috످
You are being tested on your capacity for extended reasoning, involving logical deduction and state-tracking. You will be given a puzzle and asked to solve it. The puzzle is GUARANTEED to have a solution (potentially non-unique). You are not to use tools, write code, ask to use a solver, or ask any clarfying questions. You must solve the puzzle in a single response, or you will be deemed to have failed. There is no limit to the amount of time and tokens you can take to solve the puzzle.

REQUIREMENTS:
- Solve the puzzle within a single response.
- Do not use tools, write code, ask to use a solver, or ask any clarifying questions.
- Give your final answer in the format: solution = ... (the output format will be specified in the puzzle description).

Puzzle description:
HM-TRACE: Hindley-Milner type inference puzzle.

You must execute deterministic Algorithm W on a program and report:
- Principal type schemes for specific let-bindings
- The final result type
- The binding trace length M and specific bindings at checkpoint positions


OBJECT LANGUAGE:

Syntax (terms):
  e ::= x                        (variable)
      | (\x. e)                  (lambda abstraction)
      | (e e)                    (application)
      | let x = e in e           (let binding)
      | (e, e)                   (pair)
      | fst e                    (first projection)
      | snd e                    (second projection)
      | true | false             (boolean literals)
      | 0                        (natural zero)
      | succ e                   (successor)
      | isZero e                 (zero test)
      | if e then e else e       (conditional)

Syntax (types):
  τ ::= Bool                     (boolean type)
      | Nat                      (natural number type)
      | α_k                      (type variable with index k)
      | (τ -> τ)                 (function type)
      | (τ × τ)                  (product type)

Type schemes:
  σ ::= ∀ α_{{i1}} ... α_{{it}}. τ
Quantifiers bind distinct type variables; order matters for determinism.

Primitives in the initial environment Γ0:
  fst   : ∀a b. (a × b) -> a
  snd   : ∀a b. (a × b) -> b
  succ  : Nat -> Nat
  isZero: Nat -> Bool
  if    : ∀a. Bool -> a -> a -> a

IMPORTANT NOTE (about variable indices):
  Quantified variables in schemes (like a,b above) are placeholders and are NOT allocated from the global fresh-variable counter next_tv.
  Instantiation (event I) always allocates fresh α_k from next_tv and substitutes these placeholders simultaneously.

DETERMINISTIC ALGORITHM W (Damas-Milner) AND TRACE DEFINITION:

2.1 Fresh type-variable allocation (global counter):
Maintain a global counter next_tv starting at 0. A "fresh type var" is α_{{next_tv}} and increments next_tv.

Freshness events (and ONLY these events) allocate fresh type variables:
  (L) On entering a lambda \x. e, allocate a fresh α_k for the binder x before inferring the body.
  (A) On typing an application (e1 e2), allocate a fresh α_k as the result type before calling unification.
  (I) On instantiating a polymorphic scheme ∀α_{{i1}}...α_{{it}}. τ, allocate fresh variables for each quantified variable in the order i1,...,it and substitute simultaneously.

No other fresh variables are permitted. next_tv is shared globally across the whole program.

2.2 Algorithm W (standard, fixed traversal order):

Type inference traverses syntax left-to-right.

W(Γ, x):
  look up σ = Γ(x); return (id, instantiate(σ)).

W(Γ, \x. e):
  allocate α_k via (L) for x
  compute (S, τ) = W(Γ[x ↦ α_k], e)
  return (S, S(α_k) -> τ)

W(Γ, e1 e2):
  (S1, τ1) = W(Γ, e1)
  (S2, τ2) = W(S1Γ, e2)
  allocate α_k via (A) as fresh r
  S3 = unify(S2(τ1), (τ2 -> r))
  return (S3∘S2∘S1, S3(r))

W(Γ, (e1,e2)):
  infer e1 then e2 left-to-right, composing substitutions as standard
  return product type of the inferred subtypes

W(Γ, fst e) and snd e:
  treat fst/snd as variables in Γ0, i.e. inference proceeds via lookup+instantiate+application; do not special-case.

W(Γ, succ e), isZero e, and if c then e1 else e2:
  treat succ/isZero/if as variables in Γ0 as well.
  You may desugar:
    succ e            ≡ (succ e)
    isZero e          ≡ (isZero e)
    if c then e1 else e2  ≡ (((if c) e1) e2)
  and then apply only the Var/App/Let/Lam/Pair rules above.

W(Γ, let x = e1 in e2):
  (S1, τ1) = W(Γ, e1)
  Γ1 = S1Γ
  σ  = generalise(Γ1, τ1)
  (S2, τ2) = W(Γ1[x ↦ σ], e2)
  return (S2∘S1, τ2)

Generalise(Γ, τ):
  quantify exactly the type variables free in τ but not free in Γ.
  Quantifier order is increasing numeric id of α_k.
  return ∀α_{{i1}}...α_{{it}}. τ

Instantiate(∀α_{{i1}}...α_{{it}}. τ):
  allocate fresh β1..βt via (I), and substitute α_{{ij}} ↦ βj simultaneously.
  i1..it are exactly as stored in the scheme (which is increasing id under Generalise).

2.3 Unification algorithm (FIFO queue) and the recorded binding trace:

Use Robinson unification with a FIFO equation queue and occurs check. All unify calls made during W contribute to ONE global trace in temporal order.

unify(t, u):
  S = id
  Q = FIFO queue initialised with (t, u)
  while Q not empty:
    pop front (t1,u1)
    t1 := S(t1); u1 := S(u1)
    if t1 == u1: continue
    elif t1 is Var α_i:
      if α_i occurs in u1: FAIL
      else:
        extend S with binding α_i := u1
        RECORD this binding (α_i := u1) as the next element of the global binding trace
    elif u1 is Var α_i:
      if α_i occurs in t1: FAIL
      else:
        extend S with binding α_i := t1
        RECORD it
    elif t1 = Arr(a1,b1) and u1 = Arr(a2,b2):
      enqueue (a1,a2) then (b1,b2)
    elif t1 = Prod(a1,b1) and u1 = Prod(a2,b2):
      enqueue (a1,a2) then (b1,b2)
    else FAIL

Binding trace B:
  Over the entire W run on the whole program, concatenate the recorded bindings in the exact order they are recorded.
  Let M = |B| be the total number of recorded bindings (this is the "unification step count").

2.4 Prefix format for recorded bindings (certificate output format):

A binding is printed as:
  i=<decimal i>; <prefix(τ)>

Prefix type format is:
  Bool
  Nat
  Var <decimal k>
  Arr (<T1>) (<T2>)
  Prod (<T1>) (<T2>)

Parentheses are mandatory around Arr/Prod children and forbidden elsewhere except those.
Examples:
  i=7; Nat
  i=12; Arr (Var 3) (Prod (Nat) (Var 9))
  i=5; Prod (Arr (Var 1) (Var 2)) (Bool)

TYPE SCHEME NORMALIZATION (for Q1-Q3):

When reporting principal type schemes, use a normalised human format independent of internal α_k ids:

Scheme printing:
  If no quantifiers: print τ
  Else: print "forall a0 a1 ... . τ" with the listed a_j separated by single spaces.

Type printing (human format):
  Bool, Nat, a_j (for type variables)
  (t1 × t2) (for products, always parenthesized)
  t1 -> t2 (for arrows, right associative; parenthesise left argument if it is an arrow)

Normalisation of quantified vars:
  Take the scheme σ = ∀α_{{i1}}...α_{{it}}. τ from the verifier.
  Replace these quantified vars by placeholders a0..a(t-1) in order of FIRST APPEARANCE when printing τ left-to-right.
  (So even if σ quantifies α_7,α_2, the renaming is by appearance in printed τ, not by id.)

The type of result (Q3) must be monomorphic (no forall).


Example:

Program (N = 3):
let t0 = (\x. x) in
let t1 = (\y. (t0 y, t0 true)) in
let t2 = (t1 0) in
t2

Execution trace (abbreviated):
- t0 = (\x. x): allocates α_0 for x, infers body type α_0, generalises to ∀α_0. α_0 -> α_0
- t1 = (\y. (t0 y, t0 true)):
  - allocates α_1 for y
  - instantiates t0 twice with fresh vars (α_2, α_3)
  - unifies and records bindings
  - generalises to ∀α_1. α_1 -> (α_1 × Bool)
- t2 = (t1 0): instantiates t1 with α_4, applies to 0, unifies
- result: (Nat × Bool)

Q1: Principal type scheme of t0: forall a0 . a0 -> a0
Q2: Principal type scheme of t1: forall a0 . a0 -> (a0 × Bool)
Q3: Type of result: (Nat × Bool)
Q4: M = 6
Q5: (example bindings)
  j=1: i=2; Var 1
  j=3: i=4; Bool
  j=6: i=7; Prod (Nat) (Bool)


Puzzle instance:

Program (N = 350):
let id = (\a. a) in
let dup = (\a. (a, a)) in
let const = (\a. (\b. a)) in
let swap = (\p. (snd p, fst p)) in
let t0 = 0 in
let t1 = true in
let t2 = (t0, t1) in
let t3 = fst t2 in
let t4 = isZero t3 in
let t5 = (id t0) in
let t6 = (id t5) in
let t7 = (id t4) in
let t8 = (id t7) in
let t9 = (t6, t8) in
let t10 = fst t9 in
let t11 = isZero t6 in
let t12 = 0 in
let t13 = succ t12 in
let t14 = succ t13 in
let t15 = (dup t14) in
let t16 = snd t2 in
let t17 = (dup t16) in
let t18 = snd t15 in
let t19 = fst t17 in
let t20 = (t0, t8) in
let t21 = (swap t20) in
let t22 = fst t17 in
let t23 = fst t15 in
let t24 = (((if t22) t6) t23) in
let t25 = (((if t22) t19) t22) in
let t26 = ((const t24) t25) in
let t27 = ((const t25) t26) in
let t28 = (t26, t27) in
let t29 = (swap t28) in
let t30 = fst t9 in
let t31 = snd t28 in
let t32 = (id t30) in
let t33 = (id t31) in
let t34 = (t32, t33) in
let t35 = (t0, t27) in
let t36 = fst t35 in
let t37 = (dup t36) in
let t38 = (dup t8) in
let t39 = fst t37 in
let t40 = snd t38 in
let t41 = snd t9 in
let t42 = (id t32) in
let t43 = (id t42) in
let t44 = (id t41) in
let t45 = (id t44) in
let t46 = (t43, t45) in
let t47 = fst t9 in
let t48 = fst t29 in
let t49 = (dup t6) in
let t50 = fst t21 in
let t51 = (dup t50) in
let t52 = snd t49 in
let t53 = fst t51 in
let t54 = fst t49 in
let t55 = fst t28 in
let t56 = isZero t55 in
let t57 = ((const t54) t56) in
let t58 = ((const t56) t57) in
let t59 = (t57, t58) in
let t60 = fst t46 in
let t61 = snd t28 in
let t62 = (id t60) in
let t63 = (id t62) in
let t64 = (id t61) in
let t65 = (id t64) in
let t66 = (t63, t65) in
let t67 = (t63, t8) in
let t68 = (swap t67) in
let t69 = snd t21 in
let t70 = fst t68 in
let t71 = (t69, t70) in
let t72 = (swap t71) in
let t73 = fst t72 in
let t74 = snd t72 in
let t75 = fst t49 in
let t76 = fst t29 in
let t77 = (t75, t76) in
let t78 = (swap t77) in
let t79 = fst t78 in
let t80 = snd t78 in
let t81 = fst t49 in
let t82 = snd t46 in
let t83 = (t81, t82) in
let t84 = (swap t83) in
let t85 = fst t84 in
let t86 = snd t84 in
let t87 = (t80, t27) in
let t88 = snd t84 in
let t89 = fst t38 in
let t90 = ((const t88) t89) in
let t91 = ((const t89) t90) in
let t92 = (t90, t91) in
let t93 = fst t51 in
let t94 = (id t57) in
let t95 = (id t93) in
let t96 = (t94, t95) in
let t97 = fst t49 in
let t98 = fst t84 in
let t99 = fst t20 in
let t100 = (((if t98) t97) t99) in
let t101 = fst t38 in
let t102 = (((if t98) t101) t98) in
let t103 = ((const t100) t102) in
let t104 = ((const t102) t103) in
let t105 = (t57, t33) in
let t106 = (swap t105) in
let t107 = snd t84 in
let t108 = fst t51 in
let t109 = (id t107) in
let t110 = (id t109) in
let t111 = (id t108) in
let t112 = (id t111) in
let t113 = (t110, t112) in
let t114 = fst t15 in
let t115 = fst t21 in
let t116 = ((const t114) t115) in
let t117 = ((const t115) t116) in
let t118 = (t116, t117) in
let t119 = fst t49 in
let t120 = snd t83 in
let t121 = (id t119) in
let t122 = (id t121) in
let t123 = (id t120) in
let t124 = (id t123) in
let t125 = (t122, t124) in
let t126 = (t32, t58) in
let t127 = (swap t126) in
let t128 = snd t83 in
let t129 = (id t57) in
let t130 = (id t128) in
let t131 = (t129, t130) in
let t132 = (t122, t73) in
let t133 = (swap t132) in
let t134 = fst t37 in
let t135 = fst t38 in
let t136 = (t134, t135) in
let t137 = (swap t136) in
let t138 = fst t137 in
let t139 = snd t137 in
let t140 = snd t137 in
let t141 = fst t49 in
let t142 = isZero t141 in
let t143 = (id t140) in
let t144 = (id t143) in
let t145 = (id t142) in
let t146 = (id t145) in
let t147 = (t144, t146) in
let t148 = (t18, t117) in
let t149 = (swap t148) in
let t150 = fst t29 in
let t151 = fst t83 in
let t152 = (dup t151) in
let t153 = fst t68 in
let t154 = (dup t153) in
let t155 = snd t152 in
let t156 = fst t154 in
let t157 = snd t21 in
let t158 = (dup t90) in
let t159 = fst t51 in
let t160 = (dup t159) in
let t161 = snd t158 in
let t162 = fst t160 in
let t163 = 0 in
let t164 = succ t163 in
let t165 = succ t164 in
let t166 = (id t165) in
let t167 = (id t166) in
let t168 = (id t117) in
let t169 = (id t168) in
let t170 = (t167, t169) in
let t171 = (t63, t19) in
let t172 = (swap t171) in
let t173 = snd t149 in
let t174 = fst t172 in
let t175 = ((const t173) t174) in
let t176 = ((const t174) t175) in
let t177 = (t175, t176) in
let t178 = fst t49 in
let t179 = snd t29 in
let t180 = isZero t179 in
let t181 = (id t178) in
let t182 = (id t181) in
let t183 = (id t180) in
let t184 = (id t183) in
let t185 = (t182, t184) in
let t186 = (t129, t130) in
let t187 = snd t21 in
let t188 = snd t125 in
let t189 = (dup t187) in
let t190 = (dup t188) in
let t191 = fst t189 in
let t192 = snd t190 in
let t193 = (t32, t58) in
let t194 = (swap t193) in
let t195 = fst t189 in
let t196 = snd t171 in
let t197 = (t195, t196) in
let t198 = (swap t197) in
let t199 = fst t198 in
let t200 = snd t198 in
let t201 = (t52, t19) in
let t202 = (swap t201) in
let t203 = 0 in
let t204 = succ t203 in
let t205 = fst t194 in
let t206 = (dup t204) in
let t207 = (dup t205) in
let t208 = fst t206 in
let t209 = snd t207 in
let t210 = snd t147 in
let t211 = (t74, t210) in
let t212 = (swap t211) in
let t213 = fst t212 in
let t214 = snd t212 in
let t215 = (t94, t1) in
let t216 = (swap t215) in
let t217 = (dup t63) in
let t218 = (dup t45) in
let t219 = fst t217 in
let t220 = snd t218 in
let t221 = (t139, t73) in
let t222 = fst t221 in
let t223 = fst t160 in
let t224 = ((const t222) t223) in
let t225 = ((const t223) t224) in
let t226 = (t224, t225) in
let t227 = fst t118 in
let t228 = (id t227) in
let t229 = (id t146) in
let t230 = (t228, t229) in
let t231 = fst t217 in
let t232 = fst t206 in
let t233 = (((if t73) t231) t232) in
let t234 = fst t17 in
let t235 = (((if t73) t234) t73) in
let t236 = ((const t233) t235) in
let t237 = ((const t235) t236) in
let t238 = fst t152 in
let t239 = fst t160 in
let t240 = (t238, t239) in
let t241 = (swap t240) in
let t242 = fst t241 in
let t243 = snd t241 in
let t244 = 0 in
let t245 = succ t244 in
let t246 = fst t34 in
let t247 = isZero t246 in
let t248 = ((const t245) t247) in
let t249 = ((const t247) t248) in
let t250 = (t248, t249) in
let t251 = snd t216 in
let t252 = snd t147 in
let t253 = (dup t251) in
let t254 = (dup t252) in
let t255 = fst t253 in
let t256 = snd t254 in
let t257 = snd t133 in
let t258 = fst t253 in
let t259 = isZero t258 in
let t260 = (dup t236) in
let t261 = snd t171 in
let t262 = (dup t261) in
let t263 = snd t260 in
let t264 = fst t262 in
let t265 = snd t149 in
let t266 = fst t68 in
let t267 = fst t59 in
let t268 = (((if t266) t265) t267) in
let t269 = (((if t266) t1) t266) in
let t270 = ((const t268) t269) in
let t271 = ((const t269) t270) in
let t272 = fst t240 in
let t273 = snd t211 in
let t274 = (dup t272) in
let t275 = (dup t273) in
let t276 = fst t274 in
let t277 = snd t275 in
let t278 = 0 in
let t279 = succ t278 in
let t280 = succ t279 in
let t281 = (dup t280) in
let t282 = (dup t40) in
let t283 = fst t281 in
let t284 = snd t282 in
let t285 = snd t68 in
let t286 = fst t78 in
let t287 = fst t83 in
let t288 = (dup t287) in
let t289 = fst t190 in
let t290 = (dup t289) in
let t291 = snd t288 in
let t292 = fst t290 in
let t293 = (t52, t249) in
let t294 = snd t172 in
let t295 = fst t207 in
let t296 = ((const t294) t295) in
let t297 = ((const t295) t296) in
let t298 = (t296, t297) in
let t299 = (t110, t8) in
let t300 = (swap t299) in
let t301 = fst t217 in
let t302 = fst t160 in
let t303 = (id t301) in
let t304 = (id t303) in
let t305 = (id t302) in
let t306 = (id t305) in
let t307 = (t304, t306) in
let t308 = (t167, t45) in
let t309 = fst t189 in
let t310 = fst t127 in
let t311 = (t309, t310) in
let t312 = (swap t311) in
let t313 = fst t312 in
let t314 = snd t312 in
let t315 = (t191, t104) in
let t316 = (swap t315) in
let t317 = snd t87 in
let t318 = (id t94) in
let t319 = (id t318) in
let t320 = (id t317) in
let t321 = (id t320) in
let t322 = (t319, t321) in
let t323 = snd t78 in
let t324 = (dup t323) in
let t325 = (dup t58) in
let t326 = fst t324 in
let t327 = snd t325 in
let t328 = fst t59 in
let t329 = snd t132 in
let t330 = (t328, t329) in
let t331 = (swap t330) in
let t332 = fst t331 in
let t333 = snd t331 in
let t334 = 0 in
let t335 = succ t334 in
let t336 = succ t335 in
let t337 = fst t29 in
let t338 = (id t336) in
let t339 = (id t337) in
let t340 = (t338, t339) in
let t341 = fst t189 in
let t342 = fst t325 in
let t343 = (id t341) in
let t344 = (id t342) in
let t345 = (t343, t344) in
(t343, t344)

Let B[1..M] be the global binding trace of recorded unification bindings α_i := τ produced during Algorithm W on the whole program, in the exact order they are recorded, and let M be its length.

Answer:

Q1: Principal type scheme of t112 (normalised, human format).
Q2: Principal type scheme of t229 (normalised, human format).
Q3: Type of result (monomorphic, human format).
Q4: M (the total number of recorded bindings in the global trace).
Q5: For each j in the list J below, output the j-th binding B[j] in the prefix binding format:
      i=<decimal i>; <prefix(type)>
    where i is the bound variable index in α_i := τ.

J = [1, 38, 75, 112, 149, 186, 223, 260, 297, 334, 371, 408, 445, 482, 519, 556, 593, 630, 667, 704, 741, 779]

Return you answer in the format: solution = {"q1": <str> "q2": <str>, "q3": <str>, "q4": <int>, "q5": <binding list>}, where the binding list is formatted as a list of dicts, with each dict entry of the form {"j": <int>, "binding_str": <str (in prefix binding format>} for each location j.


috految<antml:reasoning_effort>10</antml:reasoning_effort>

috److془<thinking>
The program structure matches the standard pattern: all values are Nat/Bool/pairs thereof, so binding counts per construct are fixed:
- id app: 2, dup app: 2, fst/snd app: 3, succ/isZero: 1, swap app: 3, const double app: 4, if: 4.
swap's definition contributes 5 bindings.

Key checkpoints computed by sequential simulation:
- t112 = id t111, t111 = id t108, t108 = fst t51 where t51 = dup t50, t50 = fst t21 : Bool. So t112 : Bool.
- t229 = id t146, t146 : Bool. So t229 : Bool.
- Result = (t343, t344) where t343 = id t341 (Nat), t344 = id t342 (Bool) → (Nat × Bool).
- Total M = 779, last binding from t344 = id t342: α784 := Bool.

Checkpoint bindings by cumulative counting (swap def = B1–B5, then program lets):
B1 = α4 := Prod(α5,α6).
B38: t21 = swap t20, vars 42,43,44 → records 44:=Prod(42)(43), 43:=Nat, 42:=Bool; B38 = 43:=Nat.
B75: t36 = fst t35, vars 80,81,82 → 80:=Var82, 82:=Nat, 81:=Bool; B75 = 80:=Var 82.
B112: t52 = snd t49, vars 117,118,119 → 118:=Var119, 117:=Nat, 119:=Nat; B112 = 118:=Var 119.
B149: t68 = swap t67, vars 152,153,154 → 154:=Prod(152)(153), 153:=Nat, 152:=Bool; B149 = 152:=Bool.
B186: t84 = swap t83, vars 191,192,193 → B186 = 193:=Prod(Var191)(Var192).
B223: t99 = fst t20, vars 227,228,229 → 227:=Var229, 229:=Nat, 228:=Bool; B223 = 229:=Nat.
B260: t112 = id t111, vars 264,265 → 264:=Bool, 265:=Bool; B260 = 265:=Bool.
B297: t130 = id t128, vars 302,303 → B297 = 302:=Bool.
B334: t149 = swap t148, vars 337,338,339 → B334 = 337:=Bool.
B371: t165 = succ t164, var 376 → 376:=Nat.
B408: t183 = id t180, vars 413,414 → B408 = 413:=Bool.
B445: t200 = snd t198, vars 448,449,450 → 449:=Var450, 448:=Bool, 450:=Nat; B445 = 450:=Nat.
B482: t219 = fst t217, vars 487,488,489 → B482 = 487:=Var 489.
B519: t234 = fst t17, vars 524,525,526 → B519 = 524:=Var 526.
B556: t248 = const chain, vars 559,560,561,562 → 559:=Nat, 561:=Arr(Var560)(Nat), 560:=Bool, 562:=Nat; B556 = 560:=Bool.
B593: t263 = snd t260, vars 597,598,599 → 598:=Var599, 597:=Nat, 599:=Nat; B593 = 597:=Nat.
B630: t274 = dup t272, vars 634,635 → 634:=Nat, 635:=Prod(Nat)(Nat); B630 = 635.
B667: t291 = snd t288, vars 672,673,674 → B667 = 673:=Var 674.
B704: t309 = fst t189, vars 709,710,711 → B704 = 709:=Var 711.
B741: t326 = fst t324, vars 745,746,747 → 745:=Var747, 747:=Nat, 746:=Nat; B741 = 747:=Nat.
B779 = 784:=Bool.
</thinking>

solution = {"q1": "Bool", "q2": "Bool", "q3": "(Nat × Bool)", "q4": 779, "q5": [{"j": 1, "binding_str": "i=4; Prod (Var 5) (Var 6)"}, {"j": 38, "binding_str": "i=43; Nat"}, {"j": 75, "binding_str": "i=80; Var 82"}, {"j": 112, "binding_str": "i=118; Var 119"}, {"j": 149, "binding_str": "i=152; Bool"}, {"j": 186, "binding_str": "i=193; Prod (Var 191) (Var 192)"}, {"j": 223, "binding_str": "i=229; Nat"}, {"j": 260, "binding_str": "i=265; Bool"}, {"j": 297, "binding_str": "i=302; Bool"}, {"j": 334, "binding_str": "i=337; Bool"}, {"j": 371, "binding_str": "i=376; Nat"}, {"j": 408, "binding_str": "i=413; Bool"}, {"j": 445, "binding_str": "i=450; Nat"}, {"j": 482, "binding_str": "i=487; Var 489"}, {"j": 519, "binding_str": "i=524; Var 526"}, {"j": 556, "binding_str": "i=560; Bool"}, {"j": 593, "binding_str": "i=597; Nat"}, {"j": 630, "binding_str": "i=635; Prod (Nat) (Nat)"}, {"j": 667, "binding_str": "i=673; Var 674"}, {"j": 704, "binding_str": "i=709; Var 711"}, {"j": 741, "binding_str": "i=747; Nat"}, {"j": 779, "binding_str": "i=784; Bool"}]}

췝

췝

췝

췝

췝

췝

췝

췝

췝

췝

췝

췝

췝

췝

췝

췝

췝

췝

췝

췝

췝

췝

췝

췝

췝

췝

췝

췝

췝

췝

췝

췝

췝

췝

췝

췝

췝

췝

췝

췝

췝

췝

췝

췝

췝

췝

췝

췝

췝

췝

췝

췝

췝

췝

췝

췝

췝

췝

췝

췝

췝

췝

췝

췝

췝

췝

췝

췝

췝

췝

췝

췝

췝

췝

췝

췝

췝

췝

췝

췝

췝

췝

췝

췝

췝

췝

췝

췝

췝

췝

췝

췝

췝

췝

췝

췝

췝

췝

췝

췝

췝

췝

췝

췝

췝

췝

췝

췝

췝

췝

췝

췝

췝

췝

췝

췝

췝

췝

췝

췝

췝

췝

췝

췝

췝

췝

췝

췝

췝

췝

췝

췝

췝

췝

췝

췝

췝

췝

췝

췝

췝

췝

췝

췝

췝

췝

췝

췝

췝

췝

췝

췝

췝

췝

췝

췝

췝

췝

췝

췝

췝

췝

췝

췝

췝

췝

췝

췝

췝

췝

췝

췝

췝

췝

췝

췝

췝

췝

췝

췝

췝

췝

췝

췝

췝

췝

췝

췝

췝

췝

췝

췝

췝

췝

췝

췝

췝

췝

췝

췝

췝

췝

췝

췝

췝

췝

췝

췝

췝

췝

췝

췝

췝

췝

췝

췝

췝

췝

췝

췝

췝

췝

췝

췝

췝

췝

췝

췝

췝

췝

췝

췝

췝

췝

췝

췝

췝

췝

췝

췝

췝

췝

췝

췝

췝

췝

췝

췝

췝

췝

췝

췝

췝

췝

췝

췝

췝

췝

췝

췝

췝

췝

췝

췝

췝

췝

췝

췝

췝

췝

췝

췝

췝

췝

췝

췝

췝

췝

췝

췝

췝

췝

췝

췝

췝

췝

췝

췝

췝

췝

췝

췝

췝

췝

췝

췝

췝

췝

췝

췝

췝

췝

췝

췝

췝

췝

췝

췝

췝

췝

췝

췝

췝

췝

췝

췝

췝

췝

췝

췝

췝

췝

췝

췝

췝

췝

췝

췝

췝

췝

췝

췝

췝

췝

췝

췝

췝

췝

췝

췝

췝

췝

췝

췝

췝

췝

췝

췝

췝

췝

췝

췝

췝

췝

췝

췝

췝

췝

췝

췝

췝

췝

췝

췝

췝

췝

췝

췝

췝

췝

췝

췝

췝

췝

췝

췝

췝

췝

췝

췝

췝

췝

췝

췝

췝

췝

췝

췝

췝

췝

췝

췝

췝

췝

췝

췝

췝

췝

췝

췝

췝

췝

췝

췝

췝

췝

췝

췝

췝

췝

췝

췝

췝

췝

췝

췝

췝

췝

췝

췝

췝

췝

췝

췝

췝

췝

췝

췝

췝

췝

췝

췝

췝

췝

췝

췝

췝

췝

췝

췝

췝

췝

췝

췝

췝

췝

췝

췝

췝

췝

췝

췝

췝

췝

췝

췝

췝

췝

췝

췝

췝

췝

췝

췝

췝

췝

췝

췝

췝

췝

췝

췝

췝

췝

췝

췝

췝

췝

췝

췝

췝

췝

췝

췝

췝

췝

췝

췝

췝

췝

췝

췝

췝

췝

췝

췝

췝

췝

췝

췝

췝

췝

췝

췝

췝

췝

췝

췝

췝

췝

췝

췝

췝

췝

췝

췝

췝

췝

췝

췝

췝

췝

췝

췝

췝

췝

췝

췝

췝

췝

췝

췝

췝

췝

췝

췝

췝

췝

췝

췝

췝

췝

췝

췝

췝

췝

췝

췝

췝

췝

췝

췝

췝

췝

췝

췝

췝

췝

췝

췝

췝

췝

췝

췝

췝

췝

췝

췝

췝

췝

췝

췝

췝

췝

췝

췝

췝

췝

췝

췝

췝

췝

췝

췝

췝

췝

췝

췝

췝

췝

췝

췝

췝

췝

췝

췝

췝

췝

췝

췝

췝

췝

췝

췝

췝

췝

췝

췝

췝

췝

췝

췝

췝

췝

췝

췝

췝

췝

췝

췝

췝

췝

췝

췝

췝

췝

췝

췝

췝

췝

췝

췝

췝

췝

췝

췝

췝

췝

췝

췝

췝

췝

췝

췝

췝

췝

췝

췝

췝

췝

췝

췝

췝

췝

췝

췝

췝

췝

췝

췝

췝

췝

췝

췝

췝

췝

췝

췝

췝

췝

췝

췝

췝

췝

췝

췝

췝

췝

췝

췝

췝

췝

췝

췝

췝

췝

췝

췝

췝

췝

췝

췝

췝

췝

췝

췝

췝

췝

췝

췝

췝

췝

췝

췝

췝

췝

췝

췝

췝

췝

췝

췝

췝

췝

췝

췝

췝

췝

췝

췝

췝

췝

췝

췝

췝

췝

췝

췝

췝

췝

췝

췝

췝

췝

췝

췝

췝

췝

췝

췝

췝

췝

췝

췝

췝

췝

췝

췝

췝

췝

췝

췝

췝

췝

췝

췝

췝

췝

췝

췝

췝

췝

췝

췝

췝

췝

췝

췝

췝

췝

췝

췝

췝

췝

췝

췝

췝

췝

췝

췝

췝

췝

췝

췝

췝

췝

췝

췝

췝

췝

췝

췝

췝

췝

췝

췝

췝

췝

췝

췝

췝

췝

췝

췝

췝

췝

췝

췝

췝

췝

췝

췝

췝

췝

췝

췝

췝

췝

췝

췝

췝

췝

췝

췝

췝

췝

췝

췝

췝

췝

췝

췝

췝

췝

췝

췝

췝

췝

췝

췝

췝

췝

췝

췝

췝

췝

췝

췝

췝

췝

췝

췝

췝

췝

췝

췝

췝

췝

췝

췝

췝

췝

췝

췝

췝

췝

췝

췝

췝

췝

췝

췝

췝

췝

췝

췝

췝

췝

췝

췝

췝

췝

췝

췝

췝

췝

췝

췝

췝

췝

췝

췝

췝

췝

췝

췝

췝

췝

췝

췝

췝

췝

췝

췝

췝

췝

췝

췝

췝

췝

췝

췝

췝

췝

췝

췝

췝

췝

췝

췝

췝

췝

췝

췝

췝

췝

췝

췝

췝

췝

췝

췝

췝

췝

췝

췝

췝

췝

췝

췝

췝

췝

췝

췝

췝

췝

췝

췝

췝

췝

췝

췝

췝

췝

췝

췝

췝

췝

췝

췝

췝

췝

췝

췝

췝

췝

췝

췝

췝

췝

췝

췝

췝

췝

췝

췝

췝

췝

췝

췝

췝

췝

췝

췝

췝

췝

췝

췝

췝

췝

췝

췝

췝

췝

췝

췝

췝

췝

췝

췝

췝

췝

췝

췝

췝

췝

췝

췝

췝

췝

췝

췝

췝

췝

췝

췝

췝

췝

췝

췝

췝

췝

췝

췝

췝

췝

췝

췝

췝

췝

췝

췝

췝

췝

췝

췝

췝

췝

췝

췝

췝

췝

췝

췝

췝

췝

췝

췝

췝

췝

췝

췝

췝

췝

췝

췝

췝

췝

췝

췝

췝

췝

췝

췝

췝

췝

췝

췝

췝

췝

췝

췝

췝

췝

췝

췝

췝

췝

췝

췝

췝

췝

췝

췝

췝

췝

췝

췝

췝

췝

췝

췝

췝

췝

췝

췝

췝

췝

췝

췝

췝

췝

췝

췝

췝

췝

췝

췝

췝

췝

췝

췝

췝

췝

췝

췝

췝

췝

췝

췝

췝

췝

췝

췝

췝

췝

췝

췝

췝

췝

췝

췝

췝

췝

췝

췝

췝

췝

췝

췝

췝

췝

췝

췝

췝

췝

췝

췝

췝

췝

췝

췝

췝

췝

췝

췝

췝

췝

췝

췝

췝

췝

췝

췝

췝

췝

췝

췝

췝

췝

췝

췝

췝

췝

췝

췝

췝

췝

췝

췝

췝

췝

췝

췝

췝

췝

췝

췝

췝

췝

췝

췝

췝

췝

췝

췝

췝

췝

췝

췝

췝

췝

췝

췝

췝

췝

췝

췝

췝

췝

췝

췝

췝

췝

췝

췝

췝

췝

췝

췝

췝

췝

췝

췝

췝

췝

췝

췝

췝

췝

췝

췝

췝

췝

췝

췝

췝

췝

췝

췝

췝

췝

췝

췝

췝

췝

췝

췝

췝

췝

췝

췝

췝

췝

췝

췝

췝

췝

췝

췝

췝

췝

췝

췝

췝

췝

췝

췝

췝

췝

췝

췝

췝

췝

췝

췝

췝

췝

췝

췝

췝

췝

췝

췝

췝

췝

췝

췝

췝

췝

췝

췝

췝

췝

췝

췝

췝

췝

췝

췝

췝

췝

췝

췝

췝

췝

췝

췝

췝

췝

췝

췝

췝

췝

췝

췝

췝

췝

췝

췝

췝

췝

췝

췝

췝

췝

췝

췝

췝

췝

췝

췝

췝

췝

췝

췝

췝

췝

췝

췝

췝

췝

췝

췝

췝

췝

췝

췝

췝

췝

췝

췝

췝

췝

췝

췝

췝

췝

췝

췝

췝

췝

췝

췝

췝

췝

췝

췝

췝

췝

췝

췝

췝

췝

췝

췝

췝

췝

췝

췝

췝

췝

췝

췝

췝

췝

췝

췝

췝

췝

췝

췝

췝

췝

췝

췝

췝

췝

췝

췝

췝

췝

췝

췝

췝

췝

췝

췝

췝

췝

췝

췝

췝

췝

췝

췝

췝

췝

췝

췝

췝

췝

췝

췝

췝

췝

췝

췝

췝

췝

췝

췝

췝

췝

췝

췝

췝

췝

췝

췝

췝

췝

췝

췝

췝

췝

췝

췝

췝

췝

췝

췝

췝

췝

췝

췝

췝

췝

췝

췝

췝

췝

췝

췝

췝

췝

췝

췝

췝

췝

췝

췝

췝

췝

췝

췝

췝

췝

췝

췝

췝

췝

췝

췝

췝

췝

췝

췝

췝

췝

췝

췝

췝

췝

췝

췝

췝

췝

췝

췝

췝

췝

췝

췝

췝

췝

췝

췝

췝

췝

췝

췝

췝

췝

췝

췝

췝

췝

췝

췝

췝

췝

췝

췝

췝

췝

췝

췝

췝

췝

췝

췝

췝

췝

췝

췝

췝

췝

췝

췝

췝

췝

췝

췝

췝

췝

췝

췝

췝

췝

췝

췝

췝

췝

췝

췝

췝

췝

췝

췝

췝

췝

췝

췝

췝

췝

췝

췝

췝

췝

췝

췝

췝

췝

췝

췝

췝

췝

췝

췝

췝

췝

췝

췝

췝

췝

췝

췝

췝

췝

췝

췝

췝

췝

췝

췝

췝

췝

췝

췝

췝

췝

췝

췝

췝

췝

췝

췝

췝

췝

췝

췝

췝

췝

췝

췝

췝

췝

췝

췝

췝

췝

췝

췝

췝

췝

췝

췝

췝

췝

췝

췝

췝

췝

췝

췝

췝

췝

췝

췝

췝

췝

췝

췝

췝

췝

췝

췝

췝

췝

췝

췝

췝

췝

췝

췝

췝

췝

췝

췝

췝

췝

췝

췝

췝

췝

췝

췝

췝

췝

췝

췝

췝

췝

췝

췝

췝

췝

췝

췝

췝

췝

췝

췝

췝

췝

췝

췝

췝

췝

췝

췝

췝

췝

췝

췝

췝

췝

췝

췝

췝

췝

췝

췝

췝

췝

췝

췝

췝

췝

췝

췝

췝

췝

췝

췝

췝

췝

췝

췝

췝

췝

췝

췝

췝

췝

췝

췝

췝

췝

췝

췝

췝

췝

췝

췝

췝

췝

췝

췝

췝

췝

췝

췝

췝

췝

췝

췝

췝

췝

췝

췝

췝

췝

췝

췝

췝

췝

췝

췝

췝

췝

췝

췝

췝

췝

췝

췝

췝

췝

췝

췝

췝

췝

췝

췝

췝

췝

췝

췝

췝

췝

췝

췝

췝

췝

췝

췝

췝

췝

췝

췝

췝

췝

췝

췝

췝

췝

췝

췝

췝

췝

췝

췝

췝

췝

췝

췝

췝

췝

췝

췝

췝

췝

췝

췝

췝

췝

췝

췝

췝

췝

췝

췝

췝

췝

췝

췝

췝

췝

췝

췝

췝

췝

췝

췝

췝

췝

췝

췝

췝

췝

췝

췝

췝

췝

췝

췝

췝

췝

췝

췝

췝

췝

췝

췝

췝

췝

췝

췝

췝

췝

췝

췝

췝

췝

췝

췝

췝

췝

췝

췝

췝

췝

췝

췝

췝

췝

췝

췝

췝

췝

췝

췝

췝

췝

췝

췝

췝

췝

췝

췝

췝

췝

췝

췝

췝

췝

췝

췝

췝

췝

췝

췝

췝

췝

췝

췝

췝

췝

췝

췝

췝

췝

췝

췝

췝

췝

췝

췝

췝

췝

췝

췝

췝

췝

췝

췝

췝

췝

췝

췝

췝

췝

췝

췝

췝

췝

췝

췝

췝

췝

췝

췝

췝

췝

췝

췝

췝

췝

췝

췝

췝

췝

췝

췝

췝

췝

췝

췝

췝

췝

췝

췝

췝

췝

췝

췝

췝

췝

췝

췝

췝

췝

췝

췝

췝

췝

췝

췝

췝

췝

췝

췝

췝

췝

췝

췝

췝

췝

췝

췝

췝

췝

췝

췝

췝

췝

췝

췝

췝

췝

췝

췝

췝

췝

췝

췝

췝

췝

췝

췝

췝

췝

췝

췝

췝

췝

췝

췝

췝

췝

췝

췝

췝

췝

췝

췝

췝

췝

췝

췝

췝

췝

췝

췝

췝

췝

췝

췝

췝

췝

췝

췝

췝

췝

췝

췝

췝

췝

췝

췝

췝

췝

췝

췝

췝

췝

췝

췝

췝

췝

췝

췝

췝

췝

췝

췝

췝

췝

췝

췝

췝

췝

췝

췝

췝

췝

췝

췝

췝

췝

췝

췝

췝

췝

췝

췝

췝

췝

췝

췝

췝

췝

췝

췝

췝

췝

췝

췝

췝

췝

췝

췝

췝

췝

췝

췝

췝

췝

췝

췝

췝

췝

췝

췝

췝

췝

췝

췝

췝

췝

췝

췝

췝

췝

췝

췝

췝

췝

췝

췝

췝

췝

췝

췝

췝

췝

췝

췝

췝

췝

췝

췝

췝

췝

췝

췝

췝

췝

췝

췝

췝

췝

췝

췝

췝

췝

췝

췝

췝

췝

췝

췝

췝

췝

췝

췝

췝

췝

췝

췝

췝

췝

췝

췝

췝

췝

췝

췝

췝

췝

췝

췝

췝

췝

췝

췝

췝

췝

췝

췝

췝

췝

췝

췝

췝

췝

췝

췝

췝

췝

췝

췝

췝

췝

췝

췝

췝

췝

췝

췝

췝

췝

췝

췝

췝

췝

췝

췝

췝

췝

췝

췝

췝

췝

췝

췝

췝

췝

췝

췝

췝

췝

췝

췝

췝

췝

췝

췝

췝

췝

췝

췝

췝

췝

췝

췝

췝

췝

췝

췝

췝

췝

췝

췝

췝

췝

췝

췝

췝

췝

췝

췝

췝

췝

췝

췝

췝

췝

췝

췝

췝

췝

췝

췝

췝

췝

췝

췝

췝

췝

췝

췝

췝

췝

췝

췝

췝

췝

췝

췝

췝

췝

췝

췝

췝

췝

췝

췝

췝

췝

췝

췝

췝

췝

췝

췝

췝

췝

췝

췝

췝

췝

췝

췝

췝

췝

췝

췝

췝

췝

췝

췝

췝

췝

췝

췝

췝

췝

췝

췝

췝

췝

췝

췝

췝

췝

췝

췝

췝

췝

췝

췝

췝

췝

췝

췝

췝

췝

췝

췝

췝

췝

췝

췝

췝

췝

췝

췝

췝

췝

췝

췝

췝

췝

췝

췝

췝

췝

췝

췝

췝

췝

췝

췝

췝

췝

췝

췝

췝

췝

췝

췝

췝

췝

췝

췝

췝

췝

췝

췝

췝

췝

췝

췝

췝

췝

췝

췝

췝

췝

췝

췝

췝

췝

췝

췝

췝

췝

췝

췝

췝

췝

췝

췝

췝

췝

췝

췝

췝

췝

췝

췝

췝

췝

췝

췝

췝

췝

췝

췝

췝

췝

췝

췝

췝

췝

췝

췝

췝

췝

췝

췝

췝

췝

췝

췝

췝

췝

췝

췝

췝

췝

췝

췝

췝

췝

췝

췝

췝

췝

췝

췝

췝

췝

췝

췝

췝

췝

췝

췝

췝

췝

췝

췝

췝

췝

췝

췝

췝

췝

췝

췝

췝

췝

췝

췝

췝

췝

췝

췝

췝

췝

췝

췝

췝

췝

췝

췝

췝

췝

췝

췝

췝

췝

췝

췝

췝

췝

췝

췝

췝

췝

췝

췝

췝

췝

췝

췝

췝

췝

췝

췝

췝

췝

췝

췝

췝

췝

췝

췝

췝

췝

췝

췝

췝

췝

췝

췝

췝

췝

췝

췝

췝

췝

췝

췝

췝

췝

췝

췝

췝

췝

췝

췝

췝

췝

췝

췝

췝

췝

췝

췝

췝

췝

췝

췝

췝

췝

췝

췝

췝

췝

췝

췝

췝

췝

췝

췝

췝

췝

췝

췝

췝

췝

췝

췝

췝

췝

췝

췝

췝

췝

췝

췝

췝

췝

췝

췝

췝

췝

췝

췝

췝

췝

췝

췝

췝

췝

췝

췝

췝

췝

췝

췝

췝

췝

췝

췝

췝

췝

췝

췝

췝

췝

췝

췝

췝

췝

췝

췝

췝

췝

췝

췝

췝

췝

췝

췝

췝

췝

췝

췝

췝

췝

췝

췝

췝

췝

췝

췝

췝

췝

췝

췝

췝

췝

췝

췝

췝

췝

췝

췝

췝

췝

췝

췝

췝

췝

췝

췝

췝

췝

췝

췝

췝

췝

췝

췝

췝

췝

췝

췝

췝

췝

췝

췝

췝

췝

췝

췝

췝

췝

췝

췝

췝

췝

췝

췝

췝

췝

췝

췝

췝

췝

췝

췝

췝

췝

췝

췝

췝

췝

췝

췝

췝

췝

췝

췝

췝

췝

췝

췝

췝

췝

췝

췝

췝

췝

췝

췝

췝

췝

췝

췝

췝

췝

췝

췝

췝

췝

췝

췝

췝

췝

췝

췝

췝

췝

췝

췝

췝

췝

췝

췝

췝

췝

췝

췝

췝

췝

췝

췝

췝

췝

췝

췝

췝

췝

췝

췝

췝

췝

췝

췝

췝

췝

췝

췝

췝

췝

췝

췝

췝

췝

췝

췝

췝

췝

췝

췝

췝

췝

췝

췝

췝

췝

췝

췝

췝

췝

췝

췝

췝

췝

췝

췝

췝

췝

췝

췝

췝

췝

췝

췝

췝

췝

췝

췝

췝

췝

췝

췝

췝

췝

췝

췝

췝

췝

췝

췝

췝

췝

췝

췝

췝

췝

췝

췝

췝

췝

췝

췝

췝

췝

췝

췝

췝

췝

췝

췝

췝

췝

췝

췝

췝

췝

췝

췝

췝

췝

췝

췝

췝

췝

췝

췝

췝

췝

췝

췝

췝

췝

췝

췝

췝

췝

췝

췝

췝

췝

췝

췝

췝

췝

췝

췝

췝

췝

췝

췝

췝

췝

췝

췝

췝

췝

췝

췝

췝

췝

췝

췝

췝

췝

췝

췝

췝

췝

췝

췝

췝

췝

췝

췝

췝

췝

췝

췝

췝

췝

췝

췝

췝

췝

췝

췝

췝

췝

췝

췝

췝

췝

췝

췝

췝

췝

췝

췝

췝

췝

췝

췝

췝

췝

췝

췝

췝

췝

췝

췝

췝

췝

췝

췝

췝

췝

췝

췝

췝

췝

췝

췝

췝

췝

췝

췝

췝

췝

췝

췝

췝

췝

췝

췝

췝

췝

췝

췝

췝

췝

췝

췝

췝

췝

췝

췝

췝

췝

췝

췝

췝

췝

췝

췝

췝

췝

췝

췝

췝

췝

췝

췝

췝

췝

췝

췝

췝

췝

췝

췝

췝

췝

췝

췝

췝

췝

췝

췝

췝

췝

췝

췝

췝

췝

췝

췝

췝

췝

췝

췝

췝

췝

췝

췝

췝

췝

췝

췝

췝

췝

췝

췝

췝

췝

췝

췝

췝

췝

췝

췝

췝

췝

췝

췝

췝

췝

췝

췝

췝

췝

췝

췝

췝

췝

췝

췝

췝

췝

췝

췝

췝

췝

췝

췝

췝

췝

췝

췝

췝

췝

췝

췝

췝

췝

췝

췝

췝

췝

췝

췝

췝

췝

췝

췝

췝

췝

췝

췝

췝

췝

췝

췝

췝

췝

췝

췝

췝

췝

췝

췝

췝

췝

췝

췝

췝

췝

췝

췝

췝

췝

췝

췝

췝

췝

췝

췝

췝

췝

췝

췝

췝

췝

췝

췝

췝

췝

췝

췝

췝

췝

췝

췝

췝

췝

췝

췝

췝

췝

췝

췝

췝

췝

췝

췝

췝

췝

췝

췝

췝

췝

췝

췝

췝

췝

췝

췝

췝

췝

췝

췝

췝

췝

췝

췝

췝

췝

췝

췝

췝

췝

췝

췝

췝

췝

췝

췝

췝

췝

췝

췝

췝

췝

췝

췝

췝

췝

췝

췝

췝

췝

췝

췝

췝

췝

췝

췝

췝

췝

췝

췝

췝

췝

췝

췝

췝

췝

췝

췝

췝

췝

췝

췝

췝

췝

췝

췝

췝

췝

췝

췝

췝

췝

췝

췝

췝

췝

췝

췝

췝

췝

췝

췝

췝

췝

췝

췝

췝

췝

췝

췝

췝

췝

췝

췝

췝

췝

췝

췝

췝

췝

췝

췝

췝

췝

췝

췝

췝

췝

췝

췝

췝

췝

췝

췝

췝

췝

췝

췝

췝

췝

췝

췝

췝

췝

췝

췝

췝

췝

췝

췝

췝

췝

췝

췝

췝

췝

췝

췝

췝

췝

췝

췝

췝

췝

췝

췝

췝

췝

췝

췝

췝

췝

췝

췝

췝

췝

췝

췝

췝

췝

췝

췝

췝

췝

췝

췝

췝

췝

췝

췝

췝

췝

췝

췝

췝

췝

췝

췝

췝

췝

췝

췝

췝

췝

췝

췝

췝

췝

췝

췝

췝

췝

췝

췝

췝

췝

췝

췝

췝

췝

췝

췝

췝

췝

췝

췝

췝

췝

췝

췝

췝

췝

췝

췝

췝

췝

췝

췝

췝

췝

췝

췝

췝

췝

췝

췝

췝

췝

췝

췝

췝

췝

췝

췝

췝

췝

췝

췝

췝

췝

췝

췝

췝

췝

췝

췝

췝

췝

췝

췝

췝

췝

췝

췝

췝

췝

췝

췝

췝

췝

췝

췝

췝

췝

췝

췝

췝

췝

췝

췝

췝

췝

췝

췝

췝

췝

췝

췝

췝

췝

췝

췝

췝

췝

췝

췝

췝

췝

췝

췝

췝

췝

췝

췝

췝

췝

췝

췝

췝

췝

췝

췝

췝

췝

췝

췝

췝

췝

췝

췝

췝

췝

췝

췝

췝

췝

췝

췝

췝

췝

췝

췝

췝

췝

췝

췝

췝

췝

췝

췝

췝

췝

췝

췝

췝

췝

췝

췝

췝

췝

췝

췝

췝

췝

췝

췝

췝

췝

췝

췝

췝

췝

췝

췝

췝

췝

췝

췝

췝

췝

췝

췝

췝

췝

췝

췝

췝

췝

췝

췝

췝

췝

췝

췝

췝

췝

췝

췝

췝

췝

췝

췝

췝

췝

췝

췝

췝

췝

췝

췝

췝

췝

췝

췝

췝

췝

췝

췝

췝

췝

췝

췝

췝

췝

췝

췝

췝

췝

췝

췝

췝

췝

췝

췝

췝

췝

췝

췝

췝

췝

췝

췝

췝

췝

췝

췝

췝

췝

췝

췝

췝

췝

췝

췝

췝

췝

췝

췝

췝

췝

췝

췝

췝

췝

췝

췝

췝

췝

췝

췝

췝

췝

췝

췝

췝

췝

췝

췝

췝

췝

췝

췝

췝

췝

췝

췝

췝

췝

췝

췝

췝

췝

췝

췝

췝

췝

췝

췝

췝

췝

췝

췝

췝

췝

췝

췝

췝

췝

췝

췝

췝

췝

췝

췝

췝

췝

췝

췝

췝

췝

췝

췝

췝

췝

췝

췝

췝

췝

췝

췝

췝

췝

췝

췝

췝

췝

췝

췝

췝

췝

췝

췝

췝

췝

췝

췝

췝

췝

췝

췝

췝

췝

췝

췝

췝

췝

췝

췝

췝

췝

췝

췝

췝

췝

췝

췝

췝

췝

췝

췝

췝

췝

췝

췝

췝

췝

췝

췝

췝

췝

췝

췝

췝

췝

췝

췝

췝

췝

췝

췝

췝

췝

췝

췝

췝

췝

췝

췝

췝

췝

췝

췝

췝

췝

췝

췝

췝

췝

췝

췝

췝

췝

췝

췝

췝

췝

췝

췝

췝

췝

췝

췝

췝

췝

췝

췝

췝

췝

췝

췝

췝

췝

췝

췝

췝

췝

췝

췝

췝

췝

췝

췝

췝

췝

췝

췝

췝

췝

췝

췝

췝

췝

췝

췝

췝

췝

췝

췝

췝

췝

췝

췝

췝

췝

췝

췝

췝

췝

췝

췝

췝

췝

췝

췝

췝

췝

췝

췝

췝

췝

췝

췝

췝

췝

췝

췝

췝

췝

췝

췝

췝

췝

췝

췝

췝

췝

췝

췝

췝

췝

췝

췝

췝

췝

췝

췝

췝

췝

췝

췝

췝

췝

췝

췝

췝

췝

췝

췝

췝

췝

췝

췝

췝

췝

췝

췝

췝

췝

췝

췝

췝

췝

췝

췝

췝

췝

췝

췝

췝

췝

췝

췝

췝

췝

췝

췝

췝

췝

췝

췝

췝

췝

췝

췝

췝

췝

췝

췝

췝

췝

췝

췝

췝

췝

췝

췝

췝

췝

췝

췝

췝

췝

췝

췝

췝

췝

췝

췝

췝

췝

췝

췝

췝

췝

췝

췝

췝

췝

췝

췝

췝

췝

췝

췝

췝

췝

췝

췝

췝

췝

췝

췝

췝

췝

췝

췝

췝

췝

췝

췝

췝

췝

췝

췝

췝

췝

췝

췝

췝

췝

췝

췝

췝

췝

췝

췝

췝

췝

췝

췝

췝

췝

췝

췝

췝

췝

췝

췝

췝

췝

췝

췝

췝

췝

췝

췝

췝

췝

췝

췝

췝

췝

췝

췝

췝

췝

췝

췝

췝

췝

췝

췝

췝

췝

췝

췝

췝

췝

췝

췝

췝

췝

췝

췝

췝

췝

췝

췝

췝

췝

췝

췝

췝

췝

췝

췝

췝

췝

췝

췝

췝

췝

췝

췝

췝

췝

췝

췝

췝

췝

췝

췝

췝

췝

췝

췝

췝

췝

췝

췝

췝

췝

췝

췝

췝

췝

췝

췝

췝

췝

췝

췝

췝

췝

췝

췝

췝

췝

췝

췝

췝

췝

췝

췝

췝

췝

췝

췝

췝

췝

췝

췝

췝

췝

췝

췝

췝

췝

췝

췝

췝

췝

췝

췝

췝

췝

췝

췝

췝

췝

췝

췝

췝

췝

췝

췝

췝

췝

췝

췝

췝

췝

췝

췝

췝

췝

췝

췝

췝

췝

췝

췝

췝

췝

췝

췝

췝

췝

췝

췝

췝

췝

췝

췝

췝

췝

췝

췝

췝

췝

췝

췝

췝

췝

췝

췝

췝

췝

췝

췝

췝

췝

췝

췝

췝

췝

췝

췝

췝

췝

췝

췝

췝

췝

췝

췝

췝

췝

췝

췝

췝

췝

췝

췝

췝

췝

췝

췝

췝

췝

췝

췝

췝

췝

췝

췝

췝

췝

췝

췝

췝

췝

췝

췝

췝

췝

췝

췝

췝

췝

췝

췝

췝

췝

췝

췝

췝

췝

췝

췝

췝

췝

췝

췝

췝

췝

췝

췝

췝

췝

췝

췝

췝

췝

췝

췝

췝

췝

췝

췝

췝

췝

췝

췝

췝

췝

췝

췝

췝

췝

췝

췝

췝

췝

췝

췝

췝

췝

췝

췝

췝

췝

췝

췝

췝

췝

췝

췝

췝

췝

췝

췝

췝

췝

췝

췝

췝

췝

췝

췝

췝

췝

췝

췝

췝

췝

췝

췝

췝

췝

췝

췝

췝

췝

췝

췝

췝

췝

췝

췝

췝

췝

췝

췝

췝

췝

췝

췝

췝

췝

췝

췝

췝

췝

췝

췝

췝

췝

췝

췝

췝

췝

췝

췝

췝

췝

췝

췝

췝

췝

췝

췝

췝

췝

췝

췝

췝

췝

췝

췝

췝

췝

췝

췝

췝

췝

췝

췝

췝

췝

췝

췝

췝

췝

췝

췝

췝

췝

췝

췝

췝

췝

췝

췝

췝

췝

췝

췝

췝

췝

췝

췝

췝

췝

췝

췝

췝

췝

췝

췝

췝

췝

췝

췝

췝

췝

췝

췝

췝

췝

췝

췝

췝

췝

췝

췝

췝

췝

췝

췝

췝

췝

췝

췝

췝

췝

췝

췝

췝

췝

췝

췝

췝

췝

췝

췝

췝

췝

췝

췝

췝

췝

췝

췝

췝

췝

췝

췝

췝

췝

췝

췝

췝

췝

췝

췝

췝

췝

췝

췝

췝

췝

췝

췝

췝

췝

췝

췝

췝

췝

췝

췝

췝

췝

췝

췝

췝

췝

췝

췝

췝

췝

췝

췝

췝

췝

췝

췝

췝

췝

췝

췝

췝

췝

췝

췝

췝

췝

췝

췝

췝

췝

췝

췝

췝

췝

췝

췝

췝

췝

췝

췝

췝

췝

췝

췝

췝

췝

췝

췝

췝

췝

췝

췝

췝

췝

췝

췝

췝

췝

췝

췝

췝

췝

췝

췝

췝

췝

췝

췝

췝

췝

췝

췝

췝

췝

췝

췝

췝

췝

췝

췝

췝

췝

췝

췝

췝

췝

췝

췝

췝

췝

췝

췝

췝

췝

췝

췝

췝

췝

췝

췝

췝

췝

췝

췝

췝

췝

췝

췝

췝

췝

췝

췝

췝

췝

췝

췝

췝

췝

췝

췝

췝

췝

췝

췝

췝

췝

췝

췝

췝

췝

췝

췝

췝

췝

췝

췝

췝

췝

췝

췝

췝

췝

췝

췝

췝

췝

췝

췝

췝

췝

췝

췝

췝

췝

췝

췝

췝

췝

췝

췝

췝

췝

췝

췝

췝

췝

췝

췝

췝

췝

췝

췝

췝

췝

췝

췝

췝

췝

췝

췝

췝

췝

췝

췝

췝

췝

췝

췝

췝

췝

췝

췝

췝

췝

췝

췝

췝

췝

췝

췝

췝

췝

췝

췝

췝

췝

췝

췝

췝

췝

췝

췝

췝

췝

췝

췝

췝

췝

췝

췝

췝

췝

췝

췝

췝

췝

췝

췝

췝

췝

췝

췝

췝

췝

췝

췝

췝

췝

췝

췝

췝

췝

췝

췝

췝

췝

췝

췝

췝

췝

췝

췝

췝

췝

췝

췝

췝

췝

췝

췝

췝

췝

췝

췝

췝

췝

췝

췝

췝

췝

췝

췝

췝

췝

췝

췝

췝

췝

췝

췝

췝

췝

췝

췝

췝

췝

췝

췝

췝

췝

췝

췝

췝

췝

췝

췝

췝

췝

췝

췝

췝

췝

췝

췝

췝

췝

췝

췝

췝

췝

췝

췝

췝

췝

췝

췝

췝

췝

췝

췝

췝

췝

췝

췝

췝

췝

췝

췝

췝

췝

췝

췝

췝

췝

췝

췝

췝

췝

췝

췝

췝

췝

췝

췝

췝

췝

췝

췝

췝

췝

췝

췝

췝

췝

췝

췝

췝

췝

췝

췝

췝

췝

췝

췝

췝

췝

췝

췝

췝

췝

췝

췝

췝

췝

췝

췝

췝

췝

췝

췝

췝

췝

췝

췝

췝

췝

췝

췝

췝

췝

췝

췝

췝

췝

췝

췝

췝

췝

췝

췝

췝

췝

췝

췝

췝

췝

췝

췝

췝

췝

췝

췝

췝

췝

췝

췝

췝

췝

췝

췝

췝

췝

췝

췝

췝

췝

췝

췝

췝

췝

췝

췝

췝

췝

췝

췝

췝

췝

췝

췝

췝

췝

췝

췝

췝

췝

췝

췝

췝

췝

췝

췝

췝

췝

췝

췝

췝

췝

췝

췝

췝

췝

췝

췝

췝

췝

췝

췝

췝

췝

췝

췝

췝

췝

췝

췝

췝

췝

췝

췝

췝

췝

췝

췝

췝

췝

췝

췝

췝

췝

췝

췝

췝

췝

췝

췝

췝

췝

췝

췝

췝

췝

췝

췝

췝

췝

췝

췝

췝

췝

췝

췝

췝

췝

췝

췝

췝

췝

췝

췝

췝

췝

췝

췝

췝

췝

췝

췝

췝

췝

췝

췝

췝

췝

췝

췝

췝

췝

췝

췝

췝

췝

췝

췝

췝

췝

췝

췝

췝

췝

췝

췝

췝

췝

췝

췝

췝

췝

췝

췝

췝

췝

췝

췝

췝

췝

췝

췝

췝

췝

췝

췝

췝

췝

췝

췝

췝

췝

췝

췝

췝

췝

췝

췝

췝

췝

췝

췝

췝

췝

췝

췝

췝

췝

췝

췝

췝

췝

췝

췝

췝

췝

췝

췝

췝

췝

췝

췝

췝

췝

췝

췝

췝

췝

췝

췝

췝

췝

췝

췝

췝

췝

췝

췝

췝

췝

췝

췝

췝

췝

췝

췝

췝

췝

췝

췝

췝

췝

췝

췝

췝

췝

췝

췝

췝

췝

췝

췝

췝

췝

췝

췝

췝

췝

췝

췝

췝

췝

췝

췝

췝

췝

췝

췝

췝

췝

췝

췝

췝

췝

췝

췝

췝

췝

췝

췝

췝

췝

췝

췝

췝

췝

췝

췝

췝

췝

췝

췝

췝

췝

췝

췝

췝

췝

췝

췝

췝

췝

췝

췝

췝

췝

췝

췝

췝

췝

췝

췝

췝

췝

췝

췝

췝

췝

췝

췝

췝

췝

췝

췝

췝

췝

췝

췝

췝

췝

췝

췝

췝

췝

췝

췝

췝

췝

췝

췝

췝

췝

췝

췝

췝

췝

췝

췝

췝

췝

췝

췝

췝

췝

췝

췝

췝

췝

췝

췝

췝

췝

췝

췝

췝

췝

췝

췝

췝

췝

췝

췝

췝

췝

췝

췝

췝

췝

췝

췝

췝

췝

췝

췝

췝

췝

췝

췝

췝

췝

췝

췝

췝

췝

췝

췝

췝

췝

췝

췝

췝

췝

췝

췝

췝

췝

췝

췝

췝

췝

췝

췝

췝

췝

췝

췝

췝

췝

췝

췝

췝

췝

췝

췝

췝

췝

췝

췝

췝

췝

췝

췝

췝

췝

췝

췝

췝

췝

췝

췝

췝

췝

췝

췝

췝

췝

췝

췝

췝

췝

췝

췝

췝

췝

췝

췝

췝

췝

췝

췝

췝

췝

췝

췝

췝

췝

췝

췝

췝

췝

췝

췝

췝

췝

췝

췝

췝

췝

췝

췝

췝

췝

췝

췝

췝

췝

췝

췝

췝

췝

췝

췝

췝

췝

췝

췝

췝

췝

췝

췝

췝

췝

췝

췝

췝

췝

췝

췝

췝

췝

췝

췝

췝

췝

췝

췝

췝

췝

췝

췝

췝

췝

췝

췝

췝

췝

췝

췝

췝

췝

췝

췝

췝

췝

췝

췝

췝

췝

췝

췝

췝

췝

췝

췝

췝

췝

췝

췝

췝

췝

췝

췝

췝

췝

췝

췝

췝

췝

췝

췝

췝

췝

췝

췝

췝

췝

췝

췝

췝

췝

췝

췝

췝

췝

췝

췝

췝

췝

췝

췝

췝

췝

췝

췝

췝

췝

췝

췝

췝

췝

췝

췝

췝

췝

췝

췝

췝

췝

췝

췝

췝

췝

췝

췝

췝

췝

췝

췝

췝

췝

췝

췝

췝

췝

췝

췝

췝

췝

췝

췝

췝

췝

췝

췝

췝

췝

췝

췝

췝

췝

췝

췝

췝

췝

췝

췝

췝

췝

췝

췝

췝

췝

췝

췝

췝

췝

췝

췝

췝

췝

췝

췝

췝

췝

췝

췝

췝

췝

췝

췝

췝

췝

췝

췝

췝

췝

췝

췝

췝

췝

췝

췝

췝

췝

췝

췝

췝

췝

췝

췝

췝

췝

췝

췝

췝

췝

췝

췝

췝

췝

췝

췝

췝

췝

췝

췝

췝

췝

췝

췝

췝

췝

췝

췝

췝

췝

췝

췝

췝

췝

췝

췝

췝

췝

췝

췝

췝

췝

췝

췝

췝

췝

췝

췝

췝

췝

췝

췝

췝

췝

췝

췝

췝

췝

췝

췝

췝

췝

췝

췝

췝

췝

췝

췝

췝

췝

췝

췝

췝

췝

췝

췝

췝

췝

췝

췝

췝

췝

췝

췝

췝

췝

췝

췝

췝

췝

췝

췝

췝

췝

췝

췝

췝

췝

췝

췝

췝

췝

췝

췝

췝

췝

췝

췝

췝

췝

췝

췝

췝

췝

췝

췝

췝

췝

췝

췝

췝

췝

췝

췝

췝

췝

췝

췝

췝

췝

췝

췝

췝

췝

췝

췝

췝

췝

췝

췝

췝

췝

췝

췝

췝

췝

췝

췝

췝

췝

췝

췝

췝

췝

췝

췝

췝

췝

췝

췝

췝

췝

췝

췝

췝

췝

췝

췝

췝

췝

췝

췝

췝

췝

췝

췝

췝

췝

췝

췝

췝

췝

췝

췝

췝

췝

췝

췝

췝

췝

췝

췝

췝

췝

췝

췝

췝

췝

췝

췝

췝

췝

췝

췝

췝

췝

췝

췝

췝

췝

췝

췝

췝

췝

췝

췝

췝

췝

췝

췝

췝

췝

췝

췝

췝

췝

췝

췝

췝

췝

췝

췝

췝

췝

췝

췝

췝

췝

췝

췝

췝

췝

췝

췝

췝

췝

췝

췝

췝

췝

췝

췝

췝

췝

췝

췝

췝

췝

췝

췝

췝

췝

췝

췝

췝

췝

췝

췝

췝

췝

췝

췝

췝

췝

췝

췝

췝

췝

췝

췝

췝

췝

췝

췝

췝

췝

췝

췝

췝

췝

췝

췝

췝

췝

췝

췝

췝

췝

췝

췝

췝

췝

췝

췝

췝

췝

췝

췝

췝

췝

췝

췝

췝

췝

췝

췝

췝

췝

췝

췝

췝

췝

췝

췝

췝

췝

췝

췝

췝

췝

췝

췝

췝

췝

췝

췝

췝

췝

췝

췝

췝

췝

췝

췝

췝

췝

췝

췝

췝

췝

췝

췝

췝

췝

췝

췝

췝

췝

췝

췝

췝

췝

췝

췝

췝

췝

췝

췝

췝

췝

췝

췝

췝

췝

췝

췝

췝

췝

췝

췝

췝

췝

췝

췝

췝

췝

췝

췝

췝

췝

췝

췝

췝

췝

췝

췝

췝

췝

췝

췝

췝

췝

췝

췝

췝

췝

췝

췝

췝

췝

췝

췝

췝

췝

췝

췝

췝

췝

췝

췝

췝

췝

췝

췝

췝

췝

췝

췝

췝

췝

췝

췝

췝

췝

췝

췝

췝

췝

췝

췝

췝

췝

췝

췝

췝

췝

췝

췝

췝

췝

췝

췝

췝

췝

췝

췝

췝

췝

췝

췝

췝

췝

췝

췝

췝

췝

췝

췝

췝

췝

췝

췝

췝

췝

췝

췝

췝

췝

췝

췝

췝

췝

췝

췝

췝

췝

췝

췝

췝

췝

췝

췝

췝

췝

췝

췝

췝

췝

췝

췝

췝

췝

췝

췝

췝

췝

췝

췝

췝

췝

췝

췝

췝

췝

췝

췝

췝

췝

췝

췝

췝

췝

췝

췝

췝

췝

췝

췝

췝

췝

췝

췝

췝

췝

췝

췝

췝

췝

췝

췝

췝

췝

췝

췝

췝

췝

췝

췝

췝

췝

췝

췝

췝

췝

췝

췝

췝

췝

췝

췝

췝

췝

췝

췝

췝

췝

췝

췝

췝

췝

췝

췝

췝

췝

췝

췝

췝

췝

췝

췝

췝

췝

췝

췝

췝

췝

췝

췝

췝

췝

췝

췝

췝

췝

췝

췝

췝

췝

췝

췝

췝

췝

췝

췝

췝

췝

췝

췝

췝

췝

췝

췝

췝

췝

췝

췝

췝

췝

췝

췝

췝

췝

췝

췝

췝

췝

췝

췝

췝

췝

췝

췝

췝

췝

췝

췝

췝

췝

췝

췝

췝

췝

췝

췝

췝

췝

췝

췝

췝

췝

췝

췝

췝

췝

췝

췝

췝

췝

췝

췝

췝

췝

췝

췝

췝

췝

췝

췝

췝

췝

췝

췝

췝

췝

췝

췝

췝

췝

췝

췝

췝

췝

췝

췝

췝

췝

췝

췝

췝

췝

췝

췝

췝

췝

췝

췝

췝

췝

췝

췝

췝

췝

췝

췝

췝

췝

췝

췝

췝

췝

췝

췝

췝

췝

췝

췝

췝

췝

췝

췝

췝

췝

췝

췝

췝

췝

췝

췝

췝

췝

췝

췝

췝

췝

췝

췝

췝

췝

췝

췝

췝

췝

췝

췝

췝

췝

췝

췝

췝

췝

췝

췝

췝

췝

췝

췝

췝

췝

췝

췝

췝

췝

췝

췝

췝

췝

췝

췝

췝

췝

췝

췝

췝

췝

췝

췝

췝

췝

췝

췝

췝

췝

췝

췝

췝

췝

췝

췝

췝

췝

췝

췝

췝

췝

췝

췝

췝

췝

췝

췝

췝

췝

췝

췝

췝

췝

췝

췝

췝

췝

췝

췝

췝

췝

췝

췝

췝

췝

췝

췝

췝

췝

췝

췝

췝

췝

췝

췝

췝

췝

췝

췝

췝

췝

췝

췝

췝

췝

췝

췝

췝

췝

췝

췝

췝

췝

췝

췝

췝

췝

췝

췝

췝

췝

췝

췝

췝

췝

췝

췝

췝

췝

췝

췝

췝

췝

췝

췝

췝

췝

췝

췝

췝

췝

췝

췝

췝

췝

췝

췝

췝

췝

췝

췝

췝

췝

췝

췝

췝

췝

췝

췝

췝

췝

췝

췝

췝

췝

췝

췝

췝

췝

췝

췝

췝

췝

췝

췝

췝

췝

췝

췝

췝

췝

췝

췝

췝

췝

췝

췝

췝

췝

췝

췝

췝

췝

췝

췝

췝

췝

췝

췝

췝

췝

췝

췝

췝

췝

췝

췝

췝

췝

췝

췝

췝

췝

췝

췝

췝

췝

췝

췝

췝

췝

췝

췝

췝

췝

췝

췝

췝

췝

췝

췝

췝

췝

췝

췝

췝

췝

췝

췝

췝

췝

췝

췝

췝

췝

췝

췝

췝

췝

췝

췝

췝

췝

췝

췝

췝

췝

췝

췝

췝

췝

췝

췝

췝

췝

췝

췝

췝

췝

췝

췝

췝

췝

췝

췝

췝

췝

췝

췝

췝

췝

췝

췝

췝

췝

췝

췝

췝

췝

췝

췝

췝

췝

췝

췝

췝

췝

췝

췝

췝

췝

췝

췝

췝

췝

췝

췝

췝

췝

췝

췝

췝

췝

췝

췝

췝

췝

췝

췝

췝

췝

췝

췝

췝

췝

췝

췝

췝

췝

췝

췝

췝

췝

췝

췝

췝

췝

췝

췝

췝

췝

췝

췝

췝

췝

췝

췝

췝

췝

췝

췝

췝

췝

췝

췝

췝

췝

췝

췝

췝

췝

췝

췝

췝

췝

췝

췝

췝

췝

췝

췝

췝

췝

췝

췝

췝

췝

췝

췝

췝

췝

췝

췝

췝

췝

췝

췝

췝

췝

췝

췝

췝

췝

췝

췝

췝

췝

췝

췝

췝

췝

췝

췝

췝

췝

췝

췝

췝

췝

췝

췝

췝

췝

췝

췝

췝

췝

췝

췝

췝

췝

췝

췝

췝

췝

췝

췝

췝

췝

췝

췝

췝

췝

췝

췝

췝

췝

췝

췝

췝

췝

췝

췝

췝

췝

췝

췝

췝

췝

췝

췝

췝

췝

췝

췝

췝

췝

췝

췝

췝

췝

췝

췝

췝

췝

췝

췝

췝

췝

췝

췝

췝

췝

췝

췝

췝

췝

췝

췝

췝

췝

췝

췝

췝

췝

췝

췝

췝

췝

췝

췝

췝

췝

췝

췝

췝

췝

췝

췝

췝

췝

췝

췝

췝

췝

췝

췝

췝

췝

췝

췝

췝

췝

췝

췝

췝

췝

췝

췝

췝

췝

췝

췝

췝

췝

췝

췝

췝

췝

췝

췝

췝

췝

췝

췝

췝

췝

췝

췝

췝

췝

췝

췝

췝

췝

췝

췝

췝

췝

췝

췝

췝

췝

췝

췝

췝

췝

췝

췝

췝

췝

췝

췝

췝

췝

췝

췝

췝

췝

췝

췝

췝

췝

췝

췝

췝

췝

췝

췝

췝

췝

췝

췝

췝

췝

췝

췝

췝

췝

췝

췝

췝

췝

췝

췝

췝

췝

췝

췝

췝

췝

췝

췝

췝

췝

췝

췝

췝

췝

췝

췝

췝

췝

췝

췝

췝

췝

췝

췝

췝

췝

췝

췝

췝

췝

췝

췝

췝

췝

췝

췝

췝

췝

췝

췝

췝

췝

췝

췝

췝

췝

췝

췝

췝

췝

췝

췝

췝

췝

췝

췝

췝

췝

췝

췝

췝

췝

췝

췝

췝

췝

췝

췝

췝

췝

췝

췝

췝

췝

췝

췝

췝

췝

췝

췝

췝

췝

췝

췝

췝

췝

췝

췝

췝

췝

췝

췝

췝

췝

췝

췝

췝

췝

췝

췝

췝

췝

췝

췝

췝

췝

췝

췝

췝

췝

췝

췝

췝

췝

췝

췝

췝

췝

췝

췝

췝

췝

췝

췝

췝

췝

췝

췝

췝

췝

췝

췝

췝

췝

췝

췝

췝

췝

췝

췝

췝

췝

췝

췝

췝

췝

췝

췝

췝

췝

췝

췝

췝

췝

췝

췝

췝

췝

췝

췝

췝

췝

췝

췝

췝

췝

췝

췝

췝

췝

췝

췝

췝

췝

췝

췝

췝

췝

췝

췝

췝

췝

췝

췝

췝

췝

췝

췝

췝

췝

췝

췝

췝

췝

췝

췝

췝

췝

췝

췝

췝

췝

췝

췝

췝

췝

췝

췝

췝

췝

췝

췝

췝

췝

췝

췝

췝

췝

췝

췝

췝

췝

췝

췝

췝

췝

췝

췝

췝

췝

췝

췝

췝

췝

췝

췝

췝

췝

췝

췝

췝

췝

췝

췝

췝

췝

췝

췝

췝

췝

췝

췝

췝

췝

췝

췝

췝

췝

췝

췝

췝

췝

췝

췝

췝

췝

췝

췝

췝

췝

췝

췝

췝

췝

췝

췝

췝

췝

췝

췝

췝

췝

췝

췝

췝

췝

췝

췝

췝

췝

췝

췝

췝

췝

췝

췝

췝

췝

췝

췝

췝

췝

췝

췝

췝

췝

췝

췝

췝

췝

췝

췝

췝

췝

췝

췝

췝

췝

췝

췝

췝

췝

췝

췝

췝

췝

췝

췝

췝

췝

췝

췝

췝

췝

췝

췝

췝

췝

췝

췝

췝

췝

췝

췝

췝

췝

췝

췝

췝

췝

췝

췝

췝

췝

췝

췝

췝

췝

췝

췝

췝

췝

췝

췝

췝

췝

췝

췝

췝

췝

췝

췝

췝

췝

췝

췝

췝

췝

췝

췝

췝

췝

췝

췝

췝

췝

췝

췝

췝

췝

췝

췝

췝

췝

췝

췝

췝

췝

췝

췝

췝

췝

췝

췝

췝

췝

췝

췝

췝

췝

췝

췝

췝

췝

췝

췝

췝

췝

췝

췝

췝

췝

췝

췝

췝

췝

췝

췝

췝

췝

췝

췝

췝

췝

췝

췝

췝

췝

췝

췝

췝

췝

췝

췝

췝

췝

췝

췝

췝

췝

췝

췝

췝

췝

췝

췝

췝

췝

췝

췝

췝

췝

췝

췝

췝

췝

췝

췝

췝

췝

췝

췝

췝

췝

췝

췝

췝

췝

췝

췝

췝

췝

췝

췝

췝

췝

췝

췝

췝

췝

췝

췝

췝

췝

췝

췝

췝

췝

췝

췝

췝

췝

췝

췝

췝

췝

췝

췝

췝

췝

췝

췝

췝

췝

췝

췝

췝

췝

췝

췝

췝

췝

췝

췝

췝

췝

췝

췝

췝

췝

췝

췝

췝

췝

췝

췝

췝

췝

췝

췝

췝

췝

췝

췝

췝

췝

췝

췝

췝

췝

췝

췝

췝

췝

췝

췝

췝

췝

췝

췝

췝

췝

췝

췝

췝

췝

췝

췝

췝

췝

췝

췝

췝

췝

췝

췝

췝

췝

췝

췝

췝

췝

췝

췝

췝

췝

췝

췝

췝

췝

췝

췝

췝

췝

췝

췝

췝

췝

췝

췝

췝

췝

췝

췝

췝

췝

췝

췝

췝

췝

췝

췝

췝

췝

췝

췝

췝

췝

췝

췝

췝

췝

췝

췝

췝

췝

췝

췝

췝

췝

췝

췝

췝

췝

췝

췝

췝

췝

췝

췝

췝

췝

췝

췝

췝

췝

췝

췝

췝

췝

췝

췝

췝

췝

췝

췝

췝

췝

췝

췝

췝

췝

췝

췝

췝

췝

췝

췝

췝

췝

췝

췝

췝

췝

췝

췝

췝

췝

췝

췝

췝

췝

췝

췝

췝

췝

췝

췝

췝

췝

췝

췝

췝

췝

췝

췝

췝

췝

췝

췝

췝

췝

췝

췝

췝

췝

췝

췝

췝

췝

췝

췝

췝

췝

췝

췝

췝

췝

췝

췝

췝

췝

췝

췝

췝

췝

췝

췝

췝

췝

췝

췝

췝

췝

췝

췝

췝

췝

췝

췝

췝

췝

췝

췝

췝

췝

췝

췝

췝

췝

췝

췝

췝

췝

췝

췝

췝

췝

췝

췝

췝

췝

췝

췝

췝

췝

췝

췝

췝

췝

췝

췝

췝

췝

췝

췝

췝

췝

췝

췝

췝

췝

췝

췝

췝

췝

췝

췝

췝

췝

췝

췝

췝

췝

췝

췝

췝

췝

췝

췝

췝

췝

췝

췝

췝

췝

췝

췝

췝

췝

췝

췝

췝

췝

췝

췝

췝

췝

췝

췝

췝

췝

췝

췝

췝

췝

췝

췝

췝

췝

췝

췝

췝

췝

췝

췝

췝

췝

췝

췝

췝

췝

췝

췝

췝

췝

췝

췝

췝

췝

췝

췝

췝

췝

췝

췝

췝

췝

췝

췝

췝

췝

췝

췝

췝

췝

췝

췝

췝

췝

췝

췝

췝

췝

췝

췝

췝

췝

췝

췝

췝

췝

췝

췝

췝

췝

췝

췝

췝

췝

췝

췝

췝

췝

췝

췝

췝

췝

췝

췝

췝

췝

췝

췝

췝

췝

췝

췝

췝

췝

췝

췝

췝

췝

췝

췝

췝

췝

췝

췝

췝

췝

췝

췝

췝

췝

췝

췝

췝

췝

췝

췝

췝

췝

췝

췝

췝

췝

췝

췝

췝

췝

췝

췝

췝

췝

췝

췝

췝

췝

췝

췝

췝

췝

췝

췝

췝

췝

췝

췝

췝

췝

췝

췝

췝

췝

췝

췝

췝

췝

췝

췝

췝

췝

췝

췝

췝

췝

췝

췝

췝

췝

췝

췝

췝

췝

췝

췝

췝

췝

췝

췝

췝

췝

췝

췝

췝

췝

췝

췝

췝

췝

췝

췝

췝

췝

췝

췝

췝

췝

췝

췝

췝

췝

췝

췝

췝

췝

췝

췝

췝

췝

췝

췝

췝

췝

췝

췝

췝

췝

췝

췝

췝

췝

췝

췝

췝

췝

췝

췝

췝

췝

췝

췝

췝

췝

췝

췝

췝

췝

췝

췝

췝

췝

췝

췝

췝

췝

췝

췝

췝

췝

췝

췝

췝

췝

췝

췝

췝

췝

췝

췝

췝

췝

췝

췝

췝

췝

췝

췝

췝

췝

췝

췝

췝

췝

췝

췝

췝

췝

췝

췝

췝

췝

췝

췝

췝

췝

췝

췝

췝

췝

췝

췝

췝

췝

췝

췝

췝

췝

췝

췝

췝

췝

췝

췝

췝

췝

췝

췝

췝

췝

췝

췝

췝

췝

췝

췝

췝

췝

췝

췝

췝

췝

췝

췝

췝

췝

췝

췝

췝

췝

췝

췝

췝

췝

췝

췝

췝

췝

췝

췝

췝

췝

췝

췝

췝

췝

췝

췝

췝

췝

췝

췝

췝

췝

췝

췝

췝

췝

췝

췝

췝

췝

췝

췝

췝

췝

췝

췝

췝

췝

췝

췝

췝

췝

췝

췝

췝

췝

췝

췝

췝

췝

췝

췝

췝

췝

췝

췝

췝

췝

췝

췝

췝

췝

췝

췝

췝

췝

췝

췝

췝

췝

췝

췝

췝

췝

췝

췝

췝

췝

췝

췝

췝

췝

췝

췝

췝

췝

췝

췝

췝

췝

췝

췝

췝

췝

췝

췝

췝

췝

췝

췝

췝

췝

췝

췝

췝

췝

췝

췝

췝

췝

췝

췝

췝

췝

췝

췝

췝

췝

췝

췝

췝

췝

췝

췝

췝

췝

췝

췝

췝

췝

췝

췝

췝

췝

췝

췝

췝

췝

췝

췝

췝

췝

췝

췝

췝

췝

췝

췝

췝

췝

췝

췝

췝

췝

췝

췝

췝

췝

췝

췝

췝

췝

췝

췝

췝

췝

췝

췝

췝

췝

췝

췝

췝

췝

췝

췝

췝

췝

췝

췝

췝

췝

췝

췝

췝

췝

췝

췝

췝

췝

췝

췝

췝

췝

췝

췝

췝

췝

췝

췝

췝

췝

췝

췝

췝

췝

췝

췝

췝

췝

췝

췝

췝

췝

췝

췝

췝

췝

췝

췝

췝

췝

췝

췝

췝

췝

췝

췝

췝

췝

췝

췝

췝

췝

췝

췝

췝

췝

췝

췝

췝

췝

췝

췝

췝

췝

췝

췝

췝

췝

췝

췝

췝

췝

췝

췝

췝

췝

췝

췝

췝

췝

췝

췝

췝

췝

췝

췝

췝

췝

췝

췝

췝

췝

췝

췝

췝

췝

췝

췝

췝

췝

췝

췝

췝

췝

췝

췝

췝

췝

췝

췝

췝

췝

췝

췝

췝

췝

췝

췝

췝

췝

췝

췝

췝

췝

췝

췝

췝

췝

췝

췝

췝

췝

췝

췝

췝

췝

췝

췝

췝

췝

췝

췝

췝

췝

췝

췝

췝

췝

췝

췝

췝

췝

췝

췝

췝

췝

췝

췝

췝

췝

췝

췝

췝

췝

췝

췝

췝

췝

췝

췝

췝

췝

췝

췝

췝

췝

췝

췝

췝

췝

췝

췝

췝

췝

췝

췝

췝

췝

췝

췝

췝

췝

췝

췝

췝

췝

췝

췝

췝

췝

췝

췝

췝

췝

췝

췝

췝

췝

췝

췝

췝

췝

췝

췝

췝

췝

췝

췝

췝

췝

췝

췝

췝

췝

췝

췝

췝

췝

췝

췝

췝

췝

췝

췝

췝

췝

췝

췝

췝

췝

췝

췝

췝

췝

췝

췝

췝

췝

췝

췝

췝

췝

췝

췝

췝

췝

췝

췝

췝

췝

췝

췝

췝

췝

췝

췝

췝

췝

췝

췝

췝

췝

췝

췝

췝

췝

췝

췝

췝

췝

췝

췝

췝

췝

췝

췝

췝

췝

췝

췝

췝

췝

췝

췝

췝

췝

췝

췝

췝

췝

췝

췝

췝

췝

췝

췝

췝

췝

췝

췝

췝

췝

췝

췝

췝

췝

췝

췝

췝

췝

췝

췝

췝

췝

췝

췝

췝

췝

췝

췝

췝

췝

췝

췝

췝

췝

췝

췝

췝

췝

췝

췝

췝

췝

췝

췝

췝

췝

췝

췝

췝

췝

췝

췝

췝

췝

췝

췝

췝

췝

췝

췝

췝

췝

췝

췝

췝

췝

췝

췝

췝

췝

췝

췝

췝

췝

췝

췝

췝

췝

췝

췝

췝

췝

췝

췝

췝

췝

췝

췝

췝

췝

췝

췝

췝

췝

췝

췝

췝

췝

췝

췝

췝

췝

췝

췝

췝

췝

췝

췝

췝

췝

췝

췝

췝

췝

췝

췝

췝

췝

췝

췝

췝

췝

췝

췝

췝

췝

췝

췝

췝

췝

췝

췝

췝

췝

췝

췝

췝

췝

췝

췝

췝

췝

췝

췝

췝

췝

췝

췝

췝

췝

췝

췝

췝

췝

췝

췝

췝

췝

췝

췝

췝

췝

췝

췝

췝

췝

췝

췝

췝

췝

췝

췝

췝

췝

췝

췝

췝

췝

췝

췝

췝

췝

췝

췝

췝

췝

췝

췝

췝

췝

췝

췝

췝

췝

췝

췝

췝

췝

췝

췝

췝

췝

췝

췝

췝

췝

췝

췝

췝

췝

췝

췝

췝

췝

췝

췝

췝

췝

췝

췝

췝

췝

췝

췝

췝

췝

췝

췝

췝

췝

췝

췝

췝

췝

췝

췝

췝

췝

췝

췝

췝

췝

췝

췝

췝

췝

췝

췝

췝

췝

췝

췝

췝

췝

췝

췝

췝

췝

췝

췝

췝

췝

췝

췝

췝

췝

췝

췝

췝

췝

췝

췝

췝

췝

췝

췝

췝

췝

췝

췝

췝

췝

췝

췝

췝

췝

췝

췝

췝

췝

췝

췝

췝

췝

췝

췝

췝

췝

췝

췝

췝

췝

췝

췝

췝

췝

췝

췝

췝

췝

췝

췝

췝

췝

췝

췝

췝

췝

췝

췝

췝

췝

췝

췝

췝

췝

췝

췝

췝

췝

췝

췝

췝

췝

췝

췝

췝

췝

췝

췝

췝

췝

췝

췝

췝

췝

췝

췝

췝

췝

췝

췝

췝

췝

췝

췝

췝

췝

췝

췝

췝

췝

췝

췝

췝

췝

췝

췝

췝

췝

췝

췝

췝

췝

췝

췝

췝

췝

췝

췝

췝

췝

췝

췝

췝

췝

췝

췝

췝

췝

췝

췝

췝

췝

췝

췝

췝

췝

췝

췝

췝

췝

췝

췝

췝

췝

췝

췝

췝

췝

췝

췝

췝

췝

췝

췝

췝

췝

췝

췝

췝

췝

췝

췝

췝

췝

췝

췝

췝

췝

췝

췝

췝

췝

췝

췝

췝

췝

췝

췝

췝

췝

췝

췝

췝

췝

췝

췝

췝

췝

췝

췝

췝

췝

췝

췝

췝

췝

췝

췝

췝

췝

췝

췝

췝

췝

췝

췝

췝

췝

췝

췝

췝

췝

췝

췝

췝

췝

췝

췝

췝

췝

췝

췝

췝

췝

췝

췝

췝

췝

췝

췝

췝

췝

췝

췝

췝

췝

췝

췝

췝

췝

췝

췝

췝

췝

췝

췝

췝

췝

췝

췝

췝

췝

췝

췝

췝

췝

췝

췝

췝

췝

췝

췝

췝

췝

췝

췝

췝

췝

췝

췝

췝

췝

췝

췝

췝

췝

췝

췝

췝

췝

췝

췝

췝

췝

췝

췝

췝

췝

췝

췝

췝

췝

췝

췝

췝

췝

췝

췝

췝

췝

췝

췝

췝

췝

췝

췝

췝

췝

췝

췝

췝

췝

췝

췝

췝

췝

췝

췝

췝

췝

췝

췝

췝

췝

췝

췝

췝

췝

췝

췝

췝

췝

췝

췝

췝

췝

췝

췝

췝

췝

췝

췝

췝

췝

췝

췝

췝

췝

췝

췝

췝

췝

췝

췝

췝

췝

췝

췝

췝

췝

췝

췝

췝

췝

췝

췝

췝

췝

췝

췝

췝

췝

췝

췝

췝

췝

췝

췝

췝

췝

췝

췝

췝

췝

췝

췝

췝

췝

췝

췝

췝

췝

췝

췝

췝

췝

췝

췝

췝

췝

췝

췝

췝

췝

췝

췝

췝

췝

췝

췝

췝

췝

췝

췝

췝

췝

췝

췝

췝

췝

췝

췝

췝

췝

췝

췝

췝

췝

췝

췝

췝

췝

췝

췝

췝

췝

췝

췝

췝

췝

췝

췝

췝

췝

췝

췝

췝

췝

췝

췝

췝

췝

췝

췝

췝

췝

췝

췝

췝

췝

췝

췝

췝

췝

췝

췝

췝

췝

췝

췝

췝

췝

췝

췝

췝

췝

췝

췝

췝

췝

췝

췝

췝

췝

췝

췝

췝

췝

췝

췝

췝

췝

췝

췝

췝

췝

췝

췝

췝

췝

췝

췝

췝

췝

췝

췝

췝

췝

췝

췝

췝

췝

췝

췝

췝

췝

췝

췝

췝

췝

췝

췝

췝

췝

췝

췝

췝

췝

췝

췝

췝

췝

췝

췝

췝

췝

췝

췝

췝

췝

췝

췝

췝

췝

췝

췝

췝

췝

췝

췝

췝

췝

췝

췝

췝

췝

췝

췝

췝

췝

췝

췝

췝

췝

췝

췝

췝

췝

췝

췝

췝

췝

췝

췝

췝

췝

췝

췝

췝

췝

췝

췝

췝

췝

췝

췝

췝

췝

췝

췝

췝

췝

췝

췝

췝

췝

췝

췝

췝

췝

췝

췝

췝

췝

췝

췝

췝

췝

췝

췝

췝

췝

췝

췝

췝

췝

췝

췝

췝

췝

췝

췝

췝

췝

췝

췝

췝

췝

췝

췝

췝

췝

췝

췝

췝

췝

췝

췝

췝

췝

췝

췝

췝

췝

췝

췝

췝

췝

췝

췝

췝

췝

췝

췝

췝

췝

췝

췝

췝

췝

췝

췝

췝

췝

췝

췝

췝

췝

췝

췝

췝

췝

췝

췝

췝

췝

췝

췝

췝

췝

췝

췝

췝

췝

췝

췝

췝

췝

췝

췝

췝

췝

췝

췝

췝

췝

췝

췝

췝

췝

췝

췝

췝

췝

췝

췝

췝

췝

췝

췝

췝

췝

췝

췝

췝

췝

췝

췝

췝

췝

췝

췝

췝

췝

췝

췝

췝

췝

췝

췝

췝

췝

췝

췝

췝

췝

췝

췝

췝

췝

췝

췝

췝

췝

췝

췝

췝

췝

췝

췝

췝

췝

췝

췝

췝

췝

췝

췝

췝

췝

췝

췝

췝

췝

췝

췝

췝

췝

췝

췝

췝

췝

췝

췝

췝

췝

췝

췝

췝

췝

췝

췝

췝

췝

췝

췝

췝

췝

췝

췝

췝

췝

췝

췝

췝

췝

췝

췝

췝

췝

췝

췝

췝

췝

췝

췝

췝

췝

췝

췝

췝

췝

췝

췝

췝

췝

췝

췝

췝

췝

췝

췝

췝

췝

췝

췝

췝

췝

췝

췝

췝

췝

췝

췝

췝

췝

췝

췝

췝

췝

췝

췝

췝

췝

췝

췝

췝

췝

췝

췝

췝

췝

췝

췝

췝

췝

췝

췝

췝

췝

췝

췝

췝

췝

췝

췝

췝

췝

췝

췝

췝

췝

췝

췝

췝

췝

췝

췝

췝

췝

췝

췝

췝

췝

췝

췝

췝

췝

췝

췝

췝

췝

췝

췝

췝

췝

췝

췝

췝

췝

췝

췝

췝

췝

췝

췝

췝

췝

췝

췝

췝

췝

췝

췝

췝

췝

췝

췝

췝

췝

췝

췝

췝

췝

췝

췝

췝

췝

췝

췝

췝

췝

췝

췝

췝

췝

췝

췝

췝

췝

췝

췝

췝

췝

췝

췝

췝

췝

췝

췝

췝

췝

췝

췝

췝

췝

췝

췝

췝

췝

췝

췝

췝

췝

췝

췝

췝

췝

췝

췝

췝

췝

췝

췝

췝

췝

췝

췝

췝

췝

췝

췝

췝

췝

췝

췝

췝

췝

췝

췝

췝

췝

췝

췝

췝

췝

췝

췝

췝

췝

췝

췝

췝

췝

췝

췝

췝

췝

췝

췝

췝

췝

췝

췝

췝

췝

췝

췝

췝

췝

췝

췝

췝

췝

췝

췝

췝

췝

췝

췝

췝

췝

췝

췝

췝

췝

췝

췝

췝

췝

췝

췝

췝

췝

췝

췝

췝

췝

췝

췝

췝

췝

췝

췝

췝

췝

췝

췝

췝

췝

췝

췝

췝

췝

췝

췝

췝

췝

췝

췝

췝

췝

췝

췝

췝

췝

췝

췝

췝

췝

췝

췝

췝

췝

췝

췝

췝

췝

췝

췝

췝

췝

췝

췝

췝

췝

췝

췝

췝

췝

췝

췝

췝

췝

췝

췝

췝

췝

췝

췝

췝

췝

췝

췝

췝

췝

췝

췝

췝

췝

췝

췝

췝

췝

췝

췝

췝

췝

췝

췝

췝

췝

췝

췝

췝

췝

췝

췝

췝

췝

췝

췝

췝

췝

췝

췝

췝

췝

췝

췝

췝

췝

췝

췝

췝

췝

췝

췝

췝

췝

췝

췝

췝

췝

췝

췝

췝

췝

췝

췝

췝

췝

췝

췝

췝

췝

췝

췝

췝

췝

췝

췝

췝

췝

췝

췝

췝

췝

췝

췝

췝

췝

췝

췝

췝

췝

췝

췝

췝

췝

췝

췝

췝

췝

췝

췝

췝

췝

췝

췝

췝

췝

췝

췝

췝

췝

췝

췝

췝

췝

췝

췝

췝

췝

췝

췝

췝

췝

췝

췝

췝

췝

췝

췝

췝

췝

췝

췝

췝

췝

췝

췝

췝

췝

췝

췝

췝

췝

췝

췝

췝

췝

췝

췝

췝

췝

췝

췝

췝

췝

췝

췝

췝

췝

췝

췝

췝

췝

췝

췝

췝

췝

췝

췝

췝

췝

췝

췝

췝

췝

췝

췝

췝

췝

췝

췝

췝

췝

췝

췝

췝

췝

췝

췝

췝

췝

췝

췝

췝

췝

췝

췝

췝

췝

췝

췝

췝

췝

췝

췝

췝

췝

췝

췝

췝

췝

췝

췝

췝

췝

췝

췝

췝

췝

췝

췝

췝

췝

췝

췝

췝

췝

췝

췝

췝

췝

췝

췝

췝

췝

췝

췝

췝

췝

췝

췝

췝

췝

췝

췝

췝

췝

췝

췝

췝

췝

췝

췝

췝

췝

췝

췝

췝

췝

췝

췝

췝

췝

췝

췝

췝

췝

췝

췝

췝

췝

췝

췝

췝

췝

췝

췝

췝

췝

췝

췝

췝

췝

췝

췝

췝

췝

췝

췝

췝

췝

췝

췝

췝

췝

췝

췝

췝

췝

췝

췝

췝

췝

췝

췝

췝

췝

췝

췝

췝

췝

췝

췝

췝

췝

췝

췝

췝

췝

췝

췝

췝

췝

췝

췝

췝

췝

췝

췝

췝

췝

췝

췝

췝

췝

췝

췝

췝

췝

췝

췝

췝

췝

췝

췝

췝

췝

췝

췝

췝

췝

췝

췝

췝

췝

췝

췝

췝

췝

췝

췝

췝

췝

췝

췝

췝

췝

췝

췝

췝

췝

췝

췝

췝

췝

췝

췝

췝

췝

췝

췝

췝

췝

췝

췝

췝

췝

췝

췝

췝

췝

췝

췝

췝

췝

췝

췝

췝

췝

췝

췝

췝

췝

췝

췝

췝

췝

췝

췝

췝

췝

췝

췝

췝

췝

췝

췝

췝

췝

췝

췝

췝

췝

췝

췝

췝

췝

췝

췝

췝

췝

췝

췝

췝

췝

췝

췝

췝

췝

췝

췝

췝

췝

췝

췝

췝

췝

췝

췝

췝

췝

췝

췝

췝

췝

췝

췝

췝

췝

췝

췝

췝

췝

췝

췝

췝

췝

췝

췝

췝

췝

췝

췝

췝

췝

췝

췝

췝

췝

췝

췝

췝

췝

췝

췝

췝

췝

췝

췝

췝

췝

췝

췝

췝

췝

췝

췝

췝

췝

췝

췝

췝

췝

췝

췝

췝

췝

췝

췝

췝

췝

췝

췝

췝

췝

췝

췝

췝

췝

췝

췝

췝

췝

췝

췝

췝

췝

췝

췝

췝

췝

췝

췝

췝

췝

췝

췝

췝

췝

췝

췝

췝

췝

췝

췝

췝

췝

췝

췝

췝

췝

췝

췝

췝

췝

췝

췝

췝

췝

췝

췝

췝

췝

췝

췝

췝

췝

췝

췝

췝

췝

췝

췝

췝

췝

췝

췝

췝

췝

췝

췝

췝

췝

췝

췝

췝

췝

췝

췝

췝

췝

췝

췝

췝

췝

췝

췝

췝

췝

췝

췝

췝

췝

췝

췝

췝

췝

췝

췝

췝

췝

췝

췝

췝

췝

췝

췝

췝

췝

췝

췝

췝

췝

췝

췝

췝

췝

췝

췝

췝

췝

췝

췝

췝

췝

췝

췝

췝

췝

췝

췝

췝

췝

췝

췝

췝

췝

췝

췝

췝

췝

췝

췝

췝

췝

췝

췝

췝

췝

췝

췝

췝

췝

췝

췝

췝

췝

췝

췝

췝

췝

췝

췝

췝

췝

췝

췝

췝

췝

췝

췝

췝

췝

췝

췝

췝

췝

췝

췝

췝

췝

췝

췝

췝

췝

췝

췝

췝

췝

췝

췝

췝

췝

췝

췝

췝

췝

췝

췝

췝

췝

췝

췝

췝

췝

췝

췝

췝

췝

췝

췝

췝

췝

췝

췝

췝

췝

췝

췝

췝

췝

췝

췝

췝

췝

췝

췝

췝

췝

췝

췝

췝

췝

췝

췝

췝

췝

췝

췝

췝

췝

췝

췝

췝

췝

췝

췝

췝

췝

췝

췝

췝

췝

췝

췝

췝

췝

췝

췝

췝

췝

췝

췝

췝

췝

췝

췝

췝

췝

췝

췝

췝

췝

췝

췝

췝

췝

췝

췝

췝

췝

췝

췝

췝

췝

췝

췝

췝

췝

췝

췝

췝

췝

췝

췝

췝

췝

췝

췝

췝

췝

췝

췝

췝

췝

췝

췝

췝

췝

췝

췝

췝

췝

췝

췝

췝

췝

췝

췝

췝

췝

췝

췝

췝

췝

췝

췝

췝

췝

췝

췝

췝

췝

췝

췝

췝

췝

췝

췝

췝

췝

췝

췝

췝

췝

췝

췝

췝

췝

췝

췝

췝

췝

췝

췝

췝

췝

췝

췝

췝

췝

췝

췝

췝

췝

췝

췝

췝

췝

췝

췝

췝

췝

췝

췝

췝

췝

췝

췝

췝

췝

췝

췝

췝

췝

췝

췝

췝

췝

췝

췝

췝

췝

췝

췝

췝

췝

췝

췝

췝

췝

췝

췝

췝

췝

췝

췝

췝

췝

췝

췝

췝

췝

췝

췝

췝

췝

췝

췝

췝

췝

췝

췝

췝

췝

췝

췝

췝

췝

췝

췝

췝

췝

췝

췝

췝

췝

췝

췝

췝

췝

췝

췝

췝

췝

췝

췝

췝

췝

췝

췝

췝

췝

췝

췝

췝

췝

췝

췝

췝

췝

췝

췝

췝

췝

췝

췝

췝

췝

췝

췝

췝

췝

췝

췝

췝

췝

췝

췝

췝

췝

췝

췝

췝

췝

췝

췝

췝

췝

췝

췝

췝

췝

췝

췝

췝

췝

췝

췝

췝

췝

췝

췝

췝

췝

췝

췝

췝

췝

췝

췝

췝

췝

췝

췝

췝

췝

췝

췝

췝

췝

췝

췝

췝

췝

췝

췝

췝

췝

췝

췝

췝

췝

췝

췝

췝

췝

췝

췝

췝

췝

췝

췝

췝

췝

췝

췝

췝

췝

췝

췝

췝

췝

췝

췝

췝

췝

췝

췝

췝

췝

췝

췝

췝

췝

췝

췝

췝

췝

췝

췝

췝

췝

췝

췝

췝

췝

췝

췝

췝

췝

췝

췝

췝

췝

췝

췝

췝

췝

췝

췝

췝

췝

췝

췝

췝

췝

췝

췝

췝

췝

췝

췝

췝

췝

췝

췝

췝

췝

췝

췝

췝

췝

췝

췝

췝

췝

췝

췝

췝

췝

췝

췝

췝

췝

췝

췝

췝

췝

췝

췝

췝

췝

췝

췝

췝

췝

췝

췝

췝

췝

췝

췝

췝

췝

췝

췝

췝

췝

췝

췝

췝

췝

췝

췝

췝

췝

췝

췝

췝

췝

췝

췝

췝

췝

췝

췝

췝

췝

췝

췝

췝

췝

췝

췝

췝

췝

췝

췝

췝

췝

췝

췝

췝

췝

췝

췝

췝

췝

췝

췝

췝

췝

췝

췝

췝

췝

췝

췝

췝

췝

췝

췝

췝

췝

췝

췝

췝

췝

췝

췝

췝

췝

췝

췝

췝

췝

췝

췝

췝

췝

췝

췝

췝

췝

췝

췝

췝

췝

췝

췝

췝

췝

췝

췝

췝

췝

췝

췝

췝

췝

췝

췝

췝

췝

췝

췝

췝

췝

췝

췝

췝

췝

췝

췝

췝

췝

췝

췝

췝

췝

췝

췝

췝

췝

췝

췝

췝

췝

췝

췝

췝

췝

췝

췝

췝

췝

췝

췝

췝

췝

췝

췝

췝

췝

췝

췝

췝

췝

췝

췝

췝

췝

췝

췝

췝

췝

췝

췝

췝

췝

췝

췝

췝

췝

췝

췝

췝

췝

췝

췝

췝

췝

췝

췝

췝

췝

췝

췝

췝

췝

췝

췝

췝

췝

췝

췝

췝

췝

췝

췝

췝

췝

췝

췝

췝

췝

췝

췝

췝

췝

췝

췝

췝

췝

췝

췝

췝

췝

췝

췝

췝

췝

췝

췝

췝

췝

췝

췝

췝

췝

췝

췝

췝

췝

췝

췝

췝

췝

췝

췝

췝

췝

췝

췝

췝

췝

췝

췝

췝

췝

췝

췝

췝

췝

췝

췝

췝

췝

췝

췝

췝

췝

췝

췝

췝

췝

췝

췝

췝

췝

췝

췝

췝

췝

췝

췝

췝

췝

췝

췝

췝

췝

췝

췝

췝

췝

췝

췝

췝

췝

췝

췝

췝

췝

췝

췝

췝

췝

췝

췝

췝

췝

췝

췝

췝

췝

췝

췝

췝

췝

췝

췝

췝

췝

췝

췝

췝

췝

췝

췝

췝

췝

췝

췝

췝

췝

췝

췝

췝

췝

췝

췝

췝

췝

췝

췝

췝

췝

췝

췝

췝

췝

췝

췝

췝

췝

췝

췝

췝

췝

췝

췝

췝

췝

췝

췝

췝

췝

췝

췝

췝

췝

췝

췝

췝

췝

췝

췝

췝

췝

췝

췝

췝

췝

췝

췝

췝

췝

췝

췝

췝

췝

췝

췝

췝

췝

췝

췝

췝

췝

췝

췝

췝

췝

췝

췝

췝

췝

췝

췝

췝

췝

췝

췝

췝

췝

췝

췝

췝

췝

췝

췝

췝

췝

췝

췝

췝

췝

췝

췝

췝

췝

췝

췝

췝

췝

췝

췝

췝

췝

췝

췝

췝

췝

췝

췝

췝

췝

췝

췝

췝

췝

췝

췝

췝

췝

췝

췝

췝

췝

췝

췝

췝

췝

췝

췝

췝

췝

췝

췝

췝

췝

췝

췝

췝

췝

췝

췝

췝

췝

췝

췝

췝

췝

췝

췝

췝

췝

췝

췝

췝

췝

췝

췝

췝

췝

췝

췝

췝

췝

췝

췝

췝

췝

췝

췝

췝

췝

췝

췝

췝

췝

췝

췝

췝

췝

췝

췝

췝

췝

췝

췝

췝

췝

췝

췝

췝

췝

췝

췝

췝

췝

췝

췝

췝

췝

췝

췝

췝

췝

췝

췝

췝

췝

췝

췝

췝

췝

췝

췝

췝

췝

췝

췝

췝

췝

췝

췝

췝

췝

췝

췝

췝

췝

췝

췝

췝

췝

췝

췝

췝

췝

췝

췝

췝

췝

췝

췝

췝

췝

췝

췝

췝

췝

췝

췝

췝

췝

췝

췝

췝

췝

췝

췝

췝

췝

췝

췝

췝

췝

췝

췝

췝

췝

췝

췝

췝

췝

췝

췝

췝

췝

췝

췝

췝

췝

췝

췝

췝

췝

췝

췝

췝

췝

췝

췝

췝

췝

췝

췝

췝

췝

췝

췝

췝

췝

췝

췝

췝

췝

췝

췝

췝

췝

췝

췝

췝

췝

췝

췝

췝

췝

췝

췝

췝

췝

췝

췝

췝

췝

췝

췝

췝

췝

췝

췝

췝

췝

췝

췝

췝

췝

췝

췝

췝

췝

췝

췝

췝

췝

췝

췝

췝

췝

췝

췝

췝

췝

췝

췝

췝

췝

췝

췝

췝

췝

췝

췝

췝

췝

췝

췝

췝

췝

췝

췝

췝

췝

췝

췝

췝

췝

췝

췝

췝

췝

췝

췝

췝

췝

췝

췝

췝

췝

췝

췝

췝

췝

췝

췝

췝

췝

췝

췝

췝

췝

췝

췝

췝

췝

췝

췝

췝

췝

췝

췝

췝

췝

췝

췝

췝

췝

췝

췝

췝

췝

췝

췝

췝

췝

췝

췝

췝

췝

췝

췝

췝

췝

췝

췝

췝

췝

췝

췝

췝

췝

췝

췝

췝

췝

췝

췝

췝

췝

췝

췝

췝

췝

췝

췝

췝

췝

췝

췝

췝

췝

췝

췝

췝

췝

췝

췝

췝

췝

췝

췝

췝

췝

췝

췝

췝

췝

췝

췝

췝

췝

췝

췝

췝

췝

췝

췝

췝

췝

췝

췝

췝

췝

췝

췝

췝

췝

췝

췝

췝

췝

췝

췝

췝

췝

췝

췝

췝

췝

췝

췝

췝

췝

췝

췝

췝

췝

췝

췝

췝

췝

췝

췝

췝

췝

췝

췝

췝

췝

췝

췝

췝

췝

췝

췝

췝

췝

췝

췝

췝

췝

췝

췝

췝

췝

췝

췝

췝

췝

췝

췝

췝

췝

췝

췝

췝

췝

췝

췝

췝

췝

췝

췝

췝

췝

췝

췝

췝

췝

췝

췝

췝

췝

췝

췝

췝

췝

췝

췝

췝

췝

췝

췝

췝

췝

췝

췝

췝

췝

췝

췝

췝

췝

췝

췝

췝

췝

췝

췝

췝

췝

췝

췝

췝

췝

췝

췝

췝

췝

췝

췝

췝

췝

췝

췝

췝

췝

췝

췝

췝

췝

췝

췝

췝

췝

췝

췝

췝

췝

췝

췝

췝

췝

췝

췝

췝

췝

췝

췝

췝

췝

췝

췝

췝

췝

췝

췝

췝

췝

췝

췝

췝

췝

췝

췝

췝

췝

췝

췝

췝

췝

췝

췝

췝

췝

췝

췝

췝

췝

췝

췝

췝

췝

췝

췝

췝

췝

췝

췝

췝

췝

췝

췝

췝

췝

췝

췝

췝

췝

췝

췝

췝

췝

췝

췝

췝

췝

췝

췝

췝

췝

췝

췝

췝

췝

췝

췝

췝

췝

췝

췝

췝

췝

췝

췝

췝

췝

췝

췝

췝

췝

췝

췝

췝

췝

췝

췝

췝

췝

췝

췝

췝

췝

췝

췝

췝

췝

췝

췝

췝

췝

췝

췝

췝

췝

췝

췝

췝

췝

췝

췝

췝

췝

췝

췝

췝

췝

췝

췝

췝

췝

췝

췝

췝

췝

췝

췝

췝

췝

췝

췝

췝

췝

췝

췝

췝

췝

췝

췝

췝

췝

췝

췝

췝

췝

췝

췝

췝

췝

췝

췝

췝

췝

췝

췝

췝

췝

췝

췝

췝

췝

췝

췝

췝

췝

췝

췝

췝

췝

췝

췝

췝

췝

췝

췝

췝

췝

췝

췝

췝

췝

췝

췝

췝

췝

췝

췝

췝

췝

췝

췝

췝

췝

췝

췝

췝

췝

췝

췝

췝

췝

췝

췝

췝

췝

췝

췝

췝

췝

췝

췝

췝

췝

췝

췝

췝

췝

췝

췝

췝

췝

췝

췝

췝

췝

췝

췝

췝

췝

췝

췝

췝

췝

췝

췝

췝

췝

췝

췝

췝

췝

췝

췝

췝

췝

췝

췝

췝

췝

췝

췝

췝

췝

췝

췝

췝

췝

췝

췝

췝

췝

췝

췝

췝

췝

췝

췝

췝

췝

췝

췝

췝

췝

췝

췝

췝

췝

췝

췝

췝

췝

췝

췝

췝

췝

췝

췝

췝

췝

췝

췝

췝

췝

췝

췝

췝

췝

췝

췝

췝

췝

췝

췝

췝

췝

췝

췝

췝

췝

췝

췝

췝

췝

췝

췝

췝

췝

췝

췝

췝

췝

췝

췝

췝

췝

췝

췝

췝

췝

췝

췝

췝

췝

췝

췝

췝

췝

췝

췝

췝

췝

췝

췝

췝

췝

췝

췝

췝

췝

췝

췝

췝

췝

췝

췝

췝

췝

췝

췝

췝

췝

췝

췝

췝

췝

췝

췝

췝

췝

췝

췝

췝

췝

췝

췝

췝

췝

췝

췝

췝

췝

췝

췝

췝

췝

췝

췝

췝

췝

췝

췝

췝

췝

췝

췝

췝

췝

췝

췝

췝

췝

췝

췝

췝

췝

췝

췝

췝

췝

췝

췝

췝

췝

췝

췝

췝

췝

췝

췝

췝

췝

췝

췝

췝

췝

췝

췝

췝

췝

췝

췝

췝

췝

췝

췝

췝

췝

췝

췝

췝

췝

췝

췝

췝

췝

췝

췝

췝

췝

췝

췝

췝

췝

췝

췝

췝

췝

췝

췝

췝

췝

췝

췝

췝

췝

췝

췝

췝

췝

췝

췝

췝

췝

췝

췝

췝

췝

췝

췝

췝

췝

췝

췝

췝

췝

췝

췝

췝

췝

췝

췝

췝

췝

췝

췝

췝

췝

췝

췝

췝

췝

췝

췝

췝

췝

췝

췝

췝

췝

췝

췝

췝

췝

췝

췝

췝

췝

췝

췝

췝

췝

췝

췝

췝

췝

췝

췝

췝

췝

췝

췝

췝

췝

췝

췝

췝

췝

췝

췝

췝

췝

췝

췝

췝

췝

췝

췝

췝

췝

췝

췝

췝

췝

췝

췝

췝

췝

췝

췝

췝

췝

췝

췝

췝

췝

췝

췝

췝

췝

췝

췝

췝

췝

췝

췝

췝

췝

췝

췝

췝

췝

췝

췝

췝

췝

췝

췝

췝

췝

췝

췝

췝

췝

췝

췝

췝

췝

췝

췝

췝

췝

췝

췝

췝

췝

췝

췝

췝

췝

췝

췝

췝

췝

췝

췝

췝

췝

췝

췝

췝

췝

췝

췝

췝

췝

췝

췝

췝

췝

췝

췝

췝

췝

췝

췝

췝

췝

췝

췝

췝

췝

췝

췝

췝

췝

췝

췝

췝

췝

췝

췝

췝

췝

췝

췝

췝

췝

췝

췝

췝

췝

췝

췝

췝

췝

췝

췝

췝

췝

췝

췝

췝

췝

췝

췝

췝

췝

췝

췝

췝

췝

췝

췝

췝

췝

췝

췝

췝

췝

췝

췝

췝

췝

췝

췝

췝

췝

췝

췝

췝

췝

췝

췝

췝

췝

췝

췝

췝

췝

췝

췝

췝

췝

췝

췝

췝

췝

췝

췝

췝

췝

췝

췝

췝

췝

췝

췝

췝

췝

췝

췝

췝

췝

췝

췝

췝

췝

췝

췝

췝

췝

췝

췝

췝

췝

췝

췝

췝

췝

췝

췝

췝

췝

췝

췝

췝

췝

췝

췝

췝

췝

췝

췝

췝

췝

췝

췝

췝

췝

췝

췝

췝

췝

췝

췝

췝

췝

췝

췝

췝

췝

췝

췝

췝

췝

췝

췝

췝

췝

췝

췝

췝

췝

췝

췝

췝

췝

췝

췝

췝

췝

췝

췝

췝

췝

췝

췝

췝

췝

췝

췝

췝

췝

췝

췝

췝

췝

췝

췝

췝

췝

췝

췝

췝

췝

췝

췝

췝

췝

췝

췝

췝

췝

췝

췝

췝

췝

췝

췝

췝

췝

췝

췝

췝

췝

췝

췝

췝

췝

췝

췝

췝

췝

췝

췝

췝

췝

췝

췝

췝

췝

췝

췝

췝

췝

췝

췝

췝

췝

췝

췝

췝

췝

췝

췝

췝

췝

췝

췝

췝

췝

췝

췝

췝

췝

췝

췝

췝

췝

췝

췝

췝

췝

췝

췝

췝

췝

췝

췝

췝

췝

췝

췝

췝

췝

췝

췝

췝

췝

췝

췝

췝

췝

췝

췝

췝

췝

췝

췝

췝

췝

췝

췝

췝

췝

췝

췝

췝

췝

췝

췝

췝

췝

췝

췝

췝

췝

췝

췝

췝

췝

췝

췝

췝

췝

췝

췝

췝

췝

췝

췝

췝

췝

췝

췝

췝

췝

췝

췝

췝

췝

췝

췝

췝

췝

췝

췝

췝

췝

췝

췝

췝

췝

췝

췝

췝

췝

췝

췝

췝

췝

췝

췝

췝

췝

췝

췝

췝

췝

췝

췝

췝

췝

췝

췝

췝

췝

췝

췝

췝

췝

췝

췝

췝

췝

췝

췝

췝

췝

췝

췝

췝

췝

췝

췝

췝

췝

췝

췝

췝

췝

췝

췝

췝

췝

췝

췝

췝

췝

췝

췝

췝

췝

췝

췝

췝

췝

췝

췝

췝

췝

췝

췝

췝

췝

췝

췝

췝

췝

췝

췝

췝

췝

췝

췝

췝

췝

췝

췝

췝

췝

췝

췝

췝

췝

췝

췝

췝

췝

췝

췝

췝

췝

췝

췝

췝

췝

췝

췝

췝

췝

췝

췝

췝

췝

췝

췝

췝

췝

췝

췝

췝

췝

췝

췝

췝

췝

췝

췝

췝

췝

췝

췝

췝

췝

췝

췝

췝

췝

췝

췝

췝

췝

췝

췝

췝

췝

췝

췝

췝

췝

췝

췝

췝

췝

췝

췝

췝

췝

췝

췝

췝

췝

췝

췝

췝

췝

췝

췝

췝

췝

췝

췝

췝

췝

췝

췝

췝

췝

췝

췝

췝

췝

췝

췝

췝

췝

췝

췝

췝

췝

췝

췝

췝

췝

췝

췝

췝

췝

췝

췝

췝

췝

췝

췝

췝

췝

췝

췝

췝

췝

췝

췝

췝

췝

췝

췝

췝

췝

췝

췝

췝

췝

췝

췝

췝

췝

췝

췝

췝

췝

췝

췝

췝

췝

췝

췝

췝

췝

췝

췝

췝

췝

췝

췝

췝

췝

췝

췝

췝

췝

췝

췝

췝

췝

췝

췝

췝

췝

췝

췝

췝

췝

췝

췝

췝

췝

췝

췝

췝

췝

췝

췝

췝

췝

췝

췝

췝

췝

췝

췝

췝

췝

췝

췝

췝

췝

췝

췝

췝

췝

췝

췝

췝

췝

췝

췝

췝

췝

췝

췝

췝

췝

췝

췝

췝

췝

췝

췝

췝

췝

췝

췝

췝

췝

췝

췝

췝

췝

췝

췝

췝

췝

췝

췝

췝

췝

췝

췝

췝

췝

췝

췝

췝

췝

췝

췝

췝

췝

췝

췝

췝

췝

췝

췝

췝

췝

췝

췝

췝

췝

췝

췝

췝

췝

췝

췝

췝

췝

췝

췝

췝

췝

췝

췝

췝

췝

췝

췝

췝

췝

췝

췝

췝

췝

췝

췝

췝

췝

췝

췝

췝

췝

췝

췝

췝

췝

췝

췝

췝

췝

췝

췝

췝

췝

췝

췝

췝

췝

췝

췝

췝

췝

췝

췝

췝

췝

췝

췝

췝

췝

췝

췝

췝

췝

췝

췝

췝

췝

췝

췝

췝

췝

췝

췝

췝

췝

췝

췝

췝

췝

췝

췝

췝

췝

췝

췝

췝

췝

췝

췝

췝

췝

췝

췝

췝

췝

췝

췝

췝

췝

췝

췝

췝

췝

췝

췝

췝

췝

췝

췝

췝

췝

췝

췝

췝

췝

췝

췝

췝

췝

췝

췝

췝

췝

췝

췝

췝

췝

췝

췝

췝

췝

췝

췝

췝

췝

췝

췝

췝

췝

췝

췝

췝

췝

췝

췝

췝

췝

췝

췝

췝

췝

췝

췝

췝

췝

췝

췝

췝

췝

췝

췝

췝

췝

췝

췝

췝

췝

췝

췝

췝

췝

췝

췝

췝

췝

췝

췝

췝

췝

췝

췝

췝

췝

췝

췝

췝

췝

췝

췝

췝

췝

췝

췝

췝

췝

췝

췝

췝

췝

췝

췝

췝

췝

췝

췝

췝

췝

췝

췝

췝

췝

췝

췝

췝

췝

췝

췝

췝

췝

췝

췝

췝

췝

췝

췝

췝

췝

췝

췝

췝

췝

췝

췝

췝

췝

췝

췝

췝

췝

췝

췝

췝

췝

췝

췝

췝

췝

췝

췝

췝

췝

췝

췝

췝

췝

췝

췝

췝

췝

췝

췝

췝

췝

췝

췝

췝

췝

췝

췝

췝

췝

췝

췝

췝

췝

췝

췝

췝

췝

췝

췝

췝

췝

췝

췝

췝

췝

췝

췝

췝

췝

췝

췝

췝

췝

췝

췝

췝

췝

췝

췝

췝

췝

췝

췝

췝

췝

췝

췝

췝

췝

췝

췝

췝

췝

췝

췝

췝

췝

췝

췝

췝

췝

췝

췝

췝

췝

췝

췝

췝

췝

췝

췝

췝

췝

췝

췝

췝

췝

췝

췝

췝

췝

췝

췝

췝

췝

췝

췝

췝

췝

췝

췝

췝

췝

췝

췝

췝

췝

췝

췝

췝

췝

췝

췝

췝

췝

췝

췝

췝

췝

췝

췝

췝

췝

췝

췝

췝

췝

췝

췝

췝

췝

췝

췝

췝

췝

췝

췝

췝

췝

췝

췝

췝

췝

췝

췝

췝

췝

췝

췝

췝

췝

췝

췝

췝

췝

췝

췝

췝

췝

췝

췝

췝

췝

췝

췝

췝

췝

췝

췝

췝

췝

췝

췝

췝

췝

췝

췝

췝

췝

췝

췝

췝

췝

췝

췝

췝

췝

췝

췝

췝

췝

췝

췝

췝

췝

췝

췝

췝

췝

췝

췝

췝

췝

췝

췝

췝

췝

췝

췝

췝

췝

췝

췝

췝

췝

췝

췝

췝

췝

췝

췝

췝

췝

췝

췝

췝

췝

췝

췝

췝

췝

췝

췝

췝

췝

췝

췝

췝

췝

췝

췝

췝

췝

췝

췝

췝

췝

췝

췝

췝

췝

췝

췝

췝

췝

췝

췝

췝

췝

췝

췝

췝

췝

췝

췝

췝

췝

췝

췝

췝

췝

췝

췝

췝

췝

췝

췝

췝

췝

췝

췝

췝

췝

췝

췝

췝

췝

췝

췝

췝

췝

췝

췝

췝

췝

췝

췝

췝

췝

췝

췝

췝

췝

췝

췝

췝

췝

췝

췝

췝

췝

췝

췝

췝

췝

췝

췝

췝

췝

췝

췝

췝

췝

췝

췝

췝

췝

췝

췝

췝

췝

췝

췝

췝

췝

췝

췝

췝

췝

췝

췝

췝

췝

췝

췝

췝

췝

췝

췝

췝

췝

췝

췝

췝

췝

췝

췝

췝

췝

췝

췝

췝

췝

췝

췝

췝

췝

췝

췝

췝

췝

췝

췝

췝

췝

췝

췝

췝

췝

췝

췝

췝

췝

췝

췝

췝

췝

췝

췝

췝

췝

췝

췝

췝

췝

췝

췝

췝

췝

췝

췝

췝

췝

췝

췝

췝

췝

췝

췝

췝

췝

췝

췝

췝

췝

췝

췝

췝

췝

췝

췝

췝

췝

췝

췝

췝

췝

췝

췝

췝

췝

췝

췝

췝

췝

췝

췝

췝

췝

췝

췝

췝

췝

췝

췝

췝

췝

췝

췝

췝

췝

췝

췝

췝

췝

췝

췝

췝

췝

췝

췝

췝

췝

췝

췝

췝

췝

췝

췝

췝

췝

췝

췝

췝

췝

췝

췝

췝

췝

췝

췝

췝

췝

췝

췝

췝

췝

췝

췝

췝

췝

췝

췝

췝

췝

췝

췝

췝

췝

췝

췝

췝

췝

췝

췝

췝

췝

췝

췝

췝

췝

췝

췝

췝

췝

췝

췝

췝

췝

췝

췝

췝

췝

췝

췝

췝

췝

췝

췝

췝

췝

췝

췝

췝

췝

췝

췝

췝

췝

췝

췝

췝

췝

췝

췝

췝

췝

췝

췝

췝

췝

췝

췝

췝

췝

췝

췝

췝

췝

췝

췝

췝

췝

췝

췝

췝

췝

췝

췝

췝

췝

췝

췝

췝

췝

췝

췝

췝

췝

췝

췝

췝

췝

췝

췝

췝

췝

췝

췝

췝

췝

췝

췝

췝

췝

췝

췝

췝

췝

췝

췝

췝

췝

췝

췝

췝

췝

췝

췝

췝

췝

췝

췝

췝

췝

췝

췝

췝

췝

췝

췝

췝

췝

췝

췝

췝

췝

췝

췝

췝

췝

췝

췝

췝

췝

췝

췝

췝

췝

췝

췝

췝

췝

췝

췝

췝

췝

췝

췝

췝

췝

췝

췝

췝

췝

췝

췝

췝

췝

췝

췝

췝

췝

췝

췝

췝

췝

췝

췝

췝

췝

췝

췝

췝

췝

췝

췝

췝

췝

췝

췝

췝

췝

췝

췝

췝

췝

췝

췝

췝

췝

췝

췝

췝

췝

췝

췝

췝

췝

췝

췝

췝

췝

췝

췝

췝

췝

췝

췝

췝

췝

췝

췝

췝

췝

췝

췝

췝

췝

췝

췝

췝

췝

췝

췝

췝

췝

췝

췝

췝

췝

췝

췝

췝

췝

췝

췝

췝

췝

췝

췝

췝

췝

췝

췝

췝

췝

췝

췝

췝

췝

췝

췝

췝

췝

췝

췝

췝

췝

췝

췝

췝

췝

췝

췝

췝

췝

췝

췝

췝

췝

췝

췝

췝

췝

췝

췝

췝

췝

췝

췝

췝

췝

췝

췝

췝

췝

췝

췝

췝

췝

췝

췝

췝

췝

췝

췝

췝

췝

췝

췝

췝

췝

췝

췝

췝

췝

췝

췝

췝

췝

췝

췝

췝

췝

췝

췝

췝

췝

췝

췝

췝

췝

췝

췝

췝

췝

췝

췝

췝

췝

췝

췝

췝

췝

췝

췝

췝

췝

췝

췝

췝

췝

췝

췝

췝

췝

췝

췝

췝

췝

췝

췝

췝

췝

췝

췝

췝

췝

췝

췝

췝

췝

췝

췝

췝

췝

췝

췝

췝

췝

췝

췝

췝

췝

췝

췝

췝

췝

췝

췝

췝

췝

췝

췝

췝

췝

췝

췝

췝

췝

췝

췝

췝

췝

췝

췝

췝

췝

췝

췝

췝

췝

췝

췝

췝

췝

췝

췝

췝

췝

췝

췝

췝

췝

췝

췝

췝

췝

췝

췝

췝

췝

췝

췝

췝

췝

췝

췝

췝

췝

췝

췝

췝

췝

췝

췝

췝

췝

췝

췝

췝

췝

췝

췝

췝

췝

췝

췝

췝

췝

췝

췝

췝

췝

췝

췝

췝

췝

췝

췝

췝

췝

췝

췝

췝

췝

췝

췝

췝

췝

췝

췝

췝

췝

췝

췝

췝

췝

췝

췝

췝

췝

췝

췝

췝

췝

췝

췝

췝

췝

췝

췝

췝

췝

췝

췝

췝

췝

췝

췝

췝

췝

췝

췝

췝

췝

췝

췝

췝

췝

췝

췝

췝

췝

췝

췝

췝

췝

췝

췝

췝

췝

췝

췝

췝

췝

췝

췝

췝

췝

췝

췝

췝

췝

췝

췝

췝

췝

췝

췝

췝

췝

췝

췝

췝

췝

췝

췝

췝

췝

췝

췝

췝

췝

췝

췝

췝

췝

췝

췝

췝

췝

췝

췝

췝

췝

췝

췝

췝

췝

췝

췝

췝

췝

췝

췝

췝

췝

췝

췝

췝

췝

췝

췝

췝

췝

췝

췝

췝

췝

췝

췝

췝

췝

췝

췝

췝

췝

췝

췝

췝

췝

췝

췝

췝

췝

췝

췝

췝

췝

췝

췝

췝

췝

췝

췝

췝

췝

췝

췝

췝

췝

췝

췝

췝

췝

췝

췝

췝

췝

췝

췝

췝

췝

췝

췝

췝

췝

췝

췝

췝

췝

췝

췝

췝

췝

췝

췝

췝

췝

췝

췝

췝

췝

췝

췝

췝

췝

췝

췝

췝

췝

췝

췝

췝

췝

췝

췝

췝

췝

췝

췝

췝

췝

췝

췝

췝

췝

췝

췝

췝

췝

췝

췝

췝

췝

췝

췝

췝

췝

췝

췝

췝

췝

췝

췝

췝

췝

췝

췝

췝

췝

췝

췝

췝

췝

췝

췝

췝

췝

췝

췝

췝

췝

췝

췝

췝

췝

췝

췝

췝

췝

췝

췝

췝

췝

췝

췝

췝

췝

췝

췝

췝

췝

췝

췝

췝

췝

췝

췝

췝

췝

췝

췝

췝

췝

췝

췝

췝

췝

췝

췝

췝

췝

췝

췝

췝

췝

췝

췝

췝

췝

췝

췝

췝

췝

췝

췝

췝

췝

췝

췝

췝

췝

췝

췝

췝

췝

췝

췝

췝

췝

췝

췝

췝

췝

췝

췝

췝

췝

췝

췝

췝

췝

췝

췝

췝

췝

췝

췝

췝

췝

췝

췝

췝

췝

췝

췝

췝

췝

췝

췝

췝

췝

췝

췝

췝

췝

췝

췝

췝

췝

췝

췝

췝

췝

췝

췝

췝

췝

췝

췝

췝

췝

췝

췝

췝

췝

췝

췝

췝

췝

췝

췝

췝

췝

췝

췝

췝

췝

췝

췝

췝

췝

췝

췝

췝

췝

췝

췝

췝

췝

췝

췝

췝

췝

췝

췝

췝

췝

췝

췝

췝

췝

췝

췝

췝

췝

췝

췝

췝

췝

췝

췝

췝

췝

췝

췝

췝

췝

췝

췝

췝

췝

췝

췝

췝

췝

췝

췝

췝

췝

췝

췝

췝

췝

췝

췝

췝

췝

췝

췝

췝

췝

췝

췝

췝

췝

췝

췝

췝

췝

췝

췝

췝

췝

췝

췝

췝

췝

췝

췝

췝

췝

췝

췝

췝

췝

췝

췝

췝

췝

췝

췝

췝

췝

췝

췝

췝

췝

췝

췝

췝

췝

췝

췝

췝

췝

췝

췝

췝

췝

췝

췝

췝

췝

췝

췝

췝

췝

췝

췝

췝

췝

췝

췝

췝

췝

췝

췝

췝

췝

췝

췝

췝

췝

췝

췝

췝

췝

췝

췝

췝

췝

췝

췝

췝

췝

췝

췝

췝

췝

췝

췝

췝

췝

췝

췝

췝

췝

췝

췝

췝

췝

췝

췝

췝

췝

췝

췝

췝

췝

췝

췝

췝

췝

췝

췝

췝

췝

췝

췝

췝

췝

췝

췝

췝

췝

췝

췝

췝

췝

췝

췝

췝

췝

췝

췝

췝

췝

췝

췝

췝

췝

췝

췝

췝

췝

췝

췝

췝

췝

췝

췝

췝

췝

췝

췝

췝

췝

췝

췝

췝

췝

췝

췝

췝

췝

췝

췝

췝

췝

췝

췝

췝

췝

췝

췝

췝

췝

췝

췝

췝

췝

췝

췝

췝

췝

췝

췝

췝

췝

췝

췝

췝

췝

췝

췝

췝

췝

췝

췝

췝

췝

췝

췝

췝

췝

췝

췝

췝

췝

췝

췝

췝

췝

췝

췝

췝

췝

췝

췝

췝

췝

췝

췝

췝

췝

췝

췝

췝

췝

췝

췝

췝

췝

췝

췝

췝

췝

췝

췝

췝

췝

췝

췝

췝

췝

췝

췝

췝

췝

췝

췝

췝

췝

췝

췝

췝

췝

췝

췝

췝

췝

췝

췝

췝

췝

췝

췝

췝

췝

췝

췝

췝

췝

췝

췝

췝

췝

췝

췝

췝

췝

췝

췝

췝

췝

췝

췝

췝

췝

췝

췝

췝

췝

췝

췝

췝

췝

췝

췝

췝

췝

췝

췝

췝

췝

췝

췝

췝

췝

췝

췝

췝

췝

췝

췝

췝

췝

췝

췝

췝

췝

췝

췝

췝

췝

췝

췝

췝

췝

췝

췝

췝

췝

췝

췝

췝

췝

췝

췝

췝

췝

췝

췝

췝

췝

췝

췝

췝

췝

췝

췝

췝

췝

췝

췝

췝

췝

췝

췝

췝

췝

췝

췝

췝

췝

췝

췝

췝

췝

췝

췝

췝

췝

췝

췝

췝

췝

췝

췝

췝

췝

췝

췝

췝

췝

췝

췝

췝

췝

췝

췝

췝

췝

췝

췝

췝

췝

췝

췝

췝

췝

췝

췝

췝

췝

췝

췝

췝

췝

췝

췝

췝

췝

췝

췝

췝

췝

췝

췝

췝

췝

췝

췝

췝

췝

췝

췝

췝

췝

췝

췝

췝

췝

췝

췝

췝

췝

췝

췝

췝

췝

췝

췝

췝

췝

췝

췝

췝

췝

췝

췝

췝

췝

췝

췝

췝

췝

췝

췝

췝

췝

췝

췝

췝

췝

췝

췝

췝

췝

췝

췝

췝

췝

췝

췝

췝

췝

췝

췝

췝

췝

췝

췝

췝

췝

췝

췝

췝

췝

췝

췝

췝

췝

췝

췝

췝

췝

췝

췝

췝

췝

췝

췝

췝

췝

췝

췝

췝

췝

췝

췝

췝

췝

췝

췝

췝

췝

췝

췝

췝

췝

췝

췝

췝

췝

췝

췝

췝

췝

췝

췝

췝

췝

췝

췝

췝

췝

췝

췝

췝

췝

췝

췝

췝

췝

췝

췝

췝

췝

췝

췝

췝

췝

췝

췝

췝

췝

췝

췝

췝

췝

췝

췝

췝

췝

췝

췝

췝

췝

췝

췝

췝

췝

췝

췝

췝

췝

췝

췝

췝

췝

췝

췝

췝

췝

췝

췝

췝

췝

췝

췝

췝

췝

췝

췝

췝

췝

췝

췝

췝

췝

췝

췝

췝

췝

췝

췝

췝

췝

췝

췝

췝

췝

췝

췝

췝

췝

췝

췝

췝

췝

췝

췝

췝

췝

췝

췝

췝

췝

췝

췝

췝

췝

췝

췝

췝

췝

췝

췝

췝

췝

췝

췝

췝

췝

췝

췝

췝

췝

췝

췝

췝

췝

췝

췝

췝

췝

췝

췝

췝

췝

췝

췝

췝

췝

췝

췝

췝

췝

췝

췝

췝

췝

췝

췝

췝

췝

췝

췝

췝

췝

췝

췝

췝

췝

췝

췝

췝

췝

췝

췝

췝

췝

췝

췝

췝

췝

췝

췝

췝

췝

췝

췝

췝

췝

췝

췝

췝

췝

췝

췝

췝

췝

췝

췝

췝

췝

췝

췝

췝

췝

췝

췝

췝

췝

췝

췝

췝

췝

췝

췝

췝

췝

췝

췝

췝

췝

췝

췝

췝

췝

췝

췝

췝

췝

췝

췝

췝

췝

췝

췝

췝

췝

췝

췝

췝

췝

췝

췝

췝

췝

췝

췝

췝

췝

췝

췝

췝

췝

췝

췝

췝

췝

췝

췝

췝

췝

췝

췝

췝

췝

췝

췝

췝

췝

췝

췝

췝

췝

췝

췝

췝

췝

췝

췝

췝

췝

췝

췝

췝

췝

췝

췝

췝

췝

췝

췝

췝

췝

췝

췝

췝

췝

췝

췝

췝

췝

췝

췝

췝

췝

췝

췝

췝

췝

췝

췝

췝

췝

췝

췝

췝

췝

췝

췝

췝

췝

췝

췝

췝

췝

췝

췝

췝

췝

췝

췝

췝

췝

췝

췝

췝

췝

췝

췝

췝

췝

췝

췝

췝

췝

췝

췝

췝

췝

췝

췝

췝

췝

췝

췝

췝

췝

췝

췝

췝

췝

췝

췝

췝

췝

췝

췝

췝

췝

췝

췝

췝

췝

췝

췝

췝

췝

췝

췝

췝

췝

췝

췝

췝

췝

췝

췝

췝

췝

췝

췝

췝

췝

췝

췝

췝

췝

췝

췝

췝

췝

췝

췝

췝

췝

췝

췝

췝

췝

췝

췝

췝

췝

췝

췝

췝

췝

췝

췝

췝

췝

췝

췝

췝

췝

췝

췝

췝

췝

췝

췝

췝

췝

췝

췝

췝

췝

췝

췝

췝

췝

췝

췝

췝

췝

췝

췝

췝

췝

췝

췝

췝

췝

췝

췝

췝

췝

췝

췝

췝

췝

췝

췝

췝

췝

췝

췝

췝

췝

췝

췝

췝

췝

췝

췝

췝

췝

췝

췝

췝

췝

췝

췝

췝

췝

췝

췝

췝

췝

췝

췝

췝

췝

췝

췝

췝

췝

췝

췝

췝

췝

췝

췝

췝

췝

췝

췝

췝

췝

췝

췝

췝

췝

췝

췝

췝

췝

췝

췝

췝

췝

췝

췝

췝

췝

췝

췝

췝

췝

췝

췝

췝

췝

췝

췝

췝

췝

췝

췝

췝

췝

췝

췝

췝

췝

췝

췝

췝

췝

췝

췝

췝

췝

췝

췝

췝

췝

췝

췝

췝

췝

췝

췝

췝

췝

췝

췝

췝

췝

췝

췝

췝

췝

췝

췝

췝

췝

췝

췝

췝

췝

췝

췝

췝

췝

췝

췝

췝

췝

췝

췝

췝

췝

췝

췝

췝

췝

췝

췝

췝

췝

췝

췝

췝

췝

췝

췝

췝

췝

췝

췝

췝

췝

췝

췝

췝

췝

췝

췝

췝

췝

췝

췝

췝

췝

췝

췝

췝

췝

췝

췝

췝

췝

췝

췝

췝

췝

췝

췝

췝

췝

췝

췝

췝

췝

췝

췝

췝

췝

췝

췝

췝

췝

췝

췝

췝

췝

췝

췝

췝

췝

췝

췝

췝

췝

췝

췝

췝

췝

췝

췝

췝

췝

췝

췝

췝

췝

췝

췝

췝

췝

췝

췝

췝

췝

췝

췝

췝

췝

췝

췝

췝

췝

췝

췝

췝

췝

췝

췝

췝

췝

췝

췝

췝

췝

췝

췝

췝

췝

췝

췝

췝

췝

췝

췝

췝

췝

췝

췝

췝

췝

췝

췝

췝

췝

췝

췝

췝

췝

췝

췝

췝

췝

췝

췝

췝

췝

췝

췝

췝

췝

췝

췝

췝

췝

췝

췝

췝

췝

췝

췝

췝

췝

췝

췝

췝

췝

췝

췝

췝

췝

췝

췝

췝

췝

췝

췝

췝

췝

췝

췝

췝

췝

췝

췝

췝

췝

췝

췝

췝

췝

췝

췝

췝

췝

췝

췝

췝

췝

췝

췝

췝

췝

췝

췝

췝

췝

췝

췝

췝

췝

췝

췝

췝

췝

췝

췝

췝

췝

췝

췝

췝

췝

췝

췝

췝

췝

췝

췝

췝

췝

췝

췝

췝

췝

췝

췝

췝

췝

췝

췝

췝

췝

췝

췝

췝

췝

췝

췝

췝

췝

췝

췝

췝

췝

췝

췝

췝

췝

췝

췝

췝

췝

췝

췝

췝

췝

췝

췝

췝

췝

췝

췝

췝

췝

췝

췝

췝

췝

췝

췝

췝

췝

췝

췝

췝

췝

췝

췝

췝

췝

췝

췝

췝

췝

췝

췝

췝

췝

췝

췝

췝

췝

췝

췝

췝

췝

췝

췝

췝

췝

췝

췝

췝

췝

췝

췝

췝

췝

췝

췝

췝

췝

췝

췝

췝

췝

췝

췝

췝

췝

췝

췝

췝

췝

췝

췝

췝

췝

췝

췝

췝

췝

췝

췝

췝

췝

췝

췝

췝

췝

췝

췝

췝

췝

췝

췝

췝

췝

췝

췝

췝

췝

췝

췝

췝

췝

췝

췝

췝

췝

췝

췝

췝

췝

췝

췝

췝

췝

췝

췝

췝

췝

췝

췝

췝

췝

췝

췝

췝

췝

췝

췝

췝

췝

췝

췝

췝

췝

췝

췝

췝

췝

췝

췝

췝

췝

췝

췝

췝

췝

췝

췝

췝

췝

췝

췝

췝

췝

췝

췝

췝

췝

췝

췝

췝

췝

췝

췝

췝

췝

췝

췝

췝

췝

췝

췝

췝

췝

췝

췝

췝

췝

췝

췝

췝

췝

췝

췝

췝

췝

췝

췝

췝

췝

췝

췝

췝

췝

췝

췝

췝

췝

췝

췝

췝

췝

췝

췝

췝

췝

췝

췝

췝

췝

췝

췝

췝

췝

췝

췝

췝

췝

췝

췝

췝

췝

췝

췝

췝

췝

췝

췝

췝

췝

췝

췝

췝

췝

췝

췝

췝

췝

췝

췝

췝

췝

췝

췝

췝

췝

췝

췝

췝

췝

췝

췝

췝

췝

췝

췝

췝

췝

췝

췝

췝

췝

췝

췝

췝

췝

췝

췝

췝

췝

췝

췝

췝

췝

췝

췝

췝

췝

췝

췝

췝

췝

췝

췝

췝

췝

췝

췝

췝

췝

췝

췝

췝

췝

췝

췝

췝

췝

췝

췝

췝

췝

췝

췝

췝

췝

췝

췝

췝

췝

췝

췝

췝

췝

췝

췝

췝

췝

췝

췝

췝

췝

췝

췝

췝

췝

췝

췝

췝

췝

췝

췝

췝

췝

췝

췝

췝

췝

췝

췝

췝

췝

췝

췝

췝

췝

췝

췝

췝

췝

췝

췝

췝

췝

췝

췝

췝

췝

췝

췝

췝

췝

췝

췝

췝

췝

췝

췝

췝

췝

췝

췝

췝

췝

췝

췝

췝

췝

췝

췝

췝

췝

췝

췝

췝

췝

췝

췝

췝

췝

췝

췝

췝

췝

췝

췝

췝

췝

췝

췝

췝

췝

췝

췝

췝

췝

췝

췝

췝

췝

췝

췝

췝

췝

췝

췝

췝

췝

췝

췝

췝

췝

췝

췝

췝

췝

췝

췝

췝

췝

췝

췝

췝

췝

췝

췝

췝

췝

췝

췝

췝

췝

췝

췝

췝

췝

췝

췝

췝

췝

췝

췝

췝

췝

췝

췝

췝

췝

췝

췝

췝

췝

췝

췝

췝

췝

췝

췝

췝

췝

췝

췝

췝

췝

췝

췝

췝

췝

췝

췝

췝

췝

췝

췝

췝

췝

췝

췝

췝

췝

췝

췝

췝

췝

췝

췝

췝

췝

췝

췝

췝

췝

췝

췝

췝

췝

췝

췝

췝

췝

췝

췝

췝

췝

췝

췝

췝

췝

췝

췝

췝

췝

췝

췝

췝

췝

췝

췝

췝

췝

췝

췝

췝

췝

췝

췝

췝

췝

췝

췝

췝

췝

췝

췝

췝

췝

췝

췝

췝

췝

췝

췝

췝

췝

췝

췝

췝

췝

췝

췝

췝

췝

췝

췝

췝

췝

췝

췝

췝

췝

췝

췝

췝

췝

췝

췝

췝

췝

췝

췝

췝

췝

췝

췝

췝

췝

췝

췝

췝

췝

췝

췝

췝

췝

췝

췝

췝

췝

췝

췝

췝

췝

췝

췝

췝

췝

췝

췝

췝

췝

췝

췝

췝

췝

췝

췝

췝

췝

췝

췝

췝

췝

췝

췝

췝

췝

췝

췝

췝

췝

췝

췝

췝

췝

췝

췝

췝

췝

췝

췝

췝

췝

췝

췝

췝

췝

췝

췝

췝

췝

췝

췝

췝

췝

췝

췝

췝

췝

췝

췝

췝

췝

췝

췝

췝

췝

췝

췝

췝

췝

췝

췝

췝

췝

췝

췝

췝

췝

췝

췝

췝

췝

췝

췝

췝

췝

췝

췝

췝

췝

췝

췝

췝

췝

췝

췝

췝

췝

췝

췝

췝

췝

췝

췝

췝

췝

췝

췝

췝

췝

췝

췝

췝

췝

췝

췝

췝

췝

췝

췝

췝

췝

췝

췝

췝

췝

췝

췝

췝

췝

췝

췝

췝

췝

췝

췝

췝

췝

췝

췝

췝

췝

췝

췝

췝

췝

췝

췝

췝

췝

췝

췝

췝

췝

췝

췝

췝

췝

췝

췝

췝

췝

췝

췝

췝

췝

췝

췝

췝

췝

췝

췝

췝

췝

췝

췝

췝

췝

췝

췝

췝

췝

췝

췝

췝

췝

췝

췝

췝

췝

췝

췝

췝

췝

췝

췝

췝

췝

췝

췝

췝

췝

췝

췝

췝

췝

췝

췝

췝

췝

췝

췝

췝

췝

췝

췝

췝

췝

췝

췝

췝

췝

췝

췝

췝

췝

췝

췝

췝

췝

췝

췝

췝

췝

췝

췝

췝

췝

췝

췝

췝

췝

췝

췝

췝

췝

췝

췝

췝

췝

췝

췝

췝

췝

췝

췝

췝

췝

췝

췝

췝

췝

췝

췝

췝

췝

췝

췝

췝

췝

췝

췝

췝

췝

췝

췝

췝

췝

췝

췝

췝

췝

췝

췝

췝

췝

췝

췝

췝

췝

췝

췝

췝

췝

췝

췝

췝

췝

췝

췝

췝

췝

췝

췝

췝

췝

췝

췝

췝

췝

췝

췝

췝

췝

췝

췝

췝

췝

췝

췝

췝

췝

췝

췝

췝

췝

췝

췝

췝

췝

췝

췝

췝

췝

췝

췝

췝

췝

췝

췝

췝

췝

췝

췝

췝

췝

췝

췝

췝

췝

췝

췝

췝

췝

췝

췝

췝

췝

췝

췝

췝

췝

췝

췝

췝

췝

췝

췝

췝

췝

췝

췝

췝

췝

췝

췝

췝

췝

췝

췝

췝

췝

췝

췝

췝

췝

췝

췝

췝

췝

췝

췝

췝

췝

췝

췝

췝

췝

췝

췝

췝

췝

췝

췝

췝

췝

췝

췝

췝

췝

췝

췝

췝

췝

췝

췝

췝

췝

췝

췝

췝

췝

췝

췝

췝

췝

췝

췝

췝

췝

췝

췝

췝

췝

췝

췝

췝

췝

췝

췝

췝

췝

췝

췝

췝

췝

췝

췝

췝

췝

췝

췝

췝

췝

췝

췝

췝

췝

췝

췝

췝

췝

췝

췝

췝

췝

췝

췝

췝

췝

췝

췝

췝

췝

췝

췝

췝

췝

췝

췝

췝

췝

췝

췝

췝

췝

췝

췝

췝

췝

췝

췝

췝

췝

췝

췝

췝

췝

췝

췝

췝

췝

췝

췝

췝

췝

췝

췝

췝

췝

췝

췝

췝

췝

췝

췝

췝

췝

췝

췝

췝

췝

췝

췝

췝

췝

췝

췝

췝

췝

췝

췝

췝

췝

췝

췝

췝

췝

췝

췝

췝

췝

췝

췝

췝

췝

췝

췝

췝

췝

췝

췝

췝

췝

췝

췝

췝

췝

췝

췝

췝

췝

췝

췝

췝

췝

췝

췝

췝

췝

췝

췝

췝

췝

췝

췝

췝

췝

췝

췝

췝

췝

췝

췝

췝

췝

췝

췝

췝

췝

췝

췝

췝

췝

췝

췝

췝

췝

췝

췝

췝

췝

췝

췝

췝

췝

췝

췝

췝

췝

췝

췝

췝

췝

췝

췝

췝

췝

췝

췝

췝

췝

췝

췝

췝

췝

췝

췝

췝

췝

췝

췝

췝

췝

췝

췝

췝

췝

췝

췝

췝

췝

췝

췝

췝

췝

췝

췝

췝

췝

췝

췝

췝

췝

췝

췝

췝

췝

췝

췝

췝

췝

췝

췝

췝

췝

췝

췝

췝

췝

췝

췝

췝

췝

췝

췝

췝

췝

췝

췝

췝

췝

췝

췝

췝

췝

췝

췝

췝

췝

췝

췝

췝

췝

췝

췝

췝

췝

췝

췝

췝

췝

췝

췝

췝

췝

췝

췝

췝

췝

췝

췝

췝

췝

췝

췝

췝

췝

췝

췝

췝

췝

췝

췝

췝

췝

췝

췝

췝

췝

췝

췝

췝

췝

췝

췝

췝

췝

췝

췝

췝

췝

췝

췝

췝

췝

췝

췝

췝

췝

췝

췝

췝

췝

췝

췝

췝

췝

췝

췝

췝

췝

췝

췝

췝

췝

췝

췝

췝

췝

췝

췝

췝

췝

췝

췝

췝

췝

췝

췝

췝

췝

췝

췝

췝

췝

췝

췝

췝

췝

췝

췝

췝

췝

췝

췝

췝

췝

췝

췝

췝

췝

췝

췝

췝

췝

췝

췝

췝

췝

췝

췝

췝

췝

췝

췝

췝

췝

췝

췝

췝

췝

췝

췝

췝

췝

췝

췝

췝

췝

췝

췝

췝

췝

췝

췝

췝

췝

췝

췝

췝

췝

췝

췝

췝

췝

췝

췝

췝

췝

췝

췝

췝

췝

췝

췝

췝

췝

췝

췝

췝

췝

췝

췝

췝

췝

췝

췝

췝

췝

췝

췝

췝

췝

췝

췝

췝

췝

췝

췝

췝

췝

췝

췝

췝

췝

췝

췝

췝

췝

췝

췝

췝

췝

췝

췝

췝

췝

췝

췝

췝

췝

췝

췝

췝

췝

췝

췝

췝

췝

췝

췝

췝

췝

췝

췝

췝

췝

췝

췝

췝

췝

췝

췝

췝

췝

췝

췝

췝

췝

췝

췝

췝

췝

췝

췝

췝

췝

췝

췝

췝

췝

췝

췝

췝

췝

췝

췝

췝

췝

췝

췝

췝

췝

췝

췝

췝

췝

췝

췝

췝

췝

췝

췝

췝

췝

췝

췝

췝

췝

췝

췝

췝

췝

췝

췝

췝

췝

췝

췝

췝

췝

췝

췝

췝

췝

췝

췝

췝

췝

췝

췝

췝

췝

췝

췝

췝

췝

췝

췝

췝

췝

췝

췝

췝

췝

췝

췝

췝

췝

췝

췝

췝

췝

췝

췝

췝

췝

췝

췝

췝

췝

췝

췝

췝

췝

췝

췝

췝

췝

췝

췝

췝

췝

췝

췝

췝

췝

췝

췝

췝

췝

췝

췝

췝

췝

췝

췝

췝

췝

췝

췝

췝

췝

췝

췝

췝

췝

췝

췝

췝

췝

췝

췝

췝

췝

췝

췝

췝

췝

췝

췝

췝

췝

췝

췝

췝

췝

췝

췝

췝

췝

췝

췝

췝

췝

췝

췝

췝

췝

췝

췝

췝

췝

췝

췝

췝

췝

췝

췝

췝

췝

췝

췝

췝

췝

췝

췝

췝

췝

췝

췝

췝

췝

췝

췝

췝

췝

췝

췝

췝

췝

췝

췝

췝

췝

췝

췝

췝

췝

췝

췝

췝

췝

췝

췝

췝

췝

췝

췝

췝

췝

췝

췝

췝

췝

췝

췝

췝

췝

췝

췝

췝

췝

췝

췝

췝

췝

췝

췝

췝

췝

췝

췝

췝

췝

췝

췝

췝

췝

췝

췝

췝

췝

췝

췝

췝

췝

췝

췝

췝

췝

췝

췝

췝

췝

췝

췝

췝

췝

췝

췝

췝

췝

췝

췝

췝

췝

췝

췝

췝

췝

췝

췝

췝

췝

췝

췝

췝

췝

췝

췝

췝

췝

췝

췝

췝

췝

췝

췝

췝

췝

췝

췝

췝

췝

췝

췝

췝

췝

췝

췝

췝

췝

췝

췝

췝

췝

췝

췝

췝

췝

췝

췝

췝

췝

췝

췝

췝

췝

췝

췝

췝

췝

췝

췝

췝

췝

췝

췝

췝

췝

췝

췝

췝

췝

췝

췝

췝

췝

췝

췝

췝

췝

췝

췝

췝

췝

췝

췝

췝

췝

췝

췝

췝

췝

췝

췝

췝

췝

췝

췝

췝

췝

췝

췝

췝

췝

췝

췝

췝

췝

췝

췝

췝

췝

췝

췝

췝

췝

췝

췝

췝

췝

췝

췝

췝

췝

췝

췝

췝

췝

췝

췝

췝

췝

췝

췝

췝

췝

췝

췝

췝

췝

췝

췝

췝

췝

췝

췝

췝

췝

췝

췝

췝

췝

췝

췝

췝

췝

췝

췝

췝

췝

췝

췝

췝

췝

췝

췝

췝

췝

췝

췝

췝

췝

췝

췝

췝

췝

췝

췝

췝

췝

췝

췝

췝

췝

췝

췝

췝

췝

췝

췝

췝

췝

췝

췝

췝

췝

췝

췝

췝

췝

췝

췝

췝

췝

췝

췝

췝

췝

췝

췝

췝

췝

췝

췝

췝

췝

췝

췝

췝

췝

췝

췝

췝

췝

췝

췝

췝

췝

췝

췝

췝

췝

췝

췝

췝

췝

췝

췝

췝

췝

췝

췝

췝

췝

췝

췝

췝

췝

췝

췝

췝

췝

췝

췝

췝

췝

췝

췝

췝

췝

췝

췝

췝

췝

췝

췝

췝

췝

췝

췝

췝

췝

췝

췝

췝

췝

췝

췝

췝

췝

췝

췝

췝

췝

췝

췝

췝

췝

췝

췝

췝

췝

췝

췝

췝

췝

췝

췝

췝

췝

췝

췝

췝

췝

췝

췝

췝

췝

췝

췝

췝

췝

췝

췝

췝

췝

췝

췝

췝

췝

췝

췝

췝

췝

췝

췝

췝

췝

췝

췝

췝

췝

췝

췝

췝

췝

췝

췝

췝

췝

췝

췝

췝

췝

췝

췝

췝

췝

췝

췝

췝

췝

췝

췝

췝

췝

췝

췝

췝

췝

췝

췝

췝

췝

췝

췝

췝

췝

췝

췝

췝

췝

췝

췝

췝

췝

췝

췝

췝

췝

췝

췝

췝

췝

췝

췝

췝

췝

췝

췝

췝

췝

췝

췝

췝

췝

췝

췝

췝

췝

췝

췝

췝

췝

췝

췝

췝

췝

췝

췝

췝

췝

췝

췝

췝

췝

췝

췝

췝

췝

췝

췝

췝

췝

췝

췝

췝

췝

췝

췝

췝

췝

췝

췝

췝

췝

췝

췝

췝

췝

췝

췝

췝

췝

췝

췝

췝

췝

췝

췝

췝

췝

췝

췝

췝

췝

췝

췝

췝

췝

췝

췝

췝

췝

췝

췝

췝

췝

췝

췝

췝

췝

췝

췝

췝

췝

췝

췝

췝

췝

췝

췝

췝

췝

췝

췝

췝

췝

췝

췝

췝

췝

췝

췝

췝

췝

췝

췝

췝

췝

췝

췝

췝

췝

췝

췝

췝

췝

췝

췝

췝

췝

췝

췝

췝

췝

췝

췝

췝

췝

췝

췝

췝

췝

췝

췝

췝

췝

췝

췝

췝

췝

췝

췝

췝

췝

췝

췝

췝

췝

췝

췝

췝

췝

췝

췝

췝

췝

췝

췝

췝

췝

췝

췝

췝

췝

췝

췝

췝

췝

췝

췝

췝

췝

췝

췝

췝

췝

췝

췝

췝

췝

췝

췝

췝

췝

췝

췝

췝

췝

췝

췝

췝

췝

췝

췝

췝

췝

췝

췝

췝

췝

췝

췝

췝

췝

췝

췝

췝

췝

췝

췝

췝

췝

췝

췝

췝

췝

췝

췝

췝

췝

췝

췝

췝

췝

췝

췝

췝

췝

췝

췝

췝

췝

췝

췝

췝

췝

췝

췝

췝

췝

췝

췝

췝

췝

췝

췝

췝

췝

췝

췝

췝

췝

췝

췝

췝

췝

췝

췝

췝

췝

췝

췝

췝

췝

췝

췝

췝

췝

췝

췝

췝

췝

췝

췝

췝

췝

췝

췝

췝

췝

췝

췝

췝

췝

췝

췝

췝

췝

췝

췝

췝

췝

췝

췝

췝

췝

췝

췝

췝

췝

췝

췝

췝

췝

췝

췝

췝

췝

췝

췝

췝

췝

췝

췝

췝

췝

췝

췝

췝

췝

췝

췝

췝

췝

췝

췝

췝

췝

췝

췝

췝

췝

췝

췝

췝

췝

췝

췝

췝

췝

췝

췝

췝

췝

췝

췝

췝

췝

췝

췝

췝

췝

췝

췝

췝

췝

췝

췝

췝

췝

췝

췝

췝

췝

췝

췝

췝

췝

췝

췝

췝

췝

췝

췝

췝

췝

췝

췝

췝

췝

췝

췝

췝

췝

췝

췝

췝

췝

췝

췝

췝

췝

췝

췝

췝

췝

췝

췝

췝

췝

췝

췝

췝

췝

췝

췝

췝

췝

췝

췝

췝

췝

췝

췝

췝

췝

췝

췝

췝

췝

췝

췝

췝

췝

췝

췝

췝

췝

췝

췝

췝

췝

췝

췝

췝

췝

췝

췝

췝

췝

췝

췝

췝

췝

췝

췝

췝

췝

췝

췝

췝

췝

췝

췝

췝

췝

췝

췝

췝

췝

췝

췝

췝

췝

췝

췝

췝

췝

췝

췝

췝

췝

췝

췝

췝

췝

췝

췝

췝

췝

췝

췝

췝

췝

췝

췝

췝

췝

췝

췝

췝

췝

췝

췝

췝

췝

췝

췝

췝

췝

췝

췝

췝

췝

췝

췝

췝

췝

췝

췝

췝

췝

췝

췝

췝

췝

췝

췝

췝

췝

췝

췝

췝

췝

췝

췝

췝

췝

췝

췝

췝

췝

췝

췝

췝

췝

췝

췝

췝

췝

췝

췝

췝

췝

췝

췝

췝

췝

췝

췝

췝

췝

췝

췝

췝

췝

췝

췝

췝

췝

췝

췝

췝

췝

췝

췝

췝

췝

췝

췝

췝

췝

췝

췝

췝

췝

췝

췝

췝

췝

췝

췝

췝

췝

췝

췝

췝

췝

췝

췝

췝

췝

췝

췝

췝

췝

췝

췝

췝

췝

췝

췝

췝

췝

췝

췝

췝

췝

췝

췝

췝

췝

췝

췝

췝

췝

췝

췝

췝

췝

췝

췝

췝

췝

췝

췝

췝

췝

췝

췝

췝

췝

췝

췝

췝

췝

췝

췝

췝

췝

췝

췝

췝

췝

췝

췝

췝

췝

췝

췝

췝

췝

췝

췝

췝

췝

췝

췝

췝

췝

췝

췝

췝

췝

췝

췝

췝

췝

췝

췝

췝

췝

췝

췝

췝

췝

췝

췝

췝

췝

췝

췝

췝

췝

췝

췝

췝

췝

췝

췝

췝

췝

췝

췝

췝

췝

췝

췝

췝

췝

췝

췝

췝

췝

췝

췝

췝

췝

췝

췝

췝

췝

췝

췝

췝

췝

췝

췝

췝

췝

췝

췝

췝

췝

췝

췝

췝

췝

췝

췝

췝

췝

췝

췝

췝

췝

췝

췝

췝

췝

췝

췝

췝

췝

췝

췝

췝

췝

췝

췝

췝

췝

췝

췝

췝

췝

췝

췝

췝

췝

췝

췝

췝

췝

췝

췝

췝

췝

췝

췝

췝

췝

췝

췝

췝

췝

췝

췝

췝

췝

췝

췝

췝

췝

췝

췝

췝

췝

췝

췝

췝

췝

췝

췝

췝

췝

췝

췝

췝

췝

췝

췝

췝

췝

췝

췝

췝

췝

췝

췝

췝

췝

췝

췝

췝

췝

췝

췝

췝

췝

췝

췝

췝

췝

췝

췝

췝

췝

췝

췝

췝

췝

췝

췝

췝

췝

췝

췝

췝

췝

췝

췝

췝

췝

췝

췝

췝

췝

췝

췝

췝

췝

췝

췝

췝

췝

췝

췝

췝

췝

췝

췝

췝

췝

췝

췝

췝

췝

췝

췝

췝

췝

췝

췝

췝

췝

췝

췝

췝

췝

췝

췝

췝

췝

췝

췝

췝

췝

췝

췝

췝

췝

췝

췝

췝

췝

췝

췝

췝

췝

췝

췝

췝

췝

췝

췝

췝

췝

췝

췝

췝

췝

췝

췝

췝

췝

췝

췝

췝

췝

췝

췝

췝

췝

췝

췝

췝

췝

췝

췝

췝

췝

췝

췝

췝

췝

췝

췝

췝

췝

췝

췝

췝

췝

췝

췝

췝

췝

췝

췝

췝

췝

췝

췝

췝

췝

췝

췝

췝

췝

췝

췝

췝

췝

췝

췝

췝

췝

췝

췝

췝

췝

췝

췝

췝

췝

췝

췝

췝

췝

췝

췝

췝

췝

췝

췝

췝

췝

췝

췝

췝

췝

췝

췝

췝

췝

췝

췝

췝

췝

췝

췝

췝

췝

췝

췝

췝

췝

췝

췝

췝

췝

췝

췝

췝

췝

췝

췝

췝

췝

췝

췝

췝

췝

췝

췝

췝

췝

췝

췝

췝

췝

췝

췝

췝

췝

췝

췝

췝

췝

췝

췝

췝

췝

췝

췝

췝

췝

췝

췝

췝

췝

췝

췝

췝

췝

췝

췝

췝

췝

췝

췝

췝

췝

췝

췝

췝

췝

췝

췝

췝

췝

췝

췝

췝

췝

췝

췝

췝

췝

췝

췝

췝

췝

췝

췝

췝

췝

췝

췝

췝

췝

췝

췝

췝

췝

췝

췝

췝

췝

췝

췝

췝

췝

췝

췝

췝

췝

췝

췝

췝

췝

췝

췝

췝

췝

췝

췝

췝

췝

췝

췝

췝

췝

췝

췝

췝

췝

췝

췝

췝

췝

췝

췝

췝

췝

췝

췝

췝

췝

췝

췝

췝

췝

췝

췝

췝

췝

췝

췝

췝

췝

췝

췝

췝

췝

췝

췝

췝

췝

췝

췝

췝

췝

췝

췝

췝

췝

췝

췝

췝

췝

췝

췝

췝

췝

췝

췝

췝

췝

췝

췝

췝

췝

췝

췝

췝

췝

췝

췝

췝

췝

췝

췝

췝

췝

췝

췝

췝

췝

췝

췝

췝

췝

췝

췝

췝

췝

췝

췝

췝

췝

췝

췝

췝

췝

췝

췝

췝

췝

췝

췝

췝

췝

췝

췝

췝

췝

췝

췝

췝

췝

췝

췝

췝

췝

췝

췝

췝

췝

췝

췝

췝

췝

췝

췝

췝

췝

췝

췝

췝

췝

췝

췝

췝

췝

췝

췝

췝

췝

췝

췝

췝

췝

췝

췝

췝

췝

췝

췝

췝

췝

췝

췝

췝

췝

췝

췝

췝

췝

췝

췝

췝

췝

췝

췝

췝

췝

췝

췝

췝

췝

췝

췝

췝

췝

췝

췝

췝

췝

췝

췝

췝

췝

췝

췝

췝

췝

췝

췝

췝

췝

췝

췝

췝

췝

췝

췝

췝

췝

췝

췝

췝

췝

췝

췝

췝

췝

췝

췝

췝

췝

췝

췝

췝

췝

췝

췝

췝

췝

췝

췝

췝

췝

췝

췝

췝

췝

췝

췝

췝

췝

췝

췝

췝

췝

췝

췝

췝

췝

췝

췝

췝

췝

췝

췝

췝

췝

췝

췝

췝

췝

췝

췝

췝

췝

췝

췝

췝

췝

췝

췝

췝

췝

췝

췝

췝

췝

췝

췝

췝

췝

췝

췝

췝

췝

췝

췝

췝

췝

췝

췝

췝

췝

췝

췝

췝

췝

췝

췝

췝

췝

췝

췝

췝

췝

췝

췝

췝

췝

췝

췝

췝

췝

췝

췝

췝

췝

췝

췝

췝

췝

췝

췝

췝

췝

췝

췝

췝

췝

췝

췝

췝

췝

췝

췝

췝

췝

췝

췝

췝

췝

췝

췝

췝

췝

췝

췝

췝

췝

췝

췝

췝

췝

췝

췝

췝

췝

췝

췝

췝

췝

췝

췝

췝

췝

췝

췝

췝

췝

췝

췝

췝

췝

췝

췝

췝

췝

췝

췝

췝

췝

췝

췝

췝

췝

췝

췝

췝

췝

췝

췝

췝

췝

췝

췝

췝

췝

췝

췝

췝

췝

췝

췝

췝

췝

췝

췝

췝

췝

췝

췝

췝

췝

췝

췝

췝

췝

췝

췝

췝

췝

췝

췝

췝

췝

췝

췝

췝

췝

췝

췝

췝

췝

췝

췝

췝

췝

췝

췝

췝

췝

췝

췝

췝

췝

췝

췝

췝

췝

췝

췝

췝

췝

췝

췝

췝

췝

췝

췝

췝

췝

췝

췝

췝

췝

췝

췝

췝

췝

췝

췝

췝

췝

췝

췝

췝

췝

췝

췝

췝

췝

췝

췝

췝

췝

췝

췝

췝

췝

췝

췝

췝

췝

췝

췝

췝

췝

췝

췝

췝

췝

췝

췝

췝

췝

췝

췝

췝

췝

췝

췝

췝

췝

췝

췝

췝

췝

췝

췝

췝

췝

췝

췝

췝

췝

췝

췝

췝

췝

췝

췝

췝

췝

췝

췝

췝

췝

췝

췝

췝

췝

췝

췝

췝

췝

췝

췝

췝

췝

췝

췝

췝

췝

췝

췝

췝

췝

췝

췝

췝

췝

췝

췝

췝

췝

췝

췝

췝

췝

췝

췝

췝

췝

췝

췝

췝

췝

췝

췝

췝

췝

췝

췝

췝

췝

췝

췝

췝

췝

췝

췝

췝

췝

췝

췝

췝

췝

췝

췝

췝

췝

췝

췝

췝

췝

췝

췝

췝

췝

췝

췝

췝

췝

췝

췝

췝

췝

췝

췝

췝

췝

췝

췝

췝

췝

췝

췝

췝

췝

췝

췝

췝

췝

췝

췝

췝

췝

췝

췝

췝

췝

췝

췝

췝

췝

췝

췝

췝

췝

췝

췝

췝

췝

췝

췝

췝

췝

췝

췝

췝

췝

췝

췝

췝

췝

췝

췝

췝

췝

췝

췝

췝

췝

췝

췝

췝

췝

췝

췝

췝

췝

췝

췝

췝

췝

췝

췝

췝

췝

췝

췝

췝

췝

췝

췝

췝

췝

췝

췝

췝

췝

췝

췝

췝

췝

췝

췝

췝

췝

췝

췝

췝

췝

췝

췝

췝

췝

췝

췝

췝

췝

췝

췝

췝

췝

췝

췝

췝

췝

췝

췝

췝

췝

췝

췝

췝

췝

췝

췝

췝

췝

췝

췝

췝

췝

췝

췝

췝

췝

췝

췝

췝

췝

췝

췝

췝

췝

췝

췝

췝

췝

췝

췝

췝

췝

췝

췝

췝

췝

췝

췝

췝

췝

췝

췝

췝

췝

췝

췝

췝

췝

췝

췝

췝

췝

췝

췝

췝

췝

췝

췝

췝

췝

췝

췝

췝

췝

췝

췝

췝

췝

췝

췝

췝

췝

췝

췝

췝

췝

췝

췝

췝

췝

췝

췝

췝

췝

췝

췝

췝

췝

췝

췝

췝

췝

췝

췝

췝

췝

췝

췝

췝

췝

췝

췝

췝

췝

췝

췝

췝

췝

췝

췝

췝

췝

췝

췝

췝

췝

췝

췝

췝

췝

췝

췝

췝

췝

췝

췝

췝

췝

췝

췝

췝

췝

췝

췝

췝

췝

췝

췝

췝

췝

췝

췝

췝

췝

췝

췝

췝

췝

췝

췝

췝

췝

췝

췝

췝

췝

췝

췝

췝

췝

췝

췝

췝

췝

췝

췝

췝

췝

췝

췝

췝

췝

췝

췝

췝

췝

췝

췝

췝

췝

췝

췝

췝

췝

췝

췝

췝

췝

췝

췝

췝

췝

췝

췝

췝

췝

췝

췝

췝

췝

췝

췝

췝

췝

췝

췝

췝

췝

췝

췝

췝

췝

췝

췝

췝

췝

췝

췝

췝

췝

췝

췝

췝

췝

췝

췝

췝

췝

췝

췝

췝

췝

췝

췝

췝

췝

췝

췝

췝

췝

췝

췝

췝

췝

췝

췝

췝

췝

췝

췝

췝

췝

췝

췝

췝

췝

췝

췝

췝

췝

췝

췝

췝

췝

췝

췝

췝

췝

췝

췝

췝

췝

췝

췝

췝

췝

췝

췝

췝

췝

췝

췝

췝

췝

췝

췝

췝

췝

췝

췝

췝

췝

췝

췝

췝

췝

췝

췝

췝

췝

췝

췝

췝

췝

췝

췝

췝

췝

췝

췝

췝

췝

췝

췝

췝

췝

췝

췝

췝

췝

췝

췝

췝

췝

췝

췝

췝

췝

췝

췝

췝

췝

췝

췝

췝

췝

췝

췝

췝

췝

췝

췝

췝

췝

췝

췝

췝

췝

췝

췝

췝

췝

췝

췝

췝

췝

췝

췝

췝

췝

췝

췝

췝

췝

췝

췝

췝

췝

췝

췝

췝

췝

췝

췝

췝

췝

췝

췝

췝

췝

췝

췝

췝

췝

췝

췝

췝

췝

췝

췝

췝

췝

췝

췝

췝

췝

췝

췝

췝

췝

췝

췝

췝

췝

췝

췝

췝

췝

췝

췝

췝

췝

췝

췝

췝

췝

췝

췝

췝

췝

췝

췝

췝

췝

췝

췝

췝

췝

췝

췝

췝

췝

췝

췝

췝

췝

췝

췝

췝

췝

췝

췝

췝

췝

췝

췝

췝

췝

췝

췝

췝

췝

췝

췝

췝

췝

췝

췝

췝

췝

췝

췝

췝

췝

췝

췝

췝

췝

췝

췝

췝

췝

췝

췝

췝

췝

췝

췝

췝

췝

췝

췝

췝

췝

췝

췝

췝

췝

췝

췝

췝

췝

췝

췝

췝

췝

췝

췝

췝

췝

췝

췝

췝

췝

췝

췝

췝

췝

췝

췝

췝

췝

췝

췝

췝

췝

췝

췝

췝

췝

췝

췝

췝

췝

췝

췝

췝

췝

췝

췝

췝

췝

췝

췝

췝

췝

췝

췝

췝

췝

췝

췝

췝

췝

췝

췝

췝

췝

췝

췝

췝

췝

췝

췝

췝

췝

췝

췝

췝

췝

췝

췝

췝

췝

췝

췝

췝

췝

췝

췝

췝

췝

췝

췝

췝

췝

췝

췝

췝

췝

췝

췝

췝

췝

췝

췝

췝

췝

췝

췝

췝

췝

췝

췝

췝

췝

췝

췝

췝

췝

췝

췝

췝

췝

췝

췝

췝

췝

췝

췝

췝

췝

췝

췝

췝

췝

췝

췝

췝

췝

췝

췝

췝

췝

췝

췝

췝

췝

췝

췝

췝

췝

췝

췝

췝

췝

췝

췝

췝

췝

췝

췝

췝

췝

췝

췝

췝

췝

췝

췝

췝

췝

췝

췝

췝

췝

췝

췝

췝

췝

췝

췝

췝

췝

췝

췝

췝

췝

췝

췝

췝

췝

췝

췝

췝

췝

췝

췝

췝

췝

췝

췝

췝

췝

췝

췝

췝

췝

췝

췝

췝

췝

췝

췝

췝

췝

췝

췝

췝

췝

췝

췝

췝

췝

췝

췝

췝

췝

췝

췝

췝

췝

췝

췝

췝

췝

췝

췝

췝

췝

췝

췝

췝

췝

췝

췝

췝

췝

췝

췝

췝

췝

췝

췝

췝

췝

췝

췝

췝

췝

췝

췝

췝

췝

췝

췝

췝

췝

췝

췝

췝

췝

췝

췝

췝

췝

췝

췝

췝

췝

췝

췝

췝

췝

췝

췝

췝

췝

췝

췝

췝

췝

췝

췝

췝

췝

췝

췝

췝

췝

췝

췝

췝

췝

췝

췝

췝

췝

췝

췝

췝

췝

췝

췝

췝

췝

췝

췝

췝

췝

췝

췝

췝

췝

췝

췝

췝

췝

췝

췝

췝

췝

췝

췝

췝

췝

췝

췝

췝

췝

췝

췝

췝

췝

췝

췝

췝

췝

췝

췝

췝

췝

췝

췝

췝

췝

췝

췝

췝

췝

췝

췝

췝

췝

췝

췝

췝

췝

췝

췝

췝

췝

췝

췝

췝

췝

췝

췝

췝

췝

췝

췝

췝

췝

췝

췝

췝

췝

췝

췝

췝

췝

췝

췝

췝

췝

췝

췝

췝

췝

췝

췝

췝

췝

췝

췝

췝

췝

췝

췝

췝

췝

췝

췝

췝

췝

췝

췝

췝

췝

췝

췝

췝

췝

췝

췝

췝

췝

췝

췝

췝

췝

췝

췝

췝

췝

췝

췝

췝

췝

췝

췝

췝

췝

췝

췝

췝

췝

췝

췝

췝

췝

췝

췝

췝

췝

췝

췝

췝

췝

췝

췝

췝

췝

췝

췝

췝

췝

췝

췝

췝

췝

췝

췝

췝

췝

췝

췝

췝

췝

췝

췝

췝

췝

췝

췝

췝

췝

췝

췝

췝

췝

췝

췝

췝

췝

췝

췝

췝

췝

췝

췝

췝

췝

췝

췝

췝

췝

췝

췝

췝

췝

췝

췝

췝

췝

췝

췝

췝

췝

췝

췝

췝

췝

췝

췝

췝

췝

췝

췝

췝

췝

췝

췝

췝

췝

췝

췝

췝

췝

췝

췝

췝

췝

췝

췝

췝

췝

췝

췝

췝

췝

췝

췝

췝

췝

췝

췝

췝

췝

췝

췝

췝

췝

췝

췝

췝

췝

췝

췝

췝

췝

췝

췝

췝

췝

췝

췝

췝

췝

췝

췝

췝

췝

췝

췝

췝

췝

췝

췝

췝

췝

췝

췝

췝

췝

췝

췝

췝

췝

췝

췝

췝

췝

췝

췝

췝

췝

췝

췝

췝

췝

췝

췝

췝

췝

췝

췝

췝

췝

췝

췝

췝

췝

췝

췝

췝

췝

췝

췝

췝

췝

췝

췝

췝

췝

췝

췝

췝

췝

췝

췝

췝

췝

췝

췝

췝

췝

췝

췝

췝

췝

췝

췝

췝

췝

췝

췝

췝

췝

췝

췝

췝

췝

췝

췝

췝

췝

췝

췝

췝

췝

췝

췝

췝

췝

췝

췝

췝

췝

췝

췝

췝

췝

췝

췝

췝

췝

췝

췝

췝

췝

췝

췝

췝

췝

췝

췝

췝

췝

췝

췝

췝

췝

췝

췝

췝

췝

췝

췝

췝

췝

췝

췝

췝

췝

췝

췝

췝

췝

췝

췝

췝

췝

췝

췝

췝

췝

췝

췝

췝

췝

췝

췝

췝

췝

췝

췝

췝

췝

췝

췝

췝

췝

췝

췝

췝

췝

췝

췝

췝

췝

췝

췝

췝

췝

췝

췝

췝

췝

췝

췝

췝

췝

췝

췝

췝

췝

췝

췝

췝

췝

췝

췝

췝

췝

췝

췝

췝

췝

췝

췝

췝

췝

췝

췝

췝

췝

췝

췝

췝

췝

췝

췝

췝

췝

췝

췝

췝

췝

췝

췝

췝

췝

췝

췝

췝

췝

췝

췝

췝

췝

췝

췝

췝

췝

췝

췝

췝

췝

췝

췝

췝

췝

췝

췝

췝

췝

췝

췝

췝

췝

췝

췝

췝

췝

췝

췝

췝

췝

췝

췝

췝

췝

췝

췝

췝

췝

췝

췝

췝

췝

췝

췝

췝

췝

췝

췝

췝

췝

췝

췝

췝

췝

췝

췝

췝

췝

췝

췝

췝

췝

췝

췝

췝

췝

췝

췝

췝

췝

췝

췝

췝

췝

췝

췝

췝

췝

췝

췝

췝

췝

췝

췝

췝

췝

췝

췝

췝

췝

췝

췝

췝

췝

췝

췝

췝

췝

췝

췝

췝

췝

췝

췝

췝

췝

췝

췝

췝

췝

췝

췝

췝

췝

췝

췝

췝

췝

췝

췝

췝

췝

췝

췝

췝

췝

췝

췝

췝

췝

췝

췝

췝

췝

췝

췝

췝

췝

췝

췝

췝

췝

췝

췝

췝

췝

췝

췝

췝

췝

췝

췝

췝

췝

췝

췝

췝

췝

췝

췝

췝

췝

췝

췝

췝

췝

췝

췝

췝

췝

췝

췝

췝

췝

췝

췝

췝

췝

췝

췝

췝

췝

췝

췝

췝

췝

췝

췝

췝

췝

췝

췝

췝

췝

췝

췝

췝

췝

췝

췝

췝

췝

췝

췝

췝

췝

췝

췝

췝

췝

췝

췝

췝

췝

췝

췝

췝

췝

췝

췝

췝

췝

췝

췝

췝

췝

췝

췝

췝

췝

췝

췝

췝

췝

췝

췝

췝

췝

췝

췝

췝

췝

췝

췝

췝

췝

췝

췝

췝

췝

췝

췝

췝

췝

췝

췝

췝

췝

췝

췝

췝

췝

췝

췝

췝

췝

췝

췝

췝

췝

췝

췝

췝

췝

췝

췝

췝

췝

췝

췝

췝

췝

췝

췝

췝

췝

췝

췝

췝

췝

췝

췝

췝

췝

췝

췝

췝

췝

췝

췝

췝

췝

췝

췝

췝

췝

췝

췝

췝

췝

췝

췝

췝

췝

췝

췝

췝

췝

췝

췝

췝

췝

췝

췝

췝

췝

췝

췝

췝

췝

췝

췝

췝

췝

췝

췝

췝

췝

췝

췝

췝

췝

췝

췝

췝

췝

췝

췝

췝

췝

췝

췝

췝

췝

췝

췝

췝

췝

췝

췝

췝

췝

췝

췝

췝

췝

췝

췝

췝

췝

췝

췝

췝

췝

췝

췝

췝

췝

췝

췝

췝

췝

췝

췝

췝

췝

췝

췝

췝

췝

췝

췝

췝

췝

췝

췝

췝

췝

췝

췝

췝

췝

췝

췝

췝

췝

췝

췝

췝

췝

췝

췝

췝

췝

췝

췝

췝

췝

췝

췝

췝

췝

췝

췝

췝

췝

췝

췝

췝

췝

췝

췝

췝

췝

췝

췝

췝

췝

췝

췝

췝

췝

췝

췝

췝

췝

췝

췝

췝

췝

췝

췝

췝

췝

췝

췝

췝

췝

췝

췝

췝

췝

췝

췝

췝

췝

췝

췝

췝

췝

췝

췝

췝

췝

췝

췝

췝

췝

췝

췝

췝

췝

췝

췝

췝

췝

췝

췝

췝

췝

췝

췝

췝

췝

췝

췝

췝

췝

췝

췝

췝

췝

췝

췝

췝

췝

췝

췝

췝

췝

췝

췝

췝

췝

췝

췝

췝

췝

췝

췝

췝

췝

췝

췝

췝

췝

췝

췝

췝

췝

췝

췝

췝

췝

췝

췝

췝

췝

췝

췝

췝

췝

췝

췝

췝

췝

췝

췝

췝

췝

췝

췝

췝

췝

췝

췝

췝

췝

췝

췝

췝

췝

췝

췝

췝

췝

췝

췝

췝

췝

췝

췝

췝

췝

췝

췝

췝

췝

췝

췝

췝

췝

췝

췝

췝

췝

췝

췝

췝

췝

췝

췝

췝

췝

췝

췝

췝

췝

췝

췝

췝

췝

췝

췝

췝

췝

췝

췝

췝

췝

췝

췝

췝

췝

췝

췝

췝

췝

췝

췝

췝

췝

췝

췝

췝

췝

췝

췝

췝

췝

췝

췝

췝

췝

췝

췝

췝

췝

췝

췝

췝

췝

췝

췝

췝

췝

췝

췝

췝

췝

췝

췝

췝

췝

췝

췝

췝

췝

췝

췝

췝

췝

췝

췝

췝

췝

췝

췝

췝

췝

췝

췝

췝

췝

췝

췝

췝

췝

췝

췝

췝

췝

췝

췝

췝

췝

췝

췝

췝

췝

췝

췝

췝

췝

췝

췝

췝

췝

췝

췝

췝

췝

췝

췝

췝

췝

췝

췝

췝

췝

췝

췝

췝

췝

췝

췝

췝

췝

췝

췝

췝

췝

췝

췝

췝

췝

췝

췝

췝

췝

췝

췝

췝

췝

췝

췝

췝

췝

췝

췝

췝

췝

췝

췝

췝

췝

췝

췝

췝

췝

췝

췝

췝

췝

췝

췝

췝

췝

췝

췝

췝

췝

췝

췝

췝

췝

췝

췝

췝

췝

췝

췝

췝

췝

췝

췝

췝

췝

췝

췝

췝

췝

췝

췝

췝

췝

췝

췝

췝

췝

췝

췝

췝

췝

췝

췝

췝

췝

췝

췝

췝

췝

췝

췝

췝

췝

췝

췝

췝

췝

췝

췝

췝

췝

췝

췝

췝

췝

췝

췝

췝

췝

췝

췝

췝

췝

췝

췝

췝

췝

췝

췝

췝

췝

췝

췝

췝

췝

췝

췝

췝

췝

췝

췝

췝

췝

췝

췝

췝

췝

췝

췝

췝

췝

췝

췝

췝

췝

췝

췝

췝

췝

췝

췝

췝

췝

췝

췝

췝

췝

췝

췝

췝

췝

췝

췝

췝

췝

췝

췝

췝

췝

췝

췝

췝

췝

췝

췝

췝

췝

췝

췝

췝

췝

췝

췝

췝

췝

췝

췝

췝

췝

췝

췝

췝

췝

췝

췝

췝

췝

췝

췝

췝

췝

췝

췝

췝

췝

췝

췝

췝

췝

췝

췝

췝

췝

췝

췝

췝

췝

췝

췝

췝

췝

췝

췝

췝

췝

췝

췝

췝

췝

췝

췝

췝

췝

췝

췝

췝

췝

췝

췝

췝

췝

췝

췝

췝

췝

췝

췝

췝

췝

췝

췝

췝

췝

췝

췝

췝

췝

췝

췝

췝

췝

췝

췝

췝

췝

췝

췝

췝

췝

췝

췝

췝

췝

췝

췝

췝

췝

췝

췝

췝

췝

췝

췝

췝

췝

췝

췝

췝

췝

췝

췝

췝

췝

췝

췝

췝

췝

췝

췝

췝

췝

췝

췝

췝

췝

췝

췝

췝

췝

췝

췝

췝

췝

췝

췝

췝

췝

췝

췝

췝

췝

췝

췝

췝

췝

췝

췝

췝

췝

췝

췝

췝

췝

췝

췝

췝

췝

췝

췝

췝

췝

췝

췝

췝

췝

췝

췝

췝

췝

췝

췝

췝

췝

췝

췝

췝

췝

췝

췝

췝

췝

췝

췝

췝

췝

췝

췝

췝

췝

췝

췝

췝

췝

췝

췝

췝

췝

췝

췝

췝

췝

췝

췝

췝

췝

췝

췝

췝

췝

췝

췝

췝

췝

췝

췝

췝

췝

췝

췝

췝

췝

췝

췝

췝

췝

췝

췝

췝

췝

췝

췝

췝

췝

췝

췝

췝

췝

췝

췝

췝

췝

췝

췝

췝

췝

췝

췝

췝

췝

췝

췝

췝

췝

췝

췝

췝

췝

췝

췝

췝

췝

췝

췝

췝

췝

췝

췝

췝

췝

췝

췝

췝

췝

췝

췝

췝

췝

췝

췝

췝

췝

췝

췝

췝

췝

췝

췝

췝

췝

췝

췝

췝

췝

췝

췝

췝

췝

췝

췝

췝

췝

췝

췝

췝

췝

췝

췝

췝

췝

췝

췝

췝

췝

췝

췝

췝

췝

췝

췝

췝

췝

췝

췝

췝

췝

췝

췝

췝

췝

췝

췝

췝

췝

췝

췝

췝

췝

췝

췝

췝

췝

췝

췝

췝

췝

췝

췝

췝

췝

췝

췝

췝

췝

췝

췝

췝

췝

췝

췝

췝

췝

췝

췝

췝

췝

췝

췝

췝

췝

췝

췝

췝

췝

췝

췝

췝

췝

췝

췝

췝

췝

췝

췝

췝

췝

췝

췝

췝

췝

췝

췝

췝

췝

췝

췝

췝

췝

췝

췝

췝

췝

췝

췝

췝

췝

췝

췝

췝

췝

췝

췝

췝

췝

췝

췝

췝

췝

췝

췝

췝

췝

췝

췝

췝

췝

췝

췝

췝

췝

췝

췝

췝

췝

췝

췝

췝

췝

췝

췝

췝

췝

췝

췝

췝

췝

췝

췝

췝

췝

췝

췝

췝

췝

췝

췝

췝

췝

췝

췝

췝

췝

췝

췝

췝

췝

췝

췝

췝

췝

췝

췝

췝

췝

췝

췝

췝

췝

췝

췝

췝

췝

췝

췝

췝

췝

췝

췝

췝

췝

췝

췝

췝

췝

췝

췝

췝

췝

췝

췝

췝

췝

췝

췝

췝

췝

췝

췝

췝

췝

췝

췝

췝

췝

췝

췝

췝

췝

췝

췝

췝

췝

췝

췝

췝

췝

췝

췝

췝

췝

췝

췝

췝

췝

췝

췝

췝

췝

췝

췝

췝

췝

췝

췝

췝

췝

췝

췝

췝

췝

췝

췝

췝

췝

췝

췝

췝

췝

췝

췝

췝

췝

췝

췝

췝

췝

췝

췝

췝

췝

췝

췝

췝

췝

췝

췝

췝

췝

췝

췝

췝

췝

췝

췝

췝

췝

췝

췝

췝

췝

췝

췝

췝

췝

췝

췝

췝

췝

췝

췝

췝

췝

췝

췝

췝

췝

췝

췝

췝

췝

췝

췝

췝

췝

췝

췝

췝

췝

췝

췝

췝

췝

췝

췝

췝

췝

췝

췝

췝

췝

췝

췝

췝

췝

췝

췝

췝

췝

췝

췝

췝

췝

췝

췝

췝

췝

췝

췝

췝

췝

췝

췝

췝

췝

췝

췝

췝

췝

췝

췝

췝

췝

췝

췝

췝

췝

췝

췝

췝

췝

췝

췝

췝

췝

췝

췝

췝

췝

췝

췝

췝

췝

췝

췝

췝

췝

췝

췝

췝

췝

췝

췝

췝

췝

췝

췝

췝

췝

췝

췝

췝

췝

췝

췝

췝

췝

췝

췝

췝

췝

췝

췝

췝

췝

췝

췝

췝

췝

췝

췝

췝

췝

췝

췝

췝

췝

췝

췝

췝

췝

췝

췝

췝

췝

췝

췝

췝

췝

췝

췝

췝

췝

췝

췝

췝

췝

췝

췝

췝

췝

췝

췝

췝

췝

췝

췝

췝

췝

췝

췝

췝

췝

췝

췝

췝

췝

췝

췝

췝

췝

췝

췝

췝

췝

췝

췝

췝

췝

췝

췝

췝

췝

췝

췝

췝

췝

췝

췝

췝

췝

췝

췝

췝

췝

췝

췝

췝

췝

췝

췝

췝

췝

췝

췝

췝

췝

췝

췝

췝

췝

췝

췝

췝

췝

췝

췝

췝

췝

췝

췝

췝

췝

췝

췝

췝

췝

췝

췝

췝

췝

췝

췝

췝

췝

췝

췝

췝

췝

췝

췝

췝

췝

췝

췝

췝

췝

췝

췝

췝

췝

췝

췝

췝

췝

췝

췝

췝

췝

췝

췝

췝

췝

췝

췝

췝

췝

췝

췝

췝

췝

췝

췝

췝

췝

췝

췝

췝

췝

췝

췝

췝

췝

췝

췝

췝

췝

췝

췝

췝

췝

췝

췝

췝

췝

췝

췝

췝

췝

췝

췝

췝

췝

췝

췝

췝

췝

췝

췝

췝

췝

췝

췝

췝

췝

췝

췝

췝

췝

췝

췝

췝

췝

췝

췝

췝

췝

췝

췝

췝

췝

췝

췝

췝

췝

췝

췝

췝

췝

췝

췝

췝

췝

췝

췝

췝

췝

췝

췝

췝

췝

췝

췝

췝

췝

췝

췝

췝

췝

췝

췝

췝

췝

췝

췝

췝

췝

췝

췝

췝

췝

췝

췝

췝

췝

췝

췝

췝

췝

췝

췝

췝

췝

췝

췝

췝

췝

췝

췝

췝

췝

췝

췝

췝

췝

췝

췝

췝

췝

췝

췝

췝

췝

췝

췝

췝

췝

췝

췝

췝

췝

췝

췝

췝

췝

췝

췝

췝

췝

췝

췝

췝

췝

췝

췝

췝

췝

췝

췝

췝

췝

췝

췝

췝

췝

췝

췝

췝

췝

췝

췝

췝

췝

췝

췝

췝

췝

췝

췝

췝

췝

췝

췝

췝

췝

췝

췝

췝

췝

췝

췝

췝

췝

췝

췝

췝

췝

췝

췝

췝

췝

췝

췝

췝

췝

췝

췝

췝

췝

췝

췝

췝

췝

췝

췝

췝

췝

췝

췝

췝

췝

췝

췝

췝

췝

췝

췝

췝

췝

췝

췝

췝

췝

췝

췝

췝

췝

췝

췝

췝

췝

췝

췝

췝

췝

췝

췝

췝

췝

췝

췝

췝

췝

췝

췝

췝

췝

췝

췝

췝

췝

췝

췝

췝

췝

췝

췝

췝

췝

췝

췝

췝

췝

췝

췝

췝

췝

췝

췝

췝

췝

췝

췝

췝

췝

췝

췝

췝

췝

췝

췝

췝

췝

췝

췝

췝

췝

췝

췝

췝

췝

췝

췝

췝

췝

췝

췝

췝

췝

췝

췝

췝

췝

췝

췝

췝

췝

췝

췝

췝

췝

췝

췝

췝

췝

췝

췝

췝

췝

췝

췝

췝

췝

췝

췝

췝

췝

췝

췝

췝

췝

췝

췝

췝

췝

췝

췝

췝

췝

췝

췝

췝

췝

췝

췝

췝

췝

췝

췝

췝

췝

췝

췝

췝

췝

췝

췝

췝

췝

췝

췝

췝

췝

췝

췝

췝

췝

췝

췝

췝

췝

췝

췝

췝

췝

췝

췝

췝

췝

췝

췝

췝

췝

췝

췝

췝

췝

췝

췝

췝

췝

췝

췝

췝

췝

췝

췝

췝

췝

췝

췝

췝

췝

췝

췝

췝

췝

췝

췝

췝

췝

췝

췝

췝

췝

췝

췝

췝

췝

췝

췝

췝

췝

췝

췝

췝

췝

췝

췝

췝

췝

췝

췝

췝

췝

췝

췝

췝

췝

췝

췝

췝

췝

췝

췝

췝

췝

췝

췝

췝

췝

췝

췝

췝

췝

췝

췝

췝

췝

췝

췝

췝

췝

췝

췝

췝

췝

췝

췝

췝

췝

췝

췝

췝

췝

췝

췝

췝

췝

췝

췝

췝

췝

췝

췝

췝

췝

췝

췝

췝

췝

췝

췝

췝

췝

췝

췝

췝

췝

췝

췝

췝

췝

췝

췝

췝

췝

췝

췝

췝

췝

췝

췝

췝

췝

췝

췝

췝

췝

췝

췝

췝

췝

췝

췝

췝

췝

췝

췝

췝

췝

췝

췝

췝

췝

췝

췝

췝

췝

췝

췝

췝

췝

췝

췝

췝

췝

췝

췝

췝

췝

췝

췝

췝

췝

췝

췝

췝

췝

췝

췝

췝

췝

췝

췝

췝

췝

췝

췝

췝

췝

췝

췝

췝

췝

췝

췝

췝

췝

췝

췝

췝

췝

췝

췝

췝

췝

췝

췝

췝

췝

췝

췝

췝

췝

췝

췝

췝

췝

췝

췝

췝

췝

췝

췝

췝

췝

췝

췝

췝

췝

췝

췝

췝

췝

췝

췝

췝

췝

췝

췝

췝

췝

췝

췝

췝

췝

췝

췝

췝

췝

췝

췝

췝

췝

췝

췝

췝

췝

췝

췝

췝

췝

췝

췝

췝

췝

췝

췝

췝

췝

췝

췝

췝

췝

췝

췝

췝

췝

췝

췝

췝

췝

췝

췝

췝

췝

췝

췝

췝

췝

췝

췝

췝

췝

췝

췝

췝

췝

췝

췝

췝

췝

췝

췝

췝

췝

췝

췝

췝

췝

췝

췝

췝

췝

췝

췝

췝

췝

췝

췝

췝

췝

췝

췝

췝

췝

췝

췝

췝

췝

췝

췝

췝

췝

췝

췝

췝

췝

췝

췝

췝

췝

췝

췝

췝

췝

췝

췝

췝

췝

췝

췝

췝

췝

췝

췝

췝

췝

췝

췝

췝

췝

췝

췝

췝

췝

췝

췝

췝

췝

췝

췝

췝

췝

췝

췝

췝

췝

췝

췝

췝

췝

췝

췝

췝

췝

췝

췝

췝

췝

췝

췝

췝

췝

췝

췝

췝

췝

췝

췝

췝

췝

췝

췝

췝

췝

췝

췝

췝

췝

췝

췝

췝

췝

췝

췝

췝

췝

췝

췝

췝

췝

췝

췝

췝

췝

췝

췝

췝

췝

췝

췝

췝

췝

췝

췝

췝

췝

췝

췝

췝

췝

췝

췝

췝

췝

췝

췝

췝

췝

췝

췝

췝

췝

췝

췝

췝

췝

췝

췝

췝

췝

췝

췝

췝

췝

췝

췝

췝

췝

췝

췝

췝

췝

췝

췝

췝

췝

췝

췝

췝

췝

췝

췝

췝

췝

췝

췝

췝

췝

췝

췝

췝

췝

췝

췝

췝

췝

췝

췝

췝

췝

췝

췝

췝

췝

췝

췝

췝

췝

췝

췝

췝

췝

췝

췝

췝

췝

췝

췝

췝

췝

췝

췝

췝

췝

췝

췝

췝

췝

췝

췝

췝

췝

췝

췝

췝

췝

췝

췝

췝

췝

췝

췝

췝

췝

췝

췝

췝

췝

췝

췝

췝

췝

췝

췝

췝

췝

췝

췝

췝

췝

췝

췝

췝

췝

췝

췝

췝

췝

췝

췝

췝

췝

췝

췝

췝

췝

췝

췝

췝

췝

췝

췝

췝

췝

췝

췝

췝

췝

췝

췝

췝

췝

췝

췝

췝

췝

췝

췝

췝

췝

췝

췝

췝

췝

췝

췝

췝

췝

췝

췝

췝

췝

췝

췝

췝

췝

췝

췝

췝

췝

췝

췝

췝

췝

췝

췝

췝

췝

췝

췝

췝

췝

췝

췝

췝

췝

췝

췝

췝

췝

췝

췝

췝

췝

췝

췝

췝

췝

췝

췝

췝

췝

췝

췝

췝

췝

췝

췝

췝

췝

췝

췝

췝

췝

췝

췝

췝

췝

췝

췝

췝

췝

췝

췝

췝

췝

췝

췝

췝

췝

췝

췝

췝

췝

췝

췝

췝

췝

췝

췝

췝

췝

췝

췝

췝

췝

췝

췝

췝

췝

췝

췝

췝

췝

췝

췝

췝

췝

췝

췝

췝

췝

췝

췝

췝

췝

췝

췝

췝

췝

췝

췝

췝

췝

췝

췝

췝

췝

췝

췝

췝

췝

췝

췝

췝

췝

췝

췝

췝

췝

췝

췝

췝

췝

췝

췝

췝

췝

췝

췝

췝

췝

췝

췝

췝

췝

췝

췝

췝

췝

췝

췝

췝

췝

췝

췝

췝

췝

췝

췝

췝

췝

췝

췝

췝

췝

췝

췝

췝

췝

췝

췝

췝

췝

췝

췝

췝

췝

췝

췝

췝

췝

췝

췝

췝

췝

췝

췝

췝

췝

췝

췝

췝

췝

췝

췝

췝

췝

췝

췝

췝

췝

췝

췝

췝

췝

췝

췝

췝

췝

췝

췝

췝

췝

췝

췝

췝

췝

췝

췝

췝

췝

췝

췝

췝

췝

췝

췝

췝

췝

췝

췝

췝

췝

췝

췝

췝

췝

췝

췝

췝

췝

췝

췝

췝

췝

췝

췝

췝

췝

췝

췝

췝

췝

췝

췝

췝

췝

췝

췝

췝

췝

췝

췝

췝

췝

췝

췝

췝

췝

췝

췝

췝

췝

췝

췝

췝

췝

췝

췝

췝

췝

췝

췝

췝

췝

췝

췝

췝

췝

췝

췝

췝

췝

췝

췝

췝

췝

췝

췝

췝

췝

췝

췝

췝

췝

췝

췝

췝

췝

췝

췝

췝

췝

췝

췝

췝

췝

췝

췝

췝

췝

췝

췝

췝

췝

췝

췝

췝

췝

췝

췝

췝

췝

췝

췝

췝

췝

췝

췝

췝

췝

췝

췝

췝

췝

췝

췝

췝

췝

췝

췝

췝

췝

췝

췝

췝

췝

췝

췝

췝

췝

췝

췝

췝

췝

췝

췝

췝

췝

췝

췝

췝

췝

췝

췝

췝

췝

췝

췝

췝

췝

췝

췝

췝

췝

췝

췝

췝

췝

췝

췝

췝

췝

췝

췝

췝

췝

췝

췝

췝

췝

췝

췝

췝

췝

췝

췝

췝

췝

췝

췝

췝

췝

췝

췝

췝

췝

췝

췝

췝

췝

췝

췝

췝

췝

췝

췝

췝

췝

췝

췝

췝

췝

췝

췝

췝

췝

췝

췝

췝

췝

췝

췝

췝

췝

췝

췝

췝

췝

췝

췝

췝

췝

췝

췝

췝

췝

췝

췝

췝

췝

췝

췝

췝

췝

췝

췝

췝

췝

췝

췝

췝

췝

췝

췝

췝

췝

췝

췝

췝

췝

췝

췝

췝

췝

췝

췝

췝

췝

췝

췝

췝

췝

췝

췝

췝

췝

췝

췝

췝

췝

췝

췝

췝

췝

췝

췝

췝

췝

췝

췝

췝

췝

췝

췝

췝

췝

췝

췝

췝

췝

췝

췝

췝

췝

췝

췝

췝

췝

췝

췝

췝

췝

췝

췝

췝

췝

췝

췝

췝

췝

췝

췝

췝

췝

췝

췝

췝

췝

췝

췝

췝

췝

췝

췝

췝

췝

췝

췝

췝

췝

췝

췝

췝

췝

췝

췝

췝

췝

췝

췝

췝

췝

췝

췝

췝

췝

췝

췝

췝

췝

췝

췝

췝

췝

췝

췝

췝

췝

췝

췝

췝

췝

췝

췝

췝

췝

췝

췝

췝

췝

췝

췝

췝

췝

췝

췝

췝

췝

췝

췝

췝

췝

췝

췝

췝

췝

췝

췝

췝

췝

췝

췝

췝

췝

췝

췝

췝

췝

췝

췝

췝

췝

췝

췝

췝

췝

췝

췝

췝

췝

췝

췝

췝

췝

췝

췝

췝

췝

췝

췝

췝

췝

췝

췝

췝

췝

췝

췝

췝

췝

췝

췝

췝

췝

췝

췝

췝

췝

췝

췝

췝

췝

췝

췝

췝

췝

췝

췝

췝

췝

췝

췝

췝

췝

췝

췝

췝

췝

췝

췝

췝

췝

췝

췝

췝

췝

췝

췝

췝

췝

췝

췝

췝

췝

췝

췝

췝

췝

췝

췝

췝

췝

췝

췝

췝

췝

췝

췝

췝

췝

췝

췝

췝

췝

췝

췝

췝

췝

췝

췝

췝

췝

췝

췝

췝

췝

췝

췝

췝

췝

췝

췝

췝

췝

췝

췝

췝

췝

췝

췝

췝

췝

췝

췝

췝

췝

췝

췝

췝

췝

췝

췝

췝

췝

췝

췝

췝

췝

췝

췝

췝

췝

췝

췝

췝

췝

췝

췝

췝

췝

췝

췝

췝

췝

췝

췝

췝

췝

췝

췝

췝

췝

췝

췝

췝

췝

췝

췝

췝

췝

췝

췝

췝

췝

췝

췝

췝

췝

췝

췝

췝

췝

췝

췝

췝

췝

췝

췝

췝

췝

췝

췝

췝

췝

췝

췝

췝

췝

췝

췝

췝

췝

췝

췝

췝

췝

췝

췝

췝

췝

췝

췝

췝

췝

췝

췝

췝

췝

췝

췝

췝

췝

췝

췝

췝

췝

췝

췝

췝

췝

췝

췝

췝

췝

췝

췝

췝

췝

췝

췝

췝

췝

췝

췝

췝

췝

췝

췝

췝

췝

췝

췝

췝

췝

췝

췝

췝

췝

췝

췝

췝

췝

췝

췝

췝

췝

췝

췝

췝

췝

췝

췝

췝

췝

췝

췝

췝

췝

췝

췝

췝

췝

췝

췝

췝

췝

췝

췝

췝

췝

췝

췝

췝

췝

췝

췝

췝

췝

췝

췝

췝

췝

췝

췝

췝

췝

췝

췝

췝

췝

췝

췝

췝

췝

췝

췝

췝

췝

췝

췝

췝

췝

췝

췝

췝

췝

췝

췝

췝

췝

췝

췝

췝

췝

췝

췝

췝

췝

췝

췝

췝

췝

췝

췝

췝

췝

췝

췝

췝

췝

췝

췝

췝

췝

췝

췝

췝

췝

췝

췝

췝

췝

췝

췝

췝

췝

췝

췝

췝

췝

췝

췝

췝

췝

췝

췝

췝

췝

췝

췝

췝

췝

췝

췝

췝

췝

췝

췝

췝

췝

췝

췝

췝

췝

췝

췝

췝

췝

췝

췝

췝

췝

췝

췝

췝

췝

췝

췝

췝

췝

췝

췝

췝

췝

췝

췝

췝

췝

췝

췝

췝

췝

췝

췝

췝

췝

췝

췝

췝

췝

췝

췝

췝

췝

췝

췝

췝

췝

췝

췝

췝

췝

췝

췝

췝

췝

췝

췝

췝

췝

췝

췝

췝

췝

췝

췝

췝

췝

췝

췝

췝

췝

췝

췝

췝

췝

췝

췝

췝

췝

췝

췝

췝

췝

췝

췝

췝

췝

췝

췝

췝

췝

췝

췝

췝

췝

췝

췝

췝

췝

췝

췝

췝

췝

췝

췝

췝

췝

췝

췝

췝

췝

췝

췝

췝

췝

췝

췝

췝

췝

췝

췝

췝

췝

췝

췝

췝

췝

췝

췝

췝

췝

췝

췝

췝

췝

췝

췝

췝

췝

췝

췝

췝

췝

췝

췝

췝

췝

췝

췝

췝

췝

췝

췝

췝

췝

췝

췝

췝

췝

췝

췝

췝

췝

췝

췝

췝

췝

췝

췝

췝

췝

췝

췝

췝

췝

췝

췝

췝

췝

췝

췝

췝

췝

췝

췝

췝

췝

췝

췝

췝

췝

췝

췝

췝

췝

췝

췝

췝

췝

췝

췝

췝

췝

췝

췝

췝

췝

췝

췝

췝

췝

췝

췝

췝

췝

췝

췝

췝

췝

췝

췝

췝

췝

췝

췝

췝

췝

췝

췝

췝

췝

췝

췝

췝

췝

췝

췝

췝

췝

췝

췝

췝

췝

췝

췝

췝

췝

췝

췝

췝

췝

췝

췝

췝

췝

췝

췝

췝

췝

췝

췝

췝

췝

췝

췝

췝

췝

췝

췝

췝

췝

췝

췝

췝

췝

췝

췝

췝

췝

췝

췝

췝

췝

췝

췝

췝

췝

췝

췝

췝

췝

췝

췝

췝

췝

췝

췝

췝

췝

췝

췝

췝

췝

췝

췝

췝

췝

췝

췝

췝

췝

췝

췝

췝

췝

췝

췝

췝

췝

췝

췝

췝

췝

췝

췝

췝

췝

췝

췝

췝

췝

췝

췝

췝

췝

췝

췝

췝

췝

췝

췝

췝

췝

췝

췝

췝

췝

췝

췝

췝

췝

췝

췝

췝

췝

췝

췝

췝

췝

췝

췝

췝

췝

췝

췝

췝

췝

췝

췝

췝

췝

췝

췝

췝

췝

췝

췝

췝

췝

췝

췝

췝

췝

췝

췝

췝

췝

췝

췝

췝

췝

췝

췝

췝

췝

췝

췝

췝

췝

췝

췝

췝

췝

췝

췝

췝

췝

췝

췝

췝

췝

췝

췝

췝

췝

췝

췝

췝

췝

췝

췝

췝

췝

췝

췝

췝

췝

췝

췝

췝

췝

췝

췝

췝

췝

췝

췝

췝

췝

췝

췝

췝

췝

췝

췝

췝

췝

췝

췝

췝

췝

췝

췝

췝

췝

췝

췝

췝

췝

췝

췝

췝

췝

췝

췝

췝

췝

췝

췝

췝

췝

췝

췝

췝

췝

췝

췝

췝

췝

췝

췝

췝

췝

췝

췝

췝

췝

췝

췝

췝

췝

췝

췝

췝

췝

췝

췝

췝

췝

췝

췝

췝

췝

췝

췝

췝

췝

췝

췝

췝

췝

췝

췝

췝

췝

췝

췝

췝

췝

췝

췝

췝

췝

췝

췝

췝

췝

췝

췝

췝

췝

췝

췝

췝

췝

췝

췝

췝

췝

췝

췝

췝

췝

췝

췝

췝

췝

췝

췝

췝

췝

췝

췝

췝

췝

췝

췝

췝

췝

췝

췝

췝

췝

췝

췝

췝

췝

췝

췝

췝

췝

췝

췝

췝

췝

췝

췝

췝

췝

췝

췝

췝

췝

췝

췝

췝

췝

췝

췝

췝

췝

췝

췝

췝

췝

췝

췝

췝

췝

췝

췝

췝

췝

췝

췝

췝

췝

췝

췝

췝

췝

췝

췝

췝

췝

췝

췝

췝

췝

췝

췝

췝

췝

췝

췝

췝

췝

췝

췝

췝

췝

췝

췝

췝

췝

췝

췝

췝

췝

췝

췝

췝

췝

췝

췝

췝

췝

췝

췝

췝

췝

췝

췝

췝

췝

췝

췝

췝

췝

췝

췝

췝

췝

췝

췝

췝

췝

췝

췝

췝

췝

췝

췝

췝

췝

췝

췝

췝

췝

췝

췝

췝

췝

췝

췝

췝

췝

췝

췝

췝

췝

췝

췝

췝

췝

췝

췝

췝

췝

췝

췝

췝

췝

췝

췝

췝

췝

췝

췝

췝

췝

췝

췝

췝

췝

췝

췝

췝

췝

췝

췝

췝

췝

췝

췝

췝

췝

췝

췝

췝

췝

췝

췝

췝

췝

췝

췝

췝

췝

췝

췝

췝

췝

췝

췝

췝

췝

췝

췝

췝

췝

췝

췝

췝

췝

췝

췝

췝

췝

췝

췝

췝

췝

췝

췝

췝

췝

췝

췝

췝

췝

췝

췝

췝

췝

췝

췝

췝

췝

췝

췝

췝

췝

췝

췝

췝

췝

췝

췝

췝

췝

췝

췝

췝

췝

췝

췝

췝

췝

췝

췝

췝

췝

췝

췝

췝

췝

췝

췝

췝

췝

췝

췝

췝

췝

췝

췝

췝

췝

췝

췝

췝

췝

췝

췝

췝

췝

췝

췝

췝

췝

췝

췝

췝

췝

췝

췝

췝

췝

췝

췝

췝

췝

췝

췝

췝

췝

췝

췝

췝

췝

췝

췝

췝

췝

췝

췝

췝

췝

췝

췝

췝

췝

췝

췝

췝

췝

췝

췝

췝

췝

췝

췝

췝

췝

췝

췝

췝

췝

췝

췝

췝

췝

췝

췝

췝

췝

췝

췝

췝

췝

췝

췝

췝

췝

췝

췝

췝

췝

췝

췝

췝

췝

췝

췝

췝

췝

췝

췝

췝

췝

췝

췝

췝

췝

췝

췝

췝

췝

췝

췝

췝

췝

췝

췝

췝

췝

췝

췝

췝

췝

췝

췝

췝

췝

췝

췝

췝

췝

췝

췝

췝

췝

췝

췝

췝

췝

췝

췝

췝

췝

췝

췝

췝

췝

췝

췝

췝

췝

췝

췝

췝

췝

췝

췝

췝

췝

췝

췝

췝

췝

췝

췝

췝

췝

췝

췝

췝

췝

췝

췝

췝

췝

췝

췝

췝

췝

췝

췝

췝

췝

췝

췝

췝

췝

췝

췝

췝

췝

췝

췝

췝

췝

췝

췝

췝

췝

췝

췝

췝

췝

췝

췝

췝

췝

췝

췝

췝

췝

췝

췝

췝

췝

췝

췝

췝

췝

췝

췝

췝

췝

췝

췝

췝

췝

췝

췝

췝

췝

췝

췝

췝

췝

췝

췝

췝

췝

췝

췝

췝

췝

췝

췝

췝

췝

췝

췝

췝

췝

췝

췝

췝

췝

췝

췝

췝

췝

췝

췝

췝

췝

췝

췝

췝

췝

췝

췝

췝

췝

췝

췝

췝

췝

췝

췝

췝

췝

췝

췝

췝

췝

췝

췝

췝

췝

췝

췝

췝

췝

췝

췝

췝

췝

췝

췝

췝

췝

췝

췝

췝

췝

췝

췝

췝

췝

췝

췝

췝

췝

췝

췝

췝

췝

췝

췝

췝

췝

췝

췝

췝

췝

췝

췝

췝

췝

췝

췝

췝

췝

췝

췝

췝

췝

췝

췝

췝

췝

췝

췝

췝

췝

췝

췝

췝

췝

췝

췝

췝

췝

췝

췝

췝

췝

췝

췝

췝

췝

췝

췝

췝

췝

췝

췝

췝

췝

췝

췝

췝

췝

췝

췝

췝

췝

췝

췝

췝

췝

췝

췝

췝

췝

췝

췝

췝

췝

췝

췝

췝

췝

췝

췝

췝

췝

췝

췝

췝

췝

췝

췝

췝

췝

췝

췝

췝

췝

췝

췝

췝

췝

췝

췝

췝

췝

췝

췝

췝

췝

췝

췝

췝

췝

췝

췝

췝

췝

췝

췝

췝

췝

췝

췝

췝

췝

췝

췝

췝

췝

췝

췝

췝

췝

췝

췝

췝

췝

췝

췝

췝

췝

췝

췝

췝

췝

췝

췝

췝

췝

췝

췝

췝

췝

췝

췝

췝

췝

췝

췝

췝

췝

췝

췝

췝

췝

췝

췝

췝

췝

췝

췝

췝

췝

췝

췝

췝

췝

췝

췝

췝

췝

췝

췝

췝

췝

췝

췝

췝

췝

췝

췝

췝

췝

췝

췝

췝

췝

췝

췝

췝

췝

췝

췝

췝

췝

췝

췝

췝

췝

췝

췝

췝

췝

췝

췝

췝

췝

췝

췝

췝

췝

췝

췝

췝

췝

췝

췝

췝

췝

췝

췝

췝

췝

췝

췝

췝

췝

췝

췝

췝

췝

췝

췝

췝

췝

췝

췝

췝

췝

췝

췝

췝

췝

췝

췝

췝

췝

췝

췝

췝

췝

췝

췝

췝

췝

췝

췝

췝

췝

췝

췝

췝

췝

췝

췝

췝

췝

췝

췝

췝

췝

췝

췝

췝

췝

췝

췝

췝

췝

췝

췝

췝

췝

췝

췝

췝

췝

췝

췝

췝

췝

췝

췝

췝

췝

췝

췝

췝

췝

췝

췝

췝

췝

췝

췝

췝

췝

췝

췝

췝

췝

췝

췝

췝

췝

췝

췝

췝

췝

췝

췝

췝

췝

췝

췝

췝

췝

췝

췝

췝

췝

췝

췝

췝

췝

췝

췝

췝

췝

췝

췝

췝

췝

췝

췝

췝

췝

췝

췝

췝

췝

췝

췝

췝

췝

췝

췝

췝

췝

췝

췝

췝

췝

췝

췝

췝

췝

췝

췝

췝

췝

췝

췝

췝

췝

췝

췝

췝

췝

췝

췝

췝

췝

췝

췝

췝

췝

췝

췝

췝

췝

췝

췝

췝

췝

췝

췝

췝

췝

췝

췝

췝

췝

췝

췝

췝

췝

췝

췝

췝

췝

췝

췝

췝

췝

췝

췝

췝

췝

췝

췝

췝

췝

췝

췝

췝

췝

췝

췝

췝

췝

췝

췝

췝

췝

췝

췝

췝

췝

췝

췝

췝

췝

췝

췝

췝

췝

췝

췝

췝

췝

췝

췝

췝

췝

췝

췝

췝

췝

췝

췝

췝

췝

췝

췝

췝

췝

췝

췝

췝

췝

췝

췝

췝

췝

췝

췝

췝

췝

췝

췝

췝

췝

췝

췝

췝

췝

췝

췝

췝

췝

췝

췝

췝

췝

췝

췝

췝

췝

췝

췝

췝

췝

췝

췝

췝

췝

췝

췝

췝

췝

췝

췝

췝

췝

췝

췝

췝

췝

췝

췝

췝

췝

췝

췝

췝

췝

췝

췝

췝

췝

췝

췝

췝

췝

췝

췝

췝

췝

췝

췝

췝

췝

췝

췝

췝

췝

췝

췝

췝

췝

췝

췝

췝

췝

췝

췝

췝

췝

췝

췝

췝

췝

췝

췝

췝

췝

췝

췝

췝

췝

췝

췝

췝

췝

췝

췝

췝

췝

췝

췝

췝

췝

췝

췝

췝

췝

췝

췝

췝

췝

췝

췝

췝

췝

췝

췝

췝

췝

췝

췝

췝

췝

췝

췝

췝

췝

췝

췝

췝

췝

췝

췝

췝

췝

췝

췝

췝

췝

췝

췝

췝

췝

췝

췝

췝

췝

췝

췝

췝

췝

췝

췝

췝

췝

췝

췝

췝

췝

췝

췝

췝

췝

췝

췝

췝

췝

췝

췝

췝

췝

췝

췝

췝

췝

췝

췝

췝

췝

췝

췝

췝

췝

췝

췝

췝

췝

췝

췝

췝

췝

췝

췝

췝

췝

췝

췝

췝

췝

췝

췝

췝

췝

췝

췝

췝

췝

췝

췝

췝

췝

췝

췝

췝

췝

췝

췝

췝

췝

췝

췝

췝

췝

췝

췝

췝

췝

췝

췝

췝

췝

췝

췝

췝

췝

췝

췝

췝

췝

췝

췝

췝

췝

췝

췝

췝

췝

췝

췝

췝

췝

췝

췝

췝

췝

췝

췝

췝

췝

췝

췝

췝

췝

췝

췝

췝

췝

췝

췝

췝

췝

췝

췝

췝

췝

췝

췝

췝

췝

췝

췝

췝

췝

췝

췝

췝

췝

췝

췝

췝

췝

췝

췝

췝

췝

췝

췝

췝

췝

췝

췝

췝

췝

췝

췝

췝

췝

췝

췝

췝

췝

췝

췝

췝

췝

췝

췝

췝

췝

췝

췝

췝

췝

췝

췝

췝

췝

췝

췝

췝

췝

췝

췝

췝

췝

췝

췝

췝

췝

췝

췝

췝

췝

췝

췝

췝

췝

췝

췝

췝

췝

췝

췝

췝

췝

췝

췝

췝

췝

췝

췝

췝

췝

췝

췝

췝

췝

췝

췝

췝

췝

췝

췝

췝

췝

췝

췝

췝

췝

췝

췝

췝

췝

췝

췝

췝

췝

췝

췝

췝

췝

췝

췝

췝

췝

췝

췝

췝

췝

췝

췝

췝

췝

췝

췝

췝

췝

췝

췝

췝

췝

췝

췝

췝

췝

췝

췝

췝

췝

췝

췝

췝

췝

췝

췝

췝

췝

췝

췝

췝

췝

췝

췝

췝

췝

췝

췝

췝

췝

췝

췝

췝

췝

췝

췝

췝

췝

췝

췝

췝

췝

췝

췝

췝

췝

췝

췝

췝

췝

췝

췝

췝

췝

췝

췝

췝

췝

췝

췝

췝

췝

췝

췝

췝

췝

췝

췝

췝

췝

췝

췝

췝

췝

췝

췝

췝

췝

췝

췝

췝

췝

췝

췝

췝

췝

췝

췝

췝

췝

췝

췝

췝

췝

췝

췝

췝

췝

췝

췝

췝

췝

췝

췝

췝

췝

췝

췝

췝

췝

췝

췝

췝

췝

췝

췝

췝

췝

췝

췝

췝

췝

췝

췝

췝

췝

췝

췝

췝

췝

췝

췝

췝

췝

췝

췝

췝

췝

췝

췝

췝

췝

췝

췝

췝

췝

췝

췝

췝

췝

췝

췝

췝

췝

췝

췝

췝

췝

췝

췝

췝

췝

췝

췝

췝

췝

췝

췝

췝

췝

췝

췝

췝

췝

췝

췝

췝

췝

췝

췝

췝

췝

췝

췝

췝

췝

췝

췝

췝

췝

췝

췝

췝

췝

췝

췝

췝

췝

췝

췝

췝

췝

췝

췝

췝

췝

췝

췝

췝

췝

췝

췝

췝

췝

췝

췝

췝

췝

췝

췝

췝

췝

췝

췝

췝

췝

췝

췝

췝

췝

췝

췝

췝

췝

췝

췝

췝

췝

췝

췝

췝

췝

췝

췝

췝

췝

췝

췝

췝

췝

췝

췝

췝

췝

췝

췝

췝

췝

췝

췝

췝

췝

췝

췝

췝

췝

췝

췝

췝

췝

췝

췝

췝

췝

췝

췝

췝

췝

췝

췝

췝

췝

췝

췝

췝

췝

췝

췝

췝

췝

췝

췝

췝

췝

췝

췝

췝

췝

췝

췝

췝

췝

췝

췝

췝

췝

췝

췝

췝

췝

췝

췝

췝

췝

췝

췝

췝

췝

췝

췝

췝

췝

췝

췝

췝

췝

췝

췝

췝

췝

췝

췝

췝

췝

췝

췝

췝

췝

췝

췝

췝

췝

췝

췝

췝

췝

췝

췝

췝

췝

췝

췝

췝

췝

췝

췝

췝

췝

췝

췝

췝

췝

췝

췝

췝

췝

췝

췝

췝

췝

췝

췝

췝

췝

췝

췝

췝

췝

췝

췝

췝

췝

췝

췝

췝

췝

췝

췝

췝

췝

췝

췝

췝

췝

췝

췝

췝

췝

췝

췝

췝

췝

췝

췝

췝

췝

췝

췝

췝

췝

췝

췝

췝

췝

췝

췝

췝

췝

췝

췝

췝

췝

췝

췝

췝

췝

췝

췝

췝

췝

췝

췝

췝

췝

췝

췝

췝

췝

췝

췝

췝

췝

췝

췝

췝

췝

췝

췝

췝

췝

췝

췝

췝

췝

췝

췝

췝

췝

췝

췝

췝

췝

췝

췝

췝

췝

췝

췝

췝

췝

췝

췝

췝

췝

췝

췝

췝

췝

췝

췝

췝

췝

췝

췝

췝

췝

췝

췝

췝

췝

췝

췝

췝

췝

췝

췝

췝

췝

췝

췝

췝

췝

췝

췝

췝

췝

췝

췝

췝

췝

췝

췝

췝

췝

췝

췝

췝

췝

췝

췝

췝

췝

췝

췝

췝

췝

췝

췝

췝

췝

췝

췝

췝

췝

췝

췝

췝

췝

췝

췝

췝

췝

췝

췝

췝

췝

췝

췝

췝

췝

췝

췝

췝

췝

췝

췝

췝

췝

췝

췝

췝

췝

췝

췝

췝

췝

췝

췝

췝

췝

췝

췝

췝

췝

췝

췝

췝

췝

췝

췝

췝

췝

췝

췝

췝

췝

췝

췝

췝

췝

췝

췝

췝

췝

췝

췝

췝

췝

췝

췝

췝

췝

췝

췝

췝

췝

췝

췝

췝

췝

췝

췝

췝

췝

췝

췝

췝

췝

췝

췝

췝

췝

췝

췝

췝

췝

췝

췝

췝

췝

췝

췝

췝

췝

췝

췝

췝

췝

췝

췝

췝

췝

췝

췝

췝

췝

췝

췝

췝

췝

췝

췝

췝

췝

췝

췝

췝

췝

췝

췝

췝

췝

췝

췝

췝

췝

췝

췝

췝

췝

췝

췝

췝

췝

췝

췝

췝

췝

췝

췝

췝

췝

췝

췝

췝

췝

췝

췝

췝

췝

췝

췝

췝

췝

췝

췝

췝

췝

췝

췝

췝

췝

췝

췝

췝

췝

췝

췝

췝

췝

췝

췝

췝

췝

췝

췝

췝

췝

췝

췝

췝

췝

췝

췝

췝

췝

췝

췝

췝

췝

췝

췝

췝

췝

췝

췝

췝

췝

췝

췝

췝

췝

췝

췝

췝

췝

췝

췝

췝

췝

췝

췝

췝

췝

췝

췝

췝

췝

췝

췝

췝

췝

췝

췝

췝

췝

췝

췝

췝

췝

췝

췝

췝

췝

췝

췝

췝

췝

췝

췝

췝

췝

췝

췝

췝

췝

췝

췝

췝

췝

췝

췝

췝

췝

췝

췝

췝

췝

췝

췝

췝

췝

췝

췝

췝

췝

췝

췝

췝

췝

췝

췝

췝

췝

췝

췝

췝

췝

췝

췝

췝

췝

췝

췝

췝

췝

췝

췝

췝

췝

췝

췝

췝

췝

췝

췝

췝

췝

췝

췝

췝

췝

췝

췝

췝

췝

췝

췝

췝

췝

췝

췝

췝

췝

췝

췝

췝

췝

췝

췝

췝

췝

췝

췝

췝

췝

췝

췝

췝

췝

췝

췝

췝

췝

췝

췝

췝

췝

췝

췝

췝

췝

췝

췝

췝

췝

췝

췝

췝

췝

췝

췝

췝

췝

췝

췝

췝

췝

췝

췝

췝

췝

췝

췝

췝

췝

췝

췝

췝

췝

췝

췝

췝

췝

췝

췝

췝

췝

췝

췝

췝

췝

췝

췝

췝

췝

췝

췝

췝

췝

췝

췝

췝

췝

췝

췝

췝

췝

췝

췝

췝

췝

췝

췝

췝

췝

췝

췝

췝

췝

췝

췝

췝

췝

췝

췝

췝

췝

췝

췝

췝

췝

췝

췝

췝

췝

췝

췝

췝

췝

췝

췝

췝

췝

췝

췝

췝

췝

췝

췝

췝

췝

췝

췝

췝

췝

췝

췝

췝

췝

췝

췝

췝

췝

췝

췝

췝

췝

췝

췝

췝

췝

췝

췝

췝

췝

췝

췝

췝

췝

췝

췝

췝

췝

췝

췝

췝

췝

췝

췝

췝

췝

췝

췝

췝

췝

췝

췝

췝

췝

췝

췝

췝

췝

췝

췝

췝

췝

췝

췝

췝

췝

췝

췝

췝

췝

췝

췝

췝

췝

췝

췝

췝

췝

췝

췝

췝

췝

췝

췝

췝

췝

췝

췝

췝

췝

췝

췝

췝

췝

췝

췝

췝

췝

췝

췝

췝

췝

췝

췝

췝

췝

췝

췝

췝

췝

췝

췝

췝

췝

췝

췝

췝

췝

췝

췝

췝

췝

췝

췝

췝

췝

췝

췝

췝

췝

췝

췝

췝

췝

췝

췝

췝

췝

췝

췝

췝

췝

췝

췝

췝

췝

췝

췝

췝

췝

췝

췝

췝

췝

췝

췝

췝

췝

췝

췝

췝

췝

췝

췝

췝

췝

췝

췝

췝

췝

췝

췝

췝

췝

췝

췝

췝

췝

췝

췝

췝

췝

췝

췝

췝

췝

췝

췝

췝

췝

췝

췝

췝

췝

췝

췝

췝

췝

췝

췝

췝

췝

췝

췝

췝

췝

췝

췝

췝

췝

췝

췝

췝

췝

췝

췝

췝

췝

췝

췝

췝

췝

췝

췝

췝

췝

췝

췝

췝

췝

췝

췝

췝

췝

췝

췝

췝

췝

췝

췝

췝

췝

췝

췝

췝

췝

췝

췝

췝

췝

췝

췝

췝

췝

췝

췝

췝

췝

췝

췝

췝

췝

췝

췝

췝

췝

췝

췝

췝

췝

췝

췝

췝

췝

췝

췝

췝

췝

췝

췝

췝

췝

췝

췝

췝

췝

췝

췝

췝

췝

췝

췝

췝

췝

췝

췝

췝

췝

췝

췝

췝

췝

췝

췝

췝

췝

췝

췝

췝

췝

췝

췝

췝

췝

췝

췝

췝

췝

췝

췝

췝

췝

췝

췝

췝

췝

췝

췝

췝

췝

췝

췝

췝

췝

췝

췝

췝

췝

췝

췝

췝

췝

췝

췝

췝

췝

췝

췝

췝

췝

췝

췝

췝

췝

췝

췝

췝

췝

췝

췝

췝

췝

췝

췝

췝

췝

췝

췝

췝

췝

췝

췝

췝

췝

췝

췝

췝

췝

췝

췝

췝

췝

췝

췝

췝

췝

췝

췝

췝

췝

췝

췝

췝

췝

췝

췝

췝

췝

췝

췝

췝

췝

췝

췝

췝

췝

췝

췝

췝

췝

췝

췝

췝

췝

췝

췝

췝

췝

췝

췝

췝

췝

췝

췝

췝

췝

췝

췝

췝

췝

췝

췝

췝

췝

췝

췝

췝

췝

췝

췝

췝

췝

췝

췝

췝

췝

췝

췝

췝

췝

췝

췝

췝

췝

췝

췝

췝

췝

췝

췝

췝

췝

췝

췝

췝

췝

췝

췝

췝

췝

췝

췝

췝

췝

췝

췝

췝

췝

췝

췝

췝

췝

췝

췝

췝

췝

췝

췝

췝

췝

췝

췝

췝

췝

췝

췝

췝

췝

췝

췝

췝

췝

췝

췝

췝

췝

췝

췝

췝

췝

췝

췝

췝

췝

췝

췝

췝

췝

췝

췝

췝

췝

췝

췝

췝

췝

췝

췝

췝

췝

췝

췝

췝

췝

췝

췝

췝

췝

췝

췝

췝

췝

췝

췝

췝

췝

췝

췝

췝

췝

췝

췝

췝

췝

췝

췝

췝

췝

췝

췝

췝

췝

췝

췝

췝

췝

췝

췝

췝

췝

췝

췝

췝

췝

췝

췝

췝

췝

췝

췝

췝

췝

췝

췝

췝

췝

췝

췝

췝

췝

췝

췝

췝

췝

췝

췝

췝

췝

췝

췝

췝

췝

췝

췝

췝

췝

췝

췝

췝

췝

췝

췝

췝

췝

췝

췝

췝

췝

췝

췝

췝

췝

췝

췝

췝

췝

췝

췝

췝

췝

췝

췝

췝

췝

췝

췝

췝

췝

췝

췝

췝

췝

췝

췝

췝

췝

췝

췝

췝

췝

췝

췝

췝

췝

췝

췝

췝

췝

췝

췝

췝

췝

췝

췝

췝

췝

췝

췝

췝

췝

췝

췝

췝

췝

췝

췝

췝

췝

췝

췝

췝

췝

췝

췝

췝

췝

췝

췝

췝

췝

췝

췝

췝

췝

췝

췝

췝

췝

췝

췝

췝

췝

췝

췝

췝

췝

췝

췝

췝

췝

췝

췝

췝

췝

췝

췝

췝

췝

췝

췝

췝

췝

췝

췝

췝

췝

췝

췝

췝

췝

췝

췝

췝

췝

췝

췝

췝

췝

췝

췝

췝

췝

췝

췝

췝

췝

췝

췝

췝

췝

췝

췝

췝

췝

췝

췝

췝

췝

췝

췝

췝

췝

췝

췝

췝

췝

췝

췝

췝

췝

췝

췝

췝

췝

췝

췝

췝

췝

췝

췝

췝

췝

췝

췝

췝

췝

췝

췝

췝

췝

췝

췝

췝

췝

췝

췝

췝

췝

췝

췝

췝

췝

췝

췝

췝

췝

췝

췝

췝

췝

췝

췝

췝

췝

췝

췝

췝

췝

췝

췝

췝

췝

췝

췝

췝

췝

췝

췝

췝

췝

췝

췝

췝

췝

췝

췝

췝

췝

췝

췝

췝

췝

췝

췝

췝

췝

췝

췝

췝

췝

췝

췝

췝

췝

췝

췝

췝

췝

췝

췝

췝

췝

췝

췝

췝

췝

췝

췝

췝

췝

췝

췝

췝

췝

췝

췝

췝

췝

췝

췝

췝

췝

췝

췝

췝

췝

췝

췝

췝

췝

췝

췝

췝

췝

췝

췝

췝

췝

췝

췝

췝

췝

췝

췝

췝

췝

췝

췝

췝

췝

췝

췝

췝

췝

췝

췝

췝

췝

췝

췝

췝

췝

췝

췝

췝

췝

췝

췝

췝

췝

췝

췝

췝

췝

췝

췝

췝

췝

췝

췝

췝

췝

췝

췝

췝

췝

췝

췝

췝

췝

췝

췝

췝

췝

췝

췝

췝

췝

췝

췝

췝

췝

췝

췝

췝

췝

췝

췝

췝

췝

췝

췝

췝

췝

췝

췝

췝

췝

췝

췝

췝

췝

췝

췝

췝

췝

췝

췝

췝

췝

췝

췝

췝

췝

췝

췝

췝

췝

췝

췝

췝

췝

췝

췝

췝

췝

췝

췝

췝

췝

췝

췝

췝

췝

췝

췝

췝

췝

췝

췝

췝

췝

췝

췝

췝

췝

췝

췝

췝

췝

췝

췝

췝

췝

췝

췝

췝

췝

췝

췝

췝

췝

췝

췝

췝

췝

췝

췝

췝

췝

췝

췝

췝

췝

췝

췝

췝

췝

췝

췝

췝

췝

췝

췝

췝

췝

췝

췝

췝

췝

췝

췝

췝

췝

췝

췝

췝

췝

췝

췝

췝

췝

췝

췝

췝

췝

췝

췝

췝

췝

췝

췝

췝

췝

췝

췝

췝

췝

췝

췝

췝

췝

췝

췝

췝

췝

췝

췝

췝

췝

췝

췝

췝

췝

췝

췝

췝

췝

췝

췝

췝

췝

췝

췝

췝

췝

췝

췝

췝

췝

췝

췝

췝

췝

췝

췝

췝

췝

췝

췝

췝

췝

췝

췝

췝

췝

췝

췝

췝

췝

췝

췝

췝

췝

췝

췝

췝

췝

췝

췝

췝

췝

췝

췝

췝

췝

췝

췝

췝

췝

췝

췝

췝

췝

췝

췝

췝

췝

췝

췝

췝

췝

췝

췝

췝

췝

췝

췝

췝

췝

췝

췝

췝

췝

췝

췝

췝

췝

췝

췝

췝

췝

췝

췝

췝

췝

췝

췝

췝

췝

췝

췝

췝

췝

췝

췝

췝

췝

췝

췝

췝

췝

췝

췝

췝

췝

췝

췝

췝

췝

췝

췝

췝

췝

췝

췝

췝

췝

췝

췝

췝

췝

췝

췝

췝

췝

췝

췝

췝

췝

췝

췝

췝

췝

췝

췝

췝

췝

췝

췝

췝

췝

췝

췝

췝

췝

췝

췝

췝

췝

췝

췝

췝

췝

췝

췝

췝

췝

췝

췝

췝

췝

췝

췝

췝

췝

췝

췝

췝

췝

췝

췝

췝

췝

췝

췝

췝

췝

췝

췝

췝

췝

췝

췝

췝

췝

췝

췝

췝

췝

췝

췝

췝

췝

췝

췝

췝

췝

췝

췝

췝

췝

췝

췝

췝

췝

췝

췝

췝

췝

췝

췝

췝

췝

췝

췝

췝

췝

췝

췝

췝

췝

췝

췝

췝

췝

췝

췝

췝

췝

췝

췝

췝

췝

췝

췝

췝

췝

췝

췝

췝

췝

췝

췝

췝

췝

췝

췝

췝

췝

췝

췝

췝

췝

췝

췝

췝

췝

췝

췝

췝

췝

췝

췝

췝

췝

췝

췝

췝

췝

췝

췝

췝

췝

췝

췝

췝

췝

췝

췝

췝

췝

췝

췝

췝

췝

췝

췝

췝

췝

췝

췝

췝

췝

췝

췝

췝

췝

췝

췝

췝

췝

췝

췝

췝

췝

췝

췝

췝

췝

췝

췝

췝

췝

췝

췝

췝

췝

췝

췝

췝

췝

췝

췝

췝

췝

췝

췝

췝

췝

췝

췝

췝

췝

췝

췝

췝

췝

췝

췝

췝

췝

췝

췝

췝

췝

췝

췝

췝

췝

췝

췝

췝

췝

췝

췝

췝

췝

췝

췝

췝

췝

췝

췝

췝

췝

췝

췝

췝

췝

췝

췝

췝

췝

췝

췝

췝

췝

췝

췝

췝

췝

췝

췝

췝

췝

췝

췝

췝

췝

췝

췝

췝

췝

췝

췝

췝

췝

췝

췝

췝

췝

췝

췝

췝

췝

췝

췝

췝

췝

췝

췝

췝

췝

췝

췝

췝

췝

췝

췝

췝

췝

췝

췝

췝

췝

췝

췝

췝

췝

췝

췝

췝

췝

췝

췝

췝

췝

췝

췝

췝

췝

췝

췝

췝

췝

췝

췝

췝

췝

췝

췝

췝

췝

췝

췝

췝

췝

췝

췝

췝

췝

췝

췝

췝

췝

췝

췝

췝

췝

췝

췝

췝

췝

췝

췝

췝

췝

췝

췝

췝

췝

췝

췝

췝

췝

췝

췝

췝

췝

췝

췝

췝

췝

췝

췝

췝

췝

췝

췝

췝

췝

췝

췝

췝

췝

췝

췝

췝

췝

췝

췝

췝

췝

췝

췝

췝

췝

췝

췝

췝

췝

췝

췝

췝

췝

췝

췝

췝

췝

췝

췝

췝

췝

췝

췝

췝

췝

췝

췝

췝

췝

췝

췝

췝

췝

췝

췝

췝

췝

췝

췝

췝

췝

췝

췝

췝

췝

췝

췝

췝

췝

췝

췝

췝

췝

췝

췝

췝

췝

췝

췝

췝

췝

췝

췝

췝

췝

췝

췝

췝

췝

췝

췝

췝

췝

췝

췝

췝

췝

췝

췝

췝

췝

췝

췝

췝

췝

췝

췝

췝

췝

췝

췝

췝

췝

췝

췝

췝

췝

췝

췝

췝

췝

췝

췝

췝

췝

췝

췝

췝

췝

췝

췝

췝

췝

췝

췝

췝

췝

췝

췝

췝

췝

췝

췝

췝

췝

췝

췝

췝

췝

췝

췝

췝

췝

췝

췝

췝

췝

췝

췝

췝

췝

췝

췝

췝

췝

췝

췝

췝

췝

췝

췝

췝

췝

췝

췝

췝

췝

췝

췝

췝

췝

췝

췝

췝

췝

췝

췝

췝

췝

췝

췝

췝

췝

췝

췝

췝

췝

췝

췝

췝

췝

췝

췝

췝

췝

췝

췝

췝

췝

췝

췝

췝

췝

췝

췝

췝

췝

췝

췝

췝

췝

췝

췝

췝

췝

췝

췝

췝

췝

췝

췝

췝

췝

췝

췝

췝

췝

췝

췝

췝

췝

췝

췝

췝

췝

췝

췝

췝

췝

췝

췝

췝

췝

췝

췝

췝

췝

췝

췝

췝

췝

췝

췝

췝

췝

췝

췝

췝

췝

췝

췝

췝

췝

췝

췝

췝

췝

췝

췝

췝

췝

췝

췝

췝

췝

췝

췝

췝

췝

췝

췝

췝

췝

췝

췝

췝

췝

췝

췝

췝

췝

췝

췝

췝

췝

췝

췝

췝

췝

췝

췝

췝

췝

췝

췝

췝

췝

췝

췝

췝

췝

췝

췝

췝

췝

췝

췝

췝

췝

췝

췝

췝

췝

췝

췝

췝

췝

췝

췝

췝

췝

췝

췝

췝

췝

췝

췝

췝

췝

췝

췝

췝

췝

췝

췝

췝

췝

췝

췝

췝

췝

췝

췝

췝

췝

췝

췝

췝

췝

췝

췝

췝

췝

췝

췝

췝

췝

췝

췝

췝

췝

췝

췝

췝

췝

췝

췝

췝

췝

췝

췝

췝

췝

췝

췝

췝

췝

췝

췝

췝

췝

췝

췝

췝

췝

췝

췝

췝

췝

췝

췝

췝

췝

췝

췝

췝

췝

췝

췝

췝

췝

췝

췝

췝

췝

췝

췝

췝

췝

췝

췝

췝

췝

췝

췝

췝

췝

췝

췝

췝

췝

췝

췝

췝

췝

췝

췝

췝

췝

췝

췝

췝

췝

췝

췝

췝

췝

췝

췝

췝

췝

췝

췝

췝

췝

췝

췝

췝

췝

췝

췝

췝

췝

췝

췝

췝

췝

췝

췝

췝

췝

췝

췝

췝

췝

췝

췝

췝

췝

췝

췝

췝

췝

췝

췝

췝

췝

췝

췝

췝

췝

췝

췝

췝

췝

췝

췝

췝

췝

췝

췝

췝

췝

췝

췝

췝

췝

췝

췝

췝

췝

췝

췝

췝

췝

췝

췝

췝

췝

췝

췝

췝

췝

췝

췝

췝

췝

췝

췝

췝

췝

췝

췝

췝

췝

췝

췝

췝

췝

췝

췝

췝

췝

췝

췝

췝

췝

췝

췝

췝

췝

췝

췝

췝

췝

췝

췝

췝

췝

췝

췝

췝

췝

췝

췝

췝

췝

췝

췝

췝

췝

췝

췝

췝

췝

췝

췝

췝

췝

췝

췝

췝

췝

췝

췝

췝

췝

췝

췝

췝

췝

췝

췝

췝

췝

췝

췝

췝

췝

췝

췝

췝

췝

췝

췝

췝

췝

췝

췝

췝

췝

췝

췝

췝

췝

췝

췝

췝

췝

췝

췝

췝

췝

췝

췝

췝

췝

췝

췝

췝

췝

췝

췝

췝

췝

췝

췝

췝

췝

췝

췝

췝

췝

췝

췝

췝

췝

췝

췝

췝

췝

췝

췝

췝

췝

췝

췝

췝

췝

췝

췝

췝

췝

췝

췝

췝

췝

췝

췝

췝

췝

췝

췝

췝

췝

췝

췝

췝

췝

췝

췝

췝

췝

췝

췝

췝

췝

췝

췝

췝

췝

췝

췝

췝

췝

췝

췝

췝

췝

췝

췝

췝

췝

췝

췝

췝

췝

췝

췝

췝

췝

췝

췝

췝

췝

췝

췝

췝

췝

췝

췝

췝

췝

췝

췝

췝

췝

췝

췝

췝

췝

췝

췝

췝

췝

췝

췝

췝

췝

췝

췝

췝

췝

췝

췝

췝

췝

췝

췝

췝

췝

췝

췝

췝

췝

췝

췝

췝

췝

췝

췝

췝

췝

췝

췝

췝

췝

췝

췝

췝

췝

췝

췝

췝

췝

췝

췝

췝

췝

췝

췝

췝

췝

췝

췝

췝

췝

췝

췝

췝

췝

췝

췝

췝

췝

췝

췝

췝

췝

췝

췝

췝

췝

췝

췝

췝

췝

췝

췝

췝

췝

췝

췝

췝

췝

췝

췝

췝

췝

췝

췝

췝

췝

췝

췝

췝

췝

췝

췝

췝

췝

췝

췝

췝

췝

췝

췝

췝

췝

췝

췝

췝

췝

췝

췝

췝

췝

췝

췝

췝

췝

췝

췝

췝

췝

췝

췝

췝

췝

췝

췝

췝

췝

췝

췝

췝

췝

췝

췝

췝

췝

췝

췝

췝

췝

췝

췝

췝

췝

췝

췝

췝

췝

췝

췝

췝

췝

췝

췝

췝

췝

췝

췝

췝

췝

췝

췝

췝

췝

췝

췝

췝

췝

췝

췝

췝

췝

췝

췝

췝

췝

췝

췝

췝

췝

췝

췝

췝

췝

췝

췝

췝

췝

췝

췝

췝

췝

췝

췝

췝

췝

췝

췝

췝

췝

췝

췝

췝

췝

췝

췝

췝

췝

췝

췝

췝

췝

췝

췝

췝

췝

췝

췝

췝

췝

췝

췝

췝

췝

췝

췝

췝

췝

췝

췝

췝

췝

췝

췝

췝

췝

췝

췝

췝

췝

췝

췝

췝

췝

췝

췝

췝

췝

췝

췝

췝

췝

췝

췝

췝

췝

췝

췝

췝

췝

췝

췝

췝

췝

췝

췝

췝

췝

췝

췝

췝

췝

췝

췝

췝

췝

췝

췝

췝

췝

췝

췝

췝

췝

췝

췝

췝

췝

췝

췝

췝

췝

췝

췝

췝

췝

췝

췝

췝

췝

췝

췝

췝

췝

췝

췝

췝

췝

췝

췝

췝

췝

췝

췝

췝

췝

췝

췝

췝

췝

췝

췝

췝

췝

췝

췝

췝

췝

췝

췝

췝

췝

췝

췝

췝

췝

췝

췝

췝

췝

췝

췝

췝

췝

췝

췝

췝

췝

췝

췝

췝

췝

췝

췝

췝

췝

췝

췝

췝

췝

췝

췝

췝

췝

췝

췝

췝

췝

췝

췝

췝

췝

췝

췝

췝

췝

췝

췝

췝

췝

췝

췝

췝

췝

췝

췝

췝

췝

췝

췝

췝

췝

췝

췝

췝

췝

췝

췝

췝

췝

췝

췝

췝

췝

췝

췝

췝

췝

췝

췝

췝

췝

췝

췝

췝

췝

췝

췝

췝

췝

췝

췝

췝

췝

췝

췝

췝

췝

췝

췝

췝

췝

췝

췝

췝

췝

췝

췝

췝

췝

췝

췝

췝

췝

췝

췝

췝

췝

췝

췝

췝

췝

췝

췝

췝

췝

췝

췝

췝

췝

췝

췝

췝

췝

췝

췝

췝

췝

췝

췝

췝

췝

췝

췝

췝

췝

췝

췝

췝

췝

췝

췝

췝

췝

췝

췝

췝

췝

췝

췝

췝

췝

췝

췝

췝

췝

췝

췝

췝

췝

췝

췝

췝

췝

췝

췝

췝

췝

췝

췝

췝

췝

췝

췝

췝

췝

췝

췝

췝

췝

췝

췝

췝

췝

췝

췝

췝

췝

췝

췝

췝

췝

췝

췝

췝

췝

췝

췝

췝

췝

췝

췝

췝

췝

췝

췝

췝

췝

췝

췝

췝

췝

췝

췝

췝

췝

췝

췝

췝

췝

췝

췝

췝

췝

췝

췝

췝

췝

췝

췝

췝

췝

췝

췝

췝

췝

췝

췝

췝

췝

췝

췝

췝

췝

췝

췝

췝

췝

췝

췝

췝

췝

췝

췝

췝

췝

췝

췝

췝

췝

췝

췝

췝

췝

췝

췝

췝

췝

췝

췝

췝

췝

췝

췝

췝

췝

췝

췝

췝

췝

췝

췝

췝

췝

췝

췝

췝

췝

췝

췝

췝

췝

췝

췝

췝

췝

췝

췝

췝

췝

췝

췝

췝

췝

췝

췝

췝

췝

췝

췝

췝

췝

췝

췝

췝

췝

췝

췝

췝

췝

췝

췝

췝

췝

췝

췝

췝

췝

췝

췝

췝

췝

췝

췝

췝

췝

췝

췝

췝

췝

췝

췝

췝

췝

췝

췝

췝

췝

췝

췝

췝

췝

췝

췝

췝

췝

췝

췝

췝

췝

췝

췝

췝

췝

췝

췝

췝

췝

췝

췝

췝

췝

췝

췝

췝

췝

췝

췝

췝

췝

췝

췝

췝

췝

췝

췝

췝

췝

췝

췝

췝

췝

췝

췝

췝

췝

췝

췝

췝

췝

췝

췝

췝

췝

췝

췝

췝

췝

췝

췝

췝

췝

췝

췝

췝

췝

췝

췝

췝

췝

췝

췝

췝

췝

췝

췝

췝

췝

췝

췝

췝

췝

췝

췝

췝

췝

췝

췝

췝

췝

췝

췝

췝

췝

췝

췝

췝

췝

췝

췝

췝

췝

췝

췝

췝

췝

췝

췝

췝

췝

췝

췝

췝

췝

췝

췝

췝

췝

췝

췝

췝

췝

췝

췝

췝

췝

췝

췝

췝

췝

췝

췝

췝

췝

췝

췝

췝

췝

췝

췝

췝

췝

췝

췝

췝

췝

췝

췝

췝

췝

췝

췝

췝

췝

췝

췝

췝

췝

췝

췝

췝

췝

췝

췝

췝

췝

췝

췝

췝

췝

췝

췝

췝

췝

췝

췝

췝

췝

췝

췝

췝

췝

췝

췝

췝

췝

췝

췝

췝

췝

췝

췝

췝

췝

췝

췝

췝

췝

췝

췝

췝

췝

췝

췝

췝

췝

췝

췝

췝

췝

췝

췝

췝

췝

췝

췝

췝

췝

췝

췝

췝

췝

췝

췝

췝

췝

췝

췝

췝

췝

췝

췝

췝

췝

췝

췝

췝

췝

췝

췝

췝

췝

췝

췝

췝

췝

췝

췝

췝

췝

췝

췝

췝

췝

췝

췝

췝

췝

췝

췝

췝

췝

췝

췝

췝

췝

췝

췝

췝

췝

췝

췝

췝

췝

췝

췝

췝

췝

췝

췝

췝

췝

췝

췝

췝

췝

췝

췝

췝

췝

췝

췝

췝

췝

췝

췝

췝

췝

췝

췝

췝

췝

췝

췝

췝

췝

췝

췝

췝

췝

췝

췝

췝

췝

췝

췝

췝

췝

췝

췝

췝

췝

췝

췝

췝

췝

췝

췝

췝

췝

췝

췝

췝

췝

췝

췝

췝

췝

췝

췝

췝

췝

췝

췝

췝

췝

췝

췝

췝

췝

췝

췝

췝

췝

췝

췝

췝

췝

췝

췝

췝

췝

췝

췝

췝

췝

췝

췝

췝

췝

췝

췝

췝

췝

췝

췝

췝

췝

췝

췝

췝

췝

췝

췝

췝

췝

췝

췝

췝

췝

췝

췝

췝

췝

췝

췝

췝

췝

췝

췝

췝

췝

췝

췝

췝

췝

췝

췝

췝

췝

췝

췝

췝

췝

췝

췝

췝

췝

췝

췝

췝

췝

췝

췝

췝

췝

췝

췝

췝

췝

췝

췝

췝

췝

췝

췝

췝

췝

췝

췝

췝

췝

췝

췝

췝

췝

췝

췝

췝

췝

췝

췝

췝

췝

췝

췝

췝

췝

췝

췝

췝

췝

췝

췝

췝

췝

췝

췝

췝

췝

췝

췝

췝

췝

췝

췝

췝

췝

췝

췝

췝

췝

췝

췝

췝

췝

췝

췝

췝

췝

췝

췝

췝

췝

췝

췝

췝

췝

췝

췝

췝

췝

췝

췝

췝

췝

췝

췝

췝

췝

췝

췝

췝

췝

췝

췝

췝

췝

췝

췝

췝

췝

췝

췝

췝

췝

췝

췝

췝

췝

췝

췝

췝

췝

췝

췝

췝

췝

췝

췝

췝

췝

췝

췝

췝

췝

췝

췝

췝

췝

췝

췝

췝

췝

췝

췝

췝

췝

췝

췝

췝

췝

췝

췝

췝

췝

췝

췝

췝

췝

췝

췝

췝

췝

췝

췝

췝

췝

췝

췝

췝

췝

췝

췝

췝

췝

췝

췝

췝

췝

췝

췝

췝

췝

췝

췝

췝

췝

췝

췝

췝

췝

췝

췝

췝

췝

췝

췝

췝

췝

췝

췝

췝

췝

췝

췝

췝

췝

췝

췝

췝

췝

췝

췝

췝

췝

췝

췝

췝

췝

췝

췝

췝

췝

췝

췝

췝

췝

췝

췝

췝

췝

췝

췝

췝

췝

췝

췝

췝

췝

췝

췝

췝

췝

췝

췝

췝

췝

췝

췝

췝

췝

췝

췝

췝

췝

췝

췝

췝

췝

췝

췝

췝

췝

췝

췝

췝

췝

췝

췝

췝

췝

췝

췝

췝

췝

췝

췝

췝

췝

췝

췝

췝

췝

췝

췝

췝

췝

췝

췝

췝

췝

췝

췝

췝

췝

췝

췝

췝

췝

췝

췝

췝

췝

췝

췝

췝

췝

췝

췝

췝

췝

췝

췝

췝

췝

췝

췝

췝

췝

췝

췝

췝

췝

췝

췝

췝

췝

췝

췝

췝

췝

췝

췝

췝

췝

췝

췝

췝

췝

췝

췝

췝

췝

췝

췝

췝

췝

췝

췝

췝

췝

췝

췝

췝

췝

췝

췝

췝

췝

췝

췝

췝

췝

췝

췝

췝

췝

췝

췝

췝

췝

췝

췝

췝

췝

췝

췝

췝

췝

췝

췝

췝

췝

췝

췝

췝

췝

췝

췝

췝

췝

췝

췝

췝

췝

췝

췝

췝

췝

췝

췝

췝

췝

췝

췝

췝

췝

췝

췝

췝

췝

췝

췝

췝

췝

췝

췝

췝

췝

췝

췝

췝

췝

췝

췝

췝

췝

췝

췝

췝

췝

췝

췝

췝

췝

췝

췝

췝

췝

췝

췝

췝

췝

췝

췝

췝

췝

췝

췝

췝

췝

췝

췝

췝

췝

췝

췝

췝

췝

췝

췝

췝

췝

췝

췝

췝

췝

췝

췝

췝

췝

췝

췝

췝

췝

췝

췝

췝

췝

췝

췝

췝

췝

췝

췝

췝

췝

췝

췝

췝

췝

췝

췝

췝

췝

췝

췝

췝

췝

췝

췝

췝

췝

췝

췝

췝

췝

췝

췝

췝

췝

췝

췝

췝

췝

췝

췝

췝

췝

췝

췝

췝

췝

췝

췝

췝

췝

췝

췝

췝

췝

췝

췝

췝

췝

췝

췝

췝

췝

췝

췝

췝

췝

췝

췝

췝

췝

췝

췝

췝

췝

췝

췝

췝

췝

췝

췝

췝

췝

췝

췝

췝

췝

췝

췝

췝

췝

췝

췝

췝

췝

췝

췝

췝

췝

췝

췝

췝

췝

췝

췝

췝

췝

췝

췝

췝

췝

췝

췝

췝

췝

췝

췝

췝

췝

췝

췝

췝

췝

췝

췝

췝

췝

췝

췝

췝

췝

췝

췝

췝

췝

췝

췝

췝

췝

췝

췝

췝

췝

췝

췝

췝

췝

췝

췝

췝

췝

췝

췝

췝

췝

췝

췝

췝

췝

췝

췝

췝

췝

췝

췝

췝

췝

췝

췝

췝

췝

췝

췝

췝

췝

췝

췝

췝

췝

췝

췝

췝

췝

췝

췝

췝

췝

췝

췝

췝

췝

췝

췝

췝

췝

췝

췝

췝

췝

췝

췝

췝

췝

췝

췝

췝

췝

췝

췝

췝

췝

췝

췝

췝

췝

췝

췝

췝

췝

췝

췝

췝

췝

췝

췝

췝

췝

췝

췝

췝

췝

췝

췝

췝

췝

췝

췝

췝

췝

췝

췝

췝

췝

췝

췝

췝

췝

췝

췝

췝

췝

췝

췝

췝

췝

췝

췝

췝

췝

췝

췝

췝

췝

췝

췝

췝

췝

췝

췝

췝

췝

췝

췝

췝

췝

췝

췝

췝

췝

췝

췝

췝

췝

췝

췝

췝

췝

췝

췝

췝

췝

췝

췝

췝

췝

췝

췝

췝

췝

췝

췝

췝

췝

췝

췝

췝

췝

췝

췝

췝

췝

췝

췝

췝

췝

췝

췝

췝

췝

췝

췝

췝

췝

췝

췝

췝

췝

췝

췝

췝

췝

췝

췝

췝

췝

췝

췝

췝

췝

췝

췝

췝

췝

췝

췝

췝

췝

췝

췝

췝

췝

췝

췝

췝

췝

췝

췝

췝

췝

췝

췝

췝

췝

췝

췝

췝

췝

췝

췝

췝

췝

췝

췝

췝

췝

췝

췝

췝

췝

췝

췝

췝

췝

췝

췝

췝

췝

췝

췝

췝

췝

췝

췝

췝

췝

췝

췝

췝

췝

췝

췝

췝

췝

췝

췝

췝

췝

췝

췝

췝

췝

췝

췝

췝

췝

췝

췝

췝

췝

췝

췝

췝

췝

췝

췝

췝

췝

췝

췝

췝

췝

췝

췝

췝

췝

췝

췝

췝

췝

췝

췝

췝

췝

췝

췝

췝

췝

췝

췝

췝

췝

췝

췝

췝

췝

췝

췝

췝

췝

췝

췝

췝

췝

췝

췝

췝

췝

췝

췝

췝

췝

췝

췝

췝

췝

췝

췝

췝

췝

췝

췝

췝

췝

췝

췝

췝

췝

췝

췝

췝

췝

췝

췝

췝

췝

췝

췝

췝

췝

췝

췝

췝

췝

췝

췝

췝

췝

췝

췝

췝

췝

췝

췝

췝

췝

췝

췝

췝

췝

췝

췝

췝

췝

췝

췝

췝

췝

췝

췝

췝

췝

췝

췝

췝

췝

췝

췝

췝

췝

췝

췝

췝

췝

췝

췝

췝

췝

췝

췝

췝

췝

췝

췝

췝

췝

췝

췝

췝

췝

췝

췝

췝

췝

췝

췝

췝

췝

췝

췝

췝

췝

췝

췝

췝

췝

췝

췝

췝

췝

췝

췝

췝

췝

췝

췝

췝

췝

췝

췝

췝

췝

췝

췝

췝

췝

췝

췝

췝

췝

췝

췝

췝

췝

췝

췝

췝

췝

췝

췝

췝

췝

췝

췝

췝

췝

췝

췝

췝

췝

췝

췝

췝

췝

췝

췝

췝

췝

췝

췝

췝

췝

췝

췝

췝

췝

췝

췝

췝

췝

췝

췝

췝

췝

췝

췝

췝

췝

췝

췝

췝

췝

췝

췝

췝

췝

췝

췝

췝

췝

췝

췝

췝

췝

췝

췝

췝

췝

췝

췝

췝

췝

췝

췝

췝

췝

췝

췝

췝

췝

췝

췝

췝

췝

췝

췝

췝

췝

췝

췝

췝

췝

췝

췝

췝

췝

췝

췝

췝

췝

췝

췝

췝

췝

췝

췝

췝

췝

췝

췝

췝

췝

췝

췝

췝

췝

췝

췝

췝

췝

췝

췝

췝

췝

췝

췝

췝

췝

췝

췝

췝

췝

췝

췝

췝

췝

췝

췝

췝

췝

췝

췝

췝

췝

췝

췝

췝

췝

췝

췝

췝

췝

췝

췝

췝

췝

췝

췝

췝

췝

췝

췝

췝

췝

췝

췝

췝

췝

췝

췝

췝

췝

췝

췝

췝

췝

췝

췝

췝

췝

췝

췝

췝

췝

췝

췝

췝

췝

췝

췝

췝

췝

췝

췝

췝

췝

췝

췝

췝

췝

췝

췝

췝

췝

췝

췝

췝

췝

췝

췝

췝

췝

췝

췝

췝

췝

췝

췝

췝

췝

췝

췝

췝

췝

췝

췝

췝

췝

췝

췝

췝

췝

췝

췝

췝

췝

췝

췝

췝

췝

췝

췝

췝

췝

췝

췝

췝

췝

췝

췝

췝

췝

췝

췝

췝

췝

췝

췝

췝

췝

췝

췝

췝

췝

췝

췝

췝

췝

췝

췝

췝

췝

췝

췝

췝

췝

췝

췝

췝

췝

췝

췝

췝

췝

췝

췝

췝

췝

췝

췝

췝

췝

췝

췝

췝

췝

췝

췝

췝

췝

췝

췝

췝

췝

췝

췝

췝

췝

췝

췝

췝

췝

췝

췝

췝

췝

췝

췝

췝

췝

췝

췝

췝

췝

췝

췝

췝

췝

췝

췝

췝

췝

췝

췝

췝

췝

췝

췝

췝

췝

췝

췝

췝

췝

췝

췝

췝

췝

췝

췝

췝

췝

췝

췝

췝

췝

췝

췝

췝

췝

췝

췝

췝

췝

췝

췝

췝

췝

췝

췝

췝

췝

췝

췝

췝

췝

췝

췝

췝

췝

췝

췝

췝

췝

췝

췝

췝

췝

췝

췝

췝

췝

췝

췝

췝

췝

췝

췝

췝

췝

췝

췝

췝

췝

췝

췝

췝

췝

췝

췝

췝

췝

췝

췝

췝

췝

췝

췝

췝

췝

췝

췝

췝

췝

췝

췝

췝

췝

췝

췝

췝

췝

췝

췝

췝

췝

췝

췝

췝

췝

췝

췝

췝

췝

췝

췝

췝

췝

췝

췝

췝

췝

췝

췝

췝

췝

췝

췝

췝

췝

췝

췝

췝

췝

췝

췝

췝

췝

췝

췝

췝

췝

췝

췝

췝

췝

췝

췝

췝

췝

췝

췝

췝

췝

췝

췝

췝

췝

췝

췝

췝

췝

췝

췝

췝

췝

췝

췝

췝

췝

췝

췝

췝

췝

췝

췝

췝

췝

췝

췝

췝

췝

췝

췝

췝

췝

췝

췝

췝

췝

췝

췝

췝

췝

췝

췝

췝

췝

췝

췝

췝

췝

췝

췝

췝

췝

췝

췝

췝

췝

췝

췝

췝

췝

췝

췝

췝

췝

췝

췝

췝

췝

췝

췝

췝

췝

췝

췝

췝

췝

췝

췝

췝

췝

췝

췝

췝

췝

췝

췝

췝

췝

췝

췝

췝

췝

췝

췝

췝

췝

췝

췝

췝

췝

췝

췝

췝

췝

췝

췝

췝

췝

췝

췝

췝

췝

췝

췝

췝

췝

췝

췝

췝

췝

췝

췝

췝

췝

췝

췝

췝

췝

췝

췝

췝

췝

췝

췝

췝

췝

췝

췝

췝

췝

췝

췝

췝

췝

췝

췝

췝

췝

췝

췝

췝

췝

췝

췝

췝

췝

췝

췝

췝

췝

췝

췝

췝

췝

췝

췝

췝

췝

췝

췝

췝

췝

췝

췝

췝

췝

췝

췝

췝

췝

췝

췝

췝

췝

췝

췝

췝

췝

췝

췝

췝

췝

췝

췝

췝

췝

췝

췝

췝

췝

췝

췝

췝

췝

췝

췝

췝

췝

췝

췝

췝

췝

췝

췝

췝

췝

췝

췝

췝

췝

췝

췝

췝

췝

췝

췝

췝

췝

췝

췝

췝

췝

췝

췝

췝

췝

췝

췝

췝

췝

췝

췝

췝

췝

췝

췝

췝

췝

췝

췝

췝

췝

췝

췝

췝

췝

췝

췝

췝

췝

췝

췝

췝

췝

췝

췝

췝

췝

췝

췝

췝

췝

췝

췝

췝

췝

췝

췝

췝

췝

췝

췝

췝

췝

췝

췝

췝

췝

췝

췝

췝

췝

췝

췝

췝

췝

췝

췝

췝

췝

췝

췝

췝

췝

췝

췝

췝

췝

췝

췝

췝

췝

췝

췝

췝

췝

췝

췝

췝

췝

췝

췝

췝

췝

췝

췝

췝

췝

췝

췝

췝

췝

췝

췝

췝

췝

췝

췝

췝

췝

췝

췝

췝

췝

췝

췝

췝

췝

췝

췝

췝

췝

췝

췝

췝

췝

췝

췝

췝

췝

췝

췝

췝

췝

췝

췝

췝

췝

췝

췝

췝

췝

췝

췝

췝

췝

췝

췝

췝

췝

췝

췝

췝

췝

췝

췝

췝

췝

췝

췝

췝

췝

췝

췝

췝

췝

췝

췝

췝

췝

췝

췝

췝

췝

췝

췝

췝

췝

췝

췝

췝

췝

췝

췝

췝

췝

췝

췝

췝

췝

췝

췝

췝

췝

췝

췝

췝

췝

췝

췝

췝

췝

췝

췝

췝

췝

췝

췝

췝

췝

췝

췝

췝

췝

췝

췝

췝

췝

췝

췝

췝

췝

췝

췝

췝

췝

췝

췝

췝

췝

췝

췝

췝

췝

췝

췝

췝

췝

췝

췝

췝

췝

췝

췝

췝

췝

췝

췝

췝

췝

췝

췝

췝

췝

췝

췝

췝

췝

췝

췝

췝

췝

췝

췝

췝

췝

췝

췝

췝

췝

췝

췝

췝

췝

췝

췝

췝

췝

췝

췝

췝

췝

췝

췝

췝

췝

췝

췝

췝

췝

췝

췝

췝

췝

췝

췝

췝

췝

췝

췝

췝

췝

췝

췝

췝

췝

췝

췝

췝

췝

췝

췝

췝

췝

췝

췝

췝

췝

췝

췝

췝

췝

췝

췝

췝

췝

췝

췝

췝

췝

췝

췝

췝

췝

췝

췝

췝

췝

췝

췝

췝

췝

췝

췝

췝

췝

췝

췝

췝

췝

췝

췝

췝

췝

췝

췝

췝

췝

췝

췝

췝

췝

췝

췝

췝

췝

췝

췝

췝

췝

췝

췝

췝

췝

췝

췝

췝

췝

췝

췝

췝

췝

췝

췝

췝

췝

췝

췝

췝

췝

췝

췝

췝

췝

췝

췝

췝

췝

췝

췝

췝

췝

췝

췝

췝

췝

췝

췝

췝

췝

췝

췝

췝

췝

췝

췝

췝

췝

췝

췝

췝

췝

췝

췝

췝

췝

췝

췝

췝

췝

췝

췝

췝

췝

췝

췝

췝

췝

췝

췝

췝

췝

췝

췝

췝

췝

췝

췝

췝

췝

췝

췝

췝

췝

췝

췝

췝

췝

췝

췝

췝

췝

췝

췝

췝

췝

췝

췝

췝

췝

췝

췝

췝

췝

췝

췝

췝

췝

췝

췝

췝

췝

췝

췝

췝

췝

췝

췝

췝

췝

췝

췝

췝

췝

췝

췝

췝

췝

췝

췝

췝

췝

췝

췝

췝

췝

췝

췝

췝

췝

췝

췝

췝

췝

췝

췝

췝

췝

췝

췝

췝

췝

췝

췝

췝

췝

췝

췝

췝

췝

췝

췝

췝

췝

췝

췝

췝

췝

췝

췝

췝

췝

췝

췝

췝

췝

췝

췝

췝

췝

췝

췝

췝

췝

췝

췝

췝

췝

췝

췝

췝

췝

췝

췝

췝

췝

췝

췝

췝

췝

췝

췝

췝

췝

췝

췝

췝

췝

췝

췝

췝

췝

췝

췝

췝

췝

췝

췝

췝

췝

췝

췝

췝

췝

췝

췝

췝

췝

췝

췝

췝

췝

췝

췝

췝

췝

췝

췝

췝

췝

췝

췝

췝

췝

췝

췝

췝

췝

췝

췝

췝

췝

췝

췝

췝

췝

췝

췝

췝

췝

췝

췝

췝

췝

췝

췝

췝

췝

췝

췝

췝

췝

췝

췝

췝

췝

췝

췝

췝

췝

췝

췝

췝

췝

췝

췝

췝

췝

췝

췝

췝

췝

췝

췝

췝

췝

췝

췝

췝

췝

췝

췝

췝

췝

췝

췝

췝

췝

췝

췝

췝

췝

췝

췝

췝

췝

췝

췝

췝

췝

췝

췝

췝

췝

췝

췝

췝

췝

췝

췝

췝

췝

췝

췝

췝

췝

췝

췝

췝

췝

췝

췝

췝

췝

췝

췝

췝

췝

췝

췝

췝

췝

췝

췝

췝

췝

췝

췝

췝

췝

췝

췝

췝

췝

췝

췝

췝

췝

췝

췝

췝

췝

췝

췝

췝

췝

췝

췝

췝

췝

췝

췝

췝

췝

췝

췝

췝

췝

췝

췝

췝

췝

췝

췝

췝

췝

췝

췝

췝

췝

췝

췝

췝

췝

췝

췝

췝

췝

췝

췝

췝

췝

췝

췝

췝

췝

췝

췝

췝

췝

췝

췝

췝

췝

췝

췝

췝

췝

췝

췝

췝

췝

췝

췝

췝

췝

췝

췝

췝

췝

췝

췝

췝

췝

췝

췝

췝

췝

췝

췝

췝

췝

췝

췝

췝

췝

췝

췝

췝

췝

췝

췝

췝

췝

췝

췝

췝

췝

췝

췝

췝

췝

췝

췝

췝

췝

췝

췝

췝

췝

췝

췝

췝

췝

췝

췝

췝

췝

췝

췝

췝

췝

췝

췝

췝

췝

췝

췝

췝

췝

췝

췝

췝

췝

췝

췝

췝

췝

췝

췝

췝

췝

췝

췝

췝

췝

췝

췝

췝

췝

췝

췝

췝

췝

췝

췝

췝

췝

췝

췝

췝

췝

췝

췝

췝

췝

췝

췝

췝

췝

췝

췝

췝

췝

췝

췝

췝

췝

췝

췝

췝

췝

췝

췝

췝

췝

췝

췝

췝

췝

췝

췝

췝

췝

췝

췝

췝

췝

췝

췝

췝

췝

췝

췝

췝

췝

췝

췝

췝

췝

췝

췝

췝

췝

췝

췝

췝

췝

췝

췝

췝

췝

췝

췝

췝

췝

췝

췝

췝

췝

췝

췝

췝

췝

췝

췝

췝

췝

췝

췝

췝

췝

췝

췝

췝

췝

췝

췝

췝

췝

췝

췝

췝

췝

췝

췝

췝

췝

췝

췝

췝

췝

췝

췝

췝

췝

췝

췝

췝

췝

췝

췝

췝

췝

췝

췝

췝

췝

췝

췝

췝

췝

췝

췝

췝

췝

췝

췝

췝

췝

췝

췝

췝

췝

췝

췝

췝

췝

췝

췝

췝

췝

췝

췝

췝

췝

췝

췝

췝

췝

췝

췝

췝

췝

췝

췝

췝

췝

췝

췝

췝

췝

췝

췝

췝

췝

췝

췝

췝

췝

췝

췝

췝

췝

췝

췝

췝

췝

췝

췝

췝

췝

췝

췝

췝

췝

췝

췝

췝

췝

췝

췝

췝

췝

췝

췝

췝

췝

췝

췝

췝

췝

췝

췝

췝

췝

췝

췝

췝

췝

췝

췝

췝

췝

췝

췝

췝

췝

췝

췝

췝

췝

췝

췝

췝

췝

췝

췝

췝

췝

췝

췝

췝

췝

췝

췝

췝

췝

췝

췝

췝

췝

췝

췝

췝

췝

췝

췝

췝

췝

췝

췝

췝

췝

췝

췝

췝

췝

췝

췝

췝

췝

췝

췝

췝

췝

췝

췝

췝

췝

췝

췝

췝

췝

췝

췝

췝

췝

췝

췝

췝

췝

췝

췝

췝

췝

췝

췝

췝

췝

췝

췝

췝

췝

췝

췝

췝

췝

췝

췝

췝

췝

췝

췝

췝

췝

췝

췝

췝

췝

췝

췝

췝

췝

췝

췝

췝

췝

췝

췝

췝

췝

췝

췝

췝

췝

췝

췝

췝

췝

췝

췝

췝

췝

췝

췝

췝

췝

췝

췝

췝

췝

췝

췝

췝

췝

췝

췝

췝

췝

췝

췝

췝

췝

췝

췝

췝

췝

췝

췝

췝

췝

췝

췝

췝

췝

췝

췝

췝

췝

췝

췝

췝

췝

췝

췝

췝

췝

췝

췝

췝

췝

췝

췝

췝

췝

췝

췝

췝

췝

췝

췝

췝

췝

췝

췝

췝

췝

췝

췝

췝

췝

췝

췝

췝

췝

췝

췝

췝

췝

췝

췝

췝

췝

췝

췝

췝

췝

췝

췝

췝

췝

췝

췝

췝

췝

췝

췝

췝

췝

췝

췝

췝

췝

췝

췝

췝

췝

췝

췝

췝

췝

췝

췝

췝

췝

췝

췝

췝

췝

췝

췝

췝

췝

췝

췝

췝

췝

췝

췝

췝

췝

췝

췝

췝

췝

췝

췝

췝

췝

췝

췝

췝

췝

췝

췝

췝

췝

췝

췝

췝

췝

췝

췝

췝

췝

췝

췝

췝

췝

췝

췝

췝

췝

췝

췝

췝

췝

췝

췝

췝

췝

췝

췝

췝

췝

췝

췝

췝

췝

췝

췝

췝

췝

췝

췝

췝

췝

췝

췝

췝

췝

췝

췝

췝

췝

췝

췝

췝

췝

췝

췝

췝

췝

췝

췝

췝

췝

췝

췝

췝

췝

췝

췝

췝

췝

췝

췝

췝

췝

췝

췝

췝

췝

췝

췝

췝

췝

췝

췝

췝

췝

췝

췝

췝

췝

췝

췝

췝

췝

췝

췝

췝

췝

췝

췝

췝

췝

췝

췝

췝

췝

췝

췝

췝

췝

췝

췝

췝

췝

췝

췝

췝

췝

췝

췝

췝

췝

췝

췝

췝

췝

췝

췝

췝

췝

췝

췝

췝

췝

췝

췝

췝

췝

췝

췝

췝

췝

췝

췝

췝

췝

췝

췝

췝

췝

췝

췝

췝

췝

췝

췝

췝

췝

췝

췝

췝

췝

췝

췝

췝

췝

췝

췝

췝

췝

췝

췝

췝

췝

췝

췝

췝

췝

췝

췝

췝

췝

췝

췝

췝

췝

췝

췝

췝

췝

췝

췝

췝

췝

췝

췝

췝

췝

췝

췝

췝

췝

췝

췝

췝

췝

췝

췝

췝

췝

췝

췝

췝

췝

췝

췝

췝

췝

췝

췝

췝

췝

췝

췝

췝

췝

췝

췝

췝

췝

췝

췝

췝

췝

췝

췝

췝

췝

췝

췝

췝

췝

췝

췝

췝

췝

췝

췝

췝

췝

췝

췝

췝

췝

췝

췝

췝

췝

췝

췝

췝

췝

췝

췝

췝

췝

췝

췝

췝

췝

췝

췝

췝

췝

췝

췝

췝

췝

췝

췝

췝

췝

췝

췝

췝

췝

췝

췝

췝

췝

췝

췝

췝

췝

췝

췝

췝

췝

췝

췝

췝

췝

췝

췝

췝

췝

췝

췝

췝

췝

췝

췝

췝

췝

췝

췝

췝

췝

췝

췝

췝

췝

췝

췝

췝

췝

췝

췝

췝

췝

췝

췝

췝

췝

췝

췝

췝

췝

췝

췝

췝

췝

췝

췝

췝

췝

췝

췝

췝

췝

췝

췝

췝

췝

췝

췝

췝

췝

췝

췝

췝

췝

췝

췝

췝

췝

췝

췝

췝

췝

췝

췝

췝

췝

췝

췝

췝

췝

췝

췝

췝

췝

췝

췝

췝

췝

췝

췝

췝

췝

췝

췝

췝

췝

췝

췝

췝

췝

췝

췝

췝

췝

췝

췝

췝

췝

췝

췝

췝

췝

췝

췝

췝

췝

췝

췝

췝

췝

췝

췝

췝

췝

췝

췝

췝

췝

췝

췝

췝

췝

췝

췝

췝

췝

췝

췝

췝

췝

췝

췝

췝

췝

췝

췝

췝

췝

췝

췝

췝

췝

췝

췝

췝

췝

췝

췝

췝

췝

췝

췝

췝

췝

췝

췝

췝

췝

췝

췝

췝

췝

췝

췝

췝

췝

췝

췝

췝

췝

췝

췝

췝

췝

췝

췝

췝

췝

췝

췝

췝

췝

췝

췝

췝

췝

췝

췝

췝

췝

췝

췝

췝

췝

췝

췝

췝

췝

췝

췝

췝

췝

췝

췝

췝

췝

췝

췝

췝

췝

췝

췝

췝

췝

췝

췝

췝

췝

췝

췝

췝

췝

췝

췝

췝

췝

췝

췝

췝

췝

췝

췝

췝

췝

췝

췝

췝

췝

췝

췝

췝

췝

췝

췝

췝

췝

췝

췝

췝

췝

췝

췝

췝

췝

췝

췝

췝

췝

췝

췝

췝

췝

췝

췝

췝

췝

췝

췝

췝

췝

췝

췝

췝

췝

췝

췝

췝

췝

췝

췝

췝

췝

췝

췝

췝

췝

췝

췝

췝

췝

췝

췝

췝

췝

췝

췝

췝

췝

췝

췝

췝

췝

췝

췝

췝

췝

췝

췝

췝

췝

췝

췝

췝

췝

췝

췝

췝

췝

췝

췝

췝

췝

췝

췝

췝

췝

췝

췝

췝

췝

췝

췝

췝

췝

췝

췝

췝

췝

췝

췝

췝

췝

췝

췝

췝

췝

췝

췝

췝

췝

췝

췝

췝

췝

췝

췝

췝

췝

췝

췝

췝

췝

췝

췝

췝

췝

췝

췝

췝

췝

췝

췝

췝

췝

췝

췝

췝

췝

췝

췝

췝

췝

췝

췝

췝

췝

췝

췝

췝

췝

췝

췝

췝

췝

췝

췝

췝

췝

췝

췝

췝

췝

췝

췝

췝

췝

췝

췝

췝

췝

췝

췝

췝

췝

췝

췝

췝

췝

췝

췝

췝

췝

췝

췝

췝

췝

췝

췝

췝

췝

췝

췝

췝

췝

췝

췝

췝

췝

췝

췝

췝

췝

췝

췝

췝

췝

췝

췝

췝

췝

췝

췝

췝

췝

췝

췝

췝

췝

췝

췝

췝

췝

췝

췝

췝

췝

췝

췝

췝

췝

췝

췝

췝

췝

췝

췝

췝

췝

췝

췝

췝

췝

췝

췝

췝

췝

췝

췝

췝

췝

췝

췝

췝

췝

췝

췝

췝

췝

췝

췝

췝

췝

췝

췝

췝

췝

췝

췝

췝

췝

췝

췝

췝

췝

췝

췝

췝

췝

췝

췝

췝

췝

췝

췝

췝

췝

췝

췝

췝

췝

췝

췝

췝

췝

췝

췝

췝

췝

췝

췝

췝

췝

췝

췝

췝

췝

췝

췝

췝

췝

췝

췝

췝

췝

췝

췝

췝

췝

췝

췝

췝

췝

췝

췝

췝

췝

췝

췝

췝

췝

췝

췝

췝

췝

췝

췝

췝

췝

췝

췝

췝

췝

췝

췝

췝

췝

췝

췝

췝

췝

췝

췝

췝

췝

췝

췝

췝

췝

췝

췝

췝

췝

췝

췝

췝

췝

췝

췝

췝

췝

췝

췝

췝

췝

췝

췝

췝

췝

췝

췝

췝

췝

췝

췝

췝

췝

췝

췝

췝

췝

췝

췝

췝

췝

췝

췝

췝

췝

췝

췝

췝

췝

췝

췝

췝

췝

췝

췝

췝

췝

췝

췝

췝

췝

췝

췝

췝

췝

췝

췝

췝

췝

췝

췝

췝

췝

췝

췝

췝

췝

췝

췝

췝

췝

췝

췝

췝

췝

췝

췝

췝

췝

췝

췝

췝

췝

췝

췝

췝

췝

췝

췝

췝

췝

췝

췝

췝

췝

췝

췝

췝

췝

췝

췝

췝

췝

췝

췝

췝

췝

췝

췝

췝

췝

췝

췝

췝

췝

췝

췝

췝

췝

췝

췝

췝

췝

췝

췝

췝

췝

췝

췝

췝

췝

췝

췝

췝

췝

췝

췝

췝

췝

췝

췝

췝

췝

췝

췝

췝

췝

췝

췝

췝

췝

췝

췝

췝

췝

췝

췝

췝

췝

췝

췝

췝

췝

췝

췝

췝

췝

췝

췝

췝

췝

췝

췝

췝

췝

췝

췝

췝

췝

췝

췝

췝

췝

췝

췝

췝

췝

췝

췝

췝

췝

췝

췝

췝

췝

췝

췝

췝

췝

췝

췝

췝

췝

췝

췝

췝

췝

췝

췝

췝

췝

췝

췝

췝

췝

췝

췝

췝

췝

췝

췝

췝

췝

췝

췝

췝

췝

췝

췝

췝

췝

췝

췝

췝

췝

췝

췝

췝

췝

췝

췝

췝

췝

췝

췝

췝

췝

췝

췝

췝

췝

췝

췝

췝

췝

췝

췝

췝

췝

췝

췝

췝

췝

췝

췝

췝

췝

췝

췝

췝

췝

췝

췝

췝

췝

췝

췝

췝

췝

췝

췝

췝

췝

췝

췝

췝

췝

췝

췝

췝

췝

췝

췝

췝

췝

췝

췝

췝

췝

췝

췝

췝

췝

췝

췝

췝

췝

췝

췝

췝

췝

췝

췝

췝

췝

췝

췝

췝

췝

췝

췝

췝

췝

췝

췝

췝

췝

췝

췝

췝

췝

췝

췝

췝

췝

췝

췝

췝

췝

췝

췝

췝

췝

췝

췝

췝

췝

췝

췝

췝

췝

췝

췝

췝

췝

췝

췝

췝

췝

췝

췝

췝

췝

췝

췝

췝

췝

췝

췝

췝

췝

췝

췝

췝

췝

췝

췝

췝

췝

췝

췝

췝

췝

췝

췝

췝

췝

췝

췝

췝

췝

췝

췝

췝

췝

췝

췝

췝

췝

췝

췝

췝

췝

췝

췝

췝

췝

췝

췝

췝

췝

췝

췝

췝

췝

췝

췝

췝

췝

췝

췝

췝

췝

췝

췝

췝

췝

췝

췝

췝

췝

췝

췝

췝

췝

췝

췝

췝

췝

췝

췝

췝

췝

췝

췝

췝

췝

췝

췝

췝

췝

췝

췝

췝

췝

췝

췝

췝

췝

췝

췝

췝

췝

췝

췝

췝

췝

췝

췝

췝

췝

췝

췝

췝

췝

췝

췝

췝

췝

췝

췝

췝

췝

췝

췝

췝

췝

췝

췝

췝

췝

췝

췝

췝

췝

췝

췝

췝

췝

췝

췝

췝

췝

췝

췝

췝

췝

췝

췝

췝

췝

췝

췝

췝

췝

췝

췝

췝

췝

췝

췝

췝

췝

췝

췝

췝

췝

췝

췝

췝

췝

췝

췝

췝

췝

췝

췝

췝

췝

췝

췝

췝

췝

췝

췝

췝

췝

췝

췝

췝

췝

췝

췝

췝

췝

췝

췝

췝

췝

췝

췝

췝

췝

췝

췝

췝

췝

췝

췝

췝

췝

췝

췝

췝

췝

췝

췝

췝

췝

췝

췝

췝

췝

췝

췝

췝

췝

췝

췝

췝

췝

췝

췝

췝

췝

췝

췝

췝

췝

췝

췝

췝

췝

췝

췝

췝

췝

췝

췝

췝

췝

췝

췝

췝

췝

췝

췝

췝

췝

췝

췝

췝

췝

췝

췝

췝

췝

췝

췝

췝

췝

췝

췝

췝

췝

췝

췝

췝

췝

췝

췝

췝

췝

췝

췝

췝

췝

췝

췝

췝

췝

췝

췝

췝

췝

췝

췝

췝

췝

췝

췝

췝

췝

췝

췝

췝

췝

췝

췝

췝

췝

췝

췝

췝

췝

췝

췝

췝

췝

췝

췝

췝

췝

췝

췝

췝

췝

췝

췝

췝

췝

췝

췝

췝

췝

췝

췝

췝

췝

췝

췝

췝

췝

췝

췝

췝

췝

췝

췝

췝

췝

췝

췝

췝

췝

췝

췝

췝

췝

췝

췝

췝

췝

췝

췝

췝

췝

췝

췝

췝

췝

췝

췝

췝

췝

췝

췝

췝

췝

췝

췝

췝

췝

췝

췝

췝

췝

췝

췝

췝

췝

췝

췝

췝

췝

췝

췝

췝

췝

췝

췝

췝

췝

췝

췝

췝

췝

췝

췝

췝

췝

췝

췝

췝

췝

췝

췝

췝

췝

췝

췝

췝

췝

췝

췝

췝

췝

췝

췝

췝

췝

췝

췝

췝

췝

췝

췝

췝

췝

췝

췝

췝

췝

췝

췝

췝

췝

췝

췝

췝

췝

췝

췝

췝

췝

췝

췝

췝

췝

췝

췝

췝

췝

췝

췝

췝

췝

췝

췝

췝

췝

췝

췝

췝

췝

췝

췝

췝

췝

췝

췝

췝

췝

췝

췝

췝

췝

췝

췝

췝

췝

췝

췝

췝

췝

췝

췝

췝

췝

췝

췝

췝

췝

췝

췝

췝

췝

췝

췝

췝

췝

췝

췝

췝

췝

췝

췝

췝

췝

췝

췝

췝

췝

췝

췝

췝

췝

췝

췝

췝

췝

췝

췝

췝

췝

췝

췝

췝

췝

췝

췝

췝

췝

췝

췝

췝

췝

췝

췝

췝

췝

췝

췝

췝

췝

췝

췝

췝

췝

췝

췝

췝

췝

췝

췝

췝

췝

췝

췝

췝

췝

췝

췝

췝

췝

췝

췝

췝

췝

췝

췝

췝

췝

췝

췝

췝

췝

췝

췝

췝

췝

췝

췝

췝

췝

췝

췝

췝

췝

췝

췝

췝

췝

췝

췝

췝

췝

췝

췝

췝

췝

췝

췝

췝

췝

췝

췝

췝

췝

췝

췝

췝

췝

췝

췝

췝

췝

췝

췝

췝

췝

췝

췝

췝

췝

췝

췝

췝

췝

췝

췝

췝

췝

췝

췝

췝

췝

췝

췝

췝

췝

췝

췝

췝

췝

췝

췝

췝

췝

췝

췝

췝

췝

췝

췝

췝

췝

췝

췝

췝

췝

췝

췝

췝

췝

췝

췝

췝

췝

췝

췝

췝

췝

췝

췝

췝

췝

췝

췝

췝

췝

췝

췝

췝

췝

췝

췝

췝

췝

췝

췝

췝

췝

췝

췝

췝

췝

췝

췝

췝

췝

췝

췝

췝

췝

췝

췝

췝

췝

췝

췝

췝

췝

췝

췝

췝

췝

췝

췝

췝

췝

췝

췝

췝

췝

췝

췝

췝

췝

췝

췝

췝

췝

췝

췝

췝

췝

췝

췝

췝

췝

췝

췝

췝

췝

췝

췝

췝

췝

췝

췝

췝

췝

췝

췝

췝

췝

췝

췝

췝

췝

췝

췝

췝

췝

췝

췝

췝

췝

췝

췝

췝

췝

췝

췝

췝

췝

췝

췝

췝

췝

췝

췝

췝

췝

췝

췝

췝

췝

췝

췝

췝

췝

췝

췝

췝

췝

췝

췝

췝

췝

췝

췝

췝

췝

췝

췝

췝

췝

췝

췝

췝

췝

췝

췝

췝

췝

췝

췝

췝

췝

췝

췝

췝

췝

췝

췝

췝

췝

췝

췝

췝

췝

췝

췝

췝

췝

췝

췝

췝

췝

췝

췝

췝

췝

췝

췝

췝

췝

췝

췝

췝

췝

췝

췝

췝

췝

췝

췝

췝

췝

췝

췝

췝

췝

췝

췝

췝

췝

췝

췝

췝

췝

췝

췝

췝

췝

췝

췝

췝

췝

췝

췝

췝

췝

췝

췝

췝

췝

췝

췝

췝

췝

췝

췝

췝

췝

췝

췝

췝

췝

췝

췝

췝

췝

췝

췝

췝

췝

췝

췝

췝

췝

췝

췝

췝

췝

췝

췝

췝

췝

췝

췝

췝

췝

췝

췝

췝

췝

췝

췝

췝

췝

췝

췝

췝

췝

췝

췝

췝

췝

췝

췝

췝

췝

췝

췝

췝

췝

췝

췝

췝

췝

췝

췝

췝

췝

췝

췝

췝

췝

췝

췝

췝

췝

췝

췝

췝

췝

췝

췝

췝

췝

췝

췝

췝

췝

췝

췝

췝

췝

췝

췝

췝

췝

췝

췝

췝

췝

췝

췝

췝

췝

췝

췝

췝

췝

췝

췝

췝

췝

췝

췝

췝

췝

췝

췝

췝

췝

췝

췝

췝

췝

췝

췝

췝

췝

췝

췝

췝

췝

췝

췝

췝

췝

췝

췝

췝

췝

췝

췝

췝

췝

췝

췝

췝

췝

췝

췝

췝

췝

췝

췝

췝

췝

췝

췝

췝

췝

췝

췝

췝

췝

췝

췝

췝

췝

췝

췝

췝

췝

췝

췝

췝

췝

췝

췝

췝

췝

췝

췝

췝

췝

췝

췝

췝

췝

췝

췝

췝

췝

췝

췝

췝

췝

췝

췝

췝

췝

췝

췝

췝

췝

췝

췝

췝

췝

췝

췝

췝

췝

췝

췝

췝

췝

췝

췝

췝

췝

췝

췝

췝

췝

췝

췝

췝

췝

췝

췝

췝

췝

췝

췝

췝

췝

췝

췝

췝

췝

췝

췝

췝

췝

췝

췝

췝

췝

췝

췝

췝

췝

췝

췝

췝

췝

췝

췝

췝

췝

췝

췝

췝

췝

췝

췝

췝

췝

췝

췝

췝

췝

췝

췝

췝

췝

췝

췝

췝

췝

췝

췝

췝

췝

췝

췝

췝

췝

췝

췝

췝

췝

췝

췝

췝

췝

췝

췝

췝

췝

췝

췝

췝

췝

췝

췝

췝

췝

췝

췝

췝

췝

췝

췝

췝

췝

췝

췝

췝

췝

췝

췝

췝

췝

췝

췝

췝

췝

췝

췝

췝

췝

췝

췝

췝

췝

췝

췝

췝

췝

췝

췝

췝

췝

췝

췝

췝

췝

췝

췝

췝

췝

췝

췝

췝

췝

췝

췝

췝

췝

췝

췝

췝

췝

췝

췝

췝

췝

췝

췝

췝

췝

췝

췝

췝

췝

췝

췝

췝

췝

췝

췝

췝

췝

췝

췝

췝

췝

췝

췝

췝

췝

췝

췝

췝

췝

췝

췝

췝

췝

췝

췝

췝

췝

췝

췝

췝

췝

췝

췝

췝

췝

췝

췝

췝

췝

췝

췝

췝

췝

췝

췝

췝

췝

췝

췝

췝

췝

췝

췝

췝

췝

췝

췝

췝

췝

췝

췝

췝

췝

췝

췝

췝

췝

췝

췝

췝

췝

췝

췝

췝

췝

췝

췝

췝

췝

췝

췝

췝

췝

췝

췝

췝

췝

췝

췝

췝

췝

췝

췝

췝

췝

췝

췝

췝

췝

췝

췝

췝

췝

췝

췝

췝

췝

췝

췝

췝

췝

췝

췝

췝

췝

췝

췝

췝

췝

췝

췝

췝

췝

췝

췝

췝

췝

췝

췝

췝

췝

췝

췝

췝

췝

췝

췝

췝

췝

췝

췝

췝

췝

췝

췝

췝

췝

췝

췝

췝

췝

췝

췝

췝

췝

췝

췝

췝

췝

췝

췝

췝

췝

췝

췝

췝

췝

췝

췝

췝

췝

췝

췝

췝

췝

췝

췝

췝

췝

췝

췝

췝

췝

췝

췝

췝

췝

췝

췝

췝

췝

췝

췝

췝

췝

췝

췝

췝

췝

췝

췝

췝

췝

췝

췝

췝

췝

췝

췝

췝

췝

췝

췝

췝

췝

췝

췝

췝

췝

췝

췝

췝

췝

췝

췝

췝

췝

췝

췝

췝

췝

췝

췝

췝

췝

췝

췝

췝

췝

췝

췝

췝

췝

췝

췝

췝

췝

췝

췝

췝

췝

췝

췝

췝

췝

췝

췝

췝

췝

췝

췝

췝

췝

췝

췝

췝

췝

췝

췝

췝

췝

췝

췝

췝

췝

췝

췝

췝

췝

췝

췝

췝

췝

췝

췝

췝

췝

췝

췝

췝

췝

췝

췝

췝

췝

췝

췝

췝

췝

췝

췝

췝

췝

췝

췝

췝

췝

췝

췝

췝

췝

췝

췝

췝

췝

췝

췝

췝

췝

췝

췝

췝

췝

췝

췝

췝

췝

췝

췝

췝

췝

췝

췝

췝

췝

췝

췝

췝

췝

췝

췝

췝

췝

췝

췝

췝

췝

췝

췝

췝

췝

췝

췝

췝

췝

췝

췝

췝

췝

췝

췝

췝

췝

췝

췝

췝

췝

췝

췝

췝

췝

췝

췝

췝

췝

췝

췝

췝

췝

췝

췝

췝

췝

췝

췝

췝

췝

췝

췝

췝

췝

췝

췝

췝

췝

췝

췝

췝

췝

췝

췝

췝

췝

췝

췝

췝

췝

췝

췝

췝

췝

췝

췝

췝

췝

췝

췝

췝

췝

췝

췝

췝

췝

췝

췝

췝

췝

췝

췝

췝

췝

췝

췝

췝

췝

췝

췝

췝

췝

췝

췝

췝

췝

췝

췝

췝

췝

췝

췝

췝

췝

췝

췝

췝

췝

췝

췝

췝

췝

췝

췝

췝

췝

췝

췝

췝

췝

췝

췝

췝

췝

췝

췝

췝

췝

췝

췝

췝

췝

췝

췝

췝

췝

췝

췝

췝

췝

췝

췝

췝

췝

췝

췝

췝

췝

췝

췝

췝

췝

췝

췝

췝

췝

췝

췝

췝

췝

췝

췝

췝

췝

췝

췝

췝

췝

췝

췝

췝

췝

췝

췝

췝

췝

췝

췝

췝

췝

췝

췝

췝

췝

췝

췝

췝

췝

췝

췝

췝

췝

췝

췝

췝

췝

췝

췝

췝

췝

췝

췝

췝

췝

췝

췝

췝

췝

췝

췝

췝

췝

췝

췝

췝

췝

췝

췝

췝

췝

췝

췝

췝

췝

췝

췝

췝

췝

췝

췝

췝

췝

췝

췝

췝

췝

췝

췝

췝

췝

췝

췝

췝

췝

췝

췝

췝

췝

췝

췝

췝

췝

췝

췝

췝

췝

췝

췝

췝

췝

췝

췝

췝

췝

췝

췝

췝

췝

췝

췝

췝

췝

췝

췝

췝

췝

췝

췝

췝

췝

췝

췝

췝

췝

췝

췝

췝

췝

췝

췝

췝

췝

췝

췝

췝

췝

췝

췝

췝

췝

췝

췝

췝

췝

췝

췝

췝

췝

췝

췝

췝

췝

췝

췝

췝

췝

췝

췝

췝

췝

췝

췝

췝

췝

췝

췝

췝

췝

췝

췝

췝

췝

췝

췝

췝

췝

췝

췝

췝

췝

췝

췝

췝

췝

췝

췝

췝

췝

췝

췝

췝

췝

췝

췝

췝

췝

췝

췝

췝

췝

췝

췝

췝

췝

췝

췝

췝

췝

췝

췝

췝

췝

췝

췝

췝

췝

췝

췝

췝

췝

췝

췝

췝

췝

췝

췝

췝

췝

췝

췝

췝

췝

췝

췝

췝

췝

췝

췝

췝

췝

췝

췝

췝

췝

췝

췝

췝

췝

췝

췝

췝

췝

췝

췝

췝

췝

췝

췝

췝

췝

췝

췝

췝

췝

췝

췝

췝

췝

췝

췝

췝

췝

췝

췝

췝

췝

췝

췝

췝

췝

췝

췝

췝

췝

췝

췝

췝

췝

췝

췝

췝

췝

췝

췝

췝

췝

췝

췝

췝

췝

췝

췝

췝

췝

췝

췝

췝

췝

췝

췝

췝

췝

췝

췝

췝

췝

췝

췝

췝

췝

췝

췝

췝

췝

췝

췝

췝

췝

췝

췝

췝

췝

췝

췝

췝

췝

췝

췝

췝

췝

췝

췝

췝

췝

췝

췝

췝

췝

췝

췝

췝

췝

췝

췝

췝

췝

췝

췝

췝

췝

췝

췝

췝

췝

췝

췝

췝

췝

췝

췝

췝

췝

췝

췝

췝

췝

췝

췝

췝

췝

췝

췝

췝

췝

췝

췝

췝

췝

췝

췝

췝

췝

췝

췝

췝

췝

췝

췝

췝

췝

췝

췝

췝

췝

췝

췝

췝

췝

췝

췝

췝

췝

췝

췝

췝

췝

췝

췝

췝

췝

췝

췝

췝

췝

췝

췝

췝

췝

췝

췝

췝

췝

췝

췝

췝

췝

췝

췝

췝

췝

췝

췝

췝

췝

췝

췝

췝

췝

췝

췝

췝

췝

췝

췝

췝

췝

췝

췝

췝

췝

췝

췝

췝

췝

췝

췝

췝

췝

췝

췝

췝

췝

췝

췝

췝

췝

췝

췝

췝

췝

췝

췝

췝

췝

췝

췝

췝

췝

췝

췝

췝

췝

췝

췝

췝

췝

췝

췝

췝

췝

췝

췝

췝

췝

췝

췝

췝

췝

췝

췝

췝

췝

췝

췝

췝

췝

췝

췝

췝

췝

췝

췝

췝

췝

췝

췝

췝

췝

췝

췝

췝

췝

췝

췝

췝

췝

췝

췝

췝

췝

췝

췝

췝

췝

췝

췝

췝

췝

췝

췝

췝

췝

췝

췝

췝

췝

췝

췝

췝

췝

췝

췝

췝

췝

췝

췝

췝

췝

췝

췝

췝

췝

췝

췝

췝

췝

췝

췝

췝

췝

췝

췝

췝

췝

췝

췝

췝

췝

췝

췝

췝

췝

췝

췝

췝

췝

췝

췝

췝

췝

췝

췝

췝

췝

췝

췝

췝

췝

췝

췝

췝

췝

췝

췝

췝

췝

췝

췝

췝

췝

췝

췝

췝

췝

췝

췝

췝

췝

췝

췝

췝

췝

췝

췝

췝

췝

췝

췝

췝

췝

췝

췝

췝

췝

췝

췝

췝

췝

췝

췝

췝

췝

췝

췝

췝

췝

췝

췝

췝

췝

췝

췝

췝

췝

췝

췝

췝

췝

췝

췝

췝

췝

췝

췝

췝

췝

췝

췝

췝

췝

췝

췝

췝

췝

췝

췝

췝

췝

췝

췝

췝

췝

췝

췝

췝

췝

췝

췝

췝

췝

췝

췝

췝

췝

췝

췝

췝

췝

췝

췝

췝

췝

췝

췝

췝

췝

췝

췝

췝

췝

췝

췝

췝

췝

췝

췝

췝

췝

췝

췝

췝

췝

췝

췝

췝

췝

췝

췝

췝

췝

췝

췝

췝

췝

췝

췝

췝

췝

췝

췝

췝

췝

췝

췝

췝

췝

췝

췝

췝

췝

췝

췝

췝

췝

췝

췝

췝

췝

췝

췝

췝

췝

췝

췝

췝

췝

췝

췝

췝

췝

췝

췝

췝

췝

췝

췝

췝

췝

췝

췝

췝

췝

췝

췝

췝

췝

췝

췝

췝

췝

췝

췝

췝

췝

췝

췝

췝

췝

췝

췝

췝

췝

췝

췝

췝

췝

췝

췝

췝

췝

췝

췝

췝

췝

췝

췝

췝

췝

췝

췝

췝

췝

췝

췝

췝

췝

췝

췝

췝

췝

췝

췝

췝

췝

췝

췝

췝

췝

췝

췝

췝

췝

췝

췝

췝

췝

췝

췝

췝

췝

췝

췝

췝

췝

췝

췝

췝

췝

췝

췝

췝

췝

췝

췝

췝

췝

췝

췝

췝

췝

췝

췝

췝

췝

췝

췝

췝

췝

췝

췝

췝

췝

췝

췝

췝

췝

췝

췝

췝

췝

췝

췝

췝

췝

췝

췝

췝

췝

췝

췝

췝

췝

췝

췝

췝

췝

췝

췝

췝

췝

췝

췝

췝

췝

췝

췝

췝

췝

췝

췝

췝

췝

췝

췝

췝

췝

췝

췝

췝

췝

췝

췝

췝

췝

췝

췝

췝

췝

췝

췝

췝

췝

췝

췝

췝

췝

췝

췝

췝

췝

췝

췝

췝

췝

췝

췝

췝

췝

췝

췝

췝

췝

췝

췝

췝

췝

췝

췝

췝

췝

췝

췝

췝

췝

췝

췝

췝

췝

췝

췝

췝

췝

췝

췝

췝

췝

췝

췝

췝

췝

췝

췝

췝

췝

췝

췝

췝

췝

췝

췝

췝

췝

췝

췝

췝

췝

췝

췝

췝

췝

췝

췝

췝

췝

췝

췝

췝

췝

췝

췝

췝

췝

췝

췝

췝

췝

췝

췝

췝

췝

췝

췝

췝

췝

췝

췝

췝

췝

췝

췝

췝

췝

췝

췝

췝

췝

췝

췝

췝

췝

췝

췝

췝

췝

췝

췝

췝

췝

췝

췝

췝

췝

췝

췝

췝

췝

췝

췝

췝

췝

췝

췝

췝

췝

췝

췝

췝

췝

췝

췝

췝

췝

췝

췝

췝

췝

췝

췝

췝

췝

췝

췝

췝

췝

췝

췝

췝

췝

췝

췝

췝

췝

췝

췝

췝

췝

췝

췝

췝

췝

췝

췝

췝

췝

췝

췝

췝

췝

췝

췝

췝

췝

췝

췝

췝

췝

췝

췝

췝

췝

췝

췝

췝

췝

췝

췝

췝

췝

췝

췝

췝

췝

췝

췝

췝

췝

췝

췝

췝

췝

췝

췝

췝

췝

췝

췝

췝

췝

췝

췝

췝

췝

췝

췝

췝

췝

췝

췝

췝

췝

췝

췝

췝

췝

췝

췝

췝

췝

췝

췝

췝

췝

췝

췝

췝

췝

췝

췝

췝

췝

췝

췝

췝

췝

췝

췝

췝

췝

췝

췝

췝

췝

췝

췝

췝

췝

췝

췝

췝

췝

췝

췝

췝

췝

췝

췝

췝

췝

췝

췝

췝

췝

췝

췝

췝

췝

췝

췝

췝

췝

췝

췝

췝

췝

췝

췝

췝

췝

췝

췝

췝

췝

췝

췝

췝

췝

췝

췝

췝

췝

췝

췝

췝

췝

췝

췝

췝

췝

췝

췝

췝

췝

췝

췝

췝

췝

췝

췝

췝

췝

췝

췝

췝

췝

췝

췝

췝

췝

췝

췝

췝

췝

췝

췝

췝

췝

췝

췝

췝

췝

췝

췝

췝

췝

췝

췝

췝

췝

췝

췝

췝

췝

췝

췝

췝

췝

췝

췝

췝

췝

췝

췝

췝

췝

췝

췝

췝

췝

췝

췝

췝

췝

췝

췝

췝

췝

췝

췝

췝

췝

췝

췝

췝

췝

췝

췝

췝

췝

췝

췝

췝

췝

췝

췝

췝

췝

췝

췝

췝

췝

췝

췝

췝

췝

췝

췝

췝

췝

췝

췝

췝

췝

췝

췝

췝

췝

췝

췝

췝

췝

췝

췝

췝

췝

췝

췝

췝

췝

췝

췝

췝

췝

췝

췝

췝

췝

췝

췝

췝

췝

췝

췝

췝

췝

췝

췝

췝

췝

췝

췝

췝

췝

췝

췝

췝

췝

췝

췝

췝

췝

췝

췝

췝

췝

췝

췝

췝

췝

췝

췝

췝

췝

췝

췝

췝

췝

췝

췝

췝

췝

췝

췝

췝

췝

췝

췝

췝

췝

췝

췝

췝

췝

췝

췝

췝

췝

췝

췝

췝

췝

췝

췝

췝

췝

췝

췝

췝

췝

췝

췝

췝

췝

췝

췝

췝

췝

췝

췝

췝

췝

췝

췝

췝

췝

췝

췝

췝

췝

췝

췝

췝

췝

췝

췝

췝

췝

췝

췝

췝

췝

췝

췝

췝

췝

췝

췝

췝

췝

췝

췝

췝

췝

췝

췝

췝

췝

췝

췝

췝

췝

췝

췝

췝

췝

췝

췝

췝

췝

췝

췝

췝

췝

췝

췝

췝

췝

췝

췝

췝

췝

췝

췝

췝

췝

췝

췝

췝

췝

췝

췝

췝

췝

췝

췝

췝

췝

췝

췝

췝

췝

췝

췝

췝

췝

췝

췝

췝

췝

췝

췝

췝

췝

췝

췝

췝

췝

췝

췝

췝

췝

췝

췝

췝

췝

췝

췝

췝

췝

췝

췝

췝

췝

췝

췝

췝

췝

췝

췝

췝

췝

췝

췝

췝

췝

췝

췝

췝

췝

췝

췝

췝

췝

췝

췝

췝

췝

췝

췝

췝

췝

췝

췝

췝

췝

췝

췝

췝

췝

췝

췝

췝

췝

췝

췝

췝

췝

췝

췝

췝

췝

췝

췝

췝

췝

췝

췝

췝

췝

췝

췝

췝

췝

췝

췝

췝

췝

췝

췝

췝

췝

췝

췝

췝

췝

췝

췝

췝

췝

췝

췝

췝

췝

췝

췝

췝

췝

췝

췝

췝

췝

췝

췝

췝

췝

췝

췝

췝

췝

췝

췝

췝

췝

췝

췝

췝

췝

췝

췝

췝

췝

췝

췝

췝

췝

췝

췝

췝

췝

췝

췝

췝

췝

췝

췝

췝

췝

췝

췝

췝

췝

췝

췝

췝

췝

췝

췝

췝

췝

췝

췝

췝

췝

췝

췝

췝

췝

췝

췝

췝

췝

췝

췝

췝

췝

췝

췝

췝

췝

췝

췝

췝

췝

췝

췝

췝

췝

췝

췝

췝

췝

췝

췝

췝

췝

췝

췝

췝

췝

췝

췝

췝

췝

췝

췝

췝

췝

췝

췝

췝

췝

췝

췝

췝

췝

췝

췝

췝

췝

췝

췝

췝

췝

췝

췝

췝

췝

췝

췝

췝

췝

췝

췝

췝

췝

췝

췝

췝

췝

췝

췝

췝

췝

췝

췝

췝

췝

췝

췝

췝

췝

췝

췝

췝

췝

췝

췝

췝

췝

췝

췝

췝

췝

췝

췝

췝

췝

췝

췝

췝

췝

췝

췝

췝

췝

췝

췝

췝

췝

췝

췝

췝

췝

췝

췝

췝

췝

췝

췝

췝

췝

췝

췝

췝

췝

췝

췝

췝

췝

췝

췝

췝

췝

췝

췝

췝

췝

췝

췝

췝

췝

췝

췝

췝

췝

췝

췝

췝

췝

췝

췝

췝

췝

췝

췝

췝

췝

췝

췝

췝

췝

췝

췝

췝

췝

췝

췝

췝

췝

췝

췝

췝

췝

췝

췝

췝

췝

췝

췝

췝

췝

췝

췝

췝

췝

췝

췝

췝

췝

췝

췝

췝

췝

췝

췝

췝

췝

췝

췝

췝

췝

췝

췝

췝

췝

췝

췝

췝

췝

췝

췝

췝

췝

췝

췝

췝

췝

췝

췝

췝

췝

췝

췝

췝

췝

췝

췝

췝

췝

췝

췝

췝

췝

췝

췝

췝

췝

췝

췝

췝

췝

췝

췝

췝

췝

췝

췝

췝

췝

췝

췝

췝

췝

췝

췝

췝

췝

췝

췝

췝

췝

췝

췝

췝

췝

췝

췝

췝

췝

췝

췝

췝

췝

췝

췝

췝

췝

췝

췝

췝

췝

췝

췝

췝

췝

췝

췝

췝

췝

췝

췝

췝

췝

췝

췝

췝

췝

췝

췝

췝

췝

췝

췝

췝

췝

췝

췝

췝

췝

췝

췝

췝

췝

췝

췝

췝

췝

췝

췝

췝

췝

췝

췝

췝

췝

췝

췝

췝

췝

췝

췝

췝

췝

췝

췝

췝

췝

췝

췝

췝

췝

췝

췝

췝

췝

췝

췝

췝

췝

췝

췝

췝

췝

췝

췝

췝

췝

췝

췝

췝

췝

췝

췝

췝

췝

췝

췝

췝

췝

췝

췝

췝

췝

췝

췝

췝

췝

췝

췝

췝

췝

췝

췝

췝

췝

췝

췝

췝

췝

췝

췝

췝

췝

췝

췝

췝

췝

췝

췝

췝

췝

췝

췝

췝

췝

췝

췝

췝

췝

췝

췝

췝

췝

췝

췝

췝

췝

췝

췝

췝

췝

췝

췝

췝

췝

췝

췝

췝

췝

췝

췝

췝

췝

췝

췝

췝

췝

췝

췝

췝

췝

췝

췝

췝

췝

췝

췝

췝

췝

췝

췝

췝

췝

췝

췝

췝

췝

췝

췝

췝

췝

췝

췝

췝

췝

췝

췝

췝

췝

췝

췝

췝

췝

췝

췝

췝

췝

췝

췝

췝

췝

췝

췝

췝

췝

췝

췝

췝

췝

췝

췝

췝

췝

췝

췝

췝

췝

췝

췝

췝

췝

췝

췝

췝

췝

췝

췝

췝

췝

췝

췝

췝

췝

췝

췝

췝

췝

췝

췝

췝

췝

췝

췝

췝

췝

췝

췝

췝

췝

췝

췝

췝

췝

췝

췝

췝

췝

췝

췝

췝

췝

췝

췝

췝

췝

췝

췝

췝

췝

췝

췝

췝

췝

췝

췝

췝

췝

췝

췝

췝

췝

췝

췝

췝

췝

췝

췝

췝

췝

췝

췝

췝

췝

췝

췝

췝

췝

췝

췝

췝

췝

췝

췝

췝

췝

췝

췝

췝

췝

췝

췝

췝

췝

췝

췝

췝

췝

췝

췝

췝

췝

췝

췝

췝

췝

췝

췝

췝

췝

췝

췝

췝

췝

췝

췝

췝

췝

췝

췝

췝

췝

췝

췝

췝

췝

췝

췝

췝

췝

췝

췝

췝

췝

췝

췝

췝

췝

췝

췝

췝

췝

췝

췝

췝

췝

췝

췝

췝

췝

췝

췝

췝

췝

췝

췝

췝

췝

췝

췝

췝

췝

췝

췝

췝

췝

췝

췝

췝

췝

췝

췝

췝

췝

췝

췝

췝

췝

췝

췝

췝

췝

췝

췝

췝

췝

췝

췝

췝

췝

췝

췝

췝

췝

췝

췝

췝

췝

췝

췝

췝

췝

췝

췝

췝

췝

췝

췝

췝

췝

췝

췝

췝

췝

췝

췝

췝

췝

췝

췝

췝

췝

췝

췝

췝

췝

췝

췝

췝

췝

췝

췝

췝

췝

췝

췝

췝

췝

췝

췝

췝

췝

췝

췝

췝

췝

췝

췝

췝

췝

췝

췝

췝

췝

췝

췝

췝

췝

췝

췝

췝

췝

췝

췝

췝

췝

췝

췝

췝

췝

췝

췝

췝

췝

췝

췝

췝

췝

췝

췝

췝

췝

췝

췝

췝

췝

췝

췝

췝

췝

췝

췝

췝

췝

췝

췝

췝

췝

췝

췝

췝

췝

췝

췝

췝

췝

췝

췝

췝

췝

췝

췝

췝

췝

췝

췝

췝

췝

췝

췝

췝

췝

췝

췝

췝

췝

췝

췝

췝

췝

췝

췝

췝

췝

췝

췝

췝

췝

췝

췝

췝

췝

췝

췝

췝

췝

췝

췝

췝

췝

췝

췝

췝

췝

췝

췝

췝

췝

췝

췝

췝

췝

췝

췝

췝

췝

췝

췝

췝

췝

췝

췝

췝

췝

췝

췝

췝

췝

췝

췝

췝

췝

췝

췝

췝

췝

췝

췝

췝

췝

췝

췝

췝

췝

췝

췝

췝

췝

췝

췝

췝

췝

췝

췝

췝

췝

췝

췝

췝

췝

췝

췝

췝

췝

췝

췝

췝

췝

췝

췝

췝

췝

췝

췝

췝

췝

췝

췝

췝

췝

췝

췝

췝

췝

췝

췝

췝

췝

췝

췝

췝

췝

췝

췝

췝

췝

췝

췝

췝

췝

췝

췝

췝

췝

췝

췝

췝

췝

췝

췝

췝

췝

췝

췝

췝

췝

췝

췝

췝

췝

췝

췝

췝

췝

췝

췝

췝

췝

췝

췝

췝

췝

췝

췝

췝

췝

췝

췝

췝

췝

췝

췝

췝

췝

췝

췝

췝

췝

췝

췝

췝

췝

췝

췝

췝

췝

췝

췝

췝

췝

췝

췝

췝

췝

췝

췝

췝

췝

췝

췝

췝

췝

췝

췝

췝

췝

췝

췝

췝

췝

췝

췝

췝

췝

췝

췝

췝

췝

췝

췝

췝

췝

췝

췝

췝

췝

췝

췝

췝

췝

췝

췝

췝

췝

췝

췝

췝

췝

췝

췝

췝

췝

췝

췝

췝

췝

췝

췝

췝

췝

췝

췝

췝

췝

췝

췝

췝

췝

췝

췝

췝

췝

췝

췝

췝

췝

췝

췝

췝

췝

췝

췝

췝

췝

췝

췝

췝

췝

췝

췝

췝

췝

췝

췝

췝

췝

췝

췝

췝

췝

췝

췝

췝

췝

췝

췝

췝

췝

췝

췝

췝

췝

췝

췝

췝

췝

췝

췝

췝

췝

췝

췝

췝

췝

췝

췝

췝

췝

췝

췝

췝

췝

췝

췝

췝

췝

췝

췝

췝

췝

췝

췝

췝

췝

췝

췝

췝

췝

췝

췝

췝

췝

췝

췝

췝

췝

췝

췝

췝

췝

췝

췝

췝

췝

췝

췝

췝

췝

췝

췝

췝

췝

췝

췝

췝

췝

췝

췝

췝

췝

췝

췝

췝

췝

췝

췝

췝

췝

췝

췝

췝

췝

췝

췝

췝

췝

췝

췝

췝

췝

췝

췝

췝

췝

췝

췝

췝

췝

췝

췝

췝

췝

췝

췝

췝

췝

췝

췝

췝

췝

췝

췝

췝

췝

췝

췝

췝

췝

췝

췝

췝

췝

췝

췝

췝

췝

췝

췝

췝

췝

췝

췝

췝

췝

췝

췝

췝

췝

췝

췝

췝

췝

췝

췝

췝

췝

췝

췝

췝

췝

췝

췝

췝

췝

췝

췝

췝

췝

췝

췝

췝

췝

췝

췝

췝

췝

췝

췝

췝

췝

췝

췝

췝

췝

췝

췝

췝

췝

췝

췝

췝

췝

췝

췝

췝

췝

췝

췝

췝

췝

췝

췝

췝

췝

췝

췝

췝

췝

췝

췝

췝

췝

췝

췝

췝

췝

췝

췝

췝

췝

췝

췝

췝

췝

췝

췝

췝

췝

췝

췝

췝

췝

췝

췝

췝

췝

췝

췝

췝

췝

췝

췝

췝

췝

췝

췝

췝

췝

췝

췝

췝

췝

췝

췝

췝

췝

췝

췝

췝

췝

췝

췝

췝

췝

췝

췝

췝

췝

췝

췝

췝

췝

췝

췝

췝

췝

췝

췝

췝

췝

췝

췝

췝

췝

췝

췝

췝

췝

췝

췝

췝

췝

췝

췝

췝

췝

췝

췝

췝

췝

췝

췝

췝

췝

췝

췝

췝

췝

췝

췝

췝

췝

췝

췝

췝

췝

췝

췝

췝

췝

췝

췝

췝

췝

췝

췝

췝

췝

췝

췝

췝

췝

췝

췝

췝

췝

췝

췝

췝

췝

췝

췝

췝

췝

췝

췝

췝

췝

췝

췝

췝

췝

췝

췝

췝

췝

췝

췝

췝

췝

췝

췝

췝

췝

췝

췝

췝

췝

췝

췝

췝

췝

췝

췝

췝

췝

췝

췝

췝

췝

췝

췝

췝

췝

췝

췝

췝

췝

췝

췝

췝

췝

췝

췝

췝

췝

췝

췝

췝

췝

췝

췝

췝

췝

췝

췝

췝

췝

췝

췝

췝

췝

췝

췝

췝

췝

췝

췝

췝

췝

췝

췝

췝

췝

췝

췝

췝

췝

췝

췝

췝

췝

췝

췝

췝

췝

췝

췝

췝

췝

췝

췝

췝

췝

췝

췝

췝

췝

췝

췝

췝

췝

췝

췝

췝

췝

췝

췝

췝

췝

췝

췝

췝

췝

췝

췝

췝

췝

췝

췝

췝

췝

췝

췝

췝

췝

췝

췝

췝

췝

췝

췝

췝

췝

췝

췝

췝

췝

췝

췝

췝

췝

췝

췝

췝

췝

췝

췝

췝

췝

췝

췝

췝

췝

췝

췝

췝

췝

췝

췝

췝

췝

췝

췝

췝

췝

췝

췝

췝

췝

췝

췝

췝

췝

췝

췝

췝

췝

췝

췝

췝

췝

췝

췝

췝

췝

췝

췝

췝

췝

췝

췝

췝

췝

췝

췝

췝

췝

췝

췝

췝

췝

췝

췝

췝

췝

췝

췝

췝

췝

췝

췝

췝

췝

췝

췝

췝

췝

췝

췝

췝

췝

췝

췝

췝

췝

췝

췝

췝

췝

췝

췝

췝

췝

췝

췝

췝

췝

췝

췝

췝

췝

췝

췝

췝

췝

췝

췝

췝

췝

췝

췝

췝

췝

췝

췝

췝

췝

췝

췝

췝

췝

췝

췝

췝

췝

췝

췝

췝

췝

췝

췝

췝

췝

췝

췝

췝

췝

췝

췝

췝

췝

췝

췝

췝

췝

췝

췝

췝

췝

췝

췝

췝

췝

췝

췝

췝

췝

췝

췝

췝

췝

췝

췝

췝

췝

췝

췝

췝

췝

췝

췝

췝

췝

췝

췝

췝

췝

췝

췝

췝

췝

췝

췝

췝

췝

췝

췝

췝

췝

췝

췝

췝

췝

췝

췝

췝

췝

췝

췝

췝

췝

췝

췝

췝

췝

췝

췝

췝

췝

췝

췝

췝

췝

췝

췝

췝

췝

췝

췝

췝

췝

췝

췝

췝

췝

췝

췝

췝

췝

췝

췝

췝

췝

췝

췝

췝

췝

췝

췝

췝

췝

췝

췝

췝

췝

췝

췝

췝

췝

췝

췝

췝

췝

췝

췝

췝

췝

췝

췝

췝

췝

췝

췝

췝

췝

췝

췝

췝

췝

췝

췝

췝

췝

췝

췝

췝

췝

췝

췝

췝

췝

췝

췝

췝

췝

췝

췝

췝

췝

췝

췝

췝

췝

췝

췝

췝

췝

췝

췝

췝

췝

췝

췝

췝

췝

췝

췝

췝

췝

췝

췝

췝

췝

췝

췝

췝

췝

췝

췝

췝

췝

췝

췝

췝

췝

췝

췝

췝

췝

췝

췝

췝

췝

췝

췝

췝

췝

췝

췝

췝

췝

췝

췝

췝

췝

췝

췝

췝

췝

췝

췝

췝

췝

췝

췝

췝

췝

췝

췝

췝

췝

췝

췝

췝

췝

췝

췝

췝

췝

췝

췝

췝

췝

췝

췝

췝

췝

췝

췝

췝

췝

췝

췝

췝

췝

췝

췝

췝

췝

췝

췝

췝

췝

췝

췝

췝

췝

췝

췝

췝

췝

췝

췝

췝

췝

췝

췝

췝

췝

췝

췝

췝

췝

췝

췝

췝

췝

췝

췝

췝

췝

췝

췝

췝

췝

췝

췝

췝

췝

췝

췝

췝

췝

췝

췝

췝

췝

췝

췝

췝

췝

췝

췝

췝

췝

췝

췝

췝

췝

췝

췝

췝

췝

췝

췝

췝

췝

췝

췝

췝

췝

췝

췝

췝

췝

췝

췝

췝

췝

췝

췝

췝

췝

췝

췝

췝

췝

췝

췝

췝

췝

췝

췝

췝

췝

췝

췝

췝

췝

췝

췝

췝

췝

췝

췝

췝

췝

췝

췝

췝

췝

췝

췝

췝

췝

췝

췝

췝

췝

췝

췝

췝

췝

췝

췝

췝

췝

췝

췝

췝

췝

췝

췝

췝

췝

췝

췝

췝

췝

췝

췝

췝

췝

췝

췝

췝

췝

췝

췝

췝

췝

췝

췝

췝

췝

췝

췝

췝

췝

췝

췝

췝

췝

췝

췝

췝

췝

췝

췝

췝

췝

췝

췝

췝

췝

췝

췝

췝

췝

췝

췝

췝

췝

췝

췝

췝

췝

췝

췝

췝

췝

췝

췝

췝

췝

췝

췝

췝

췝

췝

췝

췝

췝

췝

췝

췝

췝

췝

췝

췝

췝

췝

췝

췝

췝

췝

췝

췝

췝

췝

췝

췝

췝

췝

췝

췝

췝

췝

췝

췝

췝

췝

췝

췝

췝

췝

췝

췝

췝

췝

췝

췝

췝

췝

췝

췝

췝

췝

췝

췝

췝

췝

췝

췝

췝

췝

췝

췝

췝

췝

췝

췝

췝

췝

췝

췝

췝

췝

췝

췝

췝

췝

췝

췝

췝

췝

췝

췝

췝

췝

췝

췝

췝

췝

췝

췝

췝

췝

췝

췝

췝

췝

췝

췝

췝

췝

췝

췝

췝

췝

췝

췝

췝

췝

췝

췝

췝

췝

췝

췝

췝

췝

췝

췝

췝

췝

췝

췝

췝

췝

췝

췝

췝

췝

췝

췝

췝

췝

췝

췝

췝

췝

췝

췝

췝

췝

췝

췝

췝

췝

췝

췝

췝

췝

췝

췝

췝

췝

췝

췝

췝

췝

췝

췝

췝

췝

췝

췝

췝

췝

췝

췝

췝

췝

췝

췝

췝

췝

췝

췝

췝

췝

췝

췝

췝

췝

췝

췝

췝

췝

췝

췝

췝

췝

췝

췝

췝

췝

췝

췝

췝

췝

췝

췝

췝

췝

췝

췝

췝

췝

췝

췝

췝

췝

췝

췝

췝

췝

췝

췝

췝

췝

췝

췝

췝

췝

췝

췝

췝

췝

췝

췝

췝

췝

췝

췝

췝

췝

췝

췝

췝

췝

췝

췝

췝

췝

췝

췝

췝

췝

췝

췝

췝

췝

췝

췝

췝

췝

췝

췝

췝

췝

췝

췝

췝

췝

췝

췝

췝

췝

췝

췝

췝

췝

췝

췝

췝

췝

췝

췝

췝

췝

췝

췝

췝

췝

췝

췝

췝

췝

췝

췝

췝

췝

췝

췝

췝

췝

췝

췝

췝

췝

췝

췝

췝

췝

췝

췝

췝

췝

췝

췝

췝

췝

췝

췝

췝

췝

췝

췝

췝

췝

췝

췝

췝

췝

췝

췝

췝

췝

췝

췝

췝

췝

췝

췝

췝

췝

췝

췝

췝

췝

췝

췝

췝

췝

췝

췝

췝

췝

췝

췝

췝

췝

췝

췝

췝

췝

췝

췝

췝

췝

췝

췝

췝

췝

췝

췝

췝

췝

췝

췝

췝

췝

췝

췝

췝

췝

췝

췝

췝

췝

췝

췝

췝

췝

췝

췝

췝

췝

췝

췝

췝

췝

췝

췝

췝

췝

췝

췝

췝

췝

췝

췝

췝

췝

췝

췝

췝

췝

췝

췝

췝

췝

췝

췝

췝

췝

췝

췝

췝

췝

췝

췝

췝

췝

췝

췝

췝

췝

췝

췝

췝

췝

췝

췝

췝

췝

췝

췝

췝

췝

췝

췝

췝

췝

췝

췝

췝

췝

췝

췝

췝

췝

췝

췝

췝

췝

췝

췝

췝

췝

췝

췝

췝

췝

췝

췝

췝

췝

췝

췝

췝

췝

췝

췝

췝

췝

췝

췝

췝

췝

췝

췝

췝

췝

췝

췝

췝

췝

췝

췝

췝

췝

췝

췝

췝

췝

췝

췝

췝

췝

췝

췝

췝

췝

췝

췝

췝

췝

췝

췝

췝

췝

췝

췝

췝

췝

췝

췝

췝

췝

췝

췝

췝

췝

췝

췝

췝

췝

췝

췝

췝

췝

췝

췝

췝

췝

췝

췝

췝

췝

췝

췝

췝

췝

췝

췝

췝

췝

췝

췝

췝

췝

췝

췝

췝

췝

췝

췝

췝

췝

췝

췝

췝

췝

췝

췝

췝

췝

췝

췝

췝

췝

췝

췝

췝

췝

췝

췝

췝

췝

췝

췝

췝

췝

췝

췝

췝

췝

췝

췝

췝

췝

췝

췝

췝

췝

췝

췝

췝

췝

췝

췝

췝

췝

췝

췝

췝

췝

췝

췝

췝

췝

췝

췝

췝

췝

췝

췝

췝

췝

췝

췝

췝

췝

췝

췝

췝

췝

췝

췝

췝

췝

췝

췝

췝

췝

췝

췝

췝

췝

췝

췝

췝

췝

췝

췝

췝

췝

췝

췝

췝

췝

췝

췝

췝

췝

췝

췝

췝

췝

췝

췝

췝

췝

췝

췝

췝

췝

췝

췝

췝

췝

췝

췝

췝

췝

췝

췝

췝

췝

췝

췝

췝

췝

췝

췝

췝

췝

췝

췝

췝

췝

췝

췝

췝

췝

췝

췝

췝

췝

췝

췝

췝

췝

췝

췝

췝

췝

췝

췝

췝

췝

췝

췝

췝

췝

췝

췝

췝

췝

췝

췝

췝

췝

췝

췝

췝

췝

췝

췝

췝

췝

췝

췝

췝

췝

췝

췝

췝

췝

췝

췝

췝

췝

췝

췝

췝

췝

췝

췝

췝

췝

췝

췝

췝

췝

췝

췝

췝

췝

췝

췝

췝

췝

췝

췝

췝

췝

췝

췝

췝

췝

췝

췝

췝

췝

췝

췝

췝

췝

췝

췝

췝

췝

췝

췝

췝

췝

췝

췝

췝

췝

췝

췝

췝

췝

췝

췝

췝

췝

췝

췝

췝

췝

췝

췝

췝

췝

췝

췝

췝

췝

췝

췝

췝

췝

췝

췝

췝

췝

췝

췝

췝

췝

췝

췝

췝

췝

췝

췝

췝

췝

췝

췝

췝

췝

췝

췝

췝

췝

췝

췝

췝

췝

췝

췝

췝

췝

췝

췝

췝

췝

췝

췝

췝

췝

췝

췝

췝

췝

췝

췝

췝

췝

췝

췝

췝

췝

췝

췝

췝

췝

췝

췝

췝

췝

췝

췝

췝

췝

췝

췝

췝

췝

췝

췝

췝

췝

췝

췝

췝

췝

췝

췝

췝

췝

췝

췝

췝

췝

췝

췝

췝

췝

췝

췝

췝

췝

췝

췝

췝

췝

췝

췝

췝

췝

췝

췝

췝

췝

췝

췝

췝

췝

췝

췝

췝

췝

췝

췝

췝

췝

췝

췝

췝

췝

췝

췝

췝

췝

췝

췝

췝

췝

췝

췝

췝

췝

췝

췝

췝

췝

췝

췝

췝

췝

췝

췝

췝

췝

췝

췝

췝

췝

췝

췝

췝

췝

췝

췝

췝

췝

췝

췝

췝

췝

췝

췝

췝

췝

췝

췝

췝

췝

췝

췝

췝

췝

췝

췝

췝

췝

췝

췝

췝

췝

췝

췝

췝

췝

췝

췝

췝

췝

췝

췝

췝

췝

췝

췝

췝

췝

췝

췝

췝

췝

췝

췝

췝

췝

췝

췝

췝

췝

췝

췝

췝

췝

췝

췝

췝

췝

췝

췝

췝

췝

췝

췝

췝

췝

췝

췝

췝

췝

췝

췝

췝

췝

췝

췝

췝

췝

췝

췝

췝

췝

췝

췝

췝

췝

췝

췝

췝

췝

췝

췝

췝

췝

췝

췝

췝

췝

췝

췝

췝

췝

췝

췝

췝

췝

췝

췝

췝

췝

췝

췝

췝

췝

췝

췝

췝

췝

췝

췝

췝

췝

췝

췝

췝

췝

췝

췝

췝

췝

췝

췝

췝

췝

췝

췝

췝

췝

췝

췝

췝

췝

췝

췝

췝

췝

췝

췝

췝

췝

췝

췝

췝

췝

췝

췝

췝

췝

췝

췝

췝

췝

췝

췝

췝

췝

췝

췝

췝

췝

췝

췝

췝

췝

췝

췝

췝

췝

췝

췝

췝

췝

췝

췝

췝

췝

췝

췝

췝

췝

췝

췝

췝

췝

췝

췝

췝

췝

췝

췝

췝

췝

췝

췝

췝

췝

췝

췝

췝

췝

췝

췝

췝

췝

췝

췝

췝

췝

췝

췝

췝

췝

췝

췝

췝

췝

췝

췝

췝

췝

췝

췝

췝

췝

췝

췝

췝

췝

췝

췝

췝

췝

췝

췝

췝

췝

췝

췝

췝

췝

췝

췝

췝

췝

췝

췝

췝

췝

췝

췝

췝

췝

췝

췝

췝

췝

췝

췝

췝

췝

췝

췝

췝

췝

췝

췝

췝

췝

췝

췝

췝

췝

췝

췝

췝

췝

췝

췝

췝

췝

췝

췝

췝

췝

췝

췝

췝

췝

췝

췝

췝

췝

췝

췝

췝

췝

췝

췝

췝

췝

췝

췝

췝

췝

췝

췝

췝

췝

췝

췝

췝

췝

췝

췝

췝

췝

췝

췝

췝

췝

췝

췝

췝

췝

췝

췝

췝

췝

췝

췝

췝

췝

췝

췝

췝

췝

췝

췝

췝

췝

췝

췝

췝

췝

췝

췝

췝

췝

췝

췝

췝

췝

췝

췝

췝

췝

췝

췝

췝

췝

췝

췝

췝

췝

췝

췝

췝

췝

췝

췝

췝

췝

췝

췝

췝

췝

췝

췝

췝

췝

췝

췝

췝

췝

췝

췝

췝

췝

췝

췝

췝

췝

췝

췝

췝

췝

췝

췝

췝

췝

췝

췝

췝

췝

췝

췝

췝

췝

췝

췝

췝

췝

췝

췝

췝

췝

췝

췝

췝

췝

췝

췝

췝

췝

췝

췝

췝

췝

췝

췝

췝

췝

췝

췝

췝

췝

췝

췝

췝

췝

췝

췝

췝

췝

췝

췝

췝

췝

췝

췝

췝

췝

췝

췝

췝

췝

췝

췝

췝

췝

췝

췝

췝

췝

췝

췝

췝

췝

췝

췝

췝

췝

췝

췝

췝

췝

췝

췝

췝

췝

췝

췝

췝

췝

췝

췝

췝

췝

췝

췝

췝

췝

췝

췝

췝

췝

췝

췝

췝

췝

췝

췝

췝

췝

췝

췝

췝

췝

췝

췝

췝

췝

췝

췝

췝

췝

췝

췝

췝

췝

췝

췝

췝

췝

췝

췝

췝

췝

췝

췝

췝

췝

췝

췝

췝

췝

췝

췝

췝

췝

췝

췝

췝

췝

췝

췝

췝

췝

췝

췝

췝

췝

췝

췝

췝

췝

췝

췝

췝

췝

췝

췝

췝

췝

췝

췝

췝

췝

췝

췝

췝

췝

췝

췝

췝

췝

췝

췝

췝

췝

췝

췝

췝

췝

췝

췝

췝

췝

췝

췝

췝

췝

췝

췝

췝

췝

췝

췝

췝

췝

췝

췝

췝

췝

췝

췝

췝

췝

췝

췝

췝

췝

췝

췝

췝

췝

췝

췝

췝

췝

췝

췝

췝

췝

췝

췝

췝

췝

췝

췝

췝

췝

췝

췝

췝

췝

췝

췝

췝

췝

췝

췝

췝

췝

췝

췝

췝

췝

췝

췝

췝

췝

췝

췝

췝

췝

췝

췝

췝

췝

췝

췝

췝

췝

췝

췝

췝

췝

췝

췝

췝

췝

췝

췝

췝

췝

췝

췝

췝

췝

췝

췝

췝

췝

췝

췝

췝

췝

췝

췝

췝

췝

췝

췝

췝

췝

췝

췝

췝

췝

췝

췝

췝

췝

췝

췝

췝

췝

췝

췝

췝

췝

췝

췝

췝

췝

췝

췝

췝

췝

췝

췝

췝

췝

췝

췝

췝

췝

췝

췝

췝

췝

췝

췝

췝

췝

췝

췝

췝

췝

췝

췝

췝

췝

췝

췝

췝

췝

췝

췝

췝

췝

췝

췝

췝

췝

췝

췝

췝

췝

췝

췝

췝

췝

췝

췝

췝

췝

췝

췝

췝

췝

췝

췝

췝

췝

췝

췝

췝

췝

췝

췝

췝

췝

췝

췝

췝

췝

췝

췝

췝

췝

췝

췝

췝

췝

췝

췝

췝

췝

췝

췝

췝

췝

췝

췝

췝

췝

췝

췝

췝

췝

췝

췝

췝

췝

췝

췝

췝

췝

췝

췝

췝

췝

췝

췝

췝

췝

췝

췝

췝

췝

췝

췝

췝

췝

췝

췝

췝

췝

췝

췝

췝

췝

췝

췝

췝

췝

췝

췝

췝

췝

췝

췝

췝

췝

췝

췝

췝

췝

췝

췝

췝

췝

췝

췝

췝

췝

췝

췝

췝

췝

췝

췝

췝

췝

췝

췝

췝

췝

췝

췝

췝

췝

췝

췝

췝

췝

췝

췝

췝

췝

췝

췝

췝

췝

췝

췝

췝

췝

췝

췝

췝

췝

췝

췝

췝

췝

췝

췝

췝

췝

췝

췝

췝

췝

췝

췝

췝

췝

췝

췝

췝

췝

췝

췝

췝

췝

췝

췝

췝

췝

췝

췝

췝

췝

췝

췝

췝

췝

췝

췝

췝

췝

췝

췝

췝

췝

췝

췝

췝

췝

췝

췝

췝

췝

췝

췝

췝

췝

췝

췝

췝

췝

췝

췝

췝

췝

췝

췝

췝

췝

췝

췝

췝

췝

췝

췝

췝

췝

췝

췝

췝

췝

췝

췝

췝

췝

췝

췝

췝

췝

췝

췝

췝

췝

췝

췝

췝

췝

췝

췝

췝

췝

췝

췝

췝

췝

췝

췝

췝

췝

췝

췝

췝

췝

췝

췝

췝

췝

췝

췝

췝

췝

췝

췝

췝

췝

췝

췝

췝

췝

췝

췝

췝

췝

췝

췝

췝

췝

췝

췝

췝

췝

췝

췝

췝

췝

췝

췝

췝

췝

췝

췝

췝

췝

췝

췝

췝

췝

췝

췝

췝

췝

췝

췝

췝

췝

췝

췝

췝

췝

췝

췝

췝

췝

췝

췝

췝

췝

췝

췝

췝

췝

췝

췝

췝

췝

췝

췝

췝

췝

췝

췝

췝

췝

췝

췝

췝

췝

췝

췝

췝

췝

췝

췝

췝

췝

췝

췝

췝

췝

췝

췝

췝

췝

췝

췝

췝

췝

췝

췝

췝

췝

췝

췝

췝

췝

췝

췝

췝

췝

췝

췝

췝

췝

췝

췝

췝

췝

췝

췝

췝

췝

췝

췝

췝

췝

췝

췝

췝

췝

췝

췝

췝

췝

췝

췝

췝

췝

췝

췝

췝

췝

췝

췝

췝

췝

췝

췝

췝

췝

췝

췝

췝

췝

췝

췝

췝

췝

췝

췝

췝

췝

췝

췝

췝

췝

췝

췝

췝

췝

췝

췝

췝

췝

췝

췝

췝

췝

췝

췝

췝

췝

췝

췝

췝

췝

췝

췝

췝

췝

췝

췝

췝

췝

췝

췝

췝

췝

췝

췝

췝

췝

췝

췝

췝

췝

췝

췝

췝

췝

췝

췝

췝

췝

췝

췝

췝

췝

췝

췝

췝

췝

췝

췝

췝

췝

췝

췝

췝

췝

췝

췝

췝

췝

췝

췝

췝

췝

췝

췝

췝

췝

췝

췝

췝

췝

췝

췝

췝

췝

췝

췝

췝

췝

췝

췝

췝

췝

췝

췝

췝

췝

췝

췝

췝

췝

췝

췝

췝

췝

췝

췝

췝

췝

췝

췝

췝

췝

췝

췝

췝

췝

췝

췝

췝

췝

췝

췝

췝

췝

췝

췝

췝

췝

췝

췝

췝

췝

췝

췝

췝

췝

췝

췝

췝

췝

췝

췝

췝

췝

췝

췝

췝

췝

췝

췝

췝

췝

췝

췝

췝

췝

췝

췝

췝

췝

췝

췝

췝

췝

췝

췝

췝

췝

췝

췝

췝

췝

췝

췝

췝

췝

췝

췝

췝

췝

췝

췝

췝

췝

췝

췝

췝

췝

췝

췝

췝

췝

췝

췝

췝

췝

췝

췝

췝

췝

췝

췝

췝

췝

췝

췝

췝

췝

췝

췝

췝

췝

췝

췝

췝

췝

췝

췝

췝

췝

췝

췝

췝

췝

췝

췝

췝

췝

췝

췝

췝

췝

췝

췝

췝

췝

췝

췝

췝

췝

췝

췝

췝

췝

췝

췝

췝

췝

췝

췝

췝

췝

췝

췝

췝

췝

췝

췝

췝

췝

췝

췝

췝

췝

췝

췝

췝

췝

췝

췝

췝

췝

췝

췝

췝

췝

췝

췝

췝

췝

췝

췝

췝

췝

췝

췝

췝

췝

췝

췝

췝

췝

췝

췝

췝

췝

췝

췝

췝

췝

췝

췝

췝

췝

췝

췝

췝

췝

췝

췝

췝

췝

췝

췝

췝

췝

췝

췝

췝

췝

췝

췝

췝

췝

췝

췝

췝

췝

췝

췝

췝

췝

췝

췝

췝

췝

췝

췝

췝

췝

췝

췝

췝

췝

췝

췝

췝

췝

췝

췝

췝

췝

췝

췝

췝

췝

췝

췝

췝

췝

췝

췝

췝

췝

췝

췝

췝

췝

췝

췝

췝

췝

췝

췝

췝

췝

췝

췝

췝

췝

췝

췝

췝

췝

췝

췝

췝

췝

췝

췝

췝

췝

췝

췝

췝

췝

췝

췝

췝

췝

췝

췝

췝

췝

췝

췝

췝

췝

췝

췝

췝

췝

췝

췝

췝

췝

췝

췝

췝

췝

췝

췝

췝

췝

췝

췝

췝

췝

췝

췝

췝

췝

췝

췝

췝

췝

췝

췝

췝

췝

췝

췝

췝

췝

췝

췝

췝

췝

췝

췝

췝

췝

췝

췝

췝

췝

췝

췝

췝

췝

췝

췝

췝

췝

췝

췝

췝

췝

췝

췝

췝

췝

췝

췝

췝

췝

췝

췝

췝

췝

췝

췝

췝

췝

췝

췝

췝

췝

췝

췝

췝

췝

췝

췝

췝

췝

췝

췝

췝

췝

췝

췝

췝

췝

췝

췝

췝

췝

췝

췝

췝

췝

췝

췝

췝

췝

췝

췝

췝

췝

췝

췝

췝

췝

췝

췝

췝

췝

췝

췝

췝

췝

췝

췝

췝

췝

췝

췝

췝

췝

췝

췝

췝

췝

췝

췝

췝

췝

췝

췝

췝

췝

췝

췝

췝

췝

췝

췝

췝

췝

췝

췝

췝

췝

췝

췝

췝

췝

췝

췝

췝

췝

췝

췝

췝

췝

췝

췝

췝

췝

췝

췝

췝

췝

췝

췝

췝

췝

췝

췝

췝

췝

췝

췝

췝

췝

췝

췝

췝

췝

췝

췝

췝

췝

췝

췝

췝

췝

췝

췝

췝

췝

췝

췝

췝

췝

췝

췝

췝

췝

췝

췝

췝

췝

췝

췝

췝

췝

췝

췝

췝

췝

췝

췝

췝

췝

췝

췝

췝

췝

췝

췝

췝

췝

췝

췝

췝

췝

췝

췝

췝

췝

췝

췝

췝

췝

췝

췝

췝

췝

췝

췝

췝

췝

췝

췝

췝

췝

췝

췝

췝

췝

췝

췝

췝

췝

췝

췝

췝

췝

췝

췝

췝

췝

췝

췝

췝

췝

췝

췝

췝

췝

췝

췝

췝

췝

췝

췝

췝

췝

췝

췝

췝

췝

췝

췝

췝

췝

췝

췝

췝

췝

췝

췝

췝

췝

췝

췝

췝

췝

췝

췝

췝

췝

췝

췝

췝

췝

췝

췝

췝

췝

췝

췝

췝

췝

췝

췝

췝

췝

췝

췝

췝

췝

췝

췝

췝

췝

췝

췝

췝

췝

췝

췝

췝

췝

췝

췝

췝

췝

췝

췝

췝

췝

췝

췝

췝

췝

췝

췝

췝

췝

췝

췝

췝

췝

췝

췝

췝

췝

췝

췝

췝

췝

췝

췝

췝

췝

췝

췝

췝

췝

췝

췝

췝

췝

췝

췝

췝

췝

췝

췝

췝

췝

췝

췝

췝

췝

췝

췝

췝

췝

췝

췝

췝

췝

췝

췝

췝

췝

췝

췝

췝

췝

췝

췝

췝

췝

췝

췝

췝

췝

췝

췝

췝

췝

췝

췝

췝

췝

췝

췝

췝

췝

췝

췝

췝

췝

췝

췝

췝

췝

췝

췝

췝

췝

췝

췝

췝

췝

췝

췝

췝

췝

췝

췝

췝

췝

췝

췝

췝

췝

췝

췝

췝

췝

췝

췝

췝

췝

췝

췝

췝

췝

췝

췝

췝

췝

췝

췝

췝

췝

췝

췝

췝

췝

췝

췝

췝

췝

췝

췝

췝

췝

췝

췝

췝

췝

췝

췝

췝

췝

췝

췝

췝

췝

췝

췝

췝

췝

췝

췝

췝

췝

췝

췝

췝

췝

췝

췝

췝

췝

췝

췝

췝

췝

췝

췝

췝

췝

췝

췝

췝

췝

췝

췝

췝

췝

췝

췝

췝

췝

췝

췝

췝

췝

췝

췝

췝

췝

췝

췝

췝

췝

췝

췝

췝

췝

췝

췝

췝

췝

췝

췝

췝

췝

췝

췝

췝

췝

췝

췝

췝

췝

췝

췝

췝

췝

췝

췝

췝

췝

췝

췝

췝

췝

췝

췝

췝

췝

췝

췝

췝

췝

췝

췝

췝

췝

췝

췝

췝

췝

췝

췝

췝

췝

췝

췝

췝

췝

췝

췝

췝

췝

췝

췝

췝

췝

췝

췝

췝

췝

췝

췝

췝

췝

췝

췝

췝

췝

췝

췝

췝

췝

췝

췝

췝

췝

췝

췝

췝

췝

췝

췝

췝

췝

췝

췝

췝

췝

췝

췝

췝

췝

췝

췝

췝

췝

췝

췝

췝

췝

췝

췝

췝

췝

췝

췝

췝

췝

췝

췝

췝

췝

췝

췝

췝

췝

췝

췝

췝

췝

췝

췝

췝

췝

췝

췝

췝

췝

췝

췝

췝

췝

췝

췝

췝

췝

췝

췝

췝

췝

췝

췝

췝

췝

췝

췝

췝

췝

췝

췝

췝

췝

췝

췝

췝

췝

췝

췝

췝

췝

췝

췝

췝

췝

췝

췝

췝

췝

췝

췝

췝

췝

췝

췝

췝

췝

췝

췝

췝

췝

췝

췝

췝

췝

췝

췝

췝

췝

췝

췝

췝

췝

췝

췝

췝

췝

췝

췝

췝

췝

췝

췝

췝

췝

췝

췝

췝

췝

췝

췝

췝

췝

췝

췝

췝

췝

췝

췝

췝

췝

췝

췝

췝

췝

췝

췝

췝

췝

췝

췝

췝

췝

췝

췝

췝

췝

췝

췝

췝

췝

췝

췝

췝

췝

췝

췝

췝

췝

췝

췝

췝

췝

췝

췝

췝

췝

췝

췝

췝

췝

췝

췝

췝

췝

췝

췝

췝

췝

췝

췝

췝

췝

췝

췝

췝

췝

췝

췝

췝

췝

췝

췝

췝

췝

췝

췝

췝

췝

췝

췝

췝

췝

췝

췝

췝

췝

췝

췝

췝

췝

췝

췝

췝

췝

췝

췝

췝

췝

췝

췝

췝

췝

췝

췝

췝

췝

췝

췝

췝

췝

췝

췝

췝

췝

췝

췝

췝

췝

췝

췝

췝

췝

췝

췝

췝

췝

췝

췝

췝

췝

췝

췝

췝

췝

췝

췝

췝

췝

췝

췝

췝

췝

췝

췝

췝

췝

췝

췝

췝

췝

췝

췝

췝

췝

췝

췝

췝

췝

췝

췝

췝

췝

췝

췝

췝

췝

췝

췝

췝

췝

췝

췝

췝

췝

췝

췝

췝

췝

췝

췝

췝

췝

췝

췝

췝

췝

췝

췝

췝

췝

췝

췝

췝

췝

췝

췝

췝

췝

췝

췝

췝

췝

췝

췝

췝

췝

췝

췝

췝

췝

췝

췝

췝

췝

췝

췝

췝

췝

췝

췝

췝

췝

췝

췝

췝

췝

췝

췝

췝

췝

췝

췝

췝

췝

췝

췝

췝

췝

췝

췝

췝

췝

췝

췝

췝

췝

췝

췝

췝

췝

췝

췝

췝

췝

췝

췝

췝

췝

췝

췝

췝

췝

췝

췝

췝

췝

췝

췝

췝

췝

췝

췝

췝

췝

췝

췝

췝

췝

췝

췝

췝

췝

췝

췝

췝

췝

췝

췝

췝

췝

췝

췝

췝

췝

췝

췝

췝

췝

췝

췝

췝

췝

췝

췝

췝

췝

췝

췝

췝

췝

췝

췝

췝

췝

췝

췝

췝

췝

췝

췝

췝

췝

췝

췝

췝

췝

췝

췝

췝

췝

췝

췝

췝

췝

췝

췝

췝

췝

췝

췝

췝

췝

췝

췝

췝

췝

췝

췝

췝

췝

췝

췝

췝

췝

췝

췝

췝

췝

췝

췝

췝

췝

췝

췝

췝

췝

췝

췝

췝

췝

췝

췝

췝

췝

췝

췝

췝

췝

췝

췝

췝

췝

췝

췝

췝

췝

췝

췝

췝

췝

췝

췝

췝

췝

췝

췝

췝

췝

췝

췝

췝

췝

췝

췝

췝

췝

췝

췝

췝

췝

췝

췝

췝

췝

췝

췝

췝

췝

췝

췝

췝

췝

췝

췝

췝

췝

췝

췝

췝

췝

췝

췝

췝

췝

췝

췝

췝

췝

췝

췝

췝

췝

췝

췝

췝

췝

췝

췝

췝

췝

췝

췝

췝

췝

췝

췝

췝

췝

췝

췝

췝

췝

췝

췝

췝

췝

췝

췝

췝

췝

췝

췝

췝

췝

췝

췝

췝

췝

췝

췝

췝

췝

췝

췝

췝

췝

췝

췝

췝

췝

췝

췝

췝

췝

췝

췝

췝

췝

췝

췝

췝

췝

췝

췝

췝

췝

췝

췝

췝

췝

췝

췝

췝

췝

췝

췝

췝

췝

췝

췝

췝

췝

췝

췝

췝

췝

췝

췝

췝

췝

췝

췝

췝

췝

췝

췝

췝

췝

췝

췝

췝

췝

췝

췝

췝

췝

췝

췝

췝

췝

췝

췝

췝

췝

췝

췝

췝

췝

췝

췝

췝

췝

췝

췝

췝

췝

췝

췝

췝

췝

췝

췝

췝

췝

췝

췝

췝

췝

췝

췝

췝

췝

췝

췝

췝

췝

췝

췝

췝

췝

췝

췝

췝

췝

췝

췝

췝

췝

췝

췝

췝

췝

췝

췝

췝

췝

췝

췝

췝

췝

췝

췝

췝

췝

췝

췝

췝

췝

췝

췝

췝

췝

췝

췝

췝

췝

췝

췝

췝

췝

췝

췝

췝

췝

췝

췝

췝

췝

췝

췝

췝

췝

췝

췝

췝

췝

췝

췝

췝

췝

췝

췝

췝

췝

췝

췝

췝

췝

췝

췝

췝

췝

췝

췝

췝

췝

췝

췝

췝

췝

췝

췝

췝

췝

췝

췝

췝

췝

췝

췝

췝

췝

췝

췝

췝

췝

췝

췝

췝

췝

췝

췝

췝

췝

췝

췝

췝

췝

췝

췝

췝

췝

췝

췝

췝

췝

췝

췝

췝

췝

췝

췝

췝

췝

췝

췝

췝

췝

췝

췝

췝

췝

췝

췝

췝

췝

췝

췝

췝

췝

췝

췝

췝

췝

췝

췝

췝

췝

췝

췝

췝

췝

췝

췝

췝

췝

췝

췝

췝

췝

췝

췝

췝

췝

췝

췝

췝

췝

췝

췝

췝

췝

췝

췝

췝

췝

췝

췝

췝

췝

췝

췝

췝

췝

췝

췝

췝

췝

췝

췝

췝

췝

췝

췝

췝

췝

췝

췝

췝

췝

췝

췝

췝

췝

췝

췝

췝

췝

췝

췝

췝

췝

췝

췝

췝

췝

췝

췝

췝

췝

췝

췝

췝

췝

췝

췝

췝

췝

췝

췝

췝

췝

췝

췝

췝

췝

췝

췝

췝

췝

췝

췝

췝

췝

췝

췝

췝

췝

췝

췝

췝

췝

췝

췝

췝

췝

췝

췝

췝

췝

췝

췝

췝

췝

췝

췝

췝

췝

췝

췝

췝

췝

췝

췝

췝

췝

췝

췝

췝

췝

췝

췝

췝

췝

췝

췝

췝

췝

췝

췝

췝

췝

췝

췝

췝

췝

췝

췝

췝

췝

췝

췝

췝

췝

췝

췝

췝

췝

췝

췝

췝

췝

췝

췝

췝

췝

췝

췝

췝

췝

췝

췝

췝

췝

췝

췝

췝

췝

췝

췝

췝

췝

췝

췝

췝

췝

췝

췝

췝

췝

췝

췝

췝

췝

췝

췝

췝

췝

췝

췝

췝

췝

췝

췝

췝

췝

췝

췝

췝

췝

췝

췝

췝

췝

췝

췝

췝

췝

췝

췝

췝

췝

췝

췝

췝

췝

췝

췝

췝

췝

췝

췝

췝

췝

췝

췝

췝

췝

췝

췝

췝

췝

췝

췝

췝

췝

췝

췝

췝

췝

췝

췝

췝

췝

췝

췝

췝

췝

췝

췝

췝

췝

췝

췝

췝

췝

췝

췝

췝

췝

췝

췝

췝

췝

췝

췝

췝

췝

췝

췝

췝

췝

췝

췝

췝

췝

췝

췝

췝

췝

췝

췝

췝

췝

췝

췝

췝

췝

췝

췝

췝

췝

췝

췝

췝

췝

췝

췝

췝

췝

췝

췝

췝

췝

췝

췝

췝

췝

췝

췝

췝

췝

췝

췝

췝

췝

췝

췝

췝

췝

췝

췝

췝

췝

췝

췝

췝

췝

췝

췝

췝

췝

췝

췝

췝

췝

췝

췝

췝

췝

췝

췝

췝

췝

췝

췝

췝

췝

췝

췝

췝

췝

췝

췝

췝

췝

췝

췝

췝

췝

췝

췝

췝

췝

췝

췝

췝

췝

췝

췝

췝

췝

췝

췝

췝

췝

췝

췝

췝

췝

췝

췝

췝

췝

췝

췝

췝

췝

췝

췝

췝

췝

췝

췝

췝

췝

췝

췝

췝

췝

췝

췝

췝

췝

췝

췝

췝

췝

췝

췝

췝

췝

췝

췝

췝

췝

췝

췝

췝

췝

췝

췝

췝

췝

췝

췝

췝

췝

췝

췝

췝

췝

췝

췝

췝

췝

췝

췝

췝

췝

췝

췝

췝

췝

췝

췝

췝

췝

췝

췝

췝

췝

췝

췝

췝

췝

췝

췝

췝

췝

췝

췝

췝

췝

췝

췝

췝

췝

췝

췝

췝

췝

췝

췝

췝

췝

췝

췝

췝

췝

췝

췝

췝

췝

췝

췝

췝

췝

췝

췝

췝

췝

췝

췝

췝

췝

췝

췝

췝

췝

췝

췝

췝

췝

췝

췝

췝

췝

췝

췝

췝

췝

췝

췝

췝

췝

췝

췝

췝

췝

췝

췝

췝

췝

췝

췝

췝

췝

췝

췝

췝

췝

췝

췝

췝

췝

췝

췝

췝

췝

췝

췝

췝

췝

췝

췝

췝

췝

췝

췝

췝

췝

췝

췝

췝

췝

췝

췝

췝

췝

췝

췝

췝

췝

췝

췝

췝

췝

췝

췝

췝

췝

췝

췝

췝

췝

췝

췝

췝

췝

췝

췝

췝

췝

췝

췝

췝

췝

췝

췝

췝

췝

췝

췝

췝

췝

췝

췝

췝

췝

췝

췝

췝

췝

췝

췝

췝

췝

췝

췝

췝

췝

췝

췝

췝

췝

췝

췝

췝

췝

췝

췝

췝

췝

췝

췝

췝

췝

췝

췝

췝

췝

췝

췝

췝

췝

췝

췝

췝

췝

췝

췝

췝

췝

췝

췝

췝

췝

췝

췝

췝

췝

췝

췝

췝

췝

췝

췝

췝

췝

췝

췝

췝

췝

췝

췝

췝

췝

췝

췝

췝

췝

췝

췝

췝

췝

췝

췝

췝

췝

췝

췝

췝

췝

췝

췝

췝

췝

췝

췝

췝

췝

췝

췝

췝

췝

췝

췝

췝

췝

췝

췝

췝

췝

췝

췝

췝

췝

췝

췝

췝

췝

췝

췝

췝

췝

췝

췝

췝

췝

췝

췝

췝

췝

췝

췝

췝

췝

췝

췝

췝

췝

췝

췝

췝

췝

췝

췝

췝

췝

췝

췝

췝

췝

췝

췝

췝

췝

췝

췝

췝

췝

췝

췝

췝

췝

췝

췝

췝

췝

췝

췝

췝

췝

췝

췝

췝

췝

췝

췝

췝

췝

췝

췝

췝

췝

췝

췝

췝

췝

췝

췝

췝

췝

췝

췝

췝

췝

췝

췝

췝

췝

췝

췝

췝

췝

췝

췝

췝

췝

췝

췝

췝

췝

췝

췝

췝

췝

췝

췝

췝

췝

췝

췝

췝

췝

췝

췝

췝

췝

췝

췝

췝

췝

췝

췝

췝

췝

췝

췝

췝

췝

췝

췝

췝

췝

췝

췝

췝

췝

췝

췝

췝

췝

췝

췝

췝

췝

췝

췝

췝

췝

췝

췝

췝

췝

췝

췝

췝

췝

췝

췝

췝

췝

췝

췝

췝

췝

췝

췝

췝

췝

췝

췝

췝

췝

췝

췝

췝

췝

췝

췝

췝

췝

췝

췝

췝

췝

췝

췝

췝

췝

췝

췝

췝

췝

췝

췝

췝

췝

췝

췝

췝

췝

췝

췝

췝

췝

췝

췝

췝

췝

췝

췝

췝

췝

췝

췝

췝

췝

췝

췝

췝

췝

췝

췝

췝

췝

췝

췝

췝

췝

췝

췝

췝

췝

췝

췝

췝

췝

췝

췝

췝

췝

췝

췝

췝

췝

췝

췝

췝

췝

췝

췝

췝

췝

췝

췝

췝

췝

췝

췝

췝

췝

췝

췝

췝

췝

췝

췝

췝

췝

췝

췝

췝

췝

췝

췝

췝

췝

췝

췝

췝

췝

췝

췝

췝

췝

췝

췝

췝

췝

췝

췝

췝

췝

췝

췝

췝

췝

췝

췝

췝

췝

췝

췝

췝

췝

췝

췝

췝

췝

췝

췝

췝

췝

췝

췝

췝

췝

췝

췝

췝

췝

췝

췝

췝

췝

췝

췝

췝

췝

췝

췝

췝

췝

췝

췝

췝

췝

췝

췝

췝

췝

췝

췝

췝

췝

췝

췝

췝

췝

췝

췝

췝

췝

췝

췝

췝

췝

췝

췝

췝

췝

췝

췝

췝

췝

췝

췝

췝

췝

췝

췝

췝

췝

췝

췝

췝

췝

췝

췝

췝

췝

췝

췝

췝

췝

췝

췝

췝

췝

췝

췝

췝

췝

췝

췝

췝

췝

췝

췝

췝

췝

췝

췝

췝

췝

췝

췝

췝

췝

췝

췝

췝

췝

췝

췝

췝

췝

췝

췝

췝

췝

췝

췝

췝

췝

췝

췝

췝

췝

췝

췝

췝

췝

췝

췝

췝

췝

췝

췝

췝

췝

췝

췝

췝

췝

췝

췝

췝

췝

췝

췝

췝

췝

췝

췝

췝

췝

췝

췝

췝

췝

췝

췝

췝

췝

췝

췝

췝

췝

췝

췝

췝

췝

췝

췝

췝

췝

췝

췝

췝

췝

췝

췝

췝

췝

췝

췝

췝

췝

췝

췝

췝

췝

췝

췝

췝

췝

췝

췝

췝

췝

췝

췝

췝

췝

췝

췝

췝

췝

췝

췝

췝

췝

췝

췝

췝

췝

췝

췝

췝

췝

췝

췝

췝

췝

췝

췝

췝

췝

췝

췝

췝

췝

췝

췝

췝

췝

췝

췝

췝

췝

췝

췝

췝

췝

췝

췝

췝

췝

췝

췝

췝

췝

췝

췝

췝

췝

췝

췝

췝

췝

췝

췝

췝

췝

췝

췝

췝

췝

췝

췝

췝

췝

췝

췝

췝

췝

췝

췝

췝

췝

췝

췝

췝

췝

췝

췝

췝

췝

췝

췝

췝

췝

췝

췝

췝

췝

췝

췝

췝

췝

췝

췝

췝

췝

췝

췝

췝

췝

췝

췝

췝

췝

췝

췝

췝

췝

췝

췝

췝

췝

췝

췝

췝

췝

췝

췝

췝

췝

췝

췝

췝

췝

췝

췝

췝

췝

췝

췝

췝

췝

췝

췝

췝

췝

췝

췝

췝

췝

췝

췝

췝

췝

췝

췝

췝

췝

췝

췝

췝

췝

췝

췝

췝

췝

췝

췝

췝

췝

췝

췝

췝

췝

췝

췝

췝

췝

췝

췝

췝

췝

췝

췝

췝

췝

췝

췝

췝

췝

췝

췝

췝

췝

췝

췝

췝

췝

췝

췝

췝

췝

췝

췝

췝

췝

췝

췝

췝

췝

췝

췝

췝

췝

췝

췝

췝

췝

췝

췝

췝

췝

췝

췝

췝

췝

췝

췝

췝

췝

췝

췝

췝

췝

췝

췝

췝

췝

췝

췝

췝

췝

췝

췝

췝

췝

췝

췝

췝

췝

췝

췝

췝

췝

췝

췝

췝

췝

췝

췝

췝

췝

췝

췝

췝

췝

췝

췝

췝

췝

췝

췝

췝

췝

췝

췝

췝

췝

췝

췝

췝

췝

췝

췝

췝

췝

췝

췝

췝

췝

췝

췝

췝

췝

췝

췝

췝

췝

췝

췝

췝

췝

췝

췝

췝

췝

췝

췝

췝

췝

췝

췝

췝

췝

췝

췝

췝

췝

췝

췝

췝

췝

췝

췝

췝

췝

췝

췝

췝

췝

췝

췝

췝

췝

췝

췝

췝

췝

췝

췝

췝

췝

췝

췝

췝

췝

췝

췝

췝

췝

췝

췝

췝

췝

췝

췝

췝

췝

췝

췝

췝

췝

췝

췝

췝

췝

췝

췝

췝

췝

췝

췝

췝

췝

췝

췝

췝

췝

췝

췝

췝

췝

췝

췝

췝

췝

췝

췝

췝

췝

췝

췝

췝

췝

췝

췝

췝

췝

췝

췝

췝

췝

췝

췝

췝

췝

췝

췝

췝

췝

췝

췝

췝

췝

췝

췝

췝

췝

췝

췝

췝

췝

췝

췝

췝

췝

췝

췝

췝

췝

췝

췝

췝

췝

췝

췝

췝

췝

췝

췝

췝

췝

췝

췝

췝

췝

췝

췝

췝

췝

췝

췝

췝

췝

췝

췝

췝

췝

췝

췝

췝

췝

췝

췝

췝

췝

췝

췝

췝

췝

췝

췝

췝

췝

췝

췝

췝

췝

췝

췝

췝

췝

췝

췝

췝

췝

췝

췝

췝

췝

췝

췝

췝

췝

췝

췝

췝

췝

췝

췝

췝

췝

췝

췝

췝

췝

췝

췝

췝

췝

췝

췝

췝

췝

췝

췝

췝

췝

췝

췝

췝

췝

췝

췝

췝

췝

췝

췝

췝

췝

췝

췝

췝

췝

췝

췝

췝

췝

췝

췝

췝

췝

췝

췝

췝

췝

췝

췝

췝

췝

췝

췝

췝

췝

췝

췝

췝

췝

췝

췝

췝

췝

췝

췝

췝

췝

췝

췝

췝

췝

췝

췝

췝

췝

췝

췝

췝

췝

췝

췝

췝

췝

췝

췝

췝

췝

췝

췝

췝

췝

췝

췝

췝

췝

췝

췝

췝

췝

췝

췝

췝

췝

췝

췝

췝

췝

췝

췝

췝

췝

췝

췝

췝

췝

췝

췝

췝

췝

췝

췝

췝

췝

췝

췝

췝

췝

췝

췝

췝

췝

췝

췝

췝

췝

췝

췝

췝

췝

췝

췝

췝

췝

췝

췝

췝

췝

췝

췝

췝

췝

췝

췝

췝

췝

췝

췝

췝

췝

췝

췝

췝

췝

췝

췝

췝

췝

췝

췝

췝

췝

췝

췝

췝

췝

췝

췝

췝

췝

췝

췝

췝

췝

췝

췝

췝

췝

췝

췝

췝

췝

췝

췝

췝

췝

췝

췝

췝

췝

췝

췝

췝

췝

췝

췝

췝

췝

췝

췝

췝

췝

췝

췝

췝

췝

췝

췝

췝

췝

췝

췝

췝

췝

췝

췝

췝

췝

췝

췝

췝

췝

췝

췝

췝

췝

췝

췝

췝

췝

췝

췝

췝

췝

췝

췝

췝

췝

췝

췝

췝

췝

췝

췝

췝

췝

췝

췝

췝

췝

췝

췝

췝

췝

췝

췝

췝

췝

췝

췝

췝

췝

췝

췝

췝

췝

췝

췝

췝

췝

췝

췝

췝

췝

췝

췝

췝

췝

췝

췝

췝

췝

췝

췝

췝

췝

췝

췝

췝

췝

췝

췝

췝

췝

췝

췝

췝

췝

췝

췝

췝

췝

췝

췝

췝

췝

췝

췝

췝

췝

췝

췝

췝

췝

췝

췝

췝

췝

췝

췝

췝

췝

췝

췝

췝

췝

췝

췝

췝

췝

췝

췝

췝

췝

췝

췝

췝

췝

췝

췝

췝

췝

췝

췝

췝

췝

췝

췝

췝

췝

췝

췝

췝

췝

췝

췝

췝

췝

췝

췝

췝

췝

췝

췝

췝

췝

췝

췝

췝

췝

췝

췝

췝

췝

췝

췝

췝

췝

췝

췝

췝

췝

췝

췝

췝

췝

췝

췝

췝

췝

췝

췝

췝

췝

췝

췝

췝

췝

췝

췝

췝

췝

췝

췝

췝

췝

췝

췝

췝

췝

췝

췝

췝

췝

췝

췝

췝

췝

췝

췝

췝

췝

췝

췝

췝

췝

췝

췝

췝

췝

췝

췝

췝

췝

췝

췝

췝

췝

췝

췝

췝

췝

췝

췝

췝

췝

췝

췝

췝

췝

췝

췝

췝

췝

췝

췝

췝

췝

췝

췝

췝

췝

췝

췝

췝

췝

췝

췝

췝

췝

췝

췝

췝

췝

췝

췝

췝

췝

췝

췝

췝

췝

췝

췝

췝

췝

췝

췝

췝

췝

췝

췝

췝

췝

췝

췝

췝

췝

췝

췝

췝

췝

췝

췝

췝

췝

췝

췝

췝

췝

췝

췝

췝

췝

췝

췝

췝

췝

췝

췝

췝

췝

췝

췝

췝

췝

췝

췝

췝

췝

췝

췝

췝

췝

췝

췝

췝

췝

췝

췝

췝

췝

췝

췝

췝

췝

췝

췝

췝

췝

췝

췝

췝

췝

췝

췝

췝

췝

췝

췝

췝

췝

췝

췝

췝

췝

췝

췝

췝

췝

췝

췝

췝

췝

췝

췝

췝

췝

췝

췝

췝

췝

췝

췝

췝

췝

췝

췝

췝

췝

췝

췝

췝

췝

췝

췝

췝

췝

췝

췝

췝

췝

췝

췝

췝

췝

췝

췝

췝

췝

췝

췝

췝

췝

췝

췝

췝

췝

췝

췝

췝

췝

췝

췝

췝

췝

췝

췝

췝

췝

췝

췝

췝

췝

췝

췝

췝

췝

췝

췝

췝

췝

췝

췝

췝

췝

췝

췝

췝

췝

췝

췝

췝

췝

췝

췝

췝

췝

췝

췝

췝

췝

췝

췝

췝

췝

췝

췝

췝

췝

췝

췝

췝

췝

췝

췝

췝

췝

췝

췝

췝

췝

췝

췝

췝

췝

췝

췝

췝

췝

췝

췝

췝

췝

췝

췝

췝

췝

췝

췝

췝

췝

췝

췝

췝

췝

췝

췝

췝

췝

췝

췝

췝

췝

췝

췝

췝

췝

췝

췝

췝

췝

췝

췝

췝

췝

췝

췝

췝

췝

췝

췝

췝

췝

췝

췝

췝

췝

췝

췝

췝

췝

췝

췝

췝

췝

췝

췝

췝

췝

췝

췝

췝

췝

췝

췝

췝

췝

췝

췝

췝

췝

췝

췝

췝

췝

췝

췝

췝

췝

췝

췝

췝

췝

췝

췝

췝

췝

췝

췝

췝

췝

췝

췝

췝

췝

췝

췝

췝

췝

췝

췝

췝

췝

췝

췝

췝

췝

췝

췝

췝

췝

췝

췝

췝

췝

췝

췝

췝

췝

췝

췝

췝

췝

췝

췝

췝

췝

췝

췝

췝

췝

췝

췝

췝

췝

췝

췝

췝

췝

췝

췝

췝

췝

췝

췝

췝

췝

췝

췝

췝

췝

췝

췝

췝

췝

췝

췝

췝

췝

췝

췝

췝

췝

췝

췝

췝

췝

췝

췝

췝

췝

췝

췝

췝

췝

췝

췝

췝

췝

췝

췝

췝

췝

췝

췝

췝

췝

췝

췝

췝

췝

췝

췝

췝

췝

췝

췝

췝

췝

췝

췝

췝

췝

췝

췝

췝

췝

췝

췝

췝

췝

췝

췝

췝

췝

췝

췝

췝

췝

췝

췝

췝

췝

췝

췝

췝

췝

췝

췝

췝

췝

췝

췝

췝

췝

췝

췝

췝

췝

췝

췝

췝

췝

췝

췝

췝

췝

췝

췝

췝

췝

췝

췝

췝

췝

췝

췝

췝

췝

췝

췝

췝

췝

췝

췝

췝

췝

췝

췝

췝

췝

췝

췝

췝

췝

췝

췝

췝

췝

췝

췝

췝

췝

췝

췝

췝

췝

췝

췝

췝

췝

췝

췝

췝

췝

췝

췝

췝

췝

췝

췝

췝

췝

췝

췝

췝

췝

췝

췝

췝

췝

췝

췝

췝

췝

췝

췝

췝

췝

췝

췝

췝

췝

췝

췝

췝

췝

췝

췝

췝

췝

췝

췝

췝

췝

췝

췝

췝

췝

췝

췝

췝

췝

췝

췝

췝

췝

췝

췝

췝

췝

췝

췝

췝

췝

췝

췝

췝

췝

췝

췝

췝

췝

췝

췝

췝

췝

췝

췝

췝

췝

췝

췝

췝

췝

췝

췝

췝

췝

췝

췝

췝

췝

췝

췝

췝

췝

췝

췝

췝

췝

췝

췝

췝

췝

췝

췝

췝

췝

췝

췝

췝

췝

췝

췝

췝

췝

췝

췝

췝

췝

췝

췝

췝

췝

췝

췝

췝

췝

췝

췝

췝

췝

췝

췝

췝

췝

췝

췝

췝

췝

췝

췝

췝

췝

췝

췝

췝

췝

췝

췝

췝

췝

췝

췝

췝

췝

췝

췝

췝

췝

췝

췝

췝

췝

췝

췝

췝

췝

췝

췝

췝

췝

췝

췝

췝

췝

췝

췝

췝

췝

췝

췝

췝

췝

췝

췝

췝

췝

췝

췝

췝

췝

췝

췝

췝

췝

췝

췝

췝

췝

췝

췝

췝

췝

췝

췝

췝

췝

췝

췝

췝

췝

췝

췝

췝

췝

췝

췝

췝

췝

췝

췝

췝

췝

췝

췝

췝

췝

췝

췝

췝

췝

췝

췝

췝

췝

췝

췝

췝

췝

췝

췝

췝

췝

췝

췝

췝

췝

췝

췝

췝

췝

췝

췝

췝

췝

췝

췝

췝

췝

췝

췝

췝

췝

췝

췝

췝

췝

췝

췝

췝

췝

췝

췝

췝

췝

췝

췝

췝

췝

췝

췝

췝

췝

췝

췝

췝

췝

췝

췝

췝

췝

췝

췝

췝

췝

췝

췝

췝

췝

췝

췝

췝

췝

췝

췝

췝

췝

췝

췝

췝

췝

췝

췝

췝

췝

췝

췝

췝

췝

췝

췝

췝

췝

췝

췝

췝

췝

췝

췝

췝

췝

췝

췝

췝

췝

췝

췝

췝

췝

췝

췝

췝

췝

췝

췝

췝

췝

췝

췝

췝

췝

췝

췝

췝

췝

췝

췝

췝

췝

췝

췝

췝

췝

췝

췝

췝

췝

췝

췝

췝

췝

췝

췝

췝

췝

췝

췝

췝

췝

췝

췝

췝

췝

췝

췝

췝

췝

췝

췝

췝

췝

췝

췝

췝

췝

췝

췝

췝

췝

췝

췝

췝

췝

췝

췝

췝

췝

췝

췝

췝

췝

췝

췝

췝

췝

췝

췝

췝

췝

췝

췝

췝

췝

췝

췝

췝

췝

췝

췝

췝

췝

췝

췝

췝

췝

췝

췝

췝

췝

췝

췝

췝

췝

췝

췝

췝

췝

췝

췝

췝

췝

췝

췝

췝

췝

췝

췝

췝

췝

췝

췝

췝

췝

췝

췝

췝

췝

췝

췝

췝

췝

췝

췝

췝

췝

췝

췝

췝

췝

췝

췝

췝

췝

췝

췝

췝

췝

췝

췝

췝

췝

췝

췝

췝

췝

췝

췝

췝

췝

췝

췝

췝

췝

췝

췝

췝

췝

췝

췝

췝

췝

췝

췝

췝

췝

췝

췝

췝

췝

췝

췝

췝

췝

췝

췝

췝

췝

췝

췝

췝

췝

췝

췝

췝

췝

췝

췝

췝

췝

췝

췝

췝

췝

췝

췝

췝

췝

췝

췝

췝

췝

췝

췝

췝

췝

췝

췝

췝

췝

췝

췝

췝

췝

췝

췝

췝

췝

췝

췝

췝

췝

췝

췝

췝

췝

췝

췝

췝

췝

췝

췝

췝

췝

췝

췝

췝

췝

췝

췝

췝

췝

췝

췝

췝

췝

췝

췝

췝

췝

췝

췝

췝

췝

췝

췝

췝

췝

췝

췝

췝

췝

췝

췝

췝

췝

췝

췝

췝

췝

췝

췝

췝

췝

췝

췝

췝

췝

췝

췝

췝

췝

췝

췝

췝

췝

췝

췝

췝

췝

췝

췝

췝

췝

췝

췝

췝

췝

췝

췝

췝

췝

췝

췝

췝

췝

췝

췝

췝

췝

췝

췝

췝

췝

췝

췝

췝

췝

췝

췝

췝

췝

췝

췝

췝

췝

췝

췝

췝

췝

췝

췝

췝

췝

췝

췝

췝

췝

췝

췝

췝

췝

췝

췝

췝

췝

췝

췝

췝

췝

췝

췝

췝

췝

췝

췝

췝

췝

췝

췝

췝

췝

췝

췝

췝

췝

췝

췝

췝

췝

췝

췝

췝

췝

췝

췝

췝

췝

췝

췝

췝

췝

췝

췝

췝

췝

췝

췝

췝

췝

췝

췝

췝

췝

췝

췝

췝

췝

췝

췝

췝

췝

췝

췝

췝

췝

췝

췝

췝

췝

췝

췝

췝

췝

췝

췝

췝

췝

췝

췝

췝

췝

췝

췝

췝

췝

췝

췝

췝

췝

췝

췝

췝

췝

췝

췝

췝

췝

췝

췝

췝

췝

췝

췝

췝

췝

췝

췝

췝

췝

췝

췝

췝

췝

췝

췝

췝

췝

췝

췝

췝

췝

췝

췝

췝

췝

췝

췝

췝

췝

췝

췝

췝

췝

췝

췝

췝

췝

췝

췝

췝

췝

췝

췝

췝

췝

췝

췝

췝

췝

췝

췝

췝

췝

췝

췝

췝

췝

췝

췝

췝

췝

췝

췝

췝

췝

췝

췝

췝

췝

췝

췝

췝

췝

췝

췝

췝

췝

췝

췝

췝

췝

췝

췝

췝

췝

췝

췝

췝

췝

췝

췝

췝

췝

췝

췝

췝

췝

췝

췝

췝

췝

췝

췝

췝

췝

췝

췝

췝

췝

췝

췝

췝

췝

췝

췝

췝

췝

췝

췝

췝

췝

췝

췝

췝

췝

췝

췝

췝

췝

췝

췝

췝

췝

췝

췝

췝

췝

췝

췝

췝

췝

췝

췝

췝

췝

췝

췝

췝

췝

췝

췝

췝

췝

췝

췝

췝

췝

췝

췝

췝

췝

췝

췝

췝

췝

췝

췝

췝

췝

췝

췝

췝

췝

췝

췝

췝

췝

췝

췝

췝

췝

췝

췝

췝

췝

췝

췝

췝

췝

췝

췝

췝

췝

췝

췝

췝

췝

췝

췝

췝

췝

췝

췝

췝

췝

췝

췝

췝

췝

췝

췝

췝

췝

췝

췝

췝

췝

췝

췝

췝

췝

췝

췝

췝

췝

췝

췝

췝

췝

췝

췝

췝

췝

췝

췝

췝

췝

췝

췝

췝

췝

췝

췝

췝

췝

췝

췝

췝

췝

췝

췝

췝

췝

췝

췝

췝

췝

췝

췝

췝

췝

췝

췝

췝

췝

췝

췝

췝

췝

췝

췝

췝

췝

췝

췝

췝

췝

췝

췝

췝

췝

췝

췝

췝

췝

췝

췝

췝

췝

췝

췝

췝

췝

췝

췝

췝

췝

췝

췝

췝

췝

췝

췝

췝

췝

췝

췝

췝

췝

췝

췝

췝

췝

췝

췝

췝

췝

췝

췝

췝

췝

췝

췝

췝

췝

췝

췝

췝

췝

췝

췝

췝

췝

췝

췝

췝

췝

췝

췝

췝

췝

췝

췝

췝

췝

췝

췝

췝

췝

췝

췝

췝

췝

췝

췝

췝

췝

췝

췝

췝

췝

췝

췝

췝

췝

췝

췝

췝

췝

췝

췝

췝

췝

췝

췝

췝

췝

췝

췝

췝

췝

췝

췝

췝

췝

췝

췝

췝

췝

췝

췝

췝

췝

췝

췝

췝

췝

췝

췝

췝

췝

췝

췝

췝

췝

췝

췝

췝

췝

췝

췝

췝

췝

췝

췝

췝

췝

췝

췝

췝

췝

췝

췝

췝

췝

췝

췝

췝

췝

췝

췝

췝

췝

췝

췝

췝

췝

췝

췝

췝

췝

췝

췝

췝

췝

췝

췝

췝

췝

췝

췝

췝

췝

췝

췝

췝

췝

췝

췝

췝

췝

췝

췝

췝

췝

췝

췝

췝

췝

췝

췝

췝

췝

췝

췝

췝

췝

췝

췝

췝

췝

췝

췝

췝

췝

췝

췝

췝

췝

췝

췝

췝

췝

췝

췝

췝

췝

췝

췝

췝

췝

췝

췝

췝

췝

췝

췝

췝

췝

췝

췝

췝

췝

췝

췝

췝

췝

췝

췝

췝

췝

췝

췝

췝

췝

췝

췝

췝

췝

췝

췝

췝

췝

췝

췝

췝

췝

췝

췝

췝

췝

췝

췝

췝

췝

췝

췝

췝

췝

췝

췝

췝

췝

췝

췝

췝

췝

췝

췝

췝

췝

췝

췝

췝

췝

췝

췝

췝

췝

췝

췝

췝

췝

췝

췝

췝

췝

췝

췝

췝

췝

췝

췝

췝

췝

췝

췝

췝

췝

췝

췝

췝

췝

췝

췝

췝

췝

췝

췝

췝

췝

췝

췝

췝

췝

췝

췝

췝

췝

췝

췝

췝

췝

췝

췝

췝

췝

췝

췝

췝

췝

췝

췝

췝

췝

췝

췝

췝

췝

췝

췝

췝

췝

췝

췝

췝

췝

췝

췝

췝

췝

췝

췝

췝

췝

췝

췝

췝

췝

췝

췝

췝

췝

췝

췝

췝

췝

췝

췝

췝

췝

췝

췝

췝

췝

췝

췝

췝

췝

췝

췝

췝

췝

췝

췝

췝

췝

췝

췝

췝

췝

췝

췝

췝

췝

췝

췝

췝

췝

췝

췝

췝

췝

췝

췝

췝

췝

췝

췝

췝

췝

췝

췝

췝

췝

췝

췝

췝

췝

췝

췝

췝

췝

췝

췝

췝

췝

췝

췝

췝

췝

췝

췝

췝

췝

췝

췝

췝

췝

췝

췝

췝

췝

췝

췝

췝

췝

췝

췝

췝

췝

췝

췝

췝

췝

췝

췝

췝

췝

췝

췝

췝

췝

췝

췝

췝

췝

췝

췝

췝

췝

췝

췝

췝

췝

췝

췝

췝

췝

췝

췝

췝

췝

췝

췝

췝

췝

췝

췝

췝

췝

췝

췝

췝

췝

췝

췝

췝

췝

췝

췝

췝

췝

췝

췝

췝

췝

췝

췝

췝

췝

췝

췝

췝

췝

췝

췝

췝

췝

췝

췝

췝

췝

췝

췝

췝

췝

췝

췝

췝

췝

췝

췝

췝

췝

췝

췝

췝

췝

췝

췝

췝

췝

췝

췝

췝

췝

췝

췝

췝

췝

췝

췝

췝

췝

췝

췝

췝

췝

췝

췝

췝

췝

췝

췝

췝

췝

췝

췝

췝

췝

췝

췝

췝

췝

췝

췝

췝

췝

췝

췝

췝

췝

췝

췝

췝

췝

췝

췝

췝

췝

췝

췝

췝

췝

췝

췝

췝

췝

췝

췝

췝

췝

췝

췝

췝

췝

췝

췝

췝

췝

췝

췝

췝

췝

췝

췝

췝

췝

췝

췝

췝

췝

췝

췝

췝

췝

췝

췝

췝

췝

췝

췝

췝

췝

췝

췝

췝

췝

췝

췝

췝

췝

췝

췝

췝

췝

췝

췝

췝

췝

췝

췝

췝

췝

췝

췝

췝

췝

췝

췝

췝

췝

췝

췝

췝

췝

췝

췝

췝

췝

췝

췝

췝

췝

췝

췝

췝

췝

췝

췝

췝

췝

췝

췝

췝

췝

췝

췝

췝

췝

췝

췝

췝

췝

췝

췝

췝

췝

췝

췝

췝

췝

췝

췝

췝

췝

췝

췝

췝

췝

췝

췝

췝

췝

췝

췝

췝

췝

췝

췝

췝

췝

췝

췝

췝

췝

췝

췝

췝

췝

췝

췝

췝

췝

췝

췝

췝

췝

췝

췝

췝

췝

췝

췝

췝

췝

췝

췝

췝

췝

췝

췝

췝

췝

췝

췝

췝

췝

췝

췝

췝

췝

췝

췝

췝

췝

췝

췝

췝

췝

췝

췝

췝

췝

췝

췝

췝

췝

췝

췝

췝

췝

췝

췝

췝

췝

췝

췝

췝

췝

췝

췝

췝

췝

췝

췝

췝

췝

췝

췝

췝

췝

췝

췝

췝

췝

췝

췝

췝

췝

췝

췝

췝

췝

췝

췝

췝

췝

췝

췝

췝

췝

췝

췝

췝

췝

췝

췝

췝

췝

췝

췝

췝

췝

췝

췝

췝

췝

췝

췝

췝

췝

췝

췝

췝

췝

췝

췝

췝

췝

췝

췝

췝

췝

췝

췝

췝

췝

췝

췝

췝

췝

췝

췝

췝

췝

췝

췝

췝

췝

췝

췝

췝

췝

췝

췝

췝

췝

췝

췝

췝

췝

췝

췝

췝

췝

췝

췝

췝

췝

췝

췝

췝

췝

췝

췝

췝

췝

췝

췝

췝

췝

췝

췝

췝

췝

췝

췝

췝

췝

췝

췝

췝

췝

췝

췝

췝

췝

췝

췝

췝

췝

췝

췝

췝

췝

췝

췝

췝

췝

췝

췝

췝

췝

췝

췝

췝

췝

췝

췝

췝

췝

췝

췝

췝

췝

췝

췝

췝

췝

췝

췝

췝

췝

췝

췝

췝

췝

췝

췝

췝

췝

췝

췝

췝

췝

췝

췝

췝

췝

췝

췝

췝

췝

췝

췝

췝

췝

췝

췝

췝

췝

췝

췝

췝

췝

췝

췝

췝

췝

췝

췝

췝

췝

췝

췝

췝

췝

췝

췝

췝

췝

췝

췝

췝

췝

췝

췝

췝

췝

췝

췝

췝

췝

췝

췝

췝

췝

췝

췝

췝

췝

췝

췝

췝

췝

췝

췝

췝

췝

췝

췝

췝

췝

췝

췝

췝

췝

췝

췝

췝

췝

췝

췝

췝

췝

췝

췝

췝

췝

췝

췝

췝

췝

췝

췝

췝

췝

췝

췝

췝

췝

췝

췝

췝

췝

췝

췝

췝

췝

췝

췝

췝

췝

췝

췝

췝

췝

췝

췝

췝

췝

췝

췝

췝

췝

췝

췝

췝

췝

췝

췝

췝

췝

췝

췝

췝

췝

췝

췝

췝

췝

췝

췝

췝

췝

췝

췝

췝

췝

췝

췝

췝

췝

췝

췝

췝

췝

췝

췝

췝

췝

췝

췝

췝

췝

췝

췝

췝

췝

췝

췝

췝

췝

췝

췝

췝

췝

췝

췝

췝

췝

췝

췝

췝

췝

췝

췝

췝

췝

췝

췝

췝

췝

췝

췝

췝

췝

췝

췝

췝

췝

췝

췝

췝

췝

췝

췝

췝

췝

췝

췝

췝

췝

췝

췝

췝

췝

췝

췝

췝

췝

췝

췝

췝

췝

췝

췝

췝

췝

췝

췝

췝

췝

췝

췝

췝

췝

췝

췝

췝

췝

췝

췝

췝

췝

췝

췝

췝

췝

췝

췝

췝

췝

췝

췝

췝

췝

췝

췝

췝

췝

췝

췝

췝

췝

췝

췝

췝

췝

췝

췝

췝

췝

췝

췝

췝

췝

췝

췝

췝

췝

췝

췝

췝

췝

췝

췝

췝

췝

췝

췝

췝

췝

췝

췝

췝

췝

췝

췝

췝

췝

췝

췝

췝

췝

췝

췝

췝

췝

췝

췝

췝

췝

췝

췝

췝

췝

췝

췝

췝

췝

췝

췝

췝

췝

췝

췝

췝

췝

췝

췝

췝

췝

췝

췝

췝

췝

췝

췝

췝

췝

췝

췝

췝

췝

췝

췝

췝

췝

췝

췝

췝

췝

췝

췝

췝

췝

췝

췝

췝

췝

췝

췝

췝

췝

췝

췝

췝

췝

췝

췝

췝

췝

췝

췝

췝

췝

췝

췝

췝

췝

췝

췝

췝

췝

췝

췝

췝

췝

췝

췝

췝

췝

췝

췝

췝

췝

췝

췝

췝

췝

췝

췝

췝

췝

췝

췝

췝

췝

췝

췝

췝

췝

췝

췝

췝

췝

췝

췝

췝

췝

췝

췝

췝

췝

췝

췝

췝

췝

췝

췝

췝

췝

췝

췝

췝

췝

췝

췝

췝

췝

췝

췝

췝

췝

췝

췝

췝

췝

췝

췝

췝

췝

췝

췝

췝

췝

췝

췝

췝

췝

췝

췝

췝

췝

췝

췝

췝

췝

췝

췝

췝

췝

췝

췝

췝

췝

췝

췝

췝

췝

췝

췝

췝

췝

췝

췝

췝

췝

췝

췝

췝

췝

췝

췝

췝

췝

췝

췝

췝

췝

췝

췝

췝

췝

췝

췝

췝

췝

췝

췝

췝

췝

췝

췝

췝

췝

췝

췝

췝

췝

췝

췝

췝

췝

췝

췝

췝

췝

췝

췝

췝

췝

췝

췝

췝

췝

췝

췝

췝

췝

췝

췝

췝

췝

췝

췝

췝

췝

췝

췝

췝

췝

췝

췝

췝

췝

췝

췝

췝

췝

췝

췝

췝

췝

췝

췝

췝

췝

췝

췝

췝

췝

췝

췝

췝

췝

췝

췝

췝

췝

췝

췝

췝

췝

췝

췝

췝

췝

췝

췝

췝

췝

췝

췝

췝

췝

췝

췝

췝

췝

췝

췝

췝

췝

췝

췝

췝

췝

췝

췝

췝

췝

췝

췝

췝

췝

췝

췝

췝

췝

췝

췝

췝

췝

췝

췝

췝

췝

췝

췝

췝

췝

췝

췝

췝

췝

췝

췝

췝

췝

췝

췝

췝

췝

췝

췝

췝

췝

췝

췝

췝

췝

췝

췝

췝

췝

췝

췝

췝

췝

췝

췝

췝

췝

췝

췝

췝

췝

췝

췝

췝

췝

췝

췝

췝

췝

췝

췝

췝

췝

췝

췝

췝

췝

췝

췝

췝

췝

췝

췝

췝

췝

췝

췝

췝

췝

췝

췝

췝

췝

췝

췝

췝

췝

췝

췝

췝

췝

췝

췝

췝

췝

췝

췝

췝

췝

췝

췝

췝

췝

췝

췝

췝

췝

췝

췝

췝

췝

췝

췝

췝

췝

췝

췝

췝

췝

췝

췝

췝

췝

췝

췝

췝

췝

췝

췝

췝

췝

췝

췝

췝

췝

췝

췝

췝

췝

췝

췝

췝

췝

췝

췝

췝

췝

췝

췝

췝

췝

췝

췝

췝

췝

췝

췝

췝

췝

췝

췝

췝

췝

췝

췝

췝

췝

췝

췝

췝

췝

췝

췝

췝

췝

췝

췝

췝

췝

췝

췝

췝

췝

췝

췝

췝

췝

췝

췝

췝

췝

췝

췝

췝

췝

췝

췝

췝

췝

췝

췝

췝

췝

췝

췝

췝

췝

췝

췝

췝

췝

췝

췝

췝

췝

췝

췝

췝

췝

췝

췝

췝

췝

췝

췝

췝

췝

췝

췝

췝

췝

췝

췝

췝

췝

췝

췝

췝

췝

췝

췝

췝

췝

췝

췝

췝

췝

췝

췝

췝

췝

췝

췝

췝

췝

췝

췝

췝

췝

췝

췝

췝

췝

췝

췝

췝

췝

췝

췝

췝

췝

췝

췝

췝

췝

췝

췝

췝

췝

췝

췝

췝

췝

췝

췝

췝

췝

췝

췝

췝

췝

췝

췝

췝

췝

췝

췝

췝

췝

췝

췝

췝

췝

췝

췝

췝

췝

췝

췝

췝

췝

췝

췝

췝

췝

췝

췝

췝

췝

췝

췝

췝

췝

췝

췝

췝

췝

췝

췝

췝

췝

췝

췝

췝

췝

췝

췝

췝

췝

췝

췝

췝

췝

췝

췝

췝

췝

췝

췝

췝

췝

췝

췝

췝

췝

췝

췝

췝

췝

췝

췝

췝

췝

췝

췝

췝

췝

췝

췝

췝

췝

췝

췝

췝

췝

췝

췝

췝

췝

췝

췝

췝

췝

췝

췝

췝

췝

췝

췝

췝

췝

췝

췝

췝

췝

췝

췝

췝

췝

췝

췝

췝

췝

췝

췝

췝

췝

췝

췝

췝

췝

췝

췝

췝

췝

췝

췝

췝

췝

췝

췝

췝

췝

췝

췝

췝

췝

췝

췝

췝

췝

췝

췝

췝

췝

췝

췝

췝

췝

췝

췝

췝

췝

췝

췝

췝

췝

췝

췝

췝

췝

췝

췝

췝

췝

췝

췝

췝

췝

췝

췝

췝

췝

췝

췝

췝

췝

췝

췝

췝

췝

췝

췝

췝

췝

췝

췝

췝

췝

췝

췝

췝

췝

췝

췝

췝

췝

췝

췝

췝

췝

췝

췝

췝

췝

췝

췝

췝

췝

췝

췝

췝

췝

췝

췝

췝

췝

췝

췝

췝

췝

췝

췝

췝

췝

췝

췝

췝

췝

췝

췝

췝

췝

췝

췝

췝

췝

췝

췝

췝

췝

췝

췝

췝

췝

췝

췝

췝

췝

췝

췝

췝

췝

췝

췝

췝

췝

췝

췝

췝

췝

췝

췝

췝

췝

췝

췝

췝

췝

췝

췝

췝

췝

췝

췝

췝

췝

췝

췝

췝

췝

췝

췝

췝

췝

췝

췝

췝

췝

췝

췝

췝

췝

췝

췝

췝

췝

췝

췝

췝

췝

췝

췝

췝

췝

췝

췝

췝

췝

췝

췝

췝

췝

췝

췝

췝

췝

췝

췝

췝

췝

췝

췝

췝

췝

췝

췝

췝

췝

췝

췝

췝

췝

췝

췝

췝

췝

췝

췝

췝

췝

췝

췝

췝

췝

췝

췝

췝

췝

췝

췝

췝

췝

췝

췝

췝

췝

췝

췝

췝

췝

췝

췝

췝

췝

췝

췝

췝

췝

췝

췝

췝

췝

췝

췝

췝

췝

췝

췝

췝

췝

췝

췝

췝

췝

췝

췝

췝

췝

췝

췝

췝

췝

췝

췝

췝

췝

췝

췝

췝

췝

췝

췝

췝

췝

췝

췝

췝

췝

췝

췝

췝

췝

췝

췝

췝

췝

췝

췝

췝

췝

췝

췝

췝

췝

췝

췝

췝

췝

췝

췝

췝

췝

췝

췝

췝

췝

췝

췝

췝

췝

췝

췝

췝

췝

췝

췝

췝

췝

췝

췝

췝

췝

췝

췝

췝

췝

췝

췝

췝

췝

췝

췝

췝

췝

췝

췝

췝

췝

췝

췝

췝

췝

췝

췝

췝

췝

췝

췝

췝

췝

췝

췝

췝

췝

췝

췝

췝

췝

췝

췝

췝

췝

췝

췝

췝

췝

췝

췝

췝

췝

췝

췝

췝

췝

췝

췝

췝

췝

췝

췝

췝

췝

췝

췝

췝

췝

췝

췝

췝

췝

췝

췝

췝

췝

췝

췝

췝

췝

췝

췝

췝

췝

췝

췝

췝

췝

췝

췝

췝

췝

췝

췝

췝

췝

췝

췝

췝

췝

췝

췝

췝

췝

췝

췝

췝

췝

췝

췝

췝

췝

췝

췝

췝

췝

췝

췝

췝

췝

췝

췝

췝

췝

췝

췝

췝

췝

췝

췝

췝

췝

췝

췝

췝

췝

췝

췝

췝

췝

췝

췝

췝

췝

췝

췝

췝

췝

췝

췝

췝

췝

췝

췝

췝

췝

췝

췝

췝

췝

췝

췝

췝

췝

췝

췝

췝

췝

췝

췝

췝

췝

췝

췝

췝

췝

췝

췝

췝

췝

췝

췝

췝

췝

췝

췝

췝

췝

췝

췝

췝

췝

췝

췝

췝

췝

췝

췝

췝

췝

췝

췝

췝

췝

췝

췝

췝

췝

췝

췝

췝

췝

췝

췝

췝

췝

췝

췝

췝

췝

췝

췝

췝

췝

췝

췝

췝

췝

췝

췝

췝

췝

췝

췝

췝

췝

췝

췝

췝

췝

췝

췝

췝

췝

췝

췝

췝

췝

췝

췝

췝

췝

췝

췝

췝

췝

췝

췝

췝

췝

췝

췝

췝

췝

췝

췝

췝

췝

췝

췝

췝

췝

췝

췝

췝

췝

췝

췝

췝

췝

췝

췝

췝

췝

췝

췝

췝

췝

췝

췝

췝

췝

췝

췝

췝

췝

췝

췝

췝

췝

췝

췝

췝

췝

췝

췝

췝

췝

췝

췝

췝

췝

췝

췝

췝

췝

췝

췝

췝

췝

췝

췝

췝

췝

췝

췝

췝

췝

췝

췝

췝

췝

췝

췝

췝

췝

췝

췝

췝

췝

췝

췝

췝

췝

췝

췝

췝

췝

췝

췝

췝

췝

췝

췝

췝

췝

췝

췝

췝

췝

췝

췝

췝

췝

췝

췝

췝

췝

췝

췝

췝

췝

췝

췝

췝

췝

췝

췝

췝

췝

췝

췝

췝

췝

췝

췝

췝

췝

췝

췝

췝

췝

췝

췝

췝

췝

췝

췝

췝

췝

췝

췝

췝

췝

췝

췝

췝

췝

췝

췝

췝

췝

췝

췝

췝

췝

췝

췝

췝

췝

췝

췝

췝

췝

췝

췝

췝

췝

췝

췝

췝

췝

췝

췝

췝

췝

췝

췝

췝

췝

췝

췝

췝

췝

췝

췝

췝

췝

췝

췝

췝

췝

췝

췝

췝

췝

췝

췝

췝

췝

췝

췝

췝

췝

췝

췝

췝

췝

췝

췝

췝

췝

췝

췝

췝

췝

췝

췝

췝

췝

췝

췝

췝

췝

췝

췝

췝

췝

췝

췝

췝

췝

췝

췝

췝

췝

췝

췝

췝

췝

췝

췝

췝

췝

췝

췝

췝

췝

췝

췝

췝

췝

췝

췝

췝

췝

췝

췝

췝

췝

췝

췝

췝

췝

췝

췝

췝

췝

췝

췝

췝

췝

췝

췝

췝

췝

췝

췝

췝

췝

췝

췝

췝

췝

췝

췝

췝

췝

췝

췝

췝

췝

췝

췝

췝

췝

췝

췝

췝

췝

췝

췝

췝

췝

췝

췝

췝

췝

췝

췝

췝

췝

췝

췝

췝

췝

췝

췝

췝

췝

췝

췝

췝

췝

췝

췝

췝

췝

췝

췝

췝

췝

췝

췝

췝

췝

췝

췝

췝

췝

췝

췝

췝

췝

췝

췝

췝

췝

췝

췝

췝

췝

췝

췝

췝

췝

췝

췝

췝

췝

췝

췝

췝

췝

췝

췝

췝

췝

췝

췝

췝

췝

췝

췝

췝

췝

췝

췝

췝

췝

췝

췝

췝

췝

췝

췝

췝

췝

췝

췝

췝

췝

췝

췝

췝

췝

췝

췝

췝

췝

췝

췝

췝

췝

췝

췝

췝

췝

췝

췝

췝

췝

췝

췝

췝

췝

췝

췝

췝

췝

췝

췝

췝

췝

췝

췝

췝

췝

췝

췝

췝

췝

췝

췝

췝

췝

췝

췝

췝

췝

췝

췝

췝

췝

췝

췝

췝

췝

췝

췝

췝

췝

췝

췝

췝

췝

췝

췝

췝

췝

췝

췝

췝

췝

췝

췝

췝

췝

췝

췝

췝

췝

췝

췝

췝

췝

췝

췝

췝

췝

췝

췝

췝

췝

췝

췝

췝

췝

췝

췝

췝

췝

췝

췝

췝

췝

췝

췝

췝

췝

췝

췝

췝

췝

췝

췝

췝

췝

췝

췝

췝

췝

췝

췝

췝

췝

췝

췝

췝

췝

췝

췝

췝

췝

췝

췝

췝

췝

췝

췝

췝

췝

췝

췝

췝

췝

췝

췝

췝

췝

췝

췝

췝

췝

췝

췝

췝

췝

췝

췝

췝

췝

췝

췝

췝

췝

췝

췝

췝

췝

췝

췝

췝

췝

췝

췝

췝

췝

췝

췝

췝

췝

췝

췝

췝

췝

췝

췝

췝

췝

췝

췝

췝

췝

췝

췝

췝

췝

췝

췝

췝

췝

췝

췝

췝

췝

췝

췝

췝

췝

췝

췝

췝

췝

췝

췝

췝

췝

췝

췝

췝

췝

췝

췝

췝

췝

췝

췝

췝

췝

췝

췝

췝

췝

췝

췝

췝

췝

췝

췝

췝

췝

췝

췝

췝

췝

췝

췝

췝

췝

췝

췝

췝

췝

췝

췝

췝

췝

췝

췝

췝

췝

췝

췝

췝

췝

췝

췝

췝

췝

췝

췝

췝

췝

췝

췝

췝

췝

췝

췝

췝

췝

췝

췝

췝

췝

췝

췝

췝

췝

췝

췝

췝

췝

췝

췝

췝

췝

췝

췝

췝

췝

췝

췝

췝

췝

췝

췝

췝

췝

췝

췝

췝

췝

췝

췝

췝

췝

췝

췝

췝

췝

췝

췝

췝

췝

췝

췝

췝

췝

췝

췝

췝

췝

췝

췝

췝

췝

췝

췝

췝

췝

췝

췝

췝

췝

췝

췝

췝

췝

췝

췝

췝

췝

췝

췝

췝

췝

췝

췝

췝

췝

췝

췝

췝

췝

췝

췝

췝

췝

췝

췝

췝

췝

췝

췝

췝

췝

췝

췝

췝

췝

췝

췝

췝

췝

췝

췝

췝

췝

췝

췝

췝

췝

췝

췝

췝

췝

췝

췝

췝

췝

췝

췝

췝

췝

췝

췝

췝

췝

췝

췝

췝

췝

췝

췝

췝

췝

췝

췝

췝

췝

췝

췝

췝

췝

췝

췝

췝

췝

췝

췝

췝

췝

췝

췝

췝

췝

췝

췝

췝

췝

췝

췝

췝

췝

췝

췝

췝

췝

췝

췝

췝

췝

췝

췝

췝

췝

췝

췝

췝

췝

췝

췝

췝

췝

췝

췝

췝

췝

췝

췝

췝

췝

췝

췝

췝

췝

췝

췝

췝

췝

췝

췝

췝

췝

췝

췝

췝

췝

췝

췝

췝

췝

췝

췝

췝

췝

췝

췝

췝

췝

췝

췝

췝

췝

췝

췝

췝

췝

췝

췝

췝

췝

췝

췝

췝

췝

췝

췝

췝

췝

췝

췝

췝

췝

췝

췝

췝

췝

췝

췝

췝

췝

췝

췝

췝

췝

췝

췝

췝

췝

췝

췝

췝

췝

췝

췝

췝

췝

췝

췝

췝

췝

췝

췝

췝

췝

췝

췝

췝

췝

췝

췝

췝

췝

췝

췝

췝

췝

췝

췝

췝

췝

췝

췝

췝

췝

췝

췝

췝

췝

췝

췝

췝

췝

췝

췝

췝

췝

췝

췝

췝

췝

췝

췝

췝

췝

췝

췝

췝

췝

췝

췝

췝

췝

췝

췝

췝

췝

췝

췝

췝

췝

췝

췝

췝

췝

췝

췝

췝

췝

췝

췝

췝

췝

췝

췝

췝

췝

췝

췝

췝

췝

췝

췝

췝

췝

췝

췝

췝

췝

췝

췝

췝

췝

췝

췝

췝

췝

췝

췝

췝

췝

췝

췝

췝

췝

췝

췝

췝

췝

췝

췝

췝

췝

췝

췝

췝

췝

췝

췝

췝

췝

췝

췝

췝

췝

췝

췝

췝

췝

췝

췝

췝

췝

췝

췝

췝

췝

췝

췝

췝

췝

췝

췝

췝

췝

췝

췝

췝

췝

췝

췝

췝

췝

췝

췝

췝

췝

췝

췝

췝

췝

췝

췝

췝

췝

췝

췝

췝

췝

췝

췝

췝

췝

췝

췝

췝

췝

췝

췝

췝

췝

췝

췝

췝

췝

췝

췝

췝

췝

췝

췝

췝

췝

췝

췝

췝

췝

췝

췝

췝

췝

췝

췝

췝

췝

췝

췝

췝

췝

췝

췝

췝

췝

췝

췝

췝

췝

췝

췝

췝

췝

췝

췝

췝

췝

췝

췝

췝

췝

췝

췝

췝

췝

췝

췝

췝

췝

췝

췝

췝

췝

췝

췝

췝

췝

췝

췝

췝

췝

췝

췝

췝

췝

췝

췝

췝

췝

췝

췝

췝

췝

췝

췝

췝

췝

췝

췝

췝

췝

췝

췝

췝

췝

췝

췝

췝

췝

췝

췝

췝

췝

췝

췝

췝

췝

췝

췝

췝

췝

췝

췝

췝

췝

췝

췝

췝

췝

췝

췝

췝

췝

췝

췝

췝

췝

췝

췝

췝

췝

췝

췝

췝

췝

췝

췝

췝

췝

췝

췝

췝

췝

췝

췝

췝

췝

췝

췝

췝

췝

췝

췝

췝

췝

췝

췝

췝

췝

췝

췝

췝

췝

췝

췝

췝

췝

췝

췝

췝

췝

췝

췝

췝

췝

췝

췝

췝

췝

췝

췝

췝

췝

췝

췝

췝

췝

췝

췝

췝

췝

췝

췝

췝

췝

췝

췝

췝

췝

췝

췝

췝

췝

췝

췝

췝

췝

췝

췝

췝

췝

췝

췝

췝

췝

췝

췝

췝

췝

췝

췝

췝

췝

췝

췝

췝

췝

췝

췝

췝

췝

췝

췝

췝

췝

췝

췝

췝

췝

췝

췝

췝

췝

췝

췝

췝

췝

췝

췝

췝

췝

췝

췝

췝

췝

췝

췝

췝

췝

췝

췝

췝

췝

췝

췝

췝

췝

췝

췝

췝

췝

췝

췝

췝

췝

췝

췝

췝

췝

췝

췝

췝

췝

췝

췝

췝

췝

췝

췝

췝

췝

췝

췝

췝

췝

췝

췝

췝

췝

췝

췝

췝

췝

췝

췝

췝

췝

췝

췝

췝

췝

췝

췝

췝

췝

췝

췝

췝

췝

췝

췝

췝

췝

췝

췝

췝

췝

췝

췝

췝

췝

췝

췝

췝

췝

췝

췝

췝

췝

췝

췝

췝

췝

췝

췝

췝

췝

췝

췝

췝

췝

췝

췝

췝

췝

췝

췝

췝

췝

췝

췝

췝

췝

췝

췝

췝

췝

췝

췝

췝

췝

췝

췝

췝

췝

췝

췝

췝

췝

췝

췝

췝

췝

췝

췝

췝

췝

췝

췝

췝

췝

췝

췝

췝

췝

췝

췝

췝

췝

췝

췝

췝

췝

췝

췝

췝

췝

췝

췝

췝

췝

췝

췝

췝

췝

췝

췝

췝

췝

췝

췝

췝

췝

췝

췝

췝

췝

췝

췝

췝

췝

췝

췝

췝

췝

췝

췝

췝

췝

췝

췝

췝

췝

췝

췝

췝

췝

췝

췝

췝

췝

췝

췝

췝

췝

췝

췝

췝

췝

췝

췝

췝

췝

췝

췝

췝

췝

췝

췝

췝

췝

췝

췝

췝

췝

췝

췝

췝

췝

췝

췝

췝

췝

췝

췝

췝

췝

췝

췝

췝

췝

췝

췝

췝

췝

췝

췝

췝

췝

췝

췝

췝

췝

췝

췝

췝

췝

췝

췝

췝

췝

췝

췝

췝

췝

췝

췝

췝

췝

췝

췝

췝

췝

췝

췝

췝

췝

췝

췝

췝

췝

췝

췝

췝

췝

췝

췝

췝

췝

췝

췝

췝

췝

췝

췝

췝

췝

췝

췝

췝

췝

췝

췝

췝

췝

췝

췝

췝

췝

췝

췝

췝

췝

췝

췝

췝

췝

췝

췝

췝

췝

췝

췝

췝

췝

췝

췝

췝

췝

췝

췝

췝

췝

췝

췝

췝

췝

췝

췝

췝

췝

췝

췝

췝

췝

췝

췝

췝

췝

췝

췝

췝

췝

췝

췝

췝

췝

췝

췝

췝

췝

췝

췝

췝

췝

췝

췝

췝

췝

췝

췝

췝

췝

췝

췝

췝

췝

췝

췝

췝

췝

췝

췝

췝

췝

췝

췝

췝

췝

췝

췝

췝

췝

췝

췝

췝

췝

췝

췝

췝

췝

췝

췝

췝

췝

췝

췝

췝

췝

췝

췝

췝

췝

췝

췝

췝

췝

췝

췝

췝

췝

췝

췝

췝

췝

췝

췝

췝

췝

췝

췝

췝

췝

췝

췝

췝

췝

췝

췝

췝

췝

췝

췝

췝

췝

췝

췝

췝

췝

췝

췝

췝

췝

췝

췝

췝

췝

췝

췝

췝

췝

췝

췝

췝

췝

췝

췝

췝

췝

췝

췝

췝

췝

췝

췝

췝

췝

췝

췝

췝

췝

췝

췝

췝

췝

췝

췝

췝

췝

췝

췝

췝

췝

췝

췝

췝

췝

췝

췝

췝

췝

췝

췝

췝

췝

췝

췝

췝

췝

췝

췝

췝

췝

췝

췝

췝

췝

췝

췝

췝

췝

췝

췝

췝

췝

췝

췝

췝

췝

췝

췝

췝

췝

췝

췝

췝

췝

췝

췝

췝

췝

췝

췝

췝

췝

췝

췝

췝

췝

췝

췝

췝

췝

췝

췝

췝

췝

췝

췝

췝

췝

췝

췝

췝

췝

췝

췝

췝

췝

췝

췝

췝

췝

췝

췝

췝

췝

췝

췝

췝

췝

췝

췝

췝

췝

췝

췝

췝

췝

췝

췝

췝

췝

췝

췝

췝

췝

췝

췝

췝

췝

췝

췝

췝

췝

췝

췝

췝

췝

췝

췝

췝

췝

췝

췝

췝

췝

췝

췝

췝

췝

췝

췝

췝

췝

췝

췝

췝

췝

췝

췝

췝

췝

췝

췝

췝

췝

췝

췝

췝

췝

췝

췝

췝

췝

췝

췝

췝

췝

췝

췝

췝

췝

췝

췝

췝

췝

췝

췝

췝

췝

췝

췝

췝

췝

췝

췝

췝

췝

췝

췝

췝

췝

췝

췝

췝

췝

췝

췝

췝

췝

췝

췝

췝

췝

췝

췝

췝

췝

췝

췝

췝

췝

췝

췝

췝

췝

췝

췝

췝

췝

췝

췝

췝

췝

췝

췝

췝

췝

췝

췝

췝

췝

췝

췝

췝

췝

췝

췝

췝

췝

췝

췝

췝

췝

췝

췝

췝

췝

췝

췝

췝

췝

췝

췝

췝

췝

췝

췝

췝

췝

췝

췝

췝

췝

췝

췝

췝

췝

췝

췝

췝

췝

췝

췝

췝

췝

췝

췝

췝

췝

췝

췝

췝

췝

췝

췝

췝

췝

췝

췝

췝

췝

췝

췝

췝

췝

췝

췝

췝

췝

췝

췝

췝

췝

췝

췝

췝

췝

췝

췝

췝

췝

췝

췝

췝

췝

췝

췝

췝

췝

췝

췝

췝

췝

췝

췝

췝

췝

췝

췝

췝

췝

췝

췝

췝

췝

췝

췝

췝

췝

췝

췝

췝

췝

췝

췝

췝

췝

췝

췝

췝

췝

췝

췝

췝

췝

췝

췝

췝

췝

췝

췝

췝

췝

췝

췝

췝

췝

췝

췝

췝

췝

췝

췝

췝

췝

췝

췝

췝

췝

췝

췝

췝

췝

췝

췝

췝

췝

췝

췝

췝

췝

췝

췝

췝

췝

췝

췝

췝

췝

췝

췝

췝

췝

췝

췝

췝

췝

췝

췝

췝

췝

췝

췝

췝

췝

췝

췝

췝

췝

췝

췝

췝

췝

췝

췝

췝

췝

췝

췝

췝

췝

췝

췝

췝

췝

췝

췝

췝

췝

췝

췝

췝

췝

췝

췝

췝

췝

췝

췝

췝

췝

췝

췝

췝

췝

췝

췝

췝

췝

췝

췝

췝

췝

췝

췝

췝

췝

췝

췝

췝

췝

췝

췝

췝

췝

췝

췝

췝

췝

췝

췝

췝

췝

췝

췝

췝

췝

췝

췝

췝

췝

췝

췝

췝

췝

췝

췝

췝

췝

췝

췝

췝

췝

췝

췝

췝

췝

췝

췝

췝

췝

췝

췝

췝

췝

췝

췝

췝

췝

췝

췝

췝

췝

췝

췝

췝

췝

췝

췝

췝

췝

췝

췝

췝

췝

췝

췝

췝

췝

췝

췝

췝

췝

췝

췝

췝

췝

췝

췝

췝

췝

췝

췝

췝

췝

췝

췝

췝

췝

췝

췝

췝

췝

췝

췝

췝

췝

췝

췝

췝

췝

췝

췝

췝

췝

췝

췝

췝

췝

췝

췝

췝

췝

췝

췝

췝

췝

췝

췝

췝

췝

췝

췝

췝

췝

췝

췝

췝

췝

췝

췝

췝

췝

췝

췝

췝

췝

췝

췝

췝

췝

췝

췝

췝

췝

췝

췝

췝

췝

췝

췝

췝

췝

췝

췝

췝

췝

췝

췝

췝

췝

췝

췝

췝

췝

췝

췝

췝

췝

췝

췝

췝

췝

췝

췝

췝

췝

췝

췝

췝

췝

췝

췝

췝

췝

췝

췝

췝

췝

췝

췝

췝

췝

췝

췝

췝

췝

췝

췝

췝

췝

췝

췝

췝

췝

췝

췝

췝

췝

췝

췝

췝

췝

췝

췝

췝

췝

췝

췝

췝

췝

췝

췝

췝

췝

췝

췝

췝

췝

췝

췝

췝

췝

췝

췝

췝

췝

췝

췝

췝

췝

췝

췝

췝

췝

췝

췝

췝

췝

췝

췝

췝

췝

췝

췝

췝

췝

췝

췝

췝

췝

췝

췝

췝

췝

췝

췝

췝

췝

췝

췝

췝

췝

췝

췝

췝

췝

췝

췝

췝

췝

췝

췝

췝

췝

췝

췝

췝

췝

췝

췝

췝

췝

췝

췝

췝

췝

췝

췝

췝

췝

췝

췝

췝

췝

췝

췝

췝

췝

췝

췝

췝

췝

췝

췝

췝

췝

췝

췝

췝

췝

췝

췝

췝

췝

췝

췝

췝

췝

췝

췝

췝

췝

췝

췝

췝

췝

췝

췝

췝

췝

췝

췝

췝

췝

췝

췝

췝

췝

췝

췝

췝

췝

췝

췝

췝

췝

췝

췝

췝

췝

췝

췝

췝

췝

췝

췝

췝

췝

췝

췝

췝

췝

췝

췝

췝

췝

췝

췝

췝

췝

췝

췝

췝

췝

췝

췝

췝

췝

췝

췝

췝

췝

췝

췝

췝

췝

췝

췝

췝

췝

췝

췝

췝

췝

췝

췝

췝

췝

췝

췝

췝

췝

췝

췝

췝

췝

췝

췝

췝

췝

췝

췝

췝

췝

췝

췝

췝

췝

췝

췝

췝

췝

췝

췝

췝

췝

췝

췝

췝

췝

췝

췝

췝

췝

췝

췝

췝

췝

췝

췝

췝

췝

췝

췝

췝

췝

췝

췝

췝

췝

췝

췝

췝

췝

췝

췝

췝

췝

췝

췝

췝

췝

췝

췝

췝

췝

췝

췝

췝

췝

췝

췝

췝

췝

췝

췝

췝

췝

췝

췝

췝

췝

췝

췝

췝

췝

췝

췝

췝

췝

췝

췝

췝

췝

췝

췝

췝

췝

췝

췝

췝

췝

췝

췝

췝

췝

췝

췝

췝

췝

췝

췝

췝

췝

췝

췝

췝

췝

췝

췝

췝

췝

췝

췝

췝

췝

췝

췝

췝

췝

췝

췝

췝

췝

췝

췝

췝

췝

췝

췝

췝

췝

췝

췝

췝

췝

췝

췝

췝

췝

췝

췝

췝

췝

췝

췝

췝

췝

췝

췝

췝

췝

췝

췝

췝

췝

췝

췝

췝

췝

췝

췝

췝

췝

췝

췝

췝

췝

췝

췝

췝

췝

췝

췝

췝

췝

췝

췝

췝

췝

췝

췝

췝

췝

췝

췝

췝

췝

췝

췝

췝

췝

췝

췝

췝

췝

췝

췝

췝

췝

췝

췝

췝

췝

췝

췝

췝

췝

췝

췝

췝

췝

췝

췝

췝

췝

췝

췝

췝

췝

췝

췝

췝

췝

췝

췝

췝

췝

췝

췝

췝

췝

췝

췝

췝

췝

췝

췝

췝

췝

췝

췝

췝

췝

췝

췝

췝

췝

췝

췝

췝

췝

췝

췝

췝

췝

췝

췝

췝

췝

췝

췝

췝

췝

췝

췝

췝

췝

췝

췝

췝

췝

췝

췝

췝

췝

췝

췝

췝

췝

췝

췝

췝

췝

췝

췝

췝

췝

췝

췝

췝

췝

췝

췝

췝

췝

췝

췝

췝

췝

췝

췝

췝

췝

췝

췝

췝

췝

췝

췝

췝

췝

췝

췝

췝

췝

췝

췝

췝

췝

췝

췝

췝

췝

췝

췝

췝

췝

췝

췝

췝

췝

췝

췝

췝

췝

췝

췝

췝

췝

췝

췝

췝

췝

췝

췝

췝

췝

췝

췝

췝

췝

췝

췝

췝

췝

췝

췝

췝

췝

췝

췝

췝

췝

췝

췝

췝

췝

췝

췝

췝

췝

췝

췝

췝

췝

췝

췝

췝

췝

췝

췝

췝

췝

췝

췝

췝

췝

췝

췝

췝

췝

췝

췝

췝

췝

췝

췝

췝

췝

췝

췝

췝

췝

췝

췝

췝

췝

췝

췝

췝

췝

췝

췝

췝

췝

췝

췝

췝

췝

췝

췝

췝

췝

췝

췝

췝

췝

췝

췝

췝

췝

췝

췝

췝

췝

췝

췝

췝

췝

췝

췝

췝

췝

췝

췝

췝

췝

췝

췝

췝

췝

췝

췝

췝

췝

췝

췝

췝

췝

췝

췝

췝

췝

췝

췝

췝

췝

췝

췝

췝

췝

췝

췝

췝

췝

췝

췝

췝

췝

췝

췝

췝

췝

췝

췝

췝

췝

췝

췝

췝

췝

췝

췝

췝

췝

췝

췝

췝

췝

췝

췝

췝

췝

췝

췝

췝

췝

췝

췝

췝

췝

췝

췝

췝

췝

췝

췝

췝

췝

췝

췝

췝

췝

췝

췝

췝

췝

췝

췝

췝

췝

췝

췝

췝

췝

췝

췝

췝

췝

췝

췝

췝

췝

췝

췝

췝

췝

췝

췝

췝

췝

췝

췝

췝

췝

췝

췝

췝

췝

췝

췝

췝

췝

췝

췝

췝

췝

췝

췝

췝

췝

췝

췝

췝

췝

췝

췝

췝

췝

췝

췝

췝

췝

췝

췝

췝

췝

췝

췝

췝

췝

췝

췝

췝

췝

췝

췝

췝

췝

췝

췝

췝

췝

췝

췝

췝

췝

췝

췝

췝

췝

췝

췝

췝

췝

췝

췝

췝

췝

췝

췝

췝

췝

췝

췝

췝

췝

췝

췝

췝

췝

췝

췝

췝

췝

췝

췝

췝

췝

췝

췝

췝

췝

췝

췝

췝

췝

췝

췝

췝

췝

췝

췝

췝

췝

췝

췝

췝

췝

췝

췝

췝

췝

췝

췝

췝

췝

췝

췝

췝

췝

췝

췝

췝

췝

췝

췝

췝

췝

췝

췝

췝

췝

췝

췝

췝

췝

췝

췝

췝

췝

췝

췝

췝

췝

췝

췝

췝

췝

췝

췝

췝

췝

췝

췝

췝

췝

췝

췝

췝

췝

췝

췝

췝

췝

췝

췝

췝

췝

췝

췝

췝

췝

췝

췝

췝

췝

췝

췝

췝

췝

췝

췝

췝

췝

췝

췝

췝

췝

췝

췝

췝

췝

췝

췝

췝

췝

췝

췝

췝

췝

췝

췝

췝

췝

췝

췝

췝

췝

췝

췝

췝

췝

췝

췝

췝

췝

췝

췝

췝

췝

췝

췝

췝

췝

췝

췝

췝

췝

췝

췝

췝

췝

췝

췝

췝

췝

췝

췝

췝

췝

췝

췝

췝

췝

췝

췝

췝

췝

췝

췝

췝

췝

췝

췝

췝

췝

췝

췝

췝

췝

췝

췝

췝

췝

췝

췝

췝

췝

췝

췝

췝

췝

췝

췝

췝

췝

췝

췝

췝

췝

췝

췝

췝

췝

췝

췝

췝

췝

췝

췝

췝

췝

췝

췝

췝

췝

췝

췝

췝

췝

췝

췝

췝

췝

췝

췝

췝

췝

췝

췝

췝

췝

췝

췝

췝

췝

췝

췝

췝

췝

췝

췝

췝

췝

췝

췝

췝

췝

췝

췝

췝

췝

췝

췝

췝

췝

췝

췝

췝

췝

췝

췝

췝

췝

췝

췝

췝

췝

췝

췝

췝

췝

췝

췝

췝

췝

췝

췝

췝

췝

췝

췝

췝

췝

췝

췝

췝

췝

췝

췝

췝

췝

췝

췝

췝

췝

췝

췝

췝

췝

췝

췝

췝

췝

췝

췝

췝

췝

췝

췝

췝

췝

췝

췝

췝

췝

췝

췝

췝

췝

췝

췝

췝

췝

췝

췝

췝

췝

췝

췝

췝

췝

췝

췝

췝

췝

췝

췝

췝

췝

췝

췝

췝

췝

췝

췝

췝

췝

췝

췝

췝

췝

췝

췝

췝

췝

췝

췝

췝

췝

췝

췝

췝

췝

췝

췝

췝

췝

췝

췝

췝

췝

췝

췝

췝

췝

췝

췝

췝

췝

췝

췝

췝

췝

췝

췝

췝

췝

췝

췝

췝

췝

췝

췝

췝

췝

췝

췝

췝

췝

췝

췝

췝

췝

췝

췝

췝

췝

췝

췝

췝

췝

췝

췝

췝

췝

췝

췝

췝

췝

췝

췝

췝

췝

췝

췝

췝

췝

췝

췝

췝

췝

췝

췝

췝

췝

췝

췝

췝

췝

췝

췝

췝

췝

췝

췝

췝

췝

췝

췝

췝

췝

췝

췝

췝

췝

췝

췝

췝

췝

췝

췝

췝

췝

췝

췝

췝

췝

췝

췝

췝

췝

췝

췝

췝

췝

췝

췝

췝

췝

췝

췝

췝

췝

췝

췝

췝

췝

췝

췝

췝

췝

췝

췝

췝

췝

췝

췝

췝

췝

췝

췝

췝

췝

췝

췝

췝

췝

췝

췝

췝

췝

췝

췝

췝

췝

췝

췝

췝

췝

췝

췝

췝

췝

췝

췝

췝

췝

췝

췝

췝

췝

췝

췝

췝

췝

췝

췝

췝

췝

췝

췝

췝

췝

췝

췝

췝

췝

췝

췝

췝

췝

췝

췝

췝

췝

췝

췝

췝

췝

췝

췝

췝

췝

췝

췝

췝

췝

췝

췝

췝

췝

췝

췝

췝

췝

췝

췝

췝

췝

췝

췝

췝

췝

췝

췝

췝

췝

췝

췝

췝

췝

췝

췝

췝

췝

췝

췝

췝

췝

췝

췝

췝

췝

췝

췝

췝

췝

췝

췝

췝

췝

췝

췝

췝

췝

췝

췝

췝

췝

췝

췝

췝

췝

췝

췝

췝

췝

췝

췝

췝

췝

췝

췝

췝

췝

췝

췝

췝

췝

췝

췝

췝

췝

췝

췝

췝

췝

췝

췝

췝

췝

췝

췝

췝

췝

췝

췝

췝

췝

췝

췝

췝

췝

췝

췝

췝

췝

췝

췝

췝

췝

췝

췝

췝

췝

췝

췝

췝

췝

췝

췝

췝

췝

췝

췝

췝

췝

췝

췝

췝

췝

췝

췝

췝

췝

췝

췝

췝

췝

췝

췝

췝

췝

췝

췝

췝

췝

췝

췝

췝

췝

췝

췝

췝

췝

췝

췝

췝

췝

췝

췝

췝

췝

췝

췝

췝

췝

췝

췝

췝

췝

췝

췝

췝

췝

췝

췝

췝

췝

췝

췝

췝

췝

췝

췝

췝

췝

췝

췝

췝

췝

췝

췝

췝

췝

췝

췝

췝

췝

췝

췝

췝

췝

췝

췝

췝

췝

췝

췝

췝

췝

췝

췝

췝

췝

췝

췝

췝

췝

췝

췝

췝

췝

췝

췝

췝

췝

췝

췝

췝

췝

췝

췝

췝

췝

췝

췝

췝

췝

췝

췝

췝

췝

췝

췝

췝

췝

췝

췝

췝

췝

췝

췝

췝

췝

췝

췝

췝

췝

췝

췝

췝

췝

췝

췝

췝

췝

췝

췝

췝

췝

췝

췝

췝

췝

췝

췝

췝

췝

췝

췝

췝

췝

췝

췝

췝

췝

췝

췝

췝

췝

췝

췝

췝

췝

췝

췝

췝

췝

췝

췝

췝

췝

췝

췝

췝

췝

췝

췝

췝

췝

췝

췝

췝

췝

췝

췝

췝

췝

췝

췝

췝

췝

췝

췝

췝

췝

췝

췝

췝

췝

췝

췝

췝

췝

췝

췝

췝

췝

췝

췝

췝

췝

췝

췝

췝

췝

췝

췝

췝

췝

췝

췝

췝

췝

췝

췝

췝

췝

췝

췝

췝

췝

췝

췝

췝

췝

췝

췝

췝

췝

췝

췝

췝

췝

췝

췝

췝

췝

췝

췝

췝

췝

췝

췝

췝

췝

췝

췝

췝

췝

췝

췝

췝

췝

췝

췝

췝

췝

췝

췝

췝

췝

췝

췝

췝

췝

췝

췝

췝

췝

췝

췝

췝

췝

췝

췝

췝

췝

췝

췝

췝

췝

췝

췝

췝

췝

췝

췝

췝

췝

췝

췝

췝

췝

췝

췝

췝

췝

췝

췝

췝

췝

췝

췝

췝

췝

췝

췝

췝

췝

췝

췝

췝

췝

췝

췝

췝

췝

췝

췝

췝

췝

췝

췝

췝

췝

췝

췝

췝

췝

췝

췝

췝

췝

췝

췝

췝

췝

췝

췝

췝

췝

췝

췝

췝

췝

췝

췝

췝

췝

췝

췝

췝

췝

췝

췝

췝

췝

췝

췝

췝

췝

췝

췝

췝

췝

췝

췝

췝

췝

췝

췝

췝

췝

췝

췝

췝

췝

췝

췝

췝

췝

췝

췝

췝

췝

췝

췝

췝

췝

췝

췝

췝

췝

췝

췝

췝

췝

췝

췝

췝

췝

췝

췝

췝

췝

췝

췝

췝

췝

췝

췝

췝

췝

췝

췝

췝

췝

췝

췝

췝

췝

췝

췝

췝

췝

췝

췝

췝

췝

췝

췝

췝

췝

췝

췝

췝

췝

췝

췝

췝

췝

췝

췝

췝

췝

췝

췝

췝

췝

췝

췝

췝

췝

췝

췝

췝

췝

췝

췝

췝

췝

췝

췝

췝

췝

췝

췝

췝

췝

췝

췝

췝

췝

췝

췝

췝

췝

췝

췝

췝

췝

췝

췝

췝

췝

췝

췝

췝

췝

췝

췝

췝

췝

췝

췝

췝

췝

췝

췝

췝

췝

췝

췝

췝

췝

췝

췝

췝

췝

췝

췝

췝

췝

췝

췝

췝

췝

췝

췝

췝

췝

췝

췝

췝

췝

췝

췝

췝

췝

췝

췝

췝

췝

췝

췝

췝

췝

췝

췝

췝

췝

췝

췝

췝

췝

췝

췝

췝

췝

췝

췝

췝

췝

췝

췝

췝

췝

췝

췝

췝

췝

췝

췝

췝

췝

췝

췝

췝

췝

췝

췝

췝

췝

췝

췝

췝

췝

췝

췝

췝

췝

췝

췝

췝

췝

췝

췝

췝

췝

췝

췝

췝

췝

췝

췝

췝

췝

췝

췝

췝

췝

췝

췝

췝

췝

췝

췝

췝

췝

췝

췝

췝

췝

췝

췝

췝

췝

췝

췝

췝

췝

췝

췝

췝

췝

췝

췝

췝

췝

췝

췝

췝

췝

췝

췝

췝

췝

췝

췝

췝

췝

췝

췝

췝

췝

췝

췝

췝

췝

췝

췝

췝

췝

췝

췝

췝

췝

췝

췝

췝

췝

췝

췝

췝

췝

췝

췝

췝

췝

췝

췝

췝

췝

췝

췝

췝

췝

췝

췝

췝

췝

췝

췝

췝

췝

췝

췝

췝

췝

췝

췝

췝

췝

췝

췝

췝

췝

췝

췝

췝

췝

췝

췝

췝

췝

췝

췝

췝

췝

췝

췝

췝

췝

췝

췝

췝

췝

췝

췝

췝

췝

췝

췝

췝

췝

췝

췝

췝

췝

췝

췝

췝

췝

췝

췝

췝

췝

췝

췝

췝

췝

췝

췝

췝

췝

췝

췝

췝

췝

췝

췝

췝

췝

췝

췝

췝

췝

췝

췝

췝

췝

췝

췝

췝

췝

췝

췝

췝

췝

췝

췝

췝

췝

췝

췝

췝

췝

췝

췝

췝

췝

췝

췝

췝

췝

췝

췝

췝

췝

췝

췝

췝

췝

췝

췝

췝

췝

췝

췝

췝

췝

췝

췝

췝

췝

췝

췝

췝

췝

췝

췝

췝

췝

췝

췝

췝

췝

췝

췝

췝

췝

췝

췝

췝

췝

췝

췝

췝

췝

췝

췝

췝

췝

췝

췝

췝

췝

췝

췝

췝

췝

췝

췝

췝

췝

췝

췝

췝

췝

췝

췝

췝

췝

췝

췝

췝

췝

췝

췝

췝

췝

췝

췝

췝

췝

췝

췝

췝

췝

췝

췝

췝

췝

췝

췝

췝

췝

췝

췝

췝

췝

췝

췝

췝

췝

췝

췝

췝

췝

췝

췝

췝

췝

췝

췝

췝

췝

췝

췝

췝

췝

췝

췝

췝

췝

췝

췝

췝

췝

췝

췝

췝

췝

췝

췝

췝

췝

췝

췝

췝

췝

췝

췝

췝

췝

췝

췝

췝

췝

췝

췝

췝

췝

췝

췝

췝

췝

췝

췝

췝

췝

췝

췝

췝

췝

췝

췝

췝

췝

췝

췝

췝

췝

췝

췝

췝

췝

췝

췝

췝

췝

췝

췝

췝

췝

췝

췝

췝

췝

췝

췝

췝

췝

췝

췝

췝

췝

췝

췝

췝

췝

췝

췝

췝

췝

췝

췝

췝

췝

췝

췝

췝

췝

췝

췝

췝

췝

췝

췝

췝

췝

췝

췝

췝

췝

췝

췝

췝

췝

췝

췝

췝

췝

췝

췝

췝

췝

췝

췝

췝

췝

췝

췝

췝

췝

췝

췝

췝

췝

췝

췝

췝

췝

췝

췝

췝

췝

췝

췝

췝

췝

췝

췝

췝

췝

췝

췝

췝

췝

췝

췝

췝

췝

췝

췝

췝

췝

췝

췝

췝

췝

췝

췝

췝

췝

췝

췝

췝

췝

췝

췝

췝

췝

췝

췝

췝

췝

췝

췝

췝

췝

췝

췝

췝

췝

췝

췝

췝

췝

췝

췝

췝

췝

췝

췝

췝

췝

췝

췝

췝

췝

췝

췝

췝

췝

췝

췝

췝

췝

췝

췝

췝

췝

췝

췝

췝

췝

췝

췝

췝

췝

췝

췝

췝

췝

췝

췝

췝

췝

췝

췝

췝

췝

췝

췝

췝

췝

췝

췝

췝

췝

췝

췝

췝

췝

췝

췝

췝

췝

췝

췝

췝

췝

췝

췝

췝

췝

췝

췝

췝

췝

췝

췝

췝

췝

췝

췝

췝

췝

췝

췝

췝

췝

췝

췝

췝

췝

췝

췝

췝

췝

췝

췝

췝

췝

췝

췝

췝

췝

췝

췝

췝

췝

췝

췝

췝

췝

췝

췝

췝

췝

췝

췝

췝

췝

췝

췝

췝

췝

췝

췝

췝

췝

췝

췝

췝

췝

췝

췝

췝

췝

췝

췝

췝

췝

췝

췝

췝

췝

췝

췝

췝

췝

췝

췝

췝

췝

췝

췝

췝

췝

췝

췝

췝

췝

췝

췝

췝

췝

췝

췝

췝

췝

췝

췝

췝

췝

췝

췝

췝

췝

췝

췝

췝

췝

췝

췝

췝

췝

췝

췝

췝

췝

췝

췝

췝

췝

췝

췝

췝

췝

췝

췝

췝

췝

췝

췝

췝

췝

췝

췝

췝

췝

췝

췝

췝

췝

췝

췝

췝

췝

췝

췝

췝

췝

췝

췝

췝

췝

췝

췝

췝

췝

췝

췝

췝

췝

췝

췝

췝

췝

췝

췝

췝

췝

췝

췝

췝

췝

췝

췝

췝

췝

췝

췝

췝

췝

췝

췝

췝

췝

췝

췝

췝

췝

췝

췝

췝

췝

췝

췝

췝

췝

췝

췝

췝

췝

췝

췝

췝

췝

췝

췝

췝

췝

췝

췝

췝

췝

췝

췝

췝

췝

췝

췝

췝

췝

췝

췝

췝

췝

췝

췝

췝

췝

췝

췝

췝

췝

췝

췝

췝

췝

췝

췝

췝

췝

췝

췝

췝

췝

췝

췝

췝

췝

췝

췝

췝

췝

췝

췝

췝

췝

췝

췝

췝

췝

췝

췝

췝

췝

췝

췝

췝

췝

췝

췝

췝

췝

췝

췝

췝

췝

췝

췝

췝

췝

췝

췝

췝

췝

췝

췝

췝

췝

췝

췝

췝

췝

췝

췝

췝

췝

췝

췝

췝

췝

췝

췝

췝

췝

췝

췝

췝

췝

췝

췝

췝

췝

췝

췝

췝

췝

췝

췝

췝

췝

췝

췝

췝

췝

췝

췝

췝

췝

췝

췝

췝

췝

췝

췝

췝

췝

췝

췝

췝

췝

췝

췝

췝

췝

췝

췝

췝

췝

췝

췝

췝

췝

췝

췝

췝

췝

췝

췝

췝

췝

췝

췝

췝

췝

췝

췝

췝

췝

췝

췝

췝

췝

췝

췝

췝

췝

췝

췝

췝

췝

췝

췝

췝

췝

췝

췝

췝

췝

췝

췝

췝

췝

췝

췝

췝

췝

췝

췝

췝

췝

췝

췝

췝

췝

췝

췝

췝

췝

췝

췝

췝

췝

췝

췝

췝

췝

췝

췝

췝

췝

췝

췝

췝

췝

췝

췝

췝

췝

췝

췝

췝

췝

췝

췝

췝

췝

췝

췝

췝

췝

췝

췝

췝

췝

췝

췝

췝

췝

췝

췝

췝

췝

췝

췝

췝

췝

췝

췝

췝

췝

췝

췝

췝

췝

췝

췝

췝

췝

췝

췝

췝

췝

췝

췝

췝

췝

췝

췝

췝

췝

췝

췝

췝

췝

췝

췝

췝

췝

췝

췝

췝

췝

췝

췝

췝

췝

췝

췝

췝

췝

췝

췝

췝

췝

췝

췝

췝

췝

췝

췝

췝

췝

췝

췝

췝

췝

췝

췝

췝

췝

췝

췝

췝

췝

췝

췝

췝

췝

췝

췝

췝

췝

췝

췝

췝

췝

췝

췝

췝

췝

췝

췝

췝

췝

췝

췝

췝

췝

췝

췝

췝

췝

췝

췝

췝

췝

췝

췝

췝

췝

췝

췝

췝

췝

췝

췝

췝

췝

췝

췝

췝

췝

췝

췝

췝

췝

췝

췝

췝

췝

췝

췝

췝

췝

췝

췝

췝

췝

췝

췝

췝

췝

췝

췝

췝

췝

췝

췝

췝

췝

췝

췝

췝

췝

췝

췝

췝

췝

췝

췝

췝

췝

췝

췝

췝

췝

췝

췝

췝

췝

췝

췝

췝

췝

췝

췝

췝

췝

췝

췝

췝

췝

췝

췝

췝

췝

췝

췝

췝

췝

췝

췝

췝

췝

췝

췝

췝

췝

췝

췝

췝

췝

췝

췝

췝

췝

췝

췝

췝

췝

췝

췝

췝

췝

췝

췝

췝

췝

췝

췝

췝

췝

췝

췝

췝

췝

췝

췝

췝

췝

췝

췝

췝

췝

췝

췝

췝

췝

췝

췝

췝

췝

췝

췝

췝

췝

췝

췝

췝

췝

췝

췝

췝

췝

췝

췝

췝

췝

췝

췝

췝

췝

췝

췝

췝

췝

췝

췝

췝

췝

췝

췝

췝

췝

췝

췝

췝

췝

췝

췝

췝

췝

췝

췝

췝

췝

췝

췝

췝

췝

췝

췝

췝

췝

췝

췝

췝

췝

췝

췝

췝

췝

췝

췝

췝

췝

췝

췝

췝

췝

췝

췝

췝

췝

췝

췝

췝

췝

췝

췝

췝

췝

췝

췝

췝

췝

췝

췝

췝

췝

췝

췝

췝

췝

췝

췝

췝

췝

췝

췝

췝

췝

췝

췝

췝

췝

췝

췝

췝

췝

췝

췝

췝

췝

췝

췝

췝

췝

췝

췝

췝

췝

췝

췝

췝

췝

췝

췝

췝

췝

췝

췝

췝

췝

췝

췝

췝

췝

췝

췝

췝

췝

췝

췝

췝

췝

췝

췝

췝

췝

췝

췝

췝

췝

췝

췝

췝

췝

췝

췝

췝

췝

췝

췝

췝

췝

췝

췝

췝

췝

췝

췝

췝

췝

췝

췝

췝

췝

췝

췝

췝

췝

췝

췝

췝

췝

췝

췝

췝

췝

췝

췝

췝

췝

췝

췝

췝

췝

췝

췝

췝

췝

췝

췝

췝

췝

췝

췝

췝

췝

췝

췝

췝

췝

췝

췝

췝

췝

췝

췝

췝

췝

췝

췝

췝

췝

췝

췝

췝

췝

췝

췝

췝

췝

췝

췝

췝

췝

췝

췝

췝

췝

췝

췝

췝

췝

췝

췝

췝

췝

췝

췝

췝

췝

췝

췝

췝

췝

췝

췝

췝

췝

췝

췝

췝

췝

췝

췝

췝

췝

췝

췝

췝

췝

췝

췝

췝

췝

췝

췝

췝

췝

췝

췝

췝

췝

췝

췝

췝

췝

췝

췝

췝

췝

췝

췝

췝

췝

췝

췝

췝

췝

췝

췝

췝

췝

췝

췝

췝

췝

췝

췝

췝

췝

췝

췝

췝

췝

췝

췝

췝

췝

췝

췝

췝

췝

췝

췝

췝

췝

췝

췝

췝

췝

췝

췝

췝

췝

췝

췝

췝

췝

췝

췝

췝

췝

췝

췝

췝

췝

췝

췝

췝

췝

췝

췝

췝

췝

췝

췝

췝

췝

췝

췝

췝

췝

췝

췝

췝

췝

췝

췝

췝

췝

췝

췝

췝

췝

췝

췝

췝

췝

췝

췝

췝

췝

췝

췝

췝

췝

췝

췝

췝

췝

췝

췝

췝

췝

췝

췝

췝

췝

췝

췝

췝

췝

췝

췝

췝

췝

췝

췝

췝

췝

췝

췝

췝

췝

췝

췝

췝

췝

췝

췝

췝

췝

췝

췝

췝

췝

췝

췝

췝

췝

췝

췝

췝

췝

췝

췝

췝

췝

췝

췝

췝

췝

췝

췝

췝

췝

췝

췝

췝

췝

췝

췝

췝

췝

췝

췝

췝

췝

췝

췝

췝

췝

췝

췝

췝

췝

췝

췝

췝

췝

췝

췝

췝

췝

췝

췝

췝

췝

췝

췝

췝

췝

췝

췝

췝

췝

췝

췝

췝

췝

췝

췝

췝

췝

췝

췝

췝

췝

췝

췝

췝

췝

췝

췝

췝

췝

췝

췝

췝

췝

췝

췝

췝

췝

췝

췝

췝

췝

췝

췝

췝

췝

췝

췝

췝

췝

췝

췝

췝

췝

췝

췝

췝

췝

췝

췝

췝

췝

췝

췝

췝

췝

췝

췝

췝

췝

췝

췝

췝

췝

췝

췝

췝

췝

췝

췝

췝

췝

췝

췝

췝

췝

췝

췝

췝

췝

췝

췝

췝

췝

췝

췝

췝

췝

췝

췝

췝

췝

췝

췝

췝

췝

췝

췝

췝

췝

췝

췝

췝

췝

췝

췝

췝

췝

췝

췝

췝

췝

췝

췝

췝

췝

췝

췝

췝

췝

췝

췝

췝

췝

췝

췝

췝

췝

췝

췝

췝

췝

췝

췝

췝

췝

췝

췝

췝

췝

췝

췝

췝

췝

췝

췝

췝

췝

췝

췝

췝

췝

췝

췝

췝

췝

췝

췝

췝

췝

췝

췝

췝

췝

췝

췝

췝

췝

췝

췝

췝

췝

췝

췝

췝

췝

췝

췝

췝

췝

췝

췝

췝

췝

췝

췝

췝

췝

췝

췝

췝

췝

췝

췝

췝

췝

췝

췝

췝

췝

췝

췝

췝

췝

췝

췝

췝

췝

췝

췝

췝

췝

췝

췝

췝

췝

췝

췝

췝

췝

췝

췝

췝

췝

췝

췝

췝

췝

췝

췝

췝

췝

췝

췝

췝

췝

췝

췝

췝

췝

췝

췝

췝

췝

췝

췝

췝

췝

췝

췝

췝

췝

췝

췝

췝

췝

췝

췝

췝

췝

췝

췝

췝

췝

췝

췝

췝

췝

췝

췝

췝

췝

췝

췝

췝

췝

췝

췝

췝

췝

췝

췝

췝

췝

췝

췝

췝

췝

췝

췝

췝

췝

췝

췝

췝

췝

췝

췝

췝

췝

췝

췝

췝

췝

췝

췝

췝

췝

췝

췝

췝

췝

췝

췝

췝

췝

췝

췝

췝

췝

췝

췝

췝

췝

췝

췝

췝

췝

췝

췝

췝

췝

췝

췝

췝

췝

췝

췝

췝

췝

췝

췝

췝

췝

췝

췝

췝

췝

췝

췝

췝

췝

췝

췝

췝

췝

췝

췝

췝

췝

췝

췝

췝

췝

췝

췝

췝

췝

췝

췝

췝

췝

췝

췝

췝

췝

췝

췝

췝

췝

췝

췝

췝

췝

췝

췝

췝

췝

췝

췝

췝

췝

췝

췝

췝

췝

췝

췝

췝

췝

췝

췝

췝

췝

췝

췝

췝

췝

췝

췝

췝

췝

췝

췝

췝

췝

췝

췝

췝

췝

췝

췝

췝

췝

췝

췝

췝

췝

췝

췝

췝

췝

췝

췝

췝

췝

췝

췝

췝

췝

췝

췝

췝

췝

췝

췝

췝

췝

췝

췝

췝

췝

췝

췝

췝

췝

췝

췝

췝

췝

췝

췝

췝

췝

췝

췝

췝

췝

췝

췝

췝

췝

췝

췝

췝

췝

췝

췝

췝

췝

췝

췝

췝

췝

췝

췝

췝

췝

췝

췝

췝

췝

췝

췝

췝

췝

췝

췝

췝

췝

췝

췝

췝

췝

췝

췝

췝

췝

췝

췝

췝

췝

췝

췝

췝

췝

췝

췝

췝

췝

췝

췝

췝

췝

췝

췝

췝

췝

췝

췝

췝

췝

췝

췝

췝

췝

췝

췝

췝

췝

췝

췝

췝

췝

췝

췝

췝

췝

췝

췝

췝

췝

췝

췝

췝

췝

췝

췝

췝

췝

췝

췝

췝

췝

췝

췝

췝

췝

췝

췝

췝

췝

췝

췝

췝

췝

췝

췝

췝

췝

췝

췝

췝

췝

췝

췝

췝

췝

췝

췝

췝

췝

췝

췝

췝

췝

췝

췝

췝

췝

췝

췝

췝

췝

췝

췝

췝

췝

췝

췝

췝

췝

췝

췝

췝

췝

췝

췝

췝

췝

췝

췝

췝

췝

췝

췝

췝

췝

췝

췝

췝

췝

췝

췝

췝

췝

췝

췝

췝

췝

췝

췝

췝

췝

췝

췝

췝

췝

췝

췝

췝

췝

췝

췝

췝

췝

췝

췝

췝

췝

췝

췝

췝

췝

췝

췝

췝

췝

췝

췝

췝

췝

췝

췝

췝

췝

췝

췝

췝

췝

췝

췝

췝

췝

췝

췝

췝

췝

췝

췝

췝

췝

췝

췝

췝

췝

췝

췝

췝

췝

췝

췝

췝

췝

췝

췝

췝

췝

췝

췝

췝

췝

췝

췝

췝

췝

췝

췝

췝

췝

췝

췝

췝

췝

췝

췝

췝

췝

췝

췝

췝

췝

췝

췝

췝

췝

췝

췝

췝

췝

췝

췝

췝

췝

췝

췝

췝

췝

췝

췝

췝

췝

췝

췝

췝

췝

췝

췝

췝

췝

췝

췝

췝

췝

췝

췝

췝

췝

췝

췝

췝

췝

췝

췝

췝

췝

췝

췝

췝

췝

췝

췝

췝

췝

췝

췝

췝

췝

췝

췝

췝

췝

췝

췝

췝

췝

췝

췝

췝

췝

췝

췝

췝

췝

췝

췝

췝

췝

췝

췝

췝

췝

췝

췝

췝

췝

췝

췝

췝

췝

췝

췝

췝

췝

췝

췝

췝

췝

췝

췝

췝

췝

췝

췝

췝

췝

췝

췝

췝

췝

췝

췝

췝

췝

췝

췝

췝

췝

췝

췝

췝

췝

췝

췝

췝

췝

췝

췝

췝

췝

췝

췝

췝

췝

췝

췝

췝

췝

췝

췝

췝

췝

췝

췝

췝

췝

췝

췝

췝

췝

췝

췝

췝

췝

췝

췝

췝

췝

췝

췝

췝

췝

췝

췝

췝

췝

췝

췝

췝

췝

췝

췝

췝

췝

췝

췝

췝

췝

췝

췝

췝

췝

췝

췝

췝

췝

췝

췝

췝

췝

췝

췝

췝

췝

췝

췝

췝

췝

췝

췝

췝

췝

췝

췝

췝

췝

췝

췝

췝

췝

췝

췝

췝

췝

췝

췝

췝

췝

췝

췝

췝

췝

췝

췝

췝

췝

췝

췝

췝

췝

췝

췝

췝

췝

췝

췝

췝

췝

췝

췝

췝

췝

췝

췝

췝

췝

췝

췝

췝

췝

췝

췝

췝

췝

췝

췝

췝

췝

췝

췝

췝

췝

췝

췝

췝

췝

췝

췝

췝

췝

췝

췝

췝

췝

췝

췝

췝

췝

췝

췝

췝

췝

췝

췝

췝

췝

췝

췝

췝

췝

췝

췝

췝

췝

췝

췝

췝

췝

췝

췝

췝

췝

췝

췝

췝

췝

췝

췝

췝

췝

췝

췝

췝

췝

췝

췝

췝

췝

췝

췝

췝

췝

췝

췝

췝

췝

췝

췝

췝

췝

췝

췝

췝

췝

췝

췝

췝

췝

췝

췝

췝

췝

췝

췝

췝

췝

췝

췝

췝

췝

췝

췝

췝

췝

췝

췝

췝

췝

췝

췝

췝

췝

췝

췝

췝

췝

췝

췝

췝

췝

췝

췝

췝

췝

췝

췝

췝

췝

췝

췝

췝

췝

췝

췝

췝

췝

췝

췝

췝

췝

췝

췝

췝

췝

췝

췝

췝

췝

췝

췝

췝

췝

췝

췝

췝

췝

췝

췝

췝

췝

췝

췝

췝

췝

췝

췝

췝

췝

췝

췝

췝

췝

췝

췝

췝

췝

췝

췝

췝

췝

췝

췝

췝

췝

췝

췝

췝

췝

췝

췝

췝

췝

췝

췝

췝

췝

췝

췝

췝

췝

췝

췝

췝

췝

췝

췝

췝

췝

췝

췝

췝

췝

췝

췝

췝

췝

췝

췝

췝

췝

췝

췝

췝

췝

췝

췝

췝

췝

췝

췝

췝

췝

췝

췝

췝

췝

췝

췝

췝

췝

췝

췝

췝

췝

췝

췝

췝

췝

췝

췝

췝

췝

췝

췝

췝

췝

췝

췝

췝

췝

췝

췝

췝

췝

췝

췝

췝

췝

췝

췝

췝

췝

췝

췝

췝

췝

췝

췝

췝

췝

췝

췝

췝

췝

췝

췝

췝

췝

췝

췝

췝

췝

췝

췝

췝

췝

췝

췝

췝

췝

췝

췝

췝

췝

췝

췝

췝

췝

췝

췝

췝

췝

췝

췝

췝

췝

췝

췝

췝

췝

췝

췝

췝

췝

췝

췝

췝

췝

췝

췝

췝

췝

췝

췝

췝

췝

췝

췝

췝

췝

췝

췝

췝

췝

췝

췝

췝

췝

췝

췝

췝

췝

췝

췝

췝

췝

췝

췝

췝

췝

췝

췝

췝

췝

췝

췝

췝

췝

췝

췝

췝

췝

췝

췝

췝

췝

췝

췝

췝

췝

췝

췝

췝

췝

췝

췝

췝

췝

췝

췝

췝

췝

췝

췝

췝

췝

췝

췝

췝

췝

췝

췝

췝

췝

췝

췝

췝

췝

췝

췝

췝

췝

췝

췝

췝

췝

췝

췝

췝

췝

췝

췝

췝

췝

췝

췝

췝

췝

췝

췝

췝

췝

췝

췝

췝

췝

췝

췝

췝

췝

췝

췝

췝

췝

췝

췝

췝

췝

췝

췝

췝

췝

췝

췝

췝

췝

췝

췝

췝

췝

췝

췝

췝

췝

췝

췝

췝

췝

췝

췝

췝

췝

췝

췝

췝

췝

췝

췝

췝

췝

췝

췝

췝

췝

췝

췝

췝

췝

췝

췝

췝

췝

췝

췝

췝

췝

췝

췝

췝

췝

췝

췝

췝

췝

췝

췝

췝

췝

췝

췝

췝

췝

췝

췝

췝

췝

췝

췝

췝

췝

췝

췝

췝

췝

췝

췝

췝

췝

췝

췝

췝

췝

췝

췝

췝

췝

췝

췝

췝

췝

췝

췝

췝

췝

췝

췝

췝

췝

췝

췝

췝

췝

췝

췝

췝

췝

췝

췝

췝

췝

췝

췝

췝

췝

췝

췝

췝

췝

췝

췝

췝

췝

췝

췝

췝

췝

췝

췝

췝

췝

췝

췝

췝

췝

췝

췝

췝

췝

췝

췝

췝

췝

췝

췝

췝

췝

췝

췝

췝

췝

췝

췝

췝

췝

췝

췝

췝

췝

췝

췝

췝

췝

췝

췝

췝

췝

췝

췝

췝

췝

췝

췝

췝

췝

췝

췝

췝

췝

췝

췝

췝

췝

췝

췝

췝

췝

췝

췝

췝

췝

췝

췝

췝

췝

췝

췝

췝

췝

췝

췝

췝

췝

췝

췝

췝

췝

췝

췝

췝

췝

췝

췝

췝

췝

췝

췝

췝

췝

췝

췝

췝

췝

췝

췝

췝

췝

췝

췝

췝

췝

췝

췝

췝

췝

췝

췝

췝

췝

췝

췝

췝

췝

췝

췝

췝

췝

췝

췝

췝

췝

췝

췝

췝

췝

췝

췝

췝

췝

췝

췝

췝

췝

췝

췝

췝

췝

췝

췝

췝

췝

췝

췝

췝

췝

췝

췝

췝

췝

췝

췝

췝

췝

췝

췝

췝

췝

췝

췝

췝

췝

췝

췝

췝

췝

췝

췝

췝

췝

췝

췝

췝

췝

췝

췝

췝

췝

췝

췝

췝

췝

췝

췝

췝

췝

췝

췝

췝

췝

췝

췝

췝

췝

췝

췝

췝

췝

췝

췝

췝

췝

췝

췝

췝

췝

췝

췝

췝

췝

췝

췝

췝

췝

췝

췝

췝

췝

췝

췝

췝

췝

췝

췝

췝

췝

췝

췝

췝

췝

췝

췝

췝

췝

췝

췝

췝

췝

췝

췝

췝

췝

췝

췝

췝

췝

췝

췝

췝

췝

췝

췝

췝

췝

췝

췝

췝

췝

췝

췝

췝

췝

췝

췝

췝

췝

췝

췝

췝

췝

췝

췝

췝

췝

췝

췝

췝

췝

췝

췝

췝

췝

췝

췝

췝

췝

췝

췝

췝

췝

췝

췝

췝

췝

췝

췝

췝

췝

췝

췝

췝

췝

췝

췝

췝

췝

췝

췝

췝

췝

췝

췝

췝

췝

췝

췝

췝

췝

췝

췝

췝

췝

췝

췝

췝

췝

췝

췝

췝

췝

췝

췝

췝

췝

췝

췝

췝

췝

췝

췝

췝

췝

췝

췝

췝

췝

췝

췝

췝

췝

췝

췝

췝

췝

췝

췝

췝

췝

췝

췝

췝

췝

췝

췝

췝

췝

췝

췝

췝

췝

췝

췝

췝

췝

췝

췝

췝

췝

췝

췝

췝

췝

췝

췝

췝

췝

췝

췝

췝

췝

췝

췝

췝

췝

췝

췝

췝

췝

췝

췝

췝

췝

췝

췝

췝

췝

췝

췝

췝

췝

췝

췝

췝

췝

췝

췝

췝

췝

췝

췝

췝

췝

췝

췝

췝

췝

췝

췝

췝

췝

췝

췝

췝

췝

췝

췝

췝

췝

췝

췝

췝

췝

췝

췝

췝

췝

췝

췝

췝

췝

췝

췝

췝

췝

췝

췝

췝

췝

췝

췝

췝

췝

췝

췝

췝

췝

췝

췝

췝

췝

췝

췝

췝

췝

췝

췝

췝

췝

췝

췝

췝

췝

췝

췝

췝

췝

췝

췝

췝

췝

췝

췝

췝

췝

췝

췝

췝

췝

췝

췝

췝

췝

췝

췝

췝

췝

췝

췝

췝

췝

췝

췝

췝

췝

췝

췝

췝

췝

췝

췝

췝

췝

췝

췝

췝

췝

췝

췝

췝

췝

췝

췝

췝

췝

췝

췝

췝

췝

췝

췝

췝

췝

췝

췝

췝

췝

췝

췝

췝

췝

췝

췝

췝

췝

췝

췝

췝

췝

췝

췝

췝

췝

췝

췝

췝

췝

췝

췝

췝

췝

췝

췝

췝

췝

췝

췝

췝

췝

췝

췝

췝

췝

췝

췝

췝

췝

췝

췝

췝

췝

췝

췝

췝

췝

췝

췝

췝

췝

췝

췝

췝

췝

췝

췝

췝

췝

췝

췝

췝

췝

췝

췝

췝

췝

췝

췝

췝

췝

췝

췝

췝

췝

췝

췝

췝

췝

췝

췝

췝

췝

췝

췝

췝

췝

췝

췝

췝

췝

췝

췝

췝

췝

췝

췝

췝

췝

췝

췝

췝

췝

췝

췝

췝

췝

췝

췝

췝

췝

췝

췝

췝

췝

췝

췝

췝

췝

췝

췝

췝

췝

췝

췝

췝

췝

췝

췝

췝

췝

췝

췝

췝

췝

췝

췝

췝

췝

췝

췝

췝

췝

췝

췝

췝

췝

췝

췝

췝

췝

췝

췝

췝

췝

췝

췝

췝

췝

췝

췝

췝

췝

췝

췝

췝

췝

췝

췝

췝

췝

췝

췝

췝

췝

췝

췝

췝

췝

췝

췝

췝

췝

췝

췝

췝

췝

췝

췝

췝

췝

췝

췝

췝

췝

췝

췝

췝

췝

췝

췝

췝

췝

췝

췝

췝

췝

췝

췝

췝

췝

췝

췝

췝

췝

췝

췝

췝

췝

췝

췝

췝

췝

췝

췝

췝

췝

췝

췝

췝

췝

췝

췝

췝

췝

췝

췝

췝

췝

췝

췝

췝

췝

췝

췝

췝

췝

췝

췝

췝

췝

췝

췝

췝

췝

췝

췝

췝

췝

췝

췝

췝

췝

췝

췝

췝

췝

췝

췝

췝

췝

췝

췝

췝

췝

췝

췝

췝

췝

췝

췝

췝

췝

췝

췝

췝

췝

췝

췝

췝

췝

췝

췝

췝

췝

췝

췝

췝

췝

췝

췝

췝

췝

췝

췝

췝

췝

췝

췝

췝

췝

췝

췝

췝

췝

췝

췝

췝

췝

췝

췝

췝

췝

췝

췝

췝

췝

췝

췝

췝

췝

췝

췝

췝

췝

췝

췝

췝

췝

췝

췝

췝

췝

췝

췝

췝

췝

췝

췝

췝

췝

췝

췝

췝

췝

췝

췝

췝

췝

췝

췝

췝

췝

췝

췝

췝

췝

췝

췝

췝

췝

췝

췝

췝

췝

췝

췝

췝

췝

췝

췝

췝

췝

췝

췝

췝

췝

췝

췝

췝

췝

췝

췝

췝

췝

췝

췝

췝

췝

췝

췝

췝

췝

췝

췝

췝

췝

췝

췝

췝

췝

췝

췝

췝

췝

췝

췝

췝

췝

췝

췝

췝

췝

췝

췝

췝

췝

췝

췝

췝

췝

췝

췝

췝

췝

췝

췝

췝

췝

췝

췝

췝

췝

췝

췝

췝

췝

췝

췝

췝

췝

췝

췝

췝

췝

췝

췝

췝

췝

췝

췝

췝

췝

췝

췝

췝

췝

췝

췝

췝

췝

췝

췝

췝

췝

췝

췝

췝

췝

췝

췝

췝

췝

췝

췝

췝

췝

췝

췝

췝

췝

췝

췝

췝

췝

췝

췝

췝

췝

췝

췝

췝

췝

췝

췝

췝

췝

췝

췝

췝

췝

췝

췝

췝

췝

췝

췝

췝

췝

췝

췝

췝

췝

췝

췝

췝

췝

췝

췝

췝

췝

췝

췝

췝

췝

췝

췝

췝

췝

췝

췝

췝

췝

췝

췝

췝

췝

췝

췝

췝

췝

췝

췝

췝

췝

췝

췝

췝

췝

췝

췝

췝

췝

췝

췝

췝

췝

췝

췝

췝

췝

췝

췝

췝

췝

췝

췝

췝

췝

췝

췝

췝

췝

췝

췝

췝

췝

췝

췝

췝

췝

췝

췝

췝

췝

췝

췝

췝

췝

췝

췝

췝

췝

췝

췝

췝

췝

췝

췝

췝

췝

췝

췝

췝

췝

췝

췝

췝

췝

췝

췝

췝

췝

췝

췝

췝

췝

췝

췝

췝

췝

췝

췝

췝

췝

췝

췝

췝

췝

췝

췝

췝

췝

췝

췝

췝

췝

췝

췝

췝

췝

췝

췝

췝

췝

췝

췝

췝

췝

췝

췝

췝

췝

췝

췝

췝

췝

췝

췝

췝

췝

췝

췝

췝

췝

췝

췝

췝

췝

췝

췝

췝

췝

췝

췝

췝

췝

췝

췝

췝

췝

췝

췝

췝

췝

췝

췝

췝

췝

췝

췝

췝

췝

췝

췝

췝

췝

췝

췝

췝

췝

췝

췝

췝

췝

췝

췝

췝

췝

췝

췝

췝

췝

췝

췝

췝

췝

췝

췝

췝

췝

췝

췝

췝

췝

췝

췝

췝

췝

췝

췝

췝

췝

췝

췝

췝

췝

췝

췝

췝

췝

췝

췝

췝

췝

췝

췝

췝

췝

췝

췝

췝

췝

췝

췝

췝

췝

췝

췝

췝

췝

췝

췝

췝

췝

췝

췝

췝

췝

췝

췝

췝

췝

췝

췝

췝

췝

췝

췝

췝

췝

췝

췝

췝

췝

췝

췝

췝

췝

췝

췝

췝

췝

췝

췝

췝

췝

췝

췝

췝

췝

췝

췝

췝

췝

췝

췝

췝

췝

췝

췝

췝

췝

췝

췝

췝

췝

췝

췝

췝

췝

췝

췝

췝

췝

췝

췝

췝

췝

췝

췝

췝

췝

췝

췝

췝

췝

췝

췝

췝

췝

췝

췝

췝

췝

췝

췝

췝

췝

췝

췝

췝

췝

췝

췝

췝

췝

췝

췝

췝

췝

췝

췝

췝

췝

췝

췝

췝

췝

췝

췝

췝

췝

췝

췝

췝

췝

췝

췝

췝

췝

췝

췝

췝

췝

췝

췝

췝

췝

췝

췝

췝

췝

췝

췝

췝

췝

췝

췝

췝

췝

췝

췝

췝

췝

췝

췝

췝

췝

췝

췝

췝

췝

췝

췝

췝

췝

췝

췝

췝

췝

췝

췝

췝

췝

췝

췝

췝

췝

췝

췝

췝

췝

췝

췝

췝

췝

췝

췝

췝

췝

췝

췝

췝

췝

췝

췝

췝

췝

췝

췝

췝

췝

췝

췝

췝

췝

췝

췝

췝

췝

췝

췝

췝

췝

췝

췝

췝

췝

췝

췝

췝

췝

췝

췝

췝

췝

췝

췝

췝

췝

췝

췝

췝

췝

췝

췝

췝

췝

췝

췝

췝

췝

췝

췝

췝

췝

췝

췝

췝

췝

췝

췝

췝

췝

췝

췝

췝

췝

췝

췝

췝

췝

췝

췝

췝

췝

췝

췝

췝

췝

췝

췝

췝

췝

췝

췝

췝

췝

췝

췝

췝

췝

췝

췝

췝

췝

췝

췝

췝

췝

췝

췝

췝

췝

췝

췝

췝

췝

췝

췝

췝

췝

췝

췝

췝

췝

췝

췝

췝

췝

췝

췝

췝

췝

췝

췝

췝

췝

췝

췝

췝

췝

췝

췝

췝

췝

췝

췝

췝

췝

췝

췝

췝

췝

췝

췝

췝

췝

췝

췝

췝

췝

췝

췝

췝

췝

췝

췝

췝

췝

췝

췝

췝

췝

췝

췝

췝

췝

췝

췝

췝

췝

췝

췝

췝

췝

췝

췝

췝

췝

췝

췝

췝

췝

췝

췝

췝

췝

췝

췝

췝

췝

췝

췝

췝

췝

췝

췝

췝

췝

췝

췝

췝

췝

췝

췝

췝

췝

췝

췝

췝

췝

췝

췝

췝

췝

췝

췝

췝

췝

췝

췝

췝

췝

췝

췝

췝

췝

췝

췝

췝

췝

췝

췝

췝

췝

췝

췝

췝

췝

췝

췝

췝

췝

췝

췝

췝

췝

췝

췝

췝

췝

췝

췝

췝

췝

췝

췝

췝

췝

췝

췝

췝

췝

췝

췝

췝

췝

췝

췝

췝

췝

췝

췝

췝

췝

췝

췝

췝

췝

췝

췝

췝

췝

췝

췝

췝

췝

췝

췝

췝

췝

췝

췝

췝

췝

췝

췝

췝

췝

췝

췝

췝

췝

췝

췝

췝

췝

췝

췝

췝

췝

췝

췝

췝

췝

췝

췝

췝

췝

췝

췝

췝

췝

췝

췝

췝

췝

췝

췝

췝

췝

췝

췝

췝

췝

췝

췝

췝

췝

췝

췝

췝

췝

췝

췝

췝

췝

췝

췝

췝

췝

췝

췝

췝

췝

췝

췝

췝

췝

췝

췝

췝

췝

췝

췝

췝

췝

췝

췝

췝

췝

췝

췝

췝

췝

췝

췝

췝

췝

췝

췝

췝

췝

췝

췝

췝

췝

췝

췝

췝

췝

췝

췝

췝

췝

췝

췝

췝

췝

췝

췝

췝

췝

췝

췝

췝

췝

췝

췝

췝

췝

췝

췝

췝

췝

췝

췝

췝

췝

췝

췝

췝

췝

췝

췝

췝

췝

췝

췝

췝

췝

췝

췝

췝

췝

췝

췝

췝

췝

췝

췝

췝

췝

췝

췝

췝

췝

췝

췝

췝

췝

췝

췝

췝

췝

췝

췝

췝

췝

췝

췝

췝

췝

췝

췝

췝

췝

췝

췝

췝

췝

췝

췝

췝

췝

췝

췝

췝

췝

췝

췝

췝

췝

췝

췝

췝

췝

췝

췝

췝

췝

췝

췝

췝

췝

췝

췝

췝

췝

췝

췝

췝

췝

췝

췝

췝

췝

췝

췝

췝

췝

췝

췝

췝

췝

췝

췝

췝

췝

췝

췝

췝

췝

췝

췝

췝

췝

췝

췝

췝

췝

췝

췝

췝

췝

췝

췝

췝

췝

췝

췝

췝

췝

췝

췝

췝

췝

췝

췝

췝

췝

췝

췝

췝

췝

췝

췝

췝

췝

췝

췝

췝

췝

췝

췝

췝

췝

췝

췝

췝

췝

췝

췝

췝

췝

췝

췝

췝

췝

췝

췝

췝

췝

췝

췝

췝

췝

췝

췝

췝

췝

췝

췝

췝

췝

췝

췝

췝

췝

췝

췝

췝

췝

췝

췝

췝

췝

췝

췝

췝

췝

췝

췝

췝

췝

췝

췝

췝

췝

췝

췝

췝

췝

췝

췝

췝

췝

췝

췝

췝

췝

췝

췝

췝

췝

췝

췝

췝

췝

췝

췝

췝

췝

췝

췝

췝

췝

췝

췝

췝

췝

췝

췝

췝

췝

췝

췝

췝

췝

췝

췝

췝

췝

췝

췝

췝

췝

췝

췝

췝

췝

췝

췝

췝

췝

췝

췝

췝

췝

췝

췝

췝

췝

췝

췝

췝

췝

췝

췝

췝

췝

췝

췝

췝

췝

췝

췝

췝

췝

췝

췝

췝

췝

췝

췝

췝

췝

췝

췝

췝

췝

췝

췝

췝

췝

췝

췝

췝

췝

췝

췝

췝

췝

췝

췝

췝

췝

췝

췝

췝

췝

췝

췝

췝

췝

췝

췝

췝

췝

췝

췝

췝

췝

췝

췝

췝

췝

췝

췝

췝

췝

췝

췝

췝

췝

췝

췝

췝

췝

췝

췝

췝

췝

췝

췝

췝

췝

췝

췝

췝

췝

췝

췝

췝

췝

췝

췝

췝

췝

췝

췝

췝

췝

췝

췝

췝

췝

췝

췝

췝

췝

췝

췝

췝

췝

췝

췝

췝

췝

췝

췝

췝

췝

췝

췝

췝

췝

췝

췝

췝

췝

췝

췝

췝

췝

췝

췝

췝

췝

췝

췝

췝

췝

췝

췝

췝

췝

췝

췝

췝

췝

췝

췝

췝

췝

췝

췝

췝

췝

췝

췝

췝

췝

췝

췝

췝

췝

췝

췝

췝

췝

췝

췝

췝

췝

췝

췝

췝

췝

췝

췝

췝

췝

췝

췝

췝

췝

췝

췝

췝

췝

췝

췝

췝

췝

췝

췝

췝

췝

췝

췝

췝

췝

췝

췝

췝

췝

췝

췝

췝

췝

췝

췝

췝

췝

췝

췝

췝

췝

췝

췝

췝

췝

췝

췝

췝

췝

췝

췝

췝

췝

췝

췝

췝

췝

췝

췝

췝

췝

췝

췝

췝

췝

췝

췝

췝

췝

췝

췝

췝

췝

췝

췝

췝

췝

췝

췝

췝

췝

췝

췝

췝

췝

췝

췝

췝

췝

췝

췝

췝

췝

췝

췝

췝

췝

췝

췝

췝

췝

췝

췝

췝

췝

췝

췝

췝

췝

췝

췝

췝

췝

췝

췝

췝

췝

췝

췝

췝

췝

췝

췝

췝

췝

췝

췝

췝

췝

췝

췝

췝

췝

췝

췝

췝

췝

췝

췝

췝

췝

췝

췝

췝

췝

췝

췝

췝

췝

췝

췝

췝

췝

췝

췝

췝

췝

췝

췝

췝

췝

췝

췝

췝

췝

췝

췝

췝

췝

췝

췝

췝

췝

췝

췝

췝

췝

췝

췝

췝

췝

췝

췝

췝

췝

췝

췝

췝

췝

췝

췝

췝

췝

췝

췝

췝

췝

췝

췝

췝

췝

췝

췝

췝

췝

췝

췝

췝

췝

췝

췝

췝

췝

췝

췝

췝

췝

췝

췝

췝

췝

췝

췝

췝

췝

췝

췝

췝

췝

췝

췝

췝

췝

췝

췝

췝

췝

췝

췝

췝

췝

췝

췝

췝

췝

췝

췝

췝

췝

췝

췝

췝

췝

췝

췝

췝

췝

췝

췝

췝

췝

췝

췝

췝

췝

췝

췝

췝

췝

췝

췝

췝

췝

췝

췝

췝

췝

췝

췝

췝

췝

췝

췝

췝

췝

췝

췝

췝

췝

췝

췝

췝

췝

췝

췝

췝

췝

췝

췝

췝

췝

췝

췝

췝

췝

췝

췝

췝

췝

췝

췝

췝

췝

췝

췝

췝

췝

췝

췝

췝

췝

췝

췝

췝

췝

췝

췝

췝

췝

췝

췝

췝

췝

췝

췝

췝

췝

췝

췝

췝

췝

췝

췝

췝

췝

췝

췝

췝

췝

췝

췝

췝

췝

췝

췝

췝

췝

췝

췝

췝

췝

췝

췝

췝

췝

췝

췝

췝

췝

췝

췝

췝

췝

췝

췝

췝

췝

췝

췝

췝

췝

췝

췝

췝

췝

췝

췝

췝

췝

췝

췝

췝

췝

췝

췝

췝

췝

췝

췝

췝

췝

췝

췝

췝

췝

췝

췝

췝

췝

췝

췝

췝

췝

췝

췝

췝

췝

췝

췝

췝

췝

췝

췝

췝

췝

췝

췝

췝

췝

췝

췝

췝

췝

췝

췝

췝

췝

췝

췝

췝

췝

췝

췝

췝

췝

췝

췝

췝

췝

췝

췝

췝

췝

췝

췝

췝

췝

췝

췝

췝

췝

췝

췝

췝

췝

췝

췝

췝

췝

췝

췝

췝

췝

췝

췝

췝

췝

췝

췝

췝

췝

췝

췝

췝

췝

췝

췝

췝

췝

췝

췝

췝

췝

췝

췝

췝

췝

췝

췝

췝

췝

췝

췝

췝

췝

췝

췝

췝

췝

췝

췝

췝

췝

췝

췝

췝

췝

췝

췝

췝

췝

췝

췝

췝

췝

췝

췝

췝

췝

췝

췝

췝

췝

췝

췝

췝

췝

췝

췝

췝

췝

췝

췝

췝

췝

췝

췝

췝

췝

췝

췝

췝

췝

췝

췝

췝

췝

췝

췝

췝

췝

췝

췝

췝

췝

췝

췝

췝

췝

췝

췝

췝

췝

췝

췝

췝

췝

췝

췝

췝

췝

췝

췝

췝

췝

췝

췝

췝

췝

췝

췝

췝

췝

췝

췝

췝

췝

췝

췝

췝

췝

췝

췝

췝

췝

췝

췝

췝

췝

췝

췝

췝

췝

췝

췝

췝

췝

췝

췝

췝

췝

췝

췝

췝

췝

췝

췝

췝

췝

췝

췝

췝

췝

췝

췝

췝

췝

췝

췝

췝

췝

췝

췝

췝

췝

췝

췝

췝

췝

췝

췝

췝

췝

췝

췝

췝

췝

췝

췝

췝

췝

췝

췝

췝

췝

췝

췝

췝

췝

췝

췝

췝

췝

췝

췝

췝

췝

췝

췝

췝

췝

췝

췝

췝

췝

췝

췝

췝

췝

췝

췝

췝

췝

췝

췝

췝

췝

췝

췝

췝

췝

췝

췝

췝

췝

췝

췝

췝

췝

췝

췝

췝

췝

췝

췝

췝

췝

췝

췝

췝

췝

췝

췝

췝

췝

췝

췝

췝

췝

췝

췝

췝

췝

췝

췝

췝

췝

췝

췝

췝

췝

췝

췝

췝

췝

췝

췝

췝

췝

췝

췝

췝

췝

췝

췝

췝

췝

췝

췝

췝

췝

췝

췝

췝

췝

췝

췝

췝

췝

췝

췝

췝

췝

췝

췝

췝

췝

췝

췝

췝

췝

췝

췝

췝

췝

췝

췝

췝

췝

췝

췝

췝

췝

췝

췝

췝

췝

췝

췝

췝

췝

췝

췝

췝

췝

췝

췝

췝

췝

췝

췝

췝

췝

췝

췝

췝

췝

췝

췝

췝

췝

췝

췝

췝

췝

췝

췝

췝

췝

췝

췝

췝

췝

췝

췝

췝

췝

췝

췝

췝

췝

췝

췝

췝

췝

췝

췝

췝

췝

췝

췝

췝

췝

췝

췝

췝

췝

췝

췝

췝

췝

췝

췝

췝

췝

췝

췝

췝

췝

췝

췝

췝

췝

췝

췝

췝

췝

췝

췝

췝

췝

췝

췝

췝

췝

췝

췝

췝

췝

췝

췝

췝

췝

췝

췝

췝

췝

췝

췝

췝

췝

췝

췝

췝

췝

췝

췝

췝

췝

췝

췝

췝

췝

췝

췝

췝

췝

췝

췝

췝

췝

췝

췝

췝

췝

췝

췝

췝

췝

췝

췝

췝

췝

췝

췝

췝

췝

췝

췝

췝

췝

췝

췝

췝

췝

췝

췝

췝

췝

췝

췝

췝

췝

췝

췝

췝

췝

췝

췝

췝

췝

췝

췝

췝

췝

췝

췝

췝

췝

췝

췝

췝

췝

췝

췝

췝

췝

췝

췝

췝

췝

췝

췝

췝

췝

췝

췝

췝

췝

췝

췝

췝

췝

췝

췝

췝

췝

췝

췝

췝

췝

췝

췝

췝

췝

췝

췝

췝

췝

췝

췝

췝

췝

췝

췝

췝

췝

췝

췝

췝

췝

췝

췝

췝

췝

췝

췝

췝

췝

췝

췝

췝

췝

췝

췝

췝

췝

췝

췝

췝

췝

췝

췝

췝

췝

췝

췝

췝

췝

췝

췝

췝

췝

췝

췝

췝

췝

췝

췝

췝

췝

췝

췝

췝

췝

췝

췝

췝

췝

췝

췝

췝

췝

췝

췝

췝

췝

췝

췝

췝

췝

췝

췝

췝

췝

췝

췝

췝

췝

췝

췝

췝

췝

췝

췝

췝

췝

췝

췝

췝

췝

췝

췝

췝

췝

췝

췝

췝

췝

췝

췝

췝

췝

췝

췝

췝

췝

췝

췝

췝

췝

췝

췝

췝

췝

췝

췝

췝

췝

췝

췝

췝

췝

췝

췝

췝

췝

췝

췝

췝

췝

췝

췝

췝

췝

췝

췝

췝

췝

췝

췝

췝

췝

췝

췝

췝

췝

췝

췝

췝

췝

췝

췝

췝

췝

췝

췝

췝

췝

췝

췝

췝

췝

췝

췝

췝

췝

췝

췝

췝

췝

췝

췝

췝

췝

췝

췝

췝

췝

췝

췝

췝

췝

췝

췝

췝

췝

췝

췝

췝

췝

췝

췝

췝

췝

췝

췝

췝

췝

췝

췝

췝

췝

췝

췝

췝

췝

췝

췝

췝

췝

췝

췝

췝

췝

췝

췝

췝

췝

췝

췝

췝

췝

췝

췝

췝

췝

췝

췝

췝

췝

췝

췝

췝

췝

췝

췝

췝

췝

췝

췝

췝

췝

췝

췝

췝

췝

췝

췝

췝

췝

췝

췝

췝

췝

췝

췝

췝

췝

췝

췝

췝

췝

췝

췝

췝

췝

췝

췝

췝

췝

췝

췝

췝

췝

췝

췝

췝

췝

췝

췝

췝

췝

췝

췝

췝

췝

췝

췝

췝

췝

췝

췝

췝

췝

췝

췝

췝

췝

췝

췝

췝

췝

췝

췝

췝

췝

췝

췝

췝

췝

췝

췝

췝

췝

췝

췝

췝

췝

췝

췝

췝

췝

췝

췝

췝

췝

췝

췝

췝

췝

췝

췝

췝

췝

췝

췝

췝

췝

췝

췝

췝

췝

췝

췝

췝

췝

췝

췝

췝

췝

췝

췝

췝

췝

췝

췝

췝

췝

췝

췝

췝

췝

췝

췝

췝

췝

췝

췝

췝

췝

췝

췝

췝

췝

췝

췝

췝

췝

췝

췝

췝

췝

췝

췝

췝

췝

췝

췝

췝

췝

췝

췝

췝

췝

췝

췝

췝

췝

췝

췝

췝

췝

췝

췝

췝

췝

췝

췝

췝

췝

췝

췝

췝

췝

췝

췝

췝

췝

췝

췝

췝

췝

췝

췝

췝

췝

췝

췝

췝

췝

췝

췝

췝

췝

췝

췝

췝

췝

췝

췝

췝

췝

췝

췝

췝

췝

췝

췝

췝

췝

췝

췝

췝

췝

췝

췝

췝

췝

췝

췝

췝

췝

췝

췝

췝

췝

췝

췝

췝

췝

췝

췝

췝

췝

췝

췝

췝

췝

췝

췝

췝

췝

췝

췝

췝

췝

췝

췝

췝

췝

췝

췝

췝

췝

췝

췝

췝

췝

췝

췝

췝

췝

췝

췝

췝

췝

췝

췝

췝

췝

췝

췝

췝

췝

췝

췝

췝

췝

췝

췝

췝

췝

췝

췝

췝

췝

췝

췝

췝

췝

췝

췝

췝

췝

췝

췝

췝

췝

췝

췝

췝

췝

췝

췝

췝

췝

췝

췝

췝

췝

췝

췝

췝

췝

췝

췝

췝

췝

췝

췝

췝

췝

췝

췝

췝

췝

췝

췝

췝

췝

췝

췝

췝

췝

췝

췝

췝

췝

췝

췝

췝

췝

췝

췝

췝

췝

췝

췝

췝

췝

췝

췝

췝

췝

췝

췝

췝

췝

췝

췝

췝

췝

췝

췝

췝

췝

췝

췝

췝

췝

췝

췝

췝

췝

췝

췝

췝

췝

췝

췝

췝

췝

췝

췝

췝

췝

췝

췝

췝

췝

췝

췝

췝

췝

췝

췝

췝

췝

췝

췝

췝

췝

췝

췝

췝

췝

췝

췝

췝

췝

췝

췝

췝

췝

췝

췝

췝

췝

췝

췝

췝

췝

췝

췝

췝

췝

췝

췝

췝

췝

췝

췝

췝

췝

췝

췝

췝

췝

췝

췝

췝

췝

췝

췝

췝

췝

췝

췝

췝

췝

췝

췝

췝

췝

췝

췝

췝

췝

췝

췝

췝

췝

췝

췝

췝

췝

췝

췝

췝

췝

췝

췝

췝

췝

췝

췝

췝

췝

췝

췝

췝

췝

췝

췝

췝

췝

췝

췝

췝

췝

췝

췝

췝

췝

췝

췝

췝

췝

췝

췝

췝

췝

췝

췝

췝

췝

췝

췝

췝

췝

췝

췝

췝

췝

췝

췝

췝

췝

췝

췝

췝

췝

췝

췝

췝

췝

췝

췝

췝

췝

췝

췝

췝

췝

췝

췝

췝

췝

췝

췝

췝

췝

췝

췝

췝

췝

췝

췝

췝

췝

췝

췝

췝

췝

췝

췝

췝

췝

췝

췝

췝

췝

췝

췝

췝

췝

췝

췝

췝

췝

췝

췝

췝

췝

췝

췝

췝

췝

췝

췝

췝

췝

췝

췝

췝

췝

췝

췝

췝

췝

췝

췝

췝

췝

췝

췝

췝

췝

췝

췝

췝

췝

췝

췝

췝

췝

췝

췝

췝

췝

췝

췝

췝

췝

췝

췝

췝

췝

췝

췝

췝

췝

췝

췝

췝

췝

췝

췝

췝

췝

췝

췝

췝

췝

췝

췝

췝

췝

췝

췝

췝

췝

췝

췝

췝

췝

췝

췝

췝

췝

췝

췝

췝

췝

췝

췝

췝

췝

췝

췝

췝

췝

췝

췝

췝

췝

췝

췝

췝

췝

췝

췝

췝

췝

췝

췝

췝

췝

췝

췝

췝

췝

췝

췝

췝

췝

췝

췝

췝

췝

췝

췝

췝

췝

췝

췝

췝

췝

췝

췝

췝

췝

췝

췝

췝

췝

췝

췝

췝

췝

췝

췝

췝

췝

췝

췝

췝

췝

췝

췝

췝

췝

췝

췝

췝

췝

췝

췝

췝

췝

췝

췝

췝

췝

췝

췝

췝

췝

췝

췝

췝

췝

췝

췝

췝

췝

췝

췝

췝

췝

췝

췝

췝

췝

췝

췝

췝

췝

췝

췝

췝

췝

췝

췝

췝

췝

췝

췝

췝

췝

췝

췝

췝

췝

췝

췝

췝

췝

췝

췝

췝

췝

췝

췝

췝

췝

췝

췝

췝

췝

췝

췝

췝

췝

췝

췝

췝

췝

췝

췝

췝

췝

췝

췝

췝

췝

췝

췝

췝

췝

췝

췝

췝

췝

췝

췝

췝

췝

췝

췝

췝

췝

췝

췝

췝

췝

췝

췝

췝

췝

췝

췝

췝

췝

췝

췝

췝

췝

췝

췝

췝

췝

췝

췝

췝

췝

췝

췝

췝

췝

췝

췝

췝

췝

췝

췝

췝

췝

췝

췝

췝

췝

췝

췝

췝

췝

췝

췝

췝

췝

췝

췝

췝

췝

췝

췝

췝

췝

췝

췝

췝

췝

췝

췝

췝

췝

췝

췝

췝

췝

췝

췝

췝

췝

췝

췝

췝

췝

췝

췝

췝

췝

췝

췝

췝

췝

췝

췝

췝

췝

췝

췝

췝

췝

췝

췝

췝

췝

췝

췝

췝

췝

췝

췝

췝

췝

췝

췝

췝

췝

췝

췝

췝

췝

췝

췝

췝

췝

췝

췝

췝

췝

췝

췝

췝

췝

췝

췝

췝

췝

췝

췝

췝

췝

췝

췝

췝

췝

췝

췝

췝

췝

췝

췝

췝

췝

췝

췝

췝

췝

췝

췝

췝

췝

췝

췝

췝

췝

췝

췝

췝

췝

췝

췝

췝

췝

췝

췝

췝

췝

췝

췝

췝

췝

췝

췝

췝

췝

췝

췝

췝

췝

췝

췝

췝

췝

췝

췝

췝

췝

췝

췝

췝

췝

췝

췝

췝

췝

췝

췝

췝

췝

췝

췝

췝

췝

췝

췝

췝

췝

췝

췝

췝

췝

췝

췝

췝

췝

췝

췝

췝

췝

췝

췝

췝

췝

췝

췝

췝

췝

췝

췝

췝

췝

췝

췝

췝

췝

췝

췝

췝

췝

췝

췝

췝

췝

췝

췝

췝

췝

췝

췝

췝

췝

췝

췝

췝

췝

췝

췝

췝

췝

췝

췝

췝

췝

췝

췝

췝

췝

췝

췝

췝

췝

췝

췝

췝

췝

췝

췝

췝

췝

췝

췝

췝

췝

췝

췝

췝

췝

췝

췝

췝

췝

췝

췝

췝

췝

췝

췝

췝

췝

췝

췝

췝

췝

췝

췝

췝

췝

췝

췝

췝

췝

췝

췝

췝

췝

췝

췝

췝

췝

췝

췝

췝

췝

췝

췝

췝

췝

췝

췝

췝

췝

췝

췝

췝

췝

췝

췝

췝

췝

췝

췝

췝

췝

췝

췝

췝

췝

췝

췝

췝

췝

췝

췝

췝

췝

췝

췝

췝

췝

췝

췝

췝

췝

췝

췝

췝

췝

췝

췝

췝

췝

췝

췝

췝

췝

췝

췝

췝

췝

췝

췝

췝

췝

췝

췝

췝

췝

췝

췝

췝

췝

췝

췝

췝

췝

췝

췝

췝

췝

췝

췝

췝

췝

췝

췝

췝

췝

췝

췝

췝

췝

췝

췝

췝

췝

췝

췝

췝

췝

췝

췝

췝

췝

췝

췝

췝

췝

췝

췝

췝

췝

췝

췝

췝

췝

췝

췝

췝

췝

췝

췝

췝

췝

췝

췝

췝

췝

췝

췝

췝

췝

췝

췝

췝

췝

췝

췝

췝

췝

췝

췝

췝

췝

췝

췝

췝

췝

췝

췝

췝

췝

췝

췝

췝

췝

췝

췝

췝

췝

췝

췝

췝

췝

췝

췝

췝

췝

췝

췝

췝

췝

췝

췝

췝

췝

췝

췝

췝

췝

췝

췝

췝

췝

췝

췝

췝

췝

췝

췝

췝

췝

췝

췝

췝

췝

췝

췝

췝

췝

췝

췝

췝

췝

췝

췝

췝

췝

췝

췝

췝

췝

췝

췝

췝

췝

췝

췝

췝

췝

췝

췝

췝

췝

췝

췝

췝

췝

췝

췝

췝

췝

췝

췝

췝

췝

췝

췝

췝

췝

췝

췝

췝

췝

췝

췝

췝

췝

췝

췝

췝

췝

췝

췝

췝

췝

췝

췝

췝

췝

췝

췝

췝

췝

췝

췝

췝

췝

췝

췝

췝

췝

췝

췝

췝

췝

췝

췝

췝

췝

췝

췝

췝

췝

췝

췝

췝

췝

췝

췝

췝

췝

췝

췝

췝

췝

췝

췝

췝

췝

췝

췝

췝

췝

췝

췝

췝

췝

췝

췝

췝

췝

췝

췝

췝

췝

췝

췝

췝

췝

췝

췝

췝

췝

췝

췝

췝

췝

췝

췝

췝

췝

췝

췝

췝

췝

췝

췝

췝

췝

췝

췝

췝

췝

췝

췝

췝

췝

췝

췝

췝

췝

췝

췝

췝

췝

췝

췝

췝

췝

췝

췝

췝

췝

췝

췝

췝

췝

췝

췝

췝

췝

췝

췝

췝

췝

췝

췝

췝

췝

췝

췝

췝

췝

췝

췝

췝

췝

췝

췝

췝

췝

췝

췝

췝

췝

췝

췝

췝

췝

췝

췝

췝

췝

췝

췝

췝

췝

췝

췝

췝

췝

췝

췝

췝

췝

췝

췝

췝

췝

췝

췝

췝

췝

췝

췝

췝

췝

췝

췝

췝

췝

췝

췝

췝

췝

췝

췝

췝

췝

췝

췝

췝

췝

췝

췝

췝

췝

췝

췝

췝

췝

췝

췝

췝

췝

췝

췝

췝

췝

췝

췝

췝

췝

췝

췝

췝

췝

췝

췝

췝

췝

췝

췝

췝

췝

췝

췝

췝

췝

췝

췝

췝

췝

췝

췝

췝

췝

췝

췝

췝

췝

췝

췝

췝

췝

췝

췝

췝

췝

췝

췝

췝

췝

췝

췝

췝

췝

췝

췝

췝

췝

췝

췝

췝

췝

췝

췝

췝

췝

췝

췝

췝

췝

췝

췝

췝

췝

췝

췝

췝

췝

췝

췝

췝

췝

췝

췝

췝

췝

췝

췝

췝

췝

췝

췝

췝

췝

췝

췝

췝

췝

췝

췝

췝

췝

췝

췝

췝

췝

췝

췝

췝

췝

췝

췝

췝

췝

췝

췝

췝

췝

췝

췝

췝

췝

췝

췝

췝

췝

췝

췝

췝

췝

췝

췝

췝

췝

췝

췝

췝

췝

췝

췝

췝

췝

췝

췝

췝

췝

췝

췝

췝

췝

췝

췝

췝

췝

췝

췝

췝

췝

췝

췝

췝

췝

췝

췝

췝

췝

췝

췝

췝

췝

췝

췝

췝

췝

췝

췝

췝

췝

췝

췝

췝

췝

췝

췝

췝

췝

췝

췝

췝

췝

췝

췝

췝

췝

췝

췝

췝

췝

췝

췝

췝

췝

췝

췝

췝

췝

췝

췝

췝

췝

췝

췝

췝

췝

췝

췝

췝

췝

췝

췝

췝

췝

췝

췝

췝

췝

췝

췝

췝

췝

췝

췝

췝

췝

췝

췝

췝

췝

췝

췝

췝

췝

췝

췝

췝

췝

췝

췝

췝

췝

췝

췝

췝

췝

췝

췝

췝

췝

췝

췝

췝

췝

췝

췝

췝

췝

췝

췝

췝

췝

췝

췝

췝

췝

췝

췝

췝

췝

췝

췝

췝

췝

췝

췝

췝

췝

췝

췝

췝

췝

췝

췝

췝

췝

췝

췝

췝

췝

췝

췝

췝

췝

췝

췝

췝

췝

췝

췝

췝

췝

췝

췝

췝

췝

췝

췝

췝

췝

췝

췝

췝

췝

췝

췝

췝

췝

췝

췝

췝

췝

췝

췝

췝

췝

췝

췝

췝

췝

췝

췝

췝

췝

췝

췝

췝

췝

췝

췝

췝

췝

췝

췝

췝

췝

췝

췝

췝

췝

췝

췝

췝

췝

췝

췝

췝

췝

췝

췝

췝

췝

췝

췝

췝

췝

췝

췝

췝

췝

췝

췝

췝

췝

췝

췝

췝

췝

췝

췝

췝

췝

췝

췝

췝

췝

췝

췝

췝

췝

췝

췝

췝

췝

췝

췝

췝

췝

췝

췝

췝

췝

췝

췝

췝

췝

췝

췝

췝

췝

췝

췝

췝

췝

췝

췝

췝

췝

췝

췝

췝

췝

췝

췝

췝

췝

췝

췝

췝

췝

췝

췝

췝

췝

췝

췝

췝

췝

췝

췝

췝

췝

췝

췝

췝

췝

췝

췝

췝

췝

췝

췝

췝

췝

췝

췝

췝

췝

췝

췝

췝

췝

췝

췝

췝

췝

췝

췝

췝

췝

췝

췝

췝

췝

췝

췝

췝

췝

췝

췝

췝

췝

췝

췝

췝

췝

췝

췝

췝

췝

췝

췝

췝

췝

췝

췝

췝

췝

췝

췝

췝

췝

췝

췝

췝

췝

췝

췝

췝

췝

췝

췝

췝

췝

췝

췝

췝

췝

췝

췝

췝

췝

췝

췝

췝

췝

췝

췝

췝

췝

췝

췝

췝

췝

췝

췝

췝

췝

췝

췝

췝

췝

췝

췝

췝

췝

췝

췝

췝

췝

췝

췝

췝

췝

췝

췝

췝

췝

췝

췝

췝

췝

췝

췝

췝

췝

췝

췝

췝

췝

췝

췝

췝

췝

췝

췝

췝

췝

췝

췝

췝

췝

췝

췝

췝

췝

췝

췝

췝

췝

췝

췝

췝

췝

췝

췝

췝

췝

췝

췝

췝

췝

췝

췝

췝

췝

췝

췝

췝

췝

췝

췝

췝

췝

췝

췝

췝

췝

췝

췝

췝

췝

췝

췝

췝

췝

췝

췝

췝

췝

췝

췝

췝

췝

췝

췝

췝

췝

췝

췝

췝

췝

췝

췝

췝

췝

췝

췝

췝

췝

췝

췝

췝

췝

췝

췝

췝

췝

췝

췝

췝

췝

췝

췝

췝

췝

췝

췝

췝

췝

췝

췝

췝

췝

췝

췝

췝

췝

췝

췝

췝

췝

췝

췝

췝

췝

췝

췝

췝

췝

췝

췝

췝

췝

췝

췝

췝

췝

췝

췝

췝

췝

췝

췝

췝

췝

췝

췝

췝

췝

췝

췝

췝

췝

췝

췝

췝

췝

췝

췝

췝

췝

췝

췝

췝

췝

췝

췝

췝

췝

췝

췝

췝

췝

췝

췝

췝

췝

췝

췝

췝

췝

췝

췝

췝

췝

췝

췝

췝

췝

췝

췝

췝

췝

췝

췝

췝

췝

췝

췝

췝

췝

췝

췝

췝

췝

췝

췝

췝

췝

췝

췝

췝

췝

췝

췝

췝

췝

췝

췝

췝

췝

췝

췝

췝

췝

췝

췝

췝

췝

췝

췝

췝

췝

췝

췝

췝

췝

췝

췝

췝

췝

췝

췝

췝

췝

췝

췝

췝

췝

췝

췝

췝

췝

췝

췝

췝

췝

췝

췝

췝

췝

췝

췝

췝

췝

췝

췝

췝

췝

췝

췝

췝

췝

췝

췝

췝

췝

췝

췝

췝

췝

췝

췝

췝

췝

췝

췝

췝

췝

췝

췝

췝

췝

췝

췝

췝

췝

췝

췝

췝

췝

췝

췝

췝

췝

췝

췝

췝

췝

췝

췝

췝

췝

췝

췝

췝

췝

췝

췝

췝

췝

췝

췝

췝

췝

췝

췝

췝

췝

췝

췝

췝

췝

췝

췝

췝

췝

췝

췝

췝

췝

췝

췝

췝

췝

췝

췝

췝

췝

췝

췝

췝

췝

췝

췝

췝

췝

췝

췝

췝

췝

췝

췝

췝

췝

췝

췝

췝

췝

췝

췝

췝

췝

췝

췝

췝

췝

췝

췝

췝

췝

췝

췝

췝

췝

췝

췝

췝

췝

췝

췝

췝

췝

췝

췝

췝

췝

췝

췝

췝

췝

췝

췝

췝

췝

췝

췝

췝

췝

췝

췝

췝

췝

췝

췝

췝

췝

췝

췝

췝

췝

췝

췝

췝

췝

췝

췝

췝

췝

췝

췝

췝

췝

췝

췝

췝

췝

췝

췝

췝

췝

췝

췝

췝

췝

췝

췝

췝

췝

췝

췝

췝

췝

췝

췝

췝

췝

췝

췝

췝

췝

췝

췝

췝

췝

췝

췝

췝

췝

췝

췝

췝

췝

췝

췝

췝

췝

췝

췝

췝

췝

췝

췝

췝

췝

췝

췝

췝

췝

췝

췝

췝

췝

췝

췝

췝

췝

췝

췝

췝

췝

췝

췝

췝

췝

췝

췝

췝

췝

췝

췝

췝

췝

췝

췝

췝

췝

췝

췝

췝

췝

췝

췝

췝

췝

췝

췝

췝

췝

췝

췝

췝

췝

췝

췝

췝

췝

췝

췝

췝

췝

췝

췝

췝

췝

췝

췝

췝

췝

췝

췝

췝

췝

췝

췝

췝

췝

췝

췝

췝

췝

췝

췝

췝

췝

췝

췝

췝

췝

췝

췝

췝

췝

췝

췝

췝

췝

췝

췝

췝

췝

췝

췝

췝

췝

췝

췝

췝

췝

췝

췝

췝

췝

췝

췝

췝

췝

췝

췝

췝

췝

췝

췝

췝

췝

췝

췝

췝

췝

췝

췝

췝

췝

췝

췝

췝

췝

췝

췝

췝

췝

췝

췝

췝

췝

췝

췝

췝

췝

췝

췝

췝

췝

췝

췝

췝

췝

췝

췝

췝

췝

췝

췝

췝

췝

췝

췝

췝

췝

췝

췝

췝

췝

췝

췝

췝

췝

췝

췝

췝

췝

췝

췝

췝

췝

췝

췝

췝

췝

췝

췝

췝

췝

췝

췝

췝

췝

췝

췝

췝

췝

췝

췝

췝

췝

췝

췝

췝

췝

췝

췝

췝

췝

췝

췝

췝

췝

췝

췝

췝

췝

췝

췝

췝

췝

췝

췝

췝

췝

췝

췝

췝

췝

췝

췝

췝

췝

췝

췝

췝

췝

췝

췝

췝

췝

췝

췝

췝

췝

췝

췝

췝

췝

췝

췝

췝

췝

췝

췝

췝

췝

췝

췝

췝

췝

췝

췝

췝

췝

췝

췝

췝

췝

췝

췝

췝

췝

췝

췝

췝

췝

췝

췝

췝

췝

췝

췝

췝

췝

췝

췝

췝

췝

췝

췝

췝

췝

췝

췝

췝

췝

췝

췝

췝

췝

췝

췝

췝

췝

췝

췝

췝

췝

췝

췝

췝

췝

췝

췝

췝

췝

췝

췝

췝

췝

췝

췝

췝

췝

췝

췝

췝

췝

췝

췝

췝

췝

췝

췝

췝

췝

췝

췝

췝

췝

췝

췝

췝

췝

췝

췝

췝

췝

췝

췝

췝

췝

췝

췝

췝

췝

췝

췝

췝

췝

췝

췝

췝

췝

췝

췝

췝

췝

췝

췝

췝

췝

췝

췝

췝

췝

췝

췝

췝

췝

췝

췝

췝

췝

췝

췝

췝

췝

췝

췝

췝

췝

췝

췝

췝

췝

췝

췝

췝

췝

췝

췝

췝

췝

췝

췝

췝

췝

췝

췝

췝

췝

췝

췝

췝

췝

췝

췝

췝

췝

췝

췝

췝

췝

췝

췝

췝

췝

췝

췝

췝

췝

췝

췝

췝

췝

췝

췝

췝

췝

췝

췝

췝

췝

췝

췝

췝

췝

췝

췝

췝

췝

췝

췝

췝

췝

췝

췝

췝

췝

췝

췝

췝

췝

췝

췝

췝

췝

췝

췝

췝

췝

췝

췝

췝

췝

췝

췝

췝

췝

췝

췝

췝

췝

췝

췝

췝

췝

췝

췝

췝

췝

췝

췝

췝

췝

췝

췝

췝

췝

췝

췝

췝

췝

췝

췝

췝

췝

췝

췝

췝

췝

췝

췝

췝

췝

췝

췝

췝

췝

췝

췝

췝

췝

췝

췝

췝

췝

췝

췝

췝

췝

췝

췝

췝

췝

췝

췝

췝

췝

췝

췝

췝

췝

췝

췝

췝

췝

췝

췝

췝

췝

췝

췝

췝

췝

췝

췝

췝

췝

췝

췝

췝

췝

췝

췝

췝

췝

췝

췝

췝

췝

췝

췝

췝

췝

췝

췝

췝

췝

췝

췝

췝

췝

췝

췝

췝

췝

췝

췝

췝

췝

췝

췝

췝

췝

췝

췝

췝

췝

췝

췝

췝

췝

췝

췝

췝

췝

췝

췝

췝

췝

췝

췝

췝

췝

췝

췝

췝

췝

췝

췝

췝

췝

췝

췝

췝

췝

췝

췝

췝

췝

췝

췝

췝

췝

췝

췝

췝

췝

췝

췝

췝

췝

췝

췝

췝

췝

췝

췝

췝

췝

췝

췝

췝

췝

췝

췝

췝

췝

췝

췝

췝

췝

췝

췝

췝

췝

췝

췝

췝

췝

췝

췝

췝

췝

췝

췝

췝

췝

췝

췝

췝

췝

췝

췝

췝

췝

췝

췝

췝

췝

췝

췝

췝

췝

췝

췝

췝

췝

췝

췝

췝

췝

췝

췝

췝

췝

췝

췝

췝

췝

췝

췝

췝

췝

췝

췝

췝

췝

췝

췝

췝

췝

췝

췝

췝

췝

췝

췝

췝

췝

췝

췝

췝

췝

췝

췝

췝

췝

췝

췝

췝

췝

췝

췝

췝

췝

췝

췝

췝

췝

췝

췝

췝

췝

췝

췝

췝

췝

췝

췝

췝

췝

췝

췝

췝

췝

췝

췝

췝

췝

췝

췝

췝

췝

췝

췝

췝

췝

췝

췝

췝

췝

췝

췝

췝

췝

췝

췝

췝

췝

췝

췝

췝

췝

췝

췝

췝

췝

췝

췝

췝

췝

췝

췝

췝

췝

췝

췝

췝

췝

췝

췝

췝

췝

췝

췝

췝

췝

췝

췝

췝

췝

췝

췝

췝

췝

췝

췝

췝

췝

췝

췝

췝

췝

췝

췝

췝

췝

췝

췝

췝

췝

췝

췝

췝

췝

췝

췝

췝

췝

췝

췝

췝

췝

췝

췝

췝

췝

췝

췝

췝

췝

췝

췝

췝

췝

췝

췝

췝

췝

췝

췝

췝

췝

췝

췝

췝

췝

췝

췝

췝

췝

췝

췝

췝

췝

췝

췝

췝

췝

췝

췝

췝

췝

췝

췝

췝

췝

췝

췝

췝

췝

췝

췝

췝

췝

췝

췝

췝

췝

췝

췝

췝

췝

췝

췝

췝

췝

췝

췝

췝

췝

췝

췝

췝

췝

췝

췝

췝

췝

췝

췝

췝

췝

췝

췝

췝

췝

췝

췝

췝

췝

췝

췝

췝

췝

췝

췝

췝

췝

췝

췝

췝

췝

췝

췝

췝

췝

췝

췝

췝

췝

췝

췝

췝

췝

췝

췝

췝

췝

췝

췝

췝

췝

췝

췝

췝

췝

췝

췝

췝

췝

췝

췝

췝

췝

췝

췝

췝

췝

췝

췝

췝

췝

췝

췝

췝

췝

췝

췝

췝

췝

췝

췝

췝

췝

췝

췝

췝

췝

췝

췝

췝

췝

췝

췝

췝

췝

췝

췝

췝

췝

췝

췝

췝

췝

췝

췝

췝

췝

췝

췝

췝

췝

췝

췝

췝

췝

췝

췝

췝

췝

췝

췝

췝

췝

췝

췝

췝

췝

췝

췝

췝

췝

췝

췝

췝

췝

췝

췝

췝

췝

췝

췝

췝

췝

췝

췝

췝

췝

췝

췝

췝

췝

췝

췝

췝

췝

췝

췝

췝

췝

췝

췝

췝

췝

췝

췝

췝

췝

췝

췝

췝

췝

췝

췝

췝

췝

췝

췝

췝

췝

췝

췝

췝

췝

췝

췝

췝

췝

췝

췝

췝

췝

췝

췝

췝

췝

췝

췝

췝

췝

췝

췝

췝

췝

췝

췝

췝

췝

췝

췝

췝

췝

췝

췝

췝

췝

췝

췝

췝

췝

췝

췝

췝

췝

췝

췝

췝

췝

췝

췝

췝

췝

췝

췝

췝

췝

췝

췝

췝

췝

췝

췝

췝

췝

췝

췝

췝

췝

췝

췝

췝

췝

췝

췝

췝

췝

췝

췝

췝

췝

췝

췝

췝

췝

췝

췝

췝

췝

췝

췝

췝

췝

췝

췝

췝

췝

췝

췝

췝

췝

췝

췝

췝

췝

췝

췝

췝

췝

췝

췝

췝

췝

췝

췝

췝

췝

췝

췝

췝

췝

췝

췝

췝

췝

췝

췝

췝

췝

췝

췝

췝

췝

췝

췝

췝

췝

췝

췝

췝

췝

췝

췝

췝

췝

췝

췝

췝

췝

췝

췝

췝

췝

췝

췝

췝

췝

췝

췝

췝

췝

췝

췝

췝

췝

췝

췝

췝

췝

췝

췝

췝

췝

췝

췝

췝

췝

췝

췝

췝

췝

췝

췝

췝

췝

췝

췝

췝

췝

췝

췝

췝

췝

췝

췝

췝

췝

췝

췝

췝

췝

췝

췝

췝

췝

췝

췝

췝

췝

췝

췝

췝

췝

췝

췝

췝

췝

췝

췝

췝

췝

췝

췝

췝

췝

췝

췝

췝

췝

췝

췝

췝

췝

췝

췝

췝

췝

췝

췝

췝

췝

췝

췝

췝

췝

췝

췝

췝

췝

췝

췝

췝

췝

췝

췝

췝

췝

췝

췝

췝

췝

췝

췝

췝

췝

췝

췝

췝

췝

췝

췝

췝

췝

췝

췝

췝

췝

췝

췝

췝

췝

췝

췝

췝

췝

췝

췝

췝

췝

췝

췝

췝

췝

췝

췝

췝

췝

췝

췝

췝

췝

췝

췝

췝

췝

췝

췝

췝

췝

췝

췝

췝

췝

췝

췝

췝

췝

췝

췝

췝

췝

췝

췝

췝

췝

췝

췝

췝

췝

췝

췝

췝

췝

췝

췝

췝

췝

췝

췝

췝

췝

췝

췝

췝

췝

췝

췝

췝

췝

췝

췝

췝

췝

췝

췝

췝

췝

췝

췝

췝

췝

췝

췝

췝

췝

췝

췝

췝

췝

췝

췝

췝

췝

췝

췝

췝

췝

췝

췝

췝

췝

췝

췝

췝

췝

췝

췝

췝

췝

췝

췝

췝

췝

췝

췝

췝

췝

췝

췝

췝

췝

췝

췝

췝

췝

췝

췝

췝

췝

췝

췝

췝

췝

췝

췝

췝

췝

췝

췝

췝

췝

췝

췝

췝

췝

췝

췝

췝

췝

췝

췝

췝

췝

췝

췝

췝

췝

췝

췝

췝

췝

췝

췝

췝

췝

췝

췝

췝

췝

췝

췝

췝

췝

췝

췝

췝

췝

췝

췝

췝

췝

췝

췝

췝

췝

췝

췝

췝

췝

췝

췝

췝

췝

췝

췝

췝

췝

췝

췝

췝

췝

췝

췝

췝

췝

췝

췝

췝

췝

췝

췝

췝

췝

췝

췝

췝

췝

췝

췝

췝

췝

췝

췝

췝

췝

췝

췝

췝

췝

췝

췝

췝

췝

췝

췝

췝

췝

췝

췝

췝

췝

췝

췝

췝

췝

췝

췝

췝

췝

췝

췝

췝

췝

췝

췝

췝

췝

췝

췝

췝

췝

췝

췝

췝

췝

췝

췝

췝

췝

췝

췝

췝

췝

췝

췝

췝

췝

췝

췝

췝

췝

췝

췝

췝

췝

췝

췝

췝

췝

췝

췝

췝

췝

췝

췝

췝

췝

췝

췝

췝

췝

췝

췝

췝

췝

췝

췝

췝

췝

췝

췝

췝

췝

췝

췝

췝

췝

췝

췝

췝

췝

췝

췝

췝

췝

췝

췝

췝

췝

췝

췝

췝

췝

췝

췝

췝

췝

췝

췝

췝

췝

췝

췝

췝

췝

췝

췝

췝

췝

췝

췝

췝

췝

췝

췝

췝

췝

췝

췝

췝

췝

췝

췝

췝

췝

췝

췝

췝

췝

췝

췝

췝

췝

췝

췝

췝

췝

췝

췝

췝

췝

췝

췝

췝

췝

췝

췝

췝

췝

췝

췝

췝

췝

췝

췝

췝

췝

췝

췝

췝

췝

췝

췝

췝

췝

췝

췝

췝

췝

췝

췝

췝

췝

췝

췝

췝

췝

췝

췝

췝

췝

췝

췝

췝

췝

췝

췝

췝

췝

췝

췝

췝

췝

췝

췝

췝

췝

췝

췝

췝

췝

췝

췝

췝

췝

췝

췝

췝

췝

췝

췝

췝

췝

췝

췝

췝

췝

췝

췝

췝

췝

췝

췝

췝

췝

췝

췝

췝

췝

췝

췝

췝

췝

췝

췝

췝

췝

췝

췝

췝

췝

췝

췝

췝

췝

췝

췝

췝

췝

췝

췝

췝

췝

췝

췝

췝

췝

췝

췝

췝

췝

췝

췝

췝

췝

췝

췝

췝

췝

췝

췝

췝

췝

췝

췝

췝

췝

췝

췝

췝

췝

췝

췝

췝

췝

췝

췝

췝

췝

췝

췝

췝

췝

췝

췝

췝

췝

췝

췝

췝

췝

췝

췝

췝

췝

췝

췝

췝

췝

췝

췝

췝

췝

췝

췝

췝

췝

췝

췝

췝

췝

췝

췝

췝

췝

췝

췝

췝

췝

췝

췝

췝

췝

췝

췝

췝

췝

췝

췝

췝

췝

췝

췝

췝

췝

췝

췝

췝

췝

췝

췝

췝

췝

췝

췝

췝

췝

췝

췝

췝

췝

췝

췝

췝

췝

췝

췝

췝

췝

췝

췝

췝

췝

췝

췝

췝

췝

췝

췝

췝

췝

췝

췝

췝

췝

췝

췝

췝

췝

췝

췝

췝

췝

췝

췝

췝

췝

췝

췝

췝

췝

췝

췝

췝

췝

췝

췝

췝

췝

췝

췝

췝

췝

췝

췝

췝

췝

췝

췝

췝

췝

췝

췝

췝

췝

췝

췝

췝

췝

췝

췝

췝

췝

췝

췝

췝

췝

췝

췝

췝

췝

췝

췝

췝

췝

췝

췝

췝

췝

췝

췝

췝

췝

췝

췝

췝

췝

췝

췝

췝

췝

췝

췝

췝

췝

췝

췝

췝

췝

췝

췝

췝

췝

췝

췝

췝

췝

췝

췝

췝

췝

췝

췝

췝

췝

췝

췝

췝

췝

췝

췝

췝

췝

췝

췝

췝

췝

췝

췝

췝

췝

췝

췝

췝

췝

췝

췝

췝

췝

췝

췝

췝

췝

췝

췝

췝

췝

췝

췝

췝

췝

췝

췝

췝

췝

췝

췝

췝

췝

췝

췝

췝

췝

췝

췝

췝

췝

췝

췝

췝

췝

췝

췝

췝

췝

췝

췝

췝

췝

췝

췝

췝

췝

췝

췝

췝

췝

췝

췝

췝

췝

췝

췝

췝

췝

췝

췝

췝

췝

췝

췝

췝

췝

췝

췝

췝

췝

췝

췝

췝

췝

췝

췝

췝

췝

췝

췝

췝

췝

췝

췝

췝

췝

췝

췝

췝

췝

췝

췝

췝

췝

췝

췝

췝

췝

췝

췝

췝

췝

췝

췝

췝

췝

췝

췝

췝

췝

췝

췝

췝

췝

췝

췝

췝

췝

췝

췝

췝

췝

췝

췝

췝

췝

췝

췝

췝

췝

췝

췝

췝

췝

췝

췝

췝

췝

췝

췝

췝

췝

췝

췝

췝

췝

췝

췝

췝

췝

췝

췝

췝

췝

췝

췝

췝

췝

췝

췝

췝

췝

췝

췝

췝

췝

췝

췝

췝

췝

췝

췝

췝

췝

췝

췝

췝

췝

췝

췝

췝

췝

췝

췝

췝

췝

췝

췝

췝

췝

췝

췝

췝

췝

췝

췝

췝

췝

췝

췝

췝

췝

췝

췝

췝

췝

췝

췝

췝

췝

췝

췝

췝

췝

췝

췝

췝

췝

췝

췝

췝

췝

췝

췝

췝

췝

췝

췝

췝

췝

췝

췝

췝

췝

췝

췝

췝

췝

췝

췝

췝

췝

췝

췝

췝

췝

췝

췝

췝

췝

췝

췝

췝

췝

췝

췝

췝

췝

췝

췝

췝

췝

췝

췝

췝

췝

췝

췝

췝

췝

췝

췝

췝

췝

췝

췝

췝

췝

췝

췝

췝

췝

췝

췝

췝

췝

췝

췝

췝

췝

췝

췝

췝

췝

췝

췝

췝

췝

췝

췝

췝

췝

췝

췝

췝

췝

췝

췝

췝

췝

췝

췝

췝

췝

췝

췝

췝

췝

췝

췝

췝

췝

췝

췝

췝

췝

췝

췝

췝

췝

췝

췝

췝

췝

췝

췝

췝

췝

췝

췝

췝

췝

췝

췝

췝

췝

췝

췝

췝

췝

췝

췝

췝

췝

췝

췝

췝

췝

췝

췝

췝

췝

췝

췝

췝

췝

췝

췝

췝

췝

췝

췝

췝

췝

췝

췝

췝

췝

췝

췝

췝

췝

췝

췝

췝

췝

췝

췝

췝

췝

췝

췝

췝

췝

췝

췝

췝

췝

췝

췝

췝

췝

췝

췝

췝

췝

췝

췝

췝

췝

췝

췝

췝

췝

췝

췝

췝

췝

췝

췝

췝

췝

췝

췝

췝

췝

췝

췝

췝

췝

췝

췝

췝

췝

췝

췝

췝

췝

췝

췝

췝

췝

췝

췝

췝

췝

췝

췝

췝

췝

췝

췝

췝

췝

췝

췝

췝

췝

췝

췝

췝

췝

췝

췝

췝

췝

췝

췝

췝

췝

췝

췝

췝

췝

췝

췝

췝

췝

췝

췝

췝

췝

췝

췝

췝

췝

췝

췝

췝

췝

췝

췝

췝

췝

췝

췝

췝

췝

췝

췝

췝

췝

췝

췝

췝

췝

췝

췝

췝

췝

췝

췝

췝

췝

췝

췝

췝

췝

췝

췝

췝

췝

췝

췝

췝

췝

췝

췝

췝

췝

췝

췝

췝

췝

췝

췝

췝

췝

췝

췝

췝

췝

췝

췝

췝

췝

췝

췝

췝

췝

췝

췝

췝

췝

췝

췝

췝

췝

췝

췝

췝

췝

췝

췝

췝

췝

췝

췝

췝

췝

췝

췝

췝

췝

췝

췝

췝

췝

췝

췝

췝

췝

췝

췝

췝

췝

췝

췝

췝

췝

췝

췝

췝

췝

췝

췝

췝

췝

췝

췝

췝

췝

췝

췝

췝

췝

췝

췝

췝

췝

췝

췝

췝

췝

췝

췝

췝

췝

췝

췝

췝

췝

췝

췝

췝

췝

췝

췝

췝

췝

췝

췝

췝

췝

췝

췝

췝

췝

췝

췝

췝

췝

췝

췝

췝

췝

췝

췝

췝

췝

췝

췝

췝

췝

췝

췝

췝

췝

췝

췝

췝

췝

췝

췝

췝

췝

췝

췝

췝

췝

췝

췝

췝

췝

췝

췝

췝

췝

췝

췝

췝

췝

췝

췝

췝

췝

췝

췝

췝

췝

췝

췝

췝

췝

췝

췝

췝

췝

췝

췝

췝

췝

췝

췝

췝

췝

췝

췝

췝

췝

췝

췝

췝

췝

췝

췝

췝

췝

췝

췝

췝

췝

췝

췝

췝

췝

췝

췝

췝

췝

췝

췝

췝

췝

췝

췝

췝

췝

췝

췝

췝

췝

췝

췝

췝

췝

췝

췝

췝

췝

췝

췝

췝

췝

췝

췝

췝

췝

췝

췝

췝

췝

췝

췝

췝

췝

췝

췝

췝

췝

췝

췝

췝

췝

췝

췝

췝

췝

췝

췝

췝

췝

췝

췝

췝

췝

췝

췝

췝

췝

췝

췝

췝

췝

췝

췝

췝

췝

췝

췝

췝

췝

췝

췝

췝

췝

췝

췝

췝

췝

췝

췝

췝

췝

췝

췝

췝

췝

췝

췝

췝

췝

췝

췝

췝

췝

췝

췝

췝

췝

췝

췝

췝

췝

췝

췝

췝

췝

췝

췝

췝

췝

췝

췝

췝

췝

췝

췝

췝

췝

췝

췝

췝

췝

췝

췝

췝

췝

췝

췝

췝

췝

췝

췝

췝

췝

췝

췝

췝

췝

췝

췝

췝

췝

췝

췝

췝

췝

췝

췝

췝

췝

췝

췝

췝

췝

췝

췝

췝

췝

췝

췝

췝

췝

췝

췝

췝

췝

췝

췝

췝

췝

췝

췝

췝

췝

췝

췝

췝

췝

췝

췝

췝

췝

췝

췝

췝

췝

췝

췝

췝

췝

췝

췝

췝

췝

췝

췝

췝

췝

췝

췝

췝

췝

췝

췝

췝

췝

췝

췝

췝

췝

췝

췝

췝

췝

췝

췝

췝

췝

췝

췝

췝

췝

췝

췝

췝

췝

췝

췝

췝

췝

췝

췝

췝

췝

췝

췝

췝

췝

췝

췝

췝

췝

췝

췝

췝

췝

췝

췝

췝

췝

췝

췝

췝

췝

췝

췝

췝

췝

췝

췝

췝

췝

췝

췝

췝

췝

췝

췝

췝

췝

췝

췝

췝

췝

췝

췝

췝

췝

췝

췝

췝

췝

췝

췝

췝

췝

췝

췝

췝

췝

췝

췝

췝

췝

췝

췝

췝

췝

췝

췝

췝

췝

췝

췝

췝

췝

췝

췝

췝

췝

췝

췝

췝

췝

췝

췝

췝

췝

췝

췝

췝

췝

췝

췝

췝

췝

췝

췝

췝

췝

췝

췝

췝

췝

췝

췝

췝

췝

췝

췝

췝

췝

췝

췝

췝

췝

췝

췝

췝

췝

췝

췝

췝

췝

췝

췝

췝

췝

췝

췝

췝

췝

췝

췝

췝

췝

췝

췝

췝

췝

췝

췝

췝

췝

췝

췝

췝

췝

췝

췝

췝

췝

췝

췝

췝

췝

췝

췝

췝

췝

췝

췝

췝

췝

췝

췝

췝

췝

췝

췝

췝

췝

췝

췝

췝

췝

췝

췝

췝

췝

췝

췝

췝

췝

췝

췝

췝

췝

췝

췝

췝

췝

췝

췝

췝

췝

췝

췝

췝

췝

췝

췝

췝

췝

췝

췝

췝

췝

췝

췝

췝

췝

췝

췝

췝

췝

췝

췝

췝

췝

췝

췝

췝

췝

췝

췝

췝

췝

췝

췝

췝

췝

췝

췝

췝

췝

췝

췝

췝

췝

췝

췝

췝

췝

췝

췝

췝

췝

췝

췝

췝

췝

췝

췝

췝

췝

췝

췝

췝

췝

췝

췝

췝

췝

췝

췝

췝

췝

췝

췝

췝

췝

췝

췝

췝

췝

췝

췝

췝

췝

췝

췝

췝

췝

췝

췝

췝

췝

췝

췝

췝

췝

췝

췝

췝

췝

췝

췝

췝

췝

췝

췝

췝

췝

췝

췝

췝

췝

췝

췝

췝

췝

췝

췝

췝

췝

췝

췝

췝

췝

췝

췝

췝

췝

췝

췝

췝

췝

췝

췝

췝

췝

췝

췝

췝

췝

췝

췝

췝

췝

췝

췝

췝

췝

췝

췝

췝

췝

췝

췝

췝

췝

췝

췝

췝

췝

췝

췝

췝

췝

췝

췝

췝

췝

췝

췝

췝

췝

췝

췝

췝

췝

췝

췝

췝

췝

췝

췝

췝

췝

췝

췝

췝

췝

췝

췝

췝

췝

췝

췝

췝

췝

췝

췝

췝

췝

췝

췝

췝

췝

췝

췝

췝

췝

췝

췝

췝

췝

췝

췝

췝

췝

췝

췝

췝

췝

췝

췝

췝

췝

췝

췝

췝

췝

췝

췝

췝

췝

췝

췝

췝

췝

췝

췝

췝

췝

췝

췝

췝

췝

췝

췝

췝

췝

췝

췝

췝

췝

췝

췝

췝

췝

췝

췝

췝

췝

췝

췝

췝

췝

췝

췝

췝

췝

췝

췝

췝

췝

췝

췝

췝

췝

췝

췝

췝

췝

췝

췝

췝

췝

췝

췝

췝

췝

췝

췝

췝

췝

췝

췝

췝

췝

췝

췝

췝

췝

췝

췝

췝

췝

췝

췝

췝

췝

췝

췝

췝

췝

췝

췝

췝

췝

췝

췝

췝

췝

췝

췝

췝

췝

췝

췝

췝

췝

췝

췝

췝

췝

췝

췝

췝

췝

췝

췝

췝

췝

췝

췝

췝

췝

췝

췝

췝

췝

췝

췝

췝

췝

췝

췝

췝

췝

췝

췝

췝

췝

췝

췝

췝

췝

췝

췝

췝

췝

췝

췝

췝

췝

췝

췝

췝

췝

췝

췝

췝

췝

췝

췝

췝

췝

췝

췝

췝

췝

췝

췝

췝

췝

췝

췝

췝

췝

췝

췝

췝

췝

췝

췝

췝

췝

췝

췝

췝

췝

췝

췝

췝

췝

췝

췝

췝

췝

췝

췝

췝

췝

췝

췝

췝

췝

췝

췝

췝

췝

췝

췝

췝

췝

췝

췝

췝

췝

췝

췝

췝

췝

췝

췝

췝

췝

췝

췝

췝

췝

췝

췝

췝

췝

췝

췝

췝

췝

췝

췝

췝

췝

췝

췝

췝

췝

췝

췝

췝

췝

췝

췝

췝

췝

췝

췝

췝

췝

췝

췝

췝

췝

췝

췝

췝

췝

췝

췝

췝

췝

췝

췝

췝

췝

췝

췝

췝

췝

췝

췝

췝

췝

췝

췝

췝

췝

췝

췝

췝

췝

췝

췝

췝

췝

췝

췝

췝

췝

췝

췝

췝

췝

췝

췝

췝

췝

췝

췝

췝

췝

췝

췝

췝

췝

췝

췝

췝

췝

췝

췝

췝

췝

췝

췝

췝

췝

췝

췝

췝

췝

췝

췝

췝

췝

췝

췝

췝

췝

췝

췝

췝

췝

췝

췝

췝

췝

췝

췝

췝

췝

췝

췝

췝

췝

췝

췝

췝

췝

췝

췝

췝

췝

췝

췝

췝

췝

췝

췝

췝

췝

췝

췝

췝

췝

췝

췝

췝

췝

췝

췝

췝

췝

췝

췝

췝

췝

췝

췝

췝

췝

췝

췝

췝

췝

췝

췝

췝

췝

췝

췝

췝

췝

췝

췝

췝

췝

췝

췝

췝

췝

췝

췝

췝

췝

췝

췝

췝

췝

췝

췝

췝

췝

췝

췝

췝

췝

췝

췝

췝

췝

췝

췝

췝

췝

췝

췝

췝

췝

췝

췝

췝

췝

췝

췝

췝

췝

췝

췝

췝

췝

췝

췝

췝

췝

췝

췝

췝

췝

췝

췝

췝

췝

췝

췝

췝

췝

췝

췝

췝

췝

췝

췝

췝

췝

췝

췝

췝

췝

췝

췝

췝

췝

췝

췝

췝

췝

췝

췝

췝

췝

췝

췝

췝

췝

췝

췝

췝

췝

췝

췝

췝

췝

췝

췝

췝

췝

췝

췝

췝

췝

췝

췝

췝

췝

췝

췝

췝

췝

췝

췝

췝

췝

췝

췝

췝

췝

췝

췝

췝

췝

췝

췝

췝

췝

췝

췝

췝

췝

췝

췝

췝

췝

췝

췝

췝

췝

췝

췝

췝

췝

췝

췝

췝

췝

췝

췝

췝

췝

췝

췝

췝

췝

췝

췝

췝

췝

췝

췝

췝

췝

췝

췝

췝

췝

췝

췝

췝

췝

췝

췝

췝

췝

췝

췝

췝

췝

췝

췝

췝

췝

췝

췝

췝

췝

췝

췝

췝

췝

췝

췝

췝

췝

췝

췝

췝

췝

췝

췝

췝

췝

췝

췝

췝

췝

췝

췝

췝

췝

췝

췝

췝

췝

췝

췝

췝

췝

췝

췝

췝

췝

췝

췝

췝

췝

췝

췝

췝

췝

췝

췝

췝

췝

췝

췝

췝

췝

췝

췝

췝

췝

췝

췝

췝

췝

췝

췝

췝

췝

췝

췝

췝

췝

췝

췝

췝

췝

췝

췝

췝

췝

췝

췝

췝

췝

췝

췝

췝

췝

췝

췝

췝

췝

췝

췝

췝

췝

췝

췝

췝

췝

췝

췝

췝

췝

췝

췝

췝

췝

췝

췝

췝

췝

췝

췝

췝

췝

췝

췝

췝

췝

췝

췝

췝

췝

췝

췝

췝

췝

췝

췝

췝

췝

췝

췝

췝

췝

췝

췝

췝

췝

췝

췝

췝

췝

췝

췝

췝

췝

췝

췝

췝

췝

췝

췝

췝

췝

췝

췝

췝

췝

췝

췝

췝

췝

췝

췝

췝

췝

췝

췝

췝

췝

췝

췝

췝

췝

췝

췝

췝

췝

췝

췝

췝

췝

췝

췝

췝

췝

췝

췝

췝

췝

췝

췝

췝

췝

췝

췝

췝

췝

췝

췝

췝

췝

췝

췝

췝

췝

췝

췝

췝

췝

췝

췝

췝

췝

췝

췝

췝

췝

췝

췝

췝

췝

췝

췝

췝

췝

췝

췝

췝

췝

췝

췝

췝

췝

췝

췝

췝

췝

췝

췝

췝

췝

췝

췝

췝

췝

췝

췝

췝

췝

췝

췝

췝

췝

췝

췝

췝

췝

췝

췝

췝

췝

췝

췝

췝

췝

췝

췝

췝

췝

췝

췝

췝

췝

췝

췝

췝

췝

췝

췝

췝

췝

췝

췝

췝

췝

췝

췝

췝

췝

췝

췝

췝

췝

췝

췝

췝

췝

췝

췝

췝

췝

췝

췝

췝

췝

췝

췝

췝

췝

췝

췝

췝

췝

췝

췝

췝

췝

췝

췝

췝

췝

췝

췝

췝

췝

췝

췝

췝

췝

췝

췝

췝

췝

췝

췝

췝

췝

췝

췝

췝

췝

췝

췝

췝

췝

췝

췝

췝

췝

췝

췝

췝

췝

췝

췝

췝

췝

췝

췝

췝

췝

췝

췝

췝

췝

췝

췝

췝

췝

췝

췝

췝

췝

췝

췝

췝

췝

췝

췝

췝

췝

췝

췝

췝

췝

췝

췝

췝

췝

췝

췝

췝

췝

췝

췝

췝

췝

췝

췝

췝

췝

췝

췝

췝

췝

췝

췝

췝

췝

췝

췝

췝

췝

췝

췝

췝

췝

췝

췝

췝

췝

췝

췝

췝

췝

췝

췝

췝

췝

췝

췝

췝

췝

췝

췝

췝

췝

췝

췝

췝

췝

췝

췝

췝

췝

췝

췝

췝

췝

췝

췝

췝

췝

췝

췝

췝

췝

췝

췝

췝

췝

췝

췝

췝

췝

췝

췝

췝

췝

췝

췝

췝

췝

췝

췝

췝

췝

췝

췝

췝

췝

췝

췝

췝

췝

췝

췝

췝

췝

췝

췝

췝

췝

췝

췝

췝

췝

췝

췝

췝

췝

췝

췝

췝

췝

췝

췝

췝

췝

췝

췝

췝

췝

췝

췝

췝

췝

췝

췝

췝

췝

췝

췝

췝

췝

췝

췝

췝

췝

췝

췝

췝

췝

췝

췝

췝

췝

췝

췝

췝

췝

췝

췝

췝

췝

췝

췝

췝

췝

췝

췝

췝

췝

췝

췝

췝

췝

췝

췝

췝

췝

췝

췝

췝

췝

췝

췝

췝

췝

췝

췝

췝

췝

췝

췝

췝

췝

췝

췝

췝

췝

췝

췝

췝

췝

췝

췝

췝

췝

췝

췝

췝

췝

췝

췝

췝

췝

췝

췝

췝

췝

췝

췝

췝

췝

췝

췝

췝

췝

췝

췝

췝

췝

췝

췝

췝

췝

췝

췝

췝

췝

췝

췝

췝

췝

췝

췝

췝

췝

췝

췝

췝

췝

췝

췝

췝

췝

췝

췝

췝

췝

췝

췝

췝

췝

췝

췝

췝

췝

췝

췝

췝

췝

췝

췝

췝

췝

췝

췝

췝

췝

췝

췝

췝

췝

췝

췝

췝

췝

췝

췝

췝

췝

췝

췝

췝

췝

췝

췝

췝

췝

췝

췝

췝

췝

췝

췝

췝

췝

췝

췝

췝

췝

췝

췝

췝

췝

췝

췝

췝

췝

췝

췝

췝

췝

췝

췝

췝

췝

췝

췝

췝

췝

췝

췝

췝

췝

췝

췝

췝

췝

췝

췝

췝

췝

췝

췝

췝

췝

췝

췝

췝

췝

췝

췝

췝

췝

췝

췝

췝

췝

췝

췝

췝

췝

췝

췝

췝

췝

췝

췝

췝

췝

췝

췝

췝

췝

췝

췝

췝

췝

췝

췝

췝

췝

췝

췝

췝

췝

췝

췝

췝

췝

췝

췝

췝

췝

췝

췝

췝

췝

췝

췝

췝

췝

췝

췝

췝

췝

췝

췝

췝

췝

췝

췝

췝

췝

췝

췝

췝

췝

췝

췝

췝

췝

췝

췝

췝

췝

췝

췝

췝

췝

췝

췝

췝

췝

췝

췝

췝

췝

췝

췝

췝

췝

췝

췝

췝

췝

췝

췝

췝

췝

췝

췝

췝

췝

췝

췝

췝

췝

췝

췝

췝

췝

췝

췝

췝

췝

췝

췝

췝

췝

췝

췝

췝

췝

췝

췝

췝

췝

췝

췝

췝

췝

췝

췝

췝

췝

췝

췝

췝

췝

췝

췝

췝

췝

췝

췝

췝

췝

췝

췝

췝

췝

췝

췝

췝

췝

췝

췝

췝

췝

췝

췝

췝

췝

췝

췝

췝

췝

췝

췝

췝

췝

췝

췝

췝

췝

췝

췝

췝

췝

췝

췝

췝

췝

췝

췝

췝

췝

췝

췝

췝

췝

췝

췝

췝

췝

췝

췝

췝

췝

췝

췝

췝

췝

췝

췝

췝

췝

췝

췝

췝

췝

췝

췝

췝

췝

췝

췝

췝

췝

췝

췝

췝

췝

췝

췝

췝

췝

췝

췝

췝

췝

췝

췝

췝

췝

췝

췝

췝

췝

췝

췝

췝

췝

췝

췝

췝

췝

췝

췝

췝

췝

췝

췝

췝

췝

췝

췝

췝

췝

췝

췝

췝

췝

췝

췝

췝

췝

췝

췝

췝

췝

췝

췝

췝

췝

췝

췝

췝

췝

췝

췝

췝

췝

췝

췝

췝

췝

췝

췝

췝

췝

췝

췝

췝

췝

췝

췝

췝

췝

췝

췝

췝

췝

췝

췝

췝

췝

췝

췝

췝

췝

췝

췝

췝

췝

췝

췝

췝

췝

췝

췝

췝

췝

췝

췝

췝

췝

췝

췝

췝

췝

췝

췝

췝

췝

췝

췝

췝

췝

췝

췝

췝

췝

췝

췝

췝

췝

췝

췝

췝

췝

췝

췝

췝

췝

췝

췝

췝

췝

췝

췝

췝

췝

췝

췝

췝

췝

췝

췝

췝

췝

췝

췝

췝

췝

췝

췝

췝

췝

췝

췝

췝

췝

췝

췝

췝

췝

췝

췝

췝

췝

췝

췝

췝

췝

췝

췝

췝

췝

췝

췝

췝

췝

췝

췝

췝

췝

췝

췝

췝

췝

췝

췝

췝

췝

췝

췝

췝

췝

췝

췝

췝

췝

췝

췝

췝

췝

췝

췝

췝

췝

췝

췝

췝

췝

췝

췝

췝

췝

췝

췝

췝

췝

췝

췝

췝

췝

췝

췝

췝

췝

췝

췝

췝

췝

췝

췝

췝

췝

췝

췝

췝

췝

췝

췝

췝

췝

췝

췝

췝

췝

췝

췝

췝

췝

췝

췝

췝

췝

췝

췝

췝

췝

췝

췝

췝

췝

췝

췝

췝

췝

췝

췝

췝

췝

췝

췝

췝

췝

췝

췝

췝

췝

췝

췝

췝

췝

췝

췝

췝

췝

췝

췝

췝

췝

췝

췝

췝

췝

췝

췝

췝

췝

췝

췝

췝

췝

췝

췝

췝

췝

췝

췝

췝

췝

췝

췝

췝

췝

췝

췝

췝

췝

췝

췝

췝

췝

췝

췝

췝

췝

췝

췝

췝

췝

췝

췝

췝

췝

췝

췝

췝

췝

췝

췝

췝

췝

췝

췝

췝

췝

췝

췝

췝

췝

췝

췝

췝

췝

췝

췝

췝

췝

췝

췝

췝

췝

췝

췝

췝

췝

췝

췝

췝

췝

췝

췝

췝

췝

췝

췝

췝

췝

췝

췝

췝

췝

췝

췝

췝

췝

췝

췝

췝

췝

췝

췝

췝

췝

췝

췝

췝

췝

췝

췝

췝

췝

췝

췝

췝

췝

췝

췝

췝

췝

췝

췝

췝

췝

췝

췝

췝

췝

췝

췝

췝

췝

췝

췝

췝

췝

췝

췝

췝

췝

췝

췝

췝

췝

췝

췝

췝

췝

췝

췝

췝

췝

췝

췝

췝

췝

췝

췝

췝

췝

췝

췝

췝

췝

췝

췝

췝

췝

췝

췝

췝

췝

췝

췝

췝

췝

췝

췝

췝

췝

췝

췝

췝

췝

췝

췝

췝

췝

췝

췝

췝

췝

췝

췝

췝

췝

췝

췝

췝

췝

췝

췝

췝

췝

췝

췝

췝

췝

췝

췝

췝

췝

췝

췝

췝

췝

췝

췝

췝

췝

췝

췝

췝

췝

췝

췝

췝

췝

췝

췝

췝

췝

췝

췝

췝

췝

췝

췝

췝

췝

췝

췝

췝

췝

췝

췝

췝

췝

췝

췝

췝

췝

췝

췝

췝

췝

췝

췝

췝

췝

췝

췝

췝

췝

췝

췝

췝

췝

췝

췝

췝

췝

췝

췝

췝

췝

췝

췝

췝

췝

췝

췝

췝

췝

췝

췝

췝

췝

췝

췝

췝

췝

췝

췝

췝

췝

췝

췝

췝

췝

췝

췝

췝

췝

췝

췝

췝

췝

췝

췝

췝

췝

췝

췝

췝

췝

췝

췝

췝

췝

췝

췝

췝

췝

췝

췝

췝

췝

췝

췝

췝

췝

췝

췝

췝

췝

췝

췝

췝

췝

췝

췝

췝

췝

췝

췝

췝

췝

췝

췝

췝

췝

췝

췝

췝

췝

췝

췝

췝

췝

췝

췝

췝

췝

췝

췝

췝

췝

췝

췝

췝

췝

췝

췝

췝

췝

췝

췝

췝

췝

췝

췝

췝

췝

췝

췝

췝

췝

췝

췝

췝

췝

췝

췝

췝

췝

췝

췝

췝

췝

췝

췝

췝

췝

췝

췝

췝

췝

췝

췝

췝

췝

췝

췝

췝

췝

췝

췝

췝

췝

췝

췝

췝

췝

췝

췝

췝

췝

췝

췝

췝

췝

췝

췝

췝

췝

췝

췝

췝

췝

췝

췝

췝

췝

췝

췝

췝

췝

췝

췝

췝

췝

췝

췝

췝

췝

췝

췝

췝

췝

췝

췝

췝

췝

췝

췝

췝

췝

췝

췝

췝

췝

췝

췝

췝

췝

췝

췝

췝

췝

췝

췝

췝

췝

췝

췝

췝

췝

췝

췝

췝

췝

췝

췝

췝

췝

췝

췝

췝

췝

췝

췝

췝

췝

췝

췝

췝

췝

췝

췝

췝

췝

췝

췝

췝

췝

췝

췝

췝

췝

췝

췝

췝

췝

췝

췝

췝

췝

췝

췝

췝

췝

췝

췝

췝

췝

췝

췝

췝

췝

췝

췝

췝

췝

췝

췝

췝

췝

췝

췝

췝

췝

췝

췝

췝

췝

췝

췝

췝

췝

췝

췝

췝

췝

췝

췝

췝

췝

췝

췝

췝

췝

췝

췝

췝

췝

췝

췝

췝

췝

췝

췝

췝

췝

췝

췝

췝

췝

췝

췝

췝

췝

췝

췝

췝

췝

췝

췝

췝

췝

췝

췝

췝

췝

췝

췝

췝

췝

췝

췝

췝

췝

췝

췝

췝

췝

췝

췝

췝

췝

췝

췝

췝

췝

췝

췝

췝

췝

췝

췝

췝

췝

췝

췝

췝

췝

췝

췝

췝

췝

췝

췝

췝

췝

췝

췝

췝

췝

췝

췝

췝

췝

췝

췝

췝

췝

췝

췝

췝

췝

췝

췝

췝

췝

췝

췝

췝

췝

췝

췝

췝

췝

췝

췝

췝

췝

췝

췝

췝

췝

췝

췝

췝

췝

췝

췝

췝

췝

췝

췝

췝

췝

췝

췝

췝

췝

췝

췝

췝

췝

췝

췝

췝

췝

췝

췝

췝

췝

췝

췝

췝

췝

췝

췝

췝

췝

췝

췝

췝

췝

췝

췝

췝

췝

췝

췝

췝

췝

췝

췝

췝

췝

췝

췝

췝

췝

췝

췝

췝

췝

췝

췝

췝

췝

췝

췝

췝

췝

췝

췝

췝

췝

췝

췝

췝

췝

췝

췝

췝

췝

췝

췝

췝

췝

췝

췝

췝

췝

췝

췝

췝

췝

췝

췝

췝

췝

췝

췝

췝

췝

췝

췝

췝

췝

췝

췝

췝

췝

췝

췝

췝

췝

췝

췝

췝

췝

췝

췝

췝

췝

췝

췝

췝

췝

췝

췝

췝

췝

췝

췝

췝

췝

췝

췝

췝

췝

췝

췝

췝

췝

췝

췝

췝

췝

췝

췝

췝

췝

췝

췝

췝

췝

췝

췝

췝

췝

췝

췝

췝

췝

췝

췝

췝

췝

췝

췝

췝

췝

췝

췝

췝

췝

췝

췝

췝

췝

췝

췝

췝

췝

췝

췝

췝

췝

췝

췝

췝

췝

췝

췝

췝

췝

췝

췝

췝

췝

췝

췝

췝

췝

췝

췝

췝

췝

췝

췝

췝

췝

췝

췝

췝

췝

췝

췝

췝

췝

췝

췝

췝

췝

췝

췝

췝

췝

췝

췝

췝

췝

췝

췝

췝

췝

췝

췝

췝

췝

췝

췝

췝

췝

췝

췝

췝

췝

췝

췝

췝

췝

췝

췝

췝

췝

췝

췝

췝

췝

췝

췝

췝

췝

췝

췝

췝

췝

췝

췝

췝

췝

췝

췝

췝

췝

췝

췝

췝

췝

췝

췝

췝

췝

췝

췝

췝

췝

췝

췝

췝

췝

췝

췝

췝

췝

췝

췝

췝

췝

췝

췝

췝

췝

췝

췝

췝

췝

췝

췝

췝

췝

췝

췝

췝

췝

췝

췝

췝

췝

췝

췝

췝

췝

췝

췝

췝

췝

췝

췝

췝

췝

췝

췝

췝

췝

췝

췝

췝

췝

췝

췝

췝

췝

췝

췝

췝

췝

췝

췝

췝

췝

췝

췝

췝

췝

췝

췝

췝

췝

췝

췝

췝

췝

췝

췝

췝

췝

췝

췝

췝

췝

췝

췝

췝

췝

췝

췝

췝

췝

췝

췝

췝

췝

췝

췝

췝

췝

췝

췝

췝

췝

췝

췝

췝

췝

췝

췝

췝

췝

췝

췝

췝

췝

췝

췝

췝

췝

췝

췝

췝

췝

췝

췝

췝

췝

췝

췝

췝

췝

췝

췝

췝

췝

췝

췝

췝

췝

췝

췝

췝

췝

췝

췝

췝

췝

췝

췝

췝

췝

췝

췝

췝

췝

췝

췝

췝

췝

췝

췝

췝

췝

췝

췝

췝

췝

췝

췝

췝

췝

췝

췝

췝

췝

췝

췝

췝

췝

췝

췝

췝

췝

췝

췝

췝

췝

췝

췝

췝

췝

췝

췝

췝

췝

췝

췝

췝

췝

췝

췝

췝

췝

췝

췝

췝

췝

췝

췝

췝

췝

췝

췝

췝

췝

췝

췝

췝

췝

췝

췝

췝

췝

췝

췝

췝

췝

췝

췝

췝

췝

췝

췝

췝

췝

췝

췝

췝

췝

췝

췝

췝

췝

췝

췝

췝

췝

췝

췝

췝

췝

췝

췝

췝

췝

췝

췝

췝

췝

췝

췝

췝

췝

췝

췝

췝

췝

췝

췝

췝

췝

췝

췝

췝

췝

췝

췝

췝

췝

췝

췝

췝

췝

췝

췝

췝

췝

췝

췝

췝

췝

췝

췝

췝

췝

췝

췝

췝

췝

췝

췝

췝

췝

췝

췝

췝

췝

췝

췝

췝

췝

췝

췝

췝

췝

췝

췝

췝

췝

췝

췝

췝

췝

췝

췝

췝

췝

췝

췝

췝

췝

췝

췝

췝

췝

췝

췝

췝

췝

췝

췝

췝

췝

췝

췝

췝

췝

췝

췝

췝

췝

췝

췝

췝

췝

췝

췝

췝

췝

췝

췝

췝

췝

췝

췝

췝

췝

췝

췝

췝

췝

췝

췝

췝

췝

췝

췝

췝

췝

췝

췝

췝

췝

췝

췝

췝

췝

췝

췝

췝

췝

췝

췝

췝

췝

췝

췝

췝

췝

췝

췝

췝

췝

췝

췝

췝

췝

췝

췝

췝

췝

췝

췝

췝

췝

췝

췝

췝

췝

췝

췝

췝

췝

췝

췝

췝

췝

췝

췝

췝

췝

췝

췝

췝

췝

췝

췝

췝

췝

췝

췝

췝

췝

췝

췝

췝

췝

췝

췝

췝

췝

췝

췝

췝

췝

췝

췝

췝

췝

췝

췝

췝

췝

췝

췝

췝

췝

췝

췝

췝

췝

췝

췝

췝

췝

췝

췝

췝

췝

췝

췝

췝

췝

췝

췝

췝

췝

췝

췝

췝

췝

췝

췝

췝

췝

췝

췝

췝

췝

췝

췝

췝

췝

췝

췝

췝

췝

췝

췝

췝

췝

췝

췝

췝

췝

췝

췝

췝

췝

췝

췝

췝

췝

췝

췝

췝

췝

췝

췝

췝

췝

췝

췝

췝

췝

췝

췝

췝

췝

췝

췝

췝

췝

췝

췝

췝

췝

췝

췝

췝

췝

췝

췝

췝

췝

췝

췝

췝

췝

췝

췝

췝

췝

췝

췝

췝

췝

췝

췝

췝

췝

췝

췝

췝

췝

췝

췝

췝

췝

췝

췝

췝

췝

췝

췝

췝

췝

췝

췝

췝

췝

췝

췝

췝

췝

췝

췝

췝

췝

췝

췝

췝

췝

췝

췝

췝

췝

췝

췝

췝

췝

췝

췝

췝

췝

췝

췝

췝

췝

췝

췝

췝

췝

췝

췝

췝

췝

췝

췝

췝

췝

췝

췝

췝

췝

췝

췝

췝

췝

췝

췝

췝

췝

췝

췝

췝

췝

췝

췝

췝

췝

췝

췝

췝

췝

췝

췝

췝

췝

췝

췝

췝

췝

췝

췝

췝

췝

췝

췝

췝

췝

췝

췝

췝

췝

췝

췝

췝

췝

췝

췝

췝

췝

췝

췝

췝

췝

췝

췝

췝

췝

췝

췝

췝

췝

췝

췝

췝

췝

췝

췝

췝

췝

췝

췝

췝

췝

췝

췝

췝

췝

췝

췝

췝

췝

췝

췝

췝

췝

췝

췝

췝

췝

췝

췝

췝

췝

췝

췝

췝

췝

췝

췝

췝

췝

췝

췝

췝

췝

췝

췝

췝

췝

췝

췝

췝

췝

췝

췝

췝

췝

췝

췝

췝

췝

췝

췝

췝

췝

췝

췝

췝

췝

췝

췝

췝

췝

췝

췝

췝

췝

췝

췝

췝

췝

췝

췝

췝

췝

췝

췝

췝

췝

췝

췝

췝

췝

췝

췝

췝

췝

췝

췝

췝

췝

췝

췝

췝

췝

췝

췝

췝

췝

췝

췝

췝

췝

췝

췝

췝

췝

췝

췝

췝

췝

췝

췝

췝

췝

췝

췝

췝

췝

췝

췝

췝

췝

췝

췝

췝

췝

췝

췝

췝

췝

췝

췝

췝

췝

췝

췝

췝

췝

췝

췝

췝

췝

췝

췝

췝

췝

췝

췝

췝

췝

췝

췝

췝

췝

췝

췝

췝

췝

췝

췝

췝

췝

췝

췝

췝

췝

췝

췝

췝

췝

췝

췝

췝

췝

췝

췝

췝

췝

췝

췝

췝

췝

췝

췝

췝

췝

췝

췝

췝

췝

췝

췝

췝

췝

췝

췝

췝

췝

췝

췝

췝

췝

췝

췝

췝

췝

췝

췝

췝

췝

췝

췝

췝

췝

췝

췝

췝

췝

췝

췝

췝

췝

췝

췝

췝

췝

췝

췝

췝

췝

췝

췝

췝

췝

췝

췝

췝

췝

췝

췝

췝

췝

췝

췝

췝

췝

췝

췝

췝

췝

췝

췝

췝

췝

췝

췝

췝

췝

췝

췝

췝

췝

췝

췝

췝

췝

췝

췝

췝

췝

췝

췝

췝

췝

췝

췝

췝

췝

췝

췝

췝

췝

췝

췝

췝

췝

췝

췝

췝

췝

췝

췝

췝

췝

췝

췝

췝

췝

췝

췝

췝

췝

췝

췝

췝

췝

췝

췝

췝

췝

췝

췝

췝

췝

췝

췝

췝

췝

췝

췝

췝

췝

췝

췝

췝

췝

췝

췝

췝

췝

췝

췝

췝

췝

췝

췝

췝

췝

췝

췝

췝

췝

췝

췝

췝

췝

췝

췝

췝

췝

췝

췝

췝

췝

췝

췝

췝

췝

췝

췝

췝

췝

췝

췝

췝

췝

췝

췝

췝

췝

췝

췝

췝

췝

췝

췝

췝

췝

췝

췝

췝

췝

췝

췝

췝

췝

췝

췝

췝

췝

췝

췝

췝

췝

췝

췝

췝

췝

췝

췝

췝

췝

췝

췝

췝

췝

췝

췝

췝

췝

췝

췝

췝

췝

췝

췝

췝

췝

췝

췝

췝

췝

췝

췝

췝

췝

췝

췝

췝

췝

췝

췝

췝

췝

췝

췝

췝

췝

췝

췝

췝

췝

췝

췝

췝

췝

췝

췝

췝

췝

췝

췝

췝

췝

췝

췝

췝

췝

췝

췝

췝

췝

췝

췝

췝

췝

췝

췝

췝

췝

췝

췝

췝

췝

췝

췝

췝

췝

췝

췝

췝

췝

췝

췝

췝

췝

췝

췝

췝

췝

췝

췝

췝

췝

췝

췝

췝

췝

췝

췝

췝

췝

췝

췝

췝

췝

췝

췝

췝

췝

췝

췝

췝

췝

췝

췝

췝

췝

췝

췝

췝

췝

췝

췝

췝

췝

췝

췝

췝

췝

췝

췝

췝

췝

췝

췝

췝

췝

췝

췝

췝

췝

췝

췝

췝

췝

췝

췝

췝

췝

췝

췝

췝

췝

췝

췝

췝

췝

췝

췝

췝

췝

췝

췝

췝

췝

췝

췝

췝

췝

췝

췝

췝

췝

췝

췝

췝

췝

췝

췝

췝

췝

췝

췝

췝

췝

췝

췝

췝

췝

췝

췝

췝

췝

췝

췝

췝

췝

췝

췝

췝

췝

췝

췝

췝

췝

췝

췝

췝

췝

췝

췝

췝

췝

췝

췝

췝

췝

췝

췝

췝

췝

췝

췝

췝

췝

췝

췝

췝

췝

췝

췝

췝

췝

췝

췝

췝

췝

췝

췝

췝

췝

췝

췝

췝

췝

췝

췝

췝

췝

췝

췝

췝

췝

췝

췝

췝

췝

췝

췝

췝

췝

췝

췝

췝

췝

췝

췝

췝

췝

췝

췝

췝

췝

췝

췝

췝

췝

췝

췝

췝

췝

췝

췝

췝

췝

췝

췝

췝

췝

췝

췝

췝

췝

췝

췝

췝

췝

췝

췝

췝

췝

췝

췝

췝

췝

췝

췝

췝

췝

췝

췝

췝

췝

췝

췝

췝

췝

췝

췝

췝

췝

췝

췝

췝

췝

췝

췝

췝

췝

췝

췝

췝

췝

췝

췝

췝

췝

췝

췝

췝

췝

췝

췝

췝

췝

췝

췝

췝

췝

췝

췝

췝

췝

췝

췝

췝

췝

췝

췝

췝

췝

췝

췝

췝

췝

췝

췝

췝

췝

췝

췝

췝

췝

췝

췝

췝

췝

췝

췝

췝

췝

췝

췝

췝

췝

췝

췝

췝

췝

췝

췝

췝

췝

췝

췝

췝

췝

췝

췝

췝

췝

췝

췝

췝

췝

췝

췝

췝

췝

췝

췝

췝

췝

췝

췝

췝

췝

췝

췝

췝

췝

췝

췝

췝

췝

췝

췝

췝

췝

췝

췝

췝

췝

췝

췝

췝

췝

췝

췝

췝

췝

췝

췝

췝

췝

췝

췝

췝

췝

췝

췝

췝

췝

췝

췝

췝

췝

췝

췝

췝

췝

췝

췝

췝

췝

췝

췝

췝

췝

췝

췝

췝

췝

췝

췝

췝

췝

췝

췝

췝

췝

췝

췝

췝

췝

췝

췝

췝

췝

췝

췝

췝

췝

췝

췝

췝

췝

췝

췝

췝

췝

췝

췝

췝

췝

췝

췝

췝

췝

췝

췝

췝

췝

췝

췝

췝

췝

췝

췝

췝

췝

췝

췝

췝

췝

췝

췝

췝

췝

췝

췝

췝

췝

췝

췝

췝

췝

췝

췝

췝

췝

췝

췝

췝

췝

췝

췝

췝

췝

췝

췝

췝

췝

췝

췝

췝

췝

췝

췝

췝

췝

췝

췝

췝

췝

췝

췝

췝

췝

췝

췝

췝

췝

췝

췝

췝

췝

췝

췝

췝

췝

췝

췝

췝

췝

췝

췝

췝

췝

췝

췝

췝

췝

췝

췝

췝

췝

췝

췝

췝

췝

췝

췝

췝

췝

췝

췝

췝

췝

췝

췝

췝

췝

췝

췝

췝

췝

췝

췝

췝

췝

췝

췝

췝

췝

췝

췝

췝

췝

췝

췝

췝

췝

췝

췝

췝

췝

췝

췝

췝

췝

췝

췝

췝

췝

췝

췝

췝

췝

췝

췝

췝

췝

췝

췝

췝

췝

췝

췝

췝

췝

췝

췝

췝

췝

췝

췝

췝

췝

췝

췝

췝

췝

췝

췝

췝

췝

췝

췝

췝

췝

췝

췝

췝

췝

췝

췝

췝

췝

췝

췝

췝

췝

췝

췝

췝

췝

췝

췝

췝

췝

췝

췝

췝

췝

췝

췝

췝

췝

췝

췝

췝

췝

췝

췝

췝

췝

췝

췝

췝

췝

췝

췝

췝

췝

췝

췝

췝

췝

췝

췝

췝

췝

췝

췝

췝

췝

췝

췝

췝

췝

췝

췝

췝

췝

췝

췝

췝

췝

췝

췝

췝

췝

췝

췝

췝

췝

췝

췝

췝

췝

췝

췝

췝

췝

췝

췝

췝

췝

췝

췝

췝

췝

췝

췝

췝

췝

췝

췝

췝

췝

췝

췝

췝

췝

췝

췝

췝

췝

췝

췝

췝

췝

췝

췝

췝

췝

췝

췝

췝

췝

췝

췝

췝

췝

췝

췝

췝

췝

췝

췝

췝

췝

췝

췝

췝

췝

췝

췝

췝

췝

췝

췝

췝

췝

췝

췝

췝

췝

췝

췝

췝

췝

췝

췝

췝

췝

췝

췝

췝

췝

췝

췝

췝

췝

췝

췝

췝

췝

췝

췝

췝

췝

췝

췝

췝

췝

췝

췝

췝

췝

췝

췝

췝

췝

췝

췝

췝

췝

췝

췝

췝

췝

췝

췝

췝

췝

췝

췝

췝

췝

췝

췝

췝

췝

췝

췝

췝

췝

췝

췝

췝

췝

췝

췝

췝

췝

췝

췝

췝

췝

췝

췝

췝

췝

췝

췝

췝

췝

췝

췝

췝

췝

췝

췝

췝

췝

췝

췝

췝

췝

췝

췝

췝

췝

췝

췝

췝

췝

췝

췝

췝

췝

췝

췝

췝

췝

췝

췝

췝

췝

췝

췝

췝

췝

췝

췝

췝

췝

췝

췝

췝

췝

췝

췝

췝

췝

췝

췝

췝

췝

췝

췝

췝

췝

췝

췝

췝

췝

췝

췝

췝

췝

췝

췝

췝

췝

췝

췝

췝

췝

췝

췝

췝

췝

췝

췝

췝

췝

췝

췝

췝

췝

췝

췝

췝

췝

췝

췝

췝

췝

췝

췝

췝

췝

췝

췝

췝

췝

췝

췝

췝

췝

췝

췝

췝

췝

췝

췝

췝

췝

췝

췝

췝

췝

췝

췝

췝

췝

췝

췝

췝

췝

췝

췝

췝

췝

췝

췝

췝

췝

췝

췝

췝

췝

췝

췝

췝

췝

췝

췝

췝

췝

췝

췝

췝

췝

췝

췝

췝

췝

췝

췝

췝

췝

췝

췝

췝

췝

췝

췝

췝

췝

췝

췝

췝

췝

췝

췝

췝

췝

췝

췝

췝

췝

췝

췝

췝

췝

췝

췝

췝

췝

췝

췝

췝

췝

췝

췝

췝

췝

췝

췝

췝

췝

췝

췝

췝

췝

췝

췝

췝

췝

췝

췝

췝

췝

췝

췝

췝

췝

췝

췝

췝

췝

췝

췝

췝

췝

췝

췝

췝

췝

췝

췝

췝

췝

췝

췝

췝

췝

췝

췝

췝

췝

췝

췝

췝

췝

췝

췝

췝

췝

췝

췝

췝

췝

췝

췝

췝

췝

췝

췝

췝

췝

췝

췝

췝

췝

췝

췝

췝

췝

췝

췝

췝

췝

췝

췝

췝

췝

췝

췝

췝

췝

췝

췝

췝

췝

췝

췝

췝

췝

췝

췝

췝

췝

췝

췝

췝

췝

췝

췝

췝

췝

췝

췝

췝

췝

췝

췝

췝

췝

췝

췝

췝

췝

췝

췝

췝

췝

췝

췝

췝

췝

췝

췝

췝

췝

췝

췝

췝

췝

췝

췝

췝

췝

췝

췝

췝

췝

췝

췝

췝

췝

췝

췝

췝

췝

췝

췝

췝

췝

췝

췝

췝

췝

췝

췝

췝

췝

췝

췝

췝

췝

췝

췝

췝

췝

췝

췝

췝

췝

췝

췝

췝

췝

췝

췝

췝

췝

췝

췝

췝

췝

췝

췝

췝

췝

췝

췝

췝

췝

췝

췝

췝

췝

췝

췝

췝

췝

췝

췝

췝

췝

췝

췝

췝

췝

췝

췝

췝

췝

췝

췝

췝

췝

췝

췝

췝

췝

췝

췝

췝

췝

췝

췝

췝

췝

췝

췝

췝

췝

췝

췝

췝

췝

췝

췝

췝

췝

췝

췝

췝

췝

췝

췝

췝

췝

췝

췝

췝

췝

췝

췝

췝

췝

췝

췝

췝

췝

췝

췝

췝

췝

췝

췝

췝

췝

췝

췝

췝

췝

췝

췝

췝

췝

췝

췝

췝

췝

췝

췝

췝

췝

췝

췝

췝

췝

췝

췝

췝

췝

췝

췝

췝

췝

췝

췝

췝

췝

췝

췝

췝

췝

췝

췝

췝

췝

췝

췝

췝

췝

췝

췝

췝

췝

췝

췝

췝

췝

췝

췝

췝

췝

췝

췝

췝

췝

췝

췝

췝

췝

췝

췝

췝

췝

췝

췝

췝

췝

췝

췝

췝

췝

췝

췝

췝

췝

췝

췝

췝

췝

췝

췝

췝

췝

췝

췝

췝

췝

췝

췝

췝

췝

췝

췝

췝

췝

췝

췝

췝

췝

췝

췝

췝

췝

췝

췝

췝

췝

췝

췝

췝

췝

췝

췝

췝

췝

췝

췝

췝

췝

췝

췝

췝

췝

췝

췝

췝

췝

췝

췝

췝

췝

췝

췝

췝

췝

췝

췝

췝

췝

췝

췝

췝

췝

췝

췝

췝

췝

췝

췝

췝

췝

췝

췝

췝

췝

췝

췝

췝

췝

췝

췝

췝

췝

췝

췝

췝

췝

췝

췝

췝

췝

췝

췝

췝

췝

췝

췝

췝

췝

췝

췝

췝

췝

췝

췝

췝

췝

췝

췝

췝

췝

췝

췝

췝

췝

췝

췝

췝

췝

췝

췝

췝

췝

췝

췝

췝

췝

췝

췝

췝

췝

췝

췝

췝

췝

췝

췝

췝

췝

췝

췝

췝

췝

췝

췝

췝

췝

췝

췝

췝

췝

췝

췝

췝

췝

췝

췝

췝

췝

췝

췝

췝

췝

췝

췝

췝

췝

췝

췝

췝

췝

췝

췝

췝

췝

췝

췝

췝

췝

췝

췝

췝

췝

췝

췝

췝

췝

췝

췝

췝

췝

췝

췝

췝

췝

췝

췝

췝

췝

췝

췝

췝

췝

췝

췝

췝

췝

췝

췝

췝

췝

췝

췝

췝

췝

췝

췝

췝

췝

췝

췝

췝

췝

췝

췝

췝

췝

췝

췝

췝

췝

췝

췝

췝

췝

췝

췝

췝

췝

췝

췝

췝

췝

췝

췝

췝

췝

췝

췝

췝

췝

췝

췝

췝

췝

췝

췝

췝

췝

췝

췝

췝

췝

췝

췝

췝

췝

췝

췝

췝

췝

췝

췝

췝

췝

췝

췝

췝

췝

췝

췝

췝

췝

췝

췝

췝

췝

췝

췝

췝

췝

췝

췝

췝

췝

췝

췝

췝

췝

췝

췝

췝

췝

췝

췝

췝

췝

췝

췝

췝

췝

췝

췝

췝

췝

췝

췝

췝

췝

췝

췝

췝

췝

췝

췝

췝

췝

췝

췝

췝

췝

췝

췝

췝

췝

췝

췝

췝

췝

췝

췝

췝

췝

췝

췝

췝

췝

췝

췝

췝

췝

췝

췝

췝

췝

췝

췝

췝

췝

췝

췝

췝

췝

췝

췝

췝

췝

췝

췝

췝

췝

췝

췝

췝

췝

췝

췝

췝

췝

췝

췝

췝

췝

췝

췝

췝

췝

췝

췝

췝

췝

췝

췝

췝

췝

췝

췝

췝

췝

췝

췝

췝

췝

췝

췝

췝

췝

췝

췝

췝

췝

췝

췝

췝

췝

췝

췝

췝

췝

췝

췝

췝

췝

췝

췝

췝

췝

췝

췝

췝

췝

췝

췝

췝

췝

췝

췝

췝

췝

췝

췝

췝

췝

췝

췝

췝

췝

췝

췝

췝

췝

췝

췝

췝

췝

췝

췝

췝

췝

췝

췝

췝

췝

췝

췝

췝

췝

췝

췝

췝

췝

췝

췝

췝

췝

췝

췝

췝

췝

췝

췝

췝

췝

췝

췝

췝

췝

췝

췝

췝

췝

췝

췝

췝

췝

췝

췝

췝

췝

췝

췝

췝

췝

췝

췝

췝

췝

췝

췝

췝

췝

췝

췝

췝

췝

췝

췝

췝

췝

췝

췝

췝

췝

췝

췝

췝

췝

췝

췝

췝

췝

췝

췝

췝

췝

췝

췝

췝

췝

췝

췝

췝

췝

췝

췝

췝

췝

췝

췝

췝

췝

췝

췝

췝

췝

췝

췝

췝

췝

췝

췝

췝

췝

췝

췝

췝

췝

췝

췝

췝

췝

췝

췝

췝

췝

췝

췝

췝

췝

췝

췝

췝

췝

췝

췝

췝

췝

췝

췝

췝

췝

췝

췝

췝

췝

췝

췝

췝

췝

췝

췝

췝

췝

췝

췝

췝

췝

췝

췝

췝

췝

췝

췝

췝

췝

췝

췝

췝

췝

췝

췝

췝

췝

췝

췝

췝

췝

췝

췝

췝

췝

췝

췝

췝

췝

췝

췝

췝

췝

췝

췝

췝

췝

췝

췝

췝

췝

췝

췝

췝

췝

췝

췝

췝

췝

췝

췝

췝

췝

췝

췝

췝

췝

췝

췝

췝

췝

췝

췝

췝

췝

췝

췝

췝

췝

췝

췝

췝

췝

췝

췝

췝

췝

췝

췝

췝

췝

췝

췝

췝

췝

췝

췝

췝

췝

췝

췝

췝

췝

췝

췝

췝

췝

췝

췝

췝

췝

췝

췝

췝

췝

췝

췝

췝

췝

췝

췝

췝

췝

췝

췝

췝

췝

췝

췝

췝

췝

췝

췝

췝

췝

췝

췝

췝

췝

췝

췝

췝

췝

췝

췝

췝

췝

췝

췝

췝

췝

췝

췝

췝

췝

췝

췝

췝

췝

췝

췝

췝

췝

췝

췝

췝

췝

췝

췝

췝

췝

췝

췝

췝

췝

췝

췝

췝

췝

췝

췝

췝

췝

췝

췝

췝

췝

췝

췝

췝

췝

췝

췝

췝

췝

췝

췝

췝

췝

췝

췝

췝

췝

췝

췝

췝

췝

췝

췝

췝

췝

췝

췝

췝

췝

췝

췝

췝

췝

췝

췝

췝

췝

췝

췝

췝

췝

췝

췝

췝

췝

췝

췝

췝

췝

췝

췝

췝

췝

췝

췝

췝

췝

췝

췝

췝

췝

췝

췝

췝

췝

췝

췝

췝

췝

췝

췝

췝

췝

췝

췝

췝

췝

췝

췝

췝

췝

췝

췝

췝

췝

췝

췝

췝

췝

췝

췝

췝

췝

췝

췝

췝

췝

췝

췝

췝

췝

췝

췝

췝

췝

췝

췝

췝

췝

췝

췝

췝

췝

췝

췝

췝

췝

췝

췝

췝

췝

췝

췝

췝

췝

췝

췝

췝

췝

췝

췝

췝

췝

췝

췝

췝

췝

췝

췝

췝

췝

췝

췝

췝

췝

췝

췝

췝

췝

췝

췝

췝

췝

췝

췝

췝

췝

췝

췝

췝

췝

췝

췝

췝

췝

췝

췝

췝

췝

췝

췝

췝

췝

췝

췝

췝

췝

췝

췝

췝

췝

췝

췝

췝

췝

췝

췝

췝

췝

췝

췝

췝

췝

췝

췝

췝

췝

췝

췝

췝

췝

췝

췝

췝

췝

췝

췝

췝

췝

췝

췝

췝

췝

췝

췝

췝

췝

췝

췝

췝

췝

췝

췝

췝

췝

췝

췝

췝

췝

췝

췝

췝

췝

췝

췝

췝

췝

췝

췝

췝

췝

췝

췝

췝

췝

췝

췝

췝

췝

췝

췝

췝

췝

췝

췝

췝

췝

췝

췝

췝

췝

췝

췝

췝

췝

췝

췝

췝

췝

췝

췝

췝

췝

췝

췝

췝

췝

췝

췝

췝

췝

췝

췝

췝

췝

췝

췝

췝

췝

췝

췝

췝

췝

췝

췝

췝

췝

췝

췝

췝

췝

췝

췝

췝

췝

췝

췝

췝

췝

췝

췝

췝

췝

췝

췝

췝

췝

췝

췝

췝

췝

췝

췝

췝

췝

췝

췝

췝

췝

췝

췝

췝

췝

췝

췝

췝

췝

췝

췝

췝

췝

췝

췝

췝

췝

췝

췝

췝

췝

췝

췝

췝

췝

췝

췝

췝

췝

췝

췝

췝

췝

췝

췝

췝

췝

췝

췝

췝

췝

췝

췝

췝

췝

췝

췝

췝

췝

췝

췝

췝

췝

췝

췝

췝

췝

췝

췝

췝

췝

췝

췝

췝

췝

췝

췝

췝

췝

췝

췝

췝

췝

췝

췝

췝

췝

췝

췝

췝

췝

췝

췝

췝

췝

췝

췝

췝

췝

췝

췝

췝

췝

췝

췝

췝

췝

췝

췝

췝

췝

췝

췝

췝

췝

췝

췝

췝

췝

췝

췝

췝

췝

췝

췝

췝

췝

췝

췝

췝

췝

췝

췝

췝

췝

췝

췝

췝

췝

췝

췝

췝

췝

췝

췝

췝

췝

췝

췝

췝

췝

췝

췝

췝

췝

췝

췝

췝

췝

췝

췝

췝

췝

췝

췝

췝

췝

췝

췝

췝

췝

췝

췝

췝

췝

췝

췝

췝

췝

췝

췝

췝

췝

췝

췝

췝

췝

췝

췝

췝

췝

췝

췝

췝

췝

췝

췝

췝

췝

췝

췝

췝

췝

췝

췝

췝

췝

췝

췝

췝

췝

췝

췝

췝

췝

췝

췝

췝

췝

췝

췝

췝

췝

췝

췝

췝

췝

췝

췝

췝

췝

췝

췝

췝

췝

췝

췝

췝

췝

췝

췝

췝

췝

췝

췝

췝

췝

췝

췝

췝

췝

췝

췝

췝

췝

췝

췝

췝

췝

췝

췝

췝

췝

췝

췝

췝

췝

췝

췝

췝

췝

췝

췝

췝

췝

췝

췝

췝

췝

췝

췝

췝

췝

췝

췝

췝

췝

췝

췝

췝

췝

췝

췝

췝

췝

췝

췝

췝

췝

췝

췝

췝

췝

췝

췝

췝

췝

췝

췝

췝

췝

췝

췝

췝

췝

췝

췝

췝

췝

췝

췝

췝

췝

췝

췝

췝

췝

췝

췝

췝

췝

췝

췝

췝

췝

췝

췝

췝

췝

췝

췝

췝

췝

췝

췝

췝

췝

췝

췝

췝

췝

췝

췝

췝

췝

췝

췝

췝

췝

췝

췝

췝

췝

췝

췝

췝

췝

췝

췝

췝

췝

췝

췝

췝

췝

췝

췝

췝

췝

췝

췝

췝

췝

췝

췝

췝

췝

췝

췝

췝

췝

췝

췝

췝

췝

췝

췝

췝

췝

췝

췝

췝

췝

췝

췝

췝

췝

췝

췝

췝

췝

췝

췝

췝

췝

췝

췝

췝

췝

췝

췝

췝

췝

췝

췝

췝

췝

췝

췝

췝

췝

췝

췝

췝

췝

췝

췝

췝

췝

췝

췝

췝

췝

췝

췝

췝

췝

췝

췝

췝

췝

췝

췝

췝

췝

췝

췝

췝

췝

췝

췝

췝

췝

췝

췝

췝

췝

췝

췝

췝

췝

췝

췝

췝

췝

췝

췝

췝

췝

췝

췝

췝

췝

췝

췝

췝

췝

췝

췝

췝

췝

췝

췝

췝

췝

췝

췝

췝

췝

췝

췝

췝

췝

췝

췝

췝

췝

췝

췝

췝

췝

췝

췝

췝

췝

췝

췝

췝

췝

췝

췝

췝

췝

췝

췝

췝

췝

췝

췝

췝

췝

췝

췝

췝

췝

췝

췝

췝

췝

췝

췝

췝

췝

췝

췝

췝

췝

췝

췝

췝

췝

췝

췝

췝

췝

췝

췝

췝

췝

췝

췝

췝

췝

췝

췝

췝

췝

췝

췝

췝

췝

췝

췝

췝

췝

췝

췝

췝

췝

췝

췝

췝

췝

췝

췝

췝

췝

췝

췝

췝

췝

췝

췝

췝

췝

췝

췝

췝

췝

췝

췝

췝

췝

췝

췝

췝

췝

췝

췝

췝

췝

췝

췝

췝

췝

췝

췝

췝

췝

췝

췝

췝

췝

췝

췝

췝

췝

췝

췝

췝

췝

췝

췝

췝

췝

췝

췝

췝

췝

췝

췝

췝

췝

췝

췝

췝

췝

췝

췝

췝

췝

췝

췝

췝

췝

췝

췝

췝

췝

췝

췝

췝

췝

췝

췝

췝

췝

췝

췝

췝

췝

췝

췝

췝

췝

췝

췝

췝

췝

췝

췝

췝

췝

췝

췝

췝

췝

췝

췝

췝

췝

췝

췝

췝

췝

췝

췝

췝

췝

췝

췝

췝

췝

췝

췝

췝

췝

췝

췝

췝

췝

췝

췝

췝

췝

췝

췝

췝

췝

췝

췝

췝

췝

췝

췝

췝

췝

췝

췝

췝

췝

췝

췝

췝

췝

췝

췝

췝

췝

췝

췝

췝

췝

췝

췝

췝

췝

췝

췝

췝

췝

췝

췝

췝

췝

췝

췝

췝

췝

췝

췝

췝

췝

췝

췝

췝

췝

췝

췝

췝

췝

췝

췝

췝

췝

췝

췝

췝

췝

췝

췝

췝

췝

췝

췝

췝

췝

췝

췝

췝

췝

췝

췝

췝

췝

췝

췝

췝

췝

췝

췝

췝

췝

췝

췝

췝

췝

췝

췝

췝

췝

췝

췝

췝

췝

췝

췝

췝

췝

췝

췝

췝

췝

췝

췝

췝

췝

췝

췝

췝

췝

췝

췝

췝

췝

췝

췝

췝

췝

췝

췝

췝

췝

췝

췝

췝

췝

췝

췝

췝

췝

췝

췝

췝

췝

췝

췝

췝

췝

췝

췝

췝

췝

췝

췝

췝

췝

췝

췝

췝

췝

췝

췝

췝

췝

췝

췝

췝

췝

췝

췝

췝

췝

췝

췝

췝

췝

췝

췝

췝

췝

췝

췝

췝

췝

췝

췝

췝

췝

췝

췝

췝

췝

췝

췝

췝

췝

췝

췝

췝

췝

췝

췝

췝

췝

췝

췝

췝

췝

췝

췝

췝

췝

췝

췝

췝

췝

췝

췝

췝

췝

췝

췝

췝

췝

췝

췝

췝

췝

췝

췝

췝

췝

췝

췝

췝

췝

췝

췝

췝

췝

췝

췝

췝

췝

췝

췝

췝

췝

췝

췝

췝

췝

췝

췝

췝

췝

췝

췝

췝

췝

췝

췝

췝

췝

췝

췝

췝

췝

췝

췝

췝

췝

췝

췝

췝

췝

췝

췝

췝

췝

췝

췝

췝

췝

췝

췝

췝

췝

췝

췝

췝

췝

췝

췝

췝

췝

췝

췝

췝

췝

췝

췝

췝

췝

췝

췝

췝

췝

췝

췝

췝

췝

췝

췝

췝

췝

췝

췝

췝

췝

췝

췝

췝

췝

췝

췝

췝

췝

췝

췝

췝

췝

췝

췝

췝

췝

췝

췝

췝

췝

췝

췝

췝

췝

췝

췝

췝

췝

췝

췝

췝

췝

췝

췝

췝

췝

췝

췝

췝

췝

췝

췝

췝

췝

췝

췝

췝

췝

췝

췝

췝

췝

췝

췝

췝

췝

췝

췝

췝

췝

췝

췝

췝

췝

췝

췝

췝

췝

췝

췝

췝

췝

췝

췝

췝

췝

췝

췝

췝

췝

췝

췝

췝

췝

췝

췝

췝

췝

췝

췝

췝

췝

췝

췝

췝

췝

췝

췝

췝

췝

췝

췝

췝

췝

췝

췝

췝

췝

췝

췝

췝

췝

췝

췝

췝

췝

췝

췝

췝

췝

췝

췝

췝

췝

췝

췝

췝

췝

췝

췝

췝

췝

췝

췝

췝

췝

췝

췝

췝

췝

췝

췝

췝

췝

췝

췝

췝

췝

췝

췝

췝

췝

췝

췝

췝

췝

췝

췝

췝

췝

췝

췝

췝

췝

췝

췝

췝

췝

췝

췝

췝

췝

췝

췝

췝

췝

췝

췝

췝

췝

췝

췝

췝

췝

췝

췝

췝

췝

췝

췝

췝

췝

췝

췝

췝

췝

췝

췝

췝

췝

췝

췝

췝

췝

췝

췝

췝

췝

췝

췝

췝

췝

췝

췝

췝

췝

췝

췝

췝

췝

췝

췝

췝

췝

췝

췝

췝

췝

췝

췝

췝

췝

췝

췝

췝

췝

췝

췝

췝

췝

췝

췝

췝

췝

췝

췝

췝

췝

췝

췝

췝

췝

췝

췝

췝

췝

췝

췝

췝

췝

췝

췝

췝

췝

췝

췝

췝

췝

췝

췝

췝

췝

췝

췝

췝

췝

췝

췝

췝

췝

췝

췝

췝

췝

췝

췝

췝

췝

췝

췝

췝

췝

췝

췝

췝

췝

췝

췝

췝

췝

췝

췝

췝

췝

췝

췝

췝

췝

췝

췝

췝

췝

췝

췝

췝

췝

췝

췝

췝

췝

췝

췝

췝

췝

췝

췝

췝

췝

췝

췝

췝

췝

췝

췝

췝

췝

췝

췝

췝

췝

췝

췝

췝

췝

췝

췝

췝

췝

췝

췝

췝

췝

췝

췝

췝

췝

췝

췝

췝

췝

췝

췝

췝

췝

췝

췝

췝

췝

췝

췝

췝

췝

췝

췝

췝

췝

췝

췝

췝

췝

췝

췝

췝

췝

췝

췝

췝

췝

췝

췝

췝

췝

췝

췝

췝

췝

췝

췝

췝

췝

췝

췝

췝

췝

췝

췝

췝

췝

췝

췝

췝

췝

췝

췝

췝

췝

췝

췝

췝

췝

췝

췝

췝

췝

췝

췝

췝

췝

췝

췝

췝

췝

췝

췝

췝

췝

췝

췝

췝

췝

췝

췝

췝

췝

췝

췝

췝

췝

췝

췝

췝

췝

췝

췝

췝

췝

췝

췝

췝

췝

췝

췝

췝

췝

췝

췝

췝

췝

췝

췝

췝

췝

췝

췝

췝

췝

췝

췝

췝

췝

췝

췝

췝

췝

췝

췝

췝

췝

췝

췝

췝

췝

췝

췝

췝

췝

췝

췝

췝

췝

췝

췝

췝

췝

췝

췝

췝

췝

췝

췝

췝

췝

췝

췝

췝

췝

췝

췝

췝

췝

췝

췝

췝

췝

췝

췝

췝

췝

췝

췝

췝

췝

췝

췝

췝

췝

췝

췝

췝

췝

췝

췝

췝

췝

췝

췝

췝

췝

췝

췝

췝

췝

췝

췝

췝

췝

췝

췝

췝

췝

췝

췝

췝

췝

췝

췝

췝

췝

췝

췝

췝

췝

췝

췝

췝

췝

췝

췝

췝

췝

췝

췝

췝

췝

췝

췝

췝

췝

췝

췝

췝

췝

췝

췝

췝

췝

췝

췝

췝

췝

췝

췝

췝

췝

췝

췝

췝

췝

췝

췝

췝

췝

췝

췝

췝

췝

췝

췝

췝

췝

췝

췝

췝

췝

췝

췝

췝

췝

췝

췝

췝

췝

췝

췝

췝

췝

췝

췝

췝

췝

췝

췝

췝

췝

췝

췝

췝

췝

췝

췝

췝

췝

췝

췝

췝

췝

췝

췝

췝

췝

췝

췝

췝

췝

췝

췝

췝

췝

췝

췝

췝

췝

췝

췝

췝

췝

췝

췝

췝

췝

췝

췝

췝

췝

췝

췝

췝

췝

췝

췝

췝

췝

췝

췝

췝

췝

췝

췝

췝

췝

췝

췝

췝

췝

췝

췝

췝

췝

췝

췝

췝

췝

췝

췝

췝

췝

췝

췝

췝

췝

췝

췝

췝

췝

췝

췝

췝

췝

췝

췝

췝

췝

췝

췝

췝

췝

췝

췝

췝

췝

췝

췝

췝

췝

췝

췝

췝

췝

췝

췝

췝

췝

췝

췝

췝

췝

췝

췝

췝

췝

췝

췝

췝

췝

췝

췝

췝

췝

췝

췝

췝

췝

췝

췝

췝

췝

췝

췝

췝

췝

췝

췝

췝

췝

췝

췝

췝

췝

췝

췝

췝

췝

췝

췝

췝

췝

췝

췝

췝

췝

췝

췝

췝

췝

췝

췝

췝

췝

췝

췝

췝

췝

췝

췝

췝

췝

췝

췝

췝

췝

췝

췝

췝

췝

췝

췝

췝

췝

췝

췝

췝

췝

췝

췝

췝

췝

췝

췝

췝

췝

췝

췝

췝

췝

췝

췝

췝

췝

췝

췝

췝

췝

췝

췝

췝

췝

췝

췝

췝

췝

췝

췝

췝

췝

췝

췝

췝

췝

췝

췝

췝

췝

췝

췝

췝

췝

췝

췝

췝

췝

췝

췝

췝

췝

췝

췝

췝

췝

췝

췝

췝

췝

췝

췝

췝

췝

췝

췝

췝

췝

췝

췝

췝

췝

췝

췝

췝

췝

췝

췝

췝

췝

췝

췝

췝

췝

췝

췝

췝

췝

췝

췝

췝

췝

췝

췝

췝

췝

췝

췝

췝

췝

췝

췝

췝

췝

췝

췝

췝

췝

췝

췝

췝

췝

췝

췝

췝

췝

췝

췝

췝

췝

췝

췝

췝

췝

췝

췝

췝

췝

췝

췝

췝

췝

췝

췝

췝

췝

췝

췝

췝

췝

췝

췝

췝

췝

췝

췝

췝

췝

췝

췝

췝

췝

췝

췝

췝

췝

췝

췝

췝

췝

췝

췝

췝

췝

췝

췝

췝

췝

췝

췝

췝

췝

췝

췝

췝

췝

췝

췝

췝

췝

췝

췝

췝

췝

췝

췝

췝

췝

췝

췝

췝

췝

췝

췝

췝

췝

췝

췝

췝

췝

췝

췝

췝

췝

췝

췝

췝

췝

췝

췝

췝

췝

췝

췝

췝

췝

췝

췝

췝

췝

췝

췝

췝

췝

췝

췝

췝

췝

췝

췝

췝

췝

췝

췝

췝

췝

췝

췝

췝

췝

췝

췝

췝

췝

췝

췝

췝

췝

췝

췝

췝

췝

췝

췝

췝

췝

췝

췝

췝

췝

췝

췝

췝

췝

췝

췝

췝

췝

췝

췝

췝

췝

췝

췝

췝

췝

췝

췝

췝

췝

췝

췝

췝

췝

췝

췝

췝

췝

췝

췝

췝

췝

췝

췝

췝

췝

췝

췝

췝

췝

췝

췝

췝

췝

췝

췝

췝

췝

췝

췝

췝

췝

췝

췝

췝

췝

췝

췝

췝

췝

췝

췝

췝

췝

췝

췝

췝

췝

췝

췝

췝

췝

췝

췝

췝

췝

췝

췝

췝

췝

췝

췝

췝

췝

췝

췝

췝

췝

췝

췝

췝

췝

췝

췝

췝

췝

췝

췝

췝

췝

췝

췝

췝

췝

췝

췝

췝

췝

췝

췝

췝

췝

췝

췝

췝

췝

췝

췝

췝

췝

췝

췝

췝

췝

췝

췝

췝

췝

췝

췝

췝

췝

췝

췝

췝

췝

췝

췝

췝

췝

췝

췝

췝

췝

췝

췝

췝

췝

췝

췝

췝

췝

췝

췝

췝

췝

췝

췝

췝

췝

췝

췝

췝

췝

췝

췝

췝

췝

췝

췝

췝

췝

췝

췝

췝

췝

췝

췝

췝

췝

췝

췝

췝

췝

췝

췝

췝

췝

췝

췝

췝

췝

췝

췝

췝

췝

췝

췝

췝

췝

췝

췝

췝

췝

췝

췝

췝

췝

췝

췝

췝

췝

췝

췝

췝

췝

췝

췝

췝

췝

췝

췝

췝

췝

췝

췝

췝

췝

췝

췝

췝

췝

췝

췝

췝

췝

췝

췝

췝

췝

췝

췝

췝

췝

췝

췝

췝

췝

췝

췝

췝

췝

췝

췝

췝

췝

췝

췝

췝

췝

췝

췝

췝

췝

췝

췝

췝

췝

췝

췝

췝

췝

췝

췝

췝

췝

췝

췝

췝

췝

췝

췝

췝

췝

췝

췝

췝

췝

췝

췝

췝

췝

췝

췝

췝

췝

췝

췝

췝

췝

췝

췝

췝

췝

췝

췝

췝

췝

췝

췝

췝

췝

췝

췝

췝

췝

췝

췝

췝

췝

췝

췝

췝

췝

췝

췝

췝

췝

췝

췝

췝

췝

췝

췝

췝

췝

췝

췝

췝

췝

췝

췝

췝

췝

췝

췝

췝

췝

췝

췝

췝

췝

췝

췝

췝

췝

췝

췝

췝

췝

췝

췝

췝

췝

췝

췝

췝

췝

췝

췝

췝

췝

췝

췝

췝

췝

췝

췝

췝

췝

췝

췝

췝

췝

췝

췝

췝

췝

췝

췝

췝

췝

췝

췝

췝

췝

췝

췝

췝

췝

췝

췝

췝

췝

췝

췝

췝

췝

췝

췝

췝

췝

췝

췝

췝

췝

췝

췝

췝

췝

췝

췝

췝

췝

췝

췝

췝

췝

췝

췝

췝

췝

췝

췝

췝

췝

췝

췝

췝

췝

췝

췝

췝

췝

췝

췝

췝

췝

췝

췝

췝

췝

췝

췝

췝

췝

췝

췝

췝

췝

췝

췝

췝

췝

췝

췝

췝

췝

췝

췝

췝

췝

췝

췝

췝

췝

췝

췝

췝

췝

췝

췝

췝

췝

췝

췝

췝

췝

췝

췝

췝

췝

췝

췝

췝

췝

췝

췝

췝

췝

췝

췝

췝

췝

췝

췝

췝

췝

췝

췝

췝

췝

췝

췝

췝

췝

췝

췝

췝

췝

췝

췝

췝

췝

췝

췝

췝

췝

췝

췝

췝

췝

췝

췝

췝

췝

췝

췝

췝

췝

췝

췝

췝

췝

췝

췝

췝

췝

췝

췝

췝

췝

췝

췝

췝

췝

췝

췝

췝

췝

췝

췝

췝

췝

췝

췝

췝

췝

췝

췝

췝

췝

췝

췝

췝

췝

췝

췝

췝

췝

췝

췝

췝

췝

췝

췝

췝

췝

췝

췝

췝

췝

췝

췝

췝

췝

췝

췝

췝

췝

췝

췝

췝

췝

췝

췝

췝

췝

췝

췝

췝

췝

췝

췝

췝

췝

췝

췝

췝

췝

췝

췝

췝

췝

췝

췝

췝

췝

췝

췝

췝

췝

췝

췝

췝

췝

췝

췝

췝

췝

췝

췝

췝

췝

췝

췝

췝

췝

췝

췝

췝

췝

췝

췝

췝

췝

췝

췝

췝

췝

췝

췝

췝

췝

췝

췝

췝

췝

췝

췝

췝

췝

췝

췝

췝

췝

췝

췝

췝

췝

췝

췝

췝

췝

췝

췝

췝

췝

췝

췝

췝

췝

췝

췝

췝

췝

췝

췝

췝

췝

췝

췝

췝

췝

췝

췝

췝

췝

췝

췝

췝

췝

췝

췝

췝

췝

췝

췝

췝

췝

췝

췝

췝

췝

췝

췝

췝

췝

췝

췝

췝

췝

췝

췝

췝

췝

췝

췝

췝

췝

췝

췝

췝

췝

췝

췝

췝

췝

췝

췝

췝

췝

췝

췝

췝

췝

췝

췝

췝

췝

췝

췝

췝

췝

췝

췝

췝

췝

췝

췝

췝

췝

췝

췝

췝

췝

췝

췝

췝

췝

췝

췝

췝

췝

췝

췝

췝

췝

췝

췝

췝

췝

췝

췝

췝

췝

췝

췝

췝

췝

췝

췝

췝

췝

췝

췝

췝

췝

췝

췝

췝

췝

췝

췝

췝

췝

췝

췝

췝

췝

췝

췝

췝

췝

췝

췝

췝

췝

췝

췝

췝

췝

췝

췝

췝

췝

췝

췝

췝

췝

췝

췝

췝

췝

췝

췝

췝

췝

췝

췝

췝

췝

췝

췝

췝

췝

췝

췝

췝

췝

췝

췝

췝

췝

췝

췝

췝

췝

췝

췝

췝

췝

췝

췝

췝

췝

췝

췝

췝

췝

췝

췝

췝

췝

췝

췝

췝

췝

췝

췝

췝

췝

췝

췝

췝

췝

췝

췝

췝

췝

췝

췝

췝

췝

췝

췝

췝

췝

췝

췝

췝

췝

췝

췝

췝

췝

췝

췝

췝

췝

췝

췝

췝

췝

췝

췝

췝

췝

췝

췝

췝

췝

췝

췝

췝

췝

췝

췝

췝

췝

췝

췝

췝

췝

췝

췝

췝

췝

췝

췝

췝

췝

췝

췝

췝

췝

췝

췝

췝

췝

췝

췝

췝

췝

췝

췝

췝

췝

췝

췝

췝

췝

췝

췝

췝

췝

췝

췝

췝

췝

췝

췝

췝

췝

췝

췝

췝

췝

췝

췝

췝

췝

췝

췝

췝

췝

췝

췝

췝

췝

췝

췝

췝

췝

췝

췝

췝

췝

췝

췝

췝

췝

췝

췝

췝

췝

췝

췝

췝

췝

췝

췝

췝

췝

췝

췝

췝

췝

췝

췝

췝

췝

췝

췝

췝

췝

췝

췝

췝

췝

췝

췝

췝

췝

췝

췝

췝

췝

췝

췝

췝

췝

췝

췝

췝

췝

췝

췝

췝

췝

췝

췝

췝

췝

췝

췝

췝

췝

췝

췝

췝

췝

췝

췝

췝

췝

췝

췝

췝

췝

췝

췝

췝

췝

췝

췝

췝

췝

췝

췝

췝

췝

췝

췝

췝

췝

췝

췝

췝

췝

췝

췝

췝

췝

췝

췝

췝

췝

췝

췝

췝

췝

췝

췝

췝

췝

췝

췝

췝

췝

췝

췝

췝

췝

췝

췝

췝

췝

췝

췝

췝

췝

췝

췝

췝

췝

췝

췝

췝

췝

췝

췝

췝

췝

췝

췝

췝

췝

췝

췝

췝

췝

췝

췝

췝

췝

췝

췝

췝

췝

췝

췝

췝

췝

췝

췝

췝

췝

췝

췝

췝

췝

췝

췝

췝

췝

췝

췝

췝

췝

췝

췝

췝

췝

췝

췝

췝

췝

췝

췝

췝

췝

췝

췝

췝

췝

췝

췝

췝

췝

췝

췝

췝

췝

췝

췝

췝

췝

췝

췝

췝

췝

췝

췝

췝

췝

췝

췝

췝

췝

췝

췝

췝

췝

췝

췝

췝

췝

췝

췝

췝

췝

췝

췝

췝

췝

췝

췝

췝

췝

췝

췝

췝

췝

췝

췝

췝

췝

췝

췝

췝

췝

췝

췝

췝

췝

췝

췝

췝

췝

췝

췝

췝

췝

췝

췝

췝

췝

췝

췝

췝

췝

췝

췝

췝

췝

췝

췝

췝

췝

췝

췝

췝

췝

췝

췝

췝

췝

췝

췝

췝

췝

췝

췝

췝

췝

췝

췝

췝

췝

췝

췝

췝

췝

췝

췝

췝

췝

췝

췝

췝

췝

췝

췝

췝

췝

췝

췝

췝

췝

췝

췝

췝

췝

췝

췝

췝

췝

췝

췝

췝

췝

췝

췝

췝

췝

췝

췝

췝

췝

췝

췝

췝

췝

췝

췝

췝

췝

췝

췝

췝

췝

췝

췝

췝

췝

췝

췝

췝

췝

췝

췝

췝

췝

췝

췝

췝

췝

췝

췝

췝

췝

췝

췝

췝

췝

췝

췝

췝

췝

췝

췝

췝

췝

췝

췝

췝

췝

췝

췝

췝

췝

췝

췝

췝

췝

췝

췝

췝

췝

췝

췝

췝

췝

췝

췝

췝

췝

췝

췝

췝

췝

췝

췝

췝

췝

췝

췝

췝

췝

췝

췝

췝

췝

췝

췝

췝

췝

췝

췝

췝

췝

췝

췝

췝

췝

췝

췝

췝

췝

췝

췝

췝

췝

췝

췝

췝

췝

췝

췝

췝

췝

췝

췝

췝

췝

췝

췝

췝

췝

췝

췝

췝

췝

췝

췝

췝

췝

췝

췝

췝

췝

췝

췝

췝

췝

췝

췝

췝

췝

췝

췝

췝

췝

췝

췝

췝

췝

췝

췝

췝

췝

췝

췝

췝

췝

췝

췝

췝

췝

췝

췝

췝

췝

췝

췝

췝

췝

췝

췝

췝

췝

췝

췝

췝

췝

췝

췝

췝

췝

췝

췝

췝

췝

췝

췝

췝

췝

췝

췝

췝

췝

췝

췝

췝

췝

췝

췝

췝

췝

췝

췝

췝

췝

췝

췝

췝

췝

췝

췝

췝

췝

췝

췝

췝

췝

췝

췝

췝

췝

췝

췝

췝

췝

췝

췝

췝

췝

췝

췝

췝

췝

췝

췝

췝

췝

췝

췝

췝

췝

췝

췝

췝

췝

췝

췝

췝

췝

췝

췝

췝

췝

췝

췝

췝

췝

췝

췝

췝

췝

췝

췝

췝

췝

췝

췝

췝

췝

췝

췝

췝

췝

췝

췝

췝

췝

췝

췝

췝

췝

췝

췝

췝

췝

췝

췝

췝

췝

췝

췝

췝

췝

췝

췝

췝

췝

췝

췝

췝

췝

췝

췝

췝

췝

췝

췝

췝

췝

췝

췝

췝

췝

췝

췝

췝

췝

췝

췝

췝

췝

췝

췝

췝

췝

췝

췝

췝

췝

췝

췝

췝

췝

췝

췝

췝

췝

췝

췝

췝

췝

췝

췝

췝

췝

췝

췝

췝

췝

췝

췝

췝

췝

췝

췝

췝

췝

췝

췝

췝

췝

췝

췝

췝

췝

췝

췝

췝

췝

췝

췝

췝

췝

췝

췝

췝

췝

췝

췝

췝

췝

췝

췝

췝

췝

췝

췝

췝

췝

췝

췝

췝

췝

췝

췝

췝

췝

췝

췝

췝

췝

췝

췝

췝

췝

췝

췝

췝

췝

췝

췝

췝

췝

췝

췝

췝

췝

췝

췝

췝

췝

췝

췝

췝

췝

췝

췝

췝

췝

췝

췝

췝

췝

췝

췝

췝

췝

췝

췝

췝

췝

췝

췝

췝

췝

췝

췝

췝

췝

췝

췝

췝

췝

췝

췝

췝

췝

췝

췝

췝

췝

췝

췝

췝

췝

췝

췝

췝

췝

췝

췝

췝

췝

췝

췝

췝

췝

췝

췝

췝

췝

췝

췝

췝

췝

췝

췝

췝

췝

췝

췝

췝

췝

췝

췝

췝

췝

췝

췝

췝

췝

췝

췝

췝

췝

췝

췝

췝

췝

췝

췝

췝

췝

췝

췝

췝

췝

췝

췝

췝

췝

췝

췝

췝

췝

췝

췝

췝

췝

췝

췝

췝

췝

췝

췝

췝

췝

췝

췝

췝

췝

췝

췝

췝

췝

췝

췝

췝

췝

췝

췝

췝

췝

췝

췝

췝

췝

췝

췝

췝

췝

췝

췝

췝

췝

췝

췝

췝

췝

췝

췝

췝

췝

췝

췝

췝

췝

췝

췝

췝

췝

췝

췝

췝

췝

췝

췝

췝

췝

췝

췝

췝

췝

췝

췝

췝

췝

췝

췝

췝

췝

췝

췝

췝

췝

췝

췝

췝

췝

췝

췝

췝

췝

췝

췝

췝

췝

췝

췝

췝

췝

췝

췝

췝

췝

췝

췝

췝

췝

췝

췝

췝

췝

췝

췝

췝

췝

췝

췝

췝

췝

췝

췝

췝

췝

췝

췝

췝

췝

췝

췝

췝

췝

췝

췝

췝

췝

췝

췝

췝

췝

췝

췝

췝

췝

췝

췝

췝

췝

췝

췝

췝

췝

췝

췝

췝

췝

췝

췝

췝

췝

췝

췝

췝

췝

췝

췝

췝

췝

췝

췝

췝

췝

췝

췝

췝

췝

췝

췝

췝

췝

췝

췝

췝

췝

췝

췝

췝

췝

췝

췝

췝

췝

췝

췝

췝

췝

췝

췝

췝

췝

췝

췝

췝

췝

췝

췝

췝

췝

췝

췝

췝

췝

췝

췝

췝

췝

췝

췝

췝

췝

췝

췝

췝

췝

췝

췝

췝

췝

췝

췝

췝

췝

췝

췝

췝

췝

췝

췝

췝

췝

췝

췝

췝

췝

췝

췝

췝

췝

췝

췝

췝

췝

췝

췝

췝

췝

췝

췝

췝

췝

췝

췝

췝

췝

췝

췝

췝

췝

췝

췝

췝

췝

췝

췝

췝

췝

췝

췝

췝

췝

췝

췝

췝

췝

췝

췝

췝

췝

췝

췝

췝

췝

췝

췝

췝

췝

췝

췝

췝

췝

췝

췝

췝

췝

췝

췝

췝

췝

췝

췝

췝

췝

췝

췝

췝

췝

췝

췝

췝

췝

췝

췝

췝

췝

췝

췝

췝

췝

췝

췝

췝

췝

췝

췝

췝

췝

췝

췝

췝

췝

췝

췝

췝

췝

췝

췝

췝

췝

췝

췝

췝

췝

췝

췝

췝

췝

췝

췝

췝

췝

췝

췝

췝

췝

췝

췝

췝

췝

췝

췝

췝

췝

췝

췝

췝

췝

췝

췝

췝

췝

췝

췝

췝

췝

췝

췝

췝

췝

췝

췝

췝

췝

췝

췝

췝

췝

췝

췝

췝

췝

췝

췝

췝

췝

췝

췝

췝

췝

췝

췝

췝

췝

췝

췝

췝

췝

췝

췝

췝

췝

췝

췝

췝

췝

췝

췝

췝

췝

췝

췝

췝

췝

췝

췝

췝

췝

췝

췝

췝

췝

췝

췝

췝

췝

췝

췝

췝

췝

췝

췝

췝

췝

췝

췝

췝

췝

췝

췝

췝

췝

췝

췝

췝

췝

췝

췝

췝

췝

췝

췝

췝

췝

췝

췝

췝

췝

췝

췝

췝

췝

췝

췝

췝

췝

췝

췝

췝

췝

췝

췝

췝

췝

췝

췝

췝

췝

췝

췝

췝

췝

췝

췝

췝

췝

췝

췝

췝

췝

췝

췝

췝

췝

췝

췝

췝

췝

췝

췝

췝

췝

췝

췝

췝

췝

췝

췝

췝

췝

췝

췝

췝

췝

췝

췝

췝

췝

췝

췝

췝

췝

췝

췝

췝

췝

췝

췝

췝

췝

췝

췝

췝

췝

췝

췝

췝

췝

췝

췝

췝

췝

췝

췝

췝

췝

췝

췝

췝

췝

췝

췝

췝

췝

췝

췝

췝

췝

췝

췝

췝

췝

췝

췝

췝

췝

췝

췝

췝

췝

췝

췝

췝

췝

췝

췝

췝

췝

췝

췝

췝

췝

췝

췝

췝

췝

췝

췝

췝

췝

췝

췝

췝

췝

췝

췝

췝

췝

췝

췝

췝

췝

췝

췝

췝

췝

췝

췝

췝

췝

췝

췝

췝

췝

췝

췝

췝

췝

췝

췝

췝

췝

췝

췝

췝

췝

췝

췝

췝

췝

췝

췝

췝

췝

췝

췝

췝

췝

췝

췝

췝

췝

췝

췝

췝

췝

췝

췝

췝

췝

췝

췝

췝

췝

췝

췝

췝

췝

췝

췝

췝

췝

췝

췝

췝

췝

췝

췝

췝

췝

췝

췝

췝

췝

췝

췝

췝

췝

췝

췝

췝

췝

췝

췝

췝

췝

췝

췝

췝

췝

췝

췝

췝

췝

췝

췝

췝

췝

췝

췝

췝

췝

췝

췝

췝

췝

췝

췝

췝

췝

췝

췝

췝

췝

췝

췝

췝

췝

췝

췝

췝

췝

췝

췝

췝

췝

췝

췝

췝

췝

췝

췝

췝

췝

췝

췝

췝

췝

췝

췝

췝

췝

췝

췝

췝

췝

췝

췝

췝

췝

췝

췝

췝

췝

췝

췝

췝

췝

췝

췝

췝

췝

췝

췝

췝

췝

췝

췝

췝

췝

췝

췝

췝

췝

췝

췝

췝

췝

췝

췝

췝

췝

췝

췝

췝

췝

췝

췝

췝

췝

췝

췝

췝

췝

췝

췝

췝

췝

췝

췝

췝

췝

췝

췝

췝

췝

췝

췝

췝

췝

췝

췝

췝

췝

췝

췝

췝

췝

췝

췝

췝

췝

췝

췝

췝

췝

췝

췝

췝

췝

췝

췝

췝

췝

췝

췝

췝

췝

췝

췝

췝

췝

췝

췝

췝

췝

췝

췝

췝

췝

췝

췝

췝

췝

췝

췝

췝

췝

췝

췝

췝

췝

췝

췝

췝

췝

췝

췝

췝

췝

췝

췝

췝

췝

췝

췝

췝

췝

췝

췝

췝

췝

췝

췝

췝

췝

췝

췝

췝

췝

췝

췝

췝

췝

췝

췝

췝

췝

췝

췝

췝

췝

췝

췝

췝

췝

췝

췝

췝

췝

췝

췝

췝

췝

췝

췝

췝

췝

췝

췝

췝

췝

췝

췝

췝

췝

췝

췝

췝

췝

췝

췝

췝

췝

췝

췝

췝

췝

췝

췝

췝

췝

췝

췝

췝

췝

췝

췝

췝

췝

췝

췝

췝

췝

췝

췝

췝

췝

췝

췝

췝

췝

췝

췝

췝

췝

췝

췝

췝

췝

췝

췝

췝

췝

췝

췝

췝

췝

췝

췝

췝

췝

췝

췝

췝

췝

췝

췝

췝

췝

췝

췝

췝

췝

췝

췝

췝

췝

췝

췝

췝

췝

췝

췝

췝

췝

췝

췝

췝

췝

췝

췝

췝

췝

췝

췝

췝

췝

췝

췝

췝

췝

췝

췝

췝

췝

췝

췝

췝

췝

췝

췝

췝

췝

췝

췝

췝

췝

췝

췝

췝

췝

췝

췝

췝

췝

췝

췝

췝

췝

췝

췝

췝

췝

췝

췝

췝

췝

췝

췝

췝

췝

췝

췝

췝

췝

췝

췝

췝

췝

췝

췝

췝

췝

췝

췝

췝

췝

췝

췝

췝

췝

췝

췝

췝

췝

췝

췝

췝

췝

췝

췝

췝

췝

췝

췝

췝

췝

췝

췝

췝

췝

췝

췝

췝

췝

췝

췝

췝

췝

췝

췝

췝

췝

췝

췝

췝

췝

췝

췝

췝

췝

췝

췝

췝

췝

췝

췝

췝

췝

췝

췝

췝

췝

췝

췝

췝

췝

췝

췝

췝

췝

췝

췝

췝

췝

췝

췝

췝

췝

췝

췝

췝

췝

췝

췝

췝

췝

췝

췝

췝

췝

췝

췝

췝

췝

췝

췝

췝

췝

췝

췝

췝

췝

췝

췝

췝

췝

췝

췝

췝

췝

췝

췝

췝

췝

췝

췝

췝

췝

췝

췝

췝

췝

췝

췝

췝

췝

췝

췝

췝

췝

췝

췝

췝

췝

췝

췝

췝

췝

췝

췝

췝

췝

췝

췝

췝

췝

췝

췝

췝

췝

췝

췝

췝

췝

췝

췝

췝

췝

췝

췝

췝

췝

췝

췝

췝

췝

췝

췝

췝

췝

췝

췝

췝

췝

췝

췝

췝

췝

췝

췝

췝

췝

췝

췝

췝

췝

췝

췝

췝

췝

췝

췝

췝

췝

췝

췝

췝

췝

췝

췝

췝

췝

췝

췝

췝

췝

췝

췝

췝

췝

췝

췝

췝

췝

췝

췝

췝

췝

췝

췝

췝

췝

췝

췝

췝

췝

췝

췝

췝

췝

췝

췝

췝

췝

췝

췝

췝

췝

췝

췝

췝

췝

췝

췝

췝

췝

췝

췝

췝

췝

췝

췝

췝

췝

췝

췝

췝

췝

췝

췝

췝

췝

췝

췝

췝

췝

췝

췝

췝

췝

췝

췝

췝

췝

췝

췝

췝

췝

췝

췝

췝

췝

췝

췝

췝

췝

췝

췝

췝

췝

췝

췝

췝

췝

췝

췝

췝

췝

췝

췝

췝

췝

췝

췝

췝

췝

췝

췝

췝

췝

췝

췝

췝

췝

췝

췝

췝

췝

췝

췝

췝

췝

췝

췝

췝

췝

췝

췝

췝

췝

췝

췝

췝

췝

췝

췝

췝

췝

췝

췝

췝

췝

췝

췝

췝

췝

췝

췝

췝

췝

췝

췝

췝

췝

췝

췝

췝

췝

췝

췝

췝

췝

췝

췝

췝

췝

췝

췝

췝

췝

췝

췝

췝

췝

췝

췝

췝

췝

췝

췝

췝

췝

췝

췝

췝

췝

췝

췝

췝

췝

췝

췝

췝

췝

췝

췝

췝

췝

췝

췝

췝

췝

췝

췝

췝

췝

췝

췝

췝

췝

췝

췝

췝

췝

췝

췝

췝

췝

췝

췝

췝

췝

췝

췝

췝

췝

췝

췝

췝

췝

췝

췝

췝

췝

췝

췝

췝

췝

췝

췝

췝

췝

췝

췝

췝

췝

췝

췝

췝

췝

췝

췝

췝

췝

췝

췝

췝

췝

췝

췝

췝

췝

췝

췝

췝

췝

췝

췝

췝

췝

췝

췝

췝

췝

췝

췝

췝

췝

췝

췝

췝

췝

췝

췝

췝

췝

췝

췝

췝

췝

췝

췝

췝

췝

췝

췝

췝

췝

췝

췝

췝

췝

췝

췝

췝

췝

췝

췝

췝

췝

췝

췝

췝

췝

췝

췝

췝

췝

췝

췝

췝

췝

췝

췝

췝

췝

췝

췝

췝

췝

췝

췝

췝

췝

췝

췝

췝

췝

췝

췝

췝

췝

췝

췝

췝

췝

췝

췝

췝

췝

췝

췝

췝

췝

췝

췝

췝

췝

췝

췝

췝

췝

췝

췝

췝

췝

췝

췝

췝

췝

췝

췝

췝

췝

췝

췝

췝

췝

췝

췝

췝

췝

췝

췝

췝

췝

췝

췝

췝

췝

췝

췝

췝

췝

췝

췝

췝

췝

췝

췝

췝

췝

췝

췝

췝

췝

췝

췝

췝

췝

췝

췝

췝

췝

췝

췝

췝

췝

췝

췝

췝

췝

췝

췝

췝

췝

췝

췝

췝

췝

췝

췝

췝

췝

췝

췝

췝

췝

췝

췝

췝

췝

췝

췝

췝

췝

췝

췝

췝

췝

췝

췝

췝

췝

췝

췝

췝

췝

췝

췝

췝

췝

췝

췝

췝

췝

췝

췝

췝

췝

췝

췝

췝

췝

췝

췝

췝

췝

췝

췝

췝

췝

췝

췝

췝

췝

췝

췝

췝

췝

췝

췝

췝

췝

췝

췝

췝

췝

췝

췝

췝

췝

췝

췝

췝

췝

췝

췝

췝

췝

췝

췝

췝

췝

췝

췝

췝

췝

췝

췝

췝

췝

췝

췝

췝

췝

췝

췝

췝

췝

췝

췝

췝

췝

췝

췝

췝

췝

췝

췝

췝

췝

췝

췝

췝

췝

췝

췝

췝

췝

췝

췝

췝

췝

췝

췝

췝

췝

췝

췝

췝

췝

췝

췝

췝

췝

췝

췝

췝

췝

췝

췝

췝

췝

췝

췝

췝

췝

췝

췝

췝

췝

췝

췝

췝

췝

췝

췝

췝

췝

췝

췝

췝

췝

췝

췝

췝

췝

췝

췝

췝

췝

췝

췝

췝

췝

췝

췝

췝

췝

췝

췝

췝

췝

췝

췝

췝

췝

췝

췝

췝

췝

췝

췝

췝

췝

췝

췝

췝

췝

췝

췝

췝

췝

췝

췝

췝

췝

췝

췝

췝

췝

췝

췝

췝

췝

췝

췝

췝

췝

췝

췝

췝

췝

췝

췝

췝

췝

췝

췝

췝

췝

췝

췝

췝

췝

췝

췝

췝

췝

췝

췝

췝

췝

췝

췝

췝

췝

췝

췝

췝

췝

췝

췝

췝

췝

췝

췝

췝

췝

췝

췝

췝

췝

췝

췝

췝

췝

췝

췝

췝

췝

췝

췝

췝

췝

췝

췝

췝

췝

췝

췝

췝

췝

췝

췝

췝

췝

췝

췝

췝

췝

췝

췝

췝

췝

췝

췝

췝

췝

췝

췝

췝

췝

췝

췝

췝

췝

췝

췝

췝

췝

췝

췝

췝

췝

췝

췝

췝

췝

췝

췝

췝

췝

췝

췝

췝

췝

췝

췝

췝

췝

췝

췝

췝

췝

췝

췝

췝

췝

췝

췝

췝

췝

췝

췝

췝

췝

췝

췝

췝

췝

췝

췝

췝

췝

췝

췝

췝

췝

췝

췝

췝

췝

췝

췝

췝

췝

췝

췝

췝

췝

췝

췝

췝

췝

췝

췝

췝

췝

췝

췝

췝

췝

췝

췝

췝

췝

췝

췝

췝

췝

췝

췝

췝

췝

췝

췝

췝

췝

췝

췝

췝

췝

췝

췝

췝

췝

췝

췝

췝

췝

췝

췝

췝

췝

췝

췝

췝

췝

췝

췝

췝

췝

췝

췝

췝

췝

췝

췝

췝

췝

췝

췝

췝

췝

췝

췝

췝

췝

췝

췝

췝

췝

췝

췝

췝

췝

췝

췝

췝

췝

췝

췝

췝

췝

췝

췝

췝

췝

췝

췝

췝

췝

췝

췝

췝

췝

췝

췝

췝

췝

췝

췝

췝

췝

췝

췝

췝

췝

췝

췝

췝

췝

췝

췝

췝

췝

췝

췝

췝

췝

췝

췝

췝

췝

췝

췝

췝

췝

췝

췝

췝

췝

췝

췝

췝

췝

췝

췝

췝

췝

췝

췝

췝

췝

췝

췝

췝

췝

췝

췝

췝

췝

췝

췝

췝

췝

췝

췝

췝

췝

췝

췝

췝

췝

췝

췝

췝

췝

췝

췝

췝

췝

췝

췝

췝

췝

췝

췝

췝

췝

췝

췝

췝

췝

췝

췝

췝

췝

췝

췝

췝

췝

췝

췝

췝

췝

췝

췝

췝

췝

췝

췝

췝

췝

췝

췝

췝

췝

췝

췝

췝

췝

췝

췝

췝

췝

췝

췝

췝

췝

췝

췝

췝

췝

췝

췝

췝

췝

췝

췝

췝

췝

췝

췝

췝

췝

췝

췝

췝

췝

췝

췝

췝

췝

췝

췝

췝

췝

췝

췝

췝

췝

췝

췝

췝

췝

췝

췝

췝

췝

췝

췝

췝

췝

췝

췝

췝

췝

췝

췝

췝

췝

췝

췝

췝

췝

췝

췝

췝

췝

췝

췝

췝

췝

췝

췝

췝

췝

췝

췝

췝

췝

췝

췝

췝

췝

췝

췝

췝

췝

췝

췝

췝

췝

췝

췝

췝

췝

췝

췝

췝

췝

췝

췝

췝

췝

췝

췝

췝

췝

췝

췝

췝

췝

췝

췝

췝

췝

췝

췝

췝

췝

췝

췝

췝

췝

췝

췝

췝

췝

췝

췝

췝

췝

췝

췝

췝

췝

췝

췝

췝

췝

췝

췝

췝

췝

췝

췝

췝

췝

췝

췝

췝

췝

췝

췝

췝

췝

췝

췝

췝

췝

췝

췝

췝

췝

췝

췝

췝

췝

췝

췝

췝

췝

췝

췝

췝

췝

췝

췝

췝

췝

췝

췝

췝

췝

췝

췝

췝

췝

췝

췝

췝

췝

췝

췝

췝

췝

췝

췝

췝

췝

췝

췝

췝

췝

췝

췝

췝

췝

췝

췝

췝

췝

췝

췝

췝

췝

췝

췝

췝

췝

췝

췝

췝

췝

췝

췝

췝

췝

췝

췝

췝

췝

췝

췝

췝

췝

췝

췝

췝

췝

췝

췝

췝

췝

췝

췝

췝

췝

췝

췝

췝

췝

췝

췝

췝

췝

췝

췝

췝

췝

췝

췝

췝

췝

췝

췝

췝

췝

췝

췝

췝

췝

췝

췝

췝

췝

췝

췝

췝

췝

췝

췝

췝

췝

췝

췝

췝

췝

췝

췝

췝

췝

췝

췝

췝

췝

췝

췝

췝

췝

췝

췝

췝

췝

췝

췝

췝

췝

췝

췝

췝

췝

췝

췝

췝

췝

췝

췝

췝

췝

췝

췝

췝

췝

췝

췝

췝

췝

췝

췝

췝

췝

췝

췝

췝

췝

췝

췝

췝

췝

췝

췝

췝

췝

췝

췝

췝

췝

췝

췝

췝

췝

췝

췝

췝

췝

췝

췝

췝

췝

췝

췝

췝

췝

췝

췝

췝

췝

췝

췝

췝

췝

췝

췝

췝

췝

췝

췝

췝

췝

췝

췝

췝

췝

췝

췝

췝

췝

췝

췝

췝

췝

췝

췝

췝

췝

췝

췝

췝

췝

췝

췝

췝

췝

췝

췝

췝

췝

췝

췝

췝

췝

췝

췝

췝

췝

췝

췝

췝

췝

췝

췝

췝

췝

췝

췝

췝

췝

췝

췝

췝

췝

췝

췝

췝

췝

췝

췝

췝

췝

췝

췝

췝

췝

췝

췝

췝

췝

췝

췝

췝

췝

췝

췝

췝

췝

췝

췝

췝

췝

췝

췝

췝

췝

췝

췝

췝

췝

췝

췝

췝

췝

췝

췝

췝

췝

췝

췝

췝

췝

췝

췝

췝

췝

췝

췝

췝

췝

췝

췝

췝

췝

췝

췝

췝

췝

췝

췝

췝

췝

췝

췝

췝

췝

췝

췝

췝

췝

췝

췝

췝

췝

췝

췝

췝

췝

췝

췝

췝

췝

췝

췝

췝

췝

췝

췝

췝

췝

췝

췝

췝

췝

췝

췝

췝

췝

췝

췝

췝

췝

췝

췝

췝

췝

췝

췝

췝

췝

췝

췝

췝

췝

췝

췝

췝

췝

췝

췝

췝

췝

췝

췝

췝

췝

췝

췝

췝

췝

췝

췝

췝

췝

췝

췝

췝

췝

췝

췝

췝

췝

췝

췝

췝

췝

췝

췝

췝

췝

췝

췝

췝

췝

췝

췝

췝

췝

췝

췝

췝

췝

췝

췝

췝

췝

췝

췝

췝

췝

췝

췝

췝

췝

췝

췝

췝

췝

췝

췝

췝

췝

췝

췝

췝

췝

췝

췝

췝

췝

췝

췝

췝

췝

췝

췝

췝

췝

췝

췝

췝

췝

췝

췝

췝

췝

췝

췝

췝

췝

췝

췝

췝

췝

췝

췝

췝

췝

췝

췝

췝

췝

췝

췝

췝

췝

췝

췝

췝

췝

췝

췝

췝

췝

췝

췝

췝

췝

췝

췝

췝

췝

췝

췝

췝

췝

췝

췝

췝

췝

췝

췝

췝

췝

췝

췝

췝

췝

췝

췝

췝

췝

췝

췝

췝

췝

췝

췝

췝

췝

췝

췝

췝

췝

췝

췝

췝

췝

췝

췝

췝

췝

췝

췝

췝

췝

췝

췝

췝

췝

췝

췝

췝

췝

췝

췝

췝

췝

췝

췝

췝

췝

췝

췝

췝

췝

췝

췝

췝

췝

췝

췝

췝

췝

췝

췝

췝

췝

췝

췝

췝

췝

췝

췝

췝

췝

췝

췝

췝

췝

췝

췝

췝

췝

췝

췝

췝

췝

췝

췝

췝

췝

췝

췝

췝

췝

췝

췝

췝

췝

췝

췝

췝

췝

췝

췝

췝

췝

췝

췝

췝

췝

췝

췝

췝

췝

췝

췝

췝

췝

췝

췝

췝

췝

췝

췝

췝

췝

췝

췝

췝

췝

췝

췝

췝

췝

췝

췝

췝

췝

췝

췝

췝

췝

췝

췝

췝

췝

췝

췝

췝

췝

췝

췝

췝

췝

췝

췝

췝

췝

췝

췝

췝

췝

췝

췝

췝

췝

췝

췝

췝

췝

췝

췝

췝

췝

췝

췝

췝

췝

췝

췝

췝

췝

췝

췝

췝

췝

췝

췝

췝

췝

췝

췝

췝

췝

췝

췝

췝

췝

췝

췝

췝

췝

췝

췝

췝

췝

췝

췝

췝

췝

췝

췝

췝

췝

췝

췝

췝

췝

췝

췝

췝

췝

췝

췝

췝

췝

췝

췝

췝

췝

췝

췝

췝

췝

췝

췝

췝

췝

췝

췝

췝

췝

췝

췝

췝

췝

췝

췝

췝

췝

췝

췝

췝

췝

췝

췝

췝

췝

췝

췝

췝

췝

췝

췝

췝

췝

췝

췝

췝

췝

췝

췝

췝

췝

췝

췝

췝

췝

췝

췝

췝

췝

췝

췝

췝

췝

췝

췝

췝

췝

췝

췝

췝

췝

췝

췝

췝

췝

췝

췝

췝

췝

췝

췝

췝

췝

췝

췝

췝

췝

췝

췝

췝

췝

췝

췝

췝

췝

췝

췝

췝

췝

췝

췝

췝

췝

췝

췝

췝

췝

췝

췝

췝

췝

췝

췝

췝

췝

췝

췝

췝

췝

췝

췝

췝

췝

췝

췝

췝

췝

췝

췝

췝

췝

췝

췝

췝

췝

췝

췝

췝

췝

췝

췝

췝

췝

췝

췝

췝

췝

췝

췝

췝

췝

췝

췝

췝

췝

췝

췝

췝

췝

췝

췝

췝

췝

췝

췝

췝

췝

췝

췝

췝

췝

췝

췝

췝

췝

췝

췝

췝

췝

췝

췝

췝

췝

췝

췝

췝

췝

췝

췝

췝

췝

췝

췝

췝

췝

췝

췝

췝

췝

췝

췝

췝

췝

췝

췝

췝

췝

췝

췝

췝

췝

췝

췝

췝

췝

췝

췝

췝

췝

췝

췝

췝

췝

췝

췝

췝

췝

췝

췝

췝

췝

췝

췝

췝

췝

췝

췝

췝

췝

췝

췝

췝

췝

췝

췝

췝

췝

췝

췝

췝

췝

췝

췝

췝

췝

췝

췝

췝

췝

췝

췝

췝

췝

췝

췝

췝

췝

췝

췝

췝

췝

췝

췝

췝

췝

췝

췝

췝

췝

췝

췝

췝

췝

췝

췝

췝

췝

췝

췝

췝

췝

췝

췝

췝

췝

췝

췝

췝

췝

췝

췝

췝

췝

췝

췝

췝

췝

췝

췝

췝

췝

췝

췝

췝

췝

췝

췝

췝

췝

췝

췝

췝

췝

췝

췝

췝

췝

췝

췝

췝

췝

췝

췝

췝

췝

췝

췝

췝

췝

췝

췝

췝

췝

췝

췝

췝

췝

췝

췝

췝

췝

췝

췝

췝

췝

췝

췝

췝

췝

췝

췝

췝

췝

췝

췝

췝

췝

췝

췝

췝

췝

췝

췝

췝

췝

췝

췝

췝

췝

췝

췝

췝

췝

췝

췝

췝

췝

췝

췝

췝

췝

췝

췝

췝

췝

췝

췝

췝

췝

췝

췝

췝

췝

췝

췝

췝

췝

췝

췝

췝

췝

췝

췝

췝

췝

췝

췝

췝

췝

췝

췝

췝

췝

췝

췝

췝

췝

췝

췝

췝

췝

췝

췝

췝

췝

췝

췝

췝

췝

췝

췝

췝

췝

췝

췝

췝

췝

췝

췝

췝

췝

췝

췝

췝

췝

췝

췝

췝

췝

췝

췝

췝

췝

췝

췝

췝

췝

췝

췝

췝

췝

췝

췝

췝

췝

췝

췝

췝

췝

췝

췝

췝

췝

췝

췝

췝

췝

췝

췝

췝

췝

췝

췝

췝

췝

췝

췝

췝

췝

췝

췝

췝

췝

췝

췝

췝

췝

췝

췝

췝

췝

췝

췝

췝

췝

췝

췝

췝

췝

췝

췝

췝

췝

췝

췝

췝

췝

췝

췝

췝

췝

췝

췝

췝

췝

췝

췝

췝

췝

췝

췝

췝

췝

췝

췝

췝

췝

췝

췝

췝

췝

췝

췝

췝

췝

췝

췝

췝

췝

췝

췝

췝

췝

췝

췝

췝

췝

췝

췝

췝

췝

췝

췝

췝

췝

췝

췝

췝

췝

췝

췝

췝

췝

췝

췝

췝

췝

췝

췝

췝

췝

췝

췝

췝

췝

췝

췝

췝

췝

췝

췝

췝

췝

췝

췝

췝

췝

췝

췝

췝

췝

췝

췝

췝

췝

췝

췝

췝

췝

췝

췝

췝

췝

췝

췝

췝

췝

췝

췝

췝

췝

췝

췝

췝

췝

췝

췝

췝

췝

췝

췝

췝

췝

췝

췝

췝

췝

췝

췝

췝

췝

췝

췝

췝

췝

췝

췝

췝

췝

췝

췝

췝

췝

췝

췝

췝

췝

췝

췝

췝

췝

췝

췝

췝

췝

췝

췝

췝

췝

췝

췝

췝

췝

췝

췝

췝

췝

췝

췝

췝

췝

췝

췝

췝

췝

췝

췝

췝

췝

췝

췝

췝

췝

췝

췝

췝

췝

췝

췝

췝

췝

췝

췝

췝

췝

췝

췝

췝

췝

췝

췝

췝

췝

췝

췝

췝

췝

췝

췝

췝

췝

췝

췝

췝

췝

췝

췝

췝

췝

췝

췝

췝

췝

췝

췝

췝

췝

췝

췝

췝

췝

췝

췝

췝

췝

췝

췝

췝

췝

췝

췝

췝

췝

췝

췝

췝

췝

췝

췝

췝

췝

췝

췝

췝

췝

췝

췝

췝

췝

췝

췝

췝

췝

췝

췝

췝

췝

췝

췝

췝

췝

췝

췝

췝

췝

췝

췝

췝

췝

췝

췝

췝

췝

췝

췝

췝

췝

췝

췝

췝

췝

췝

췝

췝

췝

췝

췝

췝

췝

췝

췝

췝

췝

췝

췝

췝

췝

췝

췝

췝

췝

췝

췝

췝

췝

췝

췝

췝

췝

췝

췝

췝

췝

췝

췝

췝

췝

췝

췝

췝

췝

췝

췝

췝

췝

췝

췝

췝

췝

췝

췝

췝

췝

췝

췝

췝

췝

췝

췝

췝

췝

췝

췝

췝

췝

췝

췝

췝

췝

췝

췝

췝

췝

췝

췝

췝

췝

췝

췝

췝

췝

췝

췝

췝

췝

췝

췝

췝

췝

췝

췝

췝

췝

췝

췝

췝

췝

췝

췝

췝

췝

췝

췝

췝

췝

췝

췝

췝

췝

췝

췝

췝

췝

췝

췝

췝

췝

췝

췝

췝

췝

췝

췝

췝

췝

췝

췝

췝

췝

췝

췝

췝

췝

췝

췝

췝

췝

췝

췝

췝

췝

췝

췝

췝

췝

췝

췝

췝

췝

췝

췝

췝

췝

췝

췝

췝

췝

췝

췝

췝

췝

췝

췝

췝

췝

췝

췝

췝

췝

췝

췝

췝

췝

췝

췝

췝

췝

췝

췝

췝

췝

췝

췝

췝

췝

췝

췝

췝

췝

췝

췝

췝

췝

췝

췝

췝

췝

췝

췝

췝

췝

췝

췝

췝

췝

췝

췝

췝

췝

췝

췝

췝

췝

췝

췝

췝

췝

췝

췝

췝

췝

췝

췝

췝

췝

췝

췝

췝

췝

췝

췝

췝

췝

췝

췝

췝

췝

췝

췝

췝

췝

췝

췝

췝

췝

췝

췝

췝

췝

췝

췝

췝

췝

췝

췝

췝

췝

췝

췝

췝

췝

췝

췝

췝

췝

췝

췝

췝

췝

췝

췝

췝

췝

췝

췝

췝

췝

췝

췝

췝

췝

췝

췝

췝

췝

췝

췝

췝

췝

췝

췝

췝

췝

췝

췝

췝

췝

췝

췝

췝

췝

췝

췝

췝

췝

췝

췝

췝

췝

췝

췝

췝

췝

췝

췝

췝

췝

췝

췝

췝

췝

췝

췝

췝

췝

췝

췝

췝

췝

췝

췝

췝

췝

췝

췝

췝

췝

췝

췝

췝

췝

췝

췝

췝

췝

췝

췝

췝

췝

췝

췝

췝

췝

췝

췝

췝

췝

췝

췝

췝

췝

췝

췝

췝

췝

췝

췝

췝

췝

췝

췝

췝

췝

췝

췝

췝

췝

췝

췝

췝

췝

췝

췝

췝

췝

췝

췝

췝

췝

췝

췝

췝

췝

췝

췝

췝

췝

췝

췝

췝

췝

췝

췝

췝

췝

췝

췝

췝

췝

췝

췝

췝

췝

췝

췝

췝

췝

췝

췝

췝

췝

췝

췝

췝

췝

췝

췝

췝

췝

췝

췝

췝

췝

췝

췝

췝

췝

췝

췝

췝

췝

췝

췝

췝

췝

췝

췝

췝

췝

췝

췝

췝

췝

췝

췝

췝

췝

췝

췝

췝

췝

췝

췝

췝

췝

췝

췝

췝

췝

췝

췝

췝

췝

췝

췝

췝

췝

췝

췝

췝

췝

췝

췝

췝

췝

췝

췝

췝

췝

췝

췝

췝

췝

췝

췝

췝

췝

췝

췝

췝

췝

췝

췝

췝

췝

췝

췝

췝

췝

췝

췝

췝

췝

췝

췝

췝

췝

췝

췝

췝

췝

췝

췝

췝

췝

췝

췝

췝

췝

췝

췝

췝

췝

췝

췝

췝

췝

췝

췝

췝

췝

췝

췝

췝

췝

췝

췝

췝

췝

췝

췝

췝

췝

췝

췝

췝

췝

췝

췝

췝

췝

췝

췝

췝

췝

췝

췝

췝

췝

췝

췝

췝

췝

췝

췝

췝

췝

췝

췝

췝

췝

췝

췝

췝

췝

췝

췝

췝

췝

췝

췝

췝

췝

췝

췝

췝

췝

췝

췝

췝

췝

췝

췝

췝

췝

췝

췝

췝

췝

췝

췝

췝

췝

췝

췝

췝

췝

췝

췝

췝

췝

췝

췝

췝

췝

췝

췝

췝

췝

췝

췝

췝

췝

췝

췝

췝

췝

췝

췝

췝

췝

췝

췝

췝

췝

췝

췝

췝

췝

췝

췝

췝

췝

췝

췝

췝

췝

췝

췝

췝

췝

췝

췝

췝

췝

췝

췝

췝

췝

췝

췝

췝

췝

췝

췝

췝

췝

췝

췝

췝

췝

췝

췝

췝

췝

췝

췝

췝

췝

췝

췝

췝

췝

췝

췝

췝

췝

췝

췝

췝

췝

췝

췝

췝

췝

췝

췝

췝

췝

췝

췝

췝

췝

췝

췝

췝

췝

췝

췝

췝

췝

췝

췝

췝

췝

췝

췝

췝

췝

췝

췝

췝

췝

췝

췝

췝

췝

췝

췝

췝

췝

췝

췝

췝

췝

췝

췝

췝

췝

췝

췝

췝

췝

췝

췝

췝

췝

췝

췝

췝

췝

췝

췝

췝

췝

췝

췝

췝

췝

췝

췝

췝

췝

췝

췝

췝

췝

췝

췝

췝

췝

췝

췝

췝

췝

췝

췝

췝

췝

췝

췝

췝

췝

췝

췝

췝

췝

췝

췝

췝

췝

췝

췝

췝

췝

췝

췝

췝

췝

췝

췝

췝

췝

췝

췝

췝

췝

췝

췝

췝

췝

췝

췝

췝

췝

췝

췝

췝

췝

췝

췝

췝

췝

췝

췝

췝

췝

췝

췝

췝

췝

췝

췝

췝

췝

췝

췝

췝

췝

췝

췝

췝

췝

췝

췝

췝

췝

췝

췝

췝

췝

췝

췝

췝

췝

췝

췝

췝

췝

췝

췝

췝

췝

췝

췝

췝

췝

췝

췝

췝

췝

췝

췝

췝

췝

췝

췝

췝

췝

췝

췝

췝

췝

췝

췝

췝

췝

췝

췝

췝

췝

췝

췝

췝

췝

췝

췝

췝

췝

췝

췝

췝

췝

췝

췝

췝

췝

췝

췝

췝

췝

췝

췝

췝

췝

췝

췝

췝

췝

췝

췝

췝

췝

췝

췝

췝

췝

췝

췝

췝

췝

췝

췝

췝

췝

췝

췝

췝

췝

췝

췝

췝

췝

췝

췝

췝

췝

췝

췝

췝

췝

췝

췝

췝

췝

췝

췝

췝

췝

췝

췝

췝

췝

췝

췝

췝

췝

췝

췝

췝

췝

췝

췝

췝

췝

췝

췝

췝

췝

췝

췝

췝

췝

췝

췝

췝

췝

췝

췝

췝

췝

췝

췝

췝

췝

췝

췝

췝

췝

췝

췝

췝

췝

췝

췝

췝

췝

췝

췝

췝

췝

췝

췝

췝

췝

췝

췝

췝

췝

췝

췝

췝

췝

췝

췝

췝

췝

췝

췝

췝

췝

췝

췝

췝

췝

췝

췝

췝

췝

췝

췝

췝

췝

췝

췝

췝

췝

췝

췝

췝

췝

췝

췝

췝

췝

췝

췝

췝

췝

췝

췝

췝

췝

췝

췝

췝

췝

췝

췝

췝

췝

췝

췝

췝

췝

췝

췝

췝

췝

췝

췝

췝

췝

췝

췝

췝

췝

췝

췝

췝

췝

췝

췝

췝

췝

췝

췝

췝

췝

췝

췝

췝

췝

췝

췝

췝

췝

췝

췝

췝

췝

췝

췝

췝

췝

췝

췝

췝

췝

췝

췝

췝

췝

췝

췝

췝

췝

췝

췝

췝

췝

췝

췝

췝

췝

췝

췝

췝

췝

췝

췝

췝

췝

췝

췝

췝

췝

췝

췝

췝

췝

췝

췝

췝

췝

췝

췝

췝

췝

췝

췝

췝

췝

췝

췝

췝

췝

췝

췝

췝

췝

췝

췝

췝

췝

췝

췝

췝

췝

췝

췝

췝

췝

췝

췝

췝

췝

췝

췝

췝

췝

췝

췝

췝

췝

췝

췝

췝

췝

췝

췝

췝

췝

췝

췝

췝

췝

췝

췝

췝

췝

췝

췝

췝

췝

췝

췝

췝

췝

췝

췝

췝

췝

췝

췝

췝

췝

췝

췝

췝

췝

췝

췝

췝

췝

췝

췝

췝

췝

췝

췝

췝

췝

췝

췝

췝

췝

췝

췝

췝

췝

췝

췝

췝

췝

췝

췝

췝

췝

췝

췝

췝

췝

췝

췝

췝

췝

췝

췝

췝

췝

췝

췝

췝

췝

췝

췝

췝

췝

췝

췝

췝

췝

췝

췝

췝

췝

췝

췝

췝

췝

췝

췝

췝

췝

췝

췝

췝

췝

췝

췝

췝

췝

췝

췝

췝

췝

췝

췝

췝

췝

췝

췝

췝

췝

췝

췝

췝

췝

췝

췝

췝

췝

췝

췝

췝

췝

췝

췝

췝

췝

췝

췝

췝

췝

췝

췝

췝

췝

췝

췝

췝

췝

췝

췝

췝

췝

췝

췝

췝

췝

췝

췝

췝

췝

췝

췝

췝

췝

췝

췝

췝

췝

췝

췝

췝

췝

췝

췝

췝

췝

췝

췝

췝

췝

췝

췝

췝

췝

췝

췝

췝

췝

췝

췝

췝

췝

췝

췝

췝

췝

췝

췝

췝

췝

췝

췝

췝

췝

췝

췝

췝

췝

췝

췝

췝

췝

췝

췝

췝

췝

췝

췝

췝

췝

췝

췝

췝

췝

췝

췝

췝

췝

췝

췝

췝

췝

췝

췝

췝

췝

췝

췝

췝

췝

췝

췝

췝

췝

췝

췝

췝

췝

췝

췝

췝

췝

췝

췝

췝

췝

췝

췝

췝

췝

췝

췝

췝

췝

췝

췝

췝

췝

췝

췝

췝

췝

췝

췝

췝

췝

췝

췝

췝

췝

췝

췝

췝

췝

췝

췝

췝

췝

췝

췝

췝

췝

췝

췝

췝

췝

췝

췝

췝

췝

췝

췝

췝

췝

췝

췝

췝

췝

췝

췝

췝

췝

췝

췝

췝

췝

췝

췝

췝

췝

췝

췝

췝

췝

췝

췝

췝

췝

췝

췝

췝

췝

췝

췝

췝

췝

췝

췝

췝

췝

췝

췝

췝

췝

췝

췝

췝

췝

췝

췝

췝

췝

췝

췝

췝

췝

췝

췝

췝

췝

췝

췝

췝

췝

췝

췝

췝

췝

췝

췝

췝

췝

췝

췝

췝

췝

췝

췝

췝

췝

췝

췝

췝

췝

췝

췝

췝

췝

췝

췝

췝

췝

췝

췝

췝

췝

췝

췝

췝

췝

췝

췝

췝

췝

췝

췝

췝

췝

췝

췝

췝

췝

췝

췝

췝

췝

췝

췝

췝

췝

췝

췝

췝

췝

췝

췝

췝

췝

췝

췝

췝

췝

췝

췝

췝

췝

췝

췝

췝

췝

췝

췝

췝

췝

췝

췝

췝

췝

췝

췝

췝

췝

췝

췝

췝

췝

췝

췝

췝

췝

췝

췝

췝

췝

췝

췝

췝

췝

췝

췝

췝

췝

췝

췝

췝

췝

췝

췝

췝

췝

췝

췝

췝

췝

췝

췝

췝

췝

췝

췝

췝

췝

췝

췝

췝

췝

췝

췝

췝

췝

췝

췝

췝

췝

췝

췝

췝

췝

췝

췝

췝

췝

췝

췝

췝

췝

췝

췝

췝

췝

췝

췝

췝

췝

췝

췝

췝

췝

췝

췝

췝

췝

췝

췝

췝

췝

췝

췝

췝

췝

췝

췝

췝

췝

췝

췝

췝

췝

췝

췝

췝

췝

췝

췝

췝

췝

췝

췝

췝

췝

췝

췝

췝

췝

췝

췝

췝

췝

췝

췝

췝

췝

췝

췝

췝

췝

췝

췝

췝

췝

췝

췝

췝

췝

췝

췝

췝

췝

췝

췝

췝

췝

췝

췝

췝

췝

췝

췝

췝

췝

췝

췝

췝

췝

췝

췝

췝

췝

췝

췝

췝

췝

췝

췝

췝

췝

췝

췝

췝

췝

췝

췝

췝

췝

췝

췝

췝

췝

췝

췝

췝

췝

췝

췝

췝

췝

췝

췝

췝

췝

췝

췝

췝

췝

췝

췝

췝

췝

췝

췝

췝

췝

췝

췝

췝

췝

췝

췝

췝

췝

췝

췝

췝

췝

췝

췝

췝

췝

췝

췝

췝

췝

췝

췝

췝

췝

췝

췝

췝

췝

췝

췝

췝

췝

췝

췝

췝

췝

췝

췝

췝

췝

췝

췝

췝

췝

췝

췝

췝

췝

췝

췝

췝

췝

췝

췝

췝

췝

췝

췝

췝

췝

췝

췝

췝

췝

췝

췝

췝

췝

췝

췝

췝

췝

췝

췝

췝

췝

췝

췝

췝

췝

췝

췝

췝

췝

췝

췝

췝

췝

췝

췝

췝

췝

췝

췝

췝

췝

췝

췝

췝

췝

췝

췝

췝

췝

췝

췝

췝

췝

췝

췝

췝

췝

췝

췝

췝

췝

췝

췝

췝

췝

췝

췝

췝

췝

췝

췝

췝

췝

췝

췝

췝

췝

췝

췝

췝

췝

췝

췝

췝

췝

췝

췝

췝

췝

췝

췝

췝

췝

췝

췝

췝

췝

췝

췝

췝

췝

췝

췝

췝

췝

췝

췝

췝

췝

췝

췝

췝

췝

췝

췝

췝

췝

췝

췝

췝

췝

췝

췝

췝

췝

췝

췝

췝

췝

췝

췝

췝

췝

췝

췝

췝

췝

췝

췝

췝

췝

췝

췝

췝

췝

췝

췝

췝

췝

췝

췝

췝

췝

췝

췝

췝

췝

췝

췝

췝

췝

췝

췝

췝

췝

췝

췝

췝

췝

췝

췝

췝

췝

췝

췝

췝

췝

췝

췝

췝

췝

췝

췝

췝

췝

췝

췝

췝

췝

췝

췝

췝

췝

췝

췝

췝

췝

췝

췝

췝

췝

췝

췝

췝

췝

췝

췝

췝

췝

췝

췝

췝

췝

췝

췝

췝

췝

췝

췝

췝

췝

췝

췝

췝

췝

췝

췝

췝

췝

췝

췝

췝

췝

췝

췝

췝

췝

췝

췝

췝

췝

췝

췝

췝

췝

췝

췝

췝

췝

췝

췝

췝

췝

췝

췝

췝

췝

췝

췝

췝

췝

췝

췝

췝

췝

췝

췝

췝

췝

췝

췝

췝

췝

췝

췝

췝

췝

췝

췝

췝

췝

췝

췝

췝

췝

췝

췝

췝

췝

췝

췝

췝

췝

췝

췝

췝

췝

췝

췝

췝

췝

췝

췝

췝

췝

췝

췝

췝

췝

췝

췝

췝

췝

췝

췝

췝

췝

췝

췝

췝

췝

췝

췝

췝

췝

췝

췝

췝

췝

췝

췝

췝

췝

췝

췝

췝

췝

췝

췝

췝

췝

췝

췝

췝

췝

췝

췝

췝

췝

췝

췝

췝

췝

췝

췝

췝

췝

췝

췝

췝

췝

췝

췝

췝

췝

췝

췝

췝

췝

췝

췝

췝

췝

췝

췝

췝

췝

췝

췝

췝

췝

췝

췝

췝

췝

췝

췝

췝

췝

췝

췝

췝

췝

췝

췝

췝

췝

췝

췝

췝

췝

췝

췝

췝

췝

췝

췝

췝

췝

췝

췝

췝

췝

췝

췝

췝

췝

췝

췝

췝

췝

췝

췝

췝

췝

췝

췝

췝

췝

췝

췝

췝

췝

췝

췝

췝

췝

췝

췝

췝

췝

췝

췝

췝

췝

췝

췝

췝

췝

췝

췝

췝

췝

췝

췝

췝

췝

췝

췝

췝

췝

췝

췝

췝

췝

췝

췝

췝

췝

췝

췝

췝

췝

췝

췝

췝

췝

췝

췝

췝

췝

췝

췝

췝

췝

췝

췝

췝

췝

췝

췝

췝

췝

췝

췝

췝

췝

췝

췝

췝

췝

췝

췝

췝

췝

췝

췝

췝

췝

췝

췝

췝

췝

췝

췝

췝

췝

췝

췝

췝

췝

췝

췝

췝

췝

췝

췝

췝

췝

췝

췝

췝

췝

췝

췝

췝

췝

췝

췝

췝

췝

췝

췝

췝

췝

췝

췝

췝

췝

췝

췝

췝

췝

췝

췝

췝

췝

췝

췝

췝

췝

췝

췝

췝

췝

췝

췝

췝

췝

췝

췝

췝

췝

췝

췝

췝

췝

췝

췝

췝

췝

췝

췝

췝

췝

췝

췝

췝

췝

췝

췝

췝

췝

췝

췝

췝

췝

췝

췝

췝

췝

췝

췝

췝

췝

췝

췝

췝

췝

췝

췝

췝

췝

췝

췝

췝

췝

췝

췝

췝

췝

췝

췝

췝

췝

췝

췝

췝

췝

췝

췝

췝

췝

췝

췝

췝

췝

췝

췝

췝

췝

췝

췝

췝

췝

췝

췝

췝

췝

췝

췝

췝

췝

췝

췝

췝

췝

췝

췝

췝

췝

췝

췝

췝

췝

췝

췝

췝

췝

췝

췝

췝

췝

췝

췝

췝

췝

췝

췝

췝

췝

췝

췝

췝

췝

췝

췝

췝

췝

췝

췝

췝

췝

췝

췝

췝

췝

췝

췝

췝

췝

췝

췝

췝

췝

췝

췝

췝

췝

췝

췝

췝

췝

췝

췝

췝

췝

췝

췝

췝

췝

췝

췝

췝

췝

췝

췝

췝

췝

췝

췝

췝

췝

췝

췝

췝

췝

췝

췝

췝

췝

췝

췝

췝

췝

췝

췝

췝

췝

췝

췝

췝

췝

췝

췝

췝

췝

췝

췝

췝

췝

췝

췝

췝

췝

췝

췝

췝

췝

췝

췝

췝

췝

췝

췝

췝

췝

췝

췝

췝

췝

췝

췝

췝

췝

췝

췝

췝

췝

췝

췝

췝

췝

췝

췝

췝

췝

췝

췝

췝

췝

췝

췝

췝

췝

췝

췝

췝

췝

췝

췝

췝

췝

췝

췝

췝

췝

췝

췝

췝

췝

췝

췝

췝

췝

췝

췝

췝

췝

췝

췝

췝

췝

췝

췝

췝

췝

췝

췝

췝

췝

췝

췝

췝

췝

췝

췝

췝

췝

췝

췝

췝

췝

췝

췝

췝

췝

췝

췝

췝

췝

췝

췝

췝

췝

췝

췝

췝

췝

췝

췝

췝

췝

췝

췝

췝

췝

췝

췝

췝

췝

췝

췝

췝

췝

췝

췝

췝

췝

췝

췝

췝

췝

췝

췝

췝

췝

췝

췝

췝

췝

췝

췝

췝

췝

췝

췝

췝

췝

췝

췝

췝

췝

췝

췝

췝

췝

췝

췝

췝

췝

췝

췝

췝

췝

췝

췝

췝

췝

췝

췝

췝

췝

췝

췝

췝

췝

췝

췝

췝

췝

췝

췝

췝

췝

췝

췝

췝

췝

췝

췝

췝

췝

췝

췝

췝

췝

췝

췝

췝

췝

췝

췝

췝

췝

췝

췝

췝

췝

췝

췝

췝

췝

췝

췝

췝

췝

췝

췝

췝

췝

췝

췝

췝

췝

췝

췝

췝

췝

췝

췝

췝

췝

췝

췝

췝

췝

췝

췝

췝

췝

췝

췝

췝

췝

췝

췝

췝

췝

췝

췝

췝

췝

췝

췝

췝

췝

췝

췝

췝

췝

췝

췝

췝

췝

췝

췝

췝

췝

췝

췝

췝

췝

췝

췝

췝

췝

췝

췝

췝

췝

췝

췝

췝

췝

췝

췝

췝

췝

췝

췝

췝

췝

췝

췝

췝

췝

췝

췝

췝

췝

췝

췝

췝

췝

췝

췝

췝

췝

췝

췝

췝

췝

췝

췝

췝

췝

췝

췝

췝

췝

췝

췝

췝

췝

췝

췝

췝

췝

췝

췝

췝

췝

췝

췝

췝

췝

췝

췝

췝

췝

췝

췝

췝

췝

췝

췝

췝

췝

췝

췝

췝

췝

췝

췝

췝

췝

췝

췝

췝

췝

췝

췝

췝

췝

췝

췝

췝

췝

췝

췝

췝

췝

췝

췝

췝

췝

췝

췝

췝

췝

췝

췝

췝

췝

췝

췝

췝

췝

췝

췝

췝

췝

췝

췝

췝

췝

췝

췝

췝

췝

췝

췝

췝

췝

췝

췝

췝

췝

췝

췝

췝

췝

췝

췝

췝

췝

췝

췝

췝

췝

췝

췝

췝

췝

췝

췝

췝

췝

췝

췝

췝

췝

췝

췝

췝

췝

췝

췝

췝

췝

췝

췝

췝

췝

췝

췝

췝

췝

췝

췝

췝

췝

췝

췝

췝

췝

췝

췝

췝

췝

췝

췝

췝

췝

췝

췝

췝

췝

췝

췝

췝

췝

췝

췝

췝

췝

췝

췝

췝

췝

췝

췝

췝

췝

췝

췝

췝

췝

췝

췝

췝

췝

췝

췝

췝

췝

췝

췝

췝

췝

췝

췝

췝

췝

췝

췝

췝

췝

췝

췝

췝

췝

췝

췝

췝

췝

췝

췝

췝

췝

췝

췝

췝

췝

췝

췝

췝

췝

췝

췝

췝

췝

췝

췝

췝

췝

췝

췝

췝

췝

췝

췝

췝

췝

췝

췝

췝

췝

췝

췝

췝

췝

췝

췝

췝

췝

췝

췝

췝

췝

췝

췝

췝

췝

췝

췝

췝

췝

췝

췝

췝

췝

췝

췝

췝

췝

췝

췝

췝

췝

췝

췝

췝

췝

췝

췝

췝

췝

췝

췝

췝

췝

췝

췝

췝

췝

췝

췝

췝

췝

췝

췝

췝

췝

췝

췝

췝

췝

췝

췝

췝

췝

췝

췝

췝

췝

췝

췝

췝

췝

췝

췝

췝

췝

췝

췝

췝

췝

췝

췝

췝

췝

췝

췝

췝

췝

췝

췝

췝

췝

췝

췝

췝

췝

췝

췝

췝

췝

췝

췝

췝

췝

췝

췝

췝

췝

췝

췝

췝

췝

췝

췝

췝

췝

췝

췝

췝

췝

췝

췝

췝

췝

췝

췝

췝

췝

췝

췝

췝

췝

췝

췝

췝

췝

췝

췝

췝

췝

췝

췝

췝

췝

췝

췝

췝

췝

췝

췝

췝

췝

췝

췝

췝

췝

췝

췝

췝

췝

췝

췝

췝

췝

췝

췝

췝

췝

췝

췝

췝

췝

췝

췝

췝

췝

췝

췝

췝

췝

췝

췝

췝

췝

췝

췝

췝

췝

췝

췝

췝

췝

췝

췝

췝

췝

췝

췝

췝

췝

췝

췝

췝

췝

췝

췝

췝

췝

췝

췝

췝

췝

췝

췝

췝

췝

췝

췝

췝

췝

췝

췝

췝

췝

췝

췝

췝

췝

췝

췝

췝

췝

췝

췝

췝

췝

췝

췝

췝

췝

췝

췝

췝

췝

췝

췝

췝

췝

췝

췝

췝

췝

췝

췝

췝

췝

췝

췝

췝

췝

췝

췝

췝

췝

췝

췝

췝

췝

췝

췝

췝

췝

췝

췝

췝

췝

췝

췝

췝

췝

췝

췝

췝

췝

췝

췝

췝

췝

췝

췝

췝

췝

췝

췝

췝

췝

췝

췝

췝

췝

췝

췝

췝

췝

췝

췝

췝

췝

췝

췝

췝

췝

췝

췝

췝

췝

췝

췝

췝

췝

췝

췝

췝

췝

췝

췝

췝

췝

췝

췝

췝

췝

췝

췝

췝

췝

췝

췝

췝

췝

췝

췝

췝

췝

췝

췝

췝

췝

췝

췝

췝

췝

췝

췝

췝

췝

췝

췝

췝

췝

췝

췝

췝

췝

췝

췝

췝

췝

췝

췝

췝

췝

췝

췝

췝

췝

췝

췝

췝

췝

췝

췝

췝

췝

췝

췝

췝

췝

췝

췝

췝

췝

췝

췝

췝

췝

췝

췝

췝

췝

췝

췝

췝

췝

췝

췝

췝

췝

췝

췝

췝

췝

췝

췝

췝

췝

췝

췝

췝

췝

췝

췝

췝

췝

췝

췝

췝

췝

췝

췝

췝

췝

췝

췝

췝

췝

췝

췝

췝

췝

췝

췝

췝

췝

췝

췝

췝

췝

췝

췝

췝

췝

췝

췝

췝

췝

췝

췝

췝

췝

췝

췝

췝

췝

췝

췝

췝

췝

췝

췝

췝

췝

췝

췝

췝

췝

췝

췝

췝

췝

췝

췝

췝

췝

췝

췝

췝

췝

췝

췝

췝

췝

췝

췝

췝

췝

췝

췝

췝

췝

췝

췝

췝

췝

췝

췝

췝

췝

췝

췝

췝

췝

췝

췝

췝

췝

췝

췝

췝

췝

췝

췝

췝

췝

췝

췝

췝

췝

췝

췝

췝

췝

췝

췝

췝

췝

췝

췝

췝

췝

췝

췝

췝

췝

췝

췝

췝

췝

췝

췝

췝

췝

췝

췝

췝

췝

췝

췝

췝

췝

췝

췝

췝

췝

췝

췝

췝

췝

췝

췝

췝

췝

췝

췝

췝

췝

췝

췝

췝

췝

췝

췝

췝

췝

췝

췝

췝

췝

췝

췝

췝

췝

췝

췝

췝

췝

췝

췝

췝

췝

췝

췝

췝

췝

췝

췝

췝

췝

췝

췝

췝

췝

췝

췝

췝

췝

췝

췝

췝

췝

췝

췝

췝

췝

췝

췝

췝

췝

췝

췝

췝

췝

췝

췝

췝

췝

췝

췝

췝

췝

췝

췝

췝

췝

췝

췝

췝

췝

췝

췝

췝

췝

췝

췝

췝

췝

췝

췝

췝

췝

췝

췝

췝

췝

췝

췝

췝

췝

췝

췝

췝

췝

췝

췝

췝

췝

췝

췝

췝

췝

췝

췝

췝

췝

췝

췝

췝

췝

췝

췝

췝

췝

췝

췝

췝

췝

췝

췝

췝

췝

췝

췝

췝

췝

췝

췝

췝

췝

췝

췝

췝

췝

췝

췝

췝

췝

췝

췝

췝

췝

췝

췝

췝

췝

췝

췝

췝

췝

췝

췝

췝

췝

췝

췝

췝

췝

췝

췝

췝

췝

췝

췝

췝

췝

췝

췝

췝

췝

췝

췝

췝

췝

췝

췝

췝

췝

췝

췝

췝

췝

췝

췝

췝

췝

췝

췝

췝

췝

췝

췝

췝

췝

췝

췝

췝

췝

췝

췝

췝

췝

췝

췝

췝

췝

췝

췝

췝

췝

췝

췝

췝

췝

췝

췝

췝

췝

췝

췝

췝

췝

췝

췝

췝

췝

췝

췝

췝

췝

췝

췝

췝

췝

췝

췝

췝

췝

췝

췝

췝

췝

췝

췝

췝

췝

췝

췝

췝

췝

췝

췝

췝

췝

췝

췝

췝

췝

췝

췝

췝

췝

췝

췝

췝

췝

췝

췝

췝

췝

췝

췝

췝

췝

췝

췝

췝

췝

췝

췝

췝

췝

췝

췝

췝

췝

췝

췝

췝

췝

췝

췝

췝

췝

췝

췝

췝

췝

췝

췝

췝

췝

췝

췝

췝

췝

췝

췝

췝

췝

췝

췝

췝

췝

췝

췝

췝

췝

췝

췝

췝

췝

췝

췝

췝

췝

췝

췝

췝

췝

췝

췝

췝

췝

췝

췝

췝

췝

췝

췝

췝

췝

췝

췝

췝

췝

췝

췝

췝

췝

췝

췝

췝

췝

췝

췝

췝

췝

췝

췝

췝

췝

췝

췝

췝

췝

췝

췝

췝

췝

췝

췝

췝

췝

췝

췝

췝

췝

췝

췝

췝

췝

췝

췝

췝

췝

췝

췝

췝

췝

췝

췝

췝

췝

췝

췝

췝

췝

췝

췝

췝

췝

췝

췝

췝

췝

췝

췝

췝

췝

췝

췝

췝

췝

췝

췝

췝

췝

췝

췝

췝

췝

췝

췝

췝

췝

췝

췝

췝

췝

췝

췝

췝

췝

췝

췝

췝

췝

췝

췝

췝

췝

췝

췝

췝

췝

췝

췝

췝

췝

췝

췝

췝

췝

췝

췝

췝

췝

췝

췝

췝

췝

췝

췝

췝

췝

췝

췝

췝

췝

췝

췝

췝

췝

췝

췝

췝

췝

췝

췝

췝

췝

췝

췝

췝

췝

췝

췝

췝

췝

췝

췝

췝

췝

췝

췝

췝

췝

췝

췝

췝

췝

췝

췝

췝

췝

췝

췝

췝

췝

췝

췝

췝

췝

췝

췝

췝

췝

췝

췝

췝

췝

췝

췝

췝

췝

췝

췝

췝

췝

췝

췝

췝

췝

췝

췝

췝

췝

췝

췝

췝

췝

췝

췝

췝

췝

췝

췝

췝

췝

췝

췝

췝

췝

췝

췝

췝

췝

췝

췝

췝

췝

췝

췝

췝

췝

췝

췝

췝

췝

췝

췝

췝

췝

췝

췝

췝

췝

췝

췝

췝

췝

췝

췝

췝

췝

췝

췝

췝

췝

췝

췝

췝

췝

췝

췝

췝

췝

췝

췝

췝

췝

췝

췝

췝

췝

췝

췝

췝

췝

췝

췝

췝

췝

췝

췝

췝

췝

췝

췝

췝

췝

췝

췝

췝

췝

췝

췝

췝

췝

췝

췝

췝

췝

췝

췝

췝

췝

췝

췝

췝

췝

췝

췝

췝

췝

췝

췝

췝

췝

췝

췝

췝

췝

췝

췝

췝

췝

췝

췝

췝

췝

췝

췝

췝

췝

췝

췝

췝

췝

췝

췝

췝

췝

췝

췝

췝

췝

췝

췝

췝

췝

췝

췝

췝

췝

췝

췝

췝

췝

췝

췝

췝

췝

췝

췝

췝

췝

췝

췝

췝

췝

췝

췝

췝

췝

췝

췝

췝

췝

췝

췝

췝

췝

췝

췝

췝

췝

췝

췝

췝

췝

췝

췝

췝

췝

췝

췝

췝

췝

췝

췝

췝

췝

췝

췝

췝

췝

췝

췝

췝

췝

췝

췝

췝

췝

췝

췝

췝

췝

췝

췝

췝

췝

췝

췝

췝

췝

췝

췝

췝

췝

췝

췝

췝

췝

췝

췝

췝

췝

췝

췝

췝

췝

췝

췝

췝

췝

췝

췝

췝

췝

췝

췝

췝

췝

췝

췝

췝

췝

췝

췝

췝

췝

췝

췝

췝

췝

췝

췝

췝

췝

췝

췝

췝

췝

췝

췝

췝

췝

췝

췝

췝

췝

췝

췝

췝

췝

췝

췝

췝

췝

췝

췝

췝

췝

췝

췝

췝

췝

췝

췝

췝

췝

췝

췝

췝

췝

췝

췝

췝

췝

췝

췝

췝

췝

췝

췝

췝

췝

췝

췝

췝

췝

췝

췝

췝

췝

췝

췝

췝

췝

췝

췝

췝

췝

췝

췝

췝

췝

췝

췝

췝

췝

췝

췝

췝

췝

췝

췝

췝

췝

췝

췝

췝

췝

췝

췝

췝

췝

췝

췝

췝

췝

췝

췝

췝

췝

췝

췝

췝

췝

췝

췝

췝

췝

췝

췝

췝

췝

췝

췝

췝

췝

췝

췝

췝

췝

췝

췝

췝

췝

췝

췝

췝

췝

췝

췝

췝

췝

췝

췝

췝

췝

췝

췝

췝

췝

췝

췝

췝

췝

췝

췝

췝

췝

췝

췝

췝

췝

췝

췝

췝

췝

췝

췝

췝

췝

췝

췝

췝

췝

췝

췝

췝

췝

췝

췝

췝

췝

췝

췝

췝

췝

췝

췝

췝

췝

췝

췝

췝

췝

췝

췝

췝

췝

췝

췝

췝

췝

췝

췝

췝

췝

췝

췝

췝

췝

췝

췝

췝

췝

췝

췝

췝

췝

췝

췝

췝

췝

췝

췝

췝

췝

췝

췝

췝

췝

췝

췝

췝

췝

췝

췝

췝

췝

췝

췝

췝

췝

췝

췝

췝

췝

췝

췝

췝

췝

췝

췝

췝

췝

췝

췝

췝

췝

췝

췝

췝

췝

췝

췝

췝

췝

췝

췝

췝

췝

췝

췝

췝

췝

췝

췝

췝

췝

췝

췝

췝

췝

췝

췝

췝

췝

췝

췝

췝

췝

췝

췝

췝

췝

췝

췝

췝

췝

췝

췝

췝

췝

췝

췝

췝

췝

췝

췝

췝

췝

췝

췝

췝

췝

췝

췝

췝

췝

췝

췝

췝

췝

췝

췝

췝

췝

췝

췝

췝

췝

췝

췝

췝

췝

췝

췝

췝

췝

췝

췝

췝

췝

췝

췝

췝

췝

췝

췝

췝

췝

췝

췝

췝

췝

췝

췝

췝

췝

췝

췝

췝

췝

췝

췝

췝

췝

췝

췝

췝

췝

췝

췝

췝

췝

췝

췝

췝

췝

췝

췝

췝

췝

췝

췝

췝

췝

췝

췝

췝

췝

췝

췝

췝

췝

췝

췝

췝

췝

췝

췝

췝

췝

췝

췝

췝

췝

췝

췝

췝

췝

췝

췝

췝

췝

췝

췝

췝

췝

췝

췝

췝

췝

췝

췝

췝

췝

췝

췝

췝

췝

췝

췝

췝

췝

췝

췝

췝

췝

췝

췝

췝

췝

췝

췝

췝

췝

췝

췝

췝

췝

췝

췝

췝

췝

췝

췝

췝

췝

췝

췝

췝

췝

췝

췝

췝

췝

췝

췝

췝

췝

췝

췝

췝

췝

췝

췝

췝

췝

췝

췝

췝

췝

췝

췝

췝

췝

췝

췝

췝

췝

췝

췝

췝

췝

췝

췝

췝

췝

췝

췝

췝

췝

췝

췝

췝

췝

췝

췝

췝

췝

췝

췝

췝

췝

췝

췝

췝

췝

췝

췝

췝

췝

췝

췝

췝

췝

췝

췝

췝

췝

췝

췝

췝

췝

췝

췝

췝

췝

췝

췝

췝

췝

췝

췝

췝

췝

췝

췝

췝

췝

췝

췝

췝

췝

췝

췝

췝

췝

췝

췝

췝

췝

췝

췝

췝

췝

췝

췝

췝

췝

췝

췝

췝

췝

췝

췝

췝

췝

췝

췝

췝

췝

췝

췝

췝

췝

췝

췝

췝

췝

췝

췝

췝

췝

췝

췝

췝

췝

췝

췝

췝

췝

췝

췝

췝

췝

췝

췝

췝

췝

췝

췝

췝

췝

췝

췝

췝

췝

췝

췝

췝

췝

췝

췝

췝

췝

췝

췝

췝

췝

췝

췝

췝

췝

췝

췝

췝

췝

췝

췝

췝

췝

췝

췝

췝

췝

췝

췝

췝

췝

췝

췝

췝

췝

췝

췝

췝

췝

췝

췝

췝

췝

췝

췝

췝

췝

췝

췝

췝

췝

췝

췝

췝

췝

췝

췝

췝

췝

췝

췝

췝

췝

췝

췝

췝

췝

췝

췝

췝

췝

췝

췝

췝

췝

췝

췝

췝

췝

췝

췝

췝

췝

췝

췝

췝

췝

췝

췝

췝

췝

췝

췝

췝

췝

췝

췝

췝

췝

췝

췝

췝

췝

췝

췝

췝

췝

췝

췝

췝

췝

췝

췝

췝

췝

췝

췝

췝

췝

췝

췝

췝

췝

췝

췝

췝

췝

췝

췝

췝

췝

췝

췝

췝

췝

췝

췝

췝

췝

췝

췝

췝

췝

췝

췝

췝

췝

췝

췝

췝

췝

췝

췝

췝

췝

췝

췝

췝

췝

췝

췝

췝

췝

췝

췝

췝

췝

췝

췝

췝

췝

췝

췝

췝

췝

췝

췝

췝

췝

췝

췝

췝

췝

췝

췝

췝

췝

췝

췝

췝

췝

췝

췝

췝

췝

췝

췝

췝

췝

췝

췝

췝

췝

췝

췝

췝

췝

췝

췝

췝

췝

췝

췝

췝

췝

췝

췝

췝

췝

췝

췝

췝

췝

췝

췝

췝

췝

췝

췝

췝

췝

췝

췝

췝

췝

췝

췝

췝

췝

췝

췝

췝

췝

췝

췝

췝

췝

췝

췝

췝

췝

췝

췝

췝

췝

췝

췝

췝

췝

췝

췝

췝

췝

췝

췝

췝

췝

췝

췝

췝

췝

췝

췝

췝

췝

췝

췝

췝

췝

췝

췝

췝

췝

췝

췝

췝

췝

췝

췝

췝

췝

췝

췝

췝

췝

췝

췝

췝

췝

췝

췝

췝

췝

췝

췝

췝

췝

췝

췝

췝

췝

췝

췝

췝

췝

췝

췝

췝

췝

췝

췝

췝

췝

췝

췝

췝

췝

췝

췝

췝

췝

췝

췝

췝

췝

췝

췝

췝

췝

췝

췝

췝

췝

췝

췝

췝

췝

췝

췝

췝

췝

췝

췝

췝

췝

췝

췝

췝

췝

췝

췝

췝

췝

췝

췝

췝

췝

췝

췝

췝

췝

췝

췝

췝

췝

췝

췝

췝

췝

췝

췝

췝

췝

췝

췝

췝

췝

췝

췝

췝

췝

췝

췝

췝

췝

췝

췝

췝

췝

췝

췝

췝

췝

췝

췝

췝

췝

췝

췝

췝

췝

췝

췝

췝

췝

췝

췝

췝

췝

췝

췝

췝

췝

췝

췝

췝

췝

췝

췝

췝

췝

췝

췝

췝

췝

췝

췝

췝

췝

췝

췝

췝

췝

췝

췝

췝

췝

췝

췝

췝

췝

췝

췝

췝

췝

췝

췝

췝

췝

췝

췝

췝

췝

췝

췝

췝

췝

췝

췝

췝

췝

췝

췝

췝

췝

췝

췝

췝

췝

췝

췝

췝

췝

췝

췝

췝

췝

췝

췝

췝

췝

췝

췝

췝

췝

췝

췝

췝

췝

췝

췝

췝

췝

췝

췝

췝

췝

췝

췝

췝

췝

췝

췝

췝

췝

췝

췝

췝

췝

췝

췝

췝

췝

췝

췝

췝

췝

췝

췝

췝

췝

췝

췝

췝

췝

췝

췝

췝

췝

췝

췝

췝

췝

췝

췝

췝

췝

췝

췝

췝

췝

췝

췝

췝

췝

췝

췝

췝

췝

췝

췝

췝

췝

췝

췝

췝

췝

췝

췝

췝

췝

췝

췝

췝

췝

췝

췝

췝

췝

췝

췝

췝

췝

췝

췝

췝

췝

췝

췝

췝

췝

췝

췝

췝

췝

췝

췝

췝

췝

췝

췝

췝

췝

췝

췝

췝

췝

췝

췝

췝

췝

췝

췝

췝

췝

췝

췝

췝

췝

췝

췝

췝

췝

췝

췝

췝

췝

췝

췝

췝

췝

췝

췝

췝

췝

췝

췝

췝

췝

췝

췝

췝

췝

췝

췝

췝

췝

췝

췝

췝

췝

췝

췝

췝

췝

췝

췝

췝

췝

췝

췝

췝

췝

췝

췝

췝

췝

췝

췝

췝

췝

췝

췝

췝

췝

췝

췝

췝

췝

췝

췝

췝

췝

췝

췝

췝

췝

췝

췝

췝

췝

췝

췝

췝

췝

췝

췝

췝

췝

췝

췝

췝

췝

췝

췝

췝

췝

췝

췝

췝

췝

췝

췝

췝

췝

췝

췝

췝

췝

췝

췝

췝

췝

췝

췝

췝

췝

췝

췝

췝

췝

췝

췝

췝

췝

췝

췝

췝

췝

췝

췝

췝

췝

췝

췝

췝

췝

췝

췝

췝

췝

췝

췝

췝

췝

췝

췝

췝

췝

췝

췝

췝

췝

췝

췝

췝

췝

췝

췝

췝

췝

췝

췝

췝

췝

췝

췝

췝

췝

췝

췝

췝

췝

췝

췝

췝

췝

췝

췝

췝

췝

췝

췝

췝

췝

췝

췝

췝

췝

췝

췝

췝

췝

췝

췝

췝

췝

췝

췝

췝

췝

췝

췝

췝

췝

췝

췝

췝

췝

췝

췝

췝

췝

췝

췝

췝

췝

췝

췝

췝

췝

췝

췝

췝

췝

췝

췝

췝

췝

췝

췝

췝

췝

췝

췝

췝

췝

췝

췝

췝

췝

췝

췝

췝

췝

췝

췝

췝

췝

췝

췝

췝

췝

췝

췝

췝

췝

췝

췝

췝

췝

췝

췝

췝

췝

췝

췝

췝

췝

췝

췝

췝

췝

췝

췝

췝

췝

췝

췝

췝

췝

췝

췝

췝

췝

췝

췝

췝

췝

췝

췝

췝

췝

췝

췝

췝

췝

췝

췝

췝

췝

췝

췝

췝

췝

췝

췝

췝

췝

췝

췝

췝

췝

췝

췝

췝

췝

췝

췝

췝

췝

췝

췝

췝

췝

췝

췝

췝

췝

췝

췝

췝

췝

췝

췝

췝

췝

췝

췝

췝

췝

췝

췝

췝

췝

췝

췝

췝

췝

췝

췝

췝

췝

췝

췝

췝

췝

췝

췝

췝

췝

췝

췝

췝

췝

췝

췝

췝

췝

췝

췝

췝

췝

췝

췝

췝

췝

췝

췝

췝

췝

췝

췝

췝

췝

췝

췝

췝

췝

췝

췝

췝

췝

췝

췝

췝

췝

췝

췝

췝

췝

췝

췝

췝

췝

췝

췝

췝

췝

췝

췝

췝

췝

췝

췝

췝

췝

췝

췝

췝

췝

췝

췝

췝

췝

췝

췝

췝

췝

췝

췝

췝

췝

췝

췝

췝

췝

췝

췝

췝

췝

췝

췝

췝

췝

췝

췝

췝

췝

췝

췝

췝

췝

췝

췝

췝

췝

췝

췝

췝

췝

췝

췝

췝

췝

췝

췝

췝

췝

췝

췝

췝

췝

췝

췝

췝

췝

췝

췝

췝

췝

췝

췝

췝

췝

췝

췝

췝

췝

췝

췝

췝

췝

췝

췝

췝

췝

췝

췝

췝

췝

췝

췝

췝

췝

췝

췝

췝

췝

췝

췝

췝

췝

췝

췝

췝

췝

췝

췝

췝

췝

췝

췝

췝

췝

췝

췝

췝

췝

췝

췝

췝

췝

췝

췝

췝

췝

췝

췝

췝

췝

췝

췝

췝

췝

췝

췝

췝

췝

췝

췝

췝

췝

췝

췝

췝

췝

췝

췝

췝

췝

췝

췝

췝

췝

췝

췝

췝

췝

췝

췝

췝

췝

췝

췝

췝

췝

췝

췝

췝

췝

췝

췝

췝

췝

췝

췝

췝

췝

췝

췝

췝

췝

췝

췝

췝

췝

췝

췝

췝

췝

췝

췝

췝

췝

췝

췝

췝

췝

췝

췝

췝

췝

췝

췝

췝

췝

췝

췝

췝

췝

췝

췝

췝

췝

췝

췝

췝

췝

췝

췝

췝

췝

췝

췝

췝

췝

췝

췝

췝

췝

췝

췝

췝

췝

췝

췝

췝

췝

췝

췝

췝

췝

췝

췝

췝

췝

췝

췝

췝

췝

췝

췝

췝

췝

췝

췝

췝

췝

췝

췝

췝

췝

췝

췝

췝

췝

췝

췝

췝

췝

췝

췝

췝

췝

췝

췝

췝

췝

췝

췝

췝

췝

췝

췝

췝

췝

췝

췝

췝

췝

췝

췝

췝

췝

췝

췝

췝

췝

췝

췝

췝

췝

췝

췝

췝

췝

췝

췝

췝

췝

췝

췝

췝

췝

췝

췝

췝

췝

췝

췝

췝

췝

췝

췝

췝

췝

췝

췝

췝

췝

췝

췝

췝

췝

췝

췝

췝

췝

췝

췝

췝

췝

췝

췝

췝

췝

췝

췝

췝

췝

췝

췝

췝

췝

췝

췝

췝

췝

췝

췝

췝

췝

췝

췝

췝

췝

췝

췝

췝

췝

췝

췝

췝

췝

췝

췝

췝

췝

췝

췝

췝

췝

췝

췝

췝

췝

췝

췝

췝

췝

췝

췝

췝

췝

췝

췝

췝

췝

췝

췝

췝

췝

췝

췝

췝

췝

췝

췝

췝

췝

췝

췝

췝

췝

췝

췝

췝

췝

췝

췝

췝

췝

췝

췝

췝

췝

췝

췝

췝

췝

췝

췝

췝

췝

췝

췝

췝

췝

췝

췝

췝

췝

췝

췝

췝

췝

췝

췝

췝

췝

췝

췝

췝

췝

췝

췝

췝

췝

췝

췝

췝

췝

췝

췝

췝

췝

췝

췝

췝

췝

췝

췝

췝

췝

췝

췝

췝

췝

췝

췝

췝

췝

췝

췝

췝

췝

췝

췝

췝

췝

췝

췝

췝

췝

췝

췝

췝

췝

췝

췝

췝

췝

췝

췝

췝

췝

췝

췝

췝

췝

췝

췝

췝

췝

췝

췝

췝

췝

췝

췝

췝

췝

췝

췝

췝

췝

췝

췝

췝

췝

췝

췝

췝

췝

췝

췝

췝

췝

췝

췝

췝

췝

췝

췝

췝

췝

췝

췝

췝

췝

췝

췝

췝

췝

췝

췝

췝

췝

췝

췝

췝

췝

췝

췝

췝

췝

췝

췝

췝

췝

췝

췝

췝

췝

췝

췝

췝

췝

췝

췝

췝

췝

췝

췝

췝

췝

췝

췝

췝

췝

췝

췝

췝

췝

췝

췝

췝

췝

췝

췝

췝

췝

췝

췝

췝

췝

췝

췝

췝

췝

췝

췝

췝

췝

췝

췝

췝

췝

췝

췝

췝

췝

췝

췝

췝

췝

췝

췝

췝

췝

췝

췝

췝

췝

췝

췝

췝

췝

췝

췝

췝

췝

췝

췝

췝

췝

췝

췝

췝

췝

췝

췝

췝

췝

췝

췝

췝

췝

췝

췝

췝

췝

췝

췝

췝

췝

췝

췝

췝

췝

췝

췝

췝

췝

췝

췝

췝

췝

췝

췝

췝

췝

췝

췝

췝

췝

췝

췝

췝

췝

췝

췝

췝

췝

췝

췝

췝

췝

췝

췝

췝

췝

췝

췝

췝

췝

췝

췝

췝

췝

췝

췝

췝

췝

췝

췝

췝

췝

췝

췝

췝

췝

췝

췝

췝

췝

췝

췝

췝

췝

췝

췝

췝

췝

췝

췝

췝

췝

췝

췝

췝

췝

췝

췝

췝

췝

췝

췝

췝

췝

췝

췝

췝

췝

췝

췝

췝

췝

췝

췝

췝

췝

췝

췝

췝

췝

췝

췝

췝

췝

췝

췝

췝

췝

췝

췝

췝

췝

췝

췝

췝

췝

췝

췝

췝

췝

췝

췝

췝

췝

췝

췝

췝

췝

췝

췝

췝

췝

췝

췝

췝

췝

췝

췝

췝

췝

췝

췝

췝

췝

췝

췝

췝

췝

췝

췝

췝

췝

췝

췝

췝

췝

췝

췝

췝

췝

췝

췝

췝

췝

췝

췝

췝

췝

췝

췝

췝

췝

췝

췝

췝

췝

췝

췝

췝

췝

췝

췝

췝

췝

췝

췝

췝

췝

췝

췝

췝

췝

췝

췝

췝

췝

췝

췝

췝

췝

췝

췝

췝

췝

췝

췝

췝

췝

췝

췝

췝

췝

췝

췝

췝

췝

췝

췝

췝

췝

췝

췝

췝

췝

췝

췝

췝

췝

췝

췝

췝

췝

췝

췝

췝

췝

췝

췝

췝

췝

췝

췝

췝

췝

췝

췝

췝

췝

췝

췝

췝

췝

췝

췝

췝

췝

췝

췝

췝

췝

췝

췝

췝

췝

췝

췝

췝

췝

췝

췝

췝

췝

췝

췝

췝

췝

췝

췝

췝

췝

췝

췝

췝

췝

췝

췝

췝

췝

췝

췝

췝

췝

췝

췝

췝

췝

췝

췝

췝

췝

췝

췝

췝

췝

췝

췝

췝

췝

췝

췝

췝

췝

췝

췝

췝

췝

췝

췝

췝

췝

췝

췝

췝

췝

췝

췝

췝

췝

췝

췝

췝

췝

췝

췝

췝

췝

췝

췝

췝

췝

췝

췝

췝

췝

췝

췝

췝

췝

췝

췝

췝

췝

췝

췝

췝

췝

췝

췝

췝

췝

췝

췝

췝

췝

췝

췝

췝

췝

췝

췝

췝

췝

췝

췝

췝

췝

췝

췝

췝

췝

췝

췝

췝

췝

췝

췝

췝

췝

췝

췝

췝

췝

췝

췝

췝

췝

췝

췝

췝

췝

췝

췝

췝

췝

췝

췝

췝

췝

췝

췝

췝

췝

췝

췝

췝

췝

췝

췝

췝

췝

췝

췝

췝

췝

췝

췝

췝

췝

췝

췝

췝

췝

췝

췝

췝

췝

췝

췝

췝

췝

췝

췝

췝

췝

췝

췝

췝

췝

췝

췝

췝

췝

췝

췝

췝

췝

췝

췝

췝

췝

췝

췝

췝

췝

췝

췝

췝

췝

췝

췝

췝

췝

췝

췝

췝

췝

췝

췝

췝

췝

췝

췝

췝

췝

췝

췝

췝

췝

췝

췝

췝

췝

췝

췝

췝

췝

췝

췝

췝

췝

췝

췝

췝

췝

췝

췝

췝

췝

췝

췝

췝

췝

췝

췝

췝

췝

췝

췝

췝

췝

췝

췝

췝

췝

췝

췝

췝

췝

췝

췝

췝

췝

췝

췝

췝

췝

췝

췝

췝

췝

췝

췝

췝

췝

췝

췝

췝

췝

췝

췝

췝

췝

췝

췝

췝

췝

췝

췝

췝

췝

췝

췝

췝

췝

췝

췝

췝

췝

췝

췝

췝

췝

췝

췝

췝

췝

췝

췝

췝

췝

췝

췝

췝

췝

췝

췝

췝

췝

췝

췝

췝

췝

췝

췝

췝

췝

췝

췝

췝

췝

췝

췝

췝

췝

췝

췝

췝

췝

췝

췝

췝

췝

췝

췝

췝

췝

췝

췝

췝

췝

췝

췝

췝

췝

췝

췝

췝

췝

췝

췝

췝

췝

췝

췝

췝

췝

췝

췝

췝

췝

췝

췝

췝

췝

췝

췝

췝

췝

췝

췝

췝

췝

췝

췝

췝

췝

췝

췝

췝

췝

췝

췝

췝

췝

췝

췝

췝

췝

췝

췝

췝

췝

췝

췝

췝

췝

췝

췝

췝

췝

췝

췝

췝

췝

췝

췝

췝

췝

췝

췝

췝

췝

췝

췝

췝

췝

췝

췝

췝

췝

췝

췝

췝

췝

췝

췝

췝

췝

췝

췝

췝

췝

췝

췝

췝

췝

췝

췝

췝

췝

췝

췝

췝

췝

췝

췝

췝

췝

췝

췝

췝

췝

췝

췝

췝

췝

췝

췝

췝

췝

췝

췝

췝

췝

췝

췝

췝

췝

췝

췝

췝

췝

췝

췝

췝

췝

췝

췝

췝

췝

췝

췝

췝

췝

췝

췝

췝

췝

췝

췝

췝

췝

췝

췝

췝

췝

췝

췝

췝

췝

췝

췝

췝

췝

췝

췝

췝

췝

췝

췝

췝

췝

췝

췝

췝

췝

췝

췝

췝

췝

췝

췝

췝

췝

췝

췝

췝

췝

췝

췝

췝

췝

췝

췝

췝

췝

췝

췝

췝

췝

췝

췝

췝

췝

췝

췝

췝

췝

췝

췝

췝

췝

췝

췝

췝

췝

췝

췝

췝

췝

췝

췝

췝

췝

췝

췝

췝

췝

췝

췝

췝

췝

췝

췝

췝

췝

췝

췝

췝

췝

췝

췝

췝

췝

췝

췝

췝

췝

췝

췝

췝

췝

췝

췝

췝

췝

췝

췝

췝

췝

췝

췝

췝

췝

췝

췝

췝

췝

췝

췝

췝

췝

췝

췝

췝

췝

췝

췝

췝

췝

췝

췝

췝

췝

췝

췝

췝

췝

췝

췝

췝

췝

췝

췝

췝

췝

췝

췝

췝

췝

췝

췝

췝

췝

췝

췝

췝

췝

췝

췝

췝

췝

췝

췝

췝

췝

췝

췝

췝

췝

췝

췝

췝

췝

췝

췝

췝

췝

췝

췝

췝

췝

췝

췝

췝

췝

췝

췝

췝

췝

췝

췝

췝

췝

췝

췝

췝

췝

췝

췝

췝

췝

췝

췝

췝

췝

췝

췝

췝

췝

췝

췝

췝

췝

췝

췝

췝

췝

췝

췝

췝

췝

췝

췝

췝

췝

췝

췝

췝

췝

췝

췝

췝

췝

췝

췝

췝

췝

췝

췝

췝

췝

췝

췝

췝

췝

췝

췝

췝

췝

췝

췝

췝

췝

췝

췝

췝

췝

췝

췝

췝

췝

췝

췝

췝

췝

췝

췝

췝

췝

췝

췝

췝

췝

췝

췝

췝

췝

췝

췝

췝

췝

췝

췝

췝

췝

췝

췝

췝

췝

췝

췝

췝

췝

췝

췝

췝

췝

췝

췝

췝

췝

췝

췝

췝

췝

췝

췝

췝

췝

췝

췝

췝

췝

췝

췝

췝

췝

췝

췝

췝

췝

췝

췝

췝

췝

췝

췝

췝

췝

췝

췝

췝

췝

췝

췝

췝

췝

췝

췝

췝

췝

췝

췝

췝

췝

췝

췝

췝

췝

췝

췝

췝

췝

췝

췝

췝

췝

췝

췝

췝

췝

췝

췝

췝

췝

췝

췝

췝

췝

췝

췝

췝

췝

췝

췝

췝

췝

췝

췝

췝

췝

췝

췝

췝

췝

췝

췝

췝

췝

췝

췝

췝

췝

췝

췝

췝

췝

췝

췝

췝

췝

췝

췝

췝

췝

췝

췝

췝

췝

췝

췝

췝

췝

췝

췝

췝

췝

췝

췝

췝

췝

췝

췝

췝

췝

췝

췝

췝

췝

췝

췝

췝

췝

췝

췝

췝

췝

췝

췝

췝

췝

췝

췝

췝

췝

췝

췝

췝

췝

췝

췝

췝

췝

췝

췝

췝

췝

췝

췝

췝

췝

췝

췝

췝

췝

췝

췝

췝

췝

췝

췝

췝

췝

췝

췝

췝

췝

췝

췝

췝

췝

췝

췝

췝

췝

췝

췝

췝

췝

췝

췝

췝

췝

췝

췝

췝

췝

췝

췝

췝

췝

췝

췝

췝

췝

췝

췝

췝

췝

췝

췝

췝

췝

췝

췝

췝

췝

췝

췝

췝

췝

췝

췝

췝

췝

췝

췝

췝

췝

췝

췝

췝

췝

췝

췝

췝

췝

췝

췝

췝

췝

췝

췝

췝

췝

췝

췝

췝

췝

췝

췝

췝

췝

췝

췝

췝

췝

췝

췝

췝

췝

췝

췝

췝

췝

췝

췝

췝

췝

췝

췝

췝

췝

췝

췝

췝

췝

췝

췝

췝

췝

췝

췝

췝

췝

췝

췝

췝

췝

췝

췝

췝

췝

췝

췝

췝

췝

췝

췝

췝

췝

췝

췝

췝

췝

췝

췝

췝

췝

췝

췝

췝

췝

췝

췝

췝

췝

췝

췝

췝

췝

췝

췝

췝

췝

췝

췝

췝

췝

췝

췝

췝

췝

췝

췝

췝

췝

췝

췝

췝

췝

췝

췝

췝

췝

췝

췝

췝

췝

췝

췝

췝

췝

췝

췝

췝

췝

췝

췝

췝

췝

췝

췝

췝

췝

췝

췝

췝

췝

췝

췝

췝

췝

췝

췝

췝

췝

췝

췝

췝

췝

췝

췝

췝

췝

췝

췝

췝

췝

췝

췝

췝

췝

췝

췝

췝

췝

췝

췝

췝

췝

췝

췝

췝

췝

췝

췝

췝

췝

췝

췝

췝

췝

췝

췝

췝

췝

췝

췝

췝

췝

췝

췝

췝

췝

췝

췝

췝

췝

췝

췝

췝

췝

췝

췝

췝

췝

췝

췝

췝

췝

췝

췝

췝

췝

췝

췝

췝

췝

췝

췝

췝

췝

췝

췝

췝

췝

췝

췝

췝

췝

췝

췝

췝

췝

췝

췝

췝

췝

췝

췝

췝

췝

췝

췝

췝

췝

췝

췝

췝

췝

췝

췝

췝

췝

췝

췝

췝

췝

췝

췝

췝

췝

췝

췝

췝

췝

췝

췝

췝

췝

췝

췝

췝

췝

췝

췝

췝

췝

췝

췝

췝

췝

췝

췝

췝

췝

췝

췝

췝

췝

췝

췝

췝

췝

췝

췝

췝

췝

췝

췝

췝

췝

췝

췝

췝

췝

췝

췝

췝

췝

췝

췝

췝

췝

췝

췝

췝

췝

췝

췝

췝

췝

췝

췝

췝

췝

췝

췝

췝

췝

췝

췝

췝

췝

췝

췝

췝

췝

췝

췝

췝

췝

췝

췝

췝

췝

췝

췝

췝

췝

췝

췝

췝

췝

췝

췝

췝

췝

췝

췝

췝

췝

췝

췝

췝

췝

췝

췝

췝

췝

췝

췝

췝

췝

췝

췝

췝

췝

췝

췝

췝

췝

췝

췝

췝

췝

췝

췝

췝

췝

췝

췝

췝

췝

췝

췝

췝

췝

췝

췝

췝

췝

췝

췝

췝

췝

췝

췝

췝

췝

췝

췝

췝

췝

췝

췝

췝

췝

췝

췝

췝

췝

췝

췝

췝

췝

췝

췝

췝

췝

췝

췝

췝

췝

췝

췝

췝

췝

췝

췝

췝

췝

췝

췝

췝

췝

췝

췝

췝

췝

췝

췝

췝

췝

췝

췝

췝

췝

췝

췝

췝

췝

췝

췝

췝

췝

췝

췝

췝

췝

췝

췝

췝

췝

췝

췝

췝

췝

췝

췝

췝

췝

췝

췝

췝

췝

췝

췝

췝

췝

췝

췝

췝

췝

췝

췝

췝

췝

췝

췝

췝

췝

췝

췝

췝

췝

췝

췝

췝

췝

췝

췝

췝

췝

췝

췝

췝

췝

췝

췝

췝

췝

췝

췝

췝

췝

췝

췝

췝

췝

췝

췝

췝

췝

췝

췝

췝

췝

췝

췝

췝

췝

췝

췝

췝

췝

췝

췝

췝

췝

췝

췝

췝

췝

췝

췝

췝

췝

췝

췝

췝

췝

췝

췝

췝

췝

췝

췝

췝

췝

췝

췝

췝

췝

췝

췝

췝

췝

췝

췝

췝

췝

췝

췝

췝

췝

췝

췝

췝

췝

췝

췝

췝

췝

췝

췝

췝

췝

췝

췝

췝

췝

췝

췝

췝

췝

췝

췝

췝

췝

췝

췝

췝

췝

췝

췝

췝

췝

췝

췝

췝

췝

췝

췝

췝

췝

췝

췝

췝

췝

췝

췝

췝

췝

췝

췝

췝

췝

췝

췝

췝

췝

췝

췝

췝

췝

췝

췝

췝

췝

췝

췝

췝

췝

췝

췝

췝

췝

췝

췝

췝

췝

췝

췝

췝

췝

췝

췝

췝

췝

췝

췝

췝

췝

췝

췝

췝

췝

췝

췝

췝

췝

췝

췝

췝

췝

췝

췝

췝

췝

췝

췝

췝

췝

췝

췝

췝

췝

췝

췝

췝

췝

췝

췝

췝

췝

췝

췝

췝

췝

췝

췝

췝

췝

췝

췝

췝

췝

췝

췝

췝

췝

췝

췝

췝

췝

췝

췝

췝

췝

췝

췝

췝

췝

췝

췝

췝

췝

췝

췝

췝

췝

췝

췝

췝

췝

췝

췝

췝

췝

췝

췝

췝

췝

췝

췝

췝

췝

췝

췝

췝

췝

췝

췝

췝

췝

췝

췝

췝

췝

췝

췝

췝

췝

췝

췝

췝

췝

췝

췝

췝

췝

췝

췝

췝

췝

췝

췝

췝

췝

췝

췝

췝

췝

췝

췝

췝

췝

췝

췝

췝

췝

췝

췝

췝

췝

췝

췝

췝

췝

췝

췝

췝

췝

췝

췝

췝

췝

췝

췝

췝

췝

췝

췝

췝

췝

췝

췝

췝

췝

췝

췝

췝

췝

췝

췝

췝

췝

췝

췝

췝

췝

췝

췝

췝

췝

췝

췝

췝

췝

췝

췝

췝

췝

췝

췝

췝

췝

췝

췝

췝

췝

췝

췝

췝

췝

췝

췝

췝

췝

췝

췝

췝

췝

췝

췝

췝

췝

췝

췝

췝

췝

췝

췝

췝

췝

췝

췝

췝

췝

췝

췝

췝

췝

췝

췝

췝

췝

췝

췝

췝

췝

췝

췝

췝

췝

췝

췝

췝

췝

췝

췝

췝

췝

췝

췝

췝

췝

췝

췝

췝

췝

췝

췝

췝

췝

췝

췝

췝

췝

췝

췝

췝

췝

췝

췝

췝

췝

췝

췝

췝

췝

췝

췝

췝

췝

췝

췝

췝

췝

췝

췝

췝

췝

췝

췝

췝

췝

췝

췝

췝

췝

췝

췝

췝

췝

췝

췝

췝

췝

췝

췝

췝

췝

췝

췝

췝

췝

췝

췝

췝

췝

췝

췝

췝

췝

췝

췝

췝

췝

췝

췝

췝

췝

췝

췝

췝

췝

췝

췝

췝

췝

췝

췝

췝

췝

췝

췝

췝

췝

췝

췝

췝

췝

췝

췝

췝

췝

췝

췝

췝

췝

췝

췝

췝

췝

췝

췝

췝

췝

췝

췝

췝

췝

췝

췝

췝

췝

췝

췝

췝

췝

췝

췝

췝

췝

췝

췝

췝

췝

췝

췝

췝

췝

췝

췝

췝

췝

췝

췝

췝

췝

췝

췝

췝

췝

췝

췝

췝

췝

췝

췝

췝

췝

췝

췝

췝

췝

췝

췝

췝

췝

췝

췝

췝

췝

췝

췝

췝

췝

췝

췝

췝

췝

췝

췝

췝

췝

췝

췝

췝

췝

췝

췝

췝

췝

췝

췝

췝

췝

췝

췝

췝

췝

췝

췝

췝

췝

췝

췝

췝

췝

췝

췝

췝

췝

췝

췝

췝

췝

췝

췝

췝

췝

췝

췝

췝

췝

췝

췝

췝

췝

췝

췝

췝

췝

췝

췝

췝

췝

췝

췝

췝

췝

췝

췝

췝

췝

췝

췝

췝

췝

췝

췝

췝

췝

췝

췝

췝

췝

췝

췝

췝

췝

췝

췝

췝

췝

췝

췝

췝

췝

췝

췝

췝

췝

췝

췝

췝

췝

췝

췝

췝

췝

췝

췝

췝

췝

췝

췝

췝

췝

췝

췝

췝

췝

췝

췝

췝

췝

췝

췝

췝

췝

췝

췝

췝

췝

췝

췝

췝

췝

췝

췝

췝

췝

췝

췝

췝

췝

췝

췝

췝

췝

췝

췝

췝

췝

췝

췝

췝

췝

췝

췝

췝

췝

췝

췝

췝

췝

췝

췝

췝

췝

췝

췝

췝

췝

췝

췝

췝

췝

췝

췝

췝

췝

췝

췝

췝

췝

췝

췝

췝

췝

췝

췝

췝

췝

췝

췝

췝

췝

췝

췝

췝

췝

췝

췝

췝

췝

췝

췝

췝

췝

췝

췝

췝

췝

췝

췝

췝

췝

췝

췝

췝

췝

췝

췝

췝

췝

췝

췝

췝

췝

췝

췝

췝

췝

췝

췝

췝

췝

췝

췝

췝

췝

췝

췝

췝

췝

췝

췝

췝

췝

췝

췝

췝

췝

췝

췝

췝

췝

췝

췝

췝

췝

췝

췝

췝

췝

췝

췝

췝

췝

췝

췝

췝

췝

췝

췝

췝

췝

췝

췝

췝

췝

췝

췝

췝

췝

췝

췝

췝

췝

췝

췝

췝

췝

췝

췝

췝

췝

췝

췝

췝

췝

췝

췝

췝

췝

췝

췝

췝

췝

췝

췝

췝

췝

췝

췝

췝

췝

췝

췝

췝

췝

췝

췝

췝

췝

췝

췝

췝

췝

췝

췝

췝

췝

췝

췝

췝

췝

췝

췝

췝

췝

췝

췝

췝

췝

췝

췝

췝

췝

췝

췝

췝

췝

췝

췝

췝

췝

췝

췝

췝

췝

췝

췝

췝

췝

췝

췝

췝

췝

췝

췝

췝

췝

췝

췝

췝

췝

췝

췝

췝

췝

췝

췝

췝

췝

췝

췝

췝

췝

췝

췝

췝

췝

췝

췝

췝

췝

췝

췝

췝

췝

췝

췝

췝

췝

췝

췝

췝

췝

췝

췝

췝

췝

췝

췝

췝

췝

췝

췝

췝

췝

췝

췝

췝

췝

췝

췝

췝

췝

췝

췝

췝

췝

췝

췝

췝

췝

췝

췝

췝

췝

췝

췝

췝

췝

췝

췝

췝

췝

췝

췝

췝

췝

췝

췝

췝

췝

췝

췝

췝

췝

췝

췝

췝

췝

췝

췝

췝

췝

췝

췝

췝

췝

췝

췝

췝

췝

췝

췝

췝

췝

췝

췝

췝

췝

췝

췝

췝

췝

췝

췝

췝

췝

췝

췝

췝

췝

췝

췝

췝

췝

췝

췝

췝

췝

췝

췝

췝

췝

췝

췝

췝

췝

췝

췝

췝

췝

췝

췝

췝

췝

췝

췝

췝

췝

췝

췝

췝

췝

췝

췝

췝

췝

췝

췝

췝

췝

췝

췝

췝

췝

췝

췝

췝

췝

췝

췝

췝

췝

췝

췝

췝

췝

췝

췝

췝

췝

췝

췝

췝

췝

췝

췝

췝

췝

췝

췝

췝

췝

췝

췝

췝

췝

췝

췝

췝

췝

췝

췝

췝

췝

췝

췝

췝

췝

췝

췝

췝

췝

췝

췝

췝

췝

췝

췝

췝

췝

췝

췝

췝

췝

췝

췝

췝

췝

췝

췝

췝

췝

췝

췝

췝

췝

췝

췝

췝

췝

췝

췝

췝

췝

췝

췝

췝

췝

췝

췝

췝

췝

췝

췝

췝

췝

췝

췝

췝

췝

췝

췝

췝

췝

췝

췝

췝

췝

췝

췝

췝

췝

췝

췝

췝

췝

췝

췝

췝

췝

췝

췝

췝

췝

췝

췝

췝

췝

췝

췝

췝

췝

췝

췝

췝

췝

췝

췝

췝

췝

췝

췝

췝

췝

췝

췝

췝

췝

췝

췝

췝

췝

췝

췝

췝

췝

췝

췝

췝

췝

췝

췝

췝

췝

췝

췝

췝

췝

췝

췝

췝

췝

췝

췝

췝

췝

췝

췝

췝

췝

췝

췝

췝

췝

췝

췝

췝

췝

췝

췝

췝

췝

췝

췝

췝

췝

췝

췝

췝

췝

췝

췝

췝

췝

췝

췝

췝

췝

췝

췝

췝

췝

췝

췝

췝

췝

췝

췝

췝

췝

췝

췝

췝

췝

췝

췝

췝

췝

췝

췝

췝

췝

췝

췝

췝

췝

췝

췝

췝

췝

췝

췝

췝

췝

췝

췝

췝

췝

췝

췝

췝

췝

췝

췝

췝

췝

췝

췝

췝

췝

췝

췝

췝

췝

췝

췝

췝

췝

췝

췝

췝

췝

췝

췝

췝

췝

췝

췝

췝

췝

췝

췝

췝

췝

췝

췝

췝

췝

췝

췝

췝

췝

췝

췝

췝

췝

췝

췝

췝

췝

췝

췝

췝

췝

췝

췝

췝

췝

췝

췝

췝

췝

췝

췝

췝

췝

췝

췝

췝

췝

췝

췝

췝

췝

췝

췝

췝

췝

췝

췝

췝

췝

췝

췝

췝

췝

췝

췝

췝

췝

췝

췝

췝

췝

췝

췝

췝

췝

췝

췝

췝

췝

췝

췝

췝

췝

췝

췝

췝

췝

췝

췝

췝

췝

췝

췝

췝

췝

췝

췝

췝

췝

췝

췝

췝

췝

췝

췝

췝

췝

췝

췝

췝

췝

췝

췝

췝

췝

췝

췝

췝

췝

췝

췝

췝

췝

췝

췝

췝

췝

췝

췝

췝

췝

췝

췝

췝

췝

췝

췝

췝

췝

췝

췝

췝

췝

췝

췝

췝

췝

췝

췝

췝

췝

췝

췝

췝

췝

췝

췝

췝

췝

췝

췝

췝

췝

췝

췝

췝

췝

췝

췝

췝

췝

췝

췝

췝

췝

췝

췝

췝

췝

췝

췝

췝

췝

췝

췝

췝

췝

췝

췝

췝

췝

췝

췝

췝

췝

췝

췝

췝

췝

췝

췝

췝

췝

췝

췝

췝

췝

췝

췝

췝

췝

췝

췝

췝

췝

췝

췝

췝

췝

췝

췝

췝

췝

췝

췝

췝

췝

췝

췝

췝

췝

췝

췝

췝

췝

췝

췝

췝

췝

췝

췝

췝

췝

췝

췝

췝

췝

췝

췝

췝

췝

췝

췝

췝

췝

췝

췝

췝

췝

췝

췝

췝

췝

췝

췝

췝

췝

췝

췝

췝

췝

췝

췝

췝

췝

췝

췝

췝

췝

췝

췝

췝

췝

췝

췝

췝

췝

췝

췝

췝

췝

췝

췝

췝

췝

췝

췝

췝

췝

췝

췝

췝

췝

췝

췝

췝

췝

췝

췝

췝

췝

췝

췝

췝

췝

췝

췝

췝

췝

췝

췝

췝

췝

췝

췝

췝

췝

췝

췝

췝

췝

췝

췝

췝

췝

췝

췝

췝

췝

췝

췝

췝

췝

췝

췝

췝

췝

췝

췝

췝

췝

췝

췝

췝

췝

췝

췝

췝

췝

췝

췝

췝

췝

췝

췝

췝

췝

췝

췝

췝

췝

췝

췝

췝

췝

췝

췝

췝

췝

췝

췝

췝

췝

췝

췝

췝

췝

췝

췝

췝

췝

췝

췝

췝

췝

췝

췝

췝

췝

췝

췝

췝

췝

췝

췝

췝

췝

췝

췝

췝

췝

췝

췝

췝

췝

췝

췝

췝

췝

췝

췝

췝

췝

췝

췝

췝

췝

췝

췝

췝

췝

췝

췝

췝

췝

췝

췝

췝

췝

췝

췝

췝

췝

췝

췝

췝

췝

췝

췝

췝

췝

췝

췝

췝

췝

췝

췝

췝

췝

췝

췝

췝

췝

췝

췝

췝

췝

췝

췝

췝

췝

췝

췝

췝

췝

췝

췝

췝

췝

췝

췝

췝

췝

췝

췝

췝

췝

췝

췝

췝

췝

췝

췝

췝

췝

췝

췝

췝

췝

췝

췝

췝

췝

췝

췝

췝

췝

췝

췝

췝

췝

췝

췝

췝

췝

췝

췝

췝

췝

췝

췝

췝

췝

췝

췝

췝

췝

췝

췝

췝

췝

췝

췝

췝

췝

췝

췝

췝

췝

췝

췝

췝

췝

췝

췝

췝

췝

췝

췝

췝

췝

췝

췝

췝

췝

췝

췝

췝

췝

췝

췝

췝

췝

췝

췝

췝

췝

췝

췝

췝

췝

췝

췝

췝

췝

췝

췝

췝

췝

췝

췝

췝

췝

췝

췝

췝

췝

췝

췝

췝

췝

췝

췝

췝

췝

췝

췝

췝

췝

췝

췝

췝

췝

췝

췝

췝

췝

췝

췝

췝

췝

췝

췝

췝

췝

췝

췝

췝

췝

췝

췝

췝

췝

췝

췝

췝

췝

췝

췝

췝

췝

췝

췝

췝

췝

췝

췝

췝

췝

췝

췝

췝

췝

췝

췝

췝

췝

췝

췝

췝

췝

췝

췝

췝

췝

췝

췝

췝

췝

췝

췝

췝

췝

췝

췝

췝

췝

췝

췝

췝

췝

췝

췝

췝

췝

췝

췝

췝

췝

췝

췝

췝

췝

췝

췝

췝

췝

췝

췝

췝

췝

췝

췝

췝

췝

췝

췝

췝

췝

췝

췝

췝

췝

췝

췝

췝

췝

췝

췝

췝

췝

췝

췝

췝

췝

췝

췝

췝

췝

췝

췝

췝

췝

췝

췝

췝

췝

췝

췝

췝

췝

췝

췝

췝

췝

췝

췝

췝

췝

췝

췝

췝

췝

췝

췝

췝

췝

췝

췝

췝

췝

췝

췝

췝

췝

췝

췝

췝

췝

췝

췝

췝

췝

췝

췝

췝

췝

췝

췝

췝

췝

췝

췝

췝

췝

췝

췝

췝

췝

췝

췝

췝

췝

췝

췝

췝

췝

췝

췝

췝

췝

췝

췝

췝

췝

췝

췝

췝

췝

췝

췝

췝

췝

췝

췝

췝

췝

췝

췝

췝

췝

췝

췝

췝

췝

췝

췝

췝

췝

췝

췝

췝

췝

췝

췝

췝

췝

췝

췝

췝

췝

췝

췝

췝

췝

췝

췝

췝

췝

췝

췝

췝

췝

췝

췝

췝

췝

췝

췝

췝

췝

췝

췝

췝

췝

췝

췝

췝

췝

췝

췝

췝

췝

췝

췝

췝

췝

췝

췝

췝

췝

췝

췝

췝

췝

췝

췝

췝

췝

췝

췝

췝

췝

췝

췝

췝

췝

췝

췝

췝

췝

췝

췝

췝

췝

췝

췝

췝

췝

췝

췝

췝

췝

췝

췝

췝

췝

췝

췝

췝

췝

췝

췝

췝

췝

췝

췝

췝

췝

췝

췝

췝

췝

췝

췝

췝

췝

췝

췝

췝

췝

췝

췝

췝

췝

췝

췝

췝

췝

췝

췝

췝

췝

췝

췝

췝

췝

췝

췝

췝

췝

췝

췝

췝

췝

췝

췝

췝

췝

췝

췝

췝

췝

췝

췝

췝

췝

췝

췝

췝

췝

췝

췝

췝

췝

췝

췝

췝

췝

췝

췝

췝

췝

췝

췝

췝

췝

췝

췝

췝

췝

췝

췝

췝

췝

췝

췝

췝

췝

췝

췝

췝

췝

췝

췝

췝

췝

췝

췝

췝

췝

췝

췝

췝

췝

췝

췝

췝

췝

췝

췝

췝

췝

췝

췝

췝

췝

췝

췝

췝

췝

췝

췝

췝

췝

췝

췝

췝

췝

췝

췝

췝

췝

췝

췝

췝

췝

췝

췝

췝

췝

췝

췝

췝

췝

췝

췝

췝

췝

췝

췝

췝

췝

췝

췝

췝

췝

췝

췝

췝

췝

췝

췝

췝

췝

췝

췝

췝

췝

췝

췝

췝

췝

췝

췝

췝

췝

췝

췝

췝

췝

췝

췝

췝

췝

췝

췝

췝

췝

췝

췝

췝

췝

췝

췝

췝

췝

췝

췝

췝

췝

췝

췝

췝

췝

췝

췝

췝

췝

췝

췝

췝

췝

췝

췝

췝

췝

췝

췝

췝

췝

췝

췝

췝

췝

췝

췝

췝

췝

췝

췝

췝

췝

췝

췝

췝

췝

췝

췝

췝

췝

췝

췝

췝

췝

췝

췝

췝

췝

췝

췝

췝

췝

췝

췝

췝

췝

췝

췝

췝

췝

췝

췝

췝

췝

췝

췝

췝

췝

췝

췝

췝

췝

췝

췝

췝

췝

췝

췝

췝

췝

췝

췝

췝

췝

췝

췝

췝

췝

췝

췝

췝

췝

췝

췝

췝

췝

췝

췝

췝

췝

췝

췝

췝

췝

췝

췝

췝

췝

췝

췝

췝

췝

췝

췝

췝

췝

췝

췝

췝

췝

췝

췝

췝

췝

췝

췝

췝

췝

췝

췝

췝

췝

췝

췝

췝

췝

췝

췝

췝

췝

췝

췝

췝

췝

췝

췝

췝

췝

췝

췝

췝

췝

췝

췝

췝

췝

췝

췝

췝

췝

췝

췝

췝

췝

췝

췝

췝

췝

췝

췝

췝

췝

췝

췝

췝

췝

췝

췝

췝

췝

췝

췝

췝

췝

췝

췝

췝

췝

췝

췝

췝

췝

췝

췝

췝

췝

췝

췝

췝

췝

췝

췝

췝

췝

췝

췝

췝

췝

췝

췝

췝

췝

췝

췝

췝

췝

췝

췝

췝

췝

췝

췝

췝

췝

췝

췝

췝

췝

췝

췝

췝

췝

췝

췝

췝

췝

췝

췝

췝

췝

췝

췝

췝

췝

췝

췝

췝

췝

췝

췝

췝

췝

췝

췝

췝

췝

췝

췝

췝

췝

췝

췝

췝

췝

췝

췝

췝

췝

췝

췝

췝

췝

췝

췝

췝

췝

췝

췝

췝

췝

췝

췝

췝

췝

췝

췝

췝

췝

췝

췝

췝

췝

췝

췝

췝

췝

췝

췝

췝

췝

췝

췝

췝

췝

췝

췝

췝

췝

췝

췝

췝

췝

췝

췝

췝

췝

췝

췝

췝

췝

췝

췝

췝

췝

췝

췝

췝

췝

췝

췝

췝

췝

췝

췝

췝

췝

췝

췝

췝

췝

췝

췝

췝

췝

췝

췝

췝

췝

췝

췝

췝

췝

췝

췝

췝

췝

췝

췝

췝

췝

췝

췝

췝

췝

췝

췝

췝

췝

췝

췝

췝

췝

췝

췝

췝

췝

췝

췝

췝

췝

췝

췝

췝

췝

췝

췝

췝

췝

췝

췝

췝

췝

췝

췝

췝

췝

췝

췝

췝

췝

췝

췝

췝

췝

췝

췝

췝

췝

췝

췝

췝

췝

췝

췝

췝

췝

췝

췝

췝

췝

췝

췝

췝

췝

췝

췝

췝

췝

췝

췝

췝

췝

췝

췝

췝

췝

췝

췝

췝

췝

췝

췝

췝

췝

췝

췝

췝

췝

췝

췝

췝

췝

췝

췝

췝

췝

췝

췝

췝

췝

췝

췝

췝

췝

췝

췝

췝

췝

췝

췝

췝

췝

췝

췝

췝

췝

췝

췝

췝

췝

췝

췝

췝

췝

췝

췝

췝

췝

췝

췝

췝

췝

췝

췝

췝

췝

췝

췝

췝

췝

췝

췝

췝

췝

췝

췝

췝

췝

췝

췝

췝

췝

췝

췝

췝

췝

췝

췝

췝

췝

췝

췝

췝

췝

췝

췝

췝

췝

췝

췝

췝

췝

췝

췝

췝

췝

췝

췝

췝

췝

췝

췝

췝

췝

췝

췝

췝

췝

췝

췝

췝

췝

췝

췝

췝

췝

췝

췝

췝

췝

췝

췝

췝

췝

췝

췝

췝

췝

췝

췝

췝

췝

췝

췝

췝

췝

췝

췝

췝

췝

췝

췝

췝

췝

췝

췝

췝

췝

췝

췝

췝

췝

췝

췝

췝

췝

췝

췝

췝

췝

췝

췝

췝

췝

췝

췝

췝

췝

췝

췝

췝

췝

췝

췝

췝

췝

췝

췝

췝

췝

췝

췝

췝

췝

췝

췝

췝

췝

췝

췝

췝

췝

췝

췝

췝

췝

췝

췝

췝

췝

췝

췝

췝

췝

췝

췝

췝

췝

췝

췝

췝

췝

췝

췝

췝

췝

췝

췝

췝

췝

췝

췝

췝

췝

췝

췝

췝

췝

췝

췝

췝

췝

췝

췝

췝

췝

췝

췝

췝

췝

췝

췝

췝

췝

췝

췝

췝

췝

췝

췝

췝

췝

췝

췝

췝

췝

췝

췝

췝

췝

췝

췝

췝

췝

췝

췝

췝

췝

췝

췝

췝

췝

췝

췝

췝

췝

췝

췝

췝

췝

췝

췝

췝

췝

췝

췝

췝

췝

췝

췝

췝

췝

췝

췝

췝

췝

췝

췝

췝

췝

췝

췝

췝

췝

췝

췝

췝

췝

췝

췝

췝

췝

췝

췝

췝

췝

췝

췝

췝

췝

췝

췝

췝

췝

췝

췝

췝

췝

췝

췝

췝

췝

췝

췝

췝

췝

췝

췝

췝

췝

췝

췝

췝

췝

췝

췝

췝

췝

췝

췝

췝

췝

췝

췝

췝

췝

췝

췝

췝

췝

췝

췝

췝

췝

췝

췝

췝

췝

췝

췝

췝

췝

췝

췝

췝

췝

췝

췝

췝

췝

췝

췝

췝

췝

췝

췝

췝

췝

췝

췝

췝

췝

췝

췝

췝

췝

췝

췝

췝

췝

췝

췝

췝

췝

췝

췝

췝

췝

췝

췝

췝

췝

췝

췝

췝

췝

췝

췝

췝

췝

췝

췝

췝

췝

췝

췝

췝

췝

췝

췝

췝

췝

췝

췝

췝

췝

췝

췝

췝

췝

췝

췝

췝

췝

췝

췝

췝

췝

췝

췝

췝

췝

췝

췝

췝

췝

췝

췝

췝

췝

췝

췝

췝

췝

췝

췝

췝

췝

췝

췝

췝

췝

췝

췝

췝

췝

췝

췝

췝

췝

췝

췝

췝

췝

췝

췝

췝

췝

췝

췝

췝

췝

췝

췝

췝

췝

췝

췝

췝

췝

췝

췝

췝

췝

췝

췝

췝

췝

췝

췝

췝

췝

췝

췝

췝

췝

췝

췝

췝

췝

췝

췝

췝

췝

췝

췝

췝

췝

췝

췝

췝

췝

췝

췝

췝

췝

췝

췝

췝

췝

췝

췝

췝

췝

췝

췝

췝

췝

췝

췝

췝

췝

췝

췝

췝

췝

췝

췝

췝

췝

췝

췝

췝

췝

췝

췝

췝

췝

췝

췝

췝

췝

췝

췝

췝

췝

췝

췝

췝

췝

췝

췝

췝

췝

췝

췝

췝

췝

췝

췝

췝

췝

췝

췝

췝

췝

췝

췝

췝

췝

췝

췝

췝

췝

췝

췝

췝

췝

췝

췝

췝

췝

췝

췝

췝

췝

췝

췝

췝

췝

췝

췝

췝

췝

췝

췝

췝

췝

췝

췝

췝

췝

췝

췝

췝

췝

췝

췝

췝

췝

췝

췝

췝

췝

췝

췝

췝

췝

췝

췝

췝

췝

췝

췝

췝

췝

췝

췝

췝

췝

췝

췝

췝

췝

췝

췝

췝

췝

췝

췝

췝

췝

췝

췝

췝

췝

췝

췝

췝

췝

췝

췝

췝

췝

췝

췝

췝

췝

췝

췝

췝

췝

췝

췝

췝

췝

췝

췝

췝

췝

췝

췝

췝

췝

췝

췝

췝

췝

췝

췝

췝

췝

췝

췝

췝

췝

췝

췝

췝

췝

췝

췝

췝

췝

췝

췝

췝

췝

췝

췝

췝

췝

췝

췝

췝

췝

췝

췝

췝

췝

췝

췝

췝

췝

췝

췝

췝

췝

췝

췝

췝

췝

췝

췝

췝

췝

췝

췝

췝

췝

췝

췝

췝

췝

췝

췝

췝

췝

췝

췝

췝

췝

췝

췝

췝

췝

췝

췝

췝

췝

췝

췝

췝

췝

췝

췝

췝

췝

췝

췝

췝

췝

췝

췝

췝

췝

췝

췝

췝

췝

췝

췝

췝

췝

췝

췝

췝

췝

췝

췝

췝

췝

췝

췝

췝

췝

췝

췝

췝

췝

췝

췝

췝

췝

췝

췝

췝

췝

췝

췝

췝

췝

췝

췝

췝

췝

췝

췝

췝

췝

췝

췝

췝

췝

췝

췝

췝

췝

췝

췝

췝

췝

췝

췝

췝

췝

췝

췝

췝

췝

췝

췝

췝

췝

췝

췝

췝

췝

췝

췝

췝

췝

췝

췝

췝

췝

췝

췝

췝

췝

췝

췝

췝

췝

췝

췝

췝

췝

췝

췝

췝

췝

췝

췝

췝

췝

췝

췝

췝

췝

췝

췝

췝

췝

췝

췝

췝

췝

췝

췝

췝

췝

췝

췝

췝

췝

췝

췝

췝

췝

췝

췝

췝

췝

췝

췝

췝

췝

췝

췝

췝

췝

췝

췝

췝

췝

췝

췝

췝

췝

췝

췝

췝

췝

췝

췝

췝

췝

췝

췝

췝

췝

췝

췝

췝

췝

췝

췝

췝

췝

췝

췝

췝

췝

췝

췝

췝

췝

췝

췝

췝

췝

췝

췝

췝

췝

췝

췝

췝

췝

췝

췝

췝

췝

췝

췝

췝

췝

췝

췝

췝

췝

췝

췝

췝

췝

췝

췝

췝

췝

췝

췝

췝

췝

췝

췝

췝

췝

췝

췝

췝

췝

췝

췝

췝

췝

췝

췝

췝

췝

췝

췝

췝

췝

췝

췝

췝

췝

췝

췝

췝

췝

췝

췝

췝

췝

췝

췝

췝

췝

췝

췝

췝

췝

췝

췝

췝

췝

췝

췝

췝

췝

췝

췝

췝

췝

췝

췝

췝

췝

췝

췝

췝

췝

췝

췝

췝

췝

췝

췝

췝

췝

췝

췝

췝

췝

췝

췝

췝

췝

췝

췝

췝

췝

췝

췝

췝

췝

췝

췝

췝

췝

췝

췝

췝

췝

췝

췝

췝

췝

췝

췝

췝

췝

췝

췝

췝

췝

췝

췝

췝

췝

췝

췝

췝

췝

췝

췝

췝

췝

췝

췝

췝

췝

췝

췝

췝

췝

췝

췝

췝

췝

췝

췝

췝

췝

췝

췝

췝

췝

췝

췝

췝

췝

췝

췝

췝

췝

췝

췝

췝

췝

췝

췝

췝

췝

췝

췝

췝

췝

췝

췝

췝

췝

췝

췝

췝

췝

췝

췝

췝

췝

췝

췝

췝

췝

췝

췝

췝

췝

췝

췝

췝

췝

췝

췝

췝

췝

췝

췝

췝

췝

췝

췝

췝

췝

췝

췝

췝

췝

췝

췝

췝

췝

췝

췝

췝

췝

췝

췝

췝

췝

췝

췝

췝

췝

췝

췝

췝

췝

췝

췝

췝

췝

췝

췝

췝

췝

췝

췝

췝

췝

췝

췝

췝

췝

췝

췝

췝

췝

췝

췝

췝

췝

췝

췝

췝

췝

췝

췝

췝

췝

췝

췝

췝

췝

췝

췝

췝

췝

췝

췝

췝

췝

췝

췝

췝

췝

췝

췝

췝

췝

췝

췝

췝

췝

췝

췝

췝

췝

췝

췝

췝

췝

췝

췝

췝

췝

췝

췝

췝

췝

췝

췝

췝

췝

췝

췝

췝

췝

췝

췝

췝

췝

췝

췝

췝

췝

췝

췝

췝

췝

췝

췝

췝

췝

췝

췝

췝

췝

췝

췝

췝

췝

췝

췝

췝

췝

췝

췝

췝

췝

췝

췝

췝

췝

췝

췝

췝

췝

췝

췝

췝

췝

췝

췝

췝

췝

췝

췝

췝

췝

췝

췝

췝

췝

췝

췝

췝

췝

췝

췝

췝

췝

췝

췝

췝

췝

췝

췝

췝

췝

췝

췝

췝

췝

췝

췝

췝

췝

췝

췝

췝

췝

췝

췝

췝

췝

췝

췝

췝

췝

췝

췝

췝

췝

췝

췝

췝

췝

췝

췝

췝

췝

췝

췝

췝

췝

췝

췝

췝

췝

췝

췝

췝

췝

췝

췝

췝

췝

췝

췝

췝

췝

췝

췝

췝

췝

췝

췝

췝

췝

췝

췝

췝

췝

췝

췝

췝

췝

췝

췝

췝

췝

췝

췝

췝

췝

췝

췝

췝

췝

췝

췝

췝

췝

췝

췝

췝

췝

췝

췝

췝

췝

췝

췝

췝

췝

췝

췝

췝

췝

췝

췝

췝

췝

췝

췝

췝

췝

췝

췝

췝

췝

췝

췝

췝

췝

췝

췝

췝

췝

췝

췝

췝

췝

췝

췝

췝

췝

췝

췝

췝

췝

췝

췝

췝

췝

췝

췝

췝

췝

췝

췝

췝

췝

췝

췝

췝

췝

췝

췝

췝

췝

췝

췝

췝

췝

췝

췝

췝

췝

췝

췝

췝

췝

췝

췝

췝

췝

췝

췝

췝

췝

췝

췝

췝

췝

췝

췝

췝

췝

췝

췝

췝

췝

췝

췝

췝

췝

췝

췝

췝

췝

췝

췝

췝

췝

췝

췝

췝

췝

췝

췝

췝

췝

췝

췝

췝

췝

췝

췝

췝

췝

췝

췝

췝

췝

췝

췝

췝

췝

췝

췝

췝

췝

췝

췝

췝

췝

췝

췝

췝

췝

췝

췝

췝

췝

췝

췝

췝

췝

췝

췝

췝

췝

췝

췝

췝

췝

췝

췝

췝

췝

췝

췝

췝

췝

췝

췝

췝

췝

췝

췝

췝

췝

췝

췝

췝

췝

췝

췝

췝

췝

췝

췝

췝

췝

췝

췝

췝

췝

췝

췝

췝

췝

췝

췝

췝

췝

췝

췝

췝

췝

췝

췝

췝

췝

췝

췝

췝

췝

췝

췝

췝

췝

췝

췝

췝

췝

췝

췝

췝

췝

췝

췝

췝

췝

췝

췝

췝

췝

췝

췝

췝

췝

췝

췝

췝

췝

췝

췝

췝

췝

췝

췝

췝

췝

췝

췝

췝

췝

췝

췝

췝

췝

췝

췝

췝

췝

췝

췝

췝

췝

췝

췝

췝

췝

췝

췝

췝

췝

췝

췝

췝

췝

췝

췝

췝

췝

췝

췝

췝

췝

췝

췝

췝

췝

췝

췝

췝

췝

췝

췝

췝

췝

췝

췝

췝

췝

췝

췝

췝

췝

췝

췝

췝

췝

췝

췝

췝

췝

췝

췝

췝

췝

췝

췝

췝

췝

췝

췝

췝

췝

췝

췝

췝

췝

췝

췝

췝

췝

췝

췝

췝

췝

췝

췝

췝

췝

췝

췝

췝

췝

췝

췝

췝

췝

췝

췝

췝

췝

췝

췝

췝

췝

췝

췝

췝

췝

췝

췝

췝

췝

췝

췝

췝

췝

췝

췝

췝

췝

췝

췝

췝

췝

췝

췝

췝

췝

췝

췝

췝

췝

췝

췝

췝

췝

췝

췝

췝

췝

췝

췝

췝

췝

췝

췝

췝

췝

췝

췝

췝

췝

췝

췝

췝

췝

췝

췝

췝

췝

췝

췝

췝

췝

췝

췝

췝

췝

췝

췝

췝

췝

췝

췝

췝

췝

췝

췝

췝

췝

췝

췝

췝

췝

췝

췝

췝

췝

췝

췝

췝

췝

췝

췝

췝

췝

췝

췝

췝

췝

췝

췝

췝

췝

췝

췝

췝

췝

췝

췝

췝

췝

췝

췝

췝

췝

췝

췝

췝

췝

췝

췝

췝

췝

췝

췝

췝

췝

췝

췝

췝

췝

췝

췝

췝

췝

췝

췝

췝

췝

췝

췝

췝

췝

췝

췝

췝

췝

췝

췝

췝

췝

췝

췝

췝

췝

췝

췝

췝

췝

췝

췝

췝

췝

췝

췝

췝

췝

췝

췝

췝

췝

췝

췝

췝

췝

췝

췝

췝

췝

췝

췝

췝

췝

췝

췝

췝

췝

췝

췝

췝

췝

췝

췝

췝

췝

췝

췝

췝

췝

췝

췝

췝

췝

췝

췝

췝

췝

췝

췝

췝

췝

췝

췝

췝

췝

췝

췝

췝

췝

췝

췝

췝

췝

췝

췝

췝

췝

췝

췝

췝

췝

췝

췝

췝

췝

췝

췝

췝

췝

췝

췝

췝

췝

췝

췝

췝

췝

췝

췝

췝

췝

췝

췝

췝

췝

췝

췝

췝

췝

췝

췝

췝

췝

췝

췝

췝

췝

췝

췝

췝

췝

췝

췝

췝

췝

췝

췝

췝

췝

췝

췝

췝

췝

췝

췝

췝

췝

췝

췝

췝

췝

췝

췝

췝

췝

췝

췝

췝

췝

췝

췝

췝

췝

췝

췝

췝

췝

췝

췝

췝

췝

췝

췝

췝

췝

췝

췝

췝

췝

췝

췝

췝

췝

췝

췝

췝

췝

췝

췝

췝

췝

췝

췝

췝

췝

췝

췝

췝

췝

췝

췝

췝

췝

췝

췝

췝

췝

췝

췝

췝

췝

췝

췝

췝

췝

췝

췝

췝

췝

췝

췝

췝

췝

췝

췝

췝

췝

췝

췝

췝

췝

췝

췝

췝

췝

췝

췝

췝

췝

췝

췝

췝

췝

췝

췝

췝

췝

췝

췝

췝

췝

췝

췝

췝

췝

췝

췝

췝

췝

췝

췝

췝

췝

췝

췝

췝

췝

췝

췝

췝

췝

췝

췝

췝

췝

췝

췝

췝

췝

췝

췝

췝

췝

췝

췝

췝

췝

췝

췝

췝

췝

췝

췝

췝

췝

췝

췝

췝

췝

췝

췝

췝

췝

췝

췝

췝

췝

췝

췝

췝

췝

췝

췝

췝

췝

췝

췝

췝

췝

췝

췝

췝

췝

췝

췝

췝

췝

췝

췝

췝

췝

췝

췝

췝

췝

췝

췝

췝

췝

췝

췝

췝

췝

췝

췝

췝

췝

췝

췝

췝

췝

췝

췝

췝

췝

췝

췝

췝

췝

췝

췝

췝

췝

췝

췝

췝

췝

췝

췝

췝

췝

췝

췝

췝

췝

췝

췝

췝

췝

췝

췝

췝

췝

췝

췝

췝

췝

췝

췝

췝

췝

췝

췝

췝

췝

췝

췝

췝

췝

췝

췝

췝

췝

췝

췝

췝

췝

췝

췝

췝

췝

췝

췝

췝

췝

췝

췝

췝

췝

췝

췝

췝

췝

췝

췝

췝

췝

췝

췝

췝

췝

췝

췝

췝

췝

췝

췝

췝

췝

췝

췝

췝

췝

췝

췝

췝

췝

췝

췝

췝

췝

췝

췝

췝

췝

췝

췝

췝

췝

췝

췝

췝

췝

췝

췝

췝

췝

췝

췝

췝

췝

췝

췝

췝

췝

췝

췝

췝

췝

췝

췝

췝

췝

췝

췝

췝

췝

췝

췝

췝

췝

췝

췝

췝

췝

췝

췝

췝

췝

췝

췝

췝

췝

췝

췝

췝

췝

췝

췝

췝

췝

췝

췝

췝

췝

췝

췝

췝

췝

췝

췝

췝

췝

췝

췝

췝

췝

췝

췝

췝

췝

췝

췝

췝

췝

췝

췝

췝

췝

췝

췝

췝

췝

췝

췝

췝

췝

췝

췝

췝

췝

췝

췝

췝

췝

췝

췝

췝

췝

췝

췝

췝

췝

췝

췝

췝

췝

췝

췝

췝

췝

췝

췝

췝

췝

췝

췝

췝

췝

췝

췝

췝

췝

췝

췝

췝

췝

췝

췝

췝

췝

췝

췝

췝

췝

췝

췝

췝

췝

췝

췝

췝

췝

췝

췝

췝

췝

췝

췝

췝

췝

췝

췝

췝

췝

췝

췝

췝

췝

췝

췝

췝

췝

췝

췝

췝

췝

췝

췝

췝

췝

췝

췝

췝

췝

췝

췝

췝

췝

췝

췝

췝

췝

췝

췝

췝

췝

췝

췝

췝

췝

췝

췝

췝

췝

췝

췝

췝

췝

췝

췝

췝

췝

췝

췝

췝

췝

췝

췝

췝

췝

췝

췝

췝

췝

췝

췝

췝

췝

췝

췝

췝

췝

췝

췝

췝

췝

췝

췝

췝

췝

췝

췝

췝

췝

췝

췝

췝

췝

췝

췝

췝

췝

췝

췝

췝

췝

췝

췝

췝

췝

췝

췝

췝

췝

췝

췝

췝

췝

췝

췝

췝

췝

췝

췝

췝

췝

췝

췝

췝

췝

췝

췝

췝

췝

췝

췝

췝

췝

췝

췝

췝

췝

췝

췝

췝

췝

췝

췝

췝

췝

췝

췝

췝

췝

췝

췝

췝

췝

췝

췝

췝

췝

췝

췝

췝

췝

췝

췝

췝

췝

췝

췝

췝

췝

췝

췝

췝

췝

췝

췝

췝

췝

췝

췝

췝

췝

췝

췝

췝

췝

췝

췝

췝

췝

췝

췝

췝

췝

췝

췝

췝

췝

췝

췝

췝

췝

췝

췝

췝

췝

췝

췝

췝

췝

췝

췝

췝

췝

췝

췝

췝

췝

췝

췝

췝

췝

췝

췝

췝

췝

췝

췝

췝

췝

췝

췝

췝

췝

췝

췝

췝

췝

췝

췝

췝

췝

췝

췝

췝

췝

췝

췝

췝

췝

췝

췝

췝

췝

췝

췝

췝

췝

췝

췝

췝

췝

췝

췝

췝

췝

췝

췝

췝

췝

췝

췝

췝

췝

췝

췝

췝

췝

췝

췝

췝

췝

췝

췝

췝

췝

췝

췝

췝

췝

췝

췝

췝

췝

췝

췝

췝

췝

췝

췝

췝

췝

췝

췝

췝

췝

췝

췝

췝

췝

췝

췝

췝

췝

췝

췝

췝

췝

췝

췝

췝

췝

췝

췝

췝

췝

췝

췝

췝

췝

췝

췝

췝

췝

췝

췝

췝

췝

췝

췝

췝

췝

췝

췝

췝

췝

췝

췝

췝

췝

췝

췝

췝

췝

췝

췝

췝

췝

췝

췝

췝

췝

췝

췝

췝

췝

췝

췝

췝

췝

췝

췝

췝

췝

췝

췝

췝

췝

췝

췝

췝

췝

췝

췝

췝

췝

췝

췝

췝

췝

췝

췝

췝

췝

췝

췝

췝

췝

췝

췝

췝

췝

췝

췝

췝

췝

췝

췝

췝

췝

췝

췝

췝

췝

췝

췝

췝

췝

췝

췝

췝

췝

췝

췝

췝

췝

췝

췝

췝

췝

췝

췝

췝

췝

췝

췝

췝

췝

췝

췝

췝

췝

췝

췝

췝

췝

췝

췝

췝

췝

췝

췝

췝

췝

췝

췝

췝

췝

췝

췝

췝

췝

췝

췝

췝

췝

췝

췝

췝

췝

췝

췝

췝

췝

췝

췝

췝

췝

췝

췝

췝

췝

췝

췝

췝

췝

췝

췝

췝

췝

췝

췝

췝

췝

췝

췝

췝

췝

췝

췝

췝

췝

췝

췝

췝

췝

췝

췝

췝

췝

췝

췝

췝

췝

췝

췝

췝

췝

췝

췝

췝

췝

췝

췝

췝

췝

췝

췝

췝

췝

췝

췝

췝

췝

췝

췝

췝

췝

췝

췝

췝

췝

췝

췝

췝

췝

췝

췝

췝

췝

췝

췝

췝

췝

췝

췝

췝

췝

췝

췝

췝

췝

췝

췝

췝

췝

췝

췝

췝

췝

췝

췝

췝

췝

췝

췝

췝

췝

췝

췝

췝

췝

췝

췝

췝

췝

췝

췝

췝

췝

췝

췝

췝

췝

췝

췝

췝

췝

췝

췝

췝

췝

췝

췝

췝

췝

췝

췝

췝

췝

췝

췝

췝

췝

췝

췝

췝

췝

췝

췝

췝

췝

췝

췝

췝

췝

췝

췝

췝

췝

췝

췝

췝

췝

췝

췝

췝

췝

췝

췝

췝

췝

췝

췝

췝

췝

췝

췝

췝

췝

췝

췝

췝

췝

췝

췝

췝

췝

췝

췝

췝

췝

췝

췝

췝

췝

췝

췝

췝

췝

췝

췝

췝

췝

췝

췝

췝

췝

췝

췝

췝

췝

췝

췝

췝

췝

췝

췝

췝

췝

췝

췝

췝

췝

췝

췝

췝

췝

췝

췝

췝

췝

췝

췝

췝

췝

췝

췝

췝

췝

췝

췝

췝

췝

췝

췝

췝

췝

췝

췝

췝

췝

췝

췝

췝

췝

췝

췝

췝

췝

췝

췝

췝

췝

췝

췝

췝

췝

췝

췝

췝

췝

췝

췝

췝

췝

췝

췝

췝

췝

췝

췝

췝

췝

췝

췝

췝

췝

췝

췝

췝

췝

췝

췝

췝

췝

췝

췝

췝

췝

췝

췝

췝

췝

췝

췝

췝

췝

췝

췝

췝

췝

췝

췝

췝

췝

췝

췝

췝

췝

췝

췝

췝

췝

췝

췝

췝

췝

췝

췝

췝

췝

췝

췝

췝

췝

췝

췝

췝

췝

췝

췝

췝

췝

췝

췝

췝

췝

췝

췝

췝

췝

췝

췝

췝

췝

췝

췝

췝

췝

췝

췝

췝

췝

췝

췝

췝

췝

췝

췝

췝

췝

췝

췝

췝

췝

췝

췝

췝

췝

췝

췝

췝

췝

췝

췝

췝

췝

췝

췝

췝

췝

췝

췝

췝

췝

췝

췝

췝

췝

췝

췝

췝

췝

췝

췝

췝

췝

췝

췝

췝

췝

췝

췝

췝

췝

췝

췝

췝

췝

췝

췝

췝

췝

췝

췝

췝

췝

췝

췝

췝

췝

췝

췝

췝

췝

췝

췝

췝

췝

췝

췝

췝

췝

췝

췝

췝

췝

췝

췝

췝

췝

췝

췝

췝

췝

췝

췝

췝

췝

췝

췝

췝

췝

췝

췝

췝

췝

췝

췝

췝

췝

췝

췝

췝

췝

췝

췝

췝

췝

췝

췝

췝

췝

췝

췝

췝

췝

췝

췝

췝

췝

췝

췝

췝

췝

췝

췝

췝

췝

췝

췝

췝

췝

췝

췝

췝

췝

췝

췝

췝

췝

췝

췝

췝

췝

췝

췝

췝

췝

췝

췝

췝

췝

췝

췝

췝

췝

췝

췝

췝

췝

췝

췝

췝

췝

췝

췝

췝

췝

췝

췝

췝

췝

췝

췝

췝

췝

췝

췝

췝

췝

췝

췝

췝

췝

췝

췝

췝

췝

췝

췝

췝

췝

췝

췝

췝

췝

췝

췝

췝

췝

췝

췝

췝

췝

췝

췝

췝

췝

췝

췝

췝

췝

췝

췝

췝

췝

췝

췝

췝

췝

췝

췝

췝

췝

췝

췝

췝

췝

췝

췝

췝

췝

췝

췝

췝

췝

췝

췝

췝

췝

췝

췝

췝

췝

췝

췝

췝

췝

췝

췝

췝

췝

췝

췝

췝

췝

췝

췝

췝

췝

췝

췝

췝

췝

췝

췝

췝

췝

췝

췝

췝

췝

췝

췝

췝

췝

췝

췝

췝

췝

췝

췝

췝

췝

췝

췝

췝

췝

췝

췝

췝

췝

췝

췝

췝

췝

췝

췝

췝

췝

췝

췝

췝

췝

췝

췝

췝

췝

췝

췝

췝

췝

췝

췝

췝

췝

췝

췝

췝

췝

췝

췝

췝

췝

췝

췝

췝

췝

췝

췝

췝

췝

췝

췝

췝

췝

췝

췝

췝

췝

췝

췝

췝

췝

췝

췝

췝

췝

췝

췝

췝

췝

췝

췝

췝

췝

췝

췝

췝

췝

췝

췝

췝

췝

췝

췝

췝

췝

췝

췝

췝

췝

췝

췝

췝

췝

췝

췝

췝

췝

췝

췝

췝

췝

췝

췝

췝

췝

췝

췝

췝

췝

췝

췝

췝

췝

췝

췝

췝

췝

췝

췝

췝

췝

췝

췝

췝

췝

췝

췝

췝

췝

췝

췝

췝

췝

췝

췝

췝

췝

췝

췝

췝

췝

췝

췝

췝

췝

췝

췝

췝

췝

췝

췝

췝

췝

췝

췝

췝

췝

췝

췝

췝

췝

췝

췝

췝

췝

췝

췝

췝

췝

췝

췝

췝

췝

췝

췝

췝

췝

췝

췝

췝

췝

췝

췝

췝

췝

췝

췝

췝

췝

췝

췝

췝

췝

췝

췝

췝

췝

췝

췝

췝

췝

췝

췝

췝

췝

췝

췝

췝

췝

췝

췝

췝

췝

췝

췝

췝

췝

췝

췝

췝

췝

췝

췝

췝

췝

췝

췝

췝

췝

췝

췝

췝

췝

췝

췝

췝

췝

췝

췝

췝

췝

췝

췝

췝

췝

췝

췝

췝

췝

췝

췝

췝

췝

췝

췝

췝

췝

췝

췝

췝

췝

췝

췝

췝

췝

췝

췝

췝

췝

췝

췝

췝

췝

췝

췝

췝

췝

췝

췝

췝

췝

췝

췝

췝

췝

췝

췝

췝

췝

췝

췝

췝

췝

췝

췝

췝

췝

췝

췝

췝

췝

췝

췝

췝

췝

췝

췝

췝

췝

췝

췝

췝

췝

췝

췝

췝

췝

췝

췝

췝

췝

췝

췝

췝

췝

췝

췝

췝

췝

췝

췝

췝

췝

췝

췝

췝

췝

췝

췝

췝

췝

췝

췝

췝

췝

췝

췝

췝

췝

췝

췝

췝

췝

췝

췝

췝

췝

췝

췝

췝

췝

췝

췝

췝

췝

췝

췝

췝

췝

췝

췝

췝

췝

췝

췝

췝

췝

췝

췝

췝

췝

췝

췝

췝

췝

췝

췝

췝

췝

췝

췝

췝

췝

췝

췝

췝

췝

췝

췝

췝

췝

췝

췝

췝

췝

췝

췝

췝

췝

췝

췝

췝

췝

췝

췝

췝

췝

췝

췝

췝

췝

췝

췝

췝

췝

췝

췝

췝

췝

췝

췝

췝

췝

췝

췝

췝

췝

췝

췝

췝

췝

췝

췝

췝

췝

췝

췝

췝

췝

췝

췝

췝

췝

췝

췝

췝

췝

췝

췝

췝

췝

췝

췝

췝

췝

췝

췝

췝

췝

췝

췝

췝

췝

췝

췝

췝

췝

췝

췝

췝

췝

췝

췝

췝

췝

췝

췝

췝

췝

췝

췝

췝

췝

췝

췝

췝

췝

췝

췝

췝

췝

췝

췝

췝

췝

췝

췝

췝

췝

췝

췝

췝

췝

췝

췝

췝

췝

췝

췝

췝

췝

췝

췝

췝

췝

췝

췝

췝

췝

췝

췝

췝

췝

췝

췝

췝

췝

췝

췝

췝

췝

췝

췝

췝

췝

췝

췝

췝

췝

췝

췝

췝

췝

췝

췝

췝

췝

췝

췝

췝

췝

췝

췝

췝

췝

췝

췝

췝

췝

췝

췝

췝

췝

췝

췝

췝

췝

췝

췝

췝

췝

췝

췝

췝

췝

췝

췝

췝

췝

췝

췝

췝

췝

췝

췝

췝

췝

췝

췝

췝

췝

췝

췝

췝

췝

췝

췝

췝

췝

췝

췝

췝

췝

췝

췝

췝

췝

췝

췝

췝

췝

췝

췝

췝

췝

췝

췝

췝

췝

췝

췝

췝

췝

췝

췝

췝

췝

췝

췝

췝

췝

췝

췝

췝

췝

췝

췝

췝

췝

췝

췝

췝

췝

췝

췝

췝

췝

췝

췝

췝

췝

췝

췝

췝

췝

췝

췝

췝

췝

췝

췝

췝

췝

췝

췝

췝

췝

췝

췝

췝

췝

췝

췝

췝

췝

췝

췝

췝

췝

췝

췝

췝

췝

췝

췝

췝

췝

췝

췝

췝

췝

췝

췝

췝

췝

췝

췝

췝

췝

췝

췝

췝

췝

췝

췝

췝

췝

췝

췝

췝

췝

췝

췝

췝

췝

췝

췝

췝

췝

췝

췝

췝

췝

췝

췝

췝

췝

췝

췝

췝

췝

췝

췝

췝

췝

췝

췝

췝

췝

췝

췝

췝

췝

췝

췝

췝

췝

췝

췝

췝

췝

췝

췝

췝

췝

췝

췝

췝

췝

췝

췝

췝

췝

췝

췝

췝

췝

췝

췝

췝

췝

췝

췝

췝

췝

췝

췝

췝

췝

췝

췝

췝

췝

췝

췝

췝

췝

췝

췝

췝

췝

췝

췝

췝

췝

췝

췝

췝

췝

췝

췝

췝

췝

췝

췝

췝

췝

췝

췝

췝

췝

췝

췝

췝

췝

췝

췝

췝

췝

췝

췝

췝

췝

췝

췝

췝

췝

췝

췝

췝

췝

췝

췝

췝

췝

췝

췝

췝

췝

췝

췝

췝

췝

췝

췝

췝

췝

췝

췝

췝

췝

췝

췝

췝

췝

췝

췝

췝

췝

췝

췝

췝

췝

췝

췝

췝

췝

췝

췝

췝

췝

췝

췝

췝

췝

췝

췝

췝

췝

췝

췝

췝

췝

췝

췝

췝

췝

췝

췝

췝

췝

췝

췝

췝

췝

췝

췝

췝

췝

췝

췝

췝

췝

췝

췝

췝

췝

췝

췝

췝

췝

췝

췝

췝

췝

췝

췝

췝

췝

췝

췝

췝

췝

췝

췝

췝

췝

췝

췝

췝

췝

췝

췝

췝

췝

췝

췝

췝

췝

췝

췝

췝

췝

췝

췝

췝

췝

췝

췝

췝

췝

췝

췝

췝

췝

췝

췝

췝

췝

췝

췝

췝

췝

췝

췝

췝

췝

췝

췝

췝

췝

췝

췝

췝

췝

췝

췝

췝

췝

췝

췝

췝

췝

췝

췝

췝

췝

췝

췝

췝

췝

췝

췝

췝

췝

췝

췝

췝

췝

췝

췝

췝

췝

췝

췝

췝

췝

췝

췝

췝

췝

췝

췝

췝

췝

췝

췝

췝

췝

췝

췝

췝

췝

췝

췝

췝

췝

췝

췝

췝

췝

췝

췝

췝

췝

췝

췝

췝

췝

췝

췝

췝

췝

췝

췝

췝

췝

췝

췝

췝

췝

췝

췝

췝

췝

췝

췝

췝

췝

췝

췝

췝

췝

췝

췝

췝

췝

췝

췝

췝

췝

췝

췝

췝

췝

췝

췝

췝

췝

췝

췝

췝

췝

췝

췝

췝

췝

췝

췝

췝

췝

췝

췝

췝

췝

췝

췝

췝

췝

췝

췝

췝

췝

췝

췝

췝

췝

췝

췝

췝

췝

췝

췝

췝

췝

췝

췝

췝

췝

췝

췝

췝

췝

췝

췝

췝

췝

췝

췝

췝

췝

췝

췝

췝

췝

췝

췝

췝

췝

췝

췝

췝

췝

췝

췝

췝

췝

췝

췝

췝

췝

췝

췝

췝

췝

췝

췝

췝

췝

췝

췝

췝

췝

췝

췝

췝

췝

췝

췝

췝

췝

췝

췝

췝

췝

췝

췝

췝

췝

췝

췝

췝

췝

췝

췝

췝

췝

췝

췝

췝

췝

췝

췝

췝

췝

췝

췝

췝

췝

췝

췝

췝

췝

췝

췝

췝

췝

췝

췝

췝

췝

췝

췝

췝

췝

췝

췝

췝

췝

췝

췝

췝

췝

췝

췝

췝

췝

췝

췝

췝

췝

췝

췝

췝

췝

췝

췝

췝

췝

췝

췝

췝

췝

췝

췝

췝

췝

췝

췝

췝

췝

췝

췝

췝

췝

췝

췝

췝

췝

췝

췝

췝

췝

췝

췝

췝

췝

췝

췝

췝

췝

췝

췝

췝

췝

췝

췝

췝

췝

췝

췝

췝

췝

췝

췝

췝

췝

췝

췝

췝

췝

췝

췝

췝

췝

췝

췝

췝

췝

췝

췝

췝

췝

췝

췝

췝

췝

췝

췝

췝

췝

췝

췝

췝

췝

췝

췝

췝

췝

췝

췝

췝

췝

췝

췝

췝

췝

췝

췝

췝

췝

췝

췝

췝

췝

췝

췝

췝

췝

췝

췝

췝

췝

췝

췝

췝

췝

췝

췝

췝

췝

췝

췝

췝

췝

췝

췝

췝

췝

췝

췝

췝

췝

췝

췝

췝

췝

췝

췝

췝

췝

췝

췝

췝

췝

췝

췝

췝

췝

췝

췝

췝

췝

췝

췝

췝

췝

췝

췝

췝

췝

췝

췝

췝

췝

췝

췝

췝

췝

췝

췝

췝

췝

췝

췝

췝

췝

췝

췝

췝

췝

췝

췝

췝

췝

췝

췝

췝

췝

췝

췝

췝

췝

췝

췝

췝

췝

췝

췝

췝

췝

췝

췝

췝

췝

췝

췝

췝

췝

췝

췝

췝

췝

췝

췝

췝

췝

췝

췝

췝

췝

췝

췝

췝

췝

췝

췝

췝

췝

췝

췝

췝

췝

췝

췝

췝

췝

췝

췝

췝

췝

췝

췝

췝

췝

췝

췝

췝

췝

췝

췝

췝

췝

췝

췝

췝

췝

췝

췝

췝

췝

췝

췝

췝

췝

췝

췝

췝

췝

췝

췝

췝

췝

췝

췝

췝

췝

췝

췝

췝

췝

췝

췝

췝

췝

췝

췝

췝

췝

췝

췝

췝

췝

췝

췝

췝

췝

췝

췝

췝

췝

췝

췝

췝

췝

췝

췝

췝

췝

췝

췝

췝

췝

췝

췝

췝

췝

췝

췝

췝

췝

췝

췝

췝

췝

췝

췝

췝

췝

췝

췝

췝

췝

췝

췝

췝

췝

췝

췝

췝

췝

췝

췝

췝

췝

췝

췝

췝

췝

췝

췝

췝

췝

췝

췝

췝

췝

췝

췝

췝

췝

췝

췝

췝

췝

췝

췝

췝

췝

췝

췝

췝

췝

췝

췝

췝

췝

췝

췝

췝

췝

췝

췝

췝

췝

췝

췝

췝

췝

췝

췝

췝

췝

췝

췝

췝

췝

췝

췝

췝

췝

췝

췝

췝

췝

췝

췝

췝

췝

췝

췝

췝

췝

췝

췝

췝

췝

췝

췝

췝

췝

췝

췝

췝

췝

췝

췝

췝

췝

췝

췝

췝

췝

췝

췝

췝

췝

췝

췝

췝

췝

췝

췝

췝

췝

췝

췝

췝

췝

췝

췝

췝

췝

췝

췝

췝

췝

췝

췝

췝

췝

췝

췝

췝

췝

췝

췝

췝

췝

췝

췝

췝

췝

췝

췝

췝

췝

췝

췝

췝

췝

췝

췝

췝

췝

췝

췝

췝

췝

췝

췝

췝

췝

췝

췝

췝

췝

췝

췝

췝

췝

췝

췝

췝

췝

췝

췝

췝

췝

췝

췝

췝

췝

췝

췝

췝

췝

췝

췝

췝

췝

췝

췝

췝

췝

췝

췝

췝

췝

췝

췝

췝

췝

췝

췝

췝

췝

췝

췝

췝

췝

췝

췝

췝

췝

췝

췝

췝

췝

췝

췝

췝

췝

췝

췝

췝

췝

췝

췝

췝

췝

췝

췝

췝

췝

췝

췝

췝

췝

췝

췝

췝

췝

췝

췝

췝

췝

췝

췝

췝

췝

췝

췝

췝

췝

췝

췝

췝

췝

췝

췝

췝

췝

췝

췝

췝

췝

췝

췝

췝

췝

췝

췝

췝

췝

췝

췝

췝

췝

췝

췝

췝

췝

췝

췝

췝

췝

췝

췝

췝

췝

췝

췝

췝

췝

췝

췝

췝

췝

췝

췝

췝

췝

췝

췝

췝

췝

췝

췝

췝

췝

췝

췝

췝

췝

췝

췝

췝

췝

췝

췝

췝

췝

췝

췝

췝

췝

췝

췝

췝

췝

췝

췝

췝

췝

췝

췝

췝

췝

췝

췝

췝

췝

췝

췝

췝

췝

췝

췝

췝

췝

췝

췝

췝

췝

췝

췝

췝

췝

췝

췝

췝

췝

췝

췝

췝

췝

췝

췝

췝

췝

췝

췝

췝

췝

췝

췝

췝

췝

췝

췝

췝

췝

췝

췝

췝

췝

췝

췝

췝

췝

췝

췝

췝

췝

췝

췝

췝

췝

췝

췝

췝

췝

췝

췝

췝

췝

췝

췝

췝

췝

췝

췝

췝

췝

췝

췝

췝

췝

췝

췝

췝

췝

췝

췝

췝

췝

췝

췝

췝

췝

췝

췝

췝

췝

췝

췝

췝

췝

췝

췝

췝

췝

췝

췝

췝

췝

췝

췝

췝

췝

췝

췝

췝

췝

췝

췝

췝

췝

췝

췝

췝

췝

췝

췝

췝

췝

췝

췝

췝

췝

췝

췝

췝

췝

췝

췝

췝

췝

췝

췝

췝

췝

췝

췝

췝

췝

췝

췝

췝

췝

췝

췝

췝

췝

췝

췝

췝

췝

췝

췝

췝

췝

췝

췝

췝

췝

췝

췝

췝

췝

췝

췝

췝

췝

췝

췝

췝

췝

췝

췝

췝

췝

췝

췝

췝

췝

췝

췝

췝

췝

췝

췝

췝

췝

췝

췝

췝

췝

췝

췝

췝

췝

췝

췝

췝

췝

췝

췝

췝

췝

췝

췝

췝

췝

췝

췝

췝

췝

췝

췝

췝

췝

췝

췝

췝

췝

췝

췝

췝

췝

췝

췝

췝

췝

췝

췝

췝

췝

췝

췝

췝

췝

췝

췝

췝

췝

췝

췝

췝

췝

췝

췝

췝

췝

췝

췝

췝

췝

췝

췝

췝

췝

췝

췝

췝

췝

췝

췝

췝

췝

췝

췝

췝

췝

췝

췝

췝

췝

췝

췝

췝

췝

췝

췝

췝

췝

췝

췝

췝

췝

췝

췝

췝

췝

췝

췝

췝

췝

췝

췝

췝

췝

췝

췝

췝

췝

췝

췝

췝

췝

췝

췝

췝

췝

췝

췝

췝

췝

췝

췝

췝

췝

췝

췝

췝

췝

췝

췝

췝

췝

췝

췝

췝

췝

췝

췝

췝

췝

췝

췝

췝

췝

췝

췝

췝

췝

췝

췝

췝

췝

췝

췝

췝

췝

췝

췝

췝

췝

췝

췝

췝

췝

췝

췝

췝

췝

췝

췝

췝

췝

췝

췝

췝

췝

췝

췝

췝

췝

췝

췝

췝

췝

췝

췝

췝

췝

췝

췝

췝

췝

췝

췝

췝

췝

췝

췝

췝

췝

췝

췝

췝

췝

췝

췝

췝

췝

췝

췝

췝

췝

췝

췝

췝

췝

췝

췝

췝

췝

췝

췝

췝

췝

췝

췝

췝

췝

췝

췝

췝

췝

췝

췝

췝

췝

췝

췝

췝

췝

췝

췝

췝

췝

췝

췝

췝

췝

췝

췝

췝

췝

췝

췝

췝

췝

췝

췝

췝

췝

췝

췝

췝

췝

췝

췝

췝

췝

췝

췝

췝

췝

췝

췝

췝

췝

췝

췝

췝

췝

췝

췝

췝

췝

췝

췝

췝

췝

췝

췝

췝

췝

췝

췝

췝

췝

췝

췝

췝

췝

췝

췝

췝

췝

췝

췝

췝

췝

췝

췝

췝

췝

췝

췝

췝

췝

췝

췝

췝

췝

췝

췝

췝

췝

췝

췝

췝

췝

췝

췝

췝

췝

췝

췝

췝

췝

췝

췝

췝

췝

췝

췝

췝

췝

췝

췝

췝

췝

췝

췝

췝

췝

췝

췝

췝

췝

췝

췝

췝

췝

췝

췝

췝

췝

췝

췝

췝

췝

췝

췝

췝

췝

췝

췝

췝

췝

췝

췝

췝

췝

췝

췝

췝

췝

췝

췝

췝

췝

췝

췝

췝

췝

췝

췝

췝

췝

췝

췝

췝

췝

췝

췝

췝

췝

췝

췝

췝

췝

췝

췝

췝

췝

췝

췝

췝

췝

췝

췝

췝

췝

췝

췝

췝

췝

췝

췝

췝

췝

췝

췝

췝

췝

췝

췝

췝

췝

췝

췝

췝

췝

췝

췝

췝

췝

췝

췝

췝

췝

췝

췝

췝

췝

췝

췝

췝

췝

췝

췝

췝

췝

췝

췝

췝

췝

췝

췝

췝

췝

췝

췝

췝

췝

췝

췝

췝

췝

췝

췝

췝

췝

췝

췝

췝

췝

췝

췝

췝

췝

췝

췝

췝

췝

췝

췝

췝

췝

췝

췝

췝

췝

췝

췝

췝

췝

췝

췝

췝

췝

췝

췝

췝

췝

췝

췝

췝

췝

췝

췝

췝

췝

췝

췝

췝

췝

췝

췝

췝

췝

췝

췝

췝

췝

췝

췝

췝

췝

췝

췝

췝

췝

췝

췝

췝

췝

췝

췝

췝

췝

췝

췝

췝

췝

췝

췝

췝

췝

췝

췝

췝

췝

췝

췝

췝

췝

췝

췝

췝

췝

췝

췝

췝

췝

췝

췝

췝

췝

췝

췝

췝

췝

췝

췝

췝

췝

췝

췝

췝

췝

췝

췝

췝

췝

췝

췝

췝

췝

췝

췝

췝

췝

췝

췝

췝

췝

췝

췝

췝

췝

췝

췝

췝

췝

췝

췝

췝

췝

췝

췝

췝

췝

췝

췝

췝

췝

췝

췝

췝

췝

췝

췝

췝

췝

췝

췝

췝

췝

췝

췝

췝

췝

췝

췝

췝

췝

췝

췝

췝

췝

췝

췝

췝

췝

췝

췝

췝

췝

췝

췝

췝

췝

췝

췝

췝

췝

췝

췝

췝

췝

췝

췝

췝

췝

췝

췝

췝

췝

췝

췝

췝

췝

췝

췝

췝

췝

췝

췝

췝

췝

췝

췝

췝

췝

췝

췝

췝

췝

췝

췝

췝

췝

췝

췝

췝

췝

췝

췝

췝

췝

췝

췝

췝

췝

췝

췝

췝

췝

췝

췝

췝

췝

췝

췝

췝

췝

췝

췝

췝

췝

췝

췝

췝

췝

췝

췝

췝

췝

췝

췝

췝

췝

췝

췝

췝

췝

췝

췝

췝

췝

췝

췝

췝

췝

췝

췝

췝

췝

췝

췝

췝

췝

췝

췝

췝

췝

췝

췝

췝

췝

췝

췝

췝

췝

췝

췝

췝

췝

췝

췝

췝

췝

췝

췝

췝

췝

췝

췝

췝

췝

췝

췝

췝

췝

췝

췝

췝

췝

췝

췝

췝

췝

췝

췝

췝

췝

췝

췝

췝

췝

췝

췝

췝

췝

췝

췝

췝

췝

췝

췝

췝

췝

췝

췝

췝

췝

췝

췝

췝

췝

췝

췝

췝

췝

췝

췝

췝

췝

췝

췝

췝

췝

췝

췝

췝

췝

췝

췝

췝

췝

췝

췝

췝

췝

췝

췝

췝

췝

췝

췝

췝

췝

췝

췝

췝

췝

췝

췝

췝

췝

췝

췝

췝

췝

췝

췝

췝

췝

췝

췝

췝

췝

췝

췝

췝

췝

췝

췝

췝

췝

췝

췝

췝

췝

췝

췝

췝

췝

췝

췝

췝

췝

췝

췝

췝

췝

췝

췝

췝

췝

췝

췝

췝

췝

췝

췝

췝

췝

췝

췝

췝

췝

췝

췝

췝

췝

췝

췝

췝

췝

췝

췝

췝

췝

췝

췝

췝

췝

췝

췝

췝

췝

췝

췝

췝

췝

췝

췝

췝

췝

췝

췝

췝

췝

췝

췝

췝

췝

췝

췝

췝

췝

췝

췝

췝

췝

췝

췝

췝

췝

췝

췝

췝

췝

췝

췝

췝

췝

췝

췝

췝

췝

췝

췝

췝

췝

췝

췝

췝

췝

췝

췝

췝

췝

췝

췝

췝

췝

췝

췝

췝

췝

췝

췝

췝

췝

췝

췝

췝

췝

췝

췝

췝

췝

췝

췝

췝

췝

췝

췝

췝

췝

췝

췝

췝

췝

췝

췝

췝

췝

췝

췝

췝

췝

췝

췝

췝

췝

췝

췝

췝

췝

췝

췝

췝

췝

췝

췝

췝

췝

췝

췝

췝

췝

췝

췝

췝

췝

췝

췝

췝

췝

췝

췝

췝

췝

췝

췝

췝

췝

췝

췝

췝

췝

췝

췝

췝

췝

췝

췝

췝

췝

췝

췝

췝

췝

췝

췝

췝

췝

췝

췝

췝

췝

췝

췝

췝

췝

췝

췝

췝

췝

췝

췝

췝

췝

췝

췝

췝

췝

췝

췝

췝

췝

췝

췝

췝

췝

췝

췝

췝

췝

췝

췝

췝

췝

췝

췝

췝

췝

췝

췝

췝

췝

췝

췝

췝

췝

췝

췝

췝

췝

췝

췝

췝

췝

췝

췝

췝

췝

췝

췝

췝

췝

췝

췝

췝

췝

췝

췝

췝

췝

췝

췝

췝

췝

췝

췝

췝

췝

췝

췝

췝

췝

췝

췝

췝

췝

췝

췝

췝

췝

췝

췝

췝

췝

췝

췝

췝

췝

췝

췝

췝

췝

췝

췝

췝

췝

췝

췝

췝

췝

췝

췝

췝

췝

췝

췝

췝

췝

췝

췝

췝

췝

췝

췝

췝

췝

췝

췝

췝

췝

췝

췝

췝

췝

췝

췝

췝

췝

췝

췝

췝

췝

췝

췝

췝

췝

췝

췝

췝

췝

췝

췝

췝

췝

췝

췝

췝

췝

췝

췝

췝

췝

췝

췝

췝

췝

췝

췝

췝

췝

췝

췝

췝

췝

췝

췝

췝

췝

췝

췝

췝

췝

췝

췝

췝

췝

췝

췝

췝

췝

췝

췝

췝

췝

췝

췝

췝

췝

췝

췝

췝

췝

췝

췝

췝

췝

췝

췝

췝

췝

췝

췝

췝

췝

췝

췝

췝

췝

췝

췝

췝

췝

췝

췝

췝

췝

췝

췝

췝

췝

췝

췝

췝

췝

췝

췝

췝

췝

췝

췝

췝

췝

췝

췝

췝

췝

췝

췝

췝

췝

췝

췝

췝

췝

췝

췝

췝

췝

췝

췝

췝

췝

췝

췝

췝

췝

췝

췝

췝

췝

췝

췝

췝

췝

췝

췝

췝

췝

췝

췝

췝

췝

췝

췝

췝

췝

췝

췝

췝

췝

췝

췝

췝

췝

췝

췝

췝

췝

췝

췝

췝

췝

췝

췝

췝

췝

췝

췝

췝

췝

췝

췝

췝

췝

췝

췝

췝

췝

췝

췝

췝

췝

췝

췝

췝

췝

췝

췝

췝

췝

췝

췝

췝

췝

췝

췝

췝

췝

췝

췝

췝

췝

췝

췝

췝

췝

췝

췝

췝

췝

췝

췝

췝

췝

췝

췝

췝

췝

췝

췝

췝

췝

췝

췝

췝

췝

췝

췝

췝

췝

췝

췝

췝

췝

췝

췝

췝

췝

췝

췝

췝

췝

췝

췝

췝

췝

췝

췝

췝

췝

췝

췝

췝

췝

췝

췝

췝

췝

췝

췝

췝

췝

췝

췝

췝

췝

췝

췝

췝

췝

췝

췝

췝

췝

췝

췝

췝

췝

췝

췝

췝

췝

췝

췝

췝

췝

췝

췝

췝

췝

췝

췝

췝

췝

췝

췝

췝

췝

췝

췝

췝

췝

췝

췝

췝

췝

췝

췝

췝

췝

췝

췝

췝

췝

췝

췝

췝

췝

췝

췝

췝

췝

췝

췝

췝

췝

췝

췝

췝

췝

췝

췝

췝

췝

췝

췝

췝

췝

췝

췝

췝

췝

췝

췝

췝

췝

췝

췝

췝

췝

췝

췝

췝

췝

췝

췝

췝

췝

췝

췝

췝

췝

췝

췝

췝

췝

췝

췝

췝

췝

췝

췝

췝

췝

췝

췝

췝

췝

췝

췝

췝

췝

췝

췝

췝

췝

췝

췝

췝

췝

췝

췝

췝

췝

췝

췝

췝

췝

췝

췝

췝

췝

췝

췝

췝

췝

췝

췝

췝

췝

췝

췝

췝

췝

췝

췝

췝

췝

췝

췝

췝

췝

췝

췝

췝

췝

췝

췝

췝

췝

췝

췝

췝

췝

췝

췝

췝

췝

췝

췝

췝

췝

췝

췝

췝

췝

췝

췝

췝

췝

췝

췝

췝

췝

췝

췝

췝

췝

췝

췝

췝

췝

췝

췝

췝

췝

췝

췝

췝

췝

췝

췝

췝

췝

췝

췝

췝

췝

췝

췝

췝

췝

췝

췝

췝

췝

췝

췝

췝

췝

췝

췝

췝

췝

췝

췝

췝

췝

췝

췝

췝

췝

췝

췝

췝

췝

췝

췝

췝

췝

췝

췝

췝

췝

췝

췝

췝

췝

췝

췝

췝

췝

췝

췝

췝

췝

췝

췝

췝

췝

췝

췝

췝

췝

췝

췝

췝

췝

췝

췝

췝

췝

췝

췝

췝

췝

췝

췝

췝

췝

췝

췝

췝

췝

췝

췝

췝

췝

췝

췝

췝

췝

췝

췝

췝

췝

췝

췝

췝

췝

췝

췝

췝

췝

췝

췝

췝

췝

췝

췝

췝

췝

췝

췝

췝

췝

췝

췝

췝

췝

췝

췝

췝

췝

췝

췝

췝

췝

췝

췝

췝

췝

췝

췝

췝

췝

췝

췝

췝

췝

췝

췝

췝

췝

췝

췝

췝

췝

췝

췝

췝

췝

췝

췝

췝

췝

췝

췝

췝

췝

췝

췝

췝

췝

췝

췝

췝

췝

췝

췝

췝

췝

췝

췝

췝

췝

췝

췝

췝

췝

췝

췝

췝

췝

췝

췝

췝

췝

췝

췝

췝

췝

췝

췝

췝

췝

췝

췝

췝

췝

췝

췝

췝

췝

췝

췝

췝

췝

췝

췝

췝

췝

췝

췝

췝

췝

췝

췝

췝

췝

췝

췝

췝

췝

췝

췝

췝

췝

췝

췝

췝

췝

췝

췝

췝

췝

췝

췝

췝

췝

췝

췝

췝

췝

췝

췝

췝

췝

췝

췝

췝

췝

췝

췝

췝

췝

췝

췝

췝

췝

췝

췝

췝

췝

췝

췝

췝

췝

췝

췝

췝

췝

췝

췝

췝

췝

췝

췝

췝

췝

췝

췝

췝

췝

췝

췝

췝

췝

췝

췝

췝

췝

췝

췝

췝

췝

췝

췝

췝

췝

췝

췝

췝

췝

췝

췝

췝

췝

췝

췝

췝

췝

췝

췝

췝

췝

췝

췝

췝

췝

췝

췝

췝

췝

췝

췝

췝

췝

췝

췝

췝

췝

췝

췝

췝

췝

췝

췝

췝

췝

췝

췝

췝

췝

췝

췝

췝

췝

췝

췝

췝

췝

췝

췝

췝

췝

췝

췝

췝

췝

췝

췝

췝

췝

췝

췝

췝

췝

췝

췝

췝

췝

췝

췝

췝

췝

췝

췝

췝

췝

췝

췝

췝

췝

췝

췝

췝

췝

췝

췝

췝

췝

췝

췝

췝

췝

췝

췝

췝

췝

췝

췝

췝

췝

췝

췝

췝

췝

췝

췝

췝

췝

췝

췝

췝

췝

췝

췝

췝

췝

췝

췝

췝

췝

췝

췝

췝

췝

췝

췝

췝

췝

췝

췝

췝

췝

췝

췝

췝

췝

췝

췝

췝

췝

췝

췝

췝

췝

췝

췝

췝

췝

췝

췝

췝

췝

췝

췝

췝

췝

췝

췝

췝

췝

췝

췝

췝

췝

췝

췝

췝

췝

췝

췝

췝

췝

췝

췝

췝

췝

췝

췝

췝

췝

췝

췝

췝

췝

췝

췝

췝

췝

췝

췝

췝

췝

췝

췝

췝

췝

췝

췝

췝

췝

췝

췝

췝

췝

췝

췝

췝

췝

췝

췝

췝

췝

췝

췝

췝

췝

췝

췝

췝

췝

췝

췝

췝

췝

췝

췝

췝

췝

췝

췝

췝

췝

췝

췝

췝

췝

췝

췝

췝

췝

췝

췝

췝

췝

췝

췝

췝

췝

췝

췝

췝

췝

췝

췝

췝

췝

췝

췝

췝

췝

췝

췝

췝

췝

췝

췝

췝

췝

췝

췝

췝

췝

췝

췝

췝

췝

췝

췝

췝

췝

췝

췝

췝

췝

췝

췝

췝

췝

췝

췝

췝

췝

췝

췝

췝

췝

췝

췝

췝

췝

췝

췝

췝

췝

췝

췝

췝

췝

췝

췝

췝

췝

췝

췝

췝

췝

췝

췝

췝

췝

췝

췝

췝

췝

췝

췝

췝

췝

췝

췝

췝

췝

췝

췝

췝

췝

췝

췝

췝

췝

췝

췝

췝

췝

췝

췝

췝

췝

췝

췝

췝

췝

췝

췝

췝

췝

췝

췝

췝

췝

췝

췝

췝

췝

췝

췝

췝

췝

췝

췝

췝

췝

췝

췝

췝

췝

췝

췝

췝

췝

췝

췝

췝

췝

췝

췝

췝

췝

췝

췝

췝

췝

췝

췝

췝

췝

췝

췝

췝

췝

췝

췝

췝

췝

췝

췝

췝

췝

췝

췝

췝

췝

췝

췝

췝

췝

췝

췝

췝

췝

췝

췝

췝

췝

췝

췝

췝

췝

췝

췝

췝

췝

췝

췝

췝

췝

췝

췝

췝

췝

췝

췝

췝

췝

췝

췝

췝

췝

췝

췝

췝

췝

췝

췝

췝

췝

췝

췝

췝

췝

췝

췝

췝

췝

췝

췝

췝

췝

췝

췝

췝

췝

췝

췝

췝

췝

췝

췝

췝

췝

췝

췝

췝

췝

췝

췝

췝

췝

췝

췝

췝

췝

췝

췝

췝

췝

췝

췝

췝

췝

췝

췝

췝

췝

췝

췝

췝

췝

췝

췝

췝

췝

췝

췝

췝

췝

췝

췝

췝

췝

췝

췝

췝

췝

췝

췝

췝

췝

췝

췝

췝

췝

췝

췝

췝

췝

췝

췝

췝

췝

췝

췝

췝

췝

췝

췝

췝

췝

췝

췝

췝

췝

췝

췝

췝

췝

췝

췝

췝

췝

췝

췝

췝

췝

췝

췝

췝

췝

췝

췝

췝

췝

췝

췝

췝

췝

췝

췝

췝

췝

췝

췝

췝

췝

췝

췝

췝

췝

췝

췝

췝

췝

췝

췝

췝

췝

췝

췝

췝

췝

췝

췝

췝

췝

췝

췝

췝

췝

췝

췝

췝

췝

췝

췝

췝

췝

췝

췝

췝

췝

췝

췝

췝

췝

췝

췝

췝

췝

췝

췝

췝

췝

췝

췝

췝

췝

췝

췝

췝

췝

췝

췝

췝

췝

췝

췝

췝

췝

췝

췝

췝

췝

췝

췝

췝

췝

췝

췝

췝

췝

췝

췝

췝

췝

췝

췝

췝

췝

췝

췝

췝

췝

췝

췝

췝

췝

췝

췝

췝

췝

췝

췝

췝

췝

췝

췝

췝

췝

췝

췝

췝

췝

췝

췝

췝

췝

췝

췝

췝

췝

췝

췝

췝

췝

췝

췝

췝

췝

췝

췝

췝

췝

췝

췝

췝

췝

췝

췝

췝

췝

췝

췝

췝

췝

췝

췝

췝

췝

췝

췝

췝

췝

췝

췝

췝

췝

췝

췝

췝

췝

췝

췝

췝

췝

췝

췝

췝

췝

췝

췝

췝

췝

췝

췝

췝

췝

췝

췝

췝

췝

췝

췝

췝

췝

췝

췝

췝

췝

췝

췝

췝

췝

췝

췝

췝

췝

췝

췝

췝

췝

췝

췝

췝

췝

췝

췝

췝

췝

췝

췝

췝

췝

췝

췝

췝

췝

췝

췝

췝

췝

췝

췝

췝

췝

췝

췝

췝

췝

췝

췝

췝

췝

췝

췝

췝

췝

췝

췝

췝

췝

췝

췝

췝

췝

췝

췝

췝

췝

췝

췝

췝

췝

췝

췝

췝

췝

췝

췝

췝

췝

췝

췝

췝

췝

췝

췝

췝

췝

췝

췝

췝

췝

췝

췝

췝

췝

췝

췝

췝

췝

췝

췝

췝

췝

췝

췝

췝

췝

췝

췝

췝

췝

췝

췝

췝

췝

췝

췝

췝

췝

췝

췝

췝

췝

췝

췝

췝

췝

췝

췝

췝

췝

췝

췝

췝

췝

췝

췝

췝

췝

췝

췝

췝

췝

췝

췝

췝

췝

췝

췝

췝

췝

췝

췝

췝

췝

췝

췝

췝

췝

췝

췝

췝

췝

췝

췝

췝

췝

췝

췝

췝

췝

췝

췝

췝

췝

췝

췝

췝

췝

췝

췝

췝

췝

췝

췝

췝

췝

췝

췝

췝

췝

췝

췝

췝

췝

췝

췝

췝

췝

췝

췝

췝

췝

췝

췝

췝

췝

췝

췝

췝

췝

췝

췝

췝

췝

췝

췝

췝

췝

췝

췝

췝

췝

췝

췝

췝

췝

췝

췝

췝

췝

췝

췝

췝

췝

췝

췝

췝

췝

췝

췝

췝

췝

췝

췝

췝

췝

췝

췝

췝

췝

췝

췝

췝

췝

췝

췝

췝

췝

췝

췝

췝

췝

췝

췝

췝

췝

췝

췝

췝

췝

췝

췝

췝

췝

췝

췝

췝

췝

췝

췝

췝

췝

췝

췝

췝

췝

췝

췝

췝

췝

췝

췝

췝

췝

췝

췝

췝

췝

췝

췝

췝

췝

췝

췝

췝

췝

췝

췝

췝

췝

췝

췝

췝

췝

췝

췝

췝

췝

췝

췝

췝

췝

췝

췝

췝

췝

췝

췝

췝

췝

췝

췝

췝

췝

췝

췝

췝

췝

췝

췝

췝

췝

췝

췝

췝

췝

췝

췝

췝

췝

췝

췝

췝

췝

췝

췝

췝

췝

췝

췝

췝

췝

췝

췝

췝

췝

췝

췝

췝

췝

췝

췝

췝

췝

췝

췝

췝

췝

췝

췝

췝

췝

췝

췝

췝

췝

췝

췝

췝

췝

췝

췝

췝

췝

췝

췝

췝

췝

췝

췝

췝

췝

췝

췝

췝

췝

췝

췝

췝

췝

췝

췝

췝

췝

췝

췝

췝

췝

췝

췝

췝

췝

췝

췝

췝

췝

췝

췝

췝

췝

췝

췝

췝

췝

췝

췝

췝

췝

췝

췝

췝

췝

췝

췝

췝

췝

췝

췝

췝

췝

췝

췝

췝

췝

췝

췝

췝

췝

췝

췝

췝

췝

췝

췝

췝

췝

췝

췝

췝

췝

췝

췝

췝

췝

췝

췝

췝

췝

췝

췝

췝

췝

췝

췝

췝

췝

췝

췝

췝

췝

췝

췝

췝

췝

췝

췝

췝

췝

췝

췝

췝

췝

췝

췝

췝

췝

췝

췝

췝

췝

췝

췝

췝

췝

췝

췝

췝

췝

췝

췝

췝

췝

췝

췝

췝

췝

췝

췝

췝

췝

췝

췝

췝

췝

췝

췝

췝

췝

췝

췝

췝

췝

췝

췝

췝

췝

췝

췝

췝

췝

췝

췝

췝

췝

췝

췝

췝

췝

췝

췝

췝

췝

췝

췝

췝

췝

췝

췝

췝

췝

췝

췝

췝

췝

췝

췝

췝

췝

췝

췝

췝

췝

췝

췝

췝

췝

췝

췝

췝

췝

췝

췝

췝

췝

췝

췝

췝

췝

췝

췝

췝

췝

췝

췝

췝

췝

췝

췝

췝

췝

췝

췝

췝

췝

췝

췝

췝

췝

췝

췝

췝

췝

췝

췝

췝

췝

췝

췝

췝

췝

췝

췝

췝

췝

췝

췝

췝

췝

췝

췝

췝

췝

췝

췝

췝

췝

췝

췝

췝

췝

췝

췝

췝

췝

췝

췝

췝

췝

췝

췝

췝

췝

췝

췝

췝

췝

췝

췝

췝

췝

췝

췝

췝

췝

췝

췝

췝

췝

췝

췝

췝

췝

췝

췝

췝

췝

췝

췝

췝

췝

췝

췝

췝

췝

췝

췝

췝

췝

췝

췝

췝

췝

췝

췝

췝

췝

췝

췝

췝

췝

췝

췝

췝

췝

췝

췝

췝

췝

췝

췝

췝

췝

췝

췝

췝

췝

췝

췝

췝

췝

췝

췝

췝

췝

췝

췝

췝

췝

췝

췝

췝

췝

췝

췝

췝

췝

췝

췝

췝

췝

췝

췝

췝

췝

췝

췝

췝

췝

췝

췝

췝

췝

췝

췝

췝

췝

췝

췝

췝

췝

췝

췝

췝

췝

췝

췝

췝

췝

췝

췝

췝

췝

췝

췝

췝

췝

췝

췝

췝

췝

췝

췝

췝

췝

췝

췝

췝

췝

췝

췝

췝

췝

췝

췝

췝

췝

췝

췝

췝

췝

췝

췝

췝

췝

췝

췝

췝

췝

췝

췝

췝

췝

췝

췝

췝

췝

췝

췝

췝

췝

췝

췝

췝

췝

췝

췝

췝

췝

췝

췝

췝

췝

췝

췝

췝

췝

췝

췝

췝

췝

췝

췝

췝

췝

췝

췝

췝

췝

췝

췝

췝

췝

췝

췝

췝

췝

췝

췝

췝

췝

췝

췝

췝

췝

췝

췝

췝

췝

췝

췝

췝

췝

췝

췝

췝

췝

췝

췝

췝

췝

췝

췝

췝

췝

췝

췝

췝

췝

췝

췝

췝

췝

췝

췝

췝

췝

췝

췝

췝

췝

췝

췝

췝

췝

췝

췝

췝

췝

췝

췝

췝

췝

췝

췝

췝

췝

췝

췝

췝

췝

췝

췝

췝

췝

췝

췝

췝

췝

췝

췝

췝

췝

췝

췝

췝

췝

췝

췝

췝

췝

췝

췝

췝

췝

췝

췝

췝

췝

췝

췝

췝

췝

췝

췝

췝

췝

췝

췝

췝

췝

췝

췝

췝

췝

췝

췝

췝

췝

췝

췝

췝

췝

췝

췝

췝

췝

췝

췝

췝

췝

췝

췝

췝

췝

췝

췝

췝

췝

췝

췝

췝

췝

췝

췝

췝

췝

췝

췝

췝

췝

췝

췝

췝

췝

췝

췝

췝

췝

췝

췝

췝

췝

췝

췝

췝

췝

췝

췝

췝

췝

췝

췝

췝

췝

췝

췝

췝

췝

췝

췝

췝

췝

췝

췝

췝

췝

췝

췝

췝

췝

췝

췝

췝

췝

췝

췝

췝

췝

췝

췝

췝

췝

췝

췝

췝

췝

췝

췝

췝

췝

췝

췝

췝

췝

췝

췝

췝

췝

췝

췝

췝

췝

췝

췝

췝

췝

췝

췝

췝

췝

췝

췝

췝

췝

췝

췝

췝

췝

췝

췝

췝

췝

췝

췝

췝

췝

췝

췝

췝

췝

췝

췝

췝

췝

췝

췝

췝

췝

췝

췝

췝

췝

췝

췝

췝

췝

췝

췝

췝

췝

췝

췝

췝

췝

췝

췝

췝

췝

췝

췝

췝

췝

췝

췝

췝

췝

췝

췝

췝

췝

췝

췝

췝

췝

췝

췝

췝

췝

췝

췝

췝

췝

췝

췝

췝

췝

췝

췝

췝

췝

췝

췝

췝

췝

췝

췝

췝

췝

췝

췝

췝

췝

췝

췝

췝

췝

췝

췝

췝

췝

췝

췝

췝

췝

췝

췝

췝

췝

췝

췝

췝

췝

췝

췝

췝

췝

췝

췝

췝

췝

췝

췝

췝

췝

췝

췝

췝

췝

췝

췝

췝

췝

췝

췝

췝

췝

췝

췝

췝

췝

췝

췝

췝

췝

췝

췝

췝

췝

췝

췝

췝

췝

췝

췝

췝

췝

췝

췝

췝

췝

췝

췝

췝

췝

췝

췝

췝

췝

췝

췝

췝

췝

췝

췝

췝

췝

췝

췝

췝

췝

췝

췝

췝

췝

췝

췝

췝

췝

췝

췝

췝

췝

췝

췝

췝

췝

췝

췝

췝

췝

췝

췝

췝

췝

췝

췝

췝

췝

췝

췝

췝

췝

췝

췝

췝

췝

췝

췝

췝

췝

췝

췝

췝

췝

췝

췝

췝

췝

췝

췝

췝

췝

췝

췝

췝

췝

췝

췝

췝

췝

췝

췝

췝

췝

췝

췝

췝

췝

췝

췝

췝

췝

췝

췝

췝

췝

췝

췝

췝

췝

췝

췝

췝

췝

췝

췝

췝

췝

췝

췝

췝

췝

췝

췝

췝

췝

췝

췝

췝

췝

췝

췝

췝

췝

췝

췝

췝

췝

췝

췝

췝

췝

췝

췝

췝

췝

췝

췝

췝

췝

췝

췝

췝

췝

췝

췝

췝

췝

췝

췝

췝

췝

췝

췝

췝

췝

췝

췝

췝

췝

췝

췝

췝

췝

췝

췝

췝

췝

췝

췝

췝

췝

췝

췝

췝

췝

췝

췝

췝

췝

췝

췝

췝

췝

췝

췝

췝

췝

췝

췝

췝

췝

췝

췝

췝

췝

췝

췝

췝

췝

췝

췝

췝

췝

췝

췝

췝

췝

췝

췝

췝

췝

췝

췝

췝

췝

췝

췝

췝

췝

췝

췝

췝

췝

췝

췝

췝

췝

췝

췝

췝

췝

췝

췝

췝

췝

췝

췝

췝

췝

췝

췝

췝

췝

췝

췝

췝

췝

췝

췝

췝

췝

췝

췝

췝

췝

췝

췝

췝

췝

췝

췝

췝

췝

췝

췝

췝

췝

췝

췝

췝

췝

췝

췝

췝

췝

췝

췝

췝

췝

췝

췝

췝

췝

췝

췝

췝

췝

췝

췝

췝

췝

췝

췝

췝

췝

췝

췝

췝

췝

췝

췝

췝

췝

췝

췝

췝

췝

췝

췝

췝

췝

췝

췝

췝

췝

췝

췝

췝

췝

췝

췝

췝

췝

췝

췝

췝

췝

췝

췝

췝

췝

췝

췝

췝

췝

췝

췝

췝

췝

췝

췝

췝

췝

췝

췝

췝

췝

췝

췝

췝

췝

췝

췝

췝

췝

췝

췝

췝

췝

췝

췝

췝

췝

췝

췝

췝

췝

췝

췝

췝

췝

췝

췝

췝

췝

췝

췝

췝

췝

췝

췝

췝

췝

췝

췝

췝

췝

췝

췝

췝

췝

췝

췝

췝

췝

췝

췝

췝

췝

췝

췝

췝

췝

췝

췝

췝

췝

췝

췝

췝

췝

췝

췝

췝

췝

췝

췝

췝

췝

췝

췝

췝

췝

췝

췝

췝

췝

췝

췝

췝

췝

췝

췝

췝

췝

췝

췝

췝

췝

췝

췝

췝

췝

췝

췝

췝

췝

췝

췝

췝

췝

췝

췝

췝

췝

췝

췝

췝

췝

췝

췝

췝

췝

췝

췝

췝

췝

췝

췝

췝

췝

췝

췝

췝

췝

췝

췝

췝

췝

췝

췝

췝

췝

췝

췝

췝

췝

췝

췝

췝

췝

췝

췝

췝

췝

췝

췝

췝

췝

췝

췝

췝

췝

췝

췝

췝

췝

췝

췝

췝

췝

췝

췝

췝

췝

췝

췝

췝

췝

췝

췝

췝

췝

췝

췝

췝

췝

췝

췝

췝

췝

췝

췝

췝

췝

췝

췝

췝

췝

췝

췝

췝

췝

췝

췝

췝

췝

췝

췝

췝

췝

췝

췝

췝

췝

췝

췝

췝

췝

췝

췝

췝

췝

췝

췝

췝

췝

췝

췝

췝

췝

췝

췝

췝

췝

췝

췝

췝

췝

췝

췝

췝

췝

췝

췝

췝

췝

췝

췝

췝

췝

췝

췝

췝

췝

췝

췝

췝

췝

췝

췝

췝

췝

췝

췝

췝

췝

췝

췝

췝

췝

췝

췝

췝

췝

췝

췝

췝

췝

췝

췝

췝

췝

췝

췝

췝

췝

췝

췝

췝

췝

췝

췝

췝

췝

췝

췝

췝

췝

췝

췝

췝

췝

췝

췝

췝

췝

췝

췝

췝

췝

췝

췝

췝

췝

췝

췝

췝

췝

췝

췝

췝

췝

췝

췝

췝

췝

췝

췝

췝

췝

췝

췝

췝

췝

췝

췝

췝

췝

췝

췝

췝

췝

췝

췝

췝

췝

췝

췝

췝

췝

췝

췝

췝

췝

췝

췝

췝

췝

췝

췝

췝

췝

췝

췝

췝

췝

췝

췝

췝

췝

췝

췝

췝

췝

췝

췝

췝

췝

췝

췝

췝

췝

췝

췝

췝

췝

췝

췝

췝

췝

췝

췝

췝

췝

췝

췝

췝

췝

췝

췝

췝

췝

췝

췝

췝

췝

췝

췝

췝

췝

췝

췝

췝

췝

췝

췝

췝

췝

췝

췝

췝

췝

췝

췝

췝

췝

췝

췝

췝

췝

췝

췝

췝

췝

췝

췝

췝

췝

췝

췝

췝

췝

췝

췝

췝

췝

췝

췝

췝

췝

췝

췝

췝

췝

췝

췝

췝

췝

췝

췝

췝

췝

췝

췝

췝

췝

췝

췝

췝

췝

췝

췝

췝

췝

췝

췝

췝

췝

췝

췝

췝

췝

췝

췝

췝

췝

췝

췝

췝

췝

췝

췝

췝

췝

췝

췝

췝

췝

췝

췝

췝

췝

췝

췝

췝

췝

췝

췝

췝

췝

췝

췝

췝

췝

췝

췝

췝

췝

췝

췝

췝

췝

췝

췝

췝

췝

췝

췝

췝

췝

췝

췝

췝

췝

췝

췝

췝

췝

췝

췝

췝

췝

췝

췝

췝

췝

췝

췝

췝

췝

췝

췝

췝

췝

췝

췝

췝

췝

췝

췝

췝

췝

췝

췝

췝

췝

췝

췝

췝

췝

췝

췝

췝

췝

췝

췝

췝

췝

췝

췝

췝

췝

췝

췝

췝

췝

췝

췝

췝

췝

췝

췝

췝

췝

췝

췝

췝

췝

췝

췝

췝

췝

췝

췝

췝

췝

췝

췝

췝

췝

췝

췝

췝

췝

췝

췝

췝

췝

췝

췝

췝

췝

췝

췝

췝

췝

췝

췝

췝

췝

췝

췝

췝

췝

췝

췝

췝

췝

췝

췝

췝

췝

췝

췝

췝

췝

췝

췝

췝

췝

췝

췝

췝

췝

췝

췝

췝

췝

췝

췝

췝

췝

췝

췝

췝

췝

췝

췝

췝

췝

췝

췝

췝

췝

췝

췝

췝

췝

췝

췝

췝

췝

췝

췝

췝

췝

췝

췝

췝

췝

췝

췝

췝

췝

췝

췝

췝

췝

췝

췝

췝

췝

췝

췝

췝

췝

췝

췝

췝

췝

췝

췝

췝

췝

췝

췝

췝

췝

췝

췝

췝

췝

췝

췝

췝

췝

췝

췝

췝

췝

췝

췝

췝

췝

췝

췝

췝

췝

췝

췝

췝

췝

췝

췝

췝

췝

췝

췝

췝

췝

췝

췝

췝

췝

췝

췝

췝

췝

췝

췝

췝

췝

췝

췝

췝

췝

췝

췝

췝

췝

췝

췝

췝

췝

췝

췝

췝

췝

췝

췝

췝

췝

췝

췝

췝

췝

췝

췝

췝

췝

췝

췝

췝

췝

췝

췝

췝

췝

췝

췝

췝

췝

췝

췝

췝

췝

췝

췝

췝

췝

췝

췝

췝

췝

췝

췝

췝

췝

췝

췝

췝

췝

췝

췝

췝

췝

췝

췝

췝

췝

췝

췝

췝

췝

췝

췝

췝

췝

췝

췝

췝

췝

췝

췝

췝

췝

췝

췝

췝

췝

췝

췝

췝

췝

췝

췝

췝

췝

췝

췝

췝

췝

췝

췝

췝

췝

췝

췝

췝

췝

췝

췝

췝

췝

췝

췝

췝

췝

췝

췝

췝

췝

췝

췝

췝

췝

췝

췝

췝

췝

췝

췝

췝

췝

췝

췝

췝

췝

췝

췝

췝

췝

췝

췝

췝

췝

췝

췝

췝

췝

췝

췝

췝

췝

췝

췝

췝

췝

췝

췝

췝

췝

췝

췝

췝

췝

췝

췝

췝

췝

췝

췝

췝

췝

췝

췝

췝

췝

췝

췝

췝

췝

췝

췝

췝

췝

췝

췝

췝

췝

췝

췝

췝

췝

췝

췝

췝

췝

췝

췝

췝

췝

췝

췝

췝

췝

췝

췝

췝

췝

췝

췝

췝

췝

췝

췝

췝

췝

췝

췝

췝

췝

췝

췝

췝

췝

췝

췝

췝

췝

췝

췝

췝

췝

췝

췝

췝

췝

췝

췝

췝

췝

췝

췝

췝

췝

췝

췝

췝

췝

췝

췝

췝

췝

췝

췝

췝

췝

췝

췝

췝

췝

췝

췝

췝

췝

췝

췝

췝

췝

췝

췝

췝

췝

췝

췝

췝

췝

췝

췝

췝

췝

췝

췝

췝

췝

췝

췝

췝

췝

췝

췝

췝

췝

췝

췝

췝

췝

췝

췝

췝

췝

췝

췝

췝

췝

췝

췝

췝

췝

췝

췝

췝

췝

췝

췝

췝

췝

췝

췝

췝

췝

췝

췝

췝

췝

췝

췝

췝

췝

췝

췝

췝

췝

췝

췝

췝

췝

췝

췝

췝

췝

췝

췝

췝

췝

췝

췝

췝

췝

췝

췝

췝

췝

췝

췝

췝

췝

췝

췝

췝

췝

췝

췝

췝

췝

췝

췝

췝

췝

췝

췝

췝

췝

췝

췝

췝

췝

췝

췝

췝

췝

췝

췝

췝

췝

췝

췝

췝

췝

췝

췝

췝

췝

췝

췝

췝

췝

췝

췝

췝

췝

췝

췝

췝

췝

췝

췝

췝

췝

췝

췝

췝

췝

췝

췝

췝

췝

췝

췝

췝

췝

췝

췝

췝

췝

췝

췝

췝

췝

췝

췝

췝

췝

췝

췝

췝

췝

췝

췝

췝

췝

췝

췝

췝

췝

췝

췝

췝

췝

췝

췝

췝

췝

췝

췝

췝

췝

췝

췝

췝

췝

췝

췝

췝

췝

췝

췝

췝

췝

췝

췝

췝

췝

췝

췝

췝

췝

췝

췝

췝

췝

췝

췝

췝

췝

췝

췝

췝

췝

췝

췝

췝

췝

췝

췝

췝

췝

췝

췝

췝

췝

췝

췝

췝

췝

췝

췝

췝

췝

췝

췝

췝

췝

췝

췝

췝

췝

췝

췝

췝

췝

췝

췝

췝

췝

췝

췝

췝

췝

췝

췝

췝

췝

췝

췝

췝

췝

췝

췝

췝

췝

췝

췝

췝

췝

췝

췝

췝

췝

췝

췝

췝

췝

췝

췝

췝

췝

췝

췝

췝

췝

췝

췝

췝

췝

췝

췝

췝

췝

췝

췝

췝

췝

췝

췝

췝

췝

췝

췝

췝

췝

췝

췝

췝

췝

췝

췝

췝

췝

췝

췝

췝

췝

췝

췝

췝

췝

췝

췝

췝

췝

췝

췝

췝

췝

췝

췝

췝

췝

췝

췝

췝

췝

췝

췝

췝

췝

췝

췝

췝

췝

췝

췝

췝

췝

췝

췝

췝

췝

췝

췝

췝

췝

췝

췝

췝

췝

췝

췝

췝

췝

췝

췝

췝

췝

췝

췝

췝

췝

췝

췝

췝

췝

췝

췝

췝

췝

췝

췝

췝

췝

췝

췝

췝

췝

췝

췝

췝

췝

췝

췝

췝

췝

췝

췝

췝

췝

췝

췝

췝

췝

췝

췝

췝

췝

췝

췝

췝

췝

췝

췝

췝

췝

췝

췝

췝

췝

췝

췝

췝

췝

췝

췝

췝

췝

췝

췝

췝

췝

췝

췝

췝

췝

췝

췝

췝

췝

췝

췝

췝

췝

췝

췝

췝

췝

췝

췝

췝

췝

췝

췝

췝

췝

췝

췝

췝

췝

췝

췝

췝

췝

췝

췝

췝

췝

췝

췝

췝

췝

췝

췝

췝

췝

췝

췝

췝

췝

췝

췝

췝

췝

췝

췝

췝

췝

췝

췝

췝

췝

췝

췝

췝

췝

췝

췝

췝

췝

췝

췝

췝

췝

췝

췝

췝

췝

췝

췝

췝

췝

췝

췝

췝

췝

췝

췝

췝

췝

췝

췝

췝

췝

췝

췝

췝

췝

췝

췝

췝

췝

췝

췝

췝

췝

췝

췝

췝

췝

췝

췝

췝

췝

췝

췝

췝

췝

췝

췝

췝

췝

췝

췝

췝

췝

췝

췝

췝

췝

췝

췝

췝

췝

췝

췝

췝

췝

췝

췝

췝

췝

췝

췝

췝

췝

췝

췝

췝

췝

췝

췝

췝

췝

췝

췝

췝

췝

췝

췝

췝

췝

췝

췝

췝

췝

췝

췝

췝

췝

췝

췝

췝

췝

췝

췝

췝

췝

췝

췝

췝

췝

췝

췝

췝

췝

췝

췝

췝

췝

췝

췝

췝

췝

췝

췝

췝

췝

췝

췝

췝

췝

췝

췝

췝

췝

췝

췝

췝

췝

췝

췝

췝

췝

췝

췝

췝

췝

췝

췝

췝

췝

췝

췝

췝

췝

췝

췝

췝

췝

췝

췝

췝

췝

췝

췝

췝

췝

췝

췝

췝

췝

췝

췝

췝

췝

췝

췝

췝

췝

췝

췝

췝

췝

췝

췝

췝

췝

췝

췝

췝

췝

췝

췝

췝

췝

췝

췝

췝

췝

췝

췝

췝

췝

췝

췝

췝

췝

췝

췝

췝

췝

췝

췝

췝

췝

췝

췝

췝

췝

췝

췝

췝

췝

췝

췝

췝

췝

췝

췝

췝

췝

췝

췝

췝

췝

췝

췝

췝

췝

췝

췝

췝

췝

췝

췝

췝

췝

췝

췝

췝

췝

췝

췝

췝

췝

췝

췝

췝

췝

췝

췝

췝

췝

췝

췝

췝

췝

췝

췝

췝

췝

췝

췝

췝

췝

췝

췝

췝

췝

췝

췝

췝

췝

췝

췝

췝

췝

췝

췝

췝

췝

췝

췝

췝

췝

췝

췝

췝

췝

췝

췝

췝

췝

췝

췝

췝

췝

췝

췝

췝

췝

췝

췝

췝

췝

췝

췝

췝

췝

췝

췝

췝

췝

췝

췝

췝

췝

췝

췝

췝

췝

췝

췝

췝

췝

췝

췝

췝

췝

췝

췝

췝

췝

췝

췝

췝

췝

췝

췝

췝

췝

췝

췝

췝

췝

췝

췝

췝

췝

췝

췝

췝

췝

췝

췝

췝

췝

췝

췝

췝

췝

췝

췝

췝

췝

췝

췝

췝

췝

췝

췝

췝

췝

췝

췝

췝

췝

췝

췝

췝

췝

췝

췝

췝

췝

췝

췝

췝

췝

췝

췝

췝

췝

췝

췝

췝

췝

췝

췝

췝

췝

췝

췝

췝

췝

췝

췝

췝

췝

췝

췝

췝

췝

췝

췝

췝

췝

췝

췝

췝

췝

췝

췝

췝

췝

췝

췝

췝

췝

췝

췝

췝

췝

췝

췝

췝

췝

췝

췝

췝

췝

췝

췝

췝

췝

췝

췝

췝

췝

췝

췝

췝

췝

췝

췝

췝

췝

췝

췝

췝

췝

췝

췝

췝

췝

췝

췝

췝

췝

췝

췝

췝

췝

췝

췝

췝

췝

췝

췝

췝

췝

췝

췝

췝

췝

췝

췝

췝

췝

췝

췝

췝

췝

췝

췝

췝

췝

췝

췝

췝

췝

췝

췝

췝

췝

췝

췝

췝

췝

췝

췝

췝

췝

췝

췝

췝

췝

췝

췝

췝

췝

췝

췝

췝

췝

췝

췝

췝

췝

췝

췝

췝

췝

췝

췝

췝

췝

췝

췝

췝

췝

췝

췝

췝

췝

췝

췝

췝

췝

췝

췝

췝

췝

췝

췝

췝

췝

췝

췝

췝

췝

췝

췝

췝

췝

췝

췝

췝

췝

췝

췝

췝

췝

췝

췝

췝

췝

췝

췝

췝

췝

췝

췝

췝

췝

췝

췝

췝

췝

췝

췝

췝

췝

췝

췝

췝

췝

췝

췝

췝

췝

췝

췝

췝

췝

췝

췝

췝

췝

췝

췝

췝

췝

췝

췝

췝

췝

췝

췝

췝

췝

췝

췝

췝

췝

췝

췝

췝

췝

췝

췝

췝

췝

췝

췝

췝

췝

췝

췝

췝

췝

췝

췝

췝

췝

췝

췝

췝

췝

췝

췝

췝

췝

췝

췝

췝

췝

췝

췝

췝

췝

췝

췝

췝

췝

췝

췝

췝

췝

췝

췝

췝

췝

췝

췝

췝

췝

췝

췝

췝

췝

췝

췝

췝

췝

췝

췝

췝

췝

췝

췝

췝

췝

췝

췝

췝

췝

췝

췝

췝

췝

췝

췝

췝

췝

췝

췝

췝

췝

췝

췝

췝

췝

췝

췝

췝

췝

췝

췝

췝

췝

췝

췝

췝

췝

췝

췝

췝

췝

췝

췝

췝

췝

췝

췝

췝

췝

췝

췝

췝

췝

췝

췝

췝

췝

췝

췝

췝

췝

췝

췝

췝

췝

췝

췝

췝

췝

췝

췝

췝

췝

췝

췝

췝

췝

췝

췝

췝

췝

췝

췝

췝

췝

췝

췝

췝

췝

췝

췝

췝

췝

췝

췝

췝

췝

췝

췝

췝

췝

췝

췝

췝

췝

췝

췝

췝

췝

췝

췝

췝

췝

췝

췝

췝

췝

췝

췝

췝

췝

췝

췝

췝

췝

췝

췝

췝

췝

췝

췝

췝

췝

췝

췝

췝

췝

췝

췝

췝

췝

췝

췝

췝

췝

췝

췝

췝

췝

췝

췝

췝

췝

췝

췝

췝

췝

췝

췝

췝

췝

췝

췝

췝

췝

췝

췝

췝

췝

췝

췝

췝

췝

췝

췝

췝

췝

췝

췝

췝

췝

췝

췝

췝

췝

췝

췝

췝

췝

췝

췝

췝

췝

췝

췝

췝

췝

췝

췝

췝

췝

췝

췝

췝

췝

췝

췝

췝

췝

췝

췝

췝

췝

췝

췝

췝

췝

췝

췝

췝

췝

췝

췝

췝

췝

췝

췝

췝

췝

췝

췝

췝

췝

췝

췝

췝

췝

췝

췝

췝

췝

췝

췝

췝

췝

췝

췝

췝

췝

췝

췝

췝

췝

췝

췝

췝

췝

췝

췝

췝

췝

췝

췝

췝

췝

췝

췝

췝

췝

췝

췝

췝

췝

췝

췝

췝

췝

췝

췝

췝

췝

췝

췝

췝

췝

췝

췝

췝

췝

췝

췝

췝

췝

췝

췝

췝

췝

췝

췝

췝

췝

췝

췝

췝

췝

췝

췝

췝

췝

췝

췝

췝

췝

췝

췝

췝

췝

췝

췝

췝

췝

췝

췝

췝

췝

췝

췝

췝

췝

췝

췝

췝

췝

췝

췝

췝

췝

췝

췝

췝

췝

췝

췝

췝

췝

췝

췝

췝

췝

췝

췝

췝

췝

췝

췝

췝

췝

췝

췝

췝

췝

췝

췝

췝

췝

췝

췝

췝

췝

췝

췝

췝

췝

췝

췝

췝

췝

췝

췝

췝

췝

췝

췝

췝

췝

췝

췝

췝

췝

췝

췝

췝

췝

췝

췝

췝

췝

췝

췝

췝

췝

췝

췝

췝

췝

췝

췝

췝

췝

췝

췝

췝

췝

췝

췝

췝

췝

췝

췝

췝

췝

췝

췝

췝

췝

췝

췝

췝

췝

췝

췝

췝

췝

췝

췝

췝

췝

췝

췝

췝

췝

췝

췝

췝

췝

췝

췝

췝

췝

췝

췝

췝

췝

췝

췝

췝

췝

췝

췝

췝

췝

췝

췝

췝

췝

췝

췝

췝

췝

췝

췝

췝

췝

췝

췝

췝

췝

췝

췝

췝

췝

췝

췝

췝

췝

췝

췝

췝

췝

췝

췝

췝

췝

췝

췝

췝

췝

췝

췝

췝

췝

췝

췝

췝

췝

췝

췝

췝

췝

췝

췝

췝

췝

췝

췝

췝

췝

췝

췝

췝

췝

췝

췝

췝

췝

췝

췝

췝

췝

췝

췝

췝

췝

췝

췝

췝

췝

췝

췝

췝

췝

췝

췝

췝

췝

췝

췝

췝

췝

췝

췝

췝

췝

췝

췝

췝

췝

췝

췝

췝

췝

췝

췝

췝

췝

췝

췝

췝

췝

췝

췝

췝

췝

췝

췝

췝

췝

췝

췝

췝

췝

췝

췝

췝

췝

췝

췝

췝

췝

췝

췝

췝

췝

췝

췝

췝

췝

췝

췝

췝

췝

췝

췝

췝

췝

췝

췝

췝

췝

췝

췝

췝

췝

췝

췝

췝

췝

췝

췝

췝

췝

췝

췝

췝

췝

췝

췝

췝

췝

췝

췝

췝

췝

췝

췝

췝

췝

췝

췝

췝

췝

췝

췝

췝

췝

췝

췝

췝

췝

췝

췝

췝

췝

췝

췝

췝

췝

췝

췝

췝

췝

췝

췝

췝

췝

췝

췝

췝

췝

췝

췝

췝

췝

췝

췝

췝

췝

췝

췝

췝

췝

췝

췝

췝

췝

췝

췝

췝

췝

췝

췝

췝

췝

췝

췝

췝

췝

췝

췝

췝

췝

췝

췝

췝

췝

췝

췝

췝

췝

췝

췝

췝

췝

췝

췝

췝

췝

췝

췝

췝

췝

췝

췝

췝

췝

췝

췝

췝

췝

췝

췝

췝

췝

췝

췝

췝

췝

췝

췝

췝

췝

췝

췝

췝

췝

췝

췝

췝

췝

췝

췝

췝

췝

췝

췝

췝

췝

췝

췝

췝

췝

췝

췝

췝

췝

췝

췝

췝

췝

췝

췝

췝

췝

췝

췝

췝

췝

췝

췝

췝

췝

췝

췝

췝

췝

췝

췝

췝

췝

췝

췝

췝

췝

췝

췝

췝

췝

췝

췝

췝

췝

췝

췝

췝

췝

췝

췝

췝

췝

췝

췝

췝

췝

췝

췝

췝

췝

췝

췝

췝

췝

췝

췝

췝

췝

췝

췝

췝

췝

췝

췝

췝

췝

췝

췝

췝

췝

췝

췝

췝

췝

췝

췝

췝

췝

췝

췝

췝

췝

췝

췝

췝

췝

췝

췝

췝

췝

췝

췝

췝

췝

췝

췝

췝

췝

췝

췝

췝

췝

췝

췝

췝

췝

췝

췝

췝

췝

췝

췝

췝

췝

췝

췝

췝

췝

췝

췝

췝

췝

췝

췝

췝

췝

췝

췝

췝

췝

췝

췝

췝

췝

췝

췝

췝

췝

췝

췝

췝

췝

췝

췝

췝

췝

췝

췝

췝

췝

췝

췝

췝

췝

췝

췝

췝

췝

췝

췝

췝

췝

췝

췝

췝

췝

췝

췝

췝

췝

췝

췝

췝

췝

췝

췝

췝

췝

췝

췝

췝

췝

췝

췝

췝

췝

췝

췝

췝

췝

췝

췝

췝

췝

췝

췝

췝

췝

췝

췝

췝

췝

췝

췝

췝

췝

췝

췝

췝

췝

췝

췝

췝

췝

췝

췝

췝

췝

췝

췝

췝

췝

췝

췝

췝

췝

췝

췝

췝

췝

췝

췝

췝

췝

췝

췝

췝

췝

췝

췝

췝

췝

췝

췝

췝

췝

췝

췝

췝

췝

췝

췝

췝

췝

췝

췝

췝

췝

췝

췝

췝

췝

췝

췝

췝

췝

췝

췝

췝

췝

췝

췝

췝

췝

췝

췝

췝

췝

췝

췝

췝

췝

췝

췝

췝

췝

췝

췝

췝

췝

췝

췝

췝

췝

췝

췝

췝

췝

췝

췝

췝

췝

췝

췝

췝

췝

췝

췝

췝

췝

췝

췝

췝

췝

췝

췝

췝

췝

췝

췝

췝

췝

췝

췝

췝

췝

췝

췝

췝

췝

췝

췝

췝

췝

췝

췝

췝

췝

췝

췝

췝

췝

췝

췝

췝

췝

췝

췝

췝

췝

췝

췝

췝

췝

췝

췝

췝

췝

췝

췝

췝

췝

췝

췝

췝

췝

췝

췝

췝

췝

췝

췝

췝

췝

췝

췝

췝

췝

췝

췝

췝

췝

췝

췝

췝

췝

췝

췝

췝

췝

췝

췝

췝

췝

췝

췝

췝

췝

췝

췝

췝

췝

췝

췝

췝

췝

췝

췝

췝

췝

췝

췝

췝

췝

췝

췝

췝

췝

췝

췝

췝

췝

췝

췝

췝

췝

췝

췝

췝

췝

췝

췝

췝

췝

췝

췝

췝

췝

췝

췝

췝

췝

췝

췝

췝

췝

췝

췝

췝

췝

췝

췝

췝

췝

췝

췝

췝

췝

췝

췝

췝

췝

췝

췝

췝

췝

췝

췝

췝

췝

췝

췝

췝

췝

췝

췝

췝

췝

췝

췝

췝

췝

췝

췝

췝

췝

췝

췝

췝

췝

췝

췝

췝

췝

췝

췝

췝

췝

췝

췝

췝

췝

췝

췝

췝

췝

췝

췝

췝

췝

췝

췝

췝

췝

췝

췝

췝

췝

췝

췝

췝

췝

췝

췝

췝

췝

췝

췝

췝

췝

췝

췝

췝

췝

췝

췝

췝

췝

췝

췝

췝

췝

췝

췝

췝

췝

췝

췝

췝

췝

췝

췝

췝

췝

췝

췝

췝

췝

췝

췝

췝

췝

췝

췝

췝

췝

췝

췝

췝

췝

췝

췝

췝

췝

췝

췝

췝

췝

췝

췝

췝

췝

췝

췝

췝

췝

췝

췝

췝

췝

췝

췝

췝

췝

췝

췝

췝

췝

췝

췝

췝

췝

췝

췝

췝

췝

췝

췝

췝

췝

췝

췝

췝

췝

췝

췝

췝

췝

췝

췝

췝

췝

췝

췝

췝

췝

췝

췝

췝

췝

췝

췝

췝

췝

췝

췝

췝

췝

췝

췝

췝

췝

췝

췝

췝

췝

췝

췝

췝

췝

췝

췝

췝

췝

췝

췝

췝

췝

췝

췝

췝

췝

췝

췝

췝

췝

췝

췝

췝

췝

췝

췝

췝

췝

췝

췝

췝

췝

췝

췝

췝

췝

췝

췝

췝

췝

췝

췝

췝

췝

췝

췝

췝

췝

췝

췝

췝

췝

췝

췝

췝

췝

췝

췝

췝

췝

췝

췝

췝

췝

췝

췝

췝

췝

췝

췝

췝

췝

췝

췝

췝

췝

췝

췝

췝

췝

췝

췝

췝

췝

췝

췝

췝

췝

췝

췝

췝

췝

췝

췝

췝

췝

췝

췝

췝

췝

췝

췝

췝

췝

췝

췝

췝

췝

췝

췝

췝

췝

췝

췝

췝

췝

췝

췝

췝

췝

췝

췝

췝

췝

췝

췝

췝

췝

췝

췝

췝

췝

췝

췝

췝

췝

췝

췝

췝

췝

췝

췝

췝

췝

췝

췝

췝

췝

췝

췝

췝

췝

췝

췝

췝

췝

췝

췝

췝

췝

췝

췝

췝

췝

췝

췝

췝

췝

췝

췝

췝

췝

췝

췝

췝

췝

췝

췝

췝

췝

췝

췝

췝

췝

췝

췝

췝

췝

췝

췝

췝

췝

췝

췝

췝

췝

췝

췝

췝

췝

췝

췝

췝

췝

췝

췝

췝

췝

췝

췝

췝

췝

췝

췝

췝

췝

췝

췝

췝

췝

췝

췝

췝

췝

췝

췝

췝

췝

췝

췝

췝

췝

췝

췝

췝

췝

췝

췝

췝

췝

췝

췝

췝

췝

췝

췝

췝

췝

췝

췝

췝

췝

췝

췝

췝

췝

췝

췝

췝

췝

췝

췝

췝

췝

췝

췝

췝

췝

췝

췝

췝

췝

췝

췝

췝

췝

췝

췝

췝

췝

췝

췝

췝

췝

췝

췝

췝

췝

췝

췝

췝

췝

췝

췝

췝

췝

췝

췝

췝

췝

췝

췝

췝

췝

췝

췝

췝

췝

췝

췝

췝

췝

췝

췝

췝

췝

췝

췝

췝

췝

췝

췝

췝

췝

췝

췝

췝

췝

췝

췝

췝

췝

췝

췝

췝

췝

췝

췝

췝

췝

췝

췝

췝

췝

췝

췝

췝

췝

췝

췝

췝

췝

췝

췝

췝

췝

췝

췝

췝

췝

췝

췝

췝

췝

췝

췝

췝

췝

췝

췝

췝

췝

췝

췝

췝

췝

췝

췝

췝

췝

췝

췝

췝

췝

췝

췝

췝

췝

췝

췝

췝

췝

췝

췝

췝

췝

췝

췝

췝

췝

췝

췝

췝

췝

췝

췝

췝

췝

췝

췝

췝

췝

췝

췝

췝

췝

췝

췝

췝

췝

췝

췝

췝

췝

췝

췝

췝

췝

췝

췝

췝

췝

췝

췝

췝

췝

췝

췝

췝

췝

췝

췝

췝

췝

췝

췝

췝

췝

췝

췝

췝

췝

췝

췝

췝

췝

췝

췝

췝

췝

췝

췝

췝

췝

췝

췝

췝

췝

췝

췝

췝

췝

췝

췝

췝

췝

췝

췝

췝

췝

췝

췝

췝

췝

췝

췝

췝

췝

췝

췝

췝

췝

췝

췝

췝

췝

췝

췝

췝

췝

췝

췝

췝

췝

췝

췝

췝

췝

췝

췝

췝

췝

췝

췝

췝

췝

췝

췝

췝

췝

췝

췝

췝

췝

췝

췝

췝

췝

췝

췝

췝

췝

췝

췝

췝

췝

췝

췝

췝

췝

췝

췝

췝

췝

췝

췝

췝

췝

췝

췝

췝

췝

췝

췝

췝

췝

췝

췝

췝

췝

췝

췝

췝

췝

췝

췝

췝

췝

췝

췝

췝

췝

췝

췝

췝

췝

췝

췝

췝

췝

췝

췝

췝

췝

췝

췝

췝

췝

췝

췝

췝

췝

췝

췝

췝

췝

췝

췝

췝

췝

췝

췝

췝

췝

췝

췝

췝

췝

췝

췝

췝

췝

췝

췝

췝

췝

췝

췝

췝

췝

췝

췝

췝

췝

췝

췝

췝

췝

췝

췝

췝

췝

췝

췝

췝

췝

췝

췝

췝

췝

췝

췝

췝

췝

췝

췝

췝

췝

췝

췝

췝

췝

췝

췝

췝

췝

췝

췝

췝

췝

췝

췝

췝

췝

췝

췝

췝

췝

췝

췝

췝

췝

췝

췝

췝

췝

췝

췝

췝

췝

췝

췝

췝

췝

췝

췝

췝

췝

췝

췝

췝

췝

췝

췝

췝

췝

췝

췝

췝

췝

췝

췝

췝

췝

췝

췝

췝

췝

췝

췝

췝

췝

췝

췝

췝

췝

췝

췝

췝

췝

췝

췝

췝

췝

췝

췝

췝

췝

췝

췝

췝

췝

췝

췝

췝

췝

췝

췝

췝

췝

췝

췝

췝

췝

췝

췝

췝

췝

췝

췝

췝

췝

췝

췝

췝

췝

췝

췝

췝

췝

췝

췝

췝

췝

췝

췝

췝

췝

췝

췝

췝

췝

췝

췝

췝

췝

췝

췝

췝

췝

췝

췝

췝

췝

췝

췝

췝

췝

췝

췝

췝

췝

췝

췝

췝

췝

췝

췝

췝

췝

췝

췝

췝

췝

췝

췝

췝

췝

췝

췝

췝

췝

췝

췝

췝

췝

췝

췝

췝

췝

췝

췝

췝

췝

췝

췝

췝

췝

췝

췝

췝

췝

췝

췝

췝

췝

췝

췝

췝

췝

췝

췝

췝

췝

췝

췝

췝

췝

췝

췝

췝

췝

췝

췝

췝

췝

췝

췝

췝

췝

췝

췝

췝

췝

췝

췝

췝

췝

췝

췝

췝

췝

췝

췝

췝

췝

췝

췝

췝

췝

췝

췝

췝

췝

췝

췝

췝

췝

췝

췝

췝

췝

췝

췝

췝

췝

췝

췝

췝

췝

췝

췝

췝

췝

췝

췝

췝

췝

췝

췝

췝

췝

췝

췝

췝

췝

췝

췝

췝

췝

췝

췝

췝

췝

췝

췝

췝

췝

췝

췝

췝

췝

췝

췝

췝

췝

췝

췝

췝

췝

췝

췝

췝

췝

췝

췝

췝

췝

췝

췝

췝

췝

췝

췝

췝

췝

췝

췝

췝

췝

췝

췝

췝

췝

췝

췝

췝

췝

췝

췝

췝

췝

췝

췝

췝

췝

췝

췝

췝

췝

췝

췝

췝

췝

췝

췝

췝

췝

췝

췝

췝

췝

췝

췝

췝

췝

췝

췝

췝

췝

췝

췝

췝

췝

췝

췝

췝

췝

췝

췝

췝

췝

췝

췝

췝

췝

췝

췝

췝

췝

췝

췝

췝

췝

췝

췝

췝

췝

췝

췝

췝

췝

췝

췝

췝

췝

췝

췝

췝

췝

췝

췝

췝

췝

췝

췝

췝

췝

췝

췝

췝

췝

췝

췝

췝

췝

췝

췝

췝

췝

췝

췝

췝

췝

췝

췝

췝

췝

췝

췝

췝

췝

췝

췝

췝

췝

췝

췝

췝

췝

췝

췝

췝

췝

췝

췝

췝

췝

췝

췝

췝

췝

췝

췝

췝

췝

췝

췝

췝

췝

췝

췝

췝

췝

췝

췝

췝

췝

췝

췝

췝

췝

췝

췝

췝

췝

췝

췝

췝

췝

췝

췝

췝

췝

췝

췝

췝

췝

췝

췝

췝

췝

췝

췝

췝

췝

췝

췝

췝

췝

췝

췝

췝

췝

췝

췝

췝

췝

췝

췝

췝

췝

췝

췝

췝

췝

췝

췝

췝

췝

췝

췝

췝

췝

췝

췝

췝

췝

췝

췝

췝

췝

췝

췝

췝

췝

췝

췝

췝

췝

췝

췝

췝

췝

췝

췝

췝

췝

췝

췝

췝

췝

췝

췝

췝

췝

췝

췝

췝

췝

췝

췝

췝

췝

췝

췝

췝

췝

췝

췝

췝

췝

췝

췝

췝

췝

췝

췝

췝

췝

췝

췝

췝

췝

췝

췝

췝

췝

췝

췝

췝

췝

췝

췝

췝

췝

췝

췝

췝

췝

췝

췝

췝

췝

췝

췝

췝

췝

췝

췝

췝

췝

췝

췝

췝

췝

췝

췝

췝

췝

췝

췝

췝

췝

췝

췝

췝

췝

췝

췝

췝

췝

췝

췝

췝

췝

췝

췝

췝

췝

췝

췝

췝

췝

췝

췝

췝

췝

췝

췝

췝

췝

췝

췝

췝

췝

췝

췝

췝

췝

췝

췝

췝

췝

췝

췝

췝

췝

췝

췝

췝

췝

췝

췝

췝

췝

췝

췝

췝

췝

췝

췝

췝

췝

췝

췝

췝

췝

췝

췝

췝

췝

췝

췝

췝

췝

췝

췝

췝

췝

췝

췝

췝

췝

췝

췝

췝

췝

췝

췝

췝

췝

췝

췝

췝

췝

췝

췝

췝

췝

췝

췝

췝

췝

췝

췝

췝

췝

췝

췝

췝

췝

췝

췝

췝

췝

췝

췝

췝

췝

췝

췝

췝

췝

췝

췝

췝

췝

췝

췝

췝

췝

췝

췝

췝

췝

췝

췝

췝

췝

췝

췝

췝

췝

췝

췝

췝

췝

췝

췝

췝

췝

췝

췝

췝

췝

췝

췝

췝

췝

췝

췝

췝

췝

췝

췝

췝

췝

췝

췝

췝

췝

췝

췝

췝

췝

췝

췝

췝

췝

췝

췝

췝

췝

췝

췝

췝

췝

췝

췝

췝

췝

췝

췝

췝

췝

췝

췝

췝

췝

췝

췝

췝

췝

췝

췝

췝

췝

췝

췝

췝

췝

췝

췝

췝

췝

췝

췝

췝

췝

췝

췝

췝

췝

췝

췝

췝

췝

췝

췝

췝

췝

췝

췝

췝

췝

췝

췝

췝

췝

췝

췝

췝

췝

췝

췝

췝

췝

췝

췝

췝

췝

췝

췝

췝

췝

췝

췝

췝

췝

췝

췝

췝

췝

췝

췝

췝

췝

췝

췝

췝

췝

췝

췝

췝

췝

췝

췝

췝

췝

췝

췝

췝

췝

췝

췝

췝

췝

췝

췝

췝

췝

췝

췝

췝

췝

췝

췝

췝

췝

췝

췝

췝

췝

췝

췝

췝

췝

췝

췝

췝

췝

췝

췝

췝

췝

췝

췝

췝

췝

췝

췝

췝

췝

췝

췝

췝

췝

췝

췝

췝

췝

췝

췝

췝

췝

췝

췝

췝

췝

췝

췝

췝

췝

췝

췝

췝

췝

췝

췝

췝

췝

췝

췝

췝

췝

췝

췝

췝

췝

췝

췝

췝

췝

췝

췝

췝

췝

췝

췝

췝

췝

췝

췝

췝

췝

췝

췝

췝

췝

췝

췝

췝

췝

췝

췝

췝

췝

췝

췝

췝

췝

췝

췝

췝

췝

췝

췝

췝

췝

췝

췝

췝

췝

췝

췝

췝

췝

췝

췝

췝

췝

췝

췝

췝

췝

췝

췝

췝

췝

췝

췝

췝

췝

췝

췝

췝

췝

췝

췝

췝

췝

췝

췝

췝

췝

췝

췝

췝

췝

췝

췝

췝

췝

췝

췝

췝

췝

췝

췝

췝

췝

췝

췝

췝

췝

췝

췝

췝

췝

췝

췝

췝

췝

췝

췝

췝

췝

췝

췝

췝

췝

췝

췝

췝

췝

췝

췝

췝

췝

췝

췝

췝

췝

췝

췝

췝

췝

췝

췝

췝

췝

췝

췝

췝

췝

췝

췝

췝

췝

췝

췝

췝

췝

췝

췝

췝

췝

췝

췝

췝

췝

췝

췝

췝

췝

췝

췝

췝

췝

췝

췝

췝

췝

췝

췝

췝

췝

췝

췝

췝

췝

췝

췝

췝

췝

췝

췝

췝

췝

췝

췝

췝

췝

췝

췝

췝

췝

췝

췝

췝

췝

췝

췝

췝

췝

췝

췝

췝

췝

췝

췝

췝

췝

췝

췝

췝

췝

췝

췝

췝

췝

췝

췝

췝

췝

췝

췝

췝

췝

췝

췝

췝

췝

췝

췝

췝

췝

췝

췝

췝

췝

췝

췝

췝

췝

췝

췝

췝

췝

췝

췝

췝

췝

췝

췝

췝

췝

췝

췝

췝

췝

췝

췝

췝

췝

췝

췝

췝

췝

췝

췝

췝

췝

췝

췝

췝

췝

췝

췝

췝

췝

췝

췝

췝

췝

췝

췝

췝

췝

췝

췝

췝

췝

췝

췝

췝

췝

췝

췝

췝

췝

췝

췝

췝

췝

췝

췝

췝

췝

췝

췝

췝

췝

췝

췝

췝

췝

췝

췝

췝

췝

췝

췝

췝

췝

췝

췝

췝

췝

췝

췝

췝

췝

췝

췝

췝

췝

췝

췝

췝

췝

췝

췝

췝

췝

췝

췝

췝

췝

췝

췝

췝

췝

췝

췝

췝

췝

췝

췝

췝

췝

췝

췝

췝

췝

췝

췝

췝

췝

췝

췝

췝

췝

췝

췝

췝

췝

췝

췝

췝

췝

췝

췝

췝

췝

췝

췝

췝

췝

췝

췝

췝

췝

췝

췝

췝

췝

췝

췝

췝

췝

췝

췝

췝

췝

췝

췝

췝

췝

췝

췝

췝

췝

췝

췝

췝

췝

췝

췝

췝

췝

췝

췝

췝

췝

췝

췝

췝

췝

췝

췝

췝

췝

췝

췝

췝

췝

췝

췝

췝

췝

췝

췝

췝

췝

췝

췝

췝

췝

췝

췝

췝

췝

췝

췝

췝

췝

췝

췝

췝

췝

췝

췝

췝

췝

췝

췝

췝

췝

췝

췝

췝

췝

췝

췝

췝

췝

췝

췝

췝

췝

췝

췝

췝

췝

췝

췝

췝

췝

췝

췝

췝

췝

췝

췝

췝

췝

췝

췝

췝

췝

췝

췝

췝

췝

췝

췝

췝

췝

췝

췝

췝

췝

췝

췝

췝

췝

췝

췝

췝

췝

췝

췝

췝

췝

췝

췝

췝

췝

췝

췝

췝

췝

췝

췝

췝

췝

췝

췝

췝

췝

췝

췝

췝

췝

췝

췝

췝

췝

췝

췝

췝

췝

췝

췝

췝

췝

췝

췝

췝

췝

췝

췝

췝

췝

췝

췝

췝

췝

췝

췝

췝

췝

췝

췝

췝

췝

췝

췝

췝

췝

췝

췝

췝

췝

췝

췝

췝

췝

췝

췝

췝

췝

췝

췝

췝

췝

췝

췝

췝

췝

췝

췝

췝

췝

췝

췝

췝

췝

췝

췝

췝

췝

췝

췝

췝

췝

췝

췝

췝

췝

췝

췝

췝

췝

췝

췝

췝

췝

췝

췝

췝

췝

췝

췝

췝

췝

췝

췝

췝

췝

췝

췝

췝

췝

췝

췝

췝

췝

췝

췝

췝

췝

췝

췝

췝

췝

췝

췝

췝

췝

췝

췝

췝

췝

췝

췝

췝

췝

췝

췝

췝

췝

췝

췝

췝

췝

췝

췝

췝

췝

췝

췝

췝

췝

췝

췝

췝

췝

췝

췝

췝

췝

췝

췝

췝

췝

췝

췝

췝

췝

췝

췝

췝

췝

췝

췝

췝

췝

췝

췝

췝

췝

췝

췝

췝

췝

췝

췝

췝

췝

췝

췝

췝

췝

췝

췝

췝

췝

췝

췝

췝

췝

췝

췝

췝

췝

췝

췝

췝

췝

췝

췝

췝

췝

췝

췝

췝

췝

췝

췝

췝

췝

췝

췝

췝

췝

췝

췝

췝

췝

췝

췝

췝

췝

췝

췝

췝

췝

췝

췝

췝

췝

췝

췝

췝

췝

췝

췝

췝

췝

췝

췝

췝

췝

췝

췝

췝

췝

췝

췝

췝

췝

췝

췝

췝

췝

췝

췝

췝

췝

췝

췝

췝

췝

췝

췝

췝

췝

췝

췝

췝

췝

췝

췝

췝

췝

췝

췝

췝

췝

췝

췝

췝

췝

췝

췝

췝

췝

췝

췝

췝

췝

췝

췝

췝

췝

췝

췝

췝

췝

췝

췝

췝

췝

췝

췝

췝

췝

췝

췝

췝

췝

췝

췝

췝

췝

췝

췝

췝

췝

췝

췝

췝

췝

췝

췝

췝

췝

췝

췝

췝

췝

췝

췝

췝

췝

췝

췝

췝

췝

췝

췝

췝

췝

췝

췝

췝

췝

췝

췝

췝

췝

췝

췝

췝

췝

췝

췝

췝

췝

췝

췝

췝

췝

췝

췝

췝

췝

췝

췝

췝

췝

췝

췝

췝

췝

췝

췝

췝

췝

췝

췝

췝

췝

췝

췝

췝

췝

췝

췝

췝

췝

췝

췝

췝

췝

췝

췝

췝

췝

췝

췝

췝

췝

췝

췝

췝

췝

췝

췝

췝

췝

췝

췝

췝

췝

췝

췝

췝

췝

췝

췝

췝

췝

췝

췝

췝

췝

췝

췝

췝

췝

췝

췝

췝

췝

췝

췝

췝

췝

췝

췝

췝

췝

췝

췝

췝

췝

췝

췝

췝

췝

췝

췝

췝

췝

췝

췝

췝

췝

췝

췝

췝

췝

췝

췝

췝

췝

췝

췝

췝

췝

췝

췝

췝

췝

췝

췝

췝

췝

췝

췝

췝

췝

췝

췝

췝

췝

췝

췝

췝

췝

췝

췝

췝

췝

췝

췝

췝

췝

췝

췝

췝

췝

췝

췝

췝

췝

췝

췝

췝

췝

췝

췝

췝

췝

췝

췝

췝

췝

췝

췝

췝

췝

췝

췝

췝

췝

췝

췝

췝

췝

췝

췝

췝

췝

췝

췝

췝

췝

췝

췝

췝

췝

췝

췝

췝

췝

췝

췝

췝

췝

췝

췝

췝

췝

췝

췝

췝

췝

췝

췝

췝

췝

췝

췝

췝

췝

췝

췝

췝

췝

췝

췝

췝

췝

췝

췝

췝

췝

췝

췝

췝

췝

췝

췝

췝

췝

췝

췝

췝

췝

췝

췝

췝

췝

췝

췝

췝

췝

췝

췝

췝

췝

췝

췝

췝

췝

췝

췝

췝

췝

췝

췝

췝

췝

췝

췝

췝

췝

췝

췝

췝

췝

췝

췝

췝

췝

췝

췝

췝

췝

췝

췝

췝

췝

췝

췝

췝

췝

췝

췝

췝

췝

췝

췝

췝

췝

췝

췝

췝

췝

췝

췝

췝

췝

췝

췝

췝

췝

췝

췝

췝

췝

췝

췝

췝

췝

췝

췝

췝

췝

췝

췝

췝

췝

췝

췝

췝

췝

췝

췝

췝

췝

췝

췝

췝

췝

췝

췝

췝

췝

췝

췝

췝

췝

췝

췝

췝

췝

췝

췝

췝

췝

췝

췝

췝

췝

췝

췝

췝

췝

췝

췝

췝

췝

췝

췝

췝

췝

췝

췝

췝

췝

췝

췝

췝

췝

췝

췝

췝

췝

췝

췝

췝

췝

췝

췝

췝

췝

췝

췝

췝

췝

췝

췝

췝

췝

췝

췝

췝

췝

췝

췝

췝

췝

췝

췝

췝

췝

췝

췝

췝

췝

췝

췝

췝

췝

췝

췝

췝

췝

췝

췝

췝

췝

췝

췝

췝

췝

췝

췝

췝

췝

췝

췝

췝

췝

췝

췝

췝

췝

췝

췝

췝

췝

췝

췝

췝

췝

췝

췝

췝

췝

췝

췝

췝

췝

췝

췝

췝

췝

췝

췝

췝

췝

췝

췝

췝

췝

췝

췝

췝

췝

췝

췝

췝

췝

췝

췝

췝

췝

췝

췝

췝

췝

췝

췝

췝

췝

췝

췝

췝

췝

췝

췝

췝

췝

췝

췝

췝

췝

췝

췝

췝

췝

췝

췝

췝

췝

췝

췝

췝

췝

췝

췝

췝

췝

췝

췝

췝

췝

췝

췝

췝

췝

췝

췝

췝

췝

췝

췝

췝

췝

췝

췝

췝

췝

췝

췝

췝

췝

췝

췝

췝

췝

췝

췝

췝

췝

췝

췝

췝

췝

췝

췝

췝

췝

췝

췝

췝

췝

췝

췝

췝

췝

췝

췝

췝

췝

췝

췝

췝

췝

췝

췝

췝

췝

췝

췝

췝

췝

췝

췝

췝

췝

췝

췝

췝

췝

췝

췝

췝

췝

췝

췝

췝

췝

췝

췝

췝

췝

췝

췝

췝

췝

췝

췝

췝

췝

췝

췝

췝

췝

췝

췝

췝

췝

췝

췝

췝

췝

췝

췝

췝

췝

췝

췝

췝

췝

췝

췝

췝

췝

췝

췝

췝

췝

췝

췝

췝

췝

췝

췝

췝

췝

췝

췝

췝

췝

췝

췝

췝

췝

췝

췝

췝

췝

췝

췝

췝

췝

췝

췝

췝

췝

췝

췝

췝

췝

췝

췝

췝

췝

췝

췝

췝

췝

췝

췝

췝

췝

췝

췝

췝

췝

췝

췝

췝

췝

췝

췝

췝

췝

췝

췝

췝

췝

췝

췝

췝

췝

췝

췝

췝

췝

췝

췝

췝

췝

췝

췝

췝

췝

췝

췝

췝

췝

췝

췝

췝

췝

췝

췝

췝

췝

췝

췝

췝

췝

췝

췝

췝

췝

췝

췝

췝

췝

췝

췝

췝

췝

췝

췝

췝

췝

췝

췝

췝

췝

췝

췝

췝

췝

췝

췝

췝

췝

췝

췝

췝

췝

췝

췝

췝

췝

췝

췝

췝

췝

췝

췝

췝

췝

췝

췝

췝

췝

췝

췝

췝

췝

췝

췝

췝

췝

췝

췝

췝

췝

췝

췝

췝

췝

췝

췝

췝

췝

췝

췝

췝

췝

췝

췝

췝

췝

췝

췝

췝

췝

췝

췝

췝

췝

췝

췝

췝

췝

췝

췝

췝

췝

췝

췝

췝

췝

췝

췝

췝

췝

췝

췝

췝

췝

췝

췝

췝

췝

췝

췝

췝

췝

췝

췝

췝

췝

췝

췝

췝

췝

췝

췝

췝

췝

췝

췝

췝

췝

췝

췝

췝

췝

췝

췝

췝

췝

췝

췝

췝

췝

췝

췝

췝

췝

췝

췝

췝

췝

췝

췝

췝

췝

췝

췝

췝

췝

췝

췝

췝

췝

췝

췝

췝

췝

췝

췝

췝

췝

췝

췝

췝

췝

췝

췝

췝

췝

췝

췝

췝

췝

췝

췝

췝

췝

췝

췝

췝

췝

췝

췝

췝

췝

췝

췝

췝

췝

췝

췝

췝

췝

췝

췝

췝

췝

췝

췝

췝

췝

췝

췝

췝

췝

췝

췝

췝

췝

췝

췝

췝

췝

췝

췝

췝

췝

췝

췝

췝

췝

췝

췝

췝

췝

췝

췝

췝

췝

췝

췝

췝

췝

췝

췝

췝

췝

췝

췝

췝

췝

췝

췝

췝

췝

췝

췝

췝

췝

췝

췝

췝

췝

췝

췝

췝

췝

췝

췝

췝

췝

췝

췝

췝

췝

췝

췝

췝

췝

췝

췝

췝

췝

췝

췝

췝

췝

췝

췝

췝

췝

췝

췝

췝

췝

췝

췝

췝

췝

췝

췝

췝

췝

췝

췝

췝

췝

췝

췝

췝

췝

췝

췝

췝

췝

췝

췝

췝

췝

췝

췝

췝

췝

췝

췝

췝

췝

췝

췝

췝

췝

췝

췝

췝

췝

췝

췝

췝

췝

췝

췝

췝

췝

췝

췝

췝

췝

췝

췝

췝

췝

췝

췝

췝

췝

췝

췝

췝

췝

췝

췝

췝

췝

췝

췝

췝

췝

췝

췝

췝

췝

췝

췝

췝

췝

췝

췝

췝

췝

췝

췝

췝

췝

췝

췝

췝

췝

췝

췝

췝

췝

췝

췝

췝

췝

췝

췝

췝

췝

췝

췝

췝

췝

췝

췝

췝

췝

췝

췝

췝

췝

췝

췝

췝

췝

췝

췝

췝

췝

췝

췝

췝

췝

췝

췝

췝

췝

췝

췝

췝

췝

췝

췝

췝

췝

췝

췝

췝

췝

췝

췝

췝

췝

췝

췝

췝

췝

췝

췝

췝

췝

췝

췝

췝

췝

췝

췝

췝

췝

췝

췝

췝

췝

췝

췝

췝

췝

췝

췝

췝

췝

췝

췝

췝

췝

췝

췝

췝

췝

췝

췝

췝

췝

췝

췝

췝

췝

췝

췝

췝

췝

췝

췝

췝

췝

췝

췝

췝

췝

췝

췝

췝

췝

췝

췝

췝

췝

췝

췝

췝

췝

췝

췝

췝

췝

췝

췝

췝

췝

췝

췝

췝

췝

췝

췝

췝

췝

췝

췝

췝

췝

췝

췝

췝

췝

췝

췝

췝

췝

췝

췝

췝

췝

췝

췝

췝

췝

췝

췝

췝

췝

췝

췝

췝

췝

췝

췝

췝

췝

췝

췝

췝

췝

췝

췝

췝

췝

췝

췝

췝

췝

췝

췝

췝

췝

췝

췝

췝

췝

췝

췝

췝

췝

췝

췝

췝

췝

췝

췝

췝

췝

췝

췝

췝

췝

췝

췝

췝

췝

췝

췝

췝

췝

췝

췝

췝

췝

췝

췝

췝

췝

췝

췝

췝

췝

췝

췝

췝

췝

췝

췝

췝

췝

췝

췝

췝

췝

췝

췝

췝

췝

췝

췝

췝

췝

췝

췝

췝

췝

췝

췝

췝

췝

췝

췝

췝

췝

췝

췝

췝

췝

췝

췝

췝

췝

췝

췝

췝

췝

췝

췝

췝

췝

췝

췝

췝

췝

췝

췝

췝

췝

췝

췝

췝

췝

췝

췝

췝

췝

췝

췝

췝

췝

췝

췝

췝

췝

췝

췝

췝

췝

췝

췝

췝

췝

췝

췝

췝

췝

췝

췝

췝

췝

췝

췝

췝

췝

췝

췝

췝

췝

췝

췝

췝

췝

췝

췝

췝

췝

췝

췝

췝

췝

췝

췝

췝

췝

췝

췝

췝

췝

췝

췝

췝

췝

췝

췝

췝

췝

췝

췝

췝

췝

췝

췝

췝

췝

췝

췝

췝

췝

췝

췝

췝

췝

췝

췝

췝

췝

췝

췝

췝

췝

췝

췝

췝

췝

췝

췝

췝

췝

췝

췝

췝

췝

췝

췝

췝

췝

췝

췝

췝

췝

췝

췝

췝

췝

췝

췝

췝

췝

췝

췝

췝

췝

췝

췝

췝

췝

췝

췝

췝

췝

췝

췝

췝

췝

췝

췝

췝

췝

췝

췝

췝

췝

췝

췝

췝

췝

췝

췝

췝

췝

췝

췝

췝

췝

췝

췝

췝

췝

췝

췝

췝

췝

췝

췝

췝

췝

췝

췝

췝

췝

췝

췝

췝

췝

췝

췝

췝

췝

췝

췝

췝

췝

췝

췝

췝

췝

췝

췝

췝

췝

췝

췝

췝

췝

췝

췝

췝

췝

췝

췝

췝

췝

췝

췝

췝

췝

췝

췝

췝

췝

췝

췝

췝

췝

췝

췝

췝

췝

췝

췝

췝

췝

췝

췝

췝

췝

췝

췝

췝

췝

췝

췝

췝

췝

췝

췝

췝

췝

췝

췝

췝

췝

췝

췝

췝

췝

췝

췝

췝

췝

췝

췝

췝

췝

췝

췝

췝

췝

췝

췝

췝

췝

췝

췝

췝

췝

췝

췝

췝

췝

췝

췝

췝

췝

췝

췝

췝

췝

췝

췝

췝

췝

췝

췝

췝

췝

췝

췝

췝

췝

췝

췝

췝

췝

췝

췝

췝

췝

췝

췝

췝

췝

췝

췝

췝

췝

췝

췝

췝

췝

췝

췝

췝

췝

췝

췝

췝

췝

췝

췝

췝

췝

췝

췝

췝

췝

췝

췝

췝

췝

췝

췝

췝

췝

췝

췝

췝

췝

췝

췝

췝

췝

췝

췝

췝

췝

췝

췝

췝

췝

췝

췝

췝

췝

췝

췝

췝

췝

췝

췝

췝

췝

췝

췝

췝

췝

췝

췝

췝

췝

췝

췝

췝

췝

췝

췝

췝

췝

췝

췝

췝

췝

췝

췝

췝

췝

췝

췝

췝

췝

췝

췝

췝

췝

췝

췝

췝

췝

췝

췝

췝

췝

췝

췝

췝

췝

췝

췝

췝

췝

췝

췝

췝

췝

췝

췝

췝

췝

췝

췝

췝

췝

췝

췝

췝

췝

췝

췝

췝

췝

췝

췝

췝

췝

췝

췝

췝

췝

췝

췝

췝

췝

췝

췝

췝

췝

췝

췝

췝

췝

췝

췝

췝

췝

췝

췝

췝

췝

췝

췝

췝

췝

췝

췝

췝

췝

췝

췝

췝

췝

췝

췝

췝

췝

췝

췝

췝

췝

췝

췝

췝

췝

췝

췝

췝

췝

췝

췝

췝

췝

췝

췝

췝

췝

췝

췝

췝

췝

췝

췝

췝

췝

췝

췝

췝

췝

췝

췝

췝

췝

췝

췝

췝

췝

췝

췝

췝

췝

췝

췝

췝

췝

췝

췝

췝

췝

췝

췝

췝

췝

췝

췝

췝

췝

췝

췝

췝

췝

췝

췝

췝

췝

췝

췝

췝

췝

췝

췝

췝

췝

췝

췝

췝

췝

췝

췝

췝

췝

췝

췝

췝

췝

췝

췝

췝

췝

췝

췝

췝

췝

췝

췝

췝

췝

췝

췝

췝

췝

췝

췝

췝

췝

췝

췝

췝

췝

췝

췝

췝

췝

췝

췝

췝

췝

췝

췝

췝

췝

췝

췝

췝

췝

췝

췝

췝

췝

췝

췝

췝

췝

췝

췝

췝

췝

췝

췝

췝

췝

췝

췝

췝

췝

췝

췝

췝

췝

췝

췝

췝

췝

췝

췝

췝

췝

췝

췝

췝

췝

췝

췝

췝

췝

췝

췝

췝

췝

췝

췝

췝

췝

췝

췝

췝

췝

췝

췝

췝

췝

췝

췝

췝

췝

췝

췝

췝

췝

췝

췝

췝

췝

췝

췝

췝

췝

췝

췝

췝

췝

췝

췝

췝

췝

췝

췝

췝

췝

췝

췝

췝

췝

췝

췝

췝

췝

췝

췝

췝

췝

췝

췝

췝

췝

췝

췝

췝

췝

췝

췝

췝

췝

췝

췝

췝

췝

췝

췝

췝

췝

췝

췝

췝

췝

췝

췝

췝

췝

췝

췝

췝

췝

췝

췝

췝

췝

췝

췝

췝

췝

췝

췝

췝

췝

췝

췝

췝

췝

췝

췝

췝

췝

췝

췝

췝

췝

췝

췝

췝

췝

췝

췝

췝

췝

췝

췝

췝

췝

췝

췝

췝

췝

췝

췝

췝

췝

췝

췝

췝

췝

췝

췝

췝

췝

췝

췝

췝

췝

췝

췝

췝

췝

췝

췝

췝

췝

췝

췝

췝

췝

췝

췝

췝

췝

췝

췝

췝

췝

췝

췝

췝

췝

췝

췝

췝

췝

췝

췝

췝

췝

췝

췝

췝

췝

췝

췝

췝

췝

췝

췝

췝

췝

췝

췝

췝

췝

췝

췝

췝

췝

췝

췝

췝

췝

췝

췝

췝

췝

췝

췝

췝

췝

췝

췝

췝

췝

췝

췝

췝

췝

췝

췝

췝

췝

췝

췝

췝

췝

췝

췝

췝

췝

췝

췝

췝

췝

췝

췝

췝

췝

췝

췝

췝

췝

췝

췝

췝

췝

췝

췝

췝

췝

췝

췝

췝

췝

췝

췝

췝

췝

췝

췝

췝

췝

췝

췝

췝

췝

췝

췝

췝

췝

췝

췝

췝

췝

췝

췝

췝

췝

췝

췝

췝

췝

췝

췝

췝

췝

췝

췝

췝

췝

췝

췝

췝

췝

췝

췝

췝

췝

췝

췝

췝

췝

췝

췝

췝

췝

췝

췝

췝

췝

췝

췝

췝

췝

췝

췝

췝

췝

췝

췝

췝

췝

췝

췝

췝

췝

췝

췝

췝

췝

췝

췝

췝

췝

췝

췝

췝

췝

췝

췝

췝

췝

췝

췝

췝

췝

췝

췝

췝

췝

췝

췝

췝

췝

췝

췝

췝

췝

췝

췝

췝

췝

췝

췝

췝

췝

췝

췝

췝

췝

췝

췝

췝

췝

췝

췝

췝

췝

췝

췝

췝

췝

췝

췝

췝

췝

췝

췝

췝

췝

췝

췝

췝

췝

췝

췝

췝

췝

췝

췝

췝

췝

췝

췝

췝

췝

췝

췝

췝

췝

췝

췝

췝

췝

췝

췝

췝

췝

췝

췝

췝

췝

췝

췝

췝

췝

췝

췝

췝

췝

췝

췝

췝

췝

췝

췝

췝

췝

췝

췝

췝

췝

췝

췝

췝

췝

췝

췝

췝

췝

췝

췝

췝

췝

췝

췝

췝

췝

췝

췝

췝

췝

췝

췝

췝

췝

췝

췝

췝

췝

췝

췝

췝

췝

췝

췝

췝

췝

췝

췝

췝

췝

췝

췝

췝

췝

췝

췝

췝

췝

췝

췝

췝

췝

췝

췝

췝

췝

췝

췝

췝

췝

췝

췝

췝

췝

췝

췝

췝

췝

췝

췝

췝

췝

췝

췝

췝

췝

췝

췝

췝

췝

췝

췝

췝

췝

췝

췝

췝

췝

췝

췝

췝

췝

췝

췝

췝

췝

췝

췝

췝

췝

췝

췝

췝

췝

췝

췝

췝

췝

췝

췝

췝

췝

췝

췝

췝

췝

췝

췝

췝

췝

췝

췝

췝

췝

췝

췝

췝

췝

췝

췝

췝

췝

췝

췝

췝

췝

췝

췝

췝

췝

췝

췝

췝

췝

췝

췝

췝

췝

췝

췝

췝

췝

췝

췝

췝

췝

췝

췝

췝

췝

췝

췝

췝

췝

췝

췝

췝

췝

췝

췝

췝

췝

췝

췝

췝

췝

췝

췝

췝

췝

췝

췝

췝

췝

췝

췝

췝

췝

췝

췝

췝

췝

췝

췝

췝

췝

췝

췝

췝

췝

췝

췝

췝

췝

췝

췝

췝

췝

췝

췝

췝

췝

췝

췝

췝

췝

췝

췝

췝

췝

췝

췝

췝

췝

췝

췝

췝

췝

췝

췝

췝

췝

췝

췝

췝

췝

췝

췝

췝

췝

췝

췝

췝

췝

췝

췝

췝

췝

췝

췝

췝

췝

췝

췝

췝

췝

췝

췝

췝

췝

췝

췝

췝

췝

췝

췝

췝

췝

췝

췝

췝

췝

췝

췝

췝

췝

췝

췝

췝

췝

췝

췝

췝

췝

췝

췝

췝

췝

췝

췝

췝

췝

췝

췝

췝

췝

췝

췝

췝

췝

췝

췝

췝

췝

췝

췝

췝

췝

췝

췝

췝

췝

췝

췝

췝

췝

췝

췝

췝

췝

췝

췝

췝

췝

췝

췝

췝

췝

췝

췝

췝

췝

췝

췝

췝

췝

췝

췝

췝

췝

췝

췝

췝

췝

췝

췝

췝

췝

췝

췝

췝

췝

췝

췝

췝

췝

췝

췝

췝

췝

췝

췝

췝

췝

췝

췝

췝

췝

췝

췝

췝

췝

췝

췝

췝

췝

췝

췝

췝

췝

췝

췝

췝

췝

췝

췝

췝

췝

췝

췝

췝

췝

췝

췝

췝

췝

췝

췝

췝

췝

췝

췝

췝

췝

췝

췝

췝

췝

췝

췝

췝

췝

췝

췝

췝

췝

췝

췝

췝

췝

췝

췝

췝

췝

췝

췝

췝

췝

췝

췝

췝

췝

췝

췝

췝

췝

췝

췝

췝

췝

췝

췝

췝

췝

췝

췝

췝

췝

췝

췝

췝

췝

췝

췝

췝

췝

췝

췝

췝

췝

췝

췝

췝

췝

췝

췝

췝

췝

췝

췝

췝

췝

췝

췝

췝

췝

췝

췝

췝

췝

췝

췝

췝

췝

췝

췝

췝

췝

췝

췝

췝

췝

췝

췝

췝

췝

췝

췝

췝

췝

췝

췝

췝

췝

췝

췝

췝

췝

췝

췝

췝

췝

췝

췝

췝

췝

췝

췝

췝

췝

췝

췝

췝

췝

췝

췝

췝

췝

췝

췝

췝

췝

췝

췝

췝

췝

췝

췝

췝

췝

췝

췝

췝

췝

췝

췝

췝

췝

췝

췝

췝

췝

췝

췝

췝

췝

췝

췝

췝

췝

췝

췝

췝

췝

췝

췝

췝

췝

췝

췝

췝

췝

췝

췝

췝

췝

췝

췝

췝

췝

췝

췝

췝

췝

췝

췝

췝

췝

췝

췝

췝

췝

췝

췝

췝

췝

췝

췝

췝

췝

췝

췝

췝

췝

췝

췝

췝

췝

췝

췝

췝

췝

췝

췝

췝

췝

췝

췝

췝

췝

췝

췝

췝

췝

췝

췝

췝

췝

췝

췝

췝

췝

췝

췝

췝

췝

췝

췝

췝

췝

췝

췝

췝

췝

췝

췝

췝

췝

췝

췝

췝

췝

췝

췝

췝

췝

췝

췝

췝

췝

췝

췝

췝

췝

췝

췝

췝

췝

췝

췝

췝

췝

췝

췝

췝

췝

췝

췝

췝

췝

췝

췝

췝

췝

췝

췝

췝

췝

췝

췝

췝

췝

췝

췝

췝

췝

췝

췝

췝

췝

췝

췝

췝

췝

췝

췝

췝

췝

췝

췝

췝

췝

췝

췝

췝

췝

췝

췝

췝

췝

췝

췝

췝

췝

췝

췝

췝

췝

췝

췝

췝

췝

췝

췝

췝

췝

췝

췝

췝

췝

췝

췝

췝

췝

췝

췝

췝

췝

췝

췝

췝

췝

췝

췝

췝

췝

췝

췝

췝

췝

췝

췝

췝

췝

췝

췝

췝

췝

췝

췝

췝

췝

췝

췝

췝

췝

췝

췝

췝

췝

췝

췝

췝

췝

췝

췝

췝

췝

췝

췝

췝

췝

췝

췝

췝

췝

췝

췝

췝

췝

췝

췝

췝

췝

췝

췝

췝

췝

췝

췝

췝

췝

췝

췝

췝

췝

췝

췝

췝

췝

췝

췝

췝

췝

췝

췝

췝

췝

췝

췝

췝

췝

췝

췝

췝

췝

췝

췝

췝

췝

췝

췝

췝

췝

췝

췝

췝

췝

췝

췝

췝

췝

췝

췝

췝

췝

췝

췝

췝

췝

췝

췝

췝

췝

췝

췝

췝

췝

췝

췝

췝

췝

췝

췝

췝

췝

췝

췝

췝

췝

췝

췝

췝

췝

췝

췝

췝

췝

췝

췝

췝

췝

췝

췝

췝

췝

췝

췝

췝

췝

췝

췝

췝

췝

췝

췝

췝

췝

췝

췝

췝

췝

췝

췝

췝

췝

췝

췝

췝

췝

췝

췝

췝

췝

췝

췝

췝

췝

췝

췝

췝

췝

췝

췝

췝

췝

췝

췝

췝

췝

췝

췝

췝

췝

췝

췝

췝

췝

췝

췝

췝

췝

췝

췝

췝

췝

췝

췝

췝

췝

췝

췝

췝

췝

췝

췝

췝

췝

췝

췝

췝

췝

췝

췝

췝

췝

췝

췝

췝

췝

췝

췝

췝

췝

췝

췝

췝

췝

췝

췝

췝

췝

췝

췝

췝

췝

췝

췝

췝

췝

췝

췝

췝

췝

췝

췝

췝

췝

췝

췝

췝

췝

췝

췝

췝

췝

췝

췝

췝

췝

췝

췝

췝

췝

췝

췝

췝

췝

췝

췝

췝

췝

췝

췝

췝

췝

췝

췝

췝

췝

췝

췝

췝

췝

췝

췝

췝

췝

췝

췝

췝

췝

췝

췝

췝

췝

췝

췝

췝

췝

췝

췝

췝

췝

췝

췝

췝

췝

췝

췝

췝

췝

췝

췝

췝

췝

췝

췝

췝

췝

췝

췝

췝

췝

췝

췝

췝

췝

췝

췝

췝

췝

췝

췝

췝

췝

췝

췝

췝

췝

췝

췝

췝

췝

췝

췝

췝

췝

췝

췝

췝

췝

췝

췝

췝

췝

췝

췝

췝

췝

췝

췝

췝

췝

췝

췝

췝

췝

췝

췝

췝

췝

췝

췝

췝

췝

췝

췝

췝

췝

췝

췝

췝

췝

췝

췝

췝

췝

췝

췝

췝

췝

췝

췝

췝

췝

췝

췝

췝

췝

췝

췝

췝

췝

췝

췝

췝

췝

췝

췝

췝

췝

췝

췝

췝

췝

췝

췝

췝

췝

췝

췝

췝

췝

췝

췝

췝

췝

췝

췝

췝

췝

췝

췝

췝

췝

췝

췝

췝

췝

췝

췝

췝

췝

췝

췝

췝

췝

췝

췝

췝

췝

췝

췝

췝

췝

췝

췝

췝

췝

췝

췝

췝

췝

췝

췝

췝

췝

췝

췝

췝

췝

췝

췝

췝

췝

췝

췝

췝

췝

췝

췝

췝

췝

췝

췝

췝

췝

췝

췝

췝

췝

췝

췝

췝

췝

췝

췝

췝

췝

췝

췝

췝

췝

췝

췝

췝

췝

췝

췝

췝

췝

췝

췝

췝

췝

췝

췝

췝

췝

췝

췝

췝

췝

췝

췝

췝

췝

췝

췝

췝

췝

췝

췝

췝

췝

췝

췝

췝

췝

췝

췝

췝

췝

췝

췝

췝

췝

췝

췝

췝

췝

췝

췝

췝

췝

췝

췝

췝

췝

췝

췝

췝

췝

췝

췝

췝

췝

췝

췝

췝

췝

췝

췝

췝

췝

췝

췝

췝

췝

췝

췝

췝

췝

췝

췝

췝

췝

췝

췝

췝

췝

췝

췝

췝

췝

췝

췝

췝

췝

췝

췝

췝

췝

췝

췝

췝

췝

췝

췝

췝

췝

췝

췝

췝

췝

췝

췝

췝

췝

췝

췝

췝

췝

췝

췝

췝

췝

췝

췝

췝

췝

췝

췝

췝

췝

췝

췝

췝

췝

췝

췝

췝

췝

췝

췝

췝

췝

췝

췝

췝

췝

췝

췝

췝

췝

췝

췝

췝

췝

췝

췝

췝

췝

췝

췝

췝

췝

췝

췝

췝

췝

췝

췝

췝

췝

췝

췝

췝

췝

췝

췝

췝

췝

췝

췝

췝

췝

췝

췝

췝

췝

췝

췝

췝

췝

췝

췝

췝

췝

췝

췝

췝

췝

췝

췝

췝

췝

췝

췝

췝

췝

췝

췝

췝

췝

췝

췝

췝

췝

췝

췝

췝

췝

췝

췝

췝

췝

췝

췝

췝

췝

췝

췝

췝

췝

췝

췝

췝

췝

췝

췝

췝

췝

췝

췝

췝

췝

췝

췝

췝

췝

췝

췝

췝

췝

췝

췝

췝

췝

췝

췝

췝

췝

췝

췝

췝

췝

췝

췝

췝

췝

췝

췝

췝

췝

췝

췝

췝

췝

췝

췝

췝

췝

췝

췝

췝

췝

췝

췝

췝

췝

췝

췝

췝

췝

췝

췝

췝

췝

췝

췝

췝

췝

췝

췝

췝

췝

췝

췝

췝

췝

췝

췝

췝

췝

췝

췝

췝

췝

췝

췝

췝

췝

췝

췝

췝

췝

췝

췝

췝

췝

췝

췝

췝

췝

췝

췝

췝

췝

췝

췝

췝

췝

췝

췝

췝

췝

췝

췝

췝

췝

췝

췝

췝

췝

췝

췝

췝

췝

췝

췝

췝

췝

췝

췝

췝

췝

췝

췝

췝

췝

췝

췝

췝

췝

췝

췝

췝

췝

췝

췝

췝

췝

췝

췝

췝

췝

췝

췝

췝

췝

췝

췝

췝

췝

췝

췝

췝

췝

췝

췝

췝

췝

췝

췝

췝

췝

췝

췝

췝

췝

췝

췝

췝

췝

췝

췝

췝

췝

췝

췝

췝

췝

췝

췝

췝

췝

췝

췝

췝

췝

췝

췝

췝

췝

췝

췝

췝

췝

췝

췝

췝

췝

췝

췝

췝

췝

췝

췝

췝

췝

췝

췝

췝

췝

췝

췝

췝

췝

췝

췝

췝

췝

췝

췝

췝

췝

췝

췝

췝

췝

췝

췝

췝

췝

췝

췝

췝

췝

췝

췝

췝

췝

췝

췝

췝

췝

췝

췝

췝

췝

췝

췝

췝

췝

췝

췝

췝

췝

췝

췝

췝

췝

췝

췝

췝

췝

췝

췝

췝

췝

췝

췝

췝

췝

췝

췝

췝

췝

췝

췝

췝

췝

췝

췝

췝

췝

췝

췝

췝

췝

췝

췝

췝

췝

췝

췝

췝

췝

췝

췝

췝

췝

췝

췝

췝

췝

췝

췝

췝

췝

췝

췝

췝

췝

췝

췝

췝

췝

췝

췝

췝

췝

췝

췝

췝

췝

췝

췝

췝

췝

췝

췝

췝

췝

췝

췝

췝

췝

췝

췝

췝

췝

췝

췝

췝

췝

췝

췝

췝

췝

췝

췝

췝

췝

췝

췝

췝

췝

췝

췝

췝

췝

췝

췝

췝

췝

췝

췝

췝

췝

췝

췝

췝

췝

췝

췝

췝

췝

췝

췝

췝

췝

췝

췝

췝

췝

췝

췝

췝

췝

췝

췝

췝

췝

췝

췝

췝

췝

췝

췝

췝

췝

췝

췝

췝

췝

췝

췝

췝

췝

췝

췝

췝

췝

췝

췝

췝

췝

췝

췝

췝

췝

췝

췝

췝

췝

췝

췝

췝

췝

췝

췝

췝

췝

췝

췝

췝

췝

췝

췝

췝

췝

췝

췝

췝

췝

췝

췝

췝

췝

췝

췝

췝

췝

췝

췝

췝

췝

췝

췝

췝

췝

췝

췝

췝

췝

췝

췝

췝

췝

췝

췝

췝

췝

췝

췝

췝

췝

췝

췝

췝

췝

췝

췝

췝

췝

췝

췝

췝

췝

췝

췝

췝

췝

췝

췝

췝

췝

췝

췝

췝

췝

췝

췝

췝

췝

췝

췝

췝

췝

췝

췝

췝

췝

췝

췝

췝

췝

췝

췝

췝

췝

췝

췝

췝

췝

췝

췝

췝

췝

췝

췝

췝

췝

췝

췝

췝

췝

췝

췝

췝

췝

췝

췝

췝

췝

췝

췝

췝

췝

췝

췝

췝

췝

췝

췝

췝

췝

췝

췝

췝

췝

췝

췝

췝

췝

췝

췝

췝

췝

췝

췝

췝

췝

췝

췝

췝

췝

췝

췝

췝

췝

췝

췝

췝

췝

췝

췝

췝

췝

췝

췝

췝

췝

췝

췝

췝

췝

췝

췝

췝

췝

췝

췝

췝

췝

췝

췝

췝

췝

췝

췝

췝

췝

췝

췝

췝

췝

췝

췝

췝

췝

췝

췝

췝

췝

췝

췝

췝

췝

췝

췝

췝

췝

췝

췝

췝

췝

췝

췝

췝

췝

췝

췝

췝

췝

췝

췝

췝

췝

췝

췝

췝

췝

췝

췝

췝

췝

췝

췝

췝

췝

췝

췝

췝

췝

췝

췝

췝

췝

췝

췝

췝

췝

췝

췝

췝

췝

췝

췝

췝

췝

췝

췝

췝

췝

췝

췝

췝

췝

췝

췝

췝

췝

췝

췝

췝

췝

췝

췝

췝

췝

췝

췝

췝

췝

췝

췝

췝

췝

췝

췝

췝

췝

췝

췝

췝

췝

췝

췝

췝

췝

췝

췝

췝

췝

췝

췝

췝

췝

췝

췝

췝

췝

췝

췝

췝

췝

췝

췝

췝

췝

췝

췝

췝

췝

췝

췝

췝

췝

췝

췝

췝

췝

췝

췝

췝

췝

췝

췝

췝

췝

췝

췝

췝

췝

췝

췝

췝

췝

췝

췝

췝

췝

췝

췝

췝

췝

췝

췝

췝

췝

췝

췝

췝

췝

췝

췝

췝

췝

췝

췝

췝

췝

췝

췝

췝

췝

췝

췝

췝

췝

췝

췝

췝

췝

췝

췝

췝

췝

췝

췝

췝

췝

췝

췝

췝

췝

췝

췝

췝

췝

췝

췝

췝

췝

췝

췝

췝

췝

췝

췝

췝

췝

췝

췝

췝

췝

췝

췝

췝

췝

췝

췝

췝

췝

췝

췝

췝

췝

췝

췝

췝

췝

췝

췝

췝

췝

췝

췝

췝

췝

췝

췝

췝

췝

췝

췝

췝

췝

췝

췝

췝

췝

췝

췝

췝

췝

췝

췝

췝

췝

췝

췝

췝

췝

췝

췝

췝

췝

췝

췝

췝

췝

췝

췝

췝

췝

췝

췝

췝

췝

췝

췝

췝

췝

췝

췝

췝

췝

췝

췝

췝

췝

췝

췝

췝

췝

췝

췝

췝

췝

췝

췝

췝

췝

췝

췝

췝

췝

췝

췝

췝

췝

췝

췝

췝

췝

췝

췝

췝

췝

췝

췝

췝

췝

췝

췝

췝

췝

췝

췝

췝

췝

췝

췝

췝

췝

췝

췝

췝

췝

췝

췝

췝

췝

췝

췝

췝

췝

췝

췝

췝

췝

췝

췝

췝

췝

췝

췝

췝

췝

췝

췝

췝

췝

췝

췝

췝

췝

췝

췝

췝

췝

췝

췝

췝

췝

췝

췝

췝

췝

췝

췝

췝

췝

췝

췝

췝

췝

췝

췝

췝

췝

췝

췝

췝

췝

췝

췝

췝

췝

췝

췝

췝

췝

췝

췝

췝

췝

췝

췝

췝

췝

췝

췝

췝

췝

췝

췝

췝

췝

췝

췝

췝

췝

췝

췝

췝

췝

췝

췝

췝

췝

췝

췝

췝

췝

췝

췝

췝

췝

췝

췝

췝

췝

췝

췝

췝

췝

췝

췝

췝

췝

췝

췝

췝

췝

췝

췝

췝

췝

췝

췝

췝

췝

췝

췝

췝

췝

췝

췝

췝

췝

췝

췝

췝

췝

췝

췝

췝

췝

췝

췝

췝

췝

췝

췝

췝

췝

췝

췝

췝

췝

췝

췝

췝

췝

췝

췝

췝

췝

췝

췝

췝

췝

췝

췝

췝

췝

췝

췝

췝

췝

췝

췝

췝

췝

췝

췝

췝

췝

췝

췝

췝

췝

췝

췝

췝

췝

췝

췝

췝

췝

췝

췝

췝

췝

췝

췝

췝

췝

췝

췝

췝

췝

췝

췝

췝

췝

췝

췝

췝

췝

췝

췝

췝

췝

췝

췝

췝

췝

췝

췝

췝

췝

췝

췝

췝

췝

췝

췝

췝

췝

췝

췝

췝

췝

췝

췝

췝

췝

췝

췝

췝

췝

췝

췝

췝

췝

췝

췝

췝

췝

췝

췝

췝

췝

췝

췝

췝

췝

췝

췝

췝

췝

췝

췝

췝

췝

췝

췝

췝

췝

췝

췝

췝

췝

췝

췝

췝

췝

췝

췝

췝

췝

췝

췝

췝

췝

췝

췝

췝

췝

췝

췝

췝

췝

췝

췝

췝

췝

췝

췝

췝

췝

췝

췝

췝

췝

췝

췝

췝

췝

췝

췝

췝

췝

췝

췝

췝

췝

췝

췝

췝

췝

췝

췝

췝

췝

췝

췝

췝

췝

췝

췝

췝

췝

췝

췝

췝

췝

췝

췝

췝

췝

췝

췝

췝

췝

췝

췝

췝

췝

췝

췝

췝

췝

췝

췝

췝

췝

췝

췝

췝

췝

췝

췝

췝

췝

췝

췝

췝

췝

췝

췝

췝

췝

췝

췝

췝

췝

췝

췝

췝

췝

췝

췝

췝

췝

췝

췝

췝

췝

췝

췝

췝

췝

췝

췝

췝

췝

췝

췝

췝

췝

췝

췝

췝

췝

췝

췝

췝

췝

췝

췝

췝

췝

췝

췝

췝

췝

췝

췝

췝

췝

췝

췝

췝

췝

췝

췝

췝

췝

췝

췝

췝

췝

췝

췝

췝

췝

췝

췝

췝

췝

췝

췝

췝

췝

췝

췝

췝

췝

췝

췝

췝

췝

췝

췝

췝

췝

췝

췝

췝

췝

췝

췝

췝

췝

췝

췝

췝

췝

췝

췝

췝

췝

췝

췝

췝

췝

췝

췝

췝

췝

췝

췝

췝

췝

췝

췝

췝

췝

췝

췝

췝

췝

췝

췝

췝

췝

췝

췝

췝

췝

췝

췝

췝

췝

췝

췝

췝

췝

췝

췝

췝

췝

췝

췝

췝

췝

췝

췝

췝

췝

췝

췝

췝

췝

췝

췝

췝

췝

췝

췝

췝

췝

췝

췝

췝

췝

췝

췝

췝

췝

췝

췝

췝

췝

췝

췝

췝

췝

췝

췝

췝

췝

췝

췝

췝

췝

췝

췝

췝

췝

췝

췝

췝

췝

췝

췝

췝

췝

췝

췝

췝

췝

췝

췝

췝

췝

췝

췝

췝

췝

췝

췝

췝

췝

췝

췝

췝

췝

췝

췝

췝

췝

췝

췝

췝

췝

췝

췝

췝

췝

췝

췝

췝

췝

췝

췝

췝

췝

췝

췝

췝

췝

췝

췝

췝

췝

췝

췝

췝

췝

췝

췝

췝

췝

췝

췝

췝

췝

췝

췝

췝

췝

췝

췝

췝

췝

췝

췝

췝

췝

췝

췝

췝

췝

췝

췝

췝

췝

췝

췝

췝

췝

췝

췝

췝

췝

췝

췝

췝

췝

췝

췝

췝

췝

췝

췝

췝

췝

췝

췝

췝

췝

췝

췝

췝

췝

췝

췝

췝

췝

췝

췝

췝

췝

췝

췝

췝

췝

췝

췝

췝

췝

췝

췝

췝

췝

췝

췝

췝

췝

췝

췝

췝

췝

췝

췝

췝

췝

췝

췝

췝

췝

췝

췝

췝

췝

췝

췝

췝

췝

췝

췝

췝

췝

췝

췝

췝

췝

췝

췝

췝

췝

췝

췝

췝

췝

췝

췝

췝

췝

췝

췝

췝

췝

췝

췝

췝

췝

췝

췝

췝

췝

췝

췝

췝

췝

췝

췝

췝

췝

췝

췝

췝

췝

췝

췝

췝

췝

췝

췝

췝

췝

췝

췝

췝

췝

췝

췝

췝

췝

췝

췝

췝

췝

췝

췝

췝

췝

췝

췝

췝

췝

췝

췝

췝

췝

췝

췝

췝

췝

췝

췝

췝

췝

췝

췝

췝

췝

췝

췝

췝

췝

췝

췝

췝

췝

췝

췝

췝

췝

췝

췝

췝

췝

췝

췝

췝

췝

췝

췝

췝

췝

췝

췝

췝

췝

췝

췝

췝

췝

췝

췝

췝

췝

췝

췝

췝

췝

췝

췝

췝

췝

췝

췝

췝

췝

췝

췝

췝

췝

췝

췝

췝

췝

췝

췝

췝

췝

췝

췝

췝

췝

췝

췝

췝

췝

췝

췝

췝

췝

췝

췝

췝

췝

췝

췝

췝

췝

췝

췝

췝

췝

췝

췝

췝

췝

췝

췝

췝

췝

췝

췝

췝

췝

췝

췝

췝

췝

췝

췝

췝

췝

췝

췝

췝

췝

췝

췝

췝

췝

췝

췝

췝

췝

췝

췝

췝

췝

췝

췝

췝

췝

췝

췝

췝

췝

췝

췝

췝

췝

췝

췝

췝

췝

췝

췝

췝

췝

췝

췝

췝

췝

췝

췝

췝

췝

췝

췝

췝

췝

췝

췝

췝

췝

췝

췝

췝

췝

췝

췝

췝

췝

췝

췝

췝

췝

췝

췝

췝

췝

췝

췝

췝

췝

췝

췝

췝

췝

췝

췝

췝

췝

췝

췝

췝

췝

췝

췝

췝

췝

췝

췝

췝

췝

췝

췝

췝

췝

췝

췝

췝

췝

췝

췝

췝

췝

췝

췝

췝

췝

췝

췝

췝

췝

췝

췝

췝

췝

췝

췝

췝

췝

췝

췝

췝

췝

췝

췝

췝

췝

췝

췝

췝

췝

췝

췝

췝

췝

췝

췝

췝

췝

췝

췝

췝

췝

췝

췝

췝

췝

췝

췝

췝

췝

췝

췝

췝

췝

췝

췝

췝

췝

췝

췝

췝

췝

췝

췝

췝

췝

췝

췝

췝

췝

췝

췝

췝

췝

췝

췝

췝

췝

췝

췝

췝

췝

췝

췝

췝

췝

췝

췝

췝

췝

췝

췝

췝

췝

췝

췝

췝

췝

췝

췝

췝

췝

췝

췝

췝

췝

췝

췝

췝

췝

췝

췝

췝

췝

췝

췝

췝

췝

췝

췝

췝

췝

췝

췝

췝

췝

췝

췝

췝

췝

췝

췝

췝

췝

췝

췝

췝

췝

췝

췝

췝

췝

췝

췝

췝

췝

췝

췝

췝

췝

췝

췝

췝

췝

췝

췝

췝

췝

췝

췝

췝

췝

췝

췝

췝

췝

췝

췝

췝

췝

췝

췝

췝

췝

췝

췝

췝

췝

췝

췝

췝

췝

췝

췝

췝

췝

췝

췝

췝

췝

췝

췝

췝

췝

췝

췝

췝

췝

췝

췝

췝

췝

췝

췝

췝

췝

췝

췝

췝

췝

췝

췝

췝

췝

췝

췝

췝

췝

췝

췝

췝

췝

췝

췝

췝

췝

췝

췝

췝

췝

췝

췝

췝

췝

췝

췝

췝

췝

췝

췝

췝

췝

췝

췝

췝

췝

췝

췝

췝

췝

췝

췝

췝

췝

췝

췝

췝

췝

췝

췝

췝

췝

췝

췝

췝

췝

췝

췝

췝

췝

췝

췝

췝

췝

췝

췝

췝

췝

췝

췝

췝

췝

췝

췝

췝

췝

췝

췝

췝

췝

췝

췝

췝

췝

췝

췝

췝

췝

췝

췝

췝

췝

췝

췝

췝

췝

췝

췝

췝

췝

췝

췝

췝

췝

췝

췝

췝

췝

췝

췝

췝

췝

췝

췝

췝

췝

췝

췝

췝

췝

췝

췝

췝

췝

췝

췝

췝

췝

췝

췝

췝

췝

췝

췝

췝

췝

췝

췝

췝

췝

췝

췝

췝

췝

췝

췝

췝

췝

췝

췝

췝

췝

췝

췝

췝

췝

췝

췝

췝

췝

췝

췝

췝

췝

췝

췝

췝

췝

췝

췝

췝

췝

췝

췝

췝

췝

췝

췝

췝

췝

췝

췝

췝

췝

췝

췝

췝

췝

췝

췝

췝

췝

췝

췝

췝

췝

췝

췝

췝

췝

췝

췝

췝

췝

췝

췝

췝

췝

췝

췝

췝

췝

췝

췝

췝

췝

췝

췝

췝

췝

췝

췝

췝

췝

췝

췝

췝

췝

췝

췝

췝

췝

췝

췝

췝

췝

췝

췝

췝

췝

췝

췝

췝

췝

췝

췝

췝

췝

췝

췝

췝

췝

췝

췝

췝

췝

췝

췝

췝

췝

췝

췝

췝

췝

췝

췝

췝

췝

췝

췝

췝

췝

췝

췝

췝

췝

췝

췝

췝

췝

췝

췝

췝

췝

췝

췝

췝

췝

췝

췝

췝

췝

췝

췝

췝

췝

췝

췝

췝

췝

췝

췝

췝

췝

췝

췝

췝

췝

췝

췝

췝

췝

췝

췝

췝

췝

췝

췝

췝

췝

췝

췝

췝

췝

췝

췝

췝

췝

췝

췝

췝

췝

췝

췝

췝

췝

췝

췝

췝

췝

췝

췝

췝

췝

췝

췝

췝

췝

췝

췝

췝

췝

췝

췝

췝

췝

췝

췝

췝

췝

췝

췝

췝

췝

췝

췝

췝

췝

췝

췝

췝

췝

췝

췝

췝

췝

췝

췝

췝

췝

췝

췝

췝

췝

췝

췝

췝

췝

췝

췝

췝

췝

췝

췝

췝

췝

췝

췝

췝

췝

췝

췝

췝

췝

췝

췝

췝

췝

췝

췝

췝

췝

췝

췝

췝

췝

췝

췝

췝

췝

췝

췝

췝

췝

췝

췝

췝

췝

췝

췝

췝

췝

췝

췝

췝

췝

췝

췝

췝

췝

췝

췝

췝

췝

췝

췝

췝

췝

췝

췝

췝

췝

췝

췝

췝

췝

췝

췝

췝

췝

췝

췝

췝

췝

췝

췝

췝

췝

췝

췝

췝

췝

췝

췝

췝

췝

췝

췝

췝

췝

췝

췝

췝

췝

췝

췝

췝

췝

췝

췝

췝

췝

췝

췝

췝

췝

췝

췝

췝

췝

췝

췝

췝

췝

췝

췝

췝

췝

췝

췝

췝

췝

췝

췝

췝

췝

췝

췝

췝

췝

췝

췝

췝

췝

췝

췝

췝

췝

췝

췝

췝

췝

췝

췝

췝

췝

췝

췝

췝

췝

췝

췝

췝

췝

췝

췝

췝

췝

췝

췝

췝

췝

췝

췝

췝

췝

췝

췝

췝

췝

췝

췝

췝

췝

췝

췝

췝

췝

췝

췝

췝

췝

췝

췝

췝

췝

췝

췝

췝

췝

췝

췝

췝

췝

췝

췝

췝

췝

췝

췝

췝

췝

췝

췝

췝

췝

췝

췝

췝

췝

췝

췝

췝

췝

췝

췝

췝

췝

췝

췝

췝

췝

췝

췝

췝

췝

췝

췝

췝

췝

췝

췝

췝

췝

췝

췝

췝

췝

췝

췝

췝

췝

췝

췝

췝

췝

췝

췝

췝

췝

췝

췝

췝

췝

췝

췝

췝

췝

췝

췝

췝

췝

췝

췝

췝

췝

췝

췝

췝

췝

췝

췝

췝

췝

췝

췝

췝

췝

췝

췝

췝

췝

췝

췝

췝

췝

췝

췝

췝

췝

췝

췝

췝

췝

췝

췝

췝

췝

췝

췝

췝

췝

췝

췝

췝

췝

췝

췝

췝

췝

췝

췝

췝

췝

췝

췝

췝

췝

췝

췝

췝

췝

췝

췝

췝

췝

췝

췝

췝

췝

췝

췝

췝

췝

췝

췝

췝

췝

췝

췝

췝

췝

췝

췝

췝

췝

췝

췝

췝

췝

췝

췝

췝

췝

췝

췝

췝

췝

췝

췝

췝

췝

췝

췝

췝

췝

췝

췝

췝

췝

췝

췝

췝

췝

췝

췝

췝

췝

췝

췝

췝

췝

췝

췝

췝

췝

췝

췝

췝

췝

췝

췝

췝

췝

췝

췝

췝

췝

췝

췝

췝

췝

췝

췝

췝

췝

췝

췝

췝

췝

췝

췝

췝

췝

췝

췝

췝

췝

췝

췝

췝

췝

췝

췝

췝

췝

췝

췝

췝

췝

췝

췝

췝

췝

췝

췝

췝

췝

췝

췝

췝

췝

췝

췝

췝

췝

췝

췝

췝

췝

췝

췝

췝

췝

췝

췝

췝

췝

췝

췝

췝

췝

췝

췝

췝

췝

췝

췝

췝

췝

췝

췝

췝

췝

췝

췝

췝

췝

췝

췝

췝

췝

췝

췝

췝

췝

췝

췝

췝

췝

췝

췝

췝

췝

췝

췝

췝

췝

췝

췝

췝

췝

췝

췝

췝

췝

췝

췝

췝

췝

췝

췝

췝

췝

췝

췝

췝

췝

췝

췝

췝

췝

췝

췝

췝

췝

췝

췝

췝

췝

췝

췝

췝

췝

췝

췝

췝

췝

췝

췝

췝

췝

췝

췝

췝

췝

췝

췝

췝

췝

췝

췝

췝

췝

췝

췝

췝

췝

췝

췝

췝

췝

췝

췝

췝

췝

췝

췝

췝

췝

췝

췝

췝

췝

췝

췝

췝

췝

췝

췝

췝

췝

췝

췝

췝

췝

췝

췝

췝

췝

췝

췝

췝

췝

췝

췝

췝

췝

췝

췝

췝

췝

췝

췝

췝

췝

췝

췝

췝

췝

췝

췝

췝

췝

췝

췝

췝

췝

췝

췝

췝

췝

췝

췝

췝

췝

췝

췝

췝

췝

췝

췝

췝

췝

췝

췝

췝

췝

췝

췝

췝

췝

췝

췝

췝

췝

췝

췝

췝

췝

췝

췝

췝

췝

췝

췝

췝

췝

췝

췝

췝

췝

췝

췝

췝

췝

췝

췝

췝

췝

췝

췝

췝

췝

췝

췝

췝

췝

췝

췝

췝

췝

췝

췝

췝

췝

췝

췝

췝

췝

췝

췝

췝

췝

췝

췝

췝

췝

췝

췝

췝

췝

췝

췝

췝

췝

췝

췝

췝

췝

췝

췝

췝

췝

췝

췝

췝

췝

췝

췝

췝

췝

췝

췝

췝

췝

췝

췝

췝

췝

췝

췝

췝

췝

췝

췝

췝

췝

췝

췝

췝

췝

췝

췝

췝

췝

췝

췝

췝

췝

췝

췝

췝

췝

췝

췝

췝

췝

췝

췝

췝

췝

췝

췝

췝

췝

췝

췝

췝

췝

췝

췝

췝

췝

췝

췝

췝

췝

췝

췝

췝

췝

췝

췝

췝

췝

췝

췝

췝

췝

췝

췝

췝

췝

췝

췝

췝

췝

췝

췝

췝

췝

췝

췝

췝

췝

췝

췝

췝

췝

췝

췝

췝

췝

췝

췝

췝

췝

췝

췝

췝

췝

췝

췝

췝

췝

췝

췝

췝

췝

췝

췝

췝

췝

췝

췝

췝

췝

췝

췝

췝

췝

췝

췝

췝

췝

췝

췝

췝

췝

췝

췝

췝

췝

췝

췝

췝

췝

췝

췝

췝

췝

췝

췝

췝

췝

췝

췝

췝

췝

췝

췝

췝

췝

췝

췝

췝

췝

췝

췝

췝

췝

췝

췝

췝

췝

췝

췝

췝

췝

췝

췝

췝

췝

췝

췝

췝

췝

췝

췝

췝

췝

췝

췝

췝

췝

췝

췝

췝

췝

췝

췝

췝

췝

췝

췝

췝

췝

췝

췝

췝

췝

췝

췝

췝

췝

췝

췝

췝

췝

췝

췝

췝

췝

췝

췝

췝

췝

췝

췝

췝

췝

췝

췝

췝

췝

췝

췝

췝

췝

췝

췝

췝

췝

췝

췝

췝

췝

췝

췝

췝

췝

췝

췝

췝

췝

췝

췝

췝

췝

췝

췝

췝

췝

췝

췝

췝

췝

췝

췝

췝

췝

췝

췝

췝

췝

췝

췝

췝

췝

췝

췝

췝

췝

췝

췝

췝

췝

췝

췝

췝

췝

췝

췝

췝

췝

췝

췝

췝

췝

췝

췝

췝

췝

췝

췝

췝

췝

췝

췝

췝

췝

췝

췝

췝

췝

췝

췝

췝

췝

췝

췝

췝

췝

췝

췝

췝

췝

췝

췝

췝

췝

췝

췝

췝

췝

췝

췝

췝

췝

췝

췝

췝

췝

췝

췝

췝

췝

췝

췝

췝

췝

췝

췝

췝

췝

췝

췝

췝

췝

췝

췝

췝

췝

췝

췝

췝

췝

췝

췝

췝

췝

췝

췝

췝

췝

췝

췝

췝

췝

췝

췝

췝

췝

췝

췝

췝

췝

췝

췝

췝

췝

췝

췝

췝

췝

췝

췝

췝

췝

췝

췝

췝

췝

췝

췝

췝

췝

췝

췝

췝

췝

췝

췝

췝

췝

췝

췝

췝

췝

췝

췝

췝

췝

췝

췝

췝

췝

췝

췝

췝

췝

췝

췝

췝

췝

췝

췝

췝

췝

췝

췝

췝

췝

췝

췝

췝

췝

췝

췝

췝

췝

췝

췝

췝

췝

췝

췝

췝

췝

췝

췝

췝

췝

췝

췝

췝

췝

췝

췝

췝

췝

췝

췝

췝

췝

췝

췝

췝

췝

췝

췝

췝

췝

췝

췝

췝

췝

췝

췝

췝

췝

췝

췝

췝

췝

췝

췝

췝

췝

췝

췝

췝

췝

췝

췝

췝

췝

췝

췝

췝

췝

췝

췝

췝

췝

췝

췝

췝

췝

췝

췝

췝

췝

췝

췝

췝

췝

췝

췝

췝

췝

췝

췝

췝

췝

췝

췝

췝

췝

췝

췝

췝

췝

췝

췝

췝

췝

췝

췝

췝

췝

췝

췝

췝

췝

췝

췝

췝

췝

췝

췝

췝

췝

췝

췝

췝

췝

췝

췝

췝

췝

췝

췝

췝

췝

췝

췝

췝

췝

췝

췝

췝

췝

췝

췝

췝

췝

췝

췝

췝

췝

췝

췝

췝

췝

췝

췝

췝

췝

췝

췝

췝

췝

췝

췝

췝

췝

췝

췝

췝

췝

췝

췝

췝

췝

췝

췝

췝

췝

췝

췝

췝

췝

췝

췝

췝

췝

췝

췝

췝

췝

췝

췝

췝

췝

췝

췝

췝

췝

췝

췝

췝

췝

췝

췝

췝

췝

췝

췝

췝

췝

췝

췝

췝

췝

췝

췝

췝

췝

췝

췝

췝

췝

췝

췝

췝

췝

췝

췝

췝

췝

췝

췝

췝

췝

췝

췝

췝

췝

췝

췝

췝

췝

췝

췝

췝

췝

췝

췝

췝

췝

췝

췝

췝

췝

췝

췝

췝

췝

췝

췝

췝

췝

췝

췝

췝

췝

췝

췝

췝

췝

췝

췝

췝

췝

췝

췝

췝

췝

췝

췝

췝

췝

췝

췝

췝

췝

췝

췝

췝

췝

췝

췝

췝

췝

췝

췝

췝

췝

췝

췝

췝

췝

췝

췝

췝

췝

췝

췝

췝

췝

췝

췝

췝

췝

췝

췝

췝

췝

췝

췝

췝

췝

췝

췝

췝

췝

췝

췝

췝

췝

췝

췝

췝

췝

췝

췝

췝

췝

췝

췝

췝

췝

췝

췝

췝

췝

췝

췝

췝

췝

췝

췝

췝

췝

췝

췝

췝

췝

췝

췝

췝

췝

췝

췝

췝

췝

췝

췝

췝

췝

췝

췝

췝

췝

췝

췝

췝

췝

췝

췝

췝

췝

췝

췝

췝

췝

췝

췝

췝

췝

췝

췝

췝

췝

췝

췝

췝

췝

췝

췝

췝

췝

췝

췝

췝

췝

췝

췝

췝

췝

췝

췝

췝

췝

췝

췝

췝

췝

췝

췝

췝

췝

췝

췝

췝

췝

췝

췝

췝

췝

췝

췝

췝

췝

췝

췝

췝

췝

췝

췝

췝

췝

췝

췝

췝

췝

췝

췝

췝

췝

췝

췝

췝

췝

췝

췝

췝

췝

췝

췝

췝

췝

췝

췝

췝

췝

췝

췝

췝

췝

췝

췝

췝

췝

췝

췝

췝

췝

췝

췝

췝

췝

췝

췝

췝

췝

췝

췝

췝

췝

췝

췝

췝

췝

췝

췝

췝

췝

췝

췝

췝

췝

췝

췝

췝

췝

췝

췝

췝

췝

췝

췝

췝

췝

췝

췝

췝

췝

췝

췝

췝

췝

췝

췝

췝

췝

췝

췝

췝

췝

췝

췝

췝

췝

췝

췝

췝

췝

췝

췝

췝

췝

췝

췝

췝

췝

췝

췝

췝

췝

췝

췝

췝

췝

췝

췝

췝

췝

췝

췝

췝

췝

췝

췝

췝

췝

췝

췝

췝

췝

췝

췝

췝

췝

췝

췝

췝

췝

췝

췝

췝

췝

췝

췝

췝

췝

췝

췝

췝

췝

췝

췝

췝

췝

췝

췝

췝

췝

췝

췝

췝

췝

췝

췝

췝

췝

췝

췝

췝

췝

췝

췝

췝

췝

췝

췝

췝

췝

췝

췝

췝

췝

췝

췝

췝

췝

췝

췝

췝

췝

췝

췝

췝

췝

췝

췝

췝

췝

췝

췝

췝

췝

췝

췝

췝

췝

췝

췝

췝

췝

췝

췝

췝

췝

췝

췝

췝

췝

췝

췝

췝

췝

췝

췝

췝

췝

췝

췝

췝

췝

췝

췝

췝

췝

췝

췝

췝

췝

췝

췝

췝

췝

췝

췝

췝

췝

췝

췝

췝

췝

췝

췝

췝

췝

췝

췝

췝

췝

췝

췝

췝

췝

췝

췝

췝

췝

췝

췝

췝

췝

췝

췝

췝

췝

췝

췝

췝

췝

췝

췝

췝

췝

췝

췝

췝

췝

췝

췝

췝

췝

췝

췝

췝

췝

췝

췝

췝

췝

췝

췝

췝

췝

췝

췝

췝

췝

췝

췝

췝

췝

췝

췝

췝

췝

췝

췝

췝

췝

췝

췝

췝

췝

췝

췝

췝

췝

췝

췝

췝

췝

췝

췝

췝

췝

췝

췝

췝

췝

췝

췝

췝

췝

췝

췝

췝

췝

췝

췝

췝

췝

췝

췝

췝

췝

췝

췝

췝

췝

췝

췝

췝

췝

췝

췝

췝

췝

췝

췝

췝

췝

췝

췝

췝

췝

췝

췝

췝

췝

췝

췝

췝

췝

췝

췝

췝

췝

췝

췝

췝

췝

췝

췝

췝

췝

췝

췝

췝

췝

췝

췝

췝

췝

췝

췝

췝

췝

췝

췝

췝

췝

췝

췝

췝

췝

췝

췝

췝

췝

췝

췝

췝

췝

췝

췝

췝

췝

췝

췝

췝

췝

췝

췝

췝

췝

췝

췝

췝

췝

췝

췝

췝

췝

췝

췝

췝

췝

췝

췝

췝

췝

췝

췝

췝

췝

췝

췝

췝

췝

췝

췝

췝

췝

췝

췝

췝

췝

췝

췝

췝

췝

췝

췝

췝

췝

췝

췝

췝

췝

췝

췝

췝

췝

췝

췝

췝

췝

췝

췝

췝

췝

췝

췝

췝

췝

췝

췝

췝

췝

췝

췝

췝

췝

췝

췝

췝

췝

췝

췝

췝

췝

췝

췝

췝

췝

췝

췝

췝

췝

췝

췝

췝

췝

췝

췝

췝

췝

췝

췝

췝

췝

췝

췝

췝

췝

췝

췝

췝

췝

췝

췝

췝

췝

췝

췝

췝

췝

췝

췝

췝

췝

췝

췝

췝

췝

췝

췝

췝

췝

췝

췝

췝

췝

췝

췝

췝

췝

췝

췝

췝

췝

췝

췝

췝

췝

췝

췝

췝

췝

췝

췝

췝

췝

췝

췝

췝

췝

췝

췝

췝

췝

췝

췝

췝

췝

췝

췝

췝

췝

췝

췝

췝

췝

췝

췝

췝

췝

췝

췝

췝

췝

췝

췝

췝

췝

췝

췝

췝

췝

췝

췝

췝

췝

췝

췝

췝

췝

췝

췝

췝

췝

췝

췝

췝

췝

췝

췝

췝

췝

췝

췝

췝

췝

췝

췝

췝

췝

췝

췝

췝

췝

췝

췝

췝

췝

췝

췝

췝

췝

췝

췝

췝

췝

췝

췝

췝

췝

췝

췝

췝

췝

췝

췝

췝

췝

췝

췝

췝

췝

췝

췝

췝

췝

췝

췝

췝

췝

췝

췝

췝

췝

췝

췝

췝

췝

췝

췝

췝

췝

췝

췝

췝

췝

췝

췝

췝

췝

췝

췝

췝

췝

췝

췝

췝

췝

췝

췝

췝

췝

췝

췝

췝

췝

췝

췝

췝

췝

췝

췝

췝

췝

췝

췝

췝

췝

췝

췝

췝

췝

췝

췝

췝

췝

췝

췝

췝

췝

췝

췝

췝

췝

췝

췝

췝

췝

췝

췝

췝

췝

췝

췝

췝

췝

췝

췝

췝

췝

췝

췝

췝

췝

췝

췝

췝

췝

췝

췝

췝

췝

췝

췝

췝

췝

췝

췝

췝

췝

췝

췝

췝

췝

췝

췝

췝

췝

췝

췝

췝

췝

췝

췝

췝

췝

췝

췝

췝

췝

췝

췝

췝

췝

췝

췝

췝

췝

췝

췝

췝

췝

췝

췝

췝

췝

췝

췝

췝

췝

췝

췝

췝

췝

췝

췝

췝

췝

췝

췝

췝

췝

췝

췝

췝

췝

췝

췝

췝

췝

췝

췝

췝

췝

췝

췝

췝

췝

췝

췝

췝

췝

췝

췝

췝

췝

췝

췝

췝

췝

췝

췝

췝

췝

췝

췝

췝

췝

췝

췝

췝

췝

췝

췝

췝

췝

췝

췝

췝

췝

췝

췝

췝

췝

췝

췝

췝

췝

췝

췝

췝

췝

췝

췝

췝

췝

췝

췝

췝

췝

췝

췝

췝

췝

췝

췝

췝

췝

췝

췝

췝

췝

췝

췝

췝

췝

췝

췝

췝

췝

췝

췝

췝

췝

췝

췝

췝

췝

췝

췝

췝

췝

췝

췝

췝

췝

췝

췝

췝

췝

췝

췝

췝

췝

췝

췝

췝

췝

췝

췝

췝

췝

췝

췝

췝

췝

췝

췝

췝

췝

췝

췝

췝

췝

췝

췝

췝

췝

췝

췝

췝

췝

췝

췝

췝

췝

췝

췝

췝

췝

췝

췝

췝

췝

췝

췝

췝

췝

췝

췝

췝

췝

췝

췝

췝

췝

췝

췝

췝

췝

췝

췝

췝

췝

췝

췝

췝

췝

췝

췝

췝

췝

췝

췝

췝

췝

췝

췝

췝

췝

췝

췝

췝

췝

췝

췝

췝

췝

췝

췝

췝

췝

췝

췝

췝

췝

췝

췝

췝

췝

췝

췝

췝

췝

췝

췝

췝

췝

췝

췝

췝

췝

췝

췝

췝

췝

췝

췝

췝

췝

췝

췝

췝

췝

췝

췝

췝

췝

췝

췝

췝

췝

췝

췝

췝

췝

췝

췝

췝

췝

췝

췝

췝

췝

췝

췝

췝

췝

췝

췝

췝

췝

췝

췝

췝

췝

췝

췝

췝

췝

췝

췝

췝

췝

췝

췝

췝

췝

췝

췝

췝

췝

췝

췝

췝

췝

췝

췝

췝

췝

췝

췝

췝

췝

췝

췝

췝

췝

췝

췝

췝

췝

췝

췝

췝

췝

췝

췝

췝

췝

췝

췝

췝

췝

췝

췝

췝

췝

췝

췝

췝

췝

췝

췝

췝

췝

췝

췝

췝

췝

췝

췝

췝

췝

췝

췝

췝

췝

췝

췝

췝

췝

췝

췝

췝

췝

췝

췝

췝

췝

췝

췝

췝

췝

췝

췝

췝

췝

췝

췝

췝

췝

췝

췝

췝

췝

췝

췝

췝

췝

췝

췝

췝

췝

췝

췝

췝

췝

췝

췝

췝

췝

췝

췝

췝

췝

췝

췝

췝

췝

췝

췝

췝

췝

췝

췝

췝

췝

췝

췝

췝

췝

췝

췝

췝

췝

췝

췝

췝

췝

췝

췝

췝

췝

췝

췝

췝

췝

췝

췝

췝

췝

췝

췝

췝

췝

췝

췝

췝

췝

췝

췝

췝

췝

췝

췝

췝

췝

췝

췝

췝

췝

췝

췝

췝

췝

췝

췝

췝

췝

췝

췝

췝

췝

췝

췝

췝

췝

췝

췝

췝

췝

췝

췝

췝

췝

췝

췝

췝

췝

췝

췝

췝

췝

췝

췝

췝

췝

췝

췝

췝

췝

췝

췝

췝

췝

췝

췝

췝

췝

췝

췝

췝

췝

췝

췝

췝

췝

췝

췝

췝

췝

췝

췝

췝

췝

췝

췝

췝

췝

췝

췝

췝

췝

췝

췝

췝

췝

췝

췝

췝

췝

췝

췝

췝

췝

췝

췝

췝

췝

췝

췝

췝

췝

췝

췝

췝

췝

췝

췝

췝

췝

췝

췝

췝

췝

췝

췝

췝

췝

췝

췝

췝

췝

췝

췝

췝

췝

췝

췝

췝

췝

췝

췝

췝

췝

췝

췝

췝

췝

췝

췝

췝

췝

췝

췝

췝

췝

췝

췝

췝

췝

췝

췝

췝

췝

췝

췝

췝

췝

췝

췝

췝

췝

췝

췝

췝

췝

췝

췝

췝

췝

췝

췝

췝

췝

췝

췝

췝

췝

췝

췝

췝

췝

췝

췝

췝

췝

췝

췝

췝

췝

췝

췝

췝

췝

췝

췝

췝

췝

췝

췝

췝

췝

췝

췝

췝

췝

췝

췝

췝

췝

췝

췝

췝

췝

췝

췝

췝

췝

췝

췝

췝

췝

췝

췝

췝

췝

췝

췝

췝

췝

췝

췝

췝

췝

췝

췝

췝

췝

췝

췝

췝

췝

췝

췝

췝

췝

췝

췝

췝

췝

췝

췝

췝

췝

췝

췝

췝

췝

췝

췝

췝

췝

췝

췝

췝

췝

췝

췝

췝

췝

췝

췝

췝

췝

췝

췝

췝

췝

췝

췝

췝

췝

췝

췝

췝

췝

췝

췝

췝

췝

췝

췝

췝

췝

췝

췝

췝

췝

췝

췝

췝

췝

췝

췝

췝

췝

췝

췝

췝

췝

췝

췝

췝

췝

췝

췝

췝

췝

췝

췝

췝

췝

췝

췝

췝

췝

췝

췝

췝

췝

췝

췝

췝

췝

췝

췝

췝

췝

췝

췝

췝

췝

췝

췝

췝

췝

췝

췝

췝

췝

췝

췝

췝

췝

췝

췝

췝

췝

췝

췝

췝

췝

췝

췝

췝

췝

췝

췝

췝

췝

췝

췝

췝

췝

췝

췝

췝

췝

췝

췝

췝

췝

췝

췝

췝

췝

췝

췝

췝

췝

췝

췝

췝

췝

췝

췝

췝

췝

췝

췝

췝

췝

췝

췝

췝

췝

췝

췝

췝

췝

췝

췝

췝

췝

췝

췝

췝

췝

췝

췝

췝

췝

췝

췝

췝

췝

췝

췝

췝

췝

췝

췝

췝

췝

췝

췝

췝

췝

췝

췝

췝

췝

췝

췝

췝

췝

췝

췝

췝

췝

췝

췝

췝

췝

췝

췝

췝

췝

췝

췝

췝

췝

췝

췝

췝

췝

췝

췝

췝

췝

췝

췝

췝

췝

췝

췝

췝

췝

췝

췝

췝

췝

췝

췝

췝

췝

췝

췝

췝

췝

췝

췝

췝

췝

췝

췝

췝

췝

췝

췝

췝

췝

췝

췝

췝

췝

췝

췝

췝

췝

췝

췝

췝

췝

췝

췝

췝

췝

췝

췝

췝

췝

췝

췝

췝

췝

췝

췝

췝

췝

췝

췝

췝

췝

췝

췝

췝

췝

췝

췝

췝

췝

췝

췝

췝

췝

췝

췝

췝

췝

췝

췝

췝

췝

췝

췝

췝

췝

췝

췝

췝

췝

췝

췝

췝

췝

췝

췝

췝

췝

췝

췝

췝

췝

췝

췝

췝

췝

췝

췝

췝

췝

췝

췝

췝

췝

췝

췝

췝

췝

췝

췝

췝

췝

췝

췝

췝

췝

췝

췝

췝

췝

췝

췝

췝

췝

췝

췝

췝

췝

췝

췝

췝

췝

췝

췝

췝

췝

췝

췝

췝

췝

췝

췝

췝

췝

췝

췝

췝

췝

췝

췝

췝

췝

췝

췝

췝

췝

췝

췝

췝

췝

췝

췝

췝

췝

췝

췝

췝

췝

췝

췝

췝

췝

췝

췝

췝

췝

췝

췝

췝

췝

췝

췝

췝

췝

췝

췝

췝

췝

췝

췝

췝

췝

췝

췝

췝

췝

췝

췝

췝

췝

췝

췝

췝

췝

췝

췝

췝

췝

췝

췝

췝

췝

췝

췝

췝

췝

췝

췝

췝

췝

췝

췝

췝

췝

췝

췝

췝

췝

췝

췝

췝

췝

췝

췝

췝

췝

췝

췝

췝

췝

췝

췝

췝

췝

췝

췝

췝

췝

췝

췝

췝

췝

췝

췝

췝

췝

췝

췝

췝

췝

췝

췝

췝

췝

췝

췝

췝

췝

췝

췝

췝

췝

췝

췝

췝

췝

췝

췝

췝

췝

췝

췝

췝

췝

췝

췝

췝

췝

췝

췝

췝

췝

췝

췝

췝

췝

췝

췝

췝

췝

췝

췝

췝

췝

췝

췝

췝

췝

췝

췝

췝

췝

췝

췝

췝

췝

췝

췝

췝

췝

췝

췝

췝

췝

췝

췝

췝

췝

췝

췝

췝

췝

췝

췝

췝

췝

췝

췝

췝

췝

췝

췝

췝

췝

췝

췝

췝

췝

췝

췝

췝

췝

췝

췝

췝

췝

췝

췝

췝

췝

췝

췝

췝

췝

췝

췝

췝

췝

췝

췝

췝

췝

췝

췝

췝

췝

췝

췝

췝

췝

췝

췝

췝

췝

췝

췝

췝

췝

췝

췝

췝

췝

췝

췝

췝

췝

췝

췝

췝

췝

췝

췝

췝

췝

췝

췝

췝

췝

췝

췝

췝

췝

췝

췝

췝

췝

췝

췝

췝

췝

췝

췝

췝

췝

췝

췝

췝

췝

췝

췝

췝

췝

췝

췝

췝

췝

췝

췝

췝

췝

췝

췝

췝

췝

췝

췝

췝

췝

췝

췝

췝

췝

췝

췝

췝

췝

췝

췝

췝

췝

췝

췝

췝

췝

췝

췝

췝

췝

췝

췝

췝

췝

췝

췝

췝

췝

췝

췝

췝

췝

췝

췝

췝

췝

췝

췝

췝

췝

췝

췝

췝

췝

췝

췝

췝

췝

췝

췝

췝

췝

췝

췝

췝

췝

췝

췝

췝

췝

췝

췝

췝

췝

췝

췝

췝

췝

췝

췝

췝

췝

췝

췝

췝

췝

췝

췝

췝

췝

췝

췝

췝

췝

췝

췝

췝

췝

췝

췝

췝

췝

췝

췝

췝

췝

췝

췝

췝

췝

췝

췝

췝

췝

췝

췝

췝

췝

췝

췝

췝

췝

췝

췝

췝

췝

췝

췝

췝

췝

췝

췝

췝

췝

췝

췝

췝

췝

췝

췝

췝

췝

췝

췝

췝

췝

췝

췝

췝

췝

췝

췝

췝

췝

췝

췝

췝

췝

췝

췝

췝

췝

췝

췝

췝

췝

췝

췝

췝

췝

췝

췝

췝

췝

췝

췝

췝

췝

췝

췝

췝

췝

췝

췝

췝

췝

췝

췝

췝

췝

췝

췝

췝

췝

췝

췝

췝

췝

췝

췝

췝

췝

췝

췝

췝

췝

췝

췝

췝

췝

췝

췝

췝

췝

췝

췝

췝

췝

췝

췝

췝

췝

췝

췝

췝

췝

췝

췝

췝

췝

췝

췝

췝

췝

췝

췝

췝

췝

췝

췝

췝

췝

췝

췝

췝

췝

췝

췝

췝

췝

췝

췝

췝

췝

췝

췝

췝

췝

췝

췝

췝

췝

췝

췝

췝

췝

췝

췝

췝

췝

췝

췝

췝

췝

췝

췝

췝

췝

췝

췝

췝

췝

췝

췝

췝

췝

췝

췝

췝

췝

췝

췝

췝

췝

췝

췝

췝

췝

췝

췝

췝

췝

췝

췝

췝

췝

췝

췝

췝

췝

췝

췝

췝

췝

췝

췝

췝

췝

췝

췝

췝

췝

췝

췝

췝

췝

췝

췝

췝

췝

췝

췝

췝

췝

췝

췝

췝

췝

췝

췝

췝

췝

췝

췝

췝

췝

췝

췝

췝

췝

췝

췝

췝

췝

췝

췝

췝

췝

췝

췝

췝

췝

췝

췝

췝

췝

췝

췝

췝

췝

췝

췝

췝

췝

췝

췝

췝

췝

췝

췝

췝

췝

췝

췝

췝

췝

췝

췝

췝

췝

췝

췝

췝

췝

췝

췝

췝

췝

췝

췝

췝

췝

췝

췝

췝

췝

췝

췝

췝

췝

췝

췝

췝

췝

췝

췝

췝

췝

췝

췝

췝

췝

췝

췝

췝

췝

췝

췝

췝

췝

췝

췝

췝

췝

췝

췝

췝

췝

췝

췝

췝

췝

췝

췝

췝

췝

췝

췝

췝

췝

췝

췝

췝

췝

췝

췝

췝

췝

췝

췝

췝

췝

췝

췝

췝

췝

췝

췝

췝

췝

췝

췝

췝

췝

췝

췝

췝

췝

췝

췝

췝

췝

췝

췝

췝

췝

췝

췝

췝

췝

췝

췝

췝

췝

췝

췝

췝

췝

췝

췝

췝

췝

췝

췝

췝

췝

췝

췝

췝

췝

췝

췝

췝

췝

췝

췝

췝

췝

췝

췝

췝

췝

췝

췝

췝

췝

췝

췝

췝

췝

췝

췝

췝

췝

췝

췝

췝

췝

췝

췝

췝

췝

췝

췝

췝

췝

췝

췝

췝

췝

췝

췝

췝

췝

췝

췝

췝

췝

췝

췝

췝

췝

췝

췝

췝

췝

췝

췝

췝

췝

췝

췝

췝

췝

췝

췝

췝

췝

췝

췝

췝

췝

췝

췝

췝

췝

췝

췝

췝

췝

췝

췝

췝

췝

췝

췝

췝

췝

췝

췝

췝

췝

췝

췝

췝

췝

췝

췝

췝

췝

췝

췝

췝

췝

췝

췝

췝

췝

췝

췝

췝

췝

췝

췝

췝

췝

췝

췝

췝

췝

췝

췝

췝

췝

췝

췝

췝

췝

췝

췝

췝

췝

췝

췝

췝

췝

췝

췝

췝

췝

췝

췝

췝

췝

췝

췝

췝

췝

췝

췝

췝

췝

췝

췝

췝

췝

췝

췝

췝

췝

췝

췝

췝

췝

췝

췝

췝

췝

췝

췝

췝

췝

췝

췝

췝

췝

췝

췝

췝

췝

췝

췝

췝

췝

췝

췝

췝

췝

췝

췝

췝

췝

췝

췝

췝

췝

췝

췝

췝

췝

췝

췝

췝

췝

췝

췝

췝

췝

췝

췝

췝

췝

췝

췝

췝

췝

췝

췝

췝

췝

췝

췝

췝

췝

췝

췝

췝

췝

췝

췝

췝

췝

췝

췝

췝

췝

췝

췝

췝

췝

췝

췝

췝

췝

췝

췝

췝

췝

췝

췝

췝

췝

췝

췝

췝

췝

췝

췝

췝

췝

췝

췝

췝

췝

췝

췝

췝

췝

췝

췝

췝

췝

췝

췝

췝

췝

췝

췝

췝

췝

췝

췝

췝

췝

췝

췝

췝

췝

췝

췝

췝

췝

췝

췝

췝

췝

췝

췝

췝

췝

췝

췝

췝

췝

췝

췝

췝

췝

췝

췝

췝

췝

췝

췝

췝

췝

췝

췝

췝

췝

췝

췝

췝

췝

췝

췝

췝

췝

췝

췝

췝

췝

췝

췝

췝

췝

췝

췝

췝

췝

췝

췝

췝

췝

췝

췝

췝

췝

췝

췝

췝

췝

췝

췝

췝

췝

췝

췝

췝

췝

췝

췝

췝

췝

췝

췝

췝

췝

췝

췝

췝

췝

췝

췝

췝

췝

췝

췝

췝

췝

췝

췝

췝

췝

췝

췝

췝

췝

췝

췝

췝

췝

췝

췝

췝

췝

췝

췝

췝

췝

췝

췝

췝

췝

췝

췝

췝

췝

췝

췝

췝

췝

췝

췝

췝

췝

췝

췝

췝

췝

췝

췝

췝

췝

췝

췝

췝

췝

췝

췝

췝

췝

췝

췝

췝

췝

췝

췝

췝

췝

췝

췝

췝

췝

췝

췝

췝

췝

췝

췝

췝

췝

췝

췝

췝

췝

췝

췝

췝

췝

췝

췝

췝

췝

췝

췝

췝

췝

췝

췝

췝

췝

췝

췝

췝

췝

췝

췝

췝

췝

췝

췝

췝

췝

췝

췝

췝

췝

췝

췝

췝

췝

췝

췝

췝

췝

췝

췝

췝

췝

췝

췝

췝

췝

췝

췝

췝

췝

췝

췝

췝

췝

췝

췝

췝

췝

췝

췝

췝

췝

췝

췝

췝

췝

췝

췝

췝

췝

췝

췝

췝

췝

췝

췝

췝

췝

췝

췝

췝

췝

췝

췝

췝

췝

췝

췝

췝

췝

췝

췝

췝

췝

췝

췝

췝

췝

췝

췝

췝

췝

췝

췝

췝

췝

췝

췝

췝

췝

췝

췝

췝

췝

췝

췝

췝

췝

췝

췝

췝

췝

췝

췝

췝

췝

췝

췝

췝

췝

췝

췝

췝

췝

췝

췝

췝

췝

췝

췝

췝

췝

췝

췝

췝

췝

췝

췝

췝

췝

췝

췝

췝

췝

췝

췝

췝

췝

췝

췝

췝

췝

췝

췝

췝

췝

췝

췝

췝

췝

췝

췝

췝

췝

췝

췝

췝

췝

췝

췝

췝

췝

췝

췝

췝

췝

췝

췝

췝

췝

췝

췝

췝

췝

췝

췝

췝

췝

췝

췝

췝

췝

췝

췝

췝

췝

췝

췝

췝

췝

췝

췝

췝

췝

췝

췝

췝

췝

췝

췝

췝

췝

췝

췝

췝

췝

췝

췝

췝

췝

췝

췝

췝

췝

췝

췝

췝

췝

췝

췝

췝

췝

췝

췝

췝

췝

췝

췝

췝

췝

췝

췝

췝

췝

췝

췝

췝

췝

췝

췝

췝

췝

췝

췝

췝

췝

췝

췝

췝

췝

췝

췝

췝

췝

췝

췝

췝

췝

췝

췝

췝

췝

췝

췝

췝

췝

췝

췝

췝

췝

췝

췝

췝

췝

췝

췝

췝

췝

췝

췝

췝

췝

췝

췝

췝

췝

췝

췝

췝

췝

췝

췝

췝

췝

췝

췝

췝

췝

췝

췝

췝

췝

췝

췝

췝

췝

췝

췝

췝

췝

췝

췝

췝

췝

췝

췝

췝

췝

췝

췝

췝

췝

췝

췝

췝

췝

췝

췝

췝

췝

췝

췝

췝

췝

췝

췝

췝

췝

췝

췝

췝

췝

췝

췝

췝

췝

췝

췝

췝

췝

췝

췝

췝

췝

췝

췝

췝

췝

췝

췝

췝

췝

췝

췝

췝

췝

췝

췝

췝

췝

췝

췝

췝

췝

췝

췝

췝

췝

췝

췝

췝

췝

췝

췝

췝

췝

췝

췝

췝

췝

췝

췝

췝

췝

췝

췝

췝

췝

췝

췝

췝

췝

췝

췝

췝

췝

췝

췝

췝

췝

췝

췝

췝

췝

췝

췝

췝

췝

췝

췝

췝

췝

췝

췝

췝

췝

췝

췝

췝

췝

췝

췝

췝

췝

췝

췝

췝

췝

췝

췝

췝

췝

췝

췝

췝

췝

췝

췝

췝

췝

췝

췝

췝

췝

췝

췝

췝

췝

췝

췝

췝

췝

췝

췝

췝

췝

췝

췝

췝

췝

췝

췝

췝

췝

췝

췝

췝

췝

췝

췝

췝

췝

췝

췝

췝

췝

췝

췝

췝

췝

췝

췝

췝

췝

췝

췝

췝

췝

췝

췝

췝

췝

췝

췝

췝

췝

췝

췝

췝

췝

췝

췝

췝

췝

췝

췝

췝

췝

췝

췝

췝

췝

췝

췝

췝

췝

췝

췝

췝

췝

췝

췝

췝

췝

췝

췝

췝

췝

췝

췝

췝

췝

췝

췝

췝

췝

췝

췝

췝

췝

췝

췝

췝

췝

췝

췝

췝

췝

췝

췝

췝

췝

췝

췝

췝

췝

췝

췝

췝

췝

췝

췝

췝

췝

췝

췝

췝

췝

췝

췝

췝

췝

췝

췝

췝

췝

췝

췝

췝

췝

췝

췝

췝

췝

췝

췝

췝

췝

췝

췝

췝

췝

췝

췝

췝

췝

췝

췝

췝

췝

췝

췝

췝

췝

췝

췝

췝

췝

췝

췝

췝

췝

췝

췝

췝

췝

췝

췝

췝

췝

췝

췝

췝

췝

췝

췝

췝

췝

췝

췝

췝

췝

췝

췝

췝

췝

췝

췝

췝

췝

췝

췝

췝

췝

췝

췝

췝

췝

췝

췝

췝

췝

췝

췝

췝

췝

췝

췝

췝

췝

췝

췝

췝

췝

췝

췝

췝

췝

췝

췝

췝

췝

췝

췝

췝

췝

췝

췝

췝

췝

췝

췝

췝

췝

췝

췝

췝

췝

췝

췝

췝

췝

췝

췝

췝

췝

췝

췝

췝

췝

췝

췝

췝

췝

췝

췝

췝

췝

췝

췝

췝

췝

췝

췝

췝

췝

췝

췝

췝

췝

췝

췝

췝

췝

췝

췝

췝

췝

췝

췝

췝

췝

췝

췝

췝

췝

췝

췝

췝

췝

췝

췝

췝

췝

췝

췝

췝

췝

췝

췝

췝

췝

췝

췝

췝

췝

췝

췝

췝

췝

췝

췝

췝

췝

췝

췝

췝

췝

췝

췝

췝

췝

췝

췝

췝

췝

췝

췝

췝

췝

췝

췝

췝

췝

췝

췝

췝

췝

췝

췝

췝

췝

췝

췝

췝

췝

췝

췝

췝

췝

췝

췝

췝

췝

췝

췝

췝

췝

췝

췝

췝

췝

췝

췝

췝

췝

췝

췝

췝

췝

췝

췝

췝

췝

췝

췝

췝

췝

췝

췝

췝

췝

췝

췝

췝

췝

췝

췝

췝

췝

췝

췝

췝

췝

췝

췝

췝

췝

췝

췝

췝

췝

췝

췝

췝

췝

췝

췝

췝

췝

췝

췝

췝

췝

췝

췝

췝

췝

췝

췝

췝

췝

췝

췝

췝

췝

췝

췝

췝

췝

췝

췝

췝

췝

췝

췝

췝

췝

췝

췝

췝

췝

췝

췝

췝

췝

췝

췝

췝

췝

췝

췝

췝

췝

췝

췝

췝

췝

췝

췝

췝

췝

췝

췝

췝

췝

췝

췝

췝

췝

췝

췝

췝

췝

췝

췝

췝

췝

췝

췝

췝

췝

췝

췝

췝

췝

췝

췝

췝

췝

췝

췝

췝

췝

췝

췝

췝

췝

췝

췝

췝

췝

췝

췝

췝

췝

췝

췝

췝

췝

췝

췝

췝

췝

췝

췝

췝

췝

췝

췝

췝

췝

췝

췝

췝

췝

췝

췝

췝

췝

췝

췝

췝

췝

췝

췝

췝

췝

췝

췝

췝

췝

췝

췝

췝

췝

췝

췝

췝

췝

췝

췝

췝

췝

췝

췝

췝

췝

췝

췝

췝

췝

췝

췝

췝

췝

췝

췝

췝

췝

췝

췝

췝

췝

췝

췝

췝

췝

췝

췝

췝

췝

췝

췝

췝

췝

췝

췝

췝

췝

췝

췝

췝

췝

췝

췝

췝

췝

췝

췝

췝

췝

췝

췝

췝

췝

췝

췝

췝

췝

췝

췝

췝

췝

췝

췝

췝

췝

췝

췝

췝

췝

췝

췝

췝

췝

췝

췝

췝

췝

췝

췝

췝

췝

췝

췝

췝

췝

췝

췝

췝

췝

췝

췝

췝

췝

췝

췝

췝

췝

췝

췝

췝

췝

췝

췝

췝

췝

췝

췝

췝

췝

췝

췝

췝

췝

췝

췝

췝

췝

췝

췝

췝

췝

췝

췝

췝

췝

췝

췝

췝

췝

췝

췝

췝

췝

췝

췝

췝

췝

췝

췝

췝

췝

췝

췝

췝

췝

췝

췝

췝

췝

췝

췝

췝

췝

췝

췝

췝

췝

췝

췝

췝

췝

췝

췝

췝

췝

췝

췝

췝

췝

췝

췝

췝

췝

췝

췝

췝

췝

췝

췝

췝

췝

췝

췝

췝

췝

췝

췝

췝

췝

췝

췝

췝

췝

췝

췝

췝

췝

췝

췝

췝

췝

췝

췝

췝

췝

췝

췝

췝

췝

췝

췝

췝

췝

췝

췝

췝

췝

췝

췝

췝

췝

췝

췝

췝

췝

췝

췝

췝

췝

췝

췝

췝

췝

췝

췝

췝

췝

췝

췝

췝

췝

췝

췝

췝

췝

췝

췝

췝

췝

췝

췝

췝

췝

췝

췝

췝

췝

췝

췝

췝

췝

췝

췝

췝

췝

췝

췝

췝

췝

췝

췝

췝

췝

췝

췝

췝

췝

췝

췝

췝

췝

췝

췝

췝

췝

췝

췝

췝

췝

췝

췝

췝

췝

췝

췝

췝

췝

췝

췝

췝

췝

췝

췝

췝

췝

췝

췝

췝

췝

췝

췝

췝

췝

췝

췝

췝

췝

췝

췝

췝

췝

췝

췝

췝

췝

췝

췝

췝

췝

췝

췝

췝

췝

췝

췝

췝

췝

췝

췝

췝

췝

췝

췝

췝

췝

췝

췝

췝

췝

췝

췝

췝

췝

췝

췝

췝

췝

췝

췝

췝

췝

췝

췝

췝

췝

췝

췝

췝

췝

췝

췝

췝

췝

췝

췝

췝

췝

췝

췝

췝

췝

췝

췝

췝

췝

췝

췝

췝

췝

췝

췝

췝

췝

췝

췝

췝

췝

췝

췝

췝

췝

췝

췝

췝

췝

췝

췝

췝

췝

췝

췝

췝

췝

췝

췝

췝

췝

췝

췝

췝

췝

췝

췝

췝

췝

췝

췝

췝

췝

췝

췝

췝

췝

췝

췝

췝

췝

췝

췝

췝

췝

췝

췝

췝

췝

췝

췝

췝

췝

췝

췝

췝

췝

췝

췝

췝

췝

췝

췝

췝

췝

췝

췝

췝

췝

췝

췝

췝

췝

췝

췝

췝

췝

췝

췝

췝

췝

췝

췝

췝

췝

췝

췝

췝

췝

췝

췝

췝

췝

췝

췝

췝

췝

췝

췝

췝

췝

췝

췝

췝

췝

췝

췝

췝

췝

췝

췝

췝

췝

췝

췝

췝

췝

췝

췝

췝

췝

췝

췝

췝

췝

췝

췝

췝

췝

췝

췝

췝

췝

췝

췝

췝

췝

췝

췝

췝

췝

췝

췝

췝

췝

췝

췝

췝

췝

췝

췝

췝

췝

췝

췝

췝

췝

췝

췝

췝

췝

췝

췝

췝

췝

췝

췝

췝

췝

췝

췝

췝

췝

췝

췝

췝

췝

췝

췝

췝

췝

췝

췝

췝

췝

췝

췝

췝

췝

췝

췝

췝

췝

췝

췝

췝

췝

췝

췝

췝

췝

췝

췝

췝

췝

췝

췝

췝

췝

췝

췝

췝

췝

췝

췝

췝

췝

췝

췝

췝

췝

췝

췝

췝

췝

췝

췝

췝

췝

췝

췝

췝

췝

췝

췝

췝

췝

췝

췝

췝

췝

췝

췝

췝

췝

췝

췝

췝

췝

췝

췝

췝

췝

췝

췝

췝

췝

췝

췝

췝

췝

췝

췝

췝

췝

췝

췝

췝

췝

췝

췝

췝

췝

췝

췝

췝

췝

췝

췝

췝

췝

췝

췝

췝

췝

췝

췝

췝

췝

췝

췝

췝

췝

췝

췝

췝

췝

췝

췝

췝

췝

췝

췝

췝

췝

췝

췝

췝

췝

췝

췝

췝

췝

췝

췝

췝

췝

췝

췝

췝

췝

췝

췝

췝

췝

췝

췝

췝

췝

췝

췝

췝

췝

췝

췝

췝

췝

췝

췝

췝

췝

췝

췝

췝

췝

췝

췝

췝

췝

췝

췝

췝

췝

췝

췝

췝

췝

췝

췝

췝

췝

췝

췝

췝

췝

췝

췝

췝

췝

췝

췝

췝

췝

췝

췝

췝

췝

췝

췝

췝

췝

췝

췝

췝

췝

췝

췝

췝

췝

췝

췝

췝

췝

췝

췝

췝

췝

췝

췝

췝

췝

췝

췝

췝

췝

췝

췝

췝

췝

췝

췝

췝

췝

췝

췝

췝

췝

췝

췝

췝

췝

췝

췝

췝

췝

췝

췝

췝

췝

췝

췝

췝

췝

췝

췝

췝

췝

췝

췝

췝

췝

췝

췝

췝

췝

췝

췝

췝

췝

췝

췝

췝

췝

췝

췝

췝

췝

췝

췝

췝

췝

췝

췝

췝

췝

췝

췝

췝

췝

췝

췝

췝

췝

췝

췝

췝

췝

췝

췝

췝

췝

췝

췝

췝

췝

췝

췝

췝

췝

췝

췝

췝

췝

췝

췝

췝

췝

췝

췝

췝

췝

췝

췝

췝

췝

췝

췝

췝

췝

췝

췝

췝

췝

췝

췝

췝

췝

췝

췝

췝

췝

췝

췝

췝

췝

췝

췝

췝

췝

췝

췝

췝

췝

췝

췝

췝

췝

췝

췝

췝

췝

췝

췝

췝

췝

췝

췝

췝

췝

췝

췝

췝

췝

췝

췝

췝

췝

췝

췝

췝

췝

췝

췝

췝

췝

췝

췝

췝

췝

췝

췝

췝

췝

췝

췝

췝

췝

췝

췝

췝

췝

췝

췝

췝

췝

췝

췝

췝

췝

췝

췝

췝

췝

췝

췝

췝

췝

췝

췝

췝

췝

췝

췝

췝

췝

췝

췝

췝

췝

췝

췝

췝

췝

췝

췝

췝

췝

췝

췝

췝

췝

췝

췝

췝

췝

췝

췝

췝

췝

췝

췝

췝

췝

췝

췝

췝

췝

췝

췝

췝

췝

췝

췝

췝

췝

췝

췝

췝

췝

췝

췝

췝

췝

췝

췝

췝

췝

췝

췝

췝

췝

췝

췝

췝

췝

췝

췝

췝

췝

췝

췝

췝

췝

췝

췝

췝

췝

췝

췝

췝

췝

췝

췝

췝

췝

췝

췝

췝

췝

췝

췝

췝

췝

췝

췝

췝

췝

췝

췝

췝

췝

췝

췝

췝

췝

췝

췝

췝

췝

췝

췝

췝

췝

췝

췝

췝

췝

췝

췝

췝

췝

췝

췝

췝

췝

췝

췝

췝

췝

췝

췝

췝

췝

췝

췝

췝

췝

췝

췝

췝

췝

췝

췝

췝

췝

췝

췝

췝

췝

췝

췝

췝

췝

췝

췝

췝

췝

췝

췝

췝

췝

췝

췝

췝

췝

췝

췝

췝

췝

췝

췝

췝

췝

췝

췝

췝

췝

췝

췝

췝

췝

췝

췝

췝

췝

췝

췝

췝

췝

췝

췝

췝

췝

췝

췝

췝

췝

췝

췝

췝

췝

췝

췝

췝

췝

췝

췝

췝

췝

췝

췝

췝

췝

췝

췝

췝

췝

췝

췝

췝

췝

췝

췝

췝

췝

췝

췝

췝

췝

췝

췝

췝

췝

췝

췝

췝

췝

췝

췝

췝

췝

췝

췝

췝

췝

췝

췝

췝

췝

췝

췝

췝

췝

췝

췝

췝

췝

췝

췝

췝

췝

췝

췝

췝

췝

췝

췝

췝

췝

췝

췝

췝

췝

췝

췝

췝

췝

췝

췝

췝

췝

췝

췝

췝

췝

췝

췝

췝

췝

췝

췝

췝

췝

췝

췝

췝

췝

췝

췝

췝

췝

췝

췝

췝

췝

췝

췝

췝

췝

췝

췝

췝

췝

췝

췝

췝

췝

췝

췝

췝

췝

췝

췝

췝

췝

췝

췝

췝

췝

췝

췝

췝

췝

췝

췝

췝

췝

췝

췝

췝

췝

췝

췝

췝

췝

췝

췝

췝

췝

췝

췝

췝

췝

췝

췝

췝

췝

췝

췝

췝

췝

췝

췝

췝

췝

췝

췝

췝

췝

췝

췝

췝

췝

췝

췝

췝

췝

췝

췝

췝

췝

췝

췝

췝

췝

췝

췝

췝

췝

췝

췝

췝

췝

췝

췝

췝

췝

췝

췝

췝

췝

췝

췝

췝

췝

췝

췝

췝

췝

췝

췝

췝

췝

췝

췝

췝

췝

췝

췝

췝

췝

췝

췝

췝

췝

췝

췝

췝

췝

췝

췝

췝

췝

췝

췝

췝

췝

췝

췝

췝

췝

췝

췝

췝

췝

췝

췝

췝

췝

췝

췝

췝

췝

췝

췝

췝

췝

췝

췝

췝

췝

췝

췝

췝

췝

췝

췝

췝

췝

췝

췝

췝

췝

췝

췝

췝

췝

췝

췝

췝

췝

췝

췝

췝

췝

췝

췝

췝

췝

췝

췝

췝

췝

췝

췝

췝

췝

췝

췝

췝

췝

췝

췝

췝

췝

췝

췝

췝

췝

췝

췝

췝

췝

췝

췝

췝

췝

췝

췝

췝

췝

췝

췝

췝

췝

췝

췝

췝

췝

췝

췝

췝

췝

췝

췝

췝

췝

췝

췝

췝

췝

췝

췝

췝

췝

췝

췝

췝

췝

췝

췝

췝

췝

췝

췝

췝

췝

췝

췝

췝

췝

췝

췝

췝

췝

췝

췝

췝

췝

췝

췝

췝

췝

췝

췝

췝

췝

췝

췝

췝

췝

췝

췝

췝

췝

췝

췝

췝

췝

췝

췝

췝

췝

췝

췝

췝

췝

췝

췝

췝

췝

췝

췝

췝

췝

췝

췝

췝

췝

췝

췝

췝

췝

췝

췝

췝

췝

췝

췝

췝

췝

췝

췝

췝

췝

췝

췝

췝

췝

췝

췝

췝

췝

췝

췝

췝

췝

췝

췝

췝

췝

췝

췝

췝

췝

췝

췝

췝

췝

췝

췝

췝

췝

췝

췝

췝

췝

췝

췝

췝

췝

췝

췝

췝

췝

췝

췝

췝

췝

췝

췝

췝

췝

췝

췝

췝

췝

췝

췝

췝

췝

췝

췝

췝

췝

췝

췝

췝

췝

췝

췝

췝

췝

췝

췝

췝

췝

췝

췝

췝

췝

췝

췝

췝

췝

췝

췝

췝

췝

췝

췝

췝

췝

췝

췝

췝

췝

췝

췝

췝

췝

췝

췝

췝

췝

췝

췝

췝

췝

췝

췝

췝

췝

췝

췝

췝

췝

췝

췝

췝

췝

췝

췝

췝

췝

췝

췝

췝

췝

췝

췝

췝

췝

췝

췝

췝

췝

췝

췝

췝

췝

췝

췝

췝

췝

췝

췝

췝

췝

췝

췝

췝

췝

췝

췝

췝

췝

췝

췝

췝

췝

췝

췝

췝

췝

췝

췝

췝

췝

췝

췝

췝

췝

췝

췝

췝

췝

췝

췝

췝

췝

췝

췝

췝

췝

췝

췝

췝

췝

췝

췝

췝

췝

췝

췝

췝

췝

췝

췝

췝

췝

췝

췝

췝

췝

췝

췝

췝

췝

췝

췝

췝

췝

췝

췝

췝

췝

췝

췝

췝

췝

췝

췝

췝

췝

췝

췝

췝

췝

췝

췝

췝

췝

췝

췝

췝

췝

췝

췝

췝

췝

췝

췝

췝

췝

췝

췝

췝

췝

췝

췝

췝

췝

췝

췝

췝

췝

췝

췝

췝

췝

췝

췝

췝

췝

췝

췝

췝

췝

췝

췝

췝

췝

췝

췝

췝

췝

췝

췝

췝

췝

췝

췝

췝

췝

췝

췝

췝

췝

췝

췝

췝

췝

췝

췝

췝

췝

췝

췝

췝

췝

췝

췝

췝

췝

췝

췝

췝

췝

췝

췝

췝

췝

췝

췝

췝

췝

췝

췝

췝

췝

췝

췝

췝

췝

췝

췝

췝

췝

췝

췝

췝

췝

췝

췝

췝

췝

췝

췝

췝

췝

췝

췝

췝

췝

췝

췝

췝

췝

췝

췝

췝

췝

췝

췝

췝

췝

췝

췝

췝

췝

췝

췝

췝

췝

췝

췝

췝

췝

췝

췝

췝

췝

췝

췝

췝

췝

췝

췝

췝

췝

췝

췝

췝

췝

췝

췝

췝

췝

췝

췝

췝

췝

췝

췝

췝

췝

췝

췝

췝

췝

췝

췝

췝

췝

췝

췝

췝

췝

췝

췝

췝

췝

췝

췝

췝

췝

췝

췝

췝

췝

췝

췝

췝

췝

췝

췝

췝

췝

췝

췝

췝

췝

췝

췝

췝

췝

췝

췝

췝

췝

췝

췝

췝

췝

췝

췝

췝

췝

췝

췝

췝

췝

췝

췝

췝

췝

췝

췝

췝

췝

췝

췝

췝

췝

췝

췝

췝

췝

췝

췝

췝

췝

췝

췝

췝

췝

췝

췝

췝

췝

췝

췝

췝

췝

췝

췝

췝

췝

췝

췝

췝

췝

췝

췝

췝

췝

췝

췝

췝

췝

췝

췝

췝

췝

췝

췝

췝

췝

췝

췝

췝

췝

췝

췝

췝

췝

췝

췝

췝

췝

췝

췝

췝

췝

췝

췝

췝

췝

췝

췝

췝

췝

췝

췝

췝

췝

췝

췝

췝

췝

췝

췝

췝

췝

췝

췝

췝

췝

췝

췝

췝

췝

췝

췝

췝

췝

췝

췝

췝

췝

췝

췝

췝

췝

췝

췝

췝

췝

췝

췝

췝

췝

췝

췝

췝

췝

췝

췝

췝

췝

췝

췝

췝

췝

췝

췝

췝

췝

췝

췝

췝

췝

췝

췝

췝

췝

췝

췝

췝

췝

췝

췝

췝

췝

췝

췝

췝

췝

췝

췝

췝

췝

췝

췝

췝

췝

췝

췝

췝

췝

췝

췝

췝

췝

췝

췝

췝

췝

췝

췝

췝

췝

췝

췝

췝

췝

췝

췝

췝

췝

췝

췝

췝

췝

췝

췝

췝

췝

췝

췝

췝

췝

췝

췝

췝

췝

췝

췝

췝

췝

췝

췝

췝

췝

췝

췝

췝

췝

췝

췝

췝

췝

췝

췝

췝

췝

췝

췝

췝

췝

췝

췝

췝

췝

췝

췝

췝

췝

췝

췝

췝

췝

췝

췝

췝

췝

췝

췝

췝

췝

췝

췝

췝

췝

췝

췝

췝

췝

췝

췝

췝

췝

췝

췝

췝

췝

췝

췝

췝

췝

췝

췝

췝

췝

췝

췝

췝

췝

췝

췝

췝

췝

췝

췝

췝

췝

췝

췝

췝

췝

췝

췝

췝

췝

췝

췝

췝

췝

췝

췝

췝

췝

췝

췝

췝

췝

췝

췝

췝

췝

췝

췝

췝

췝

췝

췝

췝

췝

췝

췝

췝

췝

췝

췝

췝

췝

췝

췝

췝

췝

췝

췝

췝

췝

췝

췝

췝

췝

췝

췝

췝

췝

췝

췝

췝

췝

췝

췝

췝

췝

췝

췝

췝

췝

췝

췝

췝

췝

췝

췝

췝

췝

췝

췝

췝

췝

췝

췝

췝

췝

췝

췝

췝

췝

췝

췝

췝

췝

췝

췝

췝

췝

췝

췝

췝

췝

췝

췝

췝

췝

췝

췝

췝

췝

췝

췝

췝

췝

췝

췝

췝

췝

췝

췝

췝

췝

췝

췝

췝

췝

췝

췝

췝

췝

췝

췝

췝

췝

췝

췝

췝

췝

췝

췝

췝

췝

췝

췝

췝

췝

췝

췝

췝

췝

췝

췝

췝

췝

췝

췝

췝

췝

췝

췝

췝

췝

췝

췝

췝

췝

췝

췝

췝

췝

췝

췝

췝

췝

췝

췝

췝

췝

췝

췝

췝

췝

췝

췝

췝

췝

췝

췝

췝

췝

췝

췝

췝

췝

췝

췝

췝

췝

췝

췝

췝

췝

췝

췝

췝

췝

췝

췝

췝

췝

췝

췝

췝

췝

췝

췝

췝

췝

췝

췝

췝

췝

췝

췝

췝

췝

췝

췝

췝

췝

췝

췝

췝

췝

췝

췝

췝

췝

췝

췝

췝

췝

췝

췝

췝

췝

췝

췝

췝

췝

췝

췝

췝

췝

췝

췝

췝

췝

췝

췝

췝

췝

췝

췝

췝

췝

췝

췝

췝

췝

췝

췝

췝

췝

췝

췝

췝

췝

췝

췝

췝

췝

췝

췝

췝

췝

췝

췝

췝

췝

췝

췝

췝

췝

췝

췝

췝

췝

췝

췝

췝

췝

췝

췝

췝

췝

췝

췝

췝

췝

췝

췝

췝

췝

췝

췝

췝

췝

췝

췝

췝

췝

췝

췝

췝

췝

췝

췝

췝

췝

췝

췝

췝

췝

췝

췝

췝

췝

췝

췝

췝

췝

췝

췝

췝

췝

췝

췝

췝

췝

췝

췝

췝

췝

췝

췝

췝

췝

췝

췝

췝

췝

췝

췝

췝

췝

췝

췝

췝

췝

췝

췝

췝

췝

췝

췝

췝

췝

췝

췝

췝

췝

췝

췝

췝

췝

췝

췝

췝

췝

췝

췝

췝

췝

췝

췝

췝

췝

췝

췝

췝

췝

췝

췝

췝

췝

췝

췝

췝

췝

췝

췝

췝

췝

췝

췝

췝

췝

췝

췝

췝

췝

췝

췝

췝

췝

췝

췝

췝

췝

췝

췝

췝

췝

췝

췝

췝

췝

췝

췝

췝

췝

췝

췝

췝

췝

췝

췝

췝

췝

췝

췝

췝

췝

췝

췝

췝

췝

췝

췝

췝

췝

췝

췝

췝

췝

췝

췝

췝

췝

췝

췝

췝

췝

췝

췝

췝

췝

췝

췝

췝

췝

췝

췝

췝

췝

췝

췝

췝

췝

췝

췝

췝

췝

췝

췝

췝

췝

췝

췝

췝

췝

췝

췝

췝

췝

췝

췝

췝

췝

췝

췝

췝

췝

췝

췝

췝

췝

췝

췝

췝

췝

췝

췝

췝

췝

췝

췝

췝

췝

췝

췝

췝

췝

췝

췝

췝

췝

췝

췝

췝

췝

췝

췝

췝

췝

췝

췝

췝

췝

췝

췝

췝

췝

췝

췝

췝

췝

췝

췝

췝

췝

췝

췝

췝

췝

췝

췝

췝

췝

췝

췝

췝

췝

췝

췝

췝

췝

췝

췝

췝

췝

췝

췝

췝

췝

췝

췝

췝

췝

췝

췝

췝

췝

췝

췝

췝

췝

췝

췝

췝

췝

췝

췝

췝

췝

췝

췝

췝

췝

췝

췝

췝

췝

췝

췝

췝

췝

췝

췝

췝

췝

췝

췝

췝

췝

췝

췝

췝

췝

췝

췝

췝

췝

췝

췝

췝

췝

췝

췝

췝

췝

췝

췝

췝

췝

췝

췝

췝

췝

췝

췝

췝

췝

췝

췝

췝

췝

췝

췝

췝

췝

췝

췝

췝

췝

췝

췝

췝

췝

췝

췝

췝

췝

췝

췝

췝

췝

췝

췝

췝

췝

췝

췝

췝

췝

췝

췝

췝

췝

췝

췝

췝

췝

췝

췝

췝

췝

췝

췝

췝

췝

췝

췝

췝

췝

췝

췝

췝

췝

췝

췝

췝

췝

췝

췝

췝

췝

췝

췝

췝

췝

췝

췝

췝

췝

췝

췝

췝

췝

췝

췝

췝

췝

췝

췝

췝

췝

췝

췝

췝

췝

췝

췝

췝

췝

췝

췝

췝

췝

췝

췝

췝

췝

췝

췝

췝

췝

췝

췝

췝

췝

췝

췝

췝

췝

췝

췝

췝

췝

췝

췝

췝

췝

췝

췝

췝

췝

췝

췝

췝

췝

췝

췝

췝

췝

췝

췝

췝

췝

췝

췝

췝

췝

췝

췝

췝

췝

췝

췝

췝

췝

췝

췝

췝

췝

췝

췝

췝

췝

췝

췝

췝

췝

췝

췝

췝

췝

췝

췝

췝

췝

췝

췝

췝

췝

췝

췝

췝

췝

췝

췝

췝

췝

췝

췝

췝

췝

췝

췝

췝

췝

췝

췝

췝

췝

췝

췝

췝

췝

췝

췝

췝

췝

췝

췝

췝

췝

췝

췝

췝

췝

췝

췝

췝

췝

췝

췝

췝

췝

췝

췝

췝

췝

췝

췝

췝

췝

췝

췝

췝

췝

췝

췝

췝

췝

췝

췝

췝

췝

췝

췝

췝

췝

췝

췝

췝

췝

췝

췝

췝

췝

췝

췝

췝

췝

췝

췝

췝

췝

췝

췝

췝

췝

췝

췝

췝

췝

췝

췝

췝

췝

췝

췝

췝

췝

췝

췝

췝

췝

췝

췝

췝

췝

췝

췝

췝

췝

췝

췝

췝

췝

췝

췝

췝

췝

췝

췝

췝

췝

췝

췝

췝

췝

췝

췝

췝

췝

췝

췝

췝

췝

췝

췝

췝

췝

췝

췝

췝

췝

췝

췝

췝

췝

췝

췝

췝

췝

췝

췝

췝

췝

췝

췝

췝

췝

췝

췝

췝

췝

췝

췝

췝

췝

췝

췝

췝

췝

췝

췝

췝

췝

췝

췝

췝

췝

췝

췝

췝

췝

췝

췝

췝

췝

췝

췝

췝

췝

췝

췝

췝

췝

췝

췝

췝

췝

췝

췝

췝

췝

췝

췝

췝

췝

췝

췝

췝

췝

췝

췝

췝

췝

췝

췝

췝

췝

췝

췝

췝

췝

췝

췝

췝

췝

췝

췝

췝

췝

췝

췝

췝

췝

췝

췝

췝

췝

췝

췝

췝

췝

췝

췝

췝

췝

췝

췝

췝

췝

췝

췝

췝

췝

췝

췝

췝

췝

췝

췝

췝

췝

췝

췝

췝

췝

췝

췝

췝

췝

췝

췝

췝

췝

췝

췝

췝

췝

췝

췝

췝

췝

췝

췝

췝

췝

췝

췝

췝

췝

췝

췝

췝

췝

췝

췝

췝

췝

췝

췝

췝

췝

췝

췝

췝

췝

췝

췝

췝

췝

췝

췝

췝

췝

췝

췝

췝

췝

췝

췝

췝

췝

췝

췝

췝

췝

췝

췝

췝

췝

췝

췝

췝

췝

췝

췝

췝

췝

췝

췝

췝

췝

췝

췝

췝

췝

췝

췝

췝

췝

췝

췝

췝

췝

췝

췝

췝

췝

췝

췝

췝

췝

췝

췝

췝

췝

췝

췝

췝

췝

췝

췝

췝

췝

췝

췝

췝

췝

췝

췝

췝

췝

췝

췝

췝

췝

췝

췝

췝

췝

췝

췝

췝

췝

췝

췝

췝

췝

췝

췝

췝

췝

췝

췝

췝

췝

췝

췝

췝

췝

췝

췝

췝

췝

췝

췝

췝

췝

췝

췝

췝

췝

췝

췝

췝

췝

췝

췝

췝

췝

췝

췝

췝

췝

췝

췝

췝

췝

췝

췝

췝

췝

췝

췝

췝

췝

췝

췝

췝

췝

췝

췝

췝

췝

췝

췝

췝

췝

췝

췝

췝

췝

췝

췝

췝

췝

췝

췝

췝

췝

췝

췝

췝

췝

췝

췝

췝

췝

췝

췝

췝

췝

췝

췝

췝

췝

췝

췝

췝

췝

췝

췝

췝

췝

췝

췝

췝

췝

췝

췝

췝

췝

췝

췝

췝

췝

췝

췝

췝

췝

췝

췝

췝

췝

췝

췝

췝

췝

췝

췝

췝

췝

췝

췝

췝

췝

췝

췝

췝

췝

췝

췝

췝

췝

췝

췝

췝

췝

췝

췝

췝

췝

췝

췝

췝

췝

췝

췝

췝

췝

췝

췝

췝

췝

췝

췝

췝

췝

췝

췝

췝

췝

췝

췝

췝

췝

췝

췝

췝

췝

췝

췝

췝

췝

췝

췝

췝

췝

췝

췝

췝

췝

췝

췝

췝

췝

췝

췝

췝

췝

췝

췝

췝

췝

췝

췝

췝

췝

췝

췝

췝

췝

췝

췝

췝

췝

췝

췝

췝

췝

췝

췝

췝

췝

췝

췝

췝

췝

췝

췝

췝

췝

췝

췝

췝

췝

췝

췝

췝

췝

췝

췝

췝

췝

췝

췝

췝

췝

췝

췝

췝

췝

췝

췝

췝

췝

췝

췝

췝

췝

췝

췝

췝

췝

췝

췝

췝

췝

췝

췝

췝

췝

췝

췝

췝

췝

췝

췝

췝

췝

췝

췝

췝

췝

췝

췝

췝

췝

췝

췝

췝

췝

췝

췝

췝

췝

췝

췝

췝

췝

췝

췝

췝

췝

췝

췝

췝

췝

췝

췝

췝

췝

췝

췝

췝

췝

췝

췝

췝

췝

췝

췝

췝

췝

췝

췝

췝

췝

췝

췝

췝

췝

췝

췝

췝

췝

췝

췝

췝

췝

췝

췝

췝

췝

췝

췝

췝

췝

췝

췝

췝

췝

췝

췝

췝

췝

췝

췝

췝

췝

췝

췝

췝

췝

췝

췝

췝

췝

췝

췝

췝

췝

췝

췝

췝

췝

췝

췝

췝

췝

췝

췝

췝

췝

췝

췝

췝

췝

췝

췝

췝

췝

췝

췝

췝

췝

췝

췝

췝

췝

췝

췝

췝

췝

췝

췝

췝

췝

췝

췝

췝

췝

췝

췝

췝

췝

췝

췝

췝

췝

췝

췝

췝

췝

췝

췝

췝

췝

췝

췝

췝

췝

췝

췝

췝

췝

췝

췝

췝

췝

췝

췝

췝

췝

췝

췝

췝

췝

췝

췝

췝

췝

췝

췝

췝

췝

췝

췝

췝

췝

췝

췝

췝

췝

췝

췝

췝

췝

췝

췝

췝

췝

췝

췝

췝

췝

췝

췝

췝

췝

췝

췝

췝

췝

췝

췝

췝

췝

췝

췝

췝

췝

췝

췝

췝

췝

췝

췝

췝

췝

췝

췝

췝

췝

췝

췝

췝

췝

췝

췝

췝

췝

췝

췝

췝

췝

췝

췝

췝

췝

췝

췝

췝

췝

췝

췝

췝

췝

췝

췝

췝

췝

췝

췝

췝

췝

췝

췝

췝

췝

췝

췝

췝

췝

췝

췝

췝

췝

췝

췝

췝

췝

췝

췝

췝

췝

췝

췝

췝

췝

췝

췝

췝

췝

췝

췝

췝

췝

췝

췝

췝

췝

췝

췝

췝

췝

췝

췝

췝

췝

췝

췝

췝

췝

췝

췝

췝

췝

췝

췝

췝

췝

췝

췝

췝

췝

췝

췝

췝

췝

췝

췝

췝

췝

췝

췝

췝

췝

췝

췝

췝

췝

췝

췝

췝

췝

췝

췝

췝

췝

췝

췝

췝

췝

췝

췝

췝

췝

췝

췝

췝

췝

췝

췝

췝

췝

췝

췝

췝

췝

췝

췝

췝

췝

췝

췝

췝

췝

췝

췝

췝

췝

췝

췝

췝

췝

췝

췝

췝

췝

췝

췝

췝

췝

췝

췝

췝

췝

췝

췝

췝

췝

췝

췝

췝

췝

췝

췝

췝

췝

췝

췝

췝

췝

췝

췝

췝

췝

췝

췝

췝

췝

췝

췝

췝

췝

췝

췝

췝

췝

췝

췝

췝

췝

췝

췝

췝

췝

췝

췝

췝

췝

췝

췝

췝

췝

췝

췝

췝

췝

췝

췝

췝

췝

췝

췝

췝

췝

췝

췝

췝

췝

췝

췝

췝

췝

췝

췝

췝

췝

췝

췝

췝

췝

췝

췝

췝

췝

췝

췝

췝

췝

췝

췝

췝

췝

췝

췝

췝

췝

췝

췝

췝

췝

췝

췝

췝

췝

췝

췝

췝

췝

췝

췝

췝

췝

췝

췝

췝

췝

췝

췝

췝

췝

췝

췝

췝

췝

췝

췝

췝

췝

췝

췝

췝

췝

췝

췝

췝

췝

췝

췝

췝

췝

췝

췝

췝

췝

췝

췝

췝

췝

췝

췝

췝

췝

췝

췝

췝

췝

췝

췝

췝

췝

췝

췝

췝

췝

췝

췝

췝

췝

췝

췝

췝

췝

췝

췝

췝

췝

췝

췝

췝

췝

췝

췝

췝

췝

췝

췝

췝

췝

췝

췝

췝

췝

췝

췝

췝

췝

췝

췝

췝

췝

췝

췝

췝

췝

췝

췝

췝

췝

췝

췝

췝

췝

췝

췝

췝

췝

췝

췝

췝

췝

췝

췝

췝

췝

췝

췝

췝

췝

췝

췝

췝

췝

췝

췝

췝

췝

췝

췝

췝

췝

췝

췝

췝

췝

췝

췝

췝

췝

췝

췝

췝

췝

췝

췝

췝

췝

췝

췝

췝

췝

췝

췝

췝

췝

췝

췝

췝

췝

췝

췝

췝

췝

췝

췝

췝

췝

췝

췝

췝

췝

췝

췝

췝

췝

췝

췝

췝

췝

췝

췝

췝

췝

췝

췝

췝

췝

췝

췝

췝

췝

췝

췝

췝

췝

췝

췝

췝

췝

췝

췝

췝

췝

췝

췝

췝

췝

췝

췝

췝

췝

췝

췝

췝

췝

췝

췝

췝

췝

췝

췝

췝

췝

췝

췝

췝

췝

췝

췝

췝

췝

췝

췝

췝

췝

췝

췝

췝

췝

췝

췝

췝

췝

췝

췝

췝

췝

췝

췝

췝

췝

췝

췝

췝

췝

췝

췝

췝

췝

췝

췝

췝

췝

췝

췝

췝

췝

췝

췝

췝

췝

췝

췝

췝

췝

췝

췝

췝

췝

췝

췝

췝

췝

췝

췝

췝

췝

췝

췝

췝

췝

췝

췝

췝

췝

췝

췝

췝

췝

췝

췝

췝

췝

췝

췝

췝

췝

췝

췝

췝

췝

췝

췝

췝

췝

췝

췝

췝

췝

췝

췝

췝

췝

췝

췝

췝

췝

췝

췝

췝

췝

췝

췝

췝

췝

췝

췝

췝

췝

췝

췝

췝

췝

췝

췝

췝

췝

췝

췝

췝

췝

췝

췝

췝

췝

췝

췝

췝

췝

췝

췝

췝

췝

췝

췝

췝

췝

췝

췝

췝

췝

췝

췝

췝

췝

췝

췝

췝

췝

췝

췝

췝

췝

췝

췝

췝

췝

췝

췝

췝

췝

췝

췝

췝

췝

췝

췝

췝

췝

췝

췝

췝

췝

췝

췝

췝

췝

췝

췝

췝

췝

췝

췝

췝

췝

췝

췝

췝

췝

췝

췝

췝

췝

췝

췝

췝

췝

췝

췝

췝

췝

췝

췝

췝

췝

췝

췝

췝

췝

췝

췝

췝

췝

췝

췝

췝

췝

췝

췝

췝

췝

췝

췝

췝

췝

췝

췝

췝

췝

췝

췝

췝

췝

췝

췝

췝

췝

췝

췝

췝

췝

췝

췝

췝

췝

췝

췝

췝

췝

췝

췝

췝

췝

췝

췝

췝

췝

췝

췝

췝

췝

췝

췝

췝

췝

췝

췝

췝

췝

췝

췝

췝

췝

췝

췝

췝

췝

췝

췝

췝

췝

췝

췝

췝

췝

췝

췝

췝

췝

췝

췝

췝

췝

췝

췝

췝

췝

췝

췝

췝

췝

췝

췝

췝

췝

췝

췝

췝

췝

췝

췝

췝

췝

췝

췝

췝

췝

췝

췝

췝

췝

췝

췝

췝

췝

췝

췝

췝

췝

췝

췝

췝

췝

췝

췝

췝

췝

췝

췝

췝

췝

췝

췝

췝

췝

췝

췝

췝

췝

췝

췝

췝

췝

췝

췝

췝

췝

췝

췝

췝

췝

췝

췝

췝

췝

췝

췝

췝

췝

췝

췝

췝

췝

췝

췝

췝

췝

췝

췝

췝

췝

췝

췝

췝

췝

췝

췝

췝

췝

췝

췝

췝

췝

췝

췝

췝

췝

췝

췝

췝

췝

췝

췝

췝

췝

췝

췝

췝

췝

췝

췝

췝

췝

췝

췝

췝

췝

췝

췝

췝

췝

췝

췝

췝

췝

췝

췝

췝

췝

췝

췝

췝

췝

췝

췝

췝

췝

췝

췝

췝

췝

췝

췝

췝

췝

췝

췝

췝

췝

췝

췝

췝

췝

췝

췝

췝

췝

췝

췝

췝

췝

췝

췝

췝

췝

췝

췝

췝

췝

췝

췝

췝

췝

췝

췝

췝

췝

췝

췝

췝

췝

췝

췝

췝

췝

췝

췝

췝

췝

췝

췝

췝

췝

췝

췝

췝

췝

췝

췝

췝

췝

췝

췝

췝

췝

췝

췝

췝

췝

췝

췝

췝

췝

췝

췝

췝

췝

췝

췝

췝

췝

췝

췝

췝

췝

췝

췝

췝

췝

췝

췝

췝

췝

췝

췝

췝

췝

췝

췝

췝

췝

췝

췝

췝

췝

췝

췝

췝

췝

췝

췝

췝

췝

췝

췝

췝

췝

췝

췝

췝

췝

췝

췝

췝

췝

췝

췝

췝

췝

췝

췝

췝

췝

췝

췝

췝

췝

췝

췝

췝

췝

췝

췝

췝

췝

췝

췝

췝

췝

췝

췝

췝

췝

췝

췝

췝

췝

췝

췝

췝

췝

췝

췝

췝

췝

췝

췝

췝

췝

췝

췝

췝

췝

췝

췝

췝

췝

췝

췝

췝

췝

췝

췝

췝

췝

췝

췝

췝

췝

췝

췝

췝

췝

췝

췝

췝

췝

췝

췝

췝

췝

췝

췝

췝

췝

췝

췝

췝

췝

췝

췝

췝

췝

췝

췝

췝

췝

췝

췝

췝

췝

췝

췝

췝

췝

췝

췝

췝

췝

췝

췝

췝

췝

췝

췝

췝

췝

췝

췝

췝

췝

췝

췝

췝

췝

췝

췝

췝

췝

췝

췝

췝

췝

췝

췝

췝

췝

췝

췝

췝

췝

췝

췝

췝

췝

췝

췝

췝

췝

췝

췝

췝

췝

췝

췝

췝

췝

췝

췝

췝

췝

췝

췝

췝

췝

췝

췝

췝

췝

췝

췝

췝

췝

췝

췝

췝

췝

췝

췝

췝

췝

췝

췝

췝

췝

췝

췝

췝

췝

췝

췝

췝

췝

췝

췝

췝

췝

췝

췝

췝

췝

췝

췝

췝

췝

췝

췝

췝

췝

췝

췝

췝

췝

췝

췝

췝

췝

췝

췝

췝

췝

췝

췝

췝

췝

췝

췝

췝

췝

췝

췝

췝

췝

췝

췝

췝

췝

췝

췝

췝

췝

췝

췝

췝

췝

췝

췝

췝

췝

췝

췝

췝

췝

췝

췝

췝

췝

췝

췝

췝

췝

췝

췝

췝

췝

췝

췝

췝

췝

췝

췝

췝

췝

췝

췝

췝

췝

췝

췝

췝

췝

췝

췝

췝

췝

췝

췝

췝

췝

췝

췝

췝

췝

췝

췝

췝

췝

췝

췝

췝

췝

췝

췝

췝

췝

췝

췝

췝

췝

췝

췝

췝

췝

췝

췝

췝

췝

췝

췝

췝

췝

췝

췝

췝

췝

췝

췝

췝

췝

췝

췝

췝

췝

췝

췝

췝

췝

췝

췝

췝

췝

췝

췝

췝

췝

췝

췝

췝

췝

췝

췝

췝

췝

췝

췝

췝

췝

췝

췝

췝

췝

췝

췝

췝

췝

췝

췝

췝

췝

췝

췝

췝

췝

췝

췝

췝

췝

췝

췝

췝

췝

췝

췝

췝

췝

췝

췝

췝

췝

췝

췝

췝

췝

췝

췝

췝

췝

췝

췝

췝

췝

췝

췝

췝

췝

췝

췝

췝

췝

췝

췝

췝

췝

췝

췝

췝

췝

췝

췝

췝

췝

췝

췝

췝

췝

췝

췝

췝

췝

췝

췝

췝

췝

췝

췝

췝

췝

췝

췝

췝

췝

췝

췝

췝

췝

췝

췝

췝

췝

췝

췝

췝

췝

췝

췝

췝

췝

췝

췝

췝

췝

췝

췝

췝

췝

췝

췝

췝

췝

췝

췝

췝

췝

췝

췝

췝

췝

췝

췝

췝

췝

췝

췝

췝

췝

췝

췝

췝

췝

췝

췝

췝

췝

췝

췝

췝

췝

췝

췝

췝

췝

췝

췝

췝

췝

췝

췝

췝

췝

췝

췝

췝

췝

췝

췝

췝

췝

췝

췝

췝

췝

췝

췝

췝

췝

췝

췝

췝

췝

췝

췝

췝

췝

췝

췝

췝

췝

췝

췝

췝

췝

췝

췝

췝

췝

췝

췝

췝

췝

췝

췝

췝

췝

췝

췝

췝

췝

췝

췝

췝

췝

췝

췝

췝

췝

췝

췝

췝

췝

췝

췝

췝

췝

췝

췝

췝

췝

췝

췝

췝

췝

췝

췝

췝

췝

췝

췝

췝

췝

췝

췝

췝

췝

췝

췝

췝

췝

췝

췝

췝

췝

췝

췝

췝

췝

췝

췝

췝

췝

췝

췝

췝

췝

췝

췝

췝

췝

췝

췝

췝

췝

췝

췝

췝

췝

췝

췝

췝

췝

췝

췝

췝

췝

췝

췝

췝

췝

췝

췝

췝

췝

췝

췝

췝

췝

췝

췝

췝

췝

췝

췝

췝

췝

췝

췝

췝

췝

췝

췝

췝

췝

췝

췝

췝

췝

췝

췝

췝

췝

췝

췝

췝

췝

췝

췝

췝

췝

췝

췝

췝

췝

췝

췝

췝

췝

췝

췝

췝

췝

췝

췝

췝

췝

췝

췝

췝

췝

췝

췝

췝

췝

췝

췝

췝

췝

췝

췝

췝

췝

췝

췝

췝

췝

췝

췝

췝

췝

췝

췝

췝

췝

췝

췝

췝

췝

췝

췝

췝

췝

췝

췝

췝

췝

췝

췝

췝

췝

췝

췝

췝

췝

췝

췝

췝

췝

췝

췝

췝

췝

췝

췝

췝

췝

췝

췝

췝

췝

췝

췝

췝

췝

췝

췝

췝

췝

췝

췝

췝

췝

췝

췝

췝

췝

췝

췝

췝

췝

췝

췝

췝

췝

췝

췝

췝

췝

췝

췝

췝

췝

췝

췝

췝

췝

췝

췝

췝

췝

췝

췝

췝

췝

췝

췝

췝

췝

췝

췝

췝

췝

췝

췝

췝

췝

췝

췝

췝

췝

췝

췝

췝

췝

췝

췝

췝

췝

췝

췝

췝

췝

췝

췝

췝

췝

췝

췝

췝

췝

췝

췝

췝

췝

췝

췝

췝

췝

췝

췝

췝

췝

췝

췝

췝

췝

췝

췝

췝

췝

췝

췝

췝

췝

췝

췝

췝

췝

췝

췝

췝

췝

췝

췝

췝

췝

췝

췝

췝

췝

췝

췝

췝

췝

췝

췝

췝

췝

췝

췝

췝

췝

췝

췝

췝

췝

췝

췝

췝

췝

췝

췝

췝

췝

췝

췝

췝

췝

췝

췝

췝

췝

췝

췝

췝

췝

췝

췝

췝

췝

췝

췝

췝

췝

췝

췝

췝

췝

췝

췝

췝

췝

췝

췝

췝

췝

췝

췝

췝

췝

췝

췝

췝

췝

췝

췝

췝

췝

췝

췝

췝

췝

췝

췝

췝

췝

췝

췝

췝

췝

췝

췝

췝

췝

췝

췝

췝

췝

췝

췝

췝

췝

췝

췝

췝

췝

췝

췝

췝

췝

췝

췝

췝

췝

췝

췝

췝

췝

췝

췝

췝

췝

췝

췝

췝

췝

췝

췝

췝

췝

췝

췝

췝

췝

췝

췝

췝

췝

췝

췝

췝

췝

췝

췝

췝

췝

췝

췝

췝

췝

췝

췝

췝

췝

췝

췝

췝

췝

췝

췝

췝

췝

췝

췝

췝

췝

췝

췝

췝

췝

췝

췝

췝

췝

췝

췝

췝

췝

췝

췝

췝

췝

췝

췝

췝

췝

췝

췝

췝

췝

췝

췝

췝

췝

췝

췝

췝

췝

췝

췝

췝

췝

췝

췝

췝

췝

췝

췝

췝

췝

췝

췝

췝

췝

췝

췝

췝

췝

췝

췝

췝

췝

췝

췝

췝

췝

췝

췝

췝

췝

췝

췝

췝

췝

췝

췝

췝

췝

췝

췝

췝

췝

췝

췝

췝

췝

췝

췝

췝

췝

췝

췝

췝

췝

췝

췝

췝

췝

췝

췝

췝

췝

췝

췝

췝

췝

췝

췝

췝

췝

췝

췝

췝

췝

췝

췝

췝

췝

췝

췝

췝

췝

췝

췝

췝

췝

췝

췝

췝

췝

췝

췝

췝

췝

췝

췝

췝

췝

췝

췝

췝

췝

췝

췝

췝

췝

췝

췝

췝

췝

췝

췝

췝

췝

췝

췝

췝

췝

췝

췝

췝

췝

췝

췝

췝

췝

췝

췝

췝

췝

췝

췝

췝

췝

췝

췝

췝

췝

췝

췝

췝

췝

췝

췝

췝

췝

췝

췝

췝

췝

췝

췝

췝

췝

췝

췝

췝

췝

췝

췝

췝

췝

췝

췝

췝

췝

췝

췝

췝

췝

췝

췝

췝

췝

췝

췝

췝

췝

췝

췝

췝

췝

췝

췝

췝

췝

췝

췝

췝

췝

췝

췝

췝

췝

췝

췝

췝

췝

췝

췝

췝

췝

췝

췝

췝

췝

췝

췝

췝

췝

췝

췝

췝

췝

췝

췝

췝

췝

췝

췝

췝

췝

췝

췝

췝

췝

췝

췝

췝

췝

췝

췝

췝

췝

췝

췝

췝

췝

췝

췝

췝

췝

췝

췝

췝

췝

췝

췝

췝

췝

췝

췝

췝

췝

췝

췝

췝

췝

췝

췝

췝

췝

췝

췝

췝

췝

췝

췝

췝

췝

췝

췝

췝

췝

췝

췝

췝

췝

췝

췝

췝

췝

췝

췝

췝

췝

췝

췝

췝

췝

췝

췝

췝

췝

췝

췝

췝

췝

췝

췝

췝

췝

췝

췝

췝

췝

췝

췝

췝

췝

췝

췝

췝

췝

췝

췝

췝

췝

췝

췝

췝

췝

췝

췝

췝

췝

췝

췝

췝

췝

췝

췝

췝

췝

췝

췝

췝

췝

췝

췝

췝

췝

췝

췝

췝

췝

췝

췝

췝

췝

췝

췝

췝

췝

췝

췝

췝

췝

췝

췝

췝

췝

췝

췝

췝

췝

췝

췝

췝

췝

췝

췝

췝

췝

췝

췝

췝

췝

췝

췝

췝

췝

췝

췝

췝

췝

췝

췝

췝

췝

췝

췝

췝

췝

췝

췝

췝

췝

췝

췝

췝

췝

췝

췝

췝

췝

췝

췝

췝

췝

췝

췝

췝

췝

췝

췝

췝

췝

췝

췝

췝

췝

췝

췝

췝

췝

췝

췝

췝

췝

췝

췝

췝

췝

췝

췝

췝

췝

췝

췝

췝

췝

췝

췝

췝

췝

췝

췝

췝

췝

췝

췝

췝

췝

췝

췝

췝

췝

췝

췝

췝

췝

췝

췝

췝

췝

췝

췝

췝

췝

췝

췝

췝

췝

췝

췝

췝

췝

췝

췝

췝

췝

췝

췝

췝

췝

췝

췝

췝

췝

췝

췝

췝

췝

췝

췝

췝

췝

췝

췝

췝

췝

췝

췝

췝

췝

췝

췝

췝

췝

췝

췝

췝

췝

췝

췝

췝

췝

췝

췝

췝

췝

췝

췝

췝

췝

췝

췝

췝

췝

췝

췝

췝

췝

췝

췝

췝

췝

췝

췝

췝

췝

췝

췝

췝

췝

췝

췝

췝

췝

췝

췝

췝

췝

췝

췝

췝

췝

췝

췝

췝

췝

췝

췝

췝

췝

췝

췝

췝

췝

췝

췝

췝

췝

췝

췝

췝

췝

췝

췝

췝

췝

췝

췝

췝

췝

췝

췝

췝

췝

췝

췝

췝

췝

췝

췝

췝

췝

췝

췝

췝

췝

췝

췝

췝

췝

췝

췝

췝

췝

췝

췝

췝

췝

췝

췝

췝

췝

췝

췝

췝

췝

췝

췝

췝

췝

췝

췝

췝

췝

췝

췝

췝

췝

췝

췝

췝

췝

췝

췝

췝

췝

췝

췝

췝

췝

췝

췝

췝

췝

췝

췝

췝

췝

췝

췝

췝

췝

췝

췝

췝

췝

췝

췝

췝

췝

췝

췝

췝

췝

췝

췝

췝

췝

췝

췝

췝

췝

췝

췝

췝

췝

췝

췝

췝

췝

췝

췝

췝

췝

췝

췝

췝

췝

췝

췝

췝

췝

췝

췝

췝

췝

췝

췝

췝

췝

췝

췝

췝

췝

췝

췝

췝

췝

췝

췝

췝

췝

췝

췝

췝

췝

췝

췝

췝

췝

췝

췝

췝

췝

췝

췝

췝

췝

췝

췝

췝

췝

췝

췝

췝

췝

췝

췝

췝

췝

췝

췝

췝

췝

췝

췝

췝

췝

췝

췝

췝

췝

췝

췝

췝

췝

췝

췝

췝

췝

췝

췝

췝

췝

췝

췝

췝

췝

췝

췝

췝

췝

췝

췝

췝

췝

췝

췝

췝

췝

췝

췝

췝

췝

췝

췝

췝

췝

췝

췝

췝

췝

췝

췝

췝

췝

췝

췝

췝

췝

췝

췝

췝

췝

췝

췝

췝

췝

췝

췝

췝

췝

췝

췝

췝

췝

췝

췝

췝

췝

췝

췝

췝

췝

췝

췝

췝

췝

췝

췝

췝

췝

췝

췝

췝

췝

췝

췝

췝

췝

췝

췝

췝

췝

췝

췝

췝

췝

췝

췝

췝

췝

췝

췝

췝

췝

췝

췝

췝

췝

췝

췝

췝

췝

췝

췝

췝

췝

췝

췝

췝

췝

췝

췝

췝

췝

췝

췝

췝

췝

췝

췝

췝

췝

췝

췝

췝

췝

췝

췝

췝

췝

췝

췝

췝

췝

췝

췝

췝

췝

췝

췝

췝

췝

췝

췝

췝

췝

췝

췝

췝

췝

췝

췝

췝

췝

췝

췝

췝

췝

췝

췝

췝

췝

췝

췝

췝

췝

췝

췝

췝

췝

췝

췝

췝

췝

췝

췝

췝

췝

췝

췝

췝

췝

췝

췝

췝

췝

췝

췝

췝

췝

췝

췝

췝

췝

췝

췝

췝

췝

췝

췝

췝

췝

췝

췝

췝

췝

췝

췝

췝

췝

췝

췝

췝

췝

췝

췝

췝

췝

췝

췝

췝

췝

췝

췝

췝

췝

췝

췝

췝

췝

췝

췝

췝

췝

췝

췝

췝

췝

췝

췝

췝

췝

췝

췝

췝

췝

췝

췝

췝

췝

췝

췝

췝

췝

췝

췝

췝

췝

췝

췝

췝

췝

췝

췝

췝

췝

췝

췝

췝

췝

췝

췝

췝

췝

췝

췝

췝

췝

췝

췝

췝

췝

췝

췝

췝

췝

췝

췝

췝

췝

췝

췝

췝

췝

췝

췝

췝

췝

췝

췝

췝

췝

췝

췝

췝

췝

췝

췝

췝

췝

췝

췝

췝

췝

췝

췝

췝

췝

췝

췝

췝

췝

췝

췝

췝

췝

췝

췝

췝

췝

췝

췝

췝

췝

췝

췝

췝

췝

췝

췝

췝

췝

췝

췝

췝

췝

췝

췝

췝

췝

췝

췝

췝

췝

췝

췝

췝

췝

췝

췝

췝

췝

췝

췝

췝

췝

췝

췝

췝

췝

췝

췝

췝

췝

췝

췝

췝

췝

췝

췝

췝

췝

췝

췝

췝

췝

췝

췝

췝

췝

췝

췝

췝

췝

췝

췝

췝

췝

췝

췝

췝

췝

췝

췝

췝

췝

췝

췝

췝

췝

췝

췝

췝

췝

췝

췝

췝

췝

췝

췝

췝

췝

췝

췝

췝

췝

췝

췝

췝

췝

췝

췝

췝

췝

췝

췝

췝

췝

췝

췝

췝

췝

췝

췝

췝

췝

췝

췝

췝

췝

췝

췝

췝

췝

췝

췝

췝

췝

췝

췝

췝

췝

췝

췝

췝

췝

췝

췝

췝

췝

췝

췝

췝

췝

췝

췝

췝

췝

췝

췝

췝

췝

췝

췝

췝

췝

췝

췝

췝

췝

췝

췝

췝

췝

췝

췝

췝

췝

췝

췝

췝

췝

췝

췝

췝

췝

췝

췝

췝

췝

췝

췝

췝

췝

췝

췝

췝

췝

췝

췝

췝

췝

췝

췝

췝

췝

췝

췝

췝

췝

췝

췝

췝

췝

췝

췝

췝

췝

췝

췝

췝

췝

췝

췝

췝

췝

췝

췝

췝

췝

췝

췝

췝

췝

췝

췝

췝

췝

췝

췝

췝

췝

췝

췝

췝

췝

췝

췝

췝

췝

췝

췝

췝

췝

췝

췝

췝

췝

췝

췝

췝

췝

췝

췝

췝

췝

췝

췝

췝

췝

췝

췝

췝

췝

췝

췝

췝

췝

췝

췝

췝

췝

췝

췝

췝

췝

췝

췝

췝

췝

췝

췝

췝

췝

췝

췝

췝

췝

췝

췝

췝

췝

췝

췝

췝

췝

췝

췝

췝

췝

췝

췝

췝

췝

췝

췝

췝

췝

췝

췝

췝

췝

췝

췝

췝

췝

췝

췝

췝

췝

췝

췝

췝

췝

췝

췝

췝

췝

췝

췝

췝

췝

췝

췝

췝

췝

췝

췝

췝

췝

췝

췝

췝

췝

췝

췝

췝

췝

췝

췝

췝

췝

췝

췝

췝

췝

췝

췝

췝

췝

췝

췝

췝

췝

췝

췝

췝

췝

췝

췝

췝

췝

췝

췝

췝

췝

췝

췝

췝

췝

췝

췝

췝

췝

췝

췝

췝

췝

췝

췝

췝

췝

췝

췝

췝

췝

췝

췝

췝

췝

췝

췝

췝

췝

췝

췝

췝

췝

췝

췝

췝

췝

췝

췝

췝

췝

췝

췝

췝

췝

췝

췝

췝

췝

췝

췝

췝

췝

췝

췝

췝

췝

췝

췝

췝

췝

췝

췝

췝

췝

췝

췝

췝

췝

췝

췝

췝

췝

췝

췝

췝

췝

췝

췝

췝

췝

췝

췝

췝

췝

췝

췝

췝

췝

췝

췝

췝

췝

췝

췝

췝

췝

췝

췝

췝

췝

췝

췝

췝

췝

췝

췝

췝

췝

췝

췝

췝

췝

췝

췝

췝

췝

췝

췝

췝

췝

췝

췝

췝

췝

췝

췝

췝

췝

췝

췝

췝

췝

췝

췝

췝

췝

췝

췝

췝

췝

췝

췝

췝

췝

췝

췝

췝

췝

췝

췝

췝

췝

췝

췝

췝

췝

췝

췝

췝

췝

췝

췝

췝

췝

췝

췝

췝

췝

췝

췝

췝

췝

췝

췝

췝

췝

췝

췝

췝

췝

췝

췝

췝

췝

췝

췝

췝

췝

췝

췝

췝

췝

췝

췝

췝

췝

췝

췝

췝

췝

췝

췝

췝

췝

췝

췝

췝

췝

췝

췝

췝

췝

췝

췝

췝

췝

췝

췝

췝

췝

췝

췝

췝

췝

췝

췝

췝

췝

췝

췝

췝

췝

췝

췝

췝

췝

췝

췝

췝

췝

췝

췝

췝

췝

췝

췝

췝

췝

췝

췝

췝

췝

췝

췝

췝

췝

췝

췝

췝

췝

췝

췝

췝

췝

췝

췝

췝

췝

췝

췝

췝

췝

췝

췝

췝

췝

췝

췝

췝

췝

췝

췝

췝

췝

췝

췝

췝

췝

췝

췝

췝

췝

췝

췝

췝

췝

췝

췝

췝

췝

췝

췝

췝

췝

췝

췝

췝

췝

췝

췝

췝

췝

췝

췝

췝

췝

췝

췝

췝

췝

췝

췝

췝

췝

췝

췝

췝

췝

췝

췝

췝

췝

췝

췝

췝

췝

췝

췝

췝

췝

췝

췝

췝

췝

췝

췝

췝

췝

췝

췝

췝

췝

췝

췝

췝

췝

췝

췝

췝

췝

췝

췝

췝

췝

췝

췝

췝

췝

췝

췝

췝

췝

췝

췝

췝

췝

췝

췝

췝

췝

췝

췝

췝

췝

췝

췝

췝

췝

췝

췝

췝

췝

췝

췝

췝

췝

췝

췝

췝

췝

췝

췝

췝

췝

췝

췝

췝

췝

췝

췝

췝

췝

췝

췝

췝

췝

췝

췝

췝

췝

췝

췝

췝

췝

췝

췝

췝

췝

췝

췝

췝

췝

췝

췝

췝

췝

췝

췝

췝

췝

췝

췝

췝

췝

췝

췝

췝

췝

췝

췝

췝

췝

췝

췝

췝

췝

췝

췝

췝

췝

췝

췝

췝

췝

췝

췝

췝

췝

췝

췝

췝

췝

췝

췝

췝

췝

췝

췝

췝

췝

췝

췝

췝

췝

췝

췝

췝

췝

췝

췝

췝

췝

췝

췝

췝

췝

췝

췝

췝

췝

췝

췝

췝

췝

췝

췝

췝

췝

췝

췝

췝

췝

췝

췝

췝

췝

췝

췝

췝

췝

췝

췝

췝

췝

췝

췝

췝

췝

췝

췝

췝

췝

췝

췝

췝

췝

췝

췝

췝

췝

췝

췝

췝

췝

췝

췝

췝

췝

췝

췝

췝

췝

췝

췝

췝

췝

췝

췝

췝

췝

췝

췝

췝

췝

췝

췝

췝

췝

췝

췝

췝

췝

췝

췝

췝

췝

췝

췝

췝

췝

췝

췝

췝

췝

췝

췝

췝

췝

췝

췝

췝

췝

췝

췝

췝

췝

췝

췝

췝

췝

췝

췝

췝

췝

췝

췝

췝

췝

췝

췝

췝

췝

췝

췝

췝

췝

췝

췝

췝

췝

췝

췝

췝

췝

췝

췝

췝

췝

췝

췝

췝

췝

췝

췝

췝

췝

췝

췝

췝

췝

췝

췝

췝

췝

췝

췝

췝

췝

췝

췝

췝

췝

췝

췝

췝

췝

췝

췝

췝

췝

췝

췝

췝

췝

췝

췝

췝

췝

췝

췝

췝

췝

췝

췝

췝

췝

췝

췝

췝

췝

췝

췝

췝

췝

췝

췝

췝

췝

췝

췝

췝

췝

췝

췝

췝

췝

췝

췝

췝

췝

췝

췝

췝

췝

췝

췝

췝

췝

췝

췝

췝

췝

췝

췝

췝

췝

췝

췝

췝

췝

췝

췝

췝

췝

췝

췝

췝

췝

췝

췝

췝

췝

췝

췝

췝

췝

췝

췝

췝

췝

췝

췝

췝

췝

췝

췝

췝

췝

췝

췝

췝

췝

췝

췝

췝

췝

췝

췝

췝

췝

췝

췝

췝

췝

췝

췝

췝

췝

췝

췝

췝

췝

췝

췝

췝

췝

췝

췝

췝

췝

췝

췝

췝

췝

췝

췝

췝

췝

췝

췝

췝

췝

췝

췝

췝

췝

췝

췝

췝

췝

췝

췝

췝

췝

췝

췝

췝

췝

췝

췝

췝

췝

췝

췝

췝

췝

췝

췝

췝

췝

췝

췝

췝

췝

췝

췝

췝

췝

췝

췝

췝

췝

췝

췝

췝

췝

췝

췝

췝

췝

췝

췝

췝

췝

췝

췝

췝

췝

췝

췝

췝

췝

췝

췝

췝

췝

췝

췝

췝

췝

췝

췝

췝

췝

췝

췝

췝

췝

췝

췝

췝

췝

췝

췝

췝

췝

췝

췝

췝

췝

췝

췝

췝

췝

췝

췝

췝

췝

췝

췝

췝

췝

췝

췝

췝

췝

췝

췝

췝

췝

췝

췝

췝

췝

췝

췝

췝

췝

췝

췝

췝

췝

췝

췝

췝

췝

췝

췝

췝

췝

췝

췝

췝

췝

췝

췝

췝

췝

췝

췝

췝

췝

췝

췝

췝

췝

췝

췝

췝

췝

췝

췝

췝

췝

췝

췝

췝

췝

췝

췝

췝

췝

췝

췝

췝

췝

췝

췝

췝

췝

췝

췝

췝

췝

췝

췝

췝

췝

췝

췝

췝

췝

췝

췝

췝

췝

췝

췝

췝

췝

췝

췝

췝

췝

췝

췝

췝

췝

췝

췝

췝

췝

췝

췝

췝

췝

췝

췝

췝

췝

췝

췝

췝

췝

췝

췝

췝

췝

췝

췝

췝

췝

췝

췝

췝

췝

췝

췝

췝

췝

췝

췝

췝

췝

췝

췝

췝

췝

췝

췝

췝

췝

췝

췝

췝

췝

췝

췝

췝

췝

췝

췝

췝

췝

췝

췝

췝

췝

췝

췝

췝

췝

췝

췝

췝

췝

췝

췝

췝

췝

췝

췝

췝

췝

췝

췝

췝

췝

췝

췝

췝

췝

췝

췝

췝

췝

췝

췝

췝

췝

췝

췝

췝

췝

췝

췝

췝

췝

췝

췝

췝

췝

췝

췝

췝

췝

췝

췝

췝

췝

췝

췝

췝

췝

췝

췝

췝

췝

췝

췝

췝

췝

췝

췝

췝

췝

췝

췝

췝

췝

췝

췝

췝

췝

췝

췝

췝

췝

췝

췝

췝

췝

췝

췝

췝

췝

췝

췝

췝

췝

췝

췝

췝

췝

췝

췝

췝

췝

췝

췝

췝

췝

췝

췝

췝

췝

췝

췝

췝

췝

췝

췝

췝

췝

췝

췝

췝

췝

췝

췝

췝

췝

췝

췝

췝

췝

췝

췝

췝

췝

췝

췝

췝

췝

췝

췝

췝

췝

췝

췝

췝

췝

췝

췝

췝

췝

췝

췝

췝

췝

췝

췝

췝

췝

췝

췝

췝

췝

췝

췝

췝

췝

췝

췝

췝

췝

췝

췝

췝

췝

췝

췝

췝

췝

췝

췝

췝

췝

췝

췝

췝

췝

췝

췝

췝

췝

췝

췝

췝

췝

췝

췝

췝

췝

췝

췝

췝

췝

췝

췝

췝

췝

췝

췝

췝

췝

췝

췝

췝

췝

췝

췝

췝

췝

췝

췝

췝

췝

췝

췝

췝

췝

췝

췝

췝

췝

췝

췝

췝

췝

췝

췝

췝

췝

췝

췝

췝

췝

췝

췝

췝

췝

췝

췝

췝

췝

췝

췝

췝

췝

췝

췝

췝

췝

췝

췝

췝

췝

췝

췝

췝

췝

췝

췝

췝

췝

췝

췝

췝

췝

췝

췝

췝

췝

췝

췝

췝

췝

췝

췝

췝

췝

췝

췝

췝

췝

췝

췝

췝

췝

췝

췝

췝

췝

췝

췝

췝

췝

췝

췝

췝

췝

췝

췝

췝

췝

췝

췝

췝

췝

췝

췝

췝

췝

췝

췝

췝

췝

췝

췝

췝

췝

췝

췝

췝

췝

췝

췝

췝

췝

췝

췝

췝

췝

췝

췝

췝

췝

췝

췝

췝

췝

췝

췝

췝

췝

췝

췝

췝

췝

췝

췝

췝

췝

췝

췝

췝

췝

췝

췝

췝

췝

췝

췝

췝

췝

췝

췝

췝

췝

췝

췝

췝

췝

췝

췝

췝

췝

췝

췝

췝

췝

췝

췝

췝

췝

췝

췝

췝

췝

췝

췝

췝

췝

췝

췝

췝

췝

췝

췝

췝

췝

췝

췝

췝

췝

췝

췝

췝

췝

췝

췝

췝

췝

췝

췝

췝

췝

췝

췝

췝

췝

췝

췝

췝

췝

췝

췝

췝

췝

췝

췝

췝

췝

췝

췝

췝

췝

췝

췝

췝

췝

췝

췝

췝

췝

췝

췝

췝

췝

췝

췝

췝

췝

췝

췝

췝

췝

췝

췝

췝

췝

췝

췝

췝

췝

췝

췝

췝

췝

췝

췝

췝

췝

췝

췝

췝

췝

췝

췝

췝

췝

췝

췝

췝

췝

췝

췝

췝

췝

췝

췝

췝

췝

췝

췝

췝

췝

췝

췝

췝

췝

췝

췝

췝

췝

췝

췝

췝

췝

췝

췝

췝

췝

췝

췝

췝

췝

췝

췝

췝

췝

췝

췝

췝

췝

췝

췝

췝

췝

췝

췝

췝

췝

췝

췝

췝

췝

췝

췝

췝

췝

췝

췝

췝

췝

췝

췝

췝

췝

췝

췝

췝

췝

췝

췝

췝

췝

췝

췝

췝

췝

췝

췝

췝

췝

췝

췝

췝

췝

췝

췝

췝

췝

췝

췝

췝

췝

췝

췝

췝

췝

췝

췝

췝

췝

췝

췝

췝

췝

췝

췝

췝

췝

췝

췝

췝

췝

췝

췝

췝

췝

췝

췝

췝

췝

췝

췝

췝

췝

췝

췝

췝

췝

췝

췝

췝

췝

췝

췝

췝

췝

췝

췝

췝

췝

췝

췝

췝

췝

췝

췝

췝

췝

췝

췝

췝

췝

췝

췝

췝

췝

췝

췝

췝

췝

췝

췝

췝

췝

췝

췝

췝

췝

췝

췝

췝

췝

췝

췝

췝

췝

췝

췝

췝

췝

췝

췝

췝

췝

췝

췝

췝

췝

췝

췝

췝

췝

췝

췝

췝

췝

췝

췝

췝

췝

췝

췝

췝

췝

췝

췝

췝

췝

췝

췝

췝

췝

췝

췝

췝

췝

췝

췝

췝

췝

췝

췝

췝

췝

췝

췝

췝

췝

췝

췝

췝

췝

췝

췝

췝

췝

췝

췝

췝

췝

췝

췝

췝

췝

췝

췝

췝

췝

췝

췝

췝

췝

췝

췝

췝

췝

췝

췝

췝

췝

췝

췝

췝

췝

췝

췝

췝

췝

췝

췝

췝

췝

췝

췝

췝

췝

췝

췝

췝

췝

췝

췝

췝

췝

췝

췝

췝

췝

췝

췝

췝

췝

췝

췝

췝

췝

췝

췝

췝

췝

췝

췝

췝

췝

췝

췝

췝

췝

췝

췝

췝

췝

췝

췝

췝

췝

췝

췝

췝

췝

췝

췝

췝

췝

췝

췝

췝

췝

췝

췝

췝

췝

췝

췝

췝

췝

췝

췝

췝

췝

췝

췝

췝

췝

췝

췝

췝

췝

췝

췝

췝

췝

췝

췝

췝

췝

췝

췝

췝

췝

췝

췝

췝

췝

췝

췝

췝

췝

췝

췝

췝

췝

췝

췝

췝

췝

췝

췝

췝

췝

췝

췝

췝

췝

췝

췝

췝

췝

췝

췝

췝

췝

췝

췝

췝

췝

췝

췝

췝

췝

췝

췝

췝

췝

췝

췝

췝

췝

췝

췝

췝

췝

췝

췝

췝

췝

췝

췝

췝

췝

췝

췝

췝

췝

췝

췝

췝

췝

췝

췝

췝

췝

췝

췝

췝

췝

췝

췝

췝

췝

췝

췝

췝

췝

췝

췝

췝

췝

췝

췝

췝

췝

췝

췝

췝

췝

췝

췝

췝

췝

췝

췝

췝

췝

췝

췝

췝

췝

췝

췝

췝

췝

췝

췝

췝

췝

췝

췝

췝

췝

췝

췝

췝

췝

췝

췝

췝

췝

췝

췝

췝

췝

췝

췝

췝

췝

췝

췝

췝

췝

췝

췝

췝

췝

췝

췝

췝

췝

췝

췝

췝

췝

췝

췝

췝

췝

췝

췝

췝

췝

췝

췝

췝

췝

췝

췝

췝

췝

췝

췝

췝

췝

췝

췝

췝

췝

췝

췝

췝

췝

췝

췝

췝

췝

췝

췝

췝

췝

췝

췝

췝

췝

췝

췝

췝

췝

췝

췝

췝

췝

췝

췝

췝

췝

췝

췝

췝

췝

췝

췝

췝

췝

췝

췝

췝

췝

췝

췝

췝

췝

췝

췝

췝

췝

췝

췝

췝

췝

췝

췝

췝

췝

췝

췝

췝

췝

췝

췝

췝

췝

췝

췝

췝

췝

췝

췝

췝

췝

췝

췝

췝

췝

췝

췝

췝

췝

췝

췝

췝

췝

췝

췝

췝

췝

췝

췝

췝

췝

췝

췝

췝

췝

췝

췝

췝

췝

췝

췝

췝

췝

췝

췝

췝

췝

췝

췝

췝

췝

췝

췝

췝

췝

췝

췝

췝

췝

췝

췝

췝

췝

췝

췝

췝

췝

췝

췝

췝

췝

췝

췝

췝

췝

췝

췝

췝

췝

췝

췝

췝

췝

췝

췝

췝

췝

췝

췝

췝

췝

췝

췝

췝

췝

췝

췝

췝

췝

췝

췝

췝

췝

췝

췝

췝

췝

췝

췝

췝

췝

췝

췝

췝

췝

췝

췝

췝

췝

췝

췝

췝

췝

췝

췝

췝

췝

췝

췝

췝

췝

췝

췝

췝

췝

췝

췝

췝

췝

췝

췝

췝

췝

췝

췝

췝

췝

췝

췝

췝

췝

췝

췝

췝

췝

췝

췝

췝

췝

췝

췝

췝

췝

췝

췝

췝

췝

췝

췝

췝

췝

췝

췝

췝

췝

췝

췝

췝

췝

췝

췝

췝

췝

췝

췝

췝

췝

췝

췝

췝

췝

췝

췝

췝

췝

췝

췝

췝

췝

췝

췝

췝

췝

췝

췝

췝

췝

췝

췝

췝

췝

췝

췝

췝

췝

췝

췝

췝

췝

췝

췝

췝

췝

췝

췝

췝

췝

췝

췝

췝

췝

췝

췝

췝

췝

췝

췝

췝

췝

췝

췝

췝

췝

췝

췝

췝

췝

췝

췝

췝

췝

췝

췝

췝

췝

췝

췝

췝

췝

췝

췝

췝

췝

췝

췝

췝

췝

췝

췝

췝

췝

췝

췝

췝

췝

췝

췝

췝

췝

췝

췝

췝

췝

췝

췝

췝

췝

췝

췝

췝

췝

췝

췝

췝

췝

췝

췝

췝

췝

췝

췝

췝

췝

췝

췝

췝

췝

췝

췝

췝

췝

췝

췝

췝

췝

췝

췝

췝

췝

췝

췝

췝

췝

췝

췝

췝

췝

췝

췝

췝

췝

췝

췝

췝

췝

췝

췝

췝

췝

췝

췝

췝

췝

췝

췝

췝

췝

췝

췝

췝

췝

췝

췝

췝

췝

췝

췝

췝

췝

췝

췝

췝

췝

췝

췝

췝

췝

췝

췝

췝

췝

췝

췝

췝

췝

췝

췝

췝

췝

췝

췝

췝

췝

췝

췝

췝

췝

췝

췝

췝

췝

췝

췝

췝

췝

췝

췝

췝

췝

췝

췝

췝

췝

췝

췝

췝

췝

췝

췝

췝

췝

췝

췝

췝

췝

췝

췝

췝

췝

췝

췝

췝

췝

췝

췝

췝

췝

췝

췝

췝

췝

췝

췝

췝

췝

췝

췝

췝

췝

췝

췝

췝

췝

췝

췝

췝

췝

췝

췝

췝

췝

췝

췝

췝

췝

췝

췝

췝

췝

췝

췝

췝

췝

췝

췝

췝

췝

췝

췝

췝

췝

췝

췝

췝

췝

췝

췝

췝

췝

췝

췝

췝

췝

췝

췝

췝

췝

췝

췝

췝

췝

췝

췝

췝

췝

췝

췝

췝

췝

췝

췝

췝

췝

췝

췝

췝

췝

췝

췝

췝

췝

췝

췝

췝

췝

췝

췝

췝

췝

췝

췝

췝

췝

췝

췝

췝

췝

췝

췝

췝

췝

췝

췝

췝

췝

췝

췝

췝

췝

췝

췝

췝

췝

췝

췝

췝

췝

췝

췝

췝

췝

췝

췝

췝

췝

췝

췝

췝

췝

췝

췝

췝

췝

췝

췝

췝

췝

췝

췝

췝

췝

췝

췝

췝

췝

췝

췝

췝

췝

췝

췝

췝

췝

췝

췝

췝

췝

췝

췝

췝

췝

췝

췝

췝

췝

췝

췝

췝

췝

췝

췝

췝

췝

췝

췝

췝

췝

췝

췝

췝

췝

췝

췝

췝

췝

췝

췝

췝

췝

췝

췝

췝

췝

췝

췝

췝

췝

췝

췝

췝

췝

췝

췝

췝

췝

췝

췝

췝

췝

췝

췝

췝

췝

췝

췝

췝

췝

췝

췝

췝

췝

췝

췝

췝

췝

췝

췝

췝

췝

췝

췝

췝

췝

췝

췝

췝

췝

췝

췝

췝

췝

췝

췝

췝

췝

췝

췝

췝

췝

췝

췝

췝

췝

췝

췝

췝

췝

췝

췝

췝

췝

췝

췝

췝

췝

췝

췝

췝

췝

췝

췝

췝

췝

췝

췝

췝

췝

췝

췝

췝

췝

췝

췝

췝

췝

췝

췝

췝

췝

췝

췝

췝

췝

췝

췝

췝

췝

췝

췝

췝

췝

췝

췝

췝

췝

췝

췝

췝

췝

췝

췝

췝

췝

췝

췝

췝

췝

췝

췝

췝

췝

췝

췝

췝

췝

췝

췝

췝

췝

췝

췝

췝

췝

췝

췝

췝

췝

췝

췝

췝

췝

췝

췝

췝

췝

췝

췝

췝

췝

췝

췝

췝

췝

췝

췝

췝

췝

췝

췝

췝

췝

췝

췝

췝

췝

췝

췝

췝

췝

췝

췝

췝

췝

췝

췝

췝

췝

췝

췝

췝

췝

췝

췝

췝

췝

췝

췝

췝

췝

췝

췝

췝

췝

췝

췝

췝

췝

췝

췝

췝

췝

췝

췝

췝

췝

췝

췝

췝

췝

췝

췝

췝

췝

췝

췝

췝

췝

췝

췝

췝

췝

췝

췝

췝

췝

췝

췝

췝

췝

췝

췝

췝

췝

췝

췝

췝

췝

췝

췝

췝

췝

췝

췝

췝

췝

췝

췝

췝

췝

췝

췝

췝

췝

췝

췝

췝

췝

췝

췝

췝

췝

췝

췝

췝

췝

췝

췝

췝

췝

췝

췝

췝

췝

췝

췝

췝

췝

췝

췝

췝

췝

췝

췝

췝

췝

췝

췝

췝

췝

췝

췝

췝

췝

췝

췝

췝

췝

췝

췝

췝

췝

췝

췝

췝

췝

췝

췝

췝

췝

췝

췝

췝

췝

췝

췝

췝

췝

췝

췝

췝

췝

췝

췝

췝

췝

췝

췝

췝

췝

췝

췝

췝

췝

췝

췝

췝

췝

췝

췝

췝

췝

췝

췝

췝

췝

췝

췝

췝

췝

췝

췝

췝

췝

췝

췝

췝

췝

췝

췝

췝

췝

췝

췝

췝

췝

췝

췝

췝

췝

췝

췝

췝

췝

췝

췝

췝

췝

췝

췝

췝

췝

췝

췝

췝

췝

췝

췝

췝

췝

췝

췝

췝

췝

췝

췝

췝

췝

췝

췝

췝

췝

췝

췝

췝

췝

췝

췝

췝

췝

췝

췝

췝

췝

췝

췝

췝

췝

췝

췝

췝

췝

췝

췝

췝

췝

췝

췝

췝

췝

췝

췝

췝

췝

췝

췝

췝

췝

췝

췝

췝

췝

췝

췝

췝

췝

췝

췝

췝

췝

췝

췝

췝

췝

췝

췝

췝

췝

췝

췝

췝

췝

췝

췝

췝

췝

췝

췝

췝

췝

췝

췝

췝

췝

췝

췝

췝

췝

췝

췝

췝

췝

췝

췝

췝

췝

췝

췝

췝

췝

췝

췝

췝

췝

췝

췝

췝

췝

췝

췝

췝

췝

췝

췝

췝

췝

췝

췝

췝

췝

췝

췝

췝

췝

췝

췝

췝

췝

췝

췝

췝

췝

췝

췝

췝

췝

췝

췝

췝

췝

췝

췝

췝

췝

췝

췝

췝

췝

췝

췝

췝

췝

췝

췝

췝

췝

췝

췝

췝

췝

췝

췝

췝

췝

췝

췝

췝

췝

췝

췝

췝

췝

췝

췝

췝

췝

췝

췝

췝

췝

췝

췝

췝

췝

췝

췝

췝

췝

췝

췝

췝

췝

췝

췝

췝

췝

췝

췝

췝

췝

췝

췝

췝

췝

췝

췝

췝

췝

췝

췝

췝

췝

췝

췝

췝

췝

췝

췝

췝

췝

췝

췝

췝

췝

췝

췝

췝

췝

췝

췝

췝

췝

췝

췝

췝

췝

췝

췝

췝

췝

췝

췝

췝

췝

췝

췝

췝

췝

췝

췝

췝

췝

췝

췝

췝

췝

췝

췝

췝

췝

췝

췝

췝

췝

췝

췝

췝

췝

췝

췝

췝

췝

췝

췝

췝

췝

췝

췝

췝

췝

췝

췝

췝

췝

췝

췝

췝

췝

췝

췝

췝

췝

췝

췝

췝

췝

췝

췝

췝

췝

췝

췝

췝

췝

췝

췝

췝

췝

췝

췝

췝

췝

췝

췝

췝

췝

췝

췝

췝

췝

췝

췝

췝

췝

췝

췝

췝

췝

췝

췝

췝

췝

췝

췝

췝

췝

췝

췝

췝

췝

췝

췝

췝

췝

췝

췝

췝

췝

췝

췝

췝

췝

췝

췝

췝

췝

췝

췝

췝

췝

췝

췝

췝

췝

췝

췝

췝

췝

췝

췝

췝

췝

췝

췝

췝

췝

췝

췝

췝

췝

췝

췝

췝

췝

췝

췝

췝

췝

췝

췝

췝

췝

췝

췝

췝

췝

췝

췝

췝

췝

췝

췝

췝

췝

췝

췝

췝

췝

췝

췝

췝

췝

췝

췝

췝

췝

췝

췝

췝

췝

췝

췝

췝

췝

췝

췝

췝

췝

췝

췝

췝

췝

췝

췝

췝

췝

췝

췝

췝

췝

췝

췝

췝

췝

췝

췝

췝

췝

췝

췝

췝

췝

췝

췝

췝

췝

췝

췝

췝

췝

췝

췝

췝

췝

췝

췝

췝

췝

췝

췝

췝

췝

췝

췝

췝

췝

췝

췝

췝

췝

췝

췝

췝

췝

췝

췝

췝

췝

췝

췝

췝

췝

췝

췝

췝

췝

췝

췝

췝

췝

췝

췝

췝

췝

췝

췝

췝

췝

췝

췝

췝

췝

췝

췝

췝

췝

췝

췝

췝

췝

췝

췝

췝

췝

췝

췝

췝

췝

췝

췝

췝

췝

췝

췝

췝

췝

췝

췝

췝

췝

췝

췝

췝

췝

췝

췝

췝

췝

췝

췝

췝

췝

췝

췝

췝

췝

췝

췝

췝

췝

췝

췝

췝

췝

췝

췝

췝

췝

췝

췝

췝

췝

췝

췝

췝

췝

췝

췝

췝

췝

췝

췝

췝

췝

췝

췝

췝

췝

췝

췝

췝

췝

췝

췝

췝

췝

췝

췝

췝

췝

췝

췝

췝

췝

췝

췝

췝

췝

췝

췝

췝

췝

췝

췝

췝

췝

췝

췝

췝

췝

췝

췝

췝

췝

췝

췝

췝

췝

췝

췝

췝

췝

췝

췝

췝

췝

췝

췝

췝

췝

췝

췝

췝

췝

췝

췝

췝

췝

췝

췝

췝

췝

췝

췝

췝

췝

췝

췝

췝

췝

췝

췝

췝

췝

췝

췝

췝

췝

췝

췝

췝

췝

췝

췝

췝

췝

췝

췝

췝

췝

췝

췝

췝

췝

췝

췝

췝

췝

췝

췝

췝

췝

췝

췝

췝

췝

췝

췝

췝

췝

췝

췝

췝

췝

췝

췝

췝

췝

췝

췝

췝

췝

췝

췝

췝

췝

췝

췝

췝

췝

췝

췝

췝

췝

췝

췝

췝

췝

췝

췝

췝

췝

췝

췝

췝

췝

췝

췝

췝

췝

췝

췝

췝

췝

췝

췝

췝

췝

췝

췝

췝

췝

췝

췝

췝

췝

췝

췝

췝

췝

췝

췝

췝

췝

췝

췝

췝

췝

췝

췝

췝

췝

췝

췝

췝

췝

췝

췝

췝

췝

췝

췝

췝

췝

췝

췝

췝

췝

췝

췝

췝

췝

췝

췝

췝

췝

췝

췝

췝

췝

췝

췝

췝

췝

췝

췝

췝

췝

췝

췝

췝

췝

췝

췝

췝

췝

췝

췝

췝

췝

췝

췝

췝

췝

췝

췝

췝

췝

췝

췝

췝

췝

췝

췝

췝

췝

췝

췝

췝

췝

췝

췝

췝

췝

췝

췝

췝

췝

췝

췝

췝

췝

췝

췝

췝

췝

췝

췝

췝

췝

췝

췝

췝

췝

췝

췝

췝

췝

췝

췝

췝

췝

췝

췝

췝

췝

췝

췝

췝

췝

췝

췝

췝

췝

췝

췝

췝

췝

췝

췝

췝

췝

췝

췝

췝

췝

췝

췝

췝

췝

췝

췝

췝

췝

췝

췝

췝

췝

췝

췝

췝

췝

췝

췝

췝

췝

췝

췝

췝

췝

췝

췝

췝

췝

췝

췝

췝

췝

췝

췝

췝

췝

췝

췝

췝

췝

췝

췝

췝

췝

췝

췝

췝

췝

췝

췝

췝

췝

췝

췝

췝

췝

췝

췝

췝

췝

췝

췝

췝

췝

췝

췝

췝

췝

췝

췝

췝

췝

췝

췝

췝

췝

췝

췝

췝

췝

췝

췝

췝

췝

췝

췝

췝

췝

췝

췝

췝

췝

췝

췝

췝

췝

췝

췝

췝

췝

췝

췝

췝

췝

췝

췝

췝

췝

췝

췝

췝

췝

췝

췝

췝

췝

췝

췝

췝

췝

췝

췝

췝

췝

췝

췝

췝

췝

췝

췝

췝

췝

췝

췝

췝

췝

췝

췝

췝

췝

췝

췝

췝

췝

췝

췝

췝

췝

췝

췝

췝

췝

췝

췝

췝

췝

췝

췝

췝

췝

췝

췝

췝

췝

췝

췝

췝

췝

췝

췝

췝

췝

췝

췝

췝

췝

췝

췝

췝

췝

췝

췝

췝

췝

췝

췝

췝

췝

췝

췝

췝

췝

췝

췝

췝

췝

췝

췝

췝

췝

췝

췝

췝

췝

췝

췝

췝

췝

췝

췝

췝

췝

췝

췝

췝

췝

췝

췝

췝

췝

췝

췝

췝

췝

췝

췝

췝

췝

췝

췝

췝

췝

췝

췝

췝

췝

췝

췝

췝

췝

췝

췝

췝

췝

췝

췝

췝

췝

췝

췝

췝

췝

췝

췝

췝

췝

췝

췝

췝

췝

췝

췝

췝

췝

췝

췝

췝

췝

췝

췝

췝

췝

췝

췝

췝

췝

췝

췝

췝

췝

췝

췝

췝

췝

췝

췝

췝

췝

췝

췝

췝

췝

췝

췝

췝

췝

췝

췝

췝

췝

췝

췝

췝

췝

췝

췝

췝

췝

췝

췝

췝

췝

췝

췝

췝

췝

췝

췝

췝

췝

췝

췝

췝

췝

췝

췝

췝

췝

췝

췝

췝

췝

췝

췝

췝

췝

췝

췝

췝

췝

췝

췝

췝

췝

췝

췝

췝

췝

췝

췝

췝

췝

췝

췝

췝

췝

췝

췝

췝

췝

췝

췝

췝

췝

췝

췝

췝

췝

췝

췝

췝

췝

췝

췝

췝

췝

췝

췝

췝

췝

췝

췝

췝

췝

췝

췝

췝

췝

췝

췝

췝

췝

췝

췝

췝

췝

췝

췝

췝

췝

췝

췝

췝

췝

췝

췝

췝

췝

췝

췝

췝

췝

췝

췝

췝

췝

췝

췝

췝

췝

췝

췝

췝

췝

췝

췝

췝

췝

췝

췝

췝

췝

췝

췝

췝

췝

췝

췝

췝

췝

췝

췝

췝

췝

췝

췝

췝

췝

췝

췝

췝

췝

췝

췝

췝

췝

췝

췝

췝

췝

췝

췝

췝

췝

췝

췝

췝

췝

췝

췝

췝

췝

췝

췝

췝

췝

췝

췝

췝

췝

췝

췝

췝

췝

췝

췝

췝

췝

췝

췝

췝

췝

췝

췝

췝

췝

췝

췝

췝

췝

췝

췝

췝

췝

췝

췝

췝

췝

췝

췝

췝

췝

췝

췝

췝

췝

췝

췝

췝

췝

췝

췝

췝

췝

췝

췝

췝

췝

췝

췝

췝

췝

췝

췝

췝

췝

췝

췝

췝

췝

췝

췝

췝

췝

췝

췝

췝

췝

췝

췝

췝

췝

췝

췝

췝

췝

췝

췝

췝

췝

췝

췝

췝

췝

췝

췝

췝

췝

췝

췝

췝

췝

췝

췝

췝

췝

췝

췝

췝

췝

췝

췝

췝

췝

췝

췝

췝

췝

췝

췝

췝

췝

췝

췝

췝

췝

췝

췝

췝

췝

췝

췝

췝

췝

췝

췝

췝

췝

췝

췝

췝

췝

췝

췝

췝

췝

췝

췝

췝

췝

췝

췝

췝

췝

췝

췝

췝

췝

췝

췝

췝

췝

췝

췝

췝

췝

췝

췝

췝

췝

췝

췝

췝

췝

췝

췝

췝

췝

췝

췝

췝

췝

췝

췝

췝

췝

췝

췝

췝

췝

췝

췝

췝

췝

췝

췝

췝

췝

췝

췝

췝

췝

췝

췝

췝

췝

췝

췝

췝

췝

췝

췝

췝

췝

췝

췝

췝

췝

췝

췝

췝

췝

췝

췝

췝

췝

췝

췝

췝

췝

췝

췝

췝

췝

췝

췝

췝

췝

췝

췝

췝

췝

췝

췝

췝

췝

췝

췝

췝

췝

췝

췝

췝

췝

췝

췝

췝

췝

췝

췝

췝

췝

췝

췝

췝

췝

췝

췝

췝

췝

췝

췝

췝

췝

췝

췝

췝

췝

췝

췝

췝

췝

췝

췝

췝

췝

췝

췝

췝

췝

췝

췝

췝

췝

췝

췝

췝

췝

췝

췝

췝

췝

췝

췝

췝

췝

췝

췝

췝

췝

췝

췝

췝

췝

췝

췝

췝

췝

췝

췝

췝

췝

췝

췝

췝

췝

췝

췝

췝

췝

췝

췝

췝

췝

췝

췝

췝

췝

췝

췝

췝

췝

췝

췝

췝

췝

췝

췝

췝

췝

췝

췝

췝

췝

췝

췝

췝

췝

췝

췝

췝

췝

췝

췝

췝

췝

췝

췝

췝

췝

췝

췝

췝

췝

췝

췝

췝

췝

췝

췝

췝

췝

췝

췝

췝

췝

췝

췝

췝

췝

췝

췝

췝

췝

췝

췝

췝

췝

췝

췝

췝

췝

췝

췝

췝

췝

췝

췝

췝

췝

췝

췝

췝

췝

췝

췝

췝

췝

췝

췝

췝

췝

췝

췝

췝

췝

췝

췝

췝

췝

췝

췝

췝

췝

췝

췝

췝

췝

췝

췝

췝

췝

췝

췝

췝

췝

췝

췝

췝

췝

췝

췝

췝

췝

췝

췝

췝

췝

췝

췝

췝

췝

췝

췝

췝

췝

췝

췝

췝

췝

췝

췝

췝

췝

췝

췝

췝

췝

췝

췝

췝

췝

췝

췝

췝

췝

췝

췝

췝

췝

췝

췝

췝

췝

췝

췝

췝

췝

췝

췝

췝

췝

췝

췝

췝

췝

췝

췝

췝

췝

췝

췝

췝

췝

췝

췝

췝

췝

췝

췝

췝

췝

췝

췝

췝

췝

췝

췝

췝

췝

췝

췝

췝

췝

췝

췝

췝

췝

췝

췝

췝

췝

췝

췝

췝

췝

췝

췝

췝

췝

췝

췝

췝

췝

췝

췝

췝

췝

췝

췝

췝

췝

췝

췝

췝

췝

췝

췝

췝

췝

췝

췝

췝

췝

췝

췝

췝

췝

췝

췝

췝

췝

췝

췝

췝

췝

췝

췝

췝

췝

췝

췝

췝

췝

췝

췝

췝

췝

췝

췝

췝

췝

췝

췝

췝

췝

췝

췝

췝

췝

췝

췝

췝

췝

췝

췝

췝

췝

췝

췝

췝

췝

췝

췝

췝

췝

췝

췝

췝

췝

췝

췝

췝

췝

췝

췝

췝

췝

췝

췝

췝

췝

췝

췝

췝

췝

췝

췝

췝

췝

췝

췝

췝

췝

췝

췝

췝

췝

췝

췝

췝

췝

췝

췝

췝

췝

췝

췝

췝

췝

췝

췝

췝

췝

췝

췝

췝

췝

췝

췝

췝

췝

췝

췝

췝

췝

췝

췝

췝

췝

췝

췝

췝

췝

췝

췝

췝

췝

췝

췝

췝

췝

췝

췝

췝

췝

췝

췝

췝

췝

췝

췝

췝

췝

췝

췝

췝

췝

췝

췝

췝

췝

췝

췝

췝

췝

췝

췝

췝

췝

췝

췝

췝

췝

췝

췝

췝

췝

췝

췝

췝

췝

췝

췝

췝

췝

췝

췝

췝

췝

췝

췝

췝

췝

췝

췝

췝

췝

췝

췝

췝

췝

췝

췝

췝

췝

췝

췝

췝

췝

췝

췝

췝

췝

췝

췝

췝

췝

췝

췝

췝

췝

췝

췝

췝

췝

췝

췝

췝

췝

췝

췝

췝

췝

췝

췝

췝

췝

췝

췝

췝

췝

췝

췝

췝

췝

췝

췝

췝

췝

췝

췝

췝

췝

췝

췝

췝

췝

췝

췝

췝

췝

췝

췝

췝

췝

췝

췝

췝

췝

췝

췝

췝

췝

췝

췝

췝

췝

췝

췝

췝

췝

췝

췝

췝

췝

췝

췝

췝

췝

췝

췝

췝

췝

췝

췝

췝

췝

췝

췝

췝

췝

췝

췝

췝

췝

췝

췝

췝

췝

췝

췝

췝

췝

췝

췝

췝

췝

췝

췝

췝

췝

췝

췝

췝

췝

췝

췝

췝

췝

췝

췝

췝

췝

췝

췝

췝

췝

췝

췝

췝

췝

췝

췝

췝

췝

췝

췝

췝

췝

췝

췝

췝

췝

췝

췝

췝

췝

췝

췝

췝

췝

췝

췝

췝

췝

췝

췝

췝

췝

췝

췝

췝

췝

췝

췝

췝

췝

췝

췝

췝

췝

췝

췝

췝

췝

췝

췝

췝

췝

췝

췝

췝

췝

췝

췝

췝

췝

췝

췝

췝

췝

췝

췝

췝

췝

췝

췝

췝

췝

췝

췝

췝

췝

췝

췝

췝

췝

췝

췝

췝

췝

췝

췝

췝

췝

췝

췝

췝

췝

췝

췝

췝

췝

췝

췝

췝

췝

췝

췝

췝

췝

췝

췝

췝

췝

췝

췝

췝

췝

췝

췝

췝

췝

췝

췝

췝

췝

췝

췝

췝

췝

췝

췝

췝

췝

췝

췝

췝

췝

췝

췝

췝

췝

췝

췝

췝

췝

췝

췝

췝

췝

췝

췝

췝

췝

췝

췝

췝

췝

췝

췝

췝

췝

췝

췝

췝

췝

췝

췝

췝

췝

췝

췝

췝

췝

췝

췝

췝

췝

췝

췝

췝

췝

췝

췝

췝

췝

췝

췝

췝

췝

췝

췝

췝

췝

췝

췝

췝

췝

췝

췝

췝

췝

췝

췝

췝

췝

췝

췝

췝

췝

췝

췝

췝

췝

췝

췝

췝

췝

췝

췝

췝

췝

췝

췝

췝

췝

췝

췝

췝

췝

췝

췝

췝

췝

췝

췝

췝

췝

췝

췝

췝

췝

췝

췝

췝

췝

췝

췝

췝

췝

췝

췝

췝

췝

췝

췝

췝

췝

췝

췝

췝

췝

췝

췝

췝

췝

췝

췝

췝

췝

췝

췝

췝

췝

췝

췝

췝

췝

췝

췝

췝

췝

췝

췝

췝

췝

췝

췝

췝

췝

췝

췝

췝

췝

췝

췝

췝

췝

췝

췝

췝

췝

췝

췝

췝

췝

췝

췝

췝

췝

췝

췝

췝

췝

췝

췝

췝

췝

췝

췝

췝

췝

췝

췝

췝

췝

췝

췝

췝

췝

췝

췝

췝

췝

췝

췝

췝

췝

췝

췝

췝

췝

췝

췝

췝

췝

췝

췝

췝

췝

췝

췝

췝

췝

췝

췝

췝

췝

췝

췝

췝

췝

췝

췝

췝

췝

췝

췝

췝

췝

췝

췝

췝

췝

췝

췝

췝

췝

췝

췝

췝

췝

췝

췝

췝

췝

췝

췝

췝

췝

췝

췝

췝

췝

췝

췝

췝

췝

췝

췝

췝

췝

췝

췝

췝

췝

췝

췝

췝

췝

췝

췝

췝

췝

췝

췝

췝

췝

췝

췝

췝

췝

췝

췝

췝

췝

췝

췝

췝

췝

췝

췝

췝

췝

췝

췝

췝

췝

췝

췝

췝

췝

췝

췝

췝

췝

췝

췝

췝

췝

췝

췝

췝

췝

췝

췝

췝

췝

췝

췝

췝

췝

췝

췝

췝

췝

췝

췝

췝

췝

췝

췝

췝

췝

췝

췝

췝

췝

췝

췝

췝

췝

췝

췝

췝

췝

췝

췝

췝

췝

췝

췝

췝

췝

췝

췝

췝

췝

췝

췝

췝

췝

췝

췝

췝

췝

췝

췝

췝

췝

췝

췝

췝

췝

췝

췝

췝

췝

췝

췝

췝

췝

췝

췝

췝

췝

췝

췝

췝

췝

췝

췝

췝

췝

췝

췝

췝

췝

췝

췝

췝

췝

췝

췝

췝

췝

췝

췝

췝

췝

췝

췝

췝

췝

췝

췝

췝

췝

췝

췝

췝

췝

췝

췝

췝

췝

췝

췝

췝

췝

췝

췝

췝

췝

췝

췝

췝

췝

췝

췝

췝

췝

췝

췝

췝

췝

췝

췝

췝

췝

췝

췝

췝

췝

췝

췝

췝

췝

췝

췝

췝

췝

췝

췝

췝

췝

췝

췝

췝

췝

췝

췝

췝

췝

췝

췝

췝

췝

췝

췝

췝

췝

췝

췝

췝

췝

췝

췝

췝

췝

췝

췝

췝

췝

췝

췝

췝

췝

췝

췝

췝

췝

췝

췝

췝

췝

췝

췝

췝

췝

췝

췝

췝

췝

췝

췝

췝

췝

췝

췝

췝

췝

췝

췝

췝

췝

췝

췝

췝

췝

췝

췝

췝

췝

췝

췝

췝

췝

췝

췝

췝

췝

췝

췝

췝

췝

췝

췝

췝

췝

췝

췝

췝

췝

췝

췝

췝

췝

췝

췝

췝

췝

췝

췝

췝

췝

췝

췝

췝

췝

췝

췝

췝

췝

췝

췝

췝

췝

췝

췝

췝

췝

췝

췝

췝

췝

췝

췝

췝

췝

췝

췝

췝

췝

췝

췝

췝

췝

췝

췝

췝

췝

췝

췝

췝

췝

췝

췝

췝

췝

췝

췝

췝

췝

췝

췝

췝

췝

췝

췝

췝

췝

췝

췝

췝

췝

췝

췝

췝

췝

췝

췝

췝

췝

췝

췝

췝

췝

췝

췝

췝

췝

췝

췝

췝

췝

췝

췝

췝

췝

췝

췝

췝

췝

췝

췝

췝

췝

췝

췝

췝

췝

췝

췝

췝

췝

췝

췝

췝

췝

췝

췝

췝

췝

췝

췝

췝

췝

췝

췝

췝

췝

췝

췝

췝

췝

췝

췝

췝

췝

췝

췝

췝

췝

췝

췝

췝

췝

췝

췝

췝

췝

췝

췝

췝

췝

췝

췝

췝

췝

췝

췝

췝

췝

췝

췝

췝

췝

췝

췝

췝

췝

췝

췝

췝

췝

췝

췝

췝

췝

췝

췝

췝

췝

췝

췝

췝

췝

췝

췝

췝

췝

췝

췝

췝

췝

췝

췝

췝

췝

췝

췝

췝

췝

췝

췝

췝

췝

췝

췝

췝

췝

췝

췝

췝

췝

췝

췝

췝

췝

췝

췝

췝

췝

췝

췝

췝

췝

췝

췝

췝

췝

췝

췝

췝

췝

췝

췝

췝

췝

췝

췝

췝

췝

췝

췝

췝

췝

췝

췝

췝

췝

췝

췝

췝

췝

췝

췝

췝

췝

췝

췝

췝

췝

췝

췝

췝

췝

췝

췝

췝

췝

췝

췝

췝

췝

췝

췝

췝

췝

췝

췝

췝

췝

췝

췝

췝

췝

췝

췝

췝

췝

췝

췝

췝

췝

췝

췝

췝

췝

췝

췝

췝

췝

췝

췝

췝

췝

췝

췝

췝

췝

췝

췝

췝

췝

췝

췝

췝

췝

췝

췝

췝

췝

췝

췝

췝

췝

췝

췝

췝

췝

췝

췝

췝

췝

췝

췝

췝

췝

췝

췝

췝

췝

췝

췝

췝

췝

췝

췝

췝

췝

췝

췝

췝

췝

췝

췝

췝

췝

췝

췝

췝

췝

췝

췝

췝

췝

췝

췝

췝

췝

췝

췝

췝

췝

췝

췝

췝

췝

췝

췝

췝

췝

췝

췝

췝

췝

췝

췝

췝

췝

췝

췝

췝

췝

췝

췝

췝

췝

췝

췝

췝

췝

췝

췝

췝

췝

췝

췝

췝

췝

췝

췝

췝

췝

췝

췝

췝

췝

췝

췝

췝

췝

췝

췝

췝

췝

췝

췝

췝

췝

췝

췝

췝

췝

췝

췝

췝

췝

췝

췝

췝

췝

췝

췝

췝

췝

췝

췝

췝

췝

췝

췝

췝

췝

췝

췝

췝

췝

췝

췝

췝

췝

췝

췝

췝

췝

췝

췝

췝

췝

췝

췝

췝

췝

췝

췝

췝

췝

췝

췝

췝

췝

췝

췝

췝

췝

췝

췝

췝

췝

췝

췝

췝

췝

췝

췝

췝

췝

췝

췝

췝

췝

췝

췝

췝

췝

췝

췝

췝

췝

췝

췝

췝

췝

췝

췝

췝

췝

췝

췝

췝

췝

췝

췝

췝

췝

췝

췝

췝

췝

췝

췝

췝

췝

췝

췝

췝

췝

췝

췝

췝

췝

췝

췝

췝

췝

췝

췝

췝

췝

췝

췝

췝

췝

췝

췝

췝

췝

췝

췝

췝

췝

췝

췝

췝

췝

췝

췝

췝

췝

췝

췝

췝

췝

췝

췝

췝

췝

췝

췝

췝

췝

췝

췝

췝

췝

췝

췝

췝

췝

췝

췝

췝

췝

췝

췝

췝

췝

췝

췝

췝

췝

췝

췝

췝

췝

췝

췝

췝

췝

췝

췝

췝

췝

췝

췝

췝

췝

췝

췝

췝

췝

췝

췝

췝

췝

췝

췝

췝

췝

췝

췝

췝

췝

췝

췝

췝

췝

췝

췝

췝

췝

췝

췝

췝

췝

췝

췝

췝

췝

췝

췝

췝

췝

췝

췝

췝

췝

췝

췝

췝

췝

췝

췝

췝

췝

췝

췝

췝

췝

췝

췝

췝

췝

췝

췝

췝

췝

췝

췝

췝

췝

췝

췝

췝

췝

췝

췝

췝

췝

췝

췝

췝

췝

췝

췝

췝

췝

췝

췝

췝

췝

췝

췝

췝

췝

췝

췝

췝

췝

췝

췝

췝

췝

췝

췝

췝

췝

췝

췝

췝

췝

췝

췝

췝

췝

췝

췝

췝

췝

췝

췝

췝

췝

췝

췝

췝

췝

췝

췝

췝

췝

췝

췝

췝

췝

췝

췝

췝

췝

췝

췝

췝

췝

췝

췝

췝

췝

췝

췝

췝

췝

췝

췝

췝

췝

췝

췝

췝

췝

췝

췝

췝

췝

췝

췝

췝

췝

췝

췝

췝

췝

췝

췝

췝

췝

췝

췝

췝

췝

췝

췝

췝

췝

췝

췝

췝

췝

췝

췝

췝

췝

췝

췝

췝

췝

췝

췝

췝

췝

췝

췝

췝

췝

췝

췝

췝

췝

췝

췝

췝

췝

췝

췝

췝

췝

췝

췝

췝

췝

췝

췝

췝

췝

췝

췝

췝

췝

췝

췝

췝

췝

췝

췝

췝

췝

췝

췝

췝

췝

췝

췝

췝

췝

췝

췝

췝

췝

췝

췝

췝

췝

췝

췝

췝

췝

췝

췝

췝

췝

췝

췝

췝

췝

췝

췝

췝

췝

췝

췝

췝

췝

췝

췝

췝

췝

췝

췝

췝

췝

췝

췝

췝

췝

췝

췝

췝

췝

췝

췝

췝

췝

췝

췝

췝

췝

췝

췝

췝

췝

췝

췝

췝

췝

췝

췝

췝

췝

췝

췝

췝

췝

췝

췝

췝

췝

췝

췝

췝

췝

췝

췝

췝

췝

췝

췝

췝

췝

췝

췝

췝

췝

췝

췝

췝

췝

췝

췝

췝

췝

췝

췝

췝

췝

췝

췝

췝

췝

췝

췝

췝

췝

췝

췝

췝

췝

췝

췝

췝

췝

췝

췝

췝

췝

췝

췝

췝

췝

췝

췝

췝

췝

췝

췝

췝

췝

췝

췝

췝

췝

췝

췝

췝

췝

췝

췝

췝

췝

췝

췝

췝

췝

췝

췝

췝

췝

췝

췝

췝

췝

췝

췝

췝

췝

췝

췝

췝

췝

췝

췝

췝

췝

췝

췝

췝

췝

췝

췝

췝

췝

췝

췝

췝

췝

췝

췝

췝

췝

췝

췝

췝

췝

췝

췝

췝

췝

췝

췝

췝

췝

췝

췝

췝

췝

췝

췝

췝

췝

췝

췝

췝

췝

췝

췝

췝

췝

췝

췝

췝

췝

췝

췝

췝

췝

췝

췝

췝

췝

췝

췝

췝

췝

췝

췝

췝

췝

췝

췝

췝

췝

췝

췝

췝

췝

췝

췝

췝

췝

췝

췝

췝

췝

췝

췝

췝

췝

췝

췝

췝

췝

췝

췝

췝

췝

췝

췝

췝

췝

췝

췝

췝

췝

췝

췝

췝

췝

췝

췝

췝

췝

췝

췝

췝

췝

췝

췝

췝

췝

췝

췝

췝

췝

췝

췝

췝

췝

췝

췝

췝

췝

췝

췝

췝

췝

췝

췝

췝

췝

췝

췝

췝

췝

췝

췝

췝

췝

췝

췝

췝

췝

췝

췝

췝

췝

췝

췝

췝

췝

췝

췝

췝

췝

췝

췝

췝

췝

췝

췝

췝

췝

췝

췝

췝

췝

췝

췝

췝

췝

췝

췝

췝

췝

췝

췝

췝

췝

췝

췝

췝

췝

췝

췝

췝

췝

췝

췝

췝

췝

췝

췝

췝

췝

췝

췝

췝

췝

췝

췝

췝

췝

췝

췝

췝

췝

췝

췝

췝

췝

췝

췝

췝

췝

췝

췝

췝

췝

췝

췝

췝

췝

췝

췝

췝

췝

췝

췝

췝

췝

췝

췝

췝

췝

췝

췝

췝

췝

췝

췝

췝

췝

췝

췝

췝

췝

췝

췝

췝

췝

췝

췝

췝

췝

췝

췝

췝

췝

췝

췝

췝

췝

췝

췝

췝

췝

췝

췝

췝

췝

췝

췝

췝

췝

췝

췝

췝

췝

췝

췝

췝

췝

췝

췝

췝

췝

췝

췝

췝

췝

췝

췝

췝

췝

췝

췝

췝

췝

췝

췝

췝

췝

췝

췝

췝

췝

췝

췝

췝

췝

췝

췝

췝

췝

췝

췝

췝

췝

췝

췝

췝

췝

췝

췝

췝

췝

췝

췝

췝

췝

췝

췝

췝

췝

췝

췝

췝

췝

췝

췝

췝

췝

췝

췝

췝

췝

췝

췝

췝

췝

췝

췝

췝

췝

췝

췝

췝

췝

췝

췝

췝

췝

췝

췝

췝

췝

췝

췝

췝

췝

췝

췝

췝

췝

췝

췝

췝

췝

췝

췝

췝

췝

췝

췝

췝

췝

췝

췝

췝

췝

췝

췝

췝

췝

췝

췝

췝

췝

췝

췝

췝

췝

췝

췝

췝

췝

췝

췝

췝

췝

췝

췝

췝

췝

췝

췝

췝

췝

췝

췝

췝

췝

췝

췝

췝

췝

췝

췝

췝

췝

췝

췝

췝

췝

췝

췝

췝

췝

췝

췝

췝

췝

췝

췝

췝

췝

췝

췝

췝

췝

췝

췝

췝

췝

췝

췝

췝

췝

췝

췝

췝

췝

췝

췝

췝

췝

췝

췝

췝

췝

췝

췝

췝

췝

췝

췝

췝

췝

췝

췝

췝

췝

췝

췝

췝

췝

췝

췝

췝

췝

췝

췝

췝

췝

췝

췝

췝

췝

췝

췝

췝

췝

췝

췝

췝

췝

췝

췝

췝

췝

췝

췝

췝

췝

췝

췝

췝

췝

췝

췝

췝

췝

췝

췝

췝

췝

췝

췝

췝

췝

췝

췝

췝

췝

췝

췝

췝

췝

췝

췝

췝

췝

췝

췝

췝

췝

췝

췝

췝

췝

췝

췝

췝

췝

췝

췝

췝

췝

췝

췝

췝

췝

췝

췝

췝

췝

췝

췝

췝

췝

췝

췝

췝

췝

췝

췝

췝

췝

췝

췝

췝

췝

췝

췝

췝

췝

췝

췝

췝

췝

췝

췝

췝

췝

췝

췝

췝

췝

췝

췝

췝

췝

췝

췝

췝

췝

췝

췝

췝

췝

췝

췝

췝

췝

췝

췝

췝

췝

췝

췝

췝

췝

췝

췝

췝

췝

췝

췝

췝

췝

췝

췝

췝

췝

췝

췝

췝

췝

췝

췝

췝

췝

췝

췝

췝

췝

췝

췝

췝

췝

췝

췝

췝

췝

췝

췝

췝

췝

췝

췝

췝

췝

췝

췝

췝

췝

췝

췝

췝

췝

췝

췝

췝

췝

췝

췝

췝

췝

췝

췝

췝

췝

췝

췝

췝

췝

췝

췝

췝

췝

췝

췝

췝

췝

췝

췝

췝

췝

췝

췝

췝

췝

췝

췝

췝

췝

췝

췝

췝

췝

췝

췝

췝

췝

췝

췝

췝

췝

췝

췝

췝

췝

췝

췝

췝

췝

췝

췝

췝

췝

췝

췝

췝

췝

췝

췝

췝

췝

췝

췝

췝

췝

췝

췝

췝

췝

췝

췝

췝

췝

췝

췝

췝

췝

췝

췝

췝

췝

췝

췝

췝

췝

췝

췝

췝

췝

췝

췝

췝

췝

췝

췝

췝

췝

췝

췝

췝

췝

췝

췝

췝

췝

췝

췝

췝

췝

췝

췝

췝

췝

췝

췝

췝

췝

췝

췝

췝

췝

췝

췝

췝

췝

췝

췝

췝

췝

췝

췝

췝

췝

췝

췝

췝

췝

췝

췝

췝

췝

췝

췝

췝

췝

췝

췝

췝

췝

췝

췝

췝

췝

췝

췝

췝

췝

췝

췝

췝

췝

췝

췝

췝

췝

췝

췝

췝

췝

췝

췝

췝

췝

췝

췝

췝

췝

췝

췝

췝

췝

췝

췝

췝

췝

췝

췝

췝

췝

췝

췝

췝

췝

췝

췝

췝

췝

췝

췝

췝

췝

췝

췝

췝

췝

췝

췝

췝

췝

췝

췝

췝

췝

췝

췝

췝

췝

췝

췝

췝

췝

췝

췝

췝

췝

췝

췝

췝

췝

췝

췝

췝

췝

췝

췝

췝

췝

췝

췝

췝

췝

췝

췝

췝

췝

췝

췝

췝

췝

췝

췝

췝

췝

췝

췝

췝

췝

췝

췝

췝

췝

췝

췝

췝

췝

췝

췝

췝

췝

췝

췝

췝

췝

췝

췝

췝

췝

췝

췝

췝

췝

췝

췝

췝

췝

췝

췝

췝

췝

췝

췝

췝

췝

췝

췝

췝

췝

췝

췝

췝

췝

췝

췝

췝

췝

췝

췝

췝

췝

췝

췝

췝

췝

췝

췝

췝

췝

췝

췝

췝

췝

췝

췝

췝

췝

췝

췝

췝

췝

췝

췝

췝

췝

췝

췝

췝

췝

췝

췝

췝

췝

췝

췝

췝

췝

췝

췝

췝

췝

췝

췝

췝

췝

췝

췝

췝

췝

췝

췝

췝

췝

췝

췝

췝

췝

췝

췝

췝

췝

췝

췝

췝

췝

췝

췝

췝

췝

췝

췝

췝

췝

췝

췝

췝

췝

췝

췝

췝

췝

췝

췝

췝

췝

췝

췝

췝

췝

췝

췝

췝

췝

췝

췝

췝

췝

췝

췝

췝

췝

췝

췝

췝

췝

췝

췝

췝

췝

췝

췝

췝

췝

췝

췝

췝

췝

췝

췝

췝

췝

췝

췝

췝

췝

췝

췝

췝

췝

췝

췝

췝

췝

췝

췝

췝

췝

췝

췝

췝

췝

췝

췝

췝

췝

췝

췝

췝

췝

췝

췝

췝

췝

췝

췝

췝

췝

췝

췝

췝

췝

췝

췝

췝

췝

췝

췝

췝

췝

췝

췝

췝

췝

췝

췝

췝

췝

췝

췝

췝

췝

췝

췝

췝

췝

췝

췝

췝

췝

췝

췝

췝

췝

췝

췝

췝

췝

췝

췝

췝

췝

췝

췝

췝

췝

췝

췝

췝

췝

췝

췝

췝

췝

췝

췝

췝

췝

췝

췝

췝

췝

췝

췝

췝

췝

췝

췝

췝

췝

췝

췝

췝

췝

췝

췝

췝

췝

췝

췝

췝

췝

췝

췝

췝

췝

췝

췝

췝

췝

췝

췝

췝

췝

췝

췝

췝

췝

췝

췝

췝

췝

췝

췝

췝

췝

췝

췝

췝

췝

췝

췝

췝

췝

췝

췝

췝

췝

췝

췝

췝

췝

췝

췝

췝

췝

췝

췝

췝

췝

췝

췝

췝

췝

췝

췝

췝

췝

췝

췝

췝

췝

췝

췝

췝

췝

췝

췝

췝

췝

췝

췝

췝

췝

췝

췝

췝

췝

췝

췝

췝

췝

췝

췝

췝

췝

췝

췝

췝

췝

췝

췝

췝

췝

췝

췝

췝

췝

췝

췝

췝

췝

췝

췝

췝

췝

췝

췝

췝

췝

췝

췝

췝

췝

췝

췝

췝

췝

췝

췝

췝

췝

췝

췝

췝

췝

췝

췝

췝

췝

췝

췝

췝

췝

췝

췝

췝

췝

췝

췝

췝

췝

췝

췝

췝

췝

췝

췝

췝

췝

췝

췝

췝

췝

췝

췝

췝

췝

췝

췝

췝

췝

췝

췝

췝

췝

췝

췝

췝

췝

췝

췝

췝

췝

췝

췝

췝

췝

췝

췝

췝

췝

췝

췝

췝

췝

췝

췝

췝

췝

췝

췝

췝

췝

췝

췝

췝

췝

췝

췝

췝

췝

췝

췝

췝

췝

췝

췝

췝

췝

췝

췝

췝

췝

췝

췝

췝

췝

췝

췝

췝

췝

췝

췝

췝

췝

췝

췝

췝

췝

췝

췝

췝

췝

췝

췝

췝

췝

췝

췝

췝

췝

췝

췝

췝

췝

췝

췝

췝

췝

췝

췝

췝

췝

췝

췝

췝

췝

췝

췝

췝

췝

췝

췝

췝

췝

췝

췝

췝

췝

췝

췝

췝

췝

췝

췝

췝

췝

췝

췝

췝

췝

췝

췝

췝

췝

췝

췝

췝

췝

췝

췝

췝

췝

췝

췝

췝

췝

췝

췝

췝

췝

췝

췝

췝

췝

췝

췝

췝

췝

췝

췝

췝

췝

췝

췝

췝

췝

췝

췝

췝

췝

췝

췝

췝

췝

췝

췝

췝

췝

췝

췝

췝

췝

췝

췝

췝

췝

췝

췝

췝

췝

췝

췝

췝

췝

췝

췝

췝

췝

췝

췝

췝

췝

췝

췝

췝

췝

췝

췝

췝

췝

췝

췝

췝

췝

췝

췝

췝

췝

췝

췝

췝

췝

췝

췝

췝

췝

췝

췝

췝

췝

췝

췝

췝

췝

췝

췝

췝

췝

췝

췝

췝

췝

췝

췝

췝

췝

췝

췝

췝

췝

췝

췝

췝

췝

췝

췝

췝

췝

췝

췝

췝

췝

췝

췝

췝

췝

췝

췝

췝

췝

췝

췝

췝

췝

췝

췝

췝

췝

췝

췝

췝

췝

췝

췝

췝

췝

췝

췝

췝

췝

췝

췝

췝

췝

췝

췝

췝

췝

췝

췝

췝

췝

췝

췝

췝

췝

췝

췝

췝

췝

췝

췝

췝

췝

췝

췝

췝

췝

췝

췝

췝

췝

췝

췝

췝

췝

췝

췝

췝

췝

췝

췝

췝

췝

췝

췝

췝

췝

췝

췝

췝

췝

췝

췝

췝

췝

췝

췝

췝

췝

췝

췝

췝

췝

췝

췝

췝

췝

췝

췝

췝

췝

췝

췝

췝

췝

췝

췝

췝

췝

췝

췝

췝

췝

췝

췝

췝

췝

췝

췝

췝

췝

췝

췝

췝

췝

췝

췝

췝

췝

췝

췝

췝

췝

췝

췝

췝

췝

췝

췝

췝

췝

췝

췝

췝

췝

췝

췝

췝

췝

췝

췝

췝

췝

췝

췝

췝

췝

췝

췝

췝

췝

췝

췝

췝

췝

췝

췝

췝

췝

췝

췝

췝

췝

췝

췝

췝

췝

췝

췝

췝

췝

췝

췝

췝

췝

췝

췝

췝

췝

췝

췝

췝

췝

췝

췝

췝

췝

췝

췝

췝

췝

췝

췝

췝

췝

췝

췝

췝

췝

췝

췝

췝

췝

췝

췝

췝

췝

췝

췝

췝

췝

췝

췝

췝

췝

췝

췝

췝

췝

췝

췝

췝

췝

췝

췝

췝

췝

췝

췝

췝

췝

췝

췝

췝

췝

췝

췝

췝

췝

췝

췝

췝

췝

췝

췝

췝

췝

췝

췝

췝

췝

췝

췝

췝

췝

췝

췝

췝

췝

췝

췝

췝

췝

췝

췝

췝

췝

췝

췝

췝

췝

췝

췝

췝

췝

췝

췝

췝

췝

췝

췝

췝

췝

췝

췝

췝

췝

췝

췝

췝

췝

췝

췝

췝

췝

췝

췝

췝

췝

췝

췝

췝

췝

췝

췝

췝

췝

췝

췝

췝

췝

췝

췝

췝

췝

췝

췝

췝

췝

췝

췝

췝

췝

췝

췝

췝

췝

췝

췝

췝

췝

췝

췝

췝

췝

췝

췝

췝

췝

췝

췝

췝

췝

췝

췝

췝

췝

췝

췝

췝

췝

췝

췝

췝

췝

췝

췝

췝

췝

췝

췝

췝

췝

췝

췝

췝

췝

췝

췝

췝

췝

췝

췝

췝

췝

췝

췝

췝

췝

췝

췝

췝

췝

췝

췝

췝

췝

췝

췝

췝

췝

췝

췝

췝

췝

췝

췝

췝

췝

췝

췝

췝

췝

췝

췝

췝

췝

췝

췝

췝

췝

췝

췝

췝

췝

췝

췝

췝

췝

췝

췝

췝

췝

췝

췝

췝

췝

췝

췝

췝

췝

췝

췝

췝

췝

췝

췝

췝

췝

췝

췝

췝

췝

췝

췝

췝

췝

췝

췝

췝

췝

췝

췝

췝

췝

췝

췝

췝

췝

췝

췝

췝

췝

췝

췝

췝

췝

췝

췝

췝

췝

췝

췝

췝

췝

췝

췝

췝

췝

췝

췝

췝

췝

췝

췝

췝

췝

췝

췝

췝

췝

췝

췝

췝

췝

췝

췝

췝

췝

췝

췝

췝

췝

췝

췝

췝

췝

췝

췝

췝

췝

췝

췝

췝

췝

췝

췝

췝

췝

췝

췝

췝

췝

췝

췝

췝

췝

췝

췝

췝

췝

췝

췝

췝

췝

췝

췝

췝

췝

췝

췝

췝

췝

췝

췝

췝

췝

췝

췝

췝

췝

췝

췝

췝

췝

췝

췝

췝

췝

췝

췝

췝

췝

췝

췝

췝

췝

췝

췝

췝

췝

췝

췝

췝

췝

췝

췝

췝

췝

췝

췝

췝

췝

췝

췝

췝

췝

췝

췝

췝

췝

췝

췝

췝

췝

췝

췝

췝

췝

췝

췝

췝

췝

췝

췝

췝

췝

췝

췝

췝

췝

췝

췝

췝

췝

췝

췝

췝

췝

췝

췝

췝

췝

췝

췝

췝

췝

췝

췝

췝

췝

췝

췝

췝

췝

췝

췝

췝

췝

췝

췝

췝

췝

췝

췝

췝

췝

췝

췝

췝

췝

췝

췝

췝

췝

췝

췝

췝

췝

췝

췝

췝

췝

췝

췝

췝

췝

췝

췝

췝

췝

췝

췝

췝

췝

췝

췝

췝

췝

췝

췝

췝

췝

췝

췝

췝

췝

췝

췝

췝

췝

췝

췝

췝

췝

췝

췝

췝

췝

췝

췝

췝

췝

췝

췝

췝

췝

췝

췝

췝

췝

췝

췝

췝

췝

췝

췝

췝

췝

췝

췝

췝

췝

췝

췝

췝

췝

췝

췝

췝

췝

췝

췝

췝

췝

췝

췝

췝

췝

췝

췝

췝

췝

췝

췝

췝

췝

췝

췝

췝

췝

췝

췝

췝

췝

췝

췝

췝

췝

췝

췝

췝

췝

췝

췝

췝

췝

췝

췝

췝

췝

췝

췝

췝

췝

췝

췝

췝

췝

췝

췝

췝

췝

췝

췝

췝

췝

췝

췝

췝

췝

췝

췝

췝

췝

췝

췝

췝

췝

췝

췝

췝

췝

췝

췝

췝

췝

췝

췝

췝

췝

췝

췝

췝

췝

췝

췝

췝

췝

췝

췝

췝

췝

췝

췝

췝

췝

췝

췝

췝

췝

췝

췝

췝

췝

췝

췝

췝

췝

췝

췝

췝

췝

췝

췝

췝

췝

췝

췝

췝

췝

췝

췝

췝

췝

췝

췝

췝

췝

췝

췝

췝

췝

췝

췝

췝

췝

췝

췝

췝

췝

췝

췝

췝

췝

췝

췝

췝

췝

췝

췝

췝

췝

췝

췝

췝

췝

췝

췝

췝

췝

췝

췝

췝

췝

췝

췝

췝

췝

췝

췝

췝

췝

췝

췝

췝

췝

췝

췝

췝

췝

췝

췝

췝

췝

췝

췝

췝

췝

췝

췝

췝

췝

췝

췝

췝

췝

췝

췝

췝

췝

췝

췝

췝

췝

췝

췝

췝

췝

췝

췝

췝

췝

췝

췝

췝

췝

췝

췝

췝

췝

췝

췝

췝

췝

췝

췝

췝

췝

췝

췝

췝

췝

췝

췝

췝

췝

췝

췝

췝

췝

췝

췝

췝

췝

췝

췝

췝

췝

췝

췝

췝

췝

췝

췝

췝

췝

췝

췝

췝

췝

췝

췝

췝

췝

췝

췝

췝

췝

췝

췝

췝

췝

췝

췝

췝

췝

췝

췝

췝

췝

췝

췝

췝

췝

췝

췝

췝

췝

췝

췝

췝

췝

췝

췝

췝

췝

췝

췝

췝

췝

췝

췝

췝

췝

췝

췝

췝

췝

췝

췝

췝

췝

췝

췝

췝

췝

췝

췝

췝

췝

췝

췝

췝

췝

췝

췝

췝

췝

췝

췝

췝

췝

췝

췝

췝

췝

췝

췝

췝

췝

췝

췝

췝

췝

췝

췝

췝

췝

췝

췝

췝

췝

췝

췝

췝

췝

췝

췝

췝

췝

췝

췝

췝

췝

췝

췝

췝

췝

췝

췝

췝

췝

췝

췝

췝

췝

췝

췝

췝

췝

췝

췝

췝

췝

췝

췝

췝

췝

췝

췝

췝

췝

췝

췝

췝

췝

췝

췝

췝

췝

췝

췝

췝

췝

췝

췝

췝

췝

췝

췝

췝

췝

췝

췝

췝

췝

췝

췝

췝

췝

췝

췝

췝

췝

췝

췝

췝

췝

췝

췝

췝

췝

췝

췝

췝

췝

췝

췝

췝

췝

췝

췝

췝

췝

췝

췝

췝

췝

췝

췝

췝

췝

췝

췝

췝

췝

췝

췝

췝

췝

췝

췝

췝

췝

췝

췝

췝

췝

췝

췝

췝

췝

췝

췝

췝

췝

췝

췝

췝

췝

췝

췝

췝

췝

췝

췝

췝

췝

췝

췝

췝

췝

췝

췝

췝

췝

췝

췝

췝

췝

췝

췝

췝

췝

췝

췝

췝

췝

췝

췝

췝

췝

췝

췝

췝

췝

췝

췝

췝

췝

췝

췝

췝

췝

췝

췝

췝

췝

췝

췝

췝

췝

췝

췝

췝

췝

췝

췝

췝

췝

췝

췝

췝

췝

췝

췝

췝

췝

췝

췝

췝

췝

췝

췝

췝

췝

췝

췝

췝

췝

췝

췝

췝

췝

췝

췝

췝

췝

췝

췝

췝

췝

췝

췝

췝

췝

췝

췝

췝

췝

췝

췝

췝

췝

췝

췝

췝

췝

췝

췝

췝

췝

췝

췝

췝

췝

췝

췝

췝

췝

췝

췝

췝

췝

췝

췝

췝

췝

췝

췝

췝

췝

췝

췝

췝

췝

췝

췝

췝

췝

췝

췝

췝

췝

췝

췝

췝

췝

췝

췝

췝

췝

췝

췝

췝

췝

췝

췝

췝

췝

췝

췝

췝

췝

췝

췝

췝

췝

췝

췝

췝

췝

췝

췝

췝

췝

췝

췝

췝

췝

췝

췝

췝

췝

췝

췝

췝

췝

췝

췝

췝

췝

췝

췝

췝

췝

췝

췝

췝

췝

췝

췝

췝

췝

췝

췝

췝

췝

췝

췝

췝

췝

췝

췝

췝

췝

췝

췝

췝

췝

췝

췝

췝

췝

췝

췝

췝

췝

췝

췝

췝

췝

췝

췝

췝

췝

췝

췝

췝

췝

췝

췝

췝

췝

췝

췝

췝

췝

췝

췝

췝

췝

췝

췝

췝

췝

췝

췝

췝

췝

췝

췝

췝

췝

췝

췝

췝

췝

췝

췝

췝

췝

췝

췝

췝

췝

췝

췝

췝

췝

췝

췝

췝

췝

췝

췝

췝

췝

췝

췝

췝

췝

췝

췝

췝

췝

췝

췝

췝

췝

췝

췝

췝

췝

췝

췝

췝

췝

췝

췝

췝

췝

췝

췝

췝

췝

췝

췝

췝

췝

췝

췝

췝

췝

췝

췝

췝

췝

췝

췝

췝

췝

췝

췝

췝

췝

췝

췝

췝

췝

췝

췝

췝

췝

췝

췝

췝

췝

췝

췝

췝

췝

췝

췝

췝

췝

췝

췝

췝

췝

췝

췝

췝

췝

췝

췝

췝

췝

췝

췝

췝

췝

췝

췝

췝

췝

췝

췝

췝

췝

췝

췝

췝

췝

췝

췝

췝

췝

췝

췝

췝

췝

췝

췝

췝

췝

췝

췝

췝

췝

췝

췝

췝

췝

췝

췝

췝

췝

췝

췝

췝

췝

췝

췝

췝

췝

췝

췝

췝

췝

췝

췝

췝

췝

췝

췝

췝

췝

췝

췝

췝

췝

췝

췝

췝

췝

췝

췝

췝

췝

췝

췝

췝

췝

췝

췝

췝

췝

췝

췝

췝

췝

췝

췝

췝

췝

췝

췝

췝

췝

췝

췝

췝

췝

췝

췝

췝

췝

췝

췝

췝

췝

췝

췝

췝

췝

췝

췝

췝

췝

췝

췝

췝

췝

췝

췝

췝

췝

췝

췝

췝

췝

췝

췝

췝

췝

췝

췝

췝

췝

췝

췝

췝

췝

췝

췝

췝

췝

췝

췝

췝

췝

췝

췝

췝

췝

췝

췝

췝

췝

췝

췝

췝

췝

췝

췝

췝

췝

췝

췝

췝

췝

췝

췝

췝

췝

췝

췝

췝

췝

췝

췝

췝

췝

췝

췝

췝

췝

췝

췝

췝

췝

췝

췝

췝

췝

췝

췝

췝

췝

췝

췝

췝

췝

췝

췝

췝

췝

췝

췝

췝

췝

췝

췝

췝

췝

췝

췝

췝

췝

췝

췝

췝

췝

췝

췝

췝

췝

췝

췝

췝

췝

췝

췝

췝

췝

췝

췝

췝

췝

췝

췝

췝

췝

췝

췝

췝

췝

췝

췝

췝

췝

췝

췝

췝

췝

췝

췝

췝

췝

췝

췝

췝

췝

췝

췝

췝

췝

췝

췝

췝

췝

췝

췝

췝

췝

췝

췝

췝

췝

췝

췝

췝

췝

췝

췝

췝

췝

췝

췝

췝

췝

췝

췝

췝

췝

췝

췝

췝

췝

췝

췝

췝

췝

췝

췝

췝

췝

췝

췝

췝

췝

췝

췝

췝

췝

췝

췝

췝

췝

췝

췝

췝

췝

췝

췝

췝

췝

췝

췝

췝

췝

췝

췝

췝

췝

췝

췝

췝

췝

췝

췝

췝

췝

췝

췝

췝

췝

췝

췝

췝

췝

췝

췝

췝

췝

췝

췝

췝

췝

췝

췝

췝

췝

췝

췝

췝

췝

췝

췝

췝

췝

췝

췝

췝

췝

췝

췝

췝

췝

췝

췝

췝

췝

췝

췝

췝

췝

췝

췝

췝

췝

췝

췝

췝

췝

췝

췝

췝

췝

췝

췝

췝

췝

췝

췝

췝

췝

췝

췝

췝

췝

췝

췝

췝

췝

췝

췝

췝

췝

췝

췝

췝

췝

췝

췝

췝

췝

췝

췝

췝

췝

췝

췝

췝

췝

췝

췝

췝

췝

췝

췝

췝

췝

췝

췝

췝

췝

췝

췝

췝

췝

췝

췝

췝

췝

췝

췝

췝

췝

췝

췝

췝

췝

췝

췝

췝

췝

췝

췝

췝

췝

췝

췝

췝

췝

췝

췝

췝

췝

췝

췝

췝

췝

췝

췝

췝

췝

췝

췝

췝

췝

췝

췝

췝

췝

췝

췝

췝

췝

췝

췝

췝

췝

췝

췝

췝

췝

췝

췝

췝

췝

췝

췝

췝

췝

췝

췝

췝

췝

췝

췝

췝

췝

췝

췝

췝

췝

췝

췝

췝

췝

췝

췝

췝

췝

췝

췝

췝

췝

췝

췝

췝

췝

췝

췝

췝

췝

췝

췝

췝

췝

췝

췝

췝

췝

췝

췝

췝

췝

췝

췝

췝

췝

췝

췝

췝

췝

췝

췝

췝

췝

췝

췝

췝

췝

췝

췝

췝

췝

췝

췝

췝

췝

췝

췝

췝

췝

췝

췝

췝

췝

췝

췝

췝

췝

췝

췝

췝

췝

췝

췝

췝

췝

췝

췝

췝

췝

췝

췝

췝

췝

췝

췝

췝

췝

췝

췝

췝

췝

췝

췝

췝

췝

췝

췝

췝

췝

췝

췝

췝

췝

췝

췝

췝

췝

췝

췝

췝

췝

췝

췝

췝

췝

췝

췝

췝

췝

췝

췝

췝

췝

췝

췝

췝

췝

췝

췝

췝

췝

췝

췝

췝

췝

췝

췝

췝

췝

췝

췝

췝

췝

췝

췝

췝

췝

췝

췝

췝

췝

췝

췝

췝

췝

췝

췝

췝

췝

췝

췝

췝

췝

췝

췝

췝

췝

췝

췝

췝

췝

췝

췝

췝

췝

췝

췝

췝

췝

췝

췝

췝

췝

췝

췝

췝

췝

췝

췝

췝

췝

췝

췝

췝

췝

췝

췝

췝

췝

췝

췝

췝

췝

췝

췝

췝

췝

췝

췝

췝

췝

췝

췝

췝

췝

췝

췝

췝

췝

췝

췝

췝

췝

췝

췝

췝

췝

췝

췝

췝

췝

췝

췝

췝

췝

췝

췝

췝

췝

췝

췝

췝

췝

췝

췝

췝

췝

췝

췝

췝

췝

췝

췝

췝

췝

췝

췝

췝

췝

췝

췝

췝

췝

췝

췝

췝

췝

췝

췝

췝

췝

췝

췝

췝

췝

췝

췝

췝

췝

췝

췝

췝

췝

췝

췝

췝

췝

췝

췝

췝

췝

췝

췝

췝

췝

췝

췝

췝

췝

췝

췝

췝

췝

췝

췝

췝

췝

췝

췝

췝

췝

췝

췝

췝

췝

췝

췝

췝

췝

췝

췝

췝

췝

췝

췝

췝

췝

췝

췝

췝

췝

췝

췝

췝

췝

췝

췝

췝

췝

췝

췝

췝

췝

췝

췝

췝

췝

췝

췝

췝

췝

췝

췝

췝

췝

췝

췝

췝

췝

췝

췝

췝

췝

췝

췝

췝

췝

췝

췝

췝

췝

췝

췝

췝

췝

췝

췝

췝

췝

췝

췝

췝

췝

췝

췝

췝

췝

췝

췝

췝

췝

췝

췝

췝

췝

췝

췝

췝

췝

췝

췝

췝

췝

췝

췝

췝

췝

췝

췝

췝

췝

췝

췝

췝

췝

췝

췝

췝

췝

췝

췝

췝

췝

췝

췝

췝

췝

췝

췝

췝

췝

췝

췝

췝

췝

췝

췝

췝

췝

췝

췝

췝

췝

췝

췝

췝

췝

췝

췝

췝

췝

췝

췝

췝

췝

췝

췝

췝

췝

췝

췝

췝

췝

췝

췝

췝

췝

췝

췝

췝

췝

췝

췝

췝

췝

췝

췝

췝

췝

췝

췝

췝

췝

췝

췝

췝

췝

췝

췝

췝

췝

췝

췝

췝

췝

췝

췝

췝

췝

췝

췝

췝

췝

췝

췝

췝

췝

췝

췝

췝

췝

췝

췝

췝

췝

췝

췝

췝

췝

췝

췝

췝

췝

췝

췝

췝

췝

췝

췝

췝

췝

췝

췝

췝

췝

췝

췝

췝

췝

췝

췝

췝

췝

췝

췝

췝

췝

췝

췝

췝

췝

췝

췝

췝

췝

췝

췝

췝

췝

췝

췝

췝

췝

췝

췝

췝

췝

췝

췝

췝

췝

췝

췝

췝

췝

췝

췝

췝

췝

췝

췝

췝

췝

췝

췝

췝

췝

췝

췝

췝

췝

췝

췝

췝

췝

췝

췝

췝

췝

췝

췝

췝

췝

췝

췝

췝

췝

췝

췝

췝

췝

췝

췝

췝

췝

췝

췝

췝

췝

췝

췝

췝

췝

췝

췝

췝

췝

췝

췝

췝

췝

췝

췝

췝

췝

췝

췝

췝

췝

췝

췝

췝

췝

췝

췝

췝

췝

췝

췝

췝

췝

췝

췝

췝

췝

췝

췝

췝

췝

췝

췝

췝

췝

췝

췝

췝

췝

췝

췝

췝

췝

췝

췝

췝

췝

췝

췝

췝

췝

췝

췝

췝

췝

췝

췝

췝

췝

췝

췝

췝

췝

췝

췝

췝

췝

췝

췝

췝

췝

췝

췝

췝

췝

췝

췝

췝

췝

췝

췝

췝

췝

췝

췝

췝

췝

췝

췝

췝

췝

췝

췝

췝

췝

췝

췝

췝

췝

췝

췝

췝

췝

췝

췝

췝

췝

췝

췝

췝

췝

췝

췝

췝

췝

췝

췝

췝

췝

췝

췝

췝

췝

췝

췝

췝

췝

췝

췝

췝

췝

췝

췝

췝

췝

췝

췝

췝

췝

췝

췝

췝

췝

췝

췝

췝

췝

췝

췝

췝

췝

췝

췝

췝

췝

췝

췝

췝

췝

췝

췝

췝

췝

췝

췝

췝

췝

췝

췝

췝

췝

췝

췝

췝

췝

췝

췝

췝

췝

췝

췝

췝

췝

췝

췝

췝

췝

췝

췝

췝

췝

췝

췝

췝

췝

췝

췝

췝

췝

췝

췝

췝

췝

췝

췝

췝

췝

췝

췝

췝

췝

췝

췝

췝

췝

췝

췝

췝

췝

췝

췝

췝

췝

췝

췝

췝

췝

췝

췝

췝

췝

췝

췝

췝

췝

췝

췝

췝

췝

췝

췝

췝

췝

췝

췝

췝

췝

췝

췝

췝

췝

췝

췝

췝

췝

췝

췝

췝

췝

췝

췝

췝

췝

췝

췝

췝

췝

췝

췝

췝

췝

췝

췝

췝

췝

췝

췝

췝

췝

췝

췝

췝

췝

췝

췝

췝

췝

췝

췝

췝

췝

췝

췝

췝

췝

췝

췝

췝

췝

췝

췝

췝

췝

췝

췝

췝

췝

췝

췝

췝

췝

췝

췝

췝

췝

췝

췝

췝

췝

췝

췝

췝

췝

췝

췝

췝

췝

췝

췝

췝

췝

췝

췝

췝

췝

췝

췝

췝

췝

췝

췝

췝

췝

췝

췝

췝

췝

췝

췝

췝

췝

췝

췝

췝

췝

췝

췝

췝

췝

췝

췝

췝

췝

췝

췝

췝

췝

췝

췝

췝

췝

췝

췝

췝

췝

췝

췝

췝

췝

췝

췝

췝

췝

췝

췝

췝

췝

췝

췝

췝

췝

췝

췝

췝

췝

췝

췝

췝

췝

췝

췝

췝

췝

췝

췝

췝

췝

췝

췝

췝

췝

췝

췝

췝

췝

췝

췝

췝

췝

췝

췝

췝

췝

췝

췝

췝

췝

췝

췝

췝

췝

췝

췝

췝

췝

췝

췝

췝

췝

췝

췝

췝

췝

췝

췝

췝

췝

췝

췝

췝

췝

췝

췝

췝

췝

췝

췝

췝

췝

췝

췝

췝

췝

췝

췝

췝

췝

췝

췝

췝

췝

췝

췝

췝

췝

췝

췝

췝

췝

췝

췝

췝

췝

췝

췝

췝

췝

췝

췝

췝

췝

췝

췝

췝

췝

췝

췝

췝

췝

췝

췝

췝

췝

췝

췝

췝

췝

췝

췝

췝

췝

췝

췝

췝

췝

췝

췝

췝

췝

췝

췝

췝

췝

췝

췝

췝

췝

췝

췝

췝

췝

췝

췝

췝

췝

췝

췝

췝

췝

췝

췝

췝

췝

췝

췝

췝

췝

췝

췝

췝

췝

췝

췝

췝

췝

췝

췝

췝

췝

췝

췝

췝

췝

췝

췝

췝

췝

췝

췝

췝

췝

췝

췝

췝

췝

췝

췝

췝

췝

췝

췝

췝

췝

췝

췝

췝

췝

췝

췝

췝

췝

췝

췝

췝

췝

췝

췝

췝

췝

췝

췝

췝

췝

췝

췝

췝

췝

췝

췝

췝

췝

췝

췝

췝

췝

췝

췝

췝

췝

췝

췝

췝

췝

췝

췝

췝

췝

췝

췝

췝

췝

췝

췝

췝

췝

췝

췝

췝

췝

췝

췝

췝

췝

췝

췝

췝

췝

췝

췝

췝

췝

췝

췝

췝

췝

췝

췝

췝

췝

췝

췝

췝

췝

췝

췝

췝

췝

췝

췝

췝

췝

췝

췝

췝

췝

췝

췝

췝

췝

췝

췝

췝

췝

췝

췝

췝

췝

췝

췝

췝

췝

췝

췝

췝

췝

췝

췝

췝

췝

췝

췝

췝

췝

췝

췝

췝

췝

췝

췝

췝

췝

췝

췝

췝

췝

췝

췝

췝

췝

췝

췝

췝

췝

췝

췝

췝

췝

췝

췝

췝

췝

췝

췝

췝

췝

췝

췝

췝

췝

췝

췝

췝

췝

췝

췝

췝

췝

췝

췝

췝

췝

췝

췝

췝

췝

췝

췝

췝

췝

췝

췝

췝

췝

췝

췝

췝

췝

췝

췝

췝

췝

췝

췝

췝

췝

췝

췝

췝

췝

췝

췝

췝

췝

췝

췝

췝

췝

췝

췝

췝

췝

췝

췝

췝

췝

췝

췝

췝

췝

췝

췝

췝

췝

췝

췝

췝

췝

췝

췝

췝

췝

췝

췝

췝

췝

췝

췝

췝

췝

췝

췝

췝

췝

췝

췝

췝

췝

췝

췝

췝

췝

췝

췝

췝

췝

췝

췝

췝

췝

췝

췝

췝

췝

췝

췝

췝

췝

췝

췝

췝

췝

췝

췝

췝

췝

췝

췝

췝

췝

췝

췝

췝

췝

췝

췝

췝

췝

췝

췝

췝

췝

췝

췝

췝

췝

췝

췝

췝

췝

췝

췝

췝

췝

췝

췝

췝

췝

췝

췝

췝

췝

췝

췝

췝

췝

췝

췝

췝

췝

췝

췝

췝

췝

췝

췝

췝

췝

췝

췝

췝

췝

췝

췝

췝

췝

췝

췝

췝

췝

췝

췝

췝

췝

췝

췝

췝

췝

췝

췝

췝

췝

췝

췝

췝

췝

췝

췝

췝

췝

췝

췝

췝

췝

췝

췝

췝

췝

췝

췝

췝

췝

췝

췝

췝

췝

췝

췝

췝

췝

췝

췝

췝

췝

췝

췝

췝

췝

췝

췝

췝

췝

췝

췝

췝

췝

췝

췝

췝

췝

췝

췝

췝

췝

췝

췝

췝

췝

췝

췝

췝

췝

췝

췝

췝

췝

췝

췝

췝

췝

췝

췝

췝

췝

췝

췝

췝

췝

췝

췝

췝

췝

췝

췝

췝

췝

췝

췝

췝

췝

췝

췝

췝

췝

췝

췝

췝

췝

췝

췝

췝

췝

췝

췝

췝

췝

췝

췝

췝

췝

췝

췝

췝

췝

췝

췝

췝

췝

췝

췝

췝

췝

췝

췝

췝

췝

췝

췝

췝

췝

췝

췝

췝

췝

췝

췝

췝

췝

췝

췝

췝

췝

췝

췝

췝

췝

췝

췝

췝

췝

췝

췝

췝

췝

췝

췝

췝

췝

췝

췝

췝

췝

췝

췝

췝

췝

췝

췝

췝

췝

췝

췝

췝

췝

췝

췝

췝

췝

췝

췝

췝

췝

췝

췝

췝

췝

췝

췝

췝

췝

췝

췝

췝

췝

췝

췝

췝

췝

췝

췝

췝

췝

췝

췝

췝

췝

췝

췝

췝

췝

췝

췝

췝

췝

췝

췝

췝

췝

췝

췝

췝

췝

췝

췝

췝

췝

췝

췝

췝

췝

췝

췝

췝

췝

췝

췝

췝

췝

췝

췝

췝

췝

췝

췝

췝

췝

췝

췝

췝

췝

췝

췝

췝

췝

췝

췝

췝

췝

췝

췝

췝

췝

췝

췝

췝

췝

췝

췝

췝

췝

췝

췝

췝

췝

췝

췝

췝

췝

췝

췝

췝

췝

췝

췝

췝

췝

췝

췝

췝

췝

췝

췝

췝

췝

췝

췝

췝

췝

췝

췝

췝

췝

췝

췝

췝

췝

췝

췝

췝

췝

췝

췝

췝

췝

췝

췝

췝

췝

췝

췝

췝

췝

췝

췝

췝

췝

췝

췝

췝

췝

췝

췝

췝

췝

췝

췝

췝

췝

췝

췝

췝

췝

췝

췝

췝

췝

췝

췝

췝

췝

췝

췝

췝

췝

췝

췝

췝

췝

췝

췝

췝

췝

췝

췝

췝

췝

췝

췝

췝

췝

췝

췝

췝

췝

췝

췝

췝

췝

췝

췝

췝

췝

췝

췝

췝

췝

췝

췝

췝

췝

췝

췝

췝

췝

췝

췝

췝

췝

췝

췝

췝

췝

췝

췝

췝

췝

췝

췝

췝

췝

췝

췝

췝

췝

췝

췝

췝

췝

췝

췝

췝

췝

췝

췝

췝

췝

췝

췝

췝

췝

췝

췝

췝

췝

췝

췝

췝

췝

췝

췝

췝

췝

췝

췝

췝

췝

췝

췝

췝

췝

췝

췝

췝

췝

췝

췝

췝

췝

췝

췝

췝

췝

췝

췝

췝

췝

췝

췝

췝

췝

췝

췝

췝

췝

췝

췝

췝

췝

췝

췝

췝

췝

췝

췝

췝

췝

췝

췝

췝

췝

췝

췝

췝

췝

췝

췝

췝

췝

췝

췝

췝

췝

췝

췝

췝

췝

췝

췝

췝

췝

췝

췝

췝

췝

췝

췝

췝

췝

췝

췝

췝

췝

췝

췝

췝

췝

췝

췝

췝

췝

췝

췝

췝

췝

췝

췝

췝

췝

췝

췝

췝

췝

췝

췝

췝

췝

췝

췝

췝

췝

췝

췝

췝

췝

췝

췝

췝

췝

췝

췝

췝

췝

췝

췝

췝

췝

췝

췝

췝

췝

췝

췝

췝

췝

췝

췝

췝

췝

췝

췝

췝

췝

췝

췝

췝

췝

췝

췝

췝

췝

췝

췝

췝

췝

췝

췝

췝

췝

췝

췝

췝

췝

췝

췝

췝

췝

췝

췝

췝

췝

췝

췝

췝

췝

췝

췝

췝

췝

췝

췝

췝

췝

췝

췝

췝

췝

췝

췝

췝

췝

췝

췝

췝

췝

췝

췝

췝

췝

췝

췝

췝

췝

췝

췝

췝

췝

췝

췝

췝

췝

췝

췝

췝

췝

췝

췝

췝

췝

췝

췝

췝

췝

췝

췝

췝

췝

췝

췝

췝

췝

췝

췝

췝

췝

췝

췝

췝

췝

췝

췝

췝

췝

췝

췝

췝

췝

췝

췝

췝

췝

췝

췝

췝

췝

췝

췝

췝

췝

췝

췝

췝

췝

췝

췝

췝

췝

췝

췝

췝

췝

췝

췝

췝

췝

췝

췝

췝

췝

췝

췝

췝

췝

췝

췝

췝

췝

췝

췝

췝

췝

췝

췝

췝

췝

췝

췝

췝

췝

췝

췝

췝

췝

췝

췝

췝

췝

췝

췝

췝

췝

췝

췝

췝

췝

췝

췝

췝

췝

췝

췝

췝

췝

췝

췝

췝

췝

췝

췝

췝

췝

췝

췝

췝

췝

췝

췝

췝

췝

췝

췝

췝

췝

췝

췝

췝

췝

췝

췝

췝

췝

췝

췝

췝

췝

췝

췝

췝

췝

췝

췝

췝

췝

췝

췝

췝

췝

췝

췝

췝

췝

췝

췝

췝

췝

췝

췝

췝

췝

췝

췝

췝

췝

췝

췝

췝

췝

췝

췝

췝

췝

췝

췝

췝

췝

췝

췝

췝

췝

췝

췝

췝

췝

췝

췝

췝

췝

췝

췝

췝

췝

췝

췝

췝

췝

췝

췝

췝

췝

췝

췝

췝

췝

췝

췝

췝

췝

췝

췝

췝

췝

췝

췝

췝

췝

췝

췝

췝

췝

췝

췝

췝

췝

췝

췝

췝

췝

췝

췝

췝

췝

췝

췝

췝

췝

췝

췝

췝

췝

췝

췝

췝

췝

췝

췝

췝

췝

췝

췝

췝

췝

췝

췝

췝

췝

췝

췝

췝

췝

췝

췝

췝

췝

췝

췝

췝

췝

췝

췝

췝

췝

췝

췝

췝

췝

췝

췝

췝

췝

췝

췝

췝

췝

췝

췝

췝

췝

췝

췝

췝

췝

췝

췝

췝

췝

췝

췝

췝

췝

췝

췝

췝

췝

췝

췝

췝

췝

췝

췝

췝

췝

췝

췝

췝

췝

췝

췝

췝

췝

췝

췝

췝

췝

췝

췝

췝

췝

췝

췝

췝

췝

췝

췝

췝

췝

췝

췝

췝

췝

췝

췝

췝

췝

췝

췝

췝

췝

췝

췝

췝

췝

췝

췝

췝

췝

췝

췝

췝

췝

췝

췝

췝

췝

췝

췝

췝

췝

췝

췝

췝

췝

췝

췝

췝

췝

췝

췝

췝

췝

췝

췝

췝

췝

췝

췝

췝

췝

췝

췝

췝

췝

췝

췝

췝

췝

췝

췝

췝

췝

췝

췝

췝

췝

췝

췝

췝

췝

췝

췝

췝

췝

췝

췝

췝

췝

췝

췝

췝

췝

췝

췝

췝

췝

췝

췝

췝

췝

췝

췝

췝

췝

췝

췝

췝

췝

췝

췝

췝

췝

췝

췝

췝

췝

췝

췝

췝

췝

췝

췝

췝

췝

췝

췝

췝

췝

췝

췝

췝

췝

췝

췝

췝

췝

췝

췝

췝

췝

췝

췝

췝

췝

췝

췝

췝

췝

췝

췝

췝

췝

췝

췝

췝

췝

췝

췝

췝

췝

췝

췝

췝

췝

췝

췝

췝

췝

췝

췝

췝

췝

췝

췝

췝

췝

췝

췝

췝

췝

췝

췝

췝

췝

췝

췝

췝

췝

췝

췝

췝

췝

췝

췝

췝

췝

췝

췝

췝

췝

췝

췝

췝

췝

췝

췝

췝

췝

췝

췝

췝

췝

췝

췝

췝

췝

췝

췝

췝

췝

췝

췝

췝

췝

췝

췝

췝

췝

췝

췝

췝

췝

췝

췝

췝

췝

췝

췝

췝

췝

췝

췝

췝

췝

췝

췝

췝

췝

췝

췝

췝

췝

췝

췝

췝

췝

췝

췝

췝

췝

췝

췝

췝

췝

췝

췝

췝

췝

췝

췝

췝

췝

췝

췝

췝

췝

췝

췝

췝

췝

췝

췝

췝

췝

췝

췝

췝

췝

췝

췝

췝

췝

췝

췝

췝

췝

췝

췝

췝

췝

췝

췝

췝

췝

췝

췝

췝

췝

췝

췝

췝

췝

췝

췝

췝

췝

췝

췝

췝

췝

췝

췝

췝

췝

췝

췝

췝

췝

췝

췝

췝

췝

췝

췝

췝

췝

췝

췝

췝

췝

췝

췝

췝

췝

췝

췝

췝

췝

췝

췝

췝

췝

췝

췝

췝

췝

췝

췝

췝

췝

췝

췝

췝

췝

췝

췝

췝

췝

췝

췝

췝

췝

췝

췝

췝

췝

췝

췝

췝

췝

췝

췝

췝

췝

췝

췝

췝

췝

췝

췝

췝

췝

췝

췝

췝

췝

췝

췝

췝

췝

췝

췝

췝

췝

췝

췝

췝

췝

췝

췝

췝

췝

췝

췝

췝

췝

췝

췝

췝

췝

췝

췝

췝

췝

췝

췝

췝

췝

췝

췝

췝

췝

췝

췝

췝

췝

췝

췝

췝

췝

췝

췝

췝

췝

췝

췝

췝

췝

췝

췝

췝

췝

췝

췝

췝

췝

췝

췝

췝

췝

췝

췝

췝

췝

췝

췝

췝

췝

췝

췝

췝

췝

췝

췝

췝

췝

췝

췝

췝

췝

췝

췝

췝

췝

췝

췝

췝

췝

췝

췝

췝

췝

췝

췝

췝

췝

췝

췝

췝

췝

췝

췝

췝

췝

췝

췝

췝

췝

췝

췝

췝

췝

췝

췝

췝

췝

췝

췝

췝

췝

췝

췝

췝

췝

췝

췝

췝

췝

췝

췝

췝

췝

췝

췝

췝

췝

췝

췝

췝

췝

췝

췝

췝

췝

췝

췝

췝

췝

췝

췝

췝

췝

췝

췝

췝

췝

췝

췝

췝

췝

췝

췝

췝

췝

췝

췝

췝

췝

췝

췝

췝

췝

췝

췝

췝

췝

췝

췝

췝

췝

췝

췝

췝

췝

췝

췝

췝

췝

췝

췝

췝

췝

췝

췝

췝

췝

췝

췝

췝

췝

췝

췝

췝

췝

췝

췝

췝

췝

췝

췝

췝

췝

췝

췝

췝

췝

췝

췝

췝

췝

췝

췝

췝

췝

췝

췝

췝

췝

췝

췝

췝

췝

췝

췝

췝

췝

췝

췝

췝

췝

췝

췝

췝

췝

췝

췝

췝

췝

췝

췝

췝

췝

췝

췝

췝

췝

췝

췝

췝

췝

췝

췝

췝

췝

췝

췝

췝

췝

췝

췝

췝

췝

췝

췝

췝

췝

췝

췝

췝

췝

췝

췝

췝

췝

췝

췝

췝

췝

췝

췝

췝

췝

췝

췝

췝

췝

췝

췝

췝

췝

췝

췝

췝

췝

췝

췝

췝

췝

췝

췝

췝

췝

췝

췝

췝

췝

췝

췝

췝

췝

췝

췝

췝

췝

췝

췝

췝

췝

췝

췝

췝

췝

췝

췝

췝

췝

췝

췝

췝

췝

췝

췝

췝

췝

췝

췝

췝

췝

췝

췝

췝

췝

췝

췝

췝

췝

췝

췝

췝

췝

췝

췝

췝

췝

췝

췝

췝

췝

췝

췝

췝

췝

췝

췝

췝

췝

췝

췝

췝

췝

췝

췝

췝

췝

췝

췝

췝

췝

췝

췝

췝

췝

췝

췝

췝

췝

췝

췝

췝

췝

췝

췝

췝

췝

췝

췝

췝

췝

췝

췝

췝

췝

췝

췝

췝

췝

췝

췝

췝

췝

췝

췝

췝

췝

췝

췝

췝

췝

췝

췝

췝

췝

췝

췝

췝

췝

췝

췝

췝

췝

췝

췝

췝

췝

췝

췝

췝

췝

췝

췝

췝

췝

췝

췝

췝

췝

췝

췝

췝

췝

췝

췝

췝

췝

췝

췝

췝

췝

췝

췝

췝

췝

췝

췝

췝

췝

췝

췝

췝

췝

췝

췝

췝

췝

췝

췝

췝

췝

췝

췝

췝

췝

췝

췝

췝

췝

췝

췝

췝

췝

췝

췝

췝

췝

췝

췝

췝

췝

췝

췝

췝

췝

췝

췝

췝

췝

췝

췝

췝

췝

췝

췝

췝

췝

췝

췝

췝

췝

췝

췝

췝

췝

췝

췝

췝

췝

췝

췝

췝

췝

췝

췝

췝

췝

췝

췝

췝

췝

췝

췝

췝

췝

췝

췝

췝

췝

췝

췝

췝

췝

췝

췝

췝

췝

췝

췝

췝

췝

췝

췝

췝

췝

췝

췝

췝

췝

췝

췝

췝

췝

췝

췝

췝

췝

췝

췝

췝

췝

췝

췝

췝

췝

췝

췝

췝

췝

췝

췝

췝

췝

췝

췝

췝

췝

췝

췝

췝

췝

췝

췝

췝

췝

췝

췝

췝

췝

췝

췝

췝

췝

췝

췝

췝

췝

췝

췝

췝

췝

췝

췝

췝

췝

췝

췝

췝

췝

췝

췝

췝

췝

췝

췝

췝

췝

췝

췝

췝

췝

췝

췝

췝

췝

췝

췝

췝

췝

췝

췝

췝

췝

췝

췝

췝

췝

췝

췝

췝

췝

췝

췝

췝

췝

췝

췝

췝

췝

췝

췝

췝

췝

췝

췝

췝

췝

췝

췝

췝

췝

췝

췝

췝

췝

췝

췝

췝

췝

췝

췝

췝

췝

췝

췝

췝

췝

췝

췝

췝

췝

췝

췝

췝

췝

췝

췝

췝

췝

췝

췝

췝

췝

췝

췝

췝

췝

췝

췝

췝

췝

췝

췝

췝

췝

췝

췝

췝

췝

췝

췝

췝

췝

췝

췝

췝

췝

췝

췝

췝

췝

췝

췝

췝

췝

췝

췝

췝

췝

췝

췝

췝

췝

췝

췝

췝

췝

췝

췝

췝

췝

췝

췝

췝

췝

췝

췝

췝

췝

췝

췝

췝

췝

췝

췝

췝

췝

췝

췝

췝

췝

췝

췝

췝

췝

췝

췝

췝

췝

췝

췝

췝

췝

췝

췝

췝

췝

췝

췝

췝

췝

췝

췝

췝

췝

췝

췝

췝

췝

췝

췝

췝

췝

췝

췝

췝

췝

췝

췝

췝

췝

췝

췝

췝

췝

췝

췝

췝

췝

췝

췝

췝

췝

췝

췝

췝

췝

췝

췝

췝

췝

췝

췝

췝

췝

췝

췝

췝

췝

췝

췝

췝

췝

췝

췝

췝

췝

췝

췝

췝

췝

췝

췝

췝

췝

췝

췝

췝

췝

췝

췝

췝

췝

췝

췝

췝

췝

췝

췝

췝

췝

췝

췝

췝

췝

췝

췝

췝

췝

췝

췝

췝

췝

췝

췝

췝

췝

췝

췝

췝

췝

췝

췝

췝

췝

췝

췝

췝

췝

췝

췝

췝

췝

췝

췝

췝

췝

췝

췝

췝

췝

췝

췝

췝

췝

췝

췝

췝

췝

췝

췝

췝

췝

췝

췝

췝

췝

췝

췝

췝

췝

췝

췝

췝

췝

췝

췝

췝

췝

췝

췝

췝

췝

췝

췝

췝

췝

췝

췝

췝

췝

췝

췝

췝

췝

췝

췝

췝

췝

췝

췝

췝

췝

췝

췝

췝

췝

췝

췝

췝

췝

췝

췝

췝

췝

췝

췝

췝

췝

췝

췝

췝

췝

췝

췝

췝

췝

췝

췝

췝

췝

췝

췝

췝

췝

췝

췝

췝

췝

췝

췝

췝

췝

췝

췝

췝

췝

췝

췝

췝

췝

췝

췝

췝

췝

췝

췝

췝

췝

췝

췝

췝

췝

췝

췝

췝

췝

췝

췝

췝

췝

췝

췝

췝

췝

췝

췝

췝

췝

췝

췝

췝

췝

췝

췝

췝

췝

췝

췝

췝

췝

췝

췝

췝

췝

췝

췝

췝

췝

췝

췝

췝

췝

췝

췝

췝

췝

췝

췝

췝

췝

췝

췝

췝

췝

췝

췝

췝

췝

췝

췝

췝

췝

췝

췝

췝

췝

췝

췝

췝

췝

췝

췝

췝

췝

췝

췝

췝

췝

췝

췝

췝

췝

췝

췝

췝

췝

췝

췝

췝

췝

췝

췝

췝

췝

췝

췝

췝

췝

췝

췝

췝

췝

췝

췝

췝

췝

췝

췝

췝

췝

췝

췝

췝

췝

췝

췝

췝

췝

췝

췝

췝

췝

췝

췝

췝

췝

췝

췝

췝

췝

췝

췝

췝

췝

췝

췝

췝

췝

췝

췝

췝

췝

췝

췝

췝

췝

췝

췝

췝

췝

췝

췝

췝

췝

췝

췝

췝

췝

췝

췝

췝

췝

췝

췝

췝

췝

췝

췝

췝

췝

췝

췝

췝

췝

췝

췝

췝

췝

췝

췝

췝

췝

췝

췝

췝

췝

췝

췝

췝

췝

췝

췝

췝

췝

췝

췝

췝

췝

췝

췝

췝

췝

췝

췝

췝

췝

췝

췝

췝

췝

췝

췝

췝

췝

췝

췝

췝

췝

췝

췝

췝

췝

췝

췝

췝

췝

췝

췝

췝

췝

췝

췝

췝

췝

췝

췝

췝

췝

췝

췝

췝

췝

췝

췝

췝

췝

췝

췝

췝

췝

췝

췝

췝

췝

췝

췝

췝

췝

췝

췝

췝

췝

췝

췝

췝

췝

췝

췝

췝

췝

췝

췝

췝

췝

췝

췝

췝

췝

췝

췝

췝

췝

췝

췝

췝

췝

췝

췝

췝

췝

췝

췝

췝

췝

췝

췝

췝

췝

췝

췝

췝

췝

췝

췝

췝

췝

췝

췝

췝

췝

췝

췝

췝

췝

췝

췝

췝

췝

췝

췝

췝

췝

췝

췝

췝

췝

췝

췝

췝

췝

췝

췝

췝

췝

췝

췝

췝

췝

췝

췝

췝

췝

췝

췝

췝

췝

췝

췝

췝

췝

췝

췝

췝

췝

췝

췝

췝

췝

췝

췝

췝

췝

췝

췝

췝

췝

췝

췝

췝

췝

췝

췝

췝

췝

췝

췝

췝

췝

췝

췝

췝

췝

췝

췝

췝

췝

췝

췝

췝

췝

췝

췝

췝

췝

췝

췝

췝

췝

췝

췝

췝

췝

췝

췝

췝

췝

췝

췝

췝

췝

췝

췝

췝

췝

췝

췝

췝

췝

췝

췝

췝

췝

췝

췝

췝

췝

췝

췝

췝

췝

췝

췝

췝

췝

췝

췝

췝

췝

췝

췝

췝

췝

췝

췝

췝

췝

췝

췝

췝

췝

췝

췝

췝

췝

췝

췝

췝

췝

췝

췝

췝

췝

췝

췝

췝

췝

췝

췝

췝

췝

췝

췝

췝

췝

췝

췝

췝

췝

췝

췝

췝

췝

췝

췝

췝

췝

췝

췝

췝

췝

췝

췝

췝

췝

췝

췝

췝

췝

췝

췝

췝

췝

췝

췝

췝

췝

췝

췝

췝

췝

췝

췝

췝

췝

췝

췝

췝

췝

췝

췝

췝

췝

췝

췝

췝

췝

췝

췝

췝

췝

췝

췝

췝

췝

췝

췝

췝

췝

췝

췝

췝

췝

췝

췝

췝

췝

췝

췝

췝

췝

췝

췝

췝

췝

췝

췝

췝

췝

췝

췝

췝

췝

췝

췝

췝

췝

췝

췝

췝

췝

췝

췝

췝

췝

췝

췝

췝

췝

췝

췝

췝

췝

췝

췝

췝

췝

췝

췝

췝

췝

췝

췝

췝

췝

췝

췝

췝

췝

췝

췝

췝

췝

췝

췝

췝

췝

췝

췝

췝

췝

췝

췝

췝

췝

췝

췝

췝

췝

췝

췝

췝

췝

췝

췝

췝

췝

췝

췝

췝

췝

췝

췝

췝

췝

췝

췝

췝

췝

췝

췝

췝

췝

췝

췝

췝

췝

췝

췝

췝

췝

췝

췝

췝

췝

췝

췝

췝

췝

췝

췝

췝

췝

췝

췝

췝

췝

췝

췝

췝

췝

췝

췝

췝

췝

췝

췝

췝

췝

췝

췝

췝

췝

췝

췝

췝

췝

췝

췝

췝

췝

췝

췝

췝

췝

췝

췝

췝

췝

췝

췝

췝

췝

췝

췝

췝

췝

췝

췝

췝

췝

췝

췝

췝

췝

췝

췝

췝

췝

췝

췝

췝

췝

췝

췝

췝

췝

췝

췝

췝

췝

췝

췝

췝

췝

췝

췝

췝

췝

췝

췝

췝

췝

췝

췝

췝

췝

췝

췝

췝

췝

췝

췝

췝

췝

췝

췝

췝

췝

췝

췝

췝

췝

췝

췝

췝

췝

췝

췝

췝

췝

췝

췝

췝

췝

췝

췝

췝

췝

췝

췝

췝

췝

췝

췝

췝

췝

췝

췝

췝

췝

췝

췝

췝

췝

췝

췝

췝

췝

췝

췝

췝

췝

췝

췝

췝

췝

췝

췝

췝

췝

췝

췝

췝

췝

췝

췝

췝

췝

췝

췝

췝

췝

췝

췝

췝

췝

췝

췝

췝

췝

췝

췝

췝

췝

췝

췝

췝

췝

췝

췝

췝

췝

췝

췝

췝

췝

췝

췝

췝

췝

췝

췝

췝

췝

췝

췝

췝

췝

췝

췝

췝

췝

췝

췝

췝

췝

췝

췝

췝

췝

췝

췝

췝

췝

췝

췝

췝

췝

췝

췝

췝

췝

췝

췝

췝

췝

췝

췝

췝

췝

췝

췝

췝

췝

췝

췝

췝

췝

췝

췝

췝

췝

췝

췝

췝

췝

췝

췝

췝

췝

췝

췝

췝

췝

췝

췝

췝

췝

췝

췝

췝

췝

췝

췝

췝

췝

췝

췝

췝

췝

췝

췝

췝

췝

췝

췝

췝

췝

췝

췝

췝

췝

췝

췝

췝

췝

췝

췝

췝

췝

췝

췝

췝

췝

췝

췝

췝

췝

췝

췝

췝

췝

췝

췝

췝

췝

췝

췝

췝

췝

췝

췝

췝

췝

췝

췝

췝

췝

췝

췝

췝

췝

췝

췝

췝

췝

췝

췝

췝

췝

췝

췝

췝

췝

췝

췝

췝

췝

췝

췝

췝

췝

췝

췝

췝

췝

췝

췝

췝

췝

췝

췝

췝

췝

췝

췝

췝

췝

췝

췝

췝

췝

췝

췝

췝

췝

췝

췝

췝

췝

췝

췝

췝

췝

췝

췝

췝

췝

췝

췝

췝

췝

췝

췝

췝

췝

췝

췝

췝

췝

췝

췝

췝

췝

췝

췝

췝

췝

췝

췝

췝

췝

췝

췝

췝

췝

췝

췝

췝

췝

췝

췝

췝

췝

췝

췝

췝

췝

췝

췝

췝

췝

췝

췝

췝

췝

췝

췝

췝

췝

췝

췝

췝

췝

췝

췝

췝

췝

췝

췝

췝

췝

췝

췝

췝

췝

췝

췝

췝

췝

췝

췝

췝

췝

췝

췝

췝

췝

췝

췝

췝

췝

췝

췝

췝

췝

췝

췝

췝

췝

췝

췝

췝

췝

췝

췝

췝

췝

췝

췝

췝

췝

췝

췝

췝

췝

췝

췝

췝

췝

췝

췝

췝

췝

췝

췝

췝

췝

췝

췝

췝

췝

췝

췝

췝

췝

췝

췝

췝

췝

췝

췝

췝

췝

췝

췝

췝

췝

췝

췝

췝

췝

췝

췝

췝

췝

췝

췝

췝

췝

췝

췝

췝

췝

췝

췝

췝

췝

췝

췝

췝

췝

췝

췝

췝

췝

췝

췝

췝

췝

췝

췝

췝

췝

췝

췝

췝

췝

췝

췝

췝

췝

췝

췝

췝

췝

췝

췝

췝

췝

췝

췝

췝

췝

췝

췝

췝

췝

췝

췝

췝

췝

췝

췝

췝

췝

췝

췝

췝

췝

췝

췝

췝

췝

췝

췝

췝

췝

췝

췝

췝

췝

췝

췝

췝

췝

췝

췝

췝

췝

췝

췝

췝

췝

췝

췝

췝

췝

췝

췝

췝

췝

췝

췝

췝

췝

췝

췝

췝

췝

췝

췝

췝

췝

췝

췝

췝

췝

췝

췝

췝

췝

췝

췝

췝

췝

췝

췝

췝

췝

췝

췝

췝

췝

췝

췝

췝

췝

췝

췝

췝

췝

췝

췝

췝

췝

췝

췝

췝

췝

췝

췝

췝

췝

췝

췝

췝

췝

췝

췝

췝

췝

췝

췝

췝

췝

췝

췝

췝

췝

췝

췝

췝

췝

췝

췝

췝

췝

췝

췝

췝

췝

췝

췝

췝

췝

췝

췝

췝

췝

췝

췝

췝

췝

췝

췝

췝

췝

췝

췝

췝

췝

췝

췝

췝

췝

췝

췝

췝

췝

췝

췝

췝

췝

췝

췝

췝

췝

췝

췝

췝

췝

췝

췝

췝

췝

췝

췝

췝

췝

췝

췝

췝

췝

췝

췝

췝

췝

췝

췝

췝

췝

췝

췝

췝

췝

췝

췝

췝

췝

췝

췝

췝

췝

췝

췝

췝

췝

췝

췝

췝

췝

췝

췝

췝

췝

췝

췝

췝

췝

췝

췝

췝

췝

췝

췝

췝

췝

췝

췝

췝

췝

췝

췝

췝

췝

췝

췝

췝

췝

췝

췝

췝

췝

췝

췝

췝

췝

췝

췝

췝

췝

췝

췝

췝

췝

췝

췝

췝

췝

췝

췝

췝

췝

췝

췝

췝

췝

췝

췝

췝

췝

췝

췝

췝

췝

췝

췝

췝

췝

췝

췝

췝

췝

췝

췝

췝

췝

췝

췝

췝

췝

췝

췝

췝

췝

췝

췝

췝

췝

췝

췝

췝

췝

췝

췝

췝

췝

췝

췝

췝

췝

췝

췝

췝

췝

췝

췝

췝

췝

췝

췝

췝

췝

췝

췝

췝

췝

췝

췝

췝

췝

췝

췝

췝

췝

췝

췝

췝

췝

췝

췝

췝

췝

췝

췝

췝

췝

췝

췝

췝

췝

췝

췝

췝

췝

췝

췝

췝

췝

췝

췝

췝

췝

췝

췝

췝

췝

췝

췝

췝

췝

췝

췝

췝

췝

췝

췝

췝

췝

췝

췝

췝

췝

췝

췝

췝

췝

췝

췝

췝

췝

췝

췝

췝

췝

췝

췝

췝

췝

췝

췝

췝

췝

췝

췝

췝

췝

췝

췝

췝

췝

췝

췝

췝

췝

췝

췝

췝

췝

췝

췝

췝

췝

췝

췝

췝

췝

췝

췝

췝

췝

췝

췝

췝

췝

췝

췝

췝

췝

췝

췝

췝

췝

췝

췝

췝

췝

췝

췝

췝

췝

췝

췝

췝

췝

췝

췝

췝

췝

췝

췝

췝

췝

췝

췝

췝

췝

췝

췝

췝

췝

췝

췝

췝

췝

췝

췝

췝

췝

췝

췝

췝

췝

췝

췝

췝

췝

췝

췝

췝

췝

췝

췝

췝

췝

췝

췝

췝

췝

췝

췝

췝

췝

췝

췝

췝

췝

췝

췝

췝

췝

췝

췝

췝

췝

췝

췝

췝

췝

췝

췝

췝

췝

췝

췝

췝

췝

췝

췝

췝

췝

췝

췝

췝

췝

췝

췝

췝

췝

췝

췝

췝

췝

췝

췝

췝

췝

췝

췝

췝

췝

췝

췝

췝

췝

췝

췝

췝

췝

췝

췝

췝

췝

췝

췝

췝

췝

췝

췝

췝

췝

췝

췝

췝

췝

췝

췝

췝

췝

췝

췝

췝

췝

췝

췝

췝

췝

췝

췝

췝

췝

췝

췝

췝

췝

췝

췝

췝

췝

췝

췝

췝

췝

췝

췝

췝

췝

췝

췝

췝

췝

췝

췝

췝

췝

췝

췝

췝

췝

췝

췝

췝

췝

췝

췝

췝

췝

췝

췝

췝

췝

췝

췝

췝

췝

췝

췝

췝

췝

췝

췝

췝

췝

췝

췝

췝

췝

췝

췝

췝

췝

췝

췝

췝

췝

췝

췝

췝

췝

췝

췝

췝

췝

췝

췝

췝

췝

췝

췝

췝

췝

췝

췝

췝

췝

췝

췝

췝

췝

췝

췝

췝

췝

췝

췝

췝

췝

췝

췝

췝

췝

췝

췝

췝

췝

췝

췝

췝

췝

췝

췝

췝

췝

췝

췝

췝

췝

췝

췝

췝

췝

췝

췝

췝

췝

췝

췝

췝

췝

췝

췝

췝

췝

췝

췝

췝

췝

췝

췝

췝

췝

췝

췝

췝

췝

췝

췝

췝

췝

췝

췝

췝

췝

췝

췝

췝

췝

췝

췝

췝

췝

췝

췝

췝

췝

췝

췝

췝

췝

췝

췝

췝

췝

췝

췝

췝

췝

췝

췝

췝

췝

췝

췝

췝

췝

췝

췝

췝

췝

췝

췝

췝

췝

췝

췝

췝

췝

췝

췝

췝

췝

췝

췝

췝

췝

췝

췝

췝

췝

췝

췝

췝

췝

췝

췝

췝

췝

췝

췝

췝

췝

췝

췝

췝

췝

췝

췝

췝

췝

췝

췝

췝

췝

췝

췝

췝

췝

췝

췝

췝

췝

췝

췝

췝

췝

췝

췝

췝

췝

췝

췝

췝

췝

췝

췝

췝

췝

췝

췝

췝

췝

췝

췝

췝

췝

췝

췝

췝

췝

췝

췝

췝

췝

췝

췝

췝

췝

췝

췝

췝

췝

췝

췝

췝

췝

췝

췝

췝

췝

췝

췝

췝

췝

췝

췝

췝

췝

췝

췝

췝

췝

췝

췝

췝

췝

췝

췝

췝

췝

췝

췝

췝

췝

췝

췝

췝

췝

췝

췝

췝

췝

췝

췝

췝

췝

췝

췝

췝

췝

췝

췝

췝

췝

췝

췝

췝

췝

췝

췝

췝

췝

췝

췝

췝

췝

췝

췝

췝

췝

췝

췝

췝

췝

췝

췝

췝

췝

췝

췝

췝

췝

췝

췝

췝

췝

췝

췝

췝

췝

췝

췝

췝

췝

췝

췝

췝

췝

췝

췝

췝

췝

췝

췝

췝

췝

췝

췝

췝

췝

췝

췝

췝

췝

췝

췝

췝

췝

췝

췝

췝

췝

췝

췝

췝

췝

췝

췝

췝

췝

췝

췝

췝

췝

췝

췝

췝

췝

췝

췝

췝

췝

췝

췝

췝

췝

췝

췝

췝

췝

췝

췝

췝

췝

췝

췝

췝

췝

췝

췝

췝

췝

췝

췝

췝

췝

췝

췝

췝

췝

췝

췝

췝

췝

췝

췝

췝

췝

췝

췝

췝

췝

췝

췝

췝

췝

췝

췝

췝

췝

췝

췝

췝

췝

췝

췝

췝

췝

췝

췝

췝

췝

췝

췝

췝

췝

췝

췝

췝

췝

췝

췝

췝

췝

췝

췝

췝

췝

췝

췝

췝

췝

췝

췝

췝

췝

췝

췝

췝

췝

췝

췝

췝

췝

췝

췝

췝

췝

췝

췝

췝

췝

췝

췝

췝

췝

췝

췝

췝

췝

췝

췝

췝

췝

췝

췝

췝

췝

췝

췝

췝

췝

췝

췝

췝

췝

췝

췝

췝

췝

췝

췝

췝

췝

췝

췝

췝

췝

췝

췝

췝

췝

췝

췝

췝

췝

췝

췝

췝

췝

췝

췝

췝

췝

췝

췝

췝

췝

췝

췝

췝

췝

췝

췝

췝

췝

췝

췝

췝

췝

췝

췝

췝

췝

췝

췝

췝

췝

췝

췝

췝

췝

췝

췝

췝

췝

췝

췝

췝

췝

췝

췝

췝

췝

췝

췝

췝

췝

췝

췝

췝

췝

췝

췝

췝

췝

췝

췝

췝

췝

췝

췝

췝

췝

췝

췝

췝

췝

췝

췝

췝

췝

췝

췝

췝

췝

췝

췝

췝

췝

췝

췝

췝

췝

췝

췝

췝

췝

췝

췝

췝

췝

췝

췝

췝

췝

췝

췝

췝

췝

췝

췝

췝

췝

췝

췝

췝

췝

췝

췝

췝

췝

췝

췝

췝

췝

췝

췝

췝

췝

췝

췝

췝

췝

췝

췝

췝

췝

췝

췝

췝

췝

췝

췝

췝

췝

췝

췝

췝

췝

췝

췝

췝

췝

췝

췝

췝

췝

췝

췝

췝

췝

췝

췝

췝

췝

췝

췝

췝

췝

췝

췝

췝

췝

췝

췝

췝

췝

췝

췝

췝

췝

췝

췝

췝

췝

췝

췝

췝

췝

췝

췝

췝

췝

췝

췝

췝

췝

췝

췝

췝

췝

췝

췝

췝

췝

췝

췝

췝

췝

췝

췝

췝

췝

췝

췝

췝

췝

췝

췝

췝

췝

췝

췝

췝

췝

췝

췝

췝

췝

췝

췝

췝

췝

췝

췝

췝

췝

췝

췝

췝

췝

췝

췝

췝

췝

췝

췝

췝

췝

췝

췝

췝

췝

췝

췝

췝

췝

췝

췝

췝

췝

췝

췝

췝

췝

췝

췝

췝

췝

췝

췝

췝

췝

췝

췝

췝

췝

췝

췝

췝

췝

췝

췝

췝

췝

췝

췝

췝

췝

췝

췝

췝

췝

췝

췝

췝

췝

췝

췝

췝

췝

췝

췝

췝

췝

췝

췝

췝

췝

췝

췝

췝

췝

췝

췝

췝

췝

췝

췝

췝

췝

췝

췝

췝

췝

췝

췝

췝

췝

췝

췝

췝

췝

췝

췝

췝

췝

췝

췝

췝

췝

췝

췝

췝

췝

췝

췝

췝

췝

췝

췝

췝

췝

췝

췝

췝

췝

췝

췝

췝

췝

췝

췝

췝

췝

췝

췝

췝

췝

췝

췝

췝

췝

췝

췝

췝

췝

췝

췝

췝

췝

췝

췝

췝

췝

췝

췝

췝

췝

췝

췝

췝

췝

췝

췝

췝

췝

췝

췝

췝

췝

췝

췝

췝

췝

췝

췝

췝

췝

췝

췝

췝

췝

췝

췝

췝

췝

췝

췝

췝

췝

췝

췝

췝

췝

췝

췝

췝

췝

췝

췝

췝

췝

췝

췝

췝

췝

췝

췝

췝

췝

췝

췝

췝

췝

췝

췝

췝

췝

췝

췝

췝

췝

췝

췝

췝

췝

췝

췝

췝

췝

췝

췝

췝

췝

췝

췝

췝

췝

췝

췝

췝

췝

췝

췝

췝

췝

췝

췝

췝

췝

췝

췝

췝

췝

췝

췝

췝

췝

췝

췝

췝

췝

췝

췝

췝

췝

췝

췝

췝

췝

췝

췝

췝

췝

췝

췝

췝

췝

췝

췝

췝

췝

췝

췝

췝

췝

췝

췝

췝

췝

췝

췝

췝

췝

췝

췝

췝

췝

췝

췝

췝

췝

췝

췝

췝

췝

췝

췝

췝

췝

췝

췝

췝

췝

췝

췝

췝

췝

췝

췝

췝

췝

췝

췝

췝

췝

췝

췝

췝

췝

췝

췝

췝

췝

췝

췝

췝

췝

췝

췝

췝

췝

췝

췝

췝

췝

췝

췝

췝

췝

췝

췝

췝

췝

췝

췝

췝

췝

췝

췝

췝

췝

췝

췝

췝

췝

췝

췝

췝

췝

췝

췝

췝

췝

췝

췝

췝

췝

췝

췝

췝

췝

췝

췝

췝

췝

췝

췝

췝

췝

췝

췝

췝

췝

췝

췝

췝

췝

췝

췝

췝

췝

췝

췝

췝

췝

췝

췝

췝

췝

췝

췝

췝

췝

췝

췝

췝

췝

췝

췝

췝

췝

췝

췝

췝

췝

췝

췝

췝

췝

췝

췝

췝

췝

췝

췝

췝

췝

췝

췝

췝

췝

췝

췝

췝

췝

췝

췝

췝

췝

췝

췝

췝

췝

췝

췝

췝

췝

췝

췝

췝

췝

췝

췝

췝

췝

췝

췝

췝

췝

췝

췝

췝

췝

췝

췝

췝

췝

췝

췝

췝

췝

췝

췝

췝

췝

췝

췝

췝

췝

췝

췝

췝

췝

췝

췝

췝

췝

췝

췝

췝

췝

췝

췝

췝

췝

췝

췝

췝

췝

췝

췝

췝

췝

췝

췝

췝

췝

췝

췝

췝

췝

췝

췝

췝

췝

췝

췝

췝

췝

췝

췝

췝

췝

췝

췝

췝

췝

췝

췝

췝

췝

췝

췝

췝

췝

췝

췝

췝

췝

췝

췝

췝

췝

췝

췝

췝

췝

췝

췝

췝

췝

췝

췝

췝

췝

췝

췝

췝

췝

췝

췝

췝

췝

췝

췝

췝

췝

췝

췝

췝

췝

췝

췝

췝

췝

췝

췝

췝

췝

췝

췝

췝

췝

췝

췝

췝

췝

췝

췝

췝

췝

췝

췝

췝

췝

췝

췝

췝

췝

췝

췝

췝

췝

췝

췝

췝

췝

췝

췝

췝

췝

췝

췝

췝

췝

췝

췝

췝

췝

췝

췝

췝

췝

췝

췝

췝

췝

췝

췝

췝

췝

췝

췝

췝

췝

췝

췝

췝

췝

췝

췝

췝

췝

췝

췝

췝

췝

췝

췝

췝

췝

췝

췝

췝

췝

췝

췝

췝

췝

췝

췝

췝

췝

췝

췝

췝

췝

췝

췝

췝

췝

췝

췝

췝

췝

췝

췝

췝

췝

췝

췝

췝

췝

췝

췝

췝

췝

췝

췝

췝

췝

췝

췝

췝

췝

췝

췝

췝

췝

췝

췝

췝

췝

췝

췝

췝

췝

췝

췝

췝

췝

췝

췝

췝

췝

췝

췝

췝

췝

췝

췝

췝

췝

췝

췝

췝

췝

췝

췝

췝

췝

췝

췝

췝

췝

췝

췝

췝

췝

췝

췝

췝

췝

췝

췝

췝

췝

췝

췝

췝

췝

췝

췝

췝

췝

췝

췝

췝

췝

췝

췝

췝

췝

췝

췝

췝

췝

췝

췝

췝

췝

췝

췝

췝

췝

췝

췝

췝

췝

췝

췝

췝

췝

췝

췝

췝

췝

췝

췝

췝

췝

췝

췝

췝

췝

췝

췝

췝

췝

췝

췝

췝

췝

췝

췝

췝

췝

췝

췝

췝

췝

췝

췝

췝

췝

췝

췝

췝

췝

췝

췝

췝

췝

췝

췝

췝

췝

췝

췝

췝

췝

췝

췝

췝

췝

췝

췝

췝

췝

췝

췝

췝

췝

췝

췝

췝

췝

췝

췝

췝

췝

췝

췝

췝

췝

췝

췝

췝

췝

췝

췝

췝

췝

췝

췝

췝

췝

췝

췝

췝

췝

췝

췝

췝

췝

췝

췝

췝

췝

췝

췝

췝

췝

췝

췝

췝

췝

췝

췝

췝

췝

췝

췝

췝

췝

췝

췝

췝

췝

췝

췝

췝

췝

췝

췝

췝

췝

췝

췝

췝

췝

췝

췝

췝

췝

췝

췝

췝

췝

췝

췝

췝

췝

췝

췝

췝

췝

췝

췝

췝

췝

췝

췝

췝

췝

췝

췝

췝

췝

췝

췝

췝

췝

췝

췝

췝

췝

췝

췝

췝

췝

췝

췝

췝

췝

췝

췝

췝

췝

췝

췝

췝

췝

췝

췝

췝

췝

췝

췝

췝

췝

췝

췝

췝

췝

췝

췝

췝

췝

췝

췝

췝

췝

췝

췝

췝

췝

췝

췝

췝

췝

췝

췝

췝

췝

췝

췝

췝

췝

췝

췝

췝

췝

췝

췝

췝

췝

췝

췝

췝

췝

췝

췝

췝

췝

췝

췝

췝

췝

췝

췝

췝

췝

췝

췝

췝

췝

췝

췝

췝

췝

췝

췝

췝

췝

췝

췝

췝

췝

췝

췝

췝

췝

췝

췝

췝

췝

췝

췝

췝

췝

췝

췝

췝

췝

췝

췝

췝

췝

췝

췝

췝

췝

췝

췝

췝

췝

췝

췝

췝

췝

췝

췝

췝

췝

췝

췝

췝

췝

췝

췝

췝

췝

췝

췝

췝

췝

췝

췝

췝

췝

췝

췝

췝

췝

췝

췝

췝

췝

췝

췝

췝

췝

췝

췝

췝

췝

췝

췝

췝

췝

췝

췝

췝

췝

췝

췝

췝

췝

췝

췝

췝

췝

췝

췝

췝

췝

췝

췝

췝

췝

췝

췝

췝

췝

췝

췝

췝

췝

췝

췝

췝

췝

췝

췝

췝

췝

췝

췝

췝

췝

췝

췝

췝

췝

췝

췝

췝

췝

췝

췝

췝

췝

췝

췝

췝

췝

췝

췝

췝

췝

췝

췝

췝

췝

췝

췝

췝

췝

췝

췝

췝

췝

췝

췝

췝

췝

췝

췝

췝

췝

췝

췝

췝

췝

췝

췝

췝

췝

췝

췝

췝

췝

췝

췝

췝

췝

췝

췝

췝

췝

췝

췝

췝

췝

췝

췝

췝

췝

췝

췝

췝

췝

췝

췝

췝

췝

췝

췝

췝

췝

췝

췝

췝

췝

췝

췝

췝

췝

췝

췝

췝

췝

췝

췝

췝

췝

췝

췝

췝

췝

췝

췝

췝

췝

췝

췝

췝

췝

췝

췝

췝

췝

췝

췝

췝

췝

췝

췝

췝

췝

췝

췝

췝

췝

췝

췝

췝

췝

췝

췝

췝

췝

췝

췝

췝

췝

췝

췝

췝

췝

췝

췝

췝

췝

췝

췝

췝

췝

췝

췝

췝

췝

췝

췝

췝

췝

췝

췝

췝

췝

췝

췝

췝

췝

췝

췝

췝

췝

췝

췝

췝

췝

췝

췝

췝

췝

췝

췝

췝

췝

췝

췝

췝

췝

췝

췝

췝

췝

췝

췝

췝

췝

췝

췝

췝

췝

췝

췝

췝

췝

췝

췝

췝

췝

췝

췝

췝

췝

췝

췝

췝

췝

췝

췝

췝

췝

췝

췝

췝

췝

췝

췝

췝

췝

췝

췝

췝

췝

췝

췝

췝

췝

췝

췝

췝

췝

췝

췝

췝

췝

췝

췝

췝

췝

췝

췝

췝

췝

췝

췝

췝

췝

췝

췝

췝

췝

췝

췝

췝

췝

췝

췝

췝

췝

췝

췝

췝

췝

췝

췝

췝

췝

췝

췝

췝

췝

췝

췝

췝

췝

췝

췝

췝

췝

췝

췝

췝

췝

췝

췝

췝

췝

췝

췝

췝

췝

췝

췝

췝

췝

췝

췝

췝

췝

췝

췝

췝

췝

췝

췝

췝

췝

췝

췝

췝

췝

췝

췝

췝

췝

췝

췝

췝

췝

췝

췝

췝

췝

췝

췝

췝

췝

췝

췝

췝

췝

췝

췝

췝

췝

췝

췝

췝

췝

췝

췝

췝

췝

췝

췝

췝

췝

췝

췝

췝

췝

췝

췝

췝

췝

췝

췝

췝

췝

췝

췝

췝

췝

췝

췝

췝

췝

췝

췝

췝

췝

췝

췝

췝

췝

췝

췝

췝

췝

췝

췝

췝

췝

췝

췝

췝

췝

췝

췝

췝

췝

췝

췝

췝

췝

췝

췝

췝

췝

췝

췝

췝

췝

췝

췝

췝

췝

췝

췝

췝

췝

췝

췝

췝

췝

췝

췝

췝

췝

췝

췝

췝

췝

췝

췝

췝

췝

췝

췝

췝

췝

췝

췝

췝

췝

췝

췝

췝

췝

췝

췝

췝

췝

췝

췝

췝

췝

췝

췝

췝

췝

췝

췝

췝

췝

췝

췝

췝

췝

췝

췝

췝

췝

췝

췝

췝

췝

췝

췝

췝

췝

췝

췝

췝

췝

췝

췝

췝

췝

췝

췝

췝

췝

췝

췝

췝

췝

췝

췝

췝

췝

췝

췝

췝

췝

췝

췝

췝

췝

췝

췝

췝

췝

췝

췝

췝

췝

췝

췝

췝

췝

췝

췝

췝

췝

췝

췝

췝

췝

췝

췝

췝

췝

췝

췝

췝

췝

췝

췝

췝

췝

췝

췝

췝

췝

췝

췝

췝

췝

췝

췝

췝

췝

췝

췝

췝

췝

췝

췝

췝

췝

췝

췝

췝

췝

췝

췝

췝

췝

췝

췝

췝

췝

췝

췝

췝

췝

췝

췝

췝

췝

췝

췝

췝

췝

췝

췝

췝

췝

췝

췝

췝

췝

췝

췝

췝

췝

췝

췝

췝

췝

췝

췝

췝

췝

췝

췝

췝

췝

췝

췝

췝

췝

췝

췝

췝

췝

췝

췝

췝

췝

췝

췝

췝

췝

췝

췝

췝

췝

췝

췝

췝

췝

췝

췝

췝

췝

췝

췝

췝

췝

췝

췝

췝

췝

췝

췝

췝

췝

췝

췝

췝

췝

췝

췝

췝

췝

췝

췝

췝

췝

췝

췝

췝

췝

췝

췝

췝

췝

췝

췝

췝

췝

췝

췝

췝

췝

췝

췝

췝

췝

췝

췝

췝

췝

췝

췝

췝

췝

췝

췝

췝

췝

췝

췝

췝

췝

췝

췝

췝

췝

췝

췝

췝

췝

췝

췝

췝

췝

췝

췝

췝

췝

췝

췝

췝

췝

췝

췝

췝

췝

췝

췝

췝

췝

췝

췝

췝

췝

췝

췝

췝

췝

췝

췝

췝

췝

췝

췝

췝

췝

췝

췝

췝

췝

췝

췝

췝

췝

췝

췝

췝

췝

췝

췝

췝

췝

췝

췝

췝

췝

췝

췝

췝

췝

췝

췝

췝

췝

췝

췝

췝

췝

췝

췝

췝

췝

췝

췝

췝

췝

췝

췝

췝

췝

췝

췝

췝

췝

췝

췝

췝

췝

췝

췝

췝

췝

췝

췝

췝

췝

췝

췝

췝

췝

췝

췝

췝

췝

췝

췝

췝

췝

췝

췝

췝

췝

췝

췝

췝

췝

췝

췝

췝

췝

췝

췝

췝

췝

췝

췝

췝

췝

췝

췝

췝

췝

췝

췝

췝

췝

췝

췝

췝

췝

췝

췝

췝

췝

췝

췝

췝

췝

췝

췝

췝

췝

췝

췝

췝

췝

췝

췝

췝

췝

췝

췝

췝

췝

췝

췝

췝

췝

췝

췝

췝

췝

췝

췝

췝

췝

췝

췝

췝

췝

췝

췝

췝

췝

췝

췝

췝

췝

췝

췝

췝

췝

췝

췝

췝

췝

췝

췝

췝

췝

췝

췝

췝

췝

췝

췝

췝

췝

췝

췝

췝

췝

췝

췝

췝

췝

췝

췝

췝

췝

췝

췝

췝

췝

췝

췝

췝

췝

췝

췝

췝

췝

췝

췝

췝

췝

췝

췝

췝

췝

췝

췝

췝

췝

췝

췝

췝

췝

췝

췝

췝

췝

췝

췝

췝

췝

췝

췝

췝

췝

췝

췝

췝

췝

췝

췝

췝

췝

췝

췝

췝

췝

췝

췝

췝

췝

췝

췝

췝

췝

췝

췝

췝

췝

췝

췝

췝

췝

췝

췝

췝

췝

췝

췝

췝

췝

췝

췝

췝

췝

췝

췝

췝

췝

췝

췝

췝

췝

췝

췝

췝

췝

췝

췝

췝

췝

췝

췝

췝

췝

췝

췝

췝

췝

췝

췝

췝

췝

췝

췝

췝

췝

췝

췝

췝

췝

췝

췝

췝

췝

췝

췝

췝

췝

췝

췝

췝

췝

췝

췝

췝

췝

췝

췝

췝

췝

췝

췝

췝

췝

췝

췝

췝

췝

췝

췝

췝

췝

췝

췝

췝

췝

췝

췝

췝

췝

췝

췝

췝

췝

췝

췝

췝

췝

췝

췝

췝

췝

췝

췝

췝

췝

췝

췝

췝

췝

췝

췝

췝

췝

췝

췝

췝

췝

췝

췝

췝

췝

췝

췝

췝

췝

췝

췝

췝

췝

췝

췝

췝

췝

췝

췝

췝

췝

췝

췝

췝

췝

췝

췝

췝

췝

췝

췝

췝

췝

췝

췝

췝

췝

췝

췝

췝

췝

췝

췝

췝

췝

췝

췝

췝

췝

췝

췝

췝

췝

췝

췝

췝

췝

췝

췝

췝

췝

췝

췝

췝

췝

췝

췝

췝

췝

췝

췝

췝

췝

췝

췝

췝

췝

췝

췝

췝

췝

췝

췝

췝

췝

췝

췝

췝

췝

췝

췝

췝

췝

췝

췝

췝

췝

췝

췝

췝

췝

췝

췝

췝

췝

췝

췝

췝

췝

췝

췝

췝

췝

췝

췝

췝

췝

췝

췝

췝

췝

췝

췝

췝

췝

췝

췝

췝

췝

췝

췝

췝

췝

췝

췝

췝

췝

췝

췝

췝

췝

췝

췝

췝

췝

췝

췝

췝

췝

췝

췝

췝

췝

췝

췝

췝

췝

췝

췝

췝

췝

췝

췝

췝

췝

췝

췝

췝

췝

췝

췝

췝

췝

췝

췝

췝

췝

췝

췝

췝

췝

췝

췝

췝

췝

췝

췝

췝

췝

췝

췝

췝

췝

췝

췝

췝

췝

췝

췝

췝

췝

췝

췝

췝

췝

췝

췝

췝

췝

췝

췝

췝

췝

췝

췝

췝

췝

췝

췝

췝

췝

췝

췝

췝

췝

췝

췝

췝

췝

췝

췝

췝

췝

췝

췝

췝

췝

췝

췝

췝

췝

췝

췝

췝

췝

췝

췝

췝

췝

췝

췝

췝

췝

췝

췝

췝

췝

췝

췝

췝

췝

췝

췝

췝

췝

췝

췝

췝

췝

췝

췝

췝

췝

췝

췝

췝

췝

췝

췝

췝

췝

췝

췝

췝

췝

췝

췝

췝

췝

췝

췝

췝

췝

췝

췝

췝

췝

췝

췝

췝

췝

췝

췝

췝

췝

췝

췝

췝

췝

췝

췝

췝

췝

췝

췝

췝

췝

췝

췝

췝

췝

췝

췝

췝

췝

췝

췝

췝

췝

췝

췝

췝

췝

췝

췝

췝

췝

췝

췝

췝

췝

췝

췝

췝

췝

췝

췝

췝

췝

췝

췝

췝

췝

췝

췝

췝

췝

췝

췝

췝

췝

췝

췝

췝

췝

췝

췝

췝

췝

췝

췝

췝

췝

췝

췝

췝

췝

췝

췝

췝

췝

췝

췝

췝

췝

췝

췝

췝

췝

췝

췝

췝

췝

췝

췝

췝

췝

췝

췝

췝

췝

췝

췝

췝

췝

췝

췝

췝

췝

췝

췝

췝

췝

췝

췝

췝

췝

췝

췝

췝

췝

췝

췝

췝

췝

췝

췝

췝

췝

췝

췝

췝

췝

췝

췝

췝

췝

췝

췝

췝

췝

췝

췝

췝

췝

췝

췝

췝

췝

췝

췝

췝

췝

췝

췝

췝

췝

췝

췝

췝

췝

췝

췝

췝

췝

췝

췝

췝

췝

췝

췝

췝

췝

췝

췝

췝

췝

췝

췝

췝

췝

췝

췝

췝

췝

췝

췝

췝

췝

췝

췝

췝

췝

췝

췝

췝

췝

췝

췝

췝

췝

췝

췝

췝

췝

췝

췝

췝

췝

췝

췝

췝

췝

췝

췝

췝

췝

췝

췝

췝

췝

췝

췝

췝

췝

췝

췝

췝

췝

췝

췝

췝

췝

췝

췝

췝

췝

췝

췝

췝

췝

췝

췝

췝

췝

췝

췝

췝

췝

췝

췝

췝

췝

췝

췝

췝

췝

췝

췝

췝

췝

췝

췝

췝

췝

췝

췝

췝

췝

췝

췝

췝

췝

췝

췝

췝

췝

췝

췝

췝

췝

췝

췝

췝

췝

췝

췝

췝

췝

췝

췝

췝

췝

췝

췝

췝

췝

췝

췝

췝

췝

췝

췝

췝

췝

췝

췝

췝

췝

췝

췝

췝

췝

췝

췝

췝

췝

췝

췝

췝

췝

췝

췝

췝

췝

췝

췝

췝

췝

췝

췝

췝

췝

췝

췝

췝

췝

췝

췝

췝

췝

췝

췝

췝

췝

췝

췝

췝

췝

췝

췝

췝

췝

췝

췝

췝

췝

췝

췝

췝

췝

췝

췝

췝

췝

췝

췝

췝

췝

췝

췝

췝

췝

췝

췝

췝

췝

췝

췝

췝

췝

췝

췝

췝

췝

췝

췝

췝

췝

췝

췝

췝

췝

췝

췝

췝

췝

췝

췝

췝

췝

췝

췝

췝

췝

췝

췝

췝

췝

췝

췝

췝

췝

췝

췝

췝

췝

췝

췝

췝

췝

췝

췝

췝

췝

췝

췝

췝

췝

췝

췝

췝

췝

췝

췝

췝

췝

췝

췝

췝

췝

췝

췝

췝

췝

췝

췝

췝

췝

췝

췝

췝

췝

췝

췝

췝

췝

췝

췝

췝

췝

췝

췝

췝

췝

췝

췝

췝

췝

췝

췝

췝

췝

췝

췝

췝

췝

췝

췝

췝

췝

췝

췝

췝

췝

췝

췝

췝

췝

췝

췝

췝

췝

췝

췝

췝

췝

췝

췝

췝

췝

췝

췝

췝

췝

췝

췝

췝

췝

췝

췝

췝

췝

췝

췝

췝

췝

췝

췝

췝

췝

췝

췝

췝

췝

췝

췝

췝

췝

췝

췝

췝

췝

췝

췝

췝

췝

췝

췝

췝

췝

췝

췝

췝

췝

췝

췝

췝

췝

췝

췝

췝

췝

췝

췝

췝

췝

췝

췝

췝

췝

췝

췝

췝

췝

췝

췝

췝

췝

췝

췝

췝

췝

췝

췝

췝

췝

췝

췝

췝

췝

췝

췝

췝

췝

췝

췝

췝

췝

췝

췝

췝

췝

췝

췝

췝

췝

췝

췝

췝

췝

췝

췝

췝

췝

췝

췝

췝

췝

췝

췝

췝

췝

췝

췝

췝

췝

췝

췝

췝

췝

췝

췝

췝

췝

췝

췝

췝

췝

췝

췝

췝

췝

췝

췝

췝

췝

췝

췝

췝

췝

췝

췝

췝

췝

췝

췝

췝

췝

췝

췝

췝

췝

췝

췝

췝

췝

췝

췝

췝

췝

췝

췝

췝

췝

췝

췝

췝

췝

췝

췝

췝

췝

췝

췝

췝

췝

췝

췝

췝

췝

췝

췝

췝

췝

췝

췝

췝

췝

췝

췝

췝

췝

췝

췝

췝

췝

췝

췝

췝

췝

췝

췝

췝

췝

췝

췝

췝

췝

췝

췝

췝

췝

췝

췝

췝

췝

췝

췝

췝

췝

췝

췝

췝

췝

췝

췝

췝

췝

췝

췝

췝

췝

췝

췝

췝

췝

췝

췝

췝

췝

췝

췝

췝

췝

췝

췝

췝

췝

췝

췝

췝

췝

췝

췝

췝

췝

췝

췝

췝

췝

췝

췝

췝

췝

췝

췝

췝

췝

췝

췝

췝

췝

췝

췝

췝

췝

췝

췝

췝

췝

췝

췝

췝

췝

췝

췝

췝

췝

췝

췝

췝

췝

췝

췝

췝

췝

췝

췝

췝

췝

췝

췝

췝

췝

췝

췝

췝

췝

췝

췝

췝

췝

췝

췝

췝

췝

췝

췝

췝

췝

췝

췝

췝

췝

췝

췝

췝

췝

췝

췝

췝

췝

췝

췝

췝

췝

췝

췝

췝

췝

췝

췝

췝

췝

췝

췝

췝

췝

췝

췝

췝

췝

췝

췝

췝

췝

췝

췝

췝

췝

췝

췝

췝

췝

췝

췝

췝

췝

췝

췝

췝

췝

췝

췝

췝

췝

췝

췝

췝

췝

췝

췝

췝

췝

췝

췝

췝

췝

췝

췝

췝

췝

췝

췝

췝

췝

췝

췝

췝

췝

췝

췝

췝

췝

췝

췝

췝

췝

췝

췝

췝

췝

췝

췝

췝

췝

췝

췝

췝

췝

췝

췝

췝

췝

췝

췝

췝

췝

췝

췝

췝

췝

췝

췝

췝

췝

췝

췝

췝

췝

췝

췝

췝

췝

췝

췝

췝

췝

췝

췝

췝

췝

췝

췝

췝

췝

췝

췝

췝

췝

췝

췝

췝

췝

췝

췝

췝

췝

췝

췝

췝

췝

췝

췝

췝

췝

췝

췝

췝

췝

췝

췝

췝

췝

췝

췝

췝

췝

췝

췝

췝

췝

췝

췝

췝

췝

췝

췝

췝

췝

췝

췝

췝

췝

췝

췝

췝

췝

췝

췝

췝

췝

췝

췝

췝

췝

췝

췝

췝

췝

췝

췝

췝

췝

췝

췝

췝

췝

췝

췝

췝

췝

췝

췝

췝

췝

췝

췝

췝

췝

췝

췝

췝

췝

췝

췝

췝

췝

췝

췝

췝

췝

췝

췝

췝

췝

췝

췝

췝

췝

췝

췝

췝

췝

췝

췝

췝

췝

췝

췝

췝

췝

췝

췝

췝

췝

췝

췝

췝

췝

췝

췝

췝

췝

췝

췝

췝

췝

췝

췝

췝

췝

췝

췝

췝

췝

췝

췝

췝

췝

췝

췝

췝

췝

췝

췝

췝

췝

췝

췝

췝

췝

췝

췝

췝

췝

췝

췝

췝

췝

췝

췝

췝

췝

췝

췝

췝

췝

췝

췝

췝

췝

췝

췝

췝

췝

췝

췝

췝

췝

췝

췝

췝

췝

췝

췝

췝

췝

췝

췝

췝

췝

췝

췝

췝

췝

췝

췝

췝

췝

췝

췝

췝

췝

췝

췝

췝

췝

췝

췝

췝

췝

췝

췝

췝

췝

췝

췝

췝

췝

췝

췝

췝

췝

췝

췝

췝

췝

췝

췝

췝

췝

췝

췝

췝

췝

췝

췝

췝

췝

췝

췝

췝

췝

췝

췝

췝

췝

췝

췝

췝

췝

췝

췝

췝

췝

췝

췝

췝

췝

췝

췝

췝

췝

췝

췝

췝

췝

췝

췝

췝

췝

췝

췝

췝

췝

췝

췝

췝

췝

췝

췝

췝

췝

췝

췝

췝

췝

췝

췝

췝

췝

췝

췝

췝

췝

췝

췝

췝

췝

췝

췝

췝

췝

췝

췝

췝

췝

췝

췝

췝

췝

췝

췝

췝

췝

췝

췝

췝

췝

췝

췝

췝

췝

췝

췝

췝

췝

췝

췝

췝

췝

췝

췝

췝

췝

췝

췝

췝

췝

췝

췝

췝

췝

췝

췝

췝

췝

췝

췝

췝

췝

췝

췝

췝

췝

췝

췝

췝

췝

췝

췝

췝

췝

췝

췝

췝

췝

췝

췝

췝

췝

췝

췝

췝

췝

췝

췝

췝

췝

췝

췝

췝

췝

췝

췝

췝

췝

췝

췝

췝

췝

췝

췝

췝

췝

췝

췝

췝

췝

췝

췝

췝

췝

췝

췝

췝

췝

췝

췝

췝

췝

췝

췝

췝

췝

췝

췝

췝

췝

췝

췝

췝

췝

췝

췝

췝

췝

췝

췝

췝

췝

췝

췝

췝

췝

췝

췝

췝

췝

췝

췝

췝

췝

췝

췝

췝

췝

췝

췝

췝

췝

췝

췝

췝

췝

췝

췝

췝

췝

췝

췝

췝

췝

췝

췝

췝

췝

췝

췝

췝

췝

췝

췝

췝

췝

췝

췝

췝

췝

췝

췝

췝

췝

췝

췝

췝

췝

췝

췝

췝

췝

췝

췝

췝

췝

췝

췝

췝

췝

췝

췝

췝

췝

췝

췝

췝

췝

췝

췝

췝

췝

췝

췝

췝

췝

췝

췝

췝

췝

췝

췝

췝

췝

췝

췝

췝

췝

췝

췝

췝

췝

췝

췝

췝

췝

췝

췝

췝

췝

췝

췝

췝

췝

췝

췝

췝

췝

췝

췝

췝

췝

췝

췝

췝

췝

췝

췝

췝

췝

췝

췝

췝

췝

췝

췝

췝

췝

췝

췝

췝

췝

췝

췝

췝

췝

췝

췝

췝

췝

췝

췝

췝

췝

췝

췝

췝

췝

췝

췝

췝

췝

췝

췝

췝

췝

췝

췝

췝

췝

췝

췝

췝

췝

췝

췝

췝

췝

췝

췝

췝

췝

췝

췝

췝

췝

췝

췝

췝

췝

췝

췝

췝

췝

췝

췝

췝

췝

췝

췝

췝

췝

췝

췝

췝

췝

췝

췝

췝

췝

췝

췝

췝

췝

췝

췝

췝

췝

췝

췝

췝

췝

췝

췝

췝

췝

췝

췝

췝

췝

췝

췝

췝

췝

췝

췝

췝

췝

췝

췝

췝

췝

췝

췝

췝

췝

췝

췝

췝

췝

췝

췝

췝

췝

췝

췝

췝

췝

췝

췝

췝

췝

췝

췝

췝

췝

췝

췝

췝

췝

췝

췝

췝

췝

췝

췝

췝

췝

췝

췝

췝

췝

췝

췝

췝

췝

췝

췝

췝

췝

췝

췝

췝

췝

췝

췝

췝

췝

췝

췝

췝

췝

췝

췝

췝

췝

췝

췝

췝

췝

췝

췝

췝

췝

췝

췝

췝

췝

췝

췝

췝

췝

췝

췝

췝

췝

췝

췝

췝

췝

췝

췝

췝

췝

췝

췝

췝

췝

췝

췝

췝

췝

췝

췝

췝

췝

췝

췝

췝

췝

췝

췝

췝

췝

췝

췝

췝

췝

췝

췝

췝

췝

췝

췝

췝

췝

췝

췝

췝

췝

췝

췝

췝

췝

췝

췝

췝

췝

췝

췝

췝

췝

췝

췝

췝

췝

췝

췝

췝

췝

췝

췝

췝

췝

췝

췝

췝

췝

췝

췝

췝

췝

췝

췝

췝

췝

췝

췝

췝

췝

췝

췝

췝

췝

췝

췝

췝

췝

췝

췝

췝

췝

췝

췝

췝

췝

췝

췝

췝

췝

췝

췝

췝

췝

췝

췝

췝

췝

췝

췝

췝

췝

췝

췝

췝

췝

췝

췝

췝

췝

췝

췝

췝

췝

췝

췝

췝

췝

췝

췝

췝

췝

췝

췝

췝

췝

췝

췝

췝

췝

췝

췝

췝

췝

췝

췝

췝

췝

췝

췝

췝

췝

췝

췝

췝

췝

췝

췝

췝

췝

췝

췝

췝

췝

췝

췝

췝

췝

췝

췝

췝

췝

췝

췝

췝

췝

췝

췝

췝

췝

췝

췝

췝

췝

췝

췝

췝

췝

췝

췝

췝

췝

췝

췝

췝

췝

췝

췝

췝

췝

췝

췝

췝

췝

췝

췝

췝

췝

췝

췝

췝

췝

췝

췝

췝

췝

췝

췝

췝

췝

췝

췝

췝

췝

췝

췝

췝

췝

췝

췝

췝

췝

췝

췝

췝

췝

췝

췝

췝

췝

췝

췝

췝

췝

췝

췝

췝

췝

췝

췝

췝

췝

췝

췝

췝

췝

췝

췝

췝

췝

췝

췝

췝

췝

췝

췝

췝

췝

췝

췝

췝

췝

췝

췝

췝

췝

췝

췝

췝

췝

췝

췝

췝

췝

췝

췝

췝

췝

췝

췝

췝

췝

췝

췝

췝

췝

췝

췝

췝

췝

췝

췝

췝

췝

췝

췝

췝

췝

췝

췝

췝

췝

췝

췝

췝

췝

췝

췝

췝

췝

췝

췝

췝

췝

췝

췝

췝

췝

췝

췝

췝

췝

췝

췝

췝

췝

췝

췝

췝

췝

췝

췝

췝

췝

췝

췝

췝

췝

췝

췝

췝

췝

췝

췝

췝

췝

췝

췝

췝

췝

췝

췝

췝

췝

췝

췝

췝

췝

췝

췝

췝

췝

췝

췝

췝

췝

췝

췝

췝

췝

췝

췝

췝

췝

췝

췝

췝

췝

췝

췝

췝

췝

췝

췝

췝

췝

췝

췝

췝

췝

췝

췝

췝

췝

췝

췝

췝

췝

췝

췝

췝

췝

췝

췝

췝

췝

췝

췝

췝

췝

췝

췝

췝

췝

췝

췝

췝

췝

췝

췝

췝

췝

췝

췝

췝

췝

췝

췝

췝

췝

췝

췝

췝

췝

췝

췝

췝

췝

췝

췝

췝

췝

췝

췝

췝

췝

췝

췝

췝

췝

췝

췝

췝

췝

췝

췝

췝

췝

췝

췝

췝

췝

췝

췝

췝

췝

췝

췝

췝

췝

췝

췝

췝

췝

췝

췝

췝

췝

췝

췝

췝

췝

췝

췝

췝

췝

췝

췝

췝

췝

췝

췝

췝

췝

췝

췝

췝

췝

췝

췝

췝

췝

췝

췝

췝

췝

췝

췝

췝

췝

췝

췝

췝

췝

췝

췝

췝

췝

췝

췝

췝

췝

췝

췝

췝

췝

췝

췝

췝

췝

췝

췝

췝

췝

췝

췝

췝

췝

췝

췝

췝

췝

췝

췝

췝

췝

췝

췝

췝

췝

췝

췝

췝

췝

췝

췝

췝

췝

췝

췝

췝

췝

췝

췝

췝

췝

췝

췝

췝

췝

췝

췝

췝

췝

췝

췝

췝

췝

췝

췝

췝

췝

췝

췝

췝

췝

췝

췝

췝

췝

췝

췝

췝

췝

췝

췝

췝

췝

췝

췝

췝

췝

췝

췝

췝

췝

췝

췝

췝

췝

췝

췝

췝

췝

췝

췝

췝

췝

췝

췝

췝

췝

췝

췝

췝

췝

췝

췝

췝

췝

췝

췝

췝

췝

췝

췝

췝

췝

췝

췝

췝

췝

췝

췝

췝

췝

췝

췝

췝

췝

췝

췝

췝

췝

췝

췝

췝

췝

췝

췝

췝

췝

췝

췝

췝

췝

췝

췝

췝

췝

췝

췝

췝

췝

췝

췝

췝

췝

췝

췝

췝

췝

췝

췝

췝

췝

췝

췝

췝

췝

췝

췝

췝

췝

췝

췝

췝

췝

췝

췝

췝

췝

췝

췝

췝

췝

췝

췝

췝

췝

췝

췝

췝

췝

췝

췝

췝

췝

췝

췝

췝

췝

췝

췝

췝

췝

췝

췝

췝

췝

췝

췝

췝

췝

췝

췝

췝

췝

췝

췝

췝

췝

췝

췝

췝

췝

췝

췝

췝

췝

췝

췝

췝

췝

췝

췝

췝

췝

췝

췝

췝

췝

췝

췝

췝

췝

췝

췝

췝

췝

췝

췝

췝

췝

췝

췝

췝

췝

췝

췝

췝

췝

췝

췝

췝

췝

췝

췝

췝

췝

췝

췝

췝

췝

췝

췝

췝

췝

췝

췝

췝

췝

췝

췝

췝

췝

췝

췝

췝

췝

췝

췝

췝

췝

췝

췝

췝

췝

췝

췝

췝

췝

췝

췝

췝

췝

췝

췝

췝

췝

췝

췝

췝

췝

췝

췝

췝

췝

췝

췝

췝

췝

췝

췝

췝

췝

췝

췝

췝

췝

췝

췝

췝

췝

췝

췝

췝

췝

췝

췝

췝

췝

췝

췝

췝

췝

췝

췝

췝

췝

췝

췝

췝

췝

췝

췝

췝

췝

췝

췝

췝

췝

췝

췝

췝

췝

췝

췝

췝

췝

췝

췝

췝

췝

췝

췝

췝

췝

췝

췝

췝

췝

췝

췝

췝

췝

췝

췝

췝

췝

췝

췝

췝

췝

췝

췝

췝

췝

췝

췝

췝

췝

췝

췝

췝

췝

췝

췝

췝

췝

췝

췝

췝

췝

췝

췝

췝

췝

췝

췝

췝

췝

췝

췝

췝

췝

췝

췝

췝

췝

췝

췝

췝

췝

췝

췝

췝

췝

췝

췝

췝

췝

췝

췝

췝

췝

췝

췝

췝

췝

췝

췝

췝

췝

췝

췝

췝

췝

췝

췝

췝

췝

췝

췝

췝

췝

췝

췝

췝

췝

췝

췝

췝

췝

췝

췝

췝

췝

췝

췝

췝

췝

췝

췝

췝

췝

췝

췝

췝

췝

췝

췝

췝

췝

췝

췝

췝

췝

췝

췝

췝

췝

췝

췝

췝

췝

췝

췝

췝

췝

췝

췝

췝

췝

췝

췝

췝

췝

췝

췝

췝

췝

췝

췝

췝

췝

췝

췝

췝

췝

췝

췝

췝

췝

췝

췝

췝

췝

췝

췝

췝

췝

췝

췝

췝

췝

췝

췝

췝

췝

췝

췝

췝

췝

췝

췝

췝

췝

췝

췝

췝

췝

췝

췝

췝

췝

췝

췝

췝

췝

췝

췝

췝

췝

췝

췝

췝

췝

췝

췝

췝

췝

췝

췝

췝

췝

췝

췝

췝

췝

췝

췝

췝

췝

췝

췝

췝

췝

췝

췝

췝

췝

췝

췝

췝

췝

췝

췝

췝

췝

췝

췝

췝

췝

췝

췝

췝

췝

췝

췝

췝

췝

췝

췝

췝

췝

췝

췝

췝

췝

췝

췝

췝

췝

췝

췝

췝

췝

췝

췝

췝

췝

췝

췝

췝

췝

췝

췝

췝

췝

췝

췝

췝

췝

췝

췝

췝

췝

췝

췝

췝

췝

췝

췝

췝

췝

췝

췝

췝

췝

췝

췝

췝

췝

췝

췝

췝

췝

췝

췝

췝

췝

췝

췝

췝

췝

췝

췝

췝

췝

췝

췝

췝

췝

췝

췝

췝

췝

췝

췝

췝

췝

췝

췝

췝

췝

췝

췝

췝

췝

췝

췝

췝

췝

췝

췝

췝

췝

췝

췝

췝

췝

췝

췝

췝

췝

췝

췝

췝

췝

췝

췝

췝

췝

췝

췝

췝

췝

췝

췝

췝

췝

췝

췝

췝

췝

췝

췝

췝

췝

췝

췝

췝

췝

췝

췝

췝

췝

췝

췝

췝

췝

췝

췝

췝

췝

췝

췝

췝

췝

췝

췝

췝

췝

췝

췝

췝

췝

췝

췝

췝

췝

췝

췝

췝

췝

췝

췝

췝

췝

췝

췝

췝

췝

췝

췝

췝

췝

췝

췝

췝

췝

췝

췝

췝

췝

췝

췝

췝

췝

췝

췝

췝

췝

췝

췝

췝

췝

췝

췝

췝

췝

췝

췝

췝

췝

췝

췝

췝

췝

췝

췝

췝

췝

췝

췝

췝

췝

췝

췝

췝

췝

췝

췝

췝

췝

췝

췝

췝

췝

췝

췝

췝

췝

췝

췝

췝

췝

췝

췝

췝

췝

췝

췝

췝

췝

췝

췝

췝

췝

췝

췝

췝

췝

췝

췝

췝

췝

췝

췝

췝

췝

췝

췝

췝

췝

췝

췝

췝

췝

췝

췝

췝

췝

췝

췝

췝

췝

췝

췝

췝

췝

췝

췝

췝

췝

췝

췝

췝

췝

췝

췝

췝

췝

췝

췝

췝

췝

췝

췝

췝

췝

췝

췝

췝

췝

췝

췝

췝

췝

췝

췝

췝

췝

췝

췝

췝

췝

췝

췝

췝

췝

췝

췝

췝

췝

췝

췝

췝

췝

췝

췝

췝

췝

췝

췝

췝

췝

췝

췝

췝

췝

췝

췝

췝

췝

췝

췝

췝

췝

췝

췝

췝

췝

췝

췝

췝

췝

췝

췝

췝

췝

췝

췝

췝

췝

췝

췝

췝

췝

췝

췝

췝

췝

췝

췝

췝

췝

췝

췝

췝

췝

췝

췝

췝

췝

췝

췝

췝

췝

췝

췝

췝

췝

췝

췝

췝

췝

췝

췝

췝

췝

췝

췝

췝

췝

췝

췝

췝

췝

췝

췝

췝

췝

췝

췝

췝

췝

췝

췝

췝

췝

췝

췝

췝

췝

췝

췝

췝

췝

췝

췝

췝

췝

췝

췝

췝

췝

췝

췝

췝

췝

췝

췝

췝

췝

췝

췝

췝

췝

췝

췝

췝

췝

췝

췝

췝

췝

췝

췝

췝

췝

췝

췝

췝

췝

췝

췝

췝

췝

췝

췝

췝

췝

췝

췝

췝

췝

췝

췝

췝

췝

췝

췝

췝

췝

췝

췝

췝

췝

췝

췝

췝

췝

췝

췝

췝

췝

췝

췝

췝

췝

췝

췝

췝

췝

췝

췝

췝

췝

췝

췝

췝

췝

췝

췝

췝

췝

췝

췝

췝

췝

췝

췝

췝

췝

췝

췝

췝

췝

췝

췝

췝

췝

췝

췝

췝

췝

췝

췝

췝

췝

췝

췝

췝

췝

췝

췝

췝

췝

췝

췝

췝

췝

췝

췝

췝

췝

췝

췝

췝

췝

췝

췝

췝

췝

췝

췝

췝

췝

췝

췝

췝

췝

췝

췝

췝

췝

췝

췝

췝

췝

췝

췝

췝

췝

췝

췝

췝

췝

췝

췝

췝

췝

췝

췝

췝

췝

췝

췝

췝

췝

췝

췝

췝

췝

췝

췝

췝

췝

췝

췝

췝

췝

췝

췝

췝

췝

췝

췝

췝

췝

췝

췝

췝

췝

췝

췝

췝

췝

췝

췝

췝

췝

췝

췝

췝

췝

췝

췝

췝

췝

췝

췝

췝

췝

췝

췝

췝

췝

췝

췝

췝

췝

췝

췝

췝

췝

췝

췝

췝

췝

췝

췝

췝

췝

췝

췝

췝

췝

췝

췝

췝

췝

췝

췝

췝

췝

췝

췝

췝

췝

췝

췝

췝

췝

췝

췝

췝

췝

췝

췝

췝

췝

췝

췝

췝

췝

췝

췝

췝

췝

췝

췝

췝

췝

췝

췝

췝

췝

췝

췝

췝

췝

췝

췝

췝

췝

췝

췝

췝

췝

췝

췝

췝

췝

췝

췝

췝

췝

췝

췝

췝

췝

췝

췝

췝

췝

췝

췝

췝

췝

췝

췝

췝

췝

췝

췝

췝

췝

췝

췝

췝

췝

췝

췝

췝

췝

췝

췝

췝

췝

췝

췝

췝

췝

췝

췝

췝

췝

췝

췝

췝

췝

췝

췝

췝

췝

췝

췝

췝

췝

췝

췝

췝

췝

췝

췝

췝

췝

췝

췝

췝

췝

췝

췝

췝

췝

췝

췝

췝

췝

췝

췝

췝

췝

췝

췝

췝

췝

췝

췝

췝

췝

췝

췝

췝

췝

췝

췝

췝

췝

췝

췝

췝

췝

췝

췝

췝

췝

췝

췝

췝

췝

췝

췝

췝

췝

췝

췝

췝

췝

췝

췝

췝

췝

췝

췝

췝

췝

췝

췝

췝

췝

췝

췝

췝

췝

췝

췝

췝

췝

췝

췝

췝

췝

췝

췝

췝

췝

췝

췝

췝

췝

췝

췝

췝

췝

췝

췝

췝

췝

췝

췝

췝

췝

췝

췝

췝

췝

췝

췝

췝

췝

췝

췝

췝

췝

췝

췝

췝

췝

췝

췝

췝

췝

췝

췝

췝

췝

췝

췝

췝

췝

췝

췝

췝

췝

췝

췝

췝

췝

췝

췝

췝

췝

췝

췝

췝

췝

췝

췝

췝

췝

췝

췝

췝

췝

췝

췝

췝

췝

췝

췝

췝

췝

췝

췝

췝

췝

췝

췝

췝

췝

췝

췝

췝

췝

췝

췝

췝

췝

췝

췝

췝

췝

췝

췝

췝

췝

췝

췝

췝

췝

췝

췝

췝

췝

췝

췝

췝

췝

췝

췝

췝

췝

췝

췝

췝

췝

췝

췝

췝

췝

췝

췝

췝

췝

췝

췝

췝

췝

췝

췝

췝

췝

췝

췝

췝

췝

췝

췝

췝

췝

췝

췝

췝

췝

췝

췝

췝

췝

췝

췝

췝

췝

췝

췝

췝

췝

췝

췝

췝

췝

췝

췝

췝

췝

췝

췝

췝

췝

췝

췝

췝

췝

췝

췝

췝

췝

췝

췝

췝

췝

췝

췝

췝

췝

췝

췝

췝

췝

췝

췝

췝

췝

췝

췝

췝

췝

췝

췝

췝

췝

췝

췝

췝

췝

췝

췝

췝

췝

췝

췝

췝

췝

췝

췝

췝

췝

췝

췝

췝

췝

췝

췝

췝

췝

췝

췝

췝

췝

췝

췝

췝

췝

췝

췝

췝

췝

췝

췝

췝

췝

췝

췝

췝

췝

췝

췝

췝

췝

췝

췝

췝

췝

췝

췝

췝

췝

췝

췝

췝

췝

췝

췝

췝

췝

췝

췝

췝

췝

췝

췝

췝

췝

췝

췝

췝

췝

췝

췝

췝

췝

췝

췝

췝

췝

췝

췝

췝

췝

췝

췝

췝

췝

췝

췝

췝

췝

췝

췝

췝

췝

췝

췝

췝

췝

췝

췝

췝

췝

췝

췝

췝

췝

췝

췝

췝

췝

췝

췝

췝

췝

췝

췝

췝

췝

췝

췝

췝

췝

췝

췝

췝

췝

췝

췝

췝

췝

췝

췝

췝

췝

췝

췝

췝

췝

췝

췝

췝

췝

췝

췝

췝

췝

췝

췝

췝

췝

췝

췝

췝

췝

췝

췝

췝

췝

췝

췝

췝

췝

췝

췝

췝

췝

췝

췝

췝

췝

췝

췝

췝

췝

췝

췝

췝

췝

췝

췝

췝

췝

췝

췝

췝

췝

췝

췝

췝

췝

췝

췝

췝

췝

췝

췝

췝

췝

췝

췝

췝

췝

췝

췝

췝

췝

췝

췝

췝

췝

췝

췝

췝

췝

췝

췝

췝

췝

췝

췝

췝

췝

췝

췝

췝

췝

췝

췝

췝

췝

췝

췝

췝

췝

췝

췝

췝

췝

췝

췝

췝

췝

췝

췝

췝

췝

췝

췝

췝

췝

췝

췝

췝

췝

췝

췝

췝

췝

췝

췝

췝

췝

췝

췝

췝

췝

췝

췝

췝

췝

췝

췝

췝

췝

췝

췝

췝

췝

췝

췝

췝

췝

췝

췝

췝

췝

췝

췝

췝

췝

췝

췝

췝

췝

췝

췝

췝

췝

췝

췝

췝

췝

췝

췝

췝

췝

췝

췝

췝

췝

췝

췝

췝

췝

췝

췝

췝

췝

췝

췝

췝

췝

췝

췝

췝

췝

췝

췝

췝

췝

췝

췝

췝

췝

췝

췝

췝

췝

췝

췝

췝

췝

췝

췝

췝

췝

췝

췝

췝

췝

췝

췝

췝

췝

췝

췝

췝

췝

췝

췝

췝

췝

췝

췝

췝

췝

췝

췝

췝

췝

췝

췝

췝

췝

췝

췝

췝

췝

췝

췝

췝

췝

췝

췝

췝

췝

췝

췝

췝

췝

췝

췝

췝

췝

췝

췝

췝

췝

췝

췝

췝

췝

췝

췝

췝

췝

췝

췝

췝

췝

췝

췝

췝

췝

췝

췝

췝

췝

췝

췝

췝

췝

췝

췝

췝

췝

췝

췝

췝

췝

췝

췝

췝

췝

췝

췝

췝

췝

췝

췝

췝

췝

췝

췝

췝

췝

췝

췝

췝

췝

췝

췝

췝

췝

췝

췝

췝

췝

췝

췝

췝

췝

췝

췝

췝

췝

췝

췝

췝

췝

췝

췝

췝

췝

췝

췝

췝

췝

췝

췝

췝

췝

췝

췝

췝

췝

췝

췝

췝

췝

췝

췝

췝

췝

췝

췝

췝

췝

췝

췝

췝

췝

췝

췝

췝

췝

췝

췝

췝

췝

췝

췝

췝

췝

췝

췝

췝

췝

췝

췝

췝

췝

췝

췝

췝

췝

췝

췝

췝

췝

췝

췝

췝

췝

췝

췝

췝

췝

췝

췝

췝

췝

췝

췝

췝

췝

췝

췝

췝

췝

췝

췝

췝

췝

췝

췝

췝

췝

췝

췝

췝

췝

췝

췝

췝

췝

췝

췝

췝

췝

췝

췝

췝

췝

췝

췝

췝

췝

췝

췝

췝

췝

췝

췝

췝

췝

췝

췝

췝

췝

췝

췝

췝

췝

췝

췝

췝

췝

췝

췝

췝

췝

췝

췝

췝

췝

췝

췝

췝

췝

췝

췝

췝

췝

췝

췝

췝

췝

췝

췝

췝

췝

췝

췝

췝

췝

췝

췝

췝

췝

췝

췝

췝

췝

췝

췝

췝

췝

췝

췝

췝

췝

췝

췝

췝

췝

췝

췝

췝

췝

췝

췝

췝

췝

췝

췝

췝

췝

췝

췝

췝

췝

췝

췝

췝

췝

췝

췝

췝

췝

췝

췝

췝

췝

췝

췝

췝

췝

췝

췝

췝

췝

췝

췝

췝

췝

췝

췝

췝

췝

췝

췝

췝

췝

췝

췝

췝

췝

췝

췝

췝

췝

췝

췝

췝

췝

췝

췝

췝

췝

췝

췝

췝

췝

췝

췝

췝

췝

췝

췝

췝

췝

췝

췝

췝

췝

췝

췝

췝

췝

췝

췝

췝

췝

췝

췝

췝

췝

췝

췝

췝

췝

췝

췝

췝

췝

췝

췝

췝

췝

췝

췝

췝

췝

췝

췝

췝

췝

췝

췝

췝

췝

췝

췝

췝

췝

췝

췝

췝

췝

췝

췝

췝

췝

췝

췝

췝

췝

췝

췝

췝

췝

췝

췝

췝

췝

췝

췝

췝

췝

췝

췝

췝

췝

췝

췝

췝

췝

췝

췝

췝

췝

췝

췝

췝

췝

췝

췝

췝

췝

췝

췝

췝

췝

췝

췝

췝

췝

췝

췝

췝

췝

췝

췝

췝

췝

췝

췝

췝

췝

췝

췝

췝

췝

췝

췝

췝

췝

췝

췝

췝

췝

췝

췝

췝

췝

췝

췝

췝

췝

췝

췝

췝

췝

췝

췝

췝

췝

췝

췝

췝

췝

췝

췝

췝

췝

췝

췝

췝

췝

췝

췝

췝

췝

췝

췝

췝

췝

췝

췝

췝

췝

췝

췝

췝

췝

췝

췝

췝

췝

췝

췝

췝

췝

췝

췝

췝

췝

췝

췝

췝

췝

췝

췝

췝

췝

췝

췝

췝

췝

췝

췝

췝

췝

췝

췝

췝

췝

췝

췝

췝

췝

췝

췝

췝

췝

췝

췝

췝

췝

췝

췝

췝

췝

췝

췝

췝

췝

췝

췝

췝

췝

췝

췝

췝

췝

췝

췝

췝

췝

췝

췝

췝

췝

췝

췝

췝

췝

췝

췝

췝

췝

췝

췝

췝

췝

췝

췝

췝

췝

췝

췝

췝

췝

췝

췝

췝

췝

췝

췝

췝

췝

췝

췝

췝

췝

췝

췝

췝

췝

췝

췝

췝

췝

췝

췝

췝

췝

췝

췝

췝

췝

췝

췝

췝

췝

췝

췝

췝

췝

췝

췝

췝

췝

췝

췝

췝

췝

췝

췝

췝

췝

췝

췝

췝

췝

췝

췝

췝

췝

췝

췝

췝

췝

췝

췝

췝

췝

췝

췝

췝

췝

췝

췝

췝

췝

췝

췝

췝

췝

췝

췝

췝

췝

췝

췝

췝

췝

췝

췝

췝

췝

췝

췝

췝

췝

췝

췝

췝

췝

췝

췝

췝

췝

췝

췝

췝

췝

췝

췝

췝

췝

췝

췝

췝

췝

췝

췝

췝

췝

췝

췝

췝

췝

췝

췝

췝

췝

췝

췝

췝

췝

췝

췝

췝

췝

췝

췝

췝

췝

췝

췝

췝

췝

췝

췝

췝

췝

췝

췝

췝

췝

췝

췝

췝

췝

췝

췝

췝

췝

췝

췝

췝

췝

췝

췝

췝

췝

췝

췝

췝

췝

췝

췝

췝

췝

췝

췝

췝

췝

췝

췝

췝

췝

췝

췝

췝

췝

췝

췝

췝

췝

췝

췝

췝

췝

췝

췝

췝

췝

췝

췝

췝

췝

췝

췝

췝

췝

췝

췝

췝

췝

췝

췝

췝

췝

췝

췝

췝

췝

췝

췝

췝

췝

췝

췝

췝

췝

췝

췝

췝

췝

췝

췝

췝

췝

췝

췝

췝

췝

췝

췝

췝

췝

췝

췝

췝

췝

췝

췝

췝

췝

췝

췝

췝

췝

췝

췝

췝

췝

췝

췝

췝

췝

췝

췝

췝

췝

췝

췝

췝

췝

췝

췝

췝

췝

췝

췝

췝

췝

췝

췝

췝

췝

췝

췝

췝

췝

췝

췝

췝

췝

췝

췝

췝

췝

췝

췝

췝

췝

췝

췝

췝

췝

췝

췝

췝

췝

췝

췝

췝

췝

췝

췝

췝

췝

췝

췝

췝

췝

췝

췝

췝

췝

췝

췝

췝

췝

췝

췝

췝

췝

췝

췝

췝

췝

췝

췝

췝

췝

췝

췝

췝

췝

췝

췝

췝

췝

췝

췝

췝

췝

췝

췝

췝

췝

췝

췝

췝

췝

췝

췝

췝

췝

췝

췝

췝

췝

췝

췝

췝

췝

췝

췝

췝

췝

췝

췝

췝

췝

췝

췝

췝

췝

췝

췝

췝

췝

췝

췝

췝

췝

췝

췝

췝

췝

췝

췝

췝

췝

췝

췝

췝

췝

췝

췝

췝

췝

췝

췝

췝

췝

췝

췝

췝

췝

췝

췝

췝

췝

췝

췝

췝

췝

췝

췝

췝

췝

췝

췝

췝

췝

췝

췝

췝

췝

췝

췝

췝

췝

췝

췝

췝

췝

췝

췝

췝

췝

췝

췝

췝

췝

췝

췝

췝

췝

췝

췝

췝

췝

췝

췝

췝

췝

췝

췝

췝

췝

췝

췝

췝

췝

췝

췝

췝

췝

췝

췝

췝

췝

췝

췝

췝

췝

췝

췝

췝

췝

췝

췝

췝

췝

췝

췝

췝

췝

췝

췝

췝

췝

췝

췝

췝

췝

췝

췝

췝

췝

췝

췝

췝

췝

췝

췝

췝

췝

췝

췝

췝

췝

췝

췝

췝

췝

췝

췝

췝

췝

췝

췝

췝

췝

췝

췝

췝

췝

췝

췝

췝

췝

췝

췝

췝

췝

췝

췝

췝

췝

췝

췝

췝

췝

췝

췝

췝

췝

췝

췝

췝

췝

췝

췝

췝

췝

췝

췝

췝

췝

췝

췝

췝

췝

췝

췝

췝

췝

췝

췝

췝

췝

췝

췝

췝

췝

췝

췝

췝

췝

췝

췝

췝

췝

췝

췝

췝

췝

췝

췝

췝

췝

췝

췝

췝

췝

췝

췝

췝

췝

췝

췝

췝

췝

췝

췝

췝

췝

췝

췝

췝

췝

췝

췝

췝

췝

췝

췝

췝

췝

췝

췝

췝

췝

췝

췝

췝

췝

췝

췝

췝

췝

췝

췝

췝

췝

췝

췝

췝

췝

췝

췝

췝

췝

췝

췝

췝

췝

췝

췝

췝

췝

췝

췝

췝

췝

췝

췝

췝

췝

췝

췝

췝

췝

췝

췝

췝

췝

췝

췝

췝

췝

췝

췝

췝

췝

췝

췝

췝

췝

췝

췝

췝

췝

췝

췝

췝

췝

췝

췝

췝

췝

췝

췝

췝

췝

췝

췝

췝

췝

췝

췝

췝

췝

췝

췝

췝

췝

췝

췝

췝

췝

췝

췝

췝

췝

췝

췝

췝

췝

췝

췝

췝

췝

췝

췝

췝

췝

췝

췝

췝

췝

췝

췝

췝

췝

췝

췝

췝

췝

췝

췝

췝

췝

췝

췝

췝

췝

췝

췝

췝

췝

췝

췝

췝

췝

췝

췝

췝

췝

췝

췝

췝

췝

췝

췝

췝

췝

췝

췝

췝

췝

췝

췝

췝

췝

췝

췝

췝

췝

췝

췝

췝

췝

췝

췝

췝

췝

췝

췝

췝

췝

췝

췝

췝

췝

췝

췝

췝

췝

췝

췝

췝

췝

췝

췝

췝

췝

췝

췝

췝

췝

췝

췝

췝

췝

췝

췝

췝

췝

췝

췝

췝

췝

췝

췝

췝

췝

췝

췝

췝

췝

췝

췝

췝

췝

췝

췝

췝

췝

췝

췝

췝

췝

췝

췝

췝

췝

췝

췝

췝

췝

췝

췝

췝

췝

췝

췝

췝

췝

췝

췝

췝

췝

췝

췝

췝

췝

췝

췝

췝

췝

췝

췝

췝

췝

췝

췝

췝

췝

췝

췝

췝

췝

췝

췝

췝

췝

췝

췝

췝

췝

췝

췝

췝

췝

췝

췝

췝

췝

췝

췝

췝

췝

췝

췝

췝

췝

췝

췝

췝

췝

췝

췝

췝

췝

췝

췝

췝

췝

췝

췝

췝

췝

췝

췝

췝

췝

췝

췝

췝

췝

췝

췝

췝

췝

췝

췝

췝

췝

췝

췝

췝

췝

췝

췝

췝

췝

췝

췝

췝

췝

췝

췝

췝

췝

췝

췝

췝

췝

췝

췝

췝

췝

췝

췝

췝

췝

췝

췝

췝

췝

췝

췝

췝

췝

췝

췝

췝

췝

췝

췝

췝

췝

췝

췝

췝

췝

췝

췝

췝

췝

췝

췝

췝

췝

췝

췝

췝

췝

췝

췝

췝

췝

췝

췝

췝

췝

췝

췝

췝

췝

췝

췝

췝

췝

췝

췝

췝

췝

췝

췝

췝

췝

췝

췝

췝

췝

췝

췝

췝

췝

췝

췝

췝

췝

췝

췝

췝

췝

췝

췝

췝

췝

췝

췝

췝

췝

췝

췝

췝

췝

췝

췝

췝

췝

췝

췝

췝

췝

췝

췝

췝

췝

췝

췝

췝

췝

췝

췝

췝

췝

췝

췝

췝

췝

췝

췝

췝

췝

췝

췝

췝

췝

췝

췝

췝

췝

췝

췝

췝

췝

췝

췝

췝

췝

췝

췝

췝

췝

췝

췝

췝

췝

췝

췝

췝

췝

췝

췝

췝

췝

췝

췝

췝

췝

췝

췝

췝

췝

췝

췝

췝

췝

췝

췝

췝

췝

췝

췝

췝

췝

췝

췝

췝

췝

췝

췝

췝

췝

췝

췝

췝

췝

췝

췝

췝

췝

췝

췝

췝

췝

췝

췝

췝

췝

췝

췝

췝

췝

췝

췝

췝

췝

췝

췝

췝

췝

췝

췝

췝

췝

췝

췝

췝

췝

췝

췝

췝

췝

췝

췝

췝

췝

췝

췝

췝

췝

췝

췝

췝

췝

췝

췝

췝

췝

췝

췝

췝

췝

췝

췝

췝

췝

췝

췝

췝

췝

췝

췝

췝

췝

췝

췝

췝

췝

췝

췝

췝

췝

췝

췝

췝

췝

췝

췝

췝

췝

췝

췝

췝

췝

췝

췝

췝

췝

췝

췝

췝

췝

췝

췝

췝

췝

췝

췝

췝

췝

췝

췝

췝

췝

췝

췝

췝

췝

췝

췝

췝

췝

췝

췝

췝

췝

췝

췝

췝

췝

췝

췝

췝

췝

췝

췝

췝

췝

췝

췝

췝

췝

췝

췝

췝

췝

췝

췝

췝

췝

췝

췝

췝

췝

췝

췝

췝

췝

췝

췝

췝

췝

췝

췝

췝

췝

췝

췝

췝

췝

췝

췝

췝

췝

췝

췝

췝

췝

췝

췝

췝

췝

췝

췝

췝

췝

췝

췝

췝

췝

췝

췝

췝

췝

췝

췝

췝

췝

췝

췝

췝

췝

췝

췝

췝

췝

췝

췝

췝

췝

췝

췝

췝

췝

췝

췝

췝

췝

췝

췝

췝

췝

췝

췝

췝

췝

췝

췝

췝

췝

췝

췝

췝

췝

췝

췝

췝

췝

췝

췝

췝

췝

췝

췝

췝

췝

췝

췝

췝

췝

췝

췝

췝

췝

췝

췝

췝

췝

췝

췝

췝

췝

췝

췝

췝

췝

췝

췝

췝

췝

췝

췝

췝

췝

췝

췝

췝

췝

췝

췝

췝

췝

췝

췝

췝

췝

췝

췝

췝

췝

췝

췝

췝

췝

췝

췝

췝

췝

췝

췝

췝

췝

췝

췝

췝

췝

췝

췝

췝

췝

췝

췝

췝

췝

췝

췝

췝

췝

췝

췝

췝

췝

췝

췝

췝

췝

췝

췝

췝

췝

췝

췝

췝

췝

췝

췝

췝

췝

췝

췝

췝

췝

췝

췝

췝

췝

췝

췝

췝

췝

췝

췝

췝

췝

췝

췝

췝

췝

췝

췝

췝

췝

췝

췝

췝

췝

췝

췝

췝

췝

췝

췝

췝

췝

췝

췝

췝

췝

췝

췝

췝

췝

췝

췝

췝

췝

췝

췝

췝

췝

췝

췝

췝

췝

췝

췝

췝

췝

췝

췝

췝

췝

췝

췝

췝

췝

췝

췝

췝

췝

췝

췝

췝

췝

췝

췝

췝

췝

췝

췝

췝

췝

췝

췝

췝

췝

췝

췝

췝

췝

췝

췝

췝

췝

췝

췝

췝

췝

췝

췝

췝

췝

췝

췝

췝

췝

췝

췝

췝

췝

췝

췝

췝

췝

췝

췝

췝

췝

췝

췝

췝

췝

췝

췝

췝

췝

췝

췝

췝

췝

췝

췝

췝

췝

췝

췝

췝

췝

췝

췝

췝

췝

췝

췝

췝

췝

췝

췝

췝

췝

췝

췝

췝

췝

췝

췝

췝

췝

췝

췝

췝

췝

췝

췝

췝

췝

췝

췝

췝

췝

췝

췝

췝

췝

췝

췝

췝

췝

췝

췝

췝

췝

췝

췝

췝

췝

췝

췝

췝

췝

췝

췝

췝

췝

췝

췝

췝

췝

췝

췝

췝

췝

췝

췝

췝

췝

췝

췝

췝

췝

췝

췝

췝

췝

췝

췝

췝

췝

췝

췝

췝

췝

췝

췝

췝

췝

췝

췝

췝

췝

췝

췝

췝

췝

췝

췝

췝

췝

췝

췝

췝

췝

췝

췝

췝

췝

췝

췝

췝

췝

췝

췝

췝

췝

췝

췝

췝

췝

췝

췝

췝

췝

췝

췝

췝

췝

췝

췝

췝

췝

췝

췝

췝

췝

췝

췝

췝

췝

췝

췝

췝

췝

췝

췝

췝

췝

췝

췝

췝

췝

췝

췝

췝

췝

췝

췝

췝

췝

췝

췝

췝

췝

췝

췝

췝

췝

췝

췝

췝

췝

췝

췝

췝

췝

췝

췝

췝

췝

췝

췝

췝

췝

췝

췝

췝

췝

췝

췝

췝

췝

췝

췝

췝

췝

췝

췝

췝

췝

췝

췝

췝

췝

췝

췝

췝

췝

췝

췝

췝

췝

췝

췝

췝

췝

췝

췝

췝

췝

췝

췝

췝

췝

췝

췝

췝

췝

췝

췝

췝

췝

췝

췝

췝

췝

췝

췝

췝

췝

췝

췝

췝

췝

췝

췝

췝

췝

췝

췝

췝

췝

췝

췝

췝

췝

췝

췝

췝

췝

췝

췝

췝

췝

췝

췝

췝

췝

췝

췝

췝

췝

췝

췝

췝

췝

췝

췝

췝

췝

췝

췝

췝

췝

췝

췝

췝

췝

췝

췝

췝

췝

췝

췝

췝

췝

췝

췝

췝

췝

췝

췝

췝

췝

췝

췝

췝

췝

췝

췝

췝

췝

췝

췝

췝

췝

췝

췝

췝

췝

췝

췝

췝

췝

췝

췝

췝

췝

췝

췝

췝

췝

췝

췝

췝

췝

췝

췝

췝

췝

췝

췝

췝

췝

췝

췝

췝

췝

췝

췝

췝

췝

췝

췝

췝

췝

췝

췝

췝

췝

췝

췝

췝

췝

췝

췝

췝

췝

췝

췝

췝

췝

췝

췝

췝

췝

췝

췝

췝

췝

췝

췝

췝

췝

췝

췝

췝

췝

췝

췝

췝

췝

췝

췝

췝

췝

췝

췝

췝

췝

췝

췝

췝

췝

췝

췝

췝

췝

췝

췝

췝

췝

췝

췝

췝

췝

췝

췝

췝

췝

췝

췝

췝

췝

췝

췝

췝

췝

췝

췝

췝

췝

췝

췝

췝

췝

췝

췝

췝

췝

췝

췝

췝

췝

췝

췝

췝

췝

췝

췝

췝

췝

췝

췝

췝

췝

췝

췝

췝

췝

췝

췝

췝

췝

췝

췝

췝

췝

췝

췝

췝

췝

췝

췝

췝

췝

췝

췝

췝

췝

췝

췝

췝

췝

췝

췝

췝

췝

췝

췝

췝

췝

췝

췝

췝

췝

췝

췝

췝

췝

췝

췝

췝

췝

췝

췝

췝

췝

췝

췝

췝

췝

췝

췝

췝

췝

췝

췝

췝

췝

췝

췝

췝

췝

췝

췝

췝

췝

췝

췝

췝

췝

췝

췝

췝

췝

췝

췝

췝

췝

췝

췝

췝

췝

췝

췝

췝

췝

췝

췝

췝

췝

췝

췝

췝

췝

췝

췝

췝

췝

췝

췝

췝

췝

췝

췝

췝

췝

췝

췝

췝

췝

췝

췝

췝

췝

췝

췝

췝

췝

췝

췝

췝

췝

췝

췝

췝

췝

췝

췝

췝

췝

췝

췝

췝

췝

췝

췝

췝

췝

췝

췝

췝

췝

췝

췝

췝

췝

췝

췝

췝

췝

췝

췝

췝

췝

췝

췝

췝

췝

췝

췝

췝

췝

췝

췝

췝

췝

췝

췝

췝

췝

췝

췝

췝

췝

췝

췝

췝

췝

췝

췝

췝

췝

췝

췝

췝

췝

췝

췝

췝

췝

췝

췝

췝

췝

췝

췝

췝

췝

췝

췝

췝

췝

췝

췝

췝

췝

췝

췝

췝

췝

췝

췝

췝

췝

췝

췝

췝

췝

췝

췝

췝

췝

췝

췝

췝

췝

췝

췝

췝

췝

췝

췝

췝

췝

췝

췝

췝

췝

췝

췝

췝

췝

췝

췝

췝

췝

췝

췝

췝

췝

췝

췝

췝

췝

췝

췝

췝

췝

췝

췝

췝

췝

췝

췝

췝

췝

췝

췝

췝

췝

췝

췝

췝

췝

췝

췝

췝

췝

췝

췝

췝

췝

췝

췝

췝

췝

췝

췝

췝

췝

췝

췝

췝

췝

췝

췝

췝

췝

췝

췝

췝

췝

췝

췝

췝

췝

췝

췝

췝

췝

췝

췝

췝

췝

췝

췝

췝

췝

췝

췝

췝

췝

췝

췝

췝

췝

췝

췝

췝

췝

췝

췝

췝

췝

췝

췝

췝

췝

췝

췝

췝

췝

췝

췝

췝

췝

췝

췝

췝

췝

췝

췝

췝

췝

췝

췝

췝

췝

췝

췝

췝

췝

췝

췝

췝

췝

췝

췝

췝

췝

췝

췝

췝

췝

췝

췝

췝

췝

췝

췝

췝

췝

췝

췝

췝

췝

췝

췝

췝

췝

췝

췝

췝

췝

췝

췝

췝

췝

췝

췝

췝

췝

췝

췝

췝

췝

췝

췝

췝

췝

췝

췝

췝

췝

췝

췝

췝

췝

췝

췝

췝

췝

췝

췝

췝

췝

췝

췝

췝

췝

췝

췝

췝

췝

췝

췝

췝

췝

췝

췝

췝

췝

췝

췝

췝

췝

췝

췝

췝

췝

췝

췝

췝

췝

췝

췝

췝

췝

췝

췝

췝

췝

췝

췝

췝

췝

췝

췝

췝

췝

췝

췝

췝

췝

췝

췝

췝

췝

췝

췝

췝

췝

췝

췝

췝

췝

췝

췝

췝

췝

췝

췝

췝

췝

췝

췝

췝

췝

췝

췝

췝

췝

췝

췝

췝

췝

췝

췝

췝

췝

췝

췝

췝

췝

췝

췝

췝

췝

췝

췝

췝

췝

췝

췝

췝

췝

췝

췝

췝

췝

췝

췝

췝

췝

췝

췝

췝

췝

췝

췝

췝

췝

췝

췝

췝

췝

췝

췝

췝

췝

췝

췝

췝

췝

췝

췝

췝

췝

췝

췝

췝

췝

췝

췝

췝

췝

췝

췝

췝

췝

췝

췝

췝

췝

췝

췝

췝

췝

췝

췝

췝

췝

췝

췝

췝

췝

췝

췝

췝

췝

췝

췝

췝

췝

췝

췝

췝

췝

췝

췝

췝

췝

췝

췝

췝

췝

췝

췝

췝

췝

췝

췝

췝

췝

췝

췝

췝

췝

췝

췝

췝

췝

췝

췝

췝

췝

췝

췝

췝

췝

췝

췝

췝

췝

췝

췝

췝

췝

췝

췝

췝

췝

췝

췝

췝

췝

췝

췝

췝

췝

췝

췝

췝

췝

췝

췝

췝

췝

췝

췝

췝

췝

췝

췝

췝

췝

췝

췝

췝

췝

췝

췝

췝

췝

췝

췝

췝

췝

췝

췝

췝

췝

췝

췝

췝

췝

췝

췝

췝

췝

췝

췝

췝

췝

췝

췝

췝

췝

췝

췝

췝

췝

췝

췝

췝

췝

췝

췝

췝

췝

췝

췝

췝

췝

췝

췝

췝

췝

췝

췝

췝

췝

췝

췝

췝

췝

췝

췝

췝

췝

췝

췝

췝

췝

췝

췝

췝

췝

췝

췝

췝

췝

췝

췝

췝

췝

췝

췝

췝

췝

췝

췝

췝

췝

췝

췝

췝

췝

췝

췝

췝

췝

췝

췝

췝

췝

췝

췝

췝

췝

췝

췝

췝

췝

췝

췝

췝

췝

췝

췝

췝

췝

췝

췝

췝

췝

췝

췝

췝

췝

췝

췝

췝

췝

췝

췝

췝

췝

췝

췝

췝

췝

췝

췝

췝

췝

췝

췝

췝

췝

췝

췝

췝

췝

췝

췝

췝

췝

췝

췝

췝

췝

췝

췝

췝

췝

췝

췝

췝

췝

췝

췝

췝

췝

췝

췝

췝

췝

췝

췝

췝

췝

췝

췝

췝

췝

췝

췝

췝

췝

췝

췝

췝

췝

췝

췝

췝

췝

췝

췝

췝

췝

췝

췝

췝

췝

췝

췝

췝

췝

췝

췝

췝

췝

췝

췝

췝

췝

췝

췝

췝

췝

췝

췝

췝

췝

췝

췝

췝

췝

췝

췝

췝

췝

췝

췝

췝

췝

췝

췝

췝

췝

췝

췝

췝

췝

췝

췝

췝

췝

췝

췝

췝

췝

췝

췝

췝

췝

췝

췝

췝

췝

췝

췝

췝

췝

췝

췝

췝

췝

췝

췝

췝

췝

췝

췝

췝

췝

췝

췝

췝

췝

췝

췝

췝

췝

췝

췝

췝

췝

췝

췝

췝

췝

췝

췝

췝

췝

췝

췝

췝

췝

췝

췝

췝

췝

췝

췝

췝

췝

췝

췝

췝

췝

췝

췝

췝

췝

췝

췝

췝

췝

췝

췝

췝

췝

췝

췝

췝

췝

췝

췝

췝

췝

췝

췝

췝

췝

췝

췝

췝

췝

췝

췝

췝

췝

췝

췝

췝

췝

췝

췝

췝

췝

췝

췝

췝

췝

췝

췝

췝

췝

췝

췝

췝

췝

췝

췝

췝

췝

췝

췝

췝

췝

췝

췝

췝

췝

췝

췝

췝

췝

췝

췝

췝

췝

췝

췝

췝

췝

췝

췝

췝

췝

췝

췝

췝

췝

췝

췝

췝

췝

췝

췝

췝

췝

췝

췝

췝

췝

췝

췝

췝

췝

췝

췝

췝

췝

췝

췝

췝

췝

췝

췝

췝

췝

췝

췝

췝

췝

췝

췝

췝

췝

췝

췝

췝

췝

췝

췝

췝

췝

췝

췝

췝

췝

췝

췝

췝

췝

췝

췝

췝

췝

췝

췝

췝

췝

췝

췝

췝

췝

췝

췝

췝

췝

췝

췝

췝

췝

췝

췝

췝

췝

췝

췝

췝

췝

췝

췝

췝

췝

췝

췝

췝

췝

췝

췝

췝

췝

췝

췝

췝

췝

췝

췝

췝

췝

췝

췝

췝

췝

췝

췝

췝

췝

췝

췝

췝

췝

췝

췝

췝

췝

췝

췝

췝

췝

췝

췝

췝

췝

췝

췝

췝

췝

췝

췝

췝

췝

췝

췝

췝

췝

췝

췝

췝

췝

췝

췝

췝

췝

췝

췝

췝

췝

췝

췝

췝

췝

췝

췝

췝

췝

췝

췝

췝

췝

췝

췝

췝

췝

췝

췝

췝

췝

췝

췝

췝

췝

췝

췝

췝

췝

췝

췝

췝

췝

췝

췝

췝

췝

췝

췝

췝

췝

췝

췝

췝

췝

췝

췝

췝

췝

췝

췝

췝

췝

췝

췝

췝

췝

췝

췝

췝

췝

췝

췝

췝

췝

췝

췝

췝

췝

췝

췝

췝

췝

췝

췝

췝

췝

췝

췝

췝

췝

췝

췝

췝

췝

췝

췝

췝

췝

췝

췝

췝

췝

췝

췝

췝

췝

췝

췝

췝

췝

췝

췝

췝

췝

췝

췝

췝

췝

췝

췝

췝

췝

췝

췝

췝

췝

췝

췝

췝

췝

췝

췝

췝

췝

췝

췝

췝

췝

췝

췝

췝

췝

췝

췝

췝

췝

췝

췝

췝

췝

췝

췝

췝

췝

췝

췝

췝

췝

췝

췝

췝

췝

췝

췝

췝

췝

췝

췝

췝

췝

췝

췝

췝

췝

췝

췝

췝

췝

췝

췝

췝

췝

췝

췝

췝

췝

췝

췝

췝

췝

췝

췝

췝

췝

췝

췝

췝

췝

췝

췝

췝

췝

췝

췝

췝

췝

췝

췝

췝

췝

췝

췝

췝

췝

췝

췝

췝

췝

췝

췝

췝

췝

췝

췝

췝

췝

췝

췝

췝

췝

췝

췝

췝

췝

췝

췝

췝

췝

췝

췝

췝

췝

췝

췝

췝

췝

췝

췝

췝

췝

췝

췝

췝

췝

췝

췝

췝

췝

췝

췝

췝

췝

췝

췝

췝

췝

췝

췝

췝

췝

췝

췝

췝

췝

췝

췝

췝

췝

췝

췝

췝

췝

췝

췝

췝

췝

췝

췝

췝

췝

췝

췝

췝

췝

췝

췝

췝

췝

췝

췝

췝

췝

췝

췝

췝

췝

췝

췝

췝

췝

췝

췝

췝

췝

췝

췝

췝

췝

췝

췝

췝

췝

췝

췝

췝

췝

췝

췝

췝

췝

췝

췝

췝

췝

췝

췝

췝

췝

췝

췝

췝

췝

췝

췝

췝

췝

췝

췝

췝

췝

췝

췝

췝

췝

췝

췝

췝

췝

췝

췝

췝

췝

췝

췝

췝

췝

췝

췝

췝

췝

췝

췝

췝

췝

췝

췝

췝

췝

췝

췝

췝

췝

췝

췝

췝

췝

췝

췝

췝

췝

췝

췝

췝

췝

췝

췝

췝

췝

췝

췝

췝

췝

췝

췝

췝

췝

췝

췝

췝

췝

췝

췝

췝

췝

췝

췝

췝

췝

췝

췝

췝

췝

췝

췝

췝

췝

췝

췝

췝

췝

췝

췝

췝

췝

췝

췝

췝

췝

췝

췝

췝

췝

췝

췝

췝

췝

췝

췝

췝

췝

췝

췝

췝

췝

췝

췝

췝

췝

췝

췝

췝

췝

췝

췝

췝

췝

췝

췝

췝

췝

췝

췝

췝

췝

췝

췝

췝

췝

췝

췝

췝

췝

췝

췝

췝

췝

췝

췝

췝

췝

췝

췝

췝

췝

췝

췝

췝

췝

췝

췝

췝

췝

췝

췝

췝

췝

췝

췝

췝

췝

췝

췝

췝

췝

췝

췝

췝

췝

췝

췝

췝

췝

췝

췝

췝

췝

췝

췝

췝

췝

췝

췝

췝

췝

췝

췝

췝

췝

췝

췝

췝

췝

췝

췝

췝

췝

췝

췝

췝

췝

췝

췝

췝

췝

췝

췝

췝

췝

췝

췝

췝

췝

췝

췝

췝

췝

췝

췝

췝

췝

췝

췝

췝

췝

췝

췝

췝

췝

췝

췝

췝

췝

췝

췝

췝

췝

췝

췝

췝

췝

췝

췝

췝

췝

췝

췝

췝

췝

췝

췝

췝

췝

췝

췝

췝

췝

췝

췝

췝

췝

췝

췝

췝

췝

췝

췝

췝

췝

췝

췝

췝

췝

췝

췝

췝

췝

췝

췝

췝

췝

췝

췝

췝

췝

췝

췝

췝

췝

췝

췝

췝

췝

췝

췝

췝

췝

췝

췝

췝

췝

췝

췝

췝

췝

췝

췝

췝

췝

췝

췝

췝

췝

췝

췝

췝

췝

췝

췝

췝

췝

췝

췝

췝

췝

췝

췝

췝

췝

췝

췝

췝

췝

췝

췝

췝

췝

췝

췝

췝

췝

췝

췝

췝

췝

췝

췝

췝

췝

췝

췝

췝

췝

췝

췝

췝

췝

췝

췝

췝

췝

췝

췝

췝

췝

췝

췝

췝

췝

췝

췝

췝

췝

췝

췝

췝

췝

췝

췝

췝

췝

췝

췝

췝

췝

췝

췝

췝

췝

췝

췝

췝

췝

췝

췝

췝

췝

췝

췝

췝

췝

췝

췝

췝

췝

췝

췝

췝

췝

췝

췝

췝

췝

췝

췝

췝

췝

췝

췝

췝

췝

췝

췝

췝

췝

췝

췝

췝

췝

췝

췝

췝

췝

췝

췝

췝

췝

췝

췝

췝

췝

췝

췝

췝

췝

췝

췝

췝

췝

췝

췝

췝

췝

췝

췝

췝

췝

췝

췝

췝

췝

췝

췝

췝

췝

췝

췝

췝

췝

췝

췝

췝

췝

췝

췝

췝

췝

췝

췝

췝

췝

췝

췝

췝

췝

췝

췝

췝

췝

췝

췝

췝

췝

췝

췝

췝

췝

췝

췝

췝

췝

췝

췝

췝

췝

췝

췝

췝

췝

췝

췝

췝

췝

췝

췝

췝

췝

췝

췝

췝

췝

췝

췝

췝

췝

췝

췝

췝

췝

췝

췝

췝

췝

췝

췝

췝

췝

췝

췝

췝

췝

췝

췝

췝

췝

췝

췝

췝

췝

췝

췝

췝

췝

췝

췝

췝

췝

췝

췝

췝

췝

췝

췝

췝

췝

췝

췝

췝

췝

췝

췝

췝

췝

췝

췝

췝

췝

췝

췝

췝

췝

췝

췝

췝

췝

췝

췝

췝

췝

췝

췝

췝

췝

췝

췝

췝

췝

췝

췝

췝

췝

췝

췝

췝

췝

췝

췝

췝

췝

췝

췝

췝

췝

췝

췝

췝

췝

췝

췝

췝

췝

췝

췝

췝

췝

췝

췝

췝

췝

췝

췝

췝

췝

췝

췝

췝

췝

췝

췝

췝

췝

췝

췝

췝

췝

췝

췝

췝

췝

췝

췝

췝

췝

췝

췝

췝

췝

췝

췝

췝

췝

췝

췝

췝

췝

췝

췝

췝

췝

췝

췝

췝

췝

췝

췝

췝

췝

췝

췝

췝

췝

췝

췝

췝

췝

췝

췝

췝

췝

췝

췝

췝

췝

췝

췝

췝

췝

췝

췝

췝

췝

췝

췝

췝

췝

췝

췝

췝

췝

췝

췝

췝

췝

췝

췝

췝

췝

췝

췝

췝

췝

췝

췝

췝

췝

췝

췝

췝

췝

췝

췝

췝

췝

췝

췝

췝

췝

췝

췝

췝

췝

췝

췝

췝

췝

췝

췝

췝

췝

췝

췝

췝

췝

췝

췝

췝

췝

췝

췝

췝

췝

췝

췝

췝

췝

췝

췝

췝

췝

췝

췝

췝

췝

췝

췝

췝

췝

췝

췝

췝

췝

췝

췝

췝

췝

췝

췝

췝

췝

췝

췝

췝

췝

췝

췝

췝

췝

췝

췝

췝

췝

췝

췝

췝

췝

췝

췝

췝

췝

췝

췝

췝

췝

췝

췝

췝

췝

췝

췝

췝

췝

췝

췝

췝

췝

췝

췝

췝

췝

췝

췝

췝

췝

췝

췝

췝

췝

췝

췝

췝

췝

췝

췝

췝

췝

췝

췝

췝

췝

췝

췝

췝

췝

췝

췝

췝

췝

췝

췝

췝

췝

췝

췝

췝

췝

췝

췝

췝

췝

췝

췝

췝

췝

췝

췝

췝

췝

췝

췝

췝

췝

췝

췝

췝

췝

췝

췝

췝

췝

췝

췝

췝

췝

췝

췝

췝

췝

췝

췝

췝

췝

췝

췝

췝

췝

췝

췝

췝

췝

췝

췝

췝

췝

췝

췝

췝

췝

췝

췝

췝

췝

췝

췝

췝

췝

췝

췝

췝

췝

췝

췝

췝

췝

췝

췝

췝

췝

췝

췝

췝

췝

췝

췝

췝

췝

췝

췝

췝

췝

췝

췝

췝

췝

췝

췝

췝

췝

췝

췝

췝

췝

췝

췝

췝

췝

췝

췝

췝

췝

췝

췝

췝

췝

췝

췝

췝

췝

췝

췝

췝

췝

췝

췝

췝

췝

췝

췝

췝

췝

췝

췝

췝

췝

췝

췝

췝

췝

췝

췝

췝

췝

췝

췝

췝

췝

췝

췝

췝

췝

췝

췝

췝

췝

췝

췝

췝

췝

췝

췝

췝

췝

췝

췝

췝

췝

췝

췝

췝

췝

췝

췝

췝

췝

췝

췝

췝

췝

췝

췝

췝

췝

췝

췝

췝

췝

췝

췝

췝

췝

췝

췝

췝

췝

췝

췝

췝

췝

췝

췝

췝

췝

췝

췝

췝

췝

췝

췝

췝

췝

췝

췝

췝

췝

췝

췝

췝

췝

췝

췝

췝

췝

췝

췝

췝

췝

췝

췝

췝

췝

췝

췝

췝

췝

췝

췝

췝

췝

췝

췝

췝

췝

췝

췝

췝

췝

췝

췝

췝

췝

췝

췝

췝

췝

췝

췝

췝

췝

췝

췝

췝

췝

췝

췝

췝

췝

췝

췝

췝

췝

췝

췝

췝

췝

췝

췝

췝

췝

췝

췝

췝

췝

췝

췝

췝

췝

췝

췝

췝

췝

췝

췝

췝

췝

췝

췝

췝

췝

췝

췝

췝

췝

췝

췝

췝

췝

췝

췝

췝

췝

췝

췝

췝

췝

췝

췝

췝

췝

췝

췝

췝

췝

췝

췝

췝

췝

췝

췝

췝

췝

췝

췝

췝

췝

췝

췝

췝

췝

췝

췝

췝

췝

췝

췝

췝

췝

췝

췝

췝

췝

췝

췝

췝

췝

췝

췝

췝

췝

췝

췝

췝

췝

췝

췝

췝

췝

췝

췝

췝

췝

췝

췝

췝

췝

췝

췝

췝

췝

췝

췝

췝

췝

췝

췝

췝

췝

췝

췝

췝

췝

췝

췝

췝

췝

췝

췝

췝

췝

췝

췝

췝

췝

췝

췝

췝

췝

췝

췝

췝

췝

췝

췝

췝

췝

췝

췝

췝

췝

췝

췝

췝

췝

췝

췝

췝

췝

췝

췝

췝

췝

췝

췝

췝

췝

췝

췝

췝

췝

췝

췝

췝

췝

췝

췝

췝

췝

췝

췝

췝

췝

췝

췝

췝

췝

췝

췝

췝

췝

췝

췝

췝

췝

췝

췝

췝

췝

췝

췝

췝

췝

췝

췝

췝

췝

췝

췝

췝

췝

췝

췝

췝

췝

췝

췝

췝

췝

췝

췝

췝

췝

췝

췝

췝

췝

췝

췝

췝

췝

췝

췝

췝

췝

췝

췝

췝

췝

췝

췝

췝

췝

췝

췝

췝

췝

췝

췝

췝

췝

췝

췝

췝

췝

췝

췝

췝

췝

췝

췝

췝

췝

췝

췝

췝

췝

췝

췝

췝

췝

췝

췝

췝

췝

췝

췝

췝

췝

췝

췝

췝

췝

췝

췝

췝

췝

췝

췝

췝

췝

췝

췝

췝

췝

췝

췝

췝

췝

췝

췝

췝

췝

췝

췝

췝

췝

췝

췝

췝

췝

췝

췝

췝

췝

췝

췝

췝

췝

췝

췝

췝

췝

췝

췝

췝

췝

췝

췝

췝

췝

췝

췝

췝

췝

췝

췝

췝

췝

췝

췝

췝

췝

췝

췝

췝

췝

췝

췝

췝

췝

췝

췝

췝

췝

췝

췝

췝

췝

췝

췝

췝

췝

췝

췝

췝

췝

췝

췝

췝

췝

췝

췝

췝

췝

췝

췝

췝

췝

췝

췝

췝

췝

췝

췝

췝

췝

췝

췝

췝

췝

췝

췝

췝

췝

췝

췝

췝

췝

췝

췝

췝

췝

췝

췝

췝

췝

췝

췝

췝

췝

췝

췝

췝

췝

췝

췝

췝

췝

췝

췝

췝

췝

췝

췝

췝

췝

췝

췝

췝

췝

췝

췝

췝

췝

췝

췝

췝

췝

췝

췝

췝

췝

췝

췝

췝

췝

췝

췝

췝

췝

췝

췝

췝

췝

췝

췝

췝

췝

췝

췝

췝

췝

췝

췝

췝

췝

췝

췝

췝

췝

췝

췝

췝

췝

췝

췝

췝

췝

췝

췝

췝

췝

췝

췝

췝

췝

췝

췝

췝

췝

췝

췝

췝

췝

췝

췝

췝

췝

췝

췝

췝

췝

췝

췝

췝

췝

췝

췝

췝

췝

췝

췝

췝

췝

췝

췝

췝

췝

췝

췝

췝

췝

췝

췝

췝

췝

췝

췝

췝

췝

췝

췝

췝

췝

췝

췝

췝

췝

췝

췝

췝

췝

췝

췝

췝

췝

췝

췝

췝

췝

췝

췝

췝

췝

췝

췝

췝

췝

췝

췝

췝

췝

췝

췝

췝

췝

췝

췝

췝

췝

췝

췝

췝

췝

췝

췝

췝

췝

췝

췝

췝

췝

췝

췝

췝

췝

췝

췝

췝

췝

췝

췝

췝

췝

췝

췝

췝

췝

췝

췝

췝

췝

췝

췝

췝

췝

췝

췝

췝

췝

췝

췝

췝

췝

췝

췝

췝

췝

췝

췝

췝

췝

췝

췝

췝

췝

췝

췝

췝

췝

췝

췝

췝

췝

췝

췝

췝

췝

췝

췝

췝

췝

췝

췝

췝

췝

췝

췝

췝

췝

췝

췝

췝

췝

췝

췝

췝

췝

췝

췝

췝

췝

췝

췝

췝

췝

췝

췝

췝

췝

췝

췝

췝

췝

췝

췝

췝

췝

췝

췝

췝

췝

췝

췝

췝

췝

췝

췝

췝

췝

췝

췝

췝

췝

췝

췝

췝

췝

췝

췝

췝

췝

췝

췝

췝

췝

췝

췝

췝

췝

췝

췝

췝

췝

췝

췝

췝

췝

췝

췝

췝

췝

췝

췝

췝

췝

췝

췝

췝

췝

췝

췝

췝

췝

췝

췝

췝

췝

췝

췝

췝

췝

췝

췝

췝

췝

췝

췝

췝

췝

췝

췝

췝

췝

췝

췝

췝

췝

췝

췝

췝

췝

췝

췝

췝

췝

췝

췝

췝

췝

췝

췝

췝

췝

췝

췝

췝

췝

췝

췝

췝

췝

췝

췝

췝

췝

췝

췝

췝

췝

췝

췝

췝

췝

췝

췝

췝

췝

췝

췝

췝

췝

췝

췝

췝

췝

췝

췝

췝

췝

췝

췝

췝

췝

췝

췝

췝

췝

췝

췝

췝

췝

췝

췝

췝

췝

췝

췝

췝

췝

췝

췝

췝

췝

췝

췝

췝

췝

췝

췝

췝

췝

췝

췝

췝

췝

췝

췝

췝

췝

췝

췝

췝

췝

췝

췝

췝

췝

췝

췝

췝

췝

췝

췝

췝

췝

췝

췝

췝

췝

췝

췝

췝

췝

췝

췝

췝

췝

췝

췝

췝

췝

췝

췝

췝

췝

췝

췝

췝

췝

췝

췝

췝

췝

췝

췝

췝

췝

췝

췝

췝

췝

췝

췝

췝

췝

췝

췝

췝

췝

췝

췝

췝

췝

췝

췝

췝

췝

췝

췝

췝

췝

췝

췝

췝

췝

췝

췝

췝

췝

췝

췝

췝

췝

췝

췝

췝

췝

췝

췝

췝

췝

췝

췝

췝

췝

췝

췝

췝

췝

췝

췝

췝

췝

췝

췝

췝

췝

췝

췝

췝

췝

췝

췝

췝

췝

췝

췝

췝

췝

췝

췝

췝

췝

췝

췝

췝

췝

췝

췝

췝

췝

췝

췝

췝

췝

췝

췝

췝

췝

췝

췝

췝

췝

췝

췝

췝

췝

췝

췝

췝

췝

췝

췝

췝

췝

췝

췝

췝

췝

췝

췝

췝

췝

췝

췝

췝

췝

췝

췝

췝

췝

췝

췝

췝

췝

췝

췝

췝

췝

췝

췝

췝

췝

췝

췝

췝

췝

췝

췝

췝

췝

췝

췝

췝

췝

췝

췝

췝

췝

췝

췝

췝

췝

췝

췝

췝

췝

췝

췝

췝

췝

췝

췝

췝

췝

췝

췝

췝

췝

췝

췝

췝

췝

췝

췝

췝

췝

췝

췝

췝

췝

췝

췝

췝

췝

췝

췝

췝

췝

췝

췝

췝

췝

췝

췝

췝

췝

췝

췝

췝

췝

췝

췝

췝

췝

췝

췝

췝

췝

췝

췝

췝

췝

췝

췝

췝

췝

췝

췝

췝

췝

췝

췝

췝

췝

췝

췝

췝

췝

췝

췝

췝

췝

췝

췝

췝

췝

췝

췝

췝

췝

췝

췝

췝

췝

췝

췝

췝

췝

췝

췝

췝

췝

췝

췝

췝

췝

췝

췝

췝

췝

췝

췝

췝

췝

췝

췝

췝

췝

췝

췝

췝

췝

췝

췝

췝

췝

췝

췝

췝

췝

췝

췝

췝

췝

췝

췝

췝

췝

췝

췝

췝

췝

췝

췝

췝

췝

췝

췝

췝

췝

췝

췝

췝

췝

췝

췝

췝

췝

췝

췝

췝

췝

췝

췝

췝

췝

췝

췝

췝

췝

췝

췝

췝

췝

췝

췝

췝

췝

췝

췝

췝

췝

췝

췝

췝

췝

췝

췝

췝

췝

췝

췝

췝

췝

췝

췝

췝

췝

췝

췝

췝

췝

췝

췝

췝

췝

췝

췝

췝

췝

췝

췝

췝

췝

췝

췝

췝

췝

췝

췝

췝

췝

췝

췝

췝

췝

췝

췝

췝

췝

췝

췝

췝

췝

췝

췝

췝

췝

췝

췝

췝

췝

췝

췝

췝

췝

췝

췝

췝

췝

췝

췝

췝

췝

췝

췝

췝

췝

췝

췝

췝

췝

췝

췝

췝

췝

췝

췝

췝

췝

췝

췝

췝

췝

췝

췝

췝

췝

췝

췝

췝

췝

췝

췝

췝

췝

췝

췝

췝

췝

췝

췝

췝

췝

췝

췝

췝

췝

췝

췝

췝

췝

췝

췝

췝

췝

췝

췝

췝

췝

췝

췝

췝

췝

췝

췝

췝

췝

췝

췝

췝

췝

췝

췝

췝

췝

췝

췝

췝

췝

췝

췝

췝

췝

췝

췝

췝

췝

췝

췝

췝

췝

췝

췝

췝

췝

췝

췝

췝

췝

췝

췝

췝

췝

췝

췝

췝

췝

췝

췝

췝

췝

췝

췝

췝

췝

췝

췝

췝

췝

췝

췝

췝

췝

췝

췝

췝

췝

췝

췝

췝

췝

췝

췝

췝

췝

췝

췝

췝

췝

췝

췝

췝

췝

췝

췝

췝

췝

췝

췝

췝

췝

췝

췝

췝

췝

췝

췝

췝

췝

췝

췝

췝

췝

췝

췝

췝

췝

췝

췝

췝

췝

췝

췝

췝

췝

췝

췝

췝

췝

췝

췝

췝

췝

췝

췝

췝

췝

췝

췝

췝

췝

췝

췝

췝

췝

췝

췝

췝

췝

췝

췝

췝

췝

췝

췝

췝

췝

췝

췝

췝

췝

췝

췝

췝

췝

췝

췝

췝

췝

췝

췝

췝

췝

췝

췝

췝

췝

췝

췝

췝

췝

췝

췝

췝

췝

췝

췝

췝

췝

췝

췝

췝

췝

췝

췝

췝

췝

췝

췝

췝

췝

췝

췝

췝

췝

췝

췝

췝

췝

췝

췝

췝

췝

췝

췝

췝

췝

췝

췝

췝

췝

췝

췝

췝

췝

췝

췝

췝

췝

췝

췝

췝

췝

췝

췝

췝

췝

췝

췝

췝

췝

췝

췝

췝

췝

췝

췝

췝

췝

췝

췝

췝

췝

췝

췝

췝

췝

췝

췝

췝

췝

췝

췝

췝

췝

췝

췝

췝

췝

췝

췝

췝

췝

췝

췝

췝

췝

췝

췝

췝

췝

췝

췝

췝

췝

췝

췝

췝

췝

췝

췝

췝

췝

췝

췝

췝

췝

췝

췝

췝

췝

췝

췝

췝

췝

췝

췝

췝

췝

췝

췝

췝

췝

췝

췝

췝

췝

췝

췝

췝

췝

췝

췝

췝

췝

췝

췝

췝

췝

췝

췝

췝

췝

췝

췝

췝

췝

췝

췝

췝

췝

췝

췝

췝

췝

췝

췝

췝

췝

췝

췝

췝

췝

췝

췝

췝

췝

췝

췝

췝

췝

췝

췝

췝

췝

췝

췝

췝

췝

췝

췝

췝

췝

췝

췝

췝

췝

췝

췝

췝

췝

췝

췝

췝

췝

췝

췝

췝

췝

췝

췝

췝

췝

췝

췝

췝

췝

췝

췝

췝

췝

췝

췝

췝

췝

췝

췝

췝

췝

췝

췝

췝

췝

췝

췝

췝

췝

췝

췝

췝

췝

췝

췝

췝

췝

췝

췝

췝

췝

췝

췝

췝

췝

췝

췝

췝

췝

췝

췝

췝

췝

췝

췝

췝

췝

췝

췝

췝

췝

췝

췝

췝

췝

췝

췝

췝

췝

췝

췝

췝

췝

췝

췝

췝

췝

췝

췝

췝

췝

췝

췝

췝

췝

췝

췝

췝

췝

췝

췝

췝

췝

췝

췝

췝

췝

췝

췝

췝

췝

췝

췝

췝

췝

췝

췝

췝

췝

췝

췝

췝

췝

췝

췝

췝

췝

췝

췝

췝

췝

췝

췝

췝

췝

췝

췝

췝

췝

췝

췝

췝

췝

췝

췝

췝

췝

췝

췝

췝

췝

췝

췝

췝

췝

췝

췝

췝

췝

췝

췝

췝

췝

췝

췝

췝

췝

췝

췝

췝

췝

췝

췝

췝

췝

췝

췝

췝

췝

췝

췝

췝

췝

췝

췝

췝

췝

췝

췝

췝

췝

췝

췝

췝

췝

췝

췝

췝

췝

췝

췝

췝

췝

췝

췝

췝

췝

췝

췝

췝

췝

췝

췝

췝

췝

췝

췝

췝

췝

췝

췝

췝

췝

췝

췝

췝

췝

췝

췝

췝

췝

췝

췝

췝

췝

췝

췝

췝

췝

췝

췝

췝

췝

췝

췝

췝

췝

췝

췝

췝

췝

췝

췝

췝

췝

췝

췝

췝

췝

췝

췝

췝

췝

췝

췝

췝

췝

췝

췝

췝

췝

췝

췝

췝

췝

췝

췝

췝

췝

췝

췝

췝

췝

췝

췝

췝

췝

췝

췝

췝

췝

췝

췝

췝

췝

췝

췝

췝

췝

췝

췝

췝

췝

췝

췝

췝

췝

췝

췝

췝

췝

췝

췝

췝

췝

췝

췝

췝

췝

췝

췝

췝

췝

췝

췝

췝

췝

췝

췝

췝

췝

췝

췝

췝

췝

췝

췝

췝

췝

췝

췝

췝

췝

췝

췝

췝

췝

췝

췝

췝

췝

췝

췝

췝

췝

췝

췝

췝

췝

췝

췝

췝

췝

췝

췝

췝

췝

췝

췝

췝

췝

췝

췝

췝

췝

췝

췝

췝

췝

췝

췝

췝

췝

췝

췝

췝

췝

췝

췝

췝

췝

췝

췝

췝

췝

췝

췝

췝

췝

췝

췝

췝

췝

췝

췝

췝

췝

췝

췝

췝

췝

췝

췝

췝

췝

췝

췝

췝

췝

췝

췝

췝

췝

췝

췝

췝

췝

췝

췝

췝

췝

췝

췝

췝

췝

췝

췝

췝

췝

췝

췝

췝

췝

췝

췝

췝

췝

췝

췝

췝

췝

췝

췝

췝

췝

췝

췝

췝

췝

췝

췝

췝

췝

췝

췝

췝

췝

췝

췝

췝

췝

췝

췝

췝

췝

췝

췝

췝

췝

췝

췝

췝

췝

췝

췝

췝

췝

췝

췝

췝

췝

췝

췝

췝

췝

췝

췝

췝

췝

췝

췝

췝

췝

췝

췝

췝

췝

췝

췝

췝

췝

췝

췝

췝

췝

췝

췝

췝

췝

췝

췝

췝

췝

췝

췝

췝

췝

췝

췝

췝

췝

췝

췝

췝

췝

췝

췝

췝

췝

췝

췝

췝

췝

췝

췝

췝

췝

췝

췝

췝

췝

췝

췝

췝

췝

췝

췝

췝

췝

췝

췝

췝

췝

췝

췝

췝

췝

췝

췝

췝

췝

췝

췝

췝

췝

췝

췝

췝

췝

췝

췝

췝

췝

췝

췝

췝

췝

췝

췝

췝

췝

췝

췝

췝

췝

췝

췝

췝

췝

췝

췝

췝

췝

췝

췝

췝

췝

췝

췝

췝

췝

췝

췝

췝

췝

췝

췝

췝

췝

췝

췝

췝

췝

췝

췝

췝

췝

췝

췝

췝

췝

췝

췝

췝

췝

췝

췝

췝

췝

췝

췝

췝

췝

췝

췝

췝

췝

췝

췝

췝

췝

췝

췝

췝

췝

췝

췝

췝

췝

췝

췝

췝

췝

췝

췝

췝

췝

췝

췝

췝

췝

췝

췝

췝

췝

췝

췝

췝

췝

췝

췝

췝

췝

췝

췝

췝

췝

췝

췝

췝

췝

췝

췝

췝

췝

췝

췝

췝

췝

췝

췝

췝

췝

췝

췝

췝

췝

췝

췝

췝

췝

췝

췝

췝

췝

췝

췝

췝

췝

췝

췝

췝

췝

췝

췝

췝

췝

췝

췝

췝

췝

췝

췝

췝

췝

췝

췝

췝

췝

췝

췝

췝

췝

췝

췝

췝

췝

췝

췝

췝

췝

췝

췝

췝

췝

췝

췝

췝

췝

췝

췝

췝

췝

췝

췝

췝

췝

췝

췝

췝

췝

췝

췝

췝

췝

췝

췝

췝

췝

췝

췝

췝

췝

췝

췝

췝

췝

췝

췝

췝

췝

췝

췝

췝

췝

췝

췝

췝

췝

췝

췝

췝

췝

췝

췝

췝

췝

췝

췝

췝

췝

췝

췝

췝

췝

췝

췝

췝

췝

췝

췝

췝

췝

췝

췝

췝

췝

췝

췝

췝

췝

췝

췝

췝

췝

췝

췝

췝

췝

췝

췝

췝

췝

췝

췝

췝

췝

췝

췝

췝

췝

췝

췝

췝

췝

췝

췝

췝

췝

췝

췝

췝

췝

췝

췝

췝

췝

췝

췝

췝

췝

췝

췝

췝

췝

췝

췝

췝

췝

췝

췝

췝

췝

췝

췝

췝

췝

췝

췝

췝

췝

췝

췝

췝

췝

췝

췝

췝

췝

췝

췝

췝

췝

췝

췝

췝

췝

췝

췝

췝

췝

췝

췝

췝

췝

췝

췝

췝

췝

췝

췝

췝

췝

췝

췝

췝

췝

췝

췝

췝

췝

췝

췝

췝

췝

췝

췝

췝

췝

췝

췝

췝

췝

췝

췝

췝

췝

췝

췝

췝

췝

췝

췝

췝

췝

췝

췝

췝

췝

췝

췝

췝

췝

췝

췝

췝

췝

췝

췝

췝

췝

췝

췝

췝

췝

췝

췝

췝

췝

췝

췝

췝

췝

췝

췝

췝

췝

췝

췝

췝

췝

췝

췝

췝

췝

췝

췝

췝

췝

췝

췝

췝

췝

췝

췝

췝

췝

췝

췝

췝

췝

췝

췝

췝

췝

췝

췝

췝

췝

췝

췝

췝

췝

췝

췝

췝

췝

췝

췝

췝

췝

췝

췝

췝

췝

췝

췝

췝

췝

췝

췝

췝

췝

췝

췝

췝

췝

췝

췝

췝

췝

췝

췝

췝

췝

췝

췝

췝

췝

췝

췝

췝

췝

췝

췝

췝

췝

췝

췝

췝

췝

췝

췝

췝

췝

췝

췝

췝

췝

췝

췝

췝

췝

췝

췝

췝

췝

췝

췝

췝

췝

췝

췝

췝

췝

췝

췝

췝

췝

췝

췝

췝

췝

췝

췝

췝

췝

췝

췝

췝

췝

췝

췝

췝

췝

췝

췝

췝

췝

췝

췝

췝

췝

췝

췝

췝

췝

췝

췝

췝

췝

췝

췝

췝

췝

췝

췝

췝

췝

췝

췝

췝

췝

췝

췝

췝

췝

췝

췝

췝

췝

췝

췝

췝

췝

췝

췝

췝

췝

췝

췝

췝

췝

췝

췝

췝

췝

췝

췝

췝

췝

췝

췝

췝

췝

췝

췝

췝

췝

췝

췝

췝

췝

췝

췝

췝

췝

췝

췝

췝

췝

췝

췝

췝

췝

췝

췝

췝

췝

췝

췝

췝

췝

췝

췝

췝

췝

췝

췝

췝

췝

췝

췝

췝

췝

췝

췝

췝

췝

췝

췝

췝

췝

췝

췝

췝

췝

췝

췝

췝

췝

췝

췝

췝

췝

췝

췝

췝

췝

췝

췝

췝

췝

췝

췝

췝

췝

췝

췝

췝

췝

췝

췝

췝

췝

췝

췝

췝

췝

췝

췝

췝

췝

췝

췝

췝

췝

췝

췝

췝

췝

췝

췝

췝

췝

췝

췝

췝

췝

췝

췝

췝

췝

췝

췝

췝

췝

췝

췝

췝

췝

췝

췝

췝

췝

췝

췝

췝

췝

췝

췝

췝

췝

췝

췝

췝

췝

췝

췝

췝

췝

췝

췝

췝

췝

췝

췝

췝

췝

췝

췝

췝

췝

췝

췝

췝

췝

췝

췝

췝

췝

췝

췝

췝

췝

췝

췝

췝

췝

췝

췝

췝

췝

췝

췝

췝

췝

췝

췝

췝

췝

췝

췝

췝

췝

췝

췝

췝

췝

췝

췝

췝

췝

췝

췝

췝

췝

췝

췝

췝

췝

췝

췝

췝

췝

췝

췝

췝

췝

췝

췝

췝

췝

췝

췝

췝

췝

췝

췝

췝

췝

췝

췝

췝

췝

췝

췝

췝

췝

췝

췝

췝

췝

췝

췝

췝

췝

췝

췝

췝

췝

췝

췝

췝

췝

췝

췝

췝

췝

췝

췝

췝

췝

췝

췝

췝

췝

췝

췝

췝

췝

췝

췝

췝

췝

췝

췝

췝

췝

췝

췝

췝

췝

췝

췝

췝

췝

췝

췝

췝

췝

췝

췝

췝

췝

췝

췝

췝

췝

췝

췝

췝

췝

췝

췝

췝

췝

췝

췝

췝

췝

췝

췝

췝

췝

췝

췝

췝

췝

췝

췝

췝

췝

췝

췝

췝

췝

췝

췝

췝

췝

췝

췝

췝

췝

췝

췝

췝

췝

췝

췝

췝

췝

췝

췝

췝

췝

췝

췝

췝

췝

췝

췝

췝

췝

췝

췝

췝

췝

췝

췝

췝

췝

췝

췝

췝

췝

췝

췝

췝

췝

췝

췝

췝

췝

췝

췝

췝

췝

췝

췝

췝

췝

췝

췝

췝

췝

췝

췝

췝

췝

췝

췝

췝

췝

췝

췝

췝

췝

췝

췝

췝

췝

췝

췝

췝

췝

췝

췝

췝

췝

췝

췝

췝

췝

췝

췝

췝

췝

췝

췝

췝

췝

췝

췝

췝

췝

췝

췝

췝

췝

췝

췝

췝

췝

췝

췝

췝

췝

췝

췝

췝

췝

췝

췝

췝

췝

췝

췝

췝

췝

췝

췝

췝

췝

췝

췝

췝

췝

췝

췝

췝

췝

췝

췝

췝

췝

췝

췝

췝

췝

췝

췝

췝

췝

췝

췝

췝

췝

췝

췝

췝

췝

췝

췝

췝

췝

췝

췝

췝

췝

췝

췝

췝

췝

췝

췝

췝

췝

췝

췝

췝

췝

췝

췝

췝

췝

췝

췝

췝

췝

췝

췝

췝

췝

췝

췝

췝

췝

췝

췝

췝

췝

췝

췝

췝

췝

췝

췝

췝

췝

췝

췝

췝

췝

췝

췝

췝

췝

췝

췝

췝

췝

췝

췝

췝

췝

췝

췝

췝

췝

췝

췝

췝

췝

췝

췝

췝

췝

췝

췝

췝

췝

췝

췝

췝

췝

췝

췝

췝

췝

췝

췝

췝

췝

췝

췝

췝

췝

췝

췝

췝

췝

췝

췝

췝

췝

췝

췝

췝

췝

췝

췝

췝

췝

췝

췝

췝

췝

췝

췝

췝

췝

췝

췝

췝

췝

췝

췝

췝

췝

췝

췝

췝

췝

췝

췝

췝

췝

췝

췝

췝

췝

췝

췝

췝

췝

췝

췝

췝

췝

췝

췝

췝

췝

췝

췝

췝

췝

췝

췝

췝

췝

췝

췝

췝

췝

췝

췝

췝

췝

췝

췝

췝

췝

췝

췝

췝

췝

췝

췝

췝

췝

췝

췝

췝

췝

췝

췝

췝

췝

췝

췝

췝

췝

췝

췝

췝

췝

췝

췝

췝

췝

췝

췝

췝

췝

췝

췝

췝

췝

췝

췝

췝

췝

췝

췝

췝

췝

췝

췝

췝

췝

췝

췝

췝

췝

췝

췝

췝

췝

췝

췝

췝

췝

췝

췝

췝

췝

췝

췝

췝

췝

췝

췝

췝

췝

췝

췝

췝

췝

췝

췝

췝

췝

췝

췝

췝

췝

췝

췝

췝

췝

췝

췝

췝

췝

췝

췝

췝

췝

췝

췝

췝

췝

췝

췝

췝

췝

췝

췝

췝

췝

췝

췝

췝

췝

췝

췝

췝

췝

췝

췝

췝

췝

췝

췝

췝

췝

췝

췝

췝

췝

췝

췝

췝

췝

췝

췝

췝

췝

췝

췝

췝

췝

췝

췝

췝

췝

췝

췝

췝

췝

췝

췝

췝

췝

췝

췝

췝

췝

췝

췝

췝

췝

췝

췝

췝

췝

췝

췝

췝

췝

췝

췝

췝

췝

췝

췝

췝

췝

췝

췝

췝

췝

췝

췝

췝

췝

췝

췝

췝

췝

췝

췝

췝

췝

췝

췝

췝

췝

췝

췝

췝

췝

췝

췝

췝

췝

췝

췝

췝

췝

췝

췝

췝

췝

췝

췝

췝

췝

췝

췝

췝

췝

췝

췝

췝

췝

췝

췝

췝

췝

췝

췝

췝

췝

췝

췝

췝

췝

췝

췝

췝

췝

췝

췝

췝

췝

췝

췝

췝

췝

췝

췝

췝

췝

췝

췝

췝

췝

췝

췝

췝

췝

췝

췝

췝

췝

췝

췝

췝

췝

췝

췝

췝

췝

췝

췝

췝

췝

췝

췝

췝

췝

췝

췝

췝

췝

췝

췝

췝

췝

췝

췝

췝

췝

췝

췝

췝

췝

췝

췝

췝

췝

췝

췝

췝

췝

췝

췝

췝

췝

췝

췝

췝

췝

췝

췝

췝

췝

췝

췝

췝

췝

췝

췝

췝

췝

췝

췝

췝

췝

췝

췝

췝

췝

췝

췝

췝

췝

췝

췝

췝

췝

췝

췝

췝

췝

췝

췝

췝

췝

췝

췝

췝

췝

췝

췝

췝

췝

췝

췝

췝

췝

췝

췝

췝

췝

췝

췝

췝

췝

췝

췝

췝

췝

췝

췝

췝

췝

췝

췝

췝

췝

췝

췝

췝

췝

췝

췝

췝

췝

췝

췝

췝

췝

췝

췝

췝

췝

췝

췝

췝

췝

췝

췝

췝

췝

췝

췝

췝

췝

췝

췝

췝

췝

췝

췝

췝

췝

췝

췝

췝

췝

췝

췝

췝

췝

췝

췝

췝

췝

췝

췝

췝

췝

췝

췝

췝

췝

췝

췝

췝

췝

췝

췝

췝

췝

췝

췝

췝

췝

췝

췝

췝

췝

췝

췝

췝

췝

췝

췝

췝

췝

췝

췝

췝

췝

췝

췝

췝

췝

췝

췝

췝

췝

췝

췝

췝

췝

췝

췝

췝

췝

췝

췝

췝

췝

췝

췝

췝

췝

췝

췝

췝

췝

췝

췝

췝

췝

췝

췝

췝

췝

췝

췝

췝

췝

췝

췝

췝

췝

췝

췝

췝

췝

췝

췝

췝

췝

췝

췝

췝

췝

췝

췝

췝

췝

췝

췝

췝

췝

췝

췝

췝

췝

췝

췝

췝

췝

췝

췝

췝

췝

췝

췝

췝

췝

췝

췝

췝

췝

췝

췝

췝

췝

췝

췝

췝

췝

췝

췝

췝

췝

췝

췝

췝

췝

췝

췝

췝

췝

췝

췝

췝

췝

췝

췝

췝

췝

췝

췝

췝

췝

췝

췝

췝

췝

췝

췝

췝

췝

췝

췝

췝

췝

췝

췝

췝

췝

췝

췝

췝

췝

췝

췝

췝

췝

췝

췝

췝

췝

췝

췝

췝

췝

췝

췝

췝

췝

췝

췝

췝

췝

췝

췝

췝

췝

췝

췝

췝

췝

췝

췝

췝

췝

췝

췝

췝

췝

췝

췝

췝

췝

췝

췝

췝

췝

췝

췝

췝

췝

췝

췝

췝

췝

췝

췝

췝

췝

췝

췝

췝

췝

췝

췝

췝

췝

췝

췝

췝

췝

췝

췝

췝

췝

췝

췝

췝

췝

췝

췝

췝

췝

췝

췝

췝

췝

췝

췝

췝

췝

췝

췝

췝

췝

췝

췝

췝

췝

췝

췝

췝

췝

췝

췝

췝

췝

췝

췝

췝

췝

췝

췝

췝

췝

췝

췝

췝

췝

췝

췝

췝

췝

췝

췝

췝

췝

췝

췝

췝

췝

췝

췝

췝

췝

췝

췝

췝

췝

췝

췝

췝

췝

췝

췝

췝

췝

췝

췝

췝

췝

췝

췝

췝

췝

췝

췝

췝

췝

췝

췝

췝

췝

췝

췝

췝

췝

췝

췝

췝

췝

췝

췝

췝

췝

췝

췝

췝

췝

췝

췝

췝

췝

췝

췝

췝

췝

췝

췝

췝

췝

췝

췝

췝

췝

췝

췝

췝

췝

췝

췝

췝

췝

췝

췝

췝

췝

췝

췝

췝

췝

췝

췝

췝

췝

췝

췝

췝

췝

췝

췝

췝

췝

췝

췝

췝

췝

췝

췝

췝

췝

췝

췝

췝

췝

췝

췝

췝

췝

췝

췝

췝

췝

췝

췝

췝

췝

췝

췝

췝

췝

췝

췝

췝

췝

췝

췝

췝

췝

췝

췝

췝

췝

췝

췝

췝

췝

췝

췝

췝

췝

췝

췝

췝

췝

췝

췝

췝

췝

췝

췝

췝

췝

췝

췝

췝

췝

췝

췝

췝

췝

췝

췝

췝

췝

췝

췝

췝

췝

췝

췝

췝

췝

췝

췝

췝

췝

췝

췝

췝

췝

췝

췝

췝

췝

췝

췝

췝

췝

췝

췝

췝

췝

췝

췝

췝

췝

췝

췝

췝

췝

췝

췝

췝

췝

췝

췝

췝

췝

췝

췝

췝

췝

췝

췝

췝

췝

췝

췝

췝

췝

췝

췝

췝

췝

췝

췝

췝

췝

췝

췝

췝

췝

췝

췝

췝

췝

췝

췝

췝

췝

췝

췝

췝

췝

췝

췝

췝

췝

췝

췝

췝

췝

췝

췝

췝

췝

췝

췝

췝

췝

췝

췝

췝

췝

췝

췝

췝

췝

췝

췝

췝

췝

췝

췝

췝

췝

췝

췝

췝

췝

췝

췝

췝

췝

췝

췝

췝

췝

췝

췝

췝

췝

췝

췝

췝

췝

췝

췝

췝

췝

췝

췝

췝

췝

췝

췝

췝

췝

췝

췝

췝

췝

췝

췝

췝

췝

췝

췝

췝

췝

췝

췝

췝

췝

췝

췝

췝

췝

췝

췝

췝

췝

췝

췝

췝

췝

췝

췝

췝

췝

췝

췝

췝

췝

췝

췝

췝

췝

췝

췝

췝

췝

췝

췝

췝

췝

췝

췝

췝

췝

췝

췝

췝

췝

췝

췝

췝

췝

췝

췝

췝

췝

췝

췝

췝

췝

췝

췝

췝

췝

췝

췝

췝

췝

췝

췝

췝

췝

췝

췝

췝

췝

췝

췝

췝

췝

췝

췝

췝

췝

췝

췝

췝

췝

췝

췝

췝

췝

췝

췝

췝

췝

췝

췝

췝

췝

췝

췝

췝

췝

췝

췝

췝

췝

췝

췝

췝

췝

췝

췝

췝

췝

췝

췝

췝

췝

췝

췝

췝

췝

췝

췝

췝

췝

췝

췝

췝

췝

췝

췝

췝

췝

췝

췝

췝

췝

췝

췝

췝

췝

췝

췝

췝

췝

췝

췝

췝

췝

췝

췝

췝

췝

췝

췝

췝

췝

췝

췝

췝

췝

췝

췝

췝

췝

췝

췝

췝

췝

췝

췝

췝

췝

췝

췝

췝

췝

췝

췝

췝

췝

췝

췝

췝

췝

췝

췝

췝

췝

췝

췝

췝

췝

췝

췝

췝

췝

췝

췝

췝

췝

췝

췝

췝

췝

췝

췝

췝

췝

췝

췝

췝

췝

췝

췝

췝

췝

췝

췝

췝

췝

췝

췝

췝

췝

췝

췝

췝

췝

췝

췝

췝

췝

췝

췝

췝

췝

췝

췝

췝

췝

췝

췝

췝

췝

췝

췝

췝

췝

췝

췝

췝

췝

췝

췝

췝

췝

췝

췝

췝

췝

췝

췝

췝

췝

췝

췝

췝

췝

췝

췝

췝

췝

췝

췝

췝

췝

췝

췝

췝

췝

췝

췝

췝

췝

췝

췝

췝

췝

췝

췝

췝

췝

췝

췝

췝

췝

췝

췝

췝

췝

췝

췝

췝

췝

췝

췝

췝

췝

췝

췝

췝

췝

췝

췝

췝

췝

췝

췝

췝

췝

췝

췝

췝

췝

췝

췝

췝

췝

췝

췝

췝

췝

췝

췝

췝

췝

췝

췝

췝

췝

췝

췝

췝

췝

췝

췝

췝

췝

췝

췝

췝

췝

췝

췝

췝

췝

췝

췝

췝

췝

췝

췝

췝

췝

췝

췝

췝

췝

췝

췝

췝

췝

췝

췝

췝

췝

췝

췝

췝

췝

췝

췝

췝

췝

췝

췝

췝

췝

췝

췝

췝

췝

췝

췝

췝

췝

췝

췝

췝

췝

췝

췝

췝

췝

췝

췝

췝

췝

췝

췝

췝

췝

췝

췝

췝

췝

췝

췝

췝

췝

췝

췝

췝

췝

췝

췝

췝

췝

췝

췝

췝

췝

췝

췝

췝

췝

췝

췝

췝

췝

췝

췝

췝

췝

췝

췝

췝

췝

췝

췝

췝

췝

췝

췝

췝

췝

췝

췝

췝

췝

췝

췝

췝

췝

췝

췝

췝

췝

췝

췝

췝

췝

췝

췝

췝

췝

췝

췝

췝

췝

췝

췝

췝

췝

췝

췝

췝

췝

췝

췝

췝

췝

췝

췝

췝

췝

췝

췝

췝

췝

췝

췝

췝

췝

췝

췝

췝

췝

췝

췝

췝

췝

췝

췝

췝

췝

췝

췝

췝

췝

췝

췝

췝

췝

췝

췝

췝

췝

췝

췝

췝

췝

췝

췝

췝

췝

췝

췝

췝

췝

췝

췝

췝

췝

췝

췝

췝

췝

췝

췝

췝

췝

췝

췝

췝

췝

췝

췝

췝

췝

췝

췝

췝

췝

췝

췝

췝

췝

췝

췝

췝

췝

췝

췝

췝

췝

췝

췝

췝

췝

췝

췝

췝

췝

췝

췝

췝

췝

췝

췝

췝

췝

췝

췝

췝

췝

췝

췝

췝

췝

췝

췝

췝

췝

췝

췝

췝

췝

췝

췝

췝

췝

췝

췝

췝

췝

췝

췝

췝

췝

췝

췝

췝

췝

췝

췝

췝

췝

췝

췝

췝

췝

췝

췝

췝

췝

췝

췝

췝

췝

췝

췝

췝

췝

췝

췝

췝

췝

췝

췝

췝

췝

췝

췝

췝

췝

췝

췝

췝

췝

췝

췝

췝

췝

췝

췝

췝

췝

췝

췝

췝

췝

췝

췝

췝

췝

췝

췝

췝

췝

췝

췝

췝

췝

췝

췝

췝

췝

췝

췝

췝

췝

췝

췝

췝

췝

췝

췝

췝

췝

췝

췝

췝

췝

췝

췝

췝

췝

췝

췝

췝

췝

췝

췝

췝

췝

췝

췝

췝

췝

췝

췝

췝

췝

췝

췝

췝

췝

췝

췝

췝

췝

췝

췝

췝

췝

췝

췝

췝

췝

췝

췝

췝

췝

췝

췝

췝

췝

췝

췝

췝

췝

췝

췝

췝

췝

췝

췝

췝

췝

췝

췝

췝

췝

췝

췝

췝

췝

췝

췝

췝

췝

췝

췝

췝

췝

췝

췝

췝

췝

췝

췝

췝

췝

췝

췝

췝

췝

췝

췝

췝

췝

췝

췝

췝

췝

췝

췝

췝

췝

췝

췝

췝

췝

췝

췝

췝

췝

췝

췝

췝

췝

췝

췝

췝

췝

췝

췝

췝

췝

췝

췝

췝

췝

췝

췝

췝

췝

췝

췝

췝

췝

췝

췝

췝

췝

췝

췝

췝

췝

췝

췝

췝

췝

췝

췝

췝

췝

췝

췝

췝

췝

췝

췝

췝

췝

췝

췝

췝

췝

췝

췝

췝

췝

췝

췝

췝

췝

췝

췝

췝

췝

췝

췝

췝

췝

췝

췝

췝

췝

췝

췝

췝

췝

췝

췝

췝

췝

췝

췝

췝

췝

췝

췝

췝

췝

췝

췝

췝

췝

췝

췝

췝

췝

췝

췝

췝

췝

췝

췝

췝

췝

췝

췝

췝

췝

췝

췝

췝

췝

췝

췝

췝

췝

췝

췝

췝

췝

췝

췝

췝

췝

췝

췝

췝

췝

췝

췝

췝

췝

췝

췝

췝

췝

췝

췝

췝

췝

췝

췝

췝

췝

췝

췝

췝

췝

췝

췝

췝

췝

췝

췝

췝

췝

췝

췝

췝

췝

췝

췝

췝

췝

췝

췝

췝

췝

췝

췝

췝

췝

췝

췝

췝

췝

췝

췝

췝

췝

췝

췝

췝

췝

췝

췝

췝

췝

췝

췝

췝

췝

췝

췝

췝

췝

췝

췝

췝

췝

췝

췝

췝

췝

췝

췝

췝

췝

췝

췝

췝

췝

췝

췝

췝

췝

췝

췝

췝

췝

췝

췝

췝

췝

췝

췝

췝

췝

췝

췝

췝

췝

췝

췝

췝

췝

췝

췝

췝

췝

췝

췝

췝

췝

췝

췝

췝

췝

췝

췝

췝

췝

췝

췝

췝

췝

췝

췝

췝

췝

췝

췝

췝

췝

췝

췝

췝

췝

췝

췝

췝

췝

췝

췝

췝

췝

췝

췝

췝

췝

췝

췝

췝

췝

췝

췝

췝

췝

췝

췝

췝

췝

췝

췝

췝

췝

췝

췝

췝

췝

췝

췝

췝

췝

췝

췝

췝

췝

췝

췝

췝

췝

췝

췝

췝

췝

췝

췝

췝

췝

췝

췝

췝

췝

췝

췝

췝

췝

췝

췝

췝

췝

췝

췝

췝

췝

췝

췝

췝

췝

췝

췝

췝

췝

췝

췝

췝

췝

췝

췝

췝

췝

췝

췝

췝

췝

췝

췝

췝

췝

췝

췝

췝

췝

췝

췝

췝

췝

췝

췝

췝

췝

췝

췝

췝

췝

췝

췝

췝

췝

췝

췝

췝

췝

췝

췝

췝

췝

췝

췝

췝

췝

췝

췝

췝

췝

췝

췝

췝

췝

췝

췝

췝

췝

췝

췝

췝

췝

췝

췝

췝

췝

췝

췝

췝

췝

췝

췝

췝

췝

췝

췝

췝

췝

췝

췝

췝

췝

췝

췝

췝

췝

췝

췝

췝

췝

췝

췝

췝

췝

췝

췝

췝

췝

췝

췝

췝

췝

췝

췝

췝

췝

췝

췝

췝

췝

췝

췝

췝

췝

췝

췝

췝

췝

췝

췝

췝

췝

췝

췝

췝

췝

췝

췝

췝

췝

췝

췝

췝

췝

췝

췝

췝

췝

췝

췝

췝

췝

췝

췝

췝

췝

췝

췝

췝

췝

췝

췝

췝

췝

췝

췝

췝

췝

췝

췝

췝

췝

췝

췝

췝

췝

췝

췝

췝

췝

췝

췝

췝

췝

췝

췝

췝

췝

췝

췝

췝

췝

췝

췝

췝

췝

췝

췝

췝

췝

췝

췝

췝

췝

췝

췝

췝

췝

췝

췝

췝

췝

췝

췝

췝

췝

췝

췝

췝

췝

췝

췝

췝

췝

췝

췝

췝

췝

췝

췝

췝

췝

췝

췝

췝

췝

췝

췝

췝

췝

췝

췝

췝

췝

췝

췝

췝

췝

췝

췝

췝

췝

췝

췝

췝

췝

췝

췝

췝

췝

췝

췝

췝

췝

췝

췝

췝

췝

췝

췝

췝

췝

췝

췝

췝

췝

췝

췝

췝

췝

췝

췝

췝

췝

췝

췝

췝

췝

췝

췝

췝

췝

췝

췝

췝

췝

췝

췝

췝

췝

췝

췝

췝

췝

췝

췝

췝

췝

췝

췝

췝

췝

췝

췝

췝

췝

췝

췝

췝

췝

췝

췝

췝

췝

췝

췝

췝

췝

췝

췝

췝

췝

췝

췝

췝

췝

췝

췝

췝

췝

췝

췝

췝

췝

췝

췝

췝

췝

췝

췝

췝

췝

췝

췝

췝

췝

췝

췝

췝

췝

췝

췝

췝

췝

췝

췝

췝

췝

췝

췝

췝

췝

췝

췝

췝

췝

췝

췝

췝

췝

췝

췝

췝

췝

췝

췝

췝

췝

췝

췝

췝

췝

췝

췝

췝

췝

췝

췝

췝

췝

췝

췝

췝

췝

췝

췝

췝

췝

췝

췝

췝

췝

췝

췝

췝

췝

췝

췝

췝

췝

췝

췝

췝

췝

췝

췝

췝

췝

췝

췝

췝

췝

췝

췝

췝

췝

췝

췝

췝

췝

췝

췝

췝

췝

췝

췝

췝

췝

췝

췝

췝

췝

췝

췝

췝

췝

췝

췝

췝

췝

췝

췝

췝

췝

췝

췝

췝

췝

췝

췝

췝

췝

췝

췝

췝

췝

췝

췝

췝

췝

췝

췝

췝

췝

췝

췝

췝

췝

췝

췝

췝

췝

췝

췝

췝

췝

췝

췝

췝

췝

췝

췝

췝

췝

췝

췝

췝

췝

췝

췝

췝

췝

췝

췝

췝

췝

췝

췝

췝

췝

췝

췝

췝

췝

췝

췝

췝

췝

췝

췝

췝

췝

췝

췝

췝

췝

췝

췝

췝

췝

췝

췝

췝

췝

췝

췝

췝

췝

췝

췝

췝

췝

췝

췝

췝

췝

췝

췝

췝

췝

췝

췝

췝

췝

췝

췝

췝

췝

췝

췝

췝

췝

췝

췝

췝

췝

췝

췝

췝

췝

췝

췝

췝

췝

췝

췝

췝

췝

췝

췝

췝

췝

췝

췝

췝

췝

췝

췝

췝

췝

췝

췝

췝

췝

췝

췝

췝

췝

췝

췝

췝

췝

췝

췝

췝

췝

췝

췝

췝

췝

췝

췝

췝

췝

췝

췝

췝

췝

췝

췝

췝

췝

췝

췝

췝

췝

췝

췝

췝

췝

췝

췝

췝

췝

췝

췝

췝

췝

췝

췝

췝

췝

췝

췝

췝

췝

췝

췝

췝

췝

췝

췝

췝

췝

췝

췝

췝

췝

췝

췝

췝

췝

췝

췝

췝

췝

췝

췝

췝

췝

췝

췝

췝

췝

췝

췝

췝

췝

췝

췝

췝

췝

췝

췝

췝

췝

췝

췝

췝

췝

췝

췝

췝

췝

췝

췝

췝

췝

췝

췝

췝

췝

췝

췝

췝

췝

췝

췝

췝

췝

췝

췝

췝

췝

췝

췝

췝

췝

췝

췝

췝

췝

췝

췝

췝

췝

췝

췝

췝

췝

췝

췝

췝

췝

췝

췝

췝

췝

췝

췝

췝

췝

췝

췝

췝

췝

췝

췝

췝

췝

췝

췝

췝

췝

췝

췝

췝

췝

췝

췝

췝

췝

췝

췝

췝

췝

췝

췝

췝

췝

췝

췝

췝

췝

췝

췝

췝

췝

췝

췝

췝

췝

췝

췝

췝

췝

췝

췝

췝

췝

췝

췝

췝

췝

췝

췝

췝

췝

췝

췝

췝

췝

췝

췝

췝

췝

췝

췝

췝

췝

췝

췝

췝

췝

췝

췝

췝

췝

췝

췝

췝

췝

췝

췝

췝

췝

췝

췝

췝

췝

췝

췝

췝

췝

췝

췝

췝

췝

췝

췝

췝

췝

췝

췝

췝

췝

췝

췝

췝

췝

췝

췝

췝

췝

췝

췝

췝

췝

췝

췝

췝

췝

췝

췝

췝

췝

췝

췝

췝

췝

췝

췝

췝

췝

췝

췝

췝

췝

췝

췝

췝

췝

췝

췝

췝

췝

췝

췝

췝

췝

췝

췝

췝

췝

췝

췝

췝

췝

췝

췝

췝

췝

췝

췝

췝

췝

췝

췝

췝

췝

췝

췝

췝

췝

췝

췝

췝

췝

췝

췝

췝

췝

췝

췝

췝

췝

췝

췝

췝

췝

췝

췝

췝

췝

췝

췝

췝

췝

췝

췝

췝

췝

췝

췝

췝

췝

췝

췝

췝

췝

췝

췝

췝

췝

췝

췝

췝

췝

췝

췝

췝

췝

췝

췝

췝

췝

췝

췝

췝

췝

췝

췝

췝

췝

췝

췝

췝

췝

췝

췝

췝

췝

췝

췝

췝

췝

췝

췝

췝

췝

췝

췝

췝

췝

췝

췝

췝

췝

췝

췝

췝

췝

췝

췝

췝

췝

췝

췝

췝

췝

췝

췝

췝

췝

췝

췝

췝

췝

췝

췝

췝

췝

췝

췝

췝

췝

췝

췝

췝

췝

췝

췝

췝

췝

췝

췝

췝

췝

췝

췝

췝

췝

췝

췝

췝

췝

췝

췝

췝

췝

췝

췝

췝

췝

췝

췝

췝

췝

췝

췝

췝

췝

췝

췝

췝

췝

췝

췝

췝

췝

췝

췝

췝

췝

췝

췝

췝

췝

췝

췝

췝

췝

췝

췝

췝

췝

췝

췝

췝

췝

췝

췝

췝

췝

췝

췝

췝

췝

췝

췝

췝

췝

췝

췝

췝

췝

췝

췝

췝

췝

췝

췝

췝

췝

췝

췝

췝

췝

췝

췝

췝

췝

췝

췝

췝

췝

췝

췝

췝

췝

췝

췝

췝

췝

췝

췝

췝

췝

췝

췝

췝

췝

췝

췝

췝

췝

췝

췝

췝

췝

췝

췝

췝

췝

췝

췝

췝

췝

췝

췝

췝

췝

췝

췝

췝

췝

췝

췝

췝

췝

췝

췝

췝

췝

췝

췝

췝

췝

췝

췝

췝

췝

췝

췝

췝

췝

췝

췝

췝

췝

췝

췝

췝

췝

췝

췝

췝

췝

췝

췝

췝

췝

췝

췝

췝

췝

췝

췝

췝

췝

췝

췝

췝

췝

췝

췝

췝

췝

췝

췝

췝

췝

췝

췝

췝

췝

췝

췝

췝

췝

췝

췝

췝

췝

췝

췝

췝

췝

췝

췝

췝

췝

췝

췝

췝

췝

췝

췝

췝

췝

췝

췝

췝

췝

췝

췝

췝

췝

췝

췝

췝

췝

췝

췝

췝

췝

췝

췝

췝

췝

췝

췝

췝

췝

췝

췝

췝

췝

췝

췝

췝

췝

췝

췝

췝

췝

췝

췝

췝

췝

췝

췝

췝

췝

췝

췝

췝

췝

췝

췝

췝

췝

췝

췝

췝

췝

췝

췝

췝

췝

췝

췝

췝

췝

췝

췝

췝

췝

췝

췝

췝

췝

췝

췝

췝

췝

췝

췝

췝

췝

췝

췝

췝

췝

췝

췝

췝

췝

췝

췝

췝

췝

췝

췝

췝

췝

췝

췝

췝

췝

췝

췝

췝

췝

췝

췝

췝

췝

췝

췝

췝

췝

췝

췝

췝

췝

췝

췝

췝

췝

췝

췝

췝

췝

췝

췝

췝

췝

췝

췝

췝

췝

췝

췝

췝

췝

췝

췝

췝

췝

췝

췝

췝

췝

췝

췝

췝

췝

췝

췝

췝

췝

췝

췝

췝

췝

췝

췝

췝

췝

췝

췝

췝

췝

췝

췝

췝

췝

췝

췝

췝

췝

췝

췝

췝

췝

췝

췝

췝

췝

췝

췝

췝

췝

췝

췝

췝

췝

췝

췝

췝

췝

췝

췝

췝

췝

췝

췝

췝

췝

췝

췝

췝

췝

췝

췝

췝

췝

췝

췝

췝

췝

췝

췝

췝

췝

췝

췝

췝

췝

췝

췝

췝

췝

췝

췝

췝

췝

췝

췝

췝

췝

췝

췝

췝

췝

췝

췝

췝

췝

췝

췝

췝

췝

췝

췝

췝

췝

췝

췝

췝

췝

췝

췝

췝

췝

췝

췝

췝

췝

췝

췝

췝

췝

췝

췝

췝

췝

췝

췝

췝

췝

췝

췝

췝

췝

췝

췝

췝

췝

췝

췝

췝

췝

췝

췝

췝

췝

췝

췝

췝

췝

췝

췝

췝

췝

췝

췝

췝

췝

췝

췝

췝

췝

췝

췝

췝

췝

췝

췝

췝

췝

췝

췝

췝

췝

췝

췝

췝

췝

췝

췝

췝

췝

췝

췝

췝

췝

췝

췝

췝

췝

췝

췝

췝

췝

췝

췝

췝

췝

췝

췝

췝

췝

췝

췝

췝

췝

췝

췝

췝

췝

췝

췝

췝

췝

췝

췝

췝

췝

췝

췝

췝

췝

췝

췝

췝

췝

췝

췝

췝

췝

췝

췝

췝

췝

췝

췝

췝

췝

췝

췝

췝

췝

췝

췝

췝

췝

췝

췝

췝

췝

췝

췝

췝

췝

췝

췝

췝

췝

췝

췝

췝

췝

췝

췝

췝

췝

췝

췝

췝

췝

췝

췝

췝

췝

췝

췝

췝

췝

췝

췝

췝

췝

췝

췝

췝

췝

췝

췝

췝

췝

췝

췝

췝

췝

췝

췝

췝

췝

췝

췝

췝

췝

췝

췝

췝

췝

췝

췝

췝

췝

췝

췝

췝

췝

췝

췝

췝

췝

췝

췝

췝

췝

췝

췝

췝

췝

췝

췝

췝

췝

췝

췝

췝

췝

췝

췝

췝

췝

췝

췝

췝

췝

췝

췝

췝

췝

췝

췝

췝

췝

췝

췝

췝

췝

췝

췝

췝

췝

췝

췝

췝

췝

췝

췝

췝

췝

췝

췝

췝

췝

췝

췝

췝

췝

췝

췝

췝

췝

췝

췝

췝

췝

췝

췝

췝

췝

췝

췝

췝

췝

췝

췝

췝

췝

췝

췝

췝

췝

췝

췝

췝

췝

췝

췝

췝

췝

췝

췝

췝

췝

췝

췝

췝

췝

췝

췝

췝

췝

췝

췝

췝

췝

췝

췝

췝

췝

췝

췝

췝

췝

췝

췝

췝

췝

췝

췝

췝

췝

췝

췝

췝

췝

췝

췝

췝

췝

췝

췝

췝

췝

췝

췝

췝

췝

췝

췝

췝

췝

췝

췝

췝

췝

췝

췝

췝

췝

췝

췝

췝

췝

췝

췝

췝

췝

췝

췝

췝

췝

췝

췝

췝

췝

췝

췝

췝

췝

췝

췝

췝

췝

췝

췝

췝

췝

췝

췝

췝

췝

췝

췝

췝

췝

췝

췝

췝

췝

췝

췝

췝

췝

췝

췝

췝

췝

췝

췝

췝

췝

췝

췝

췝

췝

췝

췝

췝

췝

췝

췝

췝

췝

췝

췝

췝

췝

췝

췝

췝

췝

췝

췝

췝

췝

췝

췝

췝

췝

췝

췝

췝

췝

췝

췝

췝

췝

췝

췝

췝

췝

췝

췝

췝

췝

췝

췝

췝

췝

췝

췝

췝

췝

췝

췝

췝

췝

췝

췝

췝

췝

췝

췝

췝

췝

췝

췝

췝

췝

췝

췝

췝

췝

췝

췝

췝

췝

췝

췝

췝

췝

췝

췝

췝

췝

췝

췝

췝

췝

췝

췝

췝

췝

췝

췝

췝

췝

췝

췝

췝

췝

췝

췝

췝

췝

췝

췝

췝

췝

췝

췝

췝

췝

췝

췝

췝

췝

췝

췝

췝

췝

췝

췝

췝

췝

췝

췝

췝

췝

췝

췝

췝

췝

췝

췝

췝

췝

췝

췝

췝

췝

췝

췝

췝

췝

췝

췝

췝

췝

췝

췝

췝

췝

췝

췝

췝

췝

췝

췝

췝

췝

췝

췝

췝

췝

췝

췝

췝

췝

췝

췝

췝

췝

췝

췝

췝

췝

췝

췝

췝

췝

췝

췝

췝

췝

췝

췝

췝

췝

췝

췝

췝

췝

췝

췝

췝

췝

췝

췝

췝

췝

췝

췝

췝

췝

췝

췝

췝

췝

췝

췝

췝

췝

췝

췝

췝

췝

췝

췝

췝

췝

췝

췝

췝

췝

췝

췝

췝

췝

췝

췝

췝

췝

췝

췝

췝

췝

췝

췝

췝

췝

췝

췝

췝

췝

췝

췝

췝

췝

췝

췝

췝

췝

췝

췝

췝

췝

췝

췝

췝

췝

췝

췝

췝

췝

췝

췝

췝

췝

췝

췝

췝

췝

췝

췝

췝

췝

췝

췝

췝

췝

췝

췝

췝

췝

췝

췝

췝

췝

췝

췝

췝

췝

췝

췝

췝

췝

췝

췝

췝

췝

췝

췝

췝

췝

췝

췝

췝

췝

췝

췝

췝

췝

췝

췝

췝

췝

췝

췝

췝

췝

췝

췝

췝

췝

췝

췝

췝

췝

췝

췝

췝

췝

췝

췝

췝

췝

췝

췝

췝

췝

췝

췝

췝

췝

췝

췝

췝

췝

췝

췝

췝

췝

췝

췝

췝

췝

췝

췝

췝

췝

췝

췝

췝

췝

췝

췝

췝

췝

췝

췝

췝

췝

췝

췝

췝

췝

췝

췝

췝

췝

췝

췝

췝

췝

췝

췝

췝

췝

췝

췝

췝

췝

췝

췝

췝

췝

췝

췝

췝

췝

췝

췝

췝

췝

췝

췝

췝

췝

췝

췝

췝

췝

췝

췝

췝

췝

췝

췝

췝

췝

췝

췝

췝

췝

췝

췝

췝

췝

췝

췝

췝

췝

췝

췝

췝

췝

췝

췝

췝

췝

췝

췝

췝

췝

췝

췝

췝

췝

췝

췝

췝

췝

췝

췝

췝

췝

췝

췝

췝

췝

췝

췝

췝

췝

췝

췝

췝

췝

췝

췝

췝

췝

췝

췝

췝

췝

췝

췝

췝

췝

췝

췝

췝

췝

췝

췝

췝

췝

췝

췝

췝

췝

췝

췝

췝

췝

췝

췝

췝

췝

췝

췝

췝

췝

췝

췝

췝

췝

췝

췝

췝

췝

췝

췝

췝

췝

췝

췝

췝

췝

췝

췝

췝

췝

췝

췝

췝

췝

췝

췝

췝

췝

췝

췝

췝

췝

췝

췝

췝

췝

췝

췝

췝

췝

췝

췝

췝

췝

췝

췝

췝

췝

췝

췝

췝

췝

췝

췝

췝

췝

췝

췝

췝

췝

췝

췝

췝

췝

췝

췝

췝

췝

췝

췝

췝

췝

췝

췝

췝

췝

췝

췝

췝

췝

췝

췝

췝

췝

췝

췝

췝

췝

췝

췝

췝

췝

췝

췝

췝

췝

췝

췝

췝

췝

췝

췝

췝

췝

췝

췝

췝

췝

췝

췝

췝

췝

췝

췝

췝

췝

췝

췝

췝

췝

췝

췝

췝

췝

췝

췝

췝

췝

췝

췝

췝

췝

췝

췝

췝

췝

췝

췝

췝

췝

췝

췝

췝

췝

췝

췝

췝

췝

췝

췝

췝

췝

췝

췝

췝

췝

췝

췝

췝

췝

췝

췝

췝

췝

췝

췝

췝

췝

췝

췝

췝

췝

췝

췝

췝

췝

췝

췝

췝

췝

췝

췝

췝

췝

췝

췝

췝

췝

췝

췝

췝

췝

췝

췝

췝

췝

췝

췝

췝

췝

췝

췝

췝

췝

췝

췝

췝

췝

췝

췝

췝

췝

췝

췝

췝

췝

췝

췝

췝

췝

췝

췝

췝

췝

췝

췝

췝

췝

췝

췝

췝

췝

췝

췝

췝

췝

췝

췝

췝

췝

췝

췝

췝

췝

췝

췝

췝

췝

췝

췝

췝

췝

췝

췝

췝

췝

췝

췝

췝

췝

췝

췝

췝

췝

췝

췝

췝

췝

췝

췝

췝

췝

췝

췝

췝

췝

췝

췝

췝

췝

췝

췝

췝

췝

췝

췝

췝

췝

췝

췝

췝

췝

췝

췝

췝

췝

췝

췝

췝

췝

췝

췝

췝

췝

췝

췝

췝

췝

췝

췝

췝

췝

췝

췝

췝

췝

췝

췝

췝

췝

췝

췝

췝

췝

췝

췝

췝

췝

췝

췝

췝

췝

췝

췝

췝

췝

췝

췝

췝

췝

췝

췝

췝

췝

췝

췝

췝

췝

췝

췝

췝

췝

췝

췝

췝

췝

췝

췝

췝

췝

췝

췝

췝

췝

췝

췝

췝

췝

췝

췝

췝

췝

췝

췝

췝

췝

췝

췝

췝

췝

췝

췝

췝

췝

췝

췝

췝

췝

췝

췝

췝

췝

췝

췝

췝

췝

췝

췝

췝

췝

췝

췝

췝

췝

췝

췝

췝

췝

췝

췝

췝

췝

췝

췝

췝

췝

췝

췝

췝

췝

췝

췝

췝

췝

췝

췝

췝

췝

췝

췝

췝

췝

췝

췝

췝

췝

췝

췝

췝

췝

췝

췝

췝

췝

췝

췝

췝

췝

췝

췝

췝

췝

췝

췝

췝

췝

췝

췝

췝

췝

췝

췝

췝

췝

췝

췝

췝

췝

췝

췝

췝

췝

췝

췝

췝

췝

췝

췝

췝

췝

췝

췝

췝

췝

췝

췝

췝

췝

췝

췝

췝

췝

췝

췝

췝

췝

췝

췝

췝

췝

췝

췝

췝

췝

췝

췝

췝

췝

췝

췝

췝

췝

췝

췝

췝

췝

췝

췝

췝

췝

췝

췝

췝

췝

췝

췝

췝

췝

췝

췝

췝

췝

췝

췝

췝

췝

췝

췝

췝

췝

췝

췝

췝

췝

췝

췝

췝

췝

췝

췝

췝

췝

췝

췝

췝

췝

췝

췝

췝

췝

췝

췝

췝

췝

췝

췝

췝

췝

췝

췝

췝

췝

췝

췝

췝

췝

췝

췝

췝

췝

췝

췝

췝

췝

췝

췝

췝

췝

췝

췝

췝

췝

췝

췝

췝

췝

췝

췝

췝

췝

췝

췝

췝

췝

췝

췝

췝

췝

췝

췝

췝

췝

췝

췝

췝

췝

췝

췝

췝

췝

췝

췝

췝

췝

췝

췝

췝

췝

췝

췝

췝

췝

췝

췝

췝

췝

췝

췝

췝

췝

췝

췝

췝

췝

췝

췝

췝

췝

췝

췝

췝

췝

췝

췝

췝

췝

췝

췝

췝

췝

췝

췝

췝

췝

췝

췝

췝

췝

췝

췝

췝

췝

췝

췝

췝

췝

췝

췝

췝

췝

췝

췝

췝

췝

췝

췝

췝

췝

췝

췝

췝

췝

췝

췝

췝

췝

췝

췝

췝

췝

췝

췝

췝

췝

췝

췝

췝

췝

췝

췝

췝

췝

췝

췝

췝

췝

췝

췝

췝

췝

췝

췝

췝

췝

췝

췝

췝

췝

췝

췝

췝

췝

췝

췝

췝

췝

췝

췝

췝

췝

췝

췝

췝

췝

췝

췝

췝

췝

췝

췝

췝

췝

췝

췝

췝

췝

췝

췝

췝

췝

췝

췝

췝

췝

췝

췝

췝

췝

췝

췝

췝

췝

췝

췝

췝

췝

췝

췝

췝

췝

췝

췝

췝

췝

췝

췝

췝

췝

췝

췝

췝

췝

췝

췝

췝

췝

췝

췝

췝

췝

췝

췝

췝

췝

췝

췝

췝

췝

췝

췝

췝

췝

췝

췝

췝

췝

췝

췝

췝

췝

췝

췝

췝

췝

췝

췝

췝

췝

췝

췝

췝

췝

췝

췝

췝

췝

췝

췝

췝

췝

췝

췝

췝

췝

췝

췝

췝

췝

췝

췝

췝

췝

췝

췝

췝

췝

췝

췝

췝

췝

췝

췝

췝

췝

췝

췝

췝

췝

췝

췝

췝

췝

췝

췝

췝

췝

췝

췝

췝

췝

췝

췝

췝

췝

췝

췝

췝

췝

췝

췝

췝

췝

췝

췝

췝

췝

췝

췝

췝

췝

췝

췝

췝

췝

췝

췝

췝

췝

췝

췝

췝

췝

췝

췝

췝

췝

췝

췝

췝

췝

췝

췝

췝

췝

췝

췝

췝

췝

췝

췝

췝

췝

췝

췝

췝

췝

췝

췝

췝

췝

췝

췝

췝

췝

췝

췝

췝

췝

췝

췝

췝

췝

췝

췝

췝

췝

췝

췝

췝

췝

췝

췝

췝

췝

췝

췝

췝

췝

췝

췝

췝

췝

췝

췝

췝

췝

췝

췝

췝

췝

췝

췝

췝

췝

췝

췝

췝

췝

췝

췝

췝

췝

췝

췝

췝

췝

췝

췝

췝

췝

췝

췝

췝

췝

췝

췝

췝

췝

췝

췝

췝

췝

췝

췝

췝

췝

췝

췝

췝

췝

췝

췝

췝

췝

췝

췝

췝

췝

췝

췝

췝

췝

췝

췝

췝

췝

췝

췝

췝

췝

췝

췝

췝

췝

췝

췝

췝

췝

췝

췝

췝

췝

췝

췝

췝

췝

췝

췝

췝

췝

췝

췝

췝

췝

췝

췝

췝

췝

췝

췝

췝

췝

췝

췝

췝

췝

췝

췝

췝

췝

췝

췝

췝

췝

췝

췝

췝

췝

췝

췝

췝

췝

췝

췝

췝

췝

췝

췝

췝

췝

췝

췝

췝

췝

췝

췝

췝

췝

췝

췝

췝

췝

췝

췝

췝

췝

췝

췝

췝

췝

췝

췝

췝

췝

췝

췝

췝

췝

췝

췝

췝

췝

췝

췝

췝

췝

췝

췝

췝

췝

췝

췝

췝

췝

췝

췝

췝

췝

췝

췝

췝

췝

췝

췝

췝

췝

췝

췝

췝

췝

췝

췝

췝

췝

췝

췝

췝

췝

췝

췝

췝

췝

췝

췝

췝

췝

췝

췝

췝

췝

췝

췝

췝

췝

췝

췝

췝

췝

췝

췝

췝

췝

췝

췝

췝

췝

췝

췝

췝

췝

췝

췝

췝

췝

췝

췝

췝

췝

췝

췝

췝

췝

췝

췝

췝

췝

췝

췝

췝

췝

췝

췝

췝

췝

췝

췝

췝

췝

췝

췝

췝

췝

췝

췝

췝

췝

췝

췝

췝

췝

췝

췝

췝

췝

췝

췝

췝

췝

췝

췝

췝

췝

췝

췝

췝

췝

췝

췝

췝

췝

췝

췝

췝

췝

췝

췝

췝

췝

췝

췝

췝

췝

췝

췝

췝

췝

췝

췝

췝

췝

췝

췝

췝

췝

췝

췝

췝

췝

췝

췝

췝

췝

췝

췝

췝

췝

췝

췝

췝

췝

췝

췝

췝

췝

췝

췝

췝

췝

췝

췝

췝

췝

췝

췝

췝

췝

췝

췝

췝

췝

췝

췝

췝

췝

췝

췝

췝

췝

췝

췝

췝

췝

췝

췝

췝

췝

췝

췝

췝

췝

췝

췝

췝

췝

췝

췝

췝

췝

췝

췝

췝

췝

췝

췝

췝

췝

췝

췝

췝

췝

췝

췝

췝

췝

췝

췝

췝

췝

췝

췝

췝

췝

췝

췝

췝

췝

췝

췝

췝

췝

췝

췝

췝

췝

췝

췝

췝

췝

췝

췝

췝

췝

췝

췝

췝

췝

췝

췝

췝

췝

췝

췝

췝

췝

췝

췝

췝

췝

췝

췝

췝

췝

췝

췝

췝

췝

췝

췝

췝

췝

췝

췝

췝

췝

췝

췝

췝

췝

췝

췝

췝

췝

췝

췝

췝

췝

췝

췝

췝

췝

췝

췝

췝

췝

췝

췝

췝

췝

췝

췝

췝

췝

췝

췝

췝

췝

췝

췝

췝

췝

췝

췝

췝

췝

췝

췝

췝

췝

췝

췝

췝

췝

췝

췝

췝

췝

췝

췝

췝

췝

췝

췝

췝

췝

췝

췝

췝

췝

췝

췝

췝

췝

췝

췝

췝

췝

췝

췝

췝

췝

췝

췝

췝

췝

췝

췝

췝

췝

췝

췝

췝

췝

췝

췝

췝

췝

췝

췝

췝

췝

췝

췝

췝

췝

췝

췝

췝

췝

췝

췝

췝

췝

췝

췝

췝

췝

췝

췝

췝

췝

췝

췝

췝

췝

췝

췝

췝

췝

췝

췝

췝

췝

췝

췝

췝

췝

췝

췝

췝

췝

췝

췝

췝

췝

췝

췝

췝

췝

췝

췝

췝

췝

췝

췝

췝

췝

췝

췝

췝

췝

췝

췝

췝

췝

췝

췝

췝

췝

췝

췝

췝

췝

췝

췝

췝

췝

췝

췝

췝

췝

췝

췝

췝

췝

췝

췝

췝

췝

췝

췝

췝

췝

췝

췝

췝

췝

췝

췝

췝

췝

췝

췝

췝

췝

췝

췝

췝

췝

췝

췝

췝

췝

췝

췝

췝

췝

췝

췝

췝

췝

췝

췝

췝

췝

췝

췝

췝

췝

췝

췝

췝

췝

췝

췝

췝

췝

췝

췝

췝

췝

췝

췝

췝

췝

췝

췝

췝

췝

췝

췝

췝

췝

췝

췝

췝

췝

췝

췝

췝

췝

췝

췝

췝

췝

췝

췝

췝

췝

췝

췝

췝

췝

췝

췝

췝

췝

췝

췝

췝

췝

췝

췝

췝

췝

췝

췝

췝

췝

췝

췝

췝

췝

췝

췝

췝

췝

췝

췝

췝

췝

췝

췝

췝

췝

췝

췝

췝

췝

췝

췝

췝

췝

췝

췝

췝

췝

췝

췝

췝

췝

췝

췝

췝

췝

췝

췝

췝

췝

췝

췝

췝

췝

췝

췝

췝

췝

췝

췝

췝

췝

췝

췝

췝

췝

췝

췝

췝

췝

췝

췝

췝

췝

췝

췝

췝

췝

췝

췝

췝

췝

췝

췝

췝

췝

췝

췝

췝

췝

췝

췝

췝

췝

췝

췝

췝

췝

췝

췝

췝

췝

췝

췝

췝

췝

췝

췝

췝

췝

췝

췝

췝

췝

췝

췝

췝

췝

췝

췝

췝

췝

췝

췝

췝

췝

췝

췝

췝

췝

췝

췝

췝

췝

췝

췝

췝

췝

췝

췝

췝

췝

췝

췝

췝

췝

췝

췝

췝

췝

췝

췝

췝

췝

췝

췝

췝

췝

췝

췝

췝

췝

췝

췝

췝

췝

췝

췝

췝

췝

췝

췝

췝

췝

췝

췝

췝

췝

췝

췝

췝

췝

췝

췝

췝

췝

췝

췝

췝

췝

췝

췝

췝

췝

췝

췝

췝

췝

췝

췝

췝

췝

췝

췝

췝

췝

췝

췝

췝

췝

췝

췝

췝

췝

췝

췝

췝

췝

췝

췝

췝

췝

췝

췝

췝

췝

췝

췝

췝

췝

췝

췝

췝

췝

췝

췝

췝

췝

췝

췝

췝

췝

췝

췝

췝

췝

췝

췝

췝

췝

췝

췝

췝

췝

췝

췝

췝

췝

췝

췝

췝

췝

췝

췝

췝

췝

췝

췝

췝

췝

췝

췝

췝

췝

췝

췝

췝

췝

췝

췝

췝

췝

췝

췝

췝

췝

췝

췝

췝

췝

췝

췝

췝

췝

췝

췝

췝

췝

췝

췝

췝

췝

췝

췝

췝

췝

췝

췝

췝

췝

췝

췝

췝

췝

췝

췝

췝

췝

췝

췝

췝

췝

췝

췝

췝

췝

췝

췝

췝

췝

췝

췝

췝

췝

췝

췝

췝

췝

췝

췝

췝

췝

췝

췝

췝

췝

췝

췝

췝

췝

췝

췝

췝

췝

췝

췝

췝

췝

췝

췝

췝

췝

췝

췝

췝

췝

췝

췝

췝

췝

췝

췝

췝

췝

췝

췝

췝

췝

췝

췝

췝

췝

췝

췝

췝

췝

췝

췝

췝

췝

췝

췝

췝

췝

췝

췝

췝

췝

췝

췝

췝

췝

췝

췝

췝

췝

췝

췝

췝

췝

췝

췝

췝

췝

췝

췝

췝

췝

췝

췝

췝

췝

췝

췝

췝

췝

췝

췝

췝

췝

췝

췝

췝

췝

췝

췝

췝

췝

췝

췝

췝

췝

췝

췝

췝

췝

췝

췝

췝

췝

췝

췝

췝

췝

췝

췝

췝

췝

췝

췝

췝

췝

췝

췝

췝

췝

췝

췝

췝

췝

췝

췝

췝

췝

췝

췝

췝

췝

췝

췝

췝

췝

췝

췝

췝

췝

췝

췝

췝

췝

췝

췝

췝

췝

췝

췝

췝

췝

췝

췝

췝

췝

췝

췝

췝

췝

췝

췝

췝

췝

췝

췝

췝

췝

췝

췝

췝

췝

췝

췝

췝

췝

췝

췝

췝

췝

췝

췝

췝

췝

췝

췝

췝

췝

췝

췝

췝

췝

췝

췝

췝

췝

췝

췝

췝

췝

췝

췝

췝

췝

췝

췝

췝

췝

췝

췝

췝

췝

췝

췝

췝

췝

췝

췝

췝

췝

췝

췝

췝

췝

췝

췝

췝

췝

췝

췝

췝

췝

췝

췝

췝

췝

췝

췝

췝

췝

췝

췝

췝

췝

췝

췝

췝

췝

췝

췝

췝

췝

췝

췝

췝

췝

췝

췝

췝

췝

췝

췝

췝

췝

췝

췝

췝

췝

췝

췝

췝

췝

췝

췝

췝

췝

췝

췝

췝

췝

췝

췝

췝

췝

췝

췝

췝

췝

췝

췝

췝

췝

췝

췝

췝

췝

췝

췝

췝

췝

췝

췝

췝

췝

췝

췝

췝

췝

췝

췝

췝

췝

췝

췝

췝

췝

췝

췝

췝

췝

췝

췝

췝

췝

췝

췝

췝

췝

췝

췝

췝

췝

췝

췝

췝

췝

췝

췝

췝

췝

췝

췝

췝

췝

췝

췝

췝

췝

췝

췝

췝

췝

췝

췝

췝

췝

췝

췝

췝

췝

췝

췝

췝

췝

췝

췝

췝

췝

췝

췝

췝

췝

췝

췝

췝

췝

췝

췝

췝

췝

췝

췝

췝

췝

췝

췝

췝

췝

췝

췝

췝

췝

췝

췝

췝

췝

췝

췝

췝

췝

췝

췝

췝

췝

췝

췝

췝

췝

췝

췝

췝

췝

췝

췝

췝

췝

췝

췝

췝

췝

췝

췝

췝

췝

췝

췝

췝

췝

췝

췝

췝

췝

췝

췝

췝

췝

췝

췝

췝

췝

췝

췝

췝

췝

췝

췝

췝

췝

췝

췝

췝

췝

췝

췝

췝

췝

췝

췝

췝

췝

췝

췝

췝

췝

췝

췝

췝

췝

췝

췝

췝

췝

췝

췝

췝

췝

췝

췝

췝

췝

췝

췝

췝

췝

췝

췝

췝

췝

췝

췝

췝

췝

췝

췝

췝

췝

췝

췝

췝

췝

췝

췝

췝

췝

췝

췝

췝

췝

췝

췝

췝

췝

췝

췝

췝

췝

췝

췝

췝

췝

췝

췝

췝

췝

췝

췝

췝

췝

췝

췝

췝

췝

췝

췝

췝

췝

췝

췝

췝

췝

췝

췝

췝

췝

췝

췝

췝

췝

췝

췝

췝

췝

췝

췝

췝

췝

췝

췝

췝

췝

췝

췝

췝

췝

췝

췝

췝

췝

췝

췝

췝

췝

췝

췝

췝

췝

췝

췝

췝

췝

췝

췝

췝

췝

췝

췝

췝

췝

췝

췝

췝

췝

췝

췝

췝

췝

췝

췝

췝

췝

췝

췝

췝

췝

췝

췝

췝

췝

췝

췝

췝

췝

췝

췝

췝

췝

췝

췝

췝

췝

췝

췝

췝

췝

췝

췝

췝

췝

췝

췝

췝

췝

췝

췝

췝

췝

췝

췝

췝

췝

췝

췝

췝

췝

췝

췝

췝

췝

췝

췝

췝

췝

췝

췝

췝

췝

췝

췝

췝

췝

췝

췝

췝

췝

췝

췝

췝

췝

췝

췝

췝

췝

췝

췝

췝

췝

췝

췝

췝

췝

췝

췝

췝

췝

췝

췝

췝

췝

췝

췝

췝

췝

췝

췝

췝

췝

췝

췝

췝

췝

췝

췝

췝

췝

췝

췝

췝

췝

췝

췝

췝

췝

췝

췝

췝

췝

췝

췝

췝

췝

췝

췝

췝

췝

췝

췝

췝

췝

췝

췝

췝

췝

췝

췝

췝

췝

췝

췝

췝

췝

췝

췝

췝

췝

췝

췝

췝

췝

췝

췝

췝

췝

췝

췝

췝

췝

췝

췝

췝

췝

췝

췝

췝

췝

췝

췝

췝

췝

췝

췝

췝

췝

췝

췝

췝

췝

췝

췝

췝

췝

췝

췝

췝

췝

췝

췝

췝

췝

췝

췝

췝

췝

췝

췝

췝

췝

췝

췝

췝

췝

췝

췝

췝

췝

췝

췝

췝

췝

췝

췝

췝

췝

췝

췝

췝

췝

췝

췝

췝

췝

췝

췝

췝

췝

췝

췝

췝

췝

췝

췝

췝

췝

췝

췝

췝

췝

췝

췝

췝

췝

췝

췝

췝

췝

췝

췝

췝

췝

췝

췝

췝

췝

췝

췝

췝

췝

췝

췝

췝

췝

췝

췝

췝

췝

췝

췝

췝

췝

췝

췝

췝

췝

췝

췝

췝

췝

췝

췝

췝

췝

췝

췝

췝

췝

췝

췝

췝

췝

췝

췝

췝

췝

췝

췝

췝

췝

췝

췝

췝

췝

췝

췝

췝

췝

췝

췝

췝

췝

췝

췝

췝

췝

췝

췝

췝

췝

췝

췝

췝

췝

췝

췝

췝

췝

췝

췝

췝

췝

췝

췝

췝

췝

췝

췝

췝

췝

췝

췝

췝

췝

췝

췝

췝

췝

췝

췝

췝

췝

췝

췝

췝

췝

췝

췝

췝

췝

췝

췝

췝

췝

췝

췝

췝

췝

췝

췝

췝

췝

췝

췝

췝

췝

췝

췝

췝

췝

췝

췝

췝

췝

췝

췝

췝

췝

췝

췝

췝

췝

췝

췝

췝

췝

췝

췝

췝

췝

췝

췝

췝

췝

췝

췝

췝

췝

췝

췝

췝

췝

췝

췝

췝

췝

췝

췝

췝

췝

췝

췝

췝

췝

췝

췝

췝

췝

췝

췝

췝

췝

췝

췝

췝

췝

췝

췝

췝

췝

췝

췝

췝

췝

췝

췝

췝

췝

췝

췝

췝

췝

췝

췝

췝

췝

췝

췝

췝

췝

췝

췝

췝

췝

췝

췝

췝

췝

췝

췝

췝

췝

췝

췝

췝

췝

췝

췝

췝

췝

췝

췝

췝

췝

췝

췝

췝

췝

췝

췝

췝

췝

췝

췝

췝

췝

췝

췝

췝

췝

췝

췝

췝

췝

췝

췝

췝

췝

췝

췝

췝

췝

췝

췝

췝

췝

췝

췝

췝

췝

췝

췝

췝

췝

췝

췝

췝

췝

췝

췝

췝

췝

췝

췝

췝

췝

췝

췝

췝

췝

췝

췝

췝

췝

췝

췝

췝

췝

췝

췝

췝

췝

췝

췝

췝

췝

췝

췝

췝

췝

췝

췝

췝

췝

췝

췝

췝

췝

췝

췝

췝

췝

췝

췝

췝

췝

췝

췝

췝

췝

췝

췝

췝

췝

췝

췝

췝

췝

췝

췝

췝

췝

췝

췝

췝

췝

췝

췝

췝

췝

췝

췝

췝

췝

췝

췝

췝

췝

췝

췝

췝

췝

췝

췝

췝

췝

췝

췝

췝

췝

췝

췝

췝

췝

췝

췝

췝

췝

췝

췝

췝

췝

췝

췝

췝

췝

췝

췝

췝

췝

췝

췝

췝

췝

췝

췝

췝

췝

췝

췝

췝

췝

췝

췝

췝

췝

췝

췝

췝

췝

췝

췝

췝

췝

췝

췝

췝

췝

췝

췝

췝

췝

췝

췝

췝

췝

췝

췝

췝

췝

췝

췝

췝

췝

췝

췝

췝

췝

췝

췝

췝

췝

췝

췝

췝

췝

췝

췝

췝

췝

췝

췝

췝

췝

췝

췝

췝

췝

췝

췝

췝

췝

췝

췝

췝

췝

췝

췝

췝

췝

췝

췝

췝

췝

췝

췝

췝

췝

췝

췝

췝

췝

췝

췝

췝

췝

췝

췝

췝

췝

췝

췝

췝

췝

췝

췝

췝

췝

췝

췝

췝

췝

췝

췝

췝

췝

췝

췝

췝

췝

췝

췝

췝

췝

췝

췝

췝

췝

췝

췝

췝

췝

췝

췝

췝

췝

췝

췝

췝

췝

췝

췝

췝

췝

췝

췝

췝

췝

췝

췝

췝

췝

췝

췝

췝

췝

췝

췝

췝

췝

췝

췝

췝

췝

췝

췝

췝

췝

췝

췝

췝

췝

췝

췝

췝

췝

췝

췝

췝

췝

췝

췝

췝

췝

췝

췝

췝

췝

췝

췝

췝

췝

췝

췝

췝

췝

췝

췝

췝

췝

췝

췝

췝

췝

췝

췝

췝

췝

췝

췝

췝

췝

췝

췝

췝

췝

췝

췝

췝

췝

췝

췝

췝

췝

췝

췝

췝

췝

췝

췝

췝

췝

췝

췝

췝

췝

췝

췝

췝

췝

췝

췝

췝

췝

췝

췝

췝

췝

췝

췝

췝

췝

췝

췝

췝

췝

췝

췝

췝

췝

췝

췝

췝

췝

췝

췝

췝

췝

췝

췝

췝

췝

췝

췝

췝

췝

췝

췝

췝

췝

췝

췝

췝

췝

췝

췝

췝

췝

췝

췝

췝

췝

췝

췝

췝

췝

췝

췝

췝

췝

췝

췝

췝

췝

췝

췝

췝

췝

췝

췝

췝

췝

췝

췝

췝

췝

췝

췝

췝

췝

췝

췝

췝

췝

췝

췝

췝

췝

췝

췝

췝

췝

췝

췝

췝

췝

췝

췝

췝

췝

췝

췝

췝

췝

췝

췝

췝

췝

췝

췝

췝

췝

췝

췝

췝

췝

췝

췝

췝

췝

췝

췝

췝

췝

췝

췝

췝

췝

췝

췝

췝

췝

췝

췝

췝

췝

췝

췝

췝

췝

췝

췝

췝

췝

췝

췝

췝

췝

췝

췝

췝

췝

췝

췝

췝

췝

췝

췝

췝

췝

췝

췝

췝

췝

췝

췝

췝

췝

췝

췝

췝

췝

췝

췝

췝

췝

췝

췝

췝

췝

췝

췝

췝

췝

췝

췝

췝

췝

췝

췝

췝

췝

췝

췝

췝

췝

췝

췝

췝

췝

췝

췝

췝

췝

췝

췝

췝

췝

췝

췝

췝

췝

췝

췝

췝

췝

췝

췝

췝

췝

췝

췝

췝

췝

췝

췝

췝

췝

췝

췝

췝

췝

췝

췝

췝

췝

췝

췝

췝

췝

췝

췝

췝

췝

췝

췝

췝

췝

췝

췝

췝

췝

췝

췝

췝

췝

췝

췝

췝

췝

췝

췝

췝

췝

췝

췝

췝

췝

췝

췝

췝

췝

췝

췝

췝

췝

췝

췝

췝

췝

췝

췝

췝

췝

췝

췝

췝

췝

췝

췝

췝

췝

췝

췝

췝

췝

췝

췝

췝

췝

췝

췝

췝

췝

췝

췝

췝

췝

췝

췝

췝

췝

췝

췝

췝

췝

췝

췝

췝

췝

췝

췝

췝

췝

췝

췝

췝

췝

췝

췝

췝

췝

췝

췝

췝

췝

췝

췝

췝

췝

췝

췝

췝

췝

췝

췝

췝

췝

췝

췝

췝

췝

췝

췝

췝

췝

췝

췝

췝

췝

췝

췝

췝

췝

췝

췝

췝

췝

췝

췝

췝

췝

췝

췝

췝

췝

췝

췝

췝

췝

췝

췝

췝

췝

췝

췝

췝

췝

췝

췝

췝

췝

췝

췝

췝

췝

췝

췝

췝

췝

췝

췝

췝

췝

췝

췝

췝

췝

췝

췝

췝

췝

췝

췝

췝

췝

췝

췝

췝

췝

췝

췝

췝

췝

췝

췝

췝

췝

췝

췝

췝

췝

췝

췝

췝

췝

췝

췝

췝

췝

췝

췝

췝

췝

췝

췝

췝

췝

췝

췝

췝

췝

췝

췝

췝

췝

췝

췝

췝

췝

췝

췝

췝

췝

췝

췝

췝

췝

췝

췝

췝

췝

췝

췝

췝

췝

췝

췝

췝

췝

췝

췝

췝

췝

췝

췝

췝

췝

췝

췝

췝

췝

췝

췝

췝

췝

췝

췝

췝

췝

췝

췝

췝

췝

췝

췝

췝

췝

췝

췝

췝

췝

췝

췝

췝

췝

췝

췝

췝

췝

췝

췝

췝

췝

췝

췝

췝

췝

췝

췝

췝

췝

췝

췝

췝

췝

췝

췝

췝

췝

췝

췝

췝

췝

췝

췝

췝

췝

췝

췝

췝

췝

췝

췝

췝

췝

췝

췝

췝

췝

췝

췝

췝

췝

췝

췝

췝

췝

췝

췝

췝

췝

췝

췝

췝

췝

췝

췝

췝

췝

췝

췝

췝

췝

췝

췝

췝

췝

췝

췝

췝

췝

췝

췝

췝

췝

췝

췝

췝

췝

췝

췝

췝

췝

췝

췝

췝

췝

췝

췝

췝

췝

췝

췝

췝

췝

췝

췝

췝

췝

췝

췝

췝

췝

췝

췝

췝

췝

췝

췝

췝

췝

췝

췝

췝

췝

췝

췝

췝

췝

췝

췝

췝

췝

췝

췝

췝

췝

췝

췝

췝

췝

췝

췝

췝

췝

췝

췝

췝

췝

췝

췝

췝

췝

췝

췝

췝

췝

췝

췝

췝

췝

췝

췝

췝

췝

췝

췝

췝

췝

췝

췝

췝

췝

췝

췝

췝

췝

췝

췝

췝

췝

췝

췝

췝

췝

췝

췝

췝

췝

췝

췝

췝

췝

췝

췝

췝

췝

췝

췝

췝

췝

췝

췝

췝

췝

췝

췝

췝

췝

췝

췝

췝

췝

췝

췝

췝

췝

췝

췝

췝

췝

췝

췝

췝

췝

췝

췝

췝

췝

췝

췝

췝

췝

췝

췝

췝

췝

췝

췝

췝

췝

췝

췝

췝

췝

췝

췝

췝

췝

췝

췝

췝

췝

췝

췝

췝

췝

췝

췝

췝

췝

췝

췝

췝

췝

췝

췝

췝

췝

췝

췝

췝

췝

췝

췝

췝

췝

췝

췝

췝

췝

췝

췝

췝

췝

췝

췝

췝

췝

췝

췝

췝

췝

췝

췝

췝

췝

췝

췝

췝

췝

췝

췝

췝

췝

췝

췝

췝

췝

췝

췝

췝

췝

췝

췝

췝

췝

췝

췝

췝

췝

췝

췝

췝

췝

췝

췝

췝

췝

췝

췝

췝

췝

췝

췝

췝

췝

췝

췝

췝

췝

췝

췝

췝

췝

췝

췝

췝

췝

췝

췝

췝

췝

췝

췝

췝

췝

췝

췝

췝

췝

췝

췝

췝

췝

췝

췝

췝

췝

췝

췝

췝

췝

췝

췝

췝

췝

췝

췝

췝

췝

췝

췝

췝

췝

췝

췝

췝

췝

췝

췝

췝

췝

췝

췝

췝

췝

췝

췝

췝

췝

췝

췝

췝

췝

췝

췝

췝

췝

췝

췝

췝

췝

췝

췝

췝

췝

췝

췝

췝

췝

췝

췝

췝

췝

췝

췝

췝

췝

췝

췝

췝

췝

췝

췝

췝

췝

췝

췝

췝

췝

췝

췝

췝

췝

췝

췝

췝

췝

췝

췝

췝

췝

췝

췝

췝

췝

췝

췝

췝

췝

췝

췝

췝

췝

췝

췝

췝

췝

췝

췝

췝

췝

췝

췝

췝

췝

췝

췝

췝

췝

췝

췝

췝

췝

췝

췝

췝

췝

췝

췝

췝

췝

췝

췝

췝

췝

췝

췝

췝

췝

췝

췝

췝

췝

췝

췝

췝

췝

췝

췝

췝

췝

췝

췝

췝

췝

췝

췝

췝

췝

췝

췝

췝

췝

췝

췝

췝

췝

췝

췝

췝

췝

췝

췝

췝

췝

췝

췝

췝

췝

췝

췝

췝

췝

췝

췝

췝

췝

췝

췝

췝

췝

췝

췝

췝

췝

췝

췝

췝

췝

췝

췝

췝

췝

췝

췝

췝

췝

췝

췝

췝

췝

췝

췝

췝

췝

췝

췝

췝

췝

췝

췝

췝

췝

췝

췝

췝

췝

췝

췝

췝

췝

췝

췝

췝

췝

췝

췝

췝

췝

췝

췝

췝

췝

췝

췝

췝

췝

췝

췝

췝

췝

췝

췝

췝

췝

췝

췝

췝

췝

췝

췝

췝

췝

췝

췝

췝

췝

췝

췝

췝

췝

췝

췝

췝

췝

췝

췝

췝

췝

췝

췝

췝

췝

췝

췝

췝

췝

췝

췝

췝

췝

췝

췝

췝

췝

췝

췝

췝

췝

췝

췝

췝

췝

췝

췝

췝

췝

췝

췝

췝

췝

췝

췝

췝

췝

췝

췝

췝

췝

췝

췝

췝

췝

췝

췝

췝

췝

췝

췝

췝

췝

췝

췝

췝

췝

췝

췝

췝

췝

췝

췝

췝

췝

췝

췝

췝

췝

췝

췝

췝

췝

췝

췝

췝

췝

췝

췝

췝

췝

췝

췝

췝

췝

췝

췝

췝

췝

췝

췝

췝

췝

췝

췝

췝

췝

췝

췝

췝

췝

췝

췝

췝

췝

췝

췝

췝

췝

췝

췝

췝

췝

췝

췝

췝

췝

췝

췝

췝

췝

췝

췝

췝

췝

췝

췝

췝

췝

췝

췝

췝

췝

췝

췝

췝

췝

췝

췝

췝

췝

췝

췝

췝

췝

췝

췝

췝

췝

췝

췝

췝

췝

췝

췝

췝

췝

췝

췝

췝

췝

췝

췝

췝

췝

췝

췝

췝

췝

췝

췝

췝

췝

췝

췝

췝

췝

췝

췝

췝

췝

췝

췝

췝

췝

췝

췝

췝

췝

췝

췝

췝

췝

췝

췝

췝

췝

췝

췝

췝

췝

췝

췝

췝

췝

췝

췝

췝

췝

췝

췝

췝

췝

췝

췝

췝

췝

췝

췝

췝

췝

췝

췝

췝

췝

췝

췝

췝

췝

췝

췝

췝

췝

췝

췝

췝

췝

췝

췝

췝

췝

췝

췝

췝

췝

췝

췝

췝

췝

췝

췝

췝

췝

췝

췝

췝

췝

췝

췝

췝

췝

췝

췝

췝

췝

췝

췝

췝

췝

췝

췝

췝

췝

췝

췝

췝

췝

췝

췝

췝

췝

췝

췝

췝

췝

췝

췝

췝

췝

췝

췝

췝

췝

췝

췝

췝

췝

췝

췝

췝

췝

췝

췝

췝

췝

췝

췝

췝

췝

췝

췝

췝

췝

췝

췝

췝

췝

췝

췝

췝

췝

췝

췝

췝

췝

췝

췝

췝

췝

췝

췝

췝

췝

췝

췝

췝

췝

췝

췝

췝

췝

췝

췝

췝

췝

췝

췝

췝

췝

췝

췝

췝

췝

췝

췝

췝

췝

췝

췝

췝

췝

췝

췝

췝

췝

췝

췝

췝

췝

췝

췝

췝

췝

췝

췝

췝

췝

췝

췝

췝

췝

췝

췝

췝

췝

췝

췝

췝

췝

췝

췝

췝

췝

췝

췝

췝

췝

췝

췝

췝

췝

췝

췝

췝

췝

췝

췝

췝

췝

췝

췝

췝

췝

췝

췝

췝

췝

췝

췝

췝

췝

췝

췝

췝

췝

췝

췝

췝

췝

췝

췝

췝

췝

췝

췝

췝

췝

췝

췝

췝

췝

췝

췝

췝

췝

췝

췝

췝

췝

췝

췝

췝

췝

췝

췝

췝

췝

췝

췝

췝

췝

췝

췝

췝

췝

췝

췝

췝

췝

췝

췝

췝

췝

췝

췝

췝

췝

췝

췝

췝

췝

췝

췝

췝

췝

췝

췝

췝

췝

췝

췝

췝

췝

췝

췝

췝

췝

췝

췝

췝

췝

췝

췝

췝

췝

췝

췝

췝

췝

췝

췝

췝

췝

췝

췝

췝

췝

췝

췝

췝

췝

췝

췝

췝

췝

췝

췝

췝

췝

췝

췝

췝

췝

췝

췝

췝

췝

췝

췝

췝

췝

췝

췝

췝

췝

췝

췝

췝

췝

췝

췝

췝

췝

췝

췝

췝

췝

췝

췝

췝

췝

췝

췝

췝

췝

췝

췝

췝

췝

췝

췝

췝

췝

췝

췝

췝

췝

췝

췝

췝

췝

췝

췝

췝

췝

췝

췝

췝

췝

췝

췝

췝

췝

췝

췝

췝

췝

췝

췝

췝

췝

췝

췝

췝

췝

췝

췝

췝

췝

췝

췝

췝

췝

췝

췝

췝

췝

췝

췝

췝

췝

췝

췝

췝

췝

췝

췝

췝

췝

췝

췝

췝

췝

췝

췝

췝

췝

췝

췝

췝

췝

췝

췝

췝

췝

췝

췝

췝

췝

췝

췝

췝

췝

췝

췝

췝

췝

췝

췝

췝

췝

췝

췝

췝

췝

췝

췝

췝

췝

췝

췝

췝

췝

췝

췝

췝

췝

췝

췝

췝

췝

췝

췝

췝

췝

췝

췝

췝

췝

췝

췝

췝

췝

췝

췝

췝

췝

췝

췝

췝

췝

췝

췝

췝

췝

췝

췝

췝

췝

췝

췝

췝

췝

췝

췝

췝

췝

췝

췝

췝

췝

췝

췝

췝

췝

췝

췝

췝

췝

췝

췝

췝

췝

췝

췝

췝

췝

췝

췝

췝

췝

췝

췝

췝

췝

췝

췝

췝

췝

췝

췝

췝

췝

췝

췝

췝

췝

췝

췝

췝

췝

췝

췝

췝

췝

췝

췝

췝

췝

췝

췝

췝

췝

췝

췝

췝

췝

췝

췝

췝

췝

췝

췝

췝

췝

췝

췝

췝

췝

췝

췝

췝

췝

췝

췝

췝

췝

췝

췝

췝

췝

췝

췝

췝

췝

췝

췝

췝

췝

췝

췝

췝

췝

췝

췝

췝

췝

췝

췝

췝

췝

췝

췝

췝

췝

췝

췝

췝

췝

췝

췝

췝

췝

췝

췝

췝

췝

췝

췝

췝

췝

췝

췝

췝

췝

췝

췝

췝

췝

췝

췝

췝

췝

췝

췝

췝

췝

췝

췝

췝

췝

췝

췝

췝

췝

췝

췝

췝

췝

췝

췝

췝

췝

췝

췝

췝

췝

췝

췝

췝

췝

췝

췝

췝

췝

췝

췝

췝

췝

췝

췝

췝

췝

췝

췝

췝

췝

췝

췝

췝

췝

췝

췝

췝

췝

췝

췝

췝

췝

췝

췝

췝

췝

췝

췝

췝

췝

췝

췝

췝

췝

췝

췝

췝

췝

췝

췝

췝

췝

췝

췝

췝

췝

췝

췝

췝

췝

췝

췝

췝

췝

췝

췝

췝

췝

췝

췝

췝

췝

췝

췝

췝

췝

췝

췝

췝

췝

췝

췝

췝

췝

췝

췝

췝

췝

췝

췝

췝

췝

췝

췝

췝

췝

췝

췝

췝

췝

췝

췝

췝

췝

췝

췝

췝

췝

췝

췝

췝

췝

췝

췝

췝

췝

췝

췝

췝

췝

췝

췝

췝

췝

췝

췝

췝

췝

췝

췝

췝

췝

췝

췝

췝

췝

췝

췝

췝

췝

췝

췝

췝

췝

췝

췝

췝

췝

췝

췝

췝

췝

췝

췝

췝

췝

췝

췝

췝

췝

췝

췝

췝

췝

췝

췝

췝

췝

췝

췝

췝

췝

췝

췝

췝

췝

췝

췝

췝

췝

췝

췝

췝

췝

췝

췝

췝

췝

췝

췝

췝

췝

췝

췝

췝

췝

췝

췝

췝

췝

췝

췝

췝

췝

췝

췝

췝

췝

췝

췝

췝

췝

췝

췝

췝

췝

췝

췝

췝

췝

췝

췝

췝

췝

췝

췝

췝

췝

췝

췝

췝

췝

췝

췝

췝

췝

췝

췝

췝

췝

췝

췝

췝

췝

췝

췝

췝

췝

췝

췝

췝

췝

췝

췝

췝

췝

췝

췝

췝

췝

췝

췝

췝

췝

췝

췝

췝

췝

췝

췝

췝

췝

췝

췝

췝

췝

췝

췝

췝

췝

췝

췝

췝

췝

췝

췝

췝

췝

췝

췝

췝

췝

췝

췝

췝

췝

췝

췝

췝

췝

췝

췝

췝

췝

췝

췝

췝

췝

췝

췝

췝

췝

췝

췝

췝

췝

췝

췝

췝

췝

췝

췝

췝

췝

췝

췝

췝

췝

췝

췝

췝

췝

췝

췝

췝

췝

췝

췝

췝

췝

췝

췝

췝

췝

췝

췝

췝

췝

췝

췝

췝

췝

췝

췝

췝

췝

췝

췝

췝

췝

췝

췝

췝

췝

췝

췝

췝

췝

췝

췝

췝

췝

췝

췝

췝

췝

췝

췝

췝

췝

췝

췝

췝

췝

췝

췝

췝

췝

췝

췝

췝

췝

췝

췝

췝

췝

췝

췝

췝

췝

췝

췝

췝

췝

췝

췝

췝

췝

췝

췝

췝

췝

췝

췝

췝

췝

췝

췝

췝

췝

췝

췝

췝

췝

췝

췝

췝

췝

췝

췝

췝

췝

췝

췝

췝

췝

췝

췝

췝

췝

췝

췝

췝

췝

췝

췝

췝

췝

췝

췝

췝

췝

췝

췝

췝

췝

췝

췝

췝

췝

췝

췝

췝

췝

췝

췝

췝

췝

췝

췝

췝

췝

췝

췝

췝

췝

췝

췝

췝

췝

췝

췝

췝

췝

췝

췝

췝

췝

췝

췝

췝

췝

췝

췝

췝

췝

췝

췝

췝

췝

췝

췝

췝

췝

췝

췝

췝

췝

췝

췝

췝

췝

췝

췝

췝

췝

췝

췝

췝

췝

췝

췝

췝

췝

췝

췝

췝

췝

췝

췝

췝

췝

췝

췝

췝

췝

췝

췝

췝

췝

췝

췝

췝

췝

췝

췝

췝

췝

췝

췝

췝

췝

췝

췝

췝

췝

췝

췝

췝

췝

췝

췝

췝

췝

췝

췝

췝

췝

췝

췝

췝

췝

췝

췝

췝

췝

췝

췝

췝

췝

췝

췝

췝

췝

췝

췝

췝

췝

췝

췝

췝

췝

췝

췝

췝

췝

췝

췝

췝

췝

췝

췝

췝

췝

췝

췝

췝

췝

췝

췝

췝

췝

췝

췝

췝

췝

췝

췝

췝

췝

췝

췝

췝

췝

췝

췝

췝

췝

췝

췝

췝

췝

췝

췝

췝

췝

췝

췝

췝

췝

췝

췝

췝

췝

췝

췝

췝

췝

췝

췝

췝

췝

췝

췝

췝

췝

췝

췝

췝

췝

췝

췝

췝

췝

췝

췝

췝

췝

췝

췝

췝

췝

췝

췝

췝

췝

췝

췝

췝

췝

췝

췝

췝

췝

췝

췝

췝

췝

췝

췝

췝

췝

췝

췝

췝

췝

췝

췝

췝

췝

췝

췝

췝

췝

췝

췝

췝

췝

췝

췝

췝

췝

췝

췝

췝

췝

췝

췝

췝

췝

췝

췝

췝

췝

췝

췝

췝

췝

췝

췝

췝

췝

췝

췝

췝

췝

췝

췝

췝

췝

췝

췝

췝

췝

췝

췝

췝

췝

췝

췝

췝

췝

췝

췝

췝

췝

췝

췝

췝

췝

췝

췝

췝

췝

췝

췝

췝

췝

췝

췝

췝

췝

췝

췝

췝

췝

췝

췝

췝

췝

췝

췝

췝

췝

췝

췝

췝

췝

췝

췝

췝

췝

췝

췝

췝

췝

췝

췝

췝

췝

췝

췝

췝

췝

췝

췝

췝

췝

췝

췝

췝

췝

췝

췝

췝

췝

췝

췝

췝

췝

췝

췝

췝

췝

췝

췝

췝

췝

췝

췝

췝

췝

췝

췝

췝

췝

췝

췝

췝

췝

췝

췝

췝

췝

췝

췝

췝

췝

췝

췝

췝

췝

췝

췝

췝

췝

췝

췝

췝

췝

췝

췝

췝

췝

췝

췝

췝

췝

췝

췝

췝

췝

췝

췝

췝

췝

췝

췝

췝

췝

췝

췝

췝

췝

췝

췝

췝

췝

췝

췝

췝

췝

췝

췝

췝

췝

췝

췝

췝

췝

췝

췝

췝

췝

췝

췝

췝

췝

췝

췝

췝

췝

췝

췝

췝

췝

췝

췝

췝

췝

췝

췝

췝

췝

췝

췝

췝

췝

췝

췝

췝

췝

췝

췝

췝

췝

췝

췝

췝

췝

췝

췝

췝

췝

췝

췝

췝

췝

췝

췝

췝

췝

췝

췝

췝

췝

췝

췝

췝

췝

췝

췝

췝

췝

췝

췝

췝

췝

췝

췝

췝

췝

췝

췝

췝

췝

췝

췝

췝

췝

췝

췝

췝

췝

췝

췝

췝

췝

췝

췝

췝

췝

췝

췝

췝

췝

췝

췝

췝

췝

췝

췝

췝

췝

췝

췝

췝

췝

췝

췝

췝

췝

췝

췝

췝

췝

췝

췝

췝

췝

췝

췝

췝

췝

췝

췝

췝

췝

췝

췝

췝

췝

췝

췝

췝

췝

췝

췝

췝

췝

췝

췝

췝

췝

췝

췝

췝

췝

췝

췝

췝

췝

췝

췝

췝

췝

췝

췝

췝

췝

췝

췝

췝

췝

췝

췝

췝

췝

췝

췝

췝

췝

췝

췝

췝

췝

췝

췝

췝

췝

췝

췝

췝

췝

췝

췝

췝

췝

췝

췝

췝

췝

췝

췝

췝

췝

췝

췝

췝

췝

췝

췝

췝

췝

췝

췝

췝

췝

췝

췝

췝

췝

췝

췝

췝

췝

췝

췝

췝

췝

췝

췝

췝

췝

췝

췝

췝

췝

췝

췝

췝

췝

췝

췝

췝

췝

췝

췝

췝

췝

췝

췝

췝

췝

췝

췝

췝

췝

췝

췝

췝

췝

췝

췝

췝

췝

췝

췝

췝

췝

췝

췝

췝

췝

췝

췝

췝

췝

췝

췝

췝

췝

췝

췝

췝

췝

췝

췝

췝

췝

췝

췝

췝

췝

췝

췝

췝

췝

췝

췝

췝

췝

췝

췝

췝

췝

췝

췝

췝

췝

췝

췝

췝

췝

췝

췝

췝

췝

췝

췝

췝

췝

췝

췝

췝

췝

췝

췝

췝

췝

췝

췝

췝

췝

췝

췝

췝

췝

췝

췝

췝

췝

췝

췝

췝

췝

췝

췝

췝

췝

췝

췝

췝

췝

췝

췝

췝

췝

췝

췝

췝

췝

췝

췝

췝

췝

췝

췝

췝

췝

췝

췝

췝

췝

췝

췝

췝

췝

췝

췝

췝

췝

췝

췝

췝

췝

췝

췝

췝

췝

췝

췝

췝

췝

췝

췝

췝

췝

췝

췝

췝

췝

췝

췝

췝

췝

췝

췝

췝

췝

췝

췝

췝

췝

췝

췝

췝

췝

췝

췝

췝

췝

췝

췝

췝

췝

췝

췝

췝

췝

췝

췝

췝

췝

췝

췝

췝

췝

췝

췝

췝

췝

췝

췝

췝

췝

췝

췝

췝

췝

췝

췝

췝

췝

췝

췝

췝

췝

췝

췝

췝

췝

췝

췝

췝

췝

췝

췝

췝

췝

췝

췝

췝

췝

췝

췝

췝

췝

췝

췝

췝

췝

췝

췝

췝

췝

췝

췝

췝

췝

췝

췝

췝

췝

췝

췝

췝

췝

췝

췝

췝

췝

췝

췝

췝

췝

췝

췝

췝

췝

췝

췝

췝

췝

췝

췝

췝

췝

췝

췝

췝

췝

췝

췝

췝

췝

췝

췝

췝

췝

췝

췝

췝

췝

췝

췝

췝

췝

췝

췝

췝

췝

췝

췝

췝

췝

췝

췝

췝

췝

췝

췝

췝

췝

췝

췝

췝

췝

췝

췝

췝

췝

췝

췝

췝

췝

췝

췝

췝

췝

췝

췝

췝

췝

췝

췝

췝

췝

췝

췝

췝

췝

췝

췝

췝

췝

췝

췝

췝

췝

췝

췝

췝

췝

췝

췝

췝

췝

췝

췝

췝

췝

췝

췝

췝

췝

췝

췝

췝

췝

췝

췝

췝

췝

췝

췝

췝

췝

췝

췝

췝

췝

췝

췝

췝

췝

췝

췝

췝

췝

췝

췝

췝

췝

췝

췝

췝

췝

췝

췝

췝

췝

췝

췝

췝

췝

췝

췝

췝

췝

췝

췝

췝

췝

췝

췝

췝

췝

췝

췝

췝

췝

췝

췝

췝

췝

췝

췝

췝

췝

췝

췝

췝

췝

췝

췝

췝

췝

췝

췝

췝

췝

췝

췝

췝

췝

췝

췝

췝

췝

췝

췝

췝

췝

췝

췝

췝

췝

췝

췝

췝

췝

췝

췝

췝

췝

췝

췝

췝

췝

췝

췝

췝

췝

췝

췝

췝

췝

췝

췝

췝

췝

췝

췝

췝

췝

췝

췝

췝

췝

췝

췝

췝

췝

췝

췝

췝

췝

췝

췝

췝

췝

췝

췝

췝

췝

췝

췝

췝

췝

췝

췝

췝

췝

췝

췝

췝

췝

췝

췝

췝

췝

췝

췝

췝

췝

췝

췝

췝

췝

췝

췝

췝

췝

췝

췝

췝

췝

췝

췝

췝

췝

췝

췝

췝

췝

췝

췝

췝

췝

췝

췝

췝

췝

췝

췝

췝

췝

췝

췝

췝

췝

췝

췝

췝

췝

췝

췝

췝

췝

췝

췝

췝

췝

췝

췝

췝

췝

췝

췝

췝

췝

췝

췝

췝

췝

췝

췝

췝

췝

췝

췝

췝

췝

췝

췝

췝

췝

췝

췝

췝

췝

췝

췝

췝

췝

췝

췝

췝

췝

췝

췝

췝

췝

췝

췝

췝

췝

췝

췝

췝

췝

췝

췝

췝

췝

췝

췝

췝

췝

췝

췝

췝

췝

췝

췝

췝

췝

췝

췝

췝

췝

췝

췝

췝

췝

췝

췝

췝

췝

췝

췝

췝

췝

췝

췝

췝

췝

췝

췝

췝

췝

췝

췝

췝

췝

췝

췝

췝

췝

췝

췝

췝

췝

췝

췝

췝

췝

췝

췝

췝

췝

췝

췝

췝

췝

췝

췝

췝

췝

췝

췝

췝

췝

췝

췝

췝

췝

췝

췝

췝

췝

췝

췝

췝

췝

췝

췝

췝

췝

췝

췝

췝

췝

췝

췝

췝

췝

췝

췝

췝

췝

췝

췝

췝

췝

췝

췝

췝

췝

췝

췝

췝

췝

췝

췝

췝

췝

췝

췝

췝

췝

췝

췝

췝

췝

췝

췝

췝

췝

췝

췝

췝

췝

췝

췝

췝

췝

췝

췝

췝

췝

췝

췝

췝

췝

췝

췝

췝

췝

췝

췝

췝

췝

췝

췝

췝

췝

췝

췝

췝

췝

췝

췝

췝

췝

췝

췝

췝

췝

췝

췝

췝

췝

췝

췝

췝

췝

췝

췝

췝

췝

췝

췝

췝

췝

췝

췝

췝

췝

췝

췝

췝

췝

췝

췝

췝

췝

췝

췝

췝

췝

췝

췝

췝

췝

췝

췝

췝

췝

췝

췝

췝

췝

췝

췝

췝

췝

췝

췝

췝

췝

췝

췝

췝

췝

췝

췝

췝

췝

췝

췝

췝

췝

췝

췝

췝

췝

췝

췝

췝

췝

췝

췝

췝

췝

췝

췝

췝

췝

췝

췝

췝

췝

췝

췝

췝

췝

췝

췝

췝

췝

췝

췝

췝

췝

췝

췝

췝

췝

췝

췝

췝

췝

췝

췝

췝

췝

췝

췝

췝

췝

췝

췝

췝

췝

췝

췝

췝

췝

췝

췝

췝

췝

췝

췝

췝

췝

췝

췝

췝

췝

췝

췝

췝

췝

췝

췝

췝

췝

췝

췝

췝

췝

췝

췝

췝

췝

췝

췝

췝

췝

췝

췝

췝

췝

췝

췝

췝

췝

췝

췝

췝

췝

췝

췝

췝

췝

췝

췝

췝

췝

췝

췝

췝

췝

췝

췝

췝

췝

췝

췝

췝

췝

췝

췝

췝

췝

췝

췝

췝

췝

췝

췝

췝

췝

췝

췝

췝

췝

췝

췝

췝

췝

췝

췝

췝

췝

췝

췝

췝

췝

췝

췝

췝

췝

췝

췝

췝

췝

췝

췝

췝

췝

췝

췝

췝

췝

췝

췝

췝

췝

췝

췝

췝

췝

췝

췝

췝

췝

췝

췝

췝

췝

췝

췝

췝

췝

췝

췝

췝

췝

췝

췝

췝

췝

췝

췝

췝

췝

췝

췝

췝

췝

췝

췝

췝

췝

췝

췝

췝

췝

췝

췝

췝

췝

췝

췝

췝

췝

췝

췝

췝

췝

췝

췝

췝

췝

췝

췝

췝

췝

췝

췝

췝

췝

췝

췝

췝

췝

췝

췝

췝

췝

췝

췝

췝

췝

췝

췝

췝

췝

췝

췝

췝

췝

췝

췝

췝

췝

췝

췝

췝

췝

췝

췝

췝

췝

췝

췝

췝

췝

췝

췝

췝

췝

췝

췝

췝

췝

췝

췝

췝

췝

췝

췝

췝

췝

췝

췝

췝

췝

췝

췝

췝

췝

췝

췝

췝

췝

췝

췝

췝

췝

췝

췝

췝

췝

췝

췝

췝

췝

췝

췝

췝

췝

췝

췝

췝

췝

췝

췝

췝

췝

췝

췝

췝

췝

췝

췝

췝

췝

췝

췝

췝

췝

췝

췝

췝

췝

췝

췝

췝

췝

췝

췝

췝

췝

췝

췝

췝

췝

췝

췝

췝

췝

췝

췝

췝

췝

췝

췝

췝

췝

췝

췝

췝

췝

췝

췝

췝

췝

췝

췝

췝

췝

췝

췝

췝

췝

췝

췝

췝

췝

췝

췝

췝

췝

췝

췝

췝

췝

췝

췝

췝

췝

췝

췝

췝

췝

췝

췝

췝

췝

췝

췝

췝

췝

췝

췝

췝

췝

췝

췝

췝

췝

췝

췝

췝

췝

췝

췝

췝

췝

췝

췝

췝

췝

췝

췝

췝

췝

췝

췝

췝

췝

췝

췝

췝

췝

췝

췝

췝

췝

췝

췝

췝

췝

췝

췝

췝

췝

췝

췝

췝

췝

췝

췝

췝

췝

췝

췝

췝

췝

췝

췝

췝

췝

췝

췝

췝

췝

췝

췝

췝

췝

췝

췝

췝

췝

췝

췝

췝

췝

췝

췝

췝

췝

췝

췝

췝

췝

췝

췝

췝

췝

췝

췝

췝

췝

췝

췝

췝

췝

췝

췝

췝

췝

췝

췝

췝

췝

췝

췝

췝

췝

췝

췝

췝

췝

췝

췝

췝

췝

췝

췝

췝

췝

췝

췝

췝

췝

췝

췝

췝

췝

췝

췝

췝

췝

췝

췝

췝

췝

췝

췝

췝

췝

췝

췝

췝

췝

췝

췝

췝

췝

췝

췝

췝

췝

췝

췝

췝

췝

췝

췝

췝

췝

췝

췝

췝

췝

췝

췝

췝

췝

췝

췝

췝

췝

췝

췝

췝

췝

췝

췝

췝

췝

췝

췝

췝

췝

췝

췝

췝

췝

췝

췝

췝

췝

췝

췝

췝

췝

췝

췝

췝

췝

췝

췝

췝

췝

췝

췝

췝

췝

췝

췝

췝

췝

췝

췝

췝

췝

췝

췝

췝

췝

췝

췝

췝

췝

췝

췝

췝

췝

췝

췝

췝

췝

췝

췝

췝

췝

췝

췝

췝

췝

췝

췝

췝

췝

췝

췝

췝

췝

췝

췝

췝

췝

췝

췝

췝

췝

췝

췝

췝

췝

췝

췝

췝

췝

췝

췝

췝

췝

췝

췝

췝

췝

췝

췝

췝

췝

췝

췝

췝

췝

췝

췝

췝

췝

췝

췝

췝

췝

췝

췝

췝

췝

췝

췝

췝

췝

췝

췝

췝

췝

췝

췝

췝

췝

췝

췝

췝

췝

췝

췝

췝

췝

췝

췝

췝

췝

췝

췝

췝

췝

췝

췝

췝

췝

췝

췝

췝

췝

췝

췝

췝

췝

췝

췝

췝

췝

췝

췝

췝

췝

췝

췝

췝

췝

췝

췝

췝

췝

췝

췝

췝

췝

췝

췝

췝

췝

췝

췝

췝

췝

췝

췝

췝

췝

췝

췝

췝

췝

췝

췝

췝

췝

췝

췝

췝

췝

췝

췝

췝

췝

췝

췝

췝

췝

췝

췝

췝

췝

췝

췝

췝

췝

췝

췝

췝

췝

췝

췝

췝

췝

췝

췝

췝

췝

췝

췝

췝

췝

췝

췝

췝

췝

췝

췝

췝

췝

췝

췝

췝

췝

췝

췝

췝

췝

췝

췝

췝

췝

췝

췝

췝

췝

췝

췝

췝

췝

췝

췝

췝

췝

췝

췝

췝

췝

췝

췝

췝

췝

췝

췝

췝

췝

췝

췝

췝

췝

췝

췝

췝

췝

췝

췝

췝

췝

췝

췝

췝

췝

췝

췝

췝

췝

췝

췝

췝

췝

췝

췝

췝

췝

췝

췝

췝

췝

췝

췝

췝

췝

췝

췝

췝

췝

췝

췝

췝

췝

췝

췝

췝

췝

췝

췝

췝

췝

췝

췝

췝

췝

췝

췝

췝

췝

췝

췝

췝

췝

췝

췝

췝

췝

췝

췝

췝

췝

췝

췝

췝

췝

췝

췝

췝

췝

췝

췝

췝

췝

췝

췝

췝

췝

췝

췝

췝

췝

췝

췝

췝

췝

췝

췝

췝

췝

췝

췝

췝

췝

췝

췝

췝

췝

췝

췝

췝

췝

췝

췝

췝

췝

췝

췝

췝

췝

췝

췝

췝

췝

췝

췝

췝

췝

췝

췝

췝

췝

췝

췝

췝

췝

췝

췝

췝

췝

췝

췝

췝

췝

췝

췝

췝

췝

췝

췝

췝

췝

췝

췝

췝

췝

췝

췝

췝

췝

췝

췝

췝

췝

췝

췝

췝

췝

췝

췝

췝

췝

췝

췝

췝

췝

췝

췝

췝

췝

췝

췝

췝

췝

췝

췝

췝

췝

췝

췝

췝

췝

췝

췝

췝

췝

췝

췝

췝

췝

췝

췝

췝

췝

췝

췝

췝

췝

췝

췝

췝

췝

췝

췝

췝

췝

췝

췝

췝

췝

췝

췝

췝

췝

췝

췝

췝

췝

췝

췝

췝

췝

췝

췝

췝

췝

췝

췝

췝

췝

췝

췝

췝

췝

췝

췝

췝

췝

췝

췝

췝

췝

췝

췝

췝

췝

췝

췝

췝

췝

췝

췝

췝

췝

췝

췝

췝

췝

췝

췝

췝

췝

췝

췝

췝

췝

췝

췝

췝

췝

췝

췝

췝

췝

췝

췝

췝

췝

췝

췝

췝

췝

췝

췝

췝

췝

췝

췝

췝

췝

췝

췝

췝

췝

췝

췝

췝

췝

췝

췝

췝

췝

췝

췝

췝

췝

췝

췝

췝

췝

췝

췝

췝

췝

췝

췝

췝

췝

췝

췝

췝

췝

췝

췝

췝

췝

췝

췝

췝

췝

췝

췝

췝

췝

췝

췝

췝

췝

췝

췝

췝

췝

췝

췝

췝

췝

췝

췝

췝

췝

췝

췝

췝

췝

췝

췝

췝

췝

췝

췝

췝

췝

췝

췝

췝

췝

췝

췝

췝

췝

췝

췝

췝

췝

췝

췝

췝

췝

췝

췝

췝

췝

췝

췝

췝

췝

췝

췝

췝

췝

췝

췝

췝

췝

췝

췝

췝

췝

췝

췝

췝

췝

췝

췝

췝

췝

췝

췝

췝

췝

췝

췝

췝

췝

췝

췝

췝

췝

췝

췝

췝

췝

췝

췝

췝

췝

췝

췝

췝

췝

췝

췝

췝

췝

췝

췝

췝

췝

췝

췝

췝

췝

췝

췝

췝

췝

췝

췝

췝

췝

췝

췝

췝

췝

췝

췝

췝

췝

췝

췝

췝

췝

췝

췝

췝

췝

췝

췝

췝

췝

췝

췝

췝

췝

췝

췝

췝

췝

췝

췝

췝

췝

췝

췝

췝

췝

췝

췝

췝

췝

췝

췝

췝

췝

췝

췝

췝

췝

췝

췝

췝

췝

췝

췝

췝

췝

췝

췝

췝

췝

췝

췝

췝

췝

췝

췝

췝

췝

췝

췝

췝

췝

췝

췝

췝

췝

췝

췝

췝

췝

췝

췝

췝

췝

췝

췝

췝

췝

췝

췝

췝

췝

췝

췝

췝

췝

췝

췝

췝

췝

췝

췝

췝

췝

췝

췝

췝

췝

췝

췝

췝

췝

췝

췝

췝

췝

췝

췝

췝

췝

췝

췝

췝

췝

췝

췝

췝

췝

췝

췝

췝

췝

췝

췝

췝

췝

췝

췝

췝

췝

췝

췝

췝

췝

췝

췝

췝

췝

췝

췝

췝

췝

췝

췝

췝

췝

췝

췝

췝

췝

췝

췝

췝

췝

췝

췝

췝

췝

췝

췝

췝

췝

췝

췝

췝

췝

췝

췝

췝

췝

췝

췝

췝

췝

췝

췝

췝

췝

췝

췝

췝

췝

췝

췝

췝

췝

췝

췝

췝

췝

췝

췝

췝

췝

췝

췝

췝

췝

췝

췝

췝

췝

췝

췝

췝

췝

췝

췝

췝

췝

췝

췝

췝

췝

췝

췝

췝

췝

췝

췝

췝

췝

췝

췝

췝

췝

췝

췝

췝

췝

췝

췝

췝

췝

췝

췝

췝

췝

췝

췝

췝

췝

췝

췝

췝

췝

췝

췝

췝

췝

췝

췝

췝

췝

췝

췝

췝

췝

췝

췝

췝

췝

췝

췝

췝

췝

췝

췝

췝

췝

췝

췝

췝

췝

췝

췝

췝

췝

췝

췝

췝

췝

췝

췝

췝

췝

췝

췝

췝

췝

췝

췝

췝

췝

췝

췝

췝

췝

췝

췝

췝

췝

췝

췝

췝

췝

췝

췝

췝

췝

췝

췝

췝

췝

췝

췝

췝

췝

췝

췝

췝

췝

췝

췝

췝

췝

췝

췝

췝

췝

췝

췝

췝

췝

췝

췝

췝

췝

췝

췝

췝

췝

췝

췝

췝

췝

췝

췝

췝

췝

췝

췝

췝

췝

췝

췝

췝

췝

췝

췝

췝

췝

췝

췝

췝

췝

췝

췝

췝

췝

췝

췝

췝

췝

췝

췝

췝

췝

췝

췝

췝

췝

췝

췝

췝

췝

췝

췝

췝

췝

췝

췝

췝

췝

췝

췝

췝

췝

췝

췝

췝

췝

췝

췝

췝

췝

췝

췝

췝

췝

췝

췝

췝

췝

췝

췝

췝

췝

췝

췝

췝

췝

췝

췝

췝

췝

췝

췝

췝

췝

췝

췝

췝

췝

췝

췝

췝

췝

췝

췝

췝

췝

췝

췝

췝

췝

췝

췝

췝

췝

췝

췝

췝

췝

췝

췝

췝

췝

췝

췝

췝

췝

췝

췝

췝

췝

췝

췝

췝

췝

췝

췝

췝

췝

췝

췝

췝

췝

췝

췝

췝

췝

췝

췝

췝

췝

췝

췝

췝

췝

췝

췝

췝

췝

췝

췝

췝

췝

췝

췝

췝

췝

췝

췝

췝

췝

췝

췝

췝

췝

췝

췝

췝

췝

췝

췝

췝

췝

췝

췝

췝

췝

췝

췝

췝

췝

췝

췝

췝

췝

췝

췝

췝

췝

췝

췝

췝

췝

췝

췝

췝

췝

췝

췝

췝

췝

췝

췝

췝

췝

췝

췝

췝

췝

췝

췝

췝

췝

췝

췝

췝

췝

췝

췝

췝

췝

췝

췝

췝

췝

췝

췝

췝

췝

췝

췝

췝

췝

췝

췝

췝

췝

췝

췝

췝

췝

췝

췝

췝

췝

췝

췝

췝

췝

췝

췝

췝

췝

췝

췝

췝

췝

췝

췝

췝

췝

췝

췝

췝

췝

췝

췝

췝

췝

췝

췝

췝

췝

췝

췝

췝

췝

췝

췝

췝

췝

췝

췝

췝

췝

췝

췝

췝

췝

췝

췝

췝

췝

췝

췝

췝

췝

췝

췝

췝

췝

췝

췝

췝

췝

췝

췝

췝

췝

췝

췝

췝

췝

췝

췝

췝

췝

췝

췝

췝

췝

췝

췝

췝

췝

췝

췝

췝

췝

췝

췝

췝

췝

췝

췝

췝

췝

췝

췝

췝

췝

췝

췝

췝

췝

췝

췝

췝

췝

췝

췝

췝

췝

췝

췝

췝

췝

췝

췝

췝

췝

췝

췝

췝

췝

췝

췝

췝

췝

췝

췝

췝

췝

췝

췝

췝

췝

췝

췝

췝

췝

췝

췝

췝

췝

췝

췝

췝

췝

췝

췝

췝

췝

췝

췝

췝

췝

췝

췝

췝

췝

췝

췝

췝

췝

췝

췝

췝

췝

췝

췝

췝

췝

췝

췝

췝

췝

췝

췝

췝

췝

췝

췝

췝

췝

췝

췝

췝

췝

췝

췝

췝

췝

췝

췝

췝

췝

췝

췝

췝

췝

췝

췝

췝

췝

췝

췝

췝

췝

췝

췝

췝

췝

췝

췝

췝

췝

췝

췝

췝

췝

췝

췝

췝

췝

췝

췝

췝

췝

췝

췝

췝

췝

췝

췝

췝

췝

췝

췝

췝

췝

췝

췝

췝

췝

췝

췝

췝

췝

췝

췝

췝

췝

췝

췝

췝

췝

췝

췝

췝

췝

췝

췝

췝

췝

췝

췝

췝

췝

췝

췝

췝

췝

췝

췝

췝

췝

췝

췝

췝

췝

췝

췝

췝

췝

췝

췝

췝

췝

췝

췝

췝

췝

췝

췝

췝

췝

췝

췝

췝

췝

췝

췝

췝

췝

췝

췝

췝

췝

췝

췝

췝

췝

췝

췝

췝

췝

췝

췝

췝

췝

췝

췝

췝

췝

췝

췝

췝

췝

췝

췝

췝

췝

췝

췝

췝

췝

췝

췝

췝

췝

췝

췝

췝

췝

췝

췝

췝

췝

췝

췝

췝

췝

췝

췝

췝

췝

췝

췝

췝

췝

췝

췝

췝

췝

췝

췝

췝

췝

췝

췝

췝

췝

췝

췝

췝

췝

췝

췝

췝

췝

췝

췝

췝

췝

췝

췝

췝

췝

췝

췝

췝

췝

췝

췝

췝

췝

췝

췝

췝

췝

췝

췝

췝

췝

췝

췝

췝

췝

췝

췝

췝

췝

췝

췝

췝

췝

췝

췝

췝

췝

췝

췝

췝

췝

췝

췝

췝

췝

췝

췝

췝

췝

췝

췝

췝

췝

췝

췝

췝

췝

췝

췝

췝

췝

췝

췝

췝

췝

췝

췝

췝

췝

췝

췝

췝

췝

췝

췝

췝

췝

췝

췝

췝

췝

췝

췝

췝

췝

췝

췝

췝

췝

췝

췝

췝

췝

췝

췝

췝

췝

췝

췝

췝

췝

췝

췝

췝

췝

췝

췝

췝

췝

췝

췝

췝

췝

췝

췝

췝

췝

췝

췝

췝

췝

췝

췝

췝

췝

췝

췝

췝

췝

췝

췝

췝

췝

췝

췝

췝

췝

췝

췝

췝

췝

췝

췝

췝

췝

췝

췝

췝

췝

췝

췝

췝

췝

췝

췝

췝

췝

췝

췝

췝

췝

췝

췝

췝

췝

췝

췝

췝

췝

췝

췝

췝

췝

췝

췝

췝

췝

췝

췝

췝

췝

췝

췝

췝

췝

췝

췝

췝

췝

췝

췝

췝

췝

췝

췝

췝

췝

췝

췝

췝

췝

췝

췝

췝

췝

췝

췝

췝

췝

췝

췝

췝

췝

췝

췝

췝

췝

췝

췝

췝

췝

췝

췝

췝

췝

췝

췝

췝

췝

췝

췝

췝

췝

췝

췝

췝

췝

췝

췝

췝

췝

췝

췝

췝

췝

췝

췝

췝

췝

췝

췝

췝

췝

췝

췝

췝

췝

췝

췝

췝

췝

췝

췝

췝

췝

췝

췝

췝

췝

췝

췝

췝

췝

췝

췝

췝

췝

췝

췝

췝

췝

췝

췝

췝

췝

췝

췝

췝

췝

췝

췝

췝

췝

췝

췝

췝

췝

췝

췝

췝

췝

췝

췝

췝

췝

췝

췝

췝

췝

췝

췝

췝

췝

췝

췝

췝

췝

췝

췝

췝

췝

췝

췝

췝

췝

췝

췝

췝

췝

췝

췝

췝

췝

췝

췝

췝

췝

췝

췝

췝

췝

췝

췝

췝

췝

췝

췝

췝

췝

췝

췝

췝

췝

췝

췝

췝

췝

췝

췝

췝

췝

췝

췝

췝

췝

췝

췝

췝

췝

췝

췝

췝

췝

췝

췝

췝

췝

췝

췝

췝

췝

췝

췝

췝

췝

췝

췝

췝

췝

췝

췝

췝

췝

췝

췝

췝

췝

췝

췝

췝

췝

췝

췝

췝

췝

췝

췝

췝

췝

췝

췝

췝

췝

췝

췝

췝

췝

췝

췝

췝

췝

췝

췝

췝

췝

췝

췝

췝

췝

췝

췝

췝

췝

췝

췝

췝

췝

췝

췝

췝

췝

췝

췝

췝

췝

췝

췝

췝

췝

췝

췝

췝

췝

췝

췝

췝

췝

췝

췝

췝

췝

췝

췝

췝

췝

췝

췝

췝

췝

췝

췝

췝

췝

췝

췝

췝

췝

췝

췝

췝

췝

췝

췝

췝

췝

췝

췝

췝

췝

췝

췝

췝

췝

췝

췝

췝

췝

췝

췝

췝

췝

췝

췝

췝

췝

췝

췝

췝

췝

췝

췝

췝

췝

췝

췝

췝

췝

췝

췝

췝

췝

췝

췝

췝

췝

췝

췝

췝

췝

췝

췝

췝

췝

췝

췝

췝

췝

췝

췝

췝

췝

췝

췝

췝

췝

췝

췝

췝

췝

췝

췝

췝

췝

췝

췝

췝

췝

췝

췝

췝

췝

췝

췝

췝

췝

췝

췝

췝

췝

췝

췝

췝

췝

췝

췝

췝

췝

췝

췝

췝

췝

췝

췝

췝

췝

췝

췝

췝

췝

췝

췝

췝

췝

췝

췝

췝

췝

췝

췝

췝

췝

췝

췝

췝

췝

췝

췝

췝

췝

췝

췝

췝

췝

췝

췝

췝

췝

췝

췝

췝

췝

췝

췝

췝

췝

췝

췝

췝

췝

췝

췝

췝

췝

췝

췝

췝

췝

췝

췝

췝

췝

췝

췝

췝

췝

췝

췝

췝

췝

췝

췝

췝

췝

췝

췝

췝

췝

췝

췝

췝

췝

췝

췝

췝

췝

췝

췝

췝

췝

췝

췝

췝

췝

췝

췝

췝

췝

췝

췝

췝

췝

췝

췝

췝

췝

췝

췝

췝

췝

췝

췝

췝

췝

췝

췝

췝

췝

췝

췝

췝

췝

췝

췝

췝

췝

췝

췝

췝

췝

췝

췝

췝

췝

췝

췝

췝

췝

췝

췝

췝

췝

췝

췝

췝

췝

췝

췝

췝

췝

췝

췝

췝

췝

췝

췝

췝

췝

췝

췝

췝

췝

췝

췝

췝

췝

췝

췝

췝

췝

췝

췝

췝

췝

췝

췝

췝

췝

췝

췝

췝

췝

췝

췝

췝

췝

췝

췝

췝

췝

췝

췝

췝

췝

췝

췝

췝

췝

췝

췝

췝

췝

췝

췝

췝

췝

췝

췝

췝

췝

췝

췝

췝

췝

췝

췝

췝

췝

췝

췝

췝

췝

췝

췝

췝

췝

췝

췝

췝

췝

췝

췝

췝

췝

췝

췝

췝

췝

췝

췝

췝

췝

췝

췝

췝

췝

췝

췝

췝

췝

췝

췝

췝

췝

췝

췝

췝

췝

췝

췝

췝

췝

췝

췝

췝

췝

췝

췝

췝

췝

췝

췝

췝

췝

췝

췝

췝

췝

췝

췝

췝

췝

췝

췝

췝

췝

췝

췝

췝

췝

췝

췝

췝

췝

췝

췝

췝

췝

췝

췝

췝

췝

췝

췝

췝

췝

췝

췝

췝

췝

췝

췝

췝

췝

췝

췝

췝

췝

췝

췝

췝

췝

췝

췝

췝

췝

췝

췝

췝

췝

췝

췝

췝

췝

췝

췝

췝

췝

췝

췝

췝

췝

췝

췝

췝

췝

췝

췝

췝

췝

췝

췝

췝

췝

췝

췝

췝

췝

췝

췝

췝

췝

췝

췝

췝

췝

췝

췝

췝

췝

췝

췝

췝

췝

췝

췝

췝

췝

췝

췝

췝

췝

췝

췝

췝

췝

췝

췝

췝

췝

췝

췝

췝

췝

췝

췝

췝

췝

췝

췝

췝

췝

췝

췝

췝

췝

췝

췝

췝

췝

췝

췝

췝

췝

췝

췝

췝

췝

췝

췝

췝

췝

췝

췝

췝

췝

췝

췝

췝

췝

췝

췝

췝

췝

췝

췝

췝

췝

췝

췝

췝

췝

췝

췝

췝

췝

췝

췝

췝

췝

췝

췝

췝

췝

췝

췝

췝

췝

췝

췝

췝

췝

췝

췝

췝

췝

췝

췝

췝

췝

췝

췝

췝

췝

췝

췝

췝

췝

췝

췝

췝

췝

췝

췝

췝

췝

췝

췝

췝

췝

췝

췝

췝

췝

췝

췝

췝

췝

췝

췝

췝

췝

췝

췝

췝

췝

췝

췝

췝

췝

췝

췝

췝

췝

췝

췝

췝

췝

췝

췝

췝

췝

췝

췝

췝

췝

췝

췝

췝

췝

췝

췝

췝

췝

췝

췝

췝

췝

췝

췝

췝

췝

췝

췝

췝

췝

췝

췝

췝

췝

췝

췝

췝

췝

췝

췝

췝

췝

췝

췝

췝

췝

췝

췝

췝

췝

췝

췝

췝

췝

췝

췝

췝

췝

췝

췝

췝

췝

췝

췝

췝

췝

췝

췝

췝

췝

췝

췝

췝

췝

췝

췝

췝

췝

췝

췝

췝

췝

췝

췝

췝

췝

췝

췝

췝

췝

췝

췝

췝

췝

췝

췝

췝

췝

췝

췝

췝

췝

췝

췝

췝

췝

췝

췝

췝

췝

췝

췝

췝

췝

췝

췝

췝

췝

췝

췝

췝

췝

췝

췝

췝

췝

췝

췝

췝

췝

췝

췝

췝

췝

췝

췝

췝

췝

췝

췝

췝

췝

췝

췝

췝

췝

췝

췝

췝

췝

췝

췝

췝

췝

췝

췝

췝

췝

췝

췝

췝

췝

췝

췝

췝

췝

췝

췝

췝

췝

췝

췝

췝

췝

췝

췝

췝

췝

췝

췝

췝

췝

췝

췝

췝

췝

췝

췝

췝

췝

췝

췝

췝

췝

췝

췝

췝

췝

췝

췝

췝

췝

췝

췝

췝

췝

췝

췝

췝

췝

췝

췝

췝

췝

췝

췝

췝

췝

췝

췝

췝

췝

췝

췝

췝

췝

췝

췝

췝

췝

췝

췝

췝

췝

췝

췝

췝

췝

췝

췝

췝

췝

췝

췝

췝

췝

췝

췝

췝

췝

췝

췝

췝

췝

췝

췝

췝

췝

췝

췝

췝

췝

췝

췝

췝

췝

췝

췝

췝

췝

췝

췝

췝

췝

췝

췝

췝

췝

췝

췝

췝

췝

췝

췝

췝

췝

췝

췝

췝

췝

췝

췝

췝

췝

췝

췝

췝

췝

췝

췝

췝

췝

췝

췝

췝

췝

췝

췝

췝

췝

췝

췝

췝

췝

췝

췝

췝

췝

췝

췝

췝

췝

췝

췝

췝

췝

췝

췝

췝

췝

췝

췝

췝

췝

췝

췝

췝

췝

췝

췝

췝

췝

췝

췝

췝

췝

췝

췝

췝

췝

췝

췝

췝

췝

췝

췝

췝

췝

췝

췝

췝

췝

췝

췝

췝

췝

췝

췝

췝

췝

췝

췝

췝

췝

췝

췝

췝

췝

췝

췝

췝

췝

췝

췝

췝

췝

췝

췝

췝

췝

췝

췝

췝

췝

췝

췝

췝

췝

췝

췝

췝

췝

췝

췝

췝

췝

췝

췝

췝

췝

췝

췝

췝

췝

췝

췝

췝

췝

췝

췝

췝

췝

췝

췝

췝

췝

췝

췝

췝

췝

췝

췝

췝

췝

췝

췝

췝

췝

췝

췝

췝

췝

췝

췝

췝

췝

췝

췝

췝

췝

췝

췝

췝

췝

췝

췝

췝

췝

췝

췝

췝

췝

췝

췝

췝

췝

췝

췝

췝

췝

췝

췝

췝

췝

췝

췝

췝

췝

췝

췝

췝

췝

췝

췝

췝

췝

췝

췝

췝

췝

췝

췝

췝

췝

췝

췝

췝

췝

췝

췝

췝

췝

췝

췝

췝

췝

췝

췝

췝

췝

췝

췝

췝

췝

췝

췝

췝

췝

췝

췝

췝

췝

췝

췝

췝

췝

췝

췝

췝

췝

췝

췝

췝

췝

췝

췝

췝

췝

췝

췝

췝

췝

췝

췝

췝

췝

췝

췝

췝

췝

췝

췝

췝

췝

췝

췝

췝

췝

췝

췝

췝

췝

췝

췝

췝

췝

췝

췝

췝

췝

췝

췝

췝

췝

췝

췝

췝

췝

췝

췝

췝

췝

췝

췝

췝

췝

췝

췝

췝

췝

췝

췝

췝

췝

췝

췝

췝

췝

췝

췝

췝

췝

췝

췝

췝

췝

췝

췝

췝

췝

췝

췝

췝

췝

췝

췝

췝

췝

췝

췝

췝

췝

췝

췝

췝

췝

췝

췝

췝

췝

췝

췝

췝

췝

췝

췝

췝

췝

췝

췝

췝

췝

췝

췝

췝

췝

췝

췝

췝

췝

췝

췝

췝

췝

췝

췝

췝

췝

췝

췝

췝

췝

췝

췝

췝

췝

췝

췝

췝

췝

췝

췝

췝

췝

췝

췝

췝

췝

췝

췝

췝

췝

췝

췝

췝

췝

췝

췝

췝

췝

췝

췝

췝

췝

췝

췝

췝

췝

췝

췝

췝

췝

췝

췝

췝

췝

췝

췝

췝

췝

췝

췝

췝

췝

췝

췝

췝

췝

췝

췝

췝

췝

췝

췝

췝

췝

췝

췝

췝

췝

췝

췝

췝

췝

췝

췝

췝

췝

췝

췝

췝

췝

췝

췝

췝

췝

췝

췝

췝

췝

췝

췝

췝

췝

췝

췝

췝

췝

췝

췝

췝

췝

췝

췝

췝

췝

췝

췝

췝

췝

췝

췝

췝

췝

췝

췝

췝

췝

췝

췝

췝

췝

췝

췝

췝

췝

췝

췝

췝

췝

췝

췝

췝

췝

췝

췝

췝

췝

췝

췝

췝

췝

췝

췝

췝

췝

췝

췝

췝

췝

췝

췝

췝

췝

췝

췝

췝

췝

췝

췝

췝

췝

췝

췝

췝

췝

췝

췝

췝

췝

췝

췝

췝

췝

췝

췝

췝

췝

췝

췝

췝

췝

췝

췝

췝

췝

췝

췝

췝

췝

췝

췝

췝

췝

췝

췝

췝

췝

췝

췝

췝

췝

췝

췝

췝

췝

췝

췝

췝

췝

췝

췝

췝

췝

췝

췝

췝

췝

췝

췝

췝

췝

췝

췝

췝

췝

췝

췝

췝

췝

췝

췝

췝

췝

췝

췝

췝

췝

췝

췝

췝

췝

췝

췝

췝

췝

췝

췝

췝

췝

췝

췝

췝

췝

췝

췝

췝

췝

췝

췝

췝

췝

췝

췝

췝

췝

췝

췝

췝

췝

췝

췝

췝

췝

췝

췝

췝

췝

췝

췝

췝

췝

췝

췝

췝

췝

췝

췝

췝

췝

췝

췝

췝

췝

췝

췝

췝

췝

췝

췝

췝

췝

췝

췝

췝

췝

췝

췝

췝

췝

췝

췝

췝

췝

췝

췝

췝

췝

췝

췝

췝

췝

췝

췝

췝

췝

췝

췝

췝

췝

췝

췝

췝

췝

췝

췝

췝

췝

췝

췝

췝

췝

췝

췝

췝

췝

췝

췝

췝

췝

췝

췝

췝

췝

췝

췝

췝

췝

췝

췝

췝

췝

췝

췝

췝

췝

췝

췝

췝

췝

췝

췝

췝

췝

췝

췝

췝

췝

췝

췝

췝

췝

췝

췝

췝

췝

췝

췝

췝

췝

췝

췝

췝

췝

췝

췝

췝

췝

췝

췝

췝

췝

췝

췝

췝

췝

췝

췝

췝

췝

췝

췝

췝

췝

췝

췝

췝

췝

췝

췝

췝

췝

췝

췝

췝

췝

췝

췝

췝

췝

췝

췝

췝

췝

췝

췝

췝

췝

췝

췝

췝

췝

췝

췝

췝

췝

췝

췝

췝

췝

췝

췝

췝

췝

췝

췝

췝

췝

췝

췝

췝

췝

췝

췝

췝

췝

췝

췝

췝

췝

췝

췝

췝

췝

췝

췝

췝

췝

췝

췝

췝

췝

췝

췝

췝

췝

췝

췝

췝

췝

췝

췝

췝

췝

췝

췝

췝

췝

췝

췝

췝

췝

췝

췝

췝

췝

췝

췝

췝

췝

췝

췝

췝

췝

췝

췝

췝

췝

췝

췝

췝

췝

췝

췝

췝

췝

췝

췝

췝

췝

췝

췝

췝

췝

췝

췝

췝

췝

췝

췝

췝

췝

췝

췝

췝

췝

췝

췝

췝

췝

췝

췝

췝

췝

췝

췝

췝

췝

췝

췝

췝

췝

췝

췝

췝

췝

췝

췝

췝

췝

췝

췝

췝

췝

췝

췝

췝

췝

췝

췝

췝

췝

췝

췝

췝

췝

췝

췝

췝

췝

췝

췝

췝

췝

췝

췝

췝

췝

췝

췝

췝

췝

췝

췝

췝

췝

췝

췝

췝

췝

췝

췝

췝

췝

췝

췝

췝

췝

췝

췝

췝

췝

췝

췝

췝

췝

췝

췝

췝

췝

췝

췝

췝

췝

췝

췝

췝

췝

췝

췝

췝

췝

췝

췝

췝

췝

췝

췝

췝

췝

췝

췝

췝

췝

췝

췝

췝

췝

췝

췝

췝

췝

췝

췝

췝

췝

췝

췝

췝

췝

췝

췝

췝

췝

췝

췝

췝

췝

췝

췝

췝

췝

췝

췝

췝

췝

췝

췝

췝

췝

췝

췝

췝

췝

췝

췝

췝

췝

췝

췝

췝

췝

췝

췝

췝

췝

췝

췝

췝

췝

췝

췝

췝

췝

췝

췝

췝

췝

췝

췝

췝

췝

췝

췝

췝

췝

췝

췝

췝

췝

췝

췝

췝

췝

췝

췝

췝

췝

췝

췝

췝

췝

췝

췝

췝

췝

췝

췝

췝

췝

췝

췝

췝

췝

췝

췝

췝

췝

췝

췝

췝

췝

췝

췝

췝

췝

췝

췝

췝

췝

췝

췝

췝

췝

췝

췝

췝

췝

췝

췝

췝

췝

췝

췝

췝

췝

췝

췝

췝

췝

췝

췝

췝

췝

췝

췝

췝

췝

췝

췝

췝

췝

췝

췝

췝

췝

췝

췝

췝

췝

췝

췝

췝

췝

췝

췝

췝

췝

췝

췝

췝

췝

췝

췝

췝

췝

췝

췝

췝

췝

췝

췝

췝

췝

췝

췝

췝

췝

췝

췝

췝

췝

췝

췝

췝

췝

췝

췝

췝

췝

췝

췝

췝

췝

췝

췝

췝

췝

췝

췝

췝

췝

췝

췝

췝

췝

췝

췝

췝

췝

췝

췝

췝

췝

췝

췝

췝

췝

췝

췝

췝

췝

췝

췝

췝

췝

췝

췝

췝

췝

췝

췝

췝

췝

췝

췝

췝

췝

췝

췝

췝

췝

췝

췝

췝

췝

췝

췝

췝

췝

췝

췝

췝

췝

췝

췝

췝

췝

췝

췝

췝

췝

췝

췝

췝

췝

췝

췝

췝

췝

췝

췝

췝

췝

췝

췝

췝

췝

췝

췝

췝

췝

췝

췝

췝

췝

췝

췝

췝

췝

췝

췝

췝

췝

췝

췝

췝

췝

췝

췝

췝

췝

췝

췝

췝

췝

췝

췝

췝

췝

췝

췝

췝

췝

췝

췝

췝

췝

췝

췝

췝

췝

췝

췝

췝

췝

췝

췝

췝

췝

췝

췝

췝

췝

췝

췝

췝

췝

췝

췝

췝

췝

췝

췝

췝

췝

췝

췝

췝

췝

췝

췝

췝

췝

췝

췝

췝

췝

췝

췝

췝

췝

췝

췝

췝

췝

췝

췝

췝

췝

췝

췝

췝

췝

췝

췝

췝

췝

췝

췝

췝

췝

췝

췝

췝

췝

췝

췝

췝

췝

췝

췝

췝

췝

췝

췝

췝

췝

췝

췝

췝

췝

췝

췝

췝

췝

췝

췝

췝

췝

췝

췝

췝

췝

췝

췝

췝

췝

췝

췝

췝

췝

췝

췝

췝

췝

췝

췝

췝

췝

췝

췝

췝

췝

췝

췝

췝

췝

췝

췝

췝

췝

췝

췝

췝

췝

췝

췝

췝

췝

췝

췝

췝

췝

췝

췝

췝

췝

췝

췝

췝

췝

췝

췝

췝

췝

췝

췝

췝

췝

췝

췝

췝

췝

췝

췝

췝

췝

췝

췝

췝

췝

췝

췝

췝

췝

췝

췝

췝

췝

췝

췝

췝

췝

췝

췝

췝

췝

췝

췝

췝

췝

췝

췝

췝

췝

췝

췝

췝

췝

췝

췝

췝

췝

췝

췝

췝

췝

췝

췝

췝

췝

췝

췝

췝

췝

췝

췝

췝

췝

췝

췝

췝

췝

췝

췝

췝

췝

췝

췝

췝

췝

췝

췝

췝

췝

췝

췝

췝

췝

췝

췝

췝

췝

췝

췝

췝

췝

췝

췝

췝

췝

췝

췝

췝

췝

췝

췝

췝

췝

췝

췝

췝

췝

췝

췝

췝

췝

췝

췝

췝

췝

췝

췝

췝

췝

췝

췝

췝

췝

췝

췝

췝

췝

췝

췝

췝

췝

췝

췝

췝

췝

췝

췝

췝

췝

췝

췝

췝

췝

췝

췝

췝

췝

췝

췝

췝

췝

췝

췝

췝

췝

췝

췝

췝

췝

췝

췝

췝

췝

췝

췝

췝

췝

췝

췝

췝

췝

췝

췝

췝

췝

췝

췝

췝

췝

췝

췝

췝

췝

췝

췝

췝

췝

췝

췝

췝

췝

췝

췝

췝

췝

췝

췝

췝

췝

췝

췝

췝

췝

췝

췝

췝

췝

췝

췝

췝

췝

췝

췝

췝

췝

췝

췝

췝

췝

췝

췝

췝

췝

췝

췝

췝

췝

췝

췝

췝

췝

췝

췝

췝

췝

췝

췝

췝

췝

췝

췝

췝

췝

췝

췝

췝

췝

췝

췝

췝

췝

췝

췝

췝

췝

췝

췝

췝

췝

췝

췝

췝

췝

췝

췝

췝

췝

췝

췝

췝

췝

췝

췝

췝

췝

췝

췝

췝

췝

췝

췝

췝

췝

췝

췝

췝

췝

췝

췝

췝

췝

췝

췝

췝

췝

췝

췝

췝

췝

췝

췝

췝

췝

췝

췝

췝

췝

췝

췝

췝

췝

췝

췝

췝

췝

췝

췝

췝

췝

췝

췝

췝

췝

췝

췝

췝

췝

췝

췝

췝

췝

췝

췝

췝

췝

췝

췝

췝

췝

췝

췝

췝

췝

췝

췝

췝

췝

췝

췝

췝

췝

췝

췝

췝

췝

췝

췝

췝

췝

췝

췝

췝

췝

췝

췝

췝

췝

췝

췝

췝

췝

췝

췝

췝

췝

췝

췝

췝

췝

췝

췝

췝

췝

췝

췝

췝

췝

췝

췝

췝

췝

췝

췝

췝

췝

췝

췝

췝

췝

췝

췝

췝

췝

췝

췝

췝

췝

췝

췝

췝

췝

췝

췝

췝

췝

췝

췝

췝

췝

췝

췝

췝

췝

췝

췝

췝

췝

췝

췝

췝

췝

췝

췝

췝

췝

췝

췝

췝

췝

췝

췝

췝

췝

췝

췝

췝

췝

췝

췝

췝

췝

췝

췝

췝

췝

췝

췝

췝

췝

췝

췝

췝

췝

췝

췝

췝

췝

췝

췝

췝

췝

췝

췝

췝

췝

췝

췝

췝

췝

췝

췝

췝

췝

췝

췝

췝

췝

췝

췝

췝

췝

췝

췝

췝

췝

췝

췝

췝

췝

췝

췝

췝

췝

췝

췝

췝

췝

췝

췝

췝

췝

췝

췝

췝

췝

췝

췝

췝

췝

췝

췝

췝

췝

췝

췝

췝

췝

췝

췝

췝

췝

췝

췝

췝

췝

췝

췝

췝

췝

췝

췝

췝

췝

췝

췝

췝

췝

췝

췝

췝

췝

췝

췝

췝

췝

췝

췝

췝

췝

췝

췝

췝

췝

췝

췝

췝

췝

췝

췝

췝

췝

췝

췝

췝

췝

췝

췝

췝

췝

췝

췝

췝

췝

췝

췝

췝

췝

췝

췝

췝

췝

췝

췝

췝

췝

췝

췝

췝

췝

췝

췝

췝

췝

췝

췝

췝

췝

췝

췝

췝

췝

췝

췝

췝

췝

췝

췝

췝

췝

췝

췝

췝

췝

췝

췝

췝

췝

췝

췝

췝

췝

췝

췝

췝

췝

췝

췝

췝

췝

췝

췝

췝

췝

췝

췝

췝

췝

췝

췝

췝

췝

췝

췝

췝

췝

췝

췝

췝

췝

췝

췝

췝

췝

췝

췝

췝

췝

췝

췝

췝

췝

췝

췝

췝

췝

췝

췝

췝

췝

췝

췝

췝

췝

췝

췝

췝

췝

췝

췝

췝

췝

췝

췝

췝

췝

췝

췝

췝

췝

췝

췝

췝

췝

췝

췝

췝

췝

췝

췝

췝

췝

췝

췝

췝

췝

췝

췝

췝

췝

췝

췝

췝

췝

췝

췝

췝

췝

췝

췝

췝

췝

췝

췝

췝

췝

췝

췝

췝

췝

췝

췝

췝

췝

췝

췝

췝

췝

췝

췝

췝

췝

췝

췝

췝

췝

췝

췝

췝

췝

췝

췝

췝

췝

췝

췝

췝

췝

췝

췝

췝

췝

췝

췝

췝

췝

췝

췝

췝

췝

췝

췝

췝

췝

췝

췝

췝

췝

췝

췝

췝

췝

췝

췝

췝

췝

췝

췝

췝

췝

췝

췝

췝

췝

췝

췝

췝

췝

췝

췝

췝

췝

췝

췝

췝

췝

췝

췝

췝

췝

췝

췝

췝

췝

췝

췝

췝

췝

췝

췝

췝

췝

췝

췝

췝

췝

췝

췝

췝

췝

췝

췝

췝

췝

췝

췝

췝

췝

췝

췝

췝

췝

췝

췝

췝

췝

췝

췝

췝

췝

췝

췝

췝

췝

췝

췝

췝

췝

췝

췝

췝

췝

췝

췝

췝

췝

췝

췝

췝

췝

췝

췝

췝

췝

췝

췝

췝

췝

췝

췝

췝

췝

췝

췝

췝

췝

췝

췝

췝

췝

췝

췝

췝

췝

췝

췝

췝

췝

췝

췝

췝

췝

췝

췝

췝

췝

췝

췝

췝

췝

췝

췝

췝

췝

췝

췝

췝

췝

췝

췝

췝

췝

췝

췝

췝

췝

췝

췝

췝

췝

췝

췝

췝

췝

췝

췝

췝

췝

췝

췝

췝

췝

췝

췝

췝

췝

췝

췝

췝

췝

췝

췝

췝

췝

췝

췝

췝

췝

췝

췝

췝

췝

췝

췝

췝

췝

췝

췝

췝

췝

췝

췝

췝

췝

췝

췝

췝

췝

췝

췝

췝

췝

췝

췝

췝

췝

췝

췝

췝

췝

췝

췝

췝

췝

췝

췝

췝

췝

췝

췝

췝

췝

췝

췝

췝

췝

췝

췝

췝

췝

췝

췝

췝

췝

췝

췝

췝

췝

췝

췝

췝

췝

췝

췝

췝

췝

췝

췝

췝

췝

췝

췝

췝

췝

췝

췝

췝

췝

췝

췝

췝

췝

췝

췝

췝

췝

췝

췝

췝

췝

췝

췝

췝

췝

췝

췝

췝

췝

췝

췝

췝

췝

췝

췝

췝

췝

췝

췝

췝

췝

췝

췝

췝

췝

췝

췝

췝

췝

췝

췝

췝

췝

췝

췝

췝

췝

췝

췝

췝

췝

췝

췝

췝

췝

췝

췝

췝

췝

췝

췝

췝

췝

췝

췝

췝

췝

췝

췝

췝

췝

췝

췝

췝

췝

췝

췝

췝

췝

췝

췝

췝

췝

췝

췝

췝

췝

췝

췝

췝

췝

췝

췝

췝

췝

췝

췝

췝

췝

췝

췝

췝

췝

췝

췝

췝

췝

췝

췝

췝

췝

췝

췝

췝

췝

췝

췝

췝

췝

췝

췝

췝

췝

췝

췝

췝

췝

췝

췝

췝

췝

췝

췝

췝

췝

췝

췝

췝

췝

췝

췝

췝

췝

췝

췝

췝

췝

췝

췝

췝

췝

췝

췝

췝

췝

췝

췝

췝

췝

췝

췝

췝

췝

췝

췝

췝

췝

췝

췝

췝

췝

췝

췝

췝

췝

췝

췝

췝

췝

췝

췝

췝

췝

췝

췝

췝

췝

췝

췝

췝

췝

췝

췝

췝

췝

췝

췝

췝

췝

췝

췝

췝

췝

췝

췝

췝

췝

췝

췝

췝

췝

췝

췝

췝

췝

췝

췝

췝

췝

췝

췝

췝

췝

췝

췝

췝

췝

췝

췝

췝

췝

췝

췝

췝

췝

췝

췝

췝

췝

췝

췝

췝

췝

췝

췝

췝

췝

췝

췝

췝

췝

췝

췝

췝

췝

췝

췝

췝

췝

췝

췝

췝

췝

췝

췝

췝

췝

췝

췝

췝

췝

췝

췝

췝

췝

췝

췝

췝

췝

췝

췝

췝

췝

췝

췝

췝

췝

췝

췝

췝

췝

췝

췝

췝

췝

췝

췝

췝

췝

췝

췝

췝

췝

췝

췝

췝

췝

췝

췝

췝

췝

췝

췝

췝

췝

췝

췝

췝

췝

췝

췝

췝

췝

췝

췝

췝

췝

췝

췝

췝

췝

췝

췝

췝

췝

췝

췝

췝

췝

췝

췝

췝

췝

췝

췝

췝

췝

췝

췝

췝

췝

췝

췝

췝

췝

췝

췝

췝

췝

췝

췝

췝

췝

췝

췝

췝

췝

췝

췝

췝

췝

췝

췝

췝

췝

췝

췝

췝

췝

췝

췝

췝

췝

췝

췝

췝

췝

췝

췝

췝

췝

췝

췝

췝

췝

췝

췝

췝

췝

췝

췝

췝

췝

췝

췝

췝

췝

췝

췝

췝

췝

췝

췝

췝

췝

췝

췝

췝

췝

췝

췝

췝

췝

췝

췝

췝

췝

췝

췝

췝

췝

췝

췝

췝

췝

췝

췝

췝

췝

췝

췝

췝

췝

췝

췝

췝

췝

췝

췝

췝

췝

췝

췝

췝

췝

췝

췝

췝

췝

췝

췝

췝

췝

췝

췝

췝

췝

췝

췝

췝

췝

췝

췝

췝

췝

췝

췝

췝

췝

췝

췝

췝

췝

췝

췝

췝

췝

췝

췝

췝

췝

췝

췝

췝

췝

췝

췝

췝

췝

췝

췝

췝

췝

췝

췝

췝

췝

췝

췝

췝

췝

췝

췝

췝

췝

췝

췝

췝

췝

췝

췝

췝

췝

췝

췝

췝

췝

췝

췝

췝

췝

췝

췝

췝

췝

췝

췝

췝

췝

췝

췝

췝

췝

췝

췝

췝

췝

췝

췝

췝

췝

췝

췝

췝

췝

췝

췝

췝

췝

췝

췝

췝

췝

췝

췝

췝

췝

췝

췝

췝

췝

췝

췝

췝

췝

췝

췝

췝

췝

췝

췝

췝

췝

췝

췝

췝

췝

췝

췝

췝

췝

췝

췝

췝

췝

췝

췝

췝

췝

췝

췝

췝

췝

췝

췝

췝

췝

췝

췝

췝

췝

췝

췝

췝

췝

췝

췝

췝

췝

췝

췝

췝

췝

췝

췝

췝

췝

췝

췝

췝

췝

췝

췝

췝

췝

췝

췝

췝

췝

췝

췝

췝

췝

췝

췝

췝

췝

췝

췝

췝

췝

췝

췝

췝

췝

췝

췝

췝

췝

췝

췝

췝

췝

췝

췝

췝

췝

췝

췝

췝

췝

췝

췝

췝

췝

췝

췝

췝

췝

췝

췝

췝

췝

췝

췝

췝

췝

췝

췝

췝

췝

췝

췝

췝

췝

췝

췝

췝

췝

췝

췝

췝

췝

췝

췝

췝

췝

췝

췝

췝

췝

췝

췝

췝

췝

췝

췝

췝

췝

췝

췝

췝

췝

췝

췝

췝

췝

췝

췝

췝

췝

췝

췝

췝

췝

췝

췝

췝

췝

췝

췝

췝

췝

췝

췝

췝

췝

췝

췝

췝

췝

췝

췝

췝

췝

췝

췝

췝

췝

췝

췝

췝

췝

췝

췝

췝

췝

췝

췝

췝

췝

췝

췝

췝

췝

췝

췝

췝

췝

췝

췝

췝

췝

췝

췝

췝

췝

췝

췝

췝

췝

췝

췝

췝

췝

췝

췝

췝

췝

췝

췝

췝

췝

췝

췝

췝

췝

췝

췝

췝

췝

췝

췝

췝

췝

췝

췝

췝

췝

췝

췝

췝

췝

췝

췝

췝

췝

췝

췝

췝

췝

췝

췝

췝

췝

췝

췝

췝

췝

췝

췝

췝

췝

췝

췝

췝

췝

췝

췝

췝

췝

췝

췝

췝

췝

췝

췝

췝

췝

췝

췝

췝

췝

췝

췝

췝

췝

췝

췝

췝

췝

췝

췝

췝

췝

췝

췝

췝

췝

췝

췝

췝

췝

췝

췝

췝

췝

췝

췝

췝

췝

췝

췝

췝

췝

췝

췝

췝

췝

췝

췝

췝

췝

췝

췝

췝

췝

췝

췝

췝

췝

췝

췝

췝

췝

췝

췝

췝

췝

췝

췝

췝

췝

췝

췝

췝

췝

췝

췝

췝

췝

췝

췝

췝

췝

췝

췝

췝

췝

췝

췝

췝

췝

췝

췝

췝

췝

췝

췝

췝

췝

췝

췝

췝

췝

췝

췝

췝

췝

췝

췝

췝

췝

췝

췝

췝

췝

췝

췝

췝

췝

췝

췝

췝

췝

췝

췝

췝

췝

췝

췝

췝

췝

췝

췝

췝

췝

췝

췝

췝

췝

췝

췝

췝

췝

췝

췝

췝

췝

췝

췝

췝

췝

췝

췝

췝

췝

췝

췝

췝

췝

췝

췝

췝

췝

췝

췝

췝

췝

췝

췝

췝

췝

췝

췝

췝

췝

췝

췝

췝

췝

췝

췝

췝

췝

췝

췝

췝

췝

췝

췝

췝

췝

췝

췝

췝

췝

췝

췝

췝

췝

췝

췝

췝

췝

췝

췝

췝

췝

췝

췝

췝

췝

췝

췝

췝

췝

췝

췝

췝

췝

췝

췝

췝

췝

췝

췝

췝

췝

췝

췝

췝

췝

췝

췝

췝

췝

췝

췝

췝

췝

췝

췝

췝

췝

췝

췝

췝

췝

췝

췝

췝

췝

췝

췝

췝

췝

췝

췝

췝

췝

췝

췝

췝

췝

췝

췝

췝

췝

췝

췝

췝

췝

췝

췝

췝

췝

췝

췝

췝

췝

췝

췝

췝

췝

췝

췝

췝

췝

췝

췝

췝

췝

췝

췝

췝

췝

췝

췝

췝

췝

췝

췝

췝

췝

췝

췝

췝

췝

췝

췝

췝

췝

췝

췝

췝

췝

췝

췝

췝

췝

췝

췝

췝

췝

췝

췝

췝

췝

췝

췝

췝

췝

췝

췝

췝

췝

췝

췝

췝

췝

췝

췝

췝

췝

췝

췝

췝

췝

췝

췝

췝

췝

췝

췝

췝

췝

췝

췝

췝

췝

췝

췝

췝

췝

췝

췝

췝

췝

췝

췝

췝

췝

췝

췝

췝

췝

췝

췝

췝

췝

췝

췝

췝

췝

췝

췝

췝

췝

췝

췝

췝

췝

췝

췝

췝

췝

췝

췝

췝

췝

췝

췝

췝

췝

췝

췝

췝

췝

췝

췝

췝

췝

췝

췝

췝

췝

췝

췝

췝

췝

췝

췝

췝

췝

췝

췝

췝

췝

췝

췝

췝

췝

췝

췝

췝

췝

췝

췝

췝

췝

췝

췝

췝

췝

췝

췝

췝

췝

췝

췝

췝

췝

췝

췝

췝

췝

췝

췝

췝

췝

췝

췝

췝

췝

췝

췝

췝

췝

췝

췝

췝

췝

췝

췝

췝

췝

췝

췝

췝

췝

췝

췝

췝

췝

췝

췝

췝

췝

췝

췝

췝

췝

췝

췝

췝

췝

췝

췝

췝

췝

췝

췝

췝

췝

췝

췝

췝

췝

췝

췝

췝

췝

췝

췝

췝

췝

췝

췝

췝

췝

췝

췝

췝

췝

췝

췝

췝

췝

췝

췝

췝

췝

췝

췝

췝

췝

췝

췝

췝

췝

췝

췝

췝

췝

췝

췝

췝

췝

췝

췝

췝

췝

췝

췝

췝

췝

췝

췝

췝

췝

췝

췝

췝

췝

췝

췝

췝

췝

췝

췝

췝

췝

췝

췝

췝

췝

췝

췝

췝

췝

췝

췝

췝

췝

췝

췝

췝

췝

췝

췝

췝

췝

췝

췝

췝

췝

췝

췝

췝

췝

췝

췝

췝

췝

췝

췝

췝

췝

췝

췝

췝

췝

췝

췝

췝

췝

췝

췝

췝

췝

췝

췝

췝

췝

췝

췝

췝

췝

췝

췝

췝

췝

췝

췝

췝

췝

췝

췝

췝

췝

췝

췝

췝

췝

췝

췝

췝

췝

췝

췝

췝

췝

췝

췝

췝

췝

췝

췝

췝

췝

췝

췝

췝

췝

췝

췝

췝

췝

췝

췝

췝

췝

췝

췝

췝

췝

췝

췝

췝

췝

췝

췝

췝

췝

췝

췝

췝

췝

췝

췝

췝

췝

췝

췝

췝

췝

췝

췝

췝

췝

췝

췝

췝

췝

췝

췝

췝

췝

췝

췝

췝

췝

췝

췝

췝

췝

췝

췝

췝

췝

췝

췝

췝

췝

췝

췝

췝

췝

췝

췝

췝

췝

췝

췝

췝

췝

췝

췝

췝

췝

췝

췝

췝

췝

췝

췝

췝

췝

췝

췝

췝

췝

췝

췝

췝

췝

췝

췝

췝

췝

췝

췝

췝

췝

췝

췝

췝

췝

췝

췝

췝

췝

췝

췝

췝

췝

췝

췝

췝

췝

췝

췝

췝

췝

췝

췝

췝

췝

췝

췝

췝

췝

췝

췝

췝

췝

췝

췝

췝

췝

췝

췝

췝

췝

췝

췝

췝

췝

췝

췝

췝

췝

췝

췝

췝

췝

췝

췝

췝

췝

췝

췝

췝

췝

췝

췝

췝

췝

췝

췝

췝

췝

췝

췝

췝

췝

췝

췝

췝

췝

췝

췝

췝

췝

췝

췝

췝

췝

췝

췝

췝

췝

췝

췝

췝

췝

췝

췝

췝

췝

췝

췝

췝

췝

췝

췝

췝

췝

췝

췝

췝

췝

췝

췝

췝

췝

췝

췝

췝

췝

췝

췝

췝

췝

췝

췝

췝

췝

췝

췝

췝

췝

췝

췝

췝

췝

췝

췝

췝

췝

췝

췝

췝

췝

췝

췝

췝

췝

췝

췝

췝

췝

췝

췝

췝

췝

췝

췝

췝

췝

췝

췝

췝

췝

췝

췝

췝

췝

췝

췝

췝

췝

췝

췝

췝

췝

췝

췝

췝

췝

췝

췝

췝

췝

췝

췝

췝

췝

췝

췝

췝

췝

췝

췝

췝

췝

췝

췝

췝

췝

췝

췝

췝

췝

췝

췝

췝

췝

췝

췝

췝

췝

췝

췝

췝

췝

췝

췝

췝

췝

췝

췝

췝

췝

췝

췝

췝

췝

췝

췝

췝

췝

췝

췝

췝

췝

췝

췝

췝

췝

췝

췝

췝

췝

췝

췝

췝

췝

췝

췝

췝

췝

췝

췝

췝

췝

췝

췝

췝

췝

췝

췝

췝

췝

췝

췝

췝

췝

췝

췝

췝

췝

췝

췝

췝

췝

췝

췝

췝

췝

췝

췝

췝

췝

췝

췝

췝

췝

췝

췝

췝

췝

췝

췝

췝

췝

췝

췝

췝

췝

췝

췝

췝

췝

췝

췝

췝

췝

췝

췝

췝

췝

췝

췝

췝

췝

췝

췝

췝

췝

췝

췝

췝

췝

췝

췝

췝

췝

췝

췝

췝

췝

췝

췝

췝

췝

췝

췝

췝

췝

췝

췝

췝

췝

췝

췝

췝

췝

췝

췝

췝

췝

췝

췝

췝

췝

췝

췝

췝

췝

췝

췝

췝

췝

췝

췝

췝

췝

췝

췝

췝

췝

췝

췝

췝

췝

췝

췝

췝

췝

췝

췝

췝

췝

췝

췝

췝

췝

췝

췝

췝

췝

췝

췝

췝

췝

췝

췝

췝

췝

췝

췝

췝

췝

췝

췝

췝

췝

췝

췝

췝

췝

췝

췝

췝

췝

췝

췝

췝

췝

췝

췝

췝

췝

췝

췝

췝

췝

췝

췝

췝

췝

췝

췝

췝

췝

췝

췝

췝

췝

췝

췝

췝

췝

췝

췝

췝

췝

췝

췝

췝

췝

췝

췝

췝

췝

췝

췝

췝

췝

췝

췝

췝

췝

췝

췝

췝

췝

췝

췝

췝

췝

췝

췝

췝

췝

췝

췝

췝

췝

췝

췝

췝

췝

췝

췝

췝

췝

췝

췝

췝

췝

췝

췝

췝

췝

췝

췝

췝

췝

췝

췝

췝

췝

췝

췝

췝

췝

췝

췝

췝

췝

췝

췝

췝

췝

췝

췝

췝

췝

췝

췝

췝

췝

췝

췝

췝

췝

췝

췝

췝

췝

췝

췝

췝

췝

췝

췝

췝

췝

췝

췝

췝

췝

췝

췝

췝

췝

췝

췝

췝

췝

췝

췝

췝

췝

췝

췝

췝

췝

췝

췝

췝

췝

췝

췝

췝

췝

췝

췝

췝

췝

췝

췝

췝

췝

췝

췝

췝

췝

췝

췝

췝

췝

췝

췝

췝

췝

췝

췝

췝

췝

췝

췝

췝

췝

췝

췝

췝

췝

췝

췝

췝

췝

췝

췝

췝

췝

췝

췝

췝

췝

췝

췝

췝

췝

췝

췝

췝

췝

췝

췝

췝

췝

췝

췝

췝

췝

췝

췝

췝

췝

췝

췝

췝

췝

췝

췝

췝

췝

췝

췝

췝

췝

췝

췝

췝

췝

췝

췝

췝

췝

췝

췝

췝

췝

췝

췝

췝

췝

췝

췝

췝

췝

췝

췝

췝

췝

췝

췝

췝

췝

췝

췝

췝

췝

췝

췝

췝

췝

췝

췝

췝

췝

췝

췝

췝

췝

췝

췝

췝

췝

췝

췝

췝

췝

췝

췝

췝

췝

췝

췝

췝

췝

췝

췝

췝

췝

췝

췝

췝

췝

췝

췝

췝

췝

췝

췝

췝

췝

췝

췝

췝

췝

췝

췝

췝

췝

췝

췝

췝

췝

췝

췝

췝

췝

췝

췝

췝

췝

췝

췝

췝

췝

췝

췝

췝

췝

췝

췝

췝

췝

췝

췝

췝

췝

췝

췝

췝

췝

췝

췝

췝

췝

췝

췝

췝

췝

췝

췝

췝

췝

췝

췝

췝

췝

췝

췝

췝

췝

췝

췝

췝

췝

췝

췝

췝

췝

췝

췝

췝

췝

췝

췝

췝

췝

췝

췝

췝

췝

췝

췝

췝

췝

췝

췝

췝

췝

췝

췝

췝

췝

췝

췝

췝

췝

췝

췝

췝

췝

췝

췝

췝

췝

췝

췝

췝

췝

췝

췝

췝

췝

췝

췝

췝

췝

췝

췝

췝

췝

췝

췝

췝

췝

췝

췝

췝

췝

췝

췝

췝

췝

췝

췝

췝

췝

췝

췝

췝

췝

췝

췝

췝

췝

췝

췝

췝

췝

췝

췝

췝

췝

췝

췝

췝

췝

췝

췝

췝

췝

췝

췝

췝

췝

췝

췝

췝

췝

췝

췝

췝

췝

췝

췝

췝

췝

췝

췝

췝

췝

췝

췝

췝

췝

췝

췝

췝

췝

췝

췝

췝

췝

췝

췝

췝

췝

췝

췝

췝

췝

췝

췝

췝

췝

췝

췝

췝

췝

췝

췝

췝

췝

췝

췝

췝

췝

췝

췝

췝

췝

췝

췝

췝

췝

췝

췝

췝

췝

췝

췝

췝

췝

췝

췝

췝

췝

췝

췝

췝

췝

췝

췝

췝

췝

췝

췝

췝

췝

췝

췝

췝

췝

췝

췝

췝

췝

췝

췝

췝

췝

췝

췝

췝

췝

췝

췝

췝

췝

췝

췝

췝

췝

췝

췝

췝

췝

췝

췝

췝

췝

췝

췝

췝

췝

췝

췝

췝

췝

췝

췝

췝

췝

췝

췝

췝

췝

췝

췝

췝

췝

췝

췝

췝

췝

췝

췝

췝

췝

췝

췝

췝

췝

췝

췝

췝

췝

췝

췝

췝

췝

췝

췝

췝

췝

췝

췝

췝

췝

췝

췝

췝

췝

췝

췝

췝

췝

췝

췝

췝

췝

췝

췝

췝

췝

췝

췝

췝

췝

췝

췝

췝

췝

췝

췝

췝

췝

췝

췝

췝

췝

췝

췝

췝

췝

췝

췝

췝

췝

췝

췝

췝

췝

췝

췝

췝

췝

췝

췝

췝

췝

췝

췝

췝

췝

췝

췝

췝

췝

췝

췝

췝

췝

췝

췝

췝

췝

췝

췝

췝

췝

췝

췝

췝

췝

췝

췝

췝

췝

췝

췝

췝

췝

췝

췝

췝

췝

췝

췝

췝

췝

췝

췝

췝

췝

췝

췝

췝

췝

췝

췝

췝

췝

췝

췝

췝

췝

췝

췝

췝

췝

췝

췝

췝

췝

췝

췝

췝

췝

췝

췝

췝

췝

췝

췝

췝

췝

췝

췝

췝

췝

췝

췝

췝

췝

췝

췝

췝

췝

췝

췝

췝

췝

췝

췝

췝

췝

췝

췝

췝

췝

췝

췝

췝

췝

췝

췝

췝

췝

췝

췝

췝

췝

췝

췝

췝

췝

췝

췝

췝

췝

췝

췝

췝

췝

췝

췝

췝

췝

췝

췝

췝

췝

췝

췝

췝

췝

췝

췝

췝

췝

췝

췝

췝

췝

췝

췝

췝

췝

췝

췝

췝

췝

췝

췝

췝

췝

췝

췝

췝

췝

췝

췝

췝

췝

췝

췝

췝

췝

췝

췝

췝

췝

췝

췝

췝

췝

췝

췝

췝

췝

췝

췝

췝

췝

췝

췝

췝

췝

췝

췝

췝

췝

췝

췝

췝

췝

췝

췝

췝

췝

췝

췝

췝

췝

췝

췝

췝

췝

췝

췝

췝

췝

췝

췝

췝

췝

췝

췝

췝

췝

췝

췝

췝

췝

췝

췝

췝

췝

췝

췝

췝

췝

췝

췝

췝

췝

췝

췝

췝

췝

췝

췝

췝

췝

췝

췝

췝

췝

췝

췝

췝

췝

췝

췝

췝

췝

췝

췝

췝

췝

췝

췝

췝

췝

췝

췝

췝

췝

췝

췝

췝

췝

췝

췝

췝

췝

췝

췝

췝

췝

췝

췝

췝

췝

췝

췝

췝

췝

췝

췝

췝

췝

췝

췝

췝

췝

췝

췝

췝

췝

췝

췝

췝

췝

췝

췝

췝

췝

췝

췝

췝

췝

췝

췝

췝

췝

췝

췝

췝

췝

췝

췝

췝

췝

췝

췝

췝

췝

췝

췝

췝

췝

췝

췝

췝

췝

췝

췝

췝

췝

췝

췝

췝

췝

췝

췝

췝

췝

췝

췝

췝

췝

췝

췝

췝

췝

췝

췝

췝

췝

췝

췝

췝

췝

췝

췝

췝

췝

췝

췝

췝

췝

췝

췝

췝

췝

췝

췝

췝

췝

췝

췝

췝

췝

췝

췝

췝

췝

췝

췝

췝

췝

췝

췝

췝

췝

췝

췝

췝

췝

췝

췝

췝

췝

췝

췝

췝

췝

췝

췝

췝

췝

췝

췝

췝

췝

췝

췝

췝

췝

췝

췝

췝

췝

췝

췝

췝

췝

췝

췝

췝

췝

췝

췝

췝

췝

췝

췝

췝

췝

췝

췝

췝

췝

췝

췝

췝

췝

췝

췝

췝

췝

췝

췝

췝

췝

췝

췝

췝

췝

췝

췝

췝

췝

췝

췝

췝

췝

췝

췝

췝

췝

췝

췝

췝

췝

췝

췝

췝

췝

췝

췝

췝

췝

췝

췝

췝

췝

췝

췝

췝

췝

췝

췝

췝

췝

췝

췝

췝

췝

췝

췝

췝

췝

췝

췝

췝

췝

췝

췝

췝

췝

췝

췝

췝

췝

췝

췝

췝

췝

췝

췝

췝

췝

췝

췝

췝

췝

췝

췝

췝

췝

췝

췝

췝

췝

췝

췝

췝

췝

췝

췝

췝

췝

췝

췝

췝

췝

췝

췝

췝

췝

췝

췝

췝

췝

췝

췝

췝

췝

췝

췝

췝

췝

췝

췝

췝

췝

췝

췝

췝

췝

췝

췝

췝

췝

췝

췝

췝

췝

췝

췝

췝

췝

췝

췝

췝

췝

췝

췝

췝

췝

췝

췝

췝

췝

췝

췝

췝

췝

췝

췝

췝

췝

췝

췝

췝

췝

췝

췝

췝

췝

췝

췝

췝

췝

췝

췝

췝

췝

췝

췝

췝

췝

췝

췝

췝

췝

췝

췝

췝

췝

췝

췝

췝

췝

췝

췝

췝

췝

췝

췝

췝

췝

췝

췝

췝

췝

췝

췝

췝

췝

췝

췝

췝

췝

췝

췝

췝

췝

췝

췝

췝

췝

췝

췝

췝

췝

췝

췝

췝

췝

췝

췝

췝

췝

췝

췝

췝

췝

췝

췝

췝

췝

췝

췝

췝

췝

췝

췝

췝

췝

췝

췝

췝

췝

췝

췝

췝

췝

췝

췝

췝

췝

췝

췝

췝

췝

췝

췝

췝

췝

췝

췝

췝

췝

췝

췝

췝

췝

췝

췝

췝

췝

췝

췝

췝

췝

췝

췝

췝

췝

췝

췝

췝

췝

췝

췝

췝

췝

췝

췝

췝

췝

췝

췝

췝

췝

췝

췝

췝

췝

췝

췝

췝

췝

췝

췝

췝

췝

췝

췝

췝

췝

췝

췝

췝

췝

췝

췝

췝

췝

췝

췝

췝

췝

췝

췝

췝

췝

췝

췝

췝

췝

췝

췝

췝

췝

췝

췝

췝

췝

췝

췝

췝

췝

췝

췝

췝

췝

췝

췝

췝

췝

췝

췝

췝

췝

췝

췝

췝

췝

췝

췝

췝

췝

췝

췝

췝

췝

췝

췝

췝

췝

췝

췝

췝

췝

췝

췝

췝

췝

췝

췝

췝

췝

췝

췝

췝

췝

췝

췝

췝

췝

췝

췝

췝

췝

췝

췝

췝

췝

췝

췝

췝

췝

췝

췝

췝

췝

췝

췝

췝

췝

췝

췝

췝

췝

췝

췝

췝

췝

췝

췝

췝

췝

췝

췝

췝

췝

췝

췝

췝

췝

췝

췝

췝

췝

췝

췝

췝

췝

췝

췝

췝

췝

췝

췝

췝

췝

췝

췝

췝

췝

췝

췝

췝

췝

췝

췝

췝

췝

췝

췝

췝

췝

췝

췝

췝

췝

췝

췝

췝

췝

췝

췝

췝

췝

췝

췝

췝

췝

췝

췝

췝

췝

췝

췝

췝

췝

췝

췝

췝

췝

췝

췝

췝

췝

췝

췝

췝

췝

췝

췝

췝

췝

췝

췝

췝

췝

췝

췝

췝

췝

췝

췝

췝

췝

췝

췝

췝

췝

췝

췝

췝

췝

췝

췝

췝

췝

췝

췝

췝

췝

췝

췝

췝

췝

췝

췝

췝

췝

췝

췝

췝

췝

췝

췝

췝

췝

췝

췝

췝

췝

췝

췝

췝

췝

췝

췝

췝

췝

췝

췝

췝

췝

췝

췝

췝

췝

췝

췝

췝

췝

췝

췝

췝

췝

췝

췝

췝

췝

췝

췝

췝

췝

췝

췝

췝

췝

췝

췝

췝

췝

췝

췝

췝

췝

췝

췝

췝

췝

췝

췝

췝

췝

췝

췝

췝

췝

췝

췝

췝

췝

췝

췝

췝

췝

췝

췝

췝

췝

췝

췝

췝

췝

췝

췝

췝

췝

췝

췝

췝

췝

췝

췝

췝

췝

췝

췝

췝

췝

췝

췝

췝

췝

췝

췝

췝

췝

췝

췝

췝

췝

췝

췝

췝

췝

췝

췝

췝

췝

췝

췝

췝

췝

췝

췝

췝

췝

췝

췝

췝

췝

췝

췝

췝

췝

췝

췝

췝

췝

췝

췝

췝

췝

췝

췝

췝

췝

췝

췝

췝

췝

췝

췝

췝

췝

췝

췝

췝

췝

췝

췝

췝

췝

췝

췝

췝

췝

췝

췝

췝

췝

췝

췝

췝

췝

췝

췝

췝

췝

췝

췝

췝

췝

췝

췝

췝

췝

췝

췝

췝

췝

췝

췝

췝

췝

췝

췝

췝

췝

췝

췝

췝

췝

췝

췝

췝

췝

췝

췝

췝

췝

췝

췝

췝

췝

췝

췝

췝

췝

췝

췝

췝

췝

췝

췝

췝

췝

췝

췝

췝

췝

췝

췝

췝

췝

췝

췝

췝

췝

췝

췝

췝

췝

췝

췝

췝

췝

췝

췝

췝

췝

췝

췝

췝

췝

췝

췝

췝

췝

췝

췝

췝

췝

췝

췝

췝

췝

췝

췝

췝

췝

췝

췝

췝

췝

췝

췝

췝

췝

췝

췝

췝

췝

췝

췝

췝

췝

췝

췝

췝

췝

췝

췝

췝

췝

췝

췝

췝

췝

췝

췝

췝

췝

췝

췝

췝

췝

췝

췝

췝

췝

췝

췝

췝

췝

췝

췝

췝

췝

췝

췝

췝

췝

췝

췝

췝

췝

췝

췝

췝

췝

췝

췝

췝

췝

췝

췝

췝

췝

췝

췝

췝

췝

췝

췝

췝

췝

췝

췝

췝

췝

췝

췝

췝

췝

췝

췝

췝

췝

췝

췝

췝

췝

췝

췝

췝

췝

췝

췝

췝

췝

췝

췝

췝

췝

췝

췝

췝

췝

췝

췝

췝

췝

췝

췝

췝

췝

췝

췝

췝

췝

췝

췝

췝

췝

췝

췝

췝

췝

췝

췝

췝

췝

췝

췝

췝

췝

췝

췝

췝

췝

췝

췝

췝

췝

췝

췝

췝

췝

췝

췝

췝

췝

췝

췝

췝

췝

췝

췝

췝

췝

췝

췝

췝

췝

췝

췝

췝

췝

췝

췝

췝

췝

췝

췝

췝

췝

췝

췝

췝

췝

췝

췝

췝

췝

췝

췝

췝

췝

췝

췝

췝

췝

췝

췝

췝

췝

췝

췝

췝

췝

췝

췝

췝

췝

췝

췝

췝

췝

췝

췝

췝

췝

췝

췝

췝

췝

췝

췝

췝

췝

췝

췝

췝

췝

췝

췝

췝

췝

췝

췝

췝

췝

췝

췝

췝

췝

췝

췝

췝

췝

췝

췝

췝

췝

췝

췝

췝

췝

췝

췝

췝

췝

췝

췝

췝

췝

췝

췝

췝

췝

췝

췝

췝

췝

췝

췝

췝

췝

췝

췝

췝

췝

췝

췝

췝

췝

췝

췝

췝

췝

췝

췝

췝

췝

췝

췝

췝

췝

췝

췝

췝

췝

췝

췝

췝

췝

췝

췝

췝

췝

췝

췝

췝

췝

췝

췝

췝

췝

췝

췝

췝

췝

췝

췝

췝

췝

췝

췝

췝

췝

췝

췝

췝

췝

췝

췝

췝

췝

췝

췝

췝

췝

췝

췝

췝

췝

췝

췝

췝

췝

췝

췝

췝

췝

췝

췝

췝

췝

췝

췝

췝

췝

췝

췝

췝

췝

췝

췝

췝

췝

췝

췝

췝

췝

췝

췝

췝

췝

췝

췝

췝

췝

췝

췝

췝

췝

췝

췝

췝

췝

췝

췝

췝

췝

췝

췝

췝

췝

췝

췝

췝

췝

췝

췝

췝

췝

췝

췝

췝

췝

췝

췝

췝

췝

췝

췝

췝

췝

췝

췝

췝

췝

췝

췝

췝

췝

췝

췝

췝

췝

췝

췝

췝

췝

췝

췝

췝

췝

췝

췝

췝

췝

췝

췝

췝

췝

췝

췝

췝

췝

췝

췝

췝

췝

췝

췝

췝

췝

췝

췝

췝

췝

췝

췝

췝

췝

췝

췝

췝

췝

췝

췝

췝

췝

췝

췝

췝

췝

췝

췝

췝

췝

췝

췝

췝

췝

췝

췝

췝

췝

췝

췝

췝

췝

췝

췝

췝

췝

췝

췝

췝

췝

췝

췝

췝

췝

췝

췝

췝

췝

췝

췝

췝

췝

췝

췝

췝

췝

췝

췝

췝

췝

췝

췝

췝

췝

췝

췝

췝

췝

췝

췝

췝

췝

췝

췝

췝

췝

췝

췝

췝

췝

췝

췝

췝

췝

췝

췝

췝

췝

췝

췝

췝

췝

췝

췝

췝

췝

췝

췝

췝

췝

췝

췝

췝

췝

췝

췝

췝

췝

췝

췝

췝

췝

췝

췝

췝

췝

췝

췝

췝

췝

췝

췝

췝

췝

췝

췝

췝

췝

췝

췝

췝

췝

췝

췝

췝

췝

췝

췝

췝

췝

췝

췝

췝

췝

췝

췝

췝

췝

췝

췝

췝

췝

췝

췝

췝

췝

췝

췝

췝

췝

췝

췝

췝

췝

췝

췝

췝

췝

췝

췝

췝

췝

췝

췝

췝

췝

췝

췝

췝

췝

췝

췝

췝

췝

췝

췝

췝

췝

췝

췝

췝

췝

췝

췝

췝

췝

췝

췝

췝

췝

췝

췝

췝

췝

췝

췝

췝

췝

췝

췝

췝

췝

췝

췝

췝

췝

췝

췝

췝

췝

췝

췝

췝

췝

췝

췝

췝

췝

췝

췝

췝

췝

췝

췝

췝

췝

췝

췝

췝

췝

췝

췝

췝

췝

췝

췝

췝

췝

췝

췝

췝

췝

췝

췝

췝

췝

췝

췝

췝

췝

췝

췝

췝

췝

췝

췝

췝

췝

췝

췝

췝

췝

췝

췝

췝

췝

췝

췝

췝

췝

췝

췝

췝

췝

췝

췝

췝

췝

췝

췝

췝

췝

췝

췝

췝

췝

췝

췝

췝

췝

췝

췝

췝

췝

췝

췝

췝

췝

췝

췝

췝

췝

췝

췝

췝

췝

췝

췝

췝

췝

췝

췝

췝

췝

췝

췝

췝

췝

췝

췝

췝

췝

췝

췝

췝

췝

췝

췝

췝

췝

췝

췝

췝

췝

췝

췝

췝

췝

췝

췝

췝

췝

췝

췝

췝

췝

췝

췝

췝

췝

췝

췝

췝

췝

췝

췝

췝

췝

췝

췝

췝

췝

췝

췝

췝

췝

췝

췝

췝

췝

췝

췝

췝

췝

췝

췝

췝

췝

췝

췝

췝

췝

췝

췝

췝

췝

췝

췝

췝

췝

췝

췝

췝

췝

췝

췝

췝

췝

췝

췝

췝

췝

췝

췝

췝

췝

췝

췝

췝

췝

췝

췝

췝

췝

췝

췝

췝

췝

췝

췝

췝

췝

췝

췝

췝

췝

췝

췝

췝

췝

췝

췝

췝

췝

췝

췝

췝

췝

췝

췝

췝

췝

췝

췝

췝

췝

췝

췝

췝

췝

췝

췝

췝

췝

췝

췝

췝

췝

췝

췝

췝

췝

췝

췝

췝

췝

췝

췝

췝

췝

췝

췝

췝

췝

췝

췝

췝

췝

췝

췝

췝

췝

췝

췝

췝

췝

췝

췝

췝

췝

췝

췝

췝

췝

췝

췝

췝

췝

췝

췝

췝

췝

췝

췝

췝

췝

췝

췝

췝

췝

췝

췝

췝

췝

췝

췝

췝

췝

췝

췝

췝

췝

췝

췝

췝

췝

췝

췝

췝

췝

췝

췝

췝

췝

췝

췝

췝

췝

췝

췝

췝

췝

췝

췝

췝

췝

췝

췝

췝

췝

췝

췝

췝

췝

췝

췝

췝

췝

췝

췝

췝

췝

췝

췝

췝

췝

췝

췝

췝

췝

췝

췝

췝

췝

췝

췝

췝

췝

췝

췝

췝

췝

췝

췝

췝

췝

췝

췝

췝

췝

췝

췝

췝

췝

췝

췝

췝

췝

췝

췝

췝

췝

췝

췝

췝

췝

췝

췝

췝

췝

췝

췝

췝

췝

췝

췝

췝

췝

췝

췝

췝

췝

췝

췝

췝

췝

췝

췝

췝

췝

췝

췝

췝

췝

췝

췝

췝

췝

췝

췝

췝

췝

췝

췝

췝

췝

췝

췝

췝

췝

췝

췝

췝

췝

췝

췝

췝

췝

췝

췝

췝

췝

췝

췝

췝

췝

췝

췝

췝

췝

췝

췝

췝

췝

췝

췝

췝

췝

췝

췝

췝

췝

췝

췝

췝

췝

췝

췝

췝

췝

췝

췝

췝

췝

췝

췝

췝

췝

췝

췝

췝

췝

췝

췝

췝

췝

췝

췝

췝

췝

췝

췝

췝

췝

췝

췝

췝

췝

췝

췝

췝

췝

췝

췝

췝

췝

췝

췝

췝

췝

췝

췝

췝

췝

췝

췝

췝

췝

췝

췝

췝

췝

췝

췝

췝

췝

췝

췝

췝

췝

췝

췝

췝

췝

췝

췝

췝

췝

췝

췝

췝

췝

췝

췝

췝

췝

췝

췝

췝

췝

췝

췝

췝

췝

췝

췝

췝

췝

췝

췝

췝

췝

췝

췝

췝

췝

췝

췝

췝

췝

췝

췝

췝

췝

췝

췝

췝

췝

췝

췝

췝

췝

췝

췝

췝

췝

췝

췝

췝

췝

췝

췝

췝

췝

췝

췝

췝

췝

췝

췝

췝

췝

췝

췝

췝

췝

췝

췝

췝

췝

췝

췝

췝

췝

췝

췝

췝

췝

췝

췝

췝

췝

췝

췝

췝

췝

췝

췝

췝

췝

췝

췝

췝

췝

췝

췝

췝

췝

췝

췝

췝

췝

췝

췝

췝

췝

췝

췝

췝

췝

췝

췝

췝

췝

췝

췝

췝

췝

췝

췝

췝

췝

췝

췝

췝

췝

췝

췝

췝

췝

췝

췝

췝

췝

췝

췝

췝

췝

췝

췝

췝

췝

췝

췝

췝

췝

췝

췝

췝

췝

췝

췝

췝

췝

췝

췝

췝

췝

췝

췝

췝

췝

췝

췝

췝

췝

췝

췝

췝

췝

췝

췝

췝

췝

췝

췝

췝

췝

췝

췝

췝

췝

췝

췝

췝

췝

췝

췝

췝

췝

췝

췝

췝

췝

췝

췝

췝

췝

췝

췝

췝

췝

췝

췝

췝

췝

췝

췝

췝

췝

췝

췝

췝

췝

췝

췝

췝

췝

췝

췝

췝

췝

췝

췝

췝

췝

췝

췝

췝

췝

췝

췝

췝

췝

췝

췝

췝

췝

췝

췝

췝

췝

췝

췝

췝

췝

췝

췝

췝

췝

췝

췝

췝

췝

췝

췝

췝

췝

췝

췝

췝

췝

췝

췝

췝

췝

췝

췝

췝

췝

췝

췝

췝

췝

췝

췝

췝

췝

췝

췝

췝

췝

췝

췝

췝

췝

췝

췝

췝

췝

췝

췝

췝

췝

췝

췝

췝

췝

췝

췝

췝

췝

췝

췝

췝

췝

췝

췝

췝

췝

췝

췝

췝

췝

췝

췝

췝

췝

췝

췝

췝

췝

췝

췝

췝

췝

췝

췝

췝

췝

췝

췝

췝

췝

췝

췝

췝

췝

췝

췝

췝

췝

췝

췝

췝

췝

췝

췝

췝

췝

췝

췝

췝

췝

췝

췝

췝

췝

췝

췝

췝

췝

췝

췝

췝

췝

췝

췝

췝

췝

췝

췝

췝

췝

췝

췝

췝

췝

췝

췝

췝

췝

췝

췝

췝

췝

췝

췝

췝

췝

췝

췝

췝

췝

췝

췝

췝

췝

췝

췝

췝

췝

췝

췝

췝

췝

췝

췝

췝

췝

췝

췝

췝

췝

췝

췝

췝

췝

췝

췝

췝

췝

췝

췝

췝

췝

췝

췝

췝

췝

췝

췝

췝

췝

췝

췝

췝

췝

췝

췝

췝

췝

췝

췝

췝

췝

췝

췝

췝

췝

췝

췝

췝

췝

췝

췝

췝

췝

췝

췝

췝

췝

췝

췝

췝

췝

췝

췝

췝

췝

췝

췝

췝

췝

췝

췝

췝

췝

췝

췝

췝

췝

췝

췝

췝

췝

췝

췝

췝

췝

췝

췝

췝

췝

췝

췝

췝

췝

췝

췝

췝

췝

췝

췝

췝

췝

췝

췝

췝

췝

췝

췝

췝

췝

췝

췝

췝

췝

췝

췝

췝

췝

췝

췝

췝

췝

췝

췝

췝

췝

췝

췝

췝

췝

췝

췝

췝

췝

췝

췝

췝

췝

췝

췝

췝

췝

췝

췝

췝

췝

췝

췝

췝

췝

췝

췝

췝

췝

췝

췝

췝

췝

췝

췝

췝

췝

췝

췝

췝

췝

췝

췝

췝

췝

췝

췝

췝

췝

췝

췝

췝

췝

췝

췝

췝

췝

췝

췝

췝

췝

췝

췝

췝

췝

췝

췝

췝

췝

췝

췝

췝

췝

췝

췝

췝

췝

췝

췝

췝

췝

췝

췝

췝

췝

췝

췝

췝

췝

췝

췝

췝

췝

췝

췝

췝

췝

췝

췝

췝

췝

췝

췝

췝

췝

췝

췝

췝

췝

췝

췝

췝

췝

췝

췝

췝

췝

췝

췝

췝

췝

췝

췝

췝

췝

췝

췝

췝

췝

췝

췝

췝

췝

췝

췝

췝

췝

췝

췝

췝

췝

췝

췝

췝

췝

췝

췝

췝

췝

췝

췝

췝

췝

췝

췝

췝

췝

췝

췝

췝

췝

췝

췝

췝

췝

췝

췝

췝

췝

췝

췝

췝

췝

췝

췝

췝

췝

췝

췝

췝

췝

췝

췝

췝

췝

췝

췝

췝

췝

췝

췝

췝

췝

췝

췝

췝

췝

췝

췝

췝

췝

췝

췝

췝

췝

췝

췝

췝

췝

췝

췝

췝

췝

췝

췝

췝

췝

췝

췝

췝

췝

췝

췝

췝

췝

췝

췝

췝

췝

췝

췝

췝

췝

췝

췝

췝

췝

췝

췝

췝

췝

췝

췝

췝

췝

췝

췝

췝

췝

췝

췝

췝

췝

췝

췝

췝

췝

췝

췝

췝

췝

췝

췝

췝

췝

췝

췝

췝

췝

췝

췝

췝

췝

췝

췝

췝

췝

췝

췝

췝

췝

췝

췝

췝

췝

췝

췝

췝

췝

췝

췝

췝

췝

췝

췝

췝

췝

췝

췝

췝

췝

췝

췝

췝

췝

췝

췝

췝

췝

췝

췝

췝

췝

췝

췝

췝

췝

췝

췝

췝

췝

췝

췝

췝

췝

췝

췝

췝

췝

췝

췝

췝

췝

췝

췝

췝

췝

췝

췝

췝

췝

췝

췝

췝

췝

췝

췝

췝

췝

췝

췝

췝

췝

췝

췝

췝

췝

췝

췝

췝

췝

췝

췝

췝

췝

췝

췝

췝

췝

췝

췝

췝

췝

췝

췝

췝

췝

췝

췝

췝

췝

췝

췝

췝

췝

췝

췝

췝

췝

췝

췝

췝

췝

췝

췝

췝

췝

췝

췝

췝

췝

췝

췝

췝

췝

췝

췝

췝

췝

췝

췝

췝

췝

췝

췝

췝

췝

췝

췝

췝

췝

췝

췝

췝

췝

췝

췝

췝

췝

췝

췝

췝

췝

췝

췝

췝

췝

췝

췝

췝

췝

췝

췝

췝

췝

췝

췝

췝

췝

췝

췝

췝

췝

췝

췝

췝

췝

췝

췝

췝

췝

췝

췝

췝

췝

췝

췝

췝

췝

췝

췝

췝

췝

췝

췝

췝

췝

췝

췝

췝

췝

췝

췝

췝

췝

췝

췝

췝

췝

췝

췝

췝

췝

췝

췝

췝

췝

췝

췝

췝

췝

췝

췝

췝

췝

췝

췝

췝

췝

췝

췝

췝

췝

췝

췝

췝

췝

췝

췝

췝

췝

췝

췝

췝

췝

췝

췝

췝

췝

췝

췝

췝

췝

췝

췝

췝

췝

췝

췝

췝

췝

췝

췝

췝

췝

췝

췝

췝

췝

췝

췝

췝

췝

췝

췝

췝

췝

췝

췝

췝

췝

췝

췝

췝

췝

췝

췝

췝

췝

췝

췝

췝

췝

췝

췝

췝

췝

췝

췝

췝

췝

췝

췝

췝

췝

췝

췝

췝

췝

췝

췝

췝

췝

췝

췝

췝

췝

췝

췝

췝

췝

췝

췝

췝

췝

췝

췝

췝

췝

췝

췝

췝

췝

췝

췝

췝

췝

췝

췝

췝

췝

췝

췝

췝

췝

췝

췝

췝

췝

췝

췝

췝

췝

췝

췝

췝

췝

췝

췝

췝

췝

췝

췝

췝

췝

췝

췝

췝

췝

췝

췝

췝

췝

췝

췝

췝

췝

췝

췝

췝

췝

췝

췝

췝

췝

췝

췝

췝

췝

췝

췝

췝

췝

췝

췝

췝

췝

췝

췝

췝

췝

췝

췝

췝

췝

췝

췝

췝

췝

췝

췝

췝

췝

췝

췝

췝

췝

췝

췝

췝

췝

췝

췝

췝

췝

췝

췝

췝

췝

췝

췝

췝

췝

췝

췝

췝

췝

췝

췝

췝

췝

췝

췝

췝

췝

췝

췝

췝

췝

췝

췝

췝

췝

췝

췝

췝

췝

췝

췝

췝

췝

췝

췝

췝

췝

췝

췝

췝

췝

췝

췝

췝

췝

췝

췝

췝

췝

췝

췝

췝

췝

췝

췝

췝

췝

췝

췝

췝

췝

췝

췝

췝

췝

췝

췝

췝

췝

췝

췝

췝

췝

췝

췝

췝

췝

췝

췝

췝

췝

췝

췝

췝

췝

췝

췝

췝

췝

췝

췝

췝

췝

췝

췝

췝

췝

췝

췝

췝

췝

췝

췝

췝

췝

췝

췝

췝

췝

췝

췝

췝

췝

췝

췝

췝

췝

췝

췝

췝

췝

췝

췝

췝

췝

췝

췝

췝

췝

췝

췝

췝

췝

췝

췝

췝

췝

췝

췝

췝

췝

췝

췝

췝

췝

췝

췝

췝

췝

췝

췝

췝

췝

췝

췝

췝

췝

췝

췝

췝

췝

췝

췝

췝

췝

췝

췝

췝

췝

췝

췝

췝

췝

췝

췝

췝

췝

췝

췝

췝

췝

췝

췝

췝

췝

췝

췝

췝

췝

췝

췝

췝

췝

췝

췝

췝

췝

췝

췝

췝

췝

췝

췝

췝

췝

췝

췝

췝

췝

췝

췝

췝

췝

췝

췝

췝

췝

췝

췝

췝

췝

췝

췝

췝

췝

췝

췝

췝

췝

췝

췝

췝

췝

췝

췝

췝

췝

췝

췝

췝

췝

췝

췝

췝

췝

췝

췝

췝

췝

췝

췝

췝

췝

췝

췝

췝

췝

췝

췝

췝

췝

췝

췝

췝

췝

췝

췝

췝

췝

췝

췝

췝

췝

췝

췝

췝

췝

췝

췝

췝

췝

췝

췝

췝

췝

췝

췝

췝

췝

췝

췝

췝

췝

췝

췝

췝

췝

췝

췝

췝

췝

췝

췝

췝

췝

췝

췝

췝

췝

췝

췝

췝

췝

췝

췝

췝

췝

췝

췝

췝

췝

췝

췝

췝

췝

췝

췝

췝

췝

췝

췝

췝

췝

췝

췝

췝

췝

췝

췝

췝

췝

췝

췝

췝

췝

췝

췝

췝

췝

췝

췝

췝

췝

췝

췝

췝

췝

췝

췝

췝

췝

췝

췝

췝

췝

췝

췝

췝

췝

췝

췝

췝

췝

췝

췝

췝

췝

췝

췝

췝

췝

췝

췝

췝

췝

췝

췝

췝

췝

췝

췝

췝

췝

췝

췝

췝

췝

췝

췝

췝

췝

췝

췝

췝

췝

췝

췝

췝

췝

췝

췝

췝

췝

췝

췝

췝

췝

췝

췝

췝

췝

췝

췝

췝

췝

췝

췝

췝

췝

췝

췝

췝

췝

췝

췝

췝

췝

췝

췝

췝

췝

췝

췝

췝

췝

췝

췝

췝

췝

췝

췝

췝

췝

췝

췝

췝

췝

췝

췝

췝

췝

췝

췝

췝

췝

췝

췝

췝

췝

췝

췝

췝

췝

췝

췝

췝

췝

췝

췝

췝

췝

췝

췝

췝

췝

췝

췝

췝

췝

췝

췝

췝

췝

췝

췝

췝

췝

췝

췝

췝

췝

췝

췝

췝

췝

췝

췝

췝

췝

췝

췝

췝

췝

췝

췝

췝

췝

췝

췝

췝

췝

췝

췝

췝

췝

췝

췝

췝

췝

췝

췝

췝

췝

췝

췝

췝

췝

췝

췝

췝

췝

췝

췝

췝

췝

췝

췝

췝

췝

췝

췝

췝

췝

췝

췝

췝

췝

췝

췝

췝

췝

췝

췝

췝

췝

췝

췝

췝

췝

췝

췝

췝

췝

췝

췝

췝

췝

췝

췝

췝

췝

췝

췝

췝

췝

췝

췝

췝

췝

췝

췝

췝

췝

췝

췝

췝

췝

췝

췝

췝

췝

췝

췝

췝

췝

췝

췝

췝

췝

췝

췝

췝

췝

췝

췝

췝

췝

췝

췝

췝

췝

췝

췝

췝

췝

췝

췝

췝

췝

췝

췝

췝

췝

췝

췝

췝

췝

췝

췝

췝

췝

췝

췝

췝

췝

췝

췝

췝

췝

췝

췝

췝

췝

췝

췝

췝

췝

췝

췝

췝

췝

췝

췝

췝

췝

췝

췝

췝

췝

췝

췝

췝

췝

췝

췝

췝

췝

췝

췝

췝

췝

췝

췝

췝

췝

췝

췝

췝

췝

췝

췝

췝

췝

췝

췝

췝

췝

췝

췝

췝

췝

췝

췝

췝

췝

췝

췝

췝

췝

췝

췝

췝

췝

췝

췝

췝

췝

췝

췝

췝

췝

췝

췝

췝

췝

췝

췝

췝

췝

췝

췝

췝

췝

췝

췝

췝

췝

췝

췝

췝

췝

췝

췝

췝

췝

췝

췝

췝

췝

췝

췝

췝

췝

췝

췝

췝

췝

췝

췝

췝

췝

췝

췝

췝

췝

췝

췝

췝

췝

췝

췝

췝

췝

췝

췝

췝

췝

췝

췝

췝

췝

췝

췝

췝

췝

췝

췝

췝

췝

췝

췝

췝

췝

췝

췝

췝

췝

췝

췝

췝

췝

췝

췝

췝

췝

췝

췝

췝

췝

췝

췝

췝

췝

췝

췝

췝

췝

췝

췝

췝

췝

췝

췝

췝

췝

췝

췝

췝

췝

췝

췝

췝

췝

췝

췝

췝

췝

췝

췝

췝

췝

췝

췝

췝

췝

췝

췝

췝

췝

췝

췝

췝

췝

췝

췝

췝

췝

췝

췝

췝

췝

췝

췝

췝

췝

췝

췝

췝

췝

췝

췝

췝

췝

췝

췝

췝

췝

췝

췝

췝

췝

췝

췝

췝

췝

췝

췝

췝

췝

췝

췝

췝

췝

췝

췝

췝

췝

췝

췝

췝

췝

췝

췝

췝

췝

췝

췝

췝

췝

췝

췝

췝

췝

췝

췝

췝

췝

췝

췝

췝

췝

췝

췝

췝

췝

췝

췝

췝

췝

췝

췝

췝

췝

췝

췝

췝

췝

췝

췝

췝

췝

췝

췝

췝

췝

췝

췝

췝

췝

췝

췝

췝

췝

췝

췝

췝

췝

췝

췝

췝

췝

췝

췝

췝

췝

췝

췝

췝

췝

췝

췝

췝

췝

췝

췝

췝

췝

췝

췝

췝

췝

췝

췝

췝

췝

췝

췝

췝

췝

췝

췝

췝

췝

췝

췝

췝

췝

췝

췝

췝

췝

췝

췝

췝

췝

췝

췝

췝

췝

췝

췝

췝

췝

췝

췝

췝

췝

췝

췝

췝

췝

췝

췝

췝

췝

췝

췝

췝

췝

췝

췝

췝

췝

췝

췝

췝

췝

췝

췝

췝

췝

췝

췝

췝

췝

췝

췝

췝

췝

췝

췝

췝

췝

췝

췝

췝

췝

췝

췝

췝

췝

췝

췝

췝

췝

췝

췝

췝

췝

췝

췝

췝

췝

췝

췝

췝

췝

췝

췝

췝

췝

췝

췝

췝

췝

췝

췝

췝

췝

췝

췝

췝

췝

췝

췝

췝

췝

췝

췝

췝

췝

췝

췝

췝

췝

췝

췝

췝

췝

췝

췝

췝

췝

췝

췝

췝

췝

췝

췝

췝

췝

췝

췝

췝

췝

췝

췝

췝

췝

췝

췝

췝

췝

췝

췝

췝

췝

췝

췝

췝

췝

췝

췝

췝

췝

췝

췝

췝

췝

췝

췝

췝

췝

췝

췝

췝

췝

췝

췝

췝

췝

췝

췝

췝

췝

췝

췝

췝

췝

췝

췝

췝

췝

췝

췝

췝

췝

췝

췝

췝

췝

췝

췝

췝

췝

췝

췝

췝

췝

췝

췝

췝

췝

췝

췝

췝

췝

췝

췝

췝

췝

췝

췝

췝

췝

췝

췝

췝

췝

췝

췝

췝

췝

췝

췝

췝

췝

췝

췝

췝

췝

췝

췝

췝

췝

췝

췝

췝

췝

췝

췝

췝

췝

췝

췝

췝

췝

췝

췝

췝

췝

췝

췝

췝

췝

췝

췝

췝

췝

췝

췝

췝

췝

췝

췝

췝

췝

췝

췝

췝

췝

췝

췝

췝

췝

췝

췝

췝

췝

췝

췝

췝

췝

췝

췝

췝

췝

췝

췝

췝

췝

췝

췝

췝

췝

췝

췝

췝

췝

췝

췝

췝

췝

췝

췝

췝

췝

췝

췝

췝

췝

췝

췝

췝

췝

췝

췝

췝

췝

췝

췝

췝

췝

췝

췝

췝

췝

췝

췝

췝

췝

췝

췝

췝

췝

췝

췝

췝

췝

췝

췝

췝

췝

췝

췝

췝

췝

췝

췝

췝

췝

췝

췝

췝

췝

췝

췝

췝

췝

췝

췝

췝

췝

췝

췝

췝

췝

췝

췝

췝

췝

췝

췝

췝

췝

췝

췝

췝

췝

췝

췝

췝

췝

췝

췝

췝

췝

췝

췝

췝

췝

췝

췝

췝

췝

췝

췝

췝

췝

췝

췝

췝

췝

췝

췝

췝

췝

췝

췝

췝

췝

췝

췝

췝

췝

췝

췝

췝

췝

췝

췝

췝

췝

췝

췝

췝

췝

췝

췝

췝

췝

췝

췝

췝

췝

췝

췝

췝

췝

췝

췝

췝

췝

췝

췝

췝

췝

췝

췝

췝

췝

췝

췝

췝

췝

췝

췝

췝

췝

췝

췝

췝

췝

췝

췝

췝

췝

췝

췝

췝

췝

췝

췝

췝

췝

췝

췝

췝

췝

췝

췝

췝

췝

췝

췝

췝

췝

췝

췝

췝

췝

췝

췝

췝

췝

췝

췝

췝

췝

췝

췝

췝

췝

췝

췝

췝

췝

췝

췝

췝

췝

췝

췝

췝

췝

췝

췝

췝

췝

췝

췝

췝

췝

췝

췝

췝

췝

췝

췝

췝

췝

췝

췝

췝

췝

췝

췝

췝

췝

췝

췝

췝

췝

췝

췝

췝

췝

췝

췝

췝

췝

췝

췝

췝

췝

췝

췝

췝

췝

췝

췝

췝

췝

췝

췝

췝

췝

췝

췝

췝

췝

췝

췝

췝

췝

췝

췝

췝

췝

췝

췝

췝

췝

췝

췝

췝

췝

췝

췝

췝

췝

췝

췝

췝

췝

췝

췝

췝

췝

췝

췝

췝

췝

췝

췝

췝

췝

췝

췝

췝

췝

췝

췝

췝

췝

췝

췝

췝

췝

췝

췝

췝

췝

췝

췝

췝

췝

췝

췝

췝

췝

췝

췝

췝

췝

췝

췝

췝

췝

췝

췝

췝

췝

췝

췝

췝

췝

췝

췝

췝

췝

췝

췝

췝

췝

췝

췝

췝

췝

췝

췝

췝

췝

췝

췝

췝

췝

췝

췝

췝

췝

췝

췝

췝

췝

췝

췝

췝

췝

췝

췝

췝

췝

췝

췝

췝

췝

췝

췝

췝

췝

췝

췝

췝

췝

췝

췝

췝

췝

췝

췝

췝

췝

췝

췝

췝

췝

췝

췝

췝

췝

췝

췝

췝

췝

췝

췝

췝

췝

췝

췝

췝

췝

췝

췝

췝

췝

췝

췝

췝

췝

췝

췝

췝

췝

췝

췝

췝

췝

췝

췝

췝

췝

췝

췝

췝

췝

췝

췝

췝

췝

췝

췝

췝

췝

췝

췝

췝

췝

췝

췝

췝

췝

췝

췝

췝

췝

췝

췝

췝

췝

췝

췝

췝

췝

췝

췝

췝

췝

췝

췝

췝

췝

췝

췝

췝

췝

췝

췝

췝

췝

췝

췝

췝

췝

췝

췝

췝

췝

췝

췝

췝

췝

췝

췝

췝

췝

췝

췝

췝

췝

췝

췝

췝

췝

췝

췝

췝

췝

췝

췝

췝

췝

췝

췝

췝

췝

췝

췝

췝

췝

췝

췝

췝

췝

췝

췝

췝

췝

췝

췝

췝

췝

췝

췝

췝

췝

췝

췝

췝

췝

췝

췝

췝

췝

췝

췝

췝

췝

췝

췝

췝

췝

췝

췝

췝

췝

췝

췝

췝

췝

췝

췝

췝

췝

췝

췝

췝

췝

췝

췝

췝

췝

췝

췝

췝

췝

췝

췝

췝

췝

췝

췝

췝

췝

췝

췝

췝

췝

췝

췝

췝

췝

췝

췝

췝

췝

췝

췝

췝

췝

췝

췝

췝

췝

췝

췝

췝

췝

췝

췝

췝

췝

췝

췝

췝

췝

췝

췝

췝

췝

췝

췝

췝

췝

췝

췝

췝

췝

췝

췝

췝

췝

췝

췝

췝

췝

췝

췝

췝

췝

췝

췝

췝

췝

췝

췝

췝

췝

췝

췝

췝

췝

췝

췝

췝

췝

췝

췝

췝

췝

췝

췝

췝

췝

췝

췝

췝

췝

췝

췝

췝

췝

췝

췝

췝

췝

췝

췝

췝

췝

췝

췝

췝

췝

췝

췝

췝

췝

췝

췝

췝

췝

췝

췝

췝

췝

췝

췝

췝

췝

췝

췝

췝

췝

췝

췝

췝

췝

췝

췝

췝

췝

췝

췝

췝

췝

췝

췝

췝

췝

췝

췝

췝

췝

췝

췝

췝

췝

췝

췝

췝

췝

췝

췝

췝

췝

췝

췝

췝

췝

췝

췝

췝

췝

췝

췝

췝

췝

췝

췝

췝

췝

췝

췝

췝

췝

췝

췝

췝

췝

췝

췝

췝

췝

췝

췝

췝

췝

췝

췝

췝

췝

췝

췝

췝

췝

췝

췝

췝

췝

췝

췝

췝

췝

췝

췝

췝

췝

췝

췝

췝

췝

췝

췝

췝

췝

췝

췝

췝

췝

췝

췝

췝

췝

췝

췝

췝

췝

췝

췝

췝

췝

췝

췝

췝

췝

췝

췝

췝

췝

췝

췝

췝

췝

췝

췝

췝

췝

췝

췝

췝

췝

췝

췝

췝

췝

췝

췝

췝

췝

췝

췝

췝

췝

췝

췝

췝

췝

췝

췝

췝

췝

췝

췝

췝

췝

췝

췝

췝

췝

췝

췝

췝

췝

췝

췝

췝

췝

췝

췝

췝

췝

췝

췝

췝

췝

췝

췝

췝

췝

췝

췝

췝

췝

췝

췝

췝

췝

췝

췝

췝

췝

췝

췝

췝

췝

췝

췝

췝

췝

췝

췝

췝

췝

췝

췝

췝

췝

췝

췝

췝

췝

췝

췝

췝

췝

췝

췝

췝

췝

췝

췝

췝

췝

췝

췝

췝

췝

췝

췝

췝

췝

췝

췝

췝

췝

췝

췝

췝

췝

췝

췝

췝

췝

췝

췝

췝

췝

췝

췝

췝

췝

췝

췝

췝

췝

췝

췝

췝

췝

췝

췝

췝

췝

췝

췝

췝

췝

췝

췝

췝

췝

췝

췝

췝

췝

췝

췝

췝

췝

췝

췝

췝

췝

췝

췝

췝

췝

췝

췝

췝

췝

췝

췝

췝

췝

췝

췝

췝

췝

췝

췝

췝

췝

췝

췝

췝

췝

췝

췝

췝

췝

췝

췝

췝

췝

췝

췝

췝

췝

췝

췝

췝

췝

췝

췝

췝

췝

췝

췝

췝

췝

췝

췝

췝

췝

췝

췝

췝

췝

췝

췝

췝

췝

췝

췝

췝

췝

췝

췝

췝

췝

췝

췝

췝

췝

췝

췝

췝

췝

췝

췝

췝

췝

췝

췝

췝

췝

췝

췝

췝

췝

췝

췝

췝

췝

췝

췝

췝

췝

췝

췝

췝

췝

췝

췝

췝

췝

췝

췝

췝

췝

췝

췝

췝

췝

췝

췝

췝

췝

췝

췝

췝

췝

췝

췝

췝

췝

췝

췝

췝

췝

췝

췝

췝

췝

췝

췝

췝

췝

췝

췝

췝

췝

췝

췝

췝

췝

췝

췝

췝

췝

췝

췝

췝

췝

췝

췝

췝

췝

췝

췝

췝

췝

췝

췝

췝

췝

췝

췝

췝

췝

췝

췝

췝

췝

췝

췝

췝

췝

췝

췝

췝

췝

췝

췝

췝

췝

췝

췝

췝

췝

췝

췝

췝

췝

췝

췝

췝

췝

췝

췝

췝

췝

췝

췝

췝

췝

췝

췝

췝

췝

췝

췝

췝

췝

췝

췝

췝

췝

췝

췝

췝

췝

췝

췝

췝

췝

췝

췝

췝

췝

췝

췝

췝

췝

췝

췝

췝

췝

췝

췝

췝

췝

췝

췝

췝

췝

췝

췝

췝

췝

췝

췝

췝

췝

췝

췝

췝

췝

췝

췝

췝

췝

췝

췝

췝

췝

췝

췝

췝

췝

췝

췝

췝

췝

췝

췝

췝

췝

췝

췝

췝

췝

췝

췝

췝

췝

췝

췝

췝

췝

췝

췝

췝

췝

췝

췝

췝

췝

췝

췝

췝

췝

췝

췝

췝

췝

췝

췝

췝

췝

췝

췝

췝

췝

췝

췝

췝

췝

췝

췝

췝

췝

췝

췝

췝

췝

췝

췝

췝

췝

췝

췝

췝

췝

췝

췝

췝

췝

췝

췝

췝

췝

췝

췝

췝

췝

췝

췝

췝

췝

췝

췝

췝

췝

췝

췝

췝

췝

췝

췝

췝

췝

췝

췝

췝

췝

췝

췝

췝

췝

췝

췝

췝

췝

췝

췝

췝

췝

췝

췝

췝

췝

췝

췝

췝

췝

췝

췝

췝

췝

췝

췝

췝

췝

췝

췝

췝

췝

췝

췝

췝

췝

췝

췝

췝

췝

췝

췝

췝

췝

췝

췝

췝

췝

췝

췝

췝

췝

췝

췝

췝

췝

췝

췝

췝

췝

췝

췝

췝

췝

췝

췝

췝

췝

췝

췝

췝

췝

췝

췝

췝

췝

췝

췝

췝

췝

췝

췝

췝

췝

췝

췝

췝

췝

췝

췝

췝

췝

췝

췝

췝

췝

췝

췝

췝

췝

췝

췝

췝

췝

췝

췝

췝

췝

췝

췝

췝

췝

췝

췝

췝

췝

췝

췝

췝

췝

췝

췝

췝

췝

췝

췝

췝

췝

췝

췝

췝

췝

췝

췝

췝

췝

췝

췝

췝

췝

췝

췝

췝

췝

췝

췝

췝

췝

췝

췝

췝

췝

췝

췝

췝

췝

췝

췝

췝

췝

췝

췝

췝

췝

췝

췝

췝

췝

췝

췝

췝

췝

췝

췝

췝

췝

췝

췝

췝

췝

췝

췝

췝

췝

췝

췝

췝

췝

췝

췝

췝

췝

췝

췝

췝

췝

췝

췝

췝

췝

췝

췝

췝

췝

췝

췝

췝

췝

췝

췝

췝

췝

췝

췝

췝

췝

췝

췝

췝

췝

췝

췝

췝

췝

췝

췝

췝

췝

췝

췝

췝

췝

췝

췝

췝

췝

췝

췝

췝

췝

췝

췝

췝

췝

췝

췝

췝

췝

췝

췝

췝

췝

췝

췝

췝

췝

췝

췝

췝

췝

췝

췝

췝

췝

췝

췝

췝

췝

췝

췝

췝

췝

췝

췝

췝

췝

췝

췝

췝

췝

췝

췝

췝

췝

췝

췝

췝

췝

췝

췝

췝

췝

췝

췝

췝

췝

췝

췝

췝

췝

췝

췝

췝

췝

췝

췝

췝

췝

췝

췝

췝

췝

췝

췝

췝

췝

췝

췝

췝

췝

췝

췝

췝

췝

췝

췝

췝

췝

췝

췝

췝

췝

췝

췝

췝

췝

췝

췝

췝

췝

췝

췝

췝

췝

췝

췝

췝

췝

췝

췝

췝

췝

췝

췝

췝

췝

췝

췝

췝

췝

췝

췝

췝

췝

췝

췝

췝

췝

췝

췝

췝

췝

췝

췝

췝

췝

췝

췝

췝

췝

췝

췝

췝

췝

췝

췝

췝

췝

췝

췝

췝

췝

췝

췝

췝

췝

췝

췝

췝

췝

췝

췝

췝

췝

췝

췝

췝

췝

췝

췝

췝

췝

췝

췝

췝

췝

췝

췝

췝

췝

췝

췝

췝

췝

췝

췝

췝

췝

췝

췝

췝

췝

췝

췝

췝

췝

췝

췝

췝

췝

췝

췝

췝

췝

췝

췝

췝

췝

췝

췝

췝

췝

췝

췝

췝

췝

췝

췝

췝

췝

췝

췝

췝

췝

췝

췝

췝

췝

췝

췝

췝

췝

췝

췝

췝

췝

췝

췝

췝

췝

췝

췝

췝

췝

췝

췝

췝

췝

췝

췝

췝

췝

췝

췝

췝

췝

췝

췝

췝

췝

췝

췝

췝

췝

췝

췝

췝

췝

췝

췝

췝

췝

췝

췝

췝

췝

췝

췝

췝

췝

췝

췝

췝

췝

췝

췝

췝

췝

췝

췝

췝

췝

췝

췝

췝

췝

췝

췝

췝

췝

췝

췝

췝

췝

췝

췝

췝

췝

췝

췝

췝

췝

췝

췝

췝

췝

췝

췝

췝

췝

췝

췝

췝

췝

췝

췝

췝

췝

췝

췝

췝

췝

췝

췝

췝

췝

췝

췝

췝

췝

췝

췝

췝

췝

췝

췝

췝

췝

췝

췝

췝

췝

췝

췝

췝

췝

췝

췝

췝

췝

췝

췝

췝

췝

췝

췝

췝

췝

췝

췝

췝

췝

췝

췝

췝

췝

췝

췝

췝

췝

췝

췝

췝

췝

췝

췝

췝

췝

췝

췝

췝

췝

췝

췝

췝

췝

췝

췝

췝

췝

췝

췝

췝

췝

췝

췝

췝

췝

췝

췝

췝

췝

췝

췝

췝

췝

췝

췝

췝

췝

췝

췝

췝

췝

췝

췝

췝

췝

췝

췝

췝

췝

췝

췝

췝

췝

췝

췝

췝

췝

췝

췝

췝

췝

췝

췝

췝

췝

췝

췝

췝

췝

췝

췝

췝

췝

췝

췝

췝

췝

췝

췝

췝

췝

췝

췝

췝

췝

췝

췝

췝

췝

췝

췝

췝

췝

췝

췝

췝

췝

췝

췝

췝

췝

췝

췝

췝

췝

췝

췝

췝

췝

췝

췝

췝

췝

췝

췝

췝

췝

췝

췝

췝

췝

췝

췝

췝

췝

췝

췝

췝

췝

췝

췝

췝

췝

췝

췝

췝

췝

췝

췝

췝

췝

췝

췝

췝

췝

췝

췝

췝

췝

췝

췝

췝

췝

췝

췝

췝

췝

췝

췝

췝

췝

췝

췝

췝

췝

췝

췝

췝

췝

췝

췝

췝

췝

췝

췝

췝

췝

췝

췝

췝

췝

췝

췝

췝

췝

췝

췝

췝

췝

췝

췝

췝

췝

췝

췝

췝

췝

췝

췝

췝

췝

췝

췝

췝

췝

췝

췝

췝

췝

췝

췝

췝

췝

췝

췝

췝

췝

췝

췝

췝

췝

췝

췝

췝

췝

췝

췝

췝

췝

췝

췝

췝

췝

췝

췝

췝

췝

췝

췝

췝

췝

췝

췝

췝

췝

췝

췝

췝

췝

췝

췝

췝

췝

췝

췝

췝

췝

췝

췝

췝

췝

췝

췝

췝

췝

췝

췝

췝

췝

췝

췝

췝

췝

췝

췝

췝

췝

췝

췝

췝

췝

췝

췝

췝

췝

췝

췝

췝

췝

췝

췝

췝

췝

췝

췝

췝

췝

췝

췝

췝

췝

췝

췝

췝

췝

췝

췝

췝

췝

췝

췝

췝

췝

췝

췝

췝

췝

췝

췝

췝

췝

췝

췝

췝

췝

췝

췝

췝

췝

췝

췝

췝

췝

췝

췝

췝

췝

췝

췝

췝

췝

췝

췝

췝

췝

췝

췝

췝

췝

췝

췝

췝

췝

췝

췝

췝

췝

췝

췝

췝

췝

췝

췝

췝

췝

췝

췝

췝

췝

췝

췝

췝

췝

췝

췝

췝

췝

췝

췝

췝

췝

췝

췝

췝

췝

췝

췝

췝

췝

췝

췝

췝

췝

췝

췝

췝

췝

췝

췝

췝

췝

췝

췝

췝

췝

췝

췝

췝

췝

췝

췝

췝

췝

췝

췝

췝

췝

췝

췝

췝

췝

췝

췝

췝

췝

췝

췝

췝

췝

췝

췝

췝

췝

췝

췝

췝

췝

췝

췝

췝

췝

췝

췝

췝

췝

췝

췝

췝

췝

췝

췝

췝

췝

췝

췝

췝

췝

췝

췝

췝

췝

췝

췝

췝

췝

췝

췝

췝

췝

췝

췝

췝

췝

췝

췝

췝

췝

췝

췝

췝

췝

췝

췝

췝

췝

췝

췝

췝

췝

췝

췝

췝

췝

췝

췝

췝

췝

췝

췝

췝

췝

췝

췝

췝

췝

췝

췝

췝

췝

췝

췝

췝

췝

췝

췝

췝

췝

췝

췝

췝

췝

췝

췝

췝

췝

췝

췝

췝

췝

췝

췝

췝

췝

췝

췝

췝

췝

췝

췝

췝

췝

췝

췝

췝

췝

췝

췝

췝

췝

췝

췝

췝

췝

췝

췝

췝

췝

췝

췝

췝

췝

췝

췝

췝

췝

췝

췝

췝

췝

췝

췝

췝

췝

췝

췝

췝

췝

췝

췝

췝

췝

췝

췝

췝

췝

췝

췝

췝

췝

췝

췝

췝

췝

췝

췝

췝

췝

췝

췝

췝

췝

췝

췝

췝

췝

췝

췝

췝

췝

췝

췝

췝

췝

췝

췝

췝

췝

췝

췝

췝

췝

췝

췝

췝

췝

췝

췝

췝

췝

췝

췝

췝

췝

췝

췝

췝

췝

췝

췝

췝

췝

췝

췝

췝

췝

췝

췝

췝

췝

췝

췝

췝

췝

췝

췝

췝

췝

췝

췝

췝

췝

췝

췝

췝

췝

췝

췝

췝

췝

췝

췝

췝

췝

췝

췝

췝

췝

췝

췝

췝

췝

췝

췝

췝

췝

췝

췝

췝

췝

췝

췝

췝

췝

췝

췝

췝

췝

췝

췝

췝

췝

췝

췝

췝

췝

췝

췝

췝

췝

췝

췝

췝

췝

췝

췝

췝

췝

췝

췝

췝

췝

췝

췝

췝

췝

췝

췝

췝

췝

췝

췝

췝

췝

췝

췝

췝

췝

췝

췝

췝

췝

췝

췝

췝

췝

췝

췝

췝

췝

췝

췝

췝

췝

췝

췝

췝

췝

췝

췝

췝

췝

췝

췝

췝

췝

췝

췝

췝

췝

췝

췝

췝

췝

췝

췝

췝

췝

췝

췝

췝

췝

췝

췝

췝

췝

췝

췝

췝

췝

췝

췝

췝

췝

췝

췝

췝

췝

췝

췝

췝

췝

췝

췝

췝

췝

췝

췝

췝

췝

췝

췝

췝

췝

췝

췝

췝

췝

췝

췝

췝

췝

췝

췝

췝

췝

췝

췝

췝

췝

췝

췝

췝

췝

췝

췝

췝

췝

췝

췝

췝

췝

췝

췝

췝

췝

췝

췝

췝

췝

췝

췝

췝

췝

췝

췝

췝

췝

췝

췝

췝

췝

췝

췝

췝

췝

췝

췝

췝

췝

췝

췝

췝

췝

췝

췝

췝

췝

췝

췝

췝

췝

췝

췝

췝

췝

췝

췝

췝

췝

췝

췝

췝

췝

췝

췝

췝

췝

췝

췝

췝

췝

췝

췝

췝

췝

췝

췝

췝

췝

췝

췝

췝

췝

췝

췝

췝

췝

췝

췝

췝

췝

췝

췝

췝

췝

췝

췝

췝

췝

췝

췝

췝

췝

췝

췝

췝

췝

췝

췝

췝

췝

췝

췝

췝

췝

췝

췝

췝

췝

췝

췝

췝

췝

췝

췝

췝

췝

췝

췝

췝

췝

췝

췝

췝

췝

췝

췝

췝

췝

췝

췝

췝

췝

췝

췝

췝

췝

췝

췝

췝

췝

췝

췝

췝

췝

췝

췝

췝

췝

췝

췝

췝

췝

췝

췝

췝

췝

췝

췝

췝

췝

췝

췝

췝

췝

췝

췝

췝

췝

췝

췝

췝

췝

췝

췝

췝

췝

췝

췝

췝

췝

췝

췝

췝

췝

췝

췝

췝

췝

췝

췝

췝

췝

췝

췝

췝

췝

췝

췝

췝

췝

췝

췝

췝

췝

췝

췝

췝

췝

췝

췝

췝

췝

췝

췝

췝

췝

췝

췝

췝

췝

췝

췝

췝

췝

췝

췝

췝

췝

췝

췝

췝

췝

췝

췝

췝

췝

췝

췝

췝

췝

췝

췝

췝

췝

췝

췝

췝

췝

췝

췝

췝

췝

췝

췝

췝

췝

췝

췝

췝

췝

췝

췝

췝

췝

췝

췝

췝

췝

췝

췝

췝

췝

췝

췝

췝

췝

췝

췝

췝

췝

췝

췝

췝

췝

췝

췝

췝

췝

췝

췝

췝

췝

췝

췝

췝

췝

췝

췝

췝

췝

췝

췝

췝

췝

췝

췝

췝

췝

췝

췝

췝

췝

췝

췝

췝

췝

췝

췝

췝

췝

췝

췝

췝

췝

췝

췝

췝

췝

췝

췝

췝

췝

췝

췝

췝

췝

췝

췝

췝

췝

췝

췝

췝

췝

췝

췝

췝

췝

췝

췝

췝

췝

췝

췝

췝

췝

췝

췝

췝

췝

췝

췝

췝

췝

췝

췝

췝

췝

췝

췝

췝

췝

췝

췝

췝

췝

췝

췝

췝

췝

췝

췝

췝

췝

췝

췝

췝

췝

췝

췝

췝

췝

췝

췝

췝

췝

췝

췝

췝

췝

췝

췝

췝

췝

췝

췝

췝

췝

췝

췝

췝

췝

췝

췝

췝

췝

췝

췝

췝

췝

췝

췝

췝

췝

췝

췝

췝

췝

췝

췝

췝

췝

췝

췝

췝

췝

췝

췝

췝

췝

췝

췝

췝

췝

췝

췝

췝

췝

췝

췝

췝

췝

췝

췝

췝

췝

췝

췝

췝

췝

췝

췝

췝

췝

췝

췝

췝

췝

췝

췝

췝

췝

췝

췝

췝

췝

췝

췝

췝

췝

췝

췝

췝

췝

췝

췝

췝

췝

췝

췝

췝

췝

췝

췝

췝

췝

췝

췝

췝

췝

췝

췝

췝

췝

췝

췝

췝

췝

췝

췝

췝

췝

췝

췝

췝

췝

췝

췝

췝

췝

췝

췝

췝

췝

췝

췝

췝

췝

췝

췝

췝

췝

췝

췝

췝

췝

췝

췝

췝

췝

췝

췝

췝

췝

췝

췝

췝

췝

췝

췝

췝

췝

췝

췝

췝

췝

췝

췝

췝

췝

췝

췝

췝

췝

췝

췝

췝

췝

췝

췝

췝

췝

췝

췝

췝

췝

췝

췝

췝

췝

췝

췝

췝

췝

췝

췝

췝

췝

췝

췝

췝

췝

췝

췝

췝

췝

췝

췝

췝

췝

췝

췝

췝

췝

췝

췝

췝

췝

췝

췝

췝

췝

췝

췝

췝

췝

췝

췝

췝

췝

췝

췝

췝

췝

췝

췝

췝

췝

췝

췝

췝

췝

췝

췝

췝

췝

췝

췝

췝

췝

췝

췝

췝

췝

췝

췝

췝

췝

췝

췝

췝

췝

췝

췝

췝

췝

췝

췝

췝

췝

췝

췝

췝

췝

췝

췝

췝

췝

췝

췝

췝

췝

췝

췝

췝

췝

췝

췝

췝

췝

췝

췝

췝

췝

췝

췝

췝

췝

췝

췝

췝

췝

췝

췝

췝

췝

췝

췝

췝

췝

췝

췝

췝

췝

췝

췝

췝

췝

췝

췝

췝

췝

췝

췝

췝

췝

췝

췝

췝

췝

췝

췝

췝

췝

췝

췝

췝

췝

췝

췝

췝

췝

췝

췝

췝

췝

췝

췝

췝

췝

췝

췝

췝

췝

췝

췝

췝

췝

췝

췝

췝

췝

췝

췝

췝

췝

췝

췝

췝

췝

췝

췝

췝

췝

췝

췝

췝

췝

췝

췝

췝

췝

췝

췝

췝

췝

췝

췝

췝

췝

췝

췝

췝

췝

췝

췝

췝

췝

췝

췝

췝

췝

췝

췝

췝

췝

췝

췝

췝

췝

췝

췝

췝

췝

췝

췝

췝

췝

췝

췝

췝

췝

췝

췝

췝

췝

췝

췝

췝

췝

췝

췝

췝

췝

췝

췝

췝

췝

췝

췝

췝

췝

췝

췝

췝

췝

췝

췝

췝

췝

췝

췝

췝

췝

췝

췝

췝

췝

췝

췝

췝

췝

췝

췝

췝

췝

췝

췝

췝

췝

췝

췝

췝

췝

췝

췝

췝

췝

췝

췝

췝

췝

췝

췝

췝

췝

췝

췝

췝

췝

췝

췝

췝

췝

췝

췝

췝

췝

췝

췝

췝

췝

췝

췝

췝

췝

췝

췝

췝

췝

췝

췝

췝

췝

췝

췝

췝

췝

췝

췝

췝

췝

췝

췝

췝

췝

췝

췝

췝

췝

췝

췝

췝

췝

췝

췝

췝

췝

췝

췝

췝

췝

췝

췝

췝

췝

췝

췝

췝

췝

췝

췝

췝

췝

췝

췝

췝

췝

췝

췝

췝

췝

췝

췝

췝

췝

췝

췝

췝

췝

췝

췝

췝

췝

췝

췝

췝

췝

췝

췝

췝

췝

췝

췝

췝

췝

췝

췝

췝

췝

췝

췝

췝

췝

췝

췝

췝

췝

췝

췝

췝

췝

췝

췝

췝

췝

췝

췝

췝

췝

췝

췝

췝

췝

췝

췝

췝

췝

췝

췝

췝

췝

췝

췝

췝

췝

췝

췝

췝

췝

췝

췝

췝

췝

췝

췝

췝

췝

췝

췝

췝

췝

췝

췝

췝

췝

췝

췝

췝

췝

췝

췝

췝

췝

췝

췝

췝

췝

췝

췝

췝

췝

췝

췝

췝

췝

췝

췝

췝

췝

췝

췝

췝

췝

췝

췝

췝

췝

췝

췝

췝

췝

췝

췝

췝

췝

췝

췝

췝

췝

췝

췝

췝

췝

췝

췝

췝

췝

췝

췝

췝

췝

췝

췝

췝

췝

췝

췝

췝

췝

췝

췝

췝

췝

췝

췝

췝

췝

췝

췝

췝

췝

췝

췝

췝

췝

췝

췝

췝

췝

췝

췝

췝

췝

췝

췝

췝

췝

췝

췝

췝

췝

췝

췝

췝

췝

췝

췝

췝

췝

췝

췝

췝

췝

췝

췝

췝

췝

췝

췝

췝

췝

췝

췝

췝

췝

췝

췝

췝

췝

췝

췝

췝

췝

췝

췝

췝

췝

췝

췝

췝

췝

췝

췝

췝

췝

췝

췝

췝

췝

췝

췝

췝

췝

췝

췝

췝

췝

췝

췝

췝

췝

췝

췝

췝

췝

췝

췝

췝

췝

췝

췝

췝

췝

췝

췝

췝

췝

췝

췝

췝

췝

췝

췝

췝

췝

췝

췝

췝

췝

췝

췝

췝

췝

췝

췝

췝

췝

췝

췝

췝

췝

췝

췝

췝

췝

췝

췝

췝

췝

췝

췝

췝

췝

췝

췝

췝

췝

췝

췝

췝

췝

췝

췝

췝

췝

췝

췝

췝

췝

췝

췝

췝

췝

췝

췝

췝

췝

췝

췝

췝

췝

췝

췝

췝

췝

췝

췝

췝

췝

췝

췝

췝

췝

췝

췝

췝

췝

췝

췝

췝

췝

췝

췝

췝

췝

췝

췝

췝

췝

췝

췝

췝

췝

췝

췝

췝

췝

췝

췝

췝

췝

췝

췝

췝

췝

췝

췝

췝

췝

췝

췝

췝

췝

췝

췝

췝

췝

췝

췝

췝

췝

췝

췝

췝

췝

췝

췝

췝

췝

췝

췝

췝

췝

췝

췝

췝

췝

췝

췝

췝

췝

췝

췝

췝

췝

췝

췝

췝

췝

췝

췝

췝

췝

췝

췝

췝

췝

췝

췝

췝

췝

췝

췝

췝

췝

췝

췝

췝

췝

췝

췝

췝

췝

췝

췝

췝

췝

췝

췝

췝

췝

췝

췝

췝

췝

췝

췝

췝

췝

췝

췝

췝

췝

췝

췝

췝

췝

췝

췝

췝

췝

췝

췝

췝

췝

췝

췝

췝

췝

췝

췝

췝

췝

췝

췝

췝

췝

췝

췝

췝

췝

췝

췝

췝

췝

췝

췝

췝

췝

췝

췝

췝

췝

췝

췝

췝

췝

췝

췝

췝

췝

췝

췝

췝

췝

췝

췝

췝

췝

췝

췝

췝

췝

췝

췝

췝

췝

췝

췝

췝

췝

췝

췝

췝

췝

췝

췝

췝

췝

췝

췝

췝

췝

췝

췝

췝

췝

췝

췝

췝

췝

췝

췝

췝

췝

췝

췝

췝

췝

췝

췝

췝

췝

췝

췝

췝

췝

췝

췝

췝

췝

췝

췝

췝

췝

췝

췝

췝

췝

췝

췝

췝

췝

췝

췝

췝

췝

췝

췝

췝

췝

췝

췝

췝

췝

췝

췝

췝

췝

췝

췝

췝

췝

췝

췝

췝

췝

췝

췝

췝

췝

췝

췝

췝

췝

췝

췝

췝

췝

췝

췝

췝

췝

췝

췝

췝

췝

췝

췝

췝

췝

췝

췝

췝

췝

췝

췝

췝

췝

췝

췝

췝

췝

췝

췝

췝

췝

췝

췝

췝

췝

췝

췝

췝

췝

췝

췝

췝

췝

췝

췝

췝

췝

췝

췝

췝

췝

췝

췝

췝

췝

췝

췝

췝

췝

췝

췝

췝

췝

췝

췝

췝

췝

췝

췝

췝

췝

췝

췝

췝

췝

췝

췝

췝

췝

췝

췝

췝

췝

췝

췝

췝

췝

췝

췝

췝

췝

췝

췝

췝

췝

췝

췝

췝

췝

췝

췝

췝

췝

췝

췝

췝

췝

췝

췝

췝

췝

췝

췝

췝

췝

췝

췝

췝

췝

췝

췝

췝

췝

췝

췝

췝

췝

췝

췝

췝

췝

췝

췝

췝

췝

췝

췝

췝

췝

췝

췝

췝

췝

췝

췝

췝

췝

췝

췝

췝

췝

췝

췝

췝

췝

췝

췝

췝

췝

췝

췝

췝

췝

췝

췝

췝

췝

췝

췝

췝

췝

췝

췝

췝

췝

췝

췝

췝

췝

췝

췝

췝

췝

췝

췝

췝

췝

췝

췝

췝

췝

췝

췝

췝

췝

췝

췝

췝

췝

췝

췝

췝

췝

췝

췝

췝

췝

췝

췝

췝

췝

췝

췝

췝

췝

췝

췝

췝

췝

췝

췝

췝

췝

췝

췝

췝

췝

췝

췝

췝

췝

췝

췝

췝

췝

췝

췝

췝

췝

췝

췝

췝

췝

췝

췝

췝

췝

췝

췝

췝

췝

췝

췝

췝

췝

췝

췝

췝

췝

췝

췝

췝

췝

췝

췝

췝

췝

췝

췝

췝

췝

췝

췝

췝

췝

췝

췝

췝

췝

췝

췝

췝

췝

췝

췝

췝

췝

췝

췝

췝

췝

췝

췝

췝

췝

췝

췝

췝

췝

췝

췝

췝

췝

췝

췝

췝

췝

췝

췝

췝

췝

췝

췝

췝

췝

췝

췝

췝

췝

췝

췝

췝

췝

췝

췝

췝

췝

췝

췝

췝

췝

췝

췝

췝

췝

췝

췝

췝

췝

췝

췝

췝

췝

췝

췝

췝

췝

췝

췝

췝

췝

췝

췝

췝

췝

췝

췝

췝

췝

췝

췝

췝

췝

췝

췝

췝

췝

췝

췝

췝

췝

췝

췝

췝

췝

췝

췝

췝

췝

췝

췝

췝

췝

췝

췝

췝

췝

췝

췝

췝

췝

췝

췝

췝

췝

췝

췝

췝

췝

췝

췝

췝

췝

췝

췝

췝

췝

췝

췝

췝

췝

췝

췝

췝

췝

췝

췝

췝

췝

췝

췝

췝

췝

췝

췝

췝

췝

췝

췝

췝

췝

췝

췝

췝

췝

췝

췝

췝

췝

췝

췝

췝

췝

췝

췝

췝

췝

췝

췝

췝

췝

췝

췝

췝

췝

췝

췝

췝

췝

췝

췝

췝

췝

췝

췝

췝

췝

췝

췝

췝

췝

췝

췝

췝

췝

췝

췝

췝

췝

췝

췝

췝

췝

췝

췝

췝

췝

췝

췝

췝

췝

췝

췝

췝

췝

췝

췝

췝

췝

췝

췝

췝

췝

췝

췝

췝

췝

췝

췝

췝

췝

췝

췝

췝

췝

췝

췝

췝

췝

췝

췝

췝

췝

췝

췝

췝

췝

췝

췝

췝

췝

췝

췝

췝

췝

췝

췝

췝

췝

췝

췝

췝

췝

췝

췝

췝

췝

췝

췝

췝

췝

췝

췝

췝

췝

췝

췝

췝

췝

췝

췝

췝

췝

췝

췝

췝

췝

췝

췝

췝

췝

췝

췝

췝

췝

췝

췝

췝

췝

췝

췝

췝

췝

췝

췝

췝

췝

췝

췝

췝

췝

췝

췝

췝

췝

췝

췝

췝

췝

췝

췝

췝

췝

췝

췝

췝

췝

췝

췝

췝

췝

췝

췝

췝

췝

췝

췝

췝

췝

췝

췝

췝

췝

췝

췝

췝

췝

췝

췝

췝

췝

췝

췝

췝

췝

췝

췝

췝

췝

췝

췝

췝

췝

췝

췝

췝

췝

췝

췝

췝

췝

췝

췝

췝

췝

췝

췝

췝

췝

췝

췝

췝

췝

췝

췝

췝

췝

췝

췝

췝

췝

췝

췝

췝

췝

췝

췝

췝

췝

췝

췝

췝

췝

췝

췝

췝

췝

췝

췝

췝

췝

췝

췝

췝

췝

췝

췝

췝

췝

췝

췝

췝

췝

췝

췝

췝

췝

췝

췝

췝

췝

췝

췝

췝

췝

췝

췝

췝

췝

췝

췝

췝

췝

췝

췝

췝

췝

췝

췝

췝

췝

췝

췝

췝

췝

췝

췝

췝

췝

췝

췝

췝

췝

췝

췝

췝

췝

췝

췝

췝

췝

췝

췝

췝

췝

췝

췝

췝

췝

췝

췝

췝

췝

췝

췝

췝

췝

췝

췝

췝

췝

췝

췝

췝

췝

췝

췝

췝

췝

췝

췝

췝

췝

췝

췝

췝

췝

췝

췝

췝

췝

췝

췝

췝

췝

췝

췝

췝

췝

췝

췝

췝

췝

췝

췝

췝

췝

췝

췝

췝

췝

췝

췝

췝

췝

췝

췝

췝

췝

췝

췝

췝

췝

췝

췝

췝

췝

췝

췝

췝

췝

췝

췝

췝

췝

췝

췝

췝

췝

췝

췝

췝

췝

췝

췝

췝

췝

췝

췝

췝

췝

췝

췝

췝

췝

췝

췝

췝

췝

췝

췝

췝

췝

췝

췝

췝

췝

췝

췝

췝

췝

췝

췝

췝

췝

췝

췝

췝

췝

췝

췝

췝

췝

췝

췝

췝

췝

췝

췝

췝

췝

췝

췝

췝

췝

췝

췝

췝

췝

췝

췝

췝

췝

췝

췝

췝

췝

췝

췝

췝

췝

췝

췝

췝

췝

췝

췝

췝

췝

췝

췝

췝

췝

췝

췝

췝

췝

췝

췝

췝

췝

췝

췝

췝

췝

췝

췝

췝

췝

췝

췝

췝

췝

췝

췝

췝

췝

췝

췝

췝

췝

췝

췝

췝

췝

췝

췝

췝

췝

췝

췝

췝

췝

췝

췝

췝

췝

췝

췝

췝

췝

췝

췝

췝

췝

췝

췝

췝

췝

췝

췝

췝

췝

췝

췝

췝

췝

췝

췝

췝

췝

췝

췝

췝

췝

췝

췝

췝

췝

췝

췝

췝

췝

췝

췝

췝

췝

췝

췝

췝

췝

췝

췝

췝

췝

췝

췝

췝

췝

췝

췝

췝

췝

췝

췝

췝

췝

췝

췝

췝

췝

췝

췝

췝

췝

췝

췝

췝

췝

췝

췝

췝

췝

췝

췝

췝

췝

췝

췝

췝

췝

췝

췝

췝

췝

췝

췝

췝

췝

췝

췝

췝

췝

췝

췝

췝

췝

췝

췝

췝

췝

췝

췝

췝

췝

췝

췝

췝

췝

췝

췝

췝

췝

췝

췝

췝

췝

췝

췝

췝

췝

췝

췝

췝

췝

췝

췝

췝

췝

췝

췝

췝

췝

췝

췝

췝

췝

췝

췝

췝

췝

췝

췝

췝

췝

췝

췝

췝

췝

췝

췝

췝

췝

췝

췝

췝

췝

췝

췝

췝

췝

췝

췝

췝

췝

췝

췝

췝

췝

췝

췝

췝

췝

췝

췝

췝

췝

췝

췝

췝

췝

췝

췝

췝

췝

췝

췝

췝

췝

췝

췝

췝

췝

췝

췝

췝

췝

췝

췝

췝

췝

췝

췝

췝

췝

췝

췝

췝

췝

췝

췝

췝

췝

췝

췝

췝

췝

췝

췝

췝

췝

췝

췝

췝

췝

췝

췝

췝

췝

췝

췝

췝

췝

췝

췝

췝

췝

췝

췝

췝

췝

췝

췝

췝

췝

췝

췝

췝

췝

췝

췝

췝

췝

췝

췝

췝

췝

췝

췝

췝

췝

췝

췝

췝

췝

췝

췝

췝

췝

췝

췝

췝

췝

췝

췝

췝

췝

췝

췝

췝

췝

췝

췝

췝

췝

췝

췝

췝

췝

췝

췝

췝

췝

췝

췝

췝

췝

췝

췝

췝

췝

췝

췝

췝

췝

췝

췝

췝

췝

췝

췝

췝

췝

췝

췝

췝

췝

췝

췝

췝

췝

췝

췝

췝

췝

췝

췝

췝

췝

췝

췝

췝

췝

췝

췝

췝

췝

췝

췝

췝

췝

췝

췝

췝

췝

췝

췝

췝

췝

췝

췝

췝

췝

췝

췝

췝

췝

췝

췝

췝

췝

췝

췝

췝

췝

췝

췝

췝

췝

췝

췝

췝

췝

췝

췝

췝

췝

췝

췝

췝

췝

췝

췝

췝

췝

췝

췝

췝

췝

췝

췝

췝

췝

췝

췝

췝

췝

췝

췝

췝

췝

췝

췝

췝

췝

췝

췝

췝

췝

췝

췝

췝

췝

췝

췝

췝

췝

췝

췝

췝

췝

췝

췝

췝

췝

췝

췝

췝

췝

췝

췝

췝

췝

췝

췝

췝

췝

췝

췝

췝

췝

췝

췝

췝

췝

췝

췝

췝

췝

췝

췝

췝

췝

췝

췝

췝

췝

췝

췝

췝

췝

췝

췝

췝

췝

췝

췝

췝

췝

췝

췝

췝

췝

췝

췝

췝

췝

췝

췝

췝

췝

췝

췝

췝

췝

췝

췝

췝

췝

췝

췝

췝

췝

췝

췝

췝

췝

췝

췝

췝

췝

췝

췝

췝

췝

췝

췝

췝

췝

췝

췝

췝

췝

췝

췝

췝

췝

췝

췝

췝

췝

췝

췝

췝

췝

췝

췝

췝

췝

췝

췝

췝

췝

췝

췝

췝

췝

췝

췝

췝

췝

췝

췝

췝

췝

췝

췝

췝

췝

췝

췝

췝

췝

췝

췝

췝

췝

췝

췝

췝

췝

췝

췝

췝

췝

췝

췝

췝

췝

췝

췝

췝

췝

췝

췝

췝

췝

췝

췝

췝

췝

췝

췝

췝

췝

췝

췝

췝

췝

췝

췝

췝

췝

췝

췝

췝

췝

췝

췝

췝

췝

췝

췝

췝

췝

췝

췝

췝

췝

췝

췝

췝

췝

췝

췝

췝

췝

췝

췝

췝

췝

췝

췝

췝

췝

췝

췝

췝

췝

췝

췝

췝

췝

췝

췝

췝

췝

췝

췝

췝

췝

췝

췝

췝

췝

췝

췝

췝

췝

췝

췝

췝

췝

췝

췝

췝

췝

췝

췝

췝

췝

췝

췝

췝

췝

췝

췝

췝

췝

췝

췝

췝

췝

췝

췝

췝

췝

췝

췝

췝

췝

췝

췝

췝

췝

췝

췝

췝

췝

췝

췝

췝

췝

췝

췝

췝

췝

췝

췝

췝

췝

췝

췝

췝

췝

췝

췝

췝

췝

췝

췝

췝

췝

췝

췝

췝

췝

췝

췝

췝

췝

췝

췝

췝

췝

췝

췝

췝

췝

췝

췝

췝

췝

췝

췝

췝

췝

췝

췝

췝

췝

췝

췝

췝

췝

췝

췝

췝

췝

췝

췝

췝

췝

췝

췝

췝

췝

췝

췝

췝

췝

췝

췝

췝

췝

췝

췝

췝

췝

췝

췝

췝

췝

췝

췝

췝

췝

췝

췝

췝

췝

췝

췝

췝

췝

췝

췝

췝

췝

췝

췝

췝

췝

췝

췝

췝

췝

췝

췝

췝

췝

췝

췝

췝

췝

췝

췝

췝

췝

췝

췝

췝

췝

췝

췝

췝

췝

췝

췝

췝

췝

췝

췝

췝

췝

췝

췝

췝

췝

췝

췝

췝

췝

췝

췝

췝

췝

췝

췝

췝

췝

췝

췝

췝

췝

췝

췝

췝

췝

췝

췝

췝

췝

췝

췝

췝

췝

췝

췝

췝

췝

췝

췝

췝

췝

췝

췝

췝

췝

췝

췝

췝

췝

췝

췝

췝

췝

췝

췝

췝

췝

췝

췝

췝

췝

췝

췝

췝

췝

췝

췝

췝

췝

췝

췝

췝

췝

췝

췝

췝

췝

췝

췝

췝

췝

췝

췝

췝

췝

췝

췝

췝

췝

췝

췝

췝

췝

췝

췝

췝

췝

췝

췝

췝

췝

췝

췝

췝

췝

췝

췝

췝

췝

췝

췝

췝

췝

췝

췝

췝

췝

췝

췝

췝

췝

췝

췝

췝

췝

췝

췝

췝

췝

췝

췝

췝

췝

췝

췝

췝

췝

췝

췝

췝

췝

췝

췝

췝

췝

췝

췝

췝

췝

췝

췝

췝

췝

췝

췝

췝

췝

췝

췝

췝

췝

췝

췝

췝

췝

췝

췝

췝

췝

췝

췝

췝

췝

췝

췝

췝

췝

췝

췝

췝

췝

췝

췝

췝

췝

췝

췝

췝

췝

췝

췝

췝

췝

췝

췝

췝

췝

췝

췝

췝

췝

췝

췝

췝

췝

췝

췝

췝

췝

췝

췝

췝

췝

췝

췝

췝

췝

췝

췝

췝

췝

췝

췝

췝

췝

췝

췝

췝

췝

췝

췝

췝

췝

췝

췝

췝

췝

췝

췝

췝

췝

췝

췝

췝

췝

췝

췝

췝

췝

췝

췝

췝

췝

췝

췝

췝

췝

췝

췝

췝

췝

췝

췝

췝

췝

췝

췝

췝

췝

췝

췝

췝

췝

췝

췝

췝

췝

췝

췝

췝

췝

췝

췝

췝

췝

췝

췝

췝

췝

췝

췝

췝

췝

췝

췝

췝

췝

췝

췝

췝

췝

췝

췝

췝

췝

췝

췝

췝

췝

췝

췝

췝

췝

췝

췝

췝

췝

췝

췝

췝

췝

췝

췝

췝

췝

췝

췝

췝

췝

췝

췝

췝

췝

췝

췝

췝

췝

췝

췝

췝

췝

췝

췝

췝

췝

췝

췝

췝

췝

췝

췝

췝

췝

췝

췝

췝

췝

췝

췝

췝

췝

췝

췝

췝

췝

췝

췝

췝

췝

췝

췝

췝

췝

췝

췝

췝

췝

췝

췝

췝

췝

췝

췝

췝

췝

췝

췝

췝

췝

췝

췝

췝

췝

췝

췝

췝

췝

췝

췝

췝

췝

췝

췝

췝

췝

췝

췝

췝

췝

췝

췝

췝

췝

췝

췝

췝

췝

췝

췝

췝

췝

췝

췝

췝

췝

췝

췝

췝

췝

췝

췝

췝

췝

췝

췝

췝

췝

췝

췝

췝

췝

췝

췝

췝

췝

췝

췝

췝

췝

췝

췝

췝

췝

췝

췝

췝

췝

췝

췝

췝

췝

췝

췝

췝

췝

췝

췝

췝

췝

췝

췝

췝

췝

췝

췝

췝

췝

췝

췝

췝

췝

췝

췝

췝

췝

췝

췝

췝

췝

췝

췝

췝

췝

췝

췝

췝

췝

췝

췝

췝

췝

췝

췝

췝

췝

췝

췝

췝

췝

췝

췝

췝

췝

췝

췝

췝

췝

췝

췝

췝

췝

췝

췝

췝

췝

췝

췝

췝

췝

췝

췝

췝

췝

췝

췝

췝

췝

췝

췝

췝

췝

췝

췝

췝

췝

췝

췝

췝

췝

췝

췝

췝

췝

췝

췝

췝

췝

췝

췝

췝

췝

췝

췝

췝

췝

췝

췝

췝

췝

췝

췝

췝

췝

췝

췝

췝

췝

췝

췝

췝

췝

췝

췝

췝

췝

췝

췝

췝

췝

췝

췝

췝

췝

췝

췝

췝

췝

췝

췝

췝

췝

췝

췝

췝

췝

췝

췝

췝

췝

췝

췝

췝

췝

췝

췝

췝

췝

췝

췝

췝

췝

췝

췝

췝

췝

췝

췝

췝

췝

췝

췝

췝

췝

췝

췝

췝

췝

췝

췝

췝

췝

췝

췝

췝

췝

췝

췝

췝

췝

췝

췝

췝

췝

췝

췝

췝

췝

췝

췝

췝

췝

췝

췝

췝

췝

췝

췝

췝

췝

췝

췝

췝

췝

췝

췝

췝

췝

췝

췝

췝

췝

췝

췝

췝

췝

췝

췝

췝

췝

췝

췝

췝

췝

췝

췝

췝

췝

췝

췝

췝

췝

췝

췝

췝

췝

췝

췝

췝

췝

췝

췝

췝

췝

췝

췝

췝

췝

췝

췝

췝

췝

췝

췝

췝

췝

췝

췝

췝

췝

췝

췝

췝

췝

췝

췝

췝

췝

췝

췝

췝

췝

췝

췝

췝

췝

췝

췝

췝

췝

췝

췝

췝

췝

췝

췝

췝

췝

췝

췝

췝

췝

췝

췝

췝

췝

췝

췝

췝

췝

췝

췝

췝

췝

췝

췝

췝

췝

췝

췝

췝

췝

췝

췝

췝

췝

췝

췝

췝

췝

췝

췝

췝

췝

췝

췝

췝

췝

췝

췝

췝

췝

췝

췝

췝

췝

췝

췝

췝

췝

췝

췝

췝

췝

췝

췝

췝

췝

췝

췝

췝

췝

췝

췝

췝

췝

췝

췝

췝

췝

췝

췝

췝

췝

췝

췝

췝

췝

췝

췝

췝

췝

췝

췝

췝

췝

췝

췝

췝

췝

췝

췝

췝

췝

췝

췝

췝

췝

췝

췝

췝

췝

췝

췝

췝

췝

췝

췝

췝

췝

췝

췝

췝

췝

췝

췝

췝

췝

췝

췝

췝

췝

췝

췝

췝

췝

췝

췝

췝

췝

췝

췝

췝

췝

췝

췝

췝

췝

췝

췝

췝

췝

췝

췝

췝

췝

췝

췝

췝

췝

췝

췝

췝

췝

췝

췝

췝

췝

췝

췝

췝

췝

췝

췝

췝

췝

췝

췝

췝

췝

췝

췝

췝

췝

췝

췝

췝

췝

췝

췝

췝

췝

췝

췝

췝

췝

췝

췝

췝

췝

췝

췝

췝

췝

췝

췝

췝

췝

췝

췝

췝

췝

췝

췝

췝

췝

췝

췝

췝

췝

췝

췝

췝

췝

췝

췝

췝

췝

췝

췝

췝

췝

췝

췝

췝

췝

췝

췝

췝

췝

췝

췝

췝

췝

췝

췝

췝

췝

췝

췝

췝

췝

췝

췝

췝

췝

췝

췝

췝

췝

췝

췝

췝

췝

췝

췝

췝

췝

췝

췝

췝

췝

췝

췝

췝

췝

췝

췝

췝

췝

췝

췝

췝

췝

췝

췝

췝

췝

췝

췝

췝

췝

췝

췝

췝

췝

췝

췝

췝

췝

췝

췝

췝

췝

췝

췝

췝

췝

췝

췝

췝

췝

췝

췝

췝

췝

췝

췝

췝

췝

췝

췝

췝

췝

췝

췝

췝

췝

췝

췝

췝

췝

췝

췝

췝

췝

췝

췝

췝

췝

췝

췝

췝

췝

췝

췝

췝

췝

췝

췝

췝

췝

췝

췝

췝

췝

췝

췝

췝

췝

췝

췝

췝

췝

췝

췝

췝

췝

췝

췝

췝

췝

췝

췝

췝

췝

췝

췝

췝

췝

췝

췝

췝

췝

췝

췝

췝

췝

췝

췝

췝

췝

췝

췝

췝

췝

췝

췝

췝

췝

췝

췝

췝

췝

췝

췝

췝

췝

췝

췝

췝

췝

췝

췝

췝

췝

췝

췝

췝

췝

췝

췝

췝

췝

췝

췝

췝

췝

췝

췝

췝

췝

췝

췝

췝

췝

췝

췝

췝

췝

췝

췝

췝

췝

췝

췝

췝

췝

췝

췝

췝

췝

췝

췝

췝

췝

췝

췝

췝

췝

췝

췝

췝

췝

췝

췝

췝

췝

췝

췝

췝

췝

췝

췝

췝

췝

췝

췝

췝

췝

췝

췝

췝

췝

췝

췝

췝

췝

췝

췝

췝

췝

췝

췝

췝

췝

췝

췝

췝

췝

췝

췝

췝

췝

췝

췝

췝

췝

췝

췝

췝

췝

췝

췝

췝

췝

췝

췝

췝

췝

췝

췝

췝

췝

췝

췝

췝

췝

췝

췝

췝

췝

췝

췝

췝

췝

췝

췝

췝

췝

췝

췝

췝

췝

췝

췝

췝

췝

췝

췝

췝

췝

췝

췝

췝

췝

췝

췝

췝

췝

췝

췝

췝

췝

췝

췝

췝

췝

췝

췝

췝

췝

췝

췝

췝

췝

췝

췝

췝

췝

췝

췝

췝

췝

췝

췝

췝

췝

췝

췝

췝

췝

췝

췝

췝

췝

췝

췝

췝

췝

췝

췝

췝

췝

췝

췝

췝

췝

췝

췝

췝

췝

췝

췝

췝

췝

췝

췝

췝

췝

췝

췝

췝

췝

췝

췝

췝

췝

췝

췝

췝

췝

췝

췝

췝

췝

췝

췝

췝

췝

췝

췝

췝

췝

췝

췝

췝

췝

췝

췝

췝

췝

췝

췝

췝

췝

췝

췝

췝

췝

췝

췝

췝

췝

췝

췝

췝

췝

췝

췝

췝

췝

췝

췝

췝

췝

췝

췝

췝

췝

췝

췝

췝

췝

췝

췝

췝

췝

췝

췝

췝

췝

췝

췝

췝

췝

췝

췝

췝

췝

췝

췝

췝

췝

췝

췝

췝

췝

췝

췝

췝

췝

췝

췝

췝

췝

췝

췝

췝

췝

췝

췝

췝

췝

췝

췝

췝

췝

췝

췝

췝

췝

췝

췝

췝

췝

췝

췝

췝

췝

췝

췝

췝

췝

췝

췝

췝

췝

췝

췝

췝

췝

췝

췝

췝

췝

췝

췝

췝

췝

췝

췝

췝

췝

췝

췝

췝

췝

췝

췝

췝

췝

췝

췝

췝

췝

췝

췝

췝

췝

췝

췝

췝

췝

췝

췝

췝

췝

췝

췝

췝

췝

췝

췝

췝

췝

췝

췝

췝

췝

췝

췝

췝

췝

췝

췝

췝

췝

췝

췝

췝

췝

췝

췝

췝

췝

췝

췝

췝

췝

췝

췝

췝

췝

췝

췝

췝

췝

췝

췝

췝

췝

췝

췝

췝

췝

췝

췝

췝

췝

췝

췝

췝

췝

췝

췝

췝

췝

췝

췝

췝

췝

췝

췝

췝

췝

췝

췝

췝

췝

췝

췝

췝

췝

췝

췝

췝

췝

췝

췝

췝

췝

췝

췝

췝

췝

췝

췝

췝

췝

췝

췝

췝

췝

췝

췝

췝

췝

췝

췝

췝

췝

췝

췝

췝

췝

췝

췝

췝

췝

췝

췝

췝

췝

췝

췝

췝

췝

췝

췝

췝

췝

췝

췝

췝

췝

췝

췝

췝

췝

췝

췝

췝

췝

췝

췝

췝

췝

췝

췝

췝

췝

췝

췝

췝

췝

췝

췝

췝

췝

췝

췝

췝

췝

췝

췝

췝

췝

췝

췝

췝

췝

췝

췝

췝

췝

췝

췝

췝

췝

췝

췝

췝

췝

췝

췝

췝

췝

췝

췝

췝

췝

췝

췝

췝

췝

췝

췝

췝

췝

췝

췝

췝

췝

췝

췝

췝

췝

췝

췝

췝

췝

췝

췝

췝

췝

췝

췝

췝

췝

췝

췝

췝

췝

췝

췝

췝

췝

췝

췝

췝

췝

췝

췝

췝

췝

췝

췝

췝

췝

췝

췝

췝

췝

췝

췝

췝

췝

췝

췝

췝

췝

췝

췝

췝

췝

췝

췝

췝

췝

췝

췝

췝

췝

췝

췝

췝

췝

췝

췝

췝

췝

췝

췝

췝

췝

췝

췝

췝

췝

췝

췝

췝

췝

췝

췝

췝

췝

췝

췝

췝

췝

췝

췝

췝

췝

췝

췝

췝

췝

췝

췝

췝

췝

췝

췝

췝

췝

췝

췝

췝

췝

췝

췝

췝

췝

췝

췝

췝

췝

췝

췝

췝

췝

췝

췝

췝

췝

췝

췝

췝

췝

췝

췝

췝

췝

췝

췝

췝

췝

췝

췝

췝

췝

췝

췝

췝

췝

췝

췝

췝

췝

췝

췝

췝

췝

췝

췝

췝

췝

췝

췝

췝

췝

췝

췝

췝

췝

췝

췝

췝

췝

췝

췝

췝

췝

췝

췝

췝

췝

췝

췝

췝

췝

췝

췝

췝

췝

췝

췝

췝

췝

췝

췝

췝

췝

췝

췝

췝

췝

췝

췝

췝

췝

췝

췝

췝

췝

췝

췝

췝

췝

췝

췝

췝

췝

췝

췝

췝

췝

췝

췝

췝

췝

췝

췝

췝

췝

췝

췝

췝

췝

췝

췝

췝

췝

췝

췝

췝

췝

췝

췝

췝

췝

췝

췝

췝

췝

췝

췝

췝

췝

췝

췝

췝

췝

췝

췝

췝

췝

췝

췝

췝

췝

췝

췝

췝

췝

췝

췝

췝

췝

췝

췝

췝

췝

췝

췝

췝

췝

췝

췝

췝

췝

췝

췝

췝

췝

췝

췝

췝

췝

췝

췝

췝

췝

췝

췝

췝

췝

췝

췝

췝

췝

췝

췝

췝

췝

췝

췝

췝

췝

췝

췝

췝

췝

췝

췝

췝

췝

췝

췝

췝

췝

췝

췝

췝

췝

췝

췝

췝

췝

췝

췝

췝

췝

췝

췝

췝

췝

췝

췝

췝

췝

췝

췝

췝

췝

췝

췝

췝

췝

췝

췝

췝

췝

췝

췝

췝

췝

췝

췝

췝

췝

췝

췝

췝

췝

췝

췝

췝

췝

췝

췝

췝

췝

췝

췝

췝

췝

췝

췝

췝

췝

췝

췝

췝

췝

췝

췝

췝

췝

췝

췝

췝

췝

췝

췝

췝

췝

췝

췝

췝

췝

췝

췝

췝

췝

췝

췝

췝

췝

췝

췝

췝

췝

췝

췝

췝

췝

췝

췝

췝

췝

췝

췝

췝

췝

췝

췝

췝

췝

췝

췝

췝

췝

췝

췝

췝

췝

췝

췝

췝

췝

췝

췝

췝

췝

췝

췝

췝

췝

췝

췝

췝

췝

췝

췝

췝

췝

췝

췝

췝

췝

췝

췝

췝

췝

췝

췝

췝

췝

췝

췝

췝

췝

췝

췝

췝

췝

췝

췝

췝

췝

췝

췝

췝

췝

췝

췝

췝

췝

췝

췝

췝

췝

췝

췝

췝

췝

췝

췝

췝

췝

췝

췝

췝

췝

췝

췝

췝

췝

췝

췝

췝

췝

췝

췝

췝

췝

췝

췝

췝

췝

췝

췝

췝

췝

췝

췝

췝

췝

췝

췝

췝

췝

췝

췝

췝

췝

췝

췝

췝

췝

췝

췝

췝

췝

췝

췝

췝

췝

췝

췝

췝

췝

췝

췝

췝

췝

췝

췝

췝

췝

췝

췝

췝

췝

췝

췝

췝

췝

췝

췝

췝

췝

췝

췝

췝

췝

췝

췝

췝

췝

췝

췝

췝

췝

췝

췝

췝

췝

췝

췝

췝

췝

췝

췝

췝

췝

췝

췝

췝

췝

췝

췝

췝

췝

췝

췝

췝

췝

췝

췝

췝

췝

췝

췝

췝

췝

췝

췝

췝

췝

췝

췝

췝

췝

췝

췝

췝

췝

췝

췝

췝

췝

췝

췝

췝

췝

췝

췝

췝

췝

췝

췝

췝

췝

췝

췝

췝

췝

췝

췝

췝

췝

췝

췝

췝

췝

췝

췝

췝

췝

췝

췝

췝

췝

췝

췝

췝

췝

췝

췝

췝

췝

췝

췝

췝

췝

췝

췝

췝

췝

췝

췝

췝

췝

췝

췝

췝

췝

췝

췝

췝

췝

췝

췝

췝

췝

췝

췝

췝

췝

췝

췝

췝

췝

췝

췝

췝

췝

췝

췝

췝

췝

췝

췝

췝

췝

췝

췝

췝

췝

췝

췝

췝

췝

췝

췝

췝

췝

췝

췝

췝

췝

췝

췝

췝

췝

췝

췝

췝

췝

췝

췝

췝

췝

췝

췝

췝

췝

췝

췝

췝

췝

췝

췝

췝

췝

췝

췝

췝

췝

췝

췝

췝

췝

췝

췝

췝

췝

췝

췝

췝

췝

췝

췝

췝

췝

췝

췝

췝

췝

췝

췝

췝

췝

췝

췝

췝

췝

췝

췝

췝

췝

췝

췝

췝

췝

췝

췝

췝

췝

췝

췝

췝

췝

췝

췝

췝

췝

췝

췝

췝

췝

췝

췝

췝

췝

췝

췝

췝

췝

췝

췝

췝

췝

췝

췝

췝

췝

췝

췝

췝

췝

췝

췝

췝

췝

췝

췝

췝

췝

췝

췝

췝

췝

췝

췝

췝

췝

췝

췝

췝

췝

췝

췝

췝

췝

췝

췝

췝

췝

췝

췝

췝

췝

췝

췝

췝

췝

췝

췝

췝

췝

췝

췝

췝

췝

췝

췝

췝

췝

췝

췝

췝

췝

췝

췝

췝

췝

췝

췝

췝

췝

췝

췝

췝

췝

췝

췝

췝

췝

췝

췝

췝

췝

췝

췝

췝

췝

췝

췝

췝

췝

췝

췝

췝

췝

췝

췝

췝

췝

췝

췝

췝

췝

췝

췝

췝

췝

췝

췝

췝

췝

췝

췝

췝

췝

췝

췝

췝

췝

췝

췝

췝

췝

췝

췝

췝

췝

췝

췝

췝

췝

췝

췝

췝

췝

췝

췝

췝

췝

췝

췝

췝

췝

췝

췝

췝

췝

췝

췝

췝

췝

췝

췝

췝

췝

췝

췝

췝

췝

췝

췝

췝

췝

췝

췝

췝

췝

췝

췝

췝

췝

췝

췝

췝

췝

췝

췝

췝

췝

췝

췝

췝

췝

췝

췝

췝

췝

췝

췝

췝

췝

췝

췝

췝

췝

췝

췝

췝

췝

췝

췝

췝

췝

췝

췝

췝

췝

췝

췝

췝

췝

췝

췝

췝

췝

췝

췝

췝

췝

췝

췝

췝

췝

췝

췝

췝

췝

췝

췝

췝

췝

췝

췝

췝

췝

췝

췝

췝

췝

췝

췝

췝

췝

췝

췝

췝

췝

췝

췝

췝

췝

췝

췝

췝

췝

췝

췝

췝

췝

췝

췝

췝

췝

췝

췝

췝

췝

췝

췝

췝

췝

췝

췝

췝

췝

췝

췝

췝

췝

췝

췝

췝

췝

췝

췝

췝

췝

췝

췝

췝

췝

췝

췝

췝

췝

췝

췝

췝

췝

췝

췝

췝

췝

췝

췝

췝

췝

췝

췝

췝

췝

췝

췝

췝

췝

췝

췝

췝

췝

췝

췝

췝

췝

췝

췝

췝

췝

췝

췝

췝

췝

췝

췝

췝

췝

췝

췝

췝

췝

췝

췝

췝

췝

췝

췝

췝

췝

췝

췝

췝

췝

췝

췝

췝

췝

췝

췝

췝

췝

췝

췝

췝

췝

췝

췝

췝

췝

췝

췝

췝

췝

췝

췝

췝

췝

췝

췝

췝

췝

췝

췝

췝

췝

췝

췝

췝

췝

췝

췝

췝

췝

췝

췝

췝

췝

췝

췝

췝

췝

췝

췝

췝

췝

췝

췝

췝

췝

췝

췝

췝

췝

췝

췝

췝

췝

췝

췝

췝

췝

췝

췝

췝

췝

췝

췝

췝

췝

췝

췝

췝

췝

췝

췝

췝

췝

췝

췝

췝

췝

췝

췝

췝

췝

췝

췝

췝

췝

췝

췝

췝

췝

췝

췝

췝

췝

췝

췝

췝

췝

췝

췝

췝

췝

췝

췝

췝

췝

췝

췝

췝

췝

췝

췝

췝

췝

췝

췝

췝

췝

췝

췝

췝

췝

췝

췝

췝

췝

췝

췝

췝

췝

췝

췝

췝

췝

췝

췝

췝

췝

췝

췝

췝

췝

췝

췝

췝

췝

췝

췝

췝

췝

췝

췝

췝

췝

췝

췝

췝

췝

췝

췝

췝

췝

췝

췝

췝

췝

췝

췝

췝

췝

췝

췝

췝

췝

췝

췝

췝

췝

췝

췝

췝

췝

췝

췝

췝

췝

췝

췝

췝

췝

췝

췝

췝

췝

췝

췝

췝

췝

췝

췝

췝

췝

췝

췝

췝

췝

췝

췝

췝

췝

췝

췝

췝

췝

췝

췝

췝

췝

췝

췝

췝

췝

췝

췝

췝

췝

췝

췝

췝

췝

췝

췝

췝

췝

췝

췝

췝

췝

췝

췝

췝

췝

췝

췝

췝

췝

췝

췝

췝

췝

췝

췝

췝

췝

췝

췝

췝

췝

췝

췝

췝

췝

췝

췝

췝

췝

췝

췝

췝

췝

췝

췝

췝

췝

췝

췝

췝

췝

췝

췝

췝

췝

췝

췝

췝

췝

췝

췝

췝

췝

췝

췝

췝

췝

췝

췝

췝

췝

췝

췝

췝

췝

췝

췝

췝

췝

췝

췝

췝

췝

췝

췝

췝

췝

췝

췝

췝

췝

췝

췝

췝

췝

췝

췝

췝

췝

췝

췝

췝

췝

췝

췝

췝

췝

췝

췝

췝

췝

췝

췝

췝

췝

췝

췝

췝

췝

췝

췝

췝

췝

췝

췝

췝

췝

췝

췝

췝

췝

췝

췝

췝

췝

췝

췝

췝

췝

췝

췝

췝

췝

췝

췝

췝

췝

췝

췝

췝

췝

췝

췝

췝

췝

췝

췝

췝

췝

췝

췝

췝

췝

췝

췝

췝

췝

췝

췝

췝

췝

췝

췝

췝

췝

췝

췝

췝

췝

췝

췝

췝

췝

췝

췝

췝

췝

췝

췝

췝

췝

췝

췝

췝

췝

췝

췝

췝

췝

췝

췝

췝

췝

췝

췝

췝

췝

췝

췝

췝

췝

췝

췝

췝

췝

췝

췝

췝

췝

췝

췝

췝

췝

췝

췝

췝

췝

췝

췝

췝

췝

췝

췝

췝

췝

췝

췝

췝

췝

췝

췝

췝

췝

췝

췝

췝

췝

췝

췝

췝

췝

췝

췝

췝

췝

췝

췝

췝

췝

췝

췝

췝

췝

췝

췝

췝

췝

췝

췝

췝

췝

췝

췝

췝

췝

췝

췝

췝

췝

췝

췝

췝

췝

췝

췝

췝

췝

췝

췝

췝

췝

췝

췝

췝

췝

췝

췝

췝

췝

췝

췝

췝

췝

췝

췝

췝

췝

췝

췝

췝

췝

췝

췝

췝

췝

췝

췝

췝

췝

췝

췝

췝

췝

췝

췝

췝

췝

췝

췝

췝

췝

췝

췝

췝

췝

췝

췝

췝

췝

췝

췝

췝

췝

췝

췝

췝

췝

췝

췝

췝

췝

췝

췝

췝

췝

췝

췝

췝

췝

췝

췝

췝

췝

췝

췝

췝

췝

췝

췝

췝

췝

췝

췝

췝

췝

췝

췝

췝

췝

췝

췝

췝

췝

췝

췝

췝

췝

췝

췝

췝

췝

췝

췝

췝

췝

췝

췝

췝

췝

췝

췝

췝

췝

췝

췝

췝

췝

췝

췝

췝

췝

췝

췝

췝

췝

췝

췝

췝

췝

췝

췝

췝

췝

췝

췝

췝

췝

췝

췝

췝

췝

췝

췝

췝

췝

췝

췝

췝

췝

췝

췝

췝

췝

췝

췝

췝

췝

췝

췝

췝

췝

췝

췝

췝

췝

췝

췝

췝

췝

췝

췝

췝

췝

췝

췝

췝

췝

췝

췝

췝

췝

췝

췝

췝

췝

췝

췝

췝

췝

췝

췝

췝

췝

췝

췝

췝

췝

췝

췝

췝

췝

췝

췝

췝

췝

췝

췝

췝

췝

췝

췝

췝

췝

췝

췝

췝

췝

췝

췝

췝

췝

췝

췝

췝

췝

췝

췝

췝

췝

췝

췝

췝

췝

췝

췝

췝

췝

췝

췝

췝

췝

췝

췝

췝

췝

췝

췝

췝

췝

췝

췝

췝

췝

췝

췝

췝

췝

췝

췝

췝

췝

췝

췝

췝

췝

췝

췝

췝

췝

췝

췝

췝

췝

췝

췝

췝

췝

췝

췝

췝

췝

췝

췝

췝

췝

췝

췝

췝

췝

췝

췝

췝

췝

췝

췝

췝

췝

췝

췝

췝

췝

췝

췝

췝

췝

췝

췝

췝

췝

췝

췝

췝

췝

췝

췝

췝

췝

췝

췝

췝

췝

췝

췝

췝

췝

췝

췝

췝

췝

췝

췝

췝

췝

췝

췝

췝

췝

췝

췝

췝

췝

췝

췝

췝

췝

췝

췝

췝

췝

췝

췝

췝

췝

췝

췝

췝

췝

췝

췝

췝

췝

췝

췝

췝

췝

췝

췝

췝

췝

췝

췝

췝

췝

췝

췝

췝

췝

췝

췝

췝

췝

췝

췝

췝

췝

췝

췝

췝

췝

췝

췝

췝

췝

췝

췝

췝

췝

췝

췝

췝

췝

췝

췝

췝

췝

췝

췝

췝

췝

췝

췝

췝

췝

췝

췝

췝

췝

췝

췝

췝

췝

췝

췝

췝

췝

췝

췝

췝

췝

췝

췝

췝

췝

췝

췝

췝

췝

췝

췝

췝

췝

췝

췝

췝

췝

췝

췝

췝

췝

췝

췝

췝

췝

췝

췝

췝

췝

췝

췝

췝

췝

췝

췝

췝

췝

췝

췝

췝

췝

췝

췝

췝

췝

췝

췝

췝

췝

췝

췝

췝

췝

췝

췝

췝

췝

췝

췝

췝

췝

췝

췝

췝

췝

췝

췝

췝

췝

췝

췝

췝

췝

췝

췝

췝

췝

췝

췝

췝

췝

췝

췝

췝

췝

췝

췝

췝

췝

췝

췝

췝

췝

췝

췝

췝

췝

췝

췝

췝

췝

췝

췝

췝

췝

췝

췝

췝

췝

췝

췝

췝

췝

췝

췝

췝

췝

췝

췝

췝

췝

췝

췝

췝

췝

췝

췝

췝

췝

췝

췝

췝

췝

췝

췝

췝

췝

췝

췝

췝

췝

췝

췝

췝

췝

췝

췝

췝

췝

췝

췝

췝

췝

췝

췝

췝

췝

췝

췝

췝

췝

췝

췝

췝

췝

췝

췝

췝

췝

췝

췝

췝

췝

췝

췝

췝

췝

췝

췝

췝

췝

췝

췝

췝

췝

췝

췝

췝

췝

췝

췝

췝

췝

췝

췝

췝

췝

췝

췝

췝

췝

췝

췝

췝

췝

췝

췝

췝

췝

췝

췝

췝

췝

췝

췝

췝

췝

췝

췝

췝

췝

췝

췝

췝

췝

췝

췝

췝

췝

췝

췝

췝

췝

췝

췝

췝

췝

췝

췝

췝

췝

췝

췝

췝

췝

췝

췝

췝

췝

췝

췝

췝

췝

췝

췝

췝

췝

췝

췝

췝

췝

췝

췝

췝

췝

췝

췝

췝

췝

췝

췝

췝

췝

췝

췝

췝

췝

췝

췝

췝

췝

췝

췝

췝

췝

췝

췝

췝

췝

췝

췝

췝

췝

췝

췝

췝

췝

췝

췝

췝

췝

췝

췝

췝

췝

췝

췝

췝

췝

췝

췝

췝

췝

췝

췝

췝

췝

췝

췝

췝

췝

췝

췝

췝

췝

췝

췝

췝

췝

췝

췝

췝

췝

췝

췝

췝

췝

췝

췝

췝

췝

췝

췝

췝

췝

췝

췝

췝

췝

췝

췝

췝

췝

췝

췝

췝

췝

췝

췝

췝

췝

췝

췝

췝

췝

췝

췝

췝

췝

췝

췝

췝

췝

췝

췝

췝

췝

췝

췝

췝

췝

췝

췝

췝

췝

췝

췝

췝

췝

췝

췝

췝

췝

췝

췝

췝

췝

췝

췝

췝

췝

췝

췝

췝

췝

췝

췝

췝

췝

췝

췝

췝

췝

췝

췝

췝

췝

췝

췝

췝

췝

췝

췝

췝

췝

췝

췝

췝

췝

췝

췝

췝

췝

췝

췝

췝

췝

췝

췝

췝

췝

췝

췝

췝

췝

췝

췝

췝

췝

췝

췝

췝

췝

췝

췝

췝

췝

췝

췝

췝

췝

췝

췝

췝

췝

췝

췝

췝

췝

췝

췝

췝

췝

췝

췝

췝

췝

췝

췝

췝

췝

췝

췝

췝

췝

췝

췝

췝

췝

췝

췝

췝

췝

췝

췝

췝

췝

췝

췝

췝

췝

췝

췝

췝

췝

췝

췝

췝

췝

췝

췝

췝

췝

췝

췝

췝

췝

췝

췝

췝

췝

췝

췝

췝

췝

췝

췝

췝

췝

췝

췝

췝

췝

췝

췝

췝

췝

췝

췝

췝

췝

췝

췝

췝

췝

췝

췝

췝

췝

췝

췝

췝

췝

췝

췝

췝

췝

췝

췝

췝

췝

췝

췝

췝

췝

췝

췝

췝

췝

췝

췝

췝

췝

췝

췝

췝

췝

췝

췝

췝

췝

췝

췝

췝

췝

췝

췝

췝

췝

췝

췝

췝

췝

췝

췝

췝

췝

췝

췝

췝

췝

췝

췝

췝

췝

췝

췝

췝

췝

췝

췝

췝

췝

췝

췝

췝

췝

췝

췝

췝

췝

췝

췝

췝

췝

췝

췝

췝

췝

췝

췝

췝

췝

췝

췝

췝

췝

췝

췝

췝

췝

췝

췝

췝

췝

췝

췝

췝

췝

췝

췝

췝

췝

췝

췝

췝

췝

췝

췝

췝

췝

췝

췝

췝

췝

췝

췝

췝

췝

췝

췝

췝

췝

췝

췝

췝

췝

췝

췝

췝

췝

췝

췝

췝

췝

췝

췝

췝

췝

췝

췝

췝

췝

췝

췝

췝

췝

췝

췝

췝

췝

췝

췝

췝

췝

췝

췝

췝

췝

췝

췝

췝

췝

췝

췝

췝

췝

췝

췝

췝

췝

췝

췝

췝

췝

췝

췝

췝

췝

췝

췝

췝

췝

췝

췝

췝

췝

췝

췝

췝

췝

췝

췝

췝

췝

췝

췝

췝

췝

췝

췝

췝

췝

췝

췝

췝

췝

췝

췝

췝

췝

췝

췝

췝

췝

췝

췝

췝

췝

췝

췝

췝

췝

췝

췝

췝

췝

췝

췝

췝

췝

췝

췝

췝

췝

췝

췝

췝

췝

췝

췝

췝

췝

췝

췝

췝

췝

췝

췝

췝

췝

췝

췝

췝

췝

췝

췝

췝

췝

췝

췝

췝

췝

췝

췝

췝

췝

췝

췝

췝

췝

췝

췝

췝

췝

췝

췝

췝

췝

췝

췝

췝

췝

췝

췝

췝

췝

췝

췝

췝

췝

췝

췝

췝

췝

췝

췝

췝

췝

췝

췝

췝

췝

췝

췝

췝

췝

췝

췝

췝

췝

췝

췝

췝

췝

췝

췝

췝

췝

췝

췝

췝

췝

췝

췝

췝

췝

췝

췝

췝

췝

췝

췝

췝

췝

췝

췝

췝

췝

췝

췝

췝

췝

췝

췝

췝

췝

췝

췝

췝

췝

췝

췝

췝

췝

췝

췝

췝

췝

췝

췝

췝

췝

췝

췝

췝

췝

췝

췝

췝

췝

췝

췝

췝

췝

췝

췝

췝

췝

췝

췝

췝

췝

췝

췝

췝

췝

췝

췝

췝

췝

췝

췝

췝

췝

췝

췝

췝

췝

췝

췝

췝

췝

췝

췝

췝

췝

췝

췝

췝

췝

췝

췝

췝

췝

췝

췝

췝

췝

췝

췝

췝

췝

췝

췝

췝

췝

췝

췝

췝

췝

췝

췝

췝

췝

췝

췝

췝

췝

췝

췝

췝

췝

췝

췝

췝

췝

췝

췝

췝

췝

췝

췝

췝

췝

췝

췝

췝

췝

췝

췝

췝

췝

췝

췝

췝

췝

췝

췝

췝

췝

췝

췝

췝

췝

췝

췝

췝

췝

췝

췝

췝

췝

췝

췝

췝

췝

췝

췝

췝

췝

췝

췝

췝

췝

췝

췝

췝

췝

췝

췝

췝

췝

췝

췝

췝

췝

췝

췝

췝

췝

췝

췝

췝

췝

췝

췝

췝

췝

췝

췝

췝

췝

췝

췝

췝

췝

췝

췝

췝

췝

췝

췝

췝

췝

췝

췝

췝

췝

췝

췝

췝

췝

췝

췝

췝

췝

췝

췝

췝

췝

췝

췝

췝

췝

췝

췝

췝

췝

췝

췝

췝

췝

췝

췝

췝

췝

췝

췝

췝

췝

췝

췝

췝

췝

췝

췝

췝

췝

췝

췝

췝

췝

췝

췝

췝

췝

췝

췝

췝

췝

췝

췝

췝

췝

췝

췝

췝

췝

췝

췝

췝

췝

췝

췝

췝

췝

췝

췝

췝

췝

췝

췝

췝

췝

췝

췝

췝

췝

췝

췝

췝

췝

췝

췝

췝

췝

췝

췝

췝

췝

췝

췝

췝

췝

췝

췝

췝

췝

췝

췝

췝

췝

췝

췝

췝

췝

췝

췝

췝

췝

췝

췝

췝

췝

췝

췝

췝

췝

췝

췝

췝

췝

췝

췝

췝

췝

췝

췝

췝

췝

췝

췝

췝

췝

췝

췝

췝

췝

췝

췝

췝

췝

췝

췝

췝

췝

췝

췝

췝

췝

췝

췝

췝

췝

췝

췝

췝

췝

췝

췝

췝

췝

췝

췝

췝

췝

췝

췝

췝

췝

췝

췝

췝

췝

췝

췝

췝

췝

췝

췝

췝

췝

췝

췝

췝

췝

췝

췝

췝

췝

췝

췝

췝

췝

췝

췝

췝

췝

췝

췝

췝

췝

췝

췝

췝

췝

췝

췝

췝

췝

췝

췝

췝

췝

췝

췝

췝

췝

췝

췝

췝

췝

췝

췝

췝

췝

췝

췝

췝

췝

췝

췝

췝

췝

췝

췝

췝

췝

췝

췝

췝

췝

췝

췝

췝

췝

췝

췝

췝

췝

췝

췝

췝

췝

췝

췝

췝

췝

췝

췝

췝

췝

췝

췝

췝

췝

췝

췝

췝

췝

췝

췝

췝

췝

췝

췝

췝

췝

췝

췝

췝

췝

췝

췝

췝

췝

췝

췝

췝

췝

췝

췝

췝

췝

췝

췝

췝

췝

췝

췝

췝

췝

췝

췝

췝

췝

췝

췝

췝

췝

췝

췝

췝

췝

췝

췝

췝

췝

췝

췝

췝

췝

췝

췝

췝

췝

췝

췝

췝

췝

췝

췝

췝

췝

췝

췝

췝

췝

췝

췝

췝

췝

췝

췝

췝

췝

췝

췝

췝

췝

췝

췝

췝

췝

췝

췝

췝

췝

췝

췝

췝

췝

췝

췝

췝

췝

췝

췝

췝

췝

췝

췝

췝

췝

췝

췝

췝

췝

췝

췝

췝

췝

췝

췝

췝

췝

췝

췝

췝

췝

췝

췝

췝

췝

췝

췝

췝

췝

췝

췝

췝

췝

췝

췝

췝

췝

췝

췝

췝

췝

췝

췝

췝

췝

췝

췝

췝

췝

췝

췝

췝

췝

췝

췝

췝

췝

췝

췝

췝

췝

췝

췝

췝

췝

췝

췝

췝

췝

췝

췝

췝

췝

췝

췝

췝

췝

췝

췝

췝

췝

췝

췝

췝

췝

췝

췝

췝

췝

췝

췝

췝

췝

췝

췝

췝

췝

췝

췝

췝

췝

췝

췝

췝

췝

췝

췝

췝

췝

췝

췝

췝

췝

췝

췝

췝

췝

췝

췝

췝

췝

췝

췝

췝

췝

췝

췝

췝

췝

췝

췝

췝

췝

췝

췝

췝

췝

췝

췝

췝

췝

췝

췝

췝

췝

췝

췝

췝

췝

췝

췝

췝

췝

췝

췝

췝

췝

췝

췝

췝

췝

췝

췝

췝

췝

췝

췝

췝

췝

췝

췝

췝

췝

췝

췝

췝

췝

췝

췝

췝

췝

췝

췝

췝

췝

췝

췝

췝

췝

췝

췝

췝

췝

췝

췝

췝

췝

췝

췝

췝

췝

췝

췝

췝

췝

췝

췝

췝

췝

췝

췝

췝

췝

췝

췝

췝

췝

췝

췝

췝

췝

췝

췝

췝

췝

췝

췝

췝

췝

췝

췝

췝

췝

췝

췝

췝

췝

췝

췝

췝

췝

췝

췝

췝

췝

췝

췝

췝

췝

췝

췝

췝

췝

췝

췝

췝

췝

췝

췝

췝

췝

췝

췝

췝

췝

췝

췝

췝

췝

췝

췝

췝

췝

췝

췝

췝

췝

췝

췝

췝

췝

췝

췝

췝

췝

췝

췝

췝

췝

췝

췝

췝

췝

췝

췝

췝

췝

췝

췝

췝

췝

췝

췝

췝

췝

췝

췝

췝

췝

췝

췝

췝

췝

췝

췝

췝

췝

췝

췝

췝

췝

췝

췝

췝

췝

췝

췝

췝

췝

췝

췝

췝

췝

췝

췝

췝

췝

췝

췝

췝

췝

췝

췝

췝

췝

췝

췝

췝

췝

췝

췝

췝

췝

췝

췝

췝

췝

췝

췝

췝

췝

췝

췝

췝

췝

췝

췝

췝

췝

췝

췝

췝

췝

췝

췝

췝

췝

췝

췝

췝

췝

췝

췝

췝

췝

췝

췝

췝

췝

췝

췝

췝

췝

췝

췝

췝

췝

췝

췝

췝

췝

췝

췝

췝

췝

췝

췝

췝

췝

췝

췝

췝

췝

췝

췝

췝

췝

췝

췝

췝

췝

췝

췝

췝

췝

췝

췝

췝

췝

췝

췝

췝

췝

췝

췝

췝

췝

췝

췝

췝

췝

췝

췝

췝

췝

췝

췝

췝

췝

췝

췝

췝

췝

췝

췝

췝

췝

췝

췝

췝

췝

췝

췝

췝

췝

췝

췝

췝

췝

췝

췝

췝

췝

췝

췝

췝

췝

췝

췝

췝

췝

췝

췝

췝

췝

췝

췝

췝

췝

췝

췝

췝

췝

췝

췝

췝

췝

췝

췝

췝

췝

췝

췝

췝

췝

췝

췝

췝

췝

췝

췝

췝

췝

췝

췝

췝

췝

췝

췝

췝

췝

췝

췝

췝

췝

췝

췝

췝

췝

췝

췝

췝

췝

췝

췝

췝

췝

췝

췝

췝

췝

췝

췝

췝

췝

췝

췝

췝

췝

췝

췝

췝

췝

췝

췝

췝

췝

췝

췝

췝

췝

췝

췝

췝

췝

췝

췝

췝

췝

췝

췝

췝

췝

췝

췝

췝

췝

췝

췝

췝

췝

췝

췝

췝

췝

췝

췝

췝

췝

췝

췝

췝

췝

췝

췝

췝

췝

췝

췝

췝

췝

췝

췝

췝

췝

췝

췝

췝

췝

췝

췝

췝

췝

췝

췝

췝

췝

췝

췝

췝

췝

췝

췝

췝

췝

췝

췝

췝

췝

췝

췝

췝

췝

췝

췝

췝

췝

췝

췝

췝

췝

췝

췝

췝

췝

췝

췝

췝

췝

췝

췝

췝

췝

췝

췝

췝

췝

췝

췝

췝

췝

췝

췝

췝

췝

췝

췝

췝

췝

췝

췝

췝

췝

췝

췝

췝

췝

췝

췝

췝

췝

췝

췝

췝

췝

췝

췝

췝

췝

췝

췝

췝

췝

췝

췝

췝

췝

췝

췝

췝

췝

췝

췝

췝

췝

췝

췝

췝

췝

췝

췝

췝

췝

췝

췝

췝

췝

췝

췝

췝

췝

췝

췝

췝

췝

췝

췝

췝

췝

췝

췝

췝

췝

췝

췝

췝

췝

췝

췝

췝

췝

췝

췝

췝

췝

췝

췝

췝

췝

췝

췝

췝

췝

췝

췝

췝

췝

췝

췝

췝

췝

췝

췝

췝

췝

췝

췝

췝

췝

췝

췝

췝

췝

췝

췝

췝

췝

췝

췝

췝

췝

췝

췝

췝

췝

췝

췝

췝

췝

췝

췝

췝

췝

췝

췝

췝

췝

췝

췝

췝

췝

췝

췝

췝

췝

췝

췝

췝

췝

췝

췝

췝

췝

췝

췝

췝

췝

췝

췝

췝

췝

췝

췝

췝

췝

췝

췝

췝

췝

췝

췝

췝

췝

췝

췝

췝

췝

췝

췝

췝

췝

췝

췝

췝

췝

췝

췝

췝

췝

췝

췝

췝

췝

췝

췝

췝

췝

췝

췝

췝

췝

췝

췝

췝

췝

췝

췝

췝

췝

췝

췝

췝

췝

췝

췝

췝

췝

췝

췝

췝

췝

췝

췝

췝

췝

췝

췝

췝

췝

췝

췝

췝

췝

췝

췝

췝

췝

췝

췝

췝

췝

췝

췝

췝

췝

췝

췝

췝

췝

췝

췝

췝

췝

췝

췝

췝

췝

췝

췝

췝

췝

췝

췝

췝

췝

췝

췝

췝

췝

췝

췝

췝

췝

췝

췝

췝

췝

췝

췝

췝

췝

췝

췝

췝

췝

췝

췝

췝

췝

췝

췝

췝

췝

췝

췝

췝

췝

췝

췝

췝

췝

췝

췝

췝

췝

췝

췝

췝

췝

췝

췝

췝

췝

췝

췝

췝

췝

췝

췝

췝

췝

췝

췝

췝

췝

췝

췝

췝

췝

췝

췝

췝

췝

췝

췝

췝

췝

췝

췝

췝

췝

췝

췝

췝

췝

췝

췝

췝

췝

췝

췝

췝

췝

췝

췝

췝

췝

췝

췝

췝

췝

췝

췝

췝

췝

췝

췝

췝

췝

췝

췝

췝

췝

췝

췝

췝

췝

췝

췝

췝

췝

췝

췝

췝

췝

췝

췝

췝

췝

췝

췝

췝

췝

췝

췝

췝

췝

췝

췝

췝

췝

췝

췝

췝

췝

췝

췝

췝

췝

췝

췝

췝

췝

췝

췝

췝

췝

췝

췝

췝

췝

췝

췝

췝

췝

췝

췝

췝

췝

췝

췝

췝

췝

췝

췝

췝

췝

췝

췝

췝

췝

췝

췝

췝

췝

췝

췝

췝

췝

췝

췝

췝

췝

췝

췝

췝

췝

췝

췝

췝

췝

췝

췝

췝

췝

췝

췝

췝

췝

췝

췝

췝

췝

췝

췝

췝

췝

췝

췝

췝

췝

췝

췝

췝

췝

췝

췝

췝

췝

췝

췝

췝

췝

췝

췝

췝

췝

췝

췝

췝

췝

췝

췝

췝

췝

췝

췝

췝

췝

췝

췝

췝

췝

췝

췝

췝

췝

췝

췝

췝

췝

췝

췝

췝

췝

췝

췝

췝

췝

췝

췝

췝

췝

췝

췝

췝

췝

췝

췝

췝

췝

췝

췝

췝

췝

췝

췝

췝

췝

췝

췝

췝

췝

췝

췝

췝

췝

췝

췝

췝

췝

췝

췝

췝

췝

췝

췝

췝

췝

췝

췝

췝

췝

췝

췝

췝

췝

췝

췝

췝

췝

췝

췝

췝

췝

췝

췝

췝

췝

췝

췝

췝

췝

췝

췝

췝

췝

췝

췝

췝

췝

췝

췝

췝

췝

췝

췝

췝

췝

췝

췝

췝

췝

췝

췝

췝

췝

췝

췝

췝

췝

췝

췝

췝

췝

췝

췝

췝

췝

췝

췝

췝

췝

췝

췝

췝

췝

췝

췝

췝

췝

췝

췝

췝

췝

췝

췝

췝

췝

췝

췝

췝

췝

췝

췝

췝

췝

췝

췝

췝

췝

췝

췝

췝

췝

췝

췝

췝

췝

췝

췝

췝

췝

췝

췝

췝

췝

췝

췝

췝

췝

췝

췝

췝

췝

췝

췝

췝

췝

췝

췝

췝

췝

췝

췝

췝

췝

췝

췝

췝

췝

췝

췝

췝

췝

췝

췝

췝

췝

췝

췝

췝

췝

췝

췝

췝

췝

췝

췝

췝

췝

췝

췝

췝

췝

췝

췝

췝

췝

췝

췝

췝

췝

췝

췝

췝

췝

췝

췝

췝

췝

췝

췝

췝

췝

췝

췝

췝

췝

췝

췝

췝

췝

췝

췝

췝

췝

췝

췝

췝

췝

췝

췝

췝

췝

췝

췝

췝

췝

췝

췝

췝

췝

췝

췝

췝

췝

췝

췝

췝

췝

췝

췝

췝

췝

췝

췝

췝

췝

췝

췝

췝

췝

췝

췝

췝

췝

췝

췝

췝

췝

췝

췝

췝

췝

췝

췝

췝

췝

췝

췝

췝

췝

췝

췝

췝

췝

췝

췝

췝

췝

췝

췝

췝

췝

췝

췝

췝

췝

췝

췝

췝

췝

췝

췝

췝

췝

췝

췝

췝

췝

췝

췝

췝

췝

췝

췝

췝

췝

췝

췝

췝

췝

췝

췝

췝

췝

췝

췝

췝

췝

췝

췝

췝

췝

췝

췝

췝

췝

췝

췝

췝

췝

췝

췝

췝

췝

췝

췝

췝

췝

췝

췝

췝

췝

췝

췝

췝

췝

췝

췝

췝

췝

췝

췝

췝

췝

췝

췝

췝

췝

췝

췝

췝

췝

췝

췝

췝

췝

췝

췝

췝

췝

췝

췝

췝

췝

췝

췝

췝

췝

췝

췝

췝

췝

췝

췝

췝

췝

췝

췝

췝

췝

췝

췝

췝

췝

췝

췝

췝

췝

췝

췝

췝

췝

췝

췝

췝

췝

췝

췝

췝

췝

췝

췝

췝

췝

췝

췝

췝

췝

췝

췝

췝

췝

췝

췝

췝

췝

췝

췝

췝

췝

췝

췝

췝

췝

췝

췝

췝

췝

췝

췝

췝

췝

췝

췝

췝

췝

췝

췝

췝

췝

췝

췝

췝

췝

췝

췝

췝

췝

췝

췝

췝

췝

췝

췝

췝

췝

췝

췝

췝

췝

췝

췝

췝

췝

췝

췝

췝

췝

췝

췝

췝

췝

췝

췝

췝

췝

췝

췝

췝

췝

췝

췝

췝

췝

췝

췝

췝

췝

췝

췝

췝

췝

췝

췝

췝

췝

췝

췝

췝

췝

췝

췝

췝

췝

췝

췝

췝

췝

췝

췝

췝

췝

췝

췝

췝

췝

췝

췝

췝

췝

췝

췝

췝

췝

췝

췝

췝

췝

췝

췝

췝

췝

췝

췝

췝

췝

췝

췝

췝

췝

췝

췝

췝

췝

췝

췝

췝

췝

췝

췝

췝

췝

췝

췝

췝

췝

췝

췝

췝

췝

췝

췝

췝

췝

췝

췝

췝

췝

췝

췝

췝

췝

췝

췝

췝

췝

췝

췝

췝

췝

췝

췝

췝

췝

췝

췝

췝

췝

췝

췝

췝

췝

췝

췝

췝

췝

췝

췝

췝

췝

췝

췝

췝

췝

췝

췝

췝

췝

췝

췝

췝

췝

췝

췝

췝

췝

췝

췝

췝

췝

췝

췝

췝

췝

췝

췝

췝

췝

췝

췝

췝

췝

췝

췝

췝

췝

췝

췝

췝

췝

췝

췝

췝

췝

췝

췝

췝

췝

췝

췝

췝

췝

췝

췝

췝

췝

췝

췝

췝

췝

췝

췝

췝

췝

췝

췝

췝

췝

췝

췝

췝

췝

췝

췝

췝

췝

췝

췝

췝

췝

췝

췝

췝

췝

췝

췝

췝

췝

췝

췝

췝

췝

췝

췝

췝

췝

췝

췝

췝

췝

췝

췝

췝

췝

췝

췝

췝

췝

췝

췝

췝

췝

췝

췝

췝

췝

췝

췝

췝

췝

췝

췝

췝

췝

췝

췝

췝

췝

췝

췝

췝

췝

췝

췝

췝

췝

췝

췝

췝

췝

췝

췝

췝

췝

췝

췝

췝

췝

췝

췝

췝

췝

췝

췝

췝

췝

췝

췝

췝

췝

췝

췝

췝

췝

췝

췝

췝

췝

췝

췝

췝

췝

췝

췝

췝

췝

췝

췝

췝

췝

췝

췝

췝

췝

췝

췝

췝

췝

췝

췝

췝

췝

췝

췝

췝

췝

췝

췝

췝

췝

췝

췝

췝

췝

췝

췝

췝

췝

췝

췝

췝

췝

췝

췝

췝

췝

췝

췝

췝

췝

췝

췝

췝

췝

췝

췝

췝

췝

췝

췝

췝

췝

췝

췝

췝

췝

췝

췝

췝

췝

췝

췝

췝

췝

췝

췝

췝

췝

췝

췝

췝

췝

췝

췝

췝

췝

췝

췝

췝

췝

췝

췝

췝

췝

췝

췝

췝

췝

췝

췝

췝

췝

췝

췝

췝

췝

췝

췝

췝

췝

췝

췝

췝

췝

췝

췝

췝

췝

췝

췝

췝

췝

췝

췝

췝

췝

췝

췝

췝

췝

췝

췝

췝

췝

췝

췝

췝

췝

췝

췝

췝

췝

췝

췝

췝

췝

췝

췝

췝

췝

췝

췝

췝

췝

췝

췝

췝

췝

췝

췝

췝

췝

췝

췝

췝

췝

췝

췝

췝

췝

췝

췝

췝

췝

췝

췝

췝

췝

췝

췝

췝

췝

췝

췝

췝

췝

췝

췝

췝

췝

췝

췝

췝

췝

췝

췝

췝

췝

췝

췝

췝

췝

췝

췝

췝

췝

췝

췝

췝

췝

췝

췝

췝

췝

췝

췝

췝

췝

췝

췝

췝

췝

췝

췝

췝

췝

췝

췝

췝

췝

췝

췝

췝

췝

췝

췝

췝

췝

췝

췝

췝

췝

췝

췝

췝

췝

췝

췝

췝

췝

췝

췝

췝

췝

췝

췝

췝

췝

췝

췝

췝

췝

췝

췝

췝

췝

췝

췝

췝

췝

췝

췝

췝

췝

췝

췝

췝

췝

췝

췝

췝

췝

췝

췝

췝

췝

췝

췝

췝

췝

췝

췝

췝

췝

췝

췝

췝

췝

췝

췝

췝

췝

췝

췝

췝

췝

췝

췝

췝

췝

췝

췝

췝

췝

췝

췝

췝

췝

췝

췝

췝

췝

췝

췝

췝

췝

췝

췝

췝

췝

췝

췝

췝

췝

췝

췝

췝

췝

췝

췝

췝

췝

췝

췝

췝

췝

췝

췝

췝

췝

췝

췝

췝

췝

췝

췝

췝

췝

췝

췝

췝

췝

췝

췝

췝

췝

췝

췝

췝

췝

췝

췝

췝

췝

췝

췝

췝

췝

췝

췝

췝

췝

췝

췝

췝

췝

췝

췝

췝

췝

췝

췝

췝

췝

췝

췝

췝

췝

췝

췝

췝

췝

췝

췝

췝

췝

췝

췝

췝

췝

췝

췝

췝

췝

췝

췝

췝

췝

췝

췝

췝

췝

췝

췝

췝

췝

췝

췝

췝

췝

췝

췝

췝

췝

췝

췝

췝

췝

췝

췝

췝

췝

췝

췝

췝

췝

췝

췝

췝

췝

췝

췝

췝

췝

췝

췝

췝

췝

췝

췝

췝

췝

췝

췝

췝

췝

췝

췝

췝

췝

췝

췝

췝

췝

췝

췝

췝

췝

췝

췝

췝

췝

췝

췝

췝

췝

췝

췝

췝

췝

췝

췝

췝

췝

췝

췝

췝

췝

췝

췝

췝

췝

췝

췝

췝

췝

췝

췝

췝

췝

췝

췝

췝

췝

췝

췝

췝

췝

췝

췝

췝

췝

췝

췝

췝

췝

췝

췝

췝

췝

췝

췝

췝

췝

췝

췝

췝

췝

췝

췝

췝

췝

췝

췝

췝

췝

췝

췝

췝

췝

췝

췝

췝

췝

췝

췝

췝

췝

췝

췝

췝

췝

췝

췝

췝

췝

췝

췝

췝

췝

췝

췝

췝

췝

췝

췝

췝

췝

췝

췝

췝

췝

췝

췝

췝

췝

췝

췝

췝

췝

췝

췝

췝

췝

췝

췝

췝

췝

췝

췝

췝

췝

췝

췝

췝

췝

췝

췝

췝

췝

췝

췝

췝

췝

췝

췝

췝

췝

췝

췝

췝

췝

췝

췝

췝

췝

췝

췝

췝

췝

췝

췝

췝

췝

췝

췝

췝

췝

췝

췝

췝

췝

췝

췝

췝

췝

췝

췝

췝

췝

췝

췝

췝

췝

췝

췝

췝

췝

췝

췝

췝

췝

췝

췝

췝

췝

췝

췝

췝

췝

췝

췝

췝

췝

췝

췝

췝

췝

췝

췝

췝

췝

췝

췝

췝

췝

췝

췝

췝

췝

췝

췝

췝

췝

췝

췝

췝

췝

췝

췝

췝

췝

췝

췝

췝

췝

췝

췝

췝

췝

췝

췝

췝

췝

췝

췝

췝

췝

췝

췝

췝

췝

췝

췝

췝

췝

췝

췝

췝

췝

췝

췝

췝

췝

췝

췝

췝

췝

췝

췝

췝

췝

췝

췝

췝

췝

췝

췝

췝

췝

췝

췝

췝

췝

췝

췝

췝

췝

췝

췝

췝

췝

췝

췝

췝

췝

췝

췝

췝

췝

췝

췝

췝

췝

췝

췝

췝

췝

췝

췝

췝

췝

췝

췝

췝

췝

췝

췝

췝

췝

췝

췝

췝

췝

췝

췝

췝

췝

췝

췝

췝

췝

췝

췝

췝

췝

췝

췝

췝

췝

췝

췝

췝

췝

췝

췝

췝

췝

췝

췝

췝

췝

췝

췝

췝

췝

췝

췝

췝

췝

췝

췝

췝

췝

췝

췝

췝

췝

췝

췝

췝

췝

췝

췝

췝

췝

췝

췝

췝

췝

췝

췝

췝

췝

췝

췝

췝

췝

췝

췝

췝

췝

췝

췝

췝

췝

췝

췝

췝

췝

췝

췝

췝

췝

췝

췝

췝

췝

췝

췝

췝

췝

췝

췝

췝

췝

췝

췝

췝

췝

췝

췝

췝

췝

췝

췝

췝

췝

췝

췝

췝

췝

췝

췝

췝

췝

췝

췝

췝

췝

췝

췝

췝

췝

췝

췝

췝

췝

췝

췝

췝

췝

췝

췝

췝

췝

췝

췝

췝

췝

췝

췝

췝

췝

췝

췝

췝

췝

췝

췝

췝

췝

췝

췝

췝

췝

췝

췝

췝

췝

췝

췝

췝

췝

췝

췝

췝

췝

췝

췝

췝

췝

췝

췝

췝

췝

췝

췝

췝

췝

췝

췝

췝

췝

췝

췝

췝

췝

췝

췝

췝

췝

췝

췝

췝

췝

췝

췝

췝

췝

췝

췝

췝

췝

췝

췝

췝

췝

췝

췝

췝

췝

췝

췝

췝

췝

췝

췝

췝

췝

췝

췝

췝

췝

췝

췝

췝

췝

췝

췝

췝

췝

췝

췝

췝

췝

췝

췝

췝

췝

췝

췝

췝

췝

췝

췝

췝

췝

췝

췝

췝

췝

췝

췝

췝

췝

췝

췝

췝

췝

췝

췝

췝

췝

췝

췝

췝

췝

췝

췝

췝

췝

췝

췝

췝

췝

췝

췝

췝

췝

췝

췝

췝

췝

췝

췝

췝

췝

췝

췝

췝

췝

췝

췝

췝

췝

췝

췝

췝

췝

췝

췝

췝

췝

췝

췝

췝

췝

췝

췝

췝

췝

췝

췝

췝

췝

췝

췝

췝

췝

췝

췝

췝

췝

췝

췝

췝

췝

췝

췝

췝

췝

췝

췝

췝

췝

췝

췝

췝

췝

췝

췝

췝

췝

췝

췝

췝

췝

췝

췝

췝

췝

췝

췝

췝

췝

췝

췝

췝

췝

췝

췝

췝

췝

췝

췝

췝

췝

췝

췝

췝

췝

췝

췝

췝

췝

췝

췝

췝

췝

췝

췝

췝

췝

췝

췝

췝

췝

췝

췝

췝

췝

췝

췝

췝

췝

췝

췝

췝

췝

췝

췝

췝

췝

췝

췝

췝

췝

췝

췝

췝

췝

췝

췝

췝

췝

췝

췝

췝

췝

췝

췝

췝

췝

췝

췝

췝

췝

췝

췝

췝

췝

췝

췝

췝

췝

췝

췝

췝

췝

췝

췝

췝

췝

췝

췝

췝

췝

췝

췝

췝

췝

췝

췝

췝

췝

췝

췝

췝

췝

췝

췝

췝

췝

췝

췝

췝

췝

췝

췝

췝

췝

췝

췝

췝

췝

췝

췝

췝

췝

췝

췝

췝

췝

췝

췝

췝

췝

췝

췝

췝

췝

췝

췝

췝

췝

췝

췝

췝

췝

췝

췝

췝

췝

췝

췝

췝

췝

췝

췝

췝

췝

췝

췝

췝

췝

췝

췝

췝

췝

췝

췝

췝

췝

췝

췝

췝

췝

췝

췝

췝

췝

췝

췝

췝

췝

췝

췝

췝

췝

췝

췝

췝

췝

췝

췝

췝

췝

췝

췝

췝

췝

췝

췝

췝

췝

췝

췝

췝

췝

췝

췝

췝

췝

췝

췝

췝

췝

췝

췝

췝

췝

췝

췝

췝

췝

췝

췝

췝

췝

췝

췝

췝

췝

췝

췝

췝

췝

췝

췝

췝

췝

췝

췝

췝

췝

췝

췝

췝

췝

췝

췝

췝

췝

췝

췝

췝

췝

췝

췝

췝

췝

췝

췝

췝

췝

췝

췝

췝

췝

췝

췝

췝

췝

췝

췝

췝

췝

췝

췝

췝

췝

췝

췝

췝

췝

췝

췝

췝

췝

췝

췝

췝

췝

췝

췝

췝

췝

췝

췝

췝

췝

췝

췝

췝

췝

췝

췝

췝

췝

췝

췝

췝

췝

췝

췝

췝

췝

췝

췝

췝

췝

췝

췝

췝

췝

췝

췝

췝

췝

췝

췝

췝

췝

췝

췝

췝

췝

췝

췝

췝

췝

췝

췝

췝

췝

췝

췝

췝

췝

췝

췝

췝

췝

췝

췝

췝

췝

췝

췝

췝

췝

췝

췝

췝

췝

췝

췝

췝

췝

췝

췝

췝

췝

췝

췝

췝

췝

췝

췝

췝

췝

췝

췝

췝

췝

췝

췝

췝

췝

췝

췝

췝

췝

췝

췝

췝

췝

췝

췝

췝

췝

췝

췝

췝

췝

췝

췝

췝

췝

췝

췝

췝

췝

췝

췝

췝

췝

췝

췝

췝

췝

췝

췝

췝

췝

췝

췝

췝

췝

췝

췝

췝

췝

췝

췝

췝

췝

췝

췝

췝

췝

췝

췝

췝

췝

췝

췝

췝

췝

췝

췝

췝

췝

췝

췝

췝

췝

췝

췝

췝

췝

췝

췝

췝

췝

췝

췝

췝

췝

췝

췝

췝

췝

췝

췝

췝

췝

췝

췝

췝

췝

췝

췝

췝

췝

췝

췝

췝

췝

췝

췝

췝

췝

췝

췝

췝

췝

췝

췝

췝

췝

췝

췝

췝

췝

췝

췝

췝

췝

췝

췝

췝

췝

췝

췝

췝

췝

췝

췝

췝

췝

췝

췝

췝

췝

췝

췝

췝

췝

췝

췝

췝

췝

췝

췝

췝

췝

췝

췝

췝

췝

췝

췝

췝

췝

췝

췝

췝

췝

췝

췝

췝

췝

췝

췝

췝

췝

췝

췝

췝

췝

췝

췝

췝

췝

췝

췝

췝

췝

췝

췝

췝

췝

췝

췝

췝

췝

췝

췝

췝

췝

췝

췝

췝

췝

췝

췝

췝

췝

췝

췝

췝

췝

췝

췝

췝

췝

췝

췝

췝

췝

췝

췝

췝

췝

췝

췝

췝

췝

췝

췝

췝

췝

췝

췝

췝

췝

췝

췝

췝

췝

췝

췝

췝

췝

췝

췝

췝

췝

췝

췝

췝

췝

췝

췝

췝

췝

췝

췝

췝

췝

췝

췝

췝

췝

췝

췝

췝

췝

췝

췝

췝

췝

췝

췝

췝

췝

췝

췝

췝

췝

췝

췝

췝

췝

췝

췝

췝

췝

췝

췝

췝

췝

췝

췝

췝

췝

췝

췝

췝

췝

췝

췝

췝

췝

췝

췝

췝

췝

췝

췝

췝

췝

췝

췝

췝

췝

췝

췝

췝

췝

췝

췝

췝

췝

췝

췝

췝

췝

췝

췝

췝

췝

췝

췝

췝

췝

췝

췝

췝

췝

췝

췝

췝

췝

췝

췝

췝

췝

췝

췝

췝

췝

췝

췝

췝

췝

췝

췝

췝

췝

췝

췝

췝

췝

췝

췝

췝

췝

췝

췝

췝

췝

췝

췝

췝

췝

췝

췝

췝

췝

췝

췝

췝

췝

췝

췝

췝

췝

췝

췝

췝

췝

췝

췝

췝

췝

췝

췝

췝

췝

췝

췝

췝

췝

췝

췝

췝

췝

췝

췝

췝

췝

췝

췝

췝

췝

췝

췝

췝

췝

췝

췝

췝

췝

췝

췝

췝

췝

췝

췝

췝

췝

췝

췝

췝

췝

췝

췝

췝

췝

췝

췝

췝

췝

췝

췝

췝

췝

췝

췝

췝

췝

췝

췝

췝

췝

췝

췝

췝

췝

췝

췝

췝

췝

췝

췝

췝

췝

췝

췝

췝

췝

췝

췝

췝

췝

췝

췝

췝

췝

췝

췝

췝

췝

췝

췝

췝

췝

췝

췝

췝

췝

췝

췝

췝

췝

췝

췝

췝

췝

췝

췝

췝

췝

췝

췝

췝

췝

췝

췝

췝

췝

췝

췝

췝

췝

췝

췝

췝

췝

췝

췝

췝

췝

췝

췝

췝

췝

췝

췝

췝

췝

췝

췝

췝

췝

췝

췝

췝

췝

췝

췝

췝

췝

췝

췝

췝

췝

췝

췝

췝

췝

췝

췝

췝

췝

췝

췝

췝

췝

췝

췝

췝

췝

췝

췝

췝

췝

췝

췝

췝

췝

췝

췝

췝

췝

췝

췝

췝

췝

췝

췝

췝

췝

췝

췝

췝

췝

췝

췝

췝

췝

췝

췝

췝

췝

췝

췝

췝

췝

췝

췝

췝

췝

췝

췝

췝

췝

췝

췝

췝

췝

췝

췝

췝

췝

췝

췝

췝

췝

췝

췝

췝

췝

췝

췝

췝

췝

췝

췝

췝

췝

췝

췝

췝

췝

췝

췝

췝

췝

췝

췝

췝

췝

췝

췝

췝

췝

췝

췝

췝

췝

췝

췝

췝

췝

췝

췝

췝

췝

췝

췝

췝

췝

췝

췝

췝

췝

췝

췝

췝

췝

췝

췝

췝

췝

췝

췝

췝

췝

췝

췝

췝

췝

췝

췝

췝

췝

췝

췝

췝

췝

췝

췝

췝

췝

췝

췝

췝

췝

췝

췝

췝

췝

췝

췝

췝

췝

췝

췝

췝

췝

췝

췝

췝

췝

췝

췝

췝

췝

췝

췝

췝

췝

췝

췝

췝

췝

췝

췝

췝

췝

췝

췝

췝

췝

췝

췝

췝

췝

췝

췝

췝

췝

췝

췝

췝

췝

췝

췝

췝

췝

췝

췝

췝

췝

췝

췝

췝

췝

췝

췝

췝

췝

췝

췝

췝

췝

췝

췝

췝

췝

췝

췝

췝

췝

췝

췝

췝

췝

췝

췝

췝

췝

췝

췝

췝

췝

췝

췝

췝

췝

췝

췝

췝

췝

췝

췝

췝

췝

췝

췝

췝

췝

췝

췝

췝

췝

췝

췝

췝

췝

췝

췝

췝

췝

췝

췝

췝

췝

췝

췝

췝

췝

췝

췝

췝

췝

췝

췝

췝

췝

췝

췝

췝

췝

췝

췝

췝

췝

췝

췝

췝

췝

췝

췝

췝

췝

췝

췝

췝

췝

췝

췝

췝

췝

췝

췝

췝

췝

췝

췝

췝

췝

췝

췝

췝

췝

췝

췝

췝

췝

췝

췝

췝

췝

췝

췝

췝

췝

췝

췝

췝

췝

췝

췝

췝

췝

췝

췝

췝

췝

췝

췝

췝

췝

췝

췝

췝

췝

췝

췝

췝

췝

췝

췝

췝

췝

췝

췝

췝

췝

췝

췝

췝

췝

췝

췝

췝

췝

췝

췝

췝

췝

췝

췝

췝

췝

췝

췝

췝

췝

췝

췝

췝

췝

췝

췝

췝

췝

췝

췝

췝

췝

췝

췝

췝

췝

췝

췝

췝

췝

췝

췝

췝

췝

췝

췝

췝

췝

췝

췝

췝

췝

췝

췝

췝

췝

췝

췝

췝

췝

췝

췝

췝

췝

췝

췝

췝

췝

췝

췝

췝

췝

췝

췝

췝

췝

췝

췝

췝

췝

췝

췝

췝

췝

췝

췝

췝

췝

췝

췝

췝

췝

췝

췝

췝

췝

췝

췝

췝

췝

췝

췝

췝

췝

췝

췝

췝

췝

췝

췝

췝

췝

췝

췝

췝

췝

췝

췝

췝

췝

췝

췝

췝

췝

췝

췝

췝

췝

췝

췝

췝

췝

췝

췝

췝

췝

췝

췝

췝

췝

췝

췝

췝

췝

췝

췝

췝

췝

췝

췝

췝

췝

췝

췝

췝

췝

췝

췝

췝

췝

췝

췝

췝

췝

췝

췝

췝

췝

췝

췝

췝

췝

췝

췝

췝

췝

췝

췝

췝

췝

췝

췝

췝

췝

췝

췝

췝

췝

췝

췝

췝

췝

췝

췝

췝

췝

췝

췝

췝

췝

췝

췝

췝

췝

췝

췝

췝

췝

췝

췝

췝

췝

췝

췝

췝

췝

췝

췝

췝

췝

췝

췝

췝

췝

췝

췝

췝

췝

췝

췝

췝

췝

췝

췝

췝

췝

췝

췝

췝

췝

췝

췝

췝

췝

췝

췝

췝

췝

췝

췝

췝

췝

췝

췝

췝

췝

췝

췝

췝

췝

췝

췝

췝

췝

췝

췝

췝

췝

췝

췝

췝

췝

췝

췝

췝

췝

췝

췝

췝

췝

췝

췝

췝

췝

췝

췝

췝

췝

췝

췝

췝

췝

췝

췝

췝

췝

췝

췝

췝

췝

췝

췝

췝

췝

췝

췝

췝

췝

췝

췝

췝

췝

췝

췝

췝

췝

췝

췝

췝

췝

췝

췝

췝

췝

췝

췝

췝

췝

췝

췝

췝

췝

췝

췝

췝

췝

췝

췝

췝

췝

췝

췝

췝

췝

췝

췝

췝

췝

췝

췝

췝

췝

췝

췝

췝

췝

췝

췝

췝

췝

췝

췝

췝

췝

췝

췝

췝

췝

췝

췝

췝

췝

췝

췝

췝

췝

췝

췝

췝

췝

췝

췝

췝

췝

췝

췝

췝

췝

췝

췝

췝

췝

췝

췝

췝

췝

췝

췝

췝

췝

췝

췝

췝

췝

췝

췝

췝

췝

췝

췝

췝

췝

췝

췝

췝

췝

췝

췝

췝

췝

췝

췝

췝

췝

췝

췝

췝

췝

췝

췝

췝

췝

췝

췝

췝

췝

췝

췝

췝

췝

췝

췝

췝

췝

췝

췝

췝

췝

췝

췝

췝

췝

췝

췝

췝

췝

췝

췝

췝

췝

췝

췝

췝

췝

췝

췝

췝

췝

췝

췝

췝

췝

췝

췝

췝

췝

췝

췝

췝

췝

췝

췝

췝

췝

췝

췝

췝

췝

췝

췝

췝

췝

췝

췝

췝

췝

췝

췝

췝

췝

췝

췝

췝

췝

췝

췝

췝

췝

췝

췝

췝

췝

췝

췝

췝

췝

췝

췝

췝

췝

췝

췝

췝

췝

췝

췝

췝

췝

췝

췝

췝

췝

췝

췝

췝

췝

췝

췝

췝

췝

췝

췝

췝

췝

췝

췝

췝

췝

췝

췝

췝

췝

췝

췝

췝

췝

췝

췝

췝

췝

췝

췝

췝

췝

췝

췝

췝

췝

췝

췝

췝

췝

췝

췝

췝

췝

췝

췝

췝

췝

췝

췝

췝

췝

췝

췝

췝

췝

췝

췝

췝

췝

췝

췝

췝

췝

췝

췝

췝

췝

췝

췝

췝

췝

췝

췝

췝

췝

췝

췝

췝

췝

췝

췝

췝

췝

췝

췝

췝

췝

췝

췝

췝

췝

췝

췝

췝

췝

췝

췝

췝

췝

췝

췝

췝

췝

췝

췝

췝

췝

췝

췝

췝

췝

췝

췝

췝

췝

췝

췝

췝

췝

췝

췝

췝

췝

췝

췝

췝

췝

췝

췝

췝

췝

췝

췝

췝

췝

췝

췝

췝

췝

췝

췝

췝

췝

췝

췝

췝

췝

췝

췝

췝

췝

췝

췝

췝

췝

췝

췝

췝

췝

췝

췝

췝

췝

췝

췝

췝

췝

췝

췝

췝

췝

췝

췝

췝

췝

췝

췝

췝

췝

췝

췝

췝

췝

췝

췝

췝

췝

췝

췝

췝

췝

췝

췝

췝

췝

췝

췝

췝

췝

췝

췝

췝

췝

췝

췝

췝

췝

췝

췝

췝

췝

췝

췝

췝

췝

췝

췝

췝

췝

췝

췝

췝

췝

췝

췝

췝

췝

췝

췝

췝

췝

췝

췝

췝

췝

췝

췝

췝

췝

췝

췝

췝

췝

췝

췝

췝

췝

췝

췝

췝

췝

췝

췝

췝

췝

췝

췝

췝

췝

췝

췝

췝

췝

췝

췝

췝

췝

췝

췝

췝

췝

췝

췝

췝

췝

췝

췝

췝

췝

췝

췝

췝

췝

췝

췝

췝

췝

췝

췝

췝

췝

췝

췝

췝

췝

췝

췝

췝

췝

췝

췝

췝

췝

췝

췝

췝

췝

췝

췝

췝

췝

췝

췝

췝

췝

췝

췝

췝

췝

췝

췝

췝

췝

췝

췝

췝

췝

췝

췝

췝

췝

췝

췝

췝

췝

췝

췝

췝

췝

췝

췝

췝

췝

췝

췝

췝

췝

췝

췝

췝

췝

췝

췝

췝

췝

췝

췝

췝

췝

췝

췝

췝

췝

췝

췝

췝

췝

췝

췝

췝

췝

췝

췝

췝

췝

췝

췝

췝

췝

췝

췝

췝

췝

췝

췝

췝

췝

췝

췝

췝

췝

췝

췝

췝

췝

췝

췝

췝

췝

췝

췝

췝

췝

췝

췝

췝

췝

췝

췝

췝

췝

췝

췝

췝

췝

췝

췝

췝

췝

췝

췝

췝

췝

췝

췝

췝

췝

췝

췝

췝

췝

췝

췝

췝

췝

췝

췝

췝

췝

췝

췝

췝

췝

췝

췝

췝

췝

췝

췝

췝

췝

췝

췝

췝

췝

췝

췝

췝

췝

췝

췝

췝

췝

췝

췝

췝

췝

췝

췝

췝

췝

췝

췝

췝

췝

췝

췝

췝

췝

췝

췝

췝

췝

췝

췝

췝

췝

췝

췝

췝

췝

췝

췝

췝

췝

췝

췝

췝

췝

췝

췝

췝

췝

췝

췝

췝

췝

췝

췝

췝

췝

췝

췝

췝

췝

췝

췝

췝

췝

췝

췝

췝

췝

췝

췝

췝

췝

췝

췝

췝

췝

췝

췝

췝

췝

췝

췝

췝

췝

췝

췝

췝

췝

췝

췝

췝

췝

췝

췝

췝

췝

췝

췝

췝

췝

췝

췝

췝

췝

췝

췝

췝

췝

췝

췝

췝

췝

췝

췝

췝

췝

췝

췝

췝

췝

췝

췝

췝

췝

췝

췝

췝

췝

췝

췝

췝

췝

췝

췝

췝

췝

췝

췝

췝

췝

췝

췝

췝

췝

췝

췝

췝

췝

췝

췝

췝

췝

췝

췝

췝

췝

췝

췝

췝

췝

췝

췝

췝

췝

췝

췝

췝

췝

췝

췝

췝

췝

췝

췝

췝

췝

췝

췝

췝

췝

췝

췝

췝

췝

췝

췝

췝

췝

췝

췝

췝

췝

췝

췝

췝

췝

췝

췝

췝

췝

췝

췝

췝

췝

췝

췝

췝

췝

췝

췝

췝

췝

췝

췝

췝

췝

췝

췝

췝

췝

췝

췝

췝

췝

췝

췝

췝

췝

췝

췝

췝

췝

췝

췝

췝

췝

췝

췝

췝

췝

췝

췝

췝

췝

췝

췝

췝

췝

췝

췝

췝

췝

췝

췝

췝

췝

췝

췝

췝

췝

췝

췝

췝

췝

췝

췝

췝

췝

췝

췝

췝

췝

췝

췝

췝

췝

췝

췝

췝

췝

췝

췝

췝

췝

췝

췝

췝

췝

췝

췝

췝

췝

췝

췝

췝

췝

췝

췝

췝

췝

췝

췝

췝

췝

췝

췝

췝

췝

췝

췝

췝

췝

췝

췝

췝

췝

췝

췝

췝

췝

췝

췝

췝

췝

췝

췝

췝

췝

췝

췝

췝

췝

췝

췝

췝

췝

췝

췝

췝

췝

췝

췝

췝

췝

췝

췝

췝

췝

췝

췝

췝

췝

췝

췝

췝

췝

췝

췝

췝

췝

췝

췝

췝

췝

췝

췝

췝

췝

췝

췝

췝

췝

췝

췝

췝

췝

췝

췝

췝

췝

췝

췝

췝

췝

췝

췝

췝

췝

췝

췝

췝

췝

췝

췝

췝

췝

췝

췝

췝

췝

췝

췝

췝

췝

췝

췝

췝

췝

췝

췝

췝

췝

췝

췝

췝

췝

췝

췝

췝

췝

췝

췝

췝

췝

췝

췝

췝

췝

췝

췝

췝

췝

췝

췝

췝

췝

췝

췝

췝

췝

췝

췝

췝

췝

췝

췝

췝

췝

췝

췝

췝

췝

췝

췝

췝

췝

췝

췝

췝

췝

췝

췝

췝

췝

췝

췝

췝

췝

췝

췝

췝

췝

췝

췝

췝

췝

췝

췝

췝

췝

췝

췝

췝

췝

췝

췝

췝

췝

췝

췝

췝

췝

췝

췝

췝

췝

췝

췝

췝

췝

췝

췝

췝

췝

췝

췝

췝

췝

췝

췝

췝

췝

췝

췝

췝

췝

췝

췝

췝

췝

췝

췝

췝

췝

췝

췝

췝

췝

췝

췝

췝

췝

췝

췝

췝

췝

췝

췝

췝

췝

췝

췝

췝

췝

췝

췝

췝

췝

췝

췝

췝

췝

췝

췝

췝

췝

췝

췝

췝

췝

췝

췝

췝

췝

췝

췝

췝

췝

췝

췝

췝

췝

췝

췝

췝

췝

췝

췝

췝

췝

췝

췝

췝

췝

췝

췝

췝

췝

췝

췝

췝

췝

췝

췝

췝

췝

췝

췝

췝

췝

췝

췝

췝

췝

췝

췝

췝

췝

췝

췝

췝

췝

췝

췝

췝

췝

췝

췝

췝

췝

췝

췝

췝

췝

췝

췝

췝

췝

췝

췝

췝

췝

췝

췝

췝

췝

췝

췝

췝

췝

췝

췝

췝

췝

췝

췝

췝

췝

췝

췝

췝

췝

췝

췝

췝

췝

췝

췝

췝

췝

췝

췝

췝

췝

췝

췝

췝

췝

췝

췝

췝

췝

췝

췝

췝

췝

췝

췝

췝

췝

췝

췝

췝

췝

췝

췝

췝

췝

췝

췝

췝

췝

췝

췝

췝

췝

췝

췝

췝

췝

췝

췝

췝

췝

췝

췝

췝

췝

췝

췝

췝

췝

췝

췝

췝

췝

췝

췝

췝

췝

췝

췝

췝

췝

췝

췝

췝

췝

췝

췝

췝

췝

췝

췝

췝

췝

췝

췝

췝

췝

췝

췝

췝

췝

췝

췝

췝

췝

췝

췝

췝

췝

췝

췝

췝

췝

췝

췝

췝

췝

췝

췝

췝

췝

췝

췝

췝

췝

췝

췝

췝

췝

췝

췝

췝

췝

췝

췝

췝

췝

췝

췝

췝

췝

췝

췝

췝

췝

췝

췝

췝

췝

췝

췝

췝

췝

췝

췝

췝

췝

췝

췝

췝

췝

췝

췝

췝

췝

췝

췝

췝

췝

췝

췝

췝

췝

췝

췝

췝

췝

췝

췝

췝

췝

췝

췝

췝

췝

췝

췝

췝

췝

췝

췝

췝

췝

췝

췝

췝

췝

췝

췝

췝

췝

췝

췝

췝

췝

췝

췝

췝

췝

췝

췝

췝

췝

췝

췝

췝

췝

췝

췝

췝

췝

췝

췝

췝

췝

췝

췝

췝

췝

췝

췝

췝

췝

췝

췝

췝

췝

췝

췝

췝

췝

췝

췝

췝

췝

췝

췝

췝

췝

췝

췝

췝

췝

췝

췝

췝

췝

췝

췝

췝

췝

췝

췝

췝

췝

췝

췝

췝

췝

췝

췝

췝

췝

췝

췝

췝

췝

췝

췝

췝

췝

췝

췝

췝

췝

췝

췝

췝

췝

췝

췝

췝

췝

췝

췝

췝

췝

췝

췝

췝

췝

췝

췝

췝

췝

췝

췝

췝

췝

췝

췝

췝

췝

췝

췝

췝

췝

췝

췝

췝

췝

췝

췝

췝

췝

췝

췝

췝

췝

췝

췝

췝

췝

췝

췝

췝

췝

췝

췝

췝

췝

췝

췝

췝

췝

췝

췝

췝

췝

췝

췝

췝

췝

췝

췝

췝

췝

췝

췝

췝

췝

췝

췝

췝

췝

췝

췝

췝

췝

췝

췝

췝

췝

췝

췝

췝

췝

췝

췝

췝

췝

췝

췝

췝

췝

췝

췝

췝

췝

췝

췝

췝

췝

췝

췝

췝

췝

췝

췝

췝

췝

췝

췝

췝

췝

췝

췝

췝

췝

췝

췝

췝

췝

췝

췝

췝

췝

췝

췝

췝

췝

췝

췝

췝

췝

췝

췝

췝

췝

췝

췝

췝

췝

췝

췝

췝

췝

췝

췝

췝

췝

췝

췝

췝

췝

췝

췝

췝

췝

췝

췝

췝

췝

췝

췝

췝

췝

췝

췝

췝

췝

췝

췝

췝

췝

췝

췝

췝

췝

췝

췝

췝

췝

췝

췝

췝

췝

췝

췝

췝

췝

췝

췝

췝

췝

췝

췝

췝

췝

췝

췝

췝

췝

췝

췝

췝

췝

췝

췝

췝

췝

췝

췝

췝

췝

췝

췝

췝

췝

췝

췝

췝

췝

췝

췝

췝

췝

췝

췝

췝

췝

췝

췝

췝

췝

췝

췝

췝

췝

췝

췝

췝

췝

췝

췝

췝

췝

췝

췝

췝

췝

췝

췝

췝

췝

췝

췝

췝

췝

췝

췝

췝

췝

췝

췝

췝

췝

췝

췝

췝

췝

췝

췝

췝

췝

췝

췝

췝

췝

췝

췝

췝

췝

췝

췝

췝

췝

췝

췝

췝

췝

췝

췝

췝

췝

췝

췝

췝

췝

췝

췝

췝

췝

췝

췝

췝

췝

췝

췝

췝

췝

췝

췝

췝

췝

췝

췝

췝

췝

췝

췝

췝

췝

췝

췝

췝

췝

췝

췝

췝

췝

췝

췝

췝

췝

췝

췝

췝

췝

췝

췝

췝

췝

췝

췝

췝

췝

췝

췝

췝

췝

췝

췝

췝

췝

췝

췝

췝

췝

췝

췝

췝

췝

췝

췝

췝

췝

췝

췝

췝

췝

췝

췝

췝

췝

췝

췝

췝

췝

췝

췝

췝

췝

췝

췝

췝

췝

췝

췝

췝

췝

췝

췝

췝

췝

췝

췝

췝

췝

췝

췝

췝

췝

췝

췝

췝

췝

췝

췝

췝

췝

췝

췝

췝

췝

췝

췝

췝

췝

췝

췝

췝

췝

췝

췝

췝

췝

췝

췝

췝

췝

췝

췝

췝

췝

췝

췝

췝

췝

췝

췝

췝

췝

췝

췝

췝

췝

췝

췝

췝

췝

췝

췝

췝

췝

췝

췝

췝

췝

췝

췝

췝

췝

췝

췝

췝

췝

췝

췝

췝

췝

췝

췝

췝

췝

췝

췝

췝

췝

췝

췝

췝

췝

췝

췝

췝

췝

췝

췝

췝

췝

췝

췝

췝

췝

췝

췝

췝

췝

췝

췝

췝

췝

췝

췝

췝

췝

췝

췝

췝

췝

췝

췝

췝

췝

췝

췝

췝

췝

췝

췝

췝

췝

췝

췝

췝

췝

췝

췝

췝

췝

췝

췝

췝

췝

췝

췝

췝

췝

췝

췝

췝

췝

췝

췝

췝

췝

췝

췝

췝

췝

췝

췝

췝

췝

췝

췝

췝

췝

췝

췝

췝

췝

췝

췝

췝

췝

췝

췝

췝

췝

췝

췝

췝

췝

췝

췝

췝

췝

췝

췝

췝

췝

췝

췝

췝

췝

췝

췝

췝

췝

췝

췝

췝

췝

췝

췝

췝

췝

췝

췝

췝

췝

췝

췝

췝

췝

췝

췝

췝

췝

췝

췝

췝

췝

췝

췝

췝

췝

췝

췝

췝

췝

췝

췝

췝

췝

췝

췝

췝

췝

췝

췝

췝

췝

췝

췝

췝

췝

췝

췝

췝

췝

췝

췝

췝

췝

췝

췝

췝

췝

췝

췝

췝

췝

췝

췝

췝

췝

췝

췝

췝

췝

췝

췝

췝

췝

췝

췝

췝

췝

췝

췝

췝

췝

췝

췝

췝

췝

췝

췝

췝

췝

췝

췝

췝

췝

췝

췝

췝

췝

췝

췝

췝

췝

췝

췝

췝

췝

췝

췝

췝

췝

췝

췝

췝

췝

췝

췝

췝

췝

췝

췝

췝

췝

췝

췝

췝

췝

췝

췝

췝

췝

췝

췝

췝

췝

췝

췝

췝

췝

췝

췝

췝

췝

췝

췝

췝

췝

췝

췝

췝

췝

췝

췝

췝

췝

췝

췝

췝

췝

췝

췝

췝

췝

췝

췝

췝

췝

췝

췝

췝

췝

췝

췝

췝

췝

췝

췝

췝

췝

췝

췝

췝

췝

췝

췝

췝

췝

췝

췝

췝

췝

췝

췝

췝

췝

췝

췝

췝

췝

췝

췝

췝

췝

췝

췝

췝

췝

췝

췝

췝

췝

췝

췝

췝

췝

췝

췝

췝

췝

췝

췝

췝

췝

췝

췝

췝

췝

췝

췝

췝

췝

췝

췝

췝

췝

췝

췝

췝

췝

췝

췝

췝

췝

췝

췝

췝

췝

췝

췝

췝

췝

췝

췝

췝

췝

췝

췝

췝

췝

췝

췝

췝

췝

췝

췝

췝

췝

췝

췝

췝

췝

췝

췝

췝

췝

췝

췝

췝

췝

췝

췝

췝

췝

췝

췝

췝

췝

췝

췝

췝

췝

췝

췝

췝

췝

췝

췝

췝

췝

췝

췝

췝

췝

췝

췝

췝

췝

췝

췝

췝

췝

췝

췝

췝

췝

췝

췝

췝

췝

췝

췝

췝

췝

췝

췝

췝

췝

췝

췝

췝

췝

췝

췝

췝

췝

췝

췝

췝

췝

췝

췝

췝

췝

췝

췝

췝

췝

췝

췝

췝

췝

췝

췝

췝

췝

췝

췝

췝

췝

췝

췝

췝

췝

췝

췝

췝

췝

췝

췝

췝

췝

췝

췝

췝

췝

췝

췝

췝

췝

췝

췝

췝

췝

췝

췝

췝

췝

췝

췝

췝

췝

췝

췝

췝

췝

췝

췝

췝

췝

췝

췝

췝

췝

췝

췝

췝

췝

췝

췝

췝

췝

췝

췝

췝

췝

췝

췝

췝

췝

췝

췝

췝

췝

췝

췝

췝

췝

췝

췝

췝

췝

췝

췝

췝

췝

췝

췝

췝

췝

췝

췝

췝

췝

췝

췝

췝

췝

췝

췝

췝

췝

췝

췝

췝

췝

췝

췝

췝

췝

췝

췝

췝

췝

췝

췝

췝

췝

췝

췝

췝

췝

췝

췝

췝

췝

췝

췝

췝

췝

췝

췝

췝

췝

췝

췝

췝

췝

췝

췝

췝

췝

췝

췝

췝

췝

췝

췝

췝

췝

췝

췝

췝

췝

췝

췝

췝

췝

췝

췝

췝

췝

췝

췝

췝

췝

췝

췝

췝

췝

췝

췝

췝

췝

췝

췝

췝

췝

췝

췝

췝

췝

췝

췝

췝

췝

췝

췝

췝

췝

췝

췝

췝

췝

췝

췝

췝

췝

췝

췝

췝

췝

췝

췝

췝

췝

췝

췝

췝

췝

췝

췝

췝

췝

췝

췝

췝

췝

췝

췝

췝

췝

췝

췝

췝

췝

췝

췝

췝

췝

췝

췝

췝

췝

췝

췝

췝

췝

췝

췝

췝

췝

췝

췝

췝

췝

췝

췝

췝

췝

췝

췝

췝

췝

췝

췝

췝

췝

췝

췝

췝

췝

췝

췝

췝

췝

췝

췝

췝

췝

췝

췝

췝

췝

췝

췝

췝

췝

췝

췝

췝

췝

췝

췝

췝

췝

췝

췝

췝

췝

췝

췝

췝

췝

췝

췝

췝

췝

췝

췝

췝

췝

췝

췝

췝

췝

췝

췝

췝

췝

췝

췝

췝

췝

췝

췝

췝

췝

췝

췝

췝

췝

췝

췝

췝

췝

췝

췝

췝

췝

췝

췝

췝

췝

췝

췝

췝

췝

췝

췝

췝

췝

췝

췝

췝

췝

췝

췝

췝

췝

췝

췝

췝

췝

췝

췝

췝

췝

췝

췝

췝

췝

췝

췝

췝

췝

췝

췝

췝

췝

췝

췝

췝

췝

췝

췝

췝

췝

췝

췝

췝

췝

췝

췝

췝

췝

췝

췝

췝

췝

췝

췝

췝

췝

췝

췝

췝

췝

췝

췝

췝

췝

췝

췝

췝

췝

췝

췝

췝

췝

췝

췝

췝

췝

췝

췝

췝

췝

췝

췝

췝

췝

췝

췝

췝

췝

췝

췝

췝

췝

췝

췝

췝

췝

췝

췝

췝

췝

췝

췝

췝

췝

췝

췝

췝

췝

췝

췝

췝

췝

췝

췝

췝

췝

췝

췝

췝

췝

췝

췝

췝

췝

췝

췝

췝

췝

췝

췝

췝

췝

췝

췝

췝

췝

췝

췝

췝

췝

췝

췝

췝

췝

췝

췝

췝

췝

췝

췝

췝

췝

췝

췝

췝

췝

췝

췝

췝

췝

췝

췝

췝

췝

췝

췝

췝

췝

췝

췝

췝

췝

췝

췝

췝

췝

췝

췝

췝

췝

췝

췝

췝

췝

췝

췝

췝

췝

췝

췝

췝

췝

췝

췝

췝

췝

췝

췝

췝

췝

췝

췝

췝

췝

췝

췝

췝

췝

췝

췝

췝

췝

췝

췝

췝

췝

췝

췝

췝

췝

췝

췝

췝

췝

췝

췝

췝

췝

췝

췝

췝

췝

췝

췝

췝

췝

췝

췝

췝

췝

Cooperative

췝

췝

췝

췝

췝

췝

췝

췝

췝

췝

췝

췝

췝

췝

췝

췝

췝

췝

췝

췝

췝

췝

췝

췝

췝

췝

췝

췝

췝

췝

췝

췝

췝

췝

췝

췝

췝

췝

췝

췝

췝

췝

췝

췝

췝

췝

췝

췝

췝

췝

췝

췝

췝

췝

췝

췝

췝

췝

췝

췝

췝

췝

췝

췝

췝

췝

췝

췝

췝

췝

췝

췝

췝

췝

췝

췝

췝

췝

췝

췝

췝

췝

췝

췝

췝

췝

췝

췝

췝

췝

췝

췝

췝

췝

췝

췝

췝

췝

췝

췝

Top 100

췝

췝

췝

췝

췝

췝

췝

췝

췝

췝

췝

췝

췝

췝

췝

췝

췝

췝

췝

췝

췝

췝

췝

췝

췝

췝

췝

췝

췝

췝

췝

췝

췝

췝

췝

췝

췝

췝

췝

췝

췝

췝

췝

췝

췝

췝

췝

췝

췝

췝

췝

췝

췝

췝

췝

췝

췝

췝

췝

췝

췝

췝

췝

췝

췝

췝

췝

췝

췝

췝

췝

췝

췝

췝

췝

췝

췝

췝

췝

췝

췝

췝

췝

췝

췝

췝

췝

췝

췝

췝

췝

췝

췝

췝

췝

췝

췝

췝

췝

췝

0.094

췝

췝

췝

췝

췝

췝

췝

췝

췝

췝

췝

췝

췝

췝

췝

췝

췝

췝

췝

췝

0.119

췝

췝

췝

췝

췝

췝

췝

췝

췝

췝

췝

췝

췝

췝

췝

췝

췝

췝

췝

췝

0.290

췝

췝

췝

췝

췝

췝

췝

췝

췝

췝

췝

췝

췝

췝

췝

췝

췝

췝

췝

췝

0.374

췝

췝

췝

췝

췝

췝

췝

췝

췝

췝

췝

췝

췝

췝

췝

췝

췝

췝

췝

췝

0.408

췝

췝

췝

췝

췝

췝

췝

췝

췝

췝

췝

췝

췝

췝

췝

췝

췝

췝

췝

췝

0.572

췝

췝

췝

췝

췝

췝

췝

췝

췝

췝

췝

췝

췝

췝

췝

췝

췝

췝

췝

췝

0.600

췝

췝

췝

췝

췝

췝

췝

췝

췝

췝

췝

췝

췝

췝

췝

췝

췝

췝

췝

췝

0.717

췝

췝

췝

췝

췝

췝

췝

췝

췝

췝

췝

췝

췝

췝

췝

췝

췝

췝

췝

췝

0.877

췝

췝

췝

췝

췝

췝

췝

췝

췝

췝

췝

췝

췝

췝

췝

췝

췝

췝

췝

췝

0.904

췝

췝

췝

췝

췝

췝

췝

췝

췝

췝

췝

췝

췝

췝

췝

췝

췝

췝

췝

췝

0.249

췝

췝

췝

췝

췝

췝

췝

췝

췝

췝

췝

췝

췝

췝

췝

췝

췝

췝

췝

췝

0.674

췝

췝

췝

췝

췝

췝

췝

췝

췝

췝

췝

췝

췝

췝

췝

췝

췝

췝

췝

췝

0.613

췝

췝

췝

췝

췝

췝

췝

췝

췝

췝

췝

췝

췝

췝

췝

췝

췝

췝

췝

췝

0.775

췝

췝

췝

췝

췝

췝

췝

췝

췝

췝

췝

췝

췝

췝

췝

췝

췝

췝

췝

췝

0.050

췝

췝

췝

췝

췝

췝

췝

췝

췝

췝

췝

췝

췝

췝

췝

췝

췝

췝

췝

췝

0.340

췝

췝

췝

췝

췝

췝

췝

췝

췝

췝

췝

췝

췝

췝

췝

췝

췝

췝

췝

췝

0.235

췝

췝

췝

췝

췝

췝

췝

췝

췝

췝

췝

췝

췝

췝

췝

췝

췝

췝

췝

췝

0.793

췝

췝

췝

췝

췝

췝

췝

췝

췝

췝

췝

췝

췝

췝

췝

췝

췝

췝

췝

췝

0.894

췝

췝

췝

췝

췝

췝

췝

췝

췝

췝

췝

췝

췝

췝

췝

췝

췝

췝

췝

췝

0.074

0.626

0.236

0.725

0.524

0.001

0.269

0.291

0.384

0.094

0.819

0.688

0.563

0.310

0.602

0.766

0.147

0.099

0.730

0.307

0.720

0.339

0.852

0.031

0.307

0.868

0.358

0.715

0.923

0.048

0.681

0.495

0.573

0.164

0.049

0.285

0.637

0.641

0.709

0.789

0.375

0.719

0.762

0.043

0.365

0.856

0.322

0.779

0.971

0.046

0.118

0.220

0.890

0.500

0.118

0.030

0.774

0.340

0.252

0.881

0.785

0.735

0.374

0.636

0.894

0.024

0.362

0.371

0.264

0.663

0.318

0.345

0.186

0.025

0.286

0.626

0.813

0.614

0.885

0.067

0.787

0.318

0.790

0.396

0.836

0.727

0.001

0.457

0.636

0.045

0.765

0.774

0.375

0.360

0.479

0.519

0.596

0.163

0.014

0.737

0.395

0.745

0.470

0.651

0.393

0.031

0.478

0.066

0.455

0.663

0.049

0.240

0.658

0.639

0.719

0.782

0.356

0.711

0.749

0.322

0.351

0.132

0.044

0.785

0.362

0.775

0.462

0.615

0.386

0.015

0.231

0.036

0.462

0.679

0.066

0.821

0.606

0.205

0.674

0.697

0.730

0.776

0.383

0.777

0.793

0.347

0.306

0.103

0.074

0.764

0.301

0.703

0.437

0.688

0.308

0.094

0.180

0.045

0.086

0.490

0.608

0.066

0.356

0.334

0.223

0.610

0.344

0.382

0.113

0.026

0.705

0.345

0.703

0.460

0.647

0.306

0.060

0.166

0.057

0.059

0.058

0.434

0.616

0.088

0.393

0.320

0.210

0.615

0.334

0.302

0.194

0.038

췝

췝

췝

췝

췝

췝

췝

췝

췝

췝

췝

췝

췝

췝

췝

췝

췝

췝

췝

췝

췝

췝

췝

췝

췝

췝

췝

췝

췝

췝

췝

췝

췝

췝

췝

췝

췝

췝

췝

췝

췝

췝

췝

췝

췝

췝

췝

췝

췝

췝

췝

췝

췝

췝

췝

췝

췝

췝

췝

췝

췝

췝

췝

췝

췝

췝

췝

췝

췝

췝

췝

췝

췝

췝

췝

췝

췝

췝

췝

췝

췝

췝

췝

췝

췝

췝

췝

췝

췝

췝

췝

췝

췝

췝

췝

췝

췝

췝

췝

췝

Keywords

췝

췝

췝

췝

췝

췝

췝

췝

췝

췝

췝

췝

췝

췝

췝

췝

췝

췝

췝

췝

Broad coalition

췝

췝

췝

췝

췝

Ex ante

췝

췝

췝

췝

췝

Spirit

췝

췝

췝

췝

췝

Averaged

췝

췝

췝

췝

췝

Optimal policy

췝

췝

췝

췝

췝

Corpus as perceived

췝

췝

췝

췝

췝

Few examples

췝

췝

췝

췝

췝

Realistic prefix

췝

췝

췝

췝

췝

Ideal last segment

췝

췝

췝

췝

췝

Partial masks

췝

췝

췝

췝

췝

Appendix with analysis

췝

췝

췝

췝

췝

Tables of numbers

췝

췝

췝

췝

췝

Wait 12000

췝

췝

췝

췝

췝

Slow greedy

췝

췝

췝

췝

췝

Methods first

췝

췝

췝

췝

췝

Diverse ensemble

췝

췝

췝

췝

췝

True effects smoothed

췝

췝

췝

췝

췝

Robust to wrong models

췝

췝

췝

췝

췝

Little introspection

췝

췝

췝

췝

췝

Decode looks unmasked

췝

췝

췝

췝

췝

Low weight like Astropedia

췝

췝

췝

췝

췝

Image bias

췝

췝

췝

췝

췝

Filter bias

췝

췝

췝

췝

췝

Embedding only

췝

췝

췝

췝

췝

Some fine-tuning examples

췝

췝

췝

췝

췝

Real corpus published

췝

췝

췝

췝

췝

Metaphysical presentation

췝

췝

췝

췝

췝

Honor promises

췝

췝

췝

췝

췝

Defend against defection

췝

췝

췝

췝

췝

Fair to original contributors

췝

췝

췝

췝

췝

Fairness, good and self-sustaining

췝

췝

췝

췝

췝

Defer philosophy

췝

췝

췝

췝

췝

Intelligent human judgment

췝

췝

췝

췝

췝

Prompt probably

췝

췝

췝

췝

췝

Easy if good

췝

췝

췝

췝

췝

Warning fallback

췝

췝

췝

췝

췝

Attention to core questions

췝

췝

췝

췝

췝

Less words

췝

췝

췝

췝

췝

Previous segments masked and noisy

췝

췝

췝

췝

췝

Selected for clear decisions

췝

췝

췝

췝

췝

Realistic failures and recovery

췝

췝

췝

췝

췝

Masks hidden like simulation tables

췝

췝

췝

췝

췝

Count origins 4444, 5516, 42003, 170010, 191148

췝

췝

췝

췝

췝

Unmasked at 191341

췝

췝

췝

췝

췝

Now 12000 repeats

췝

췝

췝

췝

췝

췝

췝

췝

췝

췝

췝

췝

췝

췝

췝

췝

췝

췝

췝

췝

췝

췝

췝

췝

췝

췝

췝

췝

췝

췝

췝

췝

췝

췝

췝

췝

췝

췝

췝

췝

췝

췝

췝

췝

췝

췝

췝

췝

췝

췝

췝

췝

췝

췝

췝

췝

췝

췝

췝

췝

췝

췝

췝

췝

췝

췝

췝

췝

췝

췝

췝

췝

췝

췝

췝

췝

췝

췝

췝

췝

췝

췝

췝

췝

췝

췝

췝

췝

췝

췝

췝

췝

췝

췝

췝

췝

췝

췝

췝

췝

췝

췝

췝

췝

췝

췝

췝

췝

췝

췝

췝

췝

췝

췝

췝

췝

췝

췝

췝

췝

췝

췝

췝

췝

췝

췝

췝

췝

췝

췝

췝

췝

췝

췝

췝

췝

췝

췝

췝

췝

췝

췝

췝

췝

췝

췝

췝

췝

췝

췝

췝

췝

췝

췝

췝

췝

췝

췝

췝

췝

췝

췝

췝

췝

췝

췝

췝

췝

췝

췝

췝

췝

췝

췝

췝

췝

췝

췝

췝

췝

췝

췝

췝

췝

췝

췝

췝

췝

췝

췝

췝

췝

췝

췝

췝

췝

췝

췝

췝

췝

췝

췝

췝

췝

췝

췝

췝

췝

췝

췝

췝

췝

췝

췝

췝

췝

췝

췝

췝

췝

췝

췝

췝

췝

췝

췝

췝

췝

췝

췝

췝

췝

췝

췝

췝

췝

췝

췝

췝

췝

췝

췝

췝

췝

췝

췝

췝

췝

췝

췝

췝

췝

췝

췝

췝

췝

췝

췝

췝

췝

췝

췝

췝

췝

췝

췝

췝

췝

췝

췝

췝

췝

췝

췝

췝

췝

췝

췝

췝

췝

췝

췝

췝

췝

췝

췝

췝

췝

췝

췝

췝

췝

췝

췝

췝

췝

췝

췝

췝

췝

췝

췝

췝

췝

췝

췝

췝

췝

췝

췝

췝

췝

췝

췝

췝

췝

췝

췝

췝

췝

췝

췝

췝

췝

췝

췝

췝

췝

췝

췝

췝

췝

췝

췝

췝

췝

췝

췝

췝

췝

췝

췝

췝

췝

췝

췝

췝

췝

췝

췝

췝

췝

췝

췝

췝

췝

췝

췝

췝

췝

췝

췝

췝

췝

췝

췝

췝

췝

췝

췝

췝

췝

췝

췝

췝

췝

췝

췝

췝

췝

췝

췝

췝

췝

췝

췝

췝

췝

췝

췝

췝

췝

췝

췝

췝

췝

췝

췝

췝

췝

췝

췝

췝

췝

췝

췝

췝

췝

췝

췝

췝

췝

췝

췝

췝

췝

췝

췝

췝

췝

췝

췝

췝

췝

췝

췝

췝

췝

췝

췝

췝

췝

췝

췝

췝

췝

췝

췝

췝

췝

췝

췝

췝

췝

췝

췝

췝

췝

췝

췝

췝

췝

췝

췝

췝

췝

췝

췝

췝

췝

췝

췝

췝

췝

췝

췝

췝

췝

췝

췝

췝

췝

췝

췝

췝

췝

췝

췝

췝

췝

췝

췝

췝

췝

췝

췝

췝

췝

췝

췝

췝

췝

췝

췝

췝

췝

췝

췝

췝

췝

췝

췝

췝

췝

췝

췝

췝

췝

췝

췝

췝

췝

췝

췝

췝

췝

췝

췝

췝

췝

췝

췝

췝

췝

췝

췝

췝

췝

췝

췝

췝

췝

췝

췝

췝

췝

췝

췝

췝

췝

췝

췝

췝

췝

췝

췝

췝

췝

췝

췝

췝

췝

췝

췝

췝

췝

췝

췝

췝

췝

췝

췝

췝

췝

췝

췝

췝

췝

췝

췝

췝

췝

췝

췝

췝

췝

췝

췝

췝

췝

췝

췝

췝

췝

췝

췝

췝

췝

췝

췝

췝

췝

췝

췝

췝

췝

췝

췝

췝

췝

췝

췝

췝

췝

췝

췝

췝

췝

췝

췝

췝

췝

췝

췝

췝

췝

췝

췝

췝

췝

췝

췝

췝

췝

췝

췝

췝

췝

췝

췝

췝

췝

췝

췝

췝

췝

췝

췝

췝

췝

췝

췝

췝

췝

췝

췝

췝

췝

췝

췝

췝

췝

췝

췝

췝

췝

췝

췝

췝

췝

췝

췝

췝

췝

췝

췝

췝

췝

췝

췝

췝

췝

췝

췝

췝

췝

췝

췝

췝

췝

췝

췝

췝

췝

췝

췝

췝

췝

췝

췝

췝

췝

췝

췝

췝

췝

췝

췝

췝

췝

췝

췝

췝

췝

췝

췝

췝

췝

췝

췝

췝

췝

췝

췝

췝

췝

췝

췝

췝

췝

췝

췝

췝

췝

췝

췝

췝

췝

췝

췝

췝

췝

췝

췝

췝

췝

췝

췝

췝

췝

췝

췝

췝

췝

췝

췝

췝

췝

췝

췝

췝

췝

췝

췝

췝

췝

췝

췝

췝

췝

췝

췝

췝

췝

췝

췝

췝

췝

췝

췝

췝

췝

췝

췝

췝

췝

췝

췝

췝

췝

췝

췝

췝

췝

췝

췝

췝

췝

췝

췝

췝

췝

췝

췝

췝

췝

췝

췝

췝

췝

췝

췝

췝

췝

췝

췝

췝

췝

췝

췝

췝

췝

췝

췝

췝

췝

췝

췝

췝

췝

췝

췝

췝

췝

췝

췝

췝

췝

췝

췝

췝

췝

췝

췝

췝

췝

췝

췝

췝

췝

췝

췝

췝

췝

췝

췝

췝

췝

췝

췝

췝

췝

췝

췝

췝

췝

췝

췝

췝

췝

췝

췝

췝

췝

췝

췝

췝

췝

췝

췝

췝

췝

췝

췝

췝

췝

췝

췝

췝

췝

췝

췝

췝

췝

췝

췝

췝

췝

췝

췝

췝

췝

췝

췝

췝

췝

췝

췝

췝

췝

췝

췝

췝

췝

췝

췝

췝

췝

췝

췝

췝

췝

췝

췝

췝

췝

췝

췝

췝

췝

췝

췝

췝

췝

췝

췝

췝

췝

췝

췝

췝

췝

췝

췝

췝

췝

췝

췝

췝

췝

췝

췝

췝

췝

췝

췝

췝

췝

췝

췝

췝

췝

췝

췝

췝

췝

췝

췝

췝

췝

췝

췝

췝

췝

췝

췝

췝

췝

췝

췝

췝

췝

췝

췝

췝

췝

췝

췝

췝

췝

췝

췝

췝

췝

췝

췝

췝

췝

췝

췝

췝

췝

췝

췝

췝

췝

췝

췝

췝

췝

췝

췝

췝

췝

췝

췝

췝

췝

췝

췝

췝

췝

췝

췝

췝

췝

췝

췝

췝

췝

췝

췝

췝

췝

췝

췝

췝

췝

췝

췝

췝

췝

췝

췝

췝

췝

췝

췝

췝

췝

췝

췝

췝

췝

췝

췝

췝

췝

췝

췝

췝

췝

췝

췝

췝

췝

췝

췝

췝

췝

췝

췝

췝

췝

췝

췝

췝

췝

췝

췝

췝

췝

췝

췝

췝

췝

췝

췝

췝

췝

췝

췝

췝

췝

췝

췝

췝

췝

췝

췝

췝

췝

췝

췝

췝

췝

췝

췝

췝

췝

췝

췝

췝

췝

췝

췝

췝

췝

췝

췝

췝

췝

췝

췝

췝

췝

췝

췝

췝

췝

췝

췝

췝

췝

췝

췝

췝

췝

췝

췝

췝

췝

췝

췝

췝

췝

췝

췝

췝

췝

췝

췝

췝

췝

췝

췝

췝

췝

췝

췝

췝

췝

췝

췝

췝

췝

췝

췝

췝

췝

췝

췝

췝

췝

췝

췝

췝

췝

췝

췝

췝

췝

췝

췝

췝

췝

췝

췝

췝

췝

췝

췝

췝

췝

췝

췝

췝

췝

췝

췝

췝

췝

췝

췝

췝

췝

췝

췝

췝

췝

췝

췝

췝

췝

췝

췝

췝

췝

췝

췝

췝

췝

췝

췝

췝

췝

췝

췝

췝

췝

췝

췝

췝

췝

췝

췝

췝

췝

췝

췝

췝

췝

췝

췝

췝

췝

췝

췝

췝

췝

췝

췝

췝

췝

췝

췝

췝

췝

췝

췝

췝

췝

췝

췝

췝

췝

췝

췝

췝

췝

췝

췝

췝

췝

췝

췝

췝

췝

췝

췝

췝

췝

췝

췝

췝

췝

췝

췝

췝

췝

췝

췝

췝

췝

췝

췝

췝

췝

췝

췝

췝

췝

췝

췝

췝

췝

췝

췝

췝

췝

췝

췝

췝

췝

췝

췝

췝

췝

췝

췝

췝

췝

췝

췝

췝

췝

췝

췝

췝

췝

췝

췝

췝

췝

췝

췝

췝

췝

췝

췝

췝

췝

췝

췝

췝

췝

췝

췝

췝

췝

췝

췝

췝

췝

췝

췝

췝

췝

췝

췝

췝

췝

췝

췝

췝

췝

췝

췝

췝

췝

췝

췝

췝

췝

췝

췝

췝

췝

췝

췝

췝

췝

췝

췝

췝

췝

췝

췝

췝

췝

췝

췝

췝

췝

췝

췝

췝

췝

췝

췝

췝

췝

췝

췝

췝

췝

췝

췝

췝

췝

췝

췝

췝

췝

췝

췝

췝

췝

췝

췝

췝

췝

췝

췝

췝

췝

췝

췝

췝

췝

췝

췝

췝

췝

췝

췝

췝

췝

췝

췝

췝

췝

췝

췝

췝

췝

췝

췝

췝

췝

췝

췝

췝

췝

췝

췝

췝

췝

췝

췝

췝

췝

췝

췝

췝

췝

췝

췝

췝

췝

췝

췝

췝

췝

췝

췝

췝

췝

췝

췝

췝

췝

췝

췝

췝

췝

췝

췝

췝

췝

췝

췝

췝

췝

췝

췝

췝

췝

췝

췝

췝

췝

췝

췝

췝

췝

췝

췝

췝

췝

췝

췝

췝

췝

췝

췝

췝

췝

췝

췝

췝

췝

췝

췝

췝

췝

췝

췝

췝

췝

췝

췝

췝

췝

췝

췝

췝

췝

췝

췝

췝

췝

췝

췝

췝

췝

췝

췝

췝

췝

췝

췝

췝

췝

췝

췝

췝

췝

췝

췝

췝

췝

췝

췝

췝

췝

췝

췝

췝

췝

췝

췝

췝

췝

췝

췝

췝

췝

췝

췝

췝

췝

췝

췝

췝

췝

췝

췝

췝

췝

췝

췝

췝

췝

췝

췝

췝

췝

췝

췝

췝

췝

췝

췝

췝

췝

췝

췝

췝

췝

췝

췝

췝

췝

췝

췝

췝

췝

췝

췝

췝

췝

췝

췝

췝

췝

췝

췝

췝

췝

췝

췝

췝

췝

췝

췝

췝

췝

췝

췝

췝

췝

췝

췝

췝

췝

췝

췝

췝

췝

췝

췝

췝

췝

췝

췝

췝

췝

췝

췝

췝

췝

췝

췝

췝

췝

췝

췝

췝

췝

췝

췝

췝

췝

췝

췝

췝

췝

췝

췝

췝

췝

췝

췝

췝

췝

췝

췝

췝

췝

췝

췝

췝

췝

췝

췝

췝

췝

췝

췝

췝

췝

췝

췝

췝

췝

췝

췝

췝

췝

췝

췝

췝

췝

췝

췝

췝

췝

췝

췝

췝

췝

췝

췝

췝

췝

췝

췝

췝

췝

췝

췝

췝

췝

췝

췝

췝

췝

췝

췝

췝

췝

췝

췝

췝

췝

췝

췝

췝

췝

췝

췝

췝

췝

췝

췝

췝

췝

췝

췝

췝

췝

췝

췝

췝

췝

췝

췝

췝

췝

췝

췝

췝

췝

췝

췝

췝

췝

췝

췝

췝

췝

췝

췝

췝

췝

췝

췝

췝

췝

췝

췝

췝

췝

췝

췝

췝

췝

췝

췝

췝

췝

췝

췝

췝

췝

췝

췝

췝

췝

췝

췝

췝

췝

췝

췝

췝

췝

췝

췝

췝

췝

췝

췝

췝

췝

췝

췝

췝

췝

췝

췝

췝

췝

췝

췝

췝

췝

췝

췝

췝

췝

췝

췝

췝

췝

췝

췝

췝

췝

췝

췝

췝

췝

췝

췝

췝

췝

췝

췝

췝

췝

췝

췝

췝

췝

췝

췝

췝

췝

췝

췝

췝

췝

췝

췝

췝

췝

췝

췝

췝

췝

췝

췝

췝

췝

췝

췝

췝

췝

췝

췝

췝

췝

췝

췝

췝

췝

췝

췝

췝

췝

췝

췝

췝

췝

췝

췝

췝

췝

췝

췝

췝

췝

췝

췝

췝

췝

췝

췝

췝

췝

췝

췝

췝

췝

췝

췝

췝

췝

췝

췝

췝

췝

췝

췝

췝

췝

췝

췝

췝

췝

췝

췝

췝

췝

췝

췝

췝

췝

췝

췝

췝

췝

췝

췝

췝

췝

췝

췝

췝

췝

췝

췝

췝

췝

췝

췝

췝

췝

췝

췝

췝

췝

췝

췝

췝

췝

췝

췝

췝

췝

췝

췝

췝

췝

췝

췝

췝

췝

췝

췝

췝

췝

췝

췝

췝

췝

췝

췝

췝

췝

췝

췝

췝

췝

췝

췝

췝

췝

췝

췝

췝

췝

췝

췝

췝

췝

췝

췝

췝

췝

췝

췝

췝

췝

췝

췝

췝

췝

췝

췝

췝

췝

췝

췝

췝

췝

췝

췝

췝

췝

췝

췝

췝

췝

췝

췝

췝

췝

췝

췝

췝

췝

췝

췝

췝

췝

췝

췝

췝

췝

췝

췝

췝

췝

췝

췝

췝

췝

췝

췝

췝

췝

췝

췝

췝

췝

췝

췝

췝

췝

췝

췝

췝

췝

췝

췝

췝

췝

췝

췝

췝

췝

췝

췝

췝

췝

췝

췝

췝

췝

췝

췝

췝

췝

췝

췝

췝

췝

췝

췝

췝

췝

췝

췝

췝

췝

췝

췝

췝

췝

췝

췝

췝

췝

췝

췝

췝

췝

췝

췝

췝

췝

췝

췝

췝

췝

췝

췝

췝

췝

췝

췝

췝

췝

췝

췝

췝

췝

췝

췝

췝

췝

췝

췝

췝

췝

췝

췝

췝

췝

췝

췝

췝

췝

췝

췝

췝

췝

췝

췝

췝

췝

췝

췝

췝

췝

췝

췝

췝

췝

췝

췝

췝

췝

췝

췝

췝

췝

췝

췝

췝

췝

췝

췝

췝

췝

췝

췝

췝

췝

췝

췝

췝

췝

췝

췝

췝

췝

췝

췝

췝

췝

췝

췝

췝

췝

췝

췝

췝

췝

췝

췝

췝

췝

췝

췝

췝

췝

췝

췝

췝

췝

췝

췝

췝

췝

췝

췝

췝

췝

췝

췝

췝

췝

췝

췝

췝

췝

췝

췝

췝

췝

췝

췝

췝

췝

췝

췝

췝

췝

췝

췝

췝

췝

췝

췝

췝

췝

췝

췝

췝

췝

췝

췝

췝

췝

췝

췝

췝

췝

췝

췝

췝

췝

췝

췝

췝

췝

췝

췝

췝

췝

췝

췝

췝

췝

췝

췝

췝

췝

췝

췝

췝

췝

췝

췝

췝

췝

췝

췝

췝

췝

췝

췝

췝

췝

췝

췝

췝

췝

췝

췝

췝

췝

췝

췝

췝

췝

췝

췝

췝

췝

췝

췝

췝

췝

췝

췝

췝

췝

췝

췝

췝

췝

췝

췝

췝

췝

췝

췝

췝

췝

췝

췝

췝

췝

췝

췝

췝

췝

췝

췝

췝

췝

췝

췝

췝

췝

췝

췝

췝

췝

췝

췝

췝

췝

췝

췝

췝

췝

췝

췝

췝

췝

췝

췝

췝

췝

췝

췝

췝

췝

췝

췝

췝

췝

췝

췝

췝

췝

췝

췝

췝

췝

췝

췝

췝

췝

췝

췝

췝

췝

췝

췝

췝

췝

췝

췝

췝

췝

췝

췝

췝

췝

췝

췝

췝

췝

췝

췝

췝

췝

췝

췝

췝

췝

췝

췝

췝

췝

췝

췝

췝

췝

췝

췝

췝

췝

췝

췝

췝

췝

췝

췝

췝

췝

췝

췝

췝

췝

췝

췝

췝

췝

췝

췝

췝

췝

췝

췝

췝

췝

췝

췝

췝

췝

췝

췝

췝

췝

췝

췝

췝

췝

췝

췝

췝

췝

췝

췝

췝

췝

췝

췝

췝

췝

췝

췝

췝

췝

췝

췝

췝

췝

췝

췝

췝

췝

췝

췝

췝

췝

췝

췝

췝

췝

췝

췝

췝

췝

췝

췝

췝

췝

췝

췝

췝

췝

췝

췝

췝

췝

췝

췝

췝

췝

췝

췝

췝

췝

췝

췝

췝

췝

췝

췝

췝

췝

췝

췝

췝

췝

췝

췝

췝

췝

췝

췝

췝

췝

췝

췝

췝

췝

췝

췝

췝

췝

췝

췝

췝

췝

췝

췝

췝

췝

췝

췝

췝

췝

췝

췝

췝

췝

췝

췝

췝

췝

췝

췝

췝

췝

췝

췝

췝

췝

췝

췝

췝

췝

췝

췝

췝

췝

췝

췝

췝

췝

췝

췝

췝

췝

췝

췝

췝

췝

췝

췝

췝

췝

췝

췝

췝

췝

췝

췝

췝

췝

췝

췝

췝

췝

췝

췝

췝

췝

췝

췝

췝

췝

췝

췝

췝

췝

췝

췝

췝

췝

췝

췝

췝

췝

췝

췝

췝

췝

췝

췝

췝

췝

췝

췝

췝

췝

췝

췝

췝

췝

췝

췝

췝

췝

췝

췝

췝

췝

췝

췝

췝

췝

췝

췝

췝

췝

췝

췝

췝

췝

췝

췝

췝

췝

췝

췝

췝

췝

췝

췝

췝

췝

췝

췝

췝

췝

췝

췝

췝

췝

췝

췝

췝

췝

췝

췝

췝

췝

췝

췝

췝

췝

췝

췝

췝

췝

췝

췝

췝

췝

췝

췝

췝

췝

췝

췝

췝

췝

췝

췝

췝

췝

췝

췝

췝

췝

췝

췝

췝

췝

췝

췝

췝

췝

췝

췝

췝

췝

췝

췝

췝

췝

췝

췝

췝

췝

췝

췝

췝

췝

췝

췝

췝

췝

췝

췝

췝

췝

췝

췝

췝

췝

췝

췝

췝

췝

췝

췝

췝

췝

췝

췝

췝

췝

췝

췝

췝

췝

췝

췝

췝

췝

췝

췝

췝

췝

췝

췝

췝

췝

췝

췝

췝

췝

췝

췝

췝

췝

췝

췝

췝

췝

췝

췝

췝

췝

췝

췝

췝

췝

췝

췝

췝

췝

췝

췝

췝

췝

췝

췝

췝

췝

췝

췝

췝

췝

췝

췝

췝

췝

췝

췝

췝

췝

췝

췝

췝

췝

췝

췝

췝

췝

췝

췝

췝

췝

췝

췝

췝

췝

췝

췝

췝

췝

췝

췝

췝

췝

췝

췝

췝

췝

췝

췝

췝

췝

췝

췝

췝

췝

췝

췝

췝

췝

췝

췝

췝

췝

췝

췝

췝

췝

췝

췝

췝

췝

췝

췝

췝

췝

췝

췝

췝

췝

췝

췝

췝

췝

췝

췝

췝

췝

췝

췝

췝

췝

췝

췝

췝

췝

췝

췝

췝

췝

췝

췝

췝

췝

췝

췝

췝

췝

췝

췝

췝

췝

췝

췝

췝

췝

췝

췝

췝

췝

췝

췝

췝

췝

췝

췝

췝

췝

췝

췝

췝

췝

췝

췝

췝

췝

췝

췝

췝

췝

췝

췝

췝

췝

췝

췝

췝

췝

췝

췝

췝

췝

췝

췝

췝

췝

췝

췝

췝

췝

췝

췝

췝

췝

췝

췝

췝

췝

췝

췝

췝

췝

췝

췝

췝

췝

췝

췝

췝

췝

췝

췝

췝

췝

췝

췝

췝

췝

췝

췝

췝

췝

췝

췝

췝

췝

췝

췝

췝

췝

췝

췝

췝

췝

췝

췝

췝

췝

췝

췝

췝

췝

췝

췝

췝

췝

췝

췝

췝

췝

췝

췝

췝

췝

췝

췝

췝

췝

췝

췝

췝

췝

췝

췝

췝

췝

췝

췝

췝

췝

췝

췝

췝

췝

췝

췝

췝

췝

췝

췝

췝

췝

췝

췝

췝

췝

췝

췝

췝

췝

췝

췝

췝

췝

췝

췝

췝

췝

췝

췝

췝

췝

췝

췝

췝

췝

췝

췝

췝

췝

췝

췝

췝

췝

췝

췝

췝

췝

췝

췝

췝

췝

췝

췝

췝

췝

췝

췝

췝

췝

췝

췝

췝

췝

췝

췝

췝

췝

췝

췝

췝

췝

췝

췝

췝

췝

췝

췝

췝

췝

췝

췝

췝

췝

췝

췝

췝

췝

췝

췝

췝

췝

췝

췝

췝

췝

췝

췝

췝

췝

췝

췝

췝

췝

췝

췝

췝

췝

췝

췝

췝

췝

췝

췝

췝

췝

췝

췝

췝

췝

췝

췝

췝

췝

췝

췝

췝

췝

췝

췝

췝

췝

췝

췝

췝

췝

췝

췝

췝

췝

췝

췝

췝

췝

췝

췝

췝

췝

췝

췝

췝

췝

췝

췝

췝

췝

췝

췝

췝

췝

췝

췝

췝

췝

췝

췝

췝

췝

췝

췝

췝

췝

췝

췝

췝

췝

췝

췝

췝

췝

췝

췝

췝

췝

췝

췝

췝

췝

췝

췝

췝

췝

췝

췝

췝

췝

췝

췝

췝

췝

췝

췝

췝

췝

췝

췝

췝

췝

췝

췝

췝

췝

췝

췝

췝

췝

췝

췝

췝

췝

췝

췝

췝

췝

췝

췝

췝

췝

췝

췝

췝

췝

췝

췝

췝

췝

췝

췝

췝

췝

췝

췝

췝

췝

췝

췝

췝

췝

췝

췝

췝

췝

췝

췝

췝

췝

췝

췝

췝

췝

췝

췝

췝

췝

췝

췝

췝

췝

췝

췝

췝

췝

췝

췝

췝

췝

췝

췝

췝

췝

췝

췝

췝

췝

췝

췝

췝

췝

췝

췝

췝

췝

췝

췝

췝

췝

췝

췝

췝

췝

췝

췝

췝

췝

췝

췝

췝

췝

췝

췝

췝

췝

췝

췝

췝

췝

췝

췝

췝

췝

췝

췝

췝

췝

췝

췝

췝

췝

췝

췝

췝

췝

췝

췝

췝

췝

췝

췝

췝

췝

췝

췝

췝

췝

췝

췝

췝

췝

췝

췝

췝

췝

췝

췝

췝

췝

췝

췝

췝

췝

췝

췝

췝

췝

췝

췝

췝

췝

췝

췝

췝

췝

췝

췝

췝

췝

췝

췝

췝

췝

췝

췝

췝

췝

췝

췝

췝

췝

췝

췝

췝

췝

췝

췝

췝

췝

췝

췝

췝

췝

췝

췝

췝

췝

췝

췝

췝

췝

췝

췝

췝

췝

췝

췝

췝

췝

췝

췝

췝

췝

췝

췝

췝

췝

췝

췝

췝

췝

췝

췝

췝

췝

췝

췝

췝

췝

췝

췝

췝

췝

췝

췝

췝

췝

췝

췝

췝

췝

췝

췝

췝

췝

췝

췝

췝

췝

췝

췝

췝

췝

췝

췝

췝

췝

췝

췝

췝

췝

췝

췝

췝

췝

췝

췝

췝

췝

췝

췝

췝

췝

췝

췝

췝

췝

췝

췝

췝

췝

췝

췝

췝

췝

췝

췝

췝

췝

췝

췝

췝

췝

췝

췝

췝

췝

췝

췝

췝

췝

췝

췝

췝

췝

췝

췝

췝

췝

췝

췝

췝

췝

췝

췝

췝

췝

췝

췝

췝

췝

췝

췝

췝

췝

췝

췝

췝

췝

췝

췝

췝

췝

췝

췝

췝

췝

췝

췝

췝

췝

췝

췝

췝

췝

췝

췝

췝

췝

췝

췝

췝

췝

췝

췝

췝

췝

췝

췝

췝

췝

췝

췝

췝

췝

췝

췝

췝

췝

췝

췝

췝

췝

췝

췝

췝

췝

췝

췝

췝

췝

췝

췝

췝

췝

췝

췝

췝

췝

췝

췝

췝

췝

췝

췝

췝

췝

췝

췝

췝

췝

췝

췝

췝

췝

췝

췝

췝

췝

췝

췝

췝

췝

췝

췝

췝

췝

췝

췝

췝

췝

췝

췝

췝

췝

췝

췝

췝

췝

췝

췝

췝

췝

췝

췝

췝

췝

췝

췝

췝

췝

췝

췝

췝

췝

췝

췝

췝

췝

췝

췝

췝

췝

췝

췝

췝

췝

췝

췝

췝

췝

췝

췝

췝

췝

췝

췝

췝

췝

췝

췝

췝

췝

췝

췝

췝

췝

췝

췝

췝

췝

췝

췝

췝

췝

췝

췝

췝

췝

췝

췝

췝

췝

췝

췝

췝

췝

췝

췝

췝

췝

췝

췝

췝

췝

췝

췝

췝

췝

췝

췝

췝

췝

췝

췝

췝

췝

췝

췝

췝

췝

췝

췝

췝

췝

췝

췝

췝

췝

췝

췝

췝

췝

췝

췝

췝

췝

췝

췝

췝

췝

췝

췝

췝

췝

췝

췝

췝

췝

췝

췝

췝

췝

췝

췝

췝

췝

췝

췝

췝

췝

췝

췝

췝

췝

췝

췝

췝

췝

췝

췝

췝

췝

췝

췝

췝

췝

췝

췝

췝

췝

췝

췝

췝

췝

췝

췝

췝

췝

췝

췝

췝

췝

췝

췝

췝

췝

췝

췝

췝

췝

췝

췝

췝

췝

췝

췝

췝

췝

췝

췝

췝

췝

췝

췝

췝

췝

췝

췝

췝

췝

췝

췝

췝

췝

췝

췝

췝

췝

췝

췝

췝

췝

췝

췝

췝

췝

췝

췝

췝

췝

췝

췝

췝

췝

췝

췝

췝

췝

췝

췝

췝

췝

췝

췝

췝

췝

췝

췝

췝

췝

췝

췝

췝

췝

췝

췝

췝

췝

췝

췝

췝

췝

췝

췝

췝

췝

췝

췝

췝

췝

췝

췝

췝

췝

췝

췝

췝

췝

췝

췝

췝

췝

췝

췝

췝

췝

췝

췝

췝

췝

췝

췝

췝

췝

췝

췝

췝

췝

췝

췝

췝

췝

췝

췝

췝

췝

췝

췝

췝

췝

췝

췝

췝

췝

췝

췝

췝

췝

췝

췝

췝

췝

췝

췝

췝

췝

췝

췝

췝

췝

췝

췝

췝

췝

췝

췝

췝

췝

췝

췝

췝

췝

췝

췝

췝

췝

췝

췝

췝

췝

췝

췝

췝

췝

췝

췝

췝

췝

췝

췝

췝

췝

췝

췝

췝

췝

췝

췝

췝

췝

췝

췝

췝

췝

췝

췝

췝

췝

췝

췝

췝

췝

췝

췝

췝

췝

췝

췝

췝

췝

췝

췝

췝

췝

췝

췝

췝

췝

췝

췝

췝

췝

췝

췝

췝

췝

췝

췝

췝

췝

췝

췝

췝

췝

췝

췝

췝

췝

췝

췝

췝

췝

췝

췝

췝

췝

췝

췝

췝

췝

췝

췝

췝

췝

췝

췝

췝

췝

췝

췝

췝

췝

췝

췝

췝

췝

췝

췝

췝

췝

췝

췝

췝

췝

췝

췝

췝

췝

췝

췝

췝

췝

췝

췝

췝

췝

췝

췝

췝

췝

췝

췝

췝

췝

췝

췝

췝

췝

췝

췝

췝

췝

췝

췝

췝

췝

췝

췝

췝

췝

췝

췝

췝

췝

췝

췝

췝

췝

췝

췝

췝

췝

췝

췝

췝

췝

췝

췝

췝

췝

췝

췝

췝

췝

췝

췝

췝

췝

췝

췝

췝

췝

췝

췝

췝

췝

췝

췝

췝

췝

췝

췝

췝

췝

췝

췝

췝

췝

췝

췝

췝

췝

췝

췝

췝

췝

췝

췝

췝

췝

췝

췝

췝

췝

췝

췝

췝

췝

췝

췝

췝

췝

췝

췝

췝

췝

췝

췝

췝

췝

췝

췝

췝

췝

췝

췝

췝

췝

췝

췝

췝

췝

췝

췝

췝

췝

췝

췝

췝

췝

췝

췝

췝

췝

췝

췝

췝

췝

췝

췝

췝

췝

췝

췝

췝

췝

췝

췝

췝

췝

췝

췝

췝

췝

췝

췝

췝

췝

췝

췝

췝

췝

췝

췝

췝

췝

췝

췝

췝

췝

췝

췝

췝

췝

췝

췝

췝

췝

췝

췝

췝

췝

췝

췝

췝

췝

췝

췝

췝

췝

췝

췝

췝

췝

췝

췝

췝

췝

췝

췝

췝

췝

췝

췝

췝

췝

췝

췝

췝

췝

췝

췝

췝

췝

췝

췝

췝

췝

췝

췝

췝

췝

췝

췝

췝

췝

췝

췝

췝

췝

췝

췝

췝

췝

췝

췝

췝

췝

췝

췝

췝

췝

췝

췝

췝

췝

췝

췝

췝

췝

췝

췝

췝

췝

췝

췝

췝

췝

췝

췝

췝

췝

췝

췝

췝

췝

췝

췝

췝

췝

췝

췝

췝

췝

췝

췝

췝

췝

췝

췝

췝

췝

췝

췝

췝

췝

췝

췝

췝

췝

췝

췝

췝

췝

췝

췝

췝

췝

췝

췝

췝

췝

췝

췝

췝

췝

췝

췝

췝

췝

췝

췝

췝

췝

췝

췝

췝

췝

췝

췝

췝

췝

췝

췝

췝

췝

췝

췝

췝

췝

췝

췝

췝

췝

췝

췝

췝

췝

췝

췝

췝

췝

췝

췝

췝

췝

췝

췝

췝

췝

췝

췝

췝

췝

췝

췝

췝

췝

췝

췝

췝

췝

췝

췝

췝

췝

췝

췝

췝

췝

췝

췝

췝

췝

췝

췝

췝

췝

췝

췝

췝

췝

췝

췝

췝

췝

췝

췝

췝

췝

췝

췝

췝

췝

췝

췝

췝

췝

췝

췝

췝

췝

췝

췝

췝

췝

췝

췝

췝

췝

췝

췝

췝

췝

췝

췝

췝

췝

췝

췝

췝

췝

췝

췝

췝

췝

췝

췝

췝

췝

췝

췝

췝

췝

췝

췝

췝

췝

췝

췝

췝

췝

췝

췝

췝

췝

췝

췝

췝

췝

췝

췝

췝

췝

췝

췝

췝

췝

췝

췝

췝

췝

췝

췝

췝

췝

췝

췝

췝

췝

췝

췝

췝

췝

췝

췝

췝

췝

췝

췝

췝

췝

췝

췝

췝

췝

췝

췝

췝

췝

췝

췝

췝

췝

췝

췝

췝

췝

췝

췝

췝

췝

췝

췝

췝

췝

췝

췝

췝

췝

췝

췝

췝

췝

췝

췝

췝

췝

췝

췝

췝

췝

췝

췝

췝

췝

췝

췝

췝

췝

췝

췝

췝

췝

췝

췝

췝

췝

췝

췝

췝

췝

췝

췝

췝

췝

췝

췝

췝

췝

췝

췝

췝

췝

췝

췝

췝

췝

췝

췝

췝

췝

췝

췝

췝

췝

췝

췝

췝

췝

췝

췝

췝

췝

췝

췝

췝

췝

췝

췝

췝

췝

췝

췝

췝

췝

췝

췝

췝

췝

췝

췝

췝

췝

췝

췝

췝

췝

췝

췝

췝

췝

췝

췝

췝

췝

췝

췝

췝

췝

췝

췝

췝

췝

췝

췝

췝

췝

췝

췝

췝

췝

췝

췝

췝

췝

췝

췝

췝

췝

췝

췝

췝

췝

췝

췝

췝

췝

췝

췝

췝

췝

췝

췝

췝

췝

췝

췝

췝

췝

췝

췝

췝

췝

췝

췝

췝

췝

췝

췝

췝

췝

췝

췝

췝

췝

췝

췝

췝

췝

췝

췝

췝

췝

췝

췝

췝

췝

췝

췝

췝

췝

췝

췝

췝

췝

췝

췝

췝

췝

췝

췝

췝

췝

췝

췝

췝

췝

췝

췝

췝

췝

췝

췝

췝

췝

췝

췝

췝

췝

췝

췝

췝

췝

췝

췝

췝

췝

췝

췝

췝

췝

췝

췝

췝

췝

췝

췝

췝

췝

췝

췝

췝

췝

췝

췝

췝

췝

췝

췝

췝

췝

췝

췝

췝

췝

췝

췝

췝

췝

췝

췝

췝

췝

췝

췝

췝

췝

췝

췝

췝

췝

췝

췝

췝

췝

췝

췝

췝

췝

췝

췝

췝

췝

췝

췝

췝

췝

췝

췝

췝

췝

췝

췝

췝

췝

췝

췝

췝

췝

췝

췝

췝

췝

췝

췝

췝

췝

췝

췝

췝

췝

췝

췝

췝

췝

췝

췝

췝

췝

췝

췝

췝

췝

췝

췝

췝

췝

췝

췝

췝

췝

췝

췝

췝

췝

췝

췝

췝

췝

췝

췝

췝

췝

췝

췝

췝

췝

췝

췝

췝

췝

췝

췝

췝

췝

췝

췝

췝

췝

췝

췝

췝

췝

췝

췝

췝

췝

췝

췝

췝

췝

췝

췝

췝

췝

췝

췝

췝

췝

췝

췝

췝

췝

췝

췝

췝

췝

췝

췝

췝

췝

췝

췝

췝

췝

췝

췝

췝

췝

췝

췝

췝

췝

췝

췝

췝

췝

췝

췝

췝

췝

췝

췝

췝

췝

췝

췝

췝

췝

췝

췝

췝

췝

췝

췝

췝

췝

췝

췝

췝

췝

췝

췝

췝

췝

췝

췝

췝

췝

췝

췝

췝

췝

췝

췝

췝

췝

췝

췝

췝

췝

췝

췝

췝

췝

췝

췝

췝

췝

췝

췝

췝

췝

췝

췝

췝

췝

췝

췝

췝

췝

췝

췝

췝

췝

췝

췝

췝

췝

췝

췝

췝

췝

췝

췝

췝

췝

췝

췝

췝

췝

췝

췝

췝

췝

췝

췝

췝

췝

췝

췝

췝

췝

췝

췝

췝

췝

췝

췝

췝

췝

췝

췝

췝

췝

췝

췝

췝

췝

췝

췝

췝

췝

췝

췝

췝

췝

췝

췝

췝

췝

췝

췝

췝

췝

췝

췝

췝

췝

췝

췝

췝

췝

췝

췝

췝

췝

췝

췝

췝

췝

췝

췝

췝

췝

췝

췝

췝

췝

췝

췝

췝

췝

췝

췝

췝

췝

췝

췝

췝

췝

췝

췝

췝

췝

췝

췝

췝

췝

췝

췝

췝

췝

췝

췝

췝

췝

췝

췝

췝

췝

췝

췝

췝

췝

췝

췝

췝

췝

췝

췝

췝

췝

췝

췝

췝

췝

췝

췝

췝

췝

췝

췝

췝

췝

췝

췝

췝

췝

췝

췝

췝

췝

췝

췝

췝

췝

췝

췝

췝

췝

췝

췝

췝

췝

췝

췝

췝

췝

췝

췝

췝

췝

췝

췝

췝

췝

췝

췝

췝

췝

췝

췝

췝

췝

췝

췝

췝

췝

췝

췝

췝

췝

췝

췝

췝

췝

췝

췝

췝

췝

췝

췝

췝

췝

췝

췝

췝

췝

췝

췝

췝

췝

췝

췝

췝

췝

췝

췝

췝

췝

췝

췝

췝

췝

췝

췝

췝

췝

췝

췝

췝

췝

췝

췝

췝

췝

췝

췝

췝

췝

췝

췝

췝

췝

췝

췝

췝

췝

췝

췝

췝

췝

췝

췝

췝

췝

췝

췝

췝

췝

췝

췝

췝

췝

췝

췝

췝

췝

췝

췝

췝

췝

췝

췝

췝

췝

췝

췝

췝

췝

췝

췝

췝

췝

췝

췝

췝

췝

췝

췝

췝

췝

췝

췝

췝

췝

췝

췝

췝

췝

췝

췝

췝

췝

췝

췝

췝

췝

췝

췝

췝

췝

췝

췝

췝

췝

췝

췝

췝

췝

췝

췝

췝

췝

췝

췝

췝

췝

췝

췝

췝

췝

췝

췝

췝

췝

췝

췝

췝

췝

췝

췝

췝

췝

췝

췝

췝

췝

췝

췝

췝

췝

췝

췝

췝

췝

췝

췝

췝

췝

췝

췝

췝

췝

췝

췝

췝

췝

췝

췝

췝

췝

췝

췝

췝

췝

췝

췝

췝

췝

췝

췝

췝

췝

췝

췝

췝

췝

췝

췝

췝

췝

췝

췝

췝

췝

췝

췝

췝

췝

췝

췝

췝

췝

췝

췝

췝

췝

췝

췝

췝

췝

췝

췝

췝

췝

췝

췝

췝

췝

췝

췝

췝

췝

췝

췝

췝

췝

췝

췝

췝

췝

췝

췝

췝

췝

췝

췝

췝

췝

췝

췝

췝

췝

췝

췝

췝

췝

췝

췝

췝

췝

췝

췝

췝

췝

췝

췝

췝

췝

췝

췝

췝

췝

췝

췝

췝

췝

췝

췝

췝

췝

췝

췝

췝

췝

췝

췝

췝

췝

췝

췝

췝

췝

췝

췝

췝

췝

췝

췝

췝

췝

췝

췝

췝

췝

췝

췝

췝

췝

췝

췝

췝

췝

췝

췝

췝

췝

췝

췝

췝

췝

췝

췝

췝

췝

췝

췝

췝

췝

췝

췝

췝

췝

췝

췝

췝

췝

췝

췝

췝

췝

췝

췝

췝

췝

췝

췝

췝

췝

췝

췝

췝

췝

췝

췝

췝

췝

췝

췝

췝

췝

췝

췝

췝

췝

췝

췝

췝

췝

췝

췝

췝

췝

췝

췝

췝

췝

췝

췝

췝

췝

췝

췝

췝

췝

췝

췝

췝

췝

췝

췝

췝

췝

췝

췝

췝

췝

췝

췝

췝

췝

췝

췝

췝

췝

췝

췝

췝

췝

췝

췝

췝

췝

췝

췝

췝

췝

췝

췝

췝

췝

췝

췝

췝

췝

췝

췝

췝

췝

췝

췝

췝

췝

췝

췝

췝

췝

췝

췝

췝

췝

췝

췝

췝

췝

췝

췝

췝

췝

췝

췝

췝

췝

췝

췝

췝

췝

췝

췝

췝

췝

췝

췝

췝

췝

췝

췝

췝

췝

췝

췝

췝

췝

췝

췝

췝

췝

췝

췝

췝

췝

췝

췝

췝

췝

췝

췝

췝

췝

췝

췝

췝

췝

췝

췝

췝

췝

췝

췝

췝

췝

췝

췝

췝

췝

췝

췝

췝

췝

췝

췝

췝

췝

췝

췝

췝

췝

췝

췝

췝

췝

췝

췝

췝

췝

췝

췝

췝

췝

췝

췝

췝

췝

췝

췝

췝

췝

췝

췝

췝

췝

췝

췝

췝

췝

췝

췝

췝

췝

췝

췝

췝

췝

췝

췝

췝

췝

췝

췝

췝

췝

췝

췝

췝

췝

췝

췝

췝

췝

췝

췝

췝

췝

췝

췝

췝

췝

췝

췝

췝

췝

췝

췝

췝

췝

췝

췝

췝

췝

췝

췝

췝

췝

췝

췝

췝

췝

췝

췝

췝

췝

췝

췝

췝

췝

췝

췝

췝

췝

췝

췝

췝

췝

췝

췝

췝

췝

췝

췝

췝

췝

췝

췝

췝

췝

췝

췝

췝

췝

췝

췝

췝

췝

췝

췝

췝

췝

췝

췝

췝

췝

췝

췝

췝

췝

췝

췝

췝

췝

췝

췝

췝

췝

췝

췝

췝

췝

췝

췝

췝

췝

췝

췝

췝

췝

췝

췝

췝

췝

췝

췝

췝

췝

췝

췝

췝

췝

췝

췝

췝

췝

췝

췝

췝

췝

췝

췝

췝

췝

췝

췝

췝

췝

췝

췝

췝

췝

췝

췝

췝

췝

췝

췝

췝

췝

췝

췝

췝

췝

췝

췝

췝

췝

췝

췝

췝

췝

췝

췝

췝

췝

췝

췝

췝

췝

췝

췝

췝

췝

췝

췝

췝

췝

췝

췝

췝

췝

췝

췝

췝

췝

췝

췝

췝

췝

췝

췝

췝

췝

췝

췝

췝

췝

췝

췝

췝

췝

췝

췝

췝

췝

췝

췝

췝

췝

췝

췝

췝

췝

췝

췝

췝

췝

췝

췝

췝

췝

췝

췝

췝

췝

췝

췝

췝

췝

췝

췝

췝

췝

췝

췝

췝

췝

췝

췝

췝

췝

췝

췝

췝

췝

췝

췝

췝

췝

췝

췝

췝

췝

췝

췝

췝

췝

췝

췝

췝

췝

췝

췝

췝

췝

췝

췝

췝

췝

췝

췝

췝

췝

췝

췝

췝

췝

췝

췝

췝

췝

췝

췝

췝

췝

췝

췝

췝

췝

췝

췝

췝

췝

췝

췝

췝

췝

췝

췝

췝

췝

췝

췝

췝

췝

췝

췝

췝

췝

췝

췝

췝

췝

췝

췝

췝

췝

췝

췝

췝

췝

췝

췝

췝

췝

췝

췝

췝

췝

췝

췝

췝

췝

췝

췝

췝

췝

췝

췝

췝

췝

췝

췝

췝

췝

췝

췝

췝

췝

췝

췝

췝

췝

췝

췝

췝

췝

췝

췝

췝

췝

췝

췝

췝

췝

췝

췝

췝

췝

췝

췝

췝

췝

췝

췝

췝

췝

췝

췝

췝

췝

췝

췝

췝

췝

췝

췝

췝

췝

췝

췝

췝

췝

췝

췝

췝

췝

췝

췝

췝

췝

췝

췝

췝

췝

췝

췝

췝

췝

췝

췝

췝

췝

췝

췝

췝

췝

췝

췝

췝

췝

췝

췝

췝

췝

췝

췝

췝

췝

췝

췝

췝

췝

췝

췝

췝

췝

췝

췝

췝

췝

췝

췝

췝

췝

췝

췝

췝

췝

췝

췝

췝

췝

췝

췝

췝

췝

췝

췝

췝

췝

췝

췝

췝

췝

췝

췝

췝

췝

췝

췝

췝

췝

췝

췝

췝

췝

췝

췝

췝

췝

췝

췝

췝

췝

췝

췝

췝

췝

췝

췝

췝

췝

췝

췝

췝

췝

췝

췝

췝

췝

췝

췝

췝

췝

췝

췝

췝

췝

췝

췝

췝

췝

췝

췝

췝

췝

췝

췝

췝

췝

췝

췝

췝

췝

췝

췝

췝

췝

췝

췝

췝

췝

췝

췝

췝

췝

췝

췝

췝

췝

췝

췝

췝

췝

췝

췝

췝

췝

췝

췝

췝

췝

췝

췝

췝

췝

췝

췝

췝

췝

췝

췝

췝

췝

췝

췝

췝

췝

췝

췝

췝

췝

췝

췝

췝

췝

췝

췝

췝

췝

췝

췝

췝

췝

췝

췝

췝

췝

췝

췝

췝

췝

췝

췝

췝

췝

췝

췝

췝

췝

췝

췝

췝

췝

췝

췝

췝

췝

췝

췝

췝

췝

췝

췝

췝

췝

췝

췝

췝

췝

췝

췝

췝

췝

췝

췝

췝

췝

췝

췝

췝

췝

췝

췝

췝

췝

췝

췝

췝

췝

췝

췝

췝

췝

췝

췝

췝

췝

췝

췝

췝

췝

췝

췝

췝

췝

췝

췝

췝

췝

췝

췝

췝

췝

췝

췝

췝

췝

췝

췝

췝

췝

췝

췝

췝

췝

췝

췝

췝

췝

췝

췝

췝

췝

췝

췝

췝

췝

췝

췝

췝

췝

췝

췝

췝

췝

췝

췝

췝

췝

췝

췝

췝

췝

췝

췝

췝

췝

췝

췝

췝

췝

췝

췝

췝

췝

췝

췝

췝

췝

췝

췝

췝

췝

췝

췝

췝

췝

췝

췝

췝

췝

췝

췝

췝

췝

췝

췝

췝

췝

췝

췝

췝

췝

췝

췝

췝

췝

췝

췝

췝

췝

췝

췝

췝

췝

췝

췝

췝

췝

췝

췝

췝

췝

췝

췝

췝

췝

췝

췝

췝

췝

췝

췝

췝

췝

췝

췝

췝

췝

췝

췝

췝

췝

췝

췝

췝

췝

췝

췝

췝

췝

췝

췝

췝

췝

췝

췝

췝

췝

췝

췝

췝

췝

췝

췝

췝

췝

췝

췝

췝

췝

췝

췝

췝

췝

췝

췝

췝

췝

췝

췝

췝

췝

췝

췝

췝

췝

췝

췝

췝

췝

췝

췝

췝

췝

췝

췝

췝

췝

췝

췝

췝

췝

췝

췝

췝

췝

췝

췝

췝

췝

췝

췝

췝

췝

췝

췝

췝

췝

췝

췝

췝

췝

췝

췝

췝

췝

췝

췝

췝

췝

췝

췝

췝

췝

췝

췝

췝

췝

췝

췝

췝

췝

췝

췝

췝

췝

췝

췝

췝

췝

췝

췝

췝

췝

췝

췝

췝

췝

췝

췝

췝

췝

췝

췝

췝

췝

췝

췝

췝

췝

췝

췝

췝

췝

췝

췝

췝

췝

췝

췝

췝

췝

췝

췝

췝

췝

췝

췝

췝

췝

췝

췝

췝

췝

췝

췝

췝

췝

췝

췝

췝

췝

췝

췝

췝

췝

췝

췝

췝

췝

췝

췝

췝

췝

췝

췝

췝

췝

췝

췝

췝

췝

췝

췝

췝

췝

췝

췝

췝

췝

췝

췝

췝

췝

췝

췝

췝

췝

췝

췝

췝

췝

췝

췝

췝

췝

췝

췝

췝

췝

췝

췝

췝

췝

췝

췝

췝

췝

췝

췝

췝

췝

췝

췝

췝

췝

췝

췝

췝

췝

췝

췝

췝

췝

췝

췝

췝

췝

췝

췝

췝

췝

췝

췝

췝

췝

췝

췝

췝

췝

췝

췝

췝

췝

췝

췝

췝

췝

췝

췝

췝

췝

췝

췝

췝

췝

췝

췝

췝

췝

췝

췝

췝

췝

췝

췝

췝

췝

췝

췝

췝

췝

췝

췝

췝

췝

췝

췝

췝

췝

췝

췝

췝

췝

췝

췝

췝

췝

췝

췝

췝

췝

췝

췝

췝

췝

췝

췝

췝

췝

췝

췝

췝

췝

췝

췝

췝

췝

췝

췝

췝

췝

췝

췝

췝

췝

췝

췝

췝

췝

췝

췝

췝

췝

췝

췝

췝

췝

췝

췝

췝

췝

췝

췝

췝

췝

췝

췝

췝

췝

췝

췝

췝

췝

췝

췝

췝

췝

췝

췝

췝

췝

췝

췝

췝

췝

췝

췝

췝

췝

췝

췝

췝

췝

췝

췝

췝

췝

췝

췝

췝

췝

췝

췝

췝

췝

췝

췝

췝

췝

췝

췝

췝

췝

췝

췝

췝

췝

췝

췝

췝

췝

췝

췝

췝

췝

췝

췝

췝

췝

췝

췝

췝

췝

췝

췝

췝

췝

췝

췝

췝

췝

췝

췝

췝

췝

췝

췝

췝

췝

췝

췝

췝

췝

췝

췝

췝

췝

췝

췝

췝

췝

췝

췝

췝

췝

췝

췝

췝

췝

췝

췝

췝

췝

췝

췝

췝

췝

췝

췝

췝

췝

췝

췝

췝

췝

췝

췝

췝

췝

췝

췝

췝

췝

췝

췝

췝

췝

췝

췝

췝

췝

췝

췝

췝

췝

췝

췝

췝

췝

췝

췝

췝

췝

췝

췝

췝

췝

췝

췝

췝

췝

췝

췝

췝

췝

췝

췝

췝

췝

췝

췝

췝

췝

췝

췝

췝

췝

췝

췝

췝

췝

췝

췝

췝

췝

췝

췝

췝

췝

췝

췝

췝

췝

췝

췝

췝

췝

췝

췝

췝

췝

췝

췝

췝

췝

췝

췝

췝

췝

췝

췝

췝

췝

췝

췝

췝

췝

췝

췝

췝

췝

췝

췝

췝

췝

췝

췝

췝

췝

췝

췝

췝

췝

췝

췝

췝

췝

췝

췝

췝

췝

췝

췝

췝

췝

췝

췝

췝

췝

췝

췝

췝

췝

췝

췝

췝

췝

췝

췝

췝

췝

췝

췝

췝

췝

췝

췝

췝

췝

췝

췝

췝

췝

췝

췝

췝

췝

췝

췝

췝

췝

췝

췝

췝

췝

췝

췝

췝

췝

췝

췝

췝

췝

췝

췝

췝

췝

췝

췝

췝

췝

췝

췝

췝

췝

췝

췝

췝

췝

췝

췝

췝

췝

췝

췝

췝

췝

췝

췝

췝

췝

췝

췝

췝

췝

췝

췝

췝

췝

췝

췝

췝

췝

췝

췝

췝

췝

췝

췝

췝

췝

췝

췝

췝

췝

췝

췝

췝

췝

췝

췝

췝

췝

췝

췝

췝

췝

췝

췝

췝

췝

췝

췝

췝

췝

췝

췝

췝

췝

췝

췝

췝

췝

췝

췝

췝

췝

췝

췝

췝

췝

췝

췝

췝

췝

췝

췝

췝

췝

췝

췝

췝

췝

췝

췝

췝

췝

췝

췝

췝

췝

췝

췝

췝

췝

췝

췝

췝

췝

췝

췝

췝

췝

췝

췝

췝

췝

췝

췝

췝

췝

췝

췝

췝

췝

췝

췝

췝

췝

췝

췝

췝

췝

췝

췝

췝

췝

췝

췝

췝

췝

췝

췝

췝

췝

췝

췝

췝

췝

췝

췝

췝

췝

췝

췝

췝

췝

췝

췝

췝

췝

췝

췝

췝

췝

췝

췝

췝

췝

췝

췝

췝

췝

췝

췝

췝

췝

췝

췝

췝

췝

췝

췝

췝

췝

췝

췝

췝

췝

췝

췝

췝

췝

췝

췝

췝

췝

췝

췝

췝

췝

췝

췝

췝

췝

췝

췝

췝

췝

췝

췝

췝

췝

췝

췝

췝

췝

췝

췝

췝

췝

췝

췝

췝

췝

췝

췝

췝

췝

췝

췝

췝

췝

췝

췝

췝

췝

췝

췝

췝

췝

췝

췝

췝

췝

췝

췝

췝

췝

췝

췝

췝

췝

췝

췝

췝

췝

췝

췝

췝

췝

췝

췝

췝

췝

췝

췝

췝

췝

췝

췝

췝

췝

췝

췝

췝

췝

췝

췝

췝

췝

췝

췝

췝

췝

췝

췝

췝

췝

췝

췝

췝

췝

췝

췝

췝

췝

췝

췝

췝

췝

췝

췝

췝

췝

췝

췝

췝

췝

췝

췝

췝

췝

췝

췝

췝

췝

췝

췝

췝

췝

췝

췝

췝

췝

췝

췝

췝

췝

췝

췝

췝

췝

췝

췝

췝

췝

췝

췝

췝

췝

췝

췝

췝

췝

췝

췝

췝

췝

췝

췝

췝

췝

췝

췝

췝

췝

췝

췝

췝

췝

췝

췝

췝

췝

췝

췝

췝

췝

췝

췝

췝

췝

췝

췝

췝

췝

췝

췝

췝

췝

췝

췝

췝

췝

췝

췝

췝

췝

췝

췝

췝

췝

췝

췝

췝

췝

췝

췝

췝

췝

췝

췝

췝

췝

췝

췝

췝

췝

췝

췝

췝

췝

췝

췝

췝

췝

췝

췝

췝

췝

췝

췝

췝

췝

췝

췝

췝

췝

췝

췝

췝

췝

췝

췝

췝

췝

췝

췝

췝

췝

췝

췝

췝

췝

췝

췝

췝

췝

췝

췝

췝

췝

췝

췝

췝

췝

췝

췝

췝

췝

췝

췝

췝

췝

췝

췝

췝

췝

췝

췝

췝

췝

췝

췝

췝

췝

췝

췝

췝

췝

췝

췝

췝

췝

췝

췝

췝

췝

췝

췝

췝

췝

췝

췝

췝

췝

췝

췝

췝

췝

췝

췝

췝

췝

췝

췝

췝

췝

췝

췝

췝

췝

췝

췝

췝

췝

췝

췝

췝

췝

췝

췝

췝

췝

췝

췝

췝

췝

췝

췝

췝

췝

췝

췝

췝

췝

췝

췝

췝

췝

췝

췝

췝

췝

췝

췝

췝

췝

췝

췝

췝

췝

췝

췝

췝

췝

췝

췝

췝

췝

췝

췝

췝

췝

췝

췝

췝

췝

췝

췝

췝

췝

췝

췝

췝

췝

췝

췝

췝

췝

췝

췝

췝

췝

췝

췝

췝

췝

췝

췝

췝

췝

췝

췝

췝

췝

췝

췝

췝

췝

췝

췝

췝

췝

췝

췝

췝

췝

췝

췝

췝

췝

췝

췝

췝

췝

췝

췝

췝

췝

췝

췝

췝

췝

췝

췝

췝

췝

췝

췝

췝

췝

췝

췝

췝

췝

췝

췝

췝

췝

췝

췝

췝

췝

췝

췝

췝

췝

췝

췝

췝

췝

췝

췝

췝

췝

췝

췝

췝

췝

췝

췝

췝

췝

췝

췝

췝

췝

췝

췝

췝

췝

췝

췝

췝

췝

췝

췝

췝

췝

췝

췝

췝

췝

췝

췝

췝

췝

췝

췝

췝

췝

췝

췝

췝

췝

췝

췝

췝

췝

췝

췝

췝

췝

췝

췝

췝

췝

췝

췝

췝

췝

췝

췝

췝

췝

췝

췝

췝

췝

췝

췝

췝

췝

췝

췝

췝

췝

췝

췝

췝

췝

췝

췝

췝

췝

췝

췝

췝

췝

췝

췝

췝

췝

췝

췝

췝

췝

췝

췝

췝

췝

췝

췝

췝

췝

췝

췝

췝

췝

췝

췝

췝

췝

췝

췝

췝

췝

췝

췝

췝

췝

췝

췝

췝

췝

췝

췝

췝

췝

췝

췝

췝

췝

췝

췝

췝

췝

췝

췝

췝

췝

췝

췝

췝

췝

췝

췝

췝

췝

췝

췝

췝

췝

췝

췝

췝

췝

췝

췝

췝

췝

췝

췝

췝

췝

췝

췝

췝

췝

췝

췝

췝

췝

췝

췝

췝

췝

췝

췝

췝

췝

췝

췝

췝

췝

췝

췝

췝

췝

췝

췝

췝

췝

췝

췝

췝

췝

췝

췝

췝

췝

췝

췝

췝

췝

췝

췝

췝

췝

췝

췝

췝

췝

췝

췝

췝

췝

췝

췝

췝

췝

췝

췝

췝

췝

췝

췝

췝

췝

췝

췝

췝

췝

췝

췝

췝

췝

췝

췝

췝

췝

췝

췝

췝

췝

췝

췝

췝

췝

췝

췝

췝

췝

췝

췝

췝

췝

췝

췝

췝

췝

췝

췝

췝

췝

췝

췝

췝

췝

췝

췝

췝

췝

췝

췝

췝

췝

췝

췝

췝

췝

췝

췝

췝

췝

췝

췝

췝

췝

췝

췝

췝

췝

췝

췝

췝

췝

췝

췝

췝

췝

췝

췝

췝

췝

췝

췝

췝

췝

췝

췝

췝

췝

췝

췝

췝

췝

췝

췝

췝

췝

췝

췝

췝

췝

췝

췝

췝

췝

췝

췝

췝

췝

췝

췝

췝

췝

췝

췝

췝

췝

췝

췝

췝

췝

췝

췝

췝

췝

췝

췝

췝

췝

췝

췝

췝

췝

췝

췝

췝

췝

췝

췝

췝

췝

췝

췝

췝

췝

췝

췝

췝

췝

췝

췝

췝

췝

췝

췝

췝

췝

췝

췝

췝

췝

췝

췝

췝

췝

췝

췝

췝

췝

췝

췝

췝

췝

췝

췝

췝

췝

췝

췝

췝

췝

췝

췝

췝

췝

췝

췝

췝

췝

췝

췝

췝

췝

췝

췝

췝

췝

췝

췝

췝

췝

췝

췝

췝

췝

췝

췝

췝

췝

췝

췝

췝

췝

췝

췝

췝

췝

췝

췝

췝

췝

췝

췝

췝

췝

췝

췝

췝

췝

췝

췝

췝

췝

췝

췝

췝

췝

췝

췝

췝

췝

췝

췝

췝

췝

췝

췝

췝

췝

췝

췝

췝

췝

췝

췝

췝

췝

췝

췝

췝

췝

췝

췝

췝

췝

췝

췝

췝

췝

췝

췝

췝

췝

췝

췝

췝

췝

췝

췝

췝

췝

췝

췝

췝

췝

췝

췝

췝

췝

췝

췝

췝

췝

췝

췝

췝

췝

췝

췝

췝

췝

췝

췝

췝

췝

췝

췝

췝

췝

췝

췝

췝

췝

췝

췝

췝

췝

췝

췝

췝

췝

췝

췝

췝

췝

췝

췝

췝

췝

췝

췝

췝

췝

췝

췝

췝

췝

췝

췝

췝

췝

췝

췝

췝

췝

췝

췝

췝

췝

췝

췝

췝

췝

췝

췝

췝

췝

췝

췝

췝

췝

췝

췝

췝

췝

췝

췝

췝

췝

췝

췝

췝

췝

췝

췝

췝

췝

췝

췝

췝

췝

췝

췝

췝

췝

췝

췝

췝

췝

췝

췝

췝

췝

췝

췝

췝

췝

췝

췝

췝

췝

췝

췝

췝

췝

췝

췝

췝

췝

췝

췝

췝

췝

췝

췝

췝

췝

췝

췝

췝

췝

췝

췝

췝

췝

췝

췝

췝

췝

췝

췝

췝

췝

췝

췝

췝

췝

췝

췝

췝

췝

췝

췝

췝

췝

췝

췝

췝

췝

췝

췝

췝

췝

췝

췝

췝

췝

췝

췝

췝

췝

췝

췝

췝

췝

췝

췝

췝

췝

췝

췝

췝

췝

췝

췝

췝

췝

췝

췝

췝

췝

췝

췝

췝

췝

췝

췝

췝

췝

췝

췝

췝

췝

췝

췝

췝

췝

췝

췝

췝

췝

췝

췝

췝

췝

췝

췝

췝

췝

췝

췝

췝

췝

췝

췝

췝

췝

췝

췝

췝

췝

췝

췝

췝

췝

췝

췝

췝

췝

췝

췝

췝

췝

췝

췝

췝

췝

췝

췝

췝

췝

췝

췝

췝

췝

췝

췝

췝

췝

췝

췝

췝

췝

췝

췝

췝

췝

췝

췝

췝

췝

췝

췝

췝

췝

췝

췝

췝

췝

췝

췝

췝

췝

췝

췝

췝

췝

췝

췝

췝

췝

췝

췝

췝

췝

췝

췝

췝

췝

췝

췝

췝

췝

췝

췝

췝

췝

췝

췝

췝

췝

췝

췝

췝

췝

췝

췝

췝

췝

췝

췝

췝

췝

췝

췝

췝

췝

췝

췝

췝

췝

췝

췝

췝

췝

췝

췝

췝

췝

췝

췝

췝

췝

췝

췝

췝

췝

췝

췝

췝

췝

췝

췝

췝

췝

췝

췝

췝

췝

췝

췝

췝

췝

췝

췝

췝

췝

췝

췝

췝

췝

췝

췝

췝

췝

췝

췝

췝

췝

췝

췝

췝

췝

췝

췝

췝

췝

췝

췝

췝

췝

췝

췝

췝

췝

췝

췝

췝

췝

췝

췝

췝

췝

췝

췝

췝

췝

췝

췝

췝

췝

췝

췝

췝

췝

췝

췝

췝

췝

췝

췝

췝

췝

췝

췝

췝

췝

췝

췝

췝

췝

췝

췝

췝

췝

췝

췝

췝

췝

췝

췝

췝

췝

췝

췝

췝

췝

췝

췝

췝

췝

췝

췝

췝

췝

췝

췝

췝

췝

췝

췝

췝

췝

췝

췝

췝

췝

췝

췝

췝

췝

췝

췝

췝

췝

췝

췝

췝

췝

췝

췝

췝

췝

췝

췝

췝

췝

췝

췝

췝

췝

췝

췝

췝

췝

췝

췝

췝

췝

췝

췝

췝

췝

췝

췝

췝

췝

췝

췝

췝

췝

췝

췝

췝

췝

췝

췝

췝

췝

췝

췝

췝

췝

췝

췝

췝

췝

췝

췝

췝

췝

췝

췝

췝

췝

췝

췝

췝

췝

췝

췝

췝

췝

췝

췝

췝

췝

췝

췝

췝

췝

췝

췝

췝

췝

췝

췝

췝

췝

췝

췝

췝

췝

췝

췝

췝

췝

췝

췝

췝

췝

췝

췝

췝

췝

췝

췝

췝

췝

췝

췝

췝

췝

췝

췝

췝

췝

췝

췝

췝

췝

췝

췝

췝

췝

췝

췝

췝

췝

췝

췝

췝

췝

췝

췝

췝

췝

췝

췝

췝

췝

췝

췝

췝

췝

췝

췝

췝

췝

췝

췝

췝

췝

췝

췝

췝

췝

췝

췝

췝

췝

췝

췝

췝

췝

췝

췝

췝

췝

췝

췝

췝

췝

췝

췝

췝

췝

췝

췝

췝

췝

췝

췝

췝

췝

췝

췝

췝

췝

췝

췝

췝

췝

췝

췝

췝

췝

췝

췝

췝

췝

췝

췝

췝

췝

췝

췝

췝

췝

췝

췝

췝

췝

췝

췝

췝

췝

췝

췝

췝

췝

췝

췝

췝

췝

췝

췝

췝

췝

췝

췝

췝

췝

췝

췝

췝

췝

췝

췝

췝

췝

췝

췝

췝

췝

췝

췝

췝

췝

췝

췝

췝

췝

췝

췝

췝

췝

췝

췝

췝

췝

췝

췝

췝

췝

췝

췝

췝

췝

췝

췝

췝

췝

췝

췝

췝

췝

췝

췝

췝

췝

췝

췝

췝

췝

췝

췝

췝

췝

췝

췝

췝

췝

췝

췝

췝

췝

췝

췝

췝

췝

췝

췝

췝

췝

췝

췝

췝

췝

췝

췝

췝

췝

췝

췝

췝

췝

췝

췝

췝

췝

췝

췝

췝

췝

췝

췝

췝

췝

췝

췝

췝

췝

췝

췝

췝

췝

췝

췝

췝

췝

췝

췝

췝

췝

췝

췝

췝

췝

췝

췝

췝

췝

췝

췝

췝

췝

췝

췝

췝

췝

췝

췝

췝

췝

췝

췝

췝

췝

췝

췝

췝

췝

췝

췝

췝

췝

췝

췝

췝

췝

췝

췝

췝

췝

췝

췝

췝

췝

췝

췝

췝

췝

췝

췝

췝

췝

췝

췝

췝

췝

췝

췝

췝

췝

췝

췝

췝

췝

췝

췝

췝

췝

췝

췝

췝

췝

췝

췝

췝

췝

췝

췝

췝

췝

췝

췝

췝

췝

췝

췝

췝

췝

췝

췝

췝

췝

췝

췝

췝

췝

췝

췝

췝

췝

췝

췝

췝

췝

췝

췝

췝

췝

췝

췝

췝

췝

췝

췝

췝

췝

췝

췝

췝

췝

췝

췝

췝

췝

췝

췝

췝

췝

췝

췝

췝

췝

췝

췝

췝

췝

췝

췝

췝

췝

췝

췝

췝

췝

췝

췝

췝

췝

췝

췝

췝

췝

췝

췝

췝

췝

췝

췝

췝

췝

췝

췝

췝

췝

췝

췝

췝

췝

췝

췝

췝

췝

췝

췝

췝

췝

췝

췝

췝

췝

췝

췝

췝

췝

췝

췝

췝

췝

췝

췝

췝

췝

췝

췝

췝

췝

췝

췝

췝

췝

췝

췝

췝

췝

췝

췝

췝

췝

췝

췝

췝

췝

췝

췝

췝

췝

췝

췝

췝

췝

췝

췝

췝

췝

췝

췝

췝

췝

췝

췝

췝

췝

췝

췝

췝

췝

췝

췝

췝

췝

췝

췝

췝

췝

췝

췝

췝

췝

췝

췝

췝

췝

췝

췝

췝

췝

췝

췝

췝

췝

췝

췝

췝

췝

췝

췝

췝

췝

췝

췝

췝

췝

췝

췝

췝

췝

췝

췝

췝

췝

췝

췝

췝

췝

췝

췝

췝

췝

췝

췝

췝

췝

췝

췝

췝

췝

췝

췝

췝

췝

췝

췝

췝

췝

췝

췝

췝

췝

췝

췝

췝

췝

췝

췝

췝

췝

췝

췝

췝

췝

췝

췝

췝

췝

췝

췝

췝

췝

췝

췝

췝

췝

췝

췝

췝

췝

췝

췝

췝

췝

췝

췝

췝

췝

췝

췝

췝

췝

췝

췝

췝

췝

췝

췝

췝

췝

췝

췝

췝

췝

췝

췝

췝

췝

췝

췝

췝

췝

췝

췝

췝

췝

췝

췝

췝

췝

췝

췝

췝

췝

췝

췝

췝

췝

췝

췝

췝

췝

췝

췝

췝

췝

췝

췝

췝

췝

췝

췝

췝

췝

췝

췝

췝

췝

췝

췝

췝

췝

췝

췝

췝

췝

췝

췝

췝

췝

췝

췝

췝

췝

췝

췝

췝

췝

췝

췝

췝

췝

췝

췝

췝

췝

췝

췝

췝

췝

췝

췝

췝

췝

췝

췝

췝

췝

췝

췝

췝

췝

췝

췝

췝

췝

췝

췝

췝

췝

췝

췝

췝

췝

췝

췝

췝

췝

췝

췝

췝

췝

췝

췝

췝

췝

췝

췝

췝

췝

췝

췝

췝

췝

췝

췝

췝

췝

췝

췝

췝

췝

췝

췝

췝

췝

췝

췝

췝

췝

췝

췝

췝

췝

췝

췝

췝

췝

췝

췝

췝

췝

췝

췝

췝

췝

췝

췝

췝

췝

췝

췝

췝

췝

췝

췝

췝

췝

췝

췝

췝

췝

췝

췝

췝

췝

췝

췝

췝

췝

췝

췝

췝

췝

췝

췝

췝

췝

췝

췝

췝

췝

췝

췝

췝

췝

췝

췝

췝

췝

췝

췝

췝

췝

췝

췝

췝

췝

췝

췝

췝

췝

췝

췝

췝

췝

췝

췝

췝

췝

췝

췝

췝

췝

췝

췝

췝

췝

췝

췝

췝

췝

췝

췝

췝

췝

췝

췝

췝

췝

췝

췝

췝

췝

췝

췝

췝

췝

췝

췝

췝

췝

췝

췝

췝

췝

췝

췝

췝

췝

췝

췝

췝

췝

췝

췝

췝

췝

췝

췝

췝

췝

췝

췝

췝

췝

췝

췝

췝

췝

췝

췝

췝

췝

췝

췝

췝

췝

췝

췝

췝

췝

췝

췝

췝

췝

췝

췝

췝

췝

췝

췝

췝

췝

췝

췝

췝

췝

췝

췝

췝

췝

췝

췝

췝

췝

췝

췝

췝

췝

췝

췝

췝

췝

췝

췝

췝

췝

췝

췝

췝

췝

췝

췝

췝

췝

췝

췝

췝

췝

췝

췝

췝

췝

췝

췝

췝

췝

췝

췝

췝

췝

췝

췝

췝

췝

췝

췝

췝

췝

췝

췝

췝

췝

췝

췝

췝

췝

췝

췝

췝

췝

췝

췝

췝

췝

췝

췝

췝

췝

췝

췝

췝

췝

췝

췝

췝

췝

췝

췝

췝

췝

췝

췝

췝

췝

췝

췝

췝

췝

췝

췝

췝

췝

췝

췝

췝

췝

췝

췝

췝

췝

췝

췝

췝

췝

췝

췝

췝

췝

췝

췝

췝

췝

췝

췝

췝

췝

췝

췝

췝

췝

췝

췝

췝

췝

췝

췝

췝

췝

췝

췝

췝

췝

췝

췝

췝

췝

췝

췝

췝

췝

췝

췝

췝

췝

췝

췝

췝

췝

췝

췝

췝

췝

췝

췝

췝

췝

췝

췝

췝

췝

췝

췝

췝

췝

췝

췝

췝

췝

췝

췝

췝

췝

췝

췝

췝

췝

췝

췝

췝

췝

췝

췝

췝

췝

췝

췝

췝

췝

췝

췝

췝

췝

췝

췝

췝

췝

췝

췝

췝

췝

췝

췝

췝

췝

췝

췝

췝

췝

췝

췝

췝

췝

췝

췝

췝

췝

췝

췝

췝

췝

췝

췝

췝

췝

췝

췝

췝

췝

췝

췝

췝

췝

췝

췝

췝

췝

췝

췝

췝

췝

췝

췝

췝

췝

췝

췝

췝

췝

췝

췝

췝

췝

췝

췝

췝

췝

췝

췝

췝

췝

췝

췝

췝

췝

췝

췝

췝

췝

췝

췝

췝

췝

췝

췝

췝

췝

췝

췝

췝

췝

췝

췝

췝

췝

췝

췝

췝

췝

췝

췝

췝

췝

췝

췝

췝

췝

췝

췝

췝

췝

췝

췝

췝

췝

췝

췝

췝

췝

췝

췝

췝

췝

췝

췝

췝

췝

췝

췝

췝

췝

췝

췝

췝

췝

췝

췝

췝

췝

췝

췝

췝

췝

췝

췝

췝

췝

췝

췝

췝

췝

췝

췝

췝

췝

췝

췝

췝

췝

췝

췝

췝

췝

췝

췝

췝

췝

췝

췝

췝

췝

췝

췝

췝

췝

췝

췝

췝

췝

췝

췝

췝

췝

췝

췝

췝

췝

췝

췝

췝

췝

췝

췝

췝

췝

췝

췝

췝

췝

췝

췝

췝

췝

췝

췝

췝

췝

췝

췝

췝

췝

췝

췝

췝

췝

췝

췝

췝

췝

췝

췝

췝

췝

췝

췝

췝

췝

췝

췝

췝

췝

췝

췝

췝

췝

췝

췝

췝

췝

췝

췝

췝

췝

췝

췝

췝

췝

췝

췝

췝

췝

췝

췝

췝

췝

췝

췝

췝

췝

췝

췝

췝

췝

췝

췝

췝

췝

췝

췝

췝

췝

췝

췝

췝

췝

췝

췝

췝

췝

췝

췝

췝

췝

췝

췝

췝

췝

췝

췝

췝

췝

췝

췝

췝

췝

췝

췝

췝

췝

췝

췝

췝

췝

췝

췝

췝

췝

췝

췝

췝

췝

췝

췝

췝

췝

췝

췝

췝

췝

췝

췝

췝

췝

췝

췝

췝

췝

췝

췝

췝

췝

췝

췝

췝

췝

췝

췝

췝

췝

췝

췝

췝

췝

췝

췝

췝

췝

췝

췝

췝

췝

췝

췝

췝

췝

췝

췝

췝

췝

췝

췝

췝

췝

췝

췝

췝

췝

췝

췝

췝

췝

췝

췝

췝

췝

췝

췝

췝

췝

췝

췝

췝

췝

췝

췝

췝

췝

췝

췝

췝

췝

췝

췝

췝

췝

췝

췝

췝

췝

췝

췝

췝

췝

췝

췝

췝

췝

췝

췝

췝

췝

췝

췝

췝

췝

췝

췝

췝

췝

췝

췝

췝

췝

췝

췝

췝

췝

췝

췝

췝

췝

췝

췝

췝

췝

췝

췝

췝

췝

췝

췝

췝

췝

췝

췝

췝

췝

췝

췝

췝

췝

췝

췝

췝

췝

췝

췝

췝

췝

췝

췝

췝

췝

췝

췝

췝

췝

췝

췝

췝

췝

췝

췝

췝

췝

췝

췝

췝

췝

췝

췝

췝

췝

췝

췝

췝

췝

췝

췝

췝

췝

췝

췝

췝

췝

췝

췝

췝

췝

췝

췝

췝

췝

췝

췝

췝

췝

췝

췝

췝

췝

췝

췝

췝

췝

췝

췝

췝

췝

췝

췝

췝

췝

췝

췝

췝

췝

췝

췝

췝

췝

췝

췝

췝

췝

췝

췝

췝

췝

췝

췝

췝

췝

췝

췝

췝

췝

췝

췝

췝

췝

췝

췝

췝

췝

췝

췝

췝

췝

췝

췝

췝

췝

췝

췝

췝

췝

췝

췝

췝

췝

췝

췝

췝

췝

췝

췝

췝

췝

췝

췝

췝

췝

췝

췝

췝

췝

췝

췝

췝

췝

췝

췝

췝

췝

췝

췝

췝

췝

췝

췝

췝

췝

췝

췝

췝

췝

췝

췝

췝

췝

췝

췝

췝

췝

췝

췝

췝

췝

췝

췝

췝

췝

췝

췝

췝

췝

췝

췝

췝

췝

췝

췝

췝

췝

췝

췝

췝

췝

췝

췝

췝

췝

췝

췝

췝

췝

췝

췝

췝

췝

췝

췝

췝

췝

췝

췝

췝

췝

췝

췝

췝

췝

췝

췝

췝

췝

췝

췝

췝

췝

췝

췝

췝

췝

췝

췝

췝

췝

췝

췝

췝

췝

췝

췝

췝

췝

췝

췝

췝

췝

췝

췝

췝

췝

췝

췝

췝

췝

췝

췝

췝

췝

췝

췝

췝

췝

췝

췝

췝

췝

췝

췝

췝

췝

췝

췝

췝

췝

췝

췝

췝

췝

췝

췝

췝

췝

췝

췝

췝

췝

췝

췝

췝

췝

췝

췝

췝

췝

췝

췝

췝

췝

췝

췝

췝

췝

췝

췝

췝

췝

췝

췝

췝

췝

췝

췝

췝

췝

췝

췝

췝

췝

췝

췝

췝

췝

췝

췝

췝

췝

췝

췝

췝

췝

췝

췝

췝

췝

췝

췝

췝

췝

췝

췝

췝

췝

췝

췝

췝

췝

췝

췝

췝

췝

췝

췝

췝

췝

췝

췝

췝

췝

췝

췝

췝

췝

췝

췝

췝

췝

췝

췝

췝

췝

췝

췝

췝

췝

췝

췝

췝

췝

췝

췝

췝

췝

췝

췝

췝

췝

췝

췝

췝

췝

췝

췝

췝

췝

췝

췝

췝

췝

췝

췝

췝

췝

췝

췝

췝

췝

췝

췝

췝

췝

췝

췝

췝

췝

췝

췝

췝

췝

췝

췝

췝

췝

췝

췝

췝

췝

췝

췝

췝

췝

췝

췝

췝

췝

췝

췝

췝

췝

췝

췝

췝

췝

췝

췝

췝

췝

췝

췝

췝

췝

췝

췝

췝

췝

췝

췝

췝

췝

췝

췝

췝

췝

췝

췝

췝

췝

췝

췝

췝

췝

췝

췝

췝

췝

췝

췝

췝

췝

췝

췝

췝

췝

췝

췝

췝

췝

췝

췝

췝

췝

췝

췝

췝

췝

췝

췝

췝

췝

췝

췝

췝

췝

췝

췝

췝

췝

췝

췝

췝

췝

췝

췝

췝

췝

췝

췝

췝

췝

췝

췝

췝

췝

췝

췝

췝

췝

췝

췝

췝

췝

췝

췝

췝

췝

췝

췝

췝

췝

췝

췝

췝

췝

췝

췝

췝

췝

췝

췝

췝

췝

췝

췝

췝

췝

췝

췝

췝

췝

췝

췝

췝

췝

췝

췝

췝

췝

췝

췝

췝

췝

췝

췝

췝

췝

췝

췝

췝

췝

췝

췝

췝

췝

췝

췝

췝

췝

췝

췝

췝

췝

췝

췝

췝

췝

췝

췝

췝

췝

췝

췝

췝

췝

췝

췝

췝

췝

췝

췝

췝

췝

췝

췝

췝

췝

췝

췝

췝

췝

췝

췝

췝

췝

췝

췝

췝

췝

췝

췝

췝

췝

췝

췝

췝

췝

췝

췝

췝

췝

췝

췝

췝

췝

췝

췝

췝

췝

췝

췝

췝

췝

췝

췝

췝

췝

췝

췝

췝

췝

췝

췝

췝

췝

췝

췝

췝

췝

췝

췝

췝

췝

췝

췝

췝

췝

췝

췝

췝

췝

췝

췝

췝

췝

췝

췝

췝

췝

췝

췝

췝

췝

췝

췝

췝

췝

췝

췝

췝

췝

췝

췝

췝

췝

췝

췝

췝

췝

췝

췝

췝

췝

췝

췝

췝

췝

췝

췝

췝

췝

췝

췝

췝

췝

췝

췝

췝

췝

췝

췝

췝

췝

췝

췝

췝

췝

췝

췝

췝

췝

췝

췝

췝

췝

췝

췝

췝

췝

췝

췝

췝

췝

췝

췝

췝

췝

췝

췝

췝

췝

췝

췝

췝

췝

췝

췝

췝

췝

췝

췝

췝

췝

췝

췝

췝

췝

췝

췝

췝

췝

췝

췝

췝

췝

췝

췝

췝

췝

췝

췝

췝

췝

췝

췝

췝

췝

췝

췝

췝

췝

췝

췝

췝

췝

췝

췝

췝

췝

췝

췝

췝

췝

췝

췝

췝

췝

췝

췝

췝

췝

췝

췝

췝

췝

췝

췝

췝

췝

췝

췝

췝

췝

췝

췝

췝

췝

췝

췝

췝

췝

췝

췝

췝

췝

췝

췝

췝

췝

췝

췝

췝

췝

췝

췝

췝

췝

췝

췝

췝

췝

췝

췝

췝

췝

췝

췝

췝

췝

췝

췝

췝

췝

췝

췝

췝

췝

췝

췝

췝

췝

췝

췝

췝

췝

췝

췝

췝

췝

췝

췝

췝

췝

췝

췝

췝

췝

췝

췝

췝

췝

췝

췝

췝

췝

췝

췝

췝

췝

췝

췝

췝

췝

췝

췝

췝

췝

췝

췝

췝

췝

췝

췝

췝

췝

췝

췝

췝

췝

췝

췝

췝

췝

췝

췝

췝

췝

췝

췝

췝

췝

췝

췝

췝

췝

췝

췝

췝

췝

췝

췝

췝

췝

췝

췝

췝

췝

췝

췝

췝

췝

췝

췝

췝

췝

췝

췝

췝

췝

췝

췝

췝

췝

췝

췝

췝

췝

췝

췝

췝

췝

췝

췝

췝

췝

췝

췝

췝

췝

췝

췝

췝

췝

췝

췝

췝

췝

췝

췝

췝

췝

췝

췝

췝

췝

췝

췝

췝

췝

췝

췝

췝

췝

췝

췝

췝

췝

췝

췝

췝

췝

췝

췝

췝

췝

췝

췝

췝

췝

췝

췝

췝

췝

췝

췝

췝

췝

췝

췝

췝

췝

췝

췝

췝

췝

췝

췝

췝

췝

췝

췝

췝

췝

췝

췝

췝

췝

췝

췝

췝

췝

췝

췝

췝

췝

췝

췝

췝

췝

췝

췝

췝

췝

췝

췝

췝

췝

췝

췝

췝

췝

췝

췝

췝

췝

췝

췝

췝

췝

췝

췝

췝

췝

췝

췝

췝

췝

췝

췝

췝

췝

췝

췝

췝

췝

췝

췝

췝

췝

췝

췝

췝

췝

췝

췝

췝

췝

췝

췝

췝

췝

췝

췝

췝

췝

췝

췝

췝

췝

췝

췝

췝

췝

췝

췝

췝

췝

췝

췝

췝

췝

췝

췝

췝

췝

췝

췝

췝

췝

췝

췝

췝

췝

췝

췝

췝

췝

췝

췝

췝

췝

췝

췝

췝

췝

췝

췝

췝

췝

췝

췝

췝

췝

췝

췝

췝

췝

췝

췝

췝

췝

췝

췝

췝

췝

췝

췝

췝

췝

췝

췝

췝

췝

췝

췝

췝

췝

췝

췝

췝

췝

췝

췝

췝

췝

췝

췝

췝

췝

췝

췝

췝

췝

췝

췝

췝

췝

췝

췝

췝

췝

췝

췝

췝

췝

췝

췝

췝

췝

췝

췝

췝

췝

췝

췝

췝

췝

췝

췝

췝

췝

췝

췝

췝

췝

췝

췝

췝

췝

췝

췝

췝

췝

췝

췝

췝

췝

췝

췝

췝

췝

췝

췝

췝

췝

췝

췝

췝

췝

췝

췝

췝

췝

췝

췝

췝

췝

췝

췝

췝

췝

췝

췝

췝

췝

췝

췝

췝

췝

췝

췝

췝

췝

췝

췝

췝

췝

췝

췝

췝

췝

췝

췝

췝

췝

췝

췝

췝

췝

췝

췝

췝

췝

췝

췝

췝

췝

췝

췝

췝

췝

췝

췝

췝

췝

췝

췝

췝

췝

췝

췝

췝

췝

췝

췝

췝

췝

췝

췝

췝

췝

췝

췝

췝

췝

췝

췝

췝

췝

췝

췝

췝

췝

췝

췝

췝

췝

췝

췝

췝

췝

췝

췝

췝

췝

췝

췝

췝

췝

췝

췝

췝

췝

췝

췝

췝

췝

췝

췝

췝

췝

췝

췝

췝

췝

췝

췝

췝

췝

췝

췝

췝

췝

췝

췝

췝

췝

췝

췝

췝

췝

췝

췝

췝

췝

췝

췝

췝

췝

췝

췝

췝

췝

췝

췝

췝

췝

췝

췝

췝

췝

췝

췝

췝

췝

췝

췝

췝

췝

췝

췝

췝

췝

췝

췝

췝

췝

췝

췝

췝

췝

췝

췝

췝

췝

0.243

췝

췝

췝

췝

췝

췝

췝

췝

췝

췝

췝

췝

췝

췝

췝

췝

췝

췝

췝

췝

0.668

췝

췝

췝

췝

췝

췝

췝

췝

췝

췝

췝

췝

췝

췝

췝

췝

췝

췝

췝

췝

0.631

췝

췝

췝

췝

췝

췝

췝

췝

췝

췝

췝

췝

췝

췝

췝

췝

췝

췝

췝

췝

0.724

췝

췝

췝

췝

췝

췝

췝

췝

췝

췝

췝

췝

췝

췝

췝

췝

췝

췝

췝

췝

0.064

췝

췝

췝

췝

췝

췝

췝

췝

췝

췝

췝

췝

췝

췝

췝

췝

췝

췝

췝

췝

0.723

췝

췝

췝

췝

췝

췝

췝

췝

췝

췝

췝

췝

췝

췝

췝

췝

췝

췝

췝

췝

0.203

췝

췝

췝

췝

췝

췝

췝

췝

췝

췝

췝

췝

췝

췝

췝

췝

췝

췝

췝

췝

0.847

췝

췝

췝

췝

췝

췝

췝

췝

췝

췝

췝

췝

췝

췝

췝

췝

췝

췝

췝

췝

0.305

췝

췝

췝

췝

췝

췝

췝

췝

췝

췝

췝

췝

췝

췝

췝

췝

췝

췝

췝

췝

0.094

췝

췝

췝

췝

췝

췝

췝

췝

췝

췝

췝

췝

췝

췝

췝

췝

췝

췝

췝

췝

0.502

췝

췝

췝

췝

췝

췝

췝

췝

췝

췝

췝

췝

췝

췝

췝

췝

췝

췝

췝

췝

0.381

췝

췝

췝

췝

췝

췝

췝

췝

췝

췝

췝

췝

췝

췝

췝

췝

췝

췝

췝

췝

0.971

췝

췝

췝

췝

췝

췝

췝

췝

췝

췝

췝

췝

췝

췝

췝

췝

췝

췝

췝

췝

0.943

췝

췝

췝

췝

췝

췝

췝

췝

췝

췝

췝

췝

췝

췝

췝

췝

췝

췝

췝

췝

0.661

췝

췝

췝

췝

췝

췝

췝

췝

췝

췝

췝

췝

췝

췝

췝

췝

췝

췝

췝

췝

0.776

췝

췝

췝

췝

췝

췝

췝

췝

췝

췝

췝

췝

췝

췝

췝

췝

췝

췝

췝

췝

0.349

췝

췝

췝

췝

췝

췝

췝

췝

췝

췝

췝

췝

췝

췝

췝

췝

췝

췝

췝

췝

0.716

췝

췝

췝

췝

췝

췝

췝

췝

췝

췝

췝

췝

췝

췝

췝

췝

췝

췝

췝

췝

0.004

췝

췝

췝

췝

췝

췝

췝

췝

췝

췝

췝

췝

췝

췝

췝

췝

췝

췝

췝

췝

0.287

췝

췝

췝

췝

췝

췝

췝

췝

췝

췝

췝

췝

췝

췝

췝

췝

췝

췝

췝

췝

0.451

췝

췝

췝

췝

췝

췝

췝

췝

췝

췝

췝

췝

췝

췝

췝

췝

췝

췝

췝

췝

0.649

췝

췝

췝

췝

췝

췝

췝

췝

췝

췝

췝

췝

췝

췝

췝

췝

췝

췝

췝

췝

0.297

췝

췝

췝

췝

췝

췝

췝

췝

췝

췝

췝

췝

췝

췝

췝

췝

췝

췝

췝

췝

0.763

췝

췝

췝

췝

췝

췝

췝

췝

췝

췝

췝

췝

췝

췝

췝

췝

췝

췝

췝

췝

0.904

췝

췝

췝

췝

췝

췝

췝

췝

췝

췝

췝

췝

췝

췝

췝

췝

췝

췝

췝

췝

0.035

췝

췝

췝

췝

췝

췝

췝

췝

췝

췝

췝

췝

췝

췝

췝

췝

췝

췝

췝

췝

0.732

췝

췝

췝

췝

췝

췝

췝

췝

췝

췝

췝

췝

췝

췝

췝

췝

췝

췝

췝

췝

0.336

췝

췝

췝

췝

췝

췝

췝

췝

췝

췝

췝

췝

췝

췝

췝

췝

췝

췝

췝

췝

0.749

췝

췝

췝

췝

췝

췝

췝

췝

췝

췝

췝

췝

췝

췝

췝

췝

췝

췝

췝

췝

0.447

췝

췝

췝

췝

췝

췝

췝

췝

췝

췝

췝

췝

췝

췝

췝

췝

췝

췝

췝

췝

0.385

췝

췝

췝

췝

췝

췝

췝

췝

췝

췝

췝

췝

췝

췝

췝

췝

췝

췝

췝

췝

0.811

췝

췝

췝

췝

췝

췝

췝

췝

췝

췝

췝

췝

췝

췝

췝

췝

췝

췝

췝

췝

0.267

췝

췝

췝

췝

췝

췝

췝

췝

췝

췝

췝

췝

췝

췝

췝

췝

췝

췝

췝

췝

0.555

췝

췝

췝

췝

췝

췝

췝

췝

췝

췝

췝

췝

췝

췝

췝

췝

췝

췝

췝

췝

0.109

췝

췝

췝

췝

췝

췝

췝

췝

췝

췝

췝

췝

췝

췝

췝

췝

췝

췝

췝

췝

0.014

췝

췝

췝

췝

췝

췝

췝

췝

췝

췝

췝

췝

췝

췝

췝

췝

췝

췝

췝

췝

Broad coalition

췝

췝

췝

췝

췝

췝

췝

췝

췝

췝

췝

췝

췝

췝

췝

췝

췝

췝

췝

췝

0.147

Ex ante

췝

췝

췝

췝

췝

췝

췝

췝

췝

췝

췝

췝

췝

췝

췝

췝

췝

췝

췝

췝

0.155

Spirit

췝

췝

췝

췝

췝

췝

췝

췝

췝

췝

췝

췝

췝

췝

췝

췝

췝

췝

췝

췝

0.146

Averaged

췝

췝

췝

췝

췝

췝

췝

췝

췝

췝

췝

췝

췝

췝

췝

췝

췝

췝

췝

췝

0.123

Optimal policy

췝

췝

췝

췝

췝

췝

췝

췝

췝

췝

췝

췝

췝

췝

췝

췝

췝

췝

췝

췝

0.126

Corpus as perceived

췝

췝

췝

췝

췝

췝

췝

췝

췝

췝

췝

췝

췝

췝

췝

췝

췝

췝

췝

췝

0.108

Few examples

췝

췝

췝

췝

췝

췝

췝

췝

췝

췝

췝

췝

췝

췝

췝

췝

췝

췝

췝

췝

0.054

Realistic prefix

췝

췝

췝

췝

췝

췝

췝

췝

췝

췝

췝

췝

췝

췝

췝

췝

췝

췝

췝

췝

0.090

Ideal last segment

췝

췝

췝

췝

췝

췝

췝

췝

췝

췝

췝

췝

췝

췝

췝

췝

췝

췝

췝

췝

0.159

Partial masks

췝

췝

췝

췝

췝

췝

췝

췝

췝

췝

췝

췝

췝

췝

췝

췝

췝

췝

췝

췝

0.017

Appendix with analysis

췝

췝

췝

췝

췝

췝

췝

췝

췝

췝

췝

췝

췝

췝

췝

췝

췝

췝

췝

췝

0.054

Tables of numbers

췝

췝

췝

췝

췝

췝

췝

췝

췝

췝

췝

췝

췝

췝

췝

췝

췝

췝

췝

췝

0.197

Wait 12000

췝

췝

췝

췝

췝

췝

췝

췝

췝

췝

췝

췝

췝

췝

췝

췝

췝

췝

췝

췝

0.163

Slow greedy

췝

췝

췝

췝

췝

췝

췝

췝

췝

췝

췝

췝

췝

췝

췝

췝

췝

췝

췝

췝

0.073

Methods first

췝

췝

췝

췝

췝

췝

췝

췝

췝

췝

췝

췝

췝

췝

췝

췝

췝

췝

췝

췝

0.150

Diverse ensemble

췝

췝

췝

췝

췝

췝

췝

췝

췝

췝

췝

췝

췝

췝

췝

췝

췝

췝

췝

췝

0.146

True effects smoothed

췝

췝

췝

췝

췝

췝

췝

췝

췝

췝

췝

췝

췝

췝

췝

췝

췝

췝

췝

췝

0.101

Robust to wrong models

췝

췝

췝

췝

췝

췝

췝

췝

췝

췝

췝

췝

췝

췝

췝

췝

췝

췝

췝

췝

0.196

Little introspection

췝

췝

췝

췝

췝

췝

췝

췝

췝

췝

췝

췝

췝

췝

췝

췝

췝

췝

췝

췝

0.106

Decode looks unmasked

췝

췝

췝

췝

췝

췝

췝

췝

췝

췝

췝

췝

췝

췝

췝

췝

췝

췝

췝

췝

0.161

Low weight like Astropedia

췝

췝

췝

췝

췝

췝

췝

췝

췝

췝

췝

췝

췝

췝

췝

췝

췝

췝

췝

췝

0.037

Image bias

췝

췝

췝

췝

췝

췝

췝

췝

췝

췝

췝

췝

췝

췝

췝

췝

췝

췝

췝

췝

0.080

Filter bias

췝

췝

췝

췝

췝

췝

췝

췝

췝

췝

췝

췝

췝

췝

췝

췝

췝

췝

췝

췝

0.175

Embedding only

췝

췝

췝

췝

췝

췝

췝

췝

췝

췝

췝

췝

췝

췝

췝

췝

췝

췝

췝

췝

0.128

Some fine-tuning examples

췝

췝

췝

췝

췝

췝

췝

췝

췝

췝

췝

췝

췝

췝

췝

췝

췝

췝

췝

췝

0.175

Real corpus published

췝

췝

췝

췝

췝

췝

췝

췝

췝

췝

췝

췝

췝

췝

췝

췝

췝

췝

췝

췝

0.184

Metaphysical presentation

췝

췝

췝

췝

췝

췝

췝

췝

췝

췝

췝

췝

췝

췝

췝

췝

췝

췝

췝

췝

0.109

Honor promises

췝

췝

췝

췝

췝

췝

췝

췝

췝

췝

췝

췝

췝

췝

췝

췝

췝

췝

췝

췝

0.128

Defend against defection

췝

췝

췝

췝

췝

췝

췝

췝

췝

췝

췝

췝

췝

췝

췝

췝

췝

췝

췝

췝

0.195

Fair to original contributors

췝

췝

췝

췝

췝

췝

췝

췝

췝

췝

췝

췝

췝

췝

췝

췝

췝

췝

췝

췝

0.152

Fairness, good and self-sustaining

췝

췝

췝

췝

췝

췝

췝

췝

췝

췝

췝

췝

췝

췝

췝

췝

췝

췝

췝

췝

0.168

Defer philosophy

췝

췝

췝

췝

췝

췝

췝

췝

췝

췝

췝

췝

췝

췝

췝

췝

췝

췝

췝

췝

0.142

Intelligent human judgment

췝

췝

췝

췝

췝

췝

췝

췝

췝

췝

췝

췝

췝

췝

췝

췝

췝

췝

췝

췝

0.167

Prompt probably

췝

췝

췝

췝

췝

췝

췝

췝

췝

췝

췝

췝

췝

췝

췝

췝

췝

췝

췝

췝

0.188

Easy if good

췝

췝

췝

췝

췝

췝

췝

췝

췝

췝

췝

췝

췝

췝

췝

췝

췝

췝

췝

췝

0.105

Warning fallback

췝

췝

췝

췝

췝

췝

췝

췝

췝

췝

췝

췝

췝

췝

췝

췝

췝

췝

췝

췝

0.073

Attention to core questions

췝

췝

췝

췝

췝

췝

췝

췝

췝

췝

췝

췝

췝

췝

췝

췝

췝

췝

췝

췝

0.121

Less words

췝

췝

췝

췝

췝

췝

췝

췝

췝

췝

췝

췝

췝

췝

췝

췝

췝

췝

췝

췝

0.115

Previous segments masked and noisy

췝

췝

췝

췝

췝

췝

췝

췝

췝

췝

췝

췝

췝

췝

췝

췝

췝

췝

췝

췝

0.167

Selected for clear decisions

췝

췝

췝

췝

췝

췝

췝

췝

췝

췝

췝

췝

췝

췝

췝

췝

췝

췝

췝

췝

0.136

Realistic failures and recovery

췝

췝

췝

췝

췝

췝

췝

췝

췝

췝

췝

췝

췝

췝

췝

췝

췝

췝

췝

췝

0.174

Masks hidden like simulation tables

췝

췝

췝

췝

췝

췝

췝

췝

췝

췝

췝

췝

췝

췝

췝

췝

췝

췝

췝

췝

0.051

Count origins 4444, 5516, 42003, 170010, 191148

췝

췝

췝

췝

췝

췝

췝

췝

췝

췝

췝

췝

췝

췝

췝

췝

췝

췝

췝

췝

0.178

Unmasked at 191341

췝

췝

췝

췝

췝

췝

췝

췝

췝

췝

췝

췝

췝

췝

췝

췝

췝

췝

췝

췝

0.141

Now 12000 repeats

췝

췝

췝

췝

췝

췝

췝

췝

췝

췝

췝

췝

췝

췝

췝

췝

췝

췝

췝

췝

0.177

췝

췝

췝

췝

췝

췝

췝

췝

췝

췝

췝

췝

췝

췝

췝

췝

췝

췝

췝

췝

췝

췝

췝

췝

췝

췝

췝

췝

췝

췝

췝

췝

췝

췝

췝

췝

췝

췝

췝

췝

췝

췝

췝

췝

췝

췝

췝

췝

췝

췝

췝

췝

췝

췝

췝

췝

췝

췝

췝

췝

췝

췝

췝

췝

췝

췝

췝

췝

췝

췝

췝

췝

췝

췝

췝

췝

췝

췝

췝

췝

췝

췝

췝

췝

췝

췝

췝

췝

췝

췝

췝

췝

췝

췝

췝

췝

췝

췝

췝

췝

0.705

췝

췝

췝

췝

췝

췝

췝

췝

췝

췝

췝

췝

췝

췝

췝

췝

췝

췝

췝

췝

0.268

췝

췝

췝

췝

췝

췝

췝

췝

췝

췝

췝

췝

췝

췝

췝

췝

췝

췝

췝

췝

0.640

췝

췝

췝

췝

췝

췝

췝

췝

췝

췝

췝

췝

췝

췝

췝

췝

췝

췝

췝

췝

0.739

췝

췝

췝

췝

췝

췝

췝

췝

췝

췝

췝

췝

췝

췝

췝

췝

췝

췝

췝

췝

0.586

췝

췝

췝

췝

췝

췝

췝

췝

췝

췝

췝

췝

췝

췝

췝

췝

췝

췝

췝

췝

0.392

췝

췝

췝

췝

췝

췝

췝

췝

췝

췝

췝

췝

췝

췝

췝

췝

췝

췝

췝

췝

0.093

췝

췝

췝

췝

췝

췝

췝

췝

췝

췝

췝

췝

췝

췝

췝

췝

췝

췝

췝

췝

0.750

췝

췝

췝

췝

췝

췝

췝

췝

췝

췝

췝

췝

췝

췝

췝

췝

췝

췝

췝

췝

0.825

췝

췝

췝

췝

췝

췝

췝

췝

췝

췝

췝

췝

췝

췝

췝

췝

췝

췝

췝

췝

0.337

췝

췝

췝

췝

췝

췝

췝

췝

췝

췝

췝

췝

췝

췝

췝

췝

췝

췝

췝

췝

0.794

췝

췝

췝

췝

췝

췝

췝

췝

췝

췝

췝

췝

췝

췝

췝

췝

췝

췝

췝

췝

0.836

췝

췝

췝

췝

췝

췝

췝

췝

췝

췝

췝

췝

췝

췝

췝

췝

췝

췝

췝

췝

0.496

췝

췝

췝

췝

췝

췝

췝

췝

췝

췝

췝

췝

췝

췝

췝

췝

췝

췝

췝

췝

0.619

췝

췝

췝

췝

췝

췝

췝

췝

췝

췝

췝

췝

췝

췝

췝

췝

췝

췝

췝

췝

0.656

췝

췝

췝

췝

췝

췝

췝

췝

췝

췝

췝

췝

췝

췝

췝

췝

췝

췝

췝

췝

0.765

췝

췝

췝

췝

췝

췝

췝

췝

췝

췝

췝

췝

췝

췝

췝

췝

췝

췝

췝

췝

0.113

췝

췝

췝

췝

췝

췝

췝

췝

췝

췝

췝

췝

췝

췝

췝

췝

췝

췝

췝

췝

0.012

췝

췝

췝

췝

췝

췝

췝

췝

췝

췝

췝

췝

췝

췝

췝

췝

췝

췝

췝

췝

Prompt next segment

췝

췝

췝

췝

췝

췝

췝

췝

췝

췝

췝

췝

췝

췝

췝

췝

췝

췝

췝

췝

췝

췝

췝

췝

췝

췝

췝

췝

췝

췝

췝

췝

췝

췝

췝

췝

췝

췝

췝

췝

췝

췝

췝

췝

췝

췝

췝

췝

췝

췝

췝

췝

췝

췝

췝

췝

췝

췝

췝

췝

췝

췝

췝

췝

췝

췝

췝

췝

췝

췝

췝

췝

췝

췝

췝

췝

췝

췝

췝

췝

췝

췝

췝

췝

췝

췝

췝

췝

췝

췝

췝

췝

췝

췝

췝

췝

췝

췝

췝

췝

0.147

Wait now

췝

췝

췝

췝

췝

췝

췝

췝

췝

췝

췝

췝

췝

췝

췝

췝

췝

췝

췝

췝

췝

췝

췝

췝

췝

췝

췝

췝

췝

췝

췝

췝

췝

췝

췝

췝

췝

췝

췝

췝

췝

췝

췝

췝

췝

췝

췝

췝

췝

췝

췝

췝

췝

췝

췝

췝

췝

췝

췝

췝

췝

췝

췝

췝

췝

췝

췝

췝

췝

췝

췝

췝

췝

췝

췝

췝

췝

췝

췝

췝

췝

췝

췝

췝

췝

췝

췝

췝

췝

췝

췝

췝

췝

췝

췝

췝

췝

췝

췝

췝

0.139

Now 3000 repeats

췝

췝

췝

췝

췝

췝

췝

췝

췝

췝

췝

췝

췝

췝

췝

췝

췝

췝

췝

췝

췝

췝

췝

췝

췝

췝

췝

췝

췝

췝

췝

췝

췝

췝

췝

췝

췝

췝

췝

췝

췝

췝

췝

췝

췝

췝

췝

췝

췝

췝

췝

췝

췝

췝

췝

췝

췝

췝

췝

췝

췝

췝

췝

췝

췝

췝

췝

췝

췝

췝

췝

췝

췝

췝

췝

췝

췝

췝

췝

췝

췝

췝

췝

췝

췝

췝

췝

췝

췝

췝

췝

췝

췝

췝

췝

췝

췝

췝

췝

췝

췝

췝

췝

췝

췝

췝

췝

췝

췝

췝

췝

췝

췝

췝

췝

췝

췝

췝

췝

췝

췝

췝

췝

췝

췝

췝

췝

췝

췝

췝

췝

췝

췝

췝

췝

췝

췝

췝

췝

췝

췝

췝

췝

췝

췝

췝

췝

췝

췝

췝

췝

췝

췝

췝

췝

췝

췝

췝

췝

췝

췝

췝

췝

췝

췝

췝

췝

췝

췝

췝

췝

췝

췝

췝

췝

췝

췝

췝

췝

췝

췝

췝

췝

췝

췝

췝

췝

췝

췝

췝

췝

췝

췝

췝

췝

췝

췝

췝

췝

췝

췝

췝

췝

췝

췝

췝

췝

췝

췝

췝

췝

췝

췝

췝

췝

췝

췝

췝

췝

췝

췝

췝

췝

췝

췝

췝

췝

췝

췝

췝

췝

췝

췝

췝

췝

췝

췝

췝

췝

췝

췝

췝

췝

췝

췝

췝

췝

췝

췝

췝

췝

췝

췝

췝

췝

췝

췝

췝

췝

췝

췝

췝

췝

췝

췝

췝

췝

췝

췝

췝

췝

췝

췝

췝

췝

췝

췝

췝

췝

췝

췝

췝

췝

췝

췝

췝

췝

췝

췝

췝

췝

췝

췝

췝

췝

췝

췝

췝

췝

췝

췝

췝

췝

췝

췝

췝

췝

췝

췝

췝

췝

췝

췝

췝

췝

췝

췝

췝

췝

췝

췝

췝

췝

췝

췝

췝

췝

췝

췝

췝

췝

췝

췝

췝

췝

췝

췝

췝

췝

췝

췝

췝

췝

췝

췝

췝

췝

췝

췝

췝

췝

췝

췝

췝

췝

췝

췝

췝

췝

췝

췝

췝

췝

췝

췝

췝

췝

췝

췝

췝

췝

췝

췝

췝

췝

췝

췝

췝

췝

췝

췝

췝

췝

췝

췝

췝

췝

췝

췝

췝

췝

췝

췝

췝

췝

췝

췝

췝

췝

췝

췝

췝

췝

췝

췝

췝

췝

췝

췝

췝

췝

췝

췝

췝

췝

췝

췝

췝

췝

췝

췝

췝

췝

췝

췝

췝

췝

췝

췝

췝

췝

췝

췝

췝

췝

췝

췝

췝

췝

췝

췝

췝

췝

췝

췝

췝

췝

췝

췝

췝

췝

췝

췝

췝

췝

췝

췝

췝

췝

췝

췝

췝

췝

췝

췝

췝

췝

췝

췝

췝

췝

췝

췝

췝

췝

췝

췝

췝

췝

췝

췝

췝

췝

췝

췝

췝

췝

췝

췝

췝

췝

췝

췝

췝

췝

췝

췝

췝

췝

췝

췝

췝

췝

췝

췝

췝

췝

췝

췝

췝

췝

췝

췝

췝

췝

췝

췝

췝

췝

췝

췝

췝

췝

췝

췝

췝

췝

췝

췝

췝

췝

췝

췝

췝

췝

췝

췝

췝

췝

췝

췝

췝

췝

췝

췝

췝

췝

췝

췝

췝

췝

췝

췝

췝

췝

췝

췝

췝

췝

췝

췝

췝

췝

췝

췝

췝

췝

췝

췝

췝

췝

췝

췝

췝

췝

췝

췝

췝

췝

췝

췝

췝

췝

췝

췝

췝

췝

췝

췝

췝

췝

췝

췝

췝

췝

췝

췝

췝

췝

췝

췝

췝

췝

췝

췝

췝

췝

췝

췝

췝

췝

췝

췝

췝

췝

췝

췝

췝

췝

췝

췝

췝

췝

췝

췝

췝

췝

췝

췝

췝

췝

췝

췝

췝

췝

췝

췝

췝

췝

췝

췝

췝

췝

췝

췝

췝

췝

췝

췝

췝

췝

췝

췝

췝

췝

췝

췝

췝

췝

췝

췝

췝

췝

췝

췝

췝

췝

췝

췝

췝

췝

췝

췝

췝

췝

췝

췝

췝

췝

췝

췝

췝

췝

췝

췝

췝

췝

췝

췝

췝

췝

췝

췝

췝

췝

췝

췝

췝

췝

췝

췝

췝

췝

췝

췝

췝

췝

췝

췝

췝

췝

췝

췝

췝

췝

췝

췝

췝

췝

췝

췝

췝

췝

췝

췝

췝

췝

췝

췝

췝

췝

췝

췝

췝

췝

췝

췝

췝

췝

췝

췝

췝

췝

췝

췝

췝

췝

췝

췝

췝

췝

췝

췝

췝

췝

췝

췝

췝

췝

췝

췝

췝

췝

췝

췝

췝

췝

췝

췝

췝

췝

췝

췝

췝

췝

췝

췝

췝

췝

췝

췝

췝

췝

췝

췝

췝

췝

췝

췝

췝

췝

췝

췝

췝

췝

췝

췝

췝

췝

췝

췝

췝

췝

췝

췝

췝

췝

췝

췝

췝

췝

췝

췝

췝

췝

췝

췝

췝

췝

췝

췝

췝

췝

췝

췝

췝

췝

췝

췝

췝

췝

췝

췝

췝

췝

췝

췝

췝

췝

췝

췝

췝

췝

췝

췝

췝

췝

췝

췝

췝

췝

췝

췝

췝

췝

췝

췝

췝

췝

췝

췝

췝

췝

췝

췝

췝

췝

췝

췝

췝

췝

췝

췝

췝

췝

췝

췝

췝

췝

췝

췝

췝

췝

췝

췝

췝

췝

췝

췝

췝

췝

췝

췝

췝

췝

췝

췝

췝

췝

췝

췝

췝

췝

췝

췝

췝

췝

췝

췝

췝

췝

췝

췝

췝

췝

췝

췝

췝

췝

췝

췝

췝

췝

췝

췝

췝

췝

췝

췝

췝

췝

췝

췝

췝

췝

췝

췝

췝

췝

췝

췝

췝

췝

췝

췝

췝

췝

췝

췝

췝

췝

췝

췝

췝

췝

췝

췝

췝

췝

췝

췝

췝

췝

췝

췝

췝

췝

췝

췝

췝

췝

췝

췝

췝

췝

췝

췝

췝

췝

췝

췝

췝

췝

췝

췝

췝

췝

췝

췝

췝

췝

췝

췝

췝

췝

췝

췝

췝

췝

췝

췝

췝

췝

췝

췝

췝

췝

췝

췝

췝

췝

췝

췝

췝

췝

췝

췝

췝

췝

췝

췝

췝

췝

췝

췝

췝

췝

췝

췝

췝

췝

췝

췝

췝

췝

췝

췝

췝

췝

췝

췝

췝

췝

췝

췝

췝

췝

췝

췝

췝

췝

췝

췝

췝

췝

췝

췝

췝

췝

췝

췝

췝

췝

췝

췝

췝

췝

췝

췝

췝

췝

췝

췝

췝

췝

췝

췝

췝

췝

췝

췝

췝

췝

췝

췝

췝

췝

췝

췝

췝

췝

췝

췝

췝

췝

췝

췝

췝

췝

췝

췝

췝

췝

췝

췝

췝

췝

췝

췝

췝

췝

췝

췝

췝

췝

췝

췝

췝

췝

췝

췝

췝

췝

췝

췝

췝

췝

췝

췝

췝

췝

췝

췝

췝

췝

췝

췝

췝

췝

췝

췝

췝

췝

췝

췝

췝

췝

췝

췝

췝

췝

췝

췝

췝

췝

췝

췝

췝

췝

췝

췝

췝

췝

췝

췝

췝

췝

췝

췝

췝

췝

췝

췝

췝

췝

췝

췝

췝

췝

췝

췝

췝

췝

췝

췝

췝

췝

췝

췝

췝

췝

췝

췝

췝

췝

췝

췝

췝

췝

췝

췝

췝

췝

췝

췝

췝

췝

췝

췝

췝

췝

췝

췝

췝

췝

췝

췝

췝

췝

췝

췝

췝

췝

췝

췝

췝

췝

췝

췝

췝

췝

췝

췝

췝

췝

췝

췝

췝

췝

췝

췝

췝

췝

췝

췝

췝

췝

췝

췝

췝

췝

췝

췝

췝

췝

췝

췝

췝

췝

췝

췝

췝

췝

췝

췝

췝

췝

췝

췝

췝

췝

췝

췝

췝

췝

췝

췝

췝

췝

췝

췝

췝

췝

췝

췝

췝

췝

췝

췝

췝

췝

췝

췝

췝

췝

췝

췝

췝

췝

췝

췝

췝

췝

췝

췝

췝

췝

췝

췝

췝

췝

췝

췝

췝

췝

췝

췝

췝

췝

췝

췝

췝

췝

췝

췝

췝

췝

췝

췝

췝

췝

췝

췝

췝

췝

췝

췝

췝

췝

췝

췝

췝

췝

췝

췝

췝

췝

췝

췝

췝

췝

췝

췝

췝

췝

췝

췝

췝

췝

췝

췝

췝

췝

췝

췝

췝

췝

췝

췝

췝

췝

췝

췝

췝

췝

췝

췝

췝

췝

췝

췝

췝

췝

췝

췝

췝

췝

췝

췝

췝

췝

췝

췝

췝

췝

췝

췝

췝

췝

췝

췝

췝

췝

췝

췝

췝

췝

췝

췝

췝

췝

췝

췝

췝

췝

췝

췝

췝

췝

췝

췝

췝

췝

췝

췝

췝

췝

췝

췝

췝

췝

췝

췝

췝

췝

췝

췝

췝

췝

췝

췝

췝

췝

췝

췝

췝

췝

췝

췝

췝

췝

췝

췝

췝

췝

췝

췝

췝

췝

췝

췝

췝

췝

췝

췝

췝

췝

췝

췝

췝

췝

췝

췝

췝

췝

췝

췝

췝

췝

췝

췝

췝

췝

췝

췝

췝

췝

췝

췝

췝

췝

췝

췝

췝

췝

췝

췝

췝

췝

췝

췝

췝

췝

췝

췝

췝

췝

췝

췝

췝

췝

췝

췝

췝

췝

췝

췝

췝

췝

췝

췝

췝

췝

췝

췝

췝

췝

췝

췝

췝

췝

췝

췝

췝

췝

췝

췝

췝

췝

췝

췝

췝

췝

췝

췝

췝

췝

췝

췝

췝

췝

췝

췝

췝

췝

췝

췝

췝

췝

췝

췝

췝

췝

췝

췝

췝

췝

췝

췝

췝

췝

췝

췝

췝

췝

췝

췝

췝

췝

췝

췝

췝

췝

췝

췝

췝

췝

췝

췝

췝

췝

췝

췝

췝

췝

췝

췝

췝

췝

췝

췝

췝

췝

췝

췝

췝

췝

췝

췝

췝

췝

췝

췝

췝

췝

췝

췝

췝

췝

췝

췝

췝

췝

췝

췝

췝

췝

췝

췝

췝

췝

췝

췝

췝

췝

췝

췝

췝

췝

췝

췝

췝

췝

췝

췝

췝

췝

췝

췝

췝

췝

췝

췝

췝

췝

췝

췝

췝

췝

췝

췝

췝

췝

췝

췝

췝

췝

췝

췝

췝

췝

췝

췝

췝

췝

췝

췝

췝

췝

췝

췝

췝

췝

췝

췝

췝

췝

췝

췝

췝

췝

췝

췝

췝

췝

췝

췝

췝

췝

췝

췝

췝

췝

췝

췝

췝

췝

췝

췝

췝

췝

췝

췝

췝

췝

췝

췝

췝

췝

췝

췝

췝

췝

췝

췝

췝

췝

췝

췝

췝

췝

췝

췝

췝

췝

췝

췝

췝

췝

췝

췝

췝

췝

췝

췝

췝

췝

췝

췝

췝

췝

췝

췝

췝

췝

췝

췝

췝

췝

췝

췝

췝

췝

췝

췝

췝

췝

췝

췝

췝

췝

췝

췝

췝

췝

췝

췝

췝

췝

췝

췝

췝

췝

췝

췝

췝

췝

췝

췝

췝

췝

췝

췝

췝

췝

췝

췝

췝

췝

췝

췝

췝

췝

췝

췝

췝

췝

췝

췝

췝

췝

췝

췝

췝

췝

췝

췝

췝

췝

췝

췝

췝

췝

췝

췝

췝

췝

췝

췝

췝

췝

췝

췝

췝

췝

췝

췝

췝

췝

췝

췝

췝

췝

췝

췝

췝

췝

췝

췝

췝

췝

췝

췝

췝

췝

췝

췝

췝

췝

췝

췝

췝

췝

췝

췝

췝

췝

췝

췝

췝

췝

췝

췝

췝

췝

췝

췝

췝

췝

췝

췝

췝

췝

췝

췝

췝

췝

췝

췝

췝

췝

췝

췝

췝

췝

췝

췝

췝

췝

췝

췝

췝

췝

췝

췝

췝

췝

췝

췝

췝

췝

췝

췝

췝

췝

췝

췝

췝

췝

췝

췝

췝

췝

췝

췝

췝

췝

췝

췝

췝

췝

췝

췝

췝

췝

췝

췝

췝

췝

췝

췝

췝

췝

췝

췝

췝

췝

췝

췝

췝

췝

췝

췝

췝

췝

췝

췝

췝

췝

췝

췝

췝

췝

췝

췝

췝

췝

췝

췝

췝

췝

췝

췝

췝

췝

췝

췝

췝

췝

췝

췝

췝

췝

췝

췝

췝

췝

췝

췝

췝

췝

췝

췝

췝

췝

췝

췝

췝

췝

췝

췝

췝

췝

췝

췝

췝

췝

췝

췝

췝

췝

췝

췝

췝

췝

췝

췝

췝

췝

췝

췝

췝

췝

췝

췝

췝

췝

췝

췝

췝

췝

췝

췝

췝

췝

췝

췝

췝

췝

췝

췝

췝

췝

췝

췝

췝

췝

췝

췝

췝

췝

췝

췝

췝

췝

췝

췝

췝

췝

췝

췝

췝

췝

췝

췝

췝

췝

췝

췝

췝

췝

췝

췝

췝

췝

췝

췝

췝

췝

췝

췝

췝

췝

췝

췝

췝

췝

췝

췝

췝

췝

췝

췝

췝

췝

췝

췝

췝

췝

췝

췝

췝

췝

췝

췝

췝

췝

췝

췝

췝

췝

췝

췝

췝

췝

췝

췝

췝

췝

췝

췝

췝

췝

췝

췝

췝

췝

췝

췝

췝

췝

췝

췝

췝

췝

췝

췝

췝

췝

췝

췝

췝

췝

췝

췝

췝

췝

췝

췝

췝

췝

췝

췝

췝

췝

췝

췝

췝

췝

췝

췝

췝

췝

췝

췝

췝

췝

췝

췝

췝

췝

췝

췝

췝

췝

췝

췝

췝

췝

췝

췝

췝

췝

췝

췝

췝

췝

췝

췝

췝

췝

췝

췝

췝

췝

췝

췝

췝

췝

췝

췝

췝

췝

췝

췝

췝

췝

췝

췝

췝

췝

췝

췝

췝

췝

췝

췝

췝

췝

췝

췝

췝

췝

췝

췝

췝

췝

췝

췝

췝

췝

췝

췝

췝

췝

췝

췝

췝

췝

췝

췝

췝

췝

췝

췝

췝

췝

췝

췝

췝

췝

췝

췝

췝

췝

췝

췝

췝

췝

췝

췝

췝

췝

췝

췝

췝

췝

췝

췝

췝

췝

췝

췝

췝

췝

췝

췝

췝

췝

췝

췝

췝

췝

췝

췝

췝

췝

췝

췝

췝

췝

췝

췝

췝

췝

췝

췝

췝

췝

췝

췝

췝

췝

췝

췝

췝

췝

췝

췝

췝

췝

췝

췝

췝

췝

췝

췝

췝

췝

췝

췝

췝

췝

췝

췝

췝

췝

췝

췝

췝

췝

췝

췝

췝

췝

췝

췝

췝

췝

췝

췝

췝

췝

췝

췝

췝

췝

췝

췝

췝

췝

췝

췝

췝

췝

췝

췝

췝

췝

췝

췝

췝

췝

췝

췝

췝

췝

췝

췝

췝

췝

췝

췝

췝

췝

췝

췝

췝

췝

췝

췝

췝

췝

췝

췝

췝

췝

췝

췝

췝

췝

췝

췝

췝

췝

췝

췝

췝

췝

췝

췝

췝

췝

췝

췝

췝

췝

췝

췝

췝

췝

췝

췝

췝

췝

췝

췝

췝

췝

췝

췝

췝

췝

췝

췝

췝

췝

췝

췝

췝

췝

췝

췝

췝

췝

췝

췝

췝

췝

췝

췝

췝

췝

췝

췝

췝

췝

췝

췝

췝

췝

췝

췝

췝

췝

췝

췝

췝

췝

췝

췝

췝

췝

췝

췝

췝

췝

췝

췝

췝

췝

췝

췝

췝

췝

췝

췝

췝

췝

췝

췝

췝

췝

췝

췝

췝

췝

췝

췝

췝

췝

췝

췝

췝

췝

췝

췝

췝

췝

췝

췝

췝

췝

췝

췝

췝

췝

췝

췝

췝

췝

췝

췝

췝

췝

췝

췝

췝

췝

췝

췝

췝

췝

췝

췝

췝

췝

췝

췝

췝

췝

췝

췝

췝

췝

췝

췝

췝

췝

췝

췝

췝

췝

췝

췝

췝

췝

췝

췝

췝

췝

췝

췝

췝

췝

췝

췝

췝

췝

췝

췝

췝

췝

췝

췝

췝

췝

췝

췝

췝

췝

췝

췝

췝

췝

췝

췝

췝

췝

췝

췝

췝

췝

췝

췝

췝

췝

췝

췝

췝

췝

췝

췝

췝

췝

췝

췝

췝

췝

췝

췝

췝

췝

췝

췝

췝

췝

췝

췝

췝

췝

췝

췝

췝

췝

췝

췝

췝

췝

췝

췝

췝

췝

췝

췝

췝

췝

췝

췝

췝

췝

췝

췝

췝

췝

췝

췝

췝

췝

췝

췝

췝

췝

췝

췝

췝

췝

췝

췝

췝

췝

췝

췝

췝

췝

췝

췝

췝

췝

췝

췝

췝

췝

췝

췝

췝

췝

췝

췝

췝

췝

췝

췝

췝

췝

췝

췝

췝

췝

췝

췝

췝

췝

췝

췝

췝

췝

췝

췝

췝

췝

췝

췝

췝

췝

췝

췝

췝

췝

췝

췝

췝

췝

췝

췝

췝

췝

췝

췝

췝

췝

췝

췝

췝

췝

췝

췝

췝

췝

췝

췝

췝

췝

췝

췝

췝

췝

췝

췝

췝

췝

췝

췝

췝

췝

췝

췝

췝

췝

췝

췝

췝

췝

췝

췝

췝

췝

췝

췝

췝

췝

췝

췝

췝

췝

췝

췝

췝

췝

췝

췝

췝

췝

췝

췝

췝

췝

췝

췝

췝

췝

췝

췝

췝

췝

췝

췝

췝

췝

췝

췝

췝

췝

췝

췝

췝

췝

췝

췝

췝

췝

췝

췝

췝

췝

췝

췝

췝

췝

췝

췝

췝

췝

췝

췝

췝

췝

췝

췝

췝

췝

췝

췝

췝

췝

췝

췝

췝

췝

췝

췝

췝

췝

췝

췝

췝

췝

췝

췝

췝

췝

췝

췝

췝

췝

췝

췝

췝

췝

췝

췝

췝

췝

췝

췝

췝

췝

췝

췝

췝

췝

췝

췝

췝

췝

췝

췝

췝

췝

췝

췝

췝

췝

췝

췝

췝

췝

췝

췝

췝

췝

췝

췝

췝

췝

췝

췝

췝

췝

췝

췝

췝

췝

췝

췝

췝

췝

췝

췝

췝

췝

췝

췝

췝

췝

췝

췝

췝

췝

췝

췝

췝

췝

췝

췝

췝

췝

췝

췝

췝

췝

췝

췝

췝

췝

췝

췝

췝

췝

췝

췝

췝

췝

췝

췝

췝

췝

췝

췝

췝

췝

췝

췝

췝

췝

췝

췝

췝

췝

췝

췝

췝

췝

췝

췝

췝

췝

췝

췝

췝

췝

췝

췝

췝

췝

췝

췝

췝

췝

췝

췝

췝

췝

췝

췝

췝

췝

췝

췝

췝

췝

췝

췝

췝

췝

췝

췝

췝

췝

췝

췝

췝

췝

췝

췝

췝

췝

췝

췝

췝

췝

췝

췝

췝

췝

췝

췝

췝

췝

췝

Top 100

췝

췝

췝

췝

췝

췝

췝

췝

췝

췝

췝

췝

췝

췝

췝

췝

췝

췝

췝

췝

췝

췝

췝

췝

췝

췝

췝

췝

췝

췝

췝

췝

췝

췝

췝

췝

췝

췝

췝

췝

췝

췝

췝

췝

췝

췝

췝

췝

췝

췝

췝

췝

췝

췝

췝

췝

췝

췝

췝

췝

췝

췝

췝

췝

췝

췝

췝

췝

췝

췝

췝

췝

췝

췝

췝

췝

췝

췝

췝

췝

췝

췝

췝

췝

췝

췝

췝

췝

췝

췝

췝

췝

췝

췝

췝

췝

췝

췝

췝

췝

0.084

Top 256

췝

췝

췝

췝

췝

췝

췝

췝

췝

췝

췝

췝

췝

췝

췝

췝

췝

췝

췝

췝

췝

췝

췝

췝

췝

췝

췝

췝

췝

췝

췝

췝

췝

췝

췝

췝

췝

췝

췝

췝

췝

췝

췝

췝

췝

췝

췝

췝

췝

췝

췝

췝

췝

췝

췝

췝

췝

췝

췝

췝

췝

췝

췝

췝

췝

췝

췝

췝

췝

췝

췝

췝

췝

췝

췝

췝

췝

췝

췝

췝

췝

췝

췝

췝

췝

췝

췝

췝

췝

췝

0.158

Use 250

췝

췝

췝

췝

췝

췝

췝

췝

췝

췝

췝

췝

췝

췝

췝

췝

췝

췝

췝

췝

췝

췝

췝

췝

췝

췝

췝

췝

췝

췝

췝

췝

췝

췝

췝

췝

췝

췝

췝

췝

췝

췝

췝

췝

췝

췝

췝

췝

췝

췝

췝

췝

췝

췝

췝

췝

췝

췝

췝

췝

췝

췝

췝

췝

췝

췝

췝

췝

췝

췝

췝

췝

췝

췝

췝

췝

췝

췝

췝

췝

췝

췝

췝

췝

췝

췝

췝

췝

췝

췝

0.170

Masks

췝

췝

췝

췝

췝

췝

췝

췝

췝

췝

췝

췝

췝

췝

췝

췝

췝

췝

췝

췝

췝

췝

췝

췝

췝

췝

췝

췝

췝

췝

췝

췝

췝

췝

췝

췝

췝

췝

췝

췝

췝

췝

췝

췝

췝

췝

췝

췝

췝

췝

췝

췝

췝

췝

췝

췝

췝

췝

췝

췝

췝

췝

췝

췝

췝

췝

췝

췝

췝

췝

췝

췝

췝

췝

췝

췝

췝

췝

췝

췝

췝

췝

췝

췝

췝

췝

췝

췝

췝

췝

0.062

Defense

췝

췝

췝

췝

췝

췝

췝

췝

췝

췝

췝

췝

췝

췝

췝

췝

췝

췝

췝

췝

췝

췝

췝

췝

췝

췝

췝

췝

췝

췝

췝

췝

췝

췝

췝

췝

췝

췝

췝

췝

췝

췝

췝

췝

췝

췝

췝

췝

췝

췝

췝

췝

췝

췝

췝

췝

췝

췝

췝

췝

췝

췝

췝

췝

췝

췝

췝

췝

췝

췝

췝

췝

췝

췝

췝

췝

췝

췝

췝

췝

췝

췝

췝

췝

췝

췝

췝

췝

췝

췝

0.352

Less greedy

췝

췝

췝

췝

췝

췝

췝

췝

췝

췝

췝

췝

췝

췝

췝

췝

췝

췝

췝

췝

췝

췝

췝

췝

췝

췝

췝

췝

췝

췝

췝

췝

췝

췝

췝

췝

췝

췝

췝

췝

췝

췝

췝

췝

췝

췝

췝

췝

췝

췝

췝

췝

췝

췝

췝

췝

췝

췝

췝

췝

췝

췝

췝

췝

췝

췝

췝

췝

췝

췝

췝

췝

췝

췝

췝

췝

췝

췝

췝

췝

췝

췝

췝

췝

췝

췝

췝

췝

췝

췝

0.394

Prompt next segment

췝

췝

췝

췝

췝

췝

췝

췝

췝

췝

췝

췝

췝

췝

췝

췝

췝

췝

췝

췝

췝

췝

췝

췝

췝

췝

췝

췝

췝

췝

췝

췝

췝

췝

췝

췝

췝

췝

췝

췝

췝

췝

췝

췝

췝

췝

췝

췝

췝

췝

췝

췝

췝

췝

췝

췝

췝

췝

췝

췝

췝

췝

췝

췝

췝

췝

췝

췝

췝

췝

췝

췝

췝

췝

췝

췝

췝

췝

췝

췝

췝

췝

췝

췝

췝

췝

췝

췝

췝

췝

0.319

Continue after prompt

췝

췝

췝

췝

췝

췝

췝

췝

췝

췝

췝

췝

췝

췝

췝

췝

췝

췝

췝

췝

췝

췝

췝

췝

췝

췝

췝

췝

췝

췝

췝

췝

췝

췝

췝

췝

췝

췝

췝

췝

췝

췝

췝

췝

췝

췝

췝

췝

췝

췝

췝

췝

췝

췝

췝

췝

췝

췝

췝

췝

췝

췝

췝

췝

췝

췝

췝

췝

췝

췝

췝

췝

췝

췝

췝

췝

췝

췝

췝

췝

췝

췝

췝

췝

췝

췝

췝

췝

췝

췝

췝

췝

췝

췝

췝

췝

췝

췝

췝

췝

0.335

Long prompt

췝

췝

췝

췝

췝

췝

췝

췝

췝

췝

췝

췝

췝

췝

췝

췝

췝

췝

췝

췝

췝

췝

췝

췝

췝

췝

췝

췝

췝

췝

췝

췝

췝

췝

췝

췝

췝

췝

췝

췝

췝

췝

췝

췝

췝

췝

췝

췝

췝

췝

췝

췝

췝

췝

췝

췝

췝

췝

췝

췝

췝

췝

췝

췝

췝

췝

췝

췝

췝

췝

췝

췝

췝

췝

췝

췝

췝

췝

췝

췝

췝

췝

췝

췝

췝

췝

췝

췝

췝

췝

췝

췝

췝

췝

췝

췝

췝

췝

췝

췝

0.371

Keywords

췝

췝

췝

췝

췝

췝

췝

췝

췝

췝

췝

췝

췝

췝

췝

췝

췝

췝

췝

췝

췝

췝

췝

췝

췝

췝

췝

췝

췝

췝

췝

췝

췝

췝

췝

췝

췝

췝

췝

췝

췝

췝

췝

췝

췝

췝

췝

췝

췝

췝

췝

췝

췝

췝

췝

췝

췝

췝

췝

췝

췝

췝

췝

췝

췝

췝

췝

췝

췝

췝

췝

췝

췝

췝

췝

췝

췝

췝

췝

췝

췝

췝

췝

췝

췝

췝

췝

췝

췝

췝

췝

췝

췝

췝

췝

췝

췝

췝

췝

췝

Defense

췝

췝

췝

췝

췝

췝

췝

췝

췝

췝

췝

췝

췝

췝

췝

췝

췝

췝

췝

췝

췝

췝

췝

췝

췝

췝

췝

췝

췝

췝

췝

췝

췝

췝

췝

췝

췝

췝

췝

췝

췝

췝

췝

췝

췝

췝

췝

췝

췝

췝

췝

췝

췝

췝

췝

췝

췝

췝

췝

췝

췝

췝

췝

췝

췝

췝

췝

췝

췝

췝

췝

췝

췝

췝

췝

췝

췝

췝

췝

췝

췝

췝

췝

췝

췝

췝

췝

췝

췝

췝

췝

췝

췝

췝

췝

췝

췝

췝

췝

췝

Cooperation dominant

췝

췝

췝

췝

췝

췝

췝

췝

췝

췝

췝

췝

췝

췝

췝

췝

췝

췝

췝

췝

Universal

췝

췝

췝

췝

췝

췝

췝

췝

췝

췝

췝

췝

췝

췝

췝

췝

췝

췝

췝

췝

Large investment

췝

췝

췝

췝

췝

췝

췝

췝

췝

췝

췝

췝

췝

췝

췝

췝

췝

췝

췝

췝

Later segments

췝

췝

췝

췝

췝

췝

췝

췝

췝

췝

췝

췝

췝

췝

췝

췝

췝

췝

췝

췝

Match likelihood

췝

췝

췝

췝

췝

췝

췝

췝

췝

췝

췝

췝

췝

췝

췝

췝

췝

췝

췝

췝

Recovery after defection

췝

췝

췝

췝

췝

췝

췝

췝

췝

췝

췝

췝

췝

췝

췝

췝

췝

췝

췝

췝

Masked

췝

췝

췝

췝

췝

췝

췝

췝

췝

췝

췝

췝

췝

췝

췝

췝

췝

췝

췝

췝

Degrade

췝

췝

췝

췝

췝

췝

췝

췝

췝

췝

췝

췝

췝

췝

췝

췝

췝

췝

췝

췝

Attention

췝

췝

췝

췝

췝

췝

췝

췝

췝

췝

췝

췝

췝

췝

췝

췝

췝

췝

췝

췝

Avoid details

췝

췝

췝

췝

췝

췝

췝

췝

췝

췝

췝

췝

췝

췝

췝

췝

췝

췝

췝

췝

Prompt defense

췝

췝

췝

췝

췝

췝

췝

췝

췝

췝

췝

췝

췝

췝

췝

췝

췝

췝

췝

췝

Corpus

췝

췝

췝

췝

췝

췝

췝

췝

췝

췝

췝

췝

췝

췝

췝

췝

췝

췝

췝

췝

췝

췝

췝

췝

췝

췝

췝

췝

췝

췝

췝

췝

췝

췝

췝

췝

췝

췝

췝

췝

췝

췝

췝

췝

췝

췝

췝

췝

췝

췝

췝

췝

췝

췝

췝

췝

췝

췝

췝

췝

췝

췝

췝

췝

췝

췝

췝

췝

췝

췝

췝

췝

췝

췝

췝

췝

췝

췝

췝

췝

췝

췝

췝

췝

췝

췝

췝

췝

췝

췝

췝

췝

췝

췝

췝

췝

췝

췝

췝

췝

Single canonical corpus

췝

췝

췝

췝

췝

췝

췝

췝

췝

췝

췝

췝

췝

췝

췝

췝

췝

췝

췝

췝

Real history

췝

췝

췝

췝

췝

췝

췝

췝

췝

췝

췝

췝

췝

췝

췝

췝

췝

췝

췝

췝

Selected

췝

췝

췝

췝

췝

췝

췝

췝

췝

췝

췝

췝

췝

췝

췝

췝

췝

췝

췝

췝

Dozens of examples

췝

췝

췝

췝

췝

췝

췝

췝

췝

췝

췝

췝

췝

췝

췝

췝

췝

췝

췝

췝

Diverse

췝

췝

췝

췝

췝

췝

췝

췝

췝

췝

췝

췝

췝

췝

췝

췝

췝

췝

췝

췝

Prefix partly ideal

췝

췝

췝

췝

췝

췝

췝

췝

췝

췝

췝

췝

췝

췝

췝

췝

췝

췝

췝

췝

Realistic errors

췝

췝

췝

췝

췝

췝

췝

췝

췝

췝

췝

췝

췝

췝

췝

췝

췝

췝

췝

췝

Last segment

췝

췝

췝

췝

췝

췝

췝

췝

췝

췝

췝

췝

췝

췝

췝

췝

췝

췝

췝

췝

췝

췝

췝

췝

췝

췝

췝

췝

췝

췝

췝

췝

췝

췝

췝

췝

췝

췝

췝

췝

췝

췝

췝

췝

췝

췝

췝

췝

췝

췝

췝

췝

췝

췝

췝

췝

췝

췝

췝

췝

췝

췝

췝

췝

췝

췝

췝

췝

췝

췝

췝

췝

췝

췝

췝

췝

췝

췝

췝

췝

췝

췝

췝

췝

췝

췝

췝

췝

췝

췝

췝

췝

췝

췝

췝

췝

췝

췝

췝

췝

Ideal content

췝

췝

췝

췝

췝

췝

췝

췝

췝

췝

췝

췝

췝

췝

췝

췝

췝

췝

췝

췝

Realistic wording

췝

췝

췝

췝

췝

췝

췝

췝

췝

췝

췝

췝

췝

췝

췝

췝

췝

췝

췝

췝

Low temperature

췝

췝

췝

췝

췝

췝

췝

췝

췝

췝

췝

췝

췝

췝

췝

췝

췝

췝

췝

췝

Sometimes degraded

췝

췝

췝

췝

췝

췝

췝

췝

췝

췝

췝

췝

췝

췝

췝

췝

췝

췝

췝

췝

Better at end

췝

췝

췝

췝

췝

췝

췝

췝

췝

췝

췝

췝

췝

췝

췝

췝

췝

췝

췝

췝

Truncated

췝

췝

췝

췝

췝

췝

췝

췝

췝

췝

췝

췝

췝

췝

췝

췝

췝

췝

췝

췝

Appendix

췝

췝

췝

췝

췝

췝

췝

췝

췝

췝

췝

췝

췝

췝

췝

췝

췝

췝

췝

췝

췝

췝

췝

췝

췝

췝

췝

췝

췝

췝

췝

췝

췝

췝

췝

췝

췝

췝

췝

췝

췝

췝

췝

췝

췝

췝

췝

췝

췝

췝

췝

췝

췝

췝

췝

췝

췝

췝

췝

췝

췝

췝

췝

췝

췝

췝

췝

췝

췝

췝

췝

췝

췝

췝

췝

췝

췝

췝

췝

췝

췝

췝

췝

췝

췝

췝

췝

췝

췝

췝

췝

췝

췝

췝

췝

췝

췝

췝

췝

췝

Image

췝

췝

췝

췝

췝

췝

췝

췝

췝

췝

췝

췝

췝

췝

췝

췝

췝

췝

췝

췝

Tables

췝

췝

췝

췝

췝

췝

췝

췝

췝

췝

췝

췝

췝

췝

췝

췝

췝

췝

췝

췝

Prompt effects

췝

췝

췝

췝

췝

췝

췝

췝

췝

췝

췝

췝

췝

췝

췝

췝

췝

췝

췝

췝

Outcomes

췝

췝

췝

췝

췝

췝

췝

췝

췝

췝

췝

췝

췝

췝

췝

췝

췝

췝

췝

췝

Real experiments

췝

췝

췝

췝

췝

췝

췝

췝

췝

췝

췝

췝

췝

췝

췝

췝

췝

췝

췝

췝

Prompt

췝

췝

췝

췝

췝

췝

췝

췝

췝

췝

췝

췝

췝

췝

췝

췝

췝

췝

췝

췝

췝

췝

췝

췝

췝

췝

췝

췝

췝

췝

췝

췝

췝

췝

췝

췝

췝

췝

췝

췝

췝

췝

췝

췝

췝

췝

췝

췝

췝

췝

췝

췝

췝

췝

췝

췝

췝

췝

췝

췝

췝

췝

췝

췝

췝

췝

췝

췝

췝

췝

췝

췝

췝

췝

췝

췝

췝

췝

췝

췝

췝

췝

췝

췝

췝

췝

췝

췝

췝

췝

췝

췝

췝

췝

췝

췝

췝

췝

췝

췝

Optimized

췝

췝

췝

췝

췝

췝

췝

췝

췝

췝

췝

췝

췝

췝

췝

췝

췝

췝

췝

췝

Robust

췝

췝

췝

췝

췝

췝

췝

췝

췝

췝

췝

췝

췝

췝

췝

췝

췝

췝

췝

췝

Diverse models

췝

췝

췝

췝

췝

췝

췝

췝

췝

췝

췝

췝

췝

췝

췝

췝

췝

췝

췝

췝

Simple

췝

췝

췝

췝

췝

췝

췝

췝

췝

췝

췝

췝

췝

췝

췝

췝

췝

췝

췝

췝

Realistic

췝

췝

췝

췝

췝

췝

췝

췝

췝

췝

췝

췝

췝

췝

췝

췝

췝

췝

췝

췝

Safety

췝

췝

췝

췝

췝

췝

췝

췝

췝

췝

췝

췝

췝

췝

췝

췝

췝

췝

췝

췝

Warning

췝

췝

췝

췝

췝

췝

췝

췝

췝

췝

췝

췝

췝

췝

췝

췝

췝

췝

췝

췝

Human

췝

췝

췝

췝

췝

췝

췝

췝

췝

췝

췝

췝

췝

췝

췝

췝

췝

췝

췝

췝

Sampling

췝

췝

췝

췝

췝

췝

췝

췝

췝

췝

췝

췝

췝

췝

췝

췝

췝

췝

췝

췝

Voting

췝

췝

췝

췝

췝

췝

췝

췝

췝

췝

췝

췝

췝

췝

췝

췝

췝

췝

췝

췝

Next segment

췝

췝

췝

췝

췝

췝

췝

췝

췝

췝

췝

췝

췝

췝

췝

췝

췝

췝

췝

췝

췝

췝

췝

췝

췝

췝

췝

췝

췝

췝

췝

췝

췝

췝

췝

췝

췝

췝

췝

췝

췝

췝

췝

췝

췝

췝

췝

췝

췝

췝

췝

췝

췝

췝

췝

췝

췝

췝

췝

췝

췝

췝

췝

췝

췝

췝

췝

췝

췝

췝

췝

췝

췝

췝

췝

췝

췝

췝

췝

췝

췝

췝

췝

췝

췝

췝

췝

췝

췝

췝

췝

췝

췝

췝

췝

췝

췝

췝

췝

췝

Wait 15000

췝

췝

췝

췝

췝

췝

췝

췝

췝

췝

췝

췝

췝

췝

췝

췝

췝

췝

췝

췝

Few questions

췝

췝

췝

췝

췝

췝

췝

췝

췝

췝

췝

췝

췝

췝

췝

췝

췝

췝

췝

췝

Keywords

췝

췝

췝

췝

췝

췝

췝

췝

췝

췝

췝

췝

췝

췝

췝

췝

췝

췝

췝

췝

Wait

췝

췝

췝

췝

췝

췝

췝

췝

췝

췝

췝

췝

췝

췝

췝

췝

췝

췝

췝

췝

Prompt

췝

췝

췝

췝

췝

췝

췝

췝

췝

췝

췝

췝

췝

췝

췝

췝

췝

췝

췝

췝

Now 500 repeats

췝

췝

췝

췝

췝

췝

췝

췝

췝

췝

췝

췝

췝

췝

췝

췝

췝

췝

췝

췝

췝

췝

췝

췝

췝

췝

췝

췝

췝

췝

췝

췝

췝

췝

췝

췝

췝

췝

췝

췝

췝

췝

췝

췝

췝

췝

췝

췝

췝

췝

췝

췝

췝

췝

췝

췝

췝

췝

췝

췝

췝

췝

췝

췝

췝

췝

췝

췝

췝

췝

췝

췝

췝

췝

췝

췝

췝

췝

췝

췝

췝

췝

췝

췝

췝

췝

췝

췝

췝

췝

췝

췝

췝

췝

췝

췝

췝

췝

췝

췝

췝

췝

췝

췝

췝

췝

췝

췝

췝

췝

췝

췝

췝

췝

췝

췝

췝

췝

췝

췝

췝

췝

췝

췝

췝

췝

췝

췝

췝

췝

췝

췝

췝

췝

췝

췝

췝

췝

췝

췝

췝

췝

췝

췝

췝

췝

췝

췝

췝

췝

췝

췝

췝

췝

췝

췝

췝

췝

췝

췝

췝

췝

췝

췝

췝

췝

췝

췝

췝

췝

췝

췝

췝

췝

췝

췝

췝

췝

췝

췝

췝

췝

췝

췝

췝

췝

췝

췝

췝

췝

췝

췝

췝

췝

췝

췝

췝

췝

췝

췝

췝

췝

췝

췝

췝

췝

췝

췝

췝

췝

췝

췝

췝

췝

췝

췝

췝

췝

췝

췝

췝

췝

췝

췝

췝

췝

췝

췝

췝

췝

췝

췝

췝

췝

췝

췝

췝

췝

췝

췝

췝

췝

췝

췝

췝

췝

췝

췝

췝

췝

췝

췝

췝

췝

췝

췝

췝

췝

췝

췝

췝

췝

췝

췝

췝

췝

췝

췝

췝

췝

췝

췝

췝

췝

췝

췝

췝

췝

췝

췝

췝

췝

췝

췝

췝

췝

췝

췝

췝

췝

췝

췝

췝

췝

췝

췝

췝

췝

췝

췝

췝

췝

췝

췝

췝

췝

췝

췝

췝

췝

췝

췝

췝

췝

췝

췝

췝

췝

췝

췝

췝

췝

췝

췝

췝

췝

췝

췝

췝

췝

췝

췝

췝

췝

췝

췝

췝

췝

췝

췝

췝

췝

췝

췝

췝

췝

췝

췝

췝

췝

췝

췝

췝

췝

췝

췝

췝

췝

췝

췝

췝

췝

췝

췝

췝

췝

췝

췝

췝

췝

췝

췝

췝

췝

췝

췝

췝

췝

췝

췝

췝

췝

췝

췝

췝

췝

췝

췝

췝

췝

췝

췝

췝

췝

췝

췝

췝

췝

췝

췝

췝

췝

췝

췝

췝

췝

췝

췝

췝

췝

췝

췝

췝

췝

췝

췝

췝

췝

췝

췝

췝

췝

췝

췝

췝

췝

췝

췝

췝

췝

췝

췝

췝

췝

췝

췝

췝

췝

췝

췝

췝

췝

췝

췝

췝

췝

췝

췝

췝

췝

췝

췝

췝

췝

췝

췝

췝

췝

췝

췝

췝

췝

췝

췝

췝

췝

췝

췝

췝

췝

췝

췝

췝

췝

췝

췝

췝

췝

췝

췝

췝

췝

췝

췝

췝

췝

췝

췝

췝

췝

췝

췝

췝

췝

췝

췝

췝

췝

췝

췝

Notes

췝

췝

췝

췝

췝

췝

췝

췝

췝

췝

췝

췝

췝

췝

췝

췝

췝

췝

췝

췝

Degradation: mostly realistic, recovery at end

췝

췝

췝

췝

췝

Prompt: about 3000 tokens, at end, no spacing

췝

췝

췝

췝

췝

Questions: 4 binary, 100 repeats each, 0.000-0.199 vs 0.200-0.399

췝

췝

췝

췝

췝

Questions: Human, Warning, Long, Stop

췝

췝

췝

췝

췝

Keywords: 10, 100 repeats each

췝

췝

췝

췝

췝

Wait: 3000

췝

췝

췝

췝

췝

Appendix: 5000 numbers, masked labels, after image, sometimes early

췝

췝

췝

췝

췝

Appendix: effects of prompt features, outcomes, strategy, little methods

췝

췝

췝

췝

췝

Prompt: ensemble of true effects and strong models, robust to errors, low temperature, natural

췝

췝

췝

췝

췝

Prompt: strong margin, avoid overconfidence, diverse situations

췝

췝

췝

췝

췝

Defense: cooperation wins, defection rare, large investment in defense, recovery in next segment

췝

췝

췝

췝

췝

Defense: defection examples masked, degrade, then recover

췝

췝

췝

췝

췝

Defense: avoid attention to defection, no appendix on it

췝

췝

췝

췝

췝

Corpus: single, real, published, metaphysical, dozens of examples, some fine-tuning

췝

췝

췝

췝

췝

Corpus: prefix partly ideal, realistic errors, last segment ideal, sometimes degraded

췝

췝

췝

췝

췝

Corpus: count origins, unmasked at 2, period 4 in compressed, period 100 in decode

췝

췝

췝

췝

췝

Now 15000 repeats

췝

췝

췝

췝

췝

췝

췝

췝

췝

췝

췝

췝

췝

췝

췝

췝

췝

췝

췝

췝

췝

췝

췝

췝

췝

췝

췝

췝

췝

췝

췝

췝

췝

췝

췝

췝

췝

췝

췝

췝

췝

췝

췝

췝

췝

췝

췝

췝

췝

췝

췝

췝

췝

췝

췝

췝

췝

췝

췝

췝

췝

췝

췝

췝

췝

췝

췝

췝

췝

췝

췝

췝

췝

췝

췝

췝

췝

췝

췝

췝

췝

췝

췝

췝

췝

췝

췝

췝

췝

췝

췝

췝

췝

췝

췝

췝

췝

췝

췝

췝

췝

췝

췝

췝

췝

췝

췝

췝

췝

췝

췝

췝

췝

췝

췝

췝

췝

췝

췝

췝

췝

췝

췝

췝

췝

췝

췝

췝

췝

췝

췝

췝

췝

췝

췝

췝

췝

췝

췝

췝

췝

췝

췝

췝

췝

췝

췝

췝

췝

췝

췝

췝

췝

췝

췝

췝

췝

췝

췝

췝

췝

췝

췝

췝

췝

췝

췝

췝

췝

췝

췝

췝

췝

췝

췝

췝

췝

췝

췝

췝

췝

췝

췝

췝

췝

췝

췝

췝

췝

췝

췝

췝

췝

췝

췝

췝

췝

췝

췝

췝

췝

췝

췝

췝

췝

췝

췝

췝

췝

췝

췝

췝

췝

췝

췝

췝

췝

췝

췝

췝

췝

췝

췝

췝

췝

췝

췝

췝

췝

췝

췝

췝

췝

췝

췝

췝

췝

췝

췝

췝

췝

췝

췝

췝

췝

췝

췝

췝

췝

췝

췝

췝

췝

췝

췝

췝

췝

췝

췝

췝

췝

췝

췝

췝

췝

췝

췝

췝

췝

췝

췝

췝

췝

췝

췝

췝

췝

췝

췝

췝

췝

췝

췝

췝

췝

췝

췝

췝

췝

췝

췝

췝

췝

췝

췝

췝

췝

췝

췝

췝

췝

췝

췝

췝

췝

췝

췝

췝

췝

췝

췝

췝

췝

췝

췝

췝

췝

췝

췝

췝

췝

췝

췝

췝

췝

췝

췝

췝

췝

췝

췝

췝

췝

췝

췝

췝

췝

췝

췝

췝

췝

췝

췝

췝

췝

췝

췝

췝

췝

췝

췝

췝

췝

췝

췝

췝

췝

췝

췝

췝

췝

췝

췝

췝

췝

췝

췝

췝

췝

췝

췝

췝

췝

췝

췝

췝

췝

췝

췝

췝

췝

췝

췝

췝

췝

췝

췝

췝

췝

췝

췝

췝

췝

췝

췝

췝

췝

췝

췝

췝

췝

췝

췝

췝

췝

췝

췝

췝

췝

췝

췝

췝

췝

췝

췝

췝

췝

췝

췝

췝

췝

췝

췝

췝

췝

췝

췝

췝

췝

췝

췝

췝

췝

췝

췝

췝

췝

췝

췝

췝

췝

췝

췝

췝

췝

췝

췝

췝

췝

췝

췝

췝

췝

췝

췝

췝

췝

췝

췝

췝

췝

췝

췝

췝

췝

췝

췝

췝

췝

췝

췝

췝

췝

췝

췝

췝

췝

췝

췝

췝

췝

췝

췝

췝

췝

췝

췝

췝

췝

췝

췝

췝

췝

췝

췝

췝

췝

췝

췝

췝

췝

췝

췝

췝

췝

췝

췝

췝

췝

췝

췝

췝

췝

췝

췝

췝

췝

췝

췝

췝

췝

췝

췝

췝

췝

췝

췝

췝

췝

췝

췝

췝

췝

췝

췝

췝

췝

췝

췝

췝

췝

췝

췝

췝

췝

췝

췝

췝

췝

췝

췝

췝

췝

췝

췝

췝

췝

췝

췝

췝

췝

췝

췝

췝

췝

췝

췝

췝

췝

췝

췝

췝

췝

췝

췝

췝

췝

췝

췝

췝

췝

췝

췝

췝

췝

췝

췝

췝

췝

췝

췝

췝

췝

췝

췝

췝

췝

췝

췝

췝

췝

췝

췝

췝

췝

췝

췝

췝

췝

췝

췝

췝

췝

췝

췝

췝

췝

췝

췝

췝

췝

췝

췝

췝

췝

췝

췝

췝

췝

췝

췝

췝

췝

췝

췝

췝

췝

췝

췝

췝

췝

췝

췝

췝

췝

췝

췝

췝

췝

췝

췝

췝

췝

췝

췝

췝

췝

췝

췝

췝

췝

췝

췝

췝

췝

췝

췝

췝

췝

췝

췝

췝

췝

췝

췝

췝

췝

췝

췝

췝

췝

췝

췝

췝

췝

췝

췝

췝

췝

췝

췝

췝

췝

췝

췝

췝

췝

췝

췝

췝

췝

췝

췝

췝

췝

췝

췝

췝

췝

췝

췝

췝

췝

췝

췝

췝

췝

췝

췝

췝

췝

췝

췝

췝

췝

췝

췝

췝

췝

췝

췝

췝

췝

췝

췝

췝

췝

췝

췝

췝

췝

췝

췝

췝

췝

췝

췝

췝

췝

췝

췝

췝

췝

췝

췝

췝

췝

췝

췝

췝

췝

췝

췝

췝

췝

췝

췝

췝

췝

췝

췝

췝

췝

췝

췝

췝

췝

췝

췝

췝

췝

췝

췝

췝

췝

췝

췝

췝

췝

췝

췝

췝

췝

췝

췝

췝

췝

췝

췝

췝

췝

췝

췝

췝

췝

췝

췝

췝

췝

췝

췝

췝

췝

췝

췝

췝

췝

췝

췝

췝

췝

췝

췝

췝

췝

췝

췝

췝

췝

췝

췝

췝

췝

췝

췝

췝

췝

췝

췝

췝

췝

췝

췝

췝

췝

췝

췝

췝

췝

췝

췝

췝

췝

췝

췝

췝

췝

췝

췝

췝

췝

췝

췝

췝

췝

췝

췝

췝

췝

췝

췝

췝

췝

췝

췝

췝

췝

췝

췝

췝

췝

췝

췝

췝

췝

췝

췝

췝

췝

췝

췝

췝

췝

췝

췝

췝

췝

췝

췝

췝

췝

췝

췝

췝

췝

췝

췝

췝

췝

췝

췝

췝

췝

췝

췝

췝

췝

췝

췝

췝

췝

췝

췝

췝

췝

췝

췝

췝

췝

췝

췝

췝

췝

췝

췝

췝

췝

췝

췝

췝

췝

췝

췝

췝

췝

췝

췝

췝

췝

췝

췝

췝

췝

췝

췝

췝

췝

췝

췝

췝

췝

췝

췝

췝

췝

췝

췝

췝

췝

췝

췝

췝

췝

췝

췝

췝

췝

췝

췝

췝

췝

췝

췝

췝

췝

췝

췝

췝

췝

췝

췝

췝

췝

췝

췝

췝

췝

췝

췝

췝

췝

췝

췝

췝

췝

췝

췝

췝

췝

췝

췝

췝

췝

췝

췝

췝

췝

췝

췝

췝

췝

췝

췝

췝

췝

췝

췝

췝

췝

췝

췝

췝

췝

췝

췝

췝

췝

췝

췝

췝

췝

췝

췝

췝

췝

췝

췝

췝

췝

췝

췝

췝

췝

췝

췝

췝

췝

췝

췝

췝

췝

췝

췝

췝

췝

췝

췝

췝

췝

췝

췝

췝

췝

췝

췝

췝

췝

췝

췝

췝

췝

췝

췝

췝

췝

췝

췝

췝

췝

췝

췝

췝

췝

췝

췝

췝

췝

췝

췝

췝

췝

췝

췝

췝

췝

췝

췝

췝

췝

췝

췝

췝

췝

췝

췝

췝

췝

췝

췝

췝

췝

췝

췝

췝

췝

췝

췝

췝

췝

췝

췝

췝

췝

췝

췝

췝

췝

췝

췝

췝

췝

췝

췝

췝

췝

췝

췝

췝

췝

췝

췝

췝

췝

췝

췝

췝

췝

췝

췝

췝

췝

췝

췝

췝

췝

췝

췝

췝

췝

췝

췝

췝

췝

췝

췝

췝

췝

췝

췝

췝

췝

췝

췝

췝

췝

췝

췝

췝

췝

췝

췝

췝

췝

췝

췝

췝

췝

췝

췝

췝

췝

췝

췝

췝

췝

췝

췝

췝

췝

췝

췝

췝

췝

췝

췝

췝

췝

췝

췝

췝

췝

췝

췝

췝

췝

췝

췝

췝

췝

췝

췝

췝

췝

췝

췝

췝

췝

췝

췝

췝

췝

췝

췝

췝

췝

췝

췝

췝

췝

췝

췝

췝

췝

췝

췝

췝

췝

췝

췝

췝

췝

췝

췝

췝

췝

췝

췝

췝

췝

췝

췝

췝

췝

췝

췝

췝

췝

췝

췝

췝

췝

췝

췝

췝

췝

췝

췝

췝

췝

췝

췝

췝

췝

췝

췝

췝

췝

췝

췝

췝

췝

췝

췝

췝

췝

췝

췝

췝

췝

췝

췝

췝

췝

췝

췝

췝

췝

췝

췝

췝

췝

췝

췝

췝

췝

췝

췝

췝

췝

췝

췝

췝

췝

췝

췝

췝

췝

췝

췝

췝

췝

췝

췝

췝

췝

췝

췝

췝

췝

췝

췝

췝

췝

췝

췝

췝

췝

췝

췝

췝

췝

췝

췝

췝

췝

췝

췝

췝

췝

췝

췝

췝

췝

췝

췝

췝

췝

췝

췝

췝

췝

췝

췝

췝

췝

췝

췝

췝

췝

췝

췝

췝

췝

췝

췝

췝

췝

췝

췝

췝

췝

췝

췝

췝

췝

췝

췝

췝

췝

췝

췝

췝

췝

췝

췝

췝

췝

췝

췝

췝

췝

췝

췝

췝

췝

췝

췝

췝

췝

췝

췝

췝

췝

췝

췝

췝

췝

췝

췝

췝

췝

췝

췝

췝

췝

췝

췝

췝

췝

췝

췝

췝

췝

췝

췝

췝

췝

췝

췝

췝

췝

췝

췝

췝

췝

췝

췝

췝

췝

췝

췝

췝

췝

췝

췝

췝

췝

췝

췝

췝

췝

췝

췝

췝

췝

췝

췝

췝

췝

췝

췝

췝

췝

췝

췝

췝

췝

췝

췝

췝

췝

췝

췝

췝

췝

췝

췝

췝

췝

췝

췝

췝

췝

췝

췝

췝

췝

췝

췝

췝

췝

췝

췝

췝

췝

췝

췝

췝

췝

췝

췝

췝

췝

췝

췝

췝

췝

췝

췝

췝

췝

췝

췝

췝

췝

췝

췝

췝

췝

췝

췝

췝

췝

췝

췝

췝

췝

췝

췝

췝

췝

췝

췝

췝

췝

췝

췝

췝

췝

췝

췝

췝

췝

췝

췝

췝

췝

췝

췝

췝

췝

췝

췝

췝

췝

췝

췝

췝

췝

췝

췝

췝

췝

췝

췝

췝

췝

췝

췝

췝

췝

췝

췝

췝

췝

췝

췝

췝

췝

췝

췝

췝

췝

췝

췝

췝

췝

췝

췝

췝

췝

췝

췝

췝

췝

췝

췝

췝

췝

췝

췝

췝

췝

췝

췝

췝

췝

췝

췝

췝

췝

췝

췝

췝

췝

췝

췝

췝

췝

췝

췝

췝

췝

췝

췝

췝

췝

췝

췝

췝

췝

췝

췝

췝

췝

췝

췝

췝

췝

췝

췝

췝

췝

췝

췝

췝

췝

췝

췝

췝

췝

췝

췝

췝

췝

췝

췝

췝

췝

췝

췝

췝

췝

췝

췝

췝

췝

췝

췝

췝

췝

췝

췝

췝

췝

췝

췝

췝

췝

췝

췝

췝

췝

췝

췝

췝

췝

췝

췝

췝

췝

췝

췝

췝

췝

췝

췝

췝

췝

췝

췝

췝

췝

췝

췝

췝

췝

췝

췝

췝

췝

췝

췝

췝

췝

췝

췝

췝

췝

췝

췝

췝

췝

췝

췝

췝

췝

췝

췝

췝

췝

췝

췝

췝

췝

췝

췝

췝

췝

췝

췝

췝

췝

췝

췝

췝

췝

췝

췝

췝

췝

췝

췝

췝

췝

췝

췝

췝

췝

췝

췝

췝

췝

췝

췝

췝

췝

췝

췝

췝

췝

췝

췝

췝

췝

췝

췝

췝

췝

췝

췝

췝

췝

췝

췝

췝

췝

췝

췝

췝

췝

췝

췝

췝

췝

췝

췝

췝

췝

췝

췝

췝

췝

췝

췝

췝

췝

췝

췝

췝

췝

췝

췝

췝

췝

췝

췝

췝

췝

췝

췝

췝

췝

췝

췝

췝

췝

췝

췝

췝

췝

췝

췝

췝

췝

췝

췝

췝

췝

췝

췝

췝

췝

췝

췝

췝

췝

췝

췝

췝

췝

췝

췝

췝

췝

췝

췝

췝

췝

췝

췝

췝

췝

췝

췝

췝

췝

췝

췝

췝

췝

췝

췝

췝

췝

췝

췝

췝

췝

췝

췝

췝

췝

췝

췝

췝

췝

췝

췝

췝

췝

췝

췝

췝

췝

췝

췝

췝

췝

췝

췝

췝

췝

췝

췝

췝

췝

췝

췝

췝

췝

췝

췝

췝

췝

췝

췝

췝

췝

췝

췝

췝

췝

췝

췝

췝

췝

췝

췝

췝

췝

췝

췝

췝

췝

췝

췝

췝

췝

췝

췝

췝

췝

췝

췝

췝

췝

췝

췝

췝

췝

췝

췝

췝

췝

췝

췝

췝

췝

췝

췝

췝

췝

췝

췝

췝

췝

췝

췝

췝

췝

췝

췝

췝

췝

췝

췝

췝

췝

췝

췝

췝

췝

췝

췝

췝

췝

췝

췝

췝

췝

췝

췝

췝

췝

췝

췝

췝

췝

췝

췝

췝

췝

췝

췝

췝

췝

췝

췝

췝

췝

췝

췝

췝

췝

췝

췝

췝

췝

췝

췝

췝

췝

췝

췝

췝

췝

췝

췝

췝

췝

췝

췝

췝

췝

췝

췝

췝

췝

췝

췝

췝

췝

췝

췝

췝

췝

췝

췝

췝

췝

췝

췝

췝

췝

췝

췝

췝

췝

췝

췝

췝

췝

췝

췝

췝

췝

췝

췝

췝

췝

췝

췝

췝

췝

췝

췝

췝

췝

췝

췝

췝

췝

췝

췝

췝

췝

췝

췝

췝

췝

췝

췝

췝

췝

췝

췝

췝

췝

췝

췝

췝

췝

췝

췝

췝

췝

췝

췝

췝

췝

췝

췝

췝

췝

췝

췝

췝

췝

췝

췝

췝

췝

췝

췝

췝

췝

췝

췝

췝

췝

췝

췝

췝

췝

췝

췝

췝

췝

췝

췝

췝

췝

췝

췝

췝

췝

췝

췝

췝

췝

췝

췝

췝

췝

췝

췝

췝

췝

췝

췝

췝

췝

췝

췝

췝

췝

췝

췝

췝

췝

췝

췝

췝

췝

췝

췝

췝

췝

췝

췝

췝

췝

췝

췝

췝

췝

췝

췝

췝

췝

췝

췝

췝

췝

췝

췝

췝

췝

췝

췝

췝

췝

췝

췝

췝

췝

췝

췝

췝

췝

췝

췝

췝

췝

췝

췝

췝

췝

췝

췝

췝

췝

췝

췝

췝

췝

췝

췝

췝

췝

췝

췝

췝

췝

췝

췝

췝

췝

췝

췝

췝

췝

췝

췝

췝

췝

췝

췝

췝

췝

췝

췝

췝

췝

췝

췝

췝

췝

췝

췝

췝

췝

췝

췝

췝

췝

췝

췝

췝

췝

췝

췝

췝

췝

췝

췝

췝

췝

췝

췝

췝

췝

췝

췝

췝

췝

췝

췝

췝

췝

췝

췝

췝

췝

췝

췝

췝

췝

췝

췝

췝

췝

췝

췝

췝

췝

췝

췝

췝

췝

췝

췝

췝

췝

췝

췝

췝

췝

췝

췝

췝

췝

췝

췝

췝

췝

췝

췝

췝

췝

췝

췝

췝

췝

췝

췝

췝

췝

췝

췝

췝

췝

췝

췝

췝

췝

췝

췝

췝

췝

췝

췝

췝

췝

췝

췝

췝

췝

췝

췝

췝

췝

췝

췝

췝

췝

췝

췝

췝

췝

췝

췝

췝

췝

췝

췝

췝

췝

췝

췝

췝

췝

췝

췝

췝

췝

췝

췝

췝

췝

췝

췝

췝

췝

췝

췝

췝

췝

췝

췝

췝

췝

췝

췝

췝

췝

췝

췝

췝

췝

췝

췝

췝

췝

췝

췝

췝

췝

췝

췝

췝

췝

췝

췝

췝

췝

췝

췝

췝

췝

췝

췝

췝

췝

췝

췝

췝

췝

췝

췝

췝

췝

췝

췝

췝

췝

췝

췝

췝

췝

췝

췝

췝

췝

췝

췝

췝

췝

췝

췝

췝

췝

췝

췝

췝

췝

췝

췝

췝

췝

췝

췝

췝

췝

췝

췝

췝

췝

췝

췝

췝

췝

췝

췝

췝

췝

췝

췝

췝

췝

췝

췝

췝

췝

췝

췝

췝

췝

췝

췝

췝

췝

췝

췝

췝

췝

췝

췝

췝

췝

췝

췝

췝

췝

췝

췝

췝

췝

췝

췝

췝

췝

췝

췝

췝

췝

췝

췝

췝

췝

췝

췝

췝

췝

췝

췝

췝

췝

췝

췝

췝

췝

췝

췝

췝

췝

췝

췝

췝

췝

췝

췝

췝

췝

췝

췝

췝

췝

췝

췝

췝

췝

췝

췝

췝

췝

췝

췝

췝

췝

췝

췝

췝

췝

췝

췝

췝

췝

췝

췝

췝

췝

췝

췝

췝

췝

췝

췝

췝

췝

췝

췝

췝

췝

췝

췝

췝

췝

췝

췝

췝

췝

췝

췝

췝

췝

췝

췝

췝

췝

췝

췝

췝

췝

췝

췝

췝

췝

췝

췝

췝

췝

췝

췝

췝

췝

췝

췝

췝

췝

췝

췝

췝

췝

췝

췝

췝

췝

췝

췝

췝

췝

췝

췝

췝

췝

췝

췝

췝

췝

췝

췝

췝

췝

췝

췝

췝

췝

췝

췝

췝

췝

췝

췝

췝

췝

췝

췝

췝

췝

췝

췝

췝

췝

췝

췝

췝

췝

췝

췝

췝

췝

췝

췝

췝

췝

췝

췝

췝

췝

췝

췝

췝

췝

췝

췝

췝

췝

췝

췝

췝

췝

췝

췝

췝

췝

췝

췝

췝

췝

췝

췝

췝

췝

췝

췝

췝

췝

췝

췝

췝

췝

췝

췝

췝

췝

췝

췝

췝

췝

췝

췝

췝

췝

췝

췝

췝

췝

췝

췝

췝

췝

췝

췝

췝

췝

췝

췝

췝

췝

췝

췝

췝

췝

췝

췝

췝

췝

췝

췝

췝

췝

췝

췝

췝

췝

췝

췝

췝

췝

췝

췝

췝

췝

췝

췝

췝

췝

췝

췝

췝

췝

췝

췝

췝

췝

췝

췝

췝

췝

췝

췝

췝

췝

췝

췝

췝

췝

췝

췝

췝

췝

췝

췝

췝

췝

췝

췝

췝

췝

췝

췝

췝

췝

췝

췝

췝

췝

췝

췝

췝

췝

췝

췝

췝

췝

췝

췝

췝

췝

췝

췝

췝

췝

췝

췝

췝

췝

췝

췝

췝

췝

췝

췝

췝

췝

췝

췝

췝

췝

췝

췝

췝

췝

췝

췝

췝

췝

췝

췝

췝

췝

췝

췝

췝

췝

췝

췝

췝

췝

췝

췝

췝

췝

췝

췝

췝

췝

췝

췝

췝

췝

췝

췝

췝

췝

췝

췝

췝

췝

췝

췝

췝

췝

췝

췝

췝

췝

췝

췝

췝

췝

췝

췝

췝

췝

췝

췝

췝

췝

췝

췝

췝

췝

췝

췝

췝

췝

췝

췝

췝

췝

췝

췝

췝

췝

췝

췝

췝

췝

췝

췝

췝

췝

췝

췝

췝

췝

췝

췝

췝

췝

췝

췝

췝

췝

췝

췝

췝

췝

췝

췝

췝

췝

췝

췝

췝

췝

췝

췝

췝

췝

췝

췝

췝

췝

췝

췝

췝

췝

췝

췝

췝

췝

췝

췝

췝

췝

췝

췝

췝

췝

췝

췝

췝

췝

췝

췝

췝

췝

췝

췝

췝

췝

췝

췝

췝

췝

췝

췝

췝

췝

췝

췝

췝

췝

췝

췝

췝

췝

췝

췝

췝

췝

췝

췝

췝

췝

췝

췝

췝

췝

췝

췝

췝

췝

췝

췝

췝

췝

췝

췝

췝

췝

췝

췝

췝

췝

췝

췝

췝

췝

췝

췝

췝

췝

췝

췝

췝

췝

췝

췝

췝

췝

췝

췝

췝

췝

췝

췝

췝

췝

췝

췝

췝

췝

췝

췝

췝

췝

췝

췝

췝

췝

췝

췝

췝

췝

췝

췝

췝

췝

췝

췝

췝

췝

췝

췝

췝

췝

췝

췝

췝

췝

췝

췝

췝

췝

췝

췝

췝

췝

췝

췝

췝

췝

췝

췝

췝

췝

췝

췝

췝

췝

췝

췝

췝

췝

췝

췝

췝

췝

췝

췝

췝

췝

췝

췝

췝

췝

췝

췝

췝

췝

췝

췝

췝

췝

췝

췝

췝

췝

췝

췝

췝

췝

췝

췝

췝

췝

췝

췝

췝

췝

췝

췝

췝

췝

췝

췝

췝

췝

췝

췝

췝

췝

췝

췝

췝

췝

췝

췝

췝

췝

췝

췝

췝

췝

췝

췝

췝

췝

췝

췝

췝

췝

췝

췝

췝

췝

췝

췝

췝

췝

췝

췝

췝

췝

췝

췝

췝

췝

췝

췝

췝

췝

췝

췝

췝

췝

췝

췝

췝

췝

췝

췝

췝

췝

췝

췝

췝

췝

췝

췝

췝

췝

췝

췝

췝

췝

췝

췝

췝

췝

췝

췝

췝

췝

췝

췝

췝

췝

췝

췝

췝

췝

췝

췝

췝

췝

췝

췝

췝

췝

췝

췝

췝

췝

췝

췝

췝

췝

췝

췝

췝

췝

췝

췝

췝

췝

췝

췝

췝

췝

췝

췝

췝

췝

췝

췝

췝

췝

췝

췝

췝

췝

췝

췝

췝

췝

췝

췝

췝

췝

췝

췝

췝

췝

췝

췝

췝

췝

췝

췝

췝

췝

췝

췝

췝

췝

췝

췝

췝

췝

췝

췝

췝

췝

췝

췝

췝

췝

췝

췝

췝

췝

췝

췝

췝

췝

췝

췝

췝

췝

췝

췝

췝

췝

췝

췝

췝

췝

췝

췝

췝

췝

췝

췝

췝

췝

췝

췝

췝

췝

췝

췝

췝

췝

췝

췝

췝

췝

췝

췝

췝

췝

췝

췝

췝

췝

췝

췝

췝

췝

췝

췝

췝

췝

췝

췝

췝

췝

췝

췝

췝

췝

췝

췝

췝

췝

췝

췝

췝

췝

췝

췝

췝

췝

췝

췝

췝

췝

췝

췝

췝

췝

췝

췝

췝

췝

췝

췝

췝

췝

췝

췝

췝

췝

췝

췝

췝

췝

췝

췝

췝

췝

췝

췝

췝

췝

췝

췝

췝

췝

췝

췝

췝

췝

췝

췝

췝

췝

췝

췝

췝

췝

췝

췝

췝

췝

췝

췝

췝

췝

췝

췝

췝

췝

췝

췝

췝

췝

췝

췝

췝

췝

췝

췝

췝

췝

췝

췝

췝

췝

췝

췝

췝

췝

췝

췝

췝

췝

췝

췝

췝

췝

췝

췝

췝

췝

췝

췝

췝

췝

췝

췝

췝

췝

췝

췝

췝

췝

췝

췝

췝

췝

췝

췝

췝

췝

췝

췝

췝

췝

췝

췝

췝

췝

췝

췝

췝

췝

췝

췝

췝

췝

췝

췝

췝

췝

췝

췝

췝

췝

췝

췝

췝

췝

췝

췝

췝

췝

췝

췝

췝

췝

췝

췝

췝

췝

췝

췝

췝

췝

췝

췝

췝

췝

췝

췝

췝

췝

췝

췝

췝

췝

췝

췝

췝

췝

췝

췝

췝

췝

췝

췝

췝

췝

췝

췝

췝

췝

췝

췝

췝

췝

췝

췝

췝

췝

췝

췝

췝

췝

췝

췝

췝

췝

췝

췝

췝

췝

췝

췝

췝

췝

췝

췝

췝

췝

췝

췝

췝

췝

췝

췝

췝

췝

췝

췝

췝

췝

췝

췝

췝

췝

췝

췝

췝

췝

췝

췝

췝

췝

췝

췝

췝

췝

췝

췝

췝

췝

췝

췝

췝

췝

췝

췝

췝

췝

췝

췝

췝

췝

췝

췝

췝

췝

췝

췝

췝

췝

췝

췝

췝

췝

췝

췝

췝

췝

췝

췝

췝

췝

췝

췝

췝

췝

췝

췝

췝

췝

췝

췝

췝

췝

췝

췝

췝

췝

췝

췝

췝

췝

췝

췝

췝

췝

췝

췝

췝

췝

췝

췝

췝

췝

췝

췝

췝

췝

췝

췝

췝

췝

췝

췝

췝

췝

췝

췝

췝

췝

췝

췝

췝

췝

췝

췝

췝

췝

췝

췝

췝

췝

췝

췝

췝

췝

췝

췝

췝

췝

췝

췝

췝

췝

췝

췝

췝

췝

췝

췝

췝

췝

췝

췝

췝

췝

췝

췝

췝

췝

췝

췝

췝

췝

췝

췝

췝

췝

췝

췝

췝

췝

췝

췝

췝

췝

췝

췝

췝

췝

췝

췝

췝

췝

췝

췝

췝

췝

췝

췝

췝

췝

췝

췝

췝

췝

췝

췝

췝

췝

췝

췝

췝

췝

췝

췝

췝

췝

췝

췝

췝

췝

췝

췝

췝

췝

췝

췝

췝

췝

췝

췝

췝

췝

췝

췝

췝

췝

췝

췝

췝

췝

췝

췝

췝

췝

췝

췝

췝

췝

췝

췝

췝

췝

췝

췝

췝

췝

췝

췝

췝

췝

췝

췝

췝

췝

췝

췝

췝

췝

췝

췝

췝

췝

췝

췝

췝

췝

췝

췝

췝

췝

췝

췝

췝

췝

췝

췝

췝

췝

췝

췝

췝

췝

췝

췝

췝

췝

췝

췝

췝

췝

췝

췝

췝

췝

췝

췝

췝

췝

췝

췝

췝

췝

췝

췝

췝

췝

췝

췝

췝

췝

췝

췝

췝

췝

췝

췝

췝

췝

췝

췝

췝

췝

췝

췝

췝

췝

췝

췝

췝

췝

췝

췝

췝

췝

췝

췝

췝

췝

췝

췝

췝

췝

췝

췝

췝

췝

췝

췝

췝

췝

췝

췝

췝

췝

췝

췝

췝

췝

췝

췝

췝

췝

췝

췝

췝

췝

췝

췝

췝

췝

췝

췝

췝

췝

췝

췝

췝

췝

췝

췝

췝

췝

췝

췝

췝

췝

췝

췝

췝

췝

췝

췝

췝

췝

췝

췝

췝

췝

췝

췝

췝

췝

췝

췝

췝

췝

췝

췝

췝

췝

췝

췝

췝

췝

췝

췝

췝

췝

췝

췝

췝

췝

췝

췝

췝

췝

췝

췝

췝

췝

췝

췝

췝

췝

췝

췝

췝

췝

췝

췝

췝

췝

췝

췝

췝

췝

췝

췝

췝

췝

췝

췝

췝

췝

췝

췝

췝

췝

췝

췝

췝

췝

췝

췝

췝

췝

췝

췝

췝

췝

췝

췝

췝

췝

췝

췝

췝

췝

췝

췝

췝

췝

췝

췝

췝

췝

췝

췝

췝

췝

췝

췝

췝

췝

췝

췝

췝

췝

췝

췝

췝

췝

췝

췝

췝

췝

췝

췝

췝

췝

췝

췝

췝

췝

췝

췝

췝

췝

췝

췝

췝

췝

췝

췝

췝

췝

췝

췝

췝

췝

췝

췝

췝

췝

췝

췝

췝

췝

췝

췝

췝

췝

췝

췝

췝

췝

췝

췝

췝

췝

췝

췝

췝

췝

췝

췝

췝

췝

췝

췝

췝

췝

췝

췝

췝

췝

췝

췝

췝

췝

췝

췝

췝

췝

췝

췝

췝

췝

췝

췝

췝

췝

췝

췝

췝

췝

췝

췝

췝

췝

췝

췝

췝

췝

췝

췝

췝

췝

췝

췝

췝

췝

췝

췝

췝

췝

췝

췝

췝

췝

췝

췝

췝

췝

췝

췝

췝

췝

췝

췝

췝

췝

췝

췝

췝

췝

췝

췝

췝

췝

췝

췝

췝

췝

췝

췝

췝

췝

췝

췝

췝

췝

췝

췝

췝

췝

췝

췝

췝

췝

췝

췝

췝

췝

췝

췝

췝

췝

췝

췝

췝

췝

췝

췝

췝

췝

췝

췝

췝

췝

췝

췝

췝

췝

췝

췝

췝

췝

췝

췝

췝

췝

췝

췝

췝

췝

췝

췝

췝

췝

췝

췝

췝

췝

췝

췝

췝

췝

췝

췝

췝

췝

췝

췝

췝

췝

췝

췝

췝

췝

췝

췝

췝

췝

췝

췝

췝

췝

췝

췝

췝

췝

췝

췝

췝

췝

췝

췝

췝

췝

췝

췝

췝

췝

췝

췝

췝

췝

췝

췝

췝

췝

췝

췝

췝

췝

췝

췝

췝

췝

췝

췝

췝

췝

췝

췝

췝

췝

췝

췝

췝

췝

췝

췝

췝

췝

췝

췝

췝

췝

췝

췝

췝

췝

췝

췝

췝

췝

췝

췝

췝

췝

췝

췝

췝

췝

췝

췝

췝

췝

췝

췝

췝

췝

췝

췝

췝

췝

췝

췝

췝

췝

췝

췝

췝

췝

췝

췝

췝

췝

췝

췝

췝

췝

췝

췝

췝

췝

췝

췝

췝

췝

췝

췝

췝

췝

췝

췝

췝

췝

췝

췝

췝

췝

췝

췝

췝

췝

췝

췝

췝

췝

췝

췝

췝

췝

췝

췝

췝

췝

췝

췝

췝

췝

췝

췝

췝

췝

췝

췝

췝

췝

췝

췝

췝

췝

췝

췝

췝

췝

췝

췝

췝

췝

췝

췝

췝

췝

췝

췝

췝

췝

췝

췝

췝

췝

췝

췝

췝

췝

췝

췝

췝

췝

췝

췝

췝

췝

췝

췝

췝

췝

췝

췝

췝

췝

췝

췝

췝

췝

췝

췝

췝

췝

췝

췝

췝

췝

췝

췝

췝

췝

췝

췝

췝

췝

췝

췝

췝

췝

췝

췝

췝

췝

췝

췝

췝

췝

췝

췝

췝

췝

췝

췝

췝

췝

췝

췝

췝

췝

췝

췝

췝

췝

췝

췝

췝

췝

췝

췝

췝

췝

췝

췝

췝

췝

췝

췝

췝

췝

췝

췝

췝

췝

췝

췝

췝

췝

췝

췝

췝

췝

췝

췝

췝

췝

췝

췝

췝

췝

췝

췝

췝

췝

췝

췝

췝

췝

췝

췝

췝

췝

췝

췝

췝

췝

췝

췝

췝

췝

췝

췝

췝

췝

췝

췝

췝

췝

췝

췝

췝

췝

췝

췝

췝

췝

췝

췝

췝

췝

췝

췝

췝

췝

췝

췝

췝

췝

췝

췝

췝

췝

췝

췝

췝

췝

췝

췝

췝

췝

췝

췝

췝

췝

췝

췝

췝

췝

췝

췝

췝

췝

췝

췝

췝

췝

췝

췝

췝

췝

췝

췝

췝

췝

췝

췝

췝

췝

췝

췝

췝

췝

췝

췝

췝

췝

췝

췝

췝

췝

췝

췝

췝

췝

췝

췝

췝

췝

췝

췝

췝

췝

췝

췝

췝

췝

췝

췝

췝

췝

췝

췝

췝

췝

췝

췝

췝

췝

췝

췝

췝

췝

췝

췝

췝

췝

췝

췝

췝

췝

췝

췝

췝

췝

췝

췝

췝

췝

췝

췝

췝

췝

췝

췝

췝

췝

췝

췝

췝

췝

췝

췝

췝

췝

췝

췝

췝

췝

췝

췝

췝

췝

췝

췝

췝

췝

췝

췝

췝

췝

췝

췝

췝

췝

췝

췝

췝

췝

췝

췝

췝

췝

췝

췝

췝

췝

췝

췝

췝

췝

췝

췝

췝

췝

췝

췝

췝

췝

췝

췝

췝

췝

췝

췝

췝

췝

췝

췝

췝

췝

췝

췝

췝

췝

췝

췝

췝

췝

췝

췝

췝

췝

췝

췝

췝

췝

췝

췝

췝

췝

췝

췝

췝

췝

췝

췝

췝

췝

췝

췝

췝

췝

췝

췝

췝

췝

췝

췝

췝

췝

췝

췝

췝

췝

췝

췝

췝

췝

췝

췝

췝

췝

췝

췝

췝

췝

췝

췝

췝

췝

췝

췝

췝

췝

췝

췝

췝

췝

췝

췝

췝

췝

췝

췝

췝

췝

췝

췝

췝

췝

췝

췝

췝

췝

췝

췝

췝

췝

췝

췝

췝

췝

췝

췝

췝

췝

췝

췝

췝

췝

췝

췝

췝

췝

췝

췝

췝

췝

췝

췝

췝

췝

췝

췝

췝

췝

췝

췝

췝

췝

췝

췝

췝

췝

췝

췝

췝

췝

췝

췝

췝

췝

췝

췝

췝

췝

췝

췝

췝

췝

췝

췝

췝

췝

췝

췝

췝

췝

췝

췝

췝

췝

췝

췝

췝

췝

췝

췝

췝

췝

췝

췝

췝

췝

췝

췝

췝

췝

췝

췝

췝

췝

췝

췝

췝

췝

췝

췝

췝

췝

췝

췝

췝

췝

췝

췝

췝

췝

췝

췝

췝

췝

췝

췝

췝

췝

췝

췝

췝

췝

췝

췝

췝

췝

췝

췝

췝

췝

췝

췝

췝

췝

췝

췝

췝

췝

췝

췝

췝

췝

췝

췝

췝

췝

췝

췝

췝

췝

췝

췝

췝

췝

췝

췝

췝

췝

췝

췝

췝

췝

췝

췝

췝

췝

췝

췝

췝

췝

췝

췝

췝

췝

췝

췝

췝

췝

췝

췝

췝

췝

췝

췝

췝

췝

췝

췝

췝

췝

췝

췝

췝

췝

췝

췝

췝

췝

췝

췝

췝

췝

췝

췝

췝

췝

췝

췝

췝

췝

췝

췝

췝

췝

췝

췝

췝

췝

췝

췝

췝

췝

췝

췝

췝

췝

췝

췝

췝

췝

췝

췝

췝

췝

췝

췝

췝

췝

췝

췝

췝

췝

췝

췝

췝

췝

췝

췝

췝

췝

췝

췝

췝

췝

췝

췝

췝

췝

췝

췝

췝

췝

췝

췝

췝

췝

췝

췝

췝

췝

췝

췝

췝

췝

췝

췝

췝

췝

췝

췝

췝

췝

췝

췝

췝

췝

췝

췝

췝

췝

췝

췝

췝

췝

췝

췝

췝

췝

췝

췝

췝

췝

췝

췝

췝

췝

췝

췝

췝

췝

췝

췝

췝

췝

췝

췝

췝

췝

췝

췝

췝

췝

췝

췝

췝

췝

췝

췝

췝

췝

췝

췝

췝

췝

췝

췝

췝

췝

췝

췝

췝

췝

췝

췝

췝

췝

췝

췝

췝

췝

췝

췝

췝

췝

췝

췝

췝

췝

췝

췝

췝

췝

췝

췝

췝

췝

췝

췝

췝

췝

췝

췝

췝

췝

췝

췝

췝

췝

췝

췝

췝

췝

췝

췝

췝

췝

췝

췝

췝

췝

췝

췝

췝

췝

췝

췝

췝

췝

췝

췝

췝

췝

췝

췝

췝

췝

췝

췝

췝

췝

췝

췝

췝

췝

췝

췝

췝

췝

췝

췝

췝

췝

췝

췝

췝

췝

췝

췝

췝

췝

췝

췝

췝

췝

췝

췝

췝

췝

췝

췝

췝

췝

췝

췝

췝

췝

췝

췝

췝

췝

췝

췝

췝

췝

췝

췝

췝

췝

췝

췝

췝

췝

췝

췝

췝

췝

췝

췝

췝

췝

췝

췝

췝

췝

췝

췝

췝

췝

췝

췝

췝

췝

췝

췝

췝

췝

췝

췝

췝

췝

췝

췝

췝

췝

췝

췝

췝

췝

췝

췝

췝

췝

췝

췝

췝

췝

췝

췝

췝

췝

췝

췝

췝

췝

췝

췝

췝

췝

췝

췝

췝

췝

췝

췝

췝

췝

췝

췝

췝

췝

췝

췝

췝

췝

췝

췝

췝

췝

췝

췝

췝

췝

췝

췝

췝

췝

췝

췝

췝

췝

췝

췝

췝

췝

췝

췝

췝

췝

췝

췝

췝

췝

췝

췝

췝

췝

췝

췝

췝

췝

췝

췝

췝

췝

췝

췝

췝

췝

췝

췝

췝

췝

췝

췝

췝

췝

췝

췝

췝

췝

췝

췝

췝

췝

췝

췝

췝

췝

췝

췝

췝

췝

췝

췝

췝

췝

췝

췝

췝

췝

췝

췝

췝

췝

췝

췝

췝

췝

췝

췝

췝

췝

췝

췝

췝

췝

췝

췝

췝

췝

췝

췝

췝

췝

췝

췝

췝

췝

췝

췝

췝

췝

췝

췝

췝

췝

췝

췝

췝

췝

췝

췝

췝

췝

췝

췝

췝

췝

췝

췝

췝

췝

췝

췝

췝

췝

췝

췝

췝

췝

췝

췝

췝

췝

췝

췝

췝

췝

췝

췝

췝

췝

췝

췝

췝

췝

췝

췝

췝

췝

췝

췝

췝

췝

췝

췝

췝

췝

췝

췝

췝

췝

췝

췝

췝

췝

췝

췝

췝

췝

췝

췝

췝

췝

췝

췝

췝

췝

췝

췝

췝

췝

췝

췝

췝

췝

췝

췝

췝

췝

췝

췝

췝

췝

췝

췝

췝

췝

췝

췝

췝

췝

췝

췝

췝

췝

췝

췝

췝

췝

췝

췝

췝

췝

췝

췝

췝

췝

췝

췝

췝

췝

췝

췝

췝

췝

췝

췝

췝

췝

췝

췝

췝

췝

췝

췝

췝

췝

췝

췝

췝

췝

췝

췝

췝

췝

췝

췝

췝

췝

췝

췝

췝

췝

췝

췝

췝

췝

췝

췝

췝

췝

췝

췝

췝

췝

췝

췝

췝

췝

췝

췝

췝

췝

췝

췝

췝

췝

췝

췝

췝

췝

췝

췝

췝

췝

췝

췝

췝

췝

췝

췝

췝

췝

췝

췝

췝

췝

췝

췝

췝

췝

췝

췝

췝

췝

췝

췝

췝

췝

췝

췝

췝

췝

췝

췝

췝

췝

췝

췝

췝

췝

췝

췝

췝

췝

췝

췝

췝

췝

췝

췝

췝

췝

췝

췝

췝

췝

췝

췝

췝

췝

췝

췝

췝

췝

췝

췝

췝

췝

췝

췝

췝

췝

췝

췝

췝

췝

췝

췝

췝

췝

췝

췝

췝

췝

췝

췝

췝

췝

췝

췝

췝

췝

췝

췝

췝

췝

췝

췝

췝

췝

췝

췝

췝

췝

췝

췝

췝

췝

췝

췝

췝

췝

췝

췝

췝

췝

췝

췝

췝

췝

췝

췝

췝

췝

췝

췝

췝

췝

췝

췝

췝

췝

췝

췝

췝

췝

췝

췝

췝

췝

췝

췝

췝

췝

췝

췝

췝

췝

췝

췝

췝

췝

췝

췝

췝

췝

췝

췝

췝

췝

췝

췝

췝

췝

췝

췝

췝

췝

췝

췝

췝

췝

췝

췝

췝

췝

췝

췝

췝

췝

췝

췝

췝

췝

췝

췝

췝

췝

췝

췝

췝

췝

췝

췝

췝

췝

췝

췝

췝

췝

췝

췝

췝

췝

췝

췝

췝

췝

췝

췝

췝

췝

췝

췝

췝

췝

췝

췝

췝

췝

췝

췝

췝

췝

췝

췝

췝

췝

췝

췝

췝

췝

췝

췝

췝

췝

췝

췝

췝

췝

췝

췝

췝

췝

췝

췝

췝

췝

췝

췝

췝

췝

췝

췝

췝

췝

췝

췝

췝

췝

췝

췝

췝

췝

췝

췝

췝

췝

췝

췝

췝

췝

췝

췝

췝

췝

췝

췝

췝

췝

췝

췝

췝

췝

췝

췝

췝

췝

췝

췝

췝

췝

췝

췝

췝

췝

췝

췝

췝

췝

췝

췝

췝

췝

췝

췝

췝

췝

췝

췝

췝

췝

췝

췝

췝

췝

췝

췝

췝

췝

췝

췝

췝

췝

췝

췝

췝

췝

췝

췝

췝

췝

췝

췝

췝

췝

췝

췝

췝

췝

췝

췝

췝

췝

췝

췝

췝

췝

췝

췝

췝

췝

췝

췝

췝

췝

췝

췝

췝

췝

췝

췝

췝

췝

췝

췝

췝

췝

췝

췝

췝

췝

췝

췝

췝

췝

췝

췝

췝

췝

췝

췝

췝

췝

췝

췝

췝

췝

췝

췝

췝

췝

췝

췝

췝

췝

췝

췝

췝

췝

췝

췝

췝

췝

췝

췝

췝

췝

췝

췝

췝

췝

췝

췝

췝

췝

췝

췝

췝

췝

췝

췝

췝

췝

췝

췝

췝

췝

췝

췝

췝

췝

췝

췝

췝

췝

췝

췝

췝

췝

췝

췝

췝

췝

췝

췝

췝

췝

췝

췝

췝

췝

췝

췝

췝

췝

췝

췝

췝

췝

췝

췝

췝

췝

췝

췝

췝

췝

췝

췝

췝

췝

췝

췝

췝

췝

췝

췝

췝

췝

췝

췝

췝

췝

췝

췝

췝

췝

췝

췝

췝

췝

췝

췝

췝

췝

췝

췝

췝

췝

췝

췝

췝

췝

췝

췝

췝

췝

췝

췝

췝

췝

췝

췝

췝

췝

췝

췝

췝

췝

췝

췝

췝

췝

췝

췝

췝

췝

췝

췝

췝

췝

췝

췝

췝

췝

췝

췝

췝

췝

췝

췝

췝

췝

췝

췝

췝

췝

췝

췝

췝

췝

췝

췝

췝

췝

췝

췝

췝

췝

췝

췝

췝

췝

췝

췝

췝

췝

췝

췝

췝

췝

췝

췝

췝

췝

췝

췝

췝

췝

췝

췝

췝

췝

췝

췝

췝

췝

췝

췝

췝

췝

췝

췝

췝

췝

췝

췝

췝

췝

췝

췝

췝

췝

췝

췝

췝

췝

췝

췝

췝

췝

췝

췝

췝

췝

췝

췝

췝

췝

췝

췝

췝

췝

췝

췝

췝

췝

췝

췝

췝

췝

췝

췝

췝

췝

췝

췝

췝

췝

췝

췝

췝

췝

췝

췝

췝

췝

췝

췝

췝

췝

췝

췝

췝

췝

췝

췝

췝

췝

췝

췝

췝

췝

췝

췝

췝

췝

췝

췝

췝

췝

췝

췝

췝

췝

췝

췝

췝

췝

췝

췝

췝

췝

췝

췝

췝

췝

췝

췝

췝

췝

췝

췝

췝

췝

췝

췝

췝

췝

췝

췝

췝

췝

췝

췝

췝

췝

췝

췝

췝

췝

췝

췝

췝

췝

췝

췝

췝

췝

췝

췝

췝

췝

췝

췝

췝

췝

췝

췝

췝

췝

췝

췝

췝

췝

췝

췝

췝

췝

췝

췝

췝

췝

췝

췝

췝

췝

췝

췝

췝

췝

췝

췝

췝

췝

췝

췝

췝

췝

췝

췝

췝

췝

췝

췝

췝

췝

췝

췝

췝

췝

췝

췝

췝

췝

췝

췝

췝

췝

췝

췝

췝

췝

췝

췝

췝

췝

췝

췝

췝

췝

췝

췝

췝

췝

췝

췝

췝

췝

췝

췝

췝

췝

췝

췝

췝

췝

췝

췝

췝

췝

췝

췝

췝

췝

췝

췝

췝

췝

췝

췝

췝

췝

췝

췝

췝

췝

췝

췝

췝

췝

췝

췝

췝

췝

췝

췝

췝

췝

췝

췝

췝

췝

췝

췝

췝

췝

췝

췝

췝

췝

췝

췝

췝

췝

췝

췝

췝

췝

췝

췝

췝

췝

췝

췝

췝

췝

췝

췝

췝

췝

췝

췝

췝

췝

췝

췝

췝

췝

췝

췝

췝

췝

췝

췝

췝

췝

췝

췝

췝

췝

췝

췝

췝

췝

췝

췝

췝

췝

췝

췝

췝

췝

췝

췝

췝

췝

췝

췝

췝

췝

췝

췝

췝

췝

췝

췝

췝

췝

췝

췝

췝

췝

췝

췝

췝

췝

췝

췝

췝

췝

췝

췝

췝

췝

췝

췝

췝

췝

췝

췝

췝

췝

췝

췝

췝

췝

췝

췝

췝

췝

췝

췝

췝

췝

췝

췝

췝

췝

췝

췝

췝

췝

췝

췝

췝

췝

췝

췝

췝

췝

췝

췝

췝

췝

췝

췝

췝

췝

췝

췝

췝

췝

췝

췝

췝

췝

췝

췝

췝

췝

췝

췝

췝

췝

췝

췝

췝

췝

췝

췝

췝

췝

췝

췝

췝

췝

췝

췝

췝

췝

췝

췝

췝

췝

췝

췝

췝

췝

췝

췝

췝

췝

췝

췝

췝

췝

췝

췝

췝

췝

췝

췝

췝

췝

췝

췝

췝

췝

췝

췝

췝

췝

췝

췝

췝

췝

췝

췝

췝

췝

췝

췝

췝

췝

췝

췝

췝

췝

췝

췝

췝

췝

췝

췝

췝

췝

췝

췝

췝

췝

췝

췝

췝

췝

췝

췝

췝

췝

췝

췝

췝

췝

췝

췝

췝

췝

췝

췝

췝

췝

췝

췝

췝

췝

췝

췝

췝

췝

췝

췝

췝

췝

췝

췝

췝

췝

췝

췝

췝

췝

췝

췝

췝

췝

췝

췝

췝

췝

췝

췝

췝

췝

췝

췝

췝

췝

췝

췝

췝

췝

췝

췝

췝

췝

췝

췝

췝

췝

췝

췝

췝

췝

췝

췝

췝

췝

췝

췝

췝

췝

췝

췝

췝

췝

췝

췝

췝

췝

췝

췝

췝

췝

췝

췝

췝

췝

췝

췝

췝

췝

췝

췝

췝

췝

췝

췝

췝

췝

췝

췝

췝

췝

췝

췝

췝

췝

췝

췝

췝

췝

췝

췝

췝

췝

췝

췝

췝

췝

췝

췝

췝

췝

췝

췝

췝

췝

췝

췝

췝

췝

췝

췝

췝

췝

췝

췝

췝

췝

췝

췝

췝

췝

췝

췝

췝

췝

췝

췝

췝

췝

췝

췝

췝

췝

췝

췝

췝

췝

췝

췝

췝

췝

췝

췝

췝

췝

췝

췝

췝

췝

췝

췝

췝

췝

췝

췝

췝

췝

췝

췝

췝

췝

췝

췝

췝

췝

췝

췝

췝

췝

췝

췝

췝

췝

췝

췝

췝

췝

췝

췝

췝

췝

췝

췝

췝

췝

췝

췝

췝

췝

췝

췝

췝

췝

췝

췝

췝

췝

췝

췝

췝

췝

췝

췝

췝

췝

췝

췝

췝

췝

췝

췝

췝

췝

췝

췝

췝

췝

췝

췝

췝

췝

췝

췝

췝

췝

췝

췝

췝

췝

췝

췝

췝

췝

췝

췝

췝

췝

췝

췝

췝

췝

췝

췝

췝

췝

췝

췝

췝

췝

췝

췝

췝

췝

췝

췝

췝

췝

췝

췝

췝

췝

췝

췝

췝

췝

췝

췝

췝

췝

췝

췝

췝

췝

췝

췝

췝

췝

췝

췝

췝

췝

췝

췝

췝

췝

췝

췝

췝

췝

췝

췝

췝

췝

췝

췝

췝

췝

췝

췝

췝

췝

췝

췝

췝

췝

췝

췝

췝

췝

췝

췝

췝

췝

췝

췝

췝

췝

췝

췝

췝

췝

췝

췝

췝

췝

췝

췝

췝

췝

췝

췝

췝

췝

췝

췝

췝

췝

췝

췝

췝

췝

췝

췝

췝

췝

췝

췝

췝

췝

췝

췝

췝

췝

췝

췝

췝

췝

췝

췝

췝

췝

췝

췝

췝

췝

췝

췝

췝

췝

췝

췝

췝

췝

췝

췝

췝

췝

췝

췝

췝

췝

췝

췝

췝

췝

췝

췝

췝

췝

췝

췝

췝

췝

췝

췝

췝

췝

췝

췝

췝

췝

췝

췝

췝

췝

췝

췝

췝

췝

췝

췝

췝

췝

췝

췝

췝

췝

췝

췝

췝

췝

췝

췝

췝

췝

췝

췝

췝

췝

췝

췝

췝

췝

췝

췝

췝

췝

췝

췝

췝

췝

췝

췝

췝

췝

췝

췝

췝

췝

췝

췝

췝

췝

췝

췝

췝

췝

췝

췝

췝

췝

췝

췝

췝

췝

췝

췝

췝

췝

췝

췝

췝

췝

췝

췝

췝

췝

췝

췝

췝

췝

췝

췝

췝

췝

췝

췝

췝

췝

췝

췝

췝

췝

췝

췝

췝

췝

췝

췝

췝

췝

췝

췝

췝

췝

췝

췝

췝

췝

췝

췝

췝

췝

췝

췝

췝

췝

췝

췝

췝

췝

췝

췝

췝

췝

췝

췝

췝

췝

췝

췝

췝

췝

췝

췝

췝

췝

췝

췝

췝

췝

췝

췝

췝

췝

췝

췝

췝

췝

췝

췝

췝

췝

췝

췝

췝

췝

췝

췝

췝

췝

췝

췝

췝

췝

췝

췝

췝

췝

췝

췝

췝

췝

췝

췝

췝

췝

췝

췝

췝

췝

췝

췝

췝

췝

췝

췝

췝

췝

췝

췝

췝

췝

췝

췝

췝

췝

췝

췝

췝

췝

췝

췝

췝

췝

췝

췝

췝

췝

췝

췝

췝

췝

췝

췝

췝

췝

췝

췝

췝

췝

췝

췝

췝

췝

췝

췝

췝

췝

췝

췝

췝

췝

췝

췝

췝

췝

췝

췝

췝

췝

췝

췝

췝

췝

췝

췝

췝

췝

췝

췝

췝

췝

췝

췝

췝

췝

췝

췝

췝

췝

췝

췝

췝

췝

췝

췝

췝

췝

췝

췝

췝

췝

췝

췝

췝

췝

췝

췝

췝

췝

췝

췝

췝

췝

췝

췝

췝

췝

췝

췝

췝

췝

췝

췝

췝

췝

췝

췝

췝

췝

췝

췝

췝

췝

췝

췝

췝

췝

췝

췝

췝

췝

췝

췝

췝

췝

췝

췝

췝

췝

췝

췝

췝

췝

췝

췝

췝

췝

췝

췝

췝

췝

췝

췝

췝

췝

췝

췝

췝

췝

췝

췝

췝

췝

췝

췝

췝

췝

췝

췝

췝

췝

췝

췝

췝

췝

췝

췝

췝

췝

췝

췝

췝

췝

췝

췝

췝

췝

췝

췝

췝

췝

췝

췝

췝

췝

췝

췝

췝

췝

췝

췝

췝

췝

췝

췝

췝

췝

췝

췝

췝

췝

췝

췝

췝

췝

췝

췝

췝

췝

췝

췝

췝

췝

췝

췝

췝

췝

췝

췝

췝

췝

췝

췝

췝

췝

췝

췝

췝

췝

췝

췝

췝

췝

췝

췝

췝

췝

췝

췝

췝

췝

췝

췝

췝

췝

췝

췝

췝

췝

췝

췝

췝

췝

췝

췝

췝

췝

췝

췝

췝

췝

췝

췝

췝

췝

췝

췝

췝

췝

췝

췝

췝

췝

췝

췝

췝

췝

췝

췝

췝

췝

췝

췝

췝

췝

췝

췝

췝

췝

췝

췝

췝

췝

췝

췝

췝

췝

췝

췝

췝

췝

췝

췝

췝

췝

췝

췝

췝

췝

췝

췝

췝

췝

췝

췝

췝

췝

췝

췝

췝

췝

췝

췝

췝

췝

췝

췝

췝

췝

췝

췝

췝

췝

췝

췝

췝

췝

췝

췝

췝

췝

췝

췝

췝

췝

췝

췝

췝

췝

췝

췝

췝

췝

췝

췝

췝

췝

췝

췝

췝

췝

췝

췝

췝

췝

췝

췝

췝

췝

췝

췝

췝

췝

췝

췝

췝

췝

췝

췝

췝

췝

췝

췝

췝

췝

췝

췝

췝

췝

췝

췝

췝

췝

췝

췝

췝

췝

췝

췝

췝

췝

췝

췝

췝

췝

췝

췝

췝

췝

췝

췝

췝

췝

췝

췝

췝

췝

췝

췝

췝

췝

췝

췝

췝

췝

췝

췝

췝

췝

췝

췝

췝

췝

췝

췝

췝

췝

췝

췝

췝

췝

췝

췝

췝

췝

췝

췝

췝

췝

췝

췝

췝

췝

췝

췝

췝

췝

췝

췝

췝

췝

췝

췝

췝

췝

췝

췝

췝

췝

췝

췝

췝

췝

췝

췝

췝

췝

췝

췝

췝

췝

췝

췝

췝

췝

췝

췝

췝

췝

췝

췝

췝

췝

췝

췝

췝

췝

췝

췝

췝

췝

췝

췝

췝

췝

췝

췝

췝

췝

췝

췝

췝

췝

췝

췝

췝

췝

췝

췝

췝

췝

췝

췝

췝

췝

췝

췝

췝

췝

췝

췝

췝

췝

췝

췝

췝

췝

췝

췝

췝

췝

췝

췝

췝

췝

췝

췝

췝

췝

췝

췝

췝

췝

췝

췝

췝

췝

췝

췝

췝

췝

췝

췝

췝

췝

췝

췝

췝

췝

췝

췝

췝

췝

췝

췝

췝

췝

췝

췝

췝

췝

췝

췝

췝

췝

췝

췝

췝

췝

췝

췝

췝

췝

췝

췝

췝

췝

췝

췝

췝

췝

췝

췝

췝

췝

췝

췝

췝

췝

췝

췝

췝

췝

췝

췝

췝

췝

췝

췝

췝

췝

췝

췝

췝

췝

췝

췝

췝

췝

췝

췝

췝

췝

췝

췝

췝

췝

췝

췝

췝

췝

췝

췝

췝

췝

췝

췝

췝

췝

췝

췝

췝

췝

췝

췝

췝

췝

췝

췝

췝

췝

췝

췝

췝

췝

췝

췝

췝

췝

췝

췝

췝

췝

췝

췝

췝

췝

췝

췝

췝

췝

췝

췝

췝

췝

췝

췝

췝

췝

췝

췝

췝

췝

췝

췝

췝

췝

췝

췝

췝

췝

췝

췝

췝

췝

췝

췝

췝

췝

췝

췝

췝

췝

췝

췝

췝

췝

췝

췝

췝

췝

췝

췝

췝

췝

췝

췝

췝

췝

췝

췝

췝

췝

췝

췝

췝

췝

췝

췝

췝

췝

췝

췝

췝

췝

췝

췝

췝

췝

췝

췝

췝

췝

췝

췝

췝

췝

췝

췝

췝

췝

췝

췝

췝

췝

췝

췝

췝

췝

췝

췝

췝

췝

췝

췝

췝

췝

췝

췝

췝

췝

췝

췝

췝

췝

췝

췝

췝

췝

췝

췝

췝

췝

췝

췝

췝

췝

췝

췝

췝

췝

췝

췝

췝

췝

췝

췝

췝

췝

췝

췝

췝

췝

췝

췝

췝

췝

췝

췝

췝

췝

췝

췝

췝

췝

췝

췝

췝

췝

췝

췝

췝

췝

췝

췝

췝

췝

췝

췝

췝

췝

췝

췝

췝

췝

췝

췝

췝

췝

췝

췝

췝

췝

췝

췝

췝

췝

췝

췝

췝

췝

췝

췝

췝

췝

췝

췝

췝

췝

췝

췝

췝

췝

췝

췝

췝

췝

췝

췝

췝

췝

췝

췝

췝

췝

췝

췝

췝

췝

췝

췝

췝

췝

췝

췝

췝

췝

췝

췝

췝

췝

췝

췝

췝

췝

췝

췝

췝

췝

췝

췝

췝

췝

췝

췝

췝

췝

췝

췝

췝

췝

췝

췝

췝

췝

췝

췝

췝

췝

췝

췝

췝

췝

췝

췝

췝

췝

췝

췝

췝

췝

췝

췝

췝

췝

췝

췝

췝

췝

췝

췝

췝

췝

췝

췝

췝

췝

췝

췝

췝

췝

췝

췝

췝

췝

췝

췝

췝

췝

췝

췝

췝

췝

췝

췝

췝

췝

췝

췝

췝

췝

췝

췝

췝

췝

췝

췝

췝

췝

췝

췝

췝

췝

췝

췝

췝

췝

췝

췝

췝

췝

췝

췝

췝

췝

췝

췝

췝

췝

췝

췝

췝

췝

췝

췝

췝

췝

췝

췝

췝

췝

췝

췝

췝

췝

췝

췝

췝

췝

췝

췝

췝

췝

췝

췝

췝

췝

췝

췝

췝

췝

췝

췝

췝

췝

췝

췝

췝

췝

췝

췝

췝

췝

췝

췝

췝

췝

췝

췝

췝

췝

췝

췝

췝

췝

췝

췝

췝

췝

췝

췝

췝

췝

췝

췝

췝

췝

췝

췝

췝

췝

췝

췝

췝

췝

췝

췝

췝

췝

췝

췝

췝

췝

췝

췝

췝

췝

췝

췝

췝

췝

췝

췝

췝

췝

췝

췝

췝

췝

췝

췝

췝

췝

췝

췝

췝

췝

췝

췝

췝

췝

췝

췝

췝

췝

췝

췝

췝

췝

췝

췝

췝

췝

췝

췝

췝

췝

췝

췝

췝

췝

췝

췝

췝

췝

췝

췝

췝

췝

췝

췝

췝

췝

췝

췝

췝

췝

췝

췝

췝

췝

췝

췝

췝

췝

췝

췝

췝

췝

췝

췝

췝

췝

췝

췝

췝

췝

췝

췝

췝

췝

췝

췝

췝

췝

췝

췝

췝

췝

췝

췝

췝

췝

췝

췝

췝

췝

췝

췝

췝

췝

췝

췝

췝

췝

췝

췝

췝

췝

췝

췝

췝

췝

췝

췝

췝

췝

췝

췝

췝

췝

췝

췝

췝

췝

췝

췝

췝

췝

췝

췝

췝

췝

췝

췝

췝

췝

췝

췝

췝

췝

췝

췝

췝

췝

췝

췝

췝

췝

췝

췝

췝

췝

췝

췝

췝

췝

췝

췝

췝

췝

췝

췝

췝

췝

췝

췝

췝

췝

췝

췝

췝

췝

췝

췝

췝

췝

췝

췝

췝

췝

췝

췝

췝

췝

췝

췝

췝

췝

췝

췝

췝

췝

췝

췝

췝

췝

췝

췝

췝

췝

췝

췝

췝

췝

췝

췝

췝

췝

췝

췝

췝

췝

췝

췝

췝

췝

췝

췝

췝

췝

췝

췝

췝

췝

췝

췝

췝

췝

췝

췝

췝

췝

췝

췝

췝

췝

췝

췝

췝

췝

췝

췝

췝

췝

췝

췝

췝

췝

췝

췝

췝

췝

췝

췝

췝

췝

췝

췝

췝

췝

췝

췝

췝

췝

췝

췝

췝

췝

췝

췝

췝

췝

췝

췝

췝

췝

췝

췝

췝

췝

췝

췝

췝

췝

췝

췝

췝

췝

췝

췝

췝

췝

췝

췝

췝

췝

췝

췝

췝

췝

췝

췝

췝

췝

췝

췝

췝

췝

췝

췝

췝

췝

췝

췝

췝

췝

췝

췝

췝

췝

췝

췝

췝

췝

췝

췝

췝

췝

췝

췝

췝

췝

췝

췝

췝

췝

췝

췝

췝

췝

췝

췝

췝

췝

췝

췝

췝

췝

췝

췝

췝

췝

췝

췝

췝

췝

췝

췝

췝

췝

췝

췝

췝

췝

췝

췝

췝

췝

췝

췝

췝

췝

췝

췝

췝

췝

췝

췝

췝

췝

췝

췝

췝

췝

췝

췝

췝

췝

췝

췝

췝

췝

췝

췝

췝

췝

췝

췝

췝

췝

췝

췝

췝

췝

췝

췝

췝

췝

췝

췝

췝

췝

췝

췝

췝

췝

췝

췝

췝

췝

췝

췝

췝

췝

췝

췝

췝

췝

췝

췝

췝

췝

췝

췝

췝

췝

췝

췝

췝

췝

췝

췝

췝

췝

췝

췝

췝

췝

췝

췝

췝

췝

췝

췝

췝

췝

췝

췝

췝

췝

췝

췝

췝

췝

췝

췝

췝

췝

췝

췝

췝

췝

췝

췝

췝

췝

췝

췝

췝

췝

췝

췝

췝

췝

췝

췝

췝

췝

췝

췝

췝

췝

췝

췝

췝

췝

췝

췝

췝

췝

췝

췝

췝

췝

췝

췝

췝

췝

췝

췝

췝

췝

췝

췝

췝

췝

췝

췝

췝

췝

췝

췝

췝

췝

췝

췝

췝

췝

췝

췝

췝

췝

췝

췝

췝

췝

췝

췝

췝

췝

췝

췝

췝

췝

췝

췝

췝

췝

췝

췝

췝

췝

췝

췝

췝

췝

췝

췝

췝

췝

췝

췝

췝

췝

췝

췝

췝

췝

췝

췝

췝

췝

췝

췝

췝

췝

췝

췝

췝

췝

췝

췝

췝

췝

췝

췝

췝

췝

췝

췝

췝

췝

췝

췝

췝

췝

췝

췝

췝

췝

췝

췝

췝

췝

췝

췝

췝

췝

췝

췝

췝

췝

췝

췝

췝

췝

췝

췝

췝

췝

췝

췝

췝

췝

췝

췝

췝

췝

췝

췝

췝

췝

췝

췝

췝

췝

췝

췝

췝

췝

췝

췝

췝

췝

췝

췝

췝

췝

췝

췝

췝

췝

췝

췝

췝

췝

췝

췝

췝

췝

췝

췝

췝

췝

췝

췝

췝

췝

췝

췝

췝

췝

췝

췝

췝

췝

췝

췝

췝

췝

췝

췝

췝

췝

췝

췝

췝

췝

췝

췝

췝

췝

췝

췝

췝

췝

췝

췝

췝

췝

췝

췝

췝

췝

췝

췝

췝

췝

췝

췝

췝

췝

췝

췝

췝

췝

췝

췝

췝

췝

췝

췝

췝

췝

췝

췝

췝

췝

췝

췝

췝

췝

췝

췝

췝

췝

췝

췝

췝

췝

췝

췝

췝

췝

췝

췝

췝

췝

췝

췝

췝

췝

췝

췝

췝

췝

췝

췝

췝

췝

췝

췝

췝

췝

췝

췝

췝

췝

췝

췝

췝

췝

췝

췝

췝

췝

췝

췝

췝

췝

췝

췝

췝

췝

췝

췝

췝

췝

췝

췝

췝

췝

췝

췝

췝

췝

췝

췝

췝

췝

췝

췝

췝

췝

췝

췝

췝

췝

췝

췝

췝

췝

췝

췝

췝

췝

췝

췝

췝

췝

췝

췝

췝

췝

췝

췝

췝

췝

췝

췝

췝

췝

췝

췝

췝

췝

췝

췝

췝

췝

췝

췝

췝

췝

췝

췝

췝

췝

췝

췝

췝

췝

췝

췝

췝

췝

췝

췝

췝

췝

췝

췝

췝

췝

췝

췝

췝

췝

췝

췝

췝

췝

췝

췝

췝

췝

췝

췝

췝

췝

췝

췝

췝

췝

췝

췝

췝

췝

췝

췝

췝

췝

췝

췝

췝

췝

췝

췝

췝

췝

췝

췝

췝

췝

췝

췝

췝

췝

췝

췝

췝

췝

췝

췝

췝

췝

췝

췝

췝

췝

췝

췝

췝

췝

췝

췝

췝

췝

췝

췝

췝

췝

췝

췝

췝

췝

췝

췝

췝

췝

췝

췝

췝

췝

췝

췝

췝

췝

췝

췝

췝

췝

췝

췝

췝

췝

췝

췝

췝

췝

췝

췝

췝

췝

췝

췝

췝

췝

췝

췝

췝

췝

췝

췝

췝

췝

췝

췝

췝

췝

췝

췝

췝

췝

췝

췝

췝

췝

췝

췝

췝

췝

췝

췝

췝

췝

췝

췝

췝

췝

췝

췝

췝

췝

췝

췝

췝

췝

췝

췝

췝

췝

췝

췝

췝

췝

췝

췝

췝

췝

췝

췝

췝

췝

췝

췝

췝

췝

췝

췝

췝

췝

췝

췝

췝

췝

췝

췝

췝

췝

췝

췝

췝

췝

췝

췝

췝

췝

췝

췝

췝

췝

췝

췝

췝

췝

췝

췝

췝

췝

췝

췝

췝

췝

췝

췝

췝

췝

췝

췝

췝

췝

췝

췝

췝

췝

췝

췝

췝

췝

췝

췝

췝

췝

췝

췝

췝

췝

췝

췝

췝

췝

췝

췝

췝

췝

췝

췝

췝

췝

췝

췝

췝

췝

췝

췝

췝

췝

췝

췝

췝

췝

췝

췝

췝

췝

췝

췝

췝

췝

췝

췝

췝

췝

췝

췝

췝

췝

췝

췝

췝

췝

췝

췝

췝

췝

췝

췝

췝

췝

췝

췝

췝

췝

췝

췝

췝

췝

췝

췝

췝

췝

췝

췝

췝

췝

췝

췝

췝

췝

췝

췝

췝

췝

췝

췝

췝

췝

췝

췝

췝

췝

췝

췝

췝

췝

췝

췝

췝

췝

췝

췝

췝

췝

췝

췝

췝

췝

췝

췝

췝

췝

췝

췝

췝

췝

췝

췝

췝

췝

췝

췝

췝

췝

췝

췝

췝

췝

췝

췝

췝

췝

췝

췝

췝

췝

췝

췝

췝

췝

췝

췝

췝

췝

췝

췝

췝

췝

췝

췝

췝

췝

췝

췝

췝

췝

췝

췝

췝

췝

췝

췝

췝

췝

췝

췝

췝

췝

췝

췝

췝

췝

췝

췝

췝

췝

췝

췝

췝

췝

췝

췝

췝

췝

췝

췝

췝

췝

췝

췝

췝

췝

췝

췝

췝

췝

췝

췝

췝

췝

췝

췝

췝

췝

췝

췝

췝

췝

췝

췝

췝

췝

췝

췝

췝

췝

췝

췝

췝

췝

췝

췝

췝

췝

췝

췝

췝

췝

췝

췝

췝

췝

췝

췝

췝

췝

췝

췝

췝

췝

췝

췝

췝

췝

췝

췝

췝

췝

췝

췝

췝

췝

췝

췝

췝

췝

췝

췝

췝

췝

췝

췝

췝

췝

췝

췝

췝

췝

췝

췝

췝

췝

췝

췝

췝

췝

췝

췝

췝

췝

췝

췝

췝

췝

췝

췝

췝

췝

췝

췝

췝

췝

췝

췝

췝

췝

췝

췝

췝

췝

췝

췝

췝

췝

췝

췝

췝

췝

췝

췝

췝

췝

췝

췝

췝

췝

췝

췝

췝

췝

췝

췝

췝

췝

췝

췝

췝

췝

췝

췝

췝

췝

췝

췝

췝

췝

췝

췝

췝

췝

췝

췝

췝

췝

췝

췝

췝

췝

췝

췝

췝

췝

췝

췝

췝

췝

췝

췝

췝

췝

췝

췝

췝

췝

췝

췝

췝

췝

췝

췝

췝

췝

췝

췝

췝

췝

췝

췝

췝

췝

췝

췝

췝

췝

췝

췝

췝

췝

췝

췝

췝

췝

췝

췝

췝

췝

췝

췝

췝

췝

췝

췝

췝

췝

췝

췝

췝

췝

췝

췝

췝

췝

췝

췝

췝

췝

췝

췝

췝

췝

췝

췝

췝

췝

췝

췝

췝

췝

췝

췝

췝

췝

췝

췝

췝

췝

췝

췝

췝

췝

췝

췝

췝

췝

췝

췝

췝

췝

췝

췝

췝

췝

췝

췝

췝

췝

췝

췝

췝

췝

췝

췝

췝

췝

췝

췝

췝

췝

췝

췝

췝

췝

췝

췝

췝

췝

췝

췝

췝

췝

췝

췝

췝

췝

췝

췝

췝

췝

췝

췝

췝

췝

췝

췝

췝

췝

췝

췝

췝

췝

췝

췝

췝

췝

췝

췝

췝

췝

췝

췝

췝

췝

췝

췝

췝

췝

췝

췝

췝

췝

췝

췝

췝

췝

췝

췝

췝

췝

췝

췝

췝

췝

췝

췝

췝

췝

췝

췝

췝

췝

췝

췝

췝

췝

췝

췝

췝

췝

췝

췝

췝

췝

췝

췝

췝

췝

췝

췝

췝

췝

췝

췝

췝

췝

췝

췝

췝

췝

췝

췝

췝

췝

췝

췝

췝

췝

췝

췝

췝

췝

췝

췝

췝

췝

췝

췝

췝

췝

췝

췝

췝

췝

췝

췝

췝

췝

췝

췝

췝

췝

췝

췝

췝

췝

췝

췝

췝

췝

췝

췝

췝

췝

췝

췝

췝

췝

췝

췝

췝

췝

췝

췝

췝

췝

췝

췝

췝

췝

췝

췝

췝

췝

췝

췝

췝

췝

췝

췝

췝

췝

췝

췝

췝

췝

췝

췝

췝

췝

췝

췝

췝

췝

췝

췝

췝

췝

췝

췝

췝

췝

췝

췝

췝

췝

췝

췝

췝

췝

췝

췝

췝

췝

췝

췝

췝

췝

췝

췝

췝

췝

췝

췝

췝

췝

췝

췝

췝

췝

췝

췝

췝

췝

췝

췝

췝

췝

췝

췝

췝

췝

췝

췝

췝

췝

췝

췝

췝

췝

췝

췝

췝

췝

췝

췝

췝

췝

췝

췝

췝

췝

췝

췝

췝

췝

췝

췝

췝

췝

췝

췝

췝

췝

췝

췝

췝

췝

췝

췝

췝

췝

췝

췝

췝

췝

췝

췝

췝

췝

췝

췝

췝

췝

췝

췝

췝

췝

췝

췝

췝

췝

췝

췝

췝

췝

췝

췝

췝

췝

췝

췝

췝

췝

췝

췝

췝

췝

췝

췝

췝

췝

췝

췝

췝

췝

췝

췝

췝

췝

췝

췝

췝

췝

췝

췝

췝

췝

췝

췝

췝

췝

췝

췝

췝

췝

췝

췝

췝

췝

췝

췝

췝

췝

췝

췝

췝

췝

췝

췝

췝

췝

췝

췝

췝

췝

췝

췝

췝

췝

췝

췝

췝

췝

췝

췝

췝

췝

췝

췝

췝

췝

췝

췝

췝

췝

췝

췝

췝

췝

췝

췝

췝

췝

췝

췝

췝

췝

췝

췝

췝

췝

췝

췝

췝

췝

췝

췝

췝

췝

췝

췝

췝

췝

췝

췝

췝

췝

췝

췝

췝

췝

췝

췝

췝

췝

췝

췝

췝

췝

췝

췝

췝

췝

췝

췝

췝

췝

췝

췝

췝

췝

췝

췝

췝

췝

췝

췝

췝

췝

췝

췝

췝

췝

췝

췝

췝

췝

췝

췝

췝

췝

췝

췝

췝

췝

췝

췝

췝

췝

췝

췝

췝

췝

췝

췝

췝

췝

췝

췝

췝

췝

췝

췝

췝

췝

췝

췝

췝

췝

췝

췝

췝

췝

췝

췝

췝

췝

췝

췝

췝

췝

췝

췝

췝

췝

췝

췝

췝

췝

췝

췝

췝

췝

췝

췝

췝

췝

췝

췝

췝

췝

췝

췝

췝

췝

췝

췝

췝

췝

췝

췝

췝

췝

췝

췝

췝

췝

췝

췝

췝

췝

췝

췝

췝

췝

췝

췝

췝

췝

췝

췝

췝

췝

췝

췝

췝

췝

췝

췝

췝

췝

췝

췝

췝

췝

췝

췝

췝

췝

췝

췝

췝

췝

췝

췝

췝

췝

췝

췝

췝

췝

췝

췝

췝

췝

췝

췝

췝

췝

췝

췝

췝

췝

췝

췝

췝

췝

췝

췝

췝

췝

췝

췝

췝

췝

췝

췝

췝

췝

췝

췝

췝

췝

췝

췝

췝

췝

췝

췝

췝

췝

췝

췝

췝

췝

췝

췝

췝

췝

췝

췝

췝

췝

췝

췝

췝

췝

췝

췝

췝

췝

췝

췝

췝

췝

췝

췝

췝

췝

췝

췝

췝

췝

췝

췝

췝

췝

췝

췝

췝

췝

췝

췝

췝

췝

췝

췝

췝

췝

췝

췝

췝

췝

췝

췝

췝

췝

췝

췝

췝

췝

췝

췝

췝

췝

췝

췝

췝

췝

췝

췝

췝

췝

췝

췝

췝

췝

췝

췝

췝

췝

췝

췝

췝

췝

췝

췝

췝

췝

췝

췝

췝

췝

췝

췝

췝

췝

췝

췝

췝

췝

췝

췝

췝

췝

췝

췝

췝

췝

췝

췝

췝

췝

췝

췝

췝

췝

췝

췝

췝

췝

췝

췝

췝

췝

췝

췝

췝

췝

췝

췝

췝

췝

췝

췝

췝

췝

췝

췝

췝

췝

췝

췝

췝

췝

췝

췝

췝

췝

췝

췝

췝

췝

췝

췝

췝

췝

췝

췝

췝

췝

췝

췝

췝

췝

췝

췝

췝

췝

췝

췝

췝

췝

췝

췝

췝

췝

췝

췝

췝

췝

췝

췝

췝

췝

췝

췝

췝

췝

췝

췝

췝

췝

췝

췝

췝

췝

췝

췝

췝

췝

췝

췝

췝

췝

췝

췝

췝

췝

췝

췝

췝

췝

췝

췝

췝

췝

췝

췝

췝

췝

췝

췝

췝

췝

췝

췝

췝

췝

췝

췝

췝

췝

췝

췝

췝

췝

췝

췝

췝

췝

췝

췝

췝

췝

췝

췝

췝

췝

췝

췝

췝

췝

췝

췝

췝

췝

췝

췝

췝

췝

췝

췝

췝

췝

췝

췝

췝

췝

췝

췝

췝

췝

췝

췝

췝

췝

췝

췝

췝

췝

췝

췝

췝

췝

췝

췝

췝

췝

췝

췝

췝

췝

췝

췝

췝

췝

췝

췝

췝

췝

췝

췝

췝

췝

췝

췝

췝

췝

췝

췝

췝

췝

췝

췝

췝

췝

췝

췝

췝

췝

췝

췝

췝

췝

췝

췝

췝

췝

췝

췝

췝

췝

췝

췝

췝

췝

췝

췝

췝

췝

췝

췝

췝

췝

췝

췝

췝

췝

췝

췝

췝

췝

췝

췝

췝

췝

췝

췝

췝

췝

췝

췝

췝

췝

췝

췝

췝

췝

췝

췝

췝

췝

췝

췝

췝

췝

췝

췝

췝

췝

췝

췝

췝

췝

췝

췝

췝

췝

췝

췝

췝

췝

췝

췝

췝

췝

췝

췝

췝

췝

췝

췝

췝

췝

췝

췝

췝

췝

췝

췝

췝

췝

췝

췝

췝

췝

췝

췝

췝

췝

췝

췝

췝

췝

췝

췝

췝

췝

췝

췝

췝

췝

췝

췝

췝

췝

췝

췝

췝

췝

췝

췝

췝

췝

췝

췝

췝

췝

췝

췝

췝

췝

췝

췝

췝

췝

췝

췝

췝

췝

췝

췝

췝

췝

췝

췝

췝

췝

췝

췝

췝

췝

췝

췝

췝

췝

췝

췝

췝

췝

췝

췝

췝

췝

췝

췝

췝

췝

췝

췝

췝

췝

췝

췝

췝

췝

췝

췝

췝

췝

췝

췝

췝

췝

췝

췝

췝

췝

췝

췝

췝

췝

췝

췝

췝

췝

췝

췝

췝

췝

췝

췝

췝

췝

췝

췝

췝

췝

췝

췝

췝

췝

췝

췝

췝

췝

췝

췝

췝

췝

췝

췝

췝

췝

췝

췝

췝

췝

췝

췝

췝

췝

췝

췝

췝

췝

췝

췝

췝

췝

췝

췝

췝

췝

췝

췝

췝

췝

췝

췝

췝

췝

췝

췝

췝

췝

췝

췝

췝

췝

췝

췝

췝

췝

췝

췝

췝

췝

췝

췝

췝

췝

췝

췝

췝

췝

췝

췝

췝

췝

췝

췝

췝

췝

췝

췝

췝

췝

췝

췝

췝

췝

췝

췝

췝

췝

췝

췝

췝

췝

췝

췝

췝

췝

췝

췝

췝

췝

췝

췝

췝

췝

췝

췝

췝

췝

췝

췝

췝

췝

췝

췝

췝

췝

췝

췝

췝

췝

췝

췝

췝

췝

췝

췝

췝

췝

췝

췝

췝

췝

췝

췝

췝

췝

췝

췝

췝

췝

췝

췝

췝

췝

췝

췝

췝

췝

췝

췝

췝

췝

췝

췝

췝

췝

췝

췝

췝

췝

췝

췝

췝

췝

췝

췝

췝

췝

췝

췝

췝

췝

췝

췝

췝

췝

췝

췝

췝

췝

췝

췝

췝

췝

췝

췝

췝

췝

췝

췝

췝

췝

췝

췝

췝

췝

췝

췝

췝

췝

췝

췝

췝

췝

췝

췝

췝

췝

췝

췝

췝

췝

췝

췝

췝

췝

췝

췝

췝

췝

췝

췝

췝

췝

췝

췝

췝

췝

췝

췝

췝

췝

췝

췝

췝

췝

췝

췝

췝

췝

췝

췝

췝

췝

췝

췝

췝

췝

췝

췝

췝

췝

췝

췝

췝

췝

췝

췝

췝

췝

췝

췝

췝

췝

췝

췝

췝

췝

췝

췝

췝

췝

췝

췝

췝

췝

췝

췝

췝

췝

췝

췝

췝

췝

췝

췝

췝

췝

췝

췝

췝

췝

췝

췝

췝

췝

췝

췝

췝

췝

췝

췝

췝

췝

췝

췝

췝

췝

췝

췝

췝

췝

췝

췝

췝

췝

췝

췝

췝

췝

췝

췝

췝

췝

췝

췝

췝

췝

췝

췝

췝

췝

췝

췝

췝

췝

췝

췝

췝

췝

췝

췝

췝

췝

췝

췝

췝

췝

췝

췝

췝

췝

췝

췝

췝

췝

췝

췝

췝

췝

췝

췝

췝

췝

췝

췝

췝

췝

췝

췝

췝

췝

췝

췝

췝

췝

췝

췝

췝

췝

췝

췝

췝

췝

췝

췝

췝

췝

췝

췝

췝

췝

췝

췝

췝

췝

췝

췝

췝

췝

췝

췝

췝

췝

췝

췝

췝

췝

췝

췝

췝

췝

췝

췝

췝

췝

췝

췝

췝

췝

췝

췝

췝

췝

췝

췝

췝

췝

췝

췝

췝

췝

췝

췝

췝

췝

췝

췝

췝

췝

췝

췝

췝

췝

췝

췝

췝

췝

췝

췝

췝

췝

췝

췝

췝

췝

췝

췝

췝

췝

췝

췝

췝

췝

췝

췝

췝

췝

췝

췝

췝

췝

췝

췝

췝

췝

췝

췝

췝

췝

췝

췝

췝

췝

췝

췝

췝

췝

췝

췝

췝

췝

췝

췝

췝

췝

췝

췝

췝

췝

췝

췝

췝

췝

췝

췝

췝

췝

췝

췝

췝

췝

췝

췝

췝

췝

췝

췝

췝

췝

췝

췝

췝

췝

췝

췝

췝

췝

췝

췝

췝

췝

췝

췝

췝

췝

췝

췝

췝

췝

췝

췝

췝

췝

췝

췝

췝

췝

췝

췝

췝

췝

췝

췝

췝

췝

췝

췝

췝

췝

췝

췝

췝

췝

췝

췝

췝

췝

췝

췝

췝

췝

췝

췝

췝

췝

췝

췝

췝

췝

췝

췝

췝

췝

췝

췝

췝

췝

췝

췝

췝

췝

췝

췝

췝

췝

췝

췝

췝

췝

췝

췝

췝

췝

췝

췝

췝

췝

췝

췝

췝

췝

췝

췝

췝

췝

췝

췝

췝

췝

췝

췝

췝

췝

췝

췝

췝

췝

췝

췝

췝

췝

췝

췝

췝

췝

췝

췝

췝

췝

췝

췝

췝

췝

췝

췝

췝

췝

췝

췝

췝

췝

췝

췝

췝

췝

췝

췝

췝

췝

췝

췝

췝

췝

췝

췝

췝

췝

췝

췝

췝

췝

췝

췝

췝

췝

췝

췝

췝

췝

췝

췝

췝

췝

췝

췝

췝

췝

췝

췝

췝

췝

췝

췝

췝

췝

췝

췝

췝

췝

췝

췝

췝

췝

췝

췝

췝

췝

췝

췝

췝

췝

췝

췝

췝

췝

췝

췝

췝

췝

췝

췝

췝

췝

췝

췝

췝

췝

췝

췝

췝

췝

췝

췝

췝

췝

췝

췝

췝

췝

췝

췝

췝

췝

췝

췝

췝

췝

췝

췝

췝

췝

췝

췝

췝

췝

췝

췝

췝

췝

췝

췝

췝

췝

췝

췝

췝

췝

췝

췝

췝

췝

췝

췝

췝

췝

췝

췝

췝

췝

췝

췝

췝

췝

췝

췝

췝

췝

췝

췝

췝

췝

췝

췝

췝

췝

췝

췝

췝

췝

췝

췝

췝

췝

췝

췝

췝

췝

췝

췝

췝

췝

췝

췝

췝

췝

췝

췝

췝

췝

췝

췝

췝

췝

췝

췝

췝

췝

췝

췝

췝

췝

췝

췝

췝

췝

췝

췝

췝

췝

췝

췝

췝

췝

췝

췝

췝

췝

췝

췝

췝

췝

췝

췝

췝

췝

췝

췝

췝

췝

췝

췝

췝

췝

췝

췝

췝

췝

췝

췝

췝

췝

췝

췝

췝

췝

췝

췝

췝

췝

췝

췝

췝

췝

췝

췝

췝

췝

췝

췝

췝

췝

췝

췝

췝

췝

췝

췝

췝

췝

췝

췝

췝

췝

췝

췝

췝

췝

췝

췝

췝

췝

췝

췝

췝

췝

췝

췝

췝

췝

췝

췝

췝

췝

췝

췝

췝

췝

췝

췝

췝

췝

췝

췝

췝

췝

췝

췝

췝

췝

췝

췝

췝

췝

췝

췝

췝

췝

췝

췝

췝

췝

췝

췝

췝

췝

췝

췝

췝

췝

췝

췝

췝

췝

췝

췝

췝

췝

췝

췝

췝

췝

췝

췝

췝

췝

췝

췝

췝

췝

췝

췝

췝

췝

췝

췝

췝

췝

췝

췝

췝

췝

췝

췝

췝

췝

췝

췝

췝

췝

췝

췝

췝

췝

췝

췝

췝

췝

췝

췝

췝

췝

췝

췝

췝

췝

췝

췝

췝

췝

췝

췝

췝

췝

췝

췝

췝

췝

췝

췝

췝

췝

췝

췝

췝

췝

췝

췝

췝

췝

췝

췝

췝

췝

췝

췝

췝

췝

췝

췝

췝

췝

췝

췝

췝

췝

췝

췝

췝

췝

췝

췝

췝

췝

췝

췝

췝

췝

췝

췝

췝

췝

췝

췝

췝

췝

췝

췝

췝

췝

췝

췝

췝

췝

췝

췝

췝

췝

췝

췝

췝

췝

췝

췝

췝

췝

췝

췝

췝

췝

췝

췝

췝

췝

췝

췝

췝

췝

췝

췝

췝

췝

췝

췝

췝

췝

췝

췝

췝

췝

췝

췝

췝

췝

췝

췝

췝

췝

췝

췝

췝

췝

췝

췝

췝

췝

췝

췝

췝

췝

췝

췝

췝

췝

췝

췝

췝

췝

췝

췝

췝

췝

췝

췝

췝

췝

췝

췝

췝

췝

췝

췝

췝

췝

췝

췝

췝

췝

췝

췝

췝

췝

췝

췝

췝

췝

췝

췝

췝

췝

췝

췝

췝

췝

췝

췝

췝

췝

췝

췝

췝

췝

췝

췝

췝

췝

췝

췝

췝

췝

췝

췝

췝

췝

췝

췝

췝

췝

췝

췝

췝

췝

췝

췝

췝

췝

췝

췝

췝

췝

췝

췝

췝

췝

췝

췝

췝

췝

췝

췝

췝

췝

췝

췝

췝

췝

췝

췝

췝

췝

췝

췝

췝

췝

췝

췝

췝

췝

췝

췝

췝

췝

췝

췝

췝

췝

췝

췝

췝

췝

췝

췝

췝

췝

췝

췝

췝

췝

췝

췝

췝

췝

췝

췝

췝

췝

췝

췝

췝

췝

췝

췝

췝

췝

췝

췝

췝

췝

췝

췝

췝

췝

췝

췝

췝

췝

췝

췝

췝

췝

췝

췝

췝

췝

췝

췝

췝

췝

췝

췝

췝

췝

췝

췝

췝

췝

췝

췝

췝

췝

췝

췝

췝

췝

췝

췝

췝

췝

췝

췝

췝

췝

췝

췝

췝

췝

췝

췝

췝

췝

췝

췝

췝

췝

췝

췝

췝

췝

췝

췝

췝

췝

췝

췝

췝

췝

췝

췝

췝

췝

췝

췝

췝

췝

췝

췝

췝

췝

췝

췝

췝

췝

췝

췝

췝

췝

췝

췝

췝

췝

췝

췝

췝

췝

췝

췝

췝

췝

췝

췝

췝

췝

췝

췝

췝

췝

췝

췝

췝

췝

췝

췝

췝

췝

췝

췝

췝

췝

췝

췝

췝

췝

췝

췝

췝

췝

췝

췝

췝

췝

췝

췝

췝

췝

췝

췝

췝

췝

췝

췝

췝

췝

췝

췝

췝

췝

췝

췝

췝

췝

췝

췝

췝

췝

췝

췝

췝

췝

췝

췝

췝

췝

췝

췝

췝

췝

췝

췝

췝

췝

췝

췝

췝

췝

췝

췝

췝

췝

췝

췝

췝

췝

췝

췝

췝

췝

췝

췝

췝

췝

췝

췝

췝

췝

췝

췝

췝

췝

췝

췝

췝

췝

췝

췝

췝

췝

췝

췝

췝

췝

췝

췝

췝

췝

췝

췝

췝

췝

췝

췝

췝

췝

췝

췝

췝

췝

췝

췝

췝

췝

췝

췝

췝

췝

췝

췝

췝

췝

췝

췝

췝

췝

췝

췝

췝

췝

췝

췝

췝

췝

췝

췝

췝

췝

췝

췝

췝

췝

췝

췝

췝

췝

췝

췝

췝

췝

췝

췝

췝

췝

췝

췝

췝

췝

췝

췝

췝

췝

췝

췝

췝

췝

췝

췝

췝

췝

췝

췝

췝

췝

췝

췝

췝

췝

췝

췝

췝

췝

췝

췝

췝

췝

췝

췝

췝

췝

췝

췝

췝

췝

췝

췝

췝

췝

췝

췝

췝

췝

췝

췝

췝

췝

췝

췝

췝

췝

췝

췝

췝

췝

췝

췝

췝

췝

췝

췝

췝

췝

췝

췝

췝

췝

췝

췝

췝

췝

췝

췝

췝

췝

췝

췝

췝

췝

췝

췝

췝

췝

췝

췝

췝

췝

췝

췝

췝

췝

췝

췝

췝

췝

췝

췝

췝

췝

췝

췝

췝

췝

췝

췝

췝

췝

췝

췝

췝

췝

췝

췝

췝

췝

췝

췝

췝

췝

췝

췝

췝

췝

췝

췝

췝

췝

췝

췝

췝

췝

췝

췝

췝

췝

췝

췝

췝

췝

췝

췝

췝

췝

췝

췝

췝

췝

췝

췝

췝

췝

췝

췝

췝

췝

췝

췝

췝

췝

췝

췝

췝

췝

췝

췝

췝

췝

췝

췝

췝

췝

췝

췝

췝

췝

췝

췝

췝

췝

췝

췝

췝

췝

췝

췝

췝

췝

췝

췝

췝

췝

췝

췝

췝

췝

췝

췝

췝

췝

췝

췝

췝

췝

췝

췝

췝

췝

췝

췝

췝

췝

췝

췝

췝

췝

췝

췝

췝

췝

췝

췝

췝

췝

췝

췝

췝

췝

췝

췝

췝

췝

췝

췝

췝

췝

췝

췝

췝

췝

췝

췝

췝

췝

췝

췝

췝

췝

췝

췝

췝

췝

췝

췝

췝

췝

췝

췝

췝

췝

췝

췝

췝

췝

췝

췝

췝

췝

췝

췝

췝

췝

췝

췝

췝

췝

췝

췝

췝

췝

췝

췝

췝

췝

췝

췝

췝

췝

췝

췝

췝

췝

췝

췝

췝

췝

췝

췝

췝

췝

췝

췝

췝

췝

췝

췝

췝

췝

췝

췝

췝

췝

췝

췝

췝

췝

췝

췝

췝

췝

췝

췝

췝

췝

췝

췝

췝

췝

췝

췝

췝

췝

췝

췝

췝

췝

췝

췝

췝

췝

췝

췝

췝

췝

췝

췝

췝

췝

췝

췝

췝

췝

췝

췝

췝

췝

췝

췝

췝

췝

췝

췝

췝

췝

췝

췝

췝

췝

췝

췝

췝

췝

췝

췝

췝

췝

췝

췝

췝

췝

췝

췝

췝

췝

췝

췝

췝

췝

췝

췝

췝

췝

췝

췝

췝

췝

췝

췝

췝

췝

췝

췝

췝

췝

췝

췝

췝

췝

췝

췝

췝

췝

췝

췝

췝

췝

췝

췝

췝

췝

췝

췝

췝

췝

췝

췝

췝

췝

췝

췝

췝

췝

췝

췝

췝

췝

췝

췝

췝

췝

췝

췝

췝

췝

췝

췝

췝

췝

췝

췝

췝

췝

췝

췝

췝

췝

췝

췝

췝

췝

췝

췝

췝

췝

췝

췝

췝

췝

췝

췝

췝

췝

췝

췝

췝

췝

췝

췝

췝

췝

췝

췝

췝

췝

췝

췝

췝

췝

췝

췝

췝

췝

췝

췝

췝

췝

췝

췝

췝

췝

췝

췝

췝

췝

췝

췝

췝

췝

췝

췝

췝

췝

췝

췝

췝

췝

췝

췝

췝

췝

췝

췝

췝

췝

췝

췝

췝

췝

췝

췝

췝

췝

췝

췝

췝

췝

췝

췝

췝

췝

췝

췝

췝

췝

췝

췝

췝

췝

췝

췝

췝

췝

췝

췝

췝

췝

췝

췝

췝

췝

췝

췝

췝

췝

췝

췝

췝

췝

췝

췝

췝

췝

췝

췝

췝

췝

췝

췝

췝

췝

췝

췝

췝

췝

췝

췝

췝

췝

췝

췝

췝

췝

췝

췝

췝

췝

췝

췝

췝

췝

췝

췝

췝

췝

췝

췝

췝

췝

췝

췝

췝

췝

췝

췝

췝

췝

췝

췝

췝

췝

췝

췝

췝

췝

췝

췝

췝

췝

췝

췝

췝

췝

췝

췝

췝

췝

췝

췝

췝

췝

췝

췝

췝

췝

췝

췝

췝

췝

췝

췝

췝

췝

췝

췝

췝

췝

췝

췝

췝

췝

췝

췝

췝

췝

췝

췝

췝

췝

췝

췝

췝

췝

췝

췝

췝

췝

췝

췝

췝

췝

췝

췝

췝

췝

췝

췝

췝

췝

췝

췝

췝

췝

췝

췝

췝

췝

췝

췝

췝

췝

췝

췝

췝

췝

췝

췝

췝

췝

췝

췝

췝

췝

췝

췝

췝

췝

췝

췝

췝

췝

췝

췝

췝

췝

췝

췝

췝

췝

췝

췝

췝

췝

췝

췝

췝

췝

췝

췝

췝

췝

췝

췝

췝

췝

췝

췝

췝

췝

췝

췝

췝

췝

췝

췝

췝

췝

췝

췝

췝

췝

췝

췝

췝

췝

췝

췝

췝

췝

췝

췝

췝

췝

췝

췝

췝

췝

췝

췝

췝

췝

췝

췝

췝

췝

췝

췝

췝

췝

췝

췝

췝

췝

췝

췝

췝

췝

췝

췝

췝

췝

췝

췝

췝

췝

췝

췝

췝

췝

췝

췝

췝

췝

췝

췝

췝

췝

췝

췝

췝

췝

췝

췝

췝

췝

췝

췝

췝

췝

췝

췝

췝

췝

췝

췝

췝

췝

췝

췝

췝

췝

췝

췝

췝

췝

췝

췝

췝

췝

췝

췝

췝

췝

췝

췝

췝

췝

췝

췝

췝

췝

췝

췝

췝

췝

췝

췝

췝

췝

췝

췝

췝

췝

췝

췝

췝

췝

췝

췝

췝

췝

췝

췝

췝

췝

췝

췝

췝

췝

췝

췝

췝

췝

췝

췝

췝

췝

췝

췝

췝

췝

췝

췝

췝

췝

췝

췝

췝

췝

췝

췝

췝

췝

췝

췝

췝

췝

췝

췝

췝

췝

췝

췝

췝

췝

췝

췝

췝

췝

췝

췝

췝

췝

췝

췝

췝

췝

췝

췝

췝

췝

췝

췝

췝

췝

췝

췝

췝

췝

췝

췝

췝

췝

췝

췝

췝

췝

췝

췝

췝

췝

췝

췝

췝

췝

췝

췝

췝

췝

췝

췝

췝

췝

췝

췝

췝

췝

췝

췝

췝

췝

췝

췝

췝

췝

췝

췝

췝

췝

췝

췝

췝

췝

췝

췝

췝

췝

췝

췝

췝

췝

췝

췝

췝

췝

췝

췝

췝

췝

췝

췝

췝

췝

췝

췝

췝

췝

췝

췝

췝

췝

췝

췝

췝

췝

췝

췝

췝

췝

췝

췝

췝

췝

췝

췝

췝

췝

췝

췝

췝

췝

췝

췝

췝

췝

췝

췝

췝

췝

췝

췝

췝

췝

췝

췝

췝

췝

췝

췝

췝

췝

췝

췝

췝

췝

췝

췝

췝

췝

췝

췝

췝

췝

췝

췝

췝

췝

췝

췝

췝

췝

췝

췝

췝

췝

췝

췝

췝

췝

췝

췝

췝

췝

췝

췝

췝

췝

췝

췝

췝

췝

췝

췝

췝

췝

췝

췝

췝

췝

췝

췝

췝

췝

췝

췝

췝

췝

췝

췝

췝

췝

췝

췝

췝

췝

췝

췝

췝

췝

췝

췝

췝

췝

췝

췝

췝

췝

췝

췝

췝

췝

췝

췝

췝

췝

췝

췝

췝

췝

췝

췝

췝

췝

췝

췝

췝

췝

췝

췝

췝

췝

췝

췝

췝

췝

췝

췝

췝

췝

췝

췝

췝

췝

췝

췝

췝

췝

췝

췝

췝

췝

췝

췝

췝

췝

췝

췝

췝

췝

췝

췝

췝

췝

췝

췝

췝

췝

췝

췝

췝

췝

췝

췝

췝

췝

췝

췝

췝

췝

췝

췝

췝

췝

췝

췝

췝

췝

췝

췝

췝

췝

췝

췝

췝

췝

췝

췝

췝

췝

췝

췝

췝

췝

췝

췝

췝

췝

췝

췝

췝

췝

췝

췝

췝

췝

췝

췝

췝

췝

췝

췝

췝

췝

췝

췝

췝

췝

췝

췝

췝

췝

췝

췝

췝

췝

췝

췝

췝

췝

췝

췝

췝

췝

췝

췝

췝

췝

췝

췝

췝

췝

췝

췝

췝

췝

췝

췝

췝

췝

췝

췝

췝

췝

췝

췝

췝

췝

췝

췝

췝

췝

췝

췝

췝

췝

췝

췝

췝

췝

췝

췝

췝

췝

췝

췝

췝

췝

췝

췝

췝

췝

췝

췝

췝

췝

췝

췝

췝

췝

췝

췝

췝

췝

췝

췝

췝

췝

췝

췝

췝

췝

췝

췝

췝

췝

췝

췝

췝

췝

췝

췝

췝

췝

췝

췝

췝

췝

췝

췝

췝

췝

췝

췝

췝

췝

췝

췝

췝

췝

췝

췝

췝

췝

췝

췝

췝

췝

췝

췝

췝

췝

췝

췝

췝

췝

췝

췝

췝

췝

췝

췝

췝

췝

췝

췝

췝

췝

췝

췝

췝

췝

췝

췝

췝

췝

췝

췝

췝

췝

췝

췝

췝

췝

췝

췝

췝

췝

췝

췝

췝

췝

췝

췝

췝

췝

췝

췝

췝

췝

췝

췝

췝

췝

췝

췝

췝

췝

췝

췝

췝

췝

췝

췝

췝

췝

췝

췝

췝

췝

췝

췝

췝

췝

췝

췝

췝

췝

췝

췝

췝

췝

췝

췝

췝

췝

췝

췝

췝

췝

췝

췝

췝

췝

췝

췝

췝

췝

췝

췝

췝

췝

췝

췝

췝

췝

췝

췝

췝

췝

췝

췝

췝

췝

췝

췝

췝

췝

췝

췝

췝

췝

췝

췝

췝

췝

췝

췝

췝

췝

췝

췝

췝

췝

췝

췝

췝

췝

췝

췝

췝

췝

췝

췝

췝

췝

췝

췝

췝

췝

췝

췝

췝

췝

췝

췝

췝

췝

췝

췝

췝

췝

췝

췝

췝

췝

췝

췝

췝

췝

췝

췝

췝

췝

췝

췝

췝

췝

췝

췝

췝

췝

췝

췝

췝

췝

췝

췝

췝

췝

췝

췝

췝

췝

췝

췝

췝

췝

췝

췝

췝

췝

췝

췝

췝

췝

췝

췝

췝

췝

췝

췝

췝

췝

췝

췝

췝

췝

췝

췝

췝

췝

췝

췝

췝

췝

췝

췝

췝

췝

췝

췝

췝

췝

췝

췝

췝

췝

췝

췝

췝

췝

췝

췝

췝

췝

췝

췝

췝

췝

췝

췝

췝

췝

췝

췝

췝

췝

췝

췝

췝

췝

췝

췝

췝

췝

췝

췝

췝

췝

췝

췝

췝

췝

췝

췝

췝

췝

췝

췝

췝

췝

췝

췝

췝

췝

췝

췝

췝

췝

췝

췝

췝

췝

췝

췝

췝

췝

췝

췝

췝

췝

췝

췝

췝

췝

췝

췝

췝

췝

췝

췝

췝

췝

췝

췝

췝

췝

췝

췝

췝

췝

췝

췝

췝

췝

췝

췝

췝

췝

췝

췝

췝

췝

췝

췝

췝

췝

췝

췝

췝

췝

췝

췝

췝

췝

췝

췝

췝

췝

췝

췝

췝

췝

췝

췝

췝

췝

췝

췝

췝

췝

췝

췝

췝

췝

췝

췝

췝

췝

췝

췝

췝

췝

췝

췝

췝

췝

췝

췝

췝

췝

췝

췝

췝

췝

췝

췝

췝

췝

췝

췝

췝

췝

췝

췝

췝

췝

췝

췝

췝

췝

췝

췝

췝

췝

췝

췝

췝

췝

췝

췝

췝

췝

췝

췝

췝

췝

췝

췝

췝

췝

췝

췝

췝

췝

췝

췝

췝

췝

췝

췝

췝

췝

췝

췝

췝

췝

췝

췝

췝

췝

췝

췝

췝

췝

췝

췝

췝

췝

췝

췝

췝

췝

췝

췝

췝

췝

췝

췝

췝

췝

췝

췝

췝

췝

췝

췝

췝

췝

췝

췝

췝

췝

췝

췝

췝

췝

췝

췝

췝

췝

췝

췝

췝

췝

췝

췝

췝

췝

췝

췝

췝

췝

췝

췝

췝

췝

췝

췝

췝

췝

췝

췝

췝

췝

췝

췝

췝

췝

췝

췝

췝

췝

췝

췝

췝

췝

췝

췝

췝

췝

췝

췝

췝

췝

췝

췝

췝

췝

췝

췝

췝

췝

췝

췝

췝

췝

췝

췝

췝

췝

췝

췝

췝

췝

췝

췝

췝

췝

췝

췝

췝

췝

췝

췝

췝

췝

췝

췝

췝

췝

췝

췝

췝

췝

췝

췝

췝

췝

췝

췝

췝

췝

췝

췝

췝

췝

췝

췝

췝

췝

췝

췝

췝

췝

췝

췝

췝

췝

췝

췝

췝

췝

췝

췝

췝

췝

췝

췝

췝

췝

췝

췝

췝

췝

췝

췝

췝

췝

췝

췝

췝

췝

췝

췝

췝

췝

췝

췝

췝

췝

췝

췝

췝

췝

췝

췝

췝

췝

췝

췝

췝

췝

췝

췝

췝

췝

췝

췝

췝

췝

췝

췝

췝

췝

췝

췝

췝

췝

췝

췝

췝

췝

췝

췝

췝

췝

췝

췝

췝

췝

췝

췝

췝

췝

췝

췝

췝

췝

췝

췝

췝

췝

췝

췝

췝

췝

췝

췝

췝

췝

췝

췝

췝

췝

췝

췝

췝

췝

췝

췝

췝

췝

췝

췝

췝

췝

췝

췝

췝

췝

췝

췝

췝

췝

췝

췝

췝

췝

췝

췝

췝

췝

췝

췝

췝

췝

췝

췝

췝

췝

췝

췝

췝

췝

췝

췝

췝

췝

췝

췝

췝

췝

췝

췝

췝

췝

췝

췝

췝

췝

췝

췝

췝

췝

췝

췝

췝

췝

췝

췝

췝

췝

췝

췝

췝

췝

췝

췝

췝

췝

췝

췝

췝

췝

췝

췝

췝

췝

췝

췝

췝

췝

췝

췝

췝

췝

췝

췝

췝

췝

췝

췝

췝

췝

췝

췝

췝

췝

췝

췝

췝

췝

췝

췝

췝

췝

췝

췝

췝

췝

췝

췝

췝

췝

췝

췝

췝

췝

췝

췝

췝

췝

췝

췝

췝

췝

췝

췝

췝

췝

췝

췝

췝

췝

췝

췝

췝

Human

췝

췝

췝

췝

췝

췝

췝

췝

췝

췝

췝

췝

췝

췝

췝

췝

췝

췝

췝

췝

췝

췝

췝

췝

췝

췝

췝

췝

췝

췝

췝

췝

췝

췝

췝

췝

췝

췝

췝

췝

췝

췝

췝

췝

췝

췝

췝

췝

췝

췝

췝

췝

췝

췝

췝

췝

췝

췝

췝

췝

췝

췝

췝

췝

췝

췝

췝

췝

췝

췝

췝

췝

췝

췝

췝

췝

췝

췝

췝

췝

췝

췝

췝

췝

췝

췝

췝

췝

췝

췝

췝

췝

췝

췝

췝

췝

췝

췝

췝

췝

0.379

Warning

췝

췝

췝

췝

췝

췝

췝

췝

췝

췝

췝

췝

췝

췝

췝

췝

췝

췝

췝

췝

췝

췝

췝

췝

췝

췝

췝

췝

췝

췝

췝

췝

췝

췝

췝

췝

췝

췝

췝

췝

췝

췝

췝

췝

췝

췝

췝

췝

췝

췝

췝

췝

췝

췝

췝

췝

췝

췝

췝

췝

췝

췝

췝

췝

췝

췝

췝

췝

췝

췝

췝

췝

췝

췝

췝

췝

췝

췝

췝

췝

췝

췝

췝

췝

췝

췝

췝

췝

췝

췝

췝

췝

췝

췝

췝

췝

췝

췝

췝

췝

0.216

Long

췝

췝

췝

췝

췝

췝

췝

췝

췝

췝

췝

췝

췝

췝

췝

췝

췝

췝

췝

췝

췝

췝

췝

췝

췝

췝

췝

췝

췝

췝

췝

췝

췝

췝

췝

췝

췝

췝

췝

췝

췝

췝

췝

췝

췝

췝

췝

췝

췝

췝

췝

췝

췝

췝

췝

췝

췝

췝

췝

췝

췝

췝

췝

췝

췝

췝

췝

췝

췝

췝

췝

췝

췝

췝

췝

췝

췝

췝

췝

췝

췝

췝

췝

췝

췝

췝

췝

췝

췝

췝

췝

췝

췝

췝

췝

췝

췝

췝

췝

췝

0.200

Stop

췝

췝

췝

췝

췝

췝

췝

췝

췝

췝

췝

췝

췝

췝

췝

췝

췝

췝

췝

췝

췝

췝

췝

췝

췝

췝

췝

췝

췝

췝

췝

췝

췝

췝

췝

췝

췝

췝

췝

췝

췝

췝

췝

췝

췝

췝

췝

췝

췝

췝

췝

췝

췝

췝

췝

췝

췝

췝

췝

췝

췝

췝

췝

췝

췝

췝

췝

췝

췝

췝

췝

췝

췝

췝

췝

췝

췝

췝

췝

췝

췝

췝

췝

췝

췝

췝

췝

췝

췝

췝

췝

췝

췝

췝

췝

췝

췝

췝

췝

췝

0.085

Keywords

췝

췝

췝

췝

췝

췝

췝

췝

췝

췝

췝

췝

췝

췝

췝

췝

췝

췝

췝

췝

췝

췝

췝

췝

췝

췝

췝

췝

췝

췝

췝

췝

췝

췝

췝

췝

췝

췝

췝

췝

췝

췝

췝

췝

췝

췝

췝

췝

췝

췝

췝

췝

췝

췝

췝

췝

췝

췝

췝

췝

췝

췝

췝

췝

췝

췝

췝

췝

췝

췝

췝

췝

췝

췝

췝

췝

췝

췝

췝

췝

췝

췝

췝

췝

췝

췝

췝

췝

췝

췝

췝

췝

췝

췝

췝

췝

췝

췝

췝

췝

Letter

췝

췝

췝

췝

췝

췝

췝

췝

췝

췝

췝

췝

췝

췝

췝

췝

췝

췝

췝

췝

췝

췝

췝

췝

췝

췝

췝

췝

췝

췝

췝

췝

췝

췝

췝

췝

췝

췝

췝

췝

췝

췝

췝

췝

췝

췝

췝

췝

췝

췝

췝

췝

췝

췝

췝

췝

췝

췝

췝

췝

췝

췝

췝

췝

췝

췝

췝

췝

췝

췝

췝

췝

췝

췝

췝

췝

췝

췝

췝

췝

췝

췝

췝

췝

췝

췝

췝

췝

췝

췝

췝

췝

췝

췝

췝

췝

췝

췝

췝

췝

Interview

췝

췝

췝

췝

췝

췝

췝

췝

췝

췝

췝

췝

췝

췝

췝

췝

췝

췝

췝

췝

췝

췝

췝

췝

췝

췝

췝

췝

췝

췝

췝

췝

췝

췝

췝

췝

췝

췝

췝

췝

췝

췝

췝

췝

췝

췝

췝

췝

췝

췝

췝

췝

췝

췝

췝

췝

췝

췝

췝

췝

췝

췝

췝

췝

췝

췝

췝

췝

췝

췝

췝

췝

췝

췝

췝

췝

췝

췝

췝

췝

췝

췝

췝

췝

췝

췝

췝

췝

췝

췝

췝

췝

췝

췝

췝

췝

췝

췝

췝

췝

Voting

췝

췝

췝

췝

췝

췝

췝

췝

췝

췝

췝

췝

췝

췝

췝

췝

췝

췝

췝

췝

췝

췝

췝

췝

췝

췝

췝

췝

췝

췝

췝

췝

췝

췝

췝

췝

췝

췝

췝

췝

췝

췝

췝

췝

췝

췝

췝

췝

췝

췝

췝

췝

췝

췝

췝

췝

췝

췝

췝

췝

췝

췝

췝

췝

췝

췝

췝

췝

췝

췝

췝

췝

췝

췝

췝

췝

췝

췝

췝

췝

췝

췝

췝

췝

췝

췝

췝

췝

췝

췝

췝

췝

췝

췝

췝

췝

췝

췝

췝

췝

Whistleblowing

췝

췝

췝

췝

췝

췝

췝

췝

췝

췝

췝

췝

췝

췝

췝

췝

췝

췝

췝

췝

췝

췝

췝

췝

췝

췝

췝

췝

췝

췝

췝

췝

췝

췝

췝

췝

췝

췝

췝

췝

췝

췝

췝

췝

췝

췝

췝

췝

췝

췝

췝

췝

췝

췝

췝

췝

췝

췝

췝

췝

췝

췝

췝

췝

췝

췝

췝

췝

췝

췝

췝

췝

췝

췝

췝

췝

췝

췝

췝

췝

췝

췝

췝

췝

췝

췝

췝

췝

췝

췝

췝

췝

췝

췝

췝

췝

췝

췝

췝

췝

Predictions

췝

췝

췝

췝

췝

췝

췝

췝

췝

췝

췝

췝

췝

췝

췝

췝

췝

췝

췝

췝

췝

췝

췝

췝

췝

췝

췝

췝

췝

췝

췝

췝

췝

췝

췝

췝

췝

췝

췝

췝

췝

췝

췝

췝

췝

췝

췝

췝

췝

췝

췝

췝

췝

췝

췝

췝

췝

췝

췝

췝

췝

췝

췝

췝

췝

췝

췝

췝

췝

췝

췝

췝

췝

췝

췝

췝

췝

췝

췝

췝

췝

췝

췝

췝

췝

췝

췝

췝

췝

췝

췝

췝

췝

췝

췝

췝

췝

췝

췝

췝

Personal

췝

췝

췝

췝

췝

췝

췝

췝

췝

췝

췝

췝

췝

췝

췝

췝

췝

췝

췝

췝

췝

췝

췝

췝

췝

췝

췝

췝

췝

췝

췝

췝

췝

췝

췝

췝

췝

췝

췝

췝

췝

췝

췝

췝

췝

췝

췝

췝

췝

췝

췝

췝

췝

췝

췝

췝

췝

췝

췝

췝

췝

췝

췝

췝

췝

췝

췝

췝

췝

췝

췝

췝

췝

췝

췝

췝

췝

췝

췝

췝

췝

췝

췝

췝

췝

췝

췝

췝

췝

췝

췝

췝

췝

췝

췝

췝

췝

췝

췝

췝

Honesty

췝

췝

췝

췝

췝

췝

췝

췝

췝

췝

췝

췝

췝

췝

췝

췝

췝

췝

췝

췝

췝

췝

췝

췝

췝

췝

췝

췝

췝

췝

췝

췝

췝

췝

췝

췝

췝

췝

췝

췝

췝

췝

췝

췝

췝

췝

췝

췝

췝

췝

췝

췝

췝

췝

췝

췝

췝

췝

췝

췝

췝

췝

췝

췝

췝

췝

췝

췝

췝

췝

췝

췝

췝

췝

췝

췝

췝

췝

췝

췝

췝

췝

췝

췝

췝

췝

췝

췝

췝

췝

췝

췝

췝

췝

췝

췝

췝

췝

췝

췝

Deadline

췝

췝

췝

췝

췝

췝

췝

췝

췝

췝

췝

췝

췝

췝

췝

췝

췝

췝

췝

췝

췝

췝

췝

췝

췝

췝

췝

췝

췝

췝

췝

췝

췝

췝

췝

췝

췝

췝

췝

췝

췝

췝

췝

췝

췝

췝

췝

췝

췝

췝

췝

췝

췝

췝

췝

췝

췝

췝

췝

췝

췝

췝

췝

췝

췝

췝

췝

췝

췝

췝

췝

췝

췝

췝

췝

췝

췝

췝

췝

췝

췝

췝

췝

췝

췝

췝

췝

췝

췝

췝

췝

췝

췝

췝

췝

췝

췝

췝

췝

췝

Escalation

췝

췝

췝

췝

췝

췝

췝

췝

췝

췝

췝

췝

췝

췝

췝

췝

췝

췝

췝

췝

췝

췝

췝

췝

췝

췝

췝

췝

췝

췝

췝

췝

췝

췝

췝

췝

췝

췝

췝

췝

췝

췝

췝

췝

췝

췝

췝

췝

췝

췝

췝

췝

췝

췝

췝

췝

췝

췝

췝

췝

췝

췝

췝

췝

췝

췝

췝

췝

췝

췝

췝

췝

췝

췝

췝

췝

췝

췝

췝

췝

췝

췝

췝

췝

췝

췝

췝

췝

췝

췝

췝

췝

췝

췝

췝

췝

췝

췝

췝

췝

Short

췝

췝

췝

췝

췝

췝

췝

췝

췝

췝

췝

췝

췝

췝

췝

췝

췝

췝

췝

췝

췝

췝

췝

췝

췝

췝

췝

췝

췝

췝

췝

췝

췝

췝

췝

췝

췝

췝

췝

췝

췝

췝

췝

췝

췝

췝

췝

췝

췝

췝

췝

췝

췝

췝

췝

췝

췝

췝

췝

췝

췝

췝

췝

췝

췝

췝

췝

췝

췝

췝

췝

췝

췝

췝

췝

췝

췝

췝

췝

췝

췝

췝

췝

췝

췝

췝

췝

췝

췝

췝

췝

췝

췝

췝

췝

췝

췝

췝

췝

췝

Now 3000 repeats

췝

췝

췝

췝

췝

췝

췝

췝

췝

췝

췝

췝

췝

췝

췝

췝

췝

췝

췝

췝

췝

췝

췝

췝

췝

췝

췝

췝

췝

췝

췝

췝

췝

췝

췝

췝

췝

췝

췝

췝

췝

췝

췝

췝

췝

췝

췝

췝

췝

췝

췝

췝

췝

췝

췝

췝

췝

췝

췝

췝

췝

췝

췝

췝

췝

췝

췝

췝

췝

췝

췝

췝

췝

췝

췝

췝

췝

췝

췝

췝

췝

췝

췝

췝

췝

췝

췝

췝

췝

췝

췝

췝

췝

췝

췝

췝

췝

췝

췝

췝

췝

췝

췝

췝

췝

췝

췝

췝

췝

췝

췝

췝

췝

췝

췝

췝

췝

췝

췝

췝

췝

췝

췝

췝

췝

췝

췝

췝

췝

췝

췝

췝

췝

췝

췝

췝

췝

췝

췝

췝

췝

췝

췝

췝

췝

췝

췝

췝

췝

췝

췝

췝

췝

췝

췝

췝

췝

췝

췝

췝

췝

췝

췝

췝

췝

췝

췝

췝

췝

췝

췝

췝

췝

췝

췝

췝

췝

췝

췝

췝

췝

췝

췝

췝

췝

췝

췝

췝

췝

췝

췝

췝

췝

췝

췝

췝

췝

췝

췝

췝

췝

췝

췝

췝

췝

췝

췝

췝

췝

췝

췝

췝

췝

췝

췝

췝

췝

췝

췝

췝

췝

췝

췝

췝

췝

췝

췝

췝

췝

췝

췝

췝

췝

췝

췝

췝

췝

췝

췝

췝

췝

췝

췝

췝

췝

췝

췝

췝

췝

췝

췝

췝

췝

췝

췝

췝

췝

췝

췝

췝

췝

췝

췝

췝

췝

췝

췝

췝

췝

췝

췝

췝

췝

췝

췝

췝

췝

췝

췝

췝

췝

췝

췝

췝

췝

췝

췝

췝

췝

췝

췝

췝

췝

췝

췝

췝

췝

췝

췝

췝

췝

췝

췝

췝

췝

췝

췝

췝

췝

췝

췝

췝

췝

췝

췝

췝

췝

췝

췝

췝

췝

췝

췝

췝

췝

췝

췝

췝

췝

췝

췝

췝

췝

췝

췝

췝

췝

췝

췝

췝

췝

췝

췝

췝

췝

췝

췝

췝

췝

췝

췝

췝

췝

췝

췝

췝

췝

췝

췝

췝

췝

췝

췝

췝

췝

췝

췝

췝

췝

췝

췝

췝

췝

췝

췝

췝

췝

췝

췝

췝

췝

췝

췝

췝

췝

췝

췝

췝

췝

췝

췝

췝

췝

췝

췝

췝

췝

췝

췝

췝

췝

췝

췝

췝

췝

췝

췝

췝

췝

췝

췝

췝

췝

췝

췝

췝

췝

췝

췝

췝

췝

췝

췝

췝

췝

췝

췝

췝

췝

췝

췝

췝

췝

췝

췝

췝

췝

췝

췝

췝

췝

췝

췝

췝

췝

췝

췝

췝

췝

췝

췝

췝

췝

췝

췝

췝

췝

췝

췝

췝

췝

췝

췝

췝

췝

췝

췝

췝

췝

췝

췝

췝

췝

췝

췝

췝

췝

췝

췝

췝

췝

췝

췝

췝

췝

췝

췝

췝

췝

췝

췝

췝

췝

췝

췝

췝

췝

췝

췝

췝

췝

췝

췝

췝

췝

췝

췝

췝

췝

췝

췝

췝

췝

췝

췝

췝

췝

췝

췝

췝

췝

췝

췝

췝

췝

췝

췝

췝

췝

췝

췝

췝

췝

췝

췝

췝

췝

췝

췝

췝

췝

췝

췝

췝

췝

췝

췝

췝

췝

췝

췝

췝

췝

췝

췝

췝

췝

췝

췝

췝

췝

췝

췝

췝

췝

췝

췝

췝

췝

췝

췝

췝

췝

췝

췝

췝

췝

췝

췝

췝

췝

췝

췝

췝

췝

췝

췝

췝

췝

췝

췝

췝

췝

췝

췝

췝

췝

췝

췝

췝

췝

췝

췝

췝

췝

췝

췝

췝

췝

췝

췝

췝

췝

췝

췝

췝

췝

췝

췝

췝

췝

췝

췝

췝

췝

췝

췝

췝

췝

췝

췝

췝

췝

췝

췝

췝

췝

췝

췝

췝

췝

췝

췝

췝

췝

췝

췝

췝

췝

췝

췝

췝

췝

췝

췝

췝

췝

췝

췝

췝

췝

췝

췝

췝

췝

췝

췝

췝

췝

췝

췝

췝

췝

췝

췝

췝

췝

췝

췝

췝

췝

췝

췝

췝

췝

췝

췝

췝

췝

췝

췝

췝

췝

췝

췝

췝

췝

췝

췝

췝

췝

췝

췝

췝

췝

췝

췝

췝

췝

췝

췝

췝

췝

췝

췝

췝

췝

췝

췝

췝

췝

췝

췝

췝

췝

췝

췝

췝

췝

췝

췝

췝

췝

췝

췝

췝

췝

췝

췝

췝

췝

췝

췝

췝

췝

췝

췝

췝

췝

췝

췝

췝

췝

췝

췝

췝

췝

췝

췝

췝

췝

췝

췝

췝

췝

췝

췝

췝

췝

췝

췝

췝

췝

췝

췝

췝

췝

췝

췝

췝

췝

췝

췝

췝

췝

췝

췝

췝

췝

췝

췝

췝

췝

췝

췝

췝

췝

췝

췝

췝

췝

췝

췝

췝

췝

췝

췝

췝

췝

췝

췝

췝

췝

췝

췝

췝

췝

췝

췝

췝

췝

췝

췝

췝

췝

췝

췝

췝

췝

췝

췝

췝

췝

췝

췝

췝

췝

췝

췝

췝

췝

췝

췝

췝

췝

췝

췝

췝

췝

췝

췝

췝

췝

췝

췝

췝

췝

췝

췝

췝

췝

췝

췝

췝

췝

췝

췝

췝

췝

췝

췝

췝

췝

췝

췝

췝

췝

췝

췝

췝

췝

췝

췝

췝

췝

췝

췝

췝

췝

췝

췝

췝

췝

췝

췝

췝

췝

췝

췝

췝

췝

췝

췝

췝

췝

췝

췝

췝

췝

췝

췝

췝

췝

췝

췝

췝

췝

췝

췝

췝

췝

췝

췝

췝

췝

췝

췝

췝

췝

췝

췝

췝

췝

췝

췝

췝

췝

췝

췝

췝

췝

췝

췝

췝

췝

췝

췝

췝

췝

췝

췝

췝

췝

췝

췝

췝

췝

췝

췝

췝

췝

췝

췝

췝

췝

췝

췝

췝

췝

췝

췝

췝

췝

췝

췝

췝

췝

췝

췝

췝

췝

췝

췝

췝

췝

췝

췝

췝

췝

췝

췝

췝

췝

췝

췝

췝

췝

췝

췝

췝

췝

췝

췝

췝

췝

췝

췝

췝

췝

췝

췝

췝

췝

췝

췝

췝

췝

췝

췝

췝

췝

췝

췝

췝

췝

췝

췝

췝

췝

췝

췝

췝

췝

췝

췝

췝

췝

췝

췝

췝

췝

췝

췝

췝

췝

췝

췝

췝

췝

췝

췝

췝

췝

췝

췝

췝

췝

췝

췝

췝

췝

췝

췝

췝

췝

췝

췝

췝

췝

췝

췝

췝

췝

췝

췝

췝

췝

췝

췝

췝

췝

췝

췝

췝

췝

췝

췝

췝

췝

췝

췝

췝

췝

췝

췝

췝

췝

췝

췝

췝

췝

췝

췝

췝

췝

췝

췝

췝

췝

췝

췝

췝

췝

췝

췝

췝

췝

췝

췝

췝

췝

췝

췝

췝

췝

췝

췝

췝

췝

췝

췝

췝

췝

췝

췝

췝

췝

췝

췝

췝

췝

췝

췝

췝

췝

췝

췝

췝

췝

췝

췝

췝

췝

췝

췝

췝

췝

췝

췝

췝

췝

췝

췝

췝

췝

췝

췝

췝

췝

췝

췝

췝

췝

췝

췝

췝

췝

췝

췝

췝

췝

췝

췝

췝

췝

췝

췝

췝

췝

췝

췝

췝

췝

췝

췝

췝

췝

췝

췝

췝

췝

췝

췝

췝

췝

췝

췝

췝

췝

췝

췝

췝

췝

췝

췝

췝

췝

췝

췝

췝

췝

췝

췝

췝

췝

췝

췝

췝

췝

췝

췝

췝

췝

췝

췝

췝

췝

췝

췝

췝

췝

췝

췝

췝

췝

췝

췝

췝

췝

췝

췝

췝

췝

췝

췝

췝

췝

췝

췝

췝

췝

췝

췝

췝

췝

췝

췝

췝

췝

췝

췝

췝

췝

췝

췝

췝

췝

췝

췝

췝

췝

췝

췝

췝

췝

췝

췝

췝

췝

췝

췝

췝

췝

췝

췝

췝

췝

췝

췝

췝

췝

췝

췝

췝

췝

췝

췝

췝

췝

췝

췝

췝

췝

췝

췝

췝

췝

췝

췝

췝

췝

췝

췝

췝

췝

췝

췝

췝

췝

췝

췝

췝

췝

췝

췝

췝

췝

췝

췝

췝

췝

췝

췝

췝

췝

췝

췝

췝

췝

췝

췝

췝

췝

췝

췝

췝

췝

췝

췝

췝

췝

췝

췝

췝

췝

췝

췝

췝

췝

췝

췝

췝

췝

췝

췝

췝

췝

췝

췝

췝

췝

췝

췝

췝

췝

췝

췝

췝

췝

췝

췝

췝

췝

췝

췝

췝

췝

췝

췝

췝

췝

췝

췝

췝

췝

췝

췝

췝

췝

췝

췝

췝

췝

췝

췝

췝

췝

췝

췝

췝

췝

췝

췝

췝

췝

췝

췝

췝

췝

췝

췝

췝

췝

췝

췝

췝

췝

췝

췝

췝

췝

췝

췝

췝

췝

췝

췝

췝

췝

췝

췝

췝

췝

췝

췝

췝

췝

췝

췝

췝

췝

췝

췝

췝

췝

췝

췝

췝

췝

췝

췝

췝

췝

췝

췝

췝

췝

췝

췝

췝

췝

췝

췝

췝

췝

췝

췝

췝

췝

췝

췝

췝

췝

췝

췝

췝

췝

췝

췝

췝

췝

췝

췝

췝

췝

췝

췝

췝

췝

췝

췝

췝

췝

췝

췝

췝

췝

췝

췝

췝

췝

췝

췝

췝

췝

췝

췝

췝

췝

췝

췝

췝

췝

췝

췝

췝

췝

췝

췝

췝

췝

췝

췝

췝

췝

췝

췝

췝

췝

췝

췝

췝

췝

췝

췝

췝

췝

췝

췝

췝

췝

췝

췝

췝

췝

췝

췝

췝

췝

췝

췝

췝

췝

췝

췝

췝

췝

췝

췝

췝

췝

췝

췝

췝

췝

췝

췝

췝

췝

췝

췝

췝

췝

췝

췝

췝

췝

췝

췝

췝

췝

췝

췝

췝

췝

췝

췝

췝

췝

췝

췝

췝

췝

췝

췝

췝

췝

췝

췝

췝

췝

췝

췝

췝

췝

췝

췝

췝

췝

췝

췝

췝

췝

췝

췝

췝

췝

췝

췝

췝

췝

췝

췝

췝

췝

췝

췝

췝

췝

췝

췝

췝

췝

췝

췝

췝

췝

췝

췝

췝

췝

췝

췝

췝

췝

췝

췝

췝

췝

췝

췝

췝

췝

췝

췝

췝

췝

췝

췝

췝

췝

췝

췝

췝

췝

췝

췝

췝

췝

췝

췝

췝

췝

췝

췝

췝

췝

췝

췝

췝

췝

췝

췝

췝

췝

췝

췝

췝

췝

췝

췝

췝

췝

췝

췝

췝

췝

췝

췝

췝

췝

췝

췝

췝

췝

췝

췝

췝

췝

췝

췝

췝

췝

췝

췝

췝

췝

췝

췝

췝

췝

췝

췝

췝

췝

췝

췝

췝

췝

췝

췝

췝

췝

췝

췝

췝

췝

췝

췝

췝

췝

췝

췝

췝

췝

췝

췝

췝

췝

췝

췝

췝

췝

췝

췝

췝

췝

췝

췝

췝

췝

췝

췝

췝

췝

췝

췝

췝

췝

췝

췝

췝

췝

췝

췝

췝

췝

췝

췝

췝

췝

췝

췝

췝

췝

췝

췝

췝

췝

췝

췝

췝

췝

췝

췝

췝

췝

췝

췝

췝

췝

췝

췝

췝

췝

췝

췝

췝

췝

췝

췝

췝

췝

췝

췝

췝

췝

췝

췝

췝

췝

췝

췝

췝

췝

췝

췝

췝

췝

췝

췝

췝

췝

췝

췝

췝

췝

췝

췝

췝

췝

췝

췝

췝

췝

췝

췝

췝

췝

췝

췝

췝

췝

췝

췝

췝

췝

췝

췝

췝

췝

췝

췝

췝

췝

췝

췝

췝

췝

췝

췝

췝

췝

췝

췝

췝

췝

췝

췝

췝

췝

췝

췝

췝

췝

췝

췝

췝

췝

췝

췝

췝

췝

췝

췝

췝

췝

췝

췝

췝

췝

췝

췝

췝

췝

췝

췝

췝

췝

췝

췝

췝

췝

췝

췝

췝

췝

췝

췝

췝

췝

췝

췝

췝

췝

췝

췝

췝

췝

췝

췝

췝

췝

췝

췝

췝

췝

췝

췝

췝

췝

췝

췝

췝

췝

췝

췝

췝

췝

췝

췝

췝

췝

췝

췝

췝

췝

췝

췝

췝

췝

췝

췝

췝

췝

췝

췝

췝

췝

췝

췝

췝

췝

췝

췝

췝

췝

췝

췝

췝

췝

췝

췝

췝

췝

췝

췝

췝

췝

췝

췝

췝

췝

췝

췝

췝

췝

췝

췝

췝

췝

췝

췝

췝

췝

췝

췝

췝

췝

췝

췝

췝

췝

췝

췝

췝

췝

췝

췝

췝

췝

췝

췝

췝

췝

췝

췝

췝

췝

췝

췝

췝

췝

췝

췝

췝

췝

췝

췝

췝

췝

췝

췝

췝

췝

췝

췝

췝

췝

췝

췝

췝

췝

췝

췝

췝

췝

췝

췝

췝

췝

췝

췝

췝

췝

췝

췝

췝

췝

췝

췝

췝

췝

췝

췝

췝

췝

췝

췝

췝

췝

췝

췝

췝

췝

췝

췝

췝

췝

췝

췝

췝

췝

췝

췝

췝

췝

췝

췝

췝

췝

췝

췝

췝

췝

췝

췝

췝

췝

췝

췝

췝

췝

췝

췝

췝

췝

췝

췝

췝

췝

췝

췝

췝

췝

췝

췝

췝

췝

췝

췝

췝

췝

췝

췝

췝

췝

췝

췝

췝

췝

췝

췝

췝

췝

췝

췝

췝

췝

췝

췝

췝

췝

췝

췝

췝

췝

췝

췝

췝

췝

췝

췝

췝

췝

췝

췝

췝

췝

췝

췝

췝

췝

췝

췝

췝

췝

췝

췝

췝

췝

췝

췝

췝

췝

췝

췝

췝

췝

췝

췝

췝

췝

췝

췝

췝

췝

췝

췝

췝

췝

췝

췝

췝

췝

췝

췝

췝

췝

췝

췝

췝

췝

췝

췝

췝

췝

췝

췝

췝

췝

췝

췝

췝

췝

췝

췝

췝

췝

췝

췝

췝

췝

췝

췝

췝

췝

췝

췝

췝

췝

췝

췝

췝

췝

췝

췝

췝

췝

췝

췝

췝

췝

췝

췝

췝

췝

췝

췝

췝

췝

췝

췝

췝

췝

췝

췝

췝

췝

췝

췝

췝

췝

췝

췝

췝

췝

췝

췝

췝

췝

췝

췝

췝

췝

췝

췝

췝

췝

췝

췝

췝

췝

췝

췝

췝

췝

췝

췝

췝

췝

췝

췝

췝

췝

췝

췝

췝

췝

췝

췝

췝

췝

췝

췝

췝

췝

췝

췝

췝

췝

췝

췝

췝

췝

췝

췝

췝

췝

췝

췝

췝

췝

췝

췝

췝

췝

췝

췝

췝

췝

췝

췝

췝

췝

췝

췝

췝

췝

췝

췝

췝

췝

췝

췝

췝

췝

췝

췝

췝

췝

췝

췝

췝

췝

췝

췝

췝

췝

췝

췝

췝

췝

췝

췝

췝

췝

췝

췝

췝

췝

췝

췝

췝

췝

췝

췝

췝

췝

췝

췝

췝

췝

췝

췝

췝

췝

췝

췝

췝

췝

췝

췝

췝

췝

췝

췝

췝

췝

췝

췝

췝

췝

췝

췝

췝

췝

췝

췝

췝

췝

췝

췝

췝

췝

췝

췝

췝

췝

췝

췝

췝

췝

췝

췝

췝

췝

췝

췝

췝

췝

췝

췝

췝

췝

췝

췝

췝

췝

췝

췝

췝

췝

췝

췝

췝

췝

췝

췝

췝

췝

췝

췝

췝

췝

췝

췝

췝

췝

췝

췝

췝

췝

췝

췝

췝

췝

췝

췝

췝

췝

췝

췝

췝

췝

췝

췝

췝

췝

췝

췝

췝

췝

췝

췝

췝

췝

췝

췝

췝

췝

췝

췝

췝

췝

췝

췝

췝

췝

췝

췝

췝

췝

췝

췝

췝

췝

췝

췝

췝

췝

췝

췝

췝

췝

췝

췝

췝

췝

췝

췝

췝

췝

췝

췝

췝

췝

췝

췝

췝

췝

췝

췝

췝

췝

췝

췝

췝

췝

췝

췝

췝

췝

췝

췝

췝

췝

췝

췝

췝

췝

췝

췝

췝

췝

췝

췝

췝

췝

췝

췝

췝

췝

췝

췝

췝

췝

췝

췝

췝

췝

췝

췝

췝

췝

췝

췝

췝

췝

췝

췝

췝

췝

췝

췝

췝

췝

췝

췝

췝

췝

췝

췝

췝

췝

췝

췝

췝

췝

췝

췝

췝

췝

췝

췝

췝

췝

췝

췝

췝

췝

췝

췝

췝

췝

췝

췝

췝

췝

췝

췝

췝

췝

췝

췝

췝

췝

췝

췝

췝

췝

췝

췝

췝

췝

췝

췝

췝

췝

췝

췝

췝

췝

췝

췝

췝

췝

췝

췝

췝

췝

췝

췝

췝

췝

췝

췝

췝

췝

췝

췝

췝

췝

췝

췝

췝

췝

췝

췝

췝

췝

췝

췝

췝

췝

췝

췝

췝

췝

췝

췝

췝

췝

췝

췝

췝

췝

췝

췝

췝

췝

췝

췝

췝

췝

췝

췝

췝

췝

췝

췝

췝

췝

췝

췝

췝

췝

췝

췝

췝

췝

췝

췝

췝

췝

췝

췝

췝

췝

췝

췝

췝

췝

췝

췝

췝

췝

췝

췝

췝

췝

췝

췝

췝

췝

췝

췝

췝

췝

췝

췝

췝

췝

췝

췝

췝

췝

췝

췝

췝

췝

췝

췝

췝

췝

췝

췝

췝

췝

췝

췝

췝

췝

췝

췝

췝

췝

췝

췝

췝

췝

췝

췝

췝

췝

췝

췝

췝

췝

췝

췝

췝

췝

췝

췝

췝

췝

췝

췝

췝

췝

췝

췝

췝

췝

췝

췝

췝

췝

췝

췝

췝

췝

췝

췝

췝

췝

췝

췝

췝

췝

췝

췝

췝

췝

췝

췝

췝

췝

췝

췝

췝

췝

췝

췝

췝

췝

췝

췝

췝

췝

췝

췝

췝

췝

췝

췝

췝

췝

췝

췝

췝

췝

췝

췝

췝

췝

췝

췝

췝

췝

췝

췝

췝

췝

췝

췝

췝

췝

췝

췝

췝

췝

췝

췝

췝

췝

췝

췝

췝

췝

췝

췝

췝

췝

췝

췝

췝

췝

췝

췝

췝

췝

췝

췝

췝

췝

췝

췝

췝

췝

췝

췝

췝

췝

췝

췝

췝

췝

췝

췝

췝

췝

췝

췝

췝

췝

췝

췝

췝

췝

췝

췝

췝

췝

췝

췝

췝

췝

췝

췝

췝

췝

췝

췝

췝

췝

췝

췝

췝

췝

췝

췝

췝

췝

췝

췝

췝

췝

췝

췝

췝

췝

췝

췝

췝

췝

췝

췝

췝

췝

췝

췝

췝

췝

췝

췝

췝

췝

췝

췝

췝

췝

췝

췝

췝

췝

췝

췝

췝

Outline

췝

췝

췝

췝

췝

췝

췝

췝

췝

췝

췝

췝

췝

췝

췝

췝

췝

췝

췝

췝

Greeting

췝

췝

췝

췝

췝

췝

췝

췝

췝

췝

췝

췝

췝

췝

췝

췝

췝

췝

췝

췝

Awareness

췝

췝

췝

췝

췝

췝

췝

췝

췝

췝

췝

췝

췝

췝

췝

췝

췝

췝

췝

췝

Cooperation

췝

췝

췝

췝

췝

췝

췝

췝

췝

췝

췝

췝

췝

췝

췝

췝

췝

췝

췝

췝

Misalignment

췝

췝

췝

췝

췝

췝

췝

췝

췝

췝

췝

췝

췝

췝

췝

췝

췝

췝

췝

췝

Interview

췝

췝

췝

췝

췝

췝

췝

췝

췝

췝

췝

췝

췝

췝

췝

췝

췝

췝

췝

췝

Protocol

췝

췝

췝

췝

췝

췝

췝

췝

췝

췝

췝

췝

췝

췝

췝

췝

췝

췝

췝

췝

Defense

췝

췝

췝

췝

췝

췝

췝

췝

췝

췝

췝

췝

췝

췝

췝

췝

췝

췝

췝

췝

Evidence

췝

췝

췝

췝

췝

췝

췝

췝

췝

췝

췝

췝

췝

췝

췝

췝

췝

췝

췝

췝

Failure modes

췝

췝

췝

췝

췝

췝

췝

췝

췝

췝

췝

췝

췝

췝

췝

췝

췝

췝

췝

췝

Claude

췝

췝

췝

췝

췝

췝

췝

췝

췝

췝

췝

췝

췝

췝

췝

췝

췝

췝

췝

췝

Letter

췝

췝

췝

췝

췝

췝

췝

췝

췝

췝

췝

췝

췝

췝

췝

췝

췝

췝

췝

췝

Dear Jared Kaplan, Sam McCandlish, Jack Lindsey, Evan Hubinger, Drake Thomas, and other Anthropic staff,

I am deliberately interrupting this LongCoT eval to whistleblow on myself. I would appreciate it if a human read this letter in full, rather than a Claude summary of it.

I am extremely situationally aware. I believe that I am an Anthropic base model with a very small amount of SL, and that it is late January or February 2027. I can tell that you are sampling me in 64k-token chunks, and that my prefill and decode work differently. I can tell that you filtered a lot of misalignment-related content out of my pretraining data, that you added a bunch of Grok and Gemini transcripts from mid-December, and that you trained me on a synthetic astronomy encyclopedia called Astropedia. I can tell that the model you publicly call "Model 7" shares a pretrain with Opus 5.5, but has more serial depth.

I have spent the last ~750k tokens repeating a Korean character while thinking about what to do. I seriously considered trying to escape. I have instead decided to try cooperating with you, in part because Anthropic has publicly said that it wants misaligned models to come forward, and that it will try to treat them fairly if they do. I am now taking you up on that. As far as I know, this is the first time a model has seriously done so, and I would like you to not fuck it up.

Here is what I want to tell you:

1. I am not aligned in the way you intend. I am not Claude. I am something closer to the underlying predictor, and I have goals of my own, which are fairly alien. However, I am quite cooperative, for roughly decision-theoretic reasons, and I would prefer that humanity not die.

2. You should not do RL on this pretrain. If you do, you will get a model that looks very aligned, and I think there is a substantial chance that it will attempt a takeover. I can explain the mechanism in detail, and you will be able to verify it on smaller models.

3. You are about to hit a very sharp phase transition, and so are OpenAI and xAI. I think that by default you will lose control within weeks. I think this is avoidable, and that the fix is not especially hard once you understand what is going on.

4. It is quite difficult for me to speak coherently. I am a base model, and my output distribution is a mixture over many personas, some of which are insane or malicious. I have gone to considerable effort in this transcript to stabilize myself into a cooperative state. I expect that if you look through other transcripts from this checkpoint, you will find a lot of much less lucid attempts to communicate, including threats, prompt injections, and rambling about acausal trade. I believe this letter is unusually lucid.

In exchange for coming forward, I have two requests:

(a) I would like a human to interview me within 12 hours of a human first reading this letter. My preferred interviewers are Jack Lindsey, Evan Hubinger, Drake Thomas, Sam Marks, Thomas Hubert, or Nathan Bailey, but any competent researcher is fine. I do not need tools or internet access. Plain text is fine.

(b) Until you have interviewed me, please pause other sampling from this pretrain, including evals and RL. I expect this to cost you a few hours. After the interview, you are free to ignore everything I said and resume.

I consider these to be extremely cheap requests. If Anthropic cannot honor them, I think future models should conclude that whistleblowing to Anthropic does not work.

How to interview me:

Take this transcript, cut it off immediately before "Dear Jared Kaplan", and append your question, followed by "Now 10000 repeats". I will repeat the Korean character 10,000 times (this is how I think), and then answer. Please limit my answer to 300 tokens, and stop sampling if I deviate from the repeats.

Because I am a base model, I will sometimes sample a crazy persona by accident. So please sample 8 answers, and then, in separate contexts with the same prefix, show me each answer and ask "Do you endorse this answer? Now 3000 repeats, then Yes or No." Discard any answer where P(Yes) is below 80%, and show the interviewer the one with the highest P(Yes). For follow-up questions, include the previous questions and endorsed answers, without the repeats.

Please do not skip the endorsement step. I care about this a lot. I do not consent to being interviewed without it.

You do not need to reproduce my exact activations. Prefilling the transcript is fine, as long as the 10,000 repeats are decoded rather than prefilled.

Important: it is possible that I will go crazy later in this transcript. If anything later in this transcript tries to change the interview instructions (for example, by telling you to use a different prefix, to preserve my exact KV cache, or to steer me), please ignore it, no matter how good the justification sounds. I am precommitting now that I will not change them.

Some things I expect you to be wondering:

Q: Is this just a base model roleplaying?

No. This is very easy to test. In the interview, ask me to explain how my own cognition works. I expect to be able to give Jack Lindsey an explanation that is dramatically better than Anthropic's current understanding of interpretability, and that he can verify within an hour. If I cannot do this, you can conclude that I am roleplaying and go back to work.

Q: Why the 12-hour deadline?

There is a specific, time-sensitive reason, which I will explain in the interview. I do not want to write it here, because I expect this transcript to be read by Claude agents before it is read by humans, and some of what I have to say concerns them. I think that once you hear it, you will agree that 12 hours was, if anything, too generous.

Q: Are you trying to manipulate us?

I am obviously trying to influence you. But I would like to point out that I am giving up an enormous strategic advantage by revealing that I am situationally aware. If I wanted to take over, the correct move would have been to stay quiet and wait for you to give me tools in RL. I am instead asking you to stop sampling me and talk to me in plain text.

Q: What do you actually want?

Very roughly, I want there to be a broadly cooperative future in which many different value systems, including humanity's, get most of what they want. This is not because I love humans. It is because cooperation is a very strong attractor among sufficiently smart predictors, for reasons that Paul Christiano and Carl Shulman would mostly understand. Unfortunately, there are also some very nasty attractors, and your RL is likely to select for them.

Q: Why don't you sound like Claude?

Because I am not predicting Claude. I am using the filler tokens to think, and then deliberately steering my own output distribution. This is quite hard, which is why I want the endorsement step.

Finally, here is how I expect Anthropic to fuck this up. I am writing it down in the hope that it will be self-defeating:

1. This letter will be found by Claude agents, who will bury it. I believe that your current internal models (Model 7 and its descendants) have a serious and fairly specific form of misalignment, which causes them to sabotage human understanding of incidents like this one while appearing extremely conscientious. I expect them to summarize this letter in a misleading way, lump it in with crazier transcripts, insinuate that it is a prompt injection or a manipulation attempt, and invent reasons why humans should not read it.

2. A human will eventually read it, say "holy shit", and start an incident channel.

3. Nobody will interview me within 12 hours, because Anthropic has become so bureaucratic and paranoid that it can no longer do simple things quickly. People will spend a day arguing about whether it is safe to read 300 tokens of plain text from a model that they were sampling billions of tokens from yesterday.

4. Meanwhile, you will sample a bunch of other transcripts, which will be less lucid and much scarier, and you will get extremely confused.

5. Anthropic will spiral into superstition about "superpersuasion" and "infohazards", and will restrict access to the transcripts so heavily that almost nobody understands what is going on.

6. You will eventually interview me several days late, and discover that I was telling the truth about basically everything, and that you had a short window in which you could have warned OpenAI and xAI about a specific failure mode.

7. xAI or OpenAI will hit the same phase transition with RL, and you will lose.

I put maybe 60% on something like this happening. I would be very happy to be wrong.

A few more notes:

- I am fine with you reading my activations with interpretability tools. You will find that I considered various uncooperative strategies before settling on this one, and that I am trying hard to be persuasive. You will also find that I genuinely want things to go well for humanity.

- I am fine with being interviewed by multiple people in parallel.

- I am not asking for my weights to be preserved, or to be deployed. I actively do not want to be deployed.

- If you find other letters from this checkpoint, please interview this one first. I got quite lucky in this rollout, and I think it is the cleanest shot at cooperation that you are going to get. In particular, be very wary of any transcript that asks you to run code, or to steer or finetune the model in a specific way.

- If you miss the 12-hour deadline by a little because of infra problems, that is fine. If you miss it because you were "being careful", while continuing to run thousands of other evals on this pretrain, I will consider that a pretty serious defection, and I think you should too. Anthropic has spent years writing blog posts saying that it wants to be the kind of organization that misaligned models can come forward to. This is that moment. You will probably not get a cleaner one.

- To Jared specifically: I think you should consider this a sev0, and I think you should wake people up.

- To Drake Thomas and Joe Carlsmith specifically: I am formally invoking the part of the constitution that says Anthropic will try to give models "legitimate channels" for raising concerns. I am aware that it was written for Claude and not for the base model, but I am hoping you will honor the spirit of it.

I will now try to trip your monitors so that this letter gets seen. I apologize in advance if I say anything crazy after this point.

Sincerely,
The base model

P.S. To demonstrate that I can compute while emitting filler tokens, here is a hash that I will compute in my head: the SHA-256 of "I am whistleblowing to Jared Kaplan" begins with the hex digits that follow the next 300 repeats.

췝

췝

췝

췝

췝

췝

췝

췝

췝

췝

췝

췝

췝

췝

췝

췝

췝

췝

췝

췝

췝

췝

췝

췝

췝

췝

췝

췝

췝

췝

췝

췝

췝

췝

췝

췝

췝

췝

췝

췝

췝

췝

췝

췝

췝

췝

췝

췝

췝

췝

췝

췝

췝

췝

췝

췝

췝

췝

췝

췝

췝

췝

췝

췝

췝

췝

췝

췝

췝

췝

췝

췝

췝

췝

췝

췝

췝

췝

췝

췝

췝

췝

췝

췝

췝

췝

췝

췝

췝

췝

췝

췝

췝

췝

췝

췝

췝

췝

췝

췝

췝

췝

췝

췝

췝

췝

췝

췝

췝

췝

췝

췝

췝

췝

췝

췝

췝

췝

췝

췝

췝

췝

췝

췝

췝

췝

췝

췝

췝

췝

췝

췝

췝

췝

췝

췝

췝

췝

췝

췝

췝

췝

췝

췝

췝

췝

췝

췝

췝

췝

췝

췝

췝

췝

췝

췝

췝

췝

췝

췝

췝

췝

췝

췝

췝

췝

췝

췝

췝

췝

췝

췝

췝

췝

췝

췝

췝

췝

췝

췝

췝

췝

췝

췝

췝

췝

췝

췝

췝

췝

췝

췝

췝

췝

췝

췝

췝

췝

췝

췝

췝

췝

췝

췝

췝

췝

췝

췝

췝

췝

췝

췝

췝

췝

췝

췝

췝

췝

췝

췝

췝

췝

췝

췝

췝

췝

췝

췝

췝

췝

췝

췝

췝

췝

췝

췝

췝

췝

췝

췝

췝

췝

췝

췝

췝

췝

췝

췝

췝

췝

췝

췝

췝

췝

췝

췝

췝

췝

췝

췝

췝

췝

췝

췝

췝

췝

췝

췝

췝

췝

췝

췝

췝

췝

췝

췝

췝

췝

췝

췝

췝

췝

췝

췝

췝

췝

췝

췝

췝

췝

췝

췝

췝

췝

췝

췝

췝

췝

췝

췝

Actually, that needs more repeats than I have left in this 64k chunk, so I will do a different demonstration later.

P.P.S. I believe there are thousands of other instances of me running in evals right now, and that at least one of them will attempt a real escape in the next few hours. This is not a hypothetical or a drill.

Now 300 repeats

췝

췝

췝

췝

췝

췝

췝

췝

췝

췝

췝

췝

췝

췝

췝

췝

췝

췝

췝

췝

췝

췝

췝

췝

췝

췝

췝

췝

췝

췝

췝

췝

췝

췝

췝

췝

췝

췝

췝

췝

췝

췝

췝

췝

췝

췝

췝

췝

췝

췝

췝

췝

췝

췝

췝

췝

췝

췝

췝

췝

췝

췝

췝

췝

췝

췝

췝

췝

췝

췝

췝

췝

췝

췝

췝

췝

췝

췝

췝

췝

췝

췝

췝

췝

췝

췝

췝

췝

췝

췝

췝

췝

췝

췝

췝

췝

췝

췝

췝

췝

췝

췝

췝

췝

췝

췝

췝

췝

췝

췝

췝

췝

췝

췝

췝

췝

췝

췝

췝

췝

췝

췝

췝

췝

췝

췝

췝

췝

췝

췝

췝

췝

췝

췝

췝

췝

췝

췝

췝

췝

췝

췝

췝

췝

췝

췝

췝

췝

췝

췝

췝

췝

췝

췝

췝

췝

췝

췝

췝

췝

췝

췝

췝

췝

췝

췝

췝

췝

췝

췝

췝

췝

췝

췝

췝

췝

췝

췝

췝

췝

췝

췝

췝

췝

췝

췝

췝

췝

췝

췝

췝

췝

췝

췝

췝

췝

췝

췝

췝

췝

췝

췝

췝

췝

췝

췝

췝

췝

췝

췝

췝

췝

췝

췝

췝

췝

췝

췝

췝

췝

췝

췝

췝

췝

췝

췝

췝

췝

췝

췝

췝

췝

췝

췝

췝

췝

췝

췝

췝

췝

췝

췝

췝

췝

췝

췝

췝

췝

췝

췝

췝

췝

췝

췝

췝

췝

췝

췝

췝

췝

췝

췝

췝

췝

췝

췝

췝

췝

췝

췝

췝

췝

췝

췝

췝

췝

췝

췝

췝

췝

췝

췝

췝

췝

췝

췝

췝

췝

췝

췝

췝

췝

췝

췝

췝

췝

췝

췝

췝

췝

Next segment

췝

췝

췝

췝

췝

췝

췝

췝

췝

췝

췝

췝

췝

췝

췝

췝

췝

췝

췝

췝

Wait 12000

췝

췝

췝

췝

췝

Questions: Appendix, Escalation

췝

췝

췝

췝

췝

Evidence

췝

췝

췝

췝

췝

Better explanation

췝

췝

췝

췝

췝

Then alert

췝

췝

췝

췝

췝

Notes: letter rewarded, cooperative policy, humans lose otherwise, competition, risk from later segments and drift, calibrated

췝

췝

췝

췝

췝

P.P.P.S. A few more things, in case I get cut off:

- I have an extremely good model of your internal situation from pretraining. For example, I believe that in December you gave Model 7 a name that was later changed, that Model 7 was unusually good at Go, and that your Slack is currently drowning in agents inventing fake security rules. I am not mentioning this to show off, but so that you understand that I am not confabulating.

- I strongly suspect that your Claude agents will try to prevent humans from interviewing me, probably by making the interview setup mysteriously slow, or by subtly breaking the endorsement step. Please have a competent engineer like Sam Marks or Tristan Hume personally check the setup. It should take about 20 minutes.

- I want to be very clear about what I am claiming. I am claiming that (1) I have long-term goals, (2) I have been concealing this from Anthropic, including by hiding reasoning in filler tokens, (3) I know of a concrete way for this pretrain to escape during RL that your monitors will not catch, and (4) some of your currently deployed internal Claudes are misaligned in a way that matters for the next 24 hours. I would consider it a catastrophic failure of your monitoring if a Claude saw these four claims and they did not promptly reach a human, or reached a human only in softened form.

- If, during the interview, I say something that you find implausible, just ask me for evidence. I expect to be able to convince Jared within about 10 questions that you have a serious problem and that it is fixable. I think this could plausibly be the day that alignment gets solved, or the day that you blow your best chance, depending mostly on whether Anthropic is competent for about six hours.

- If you think that a non-specific version of this letter could be a fluke, notice that I made several testable predictions. In particular, I predict that if you rerun this transcript from before "Dear Jared Kaplan", most rollouts will also write a similar letter with a similar deadline. I predict that the deadline will turn out to have been justified. And I predict that Anthropic will be very tempted to miss it anyway, and to spend weeks "investigating" me while refusing to do the one obvious thing I asked for, which is to have a fucking conversation.

Now 12000 repeats

췝

췝

췝

췝

췝

췝

췝

췝

췝

췝

췝

췝

췝

췝

췝

췝

췝

췝

췝

췝

췝

췝

췝

췝

췝

췝

췝

췝

췝

췝

췝

췝

췝

췝

췝

췝

췝

췝

췝

췝

췝

췝

췝

췝

췝

췝

췝

췝

췝

췝

췝

췝

췝

췝

췝

췝

췝

췝

췝

췝

췝

췝

췝

췝

췝

췝

췝

췝

췝

췝

췝

췝

췝

췝

췝

췝

췝

췝

췝

췝

췝

췝

췝

췝

췝

췝

췝

췝

췝

췝

췝

췝

췝

췝

췝

췝

췝

췝

췝

췝

췝

췝

췝

췝

췝

췝

췝

췝

췝

췝

췝

췝

췝

췝

췝

췝

췝

췝

췝

췝

췝

췝

췝

췝

췝

췝

췝

췝

췝

췝

췝

췝

췝

췝

췝

췝

췝

췝

췝

췝

췝

췝

췝

췝

췝

췝

췝

췝

췝

췝

췝

췝

췝

췝

췝

췝

췝

췝

췝

췝

췝

췝

췝

췝

췝

췝

췝

췝

췝

췝

췝

췝

췝

췝

췝

췝

췝

췝

췝

췝

췝

췝

췝

췝

췝

췝

췝

췝

췝

췝

췝

췝

췝

췝

췝

췝

췝

췝

췝

췝

췝

췝

췝

췝

췝

췝

췝

췝

췝

췝

췝

췝

췝

췝

췝

췝

췝

췝

췝

췝

췝

췝

췝

췝

췝

췝

췝

췝

췝

췝

췝

췝

췝

췝

췝

췝

췝

췝

췝

췝

췝

췝

췝

췝

췝

췝

췝

췝

췝

췝

췝

췝

췝

췝

췝

췝

췝

췝

췝

췝

췝

췝

췝

췝

췝

췝

췝

췝

췝

췝

췝

췝

췝

췝

췝

췝

췝

췝

췝

췝

췝

췝

췝

췝

췝

췝

췝

췝

췝

췝

췝

췝

췝

췝

췝

췝

췝

췝

췝

췝

췝

췝

췝

췝

췝

췝

췝

췝

췝

췝

췝

췝

췝

췝

췝

췝

췝

췝

췝

췝

췝

췝

췝

췝

췝

췝

췝

췝

췝

췝

췝

췝

췝

췝

췝

췝

췝

췝

췝

췝

췝

췝

췝

췝

췝

췝

췝

췝

췝

췝

췝

췝

췝

췝

췝

췝

췝

췝

췝

췝

췝

췝

췝

췝

췝

췝

췝

췝

췝

췝

췝

췝

췝

췝

췝

췝

췝

췝

췝

췝

췝

췝

췝

췝

췝

췝

췝

췝

췝

췝

췝

췝

췝

췝

췝

췝

췝

췝

췝

췝

췝

췝

췝

췝

췝

췝

췝

췝

췝

췝

췝

췝

췝

췝

췝

췝

췝

췝

췝

췝

췝

췝

췝

췝

췝

췝

췝

췝

췝

췝

췝

췝

췝

췝

췝

췝

췝

췝

췝

췝

췝

췝

췝

췝

췝

췝

췝

췝

췝

췝

췝

췝

췝

췝

췝

췝

췝

췝

췝

췝

췝

췝

췝

췝

췝

췝

췝

췝

췝

췝

췝

췝

췝

췝

췝

췝

췝

췝

췝

췝

췝

췝

췝

췝

췝

췝

췝

췝

췝

췝

췝

췝

췝

췝

췝

췝

췝

췝

췝

췝

췝

췝

췝

췝

췝

췝

췝

췝

췝

췝

췝

췝

췝

췝

췝

췝

췝

췝

췝

췝

췝

췝

췝

췝

췝

췝

췝

췝

췝

췝

췝

췝

췝

췝

췝

췝

췝

췝

췝

췝

췝

췝

췝

췝

췝

췝

췝

췝

췝

췝

췝

췝

췝

췝

췝

췝

췝

췝

췝

췝

췝

췝

췝

췝

췝

췝

췝

췝

췝

췝

췝

췝

췝

췝

췝

췝

췝

췝

췝

췝

췝

췝

췝

췝

췝

췝

췝

췝

췝

췝

췝

췝

췝

췝

췝

췝

췝

췝

췝

췝

췝

췝

췝

췝

췝

췝

췝

췝

췝

췝

췝

췝

췝

췝

췝

췝

췝

췝

췝

췝

췝

췝

췝

췝

췝

췝

췝

췝

췝

췝

췝

췝

췝

췝

췝

췝

췝

췝

췝

췝

췝

췝

췝

췝

췝

췝

췝

췝

췝

췝

췝

췝

췝

췝

췝

췝

췝

췝

췝

췝

췝

췝

췝

췝

췝

췝

췝

췝

췝

췝

췝

췝

췝

췝

췝

췝

췝

췝

췝

췝

췝

췝

췝

췝

췝

췝

췝

췝

췝

췝

췝

췝

췝

췝

췝

췝

췝

췝

췝

췝

췝

췝

췝

췝

췝

췝

췝

췝

췝

췝

췝

췝

췝

췝

췝

췝

췝

췝

췝

췝

췝

췝

췝

췝

췝

췝

췝

췝

췝

췝

췝

췝

췝

췝

췝

췝

췝

췝

췝

췝

췝

췝

췝

췝

췝

췝

췝

췝

췝

췝

췝

췝

췝

췝

췝

췝

췝

췝

췝

췝

췝

췝

췝

췝

췝

췝

췝

췝

췝

췝

췝

췝

췝

췝

췝

췝

췝

췝

췝

췝

췝

췝

췝

췝

췝

췝

췝

췝

췝

췝

췝

췝

췝

췝

췝

췝

췝

췝

췝

췝

췝

췝

췝

췝

췝

췝

췝

췝

췝

췝

췝

췝

췝

췝

췝

췝

췝

췝

췝

췝

췝

췝

췝

췝

췝

췝

췝

췝

췝

췝

췝

췝

췝

췝

췝

췝

췝

췝

췝

췝

췝

췝

췝

췝

췝

췝

췝

췝

췝

췝

췝

췝

췝

췝

췝

췝

췝

췝

췝

췝

췝

췝

췝

췝

췝

췝

췝

췝

췝

췝

췝

췝

췝

췝

췝

췝

췝

췝

췝

췝

췝

췝

췝

췝

췝

췝

췝

췝

췝

췝

췝

췝

췝

췝

췝

췝

췝

췝

췝

췝

췝

췝

췝

췝

췝

췝

췝

췝

췝

췝

췝

췝

췝

췝

췝

췝

췝

췝

췝

췝

췝

췝

췝

췝

췝

췝

췝

췝

췝

췝

췝

췝

췝

췝

췝

췝

췝

췝

췝

췝

췝

췝

췝

췝

췝

췝

췝

췝

췝

췝

췝

췝

췝

췝

췝

췝

췝

췝

췝

췝

췝

췝

췝

췝

췝

췝

췝

췝

췝

췝

췝

췝

췝

췝

췝

췝

췝

췝

췝

췝

췝

췝

췝

췝

췝

췝

췝

췝

췝

췝

췝

췝

췝

췝

췝

췝

췝

췝

췝

췝

췝

췝

췝

췝

췝

췝

췝

췝

췝

췝

췝

췝

췝

췝

췝

췝

췝

췝

췝

췝

췝

췝

췝

췝

췝

췝

췝

췝

췝

췝

췝

췝

췝

췝

췝

췝

췝

췝

췝

췝

췝

췝

췝

췝

췝

췝

췝

췝

췝

췝

췝

췝

췝

췝

췝

췝

췝

췝

췝

췝

췝

췝

췝

췝

췝

췝

췝

췝

췝

췝

췝

췝

췝

췝

췝

췝

췝

췝

췝

췝

췝

췝

췝

췝

췝

췝

췝

췝

췝

췝

췝

췝

췝

췝

췝

췝

췝

췝

췝

췝

췝

췝

췝

췝

췝

췝

췝

췝

췝

췝

췝

췝

췝

췝

췝

췝

췝

췝

췝

췝

췝

췝

췝

췝

췝

췝

췝

췝

췝

췝

췝

췝

췝

췝

췝

췝

췝

췝

췝

췝

췝

췝

췝

췝

췝

췝

췝

췝

췝

췝

췝

췝

췝

췝

췝

췝

췝

췝

췝

췝

췝

췝

췝

췝

췝

췝

췝

췝

췝

췝

췝

췝

췝

췝

췝

췝

췝

췝

췝

췝

췝

췝

췝

췝

췝

췝

췝

췝

췝

췝

췝

췝

췝

췝

췝

췝

췝

췝

췝

췝

췝

췝

췝

췝

췝

췝

췝

췝

췝

췝

췝

췝

췝

췝

췝

췝

췝

췝

췝

췝

췝

췝

췝

췝

췝

췝

췝

췝

췝

췝

췝

췝

췝

췝

췝

췝

췝

췝

췝

췝

췝

췝

췝

췝

췝

췝

췝

췝

췝

췝

췝

췝

췝

췝

췝

췝

췝

췝

췝

췝

췝

췝

췝

췝

췝

췝

췝

췝

췝

췝

췝

췝

췝

췝

췝

췝

췝

췝

췝

췝

췝

췝

췝

췝

췝

췝

췝

췝

췝

췝

췝

췝

췝

췝

췝

췝

췝

췝

췝

췝

췝

췝

췝

췝

췝

췝

췝

췝

췝

췝

췝

췝

췝

췝

췝

췝

췝

췝

췝

췝

췝

췝

췝

췝

췝

췝

췝

췝

췝

췝

췝

췝

췝

췝

췝

췝

췝

췝

췝

췝

췝

췝

췝

췝

췝

췝

췝

췝

췝

췝

췝

췝

췝

췝

췝

췝

췝

췝

췝

췝

췝

췝

췝

췝

췝

췝

췝

췝

췝

췝

췝

췝

췝

췝

췝

췝

췝

췝

췝

췝

췝

췝

췝

췝

췝

췝

췝

췝

췝

췝

췝

췝

췝

췝

췝

췝

췝

췝

췝

췝

췝

췝

췝

췝

췝

췝

췝

췝

췝

췝

췝

췝

췝

췝

췝

췝

췝

췝

췝

췝

췝

췝

췝

췝

췝

췝

췝

췝

췝

췝

췝

췝

췝

췝

췝

췝

췝

췝

췝

췝

췝

췝

췝

췝

췝

췝

췝

췝

췝

췝

췝

췝

췝

췝

췝

췝

췝

췝

췝

췝

췝

췝

췝

췝

췝

췝

췝

췝

췝

췝

췝

췝

췝

췝

췝

췝

췝

췝

췝

췝

췝

췝

췝

췝

췝

췝

췝

췝

췝

췝

췝

췝

췝

췝

췝

췝

췝

췝

췝

췝

췝

췝

췝

췝

췝

췝

췝

췝

췝

췝

췝

췝

췝

췝

췝

췝

췝

췝

췝

췝

췝

췝

췝

췝

췝

췝

췝

췝

췝

췝

췝

췝

췝

췝

췝

췝

췝

췝

췝

췝

췝

췝

췝

췝

췝

췝

췝

췝

췝

췝

췝

췝

췝

췝

췝

췝

췝

췝

췝

췝

췝

췝

췝

췝

췝

췝

췝

췝

췝

췝

췝

췝

췝

췝

췝

췝

췝

췝

췝

췝

췝

췝

췝

췝

췝

췝

췝

췝

췝

췝

췝

췝

췝

췝

췝

췝

췝

췝

췝

췝

췝

췝

췝

췝

췝

췝

췝

췝

췝

췝

췝

췝

췝

췝

췝

췝

췝

췝

췝

췝

췝

췝

췝

췝

췝

췝

췝

췝

췝

췝

췝

췝

췝

췝

췝

췝

췝

췝

췝

췝

췝

췝

췝

췝

췝

췝

췝

췝

췝

췝

췝

췝

췝

췝

췝

췝

췝

췝

췝

췝

췝

췝

췝

췝

췝

췝

췝

췝

췝

췝

췝

췝

췝

췝

췝

췝

췝

췝

췝

췝

췝

췝

췝

췝

췝

췝

췝

췝

췝

췝

췝

췝

췝

췝

췝

췝

췝

췝

췝

췝

췝

췝

췝

췝

췝

췝

췝

췝

췝

췝

췝

췝

췝

췝

췝

췝

췝

췝

췝

췝

췝

췝

췝

췝

췝

췝

췝

췝

췝

췝

췝

췝

췝

췝

췝

췝

췝

췝

췝

췝

췝

췝

췝

췝

췝

췝

췝

췝

췝

췝

췝

췝

췝

췝

췝

췝

췝

췝

췝

췝

췝

췝

췝

췝

췝

췝

췝

췝

췝

췝

췝

췝

췝

췝

췝

췝

췝

췝

췝

췝

췝

췝

췝

췝

췝

췝

췝

췝

췝

췝

췝

췝

췝

췝

췝

췝

췝

췝

췝

췝

췝

췝

췝

췝

췝

췝

췝

췝

췝

췝

췝

췝

췝

췝

췝

췝

췝

췝

췝

췝

췝

췝

췝

췝

췝

췝

췝

췝

췝

췝

췝

췝

췝

췝

췝

췝

췝

췝

췝

췝

췝

췝

췝

췝

췝

췝

췝

췝

췝

췝

췝

췝

췝

췝

췝

췝

췝

췝

췝

췝

췝

췝

췝

췝

췝

췝

췝

췝

췝

췝

췝

췝

췝

췝

췝

췝

췝

췝

췝

췝

췝

췝

췝

췝

췝

췝

췝

췝

췝

췝

췝

췝

췝

췝

췝

췝

췝

췝

췝

췝

췝

췝

췝

췝

췝

췝

췝

췝

췝

췝

췝

췝

췝

췝

췝

췝

췝

췝

췝

췝

췝

췝

췝

췝

췝

췝

췝

췝

췝

췝

췝

췝

췝

췝

췝

췝

췝

췝

췝

췝

췝

췝

췝

췝

췝

췝

췝

췝

췝

췝

췝

췝

췝

췝

췝

췝

췝

췝

췝

췝

췝

췝

췝

췝

췝

췝

췝

췝

췝

췝

췝

췝

췝

췝

췝

췝

췝

췝

췝

췝

췝

췝

췝

췝

췝

췝

췝

췝

췝

췝

췝

췝

췝

췝

췝

췝

췝

췝

췝

췝

췝

췝

췝

췝

췝

췝

췝

췝

췝

췝

췝

췝

췝

췝

췝

췝

췝

췝

췝

췝

췝

췝

췝

췝

췝

췝

췝

췝

췝

췝

췝

췝

췝

췝

췝

췝

췝

췝

췝

췝

췝

췝

췝

췝

췝

췝

췝

췝

췝

췝

췝

췝

췝

췝

췝

췝

췝

췝

췝

췝

췝

췝

췝

췝

췝

췝

췝

췝

췝

췝

췝

췝

췝

췝

췝

췝

췝

췝

췝

췝

췝

췝

췝

췝

췝

췝

췝

췝

췝

췝

췝

췝

췝

췝

췝

췝

췝

췝

췝

췝

췝

췝

췝

췝

췝

췝

췝

췝

췝

췝

췝

췝

췝

췝

췝

췝

췝

췝

췝

췝

췝

췝

췝

췝

췝

췝

췝

췝

췝

췝

췝

췝

췝

췝

췝

췝

췝

췝

췝

췝

췝

췝

췝

췝

췝

췝

췝

췝

췝

췝

췝

췝

췝

췝

췝

췝

췝

췝

췝

췝

췝

췝

췝

췝

췝

췝

췝

췝

췝

췝

췝

췝

췝

췝

췝

췝

췝

췝

췝

췝

췝

췝

췝

췝

췝

췝

췝

췝

췝

췝

췝

췝

췝

췝

췝

췝

췝

췝

췝

췝

췝

췝

췝

췝

췝

췝

췝

췝

췝

췝

췝

췝

췝

췝

췝

췝

췝

췝

췝

췝

췝

췝

췝

췝

췝

췝

췝

췝

췝

췝

췝

췝

췝

췝

췝

췝

췝

췝

췝

췝

췝

췝

췝

췝

췝

췝

췝

췝

췝

췝

췝

췝

췝

췝

췝

췝

췝

췝

췝

췝

췝

췝

췝

췝

췝

췝

췝

췝

췝

췝

췝

췝

췝

췝

췝

췝

췝

췝

췝

췝

췝

췝

췝

췝

췝

췝

췝

췝

췝

췝

췝

췝

췝

췝

췝

췝

췝

췝

췝

췝

췝

췝

췝

췝

췝

췝

췝

췝

췝

췝

췝

췝

췝

췝

췝

췝

췝

췝

췝

췝

췝

췝

췝

췝

췝

췝

췝

췝

췝

췝

췝

췝

췝

췝

췝

췝

췝

췝

췝

췝

췝

췝

췝

췝

췝

췝

췝

췝

췝

췝

췝

췝

췝

췝

췝

췝

췝

췝

췝

췝

췝

췝

췝

췝

췝

췝

췝

췝

췝

췝

췝

췝

췝

췝

췝

췝

췝

췝

췝

췝

췝

췝

췝

췝

췝

췝

췝

췝

췝

췝

췝

췝

췝

췝

췝

췝

췝

췝

췝

췝

췝

췝

췝

췝

췝

췝

췝

췝

췝

췝

췝

췝

췝

췝

췝

췝

췝

췝

췝

췝

췝

췝

췝

췝

췝

췝

췝

췝

췝

췝

췝

췝

췝

췝

췝

췝

췝

췝

췝

췝

췝

췝

췝

췝

췝

췝

췝

췝

췝

췝

췝

췝

췝

췝

췝

췝

췝

췝

췝

췝

췝

췝

췝

췝

췝

췝

췝

췝

췝

췝

췝

췝

췝

췝

췝

췝

췝

췝

췝

췝

췝

췝

췝

췝

췝

췝

췝

췝

췝

췝

췝

췝

췝

췝

췝

췝

췝

췝

췝

췝

췝

췝

췝

췝

췝

췝

췝

췝

췝

췝

췝

췝

췝

췝

췝

췝

췝

췝

췝

췝

췝

췝

췝

췝

췝

췝

췝

췝

췝

췝

췝

췝

췝

췝

췝

췝

췝

췝

췝

췝

췝

췝

췝

췝

췝

췝

췝

췝

췝

췝

췝

췝

췝

췝

췝

췝

췝

췝

췝

췝

췝

췝

췝

췝

췝

췝

췝

췝

췝

췝

췝

췝

췝

췝

췝

췝

췝

췝

췝

췝

췝

췝

췝

췝

췝

췝

췝

췝

췝

췝

췝

췝

췝

췝

췝

췝

췝

췝

췝

췝

췝

췝

췝

췝

췝

췝

췝

췝

췝

췝

췝

췝

췝

췝

췝

췝

췝

췝

췝

췝

췝

췝

췝

췝

췝

췝

췝

췝

췝

췝

췝

췝

췝

췝

췝

췝

췝

췝

췝

췝

췝

췝

췝

췝

췝

췝

췝

췝

췝

췝

췝

췝

췝

췝

췝

췝

췝

췝

췝

췝

췝

췝

췝

췝

췝

췝

췝

췝

췝

췝

췝

췝

췝

췝

췝

췝

췝

췝

췝

췝

췝

췝

췝

췝

췝

췝

췝

췝

췝

췝

췝

췝

췝

췝

췝

췝

췝

췝

췝

췝

췝

췝

췝

췝

췝

췝

췝

췝

췝

췝

췝

췝

췝

췝

췝

췝

췝

췝

췝

췝

췝

췝

췝

췝

췝

췝

췝

췝

췝

췝

췝

췝

췝

췝

췝

췝

췝

췝

췝

췝

췝

췝

췝

췝

췝

췝

췝

췝

췝

췝

췝

췝

췝

췝

췝

췝

췝

췝

췝

췝

췝

췝

췝

췝

췝

췝

췝

췝

췝

췝

췝

췝

췝

췝

췝

췝

췝

췝

췝

췝

췝

췝

췝

췝

췝

췝

췝

췝

췝

췝

췝

췝

췝

췝

췝

췝

췝

췝

췝

췝

췝

췝

췝

췝

췝

췝

췝

췝

췝

췝

췝

췝

췝

췝

췝

췝

췝

췝

췝

췝

췝

췝

췝

췝

췝

췝

췝

췝

췝

췝

췝

췝

췝

췝

췝

췝

췝

췝

췝

췝

췝

췝

췝

췝

췝

췝

췝

췝

췝

췝

췝

췝

췝

췝

췝

췝

췝

췝

췝

췝

췝

췝

췝

췝

췝

췝

췝

췝

췝

췝

췝

췝

췝

췝

췝

췝

췝

췝

췝

췝

췝

췝

췝

췝

췝

췝

췝

췝

췝

췝

췝

췝

췝

췝

췝

췝

췝

췝

췝

췝

췝

췝

췝

췝

췝

췝

췝

췝

췝

췝

췝

췝

췝

췝

췝

췝

췝

췝

췝

췝

췝

췝

췝

췝

췝

췝

췝

췝

췝

췝

췝

췝

췝

췝

췝

췝

췝

췝

췝

췝

췝

췝

췝

췝

췝

췝

췝

췝

췝

췝

췝

췝

췝

췝

췝

췝

췝

췝

췝

췝

췝

췝

췝

췝

췝

췝

췝

췝

췝

췝

췝

췝

췝

췝

췝

췝

췝

췝

췝

췝

췝

췝

췝

췝

췝

췝

췝

췝

췝

췝

췝

췝

췝

췝

췝

췝

췝

췝

췝

췝

췝

췝

췝

췝

췝

췝

췝

췝

췝

췝

췝

췝

췝

췝

췝

췝

췝

췝

췝

췝

췝

췝

췝

췝

췝

췝

췝

췝

췝

췝

췝

췝

췝

췝

췝

췝

췝

췝

췝

췝

췝

췝

췝

췝

췝

췝

췝

췝

췝

췝

췝

췝

췝

췝

췝

췝

췝

췝

췝

췝

췝

췝

췝

췝

췝

췝

췝

췝

췝

췝

췝

췝

췝

췝

췝

췝

췝

췝

췝

췝

췝

췝

췝

췝

췝

췝

췝

췝

췝

췝

췝

췝

췝

췝

췝

췝

췝

췝

췝

췝

췝

췝

췝

췝

췝

췝

췝

췝

췝

췝

췝

췝

췝

췝

췝

췝

췝

췝

췝

췝

췝

췝

췝

췝

췝

췝

췝

췝

췝

췝

췝

췝

췝

췝

췝

췝

췝

췝

췝

췝

췝

췝

췝

췝

췝

췝

췝

췝

췝

췝

췝

췝

췝

췝

췝

췝

췝

췝

췝

췝

췝

췝

췝

췝

췝

췝

췝

췝

췝

췝

췝

췝

췝

췝

췝

췝

췝

췝

췝

췝

췝

췝

췝

췝

췝

췝

췝

췝

췝

췝

췝

췝

췝

췝

췝

췝

췝

췝

췝

췝

췝

췝

췝

췝

췝

췝

췝

췝

췝

췝

췝

췝

췝

췝

췝

췝

췝

췝

췝

췝

췝

췝

췝

췝

췝

췝

췝

췝

췝

췝

췝

췝

췝

췝

췝

췝

췝

췝

췝

췝

췝

췝

췝

췝

췝

췝

췝

췝

췝

췝

췝

췝

췝

췝

췝

췝

췝

췝

췝

췝

췝

췝

췝

췝

췝

췝

췝

췝

췝

췝

췝

췝

췝

췝

췝

췝

췝

췝

췝

췝

췝

췝

췝

췝

췝

췝

췝

췝

췝

췝

췝

췝

췝

췝

췝

췝

췝

췝

췝

췝

췝

췝

췝

췝

췝

췝

췝

췝

췝

췝

췝

췝

췝

췝

췝

췝

췝

췝

췝

췝

췝

췝

췝

췝

췝

췝

췝

췝

췝

췝

췝

췝

췝

췝

췝

췝

췝

췝

췝

췝

췝

췝

췝

췝

췝

췝

췝

췝

췝

췝

췝

췝

췝

췝

췝

췝

췝

췝

췝

췝

췝

췝

췝

췝

췝

췝

췝

췝

췝

췝

췝

췝

췝

췝

췝

췝

췝

췝

췝

췝

췝

췝

췝

췝

췝

췝

췝

췝

췝

췝

췝

췝

췝

췝

췝

췝

췝

췝

췝

췝

췝

췝

췝

췝

췝

췝

췝

췝

췝

췝

췝

췝

췝

췝

췝

췝

췝

췝

췝

췝

췝

췝

췝

췝

췝

췝

췝

췝

췝

췝

췝

췝

췝

췝

췝

췝

췝

췝

췝

췝

췝

췝

췝

췝

췝

췝

췝

췝

췝

췝

췝

췝

췝

췝

췝

췝

췝

췝

췝

췝

췝

췝

췝

췝

췝

췝

췝

췝

췝

췝

췝

췝

췝

췝

췝

췝

췝

췝

췝

췝

췝

췝

췝

췝

췝

췝

췝

췝

췝

췝

췝

췝

췝

췝

췝

췝

췝

췝

췝

췝

췝

췝

췝

췝

췝

췝

췝

췝

췝

췝

췝

췝

췝

췝

췝

췝

췝

췝

췝

췝

췝

췝

췝

췝

췝

췝

췝

췝

췝

췝

췝

췝

췝

췝

췝

췝

췝

췝

췝

췝

췝

췝

췝

췝

췝

췝

췝

췝

췝

췝

췝

췝

췝

췝

췝

췝

췝

췝

췝

췝

췝

췝

췝

췝

췝

췝

췝

췝

췝

췝

췝

췝

췝

췝

췝

췝

췝

췝

췝

췝

췝

췝

췝

췝

췝

췝

췝

췝

췝

췝

췝

췝

췝

췝

췝

췝

췝

췝

췝

췝

췝

췝

췝

췝

췝

췝

췝

췝

췝

췝

췝

췝

췝

췝

췝

췝

췝

췝

췝

췝

췝

췝

췝

췝

췝

췝

췝

췝

췝

췝

췝

췝

췝

췝

췝

췝

췝

췝

췝

췝

췝

췝

췝

췝

췝

췝

췝

췝

췝

췝

췝

췝

췝

췝

췝

췝

췝

췝

췝

췝

췝

췝

췝

췝

췝

췝

췝

췝

췝

췝

췝

췝

췝

췝

췝

췝

췝

췝

췝

췝

췝

췝

췝

췝

췝

췝

췝

췝

췝

췝

췝

췝

췝

췝

췝

췝

췝

췝

췝

췝

췝

췝

췝

췝

췝

췝

췝

췝

췝

췝

췝

췝

췝

췝

췝

췝

췝

췝

췝

췝

췝

췝

췝

췝

췝

췝

췝

췝

췝

췝

췝

췝

췝

췝

췝

췝

췝

췝

췝

췝

췝

췝

췝

췝

췝

췝

췝

췝

췝

췝

췝

췝

췝

췝

췝

췝

췝

췝

췝

췝

췝

췝

췝

췝

췝

췝

췝

췝

췝

췝

췝

췝

췝

췝

췝

췝

췝

췝

췝

췝

췝

췝

췝

췝

췝

췝

췝

췝

췝

췝

췝

췝

췝

췝

췝

췝

췝

췝

췝

췝

췝

췝

췝

췝

췝

췝

췝

췝

췝

췝

췝

췝

췝

췝

췝

췝

췝

췝

췝

췝

췝

췝

췝

췝

췝

췝

췝

췝

췝

췝

췝

췝

췝

췝

췝

췝

췝

췝

췝

췝

췝

췝

췝

췝

췝

췝

췝

췝

췝

췝

췝

췝

췝

췝

췝

췝

췝

췝

췝

췝

췝

췝

췝

췝

췝

췝

췝

췝

췝

췝

췝

췝

췝

췝

췝

췝

췝

췝

췝

췝

췝

췝

췝

췝

췝

췝

췝

췝

췝

췝

췝

췝

췝

췝

췝

췝

췝

췝

췝

췝

췝

췝

췝

췝

췝

췝

췝

췝

췝

췝

췝

췝

췝

췝

췝

췝

췝

췝

췝

췝

췝

췝

췝

췝

췝

췝

췝

췝

췝

췝

췝

췝

췝

췝

췝

췝

췝

췝

췝

췝

췝

췝

췝

췝

췝

췝

췝

췝

췝

췝

췝

췝

췝

췝

췝

췝

췝

췝

췝

췝

췝

췝

췝

췝

췝

췝

췝

췝

췝

췝

췝

췝

췝

췝

췝

췝

췝

췝

췝

췝

췝

췝

췝

췝

췝

췝

췝

췝

췝

췝

췝

췝

췝

췝

췝

췝

췝

췝

췝

췝

췝

췝

췝

췝

췝

췝

췝

췝

췝

췝

췝

췝

췝

췝

췝

췝

췝

췝

췝

췝

췝

췝

췝

췝

췝

췝

췝

췝

췝

췝

췝

췝

췝

췝

췝

췝

췝

췝

췝

췝

췝

췝

췝

췝

췝

췝

췝

췝

췝

췝

췝

췝

췝

췝

췝

췝

췝

췝

췝

췝

췝

췝

췝

췝

췝

췝

췝

췝

췝

췝

췝

췝

췝

췝

췝

췝

췝

췝

췝

췝

췝

췝

췝

췝

췝

췝

췝

췝

췝

췝

췝

췝

췝

췝

췝

췝

췝

췝

췝

췝

췝

췝

췝

췝

췝

췝

췝

췝

췝

췝

췝

췝

췝

췝

췝

췝

췝

췝

췝

췝

췝

췝

췝

췝

췝

췝

췝

췝

췝

췝

췝

췝

췝

췝

췝

췝

췝

췝

췝

췝

췝

췝

췝

췝

췝

췝

췝

췝

췝

췝

췝

췝

췝

췝

췝

췝

췝

췝

췝

췝

췝

췝

췝

췝

췝

췝

췝

췝

췝

췝

췝

췝

췝

췝

췝

췝

췝

췝

췝

췝

췝

췝

췝

췝

췝

췝

췝

췝

췝

췝

췝

췝

췝

췝

췝

췝

췝

췝

췝

췝

췝

췝

췝

췝

췝

췝

췝

췝

췝

췝

췝

췝

췝

췝

췝

췝

췝

췝

췝

췝

췝

췝

췝

췝

췝

췝

췝

췝

췝

췝

췝

췝

췝

췝

췝

췝

췝

췝

췝

췝

췝

췝

췝

췝

췝

췝

췝

췝

췝

췝

췝

췝

췝

췝

췝

췝

췝

췝

췝

췝

췝

췝

췝

췝

췝

췝

췝

췝

췝

췝

췝

췝

췝

췝

췝

췝

췝

췝

췝

췝

췝

췝

췝

췝

췝

췝

췝

췝

췝

췝

췝

췝

췝

췝

췝

췝

췝

췝

췝

췝

췝

췝

췝

췝

췝

췝

췝

췝

췝

췝

췝

췝

췝

췝

췝

췝

췝

췝

췝

췝

췝

췝

췝

췝

췝

췝

췝

췝

췝

췝

췝

췝

췝

췝

췝

췝

췝

췝

췝

췝

췝

췝

췝

췝

췝

췝

췝

췝

췝

췝

췝

췝

췝

췝

췝

췝

췝

췝

췝

췝

췝

췝

췝

췝

췝

췝

췝

췝

췝

췝

췝

췝

췝

췝

췝

췝

췝

췝

췝

췝

췝

췝

췝

췝

췝

췝

췝

췝

췝

췝

췝

췝

췝

췝

췝

췝

췝

췝

췝

췝

췝

췝

췝

췝

췝

췝

췝

췝

췝

췝

췝

췝

췝

췝

췝

췝

췝

췝

췝

췝

췝

췝

췝

췝

췝

췝

췝

췝

췝

췝

췝

췝

췝

췝

췝

췝

췝

췝

췝

췝

췝

췝

췝

췝

췝

췝

췝

췝

췝

췝

췝

췝

췝

췝

췝

췝

췝

췝

췝

췝

췝

췝

췝

췝

췝

췝

췝

췝

췝

췝

췝

췝

췝

췝

췝

췝

췝

췝

췝

췝

췝

췝

췝

췝

췝

췝

췝

췝

췝

췝

췝

췝

췝

췝

췝

췝

췝

췝

췝

췝

췝

췝

췝

췝

췝

췝

췝

췝

췝

췝

췝

췝

췝

췝

췝

췝

췝

췝

췝

췝

췝

췝

췝

췝

췝

췝

췝

췝

췝

췝

췝

췝

췝

췝

췝

췝

췝

췝

췝

췝

췝

췝

췝

췝

췝

췝

췝

췝

췝

췝

췝

췝

췝

췝

췝

췝

췝

췝

췝

췝

췝

췝

췝

췝

췝

췝

췝

췝

췝

췝

췝

췝

췝

췝

췝

췝

췝

췝

췝

췝

췝

췝

췝

췝

췝

췝

췝

췝

췝

췝

췝

췝

췝

췝

췝

췝

췝

췝

췝

췝

췝

췝

췝

췝

췝

췝

췝

췝

췝

췝

췝

췝

췝

췝

췝

췝

췝

췝

췝

췝

췝

췝

췝

췝

췝

췝

췝

췝

췝

췝

췝

췝

췝

췝

췝

췝

췝

췝

췝

췝

췝

췝

췝

췝

췝

췝

췝

췝

췝

췝

췝

췝

췝

췝

췝

췝

췝

췝

췝

췝

췝

췝

췝

췝

췝

췝

췝

췝

췝

췝

췝

췝

췝

췝

췝

췝

췝

췝

췝

췝

췝

췝

췝

췝

췝

췝

췝

췝

췝

췝

췝

췝

췝

췝

췝

췝

췝

췝

췝

췝

췝

췝

췝

췝

췝

췝

췝

췝

췝

췝

췝

췝

췝

췝

췝

췝

췝

췝

췝

췝

췝

췝

췝

췝

췝

췝

췝

췝

췝

췝

췝

췝

췝

췝

췝

췝

췝

췝

췝

췝

췝

췝

췝

췝

췝

췝

췝

췝

췝

췝

췝

췝

췝

췝

췝

췝

췝

췝

췝

췝

췝

췝

췝

췝

췝

췝

췝

췝

췝

췝

췝

췝

췝

췝

췝

췝

췝

췝

췝

췝

췝

췝

췝

췝

췝

췝

췝

췝

췝

췝

췝

췝

췝

췝

췝

췝

췝

췝

췝

췝

췝

췝

췝

췝

췝

췝

췝

췝

췝

췝

췝

췝

췝

췝

췝

췝

췝

췝

췝

췝

췝

췝

췝

췝

췝

췝

췝

췝

췝

췝

췝

췝

췝

췝

췝

췝

췝

췝

췝

췝

췝

췝

췝

췝

췝

췝

췝

췝

췝

췝

췝

췝

췝

췝

췝

췝

췝

췝

췝

췝

췝

췝

췝

췝

췝

췝

췝

췝

췝

췝

췝

췝

췝

췝

췝

췝

췝

췝

췝

췝

췝

췝

췝

췝

췝

췝

췝

췝

췝

췝

췝

췝

췝

췝

췝

췝

췝

췝

췝

췝

췝

췝

췝

췝

췝

췝

췝

췝

췝

췝

췝

췝

췝

췝

췝

췝

췝

췝

췝

췝

췝

췝

췝

췝

췝

췝

췝

췝

췝

췝

췝

췝

췝

췝

췝

췝

췝

췝

췝

췝

췝

췝

췝

췝

췝

췝

췝

췝

췝

췝

췝

췝

췝

췝

췝

췝

췝

췝

췝

췝

췝

췝

췝

췝

췝

췝

췝

췝

췝

췝

췝

췝

췝

췝

췝

췝

췝

췝

췝

췝

췝

췝

췝

췝

췝

췝

췝

췝

췝

췝

췝

췝

췝

췝

췝

췝

췝

췝

췝

췝

췝

췝

췝

췝

췝

췝

췝

췝

췝

췝

췝

췝

췝

췝

췝

췝

췝

췝

췝

췝

췝

췝

췝

췝

췝

췝

췝

췝

췝

췝

췝

췝

췝

췝

췝

췝

췝

췝

췝

췝

췝

췝

췝

췝

췝

췝

췝

췝

췝

췝

췝

췝

췝

췝

췝

췝

췝

췝

췝

췝

췝

췝

췝

췝

췝

췝

췝

췝

췝

췝

췝

췝

췝

췝

췝

췝

췝

췝

췝

췝

췝

췝

췝

췝

췝

췝

췝

췝

췝

췝

췝

췝

췝

췝

췝

췝

췝

췝

췝

췝

췝

췝

췝

췝

췝

췝

췝

췝

췝

췝

췝

췝

췝

췝

췝

췝

췝

췝

췝

췝

췝

췝

췝

췝

췝

췝

췝

췝

췝

췝

췝

췝

췝

췝

췝

췝

췝

췝

췝

췝

췝

췝

췝

췝

췝

췝

췝

췝

췝

췝

췝

췝

췝

췝

췝

췝

췝

췝

췝

췝

췝

췝

췝

췝

췝

췝

췝

췝

췝

췝

췝

췝

췝

췝

췝

췝

췝

췝

췝

췝

췝

췝

췝

췝

췝

췝

췝

췝

췝

췝

췝

췝

췝

췝

췝

췝

췝

췝

췝

췝

췝

췝

췝

췝

췝

췝

췝

췝

췝

췝

췝

췝

췝

췝

췝

췝

췝

췝

췝

췝

췝

췝

췝

췝

췝

췝

췝

췝

췝

췝

췝

췝

췝

췝

췝

췝

췝

췝

췝

췝

췝

췝

췝

췝

췝

췝

췝

췝

췝

췝

췝

췝

췝

췝

췝

췝

췝

췝

췝

췝

췝

췝

췝

췝

췝

췝

췝

췝

췝

췝

췝

췝

췝

췝

췝

췝

췝

췝

췝

췝

췝

췝

췝

췝

췝

췝

췝

췝

췝

췝

췝

췝

췝

췝

췝

췝

췝

췝

췝

췝

췝

췝

췝

췝

췝

췝

췝

췝

췝

췝

췝

췝

췝

췝

췝

췝

췝

췝

췝

췝

췝

췝

췝

췝

췝

췝

췝

췝

췝

췝

췝

췝

췝

췝

췝

췝

췝

췝

췝

췝

췝

췝

췝

췝

췝

췝

췝

췝

췝

췝

췝

췝

췝

췝

췝

췝

췝

췝

췝

췝

췝

췝

췝

췝

췝

췝

췝

췝

췝

췝

췝

췝

췝

췝

췝

췝

췝

췝

췝

췝

췝

췝

췝

췝

췝

췝

췝

췝

췝

췝

췝

췝

췝

췝

췝

췝

췝

췝

췝

췝

췝

췝

췝

췝

췝

췝

췝

췝

췝

췝

췝

췝

췝

췝

췝

췝

췝

췝

췝

췝

췝

췝

췝

췝

췝

췝

췝

췝

췝

췝

췝

췝

췝

췝

췝

췝

췝

췝

췝

췝

췝

췝

췝

췝

췝

췝

췝

췝

췝

췝

췝

췝

췝

췝

췝

췝

췝

췝

췝

췝

췝

췝

췝

췝

췝

췝

췝

췝

췝

췝

췝

췝

췝

췝

췝

췝

췝

췝

췝

췝

췝

췝

췝

췝

췝

췝

췝

췝

췝

췝

췝

췝

췝

췝

췝

췝

췝

췝

췝

췝

췝

췝

췝

췝

췝

췝

췝

췝

췝

췝

췝

췝

췝

췝

췝

췝

췝

췝

췝

췝

췝

췝

췝

췝

췝

췝

췝

췝

췝

췝

췝

췝

췝

췝

췝

췝

췝

췝

췝

췝

췝

췝

췝

췝

췝

췝

췝

췝

췝

췝

췝

췝

췝

췝

췝

췝

췝

췝

췝

췝

췝

췝

췝

췝

췝

췝

췝

췝

췝

췝

췝

췝

췝

췝

췝

췝

췝

췝

췝

췝

췝

췝

췝

췝

췝

췝

췝

췝

췝

췝

췝

췝

췝

췝

췝

췝

췝

췝

췝

췝

췝

췝

췝

췝

췝

췝

췝

췝

췝

췝

췝

췝

췝

췝

췝

췝

췝

췝

췝

췝

췝

췝

췝

췝

췝

췝

췝

췝

췝

췝

췝

췝

췝

췝

췝

췝

췝

췝

췝

췝

췝

췝

췝

췝

췝

췝

췝

췝

췝

췝

췝

췝

췝

췝

췝

췝

췝

췝

췝

췝

췝

췝

췝

췝

췝

췝

췝

췝

췝

췝

췝

췝

췝

췝

췝

췝

췝

췝

췝

췝

췝

췝

췝

췝

췝

췝

췝

췝

췝

췝

췝

췝

췝

췝

췝

췝

췝

췝

췝

췝

췝

췝

췝

췝

췝

췝

췝

췝

췝

췝

췝

췝

췝

췝

췝

췝

췝

췝

췝

췝

췝

췝

췝

췝

췝

췝

췝

췝

췝

췝

췝

췝

췝

췝

췝

췝

췝

췝

췝

췝

췝

췝

췝

췝

췝

췝

췝

췝

췝

췝

췝

췝

췝

췝

췝

췝

췝

췝

췝

췝

췝

췝

췝

췝

췝

췝

췝

췝

췝

췝

췝

췝

췝

췝

췝

췝

췝

췝

췝

췝

췝

췝

췝

췝

췝

췝

췝

췝

췝

췝

췝

췝

췝

췝

췝

췝

췝

췝

췝

췝

췝

췝

췝

췝

췝

췝

췝

췝

췝

췝

췝

췝

췝

췝

췝

췝

췝

췝

췝

췝

췝

췝

췝

췝

췝

췝

췝

췝

췝

췝

췝

췝

췝

췝

췝

췝

췝

췝

췝

췝

췝

췝

췝

췝

췝

췝

췝

췝

췝

췝

췝

췝

췝

췝

췝

췝

췝

췝

췝

췝

췝

췝

췝

췝

췝

췝

췝

췝

췝

췝

췝

췝

췝

췝

췝

췝

췝

췝

췝

췝

췝

췝

췝

췝

췝

췝

췝

췝

췝

췝

췝

췝

췝

췝

췝

췝

췝

췝

췝

췝

췝

췝

췝

췝

췝

췝

췝

췝

췝

췝

췝

췝

췝

췝

췝

췝

췝

췝

췝

췝

췝

췝

췝

췝

췝

췝

췝

췝

췝

췝

췝

췝

췝

췝

췝

췝

췝

췝

췝

췝

췝

췝

췝

췝

췝

췝

췝

췝

췝

췝

췝

췝

췝

췝

췝

췝

췝

췝

췝

췝

췝

췝

췝

췝

췝

췝

췝

췝

췝

췝

췝

췝

췝

췝

췝

췝

췝

췝

췝

췝

췝

췝

췝

췝

췝

췝

췝

췝

췝

췝

췝

췝

췝

췝

췝

췝

췝

췝

췝

췝

췝

췝

췝

췝

췝

췝

췝

췝

췝

췝

췝

췝

췝

췝

췝

췝

췝

췝

췝

췝

췝

췝

췝

췝

췝

췝

췝

췝

췝

췝

췝

췝

췝

췝

췝

췝

췝

췝

췝

췝

췝

췝

췝

췝

췝

췝

췝

췝

췝

췝

췝

췝

췝

췝

췝

췝

췝

췝

췝

췝

췝

췝

췝

췝

췝

췝

췝

췝

췝

췝

췝

췝

췝

췝

췝

췝

췝

췝

췝

췝

췝

췝

췝

췝

췝

췝

췝

췝

췝

췝

췝

췝

췝

췝

췝

췝

췝

췝

췝

췝

췝

췝

췝

췝

췝

췝

췝

췝

췝

췝

췝

췝

췝

췝

췝

췝

췝

췝

췝

췝

췝

췝

췝

췝

췝

췝

췝

췝

췝

췝

췝

췝

췝

췝

췝

췝

췝

췝

췝

췝

췝

췝

췝

췝

췝

췝

췝

췝

췝

췝

췝

췝

췝

췝

췝

췝

췝

췝

췝

췝

췝

췝

췝

췝

췝

췝

췝

췝

췝

췝

췝

췝

췝

췝

췝

췝

췝

췝

췝

췝

췝

췝

췝

췝

췝

췝

췝

췝

췝

췝

췝

췝

췝

췝

췝

췝

췝

췝

췝

췝

췝

췝

췝

췝

췝

췝

췝

췝

췝

췝

췝

췝

췝

췝

췝

췝

췝

췝

췝

췝

췝

췝

췝

췝

췝

췝

췝

췝

췝

췝

췝

췝

췝

췝

췝

췝

췝

췝

췝

췝

췝

췝

췝

췝

췝

췝

췝

췝

췝

췝

췝

췝

췝

췝

췝

췝

췝

췝

췝

췝

췝

췝

췝

췝

췝

췝

췝

췝

췝

췝

췝

췝

췝

췝

췝

췝

췝

췝

췝

췝

췝

췝

췝

췝

췝

췝

췝

췝

췝

췝

췝

췝

췝

췝

췝

췝

췝

췝

췝

췝

췝

췝

췝

췝

췝

췝

췝

췝

췝

췝

췝

췝

췝

췝

췝

췝

췝

췝

췝

췝

췝

췝

췝

췝

췝

췝

췝

췝

췝

췝

췝

췝

췝

췝

췝

췝

췝

췝

췝

췝

췝

췝

췝

췝

췝

췝

췝

췝

췝

췝

췝

췝

췝

췝

췝

췝

췝

췝

췝

췝

췝

췝

췝

췝

췝

췝

췝

췝

췝

췝

췝

췝

췝

췝

췝

췝

췝

췝

췝

췝

췝

췝

췝

췝

췝

췝

췝

췝

췝

췝

췝

췝

췝

췝

췝

췝

췝

췝

췝

췝

췝

췝

췝

췝

췝

췝

췝

췝

췝

췝

췝

췝

췝

췝

췝

췝

췝

췝

췝

췝

췝

췝

췝

췝

췝

췝

췝

췝

췝

췝

췝

췝

췝

췝

췝

췝

췝

췝

췝

췝

췝

췝

췝

췝

췝

췝

췝

췝

췝

췝

췝

췝

췝

췝

췝

췝

췝

췝

췝

췝

췝

췝

췝

췝

췝

췝

췝

췝

췝

췝

췝

췝

췝

췝

췝

췝

췝

췝

췝

췝

췝

췝

췝

췝

췝

췝

췝

췝

췝

췝

췝

췝

췝

췝

췝

췝

췝

췝

췝

췝

췝

췝

췝

췝

췝

췝

췝

췝

췝

췝

췝

췝

췝

췝

췝

췝

췝

췝

췝

췝

췝

췝

췝

췝

췝

췝

췝

췝

췝

췝

췝

췝

췝

췝

췝

췝

췝

췝

췝

췝

췝

췝

췝

췝

췝

췝

췝

췝

췝

췝

췝

췝

췝

췝

췝

췝

췝

췝

췝

췝

췝

췝

췝

췝

췝

췝

췝

췝

췝

췝

췝

췝

췝

췝

췝

췝

췝

췝

췝

췝

췝

췝

췝

췝

췝

췝

췝

췝

췝

췝

췝

췝

췝

췝

췝

췝

췝

췝

췝

췝

췝

췝

췝

췝

췝

췝

췝

췝

췝

췝

췝

췝

췝

췝

췝

췝

췝

췝

췝

췝

췝

췝

췝

췝

췝

췝

췝

췝

췝

췝

췝

췝

췝

췝

췝

췝

췝

췝

췝

췝

췝

췝

췝

췝

췝

췝

췝

췝

췝

췝

췝

췝

췝

췝

췝

췝

췝

췝

췝

췝

췝

췝

췝

췝

췝

췝

췝

췝

췝

췝

췝

췝

췝

췝

췝

췝

췝

췝

췝

췝

췝

췝

췝

췝

췝

췝

췝

췝

췝

췝

췝

췝

췝

췝

췝

췝

췝

췝

췝

췝

췝

췝

췝

췝

췝

췝

췝

췝

췝

췝

췝

췝

췝

췝

췝

췝

췝

췝

췝

췝

췝

췝

췝

췝

췝

췝

췝

췝

췝

췝

췝

췝

췝

췝

췝

췝

췝

췝

췝

췝

췝

췝

췝

췝

췝

췝

췝

췝

췝

췝

췝

췝

췝

췝

췝

췝

췝

췝

췝

췝

췝

췝

췝

췝

췝

췝

췝

췝

췝

췝

췝

췝

췝

췝

췝

췝

췝

췝

췝

췝

췝

췝

췝

췝

췝

췝

췝

췝

췝

췝

췝

췝

췝

췝

췝

췝

췝

췝

췝

췝

췝

췝

췝

췝

췝

췝

췝

췝

췝

췝

췝

췝

췝

췝

췝

췝

췝

췝

췝

췝

췝

췝

췝

췝

췝

췝

췝

췝

췝

췝

췝

췝

췝

췝

췝

췝

췝

췝

췝

췝

췝

췝

췝

췝

췝

췝

췝

췝

췝

췝

췝

췝

췝

췝

췝

췝

췝

췝

췝

췝

췝

췝

췝

췝

췝

췝

췝

췝

췝

췝

췝

췝

췝

췝

췝

췝

췝

췝

췝

췝

췝

췝

췝

췝

췝

췝

췝

췝

췝

췝

췝

췝

췝

췝

췝

췝

췝

췝

췝

췝

췝

췝

췝

췝

췝

췝

췝

췝

췝

췝

췝

췝

췝

췝

췝

췝

췝

췝

췝

췝

췝

췝

췝

췝

췝

췝

췝

췝

췝

췝

췝

췝

췝

췝

췝

췝

췝

췝

췝

췝

췝

췝

췝

췝

췝

췝

췝

췝

췝

췝

췝

췝

췝

췝

췝

췝

췝

췝

췝

췝

췝

췝

췝

췝

췝

췝

췝

췝

췝

췝

췝

췝

췝

췝

췝

췝

췝

췝

췝

췝

췝

췝

췝

췝

췝

췝

췝

췝

췝

췝

췝

췝

췝

췝

췝

췝

췝

췝

췝

췝

췝

췝

췝

췝

췝

췝

췝

췝

췝

췝

췝

췝

췝

췝

췝

췝

췝

췝

췝

췝

췝

췝

췝

췝

췝

췝

췝

췝

췝

췝

췝

췝

췝

췝

췝

췝

췝

췝

췝

췝

췝

췝

췝

췝

췝

췝

췝

췝

췝

췝

췝

췝

췝

췝

췝

췝

췝

췝

췝

췝

췝

췝

췝

췝

췝

췝

췝

췝

췝

췝

췝

췝

췝

췝

췝

췝

췝

췝

췝

췝

췝

췝

췝

췝

췝

췝

췝

췝

췝

췝

췝

췝

췝

췝

췝

췝

췝

췝

췝

췝

췝

췝

췝

췝

췝

췝

췝

췝

췝

췝

췝

췝

췝

췝

췝

췝

췝

췝

췝

췝

췝

췝

췝

췝

췝

췝

췝

췝

췝

췝

췝

췝

췝

췝

췝

췝

췝

췝

췝

췝

췝

췝

췝

췝

췝

췝

췝

췝

췝

췝

췝

췝

췝

췝

췝

췝

췝

췝

췝

췝

췝

췝

췝

췝

췝

췝

췝

췝

췝

췝

췝

췝

췝

췝

췝

췝

췝

췝

췝

췝

췝

췝

췝

췝

췝

췝

췝

췝

췝

췝

췝

췝

췝

췝

췝

췝

췝

췝

췝

췝

췝

췝

췝

췝

췝

췝

췝

췝

췝

췝

췝

췝

췝

췝

췝

췝

췝

췝

췝

췝

췝

췝

췝

췝

췝

췝

췝

췝

췝

췝

췝

췝

췝

췝

췝

췝

췝

췝

췝

췝

췝

췝

췝

췝

췝

췝

췝

췝

췝

췝

췝

췝

췝

췝

췝

췝

췝

췝

췝

췝

췝

췝

췝

췝

췝

췝

췝

췝

췝

췝

췝

췝

췝

췝

췝

췝

췝

췝

췝

췝

췝

췝

췝

췝

췝

췝

췝

췝

췝

췝

췝

췝

췝

췝

췝

췝

췝

췝

췝

췝

췝

췝

췝

췝

췝

췝

췝

췝

췝

췝

췝

췝

췝

췝

췝

췝

췝

췝

췝

췝

췝

췝

췝

췝

췝

췝

췝

췝

췝

췝

췝

췝

췝

췝

췝

췝

췝

췝

췝

췝

췝

췝

췝

췝

췝

췝

췝

췝

췝

췝

췝

췝

췝

췝

췝

췝

췝

췝

췝

췝

췝

췝

췝

췝

췝

췝

췝

췝

췝

췝

췝

췝

췝

췝

췝

췝

췝

췝

췝

췝

췝

췝

췝

췝

췝

췝

췝

췝

췝

췝

췝

췝

췝

췝

췝

췝

췝

췝

췝

췝

췝

췝

췝

췝

췝

췝

췝

췝

췝

췝

췝

췝

췝

췝

췝

췝

췝

췝

췝

췝

췝

췝

췝

췝

췝

췝

췝

췝

췝

췝

췝

췝

췝

췝

췝

췝

췝

췝

췝

췝

췝

췝

췝

췝

췝

췝

췝

췝

췝

췝

췝

췝

췝

췝

췝

췝

췝

췝

췝

췝

췝

췝

췝

췝

췝

췝

췝

췝

췝

췝

췝

췝

췝

췝

췝

췝

췝

췝

췝

췝

췝

췝

췝

췝

췝

췝

췝

췝

췝

췝

췝

췝

췝

췝

췝

췝

췝

췝

췝

췝

췝

췝

췝

췝

췝

췝

췝

췝

췝

췝

췝

췝

췝

췝

췝

췝

췝

췝

췝

췝

췝

췝

췝

췝

췝

췝

췝

췝

췝

췝

췝

췝

췝

췝

췝

췝

췝

췝

췝

췝

췝

췝

췝

췝

췝

췝

췝

췝

췝

췝

췝

췝

췝

췝

췝

췝

췝

췝

췝

췝

췝

췝

췝

췝

췝

췝

췝

췝

췝

췝

췝

췝

췝

췝

췝

췝

췝

췝

췝

췝

췝

췝

췝

췝

췝

췝

췝

췝

췝

췝

췝

췝

췝

췝

췝

췝

췝

췝

췝

췝

췝

췝

췝

췝

췝

췝

췝

췝

췝

췝

췝

췝

췝

췝

췝

췝

췝

췝

췝

췝

췝

췝

췝

췝

췝

췝

췝

췝

췝

췝

췝

췝

췝

췝

췝

췝

췝

췝

췝

췝

췝

췝

췝

췝

췝

췝

췝

췝

췝

췝

췝

췝

췝

췝

췝

췝

췝

췝

췝

췝

췝

췝

췝

췝

췝

췝

췝

췝

췝

췝

췝

췝

췝

췝

췝

췝

췝

췝

췝

췝

췝

췝

췝

췝

췝

췝

췝

췝

췝

췝

췝

췝

췝

췝

췝

췝

췝

췝

췝

췝

췝

췝

췝

췝

췝

췝

췝

췝

췝

췝

췝

췝

췝

췝

췝

췝

췝

췝

췝

췝

췝

췝

췝

췝

췝

췝

췝

췝

췝

췝

췝

췝

췝

췝

췝

췝

췝

췝

췝

췝

췝

췝

췝

췝

췝

췝

췝

췝

췝

췝

췝

췝

췝

췝

췝

췝

췝

췝

췝

췝

췝

췝

췝

췝

췝

췝

췝

췝

췝

췝

췝

췝

췝

췝

췝

췝

췝

췝

췝

췝

췝

췝

췝

췝

췝

췝

췝

췝

췝

췝

췝

췝

췝

췝

췝

췝

췝

췝

췝

췝

췝

췝

췝

췝

췝

췝

췝

췝

췝

췝

췝

췝

췝

췝

췝

췝

췝

췝

췝

췝

췝

췝

췝

췝

췝

췝

췝

췝

췝

췝

췝

췝

췝

췝

췝

췝

췝

췝

췝

췝

췝

췝

췝

췝

췝

췝

췝

췝

췝

췝

췝

췝

췝

췝

췝

췝

췝

췝

췝

췝

췝

췝

췝

췝

췝

췝

췝

췝

췝

췝

췝

췝

췝

췝

췝

췝

췝

췝

췝

췝

췝

췝

췝

췝

췝

췝

췝

췝

췝

췝

췝

췝

췝

췝

췝

췝

췝

췝

췝

췝

췝

췝

췝

췝

췝

췝

췝

췝

췝

췝

췝

췝

췝

췝

췝

췝

췝

췝

췝

췝

췝

췝

췝

췝

췝

췝

췝

췝

췝

췝

췝

췝

췝

췝

췝

췝

췝

췝

췝

췝

췝

췝

췝

췝

췝

췝

췝

췝

췝

췝

췝

췝

췝

췝

췝

췝

췝

췝

췝

췝

췝

췝

췝

췝

췝

췝

췝

췝

췝

췝

췝

췝

췝

췝

췝

췝

췝

췝

췝

췝

췝

췝

췝

췝

췝

췝

췝

췝

췝

췝

췝

췝

췝

췝

췝

췝

췝

췝

췝

췝

췝

췝

췝

췝

췝

췝

췝

췝

췝

췝

췝

췝

췝

췝

췝

췝

췝

췝

췝

췝

췝

췝

췝

췝

췝

췝

췝

췝

췝

췝

췝

췝

췝

췝

췝

췝

췝

췝

췝

췝

췝

췝

췝

췝

췝

췝

췝

췝

췝

췝

췝

췝

췝

췝

췝

췝

췝

췝

췝

췝

췝

췝

췝

췝

췝

췝

췝

췝

췝

췝

췝

췝

췝

췝

췝

췝

췝

췝

췝

췝

췝

췝

췝

췝

췝

췝

췝

췝

췝

췝

췝

췝

췝

췝

췝

췝

췝

췝

췝

췝

췝

췝

췝

췝

췝

췝

췝

췝

췝

췝

췝

췝

췝

췝

췝

췝

췝

췝

췝

췝

췝

췝

췝

췝

췝

췝

췝

췝

췝

췝

췝

췝

췝

췝

췝

췝

췝

췝

췝

췝

췝

췝

췝

췝

췝

췝

췝

췝

췝

췝

췝

췝

췝

췝

췝

췝

췝

췝

췝

췝

췝

췝

췝

췝

췝

췝

췝

췝

췝

췝

췝

췝

췝

췝

췝

췝

췝

췝

췝

췝

췝

췝

췝

췝

췝

췝

췝

췝

췝

췝

췝

췝

췝

췝

췝

췝

췝

췝

췝

췝

췝

췝

췝

췝

췝

췝

췝

췝

췝

췝

췝

췝

췝

췝

췝

췝

췝

췝

췝

췝

췝

췝

췝

췝

췝

췝

췝

췝

췝

췝

췝

췝

췝

췝

췝

췝

췝

췝

췝

췝

췝

췝

췝

췝

췝

췝

췝

췝

췝

췝

췝

췝

췝

췝

췝

췝

췝

췝

췝

췝

췝

췝

췝

췝

췝

췝

췝

췝

췝

췝

췝

췝

췝

췝

췝

췝

췝

췝

췝

췝

췝

췝

췝

췝

췝

췝

췝

췝

췝

췝

췝

췝

췝

췝

췝

췝

췝

췝

췝

췝

췝

췝

췝

췝

췝

췝

췝

췝

췝

췝

췝

췝

췝

췝

췝

췝

췝

췝

췝

췝

췝

췝

췝

췝

췝

췝

췝

췝

췝

췝

췝

췝

췝

췝

췝

췝

췝

췝

췝

췝

췝

췝

췝

췝

췝

췝

췝

췝

췝

췝

췝

췝

췝

췝

췝

췝

췝

췝

췝

췝

췝

췝

췝

췝

췝

췝

췝

췝

췝

췝

췝

췝

췝

췝

췝

췝

췝

췝

췝

췝

췝

췝

췝

췝

췝

췝

췝

췝

췝

췝

췝

췝

췝

췝

췝

췝

췝

췝

췝

췝

췝

췝

췝

췝

췝

췝

췝

췝

췝

췝

췝

췝

췝

췝

췝

췝

췝

췝

췝

췝

췝

췝

췝

췝

췝

췝

췝

췝

췝

췝

췝

췝

췝

췝

췝

췝

췝

췝

췝

췝

췝

췝

췝

췝

췝

췝

췝

췝

췝

췝

췝

췝

췝

췝

췝

췝

췝

췝

췝

췝

췝

췝

췝

췝

췝

췝

췝

췝

췝

췝

췝

췝

췝

췝

췝

췝

췝

췝

췝

췝

췝

췝

췝

췝

췝

췝

췝

췝

췝

췝

췝

췝

췝

췝

췝

췝

췝

췝

췝

췝

췝

췝

췝

췝

췝

췝

췝

췝

췝

췝

췝

췝

췝

췝

췝

췝

췝

췝

췝

췝

췝

췝

췝

췝

췝

췝

췝

췝

췝

췝

췝

췝

췝

췝

췝

췝

췝

췝

췝

췝

췝

췝

췝

췝

췝

췝

췝

췝

췝

췝

췝

췝

췝

췝

췝

췝

췝

췝

췝

췝

췝

췝

췝

췝

췝

췝

췝

췝

췝

췝

췝

췝

췝

췝

췝

췝

췝

췝

췝

췝

췝

췝

췝

췝

췝

췝

췝

췝

췝

췝

췝

췝

췝

췝

췝

췝

췝

췝

췝

췝

췝

췝

췝

췝

췝

췝

췝

췝

췝

췝

췝

췝

췝

췝

췝

췝

췝

췝

췝

췝

췝

췝

췝

췝

췝

췝

췝

췝

췝

췝

췝

췝

췝

췝

췝

췝

췝

췝

췝

췝

췝

췝

췝

췝

췝

췝

췝

췝

췝

췝

췝

췝

췝

췝

췝

췝

췝

췝

췝

췝

췝

췝

췝

췝

췝

췝

췝

췝

췝

췝

췝

췝

췝

췝

췝

췝

췝

췝

췝

췝

췝

췝

췝

췝

췝

췝

췝

췝

췝

췝

췝

췝

췝

췝

췝

췝

췝

췝

췝

췝

췝

췝

췝

췝

췝

췝

췝

췝

췝

췝

췝

췝

췝

췝

췝

췝

췝

췝

췝

췝

췝

췝

췝

췝

췝

췝

췝

췝

췝

췝

췝

췝

췝

췝

췝

췝

췝

췝

췝

췝

췝

췝

췝

췝

췝

췝

췝

췝

췝

췝

췝

췝

췝

췝

췝

췝

췝

췝

췝

췝

췝

췝

췝

췝

췝

췝

췝

췝

췝

췝

췝

췝

췝

췝

췝

췝

췝

췝

췝

췝

췝

췝

췝

췝

췝

췝

췝

췝

췝

췝

췝

췝

췝

췝

췝

췝

췝

췝

췝

췝

췝

췝

췝

췝

췝

췝

췝

췝

췝

췝

췝

췝

췝

췝

췝

췝

췝

췝

췝

췝

췝

췝

췝

췝

췝

췝

췝

췝

췝

췝

췝

췝

췝

췝

췝

췝

췝

췝

췝

췝

췝

췝

췝

췝

췝

췝

췝

췝

췝

췝

췝

췝

췝

췝

췝

췝

췝

췝

췝

췝

췝

췝

췝

췝

췝

췝

췝

췝

췝

췝

췝

췝

췝

췝

췝

췝

췝

췝

췝

췝

췝

췝

췝

췝

췝

췝

췝

췝

췝

췝

췝

췝

췝

췝

췝

췝

췝

췝

췝

췝

췝

췝

췝

췝

췝

췝

췝

췝

췝

췝

췝

췝

췝

췝

췝

췝

췝

췝

췝

췝

췝

췝

췝

췝

췝

췝

췝

췝

췝

췝

췝

췝

췝

췝

췝

췝

췝

췝

췝

췝

췝

췝

췝

췝

췝

췝

췝

췝

췝

췝

췝

췝

췝

췝

췝

췝

췝

췝

췝

췝

췝

췝

췝

췝

췝

췝

췝

췝

췝

췝

췝

췝

췝

췝

췝

췝

췝

췝

췝

췝

췝

췝

췝

췝

췝

췝

췝

췝

췝

췝

췝

췝

췝

췝

췝

췝

췝

췝

췝

췝

췝

췝

췝

췝

췝

췝

췝

췝

췝

췝

췝

췝

췝

췝

췝

췝

췝

췝

췝

췝

췝

췝

췝

췝

췝

췝

췝

췝

췝

췝

췝

췝

췝

췝

췝

췝

췝

췝

췝

췝

췝

췝

췝

췝

췝

췝

췝

췝

췝

췝

췝

췝

췝

췝

췝

췝

췝

췝

췝

췝

췝

췝

췝

췝

췝

췝

췝

췝

췝

췝

췝

췝

췝

췝

췝

췝

췝

췝

췝

췝

췝

췝

췝

췝

췝

췝

췝

췝

췝

췝

췝

췝

췝

췝

췝

췝

췝

췝

췝

췝

췝

췝

췝

췝

췝

췝

췝

췝

췝

췝

췝

췝

췝

췝

췝

췝

췝

췝

췝

췝

췝

췝

췝

췝

췝

췝

췝

췝

췝

췝

췝

췝

췝

췝

췝

췝

췝

췝

췝

췝

췝

췝

췝

췝

췝

췝

췝

췝

췝

췝

췝

췝

췝

췝

췝

췝

췝

췝

췝

췝

췝

췝

췝

췝

췝

췝

췝

췝

췝

췝

췝

췝

췝

췝

췝

췝

췝

췝

췝

췝

췝

췝

췝

췝

췝

췝

췝

췝

췝

췝

췝

췝

췝

췝

췝

췝

췝

췝

췝

췝

췝

췝

췝

췝

췝

췝

췝

췝

췝

췝

췝

췝

췝

췝

췝

췝

췝

췝

췝

췝

췝

췝

췝

췝

췝

췝

췝

췝

췝

췝

췝

췝

췝

췝

췝

췝

췝

췝

췝

췝

췝

췝

췝

췝

췝

췝

췝

췝

췝

췝

췝

췝

췝

췝

췝

췝

췝

췝

췝

췝

췝

췝

췝

췝

췝

췝

췝

췝

췝

췝

췝

췝

췝

췝

췝

췝

췝

췝

췝

췝

췝

췝

췝

췝

췝

췝

췝

췝

췝

췝

췝

췝

췝

췝

췝

췝

췝

췝

췝

췝

췝

췝

췝

췝

췝

췝

췝

췝

췝

췝

췝

췝

췝

췝

췝

췝

췝

췝

췝

췝

췝

췝

췝

췝

췝

췝

췝

췝

췝

췝

췝

췝

췝

췝

췝

췝

췝

췝

췝

췝

췝

췝

췝

췝

췝

췝

췝

췝

췝

췝

췝

췝

췝

췝

췝

췝

췝

췝

췝

췝

췝

췝

췝

췝

췝

췝

췝

췝

췝

췝

췝

췝

췝

췝

췝

췝

췝

췝

췝

췝

췝

췝

췝

췝

췝

췝

췝

췝

췝

췝

췝

췝

췝

췝

췝

췝

췝

췝

췝

췝

췝

췝

췝

췝

췝

췝

췝

췝

췝

췝

췝

췝

췝

췝

췝

췝

췝

췝

췝

췝

췝

췝

췝

췝

췝

췝

췝

췝

췝

췝

췝

췝

췝

췝

췝

췝

췝

췝

췝

췝

췝

췝

췝

췝

췝

췝

췝

췝

췝

췝

췝

췝

췝

췝

췝

췝

췝

췝

췝

췝

췝

췝

췝

췝

췝

췝

췝

췝

췝

췝

췝

췝

췝

췝

췝

췝

췝

췝

췝

췝

췝

췝

췝

췝

췝

췝

췝

췝

췝

췝

췝

췝

췝

췝

췝

췝

췝

췝

췝

췝

췝

췝

췝

췝

췝

췝

췝

췝

췝

췝

췝

췝

췝

췝

췝

췝

췝

췝

췝

췝

췝

췝

췝

췝

췝

췝

췝

췝

췝

췝

췝

췝

췝

췝

췝

췝

췝

췝

췝

췝

췝

췝

췝

췝

췝

췝

췝

췝

췝

췝

췝

췝

췝

췝

췝

췝

췝

췝

췝

췝

췝

췝

췝

췝

췝

췝

췝

췝

췝

췝

췝

췝

췝

췝

췝

췝

췝

췝

췝

췝

췝

췝

췝

췝

췝

췝

췝

췝

췝

췝

췝

췝

췝

췝

췝

췝

췝

췝

췝

췝

췝

췝

췝

췝

췝

췝

췝

췝

췝

췝

췝

췝

췝

췝

췝

췝

췝

췝

췝

췝

췝

췝

췝

췝

췝

췝

췝

췝

췝

췝

췝

췝

췝

췝

췝

췝

췝

췝

췝

췝

췝

췝

췝

췝

췝

췝

췝

췝

췝

췝

췝

췝

췝

췝

췝

췝

췝

췝

췝

췝

췝

췝

췝

췝

췝

췝

췝

췝

췝

췝

췝

췝

췝

췝

췝

췝

췝

췝

췝

췝

췝

췝

췝

췝

췝

췝

췝

췝

췝

췝

췝

췝

췝

췝

췝

췝

췝

췝

췝

췝

췝

췝

췝

췝

췝

췝

췝

췝

췝

췝

췝

췝

췝

췝

췝

췝

췝

췝

췝

췝

췝

췝

췝

췝

췝

췝

췝

췝

췝

췝

췝

췝

췝

췝

췝

췝

췝

췝

췝

췝

췝

췝

췝

췝

췝

췝

췝

췝

췝

췝

췝

췝

췝

췝

췝

췝

췝

췝

췝

췝

췝

췝

췝

췝

췝

췝

췝

췝

췝

췝

췝

췝

췝

췝

췝

췝

췝

췝

췝

췝

췝

췝

췝

췝

췝

췝

췝

췝

췝

췝

췝

췝

췝

췝

췝

췝

췝

췝

췝

췝

췝

췝

췝

췝

췝

췝

췝

췝

췝

췝

췝

췝

췝

췝

췝

췝

췝

췝

췝

췝

췝

췝

췝

췝

췝

췝

췝

췝

췝

췝

췝

췝

췝

췝

췝

췝

췝

췝

췝

췝

췝

췝

췝

췝

췝

췝

췝

췝

췝

췝

췝

췝

췝

췝

췝

췝

췝

췝

췝

췝

췝

췝

췝

췝

췝

췝

췝

췝

췝

췝

췝

췝

췝

췝

췝

췝

췝

췝

췝

췝

췝

췝

췝

췝

췝

췝

췝

췝

췝

췝

췝

췝

췝

췝

췝

췝

췝

췝

췝

췝

췝

췝

췝

췝

췝

췝

췝

췝

췝

췝

췝

췝

췝

췝

췝

췝

췝

췝

췝

췝

췝

췝

췝

췝

췝

췝

췝

췝

췝

췝

췝

췝

췝

췝

췝

췝

췝

췝

췝

췝

췝

췝

췝

췝

췝

췝

췝

췝

췝

췝

췝

췝

췝

췝

췝

췝

췝

췝

췝

췝

췝

췝

췝

췝

췝

췝

췝

췝

췝

췝

췝

췝

췝

췝

췝

췝

췝

췝

췝

췝

췝

췝

췝

췝

췝

췝

췝

췝

췝

췝

췝

췝

췝

췝

췝

췝

췝

췝

췝

췝

췝

췝

췝

췝

췝

췝

췝

췝

췝

췝

췝

췝

췝

췝

췝

췝

췝

췝

췝

췝

췝

췝

췝

췝

췝

췝

췝

췝

췝

췝

췝

췝

췝

췝

췝

췝

췝

췝

췝

췝

췝

췝

췝

췝

췝

췝

췝

췝

췝

췝

췝

췝

췝

췝

췝

췝

췝

췝

췝

췝

췝

췝

췝

췝

췝

췝

췝

췝

췝

췝

췝

췝

췝

췝

췝

췝

췝

췝

췝

췝

췝

췝

췝

췝

췝

췝

췝

췝

췝

췝

췝

췝

췝

췝

췝

췝

췝

췝

췝

췝

췝

췝

췝

췝

췝

췝

췝

췝

췝

췝

췝

췝

췝

췝

췝

췝

췝

췝

췝

췝

췝

췝

췝

췝

췝

췝

췝

췝

췝

췝

췝

췝

췝

췝

췝

췝

췝

췝

췝

췝

췝

췝

췝

췝

췝

췝

췝

췝

췝

췝

췝

췝

췝

췝

췝

췝

췝

췝

췝

췝

췝

췝

췝

췝

췝

췝

췝

췝

췝

췝

췝

췝

췝

췝

췝

췝

췝

췝

췝

췝

췝

췝

췝

췝

췝

췝

췝

췝

췝

췝

췝

췝

췝

췝

췝

췝

췝

췝

췝

췝

췝

췝

췝

췝

췝

췝

췝

췝

췝

췝

췝

췝

췝

췝

췝

췝

췝

췝

췝

췝

췝

췝

췝

췝

췝

췝

췝

췝

췝

췝

췝

췝

췝

췝

췝

췝

췝

췝

췝

췝

췝

췝

췝

췝

췝

췝

췝

췝

췝

췝

췝

췝

췝

췝

췝

췝

췝

췝

췝

췝

췝

췝

췝

췝

췝

췝

췝

췝

췝

췝

췝

췝

췝

췝

췝

췝

췝

췝

췝

췝

췝

췝

췝

췝

췝

췝

췝

췝

췝

췝

췝

췝

췝

췝

췝

췝

췝

췝

췝

췝

췝

췝

췝

췝

췝

췝

췝

췝

췝

췝

췝

췝

췝

췝

췝

췝

췝

췝

췝

췝

췝

췝

췝

췝

췝

췝

췝

췝

췝

췝

췝

췝

췝

췝

췝

췝

췝

췝

췝

췝

췝

췝

췝

췝

췝

췝

췝

췝

췝

췝

췝

췝

췝

췝

췝

췝

췝

췝

췝

췝

췝

췝

췝

췝

췝

췝

췝

췝

췝

췝

췝

췝

췝

췝

췝

췝

췝

췝

췝

췝

췝

췝

췝

췝

췝

췝

췝

췝

췝

췝

췝

췝

췝

췝

췝

췝

췝

췝

췝

췝

췝

췝

췝

췝

췝

췝

췝

췝

췝

췝

췝

췝

췝

췝

췝

췝

췝

췝

췝

췝

췝

췝

췝

췝

췝

췝

췝

췝

췝

췝

췝

췝

췝

췝

췝

췝

췝

췝

췝

췝

췝

췝

췝

췝

췝

췝

췝

췝

췝

췝

췝

췝

췝

췝

췝

췝

췝

췝

췝

췝

췝

췝

췝

췝

췝

췝

췝

췝

췝

췝

췝

췝

췝

췝

췝

췝

췝

췝

췝

췝

췝

췝

췝

췝

췝

췝

췝

췝

췝

췝

췝

췝

췝

췝

췝

췝

췝

췝

췝

췝

췝

췝

췝

췝

췝

췝

췝

췝

췝

췝

췝

췝

췝

췝

췝

췝

췝

췝

췝

췝

췝

췝

췝

췝

췝

췝

췝

췝

췝

췝

췝

췝

췝

췝

췝

췝

췝

췝

췝

췝

췝

췝

췝

췝

췝

췝

췝

췝

췝

췝

췝

췝

췝

췝

췝

췝

췝

췝

췝

췝

췝

췝

췝

췝

췝

췝

췝

췝

췝

췝

췝

췝

췝

췝

췝

췝

췝

췝

췝

췝

췝

췝

췝

췝

췝

췝

췝

췝

췝

췝

췝

췝

췝

췝

췝

췝

췝

췝

췝

췝

췝

췝

췝

췝

췝

췝

췝

췝

췝

췝

췝

췝

췝

췝

췝

췝

췝

췝

췝

췝

췝

췝

췝

췝

췝

췝

췝

췝

췝

췝

췝

췝

췝

췝

췝

췝

췝

췝

췝

췝

췝

췝

췝

췝

췝

췝

췝

췝

췝

췝

췝

췝

췝

췝

췝

췝

췝

췝

췝

췝

췝

췝

췝

췝

췝

췝

췝

췝

췝

췝

췝

췝

췝

췝

췝

췝

췝

췝

췝

췝

췝

췝

췝

췝

췝

췝

췝

췝

췝

췝

췝

췝

췝

췝

췝

췝

췝

췝

췝

췝

췝

췝

췝

췝

췝

췝

췝

췝

췝

췝

췝

췝

췝

췝

췝

췝

췝

췝

췝

췝

췝

췝

췝

췝

췝

췝

췝

췝

췝

췝

췝

췝

췝

췝

췝

췝

췝

췝

췝

췝

췝

췝

췝

췝

췝

췝

췝

췝

췝

췝

췝

췝

췝

췝

췝

췝

췝

췝

췝

췝

췝

췝

췝

췝

췝

췝

췝

췝

췝

췝

췝

췝

췝

췝

췝

췝

췝

췝

췝

췝

췝

췝

췝

췝

췝

췝

췝

췝

췝

췝

췝

췝

췝

췝

췝

췝

췝

췝

췝

췝

췝

췝

췝

췝

췝

췝

췝

췝

췝

췝

췝

췝

췝

췝

췝

췝

췝

췝

췝

췝

췝

췝

췝

췝

췝

췝

췝

췝

췝

췝

췝

췝

췝

췝

췝

췝

췝

췝

췝

췝

췝

췝

췝

췝

췝

췝

췝

췝

췝

췝

췝

췝

췝

췝

췝

췝

췝

췝

췝

췝

췝

췝

췝

췝

췝

췝

췝

췝

췝

췝

췝

췝

췝

췝

췝

췝

췝

췝

췝

췝

췝

췝

췝

췝

췝

췝

췝

췝

췝

췝

췝

췝

췝

췝

췝

췝

췝

췝

췝

췝

췝

췝

췝

췝

췝

췝

췝

췝

췝

췝

췝

췝

췝

췝

췝

췝

췝

췝

췝

췝

췝

췝

췝

췝

췝

췝

췝

췝

췝

췝

췝

췝

췝

췝

췝

췝

췝

췝

췝

췝

췝

췝

췝

췝

췝

췝

췝

췝

췝

췝

췝

췝

췝

췝

췝

췝

췝

췝

췝

췝

췝

췝

췝

췝

췝

췝

췝

췝

췝

췝

췝

췝

췝

췝

췝

췝

췝

췝

췝

췝

췝

췝

췝

췝

췝

췝

췝

췝

췝

췝

췝

췝

췝

췝

췝

췝

췝

췝

췝

췝

췝

췝

췝

췝

췝

췝

췝

췝

췝

췝

췝

췝

췝

췝

췝

췝

췝

췝

췝

췝

췝

췝

췝

췝

췝

췝

췝

췝

췝

췝

췝

췝

췝

췝

췝

췝

췝

췝

췝

췝

췝

췝

췝

췝

췝

췝

췝

췝

췝

췝

췝

췝

췝

췝

췝

췝

췝

췝

췝

췝

췝

췝

췝

췝

췝

췝

췝

췝

췝

췝

췝

췝

췝

췝

췝

췝

췝

췝

췝

췝

췝

췝

췝

췝

췝

췝

췝

췝

췝

췝

췝

췝

췝

췝

췝

췝

췝

췝

췝

췝

췝

췝

췝

췝

췝

췝

췝

췝

췝

췝

췝

췝

췝

췝

췝

췝

췝

췝

췝

췝

췝

췝

췝

췝

췝

췝

췝

췝

췝

췝

췝

췝

췝

췝

췝

췝

췝

췝

췝

췝

췝

췝

췝

췝

췝

췝

췝

췝

췝

췝

췝

췝

췝

췝

췝

췝

췝

췝

췝

췝

췝

췝

췝

췝

췝

췝

췝

췝

췝

췝

췝

췝

췝

췝

췝

췝

췝

췝

췝

췝

췝

췝

췝

췝

췝

췝

췝

췝

췝

췝

췝

췝

췝

췝

췝

췝

췝

췝

췝

췝

췝

췝

췝

췝

췝

췝

췝

췝

췝

췝

췝

췝

췝

췝

췝

췝

췝

췝

췝

췝

췝

췝

췝

췝

췝

췝

췝

췝

췝

췝

췝

췝

췝

췝

췝

췝

췝

췝

췝

췝

췝

췝

췝

췝

췝

췝

췝

췝

췝

췝

췝

췝

췝

췝

췝

췝

췝

췝

췝

췝

췝

췝

췝

췝

췝

췝

췝

췝

췝

췝

췝

췝

췝

췝

췝

췝

췝

췝

췝

췝

췝

췝

췝

췝

췝

췝

췝

췝

췝

췝

췝

췝

췝

췝

췝

췝

췝

췝

췝

췝

췝

췝

췝

췝

췝

췝

췝

췝

췝

췝

췝

췝

췝

췝

췝

췝

췝

췝

췝

췝

췝

췝

췝

췝

췝

췝

췝

췝

췝

췝

췝

췝

췝

췝

췝

췝

췝

췝

췝

췝

췝

췝

췝

췝

췝

췝

췝

췝

췝

췝

췝

췝

췝

췝

췝

췝

췝

췝

췝

췝

췝

췝

췝

췝

췝

췝

췝

췝

췝

췝

췝

췝

췝

췝

췝

췝

췝

췝

췝

췝

췝

췝

췝

췝

췝

췝

췝

췝

췝

췝

췝

췝

췝

췝

췝

췝

췝

췝

췝

췝

췝

췝

췝

췝

췝

췝

췝

췝

췝

췝

췝

췝

췝

췝

췝

췝

췝

췝

췝

췝

췝

췝

췝

췝

췝

췝

췝

췝

췝

췝

췝

췝

췝

췝

췝

췝

췝

췝

췝

췝

췝

췝

췝

췝

췝

췝

췝

췝

췝

췝

췝

췝

췝

췝

췝

췝

췝

췝

췝

췝

췝

췝

췝

췝

췝

췝

췝

췝

췝

췝

췝

췝

췝

췝

췝

췝

췝

췝

췝

췝

췝

췝

췝

췝

췝

췝

췝

췝

췝

췝

췝

췝

췝

췝

췝

췝

췝

췝

췝

췝

췝

췝

췝

췝

췝

췝

췝

췝

췝

췝

췝

췝

췝

췝

췝

췝

췝

췝

췝

췝

췝

췝

췝

췝

췝

췝

췝

췝

췝

췝

췝

췝

췝

췝

췝

췝

췝

췝

췝

췝

췝

췝

췝

췝

췝

췝

췝

췝

췝

췝

췝

췝

췝

췝

췝

췝

췝

췝

췝

췝

췝

췝

췝

췝

췝

췝

췝

췝

췝

췝

췝

췝

췝

췝

췝

췝

췝

췝

췝

췝

췝

췝

췝

췝

췝

췝

췝

췝

췝

췝

췝

췝

췝

췝

췝

췝

췝

췝

췝

췝

췝

췝

췝

췝

췝

췝

췝

췝

췝

췝

췝

췝

췝

췝

췝

췝

췝

췝

췝

췝

췝

췝

췝

췝

췝

췝

췝

췝

췝

췝

췝

췝

췝

췝

췝

췝

췝

췝

췝

췝

췝

췝

췝

췝

췝

췝

췝

췝

췝

췝

췝

췝

췝

췝

췝

췝

췝

췝

췝

췝

췝

췝

췝

췝

췝

췝

췝

췝

췝

췝

췝

췝

췝

췝

췝

췝

췝

췝

췝

췝

췝

췝

췝

췝

췝

췝

췝

췝

췝

췝

췝

췝

췝

췝

췝

췝

췝

췝

췝

췝

췝

췝

췝

췝

췝

췝

췝

췝

췝

췝

췝

췝

췝

췝

췝

췝

췝

췝

췝

췝

췝

췝

췝

췝

췝

췝

췝

췝

췝

췝

췝

췝

췝

췝

췝

췝

췝

췝

췝

췝

췝

췝

췝

췝

췝

췝

췝

췝

췝

췝

췝

췝

췝

췝

췝

췝

췝

췝

췝

췝

췝

췝

췝

췝

췝

췝

췝

췝

췝

췝

췝

췝

췝

췝

췝

췝

췝

췝

췝

췝

췝

췝

췝

췝

췝

췝

췝

췝

췝

췝

췝

췝

췝

췝

췝

췝

췝

췝

췝

췝

췝

췝

췝

췝

췝

췝

췝

췝

췝

췝

췝

췝

췝

췝

췝

췝

췝

췝

췝

췝

췝

췝

췝

췝

췝

췝

췝

췝

췝

췝

췝

췝

췝

췝

췝

췝

췝

췝

췝

췝

췝

췝

췝

췝

췝

췝

췝

췝

췝

췝

췝

췝

췝

췝

췝

췝

췝

췝

췝

췝

췝

췝

췝

췝

췝

췝

췝

췝

췝

췝

췝

췝

췝

췝

췝

췝

췝

췝

췝

췝

췝

췝

췝

췝

췝

췝

췝

췝

췝

췝

췝

췝

췝

췝

췝

췝

췝

췝

췝

췝

췝

췝

췝

췝

췝

췝

췝

췝

췝

췝

췝

췝

췝

췝

췝

췝

췝

췝

췝

췝

췝

췝

췝

췝

췝

췝

췝

췝

췝

췝

췝

췝

췝

췝

췝

췝

췝

췝

췝

췝

췝

췝

췝

췝

췝

췝

췝

췝

췝

췝

췝

췝

췝

췝

췝

췝

췝

췝

췝

췝

췝

췝

췝

췝

췝

췝

췝

췝

췝

췝

췝

췝

췝

췝

췝

췝

췝

췝

췝

췝

췝

췝

췝

췝

췝

췝

췝

췝

췝

췝

췝

췝

췝

췝

췝

췝

췝

췝

췝

췝

Appendix

췝

췝

췝

췝

췝

췝

췝

췝

췝

췝

췝

췝

췝

췝

췝

췝

췝

췝

췝

췝

췝

췝

췝

췝

췝

췝

췝

췝

췝

췝

췝

췝

췝

췝

췝

췝

췝

췝

췝

췝

췝

췝

췝

췝

췝

췝

췝

췝

췝

췝

췝

췝

췝

췝

췝

췝

췝

췝

췝

췝

췝

췝

췝

췝

췝

췝

췝

췝

췝

췝

췝

췝

췝

췝

췝

췝

췝

췝

췝

췝

췝

췝

췝

췝

췝

췝

췝

췝

췝

췝

췝

췝

췝

췝

췝

췝

췝

췝

췝

췝

0.272

Escalation

췝

췝

췝

췝

췝

췝

췝

췝

췝

췝

췝

췝

췝

췝

췝

췝

췝

췝

췝

췝

췝

췝

췝

췝

췝

췝

췝

췝

췝

췝

췝

췝

췝

췝

췝

췝

췝

췝

췝

췝

췝

췝

췝

췝

췝

췝

췝

췝

췝

췝

췝

췝

췝

췝

췝

췝

췝

췝

췝

췝

췝

췝

췝

췝

췝

췝

췝

췝

췝

췝

췝

췝

췝

췝

췝

췝

췝

췝

췝

췝

췝

췝

췝

췝

췝

췝

췝

췝

췝

췝

췝

췝

췝

췝

췝

췝

췝

췝

췝

췝

0.150

Keywords

췝

췝

췝

췝

췝

췝

췝

췝

췝

췝

췝

췝

췝

췝

췝

췝

췝

췝

췝

췝

췝

췝

췝

췝

췝

췝

췝

췝

췝

췝

췝

췝

췝

췝

췝

췝

췝

췝

췝

췝

췝

췝

췝

췝

췝

췝

췝

췝

췝

췝

췝

췝

췝

췝

췝

췝

췝

췝

췝

췝

췝

췝

췝

췝

췝

췝

췝

췝

췝

췝

췝

췝

췝

췝

췝

췝

췝

췝

췝

췝

췝

췝

췝

췝

췝

췝

췝

췝

췝

췝

췝

췝

췝

췝

췝

췝

췝

췝

췝

췝

Rewrite

췝

췝

췝

췝

췝

췝

췝

췝

췝

췝

췝

췝

췝

췝

췝

췝

췝

췝

췝

췝

췝

췝

췝

췝

췝

췝

췝

췝

췝

췝

췝

췝

췝

췝

췝

췝

췝

췝

췝

췝

췝

췝

췝

췝

췝

췝

췝

췝

췝

췝

췝

췝

췝

췝

췝

췝

췝

췝

췝

췝

췝

췝

췝

췝

췝

췝

췝

췝

췝

췝

췝

췝

췝

췝

췝

췝

췝

췝

췝

췝

췝

췝

췝

췝

췝

췝

췝

췝

췝

췝

췝

췝

췝

췝

췝

췝

췝

췝

췝

췝

Long

췝

췝

췝

췝

췝

췝

췝

췝

췝

췝

췝

췝

췝

췝

췝

췝

췝

췝

췝

췝

췝

췝

췝

췝

췝

췝

췝

췝

췝

췝

췝

췝

췝

췝

췝

췝

췝

췝

췝

췝

췝

췝

췝

췝

췝

췝

췝

췝

췝

췝

췝

췝

췝

췝

췝

췝

췝

췝

췝

췝

췝

췝

췝

췝

췝

췝

췝

췝

췝

췝

췝

췝

췝

췝

췝

췝

췝

췝

췝

췝

췝

췝

췝

췝

췝

췝

췝

췝

췝

췝

췝

췝

췝

췝

췝

췝

췝

췝

췝

췝

Explanation

췝

췝

췝

췝

췝

췝

췝

췝

췝

췝

췝

췝

췝

췝

췝

췝

췝

췝

췝

췝

췝

췝

췝

췝

췝

췝

췝

췝

췝

췝

췝

췝

췝

췝

췝

췝

췝

췝

췝

췝

췝

췝

췝

췝

췝

췝

췝

췝

췝

췝

췝

췝

췝

췝

췝

췝

췝

췝

췝

췝

췝

췝

췝

췝

췝

췝

췝

췝

췝

췝

췝

췝

췝

췝

췝

췝

췝

췝

췝

췝

췝

췝

췝

췝

췝

췝

췝

췝

췝

췝

췝

췝

췝

췝

췝

췝

췝

췝

췝

췝

Protocol

췝

췝

췝

췝

췝

췝

췝

췝

췝

췝

췝

췝

췝

췝

췝

췝

췝

췝

췝

췝

췝

췝

췝

췝

췝

췝

췝

췝

췝

췝

췝

췝

췝

췝

췝

췝

췝

췝

췝

췝

췝

췝

췝

췝

췝

췝

췝

췝

췝

췝

췝

췝

췝

췝

췝

췝

췝

췝

췝

췝

췝

췝

췝

췝

췝

췝

췝

췝

췝

췝

췝

췝

췝

췝

췝

췝

췝

췝

췝

췝

췝

췝

췝

췝

췝

췝

췝

췝

췝

췝

췝

췝

췝

췝

췝

췝

췝

췝

췝

췝

Now 3000 repeats

췝

췝

췝

췝

췝

췝

췝

췝

췝

췝

췝

췝

췝

췝

췝

췝

췝

췝

췝

췝

췝

췝

췝

췝

췝

췝

췝

췝

췝

췝

췝

췝

췝

췝

췝

췝

췝

췝

췝

췝

췝

췝

췝

췝

췝

췝

췝

췝

췝

췝

췝

췝

췝

췝

췝

췝

췝

췝

췝

췝

췝

췝

췝

췝

췝

췝

췝

췝

췝

췝

췝

췝

췝

췝

췝

췝

췝

췝

췝

췝

췝

췝

췝

췝

췝

췝

췝

췝

췝

췝

췝

췝

췝

췝

췝

췝

췝

췝

췝

췝

췝

췝

췝

췝

췝

췝

췝

췝

췝

췝

췝

췝

췝

췝

췝

췝

췝

췝

췝

췝

췝

췝

췝

췝

췝

췝

췝

췝

췝

췝

췝

췝

췝

췝

췝

췝

췝

췝

췝

췝

췝

췝

췝

췝

췝

췝

췝

췝

췝

췝

췝

췝

췝

췝

췝

췝

췝

췝

췝

췝

췝

췝

췝

췝

췝

췝

췝

췝

췝

췝

췝

췝

췝

췝

췝

췝

췝

췝

췝

췝

췝

췝

췝

췝

췝

췝

췝

췝

췝

췝

췝

췝

췝

췝

췝

췝

췝

췝

췝

췝

췝

췝

췝

췝

췝

췝

췝

췝

췝

췝

췝

췝

췝

췝

췝

췝

췝

췝

췝

췝

췝

췝

췝

췝

췝

췝

췝

췝

췝

췝

췝

췝

췝

췝

췝

췝

췝

췝

췝

췝

췝

췝

췝

췝

췝

췝

췝

췝

췝

췝

췝

췝

췝

췝

췝

췝

췝

췝

췝

췝

췝

췝

췝

췝

췝

췝

췝

췝

췝

췝

췝

췝

췝

췝

췝

췝

췝

췝

췝

췝

췝

췝

췝

췝

췝

췝

췝

췝

췝

췝

췝

췝

췝

췝

췝

췝

췝

췝

췝

췝

췝

췝

췝

췝

췝

췝

췝

췝

췝

췝

췝

췝

췝

췝

췝

췝

췝

췝

췝

췝

췝

췝

췝

췝

췝

췝

췝

췝

췝

췝

췝

췝

췝

췝

췝

췝

췝

췝

췝

췝

췝

췝

췝

췝

췝

췝

췝

췝

췝

췝

췝

췝

췝

췝

췝

췝

췝

췝

췝

췝

췝

췝

췝

췝

췝

췝

췝

췝

췝

췝

췝

췝

췝

췝

췝

췝

췝

췝

췝

췝

췝

췝

췝

췝

췝

췝

췝

췝

췝

췝

췝

췝

췝

췝

췝

췝

췝

췝

췝

췝

췝

췝

췝

췝

췝

췝

췝

췝

췝

췝

췝

췝

췝

췝

췝

췝

췝

췝

췝

췝

췝

췝

췝

췝

췝

췝

췝

췝

췝

췝

췝

췝

췝

췝

췝

췝

췝

췝

췝

췝

췝

췝

췝

췝

췝

췝

췝

췝

췝

췝

췝

췝

췝

췝

췝

췝

췝

췝

췝

췝

췝

췝

췝

췝

췝

췝

췝

췝

췝

췝

췝

췝

췝

췝

췝

췝

췝

췝

췝

췝

췝

췝

췝

췝

췝

췝

췝

췝

췝

췝

췝

췝

췝

췝

췝

췝

췝

췝

췝

췝

췝

췝

췝

췝

췝

췝

췝

췝

췝

췝

췝

췝

췝

췝

췝

췝

췝

췝

췝

췝

췝

췝

췝

췝

췝

췝

췝

췝

췝

췝

췝

췝

췝

췝

췝

췝

췝

췝

췝

췝

췝

췝

췝

췝

췝

췝

췝

췝

췝

췝

췝

췝

췝

췝

췝

췝

췝

췝

췝

췝

췝

췝

췝

췝

췝

췝

췝

췝

췝

췝

췝

췝

췝

췝

췝

췝

췝

췝

췝

췝

췝

췝

췝

췝

췝

췝

췝

췝

췝

췝

췝

췝

췝

췝

췝

췝

췝

췝

췝

췝

췝

췝

췝

췝

췝

췝

췝

췝

췝

췝

췝

췝

췝

췝

췝

췝

췝

췝

췝

췝

췝

췝

췝

췝

췝

췝

췝

췝

췝

췝

췝

췝

췝

췝

췝

췝

췝

췝

췝

췝

췝

췝

췝

췝

췝

췝

췝

췝

췝

췝

췝

췝

췝

췝

췝

췝

췝

췝

췝

췝

췝

췝

췝

췝

췝

췝

췝

췝

췝

췝

췝

췝

췝

췝

췝

췝

췝

췝

췝

췝

췝

췝

췝

췝

췝

췝

췝

췝

췝

췝

췝

췝

췝

췝

췝

췝

췝

췝

췝

췝

췝

췝

췝

췝

췝

췝

췝

췝

췝

췝

췝

췝

췝

췝

췝

췝

췝

췝

췝

췝

췝

췝

췝

췝

췝

췝

췝

췝

췝

췝

췝

췝

췝

췝

췝

췝

췝

췝

췝

췝

췝

췝

췝

췝

췝

췝

췝

췝

췝

췝

췝

췝

췝

췝

췝

췝

췝

췝

췝

췝

췝

췝

췝

췝

췝

췝

췝

췝

췝

췝

췝

췝

췝

췝

췝

췝

췝

췝

췝

췝

췝

췝

췝

췝

췝

췝

췝

췝

췝

췝

췝

췝

췝

췝

췝

췝

췝

췝

췝

췝

췝

췝

췝

췝

췝

췝

췝

췝

췝

췝

췝

췝

췝

췝

췝

췝

췝

췝

췝

췝

췝

췝

췝

췝

췝

췝

췝

췝

췝

췝

췝

췝

췝

췝

췝

췝

췝

췝

췝

췝

췝

췝

췝

췝

췝

췝

췝

췝

췝

췝

췝

췝

췝

췝

췝

췝

췝

췝

췝

췝

췝

췝

췝

췝

췝

췝

췝

췝

췝

췝

췝

췝

췝

췝

췝

췝

췝

췝

췝

췝

췝

췝

췝

췝

췝

췝

췝

췝

췝

췝

췝

췝

췝

췝

췝

췝

췝

췝

췝

췝

췝

췝

췝

췝

췝

췝

췝

췝

췝

췝

췝

췝

췝

췝

췝

췝

췝

췝

췝

췝

췝

췝

췝

췝

췝

췝

췝

췝

췝

췝

췝

췝

췝

췝

췝

췝

췝

췝

췝

췝

췝

췝

췝

췝

췝

췝

췝

췝

췝

췝

췝

췝

췝

췝

췝

췝

췝

췝

췝

췝

췝

췝

췝

췝

췝

췝

췝

췝

췝

췝

췝

췝

췝

췝

췝

췝

췝

췝

췝

췝

췝

췝

췝

췝

췝

췝

췝

췝

췝

췝

췝

췝

췝

췝

췝

췝

췝

췝

췝

췝

췝

췝

췝

췝

췝

췝

췝

췝

췝

췝

췝

췝

췝

췝

췝

췝

췝

췝

췝

췝

췝

췝

췝

췝

췝

췝

췝

췝

췝

췝

췝

췝

췝

췝

췝

췝

췝

췝

췝

췝

췝

췝

췝

췝

췝

췝

췝

췝

췝

췝

췝

췝

췝

췝

췝

췝

췝

췝

췝

췝

췝

췝

췝

췝

췝

췝

췝

췝

췝

췝

췝

췝

췝

췝

췝

췝

췝

췝

췝

췝

췝

췝

췝

췝

췝

췝

췝

췝

췝

췝

췝

췝

췝

췝

췝

췝

췝

췝

췝

췝

췝

췝

췝

췝

췝

췝

췝

췝

췝

췝

췝

췝

췝

췝

췝

췝

췝

췝

췝

췝

췝

췝

췝

췝

췝

췝

췝

췝

췝

췝

췝

췝

췝

췝

췝

췝

췝

췝

췝

췝

췝

췝

췝

췝

췝

췝

췝

췝

췝

췝

췝

췝

췝

췝

췝

췝

췝

췝

췝

췝

췝

췝

췝

췝

췝

췝

췝

췝

췝

췝

췝

췝

췝

췝

췝

췝

췝

췝

췝

췝

췝

췝

췝

췝

췝

췝

췝

췝

췝

췝

췝

췝

췝

췝

췝

췝

췝

췝

췝

췝

췝

췝

췝

췝

췝

췝

췝

췝

췝

췝

췝

췝

췝

췝

췝

췝

췝

췝

췝

췝

췝

췝

췝

췝

췝

췝

췝

췝

췝

췝

췝

췝

췝

췝

췝

췝

췝

췝

췝

췝

췝

췝

췝

췝

췝

췝

췝

췝

췝

췝

췝

췝

췝

췝

췝

췝

췝

췝

췝

췝

췝

췝

췝

췝

췝

췝

췝

췝

췝

췝

췝

췝

췝

췝

췝

췝

췝

췝

췝

췝

췝

췝

췝

췝

췝

췝

췝

췝

췝

췝

췝

췝

췝

췝

췝

췝

췝

췝

췝

췝

췝

췝

췝

췝

췝

췝

췝

췝

췝

췝

췝

췝

췝

췝

췝

췝

췝

췝

췝

췝

췝

췝

췝

췝

췝

췝

췝

췝

췝

췝

췝

췝

췝

췝

췝

췝

췝

췝

췝

췝

췝

췝

췝

췝

췝

췝

췝

췝

췝

췝

췝

췝

췝

췝

췝

췝

췝

췝

췝

췝

췝

췝

췝

췝

췝

췝

췝

췝

췝

췝

췝

췝

췝

췝

췝

췝

췝

췝

췝

췝

췝

췝

췝

췝

췝

췝

췝

췝

췝

췝

췝

췝

췝

췝

췝

췝

췝

췝

췝

췝

췝

췝

췝

췝

췝

췝

췝

췝

췝

췝

췝

췝

췝

췝

췝

췝

췝

췝

췝

췝

췝

췝

췝

췝

췝

췝

췝

췝

췝

췝

췝

췝

췝

췝

췝

췝

췝

췝

췝

췝

췝

췝

췝

췝

췝

췝

췝

췝

췝

췝

췝

췝

췝

췝

췝

췝

췝

췝

췝

췝

췝

췝

췝

췝

췝

췝

췝

췝

췝

췝

췝

췝

췝

췝

췝

췝

췝

췝

췝

췝

췝

췝

췝

췝

췝

췝

췝

췝

췝

췝

췝

췝

췝

췝

췝

췝

췝

췝

췝

췝

췝

췝

췝

췝

췝

췝

췝

췝

췝

췝

췝

췝

췝

췝

췝

췝

췝

췝

췝

췝

췝

췝

췝

췝

췝

췝

췝

췝

췝

췝

췝

췝

췝

췝

췝

췝

췝

췝

췝

췝

췝

췝

췝

췝

췝

췝

췝

췝

췝

췝

췝

췝

췝

췝

췝

췝

췝

췝

췝

췝

췝

췝

췝

췝

췝

췝

췝

췝

췝

췝

췝

췝

췝

췝

췝

췝

췝

췝

췝

췝

췝

췝

췝

췝

췝

췝

췝

췝

췝

췝

췝

췝

췝

췝

췝

췝

췝

췝

췝

췝

췝

췝

췝

췝

췝

췝

췝

췝

췝

췝

췝

췝

췝

췝

췝

췝

췝

췝

췝

췝

췝

췝

췝

췝

췝

췝

췝

췝

췝

췝

췝

췝

췝

췝

췝

췝

췝

췝

췝

췝

췝

췝

췝

췝

췝

췝

췝

췝

췝

췝

췝

췝

췝

췝

췝

췝

췝

췝

췝

췝

췝

췝

췝

췝

췝

췝

췝

췝

췝

췝

췝

췝

췝

췝

췝

췝

췝

췝

췝

췝

췝

췝

췝

췝

췝

췝

췝

췝

췝

췝

췝

췝

췝

췝

췝

췝

췝

췝

췝

췝

췝

췝

췝

췝

췝

췝

췝

췝

췝

췝

췝

췝

췝

췝

췝

췝

췝

췝

췝

췝

췝

췝

췝

췝

췝

췝

췝

췝

췝

췝

췝

췝

췝

췝

췝

췝

췝

췝

췝

췝

췝

췝

췝

췝

췝

췝

췝

췝

췝

췝

췝

췝

췝

췝

췝

췝

췝

췝

췝

췝

췝

췝

췝

췝

췝

췝

췝

췝

췝

췝

췝

췝

췝

췝

췝

췝

췝

췝

췝

췝

췝

췝

췝

췝

췝

췝

췝

췝

췝

췝

췝

췝

췝

췝

췝

췝

췝

췝

췝

췝

췝

췝

췝

췝

췝

췝

췝

췝

췝

췝

췝

췝

췝

췝

췝

췝

췝

췝

췝

췝

췝

췝

췝

췝

췝

췝

췝

췝

췝

췝

췝

췝

췝

췝

췝

췝

췝

췝

췝

췝

췝

췝

췝

췝

췝

췝

췝

췝

췝

췝

췝

췝

췝

췝

췝

췝

췝

췝

췝

췝

췝

췝

췝

췝

췝

췝

췝

췝

췝

췝

췝

췝

췝

췝

췝

췝

췝

췝

췝

췝

췝

췝

췝

췝

췝

췝

췝

췝

췝

췝

췝

췝

췝

췝

췝

췝

췝

췝

췝

췝

췝

췝

췝

췝

췝

췝

췝

췝

췝

췝

췝

췝

췝

췝

췝

췝

췝

췝

췝

췝

췝

췝

췝

췝

췝

췝

췝

췝

췝

췝

췝

췝

췝

췝

췝

췝

췝

췝

췝

췝

췝

췝

췝

췝

췝

췝

췝

췝

췝

췝

췝

췝

췝

췝

췝

췝

췝

췝

췝

췝

췝

췝

췝

췝

췝

췝

췝

췝

췝

췝

췝

췝

췝

췝

췝

췝

췝

췝

췝

췝

췝

췝

췝

췝

췝

췝

췝

췝

췝

췝

췝

췝

췝

췝

췝

췝

췝

췝

췝

췝

췝

췝

췝

췝

췝

췝

췝

췝

췝

췝

췝

췝

췝

췝

췝

췝

췝

췝

췝

췝

췝

췝

췝

췝

췝

췝

췝

췝

췝

췝

췝

췝

췝

췝

췝

췝

췝

췝

췝

췝

췝

췝

췝

췝

췝

췝

췝

췝

췝

췝

췝

췝

췝

췝

췝

췝

췝

췝

췝

췝

췝

췝

췝

췝

췝

췝

췝

췝

췝

췝

췝

췝

췝

췝

췝

췝

췝

췝

췝

췝

췝

췝

췝

췝

췝

췝

췝

췝

췝

췝

췝

췝

췝

췝

췝

췝

췝

췝

췝

췝

췝

췝

췝

췝

췝

췝

췝

췝

췝

췝

췝

췝

췝

췝

췝

췝

췝

췝

췝

췝

췝

췝

췝

췝

췝

췝

췝

췝

췝

췝

췝

췝

췝

췝

췝

췝

췝

췝

췝

췝

췝

췝

췝

췝

췝

췝

췝

췝

췝

췝

췝

췝

췝

췝

췝

췝

췝

췝

췝

췝

췝

췝

췝

췝

췝

췝

췝

췝

췝

췝

췝

췝

췝

췝

췝

췝

췝

췝

췝

췝

췝

췝

췝

췝

췝

췝

췝

췝

췝

췝

췝

췝

췝

췝

췝

췝

췝

췝

췝

췝

췝

췝

췝

췝

췝

췝

췝

췝

췝

췝

췝

췝

췝

췝

췝

췝

췝

췝

췝

췝

췝

췝

췝

췝

췝

췝

췝

췝

췝

췝

췝

췝

췝

췝

췝

췝

췝

췝

췝

췝

췝

췝

췝

췝

췝

췝

췝

췝

췝

췝

췝

췝

췝

췝

췝

췝

췝

췝

췝

췝

췝

췝

췝

췝

췝

췝

췝

췝

췝

췝

췝

췝

췝

췝

췝

췝

췝

췝

췝

췝

췝

췝

췝

췝

췝

췝

췝

췝

췝

췝

췝

췝

췝

췝

췝

췝

췝

췝

췝

췝

췝

췝

췝

췝

췝

췝

췝

췝

췝

췝

췝

췝

췝

췝

췝

췝

췝

췝

췝

췝

췝

췝

췝

췝

췝

췝

췝

췝

췝

췝

췝

췝

췝

췝

췝

췝

췝

췝

췝

췝

췝

췝

췝

췝

췝

췝

췝

췝

췝

췝

췝

췝

췝

췝

췝

췝

췝

췝

췝

췝

췝

췝

췝

췝

췝

췝

췝

췝

췝

췝

췝

췝

췝

췝

췝

췝

췝

췝

췝

췝

췝

췝

췝

췝

췝

췝

췝

췝

췝

췝

췝

췝

췝

췝

췝

췝

췝

췝

췝

췝

췝

췝

췝

췝

췝

췝

췝

췝

췝

췝

췝

췝

췝

췝

췝

췝

췝

췝

췝

췝

췝

췝

췝

췝

췝

췝

췝

췝

췝

췝

췝

췝

췝

췝

췝

췝

췝

췝

췝

췝

췝

췝

췝

췝

췝

췝

췝

췝

췝

췝

췝

췝

췝

췝

췝

췝

췝

췝

췝

췝

췝

췝

췝

췝

췝

췝

췝

췝

췝

췝

췝

췝

췝

췝

췝

췝

췝

췝

췝

췝

췝

췝

췝

췝

췝

췝

췝

췝

췝

췝

췝

췝

췝

췝

췝

췝

췝

췝

췝

췝

췝

췝

췝

췝

췝

췝

췝

췝

췝

췝

췝

췝

췝

췝

췝

췝

췝

췝

췝

췝

췝

췝

췝

췝

췝

췝

췝

췝

췝

췝

췝

췝

췝

췝

췝

췝

췝

췝

췝

췝

췝

췝

췝

췝

췝

췝

췝

췝

췝

췝

췝

췝

췝

췝

췝

췝

췝

췝

췝

췝

췝

췝

췝

췝

췝

췝

췝

췝

췝

췝

췝

췝

췝

췝

췝

췝

췝

췝

췝

췝

췝

췝

췝

췝

췝

췝

췝

췝

췝

췝

췝

췝

췝

췝

췝

췝

췝

췝

췝

췝

췝

췝

췝

췝

췝

췝

췝

췝

췝

췝

췝

췝

췝

췝

췝

췝

췝

췝

췝

췝

췝

췝

췝

췝

췝

췝

췝

췝

췝

췝

췝

췝

췝

췝

췝

췝

췝

췝

췝

췝

췝

췝

췝

췝

췝

췝

췝

췝

췝

췝

췝

췝

췝

췝

췝

췝

췝

췝

췝

췝

췝

췝

췝

췝

췝

췝

췝

췝

췝

췝

췝

췝

췝

췝

췝

췝

췝

췝

췝

췝

췝

췝

췝

췝

췝

췝

췝

췝

췝

췝

췝

췝

췝

췝

췝

췝

췝

췝

췝

췝

췝

췝

췝

췝

췝

췝

췝

췝

췝

췝

췝

췝

췝

췝

췝

췝

췝

췝

췝

췝

췝

췝

췝

췝

췝

췝

췝

췝

췝

췝

췝

췝

췝

췝

췝

췝

췝

췝

췝

췝

췝

췝

췝

췝

췝

췝

췝

췝

췝

췝

췝

췝

췝

췝

췝

췝

췝

췝

췝

췝

췝

췝

췝

췝

췝

췝

췝

췝

췝

췝

췝

췝

췝

췝

췝

췝

췝

췝

췝

췝

췝

췝

췝

췝

췝

췝

췝

췝

췝

췝

췝

췝

췝

췝

췝

췝

췝

췝

췝

췝

췝

췝

췝

췝

췝

췝

췝

췝

췝

췝

췝

췝

췝

췝

췝

췝

췝

췝

췝

췝

췝

췝

췝

췝

췝

췝

췝

췝

췝

췝

췝

췝

췝

췝

췝

췝

췝

췝

췝

췝

췝

췝

췝

췝

췝

췝

췝

췝

췝

췝

췝

췝

췝

췝

췝

췝

췝

췝

췝

췝

췝

췝

췝

췝

췝

췝

췝

췝

췝

췝

췝

췝

췝

췝

췝

췝

췝

췝

췝

췝

췝

췝

췝

췝

췝

췝

췝

췝

췝

췝

췝

췝

췝

췝

췝

췝

췝

췝

췝

췝

췝

췝

췝

췝

췝

췝

췝

췝

췝

췝

췝

췝

췝

췝

췝

췝

췝

췝

췝

췝

췝

췝

췝

췝

췝

췝

췝

췝

췝

췝

췝

췝

췝

췝

췝

췝

췝

췝

췝

췝

췝

췝

췝

췝

췝

췝

췝

췝

췝

췝

췝

췝

췝

췝

췝

췝

췝

췝

췝

췝

췝

췝

췝

췝

췝

췝

췝

췝

췝

췝

췝

췝

췝

췝

췝

췝

췝

췝

췝

췝

췝

췝

췝

췝

췝

췝

췝

췝

췝

췝

췝

췝

췝

췝

췝

췝

췝

췝

췝

췝

Outline

췝

췝

췝

췝

췝

췝

췝

췝

췝

췝

췝

췝

췝

췝

췝

췝

췝

췝

췝

췝

췝

췝

췝

췝

췝

췝

췝

췝

췝

췝

췝

췝

췝

췝

췝

췝

췝

췝

췝

췝

췝

췝

췝

췝

췝

췝

췝

췝

췝

췝

췝

췝

췝

췝

췝

췝

췝

췝

췝

췝

췝

췝

췝

췝

췝

췝

췝

췝

췝

췝

췝

췝

췝

췝

췝

췝

췝

췝

췝

췝

췝

췝

췝

췝

췝

췝

췝

췝

췝

췝

췝

췝

췝

췝

췝

췝

췝

췝

췝

췝

Title

췝

췝

췝

췝

췝

췝

췝

췝

췝

췝

췝

췝

췝

췝

췝

췝

췝

췝

췝

췝

Name

췝

췝

췝

췝

췝

췝

췝

췝

췝

췝

췝

췝

췝

췝

췝

췝

췝

췝

췝

췝

Read fully

췝

췝

췝

췝

췝

췝

췝

췝

췝

췝

췝

췝

췝

췝

췝

췝

췝

췝

췝

췝

Awareness

췝

췝

췝

췝

췝

췝

췝

췝

췝

췝

췝

췝

췝

췝

췝

췝

췝

췝

췝

췝

Architecture

췝

췝

췝

췝

췝

췝

췝

췝

췝

췝

췝

췝

췝

췝

췝

췝

췝

췝

췝

췝

Top k

췝

췝

췝

췝

췝

췝

췝

췝

췝

췝

췝

췝

췝

췝

췝

췝

췝

췝

췝

췝

Corrections

췝

췝

췝

췝

췝

췝

췝

췝

췝

췝

췝

췝

췝

췝

췝

췝

췝

췝

췝

췝

Whistleblowing

췝

췝

췝

췝

췝

췝

췝

췝

췝

췝

췝

췝

췝

췝

췝

췝

췝

췝

췝

췝

Explanation

췝

췝

췝

췝

췝

췝

췝

췝

췝

췝

췝

췝

췝

췝

췝

췝

췝

췝

췝

췝

Pretraining

췝

췝

췝

췝

췝

췝

췝

췝

췝

췝

췝

췝

췝

췝

췝

췝

췝

췝

췝

췝

Speaking

췝

췝

췝

췝

췝

췝

췝

췝

췝

췝

췝

췝

췝

췝

췝

췝

췝

췝

췝

췝

Other transcripts

췝

췝

췝

췝

췝

췝

췝

췝

췝

췝

췝

췝

췝

췝

췝

췝

췝

췝

췝

췝

Coalition

췝

췝

췝

췝

췝

췝

췝

췝

췝

췝

췝

췝

췝

췝

췝

췝

췝

췝

췝

췝

Requests

췝

췝

췝

췝

췝

췝

췝

췝

췝

췝

췝

췝

췝

췝

췝

췝

췝

췝

췝

췝

Interview

췝

췝

췝

췝

췝

췝

췝

췝

췝

췝

췝

췝

췝

췝

췝

췝

췝

췝

췝

췝

Pause

췝

췝

췝

췝

췝

췝

췝

췝

췝

췝

췝

췝

췝

췝

췝

췝

췝

췝

췝

췝

Experiments

췝

췝

췝

췝

췝

췝

췝

췝

췝

췝

췝

췝

췝

췝

췝

췝

췝

췝

췝

췝

Precedent

췝

췝

췝

췝

췝

췝

췝

췝

췝

췝

췝

췝

췝

췝

췝

췝

췝

췝

췝

췝

Protocol

췝

췝

췝

췝

췝

췝

췝

췝

췝

췝

췝

췝

췝

췝

췝

췝

췝

췝

췝

췝

Same prefix

췝

췝

췝

췝

췝

췝

췝

췝

췝

췝

췝

췝

췝

췝

췝

췝

췝

췝

췝

췝

Include letter

췝

췝

췝

췝

췝

췝

췝

췝

췝

췝

췝

췝

췝

췝

췝

췝

췝

췝

췝

췝

Explain setup

췝

췝

췝

췝

췝

췝

췝

췝

췝

췝

췝

췝

췝

췝

췝

췝

췝

췝

췝

췝

Forced

췝

췝

췝

췝

췝

췝

췝

췝

췝

췝

췝

췝

췝

췝

췝

췝

췝

췝

췝

췝

Temperature

췝

췝

췝

췝

췝

췝

췝

췝

췝

췝

췝

췝

췝

췝

췝

췝

췝

췝

췝

췝

Multiple answers

췝

췝

췝

췝

췝

췝

췝

췝

췝

췝

췝

췝

췝

췝

췝

췝

췝

췝

췝

췝

Adjustments

췝

췝

췝

췝

췝

췝

췝

췝

췝

췝

췝

췝

췝

췝

췝

췝

췝

췝

췝

췝

Defense

췝

췝

췝

췝

췝

췝

췝

췝

췝

췝

췝

췝

췝

췝

췝

췝

췝

췝

췝

췝

Claims

췝

췝

췝

췝

췝

췝

췝

췝

췝

췝

췝

췝

췝

췝

췝

췝

췝

췝

췝

췝

Claude

췝

췝

췝

췝

췝

췝

췝

췝

췝

췝

췝

췝

췝

췝

췝

췝

췝

췝

췝

췝

Timelines

췝

췝

췝

췝

췝

췝

췝

췝

췝

췝

췝

췝

췝

췝

췝

췝

췝

췝

췝

췝

Failure modes

췝

췝

췝

췝

췝

췝

췝

췝

췝

췝

췝

췝

췝

췝

췝

췝

췝

췝

췝

췝

Paranoia

췝

췝

췝

췝

췝

췝

췝

췝

췝

췝

췝

췝

췝

췝

췝

췝

췝

췝

췝

췝

FAQ

췝

췝

췝

췝

췝

췝

췝

췝

췝

췝

췝

췝

췝

췝

췝

췝

췝

췝

췝

췝

Closing

췝

췝

췝

췝

췝

췝

췝

췝

췝

췝

췝

췝

췝

췝

췝

췝

췝

췝

췝

췝

Next segment

췝

췝

췝

췝

췝

췝

췝

췝

췝

췝

췝

췝

췝

췝

췝

췝

췝

췝

췝

췝

Escalation

췝

췝

췝

췝

췝

췝

췝

췝

췝

췝

췝

췝

췝

췝

췝

췝

췝

췝

췝

췝

Wait 14000

췝

췝

췝

췝

췝

췝

췝

췝

췝

췝

췝

췝

췝

췝

췝

췝

췝

췝

췝

췝

Length

췝

췝

췝

췝

췝

췝

췝

췝

췝

췝

췝

췝

췝

췝

췝

췝

췝

췝

췝

췝

11000

췝

췝

췝

췝

췝

췝

췝

췝

췝

췝

췝

췝

췝

췝

췝

췝

췝

췝

췝

췝

Now 800 repeats

췝

췝

췝

췝

췝

췝

췝

췝

췝

췝

췝

췝

췝

췝

췝

췝

췝

췝

췝

췝

췝

췝

췝

췝

췝

췝

췝

췝

췝

췝

췝

췝

췝

췝

췝

췝

췝

췝

췝

췝

췝

췝

췝

췝

췝

췝

췝

췝

췝

췝

췝

췝

췝

췝

췝

췝

췝

췝

췝

췝

췝

췝

췝

췝

췝

췝

췝

췝

췝

췝

췝

췝

췝

췝

췝

췝

췝

췝

췝

췝

췝

췝

췝

췝

췝

췝

췝

췝

췝

췝

췝

췝

췝

췝

췝

췝

췝

췝

췝

췝

췝

췝

췝

췝

췝

췝

췝

췝

췝

췝

췝

췝

췝

췝

췝

췝

췝

췝

췝

췝

췝

췝

췝

췝

췝

췝

췝

췝

췝

췝

췝

췝

췝

췝

췝

췝

췝

췝

췝

췝

췝

췝

췝

췝

췝

췝

췝

췝

췝

췝

췝

췝

췝

췝

췝

췝

췝

췝

췝

췝

췝

췝

췝

췝

췝

췝

췝

췝

췝

췝

췝

췝

췝

췝

췝

췝

췝

췝

췝

췝

췝

췝

췝

췝

췝

췝

췝

췝

췝

췝

췝

췝

췝

췝

췝

췝

췝

췝

췝

췝

췝

췝

췝

췝

췝

췝

췝

췝

췝

췝

췝

췝

췝

췝

췝

췝

췝

췝

췝

췝

췝

췝

췝

췝

췝

췝

췝

췝

췝

췝

췝

췝

췝

췝

췝

췝

췝

췝

췝

췝

췝

췝

췝

췝

췝

췝

췝

췝

췝

췝

췝

췝

췝

췝

췝

췝

췝

췝

췝

췝

췝

췝

췝

췝

췝

췝

췝

췝

췝

췝

췝

췝

췝

췝

췝

췝

췝

췝

췝

췝

췝

췝

췝

췝

췝

췝

췝

췝

췝

췝

췝

췝

췝

췝

췝

췝

췝

췝

췝

췝

췝

췝

췝

췝

췝

췝

췝

췝

췝

췝

췝

췝

췝

췝

췝

췝

췝

췝

췝

췝

췝

췝

췝

췝

췝

췝

췝

췝

췝

췝

췝

췝

췝

췝

췝

췝

췝

췝

췝

췝

췝

췝

췝

췝

췝

췝

췝

췝

췝

췝

췝

췝

췝

췝

췝

췝

췝

췝

췝

췝

췝

췝

췝

췝

췝

췝

췝

췝

췝

췝

췝

췝

췝

췝

췝

췝

췝

췝

췝

췝

췝

췝

췝

췝

췝

췝

췝

췝

췝

췝

췝

췝

췝

췝

췝

췝

췝

췝

췝

췝

췝

췝

췝

췝

췝

췝

췝

췝

췝

췝

췝

췝

췝

췝

췝

췝

췝

췝

췝

췝

췝

췝

췝

췝

췝

췝

췝

췝

췝

췝

췝

췝

췝

췝

췝

췝

췝

췝

췝

췝

췝

췝

췝

췝

췝

췝

췝

췝

췝

췝

췝

췝

췝

췝

췝

췝

췝

췝

췝

췝

췝

췝

췝

췝

췝

췝

췝

췝

췝

췝

췝

췝

췝

췝

췝

췝

췝

췝

췝

췝

췝

췝

췝

췝

췝

췝

췝

췝

췝

췝

췝

췝

췝

췝

췝

췝

췝

췝

췝

췝

췝

췝

췝

췝

췝

췝

췝

췝

췝

췝

췝

췝

췝

췝

췝

췝

췝

췝

췝

췝

췝

췝

췝

췝

췝

췝

췝

췝

췝

췝

췝

췝

췝

췝

췝

췝

췝

췝

췝

췝

췝

췝

췝

췝

췝

췝

췝

췝

췝

췝

췝

췝

췝

췝

췝

췝

췝

췝

췝

췝

췝

췝

췝

췝

췝

췝

췝

췝

췝

췝

췝

췝

췝

췝

췝

췝

췝

췝

췝

췝

췝

췝

췝

췝

췝

췝

췝

췝

췝

췝

췝

췝

췝

췝

췝

췝

췝

췝

췝

췝

췝

췝

췝

췝

췝

췝

췝

췝

췝

췝

췝

췝

췝

췝

췝

췝

췝

췝

췝

췝

췝

췝

췝

췝

췝

췝

췝

췝

췝

췝

췝

췝

췝

췝

췝

췝

췝

췝

췝

췝

췝

췝

췝

췝

췝

췝

췝

췝

췝

췝

췝

췝

췝

췝

췝

췝

췝

췝

췝

췝

췝

췝

췝

췝

췝

췝

췝

췝

췝

췝

췝

췝

췝

췝

췝

췝

췝

췝

췝

췝

췝

췝

췝

췝

췝

췝

췝

췝

췝

췝

췝

췝

췝

췝

췝

췝

췝

췝

췝

췝

췝

췝

췝

췝

췝

췝

췝

췝

췝

췝

췝

췝

췝

췝

췝

췝

췝

췝

췝

췝

췝

췝

췝

췝

췝

췝

췝

췝

췝

췝

췝

췝

췝

췝

췝

췝

췝

췝

췝

췝

췝

췝

췝

췝

췝

췝

췝

췝

췝

췝

췝

췝

췝

췝

췝

췝

췝

췝

췝

췝

췝

췝

췝

췝

췝

췝

췝

췝

췝

췝

췝

췝

췝

췝

췝

췝

췝

췝

췝

췝

췝

췝

췝

췝

췝

췝

췝

췝

췝

췝

췝

췝

췝

췝

췝

췝

췝

췝

췝

췝

Okay, I am now going to write the final version of the letter. (The above was a rough draft.)

==================================================
                THE BLUEBERRY LETTER
==================================================

Dear Jared Kaplan, Sam McCandlish, Jack Lindsey, Evan Hubinger, Sam Marks, Drake Thomas, and other Anthropic staff,

Hello. I am your new pretrain. I am deliberately interrupting a random eval (LongCoT) in order to write you a letter. After I finish this letter, I am going to do a bunch of egregiously misaligned-looking stuff in order to trip your monitors so that a human finds this letter. Sorry about that.

I am calling this "the Blueberry Letter" so that you have an unambiguous way to refer to it, because I expect you are about to have a confusing incident involving a bunch of weird transcripts from me, most of which will be much less lucid than this one. I have spent ~820k tokens preparing to write this letter, and I expect it to be approximately the most coherent communication you get from me.

I have a strong request that humans actually read the entire Blueberry Letter, from top to bottom, without skimming and without having Claude summarize it. It will take you about 12 minutes. I have a fairly low opinion of Anthropic employees' current ability to read things, and I am very worried that you will have a giant incident channel in which 50 people are discussing this letter and approximately 3 of them have actually read the whole thing. Please just read the fucking letter. I have tried extremely hard to make it clear and not Claudeslop.


Part 1: I am extremely situationally aware
------------------------------------------

To establish that this is not normal base model weirdness, here are some things I believe about my situation:

1. I believe it is roughly late January or February 2027.

2. I believe I am a new Anthropic pretrain, and that I am substantially stronger than your previous pretrains.

3. I believe I have had no RL, and an extremely small amount of SL. (It feels like you have done something weird where you have trained the embeddings of the special tokens but barely trained anything else. I am not totally sure about this.)

4. You have given me some kind of recurrence, where later-layer information from previous tokens is available to earlier layers at later tokens. This is extremely obvious from the inside.

5. Weirdly, I have this recurrence during decode but not (or much less) during prefill. Prefill and decode feel extremely different to me.

6. You are doing some kind of bizarre compression thing during prefill where groups of ~4 tokens are smushed together. I do not know what you call this.

7. Every 64,000 tokens, something in your sampling stack stops decoding and re-prefills everything I have written, which wipes my recurrent state. This is very annoying and I have had to plan this entire letter around it. (Also, every 128,000 tokens, the old tokens get smushed in the way described in #6.) The next wipe will happen at 832,000 output tokens, and I have timed this letter to finish right before it.

8. You filtered a lot of misalignment-related content out of my pretraining data. This is extremely noticeable and does not work the way you think it does. (I will explain below.)

9. You put a huge amount of synthetic data in my pretraining that was written by recent internal Claudes. As a result, I have an extremely detailed model of the psychology of your recent internal Claudes, and I have some concerns about them, which I will also discuss below.

I expect that approximately 8/9 of the above are correct. I hope this is sufficient to establish that I am not just roleplaying a LessWrong story.


Part 2: Why I am writing to you
-------------------------------

Over the last few years, various people at Anthropic and Redwood (e.g. Evan Hubinger, Ryan Greenblatt, Joe Carlsmith, Kyle Fish, Holden Karnofsky) have said things to the effect of: "If you are an early situationally aware model and you are considering scheming, please instead just come forward and tell us. We will try very hard to treat you fairly, honor cheap requests, and make it so that you do not regret coming forward." The Claude constitution also says something along these lines.

I am formally invoking this offer. To be maximally unambiguous: I am doing the thing. This is the thing. As far as I know, this is the first time a model has seriously attempted to take you up on this offer, and I would really like you to not fuck it up.

I am whistleblowing on the following:

(a) You should not do RL on this pretrain. You do not understand what is going on inside of your pretrains anymore. If you RL me, I will look very aligned, and I think there is a substantial chance I will attempt a takeover. I can explain the mechanism in detail, and you will be able to verify it.

(b) You are hitting a fairly sharp phase transition in pretraining that you do not understand. Other labs will hit it very soon.

(c) I am not aligned in the way you intend, although I am also not evil, and I strongly prefer that things go well for humanity.

I thought for a very long time about whether to whistleblow or to stay quiet and scheme through RL. It was a somewhat close call, primarily because I think there is a high probability that Anthropic will respond to whistleblowing in an incompetent and adversarial way (see Part 8). The fact that Anthropic has made some costly signals of cooperativeness towards models was quite important to this decision. I do not think I would have written this letter if I believed I was at xAI or Google.


Part 3: What the fuck is going on
---------------------------------

I am going to try to explain the basic phenomenon. Please read this section slowly.

1. Your mental model of pretraining is basically wrong at current loss levels. You seem to think of base models as a big soup of personas, from which post-training selects a persona. This was approximately correct until mid-to-late 2026.

2. At sufficiently low loss, a large fraction of the remaining loss reduction comes from doing very explicit metacognition about the pretraining corpus. For example, during pretraining I spend a lot of time thinking things like "why is this document in the corpus", "which Anthropic data pipeline produced this", "which Claude wrote this synthetic data and what was its prompt", "would this document have survived the misalignment filter if the next paragraph said X", "is this span loss-masked", etc. This is extremely useful for reducing loss.

3. In particular, whenever there is a long stretch of easy-to-predict tokens, it is optimal to use the spare compute to think about the overall situation, in order to reduce loss on later hard tokens. As a result, pretraining develops a fairly coherent "background thinker" which runs mostly on low-entropy tokens, and which is not any of the personas in the document.

4. The background thinker is very situationally aware. It basically knows that it is an Anthropic pretrain, because this is a very useful fact for predicting the corpus. I am, roughly speaking, the background thinker. (This is a simplification.)

5. The background thinker is much smarter than the Claude persona on fuzzy/conceptual topics. You are massively, massively under-eliciting your models on non-verifiable tasks, because your SL teaches the background thinker to predict a fairly stupid character (previous Claudes), and then your RL only fixes this on verifiable tasks. For example, you may notice that this letter is written in normal, clear English, and is much easier to read than anything Claude writes. It is not actually hard for us to write clearly.

6. It is *extremely difficult* for the background thinker to talk. I cannot emphasize this enough. I think this will be the single most unintuitive thing for humans to understand about this incident. I can think very clearly during filler tokens, but I do not have direct motor control over my output tokens, because my output tokens are hardwired to be my *prediction* of the document. In order to say something, I have to do a very weird mental maneuver where I convince myself that I am in a document that would contain the thing I want to say. (The way I do this is roughly by believing that a future cooperative civilization will construct a version of my pretraining corpus containing examples of what I ideally should have said in this situation. I realize this sounds insane.)

7. Worse, as soon as I start talking, I start conditioning on my own sampled tokens. So if I try to say "hello Anthropic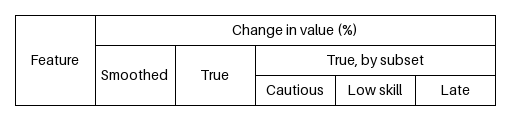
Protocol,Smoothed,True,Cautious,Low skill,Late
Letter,1.3,1.9,1.7,1.9,2.8
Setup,0.9,1.1,0.9,2.3,1.8
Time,0.3,0.7,0.7,1.0,0.8
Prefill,0.7,1.7,2.6,1.5,3.1
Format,0.4,0.9,1.6,1.2,0.8
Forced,0.8,1.4,2.2,2.3,2.0
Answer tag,0.3,0.6,1.1,1.0,0.9
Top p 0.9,1.2,1.8,2.1,3.3,1.8
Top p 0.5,-0.2,0.3,1.0,1.9,-0.6
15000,0.5,0.8,1.4,3.1,1.4
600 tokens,-0.4,-0.8,-1.8,-1.6,-0.7
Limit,0.6,1.3,3.2,1.3,1.4
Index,0.8,2.0,3.2,3.3,2.4
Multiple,1.3,3.0,5.4,5.1,3.8
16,-0.2,0.2,-0.3,1.5,0.4
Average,-0.1,0.0,-0.6,0.0,-0.5
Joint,-0.8,-0.4,-0.5,1.1,-0.3
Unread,0.3,0.2,-0.5,0.6,0.0
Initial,0.8,1.0,0.2,2.3,0.9
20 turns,0.3,0.9,0.5,2.1,1.0
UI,-0.2,-0.7,-2.4,-1.2,-1.0
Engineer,-0.7,-1.4,-2.2,-1.7,-2.0
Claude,0.3,0.4,0.2,0.3,0.4
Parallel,0.1,-0.6,-0.8,-0.4,-0.2
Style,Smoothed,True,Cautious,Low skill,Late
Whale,3.5,8.1,4.7,10.3,23.3
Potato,3.4,7.9,4.0,10.2,22.9
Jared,1.8,5.3,4.0,6.8,12.6
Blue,3.0,6.5,3.7,7.5,18.4
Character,-0.9,-2.1,-3.3,-3.4,-1.4
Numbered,0.6,1.9,2.2,2.1,4.2
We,0.1,3.1,4.9,3.9,7.1
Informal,0.9,1.5,-0.2,2.2,4.8
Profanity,0.4,1.0,1.0,2.5,3.5
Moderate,-0.1,-2.1,-4.2,-0.1,-3.4
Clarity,-0.6,-0.3,-1.6,-0.8,-0.9
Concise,-2.0,-3.8,-1.6,-5.1,-9.4
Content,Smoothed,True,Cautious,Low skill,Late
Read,1.6,3.3,2.2,3.7,6.3
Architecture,2.3,3.8,-0.2,6.1,7.7
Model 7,-2.4,-3.7,-2.7,-4.8,-8.1
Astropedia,-1.1,-1.3,-1.2,-1.9,-2.9
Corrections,0.4,0.4,0.1,0.9,0.8
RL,0.9,1.8,3.7,3.6,2.6
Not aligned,-0.7,-1.2,-2.3,-1.4,-1.8
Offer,1.7,2.6,4.3,3.0,3.5
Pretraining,1.6,4.1,5.7,6.3,10.3
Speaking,1.6,2.5,2.8,5.2,7.4
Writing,0.6,2.0,1.6,3.0,4.8
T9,0.7,0.5,-0.2,1.5,0.9
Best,0.7,1.3,0.9,1.0,3.7
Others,0.7,0.7,0.1,0.7,4.5
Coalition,1.0,1.6,3.9,1.8,2.8
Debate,0.6,1.1,3.1,1.5,1.5
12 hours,1.0,2.4,3.8,1.4,0.8
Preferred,0.5,1.4,2.7,2.2,2.0
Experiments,1.9,5.6,8.8,5.8,4.2
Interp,0.0,2.0,5.2,3.0,0.7
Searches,1.2,3.4,6.2,0.7,-0.5
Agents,0.5,1.2,3.9,1.2,1.1
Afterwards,0.8,2.1,2.8,1.9,2.8
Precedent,1.1,2.5,3.2,1.9,2.8
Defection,0.4,2.2,2.8,1.5,1.2
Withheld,0.8,2.3,6.3,2.5,2.9
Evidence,0.9,0.9,2.6,0.9,1.1
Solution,-0.9,-1.2,-3.9,-1.9,-1.8
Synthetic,0.6,1.7,2.0,2.8,3.6
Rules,0.2,0.5,0.0,0.8,1.4
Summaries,0.3,0.1,-0.8,0.9,-0.4
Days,-0.8,-0.9,-0.9,-1.7,-2.0
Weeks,0.5,0.9,1.9,1.2,2.4
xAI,0.0,0.4,0.9,0.5,1.2
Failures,2.3,2.4,4.4,3.0,3.9
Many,0.4,0.7,1.6,0.9,0.7
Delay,0.5,0.5,0.2,0.3,0.7
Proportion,1.1,1.6,4.8,1.9,2.4
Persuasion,1.0,1.8,6.2,2.7,3.0
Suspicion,0.7,0.9,3.8,1.2,1.3
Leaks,0.3,0.7,2.6,0.6,1.0
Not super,0.5,0.4,2.7,0.6,0.3
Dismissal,0.2,0.2,-1.9,0.8,1.7
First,-0.1,0.5,-0.4,-0.6,-0.3
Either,0.6,0.8,1.8,1.2,2.3
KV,0.9,1.7,2.5,1.0,2.7
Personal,-0.2,-0.1,-0.9,-0.1,0.2
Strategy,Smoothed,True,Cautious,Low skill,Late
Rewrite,4.2,6.1,2.5,5.8,14.0
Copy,-0.3,0.3,0.8,1.0,-2.0
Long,2.9,6.9,7.0,6.5,22.0
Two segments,-1.0,-2.1,4.1,-1.0,7.2
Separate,4.8,8.9,6.3,8.1,17.6
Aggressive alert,4.8,15.8,7.1,22.3,27.3
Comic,-0.2,8.3,2.6,12.0,39.0
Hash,-3.5,-5.9,-6.3,-5.9,-11.2
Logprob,-0.5,1.7,-3.5,7.5,7.3
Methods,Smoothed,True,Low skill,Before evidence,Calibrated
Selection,0.4,0.7,1.0,0.3,2.5
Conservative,1.2,1.3,5.4,-2.2,2.5
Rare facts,-3.3,-4.0,-3.7,-0.5,-4.5
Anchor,0.2,-0.2,-1.0,-0.2,0.9
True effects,0.6,2.5,1.7,3.6,-3.0
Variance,-4.3,-5.2,-4.4,-5.1,-7.1
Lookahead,-1.3,-1.2,-0.6,0.3,-3.3
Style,1.2,1.8,1.0,1.6,1.7
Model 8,0.4,1.0,1.2,0.9,0.8
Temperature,0.1,0.6,0.4,-0.5,0.7
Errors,0.9,1.2,0.8,0.1,2.6
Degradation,-1.9,-2.9,-2.5,-2.2,-2.9
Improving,0.6,0.4,0.0,0.7,1.4
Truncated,0.6,1.7,1.2,2.3,2.1
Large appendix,-1.0,-1.8,-1.1,-1.0,-2.8
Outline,1.0,2.2,2.1,2.0,1.5
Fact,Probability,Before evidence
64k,0.93,0.94
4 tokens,0.70,0.79
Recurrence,0.94,0.94
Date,0.77,0.87
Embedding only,0.39,0.49
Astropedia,0.02,0.01
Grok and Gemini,0.00,0.00
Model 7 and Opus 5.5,0.02,0.01
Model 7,0.86,0.95
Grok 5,0.78,0.93
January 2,0.72,0.90
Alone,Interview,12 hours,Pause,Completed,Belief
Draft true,0.97,0.86,0.75,0.83,0.07
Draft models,0.89,0.75,0.64,0.66,0.12
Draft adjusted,0.76,0.56,0.50,0.48,0.08
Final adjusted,0.79,0.56,0.65,0.57,0.18
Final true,1.00,0.99,0.99,0.99,0.56
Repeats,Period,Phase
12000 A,4,0
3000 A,4,3
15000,4,1
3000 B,4,1
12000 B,20,0
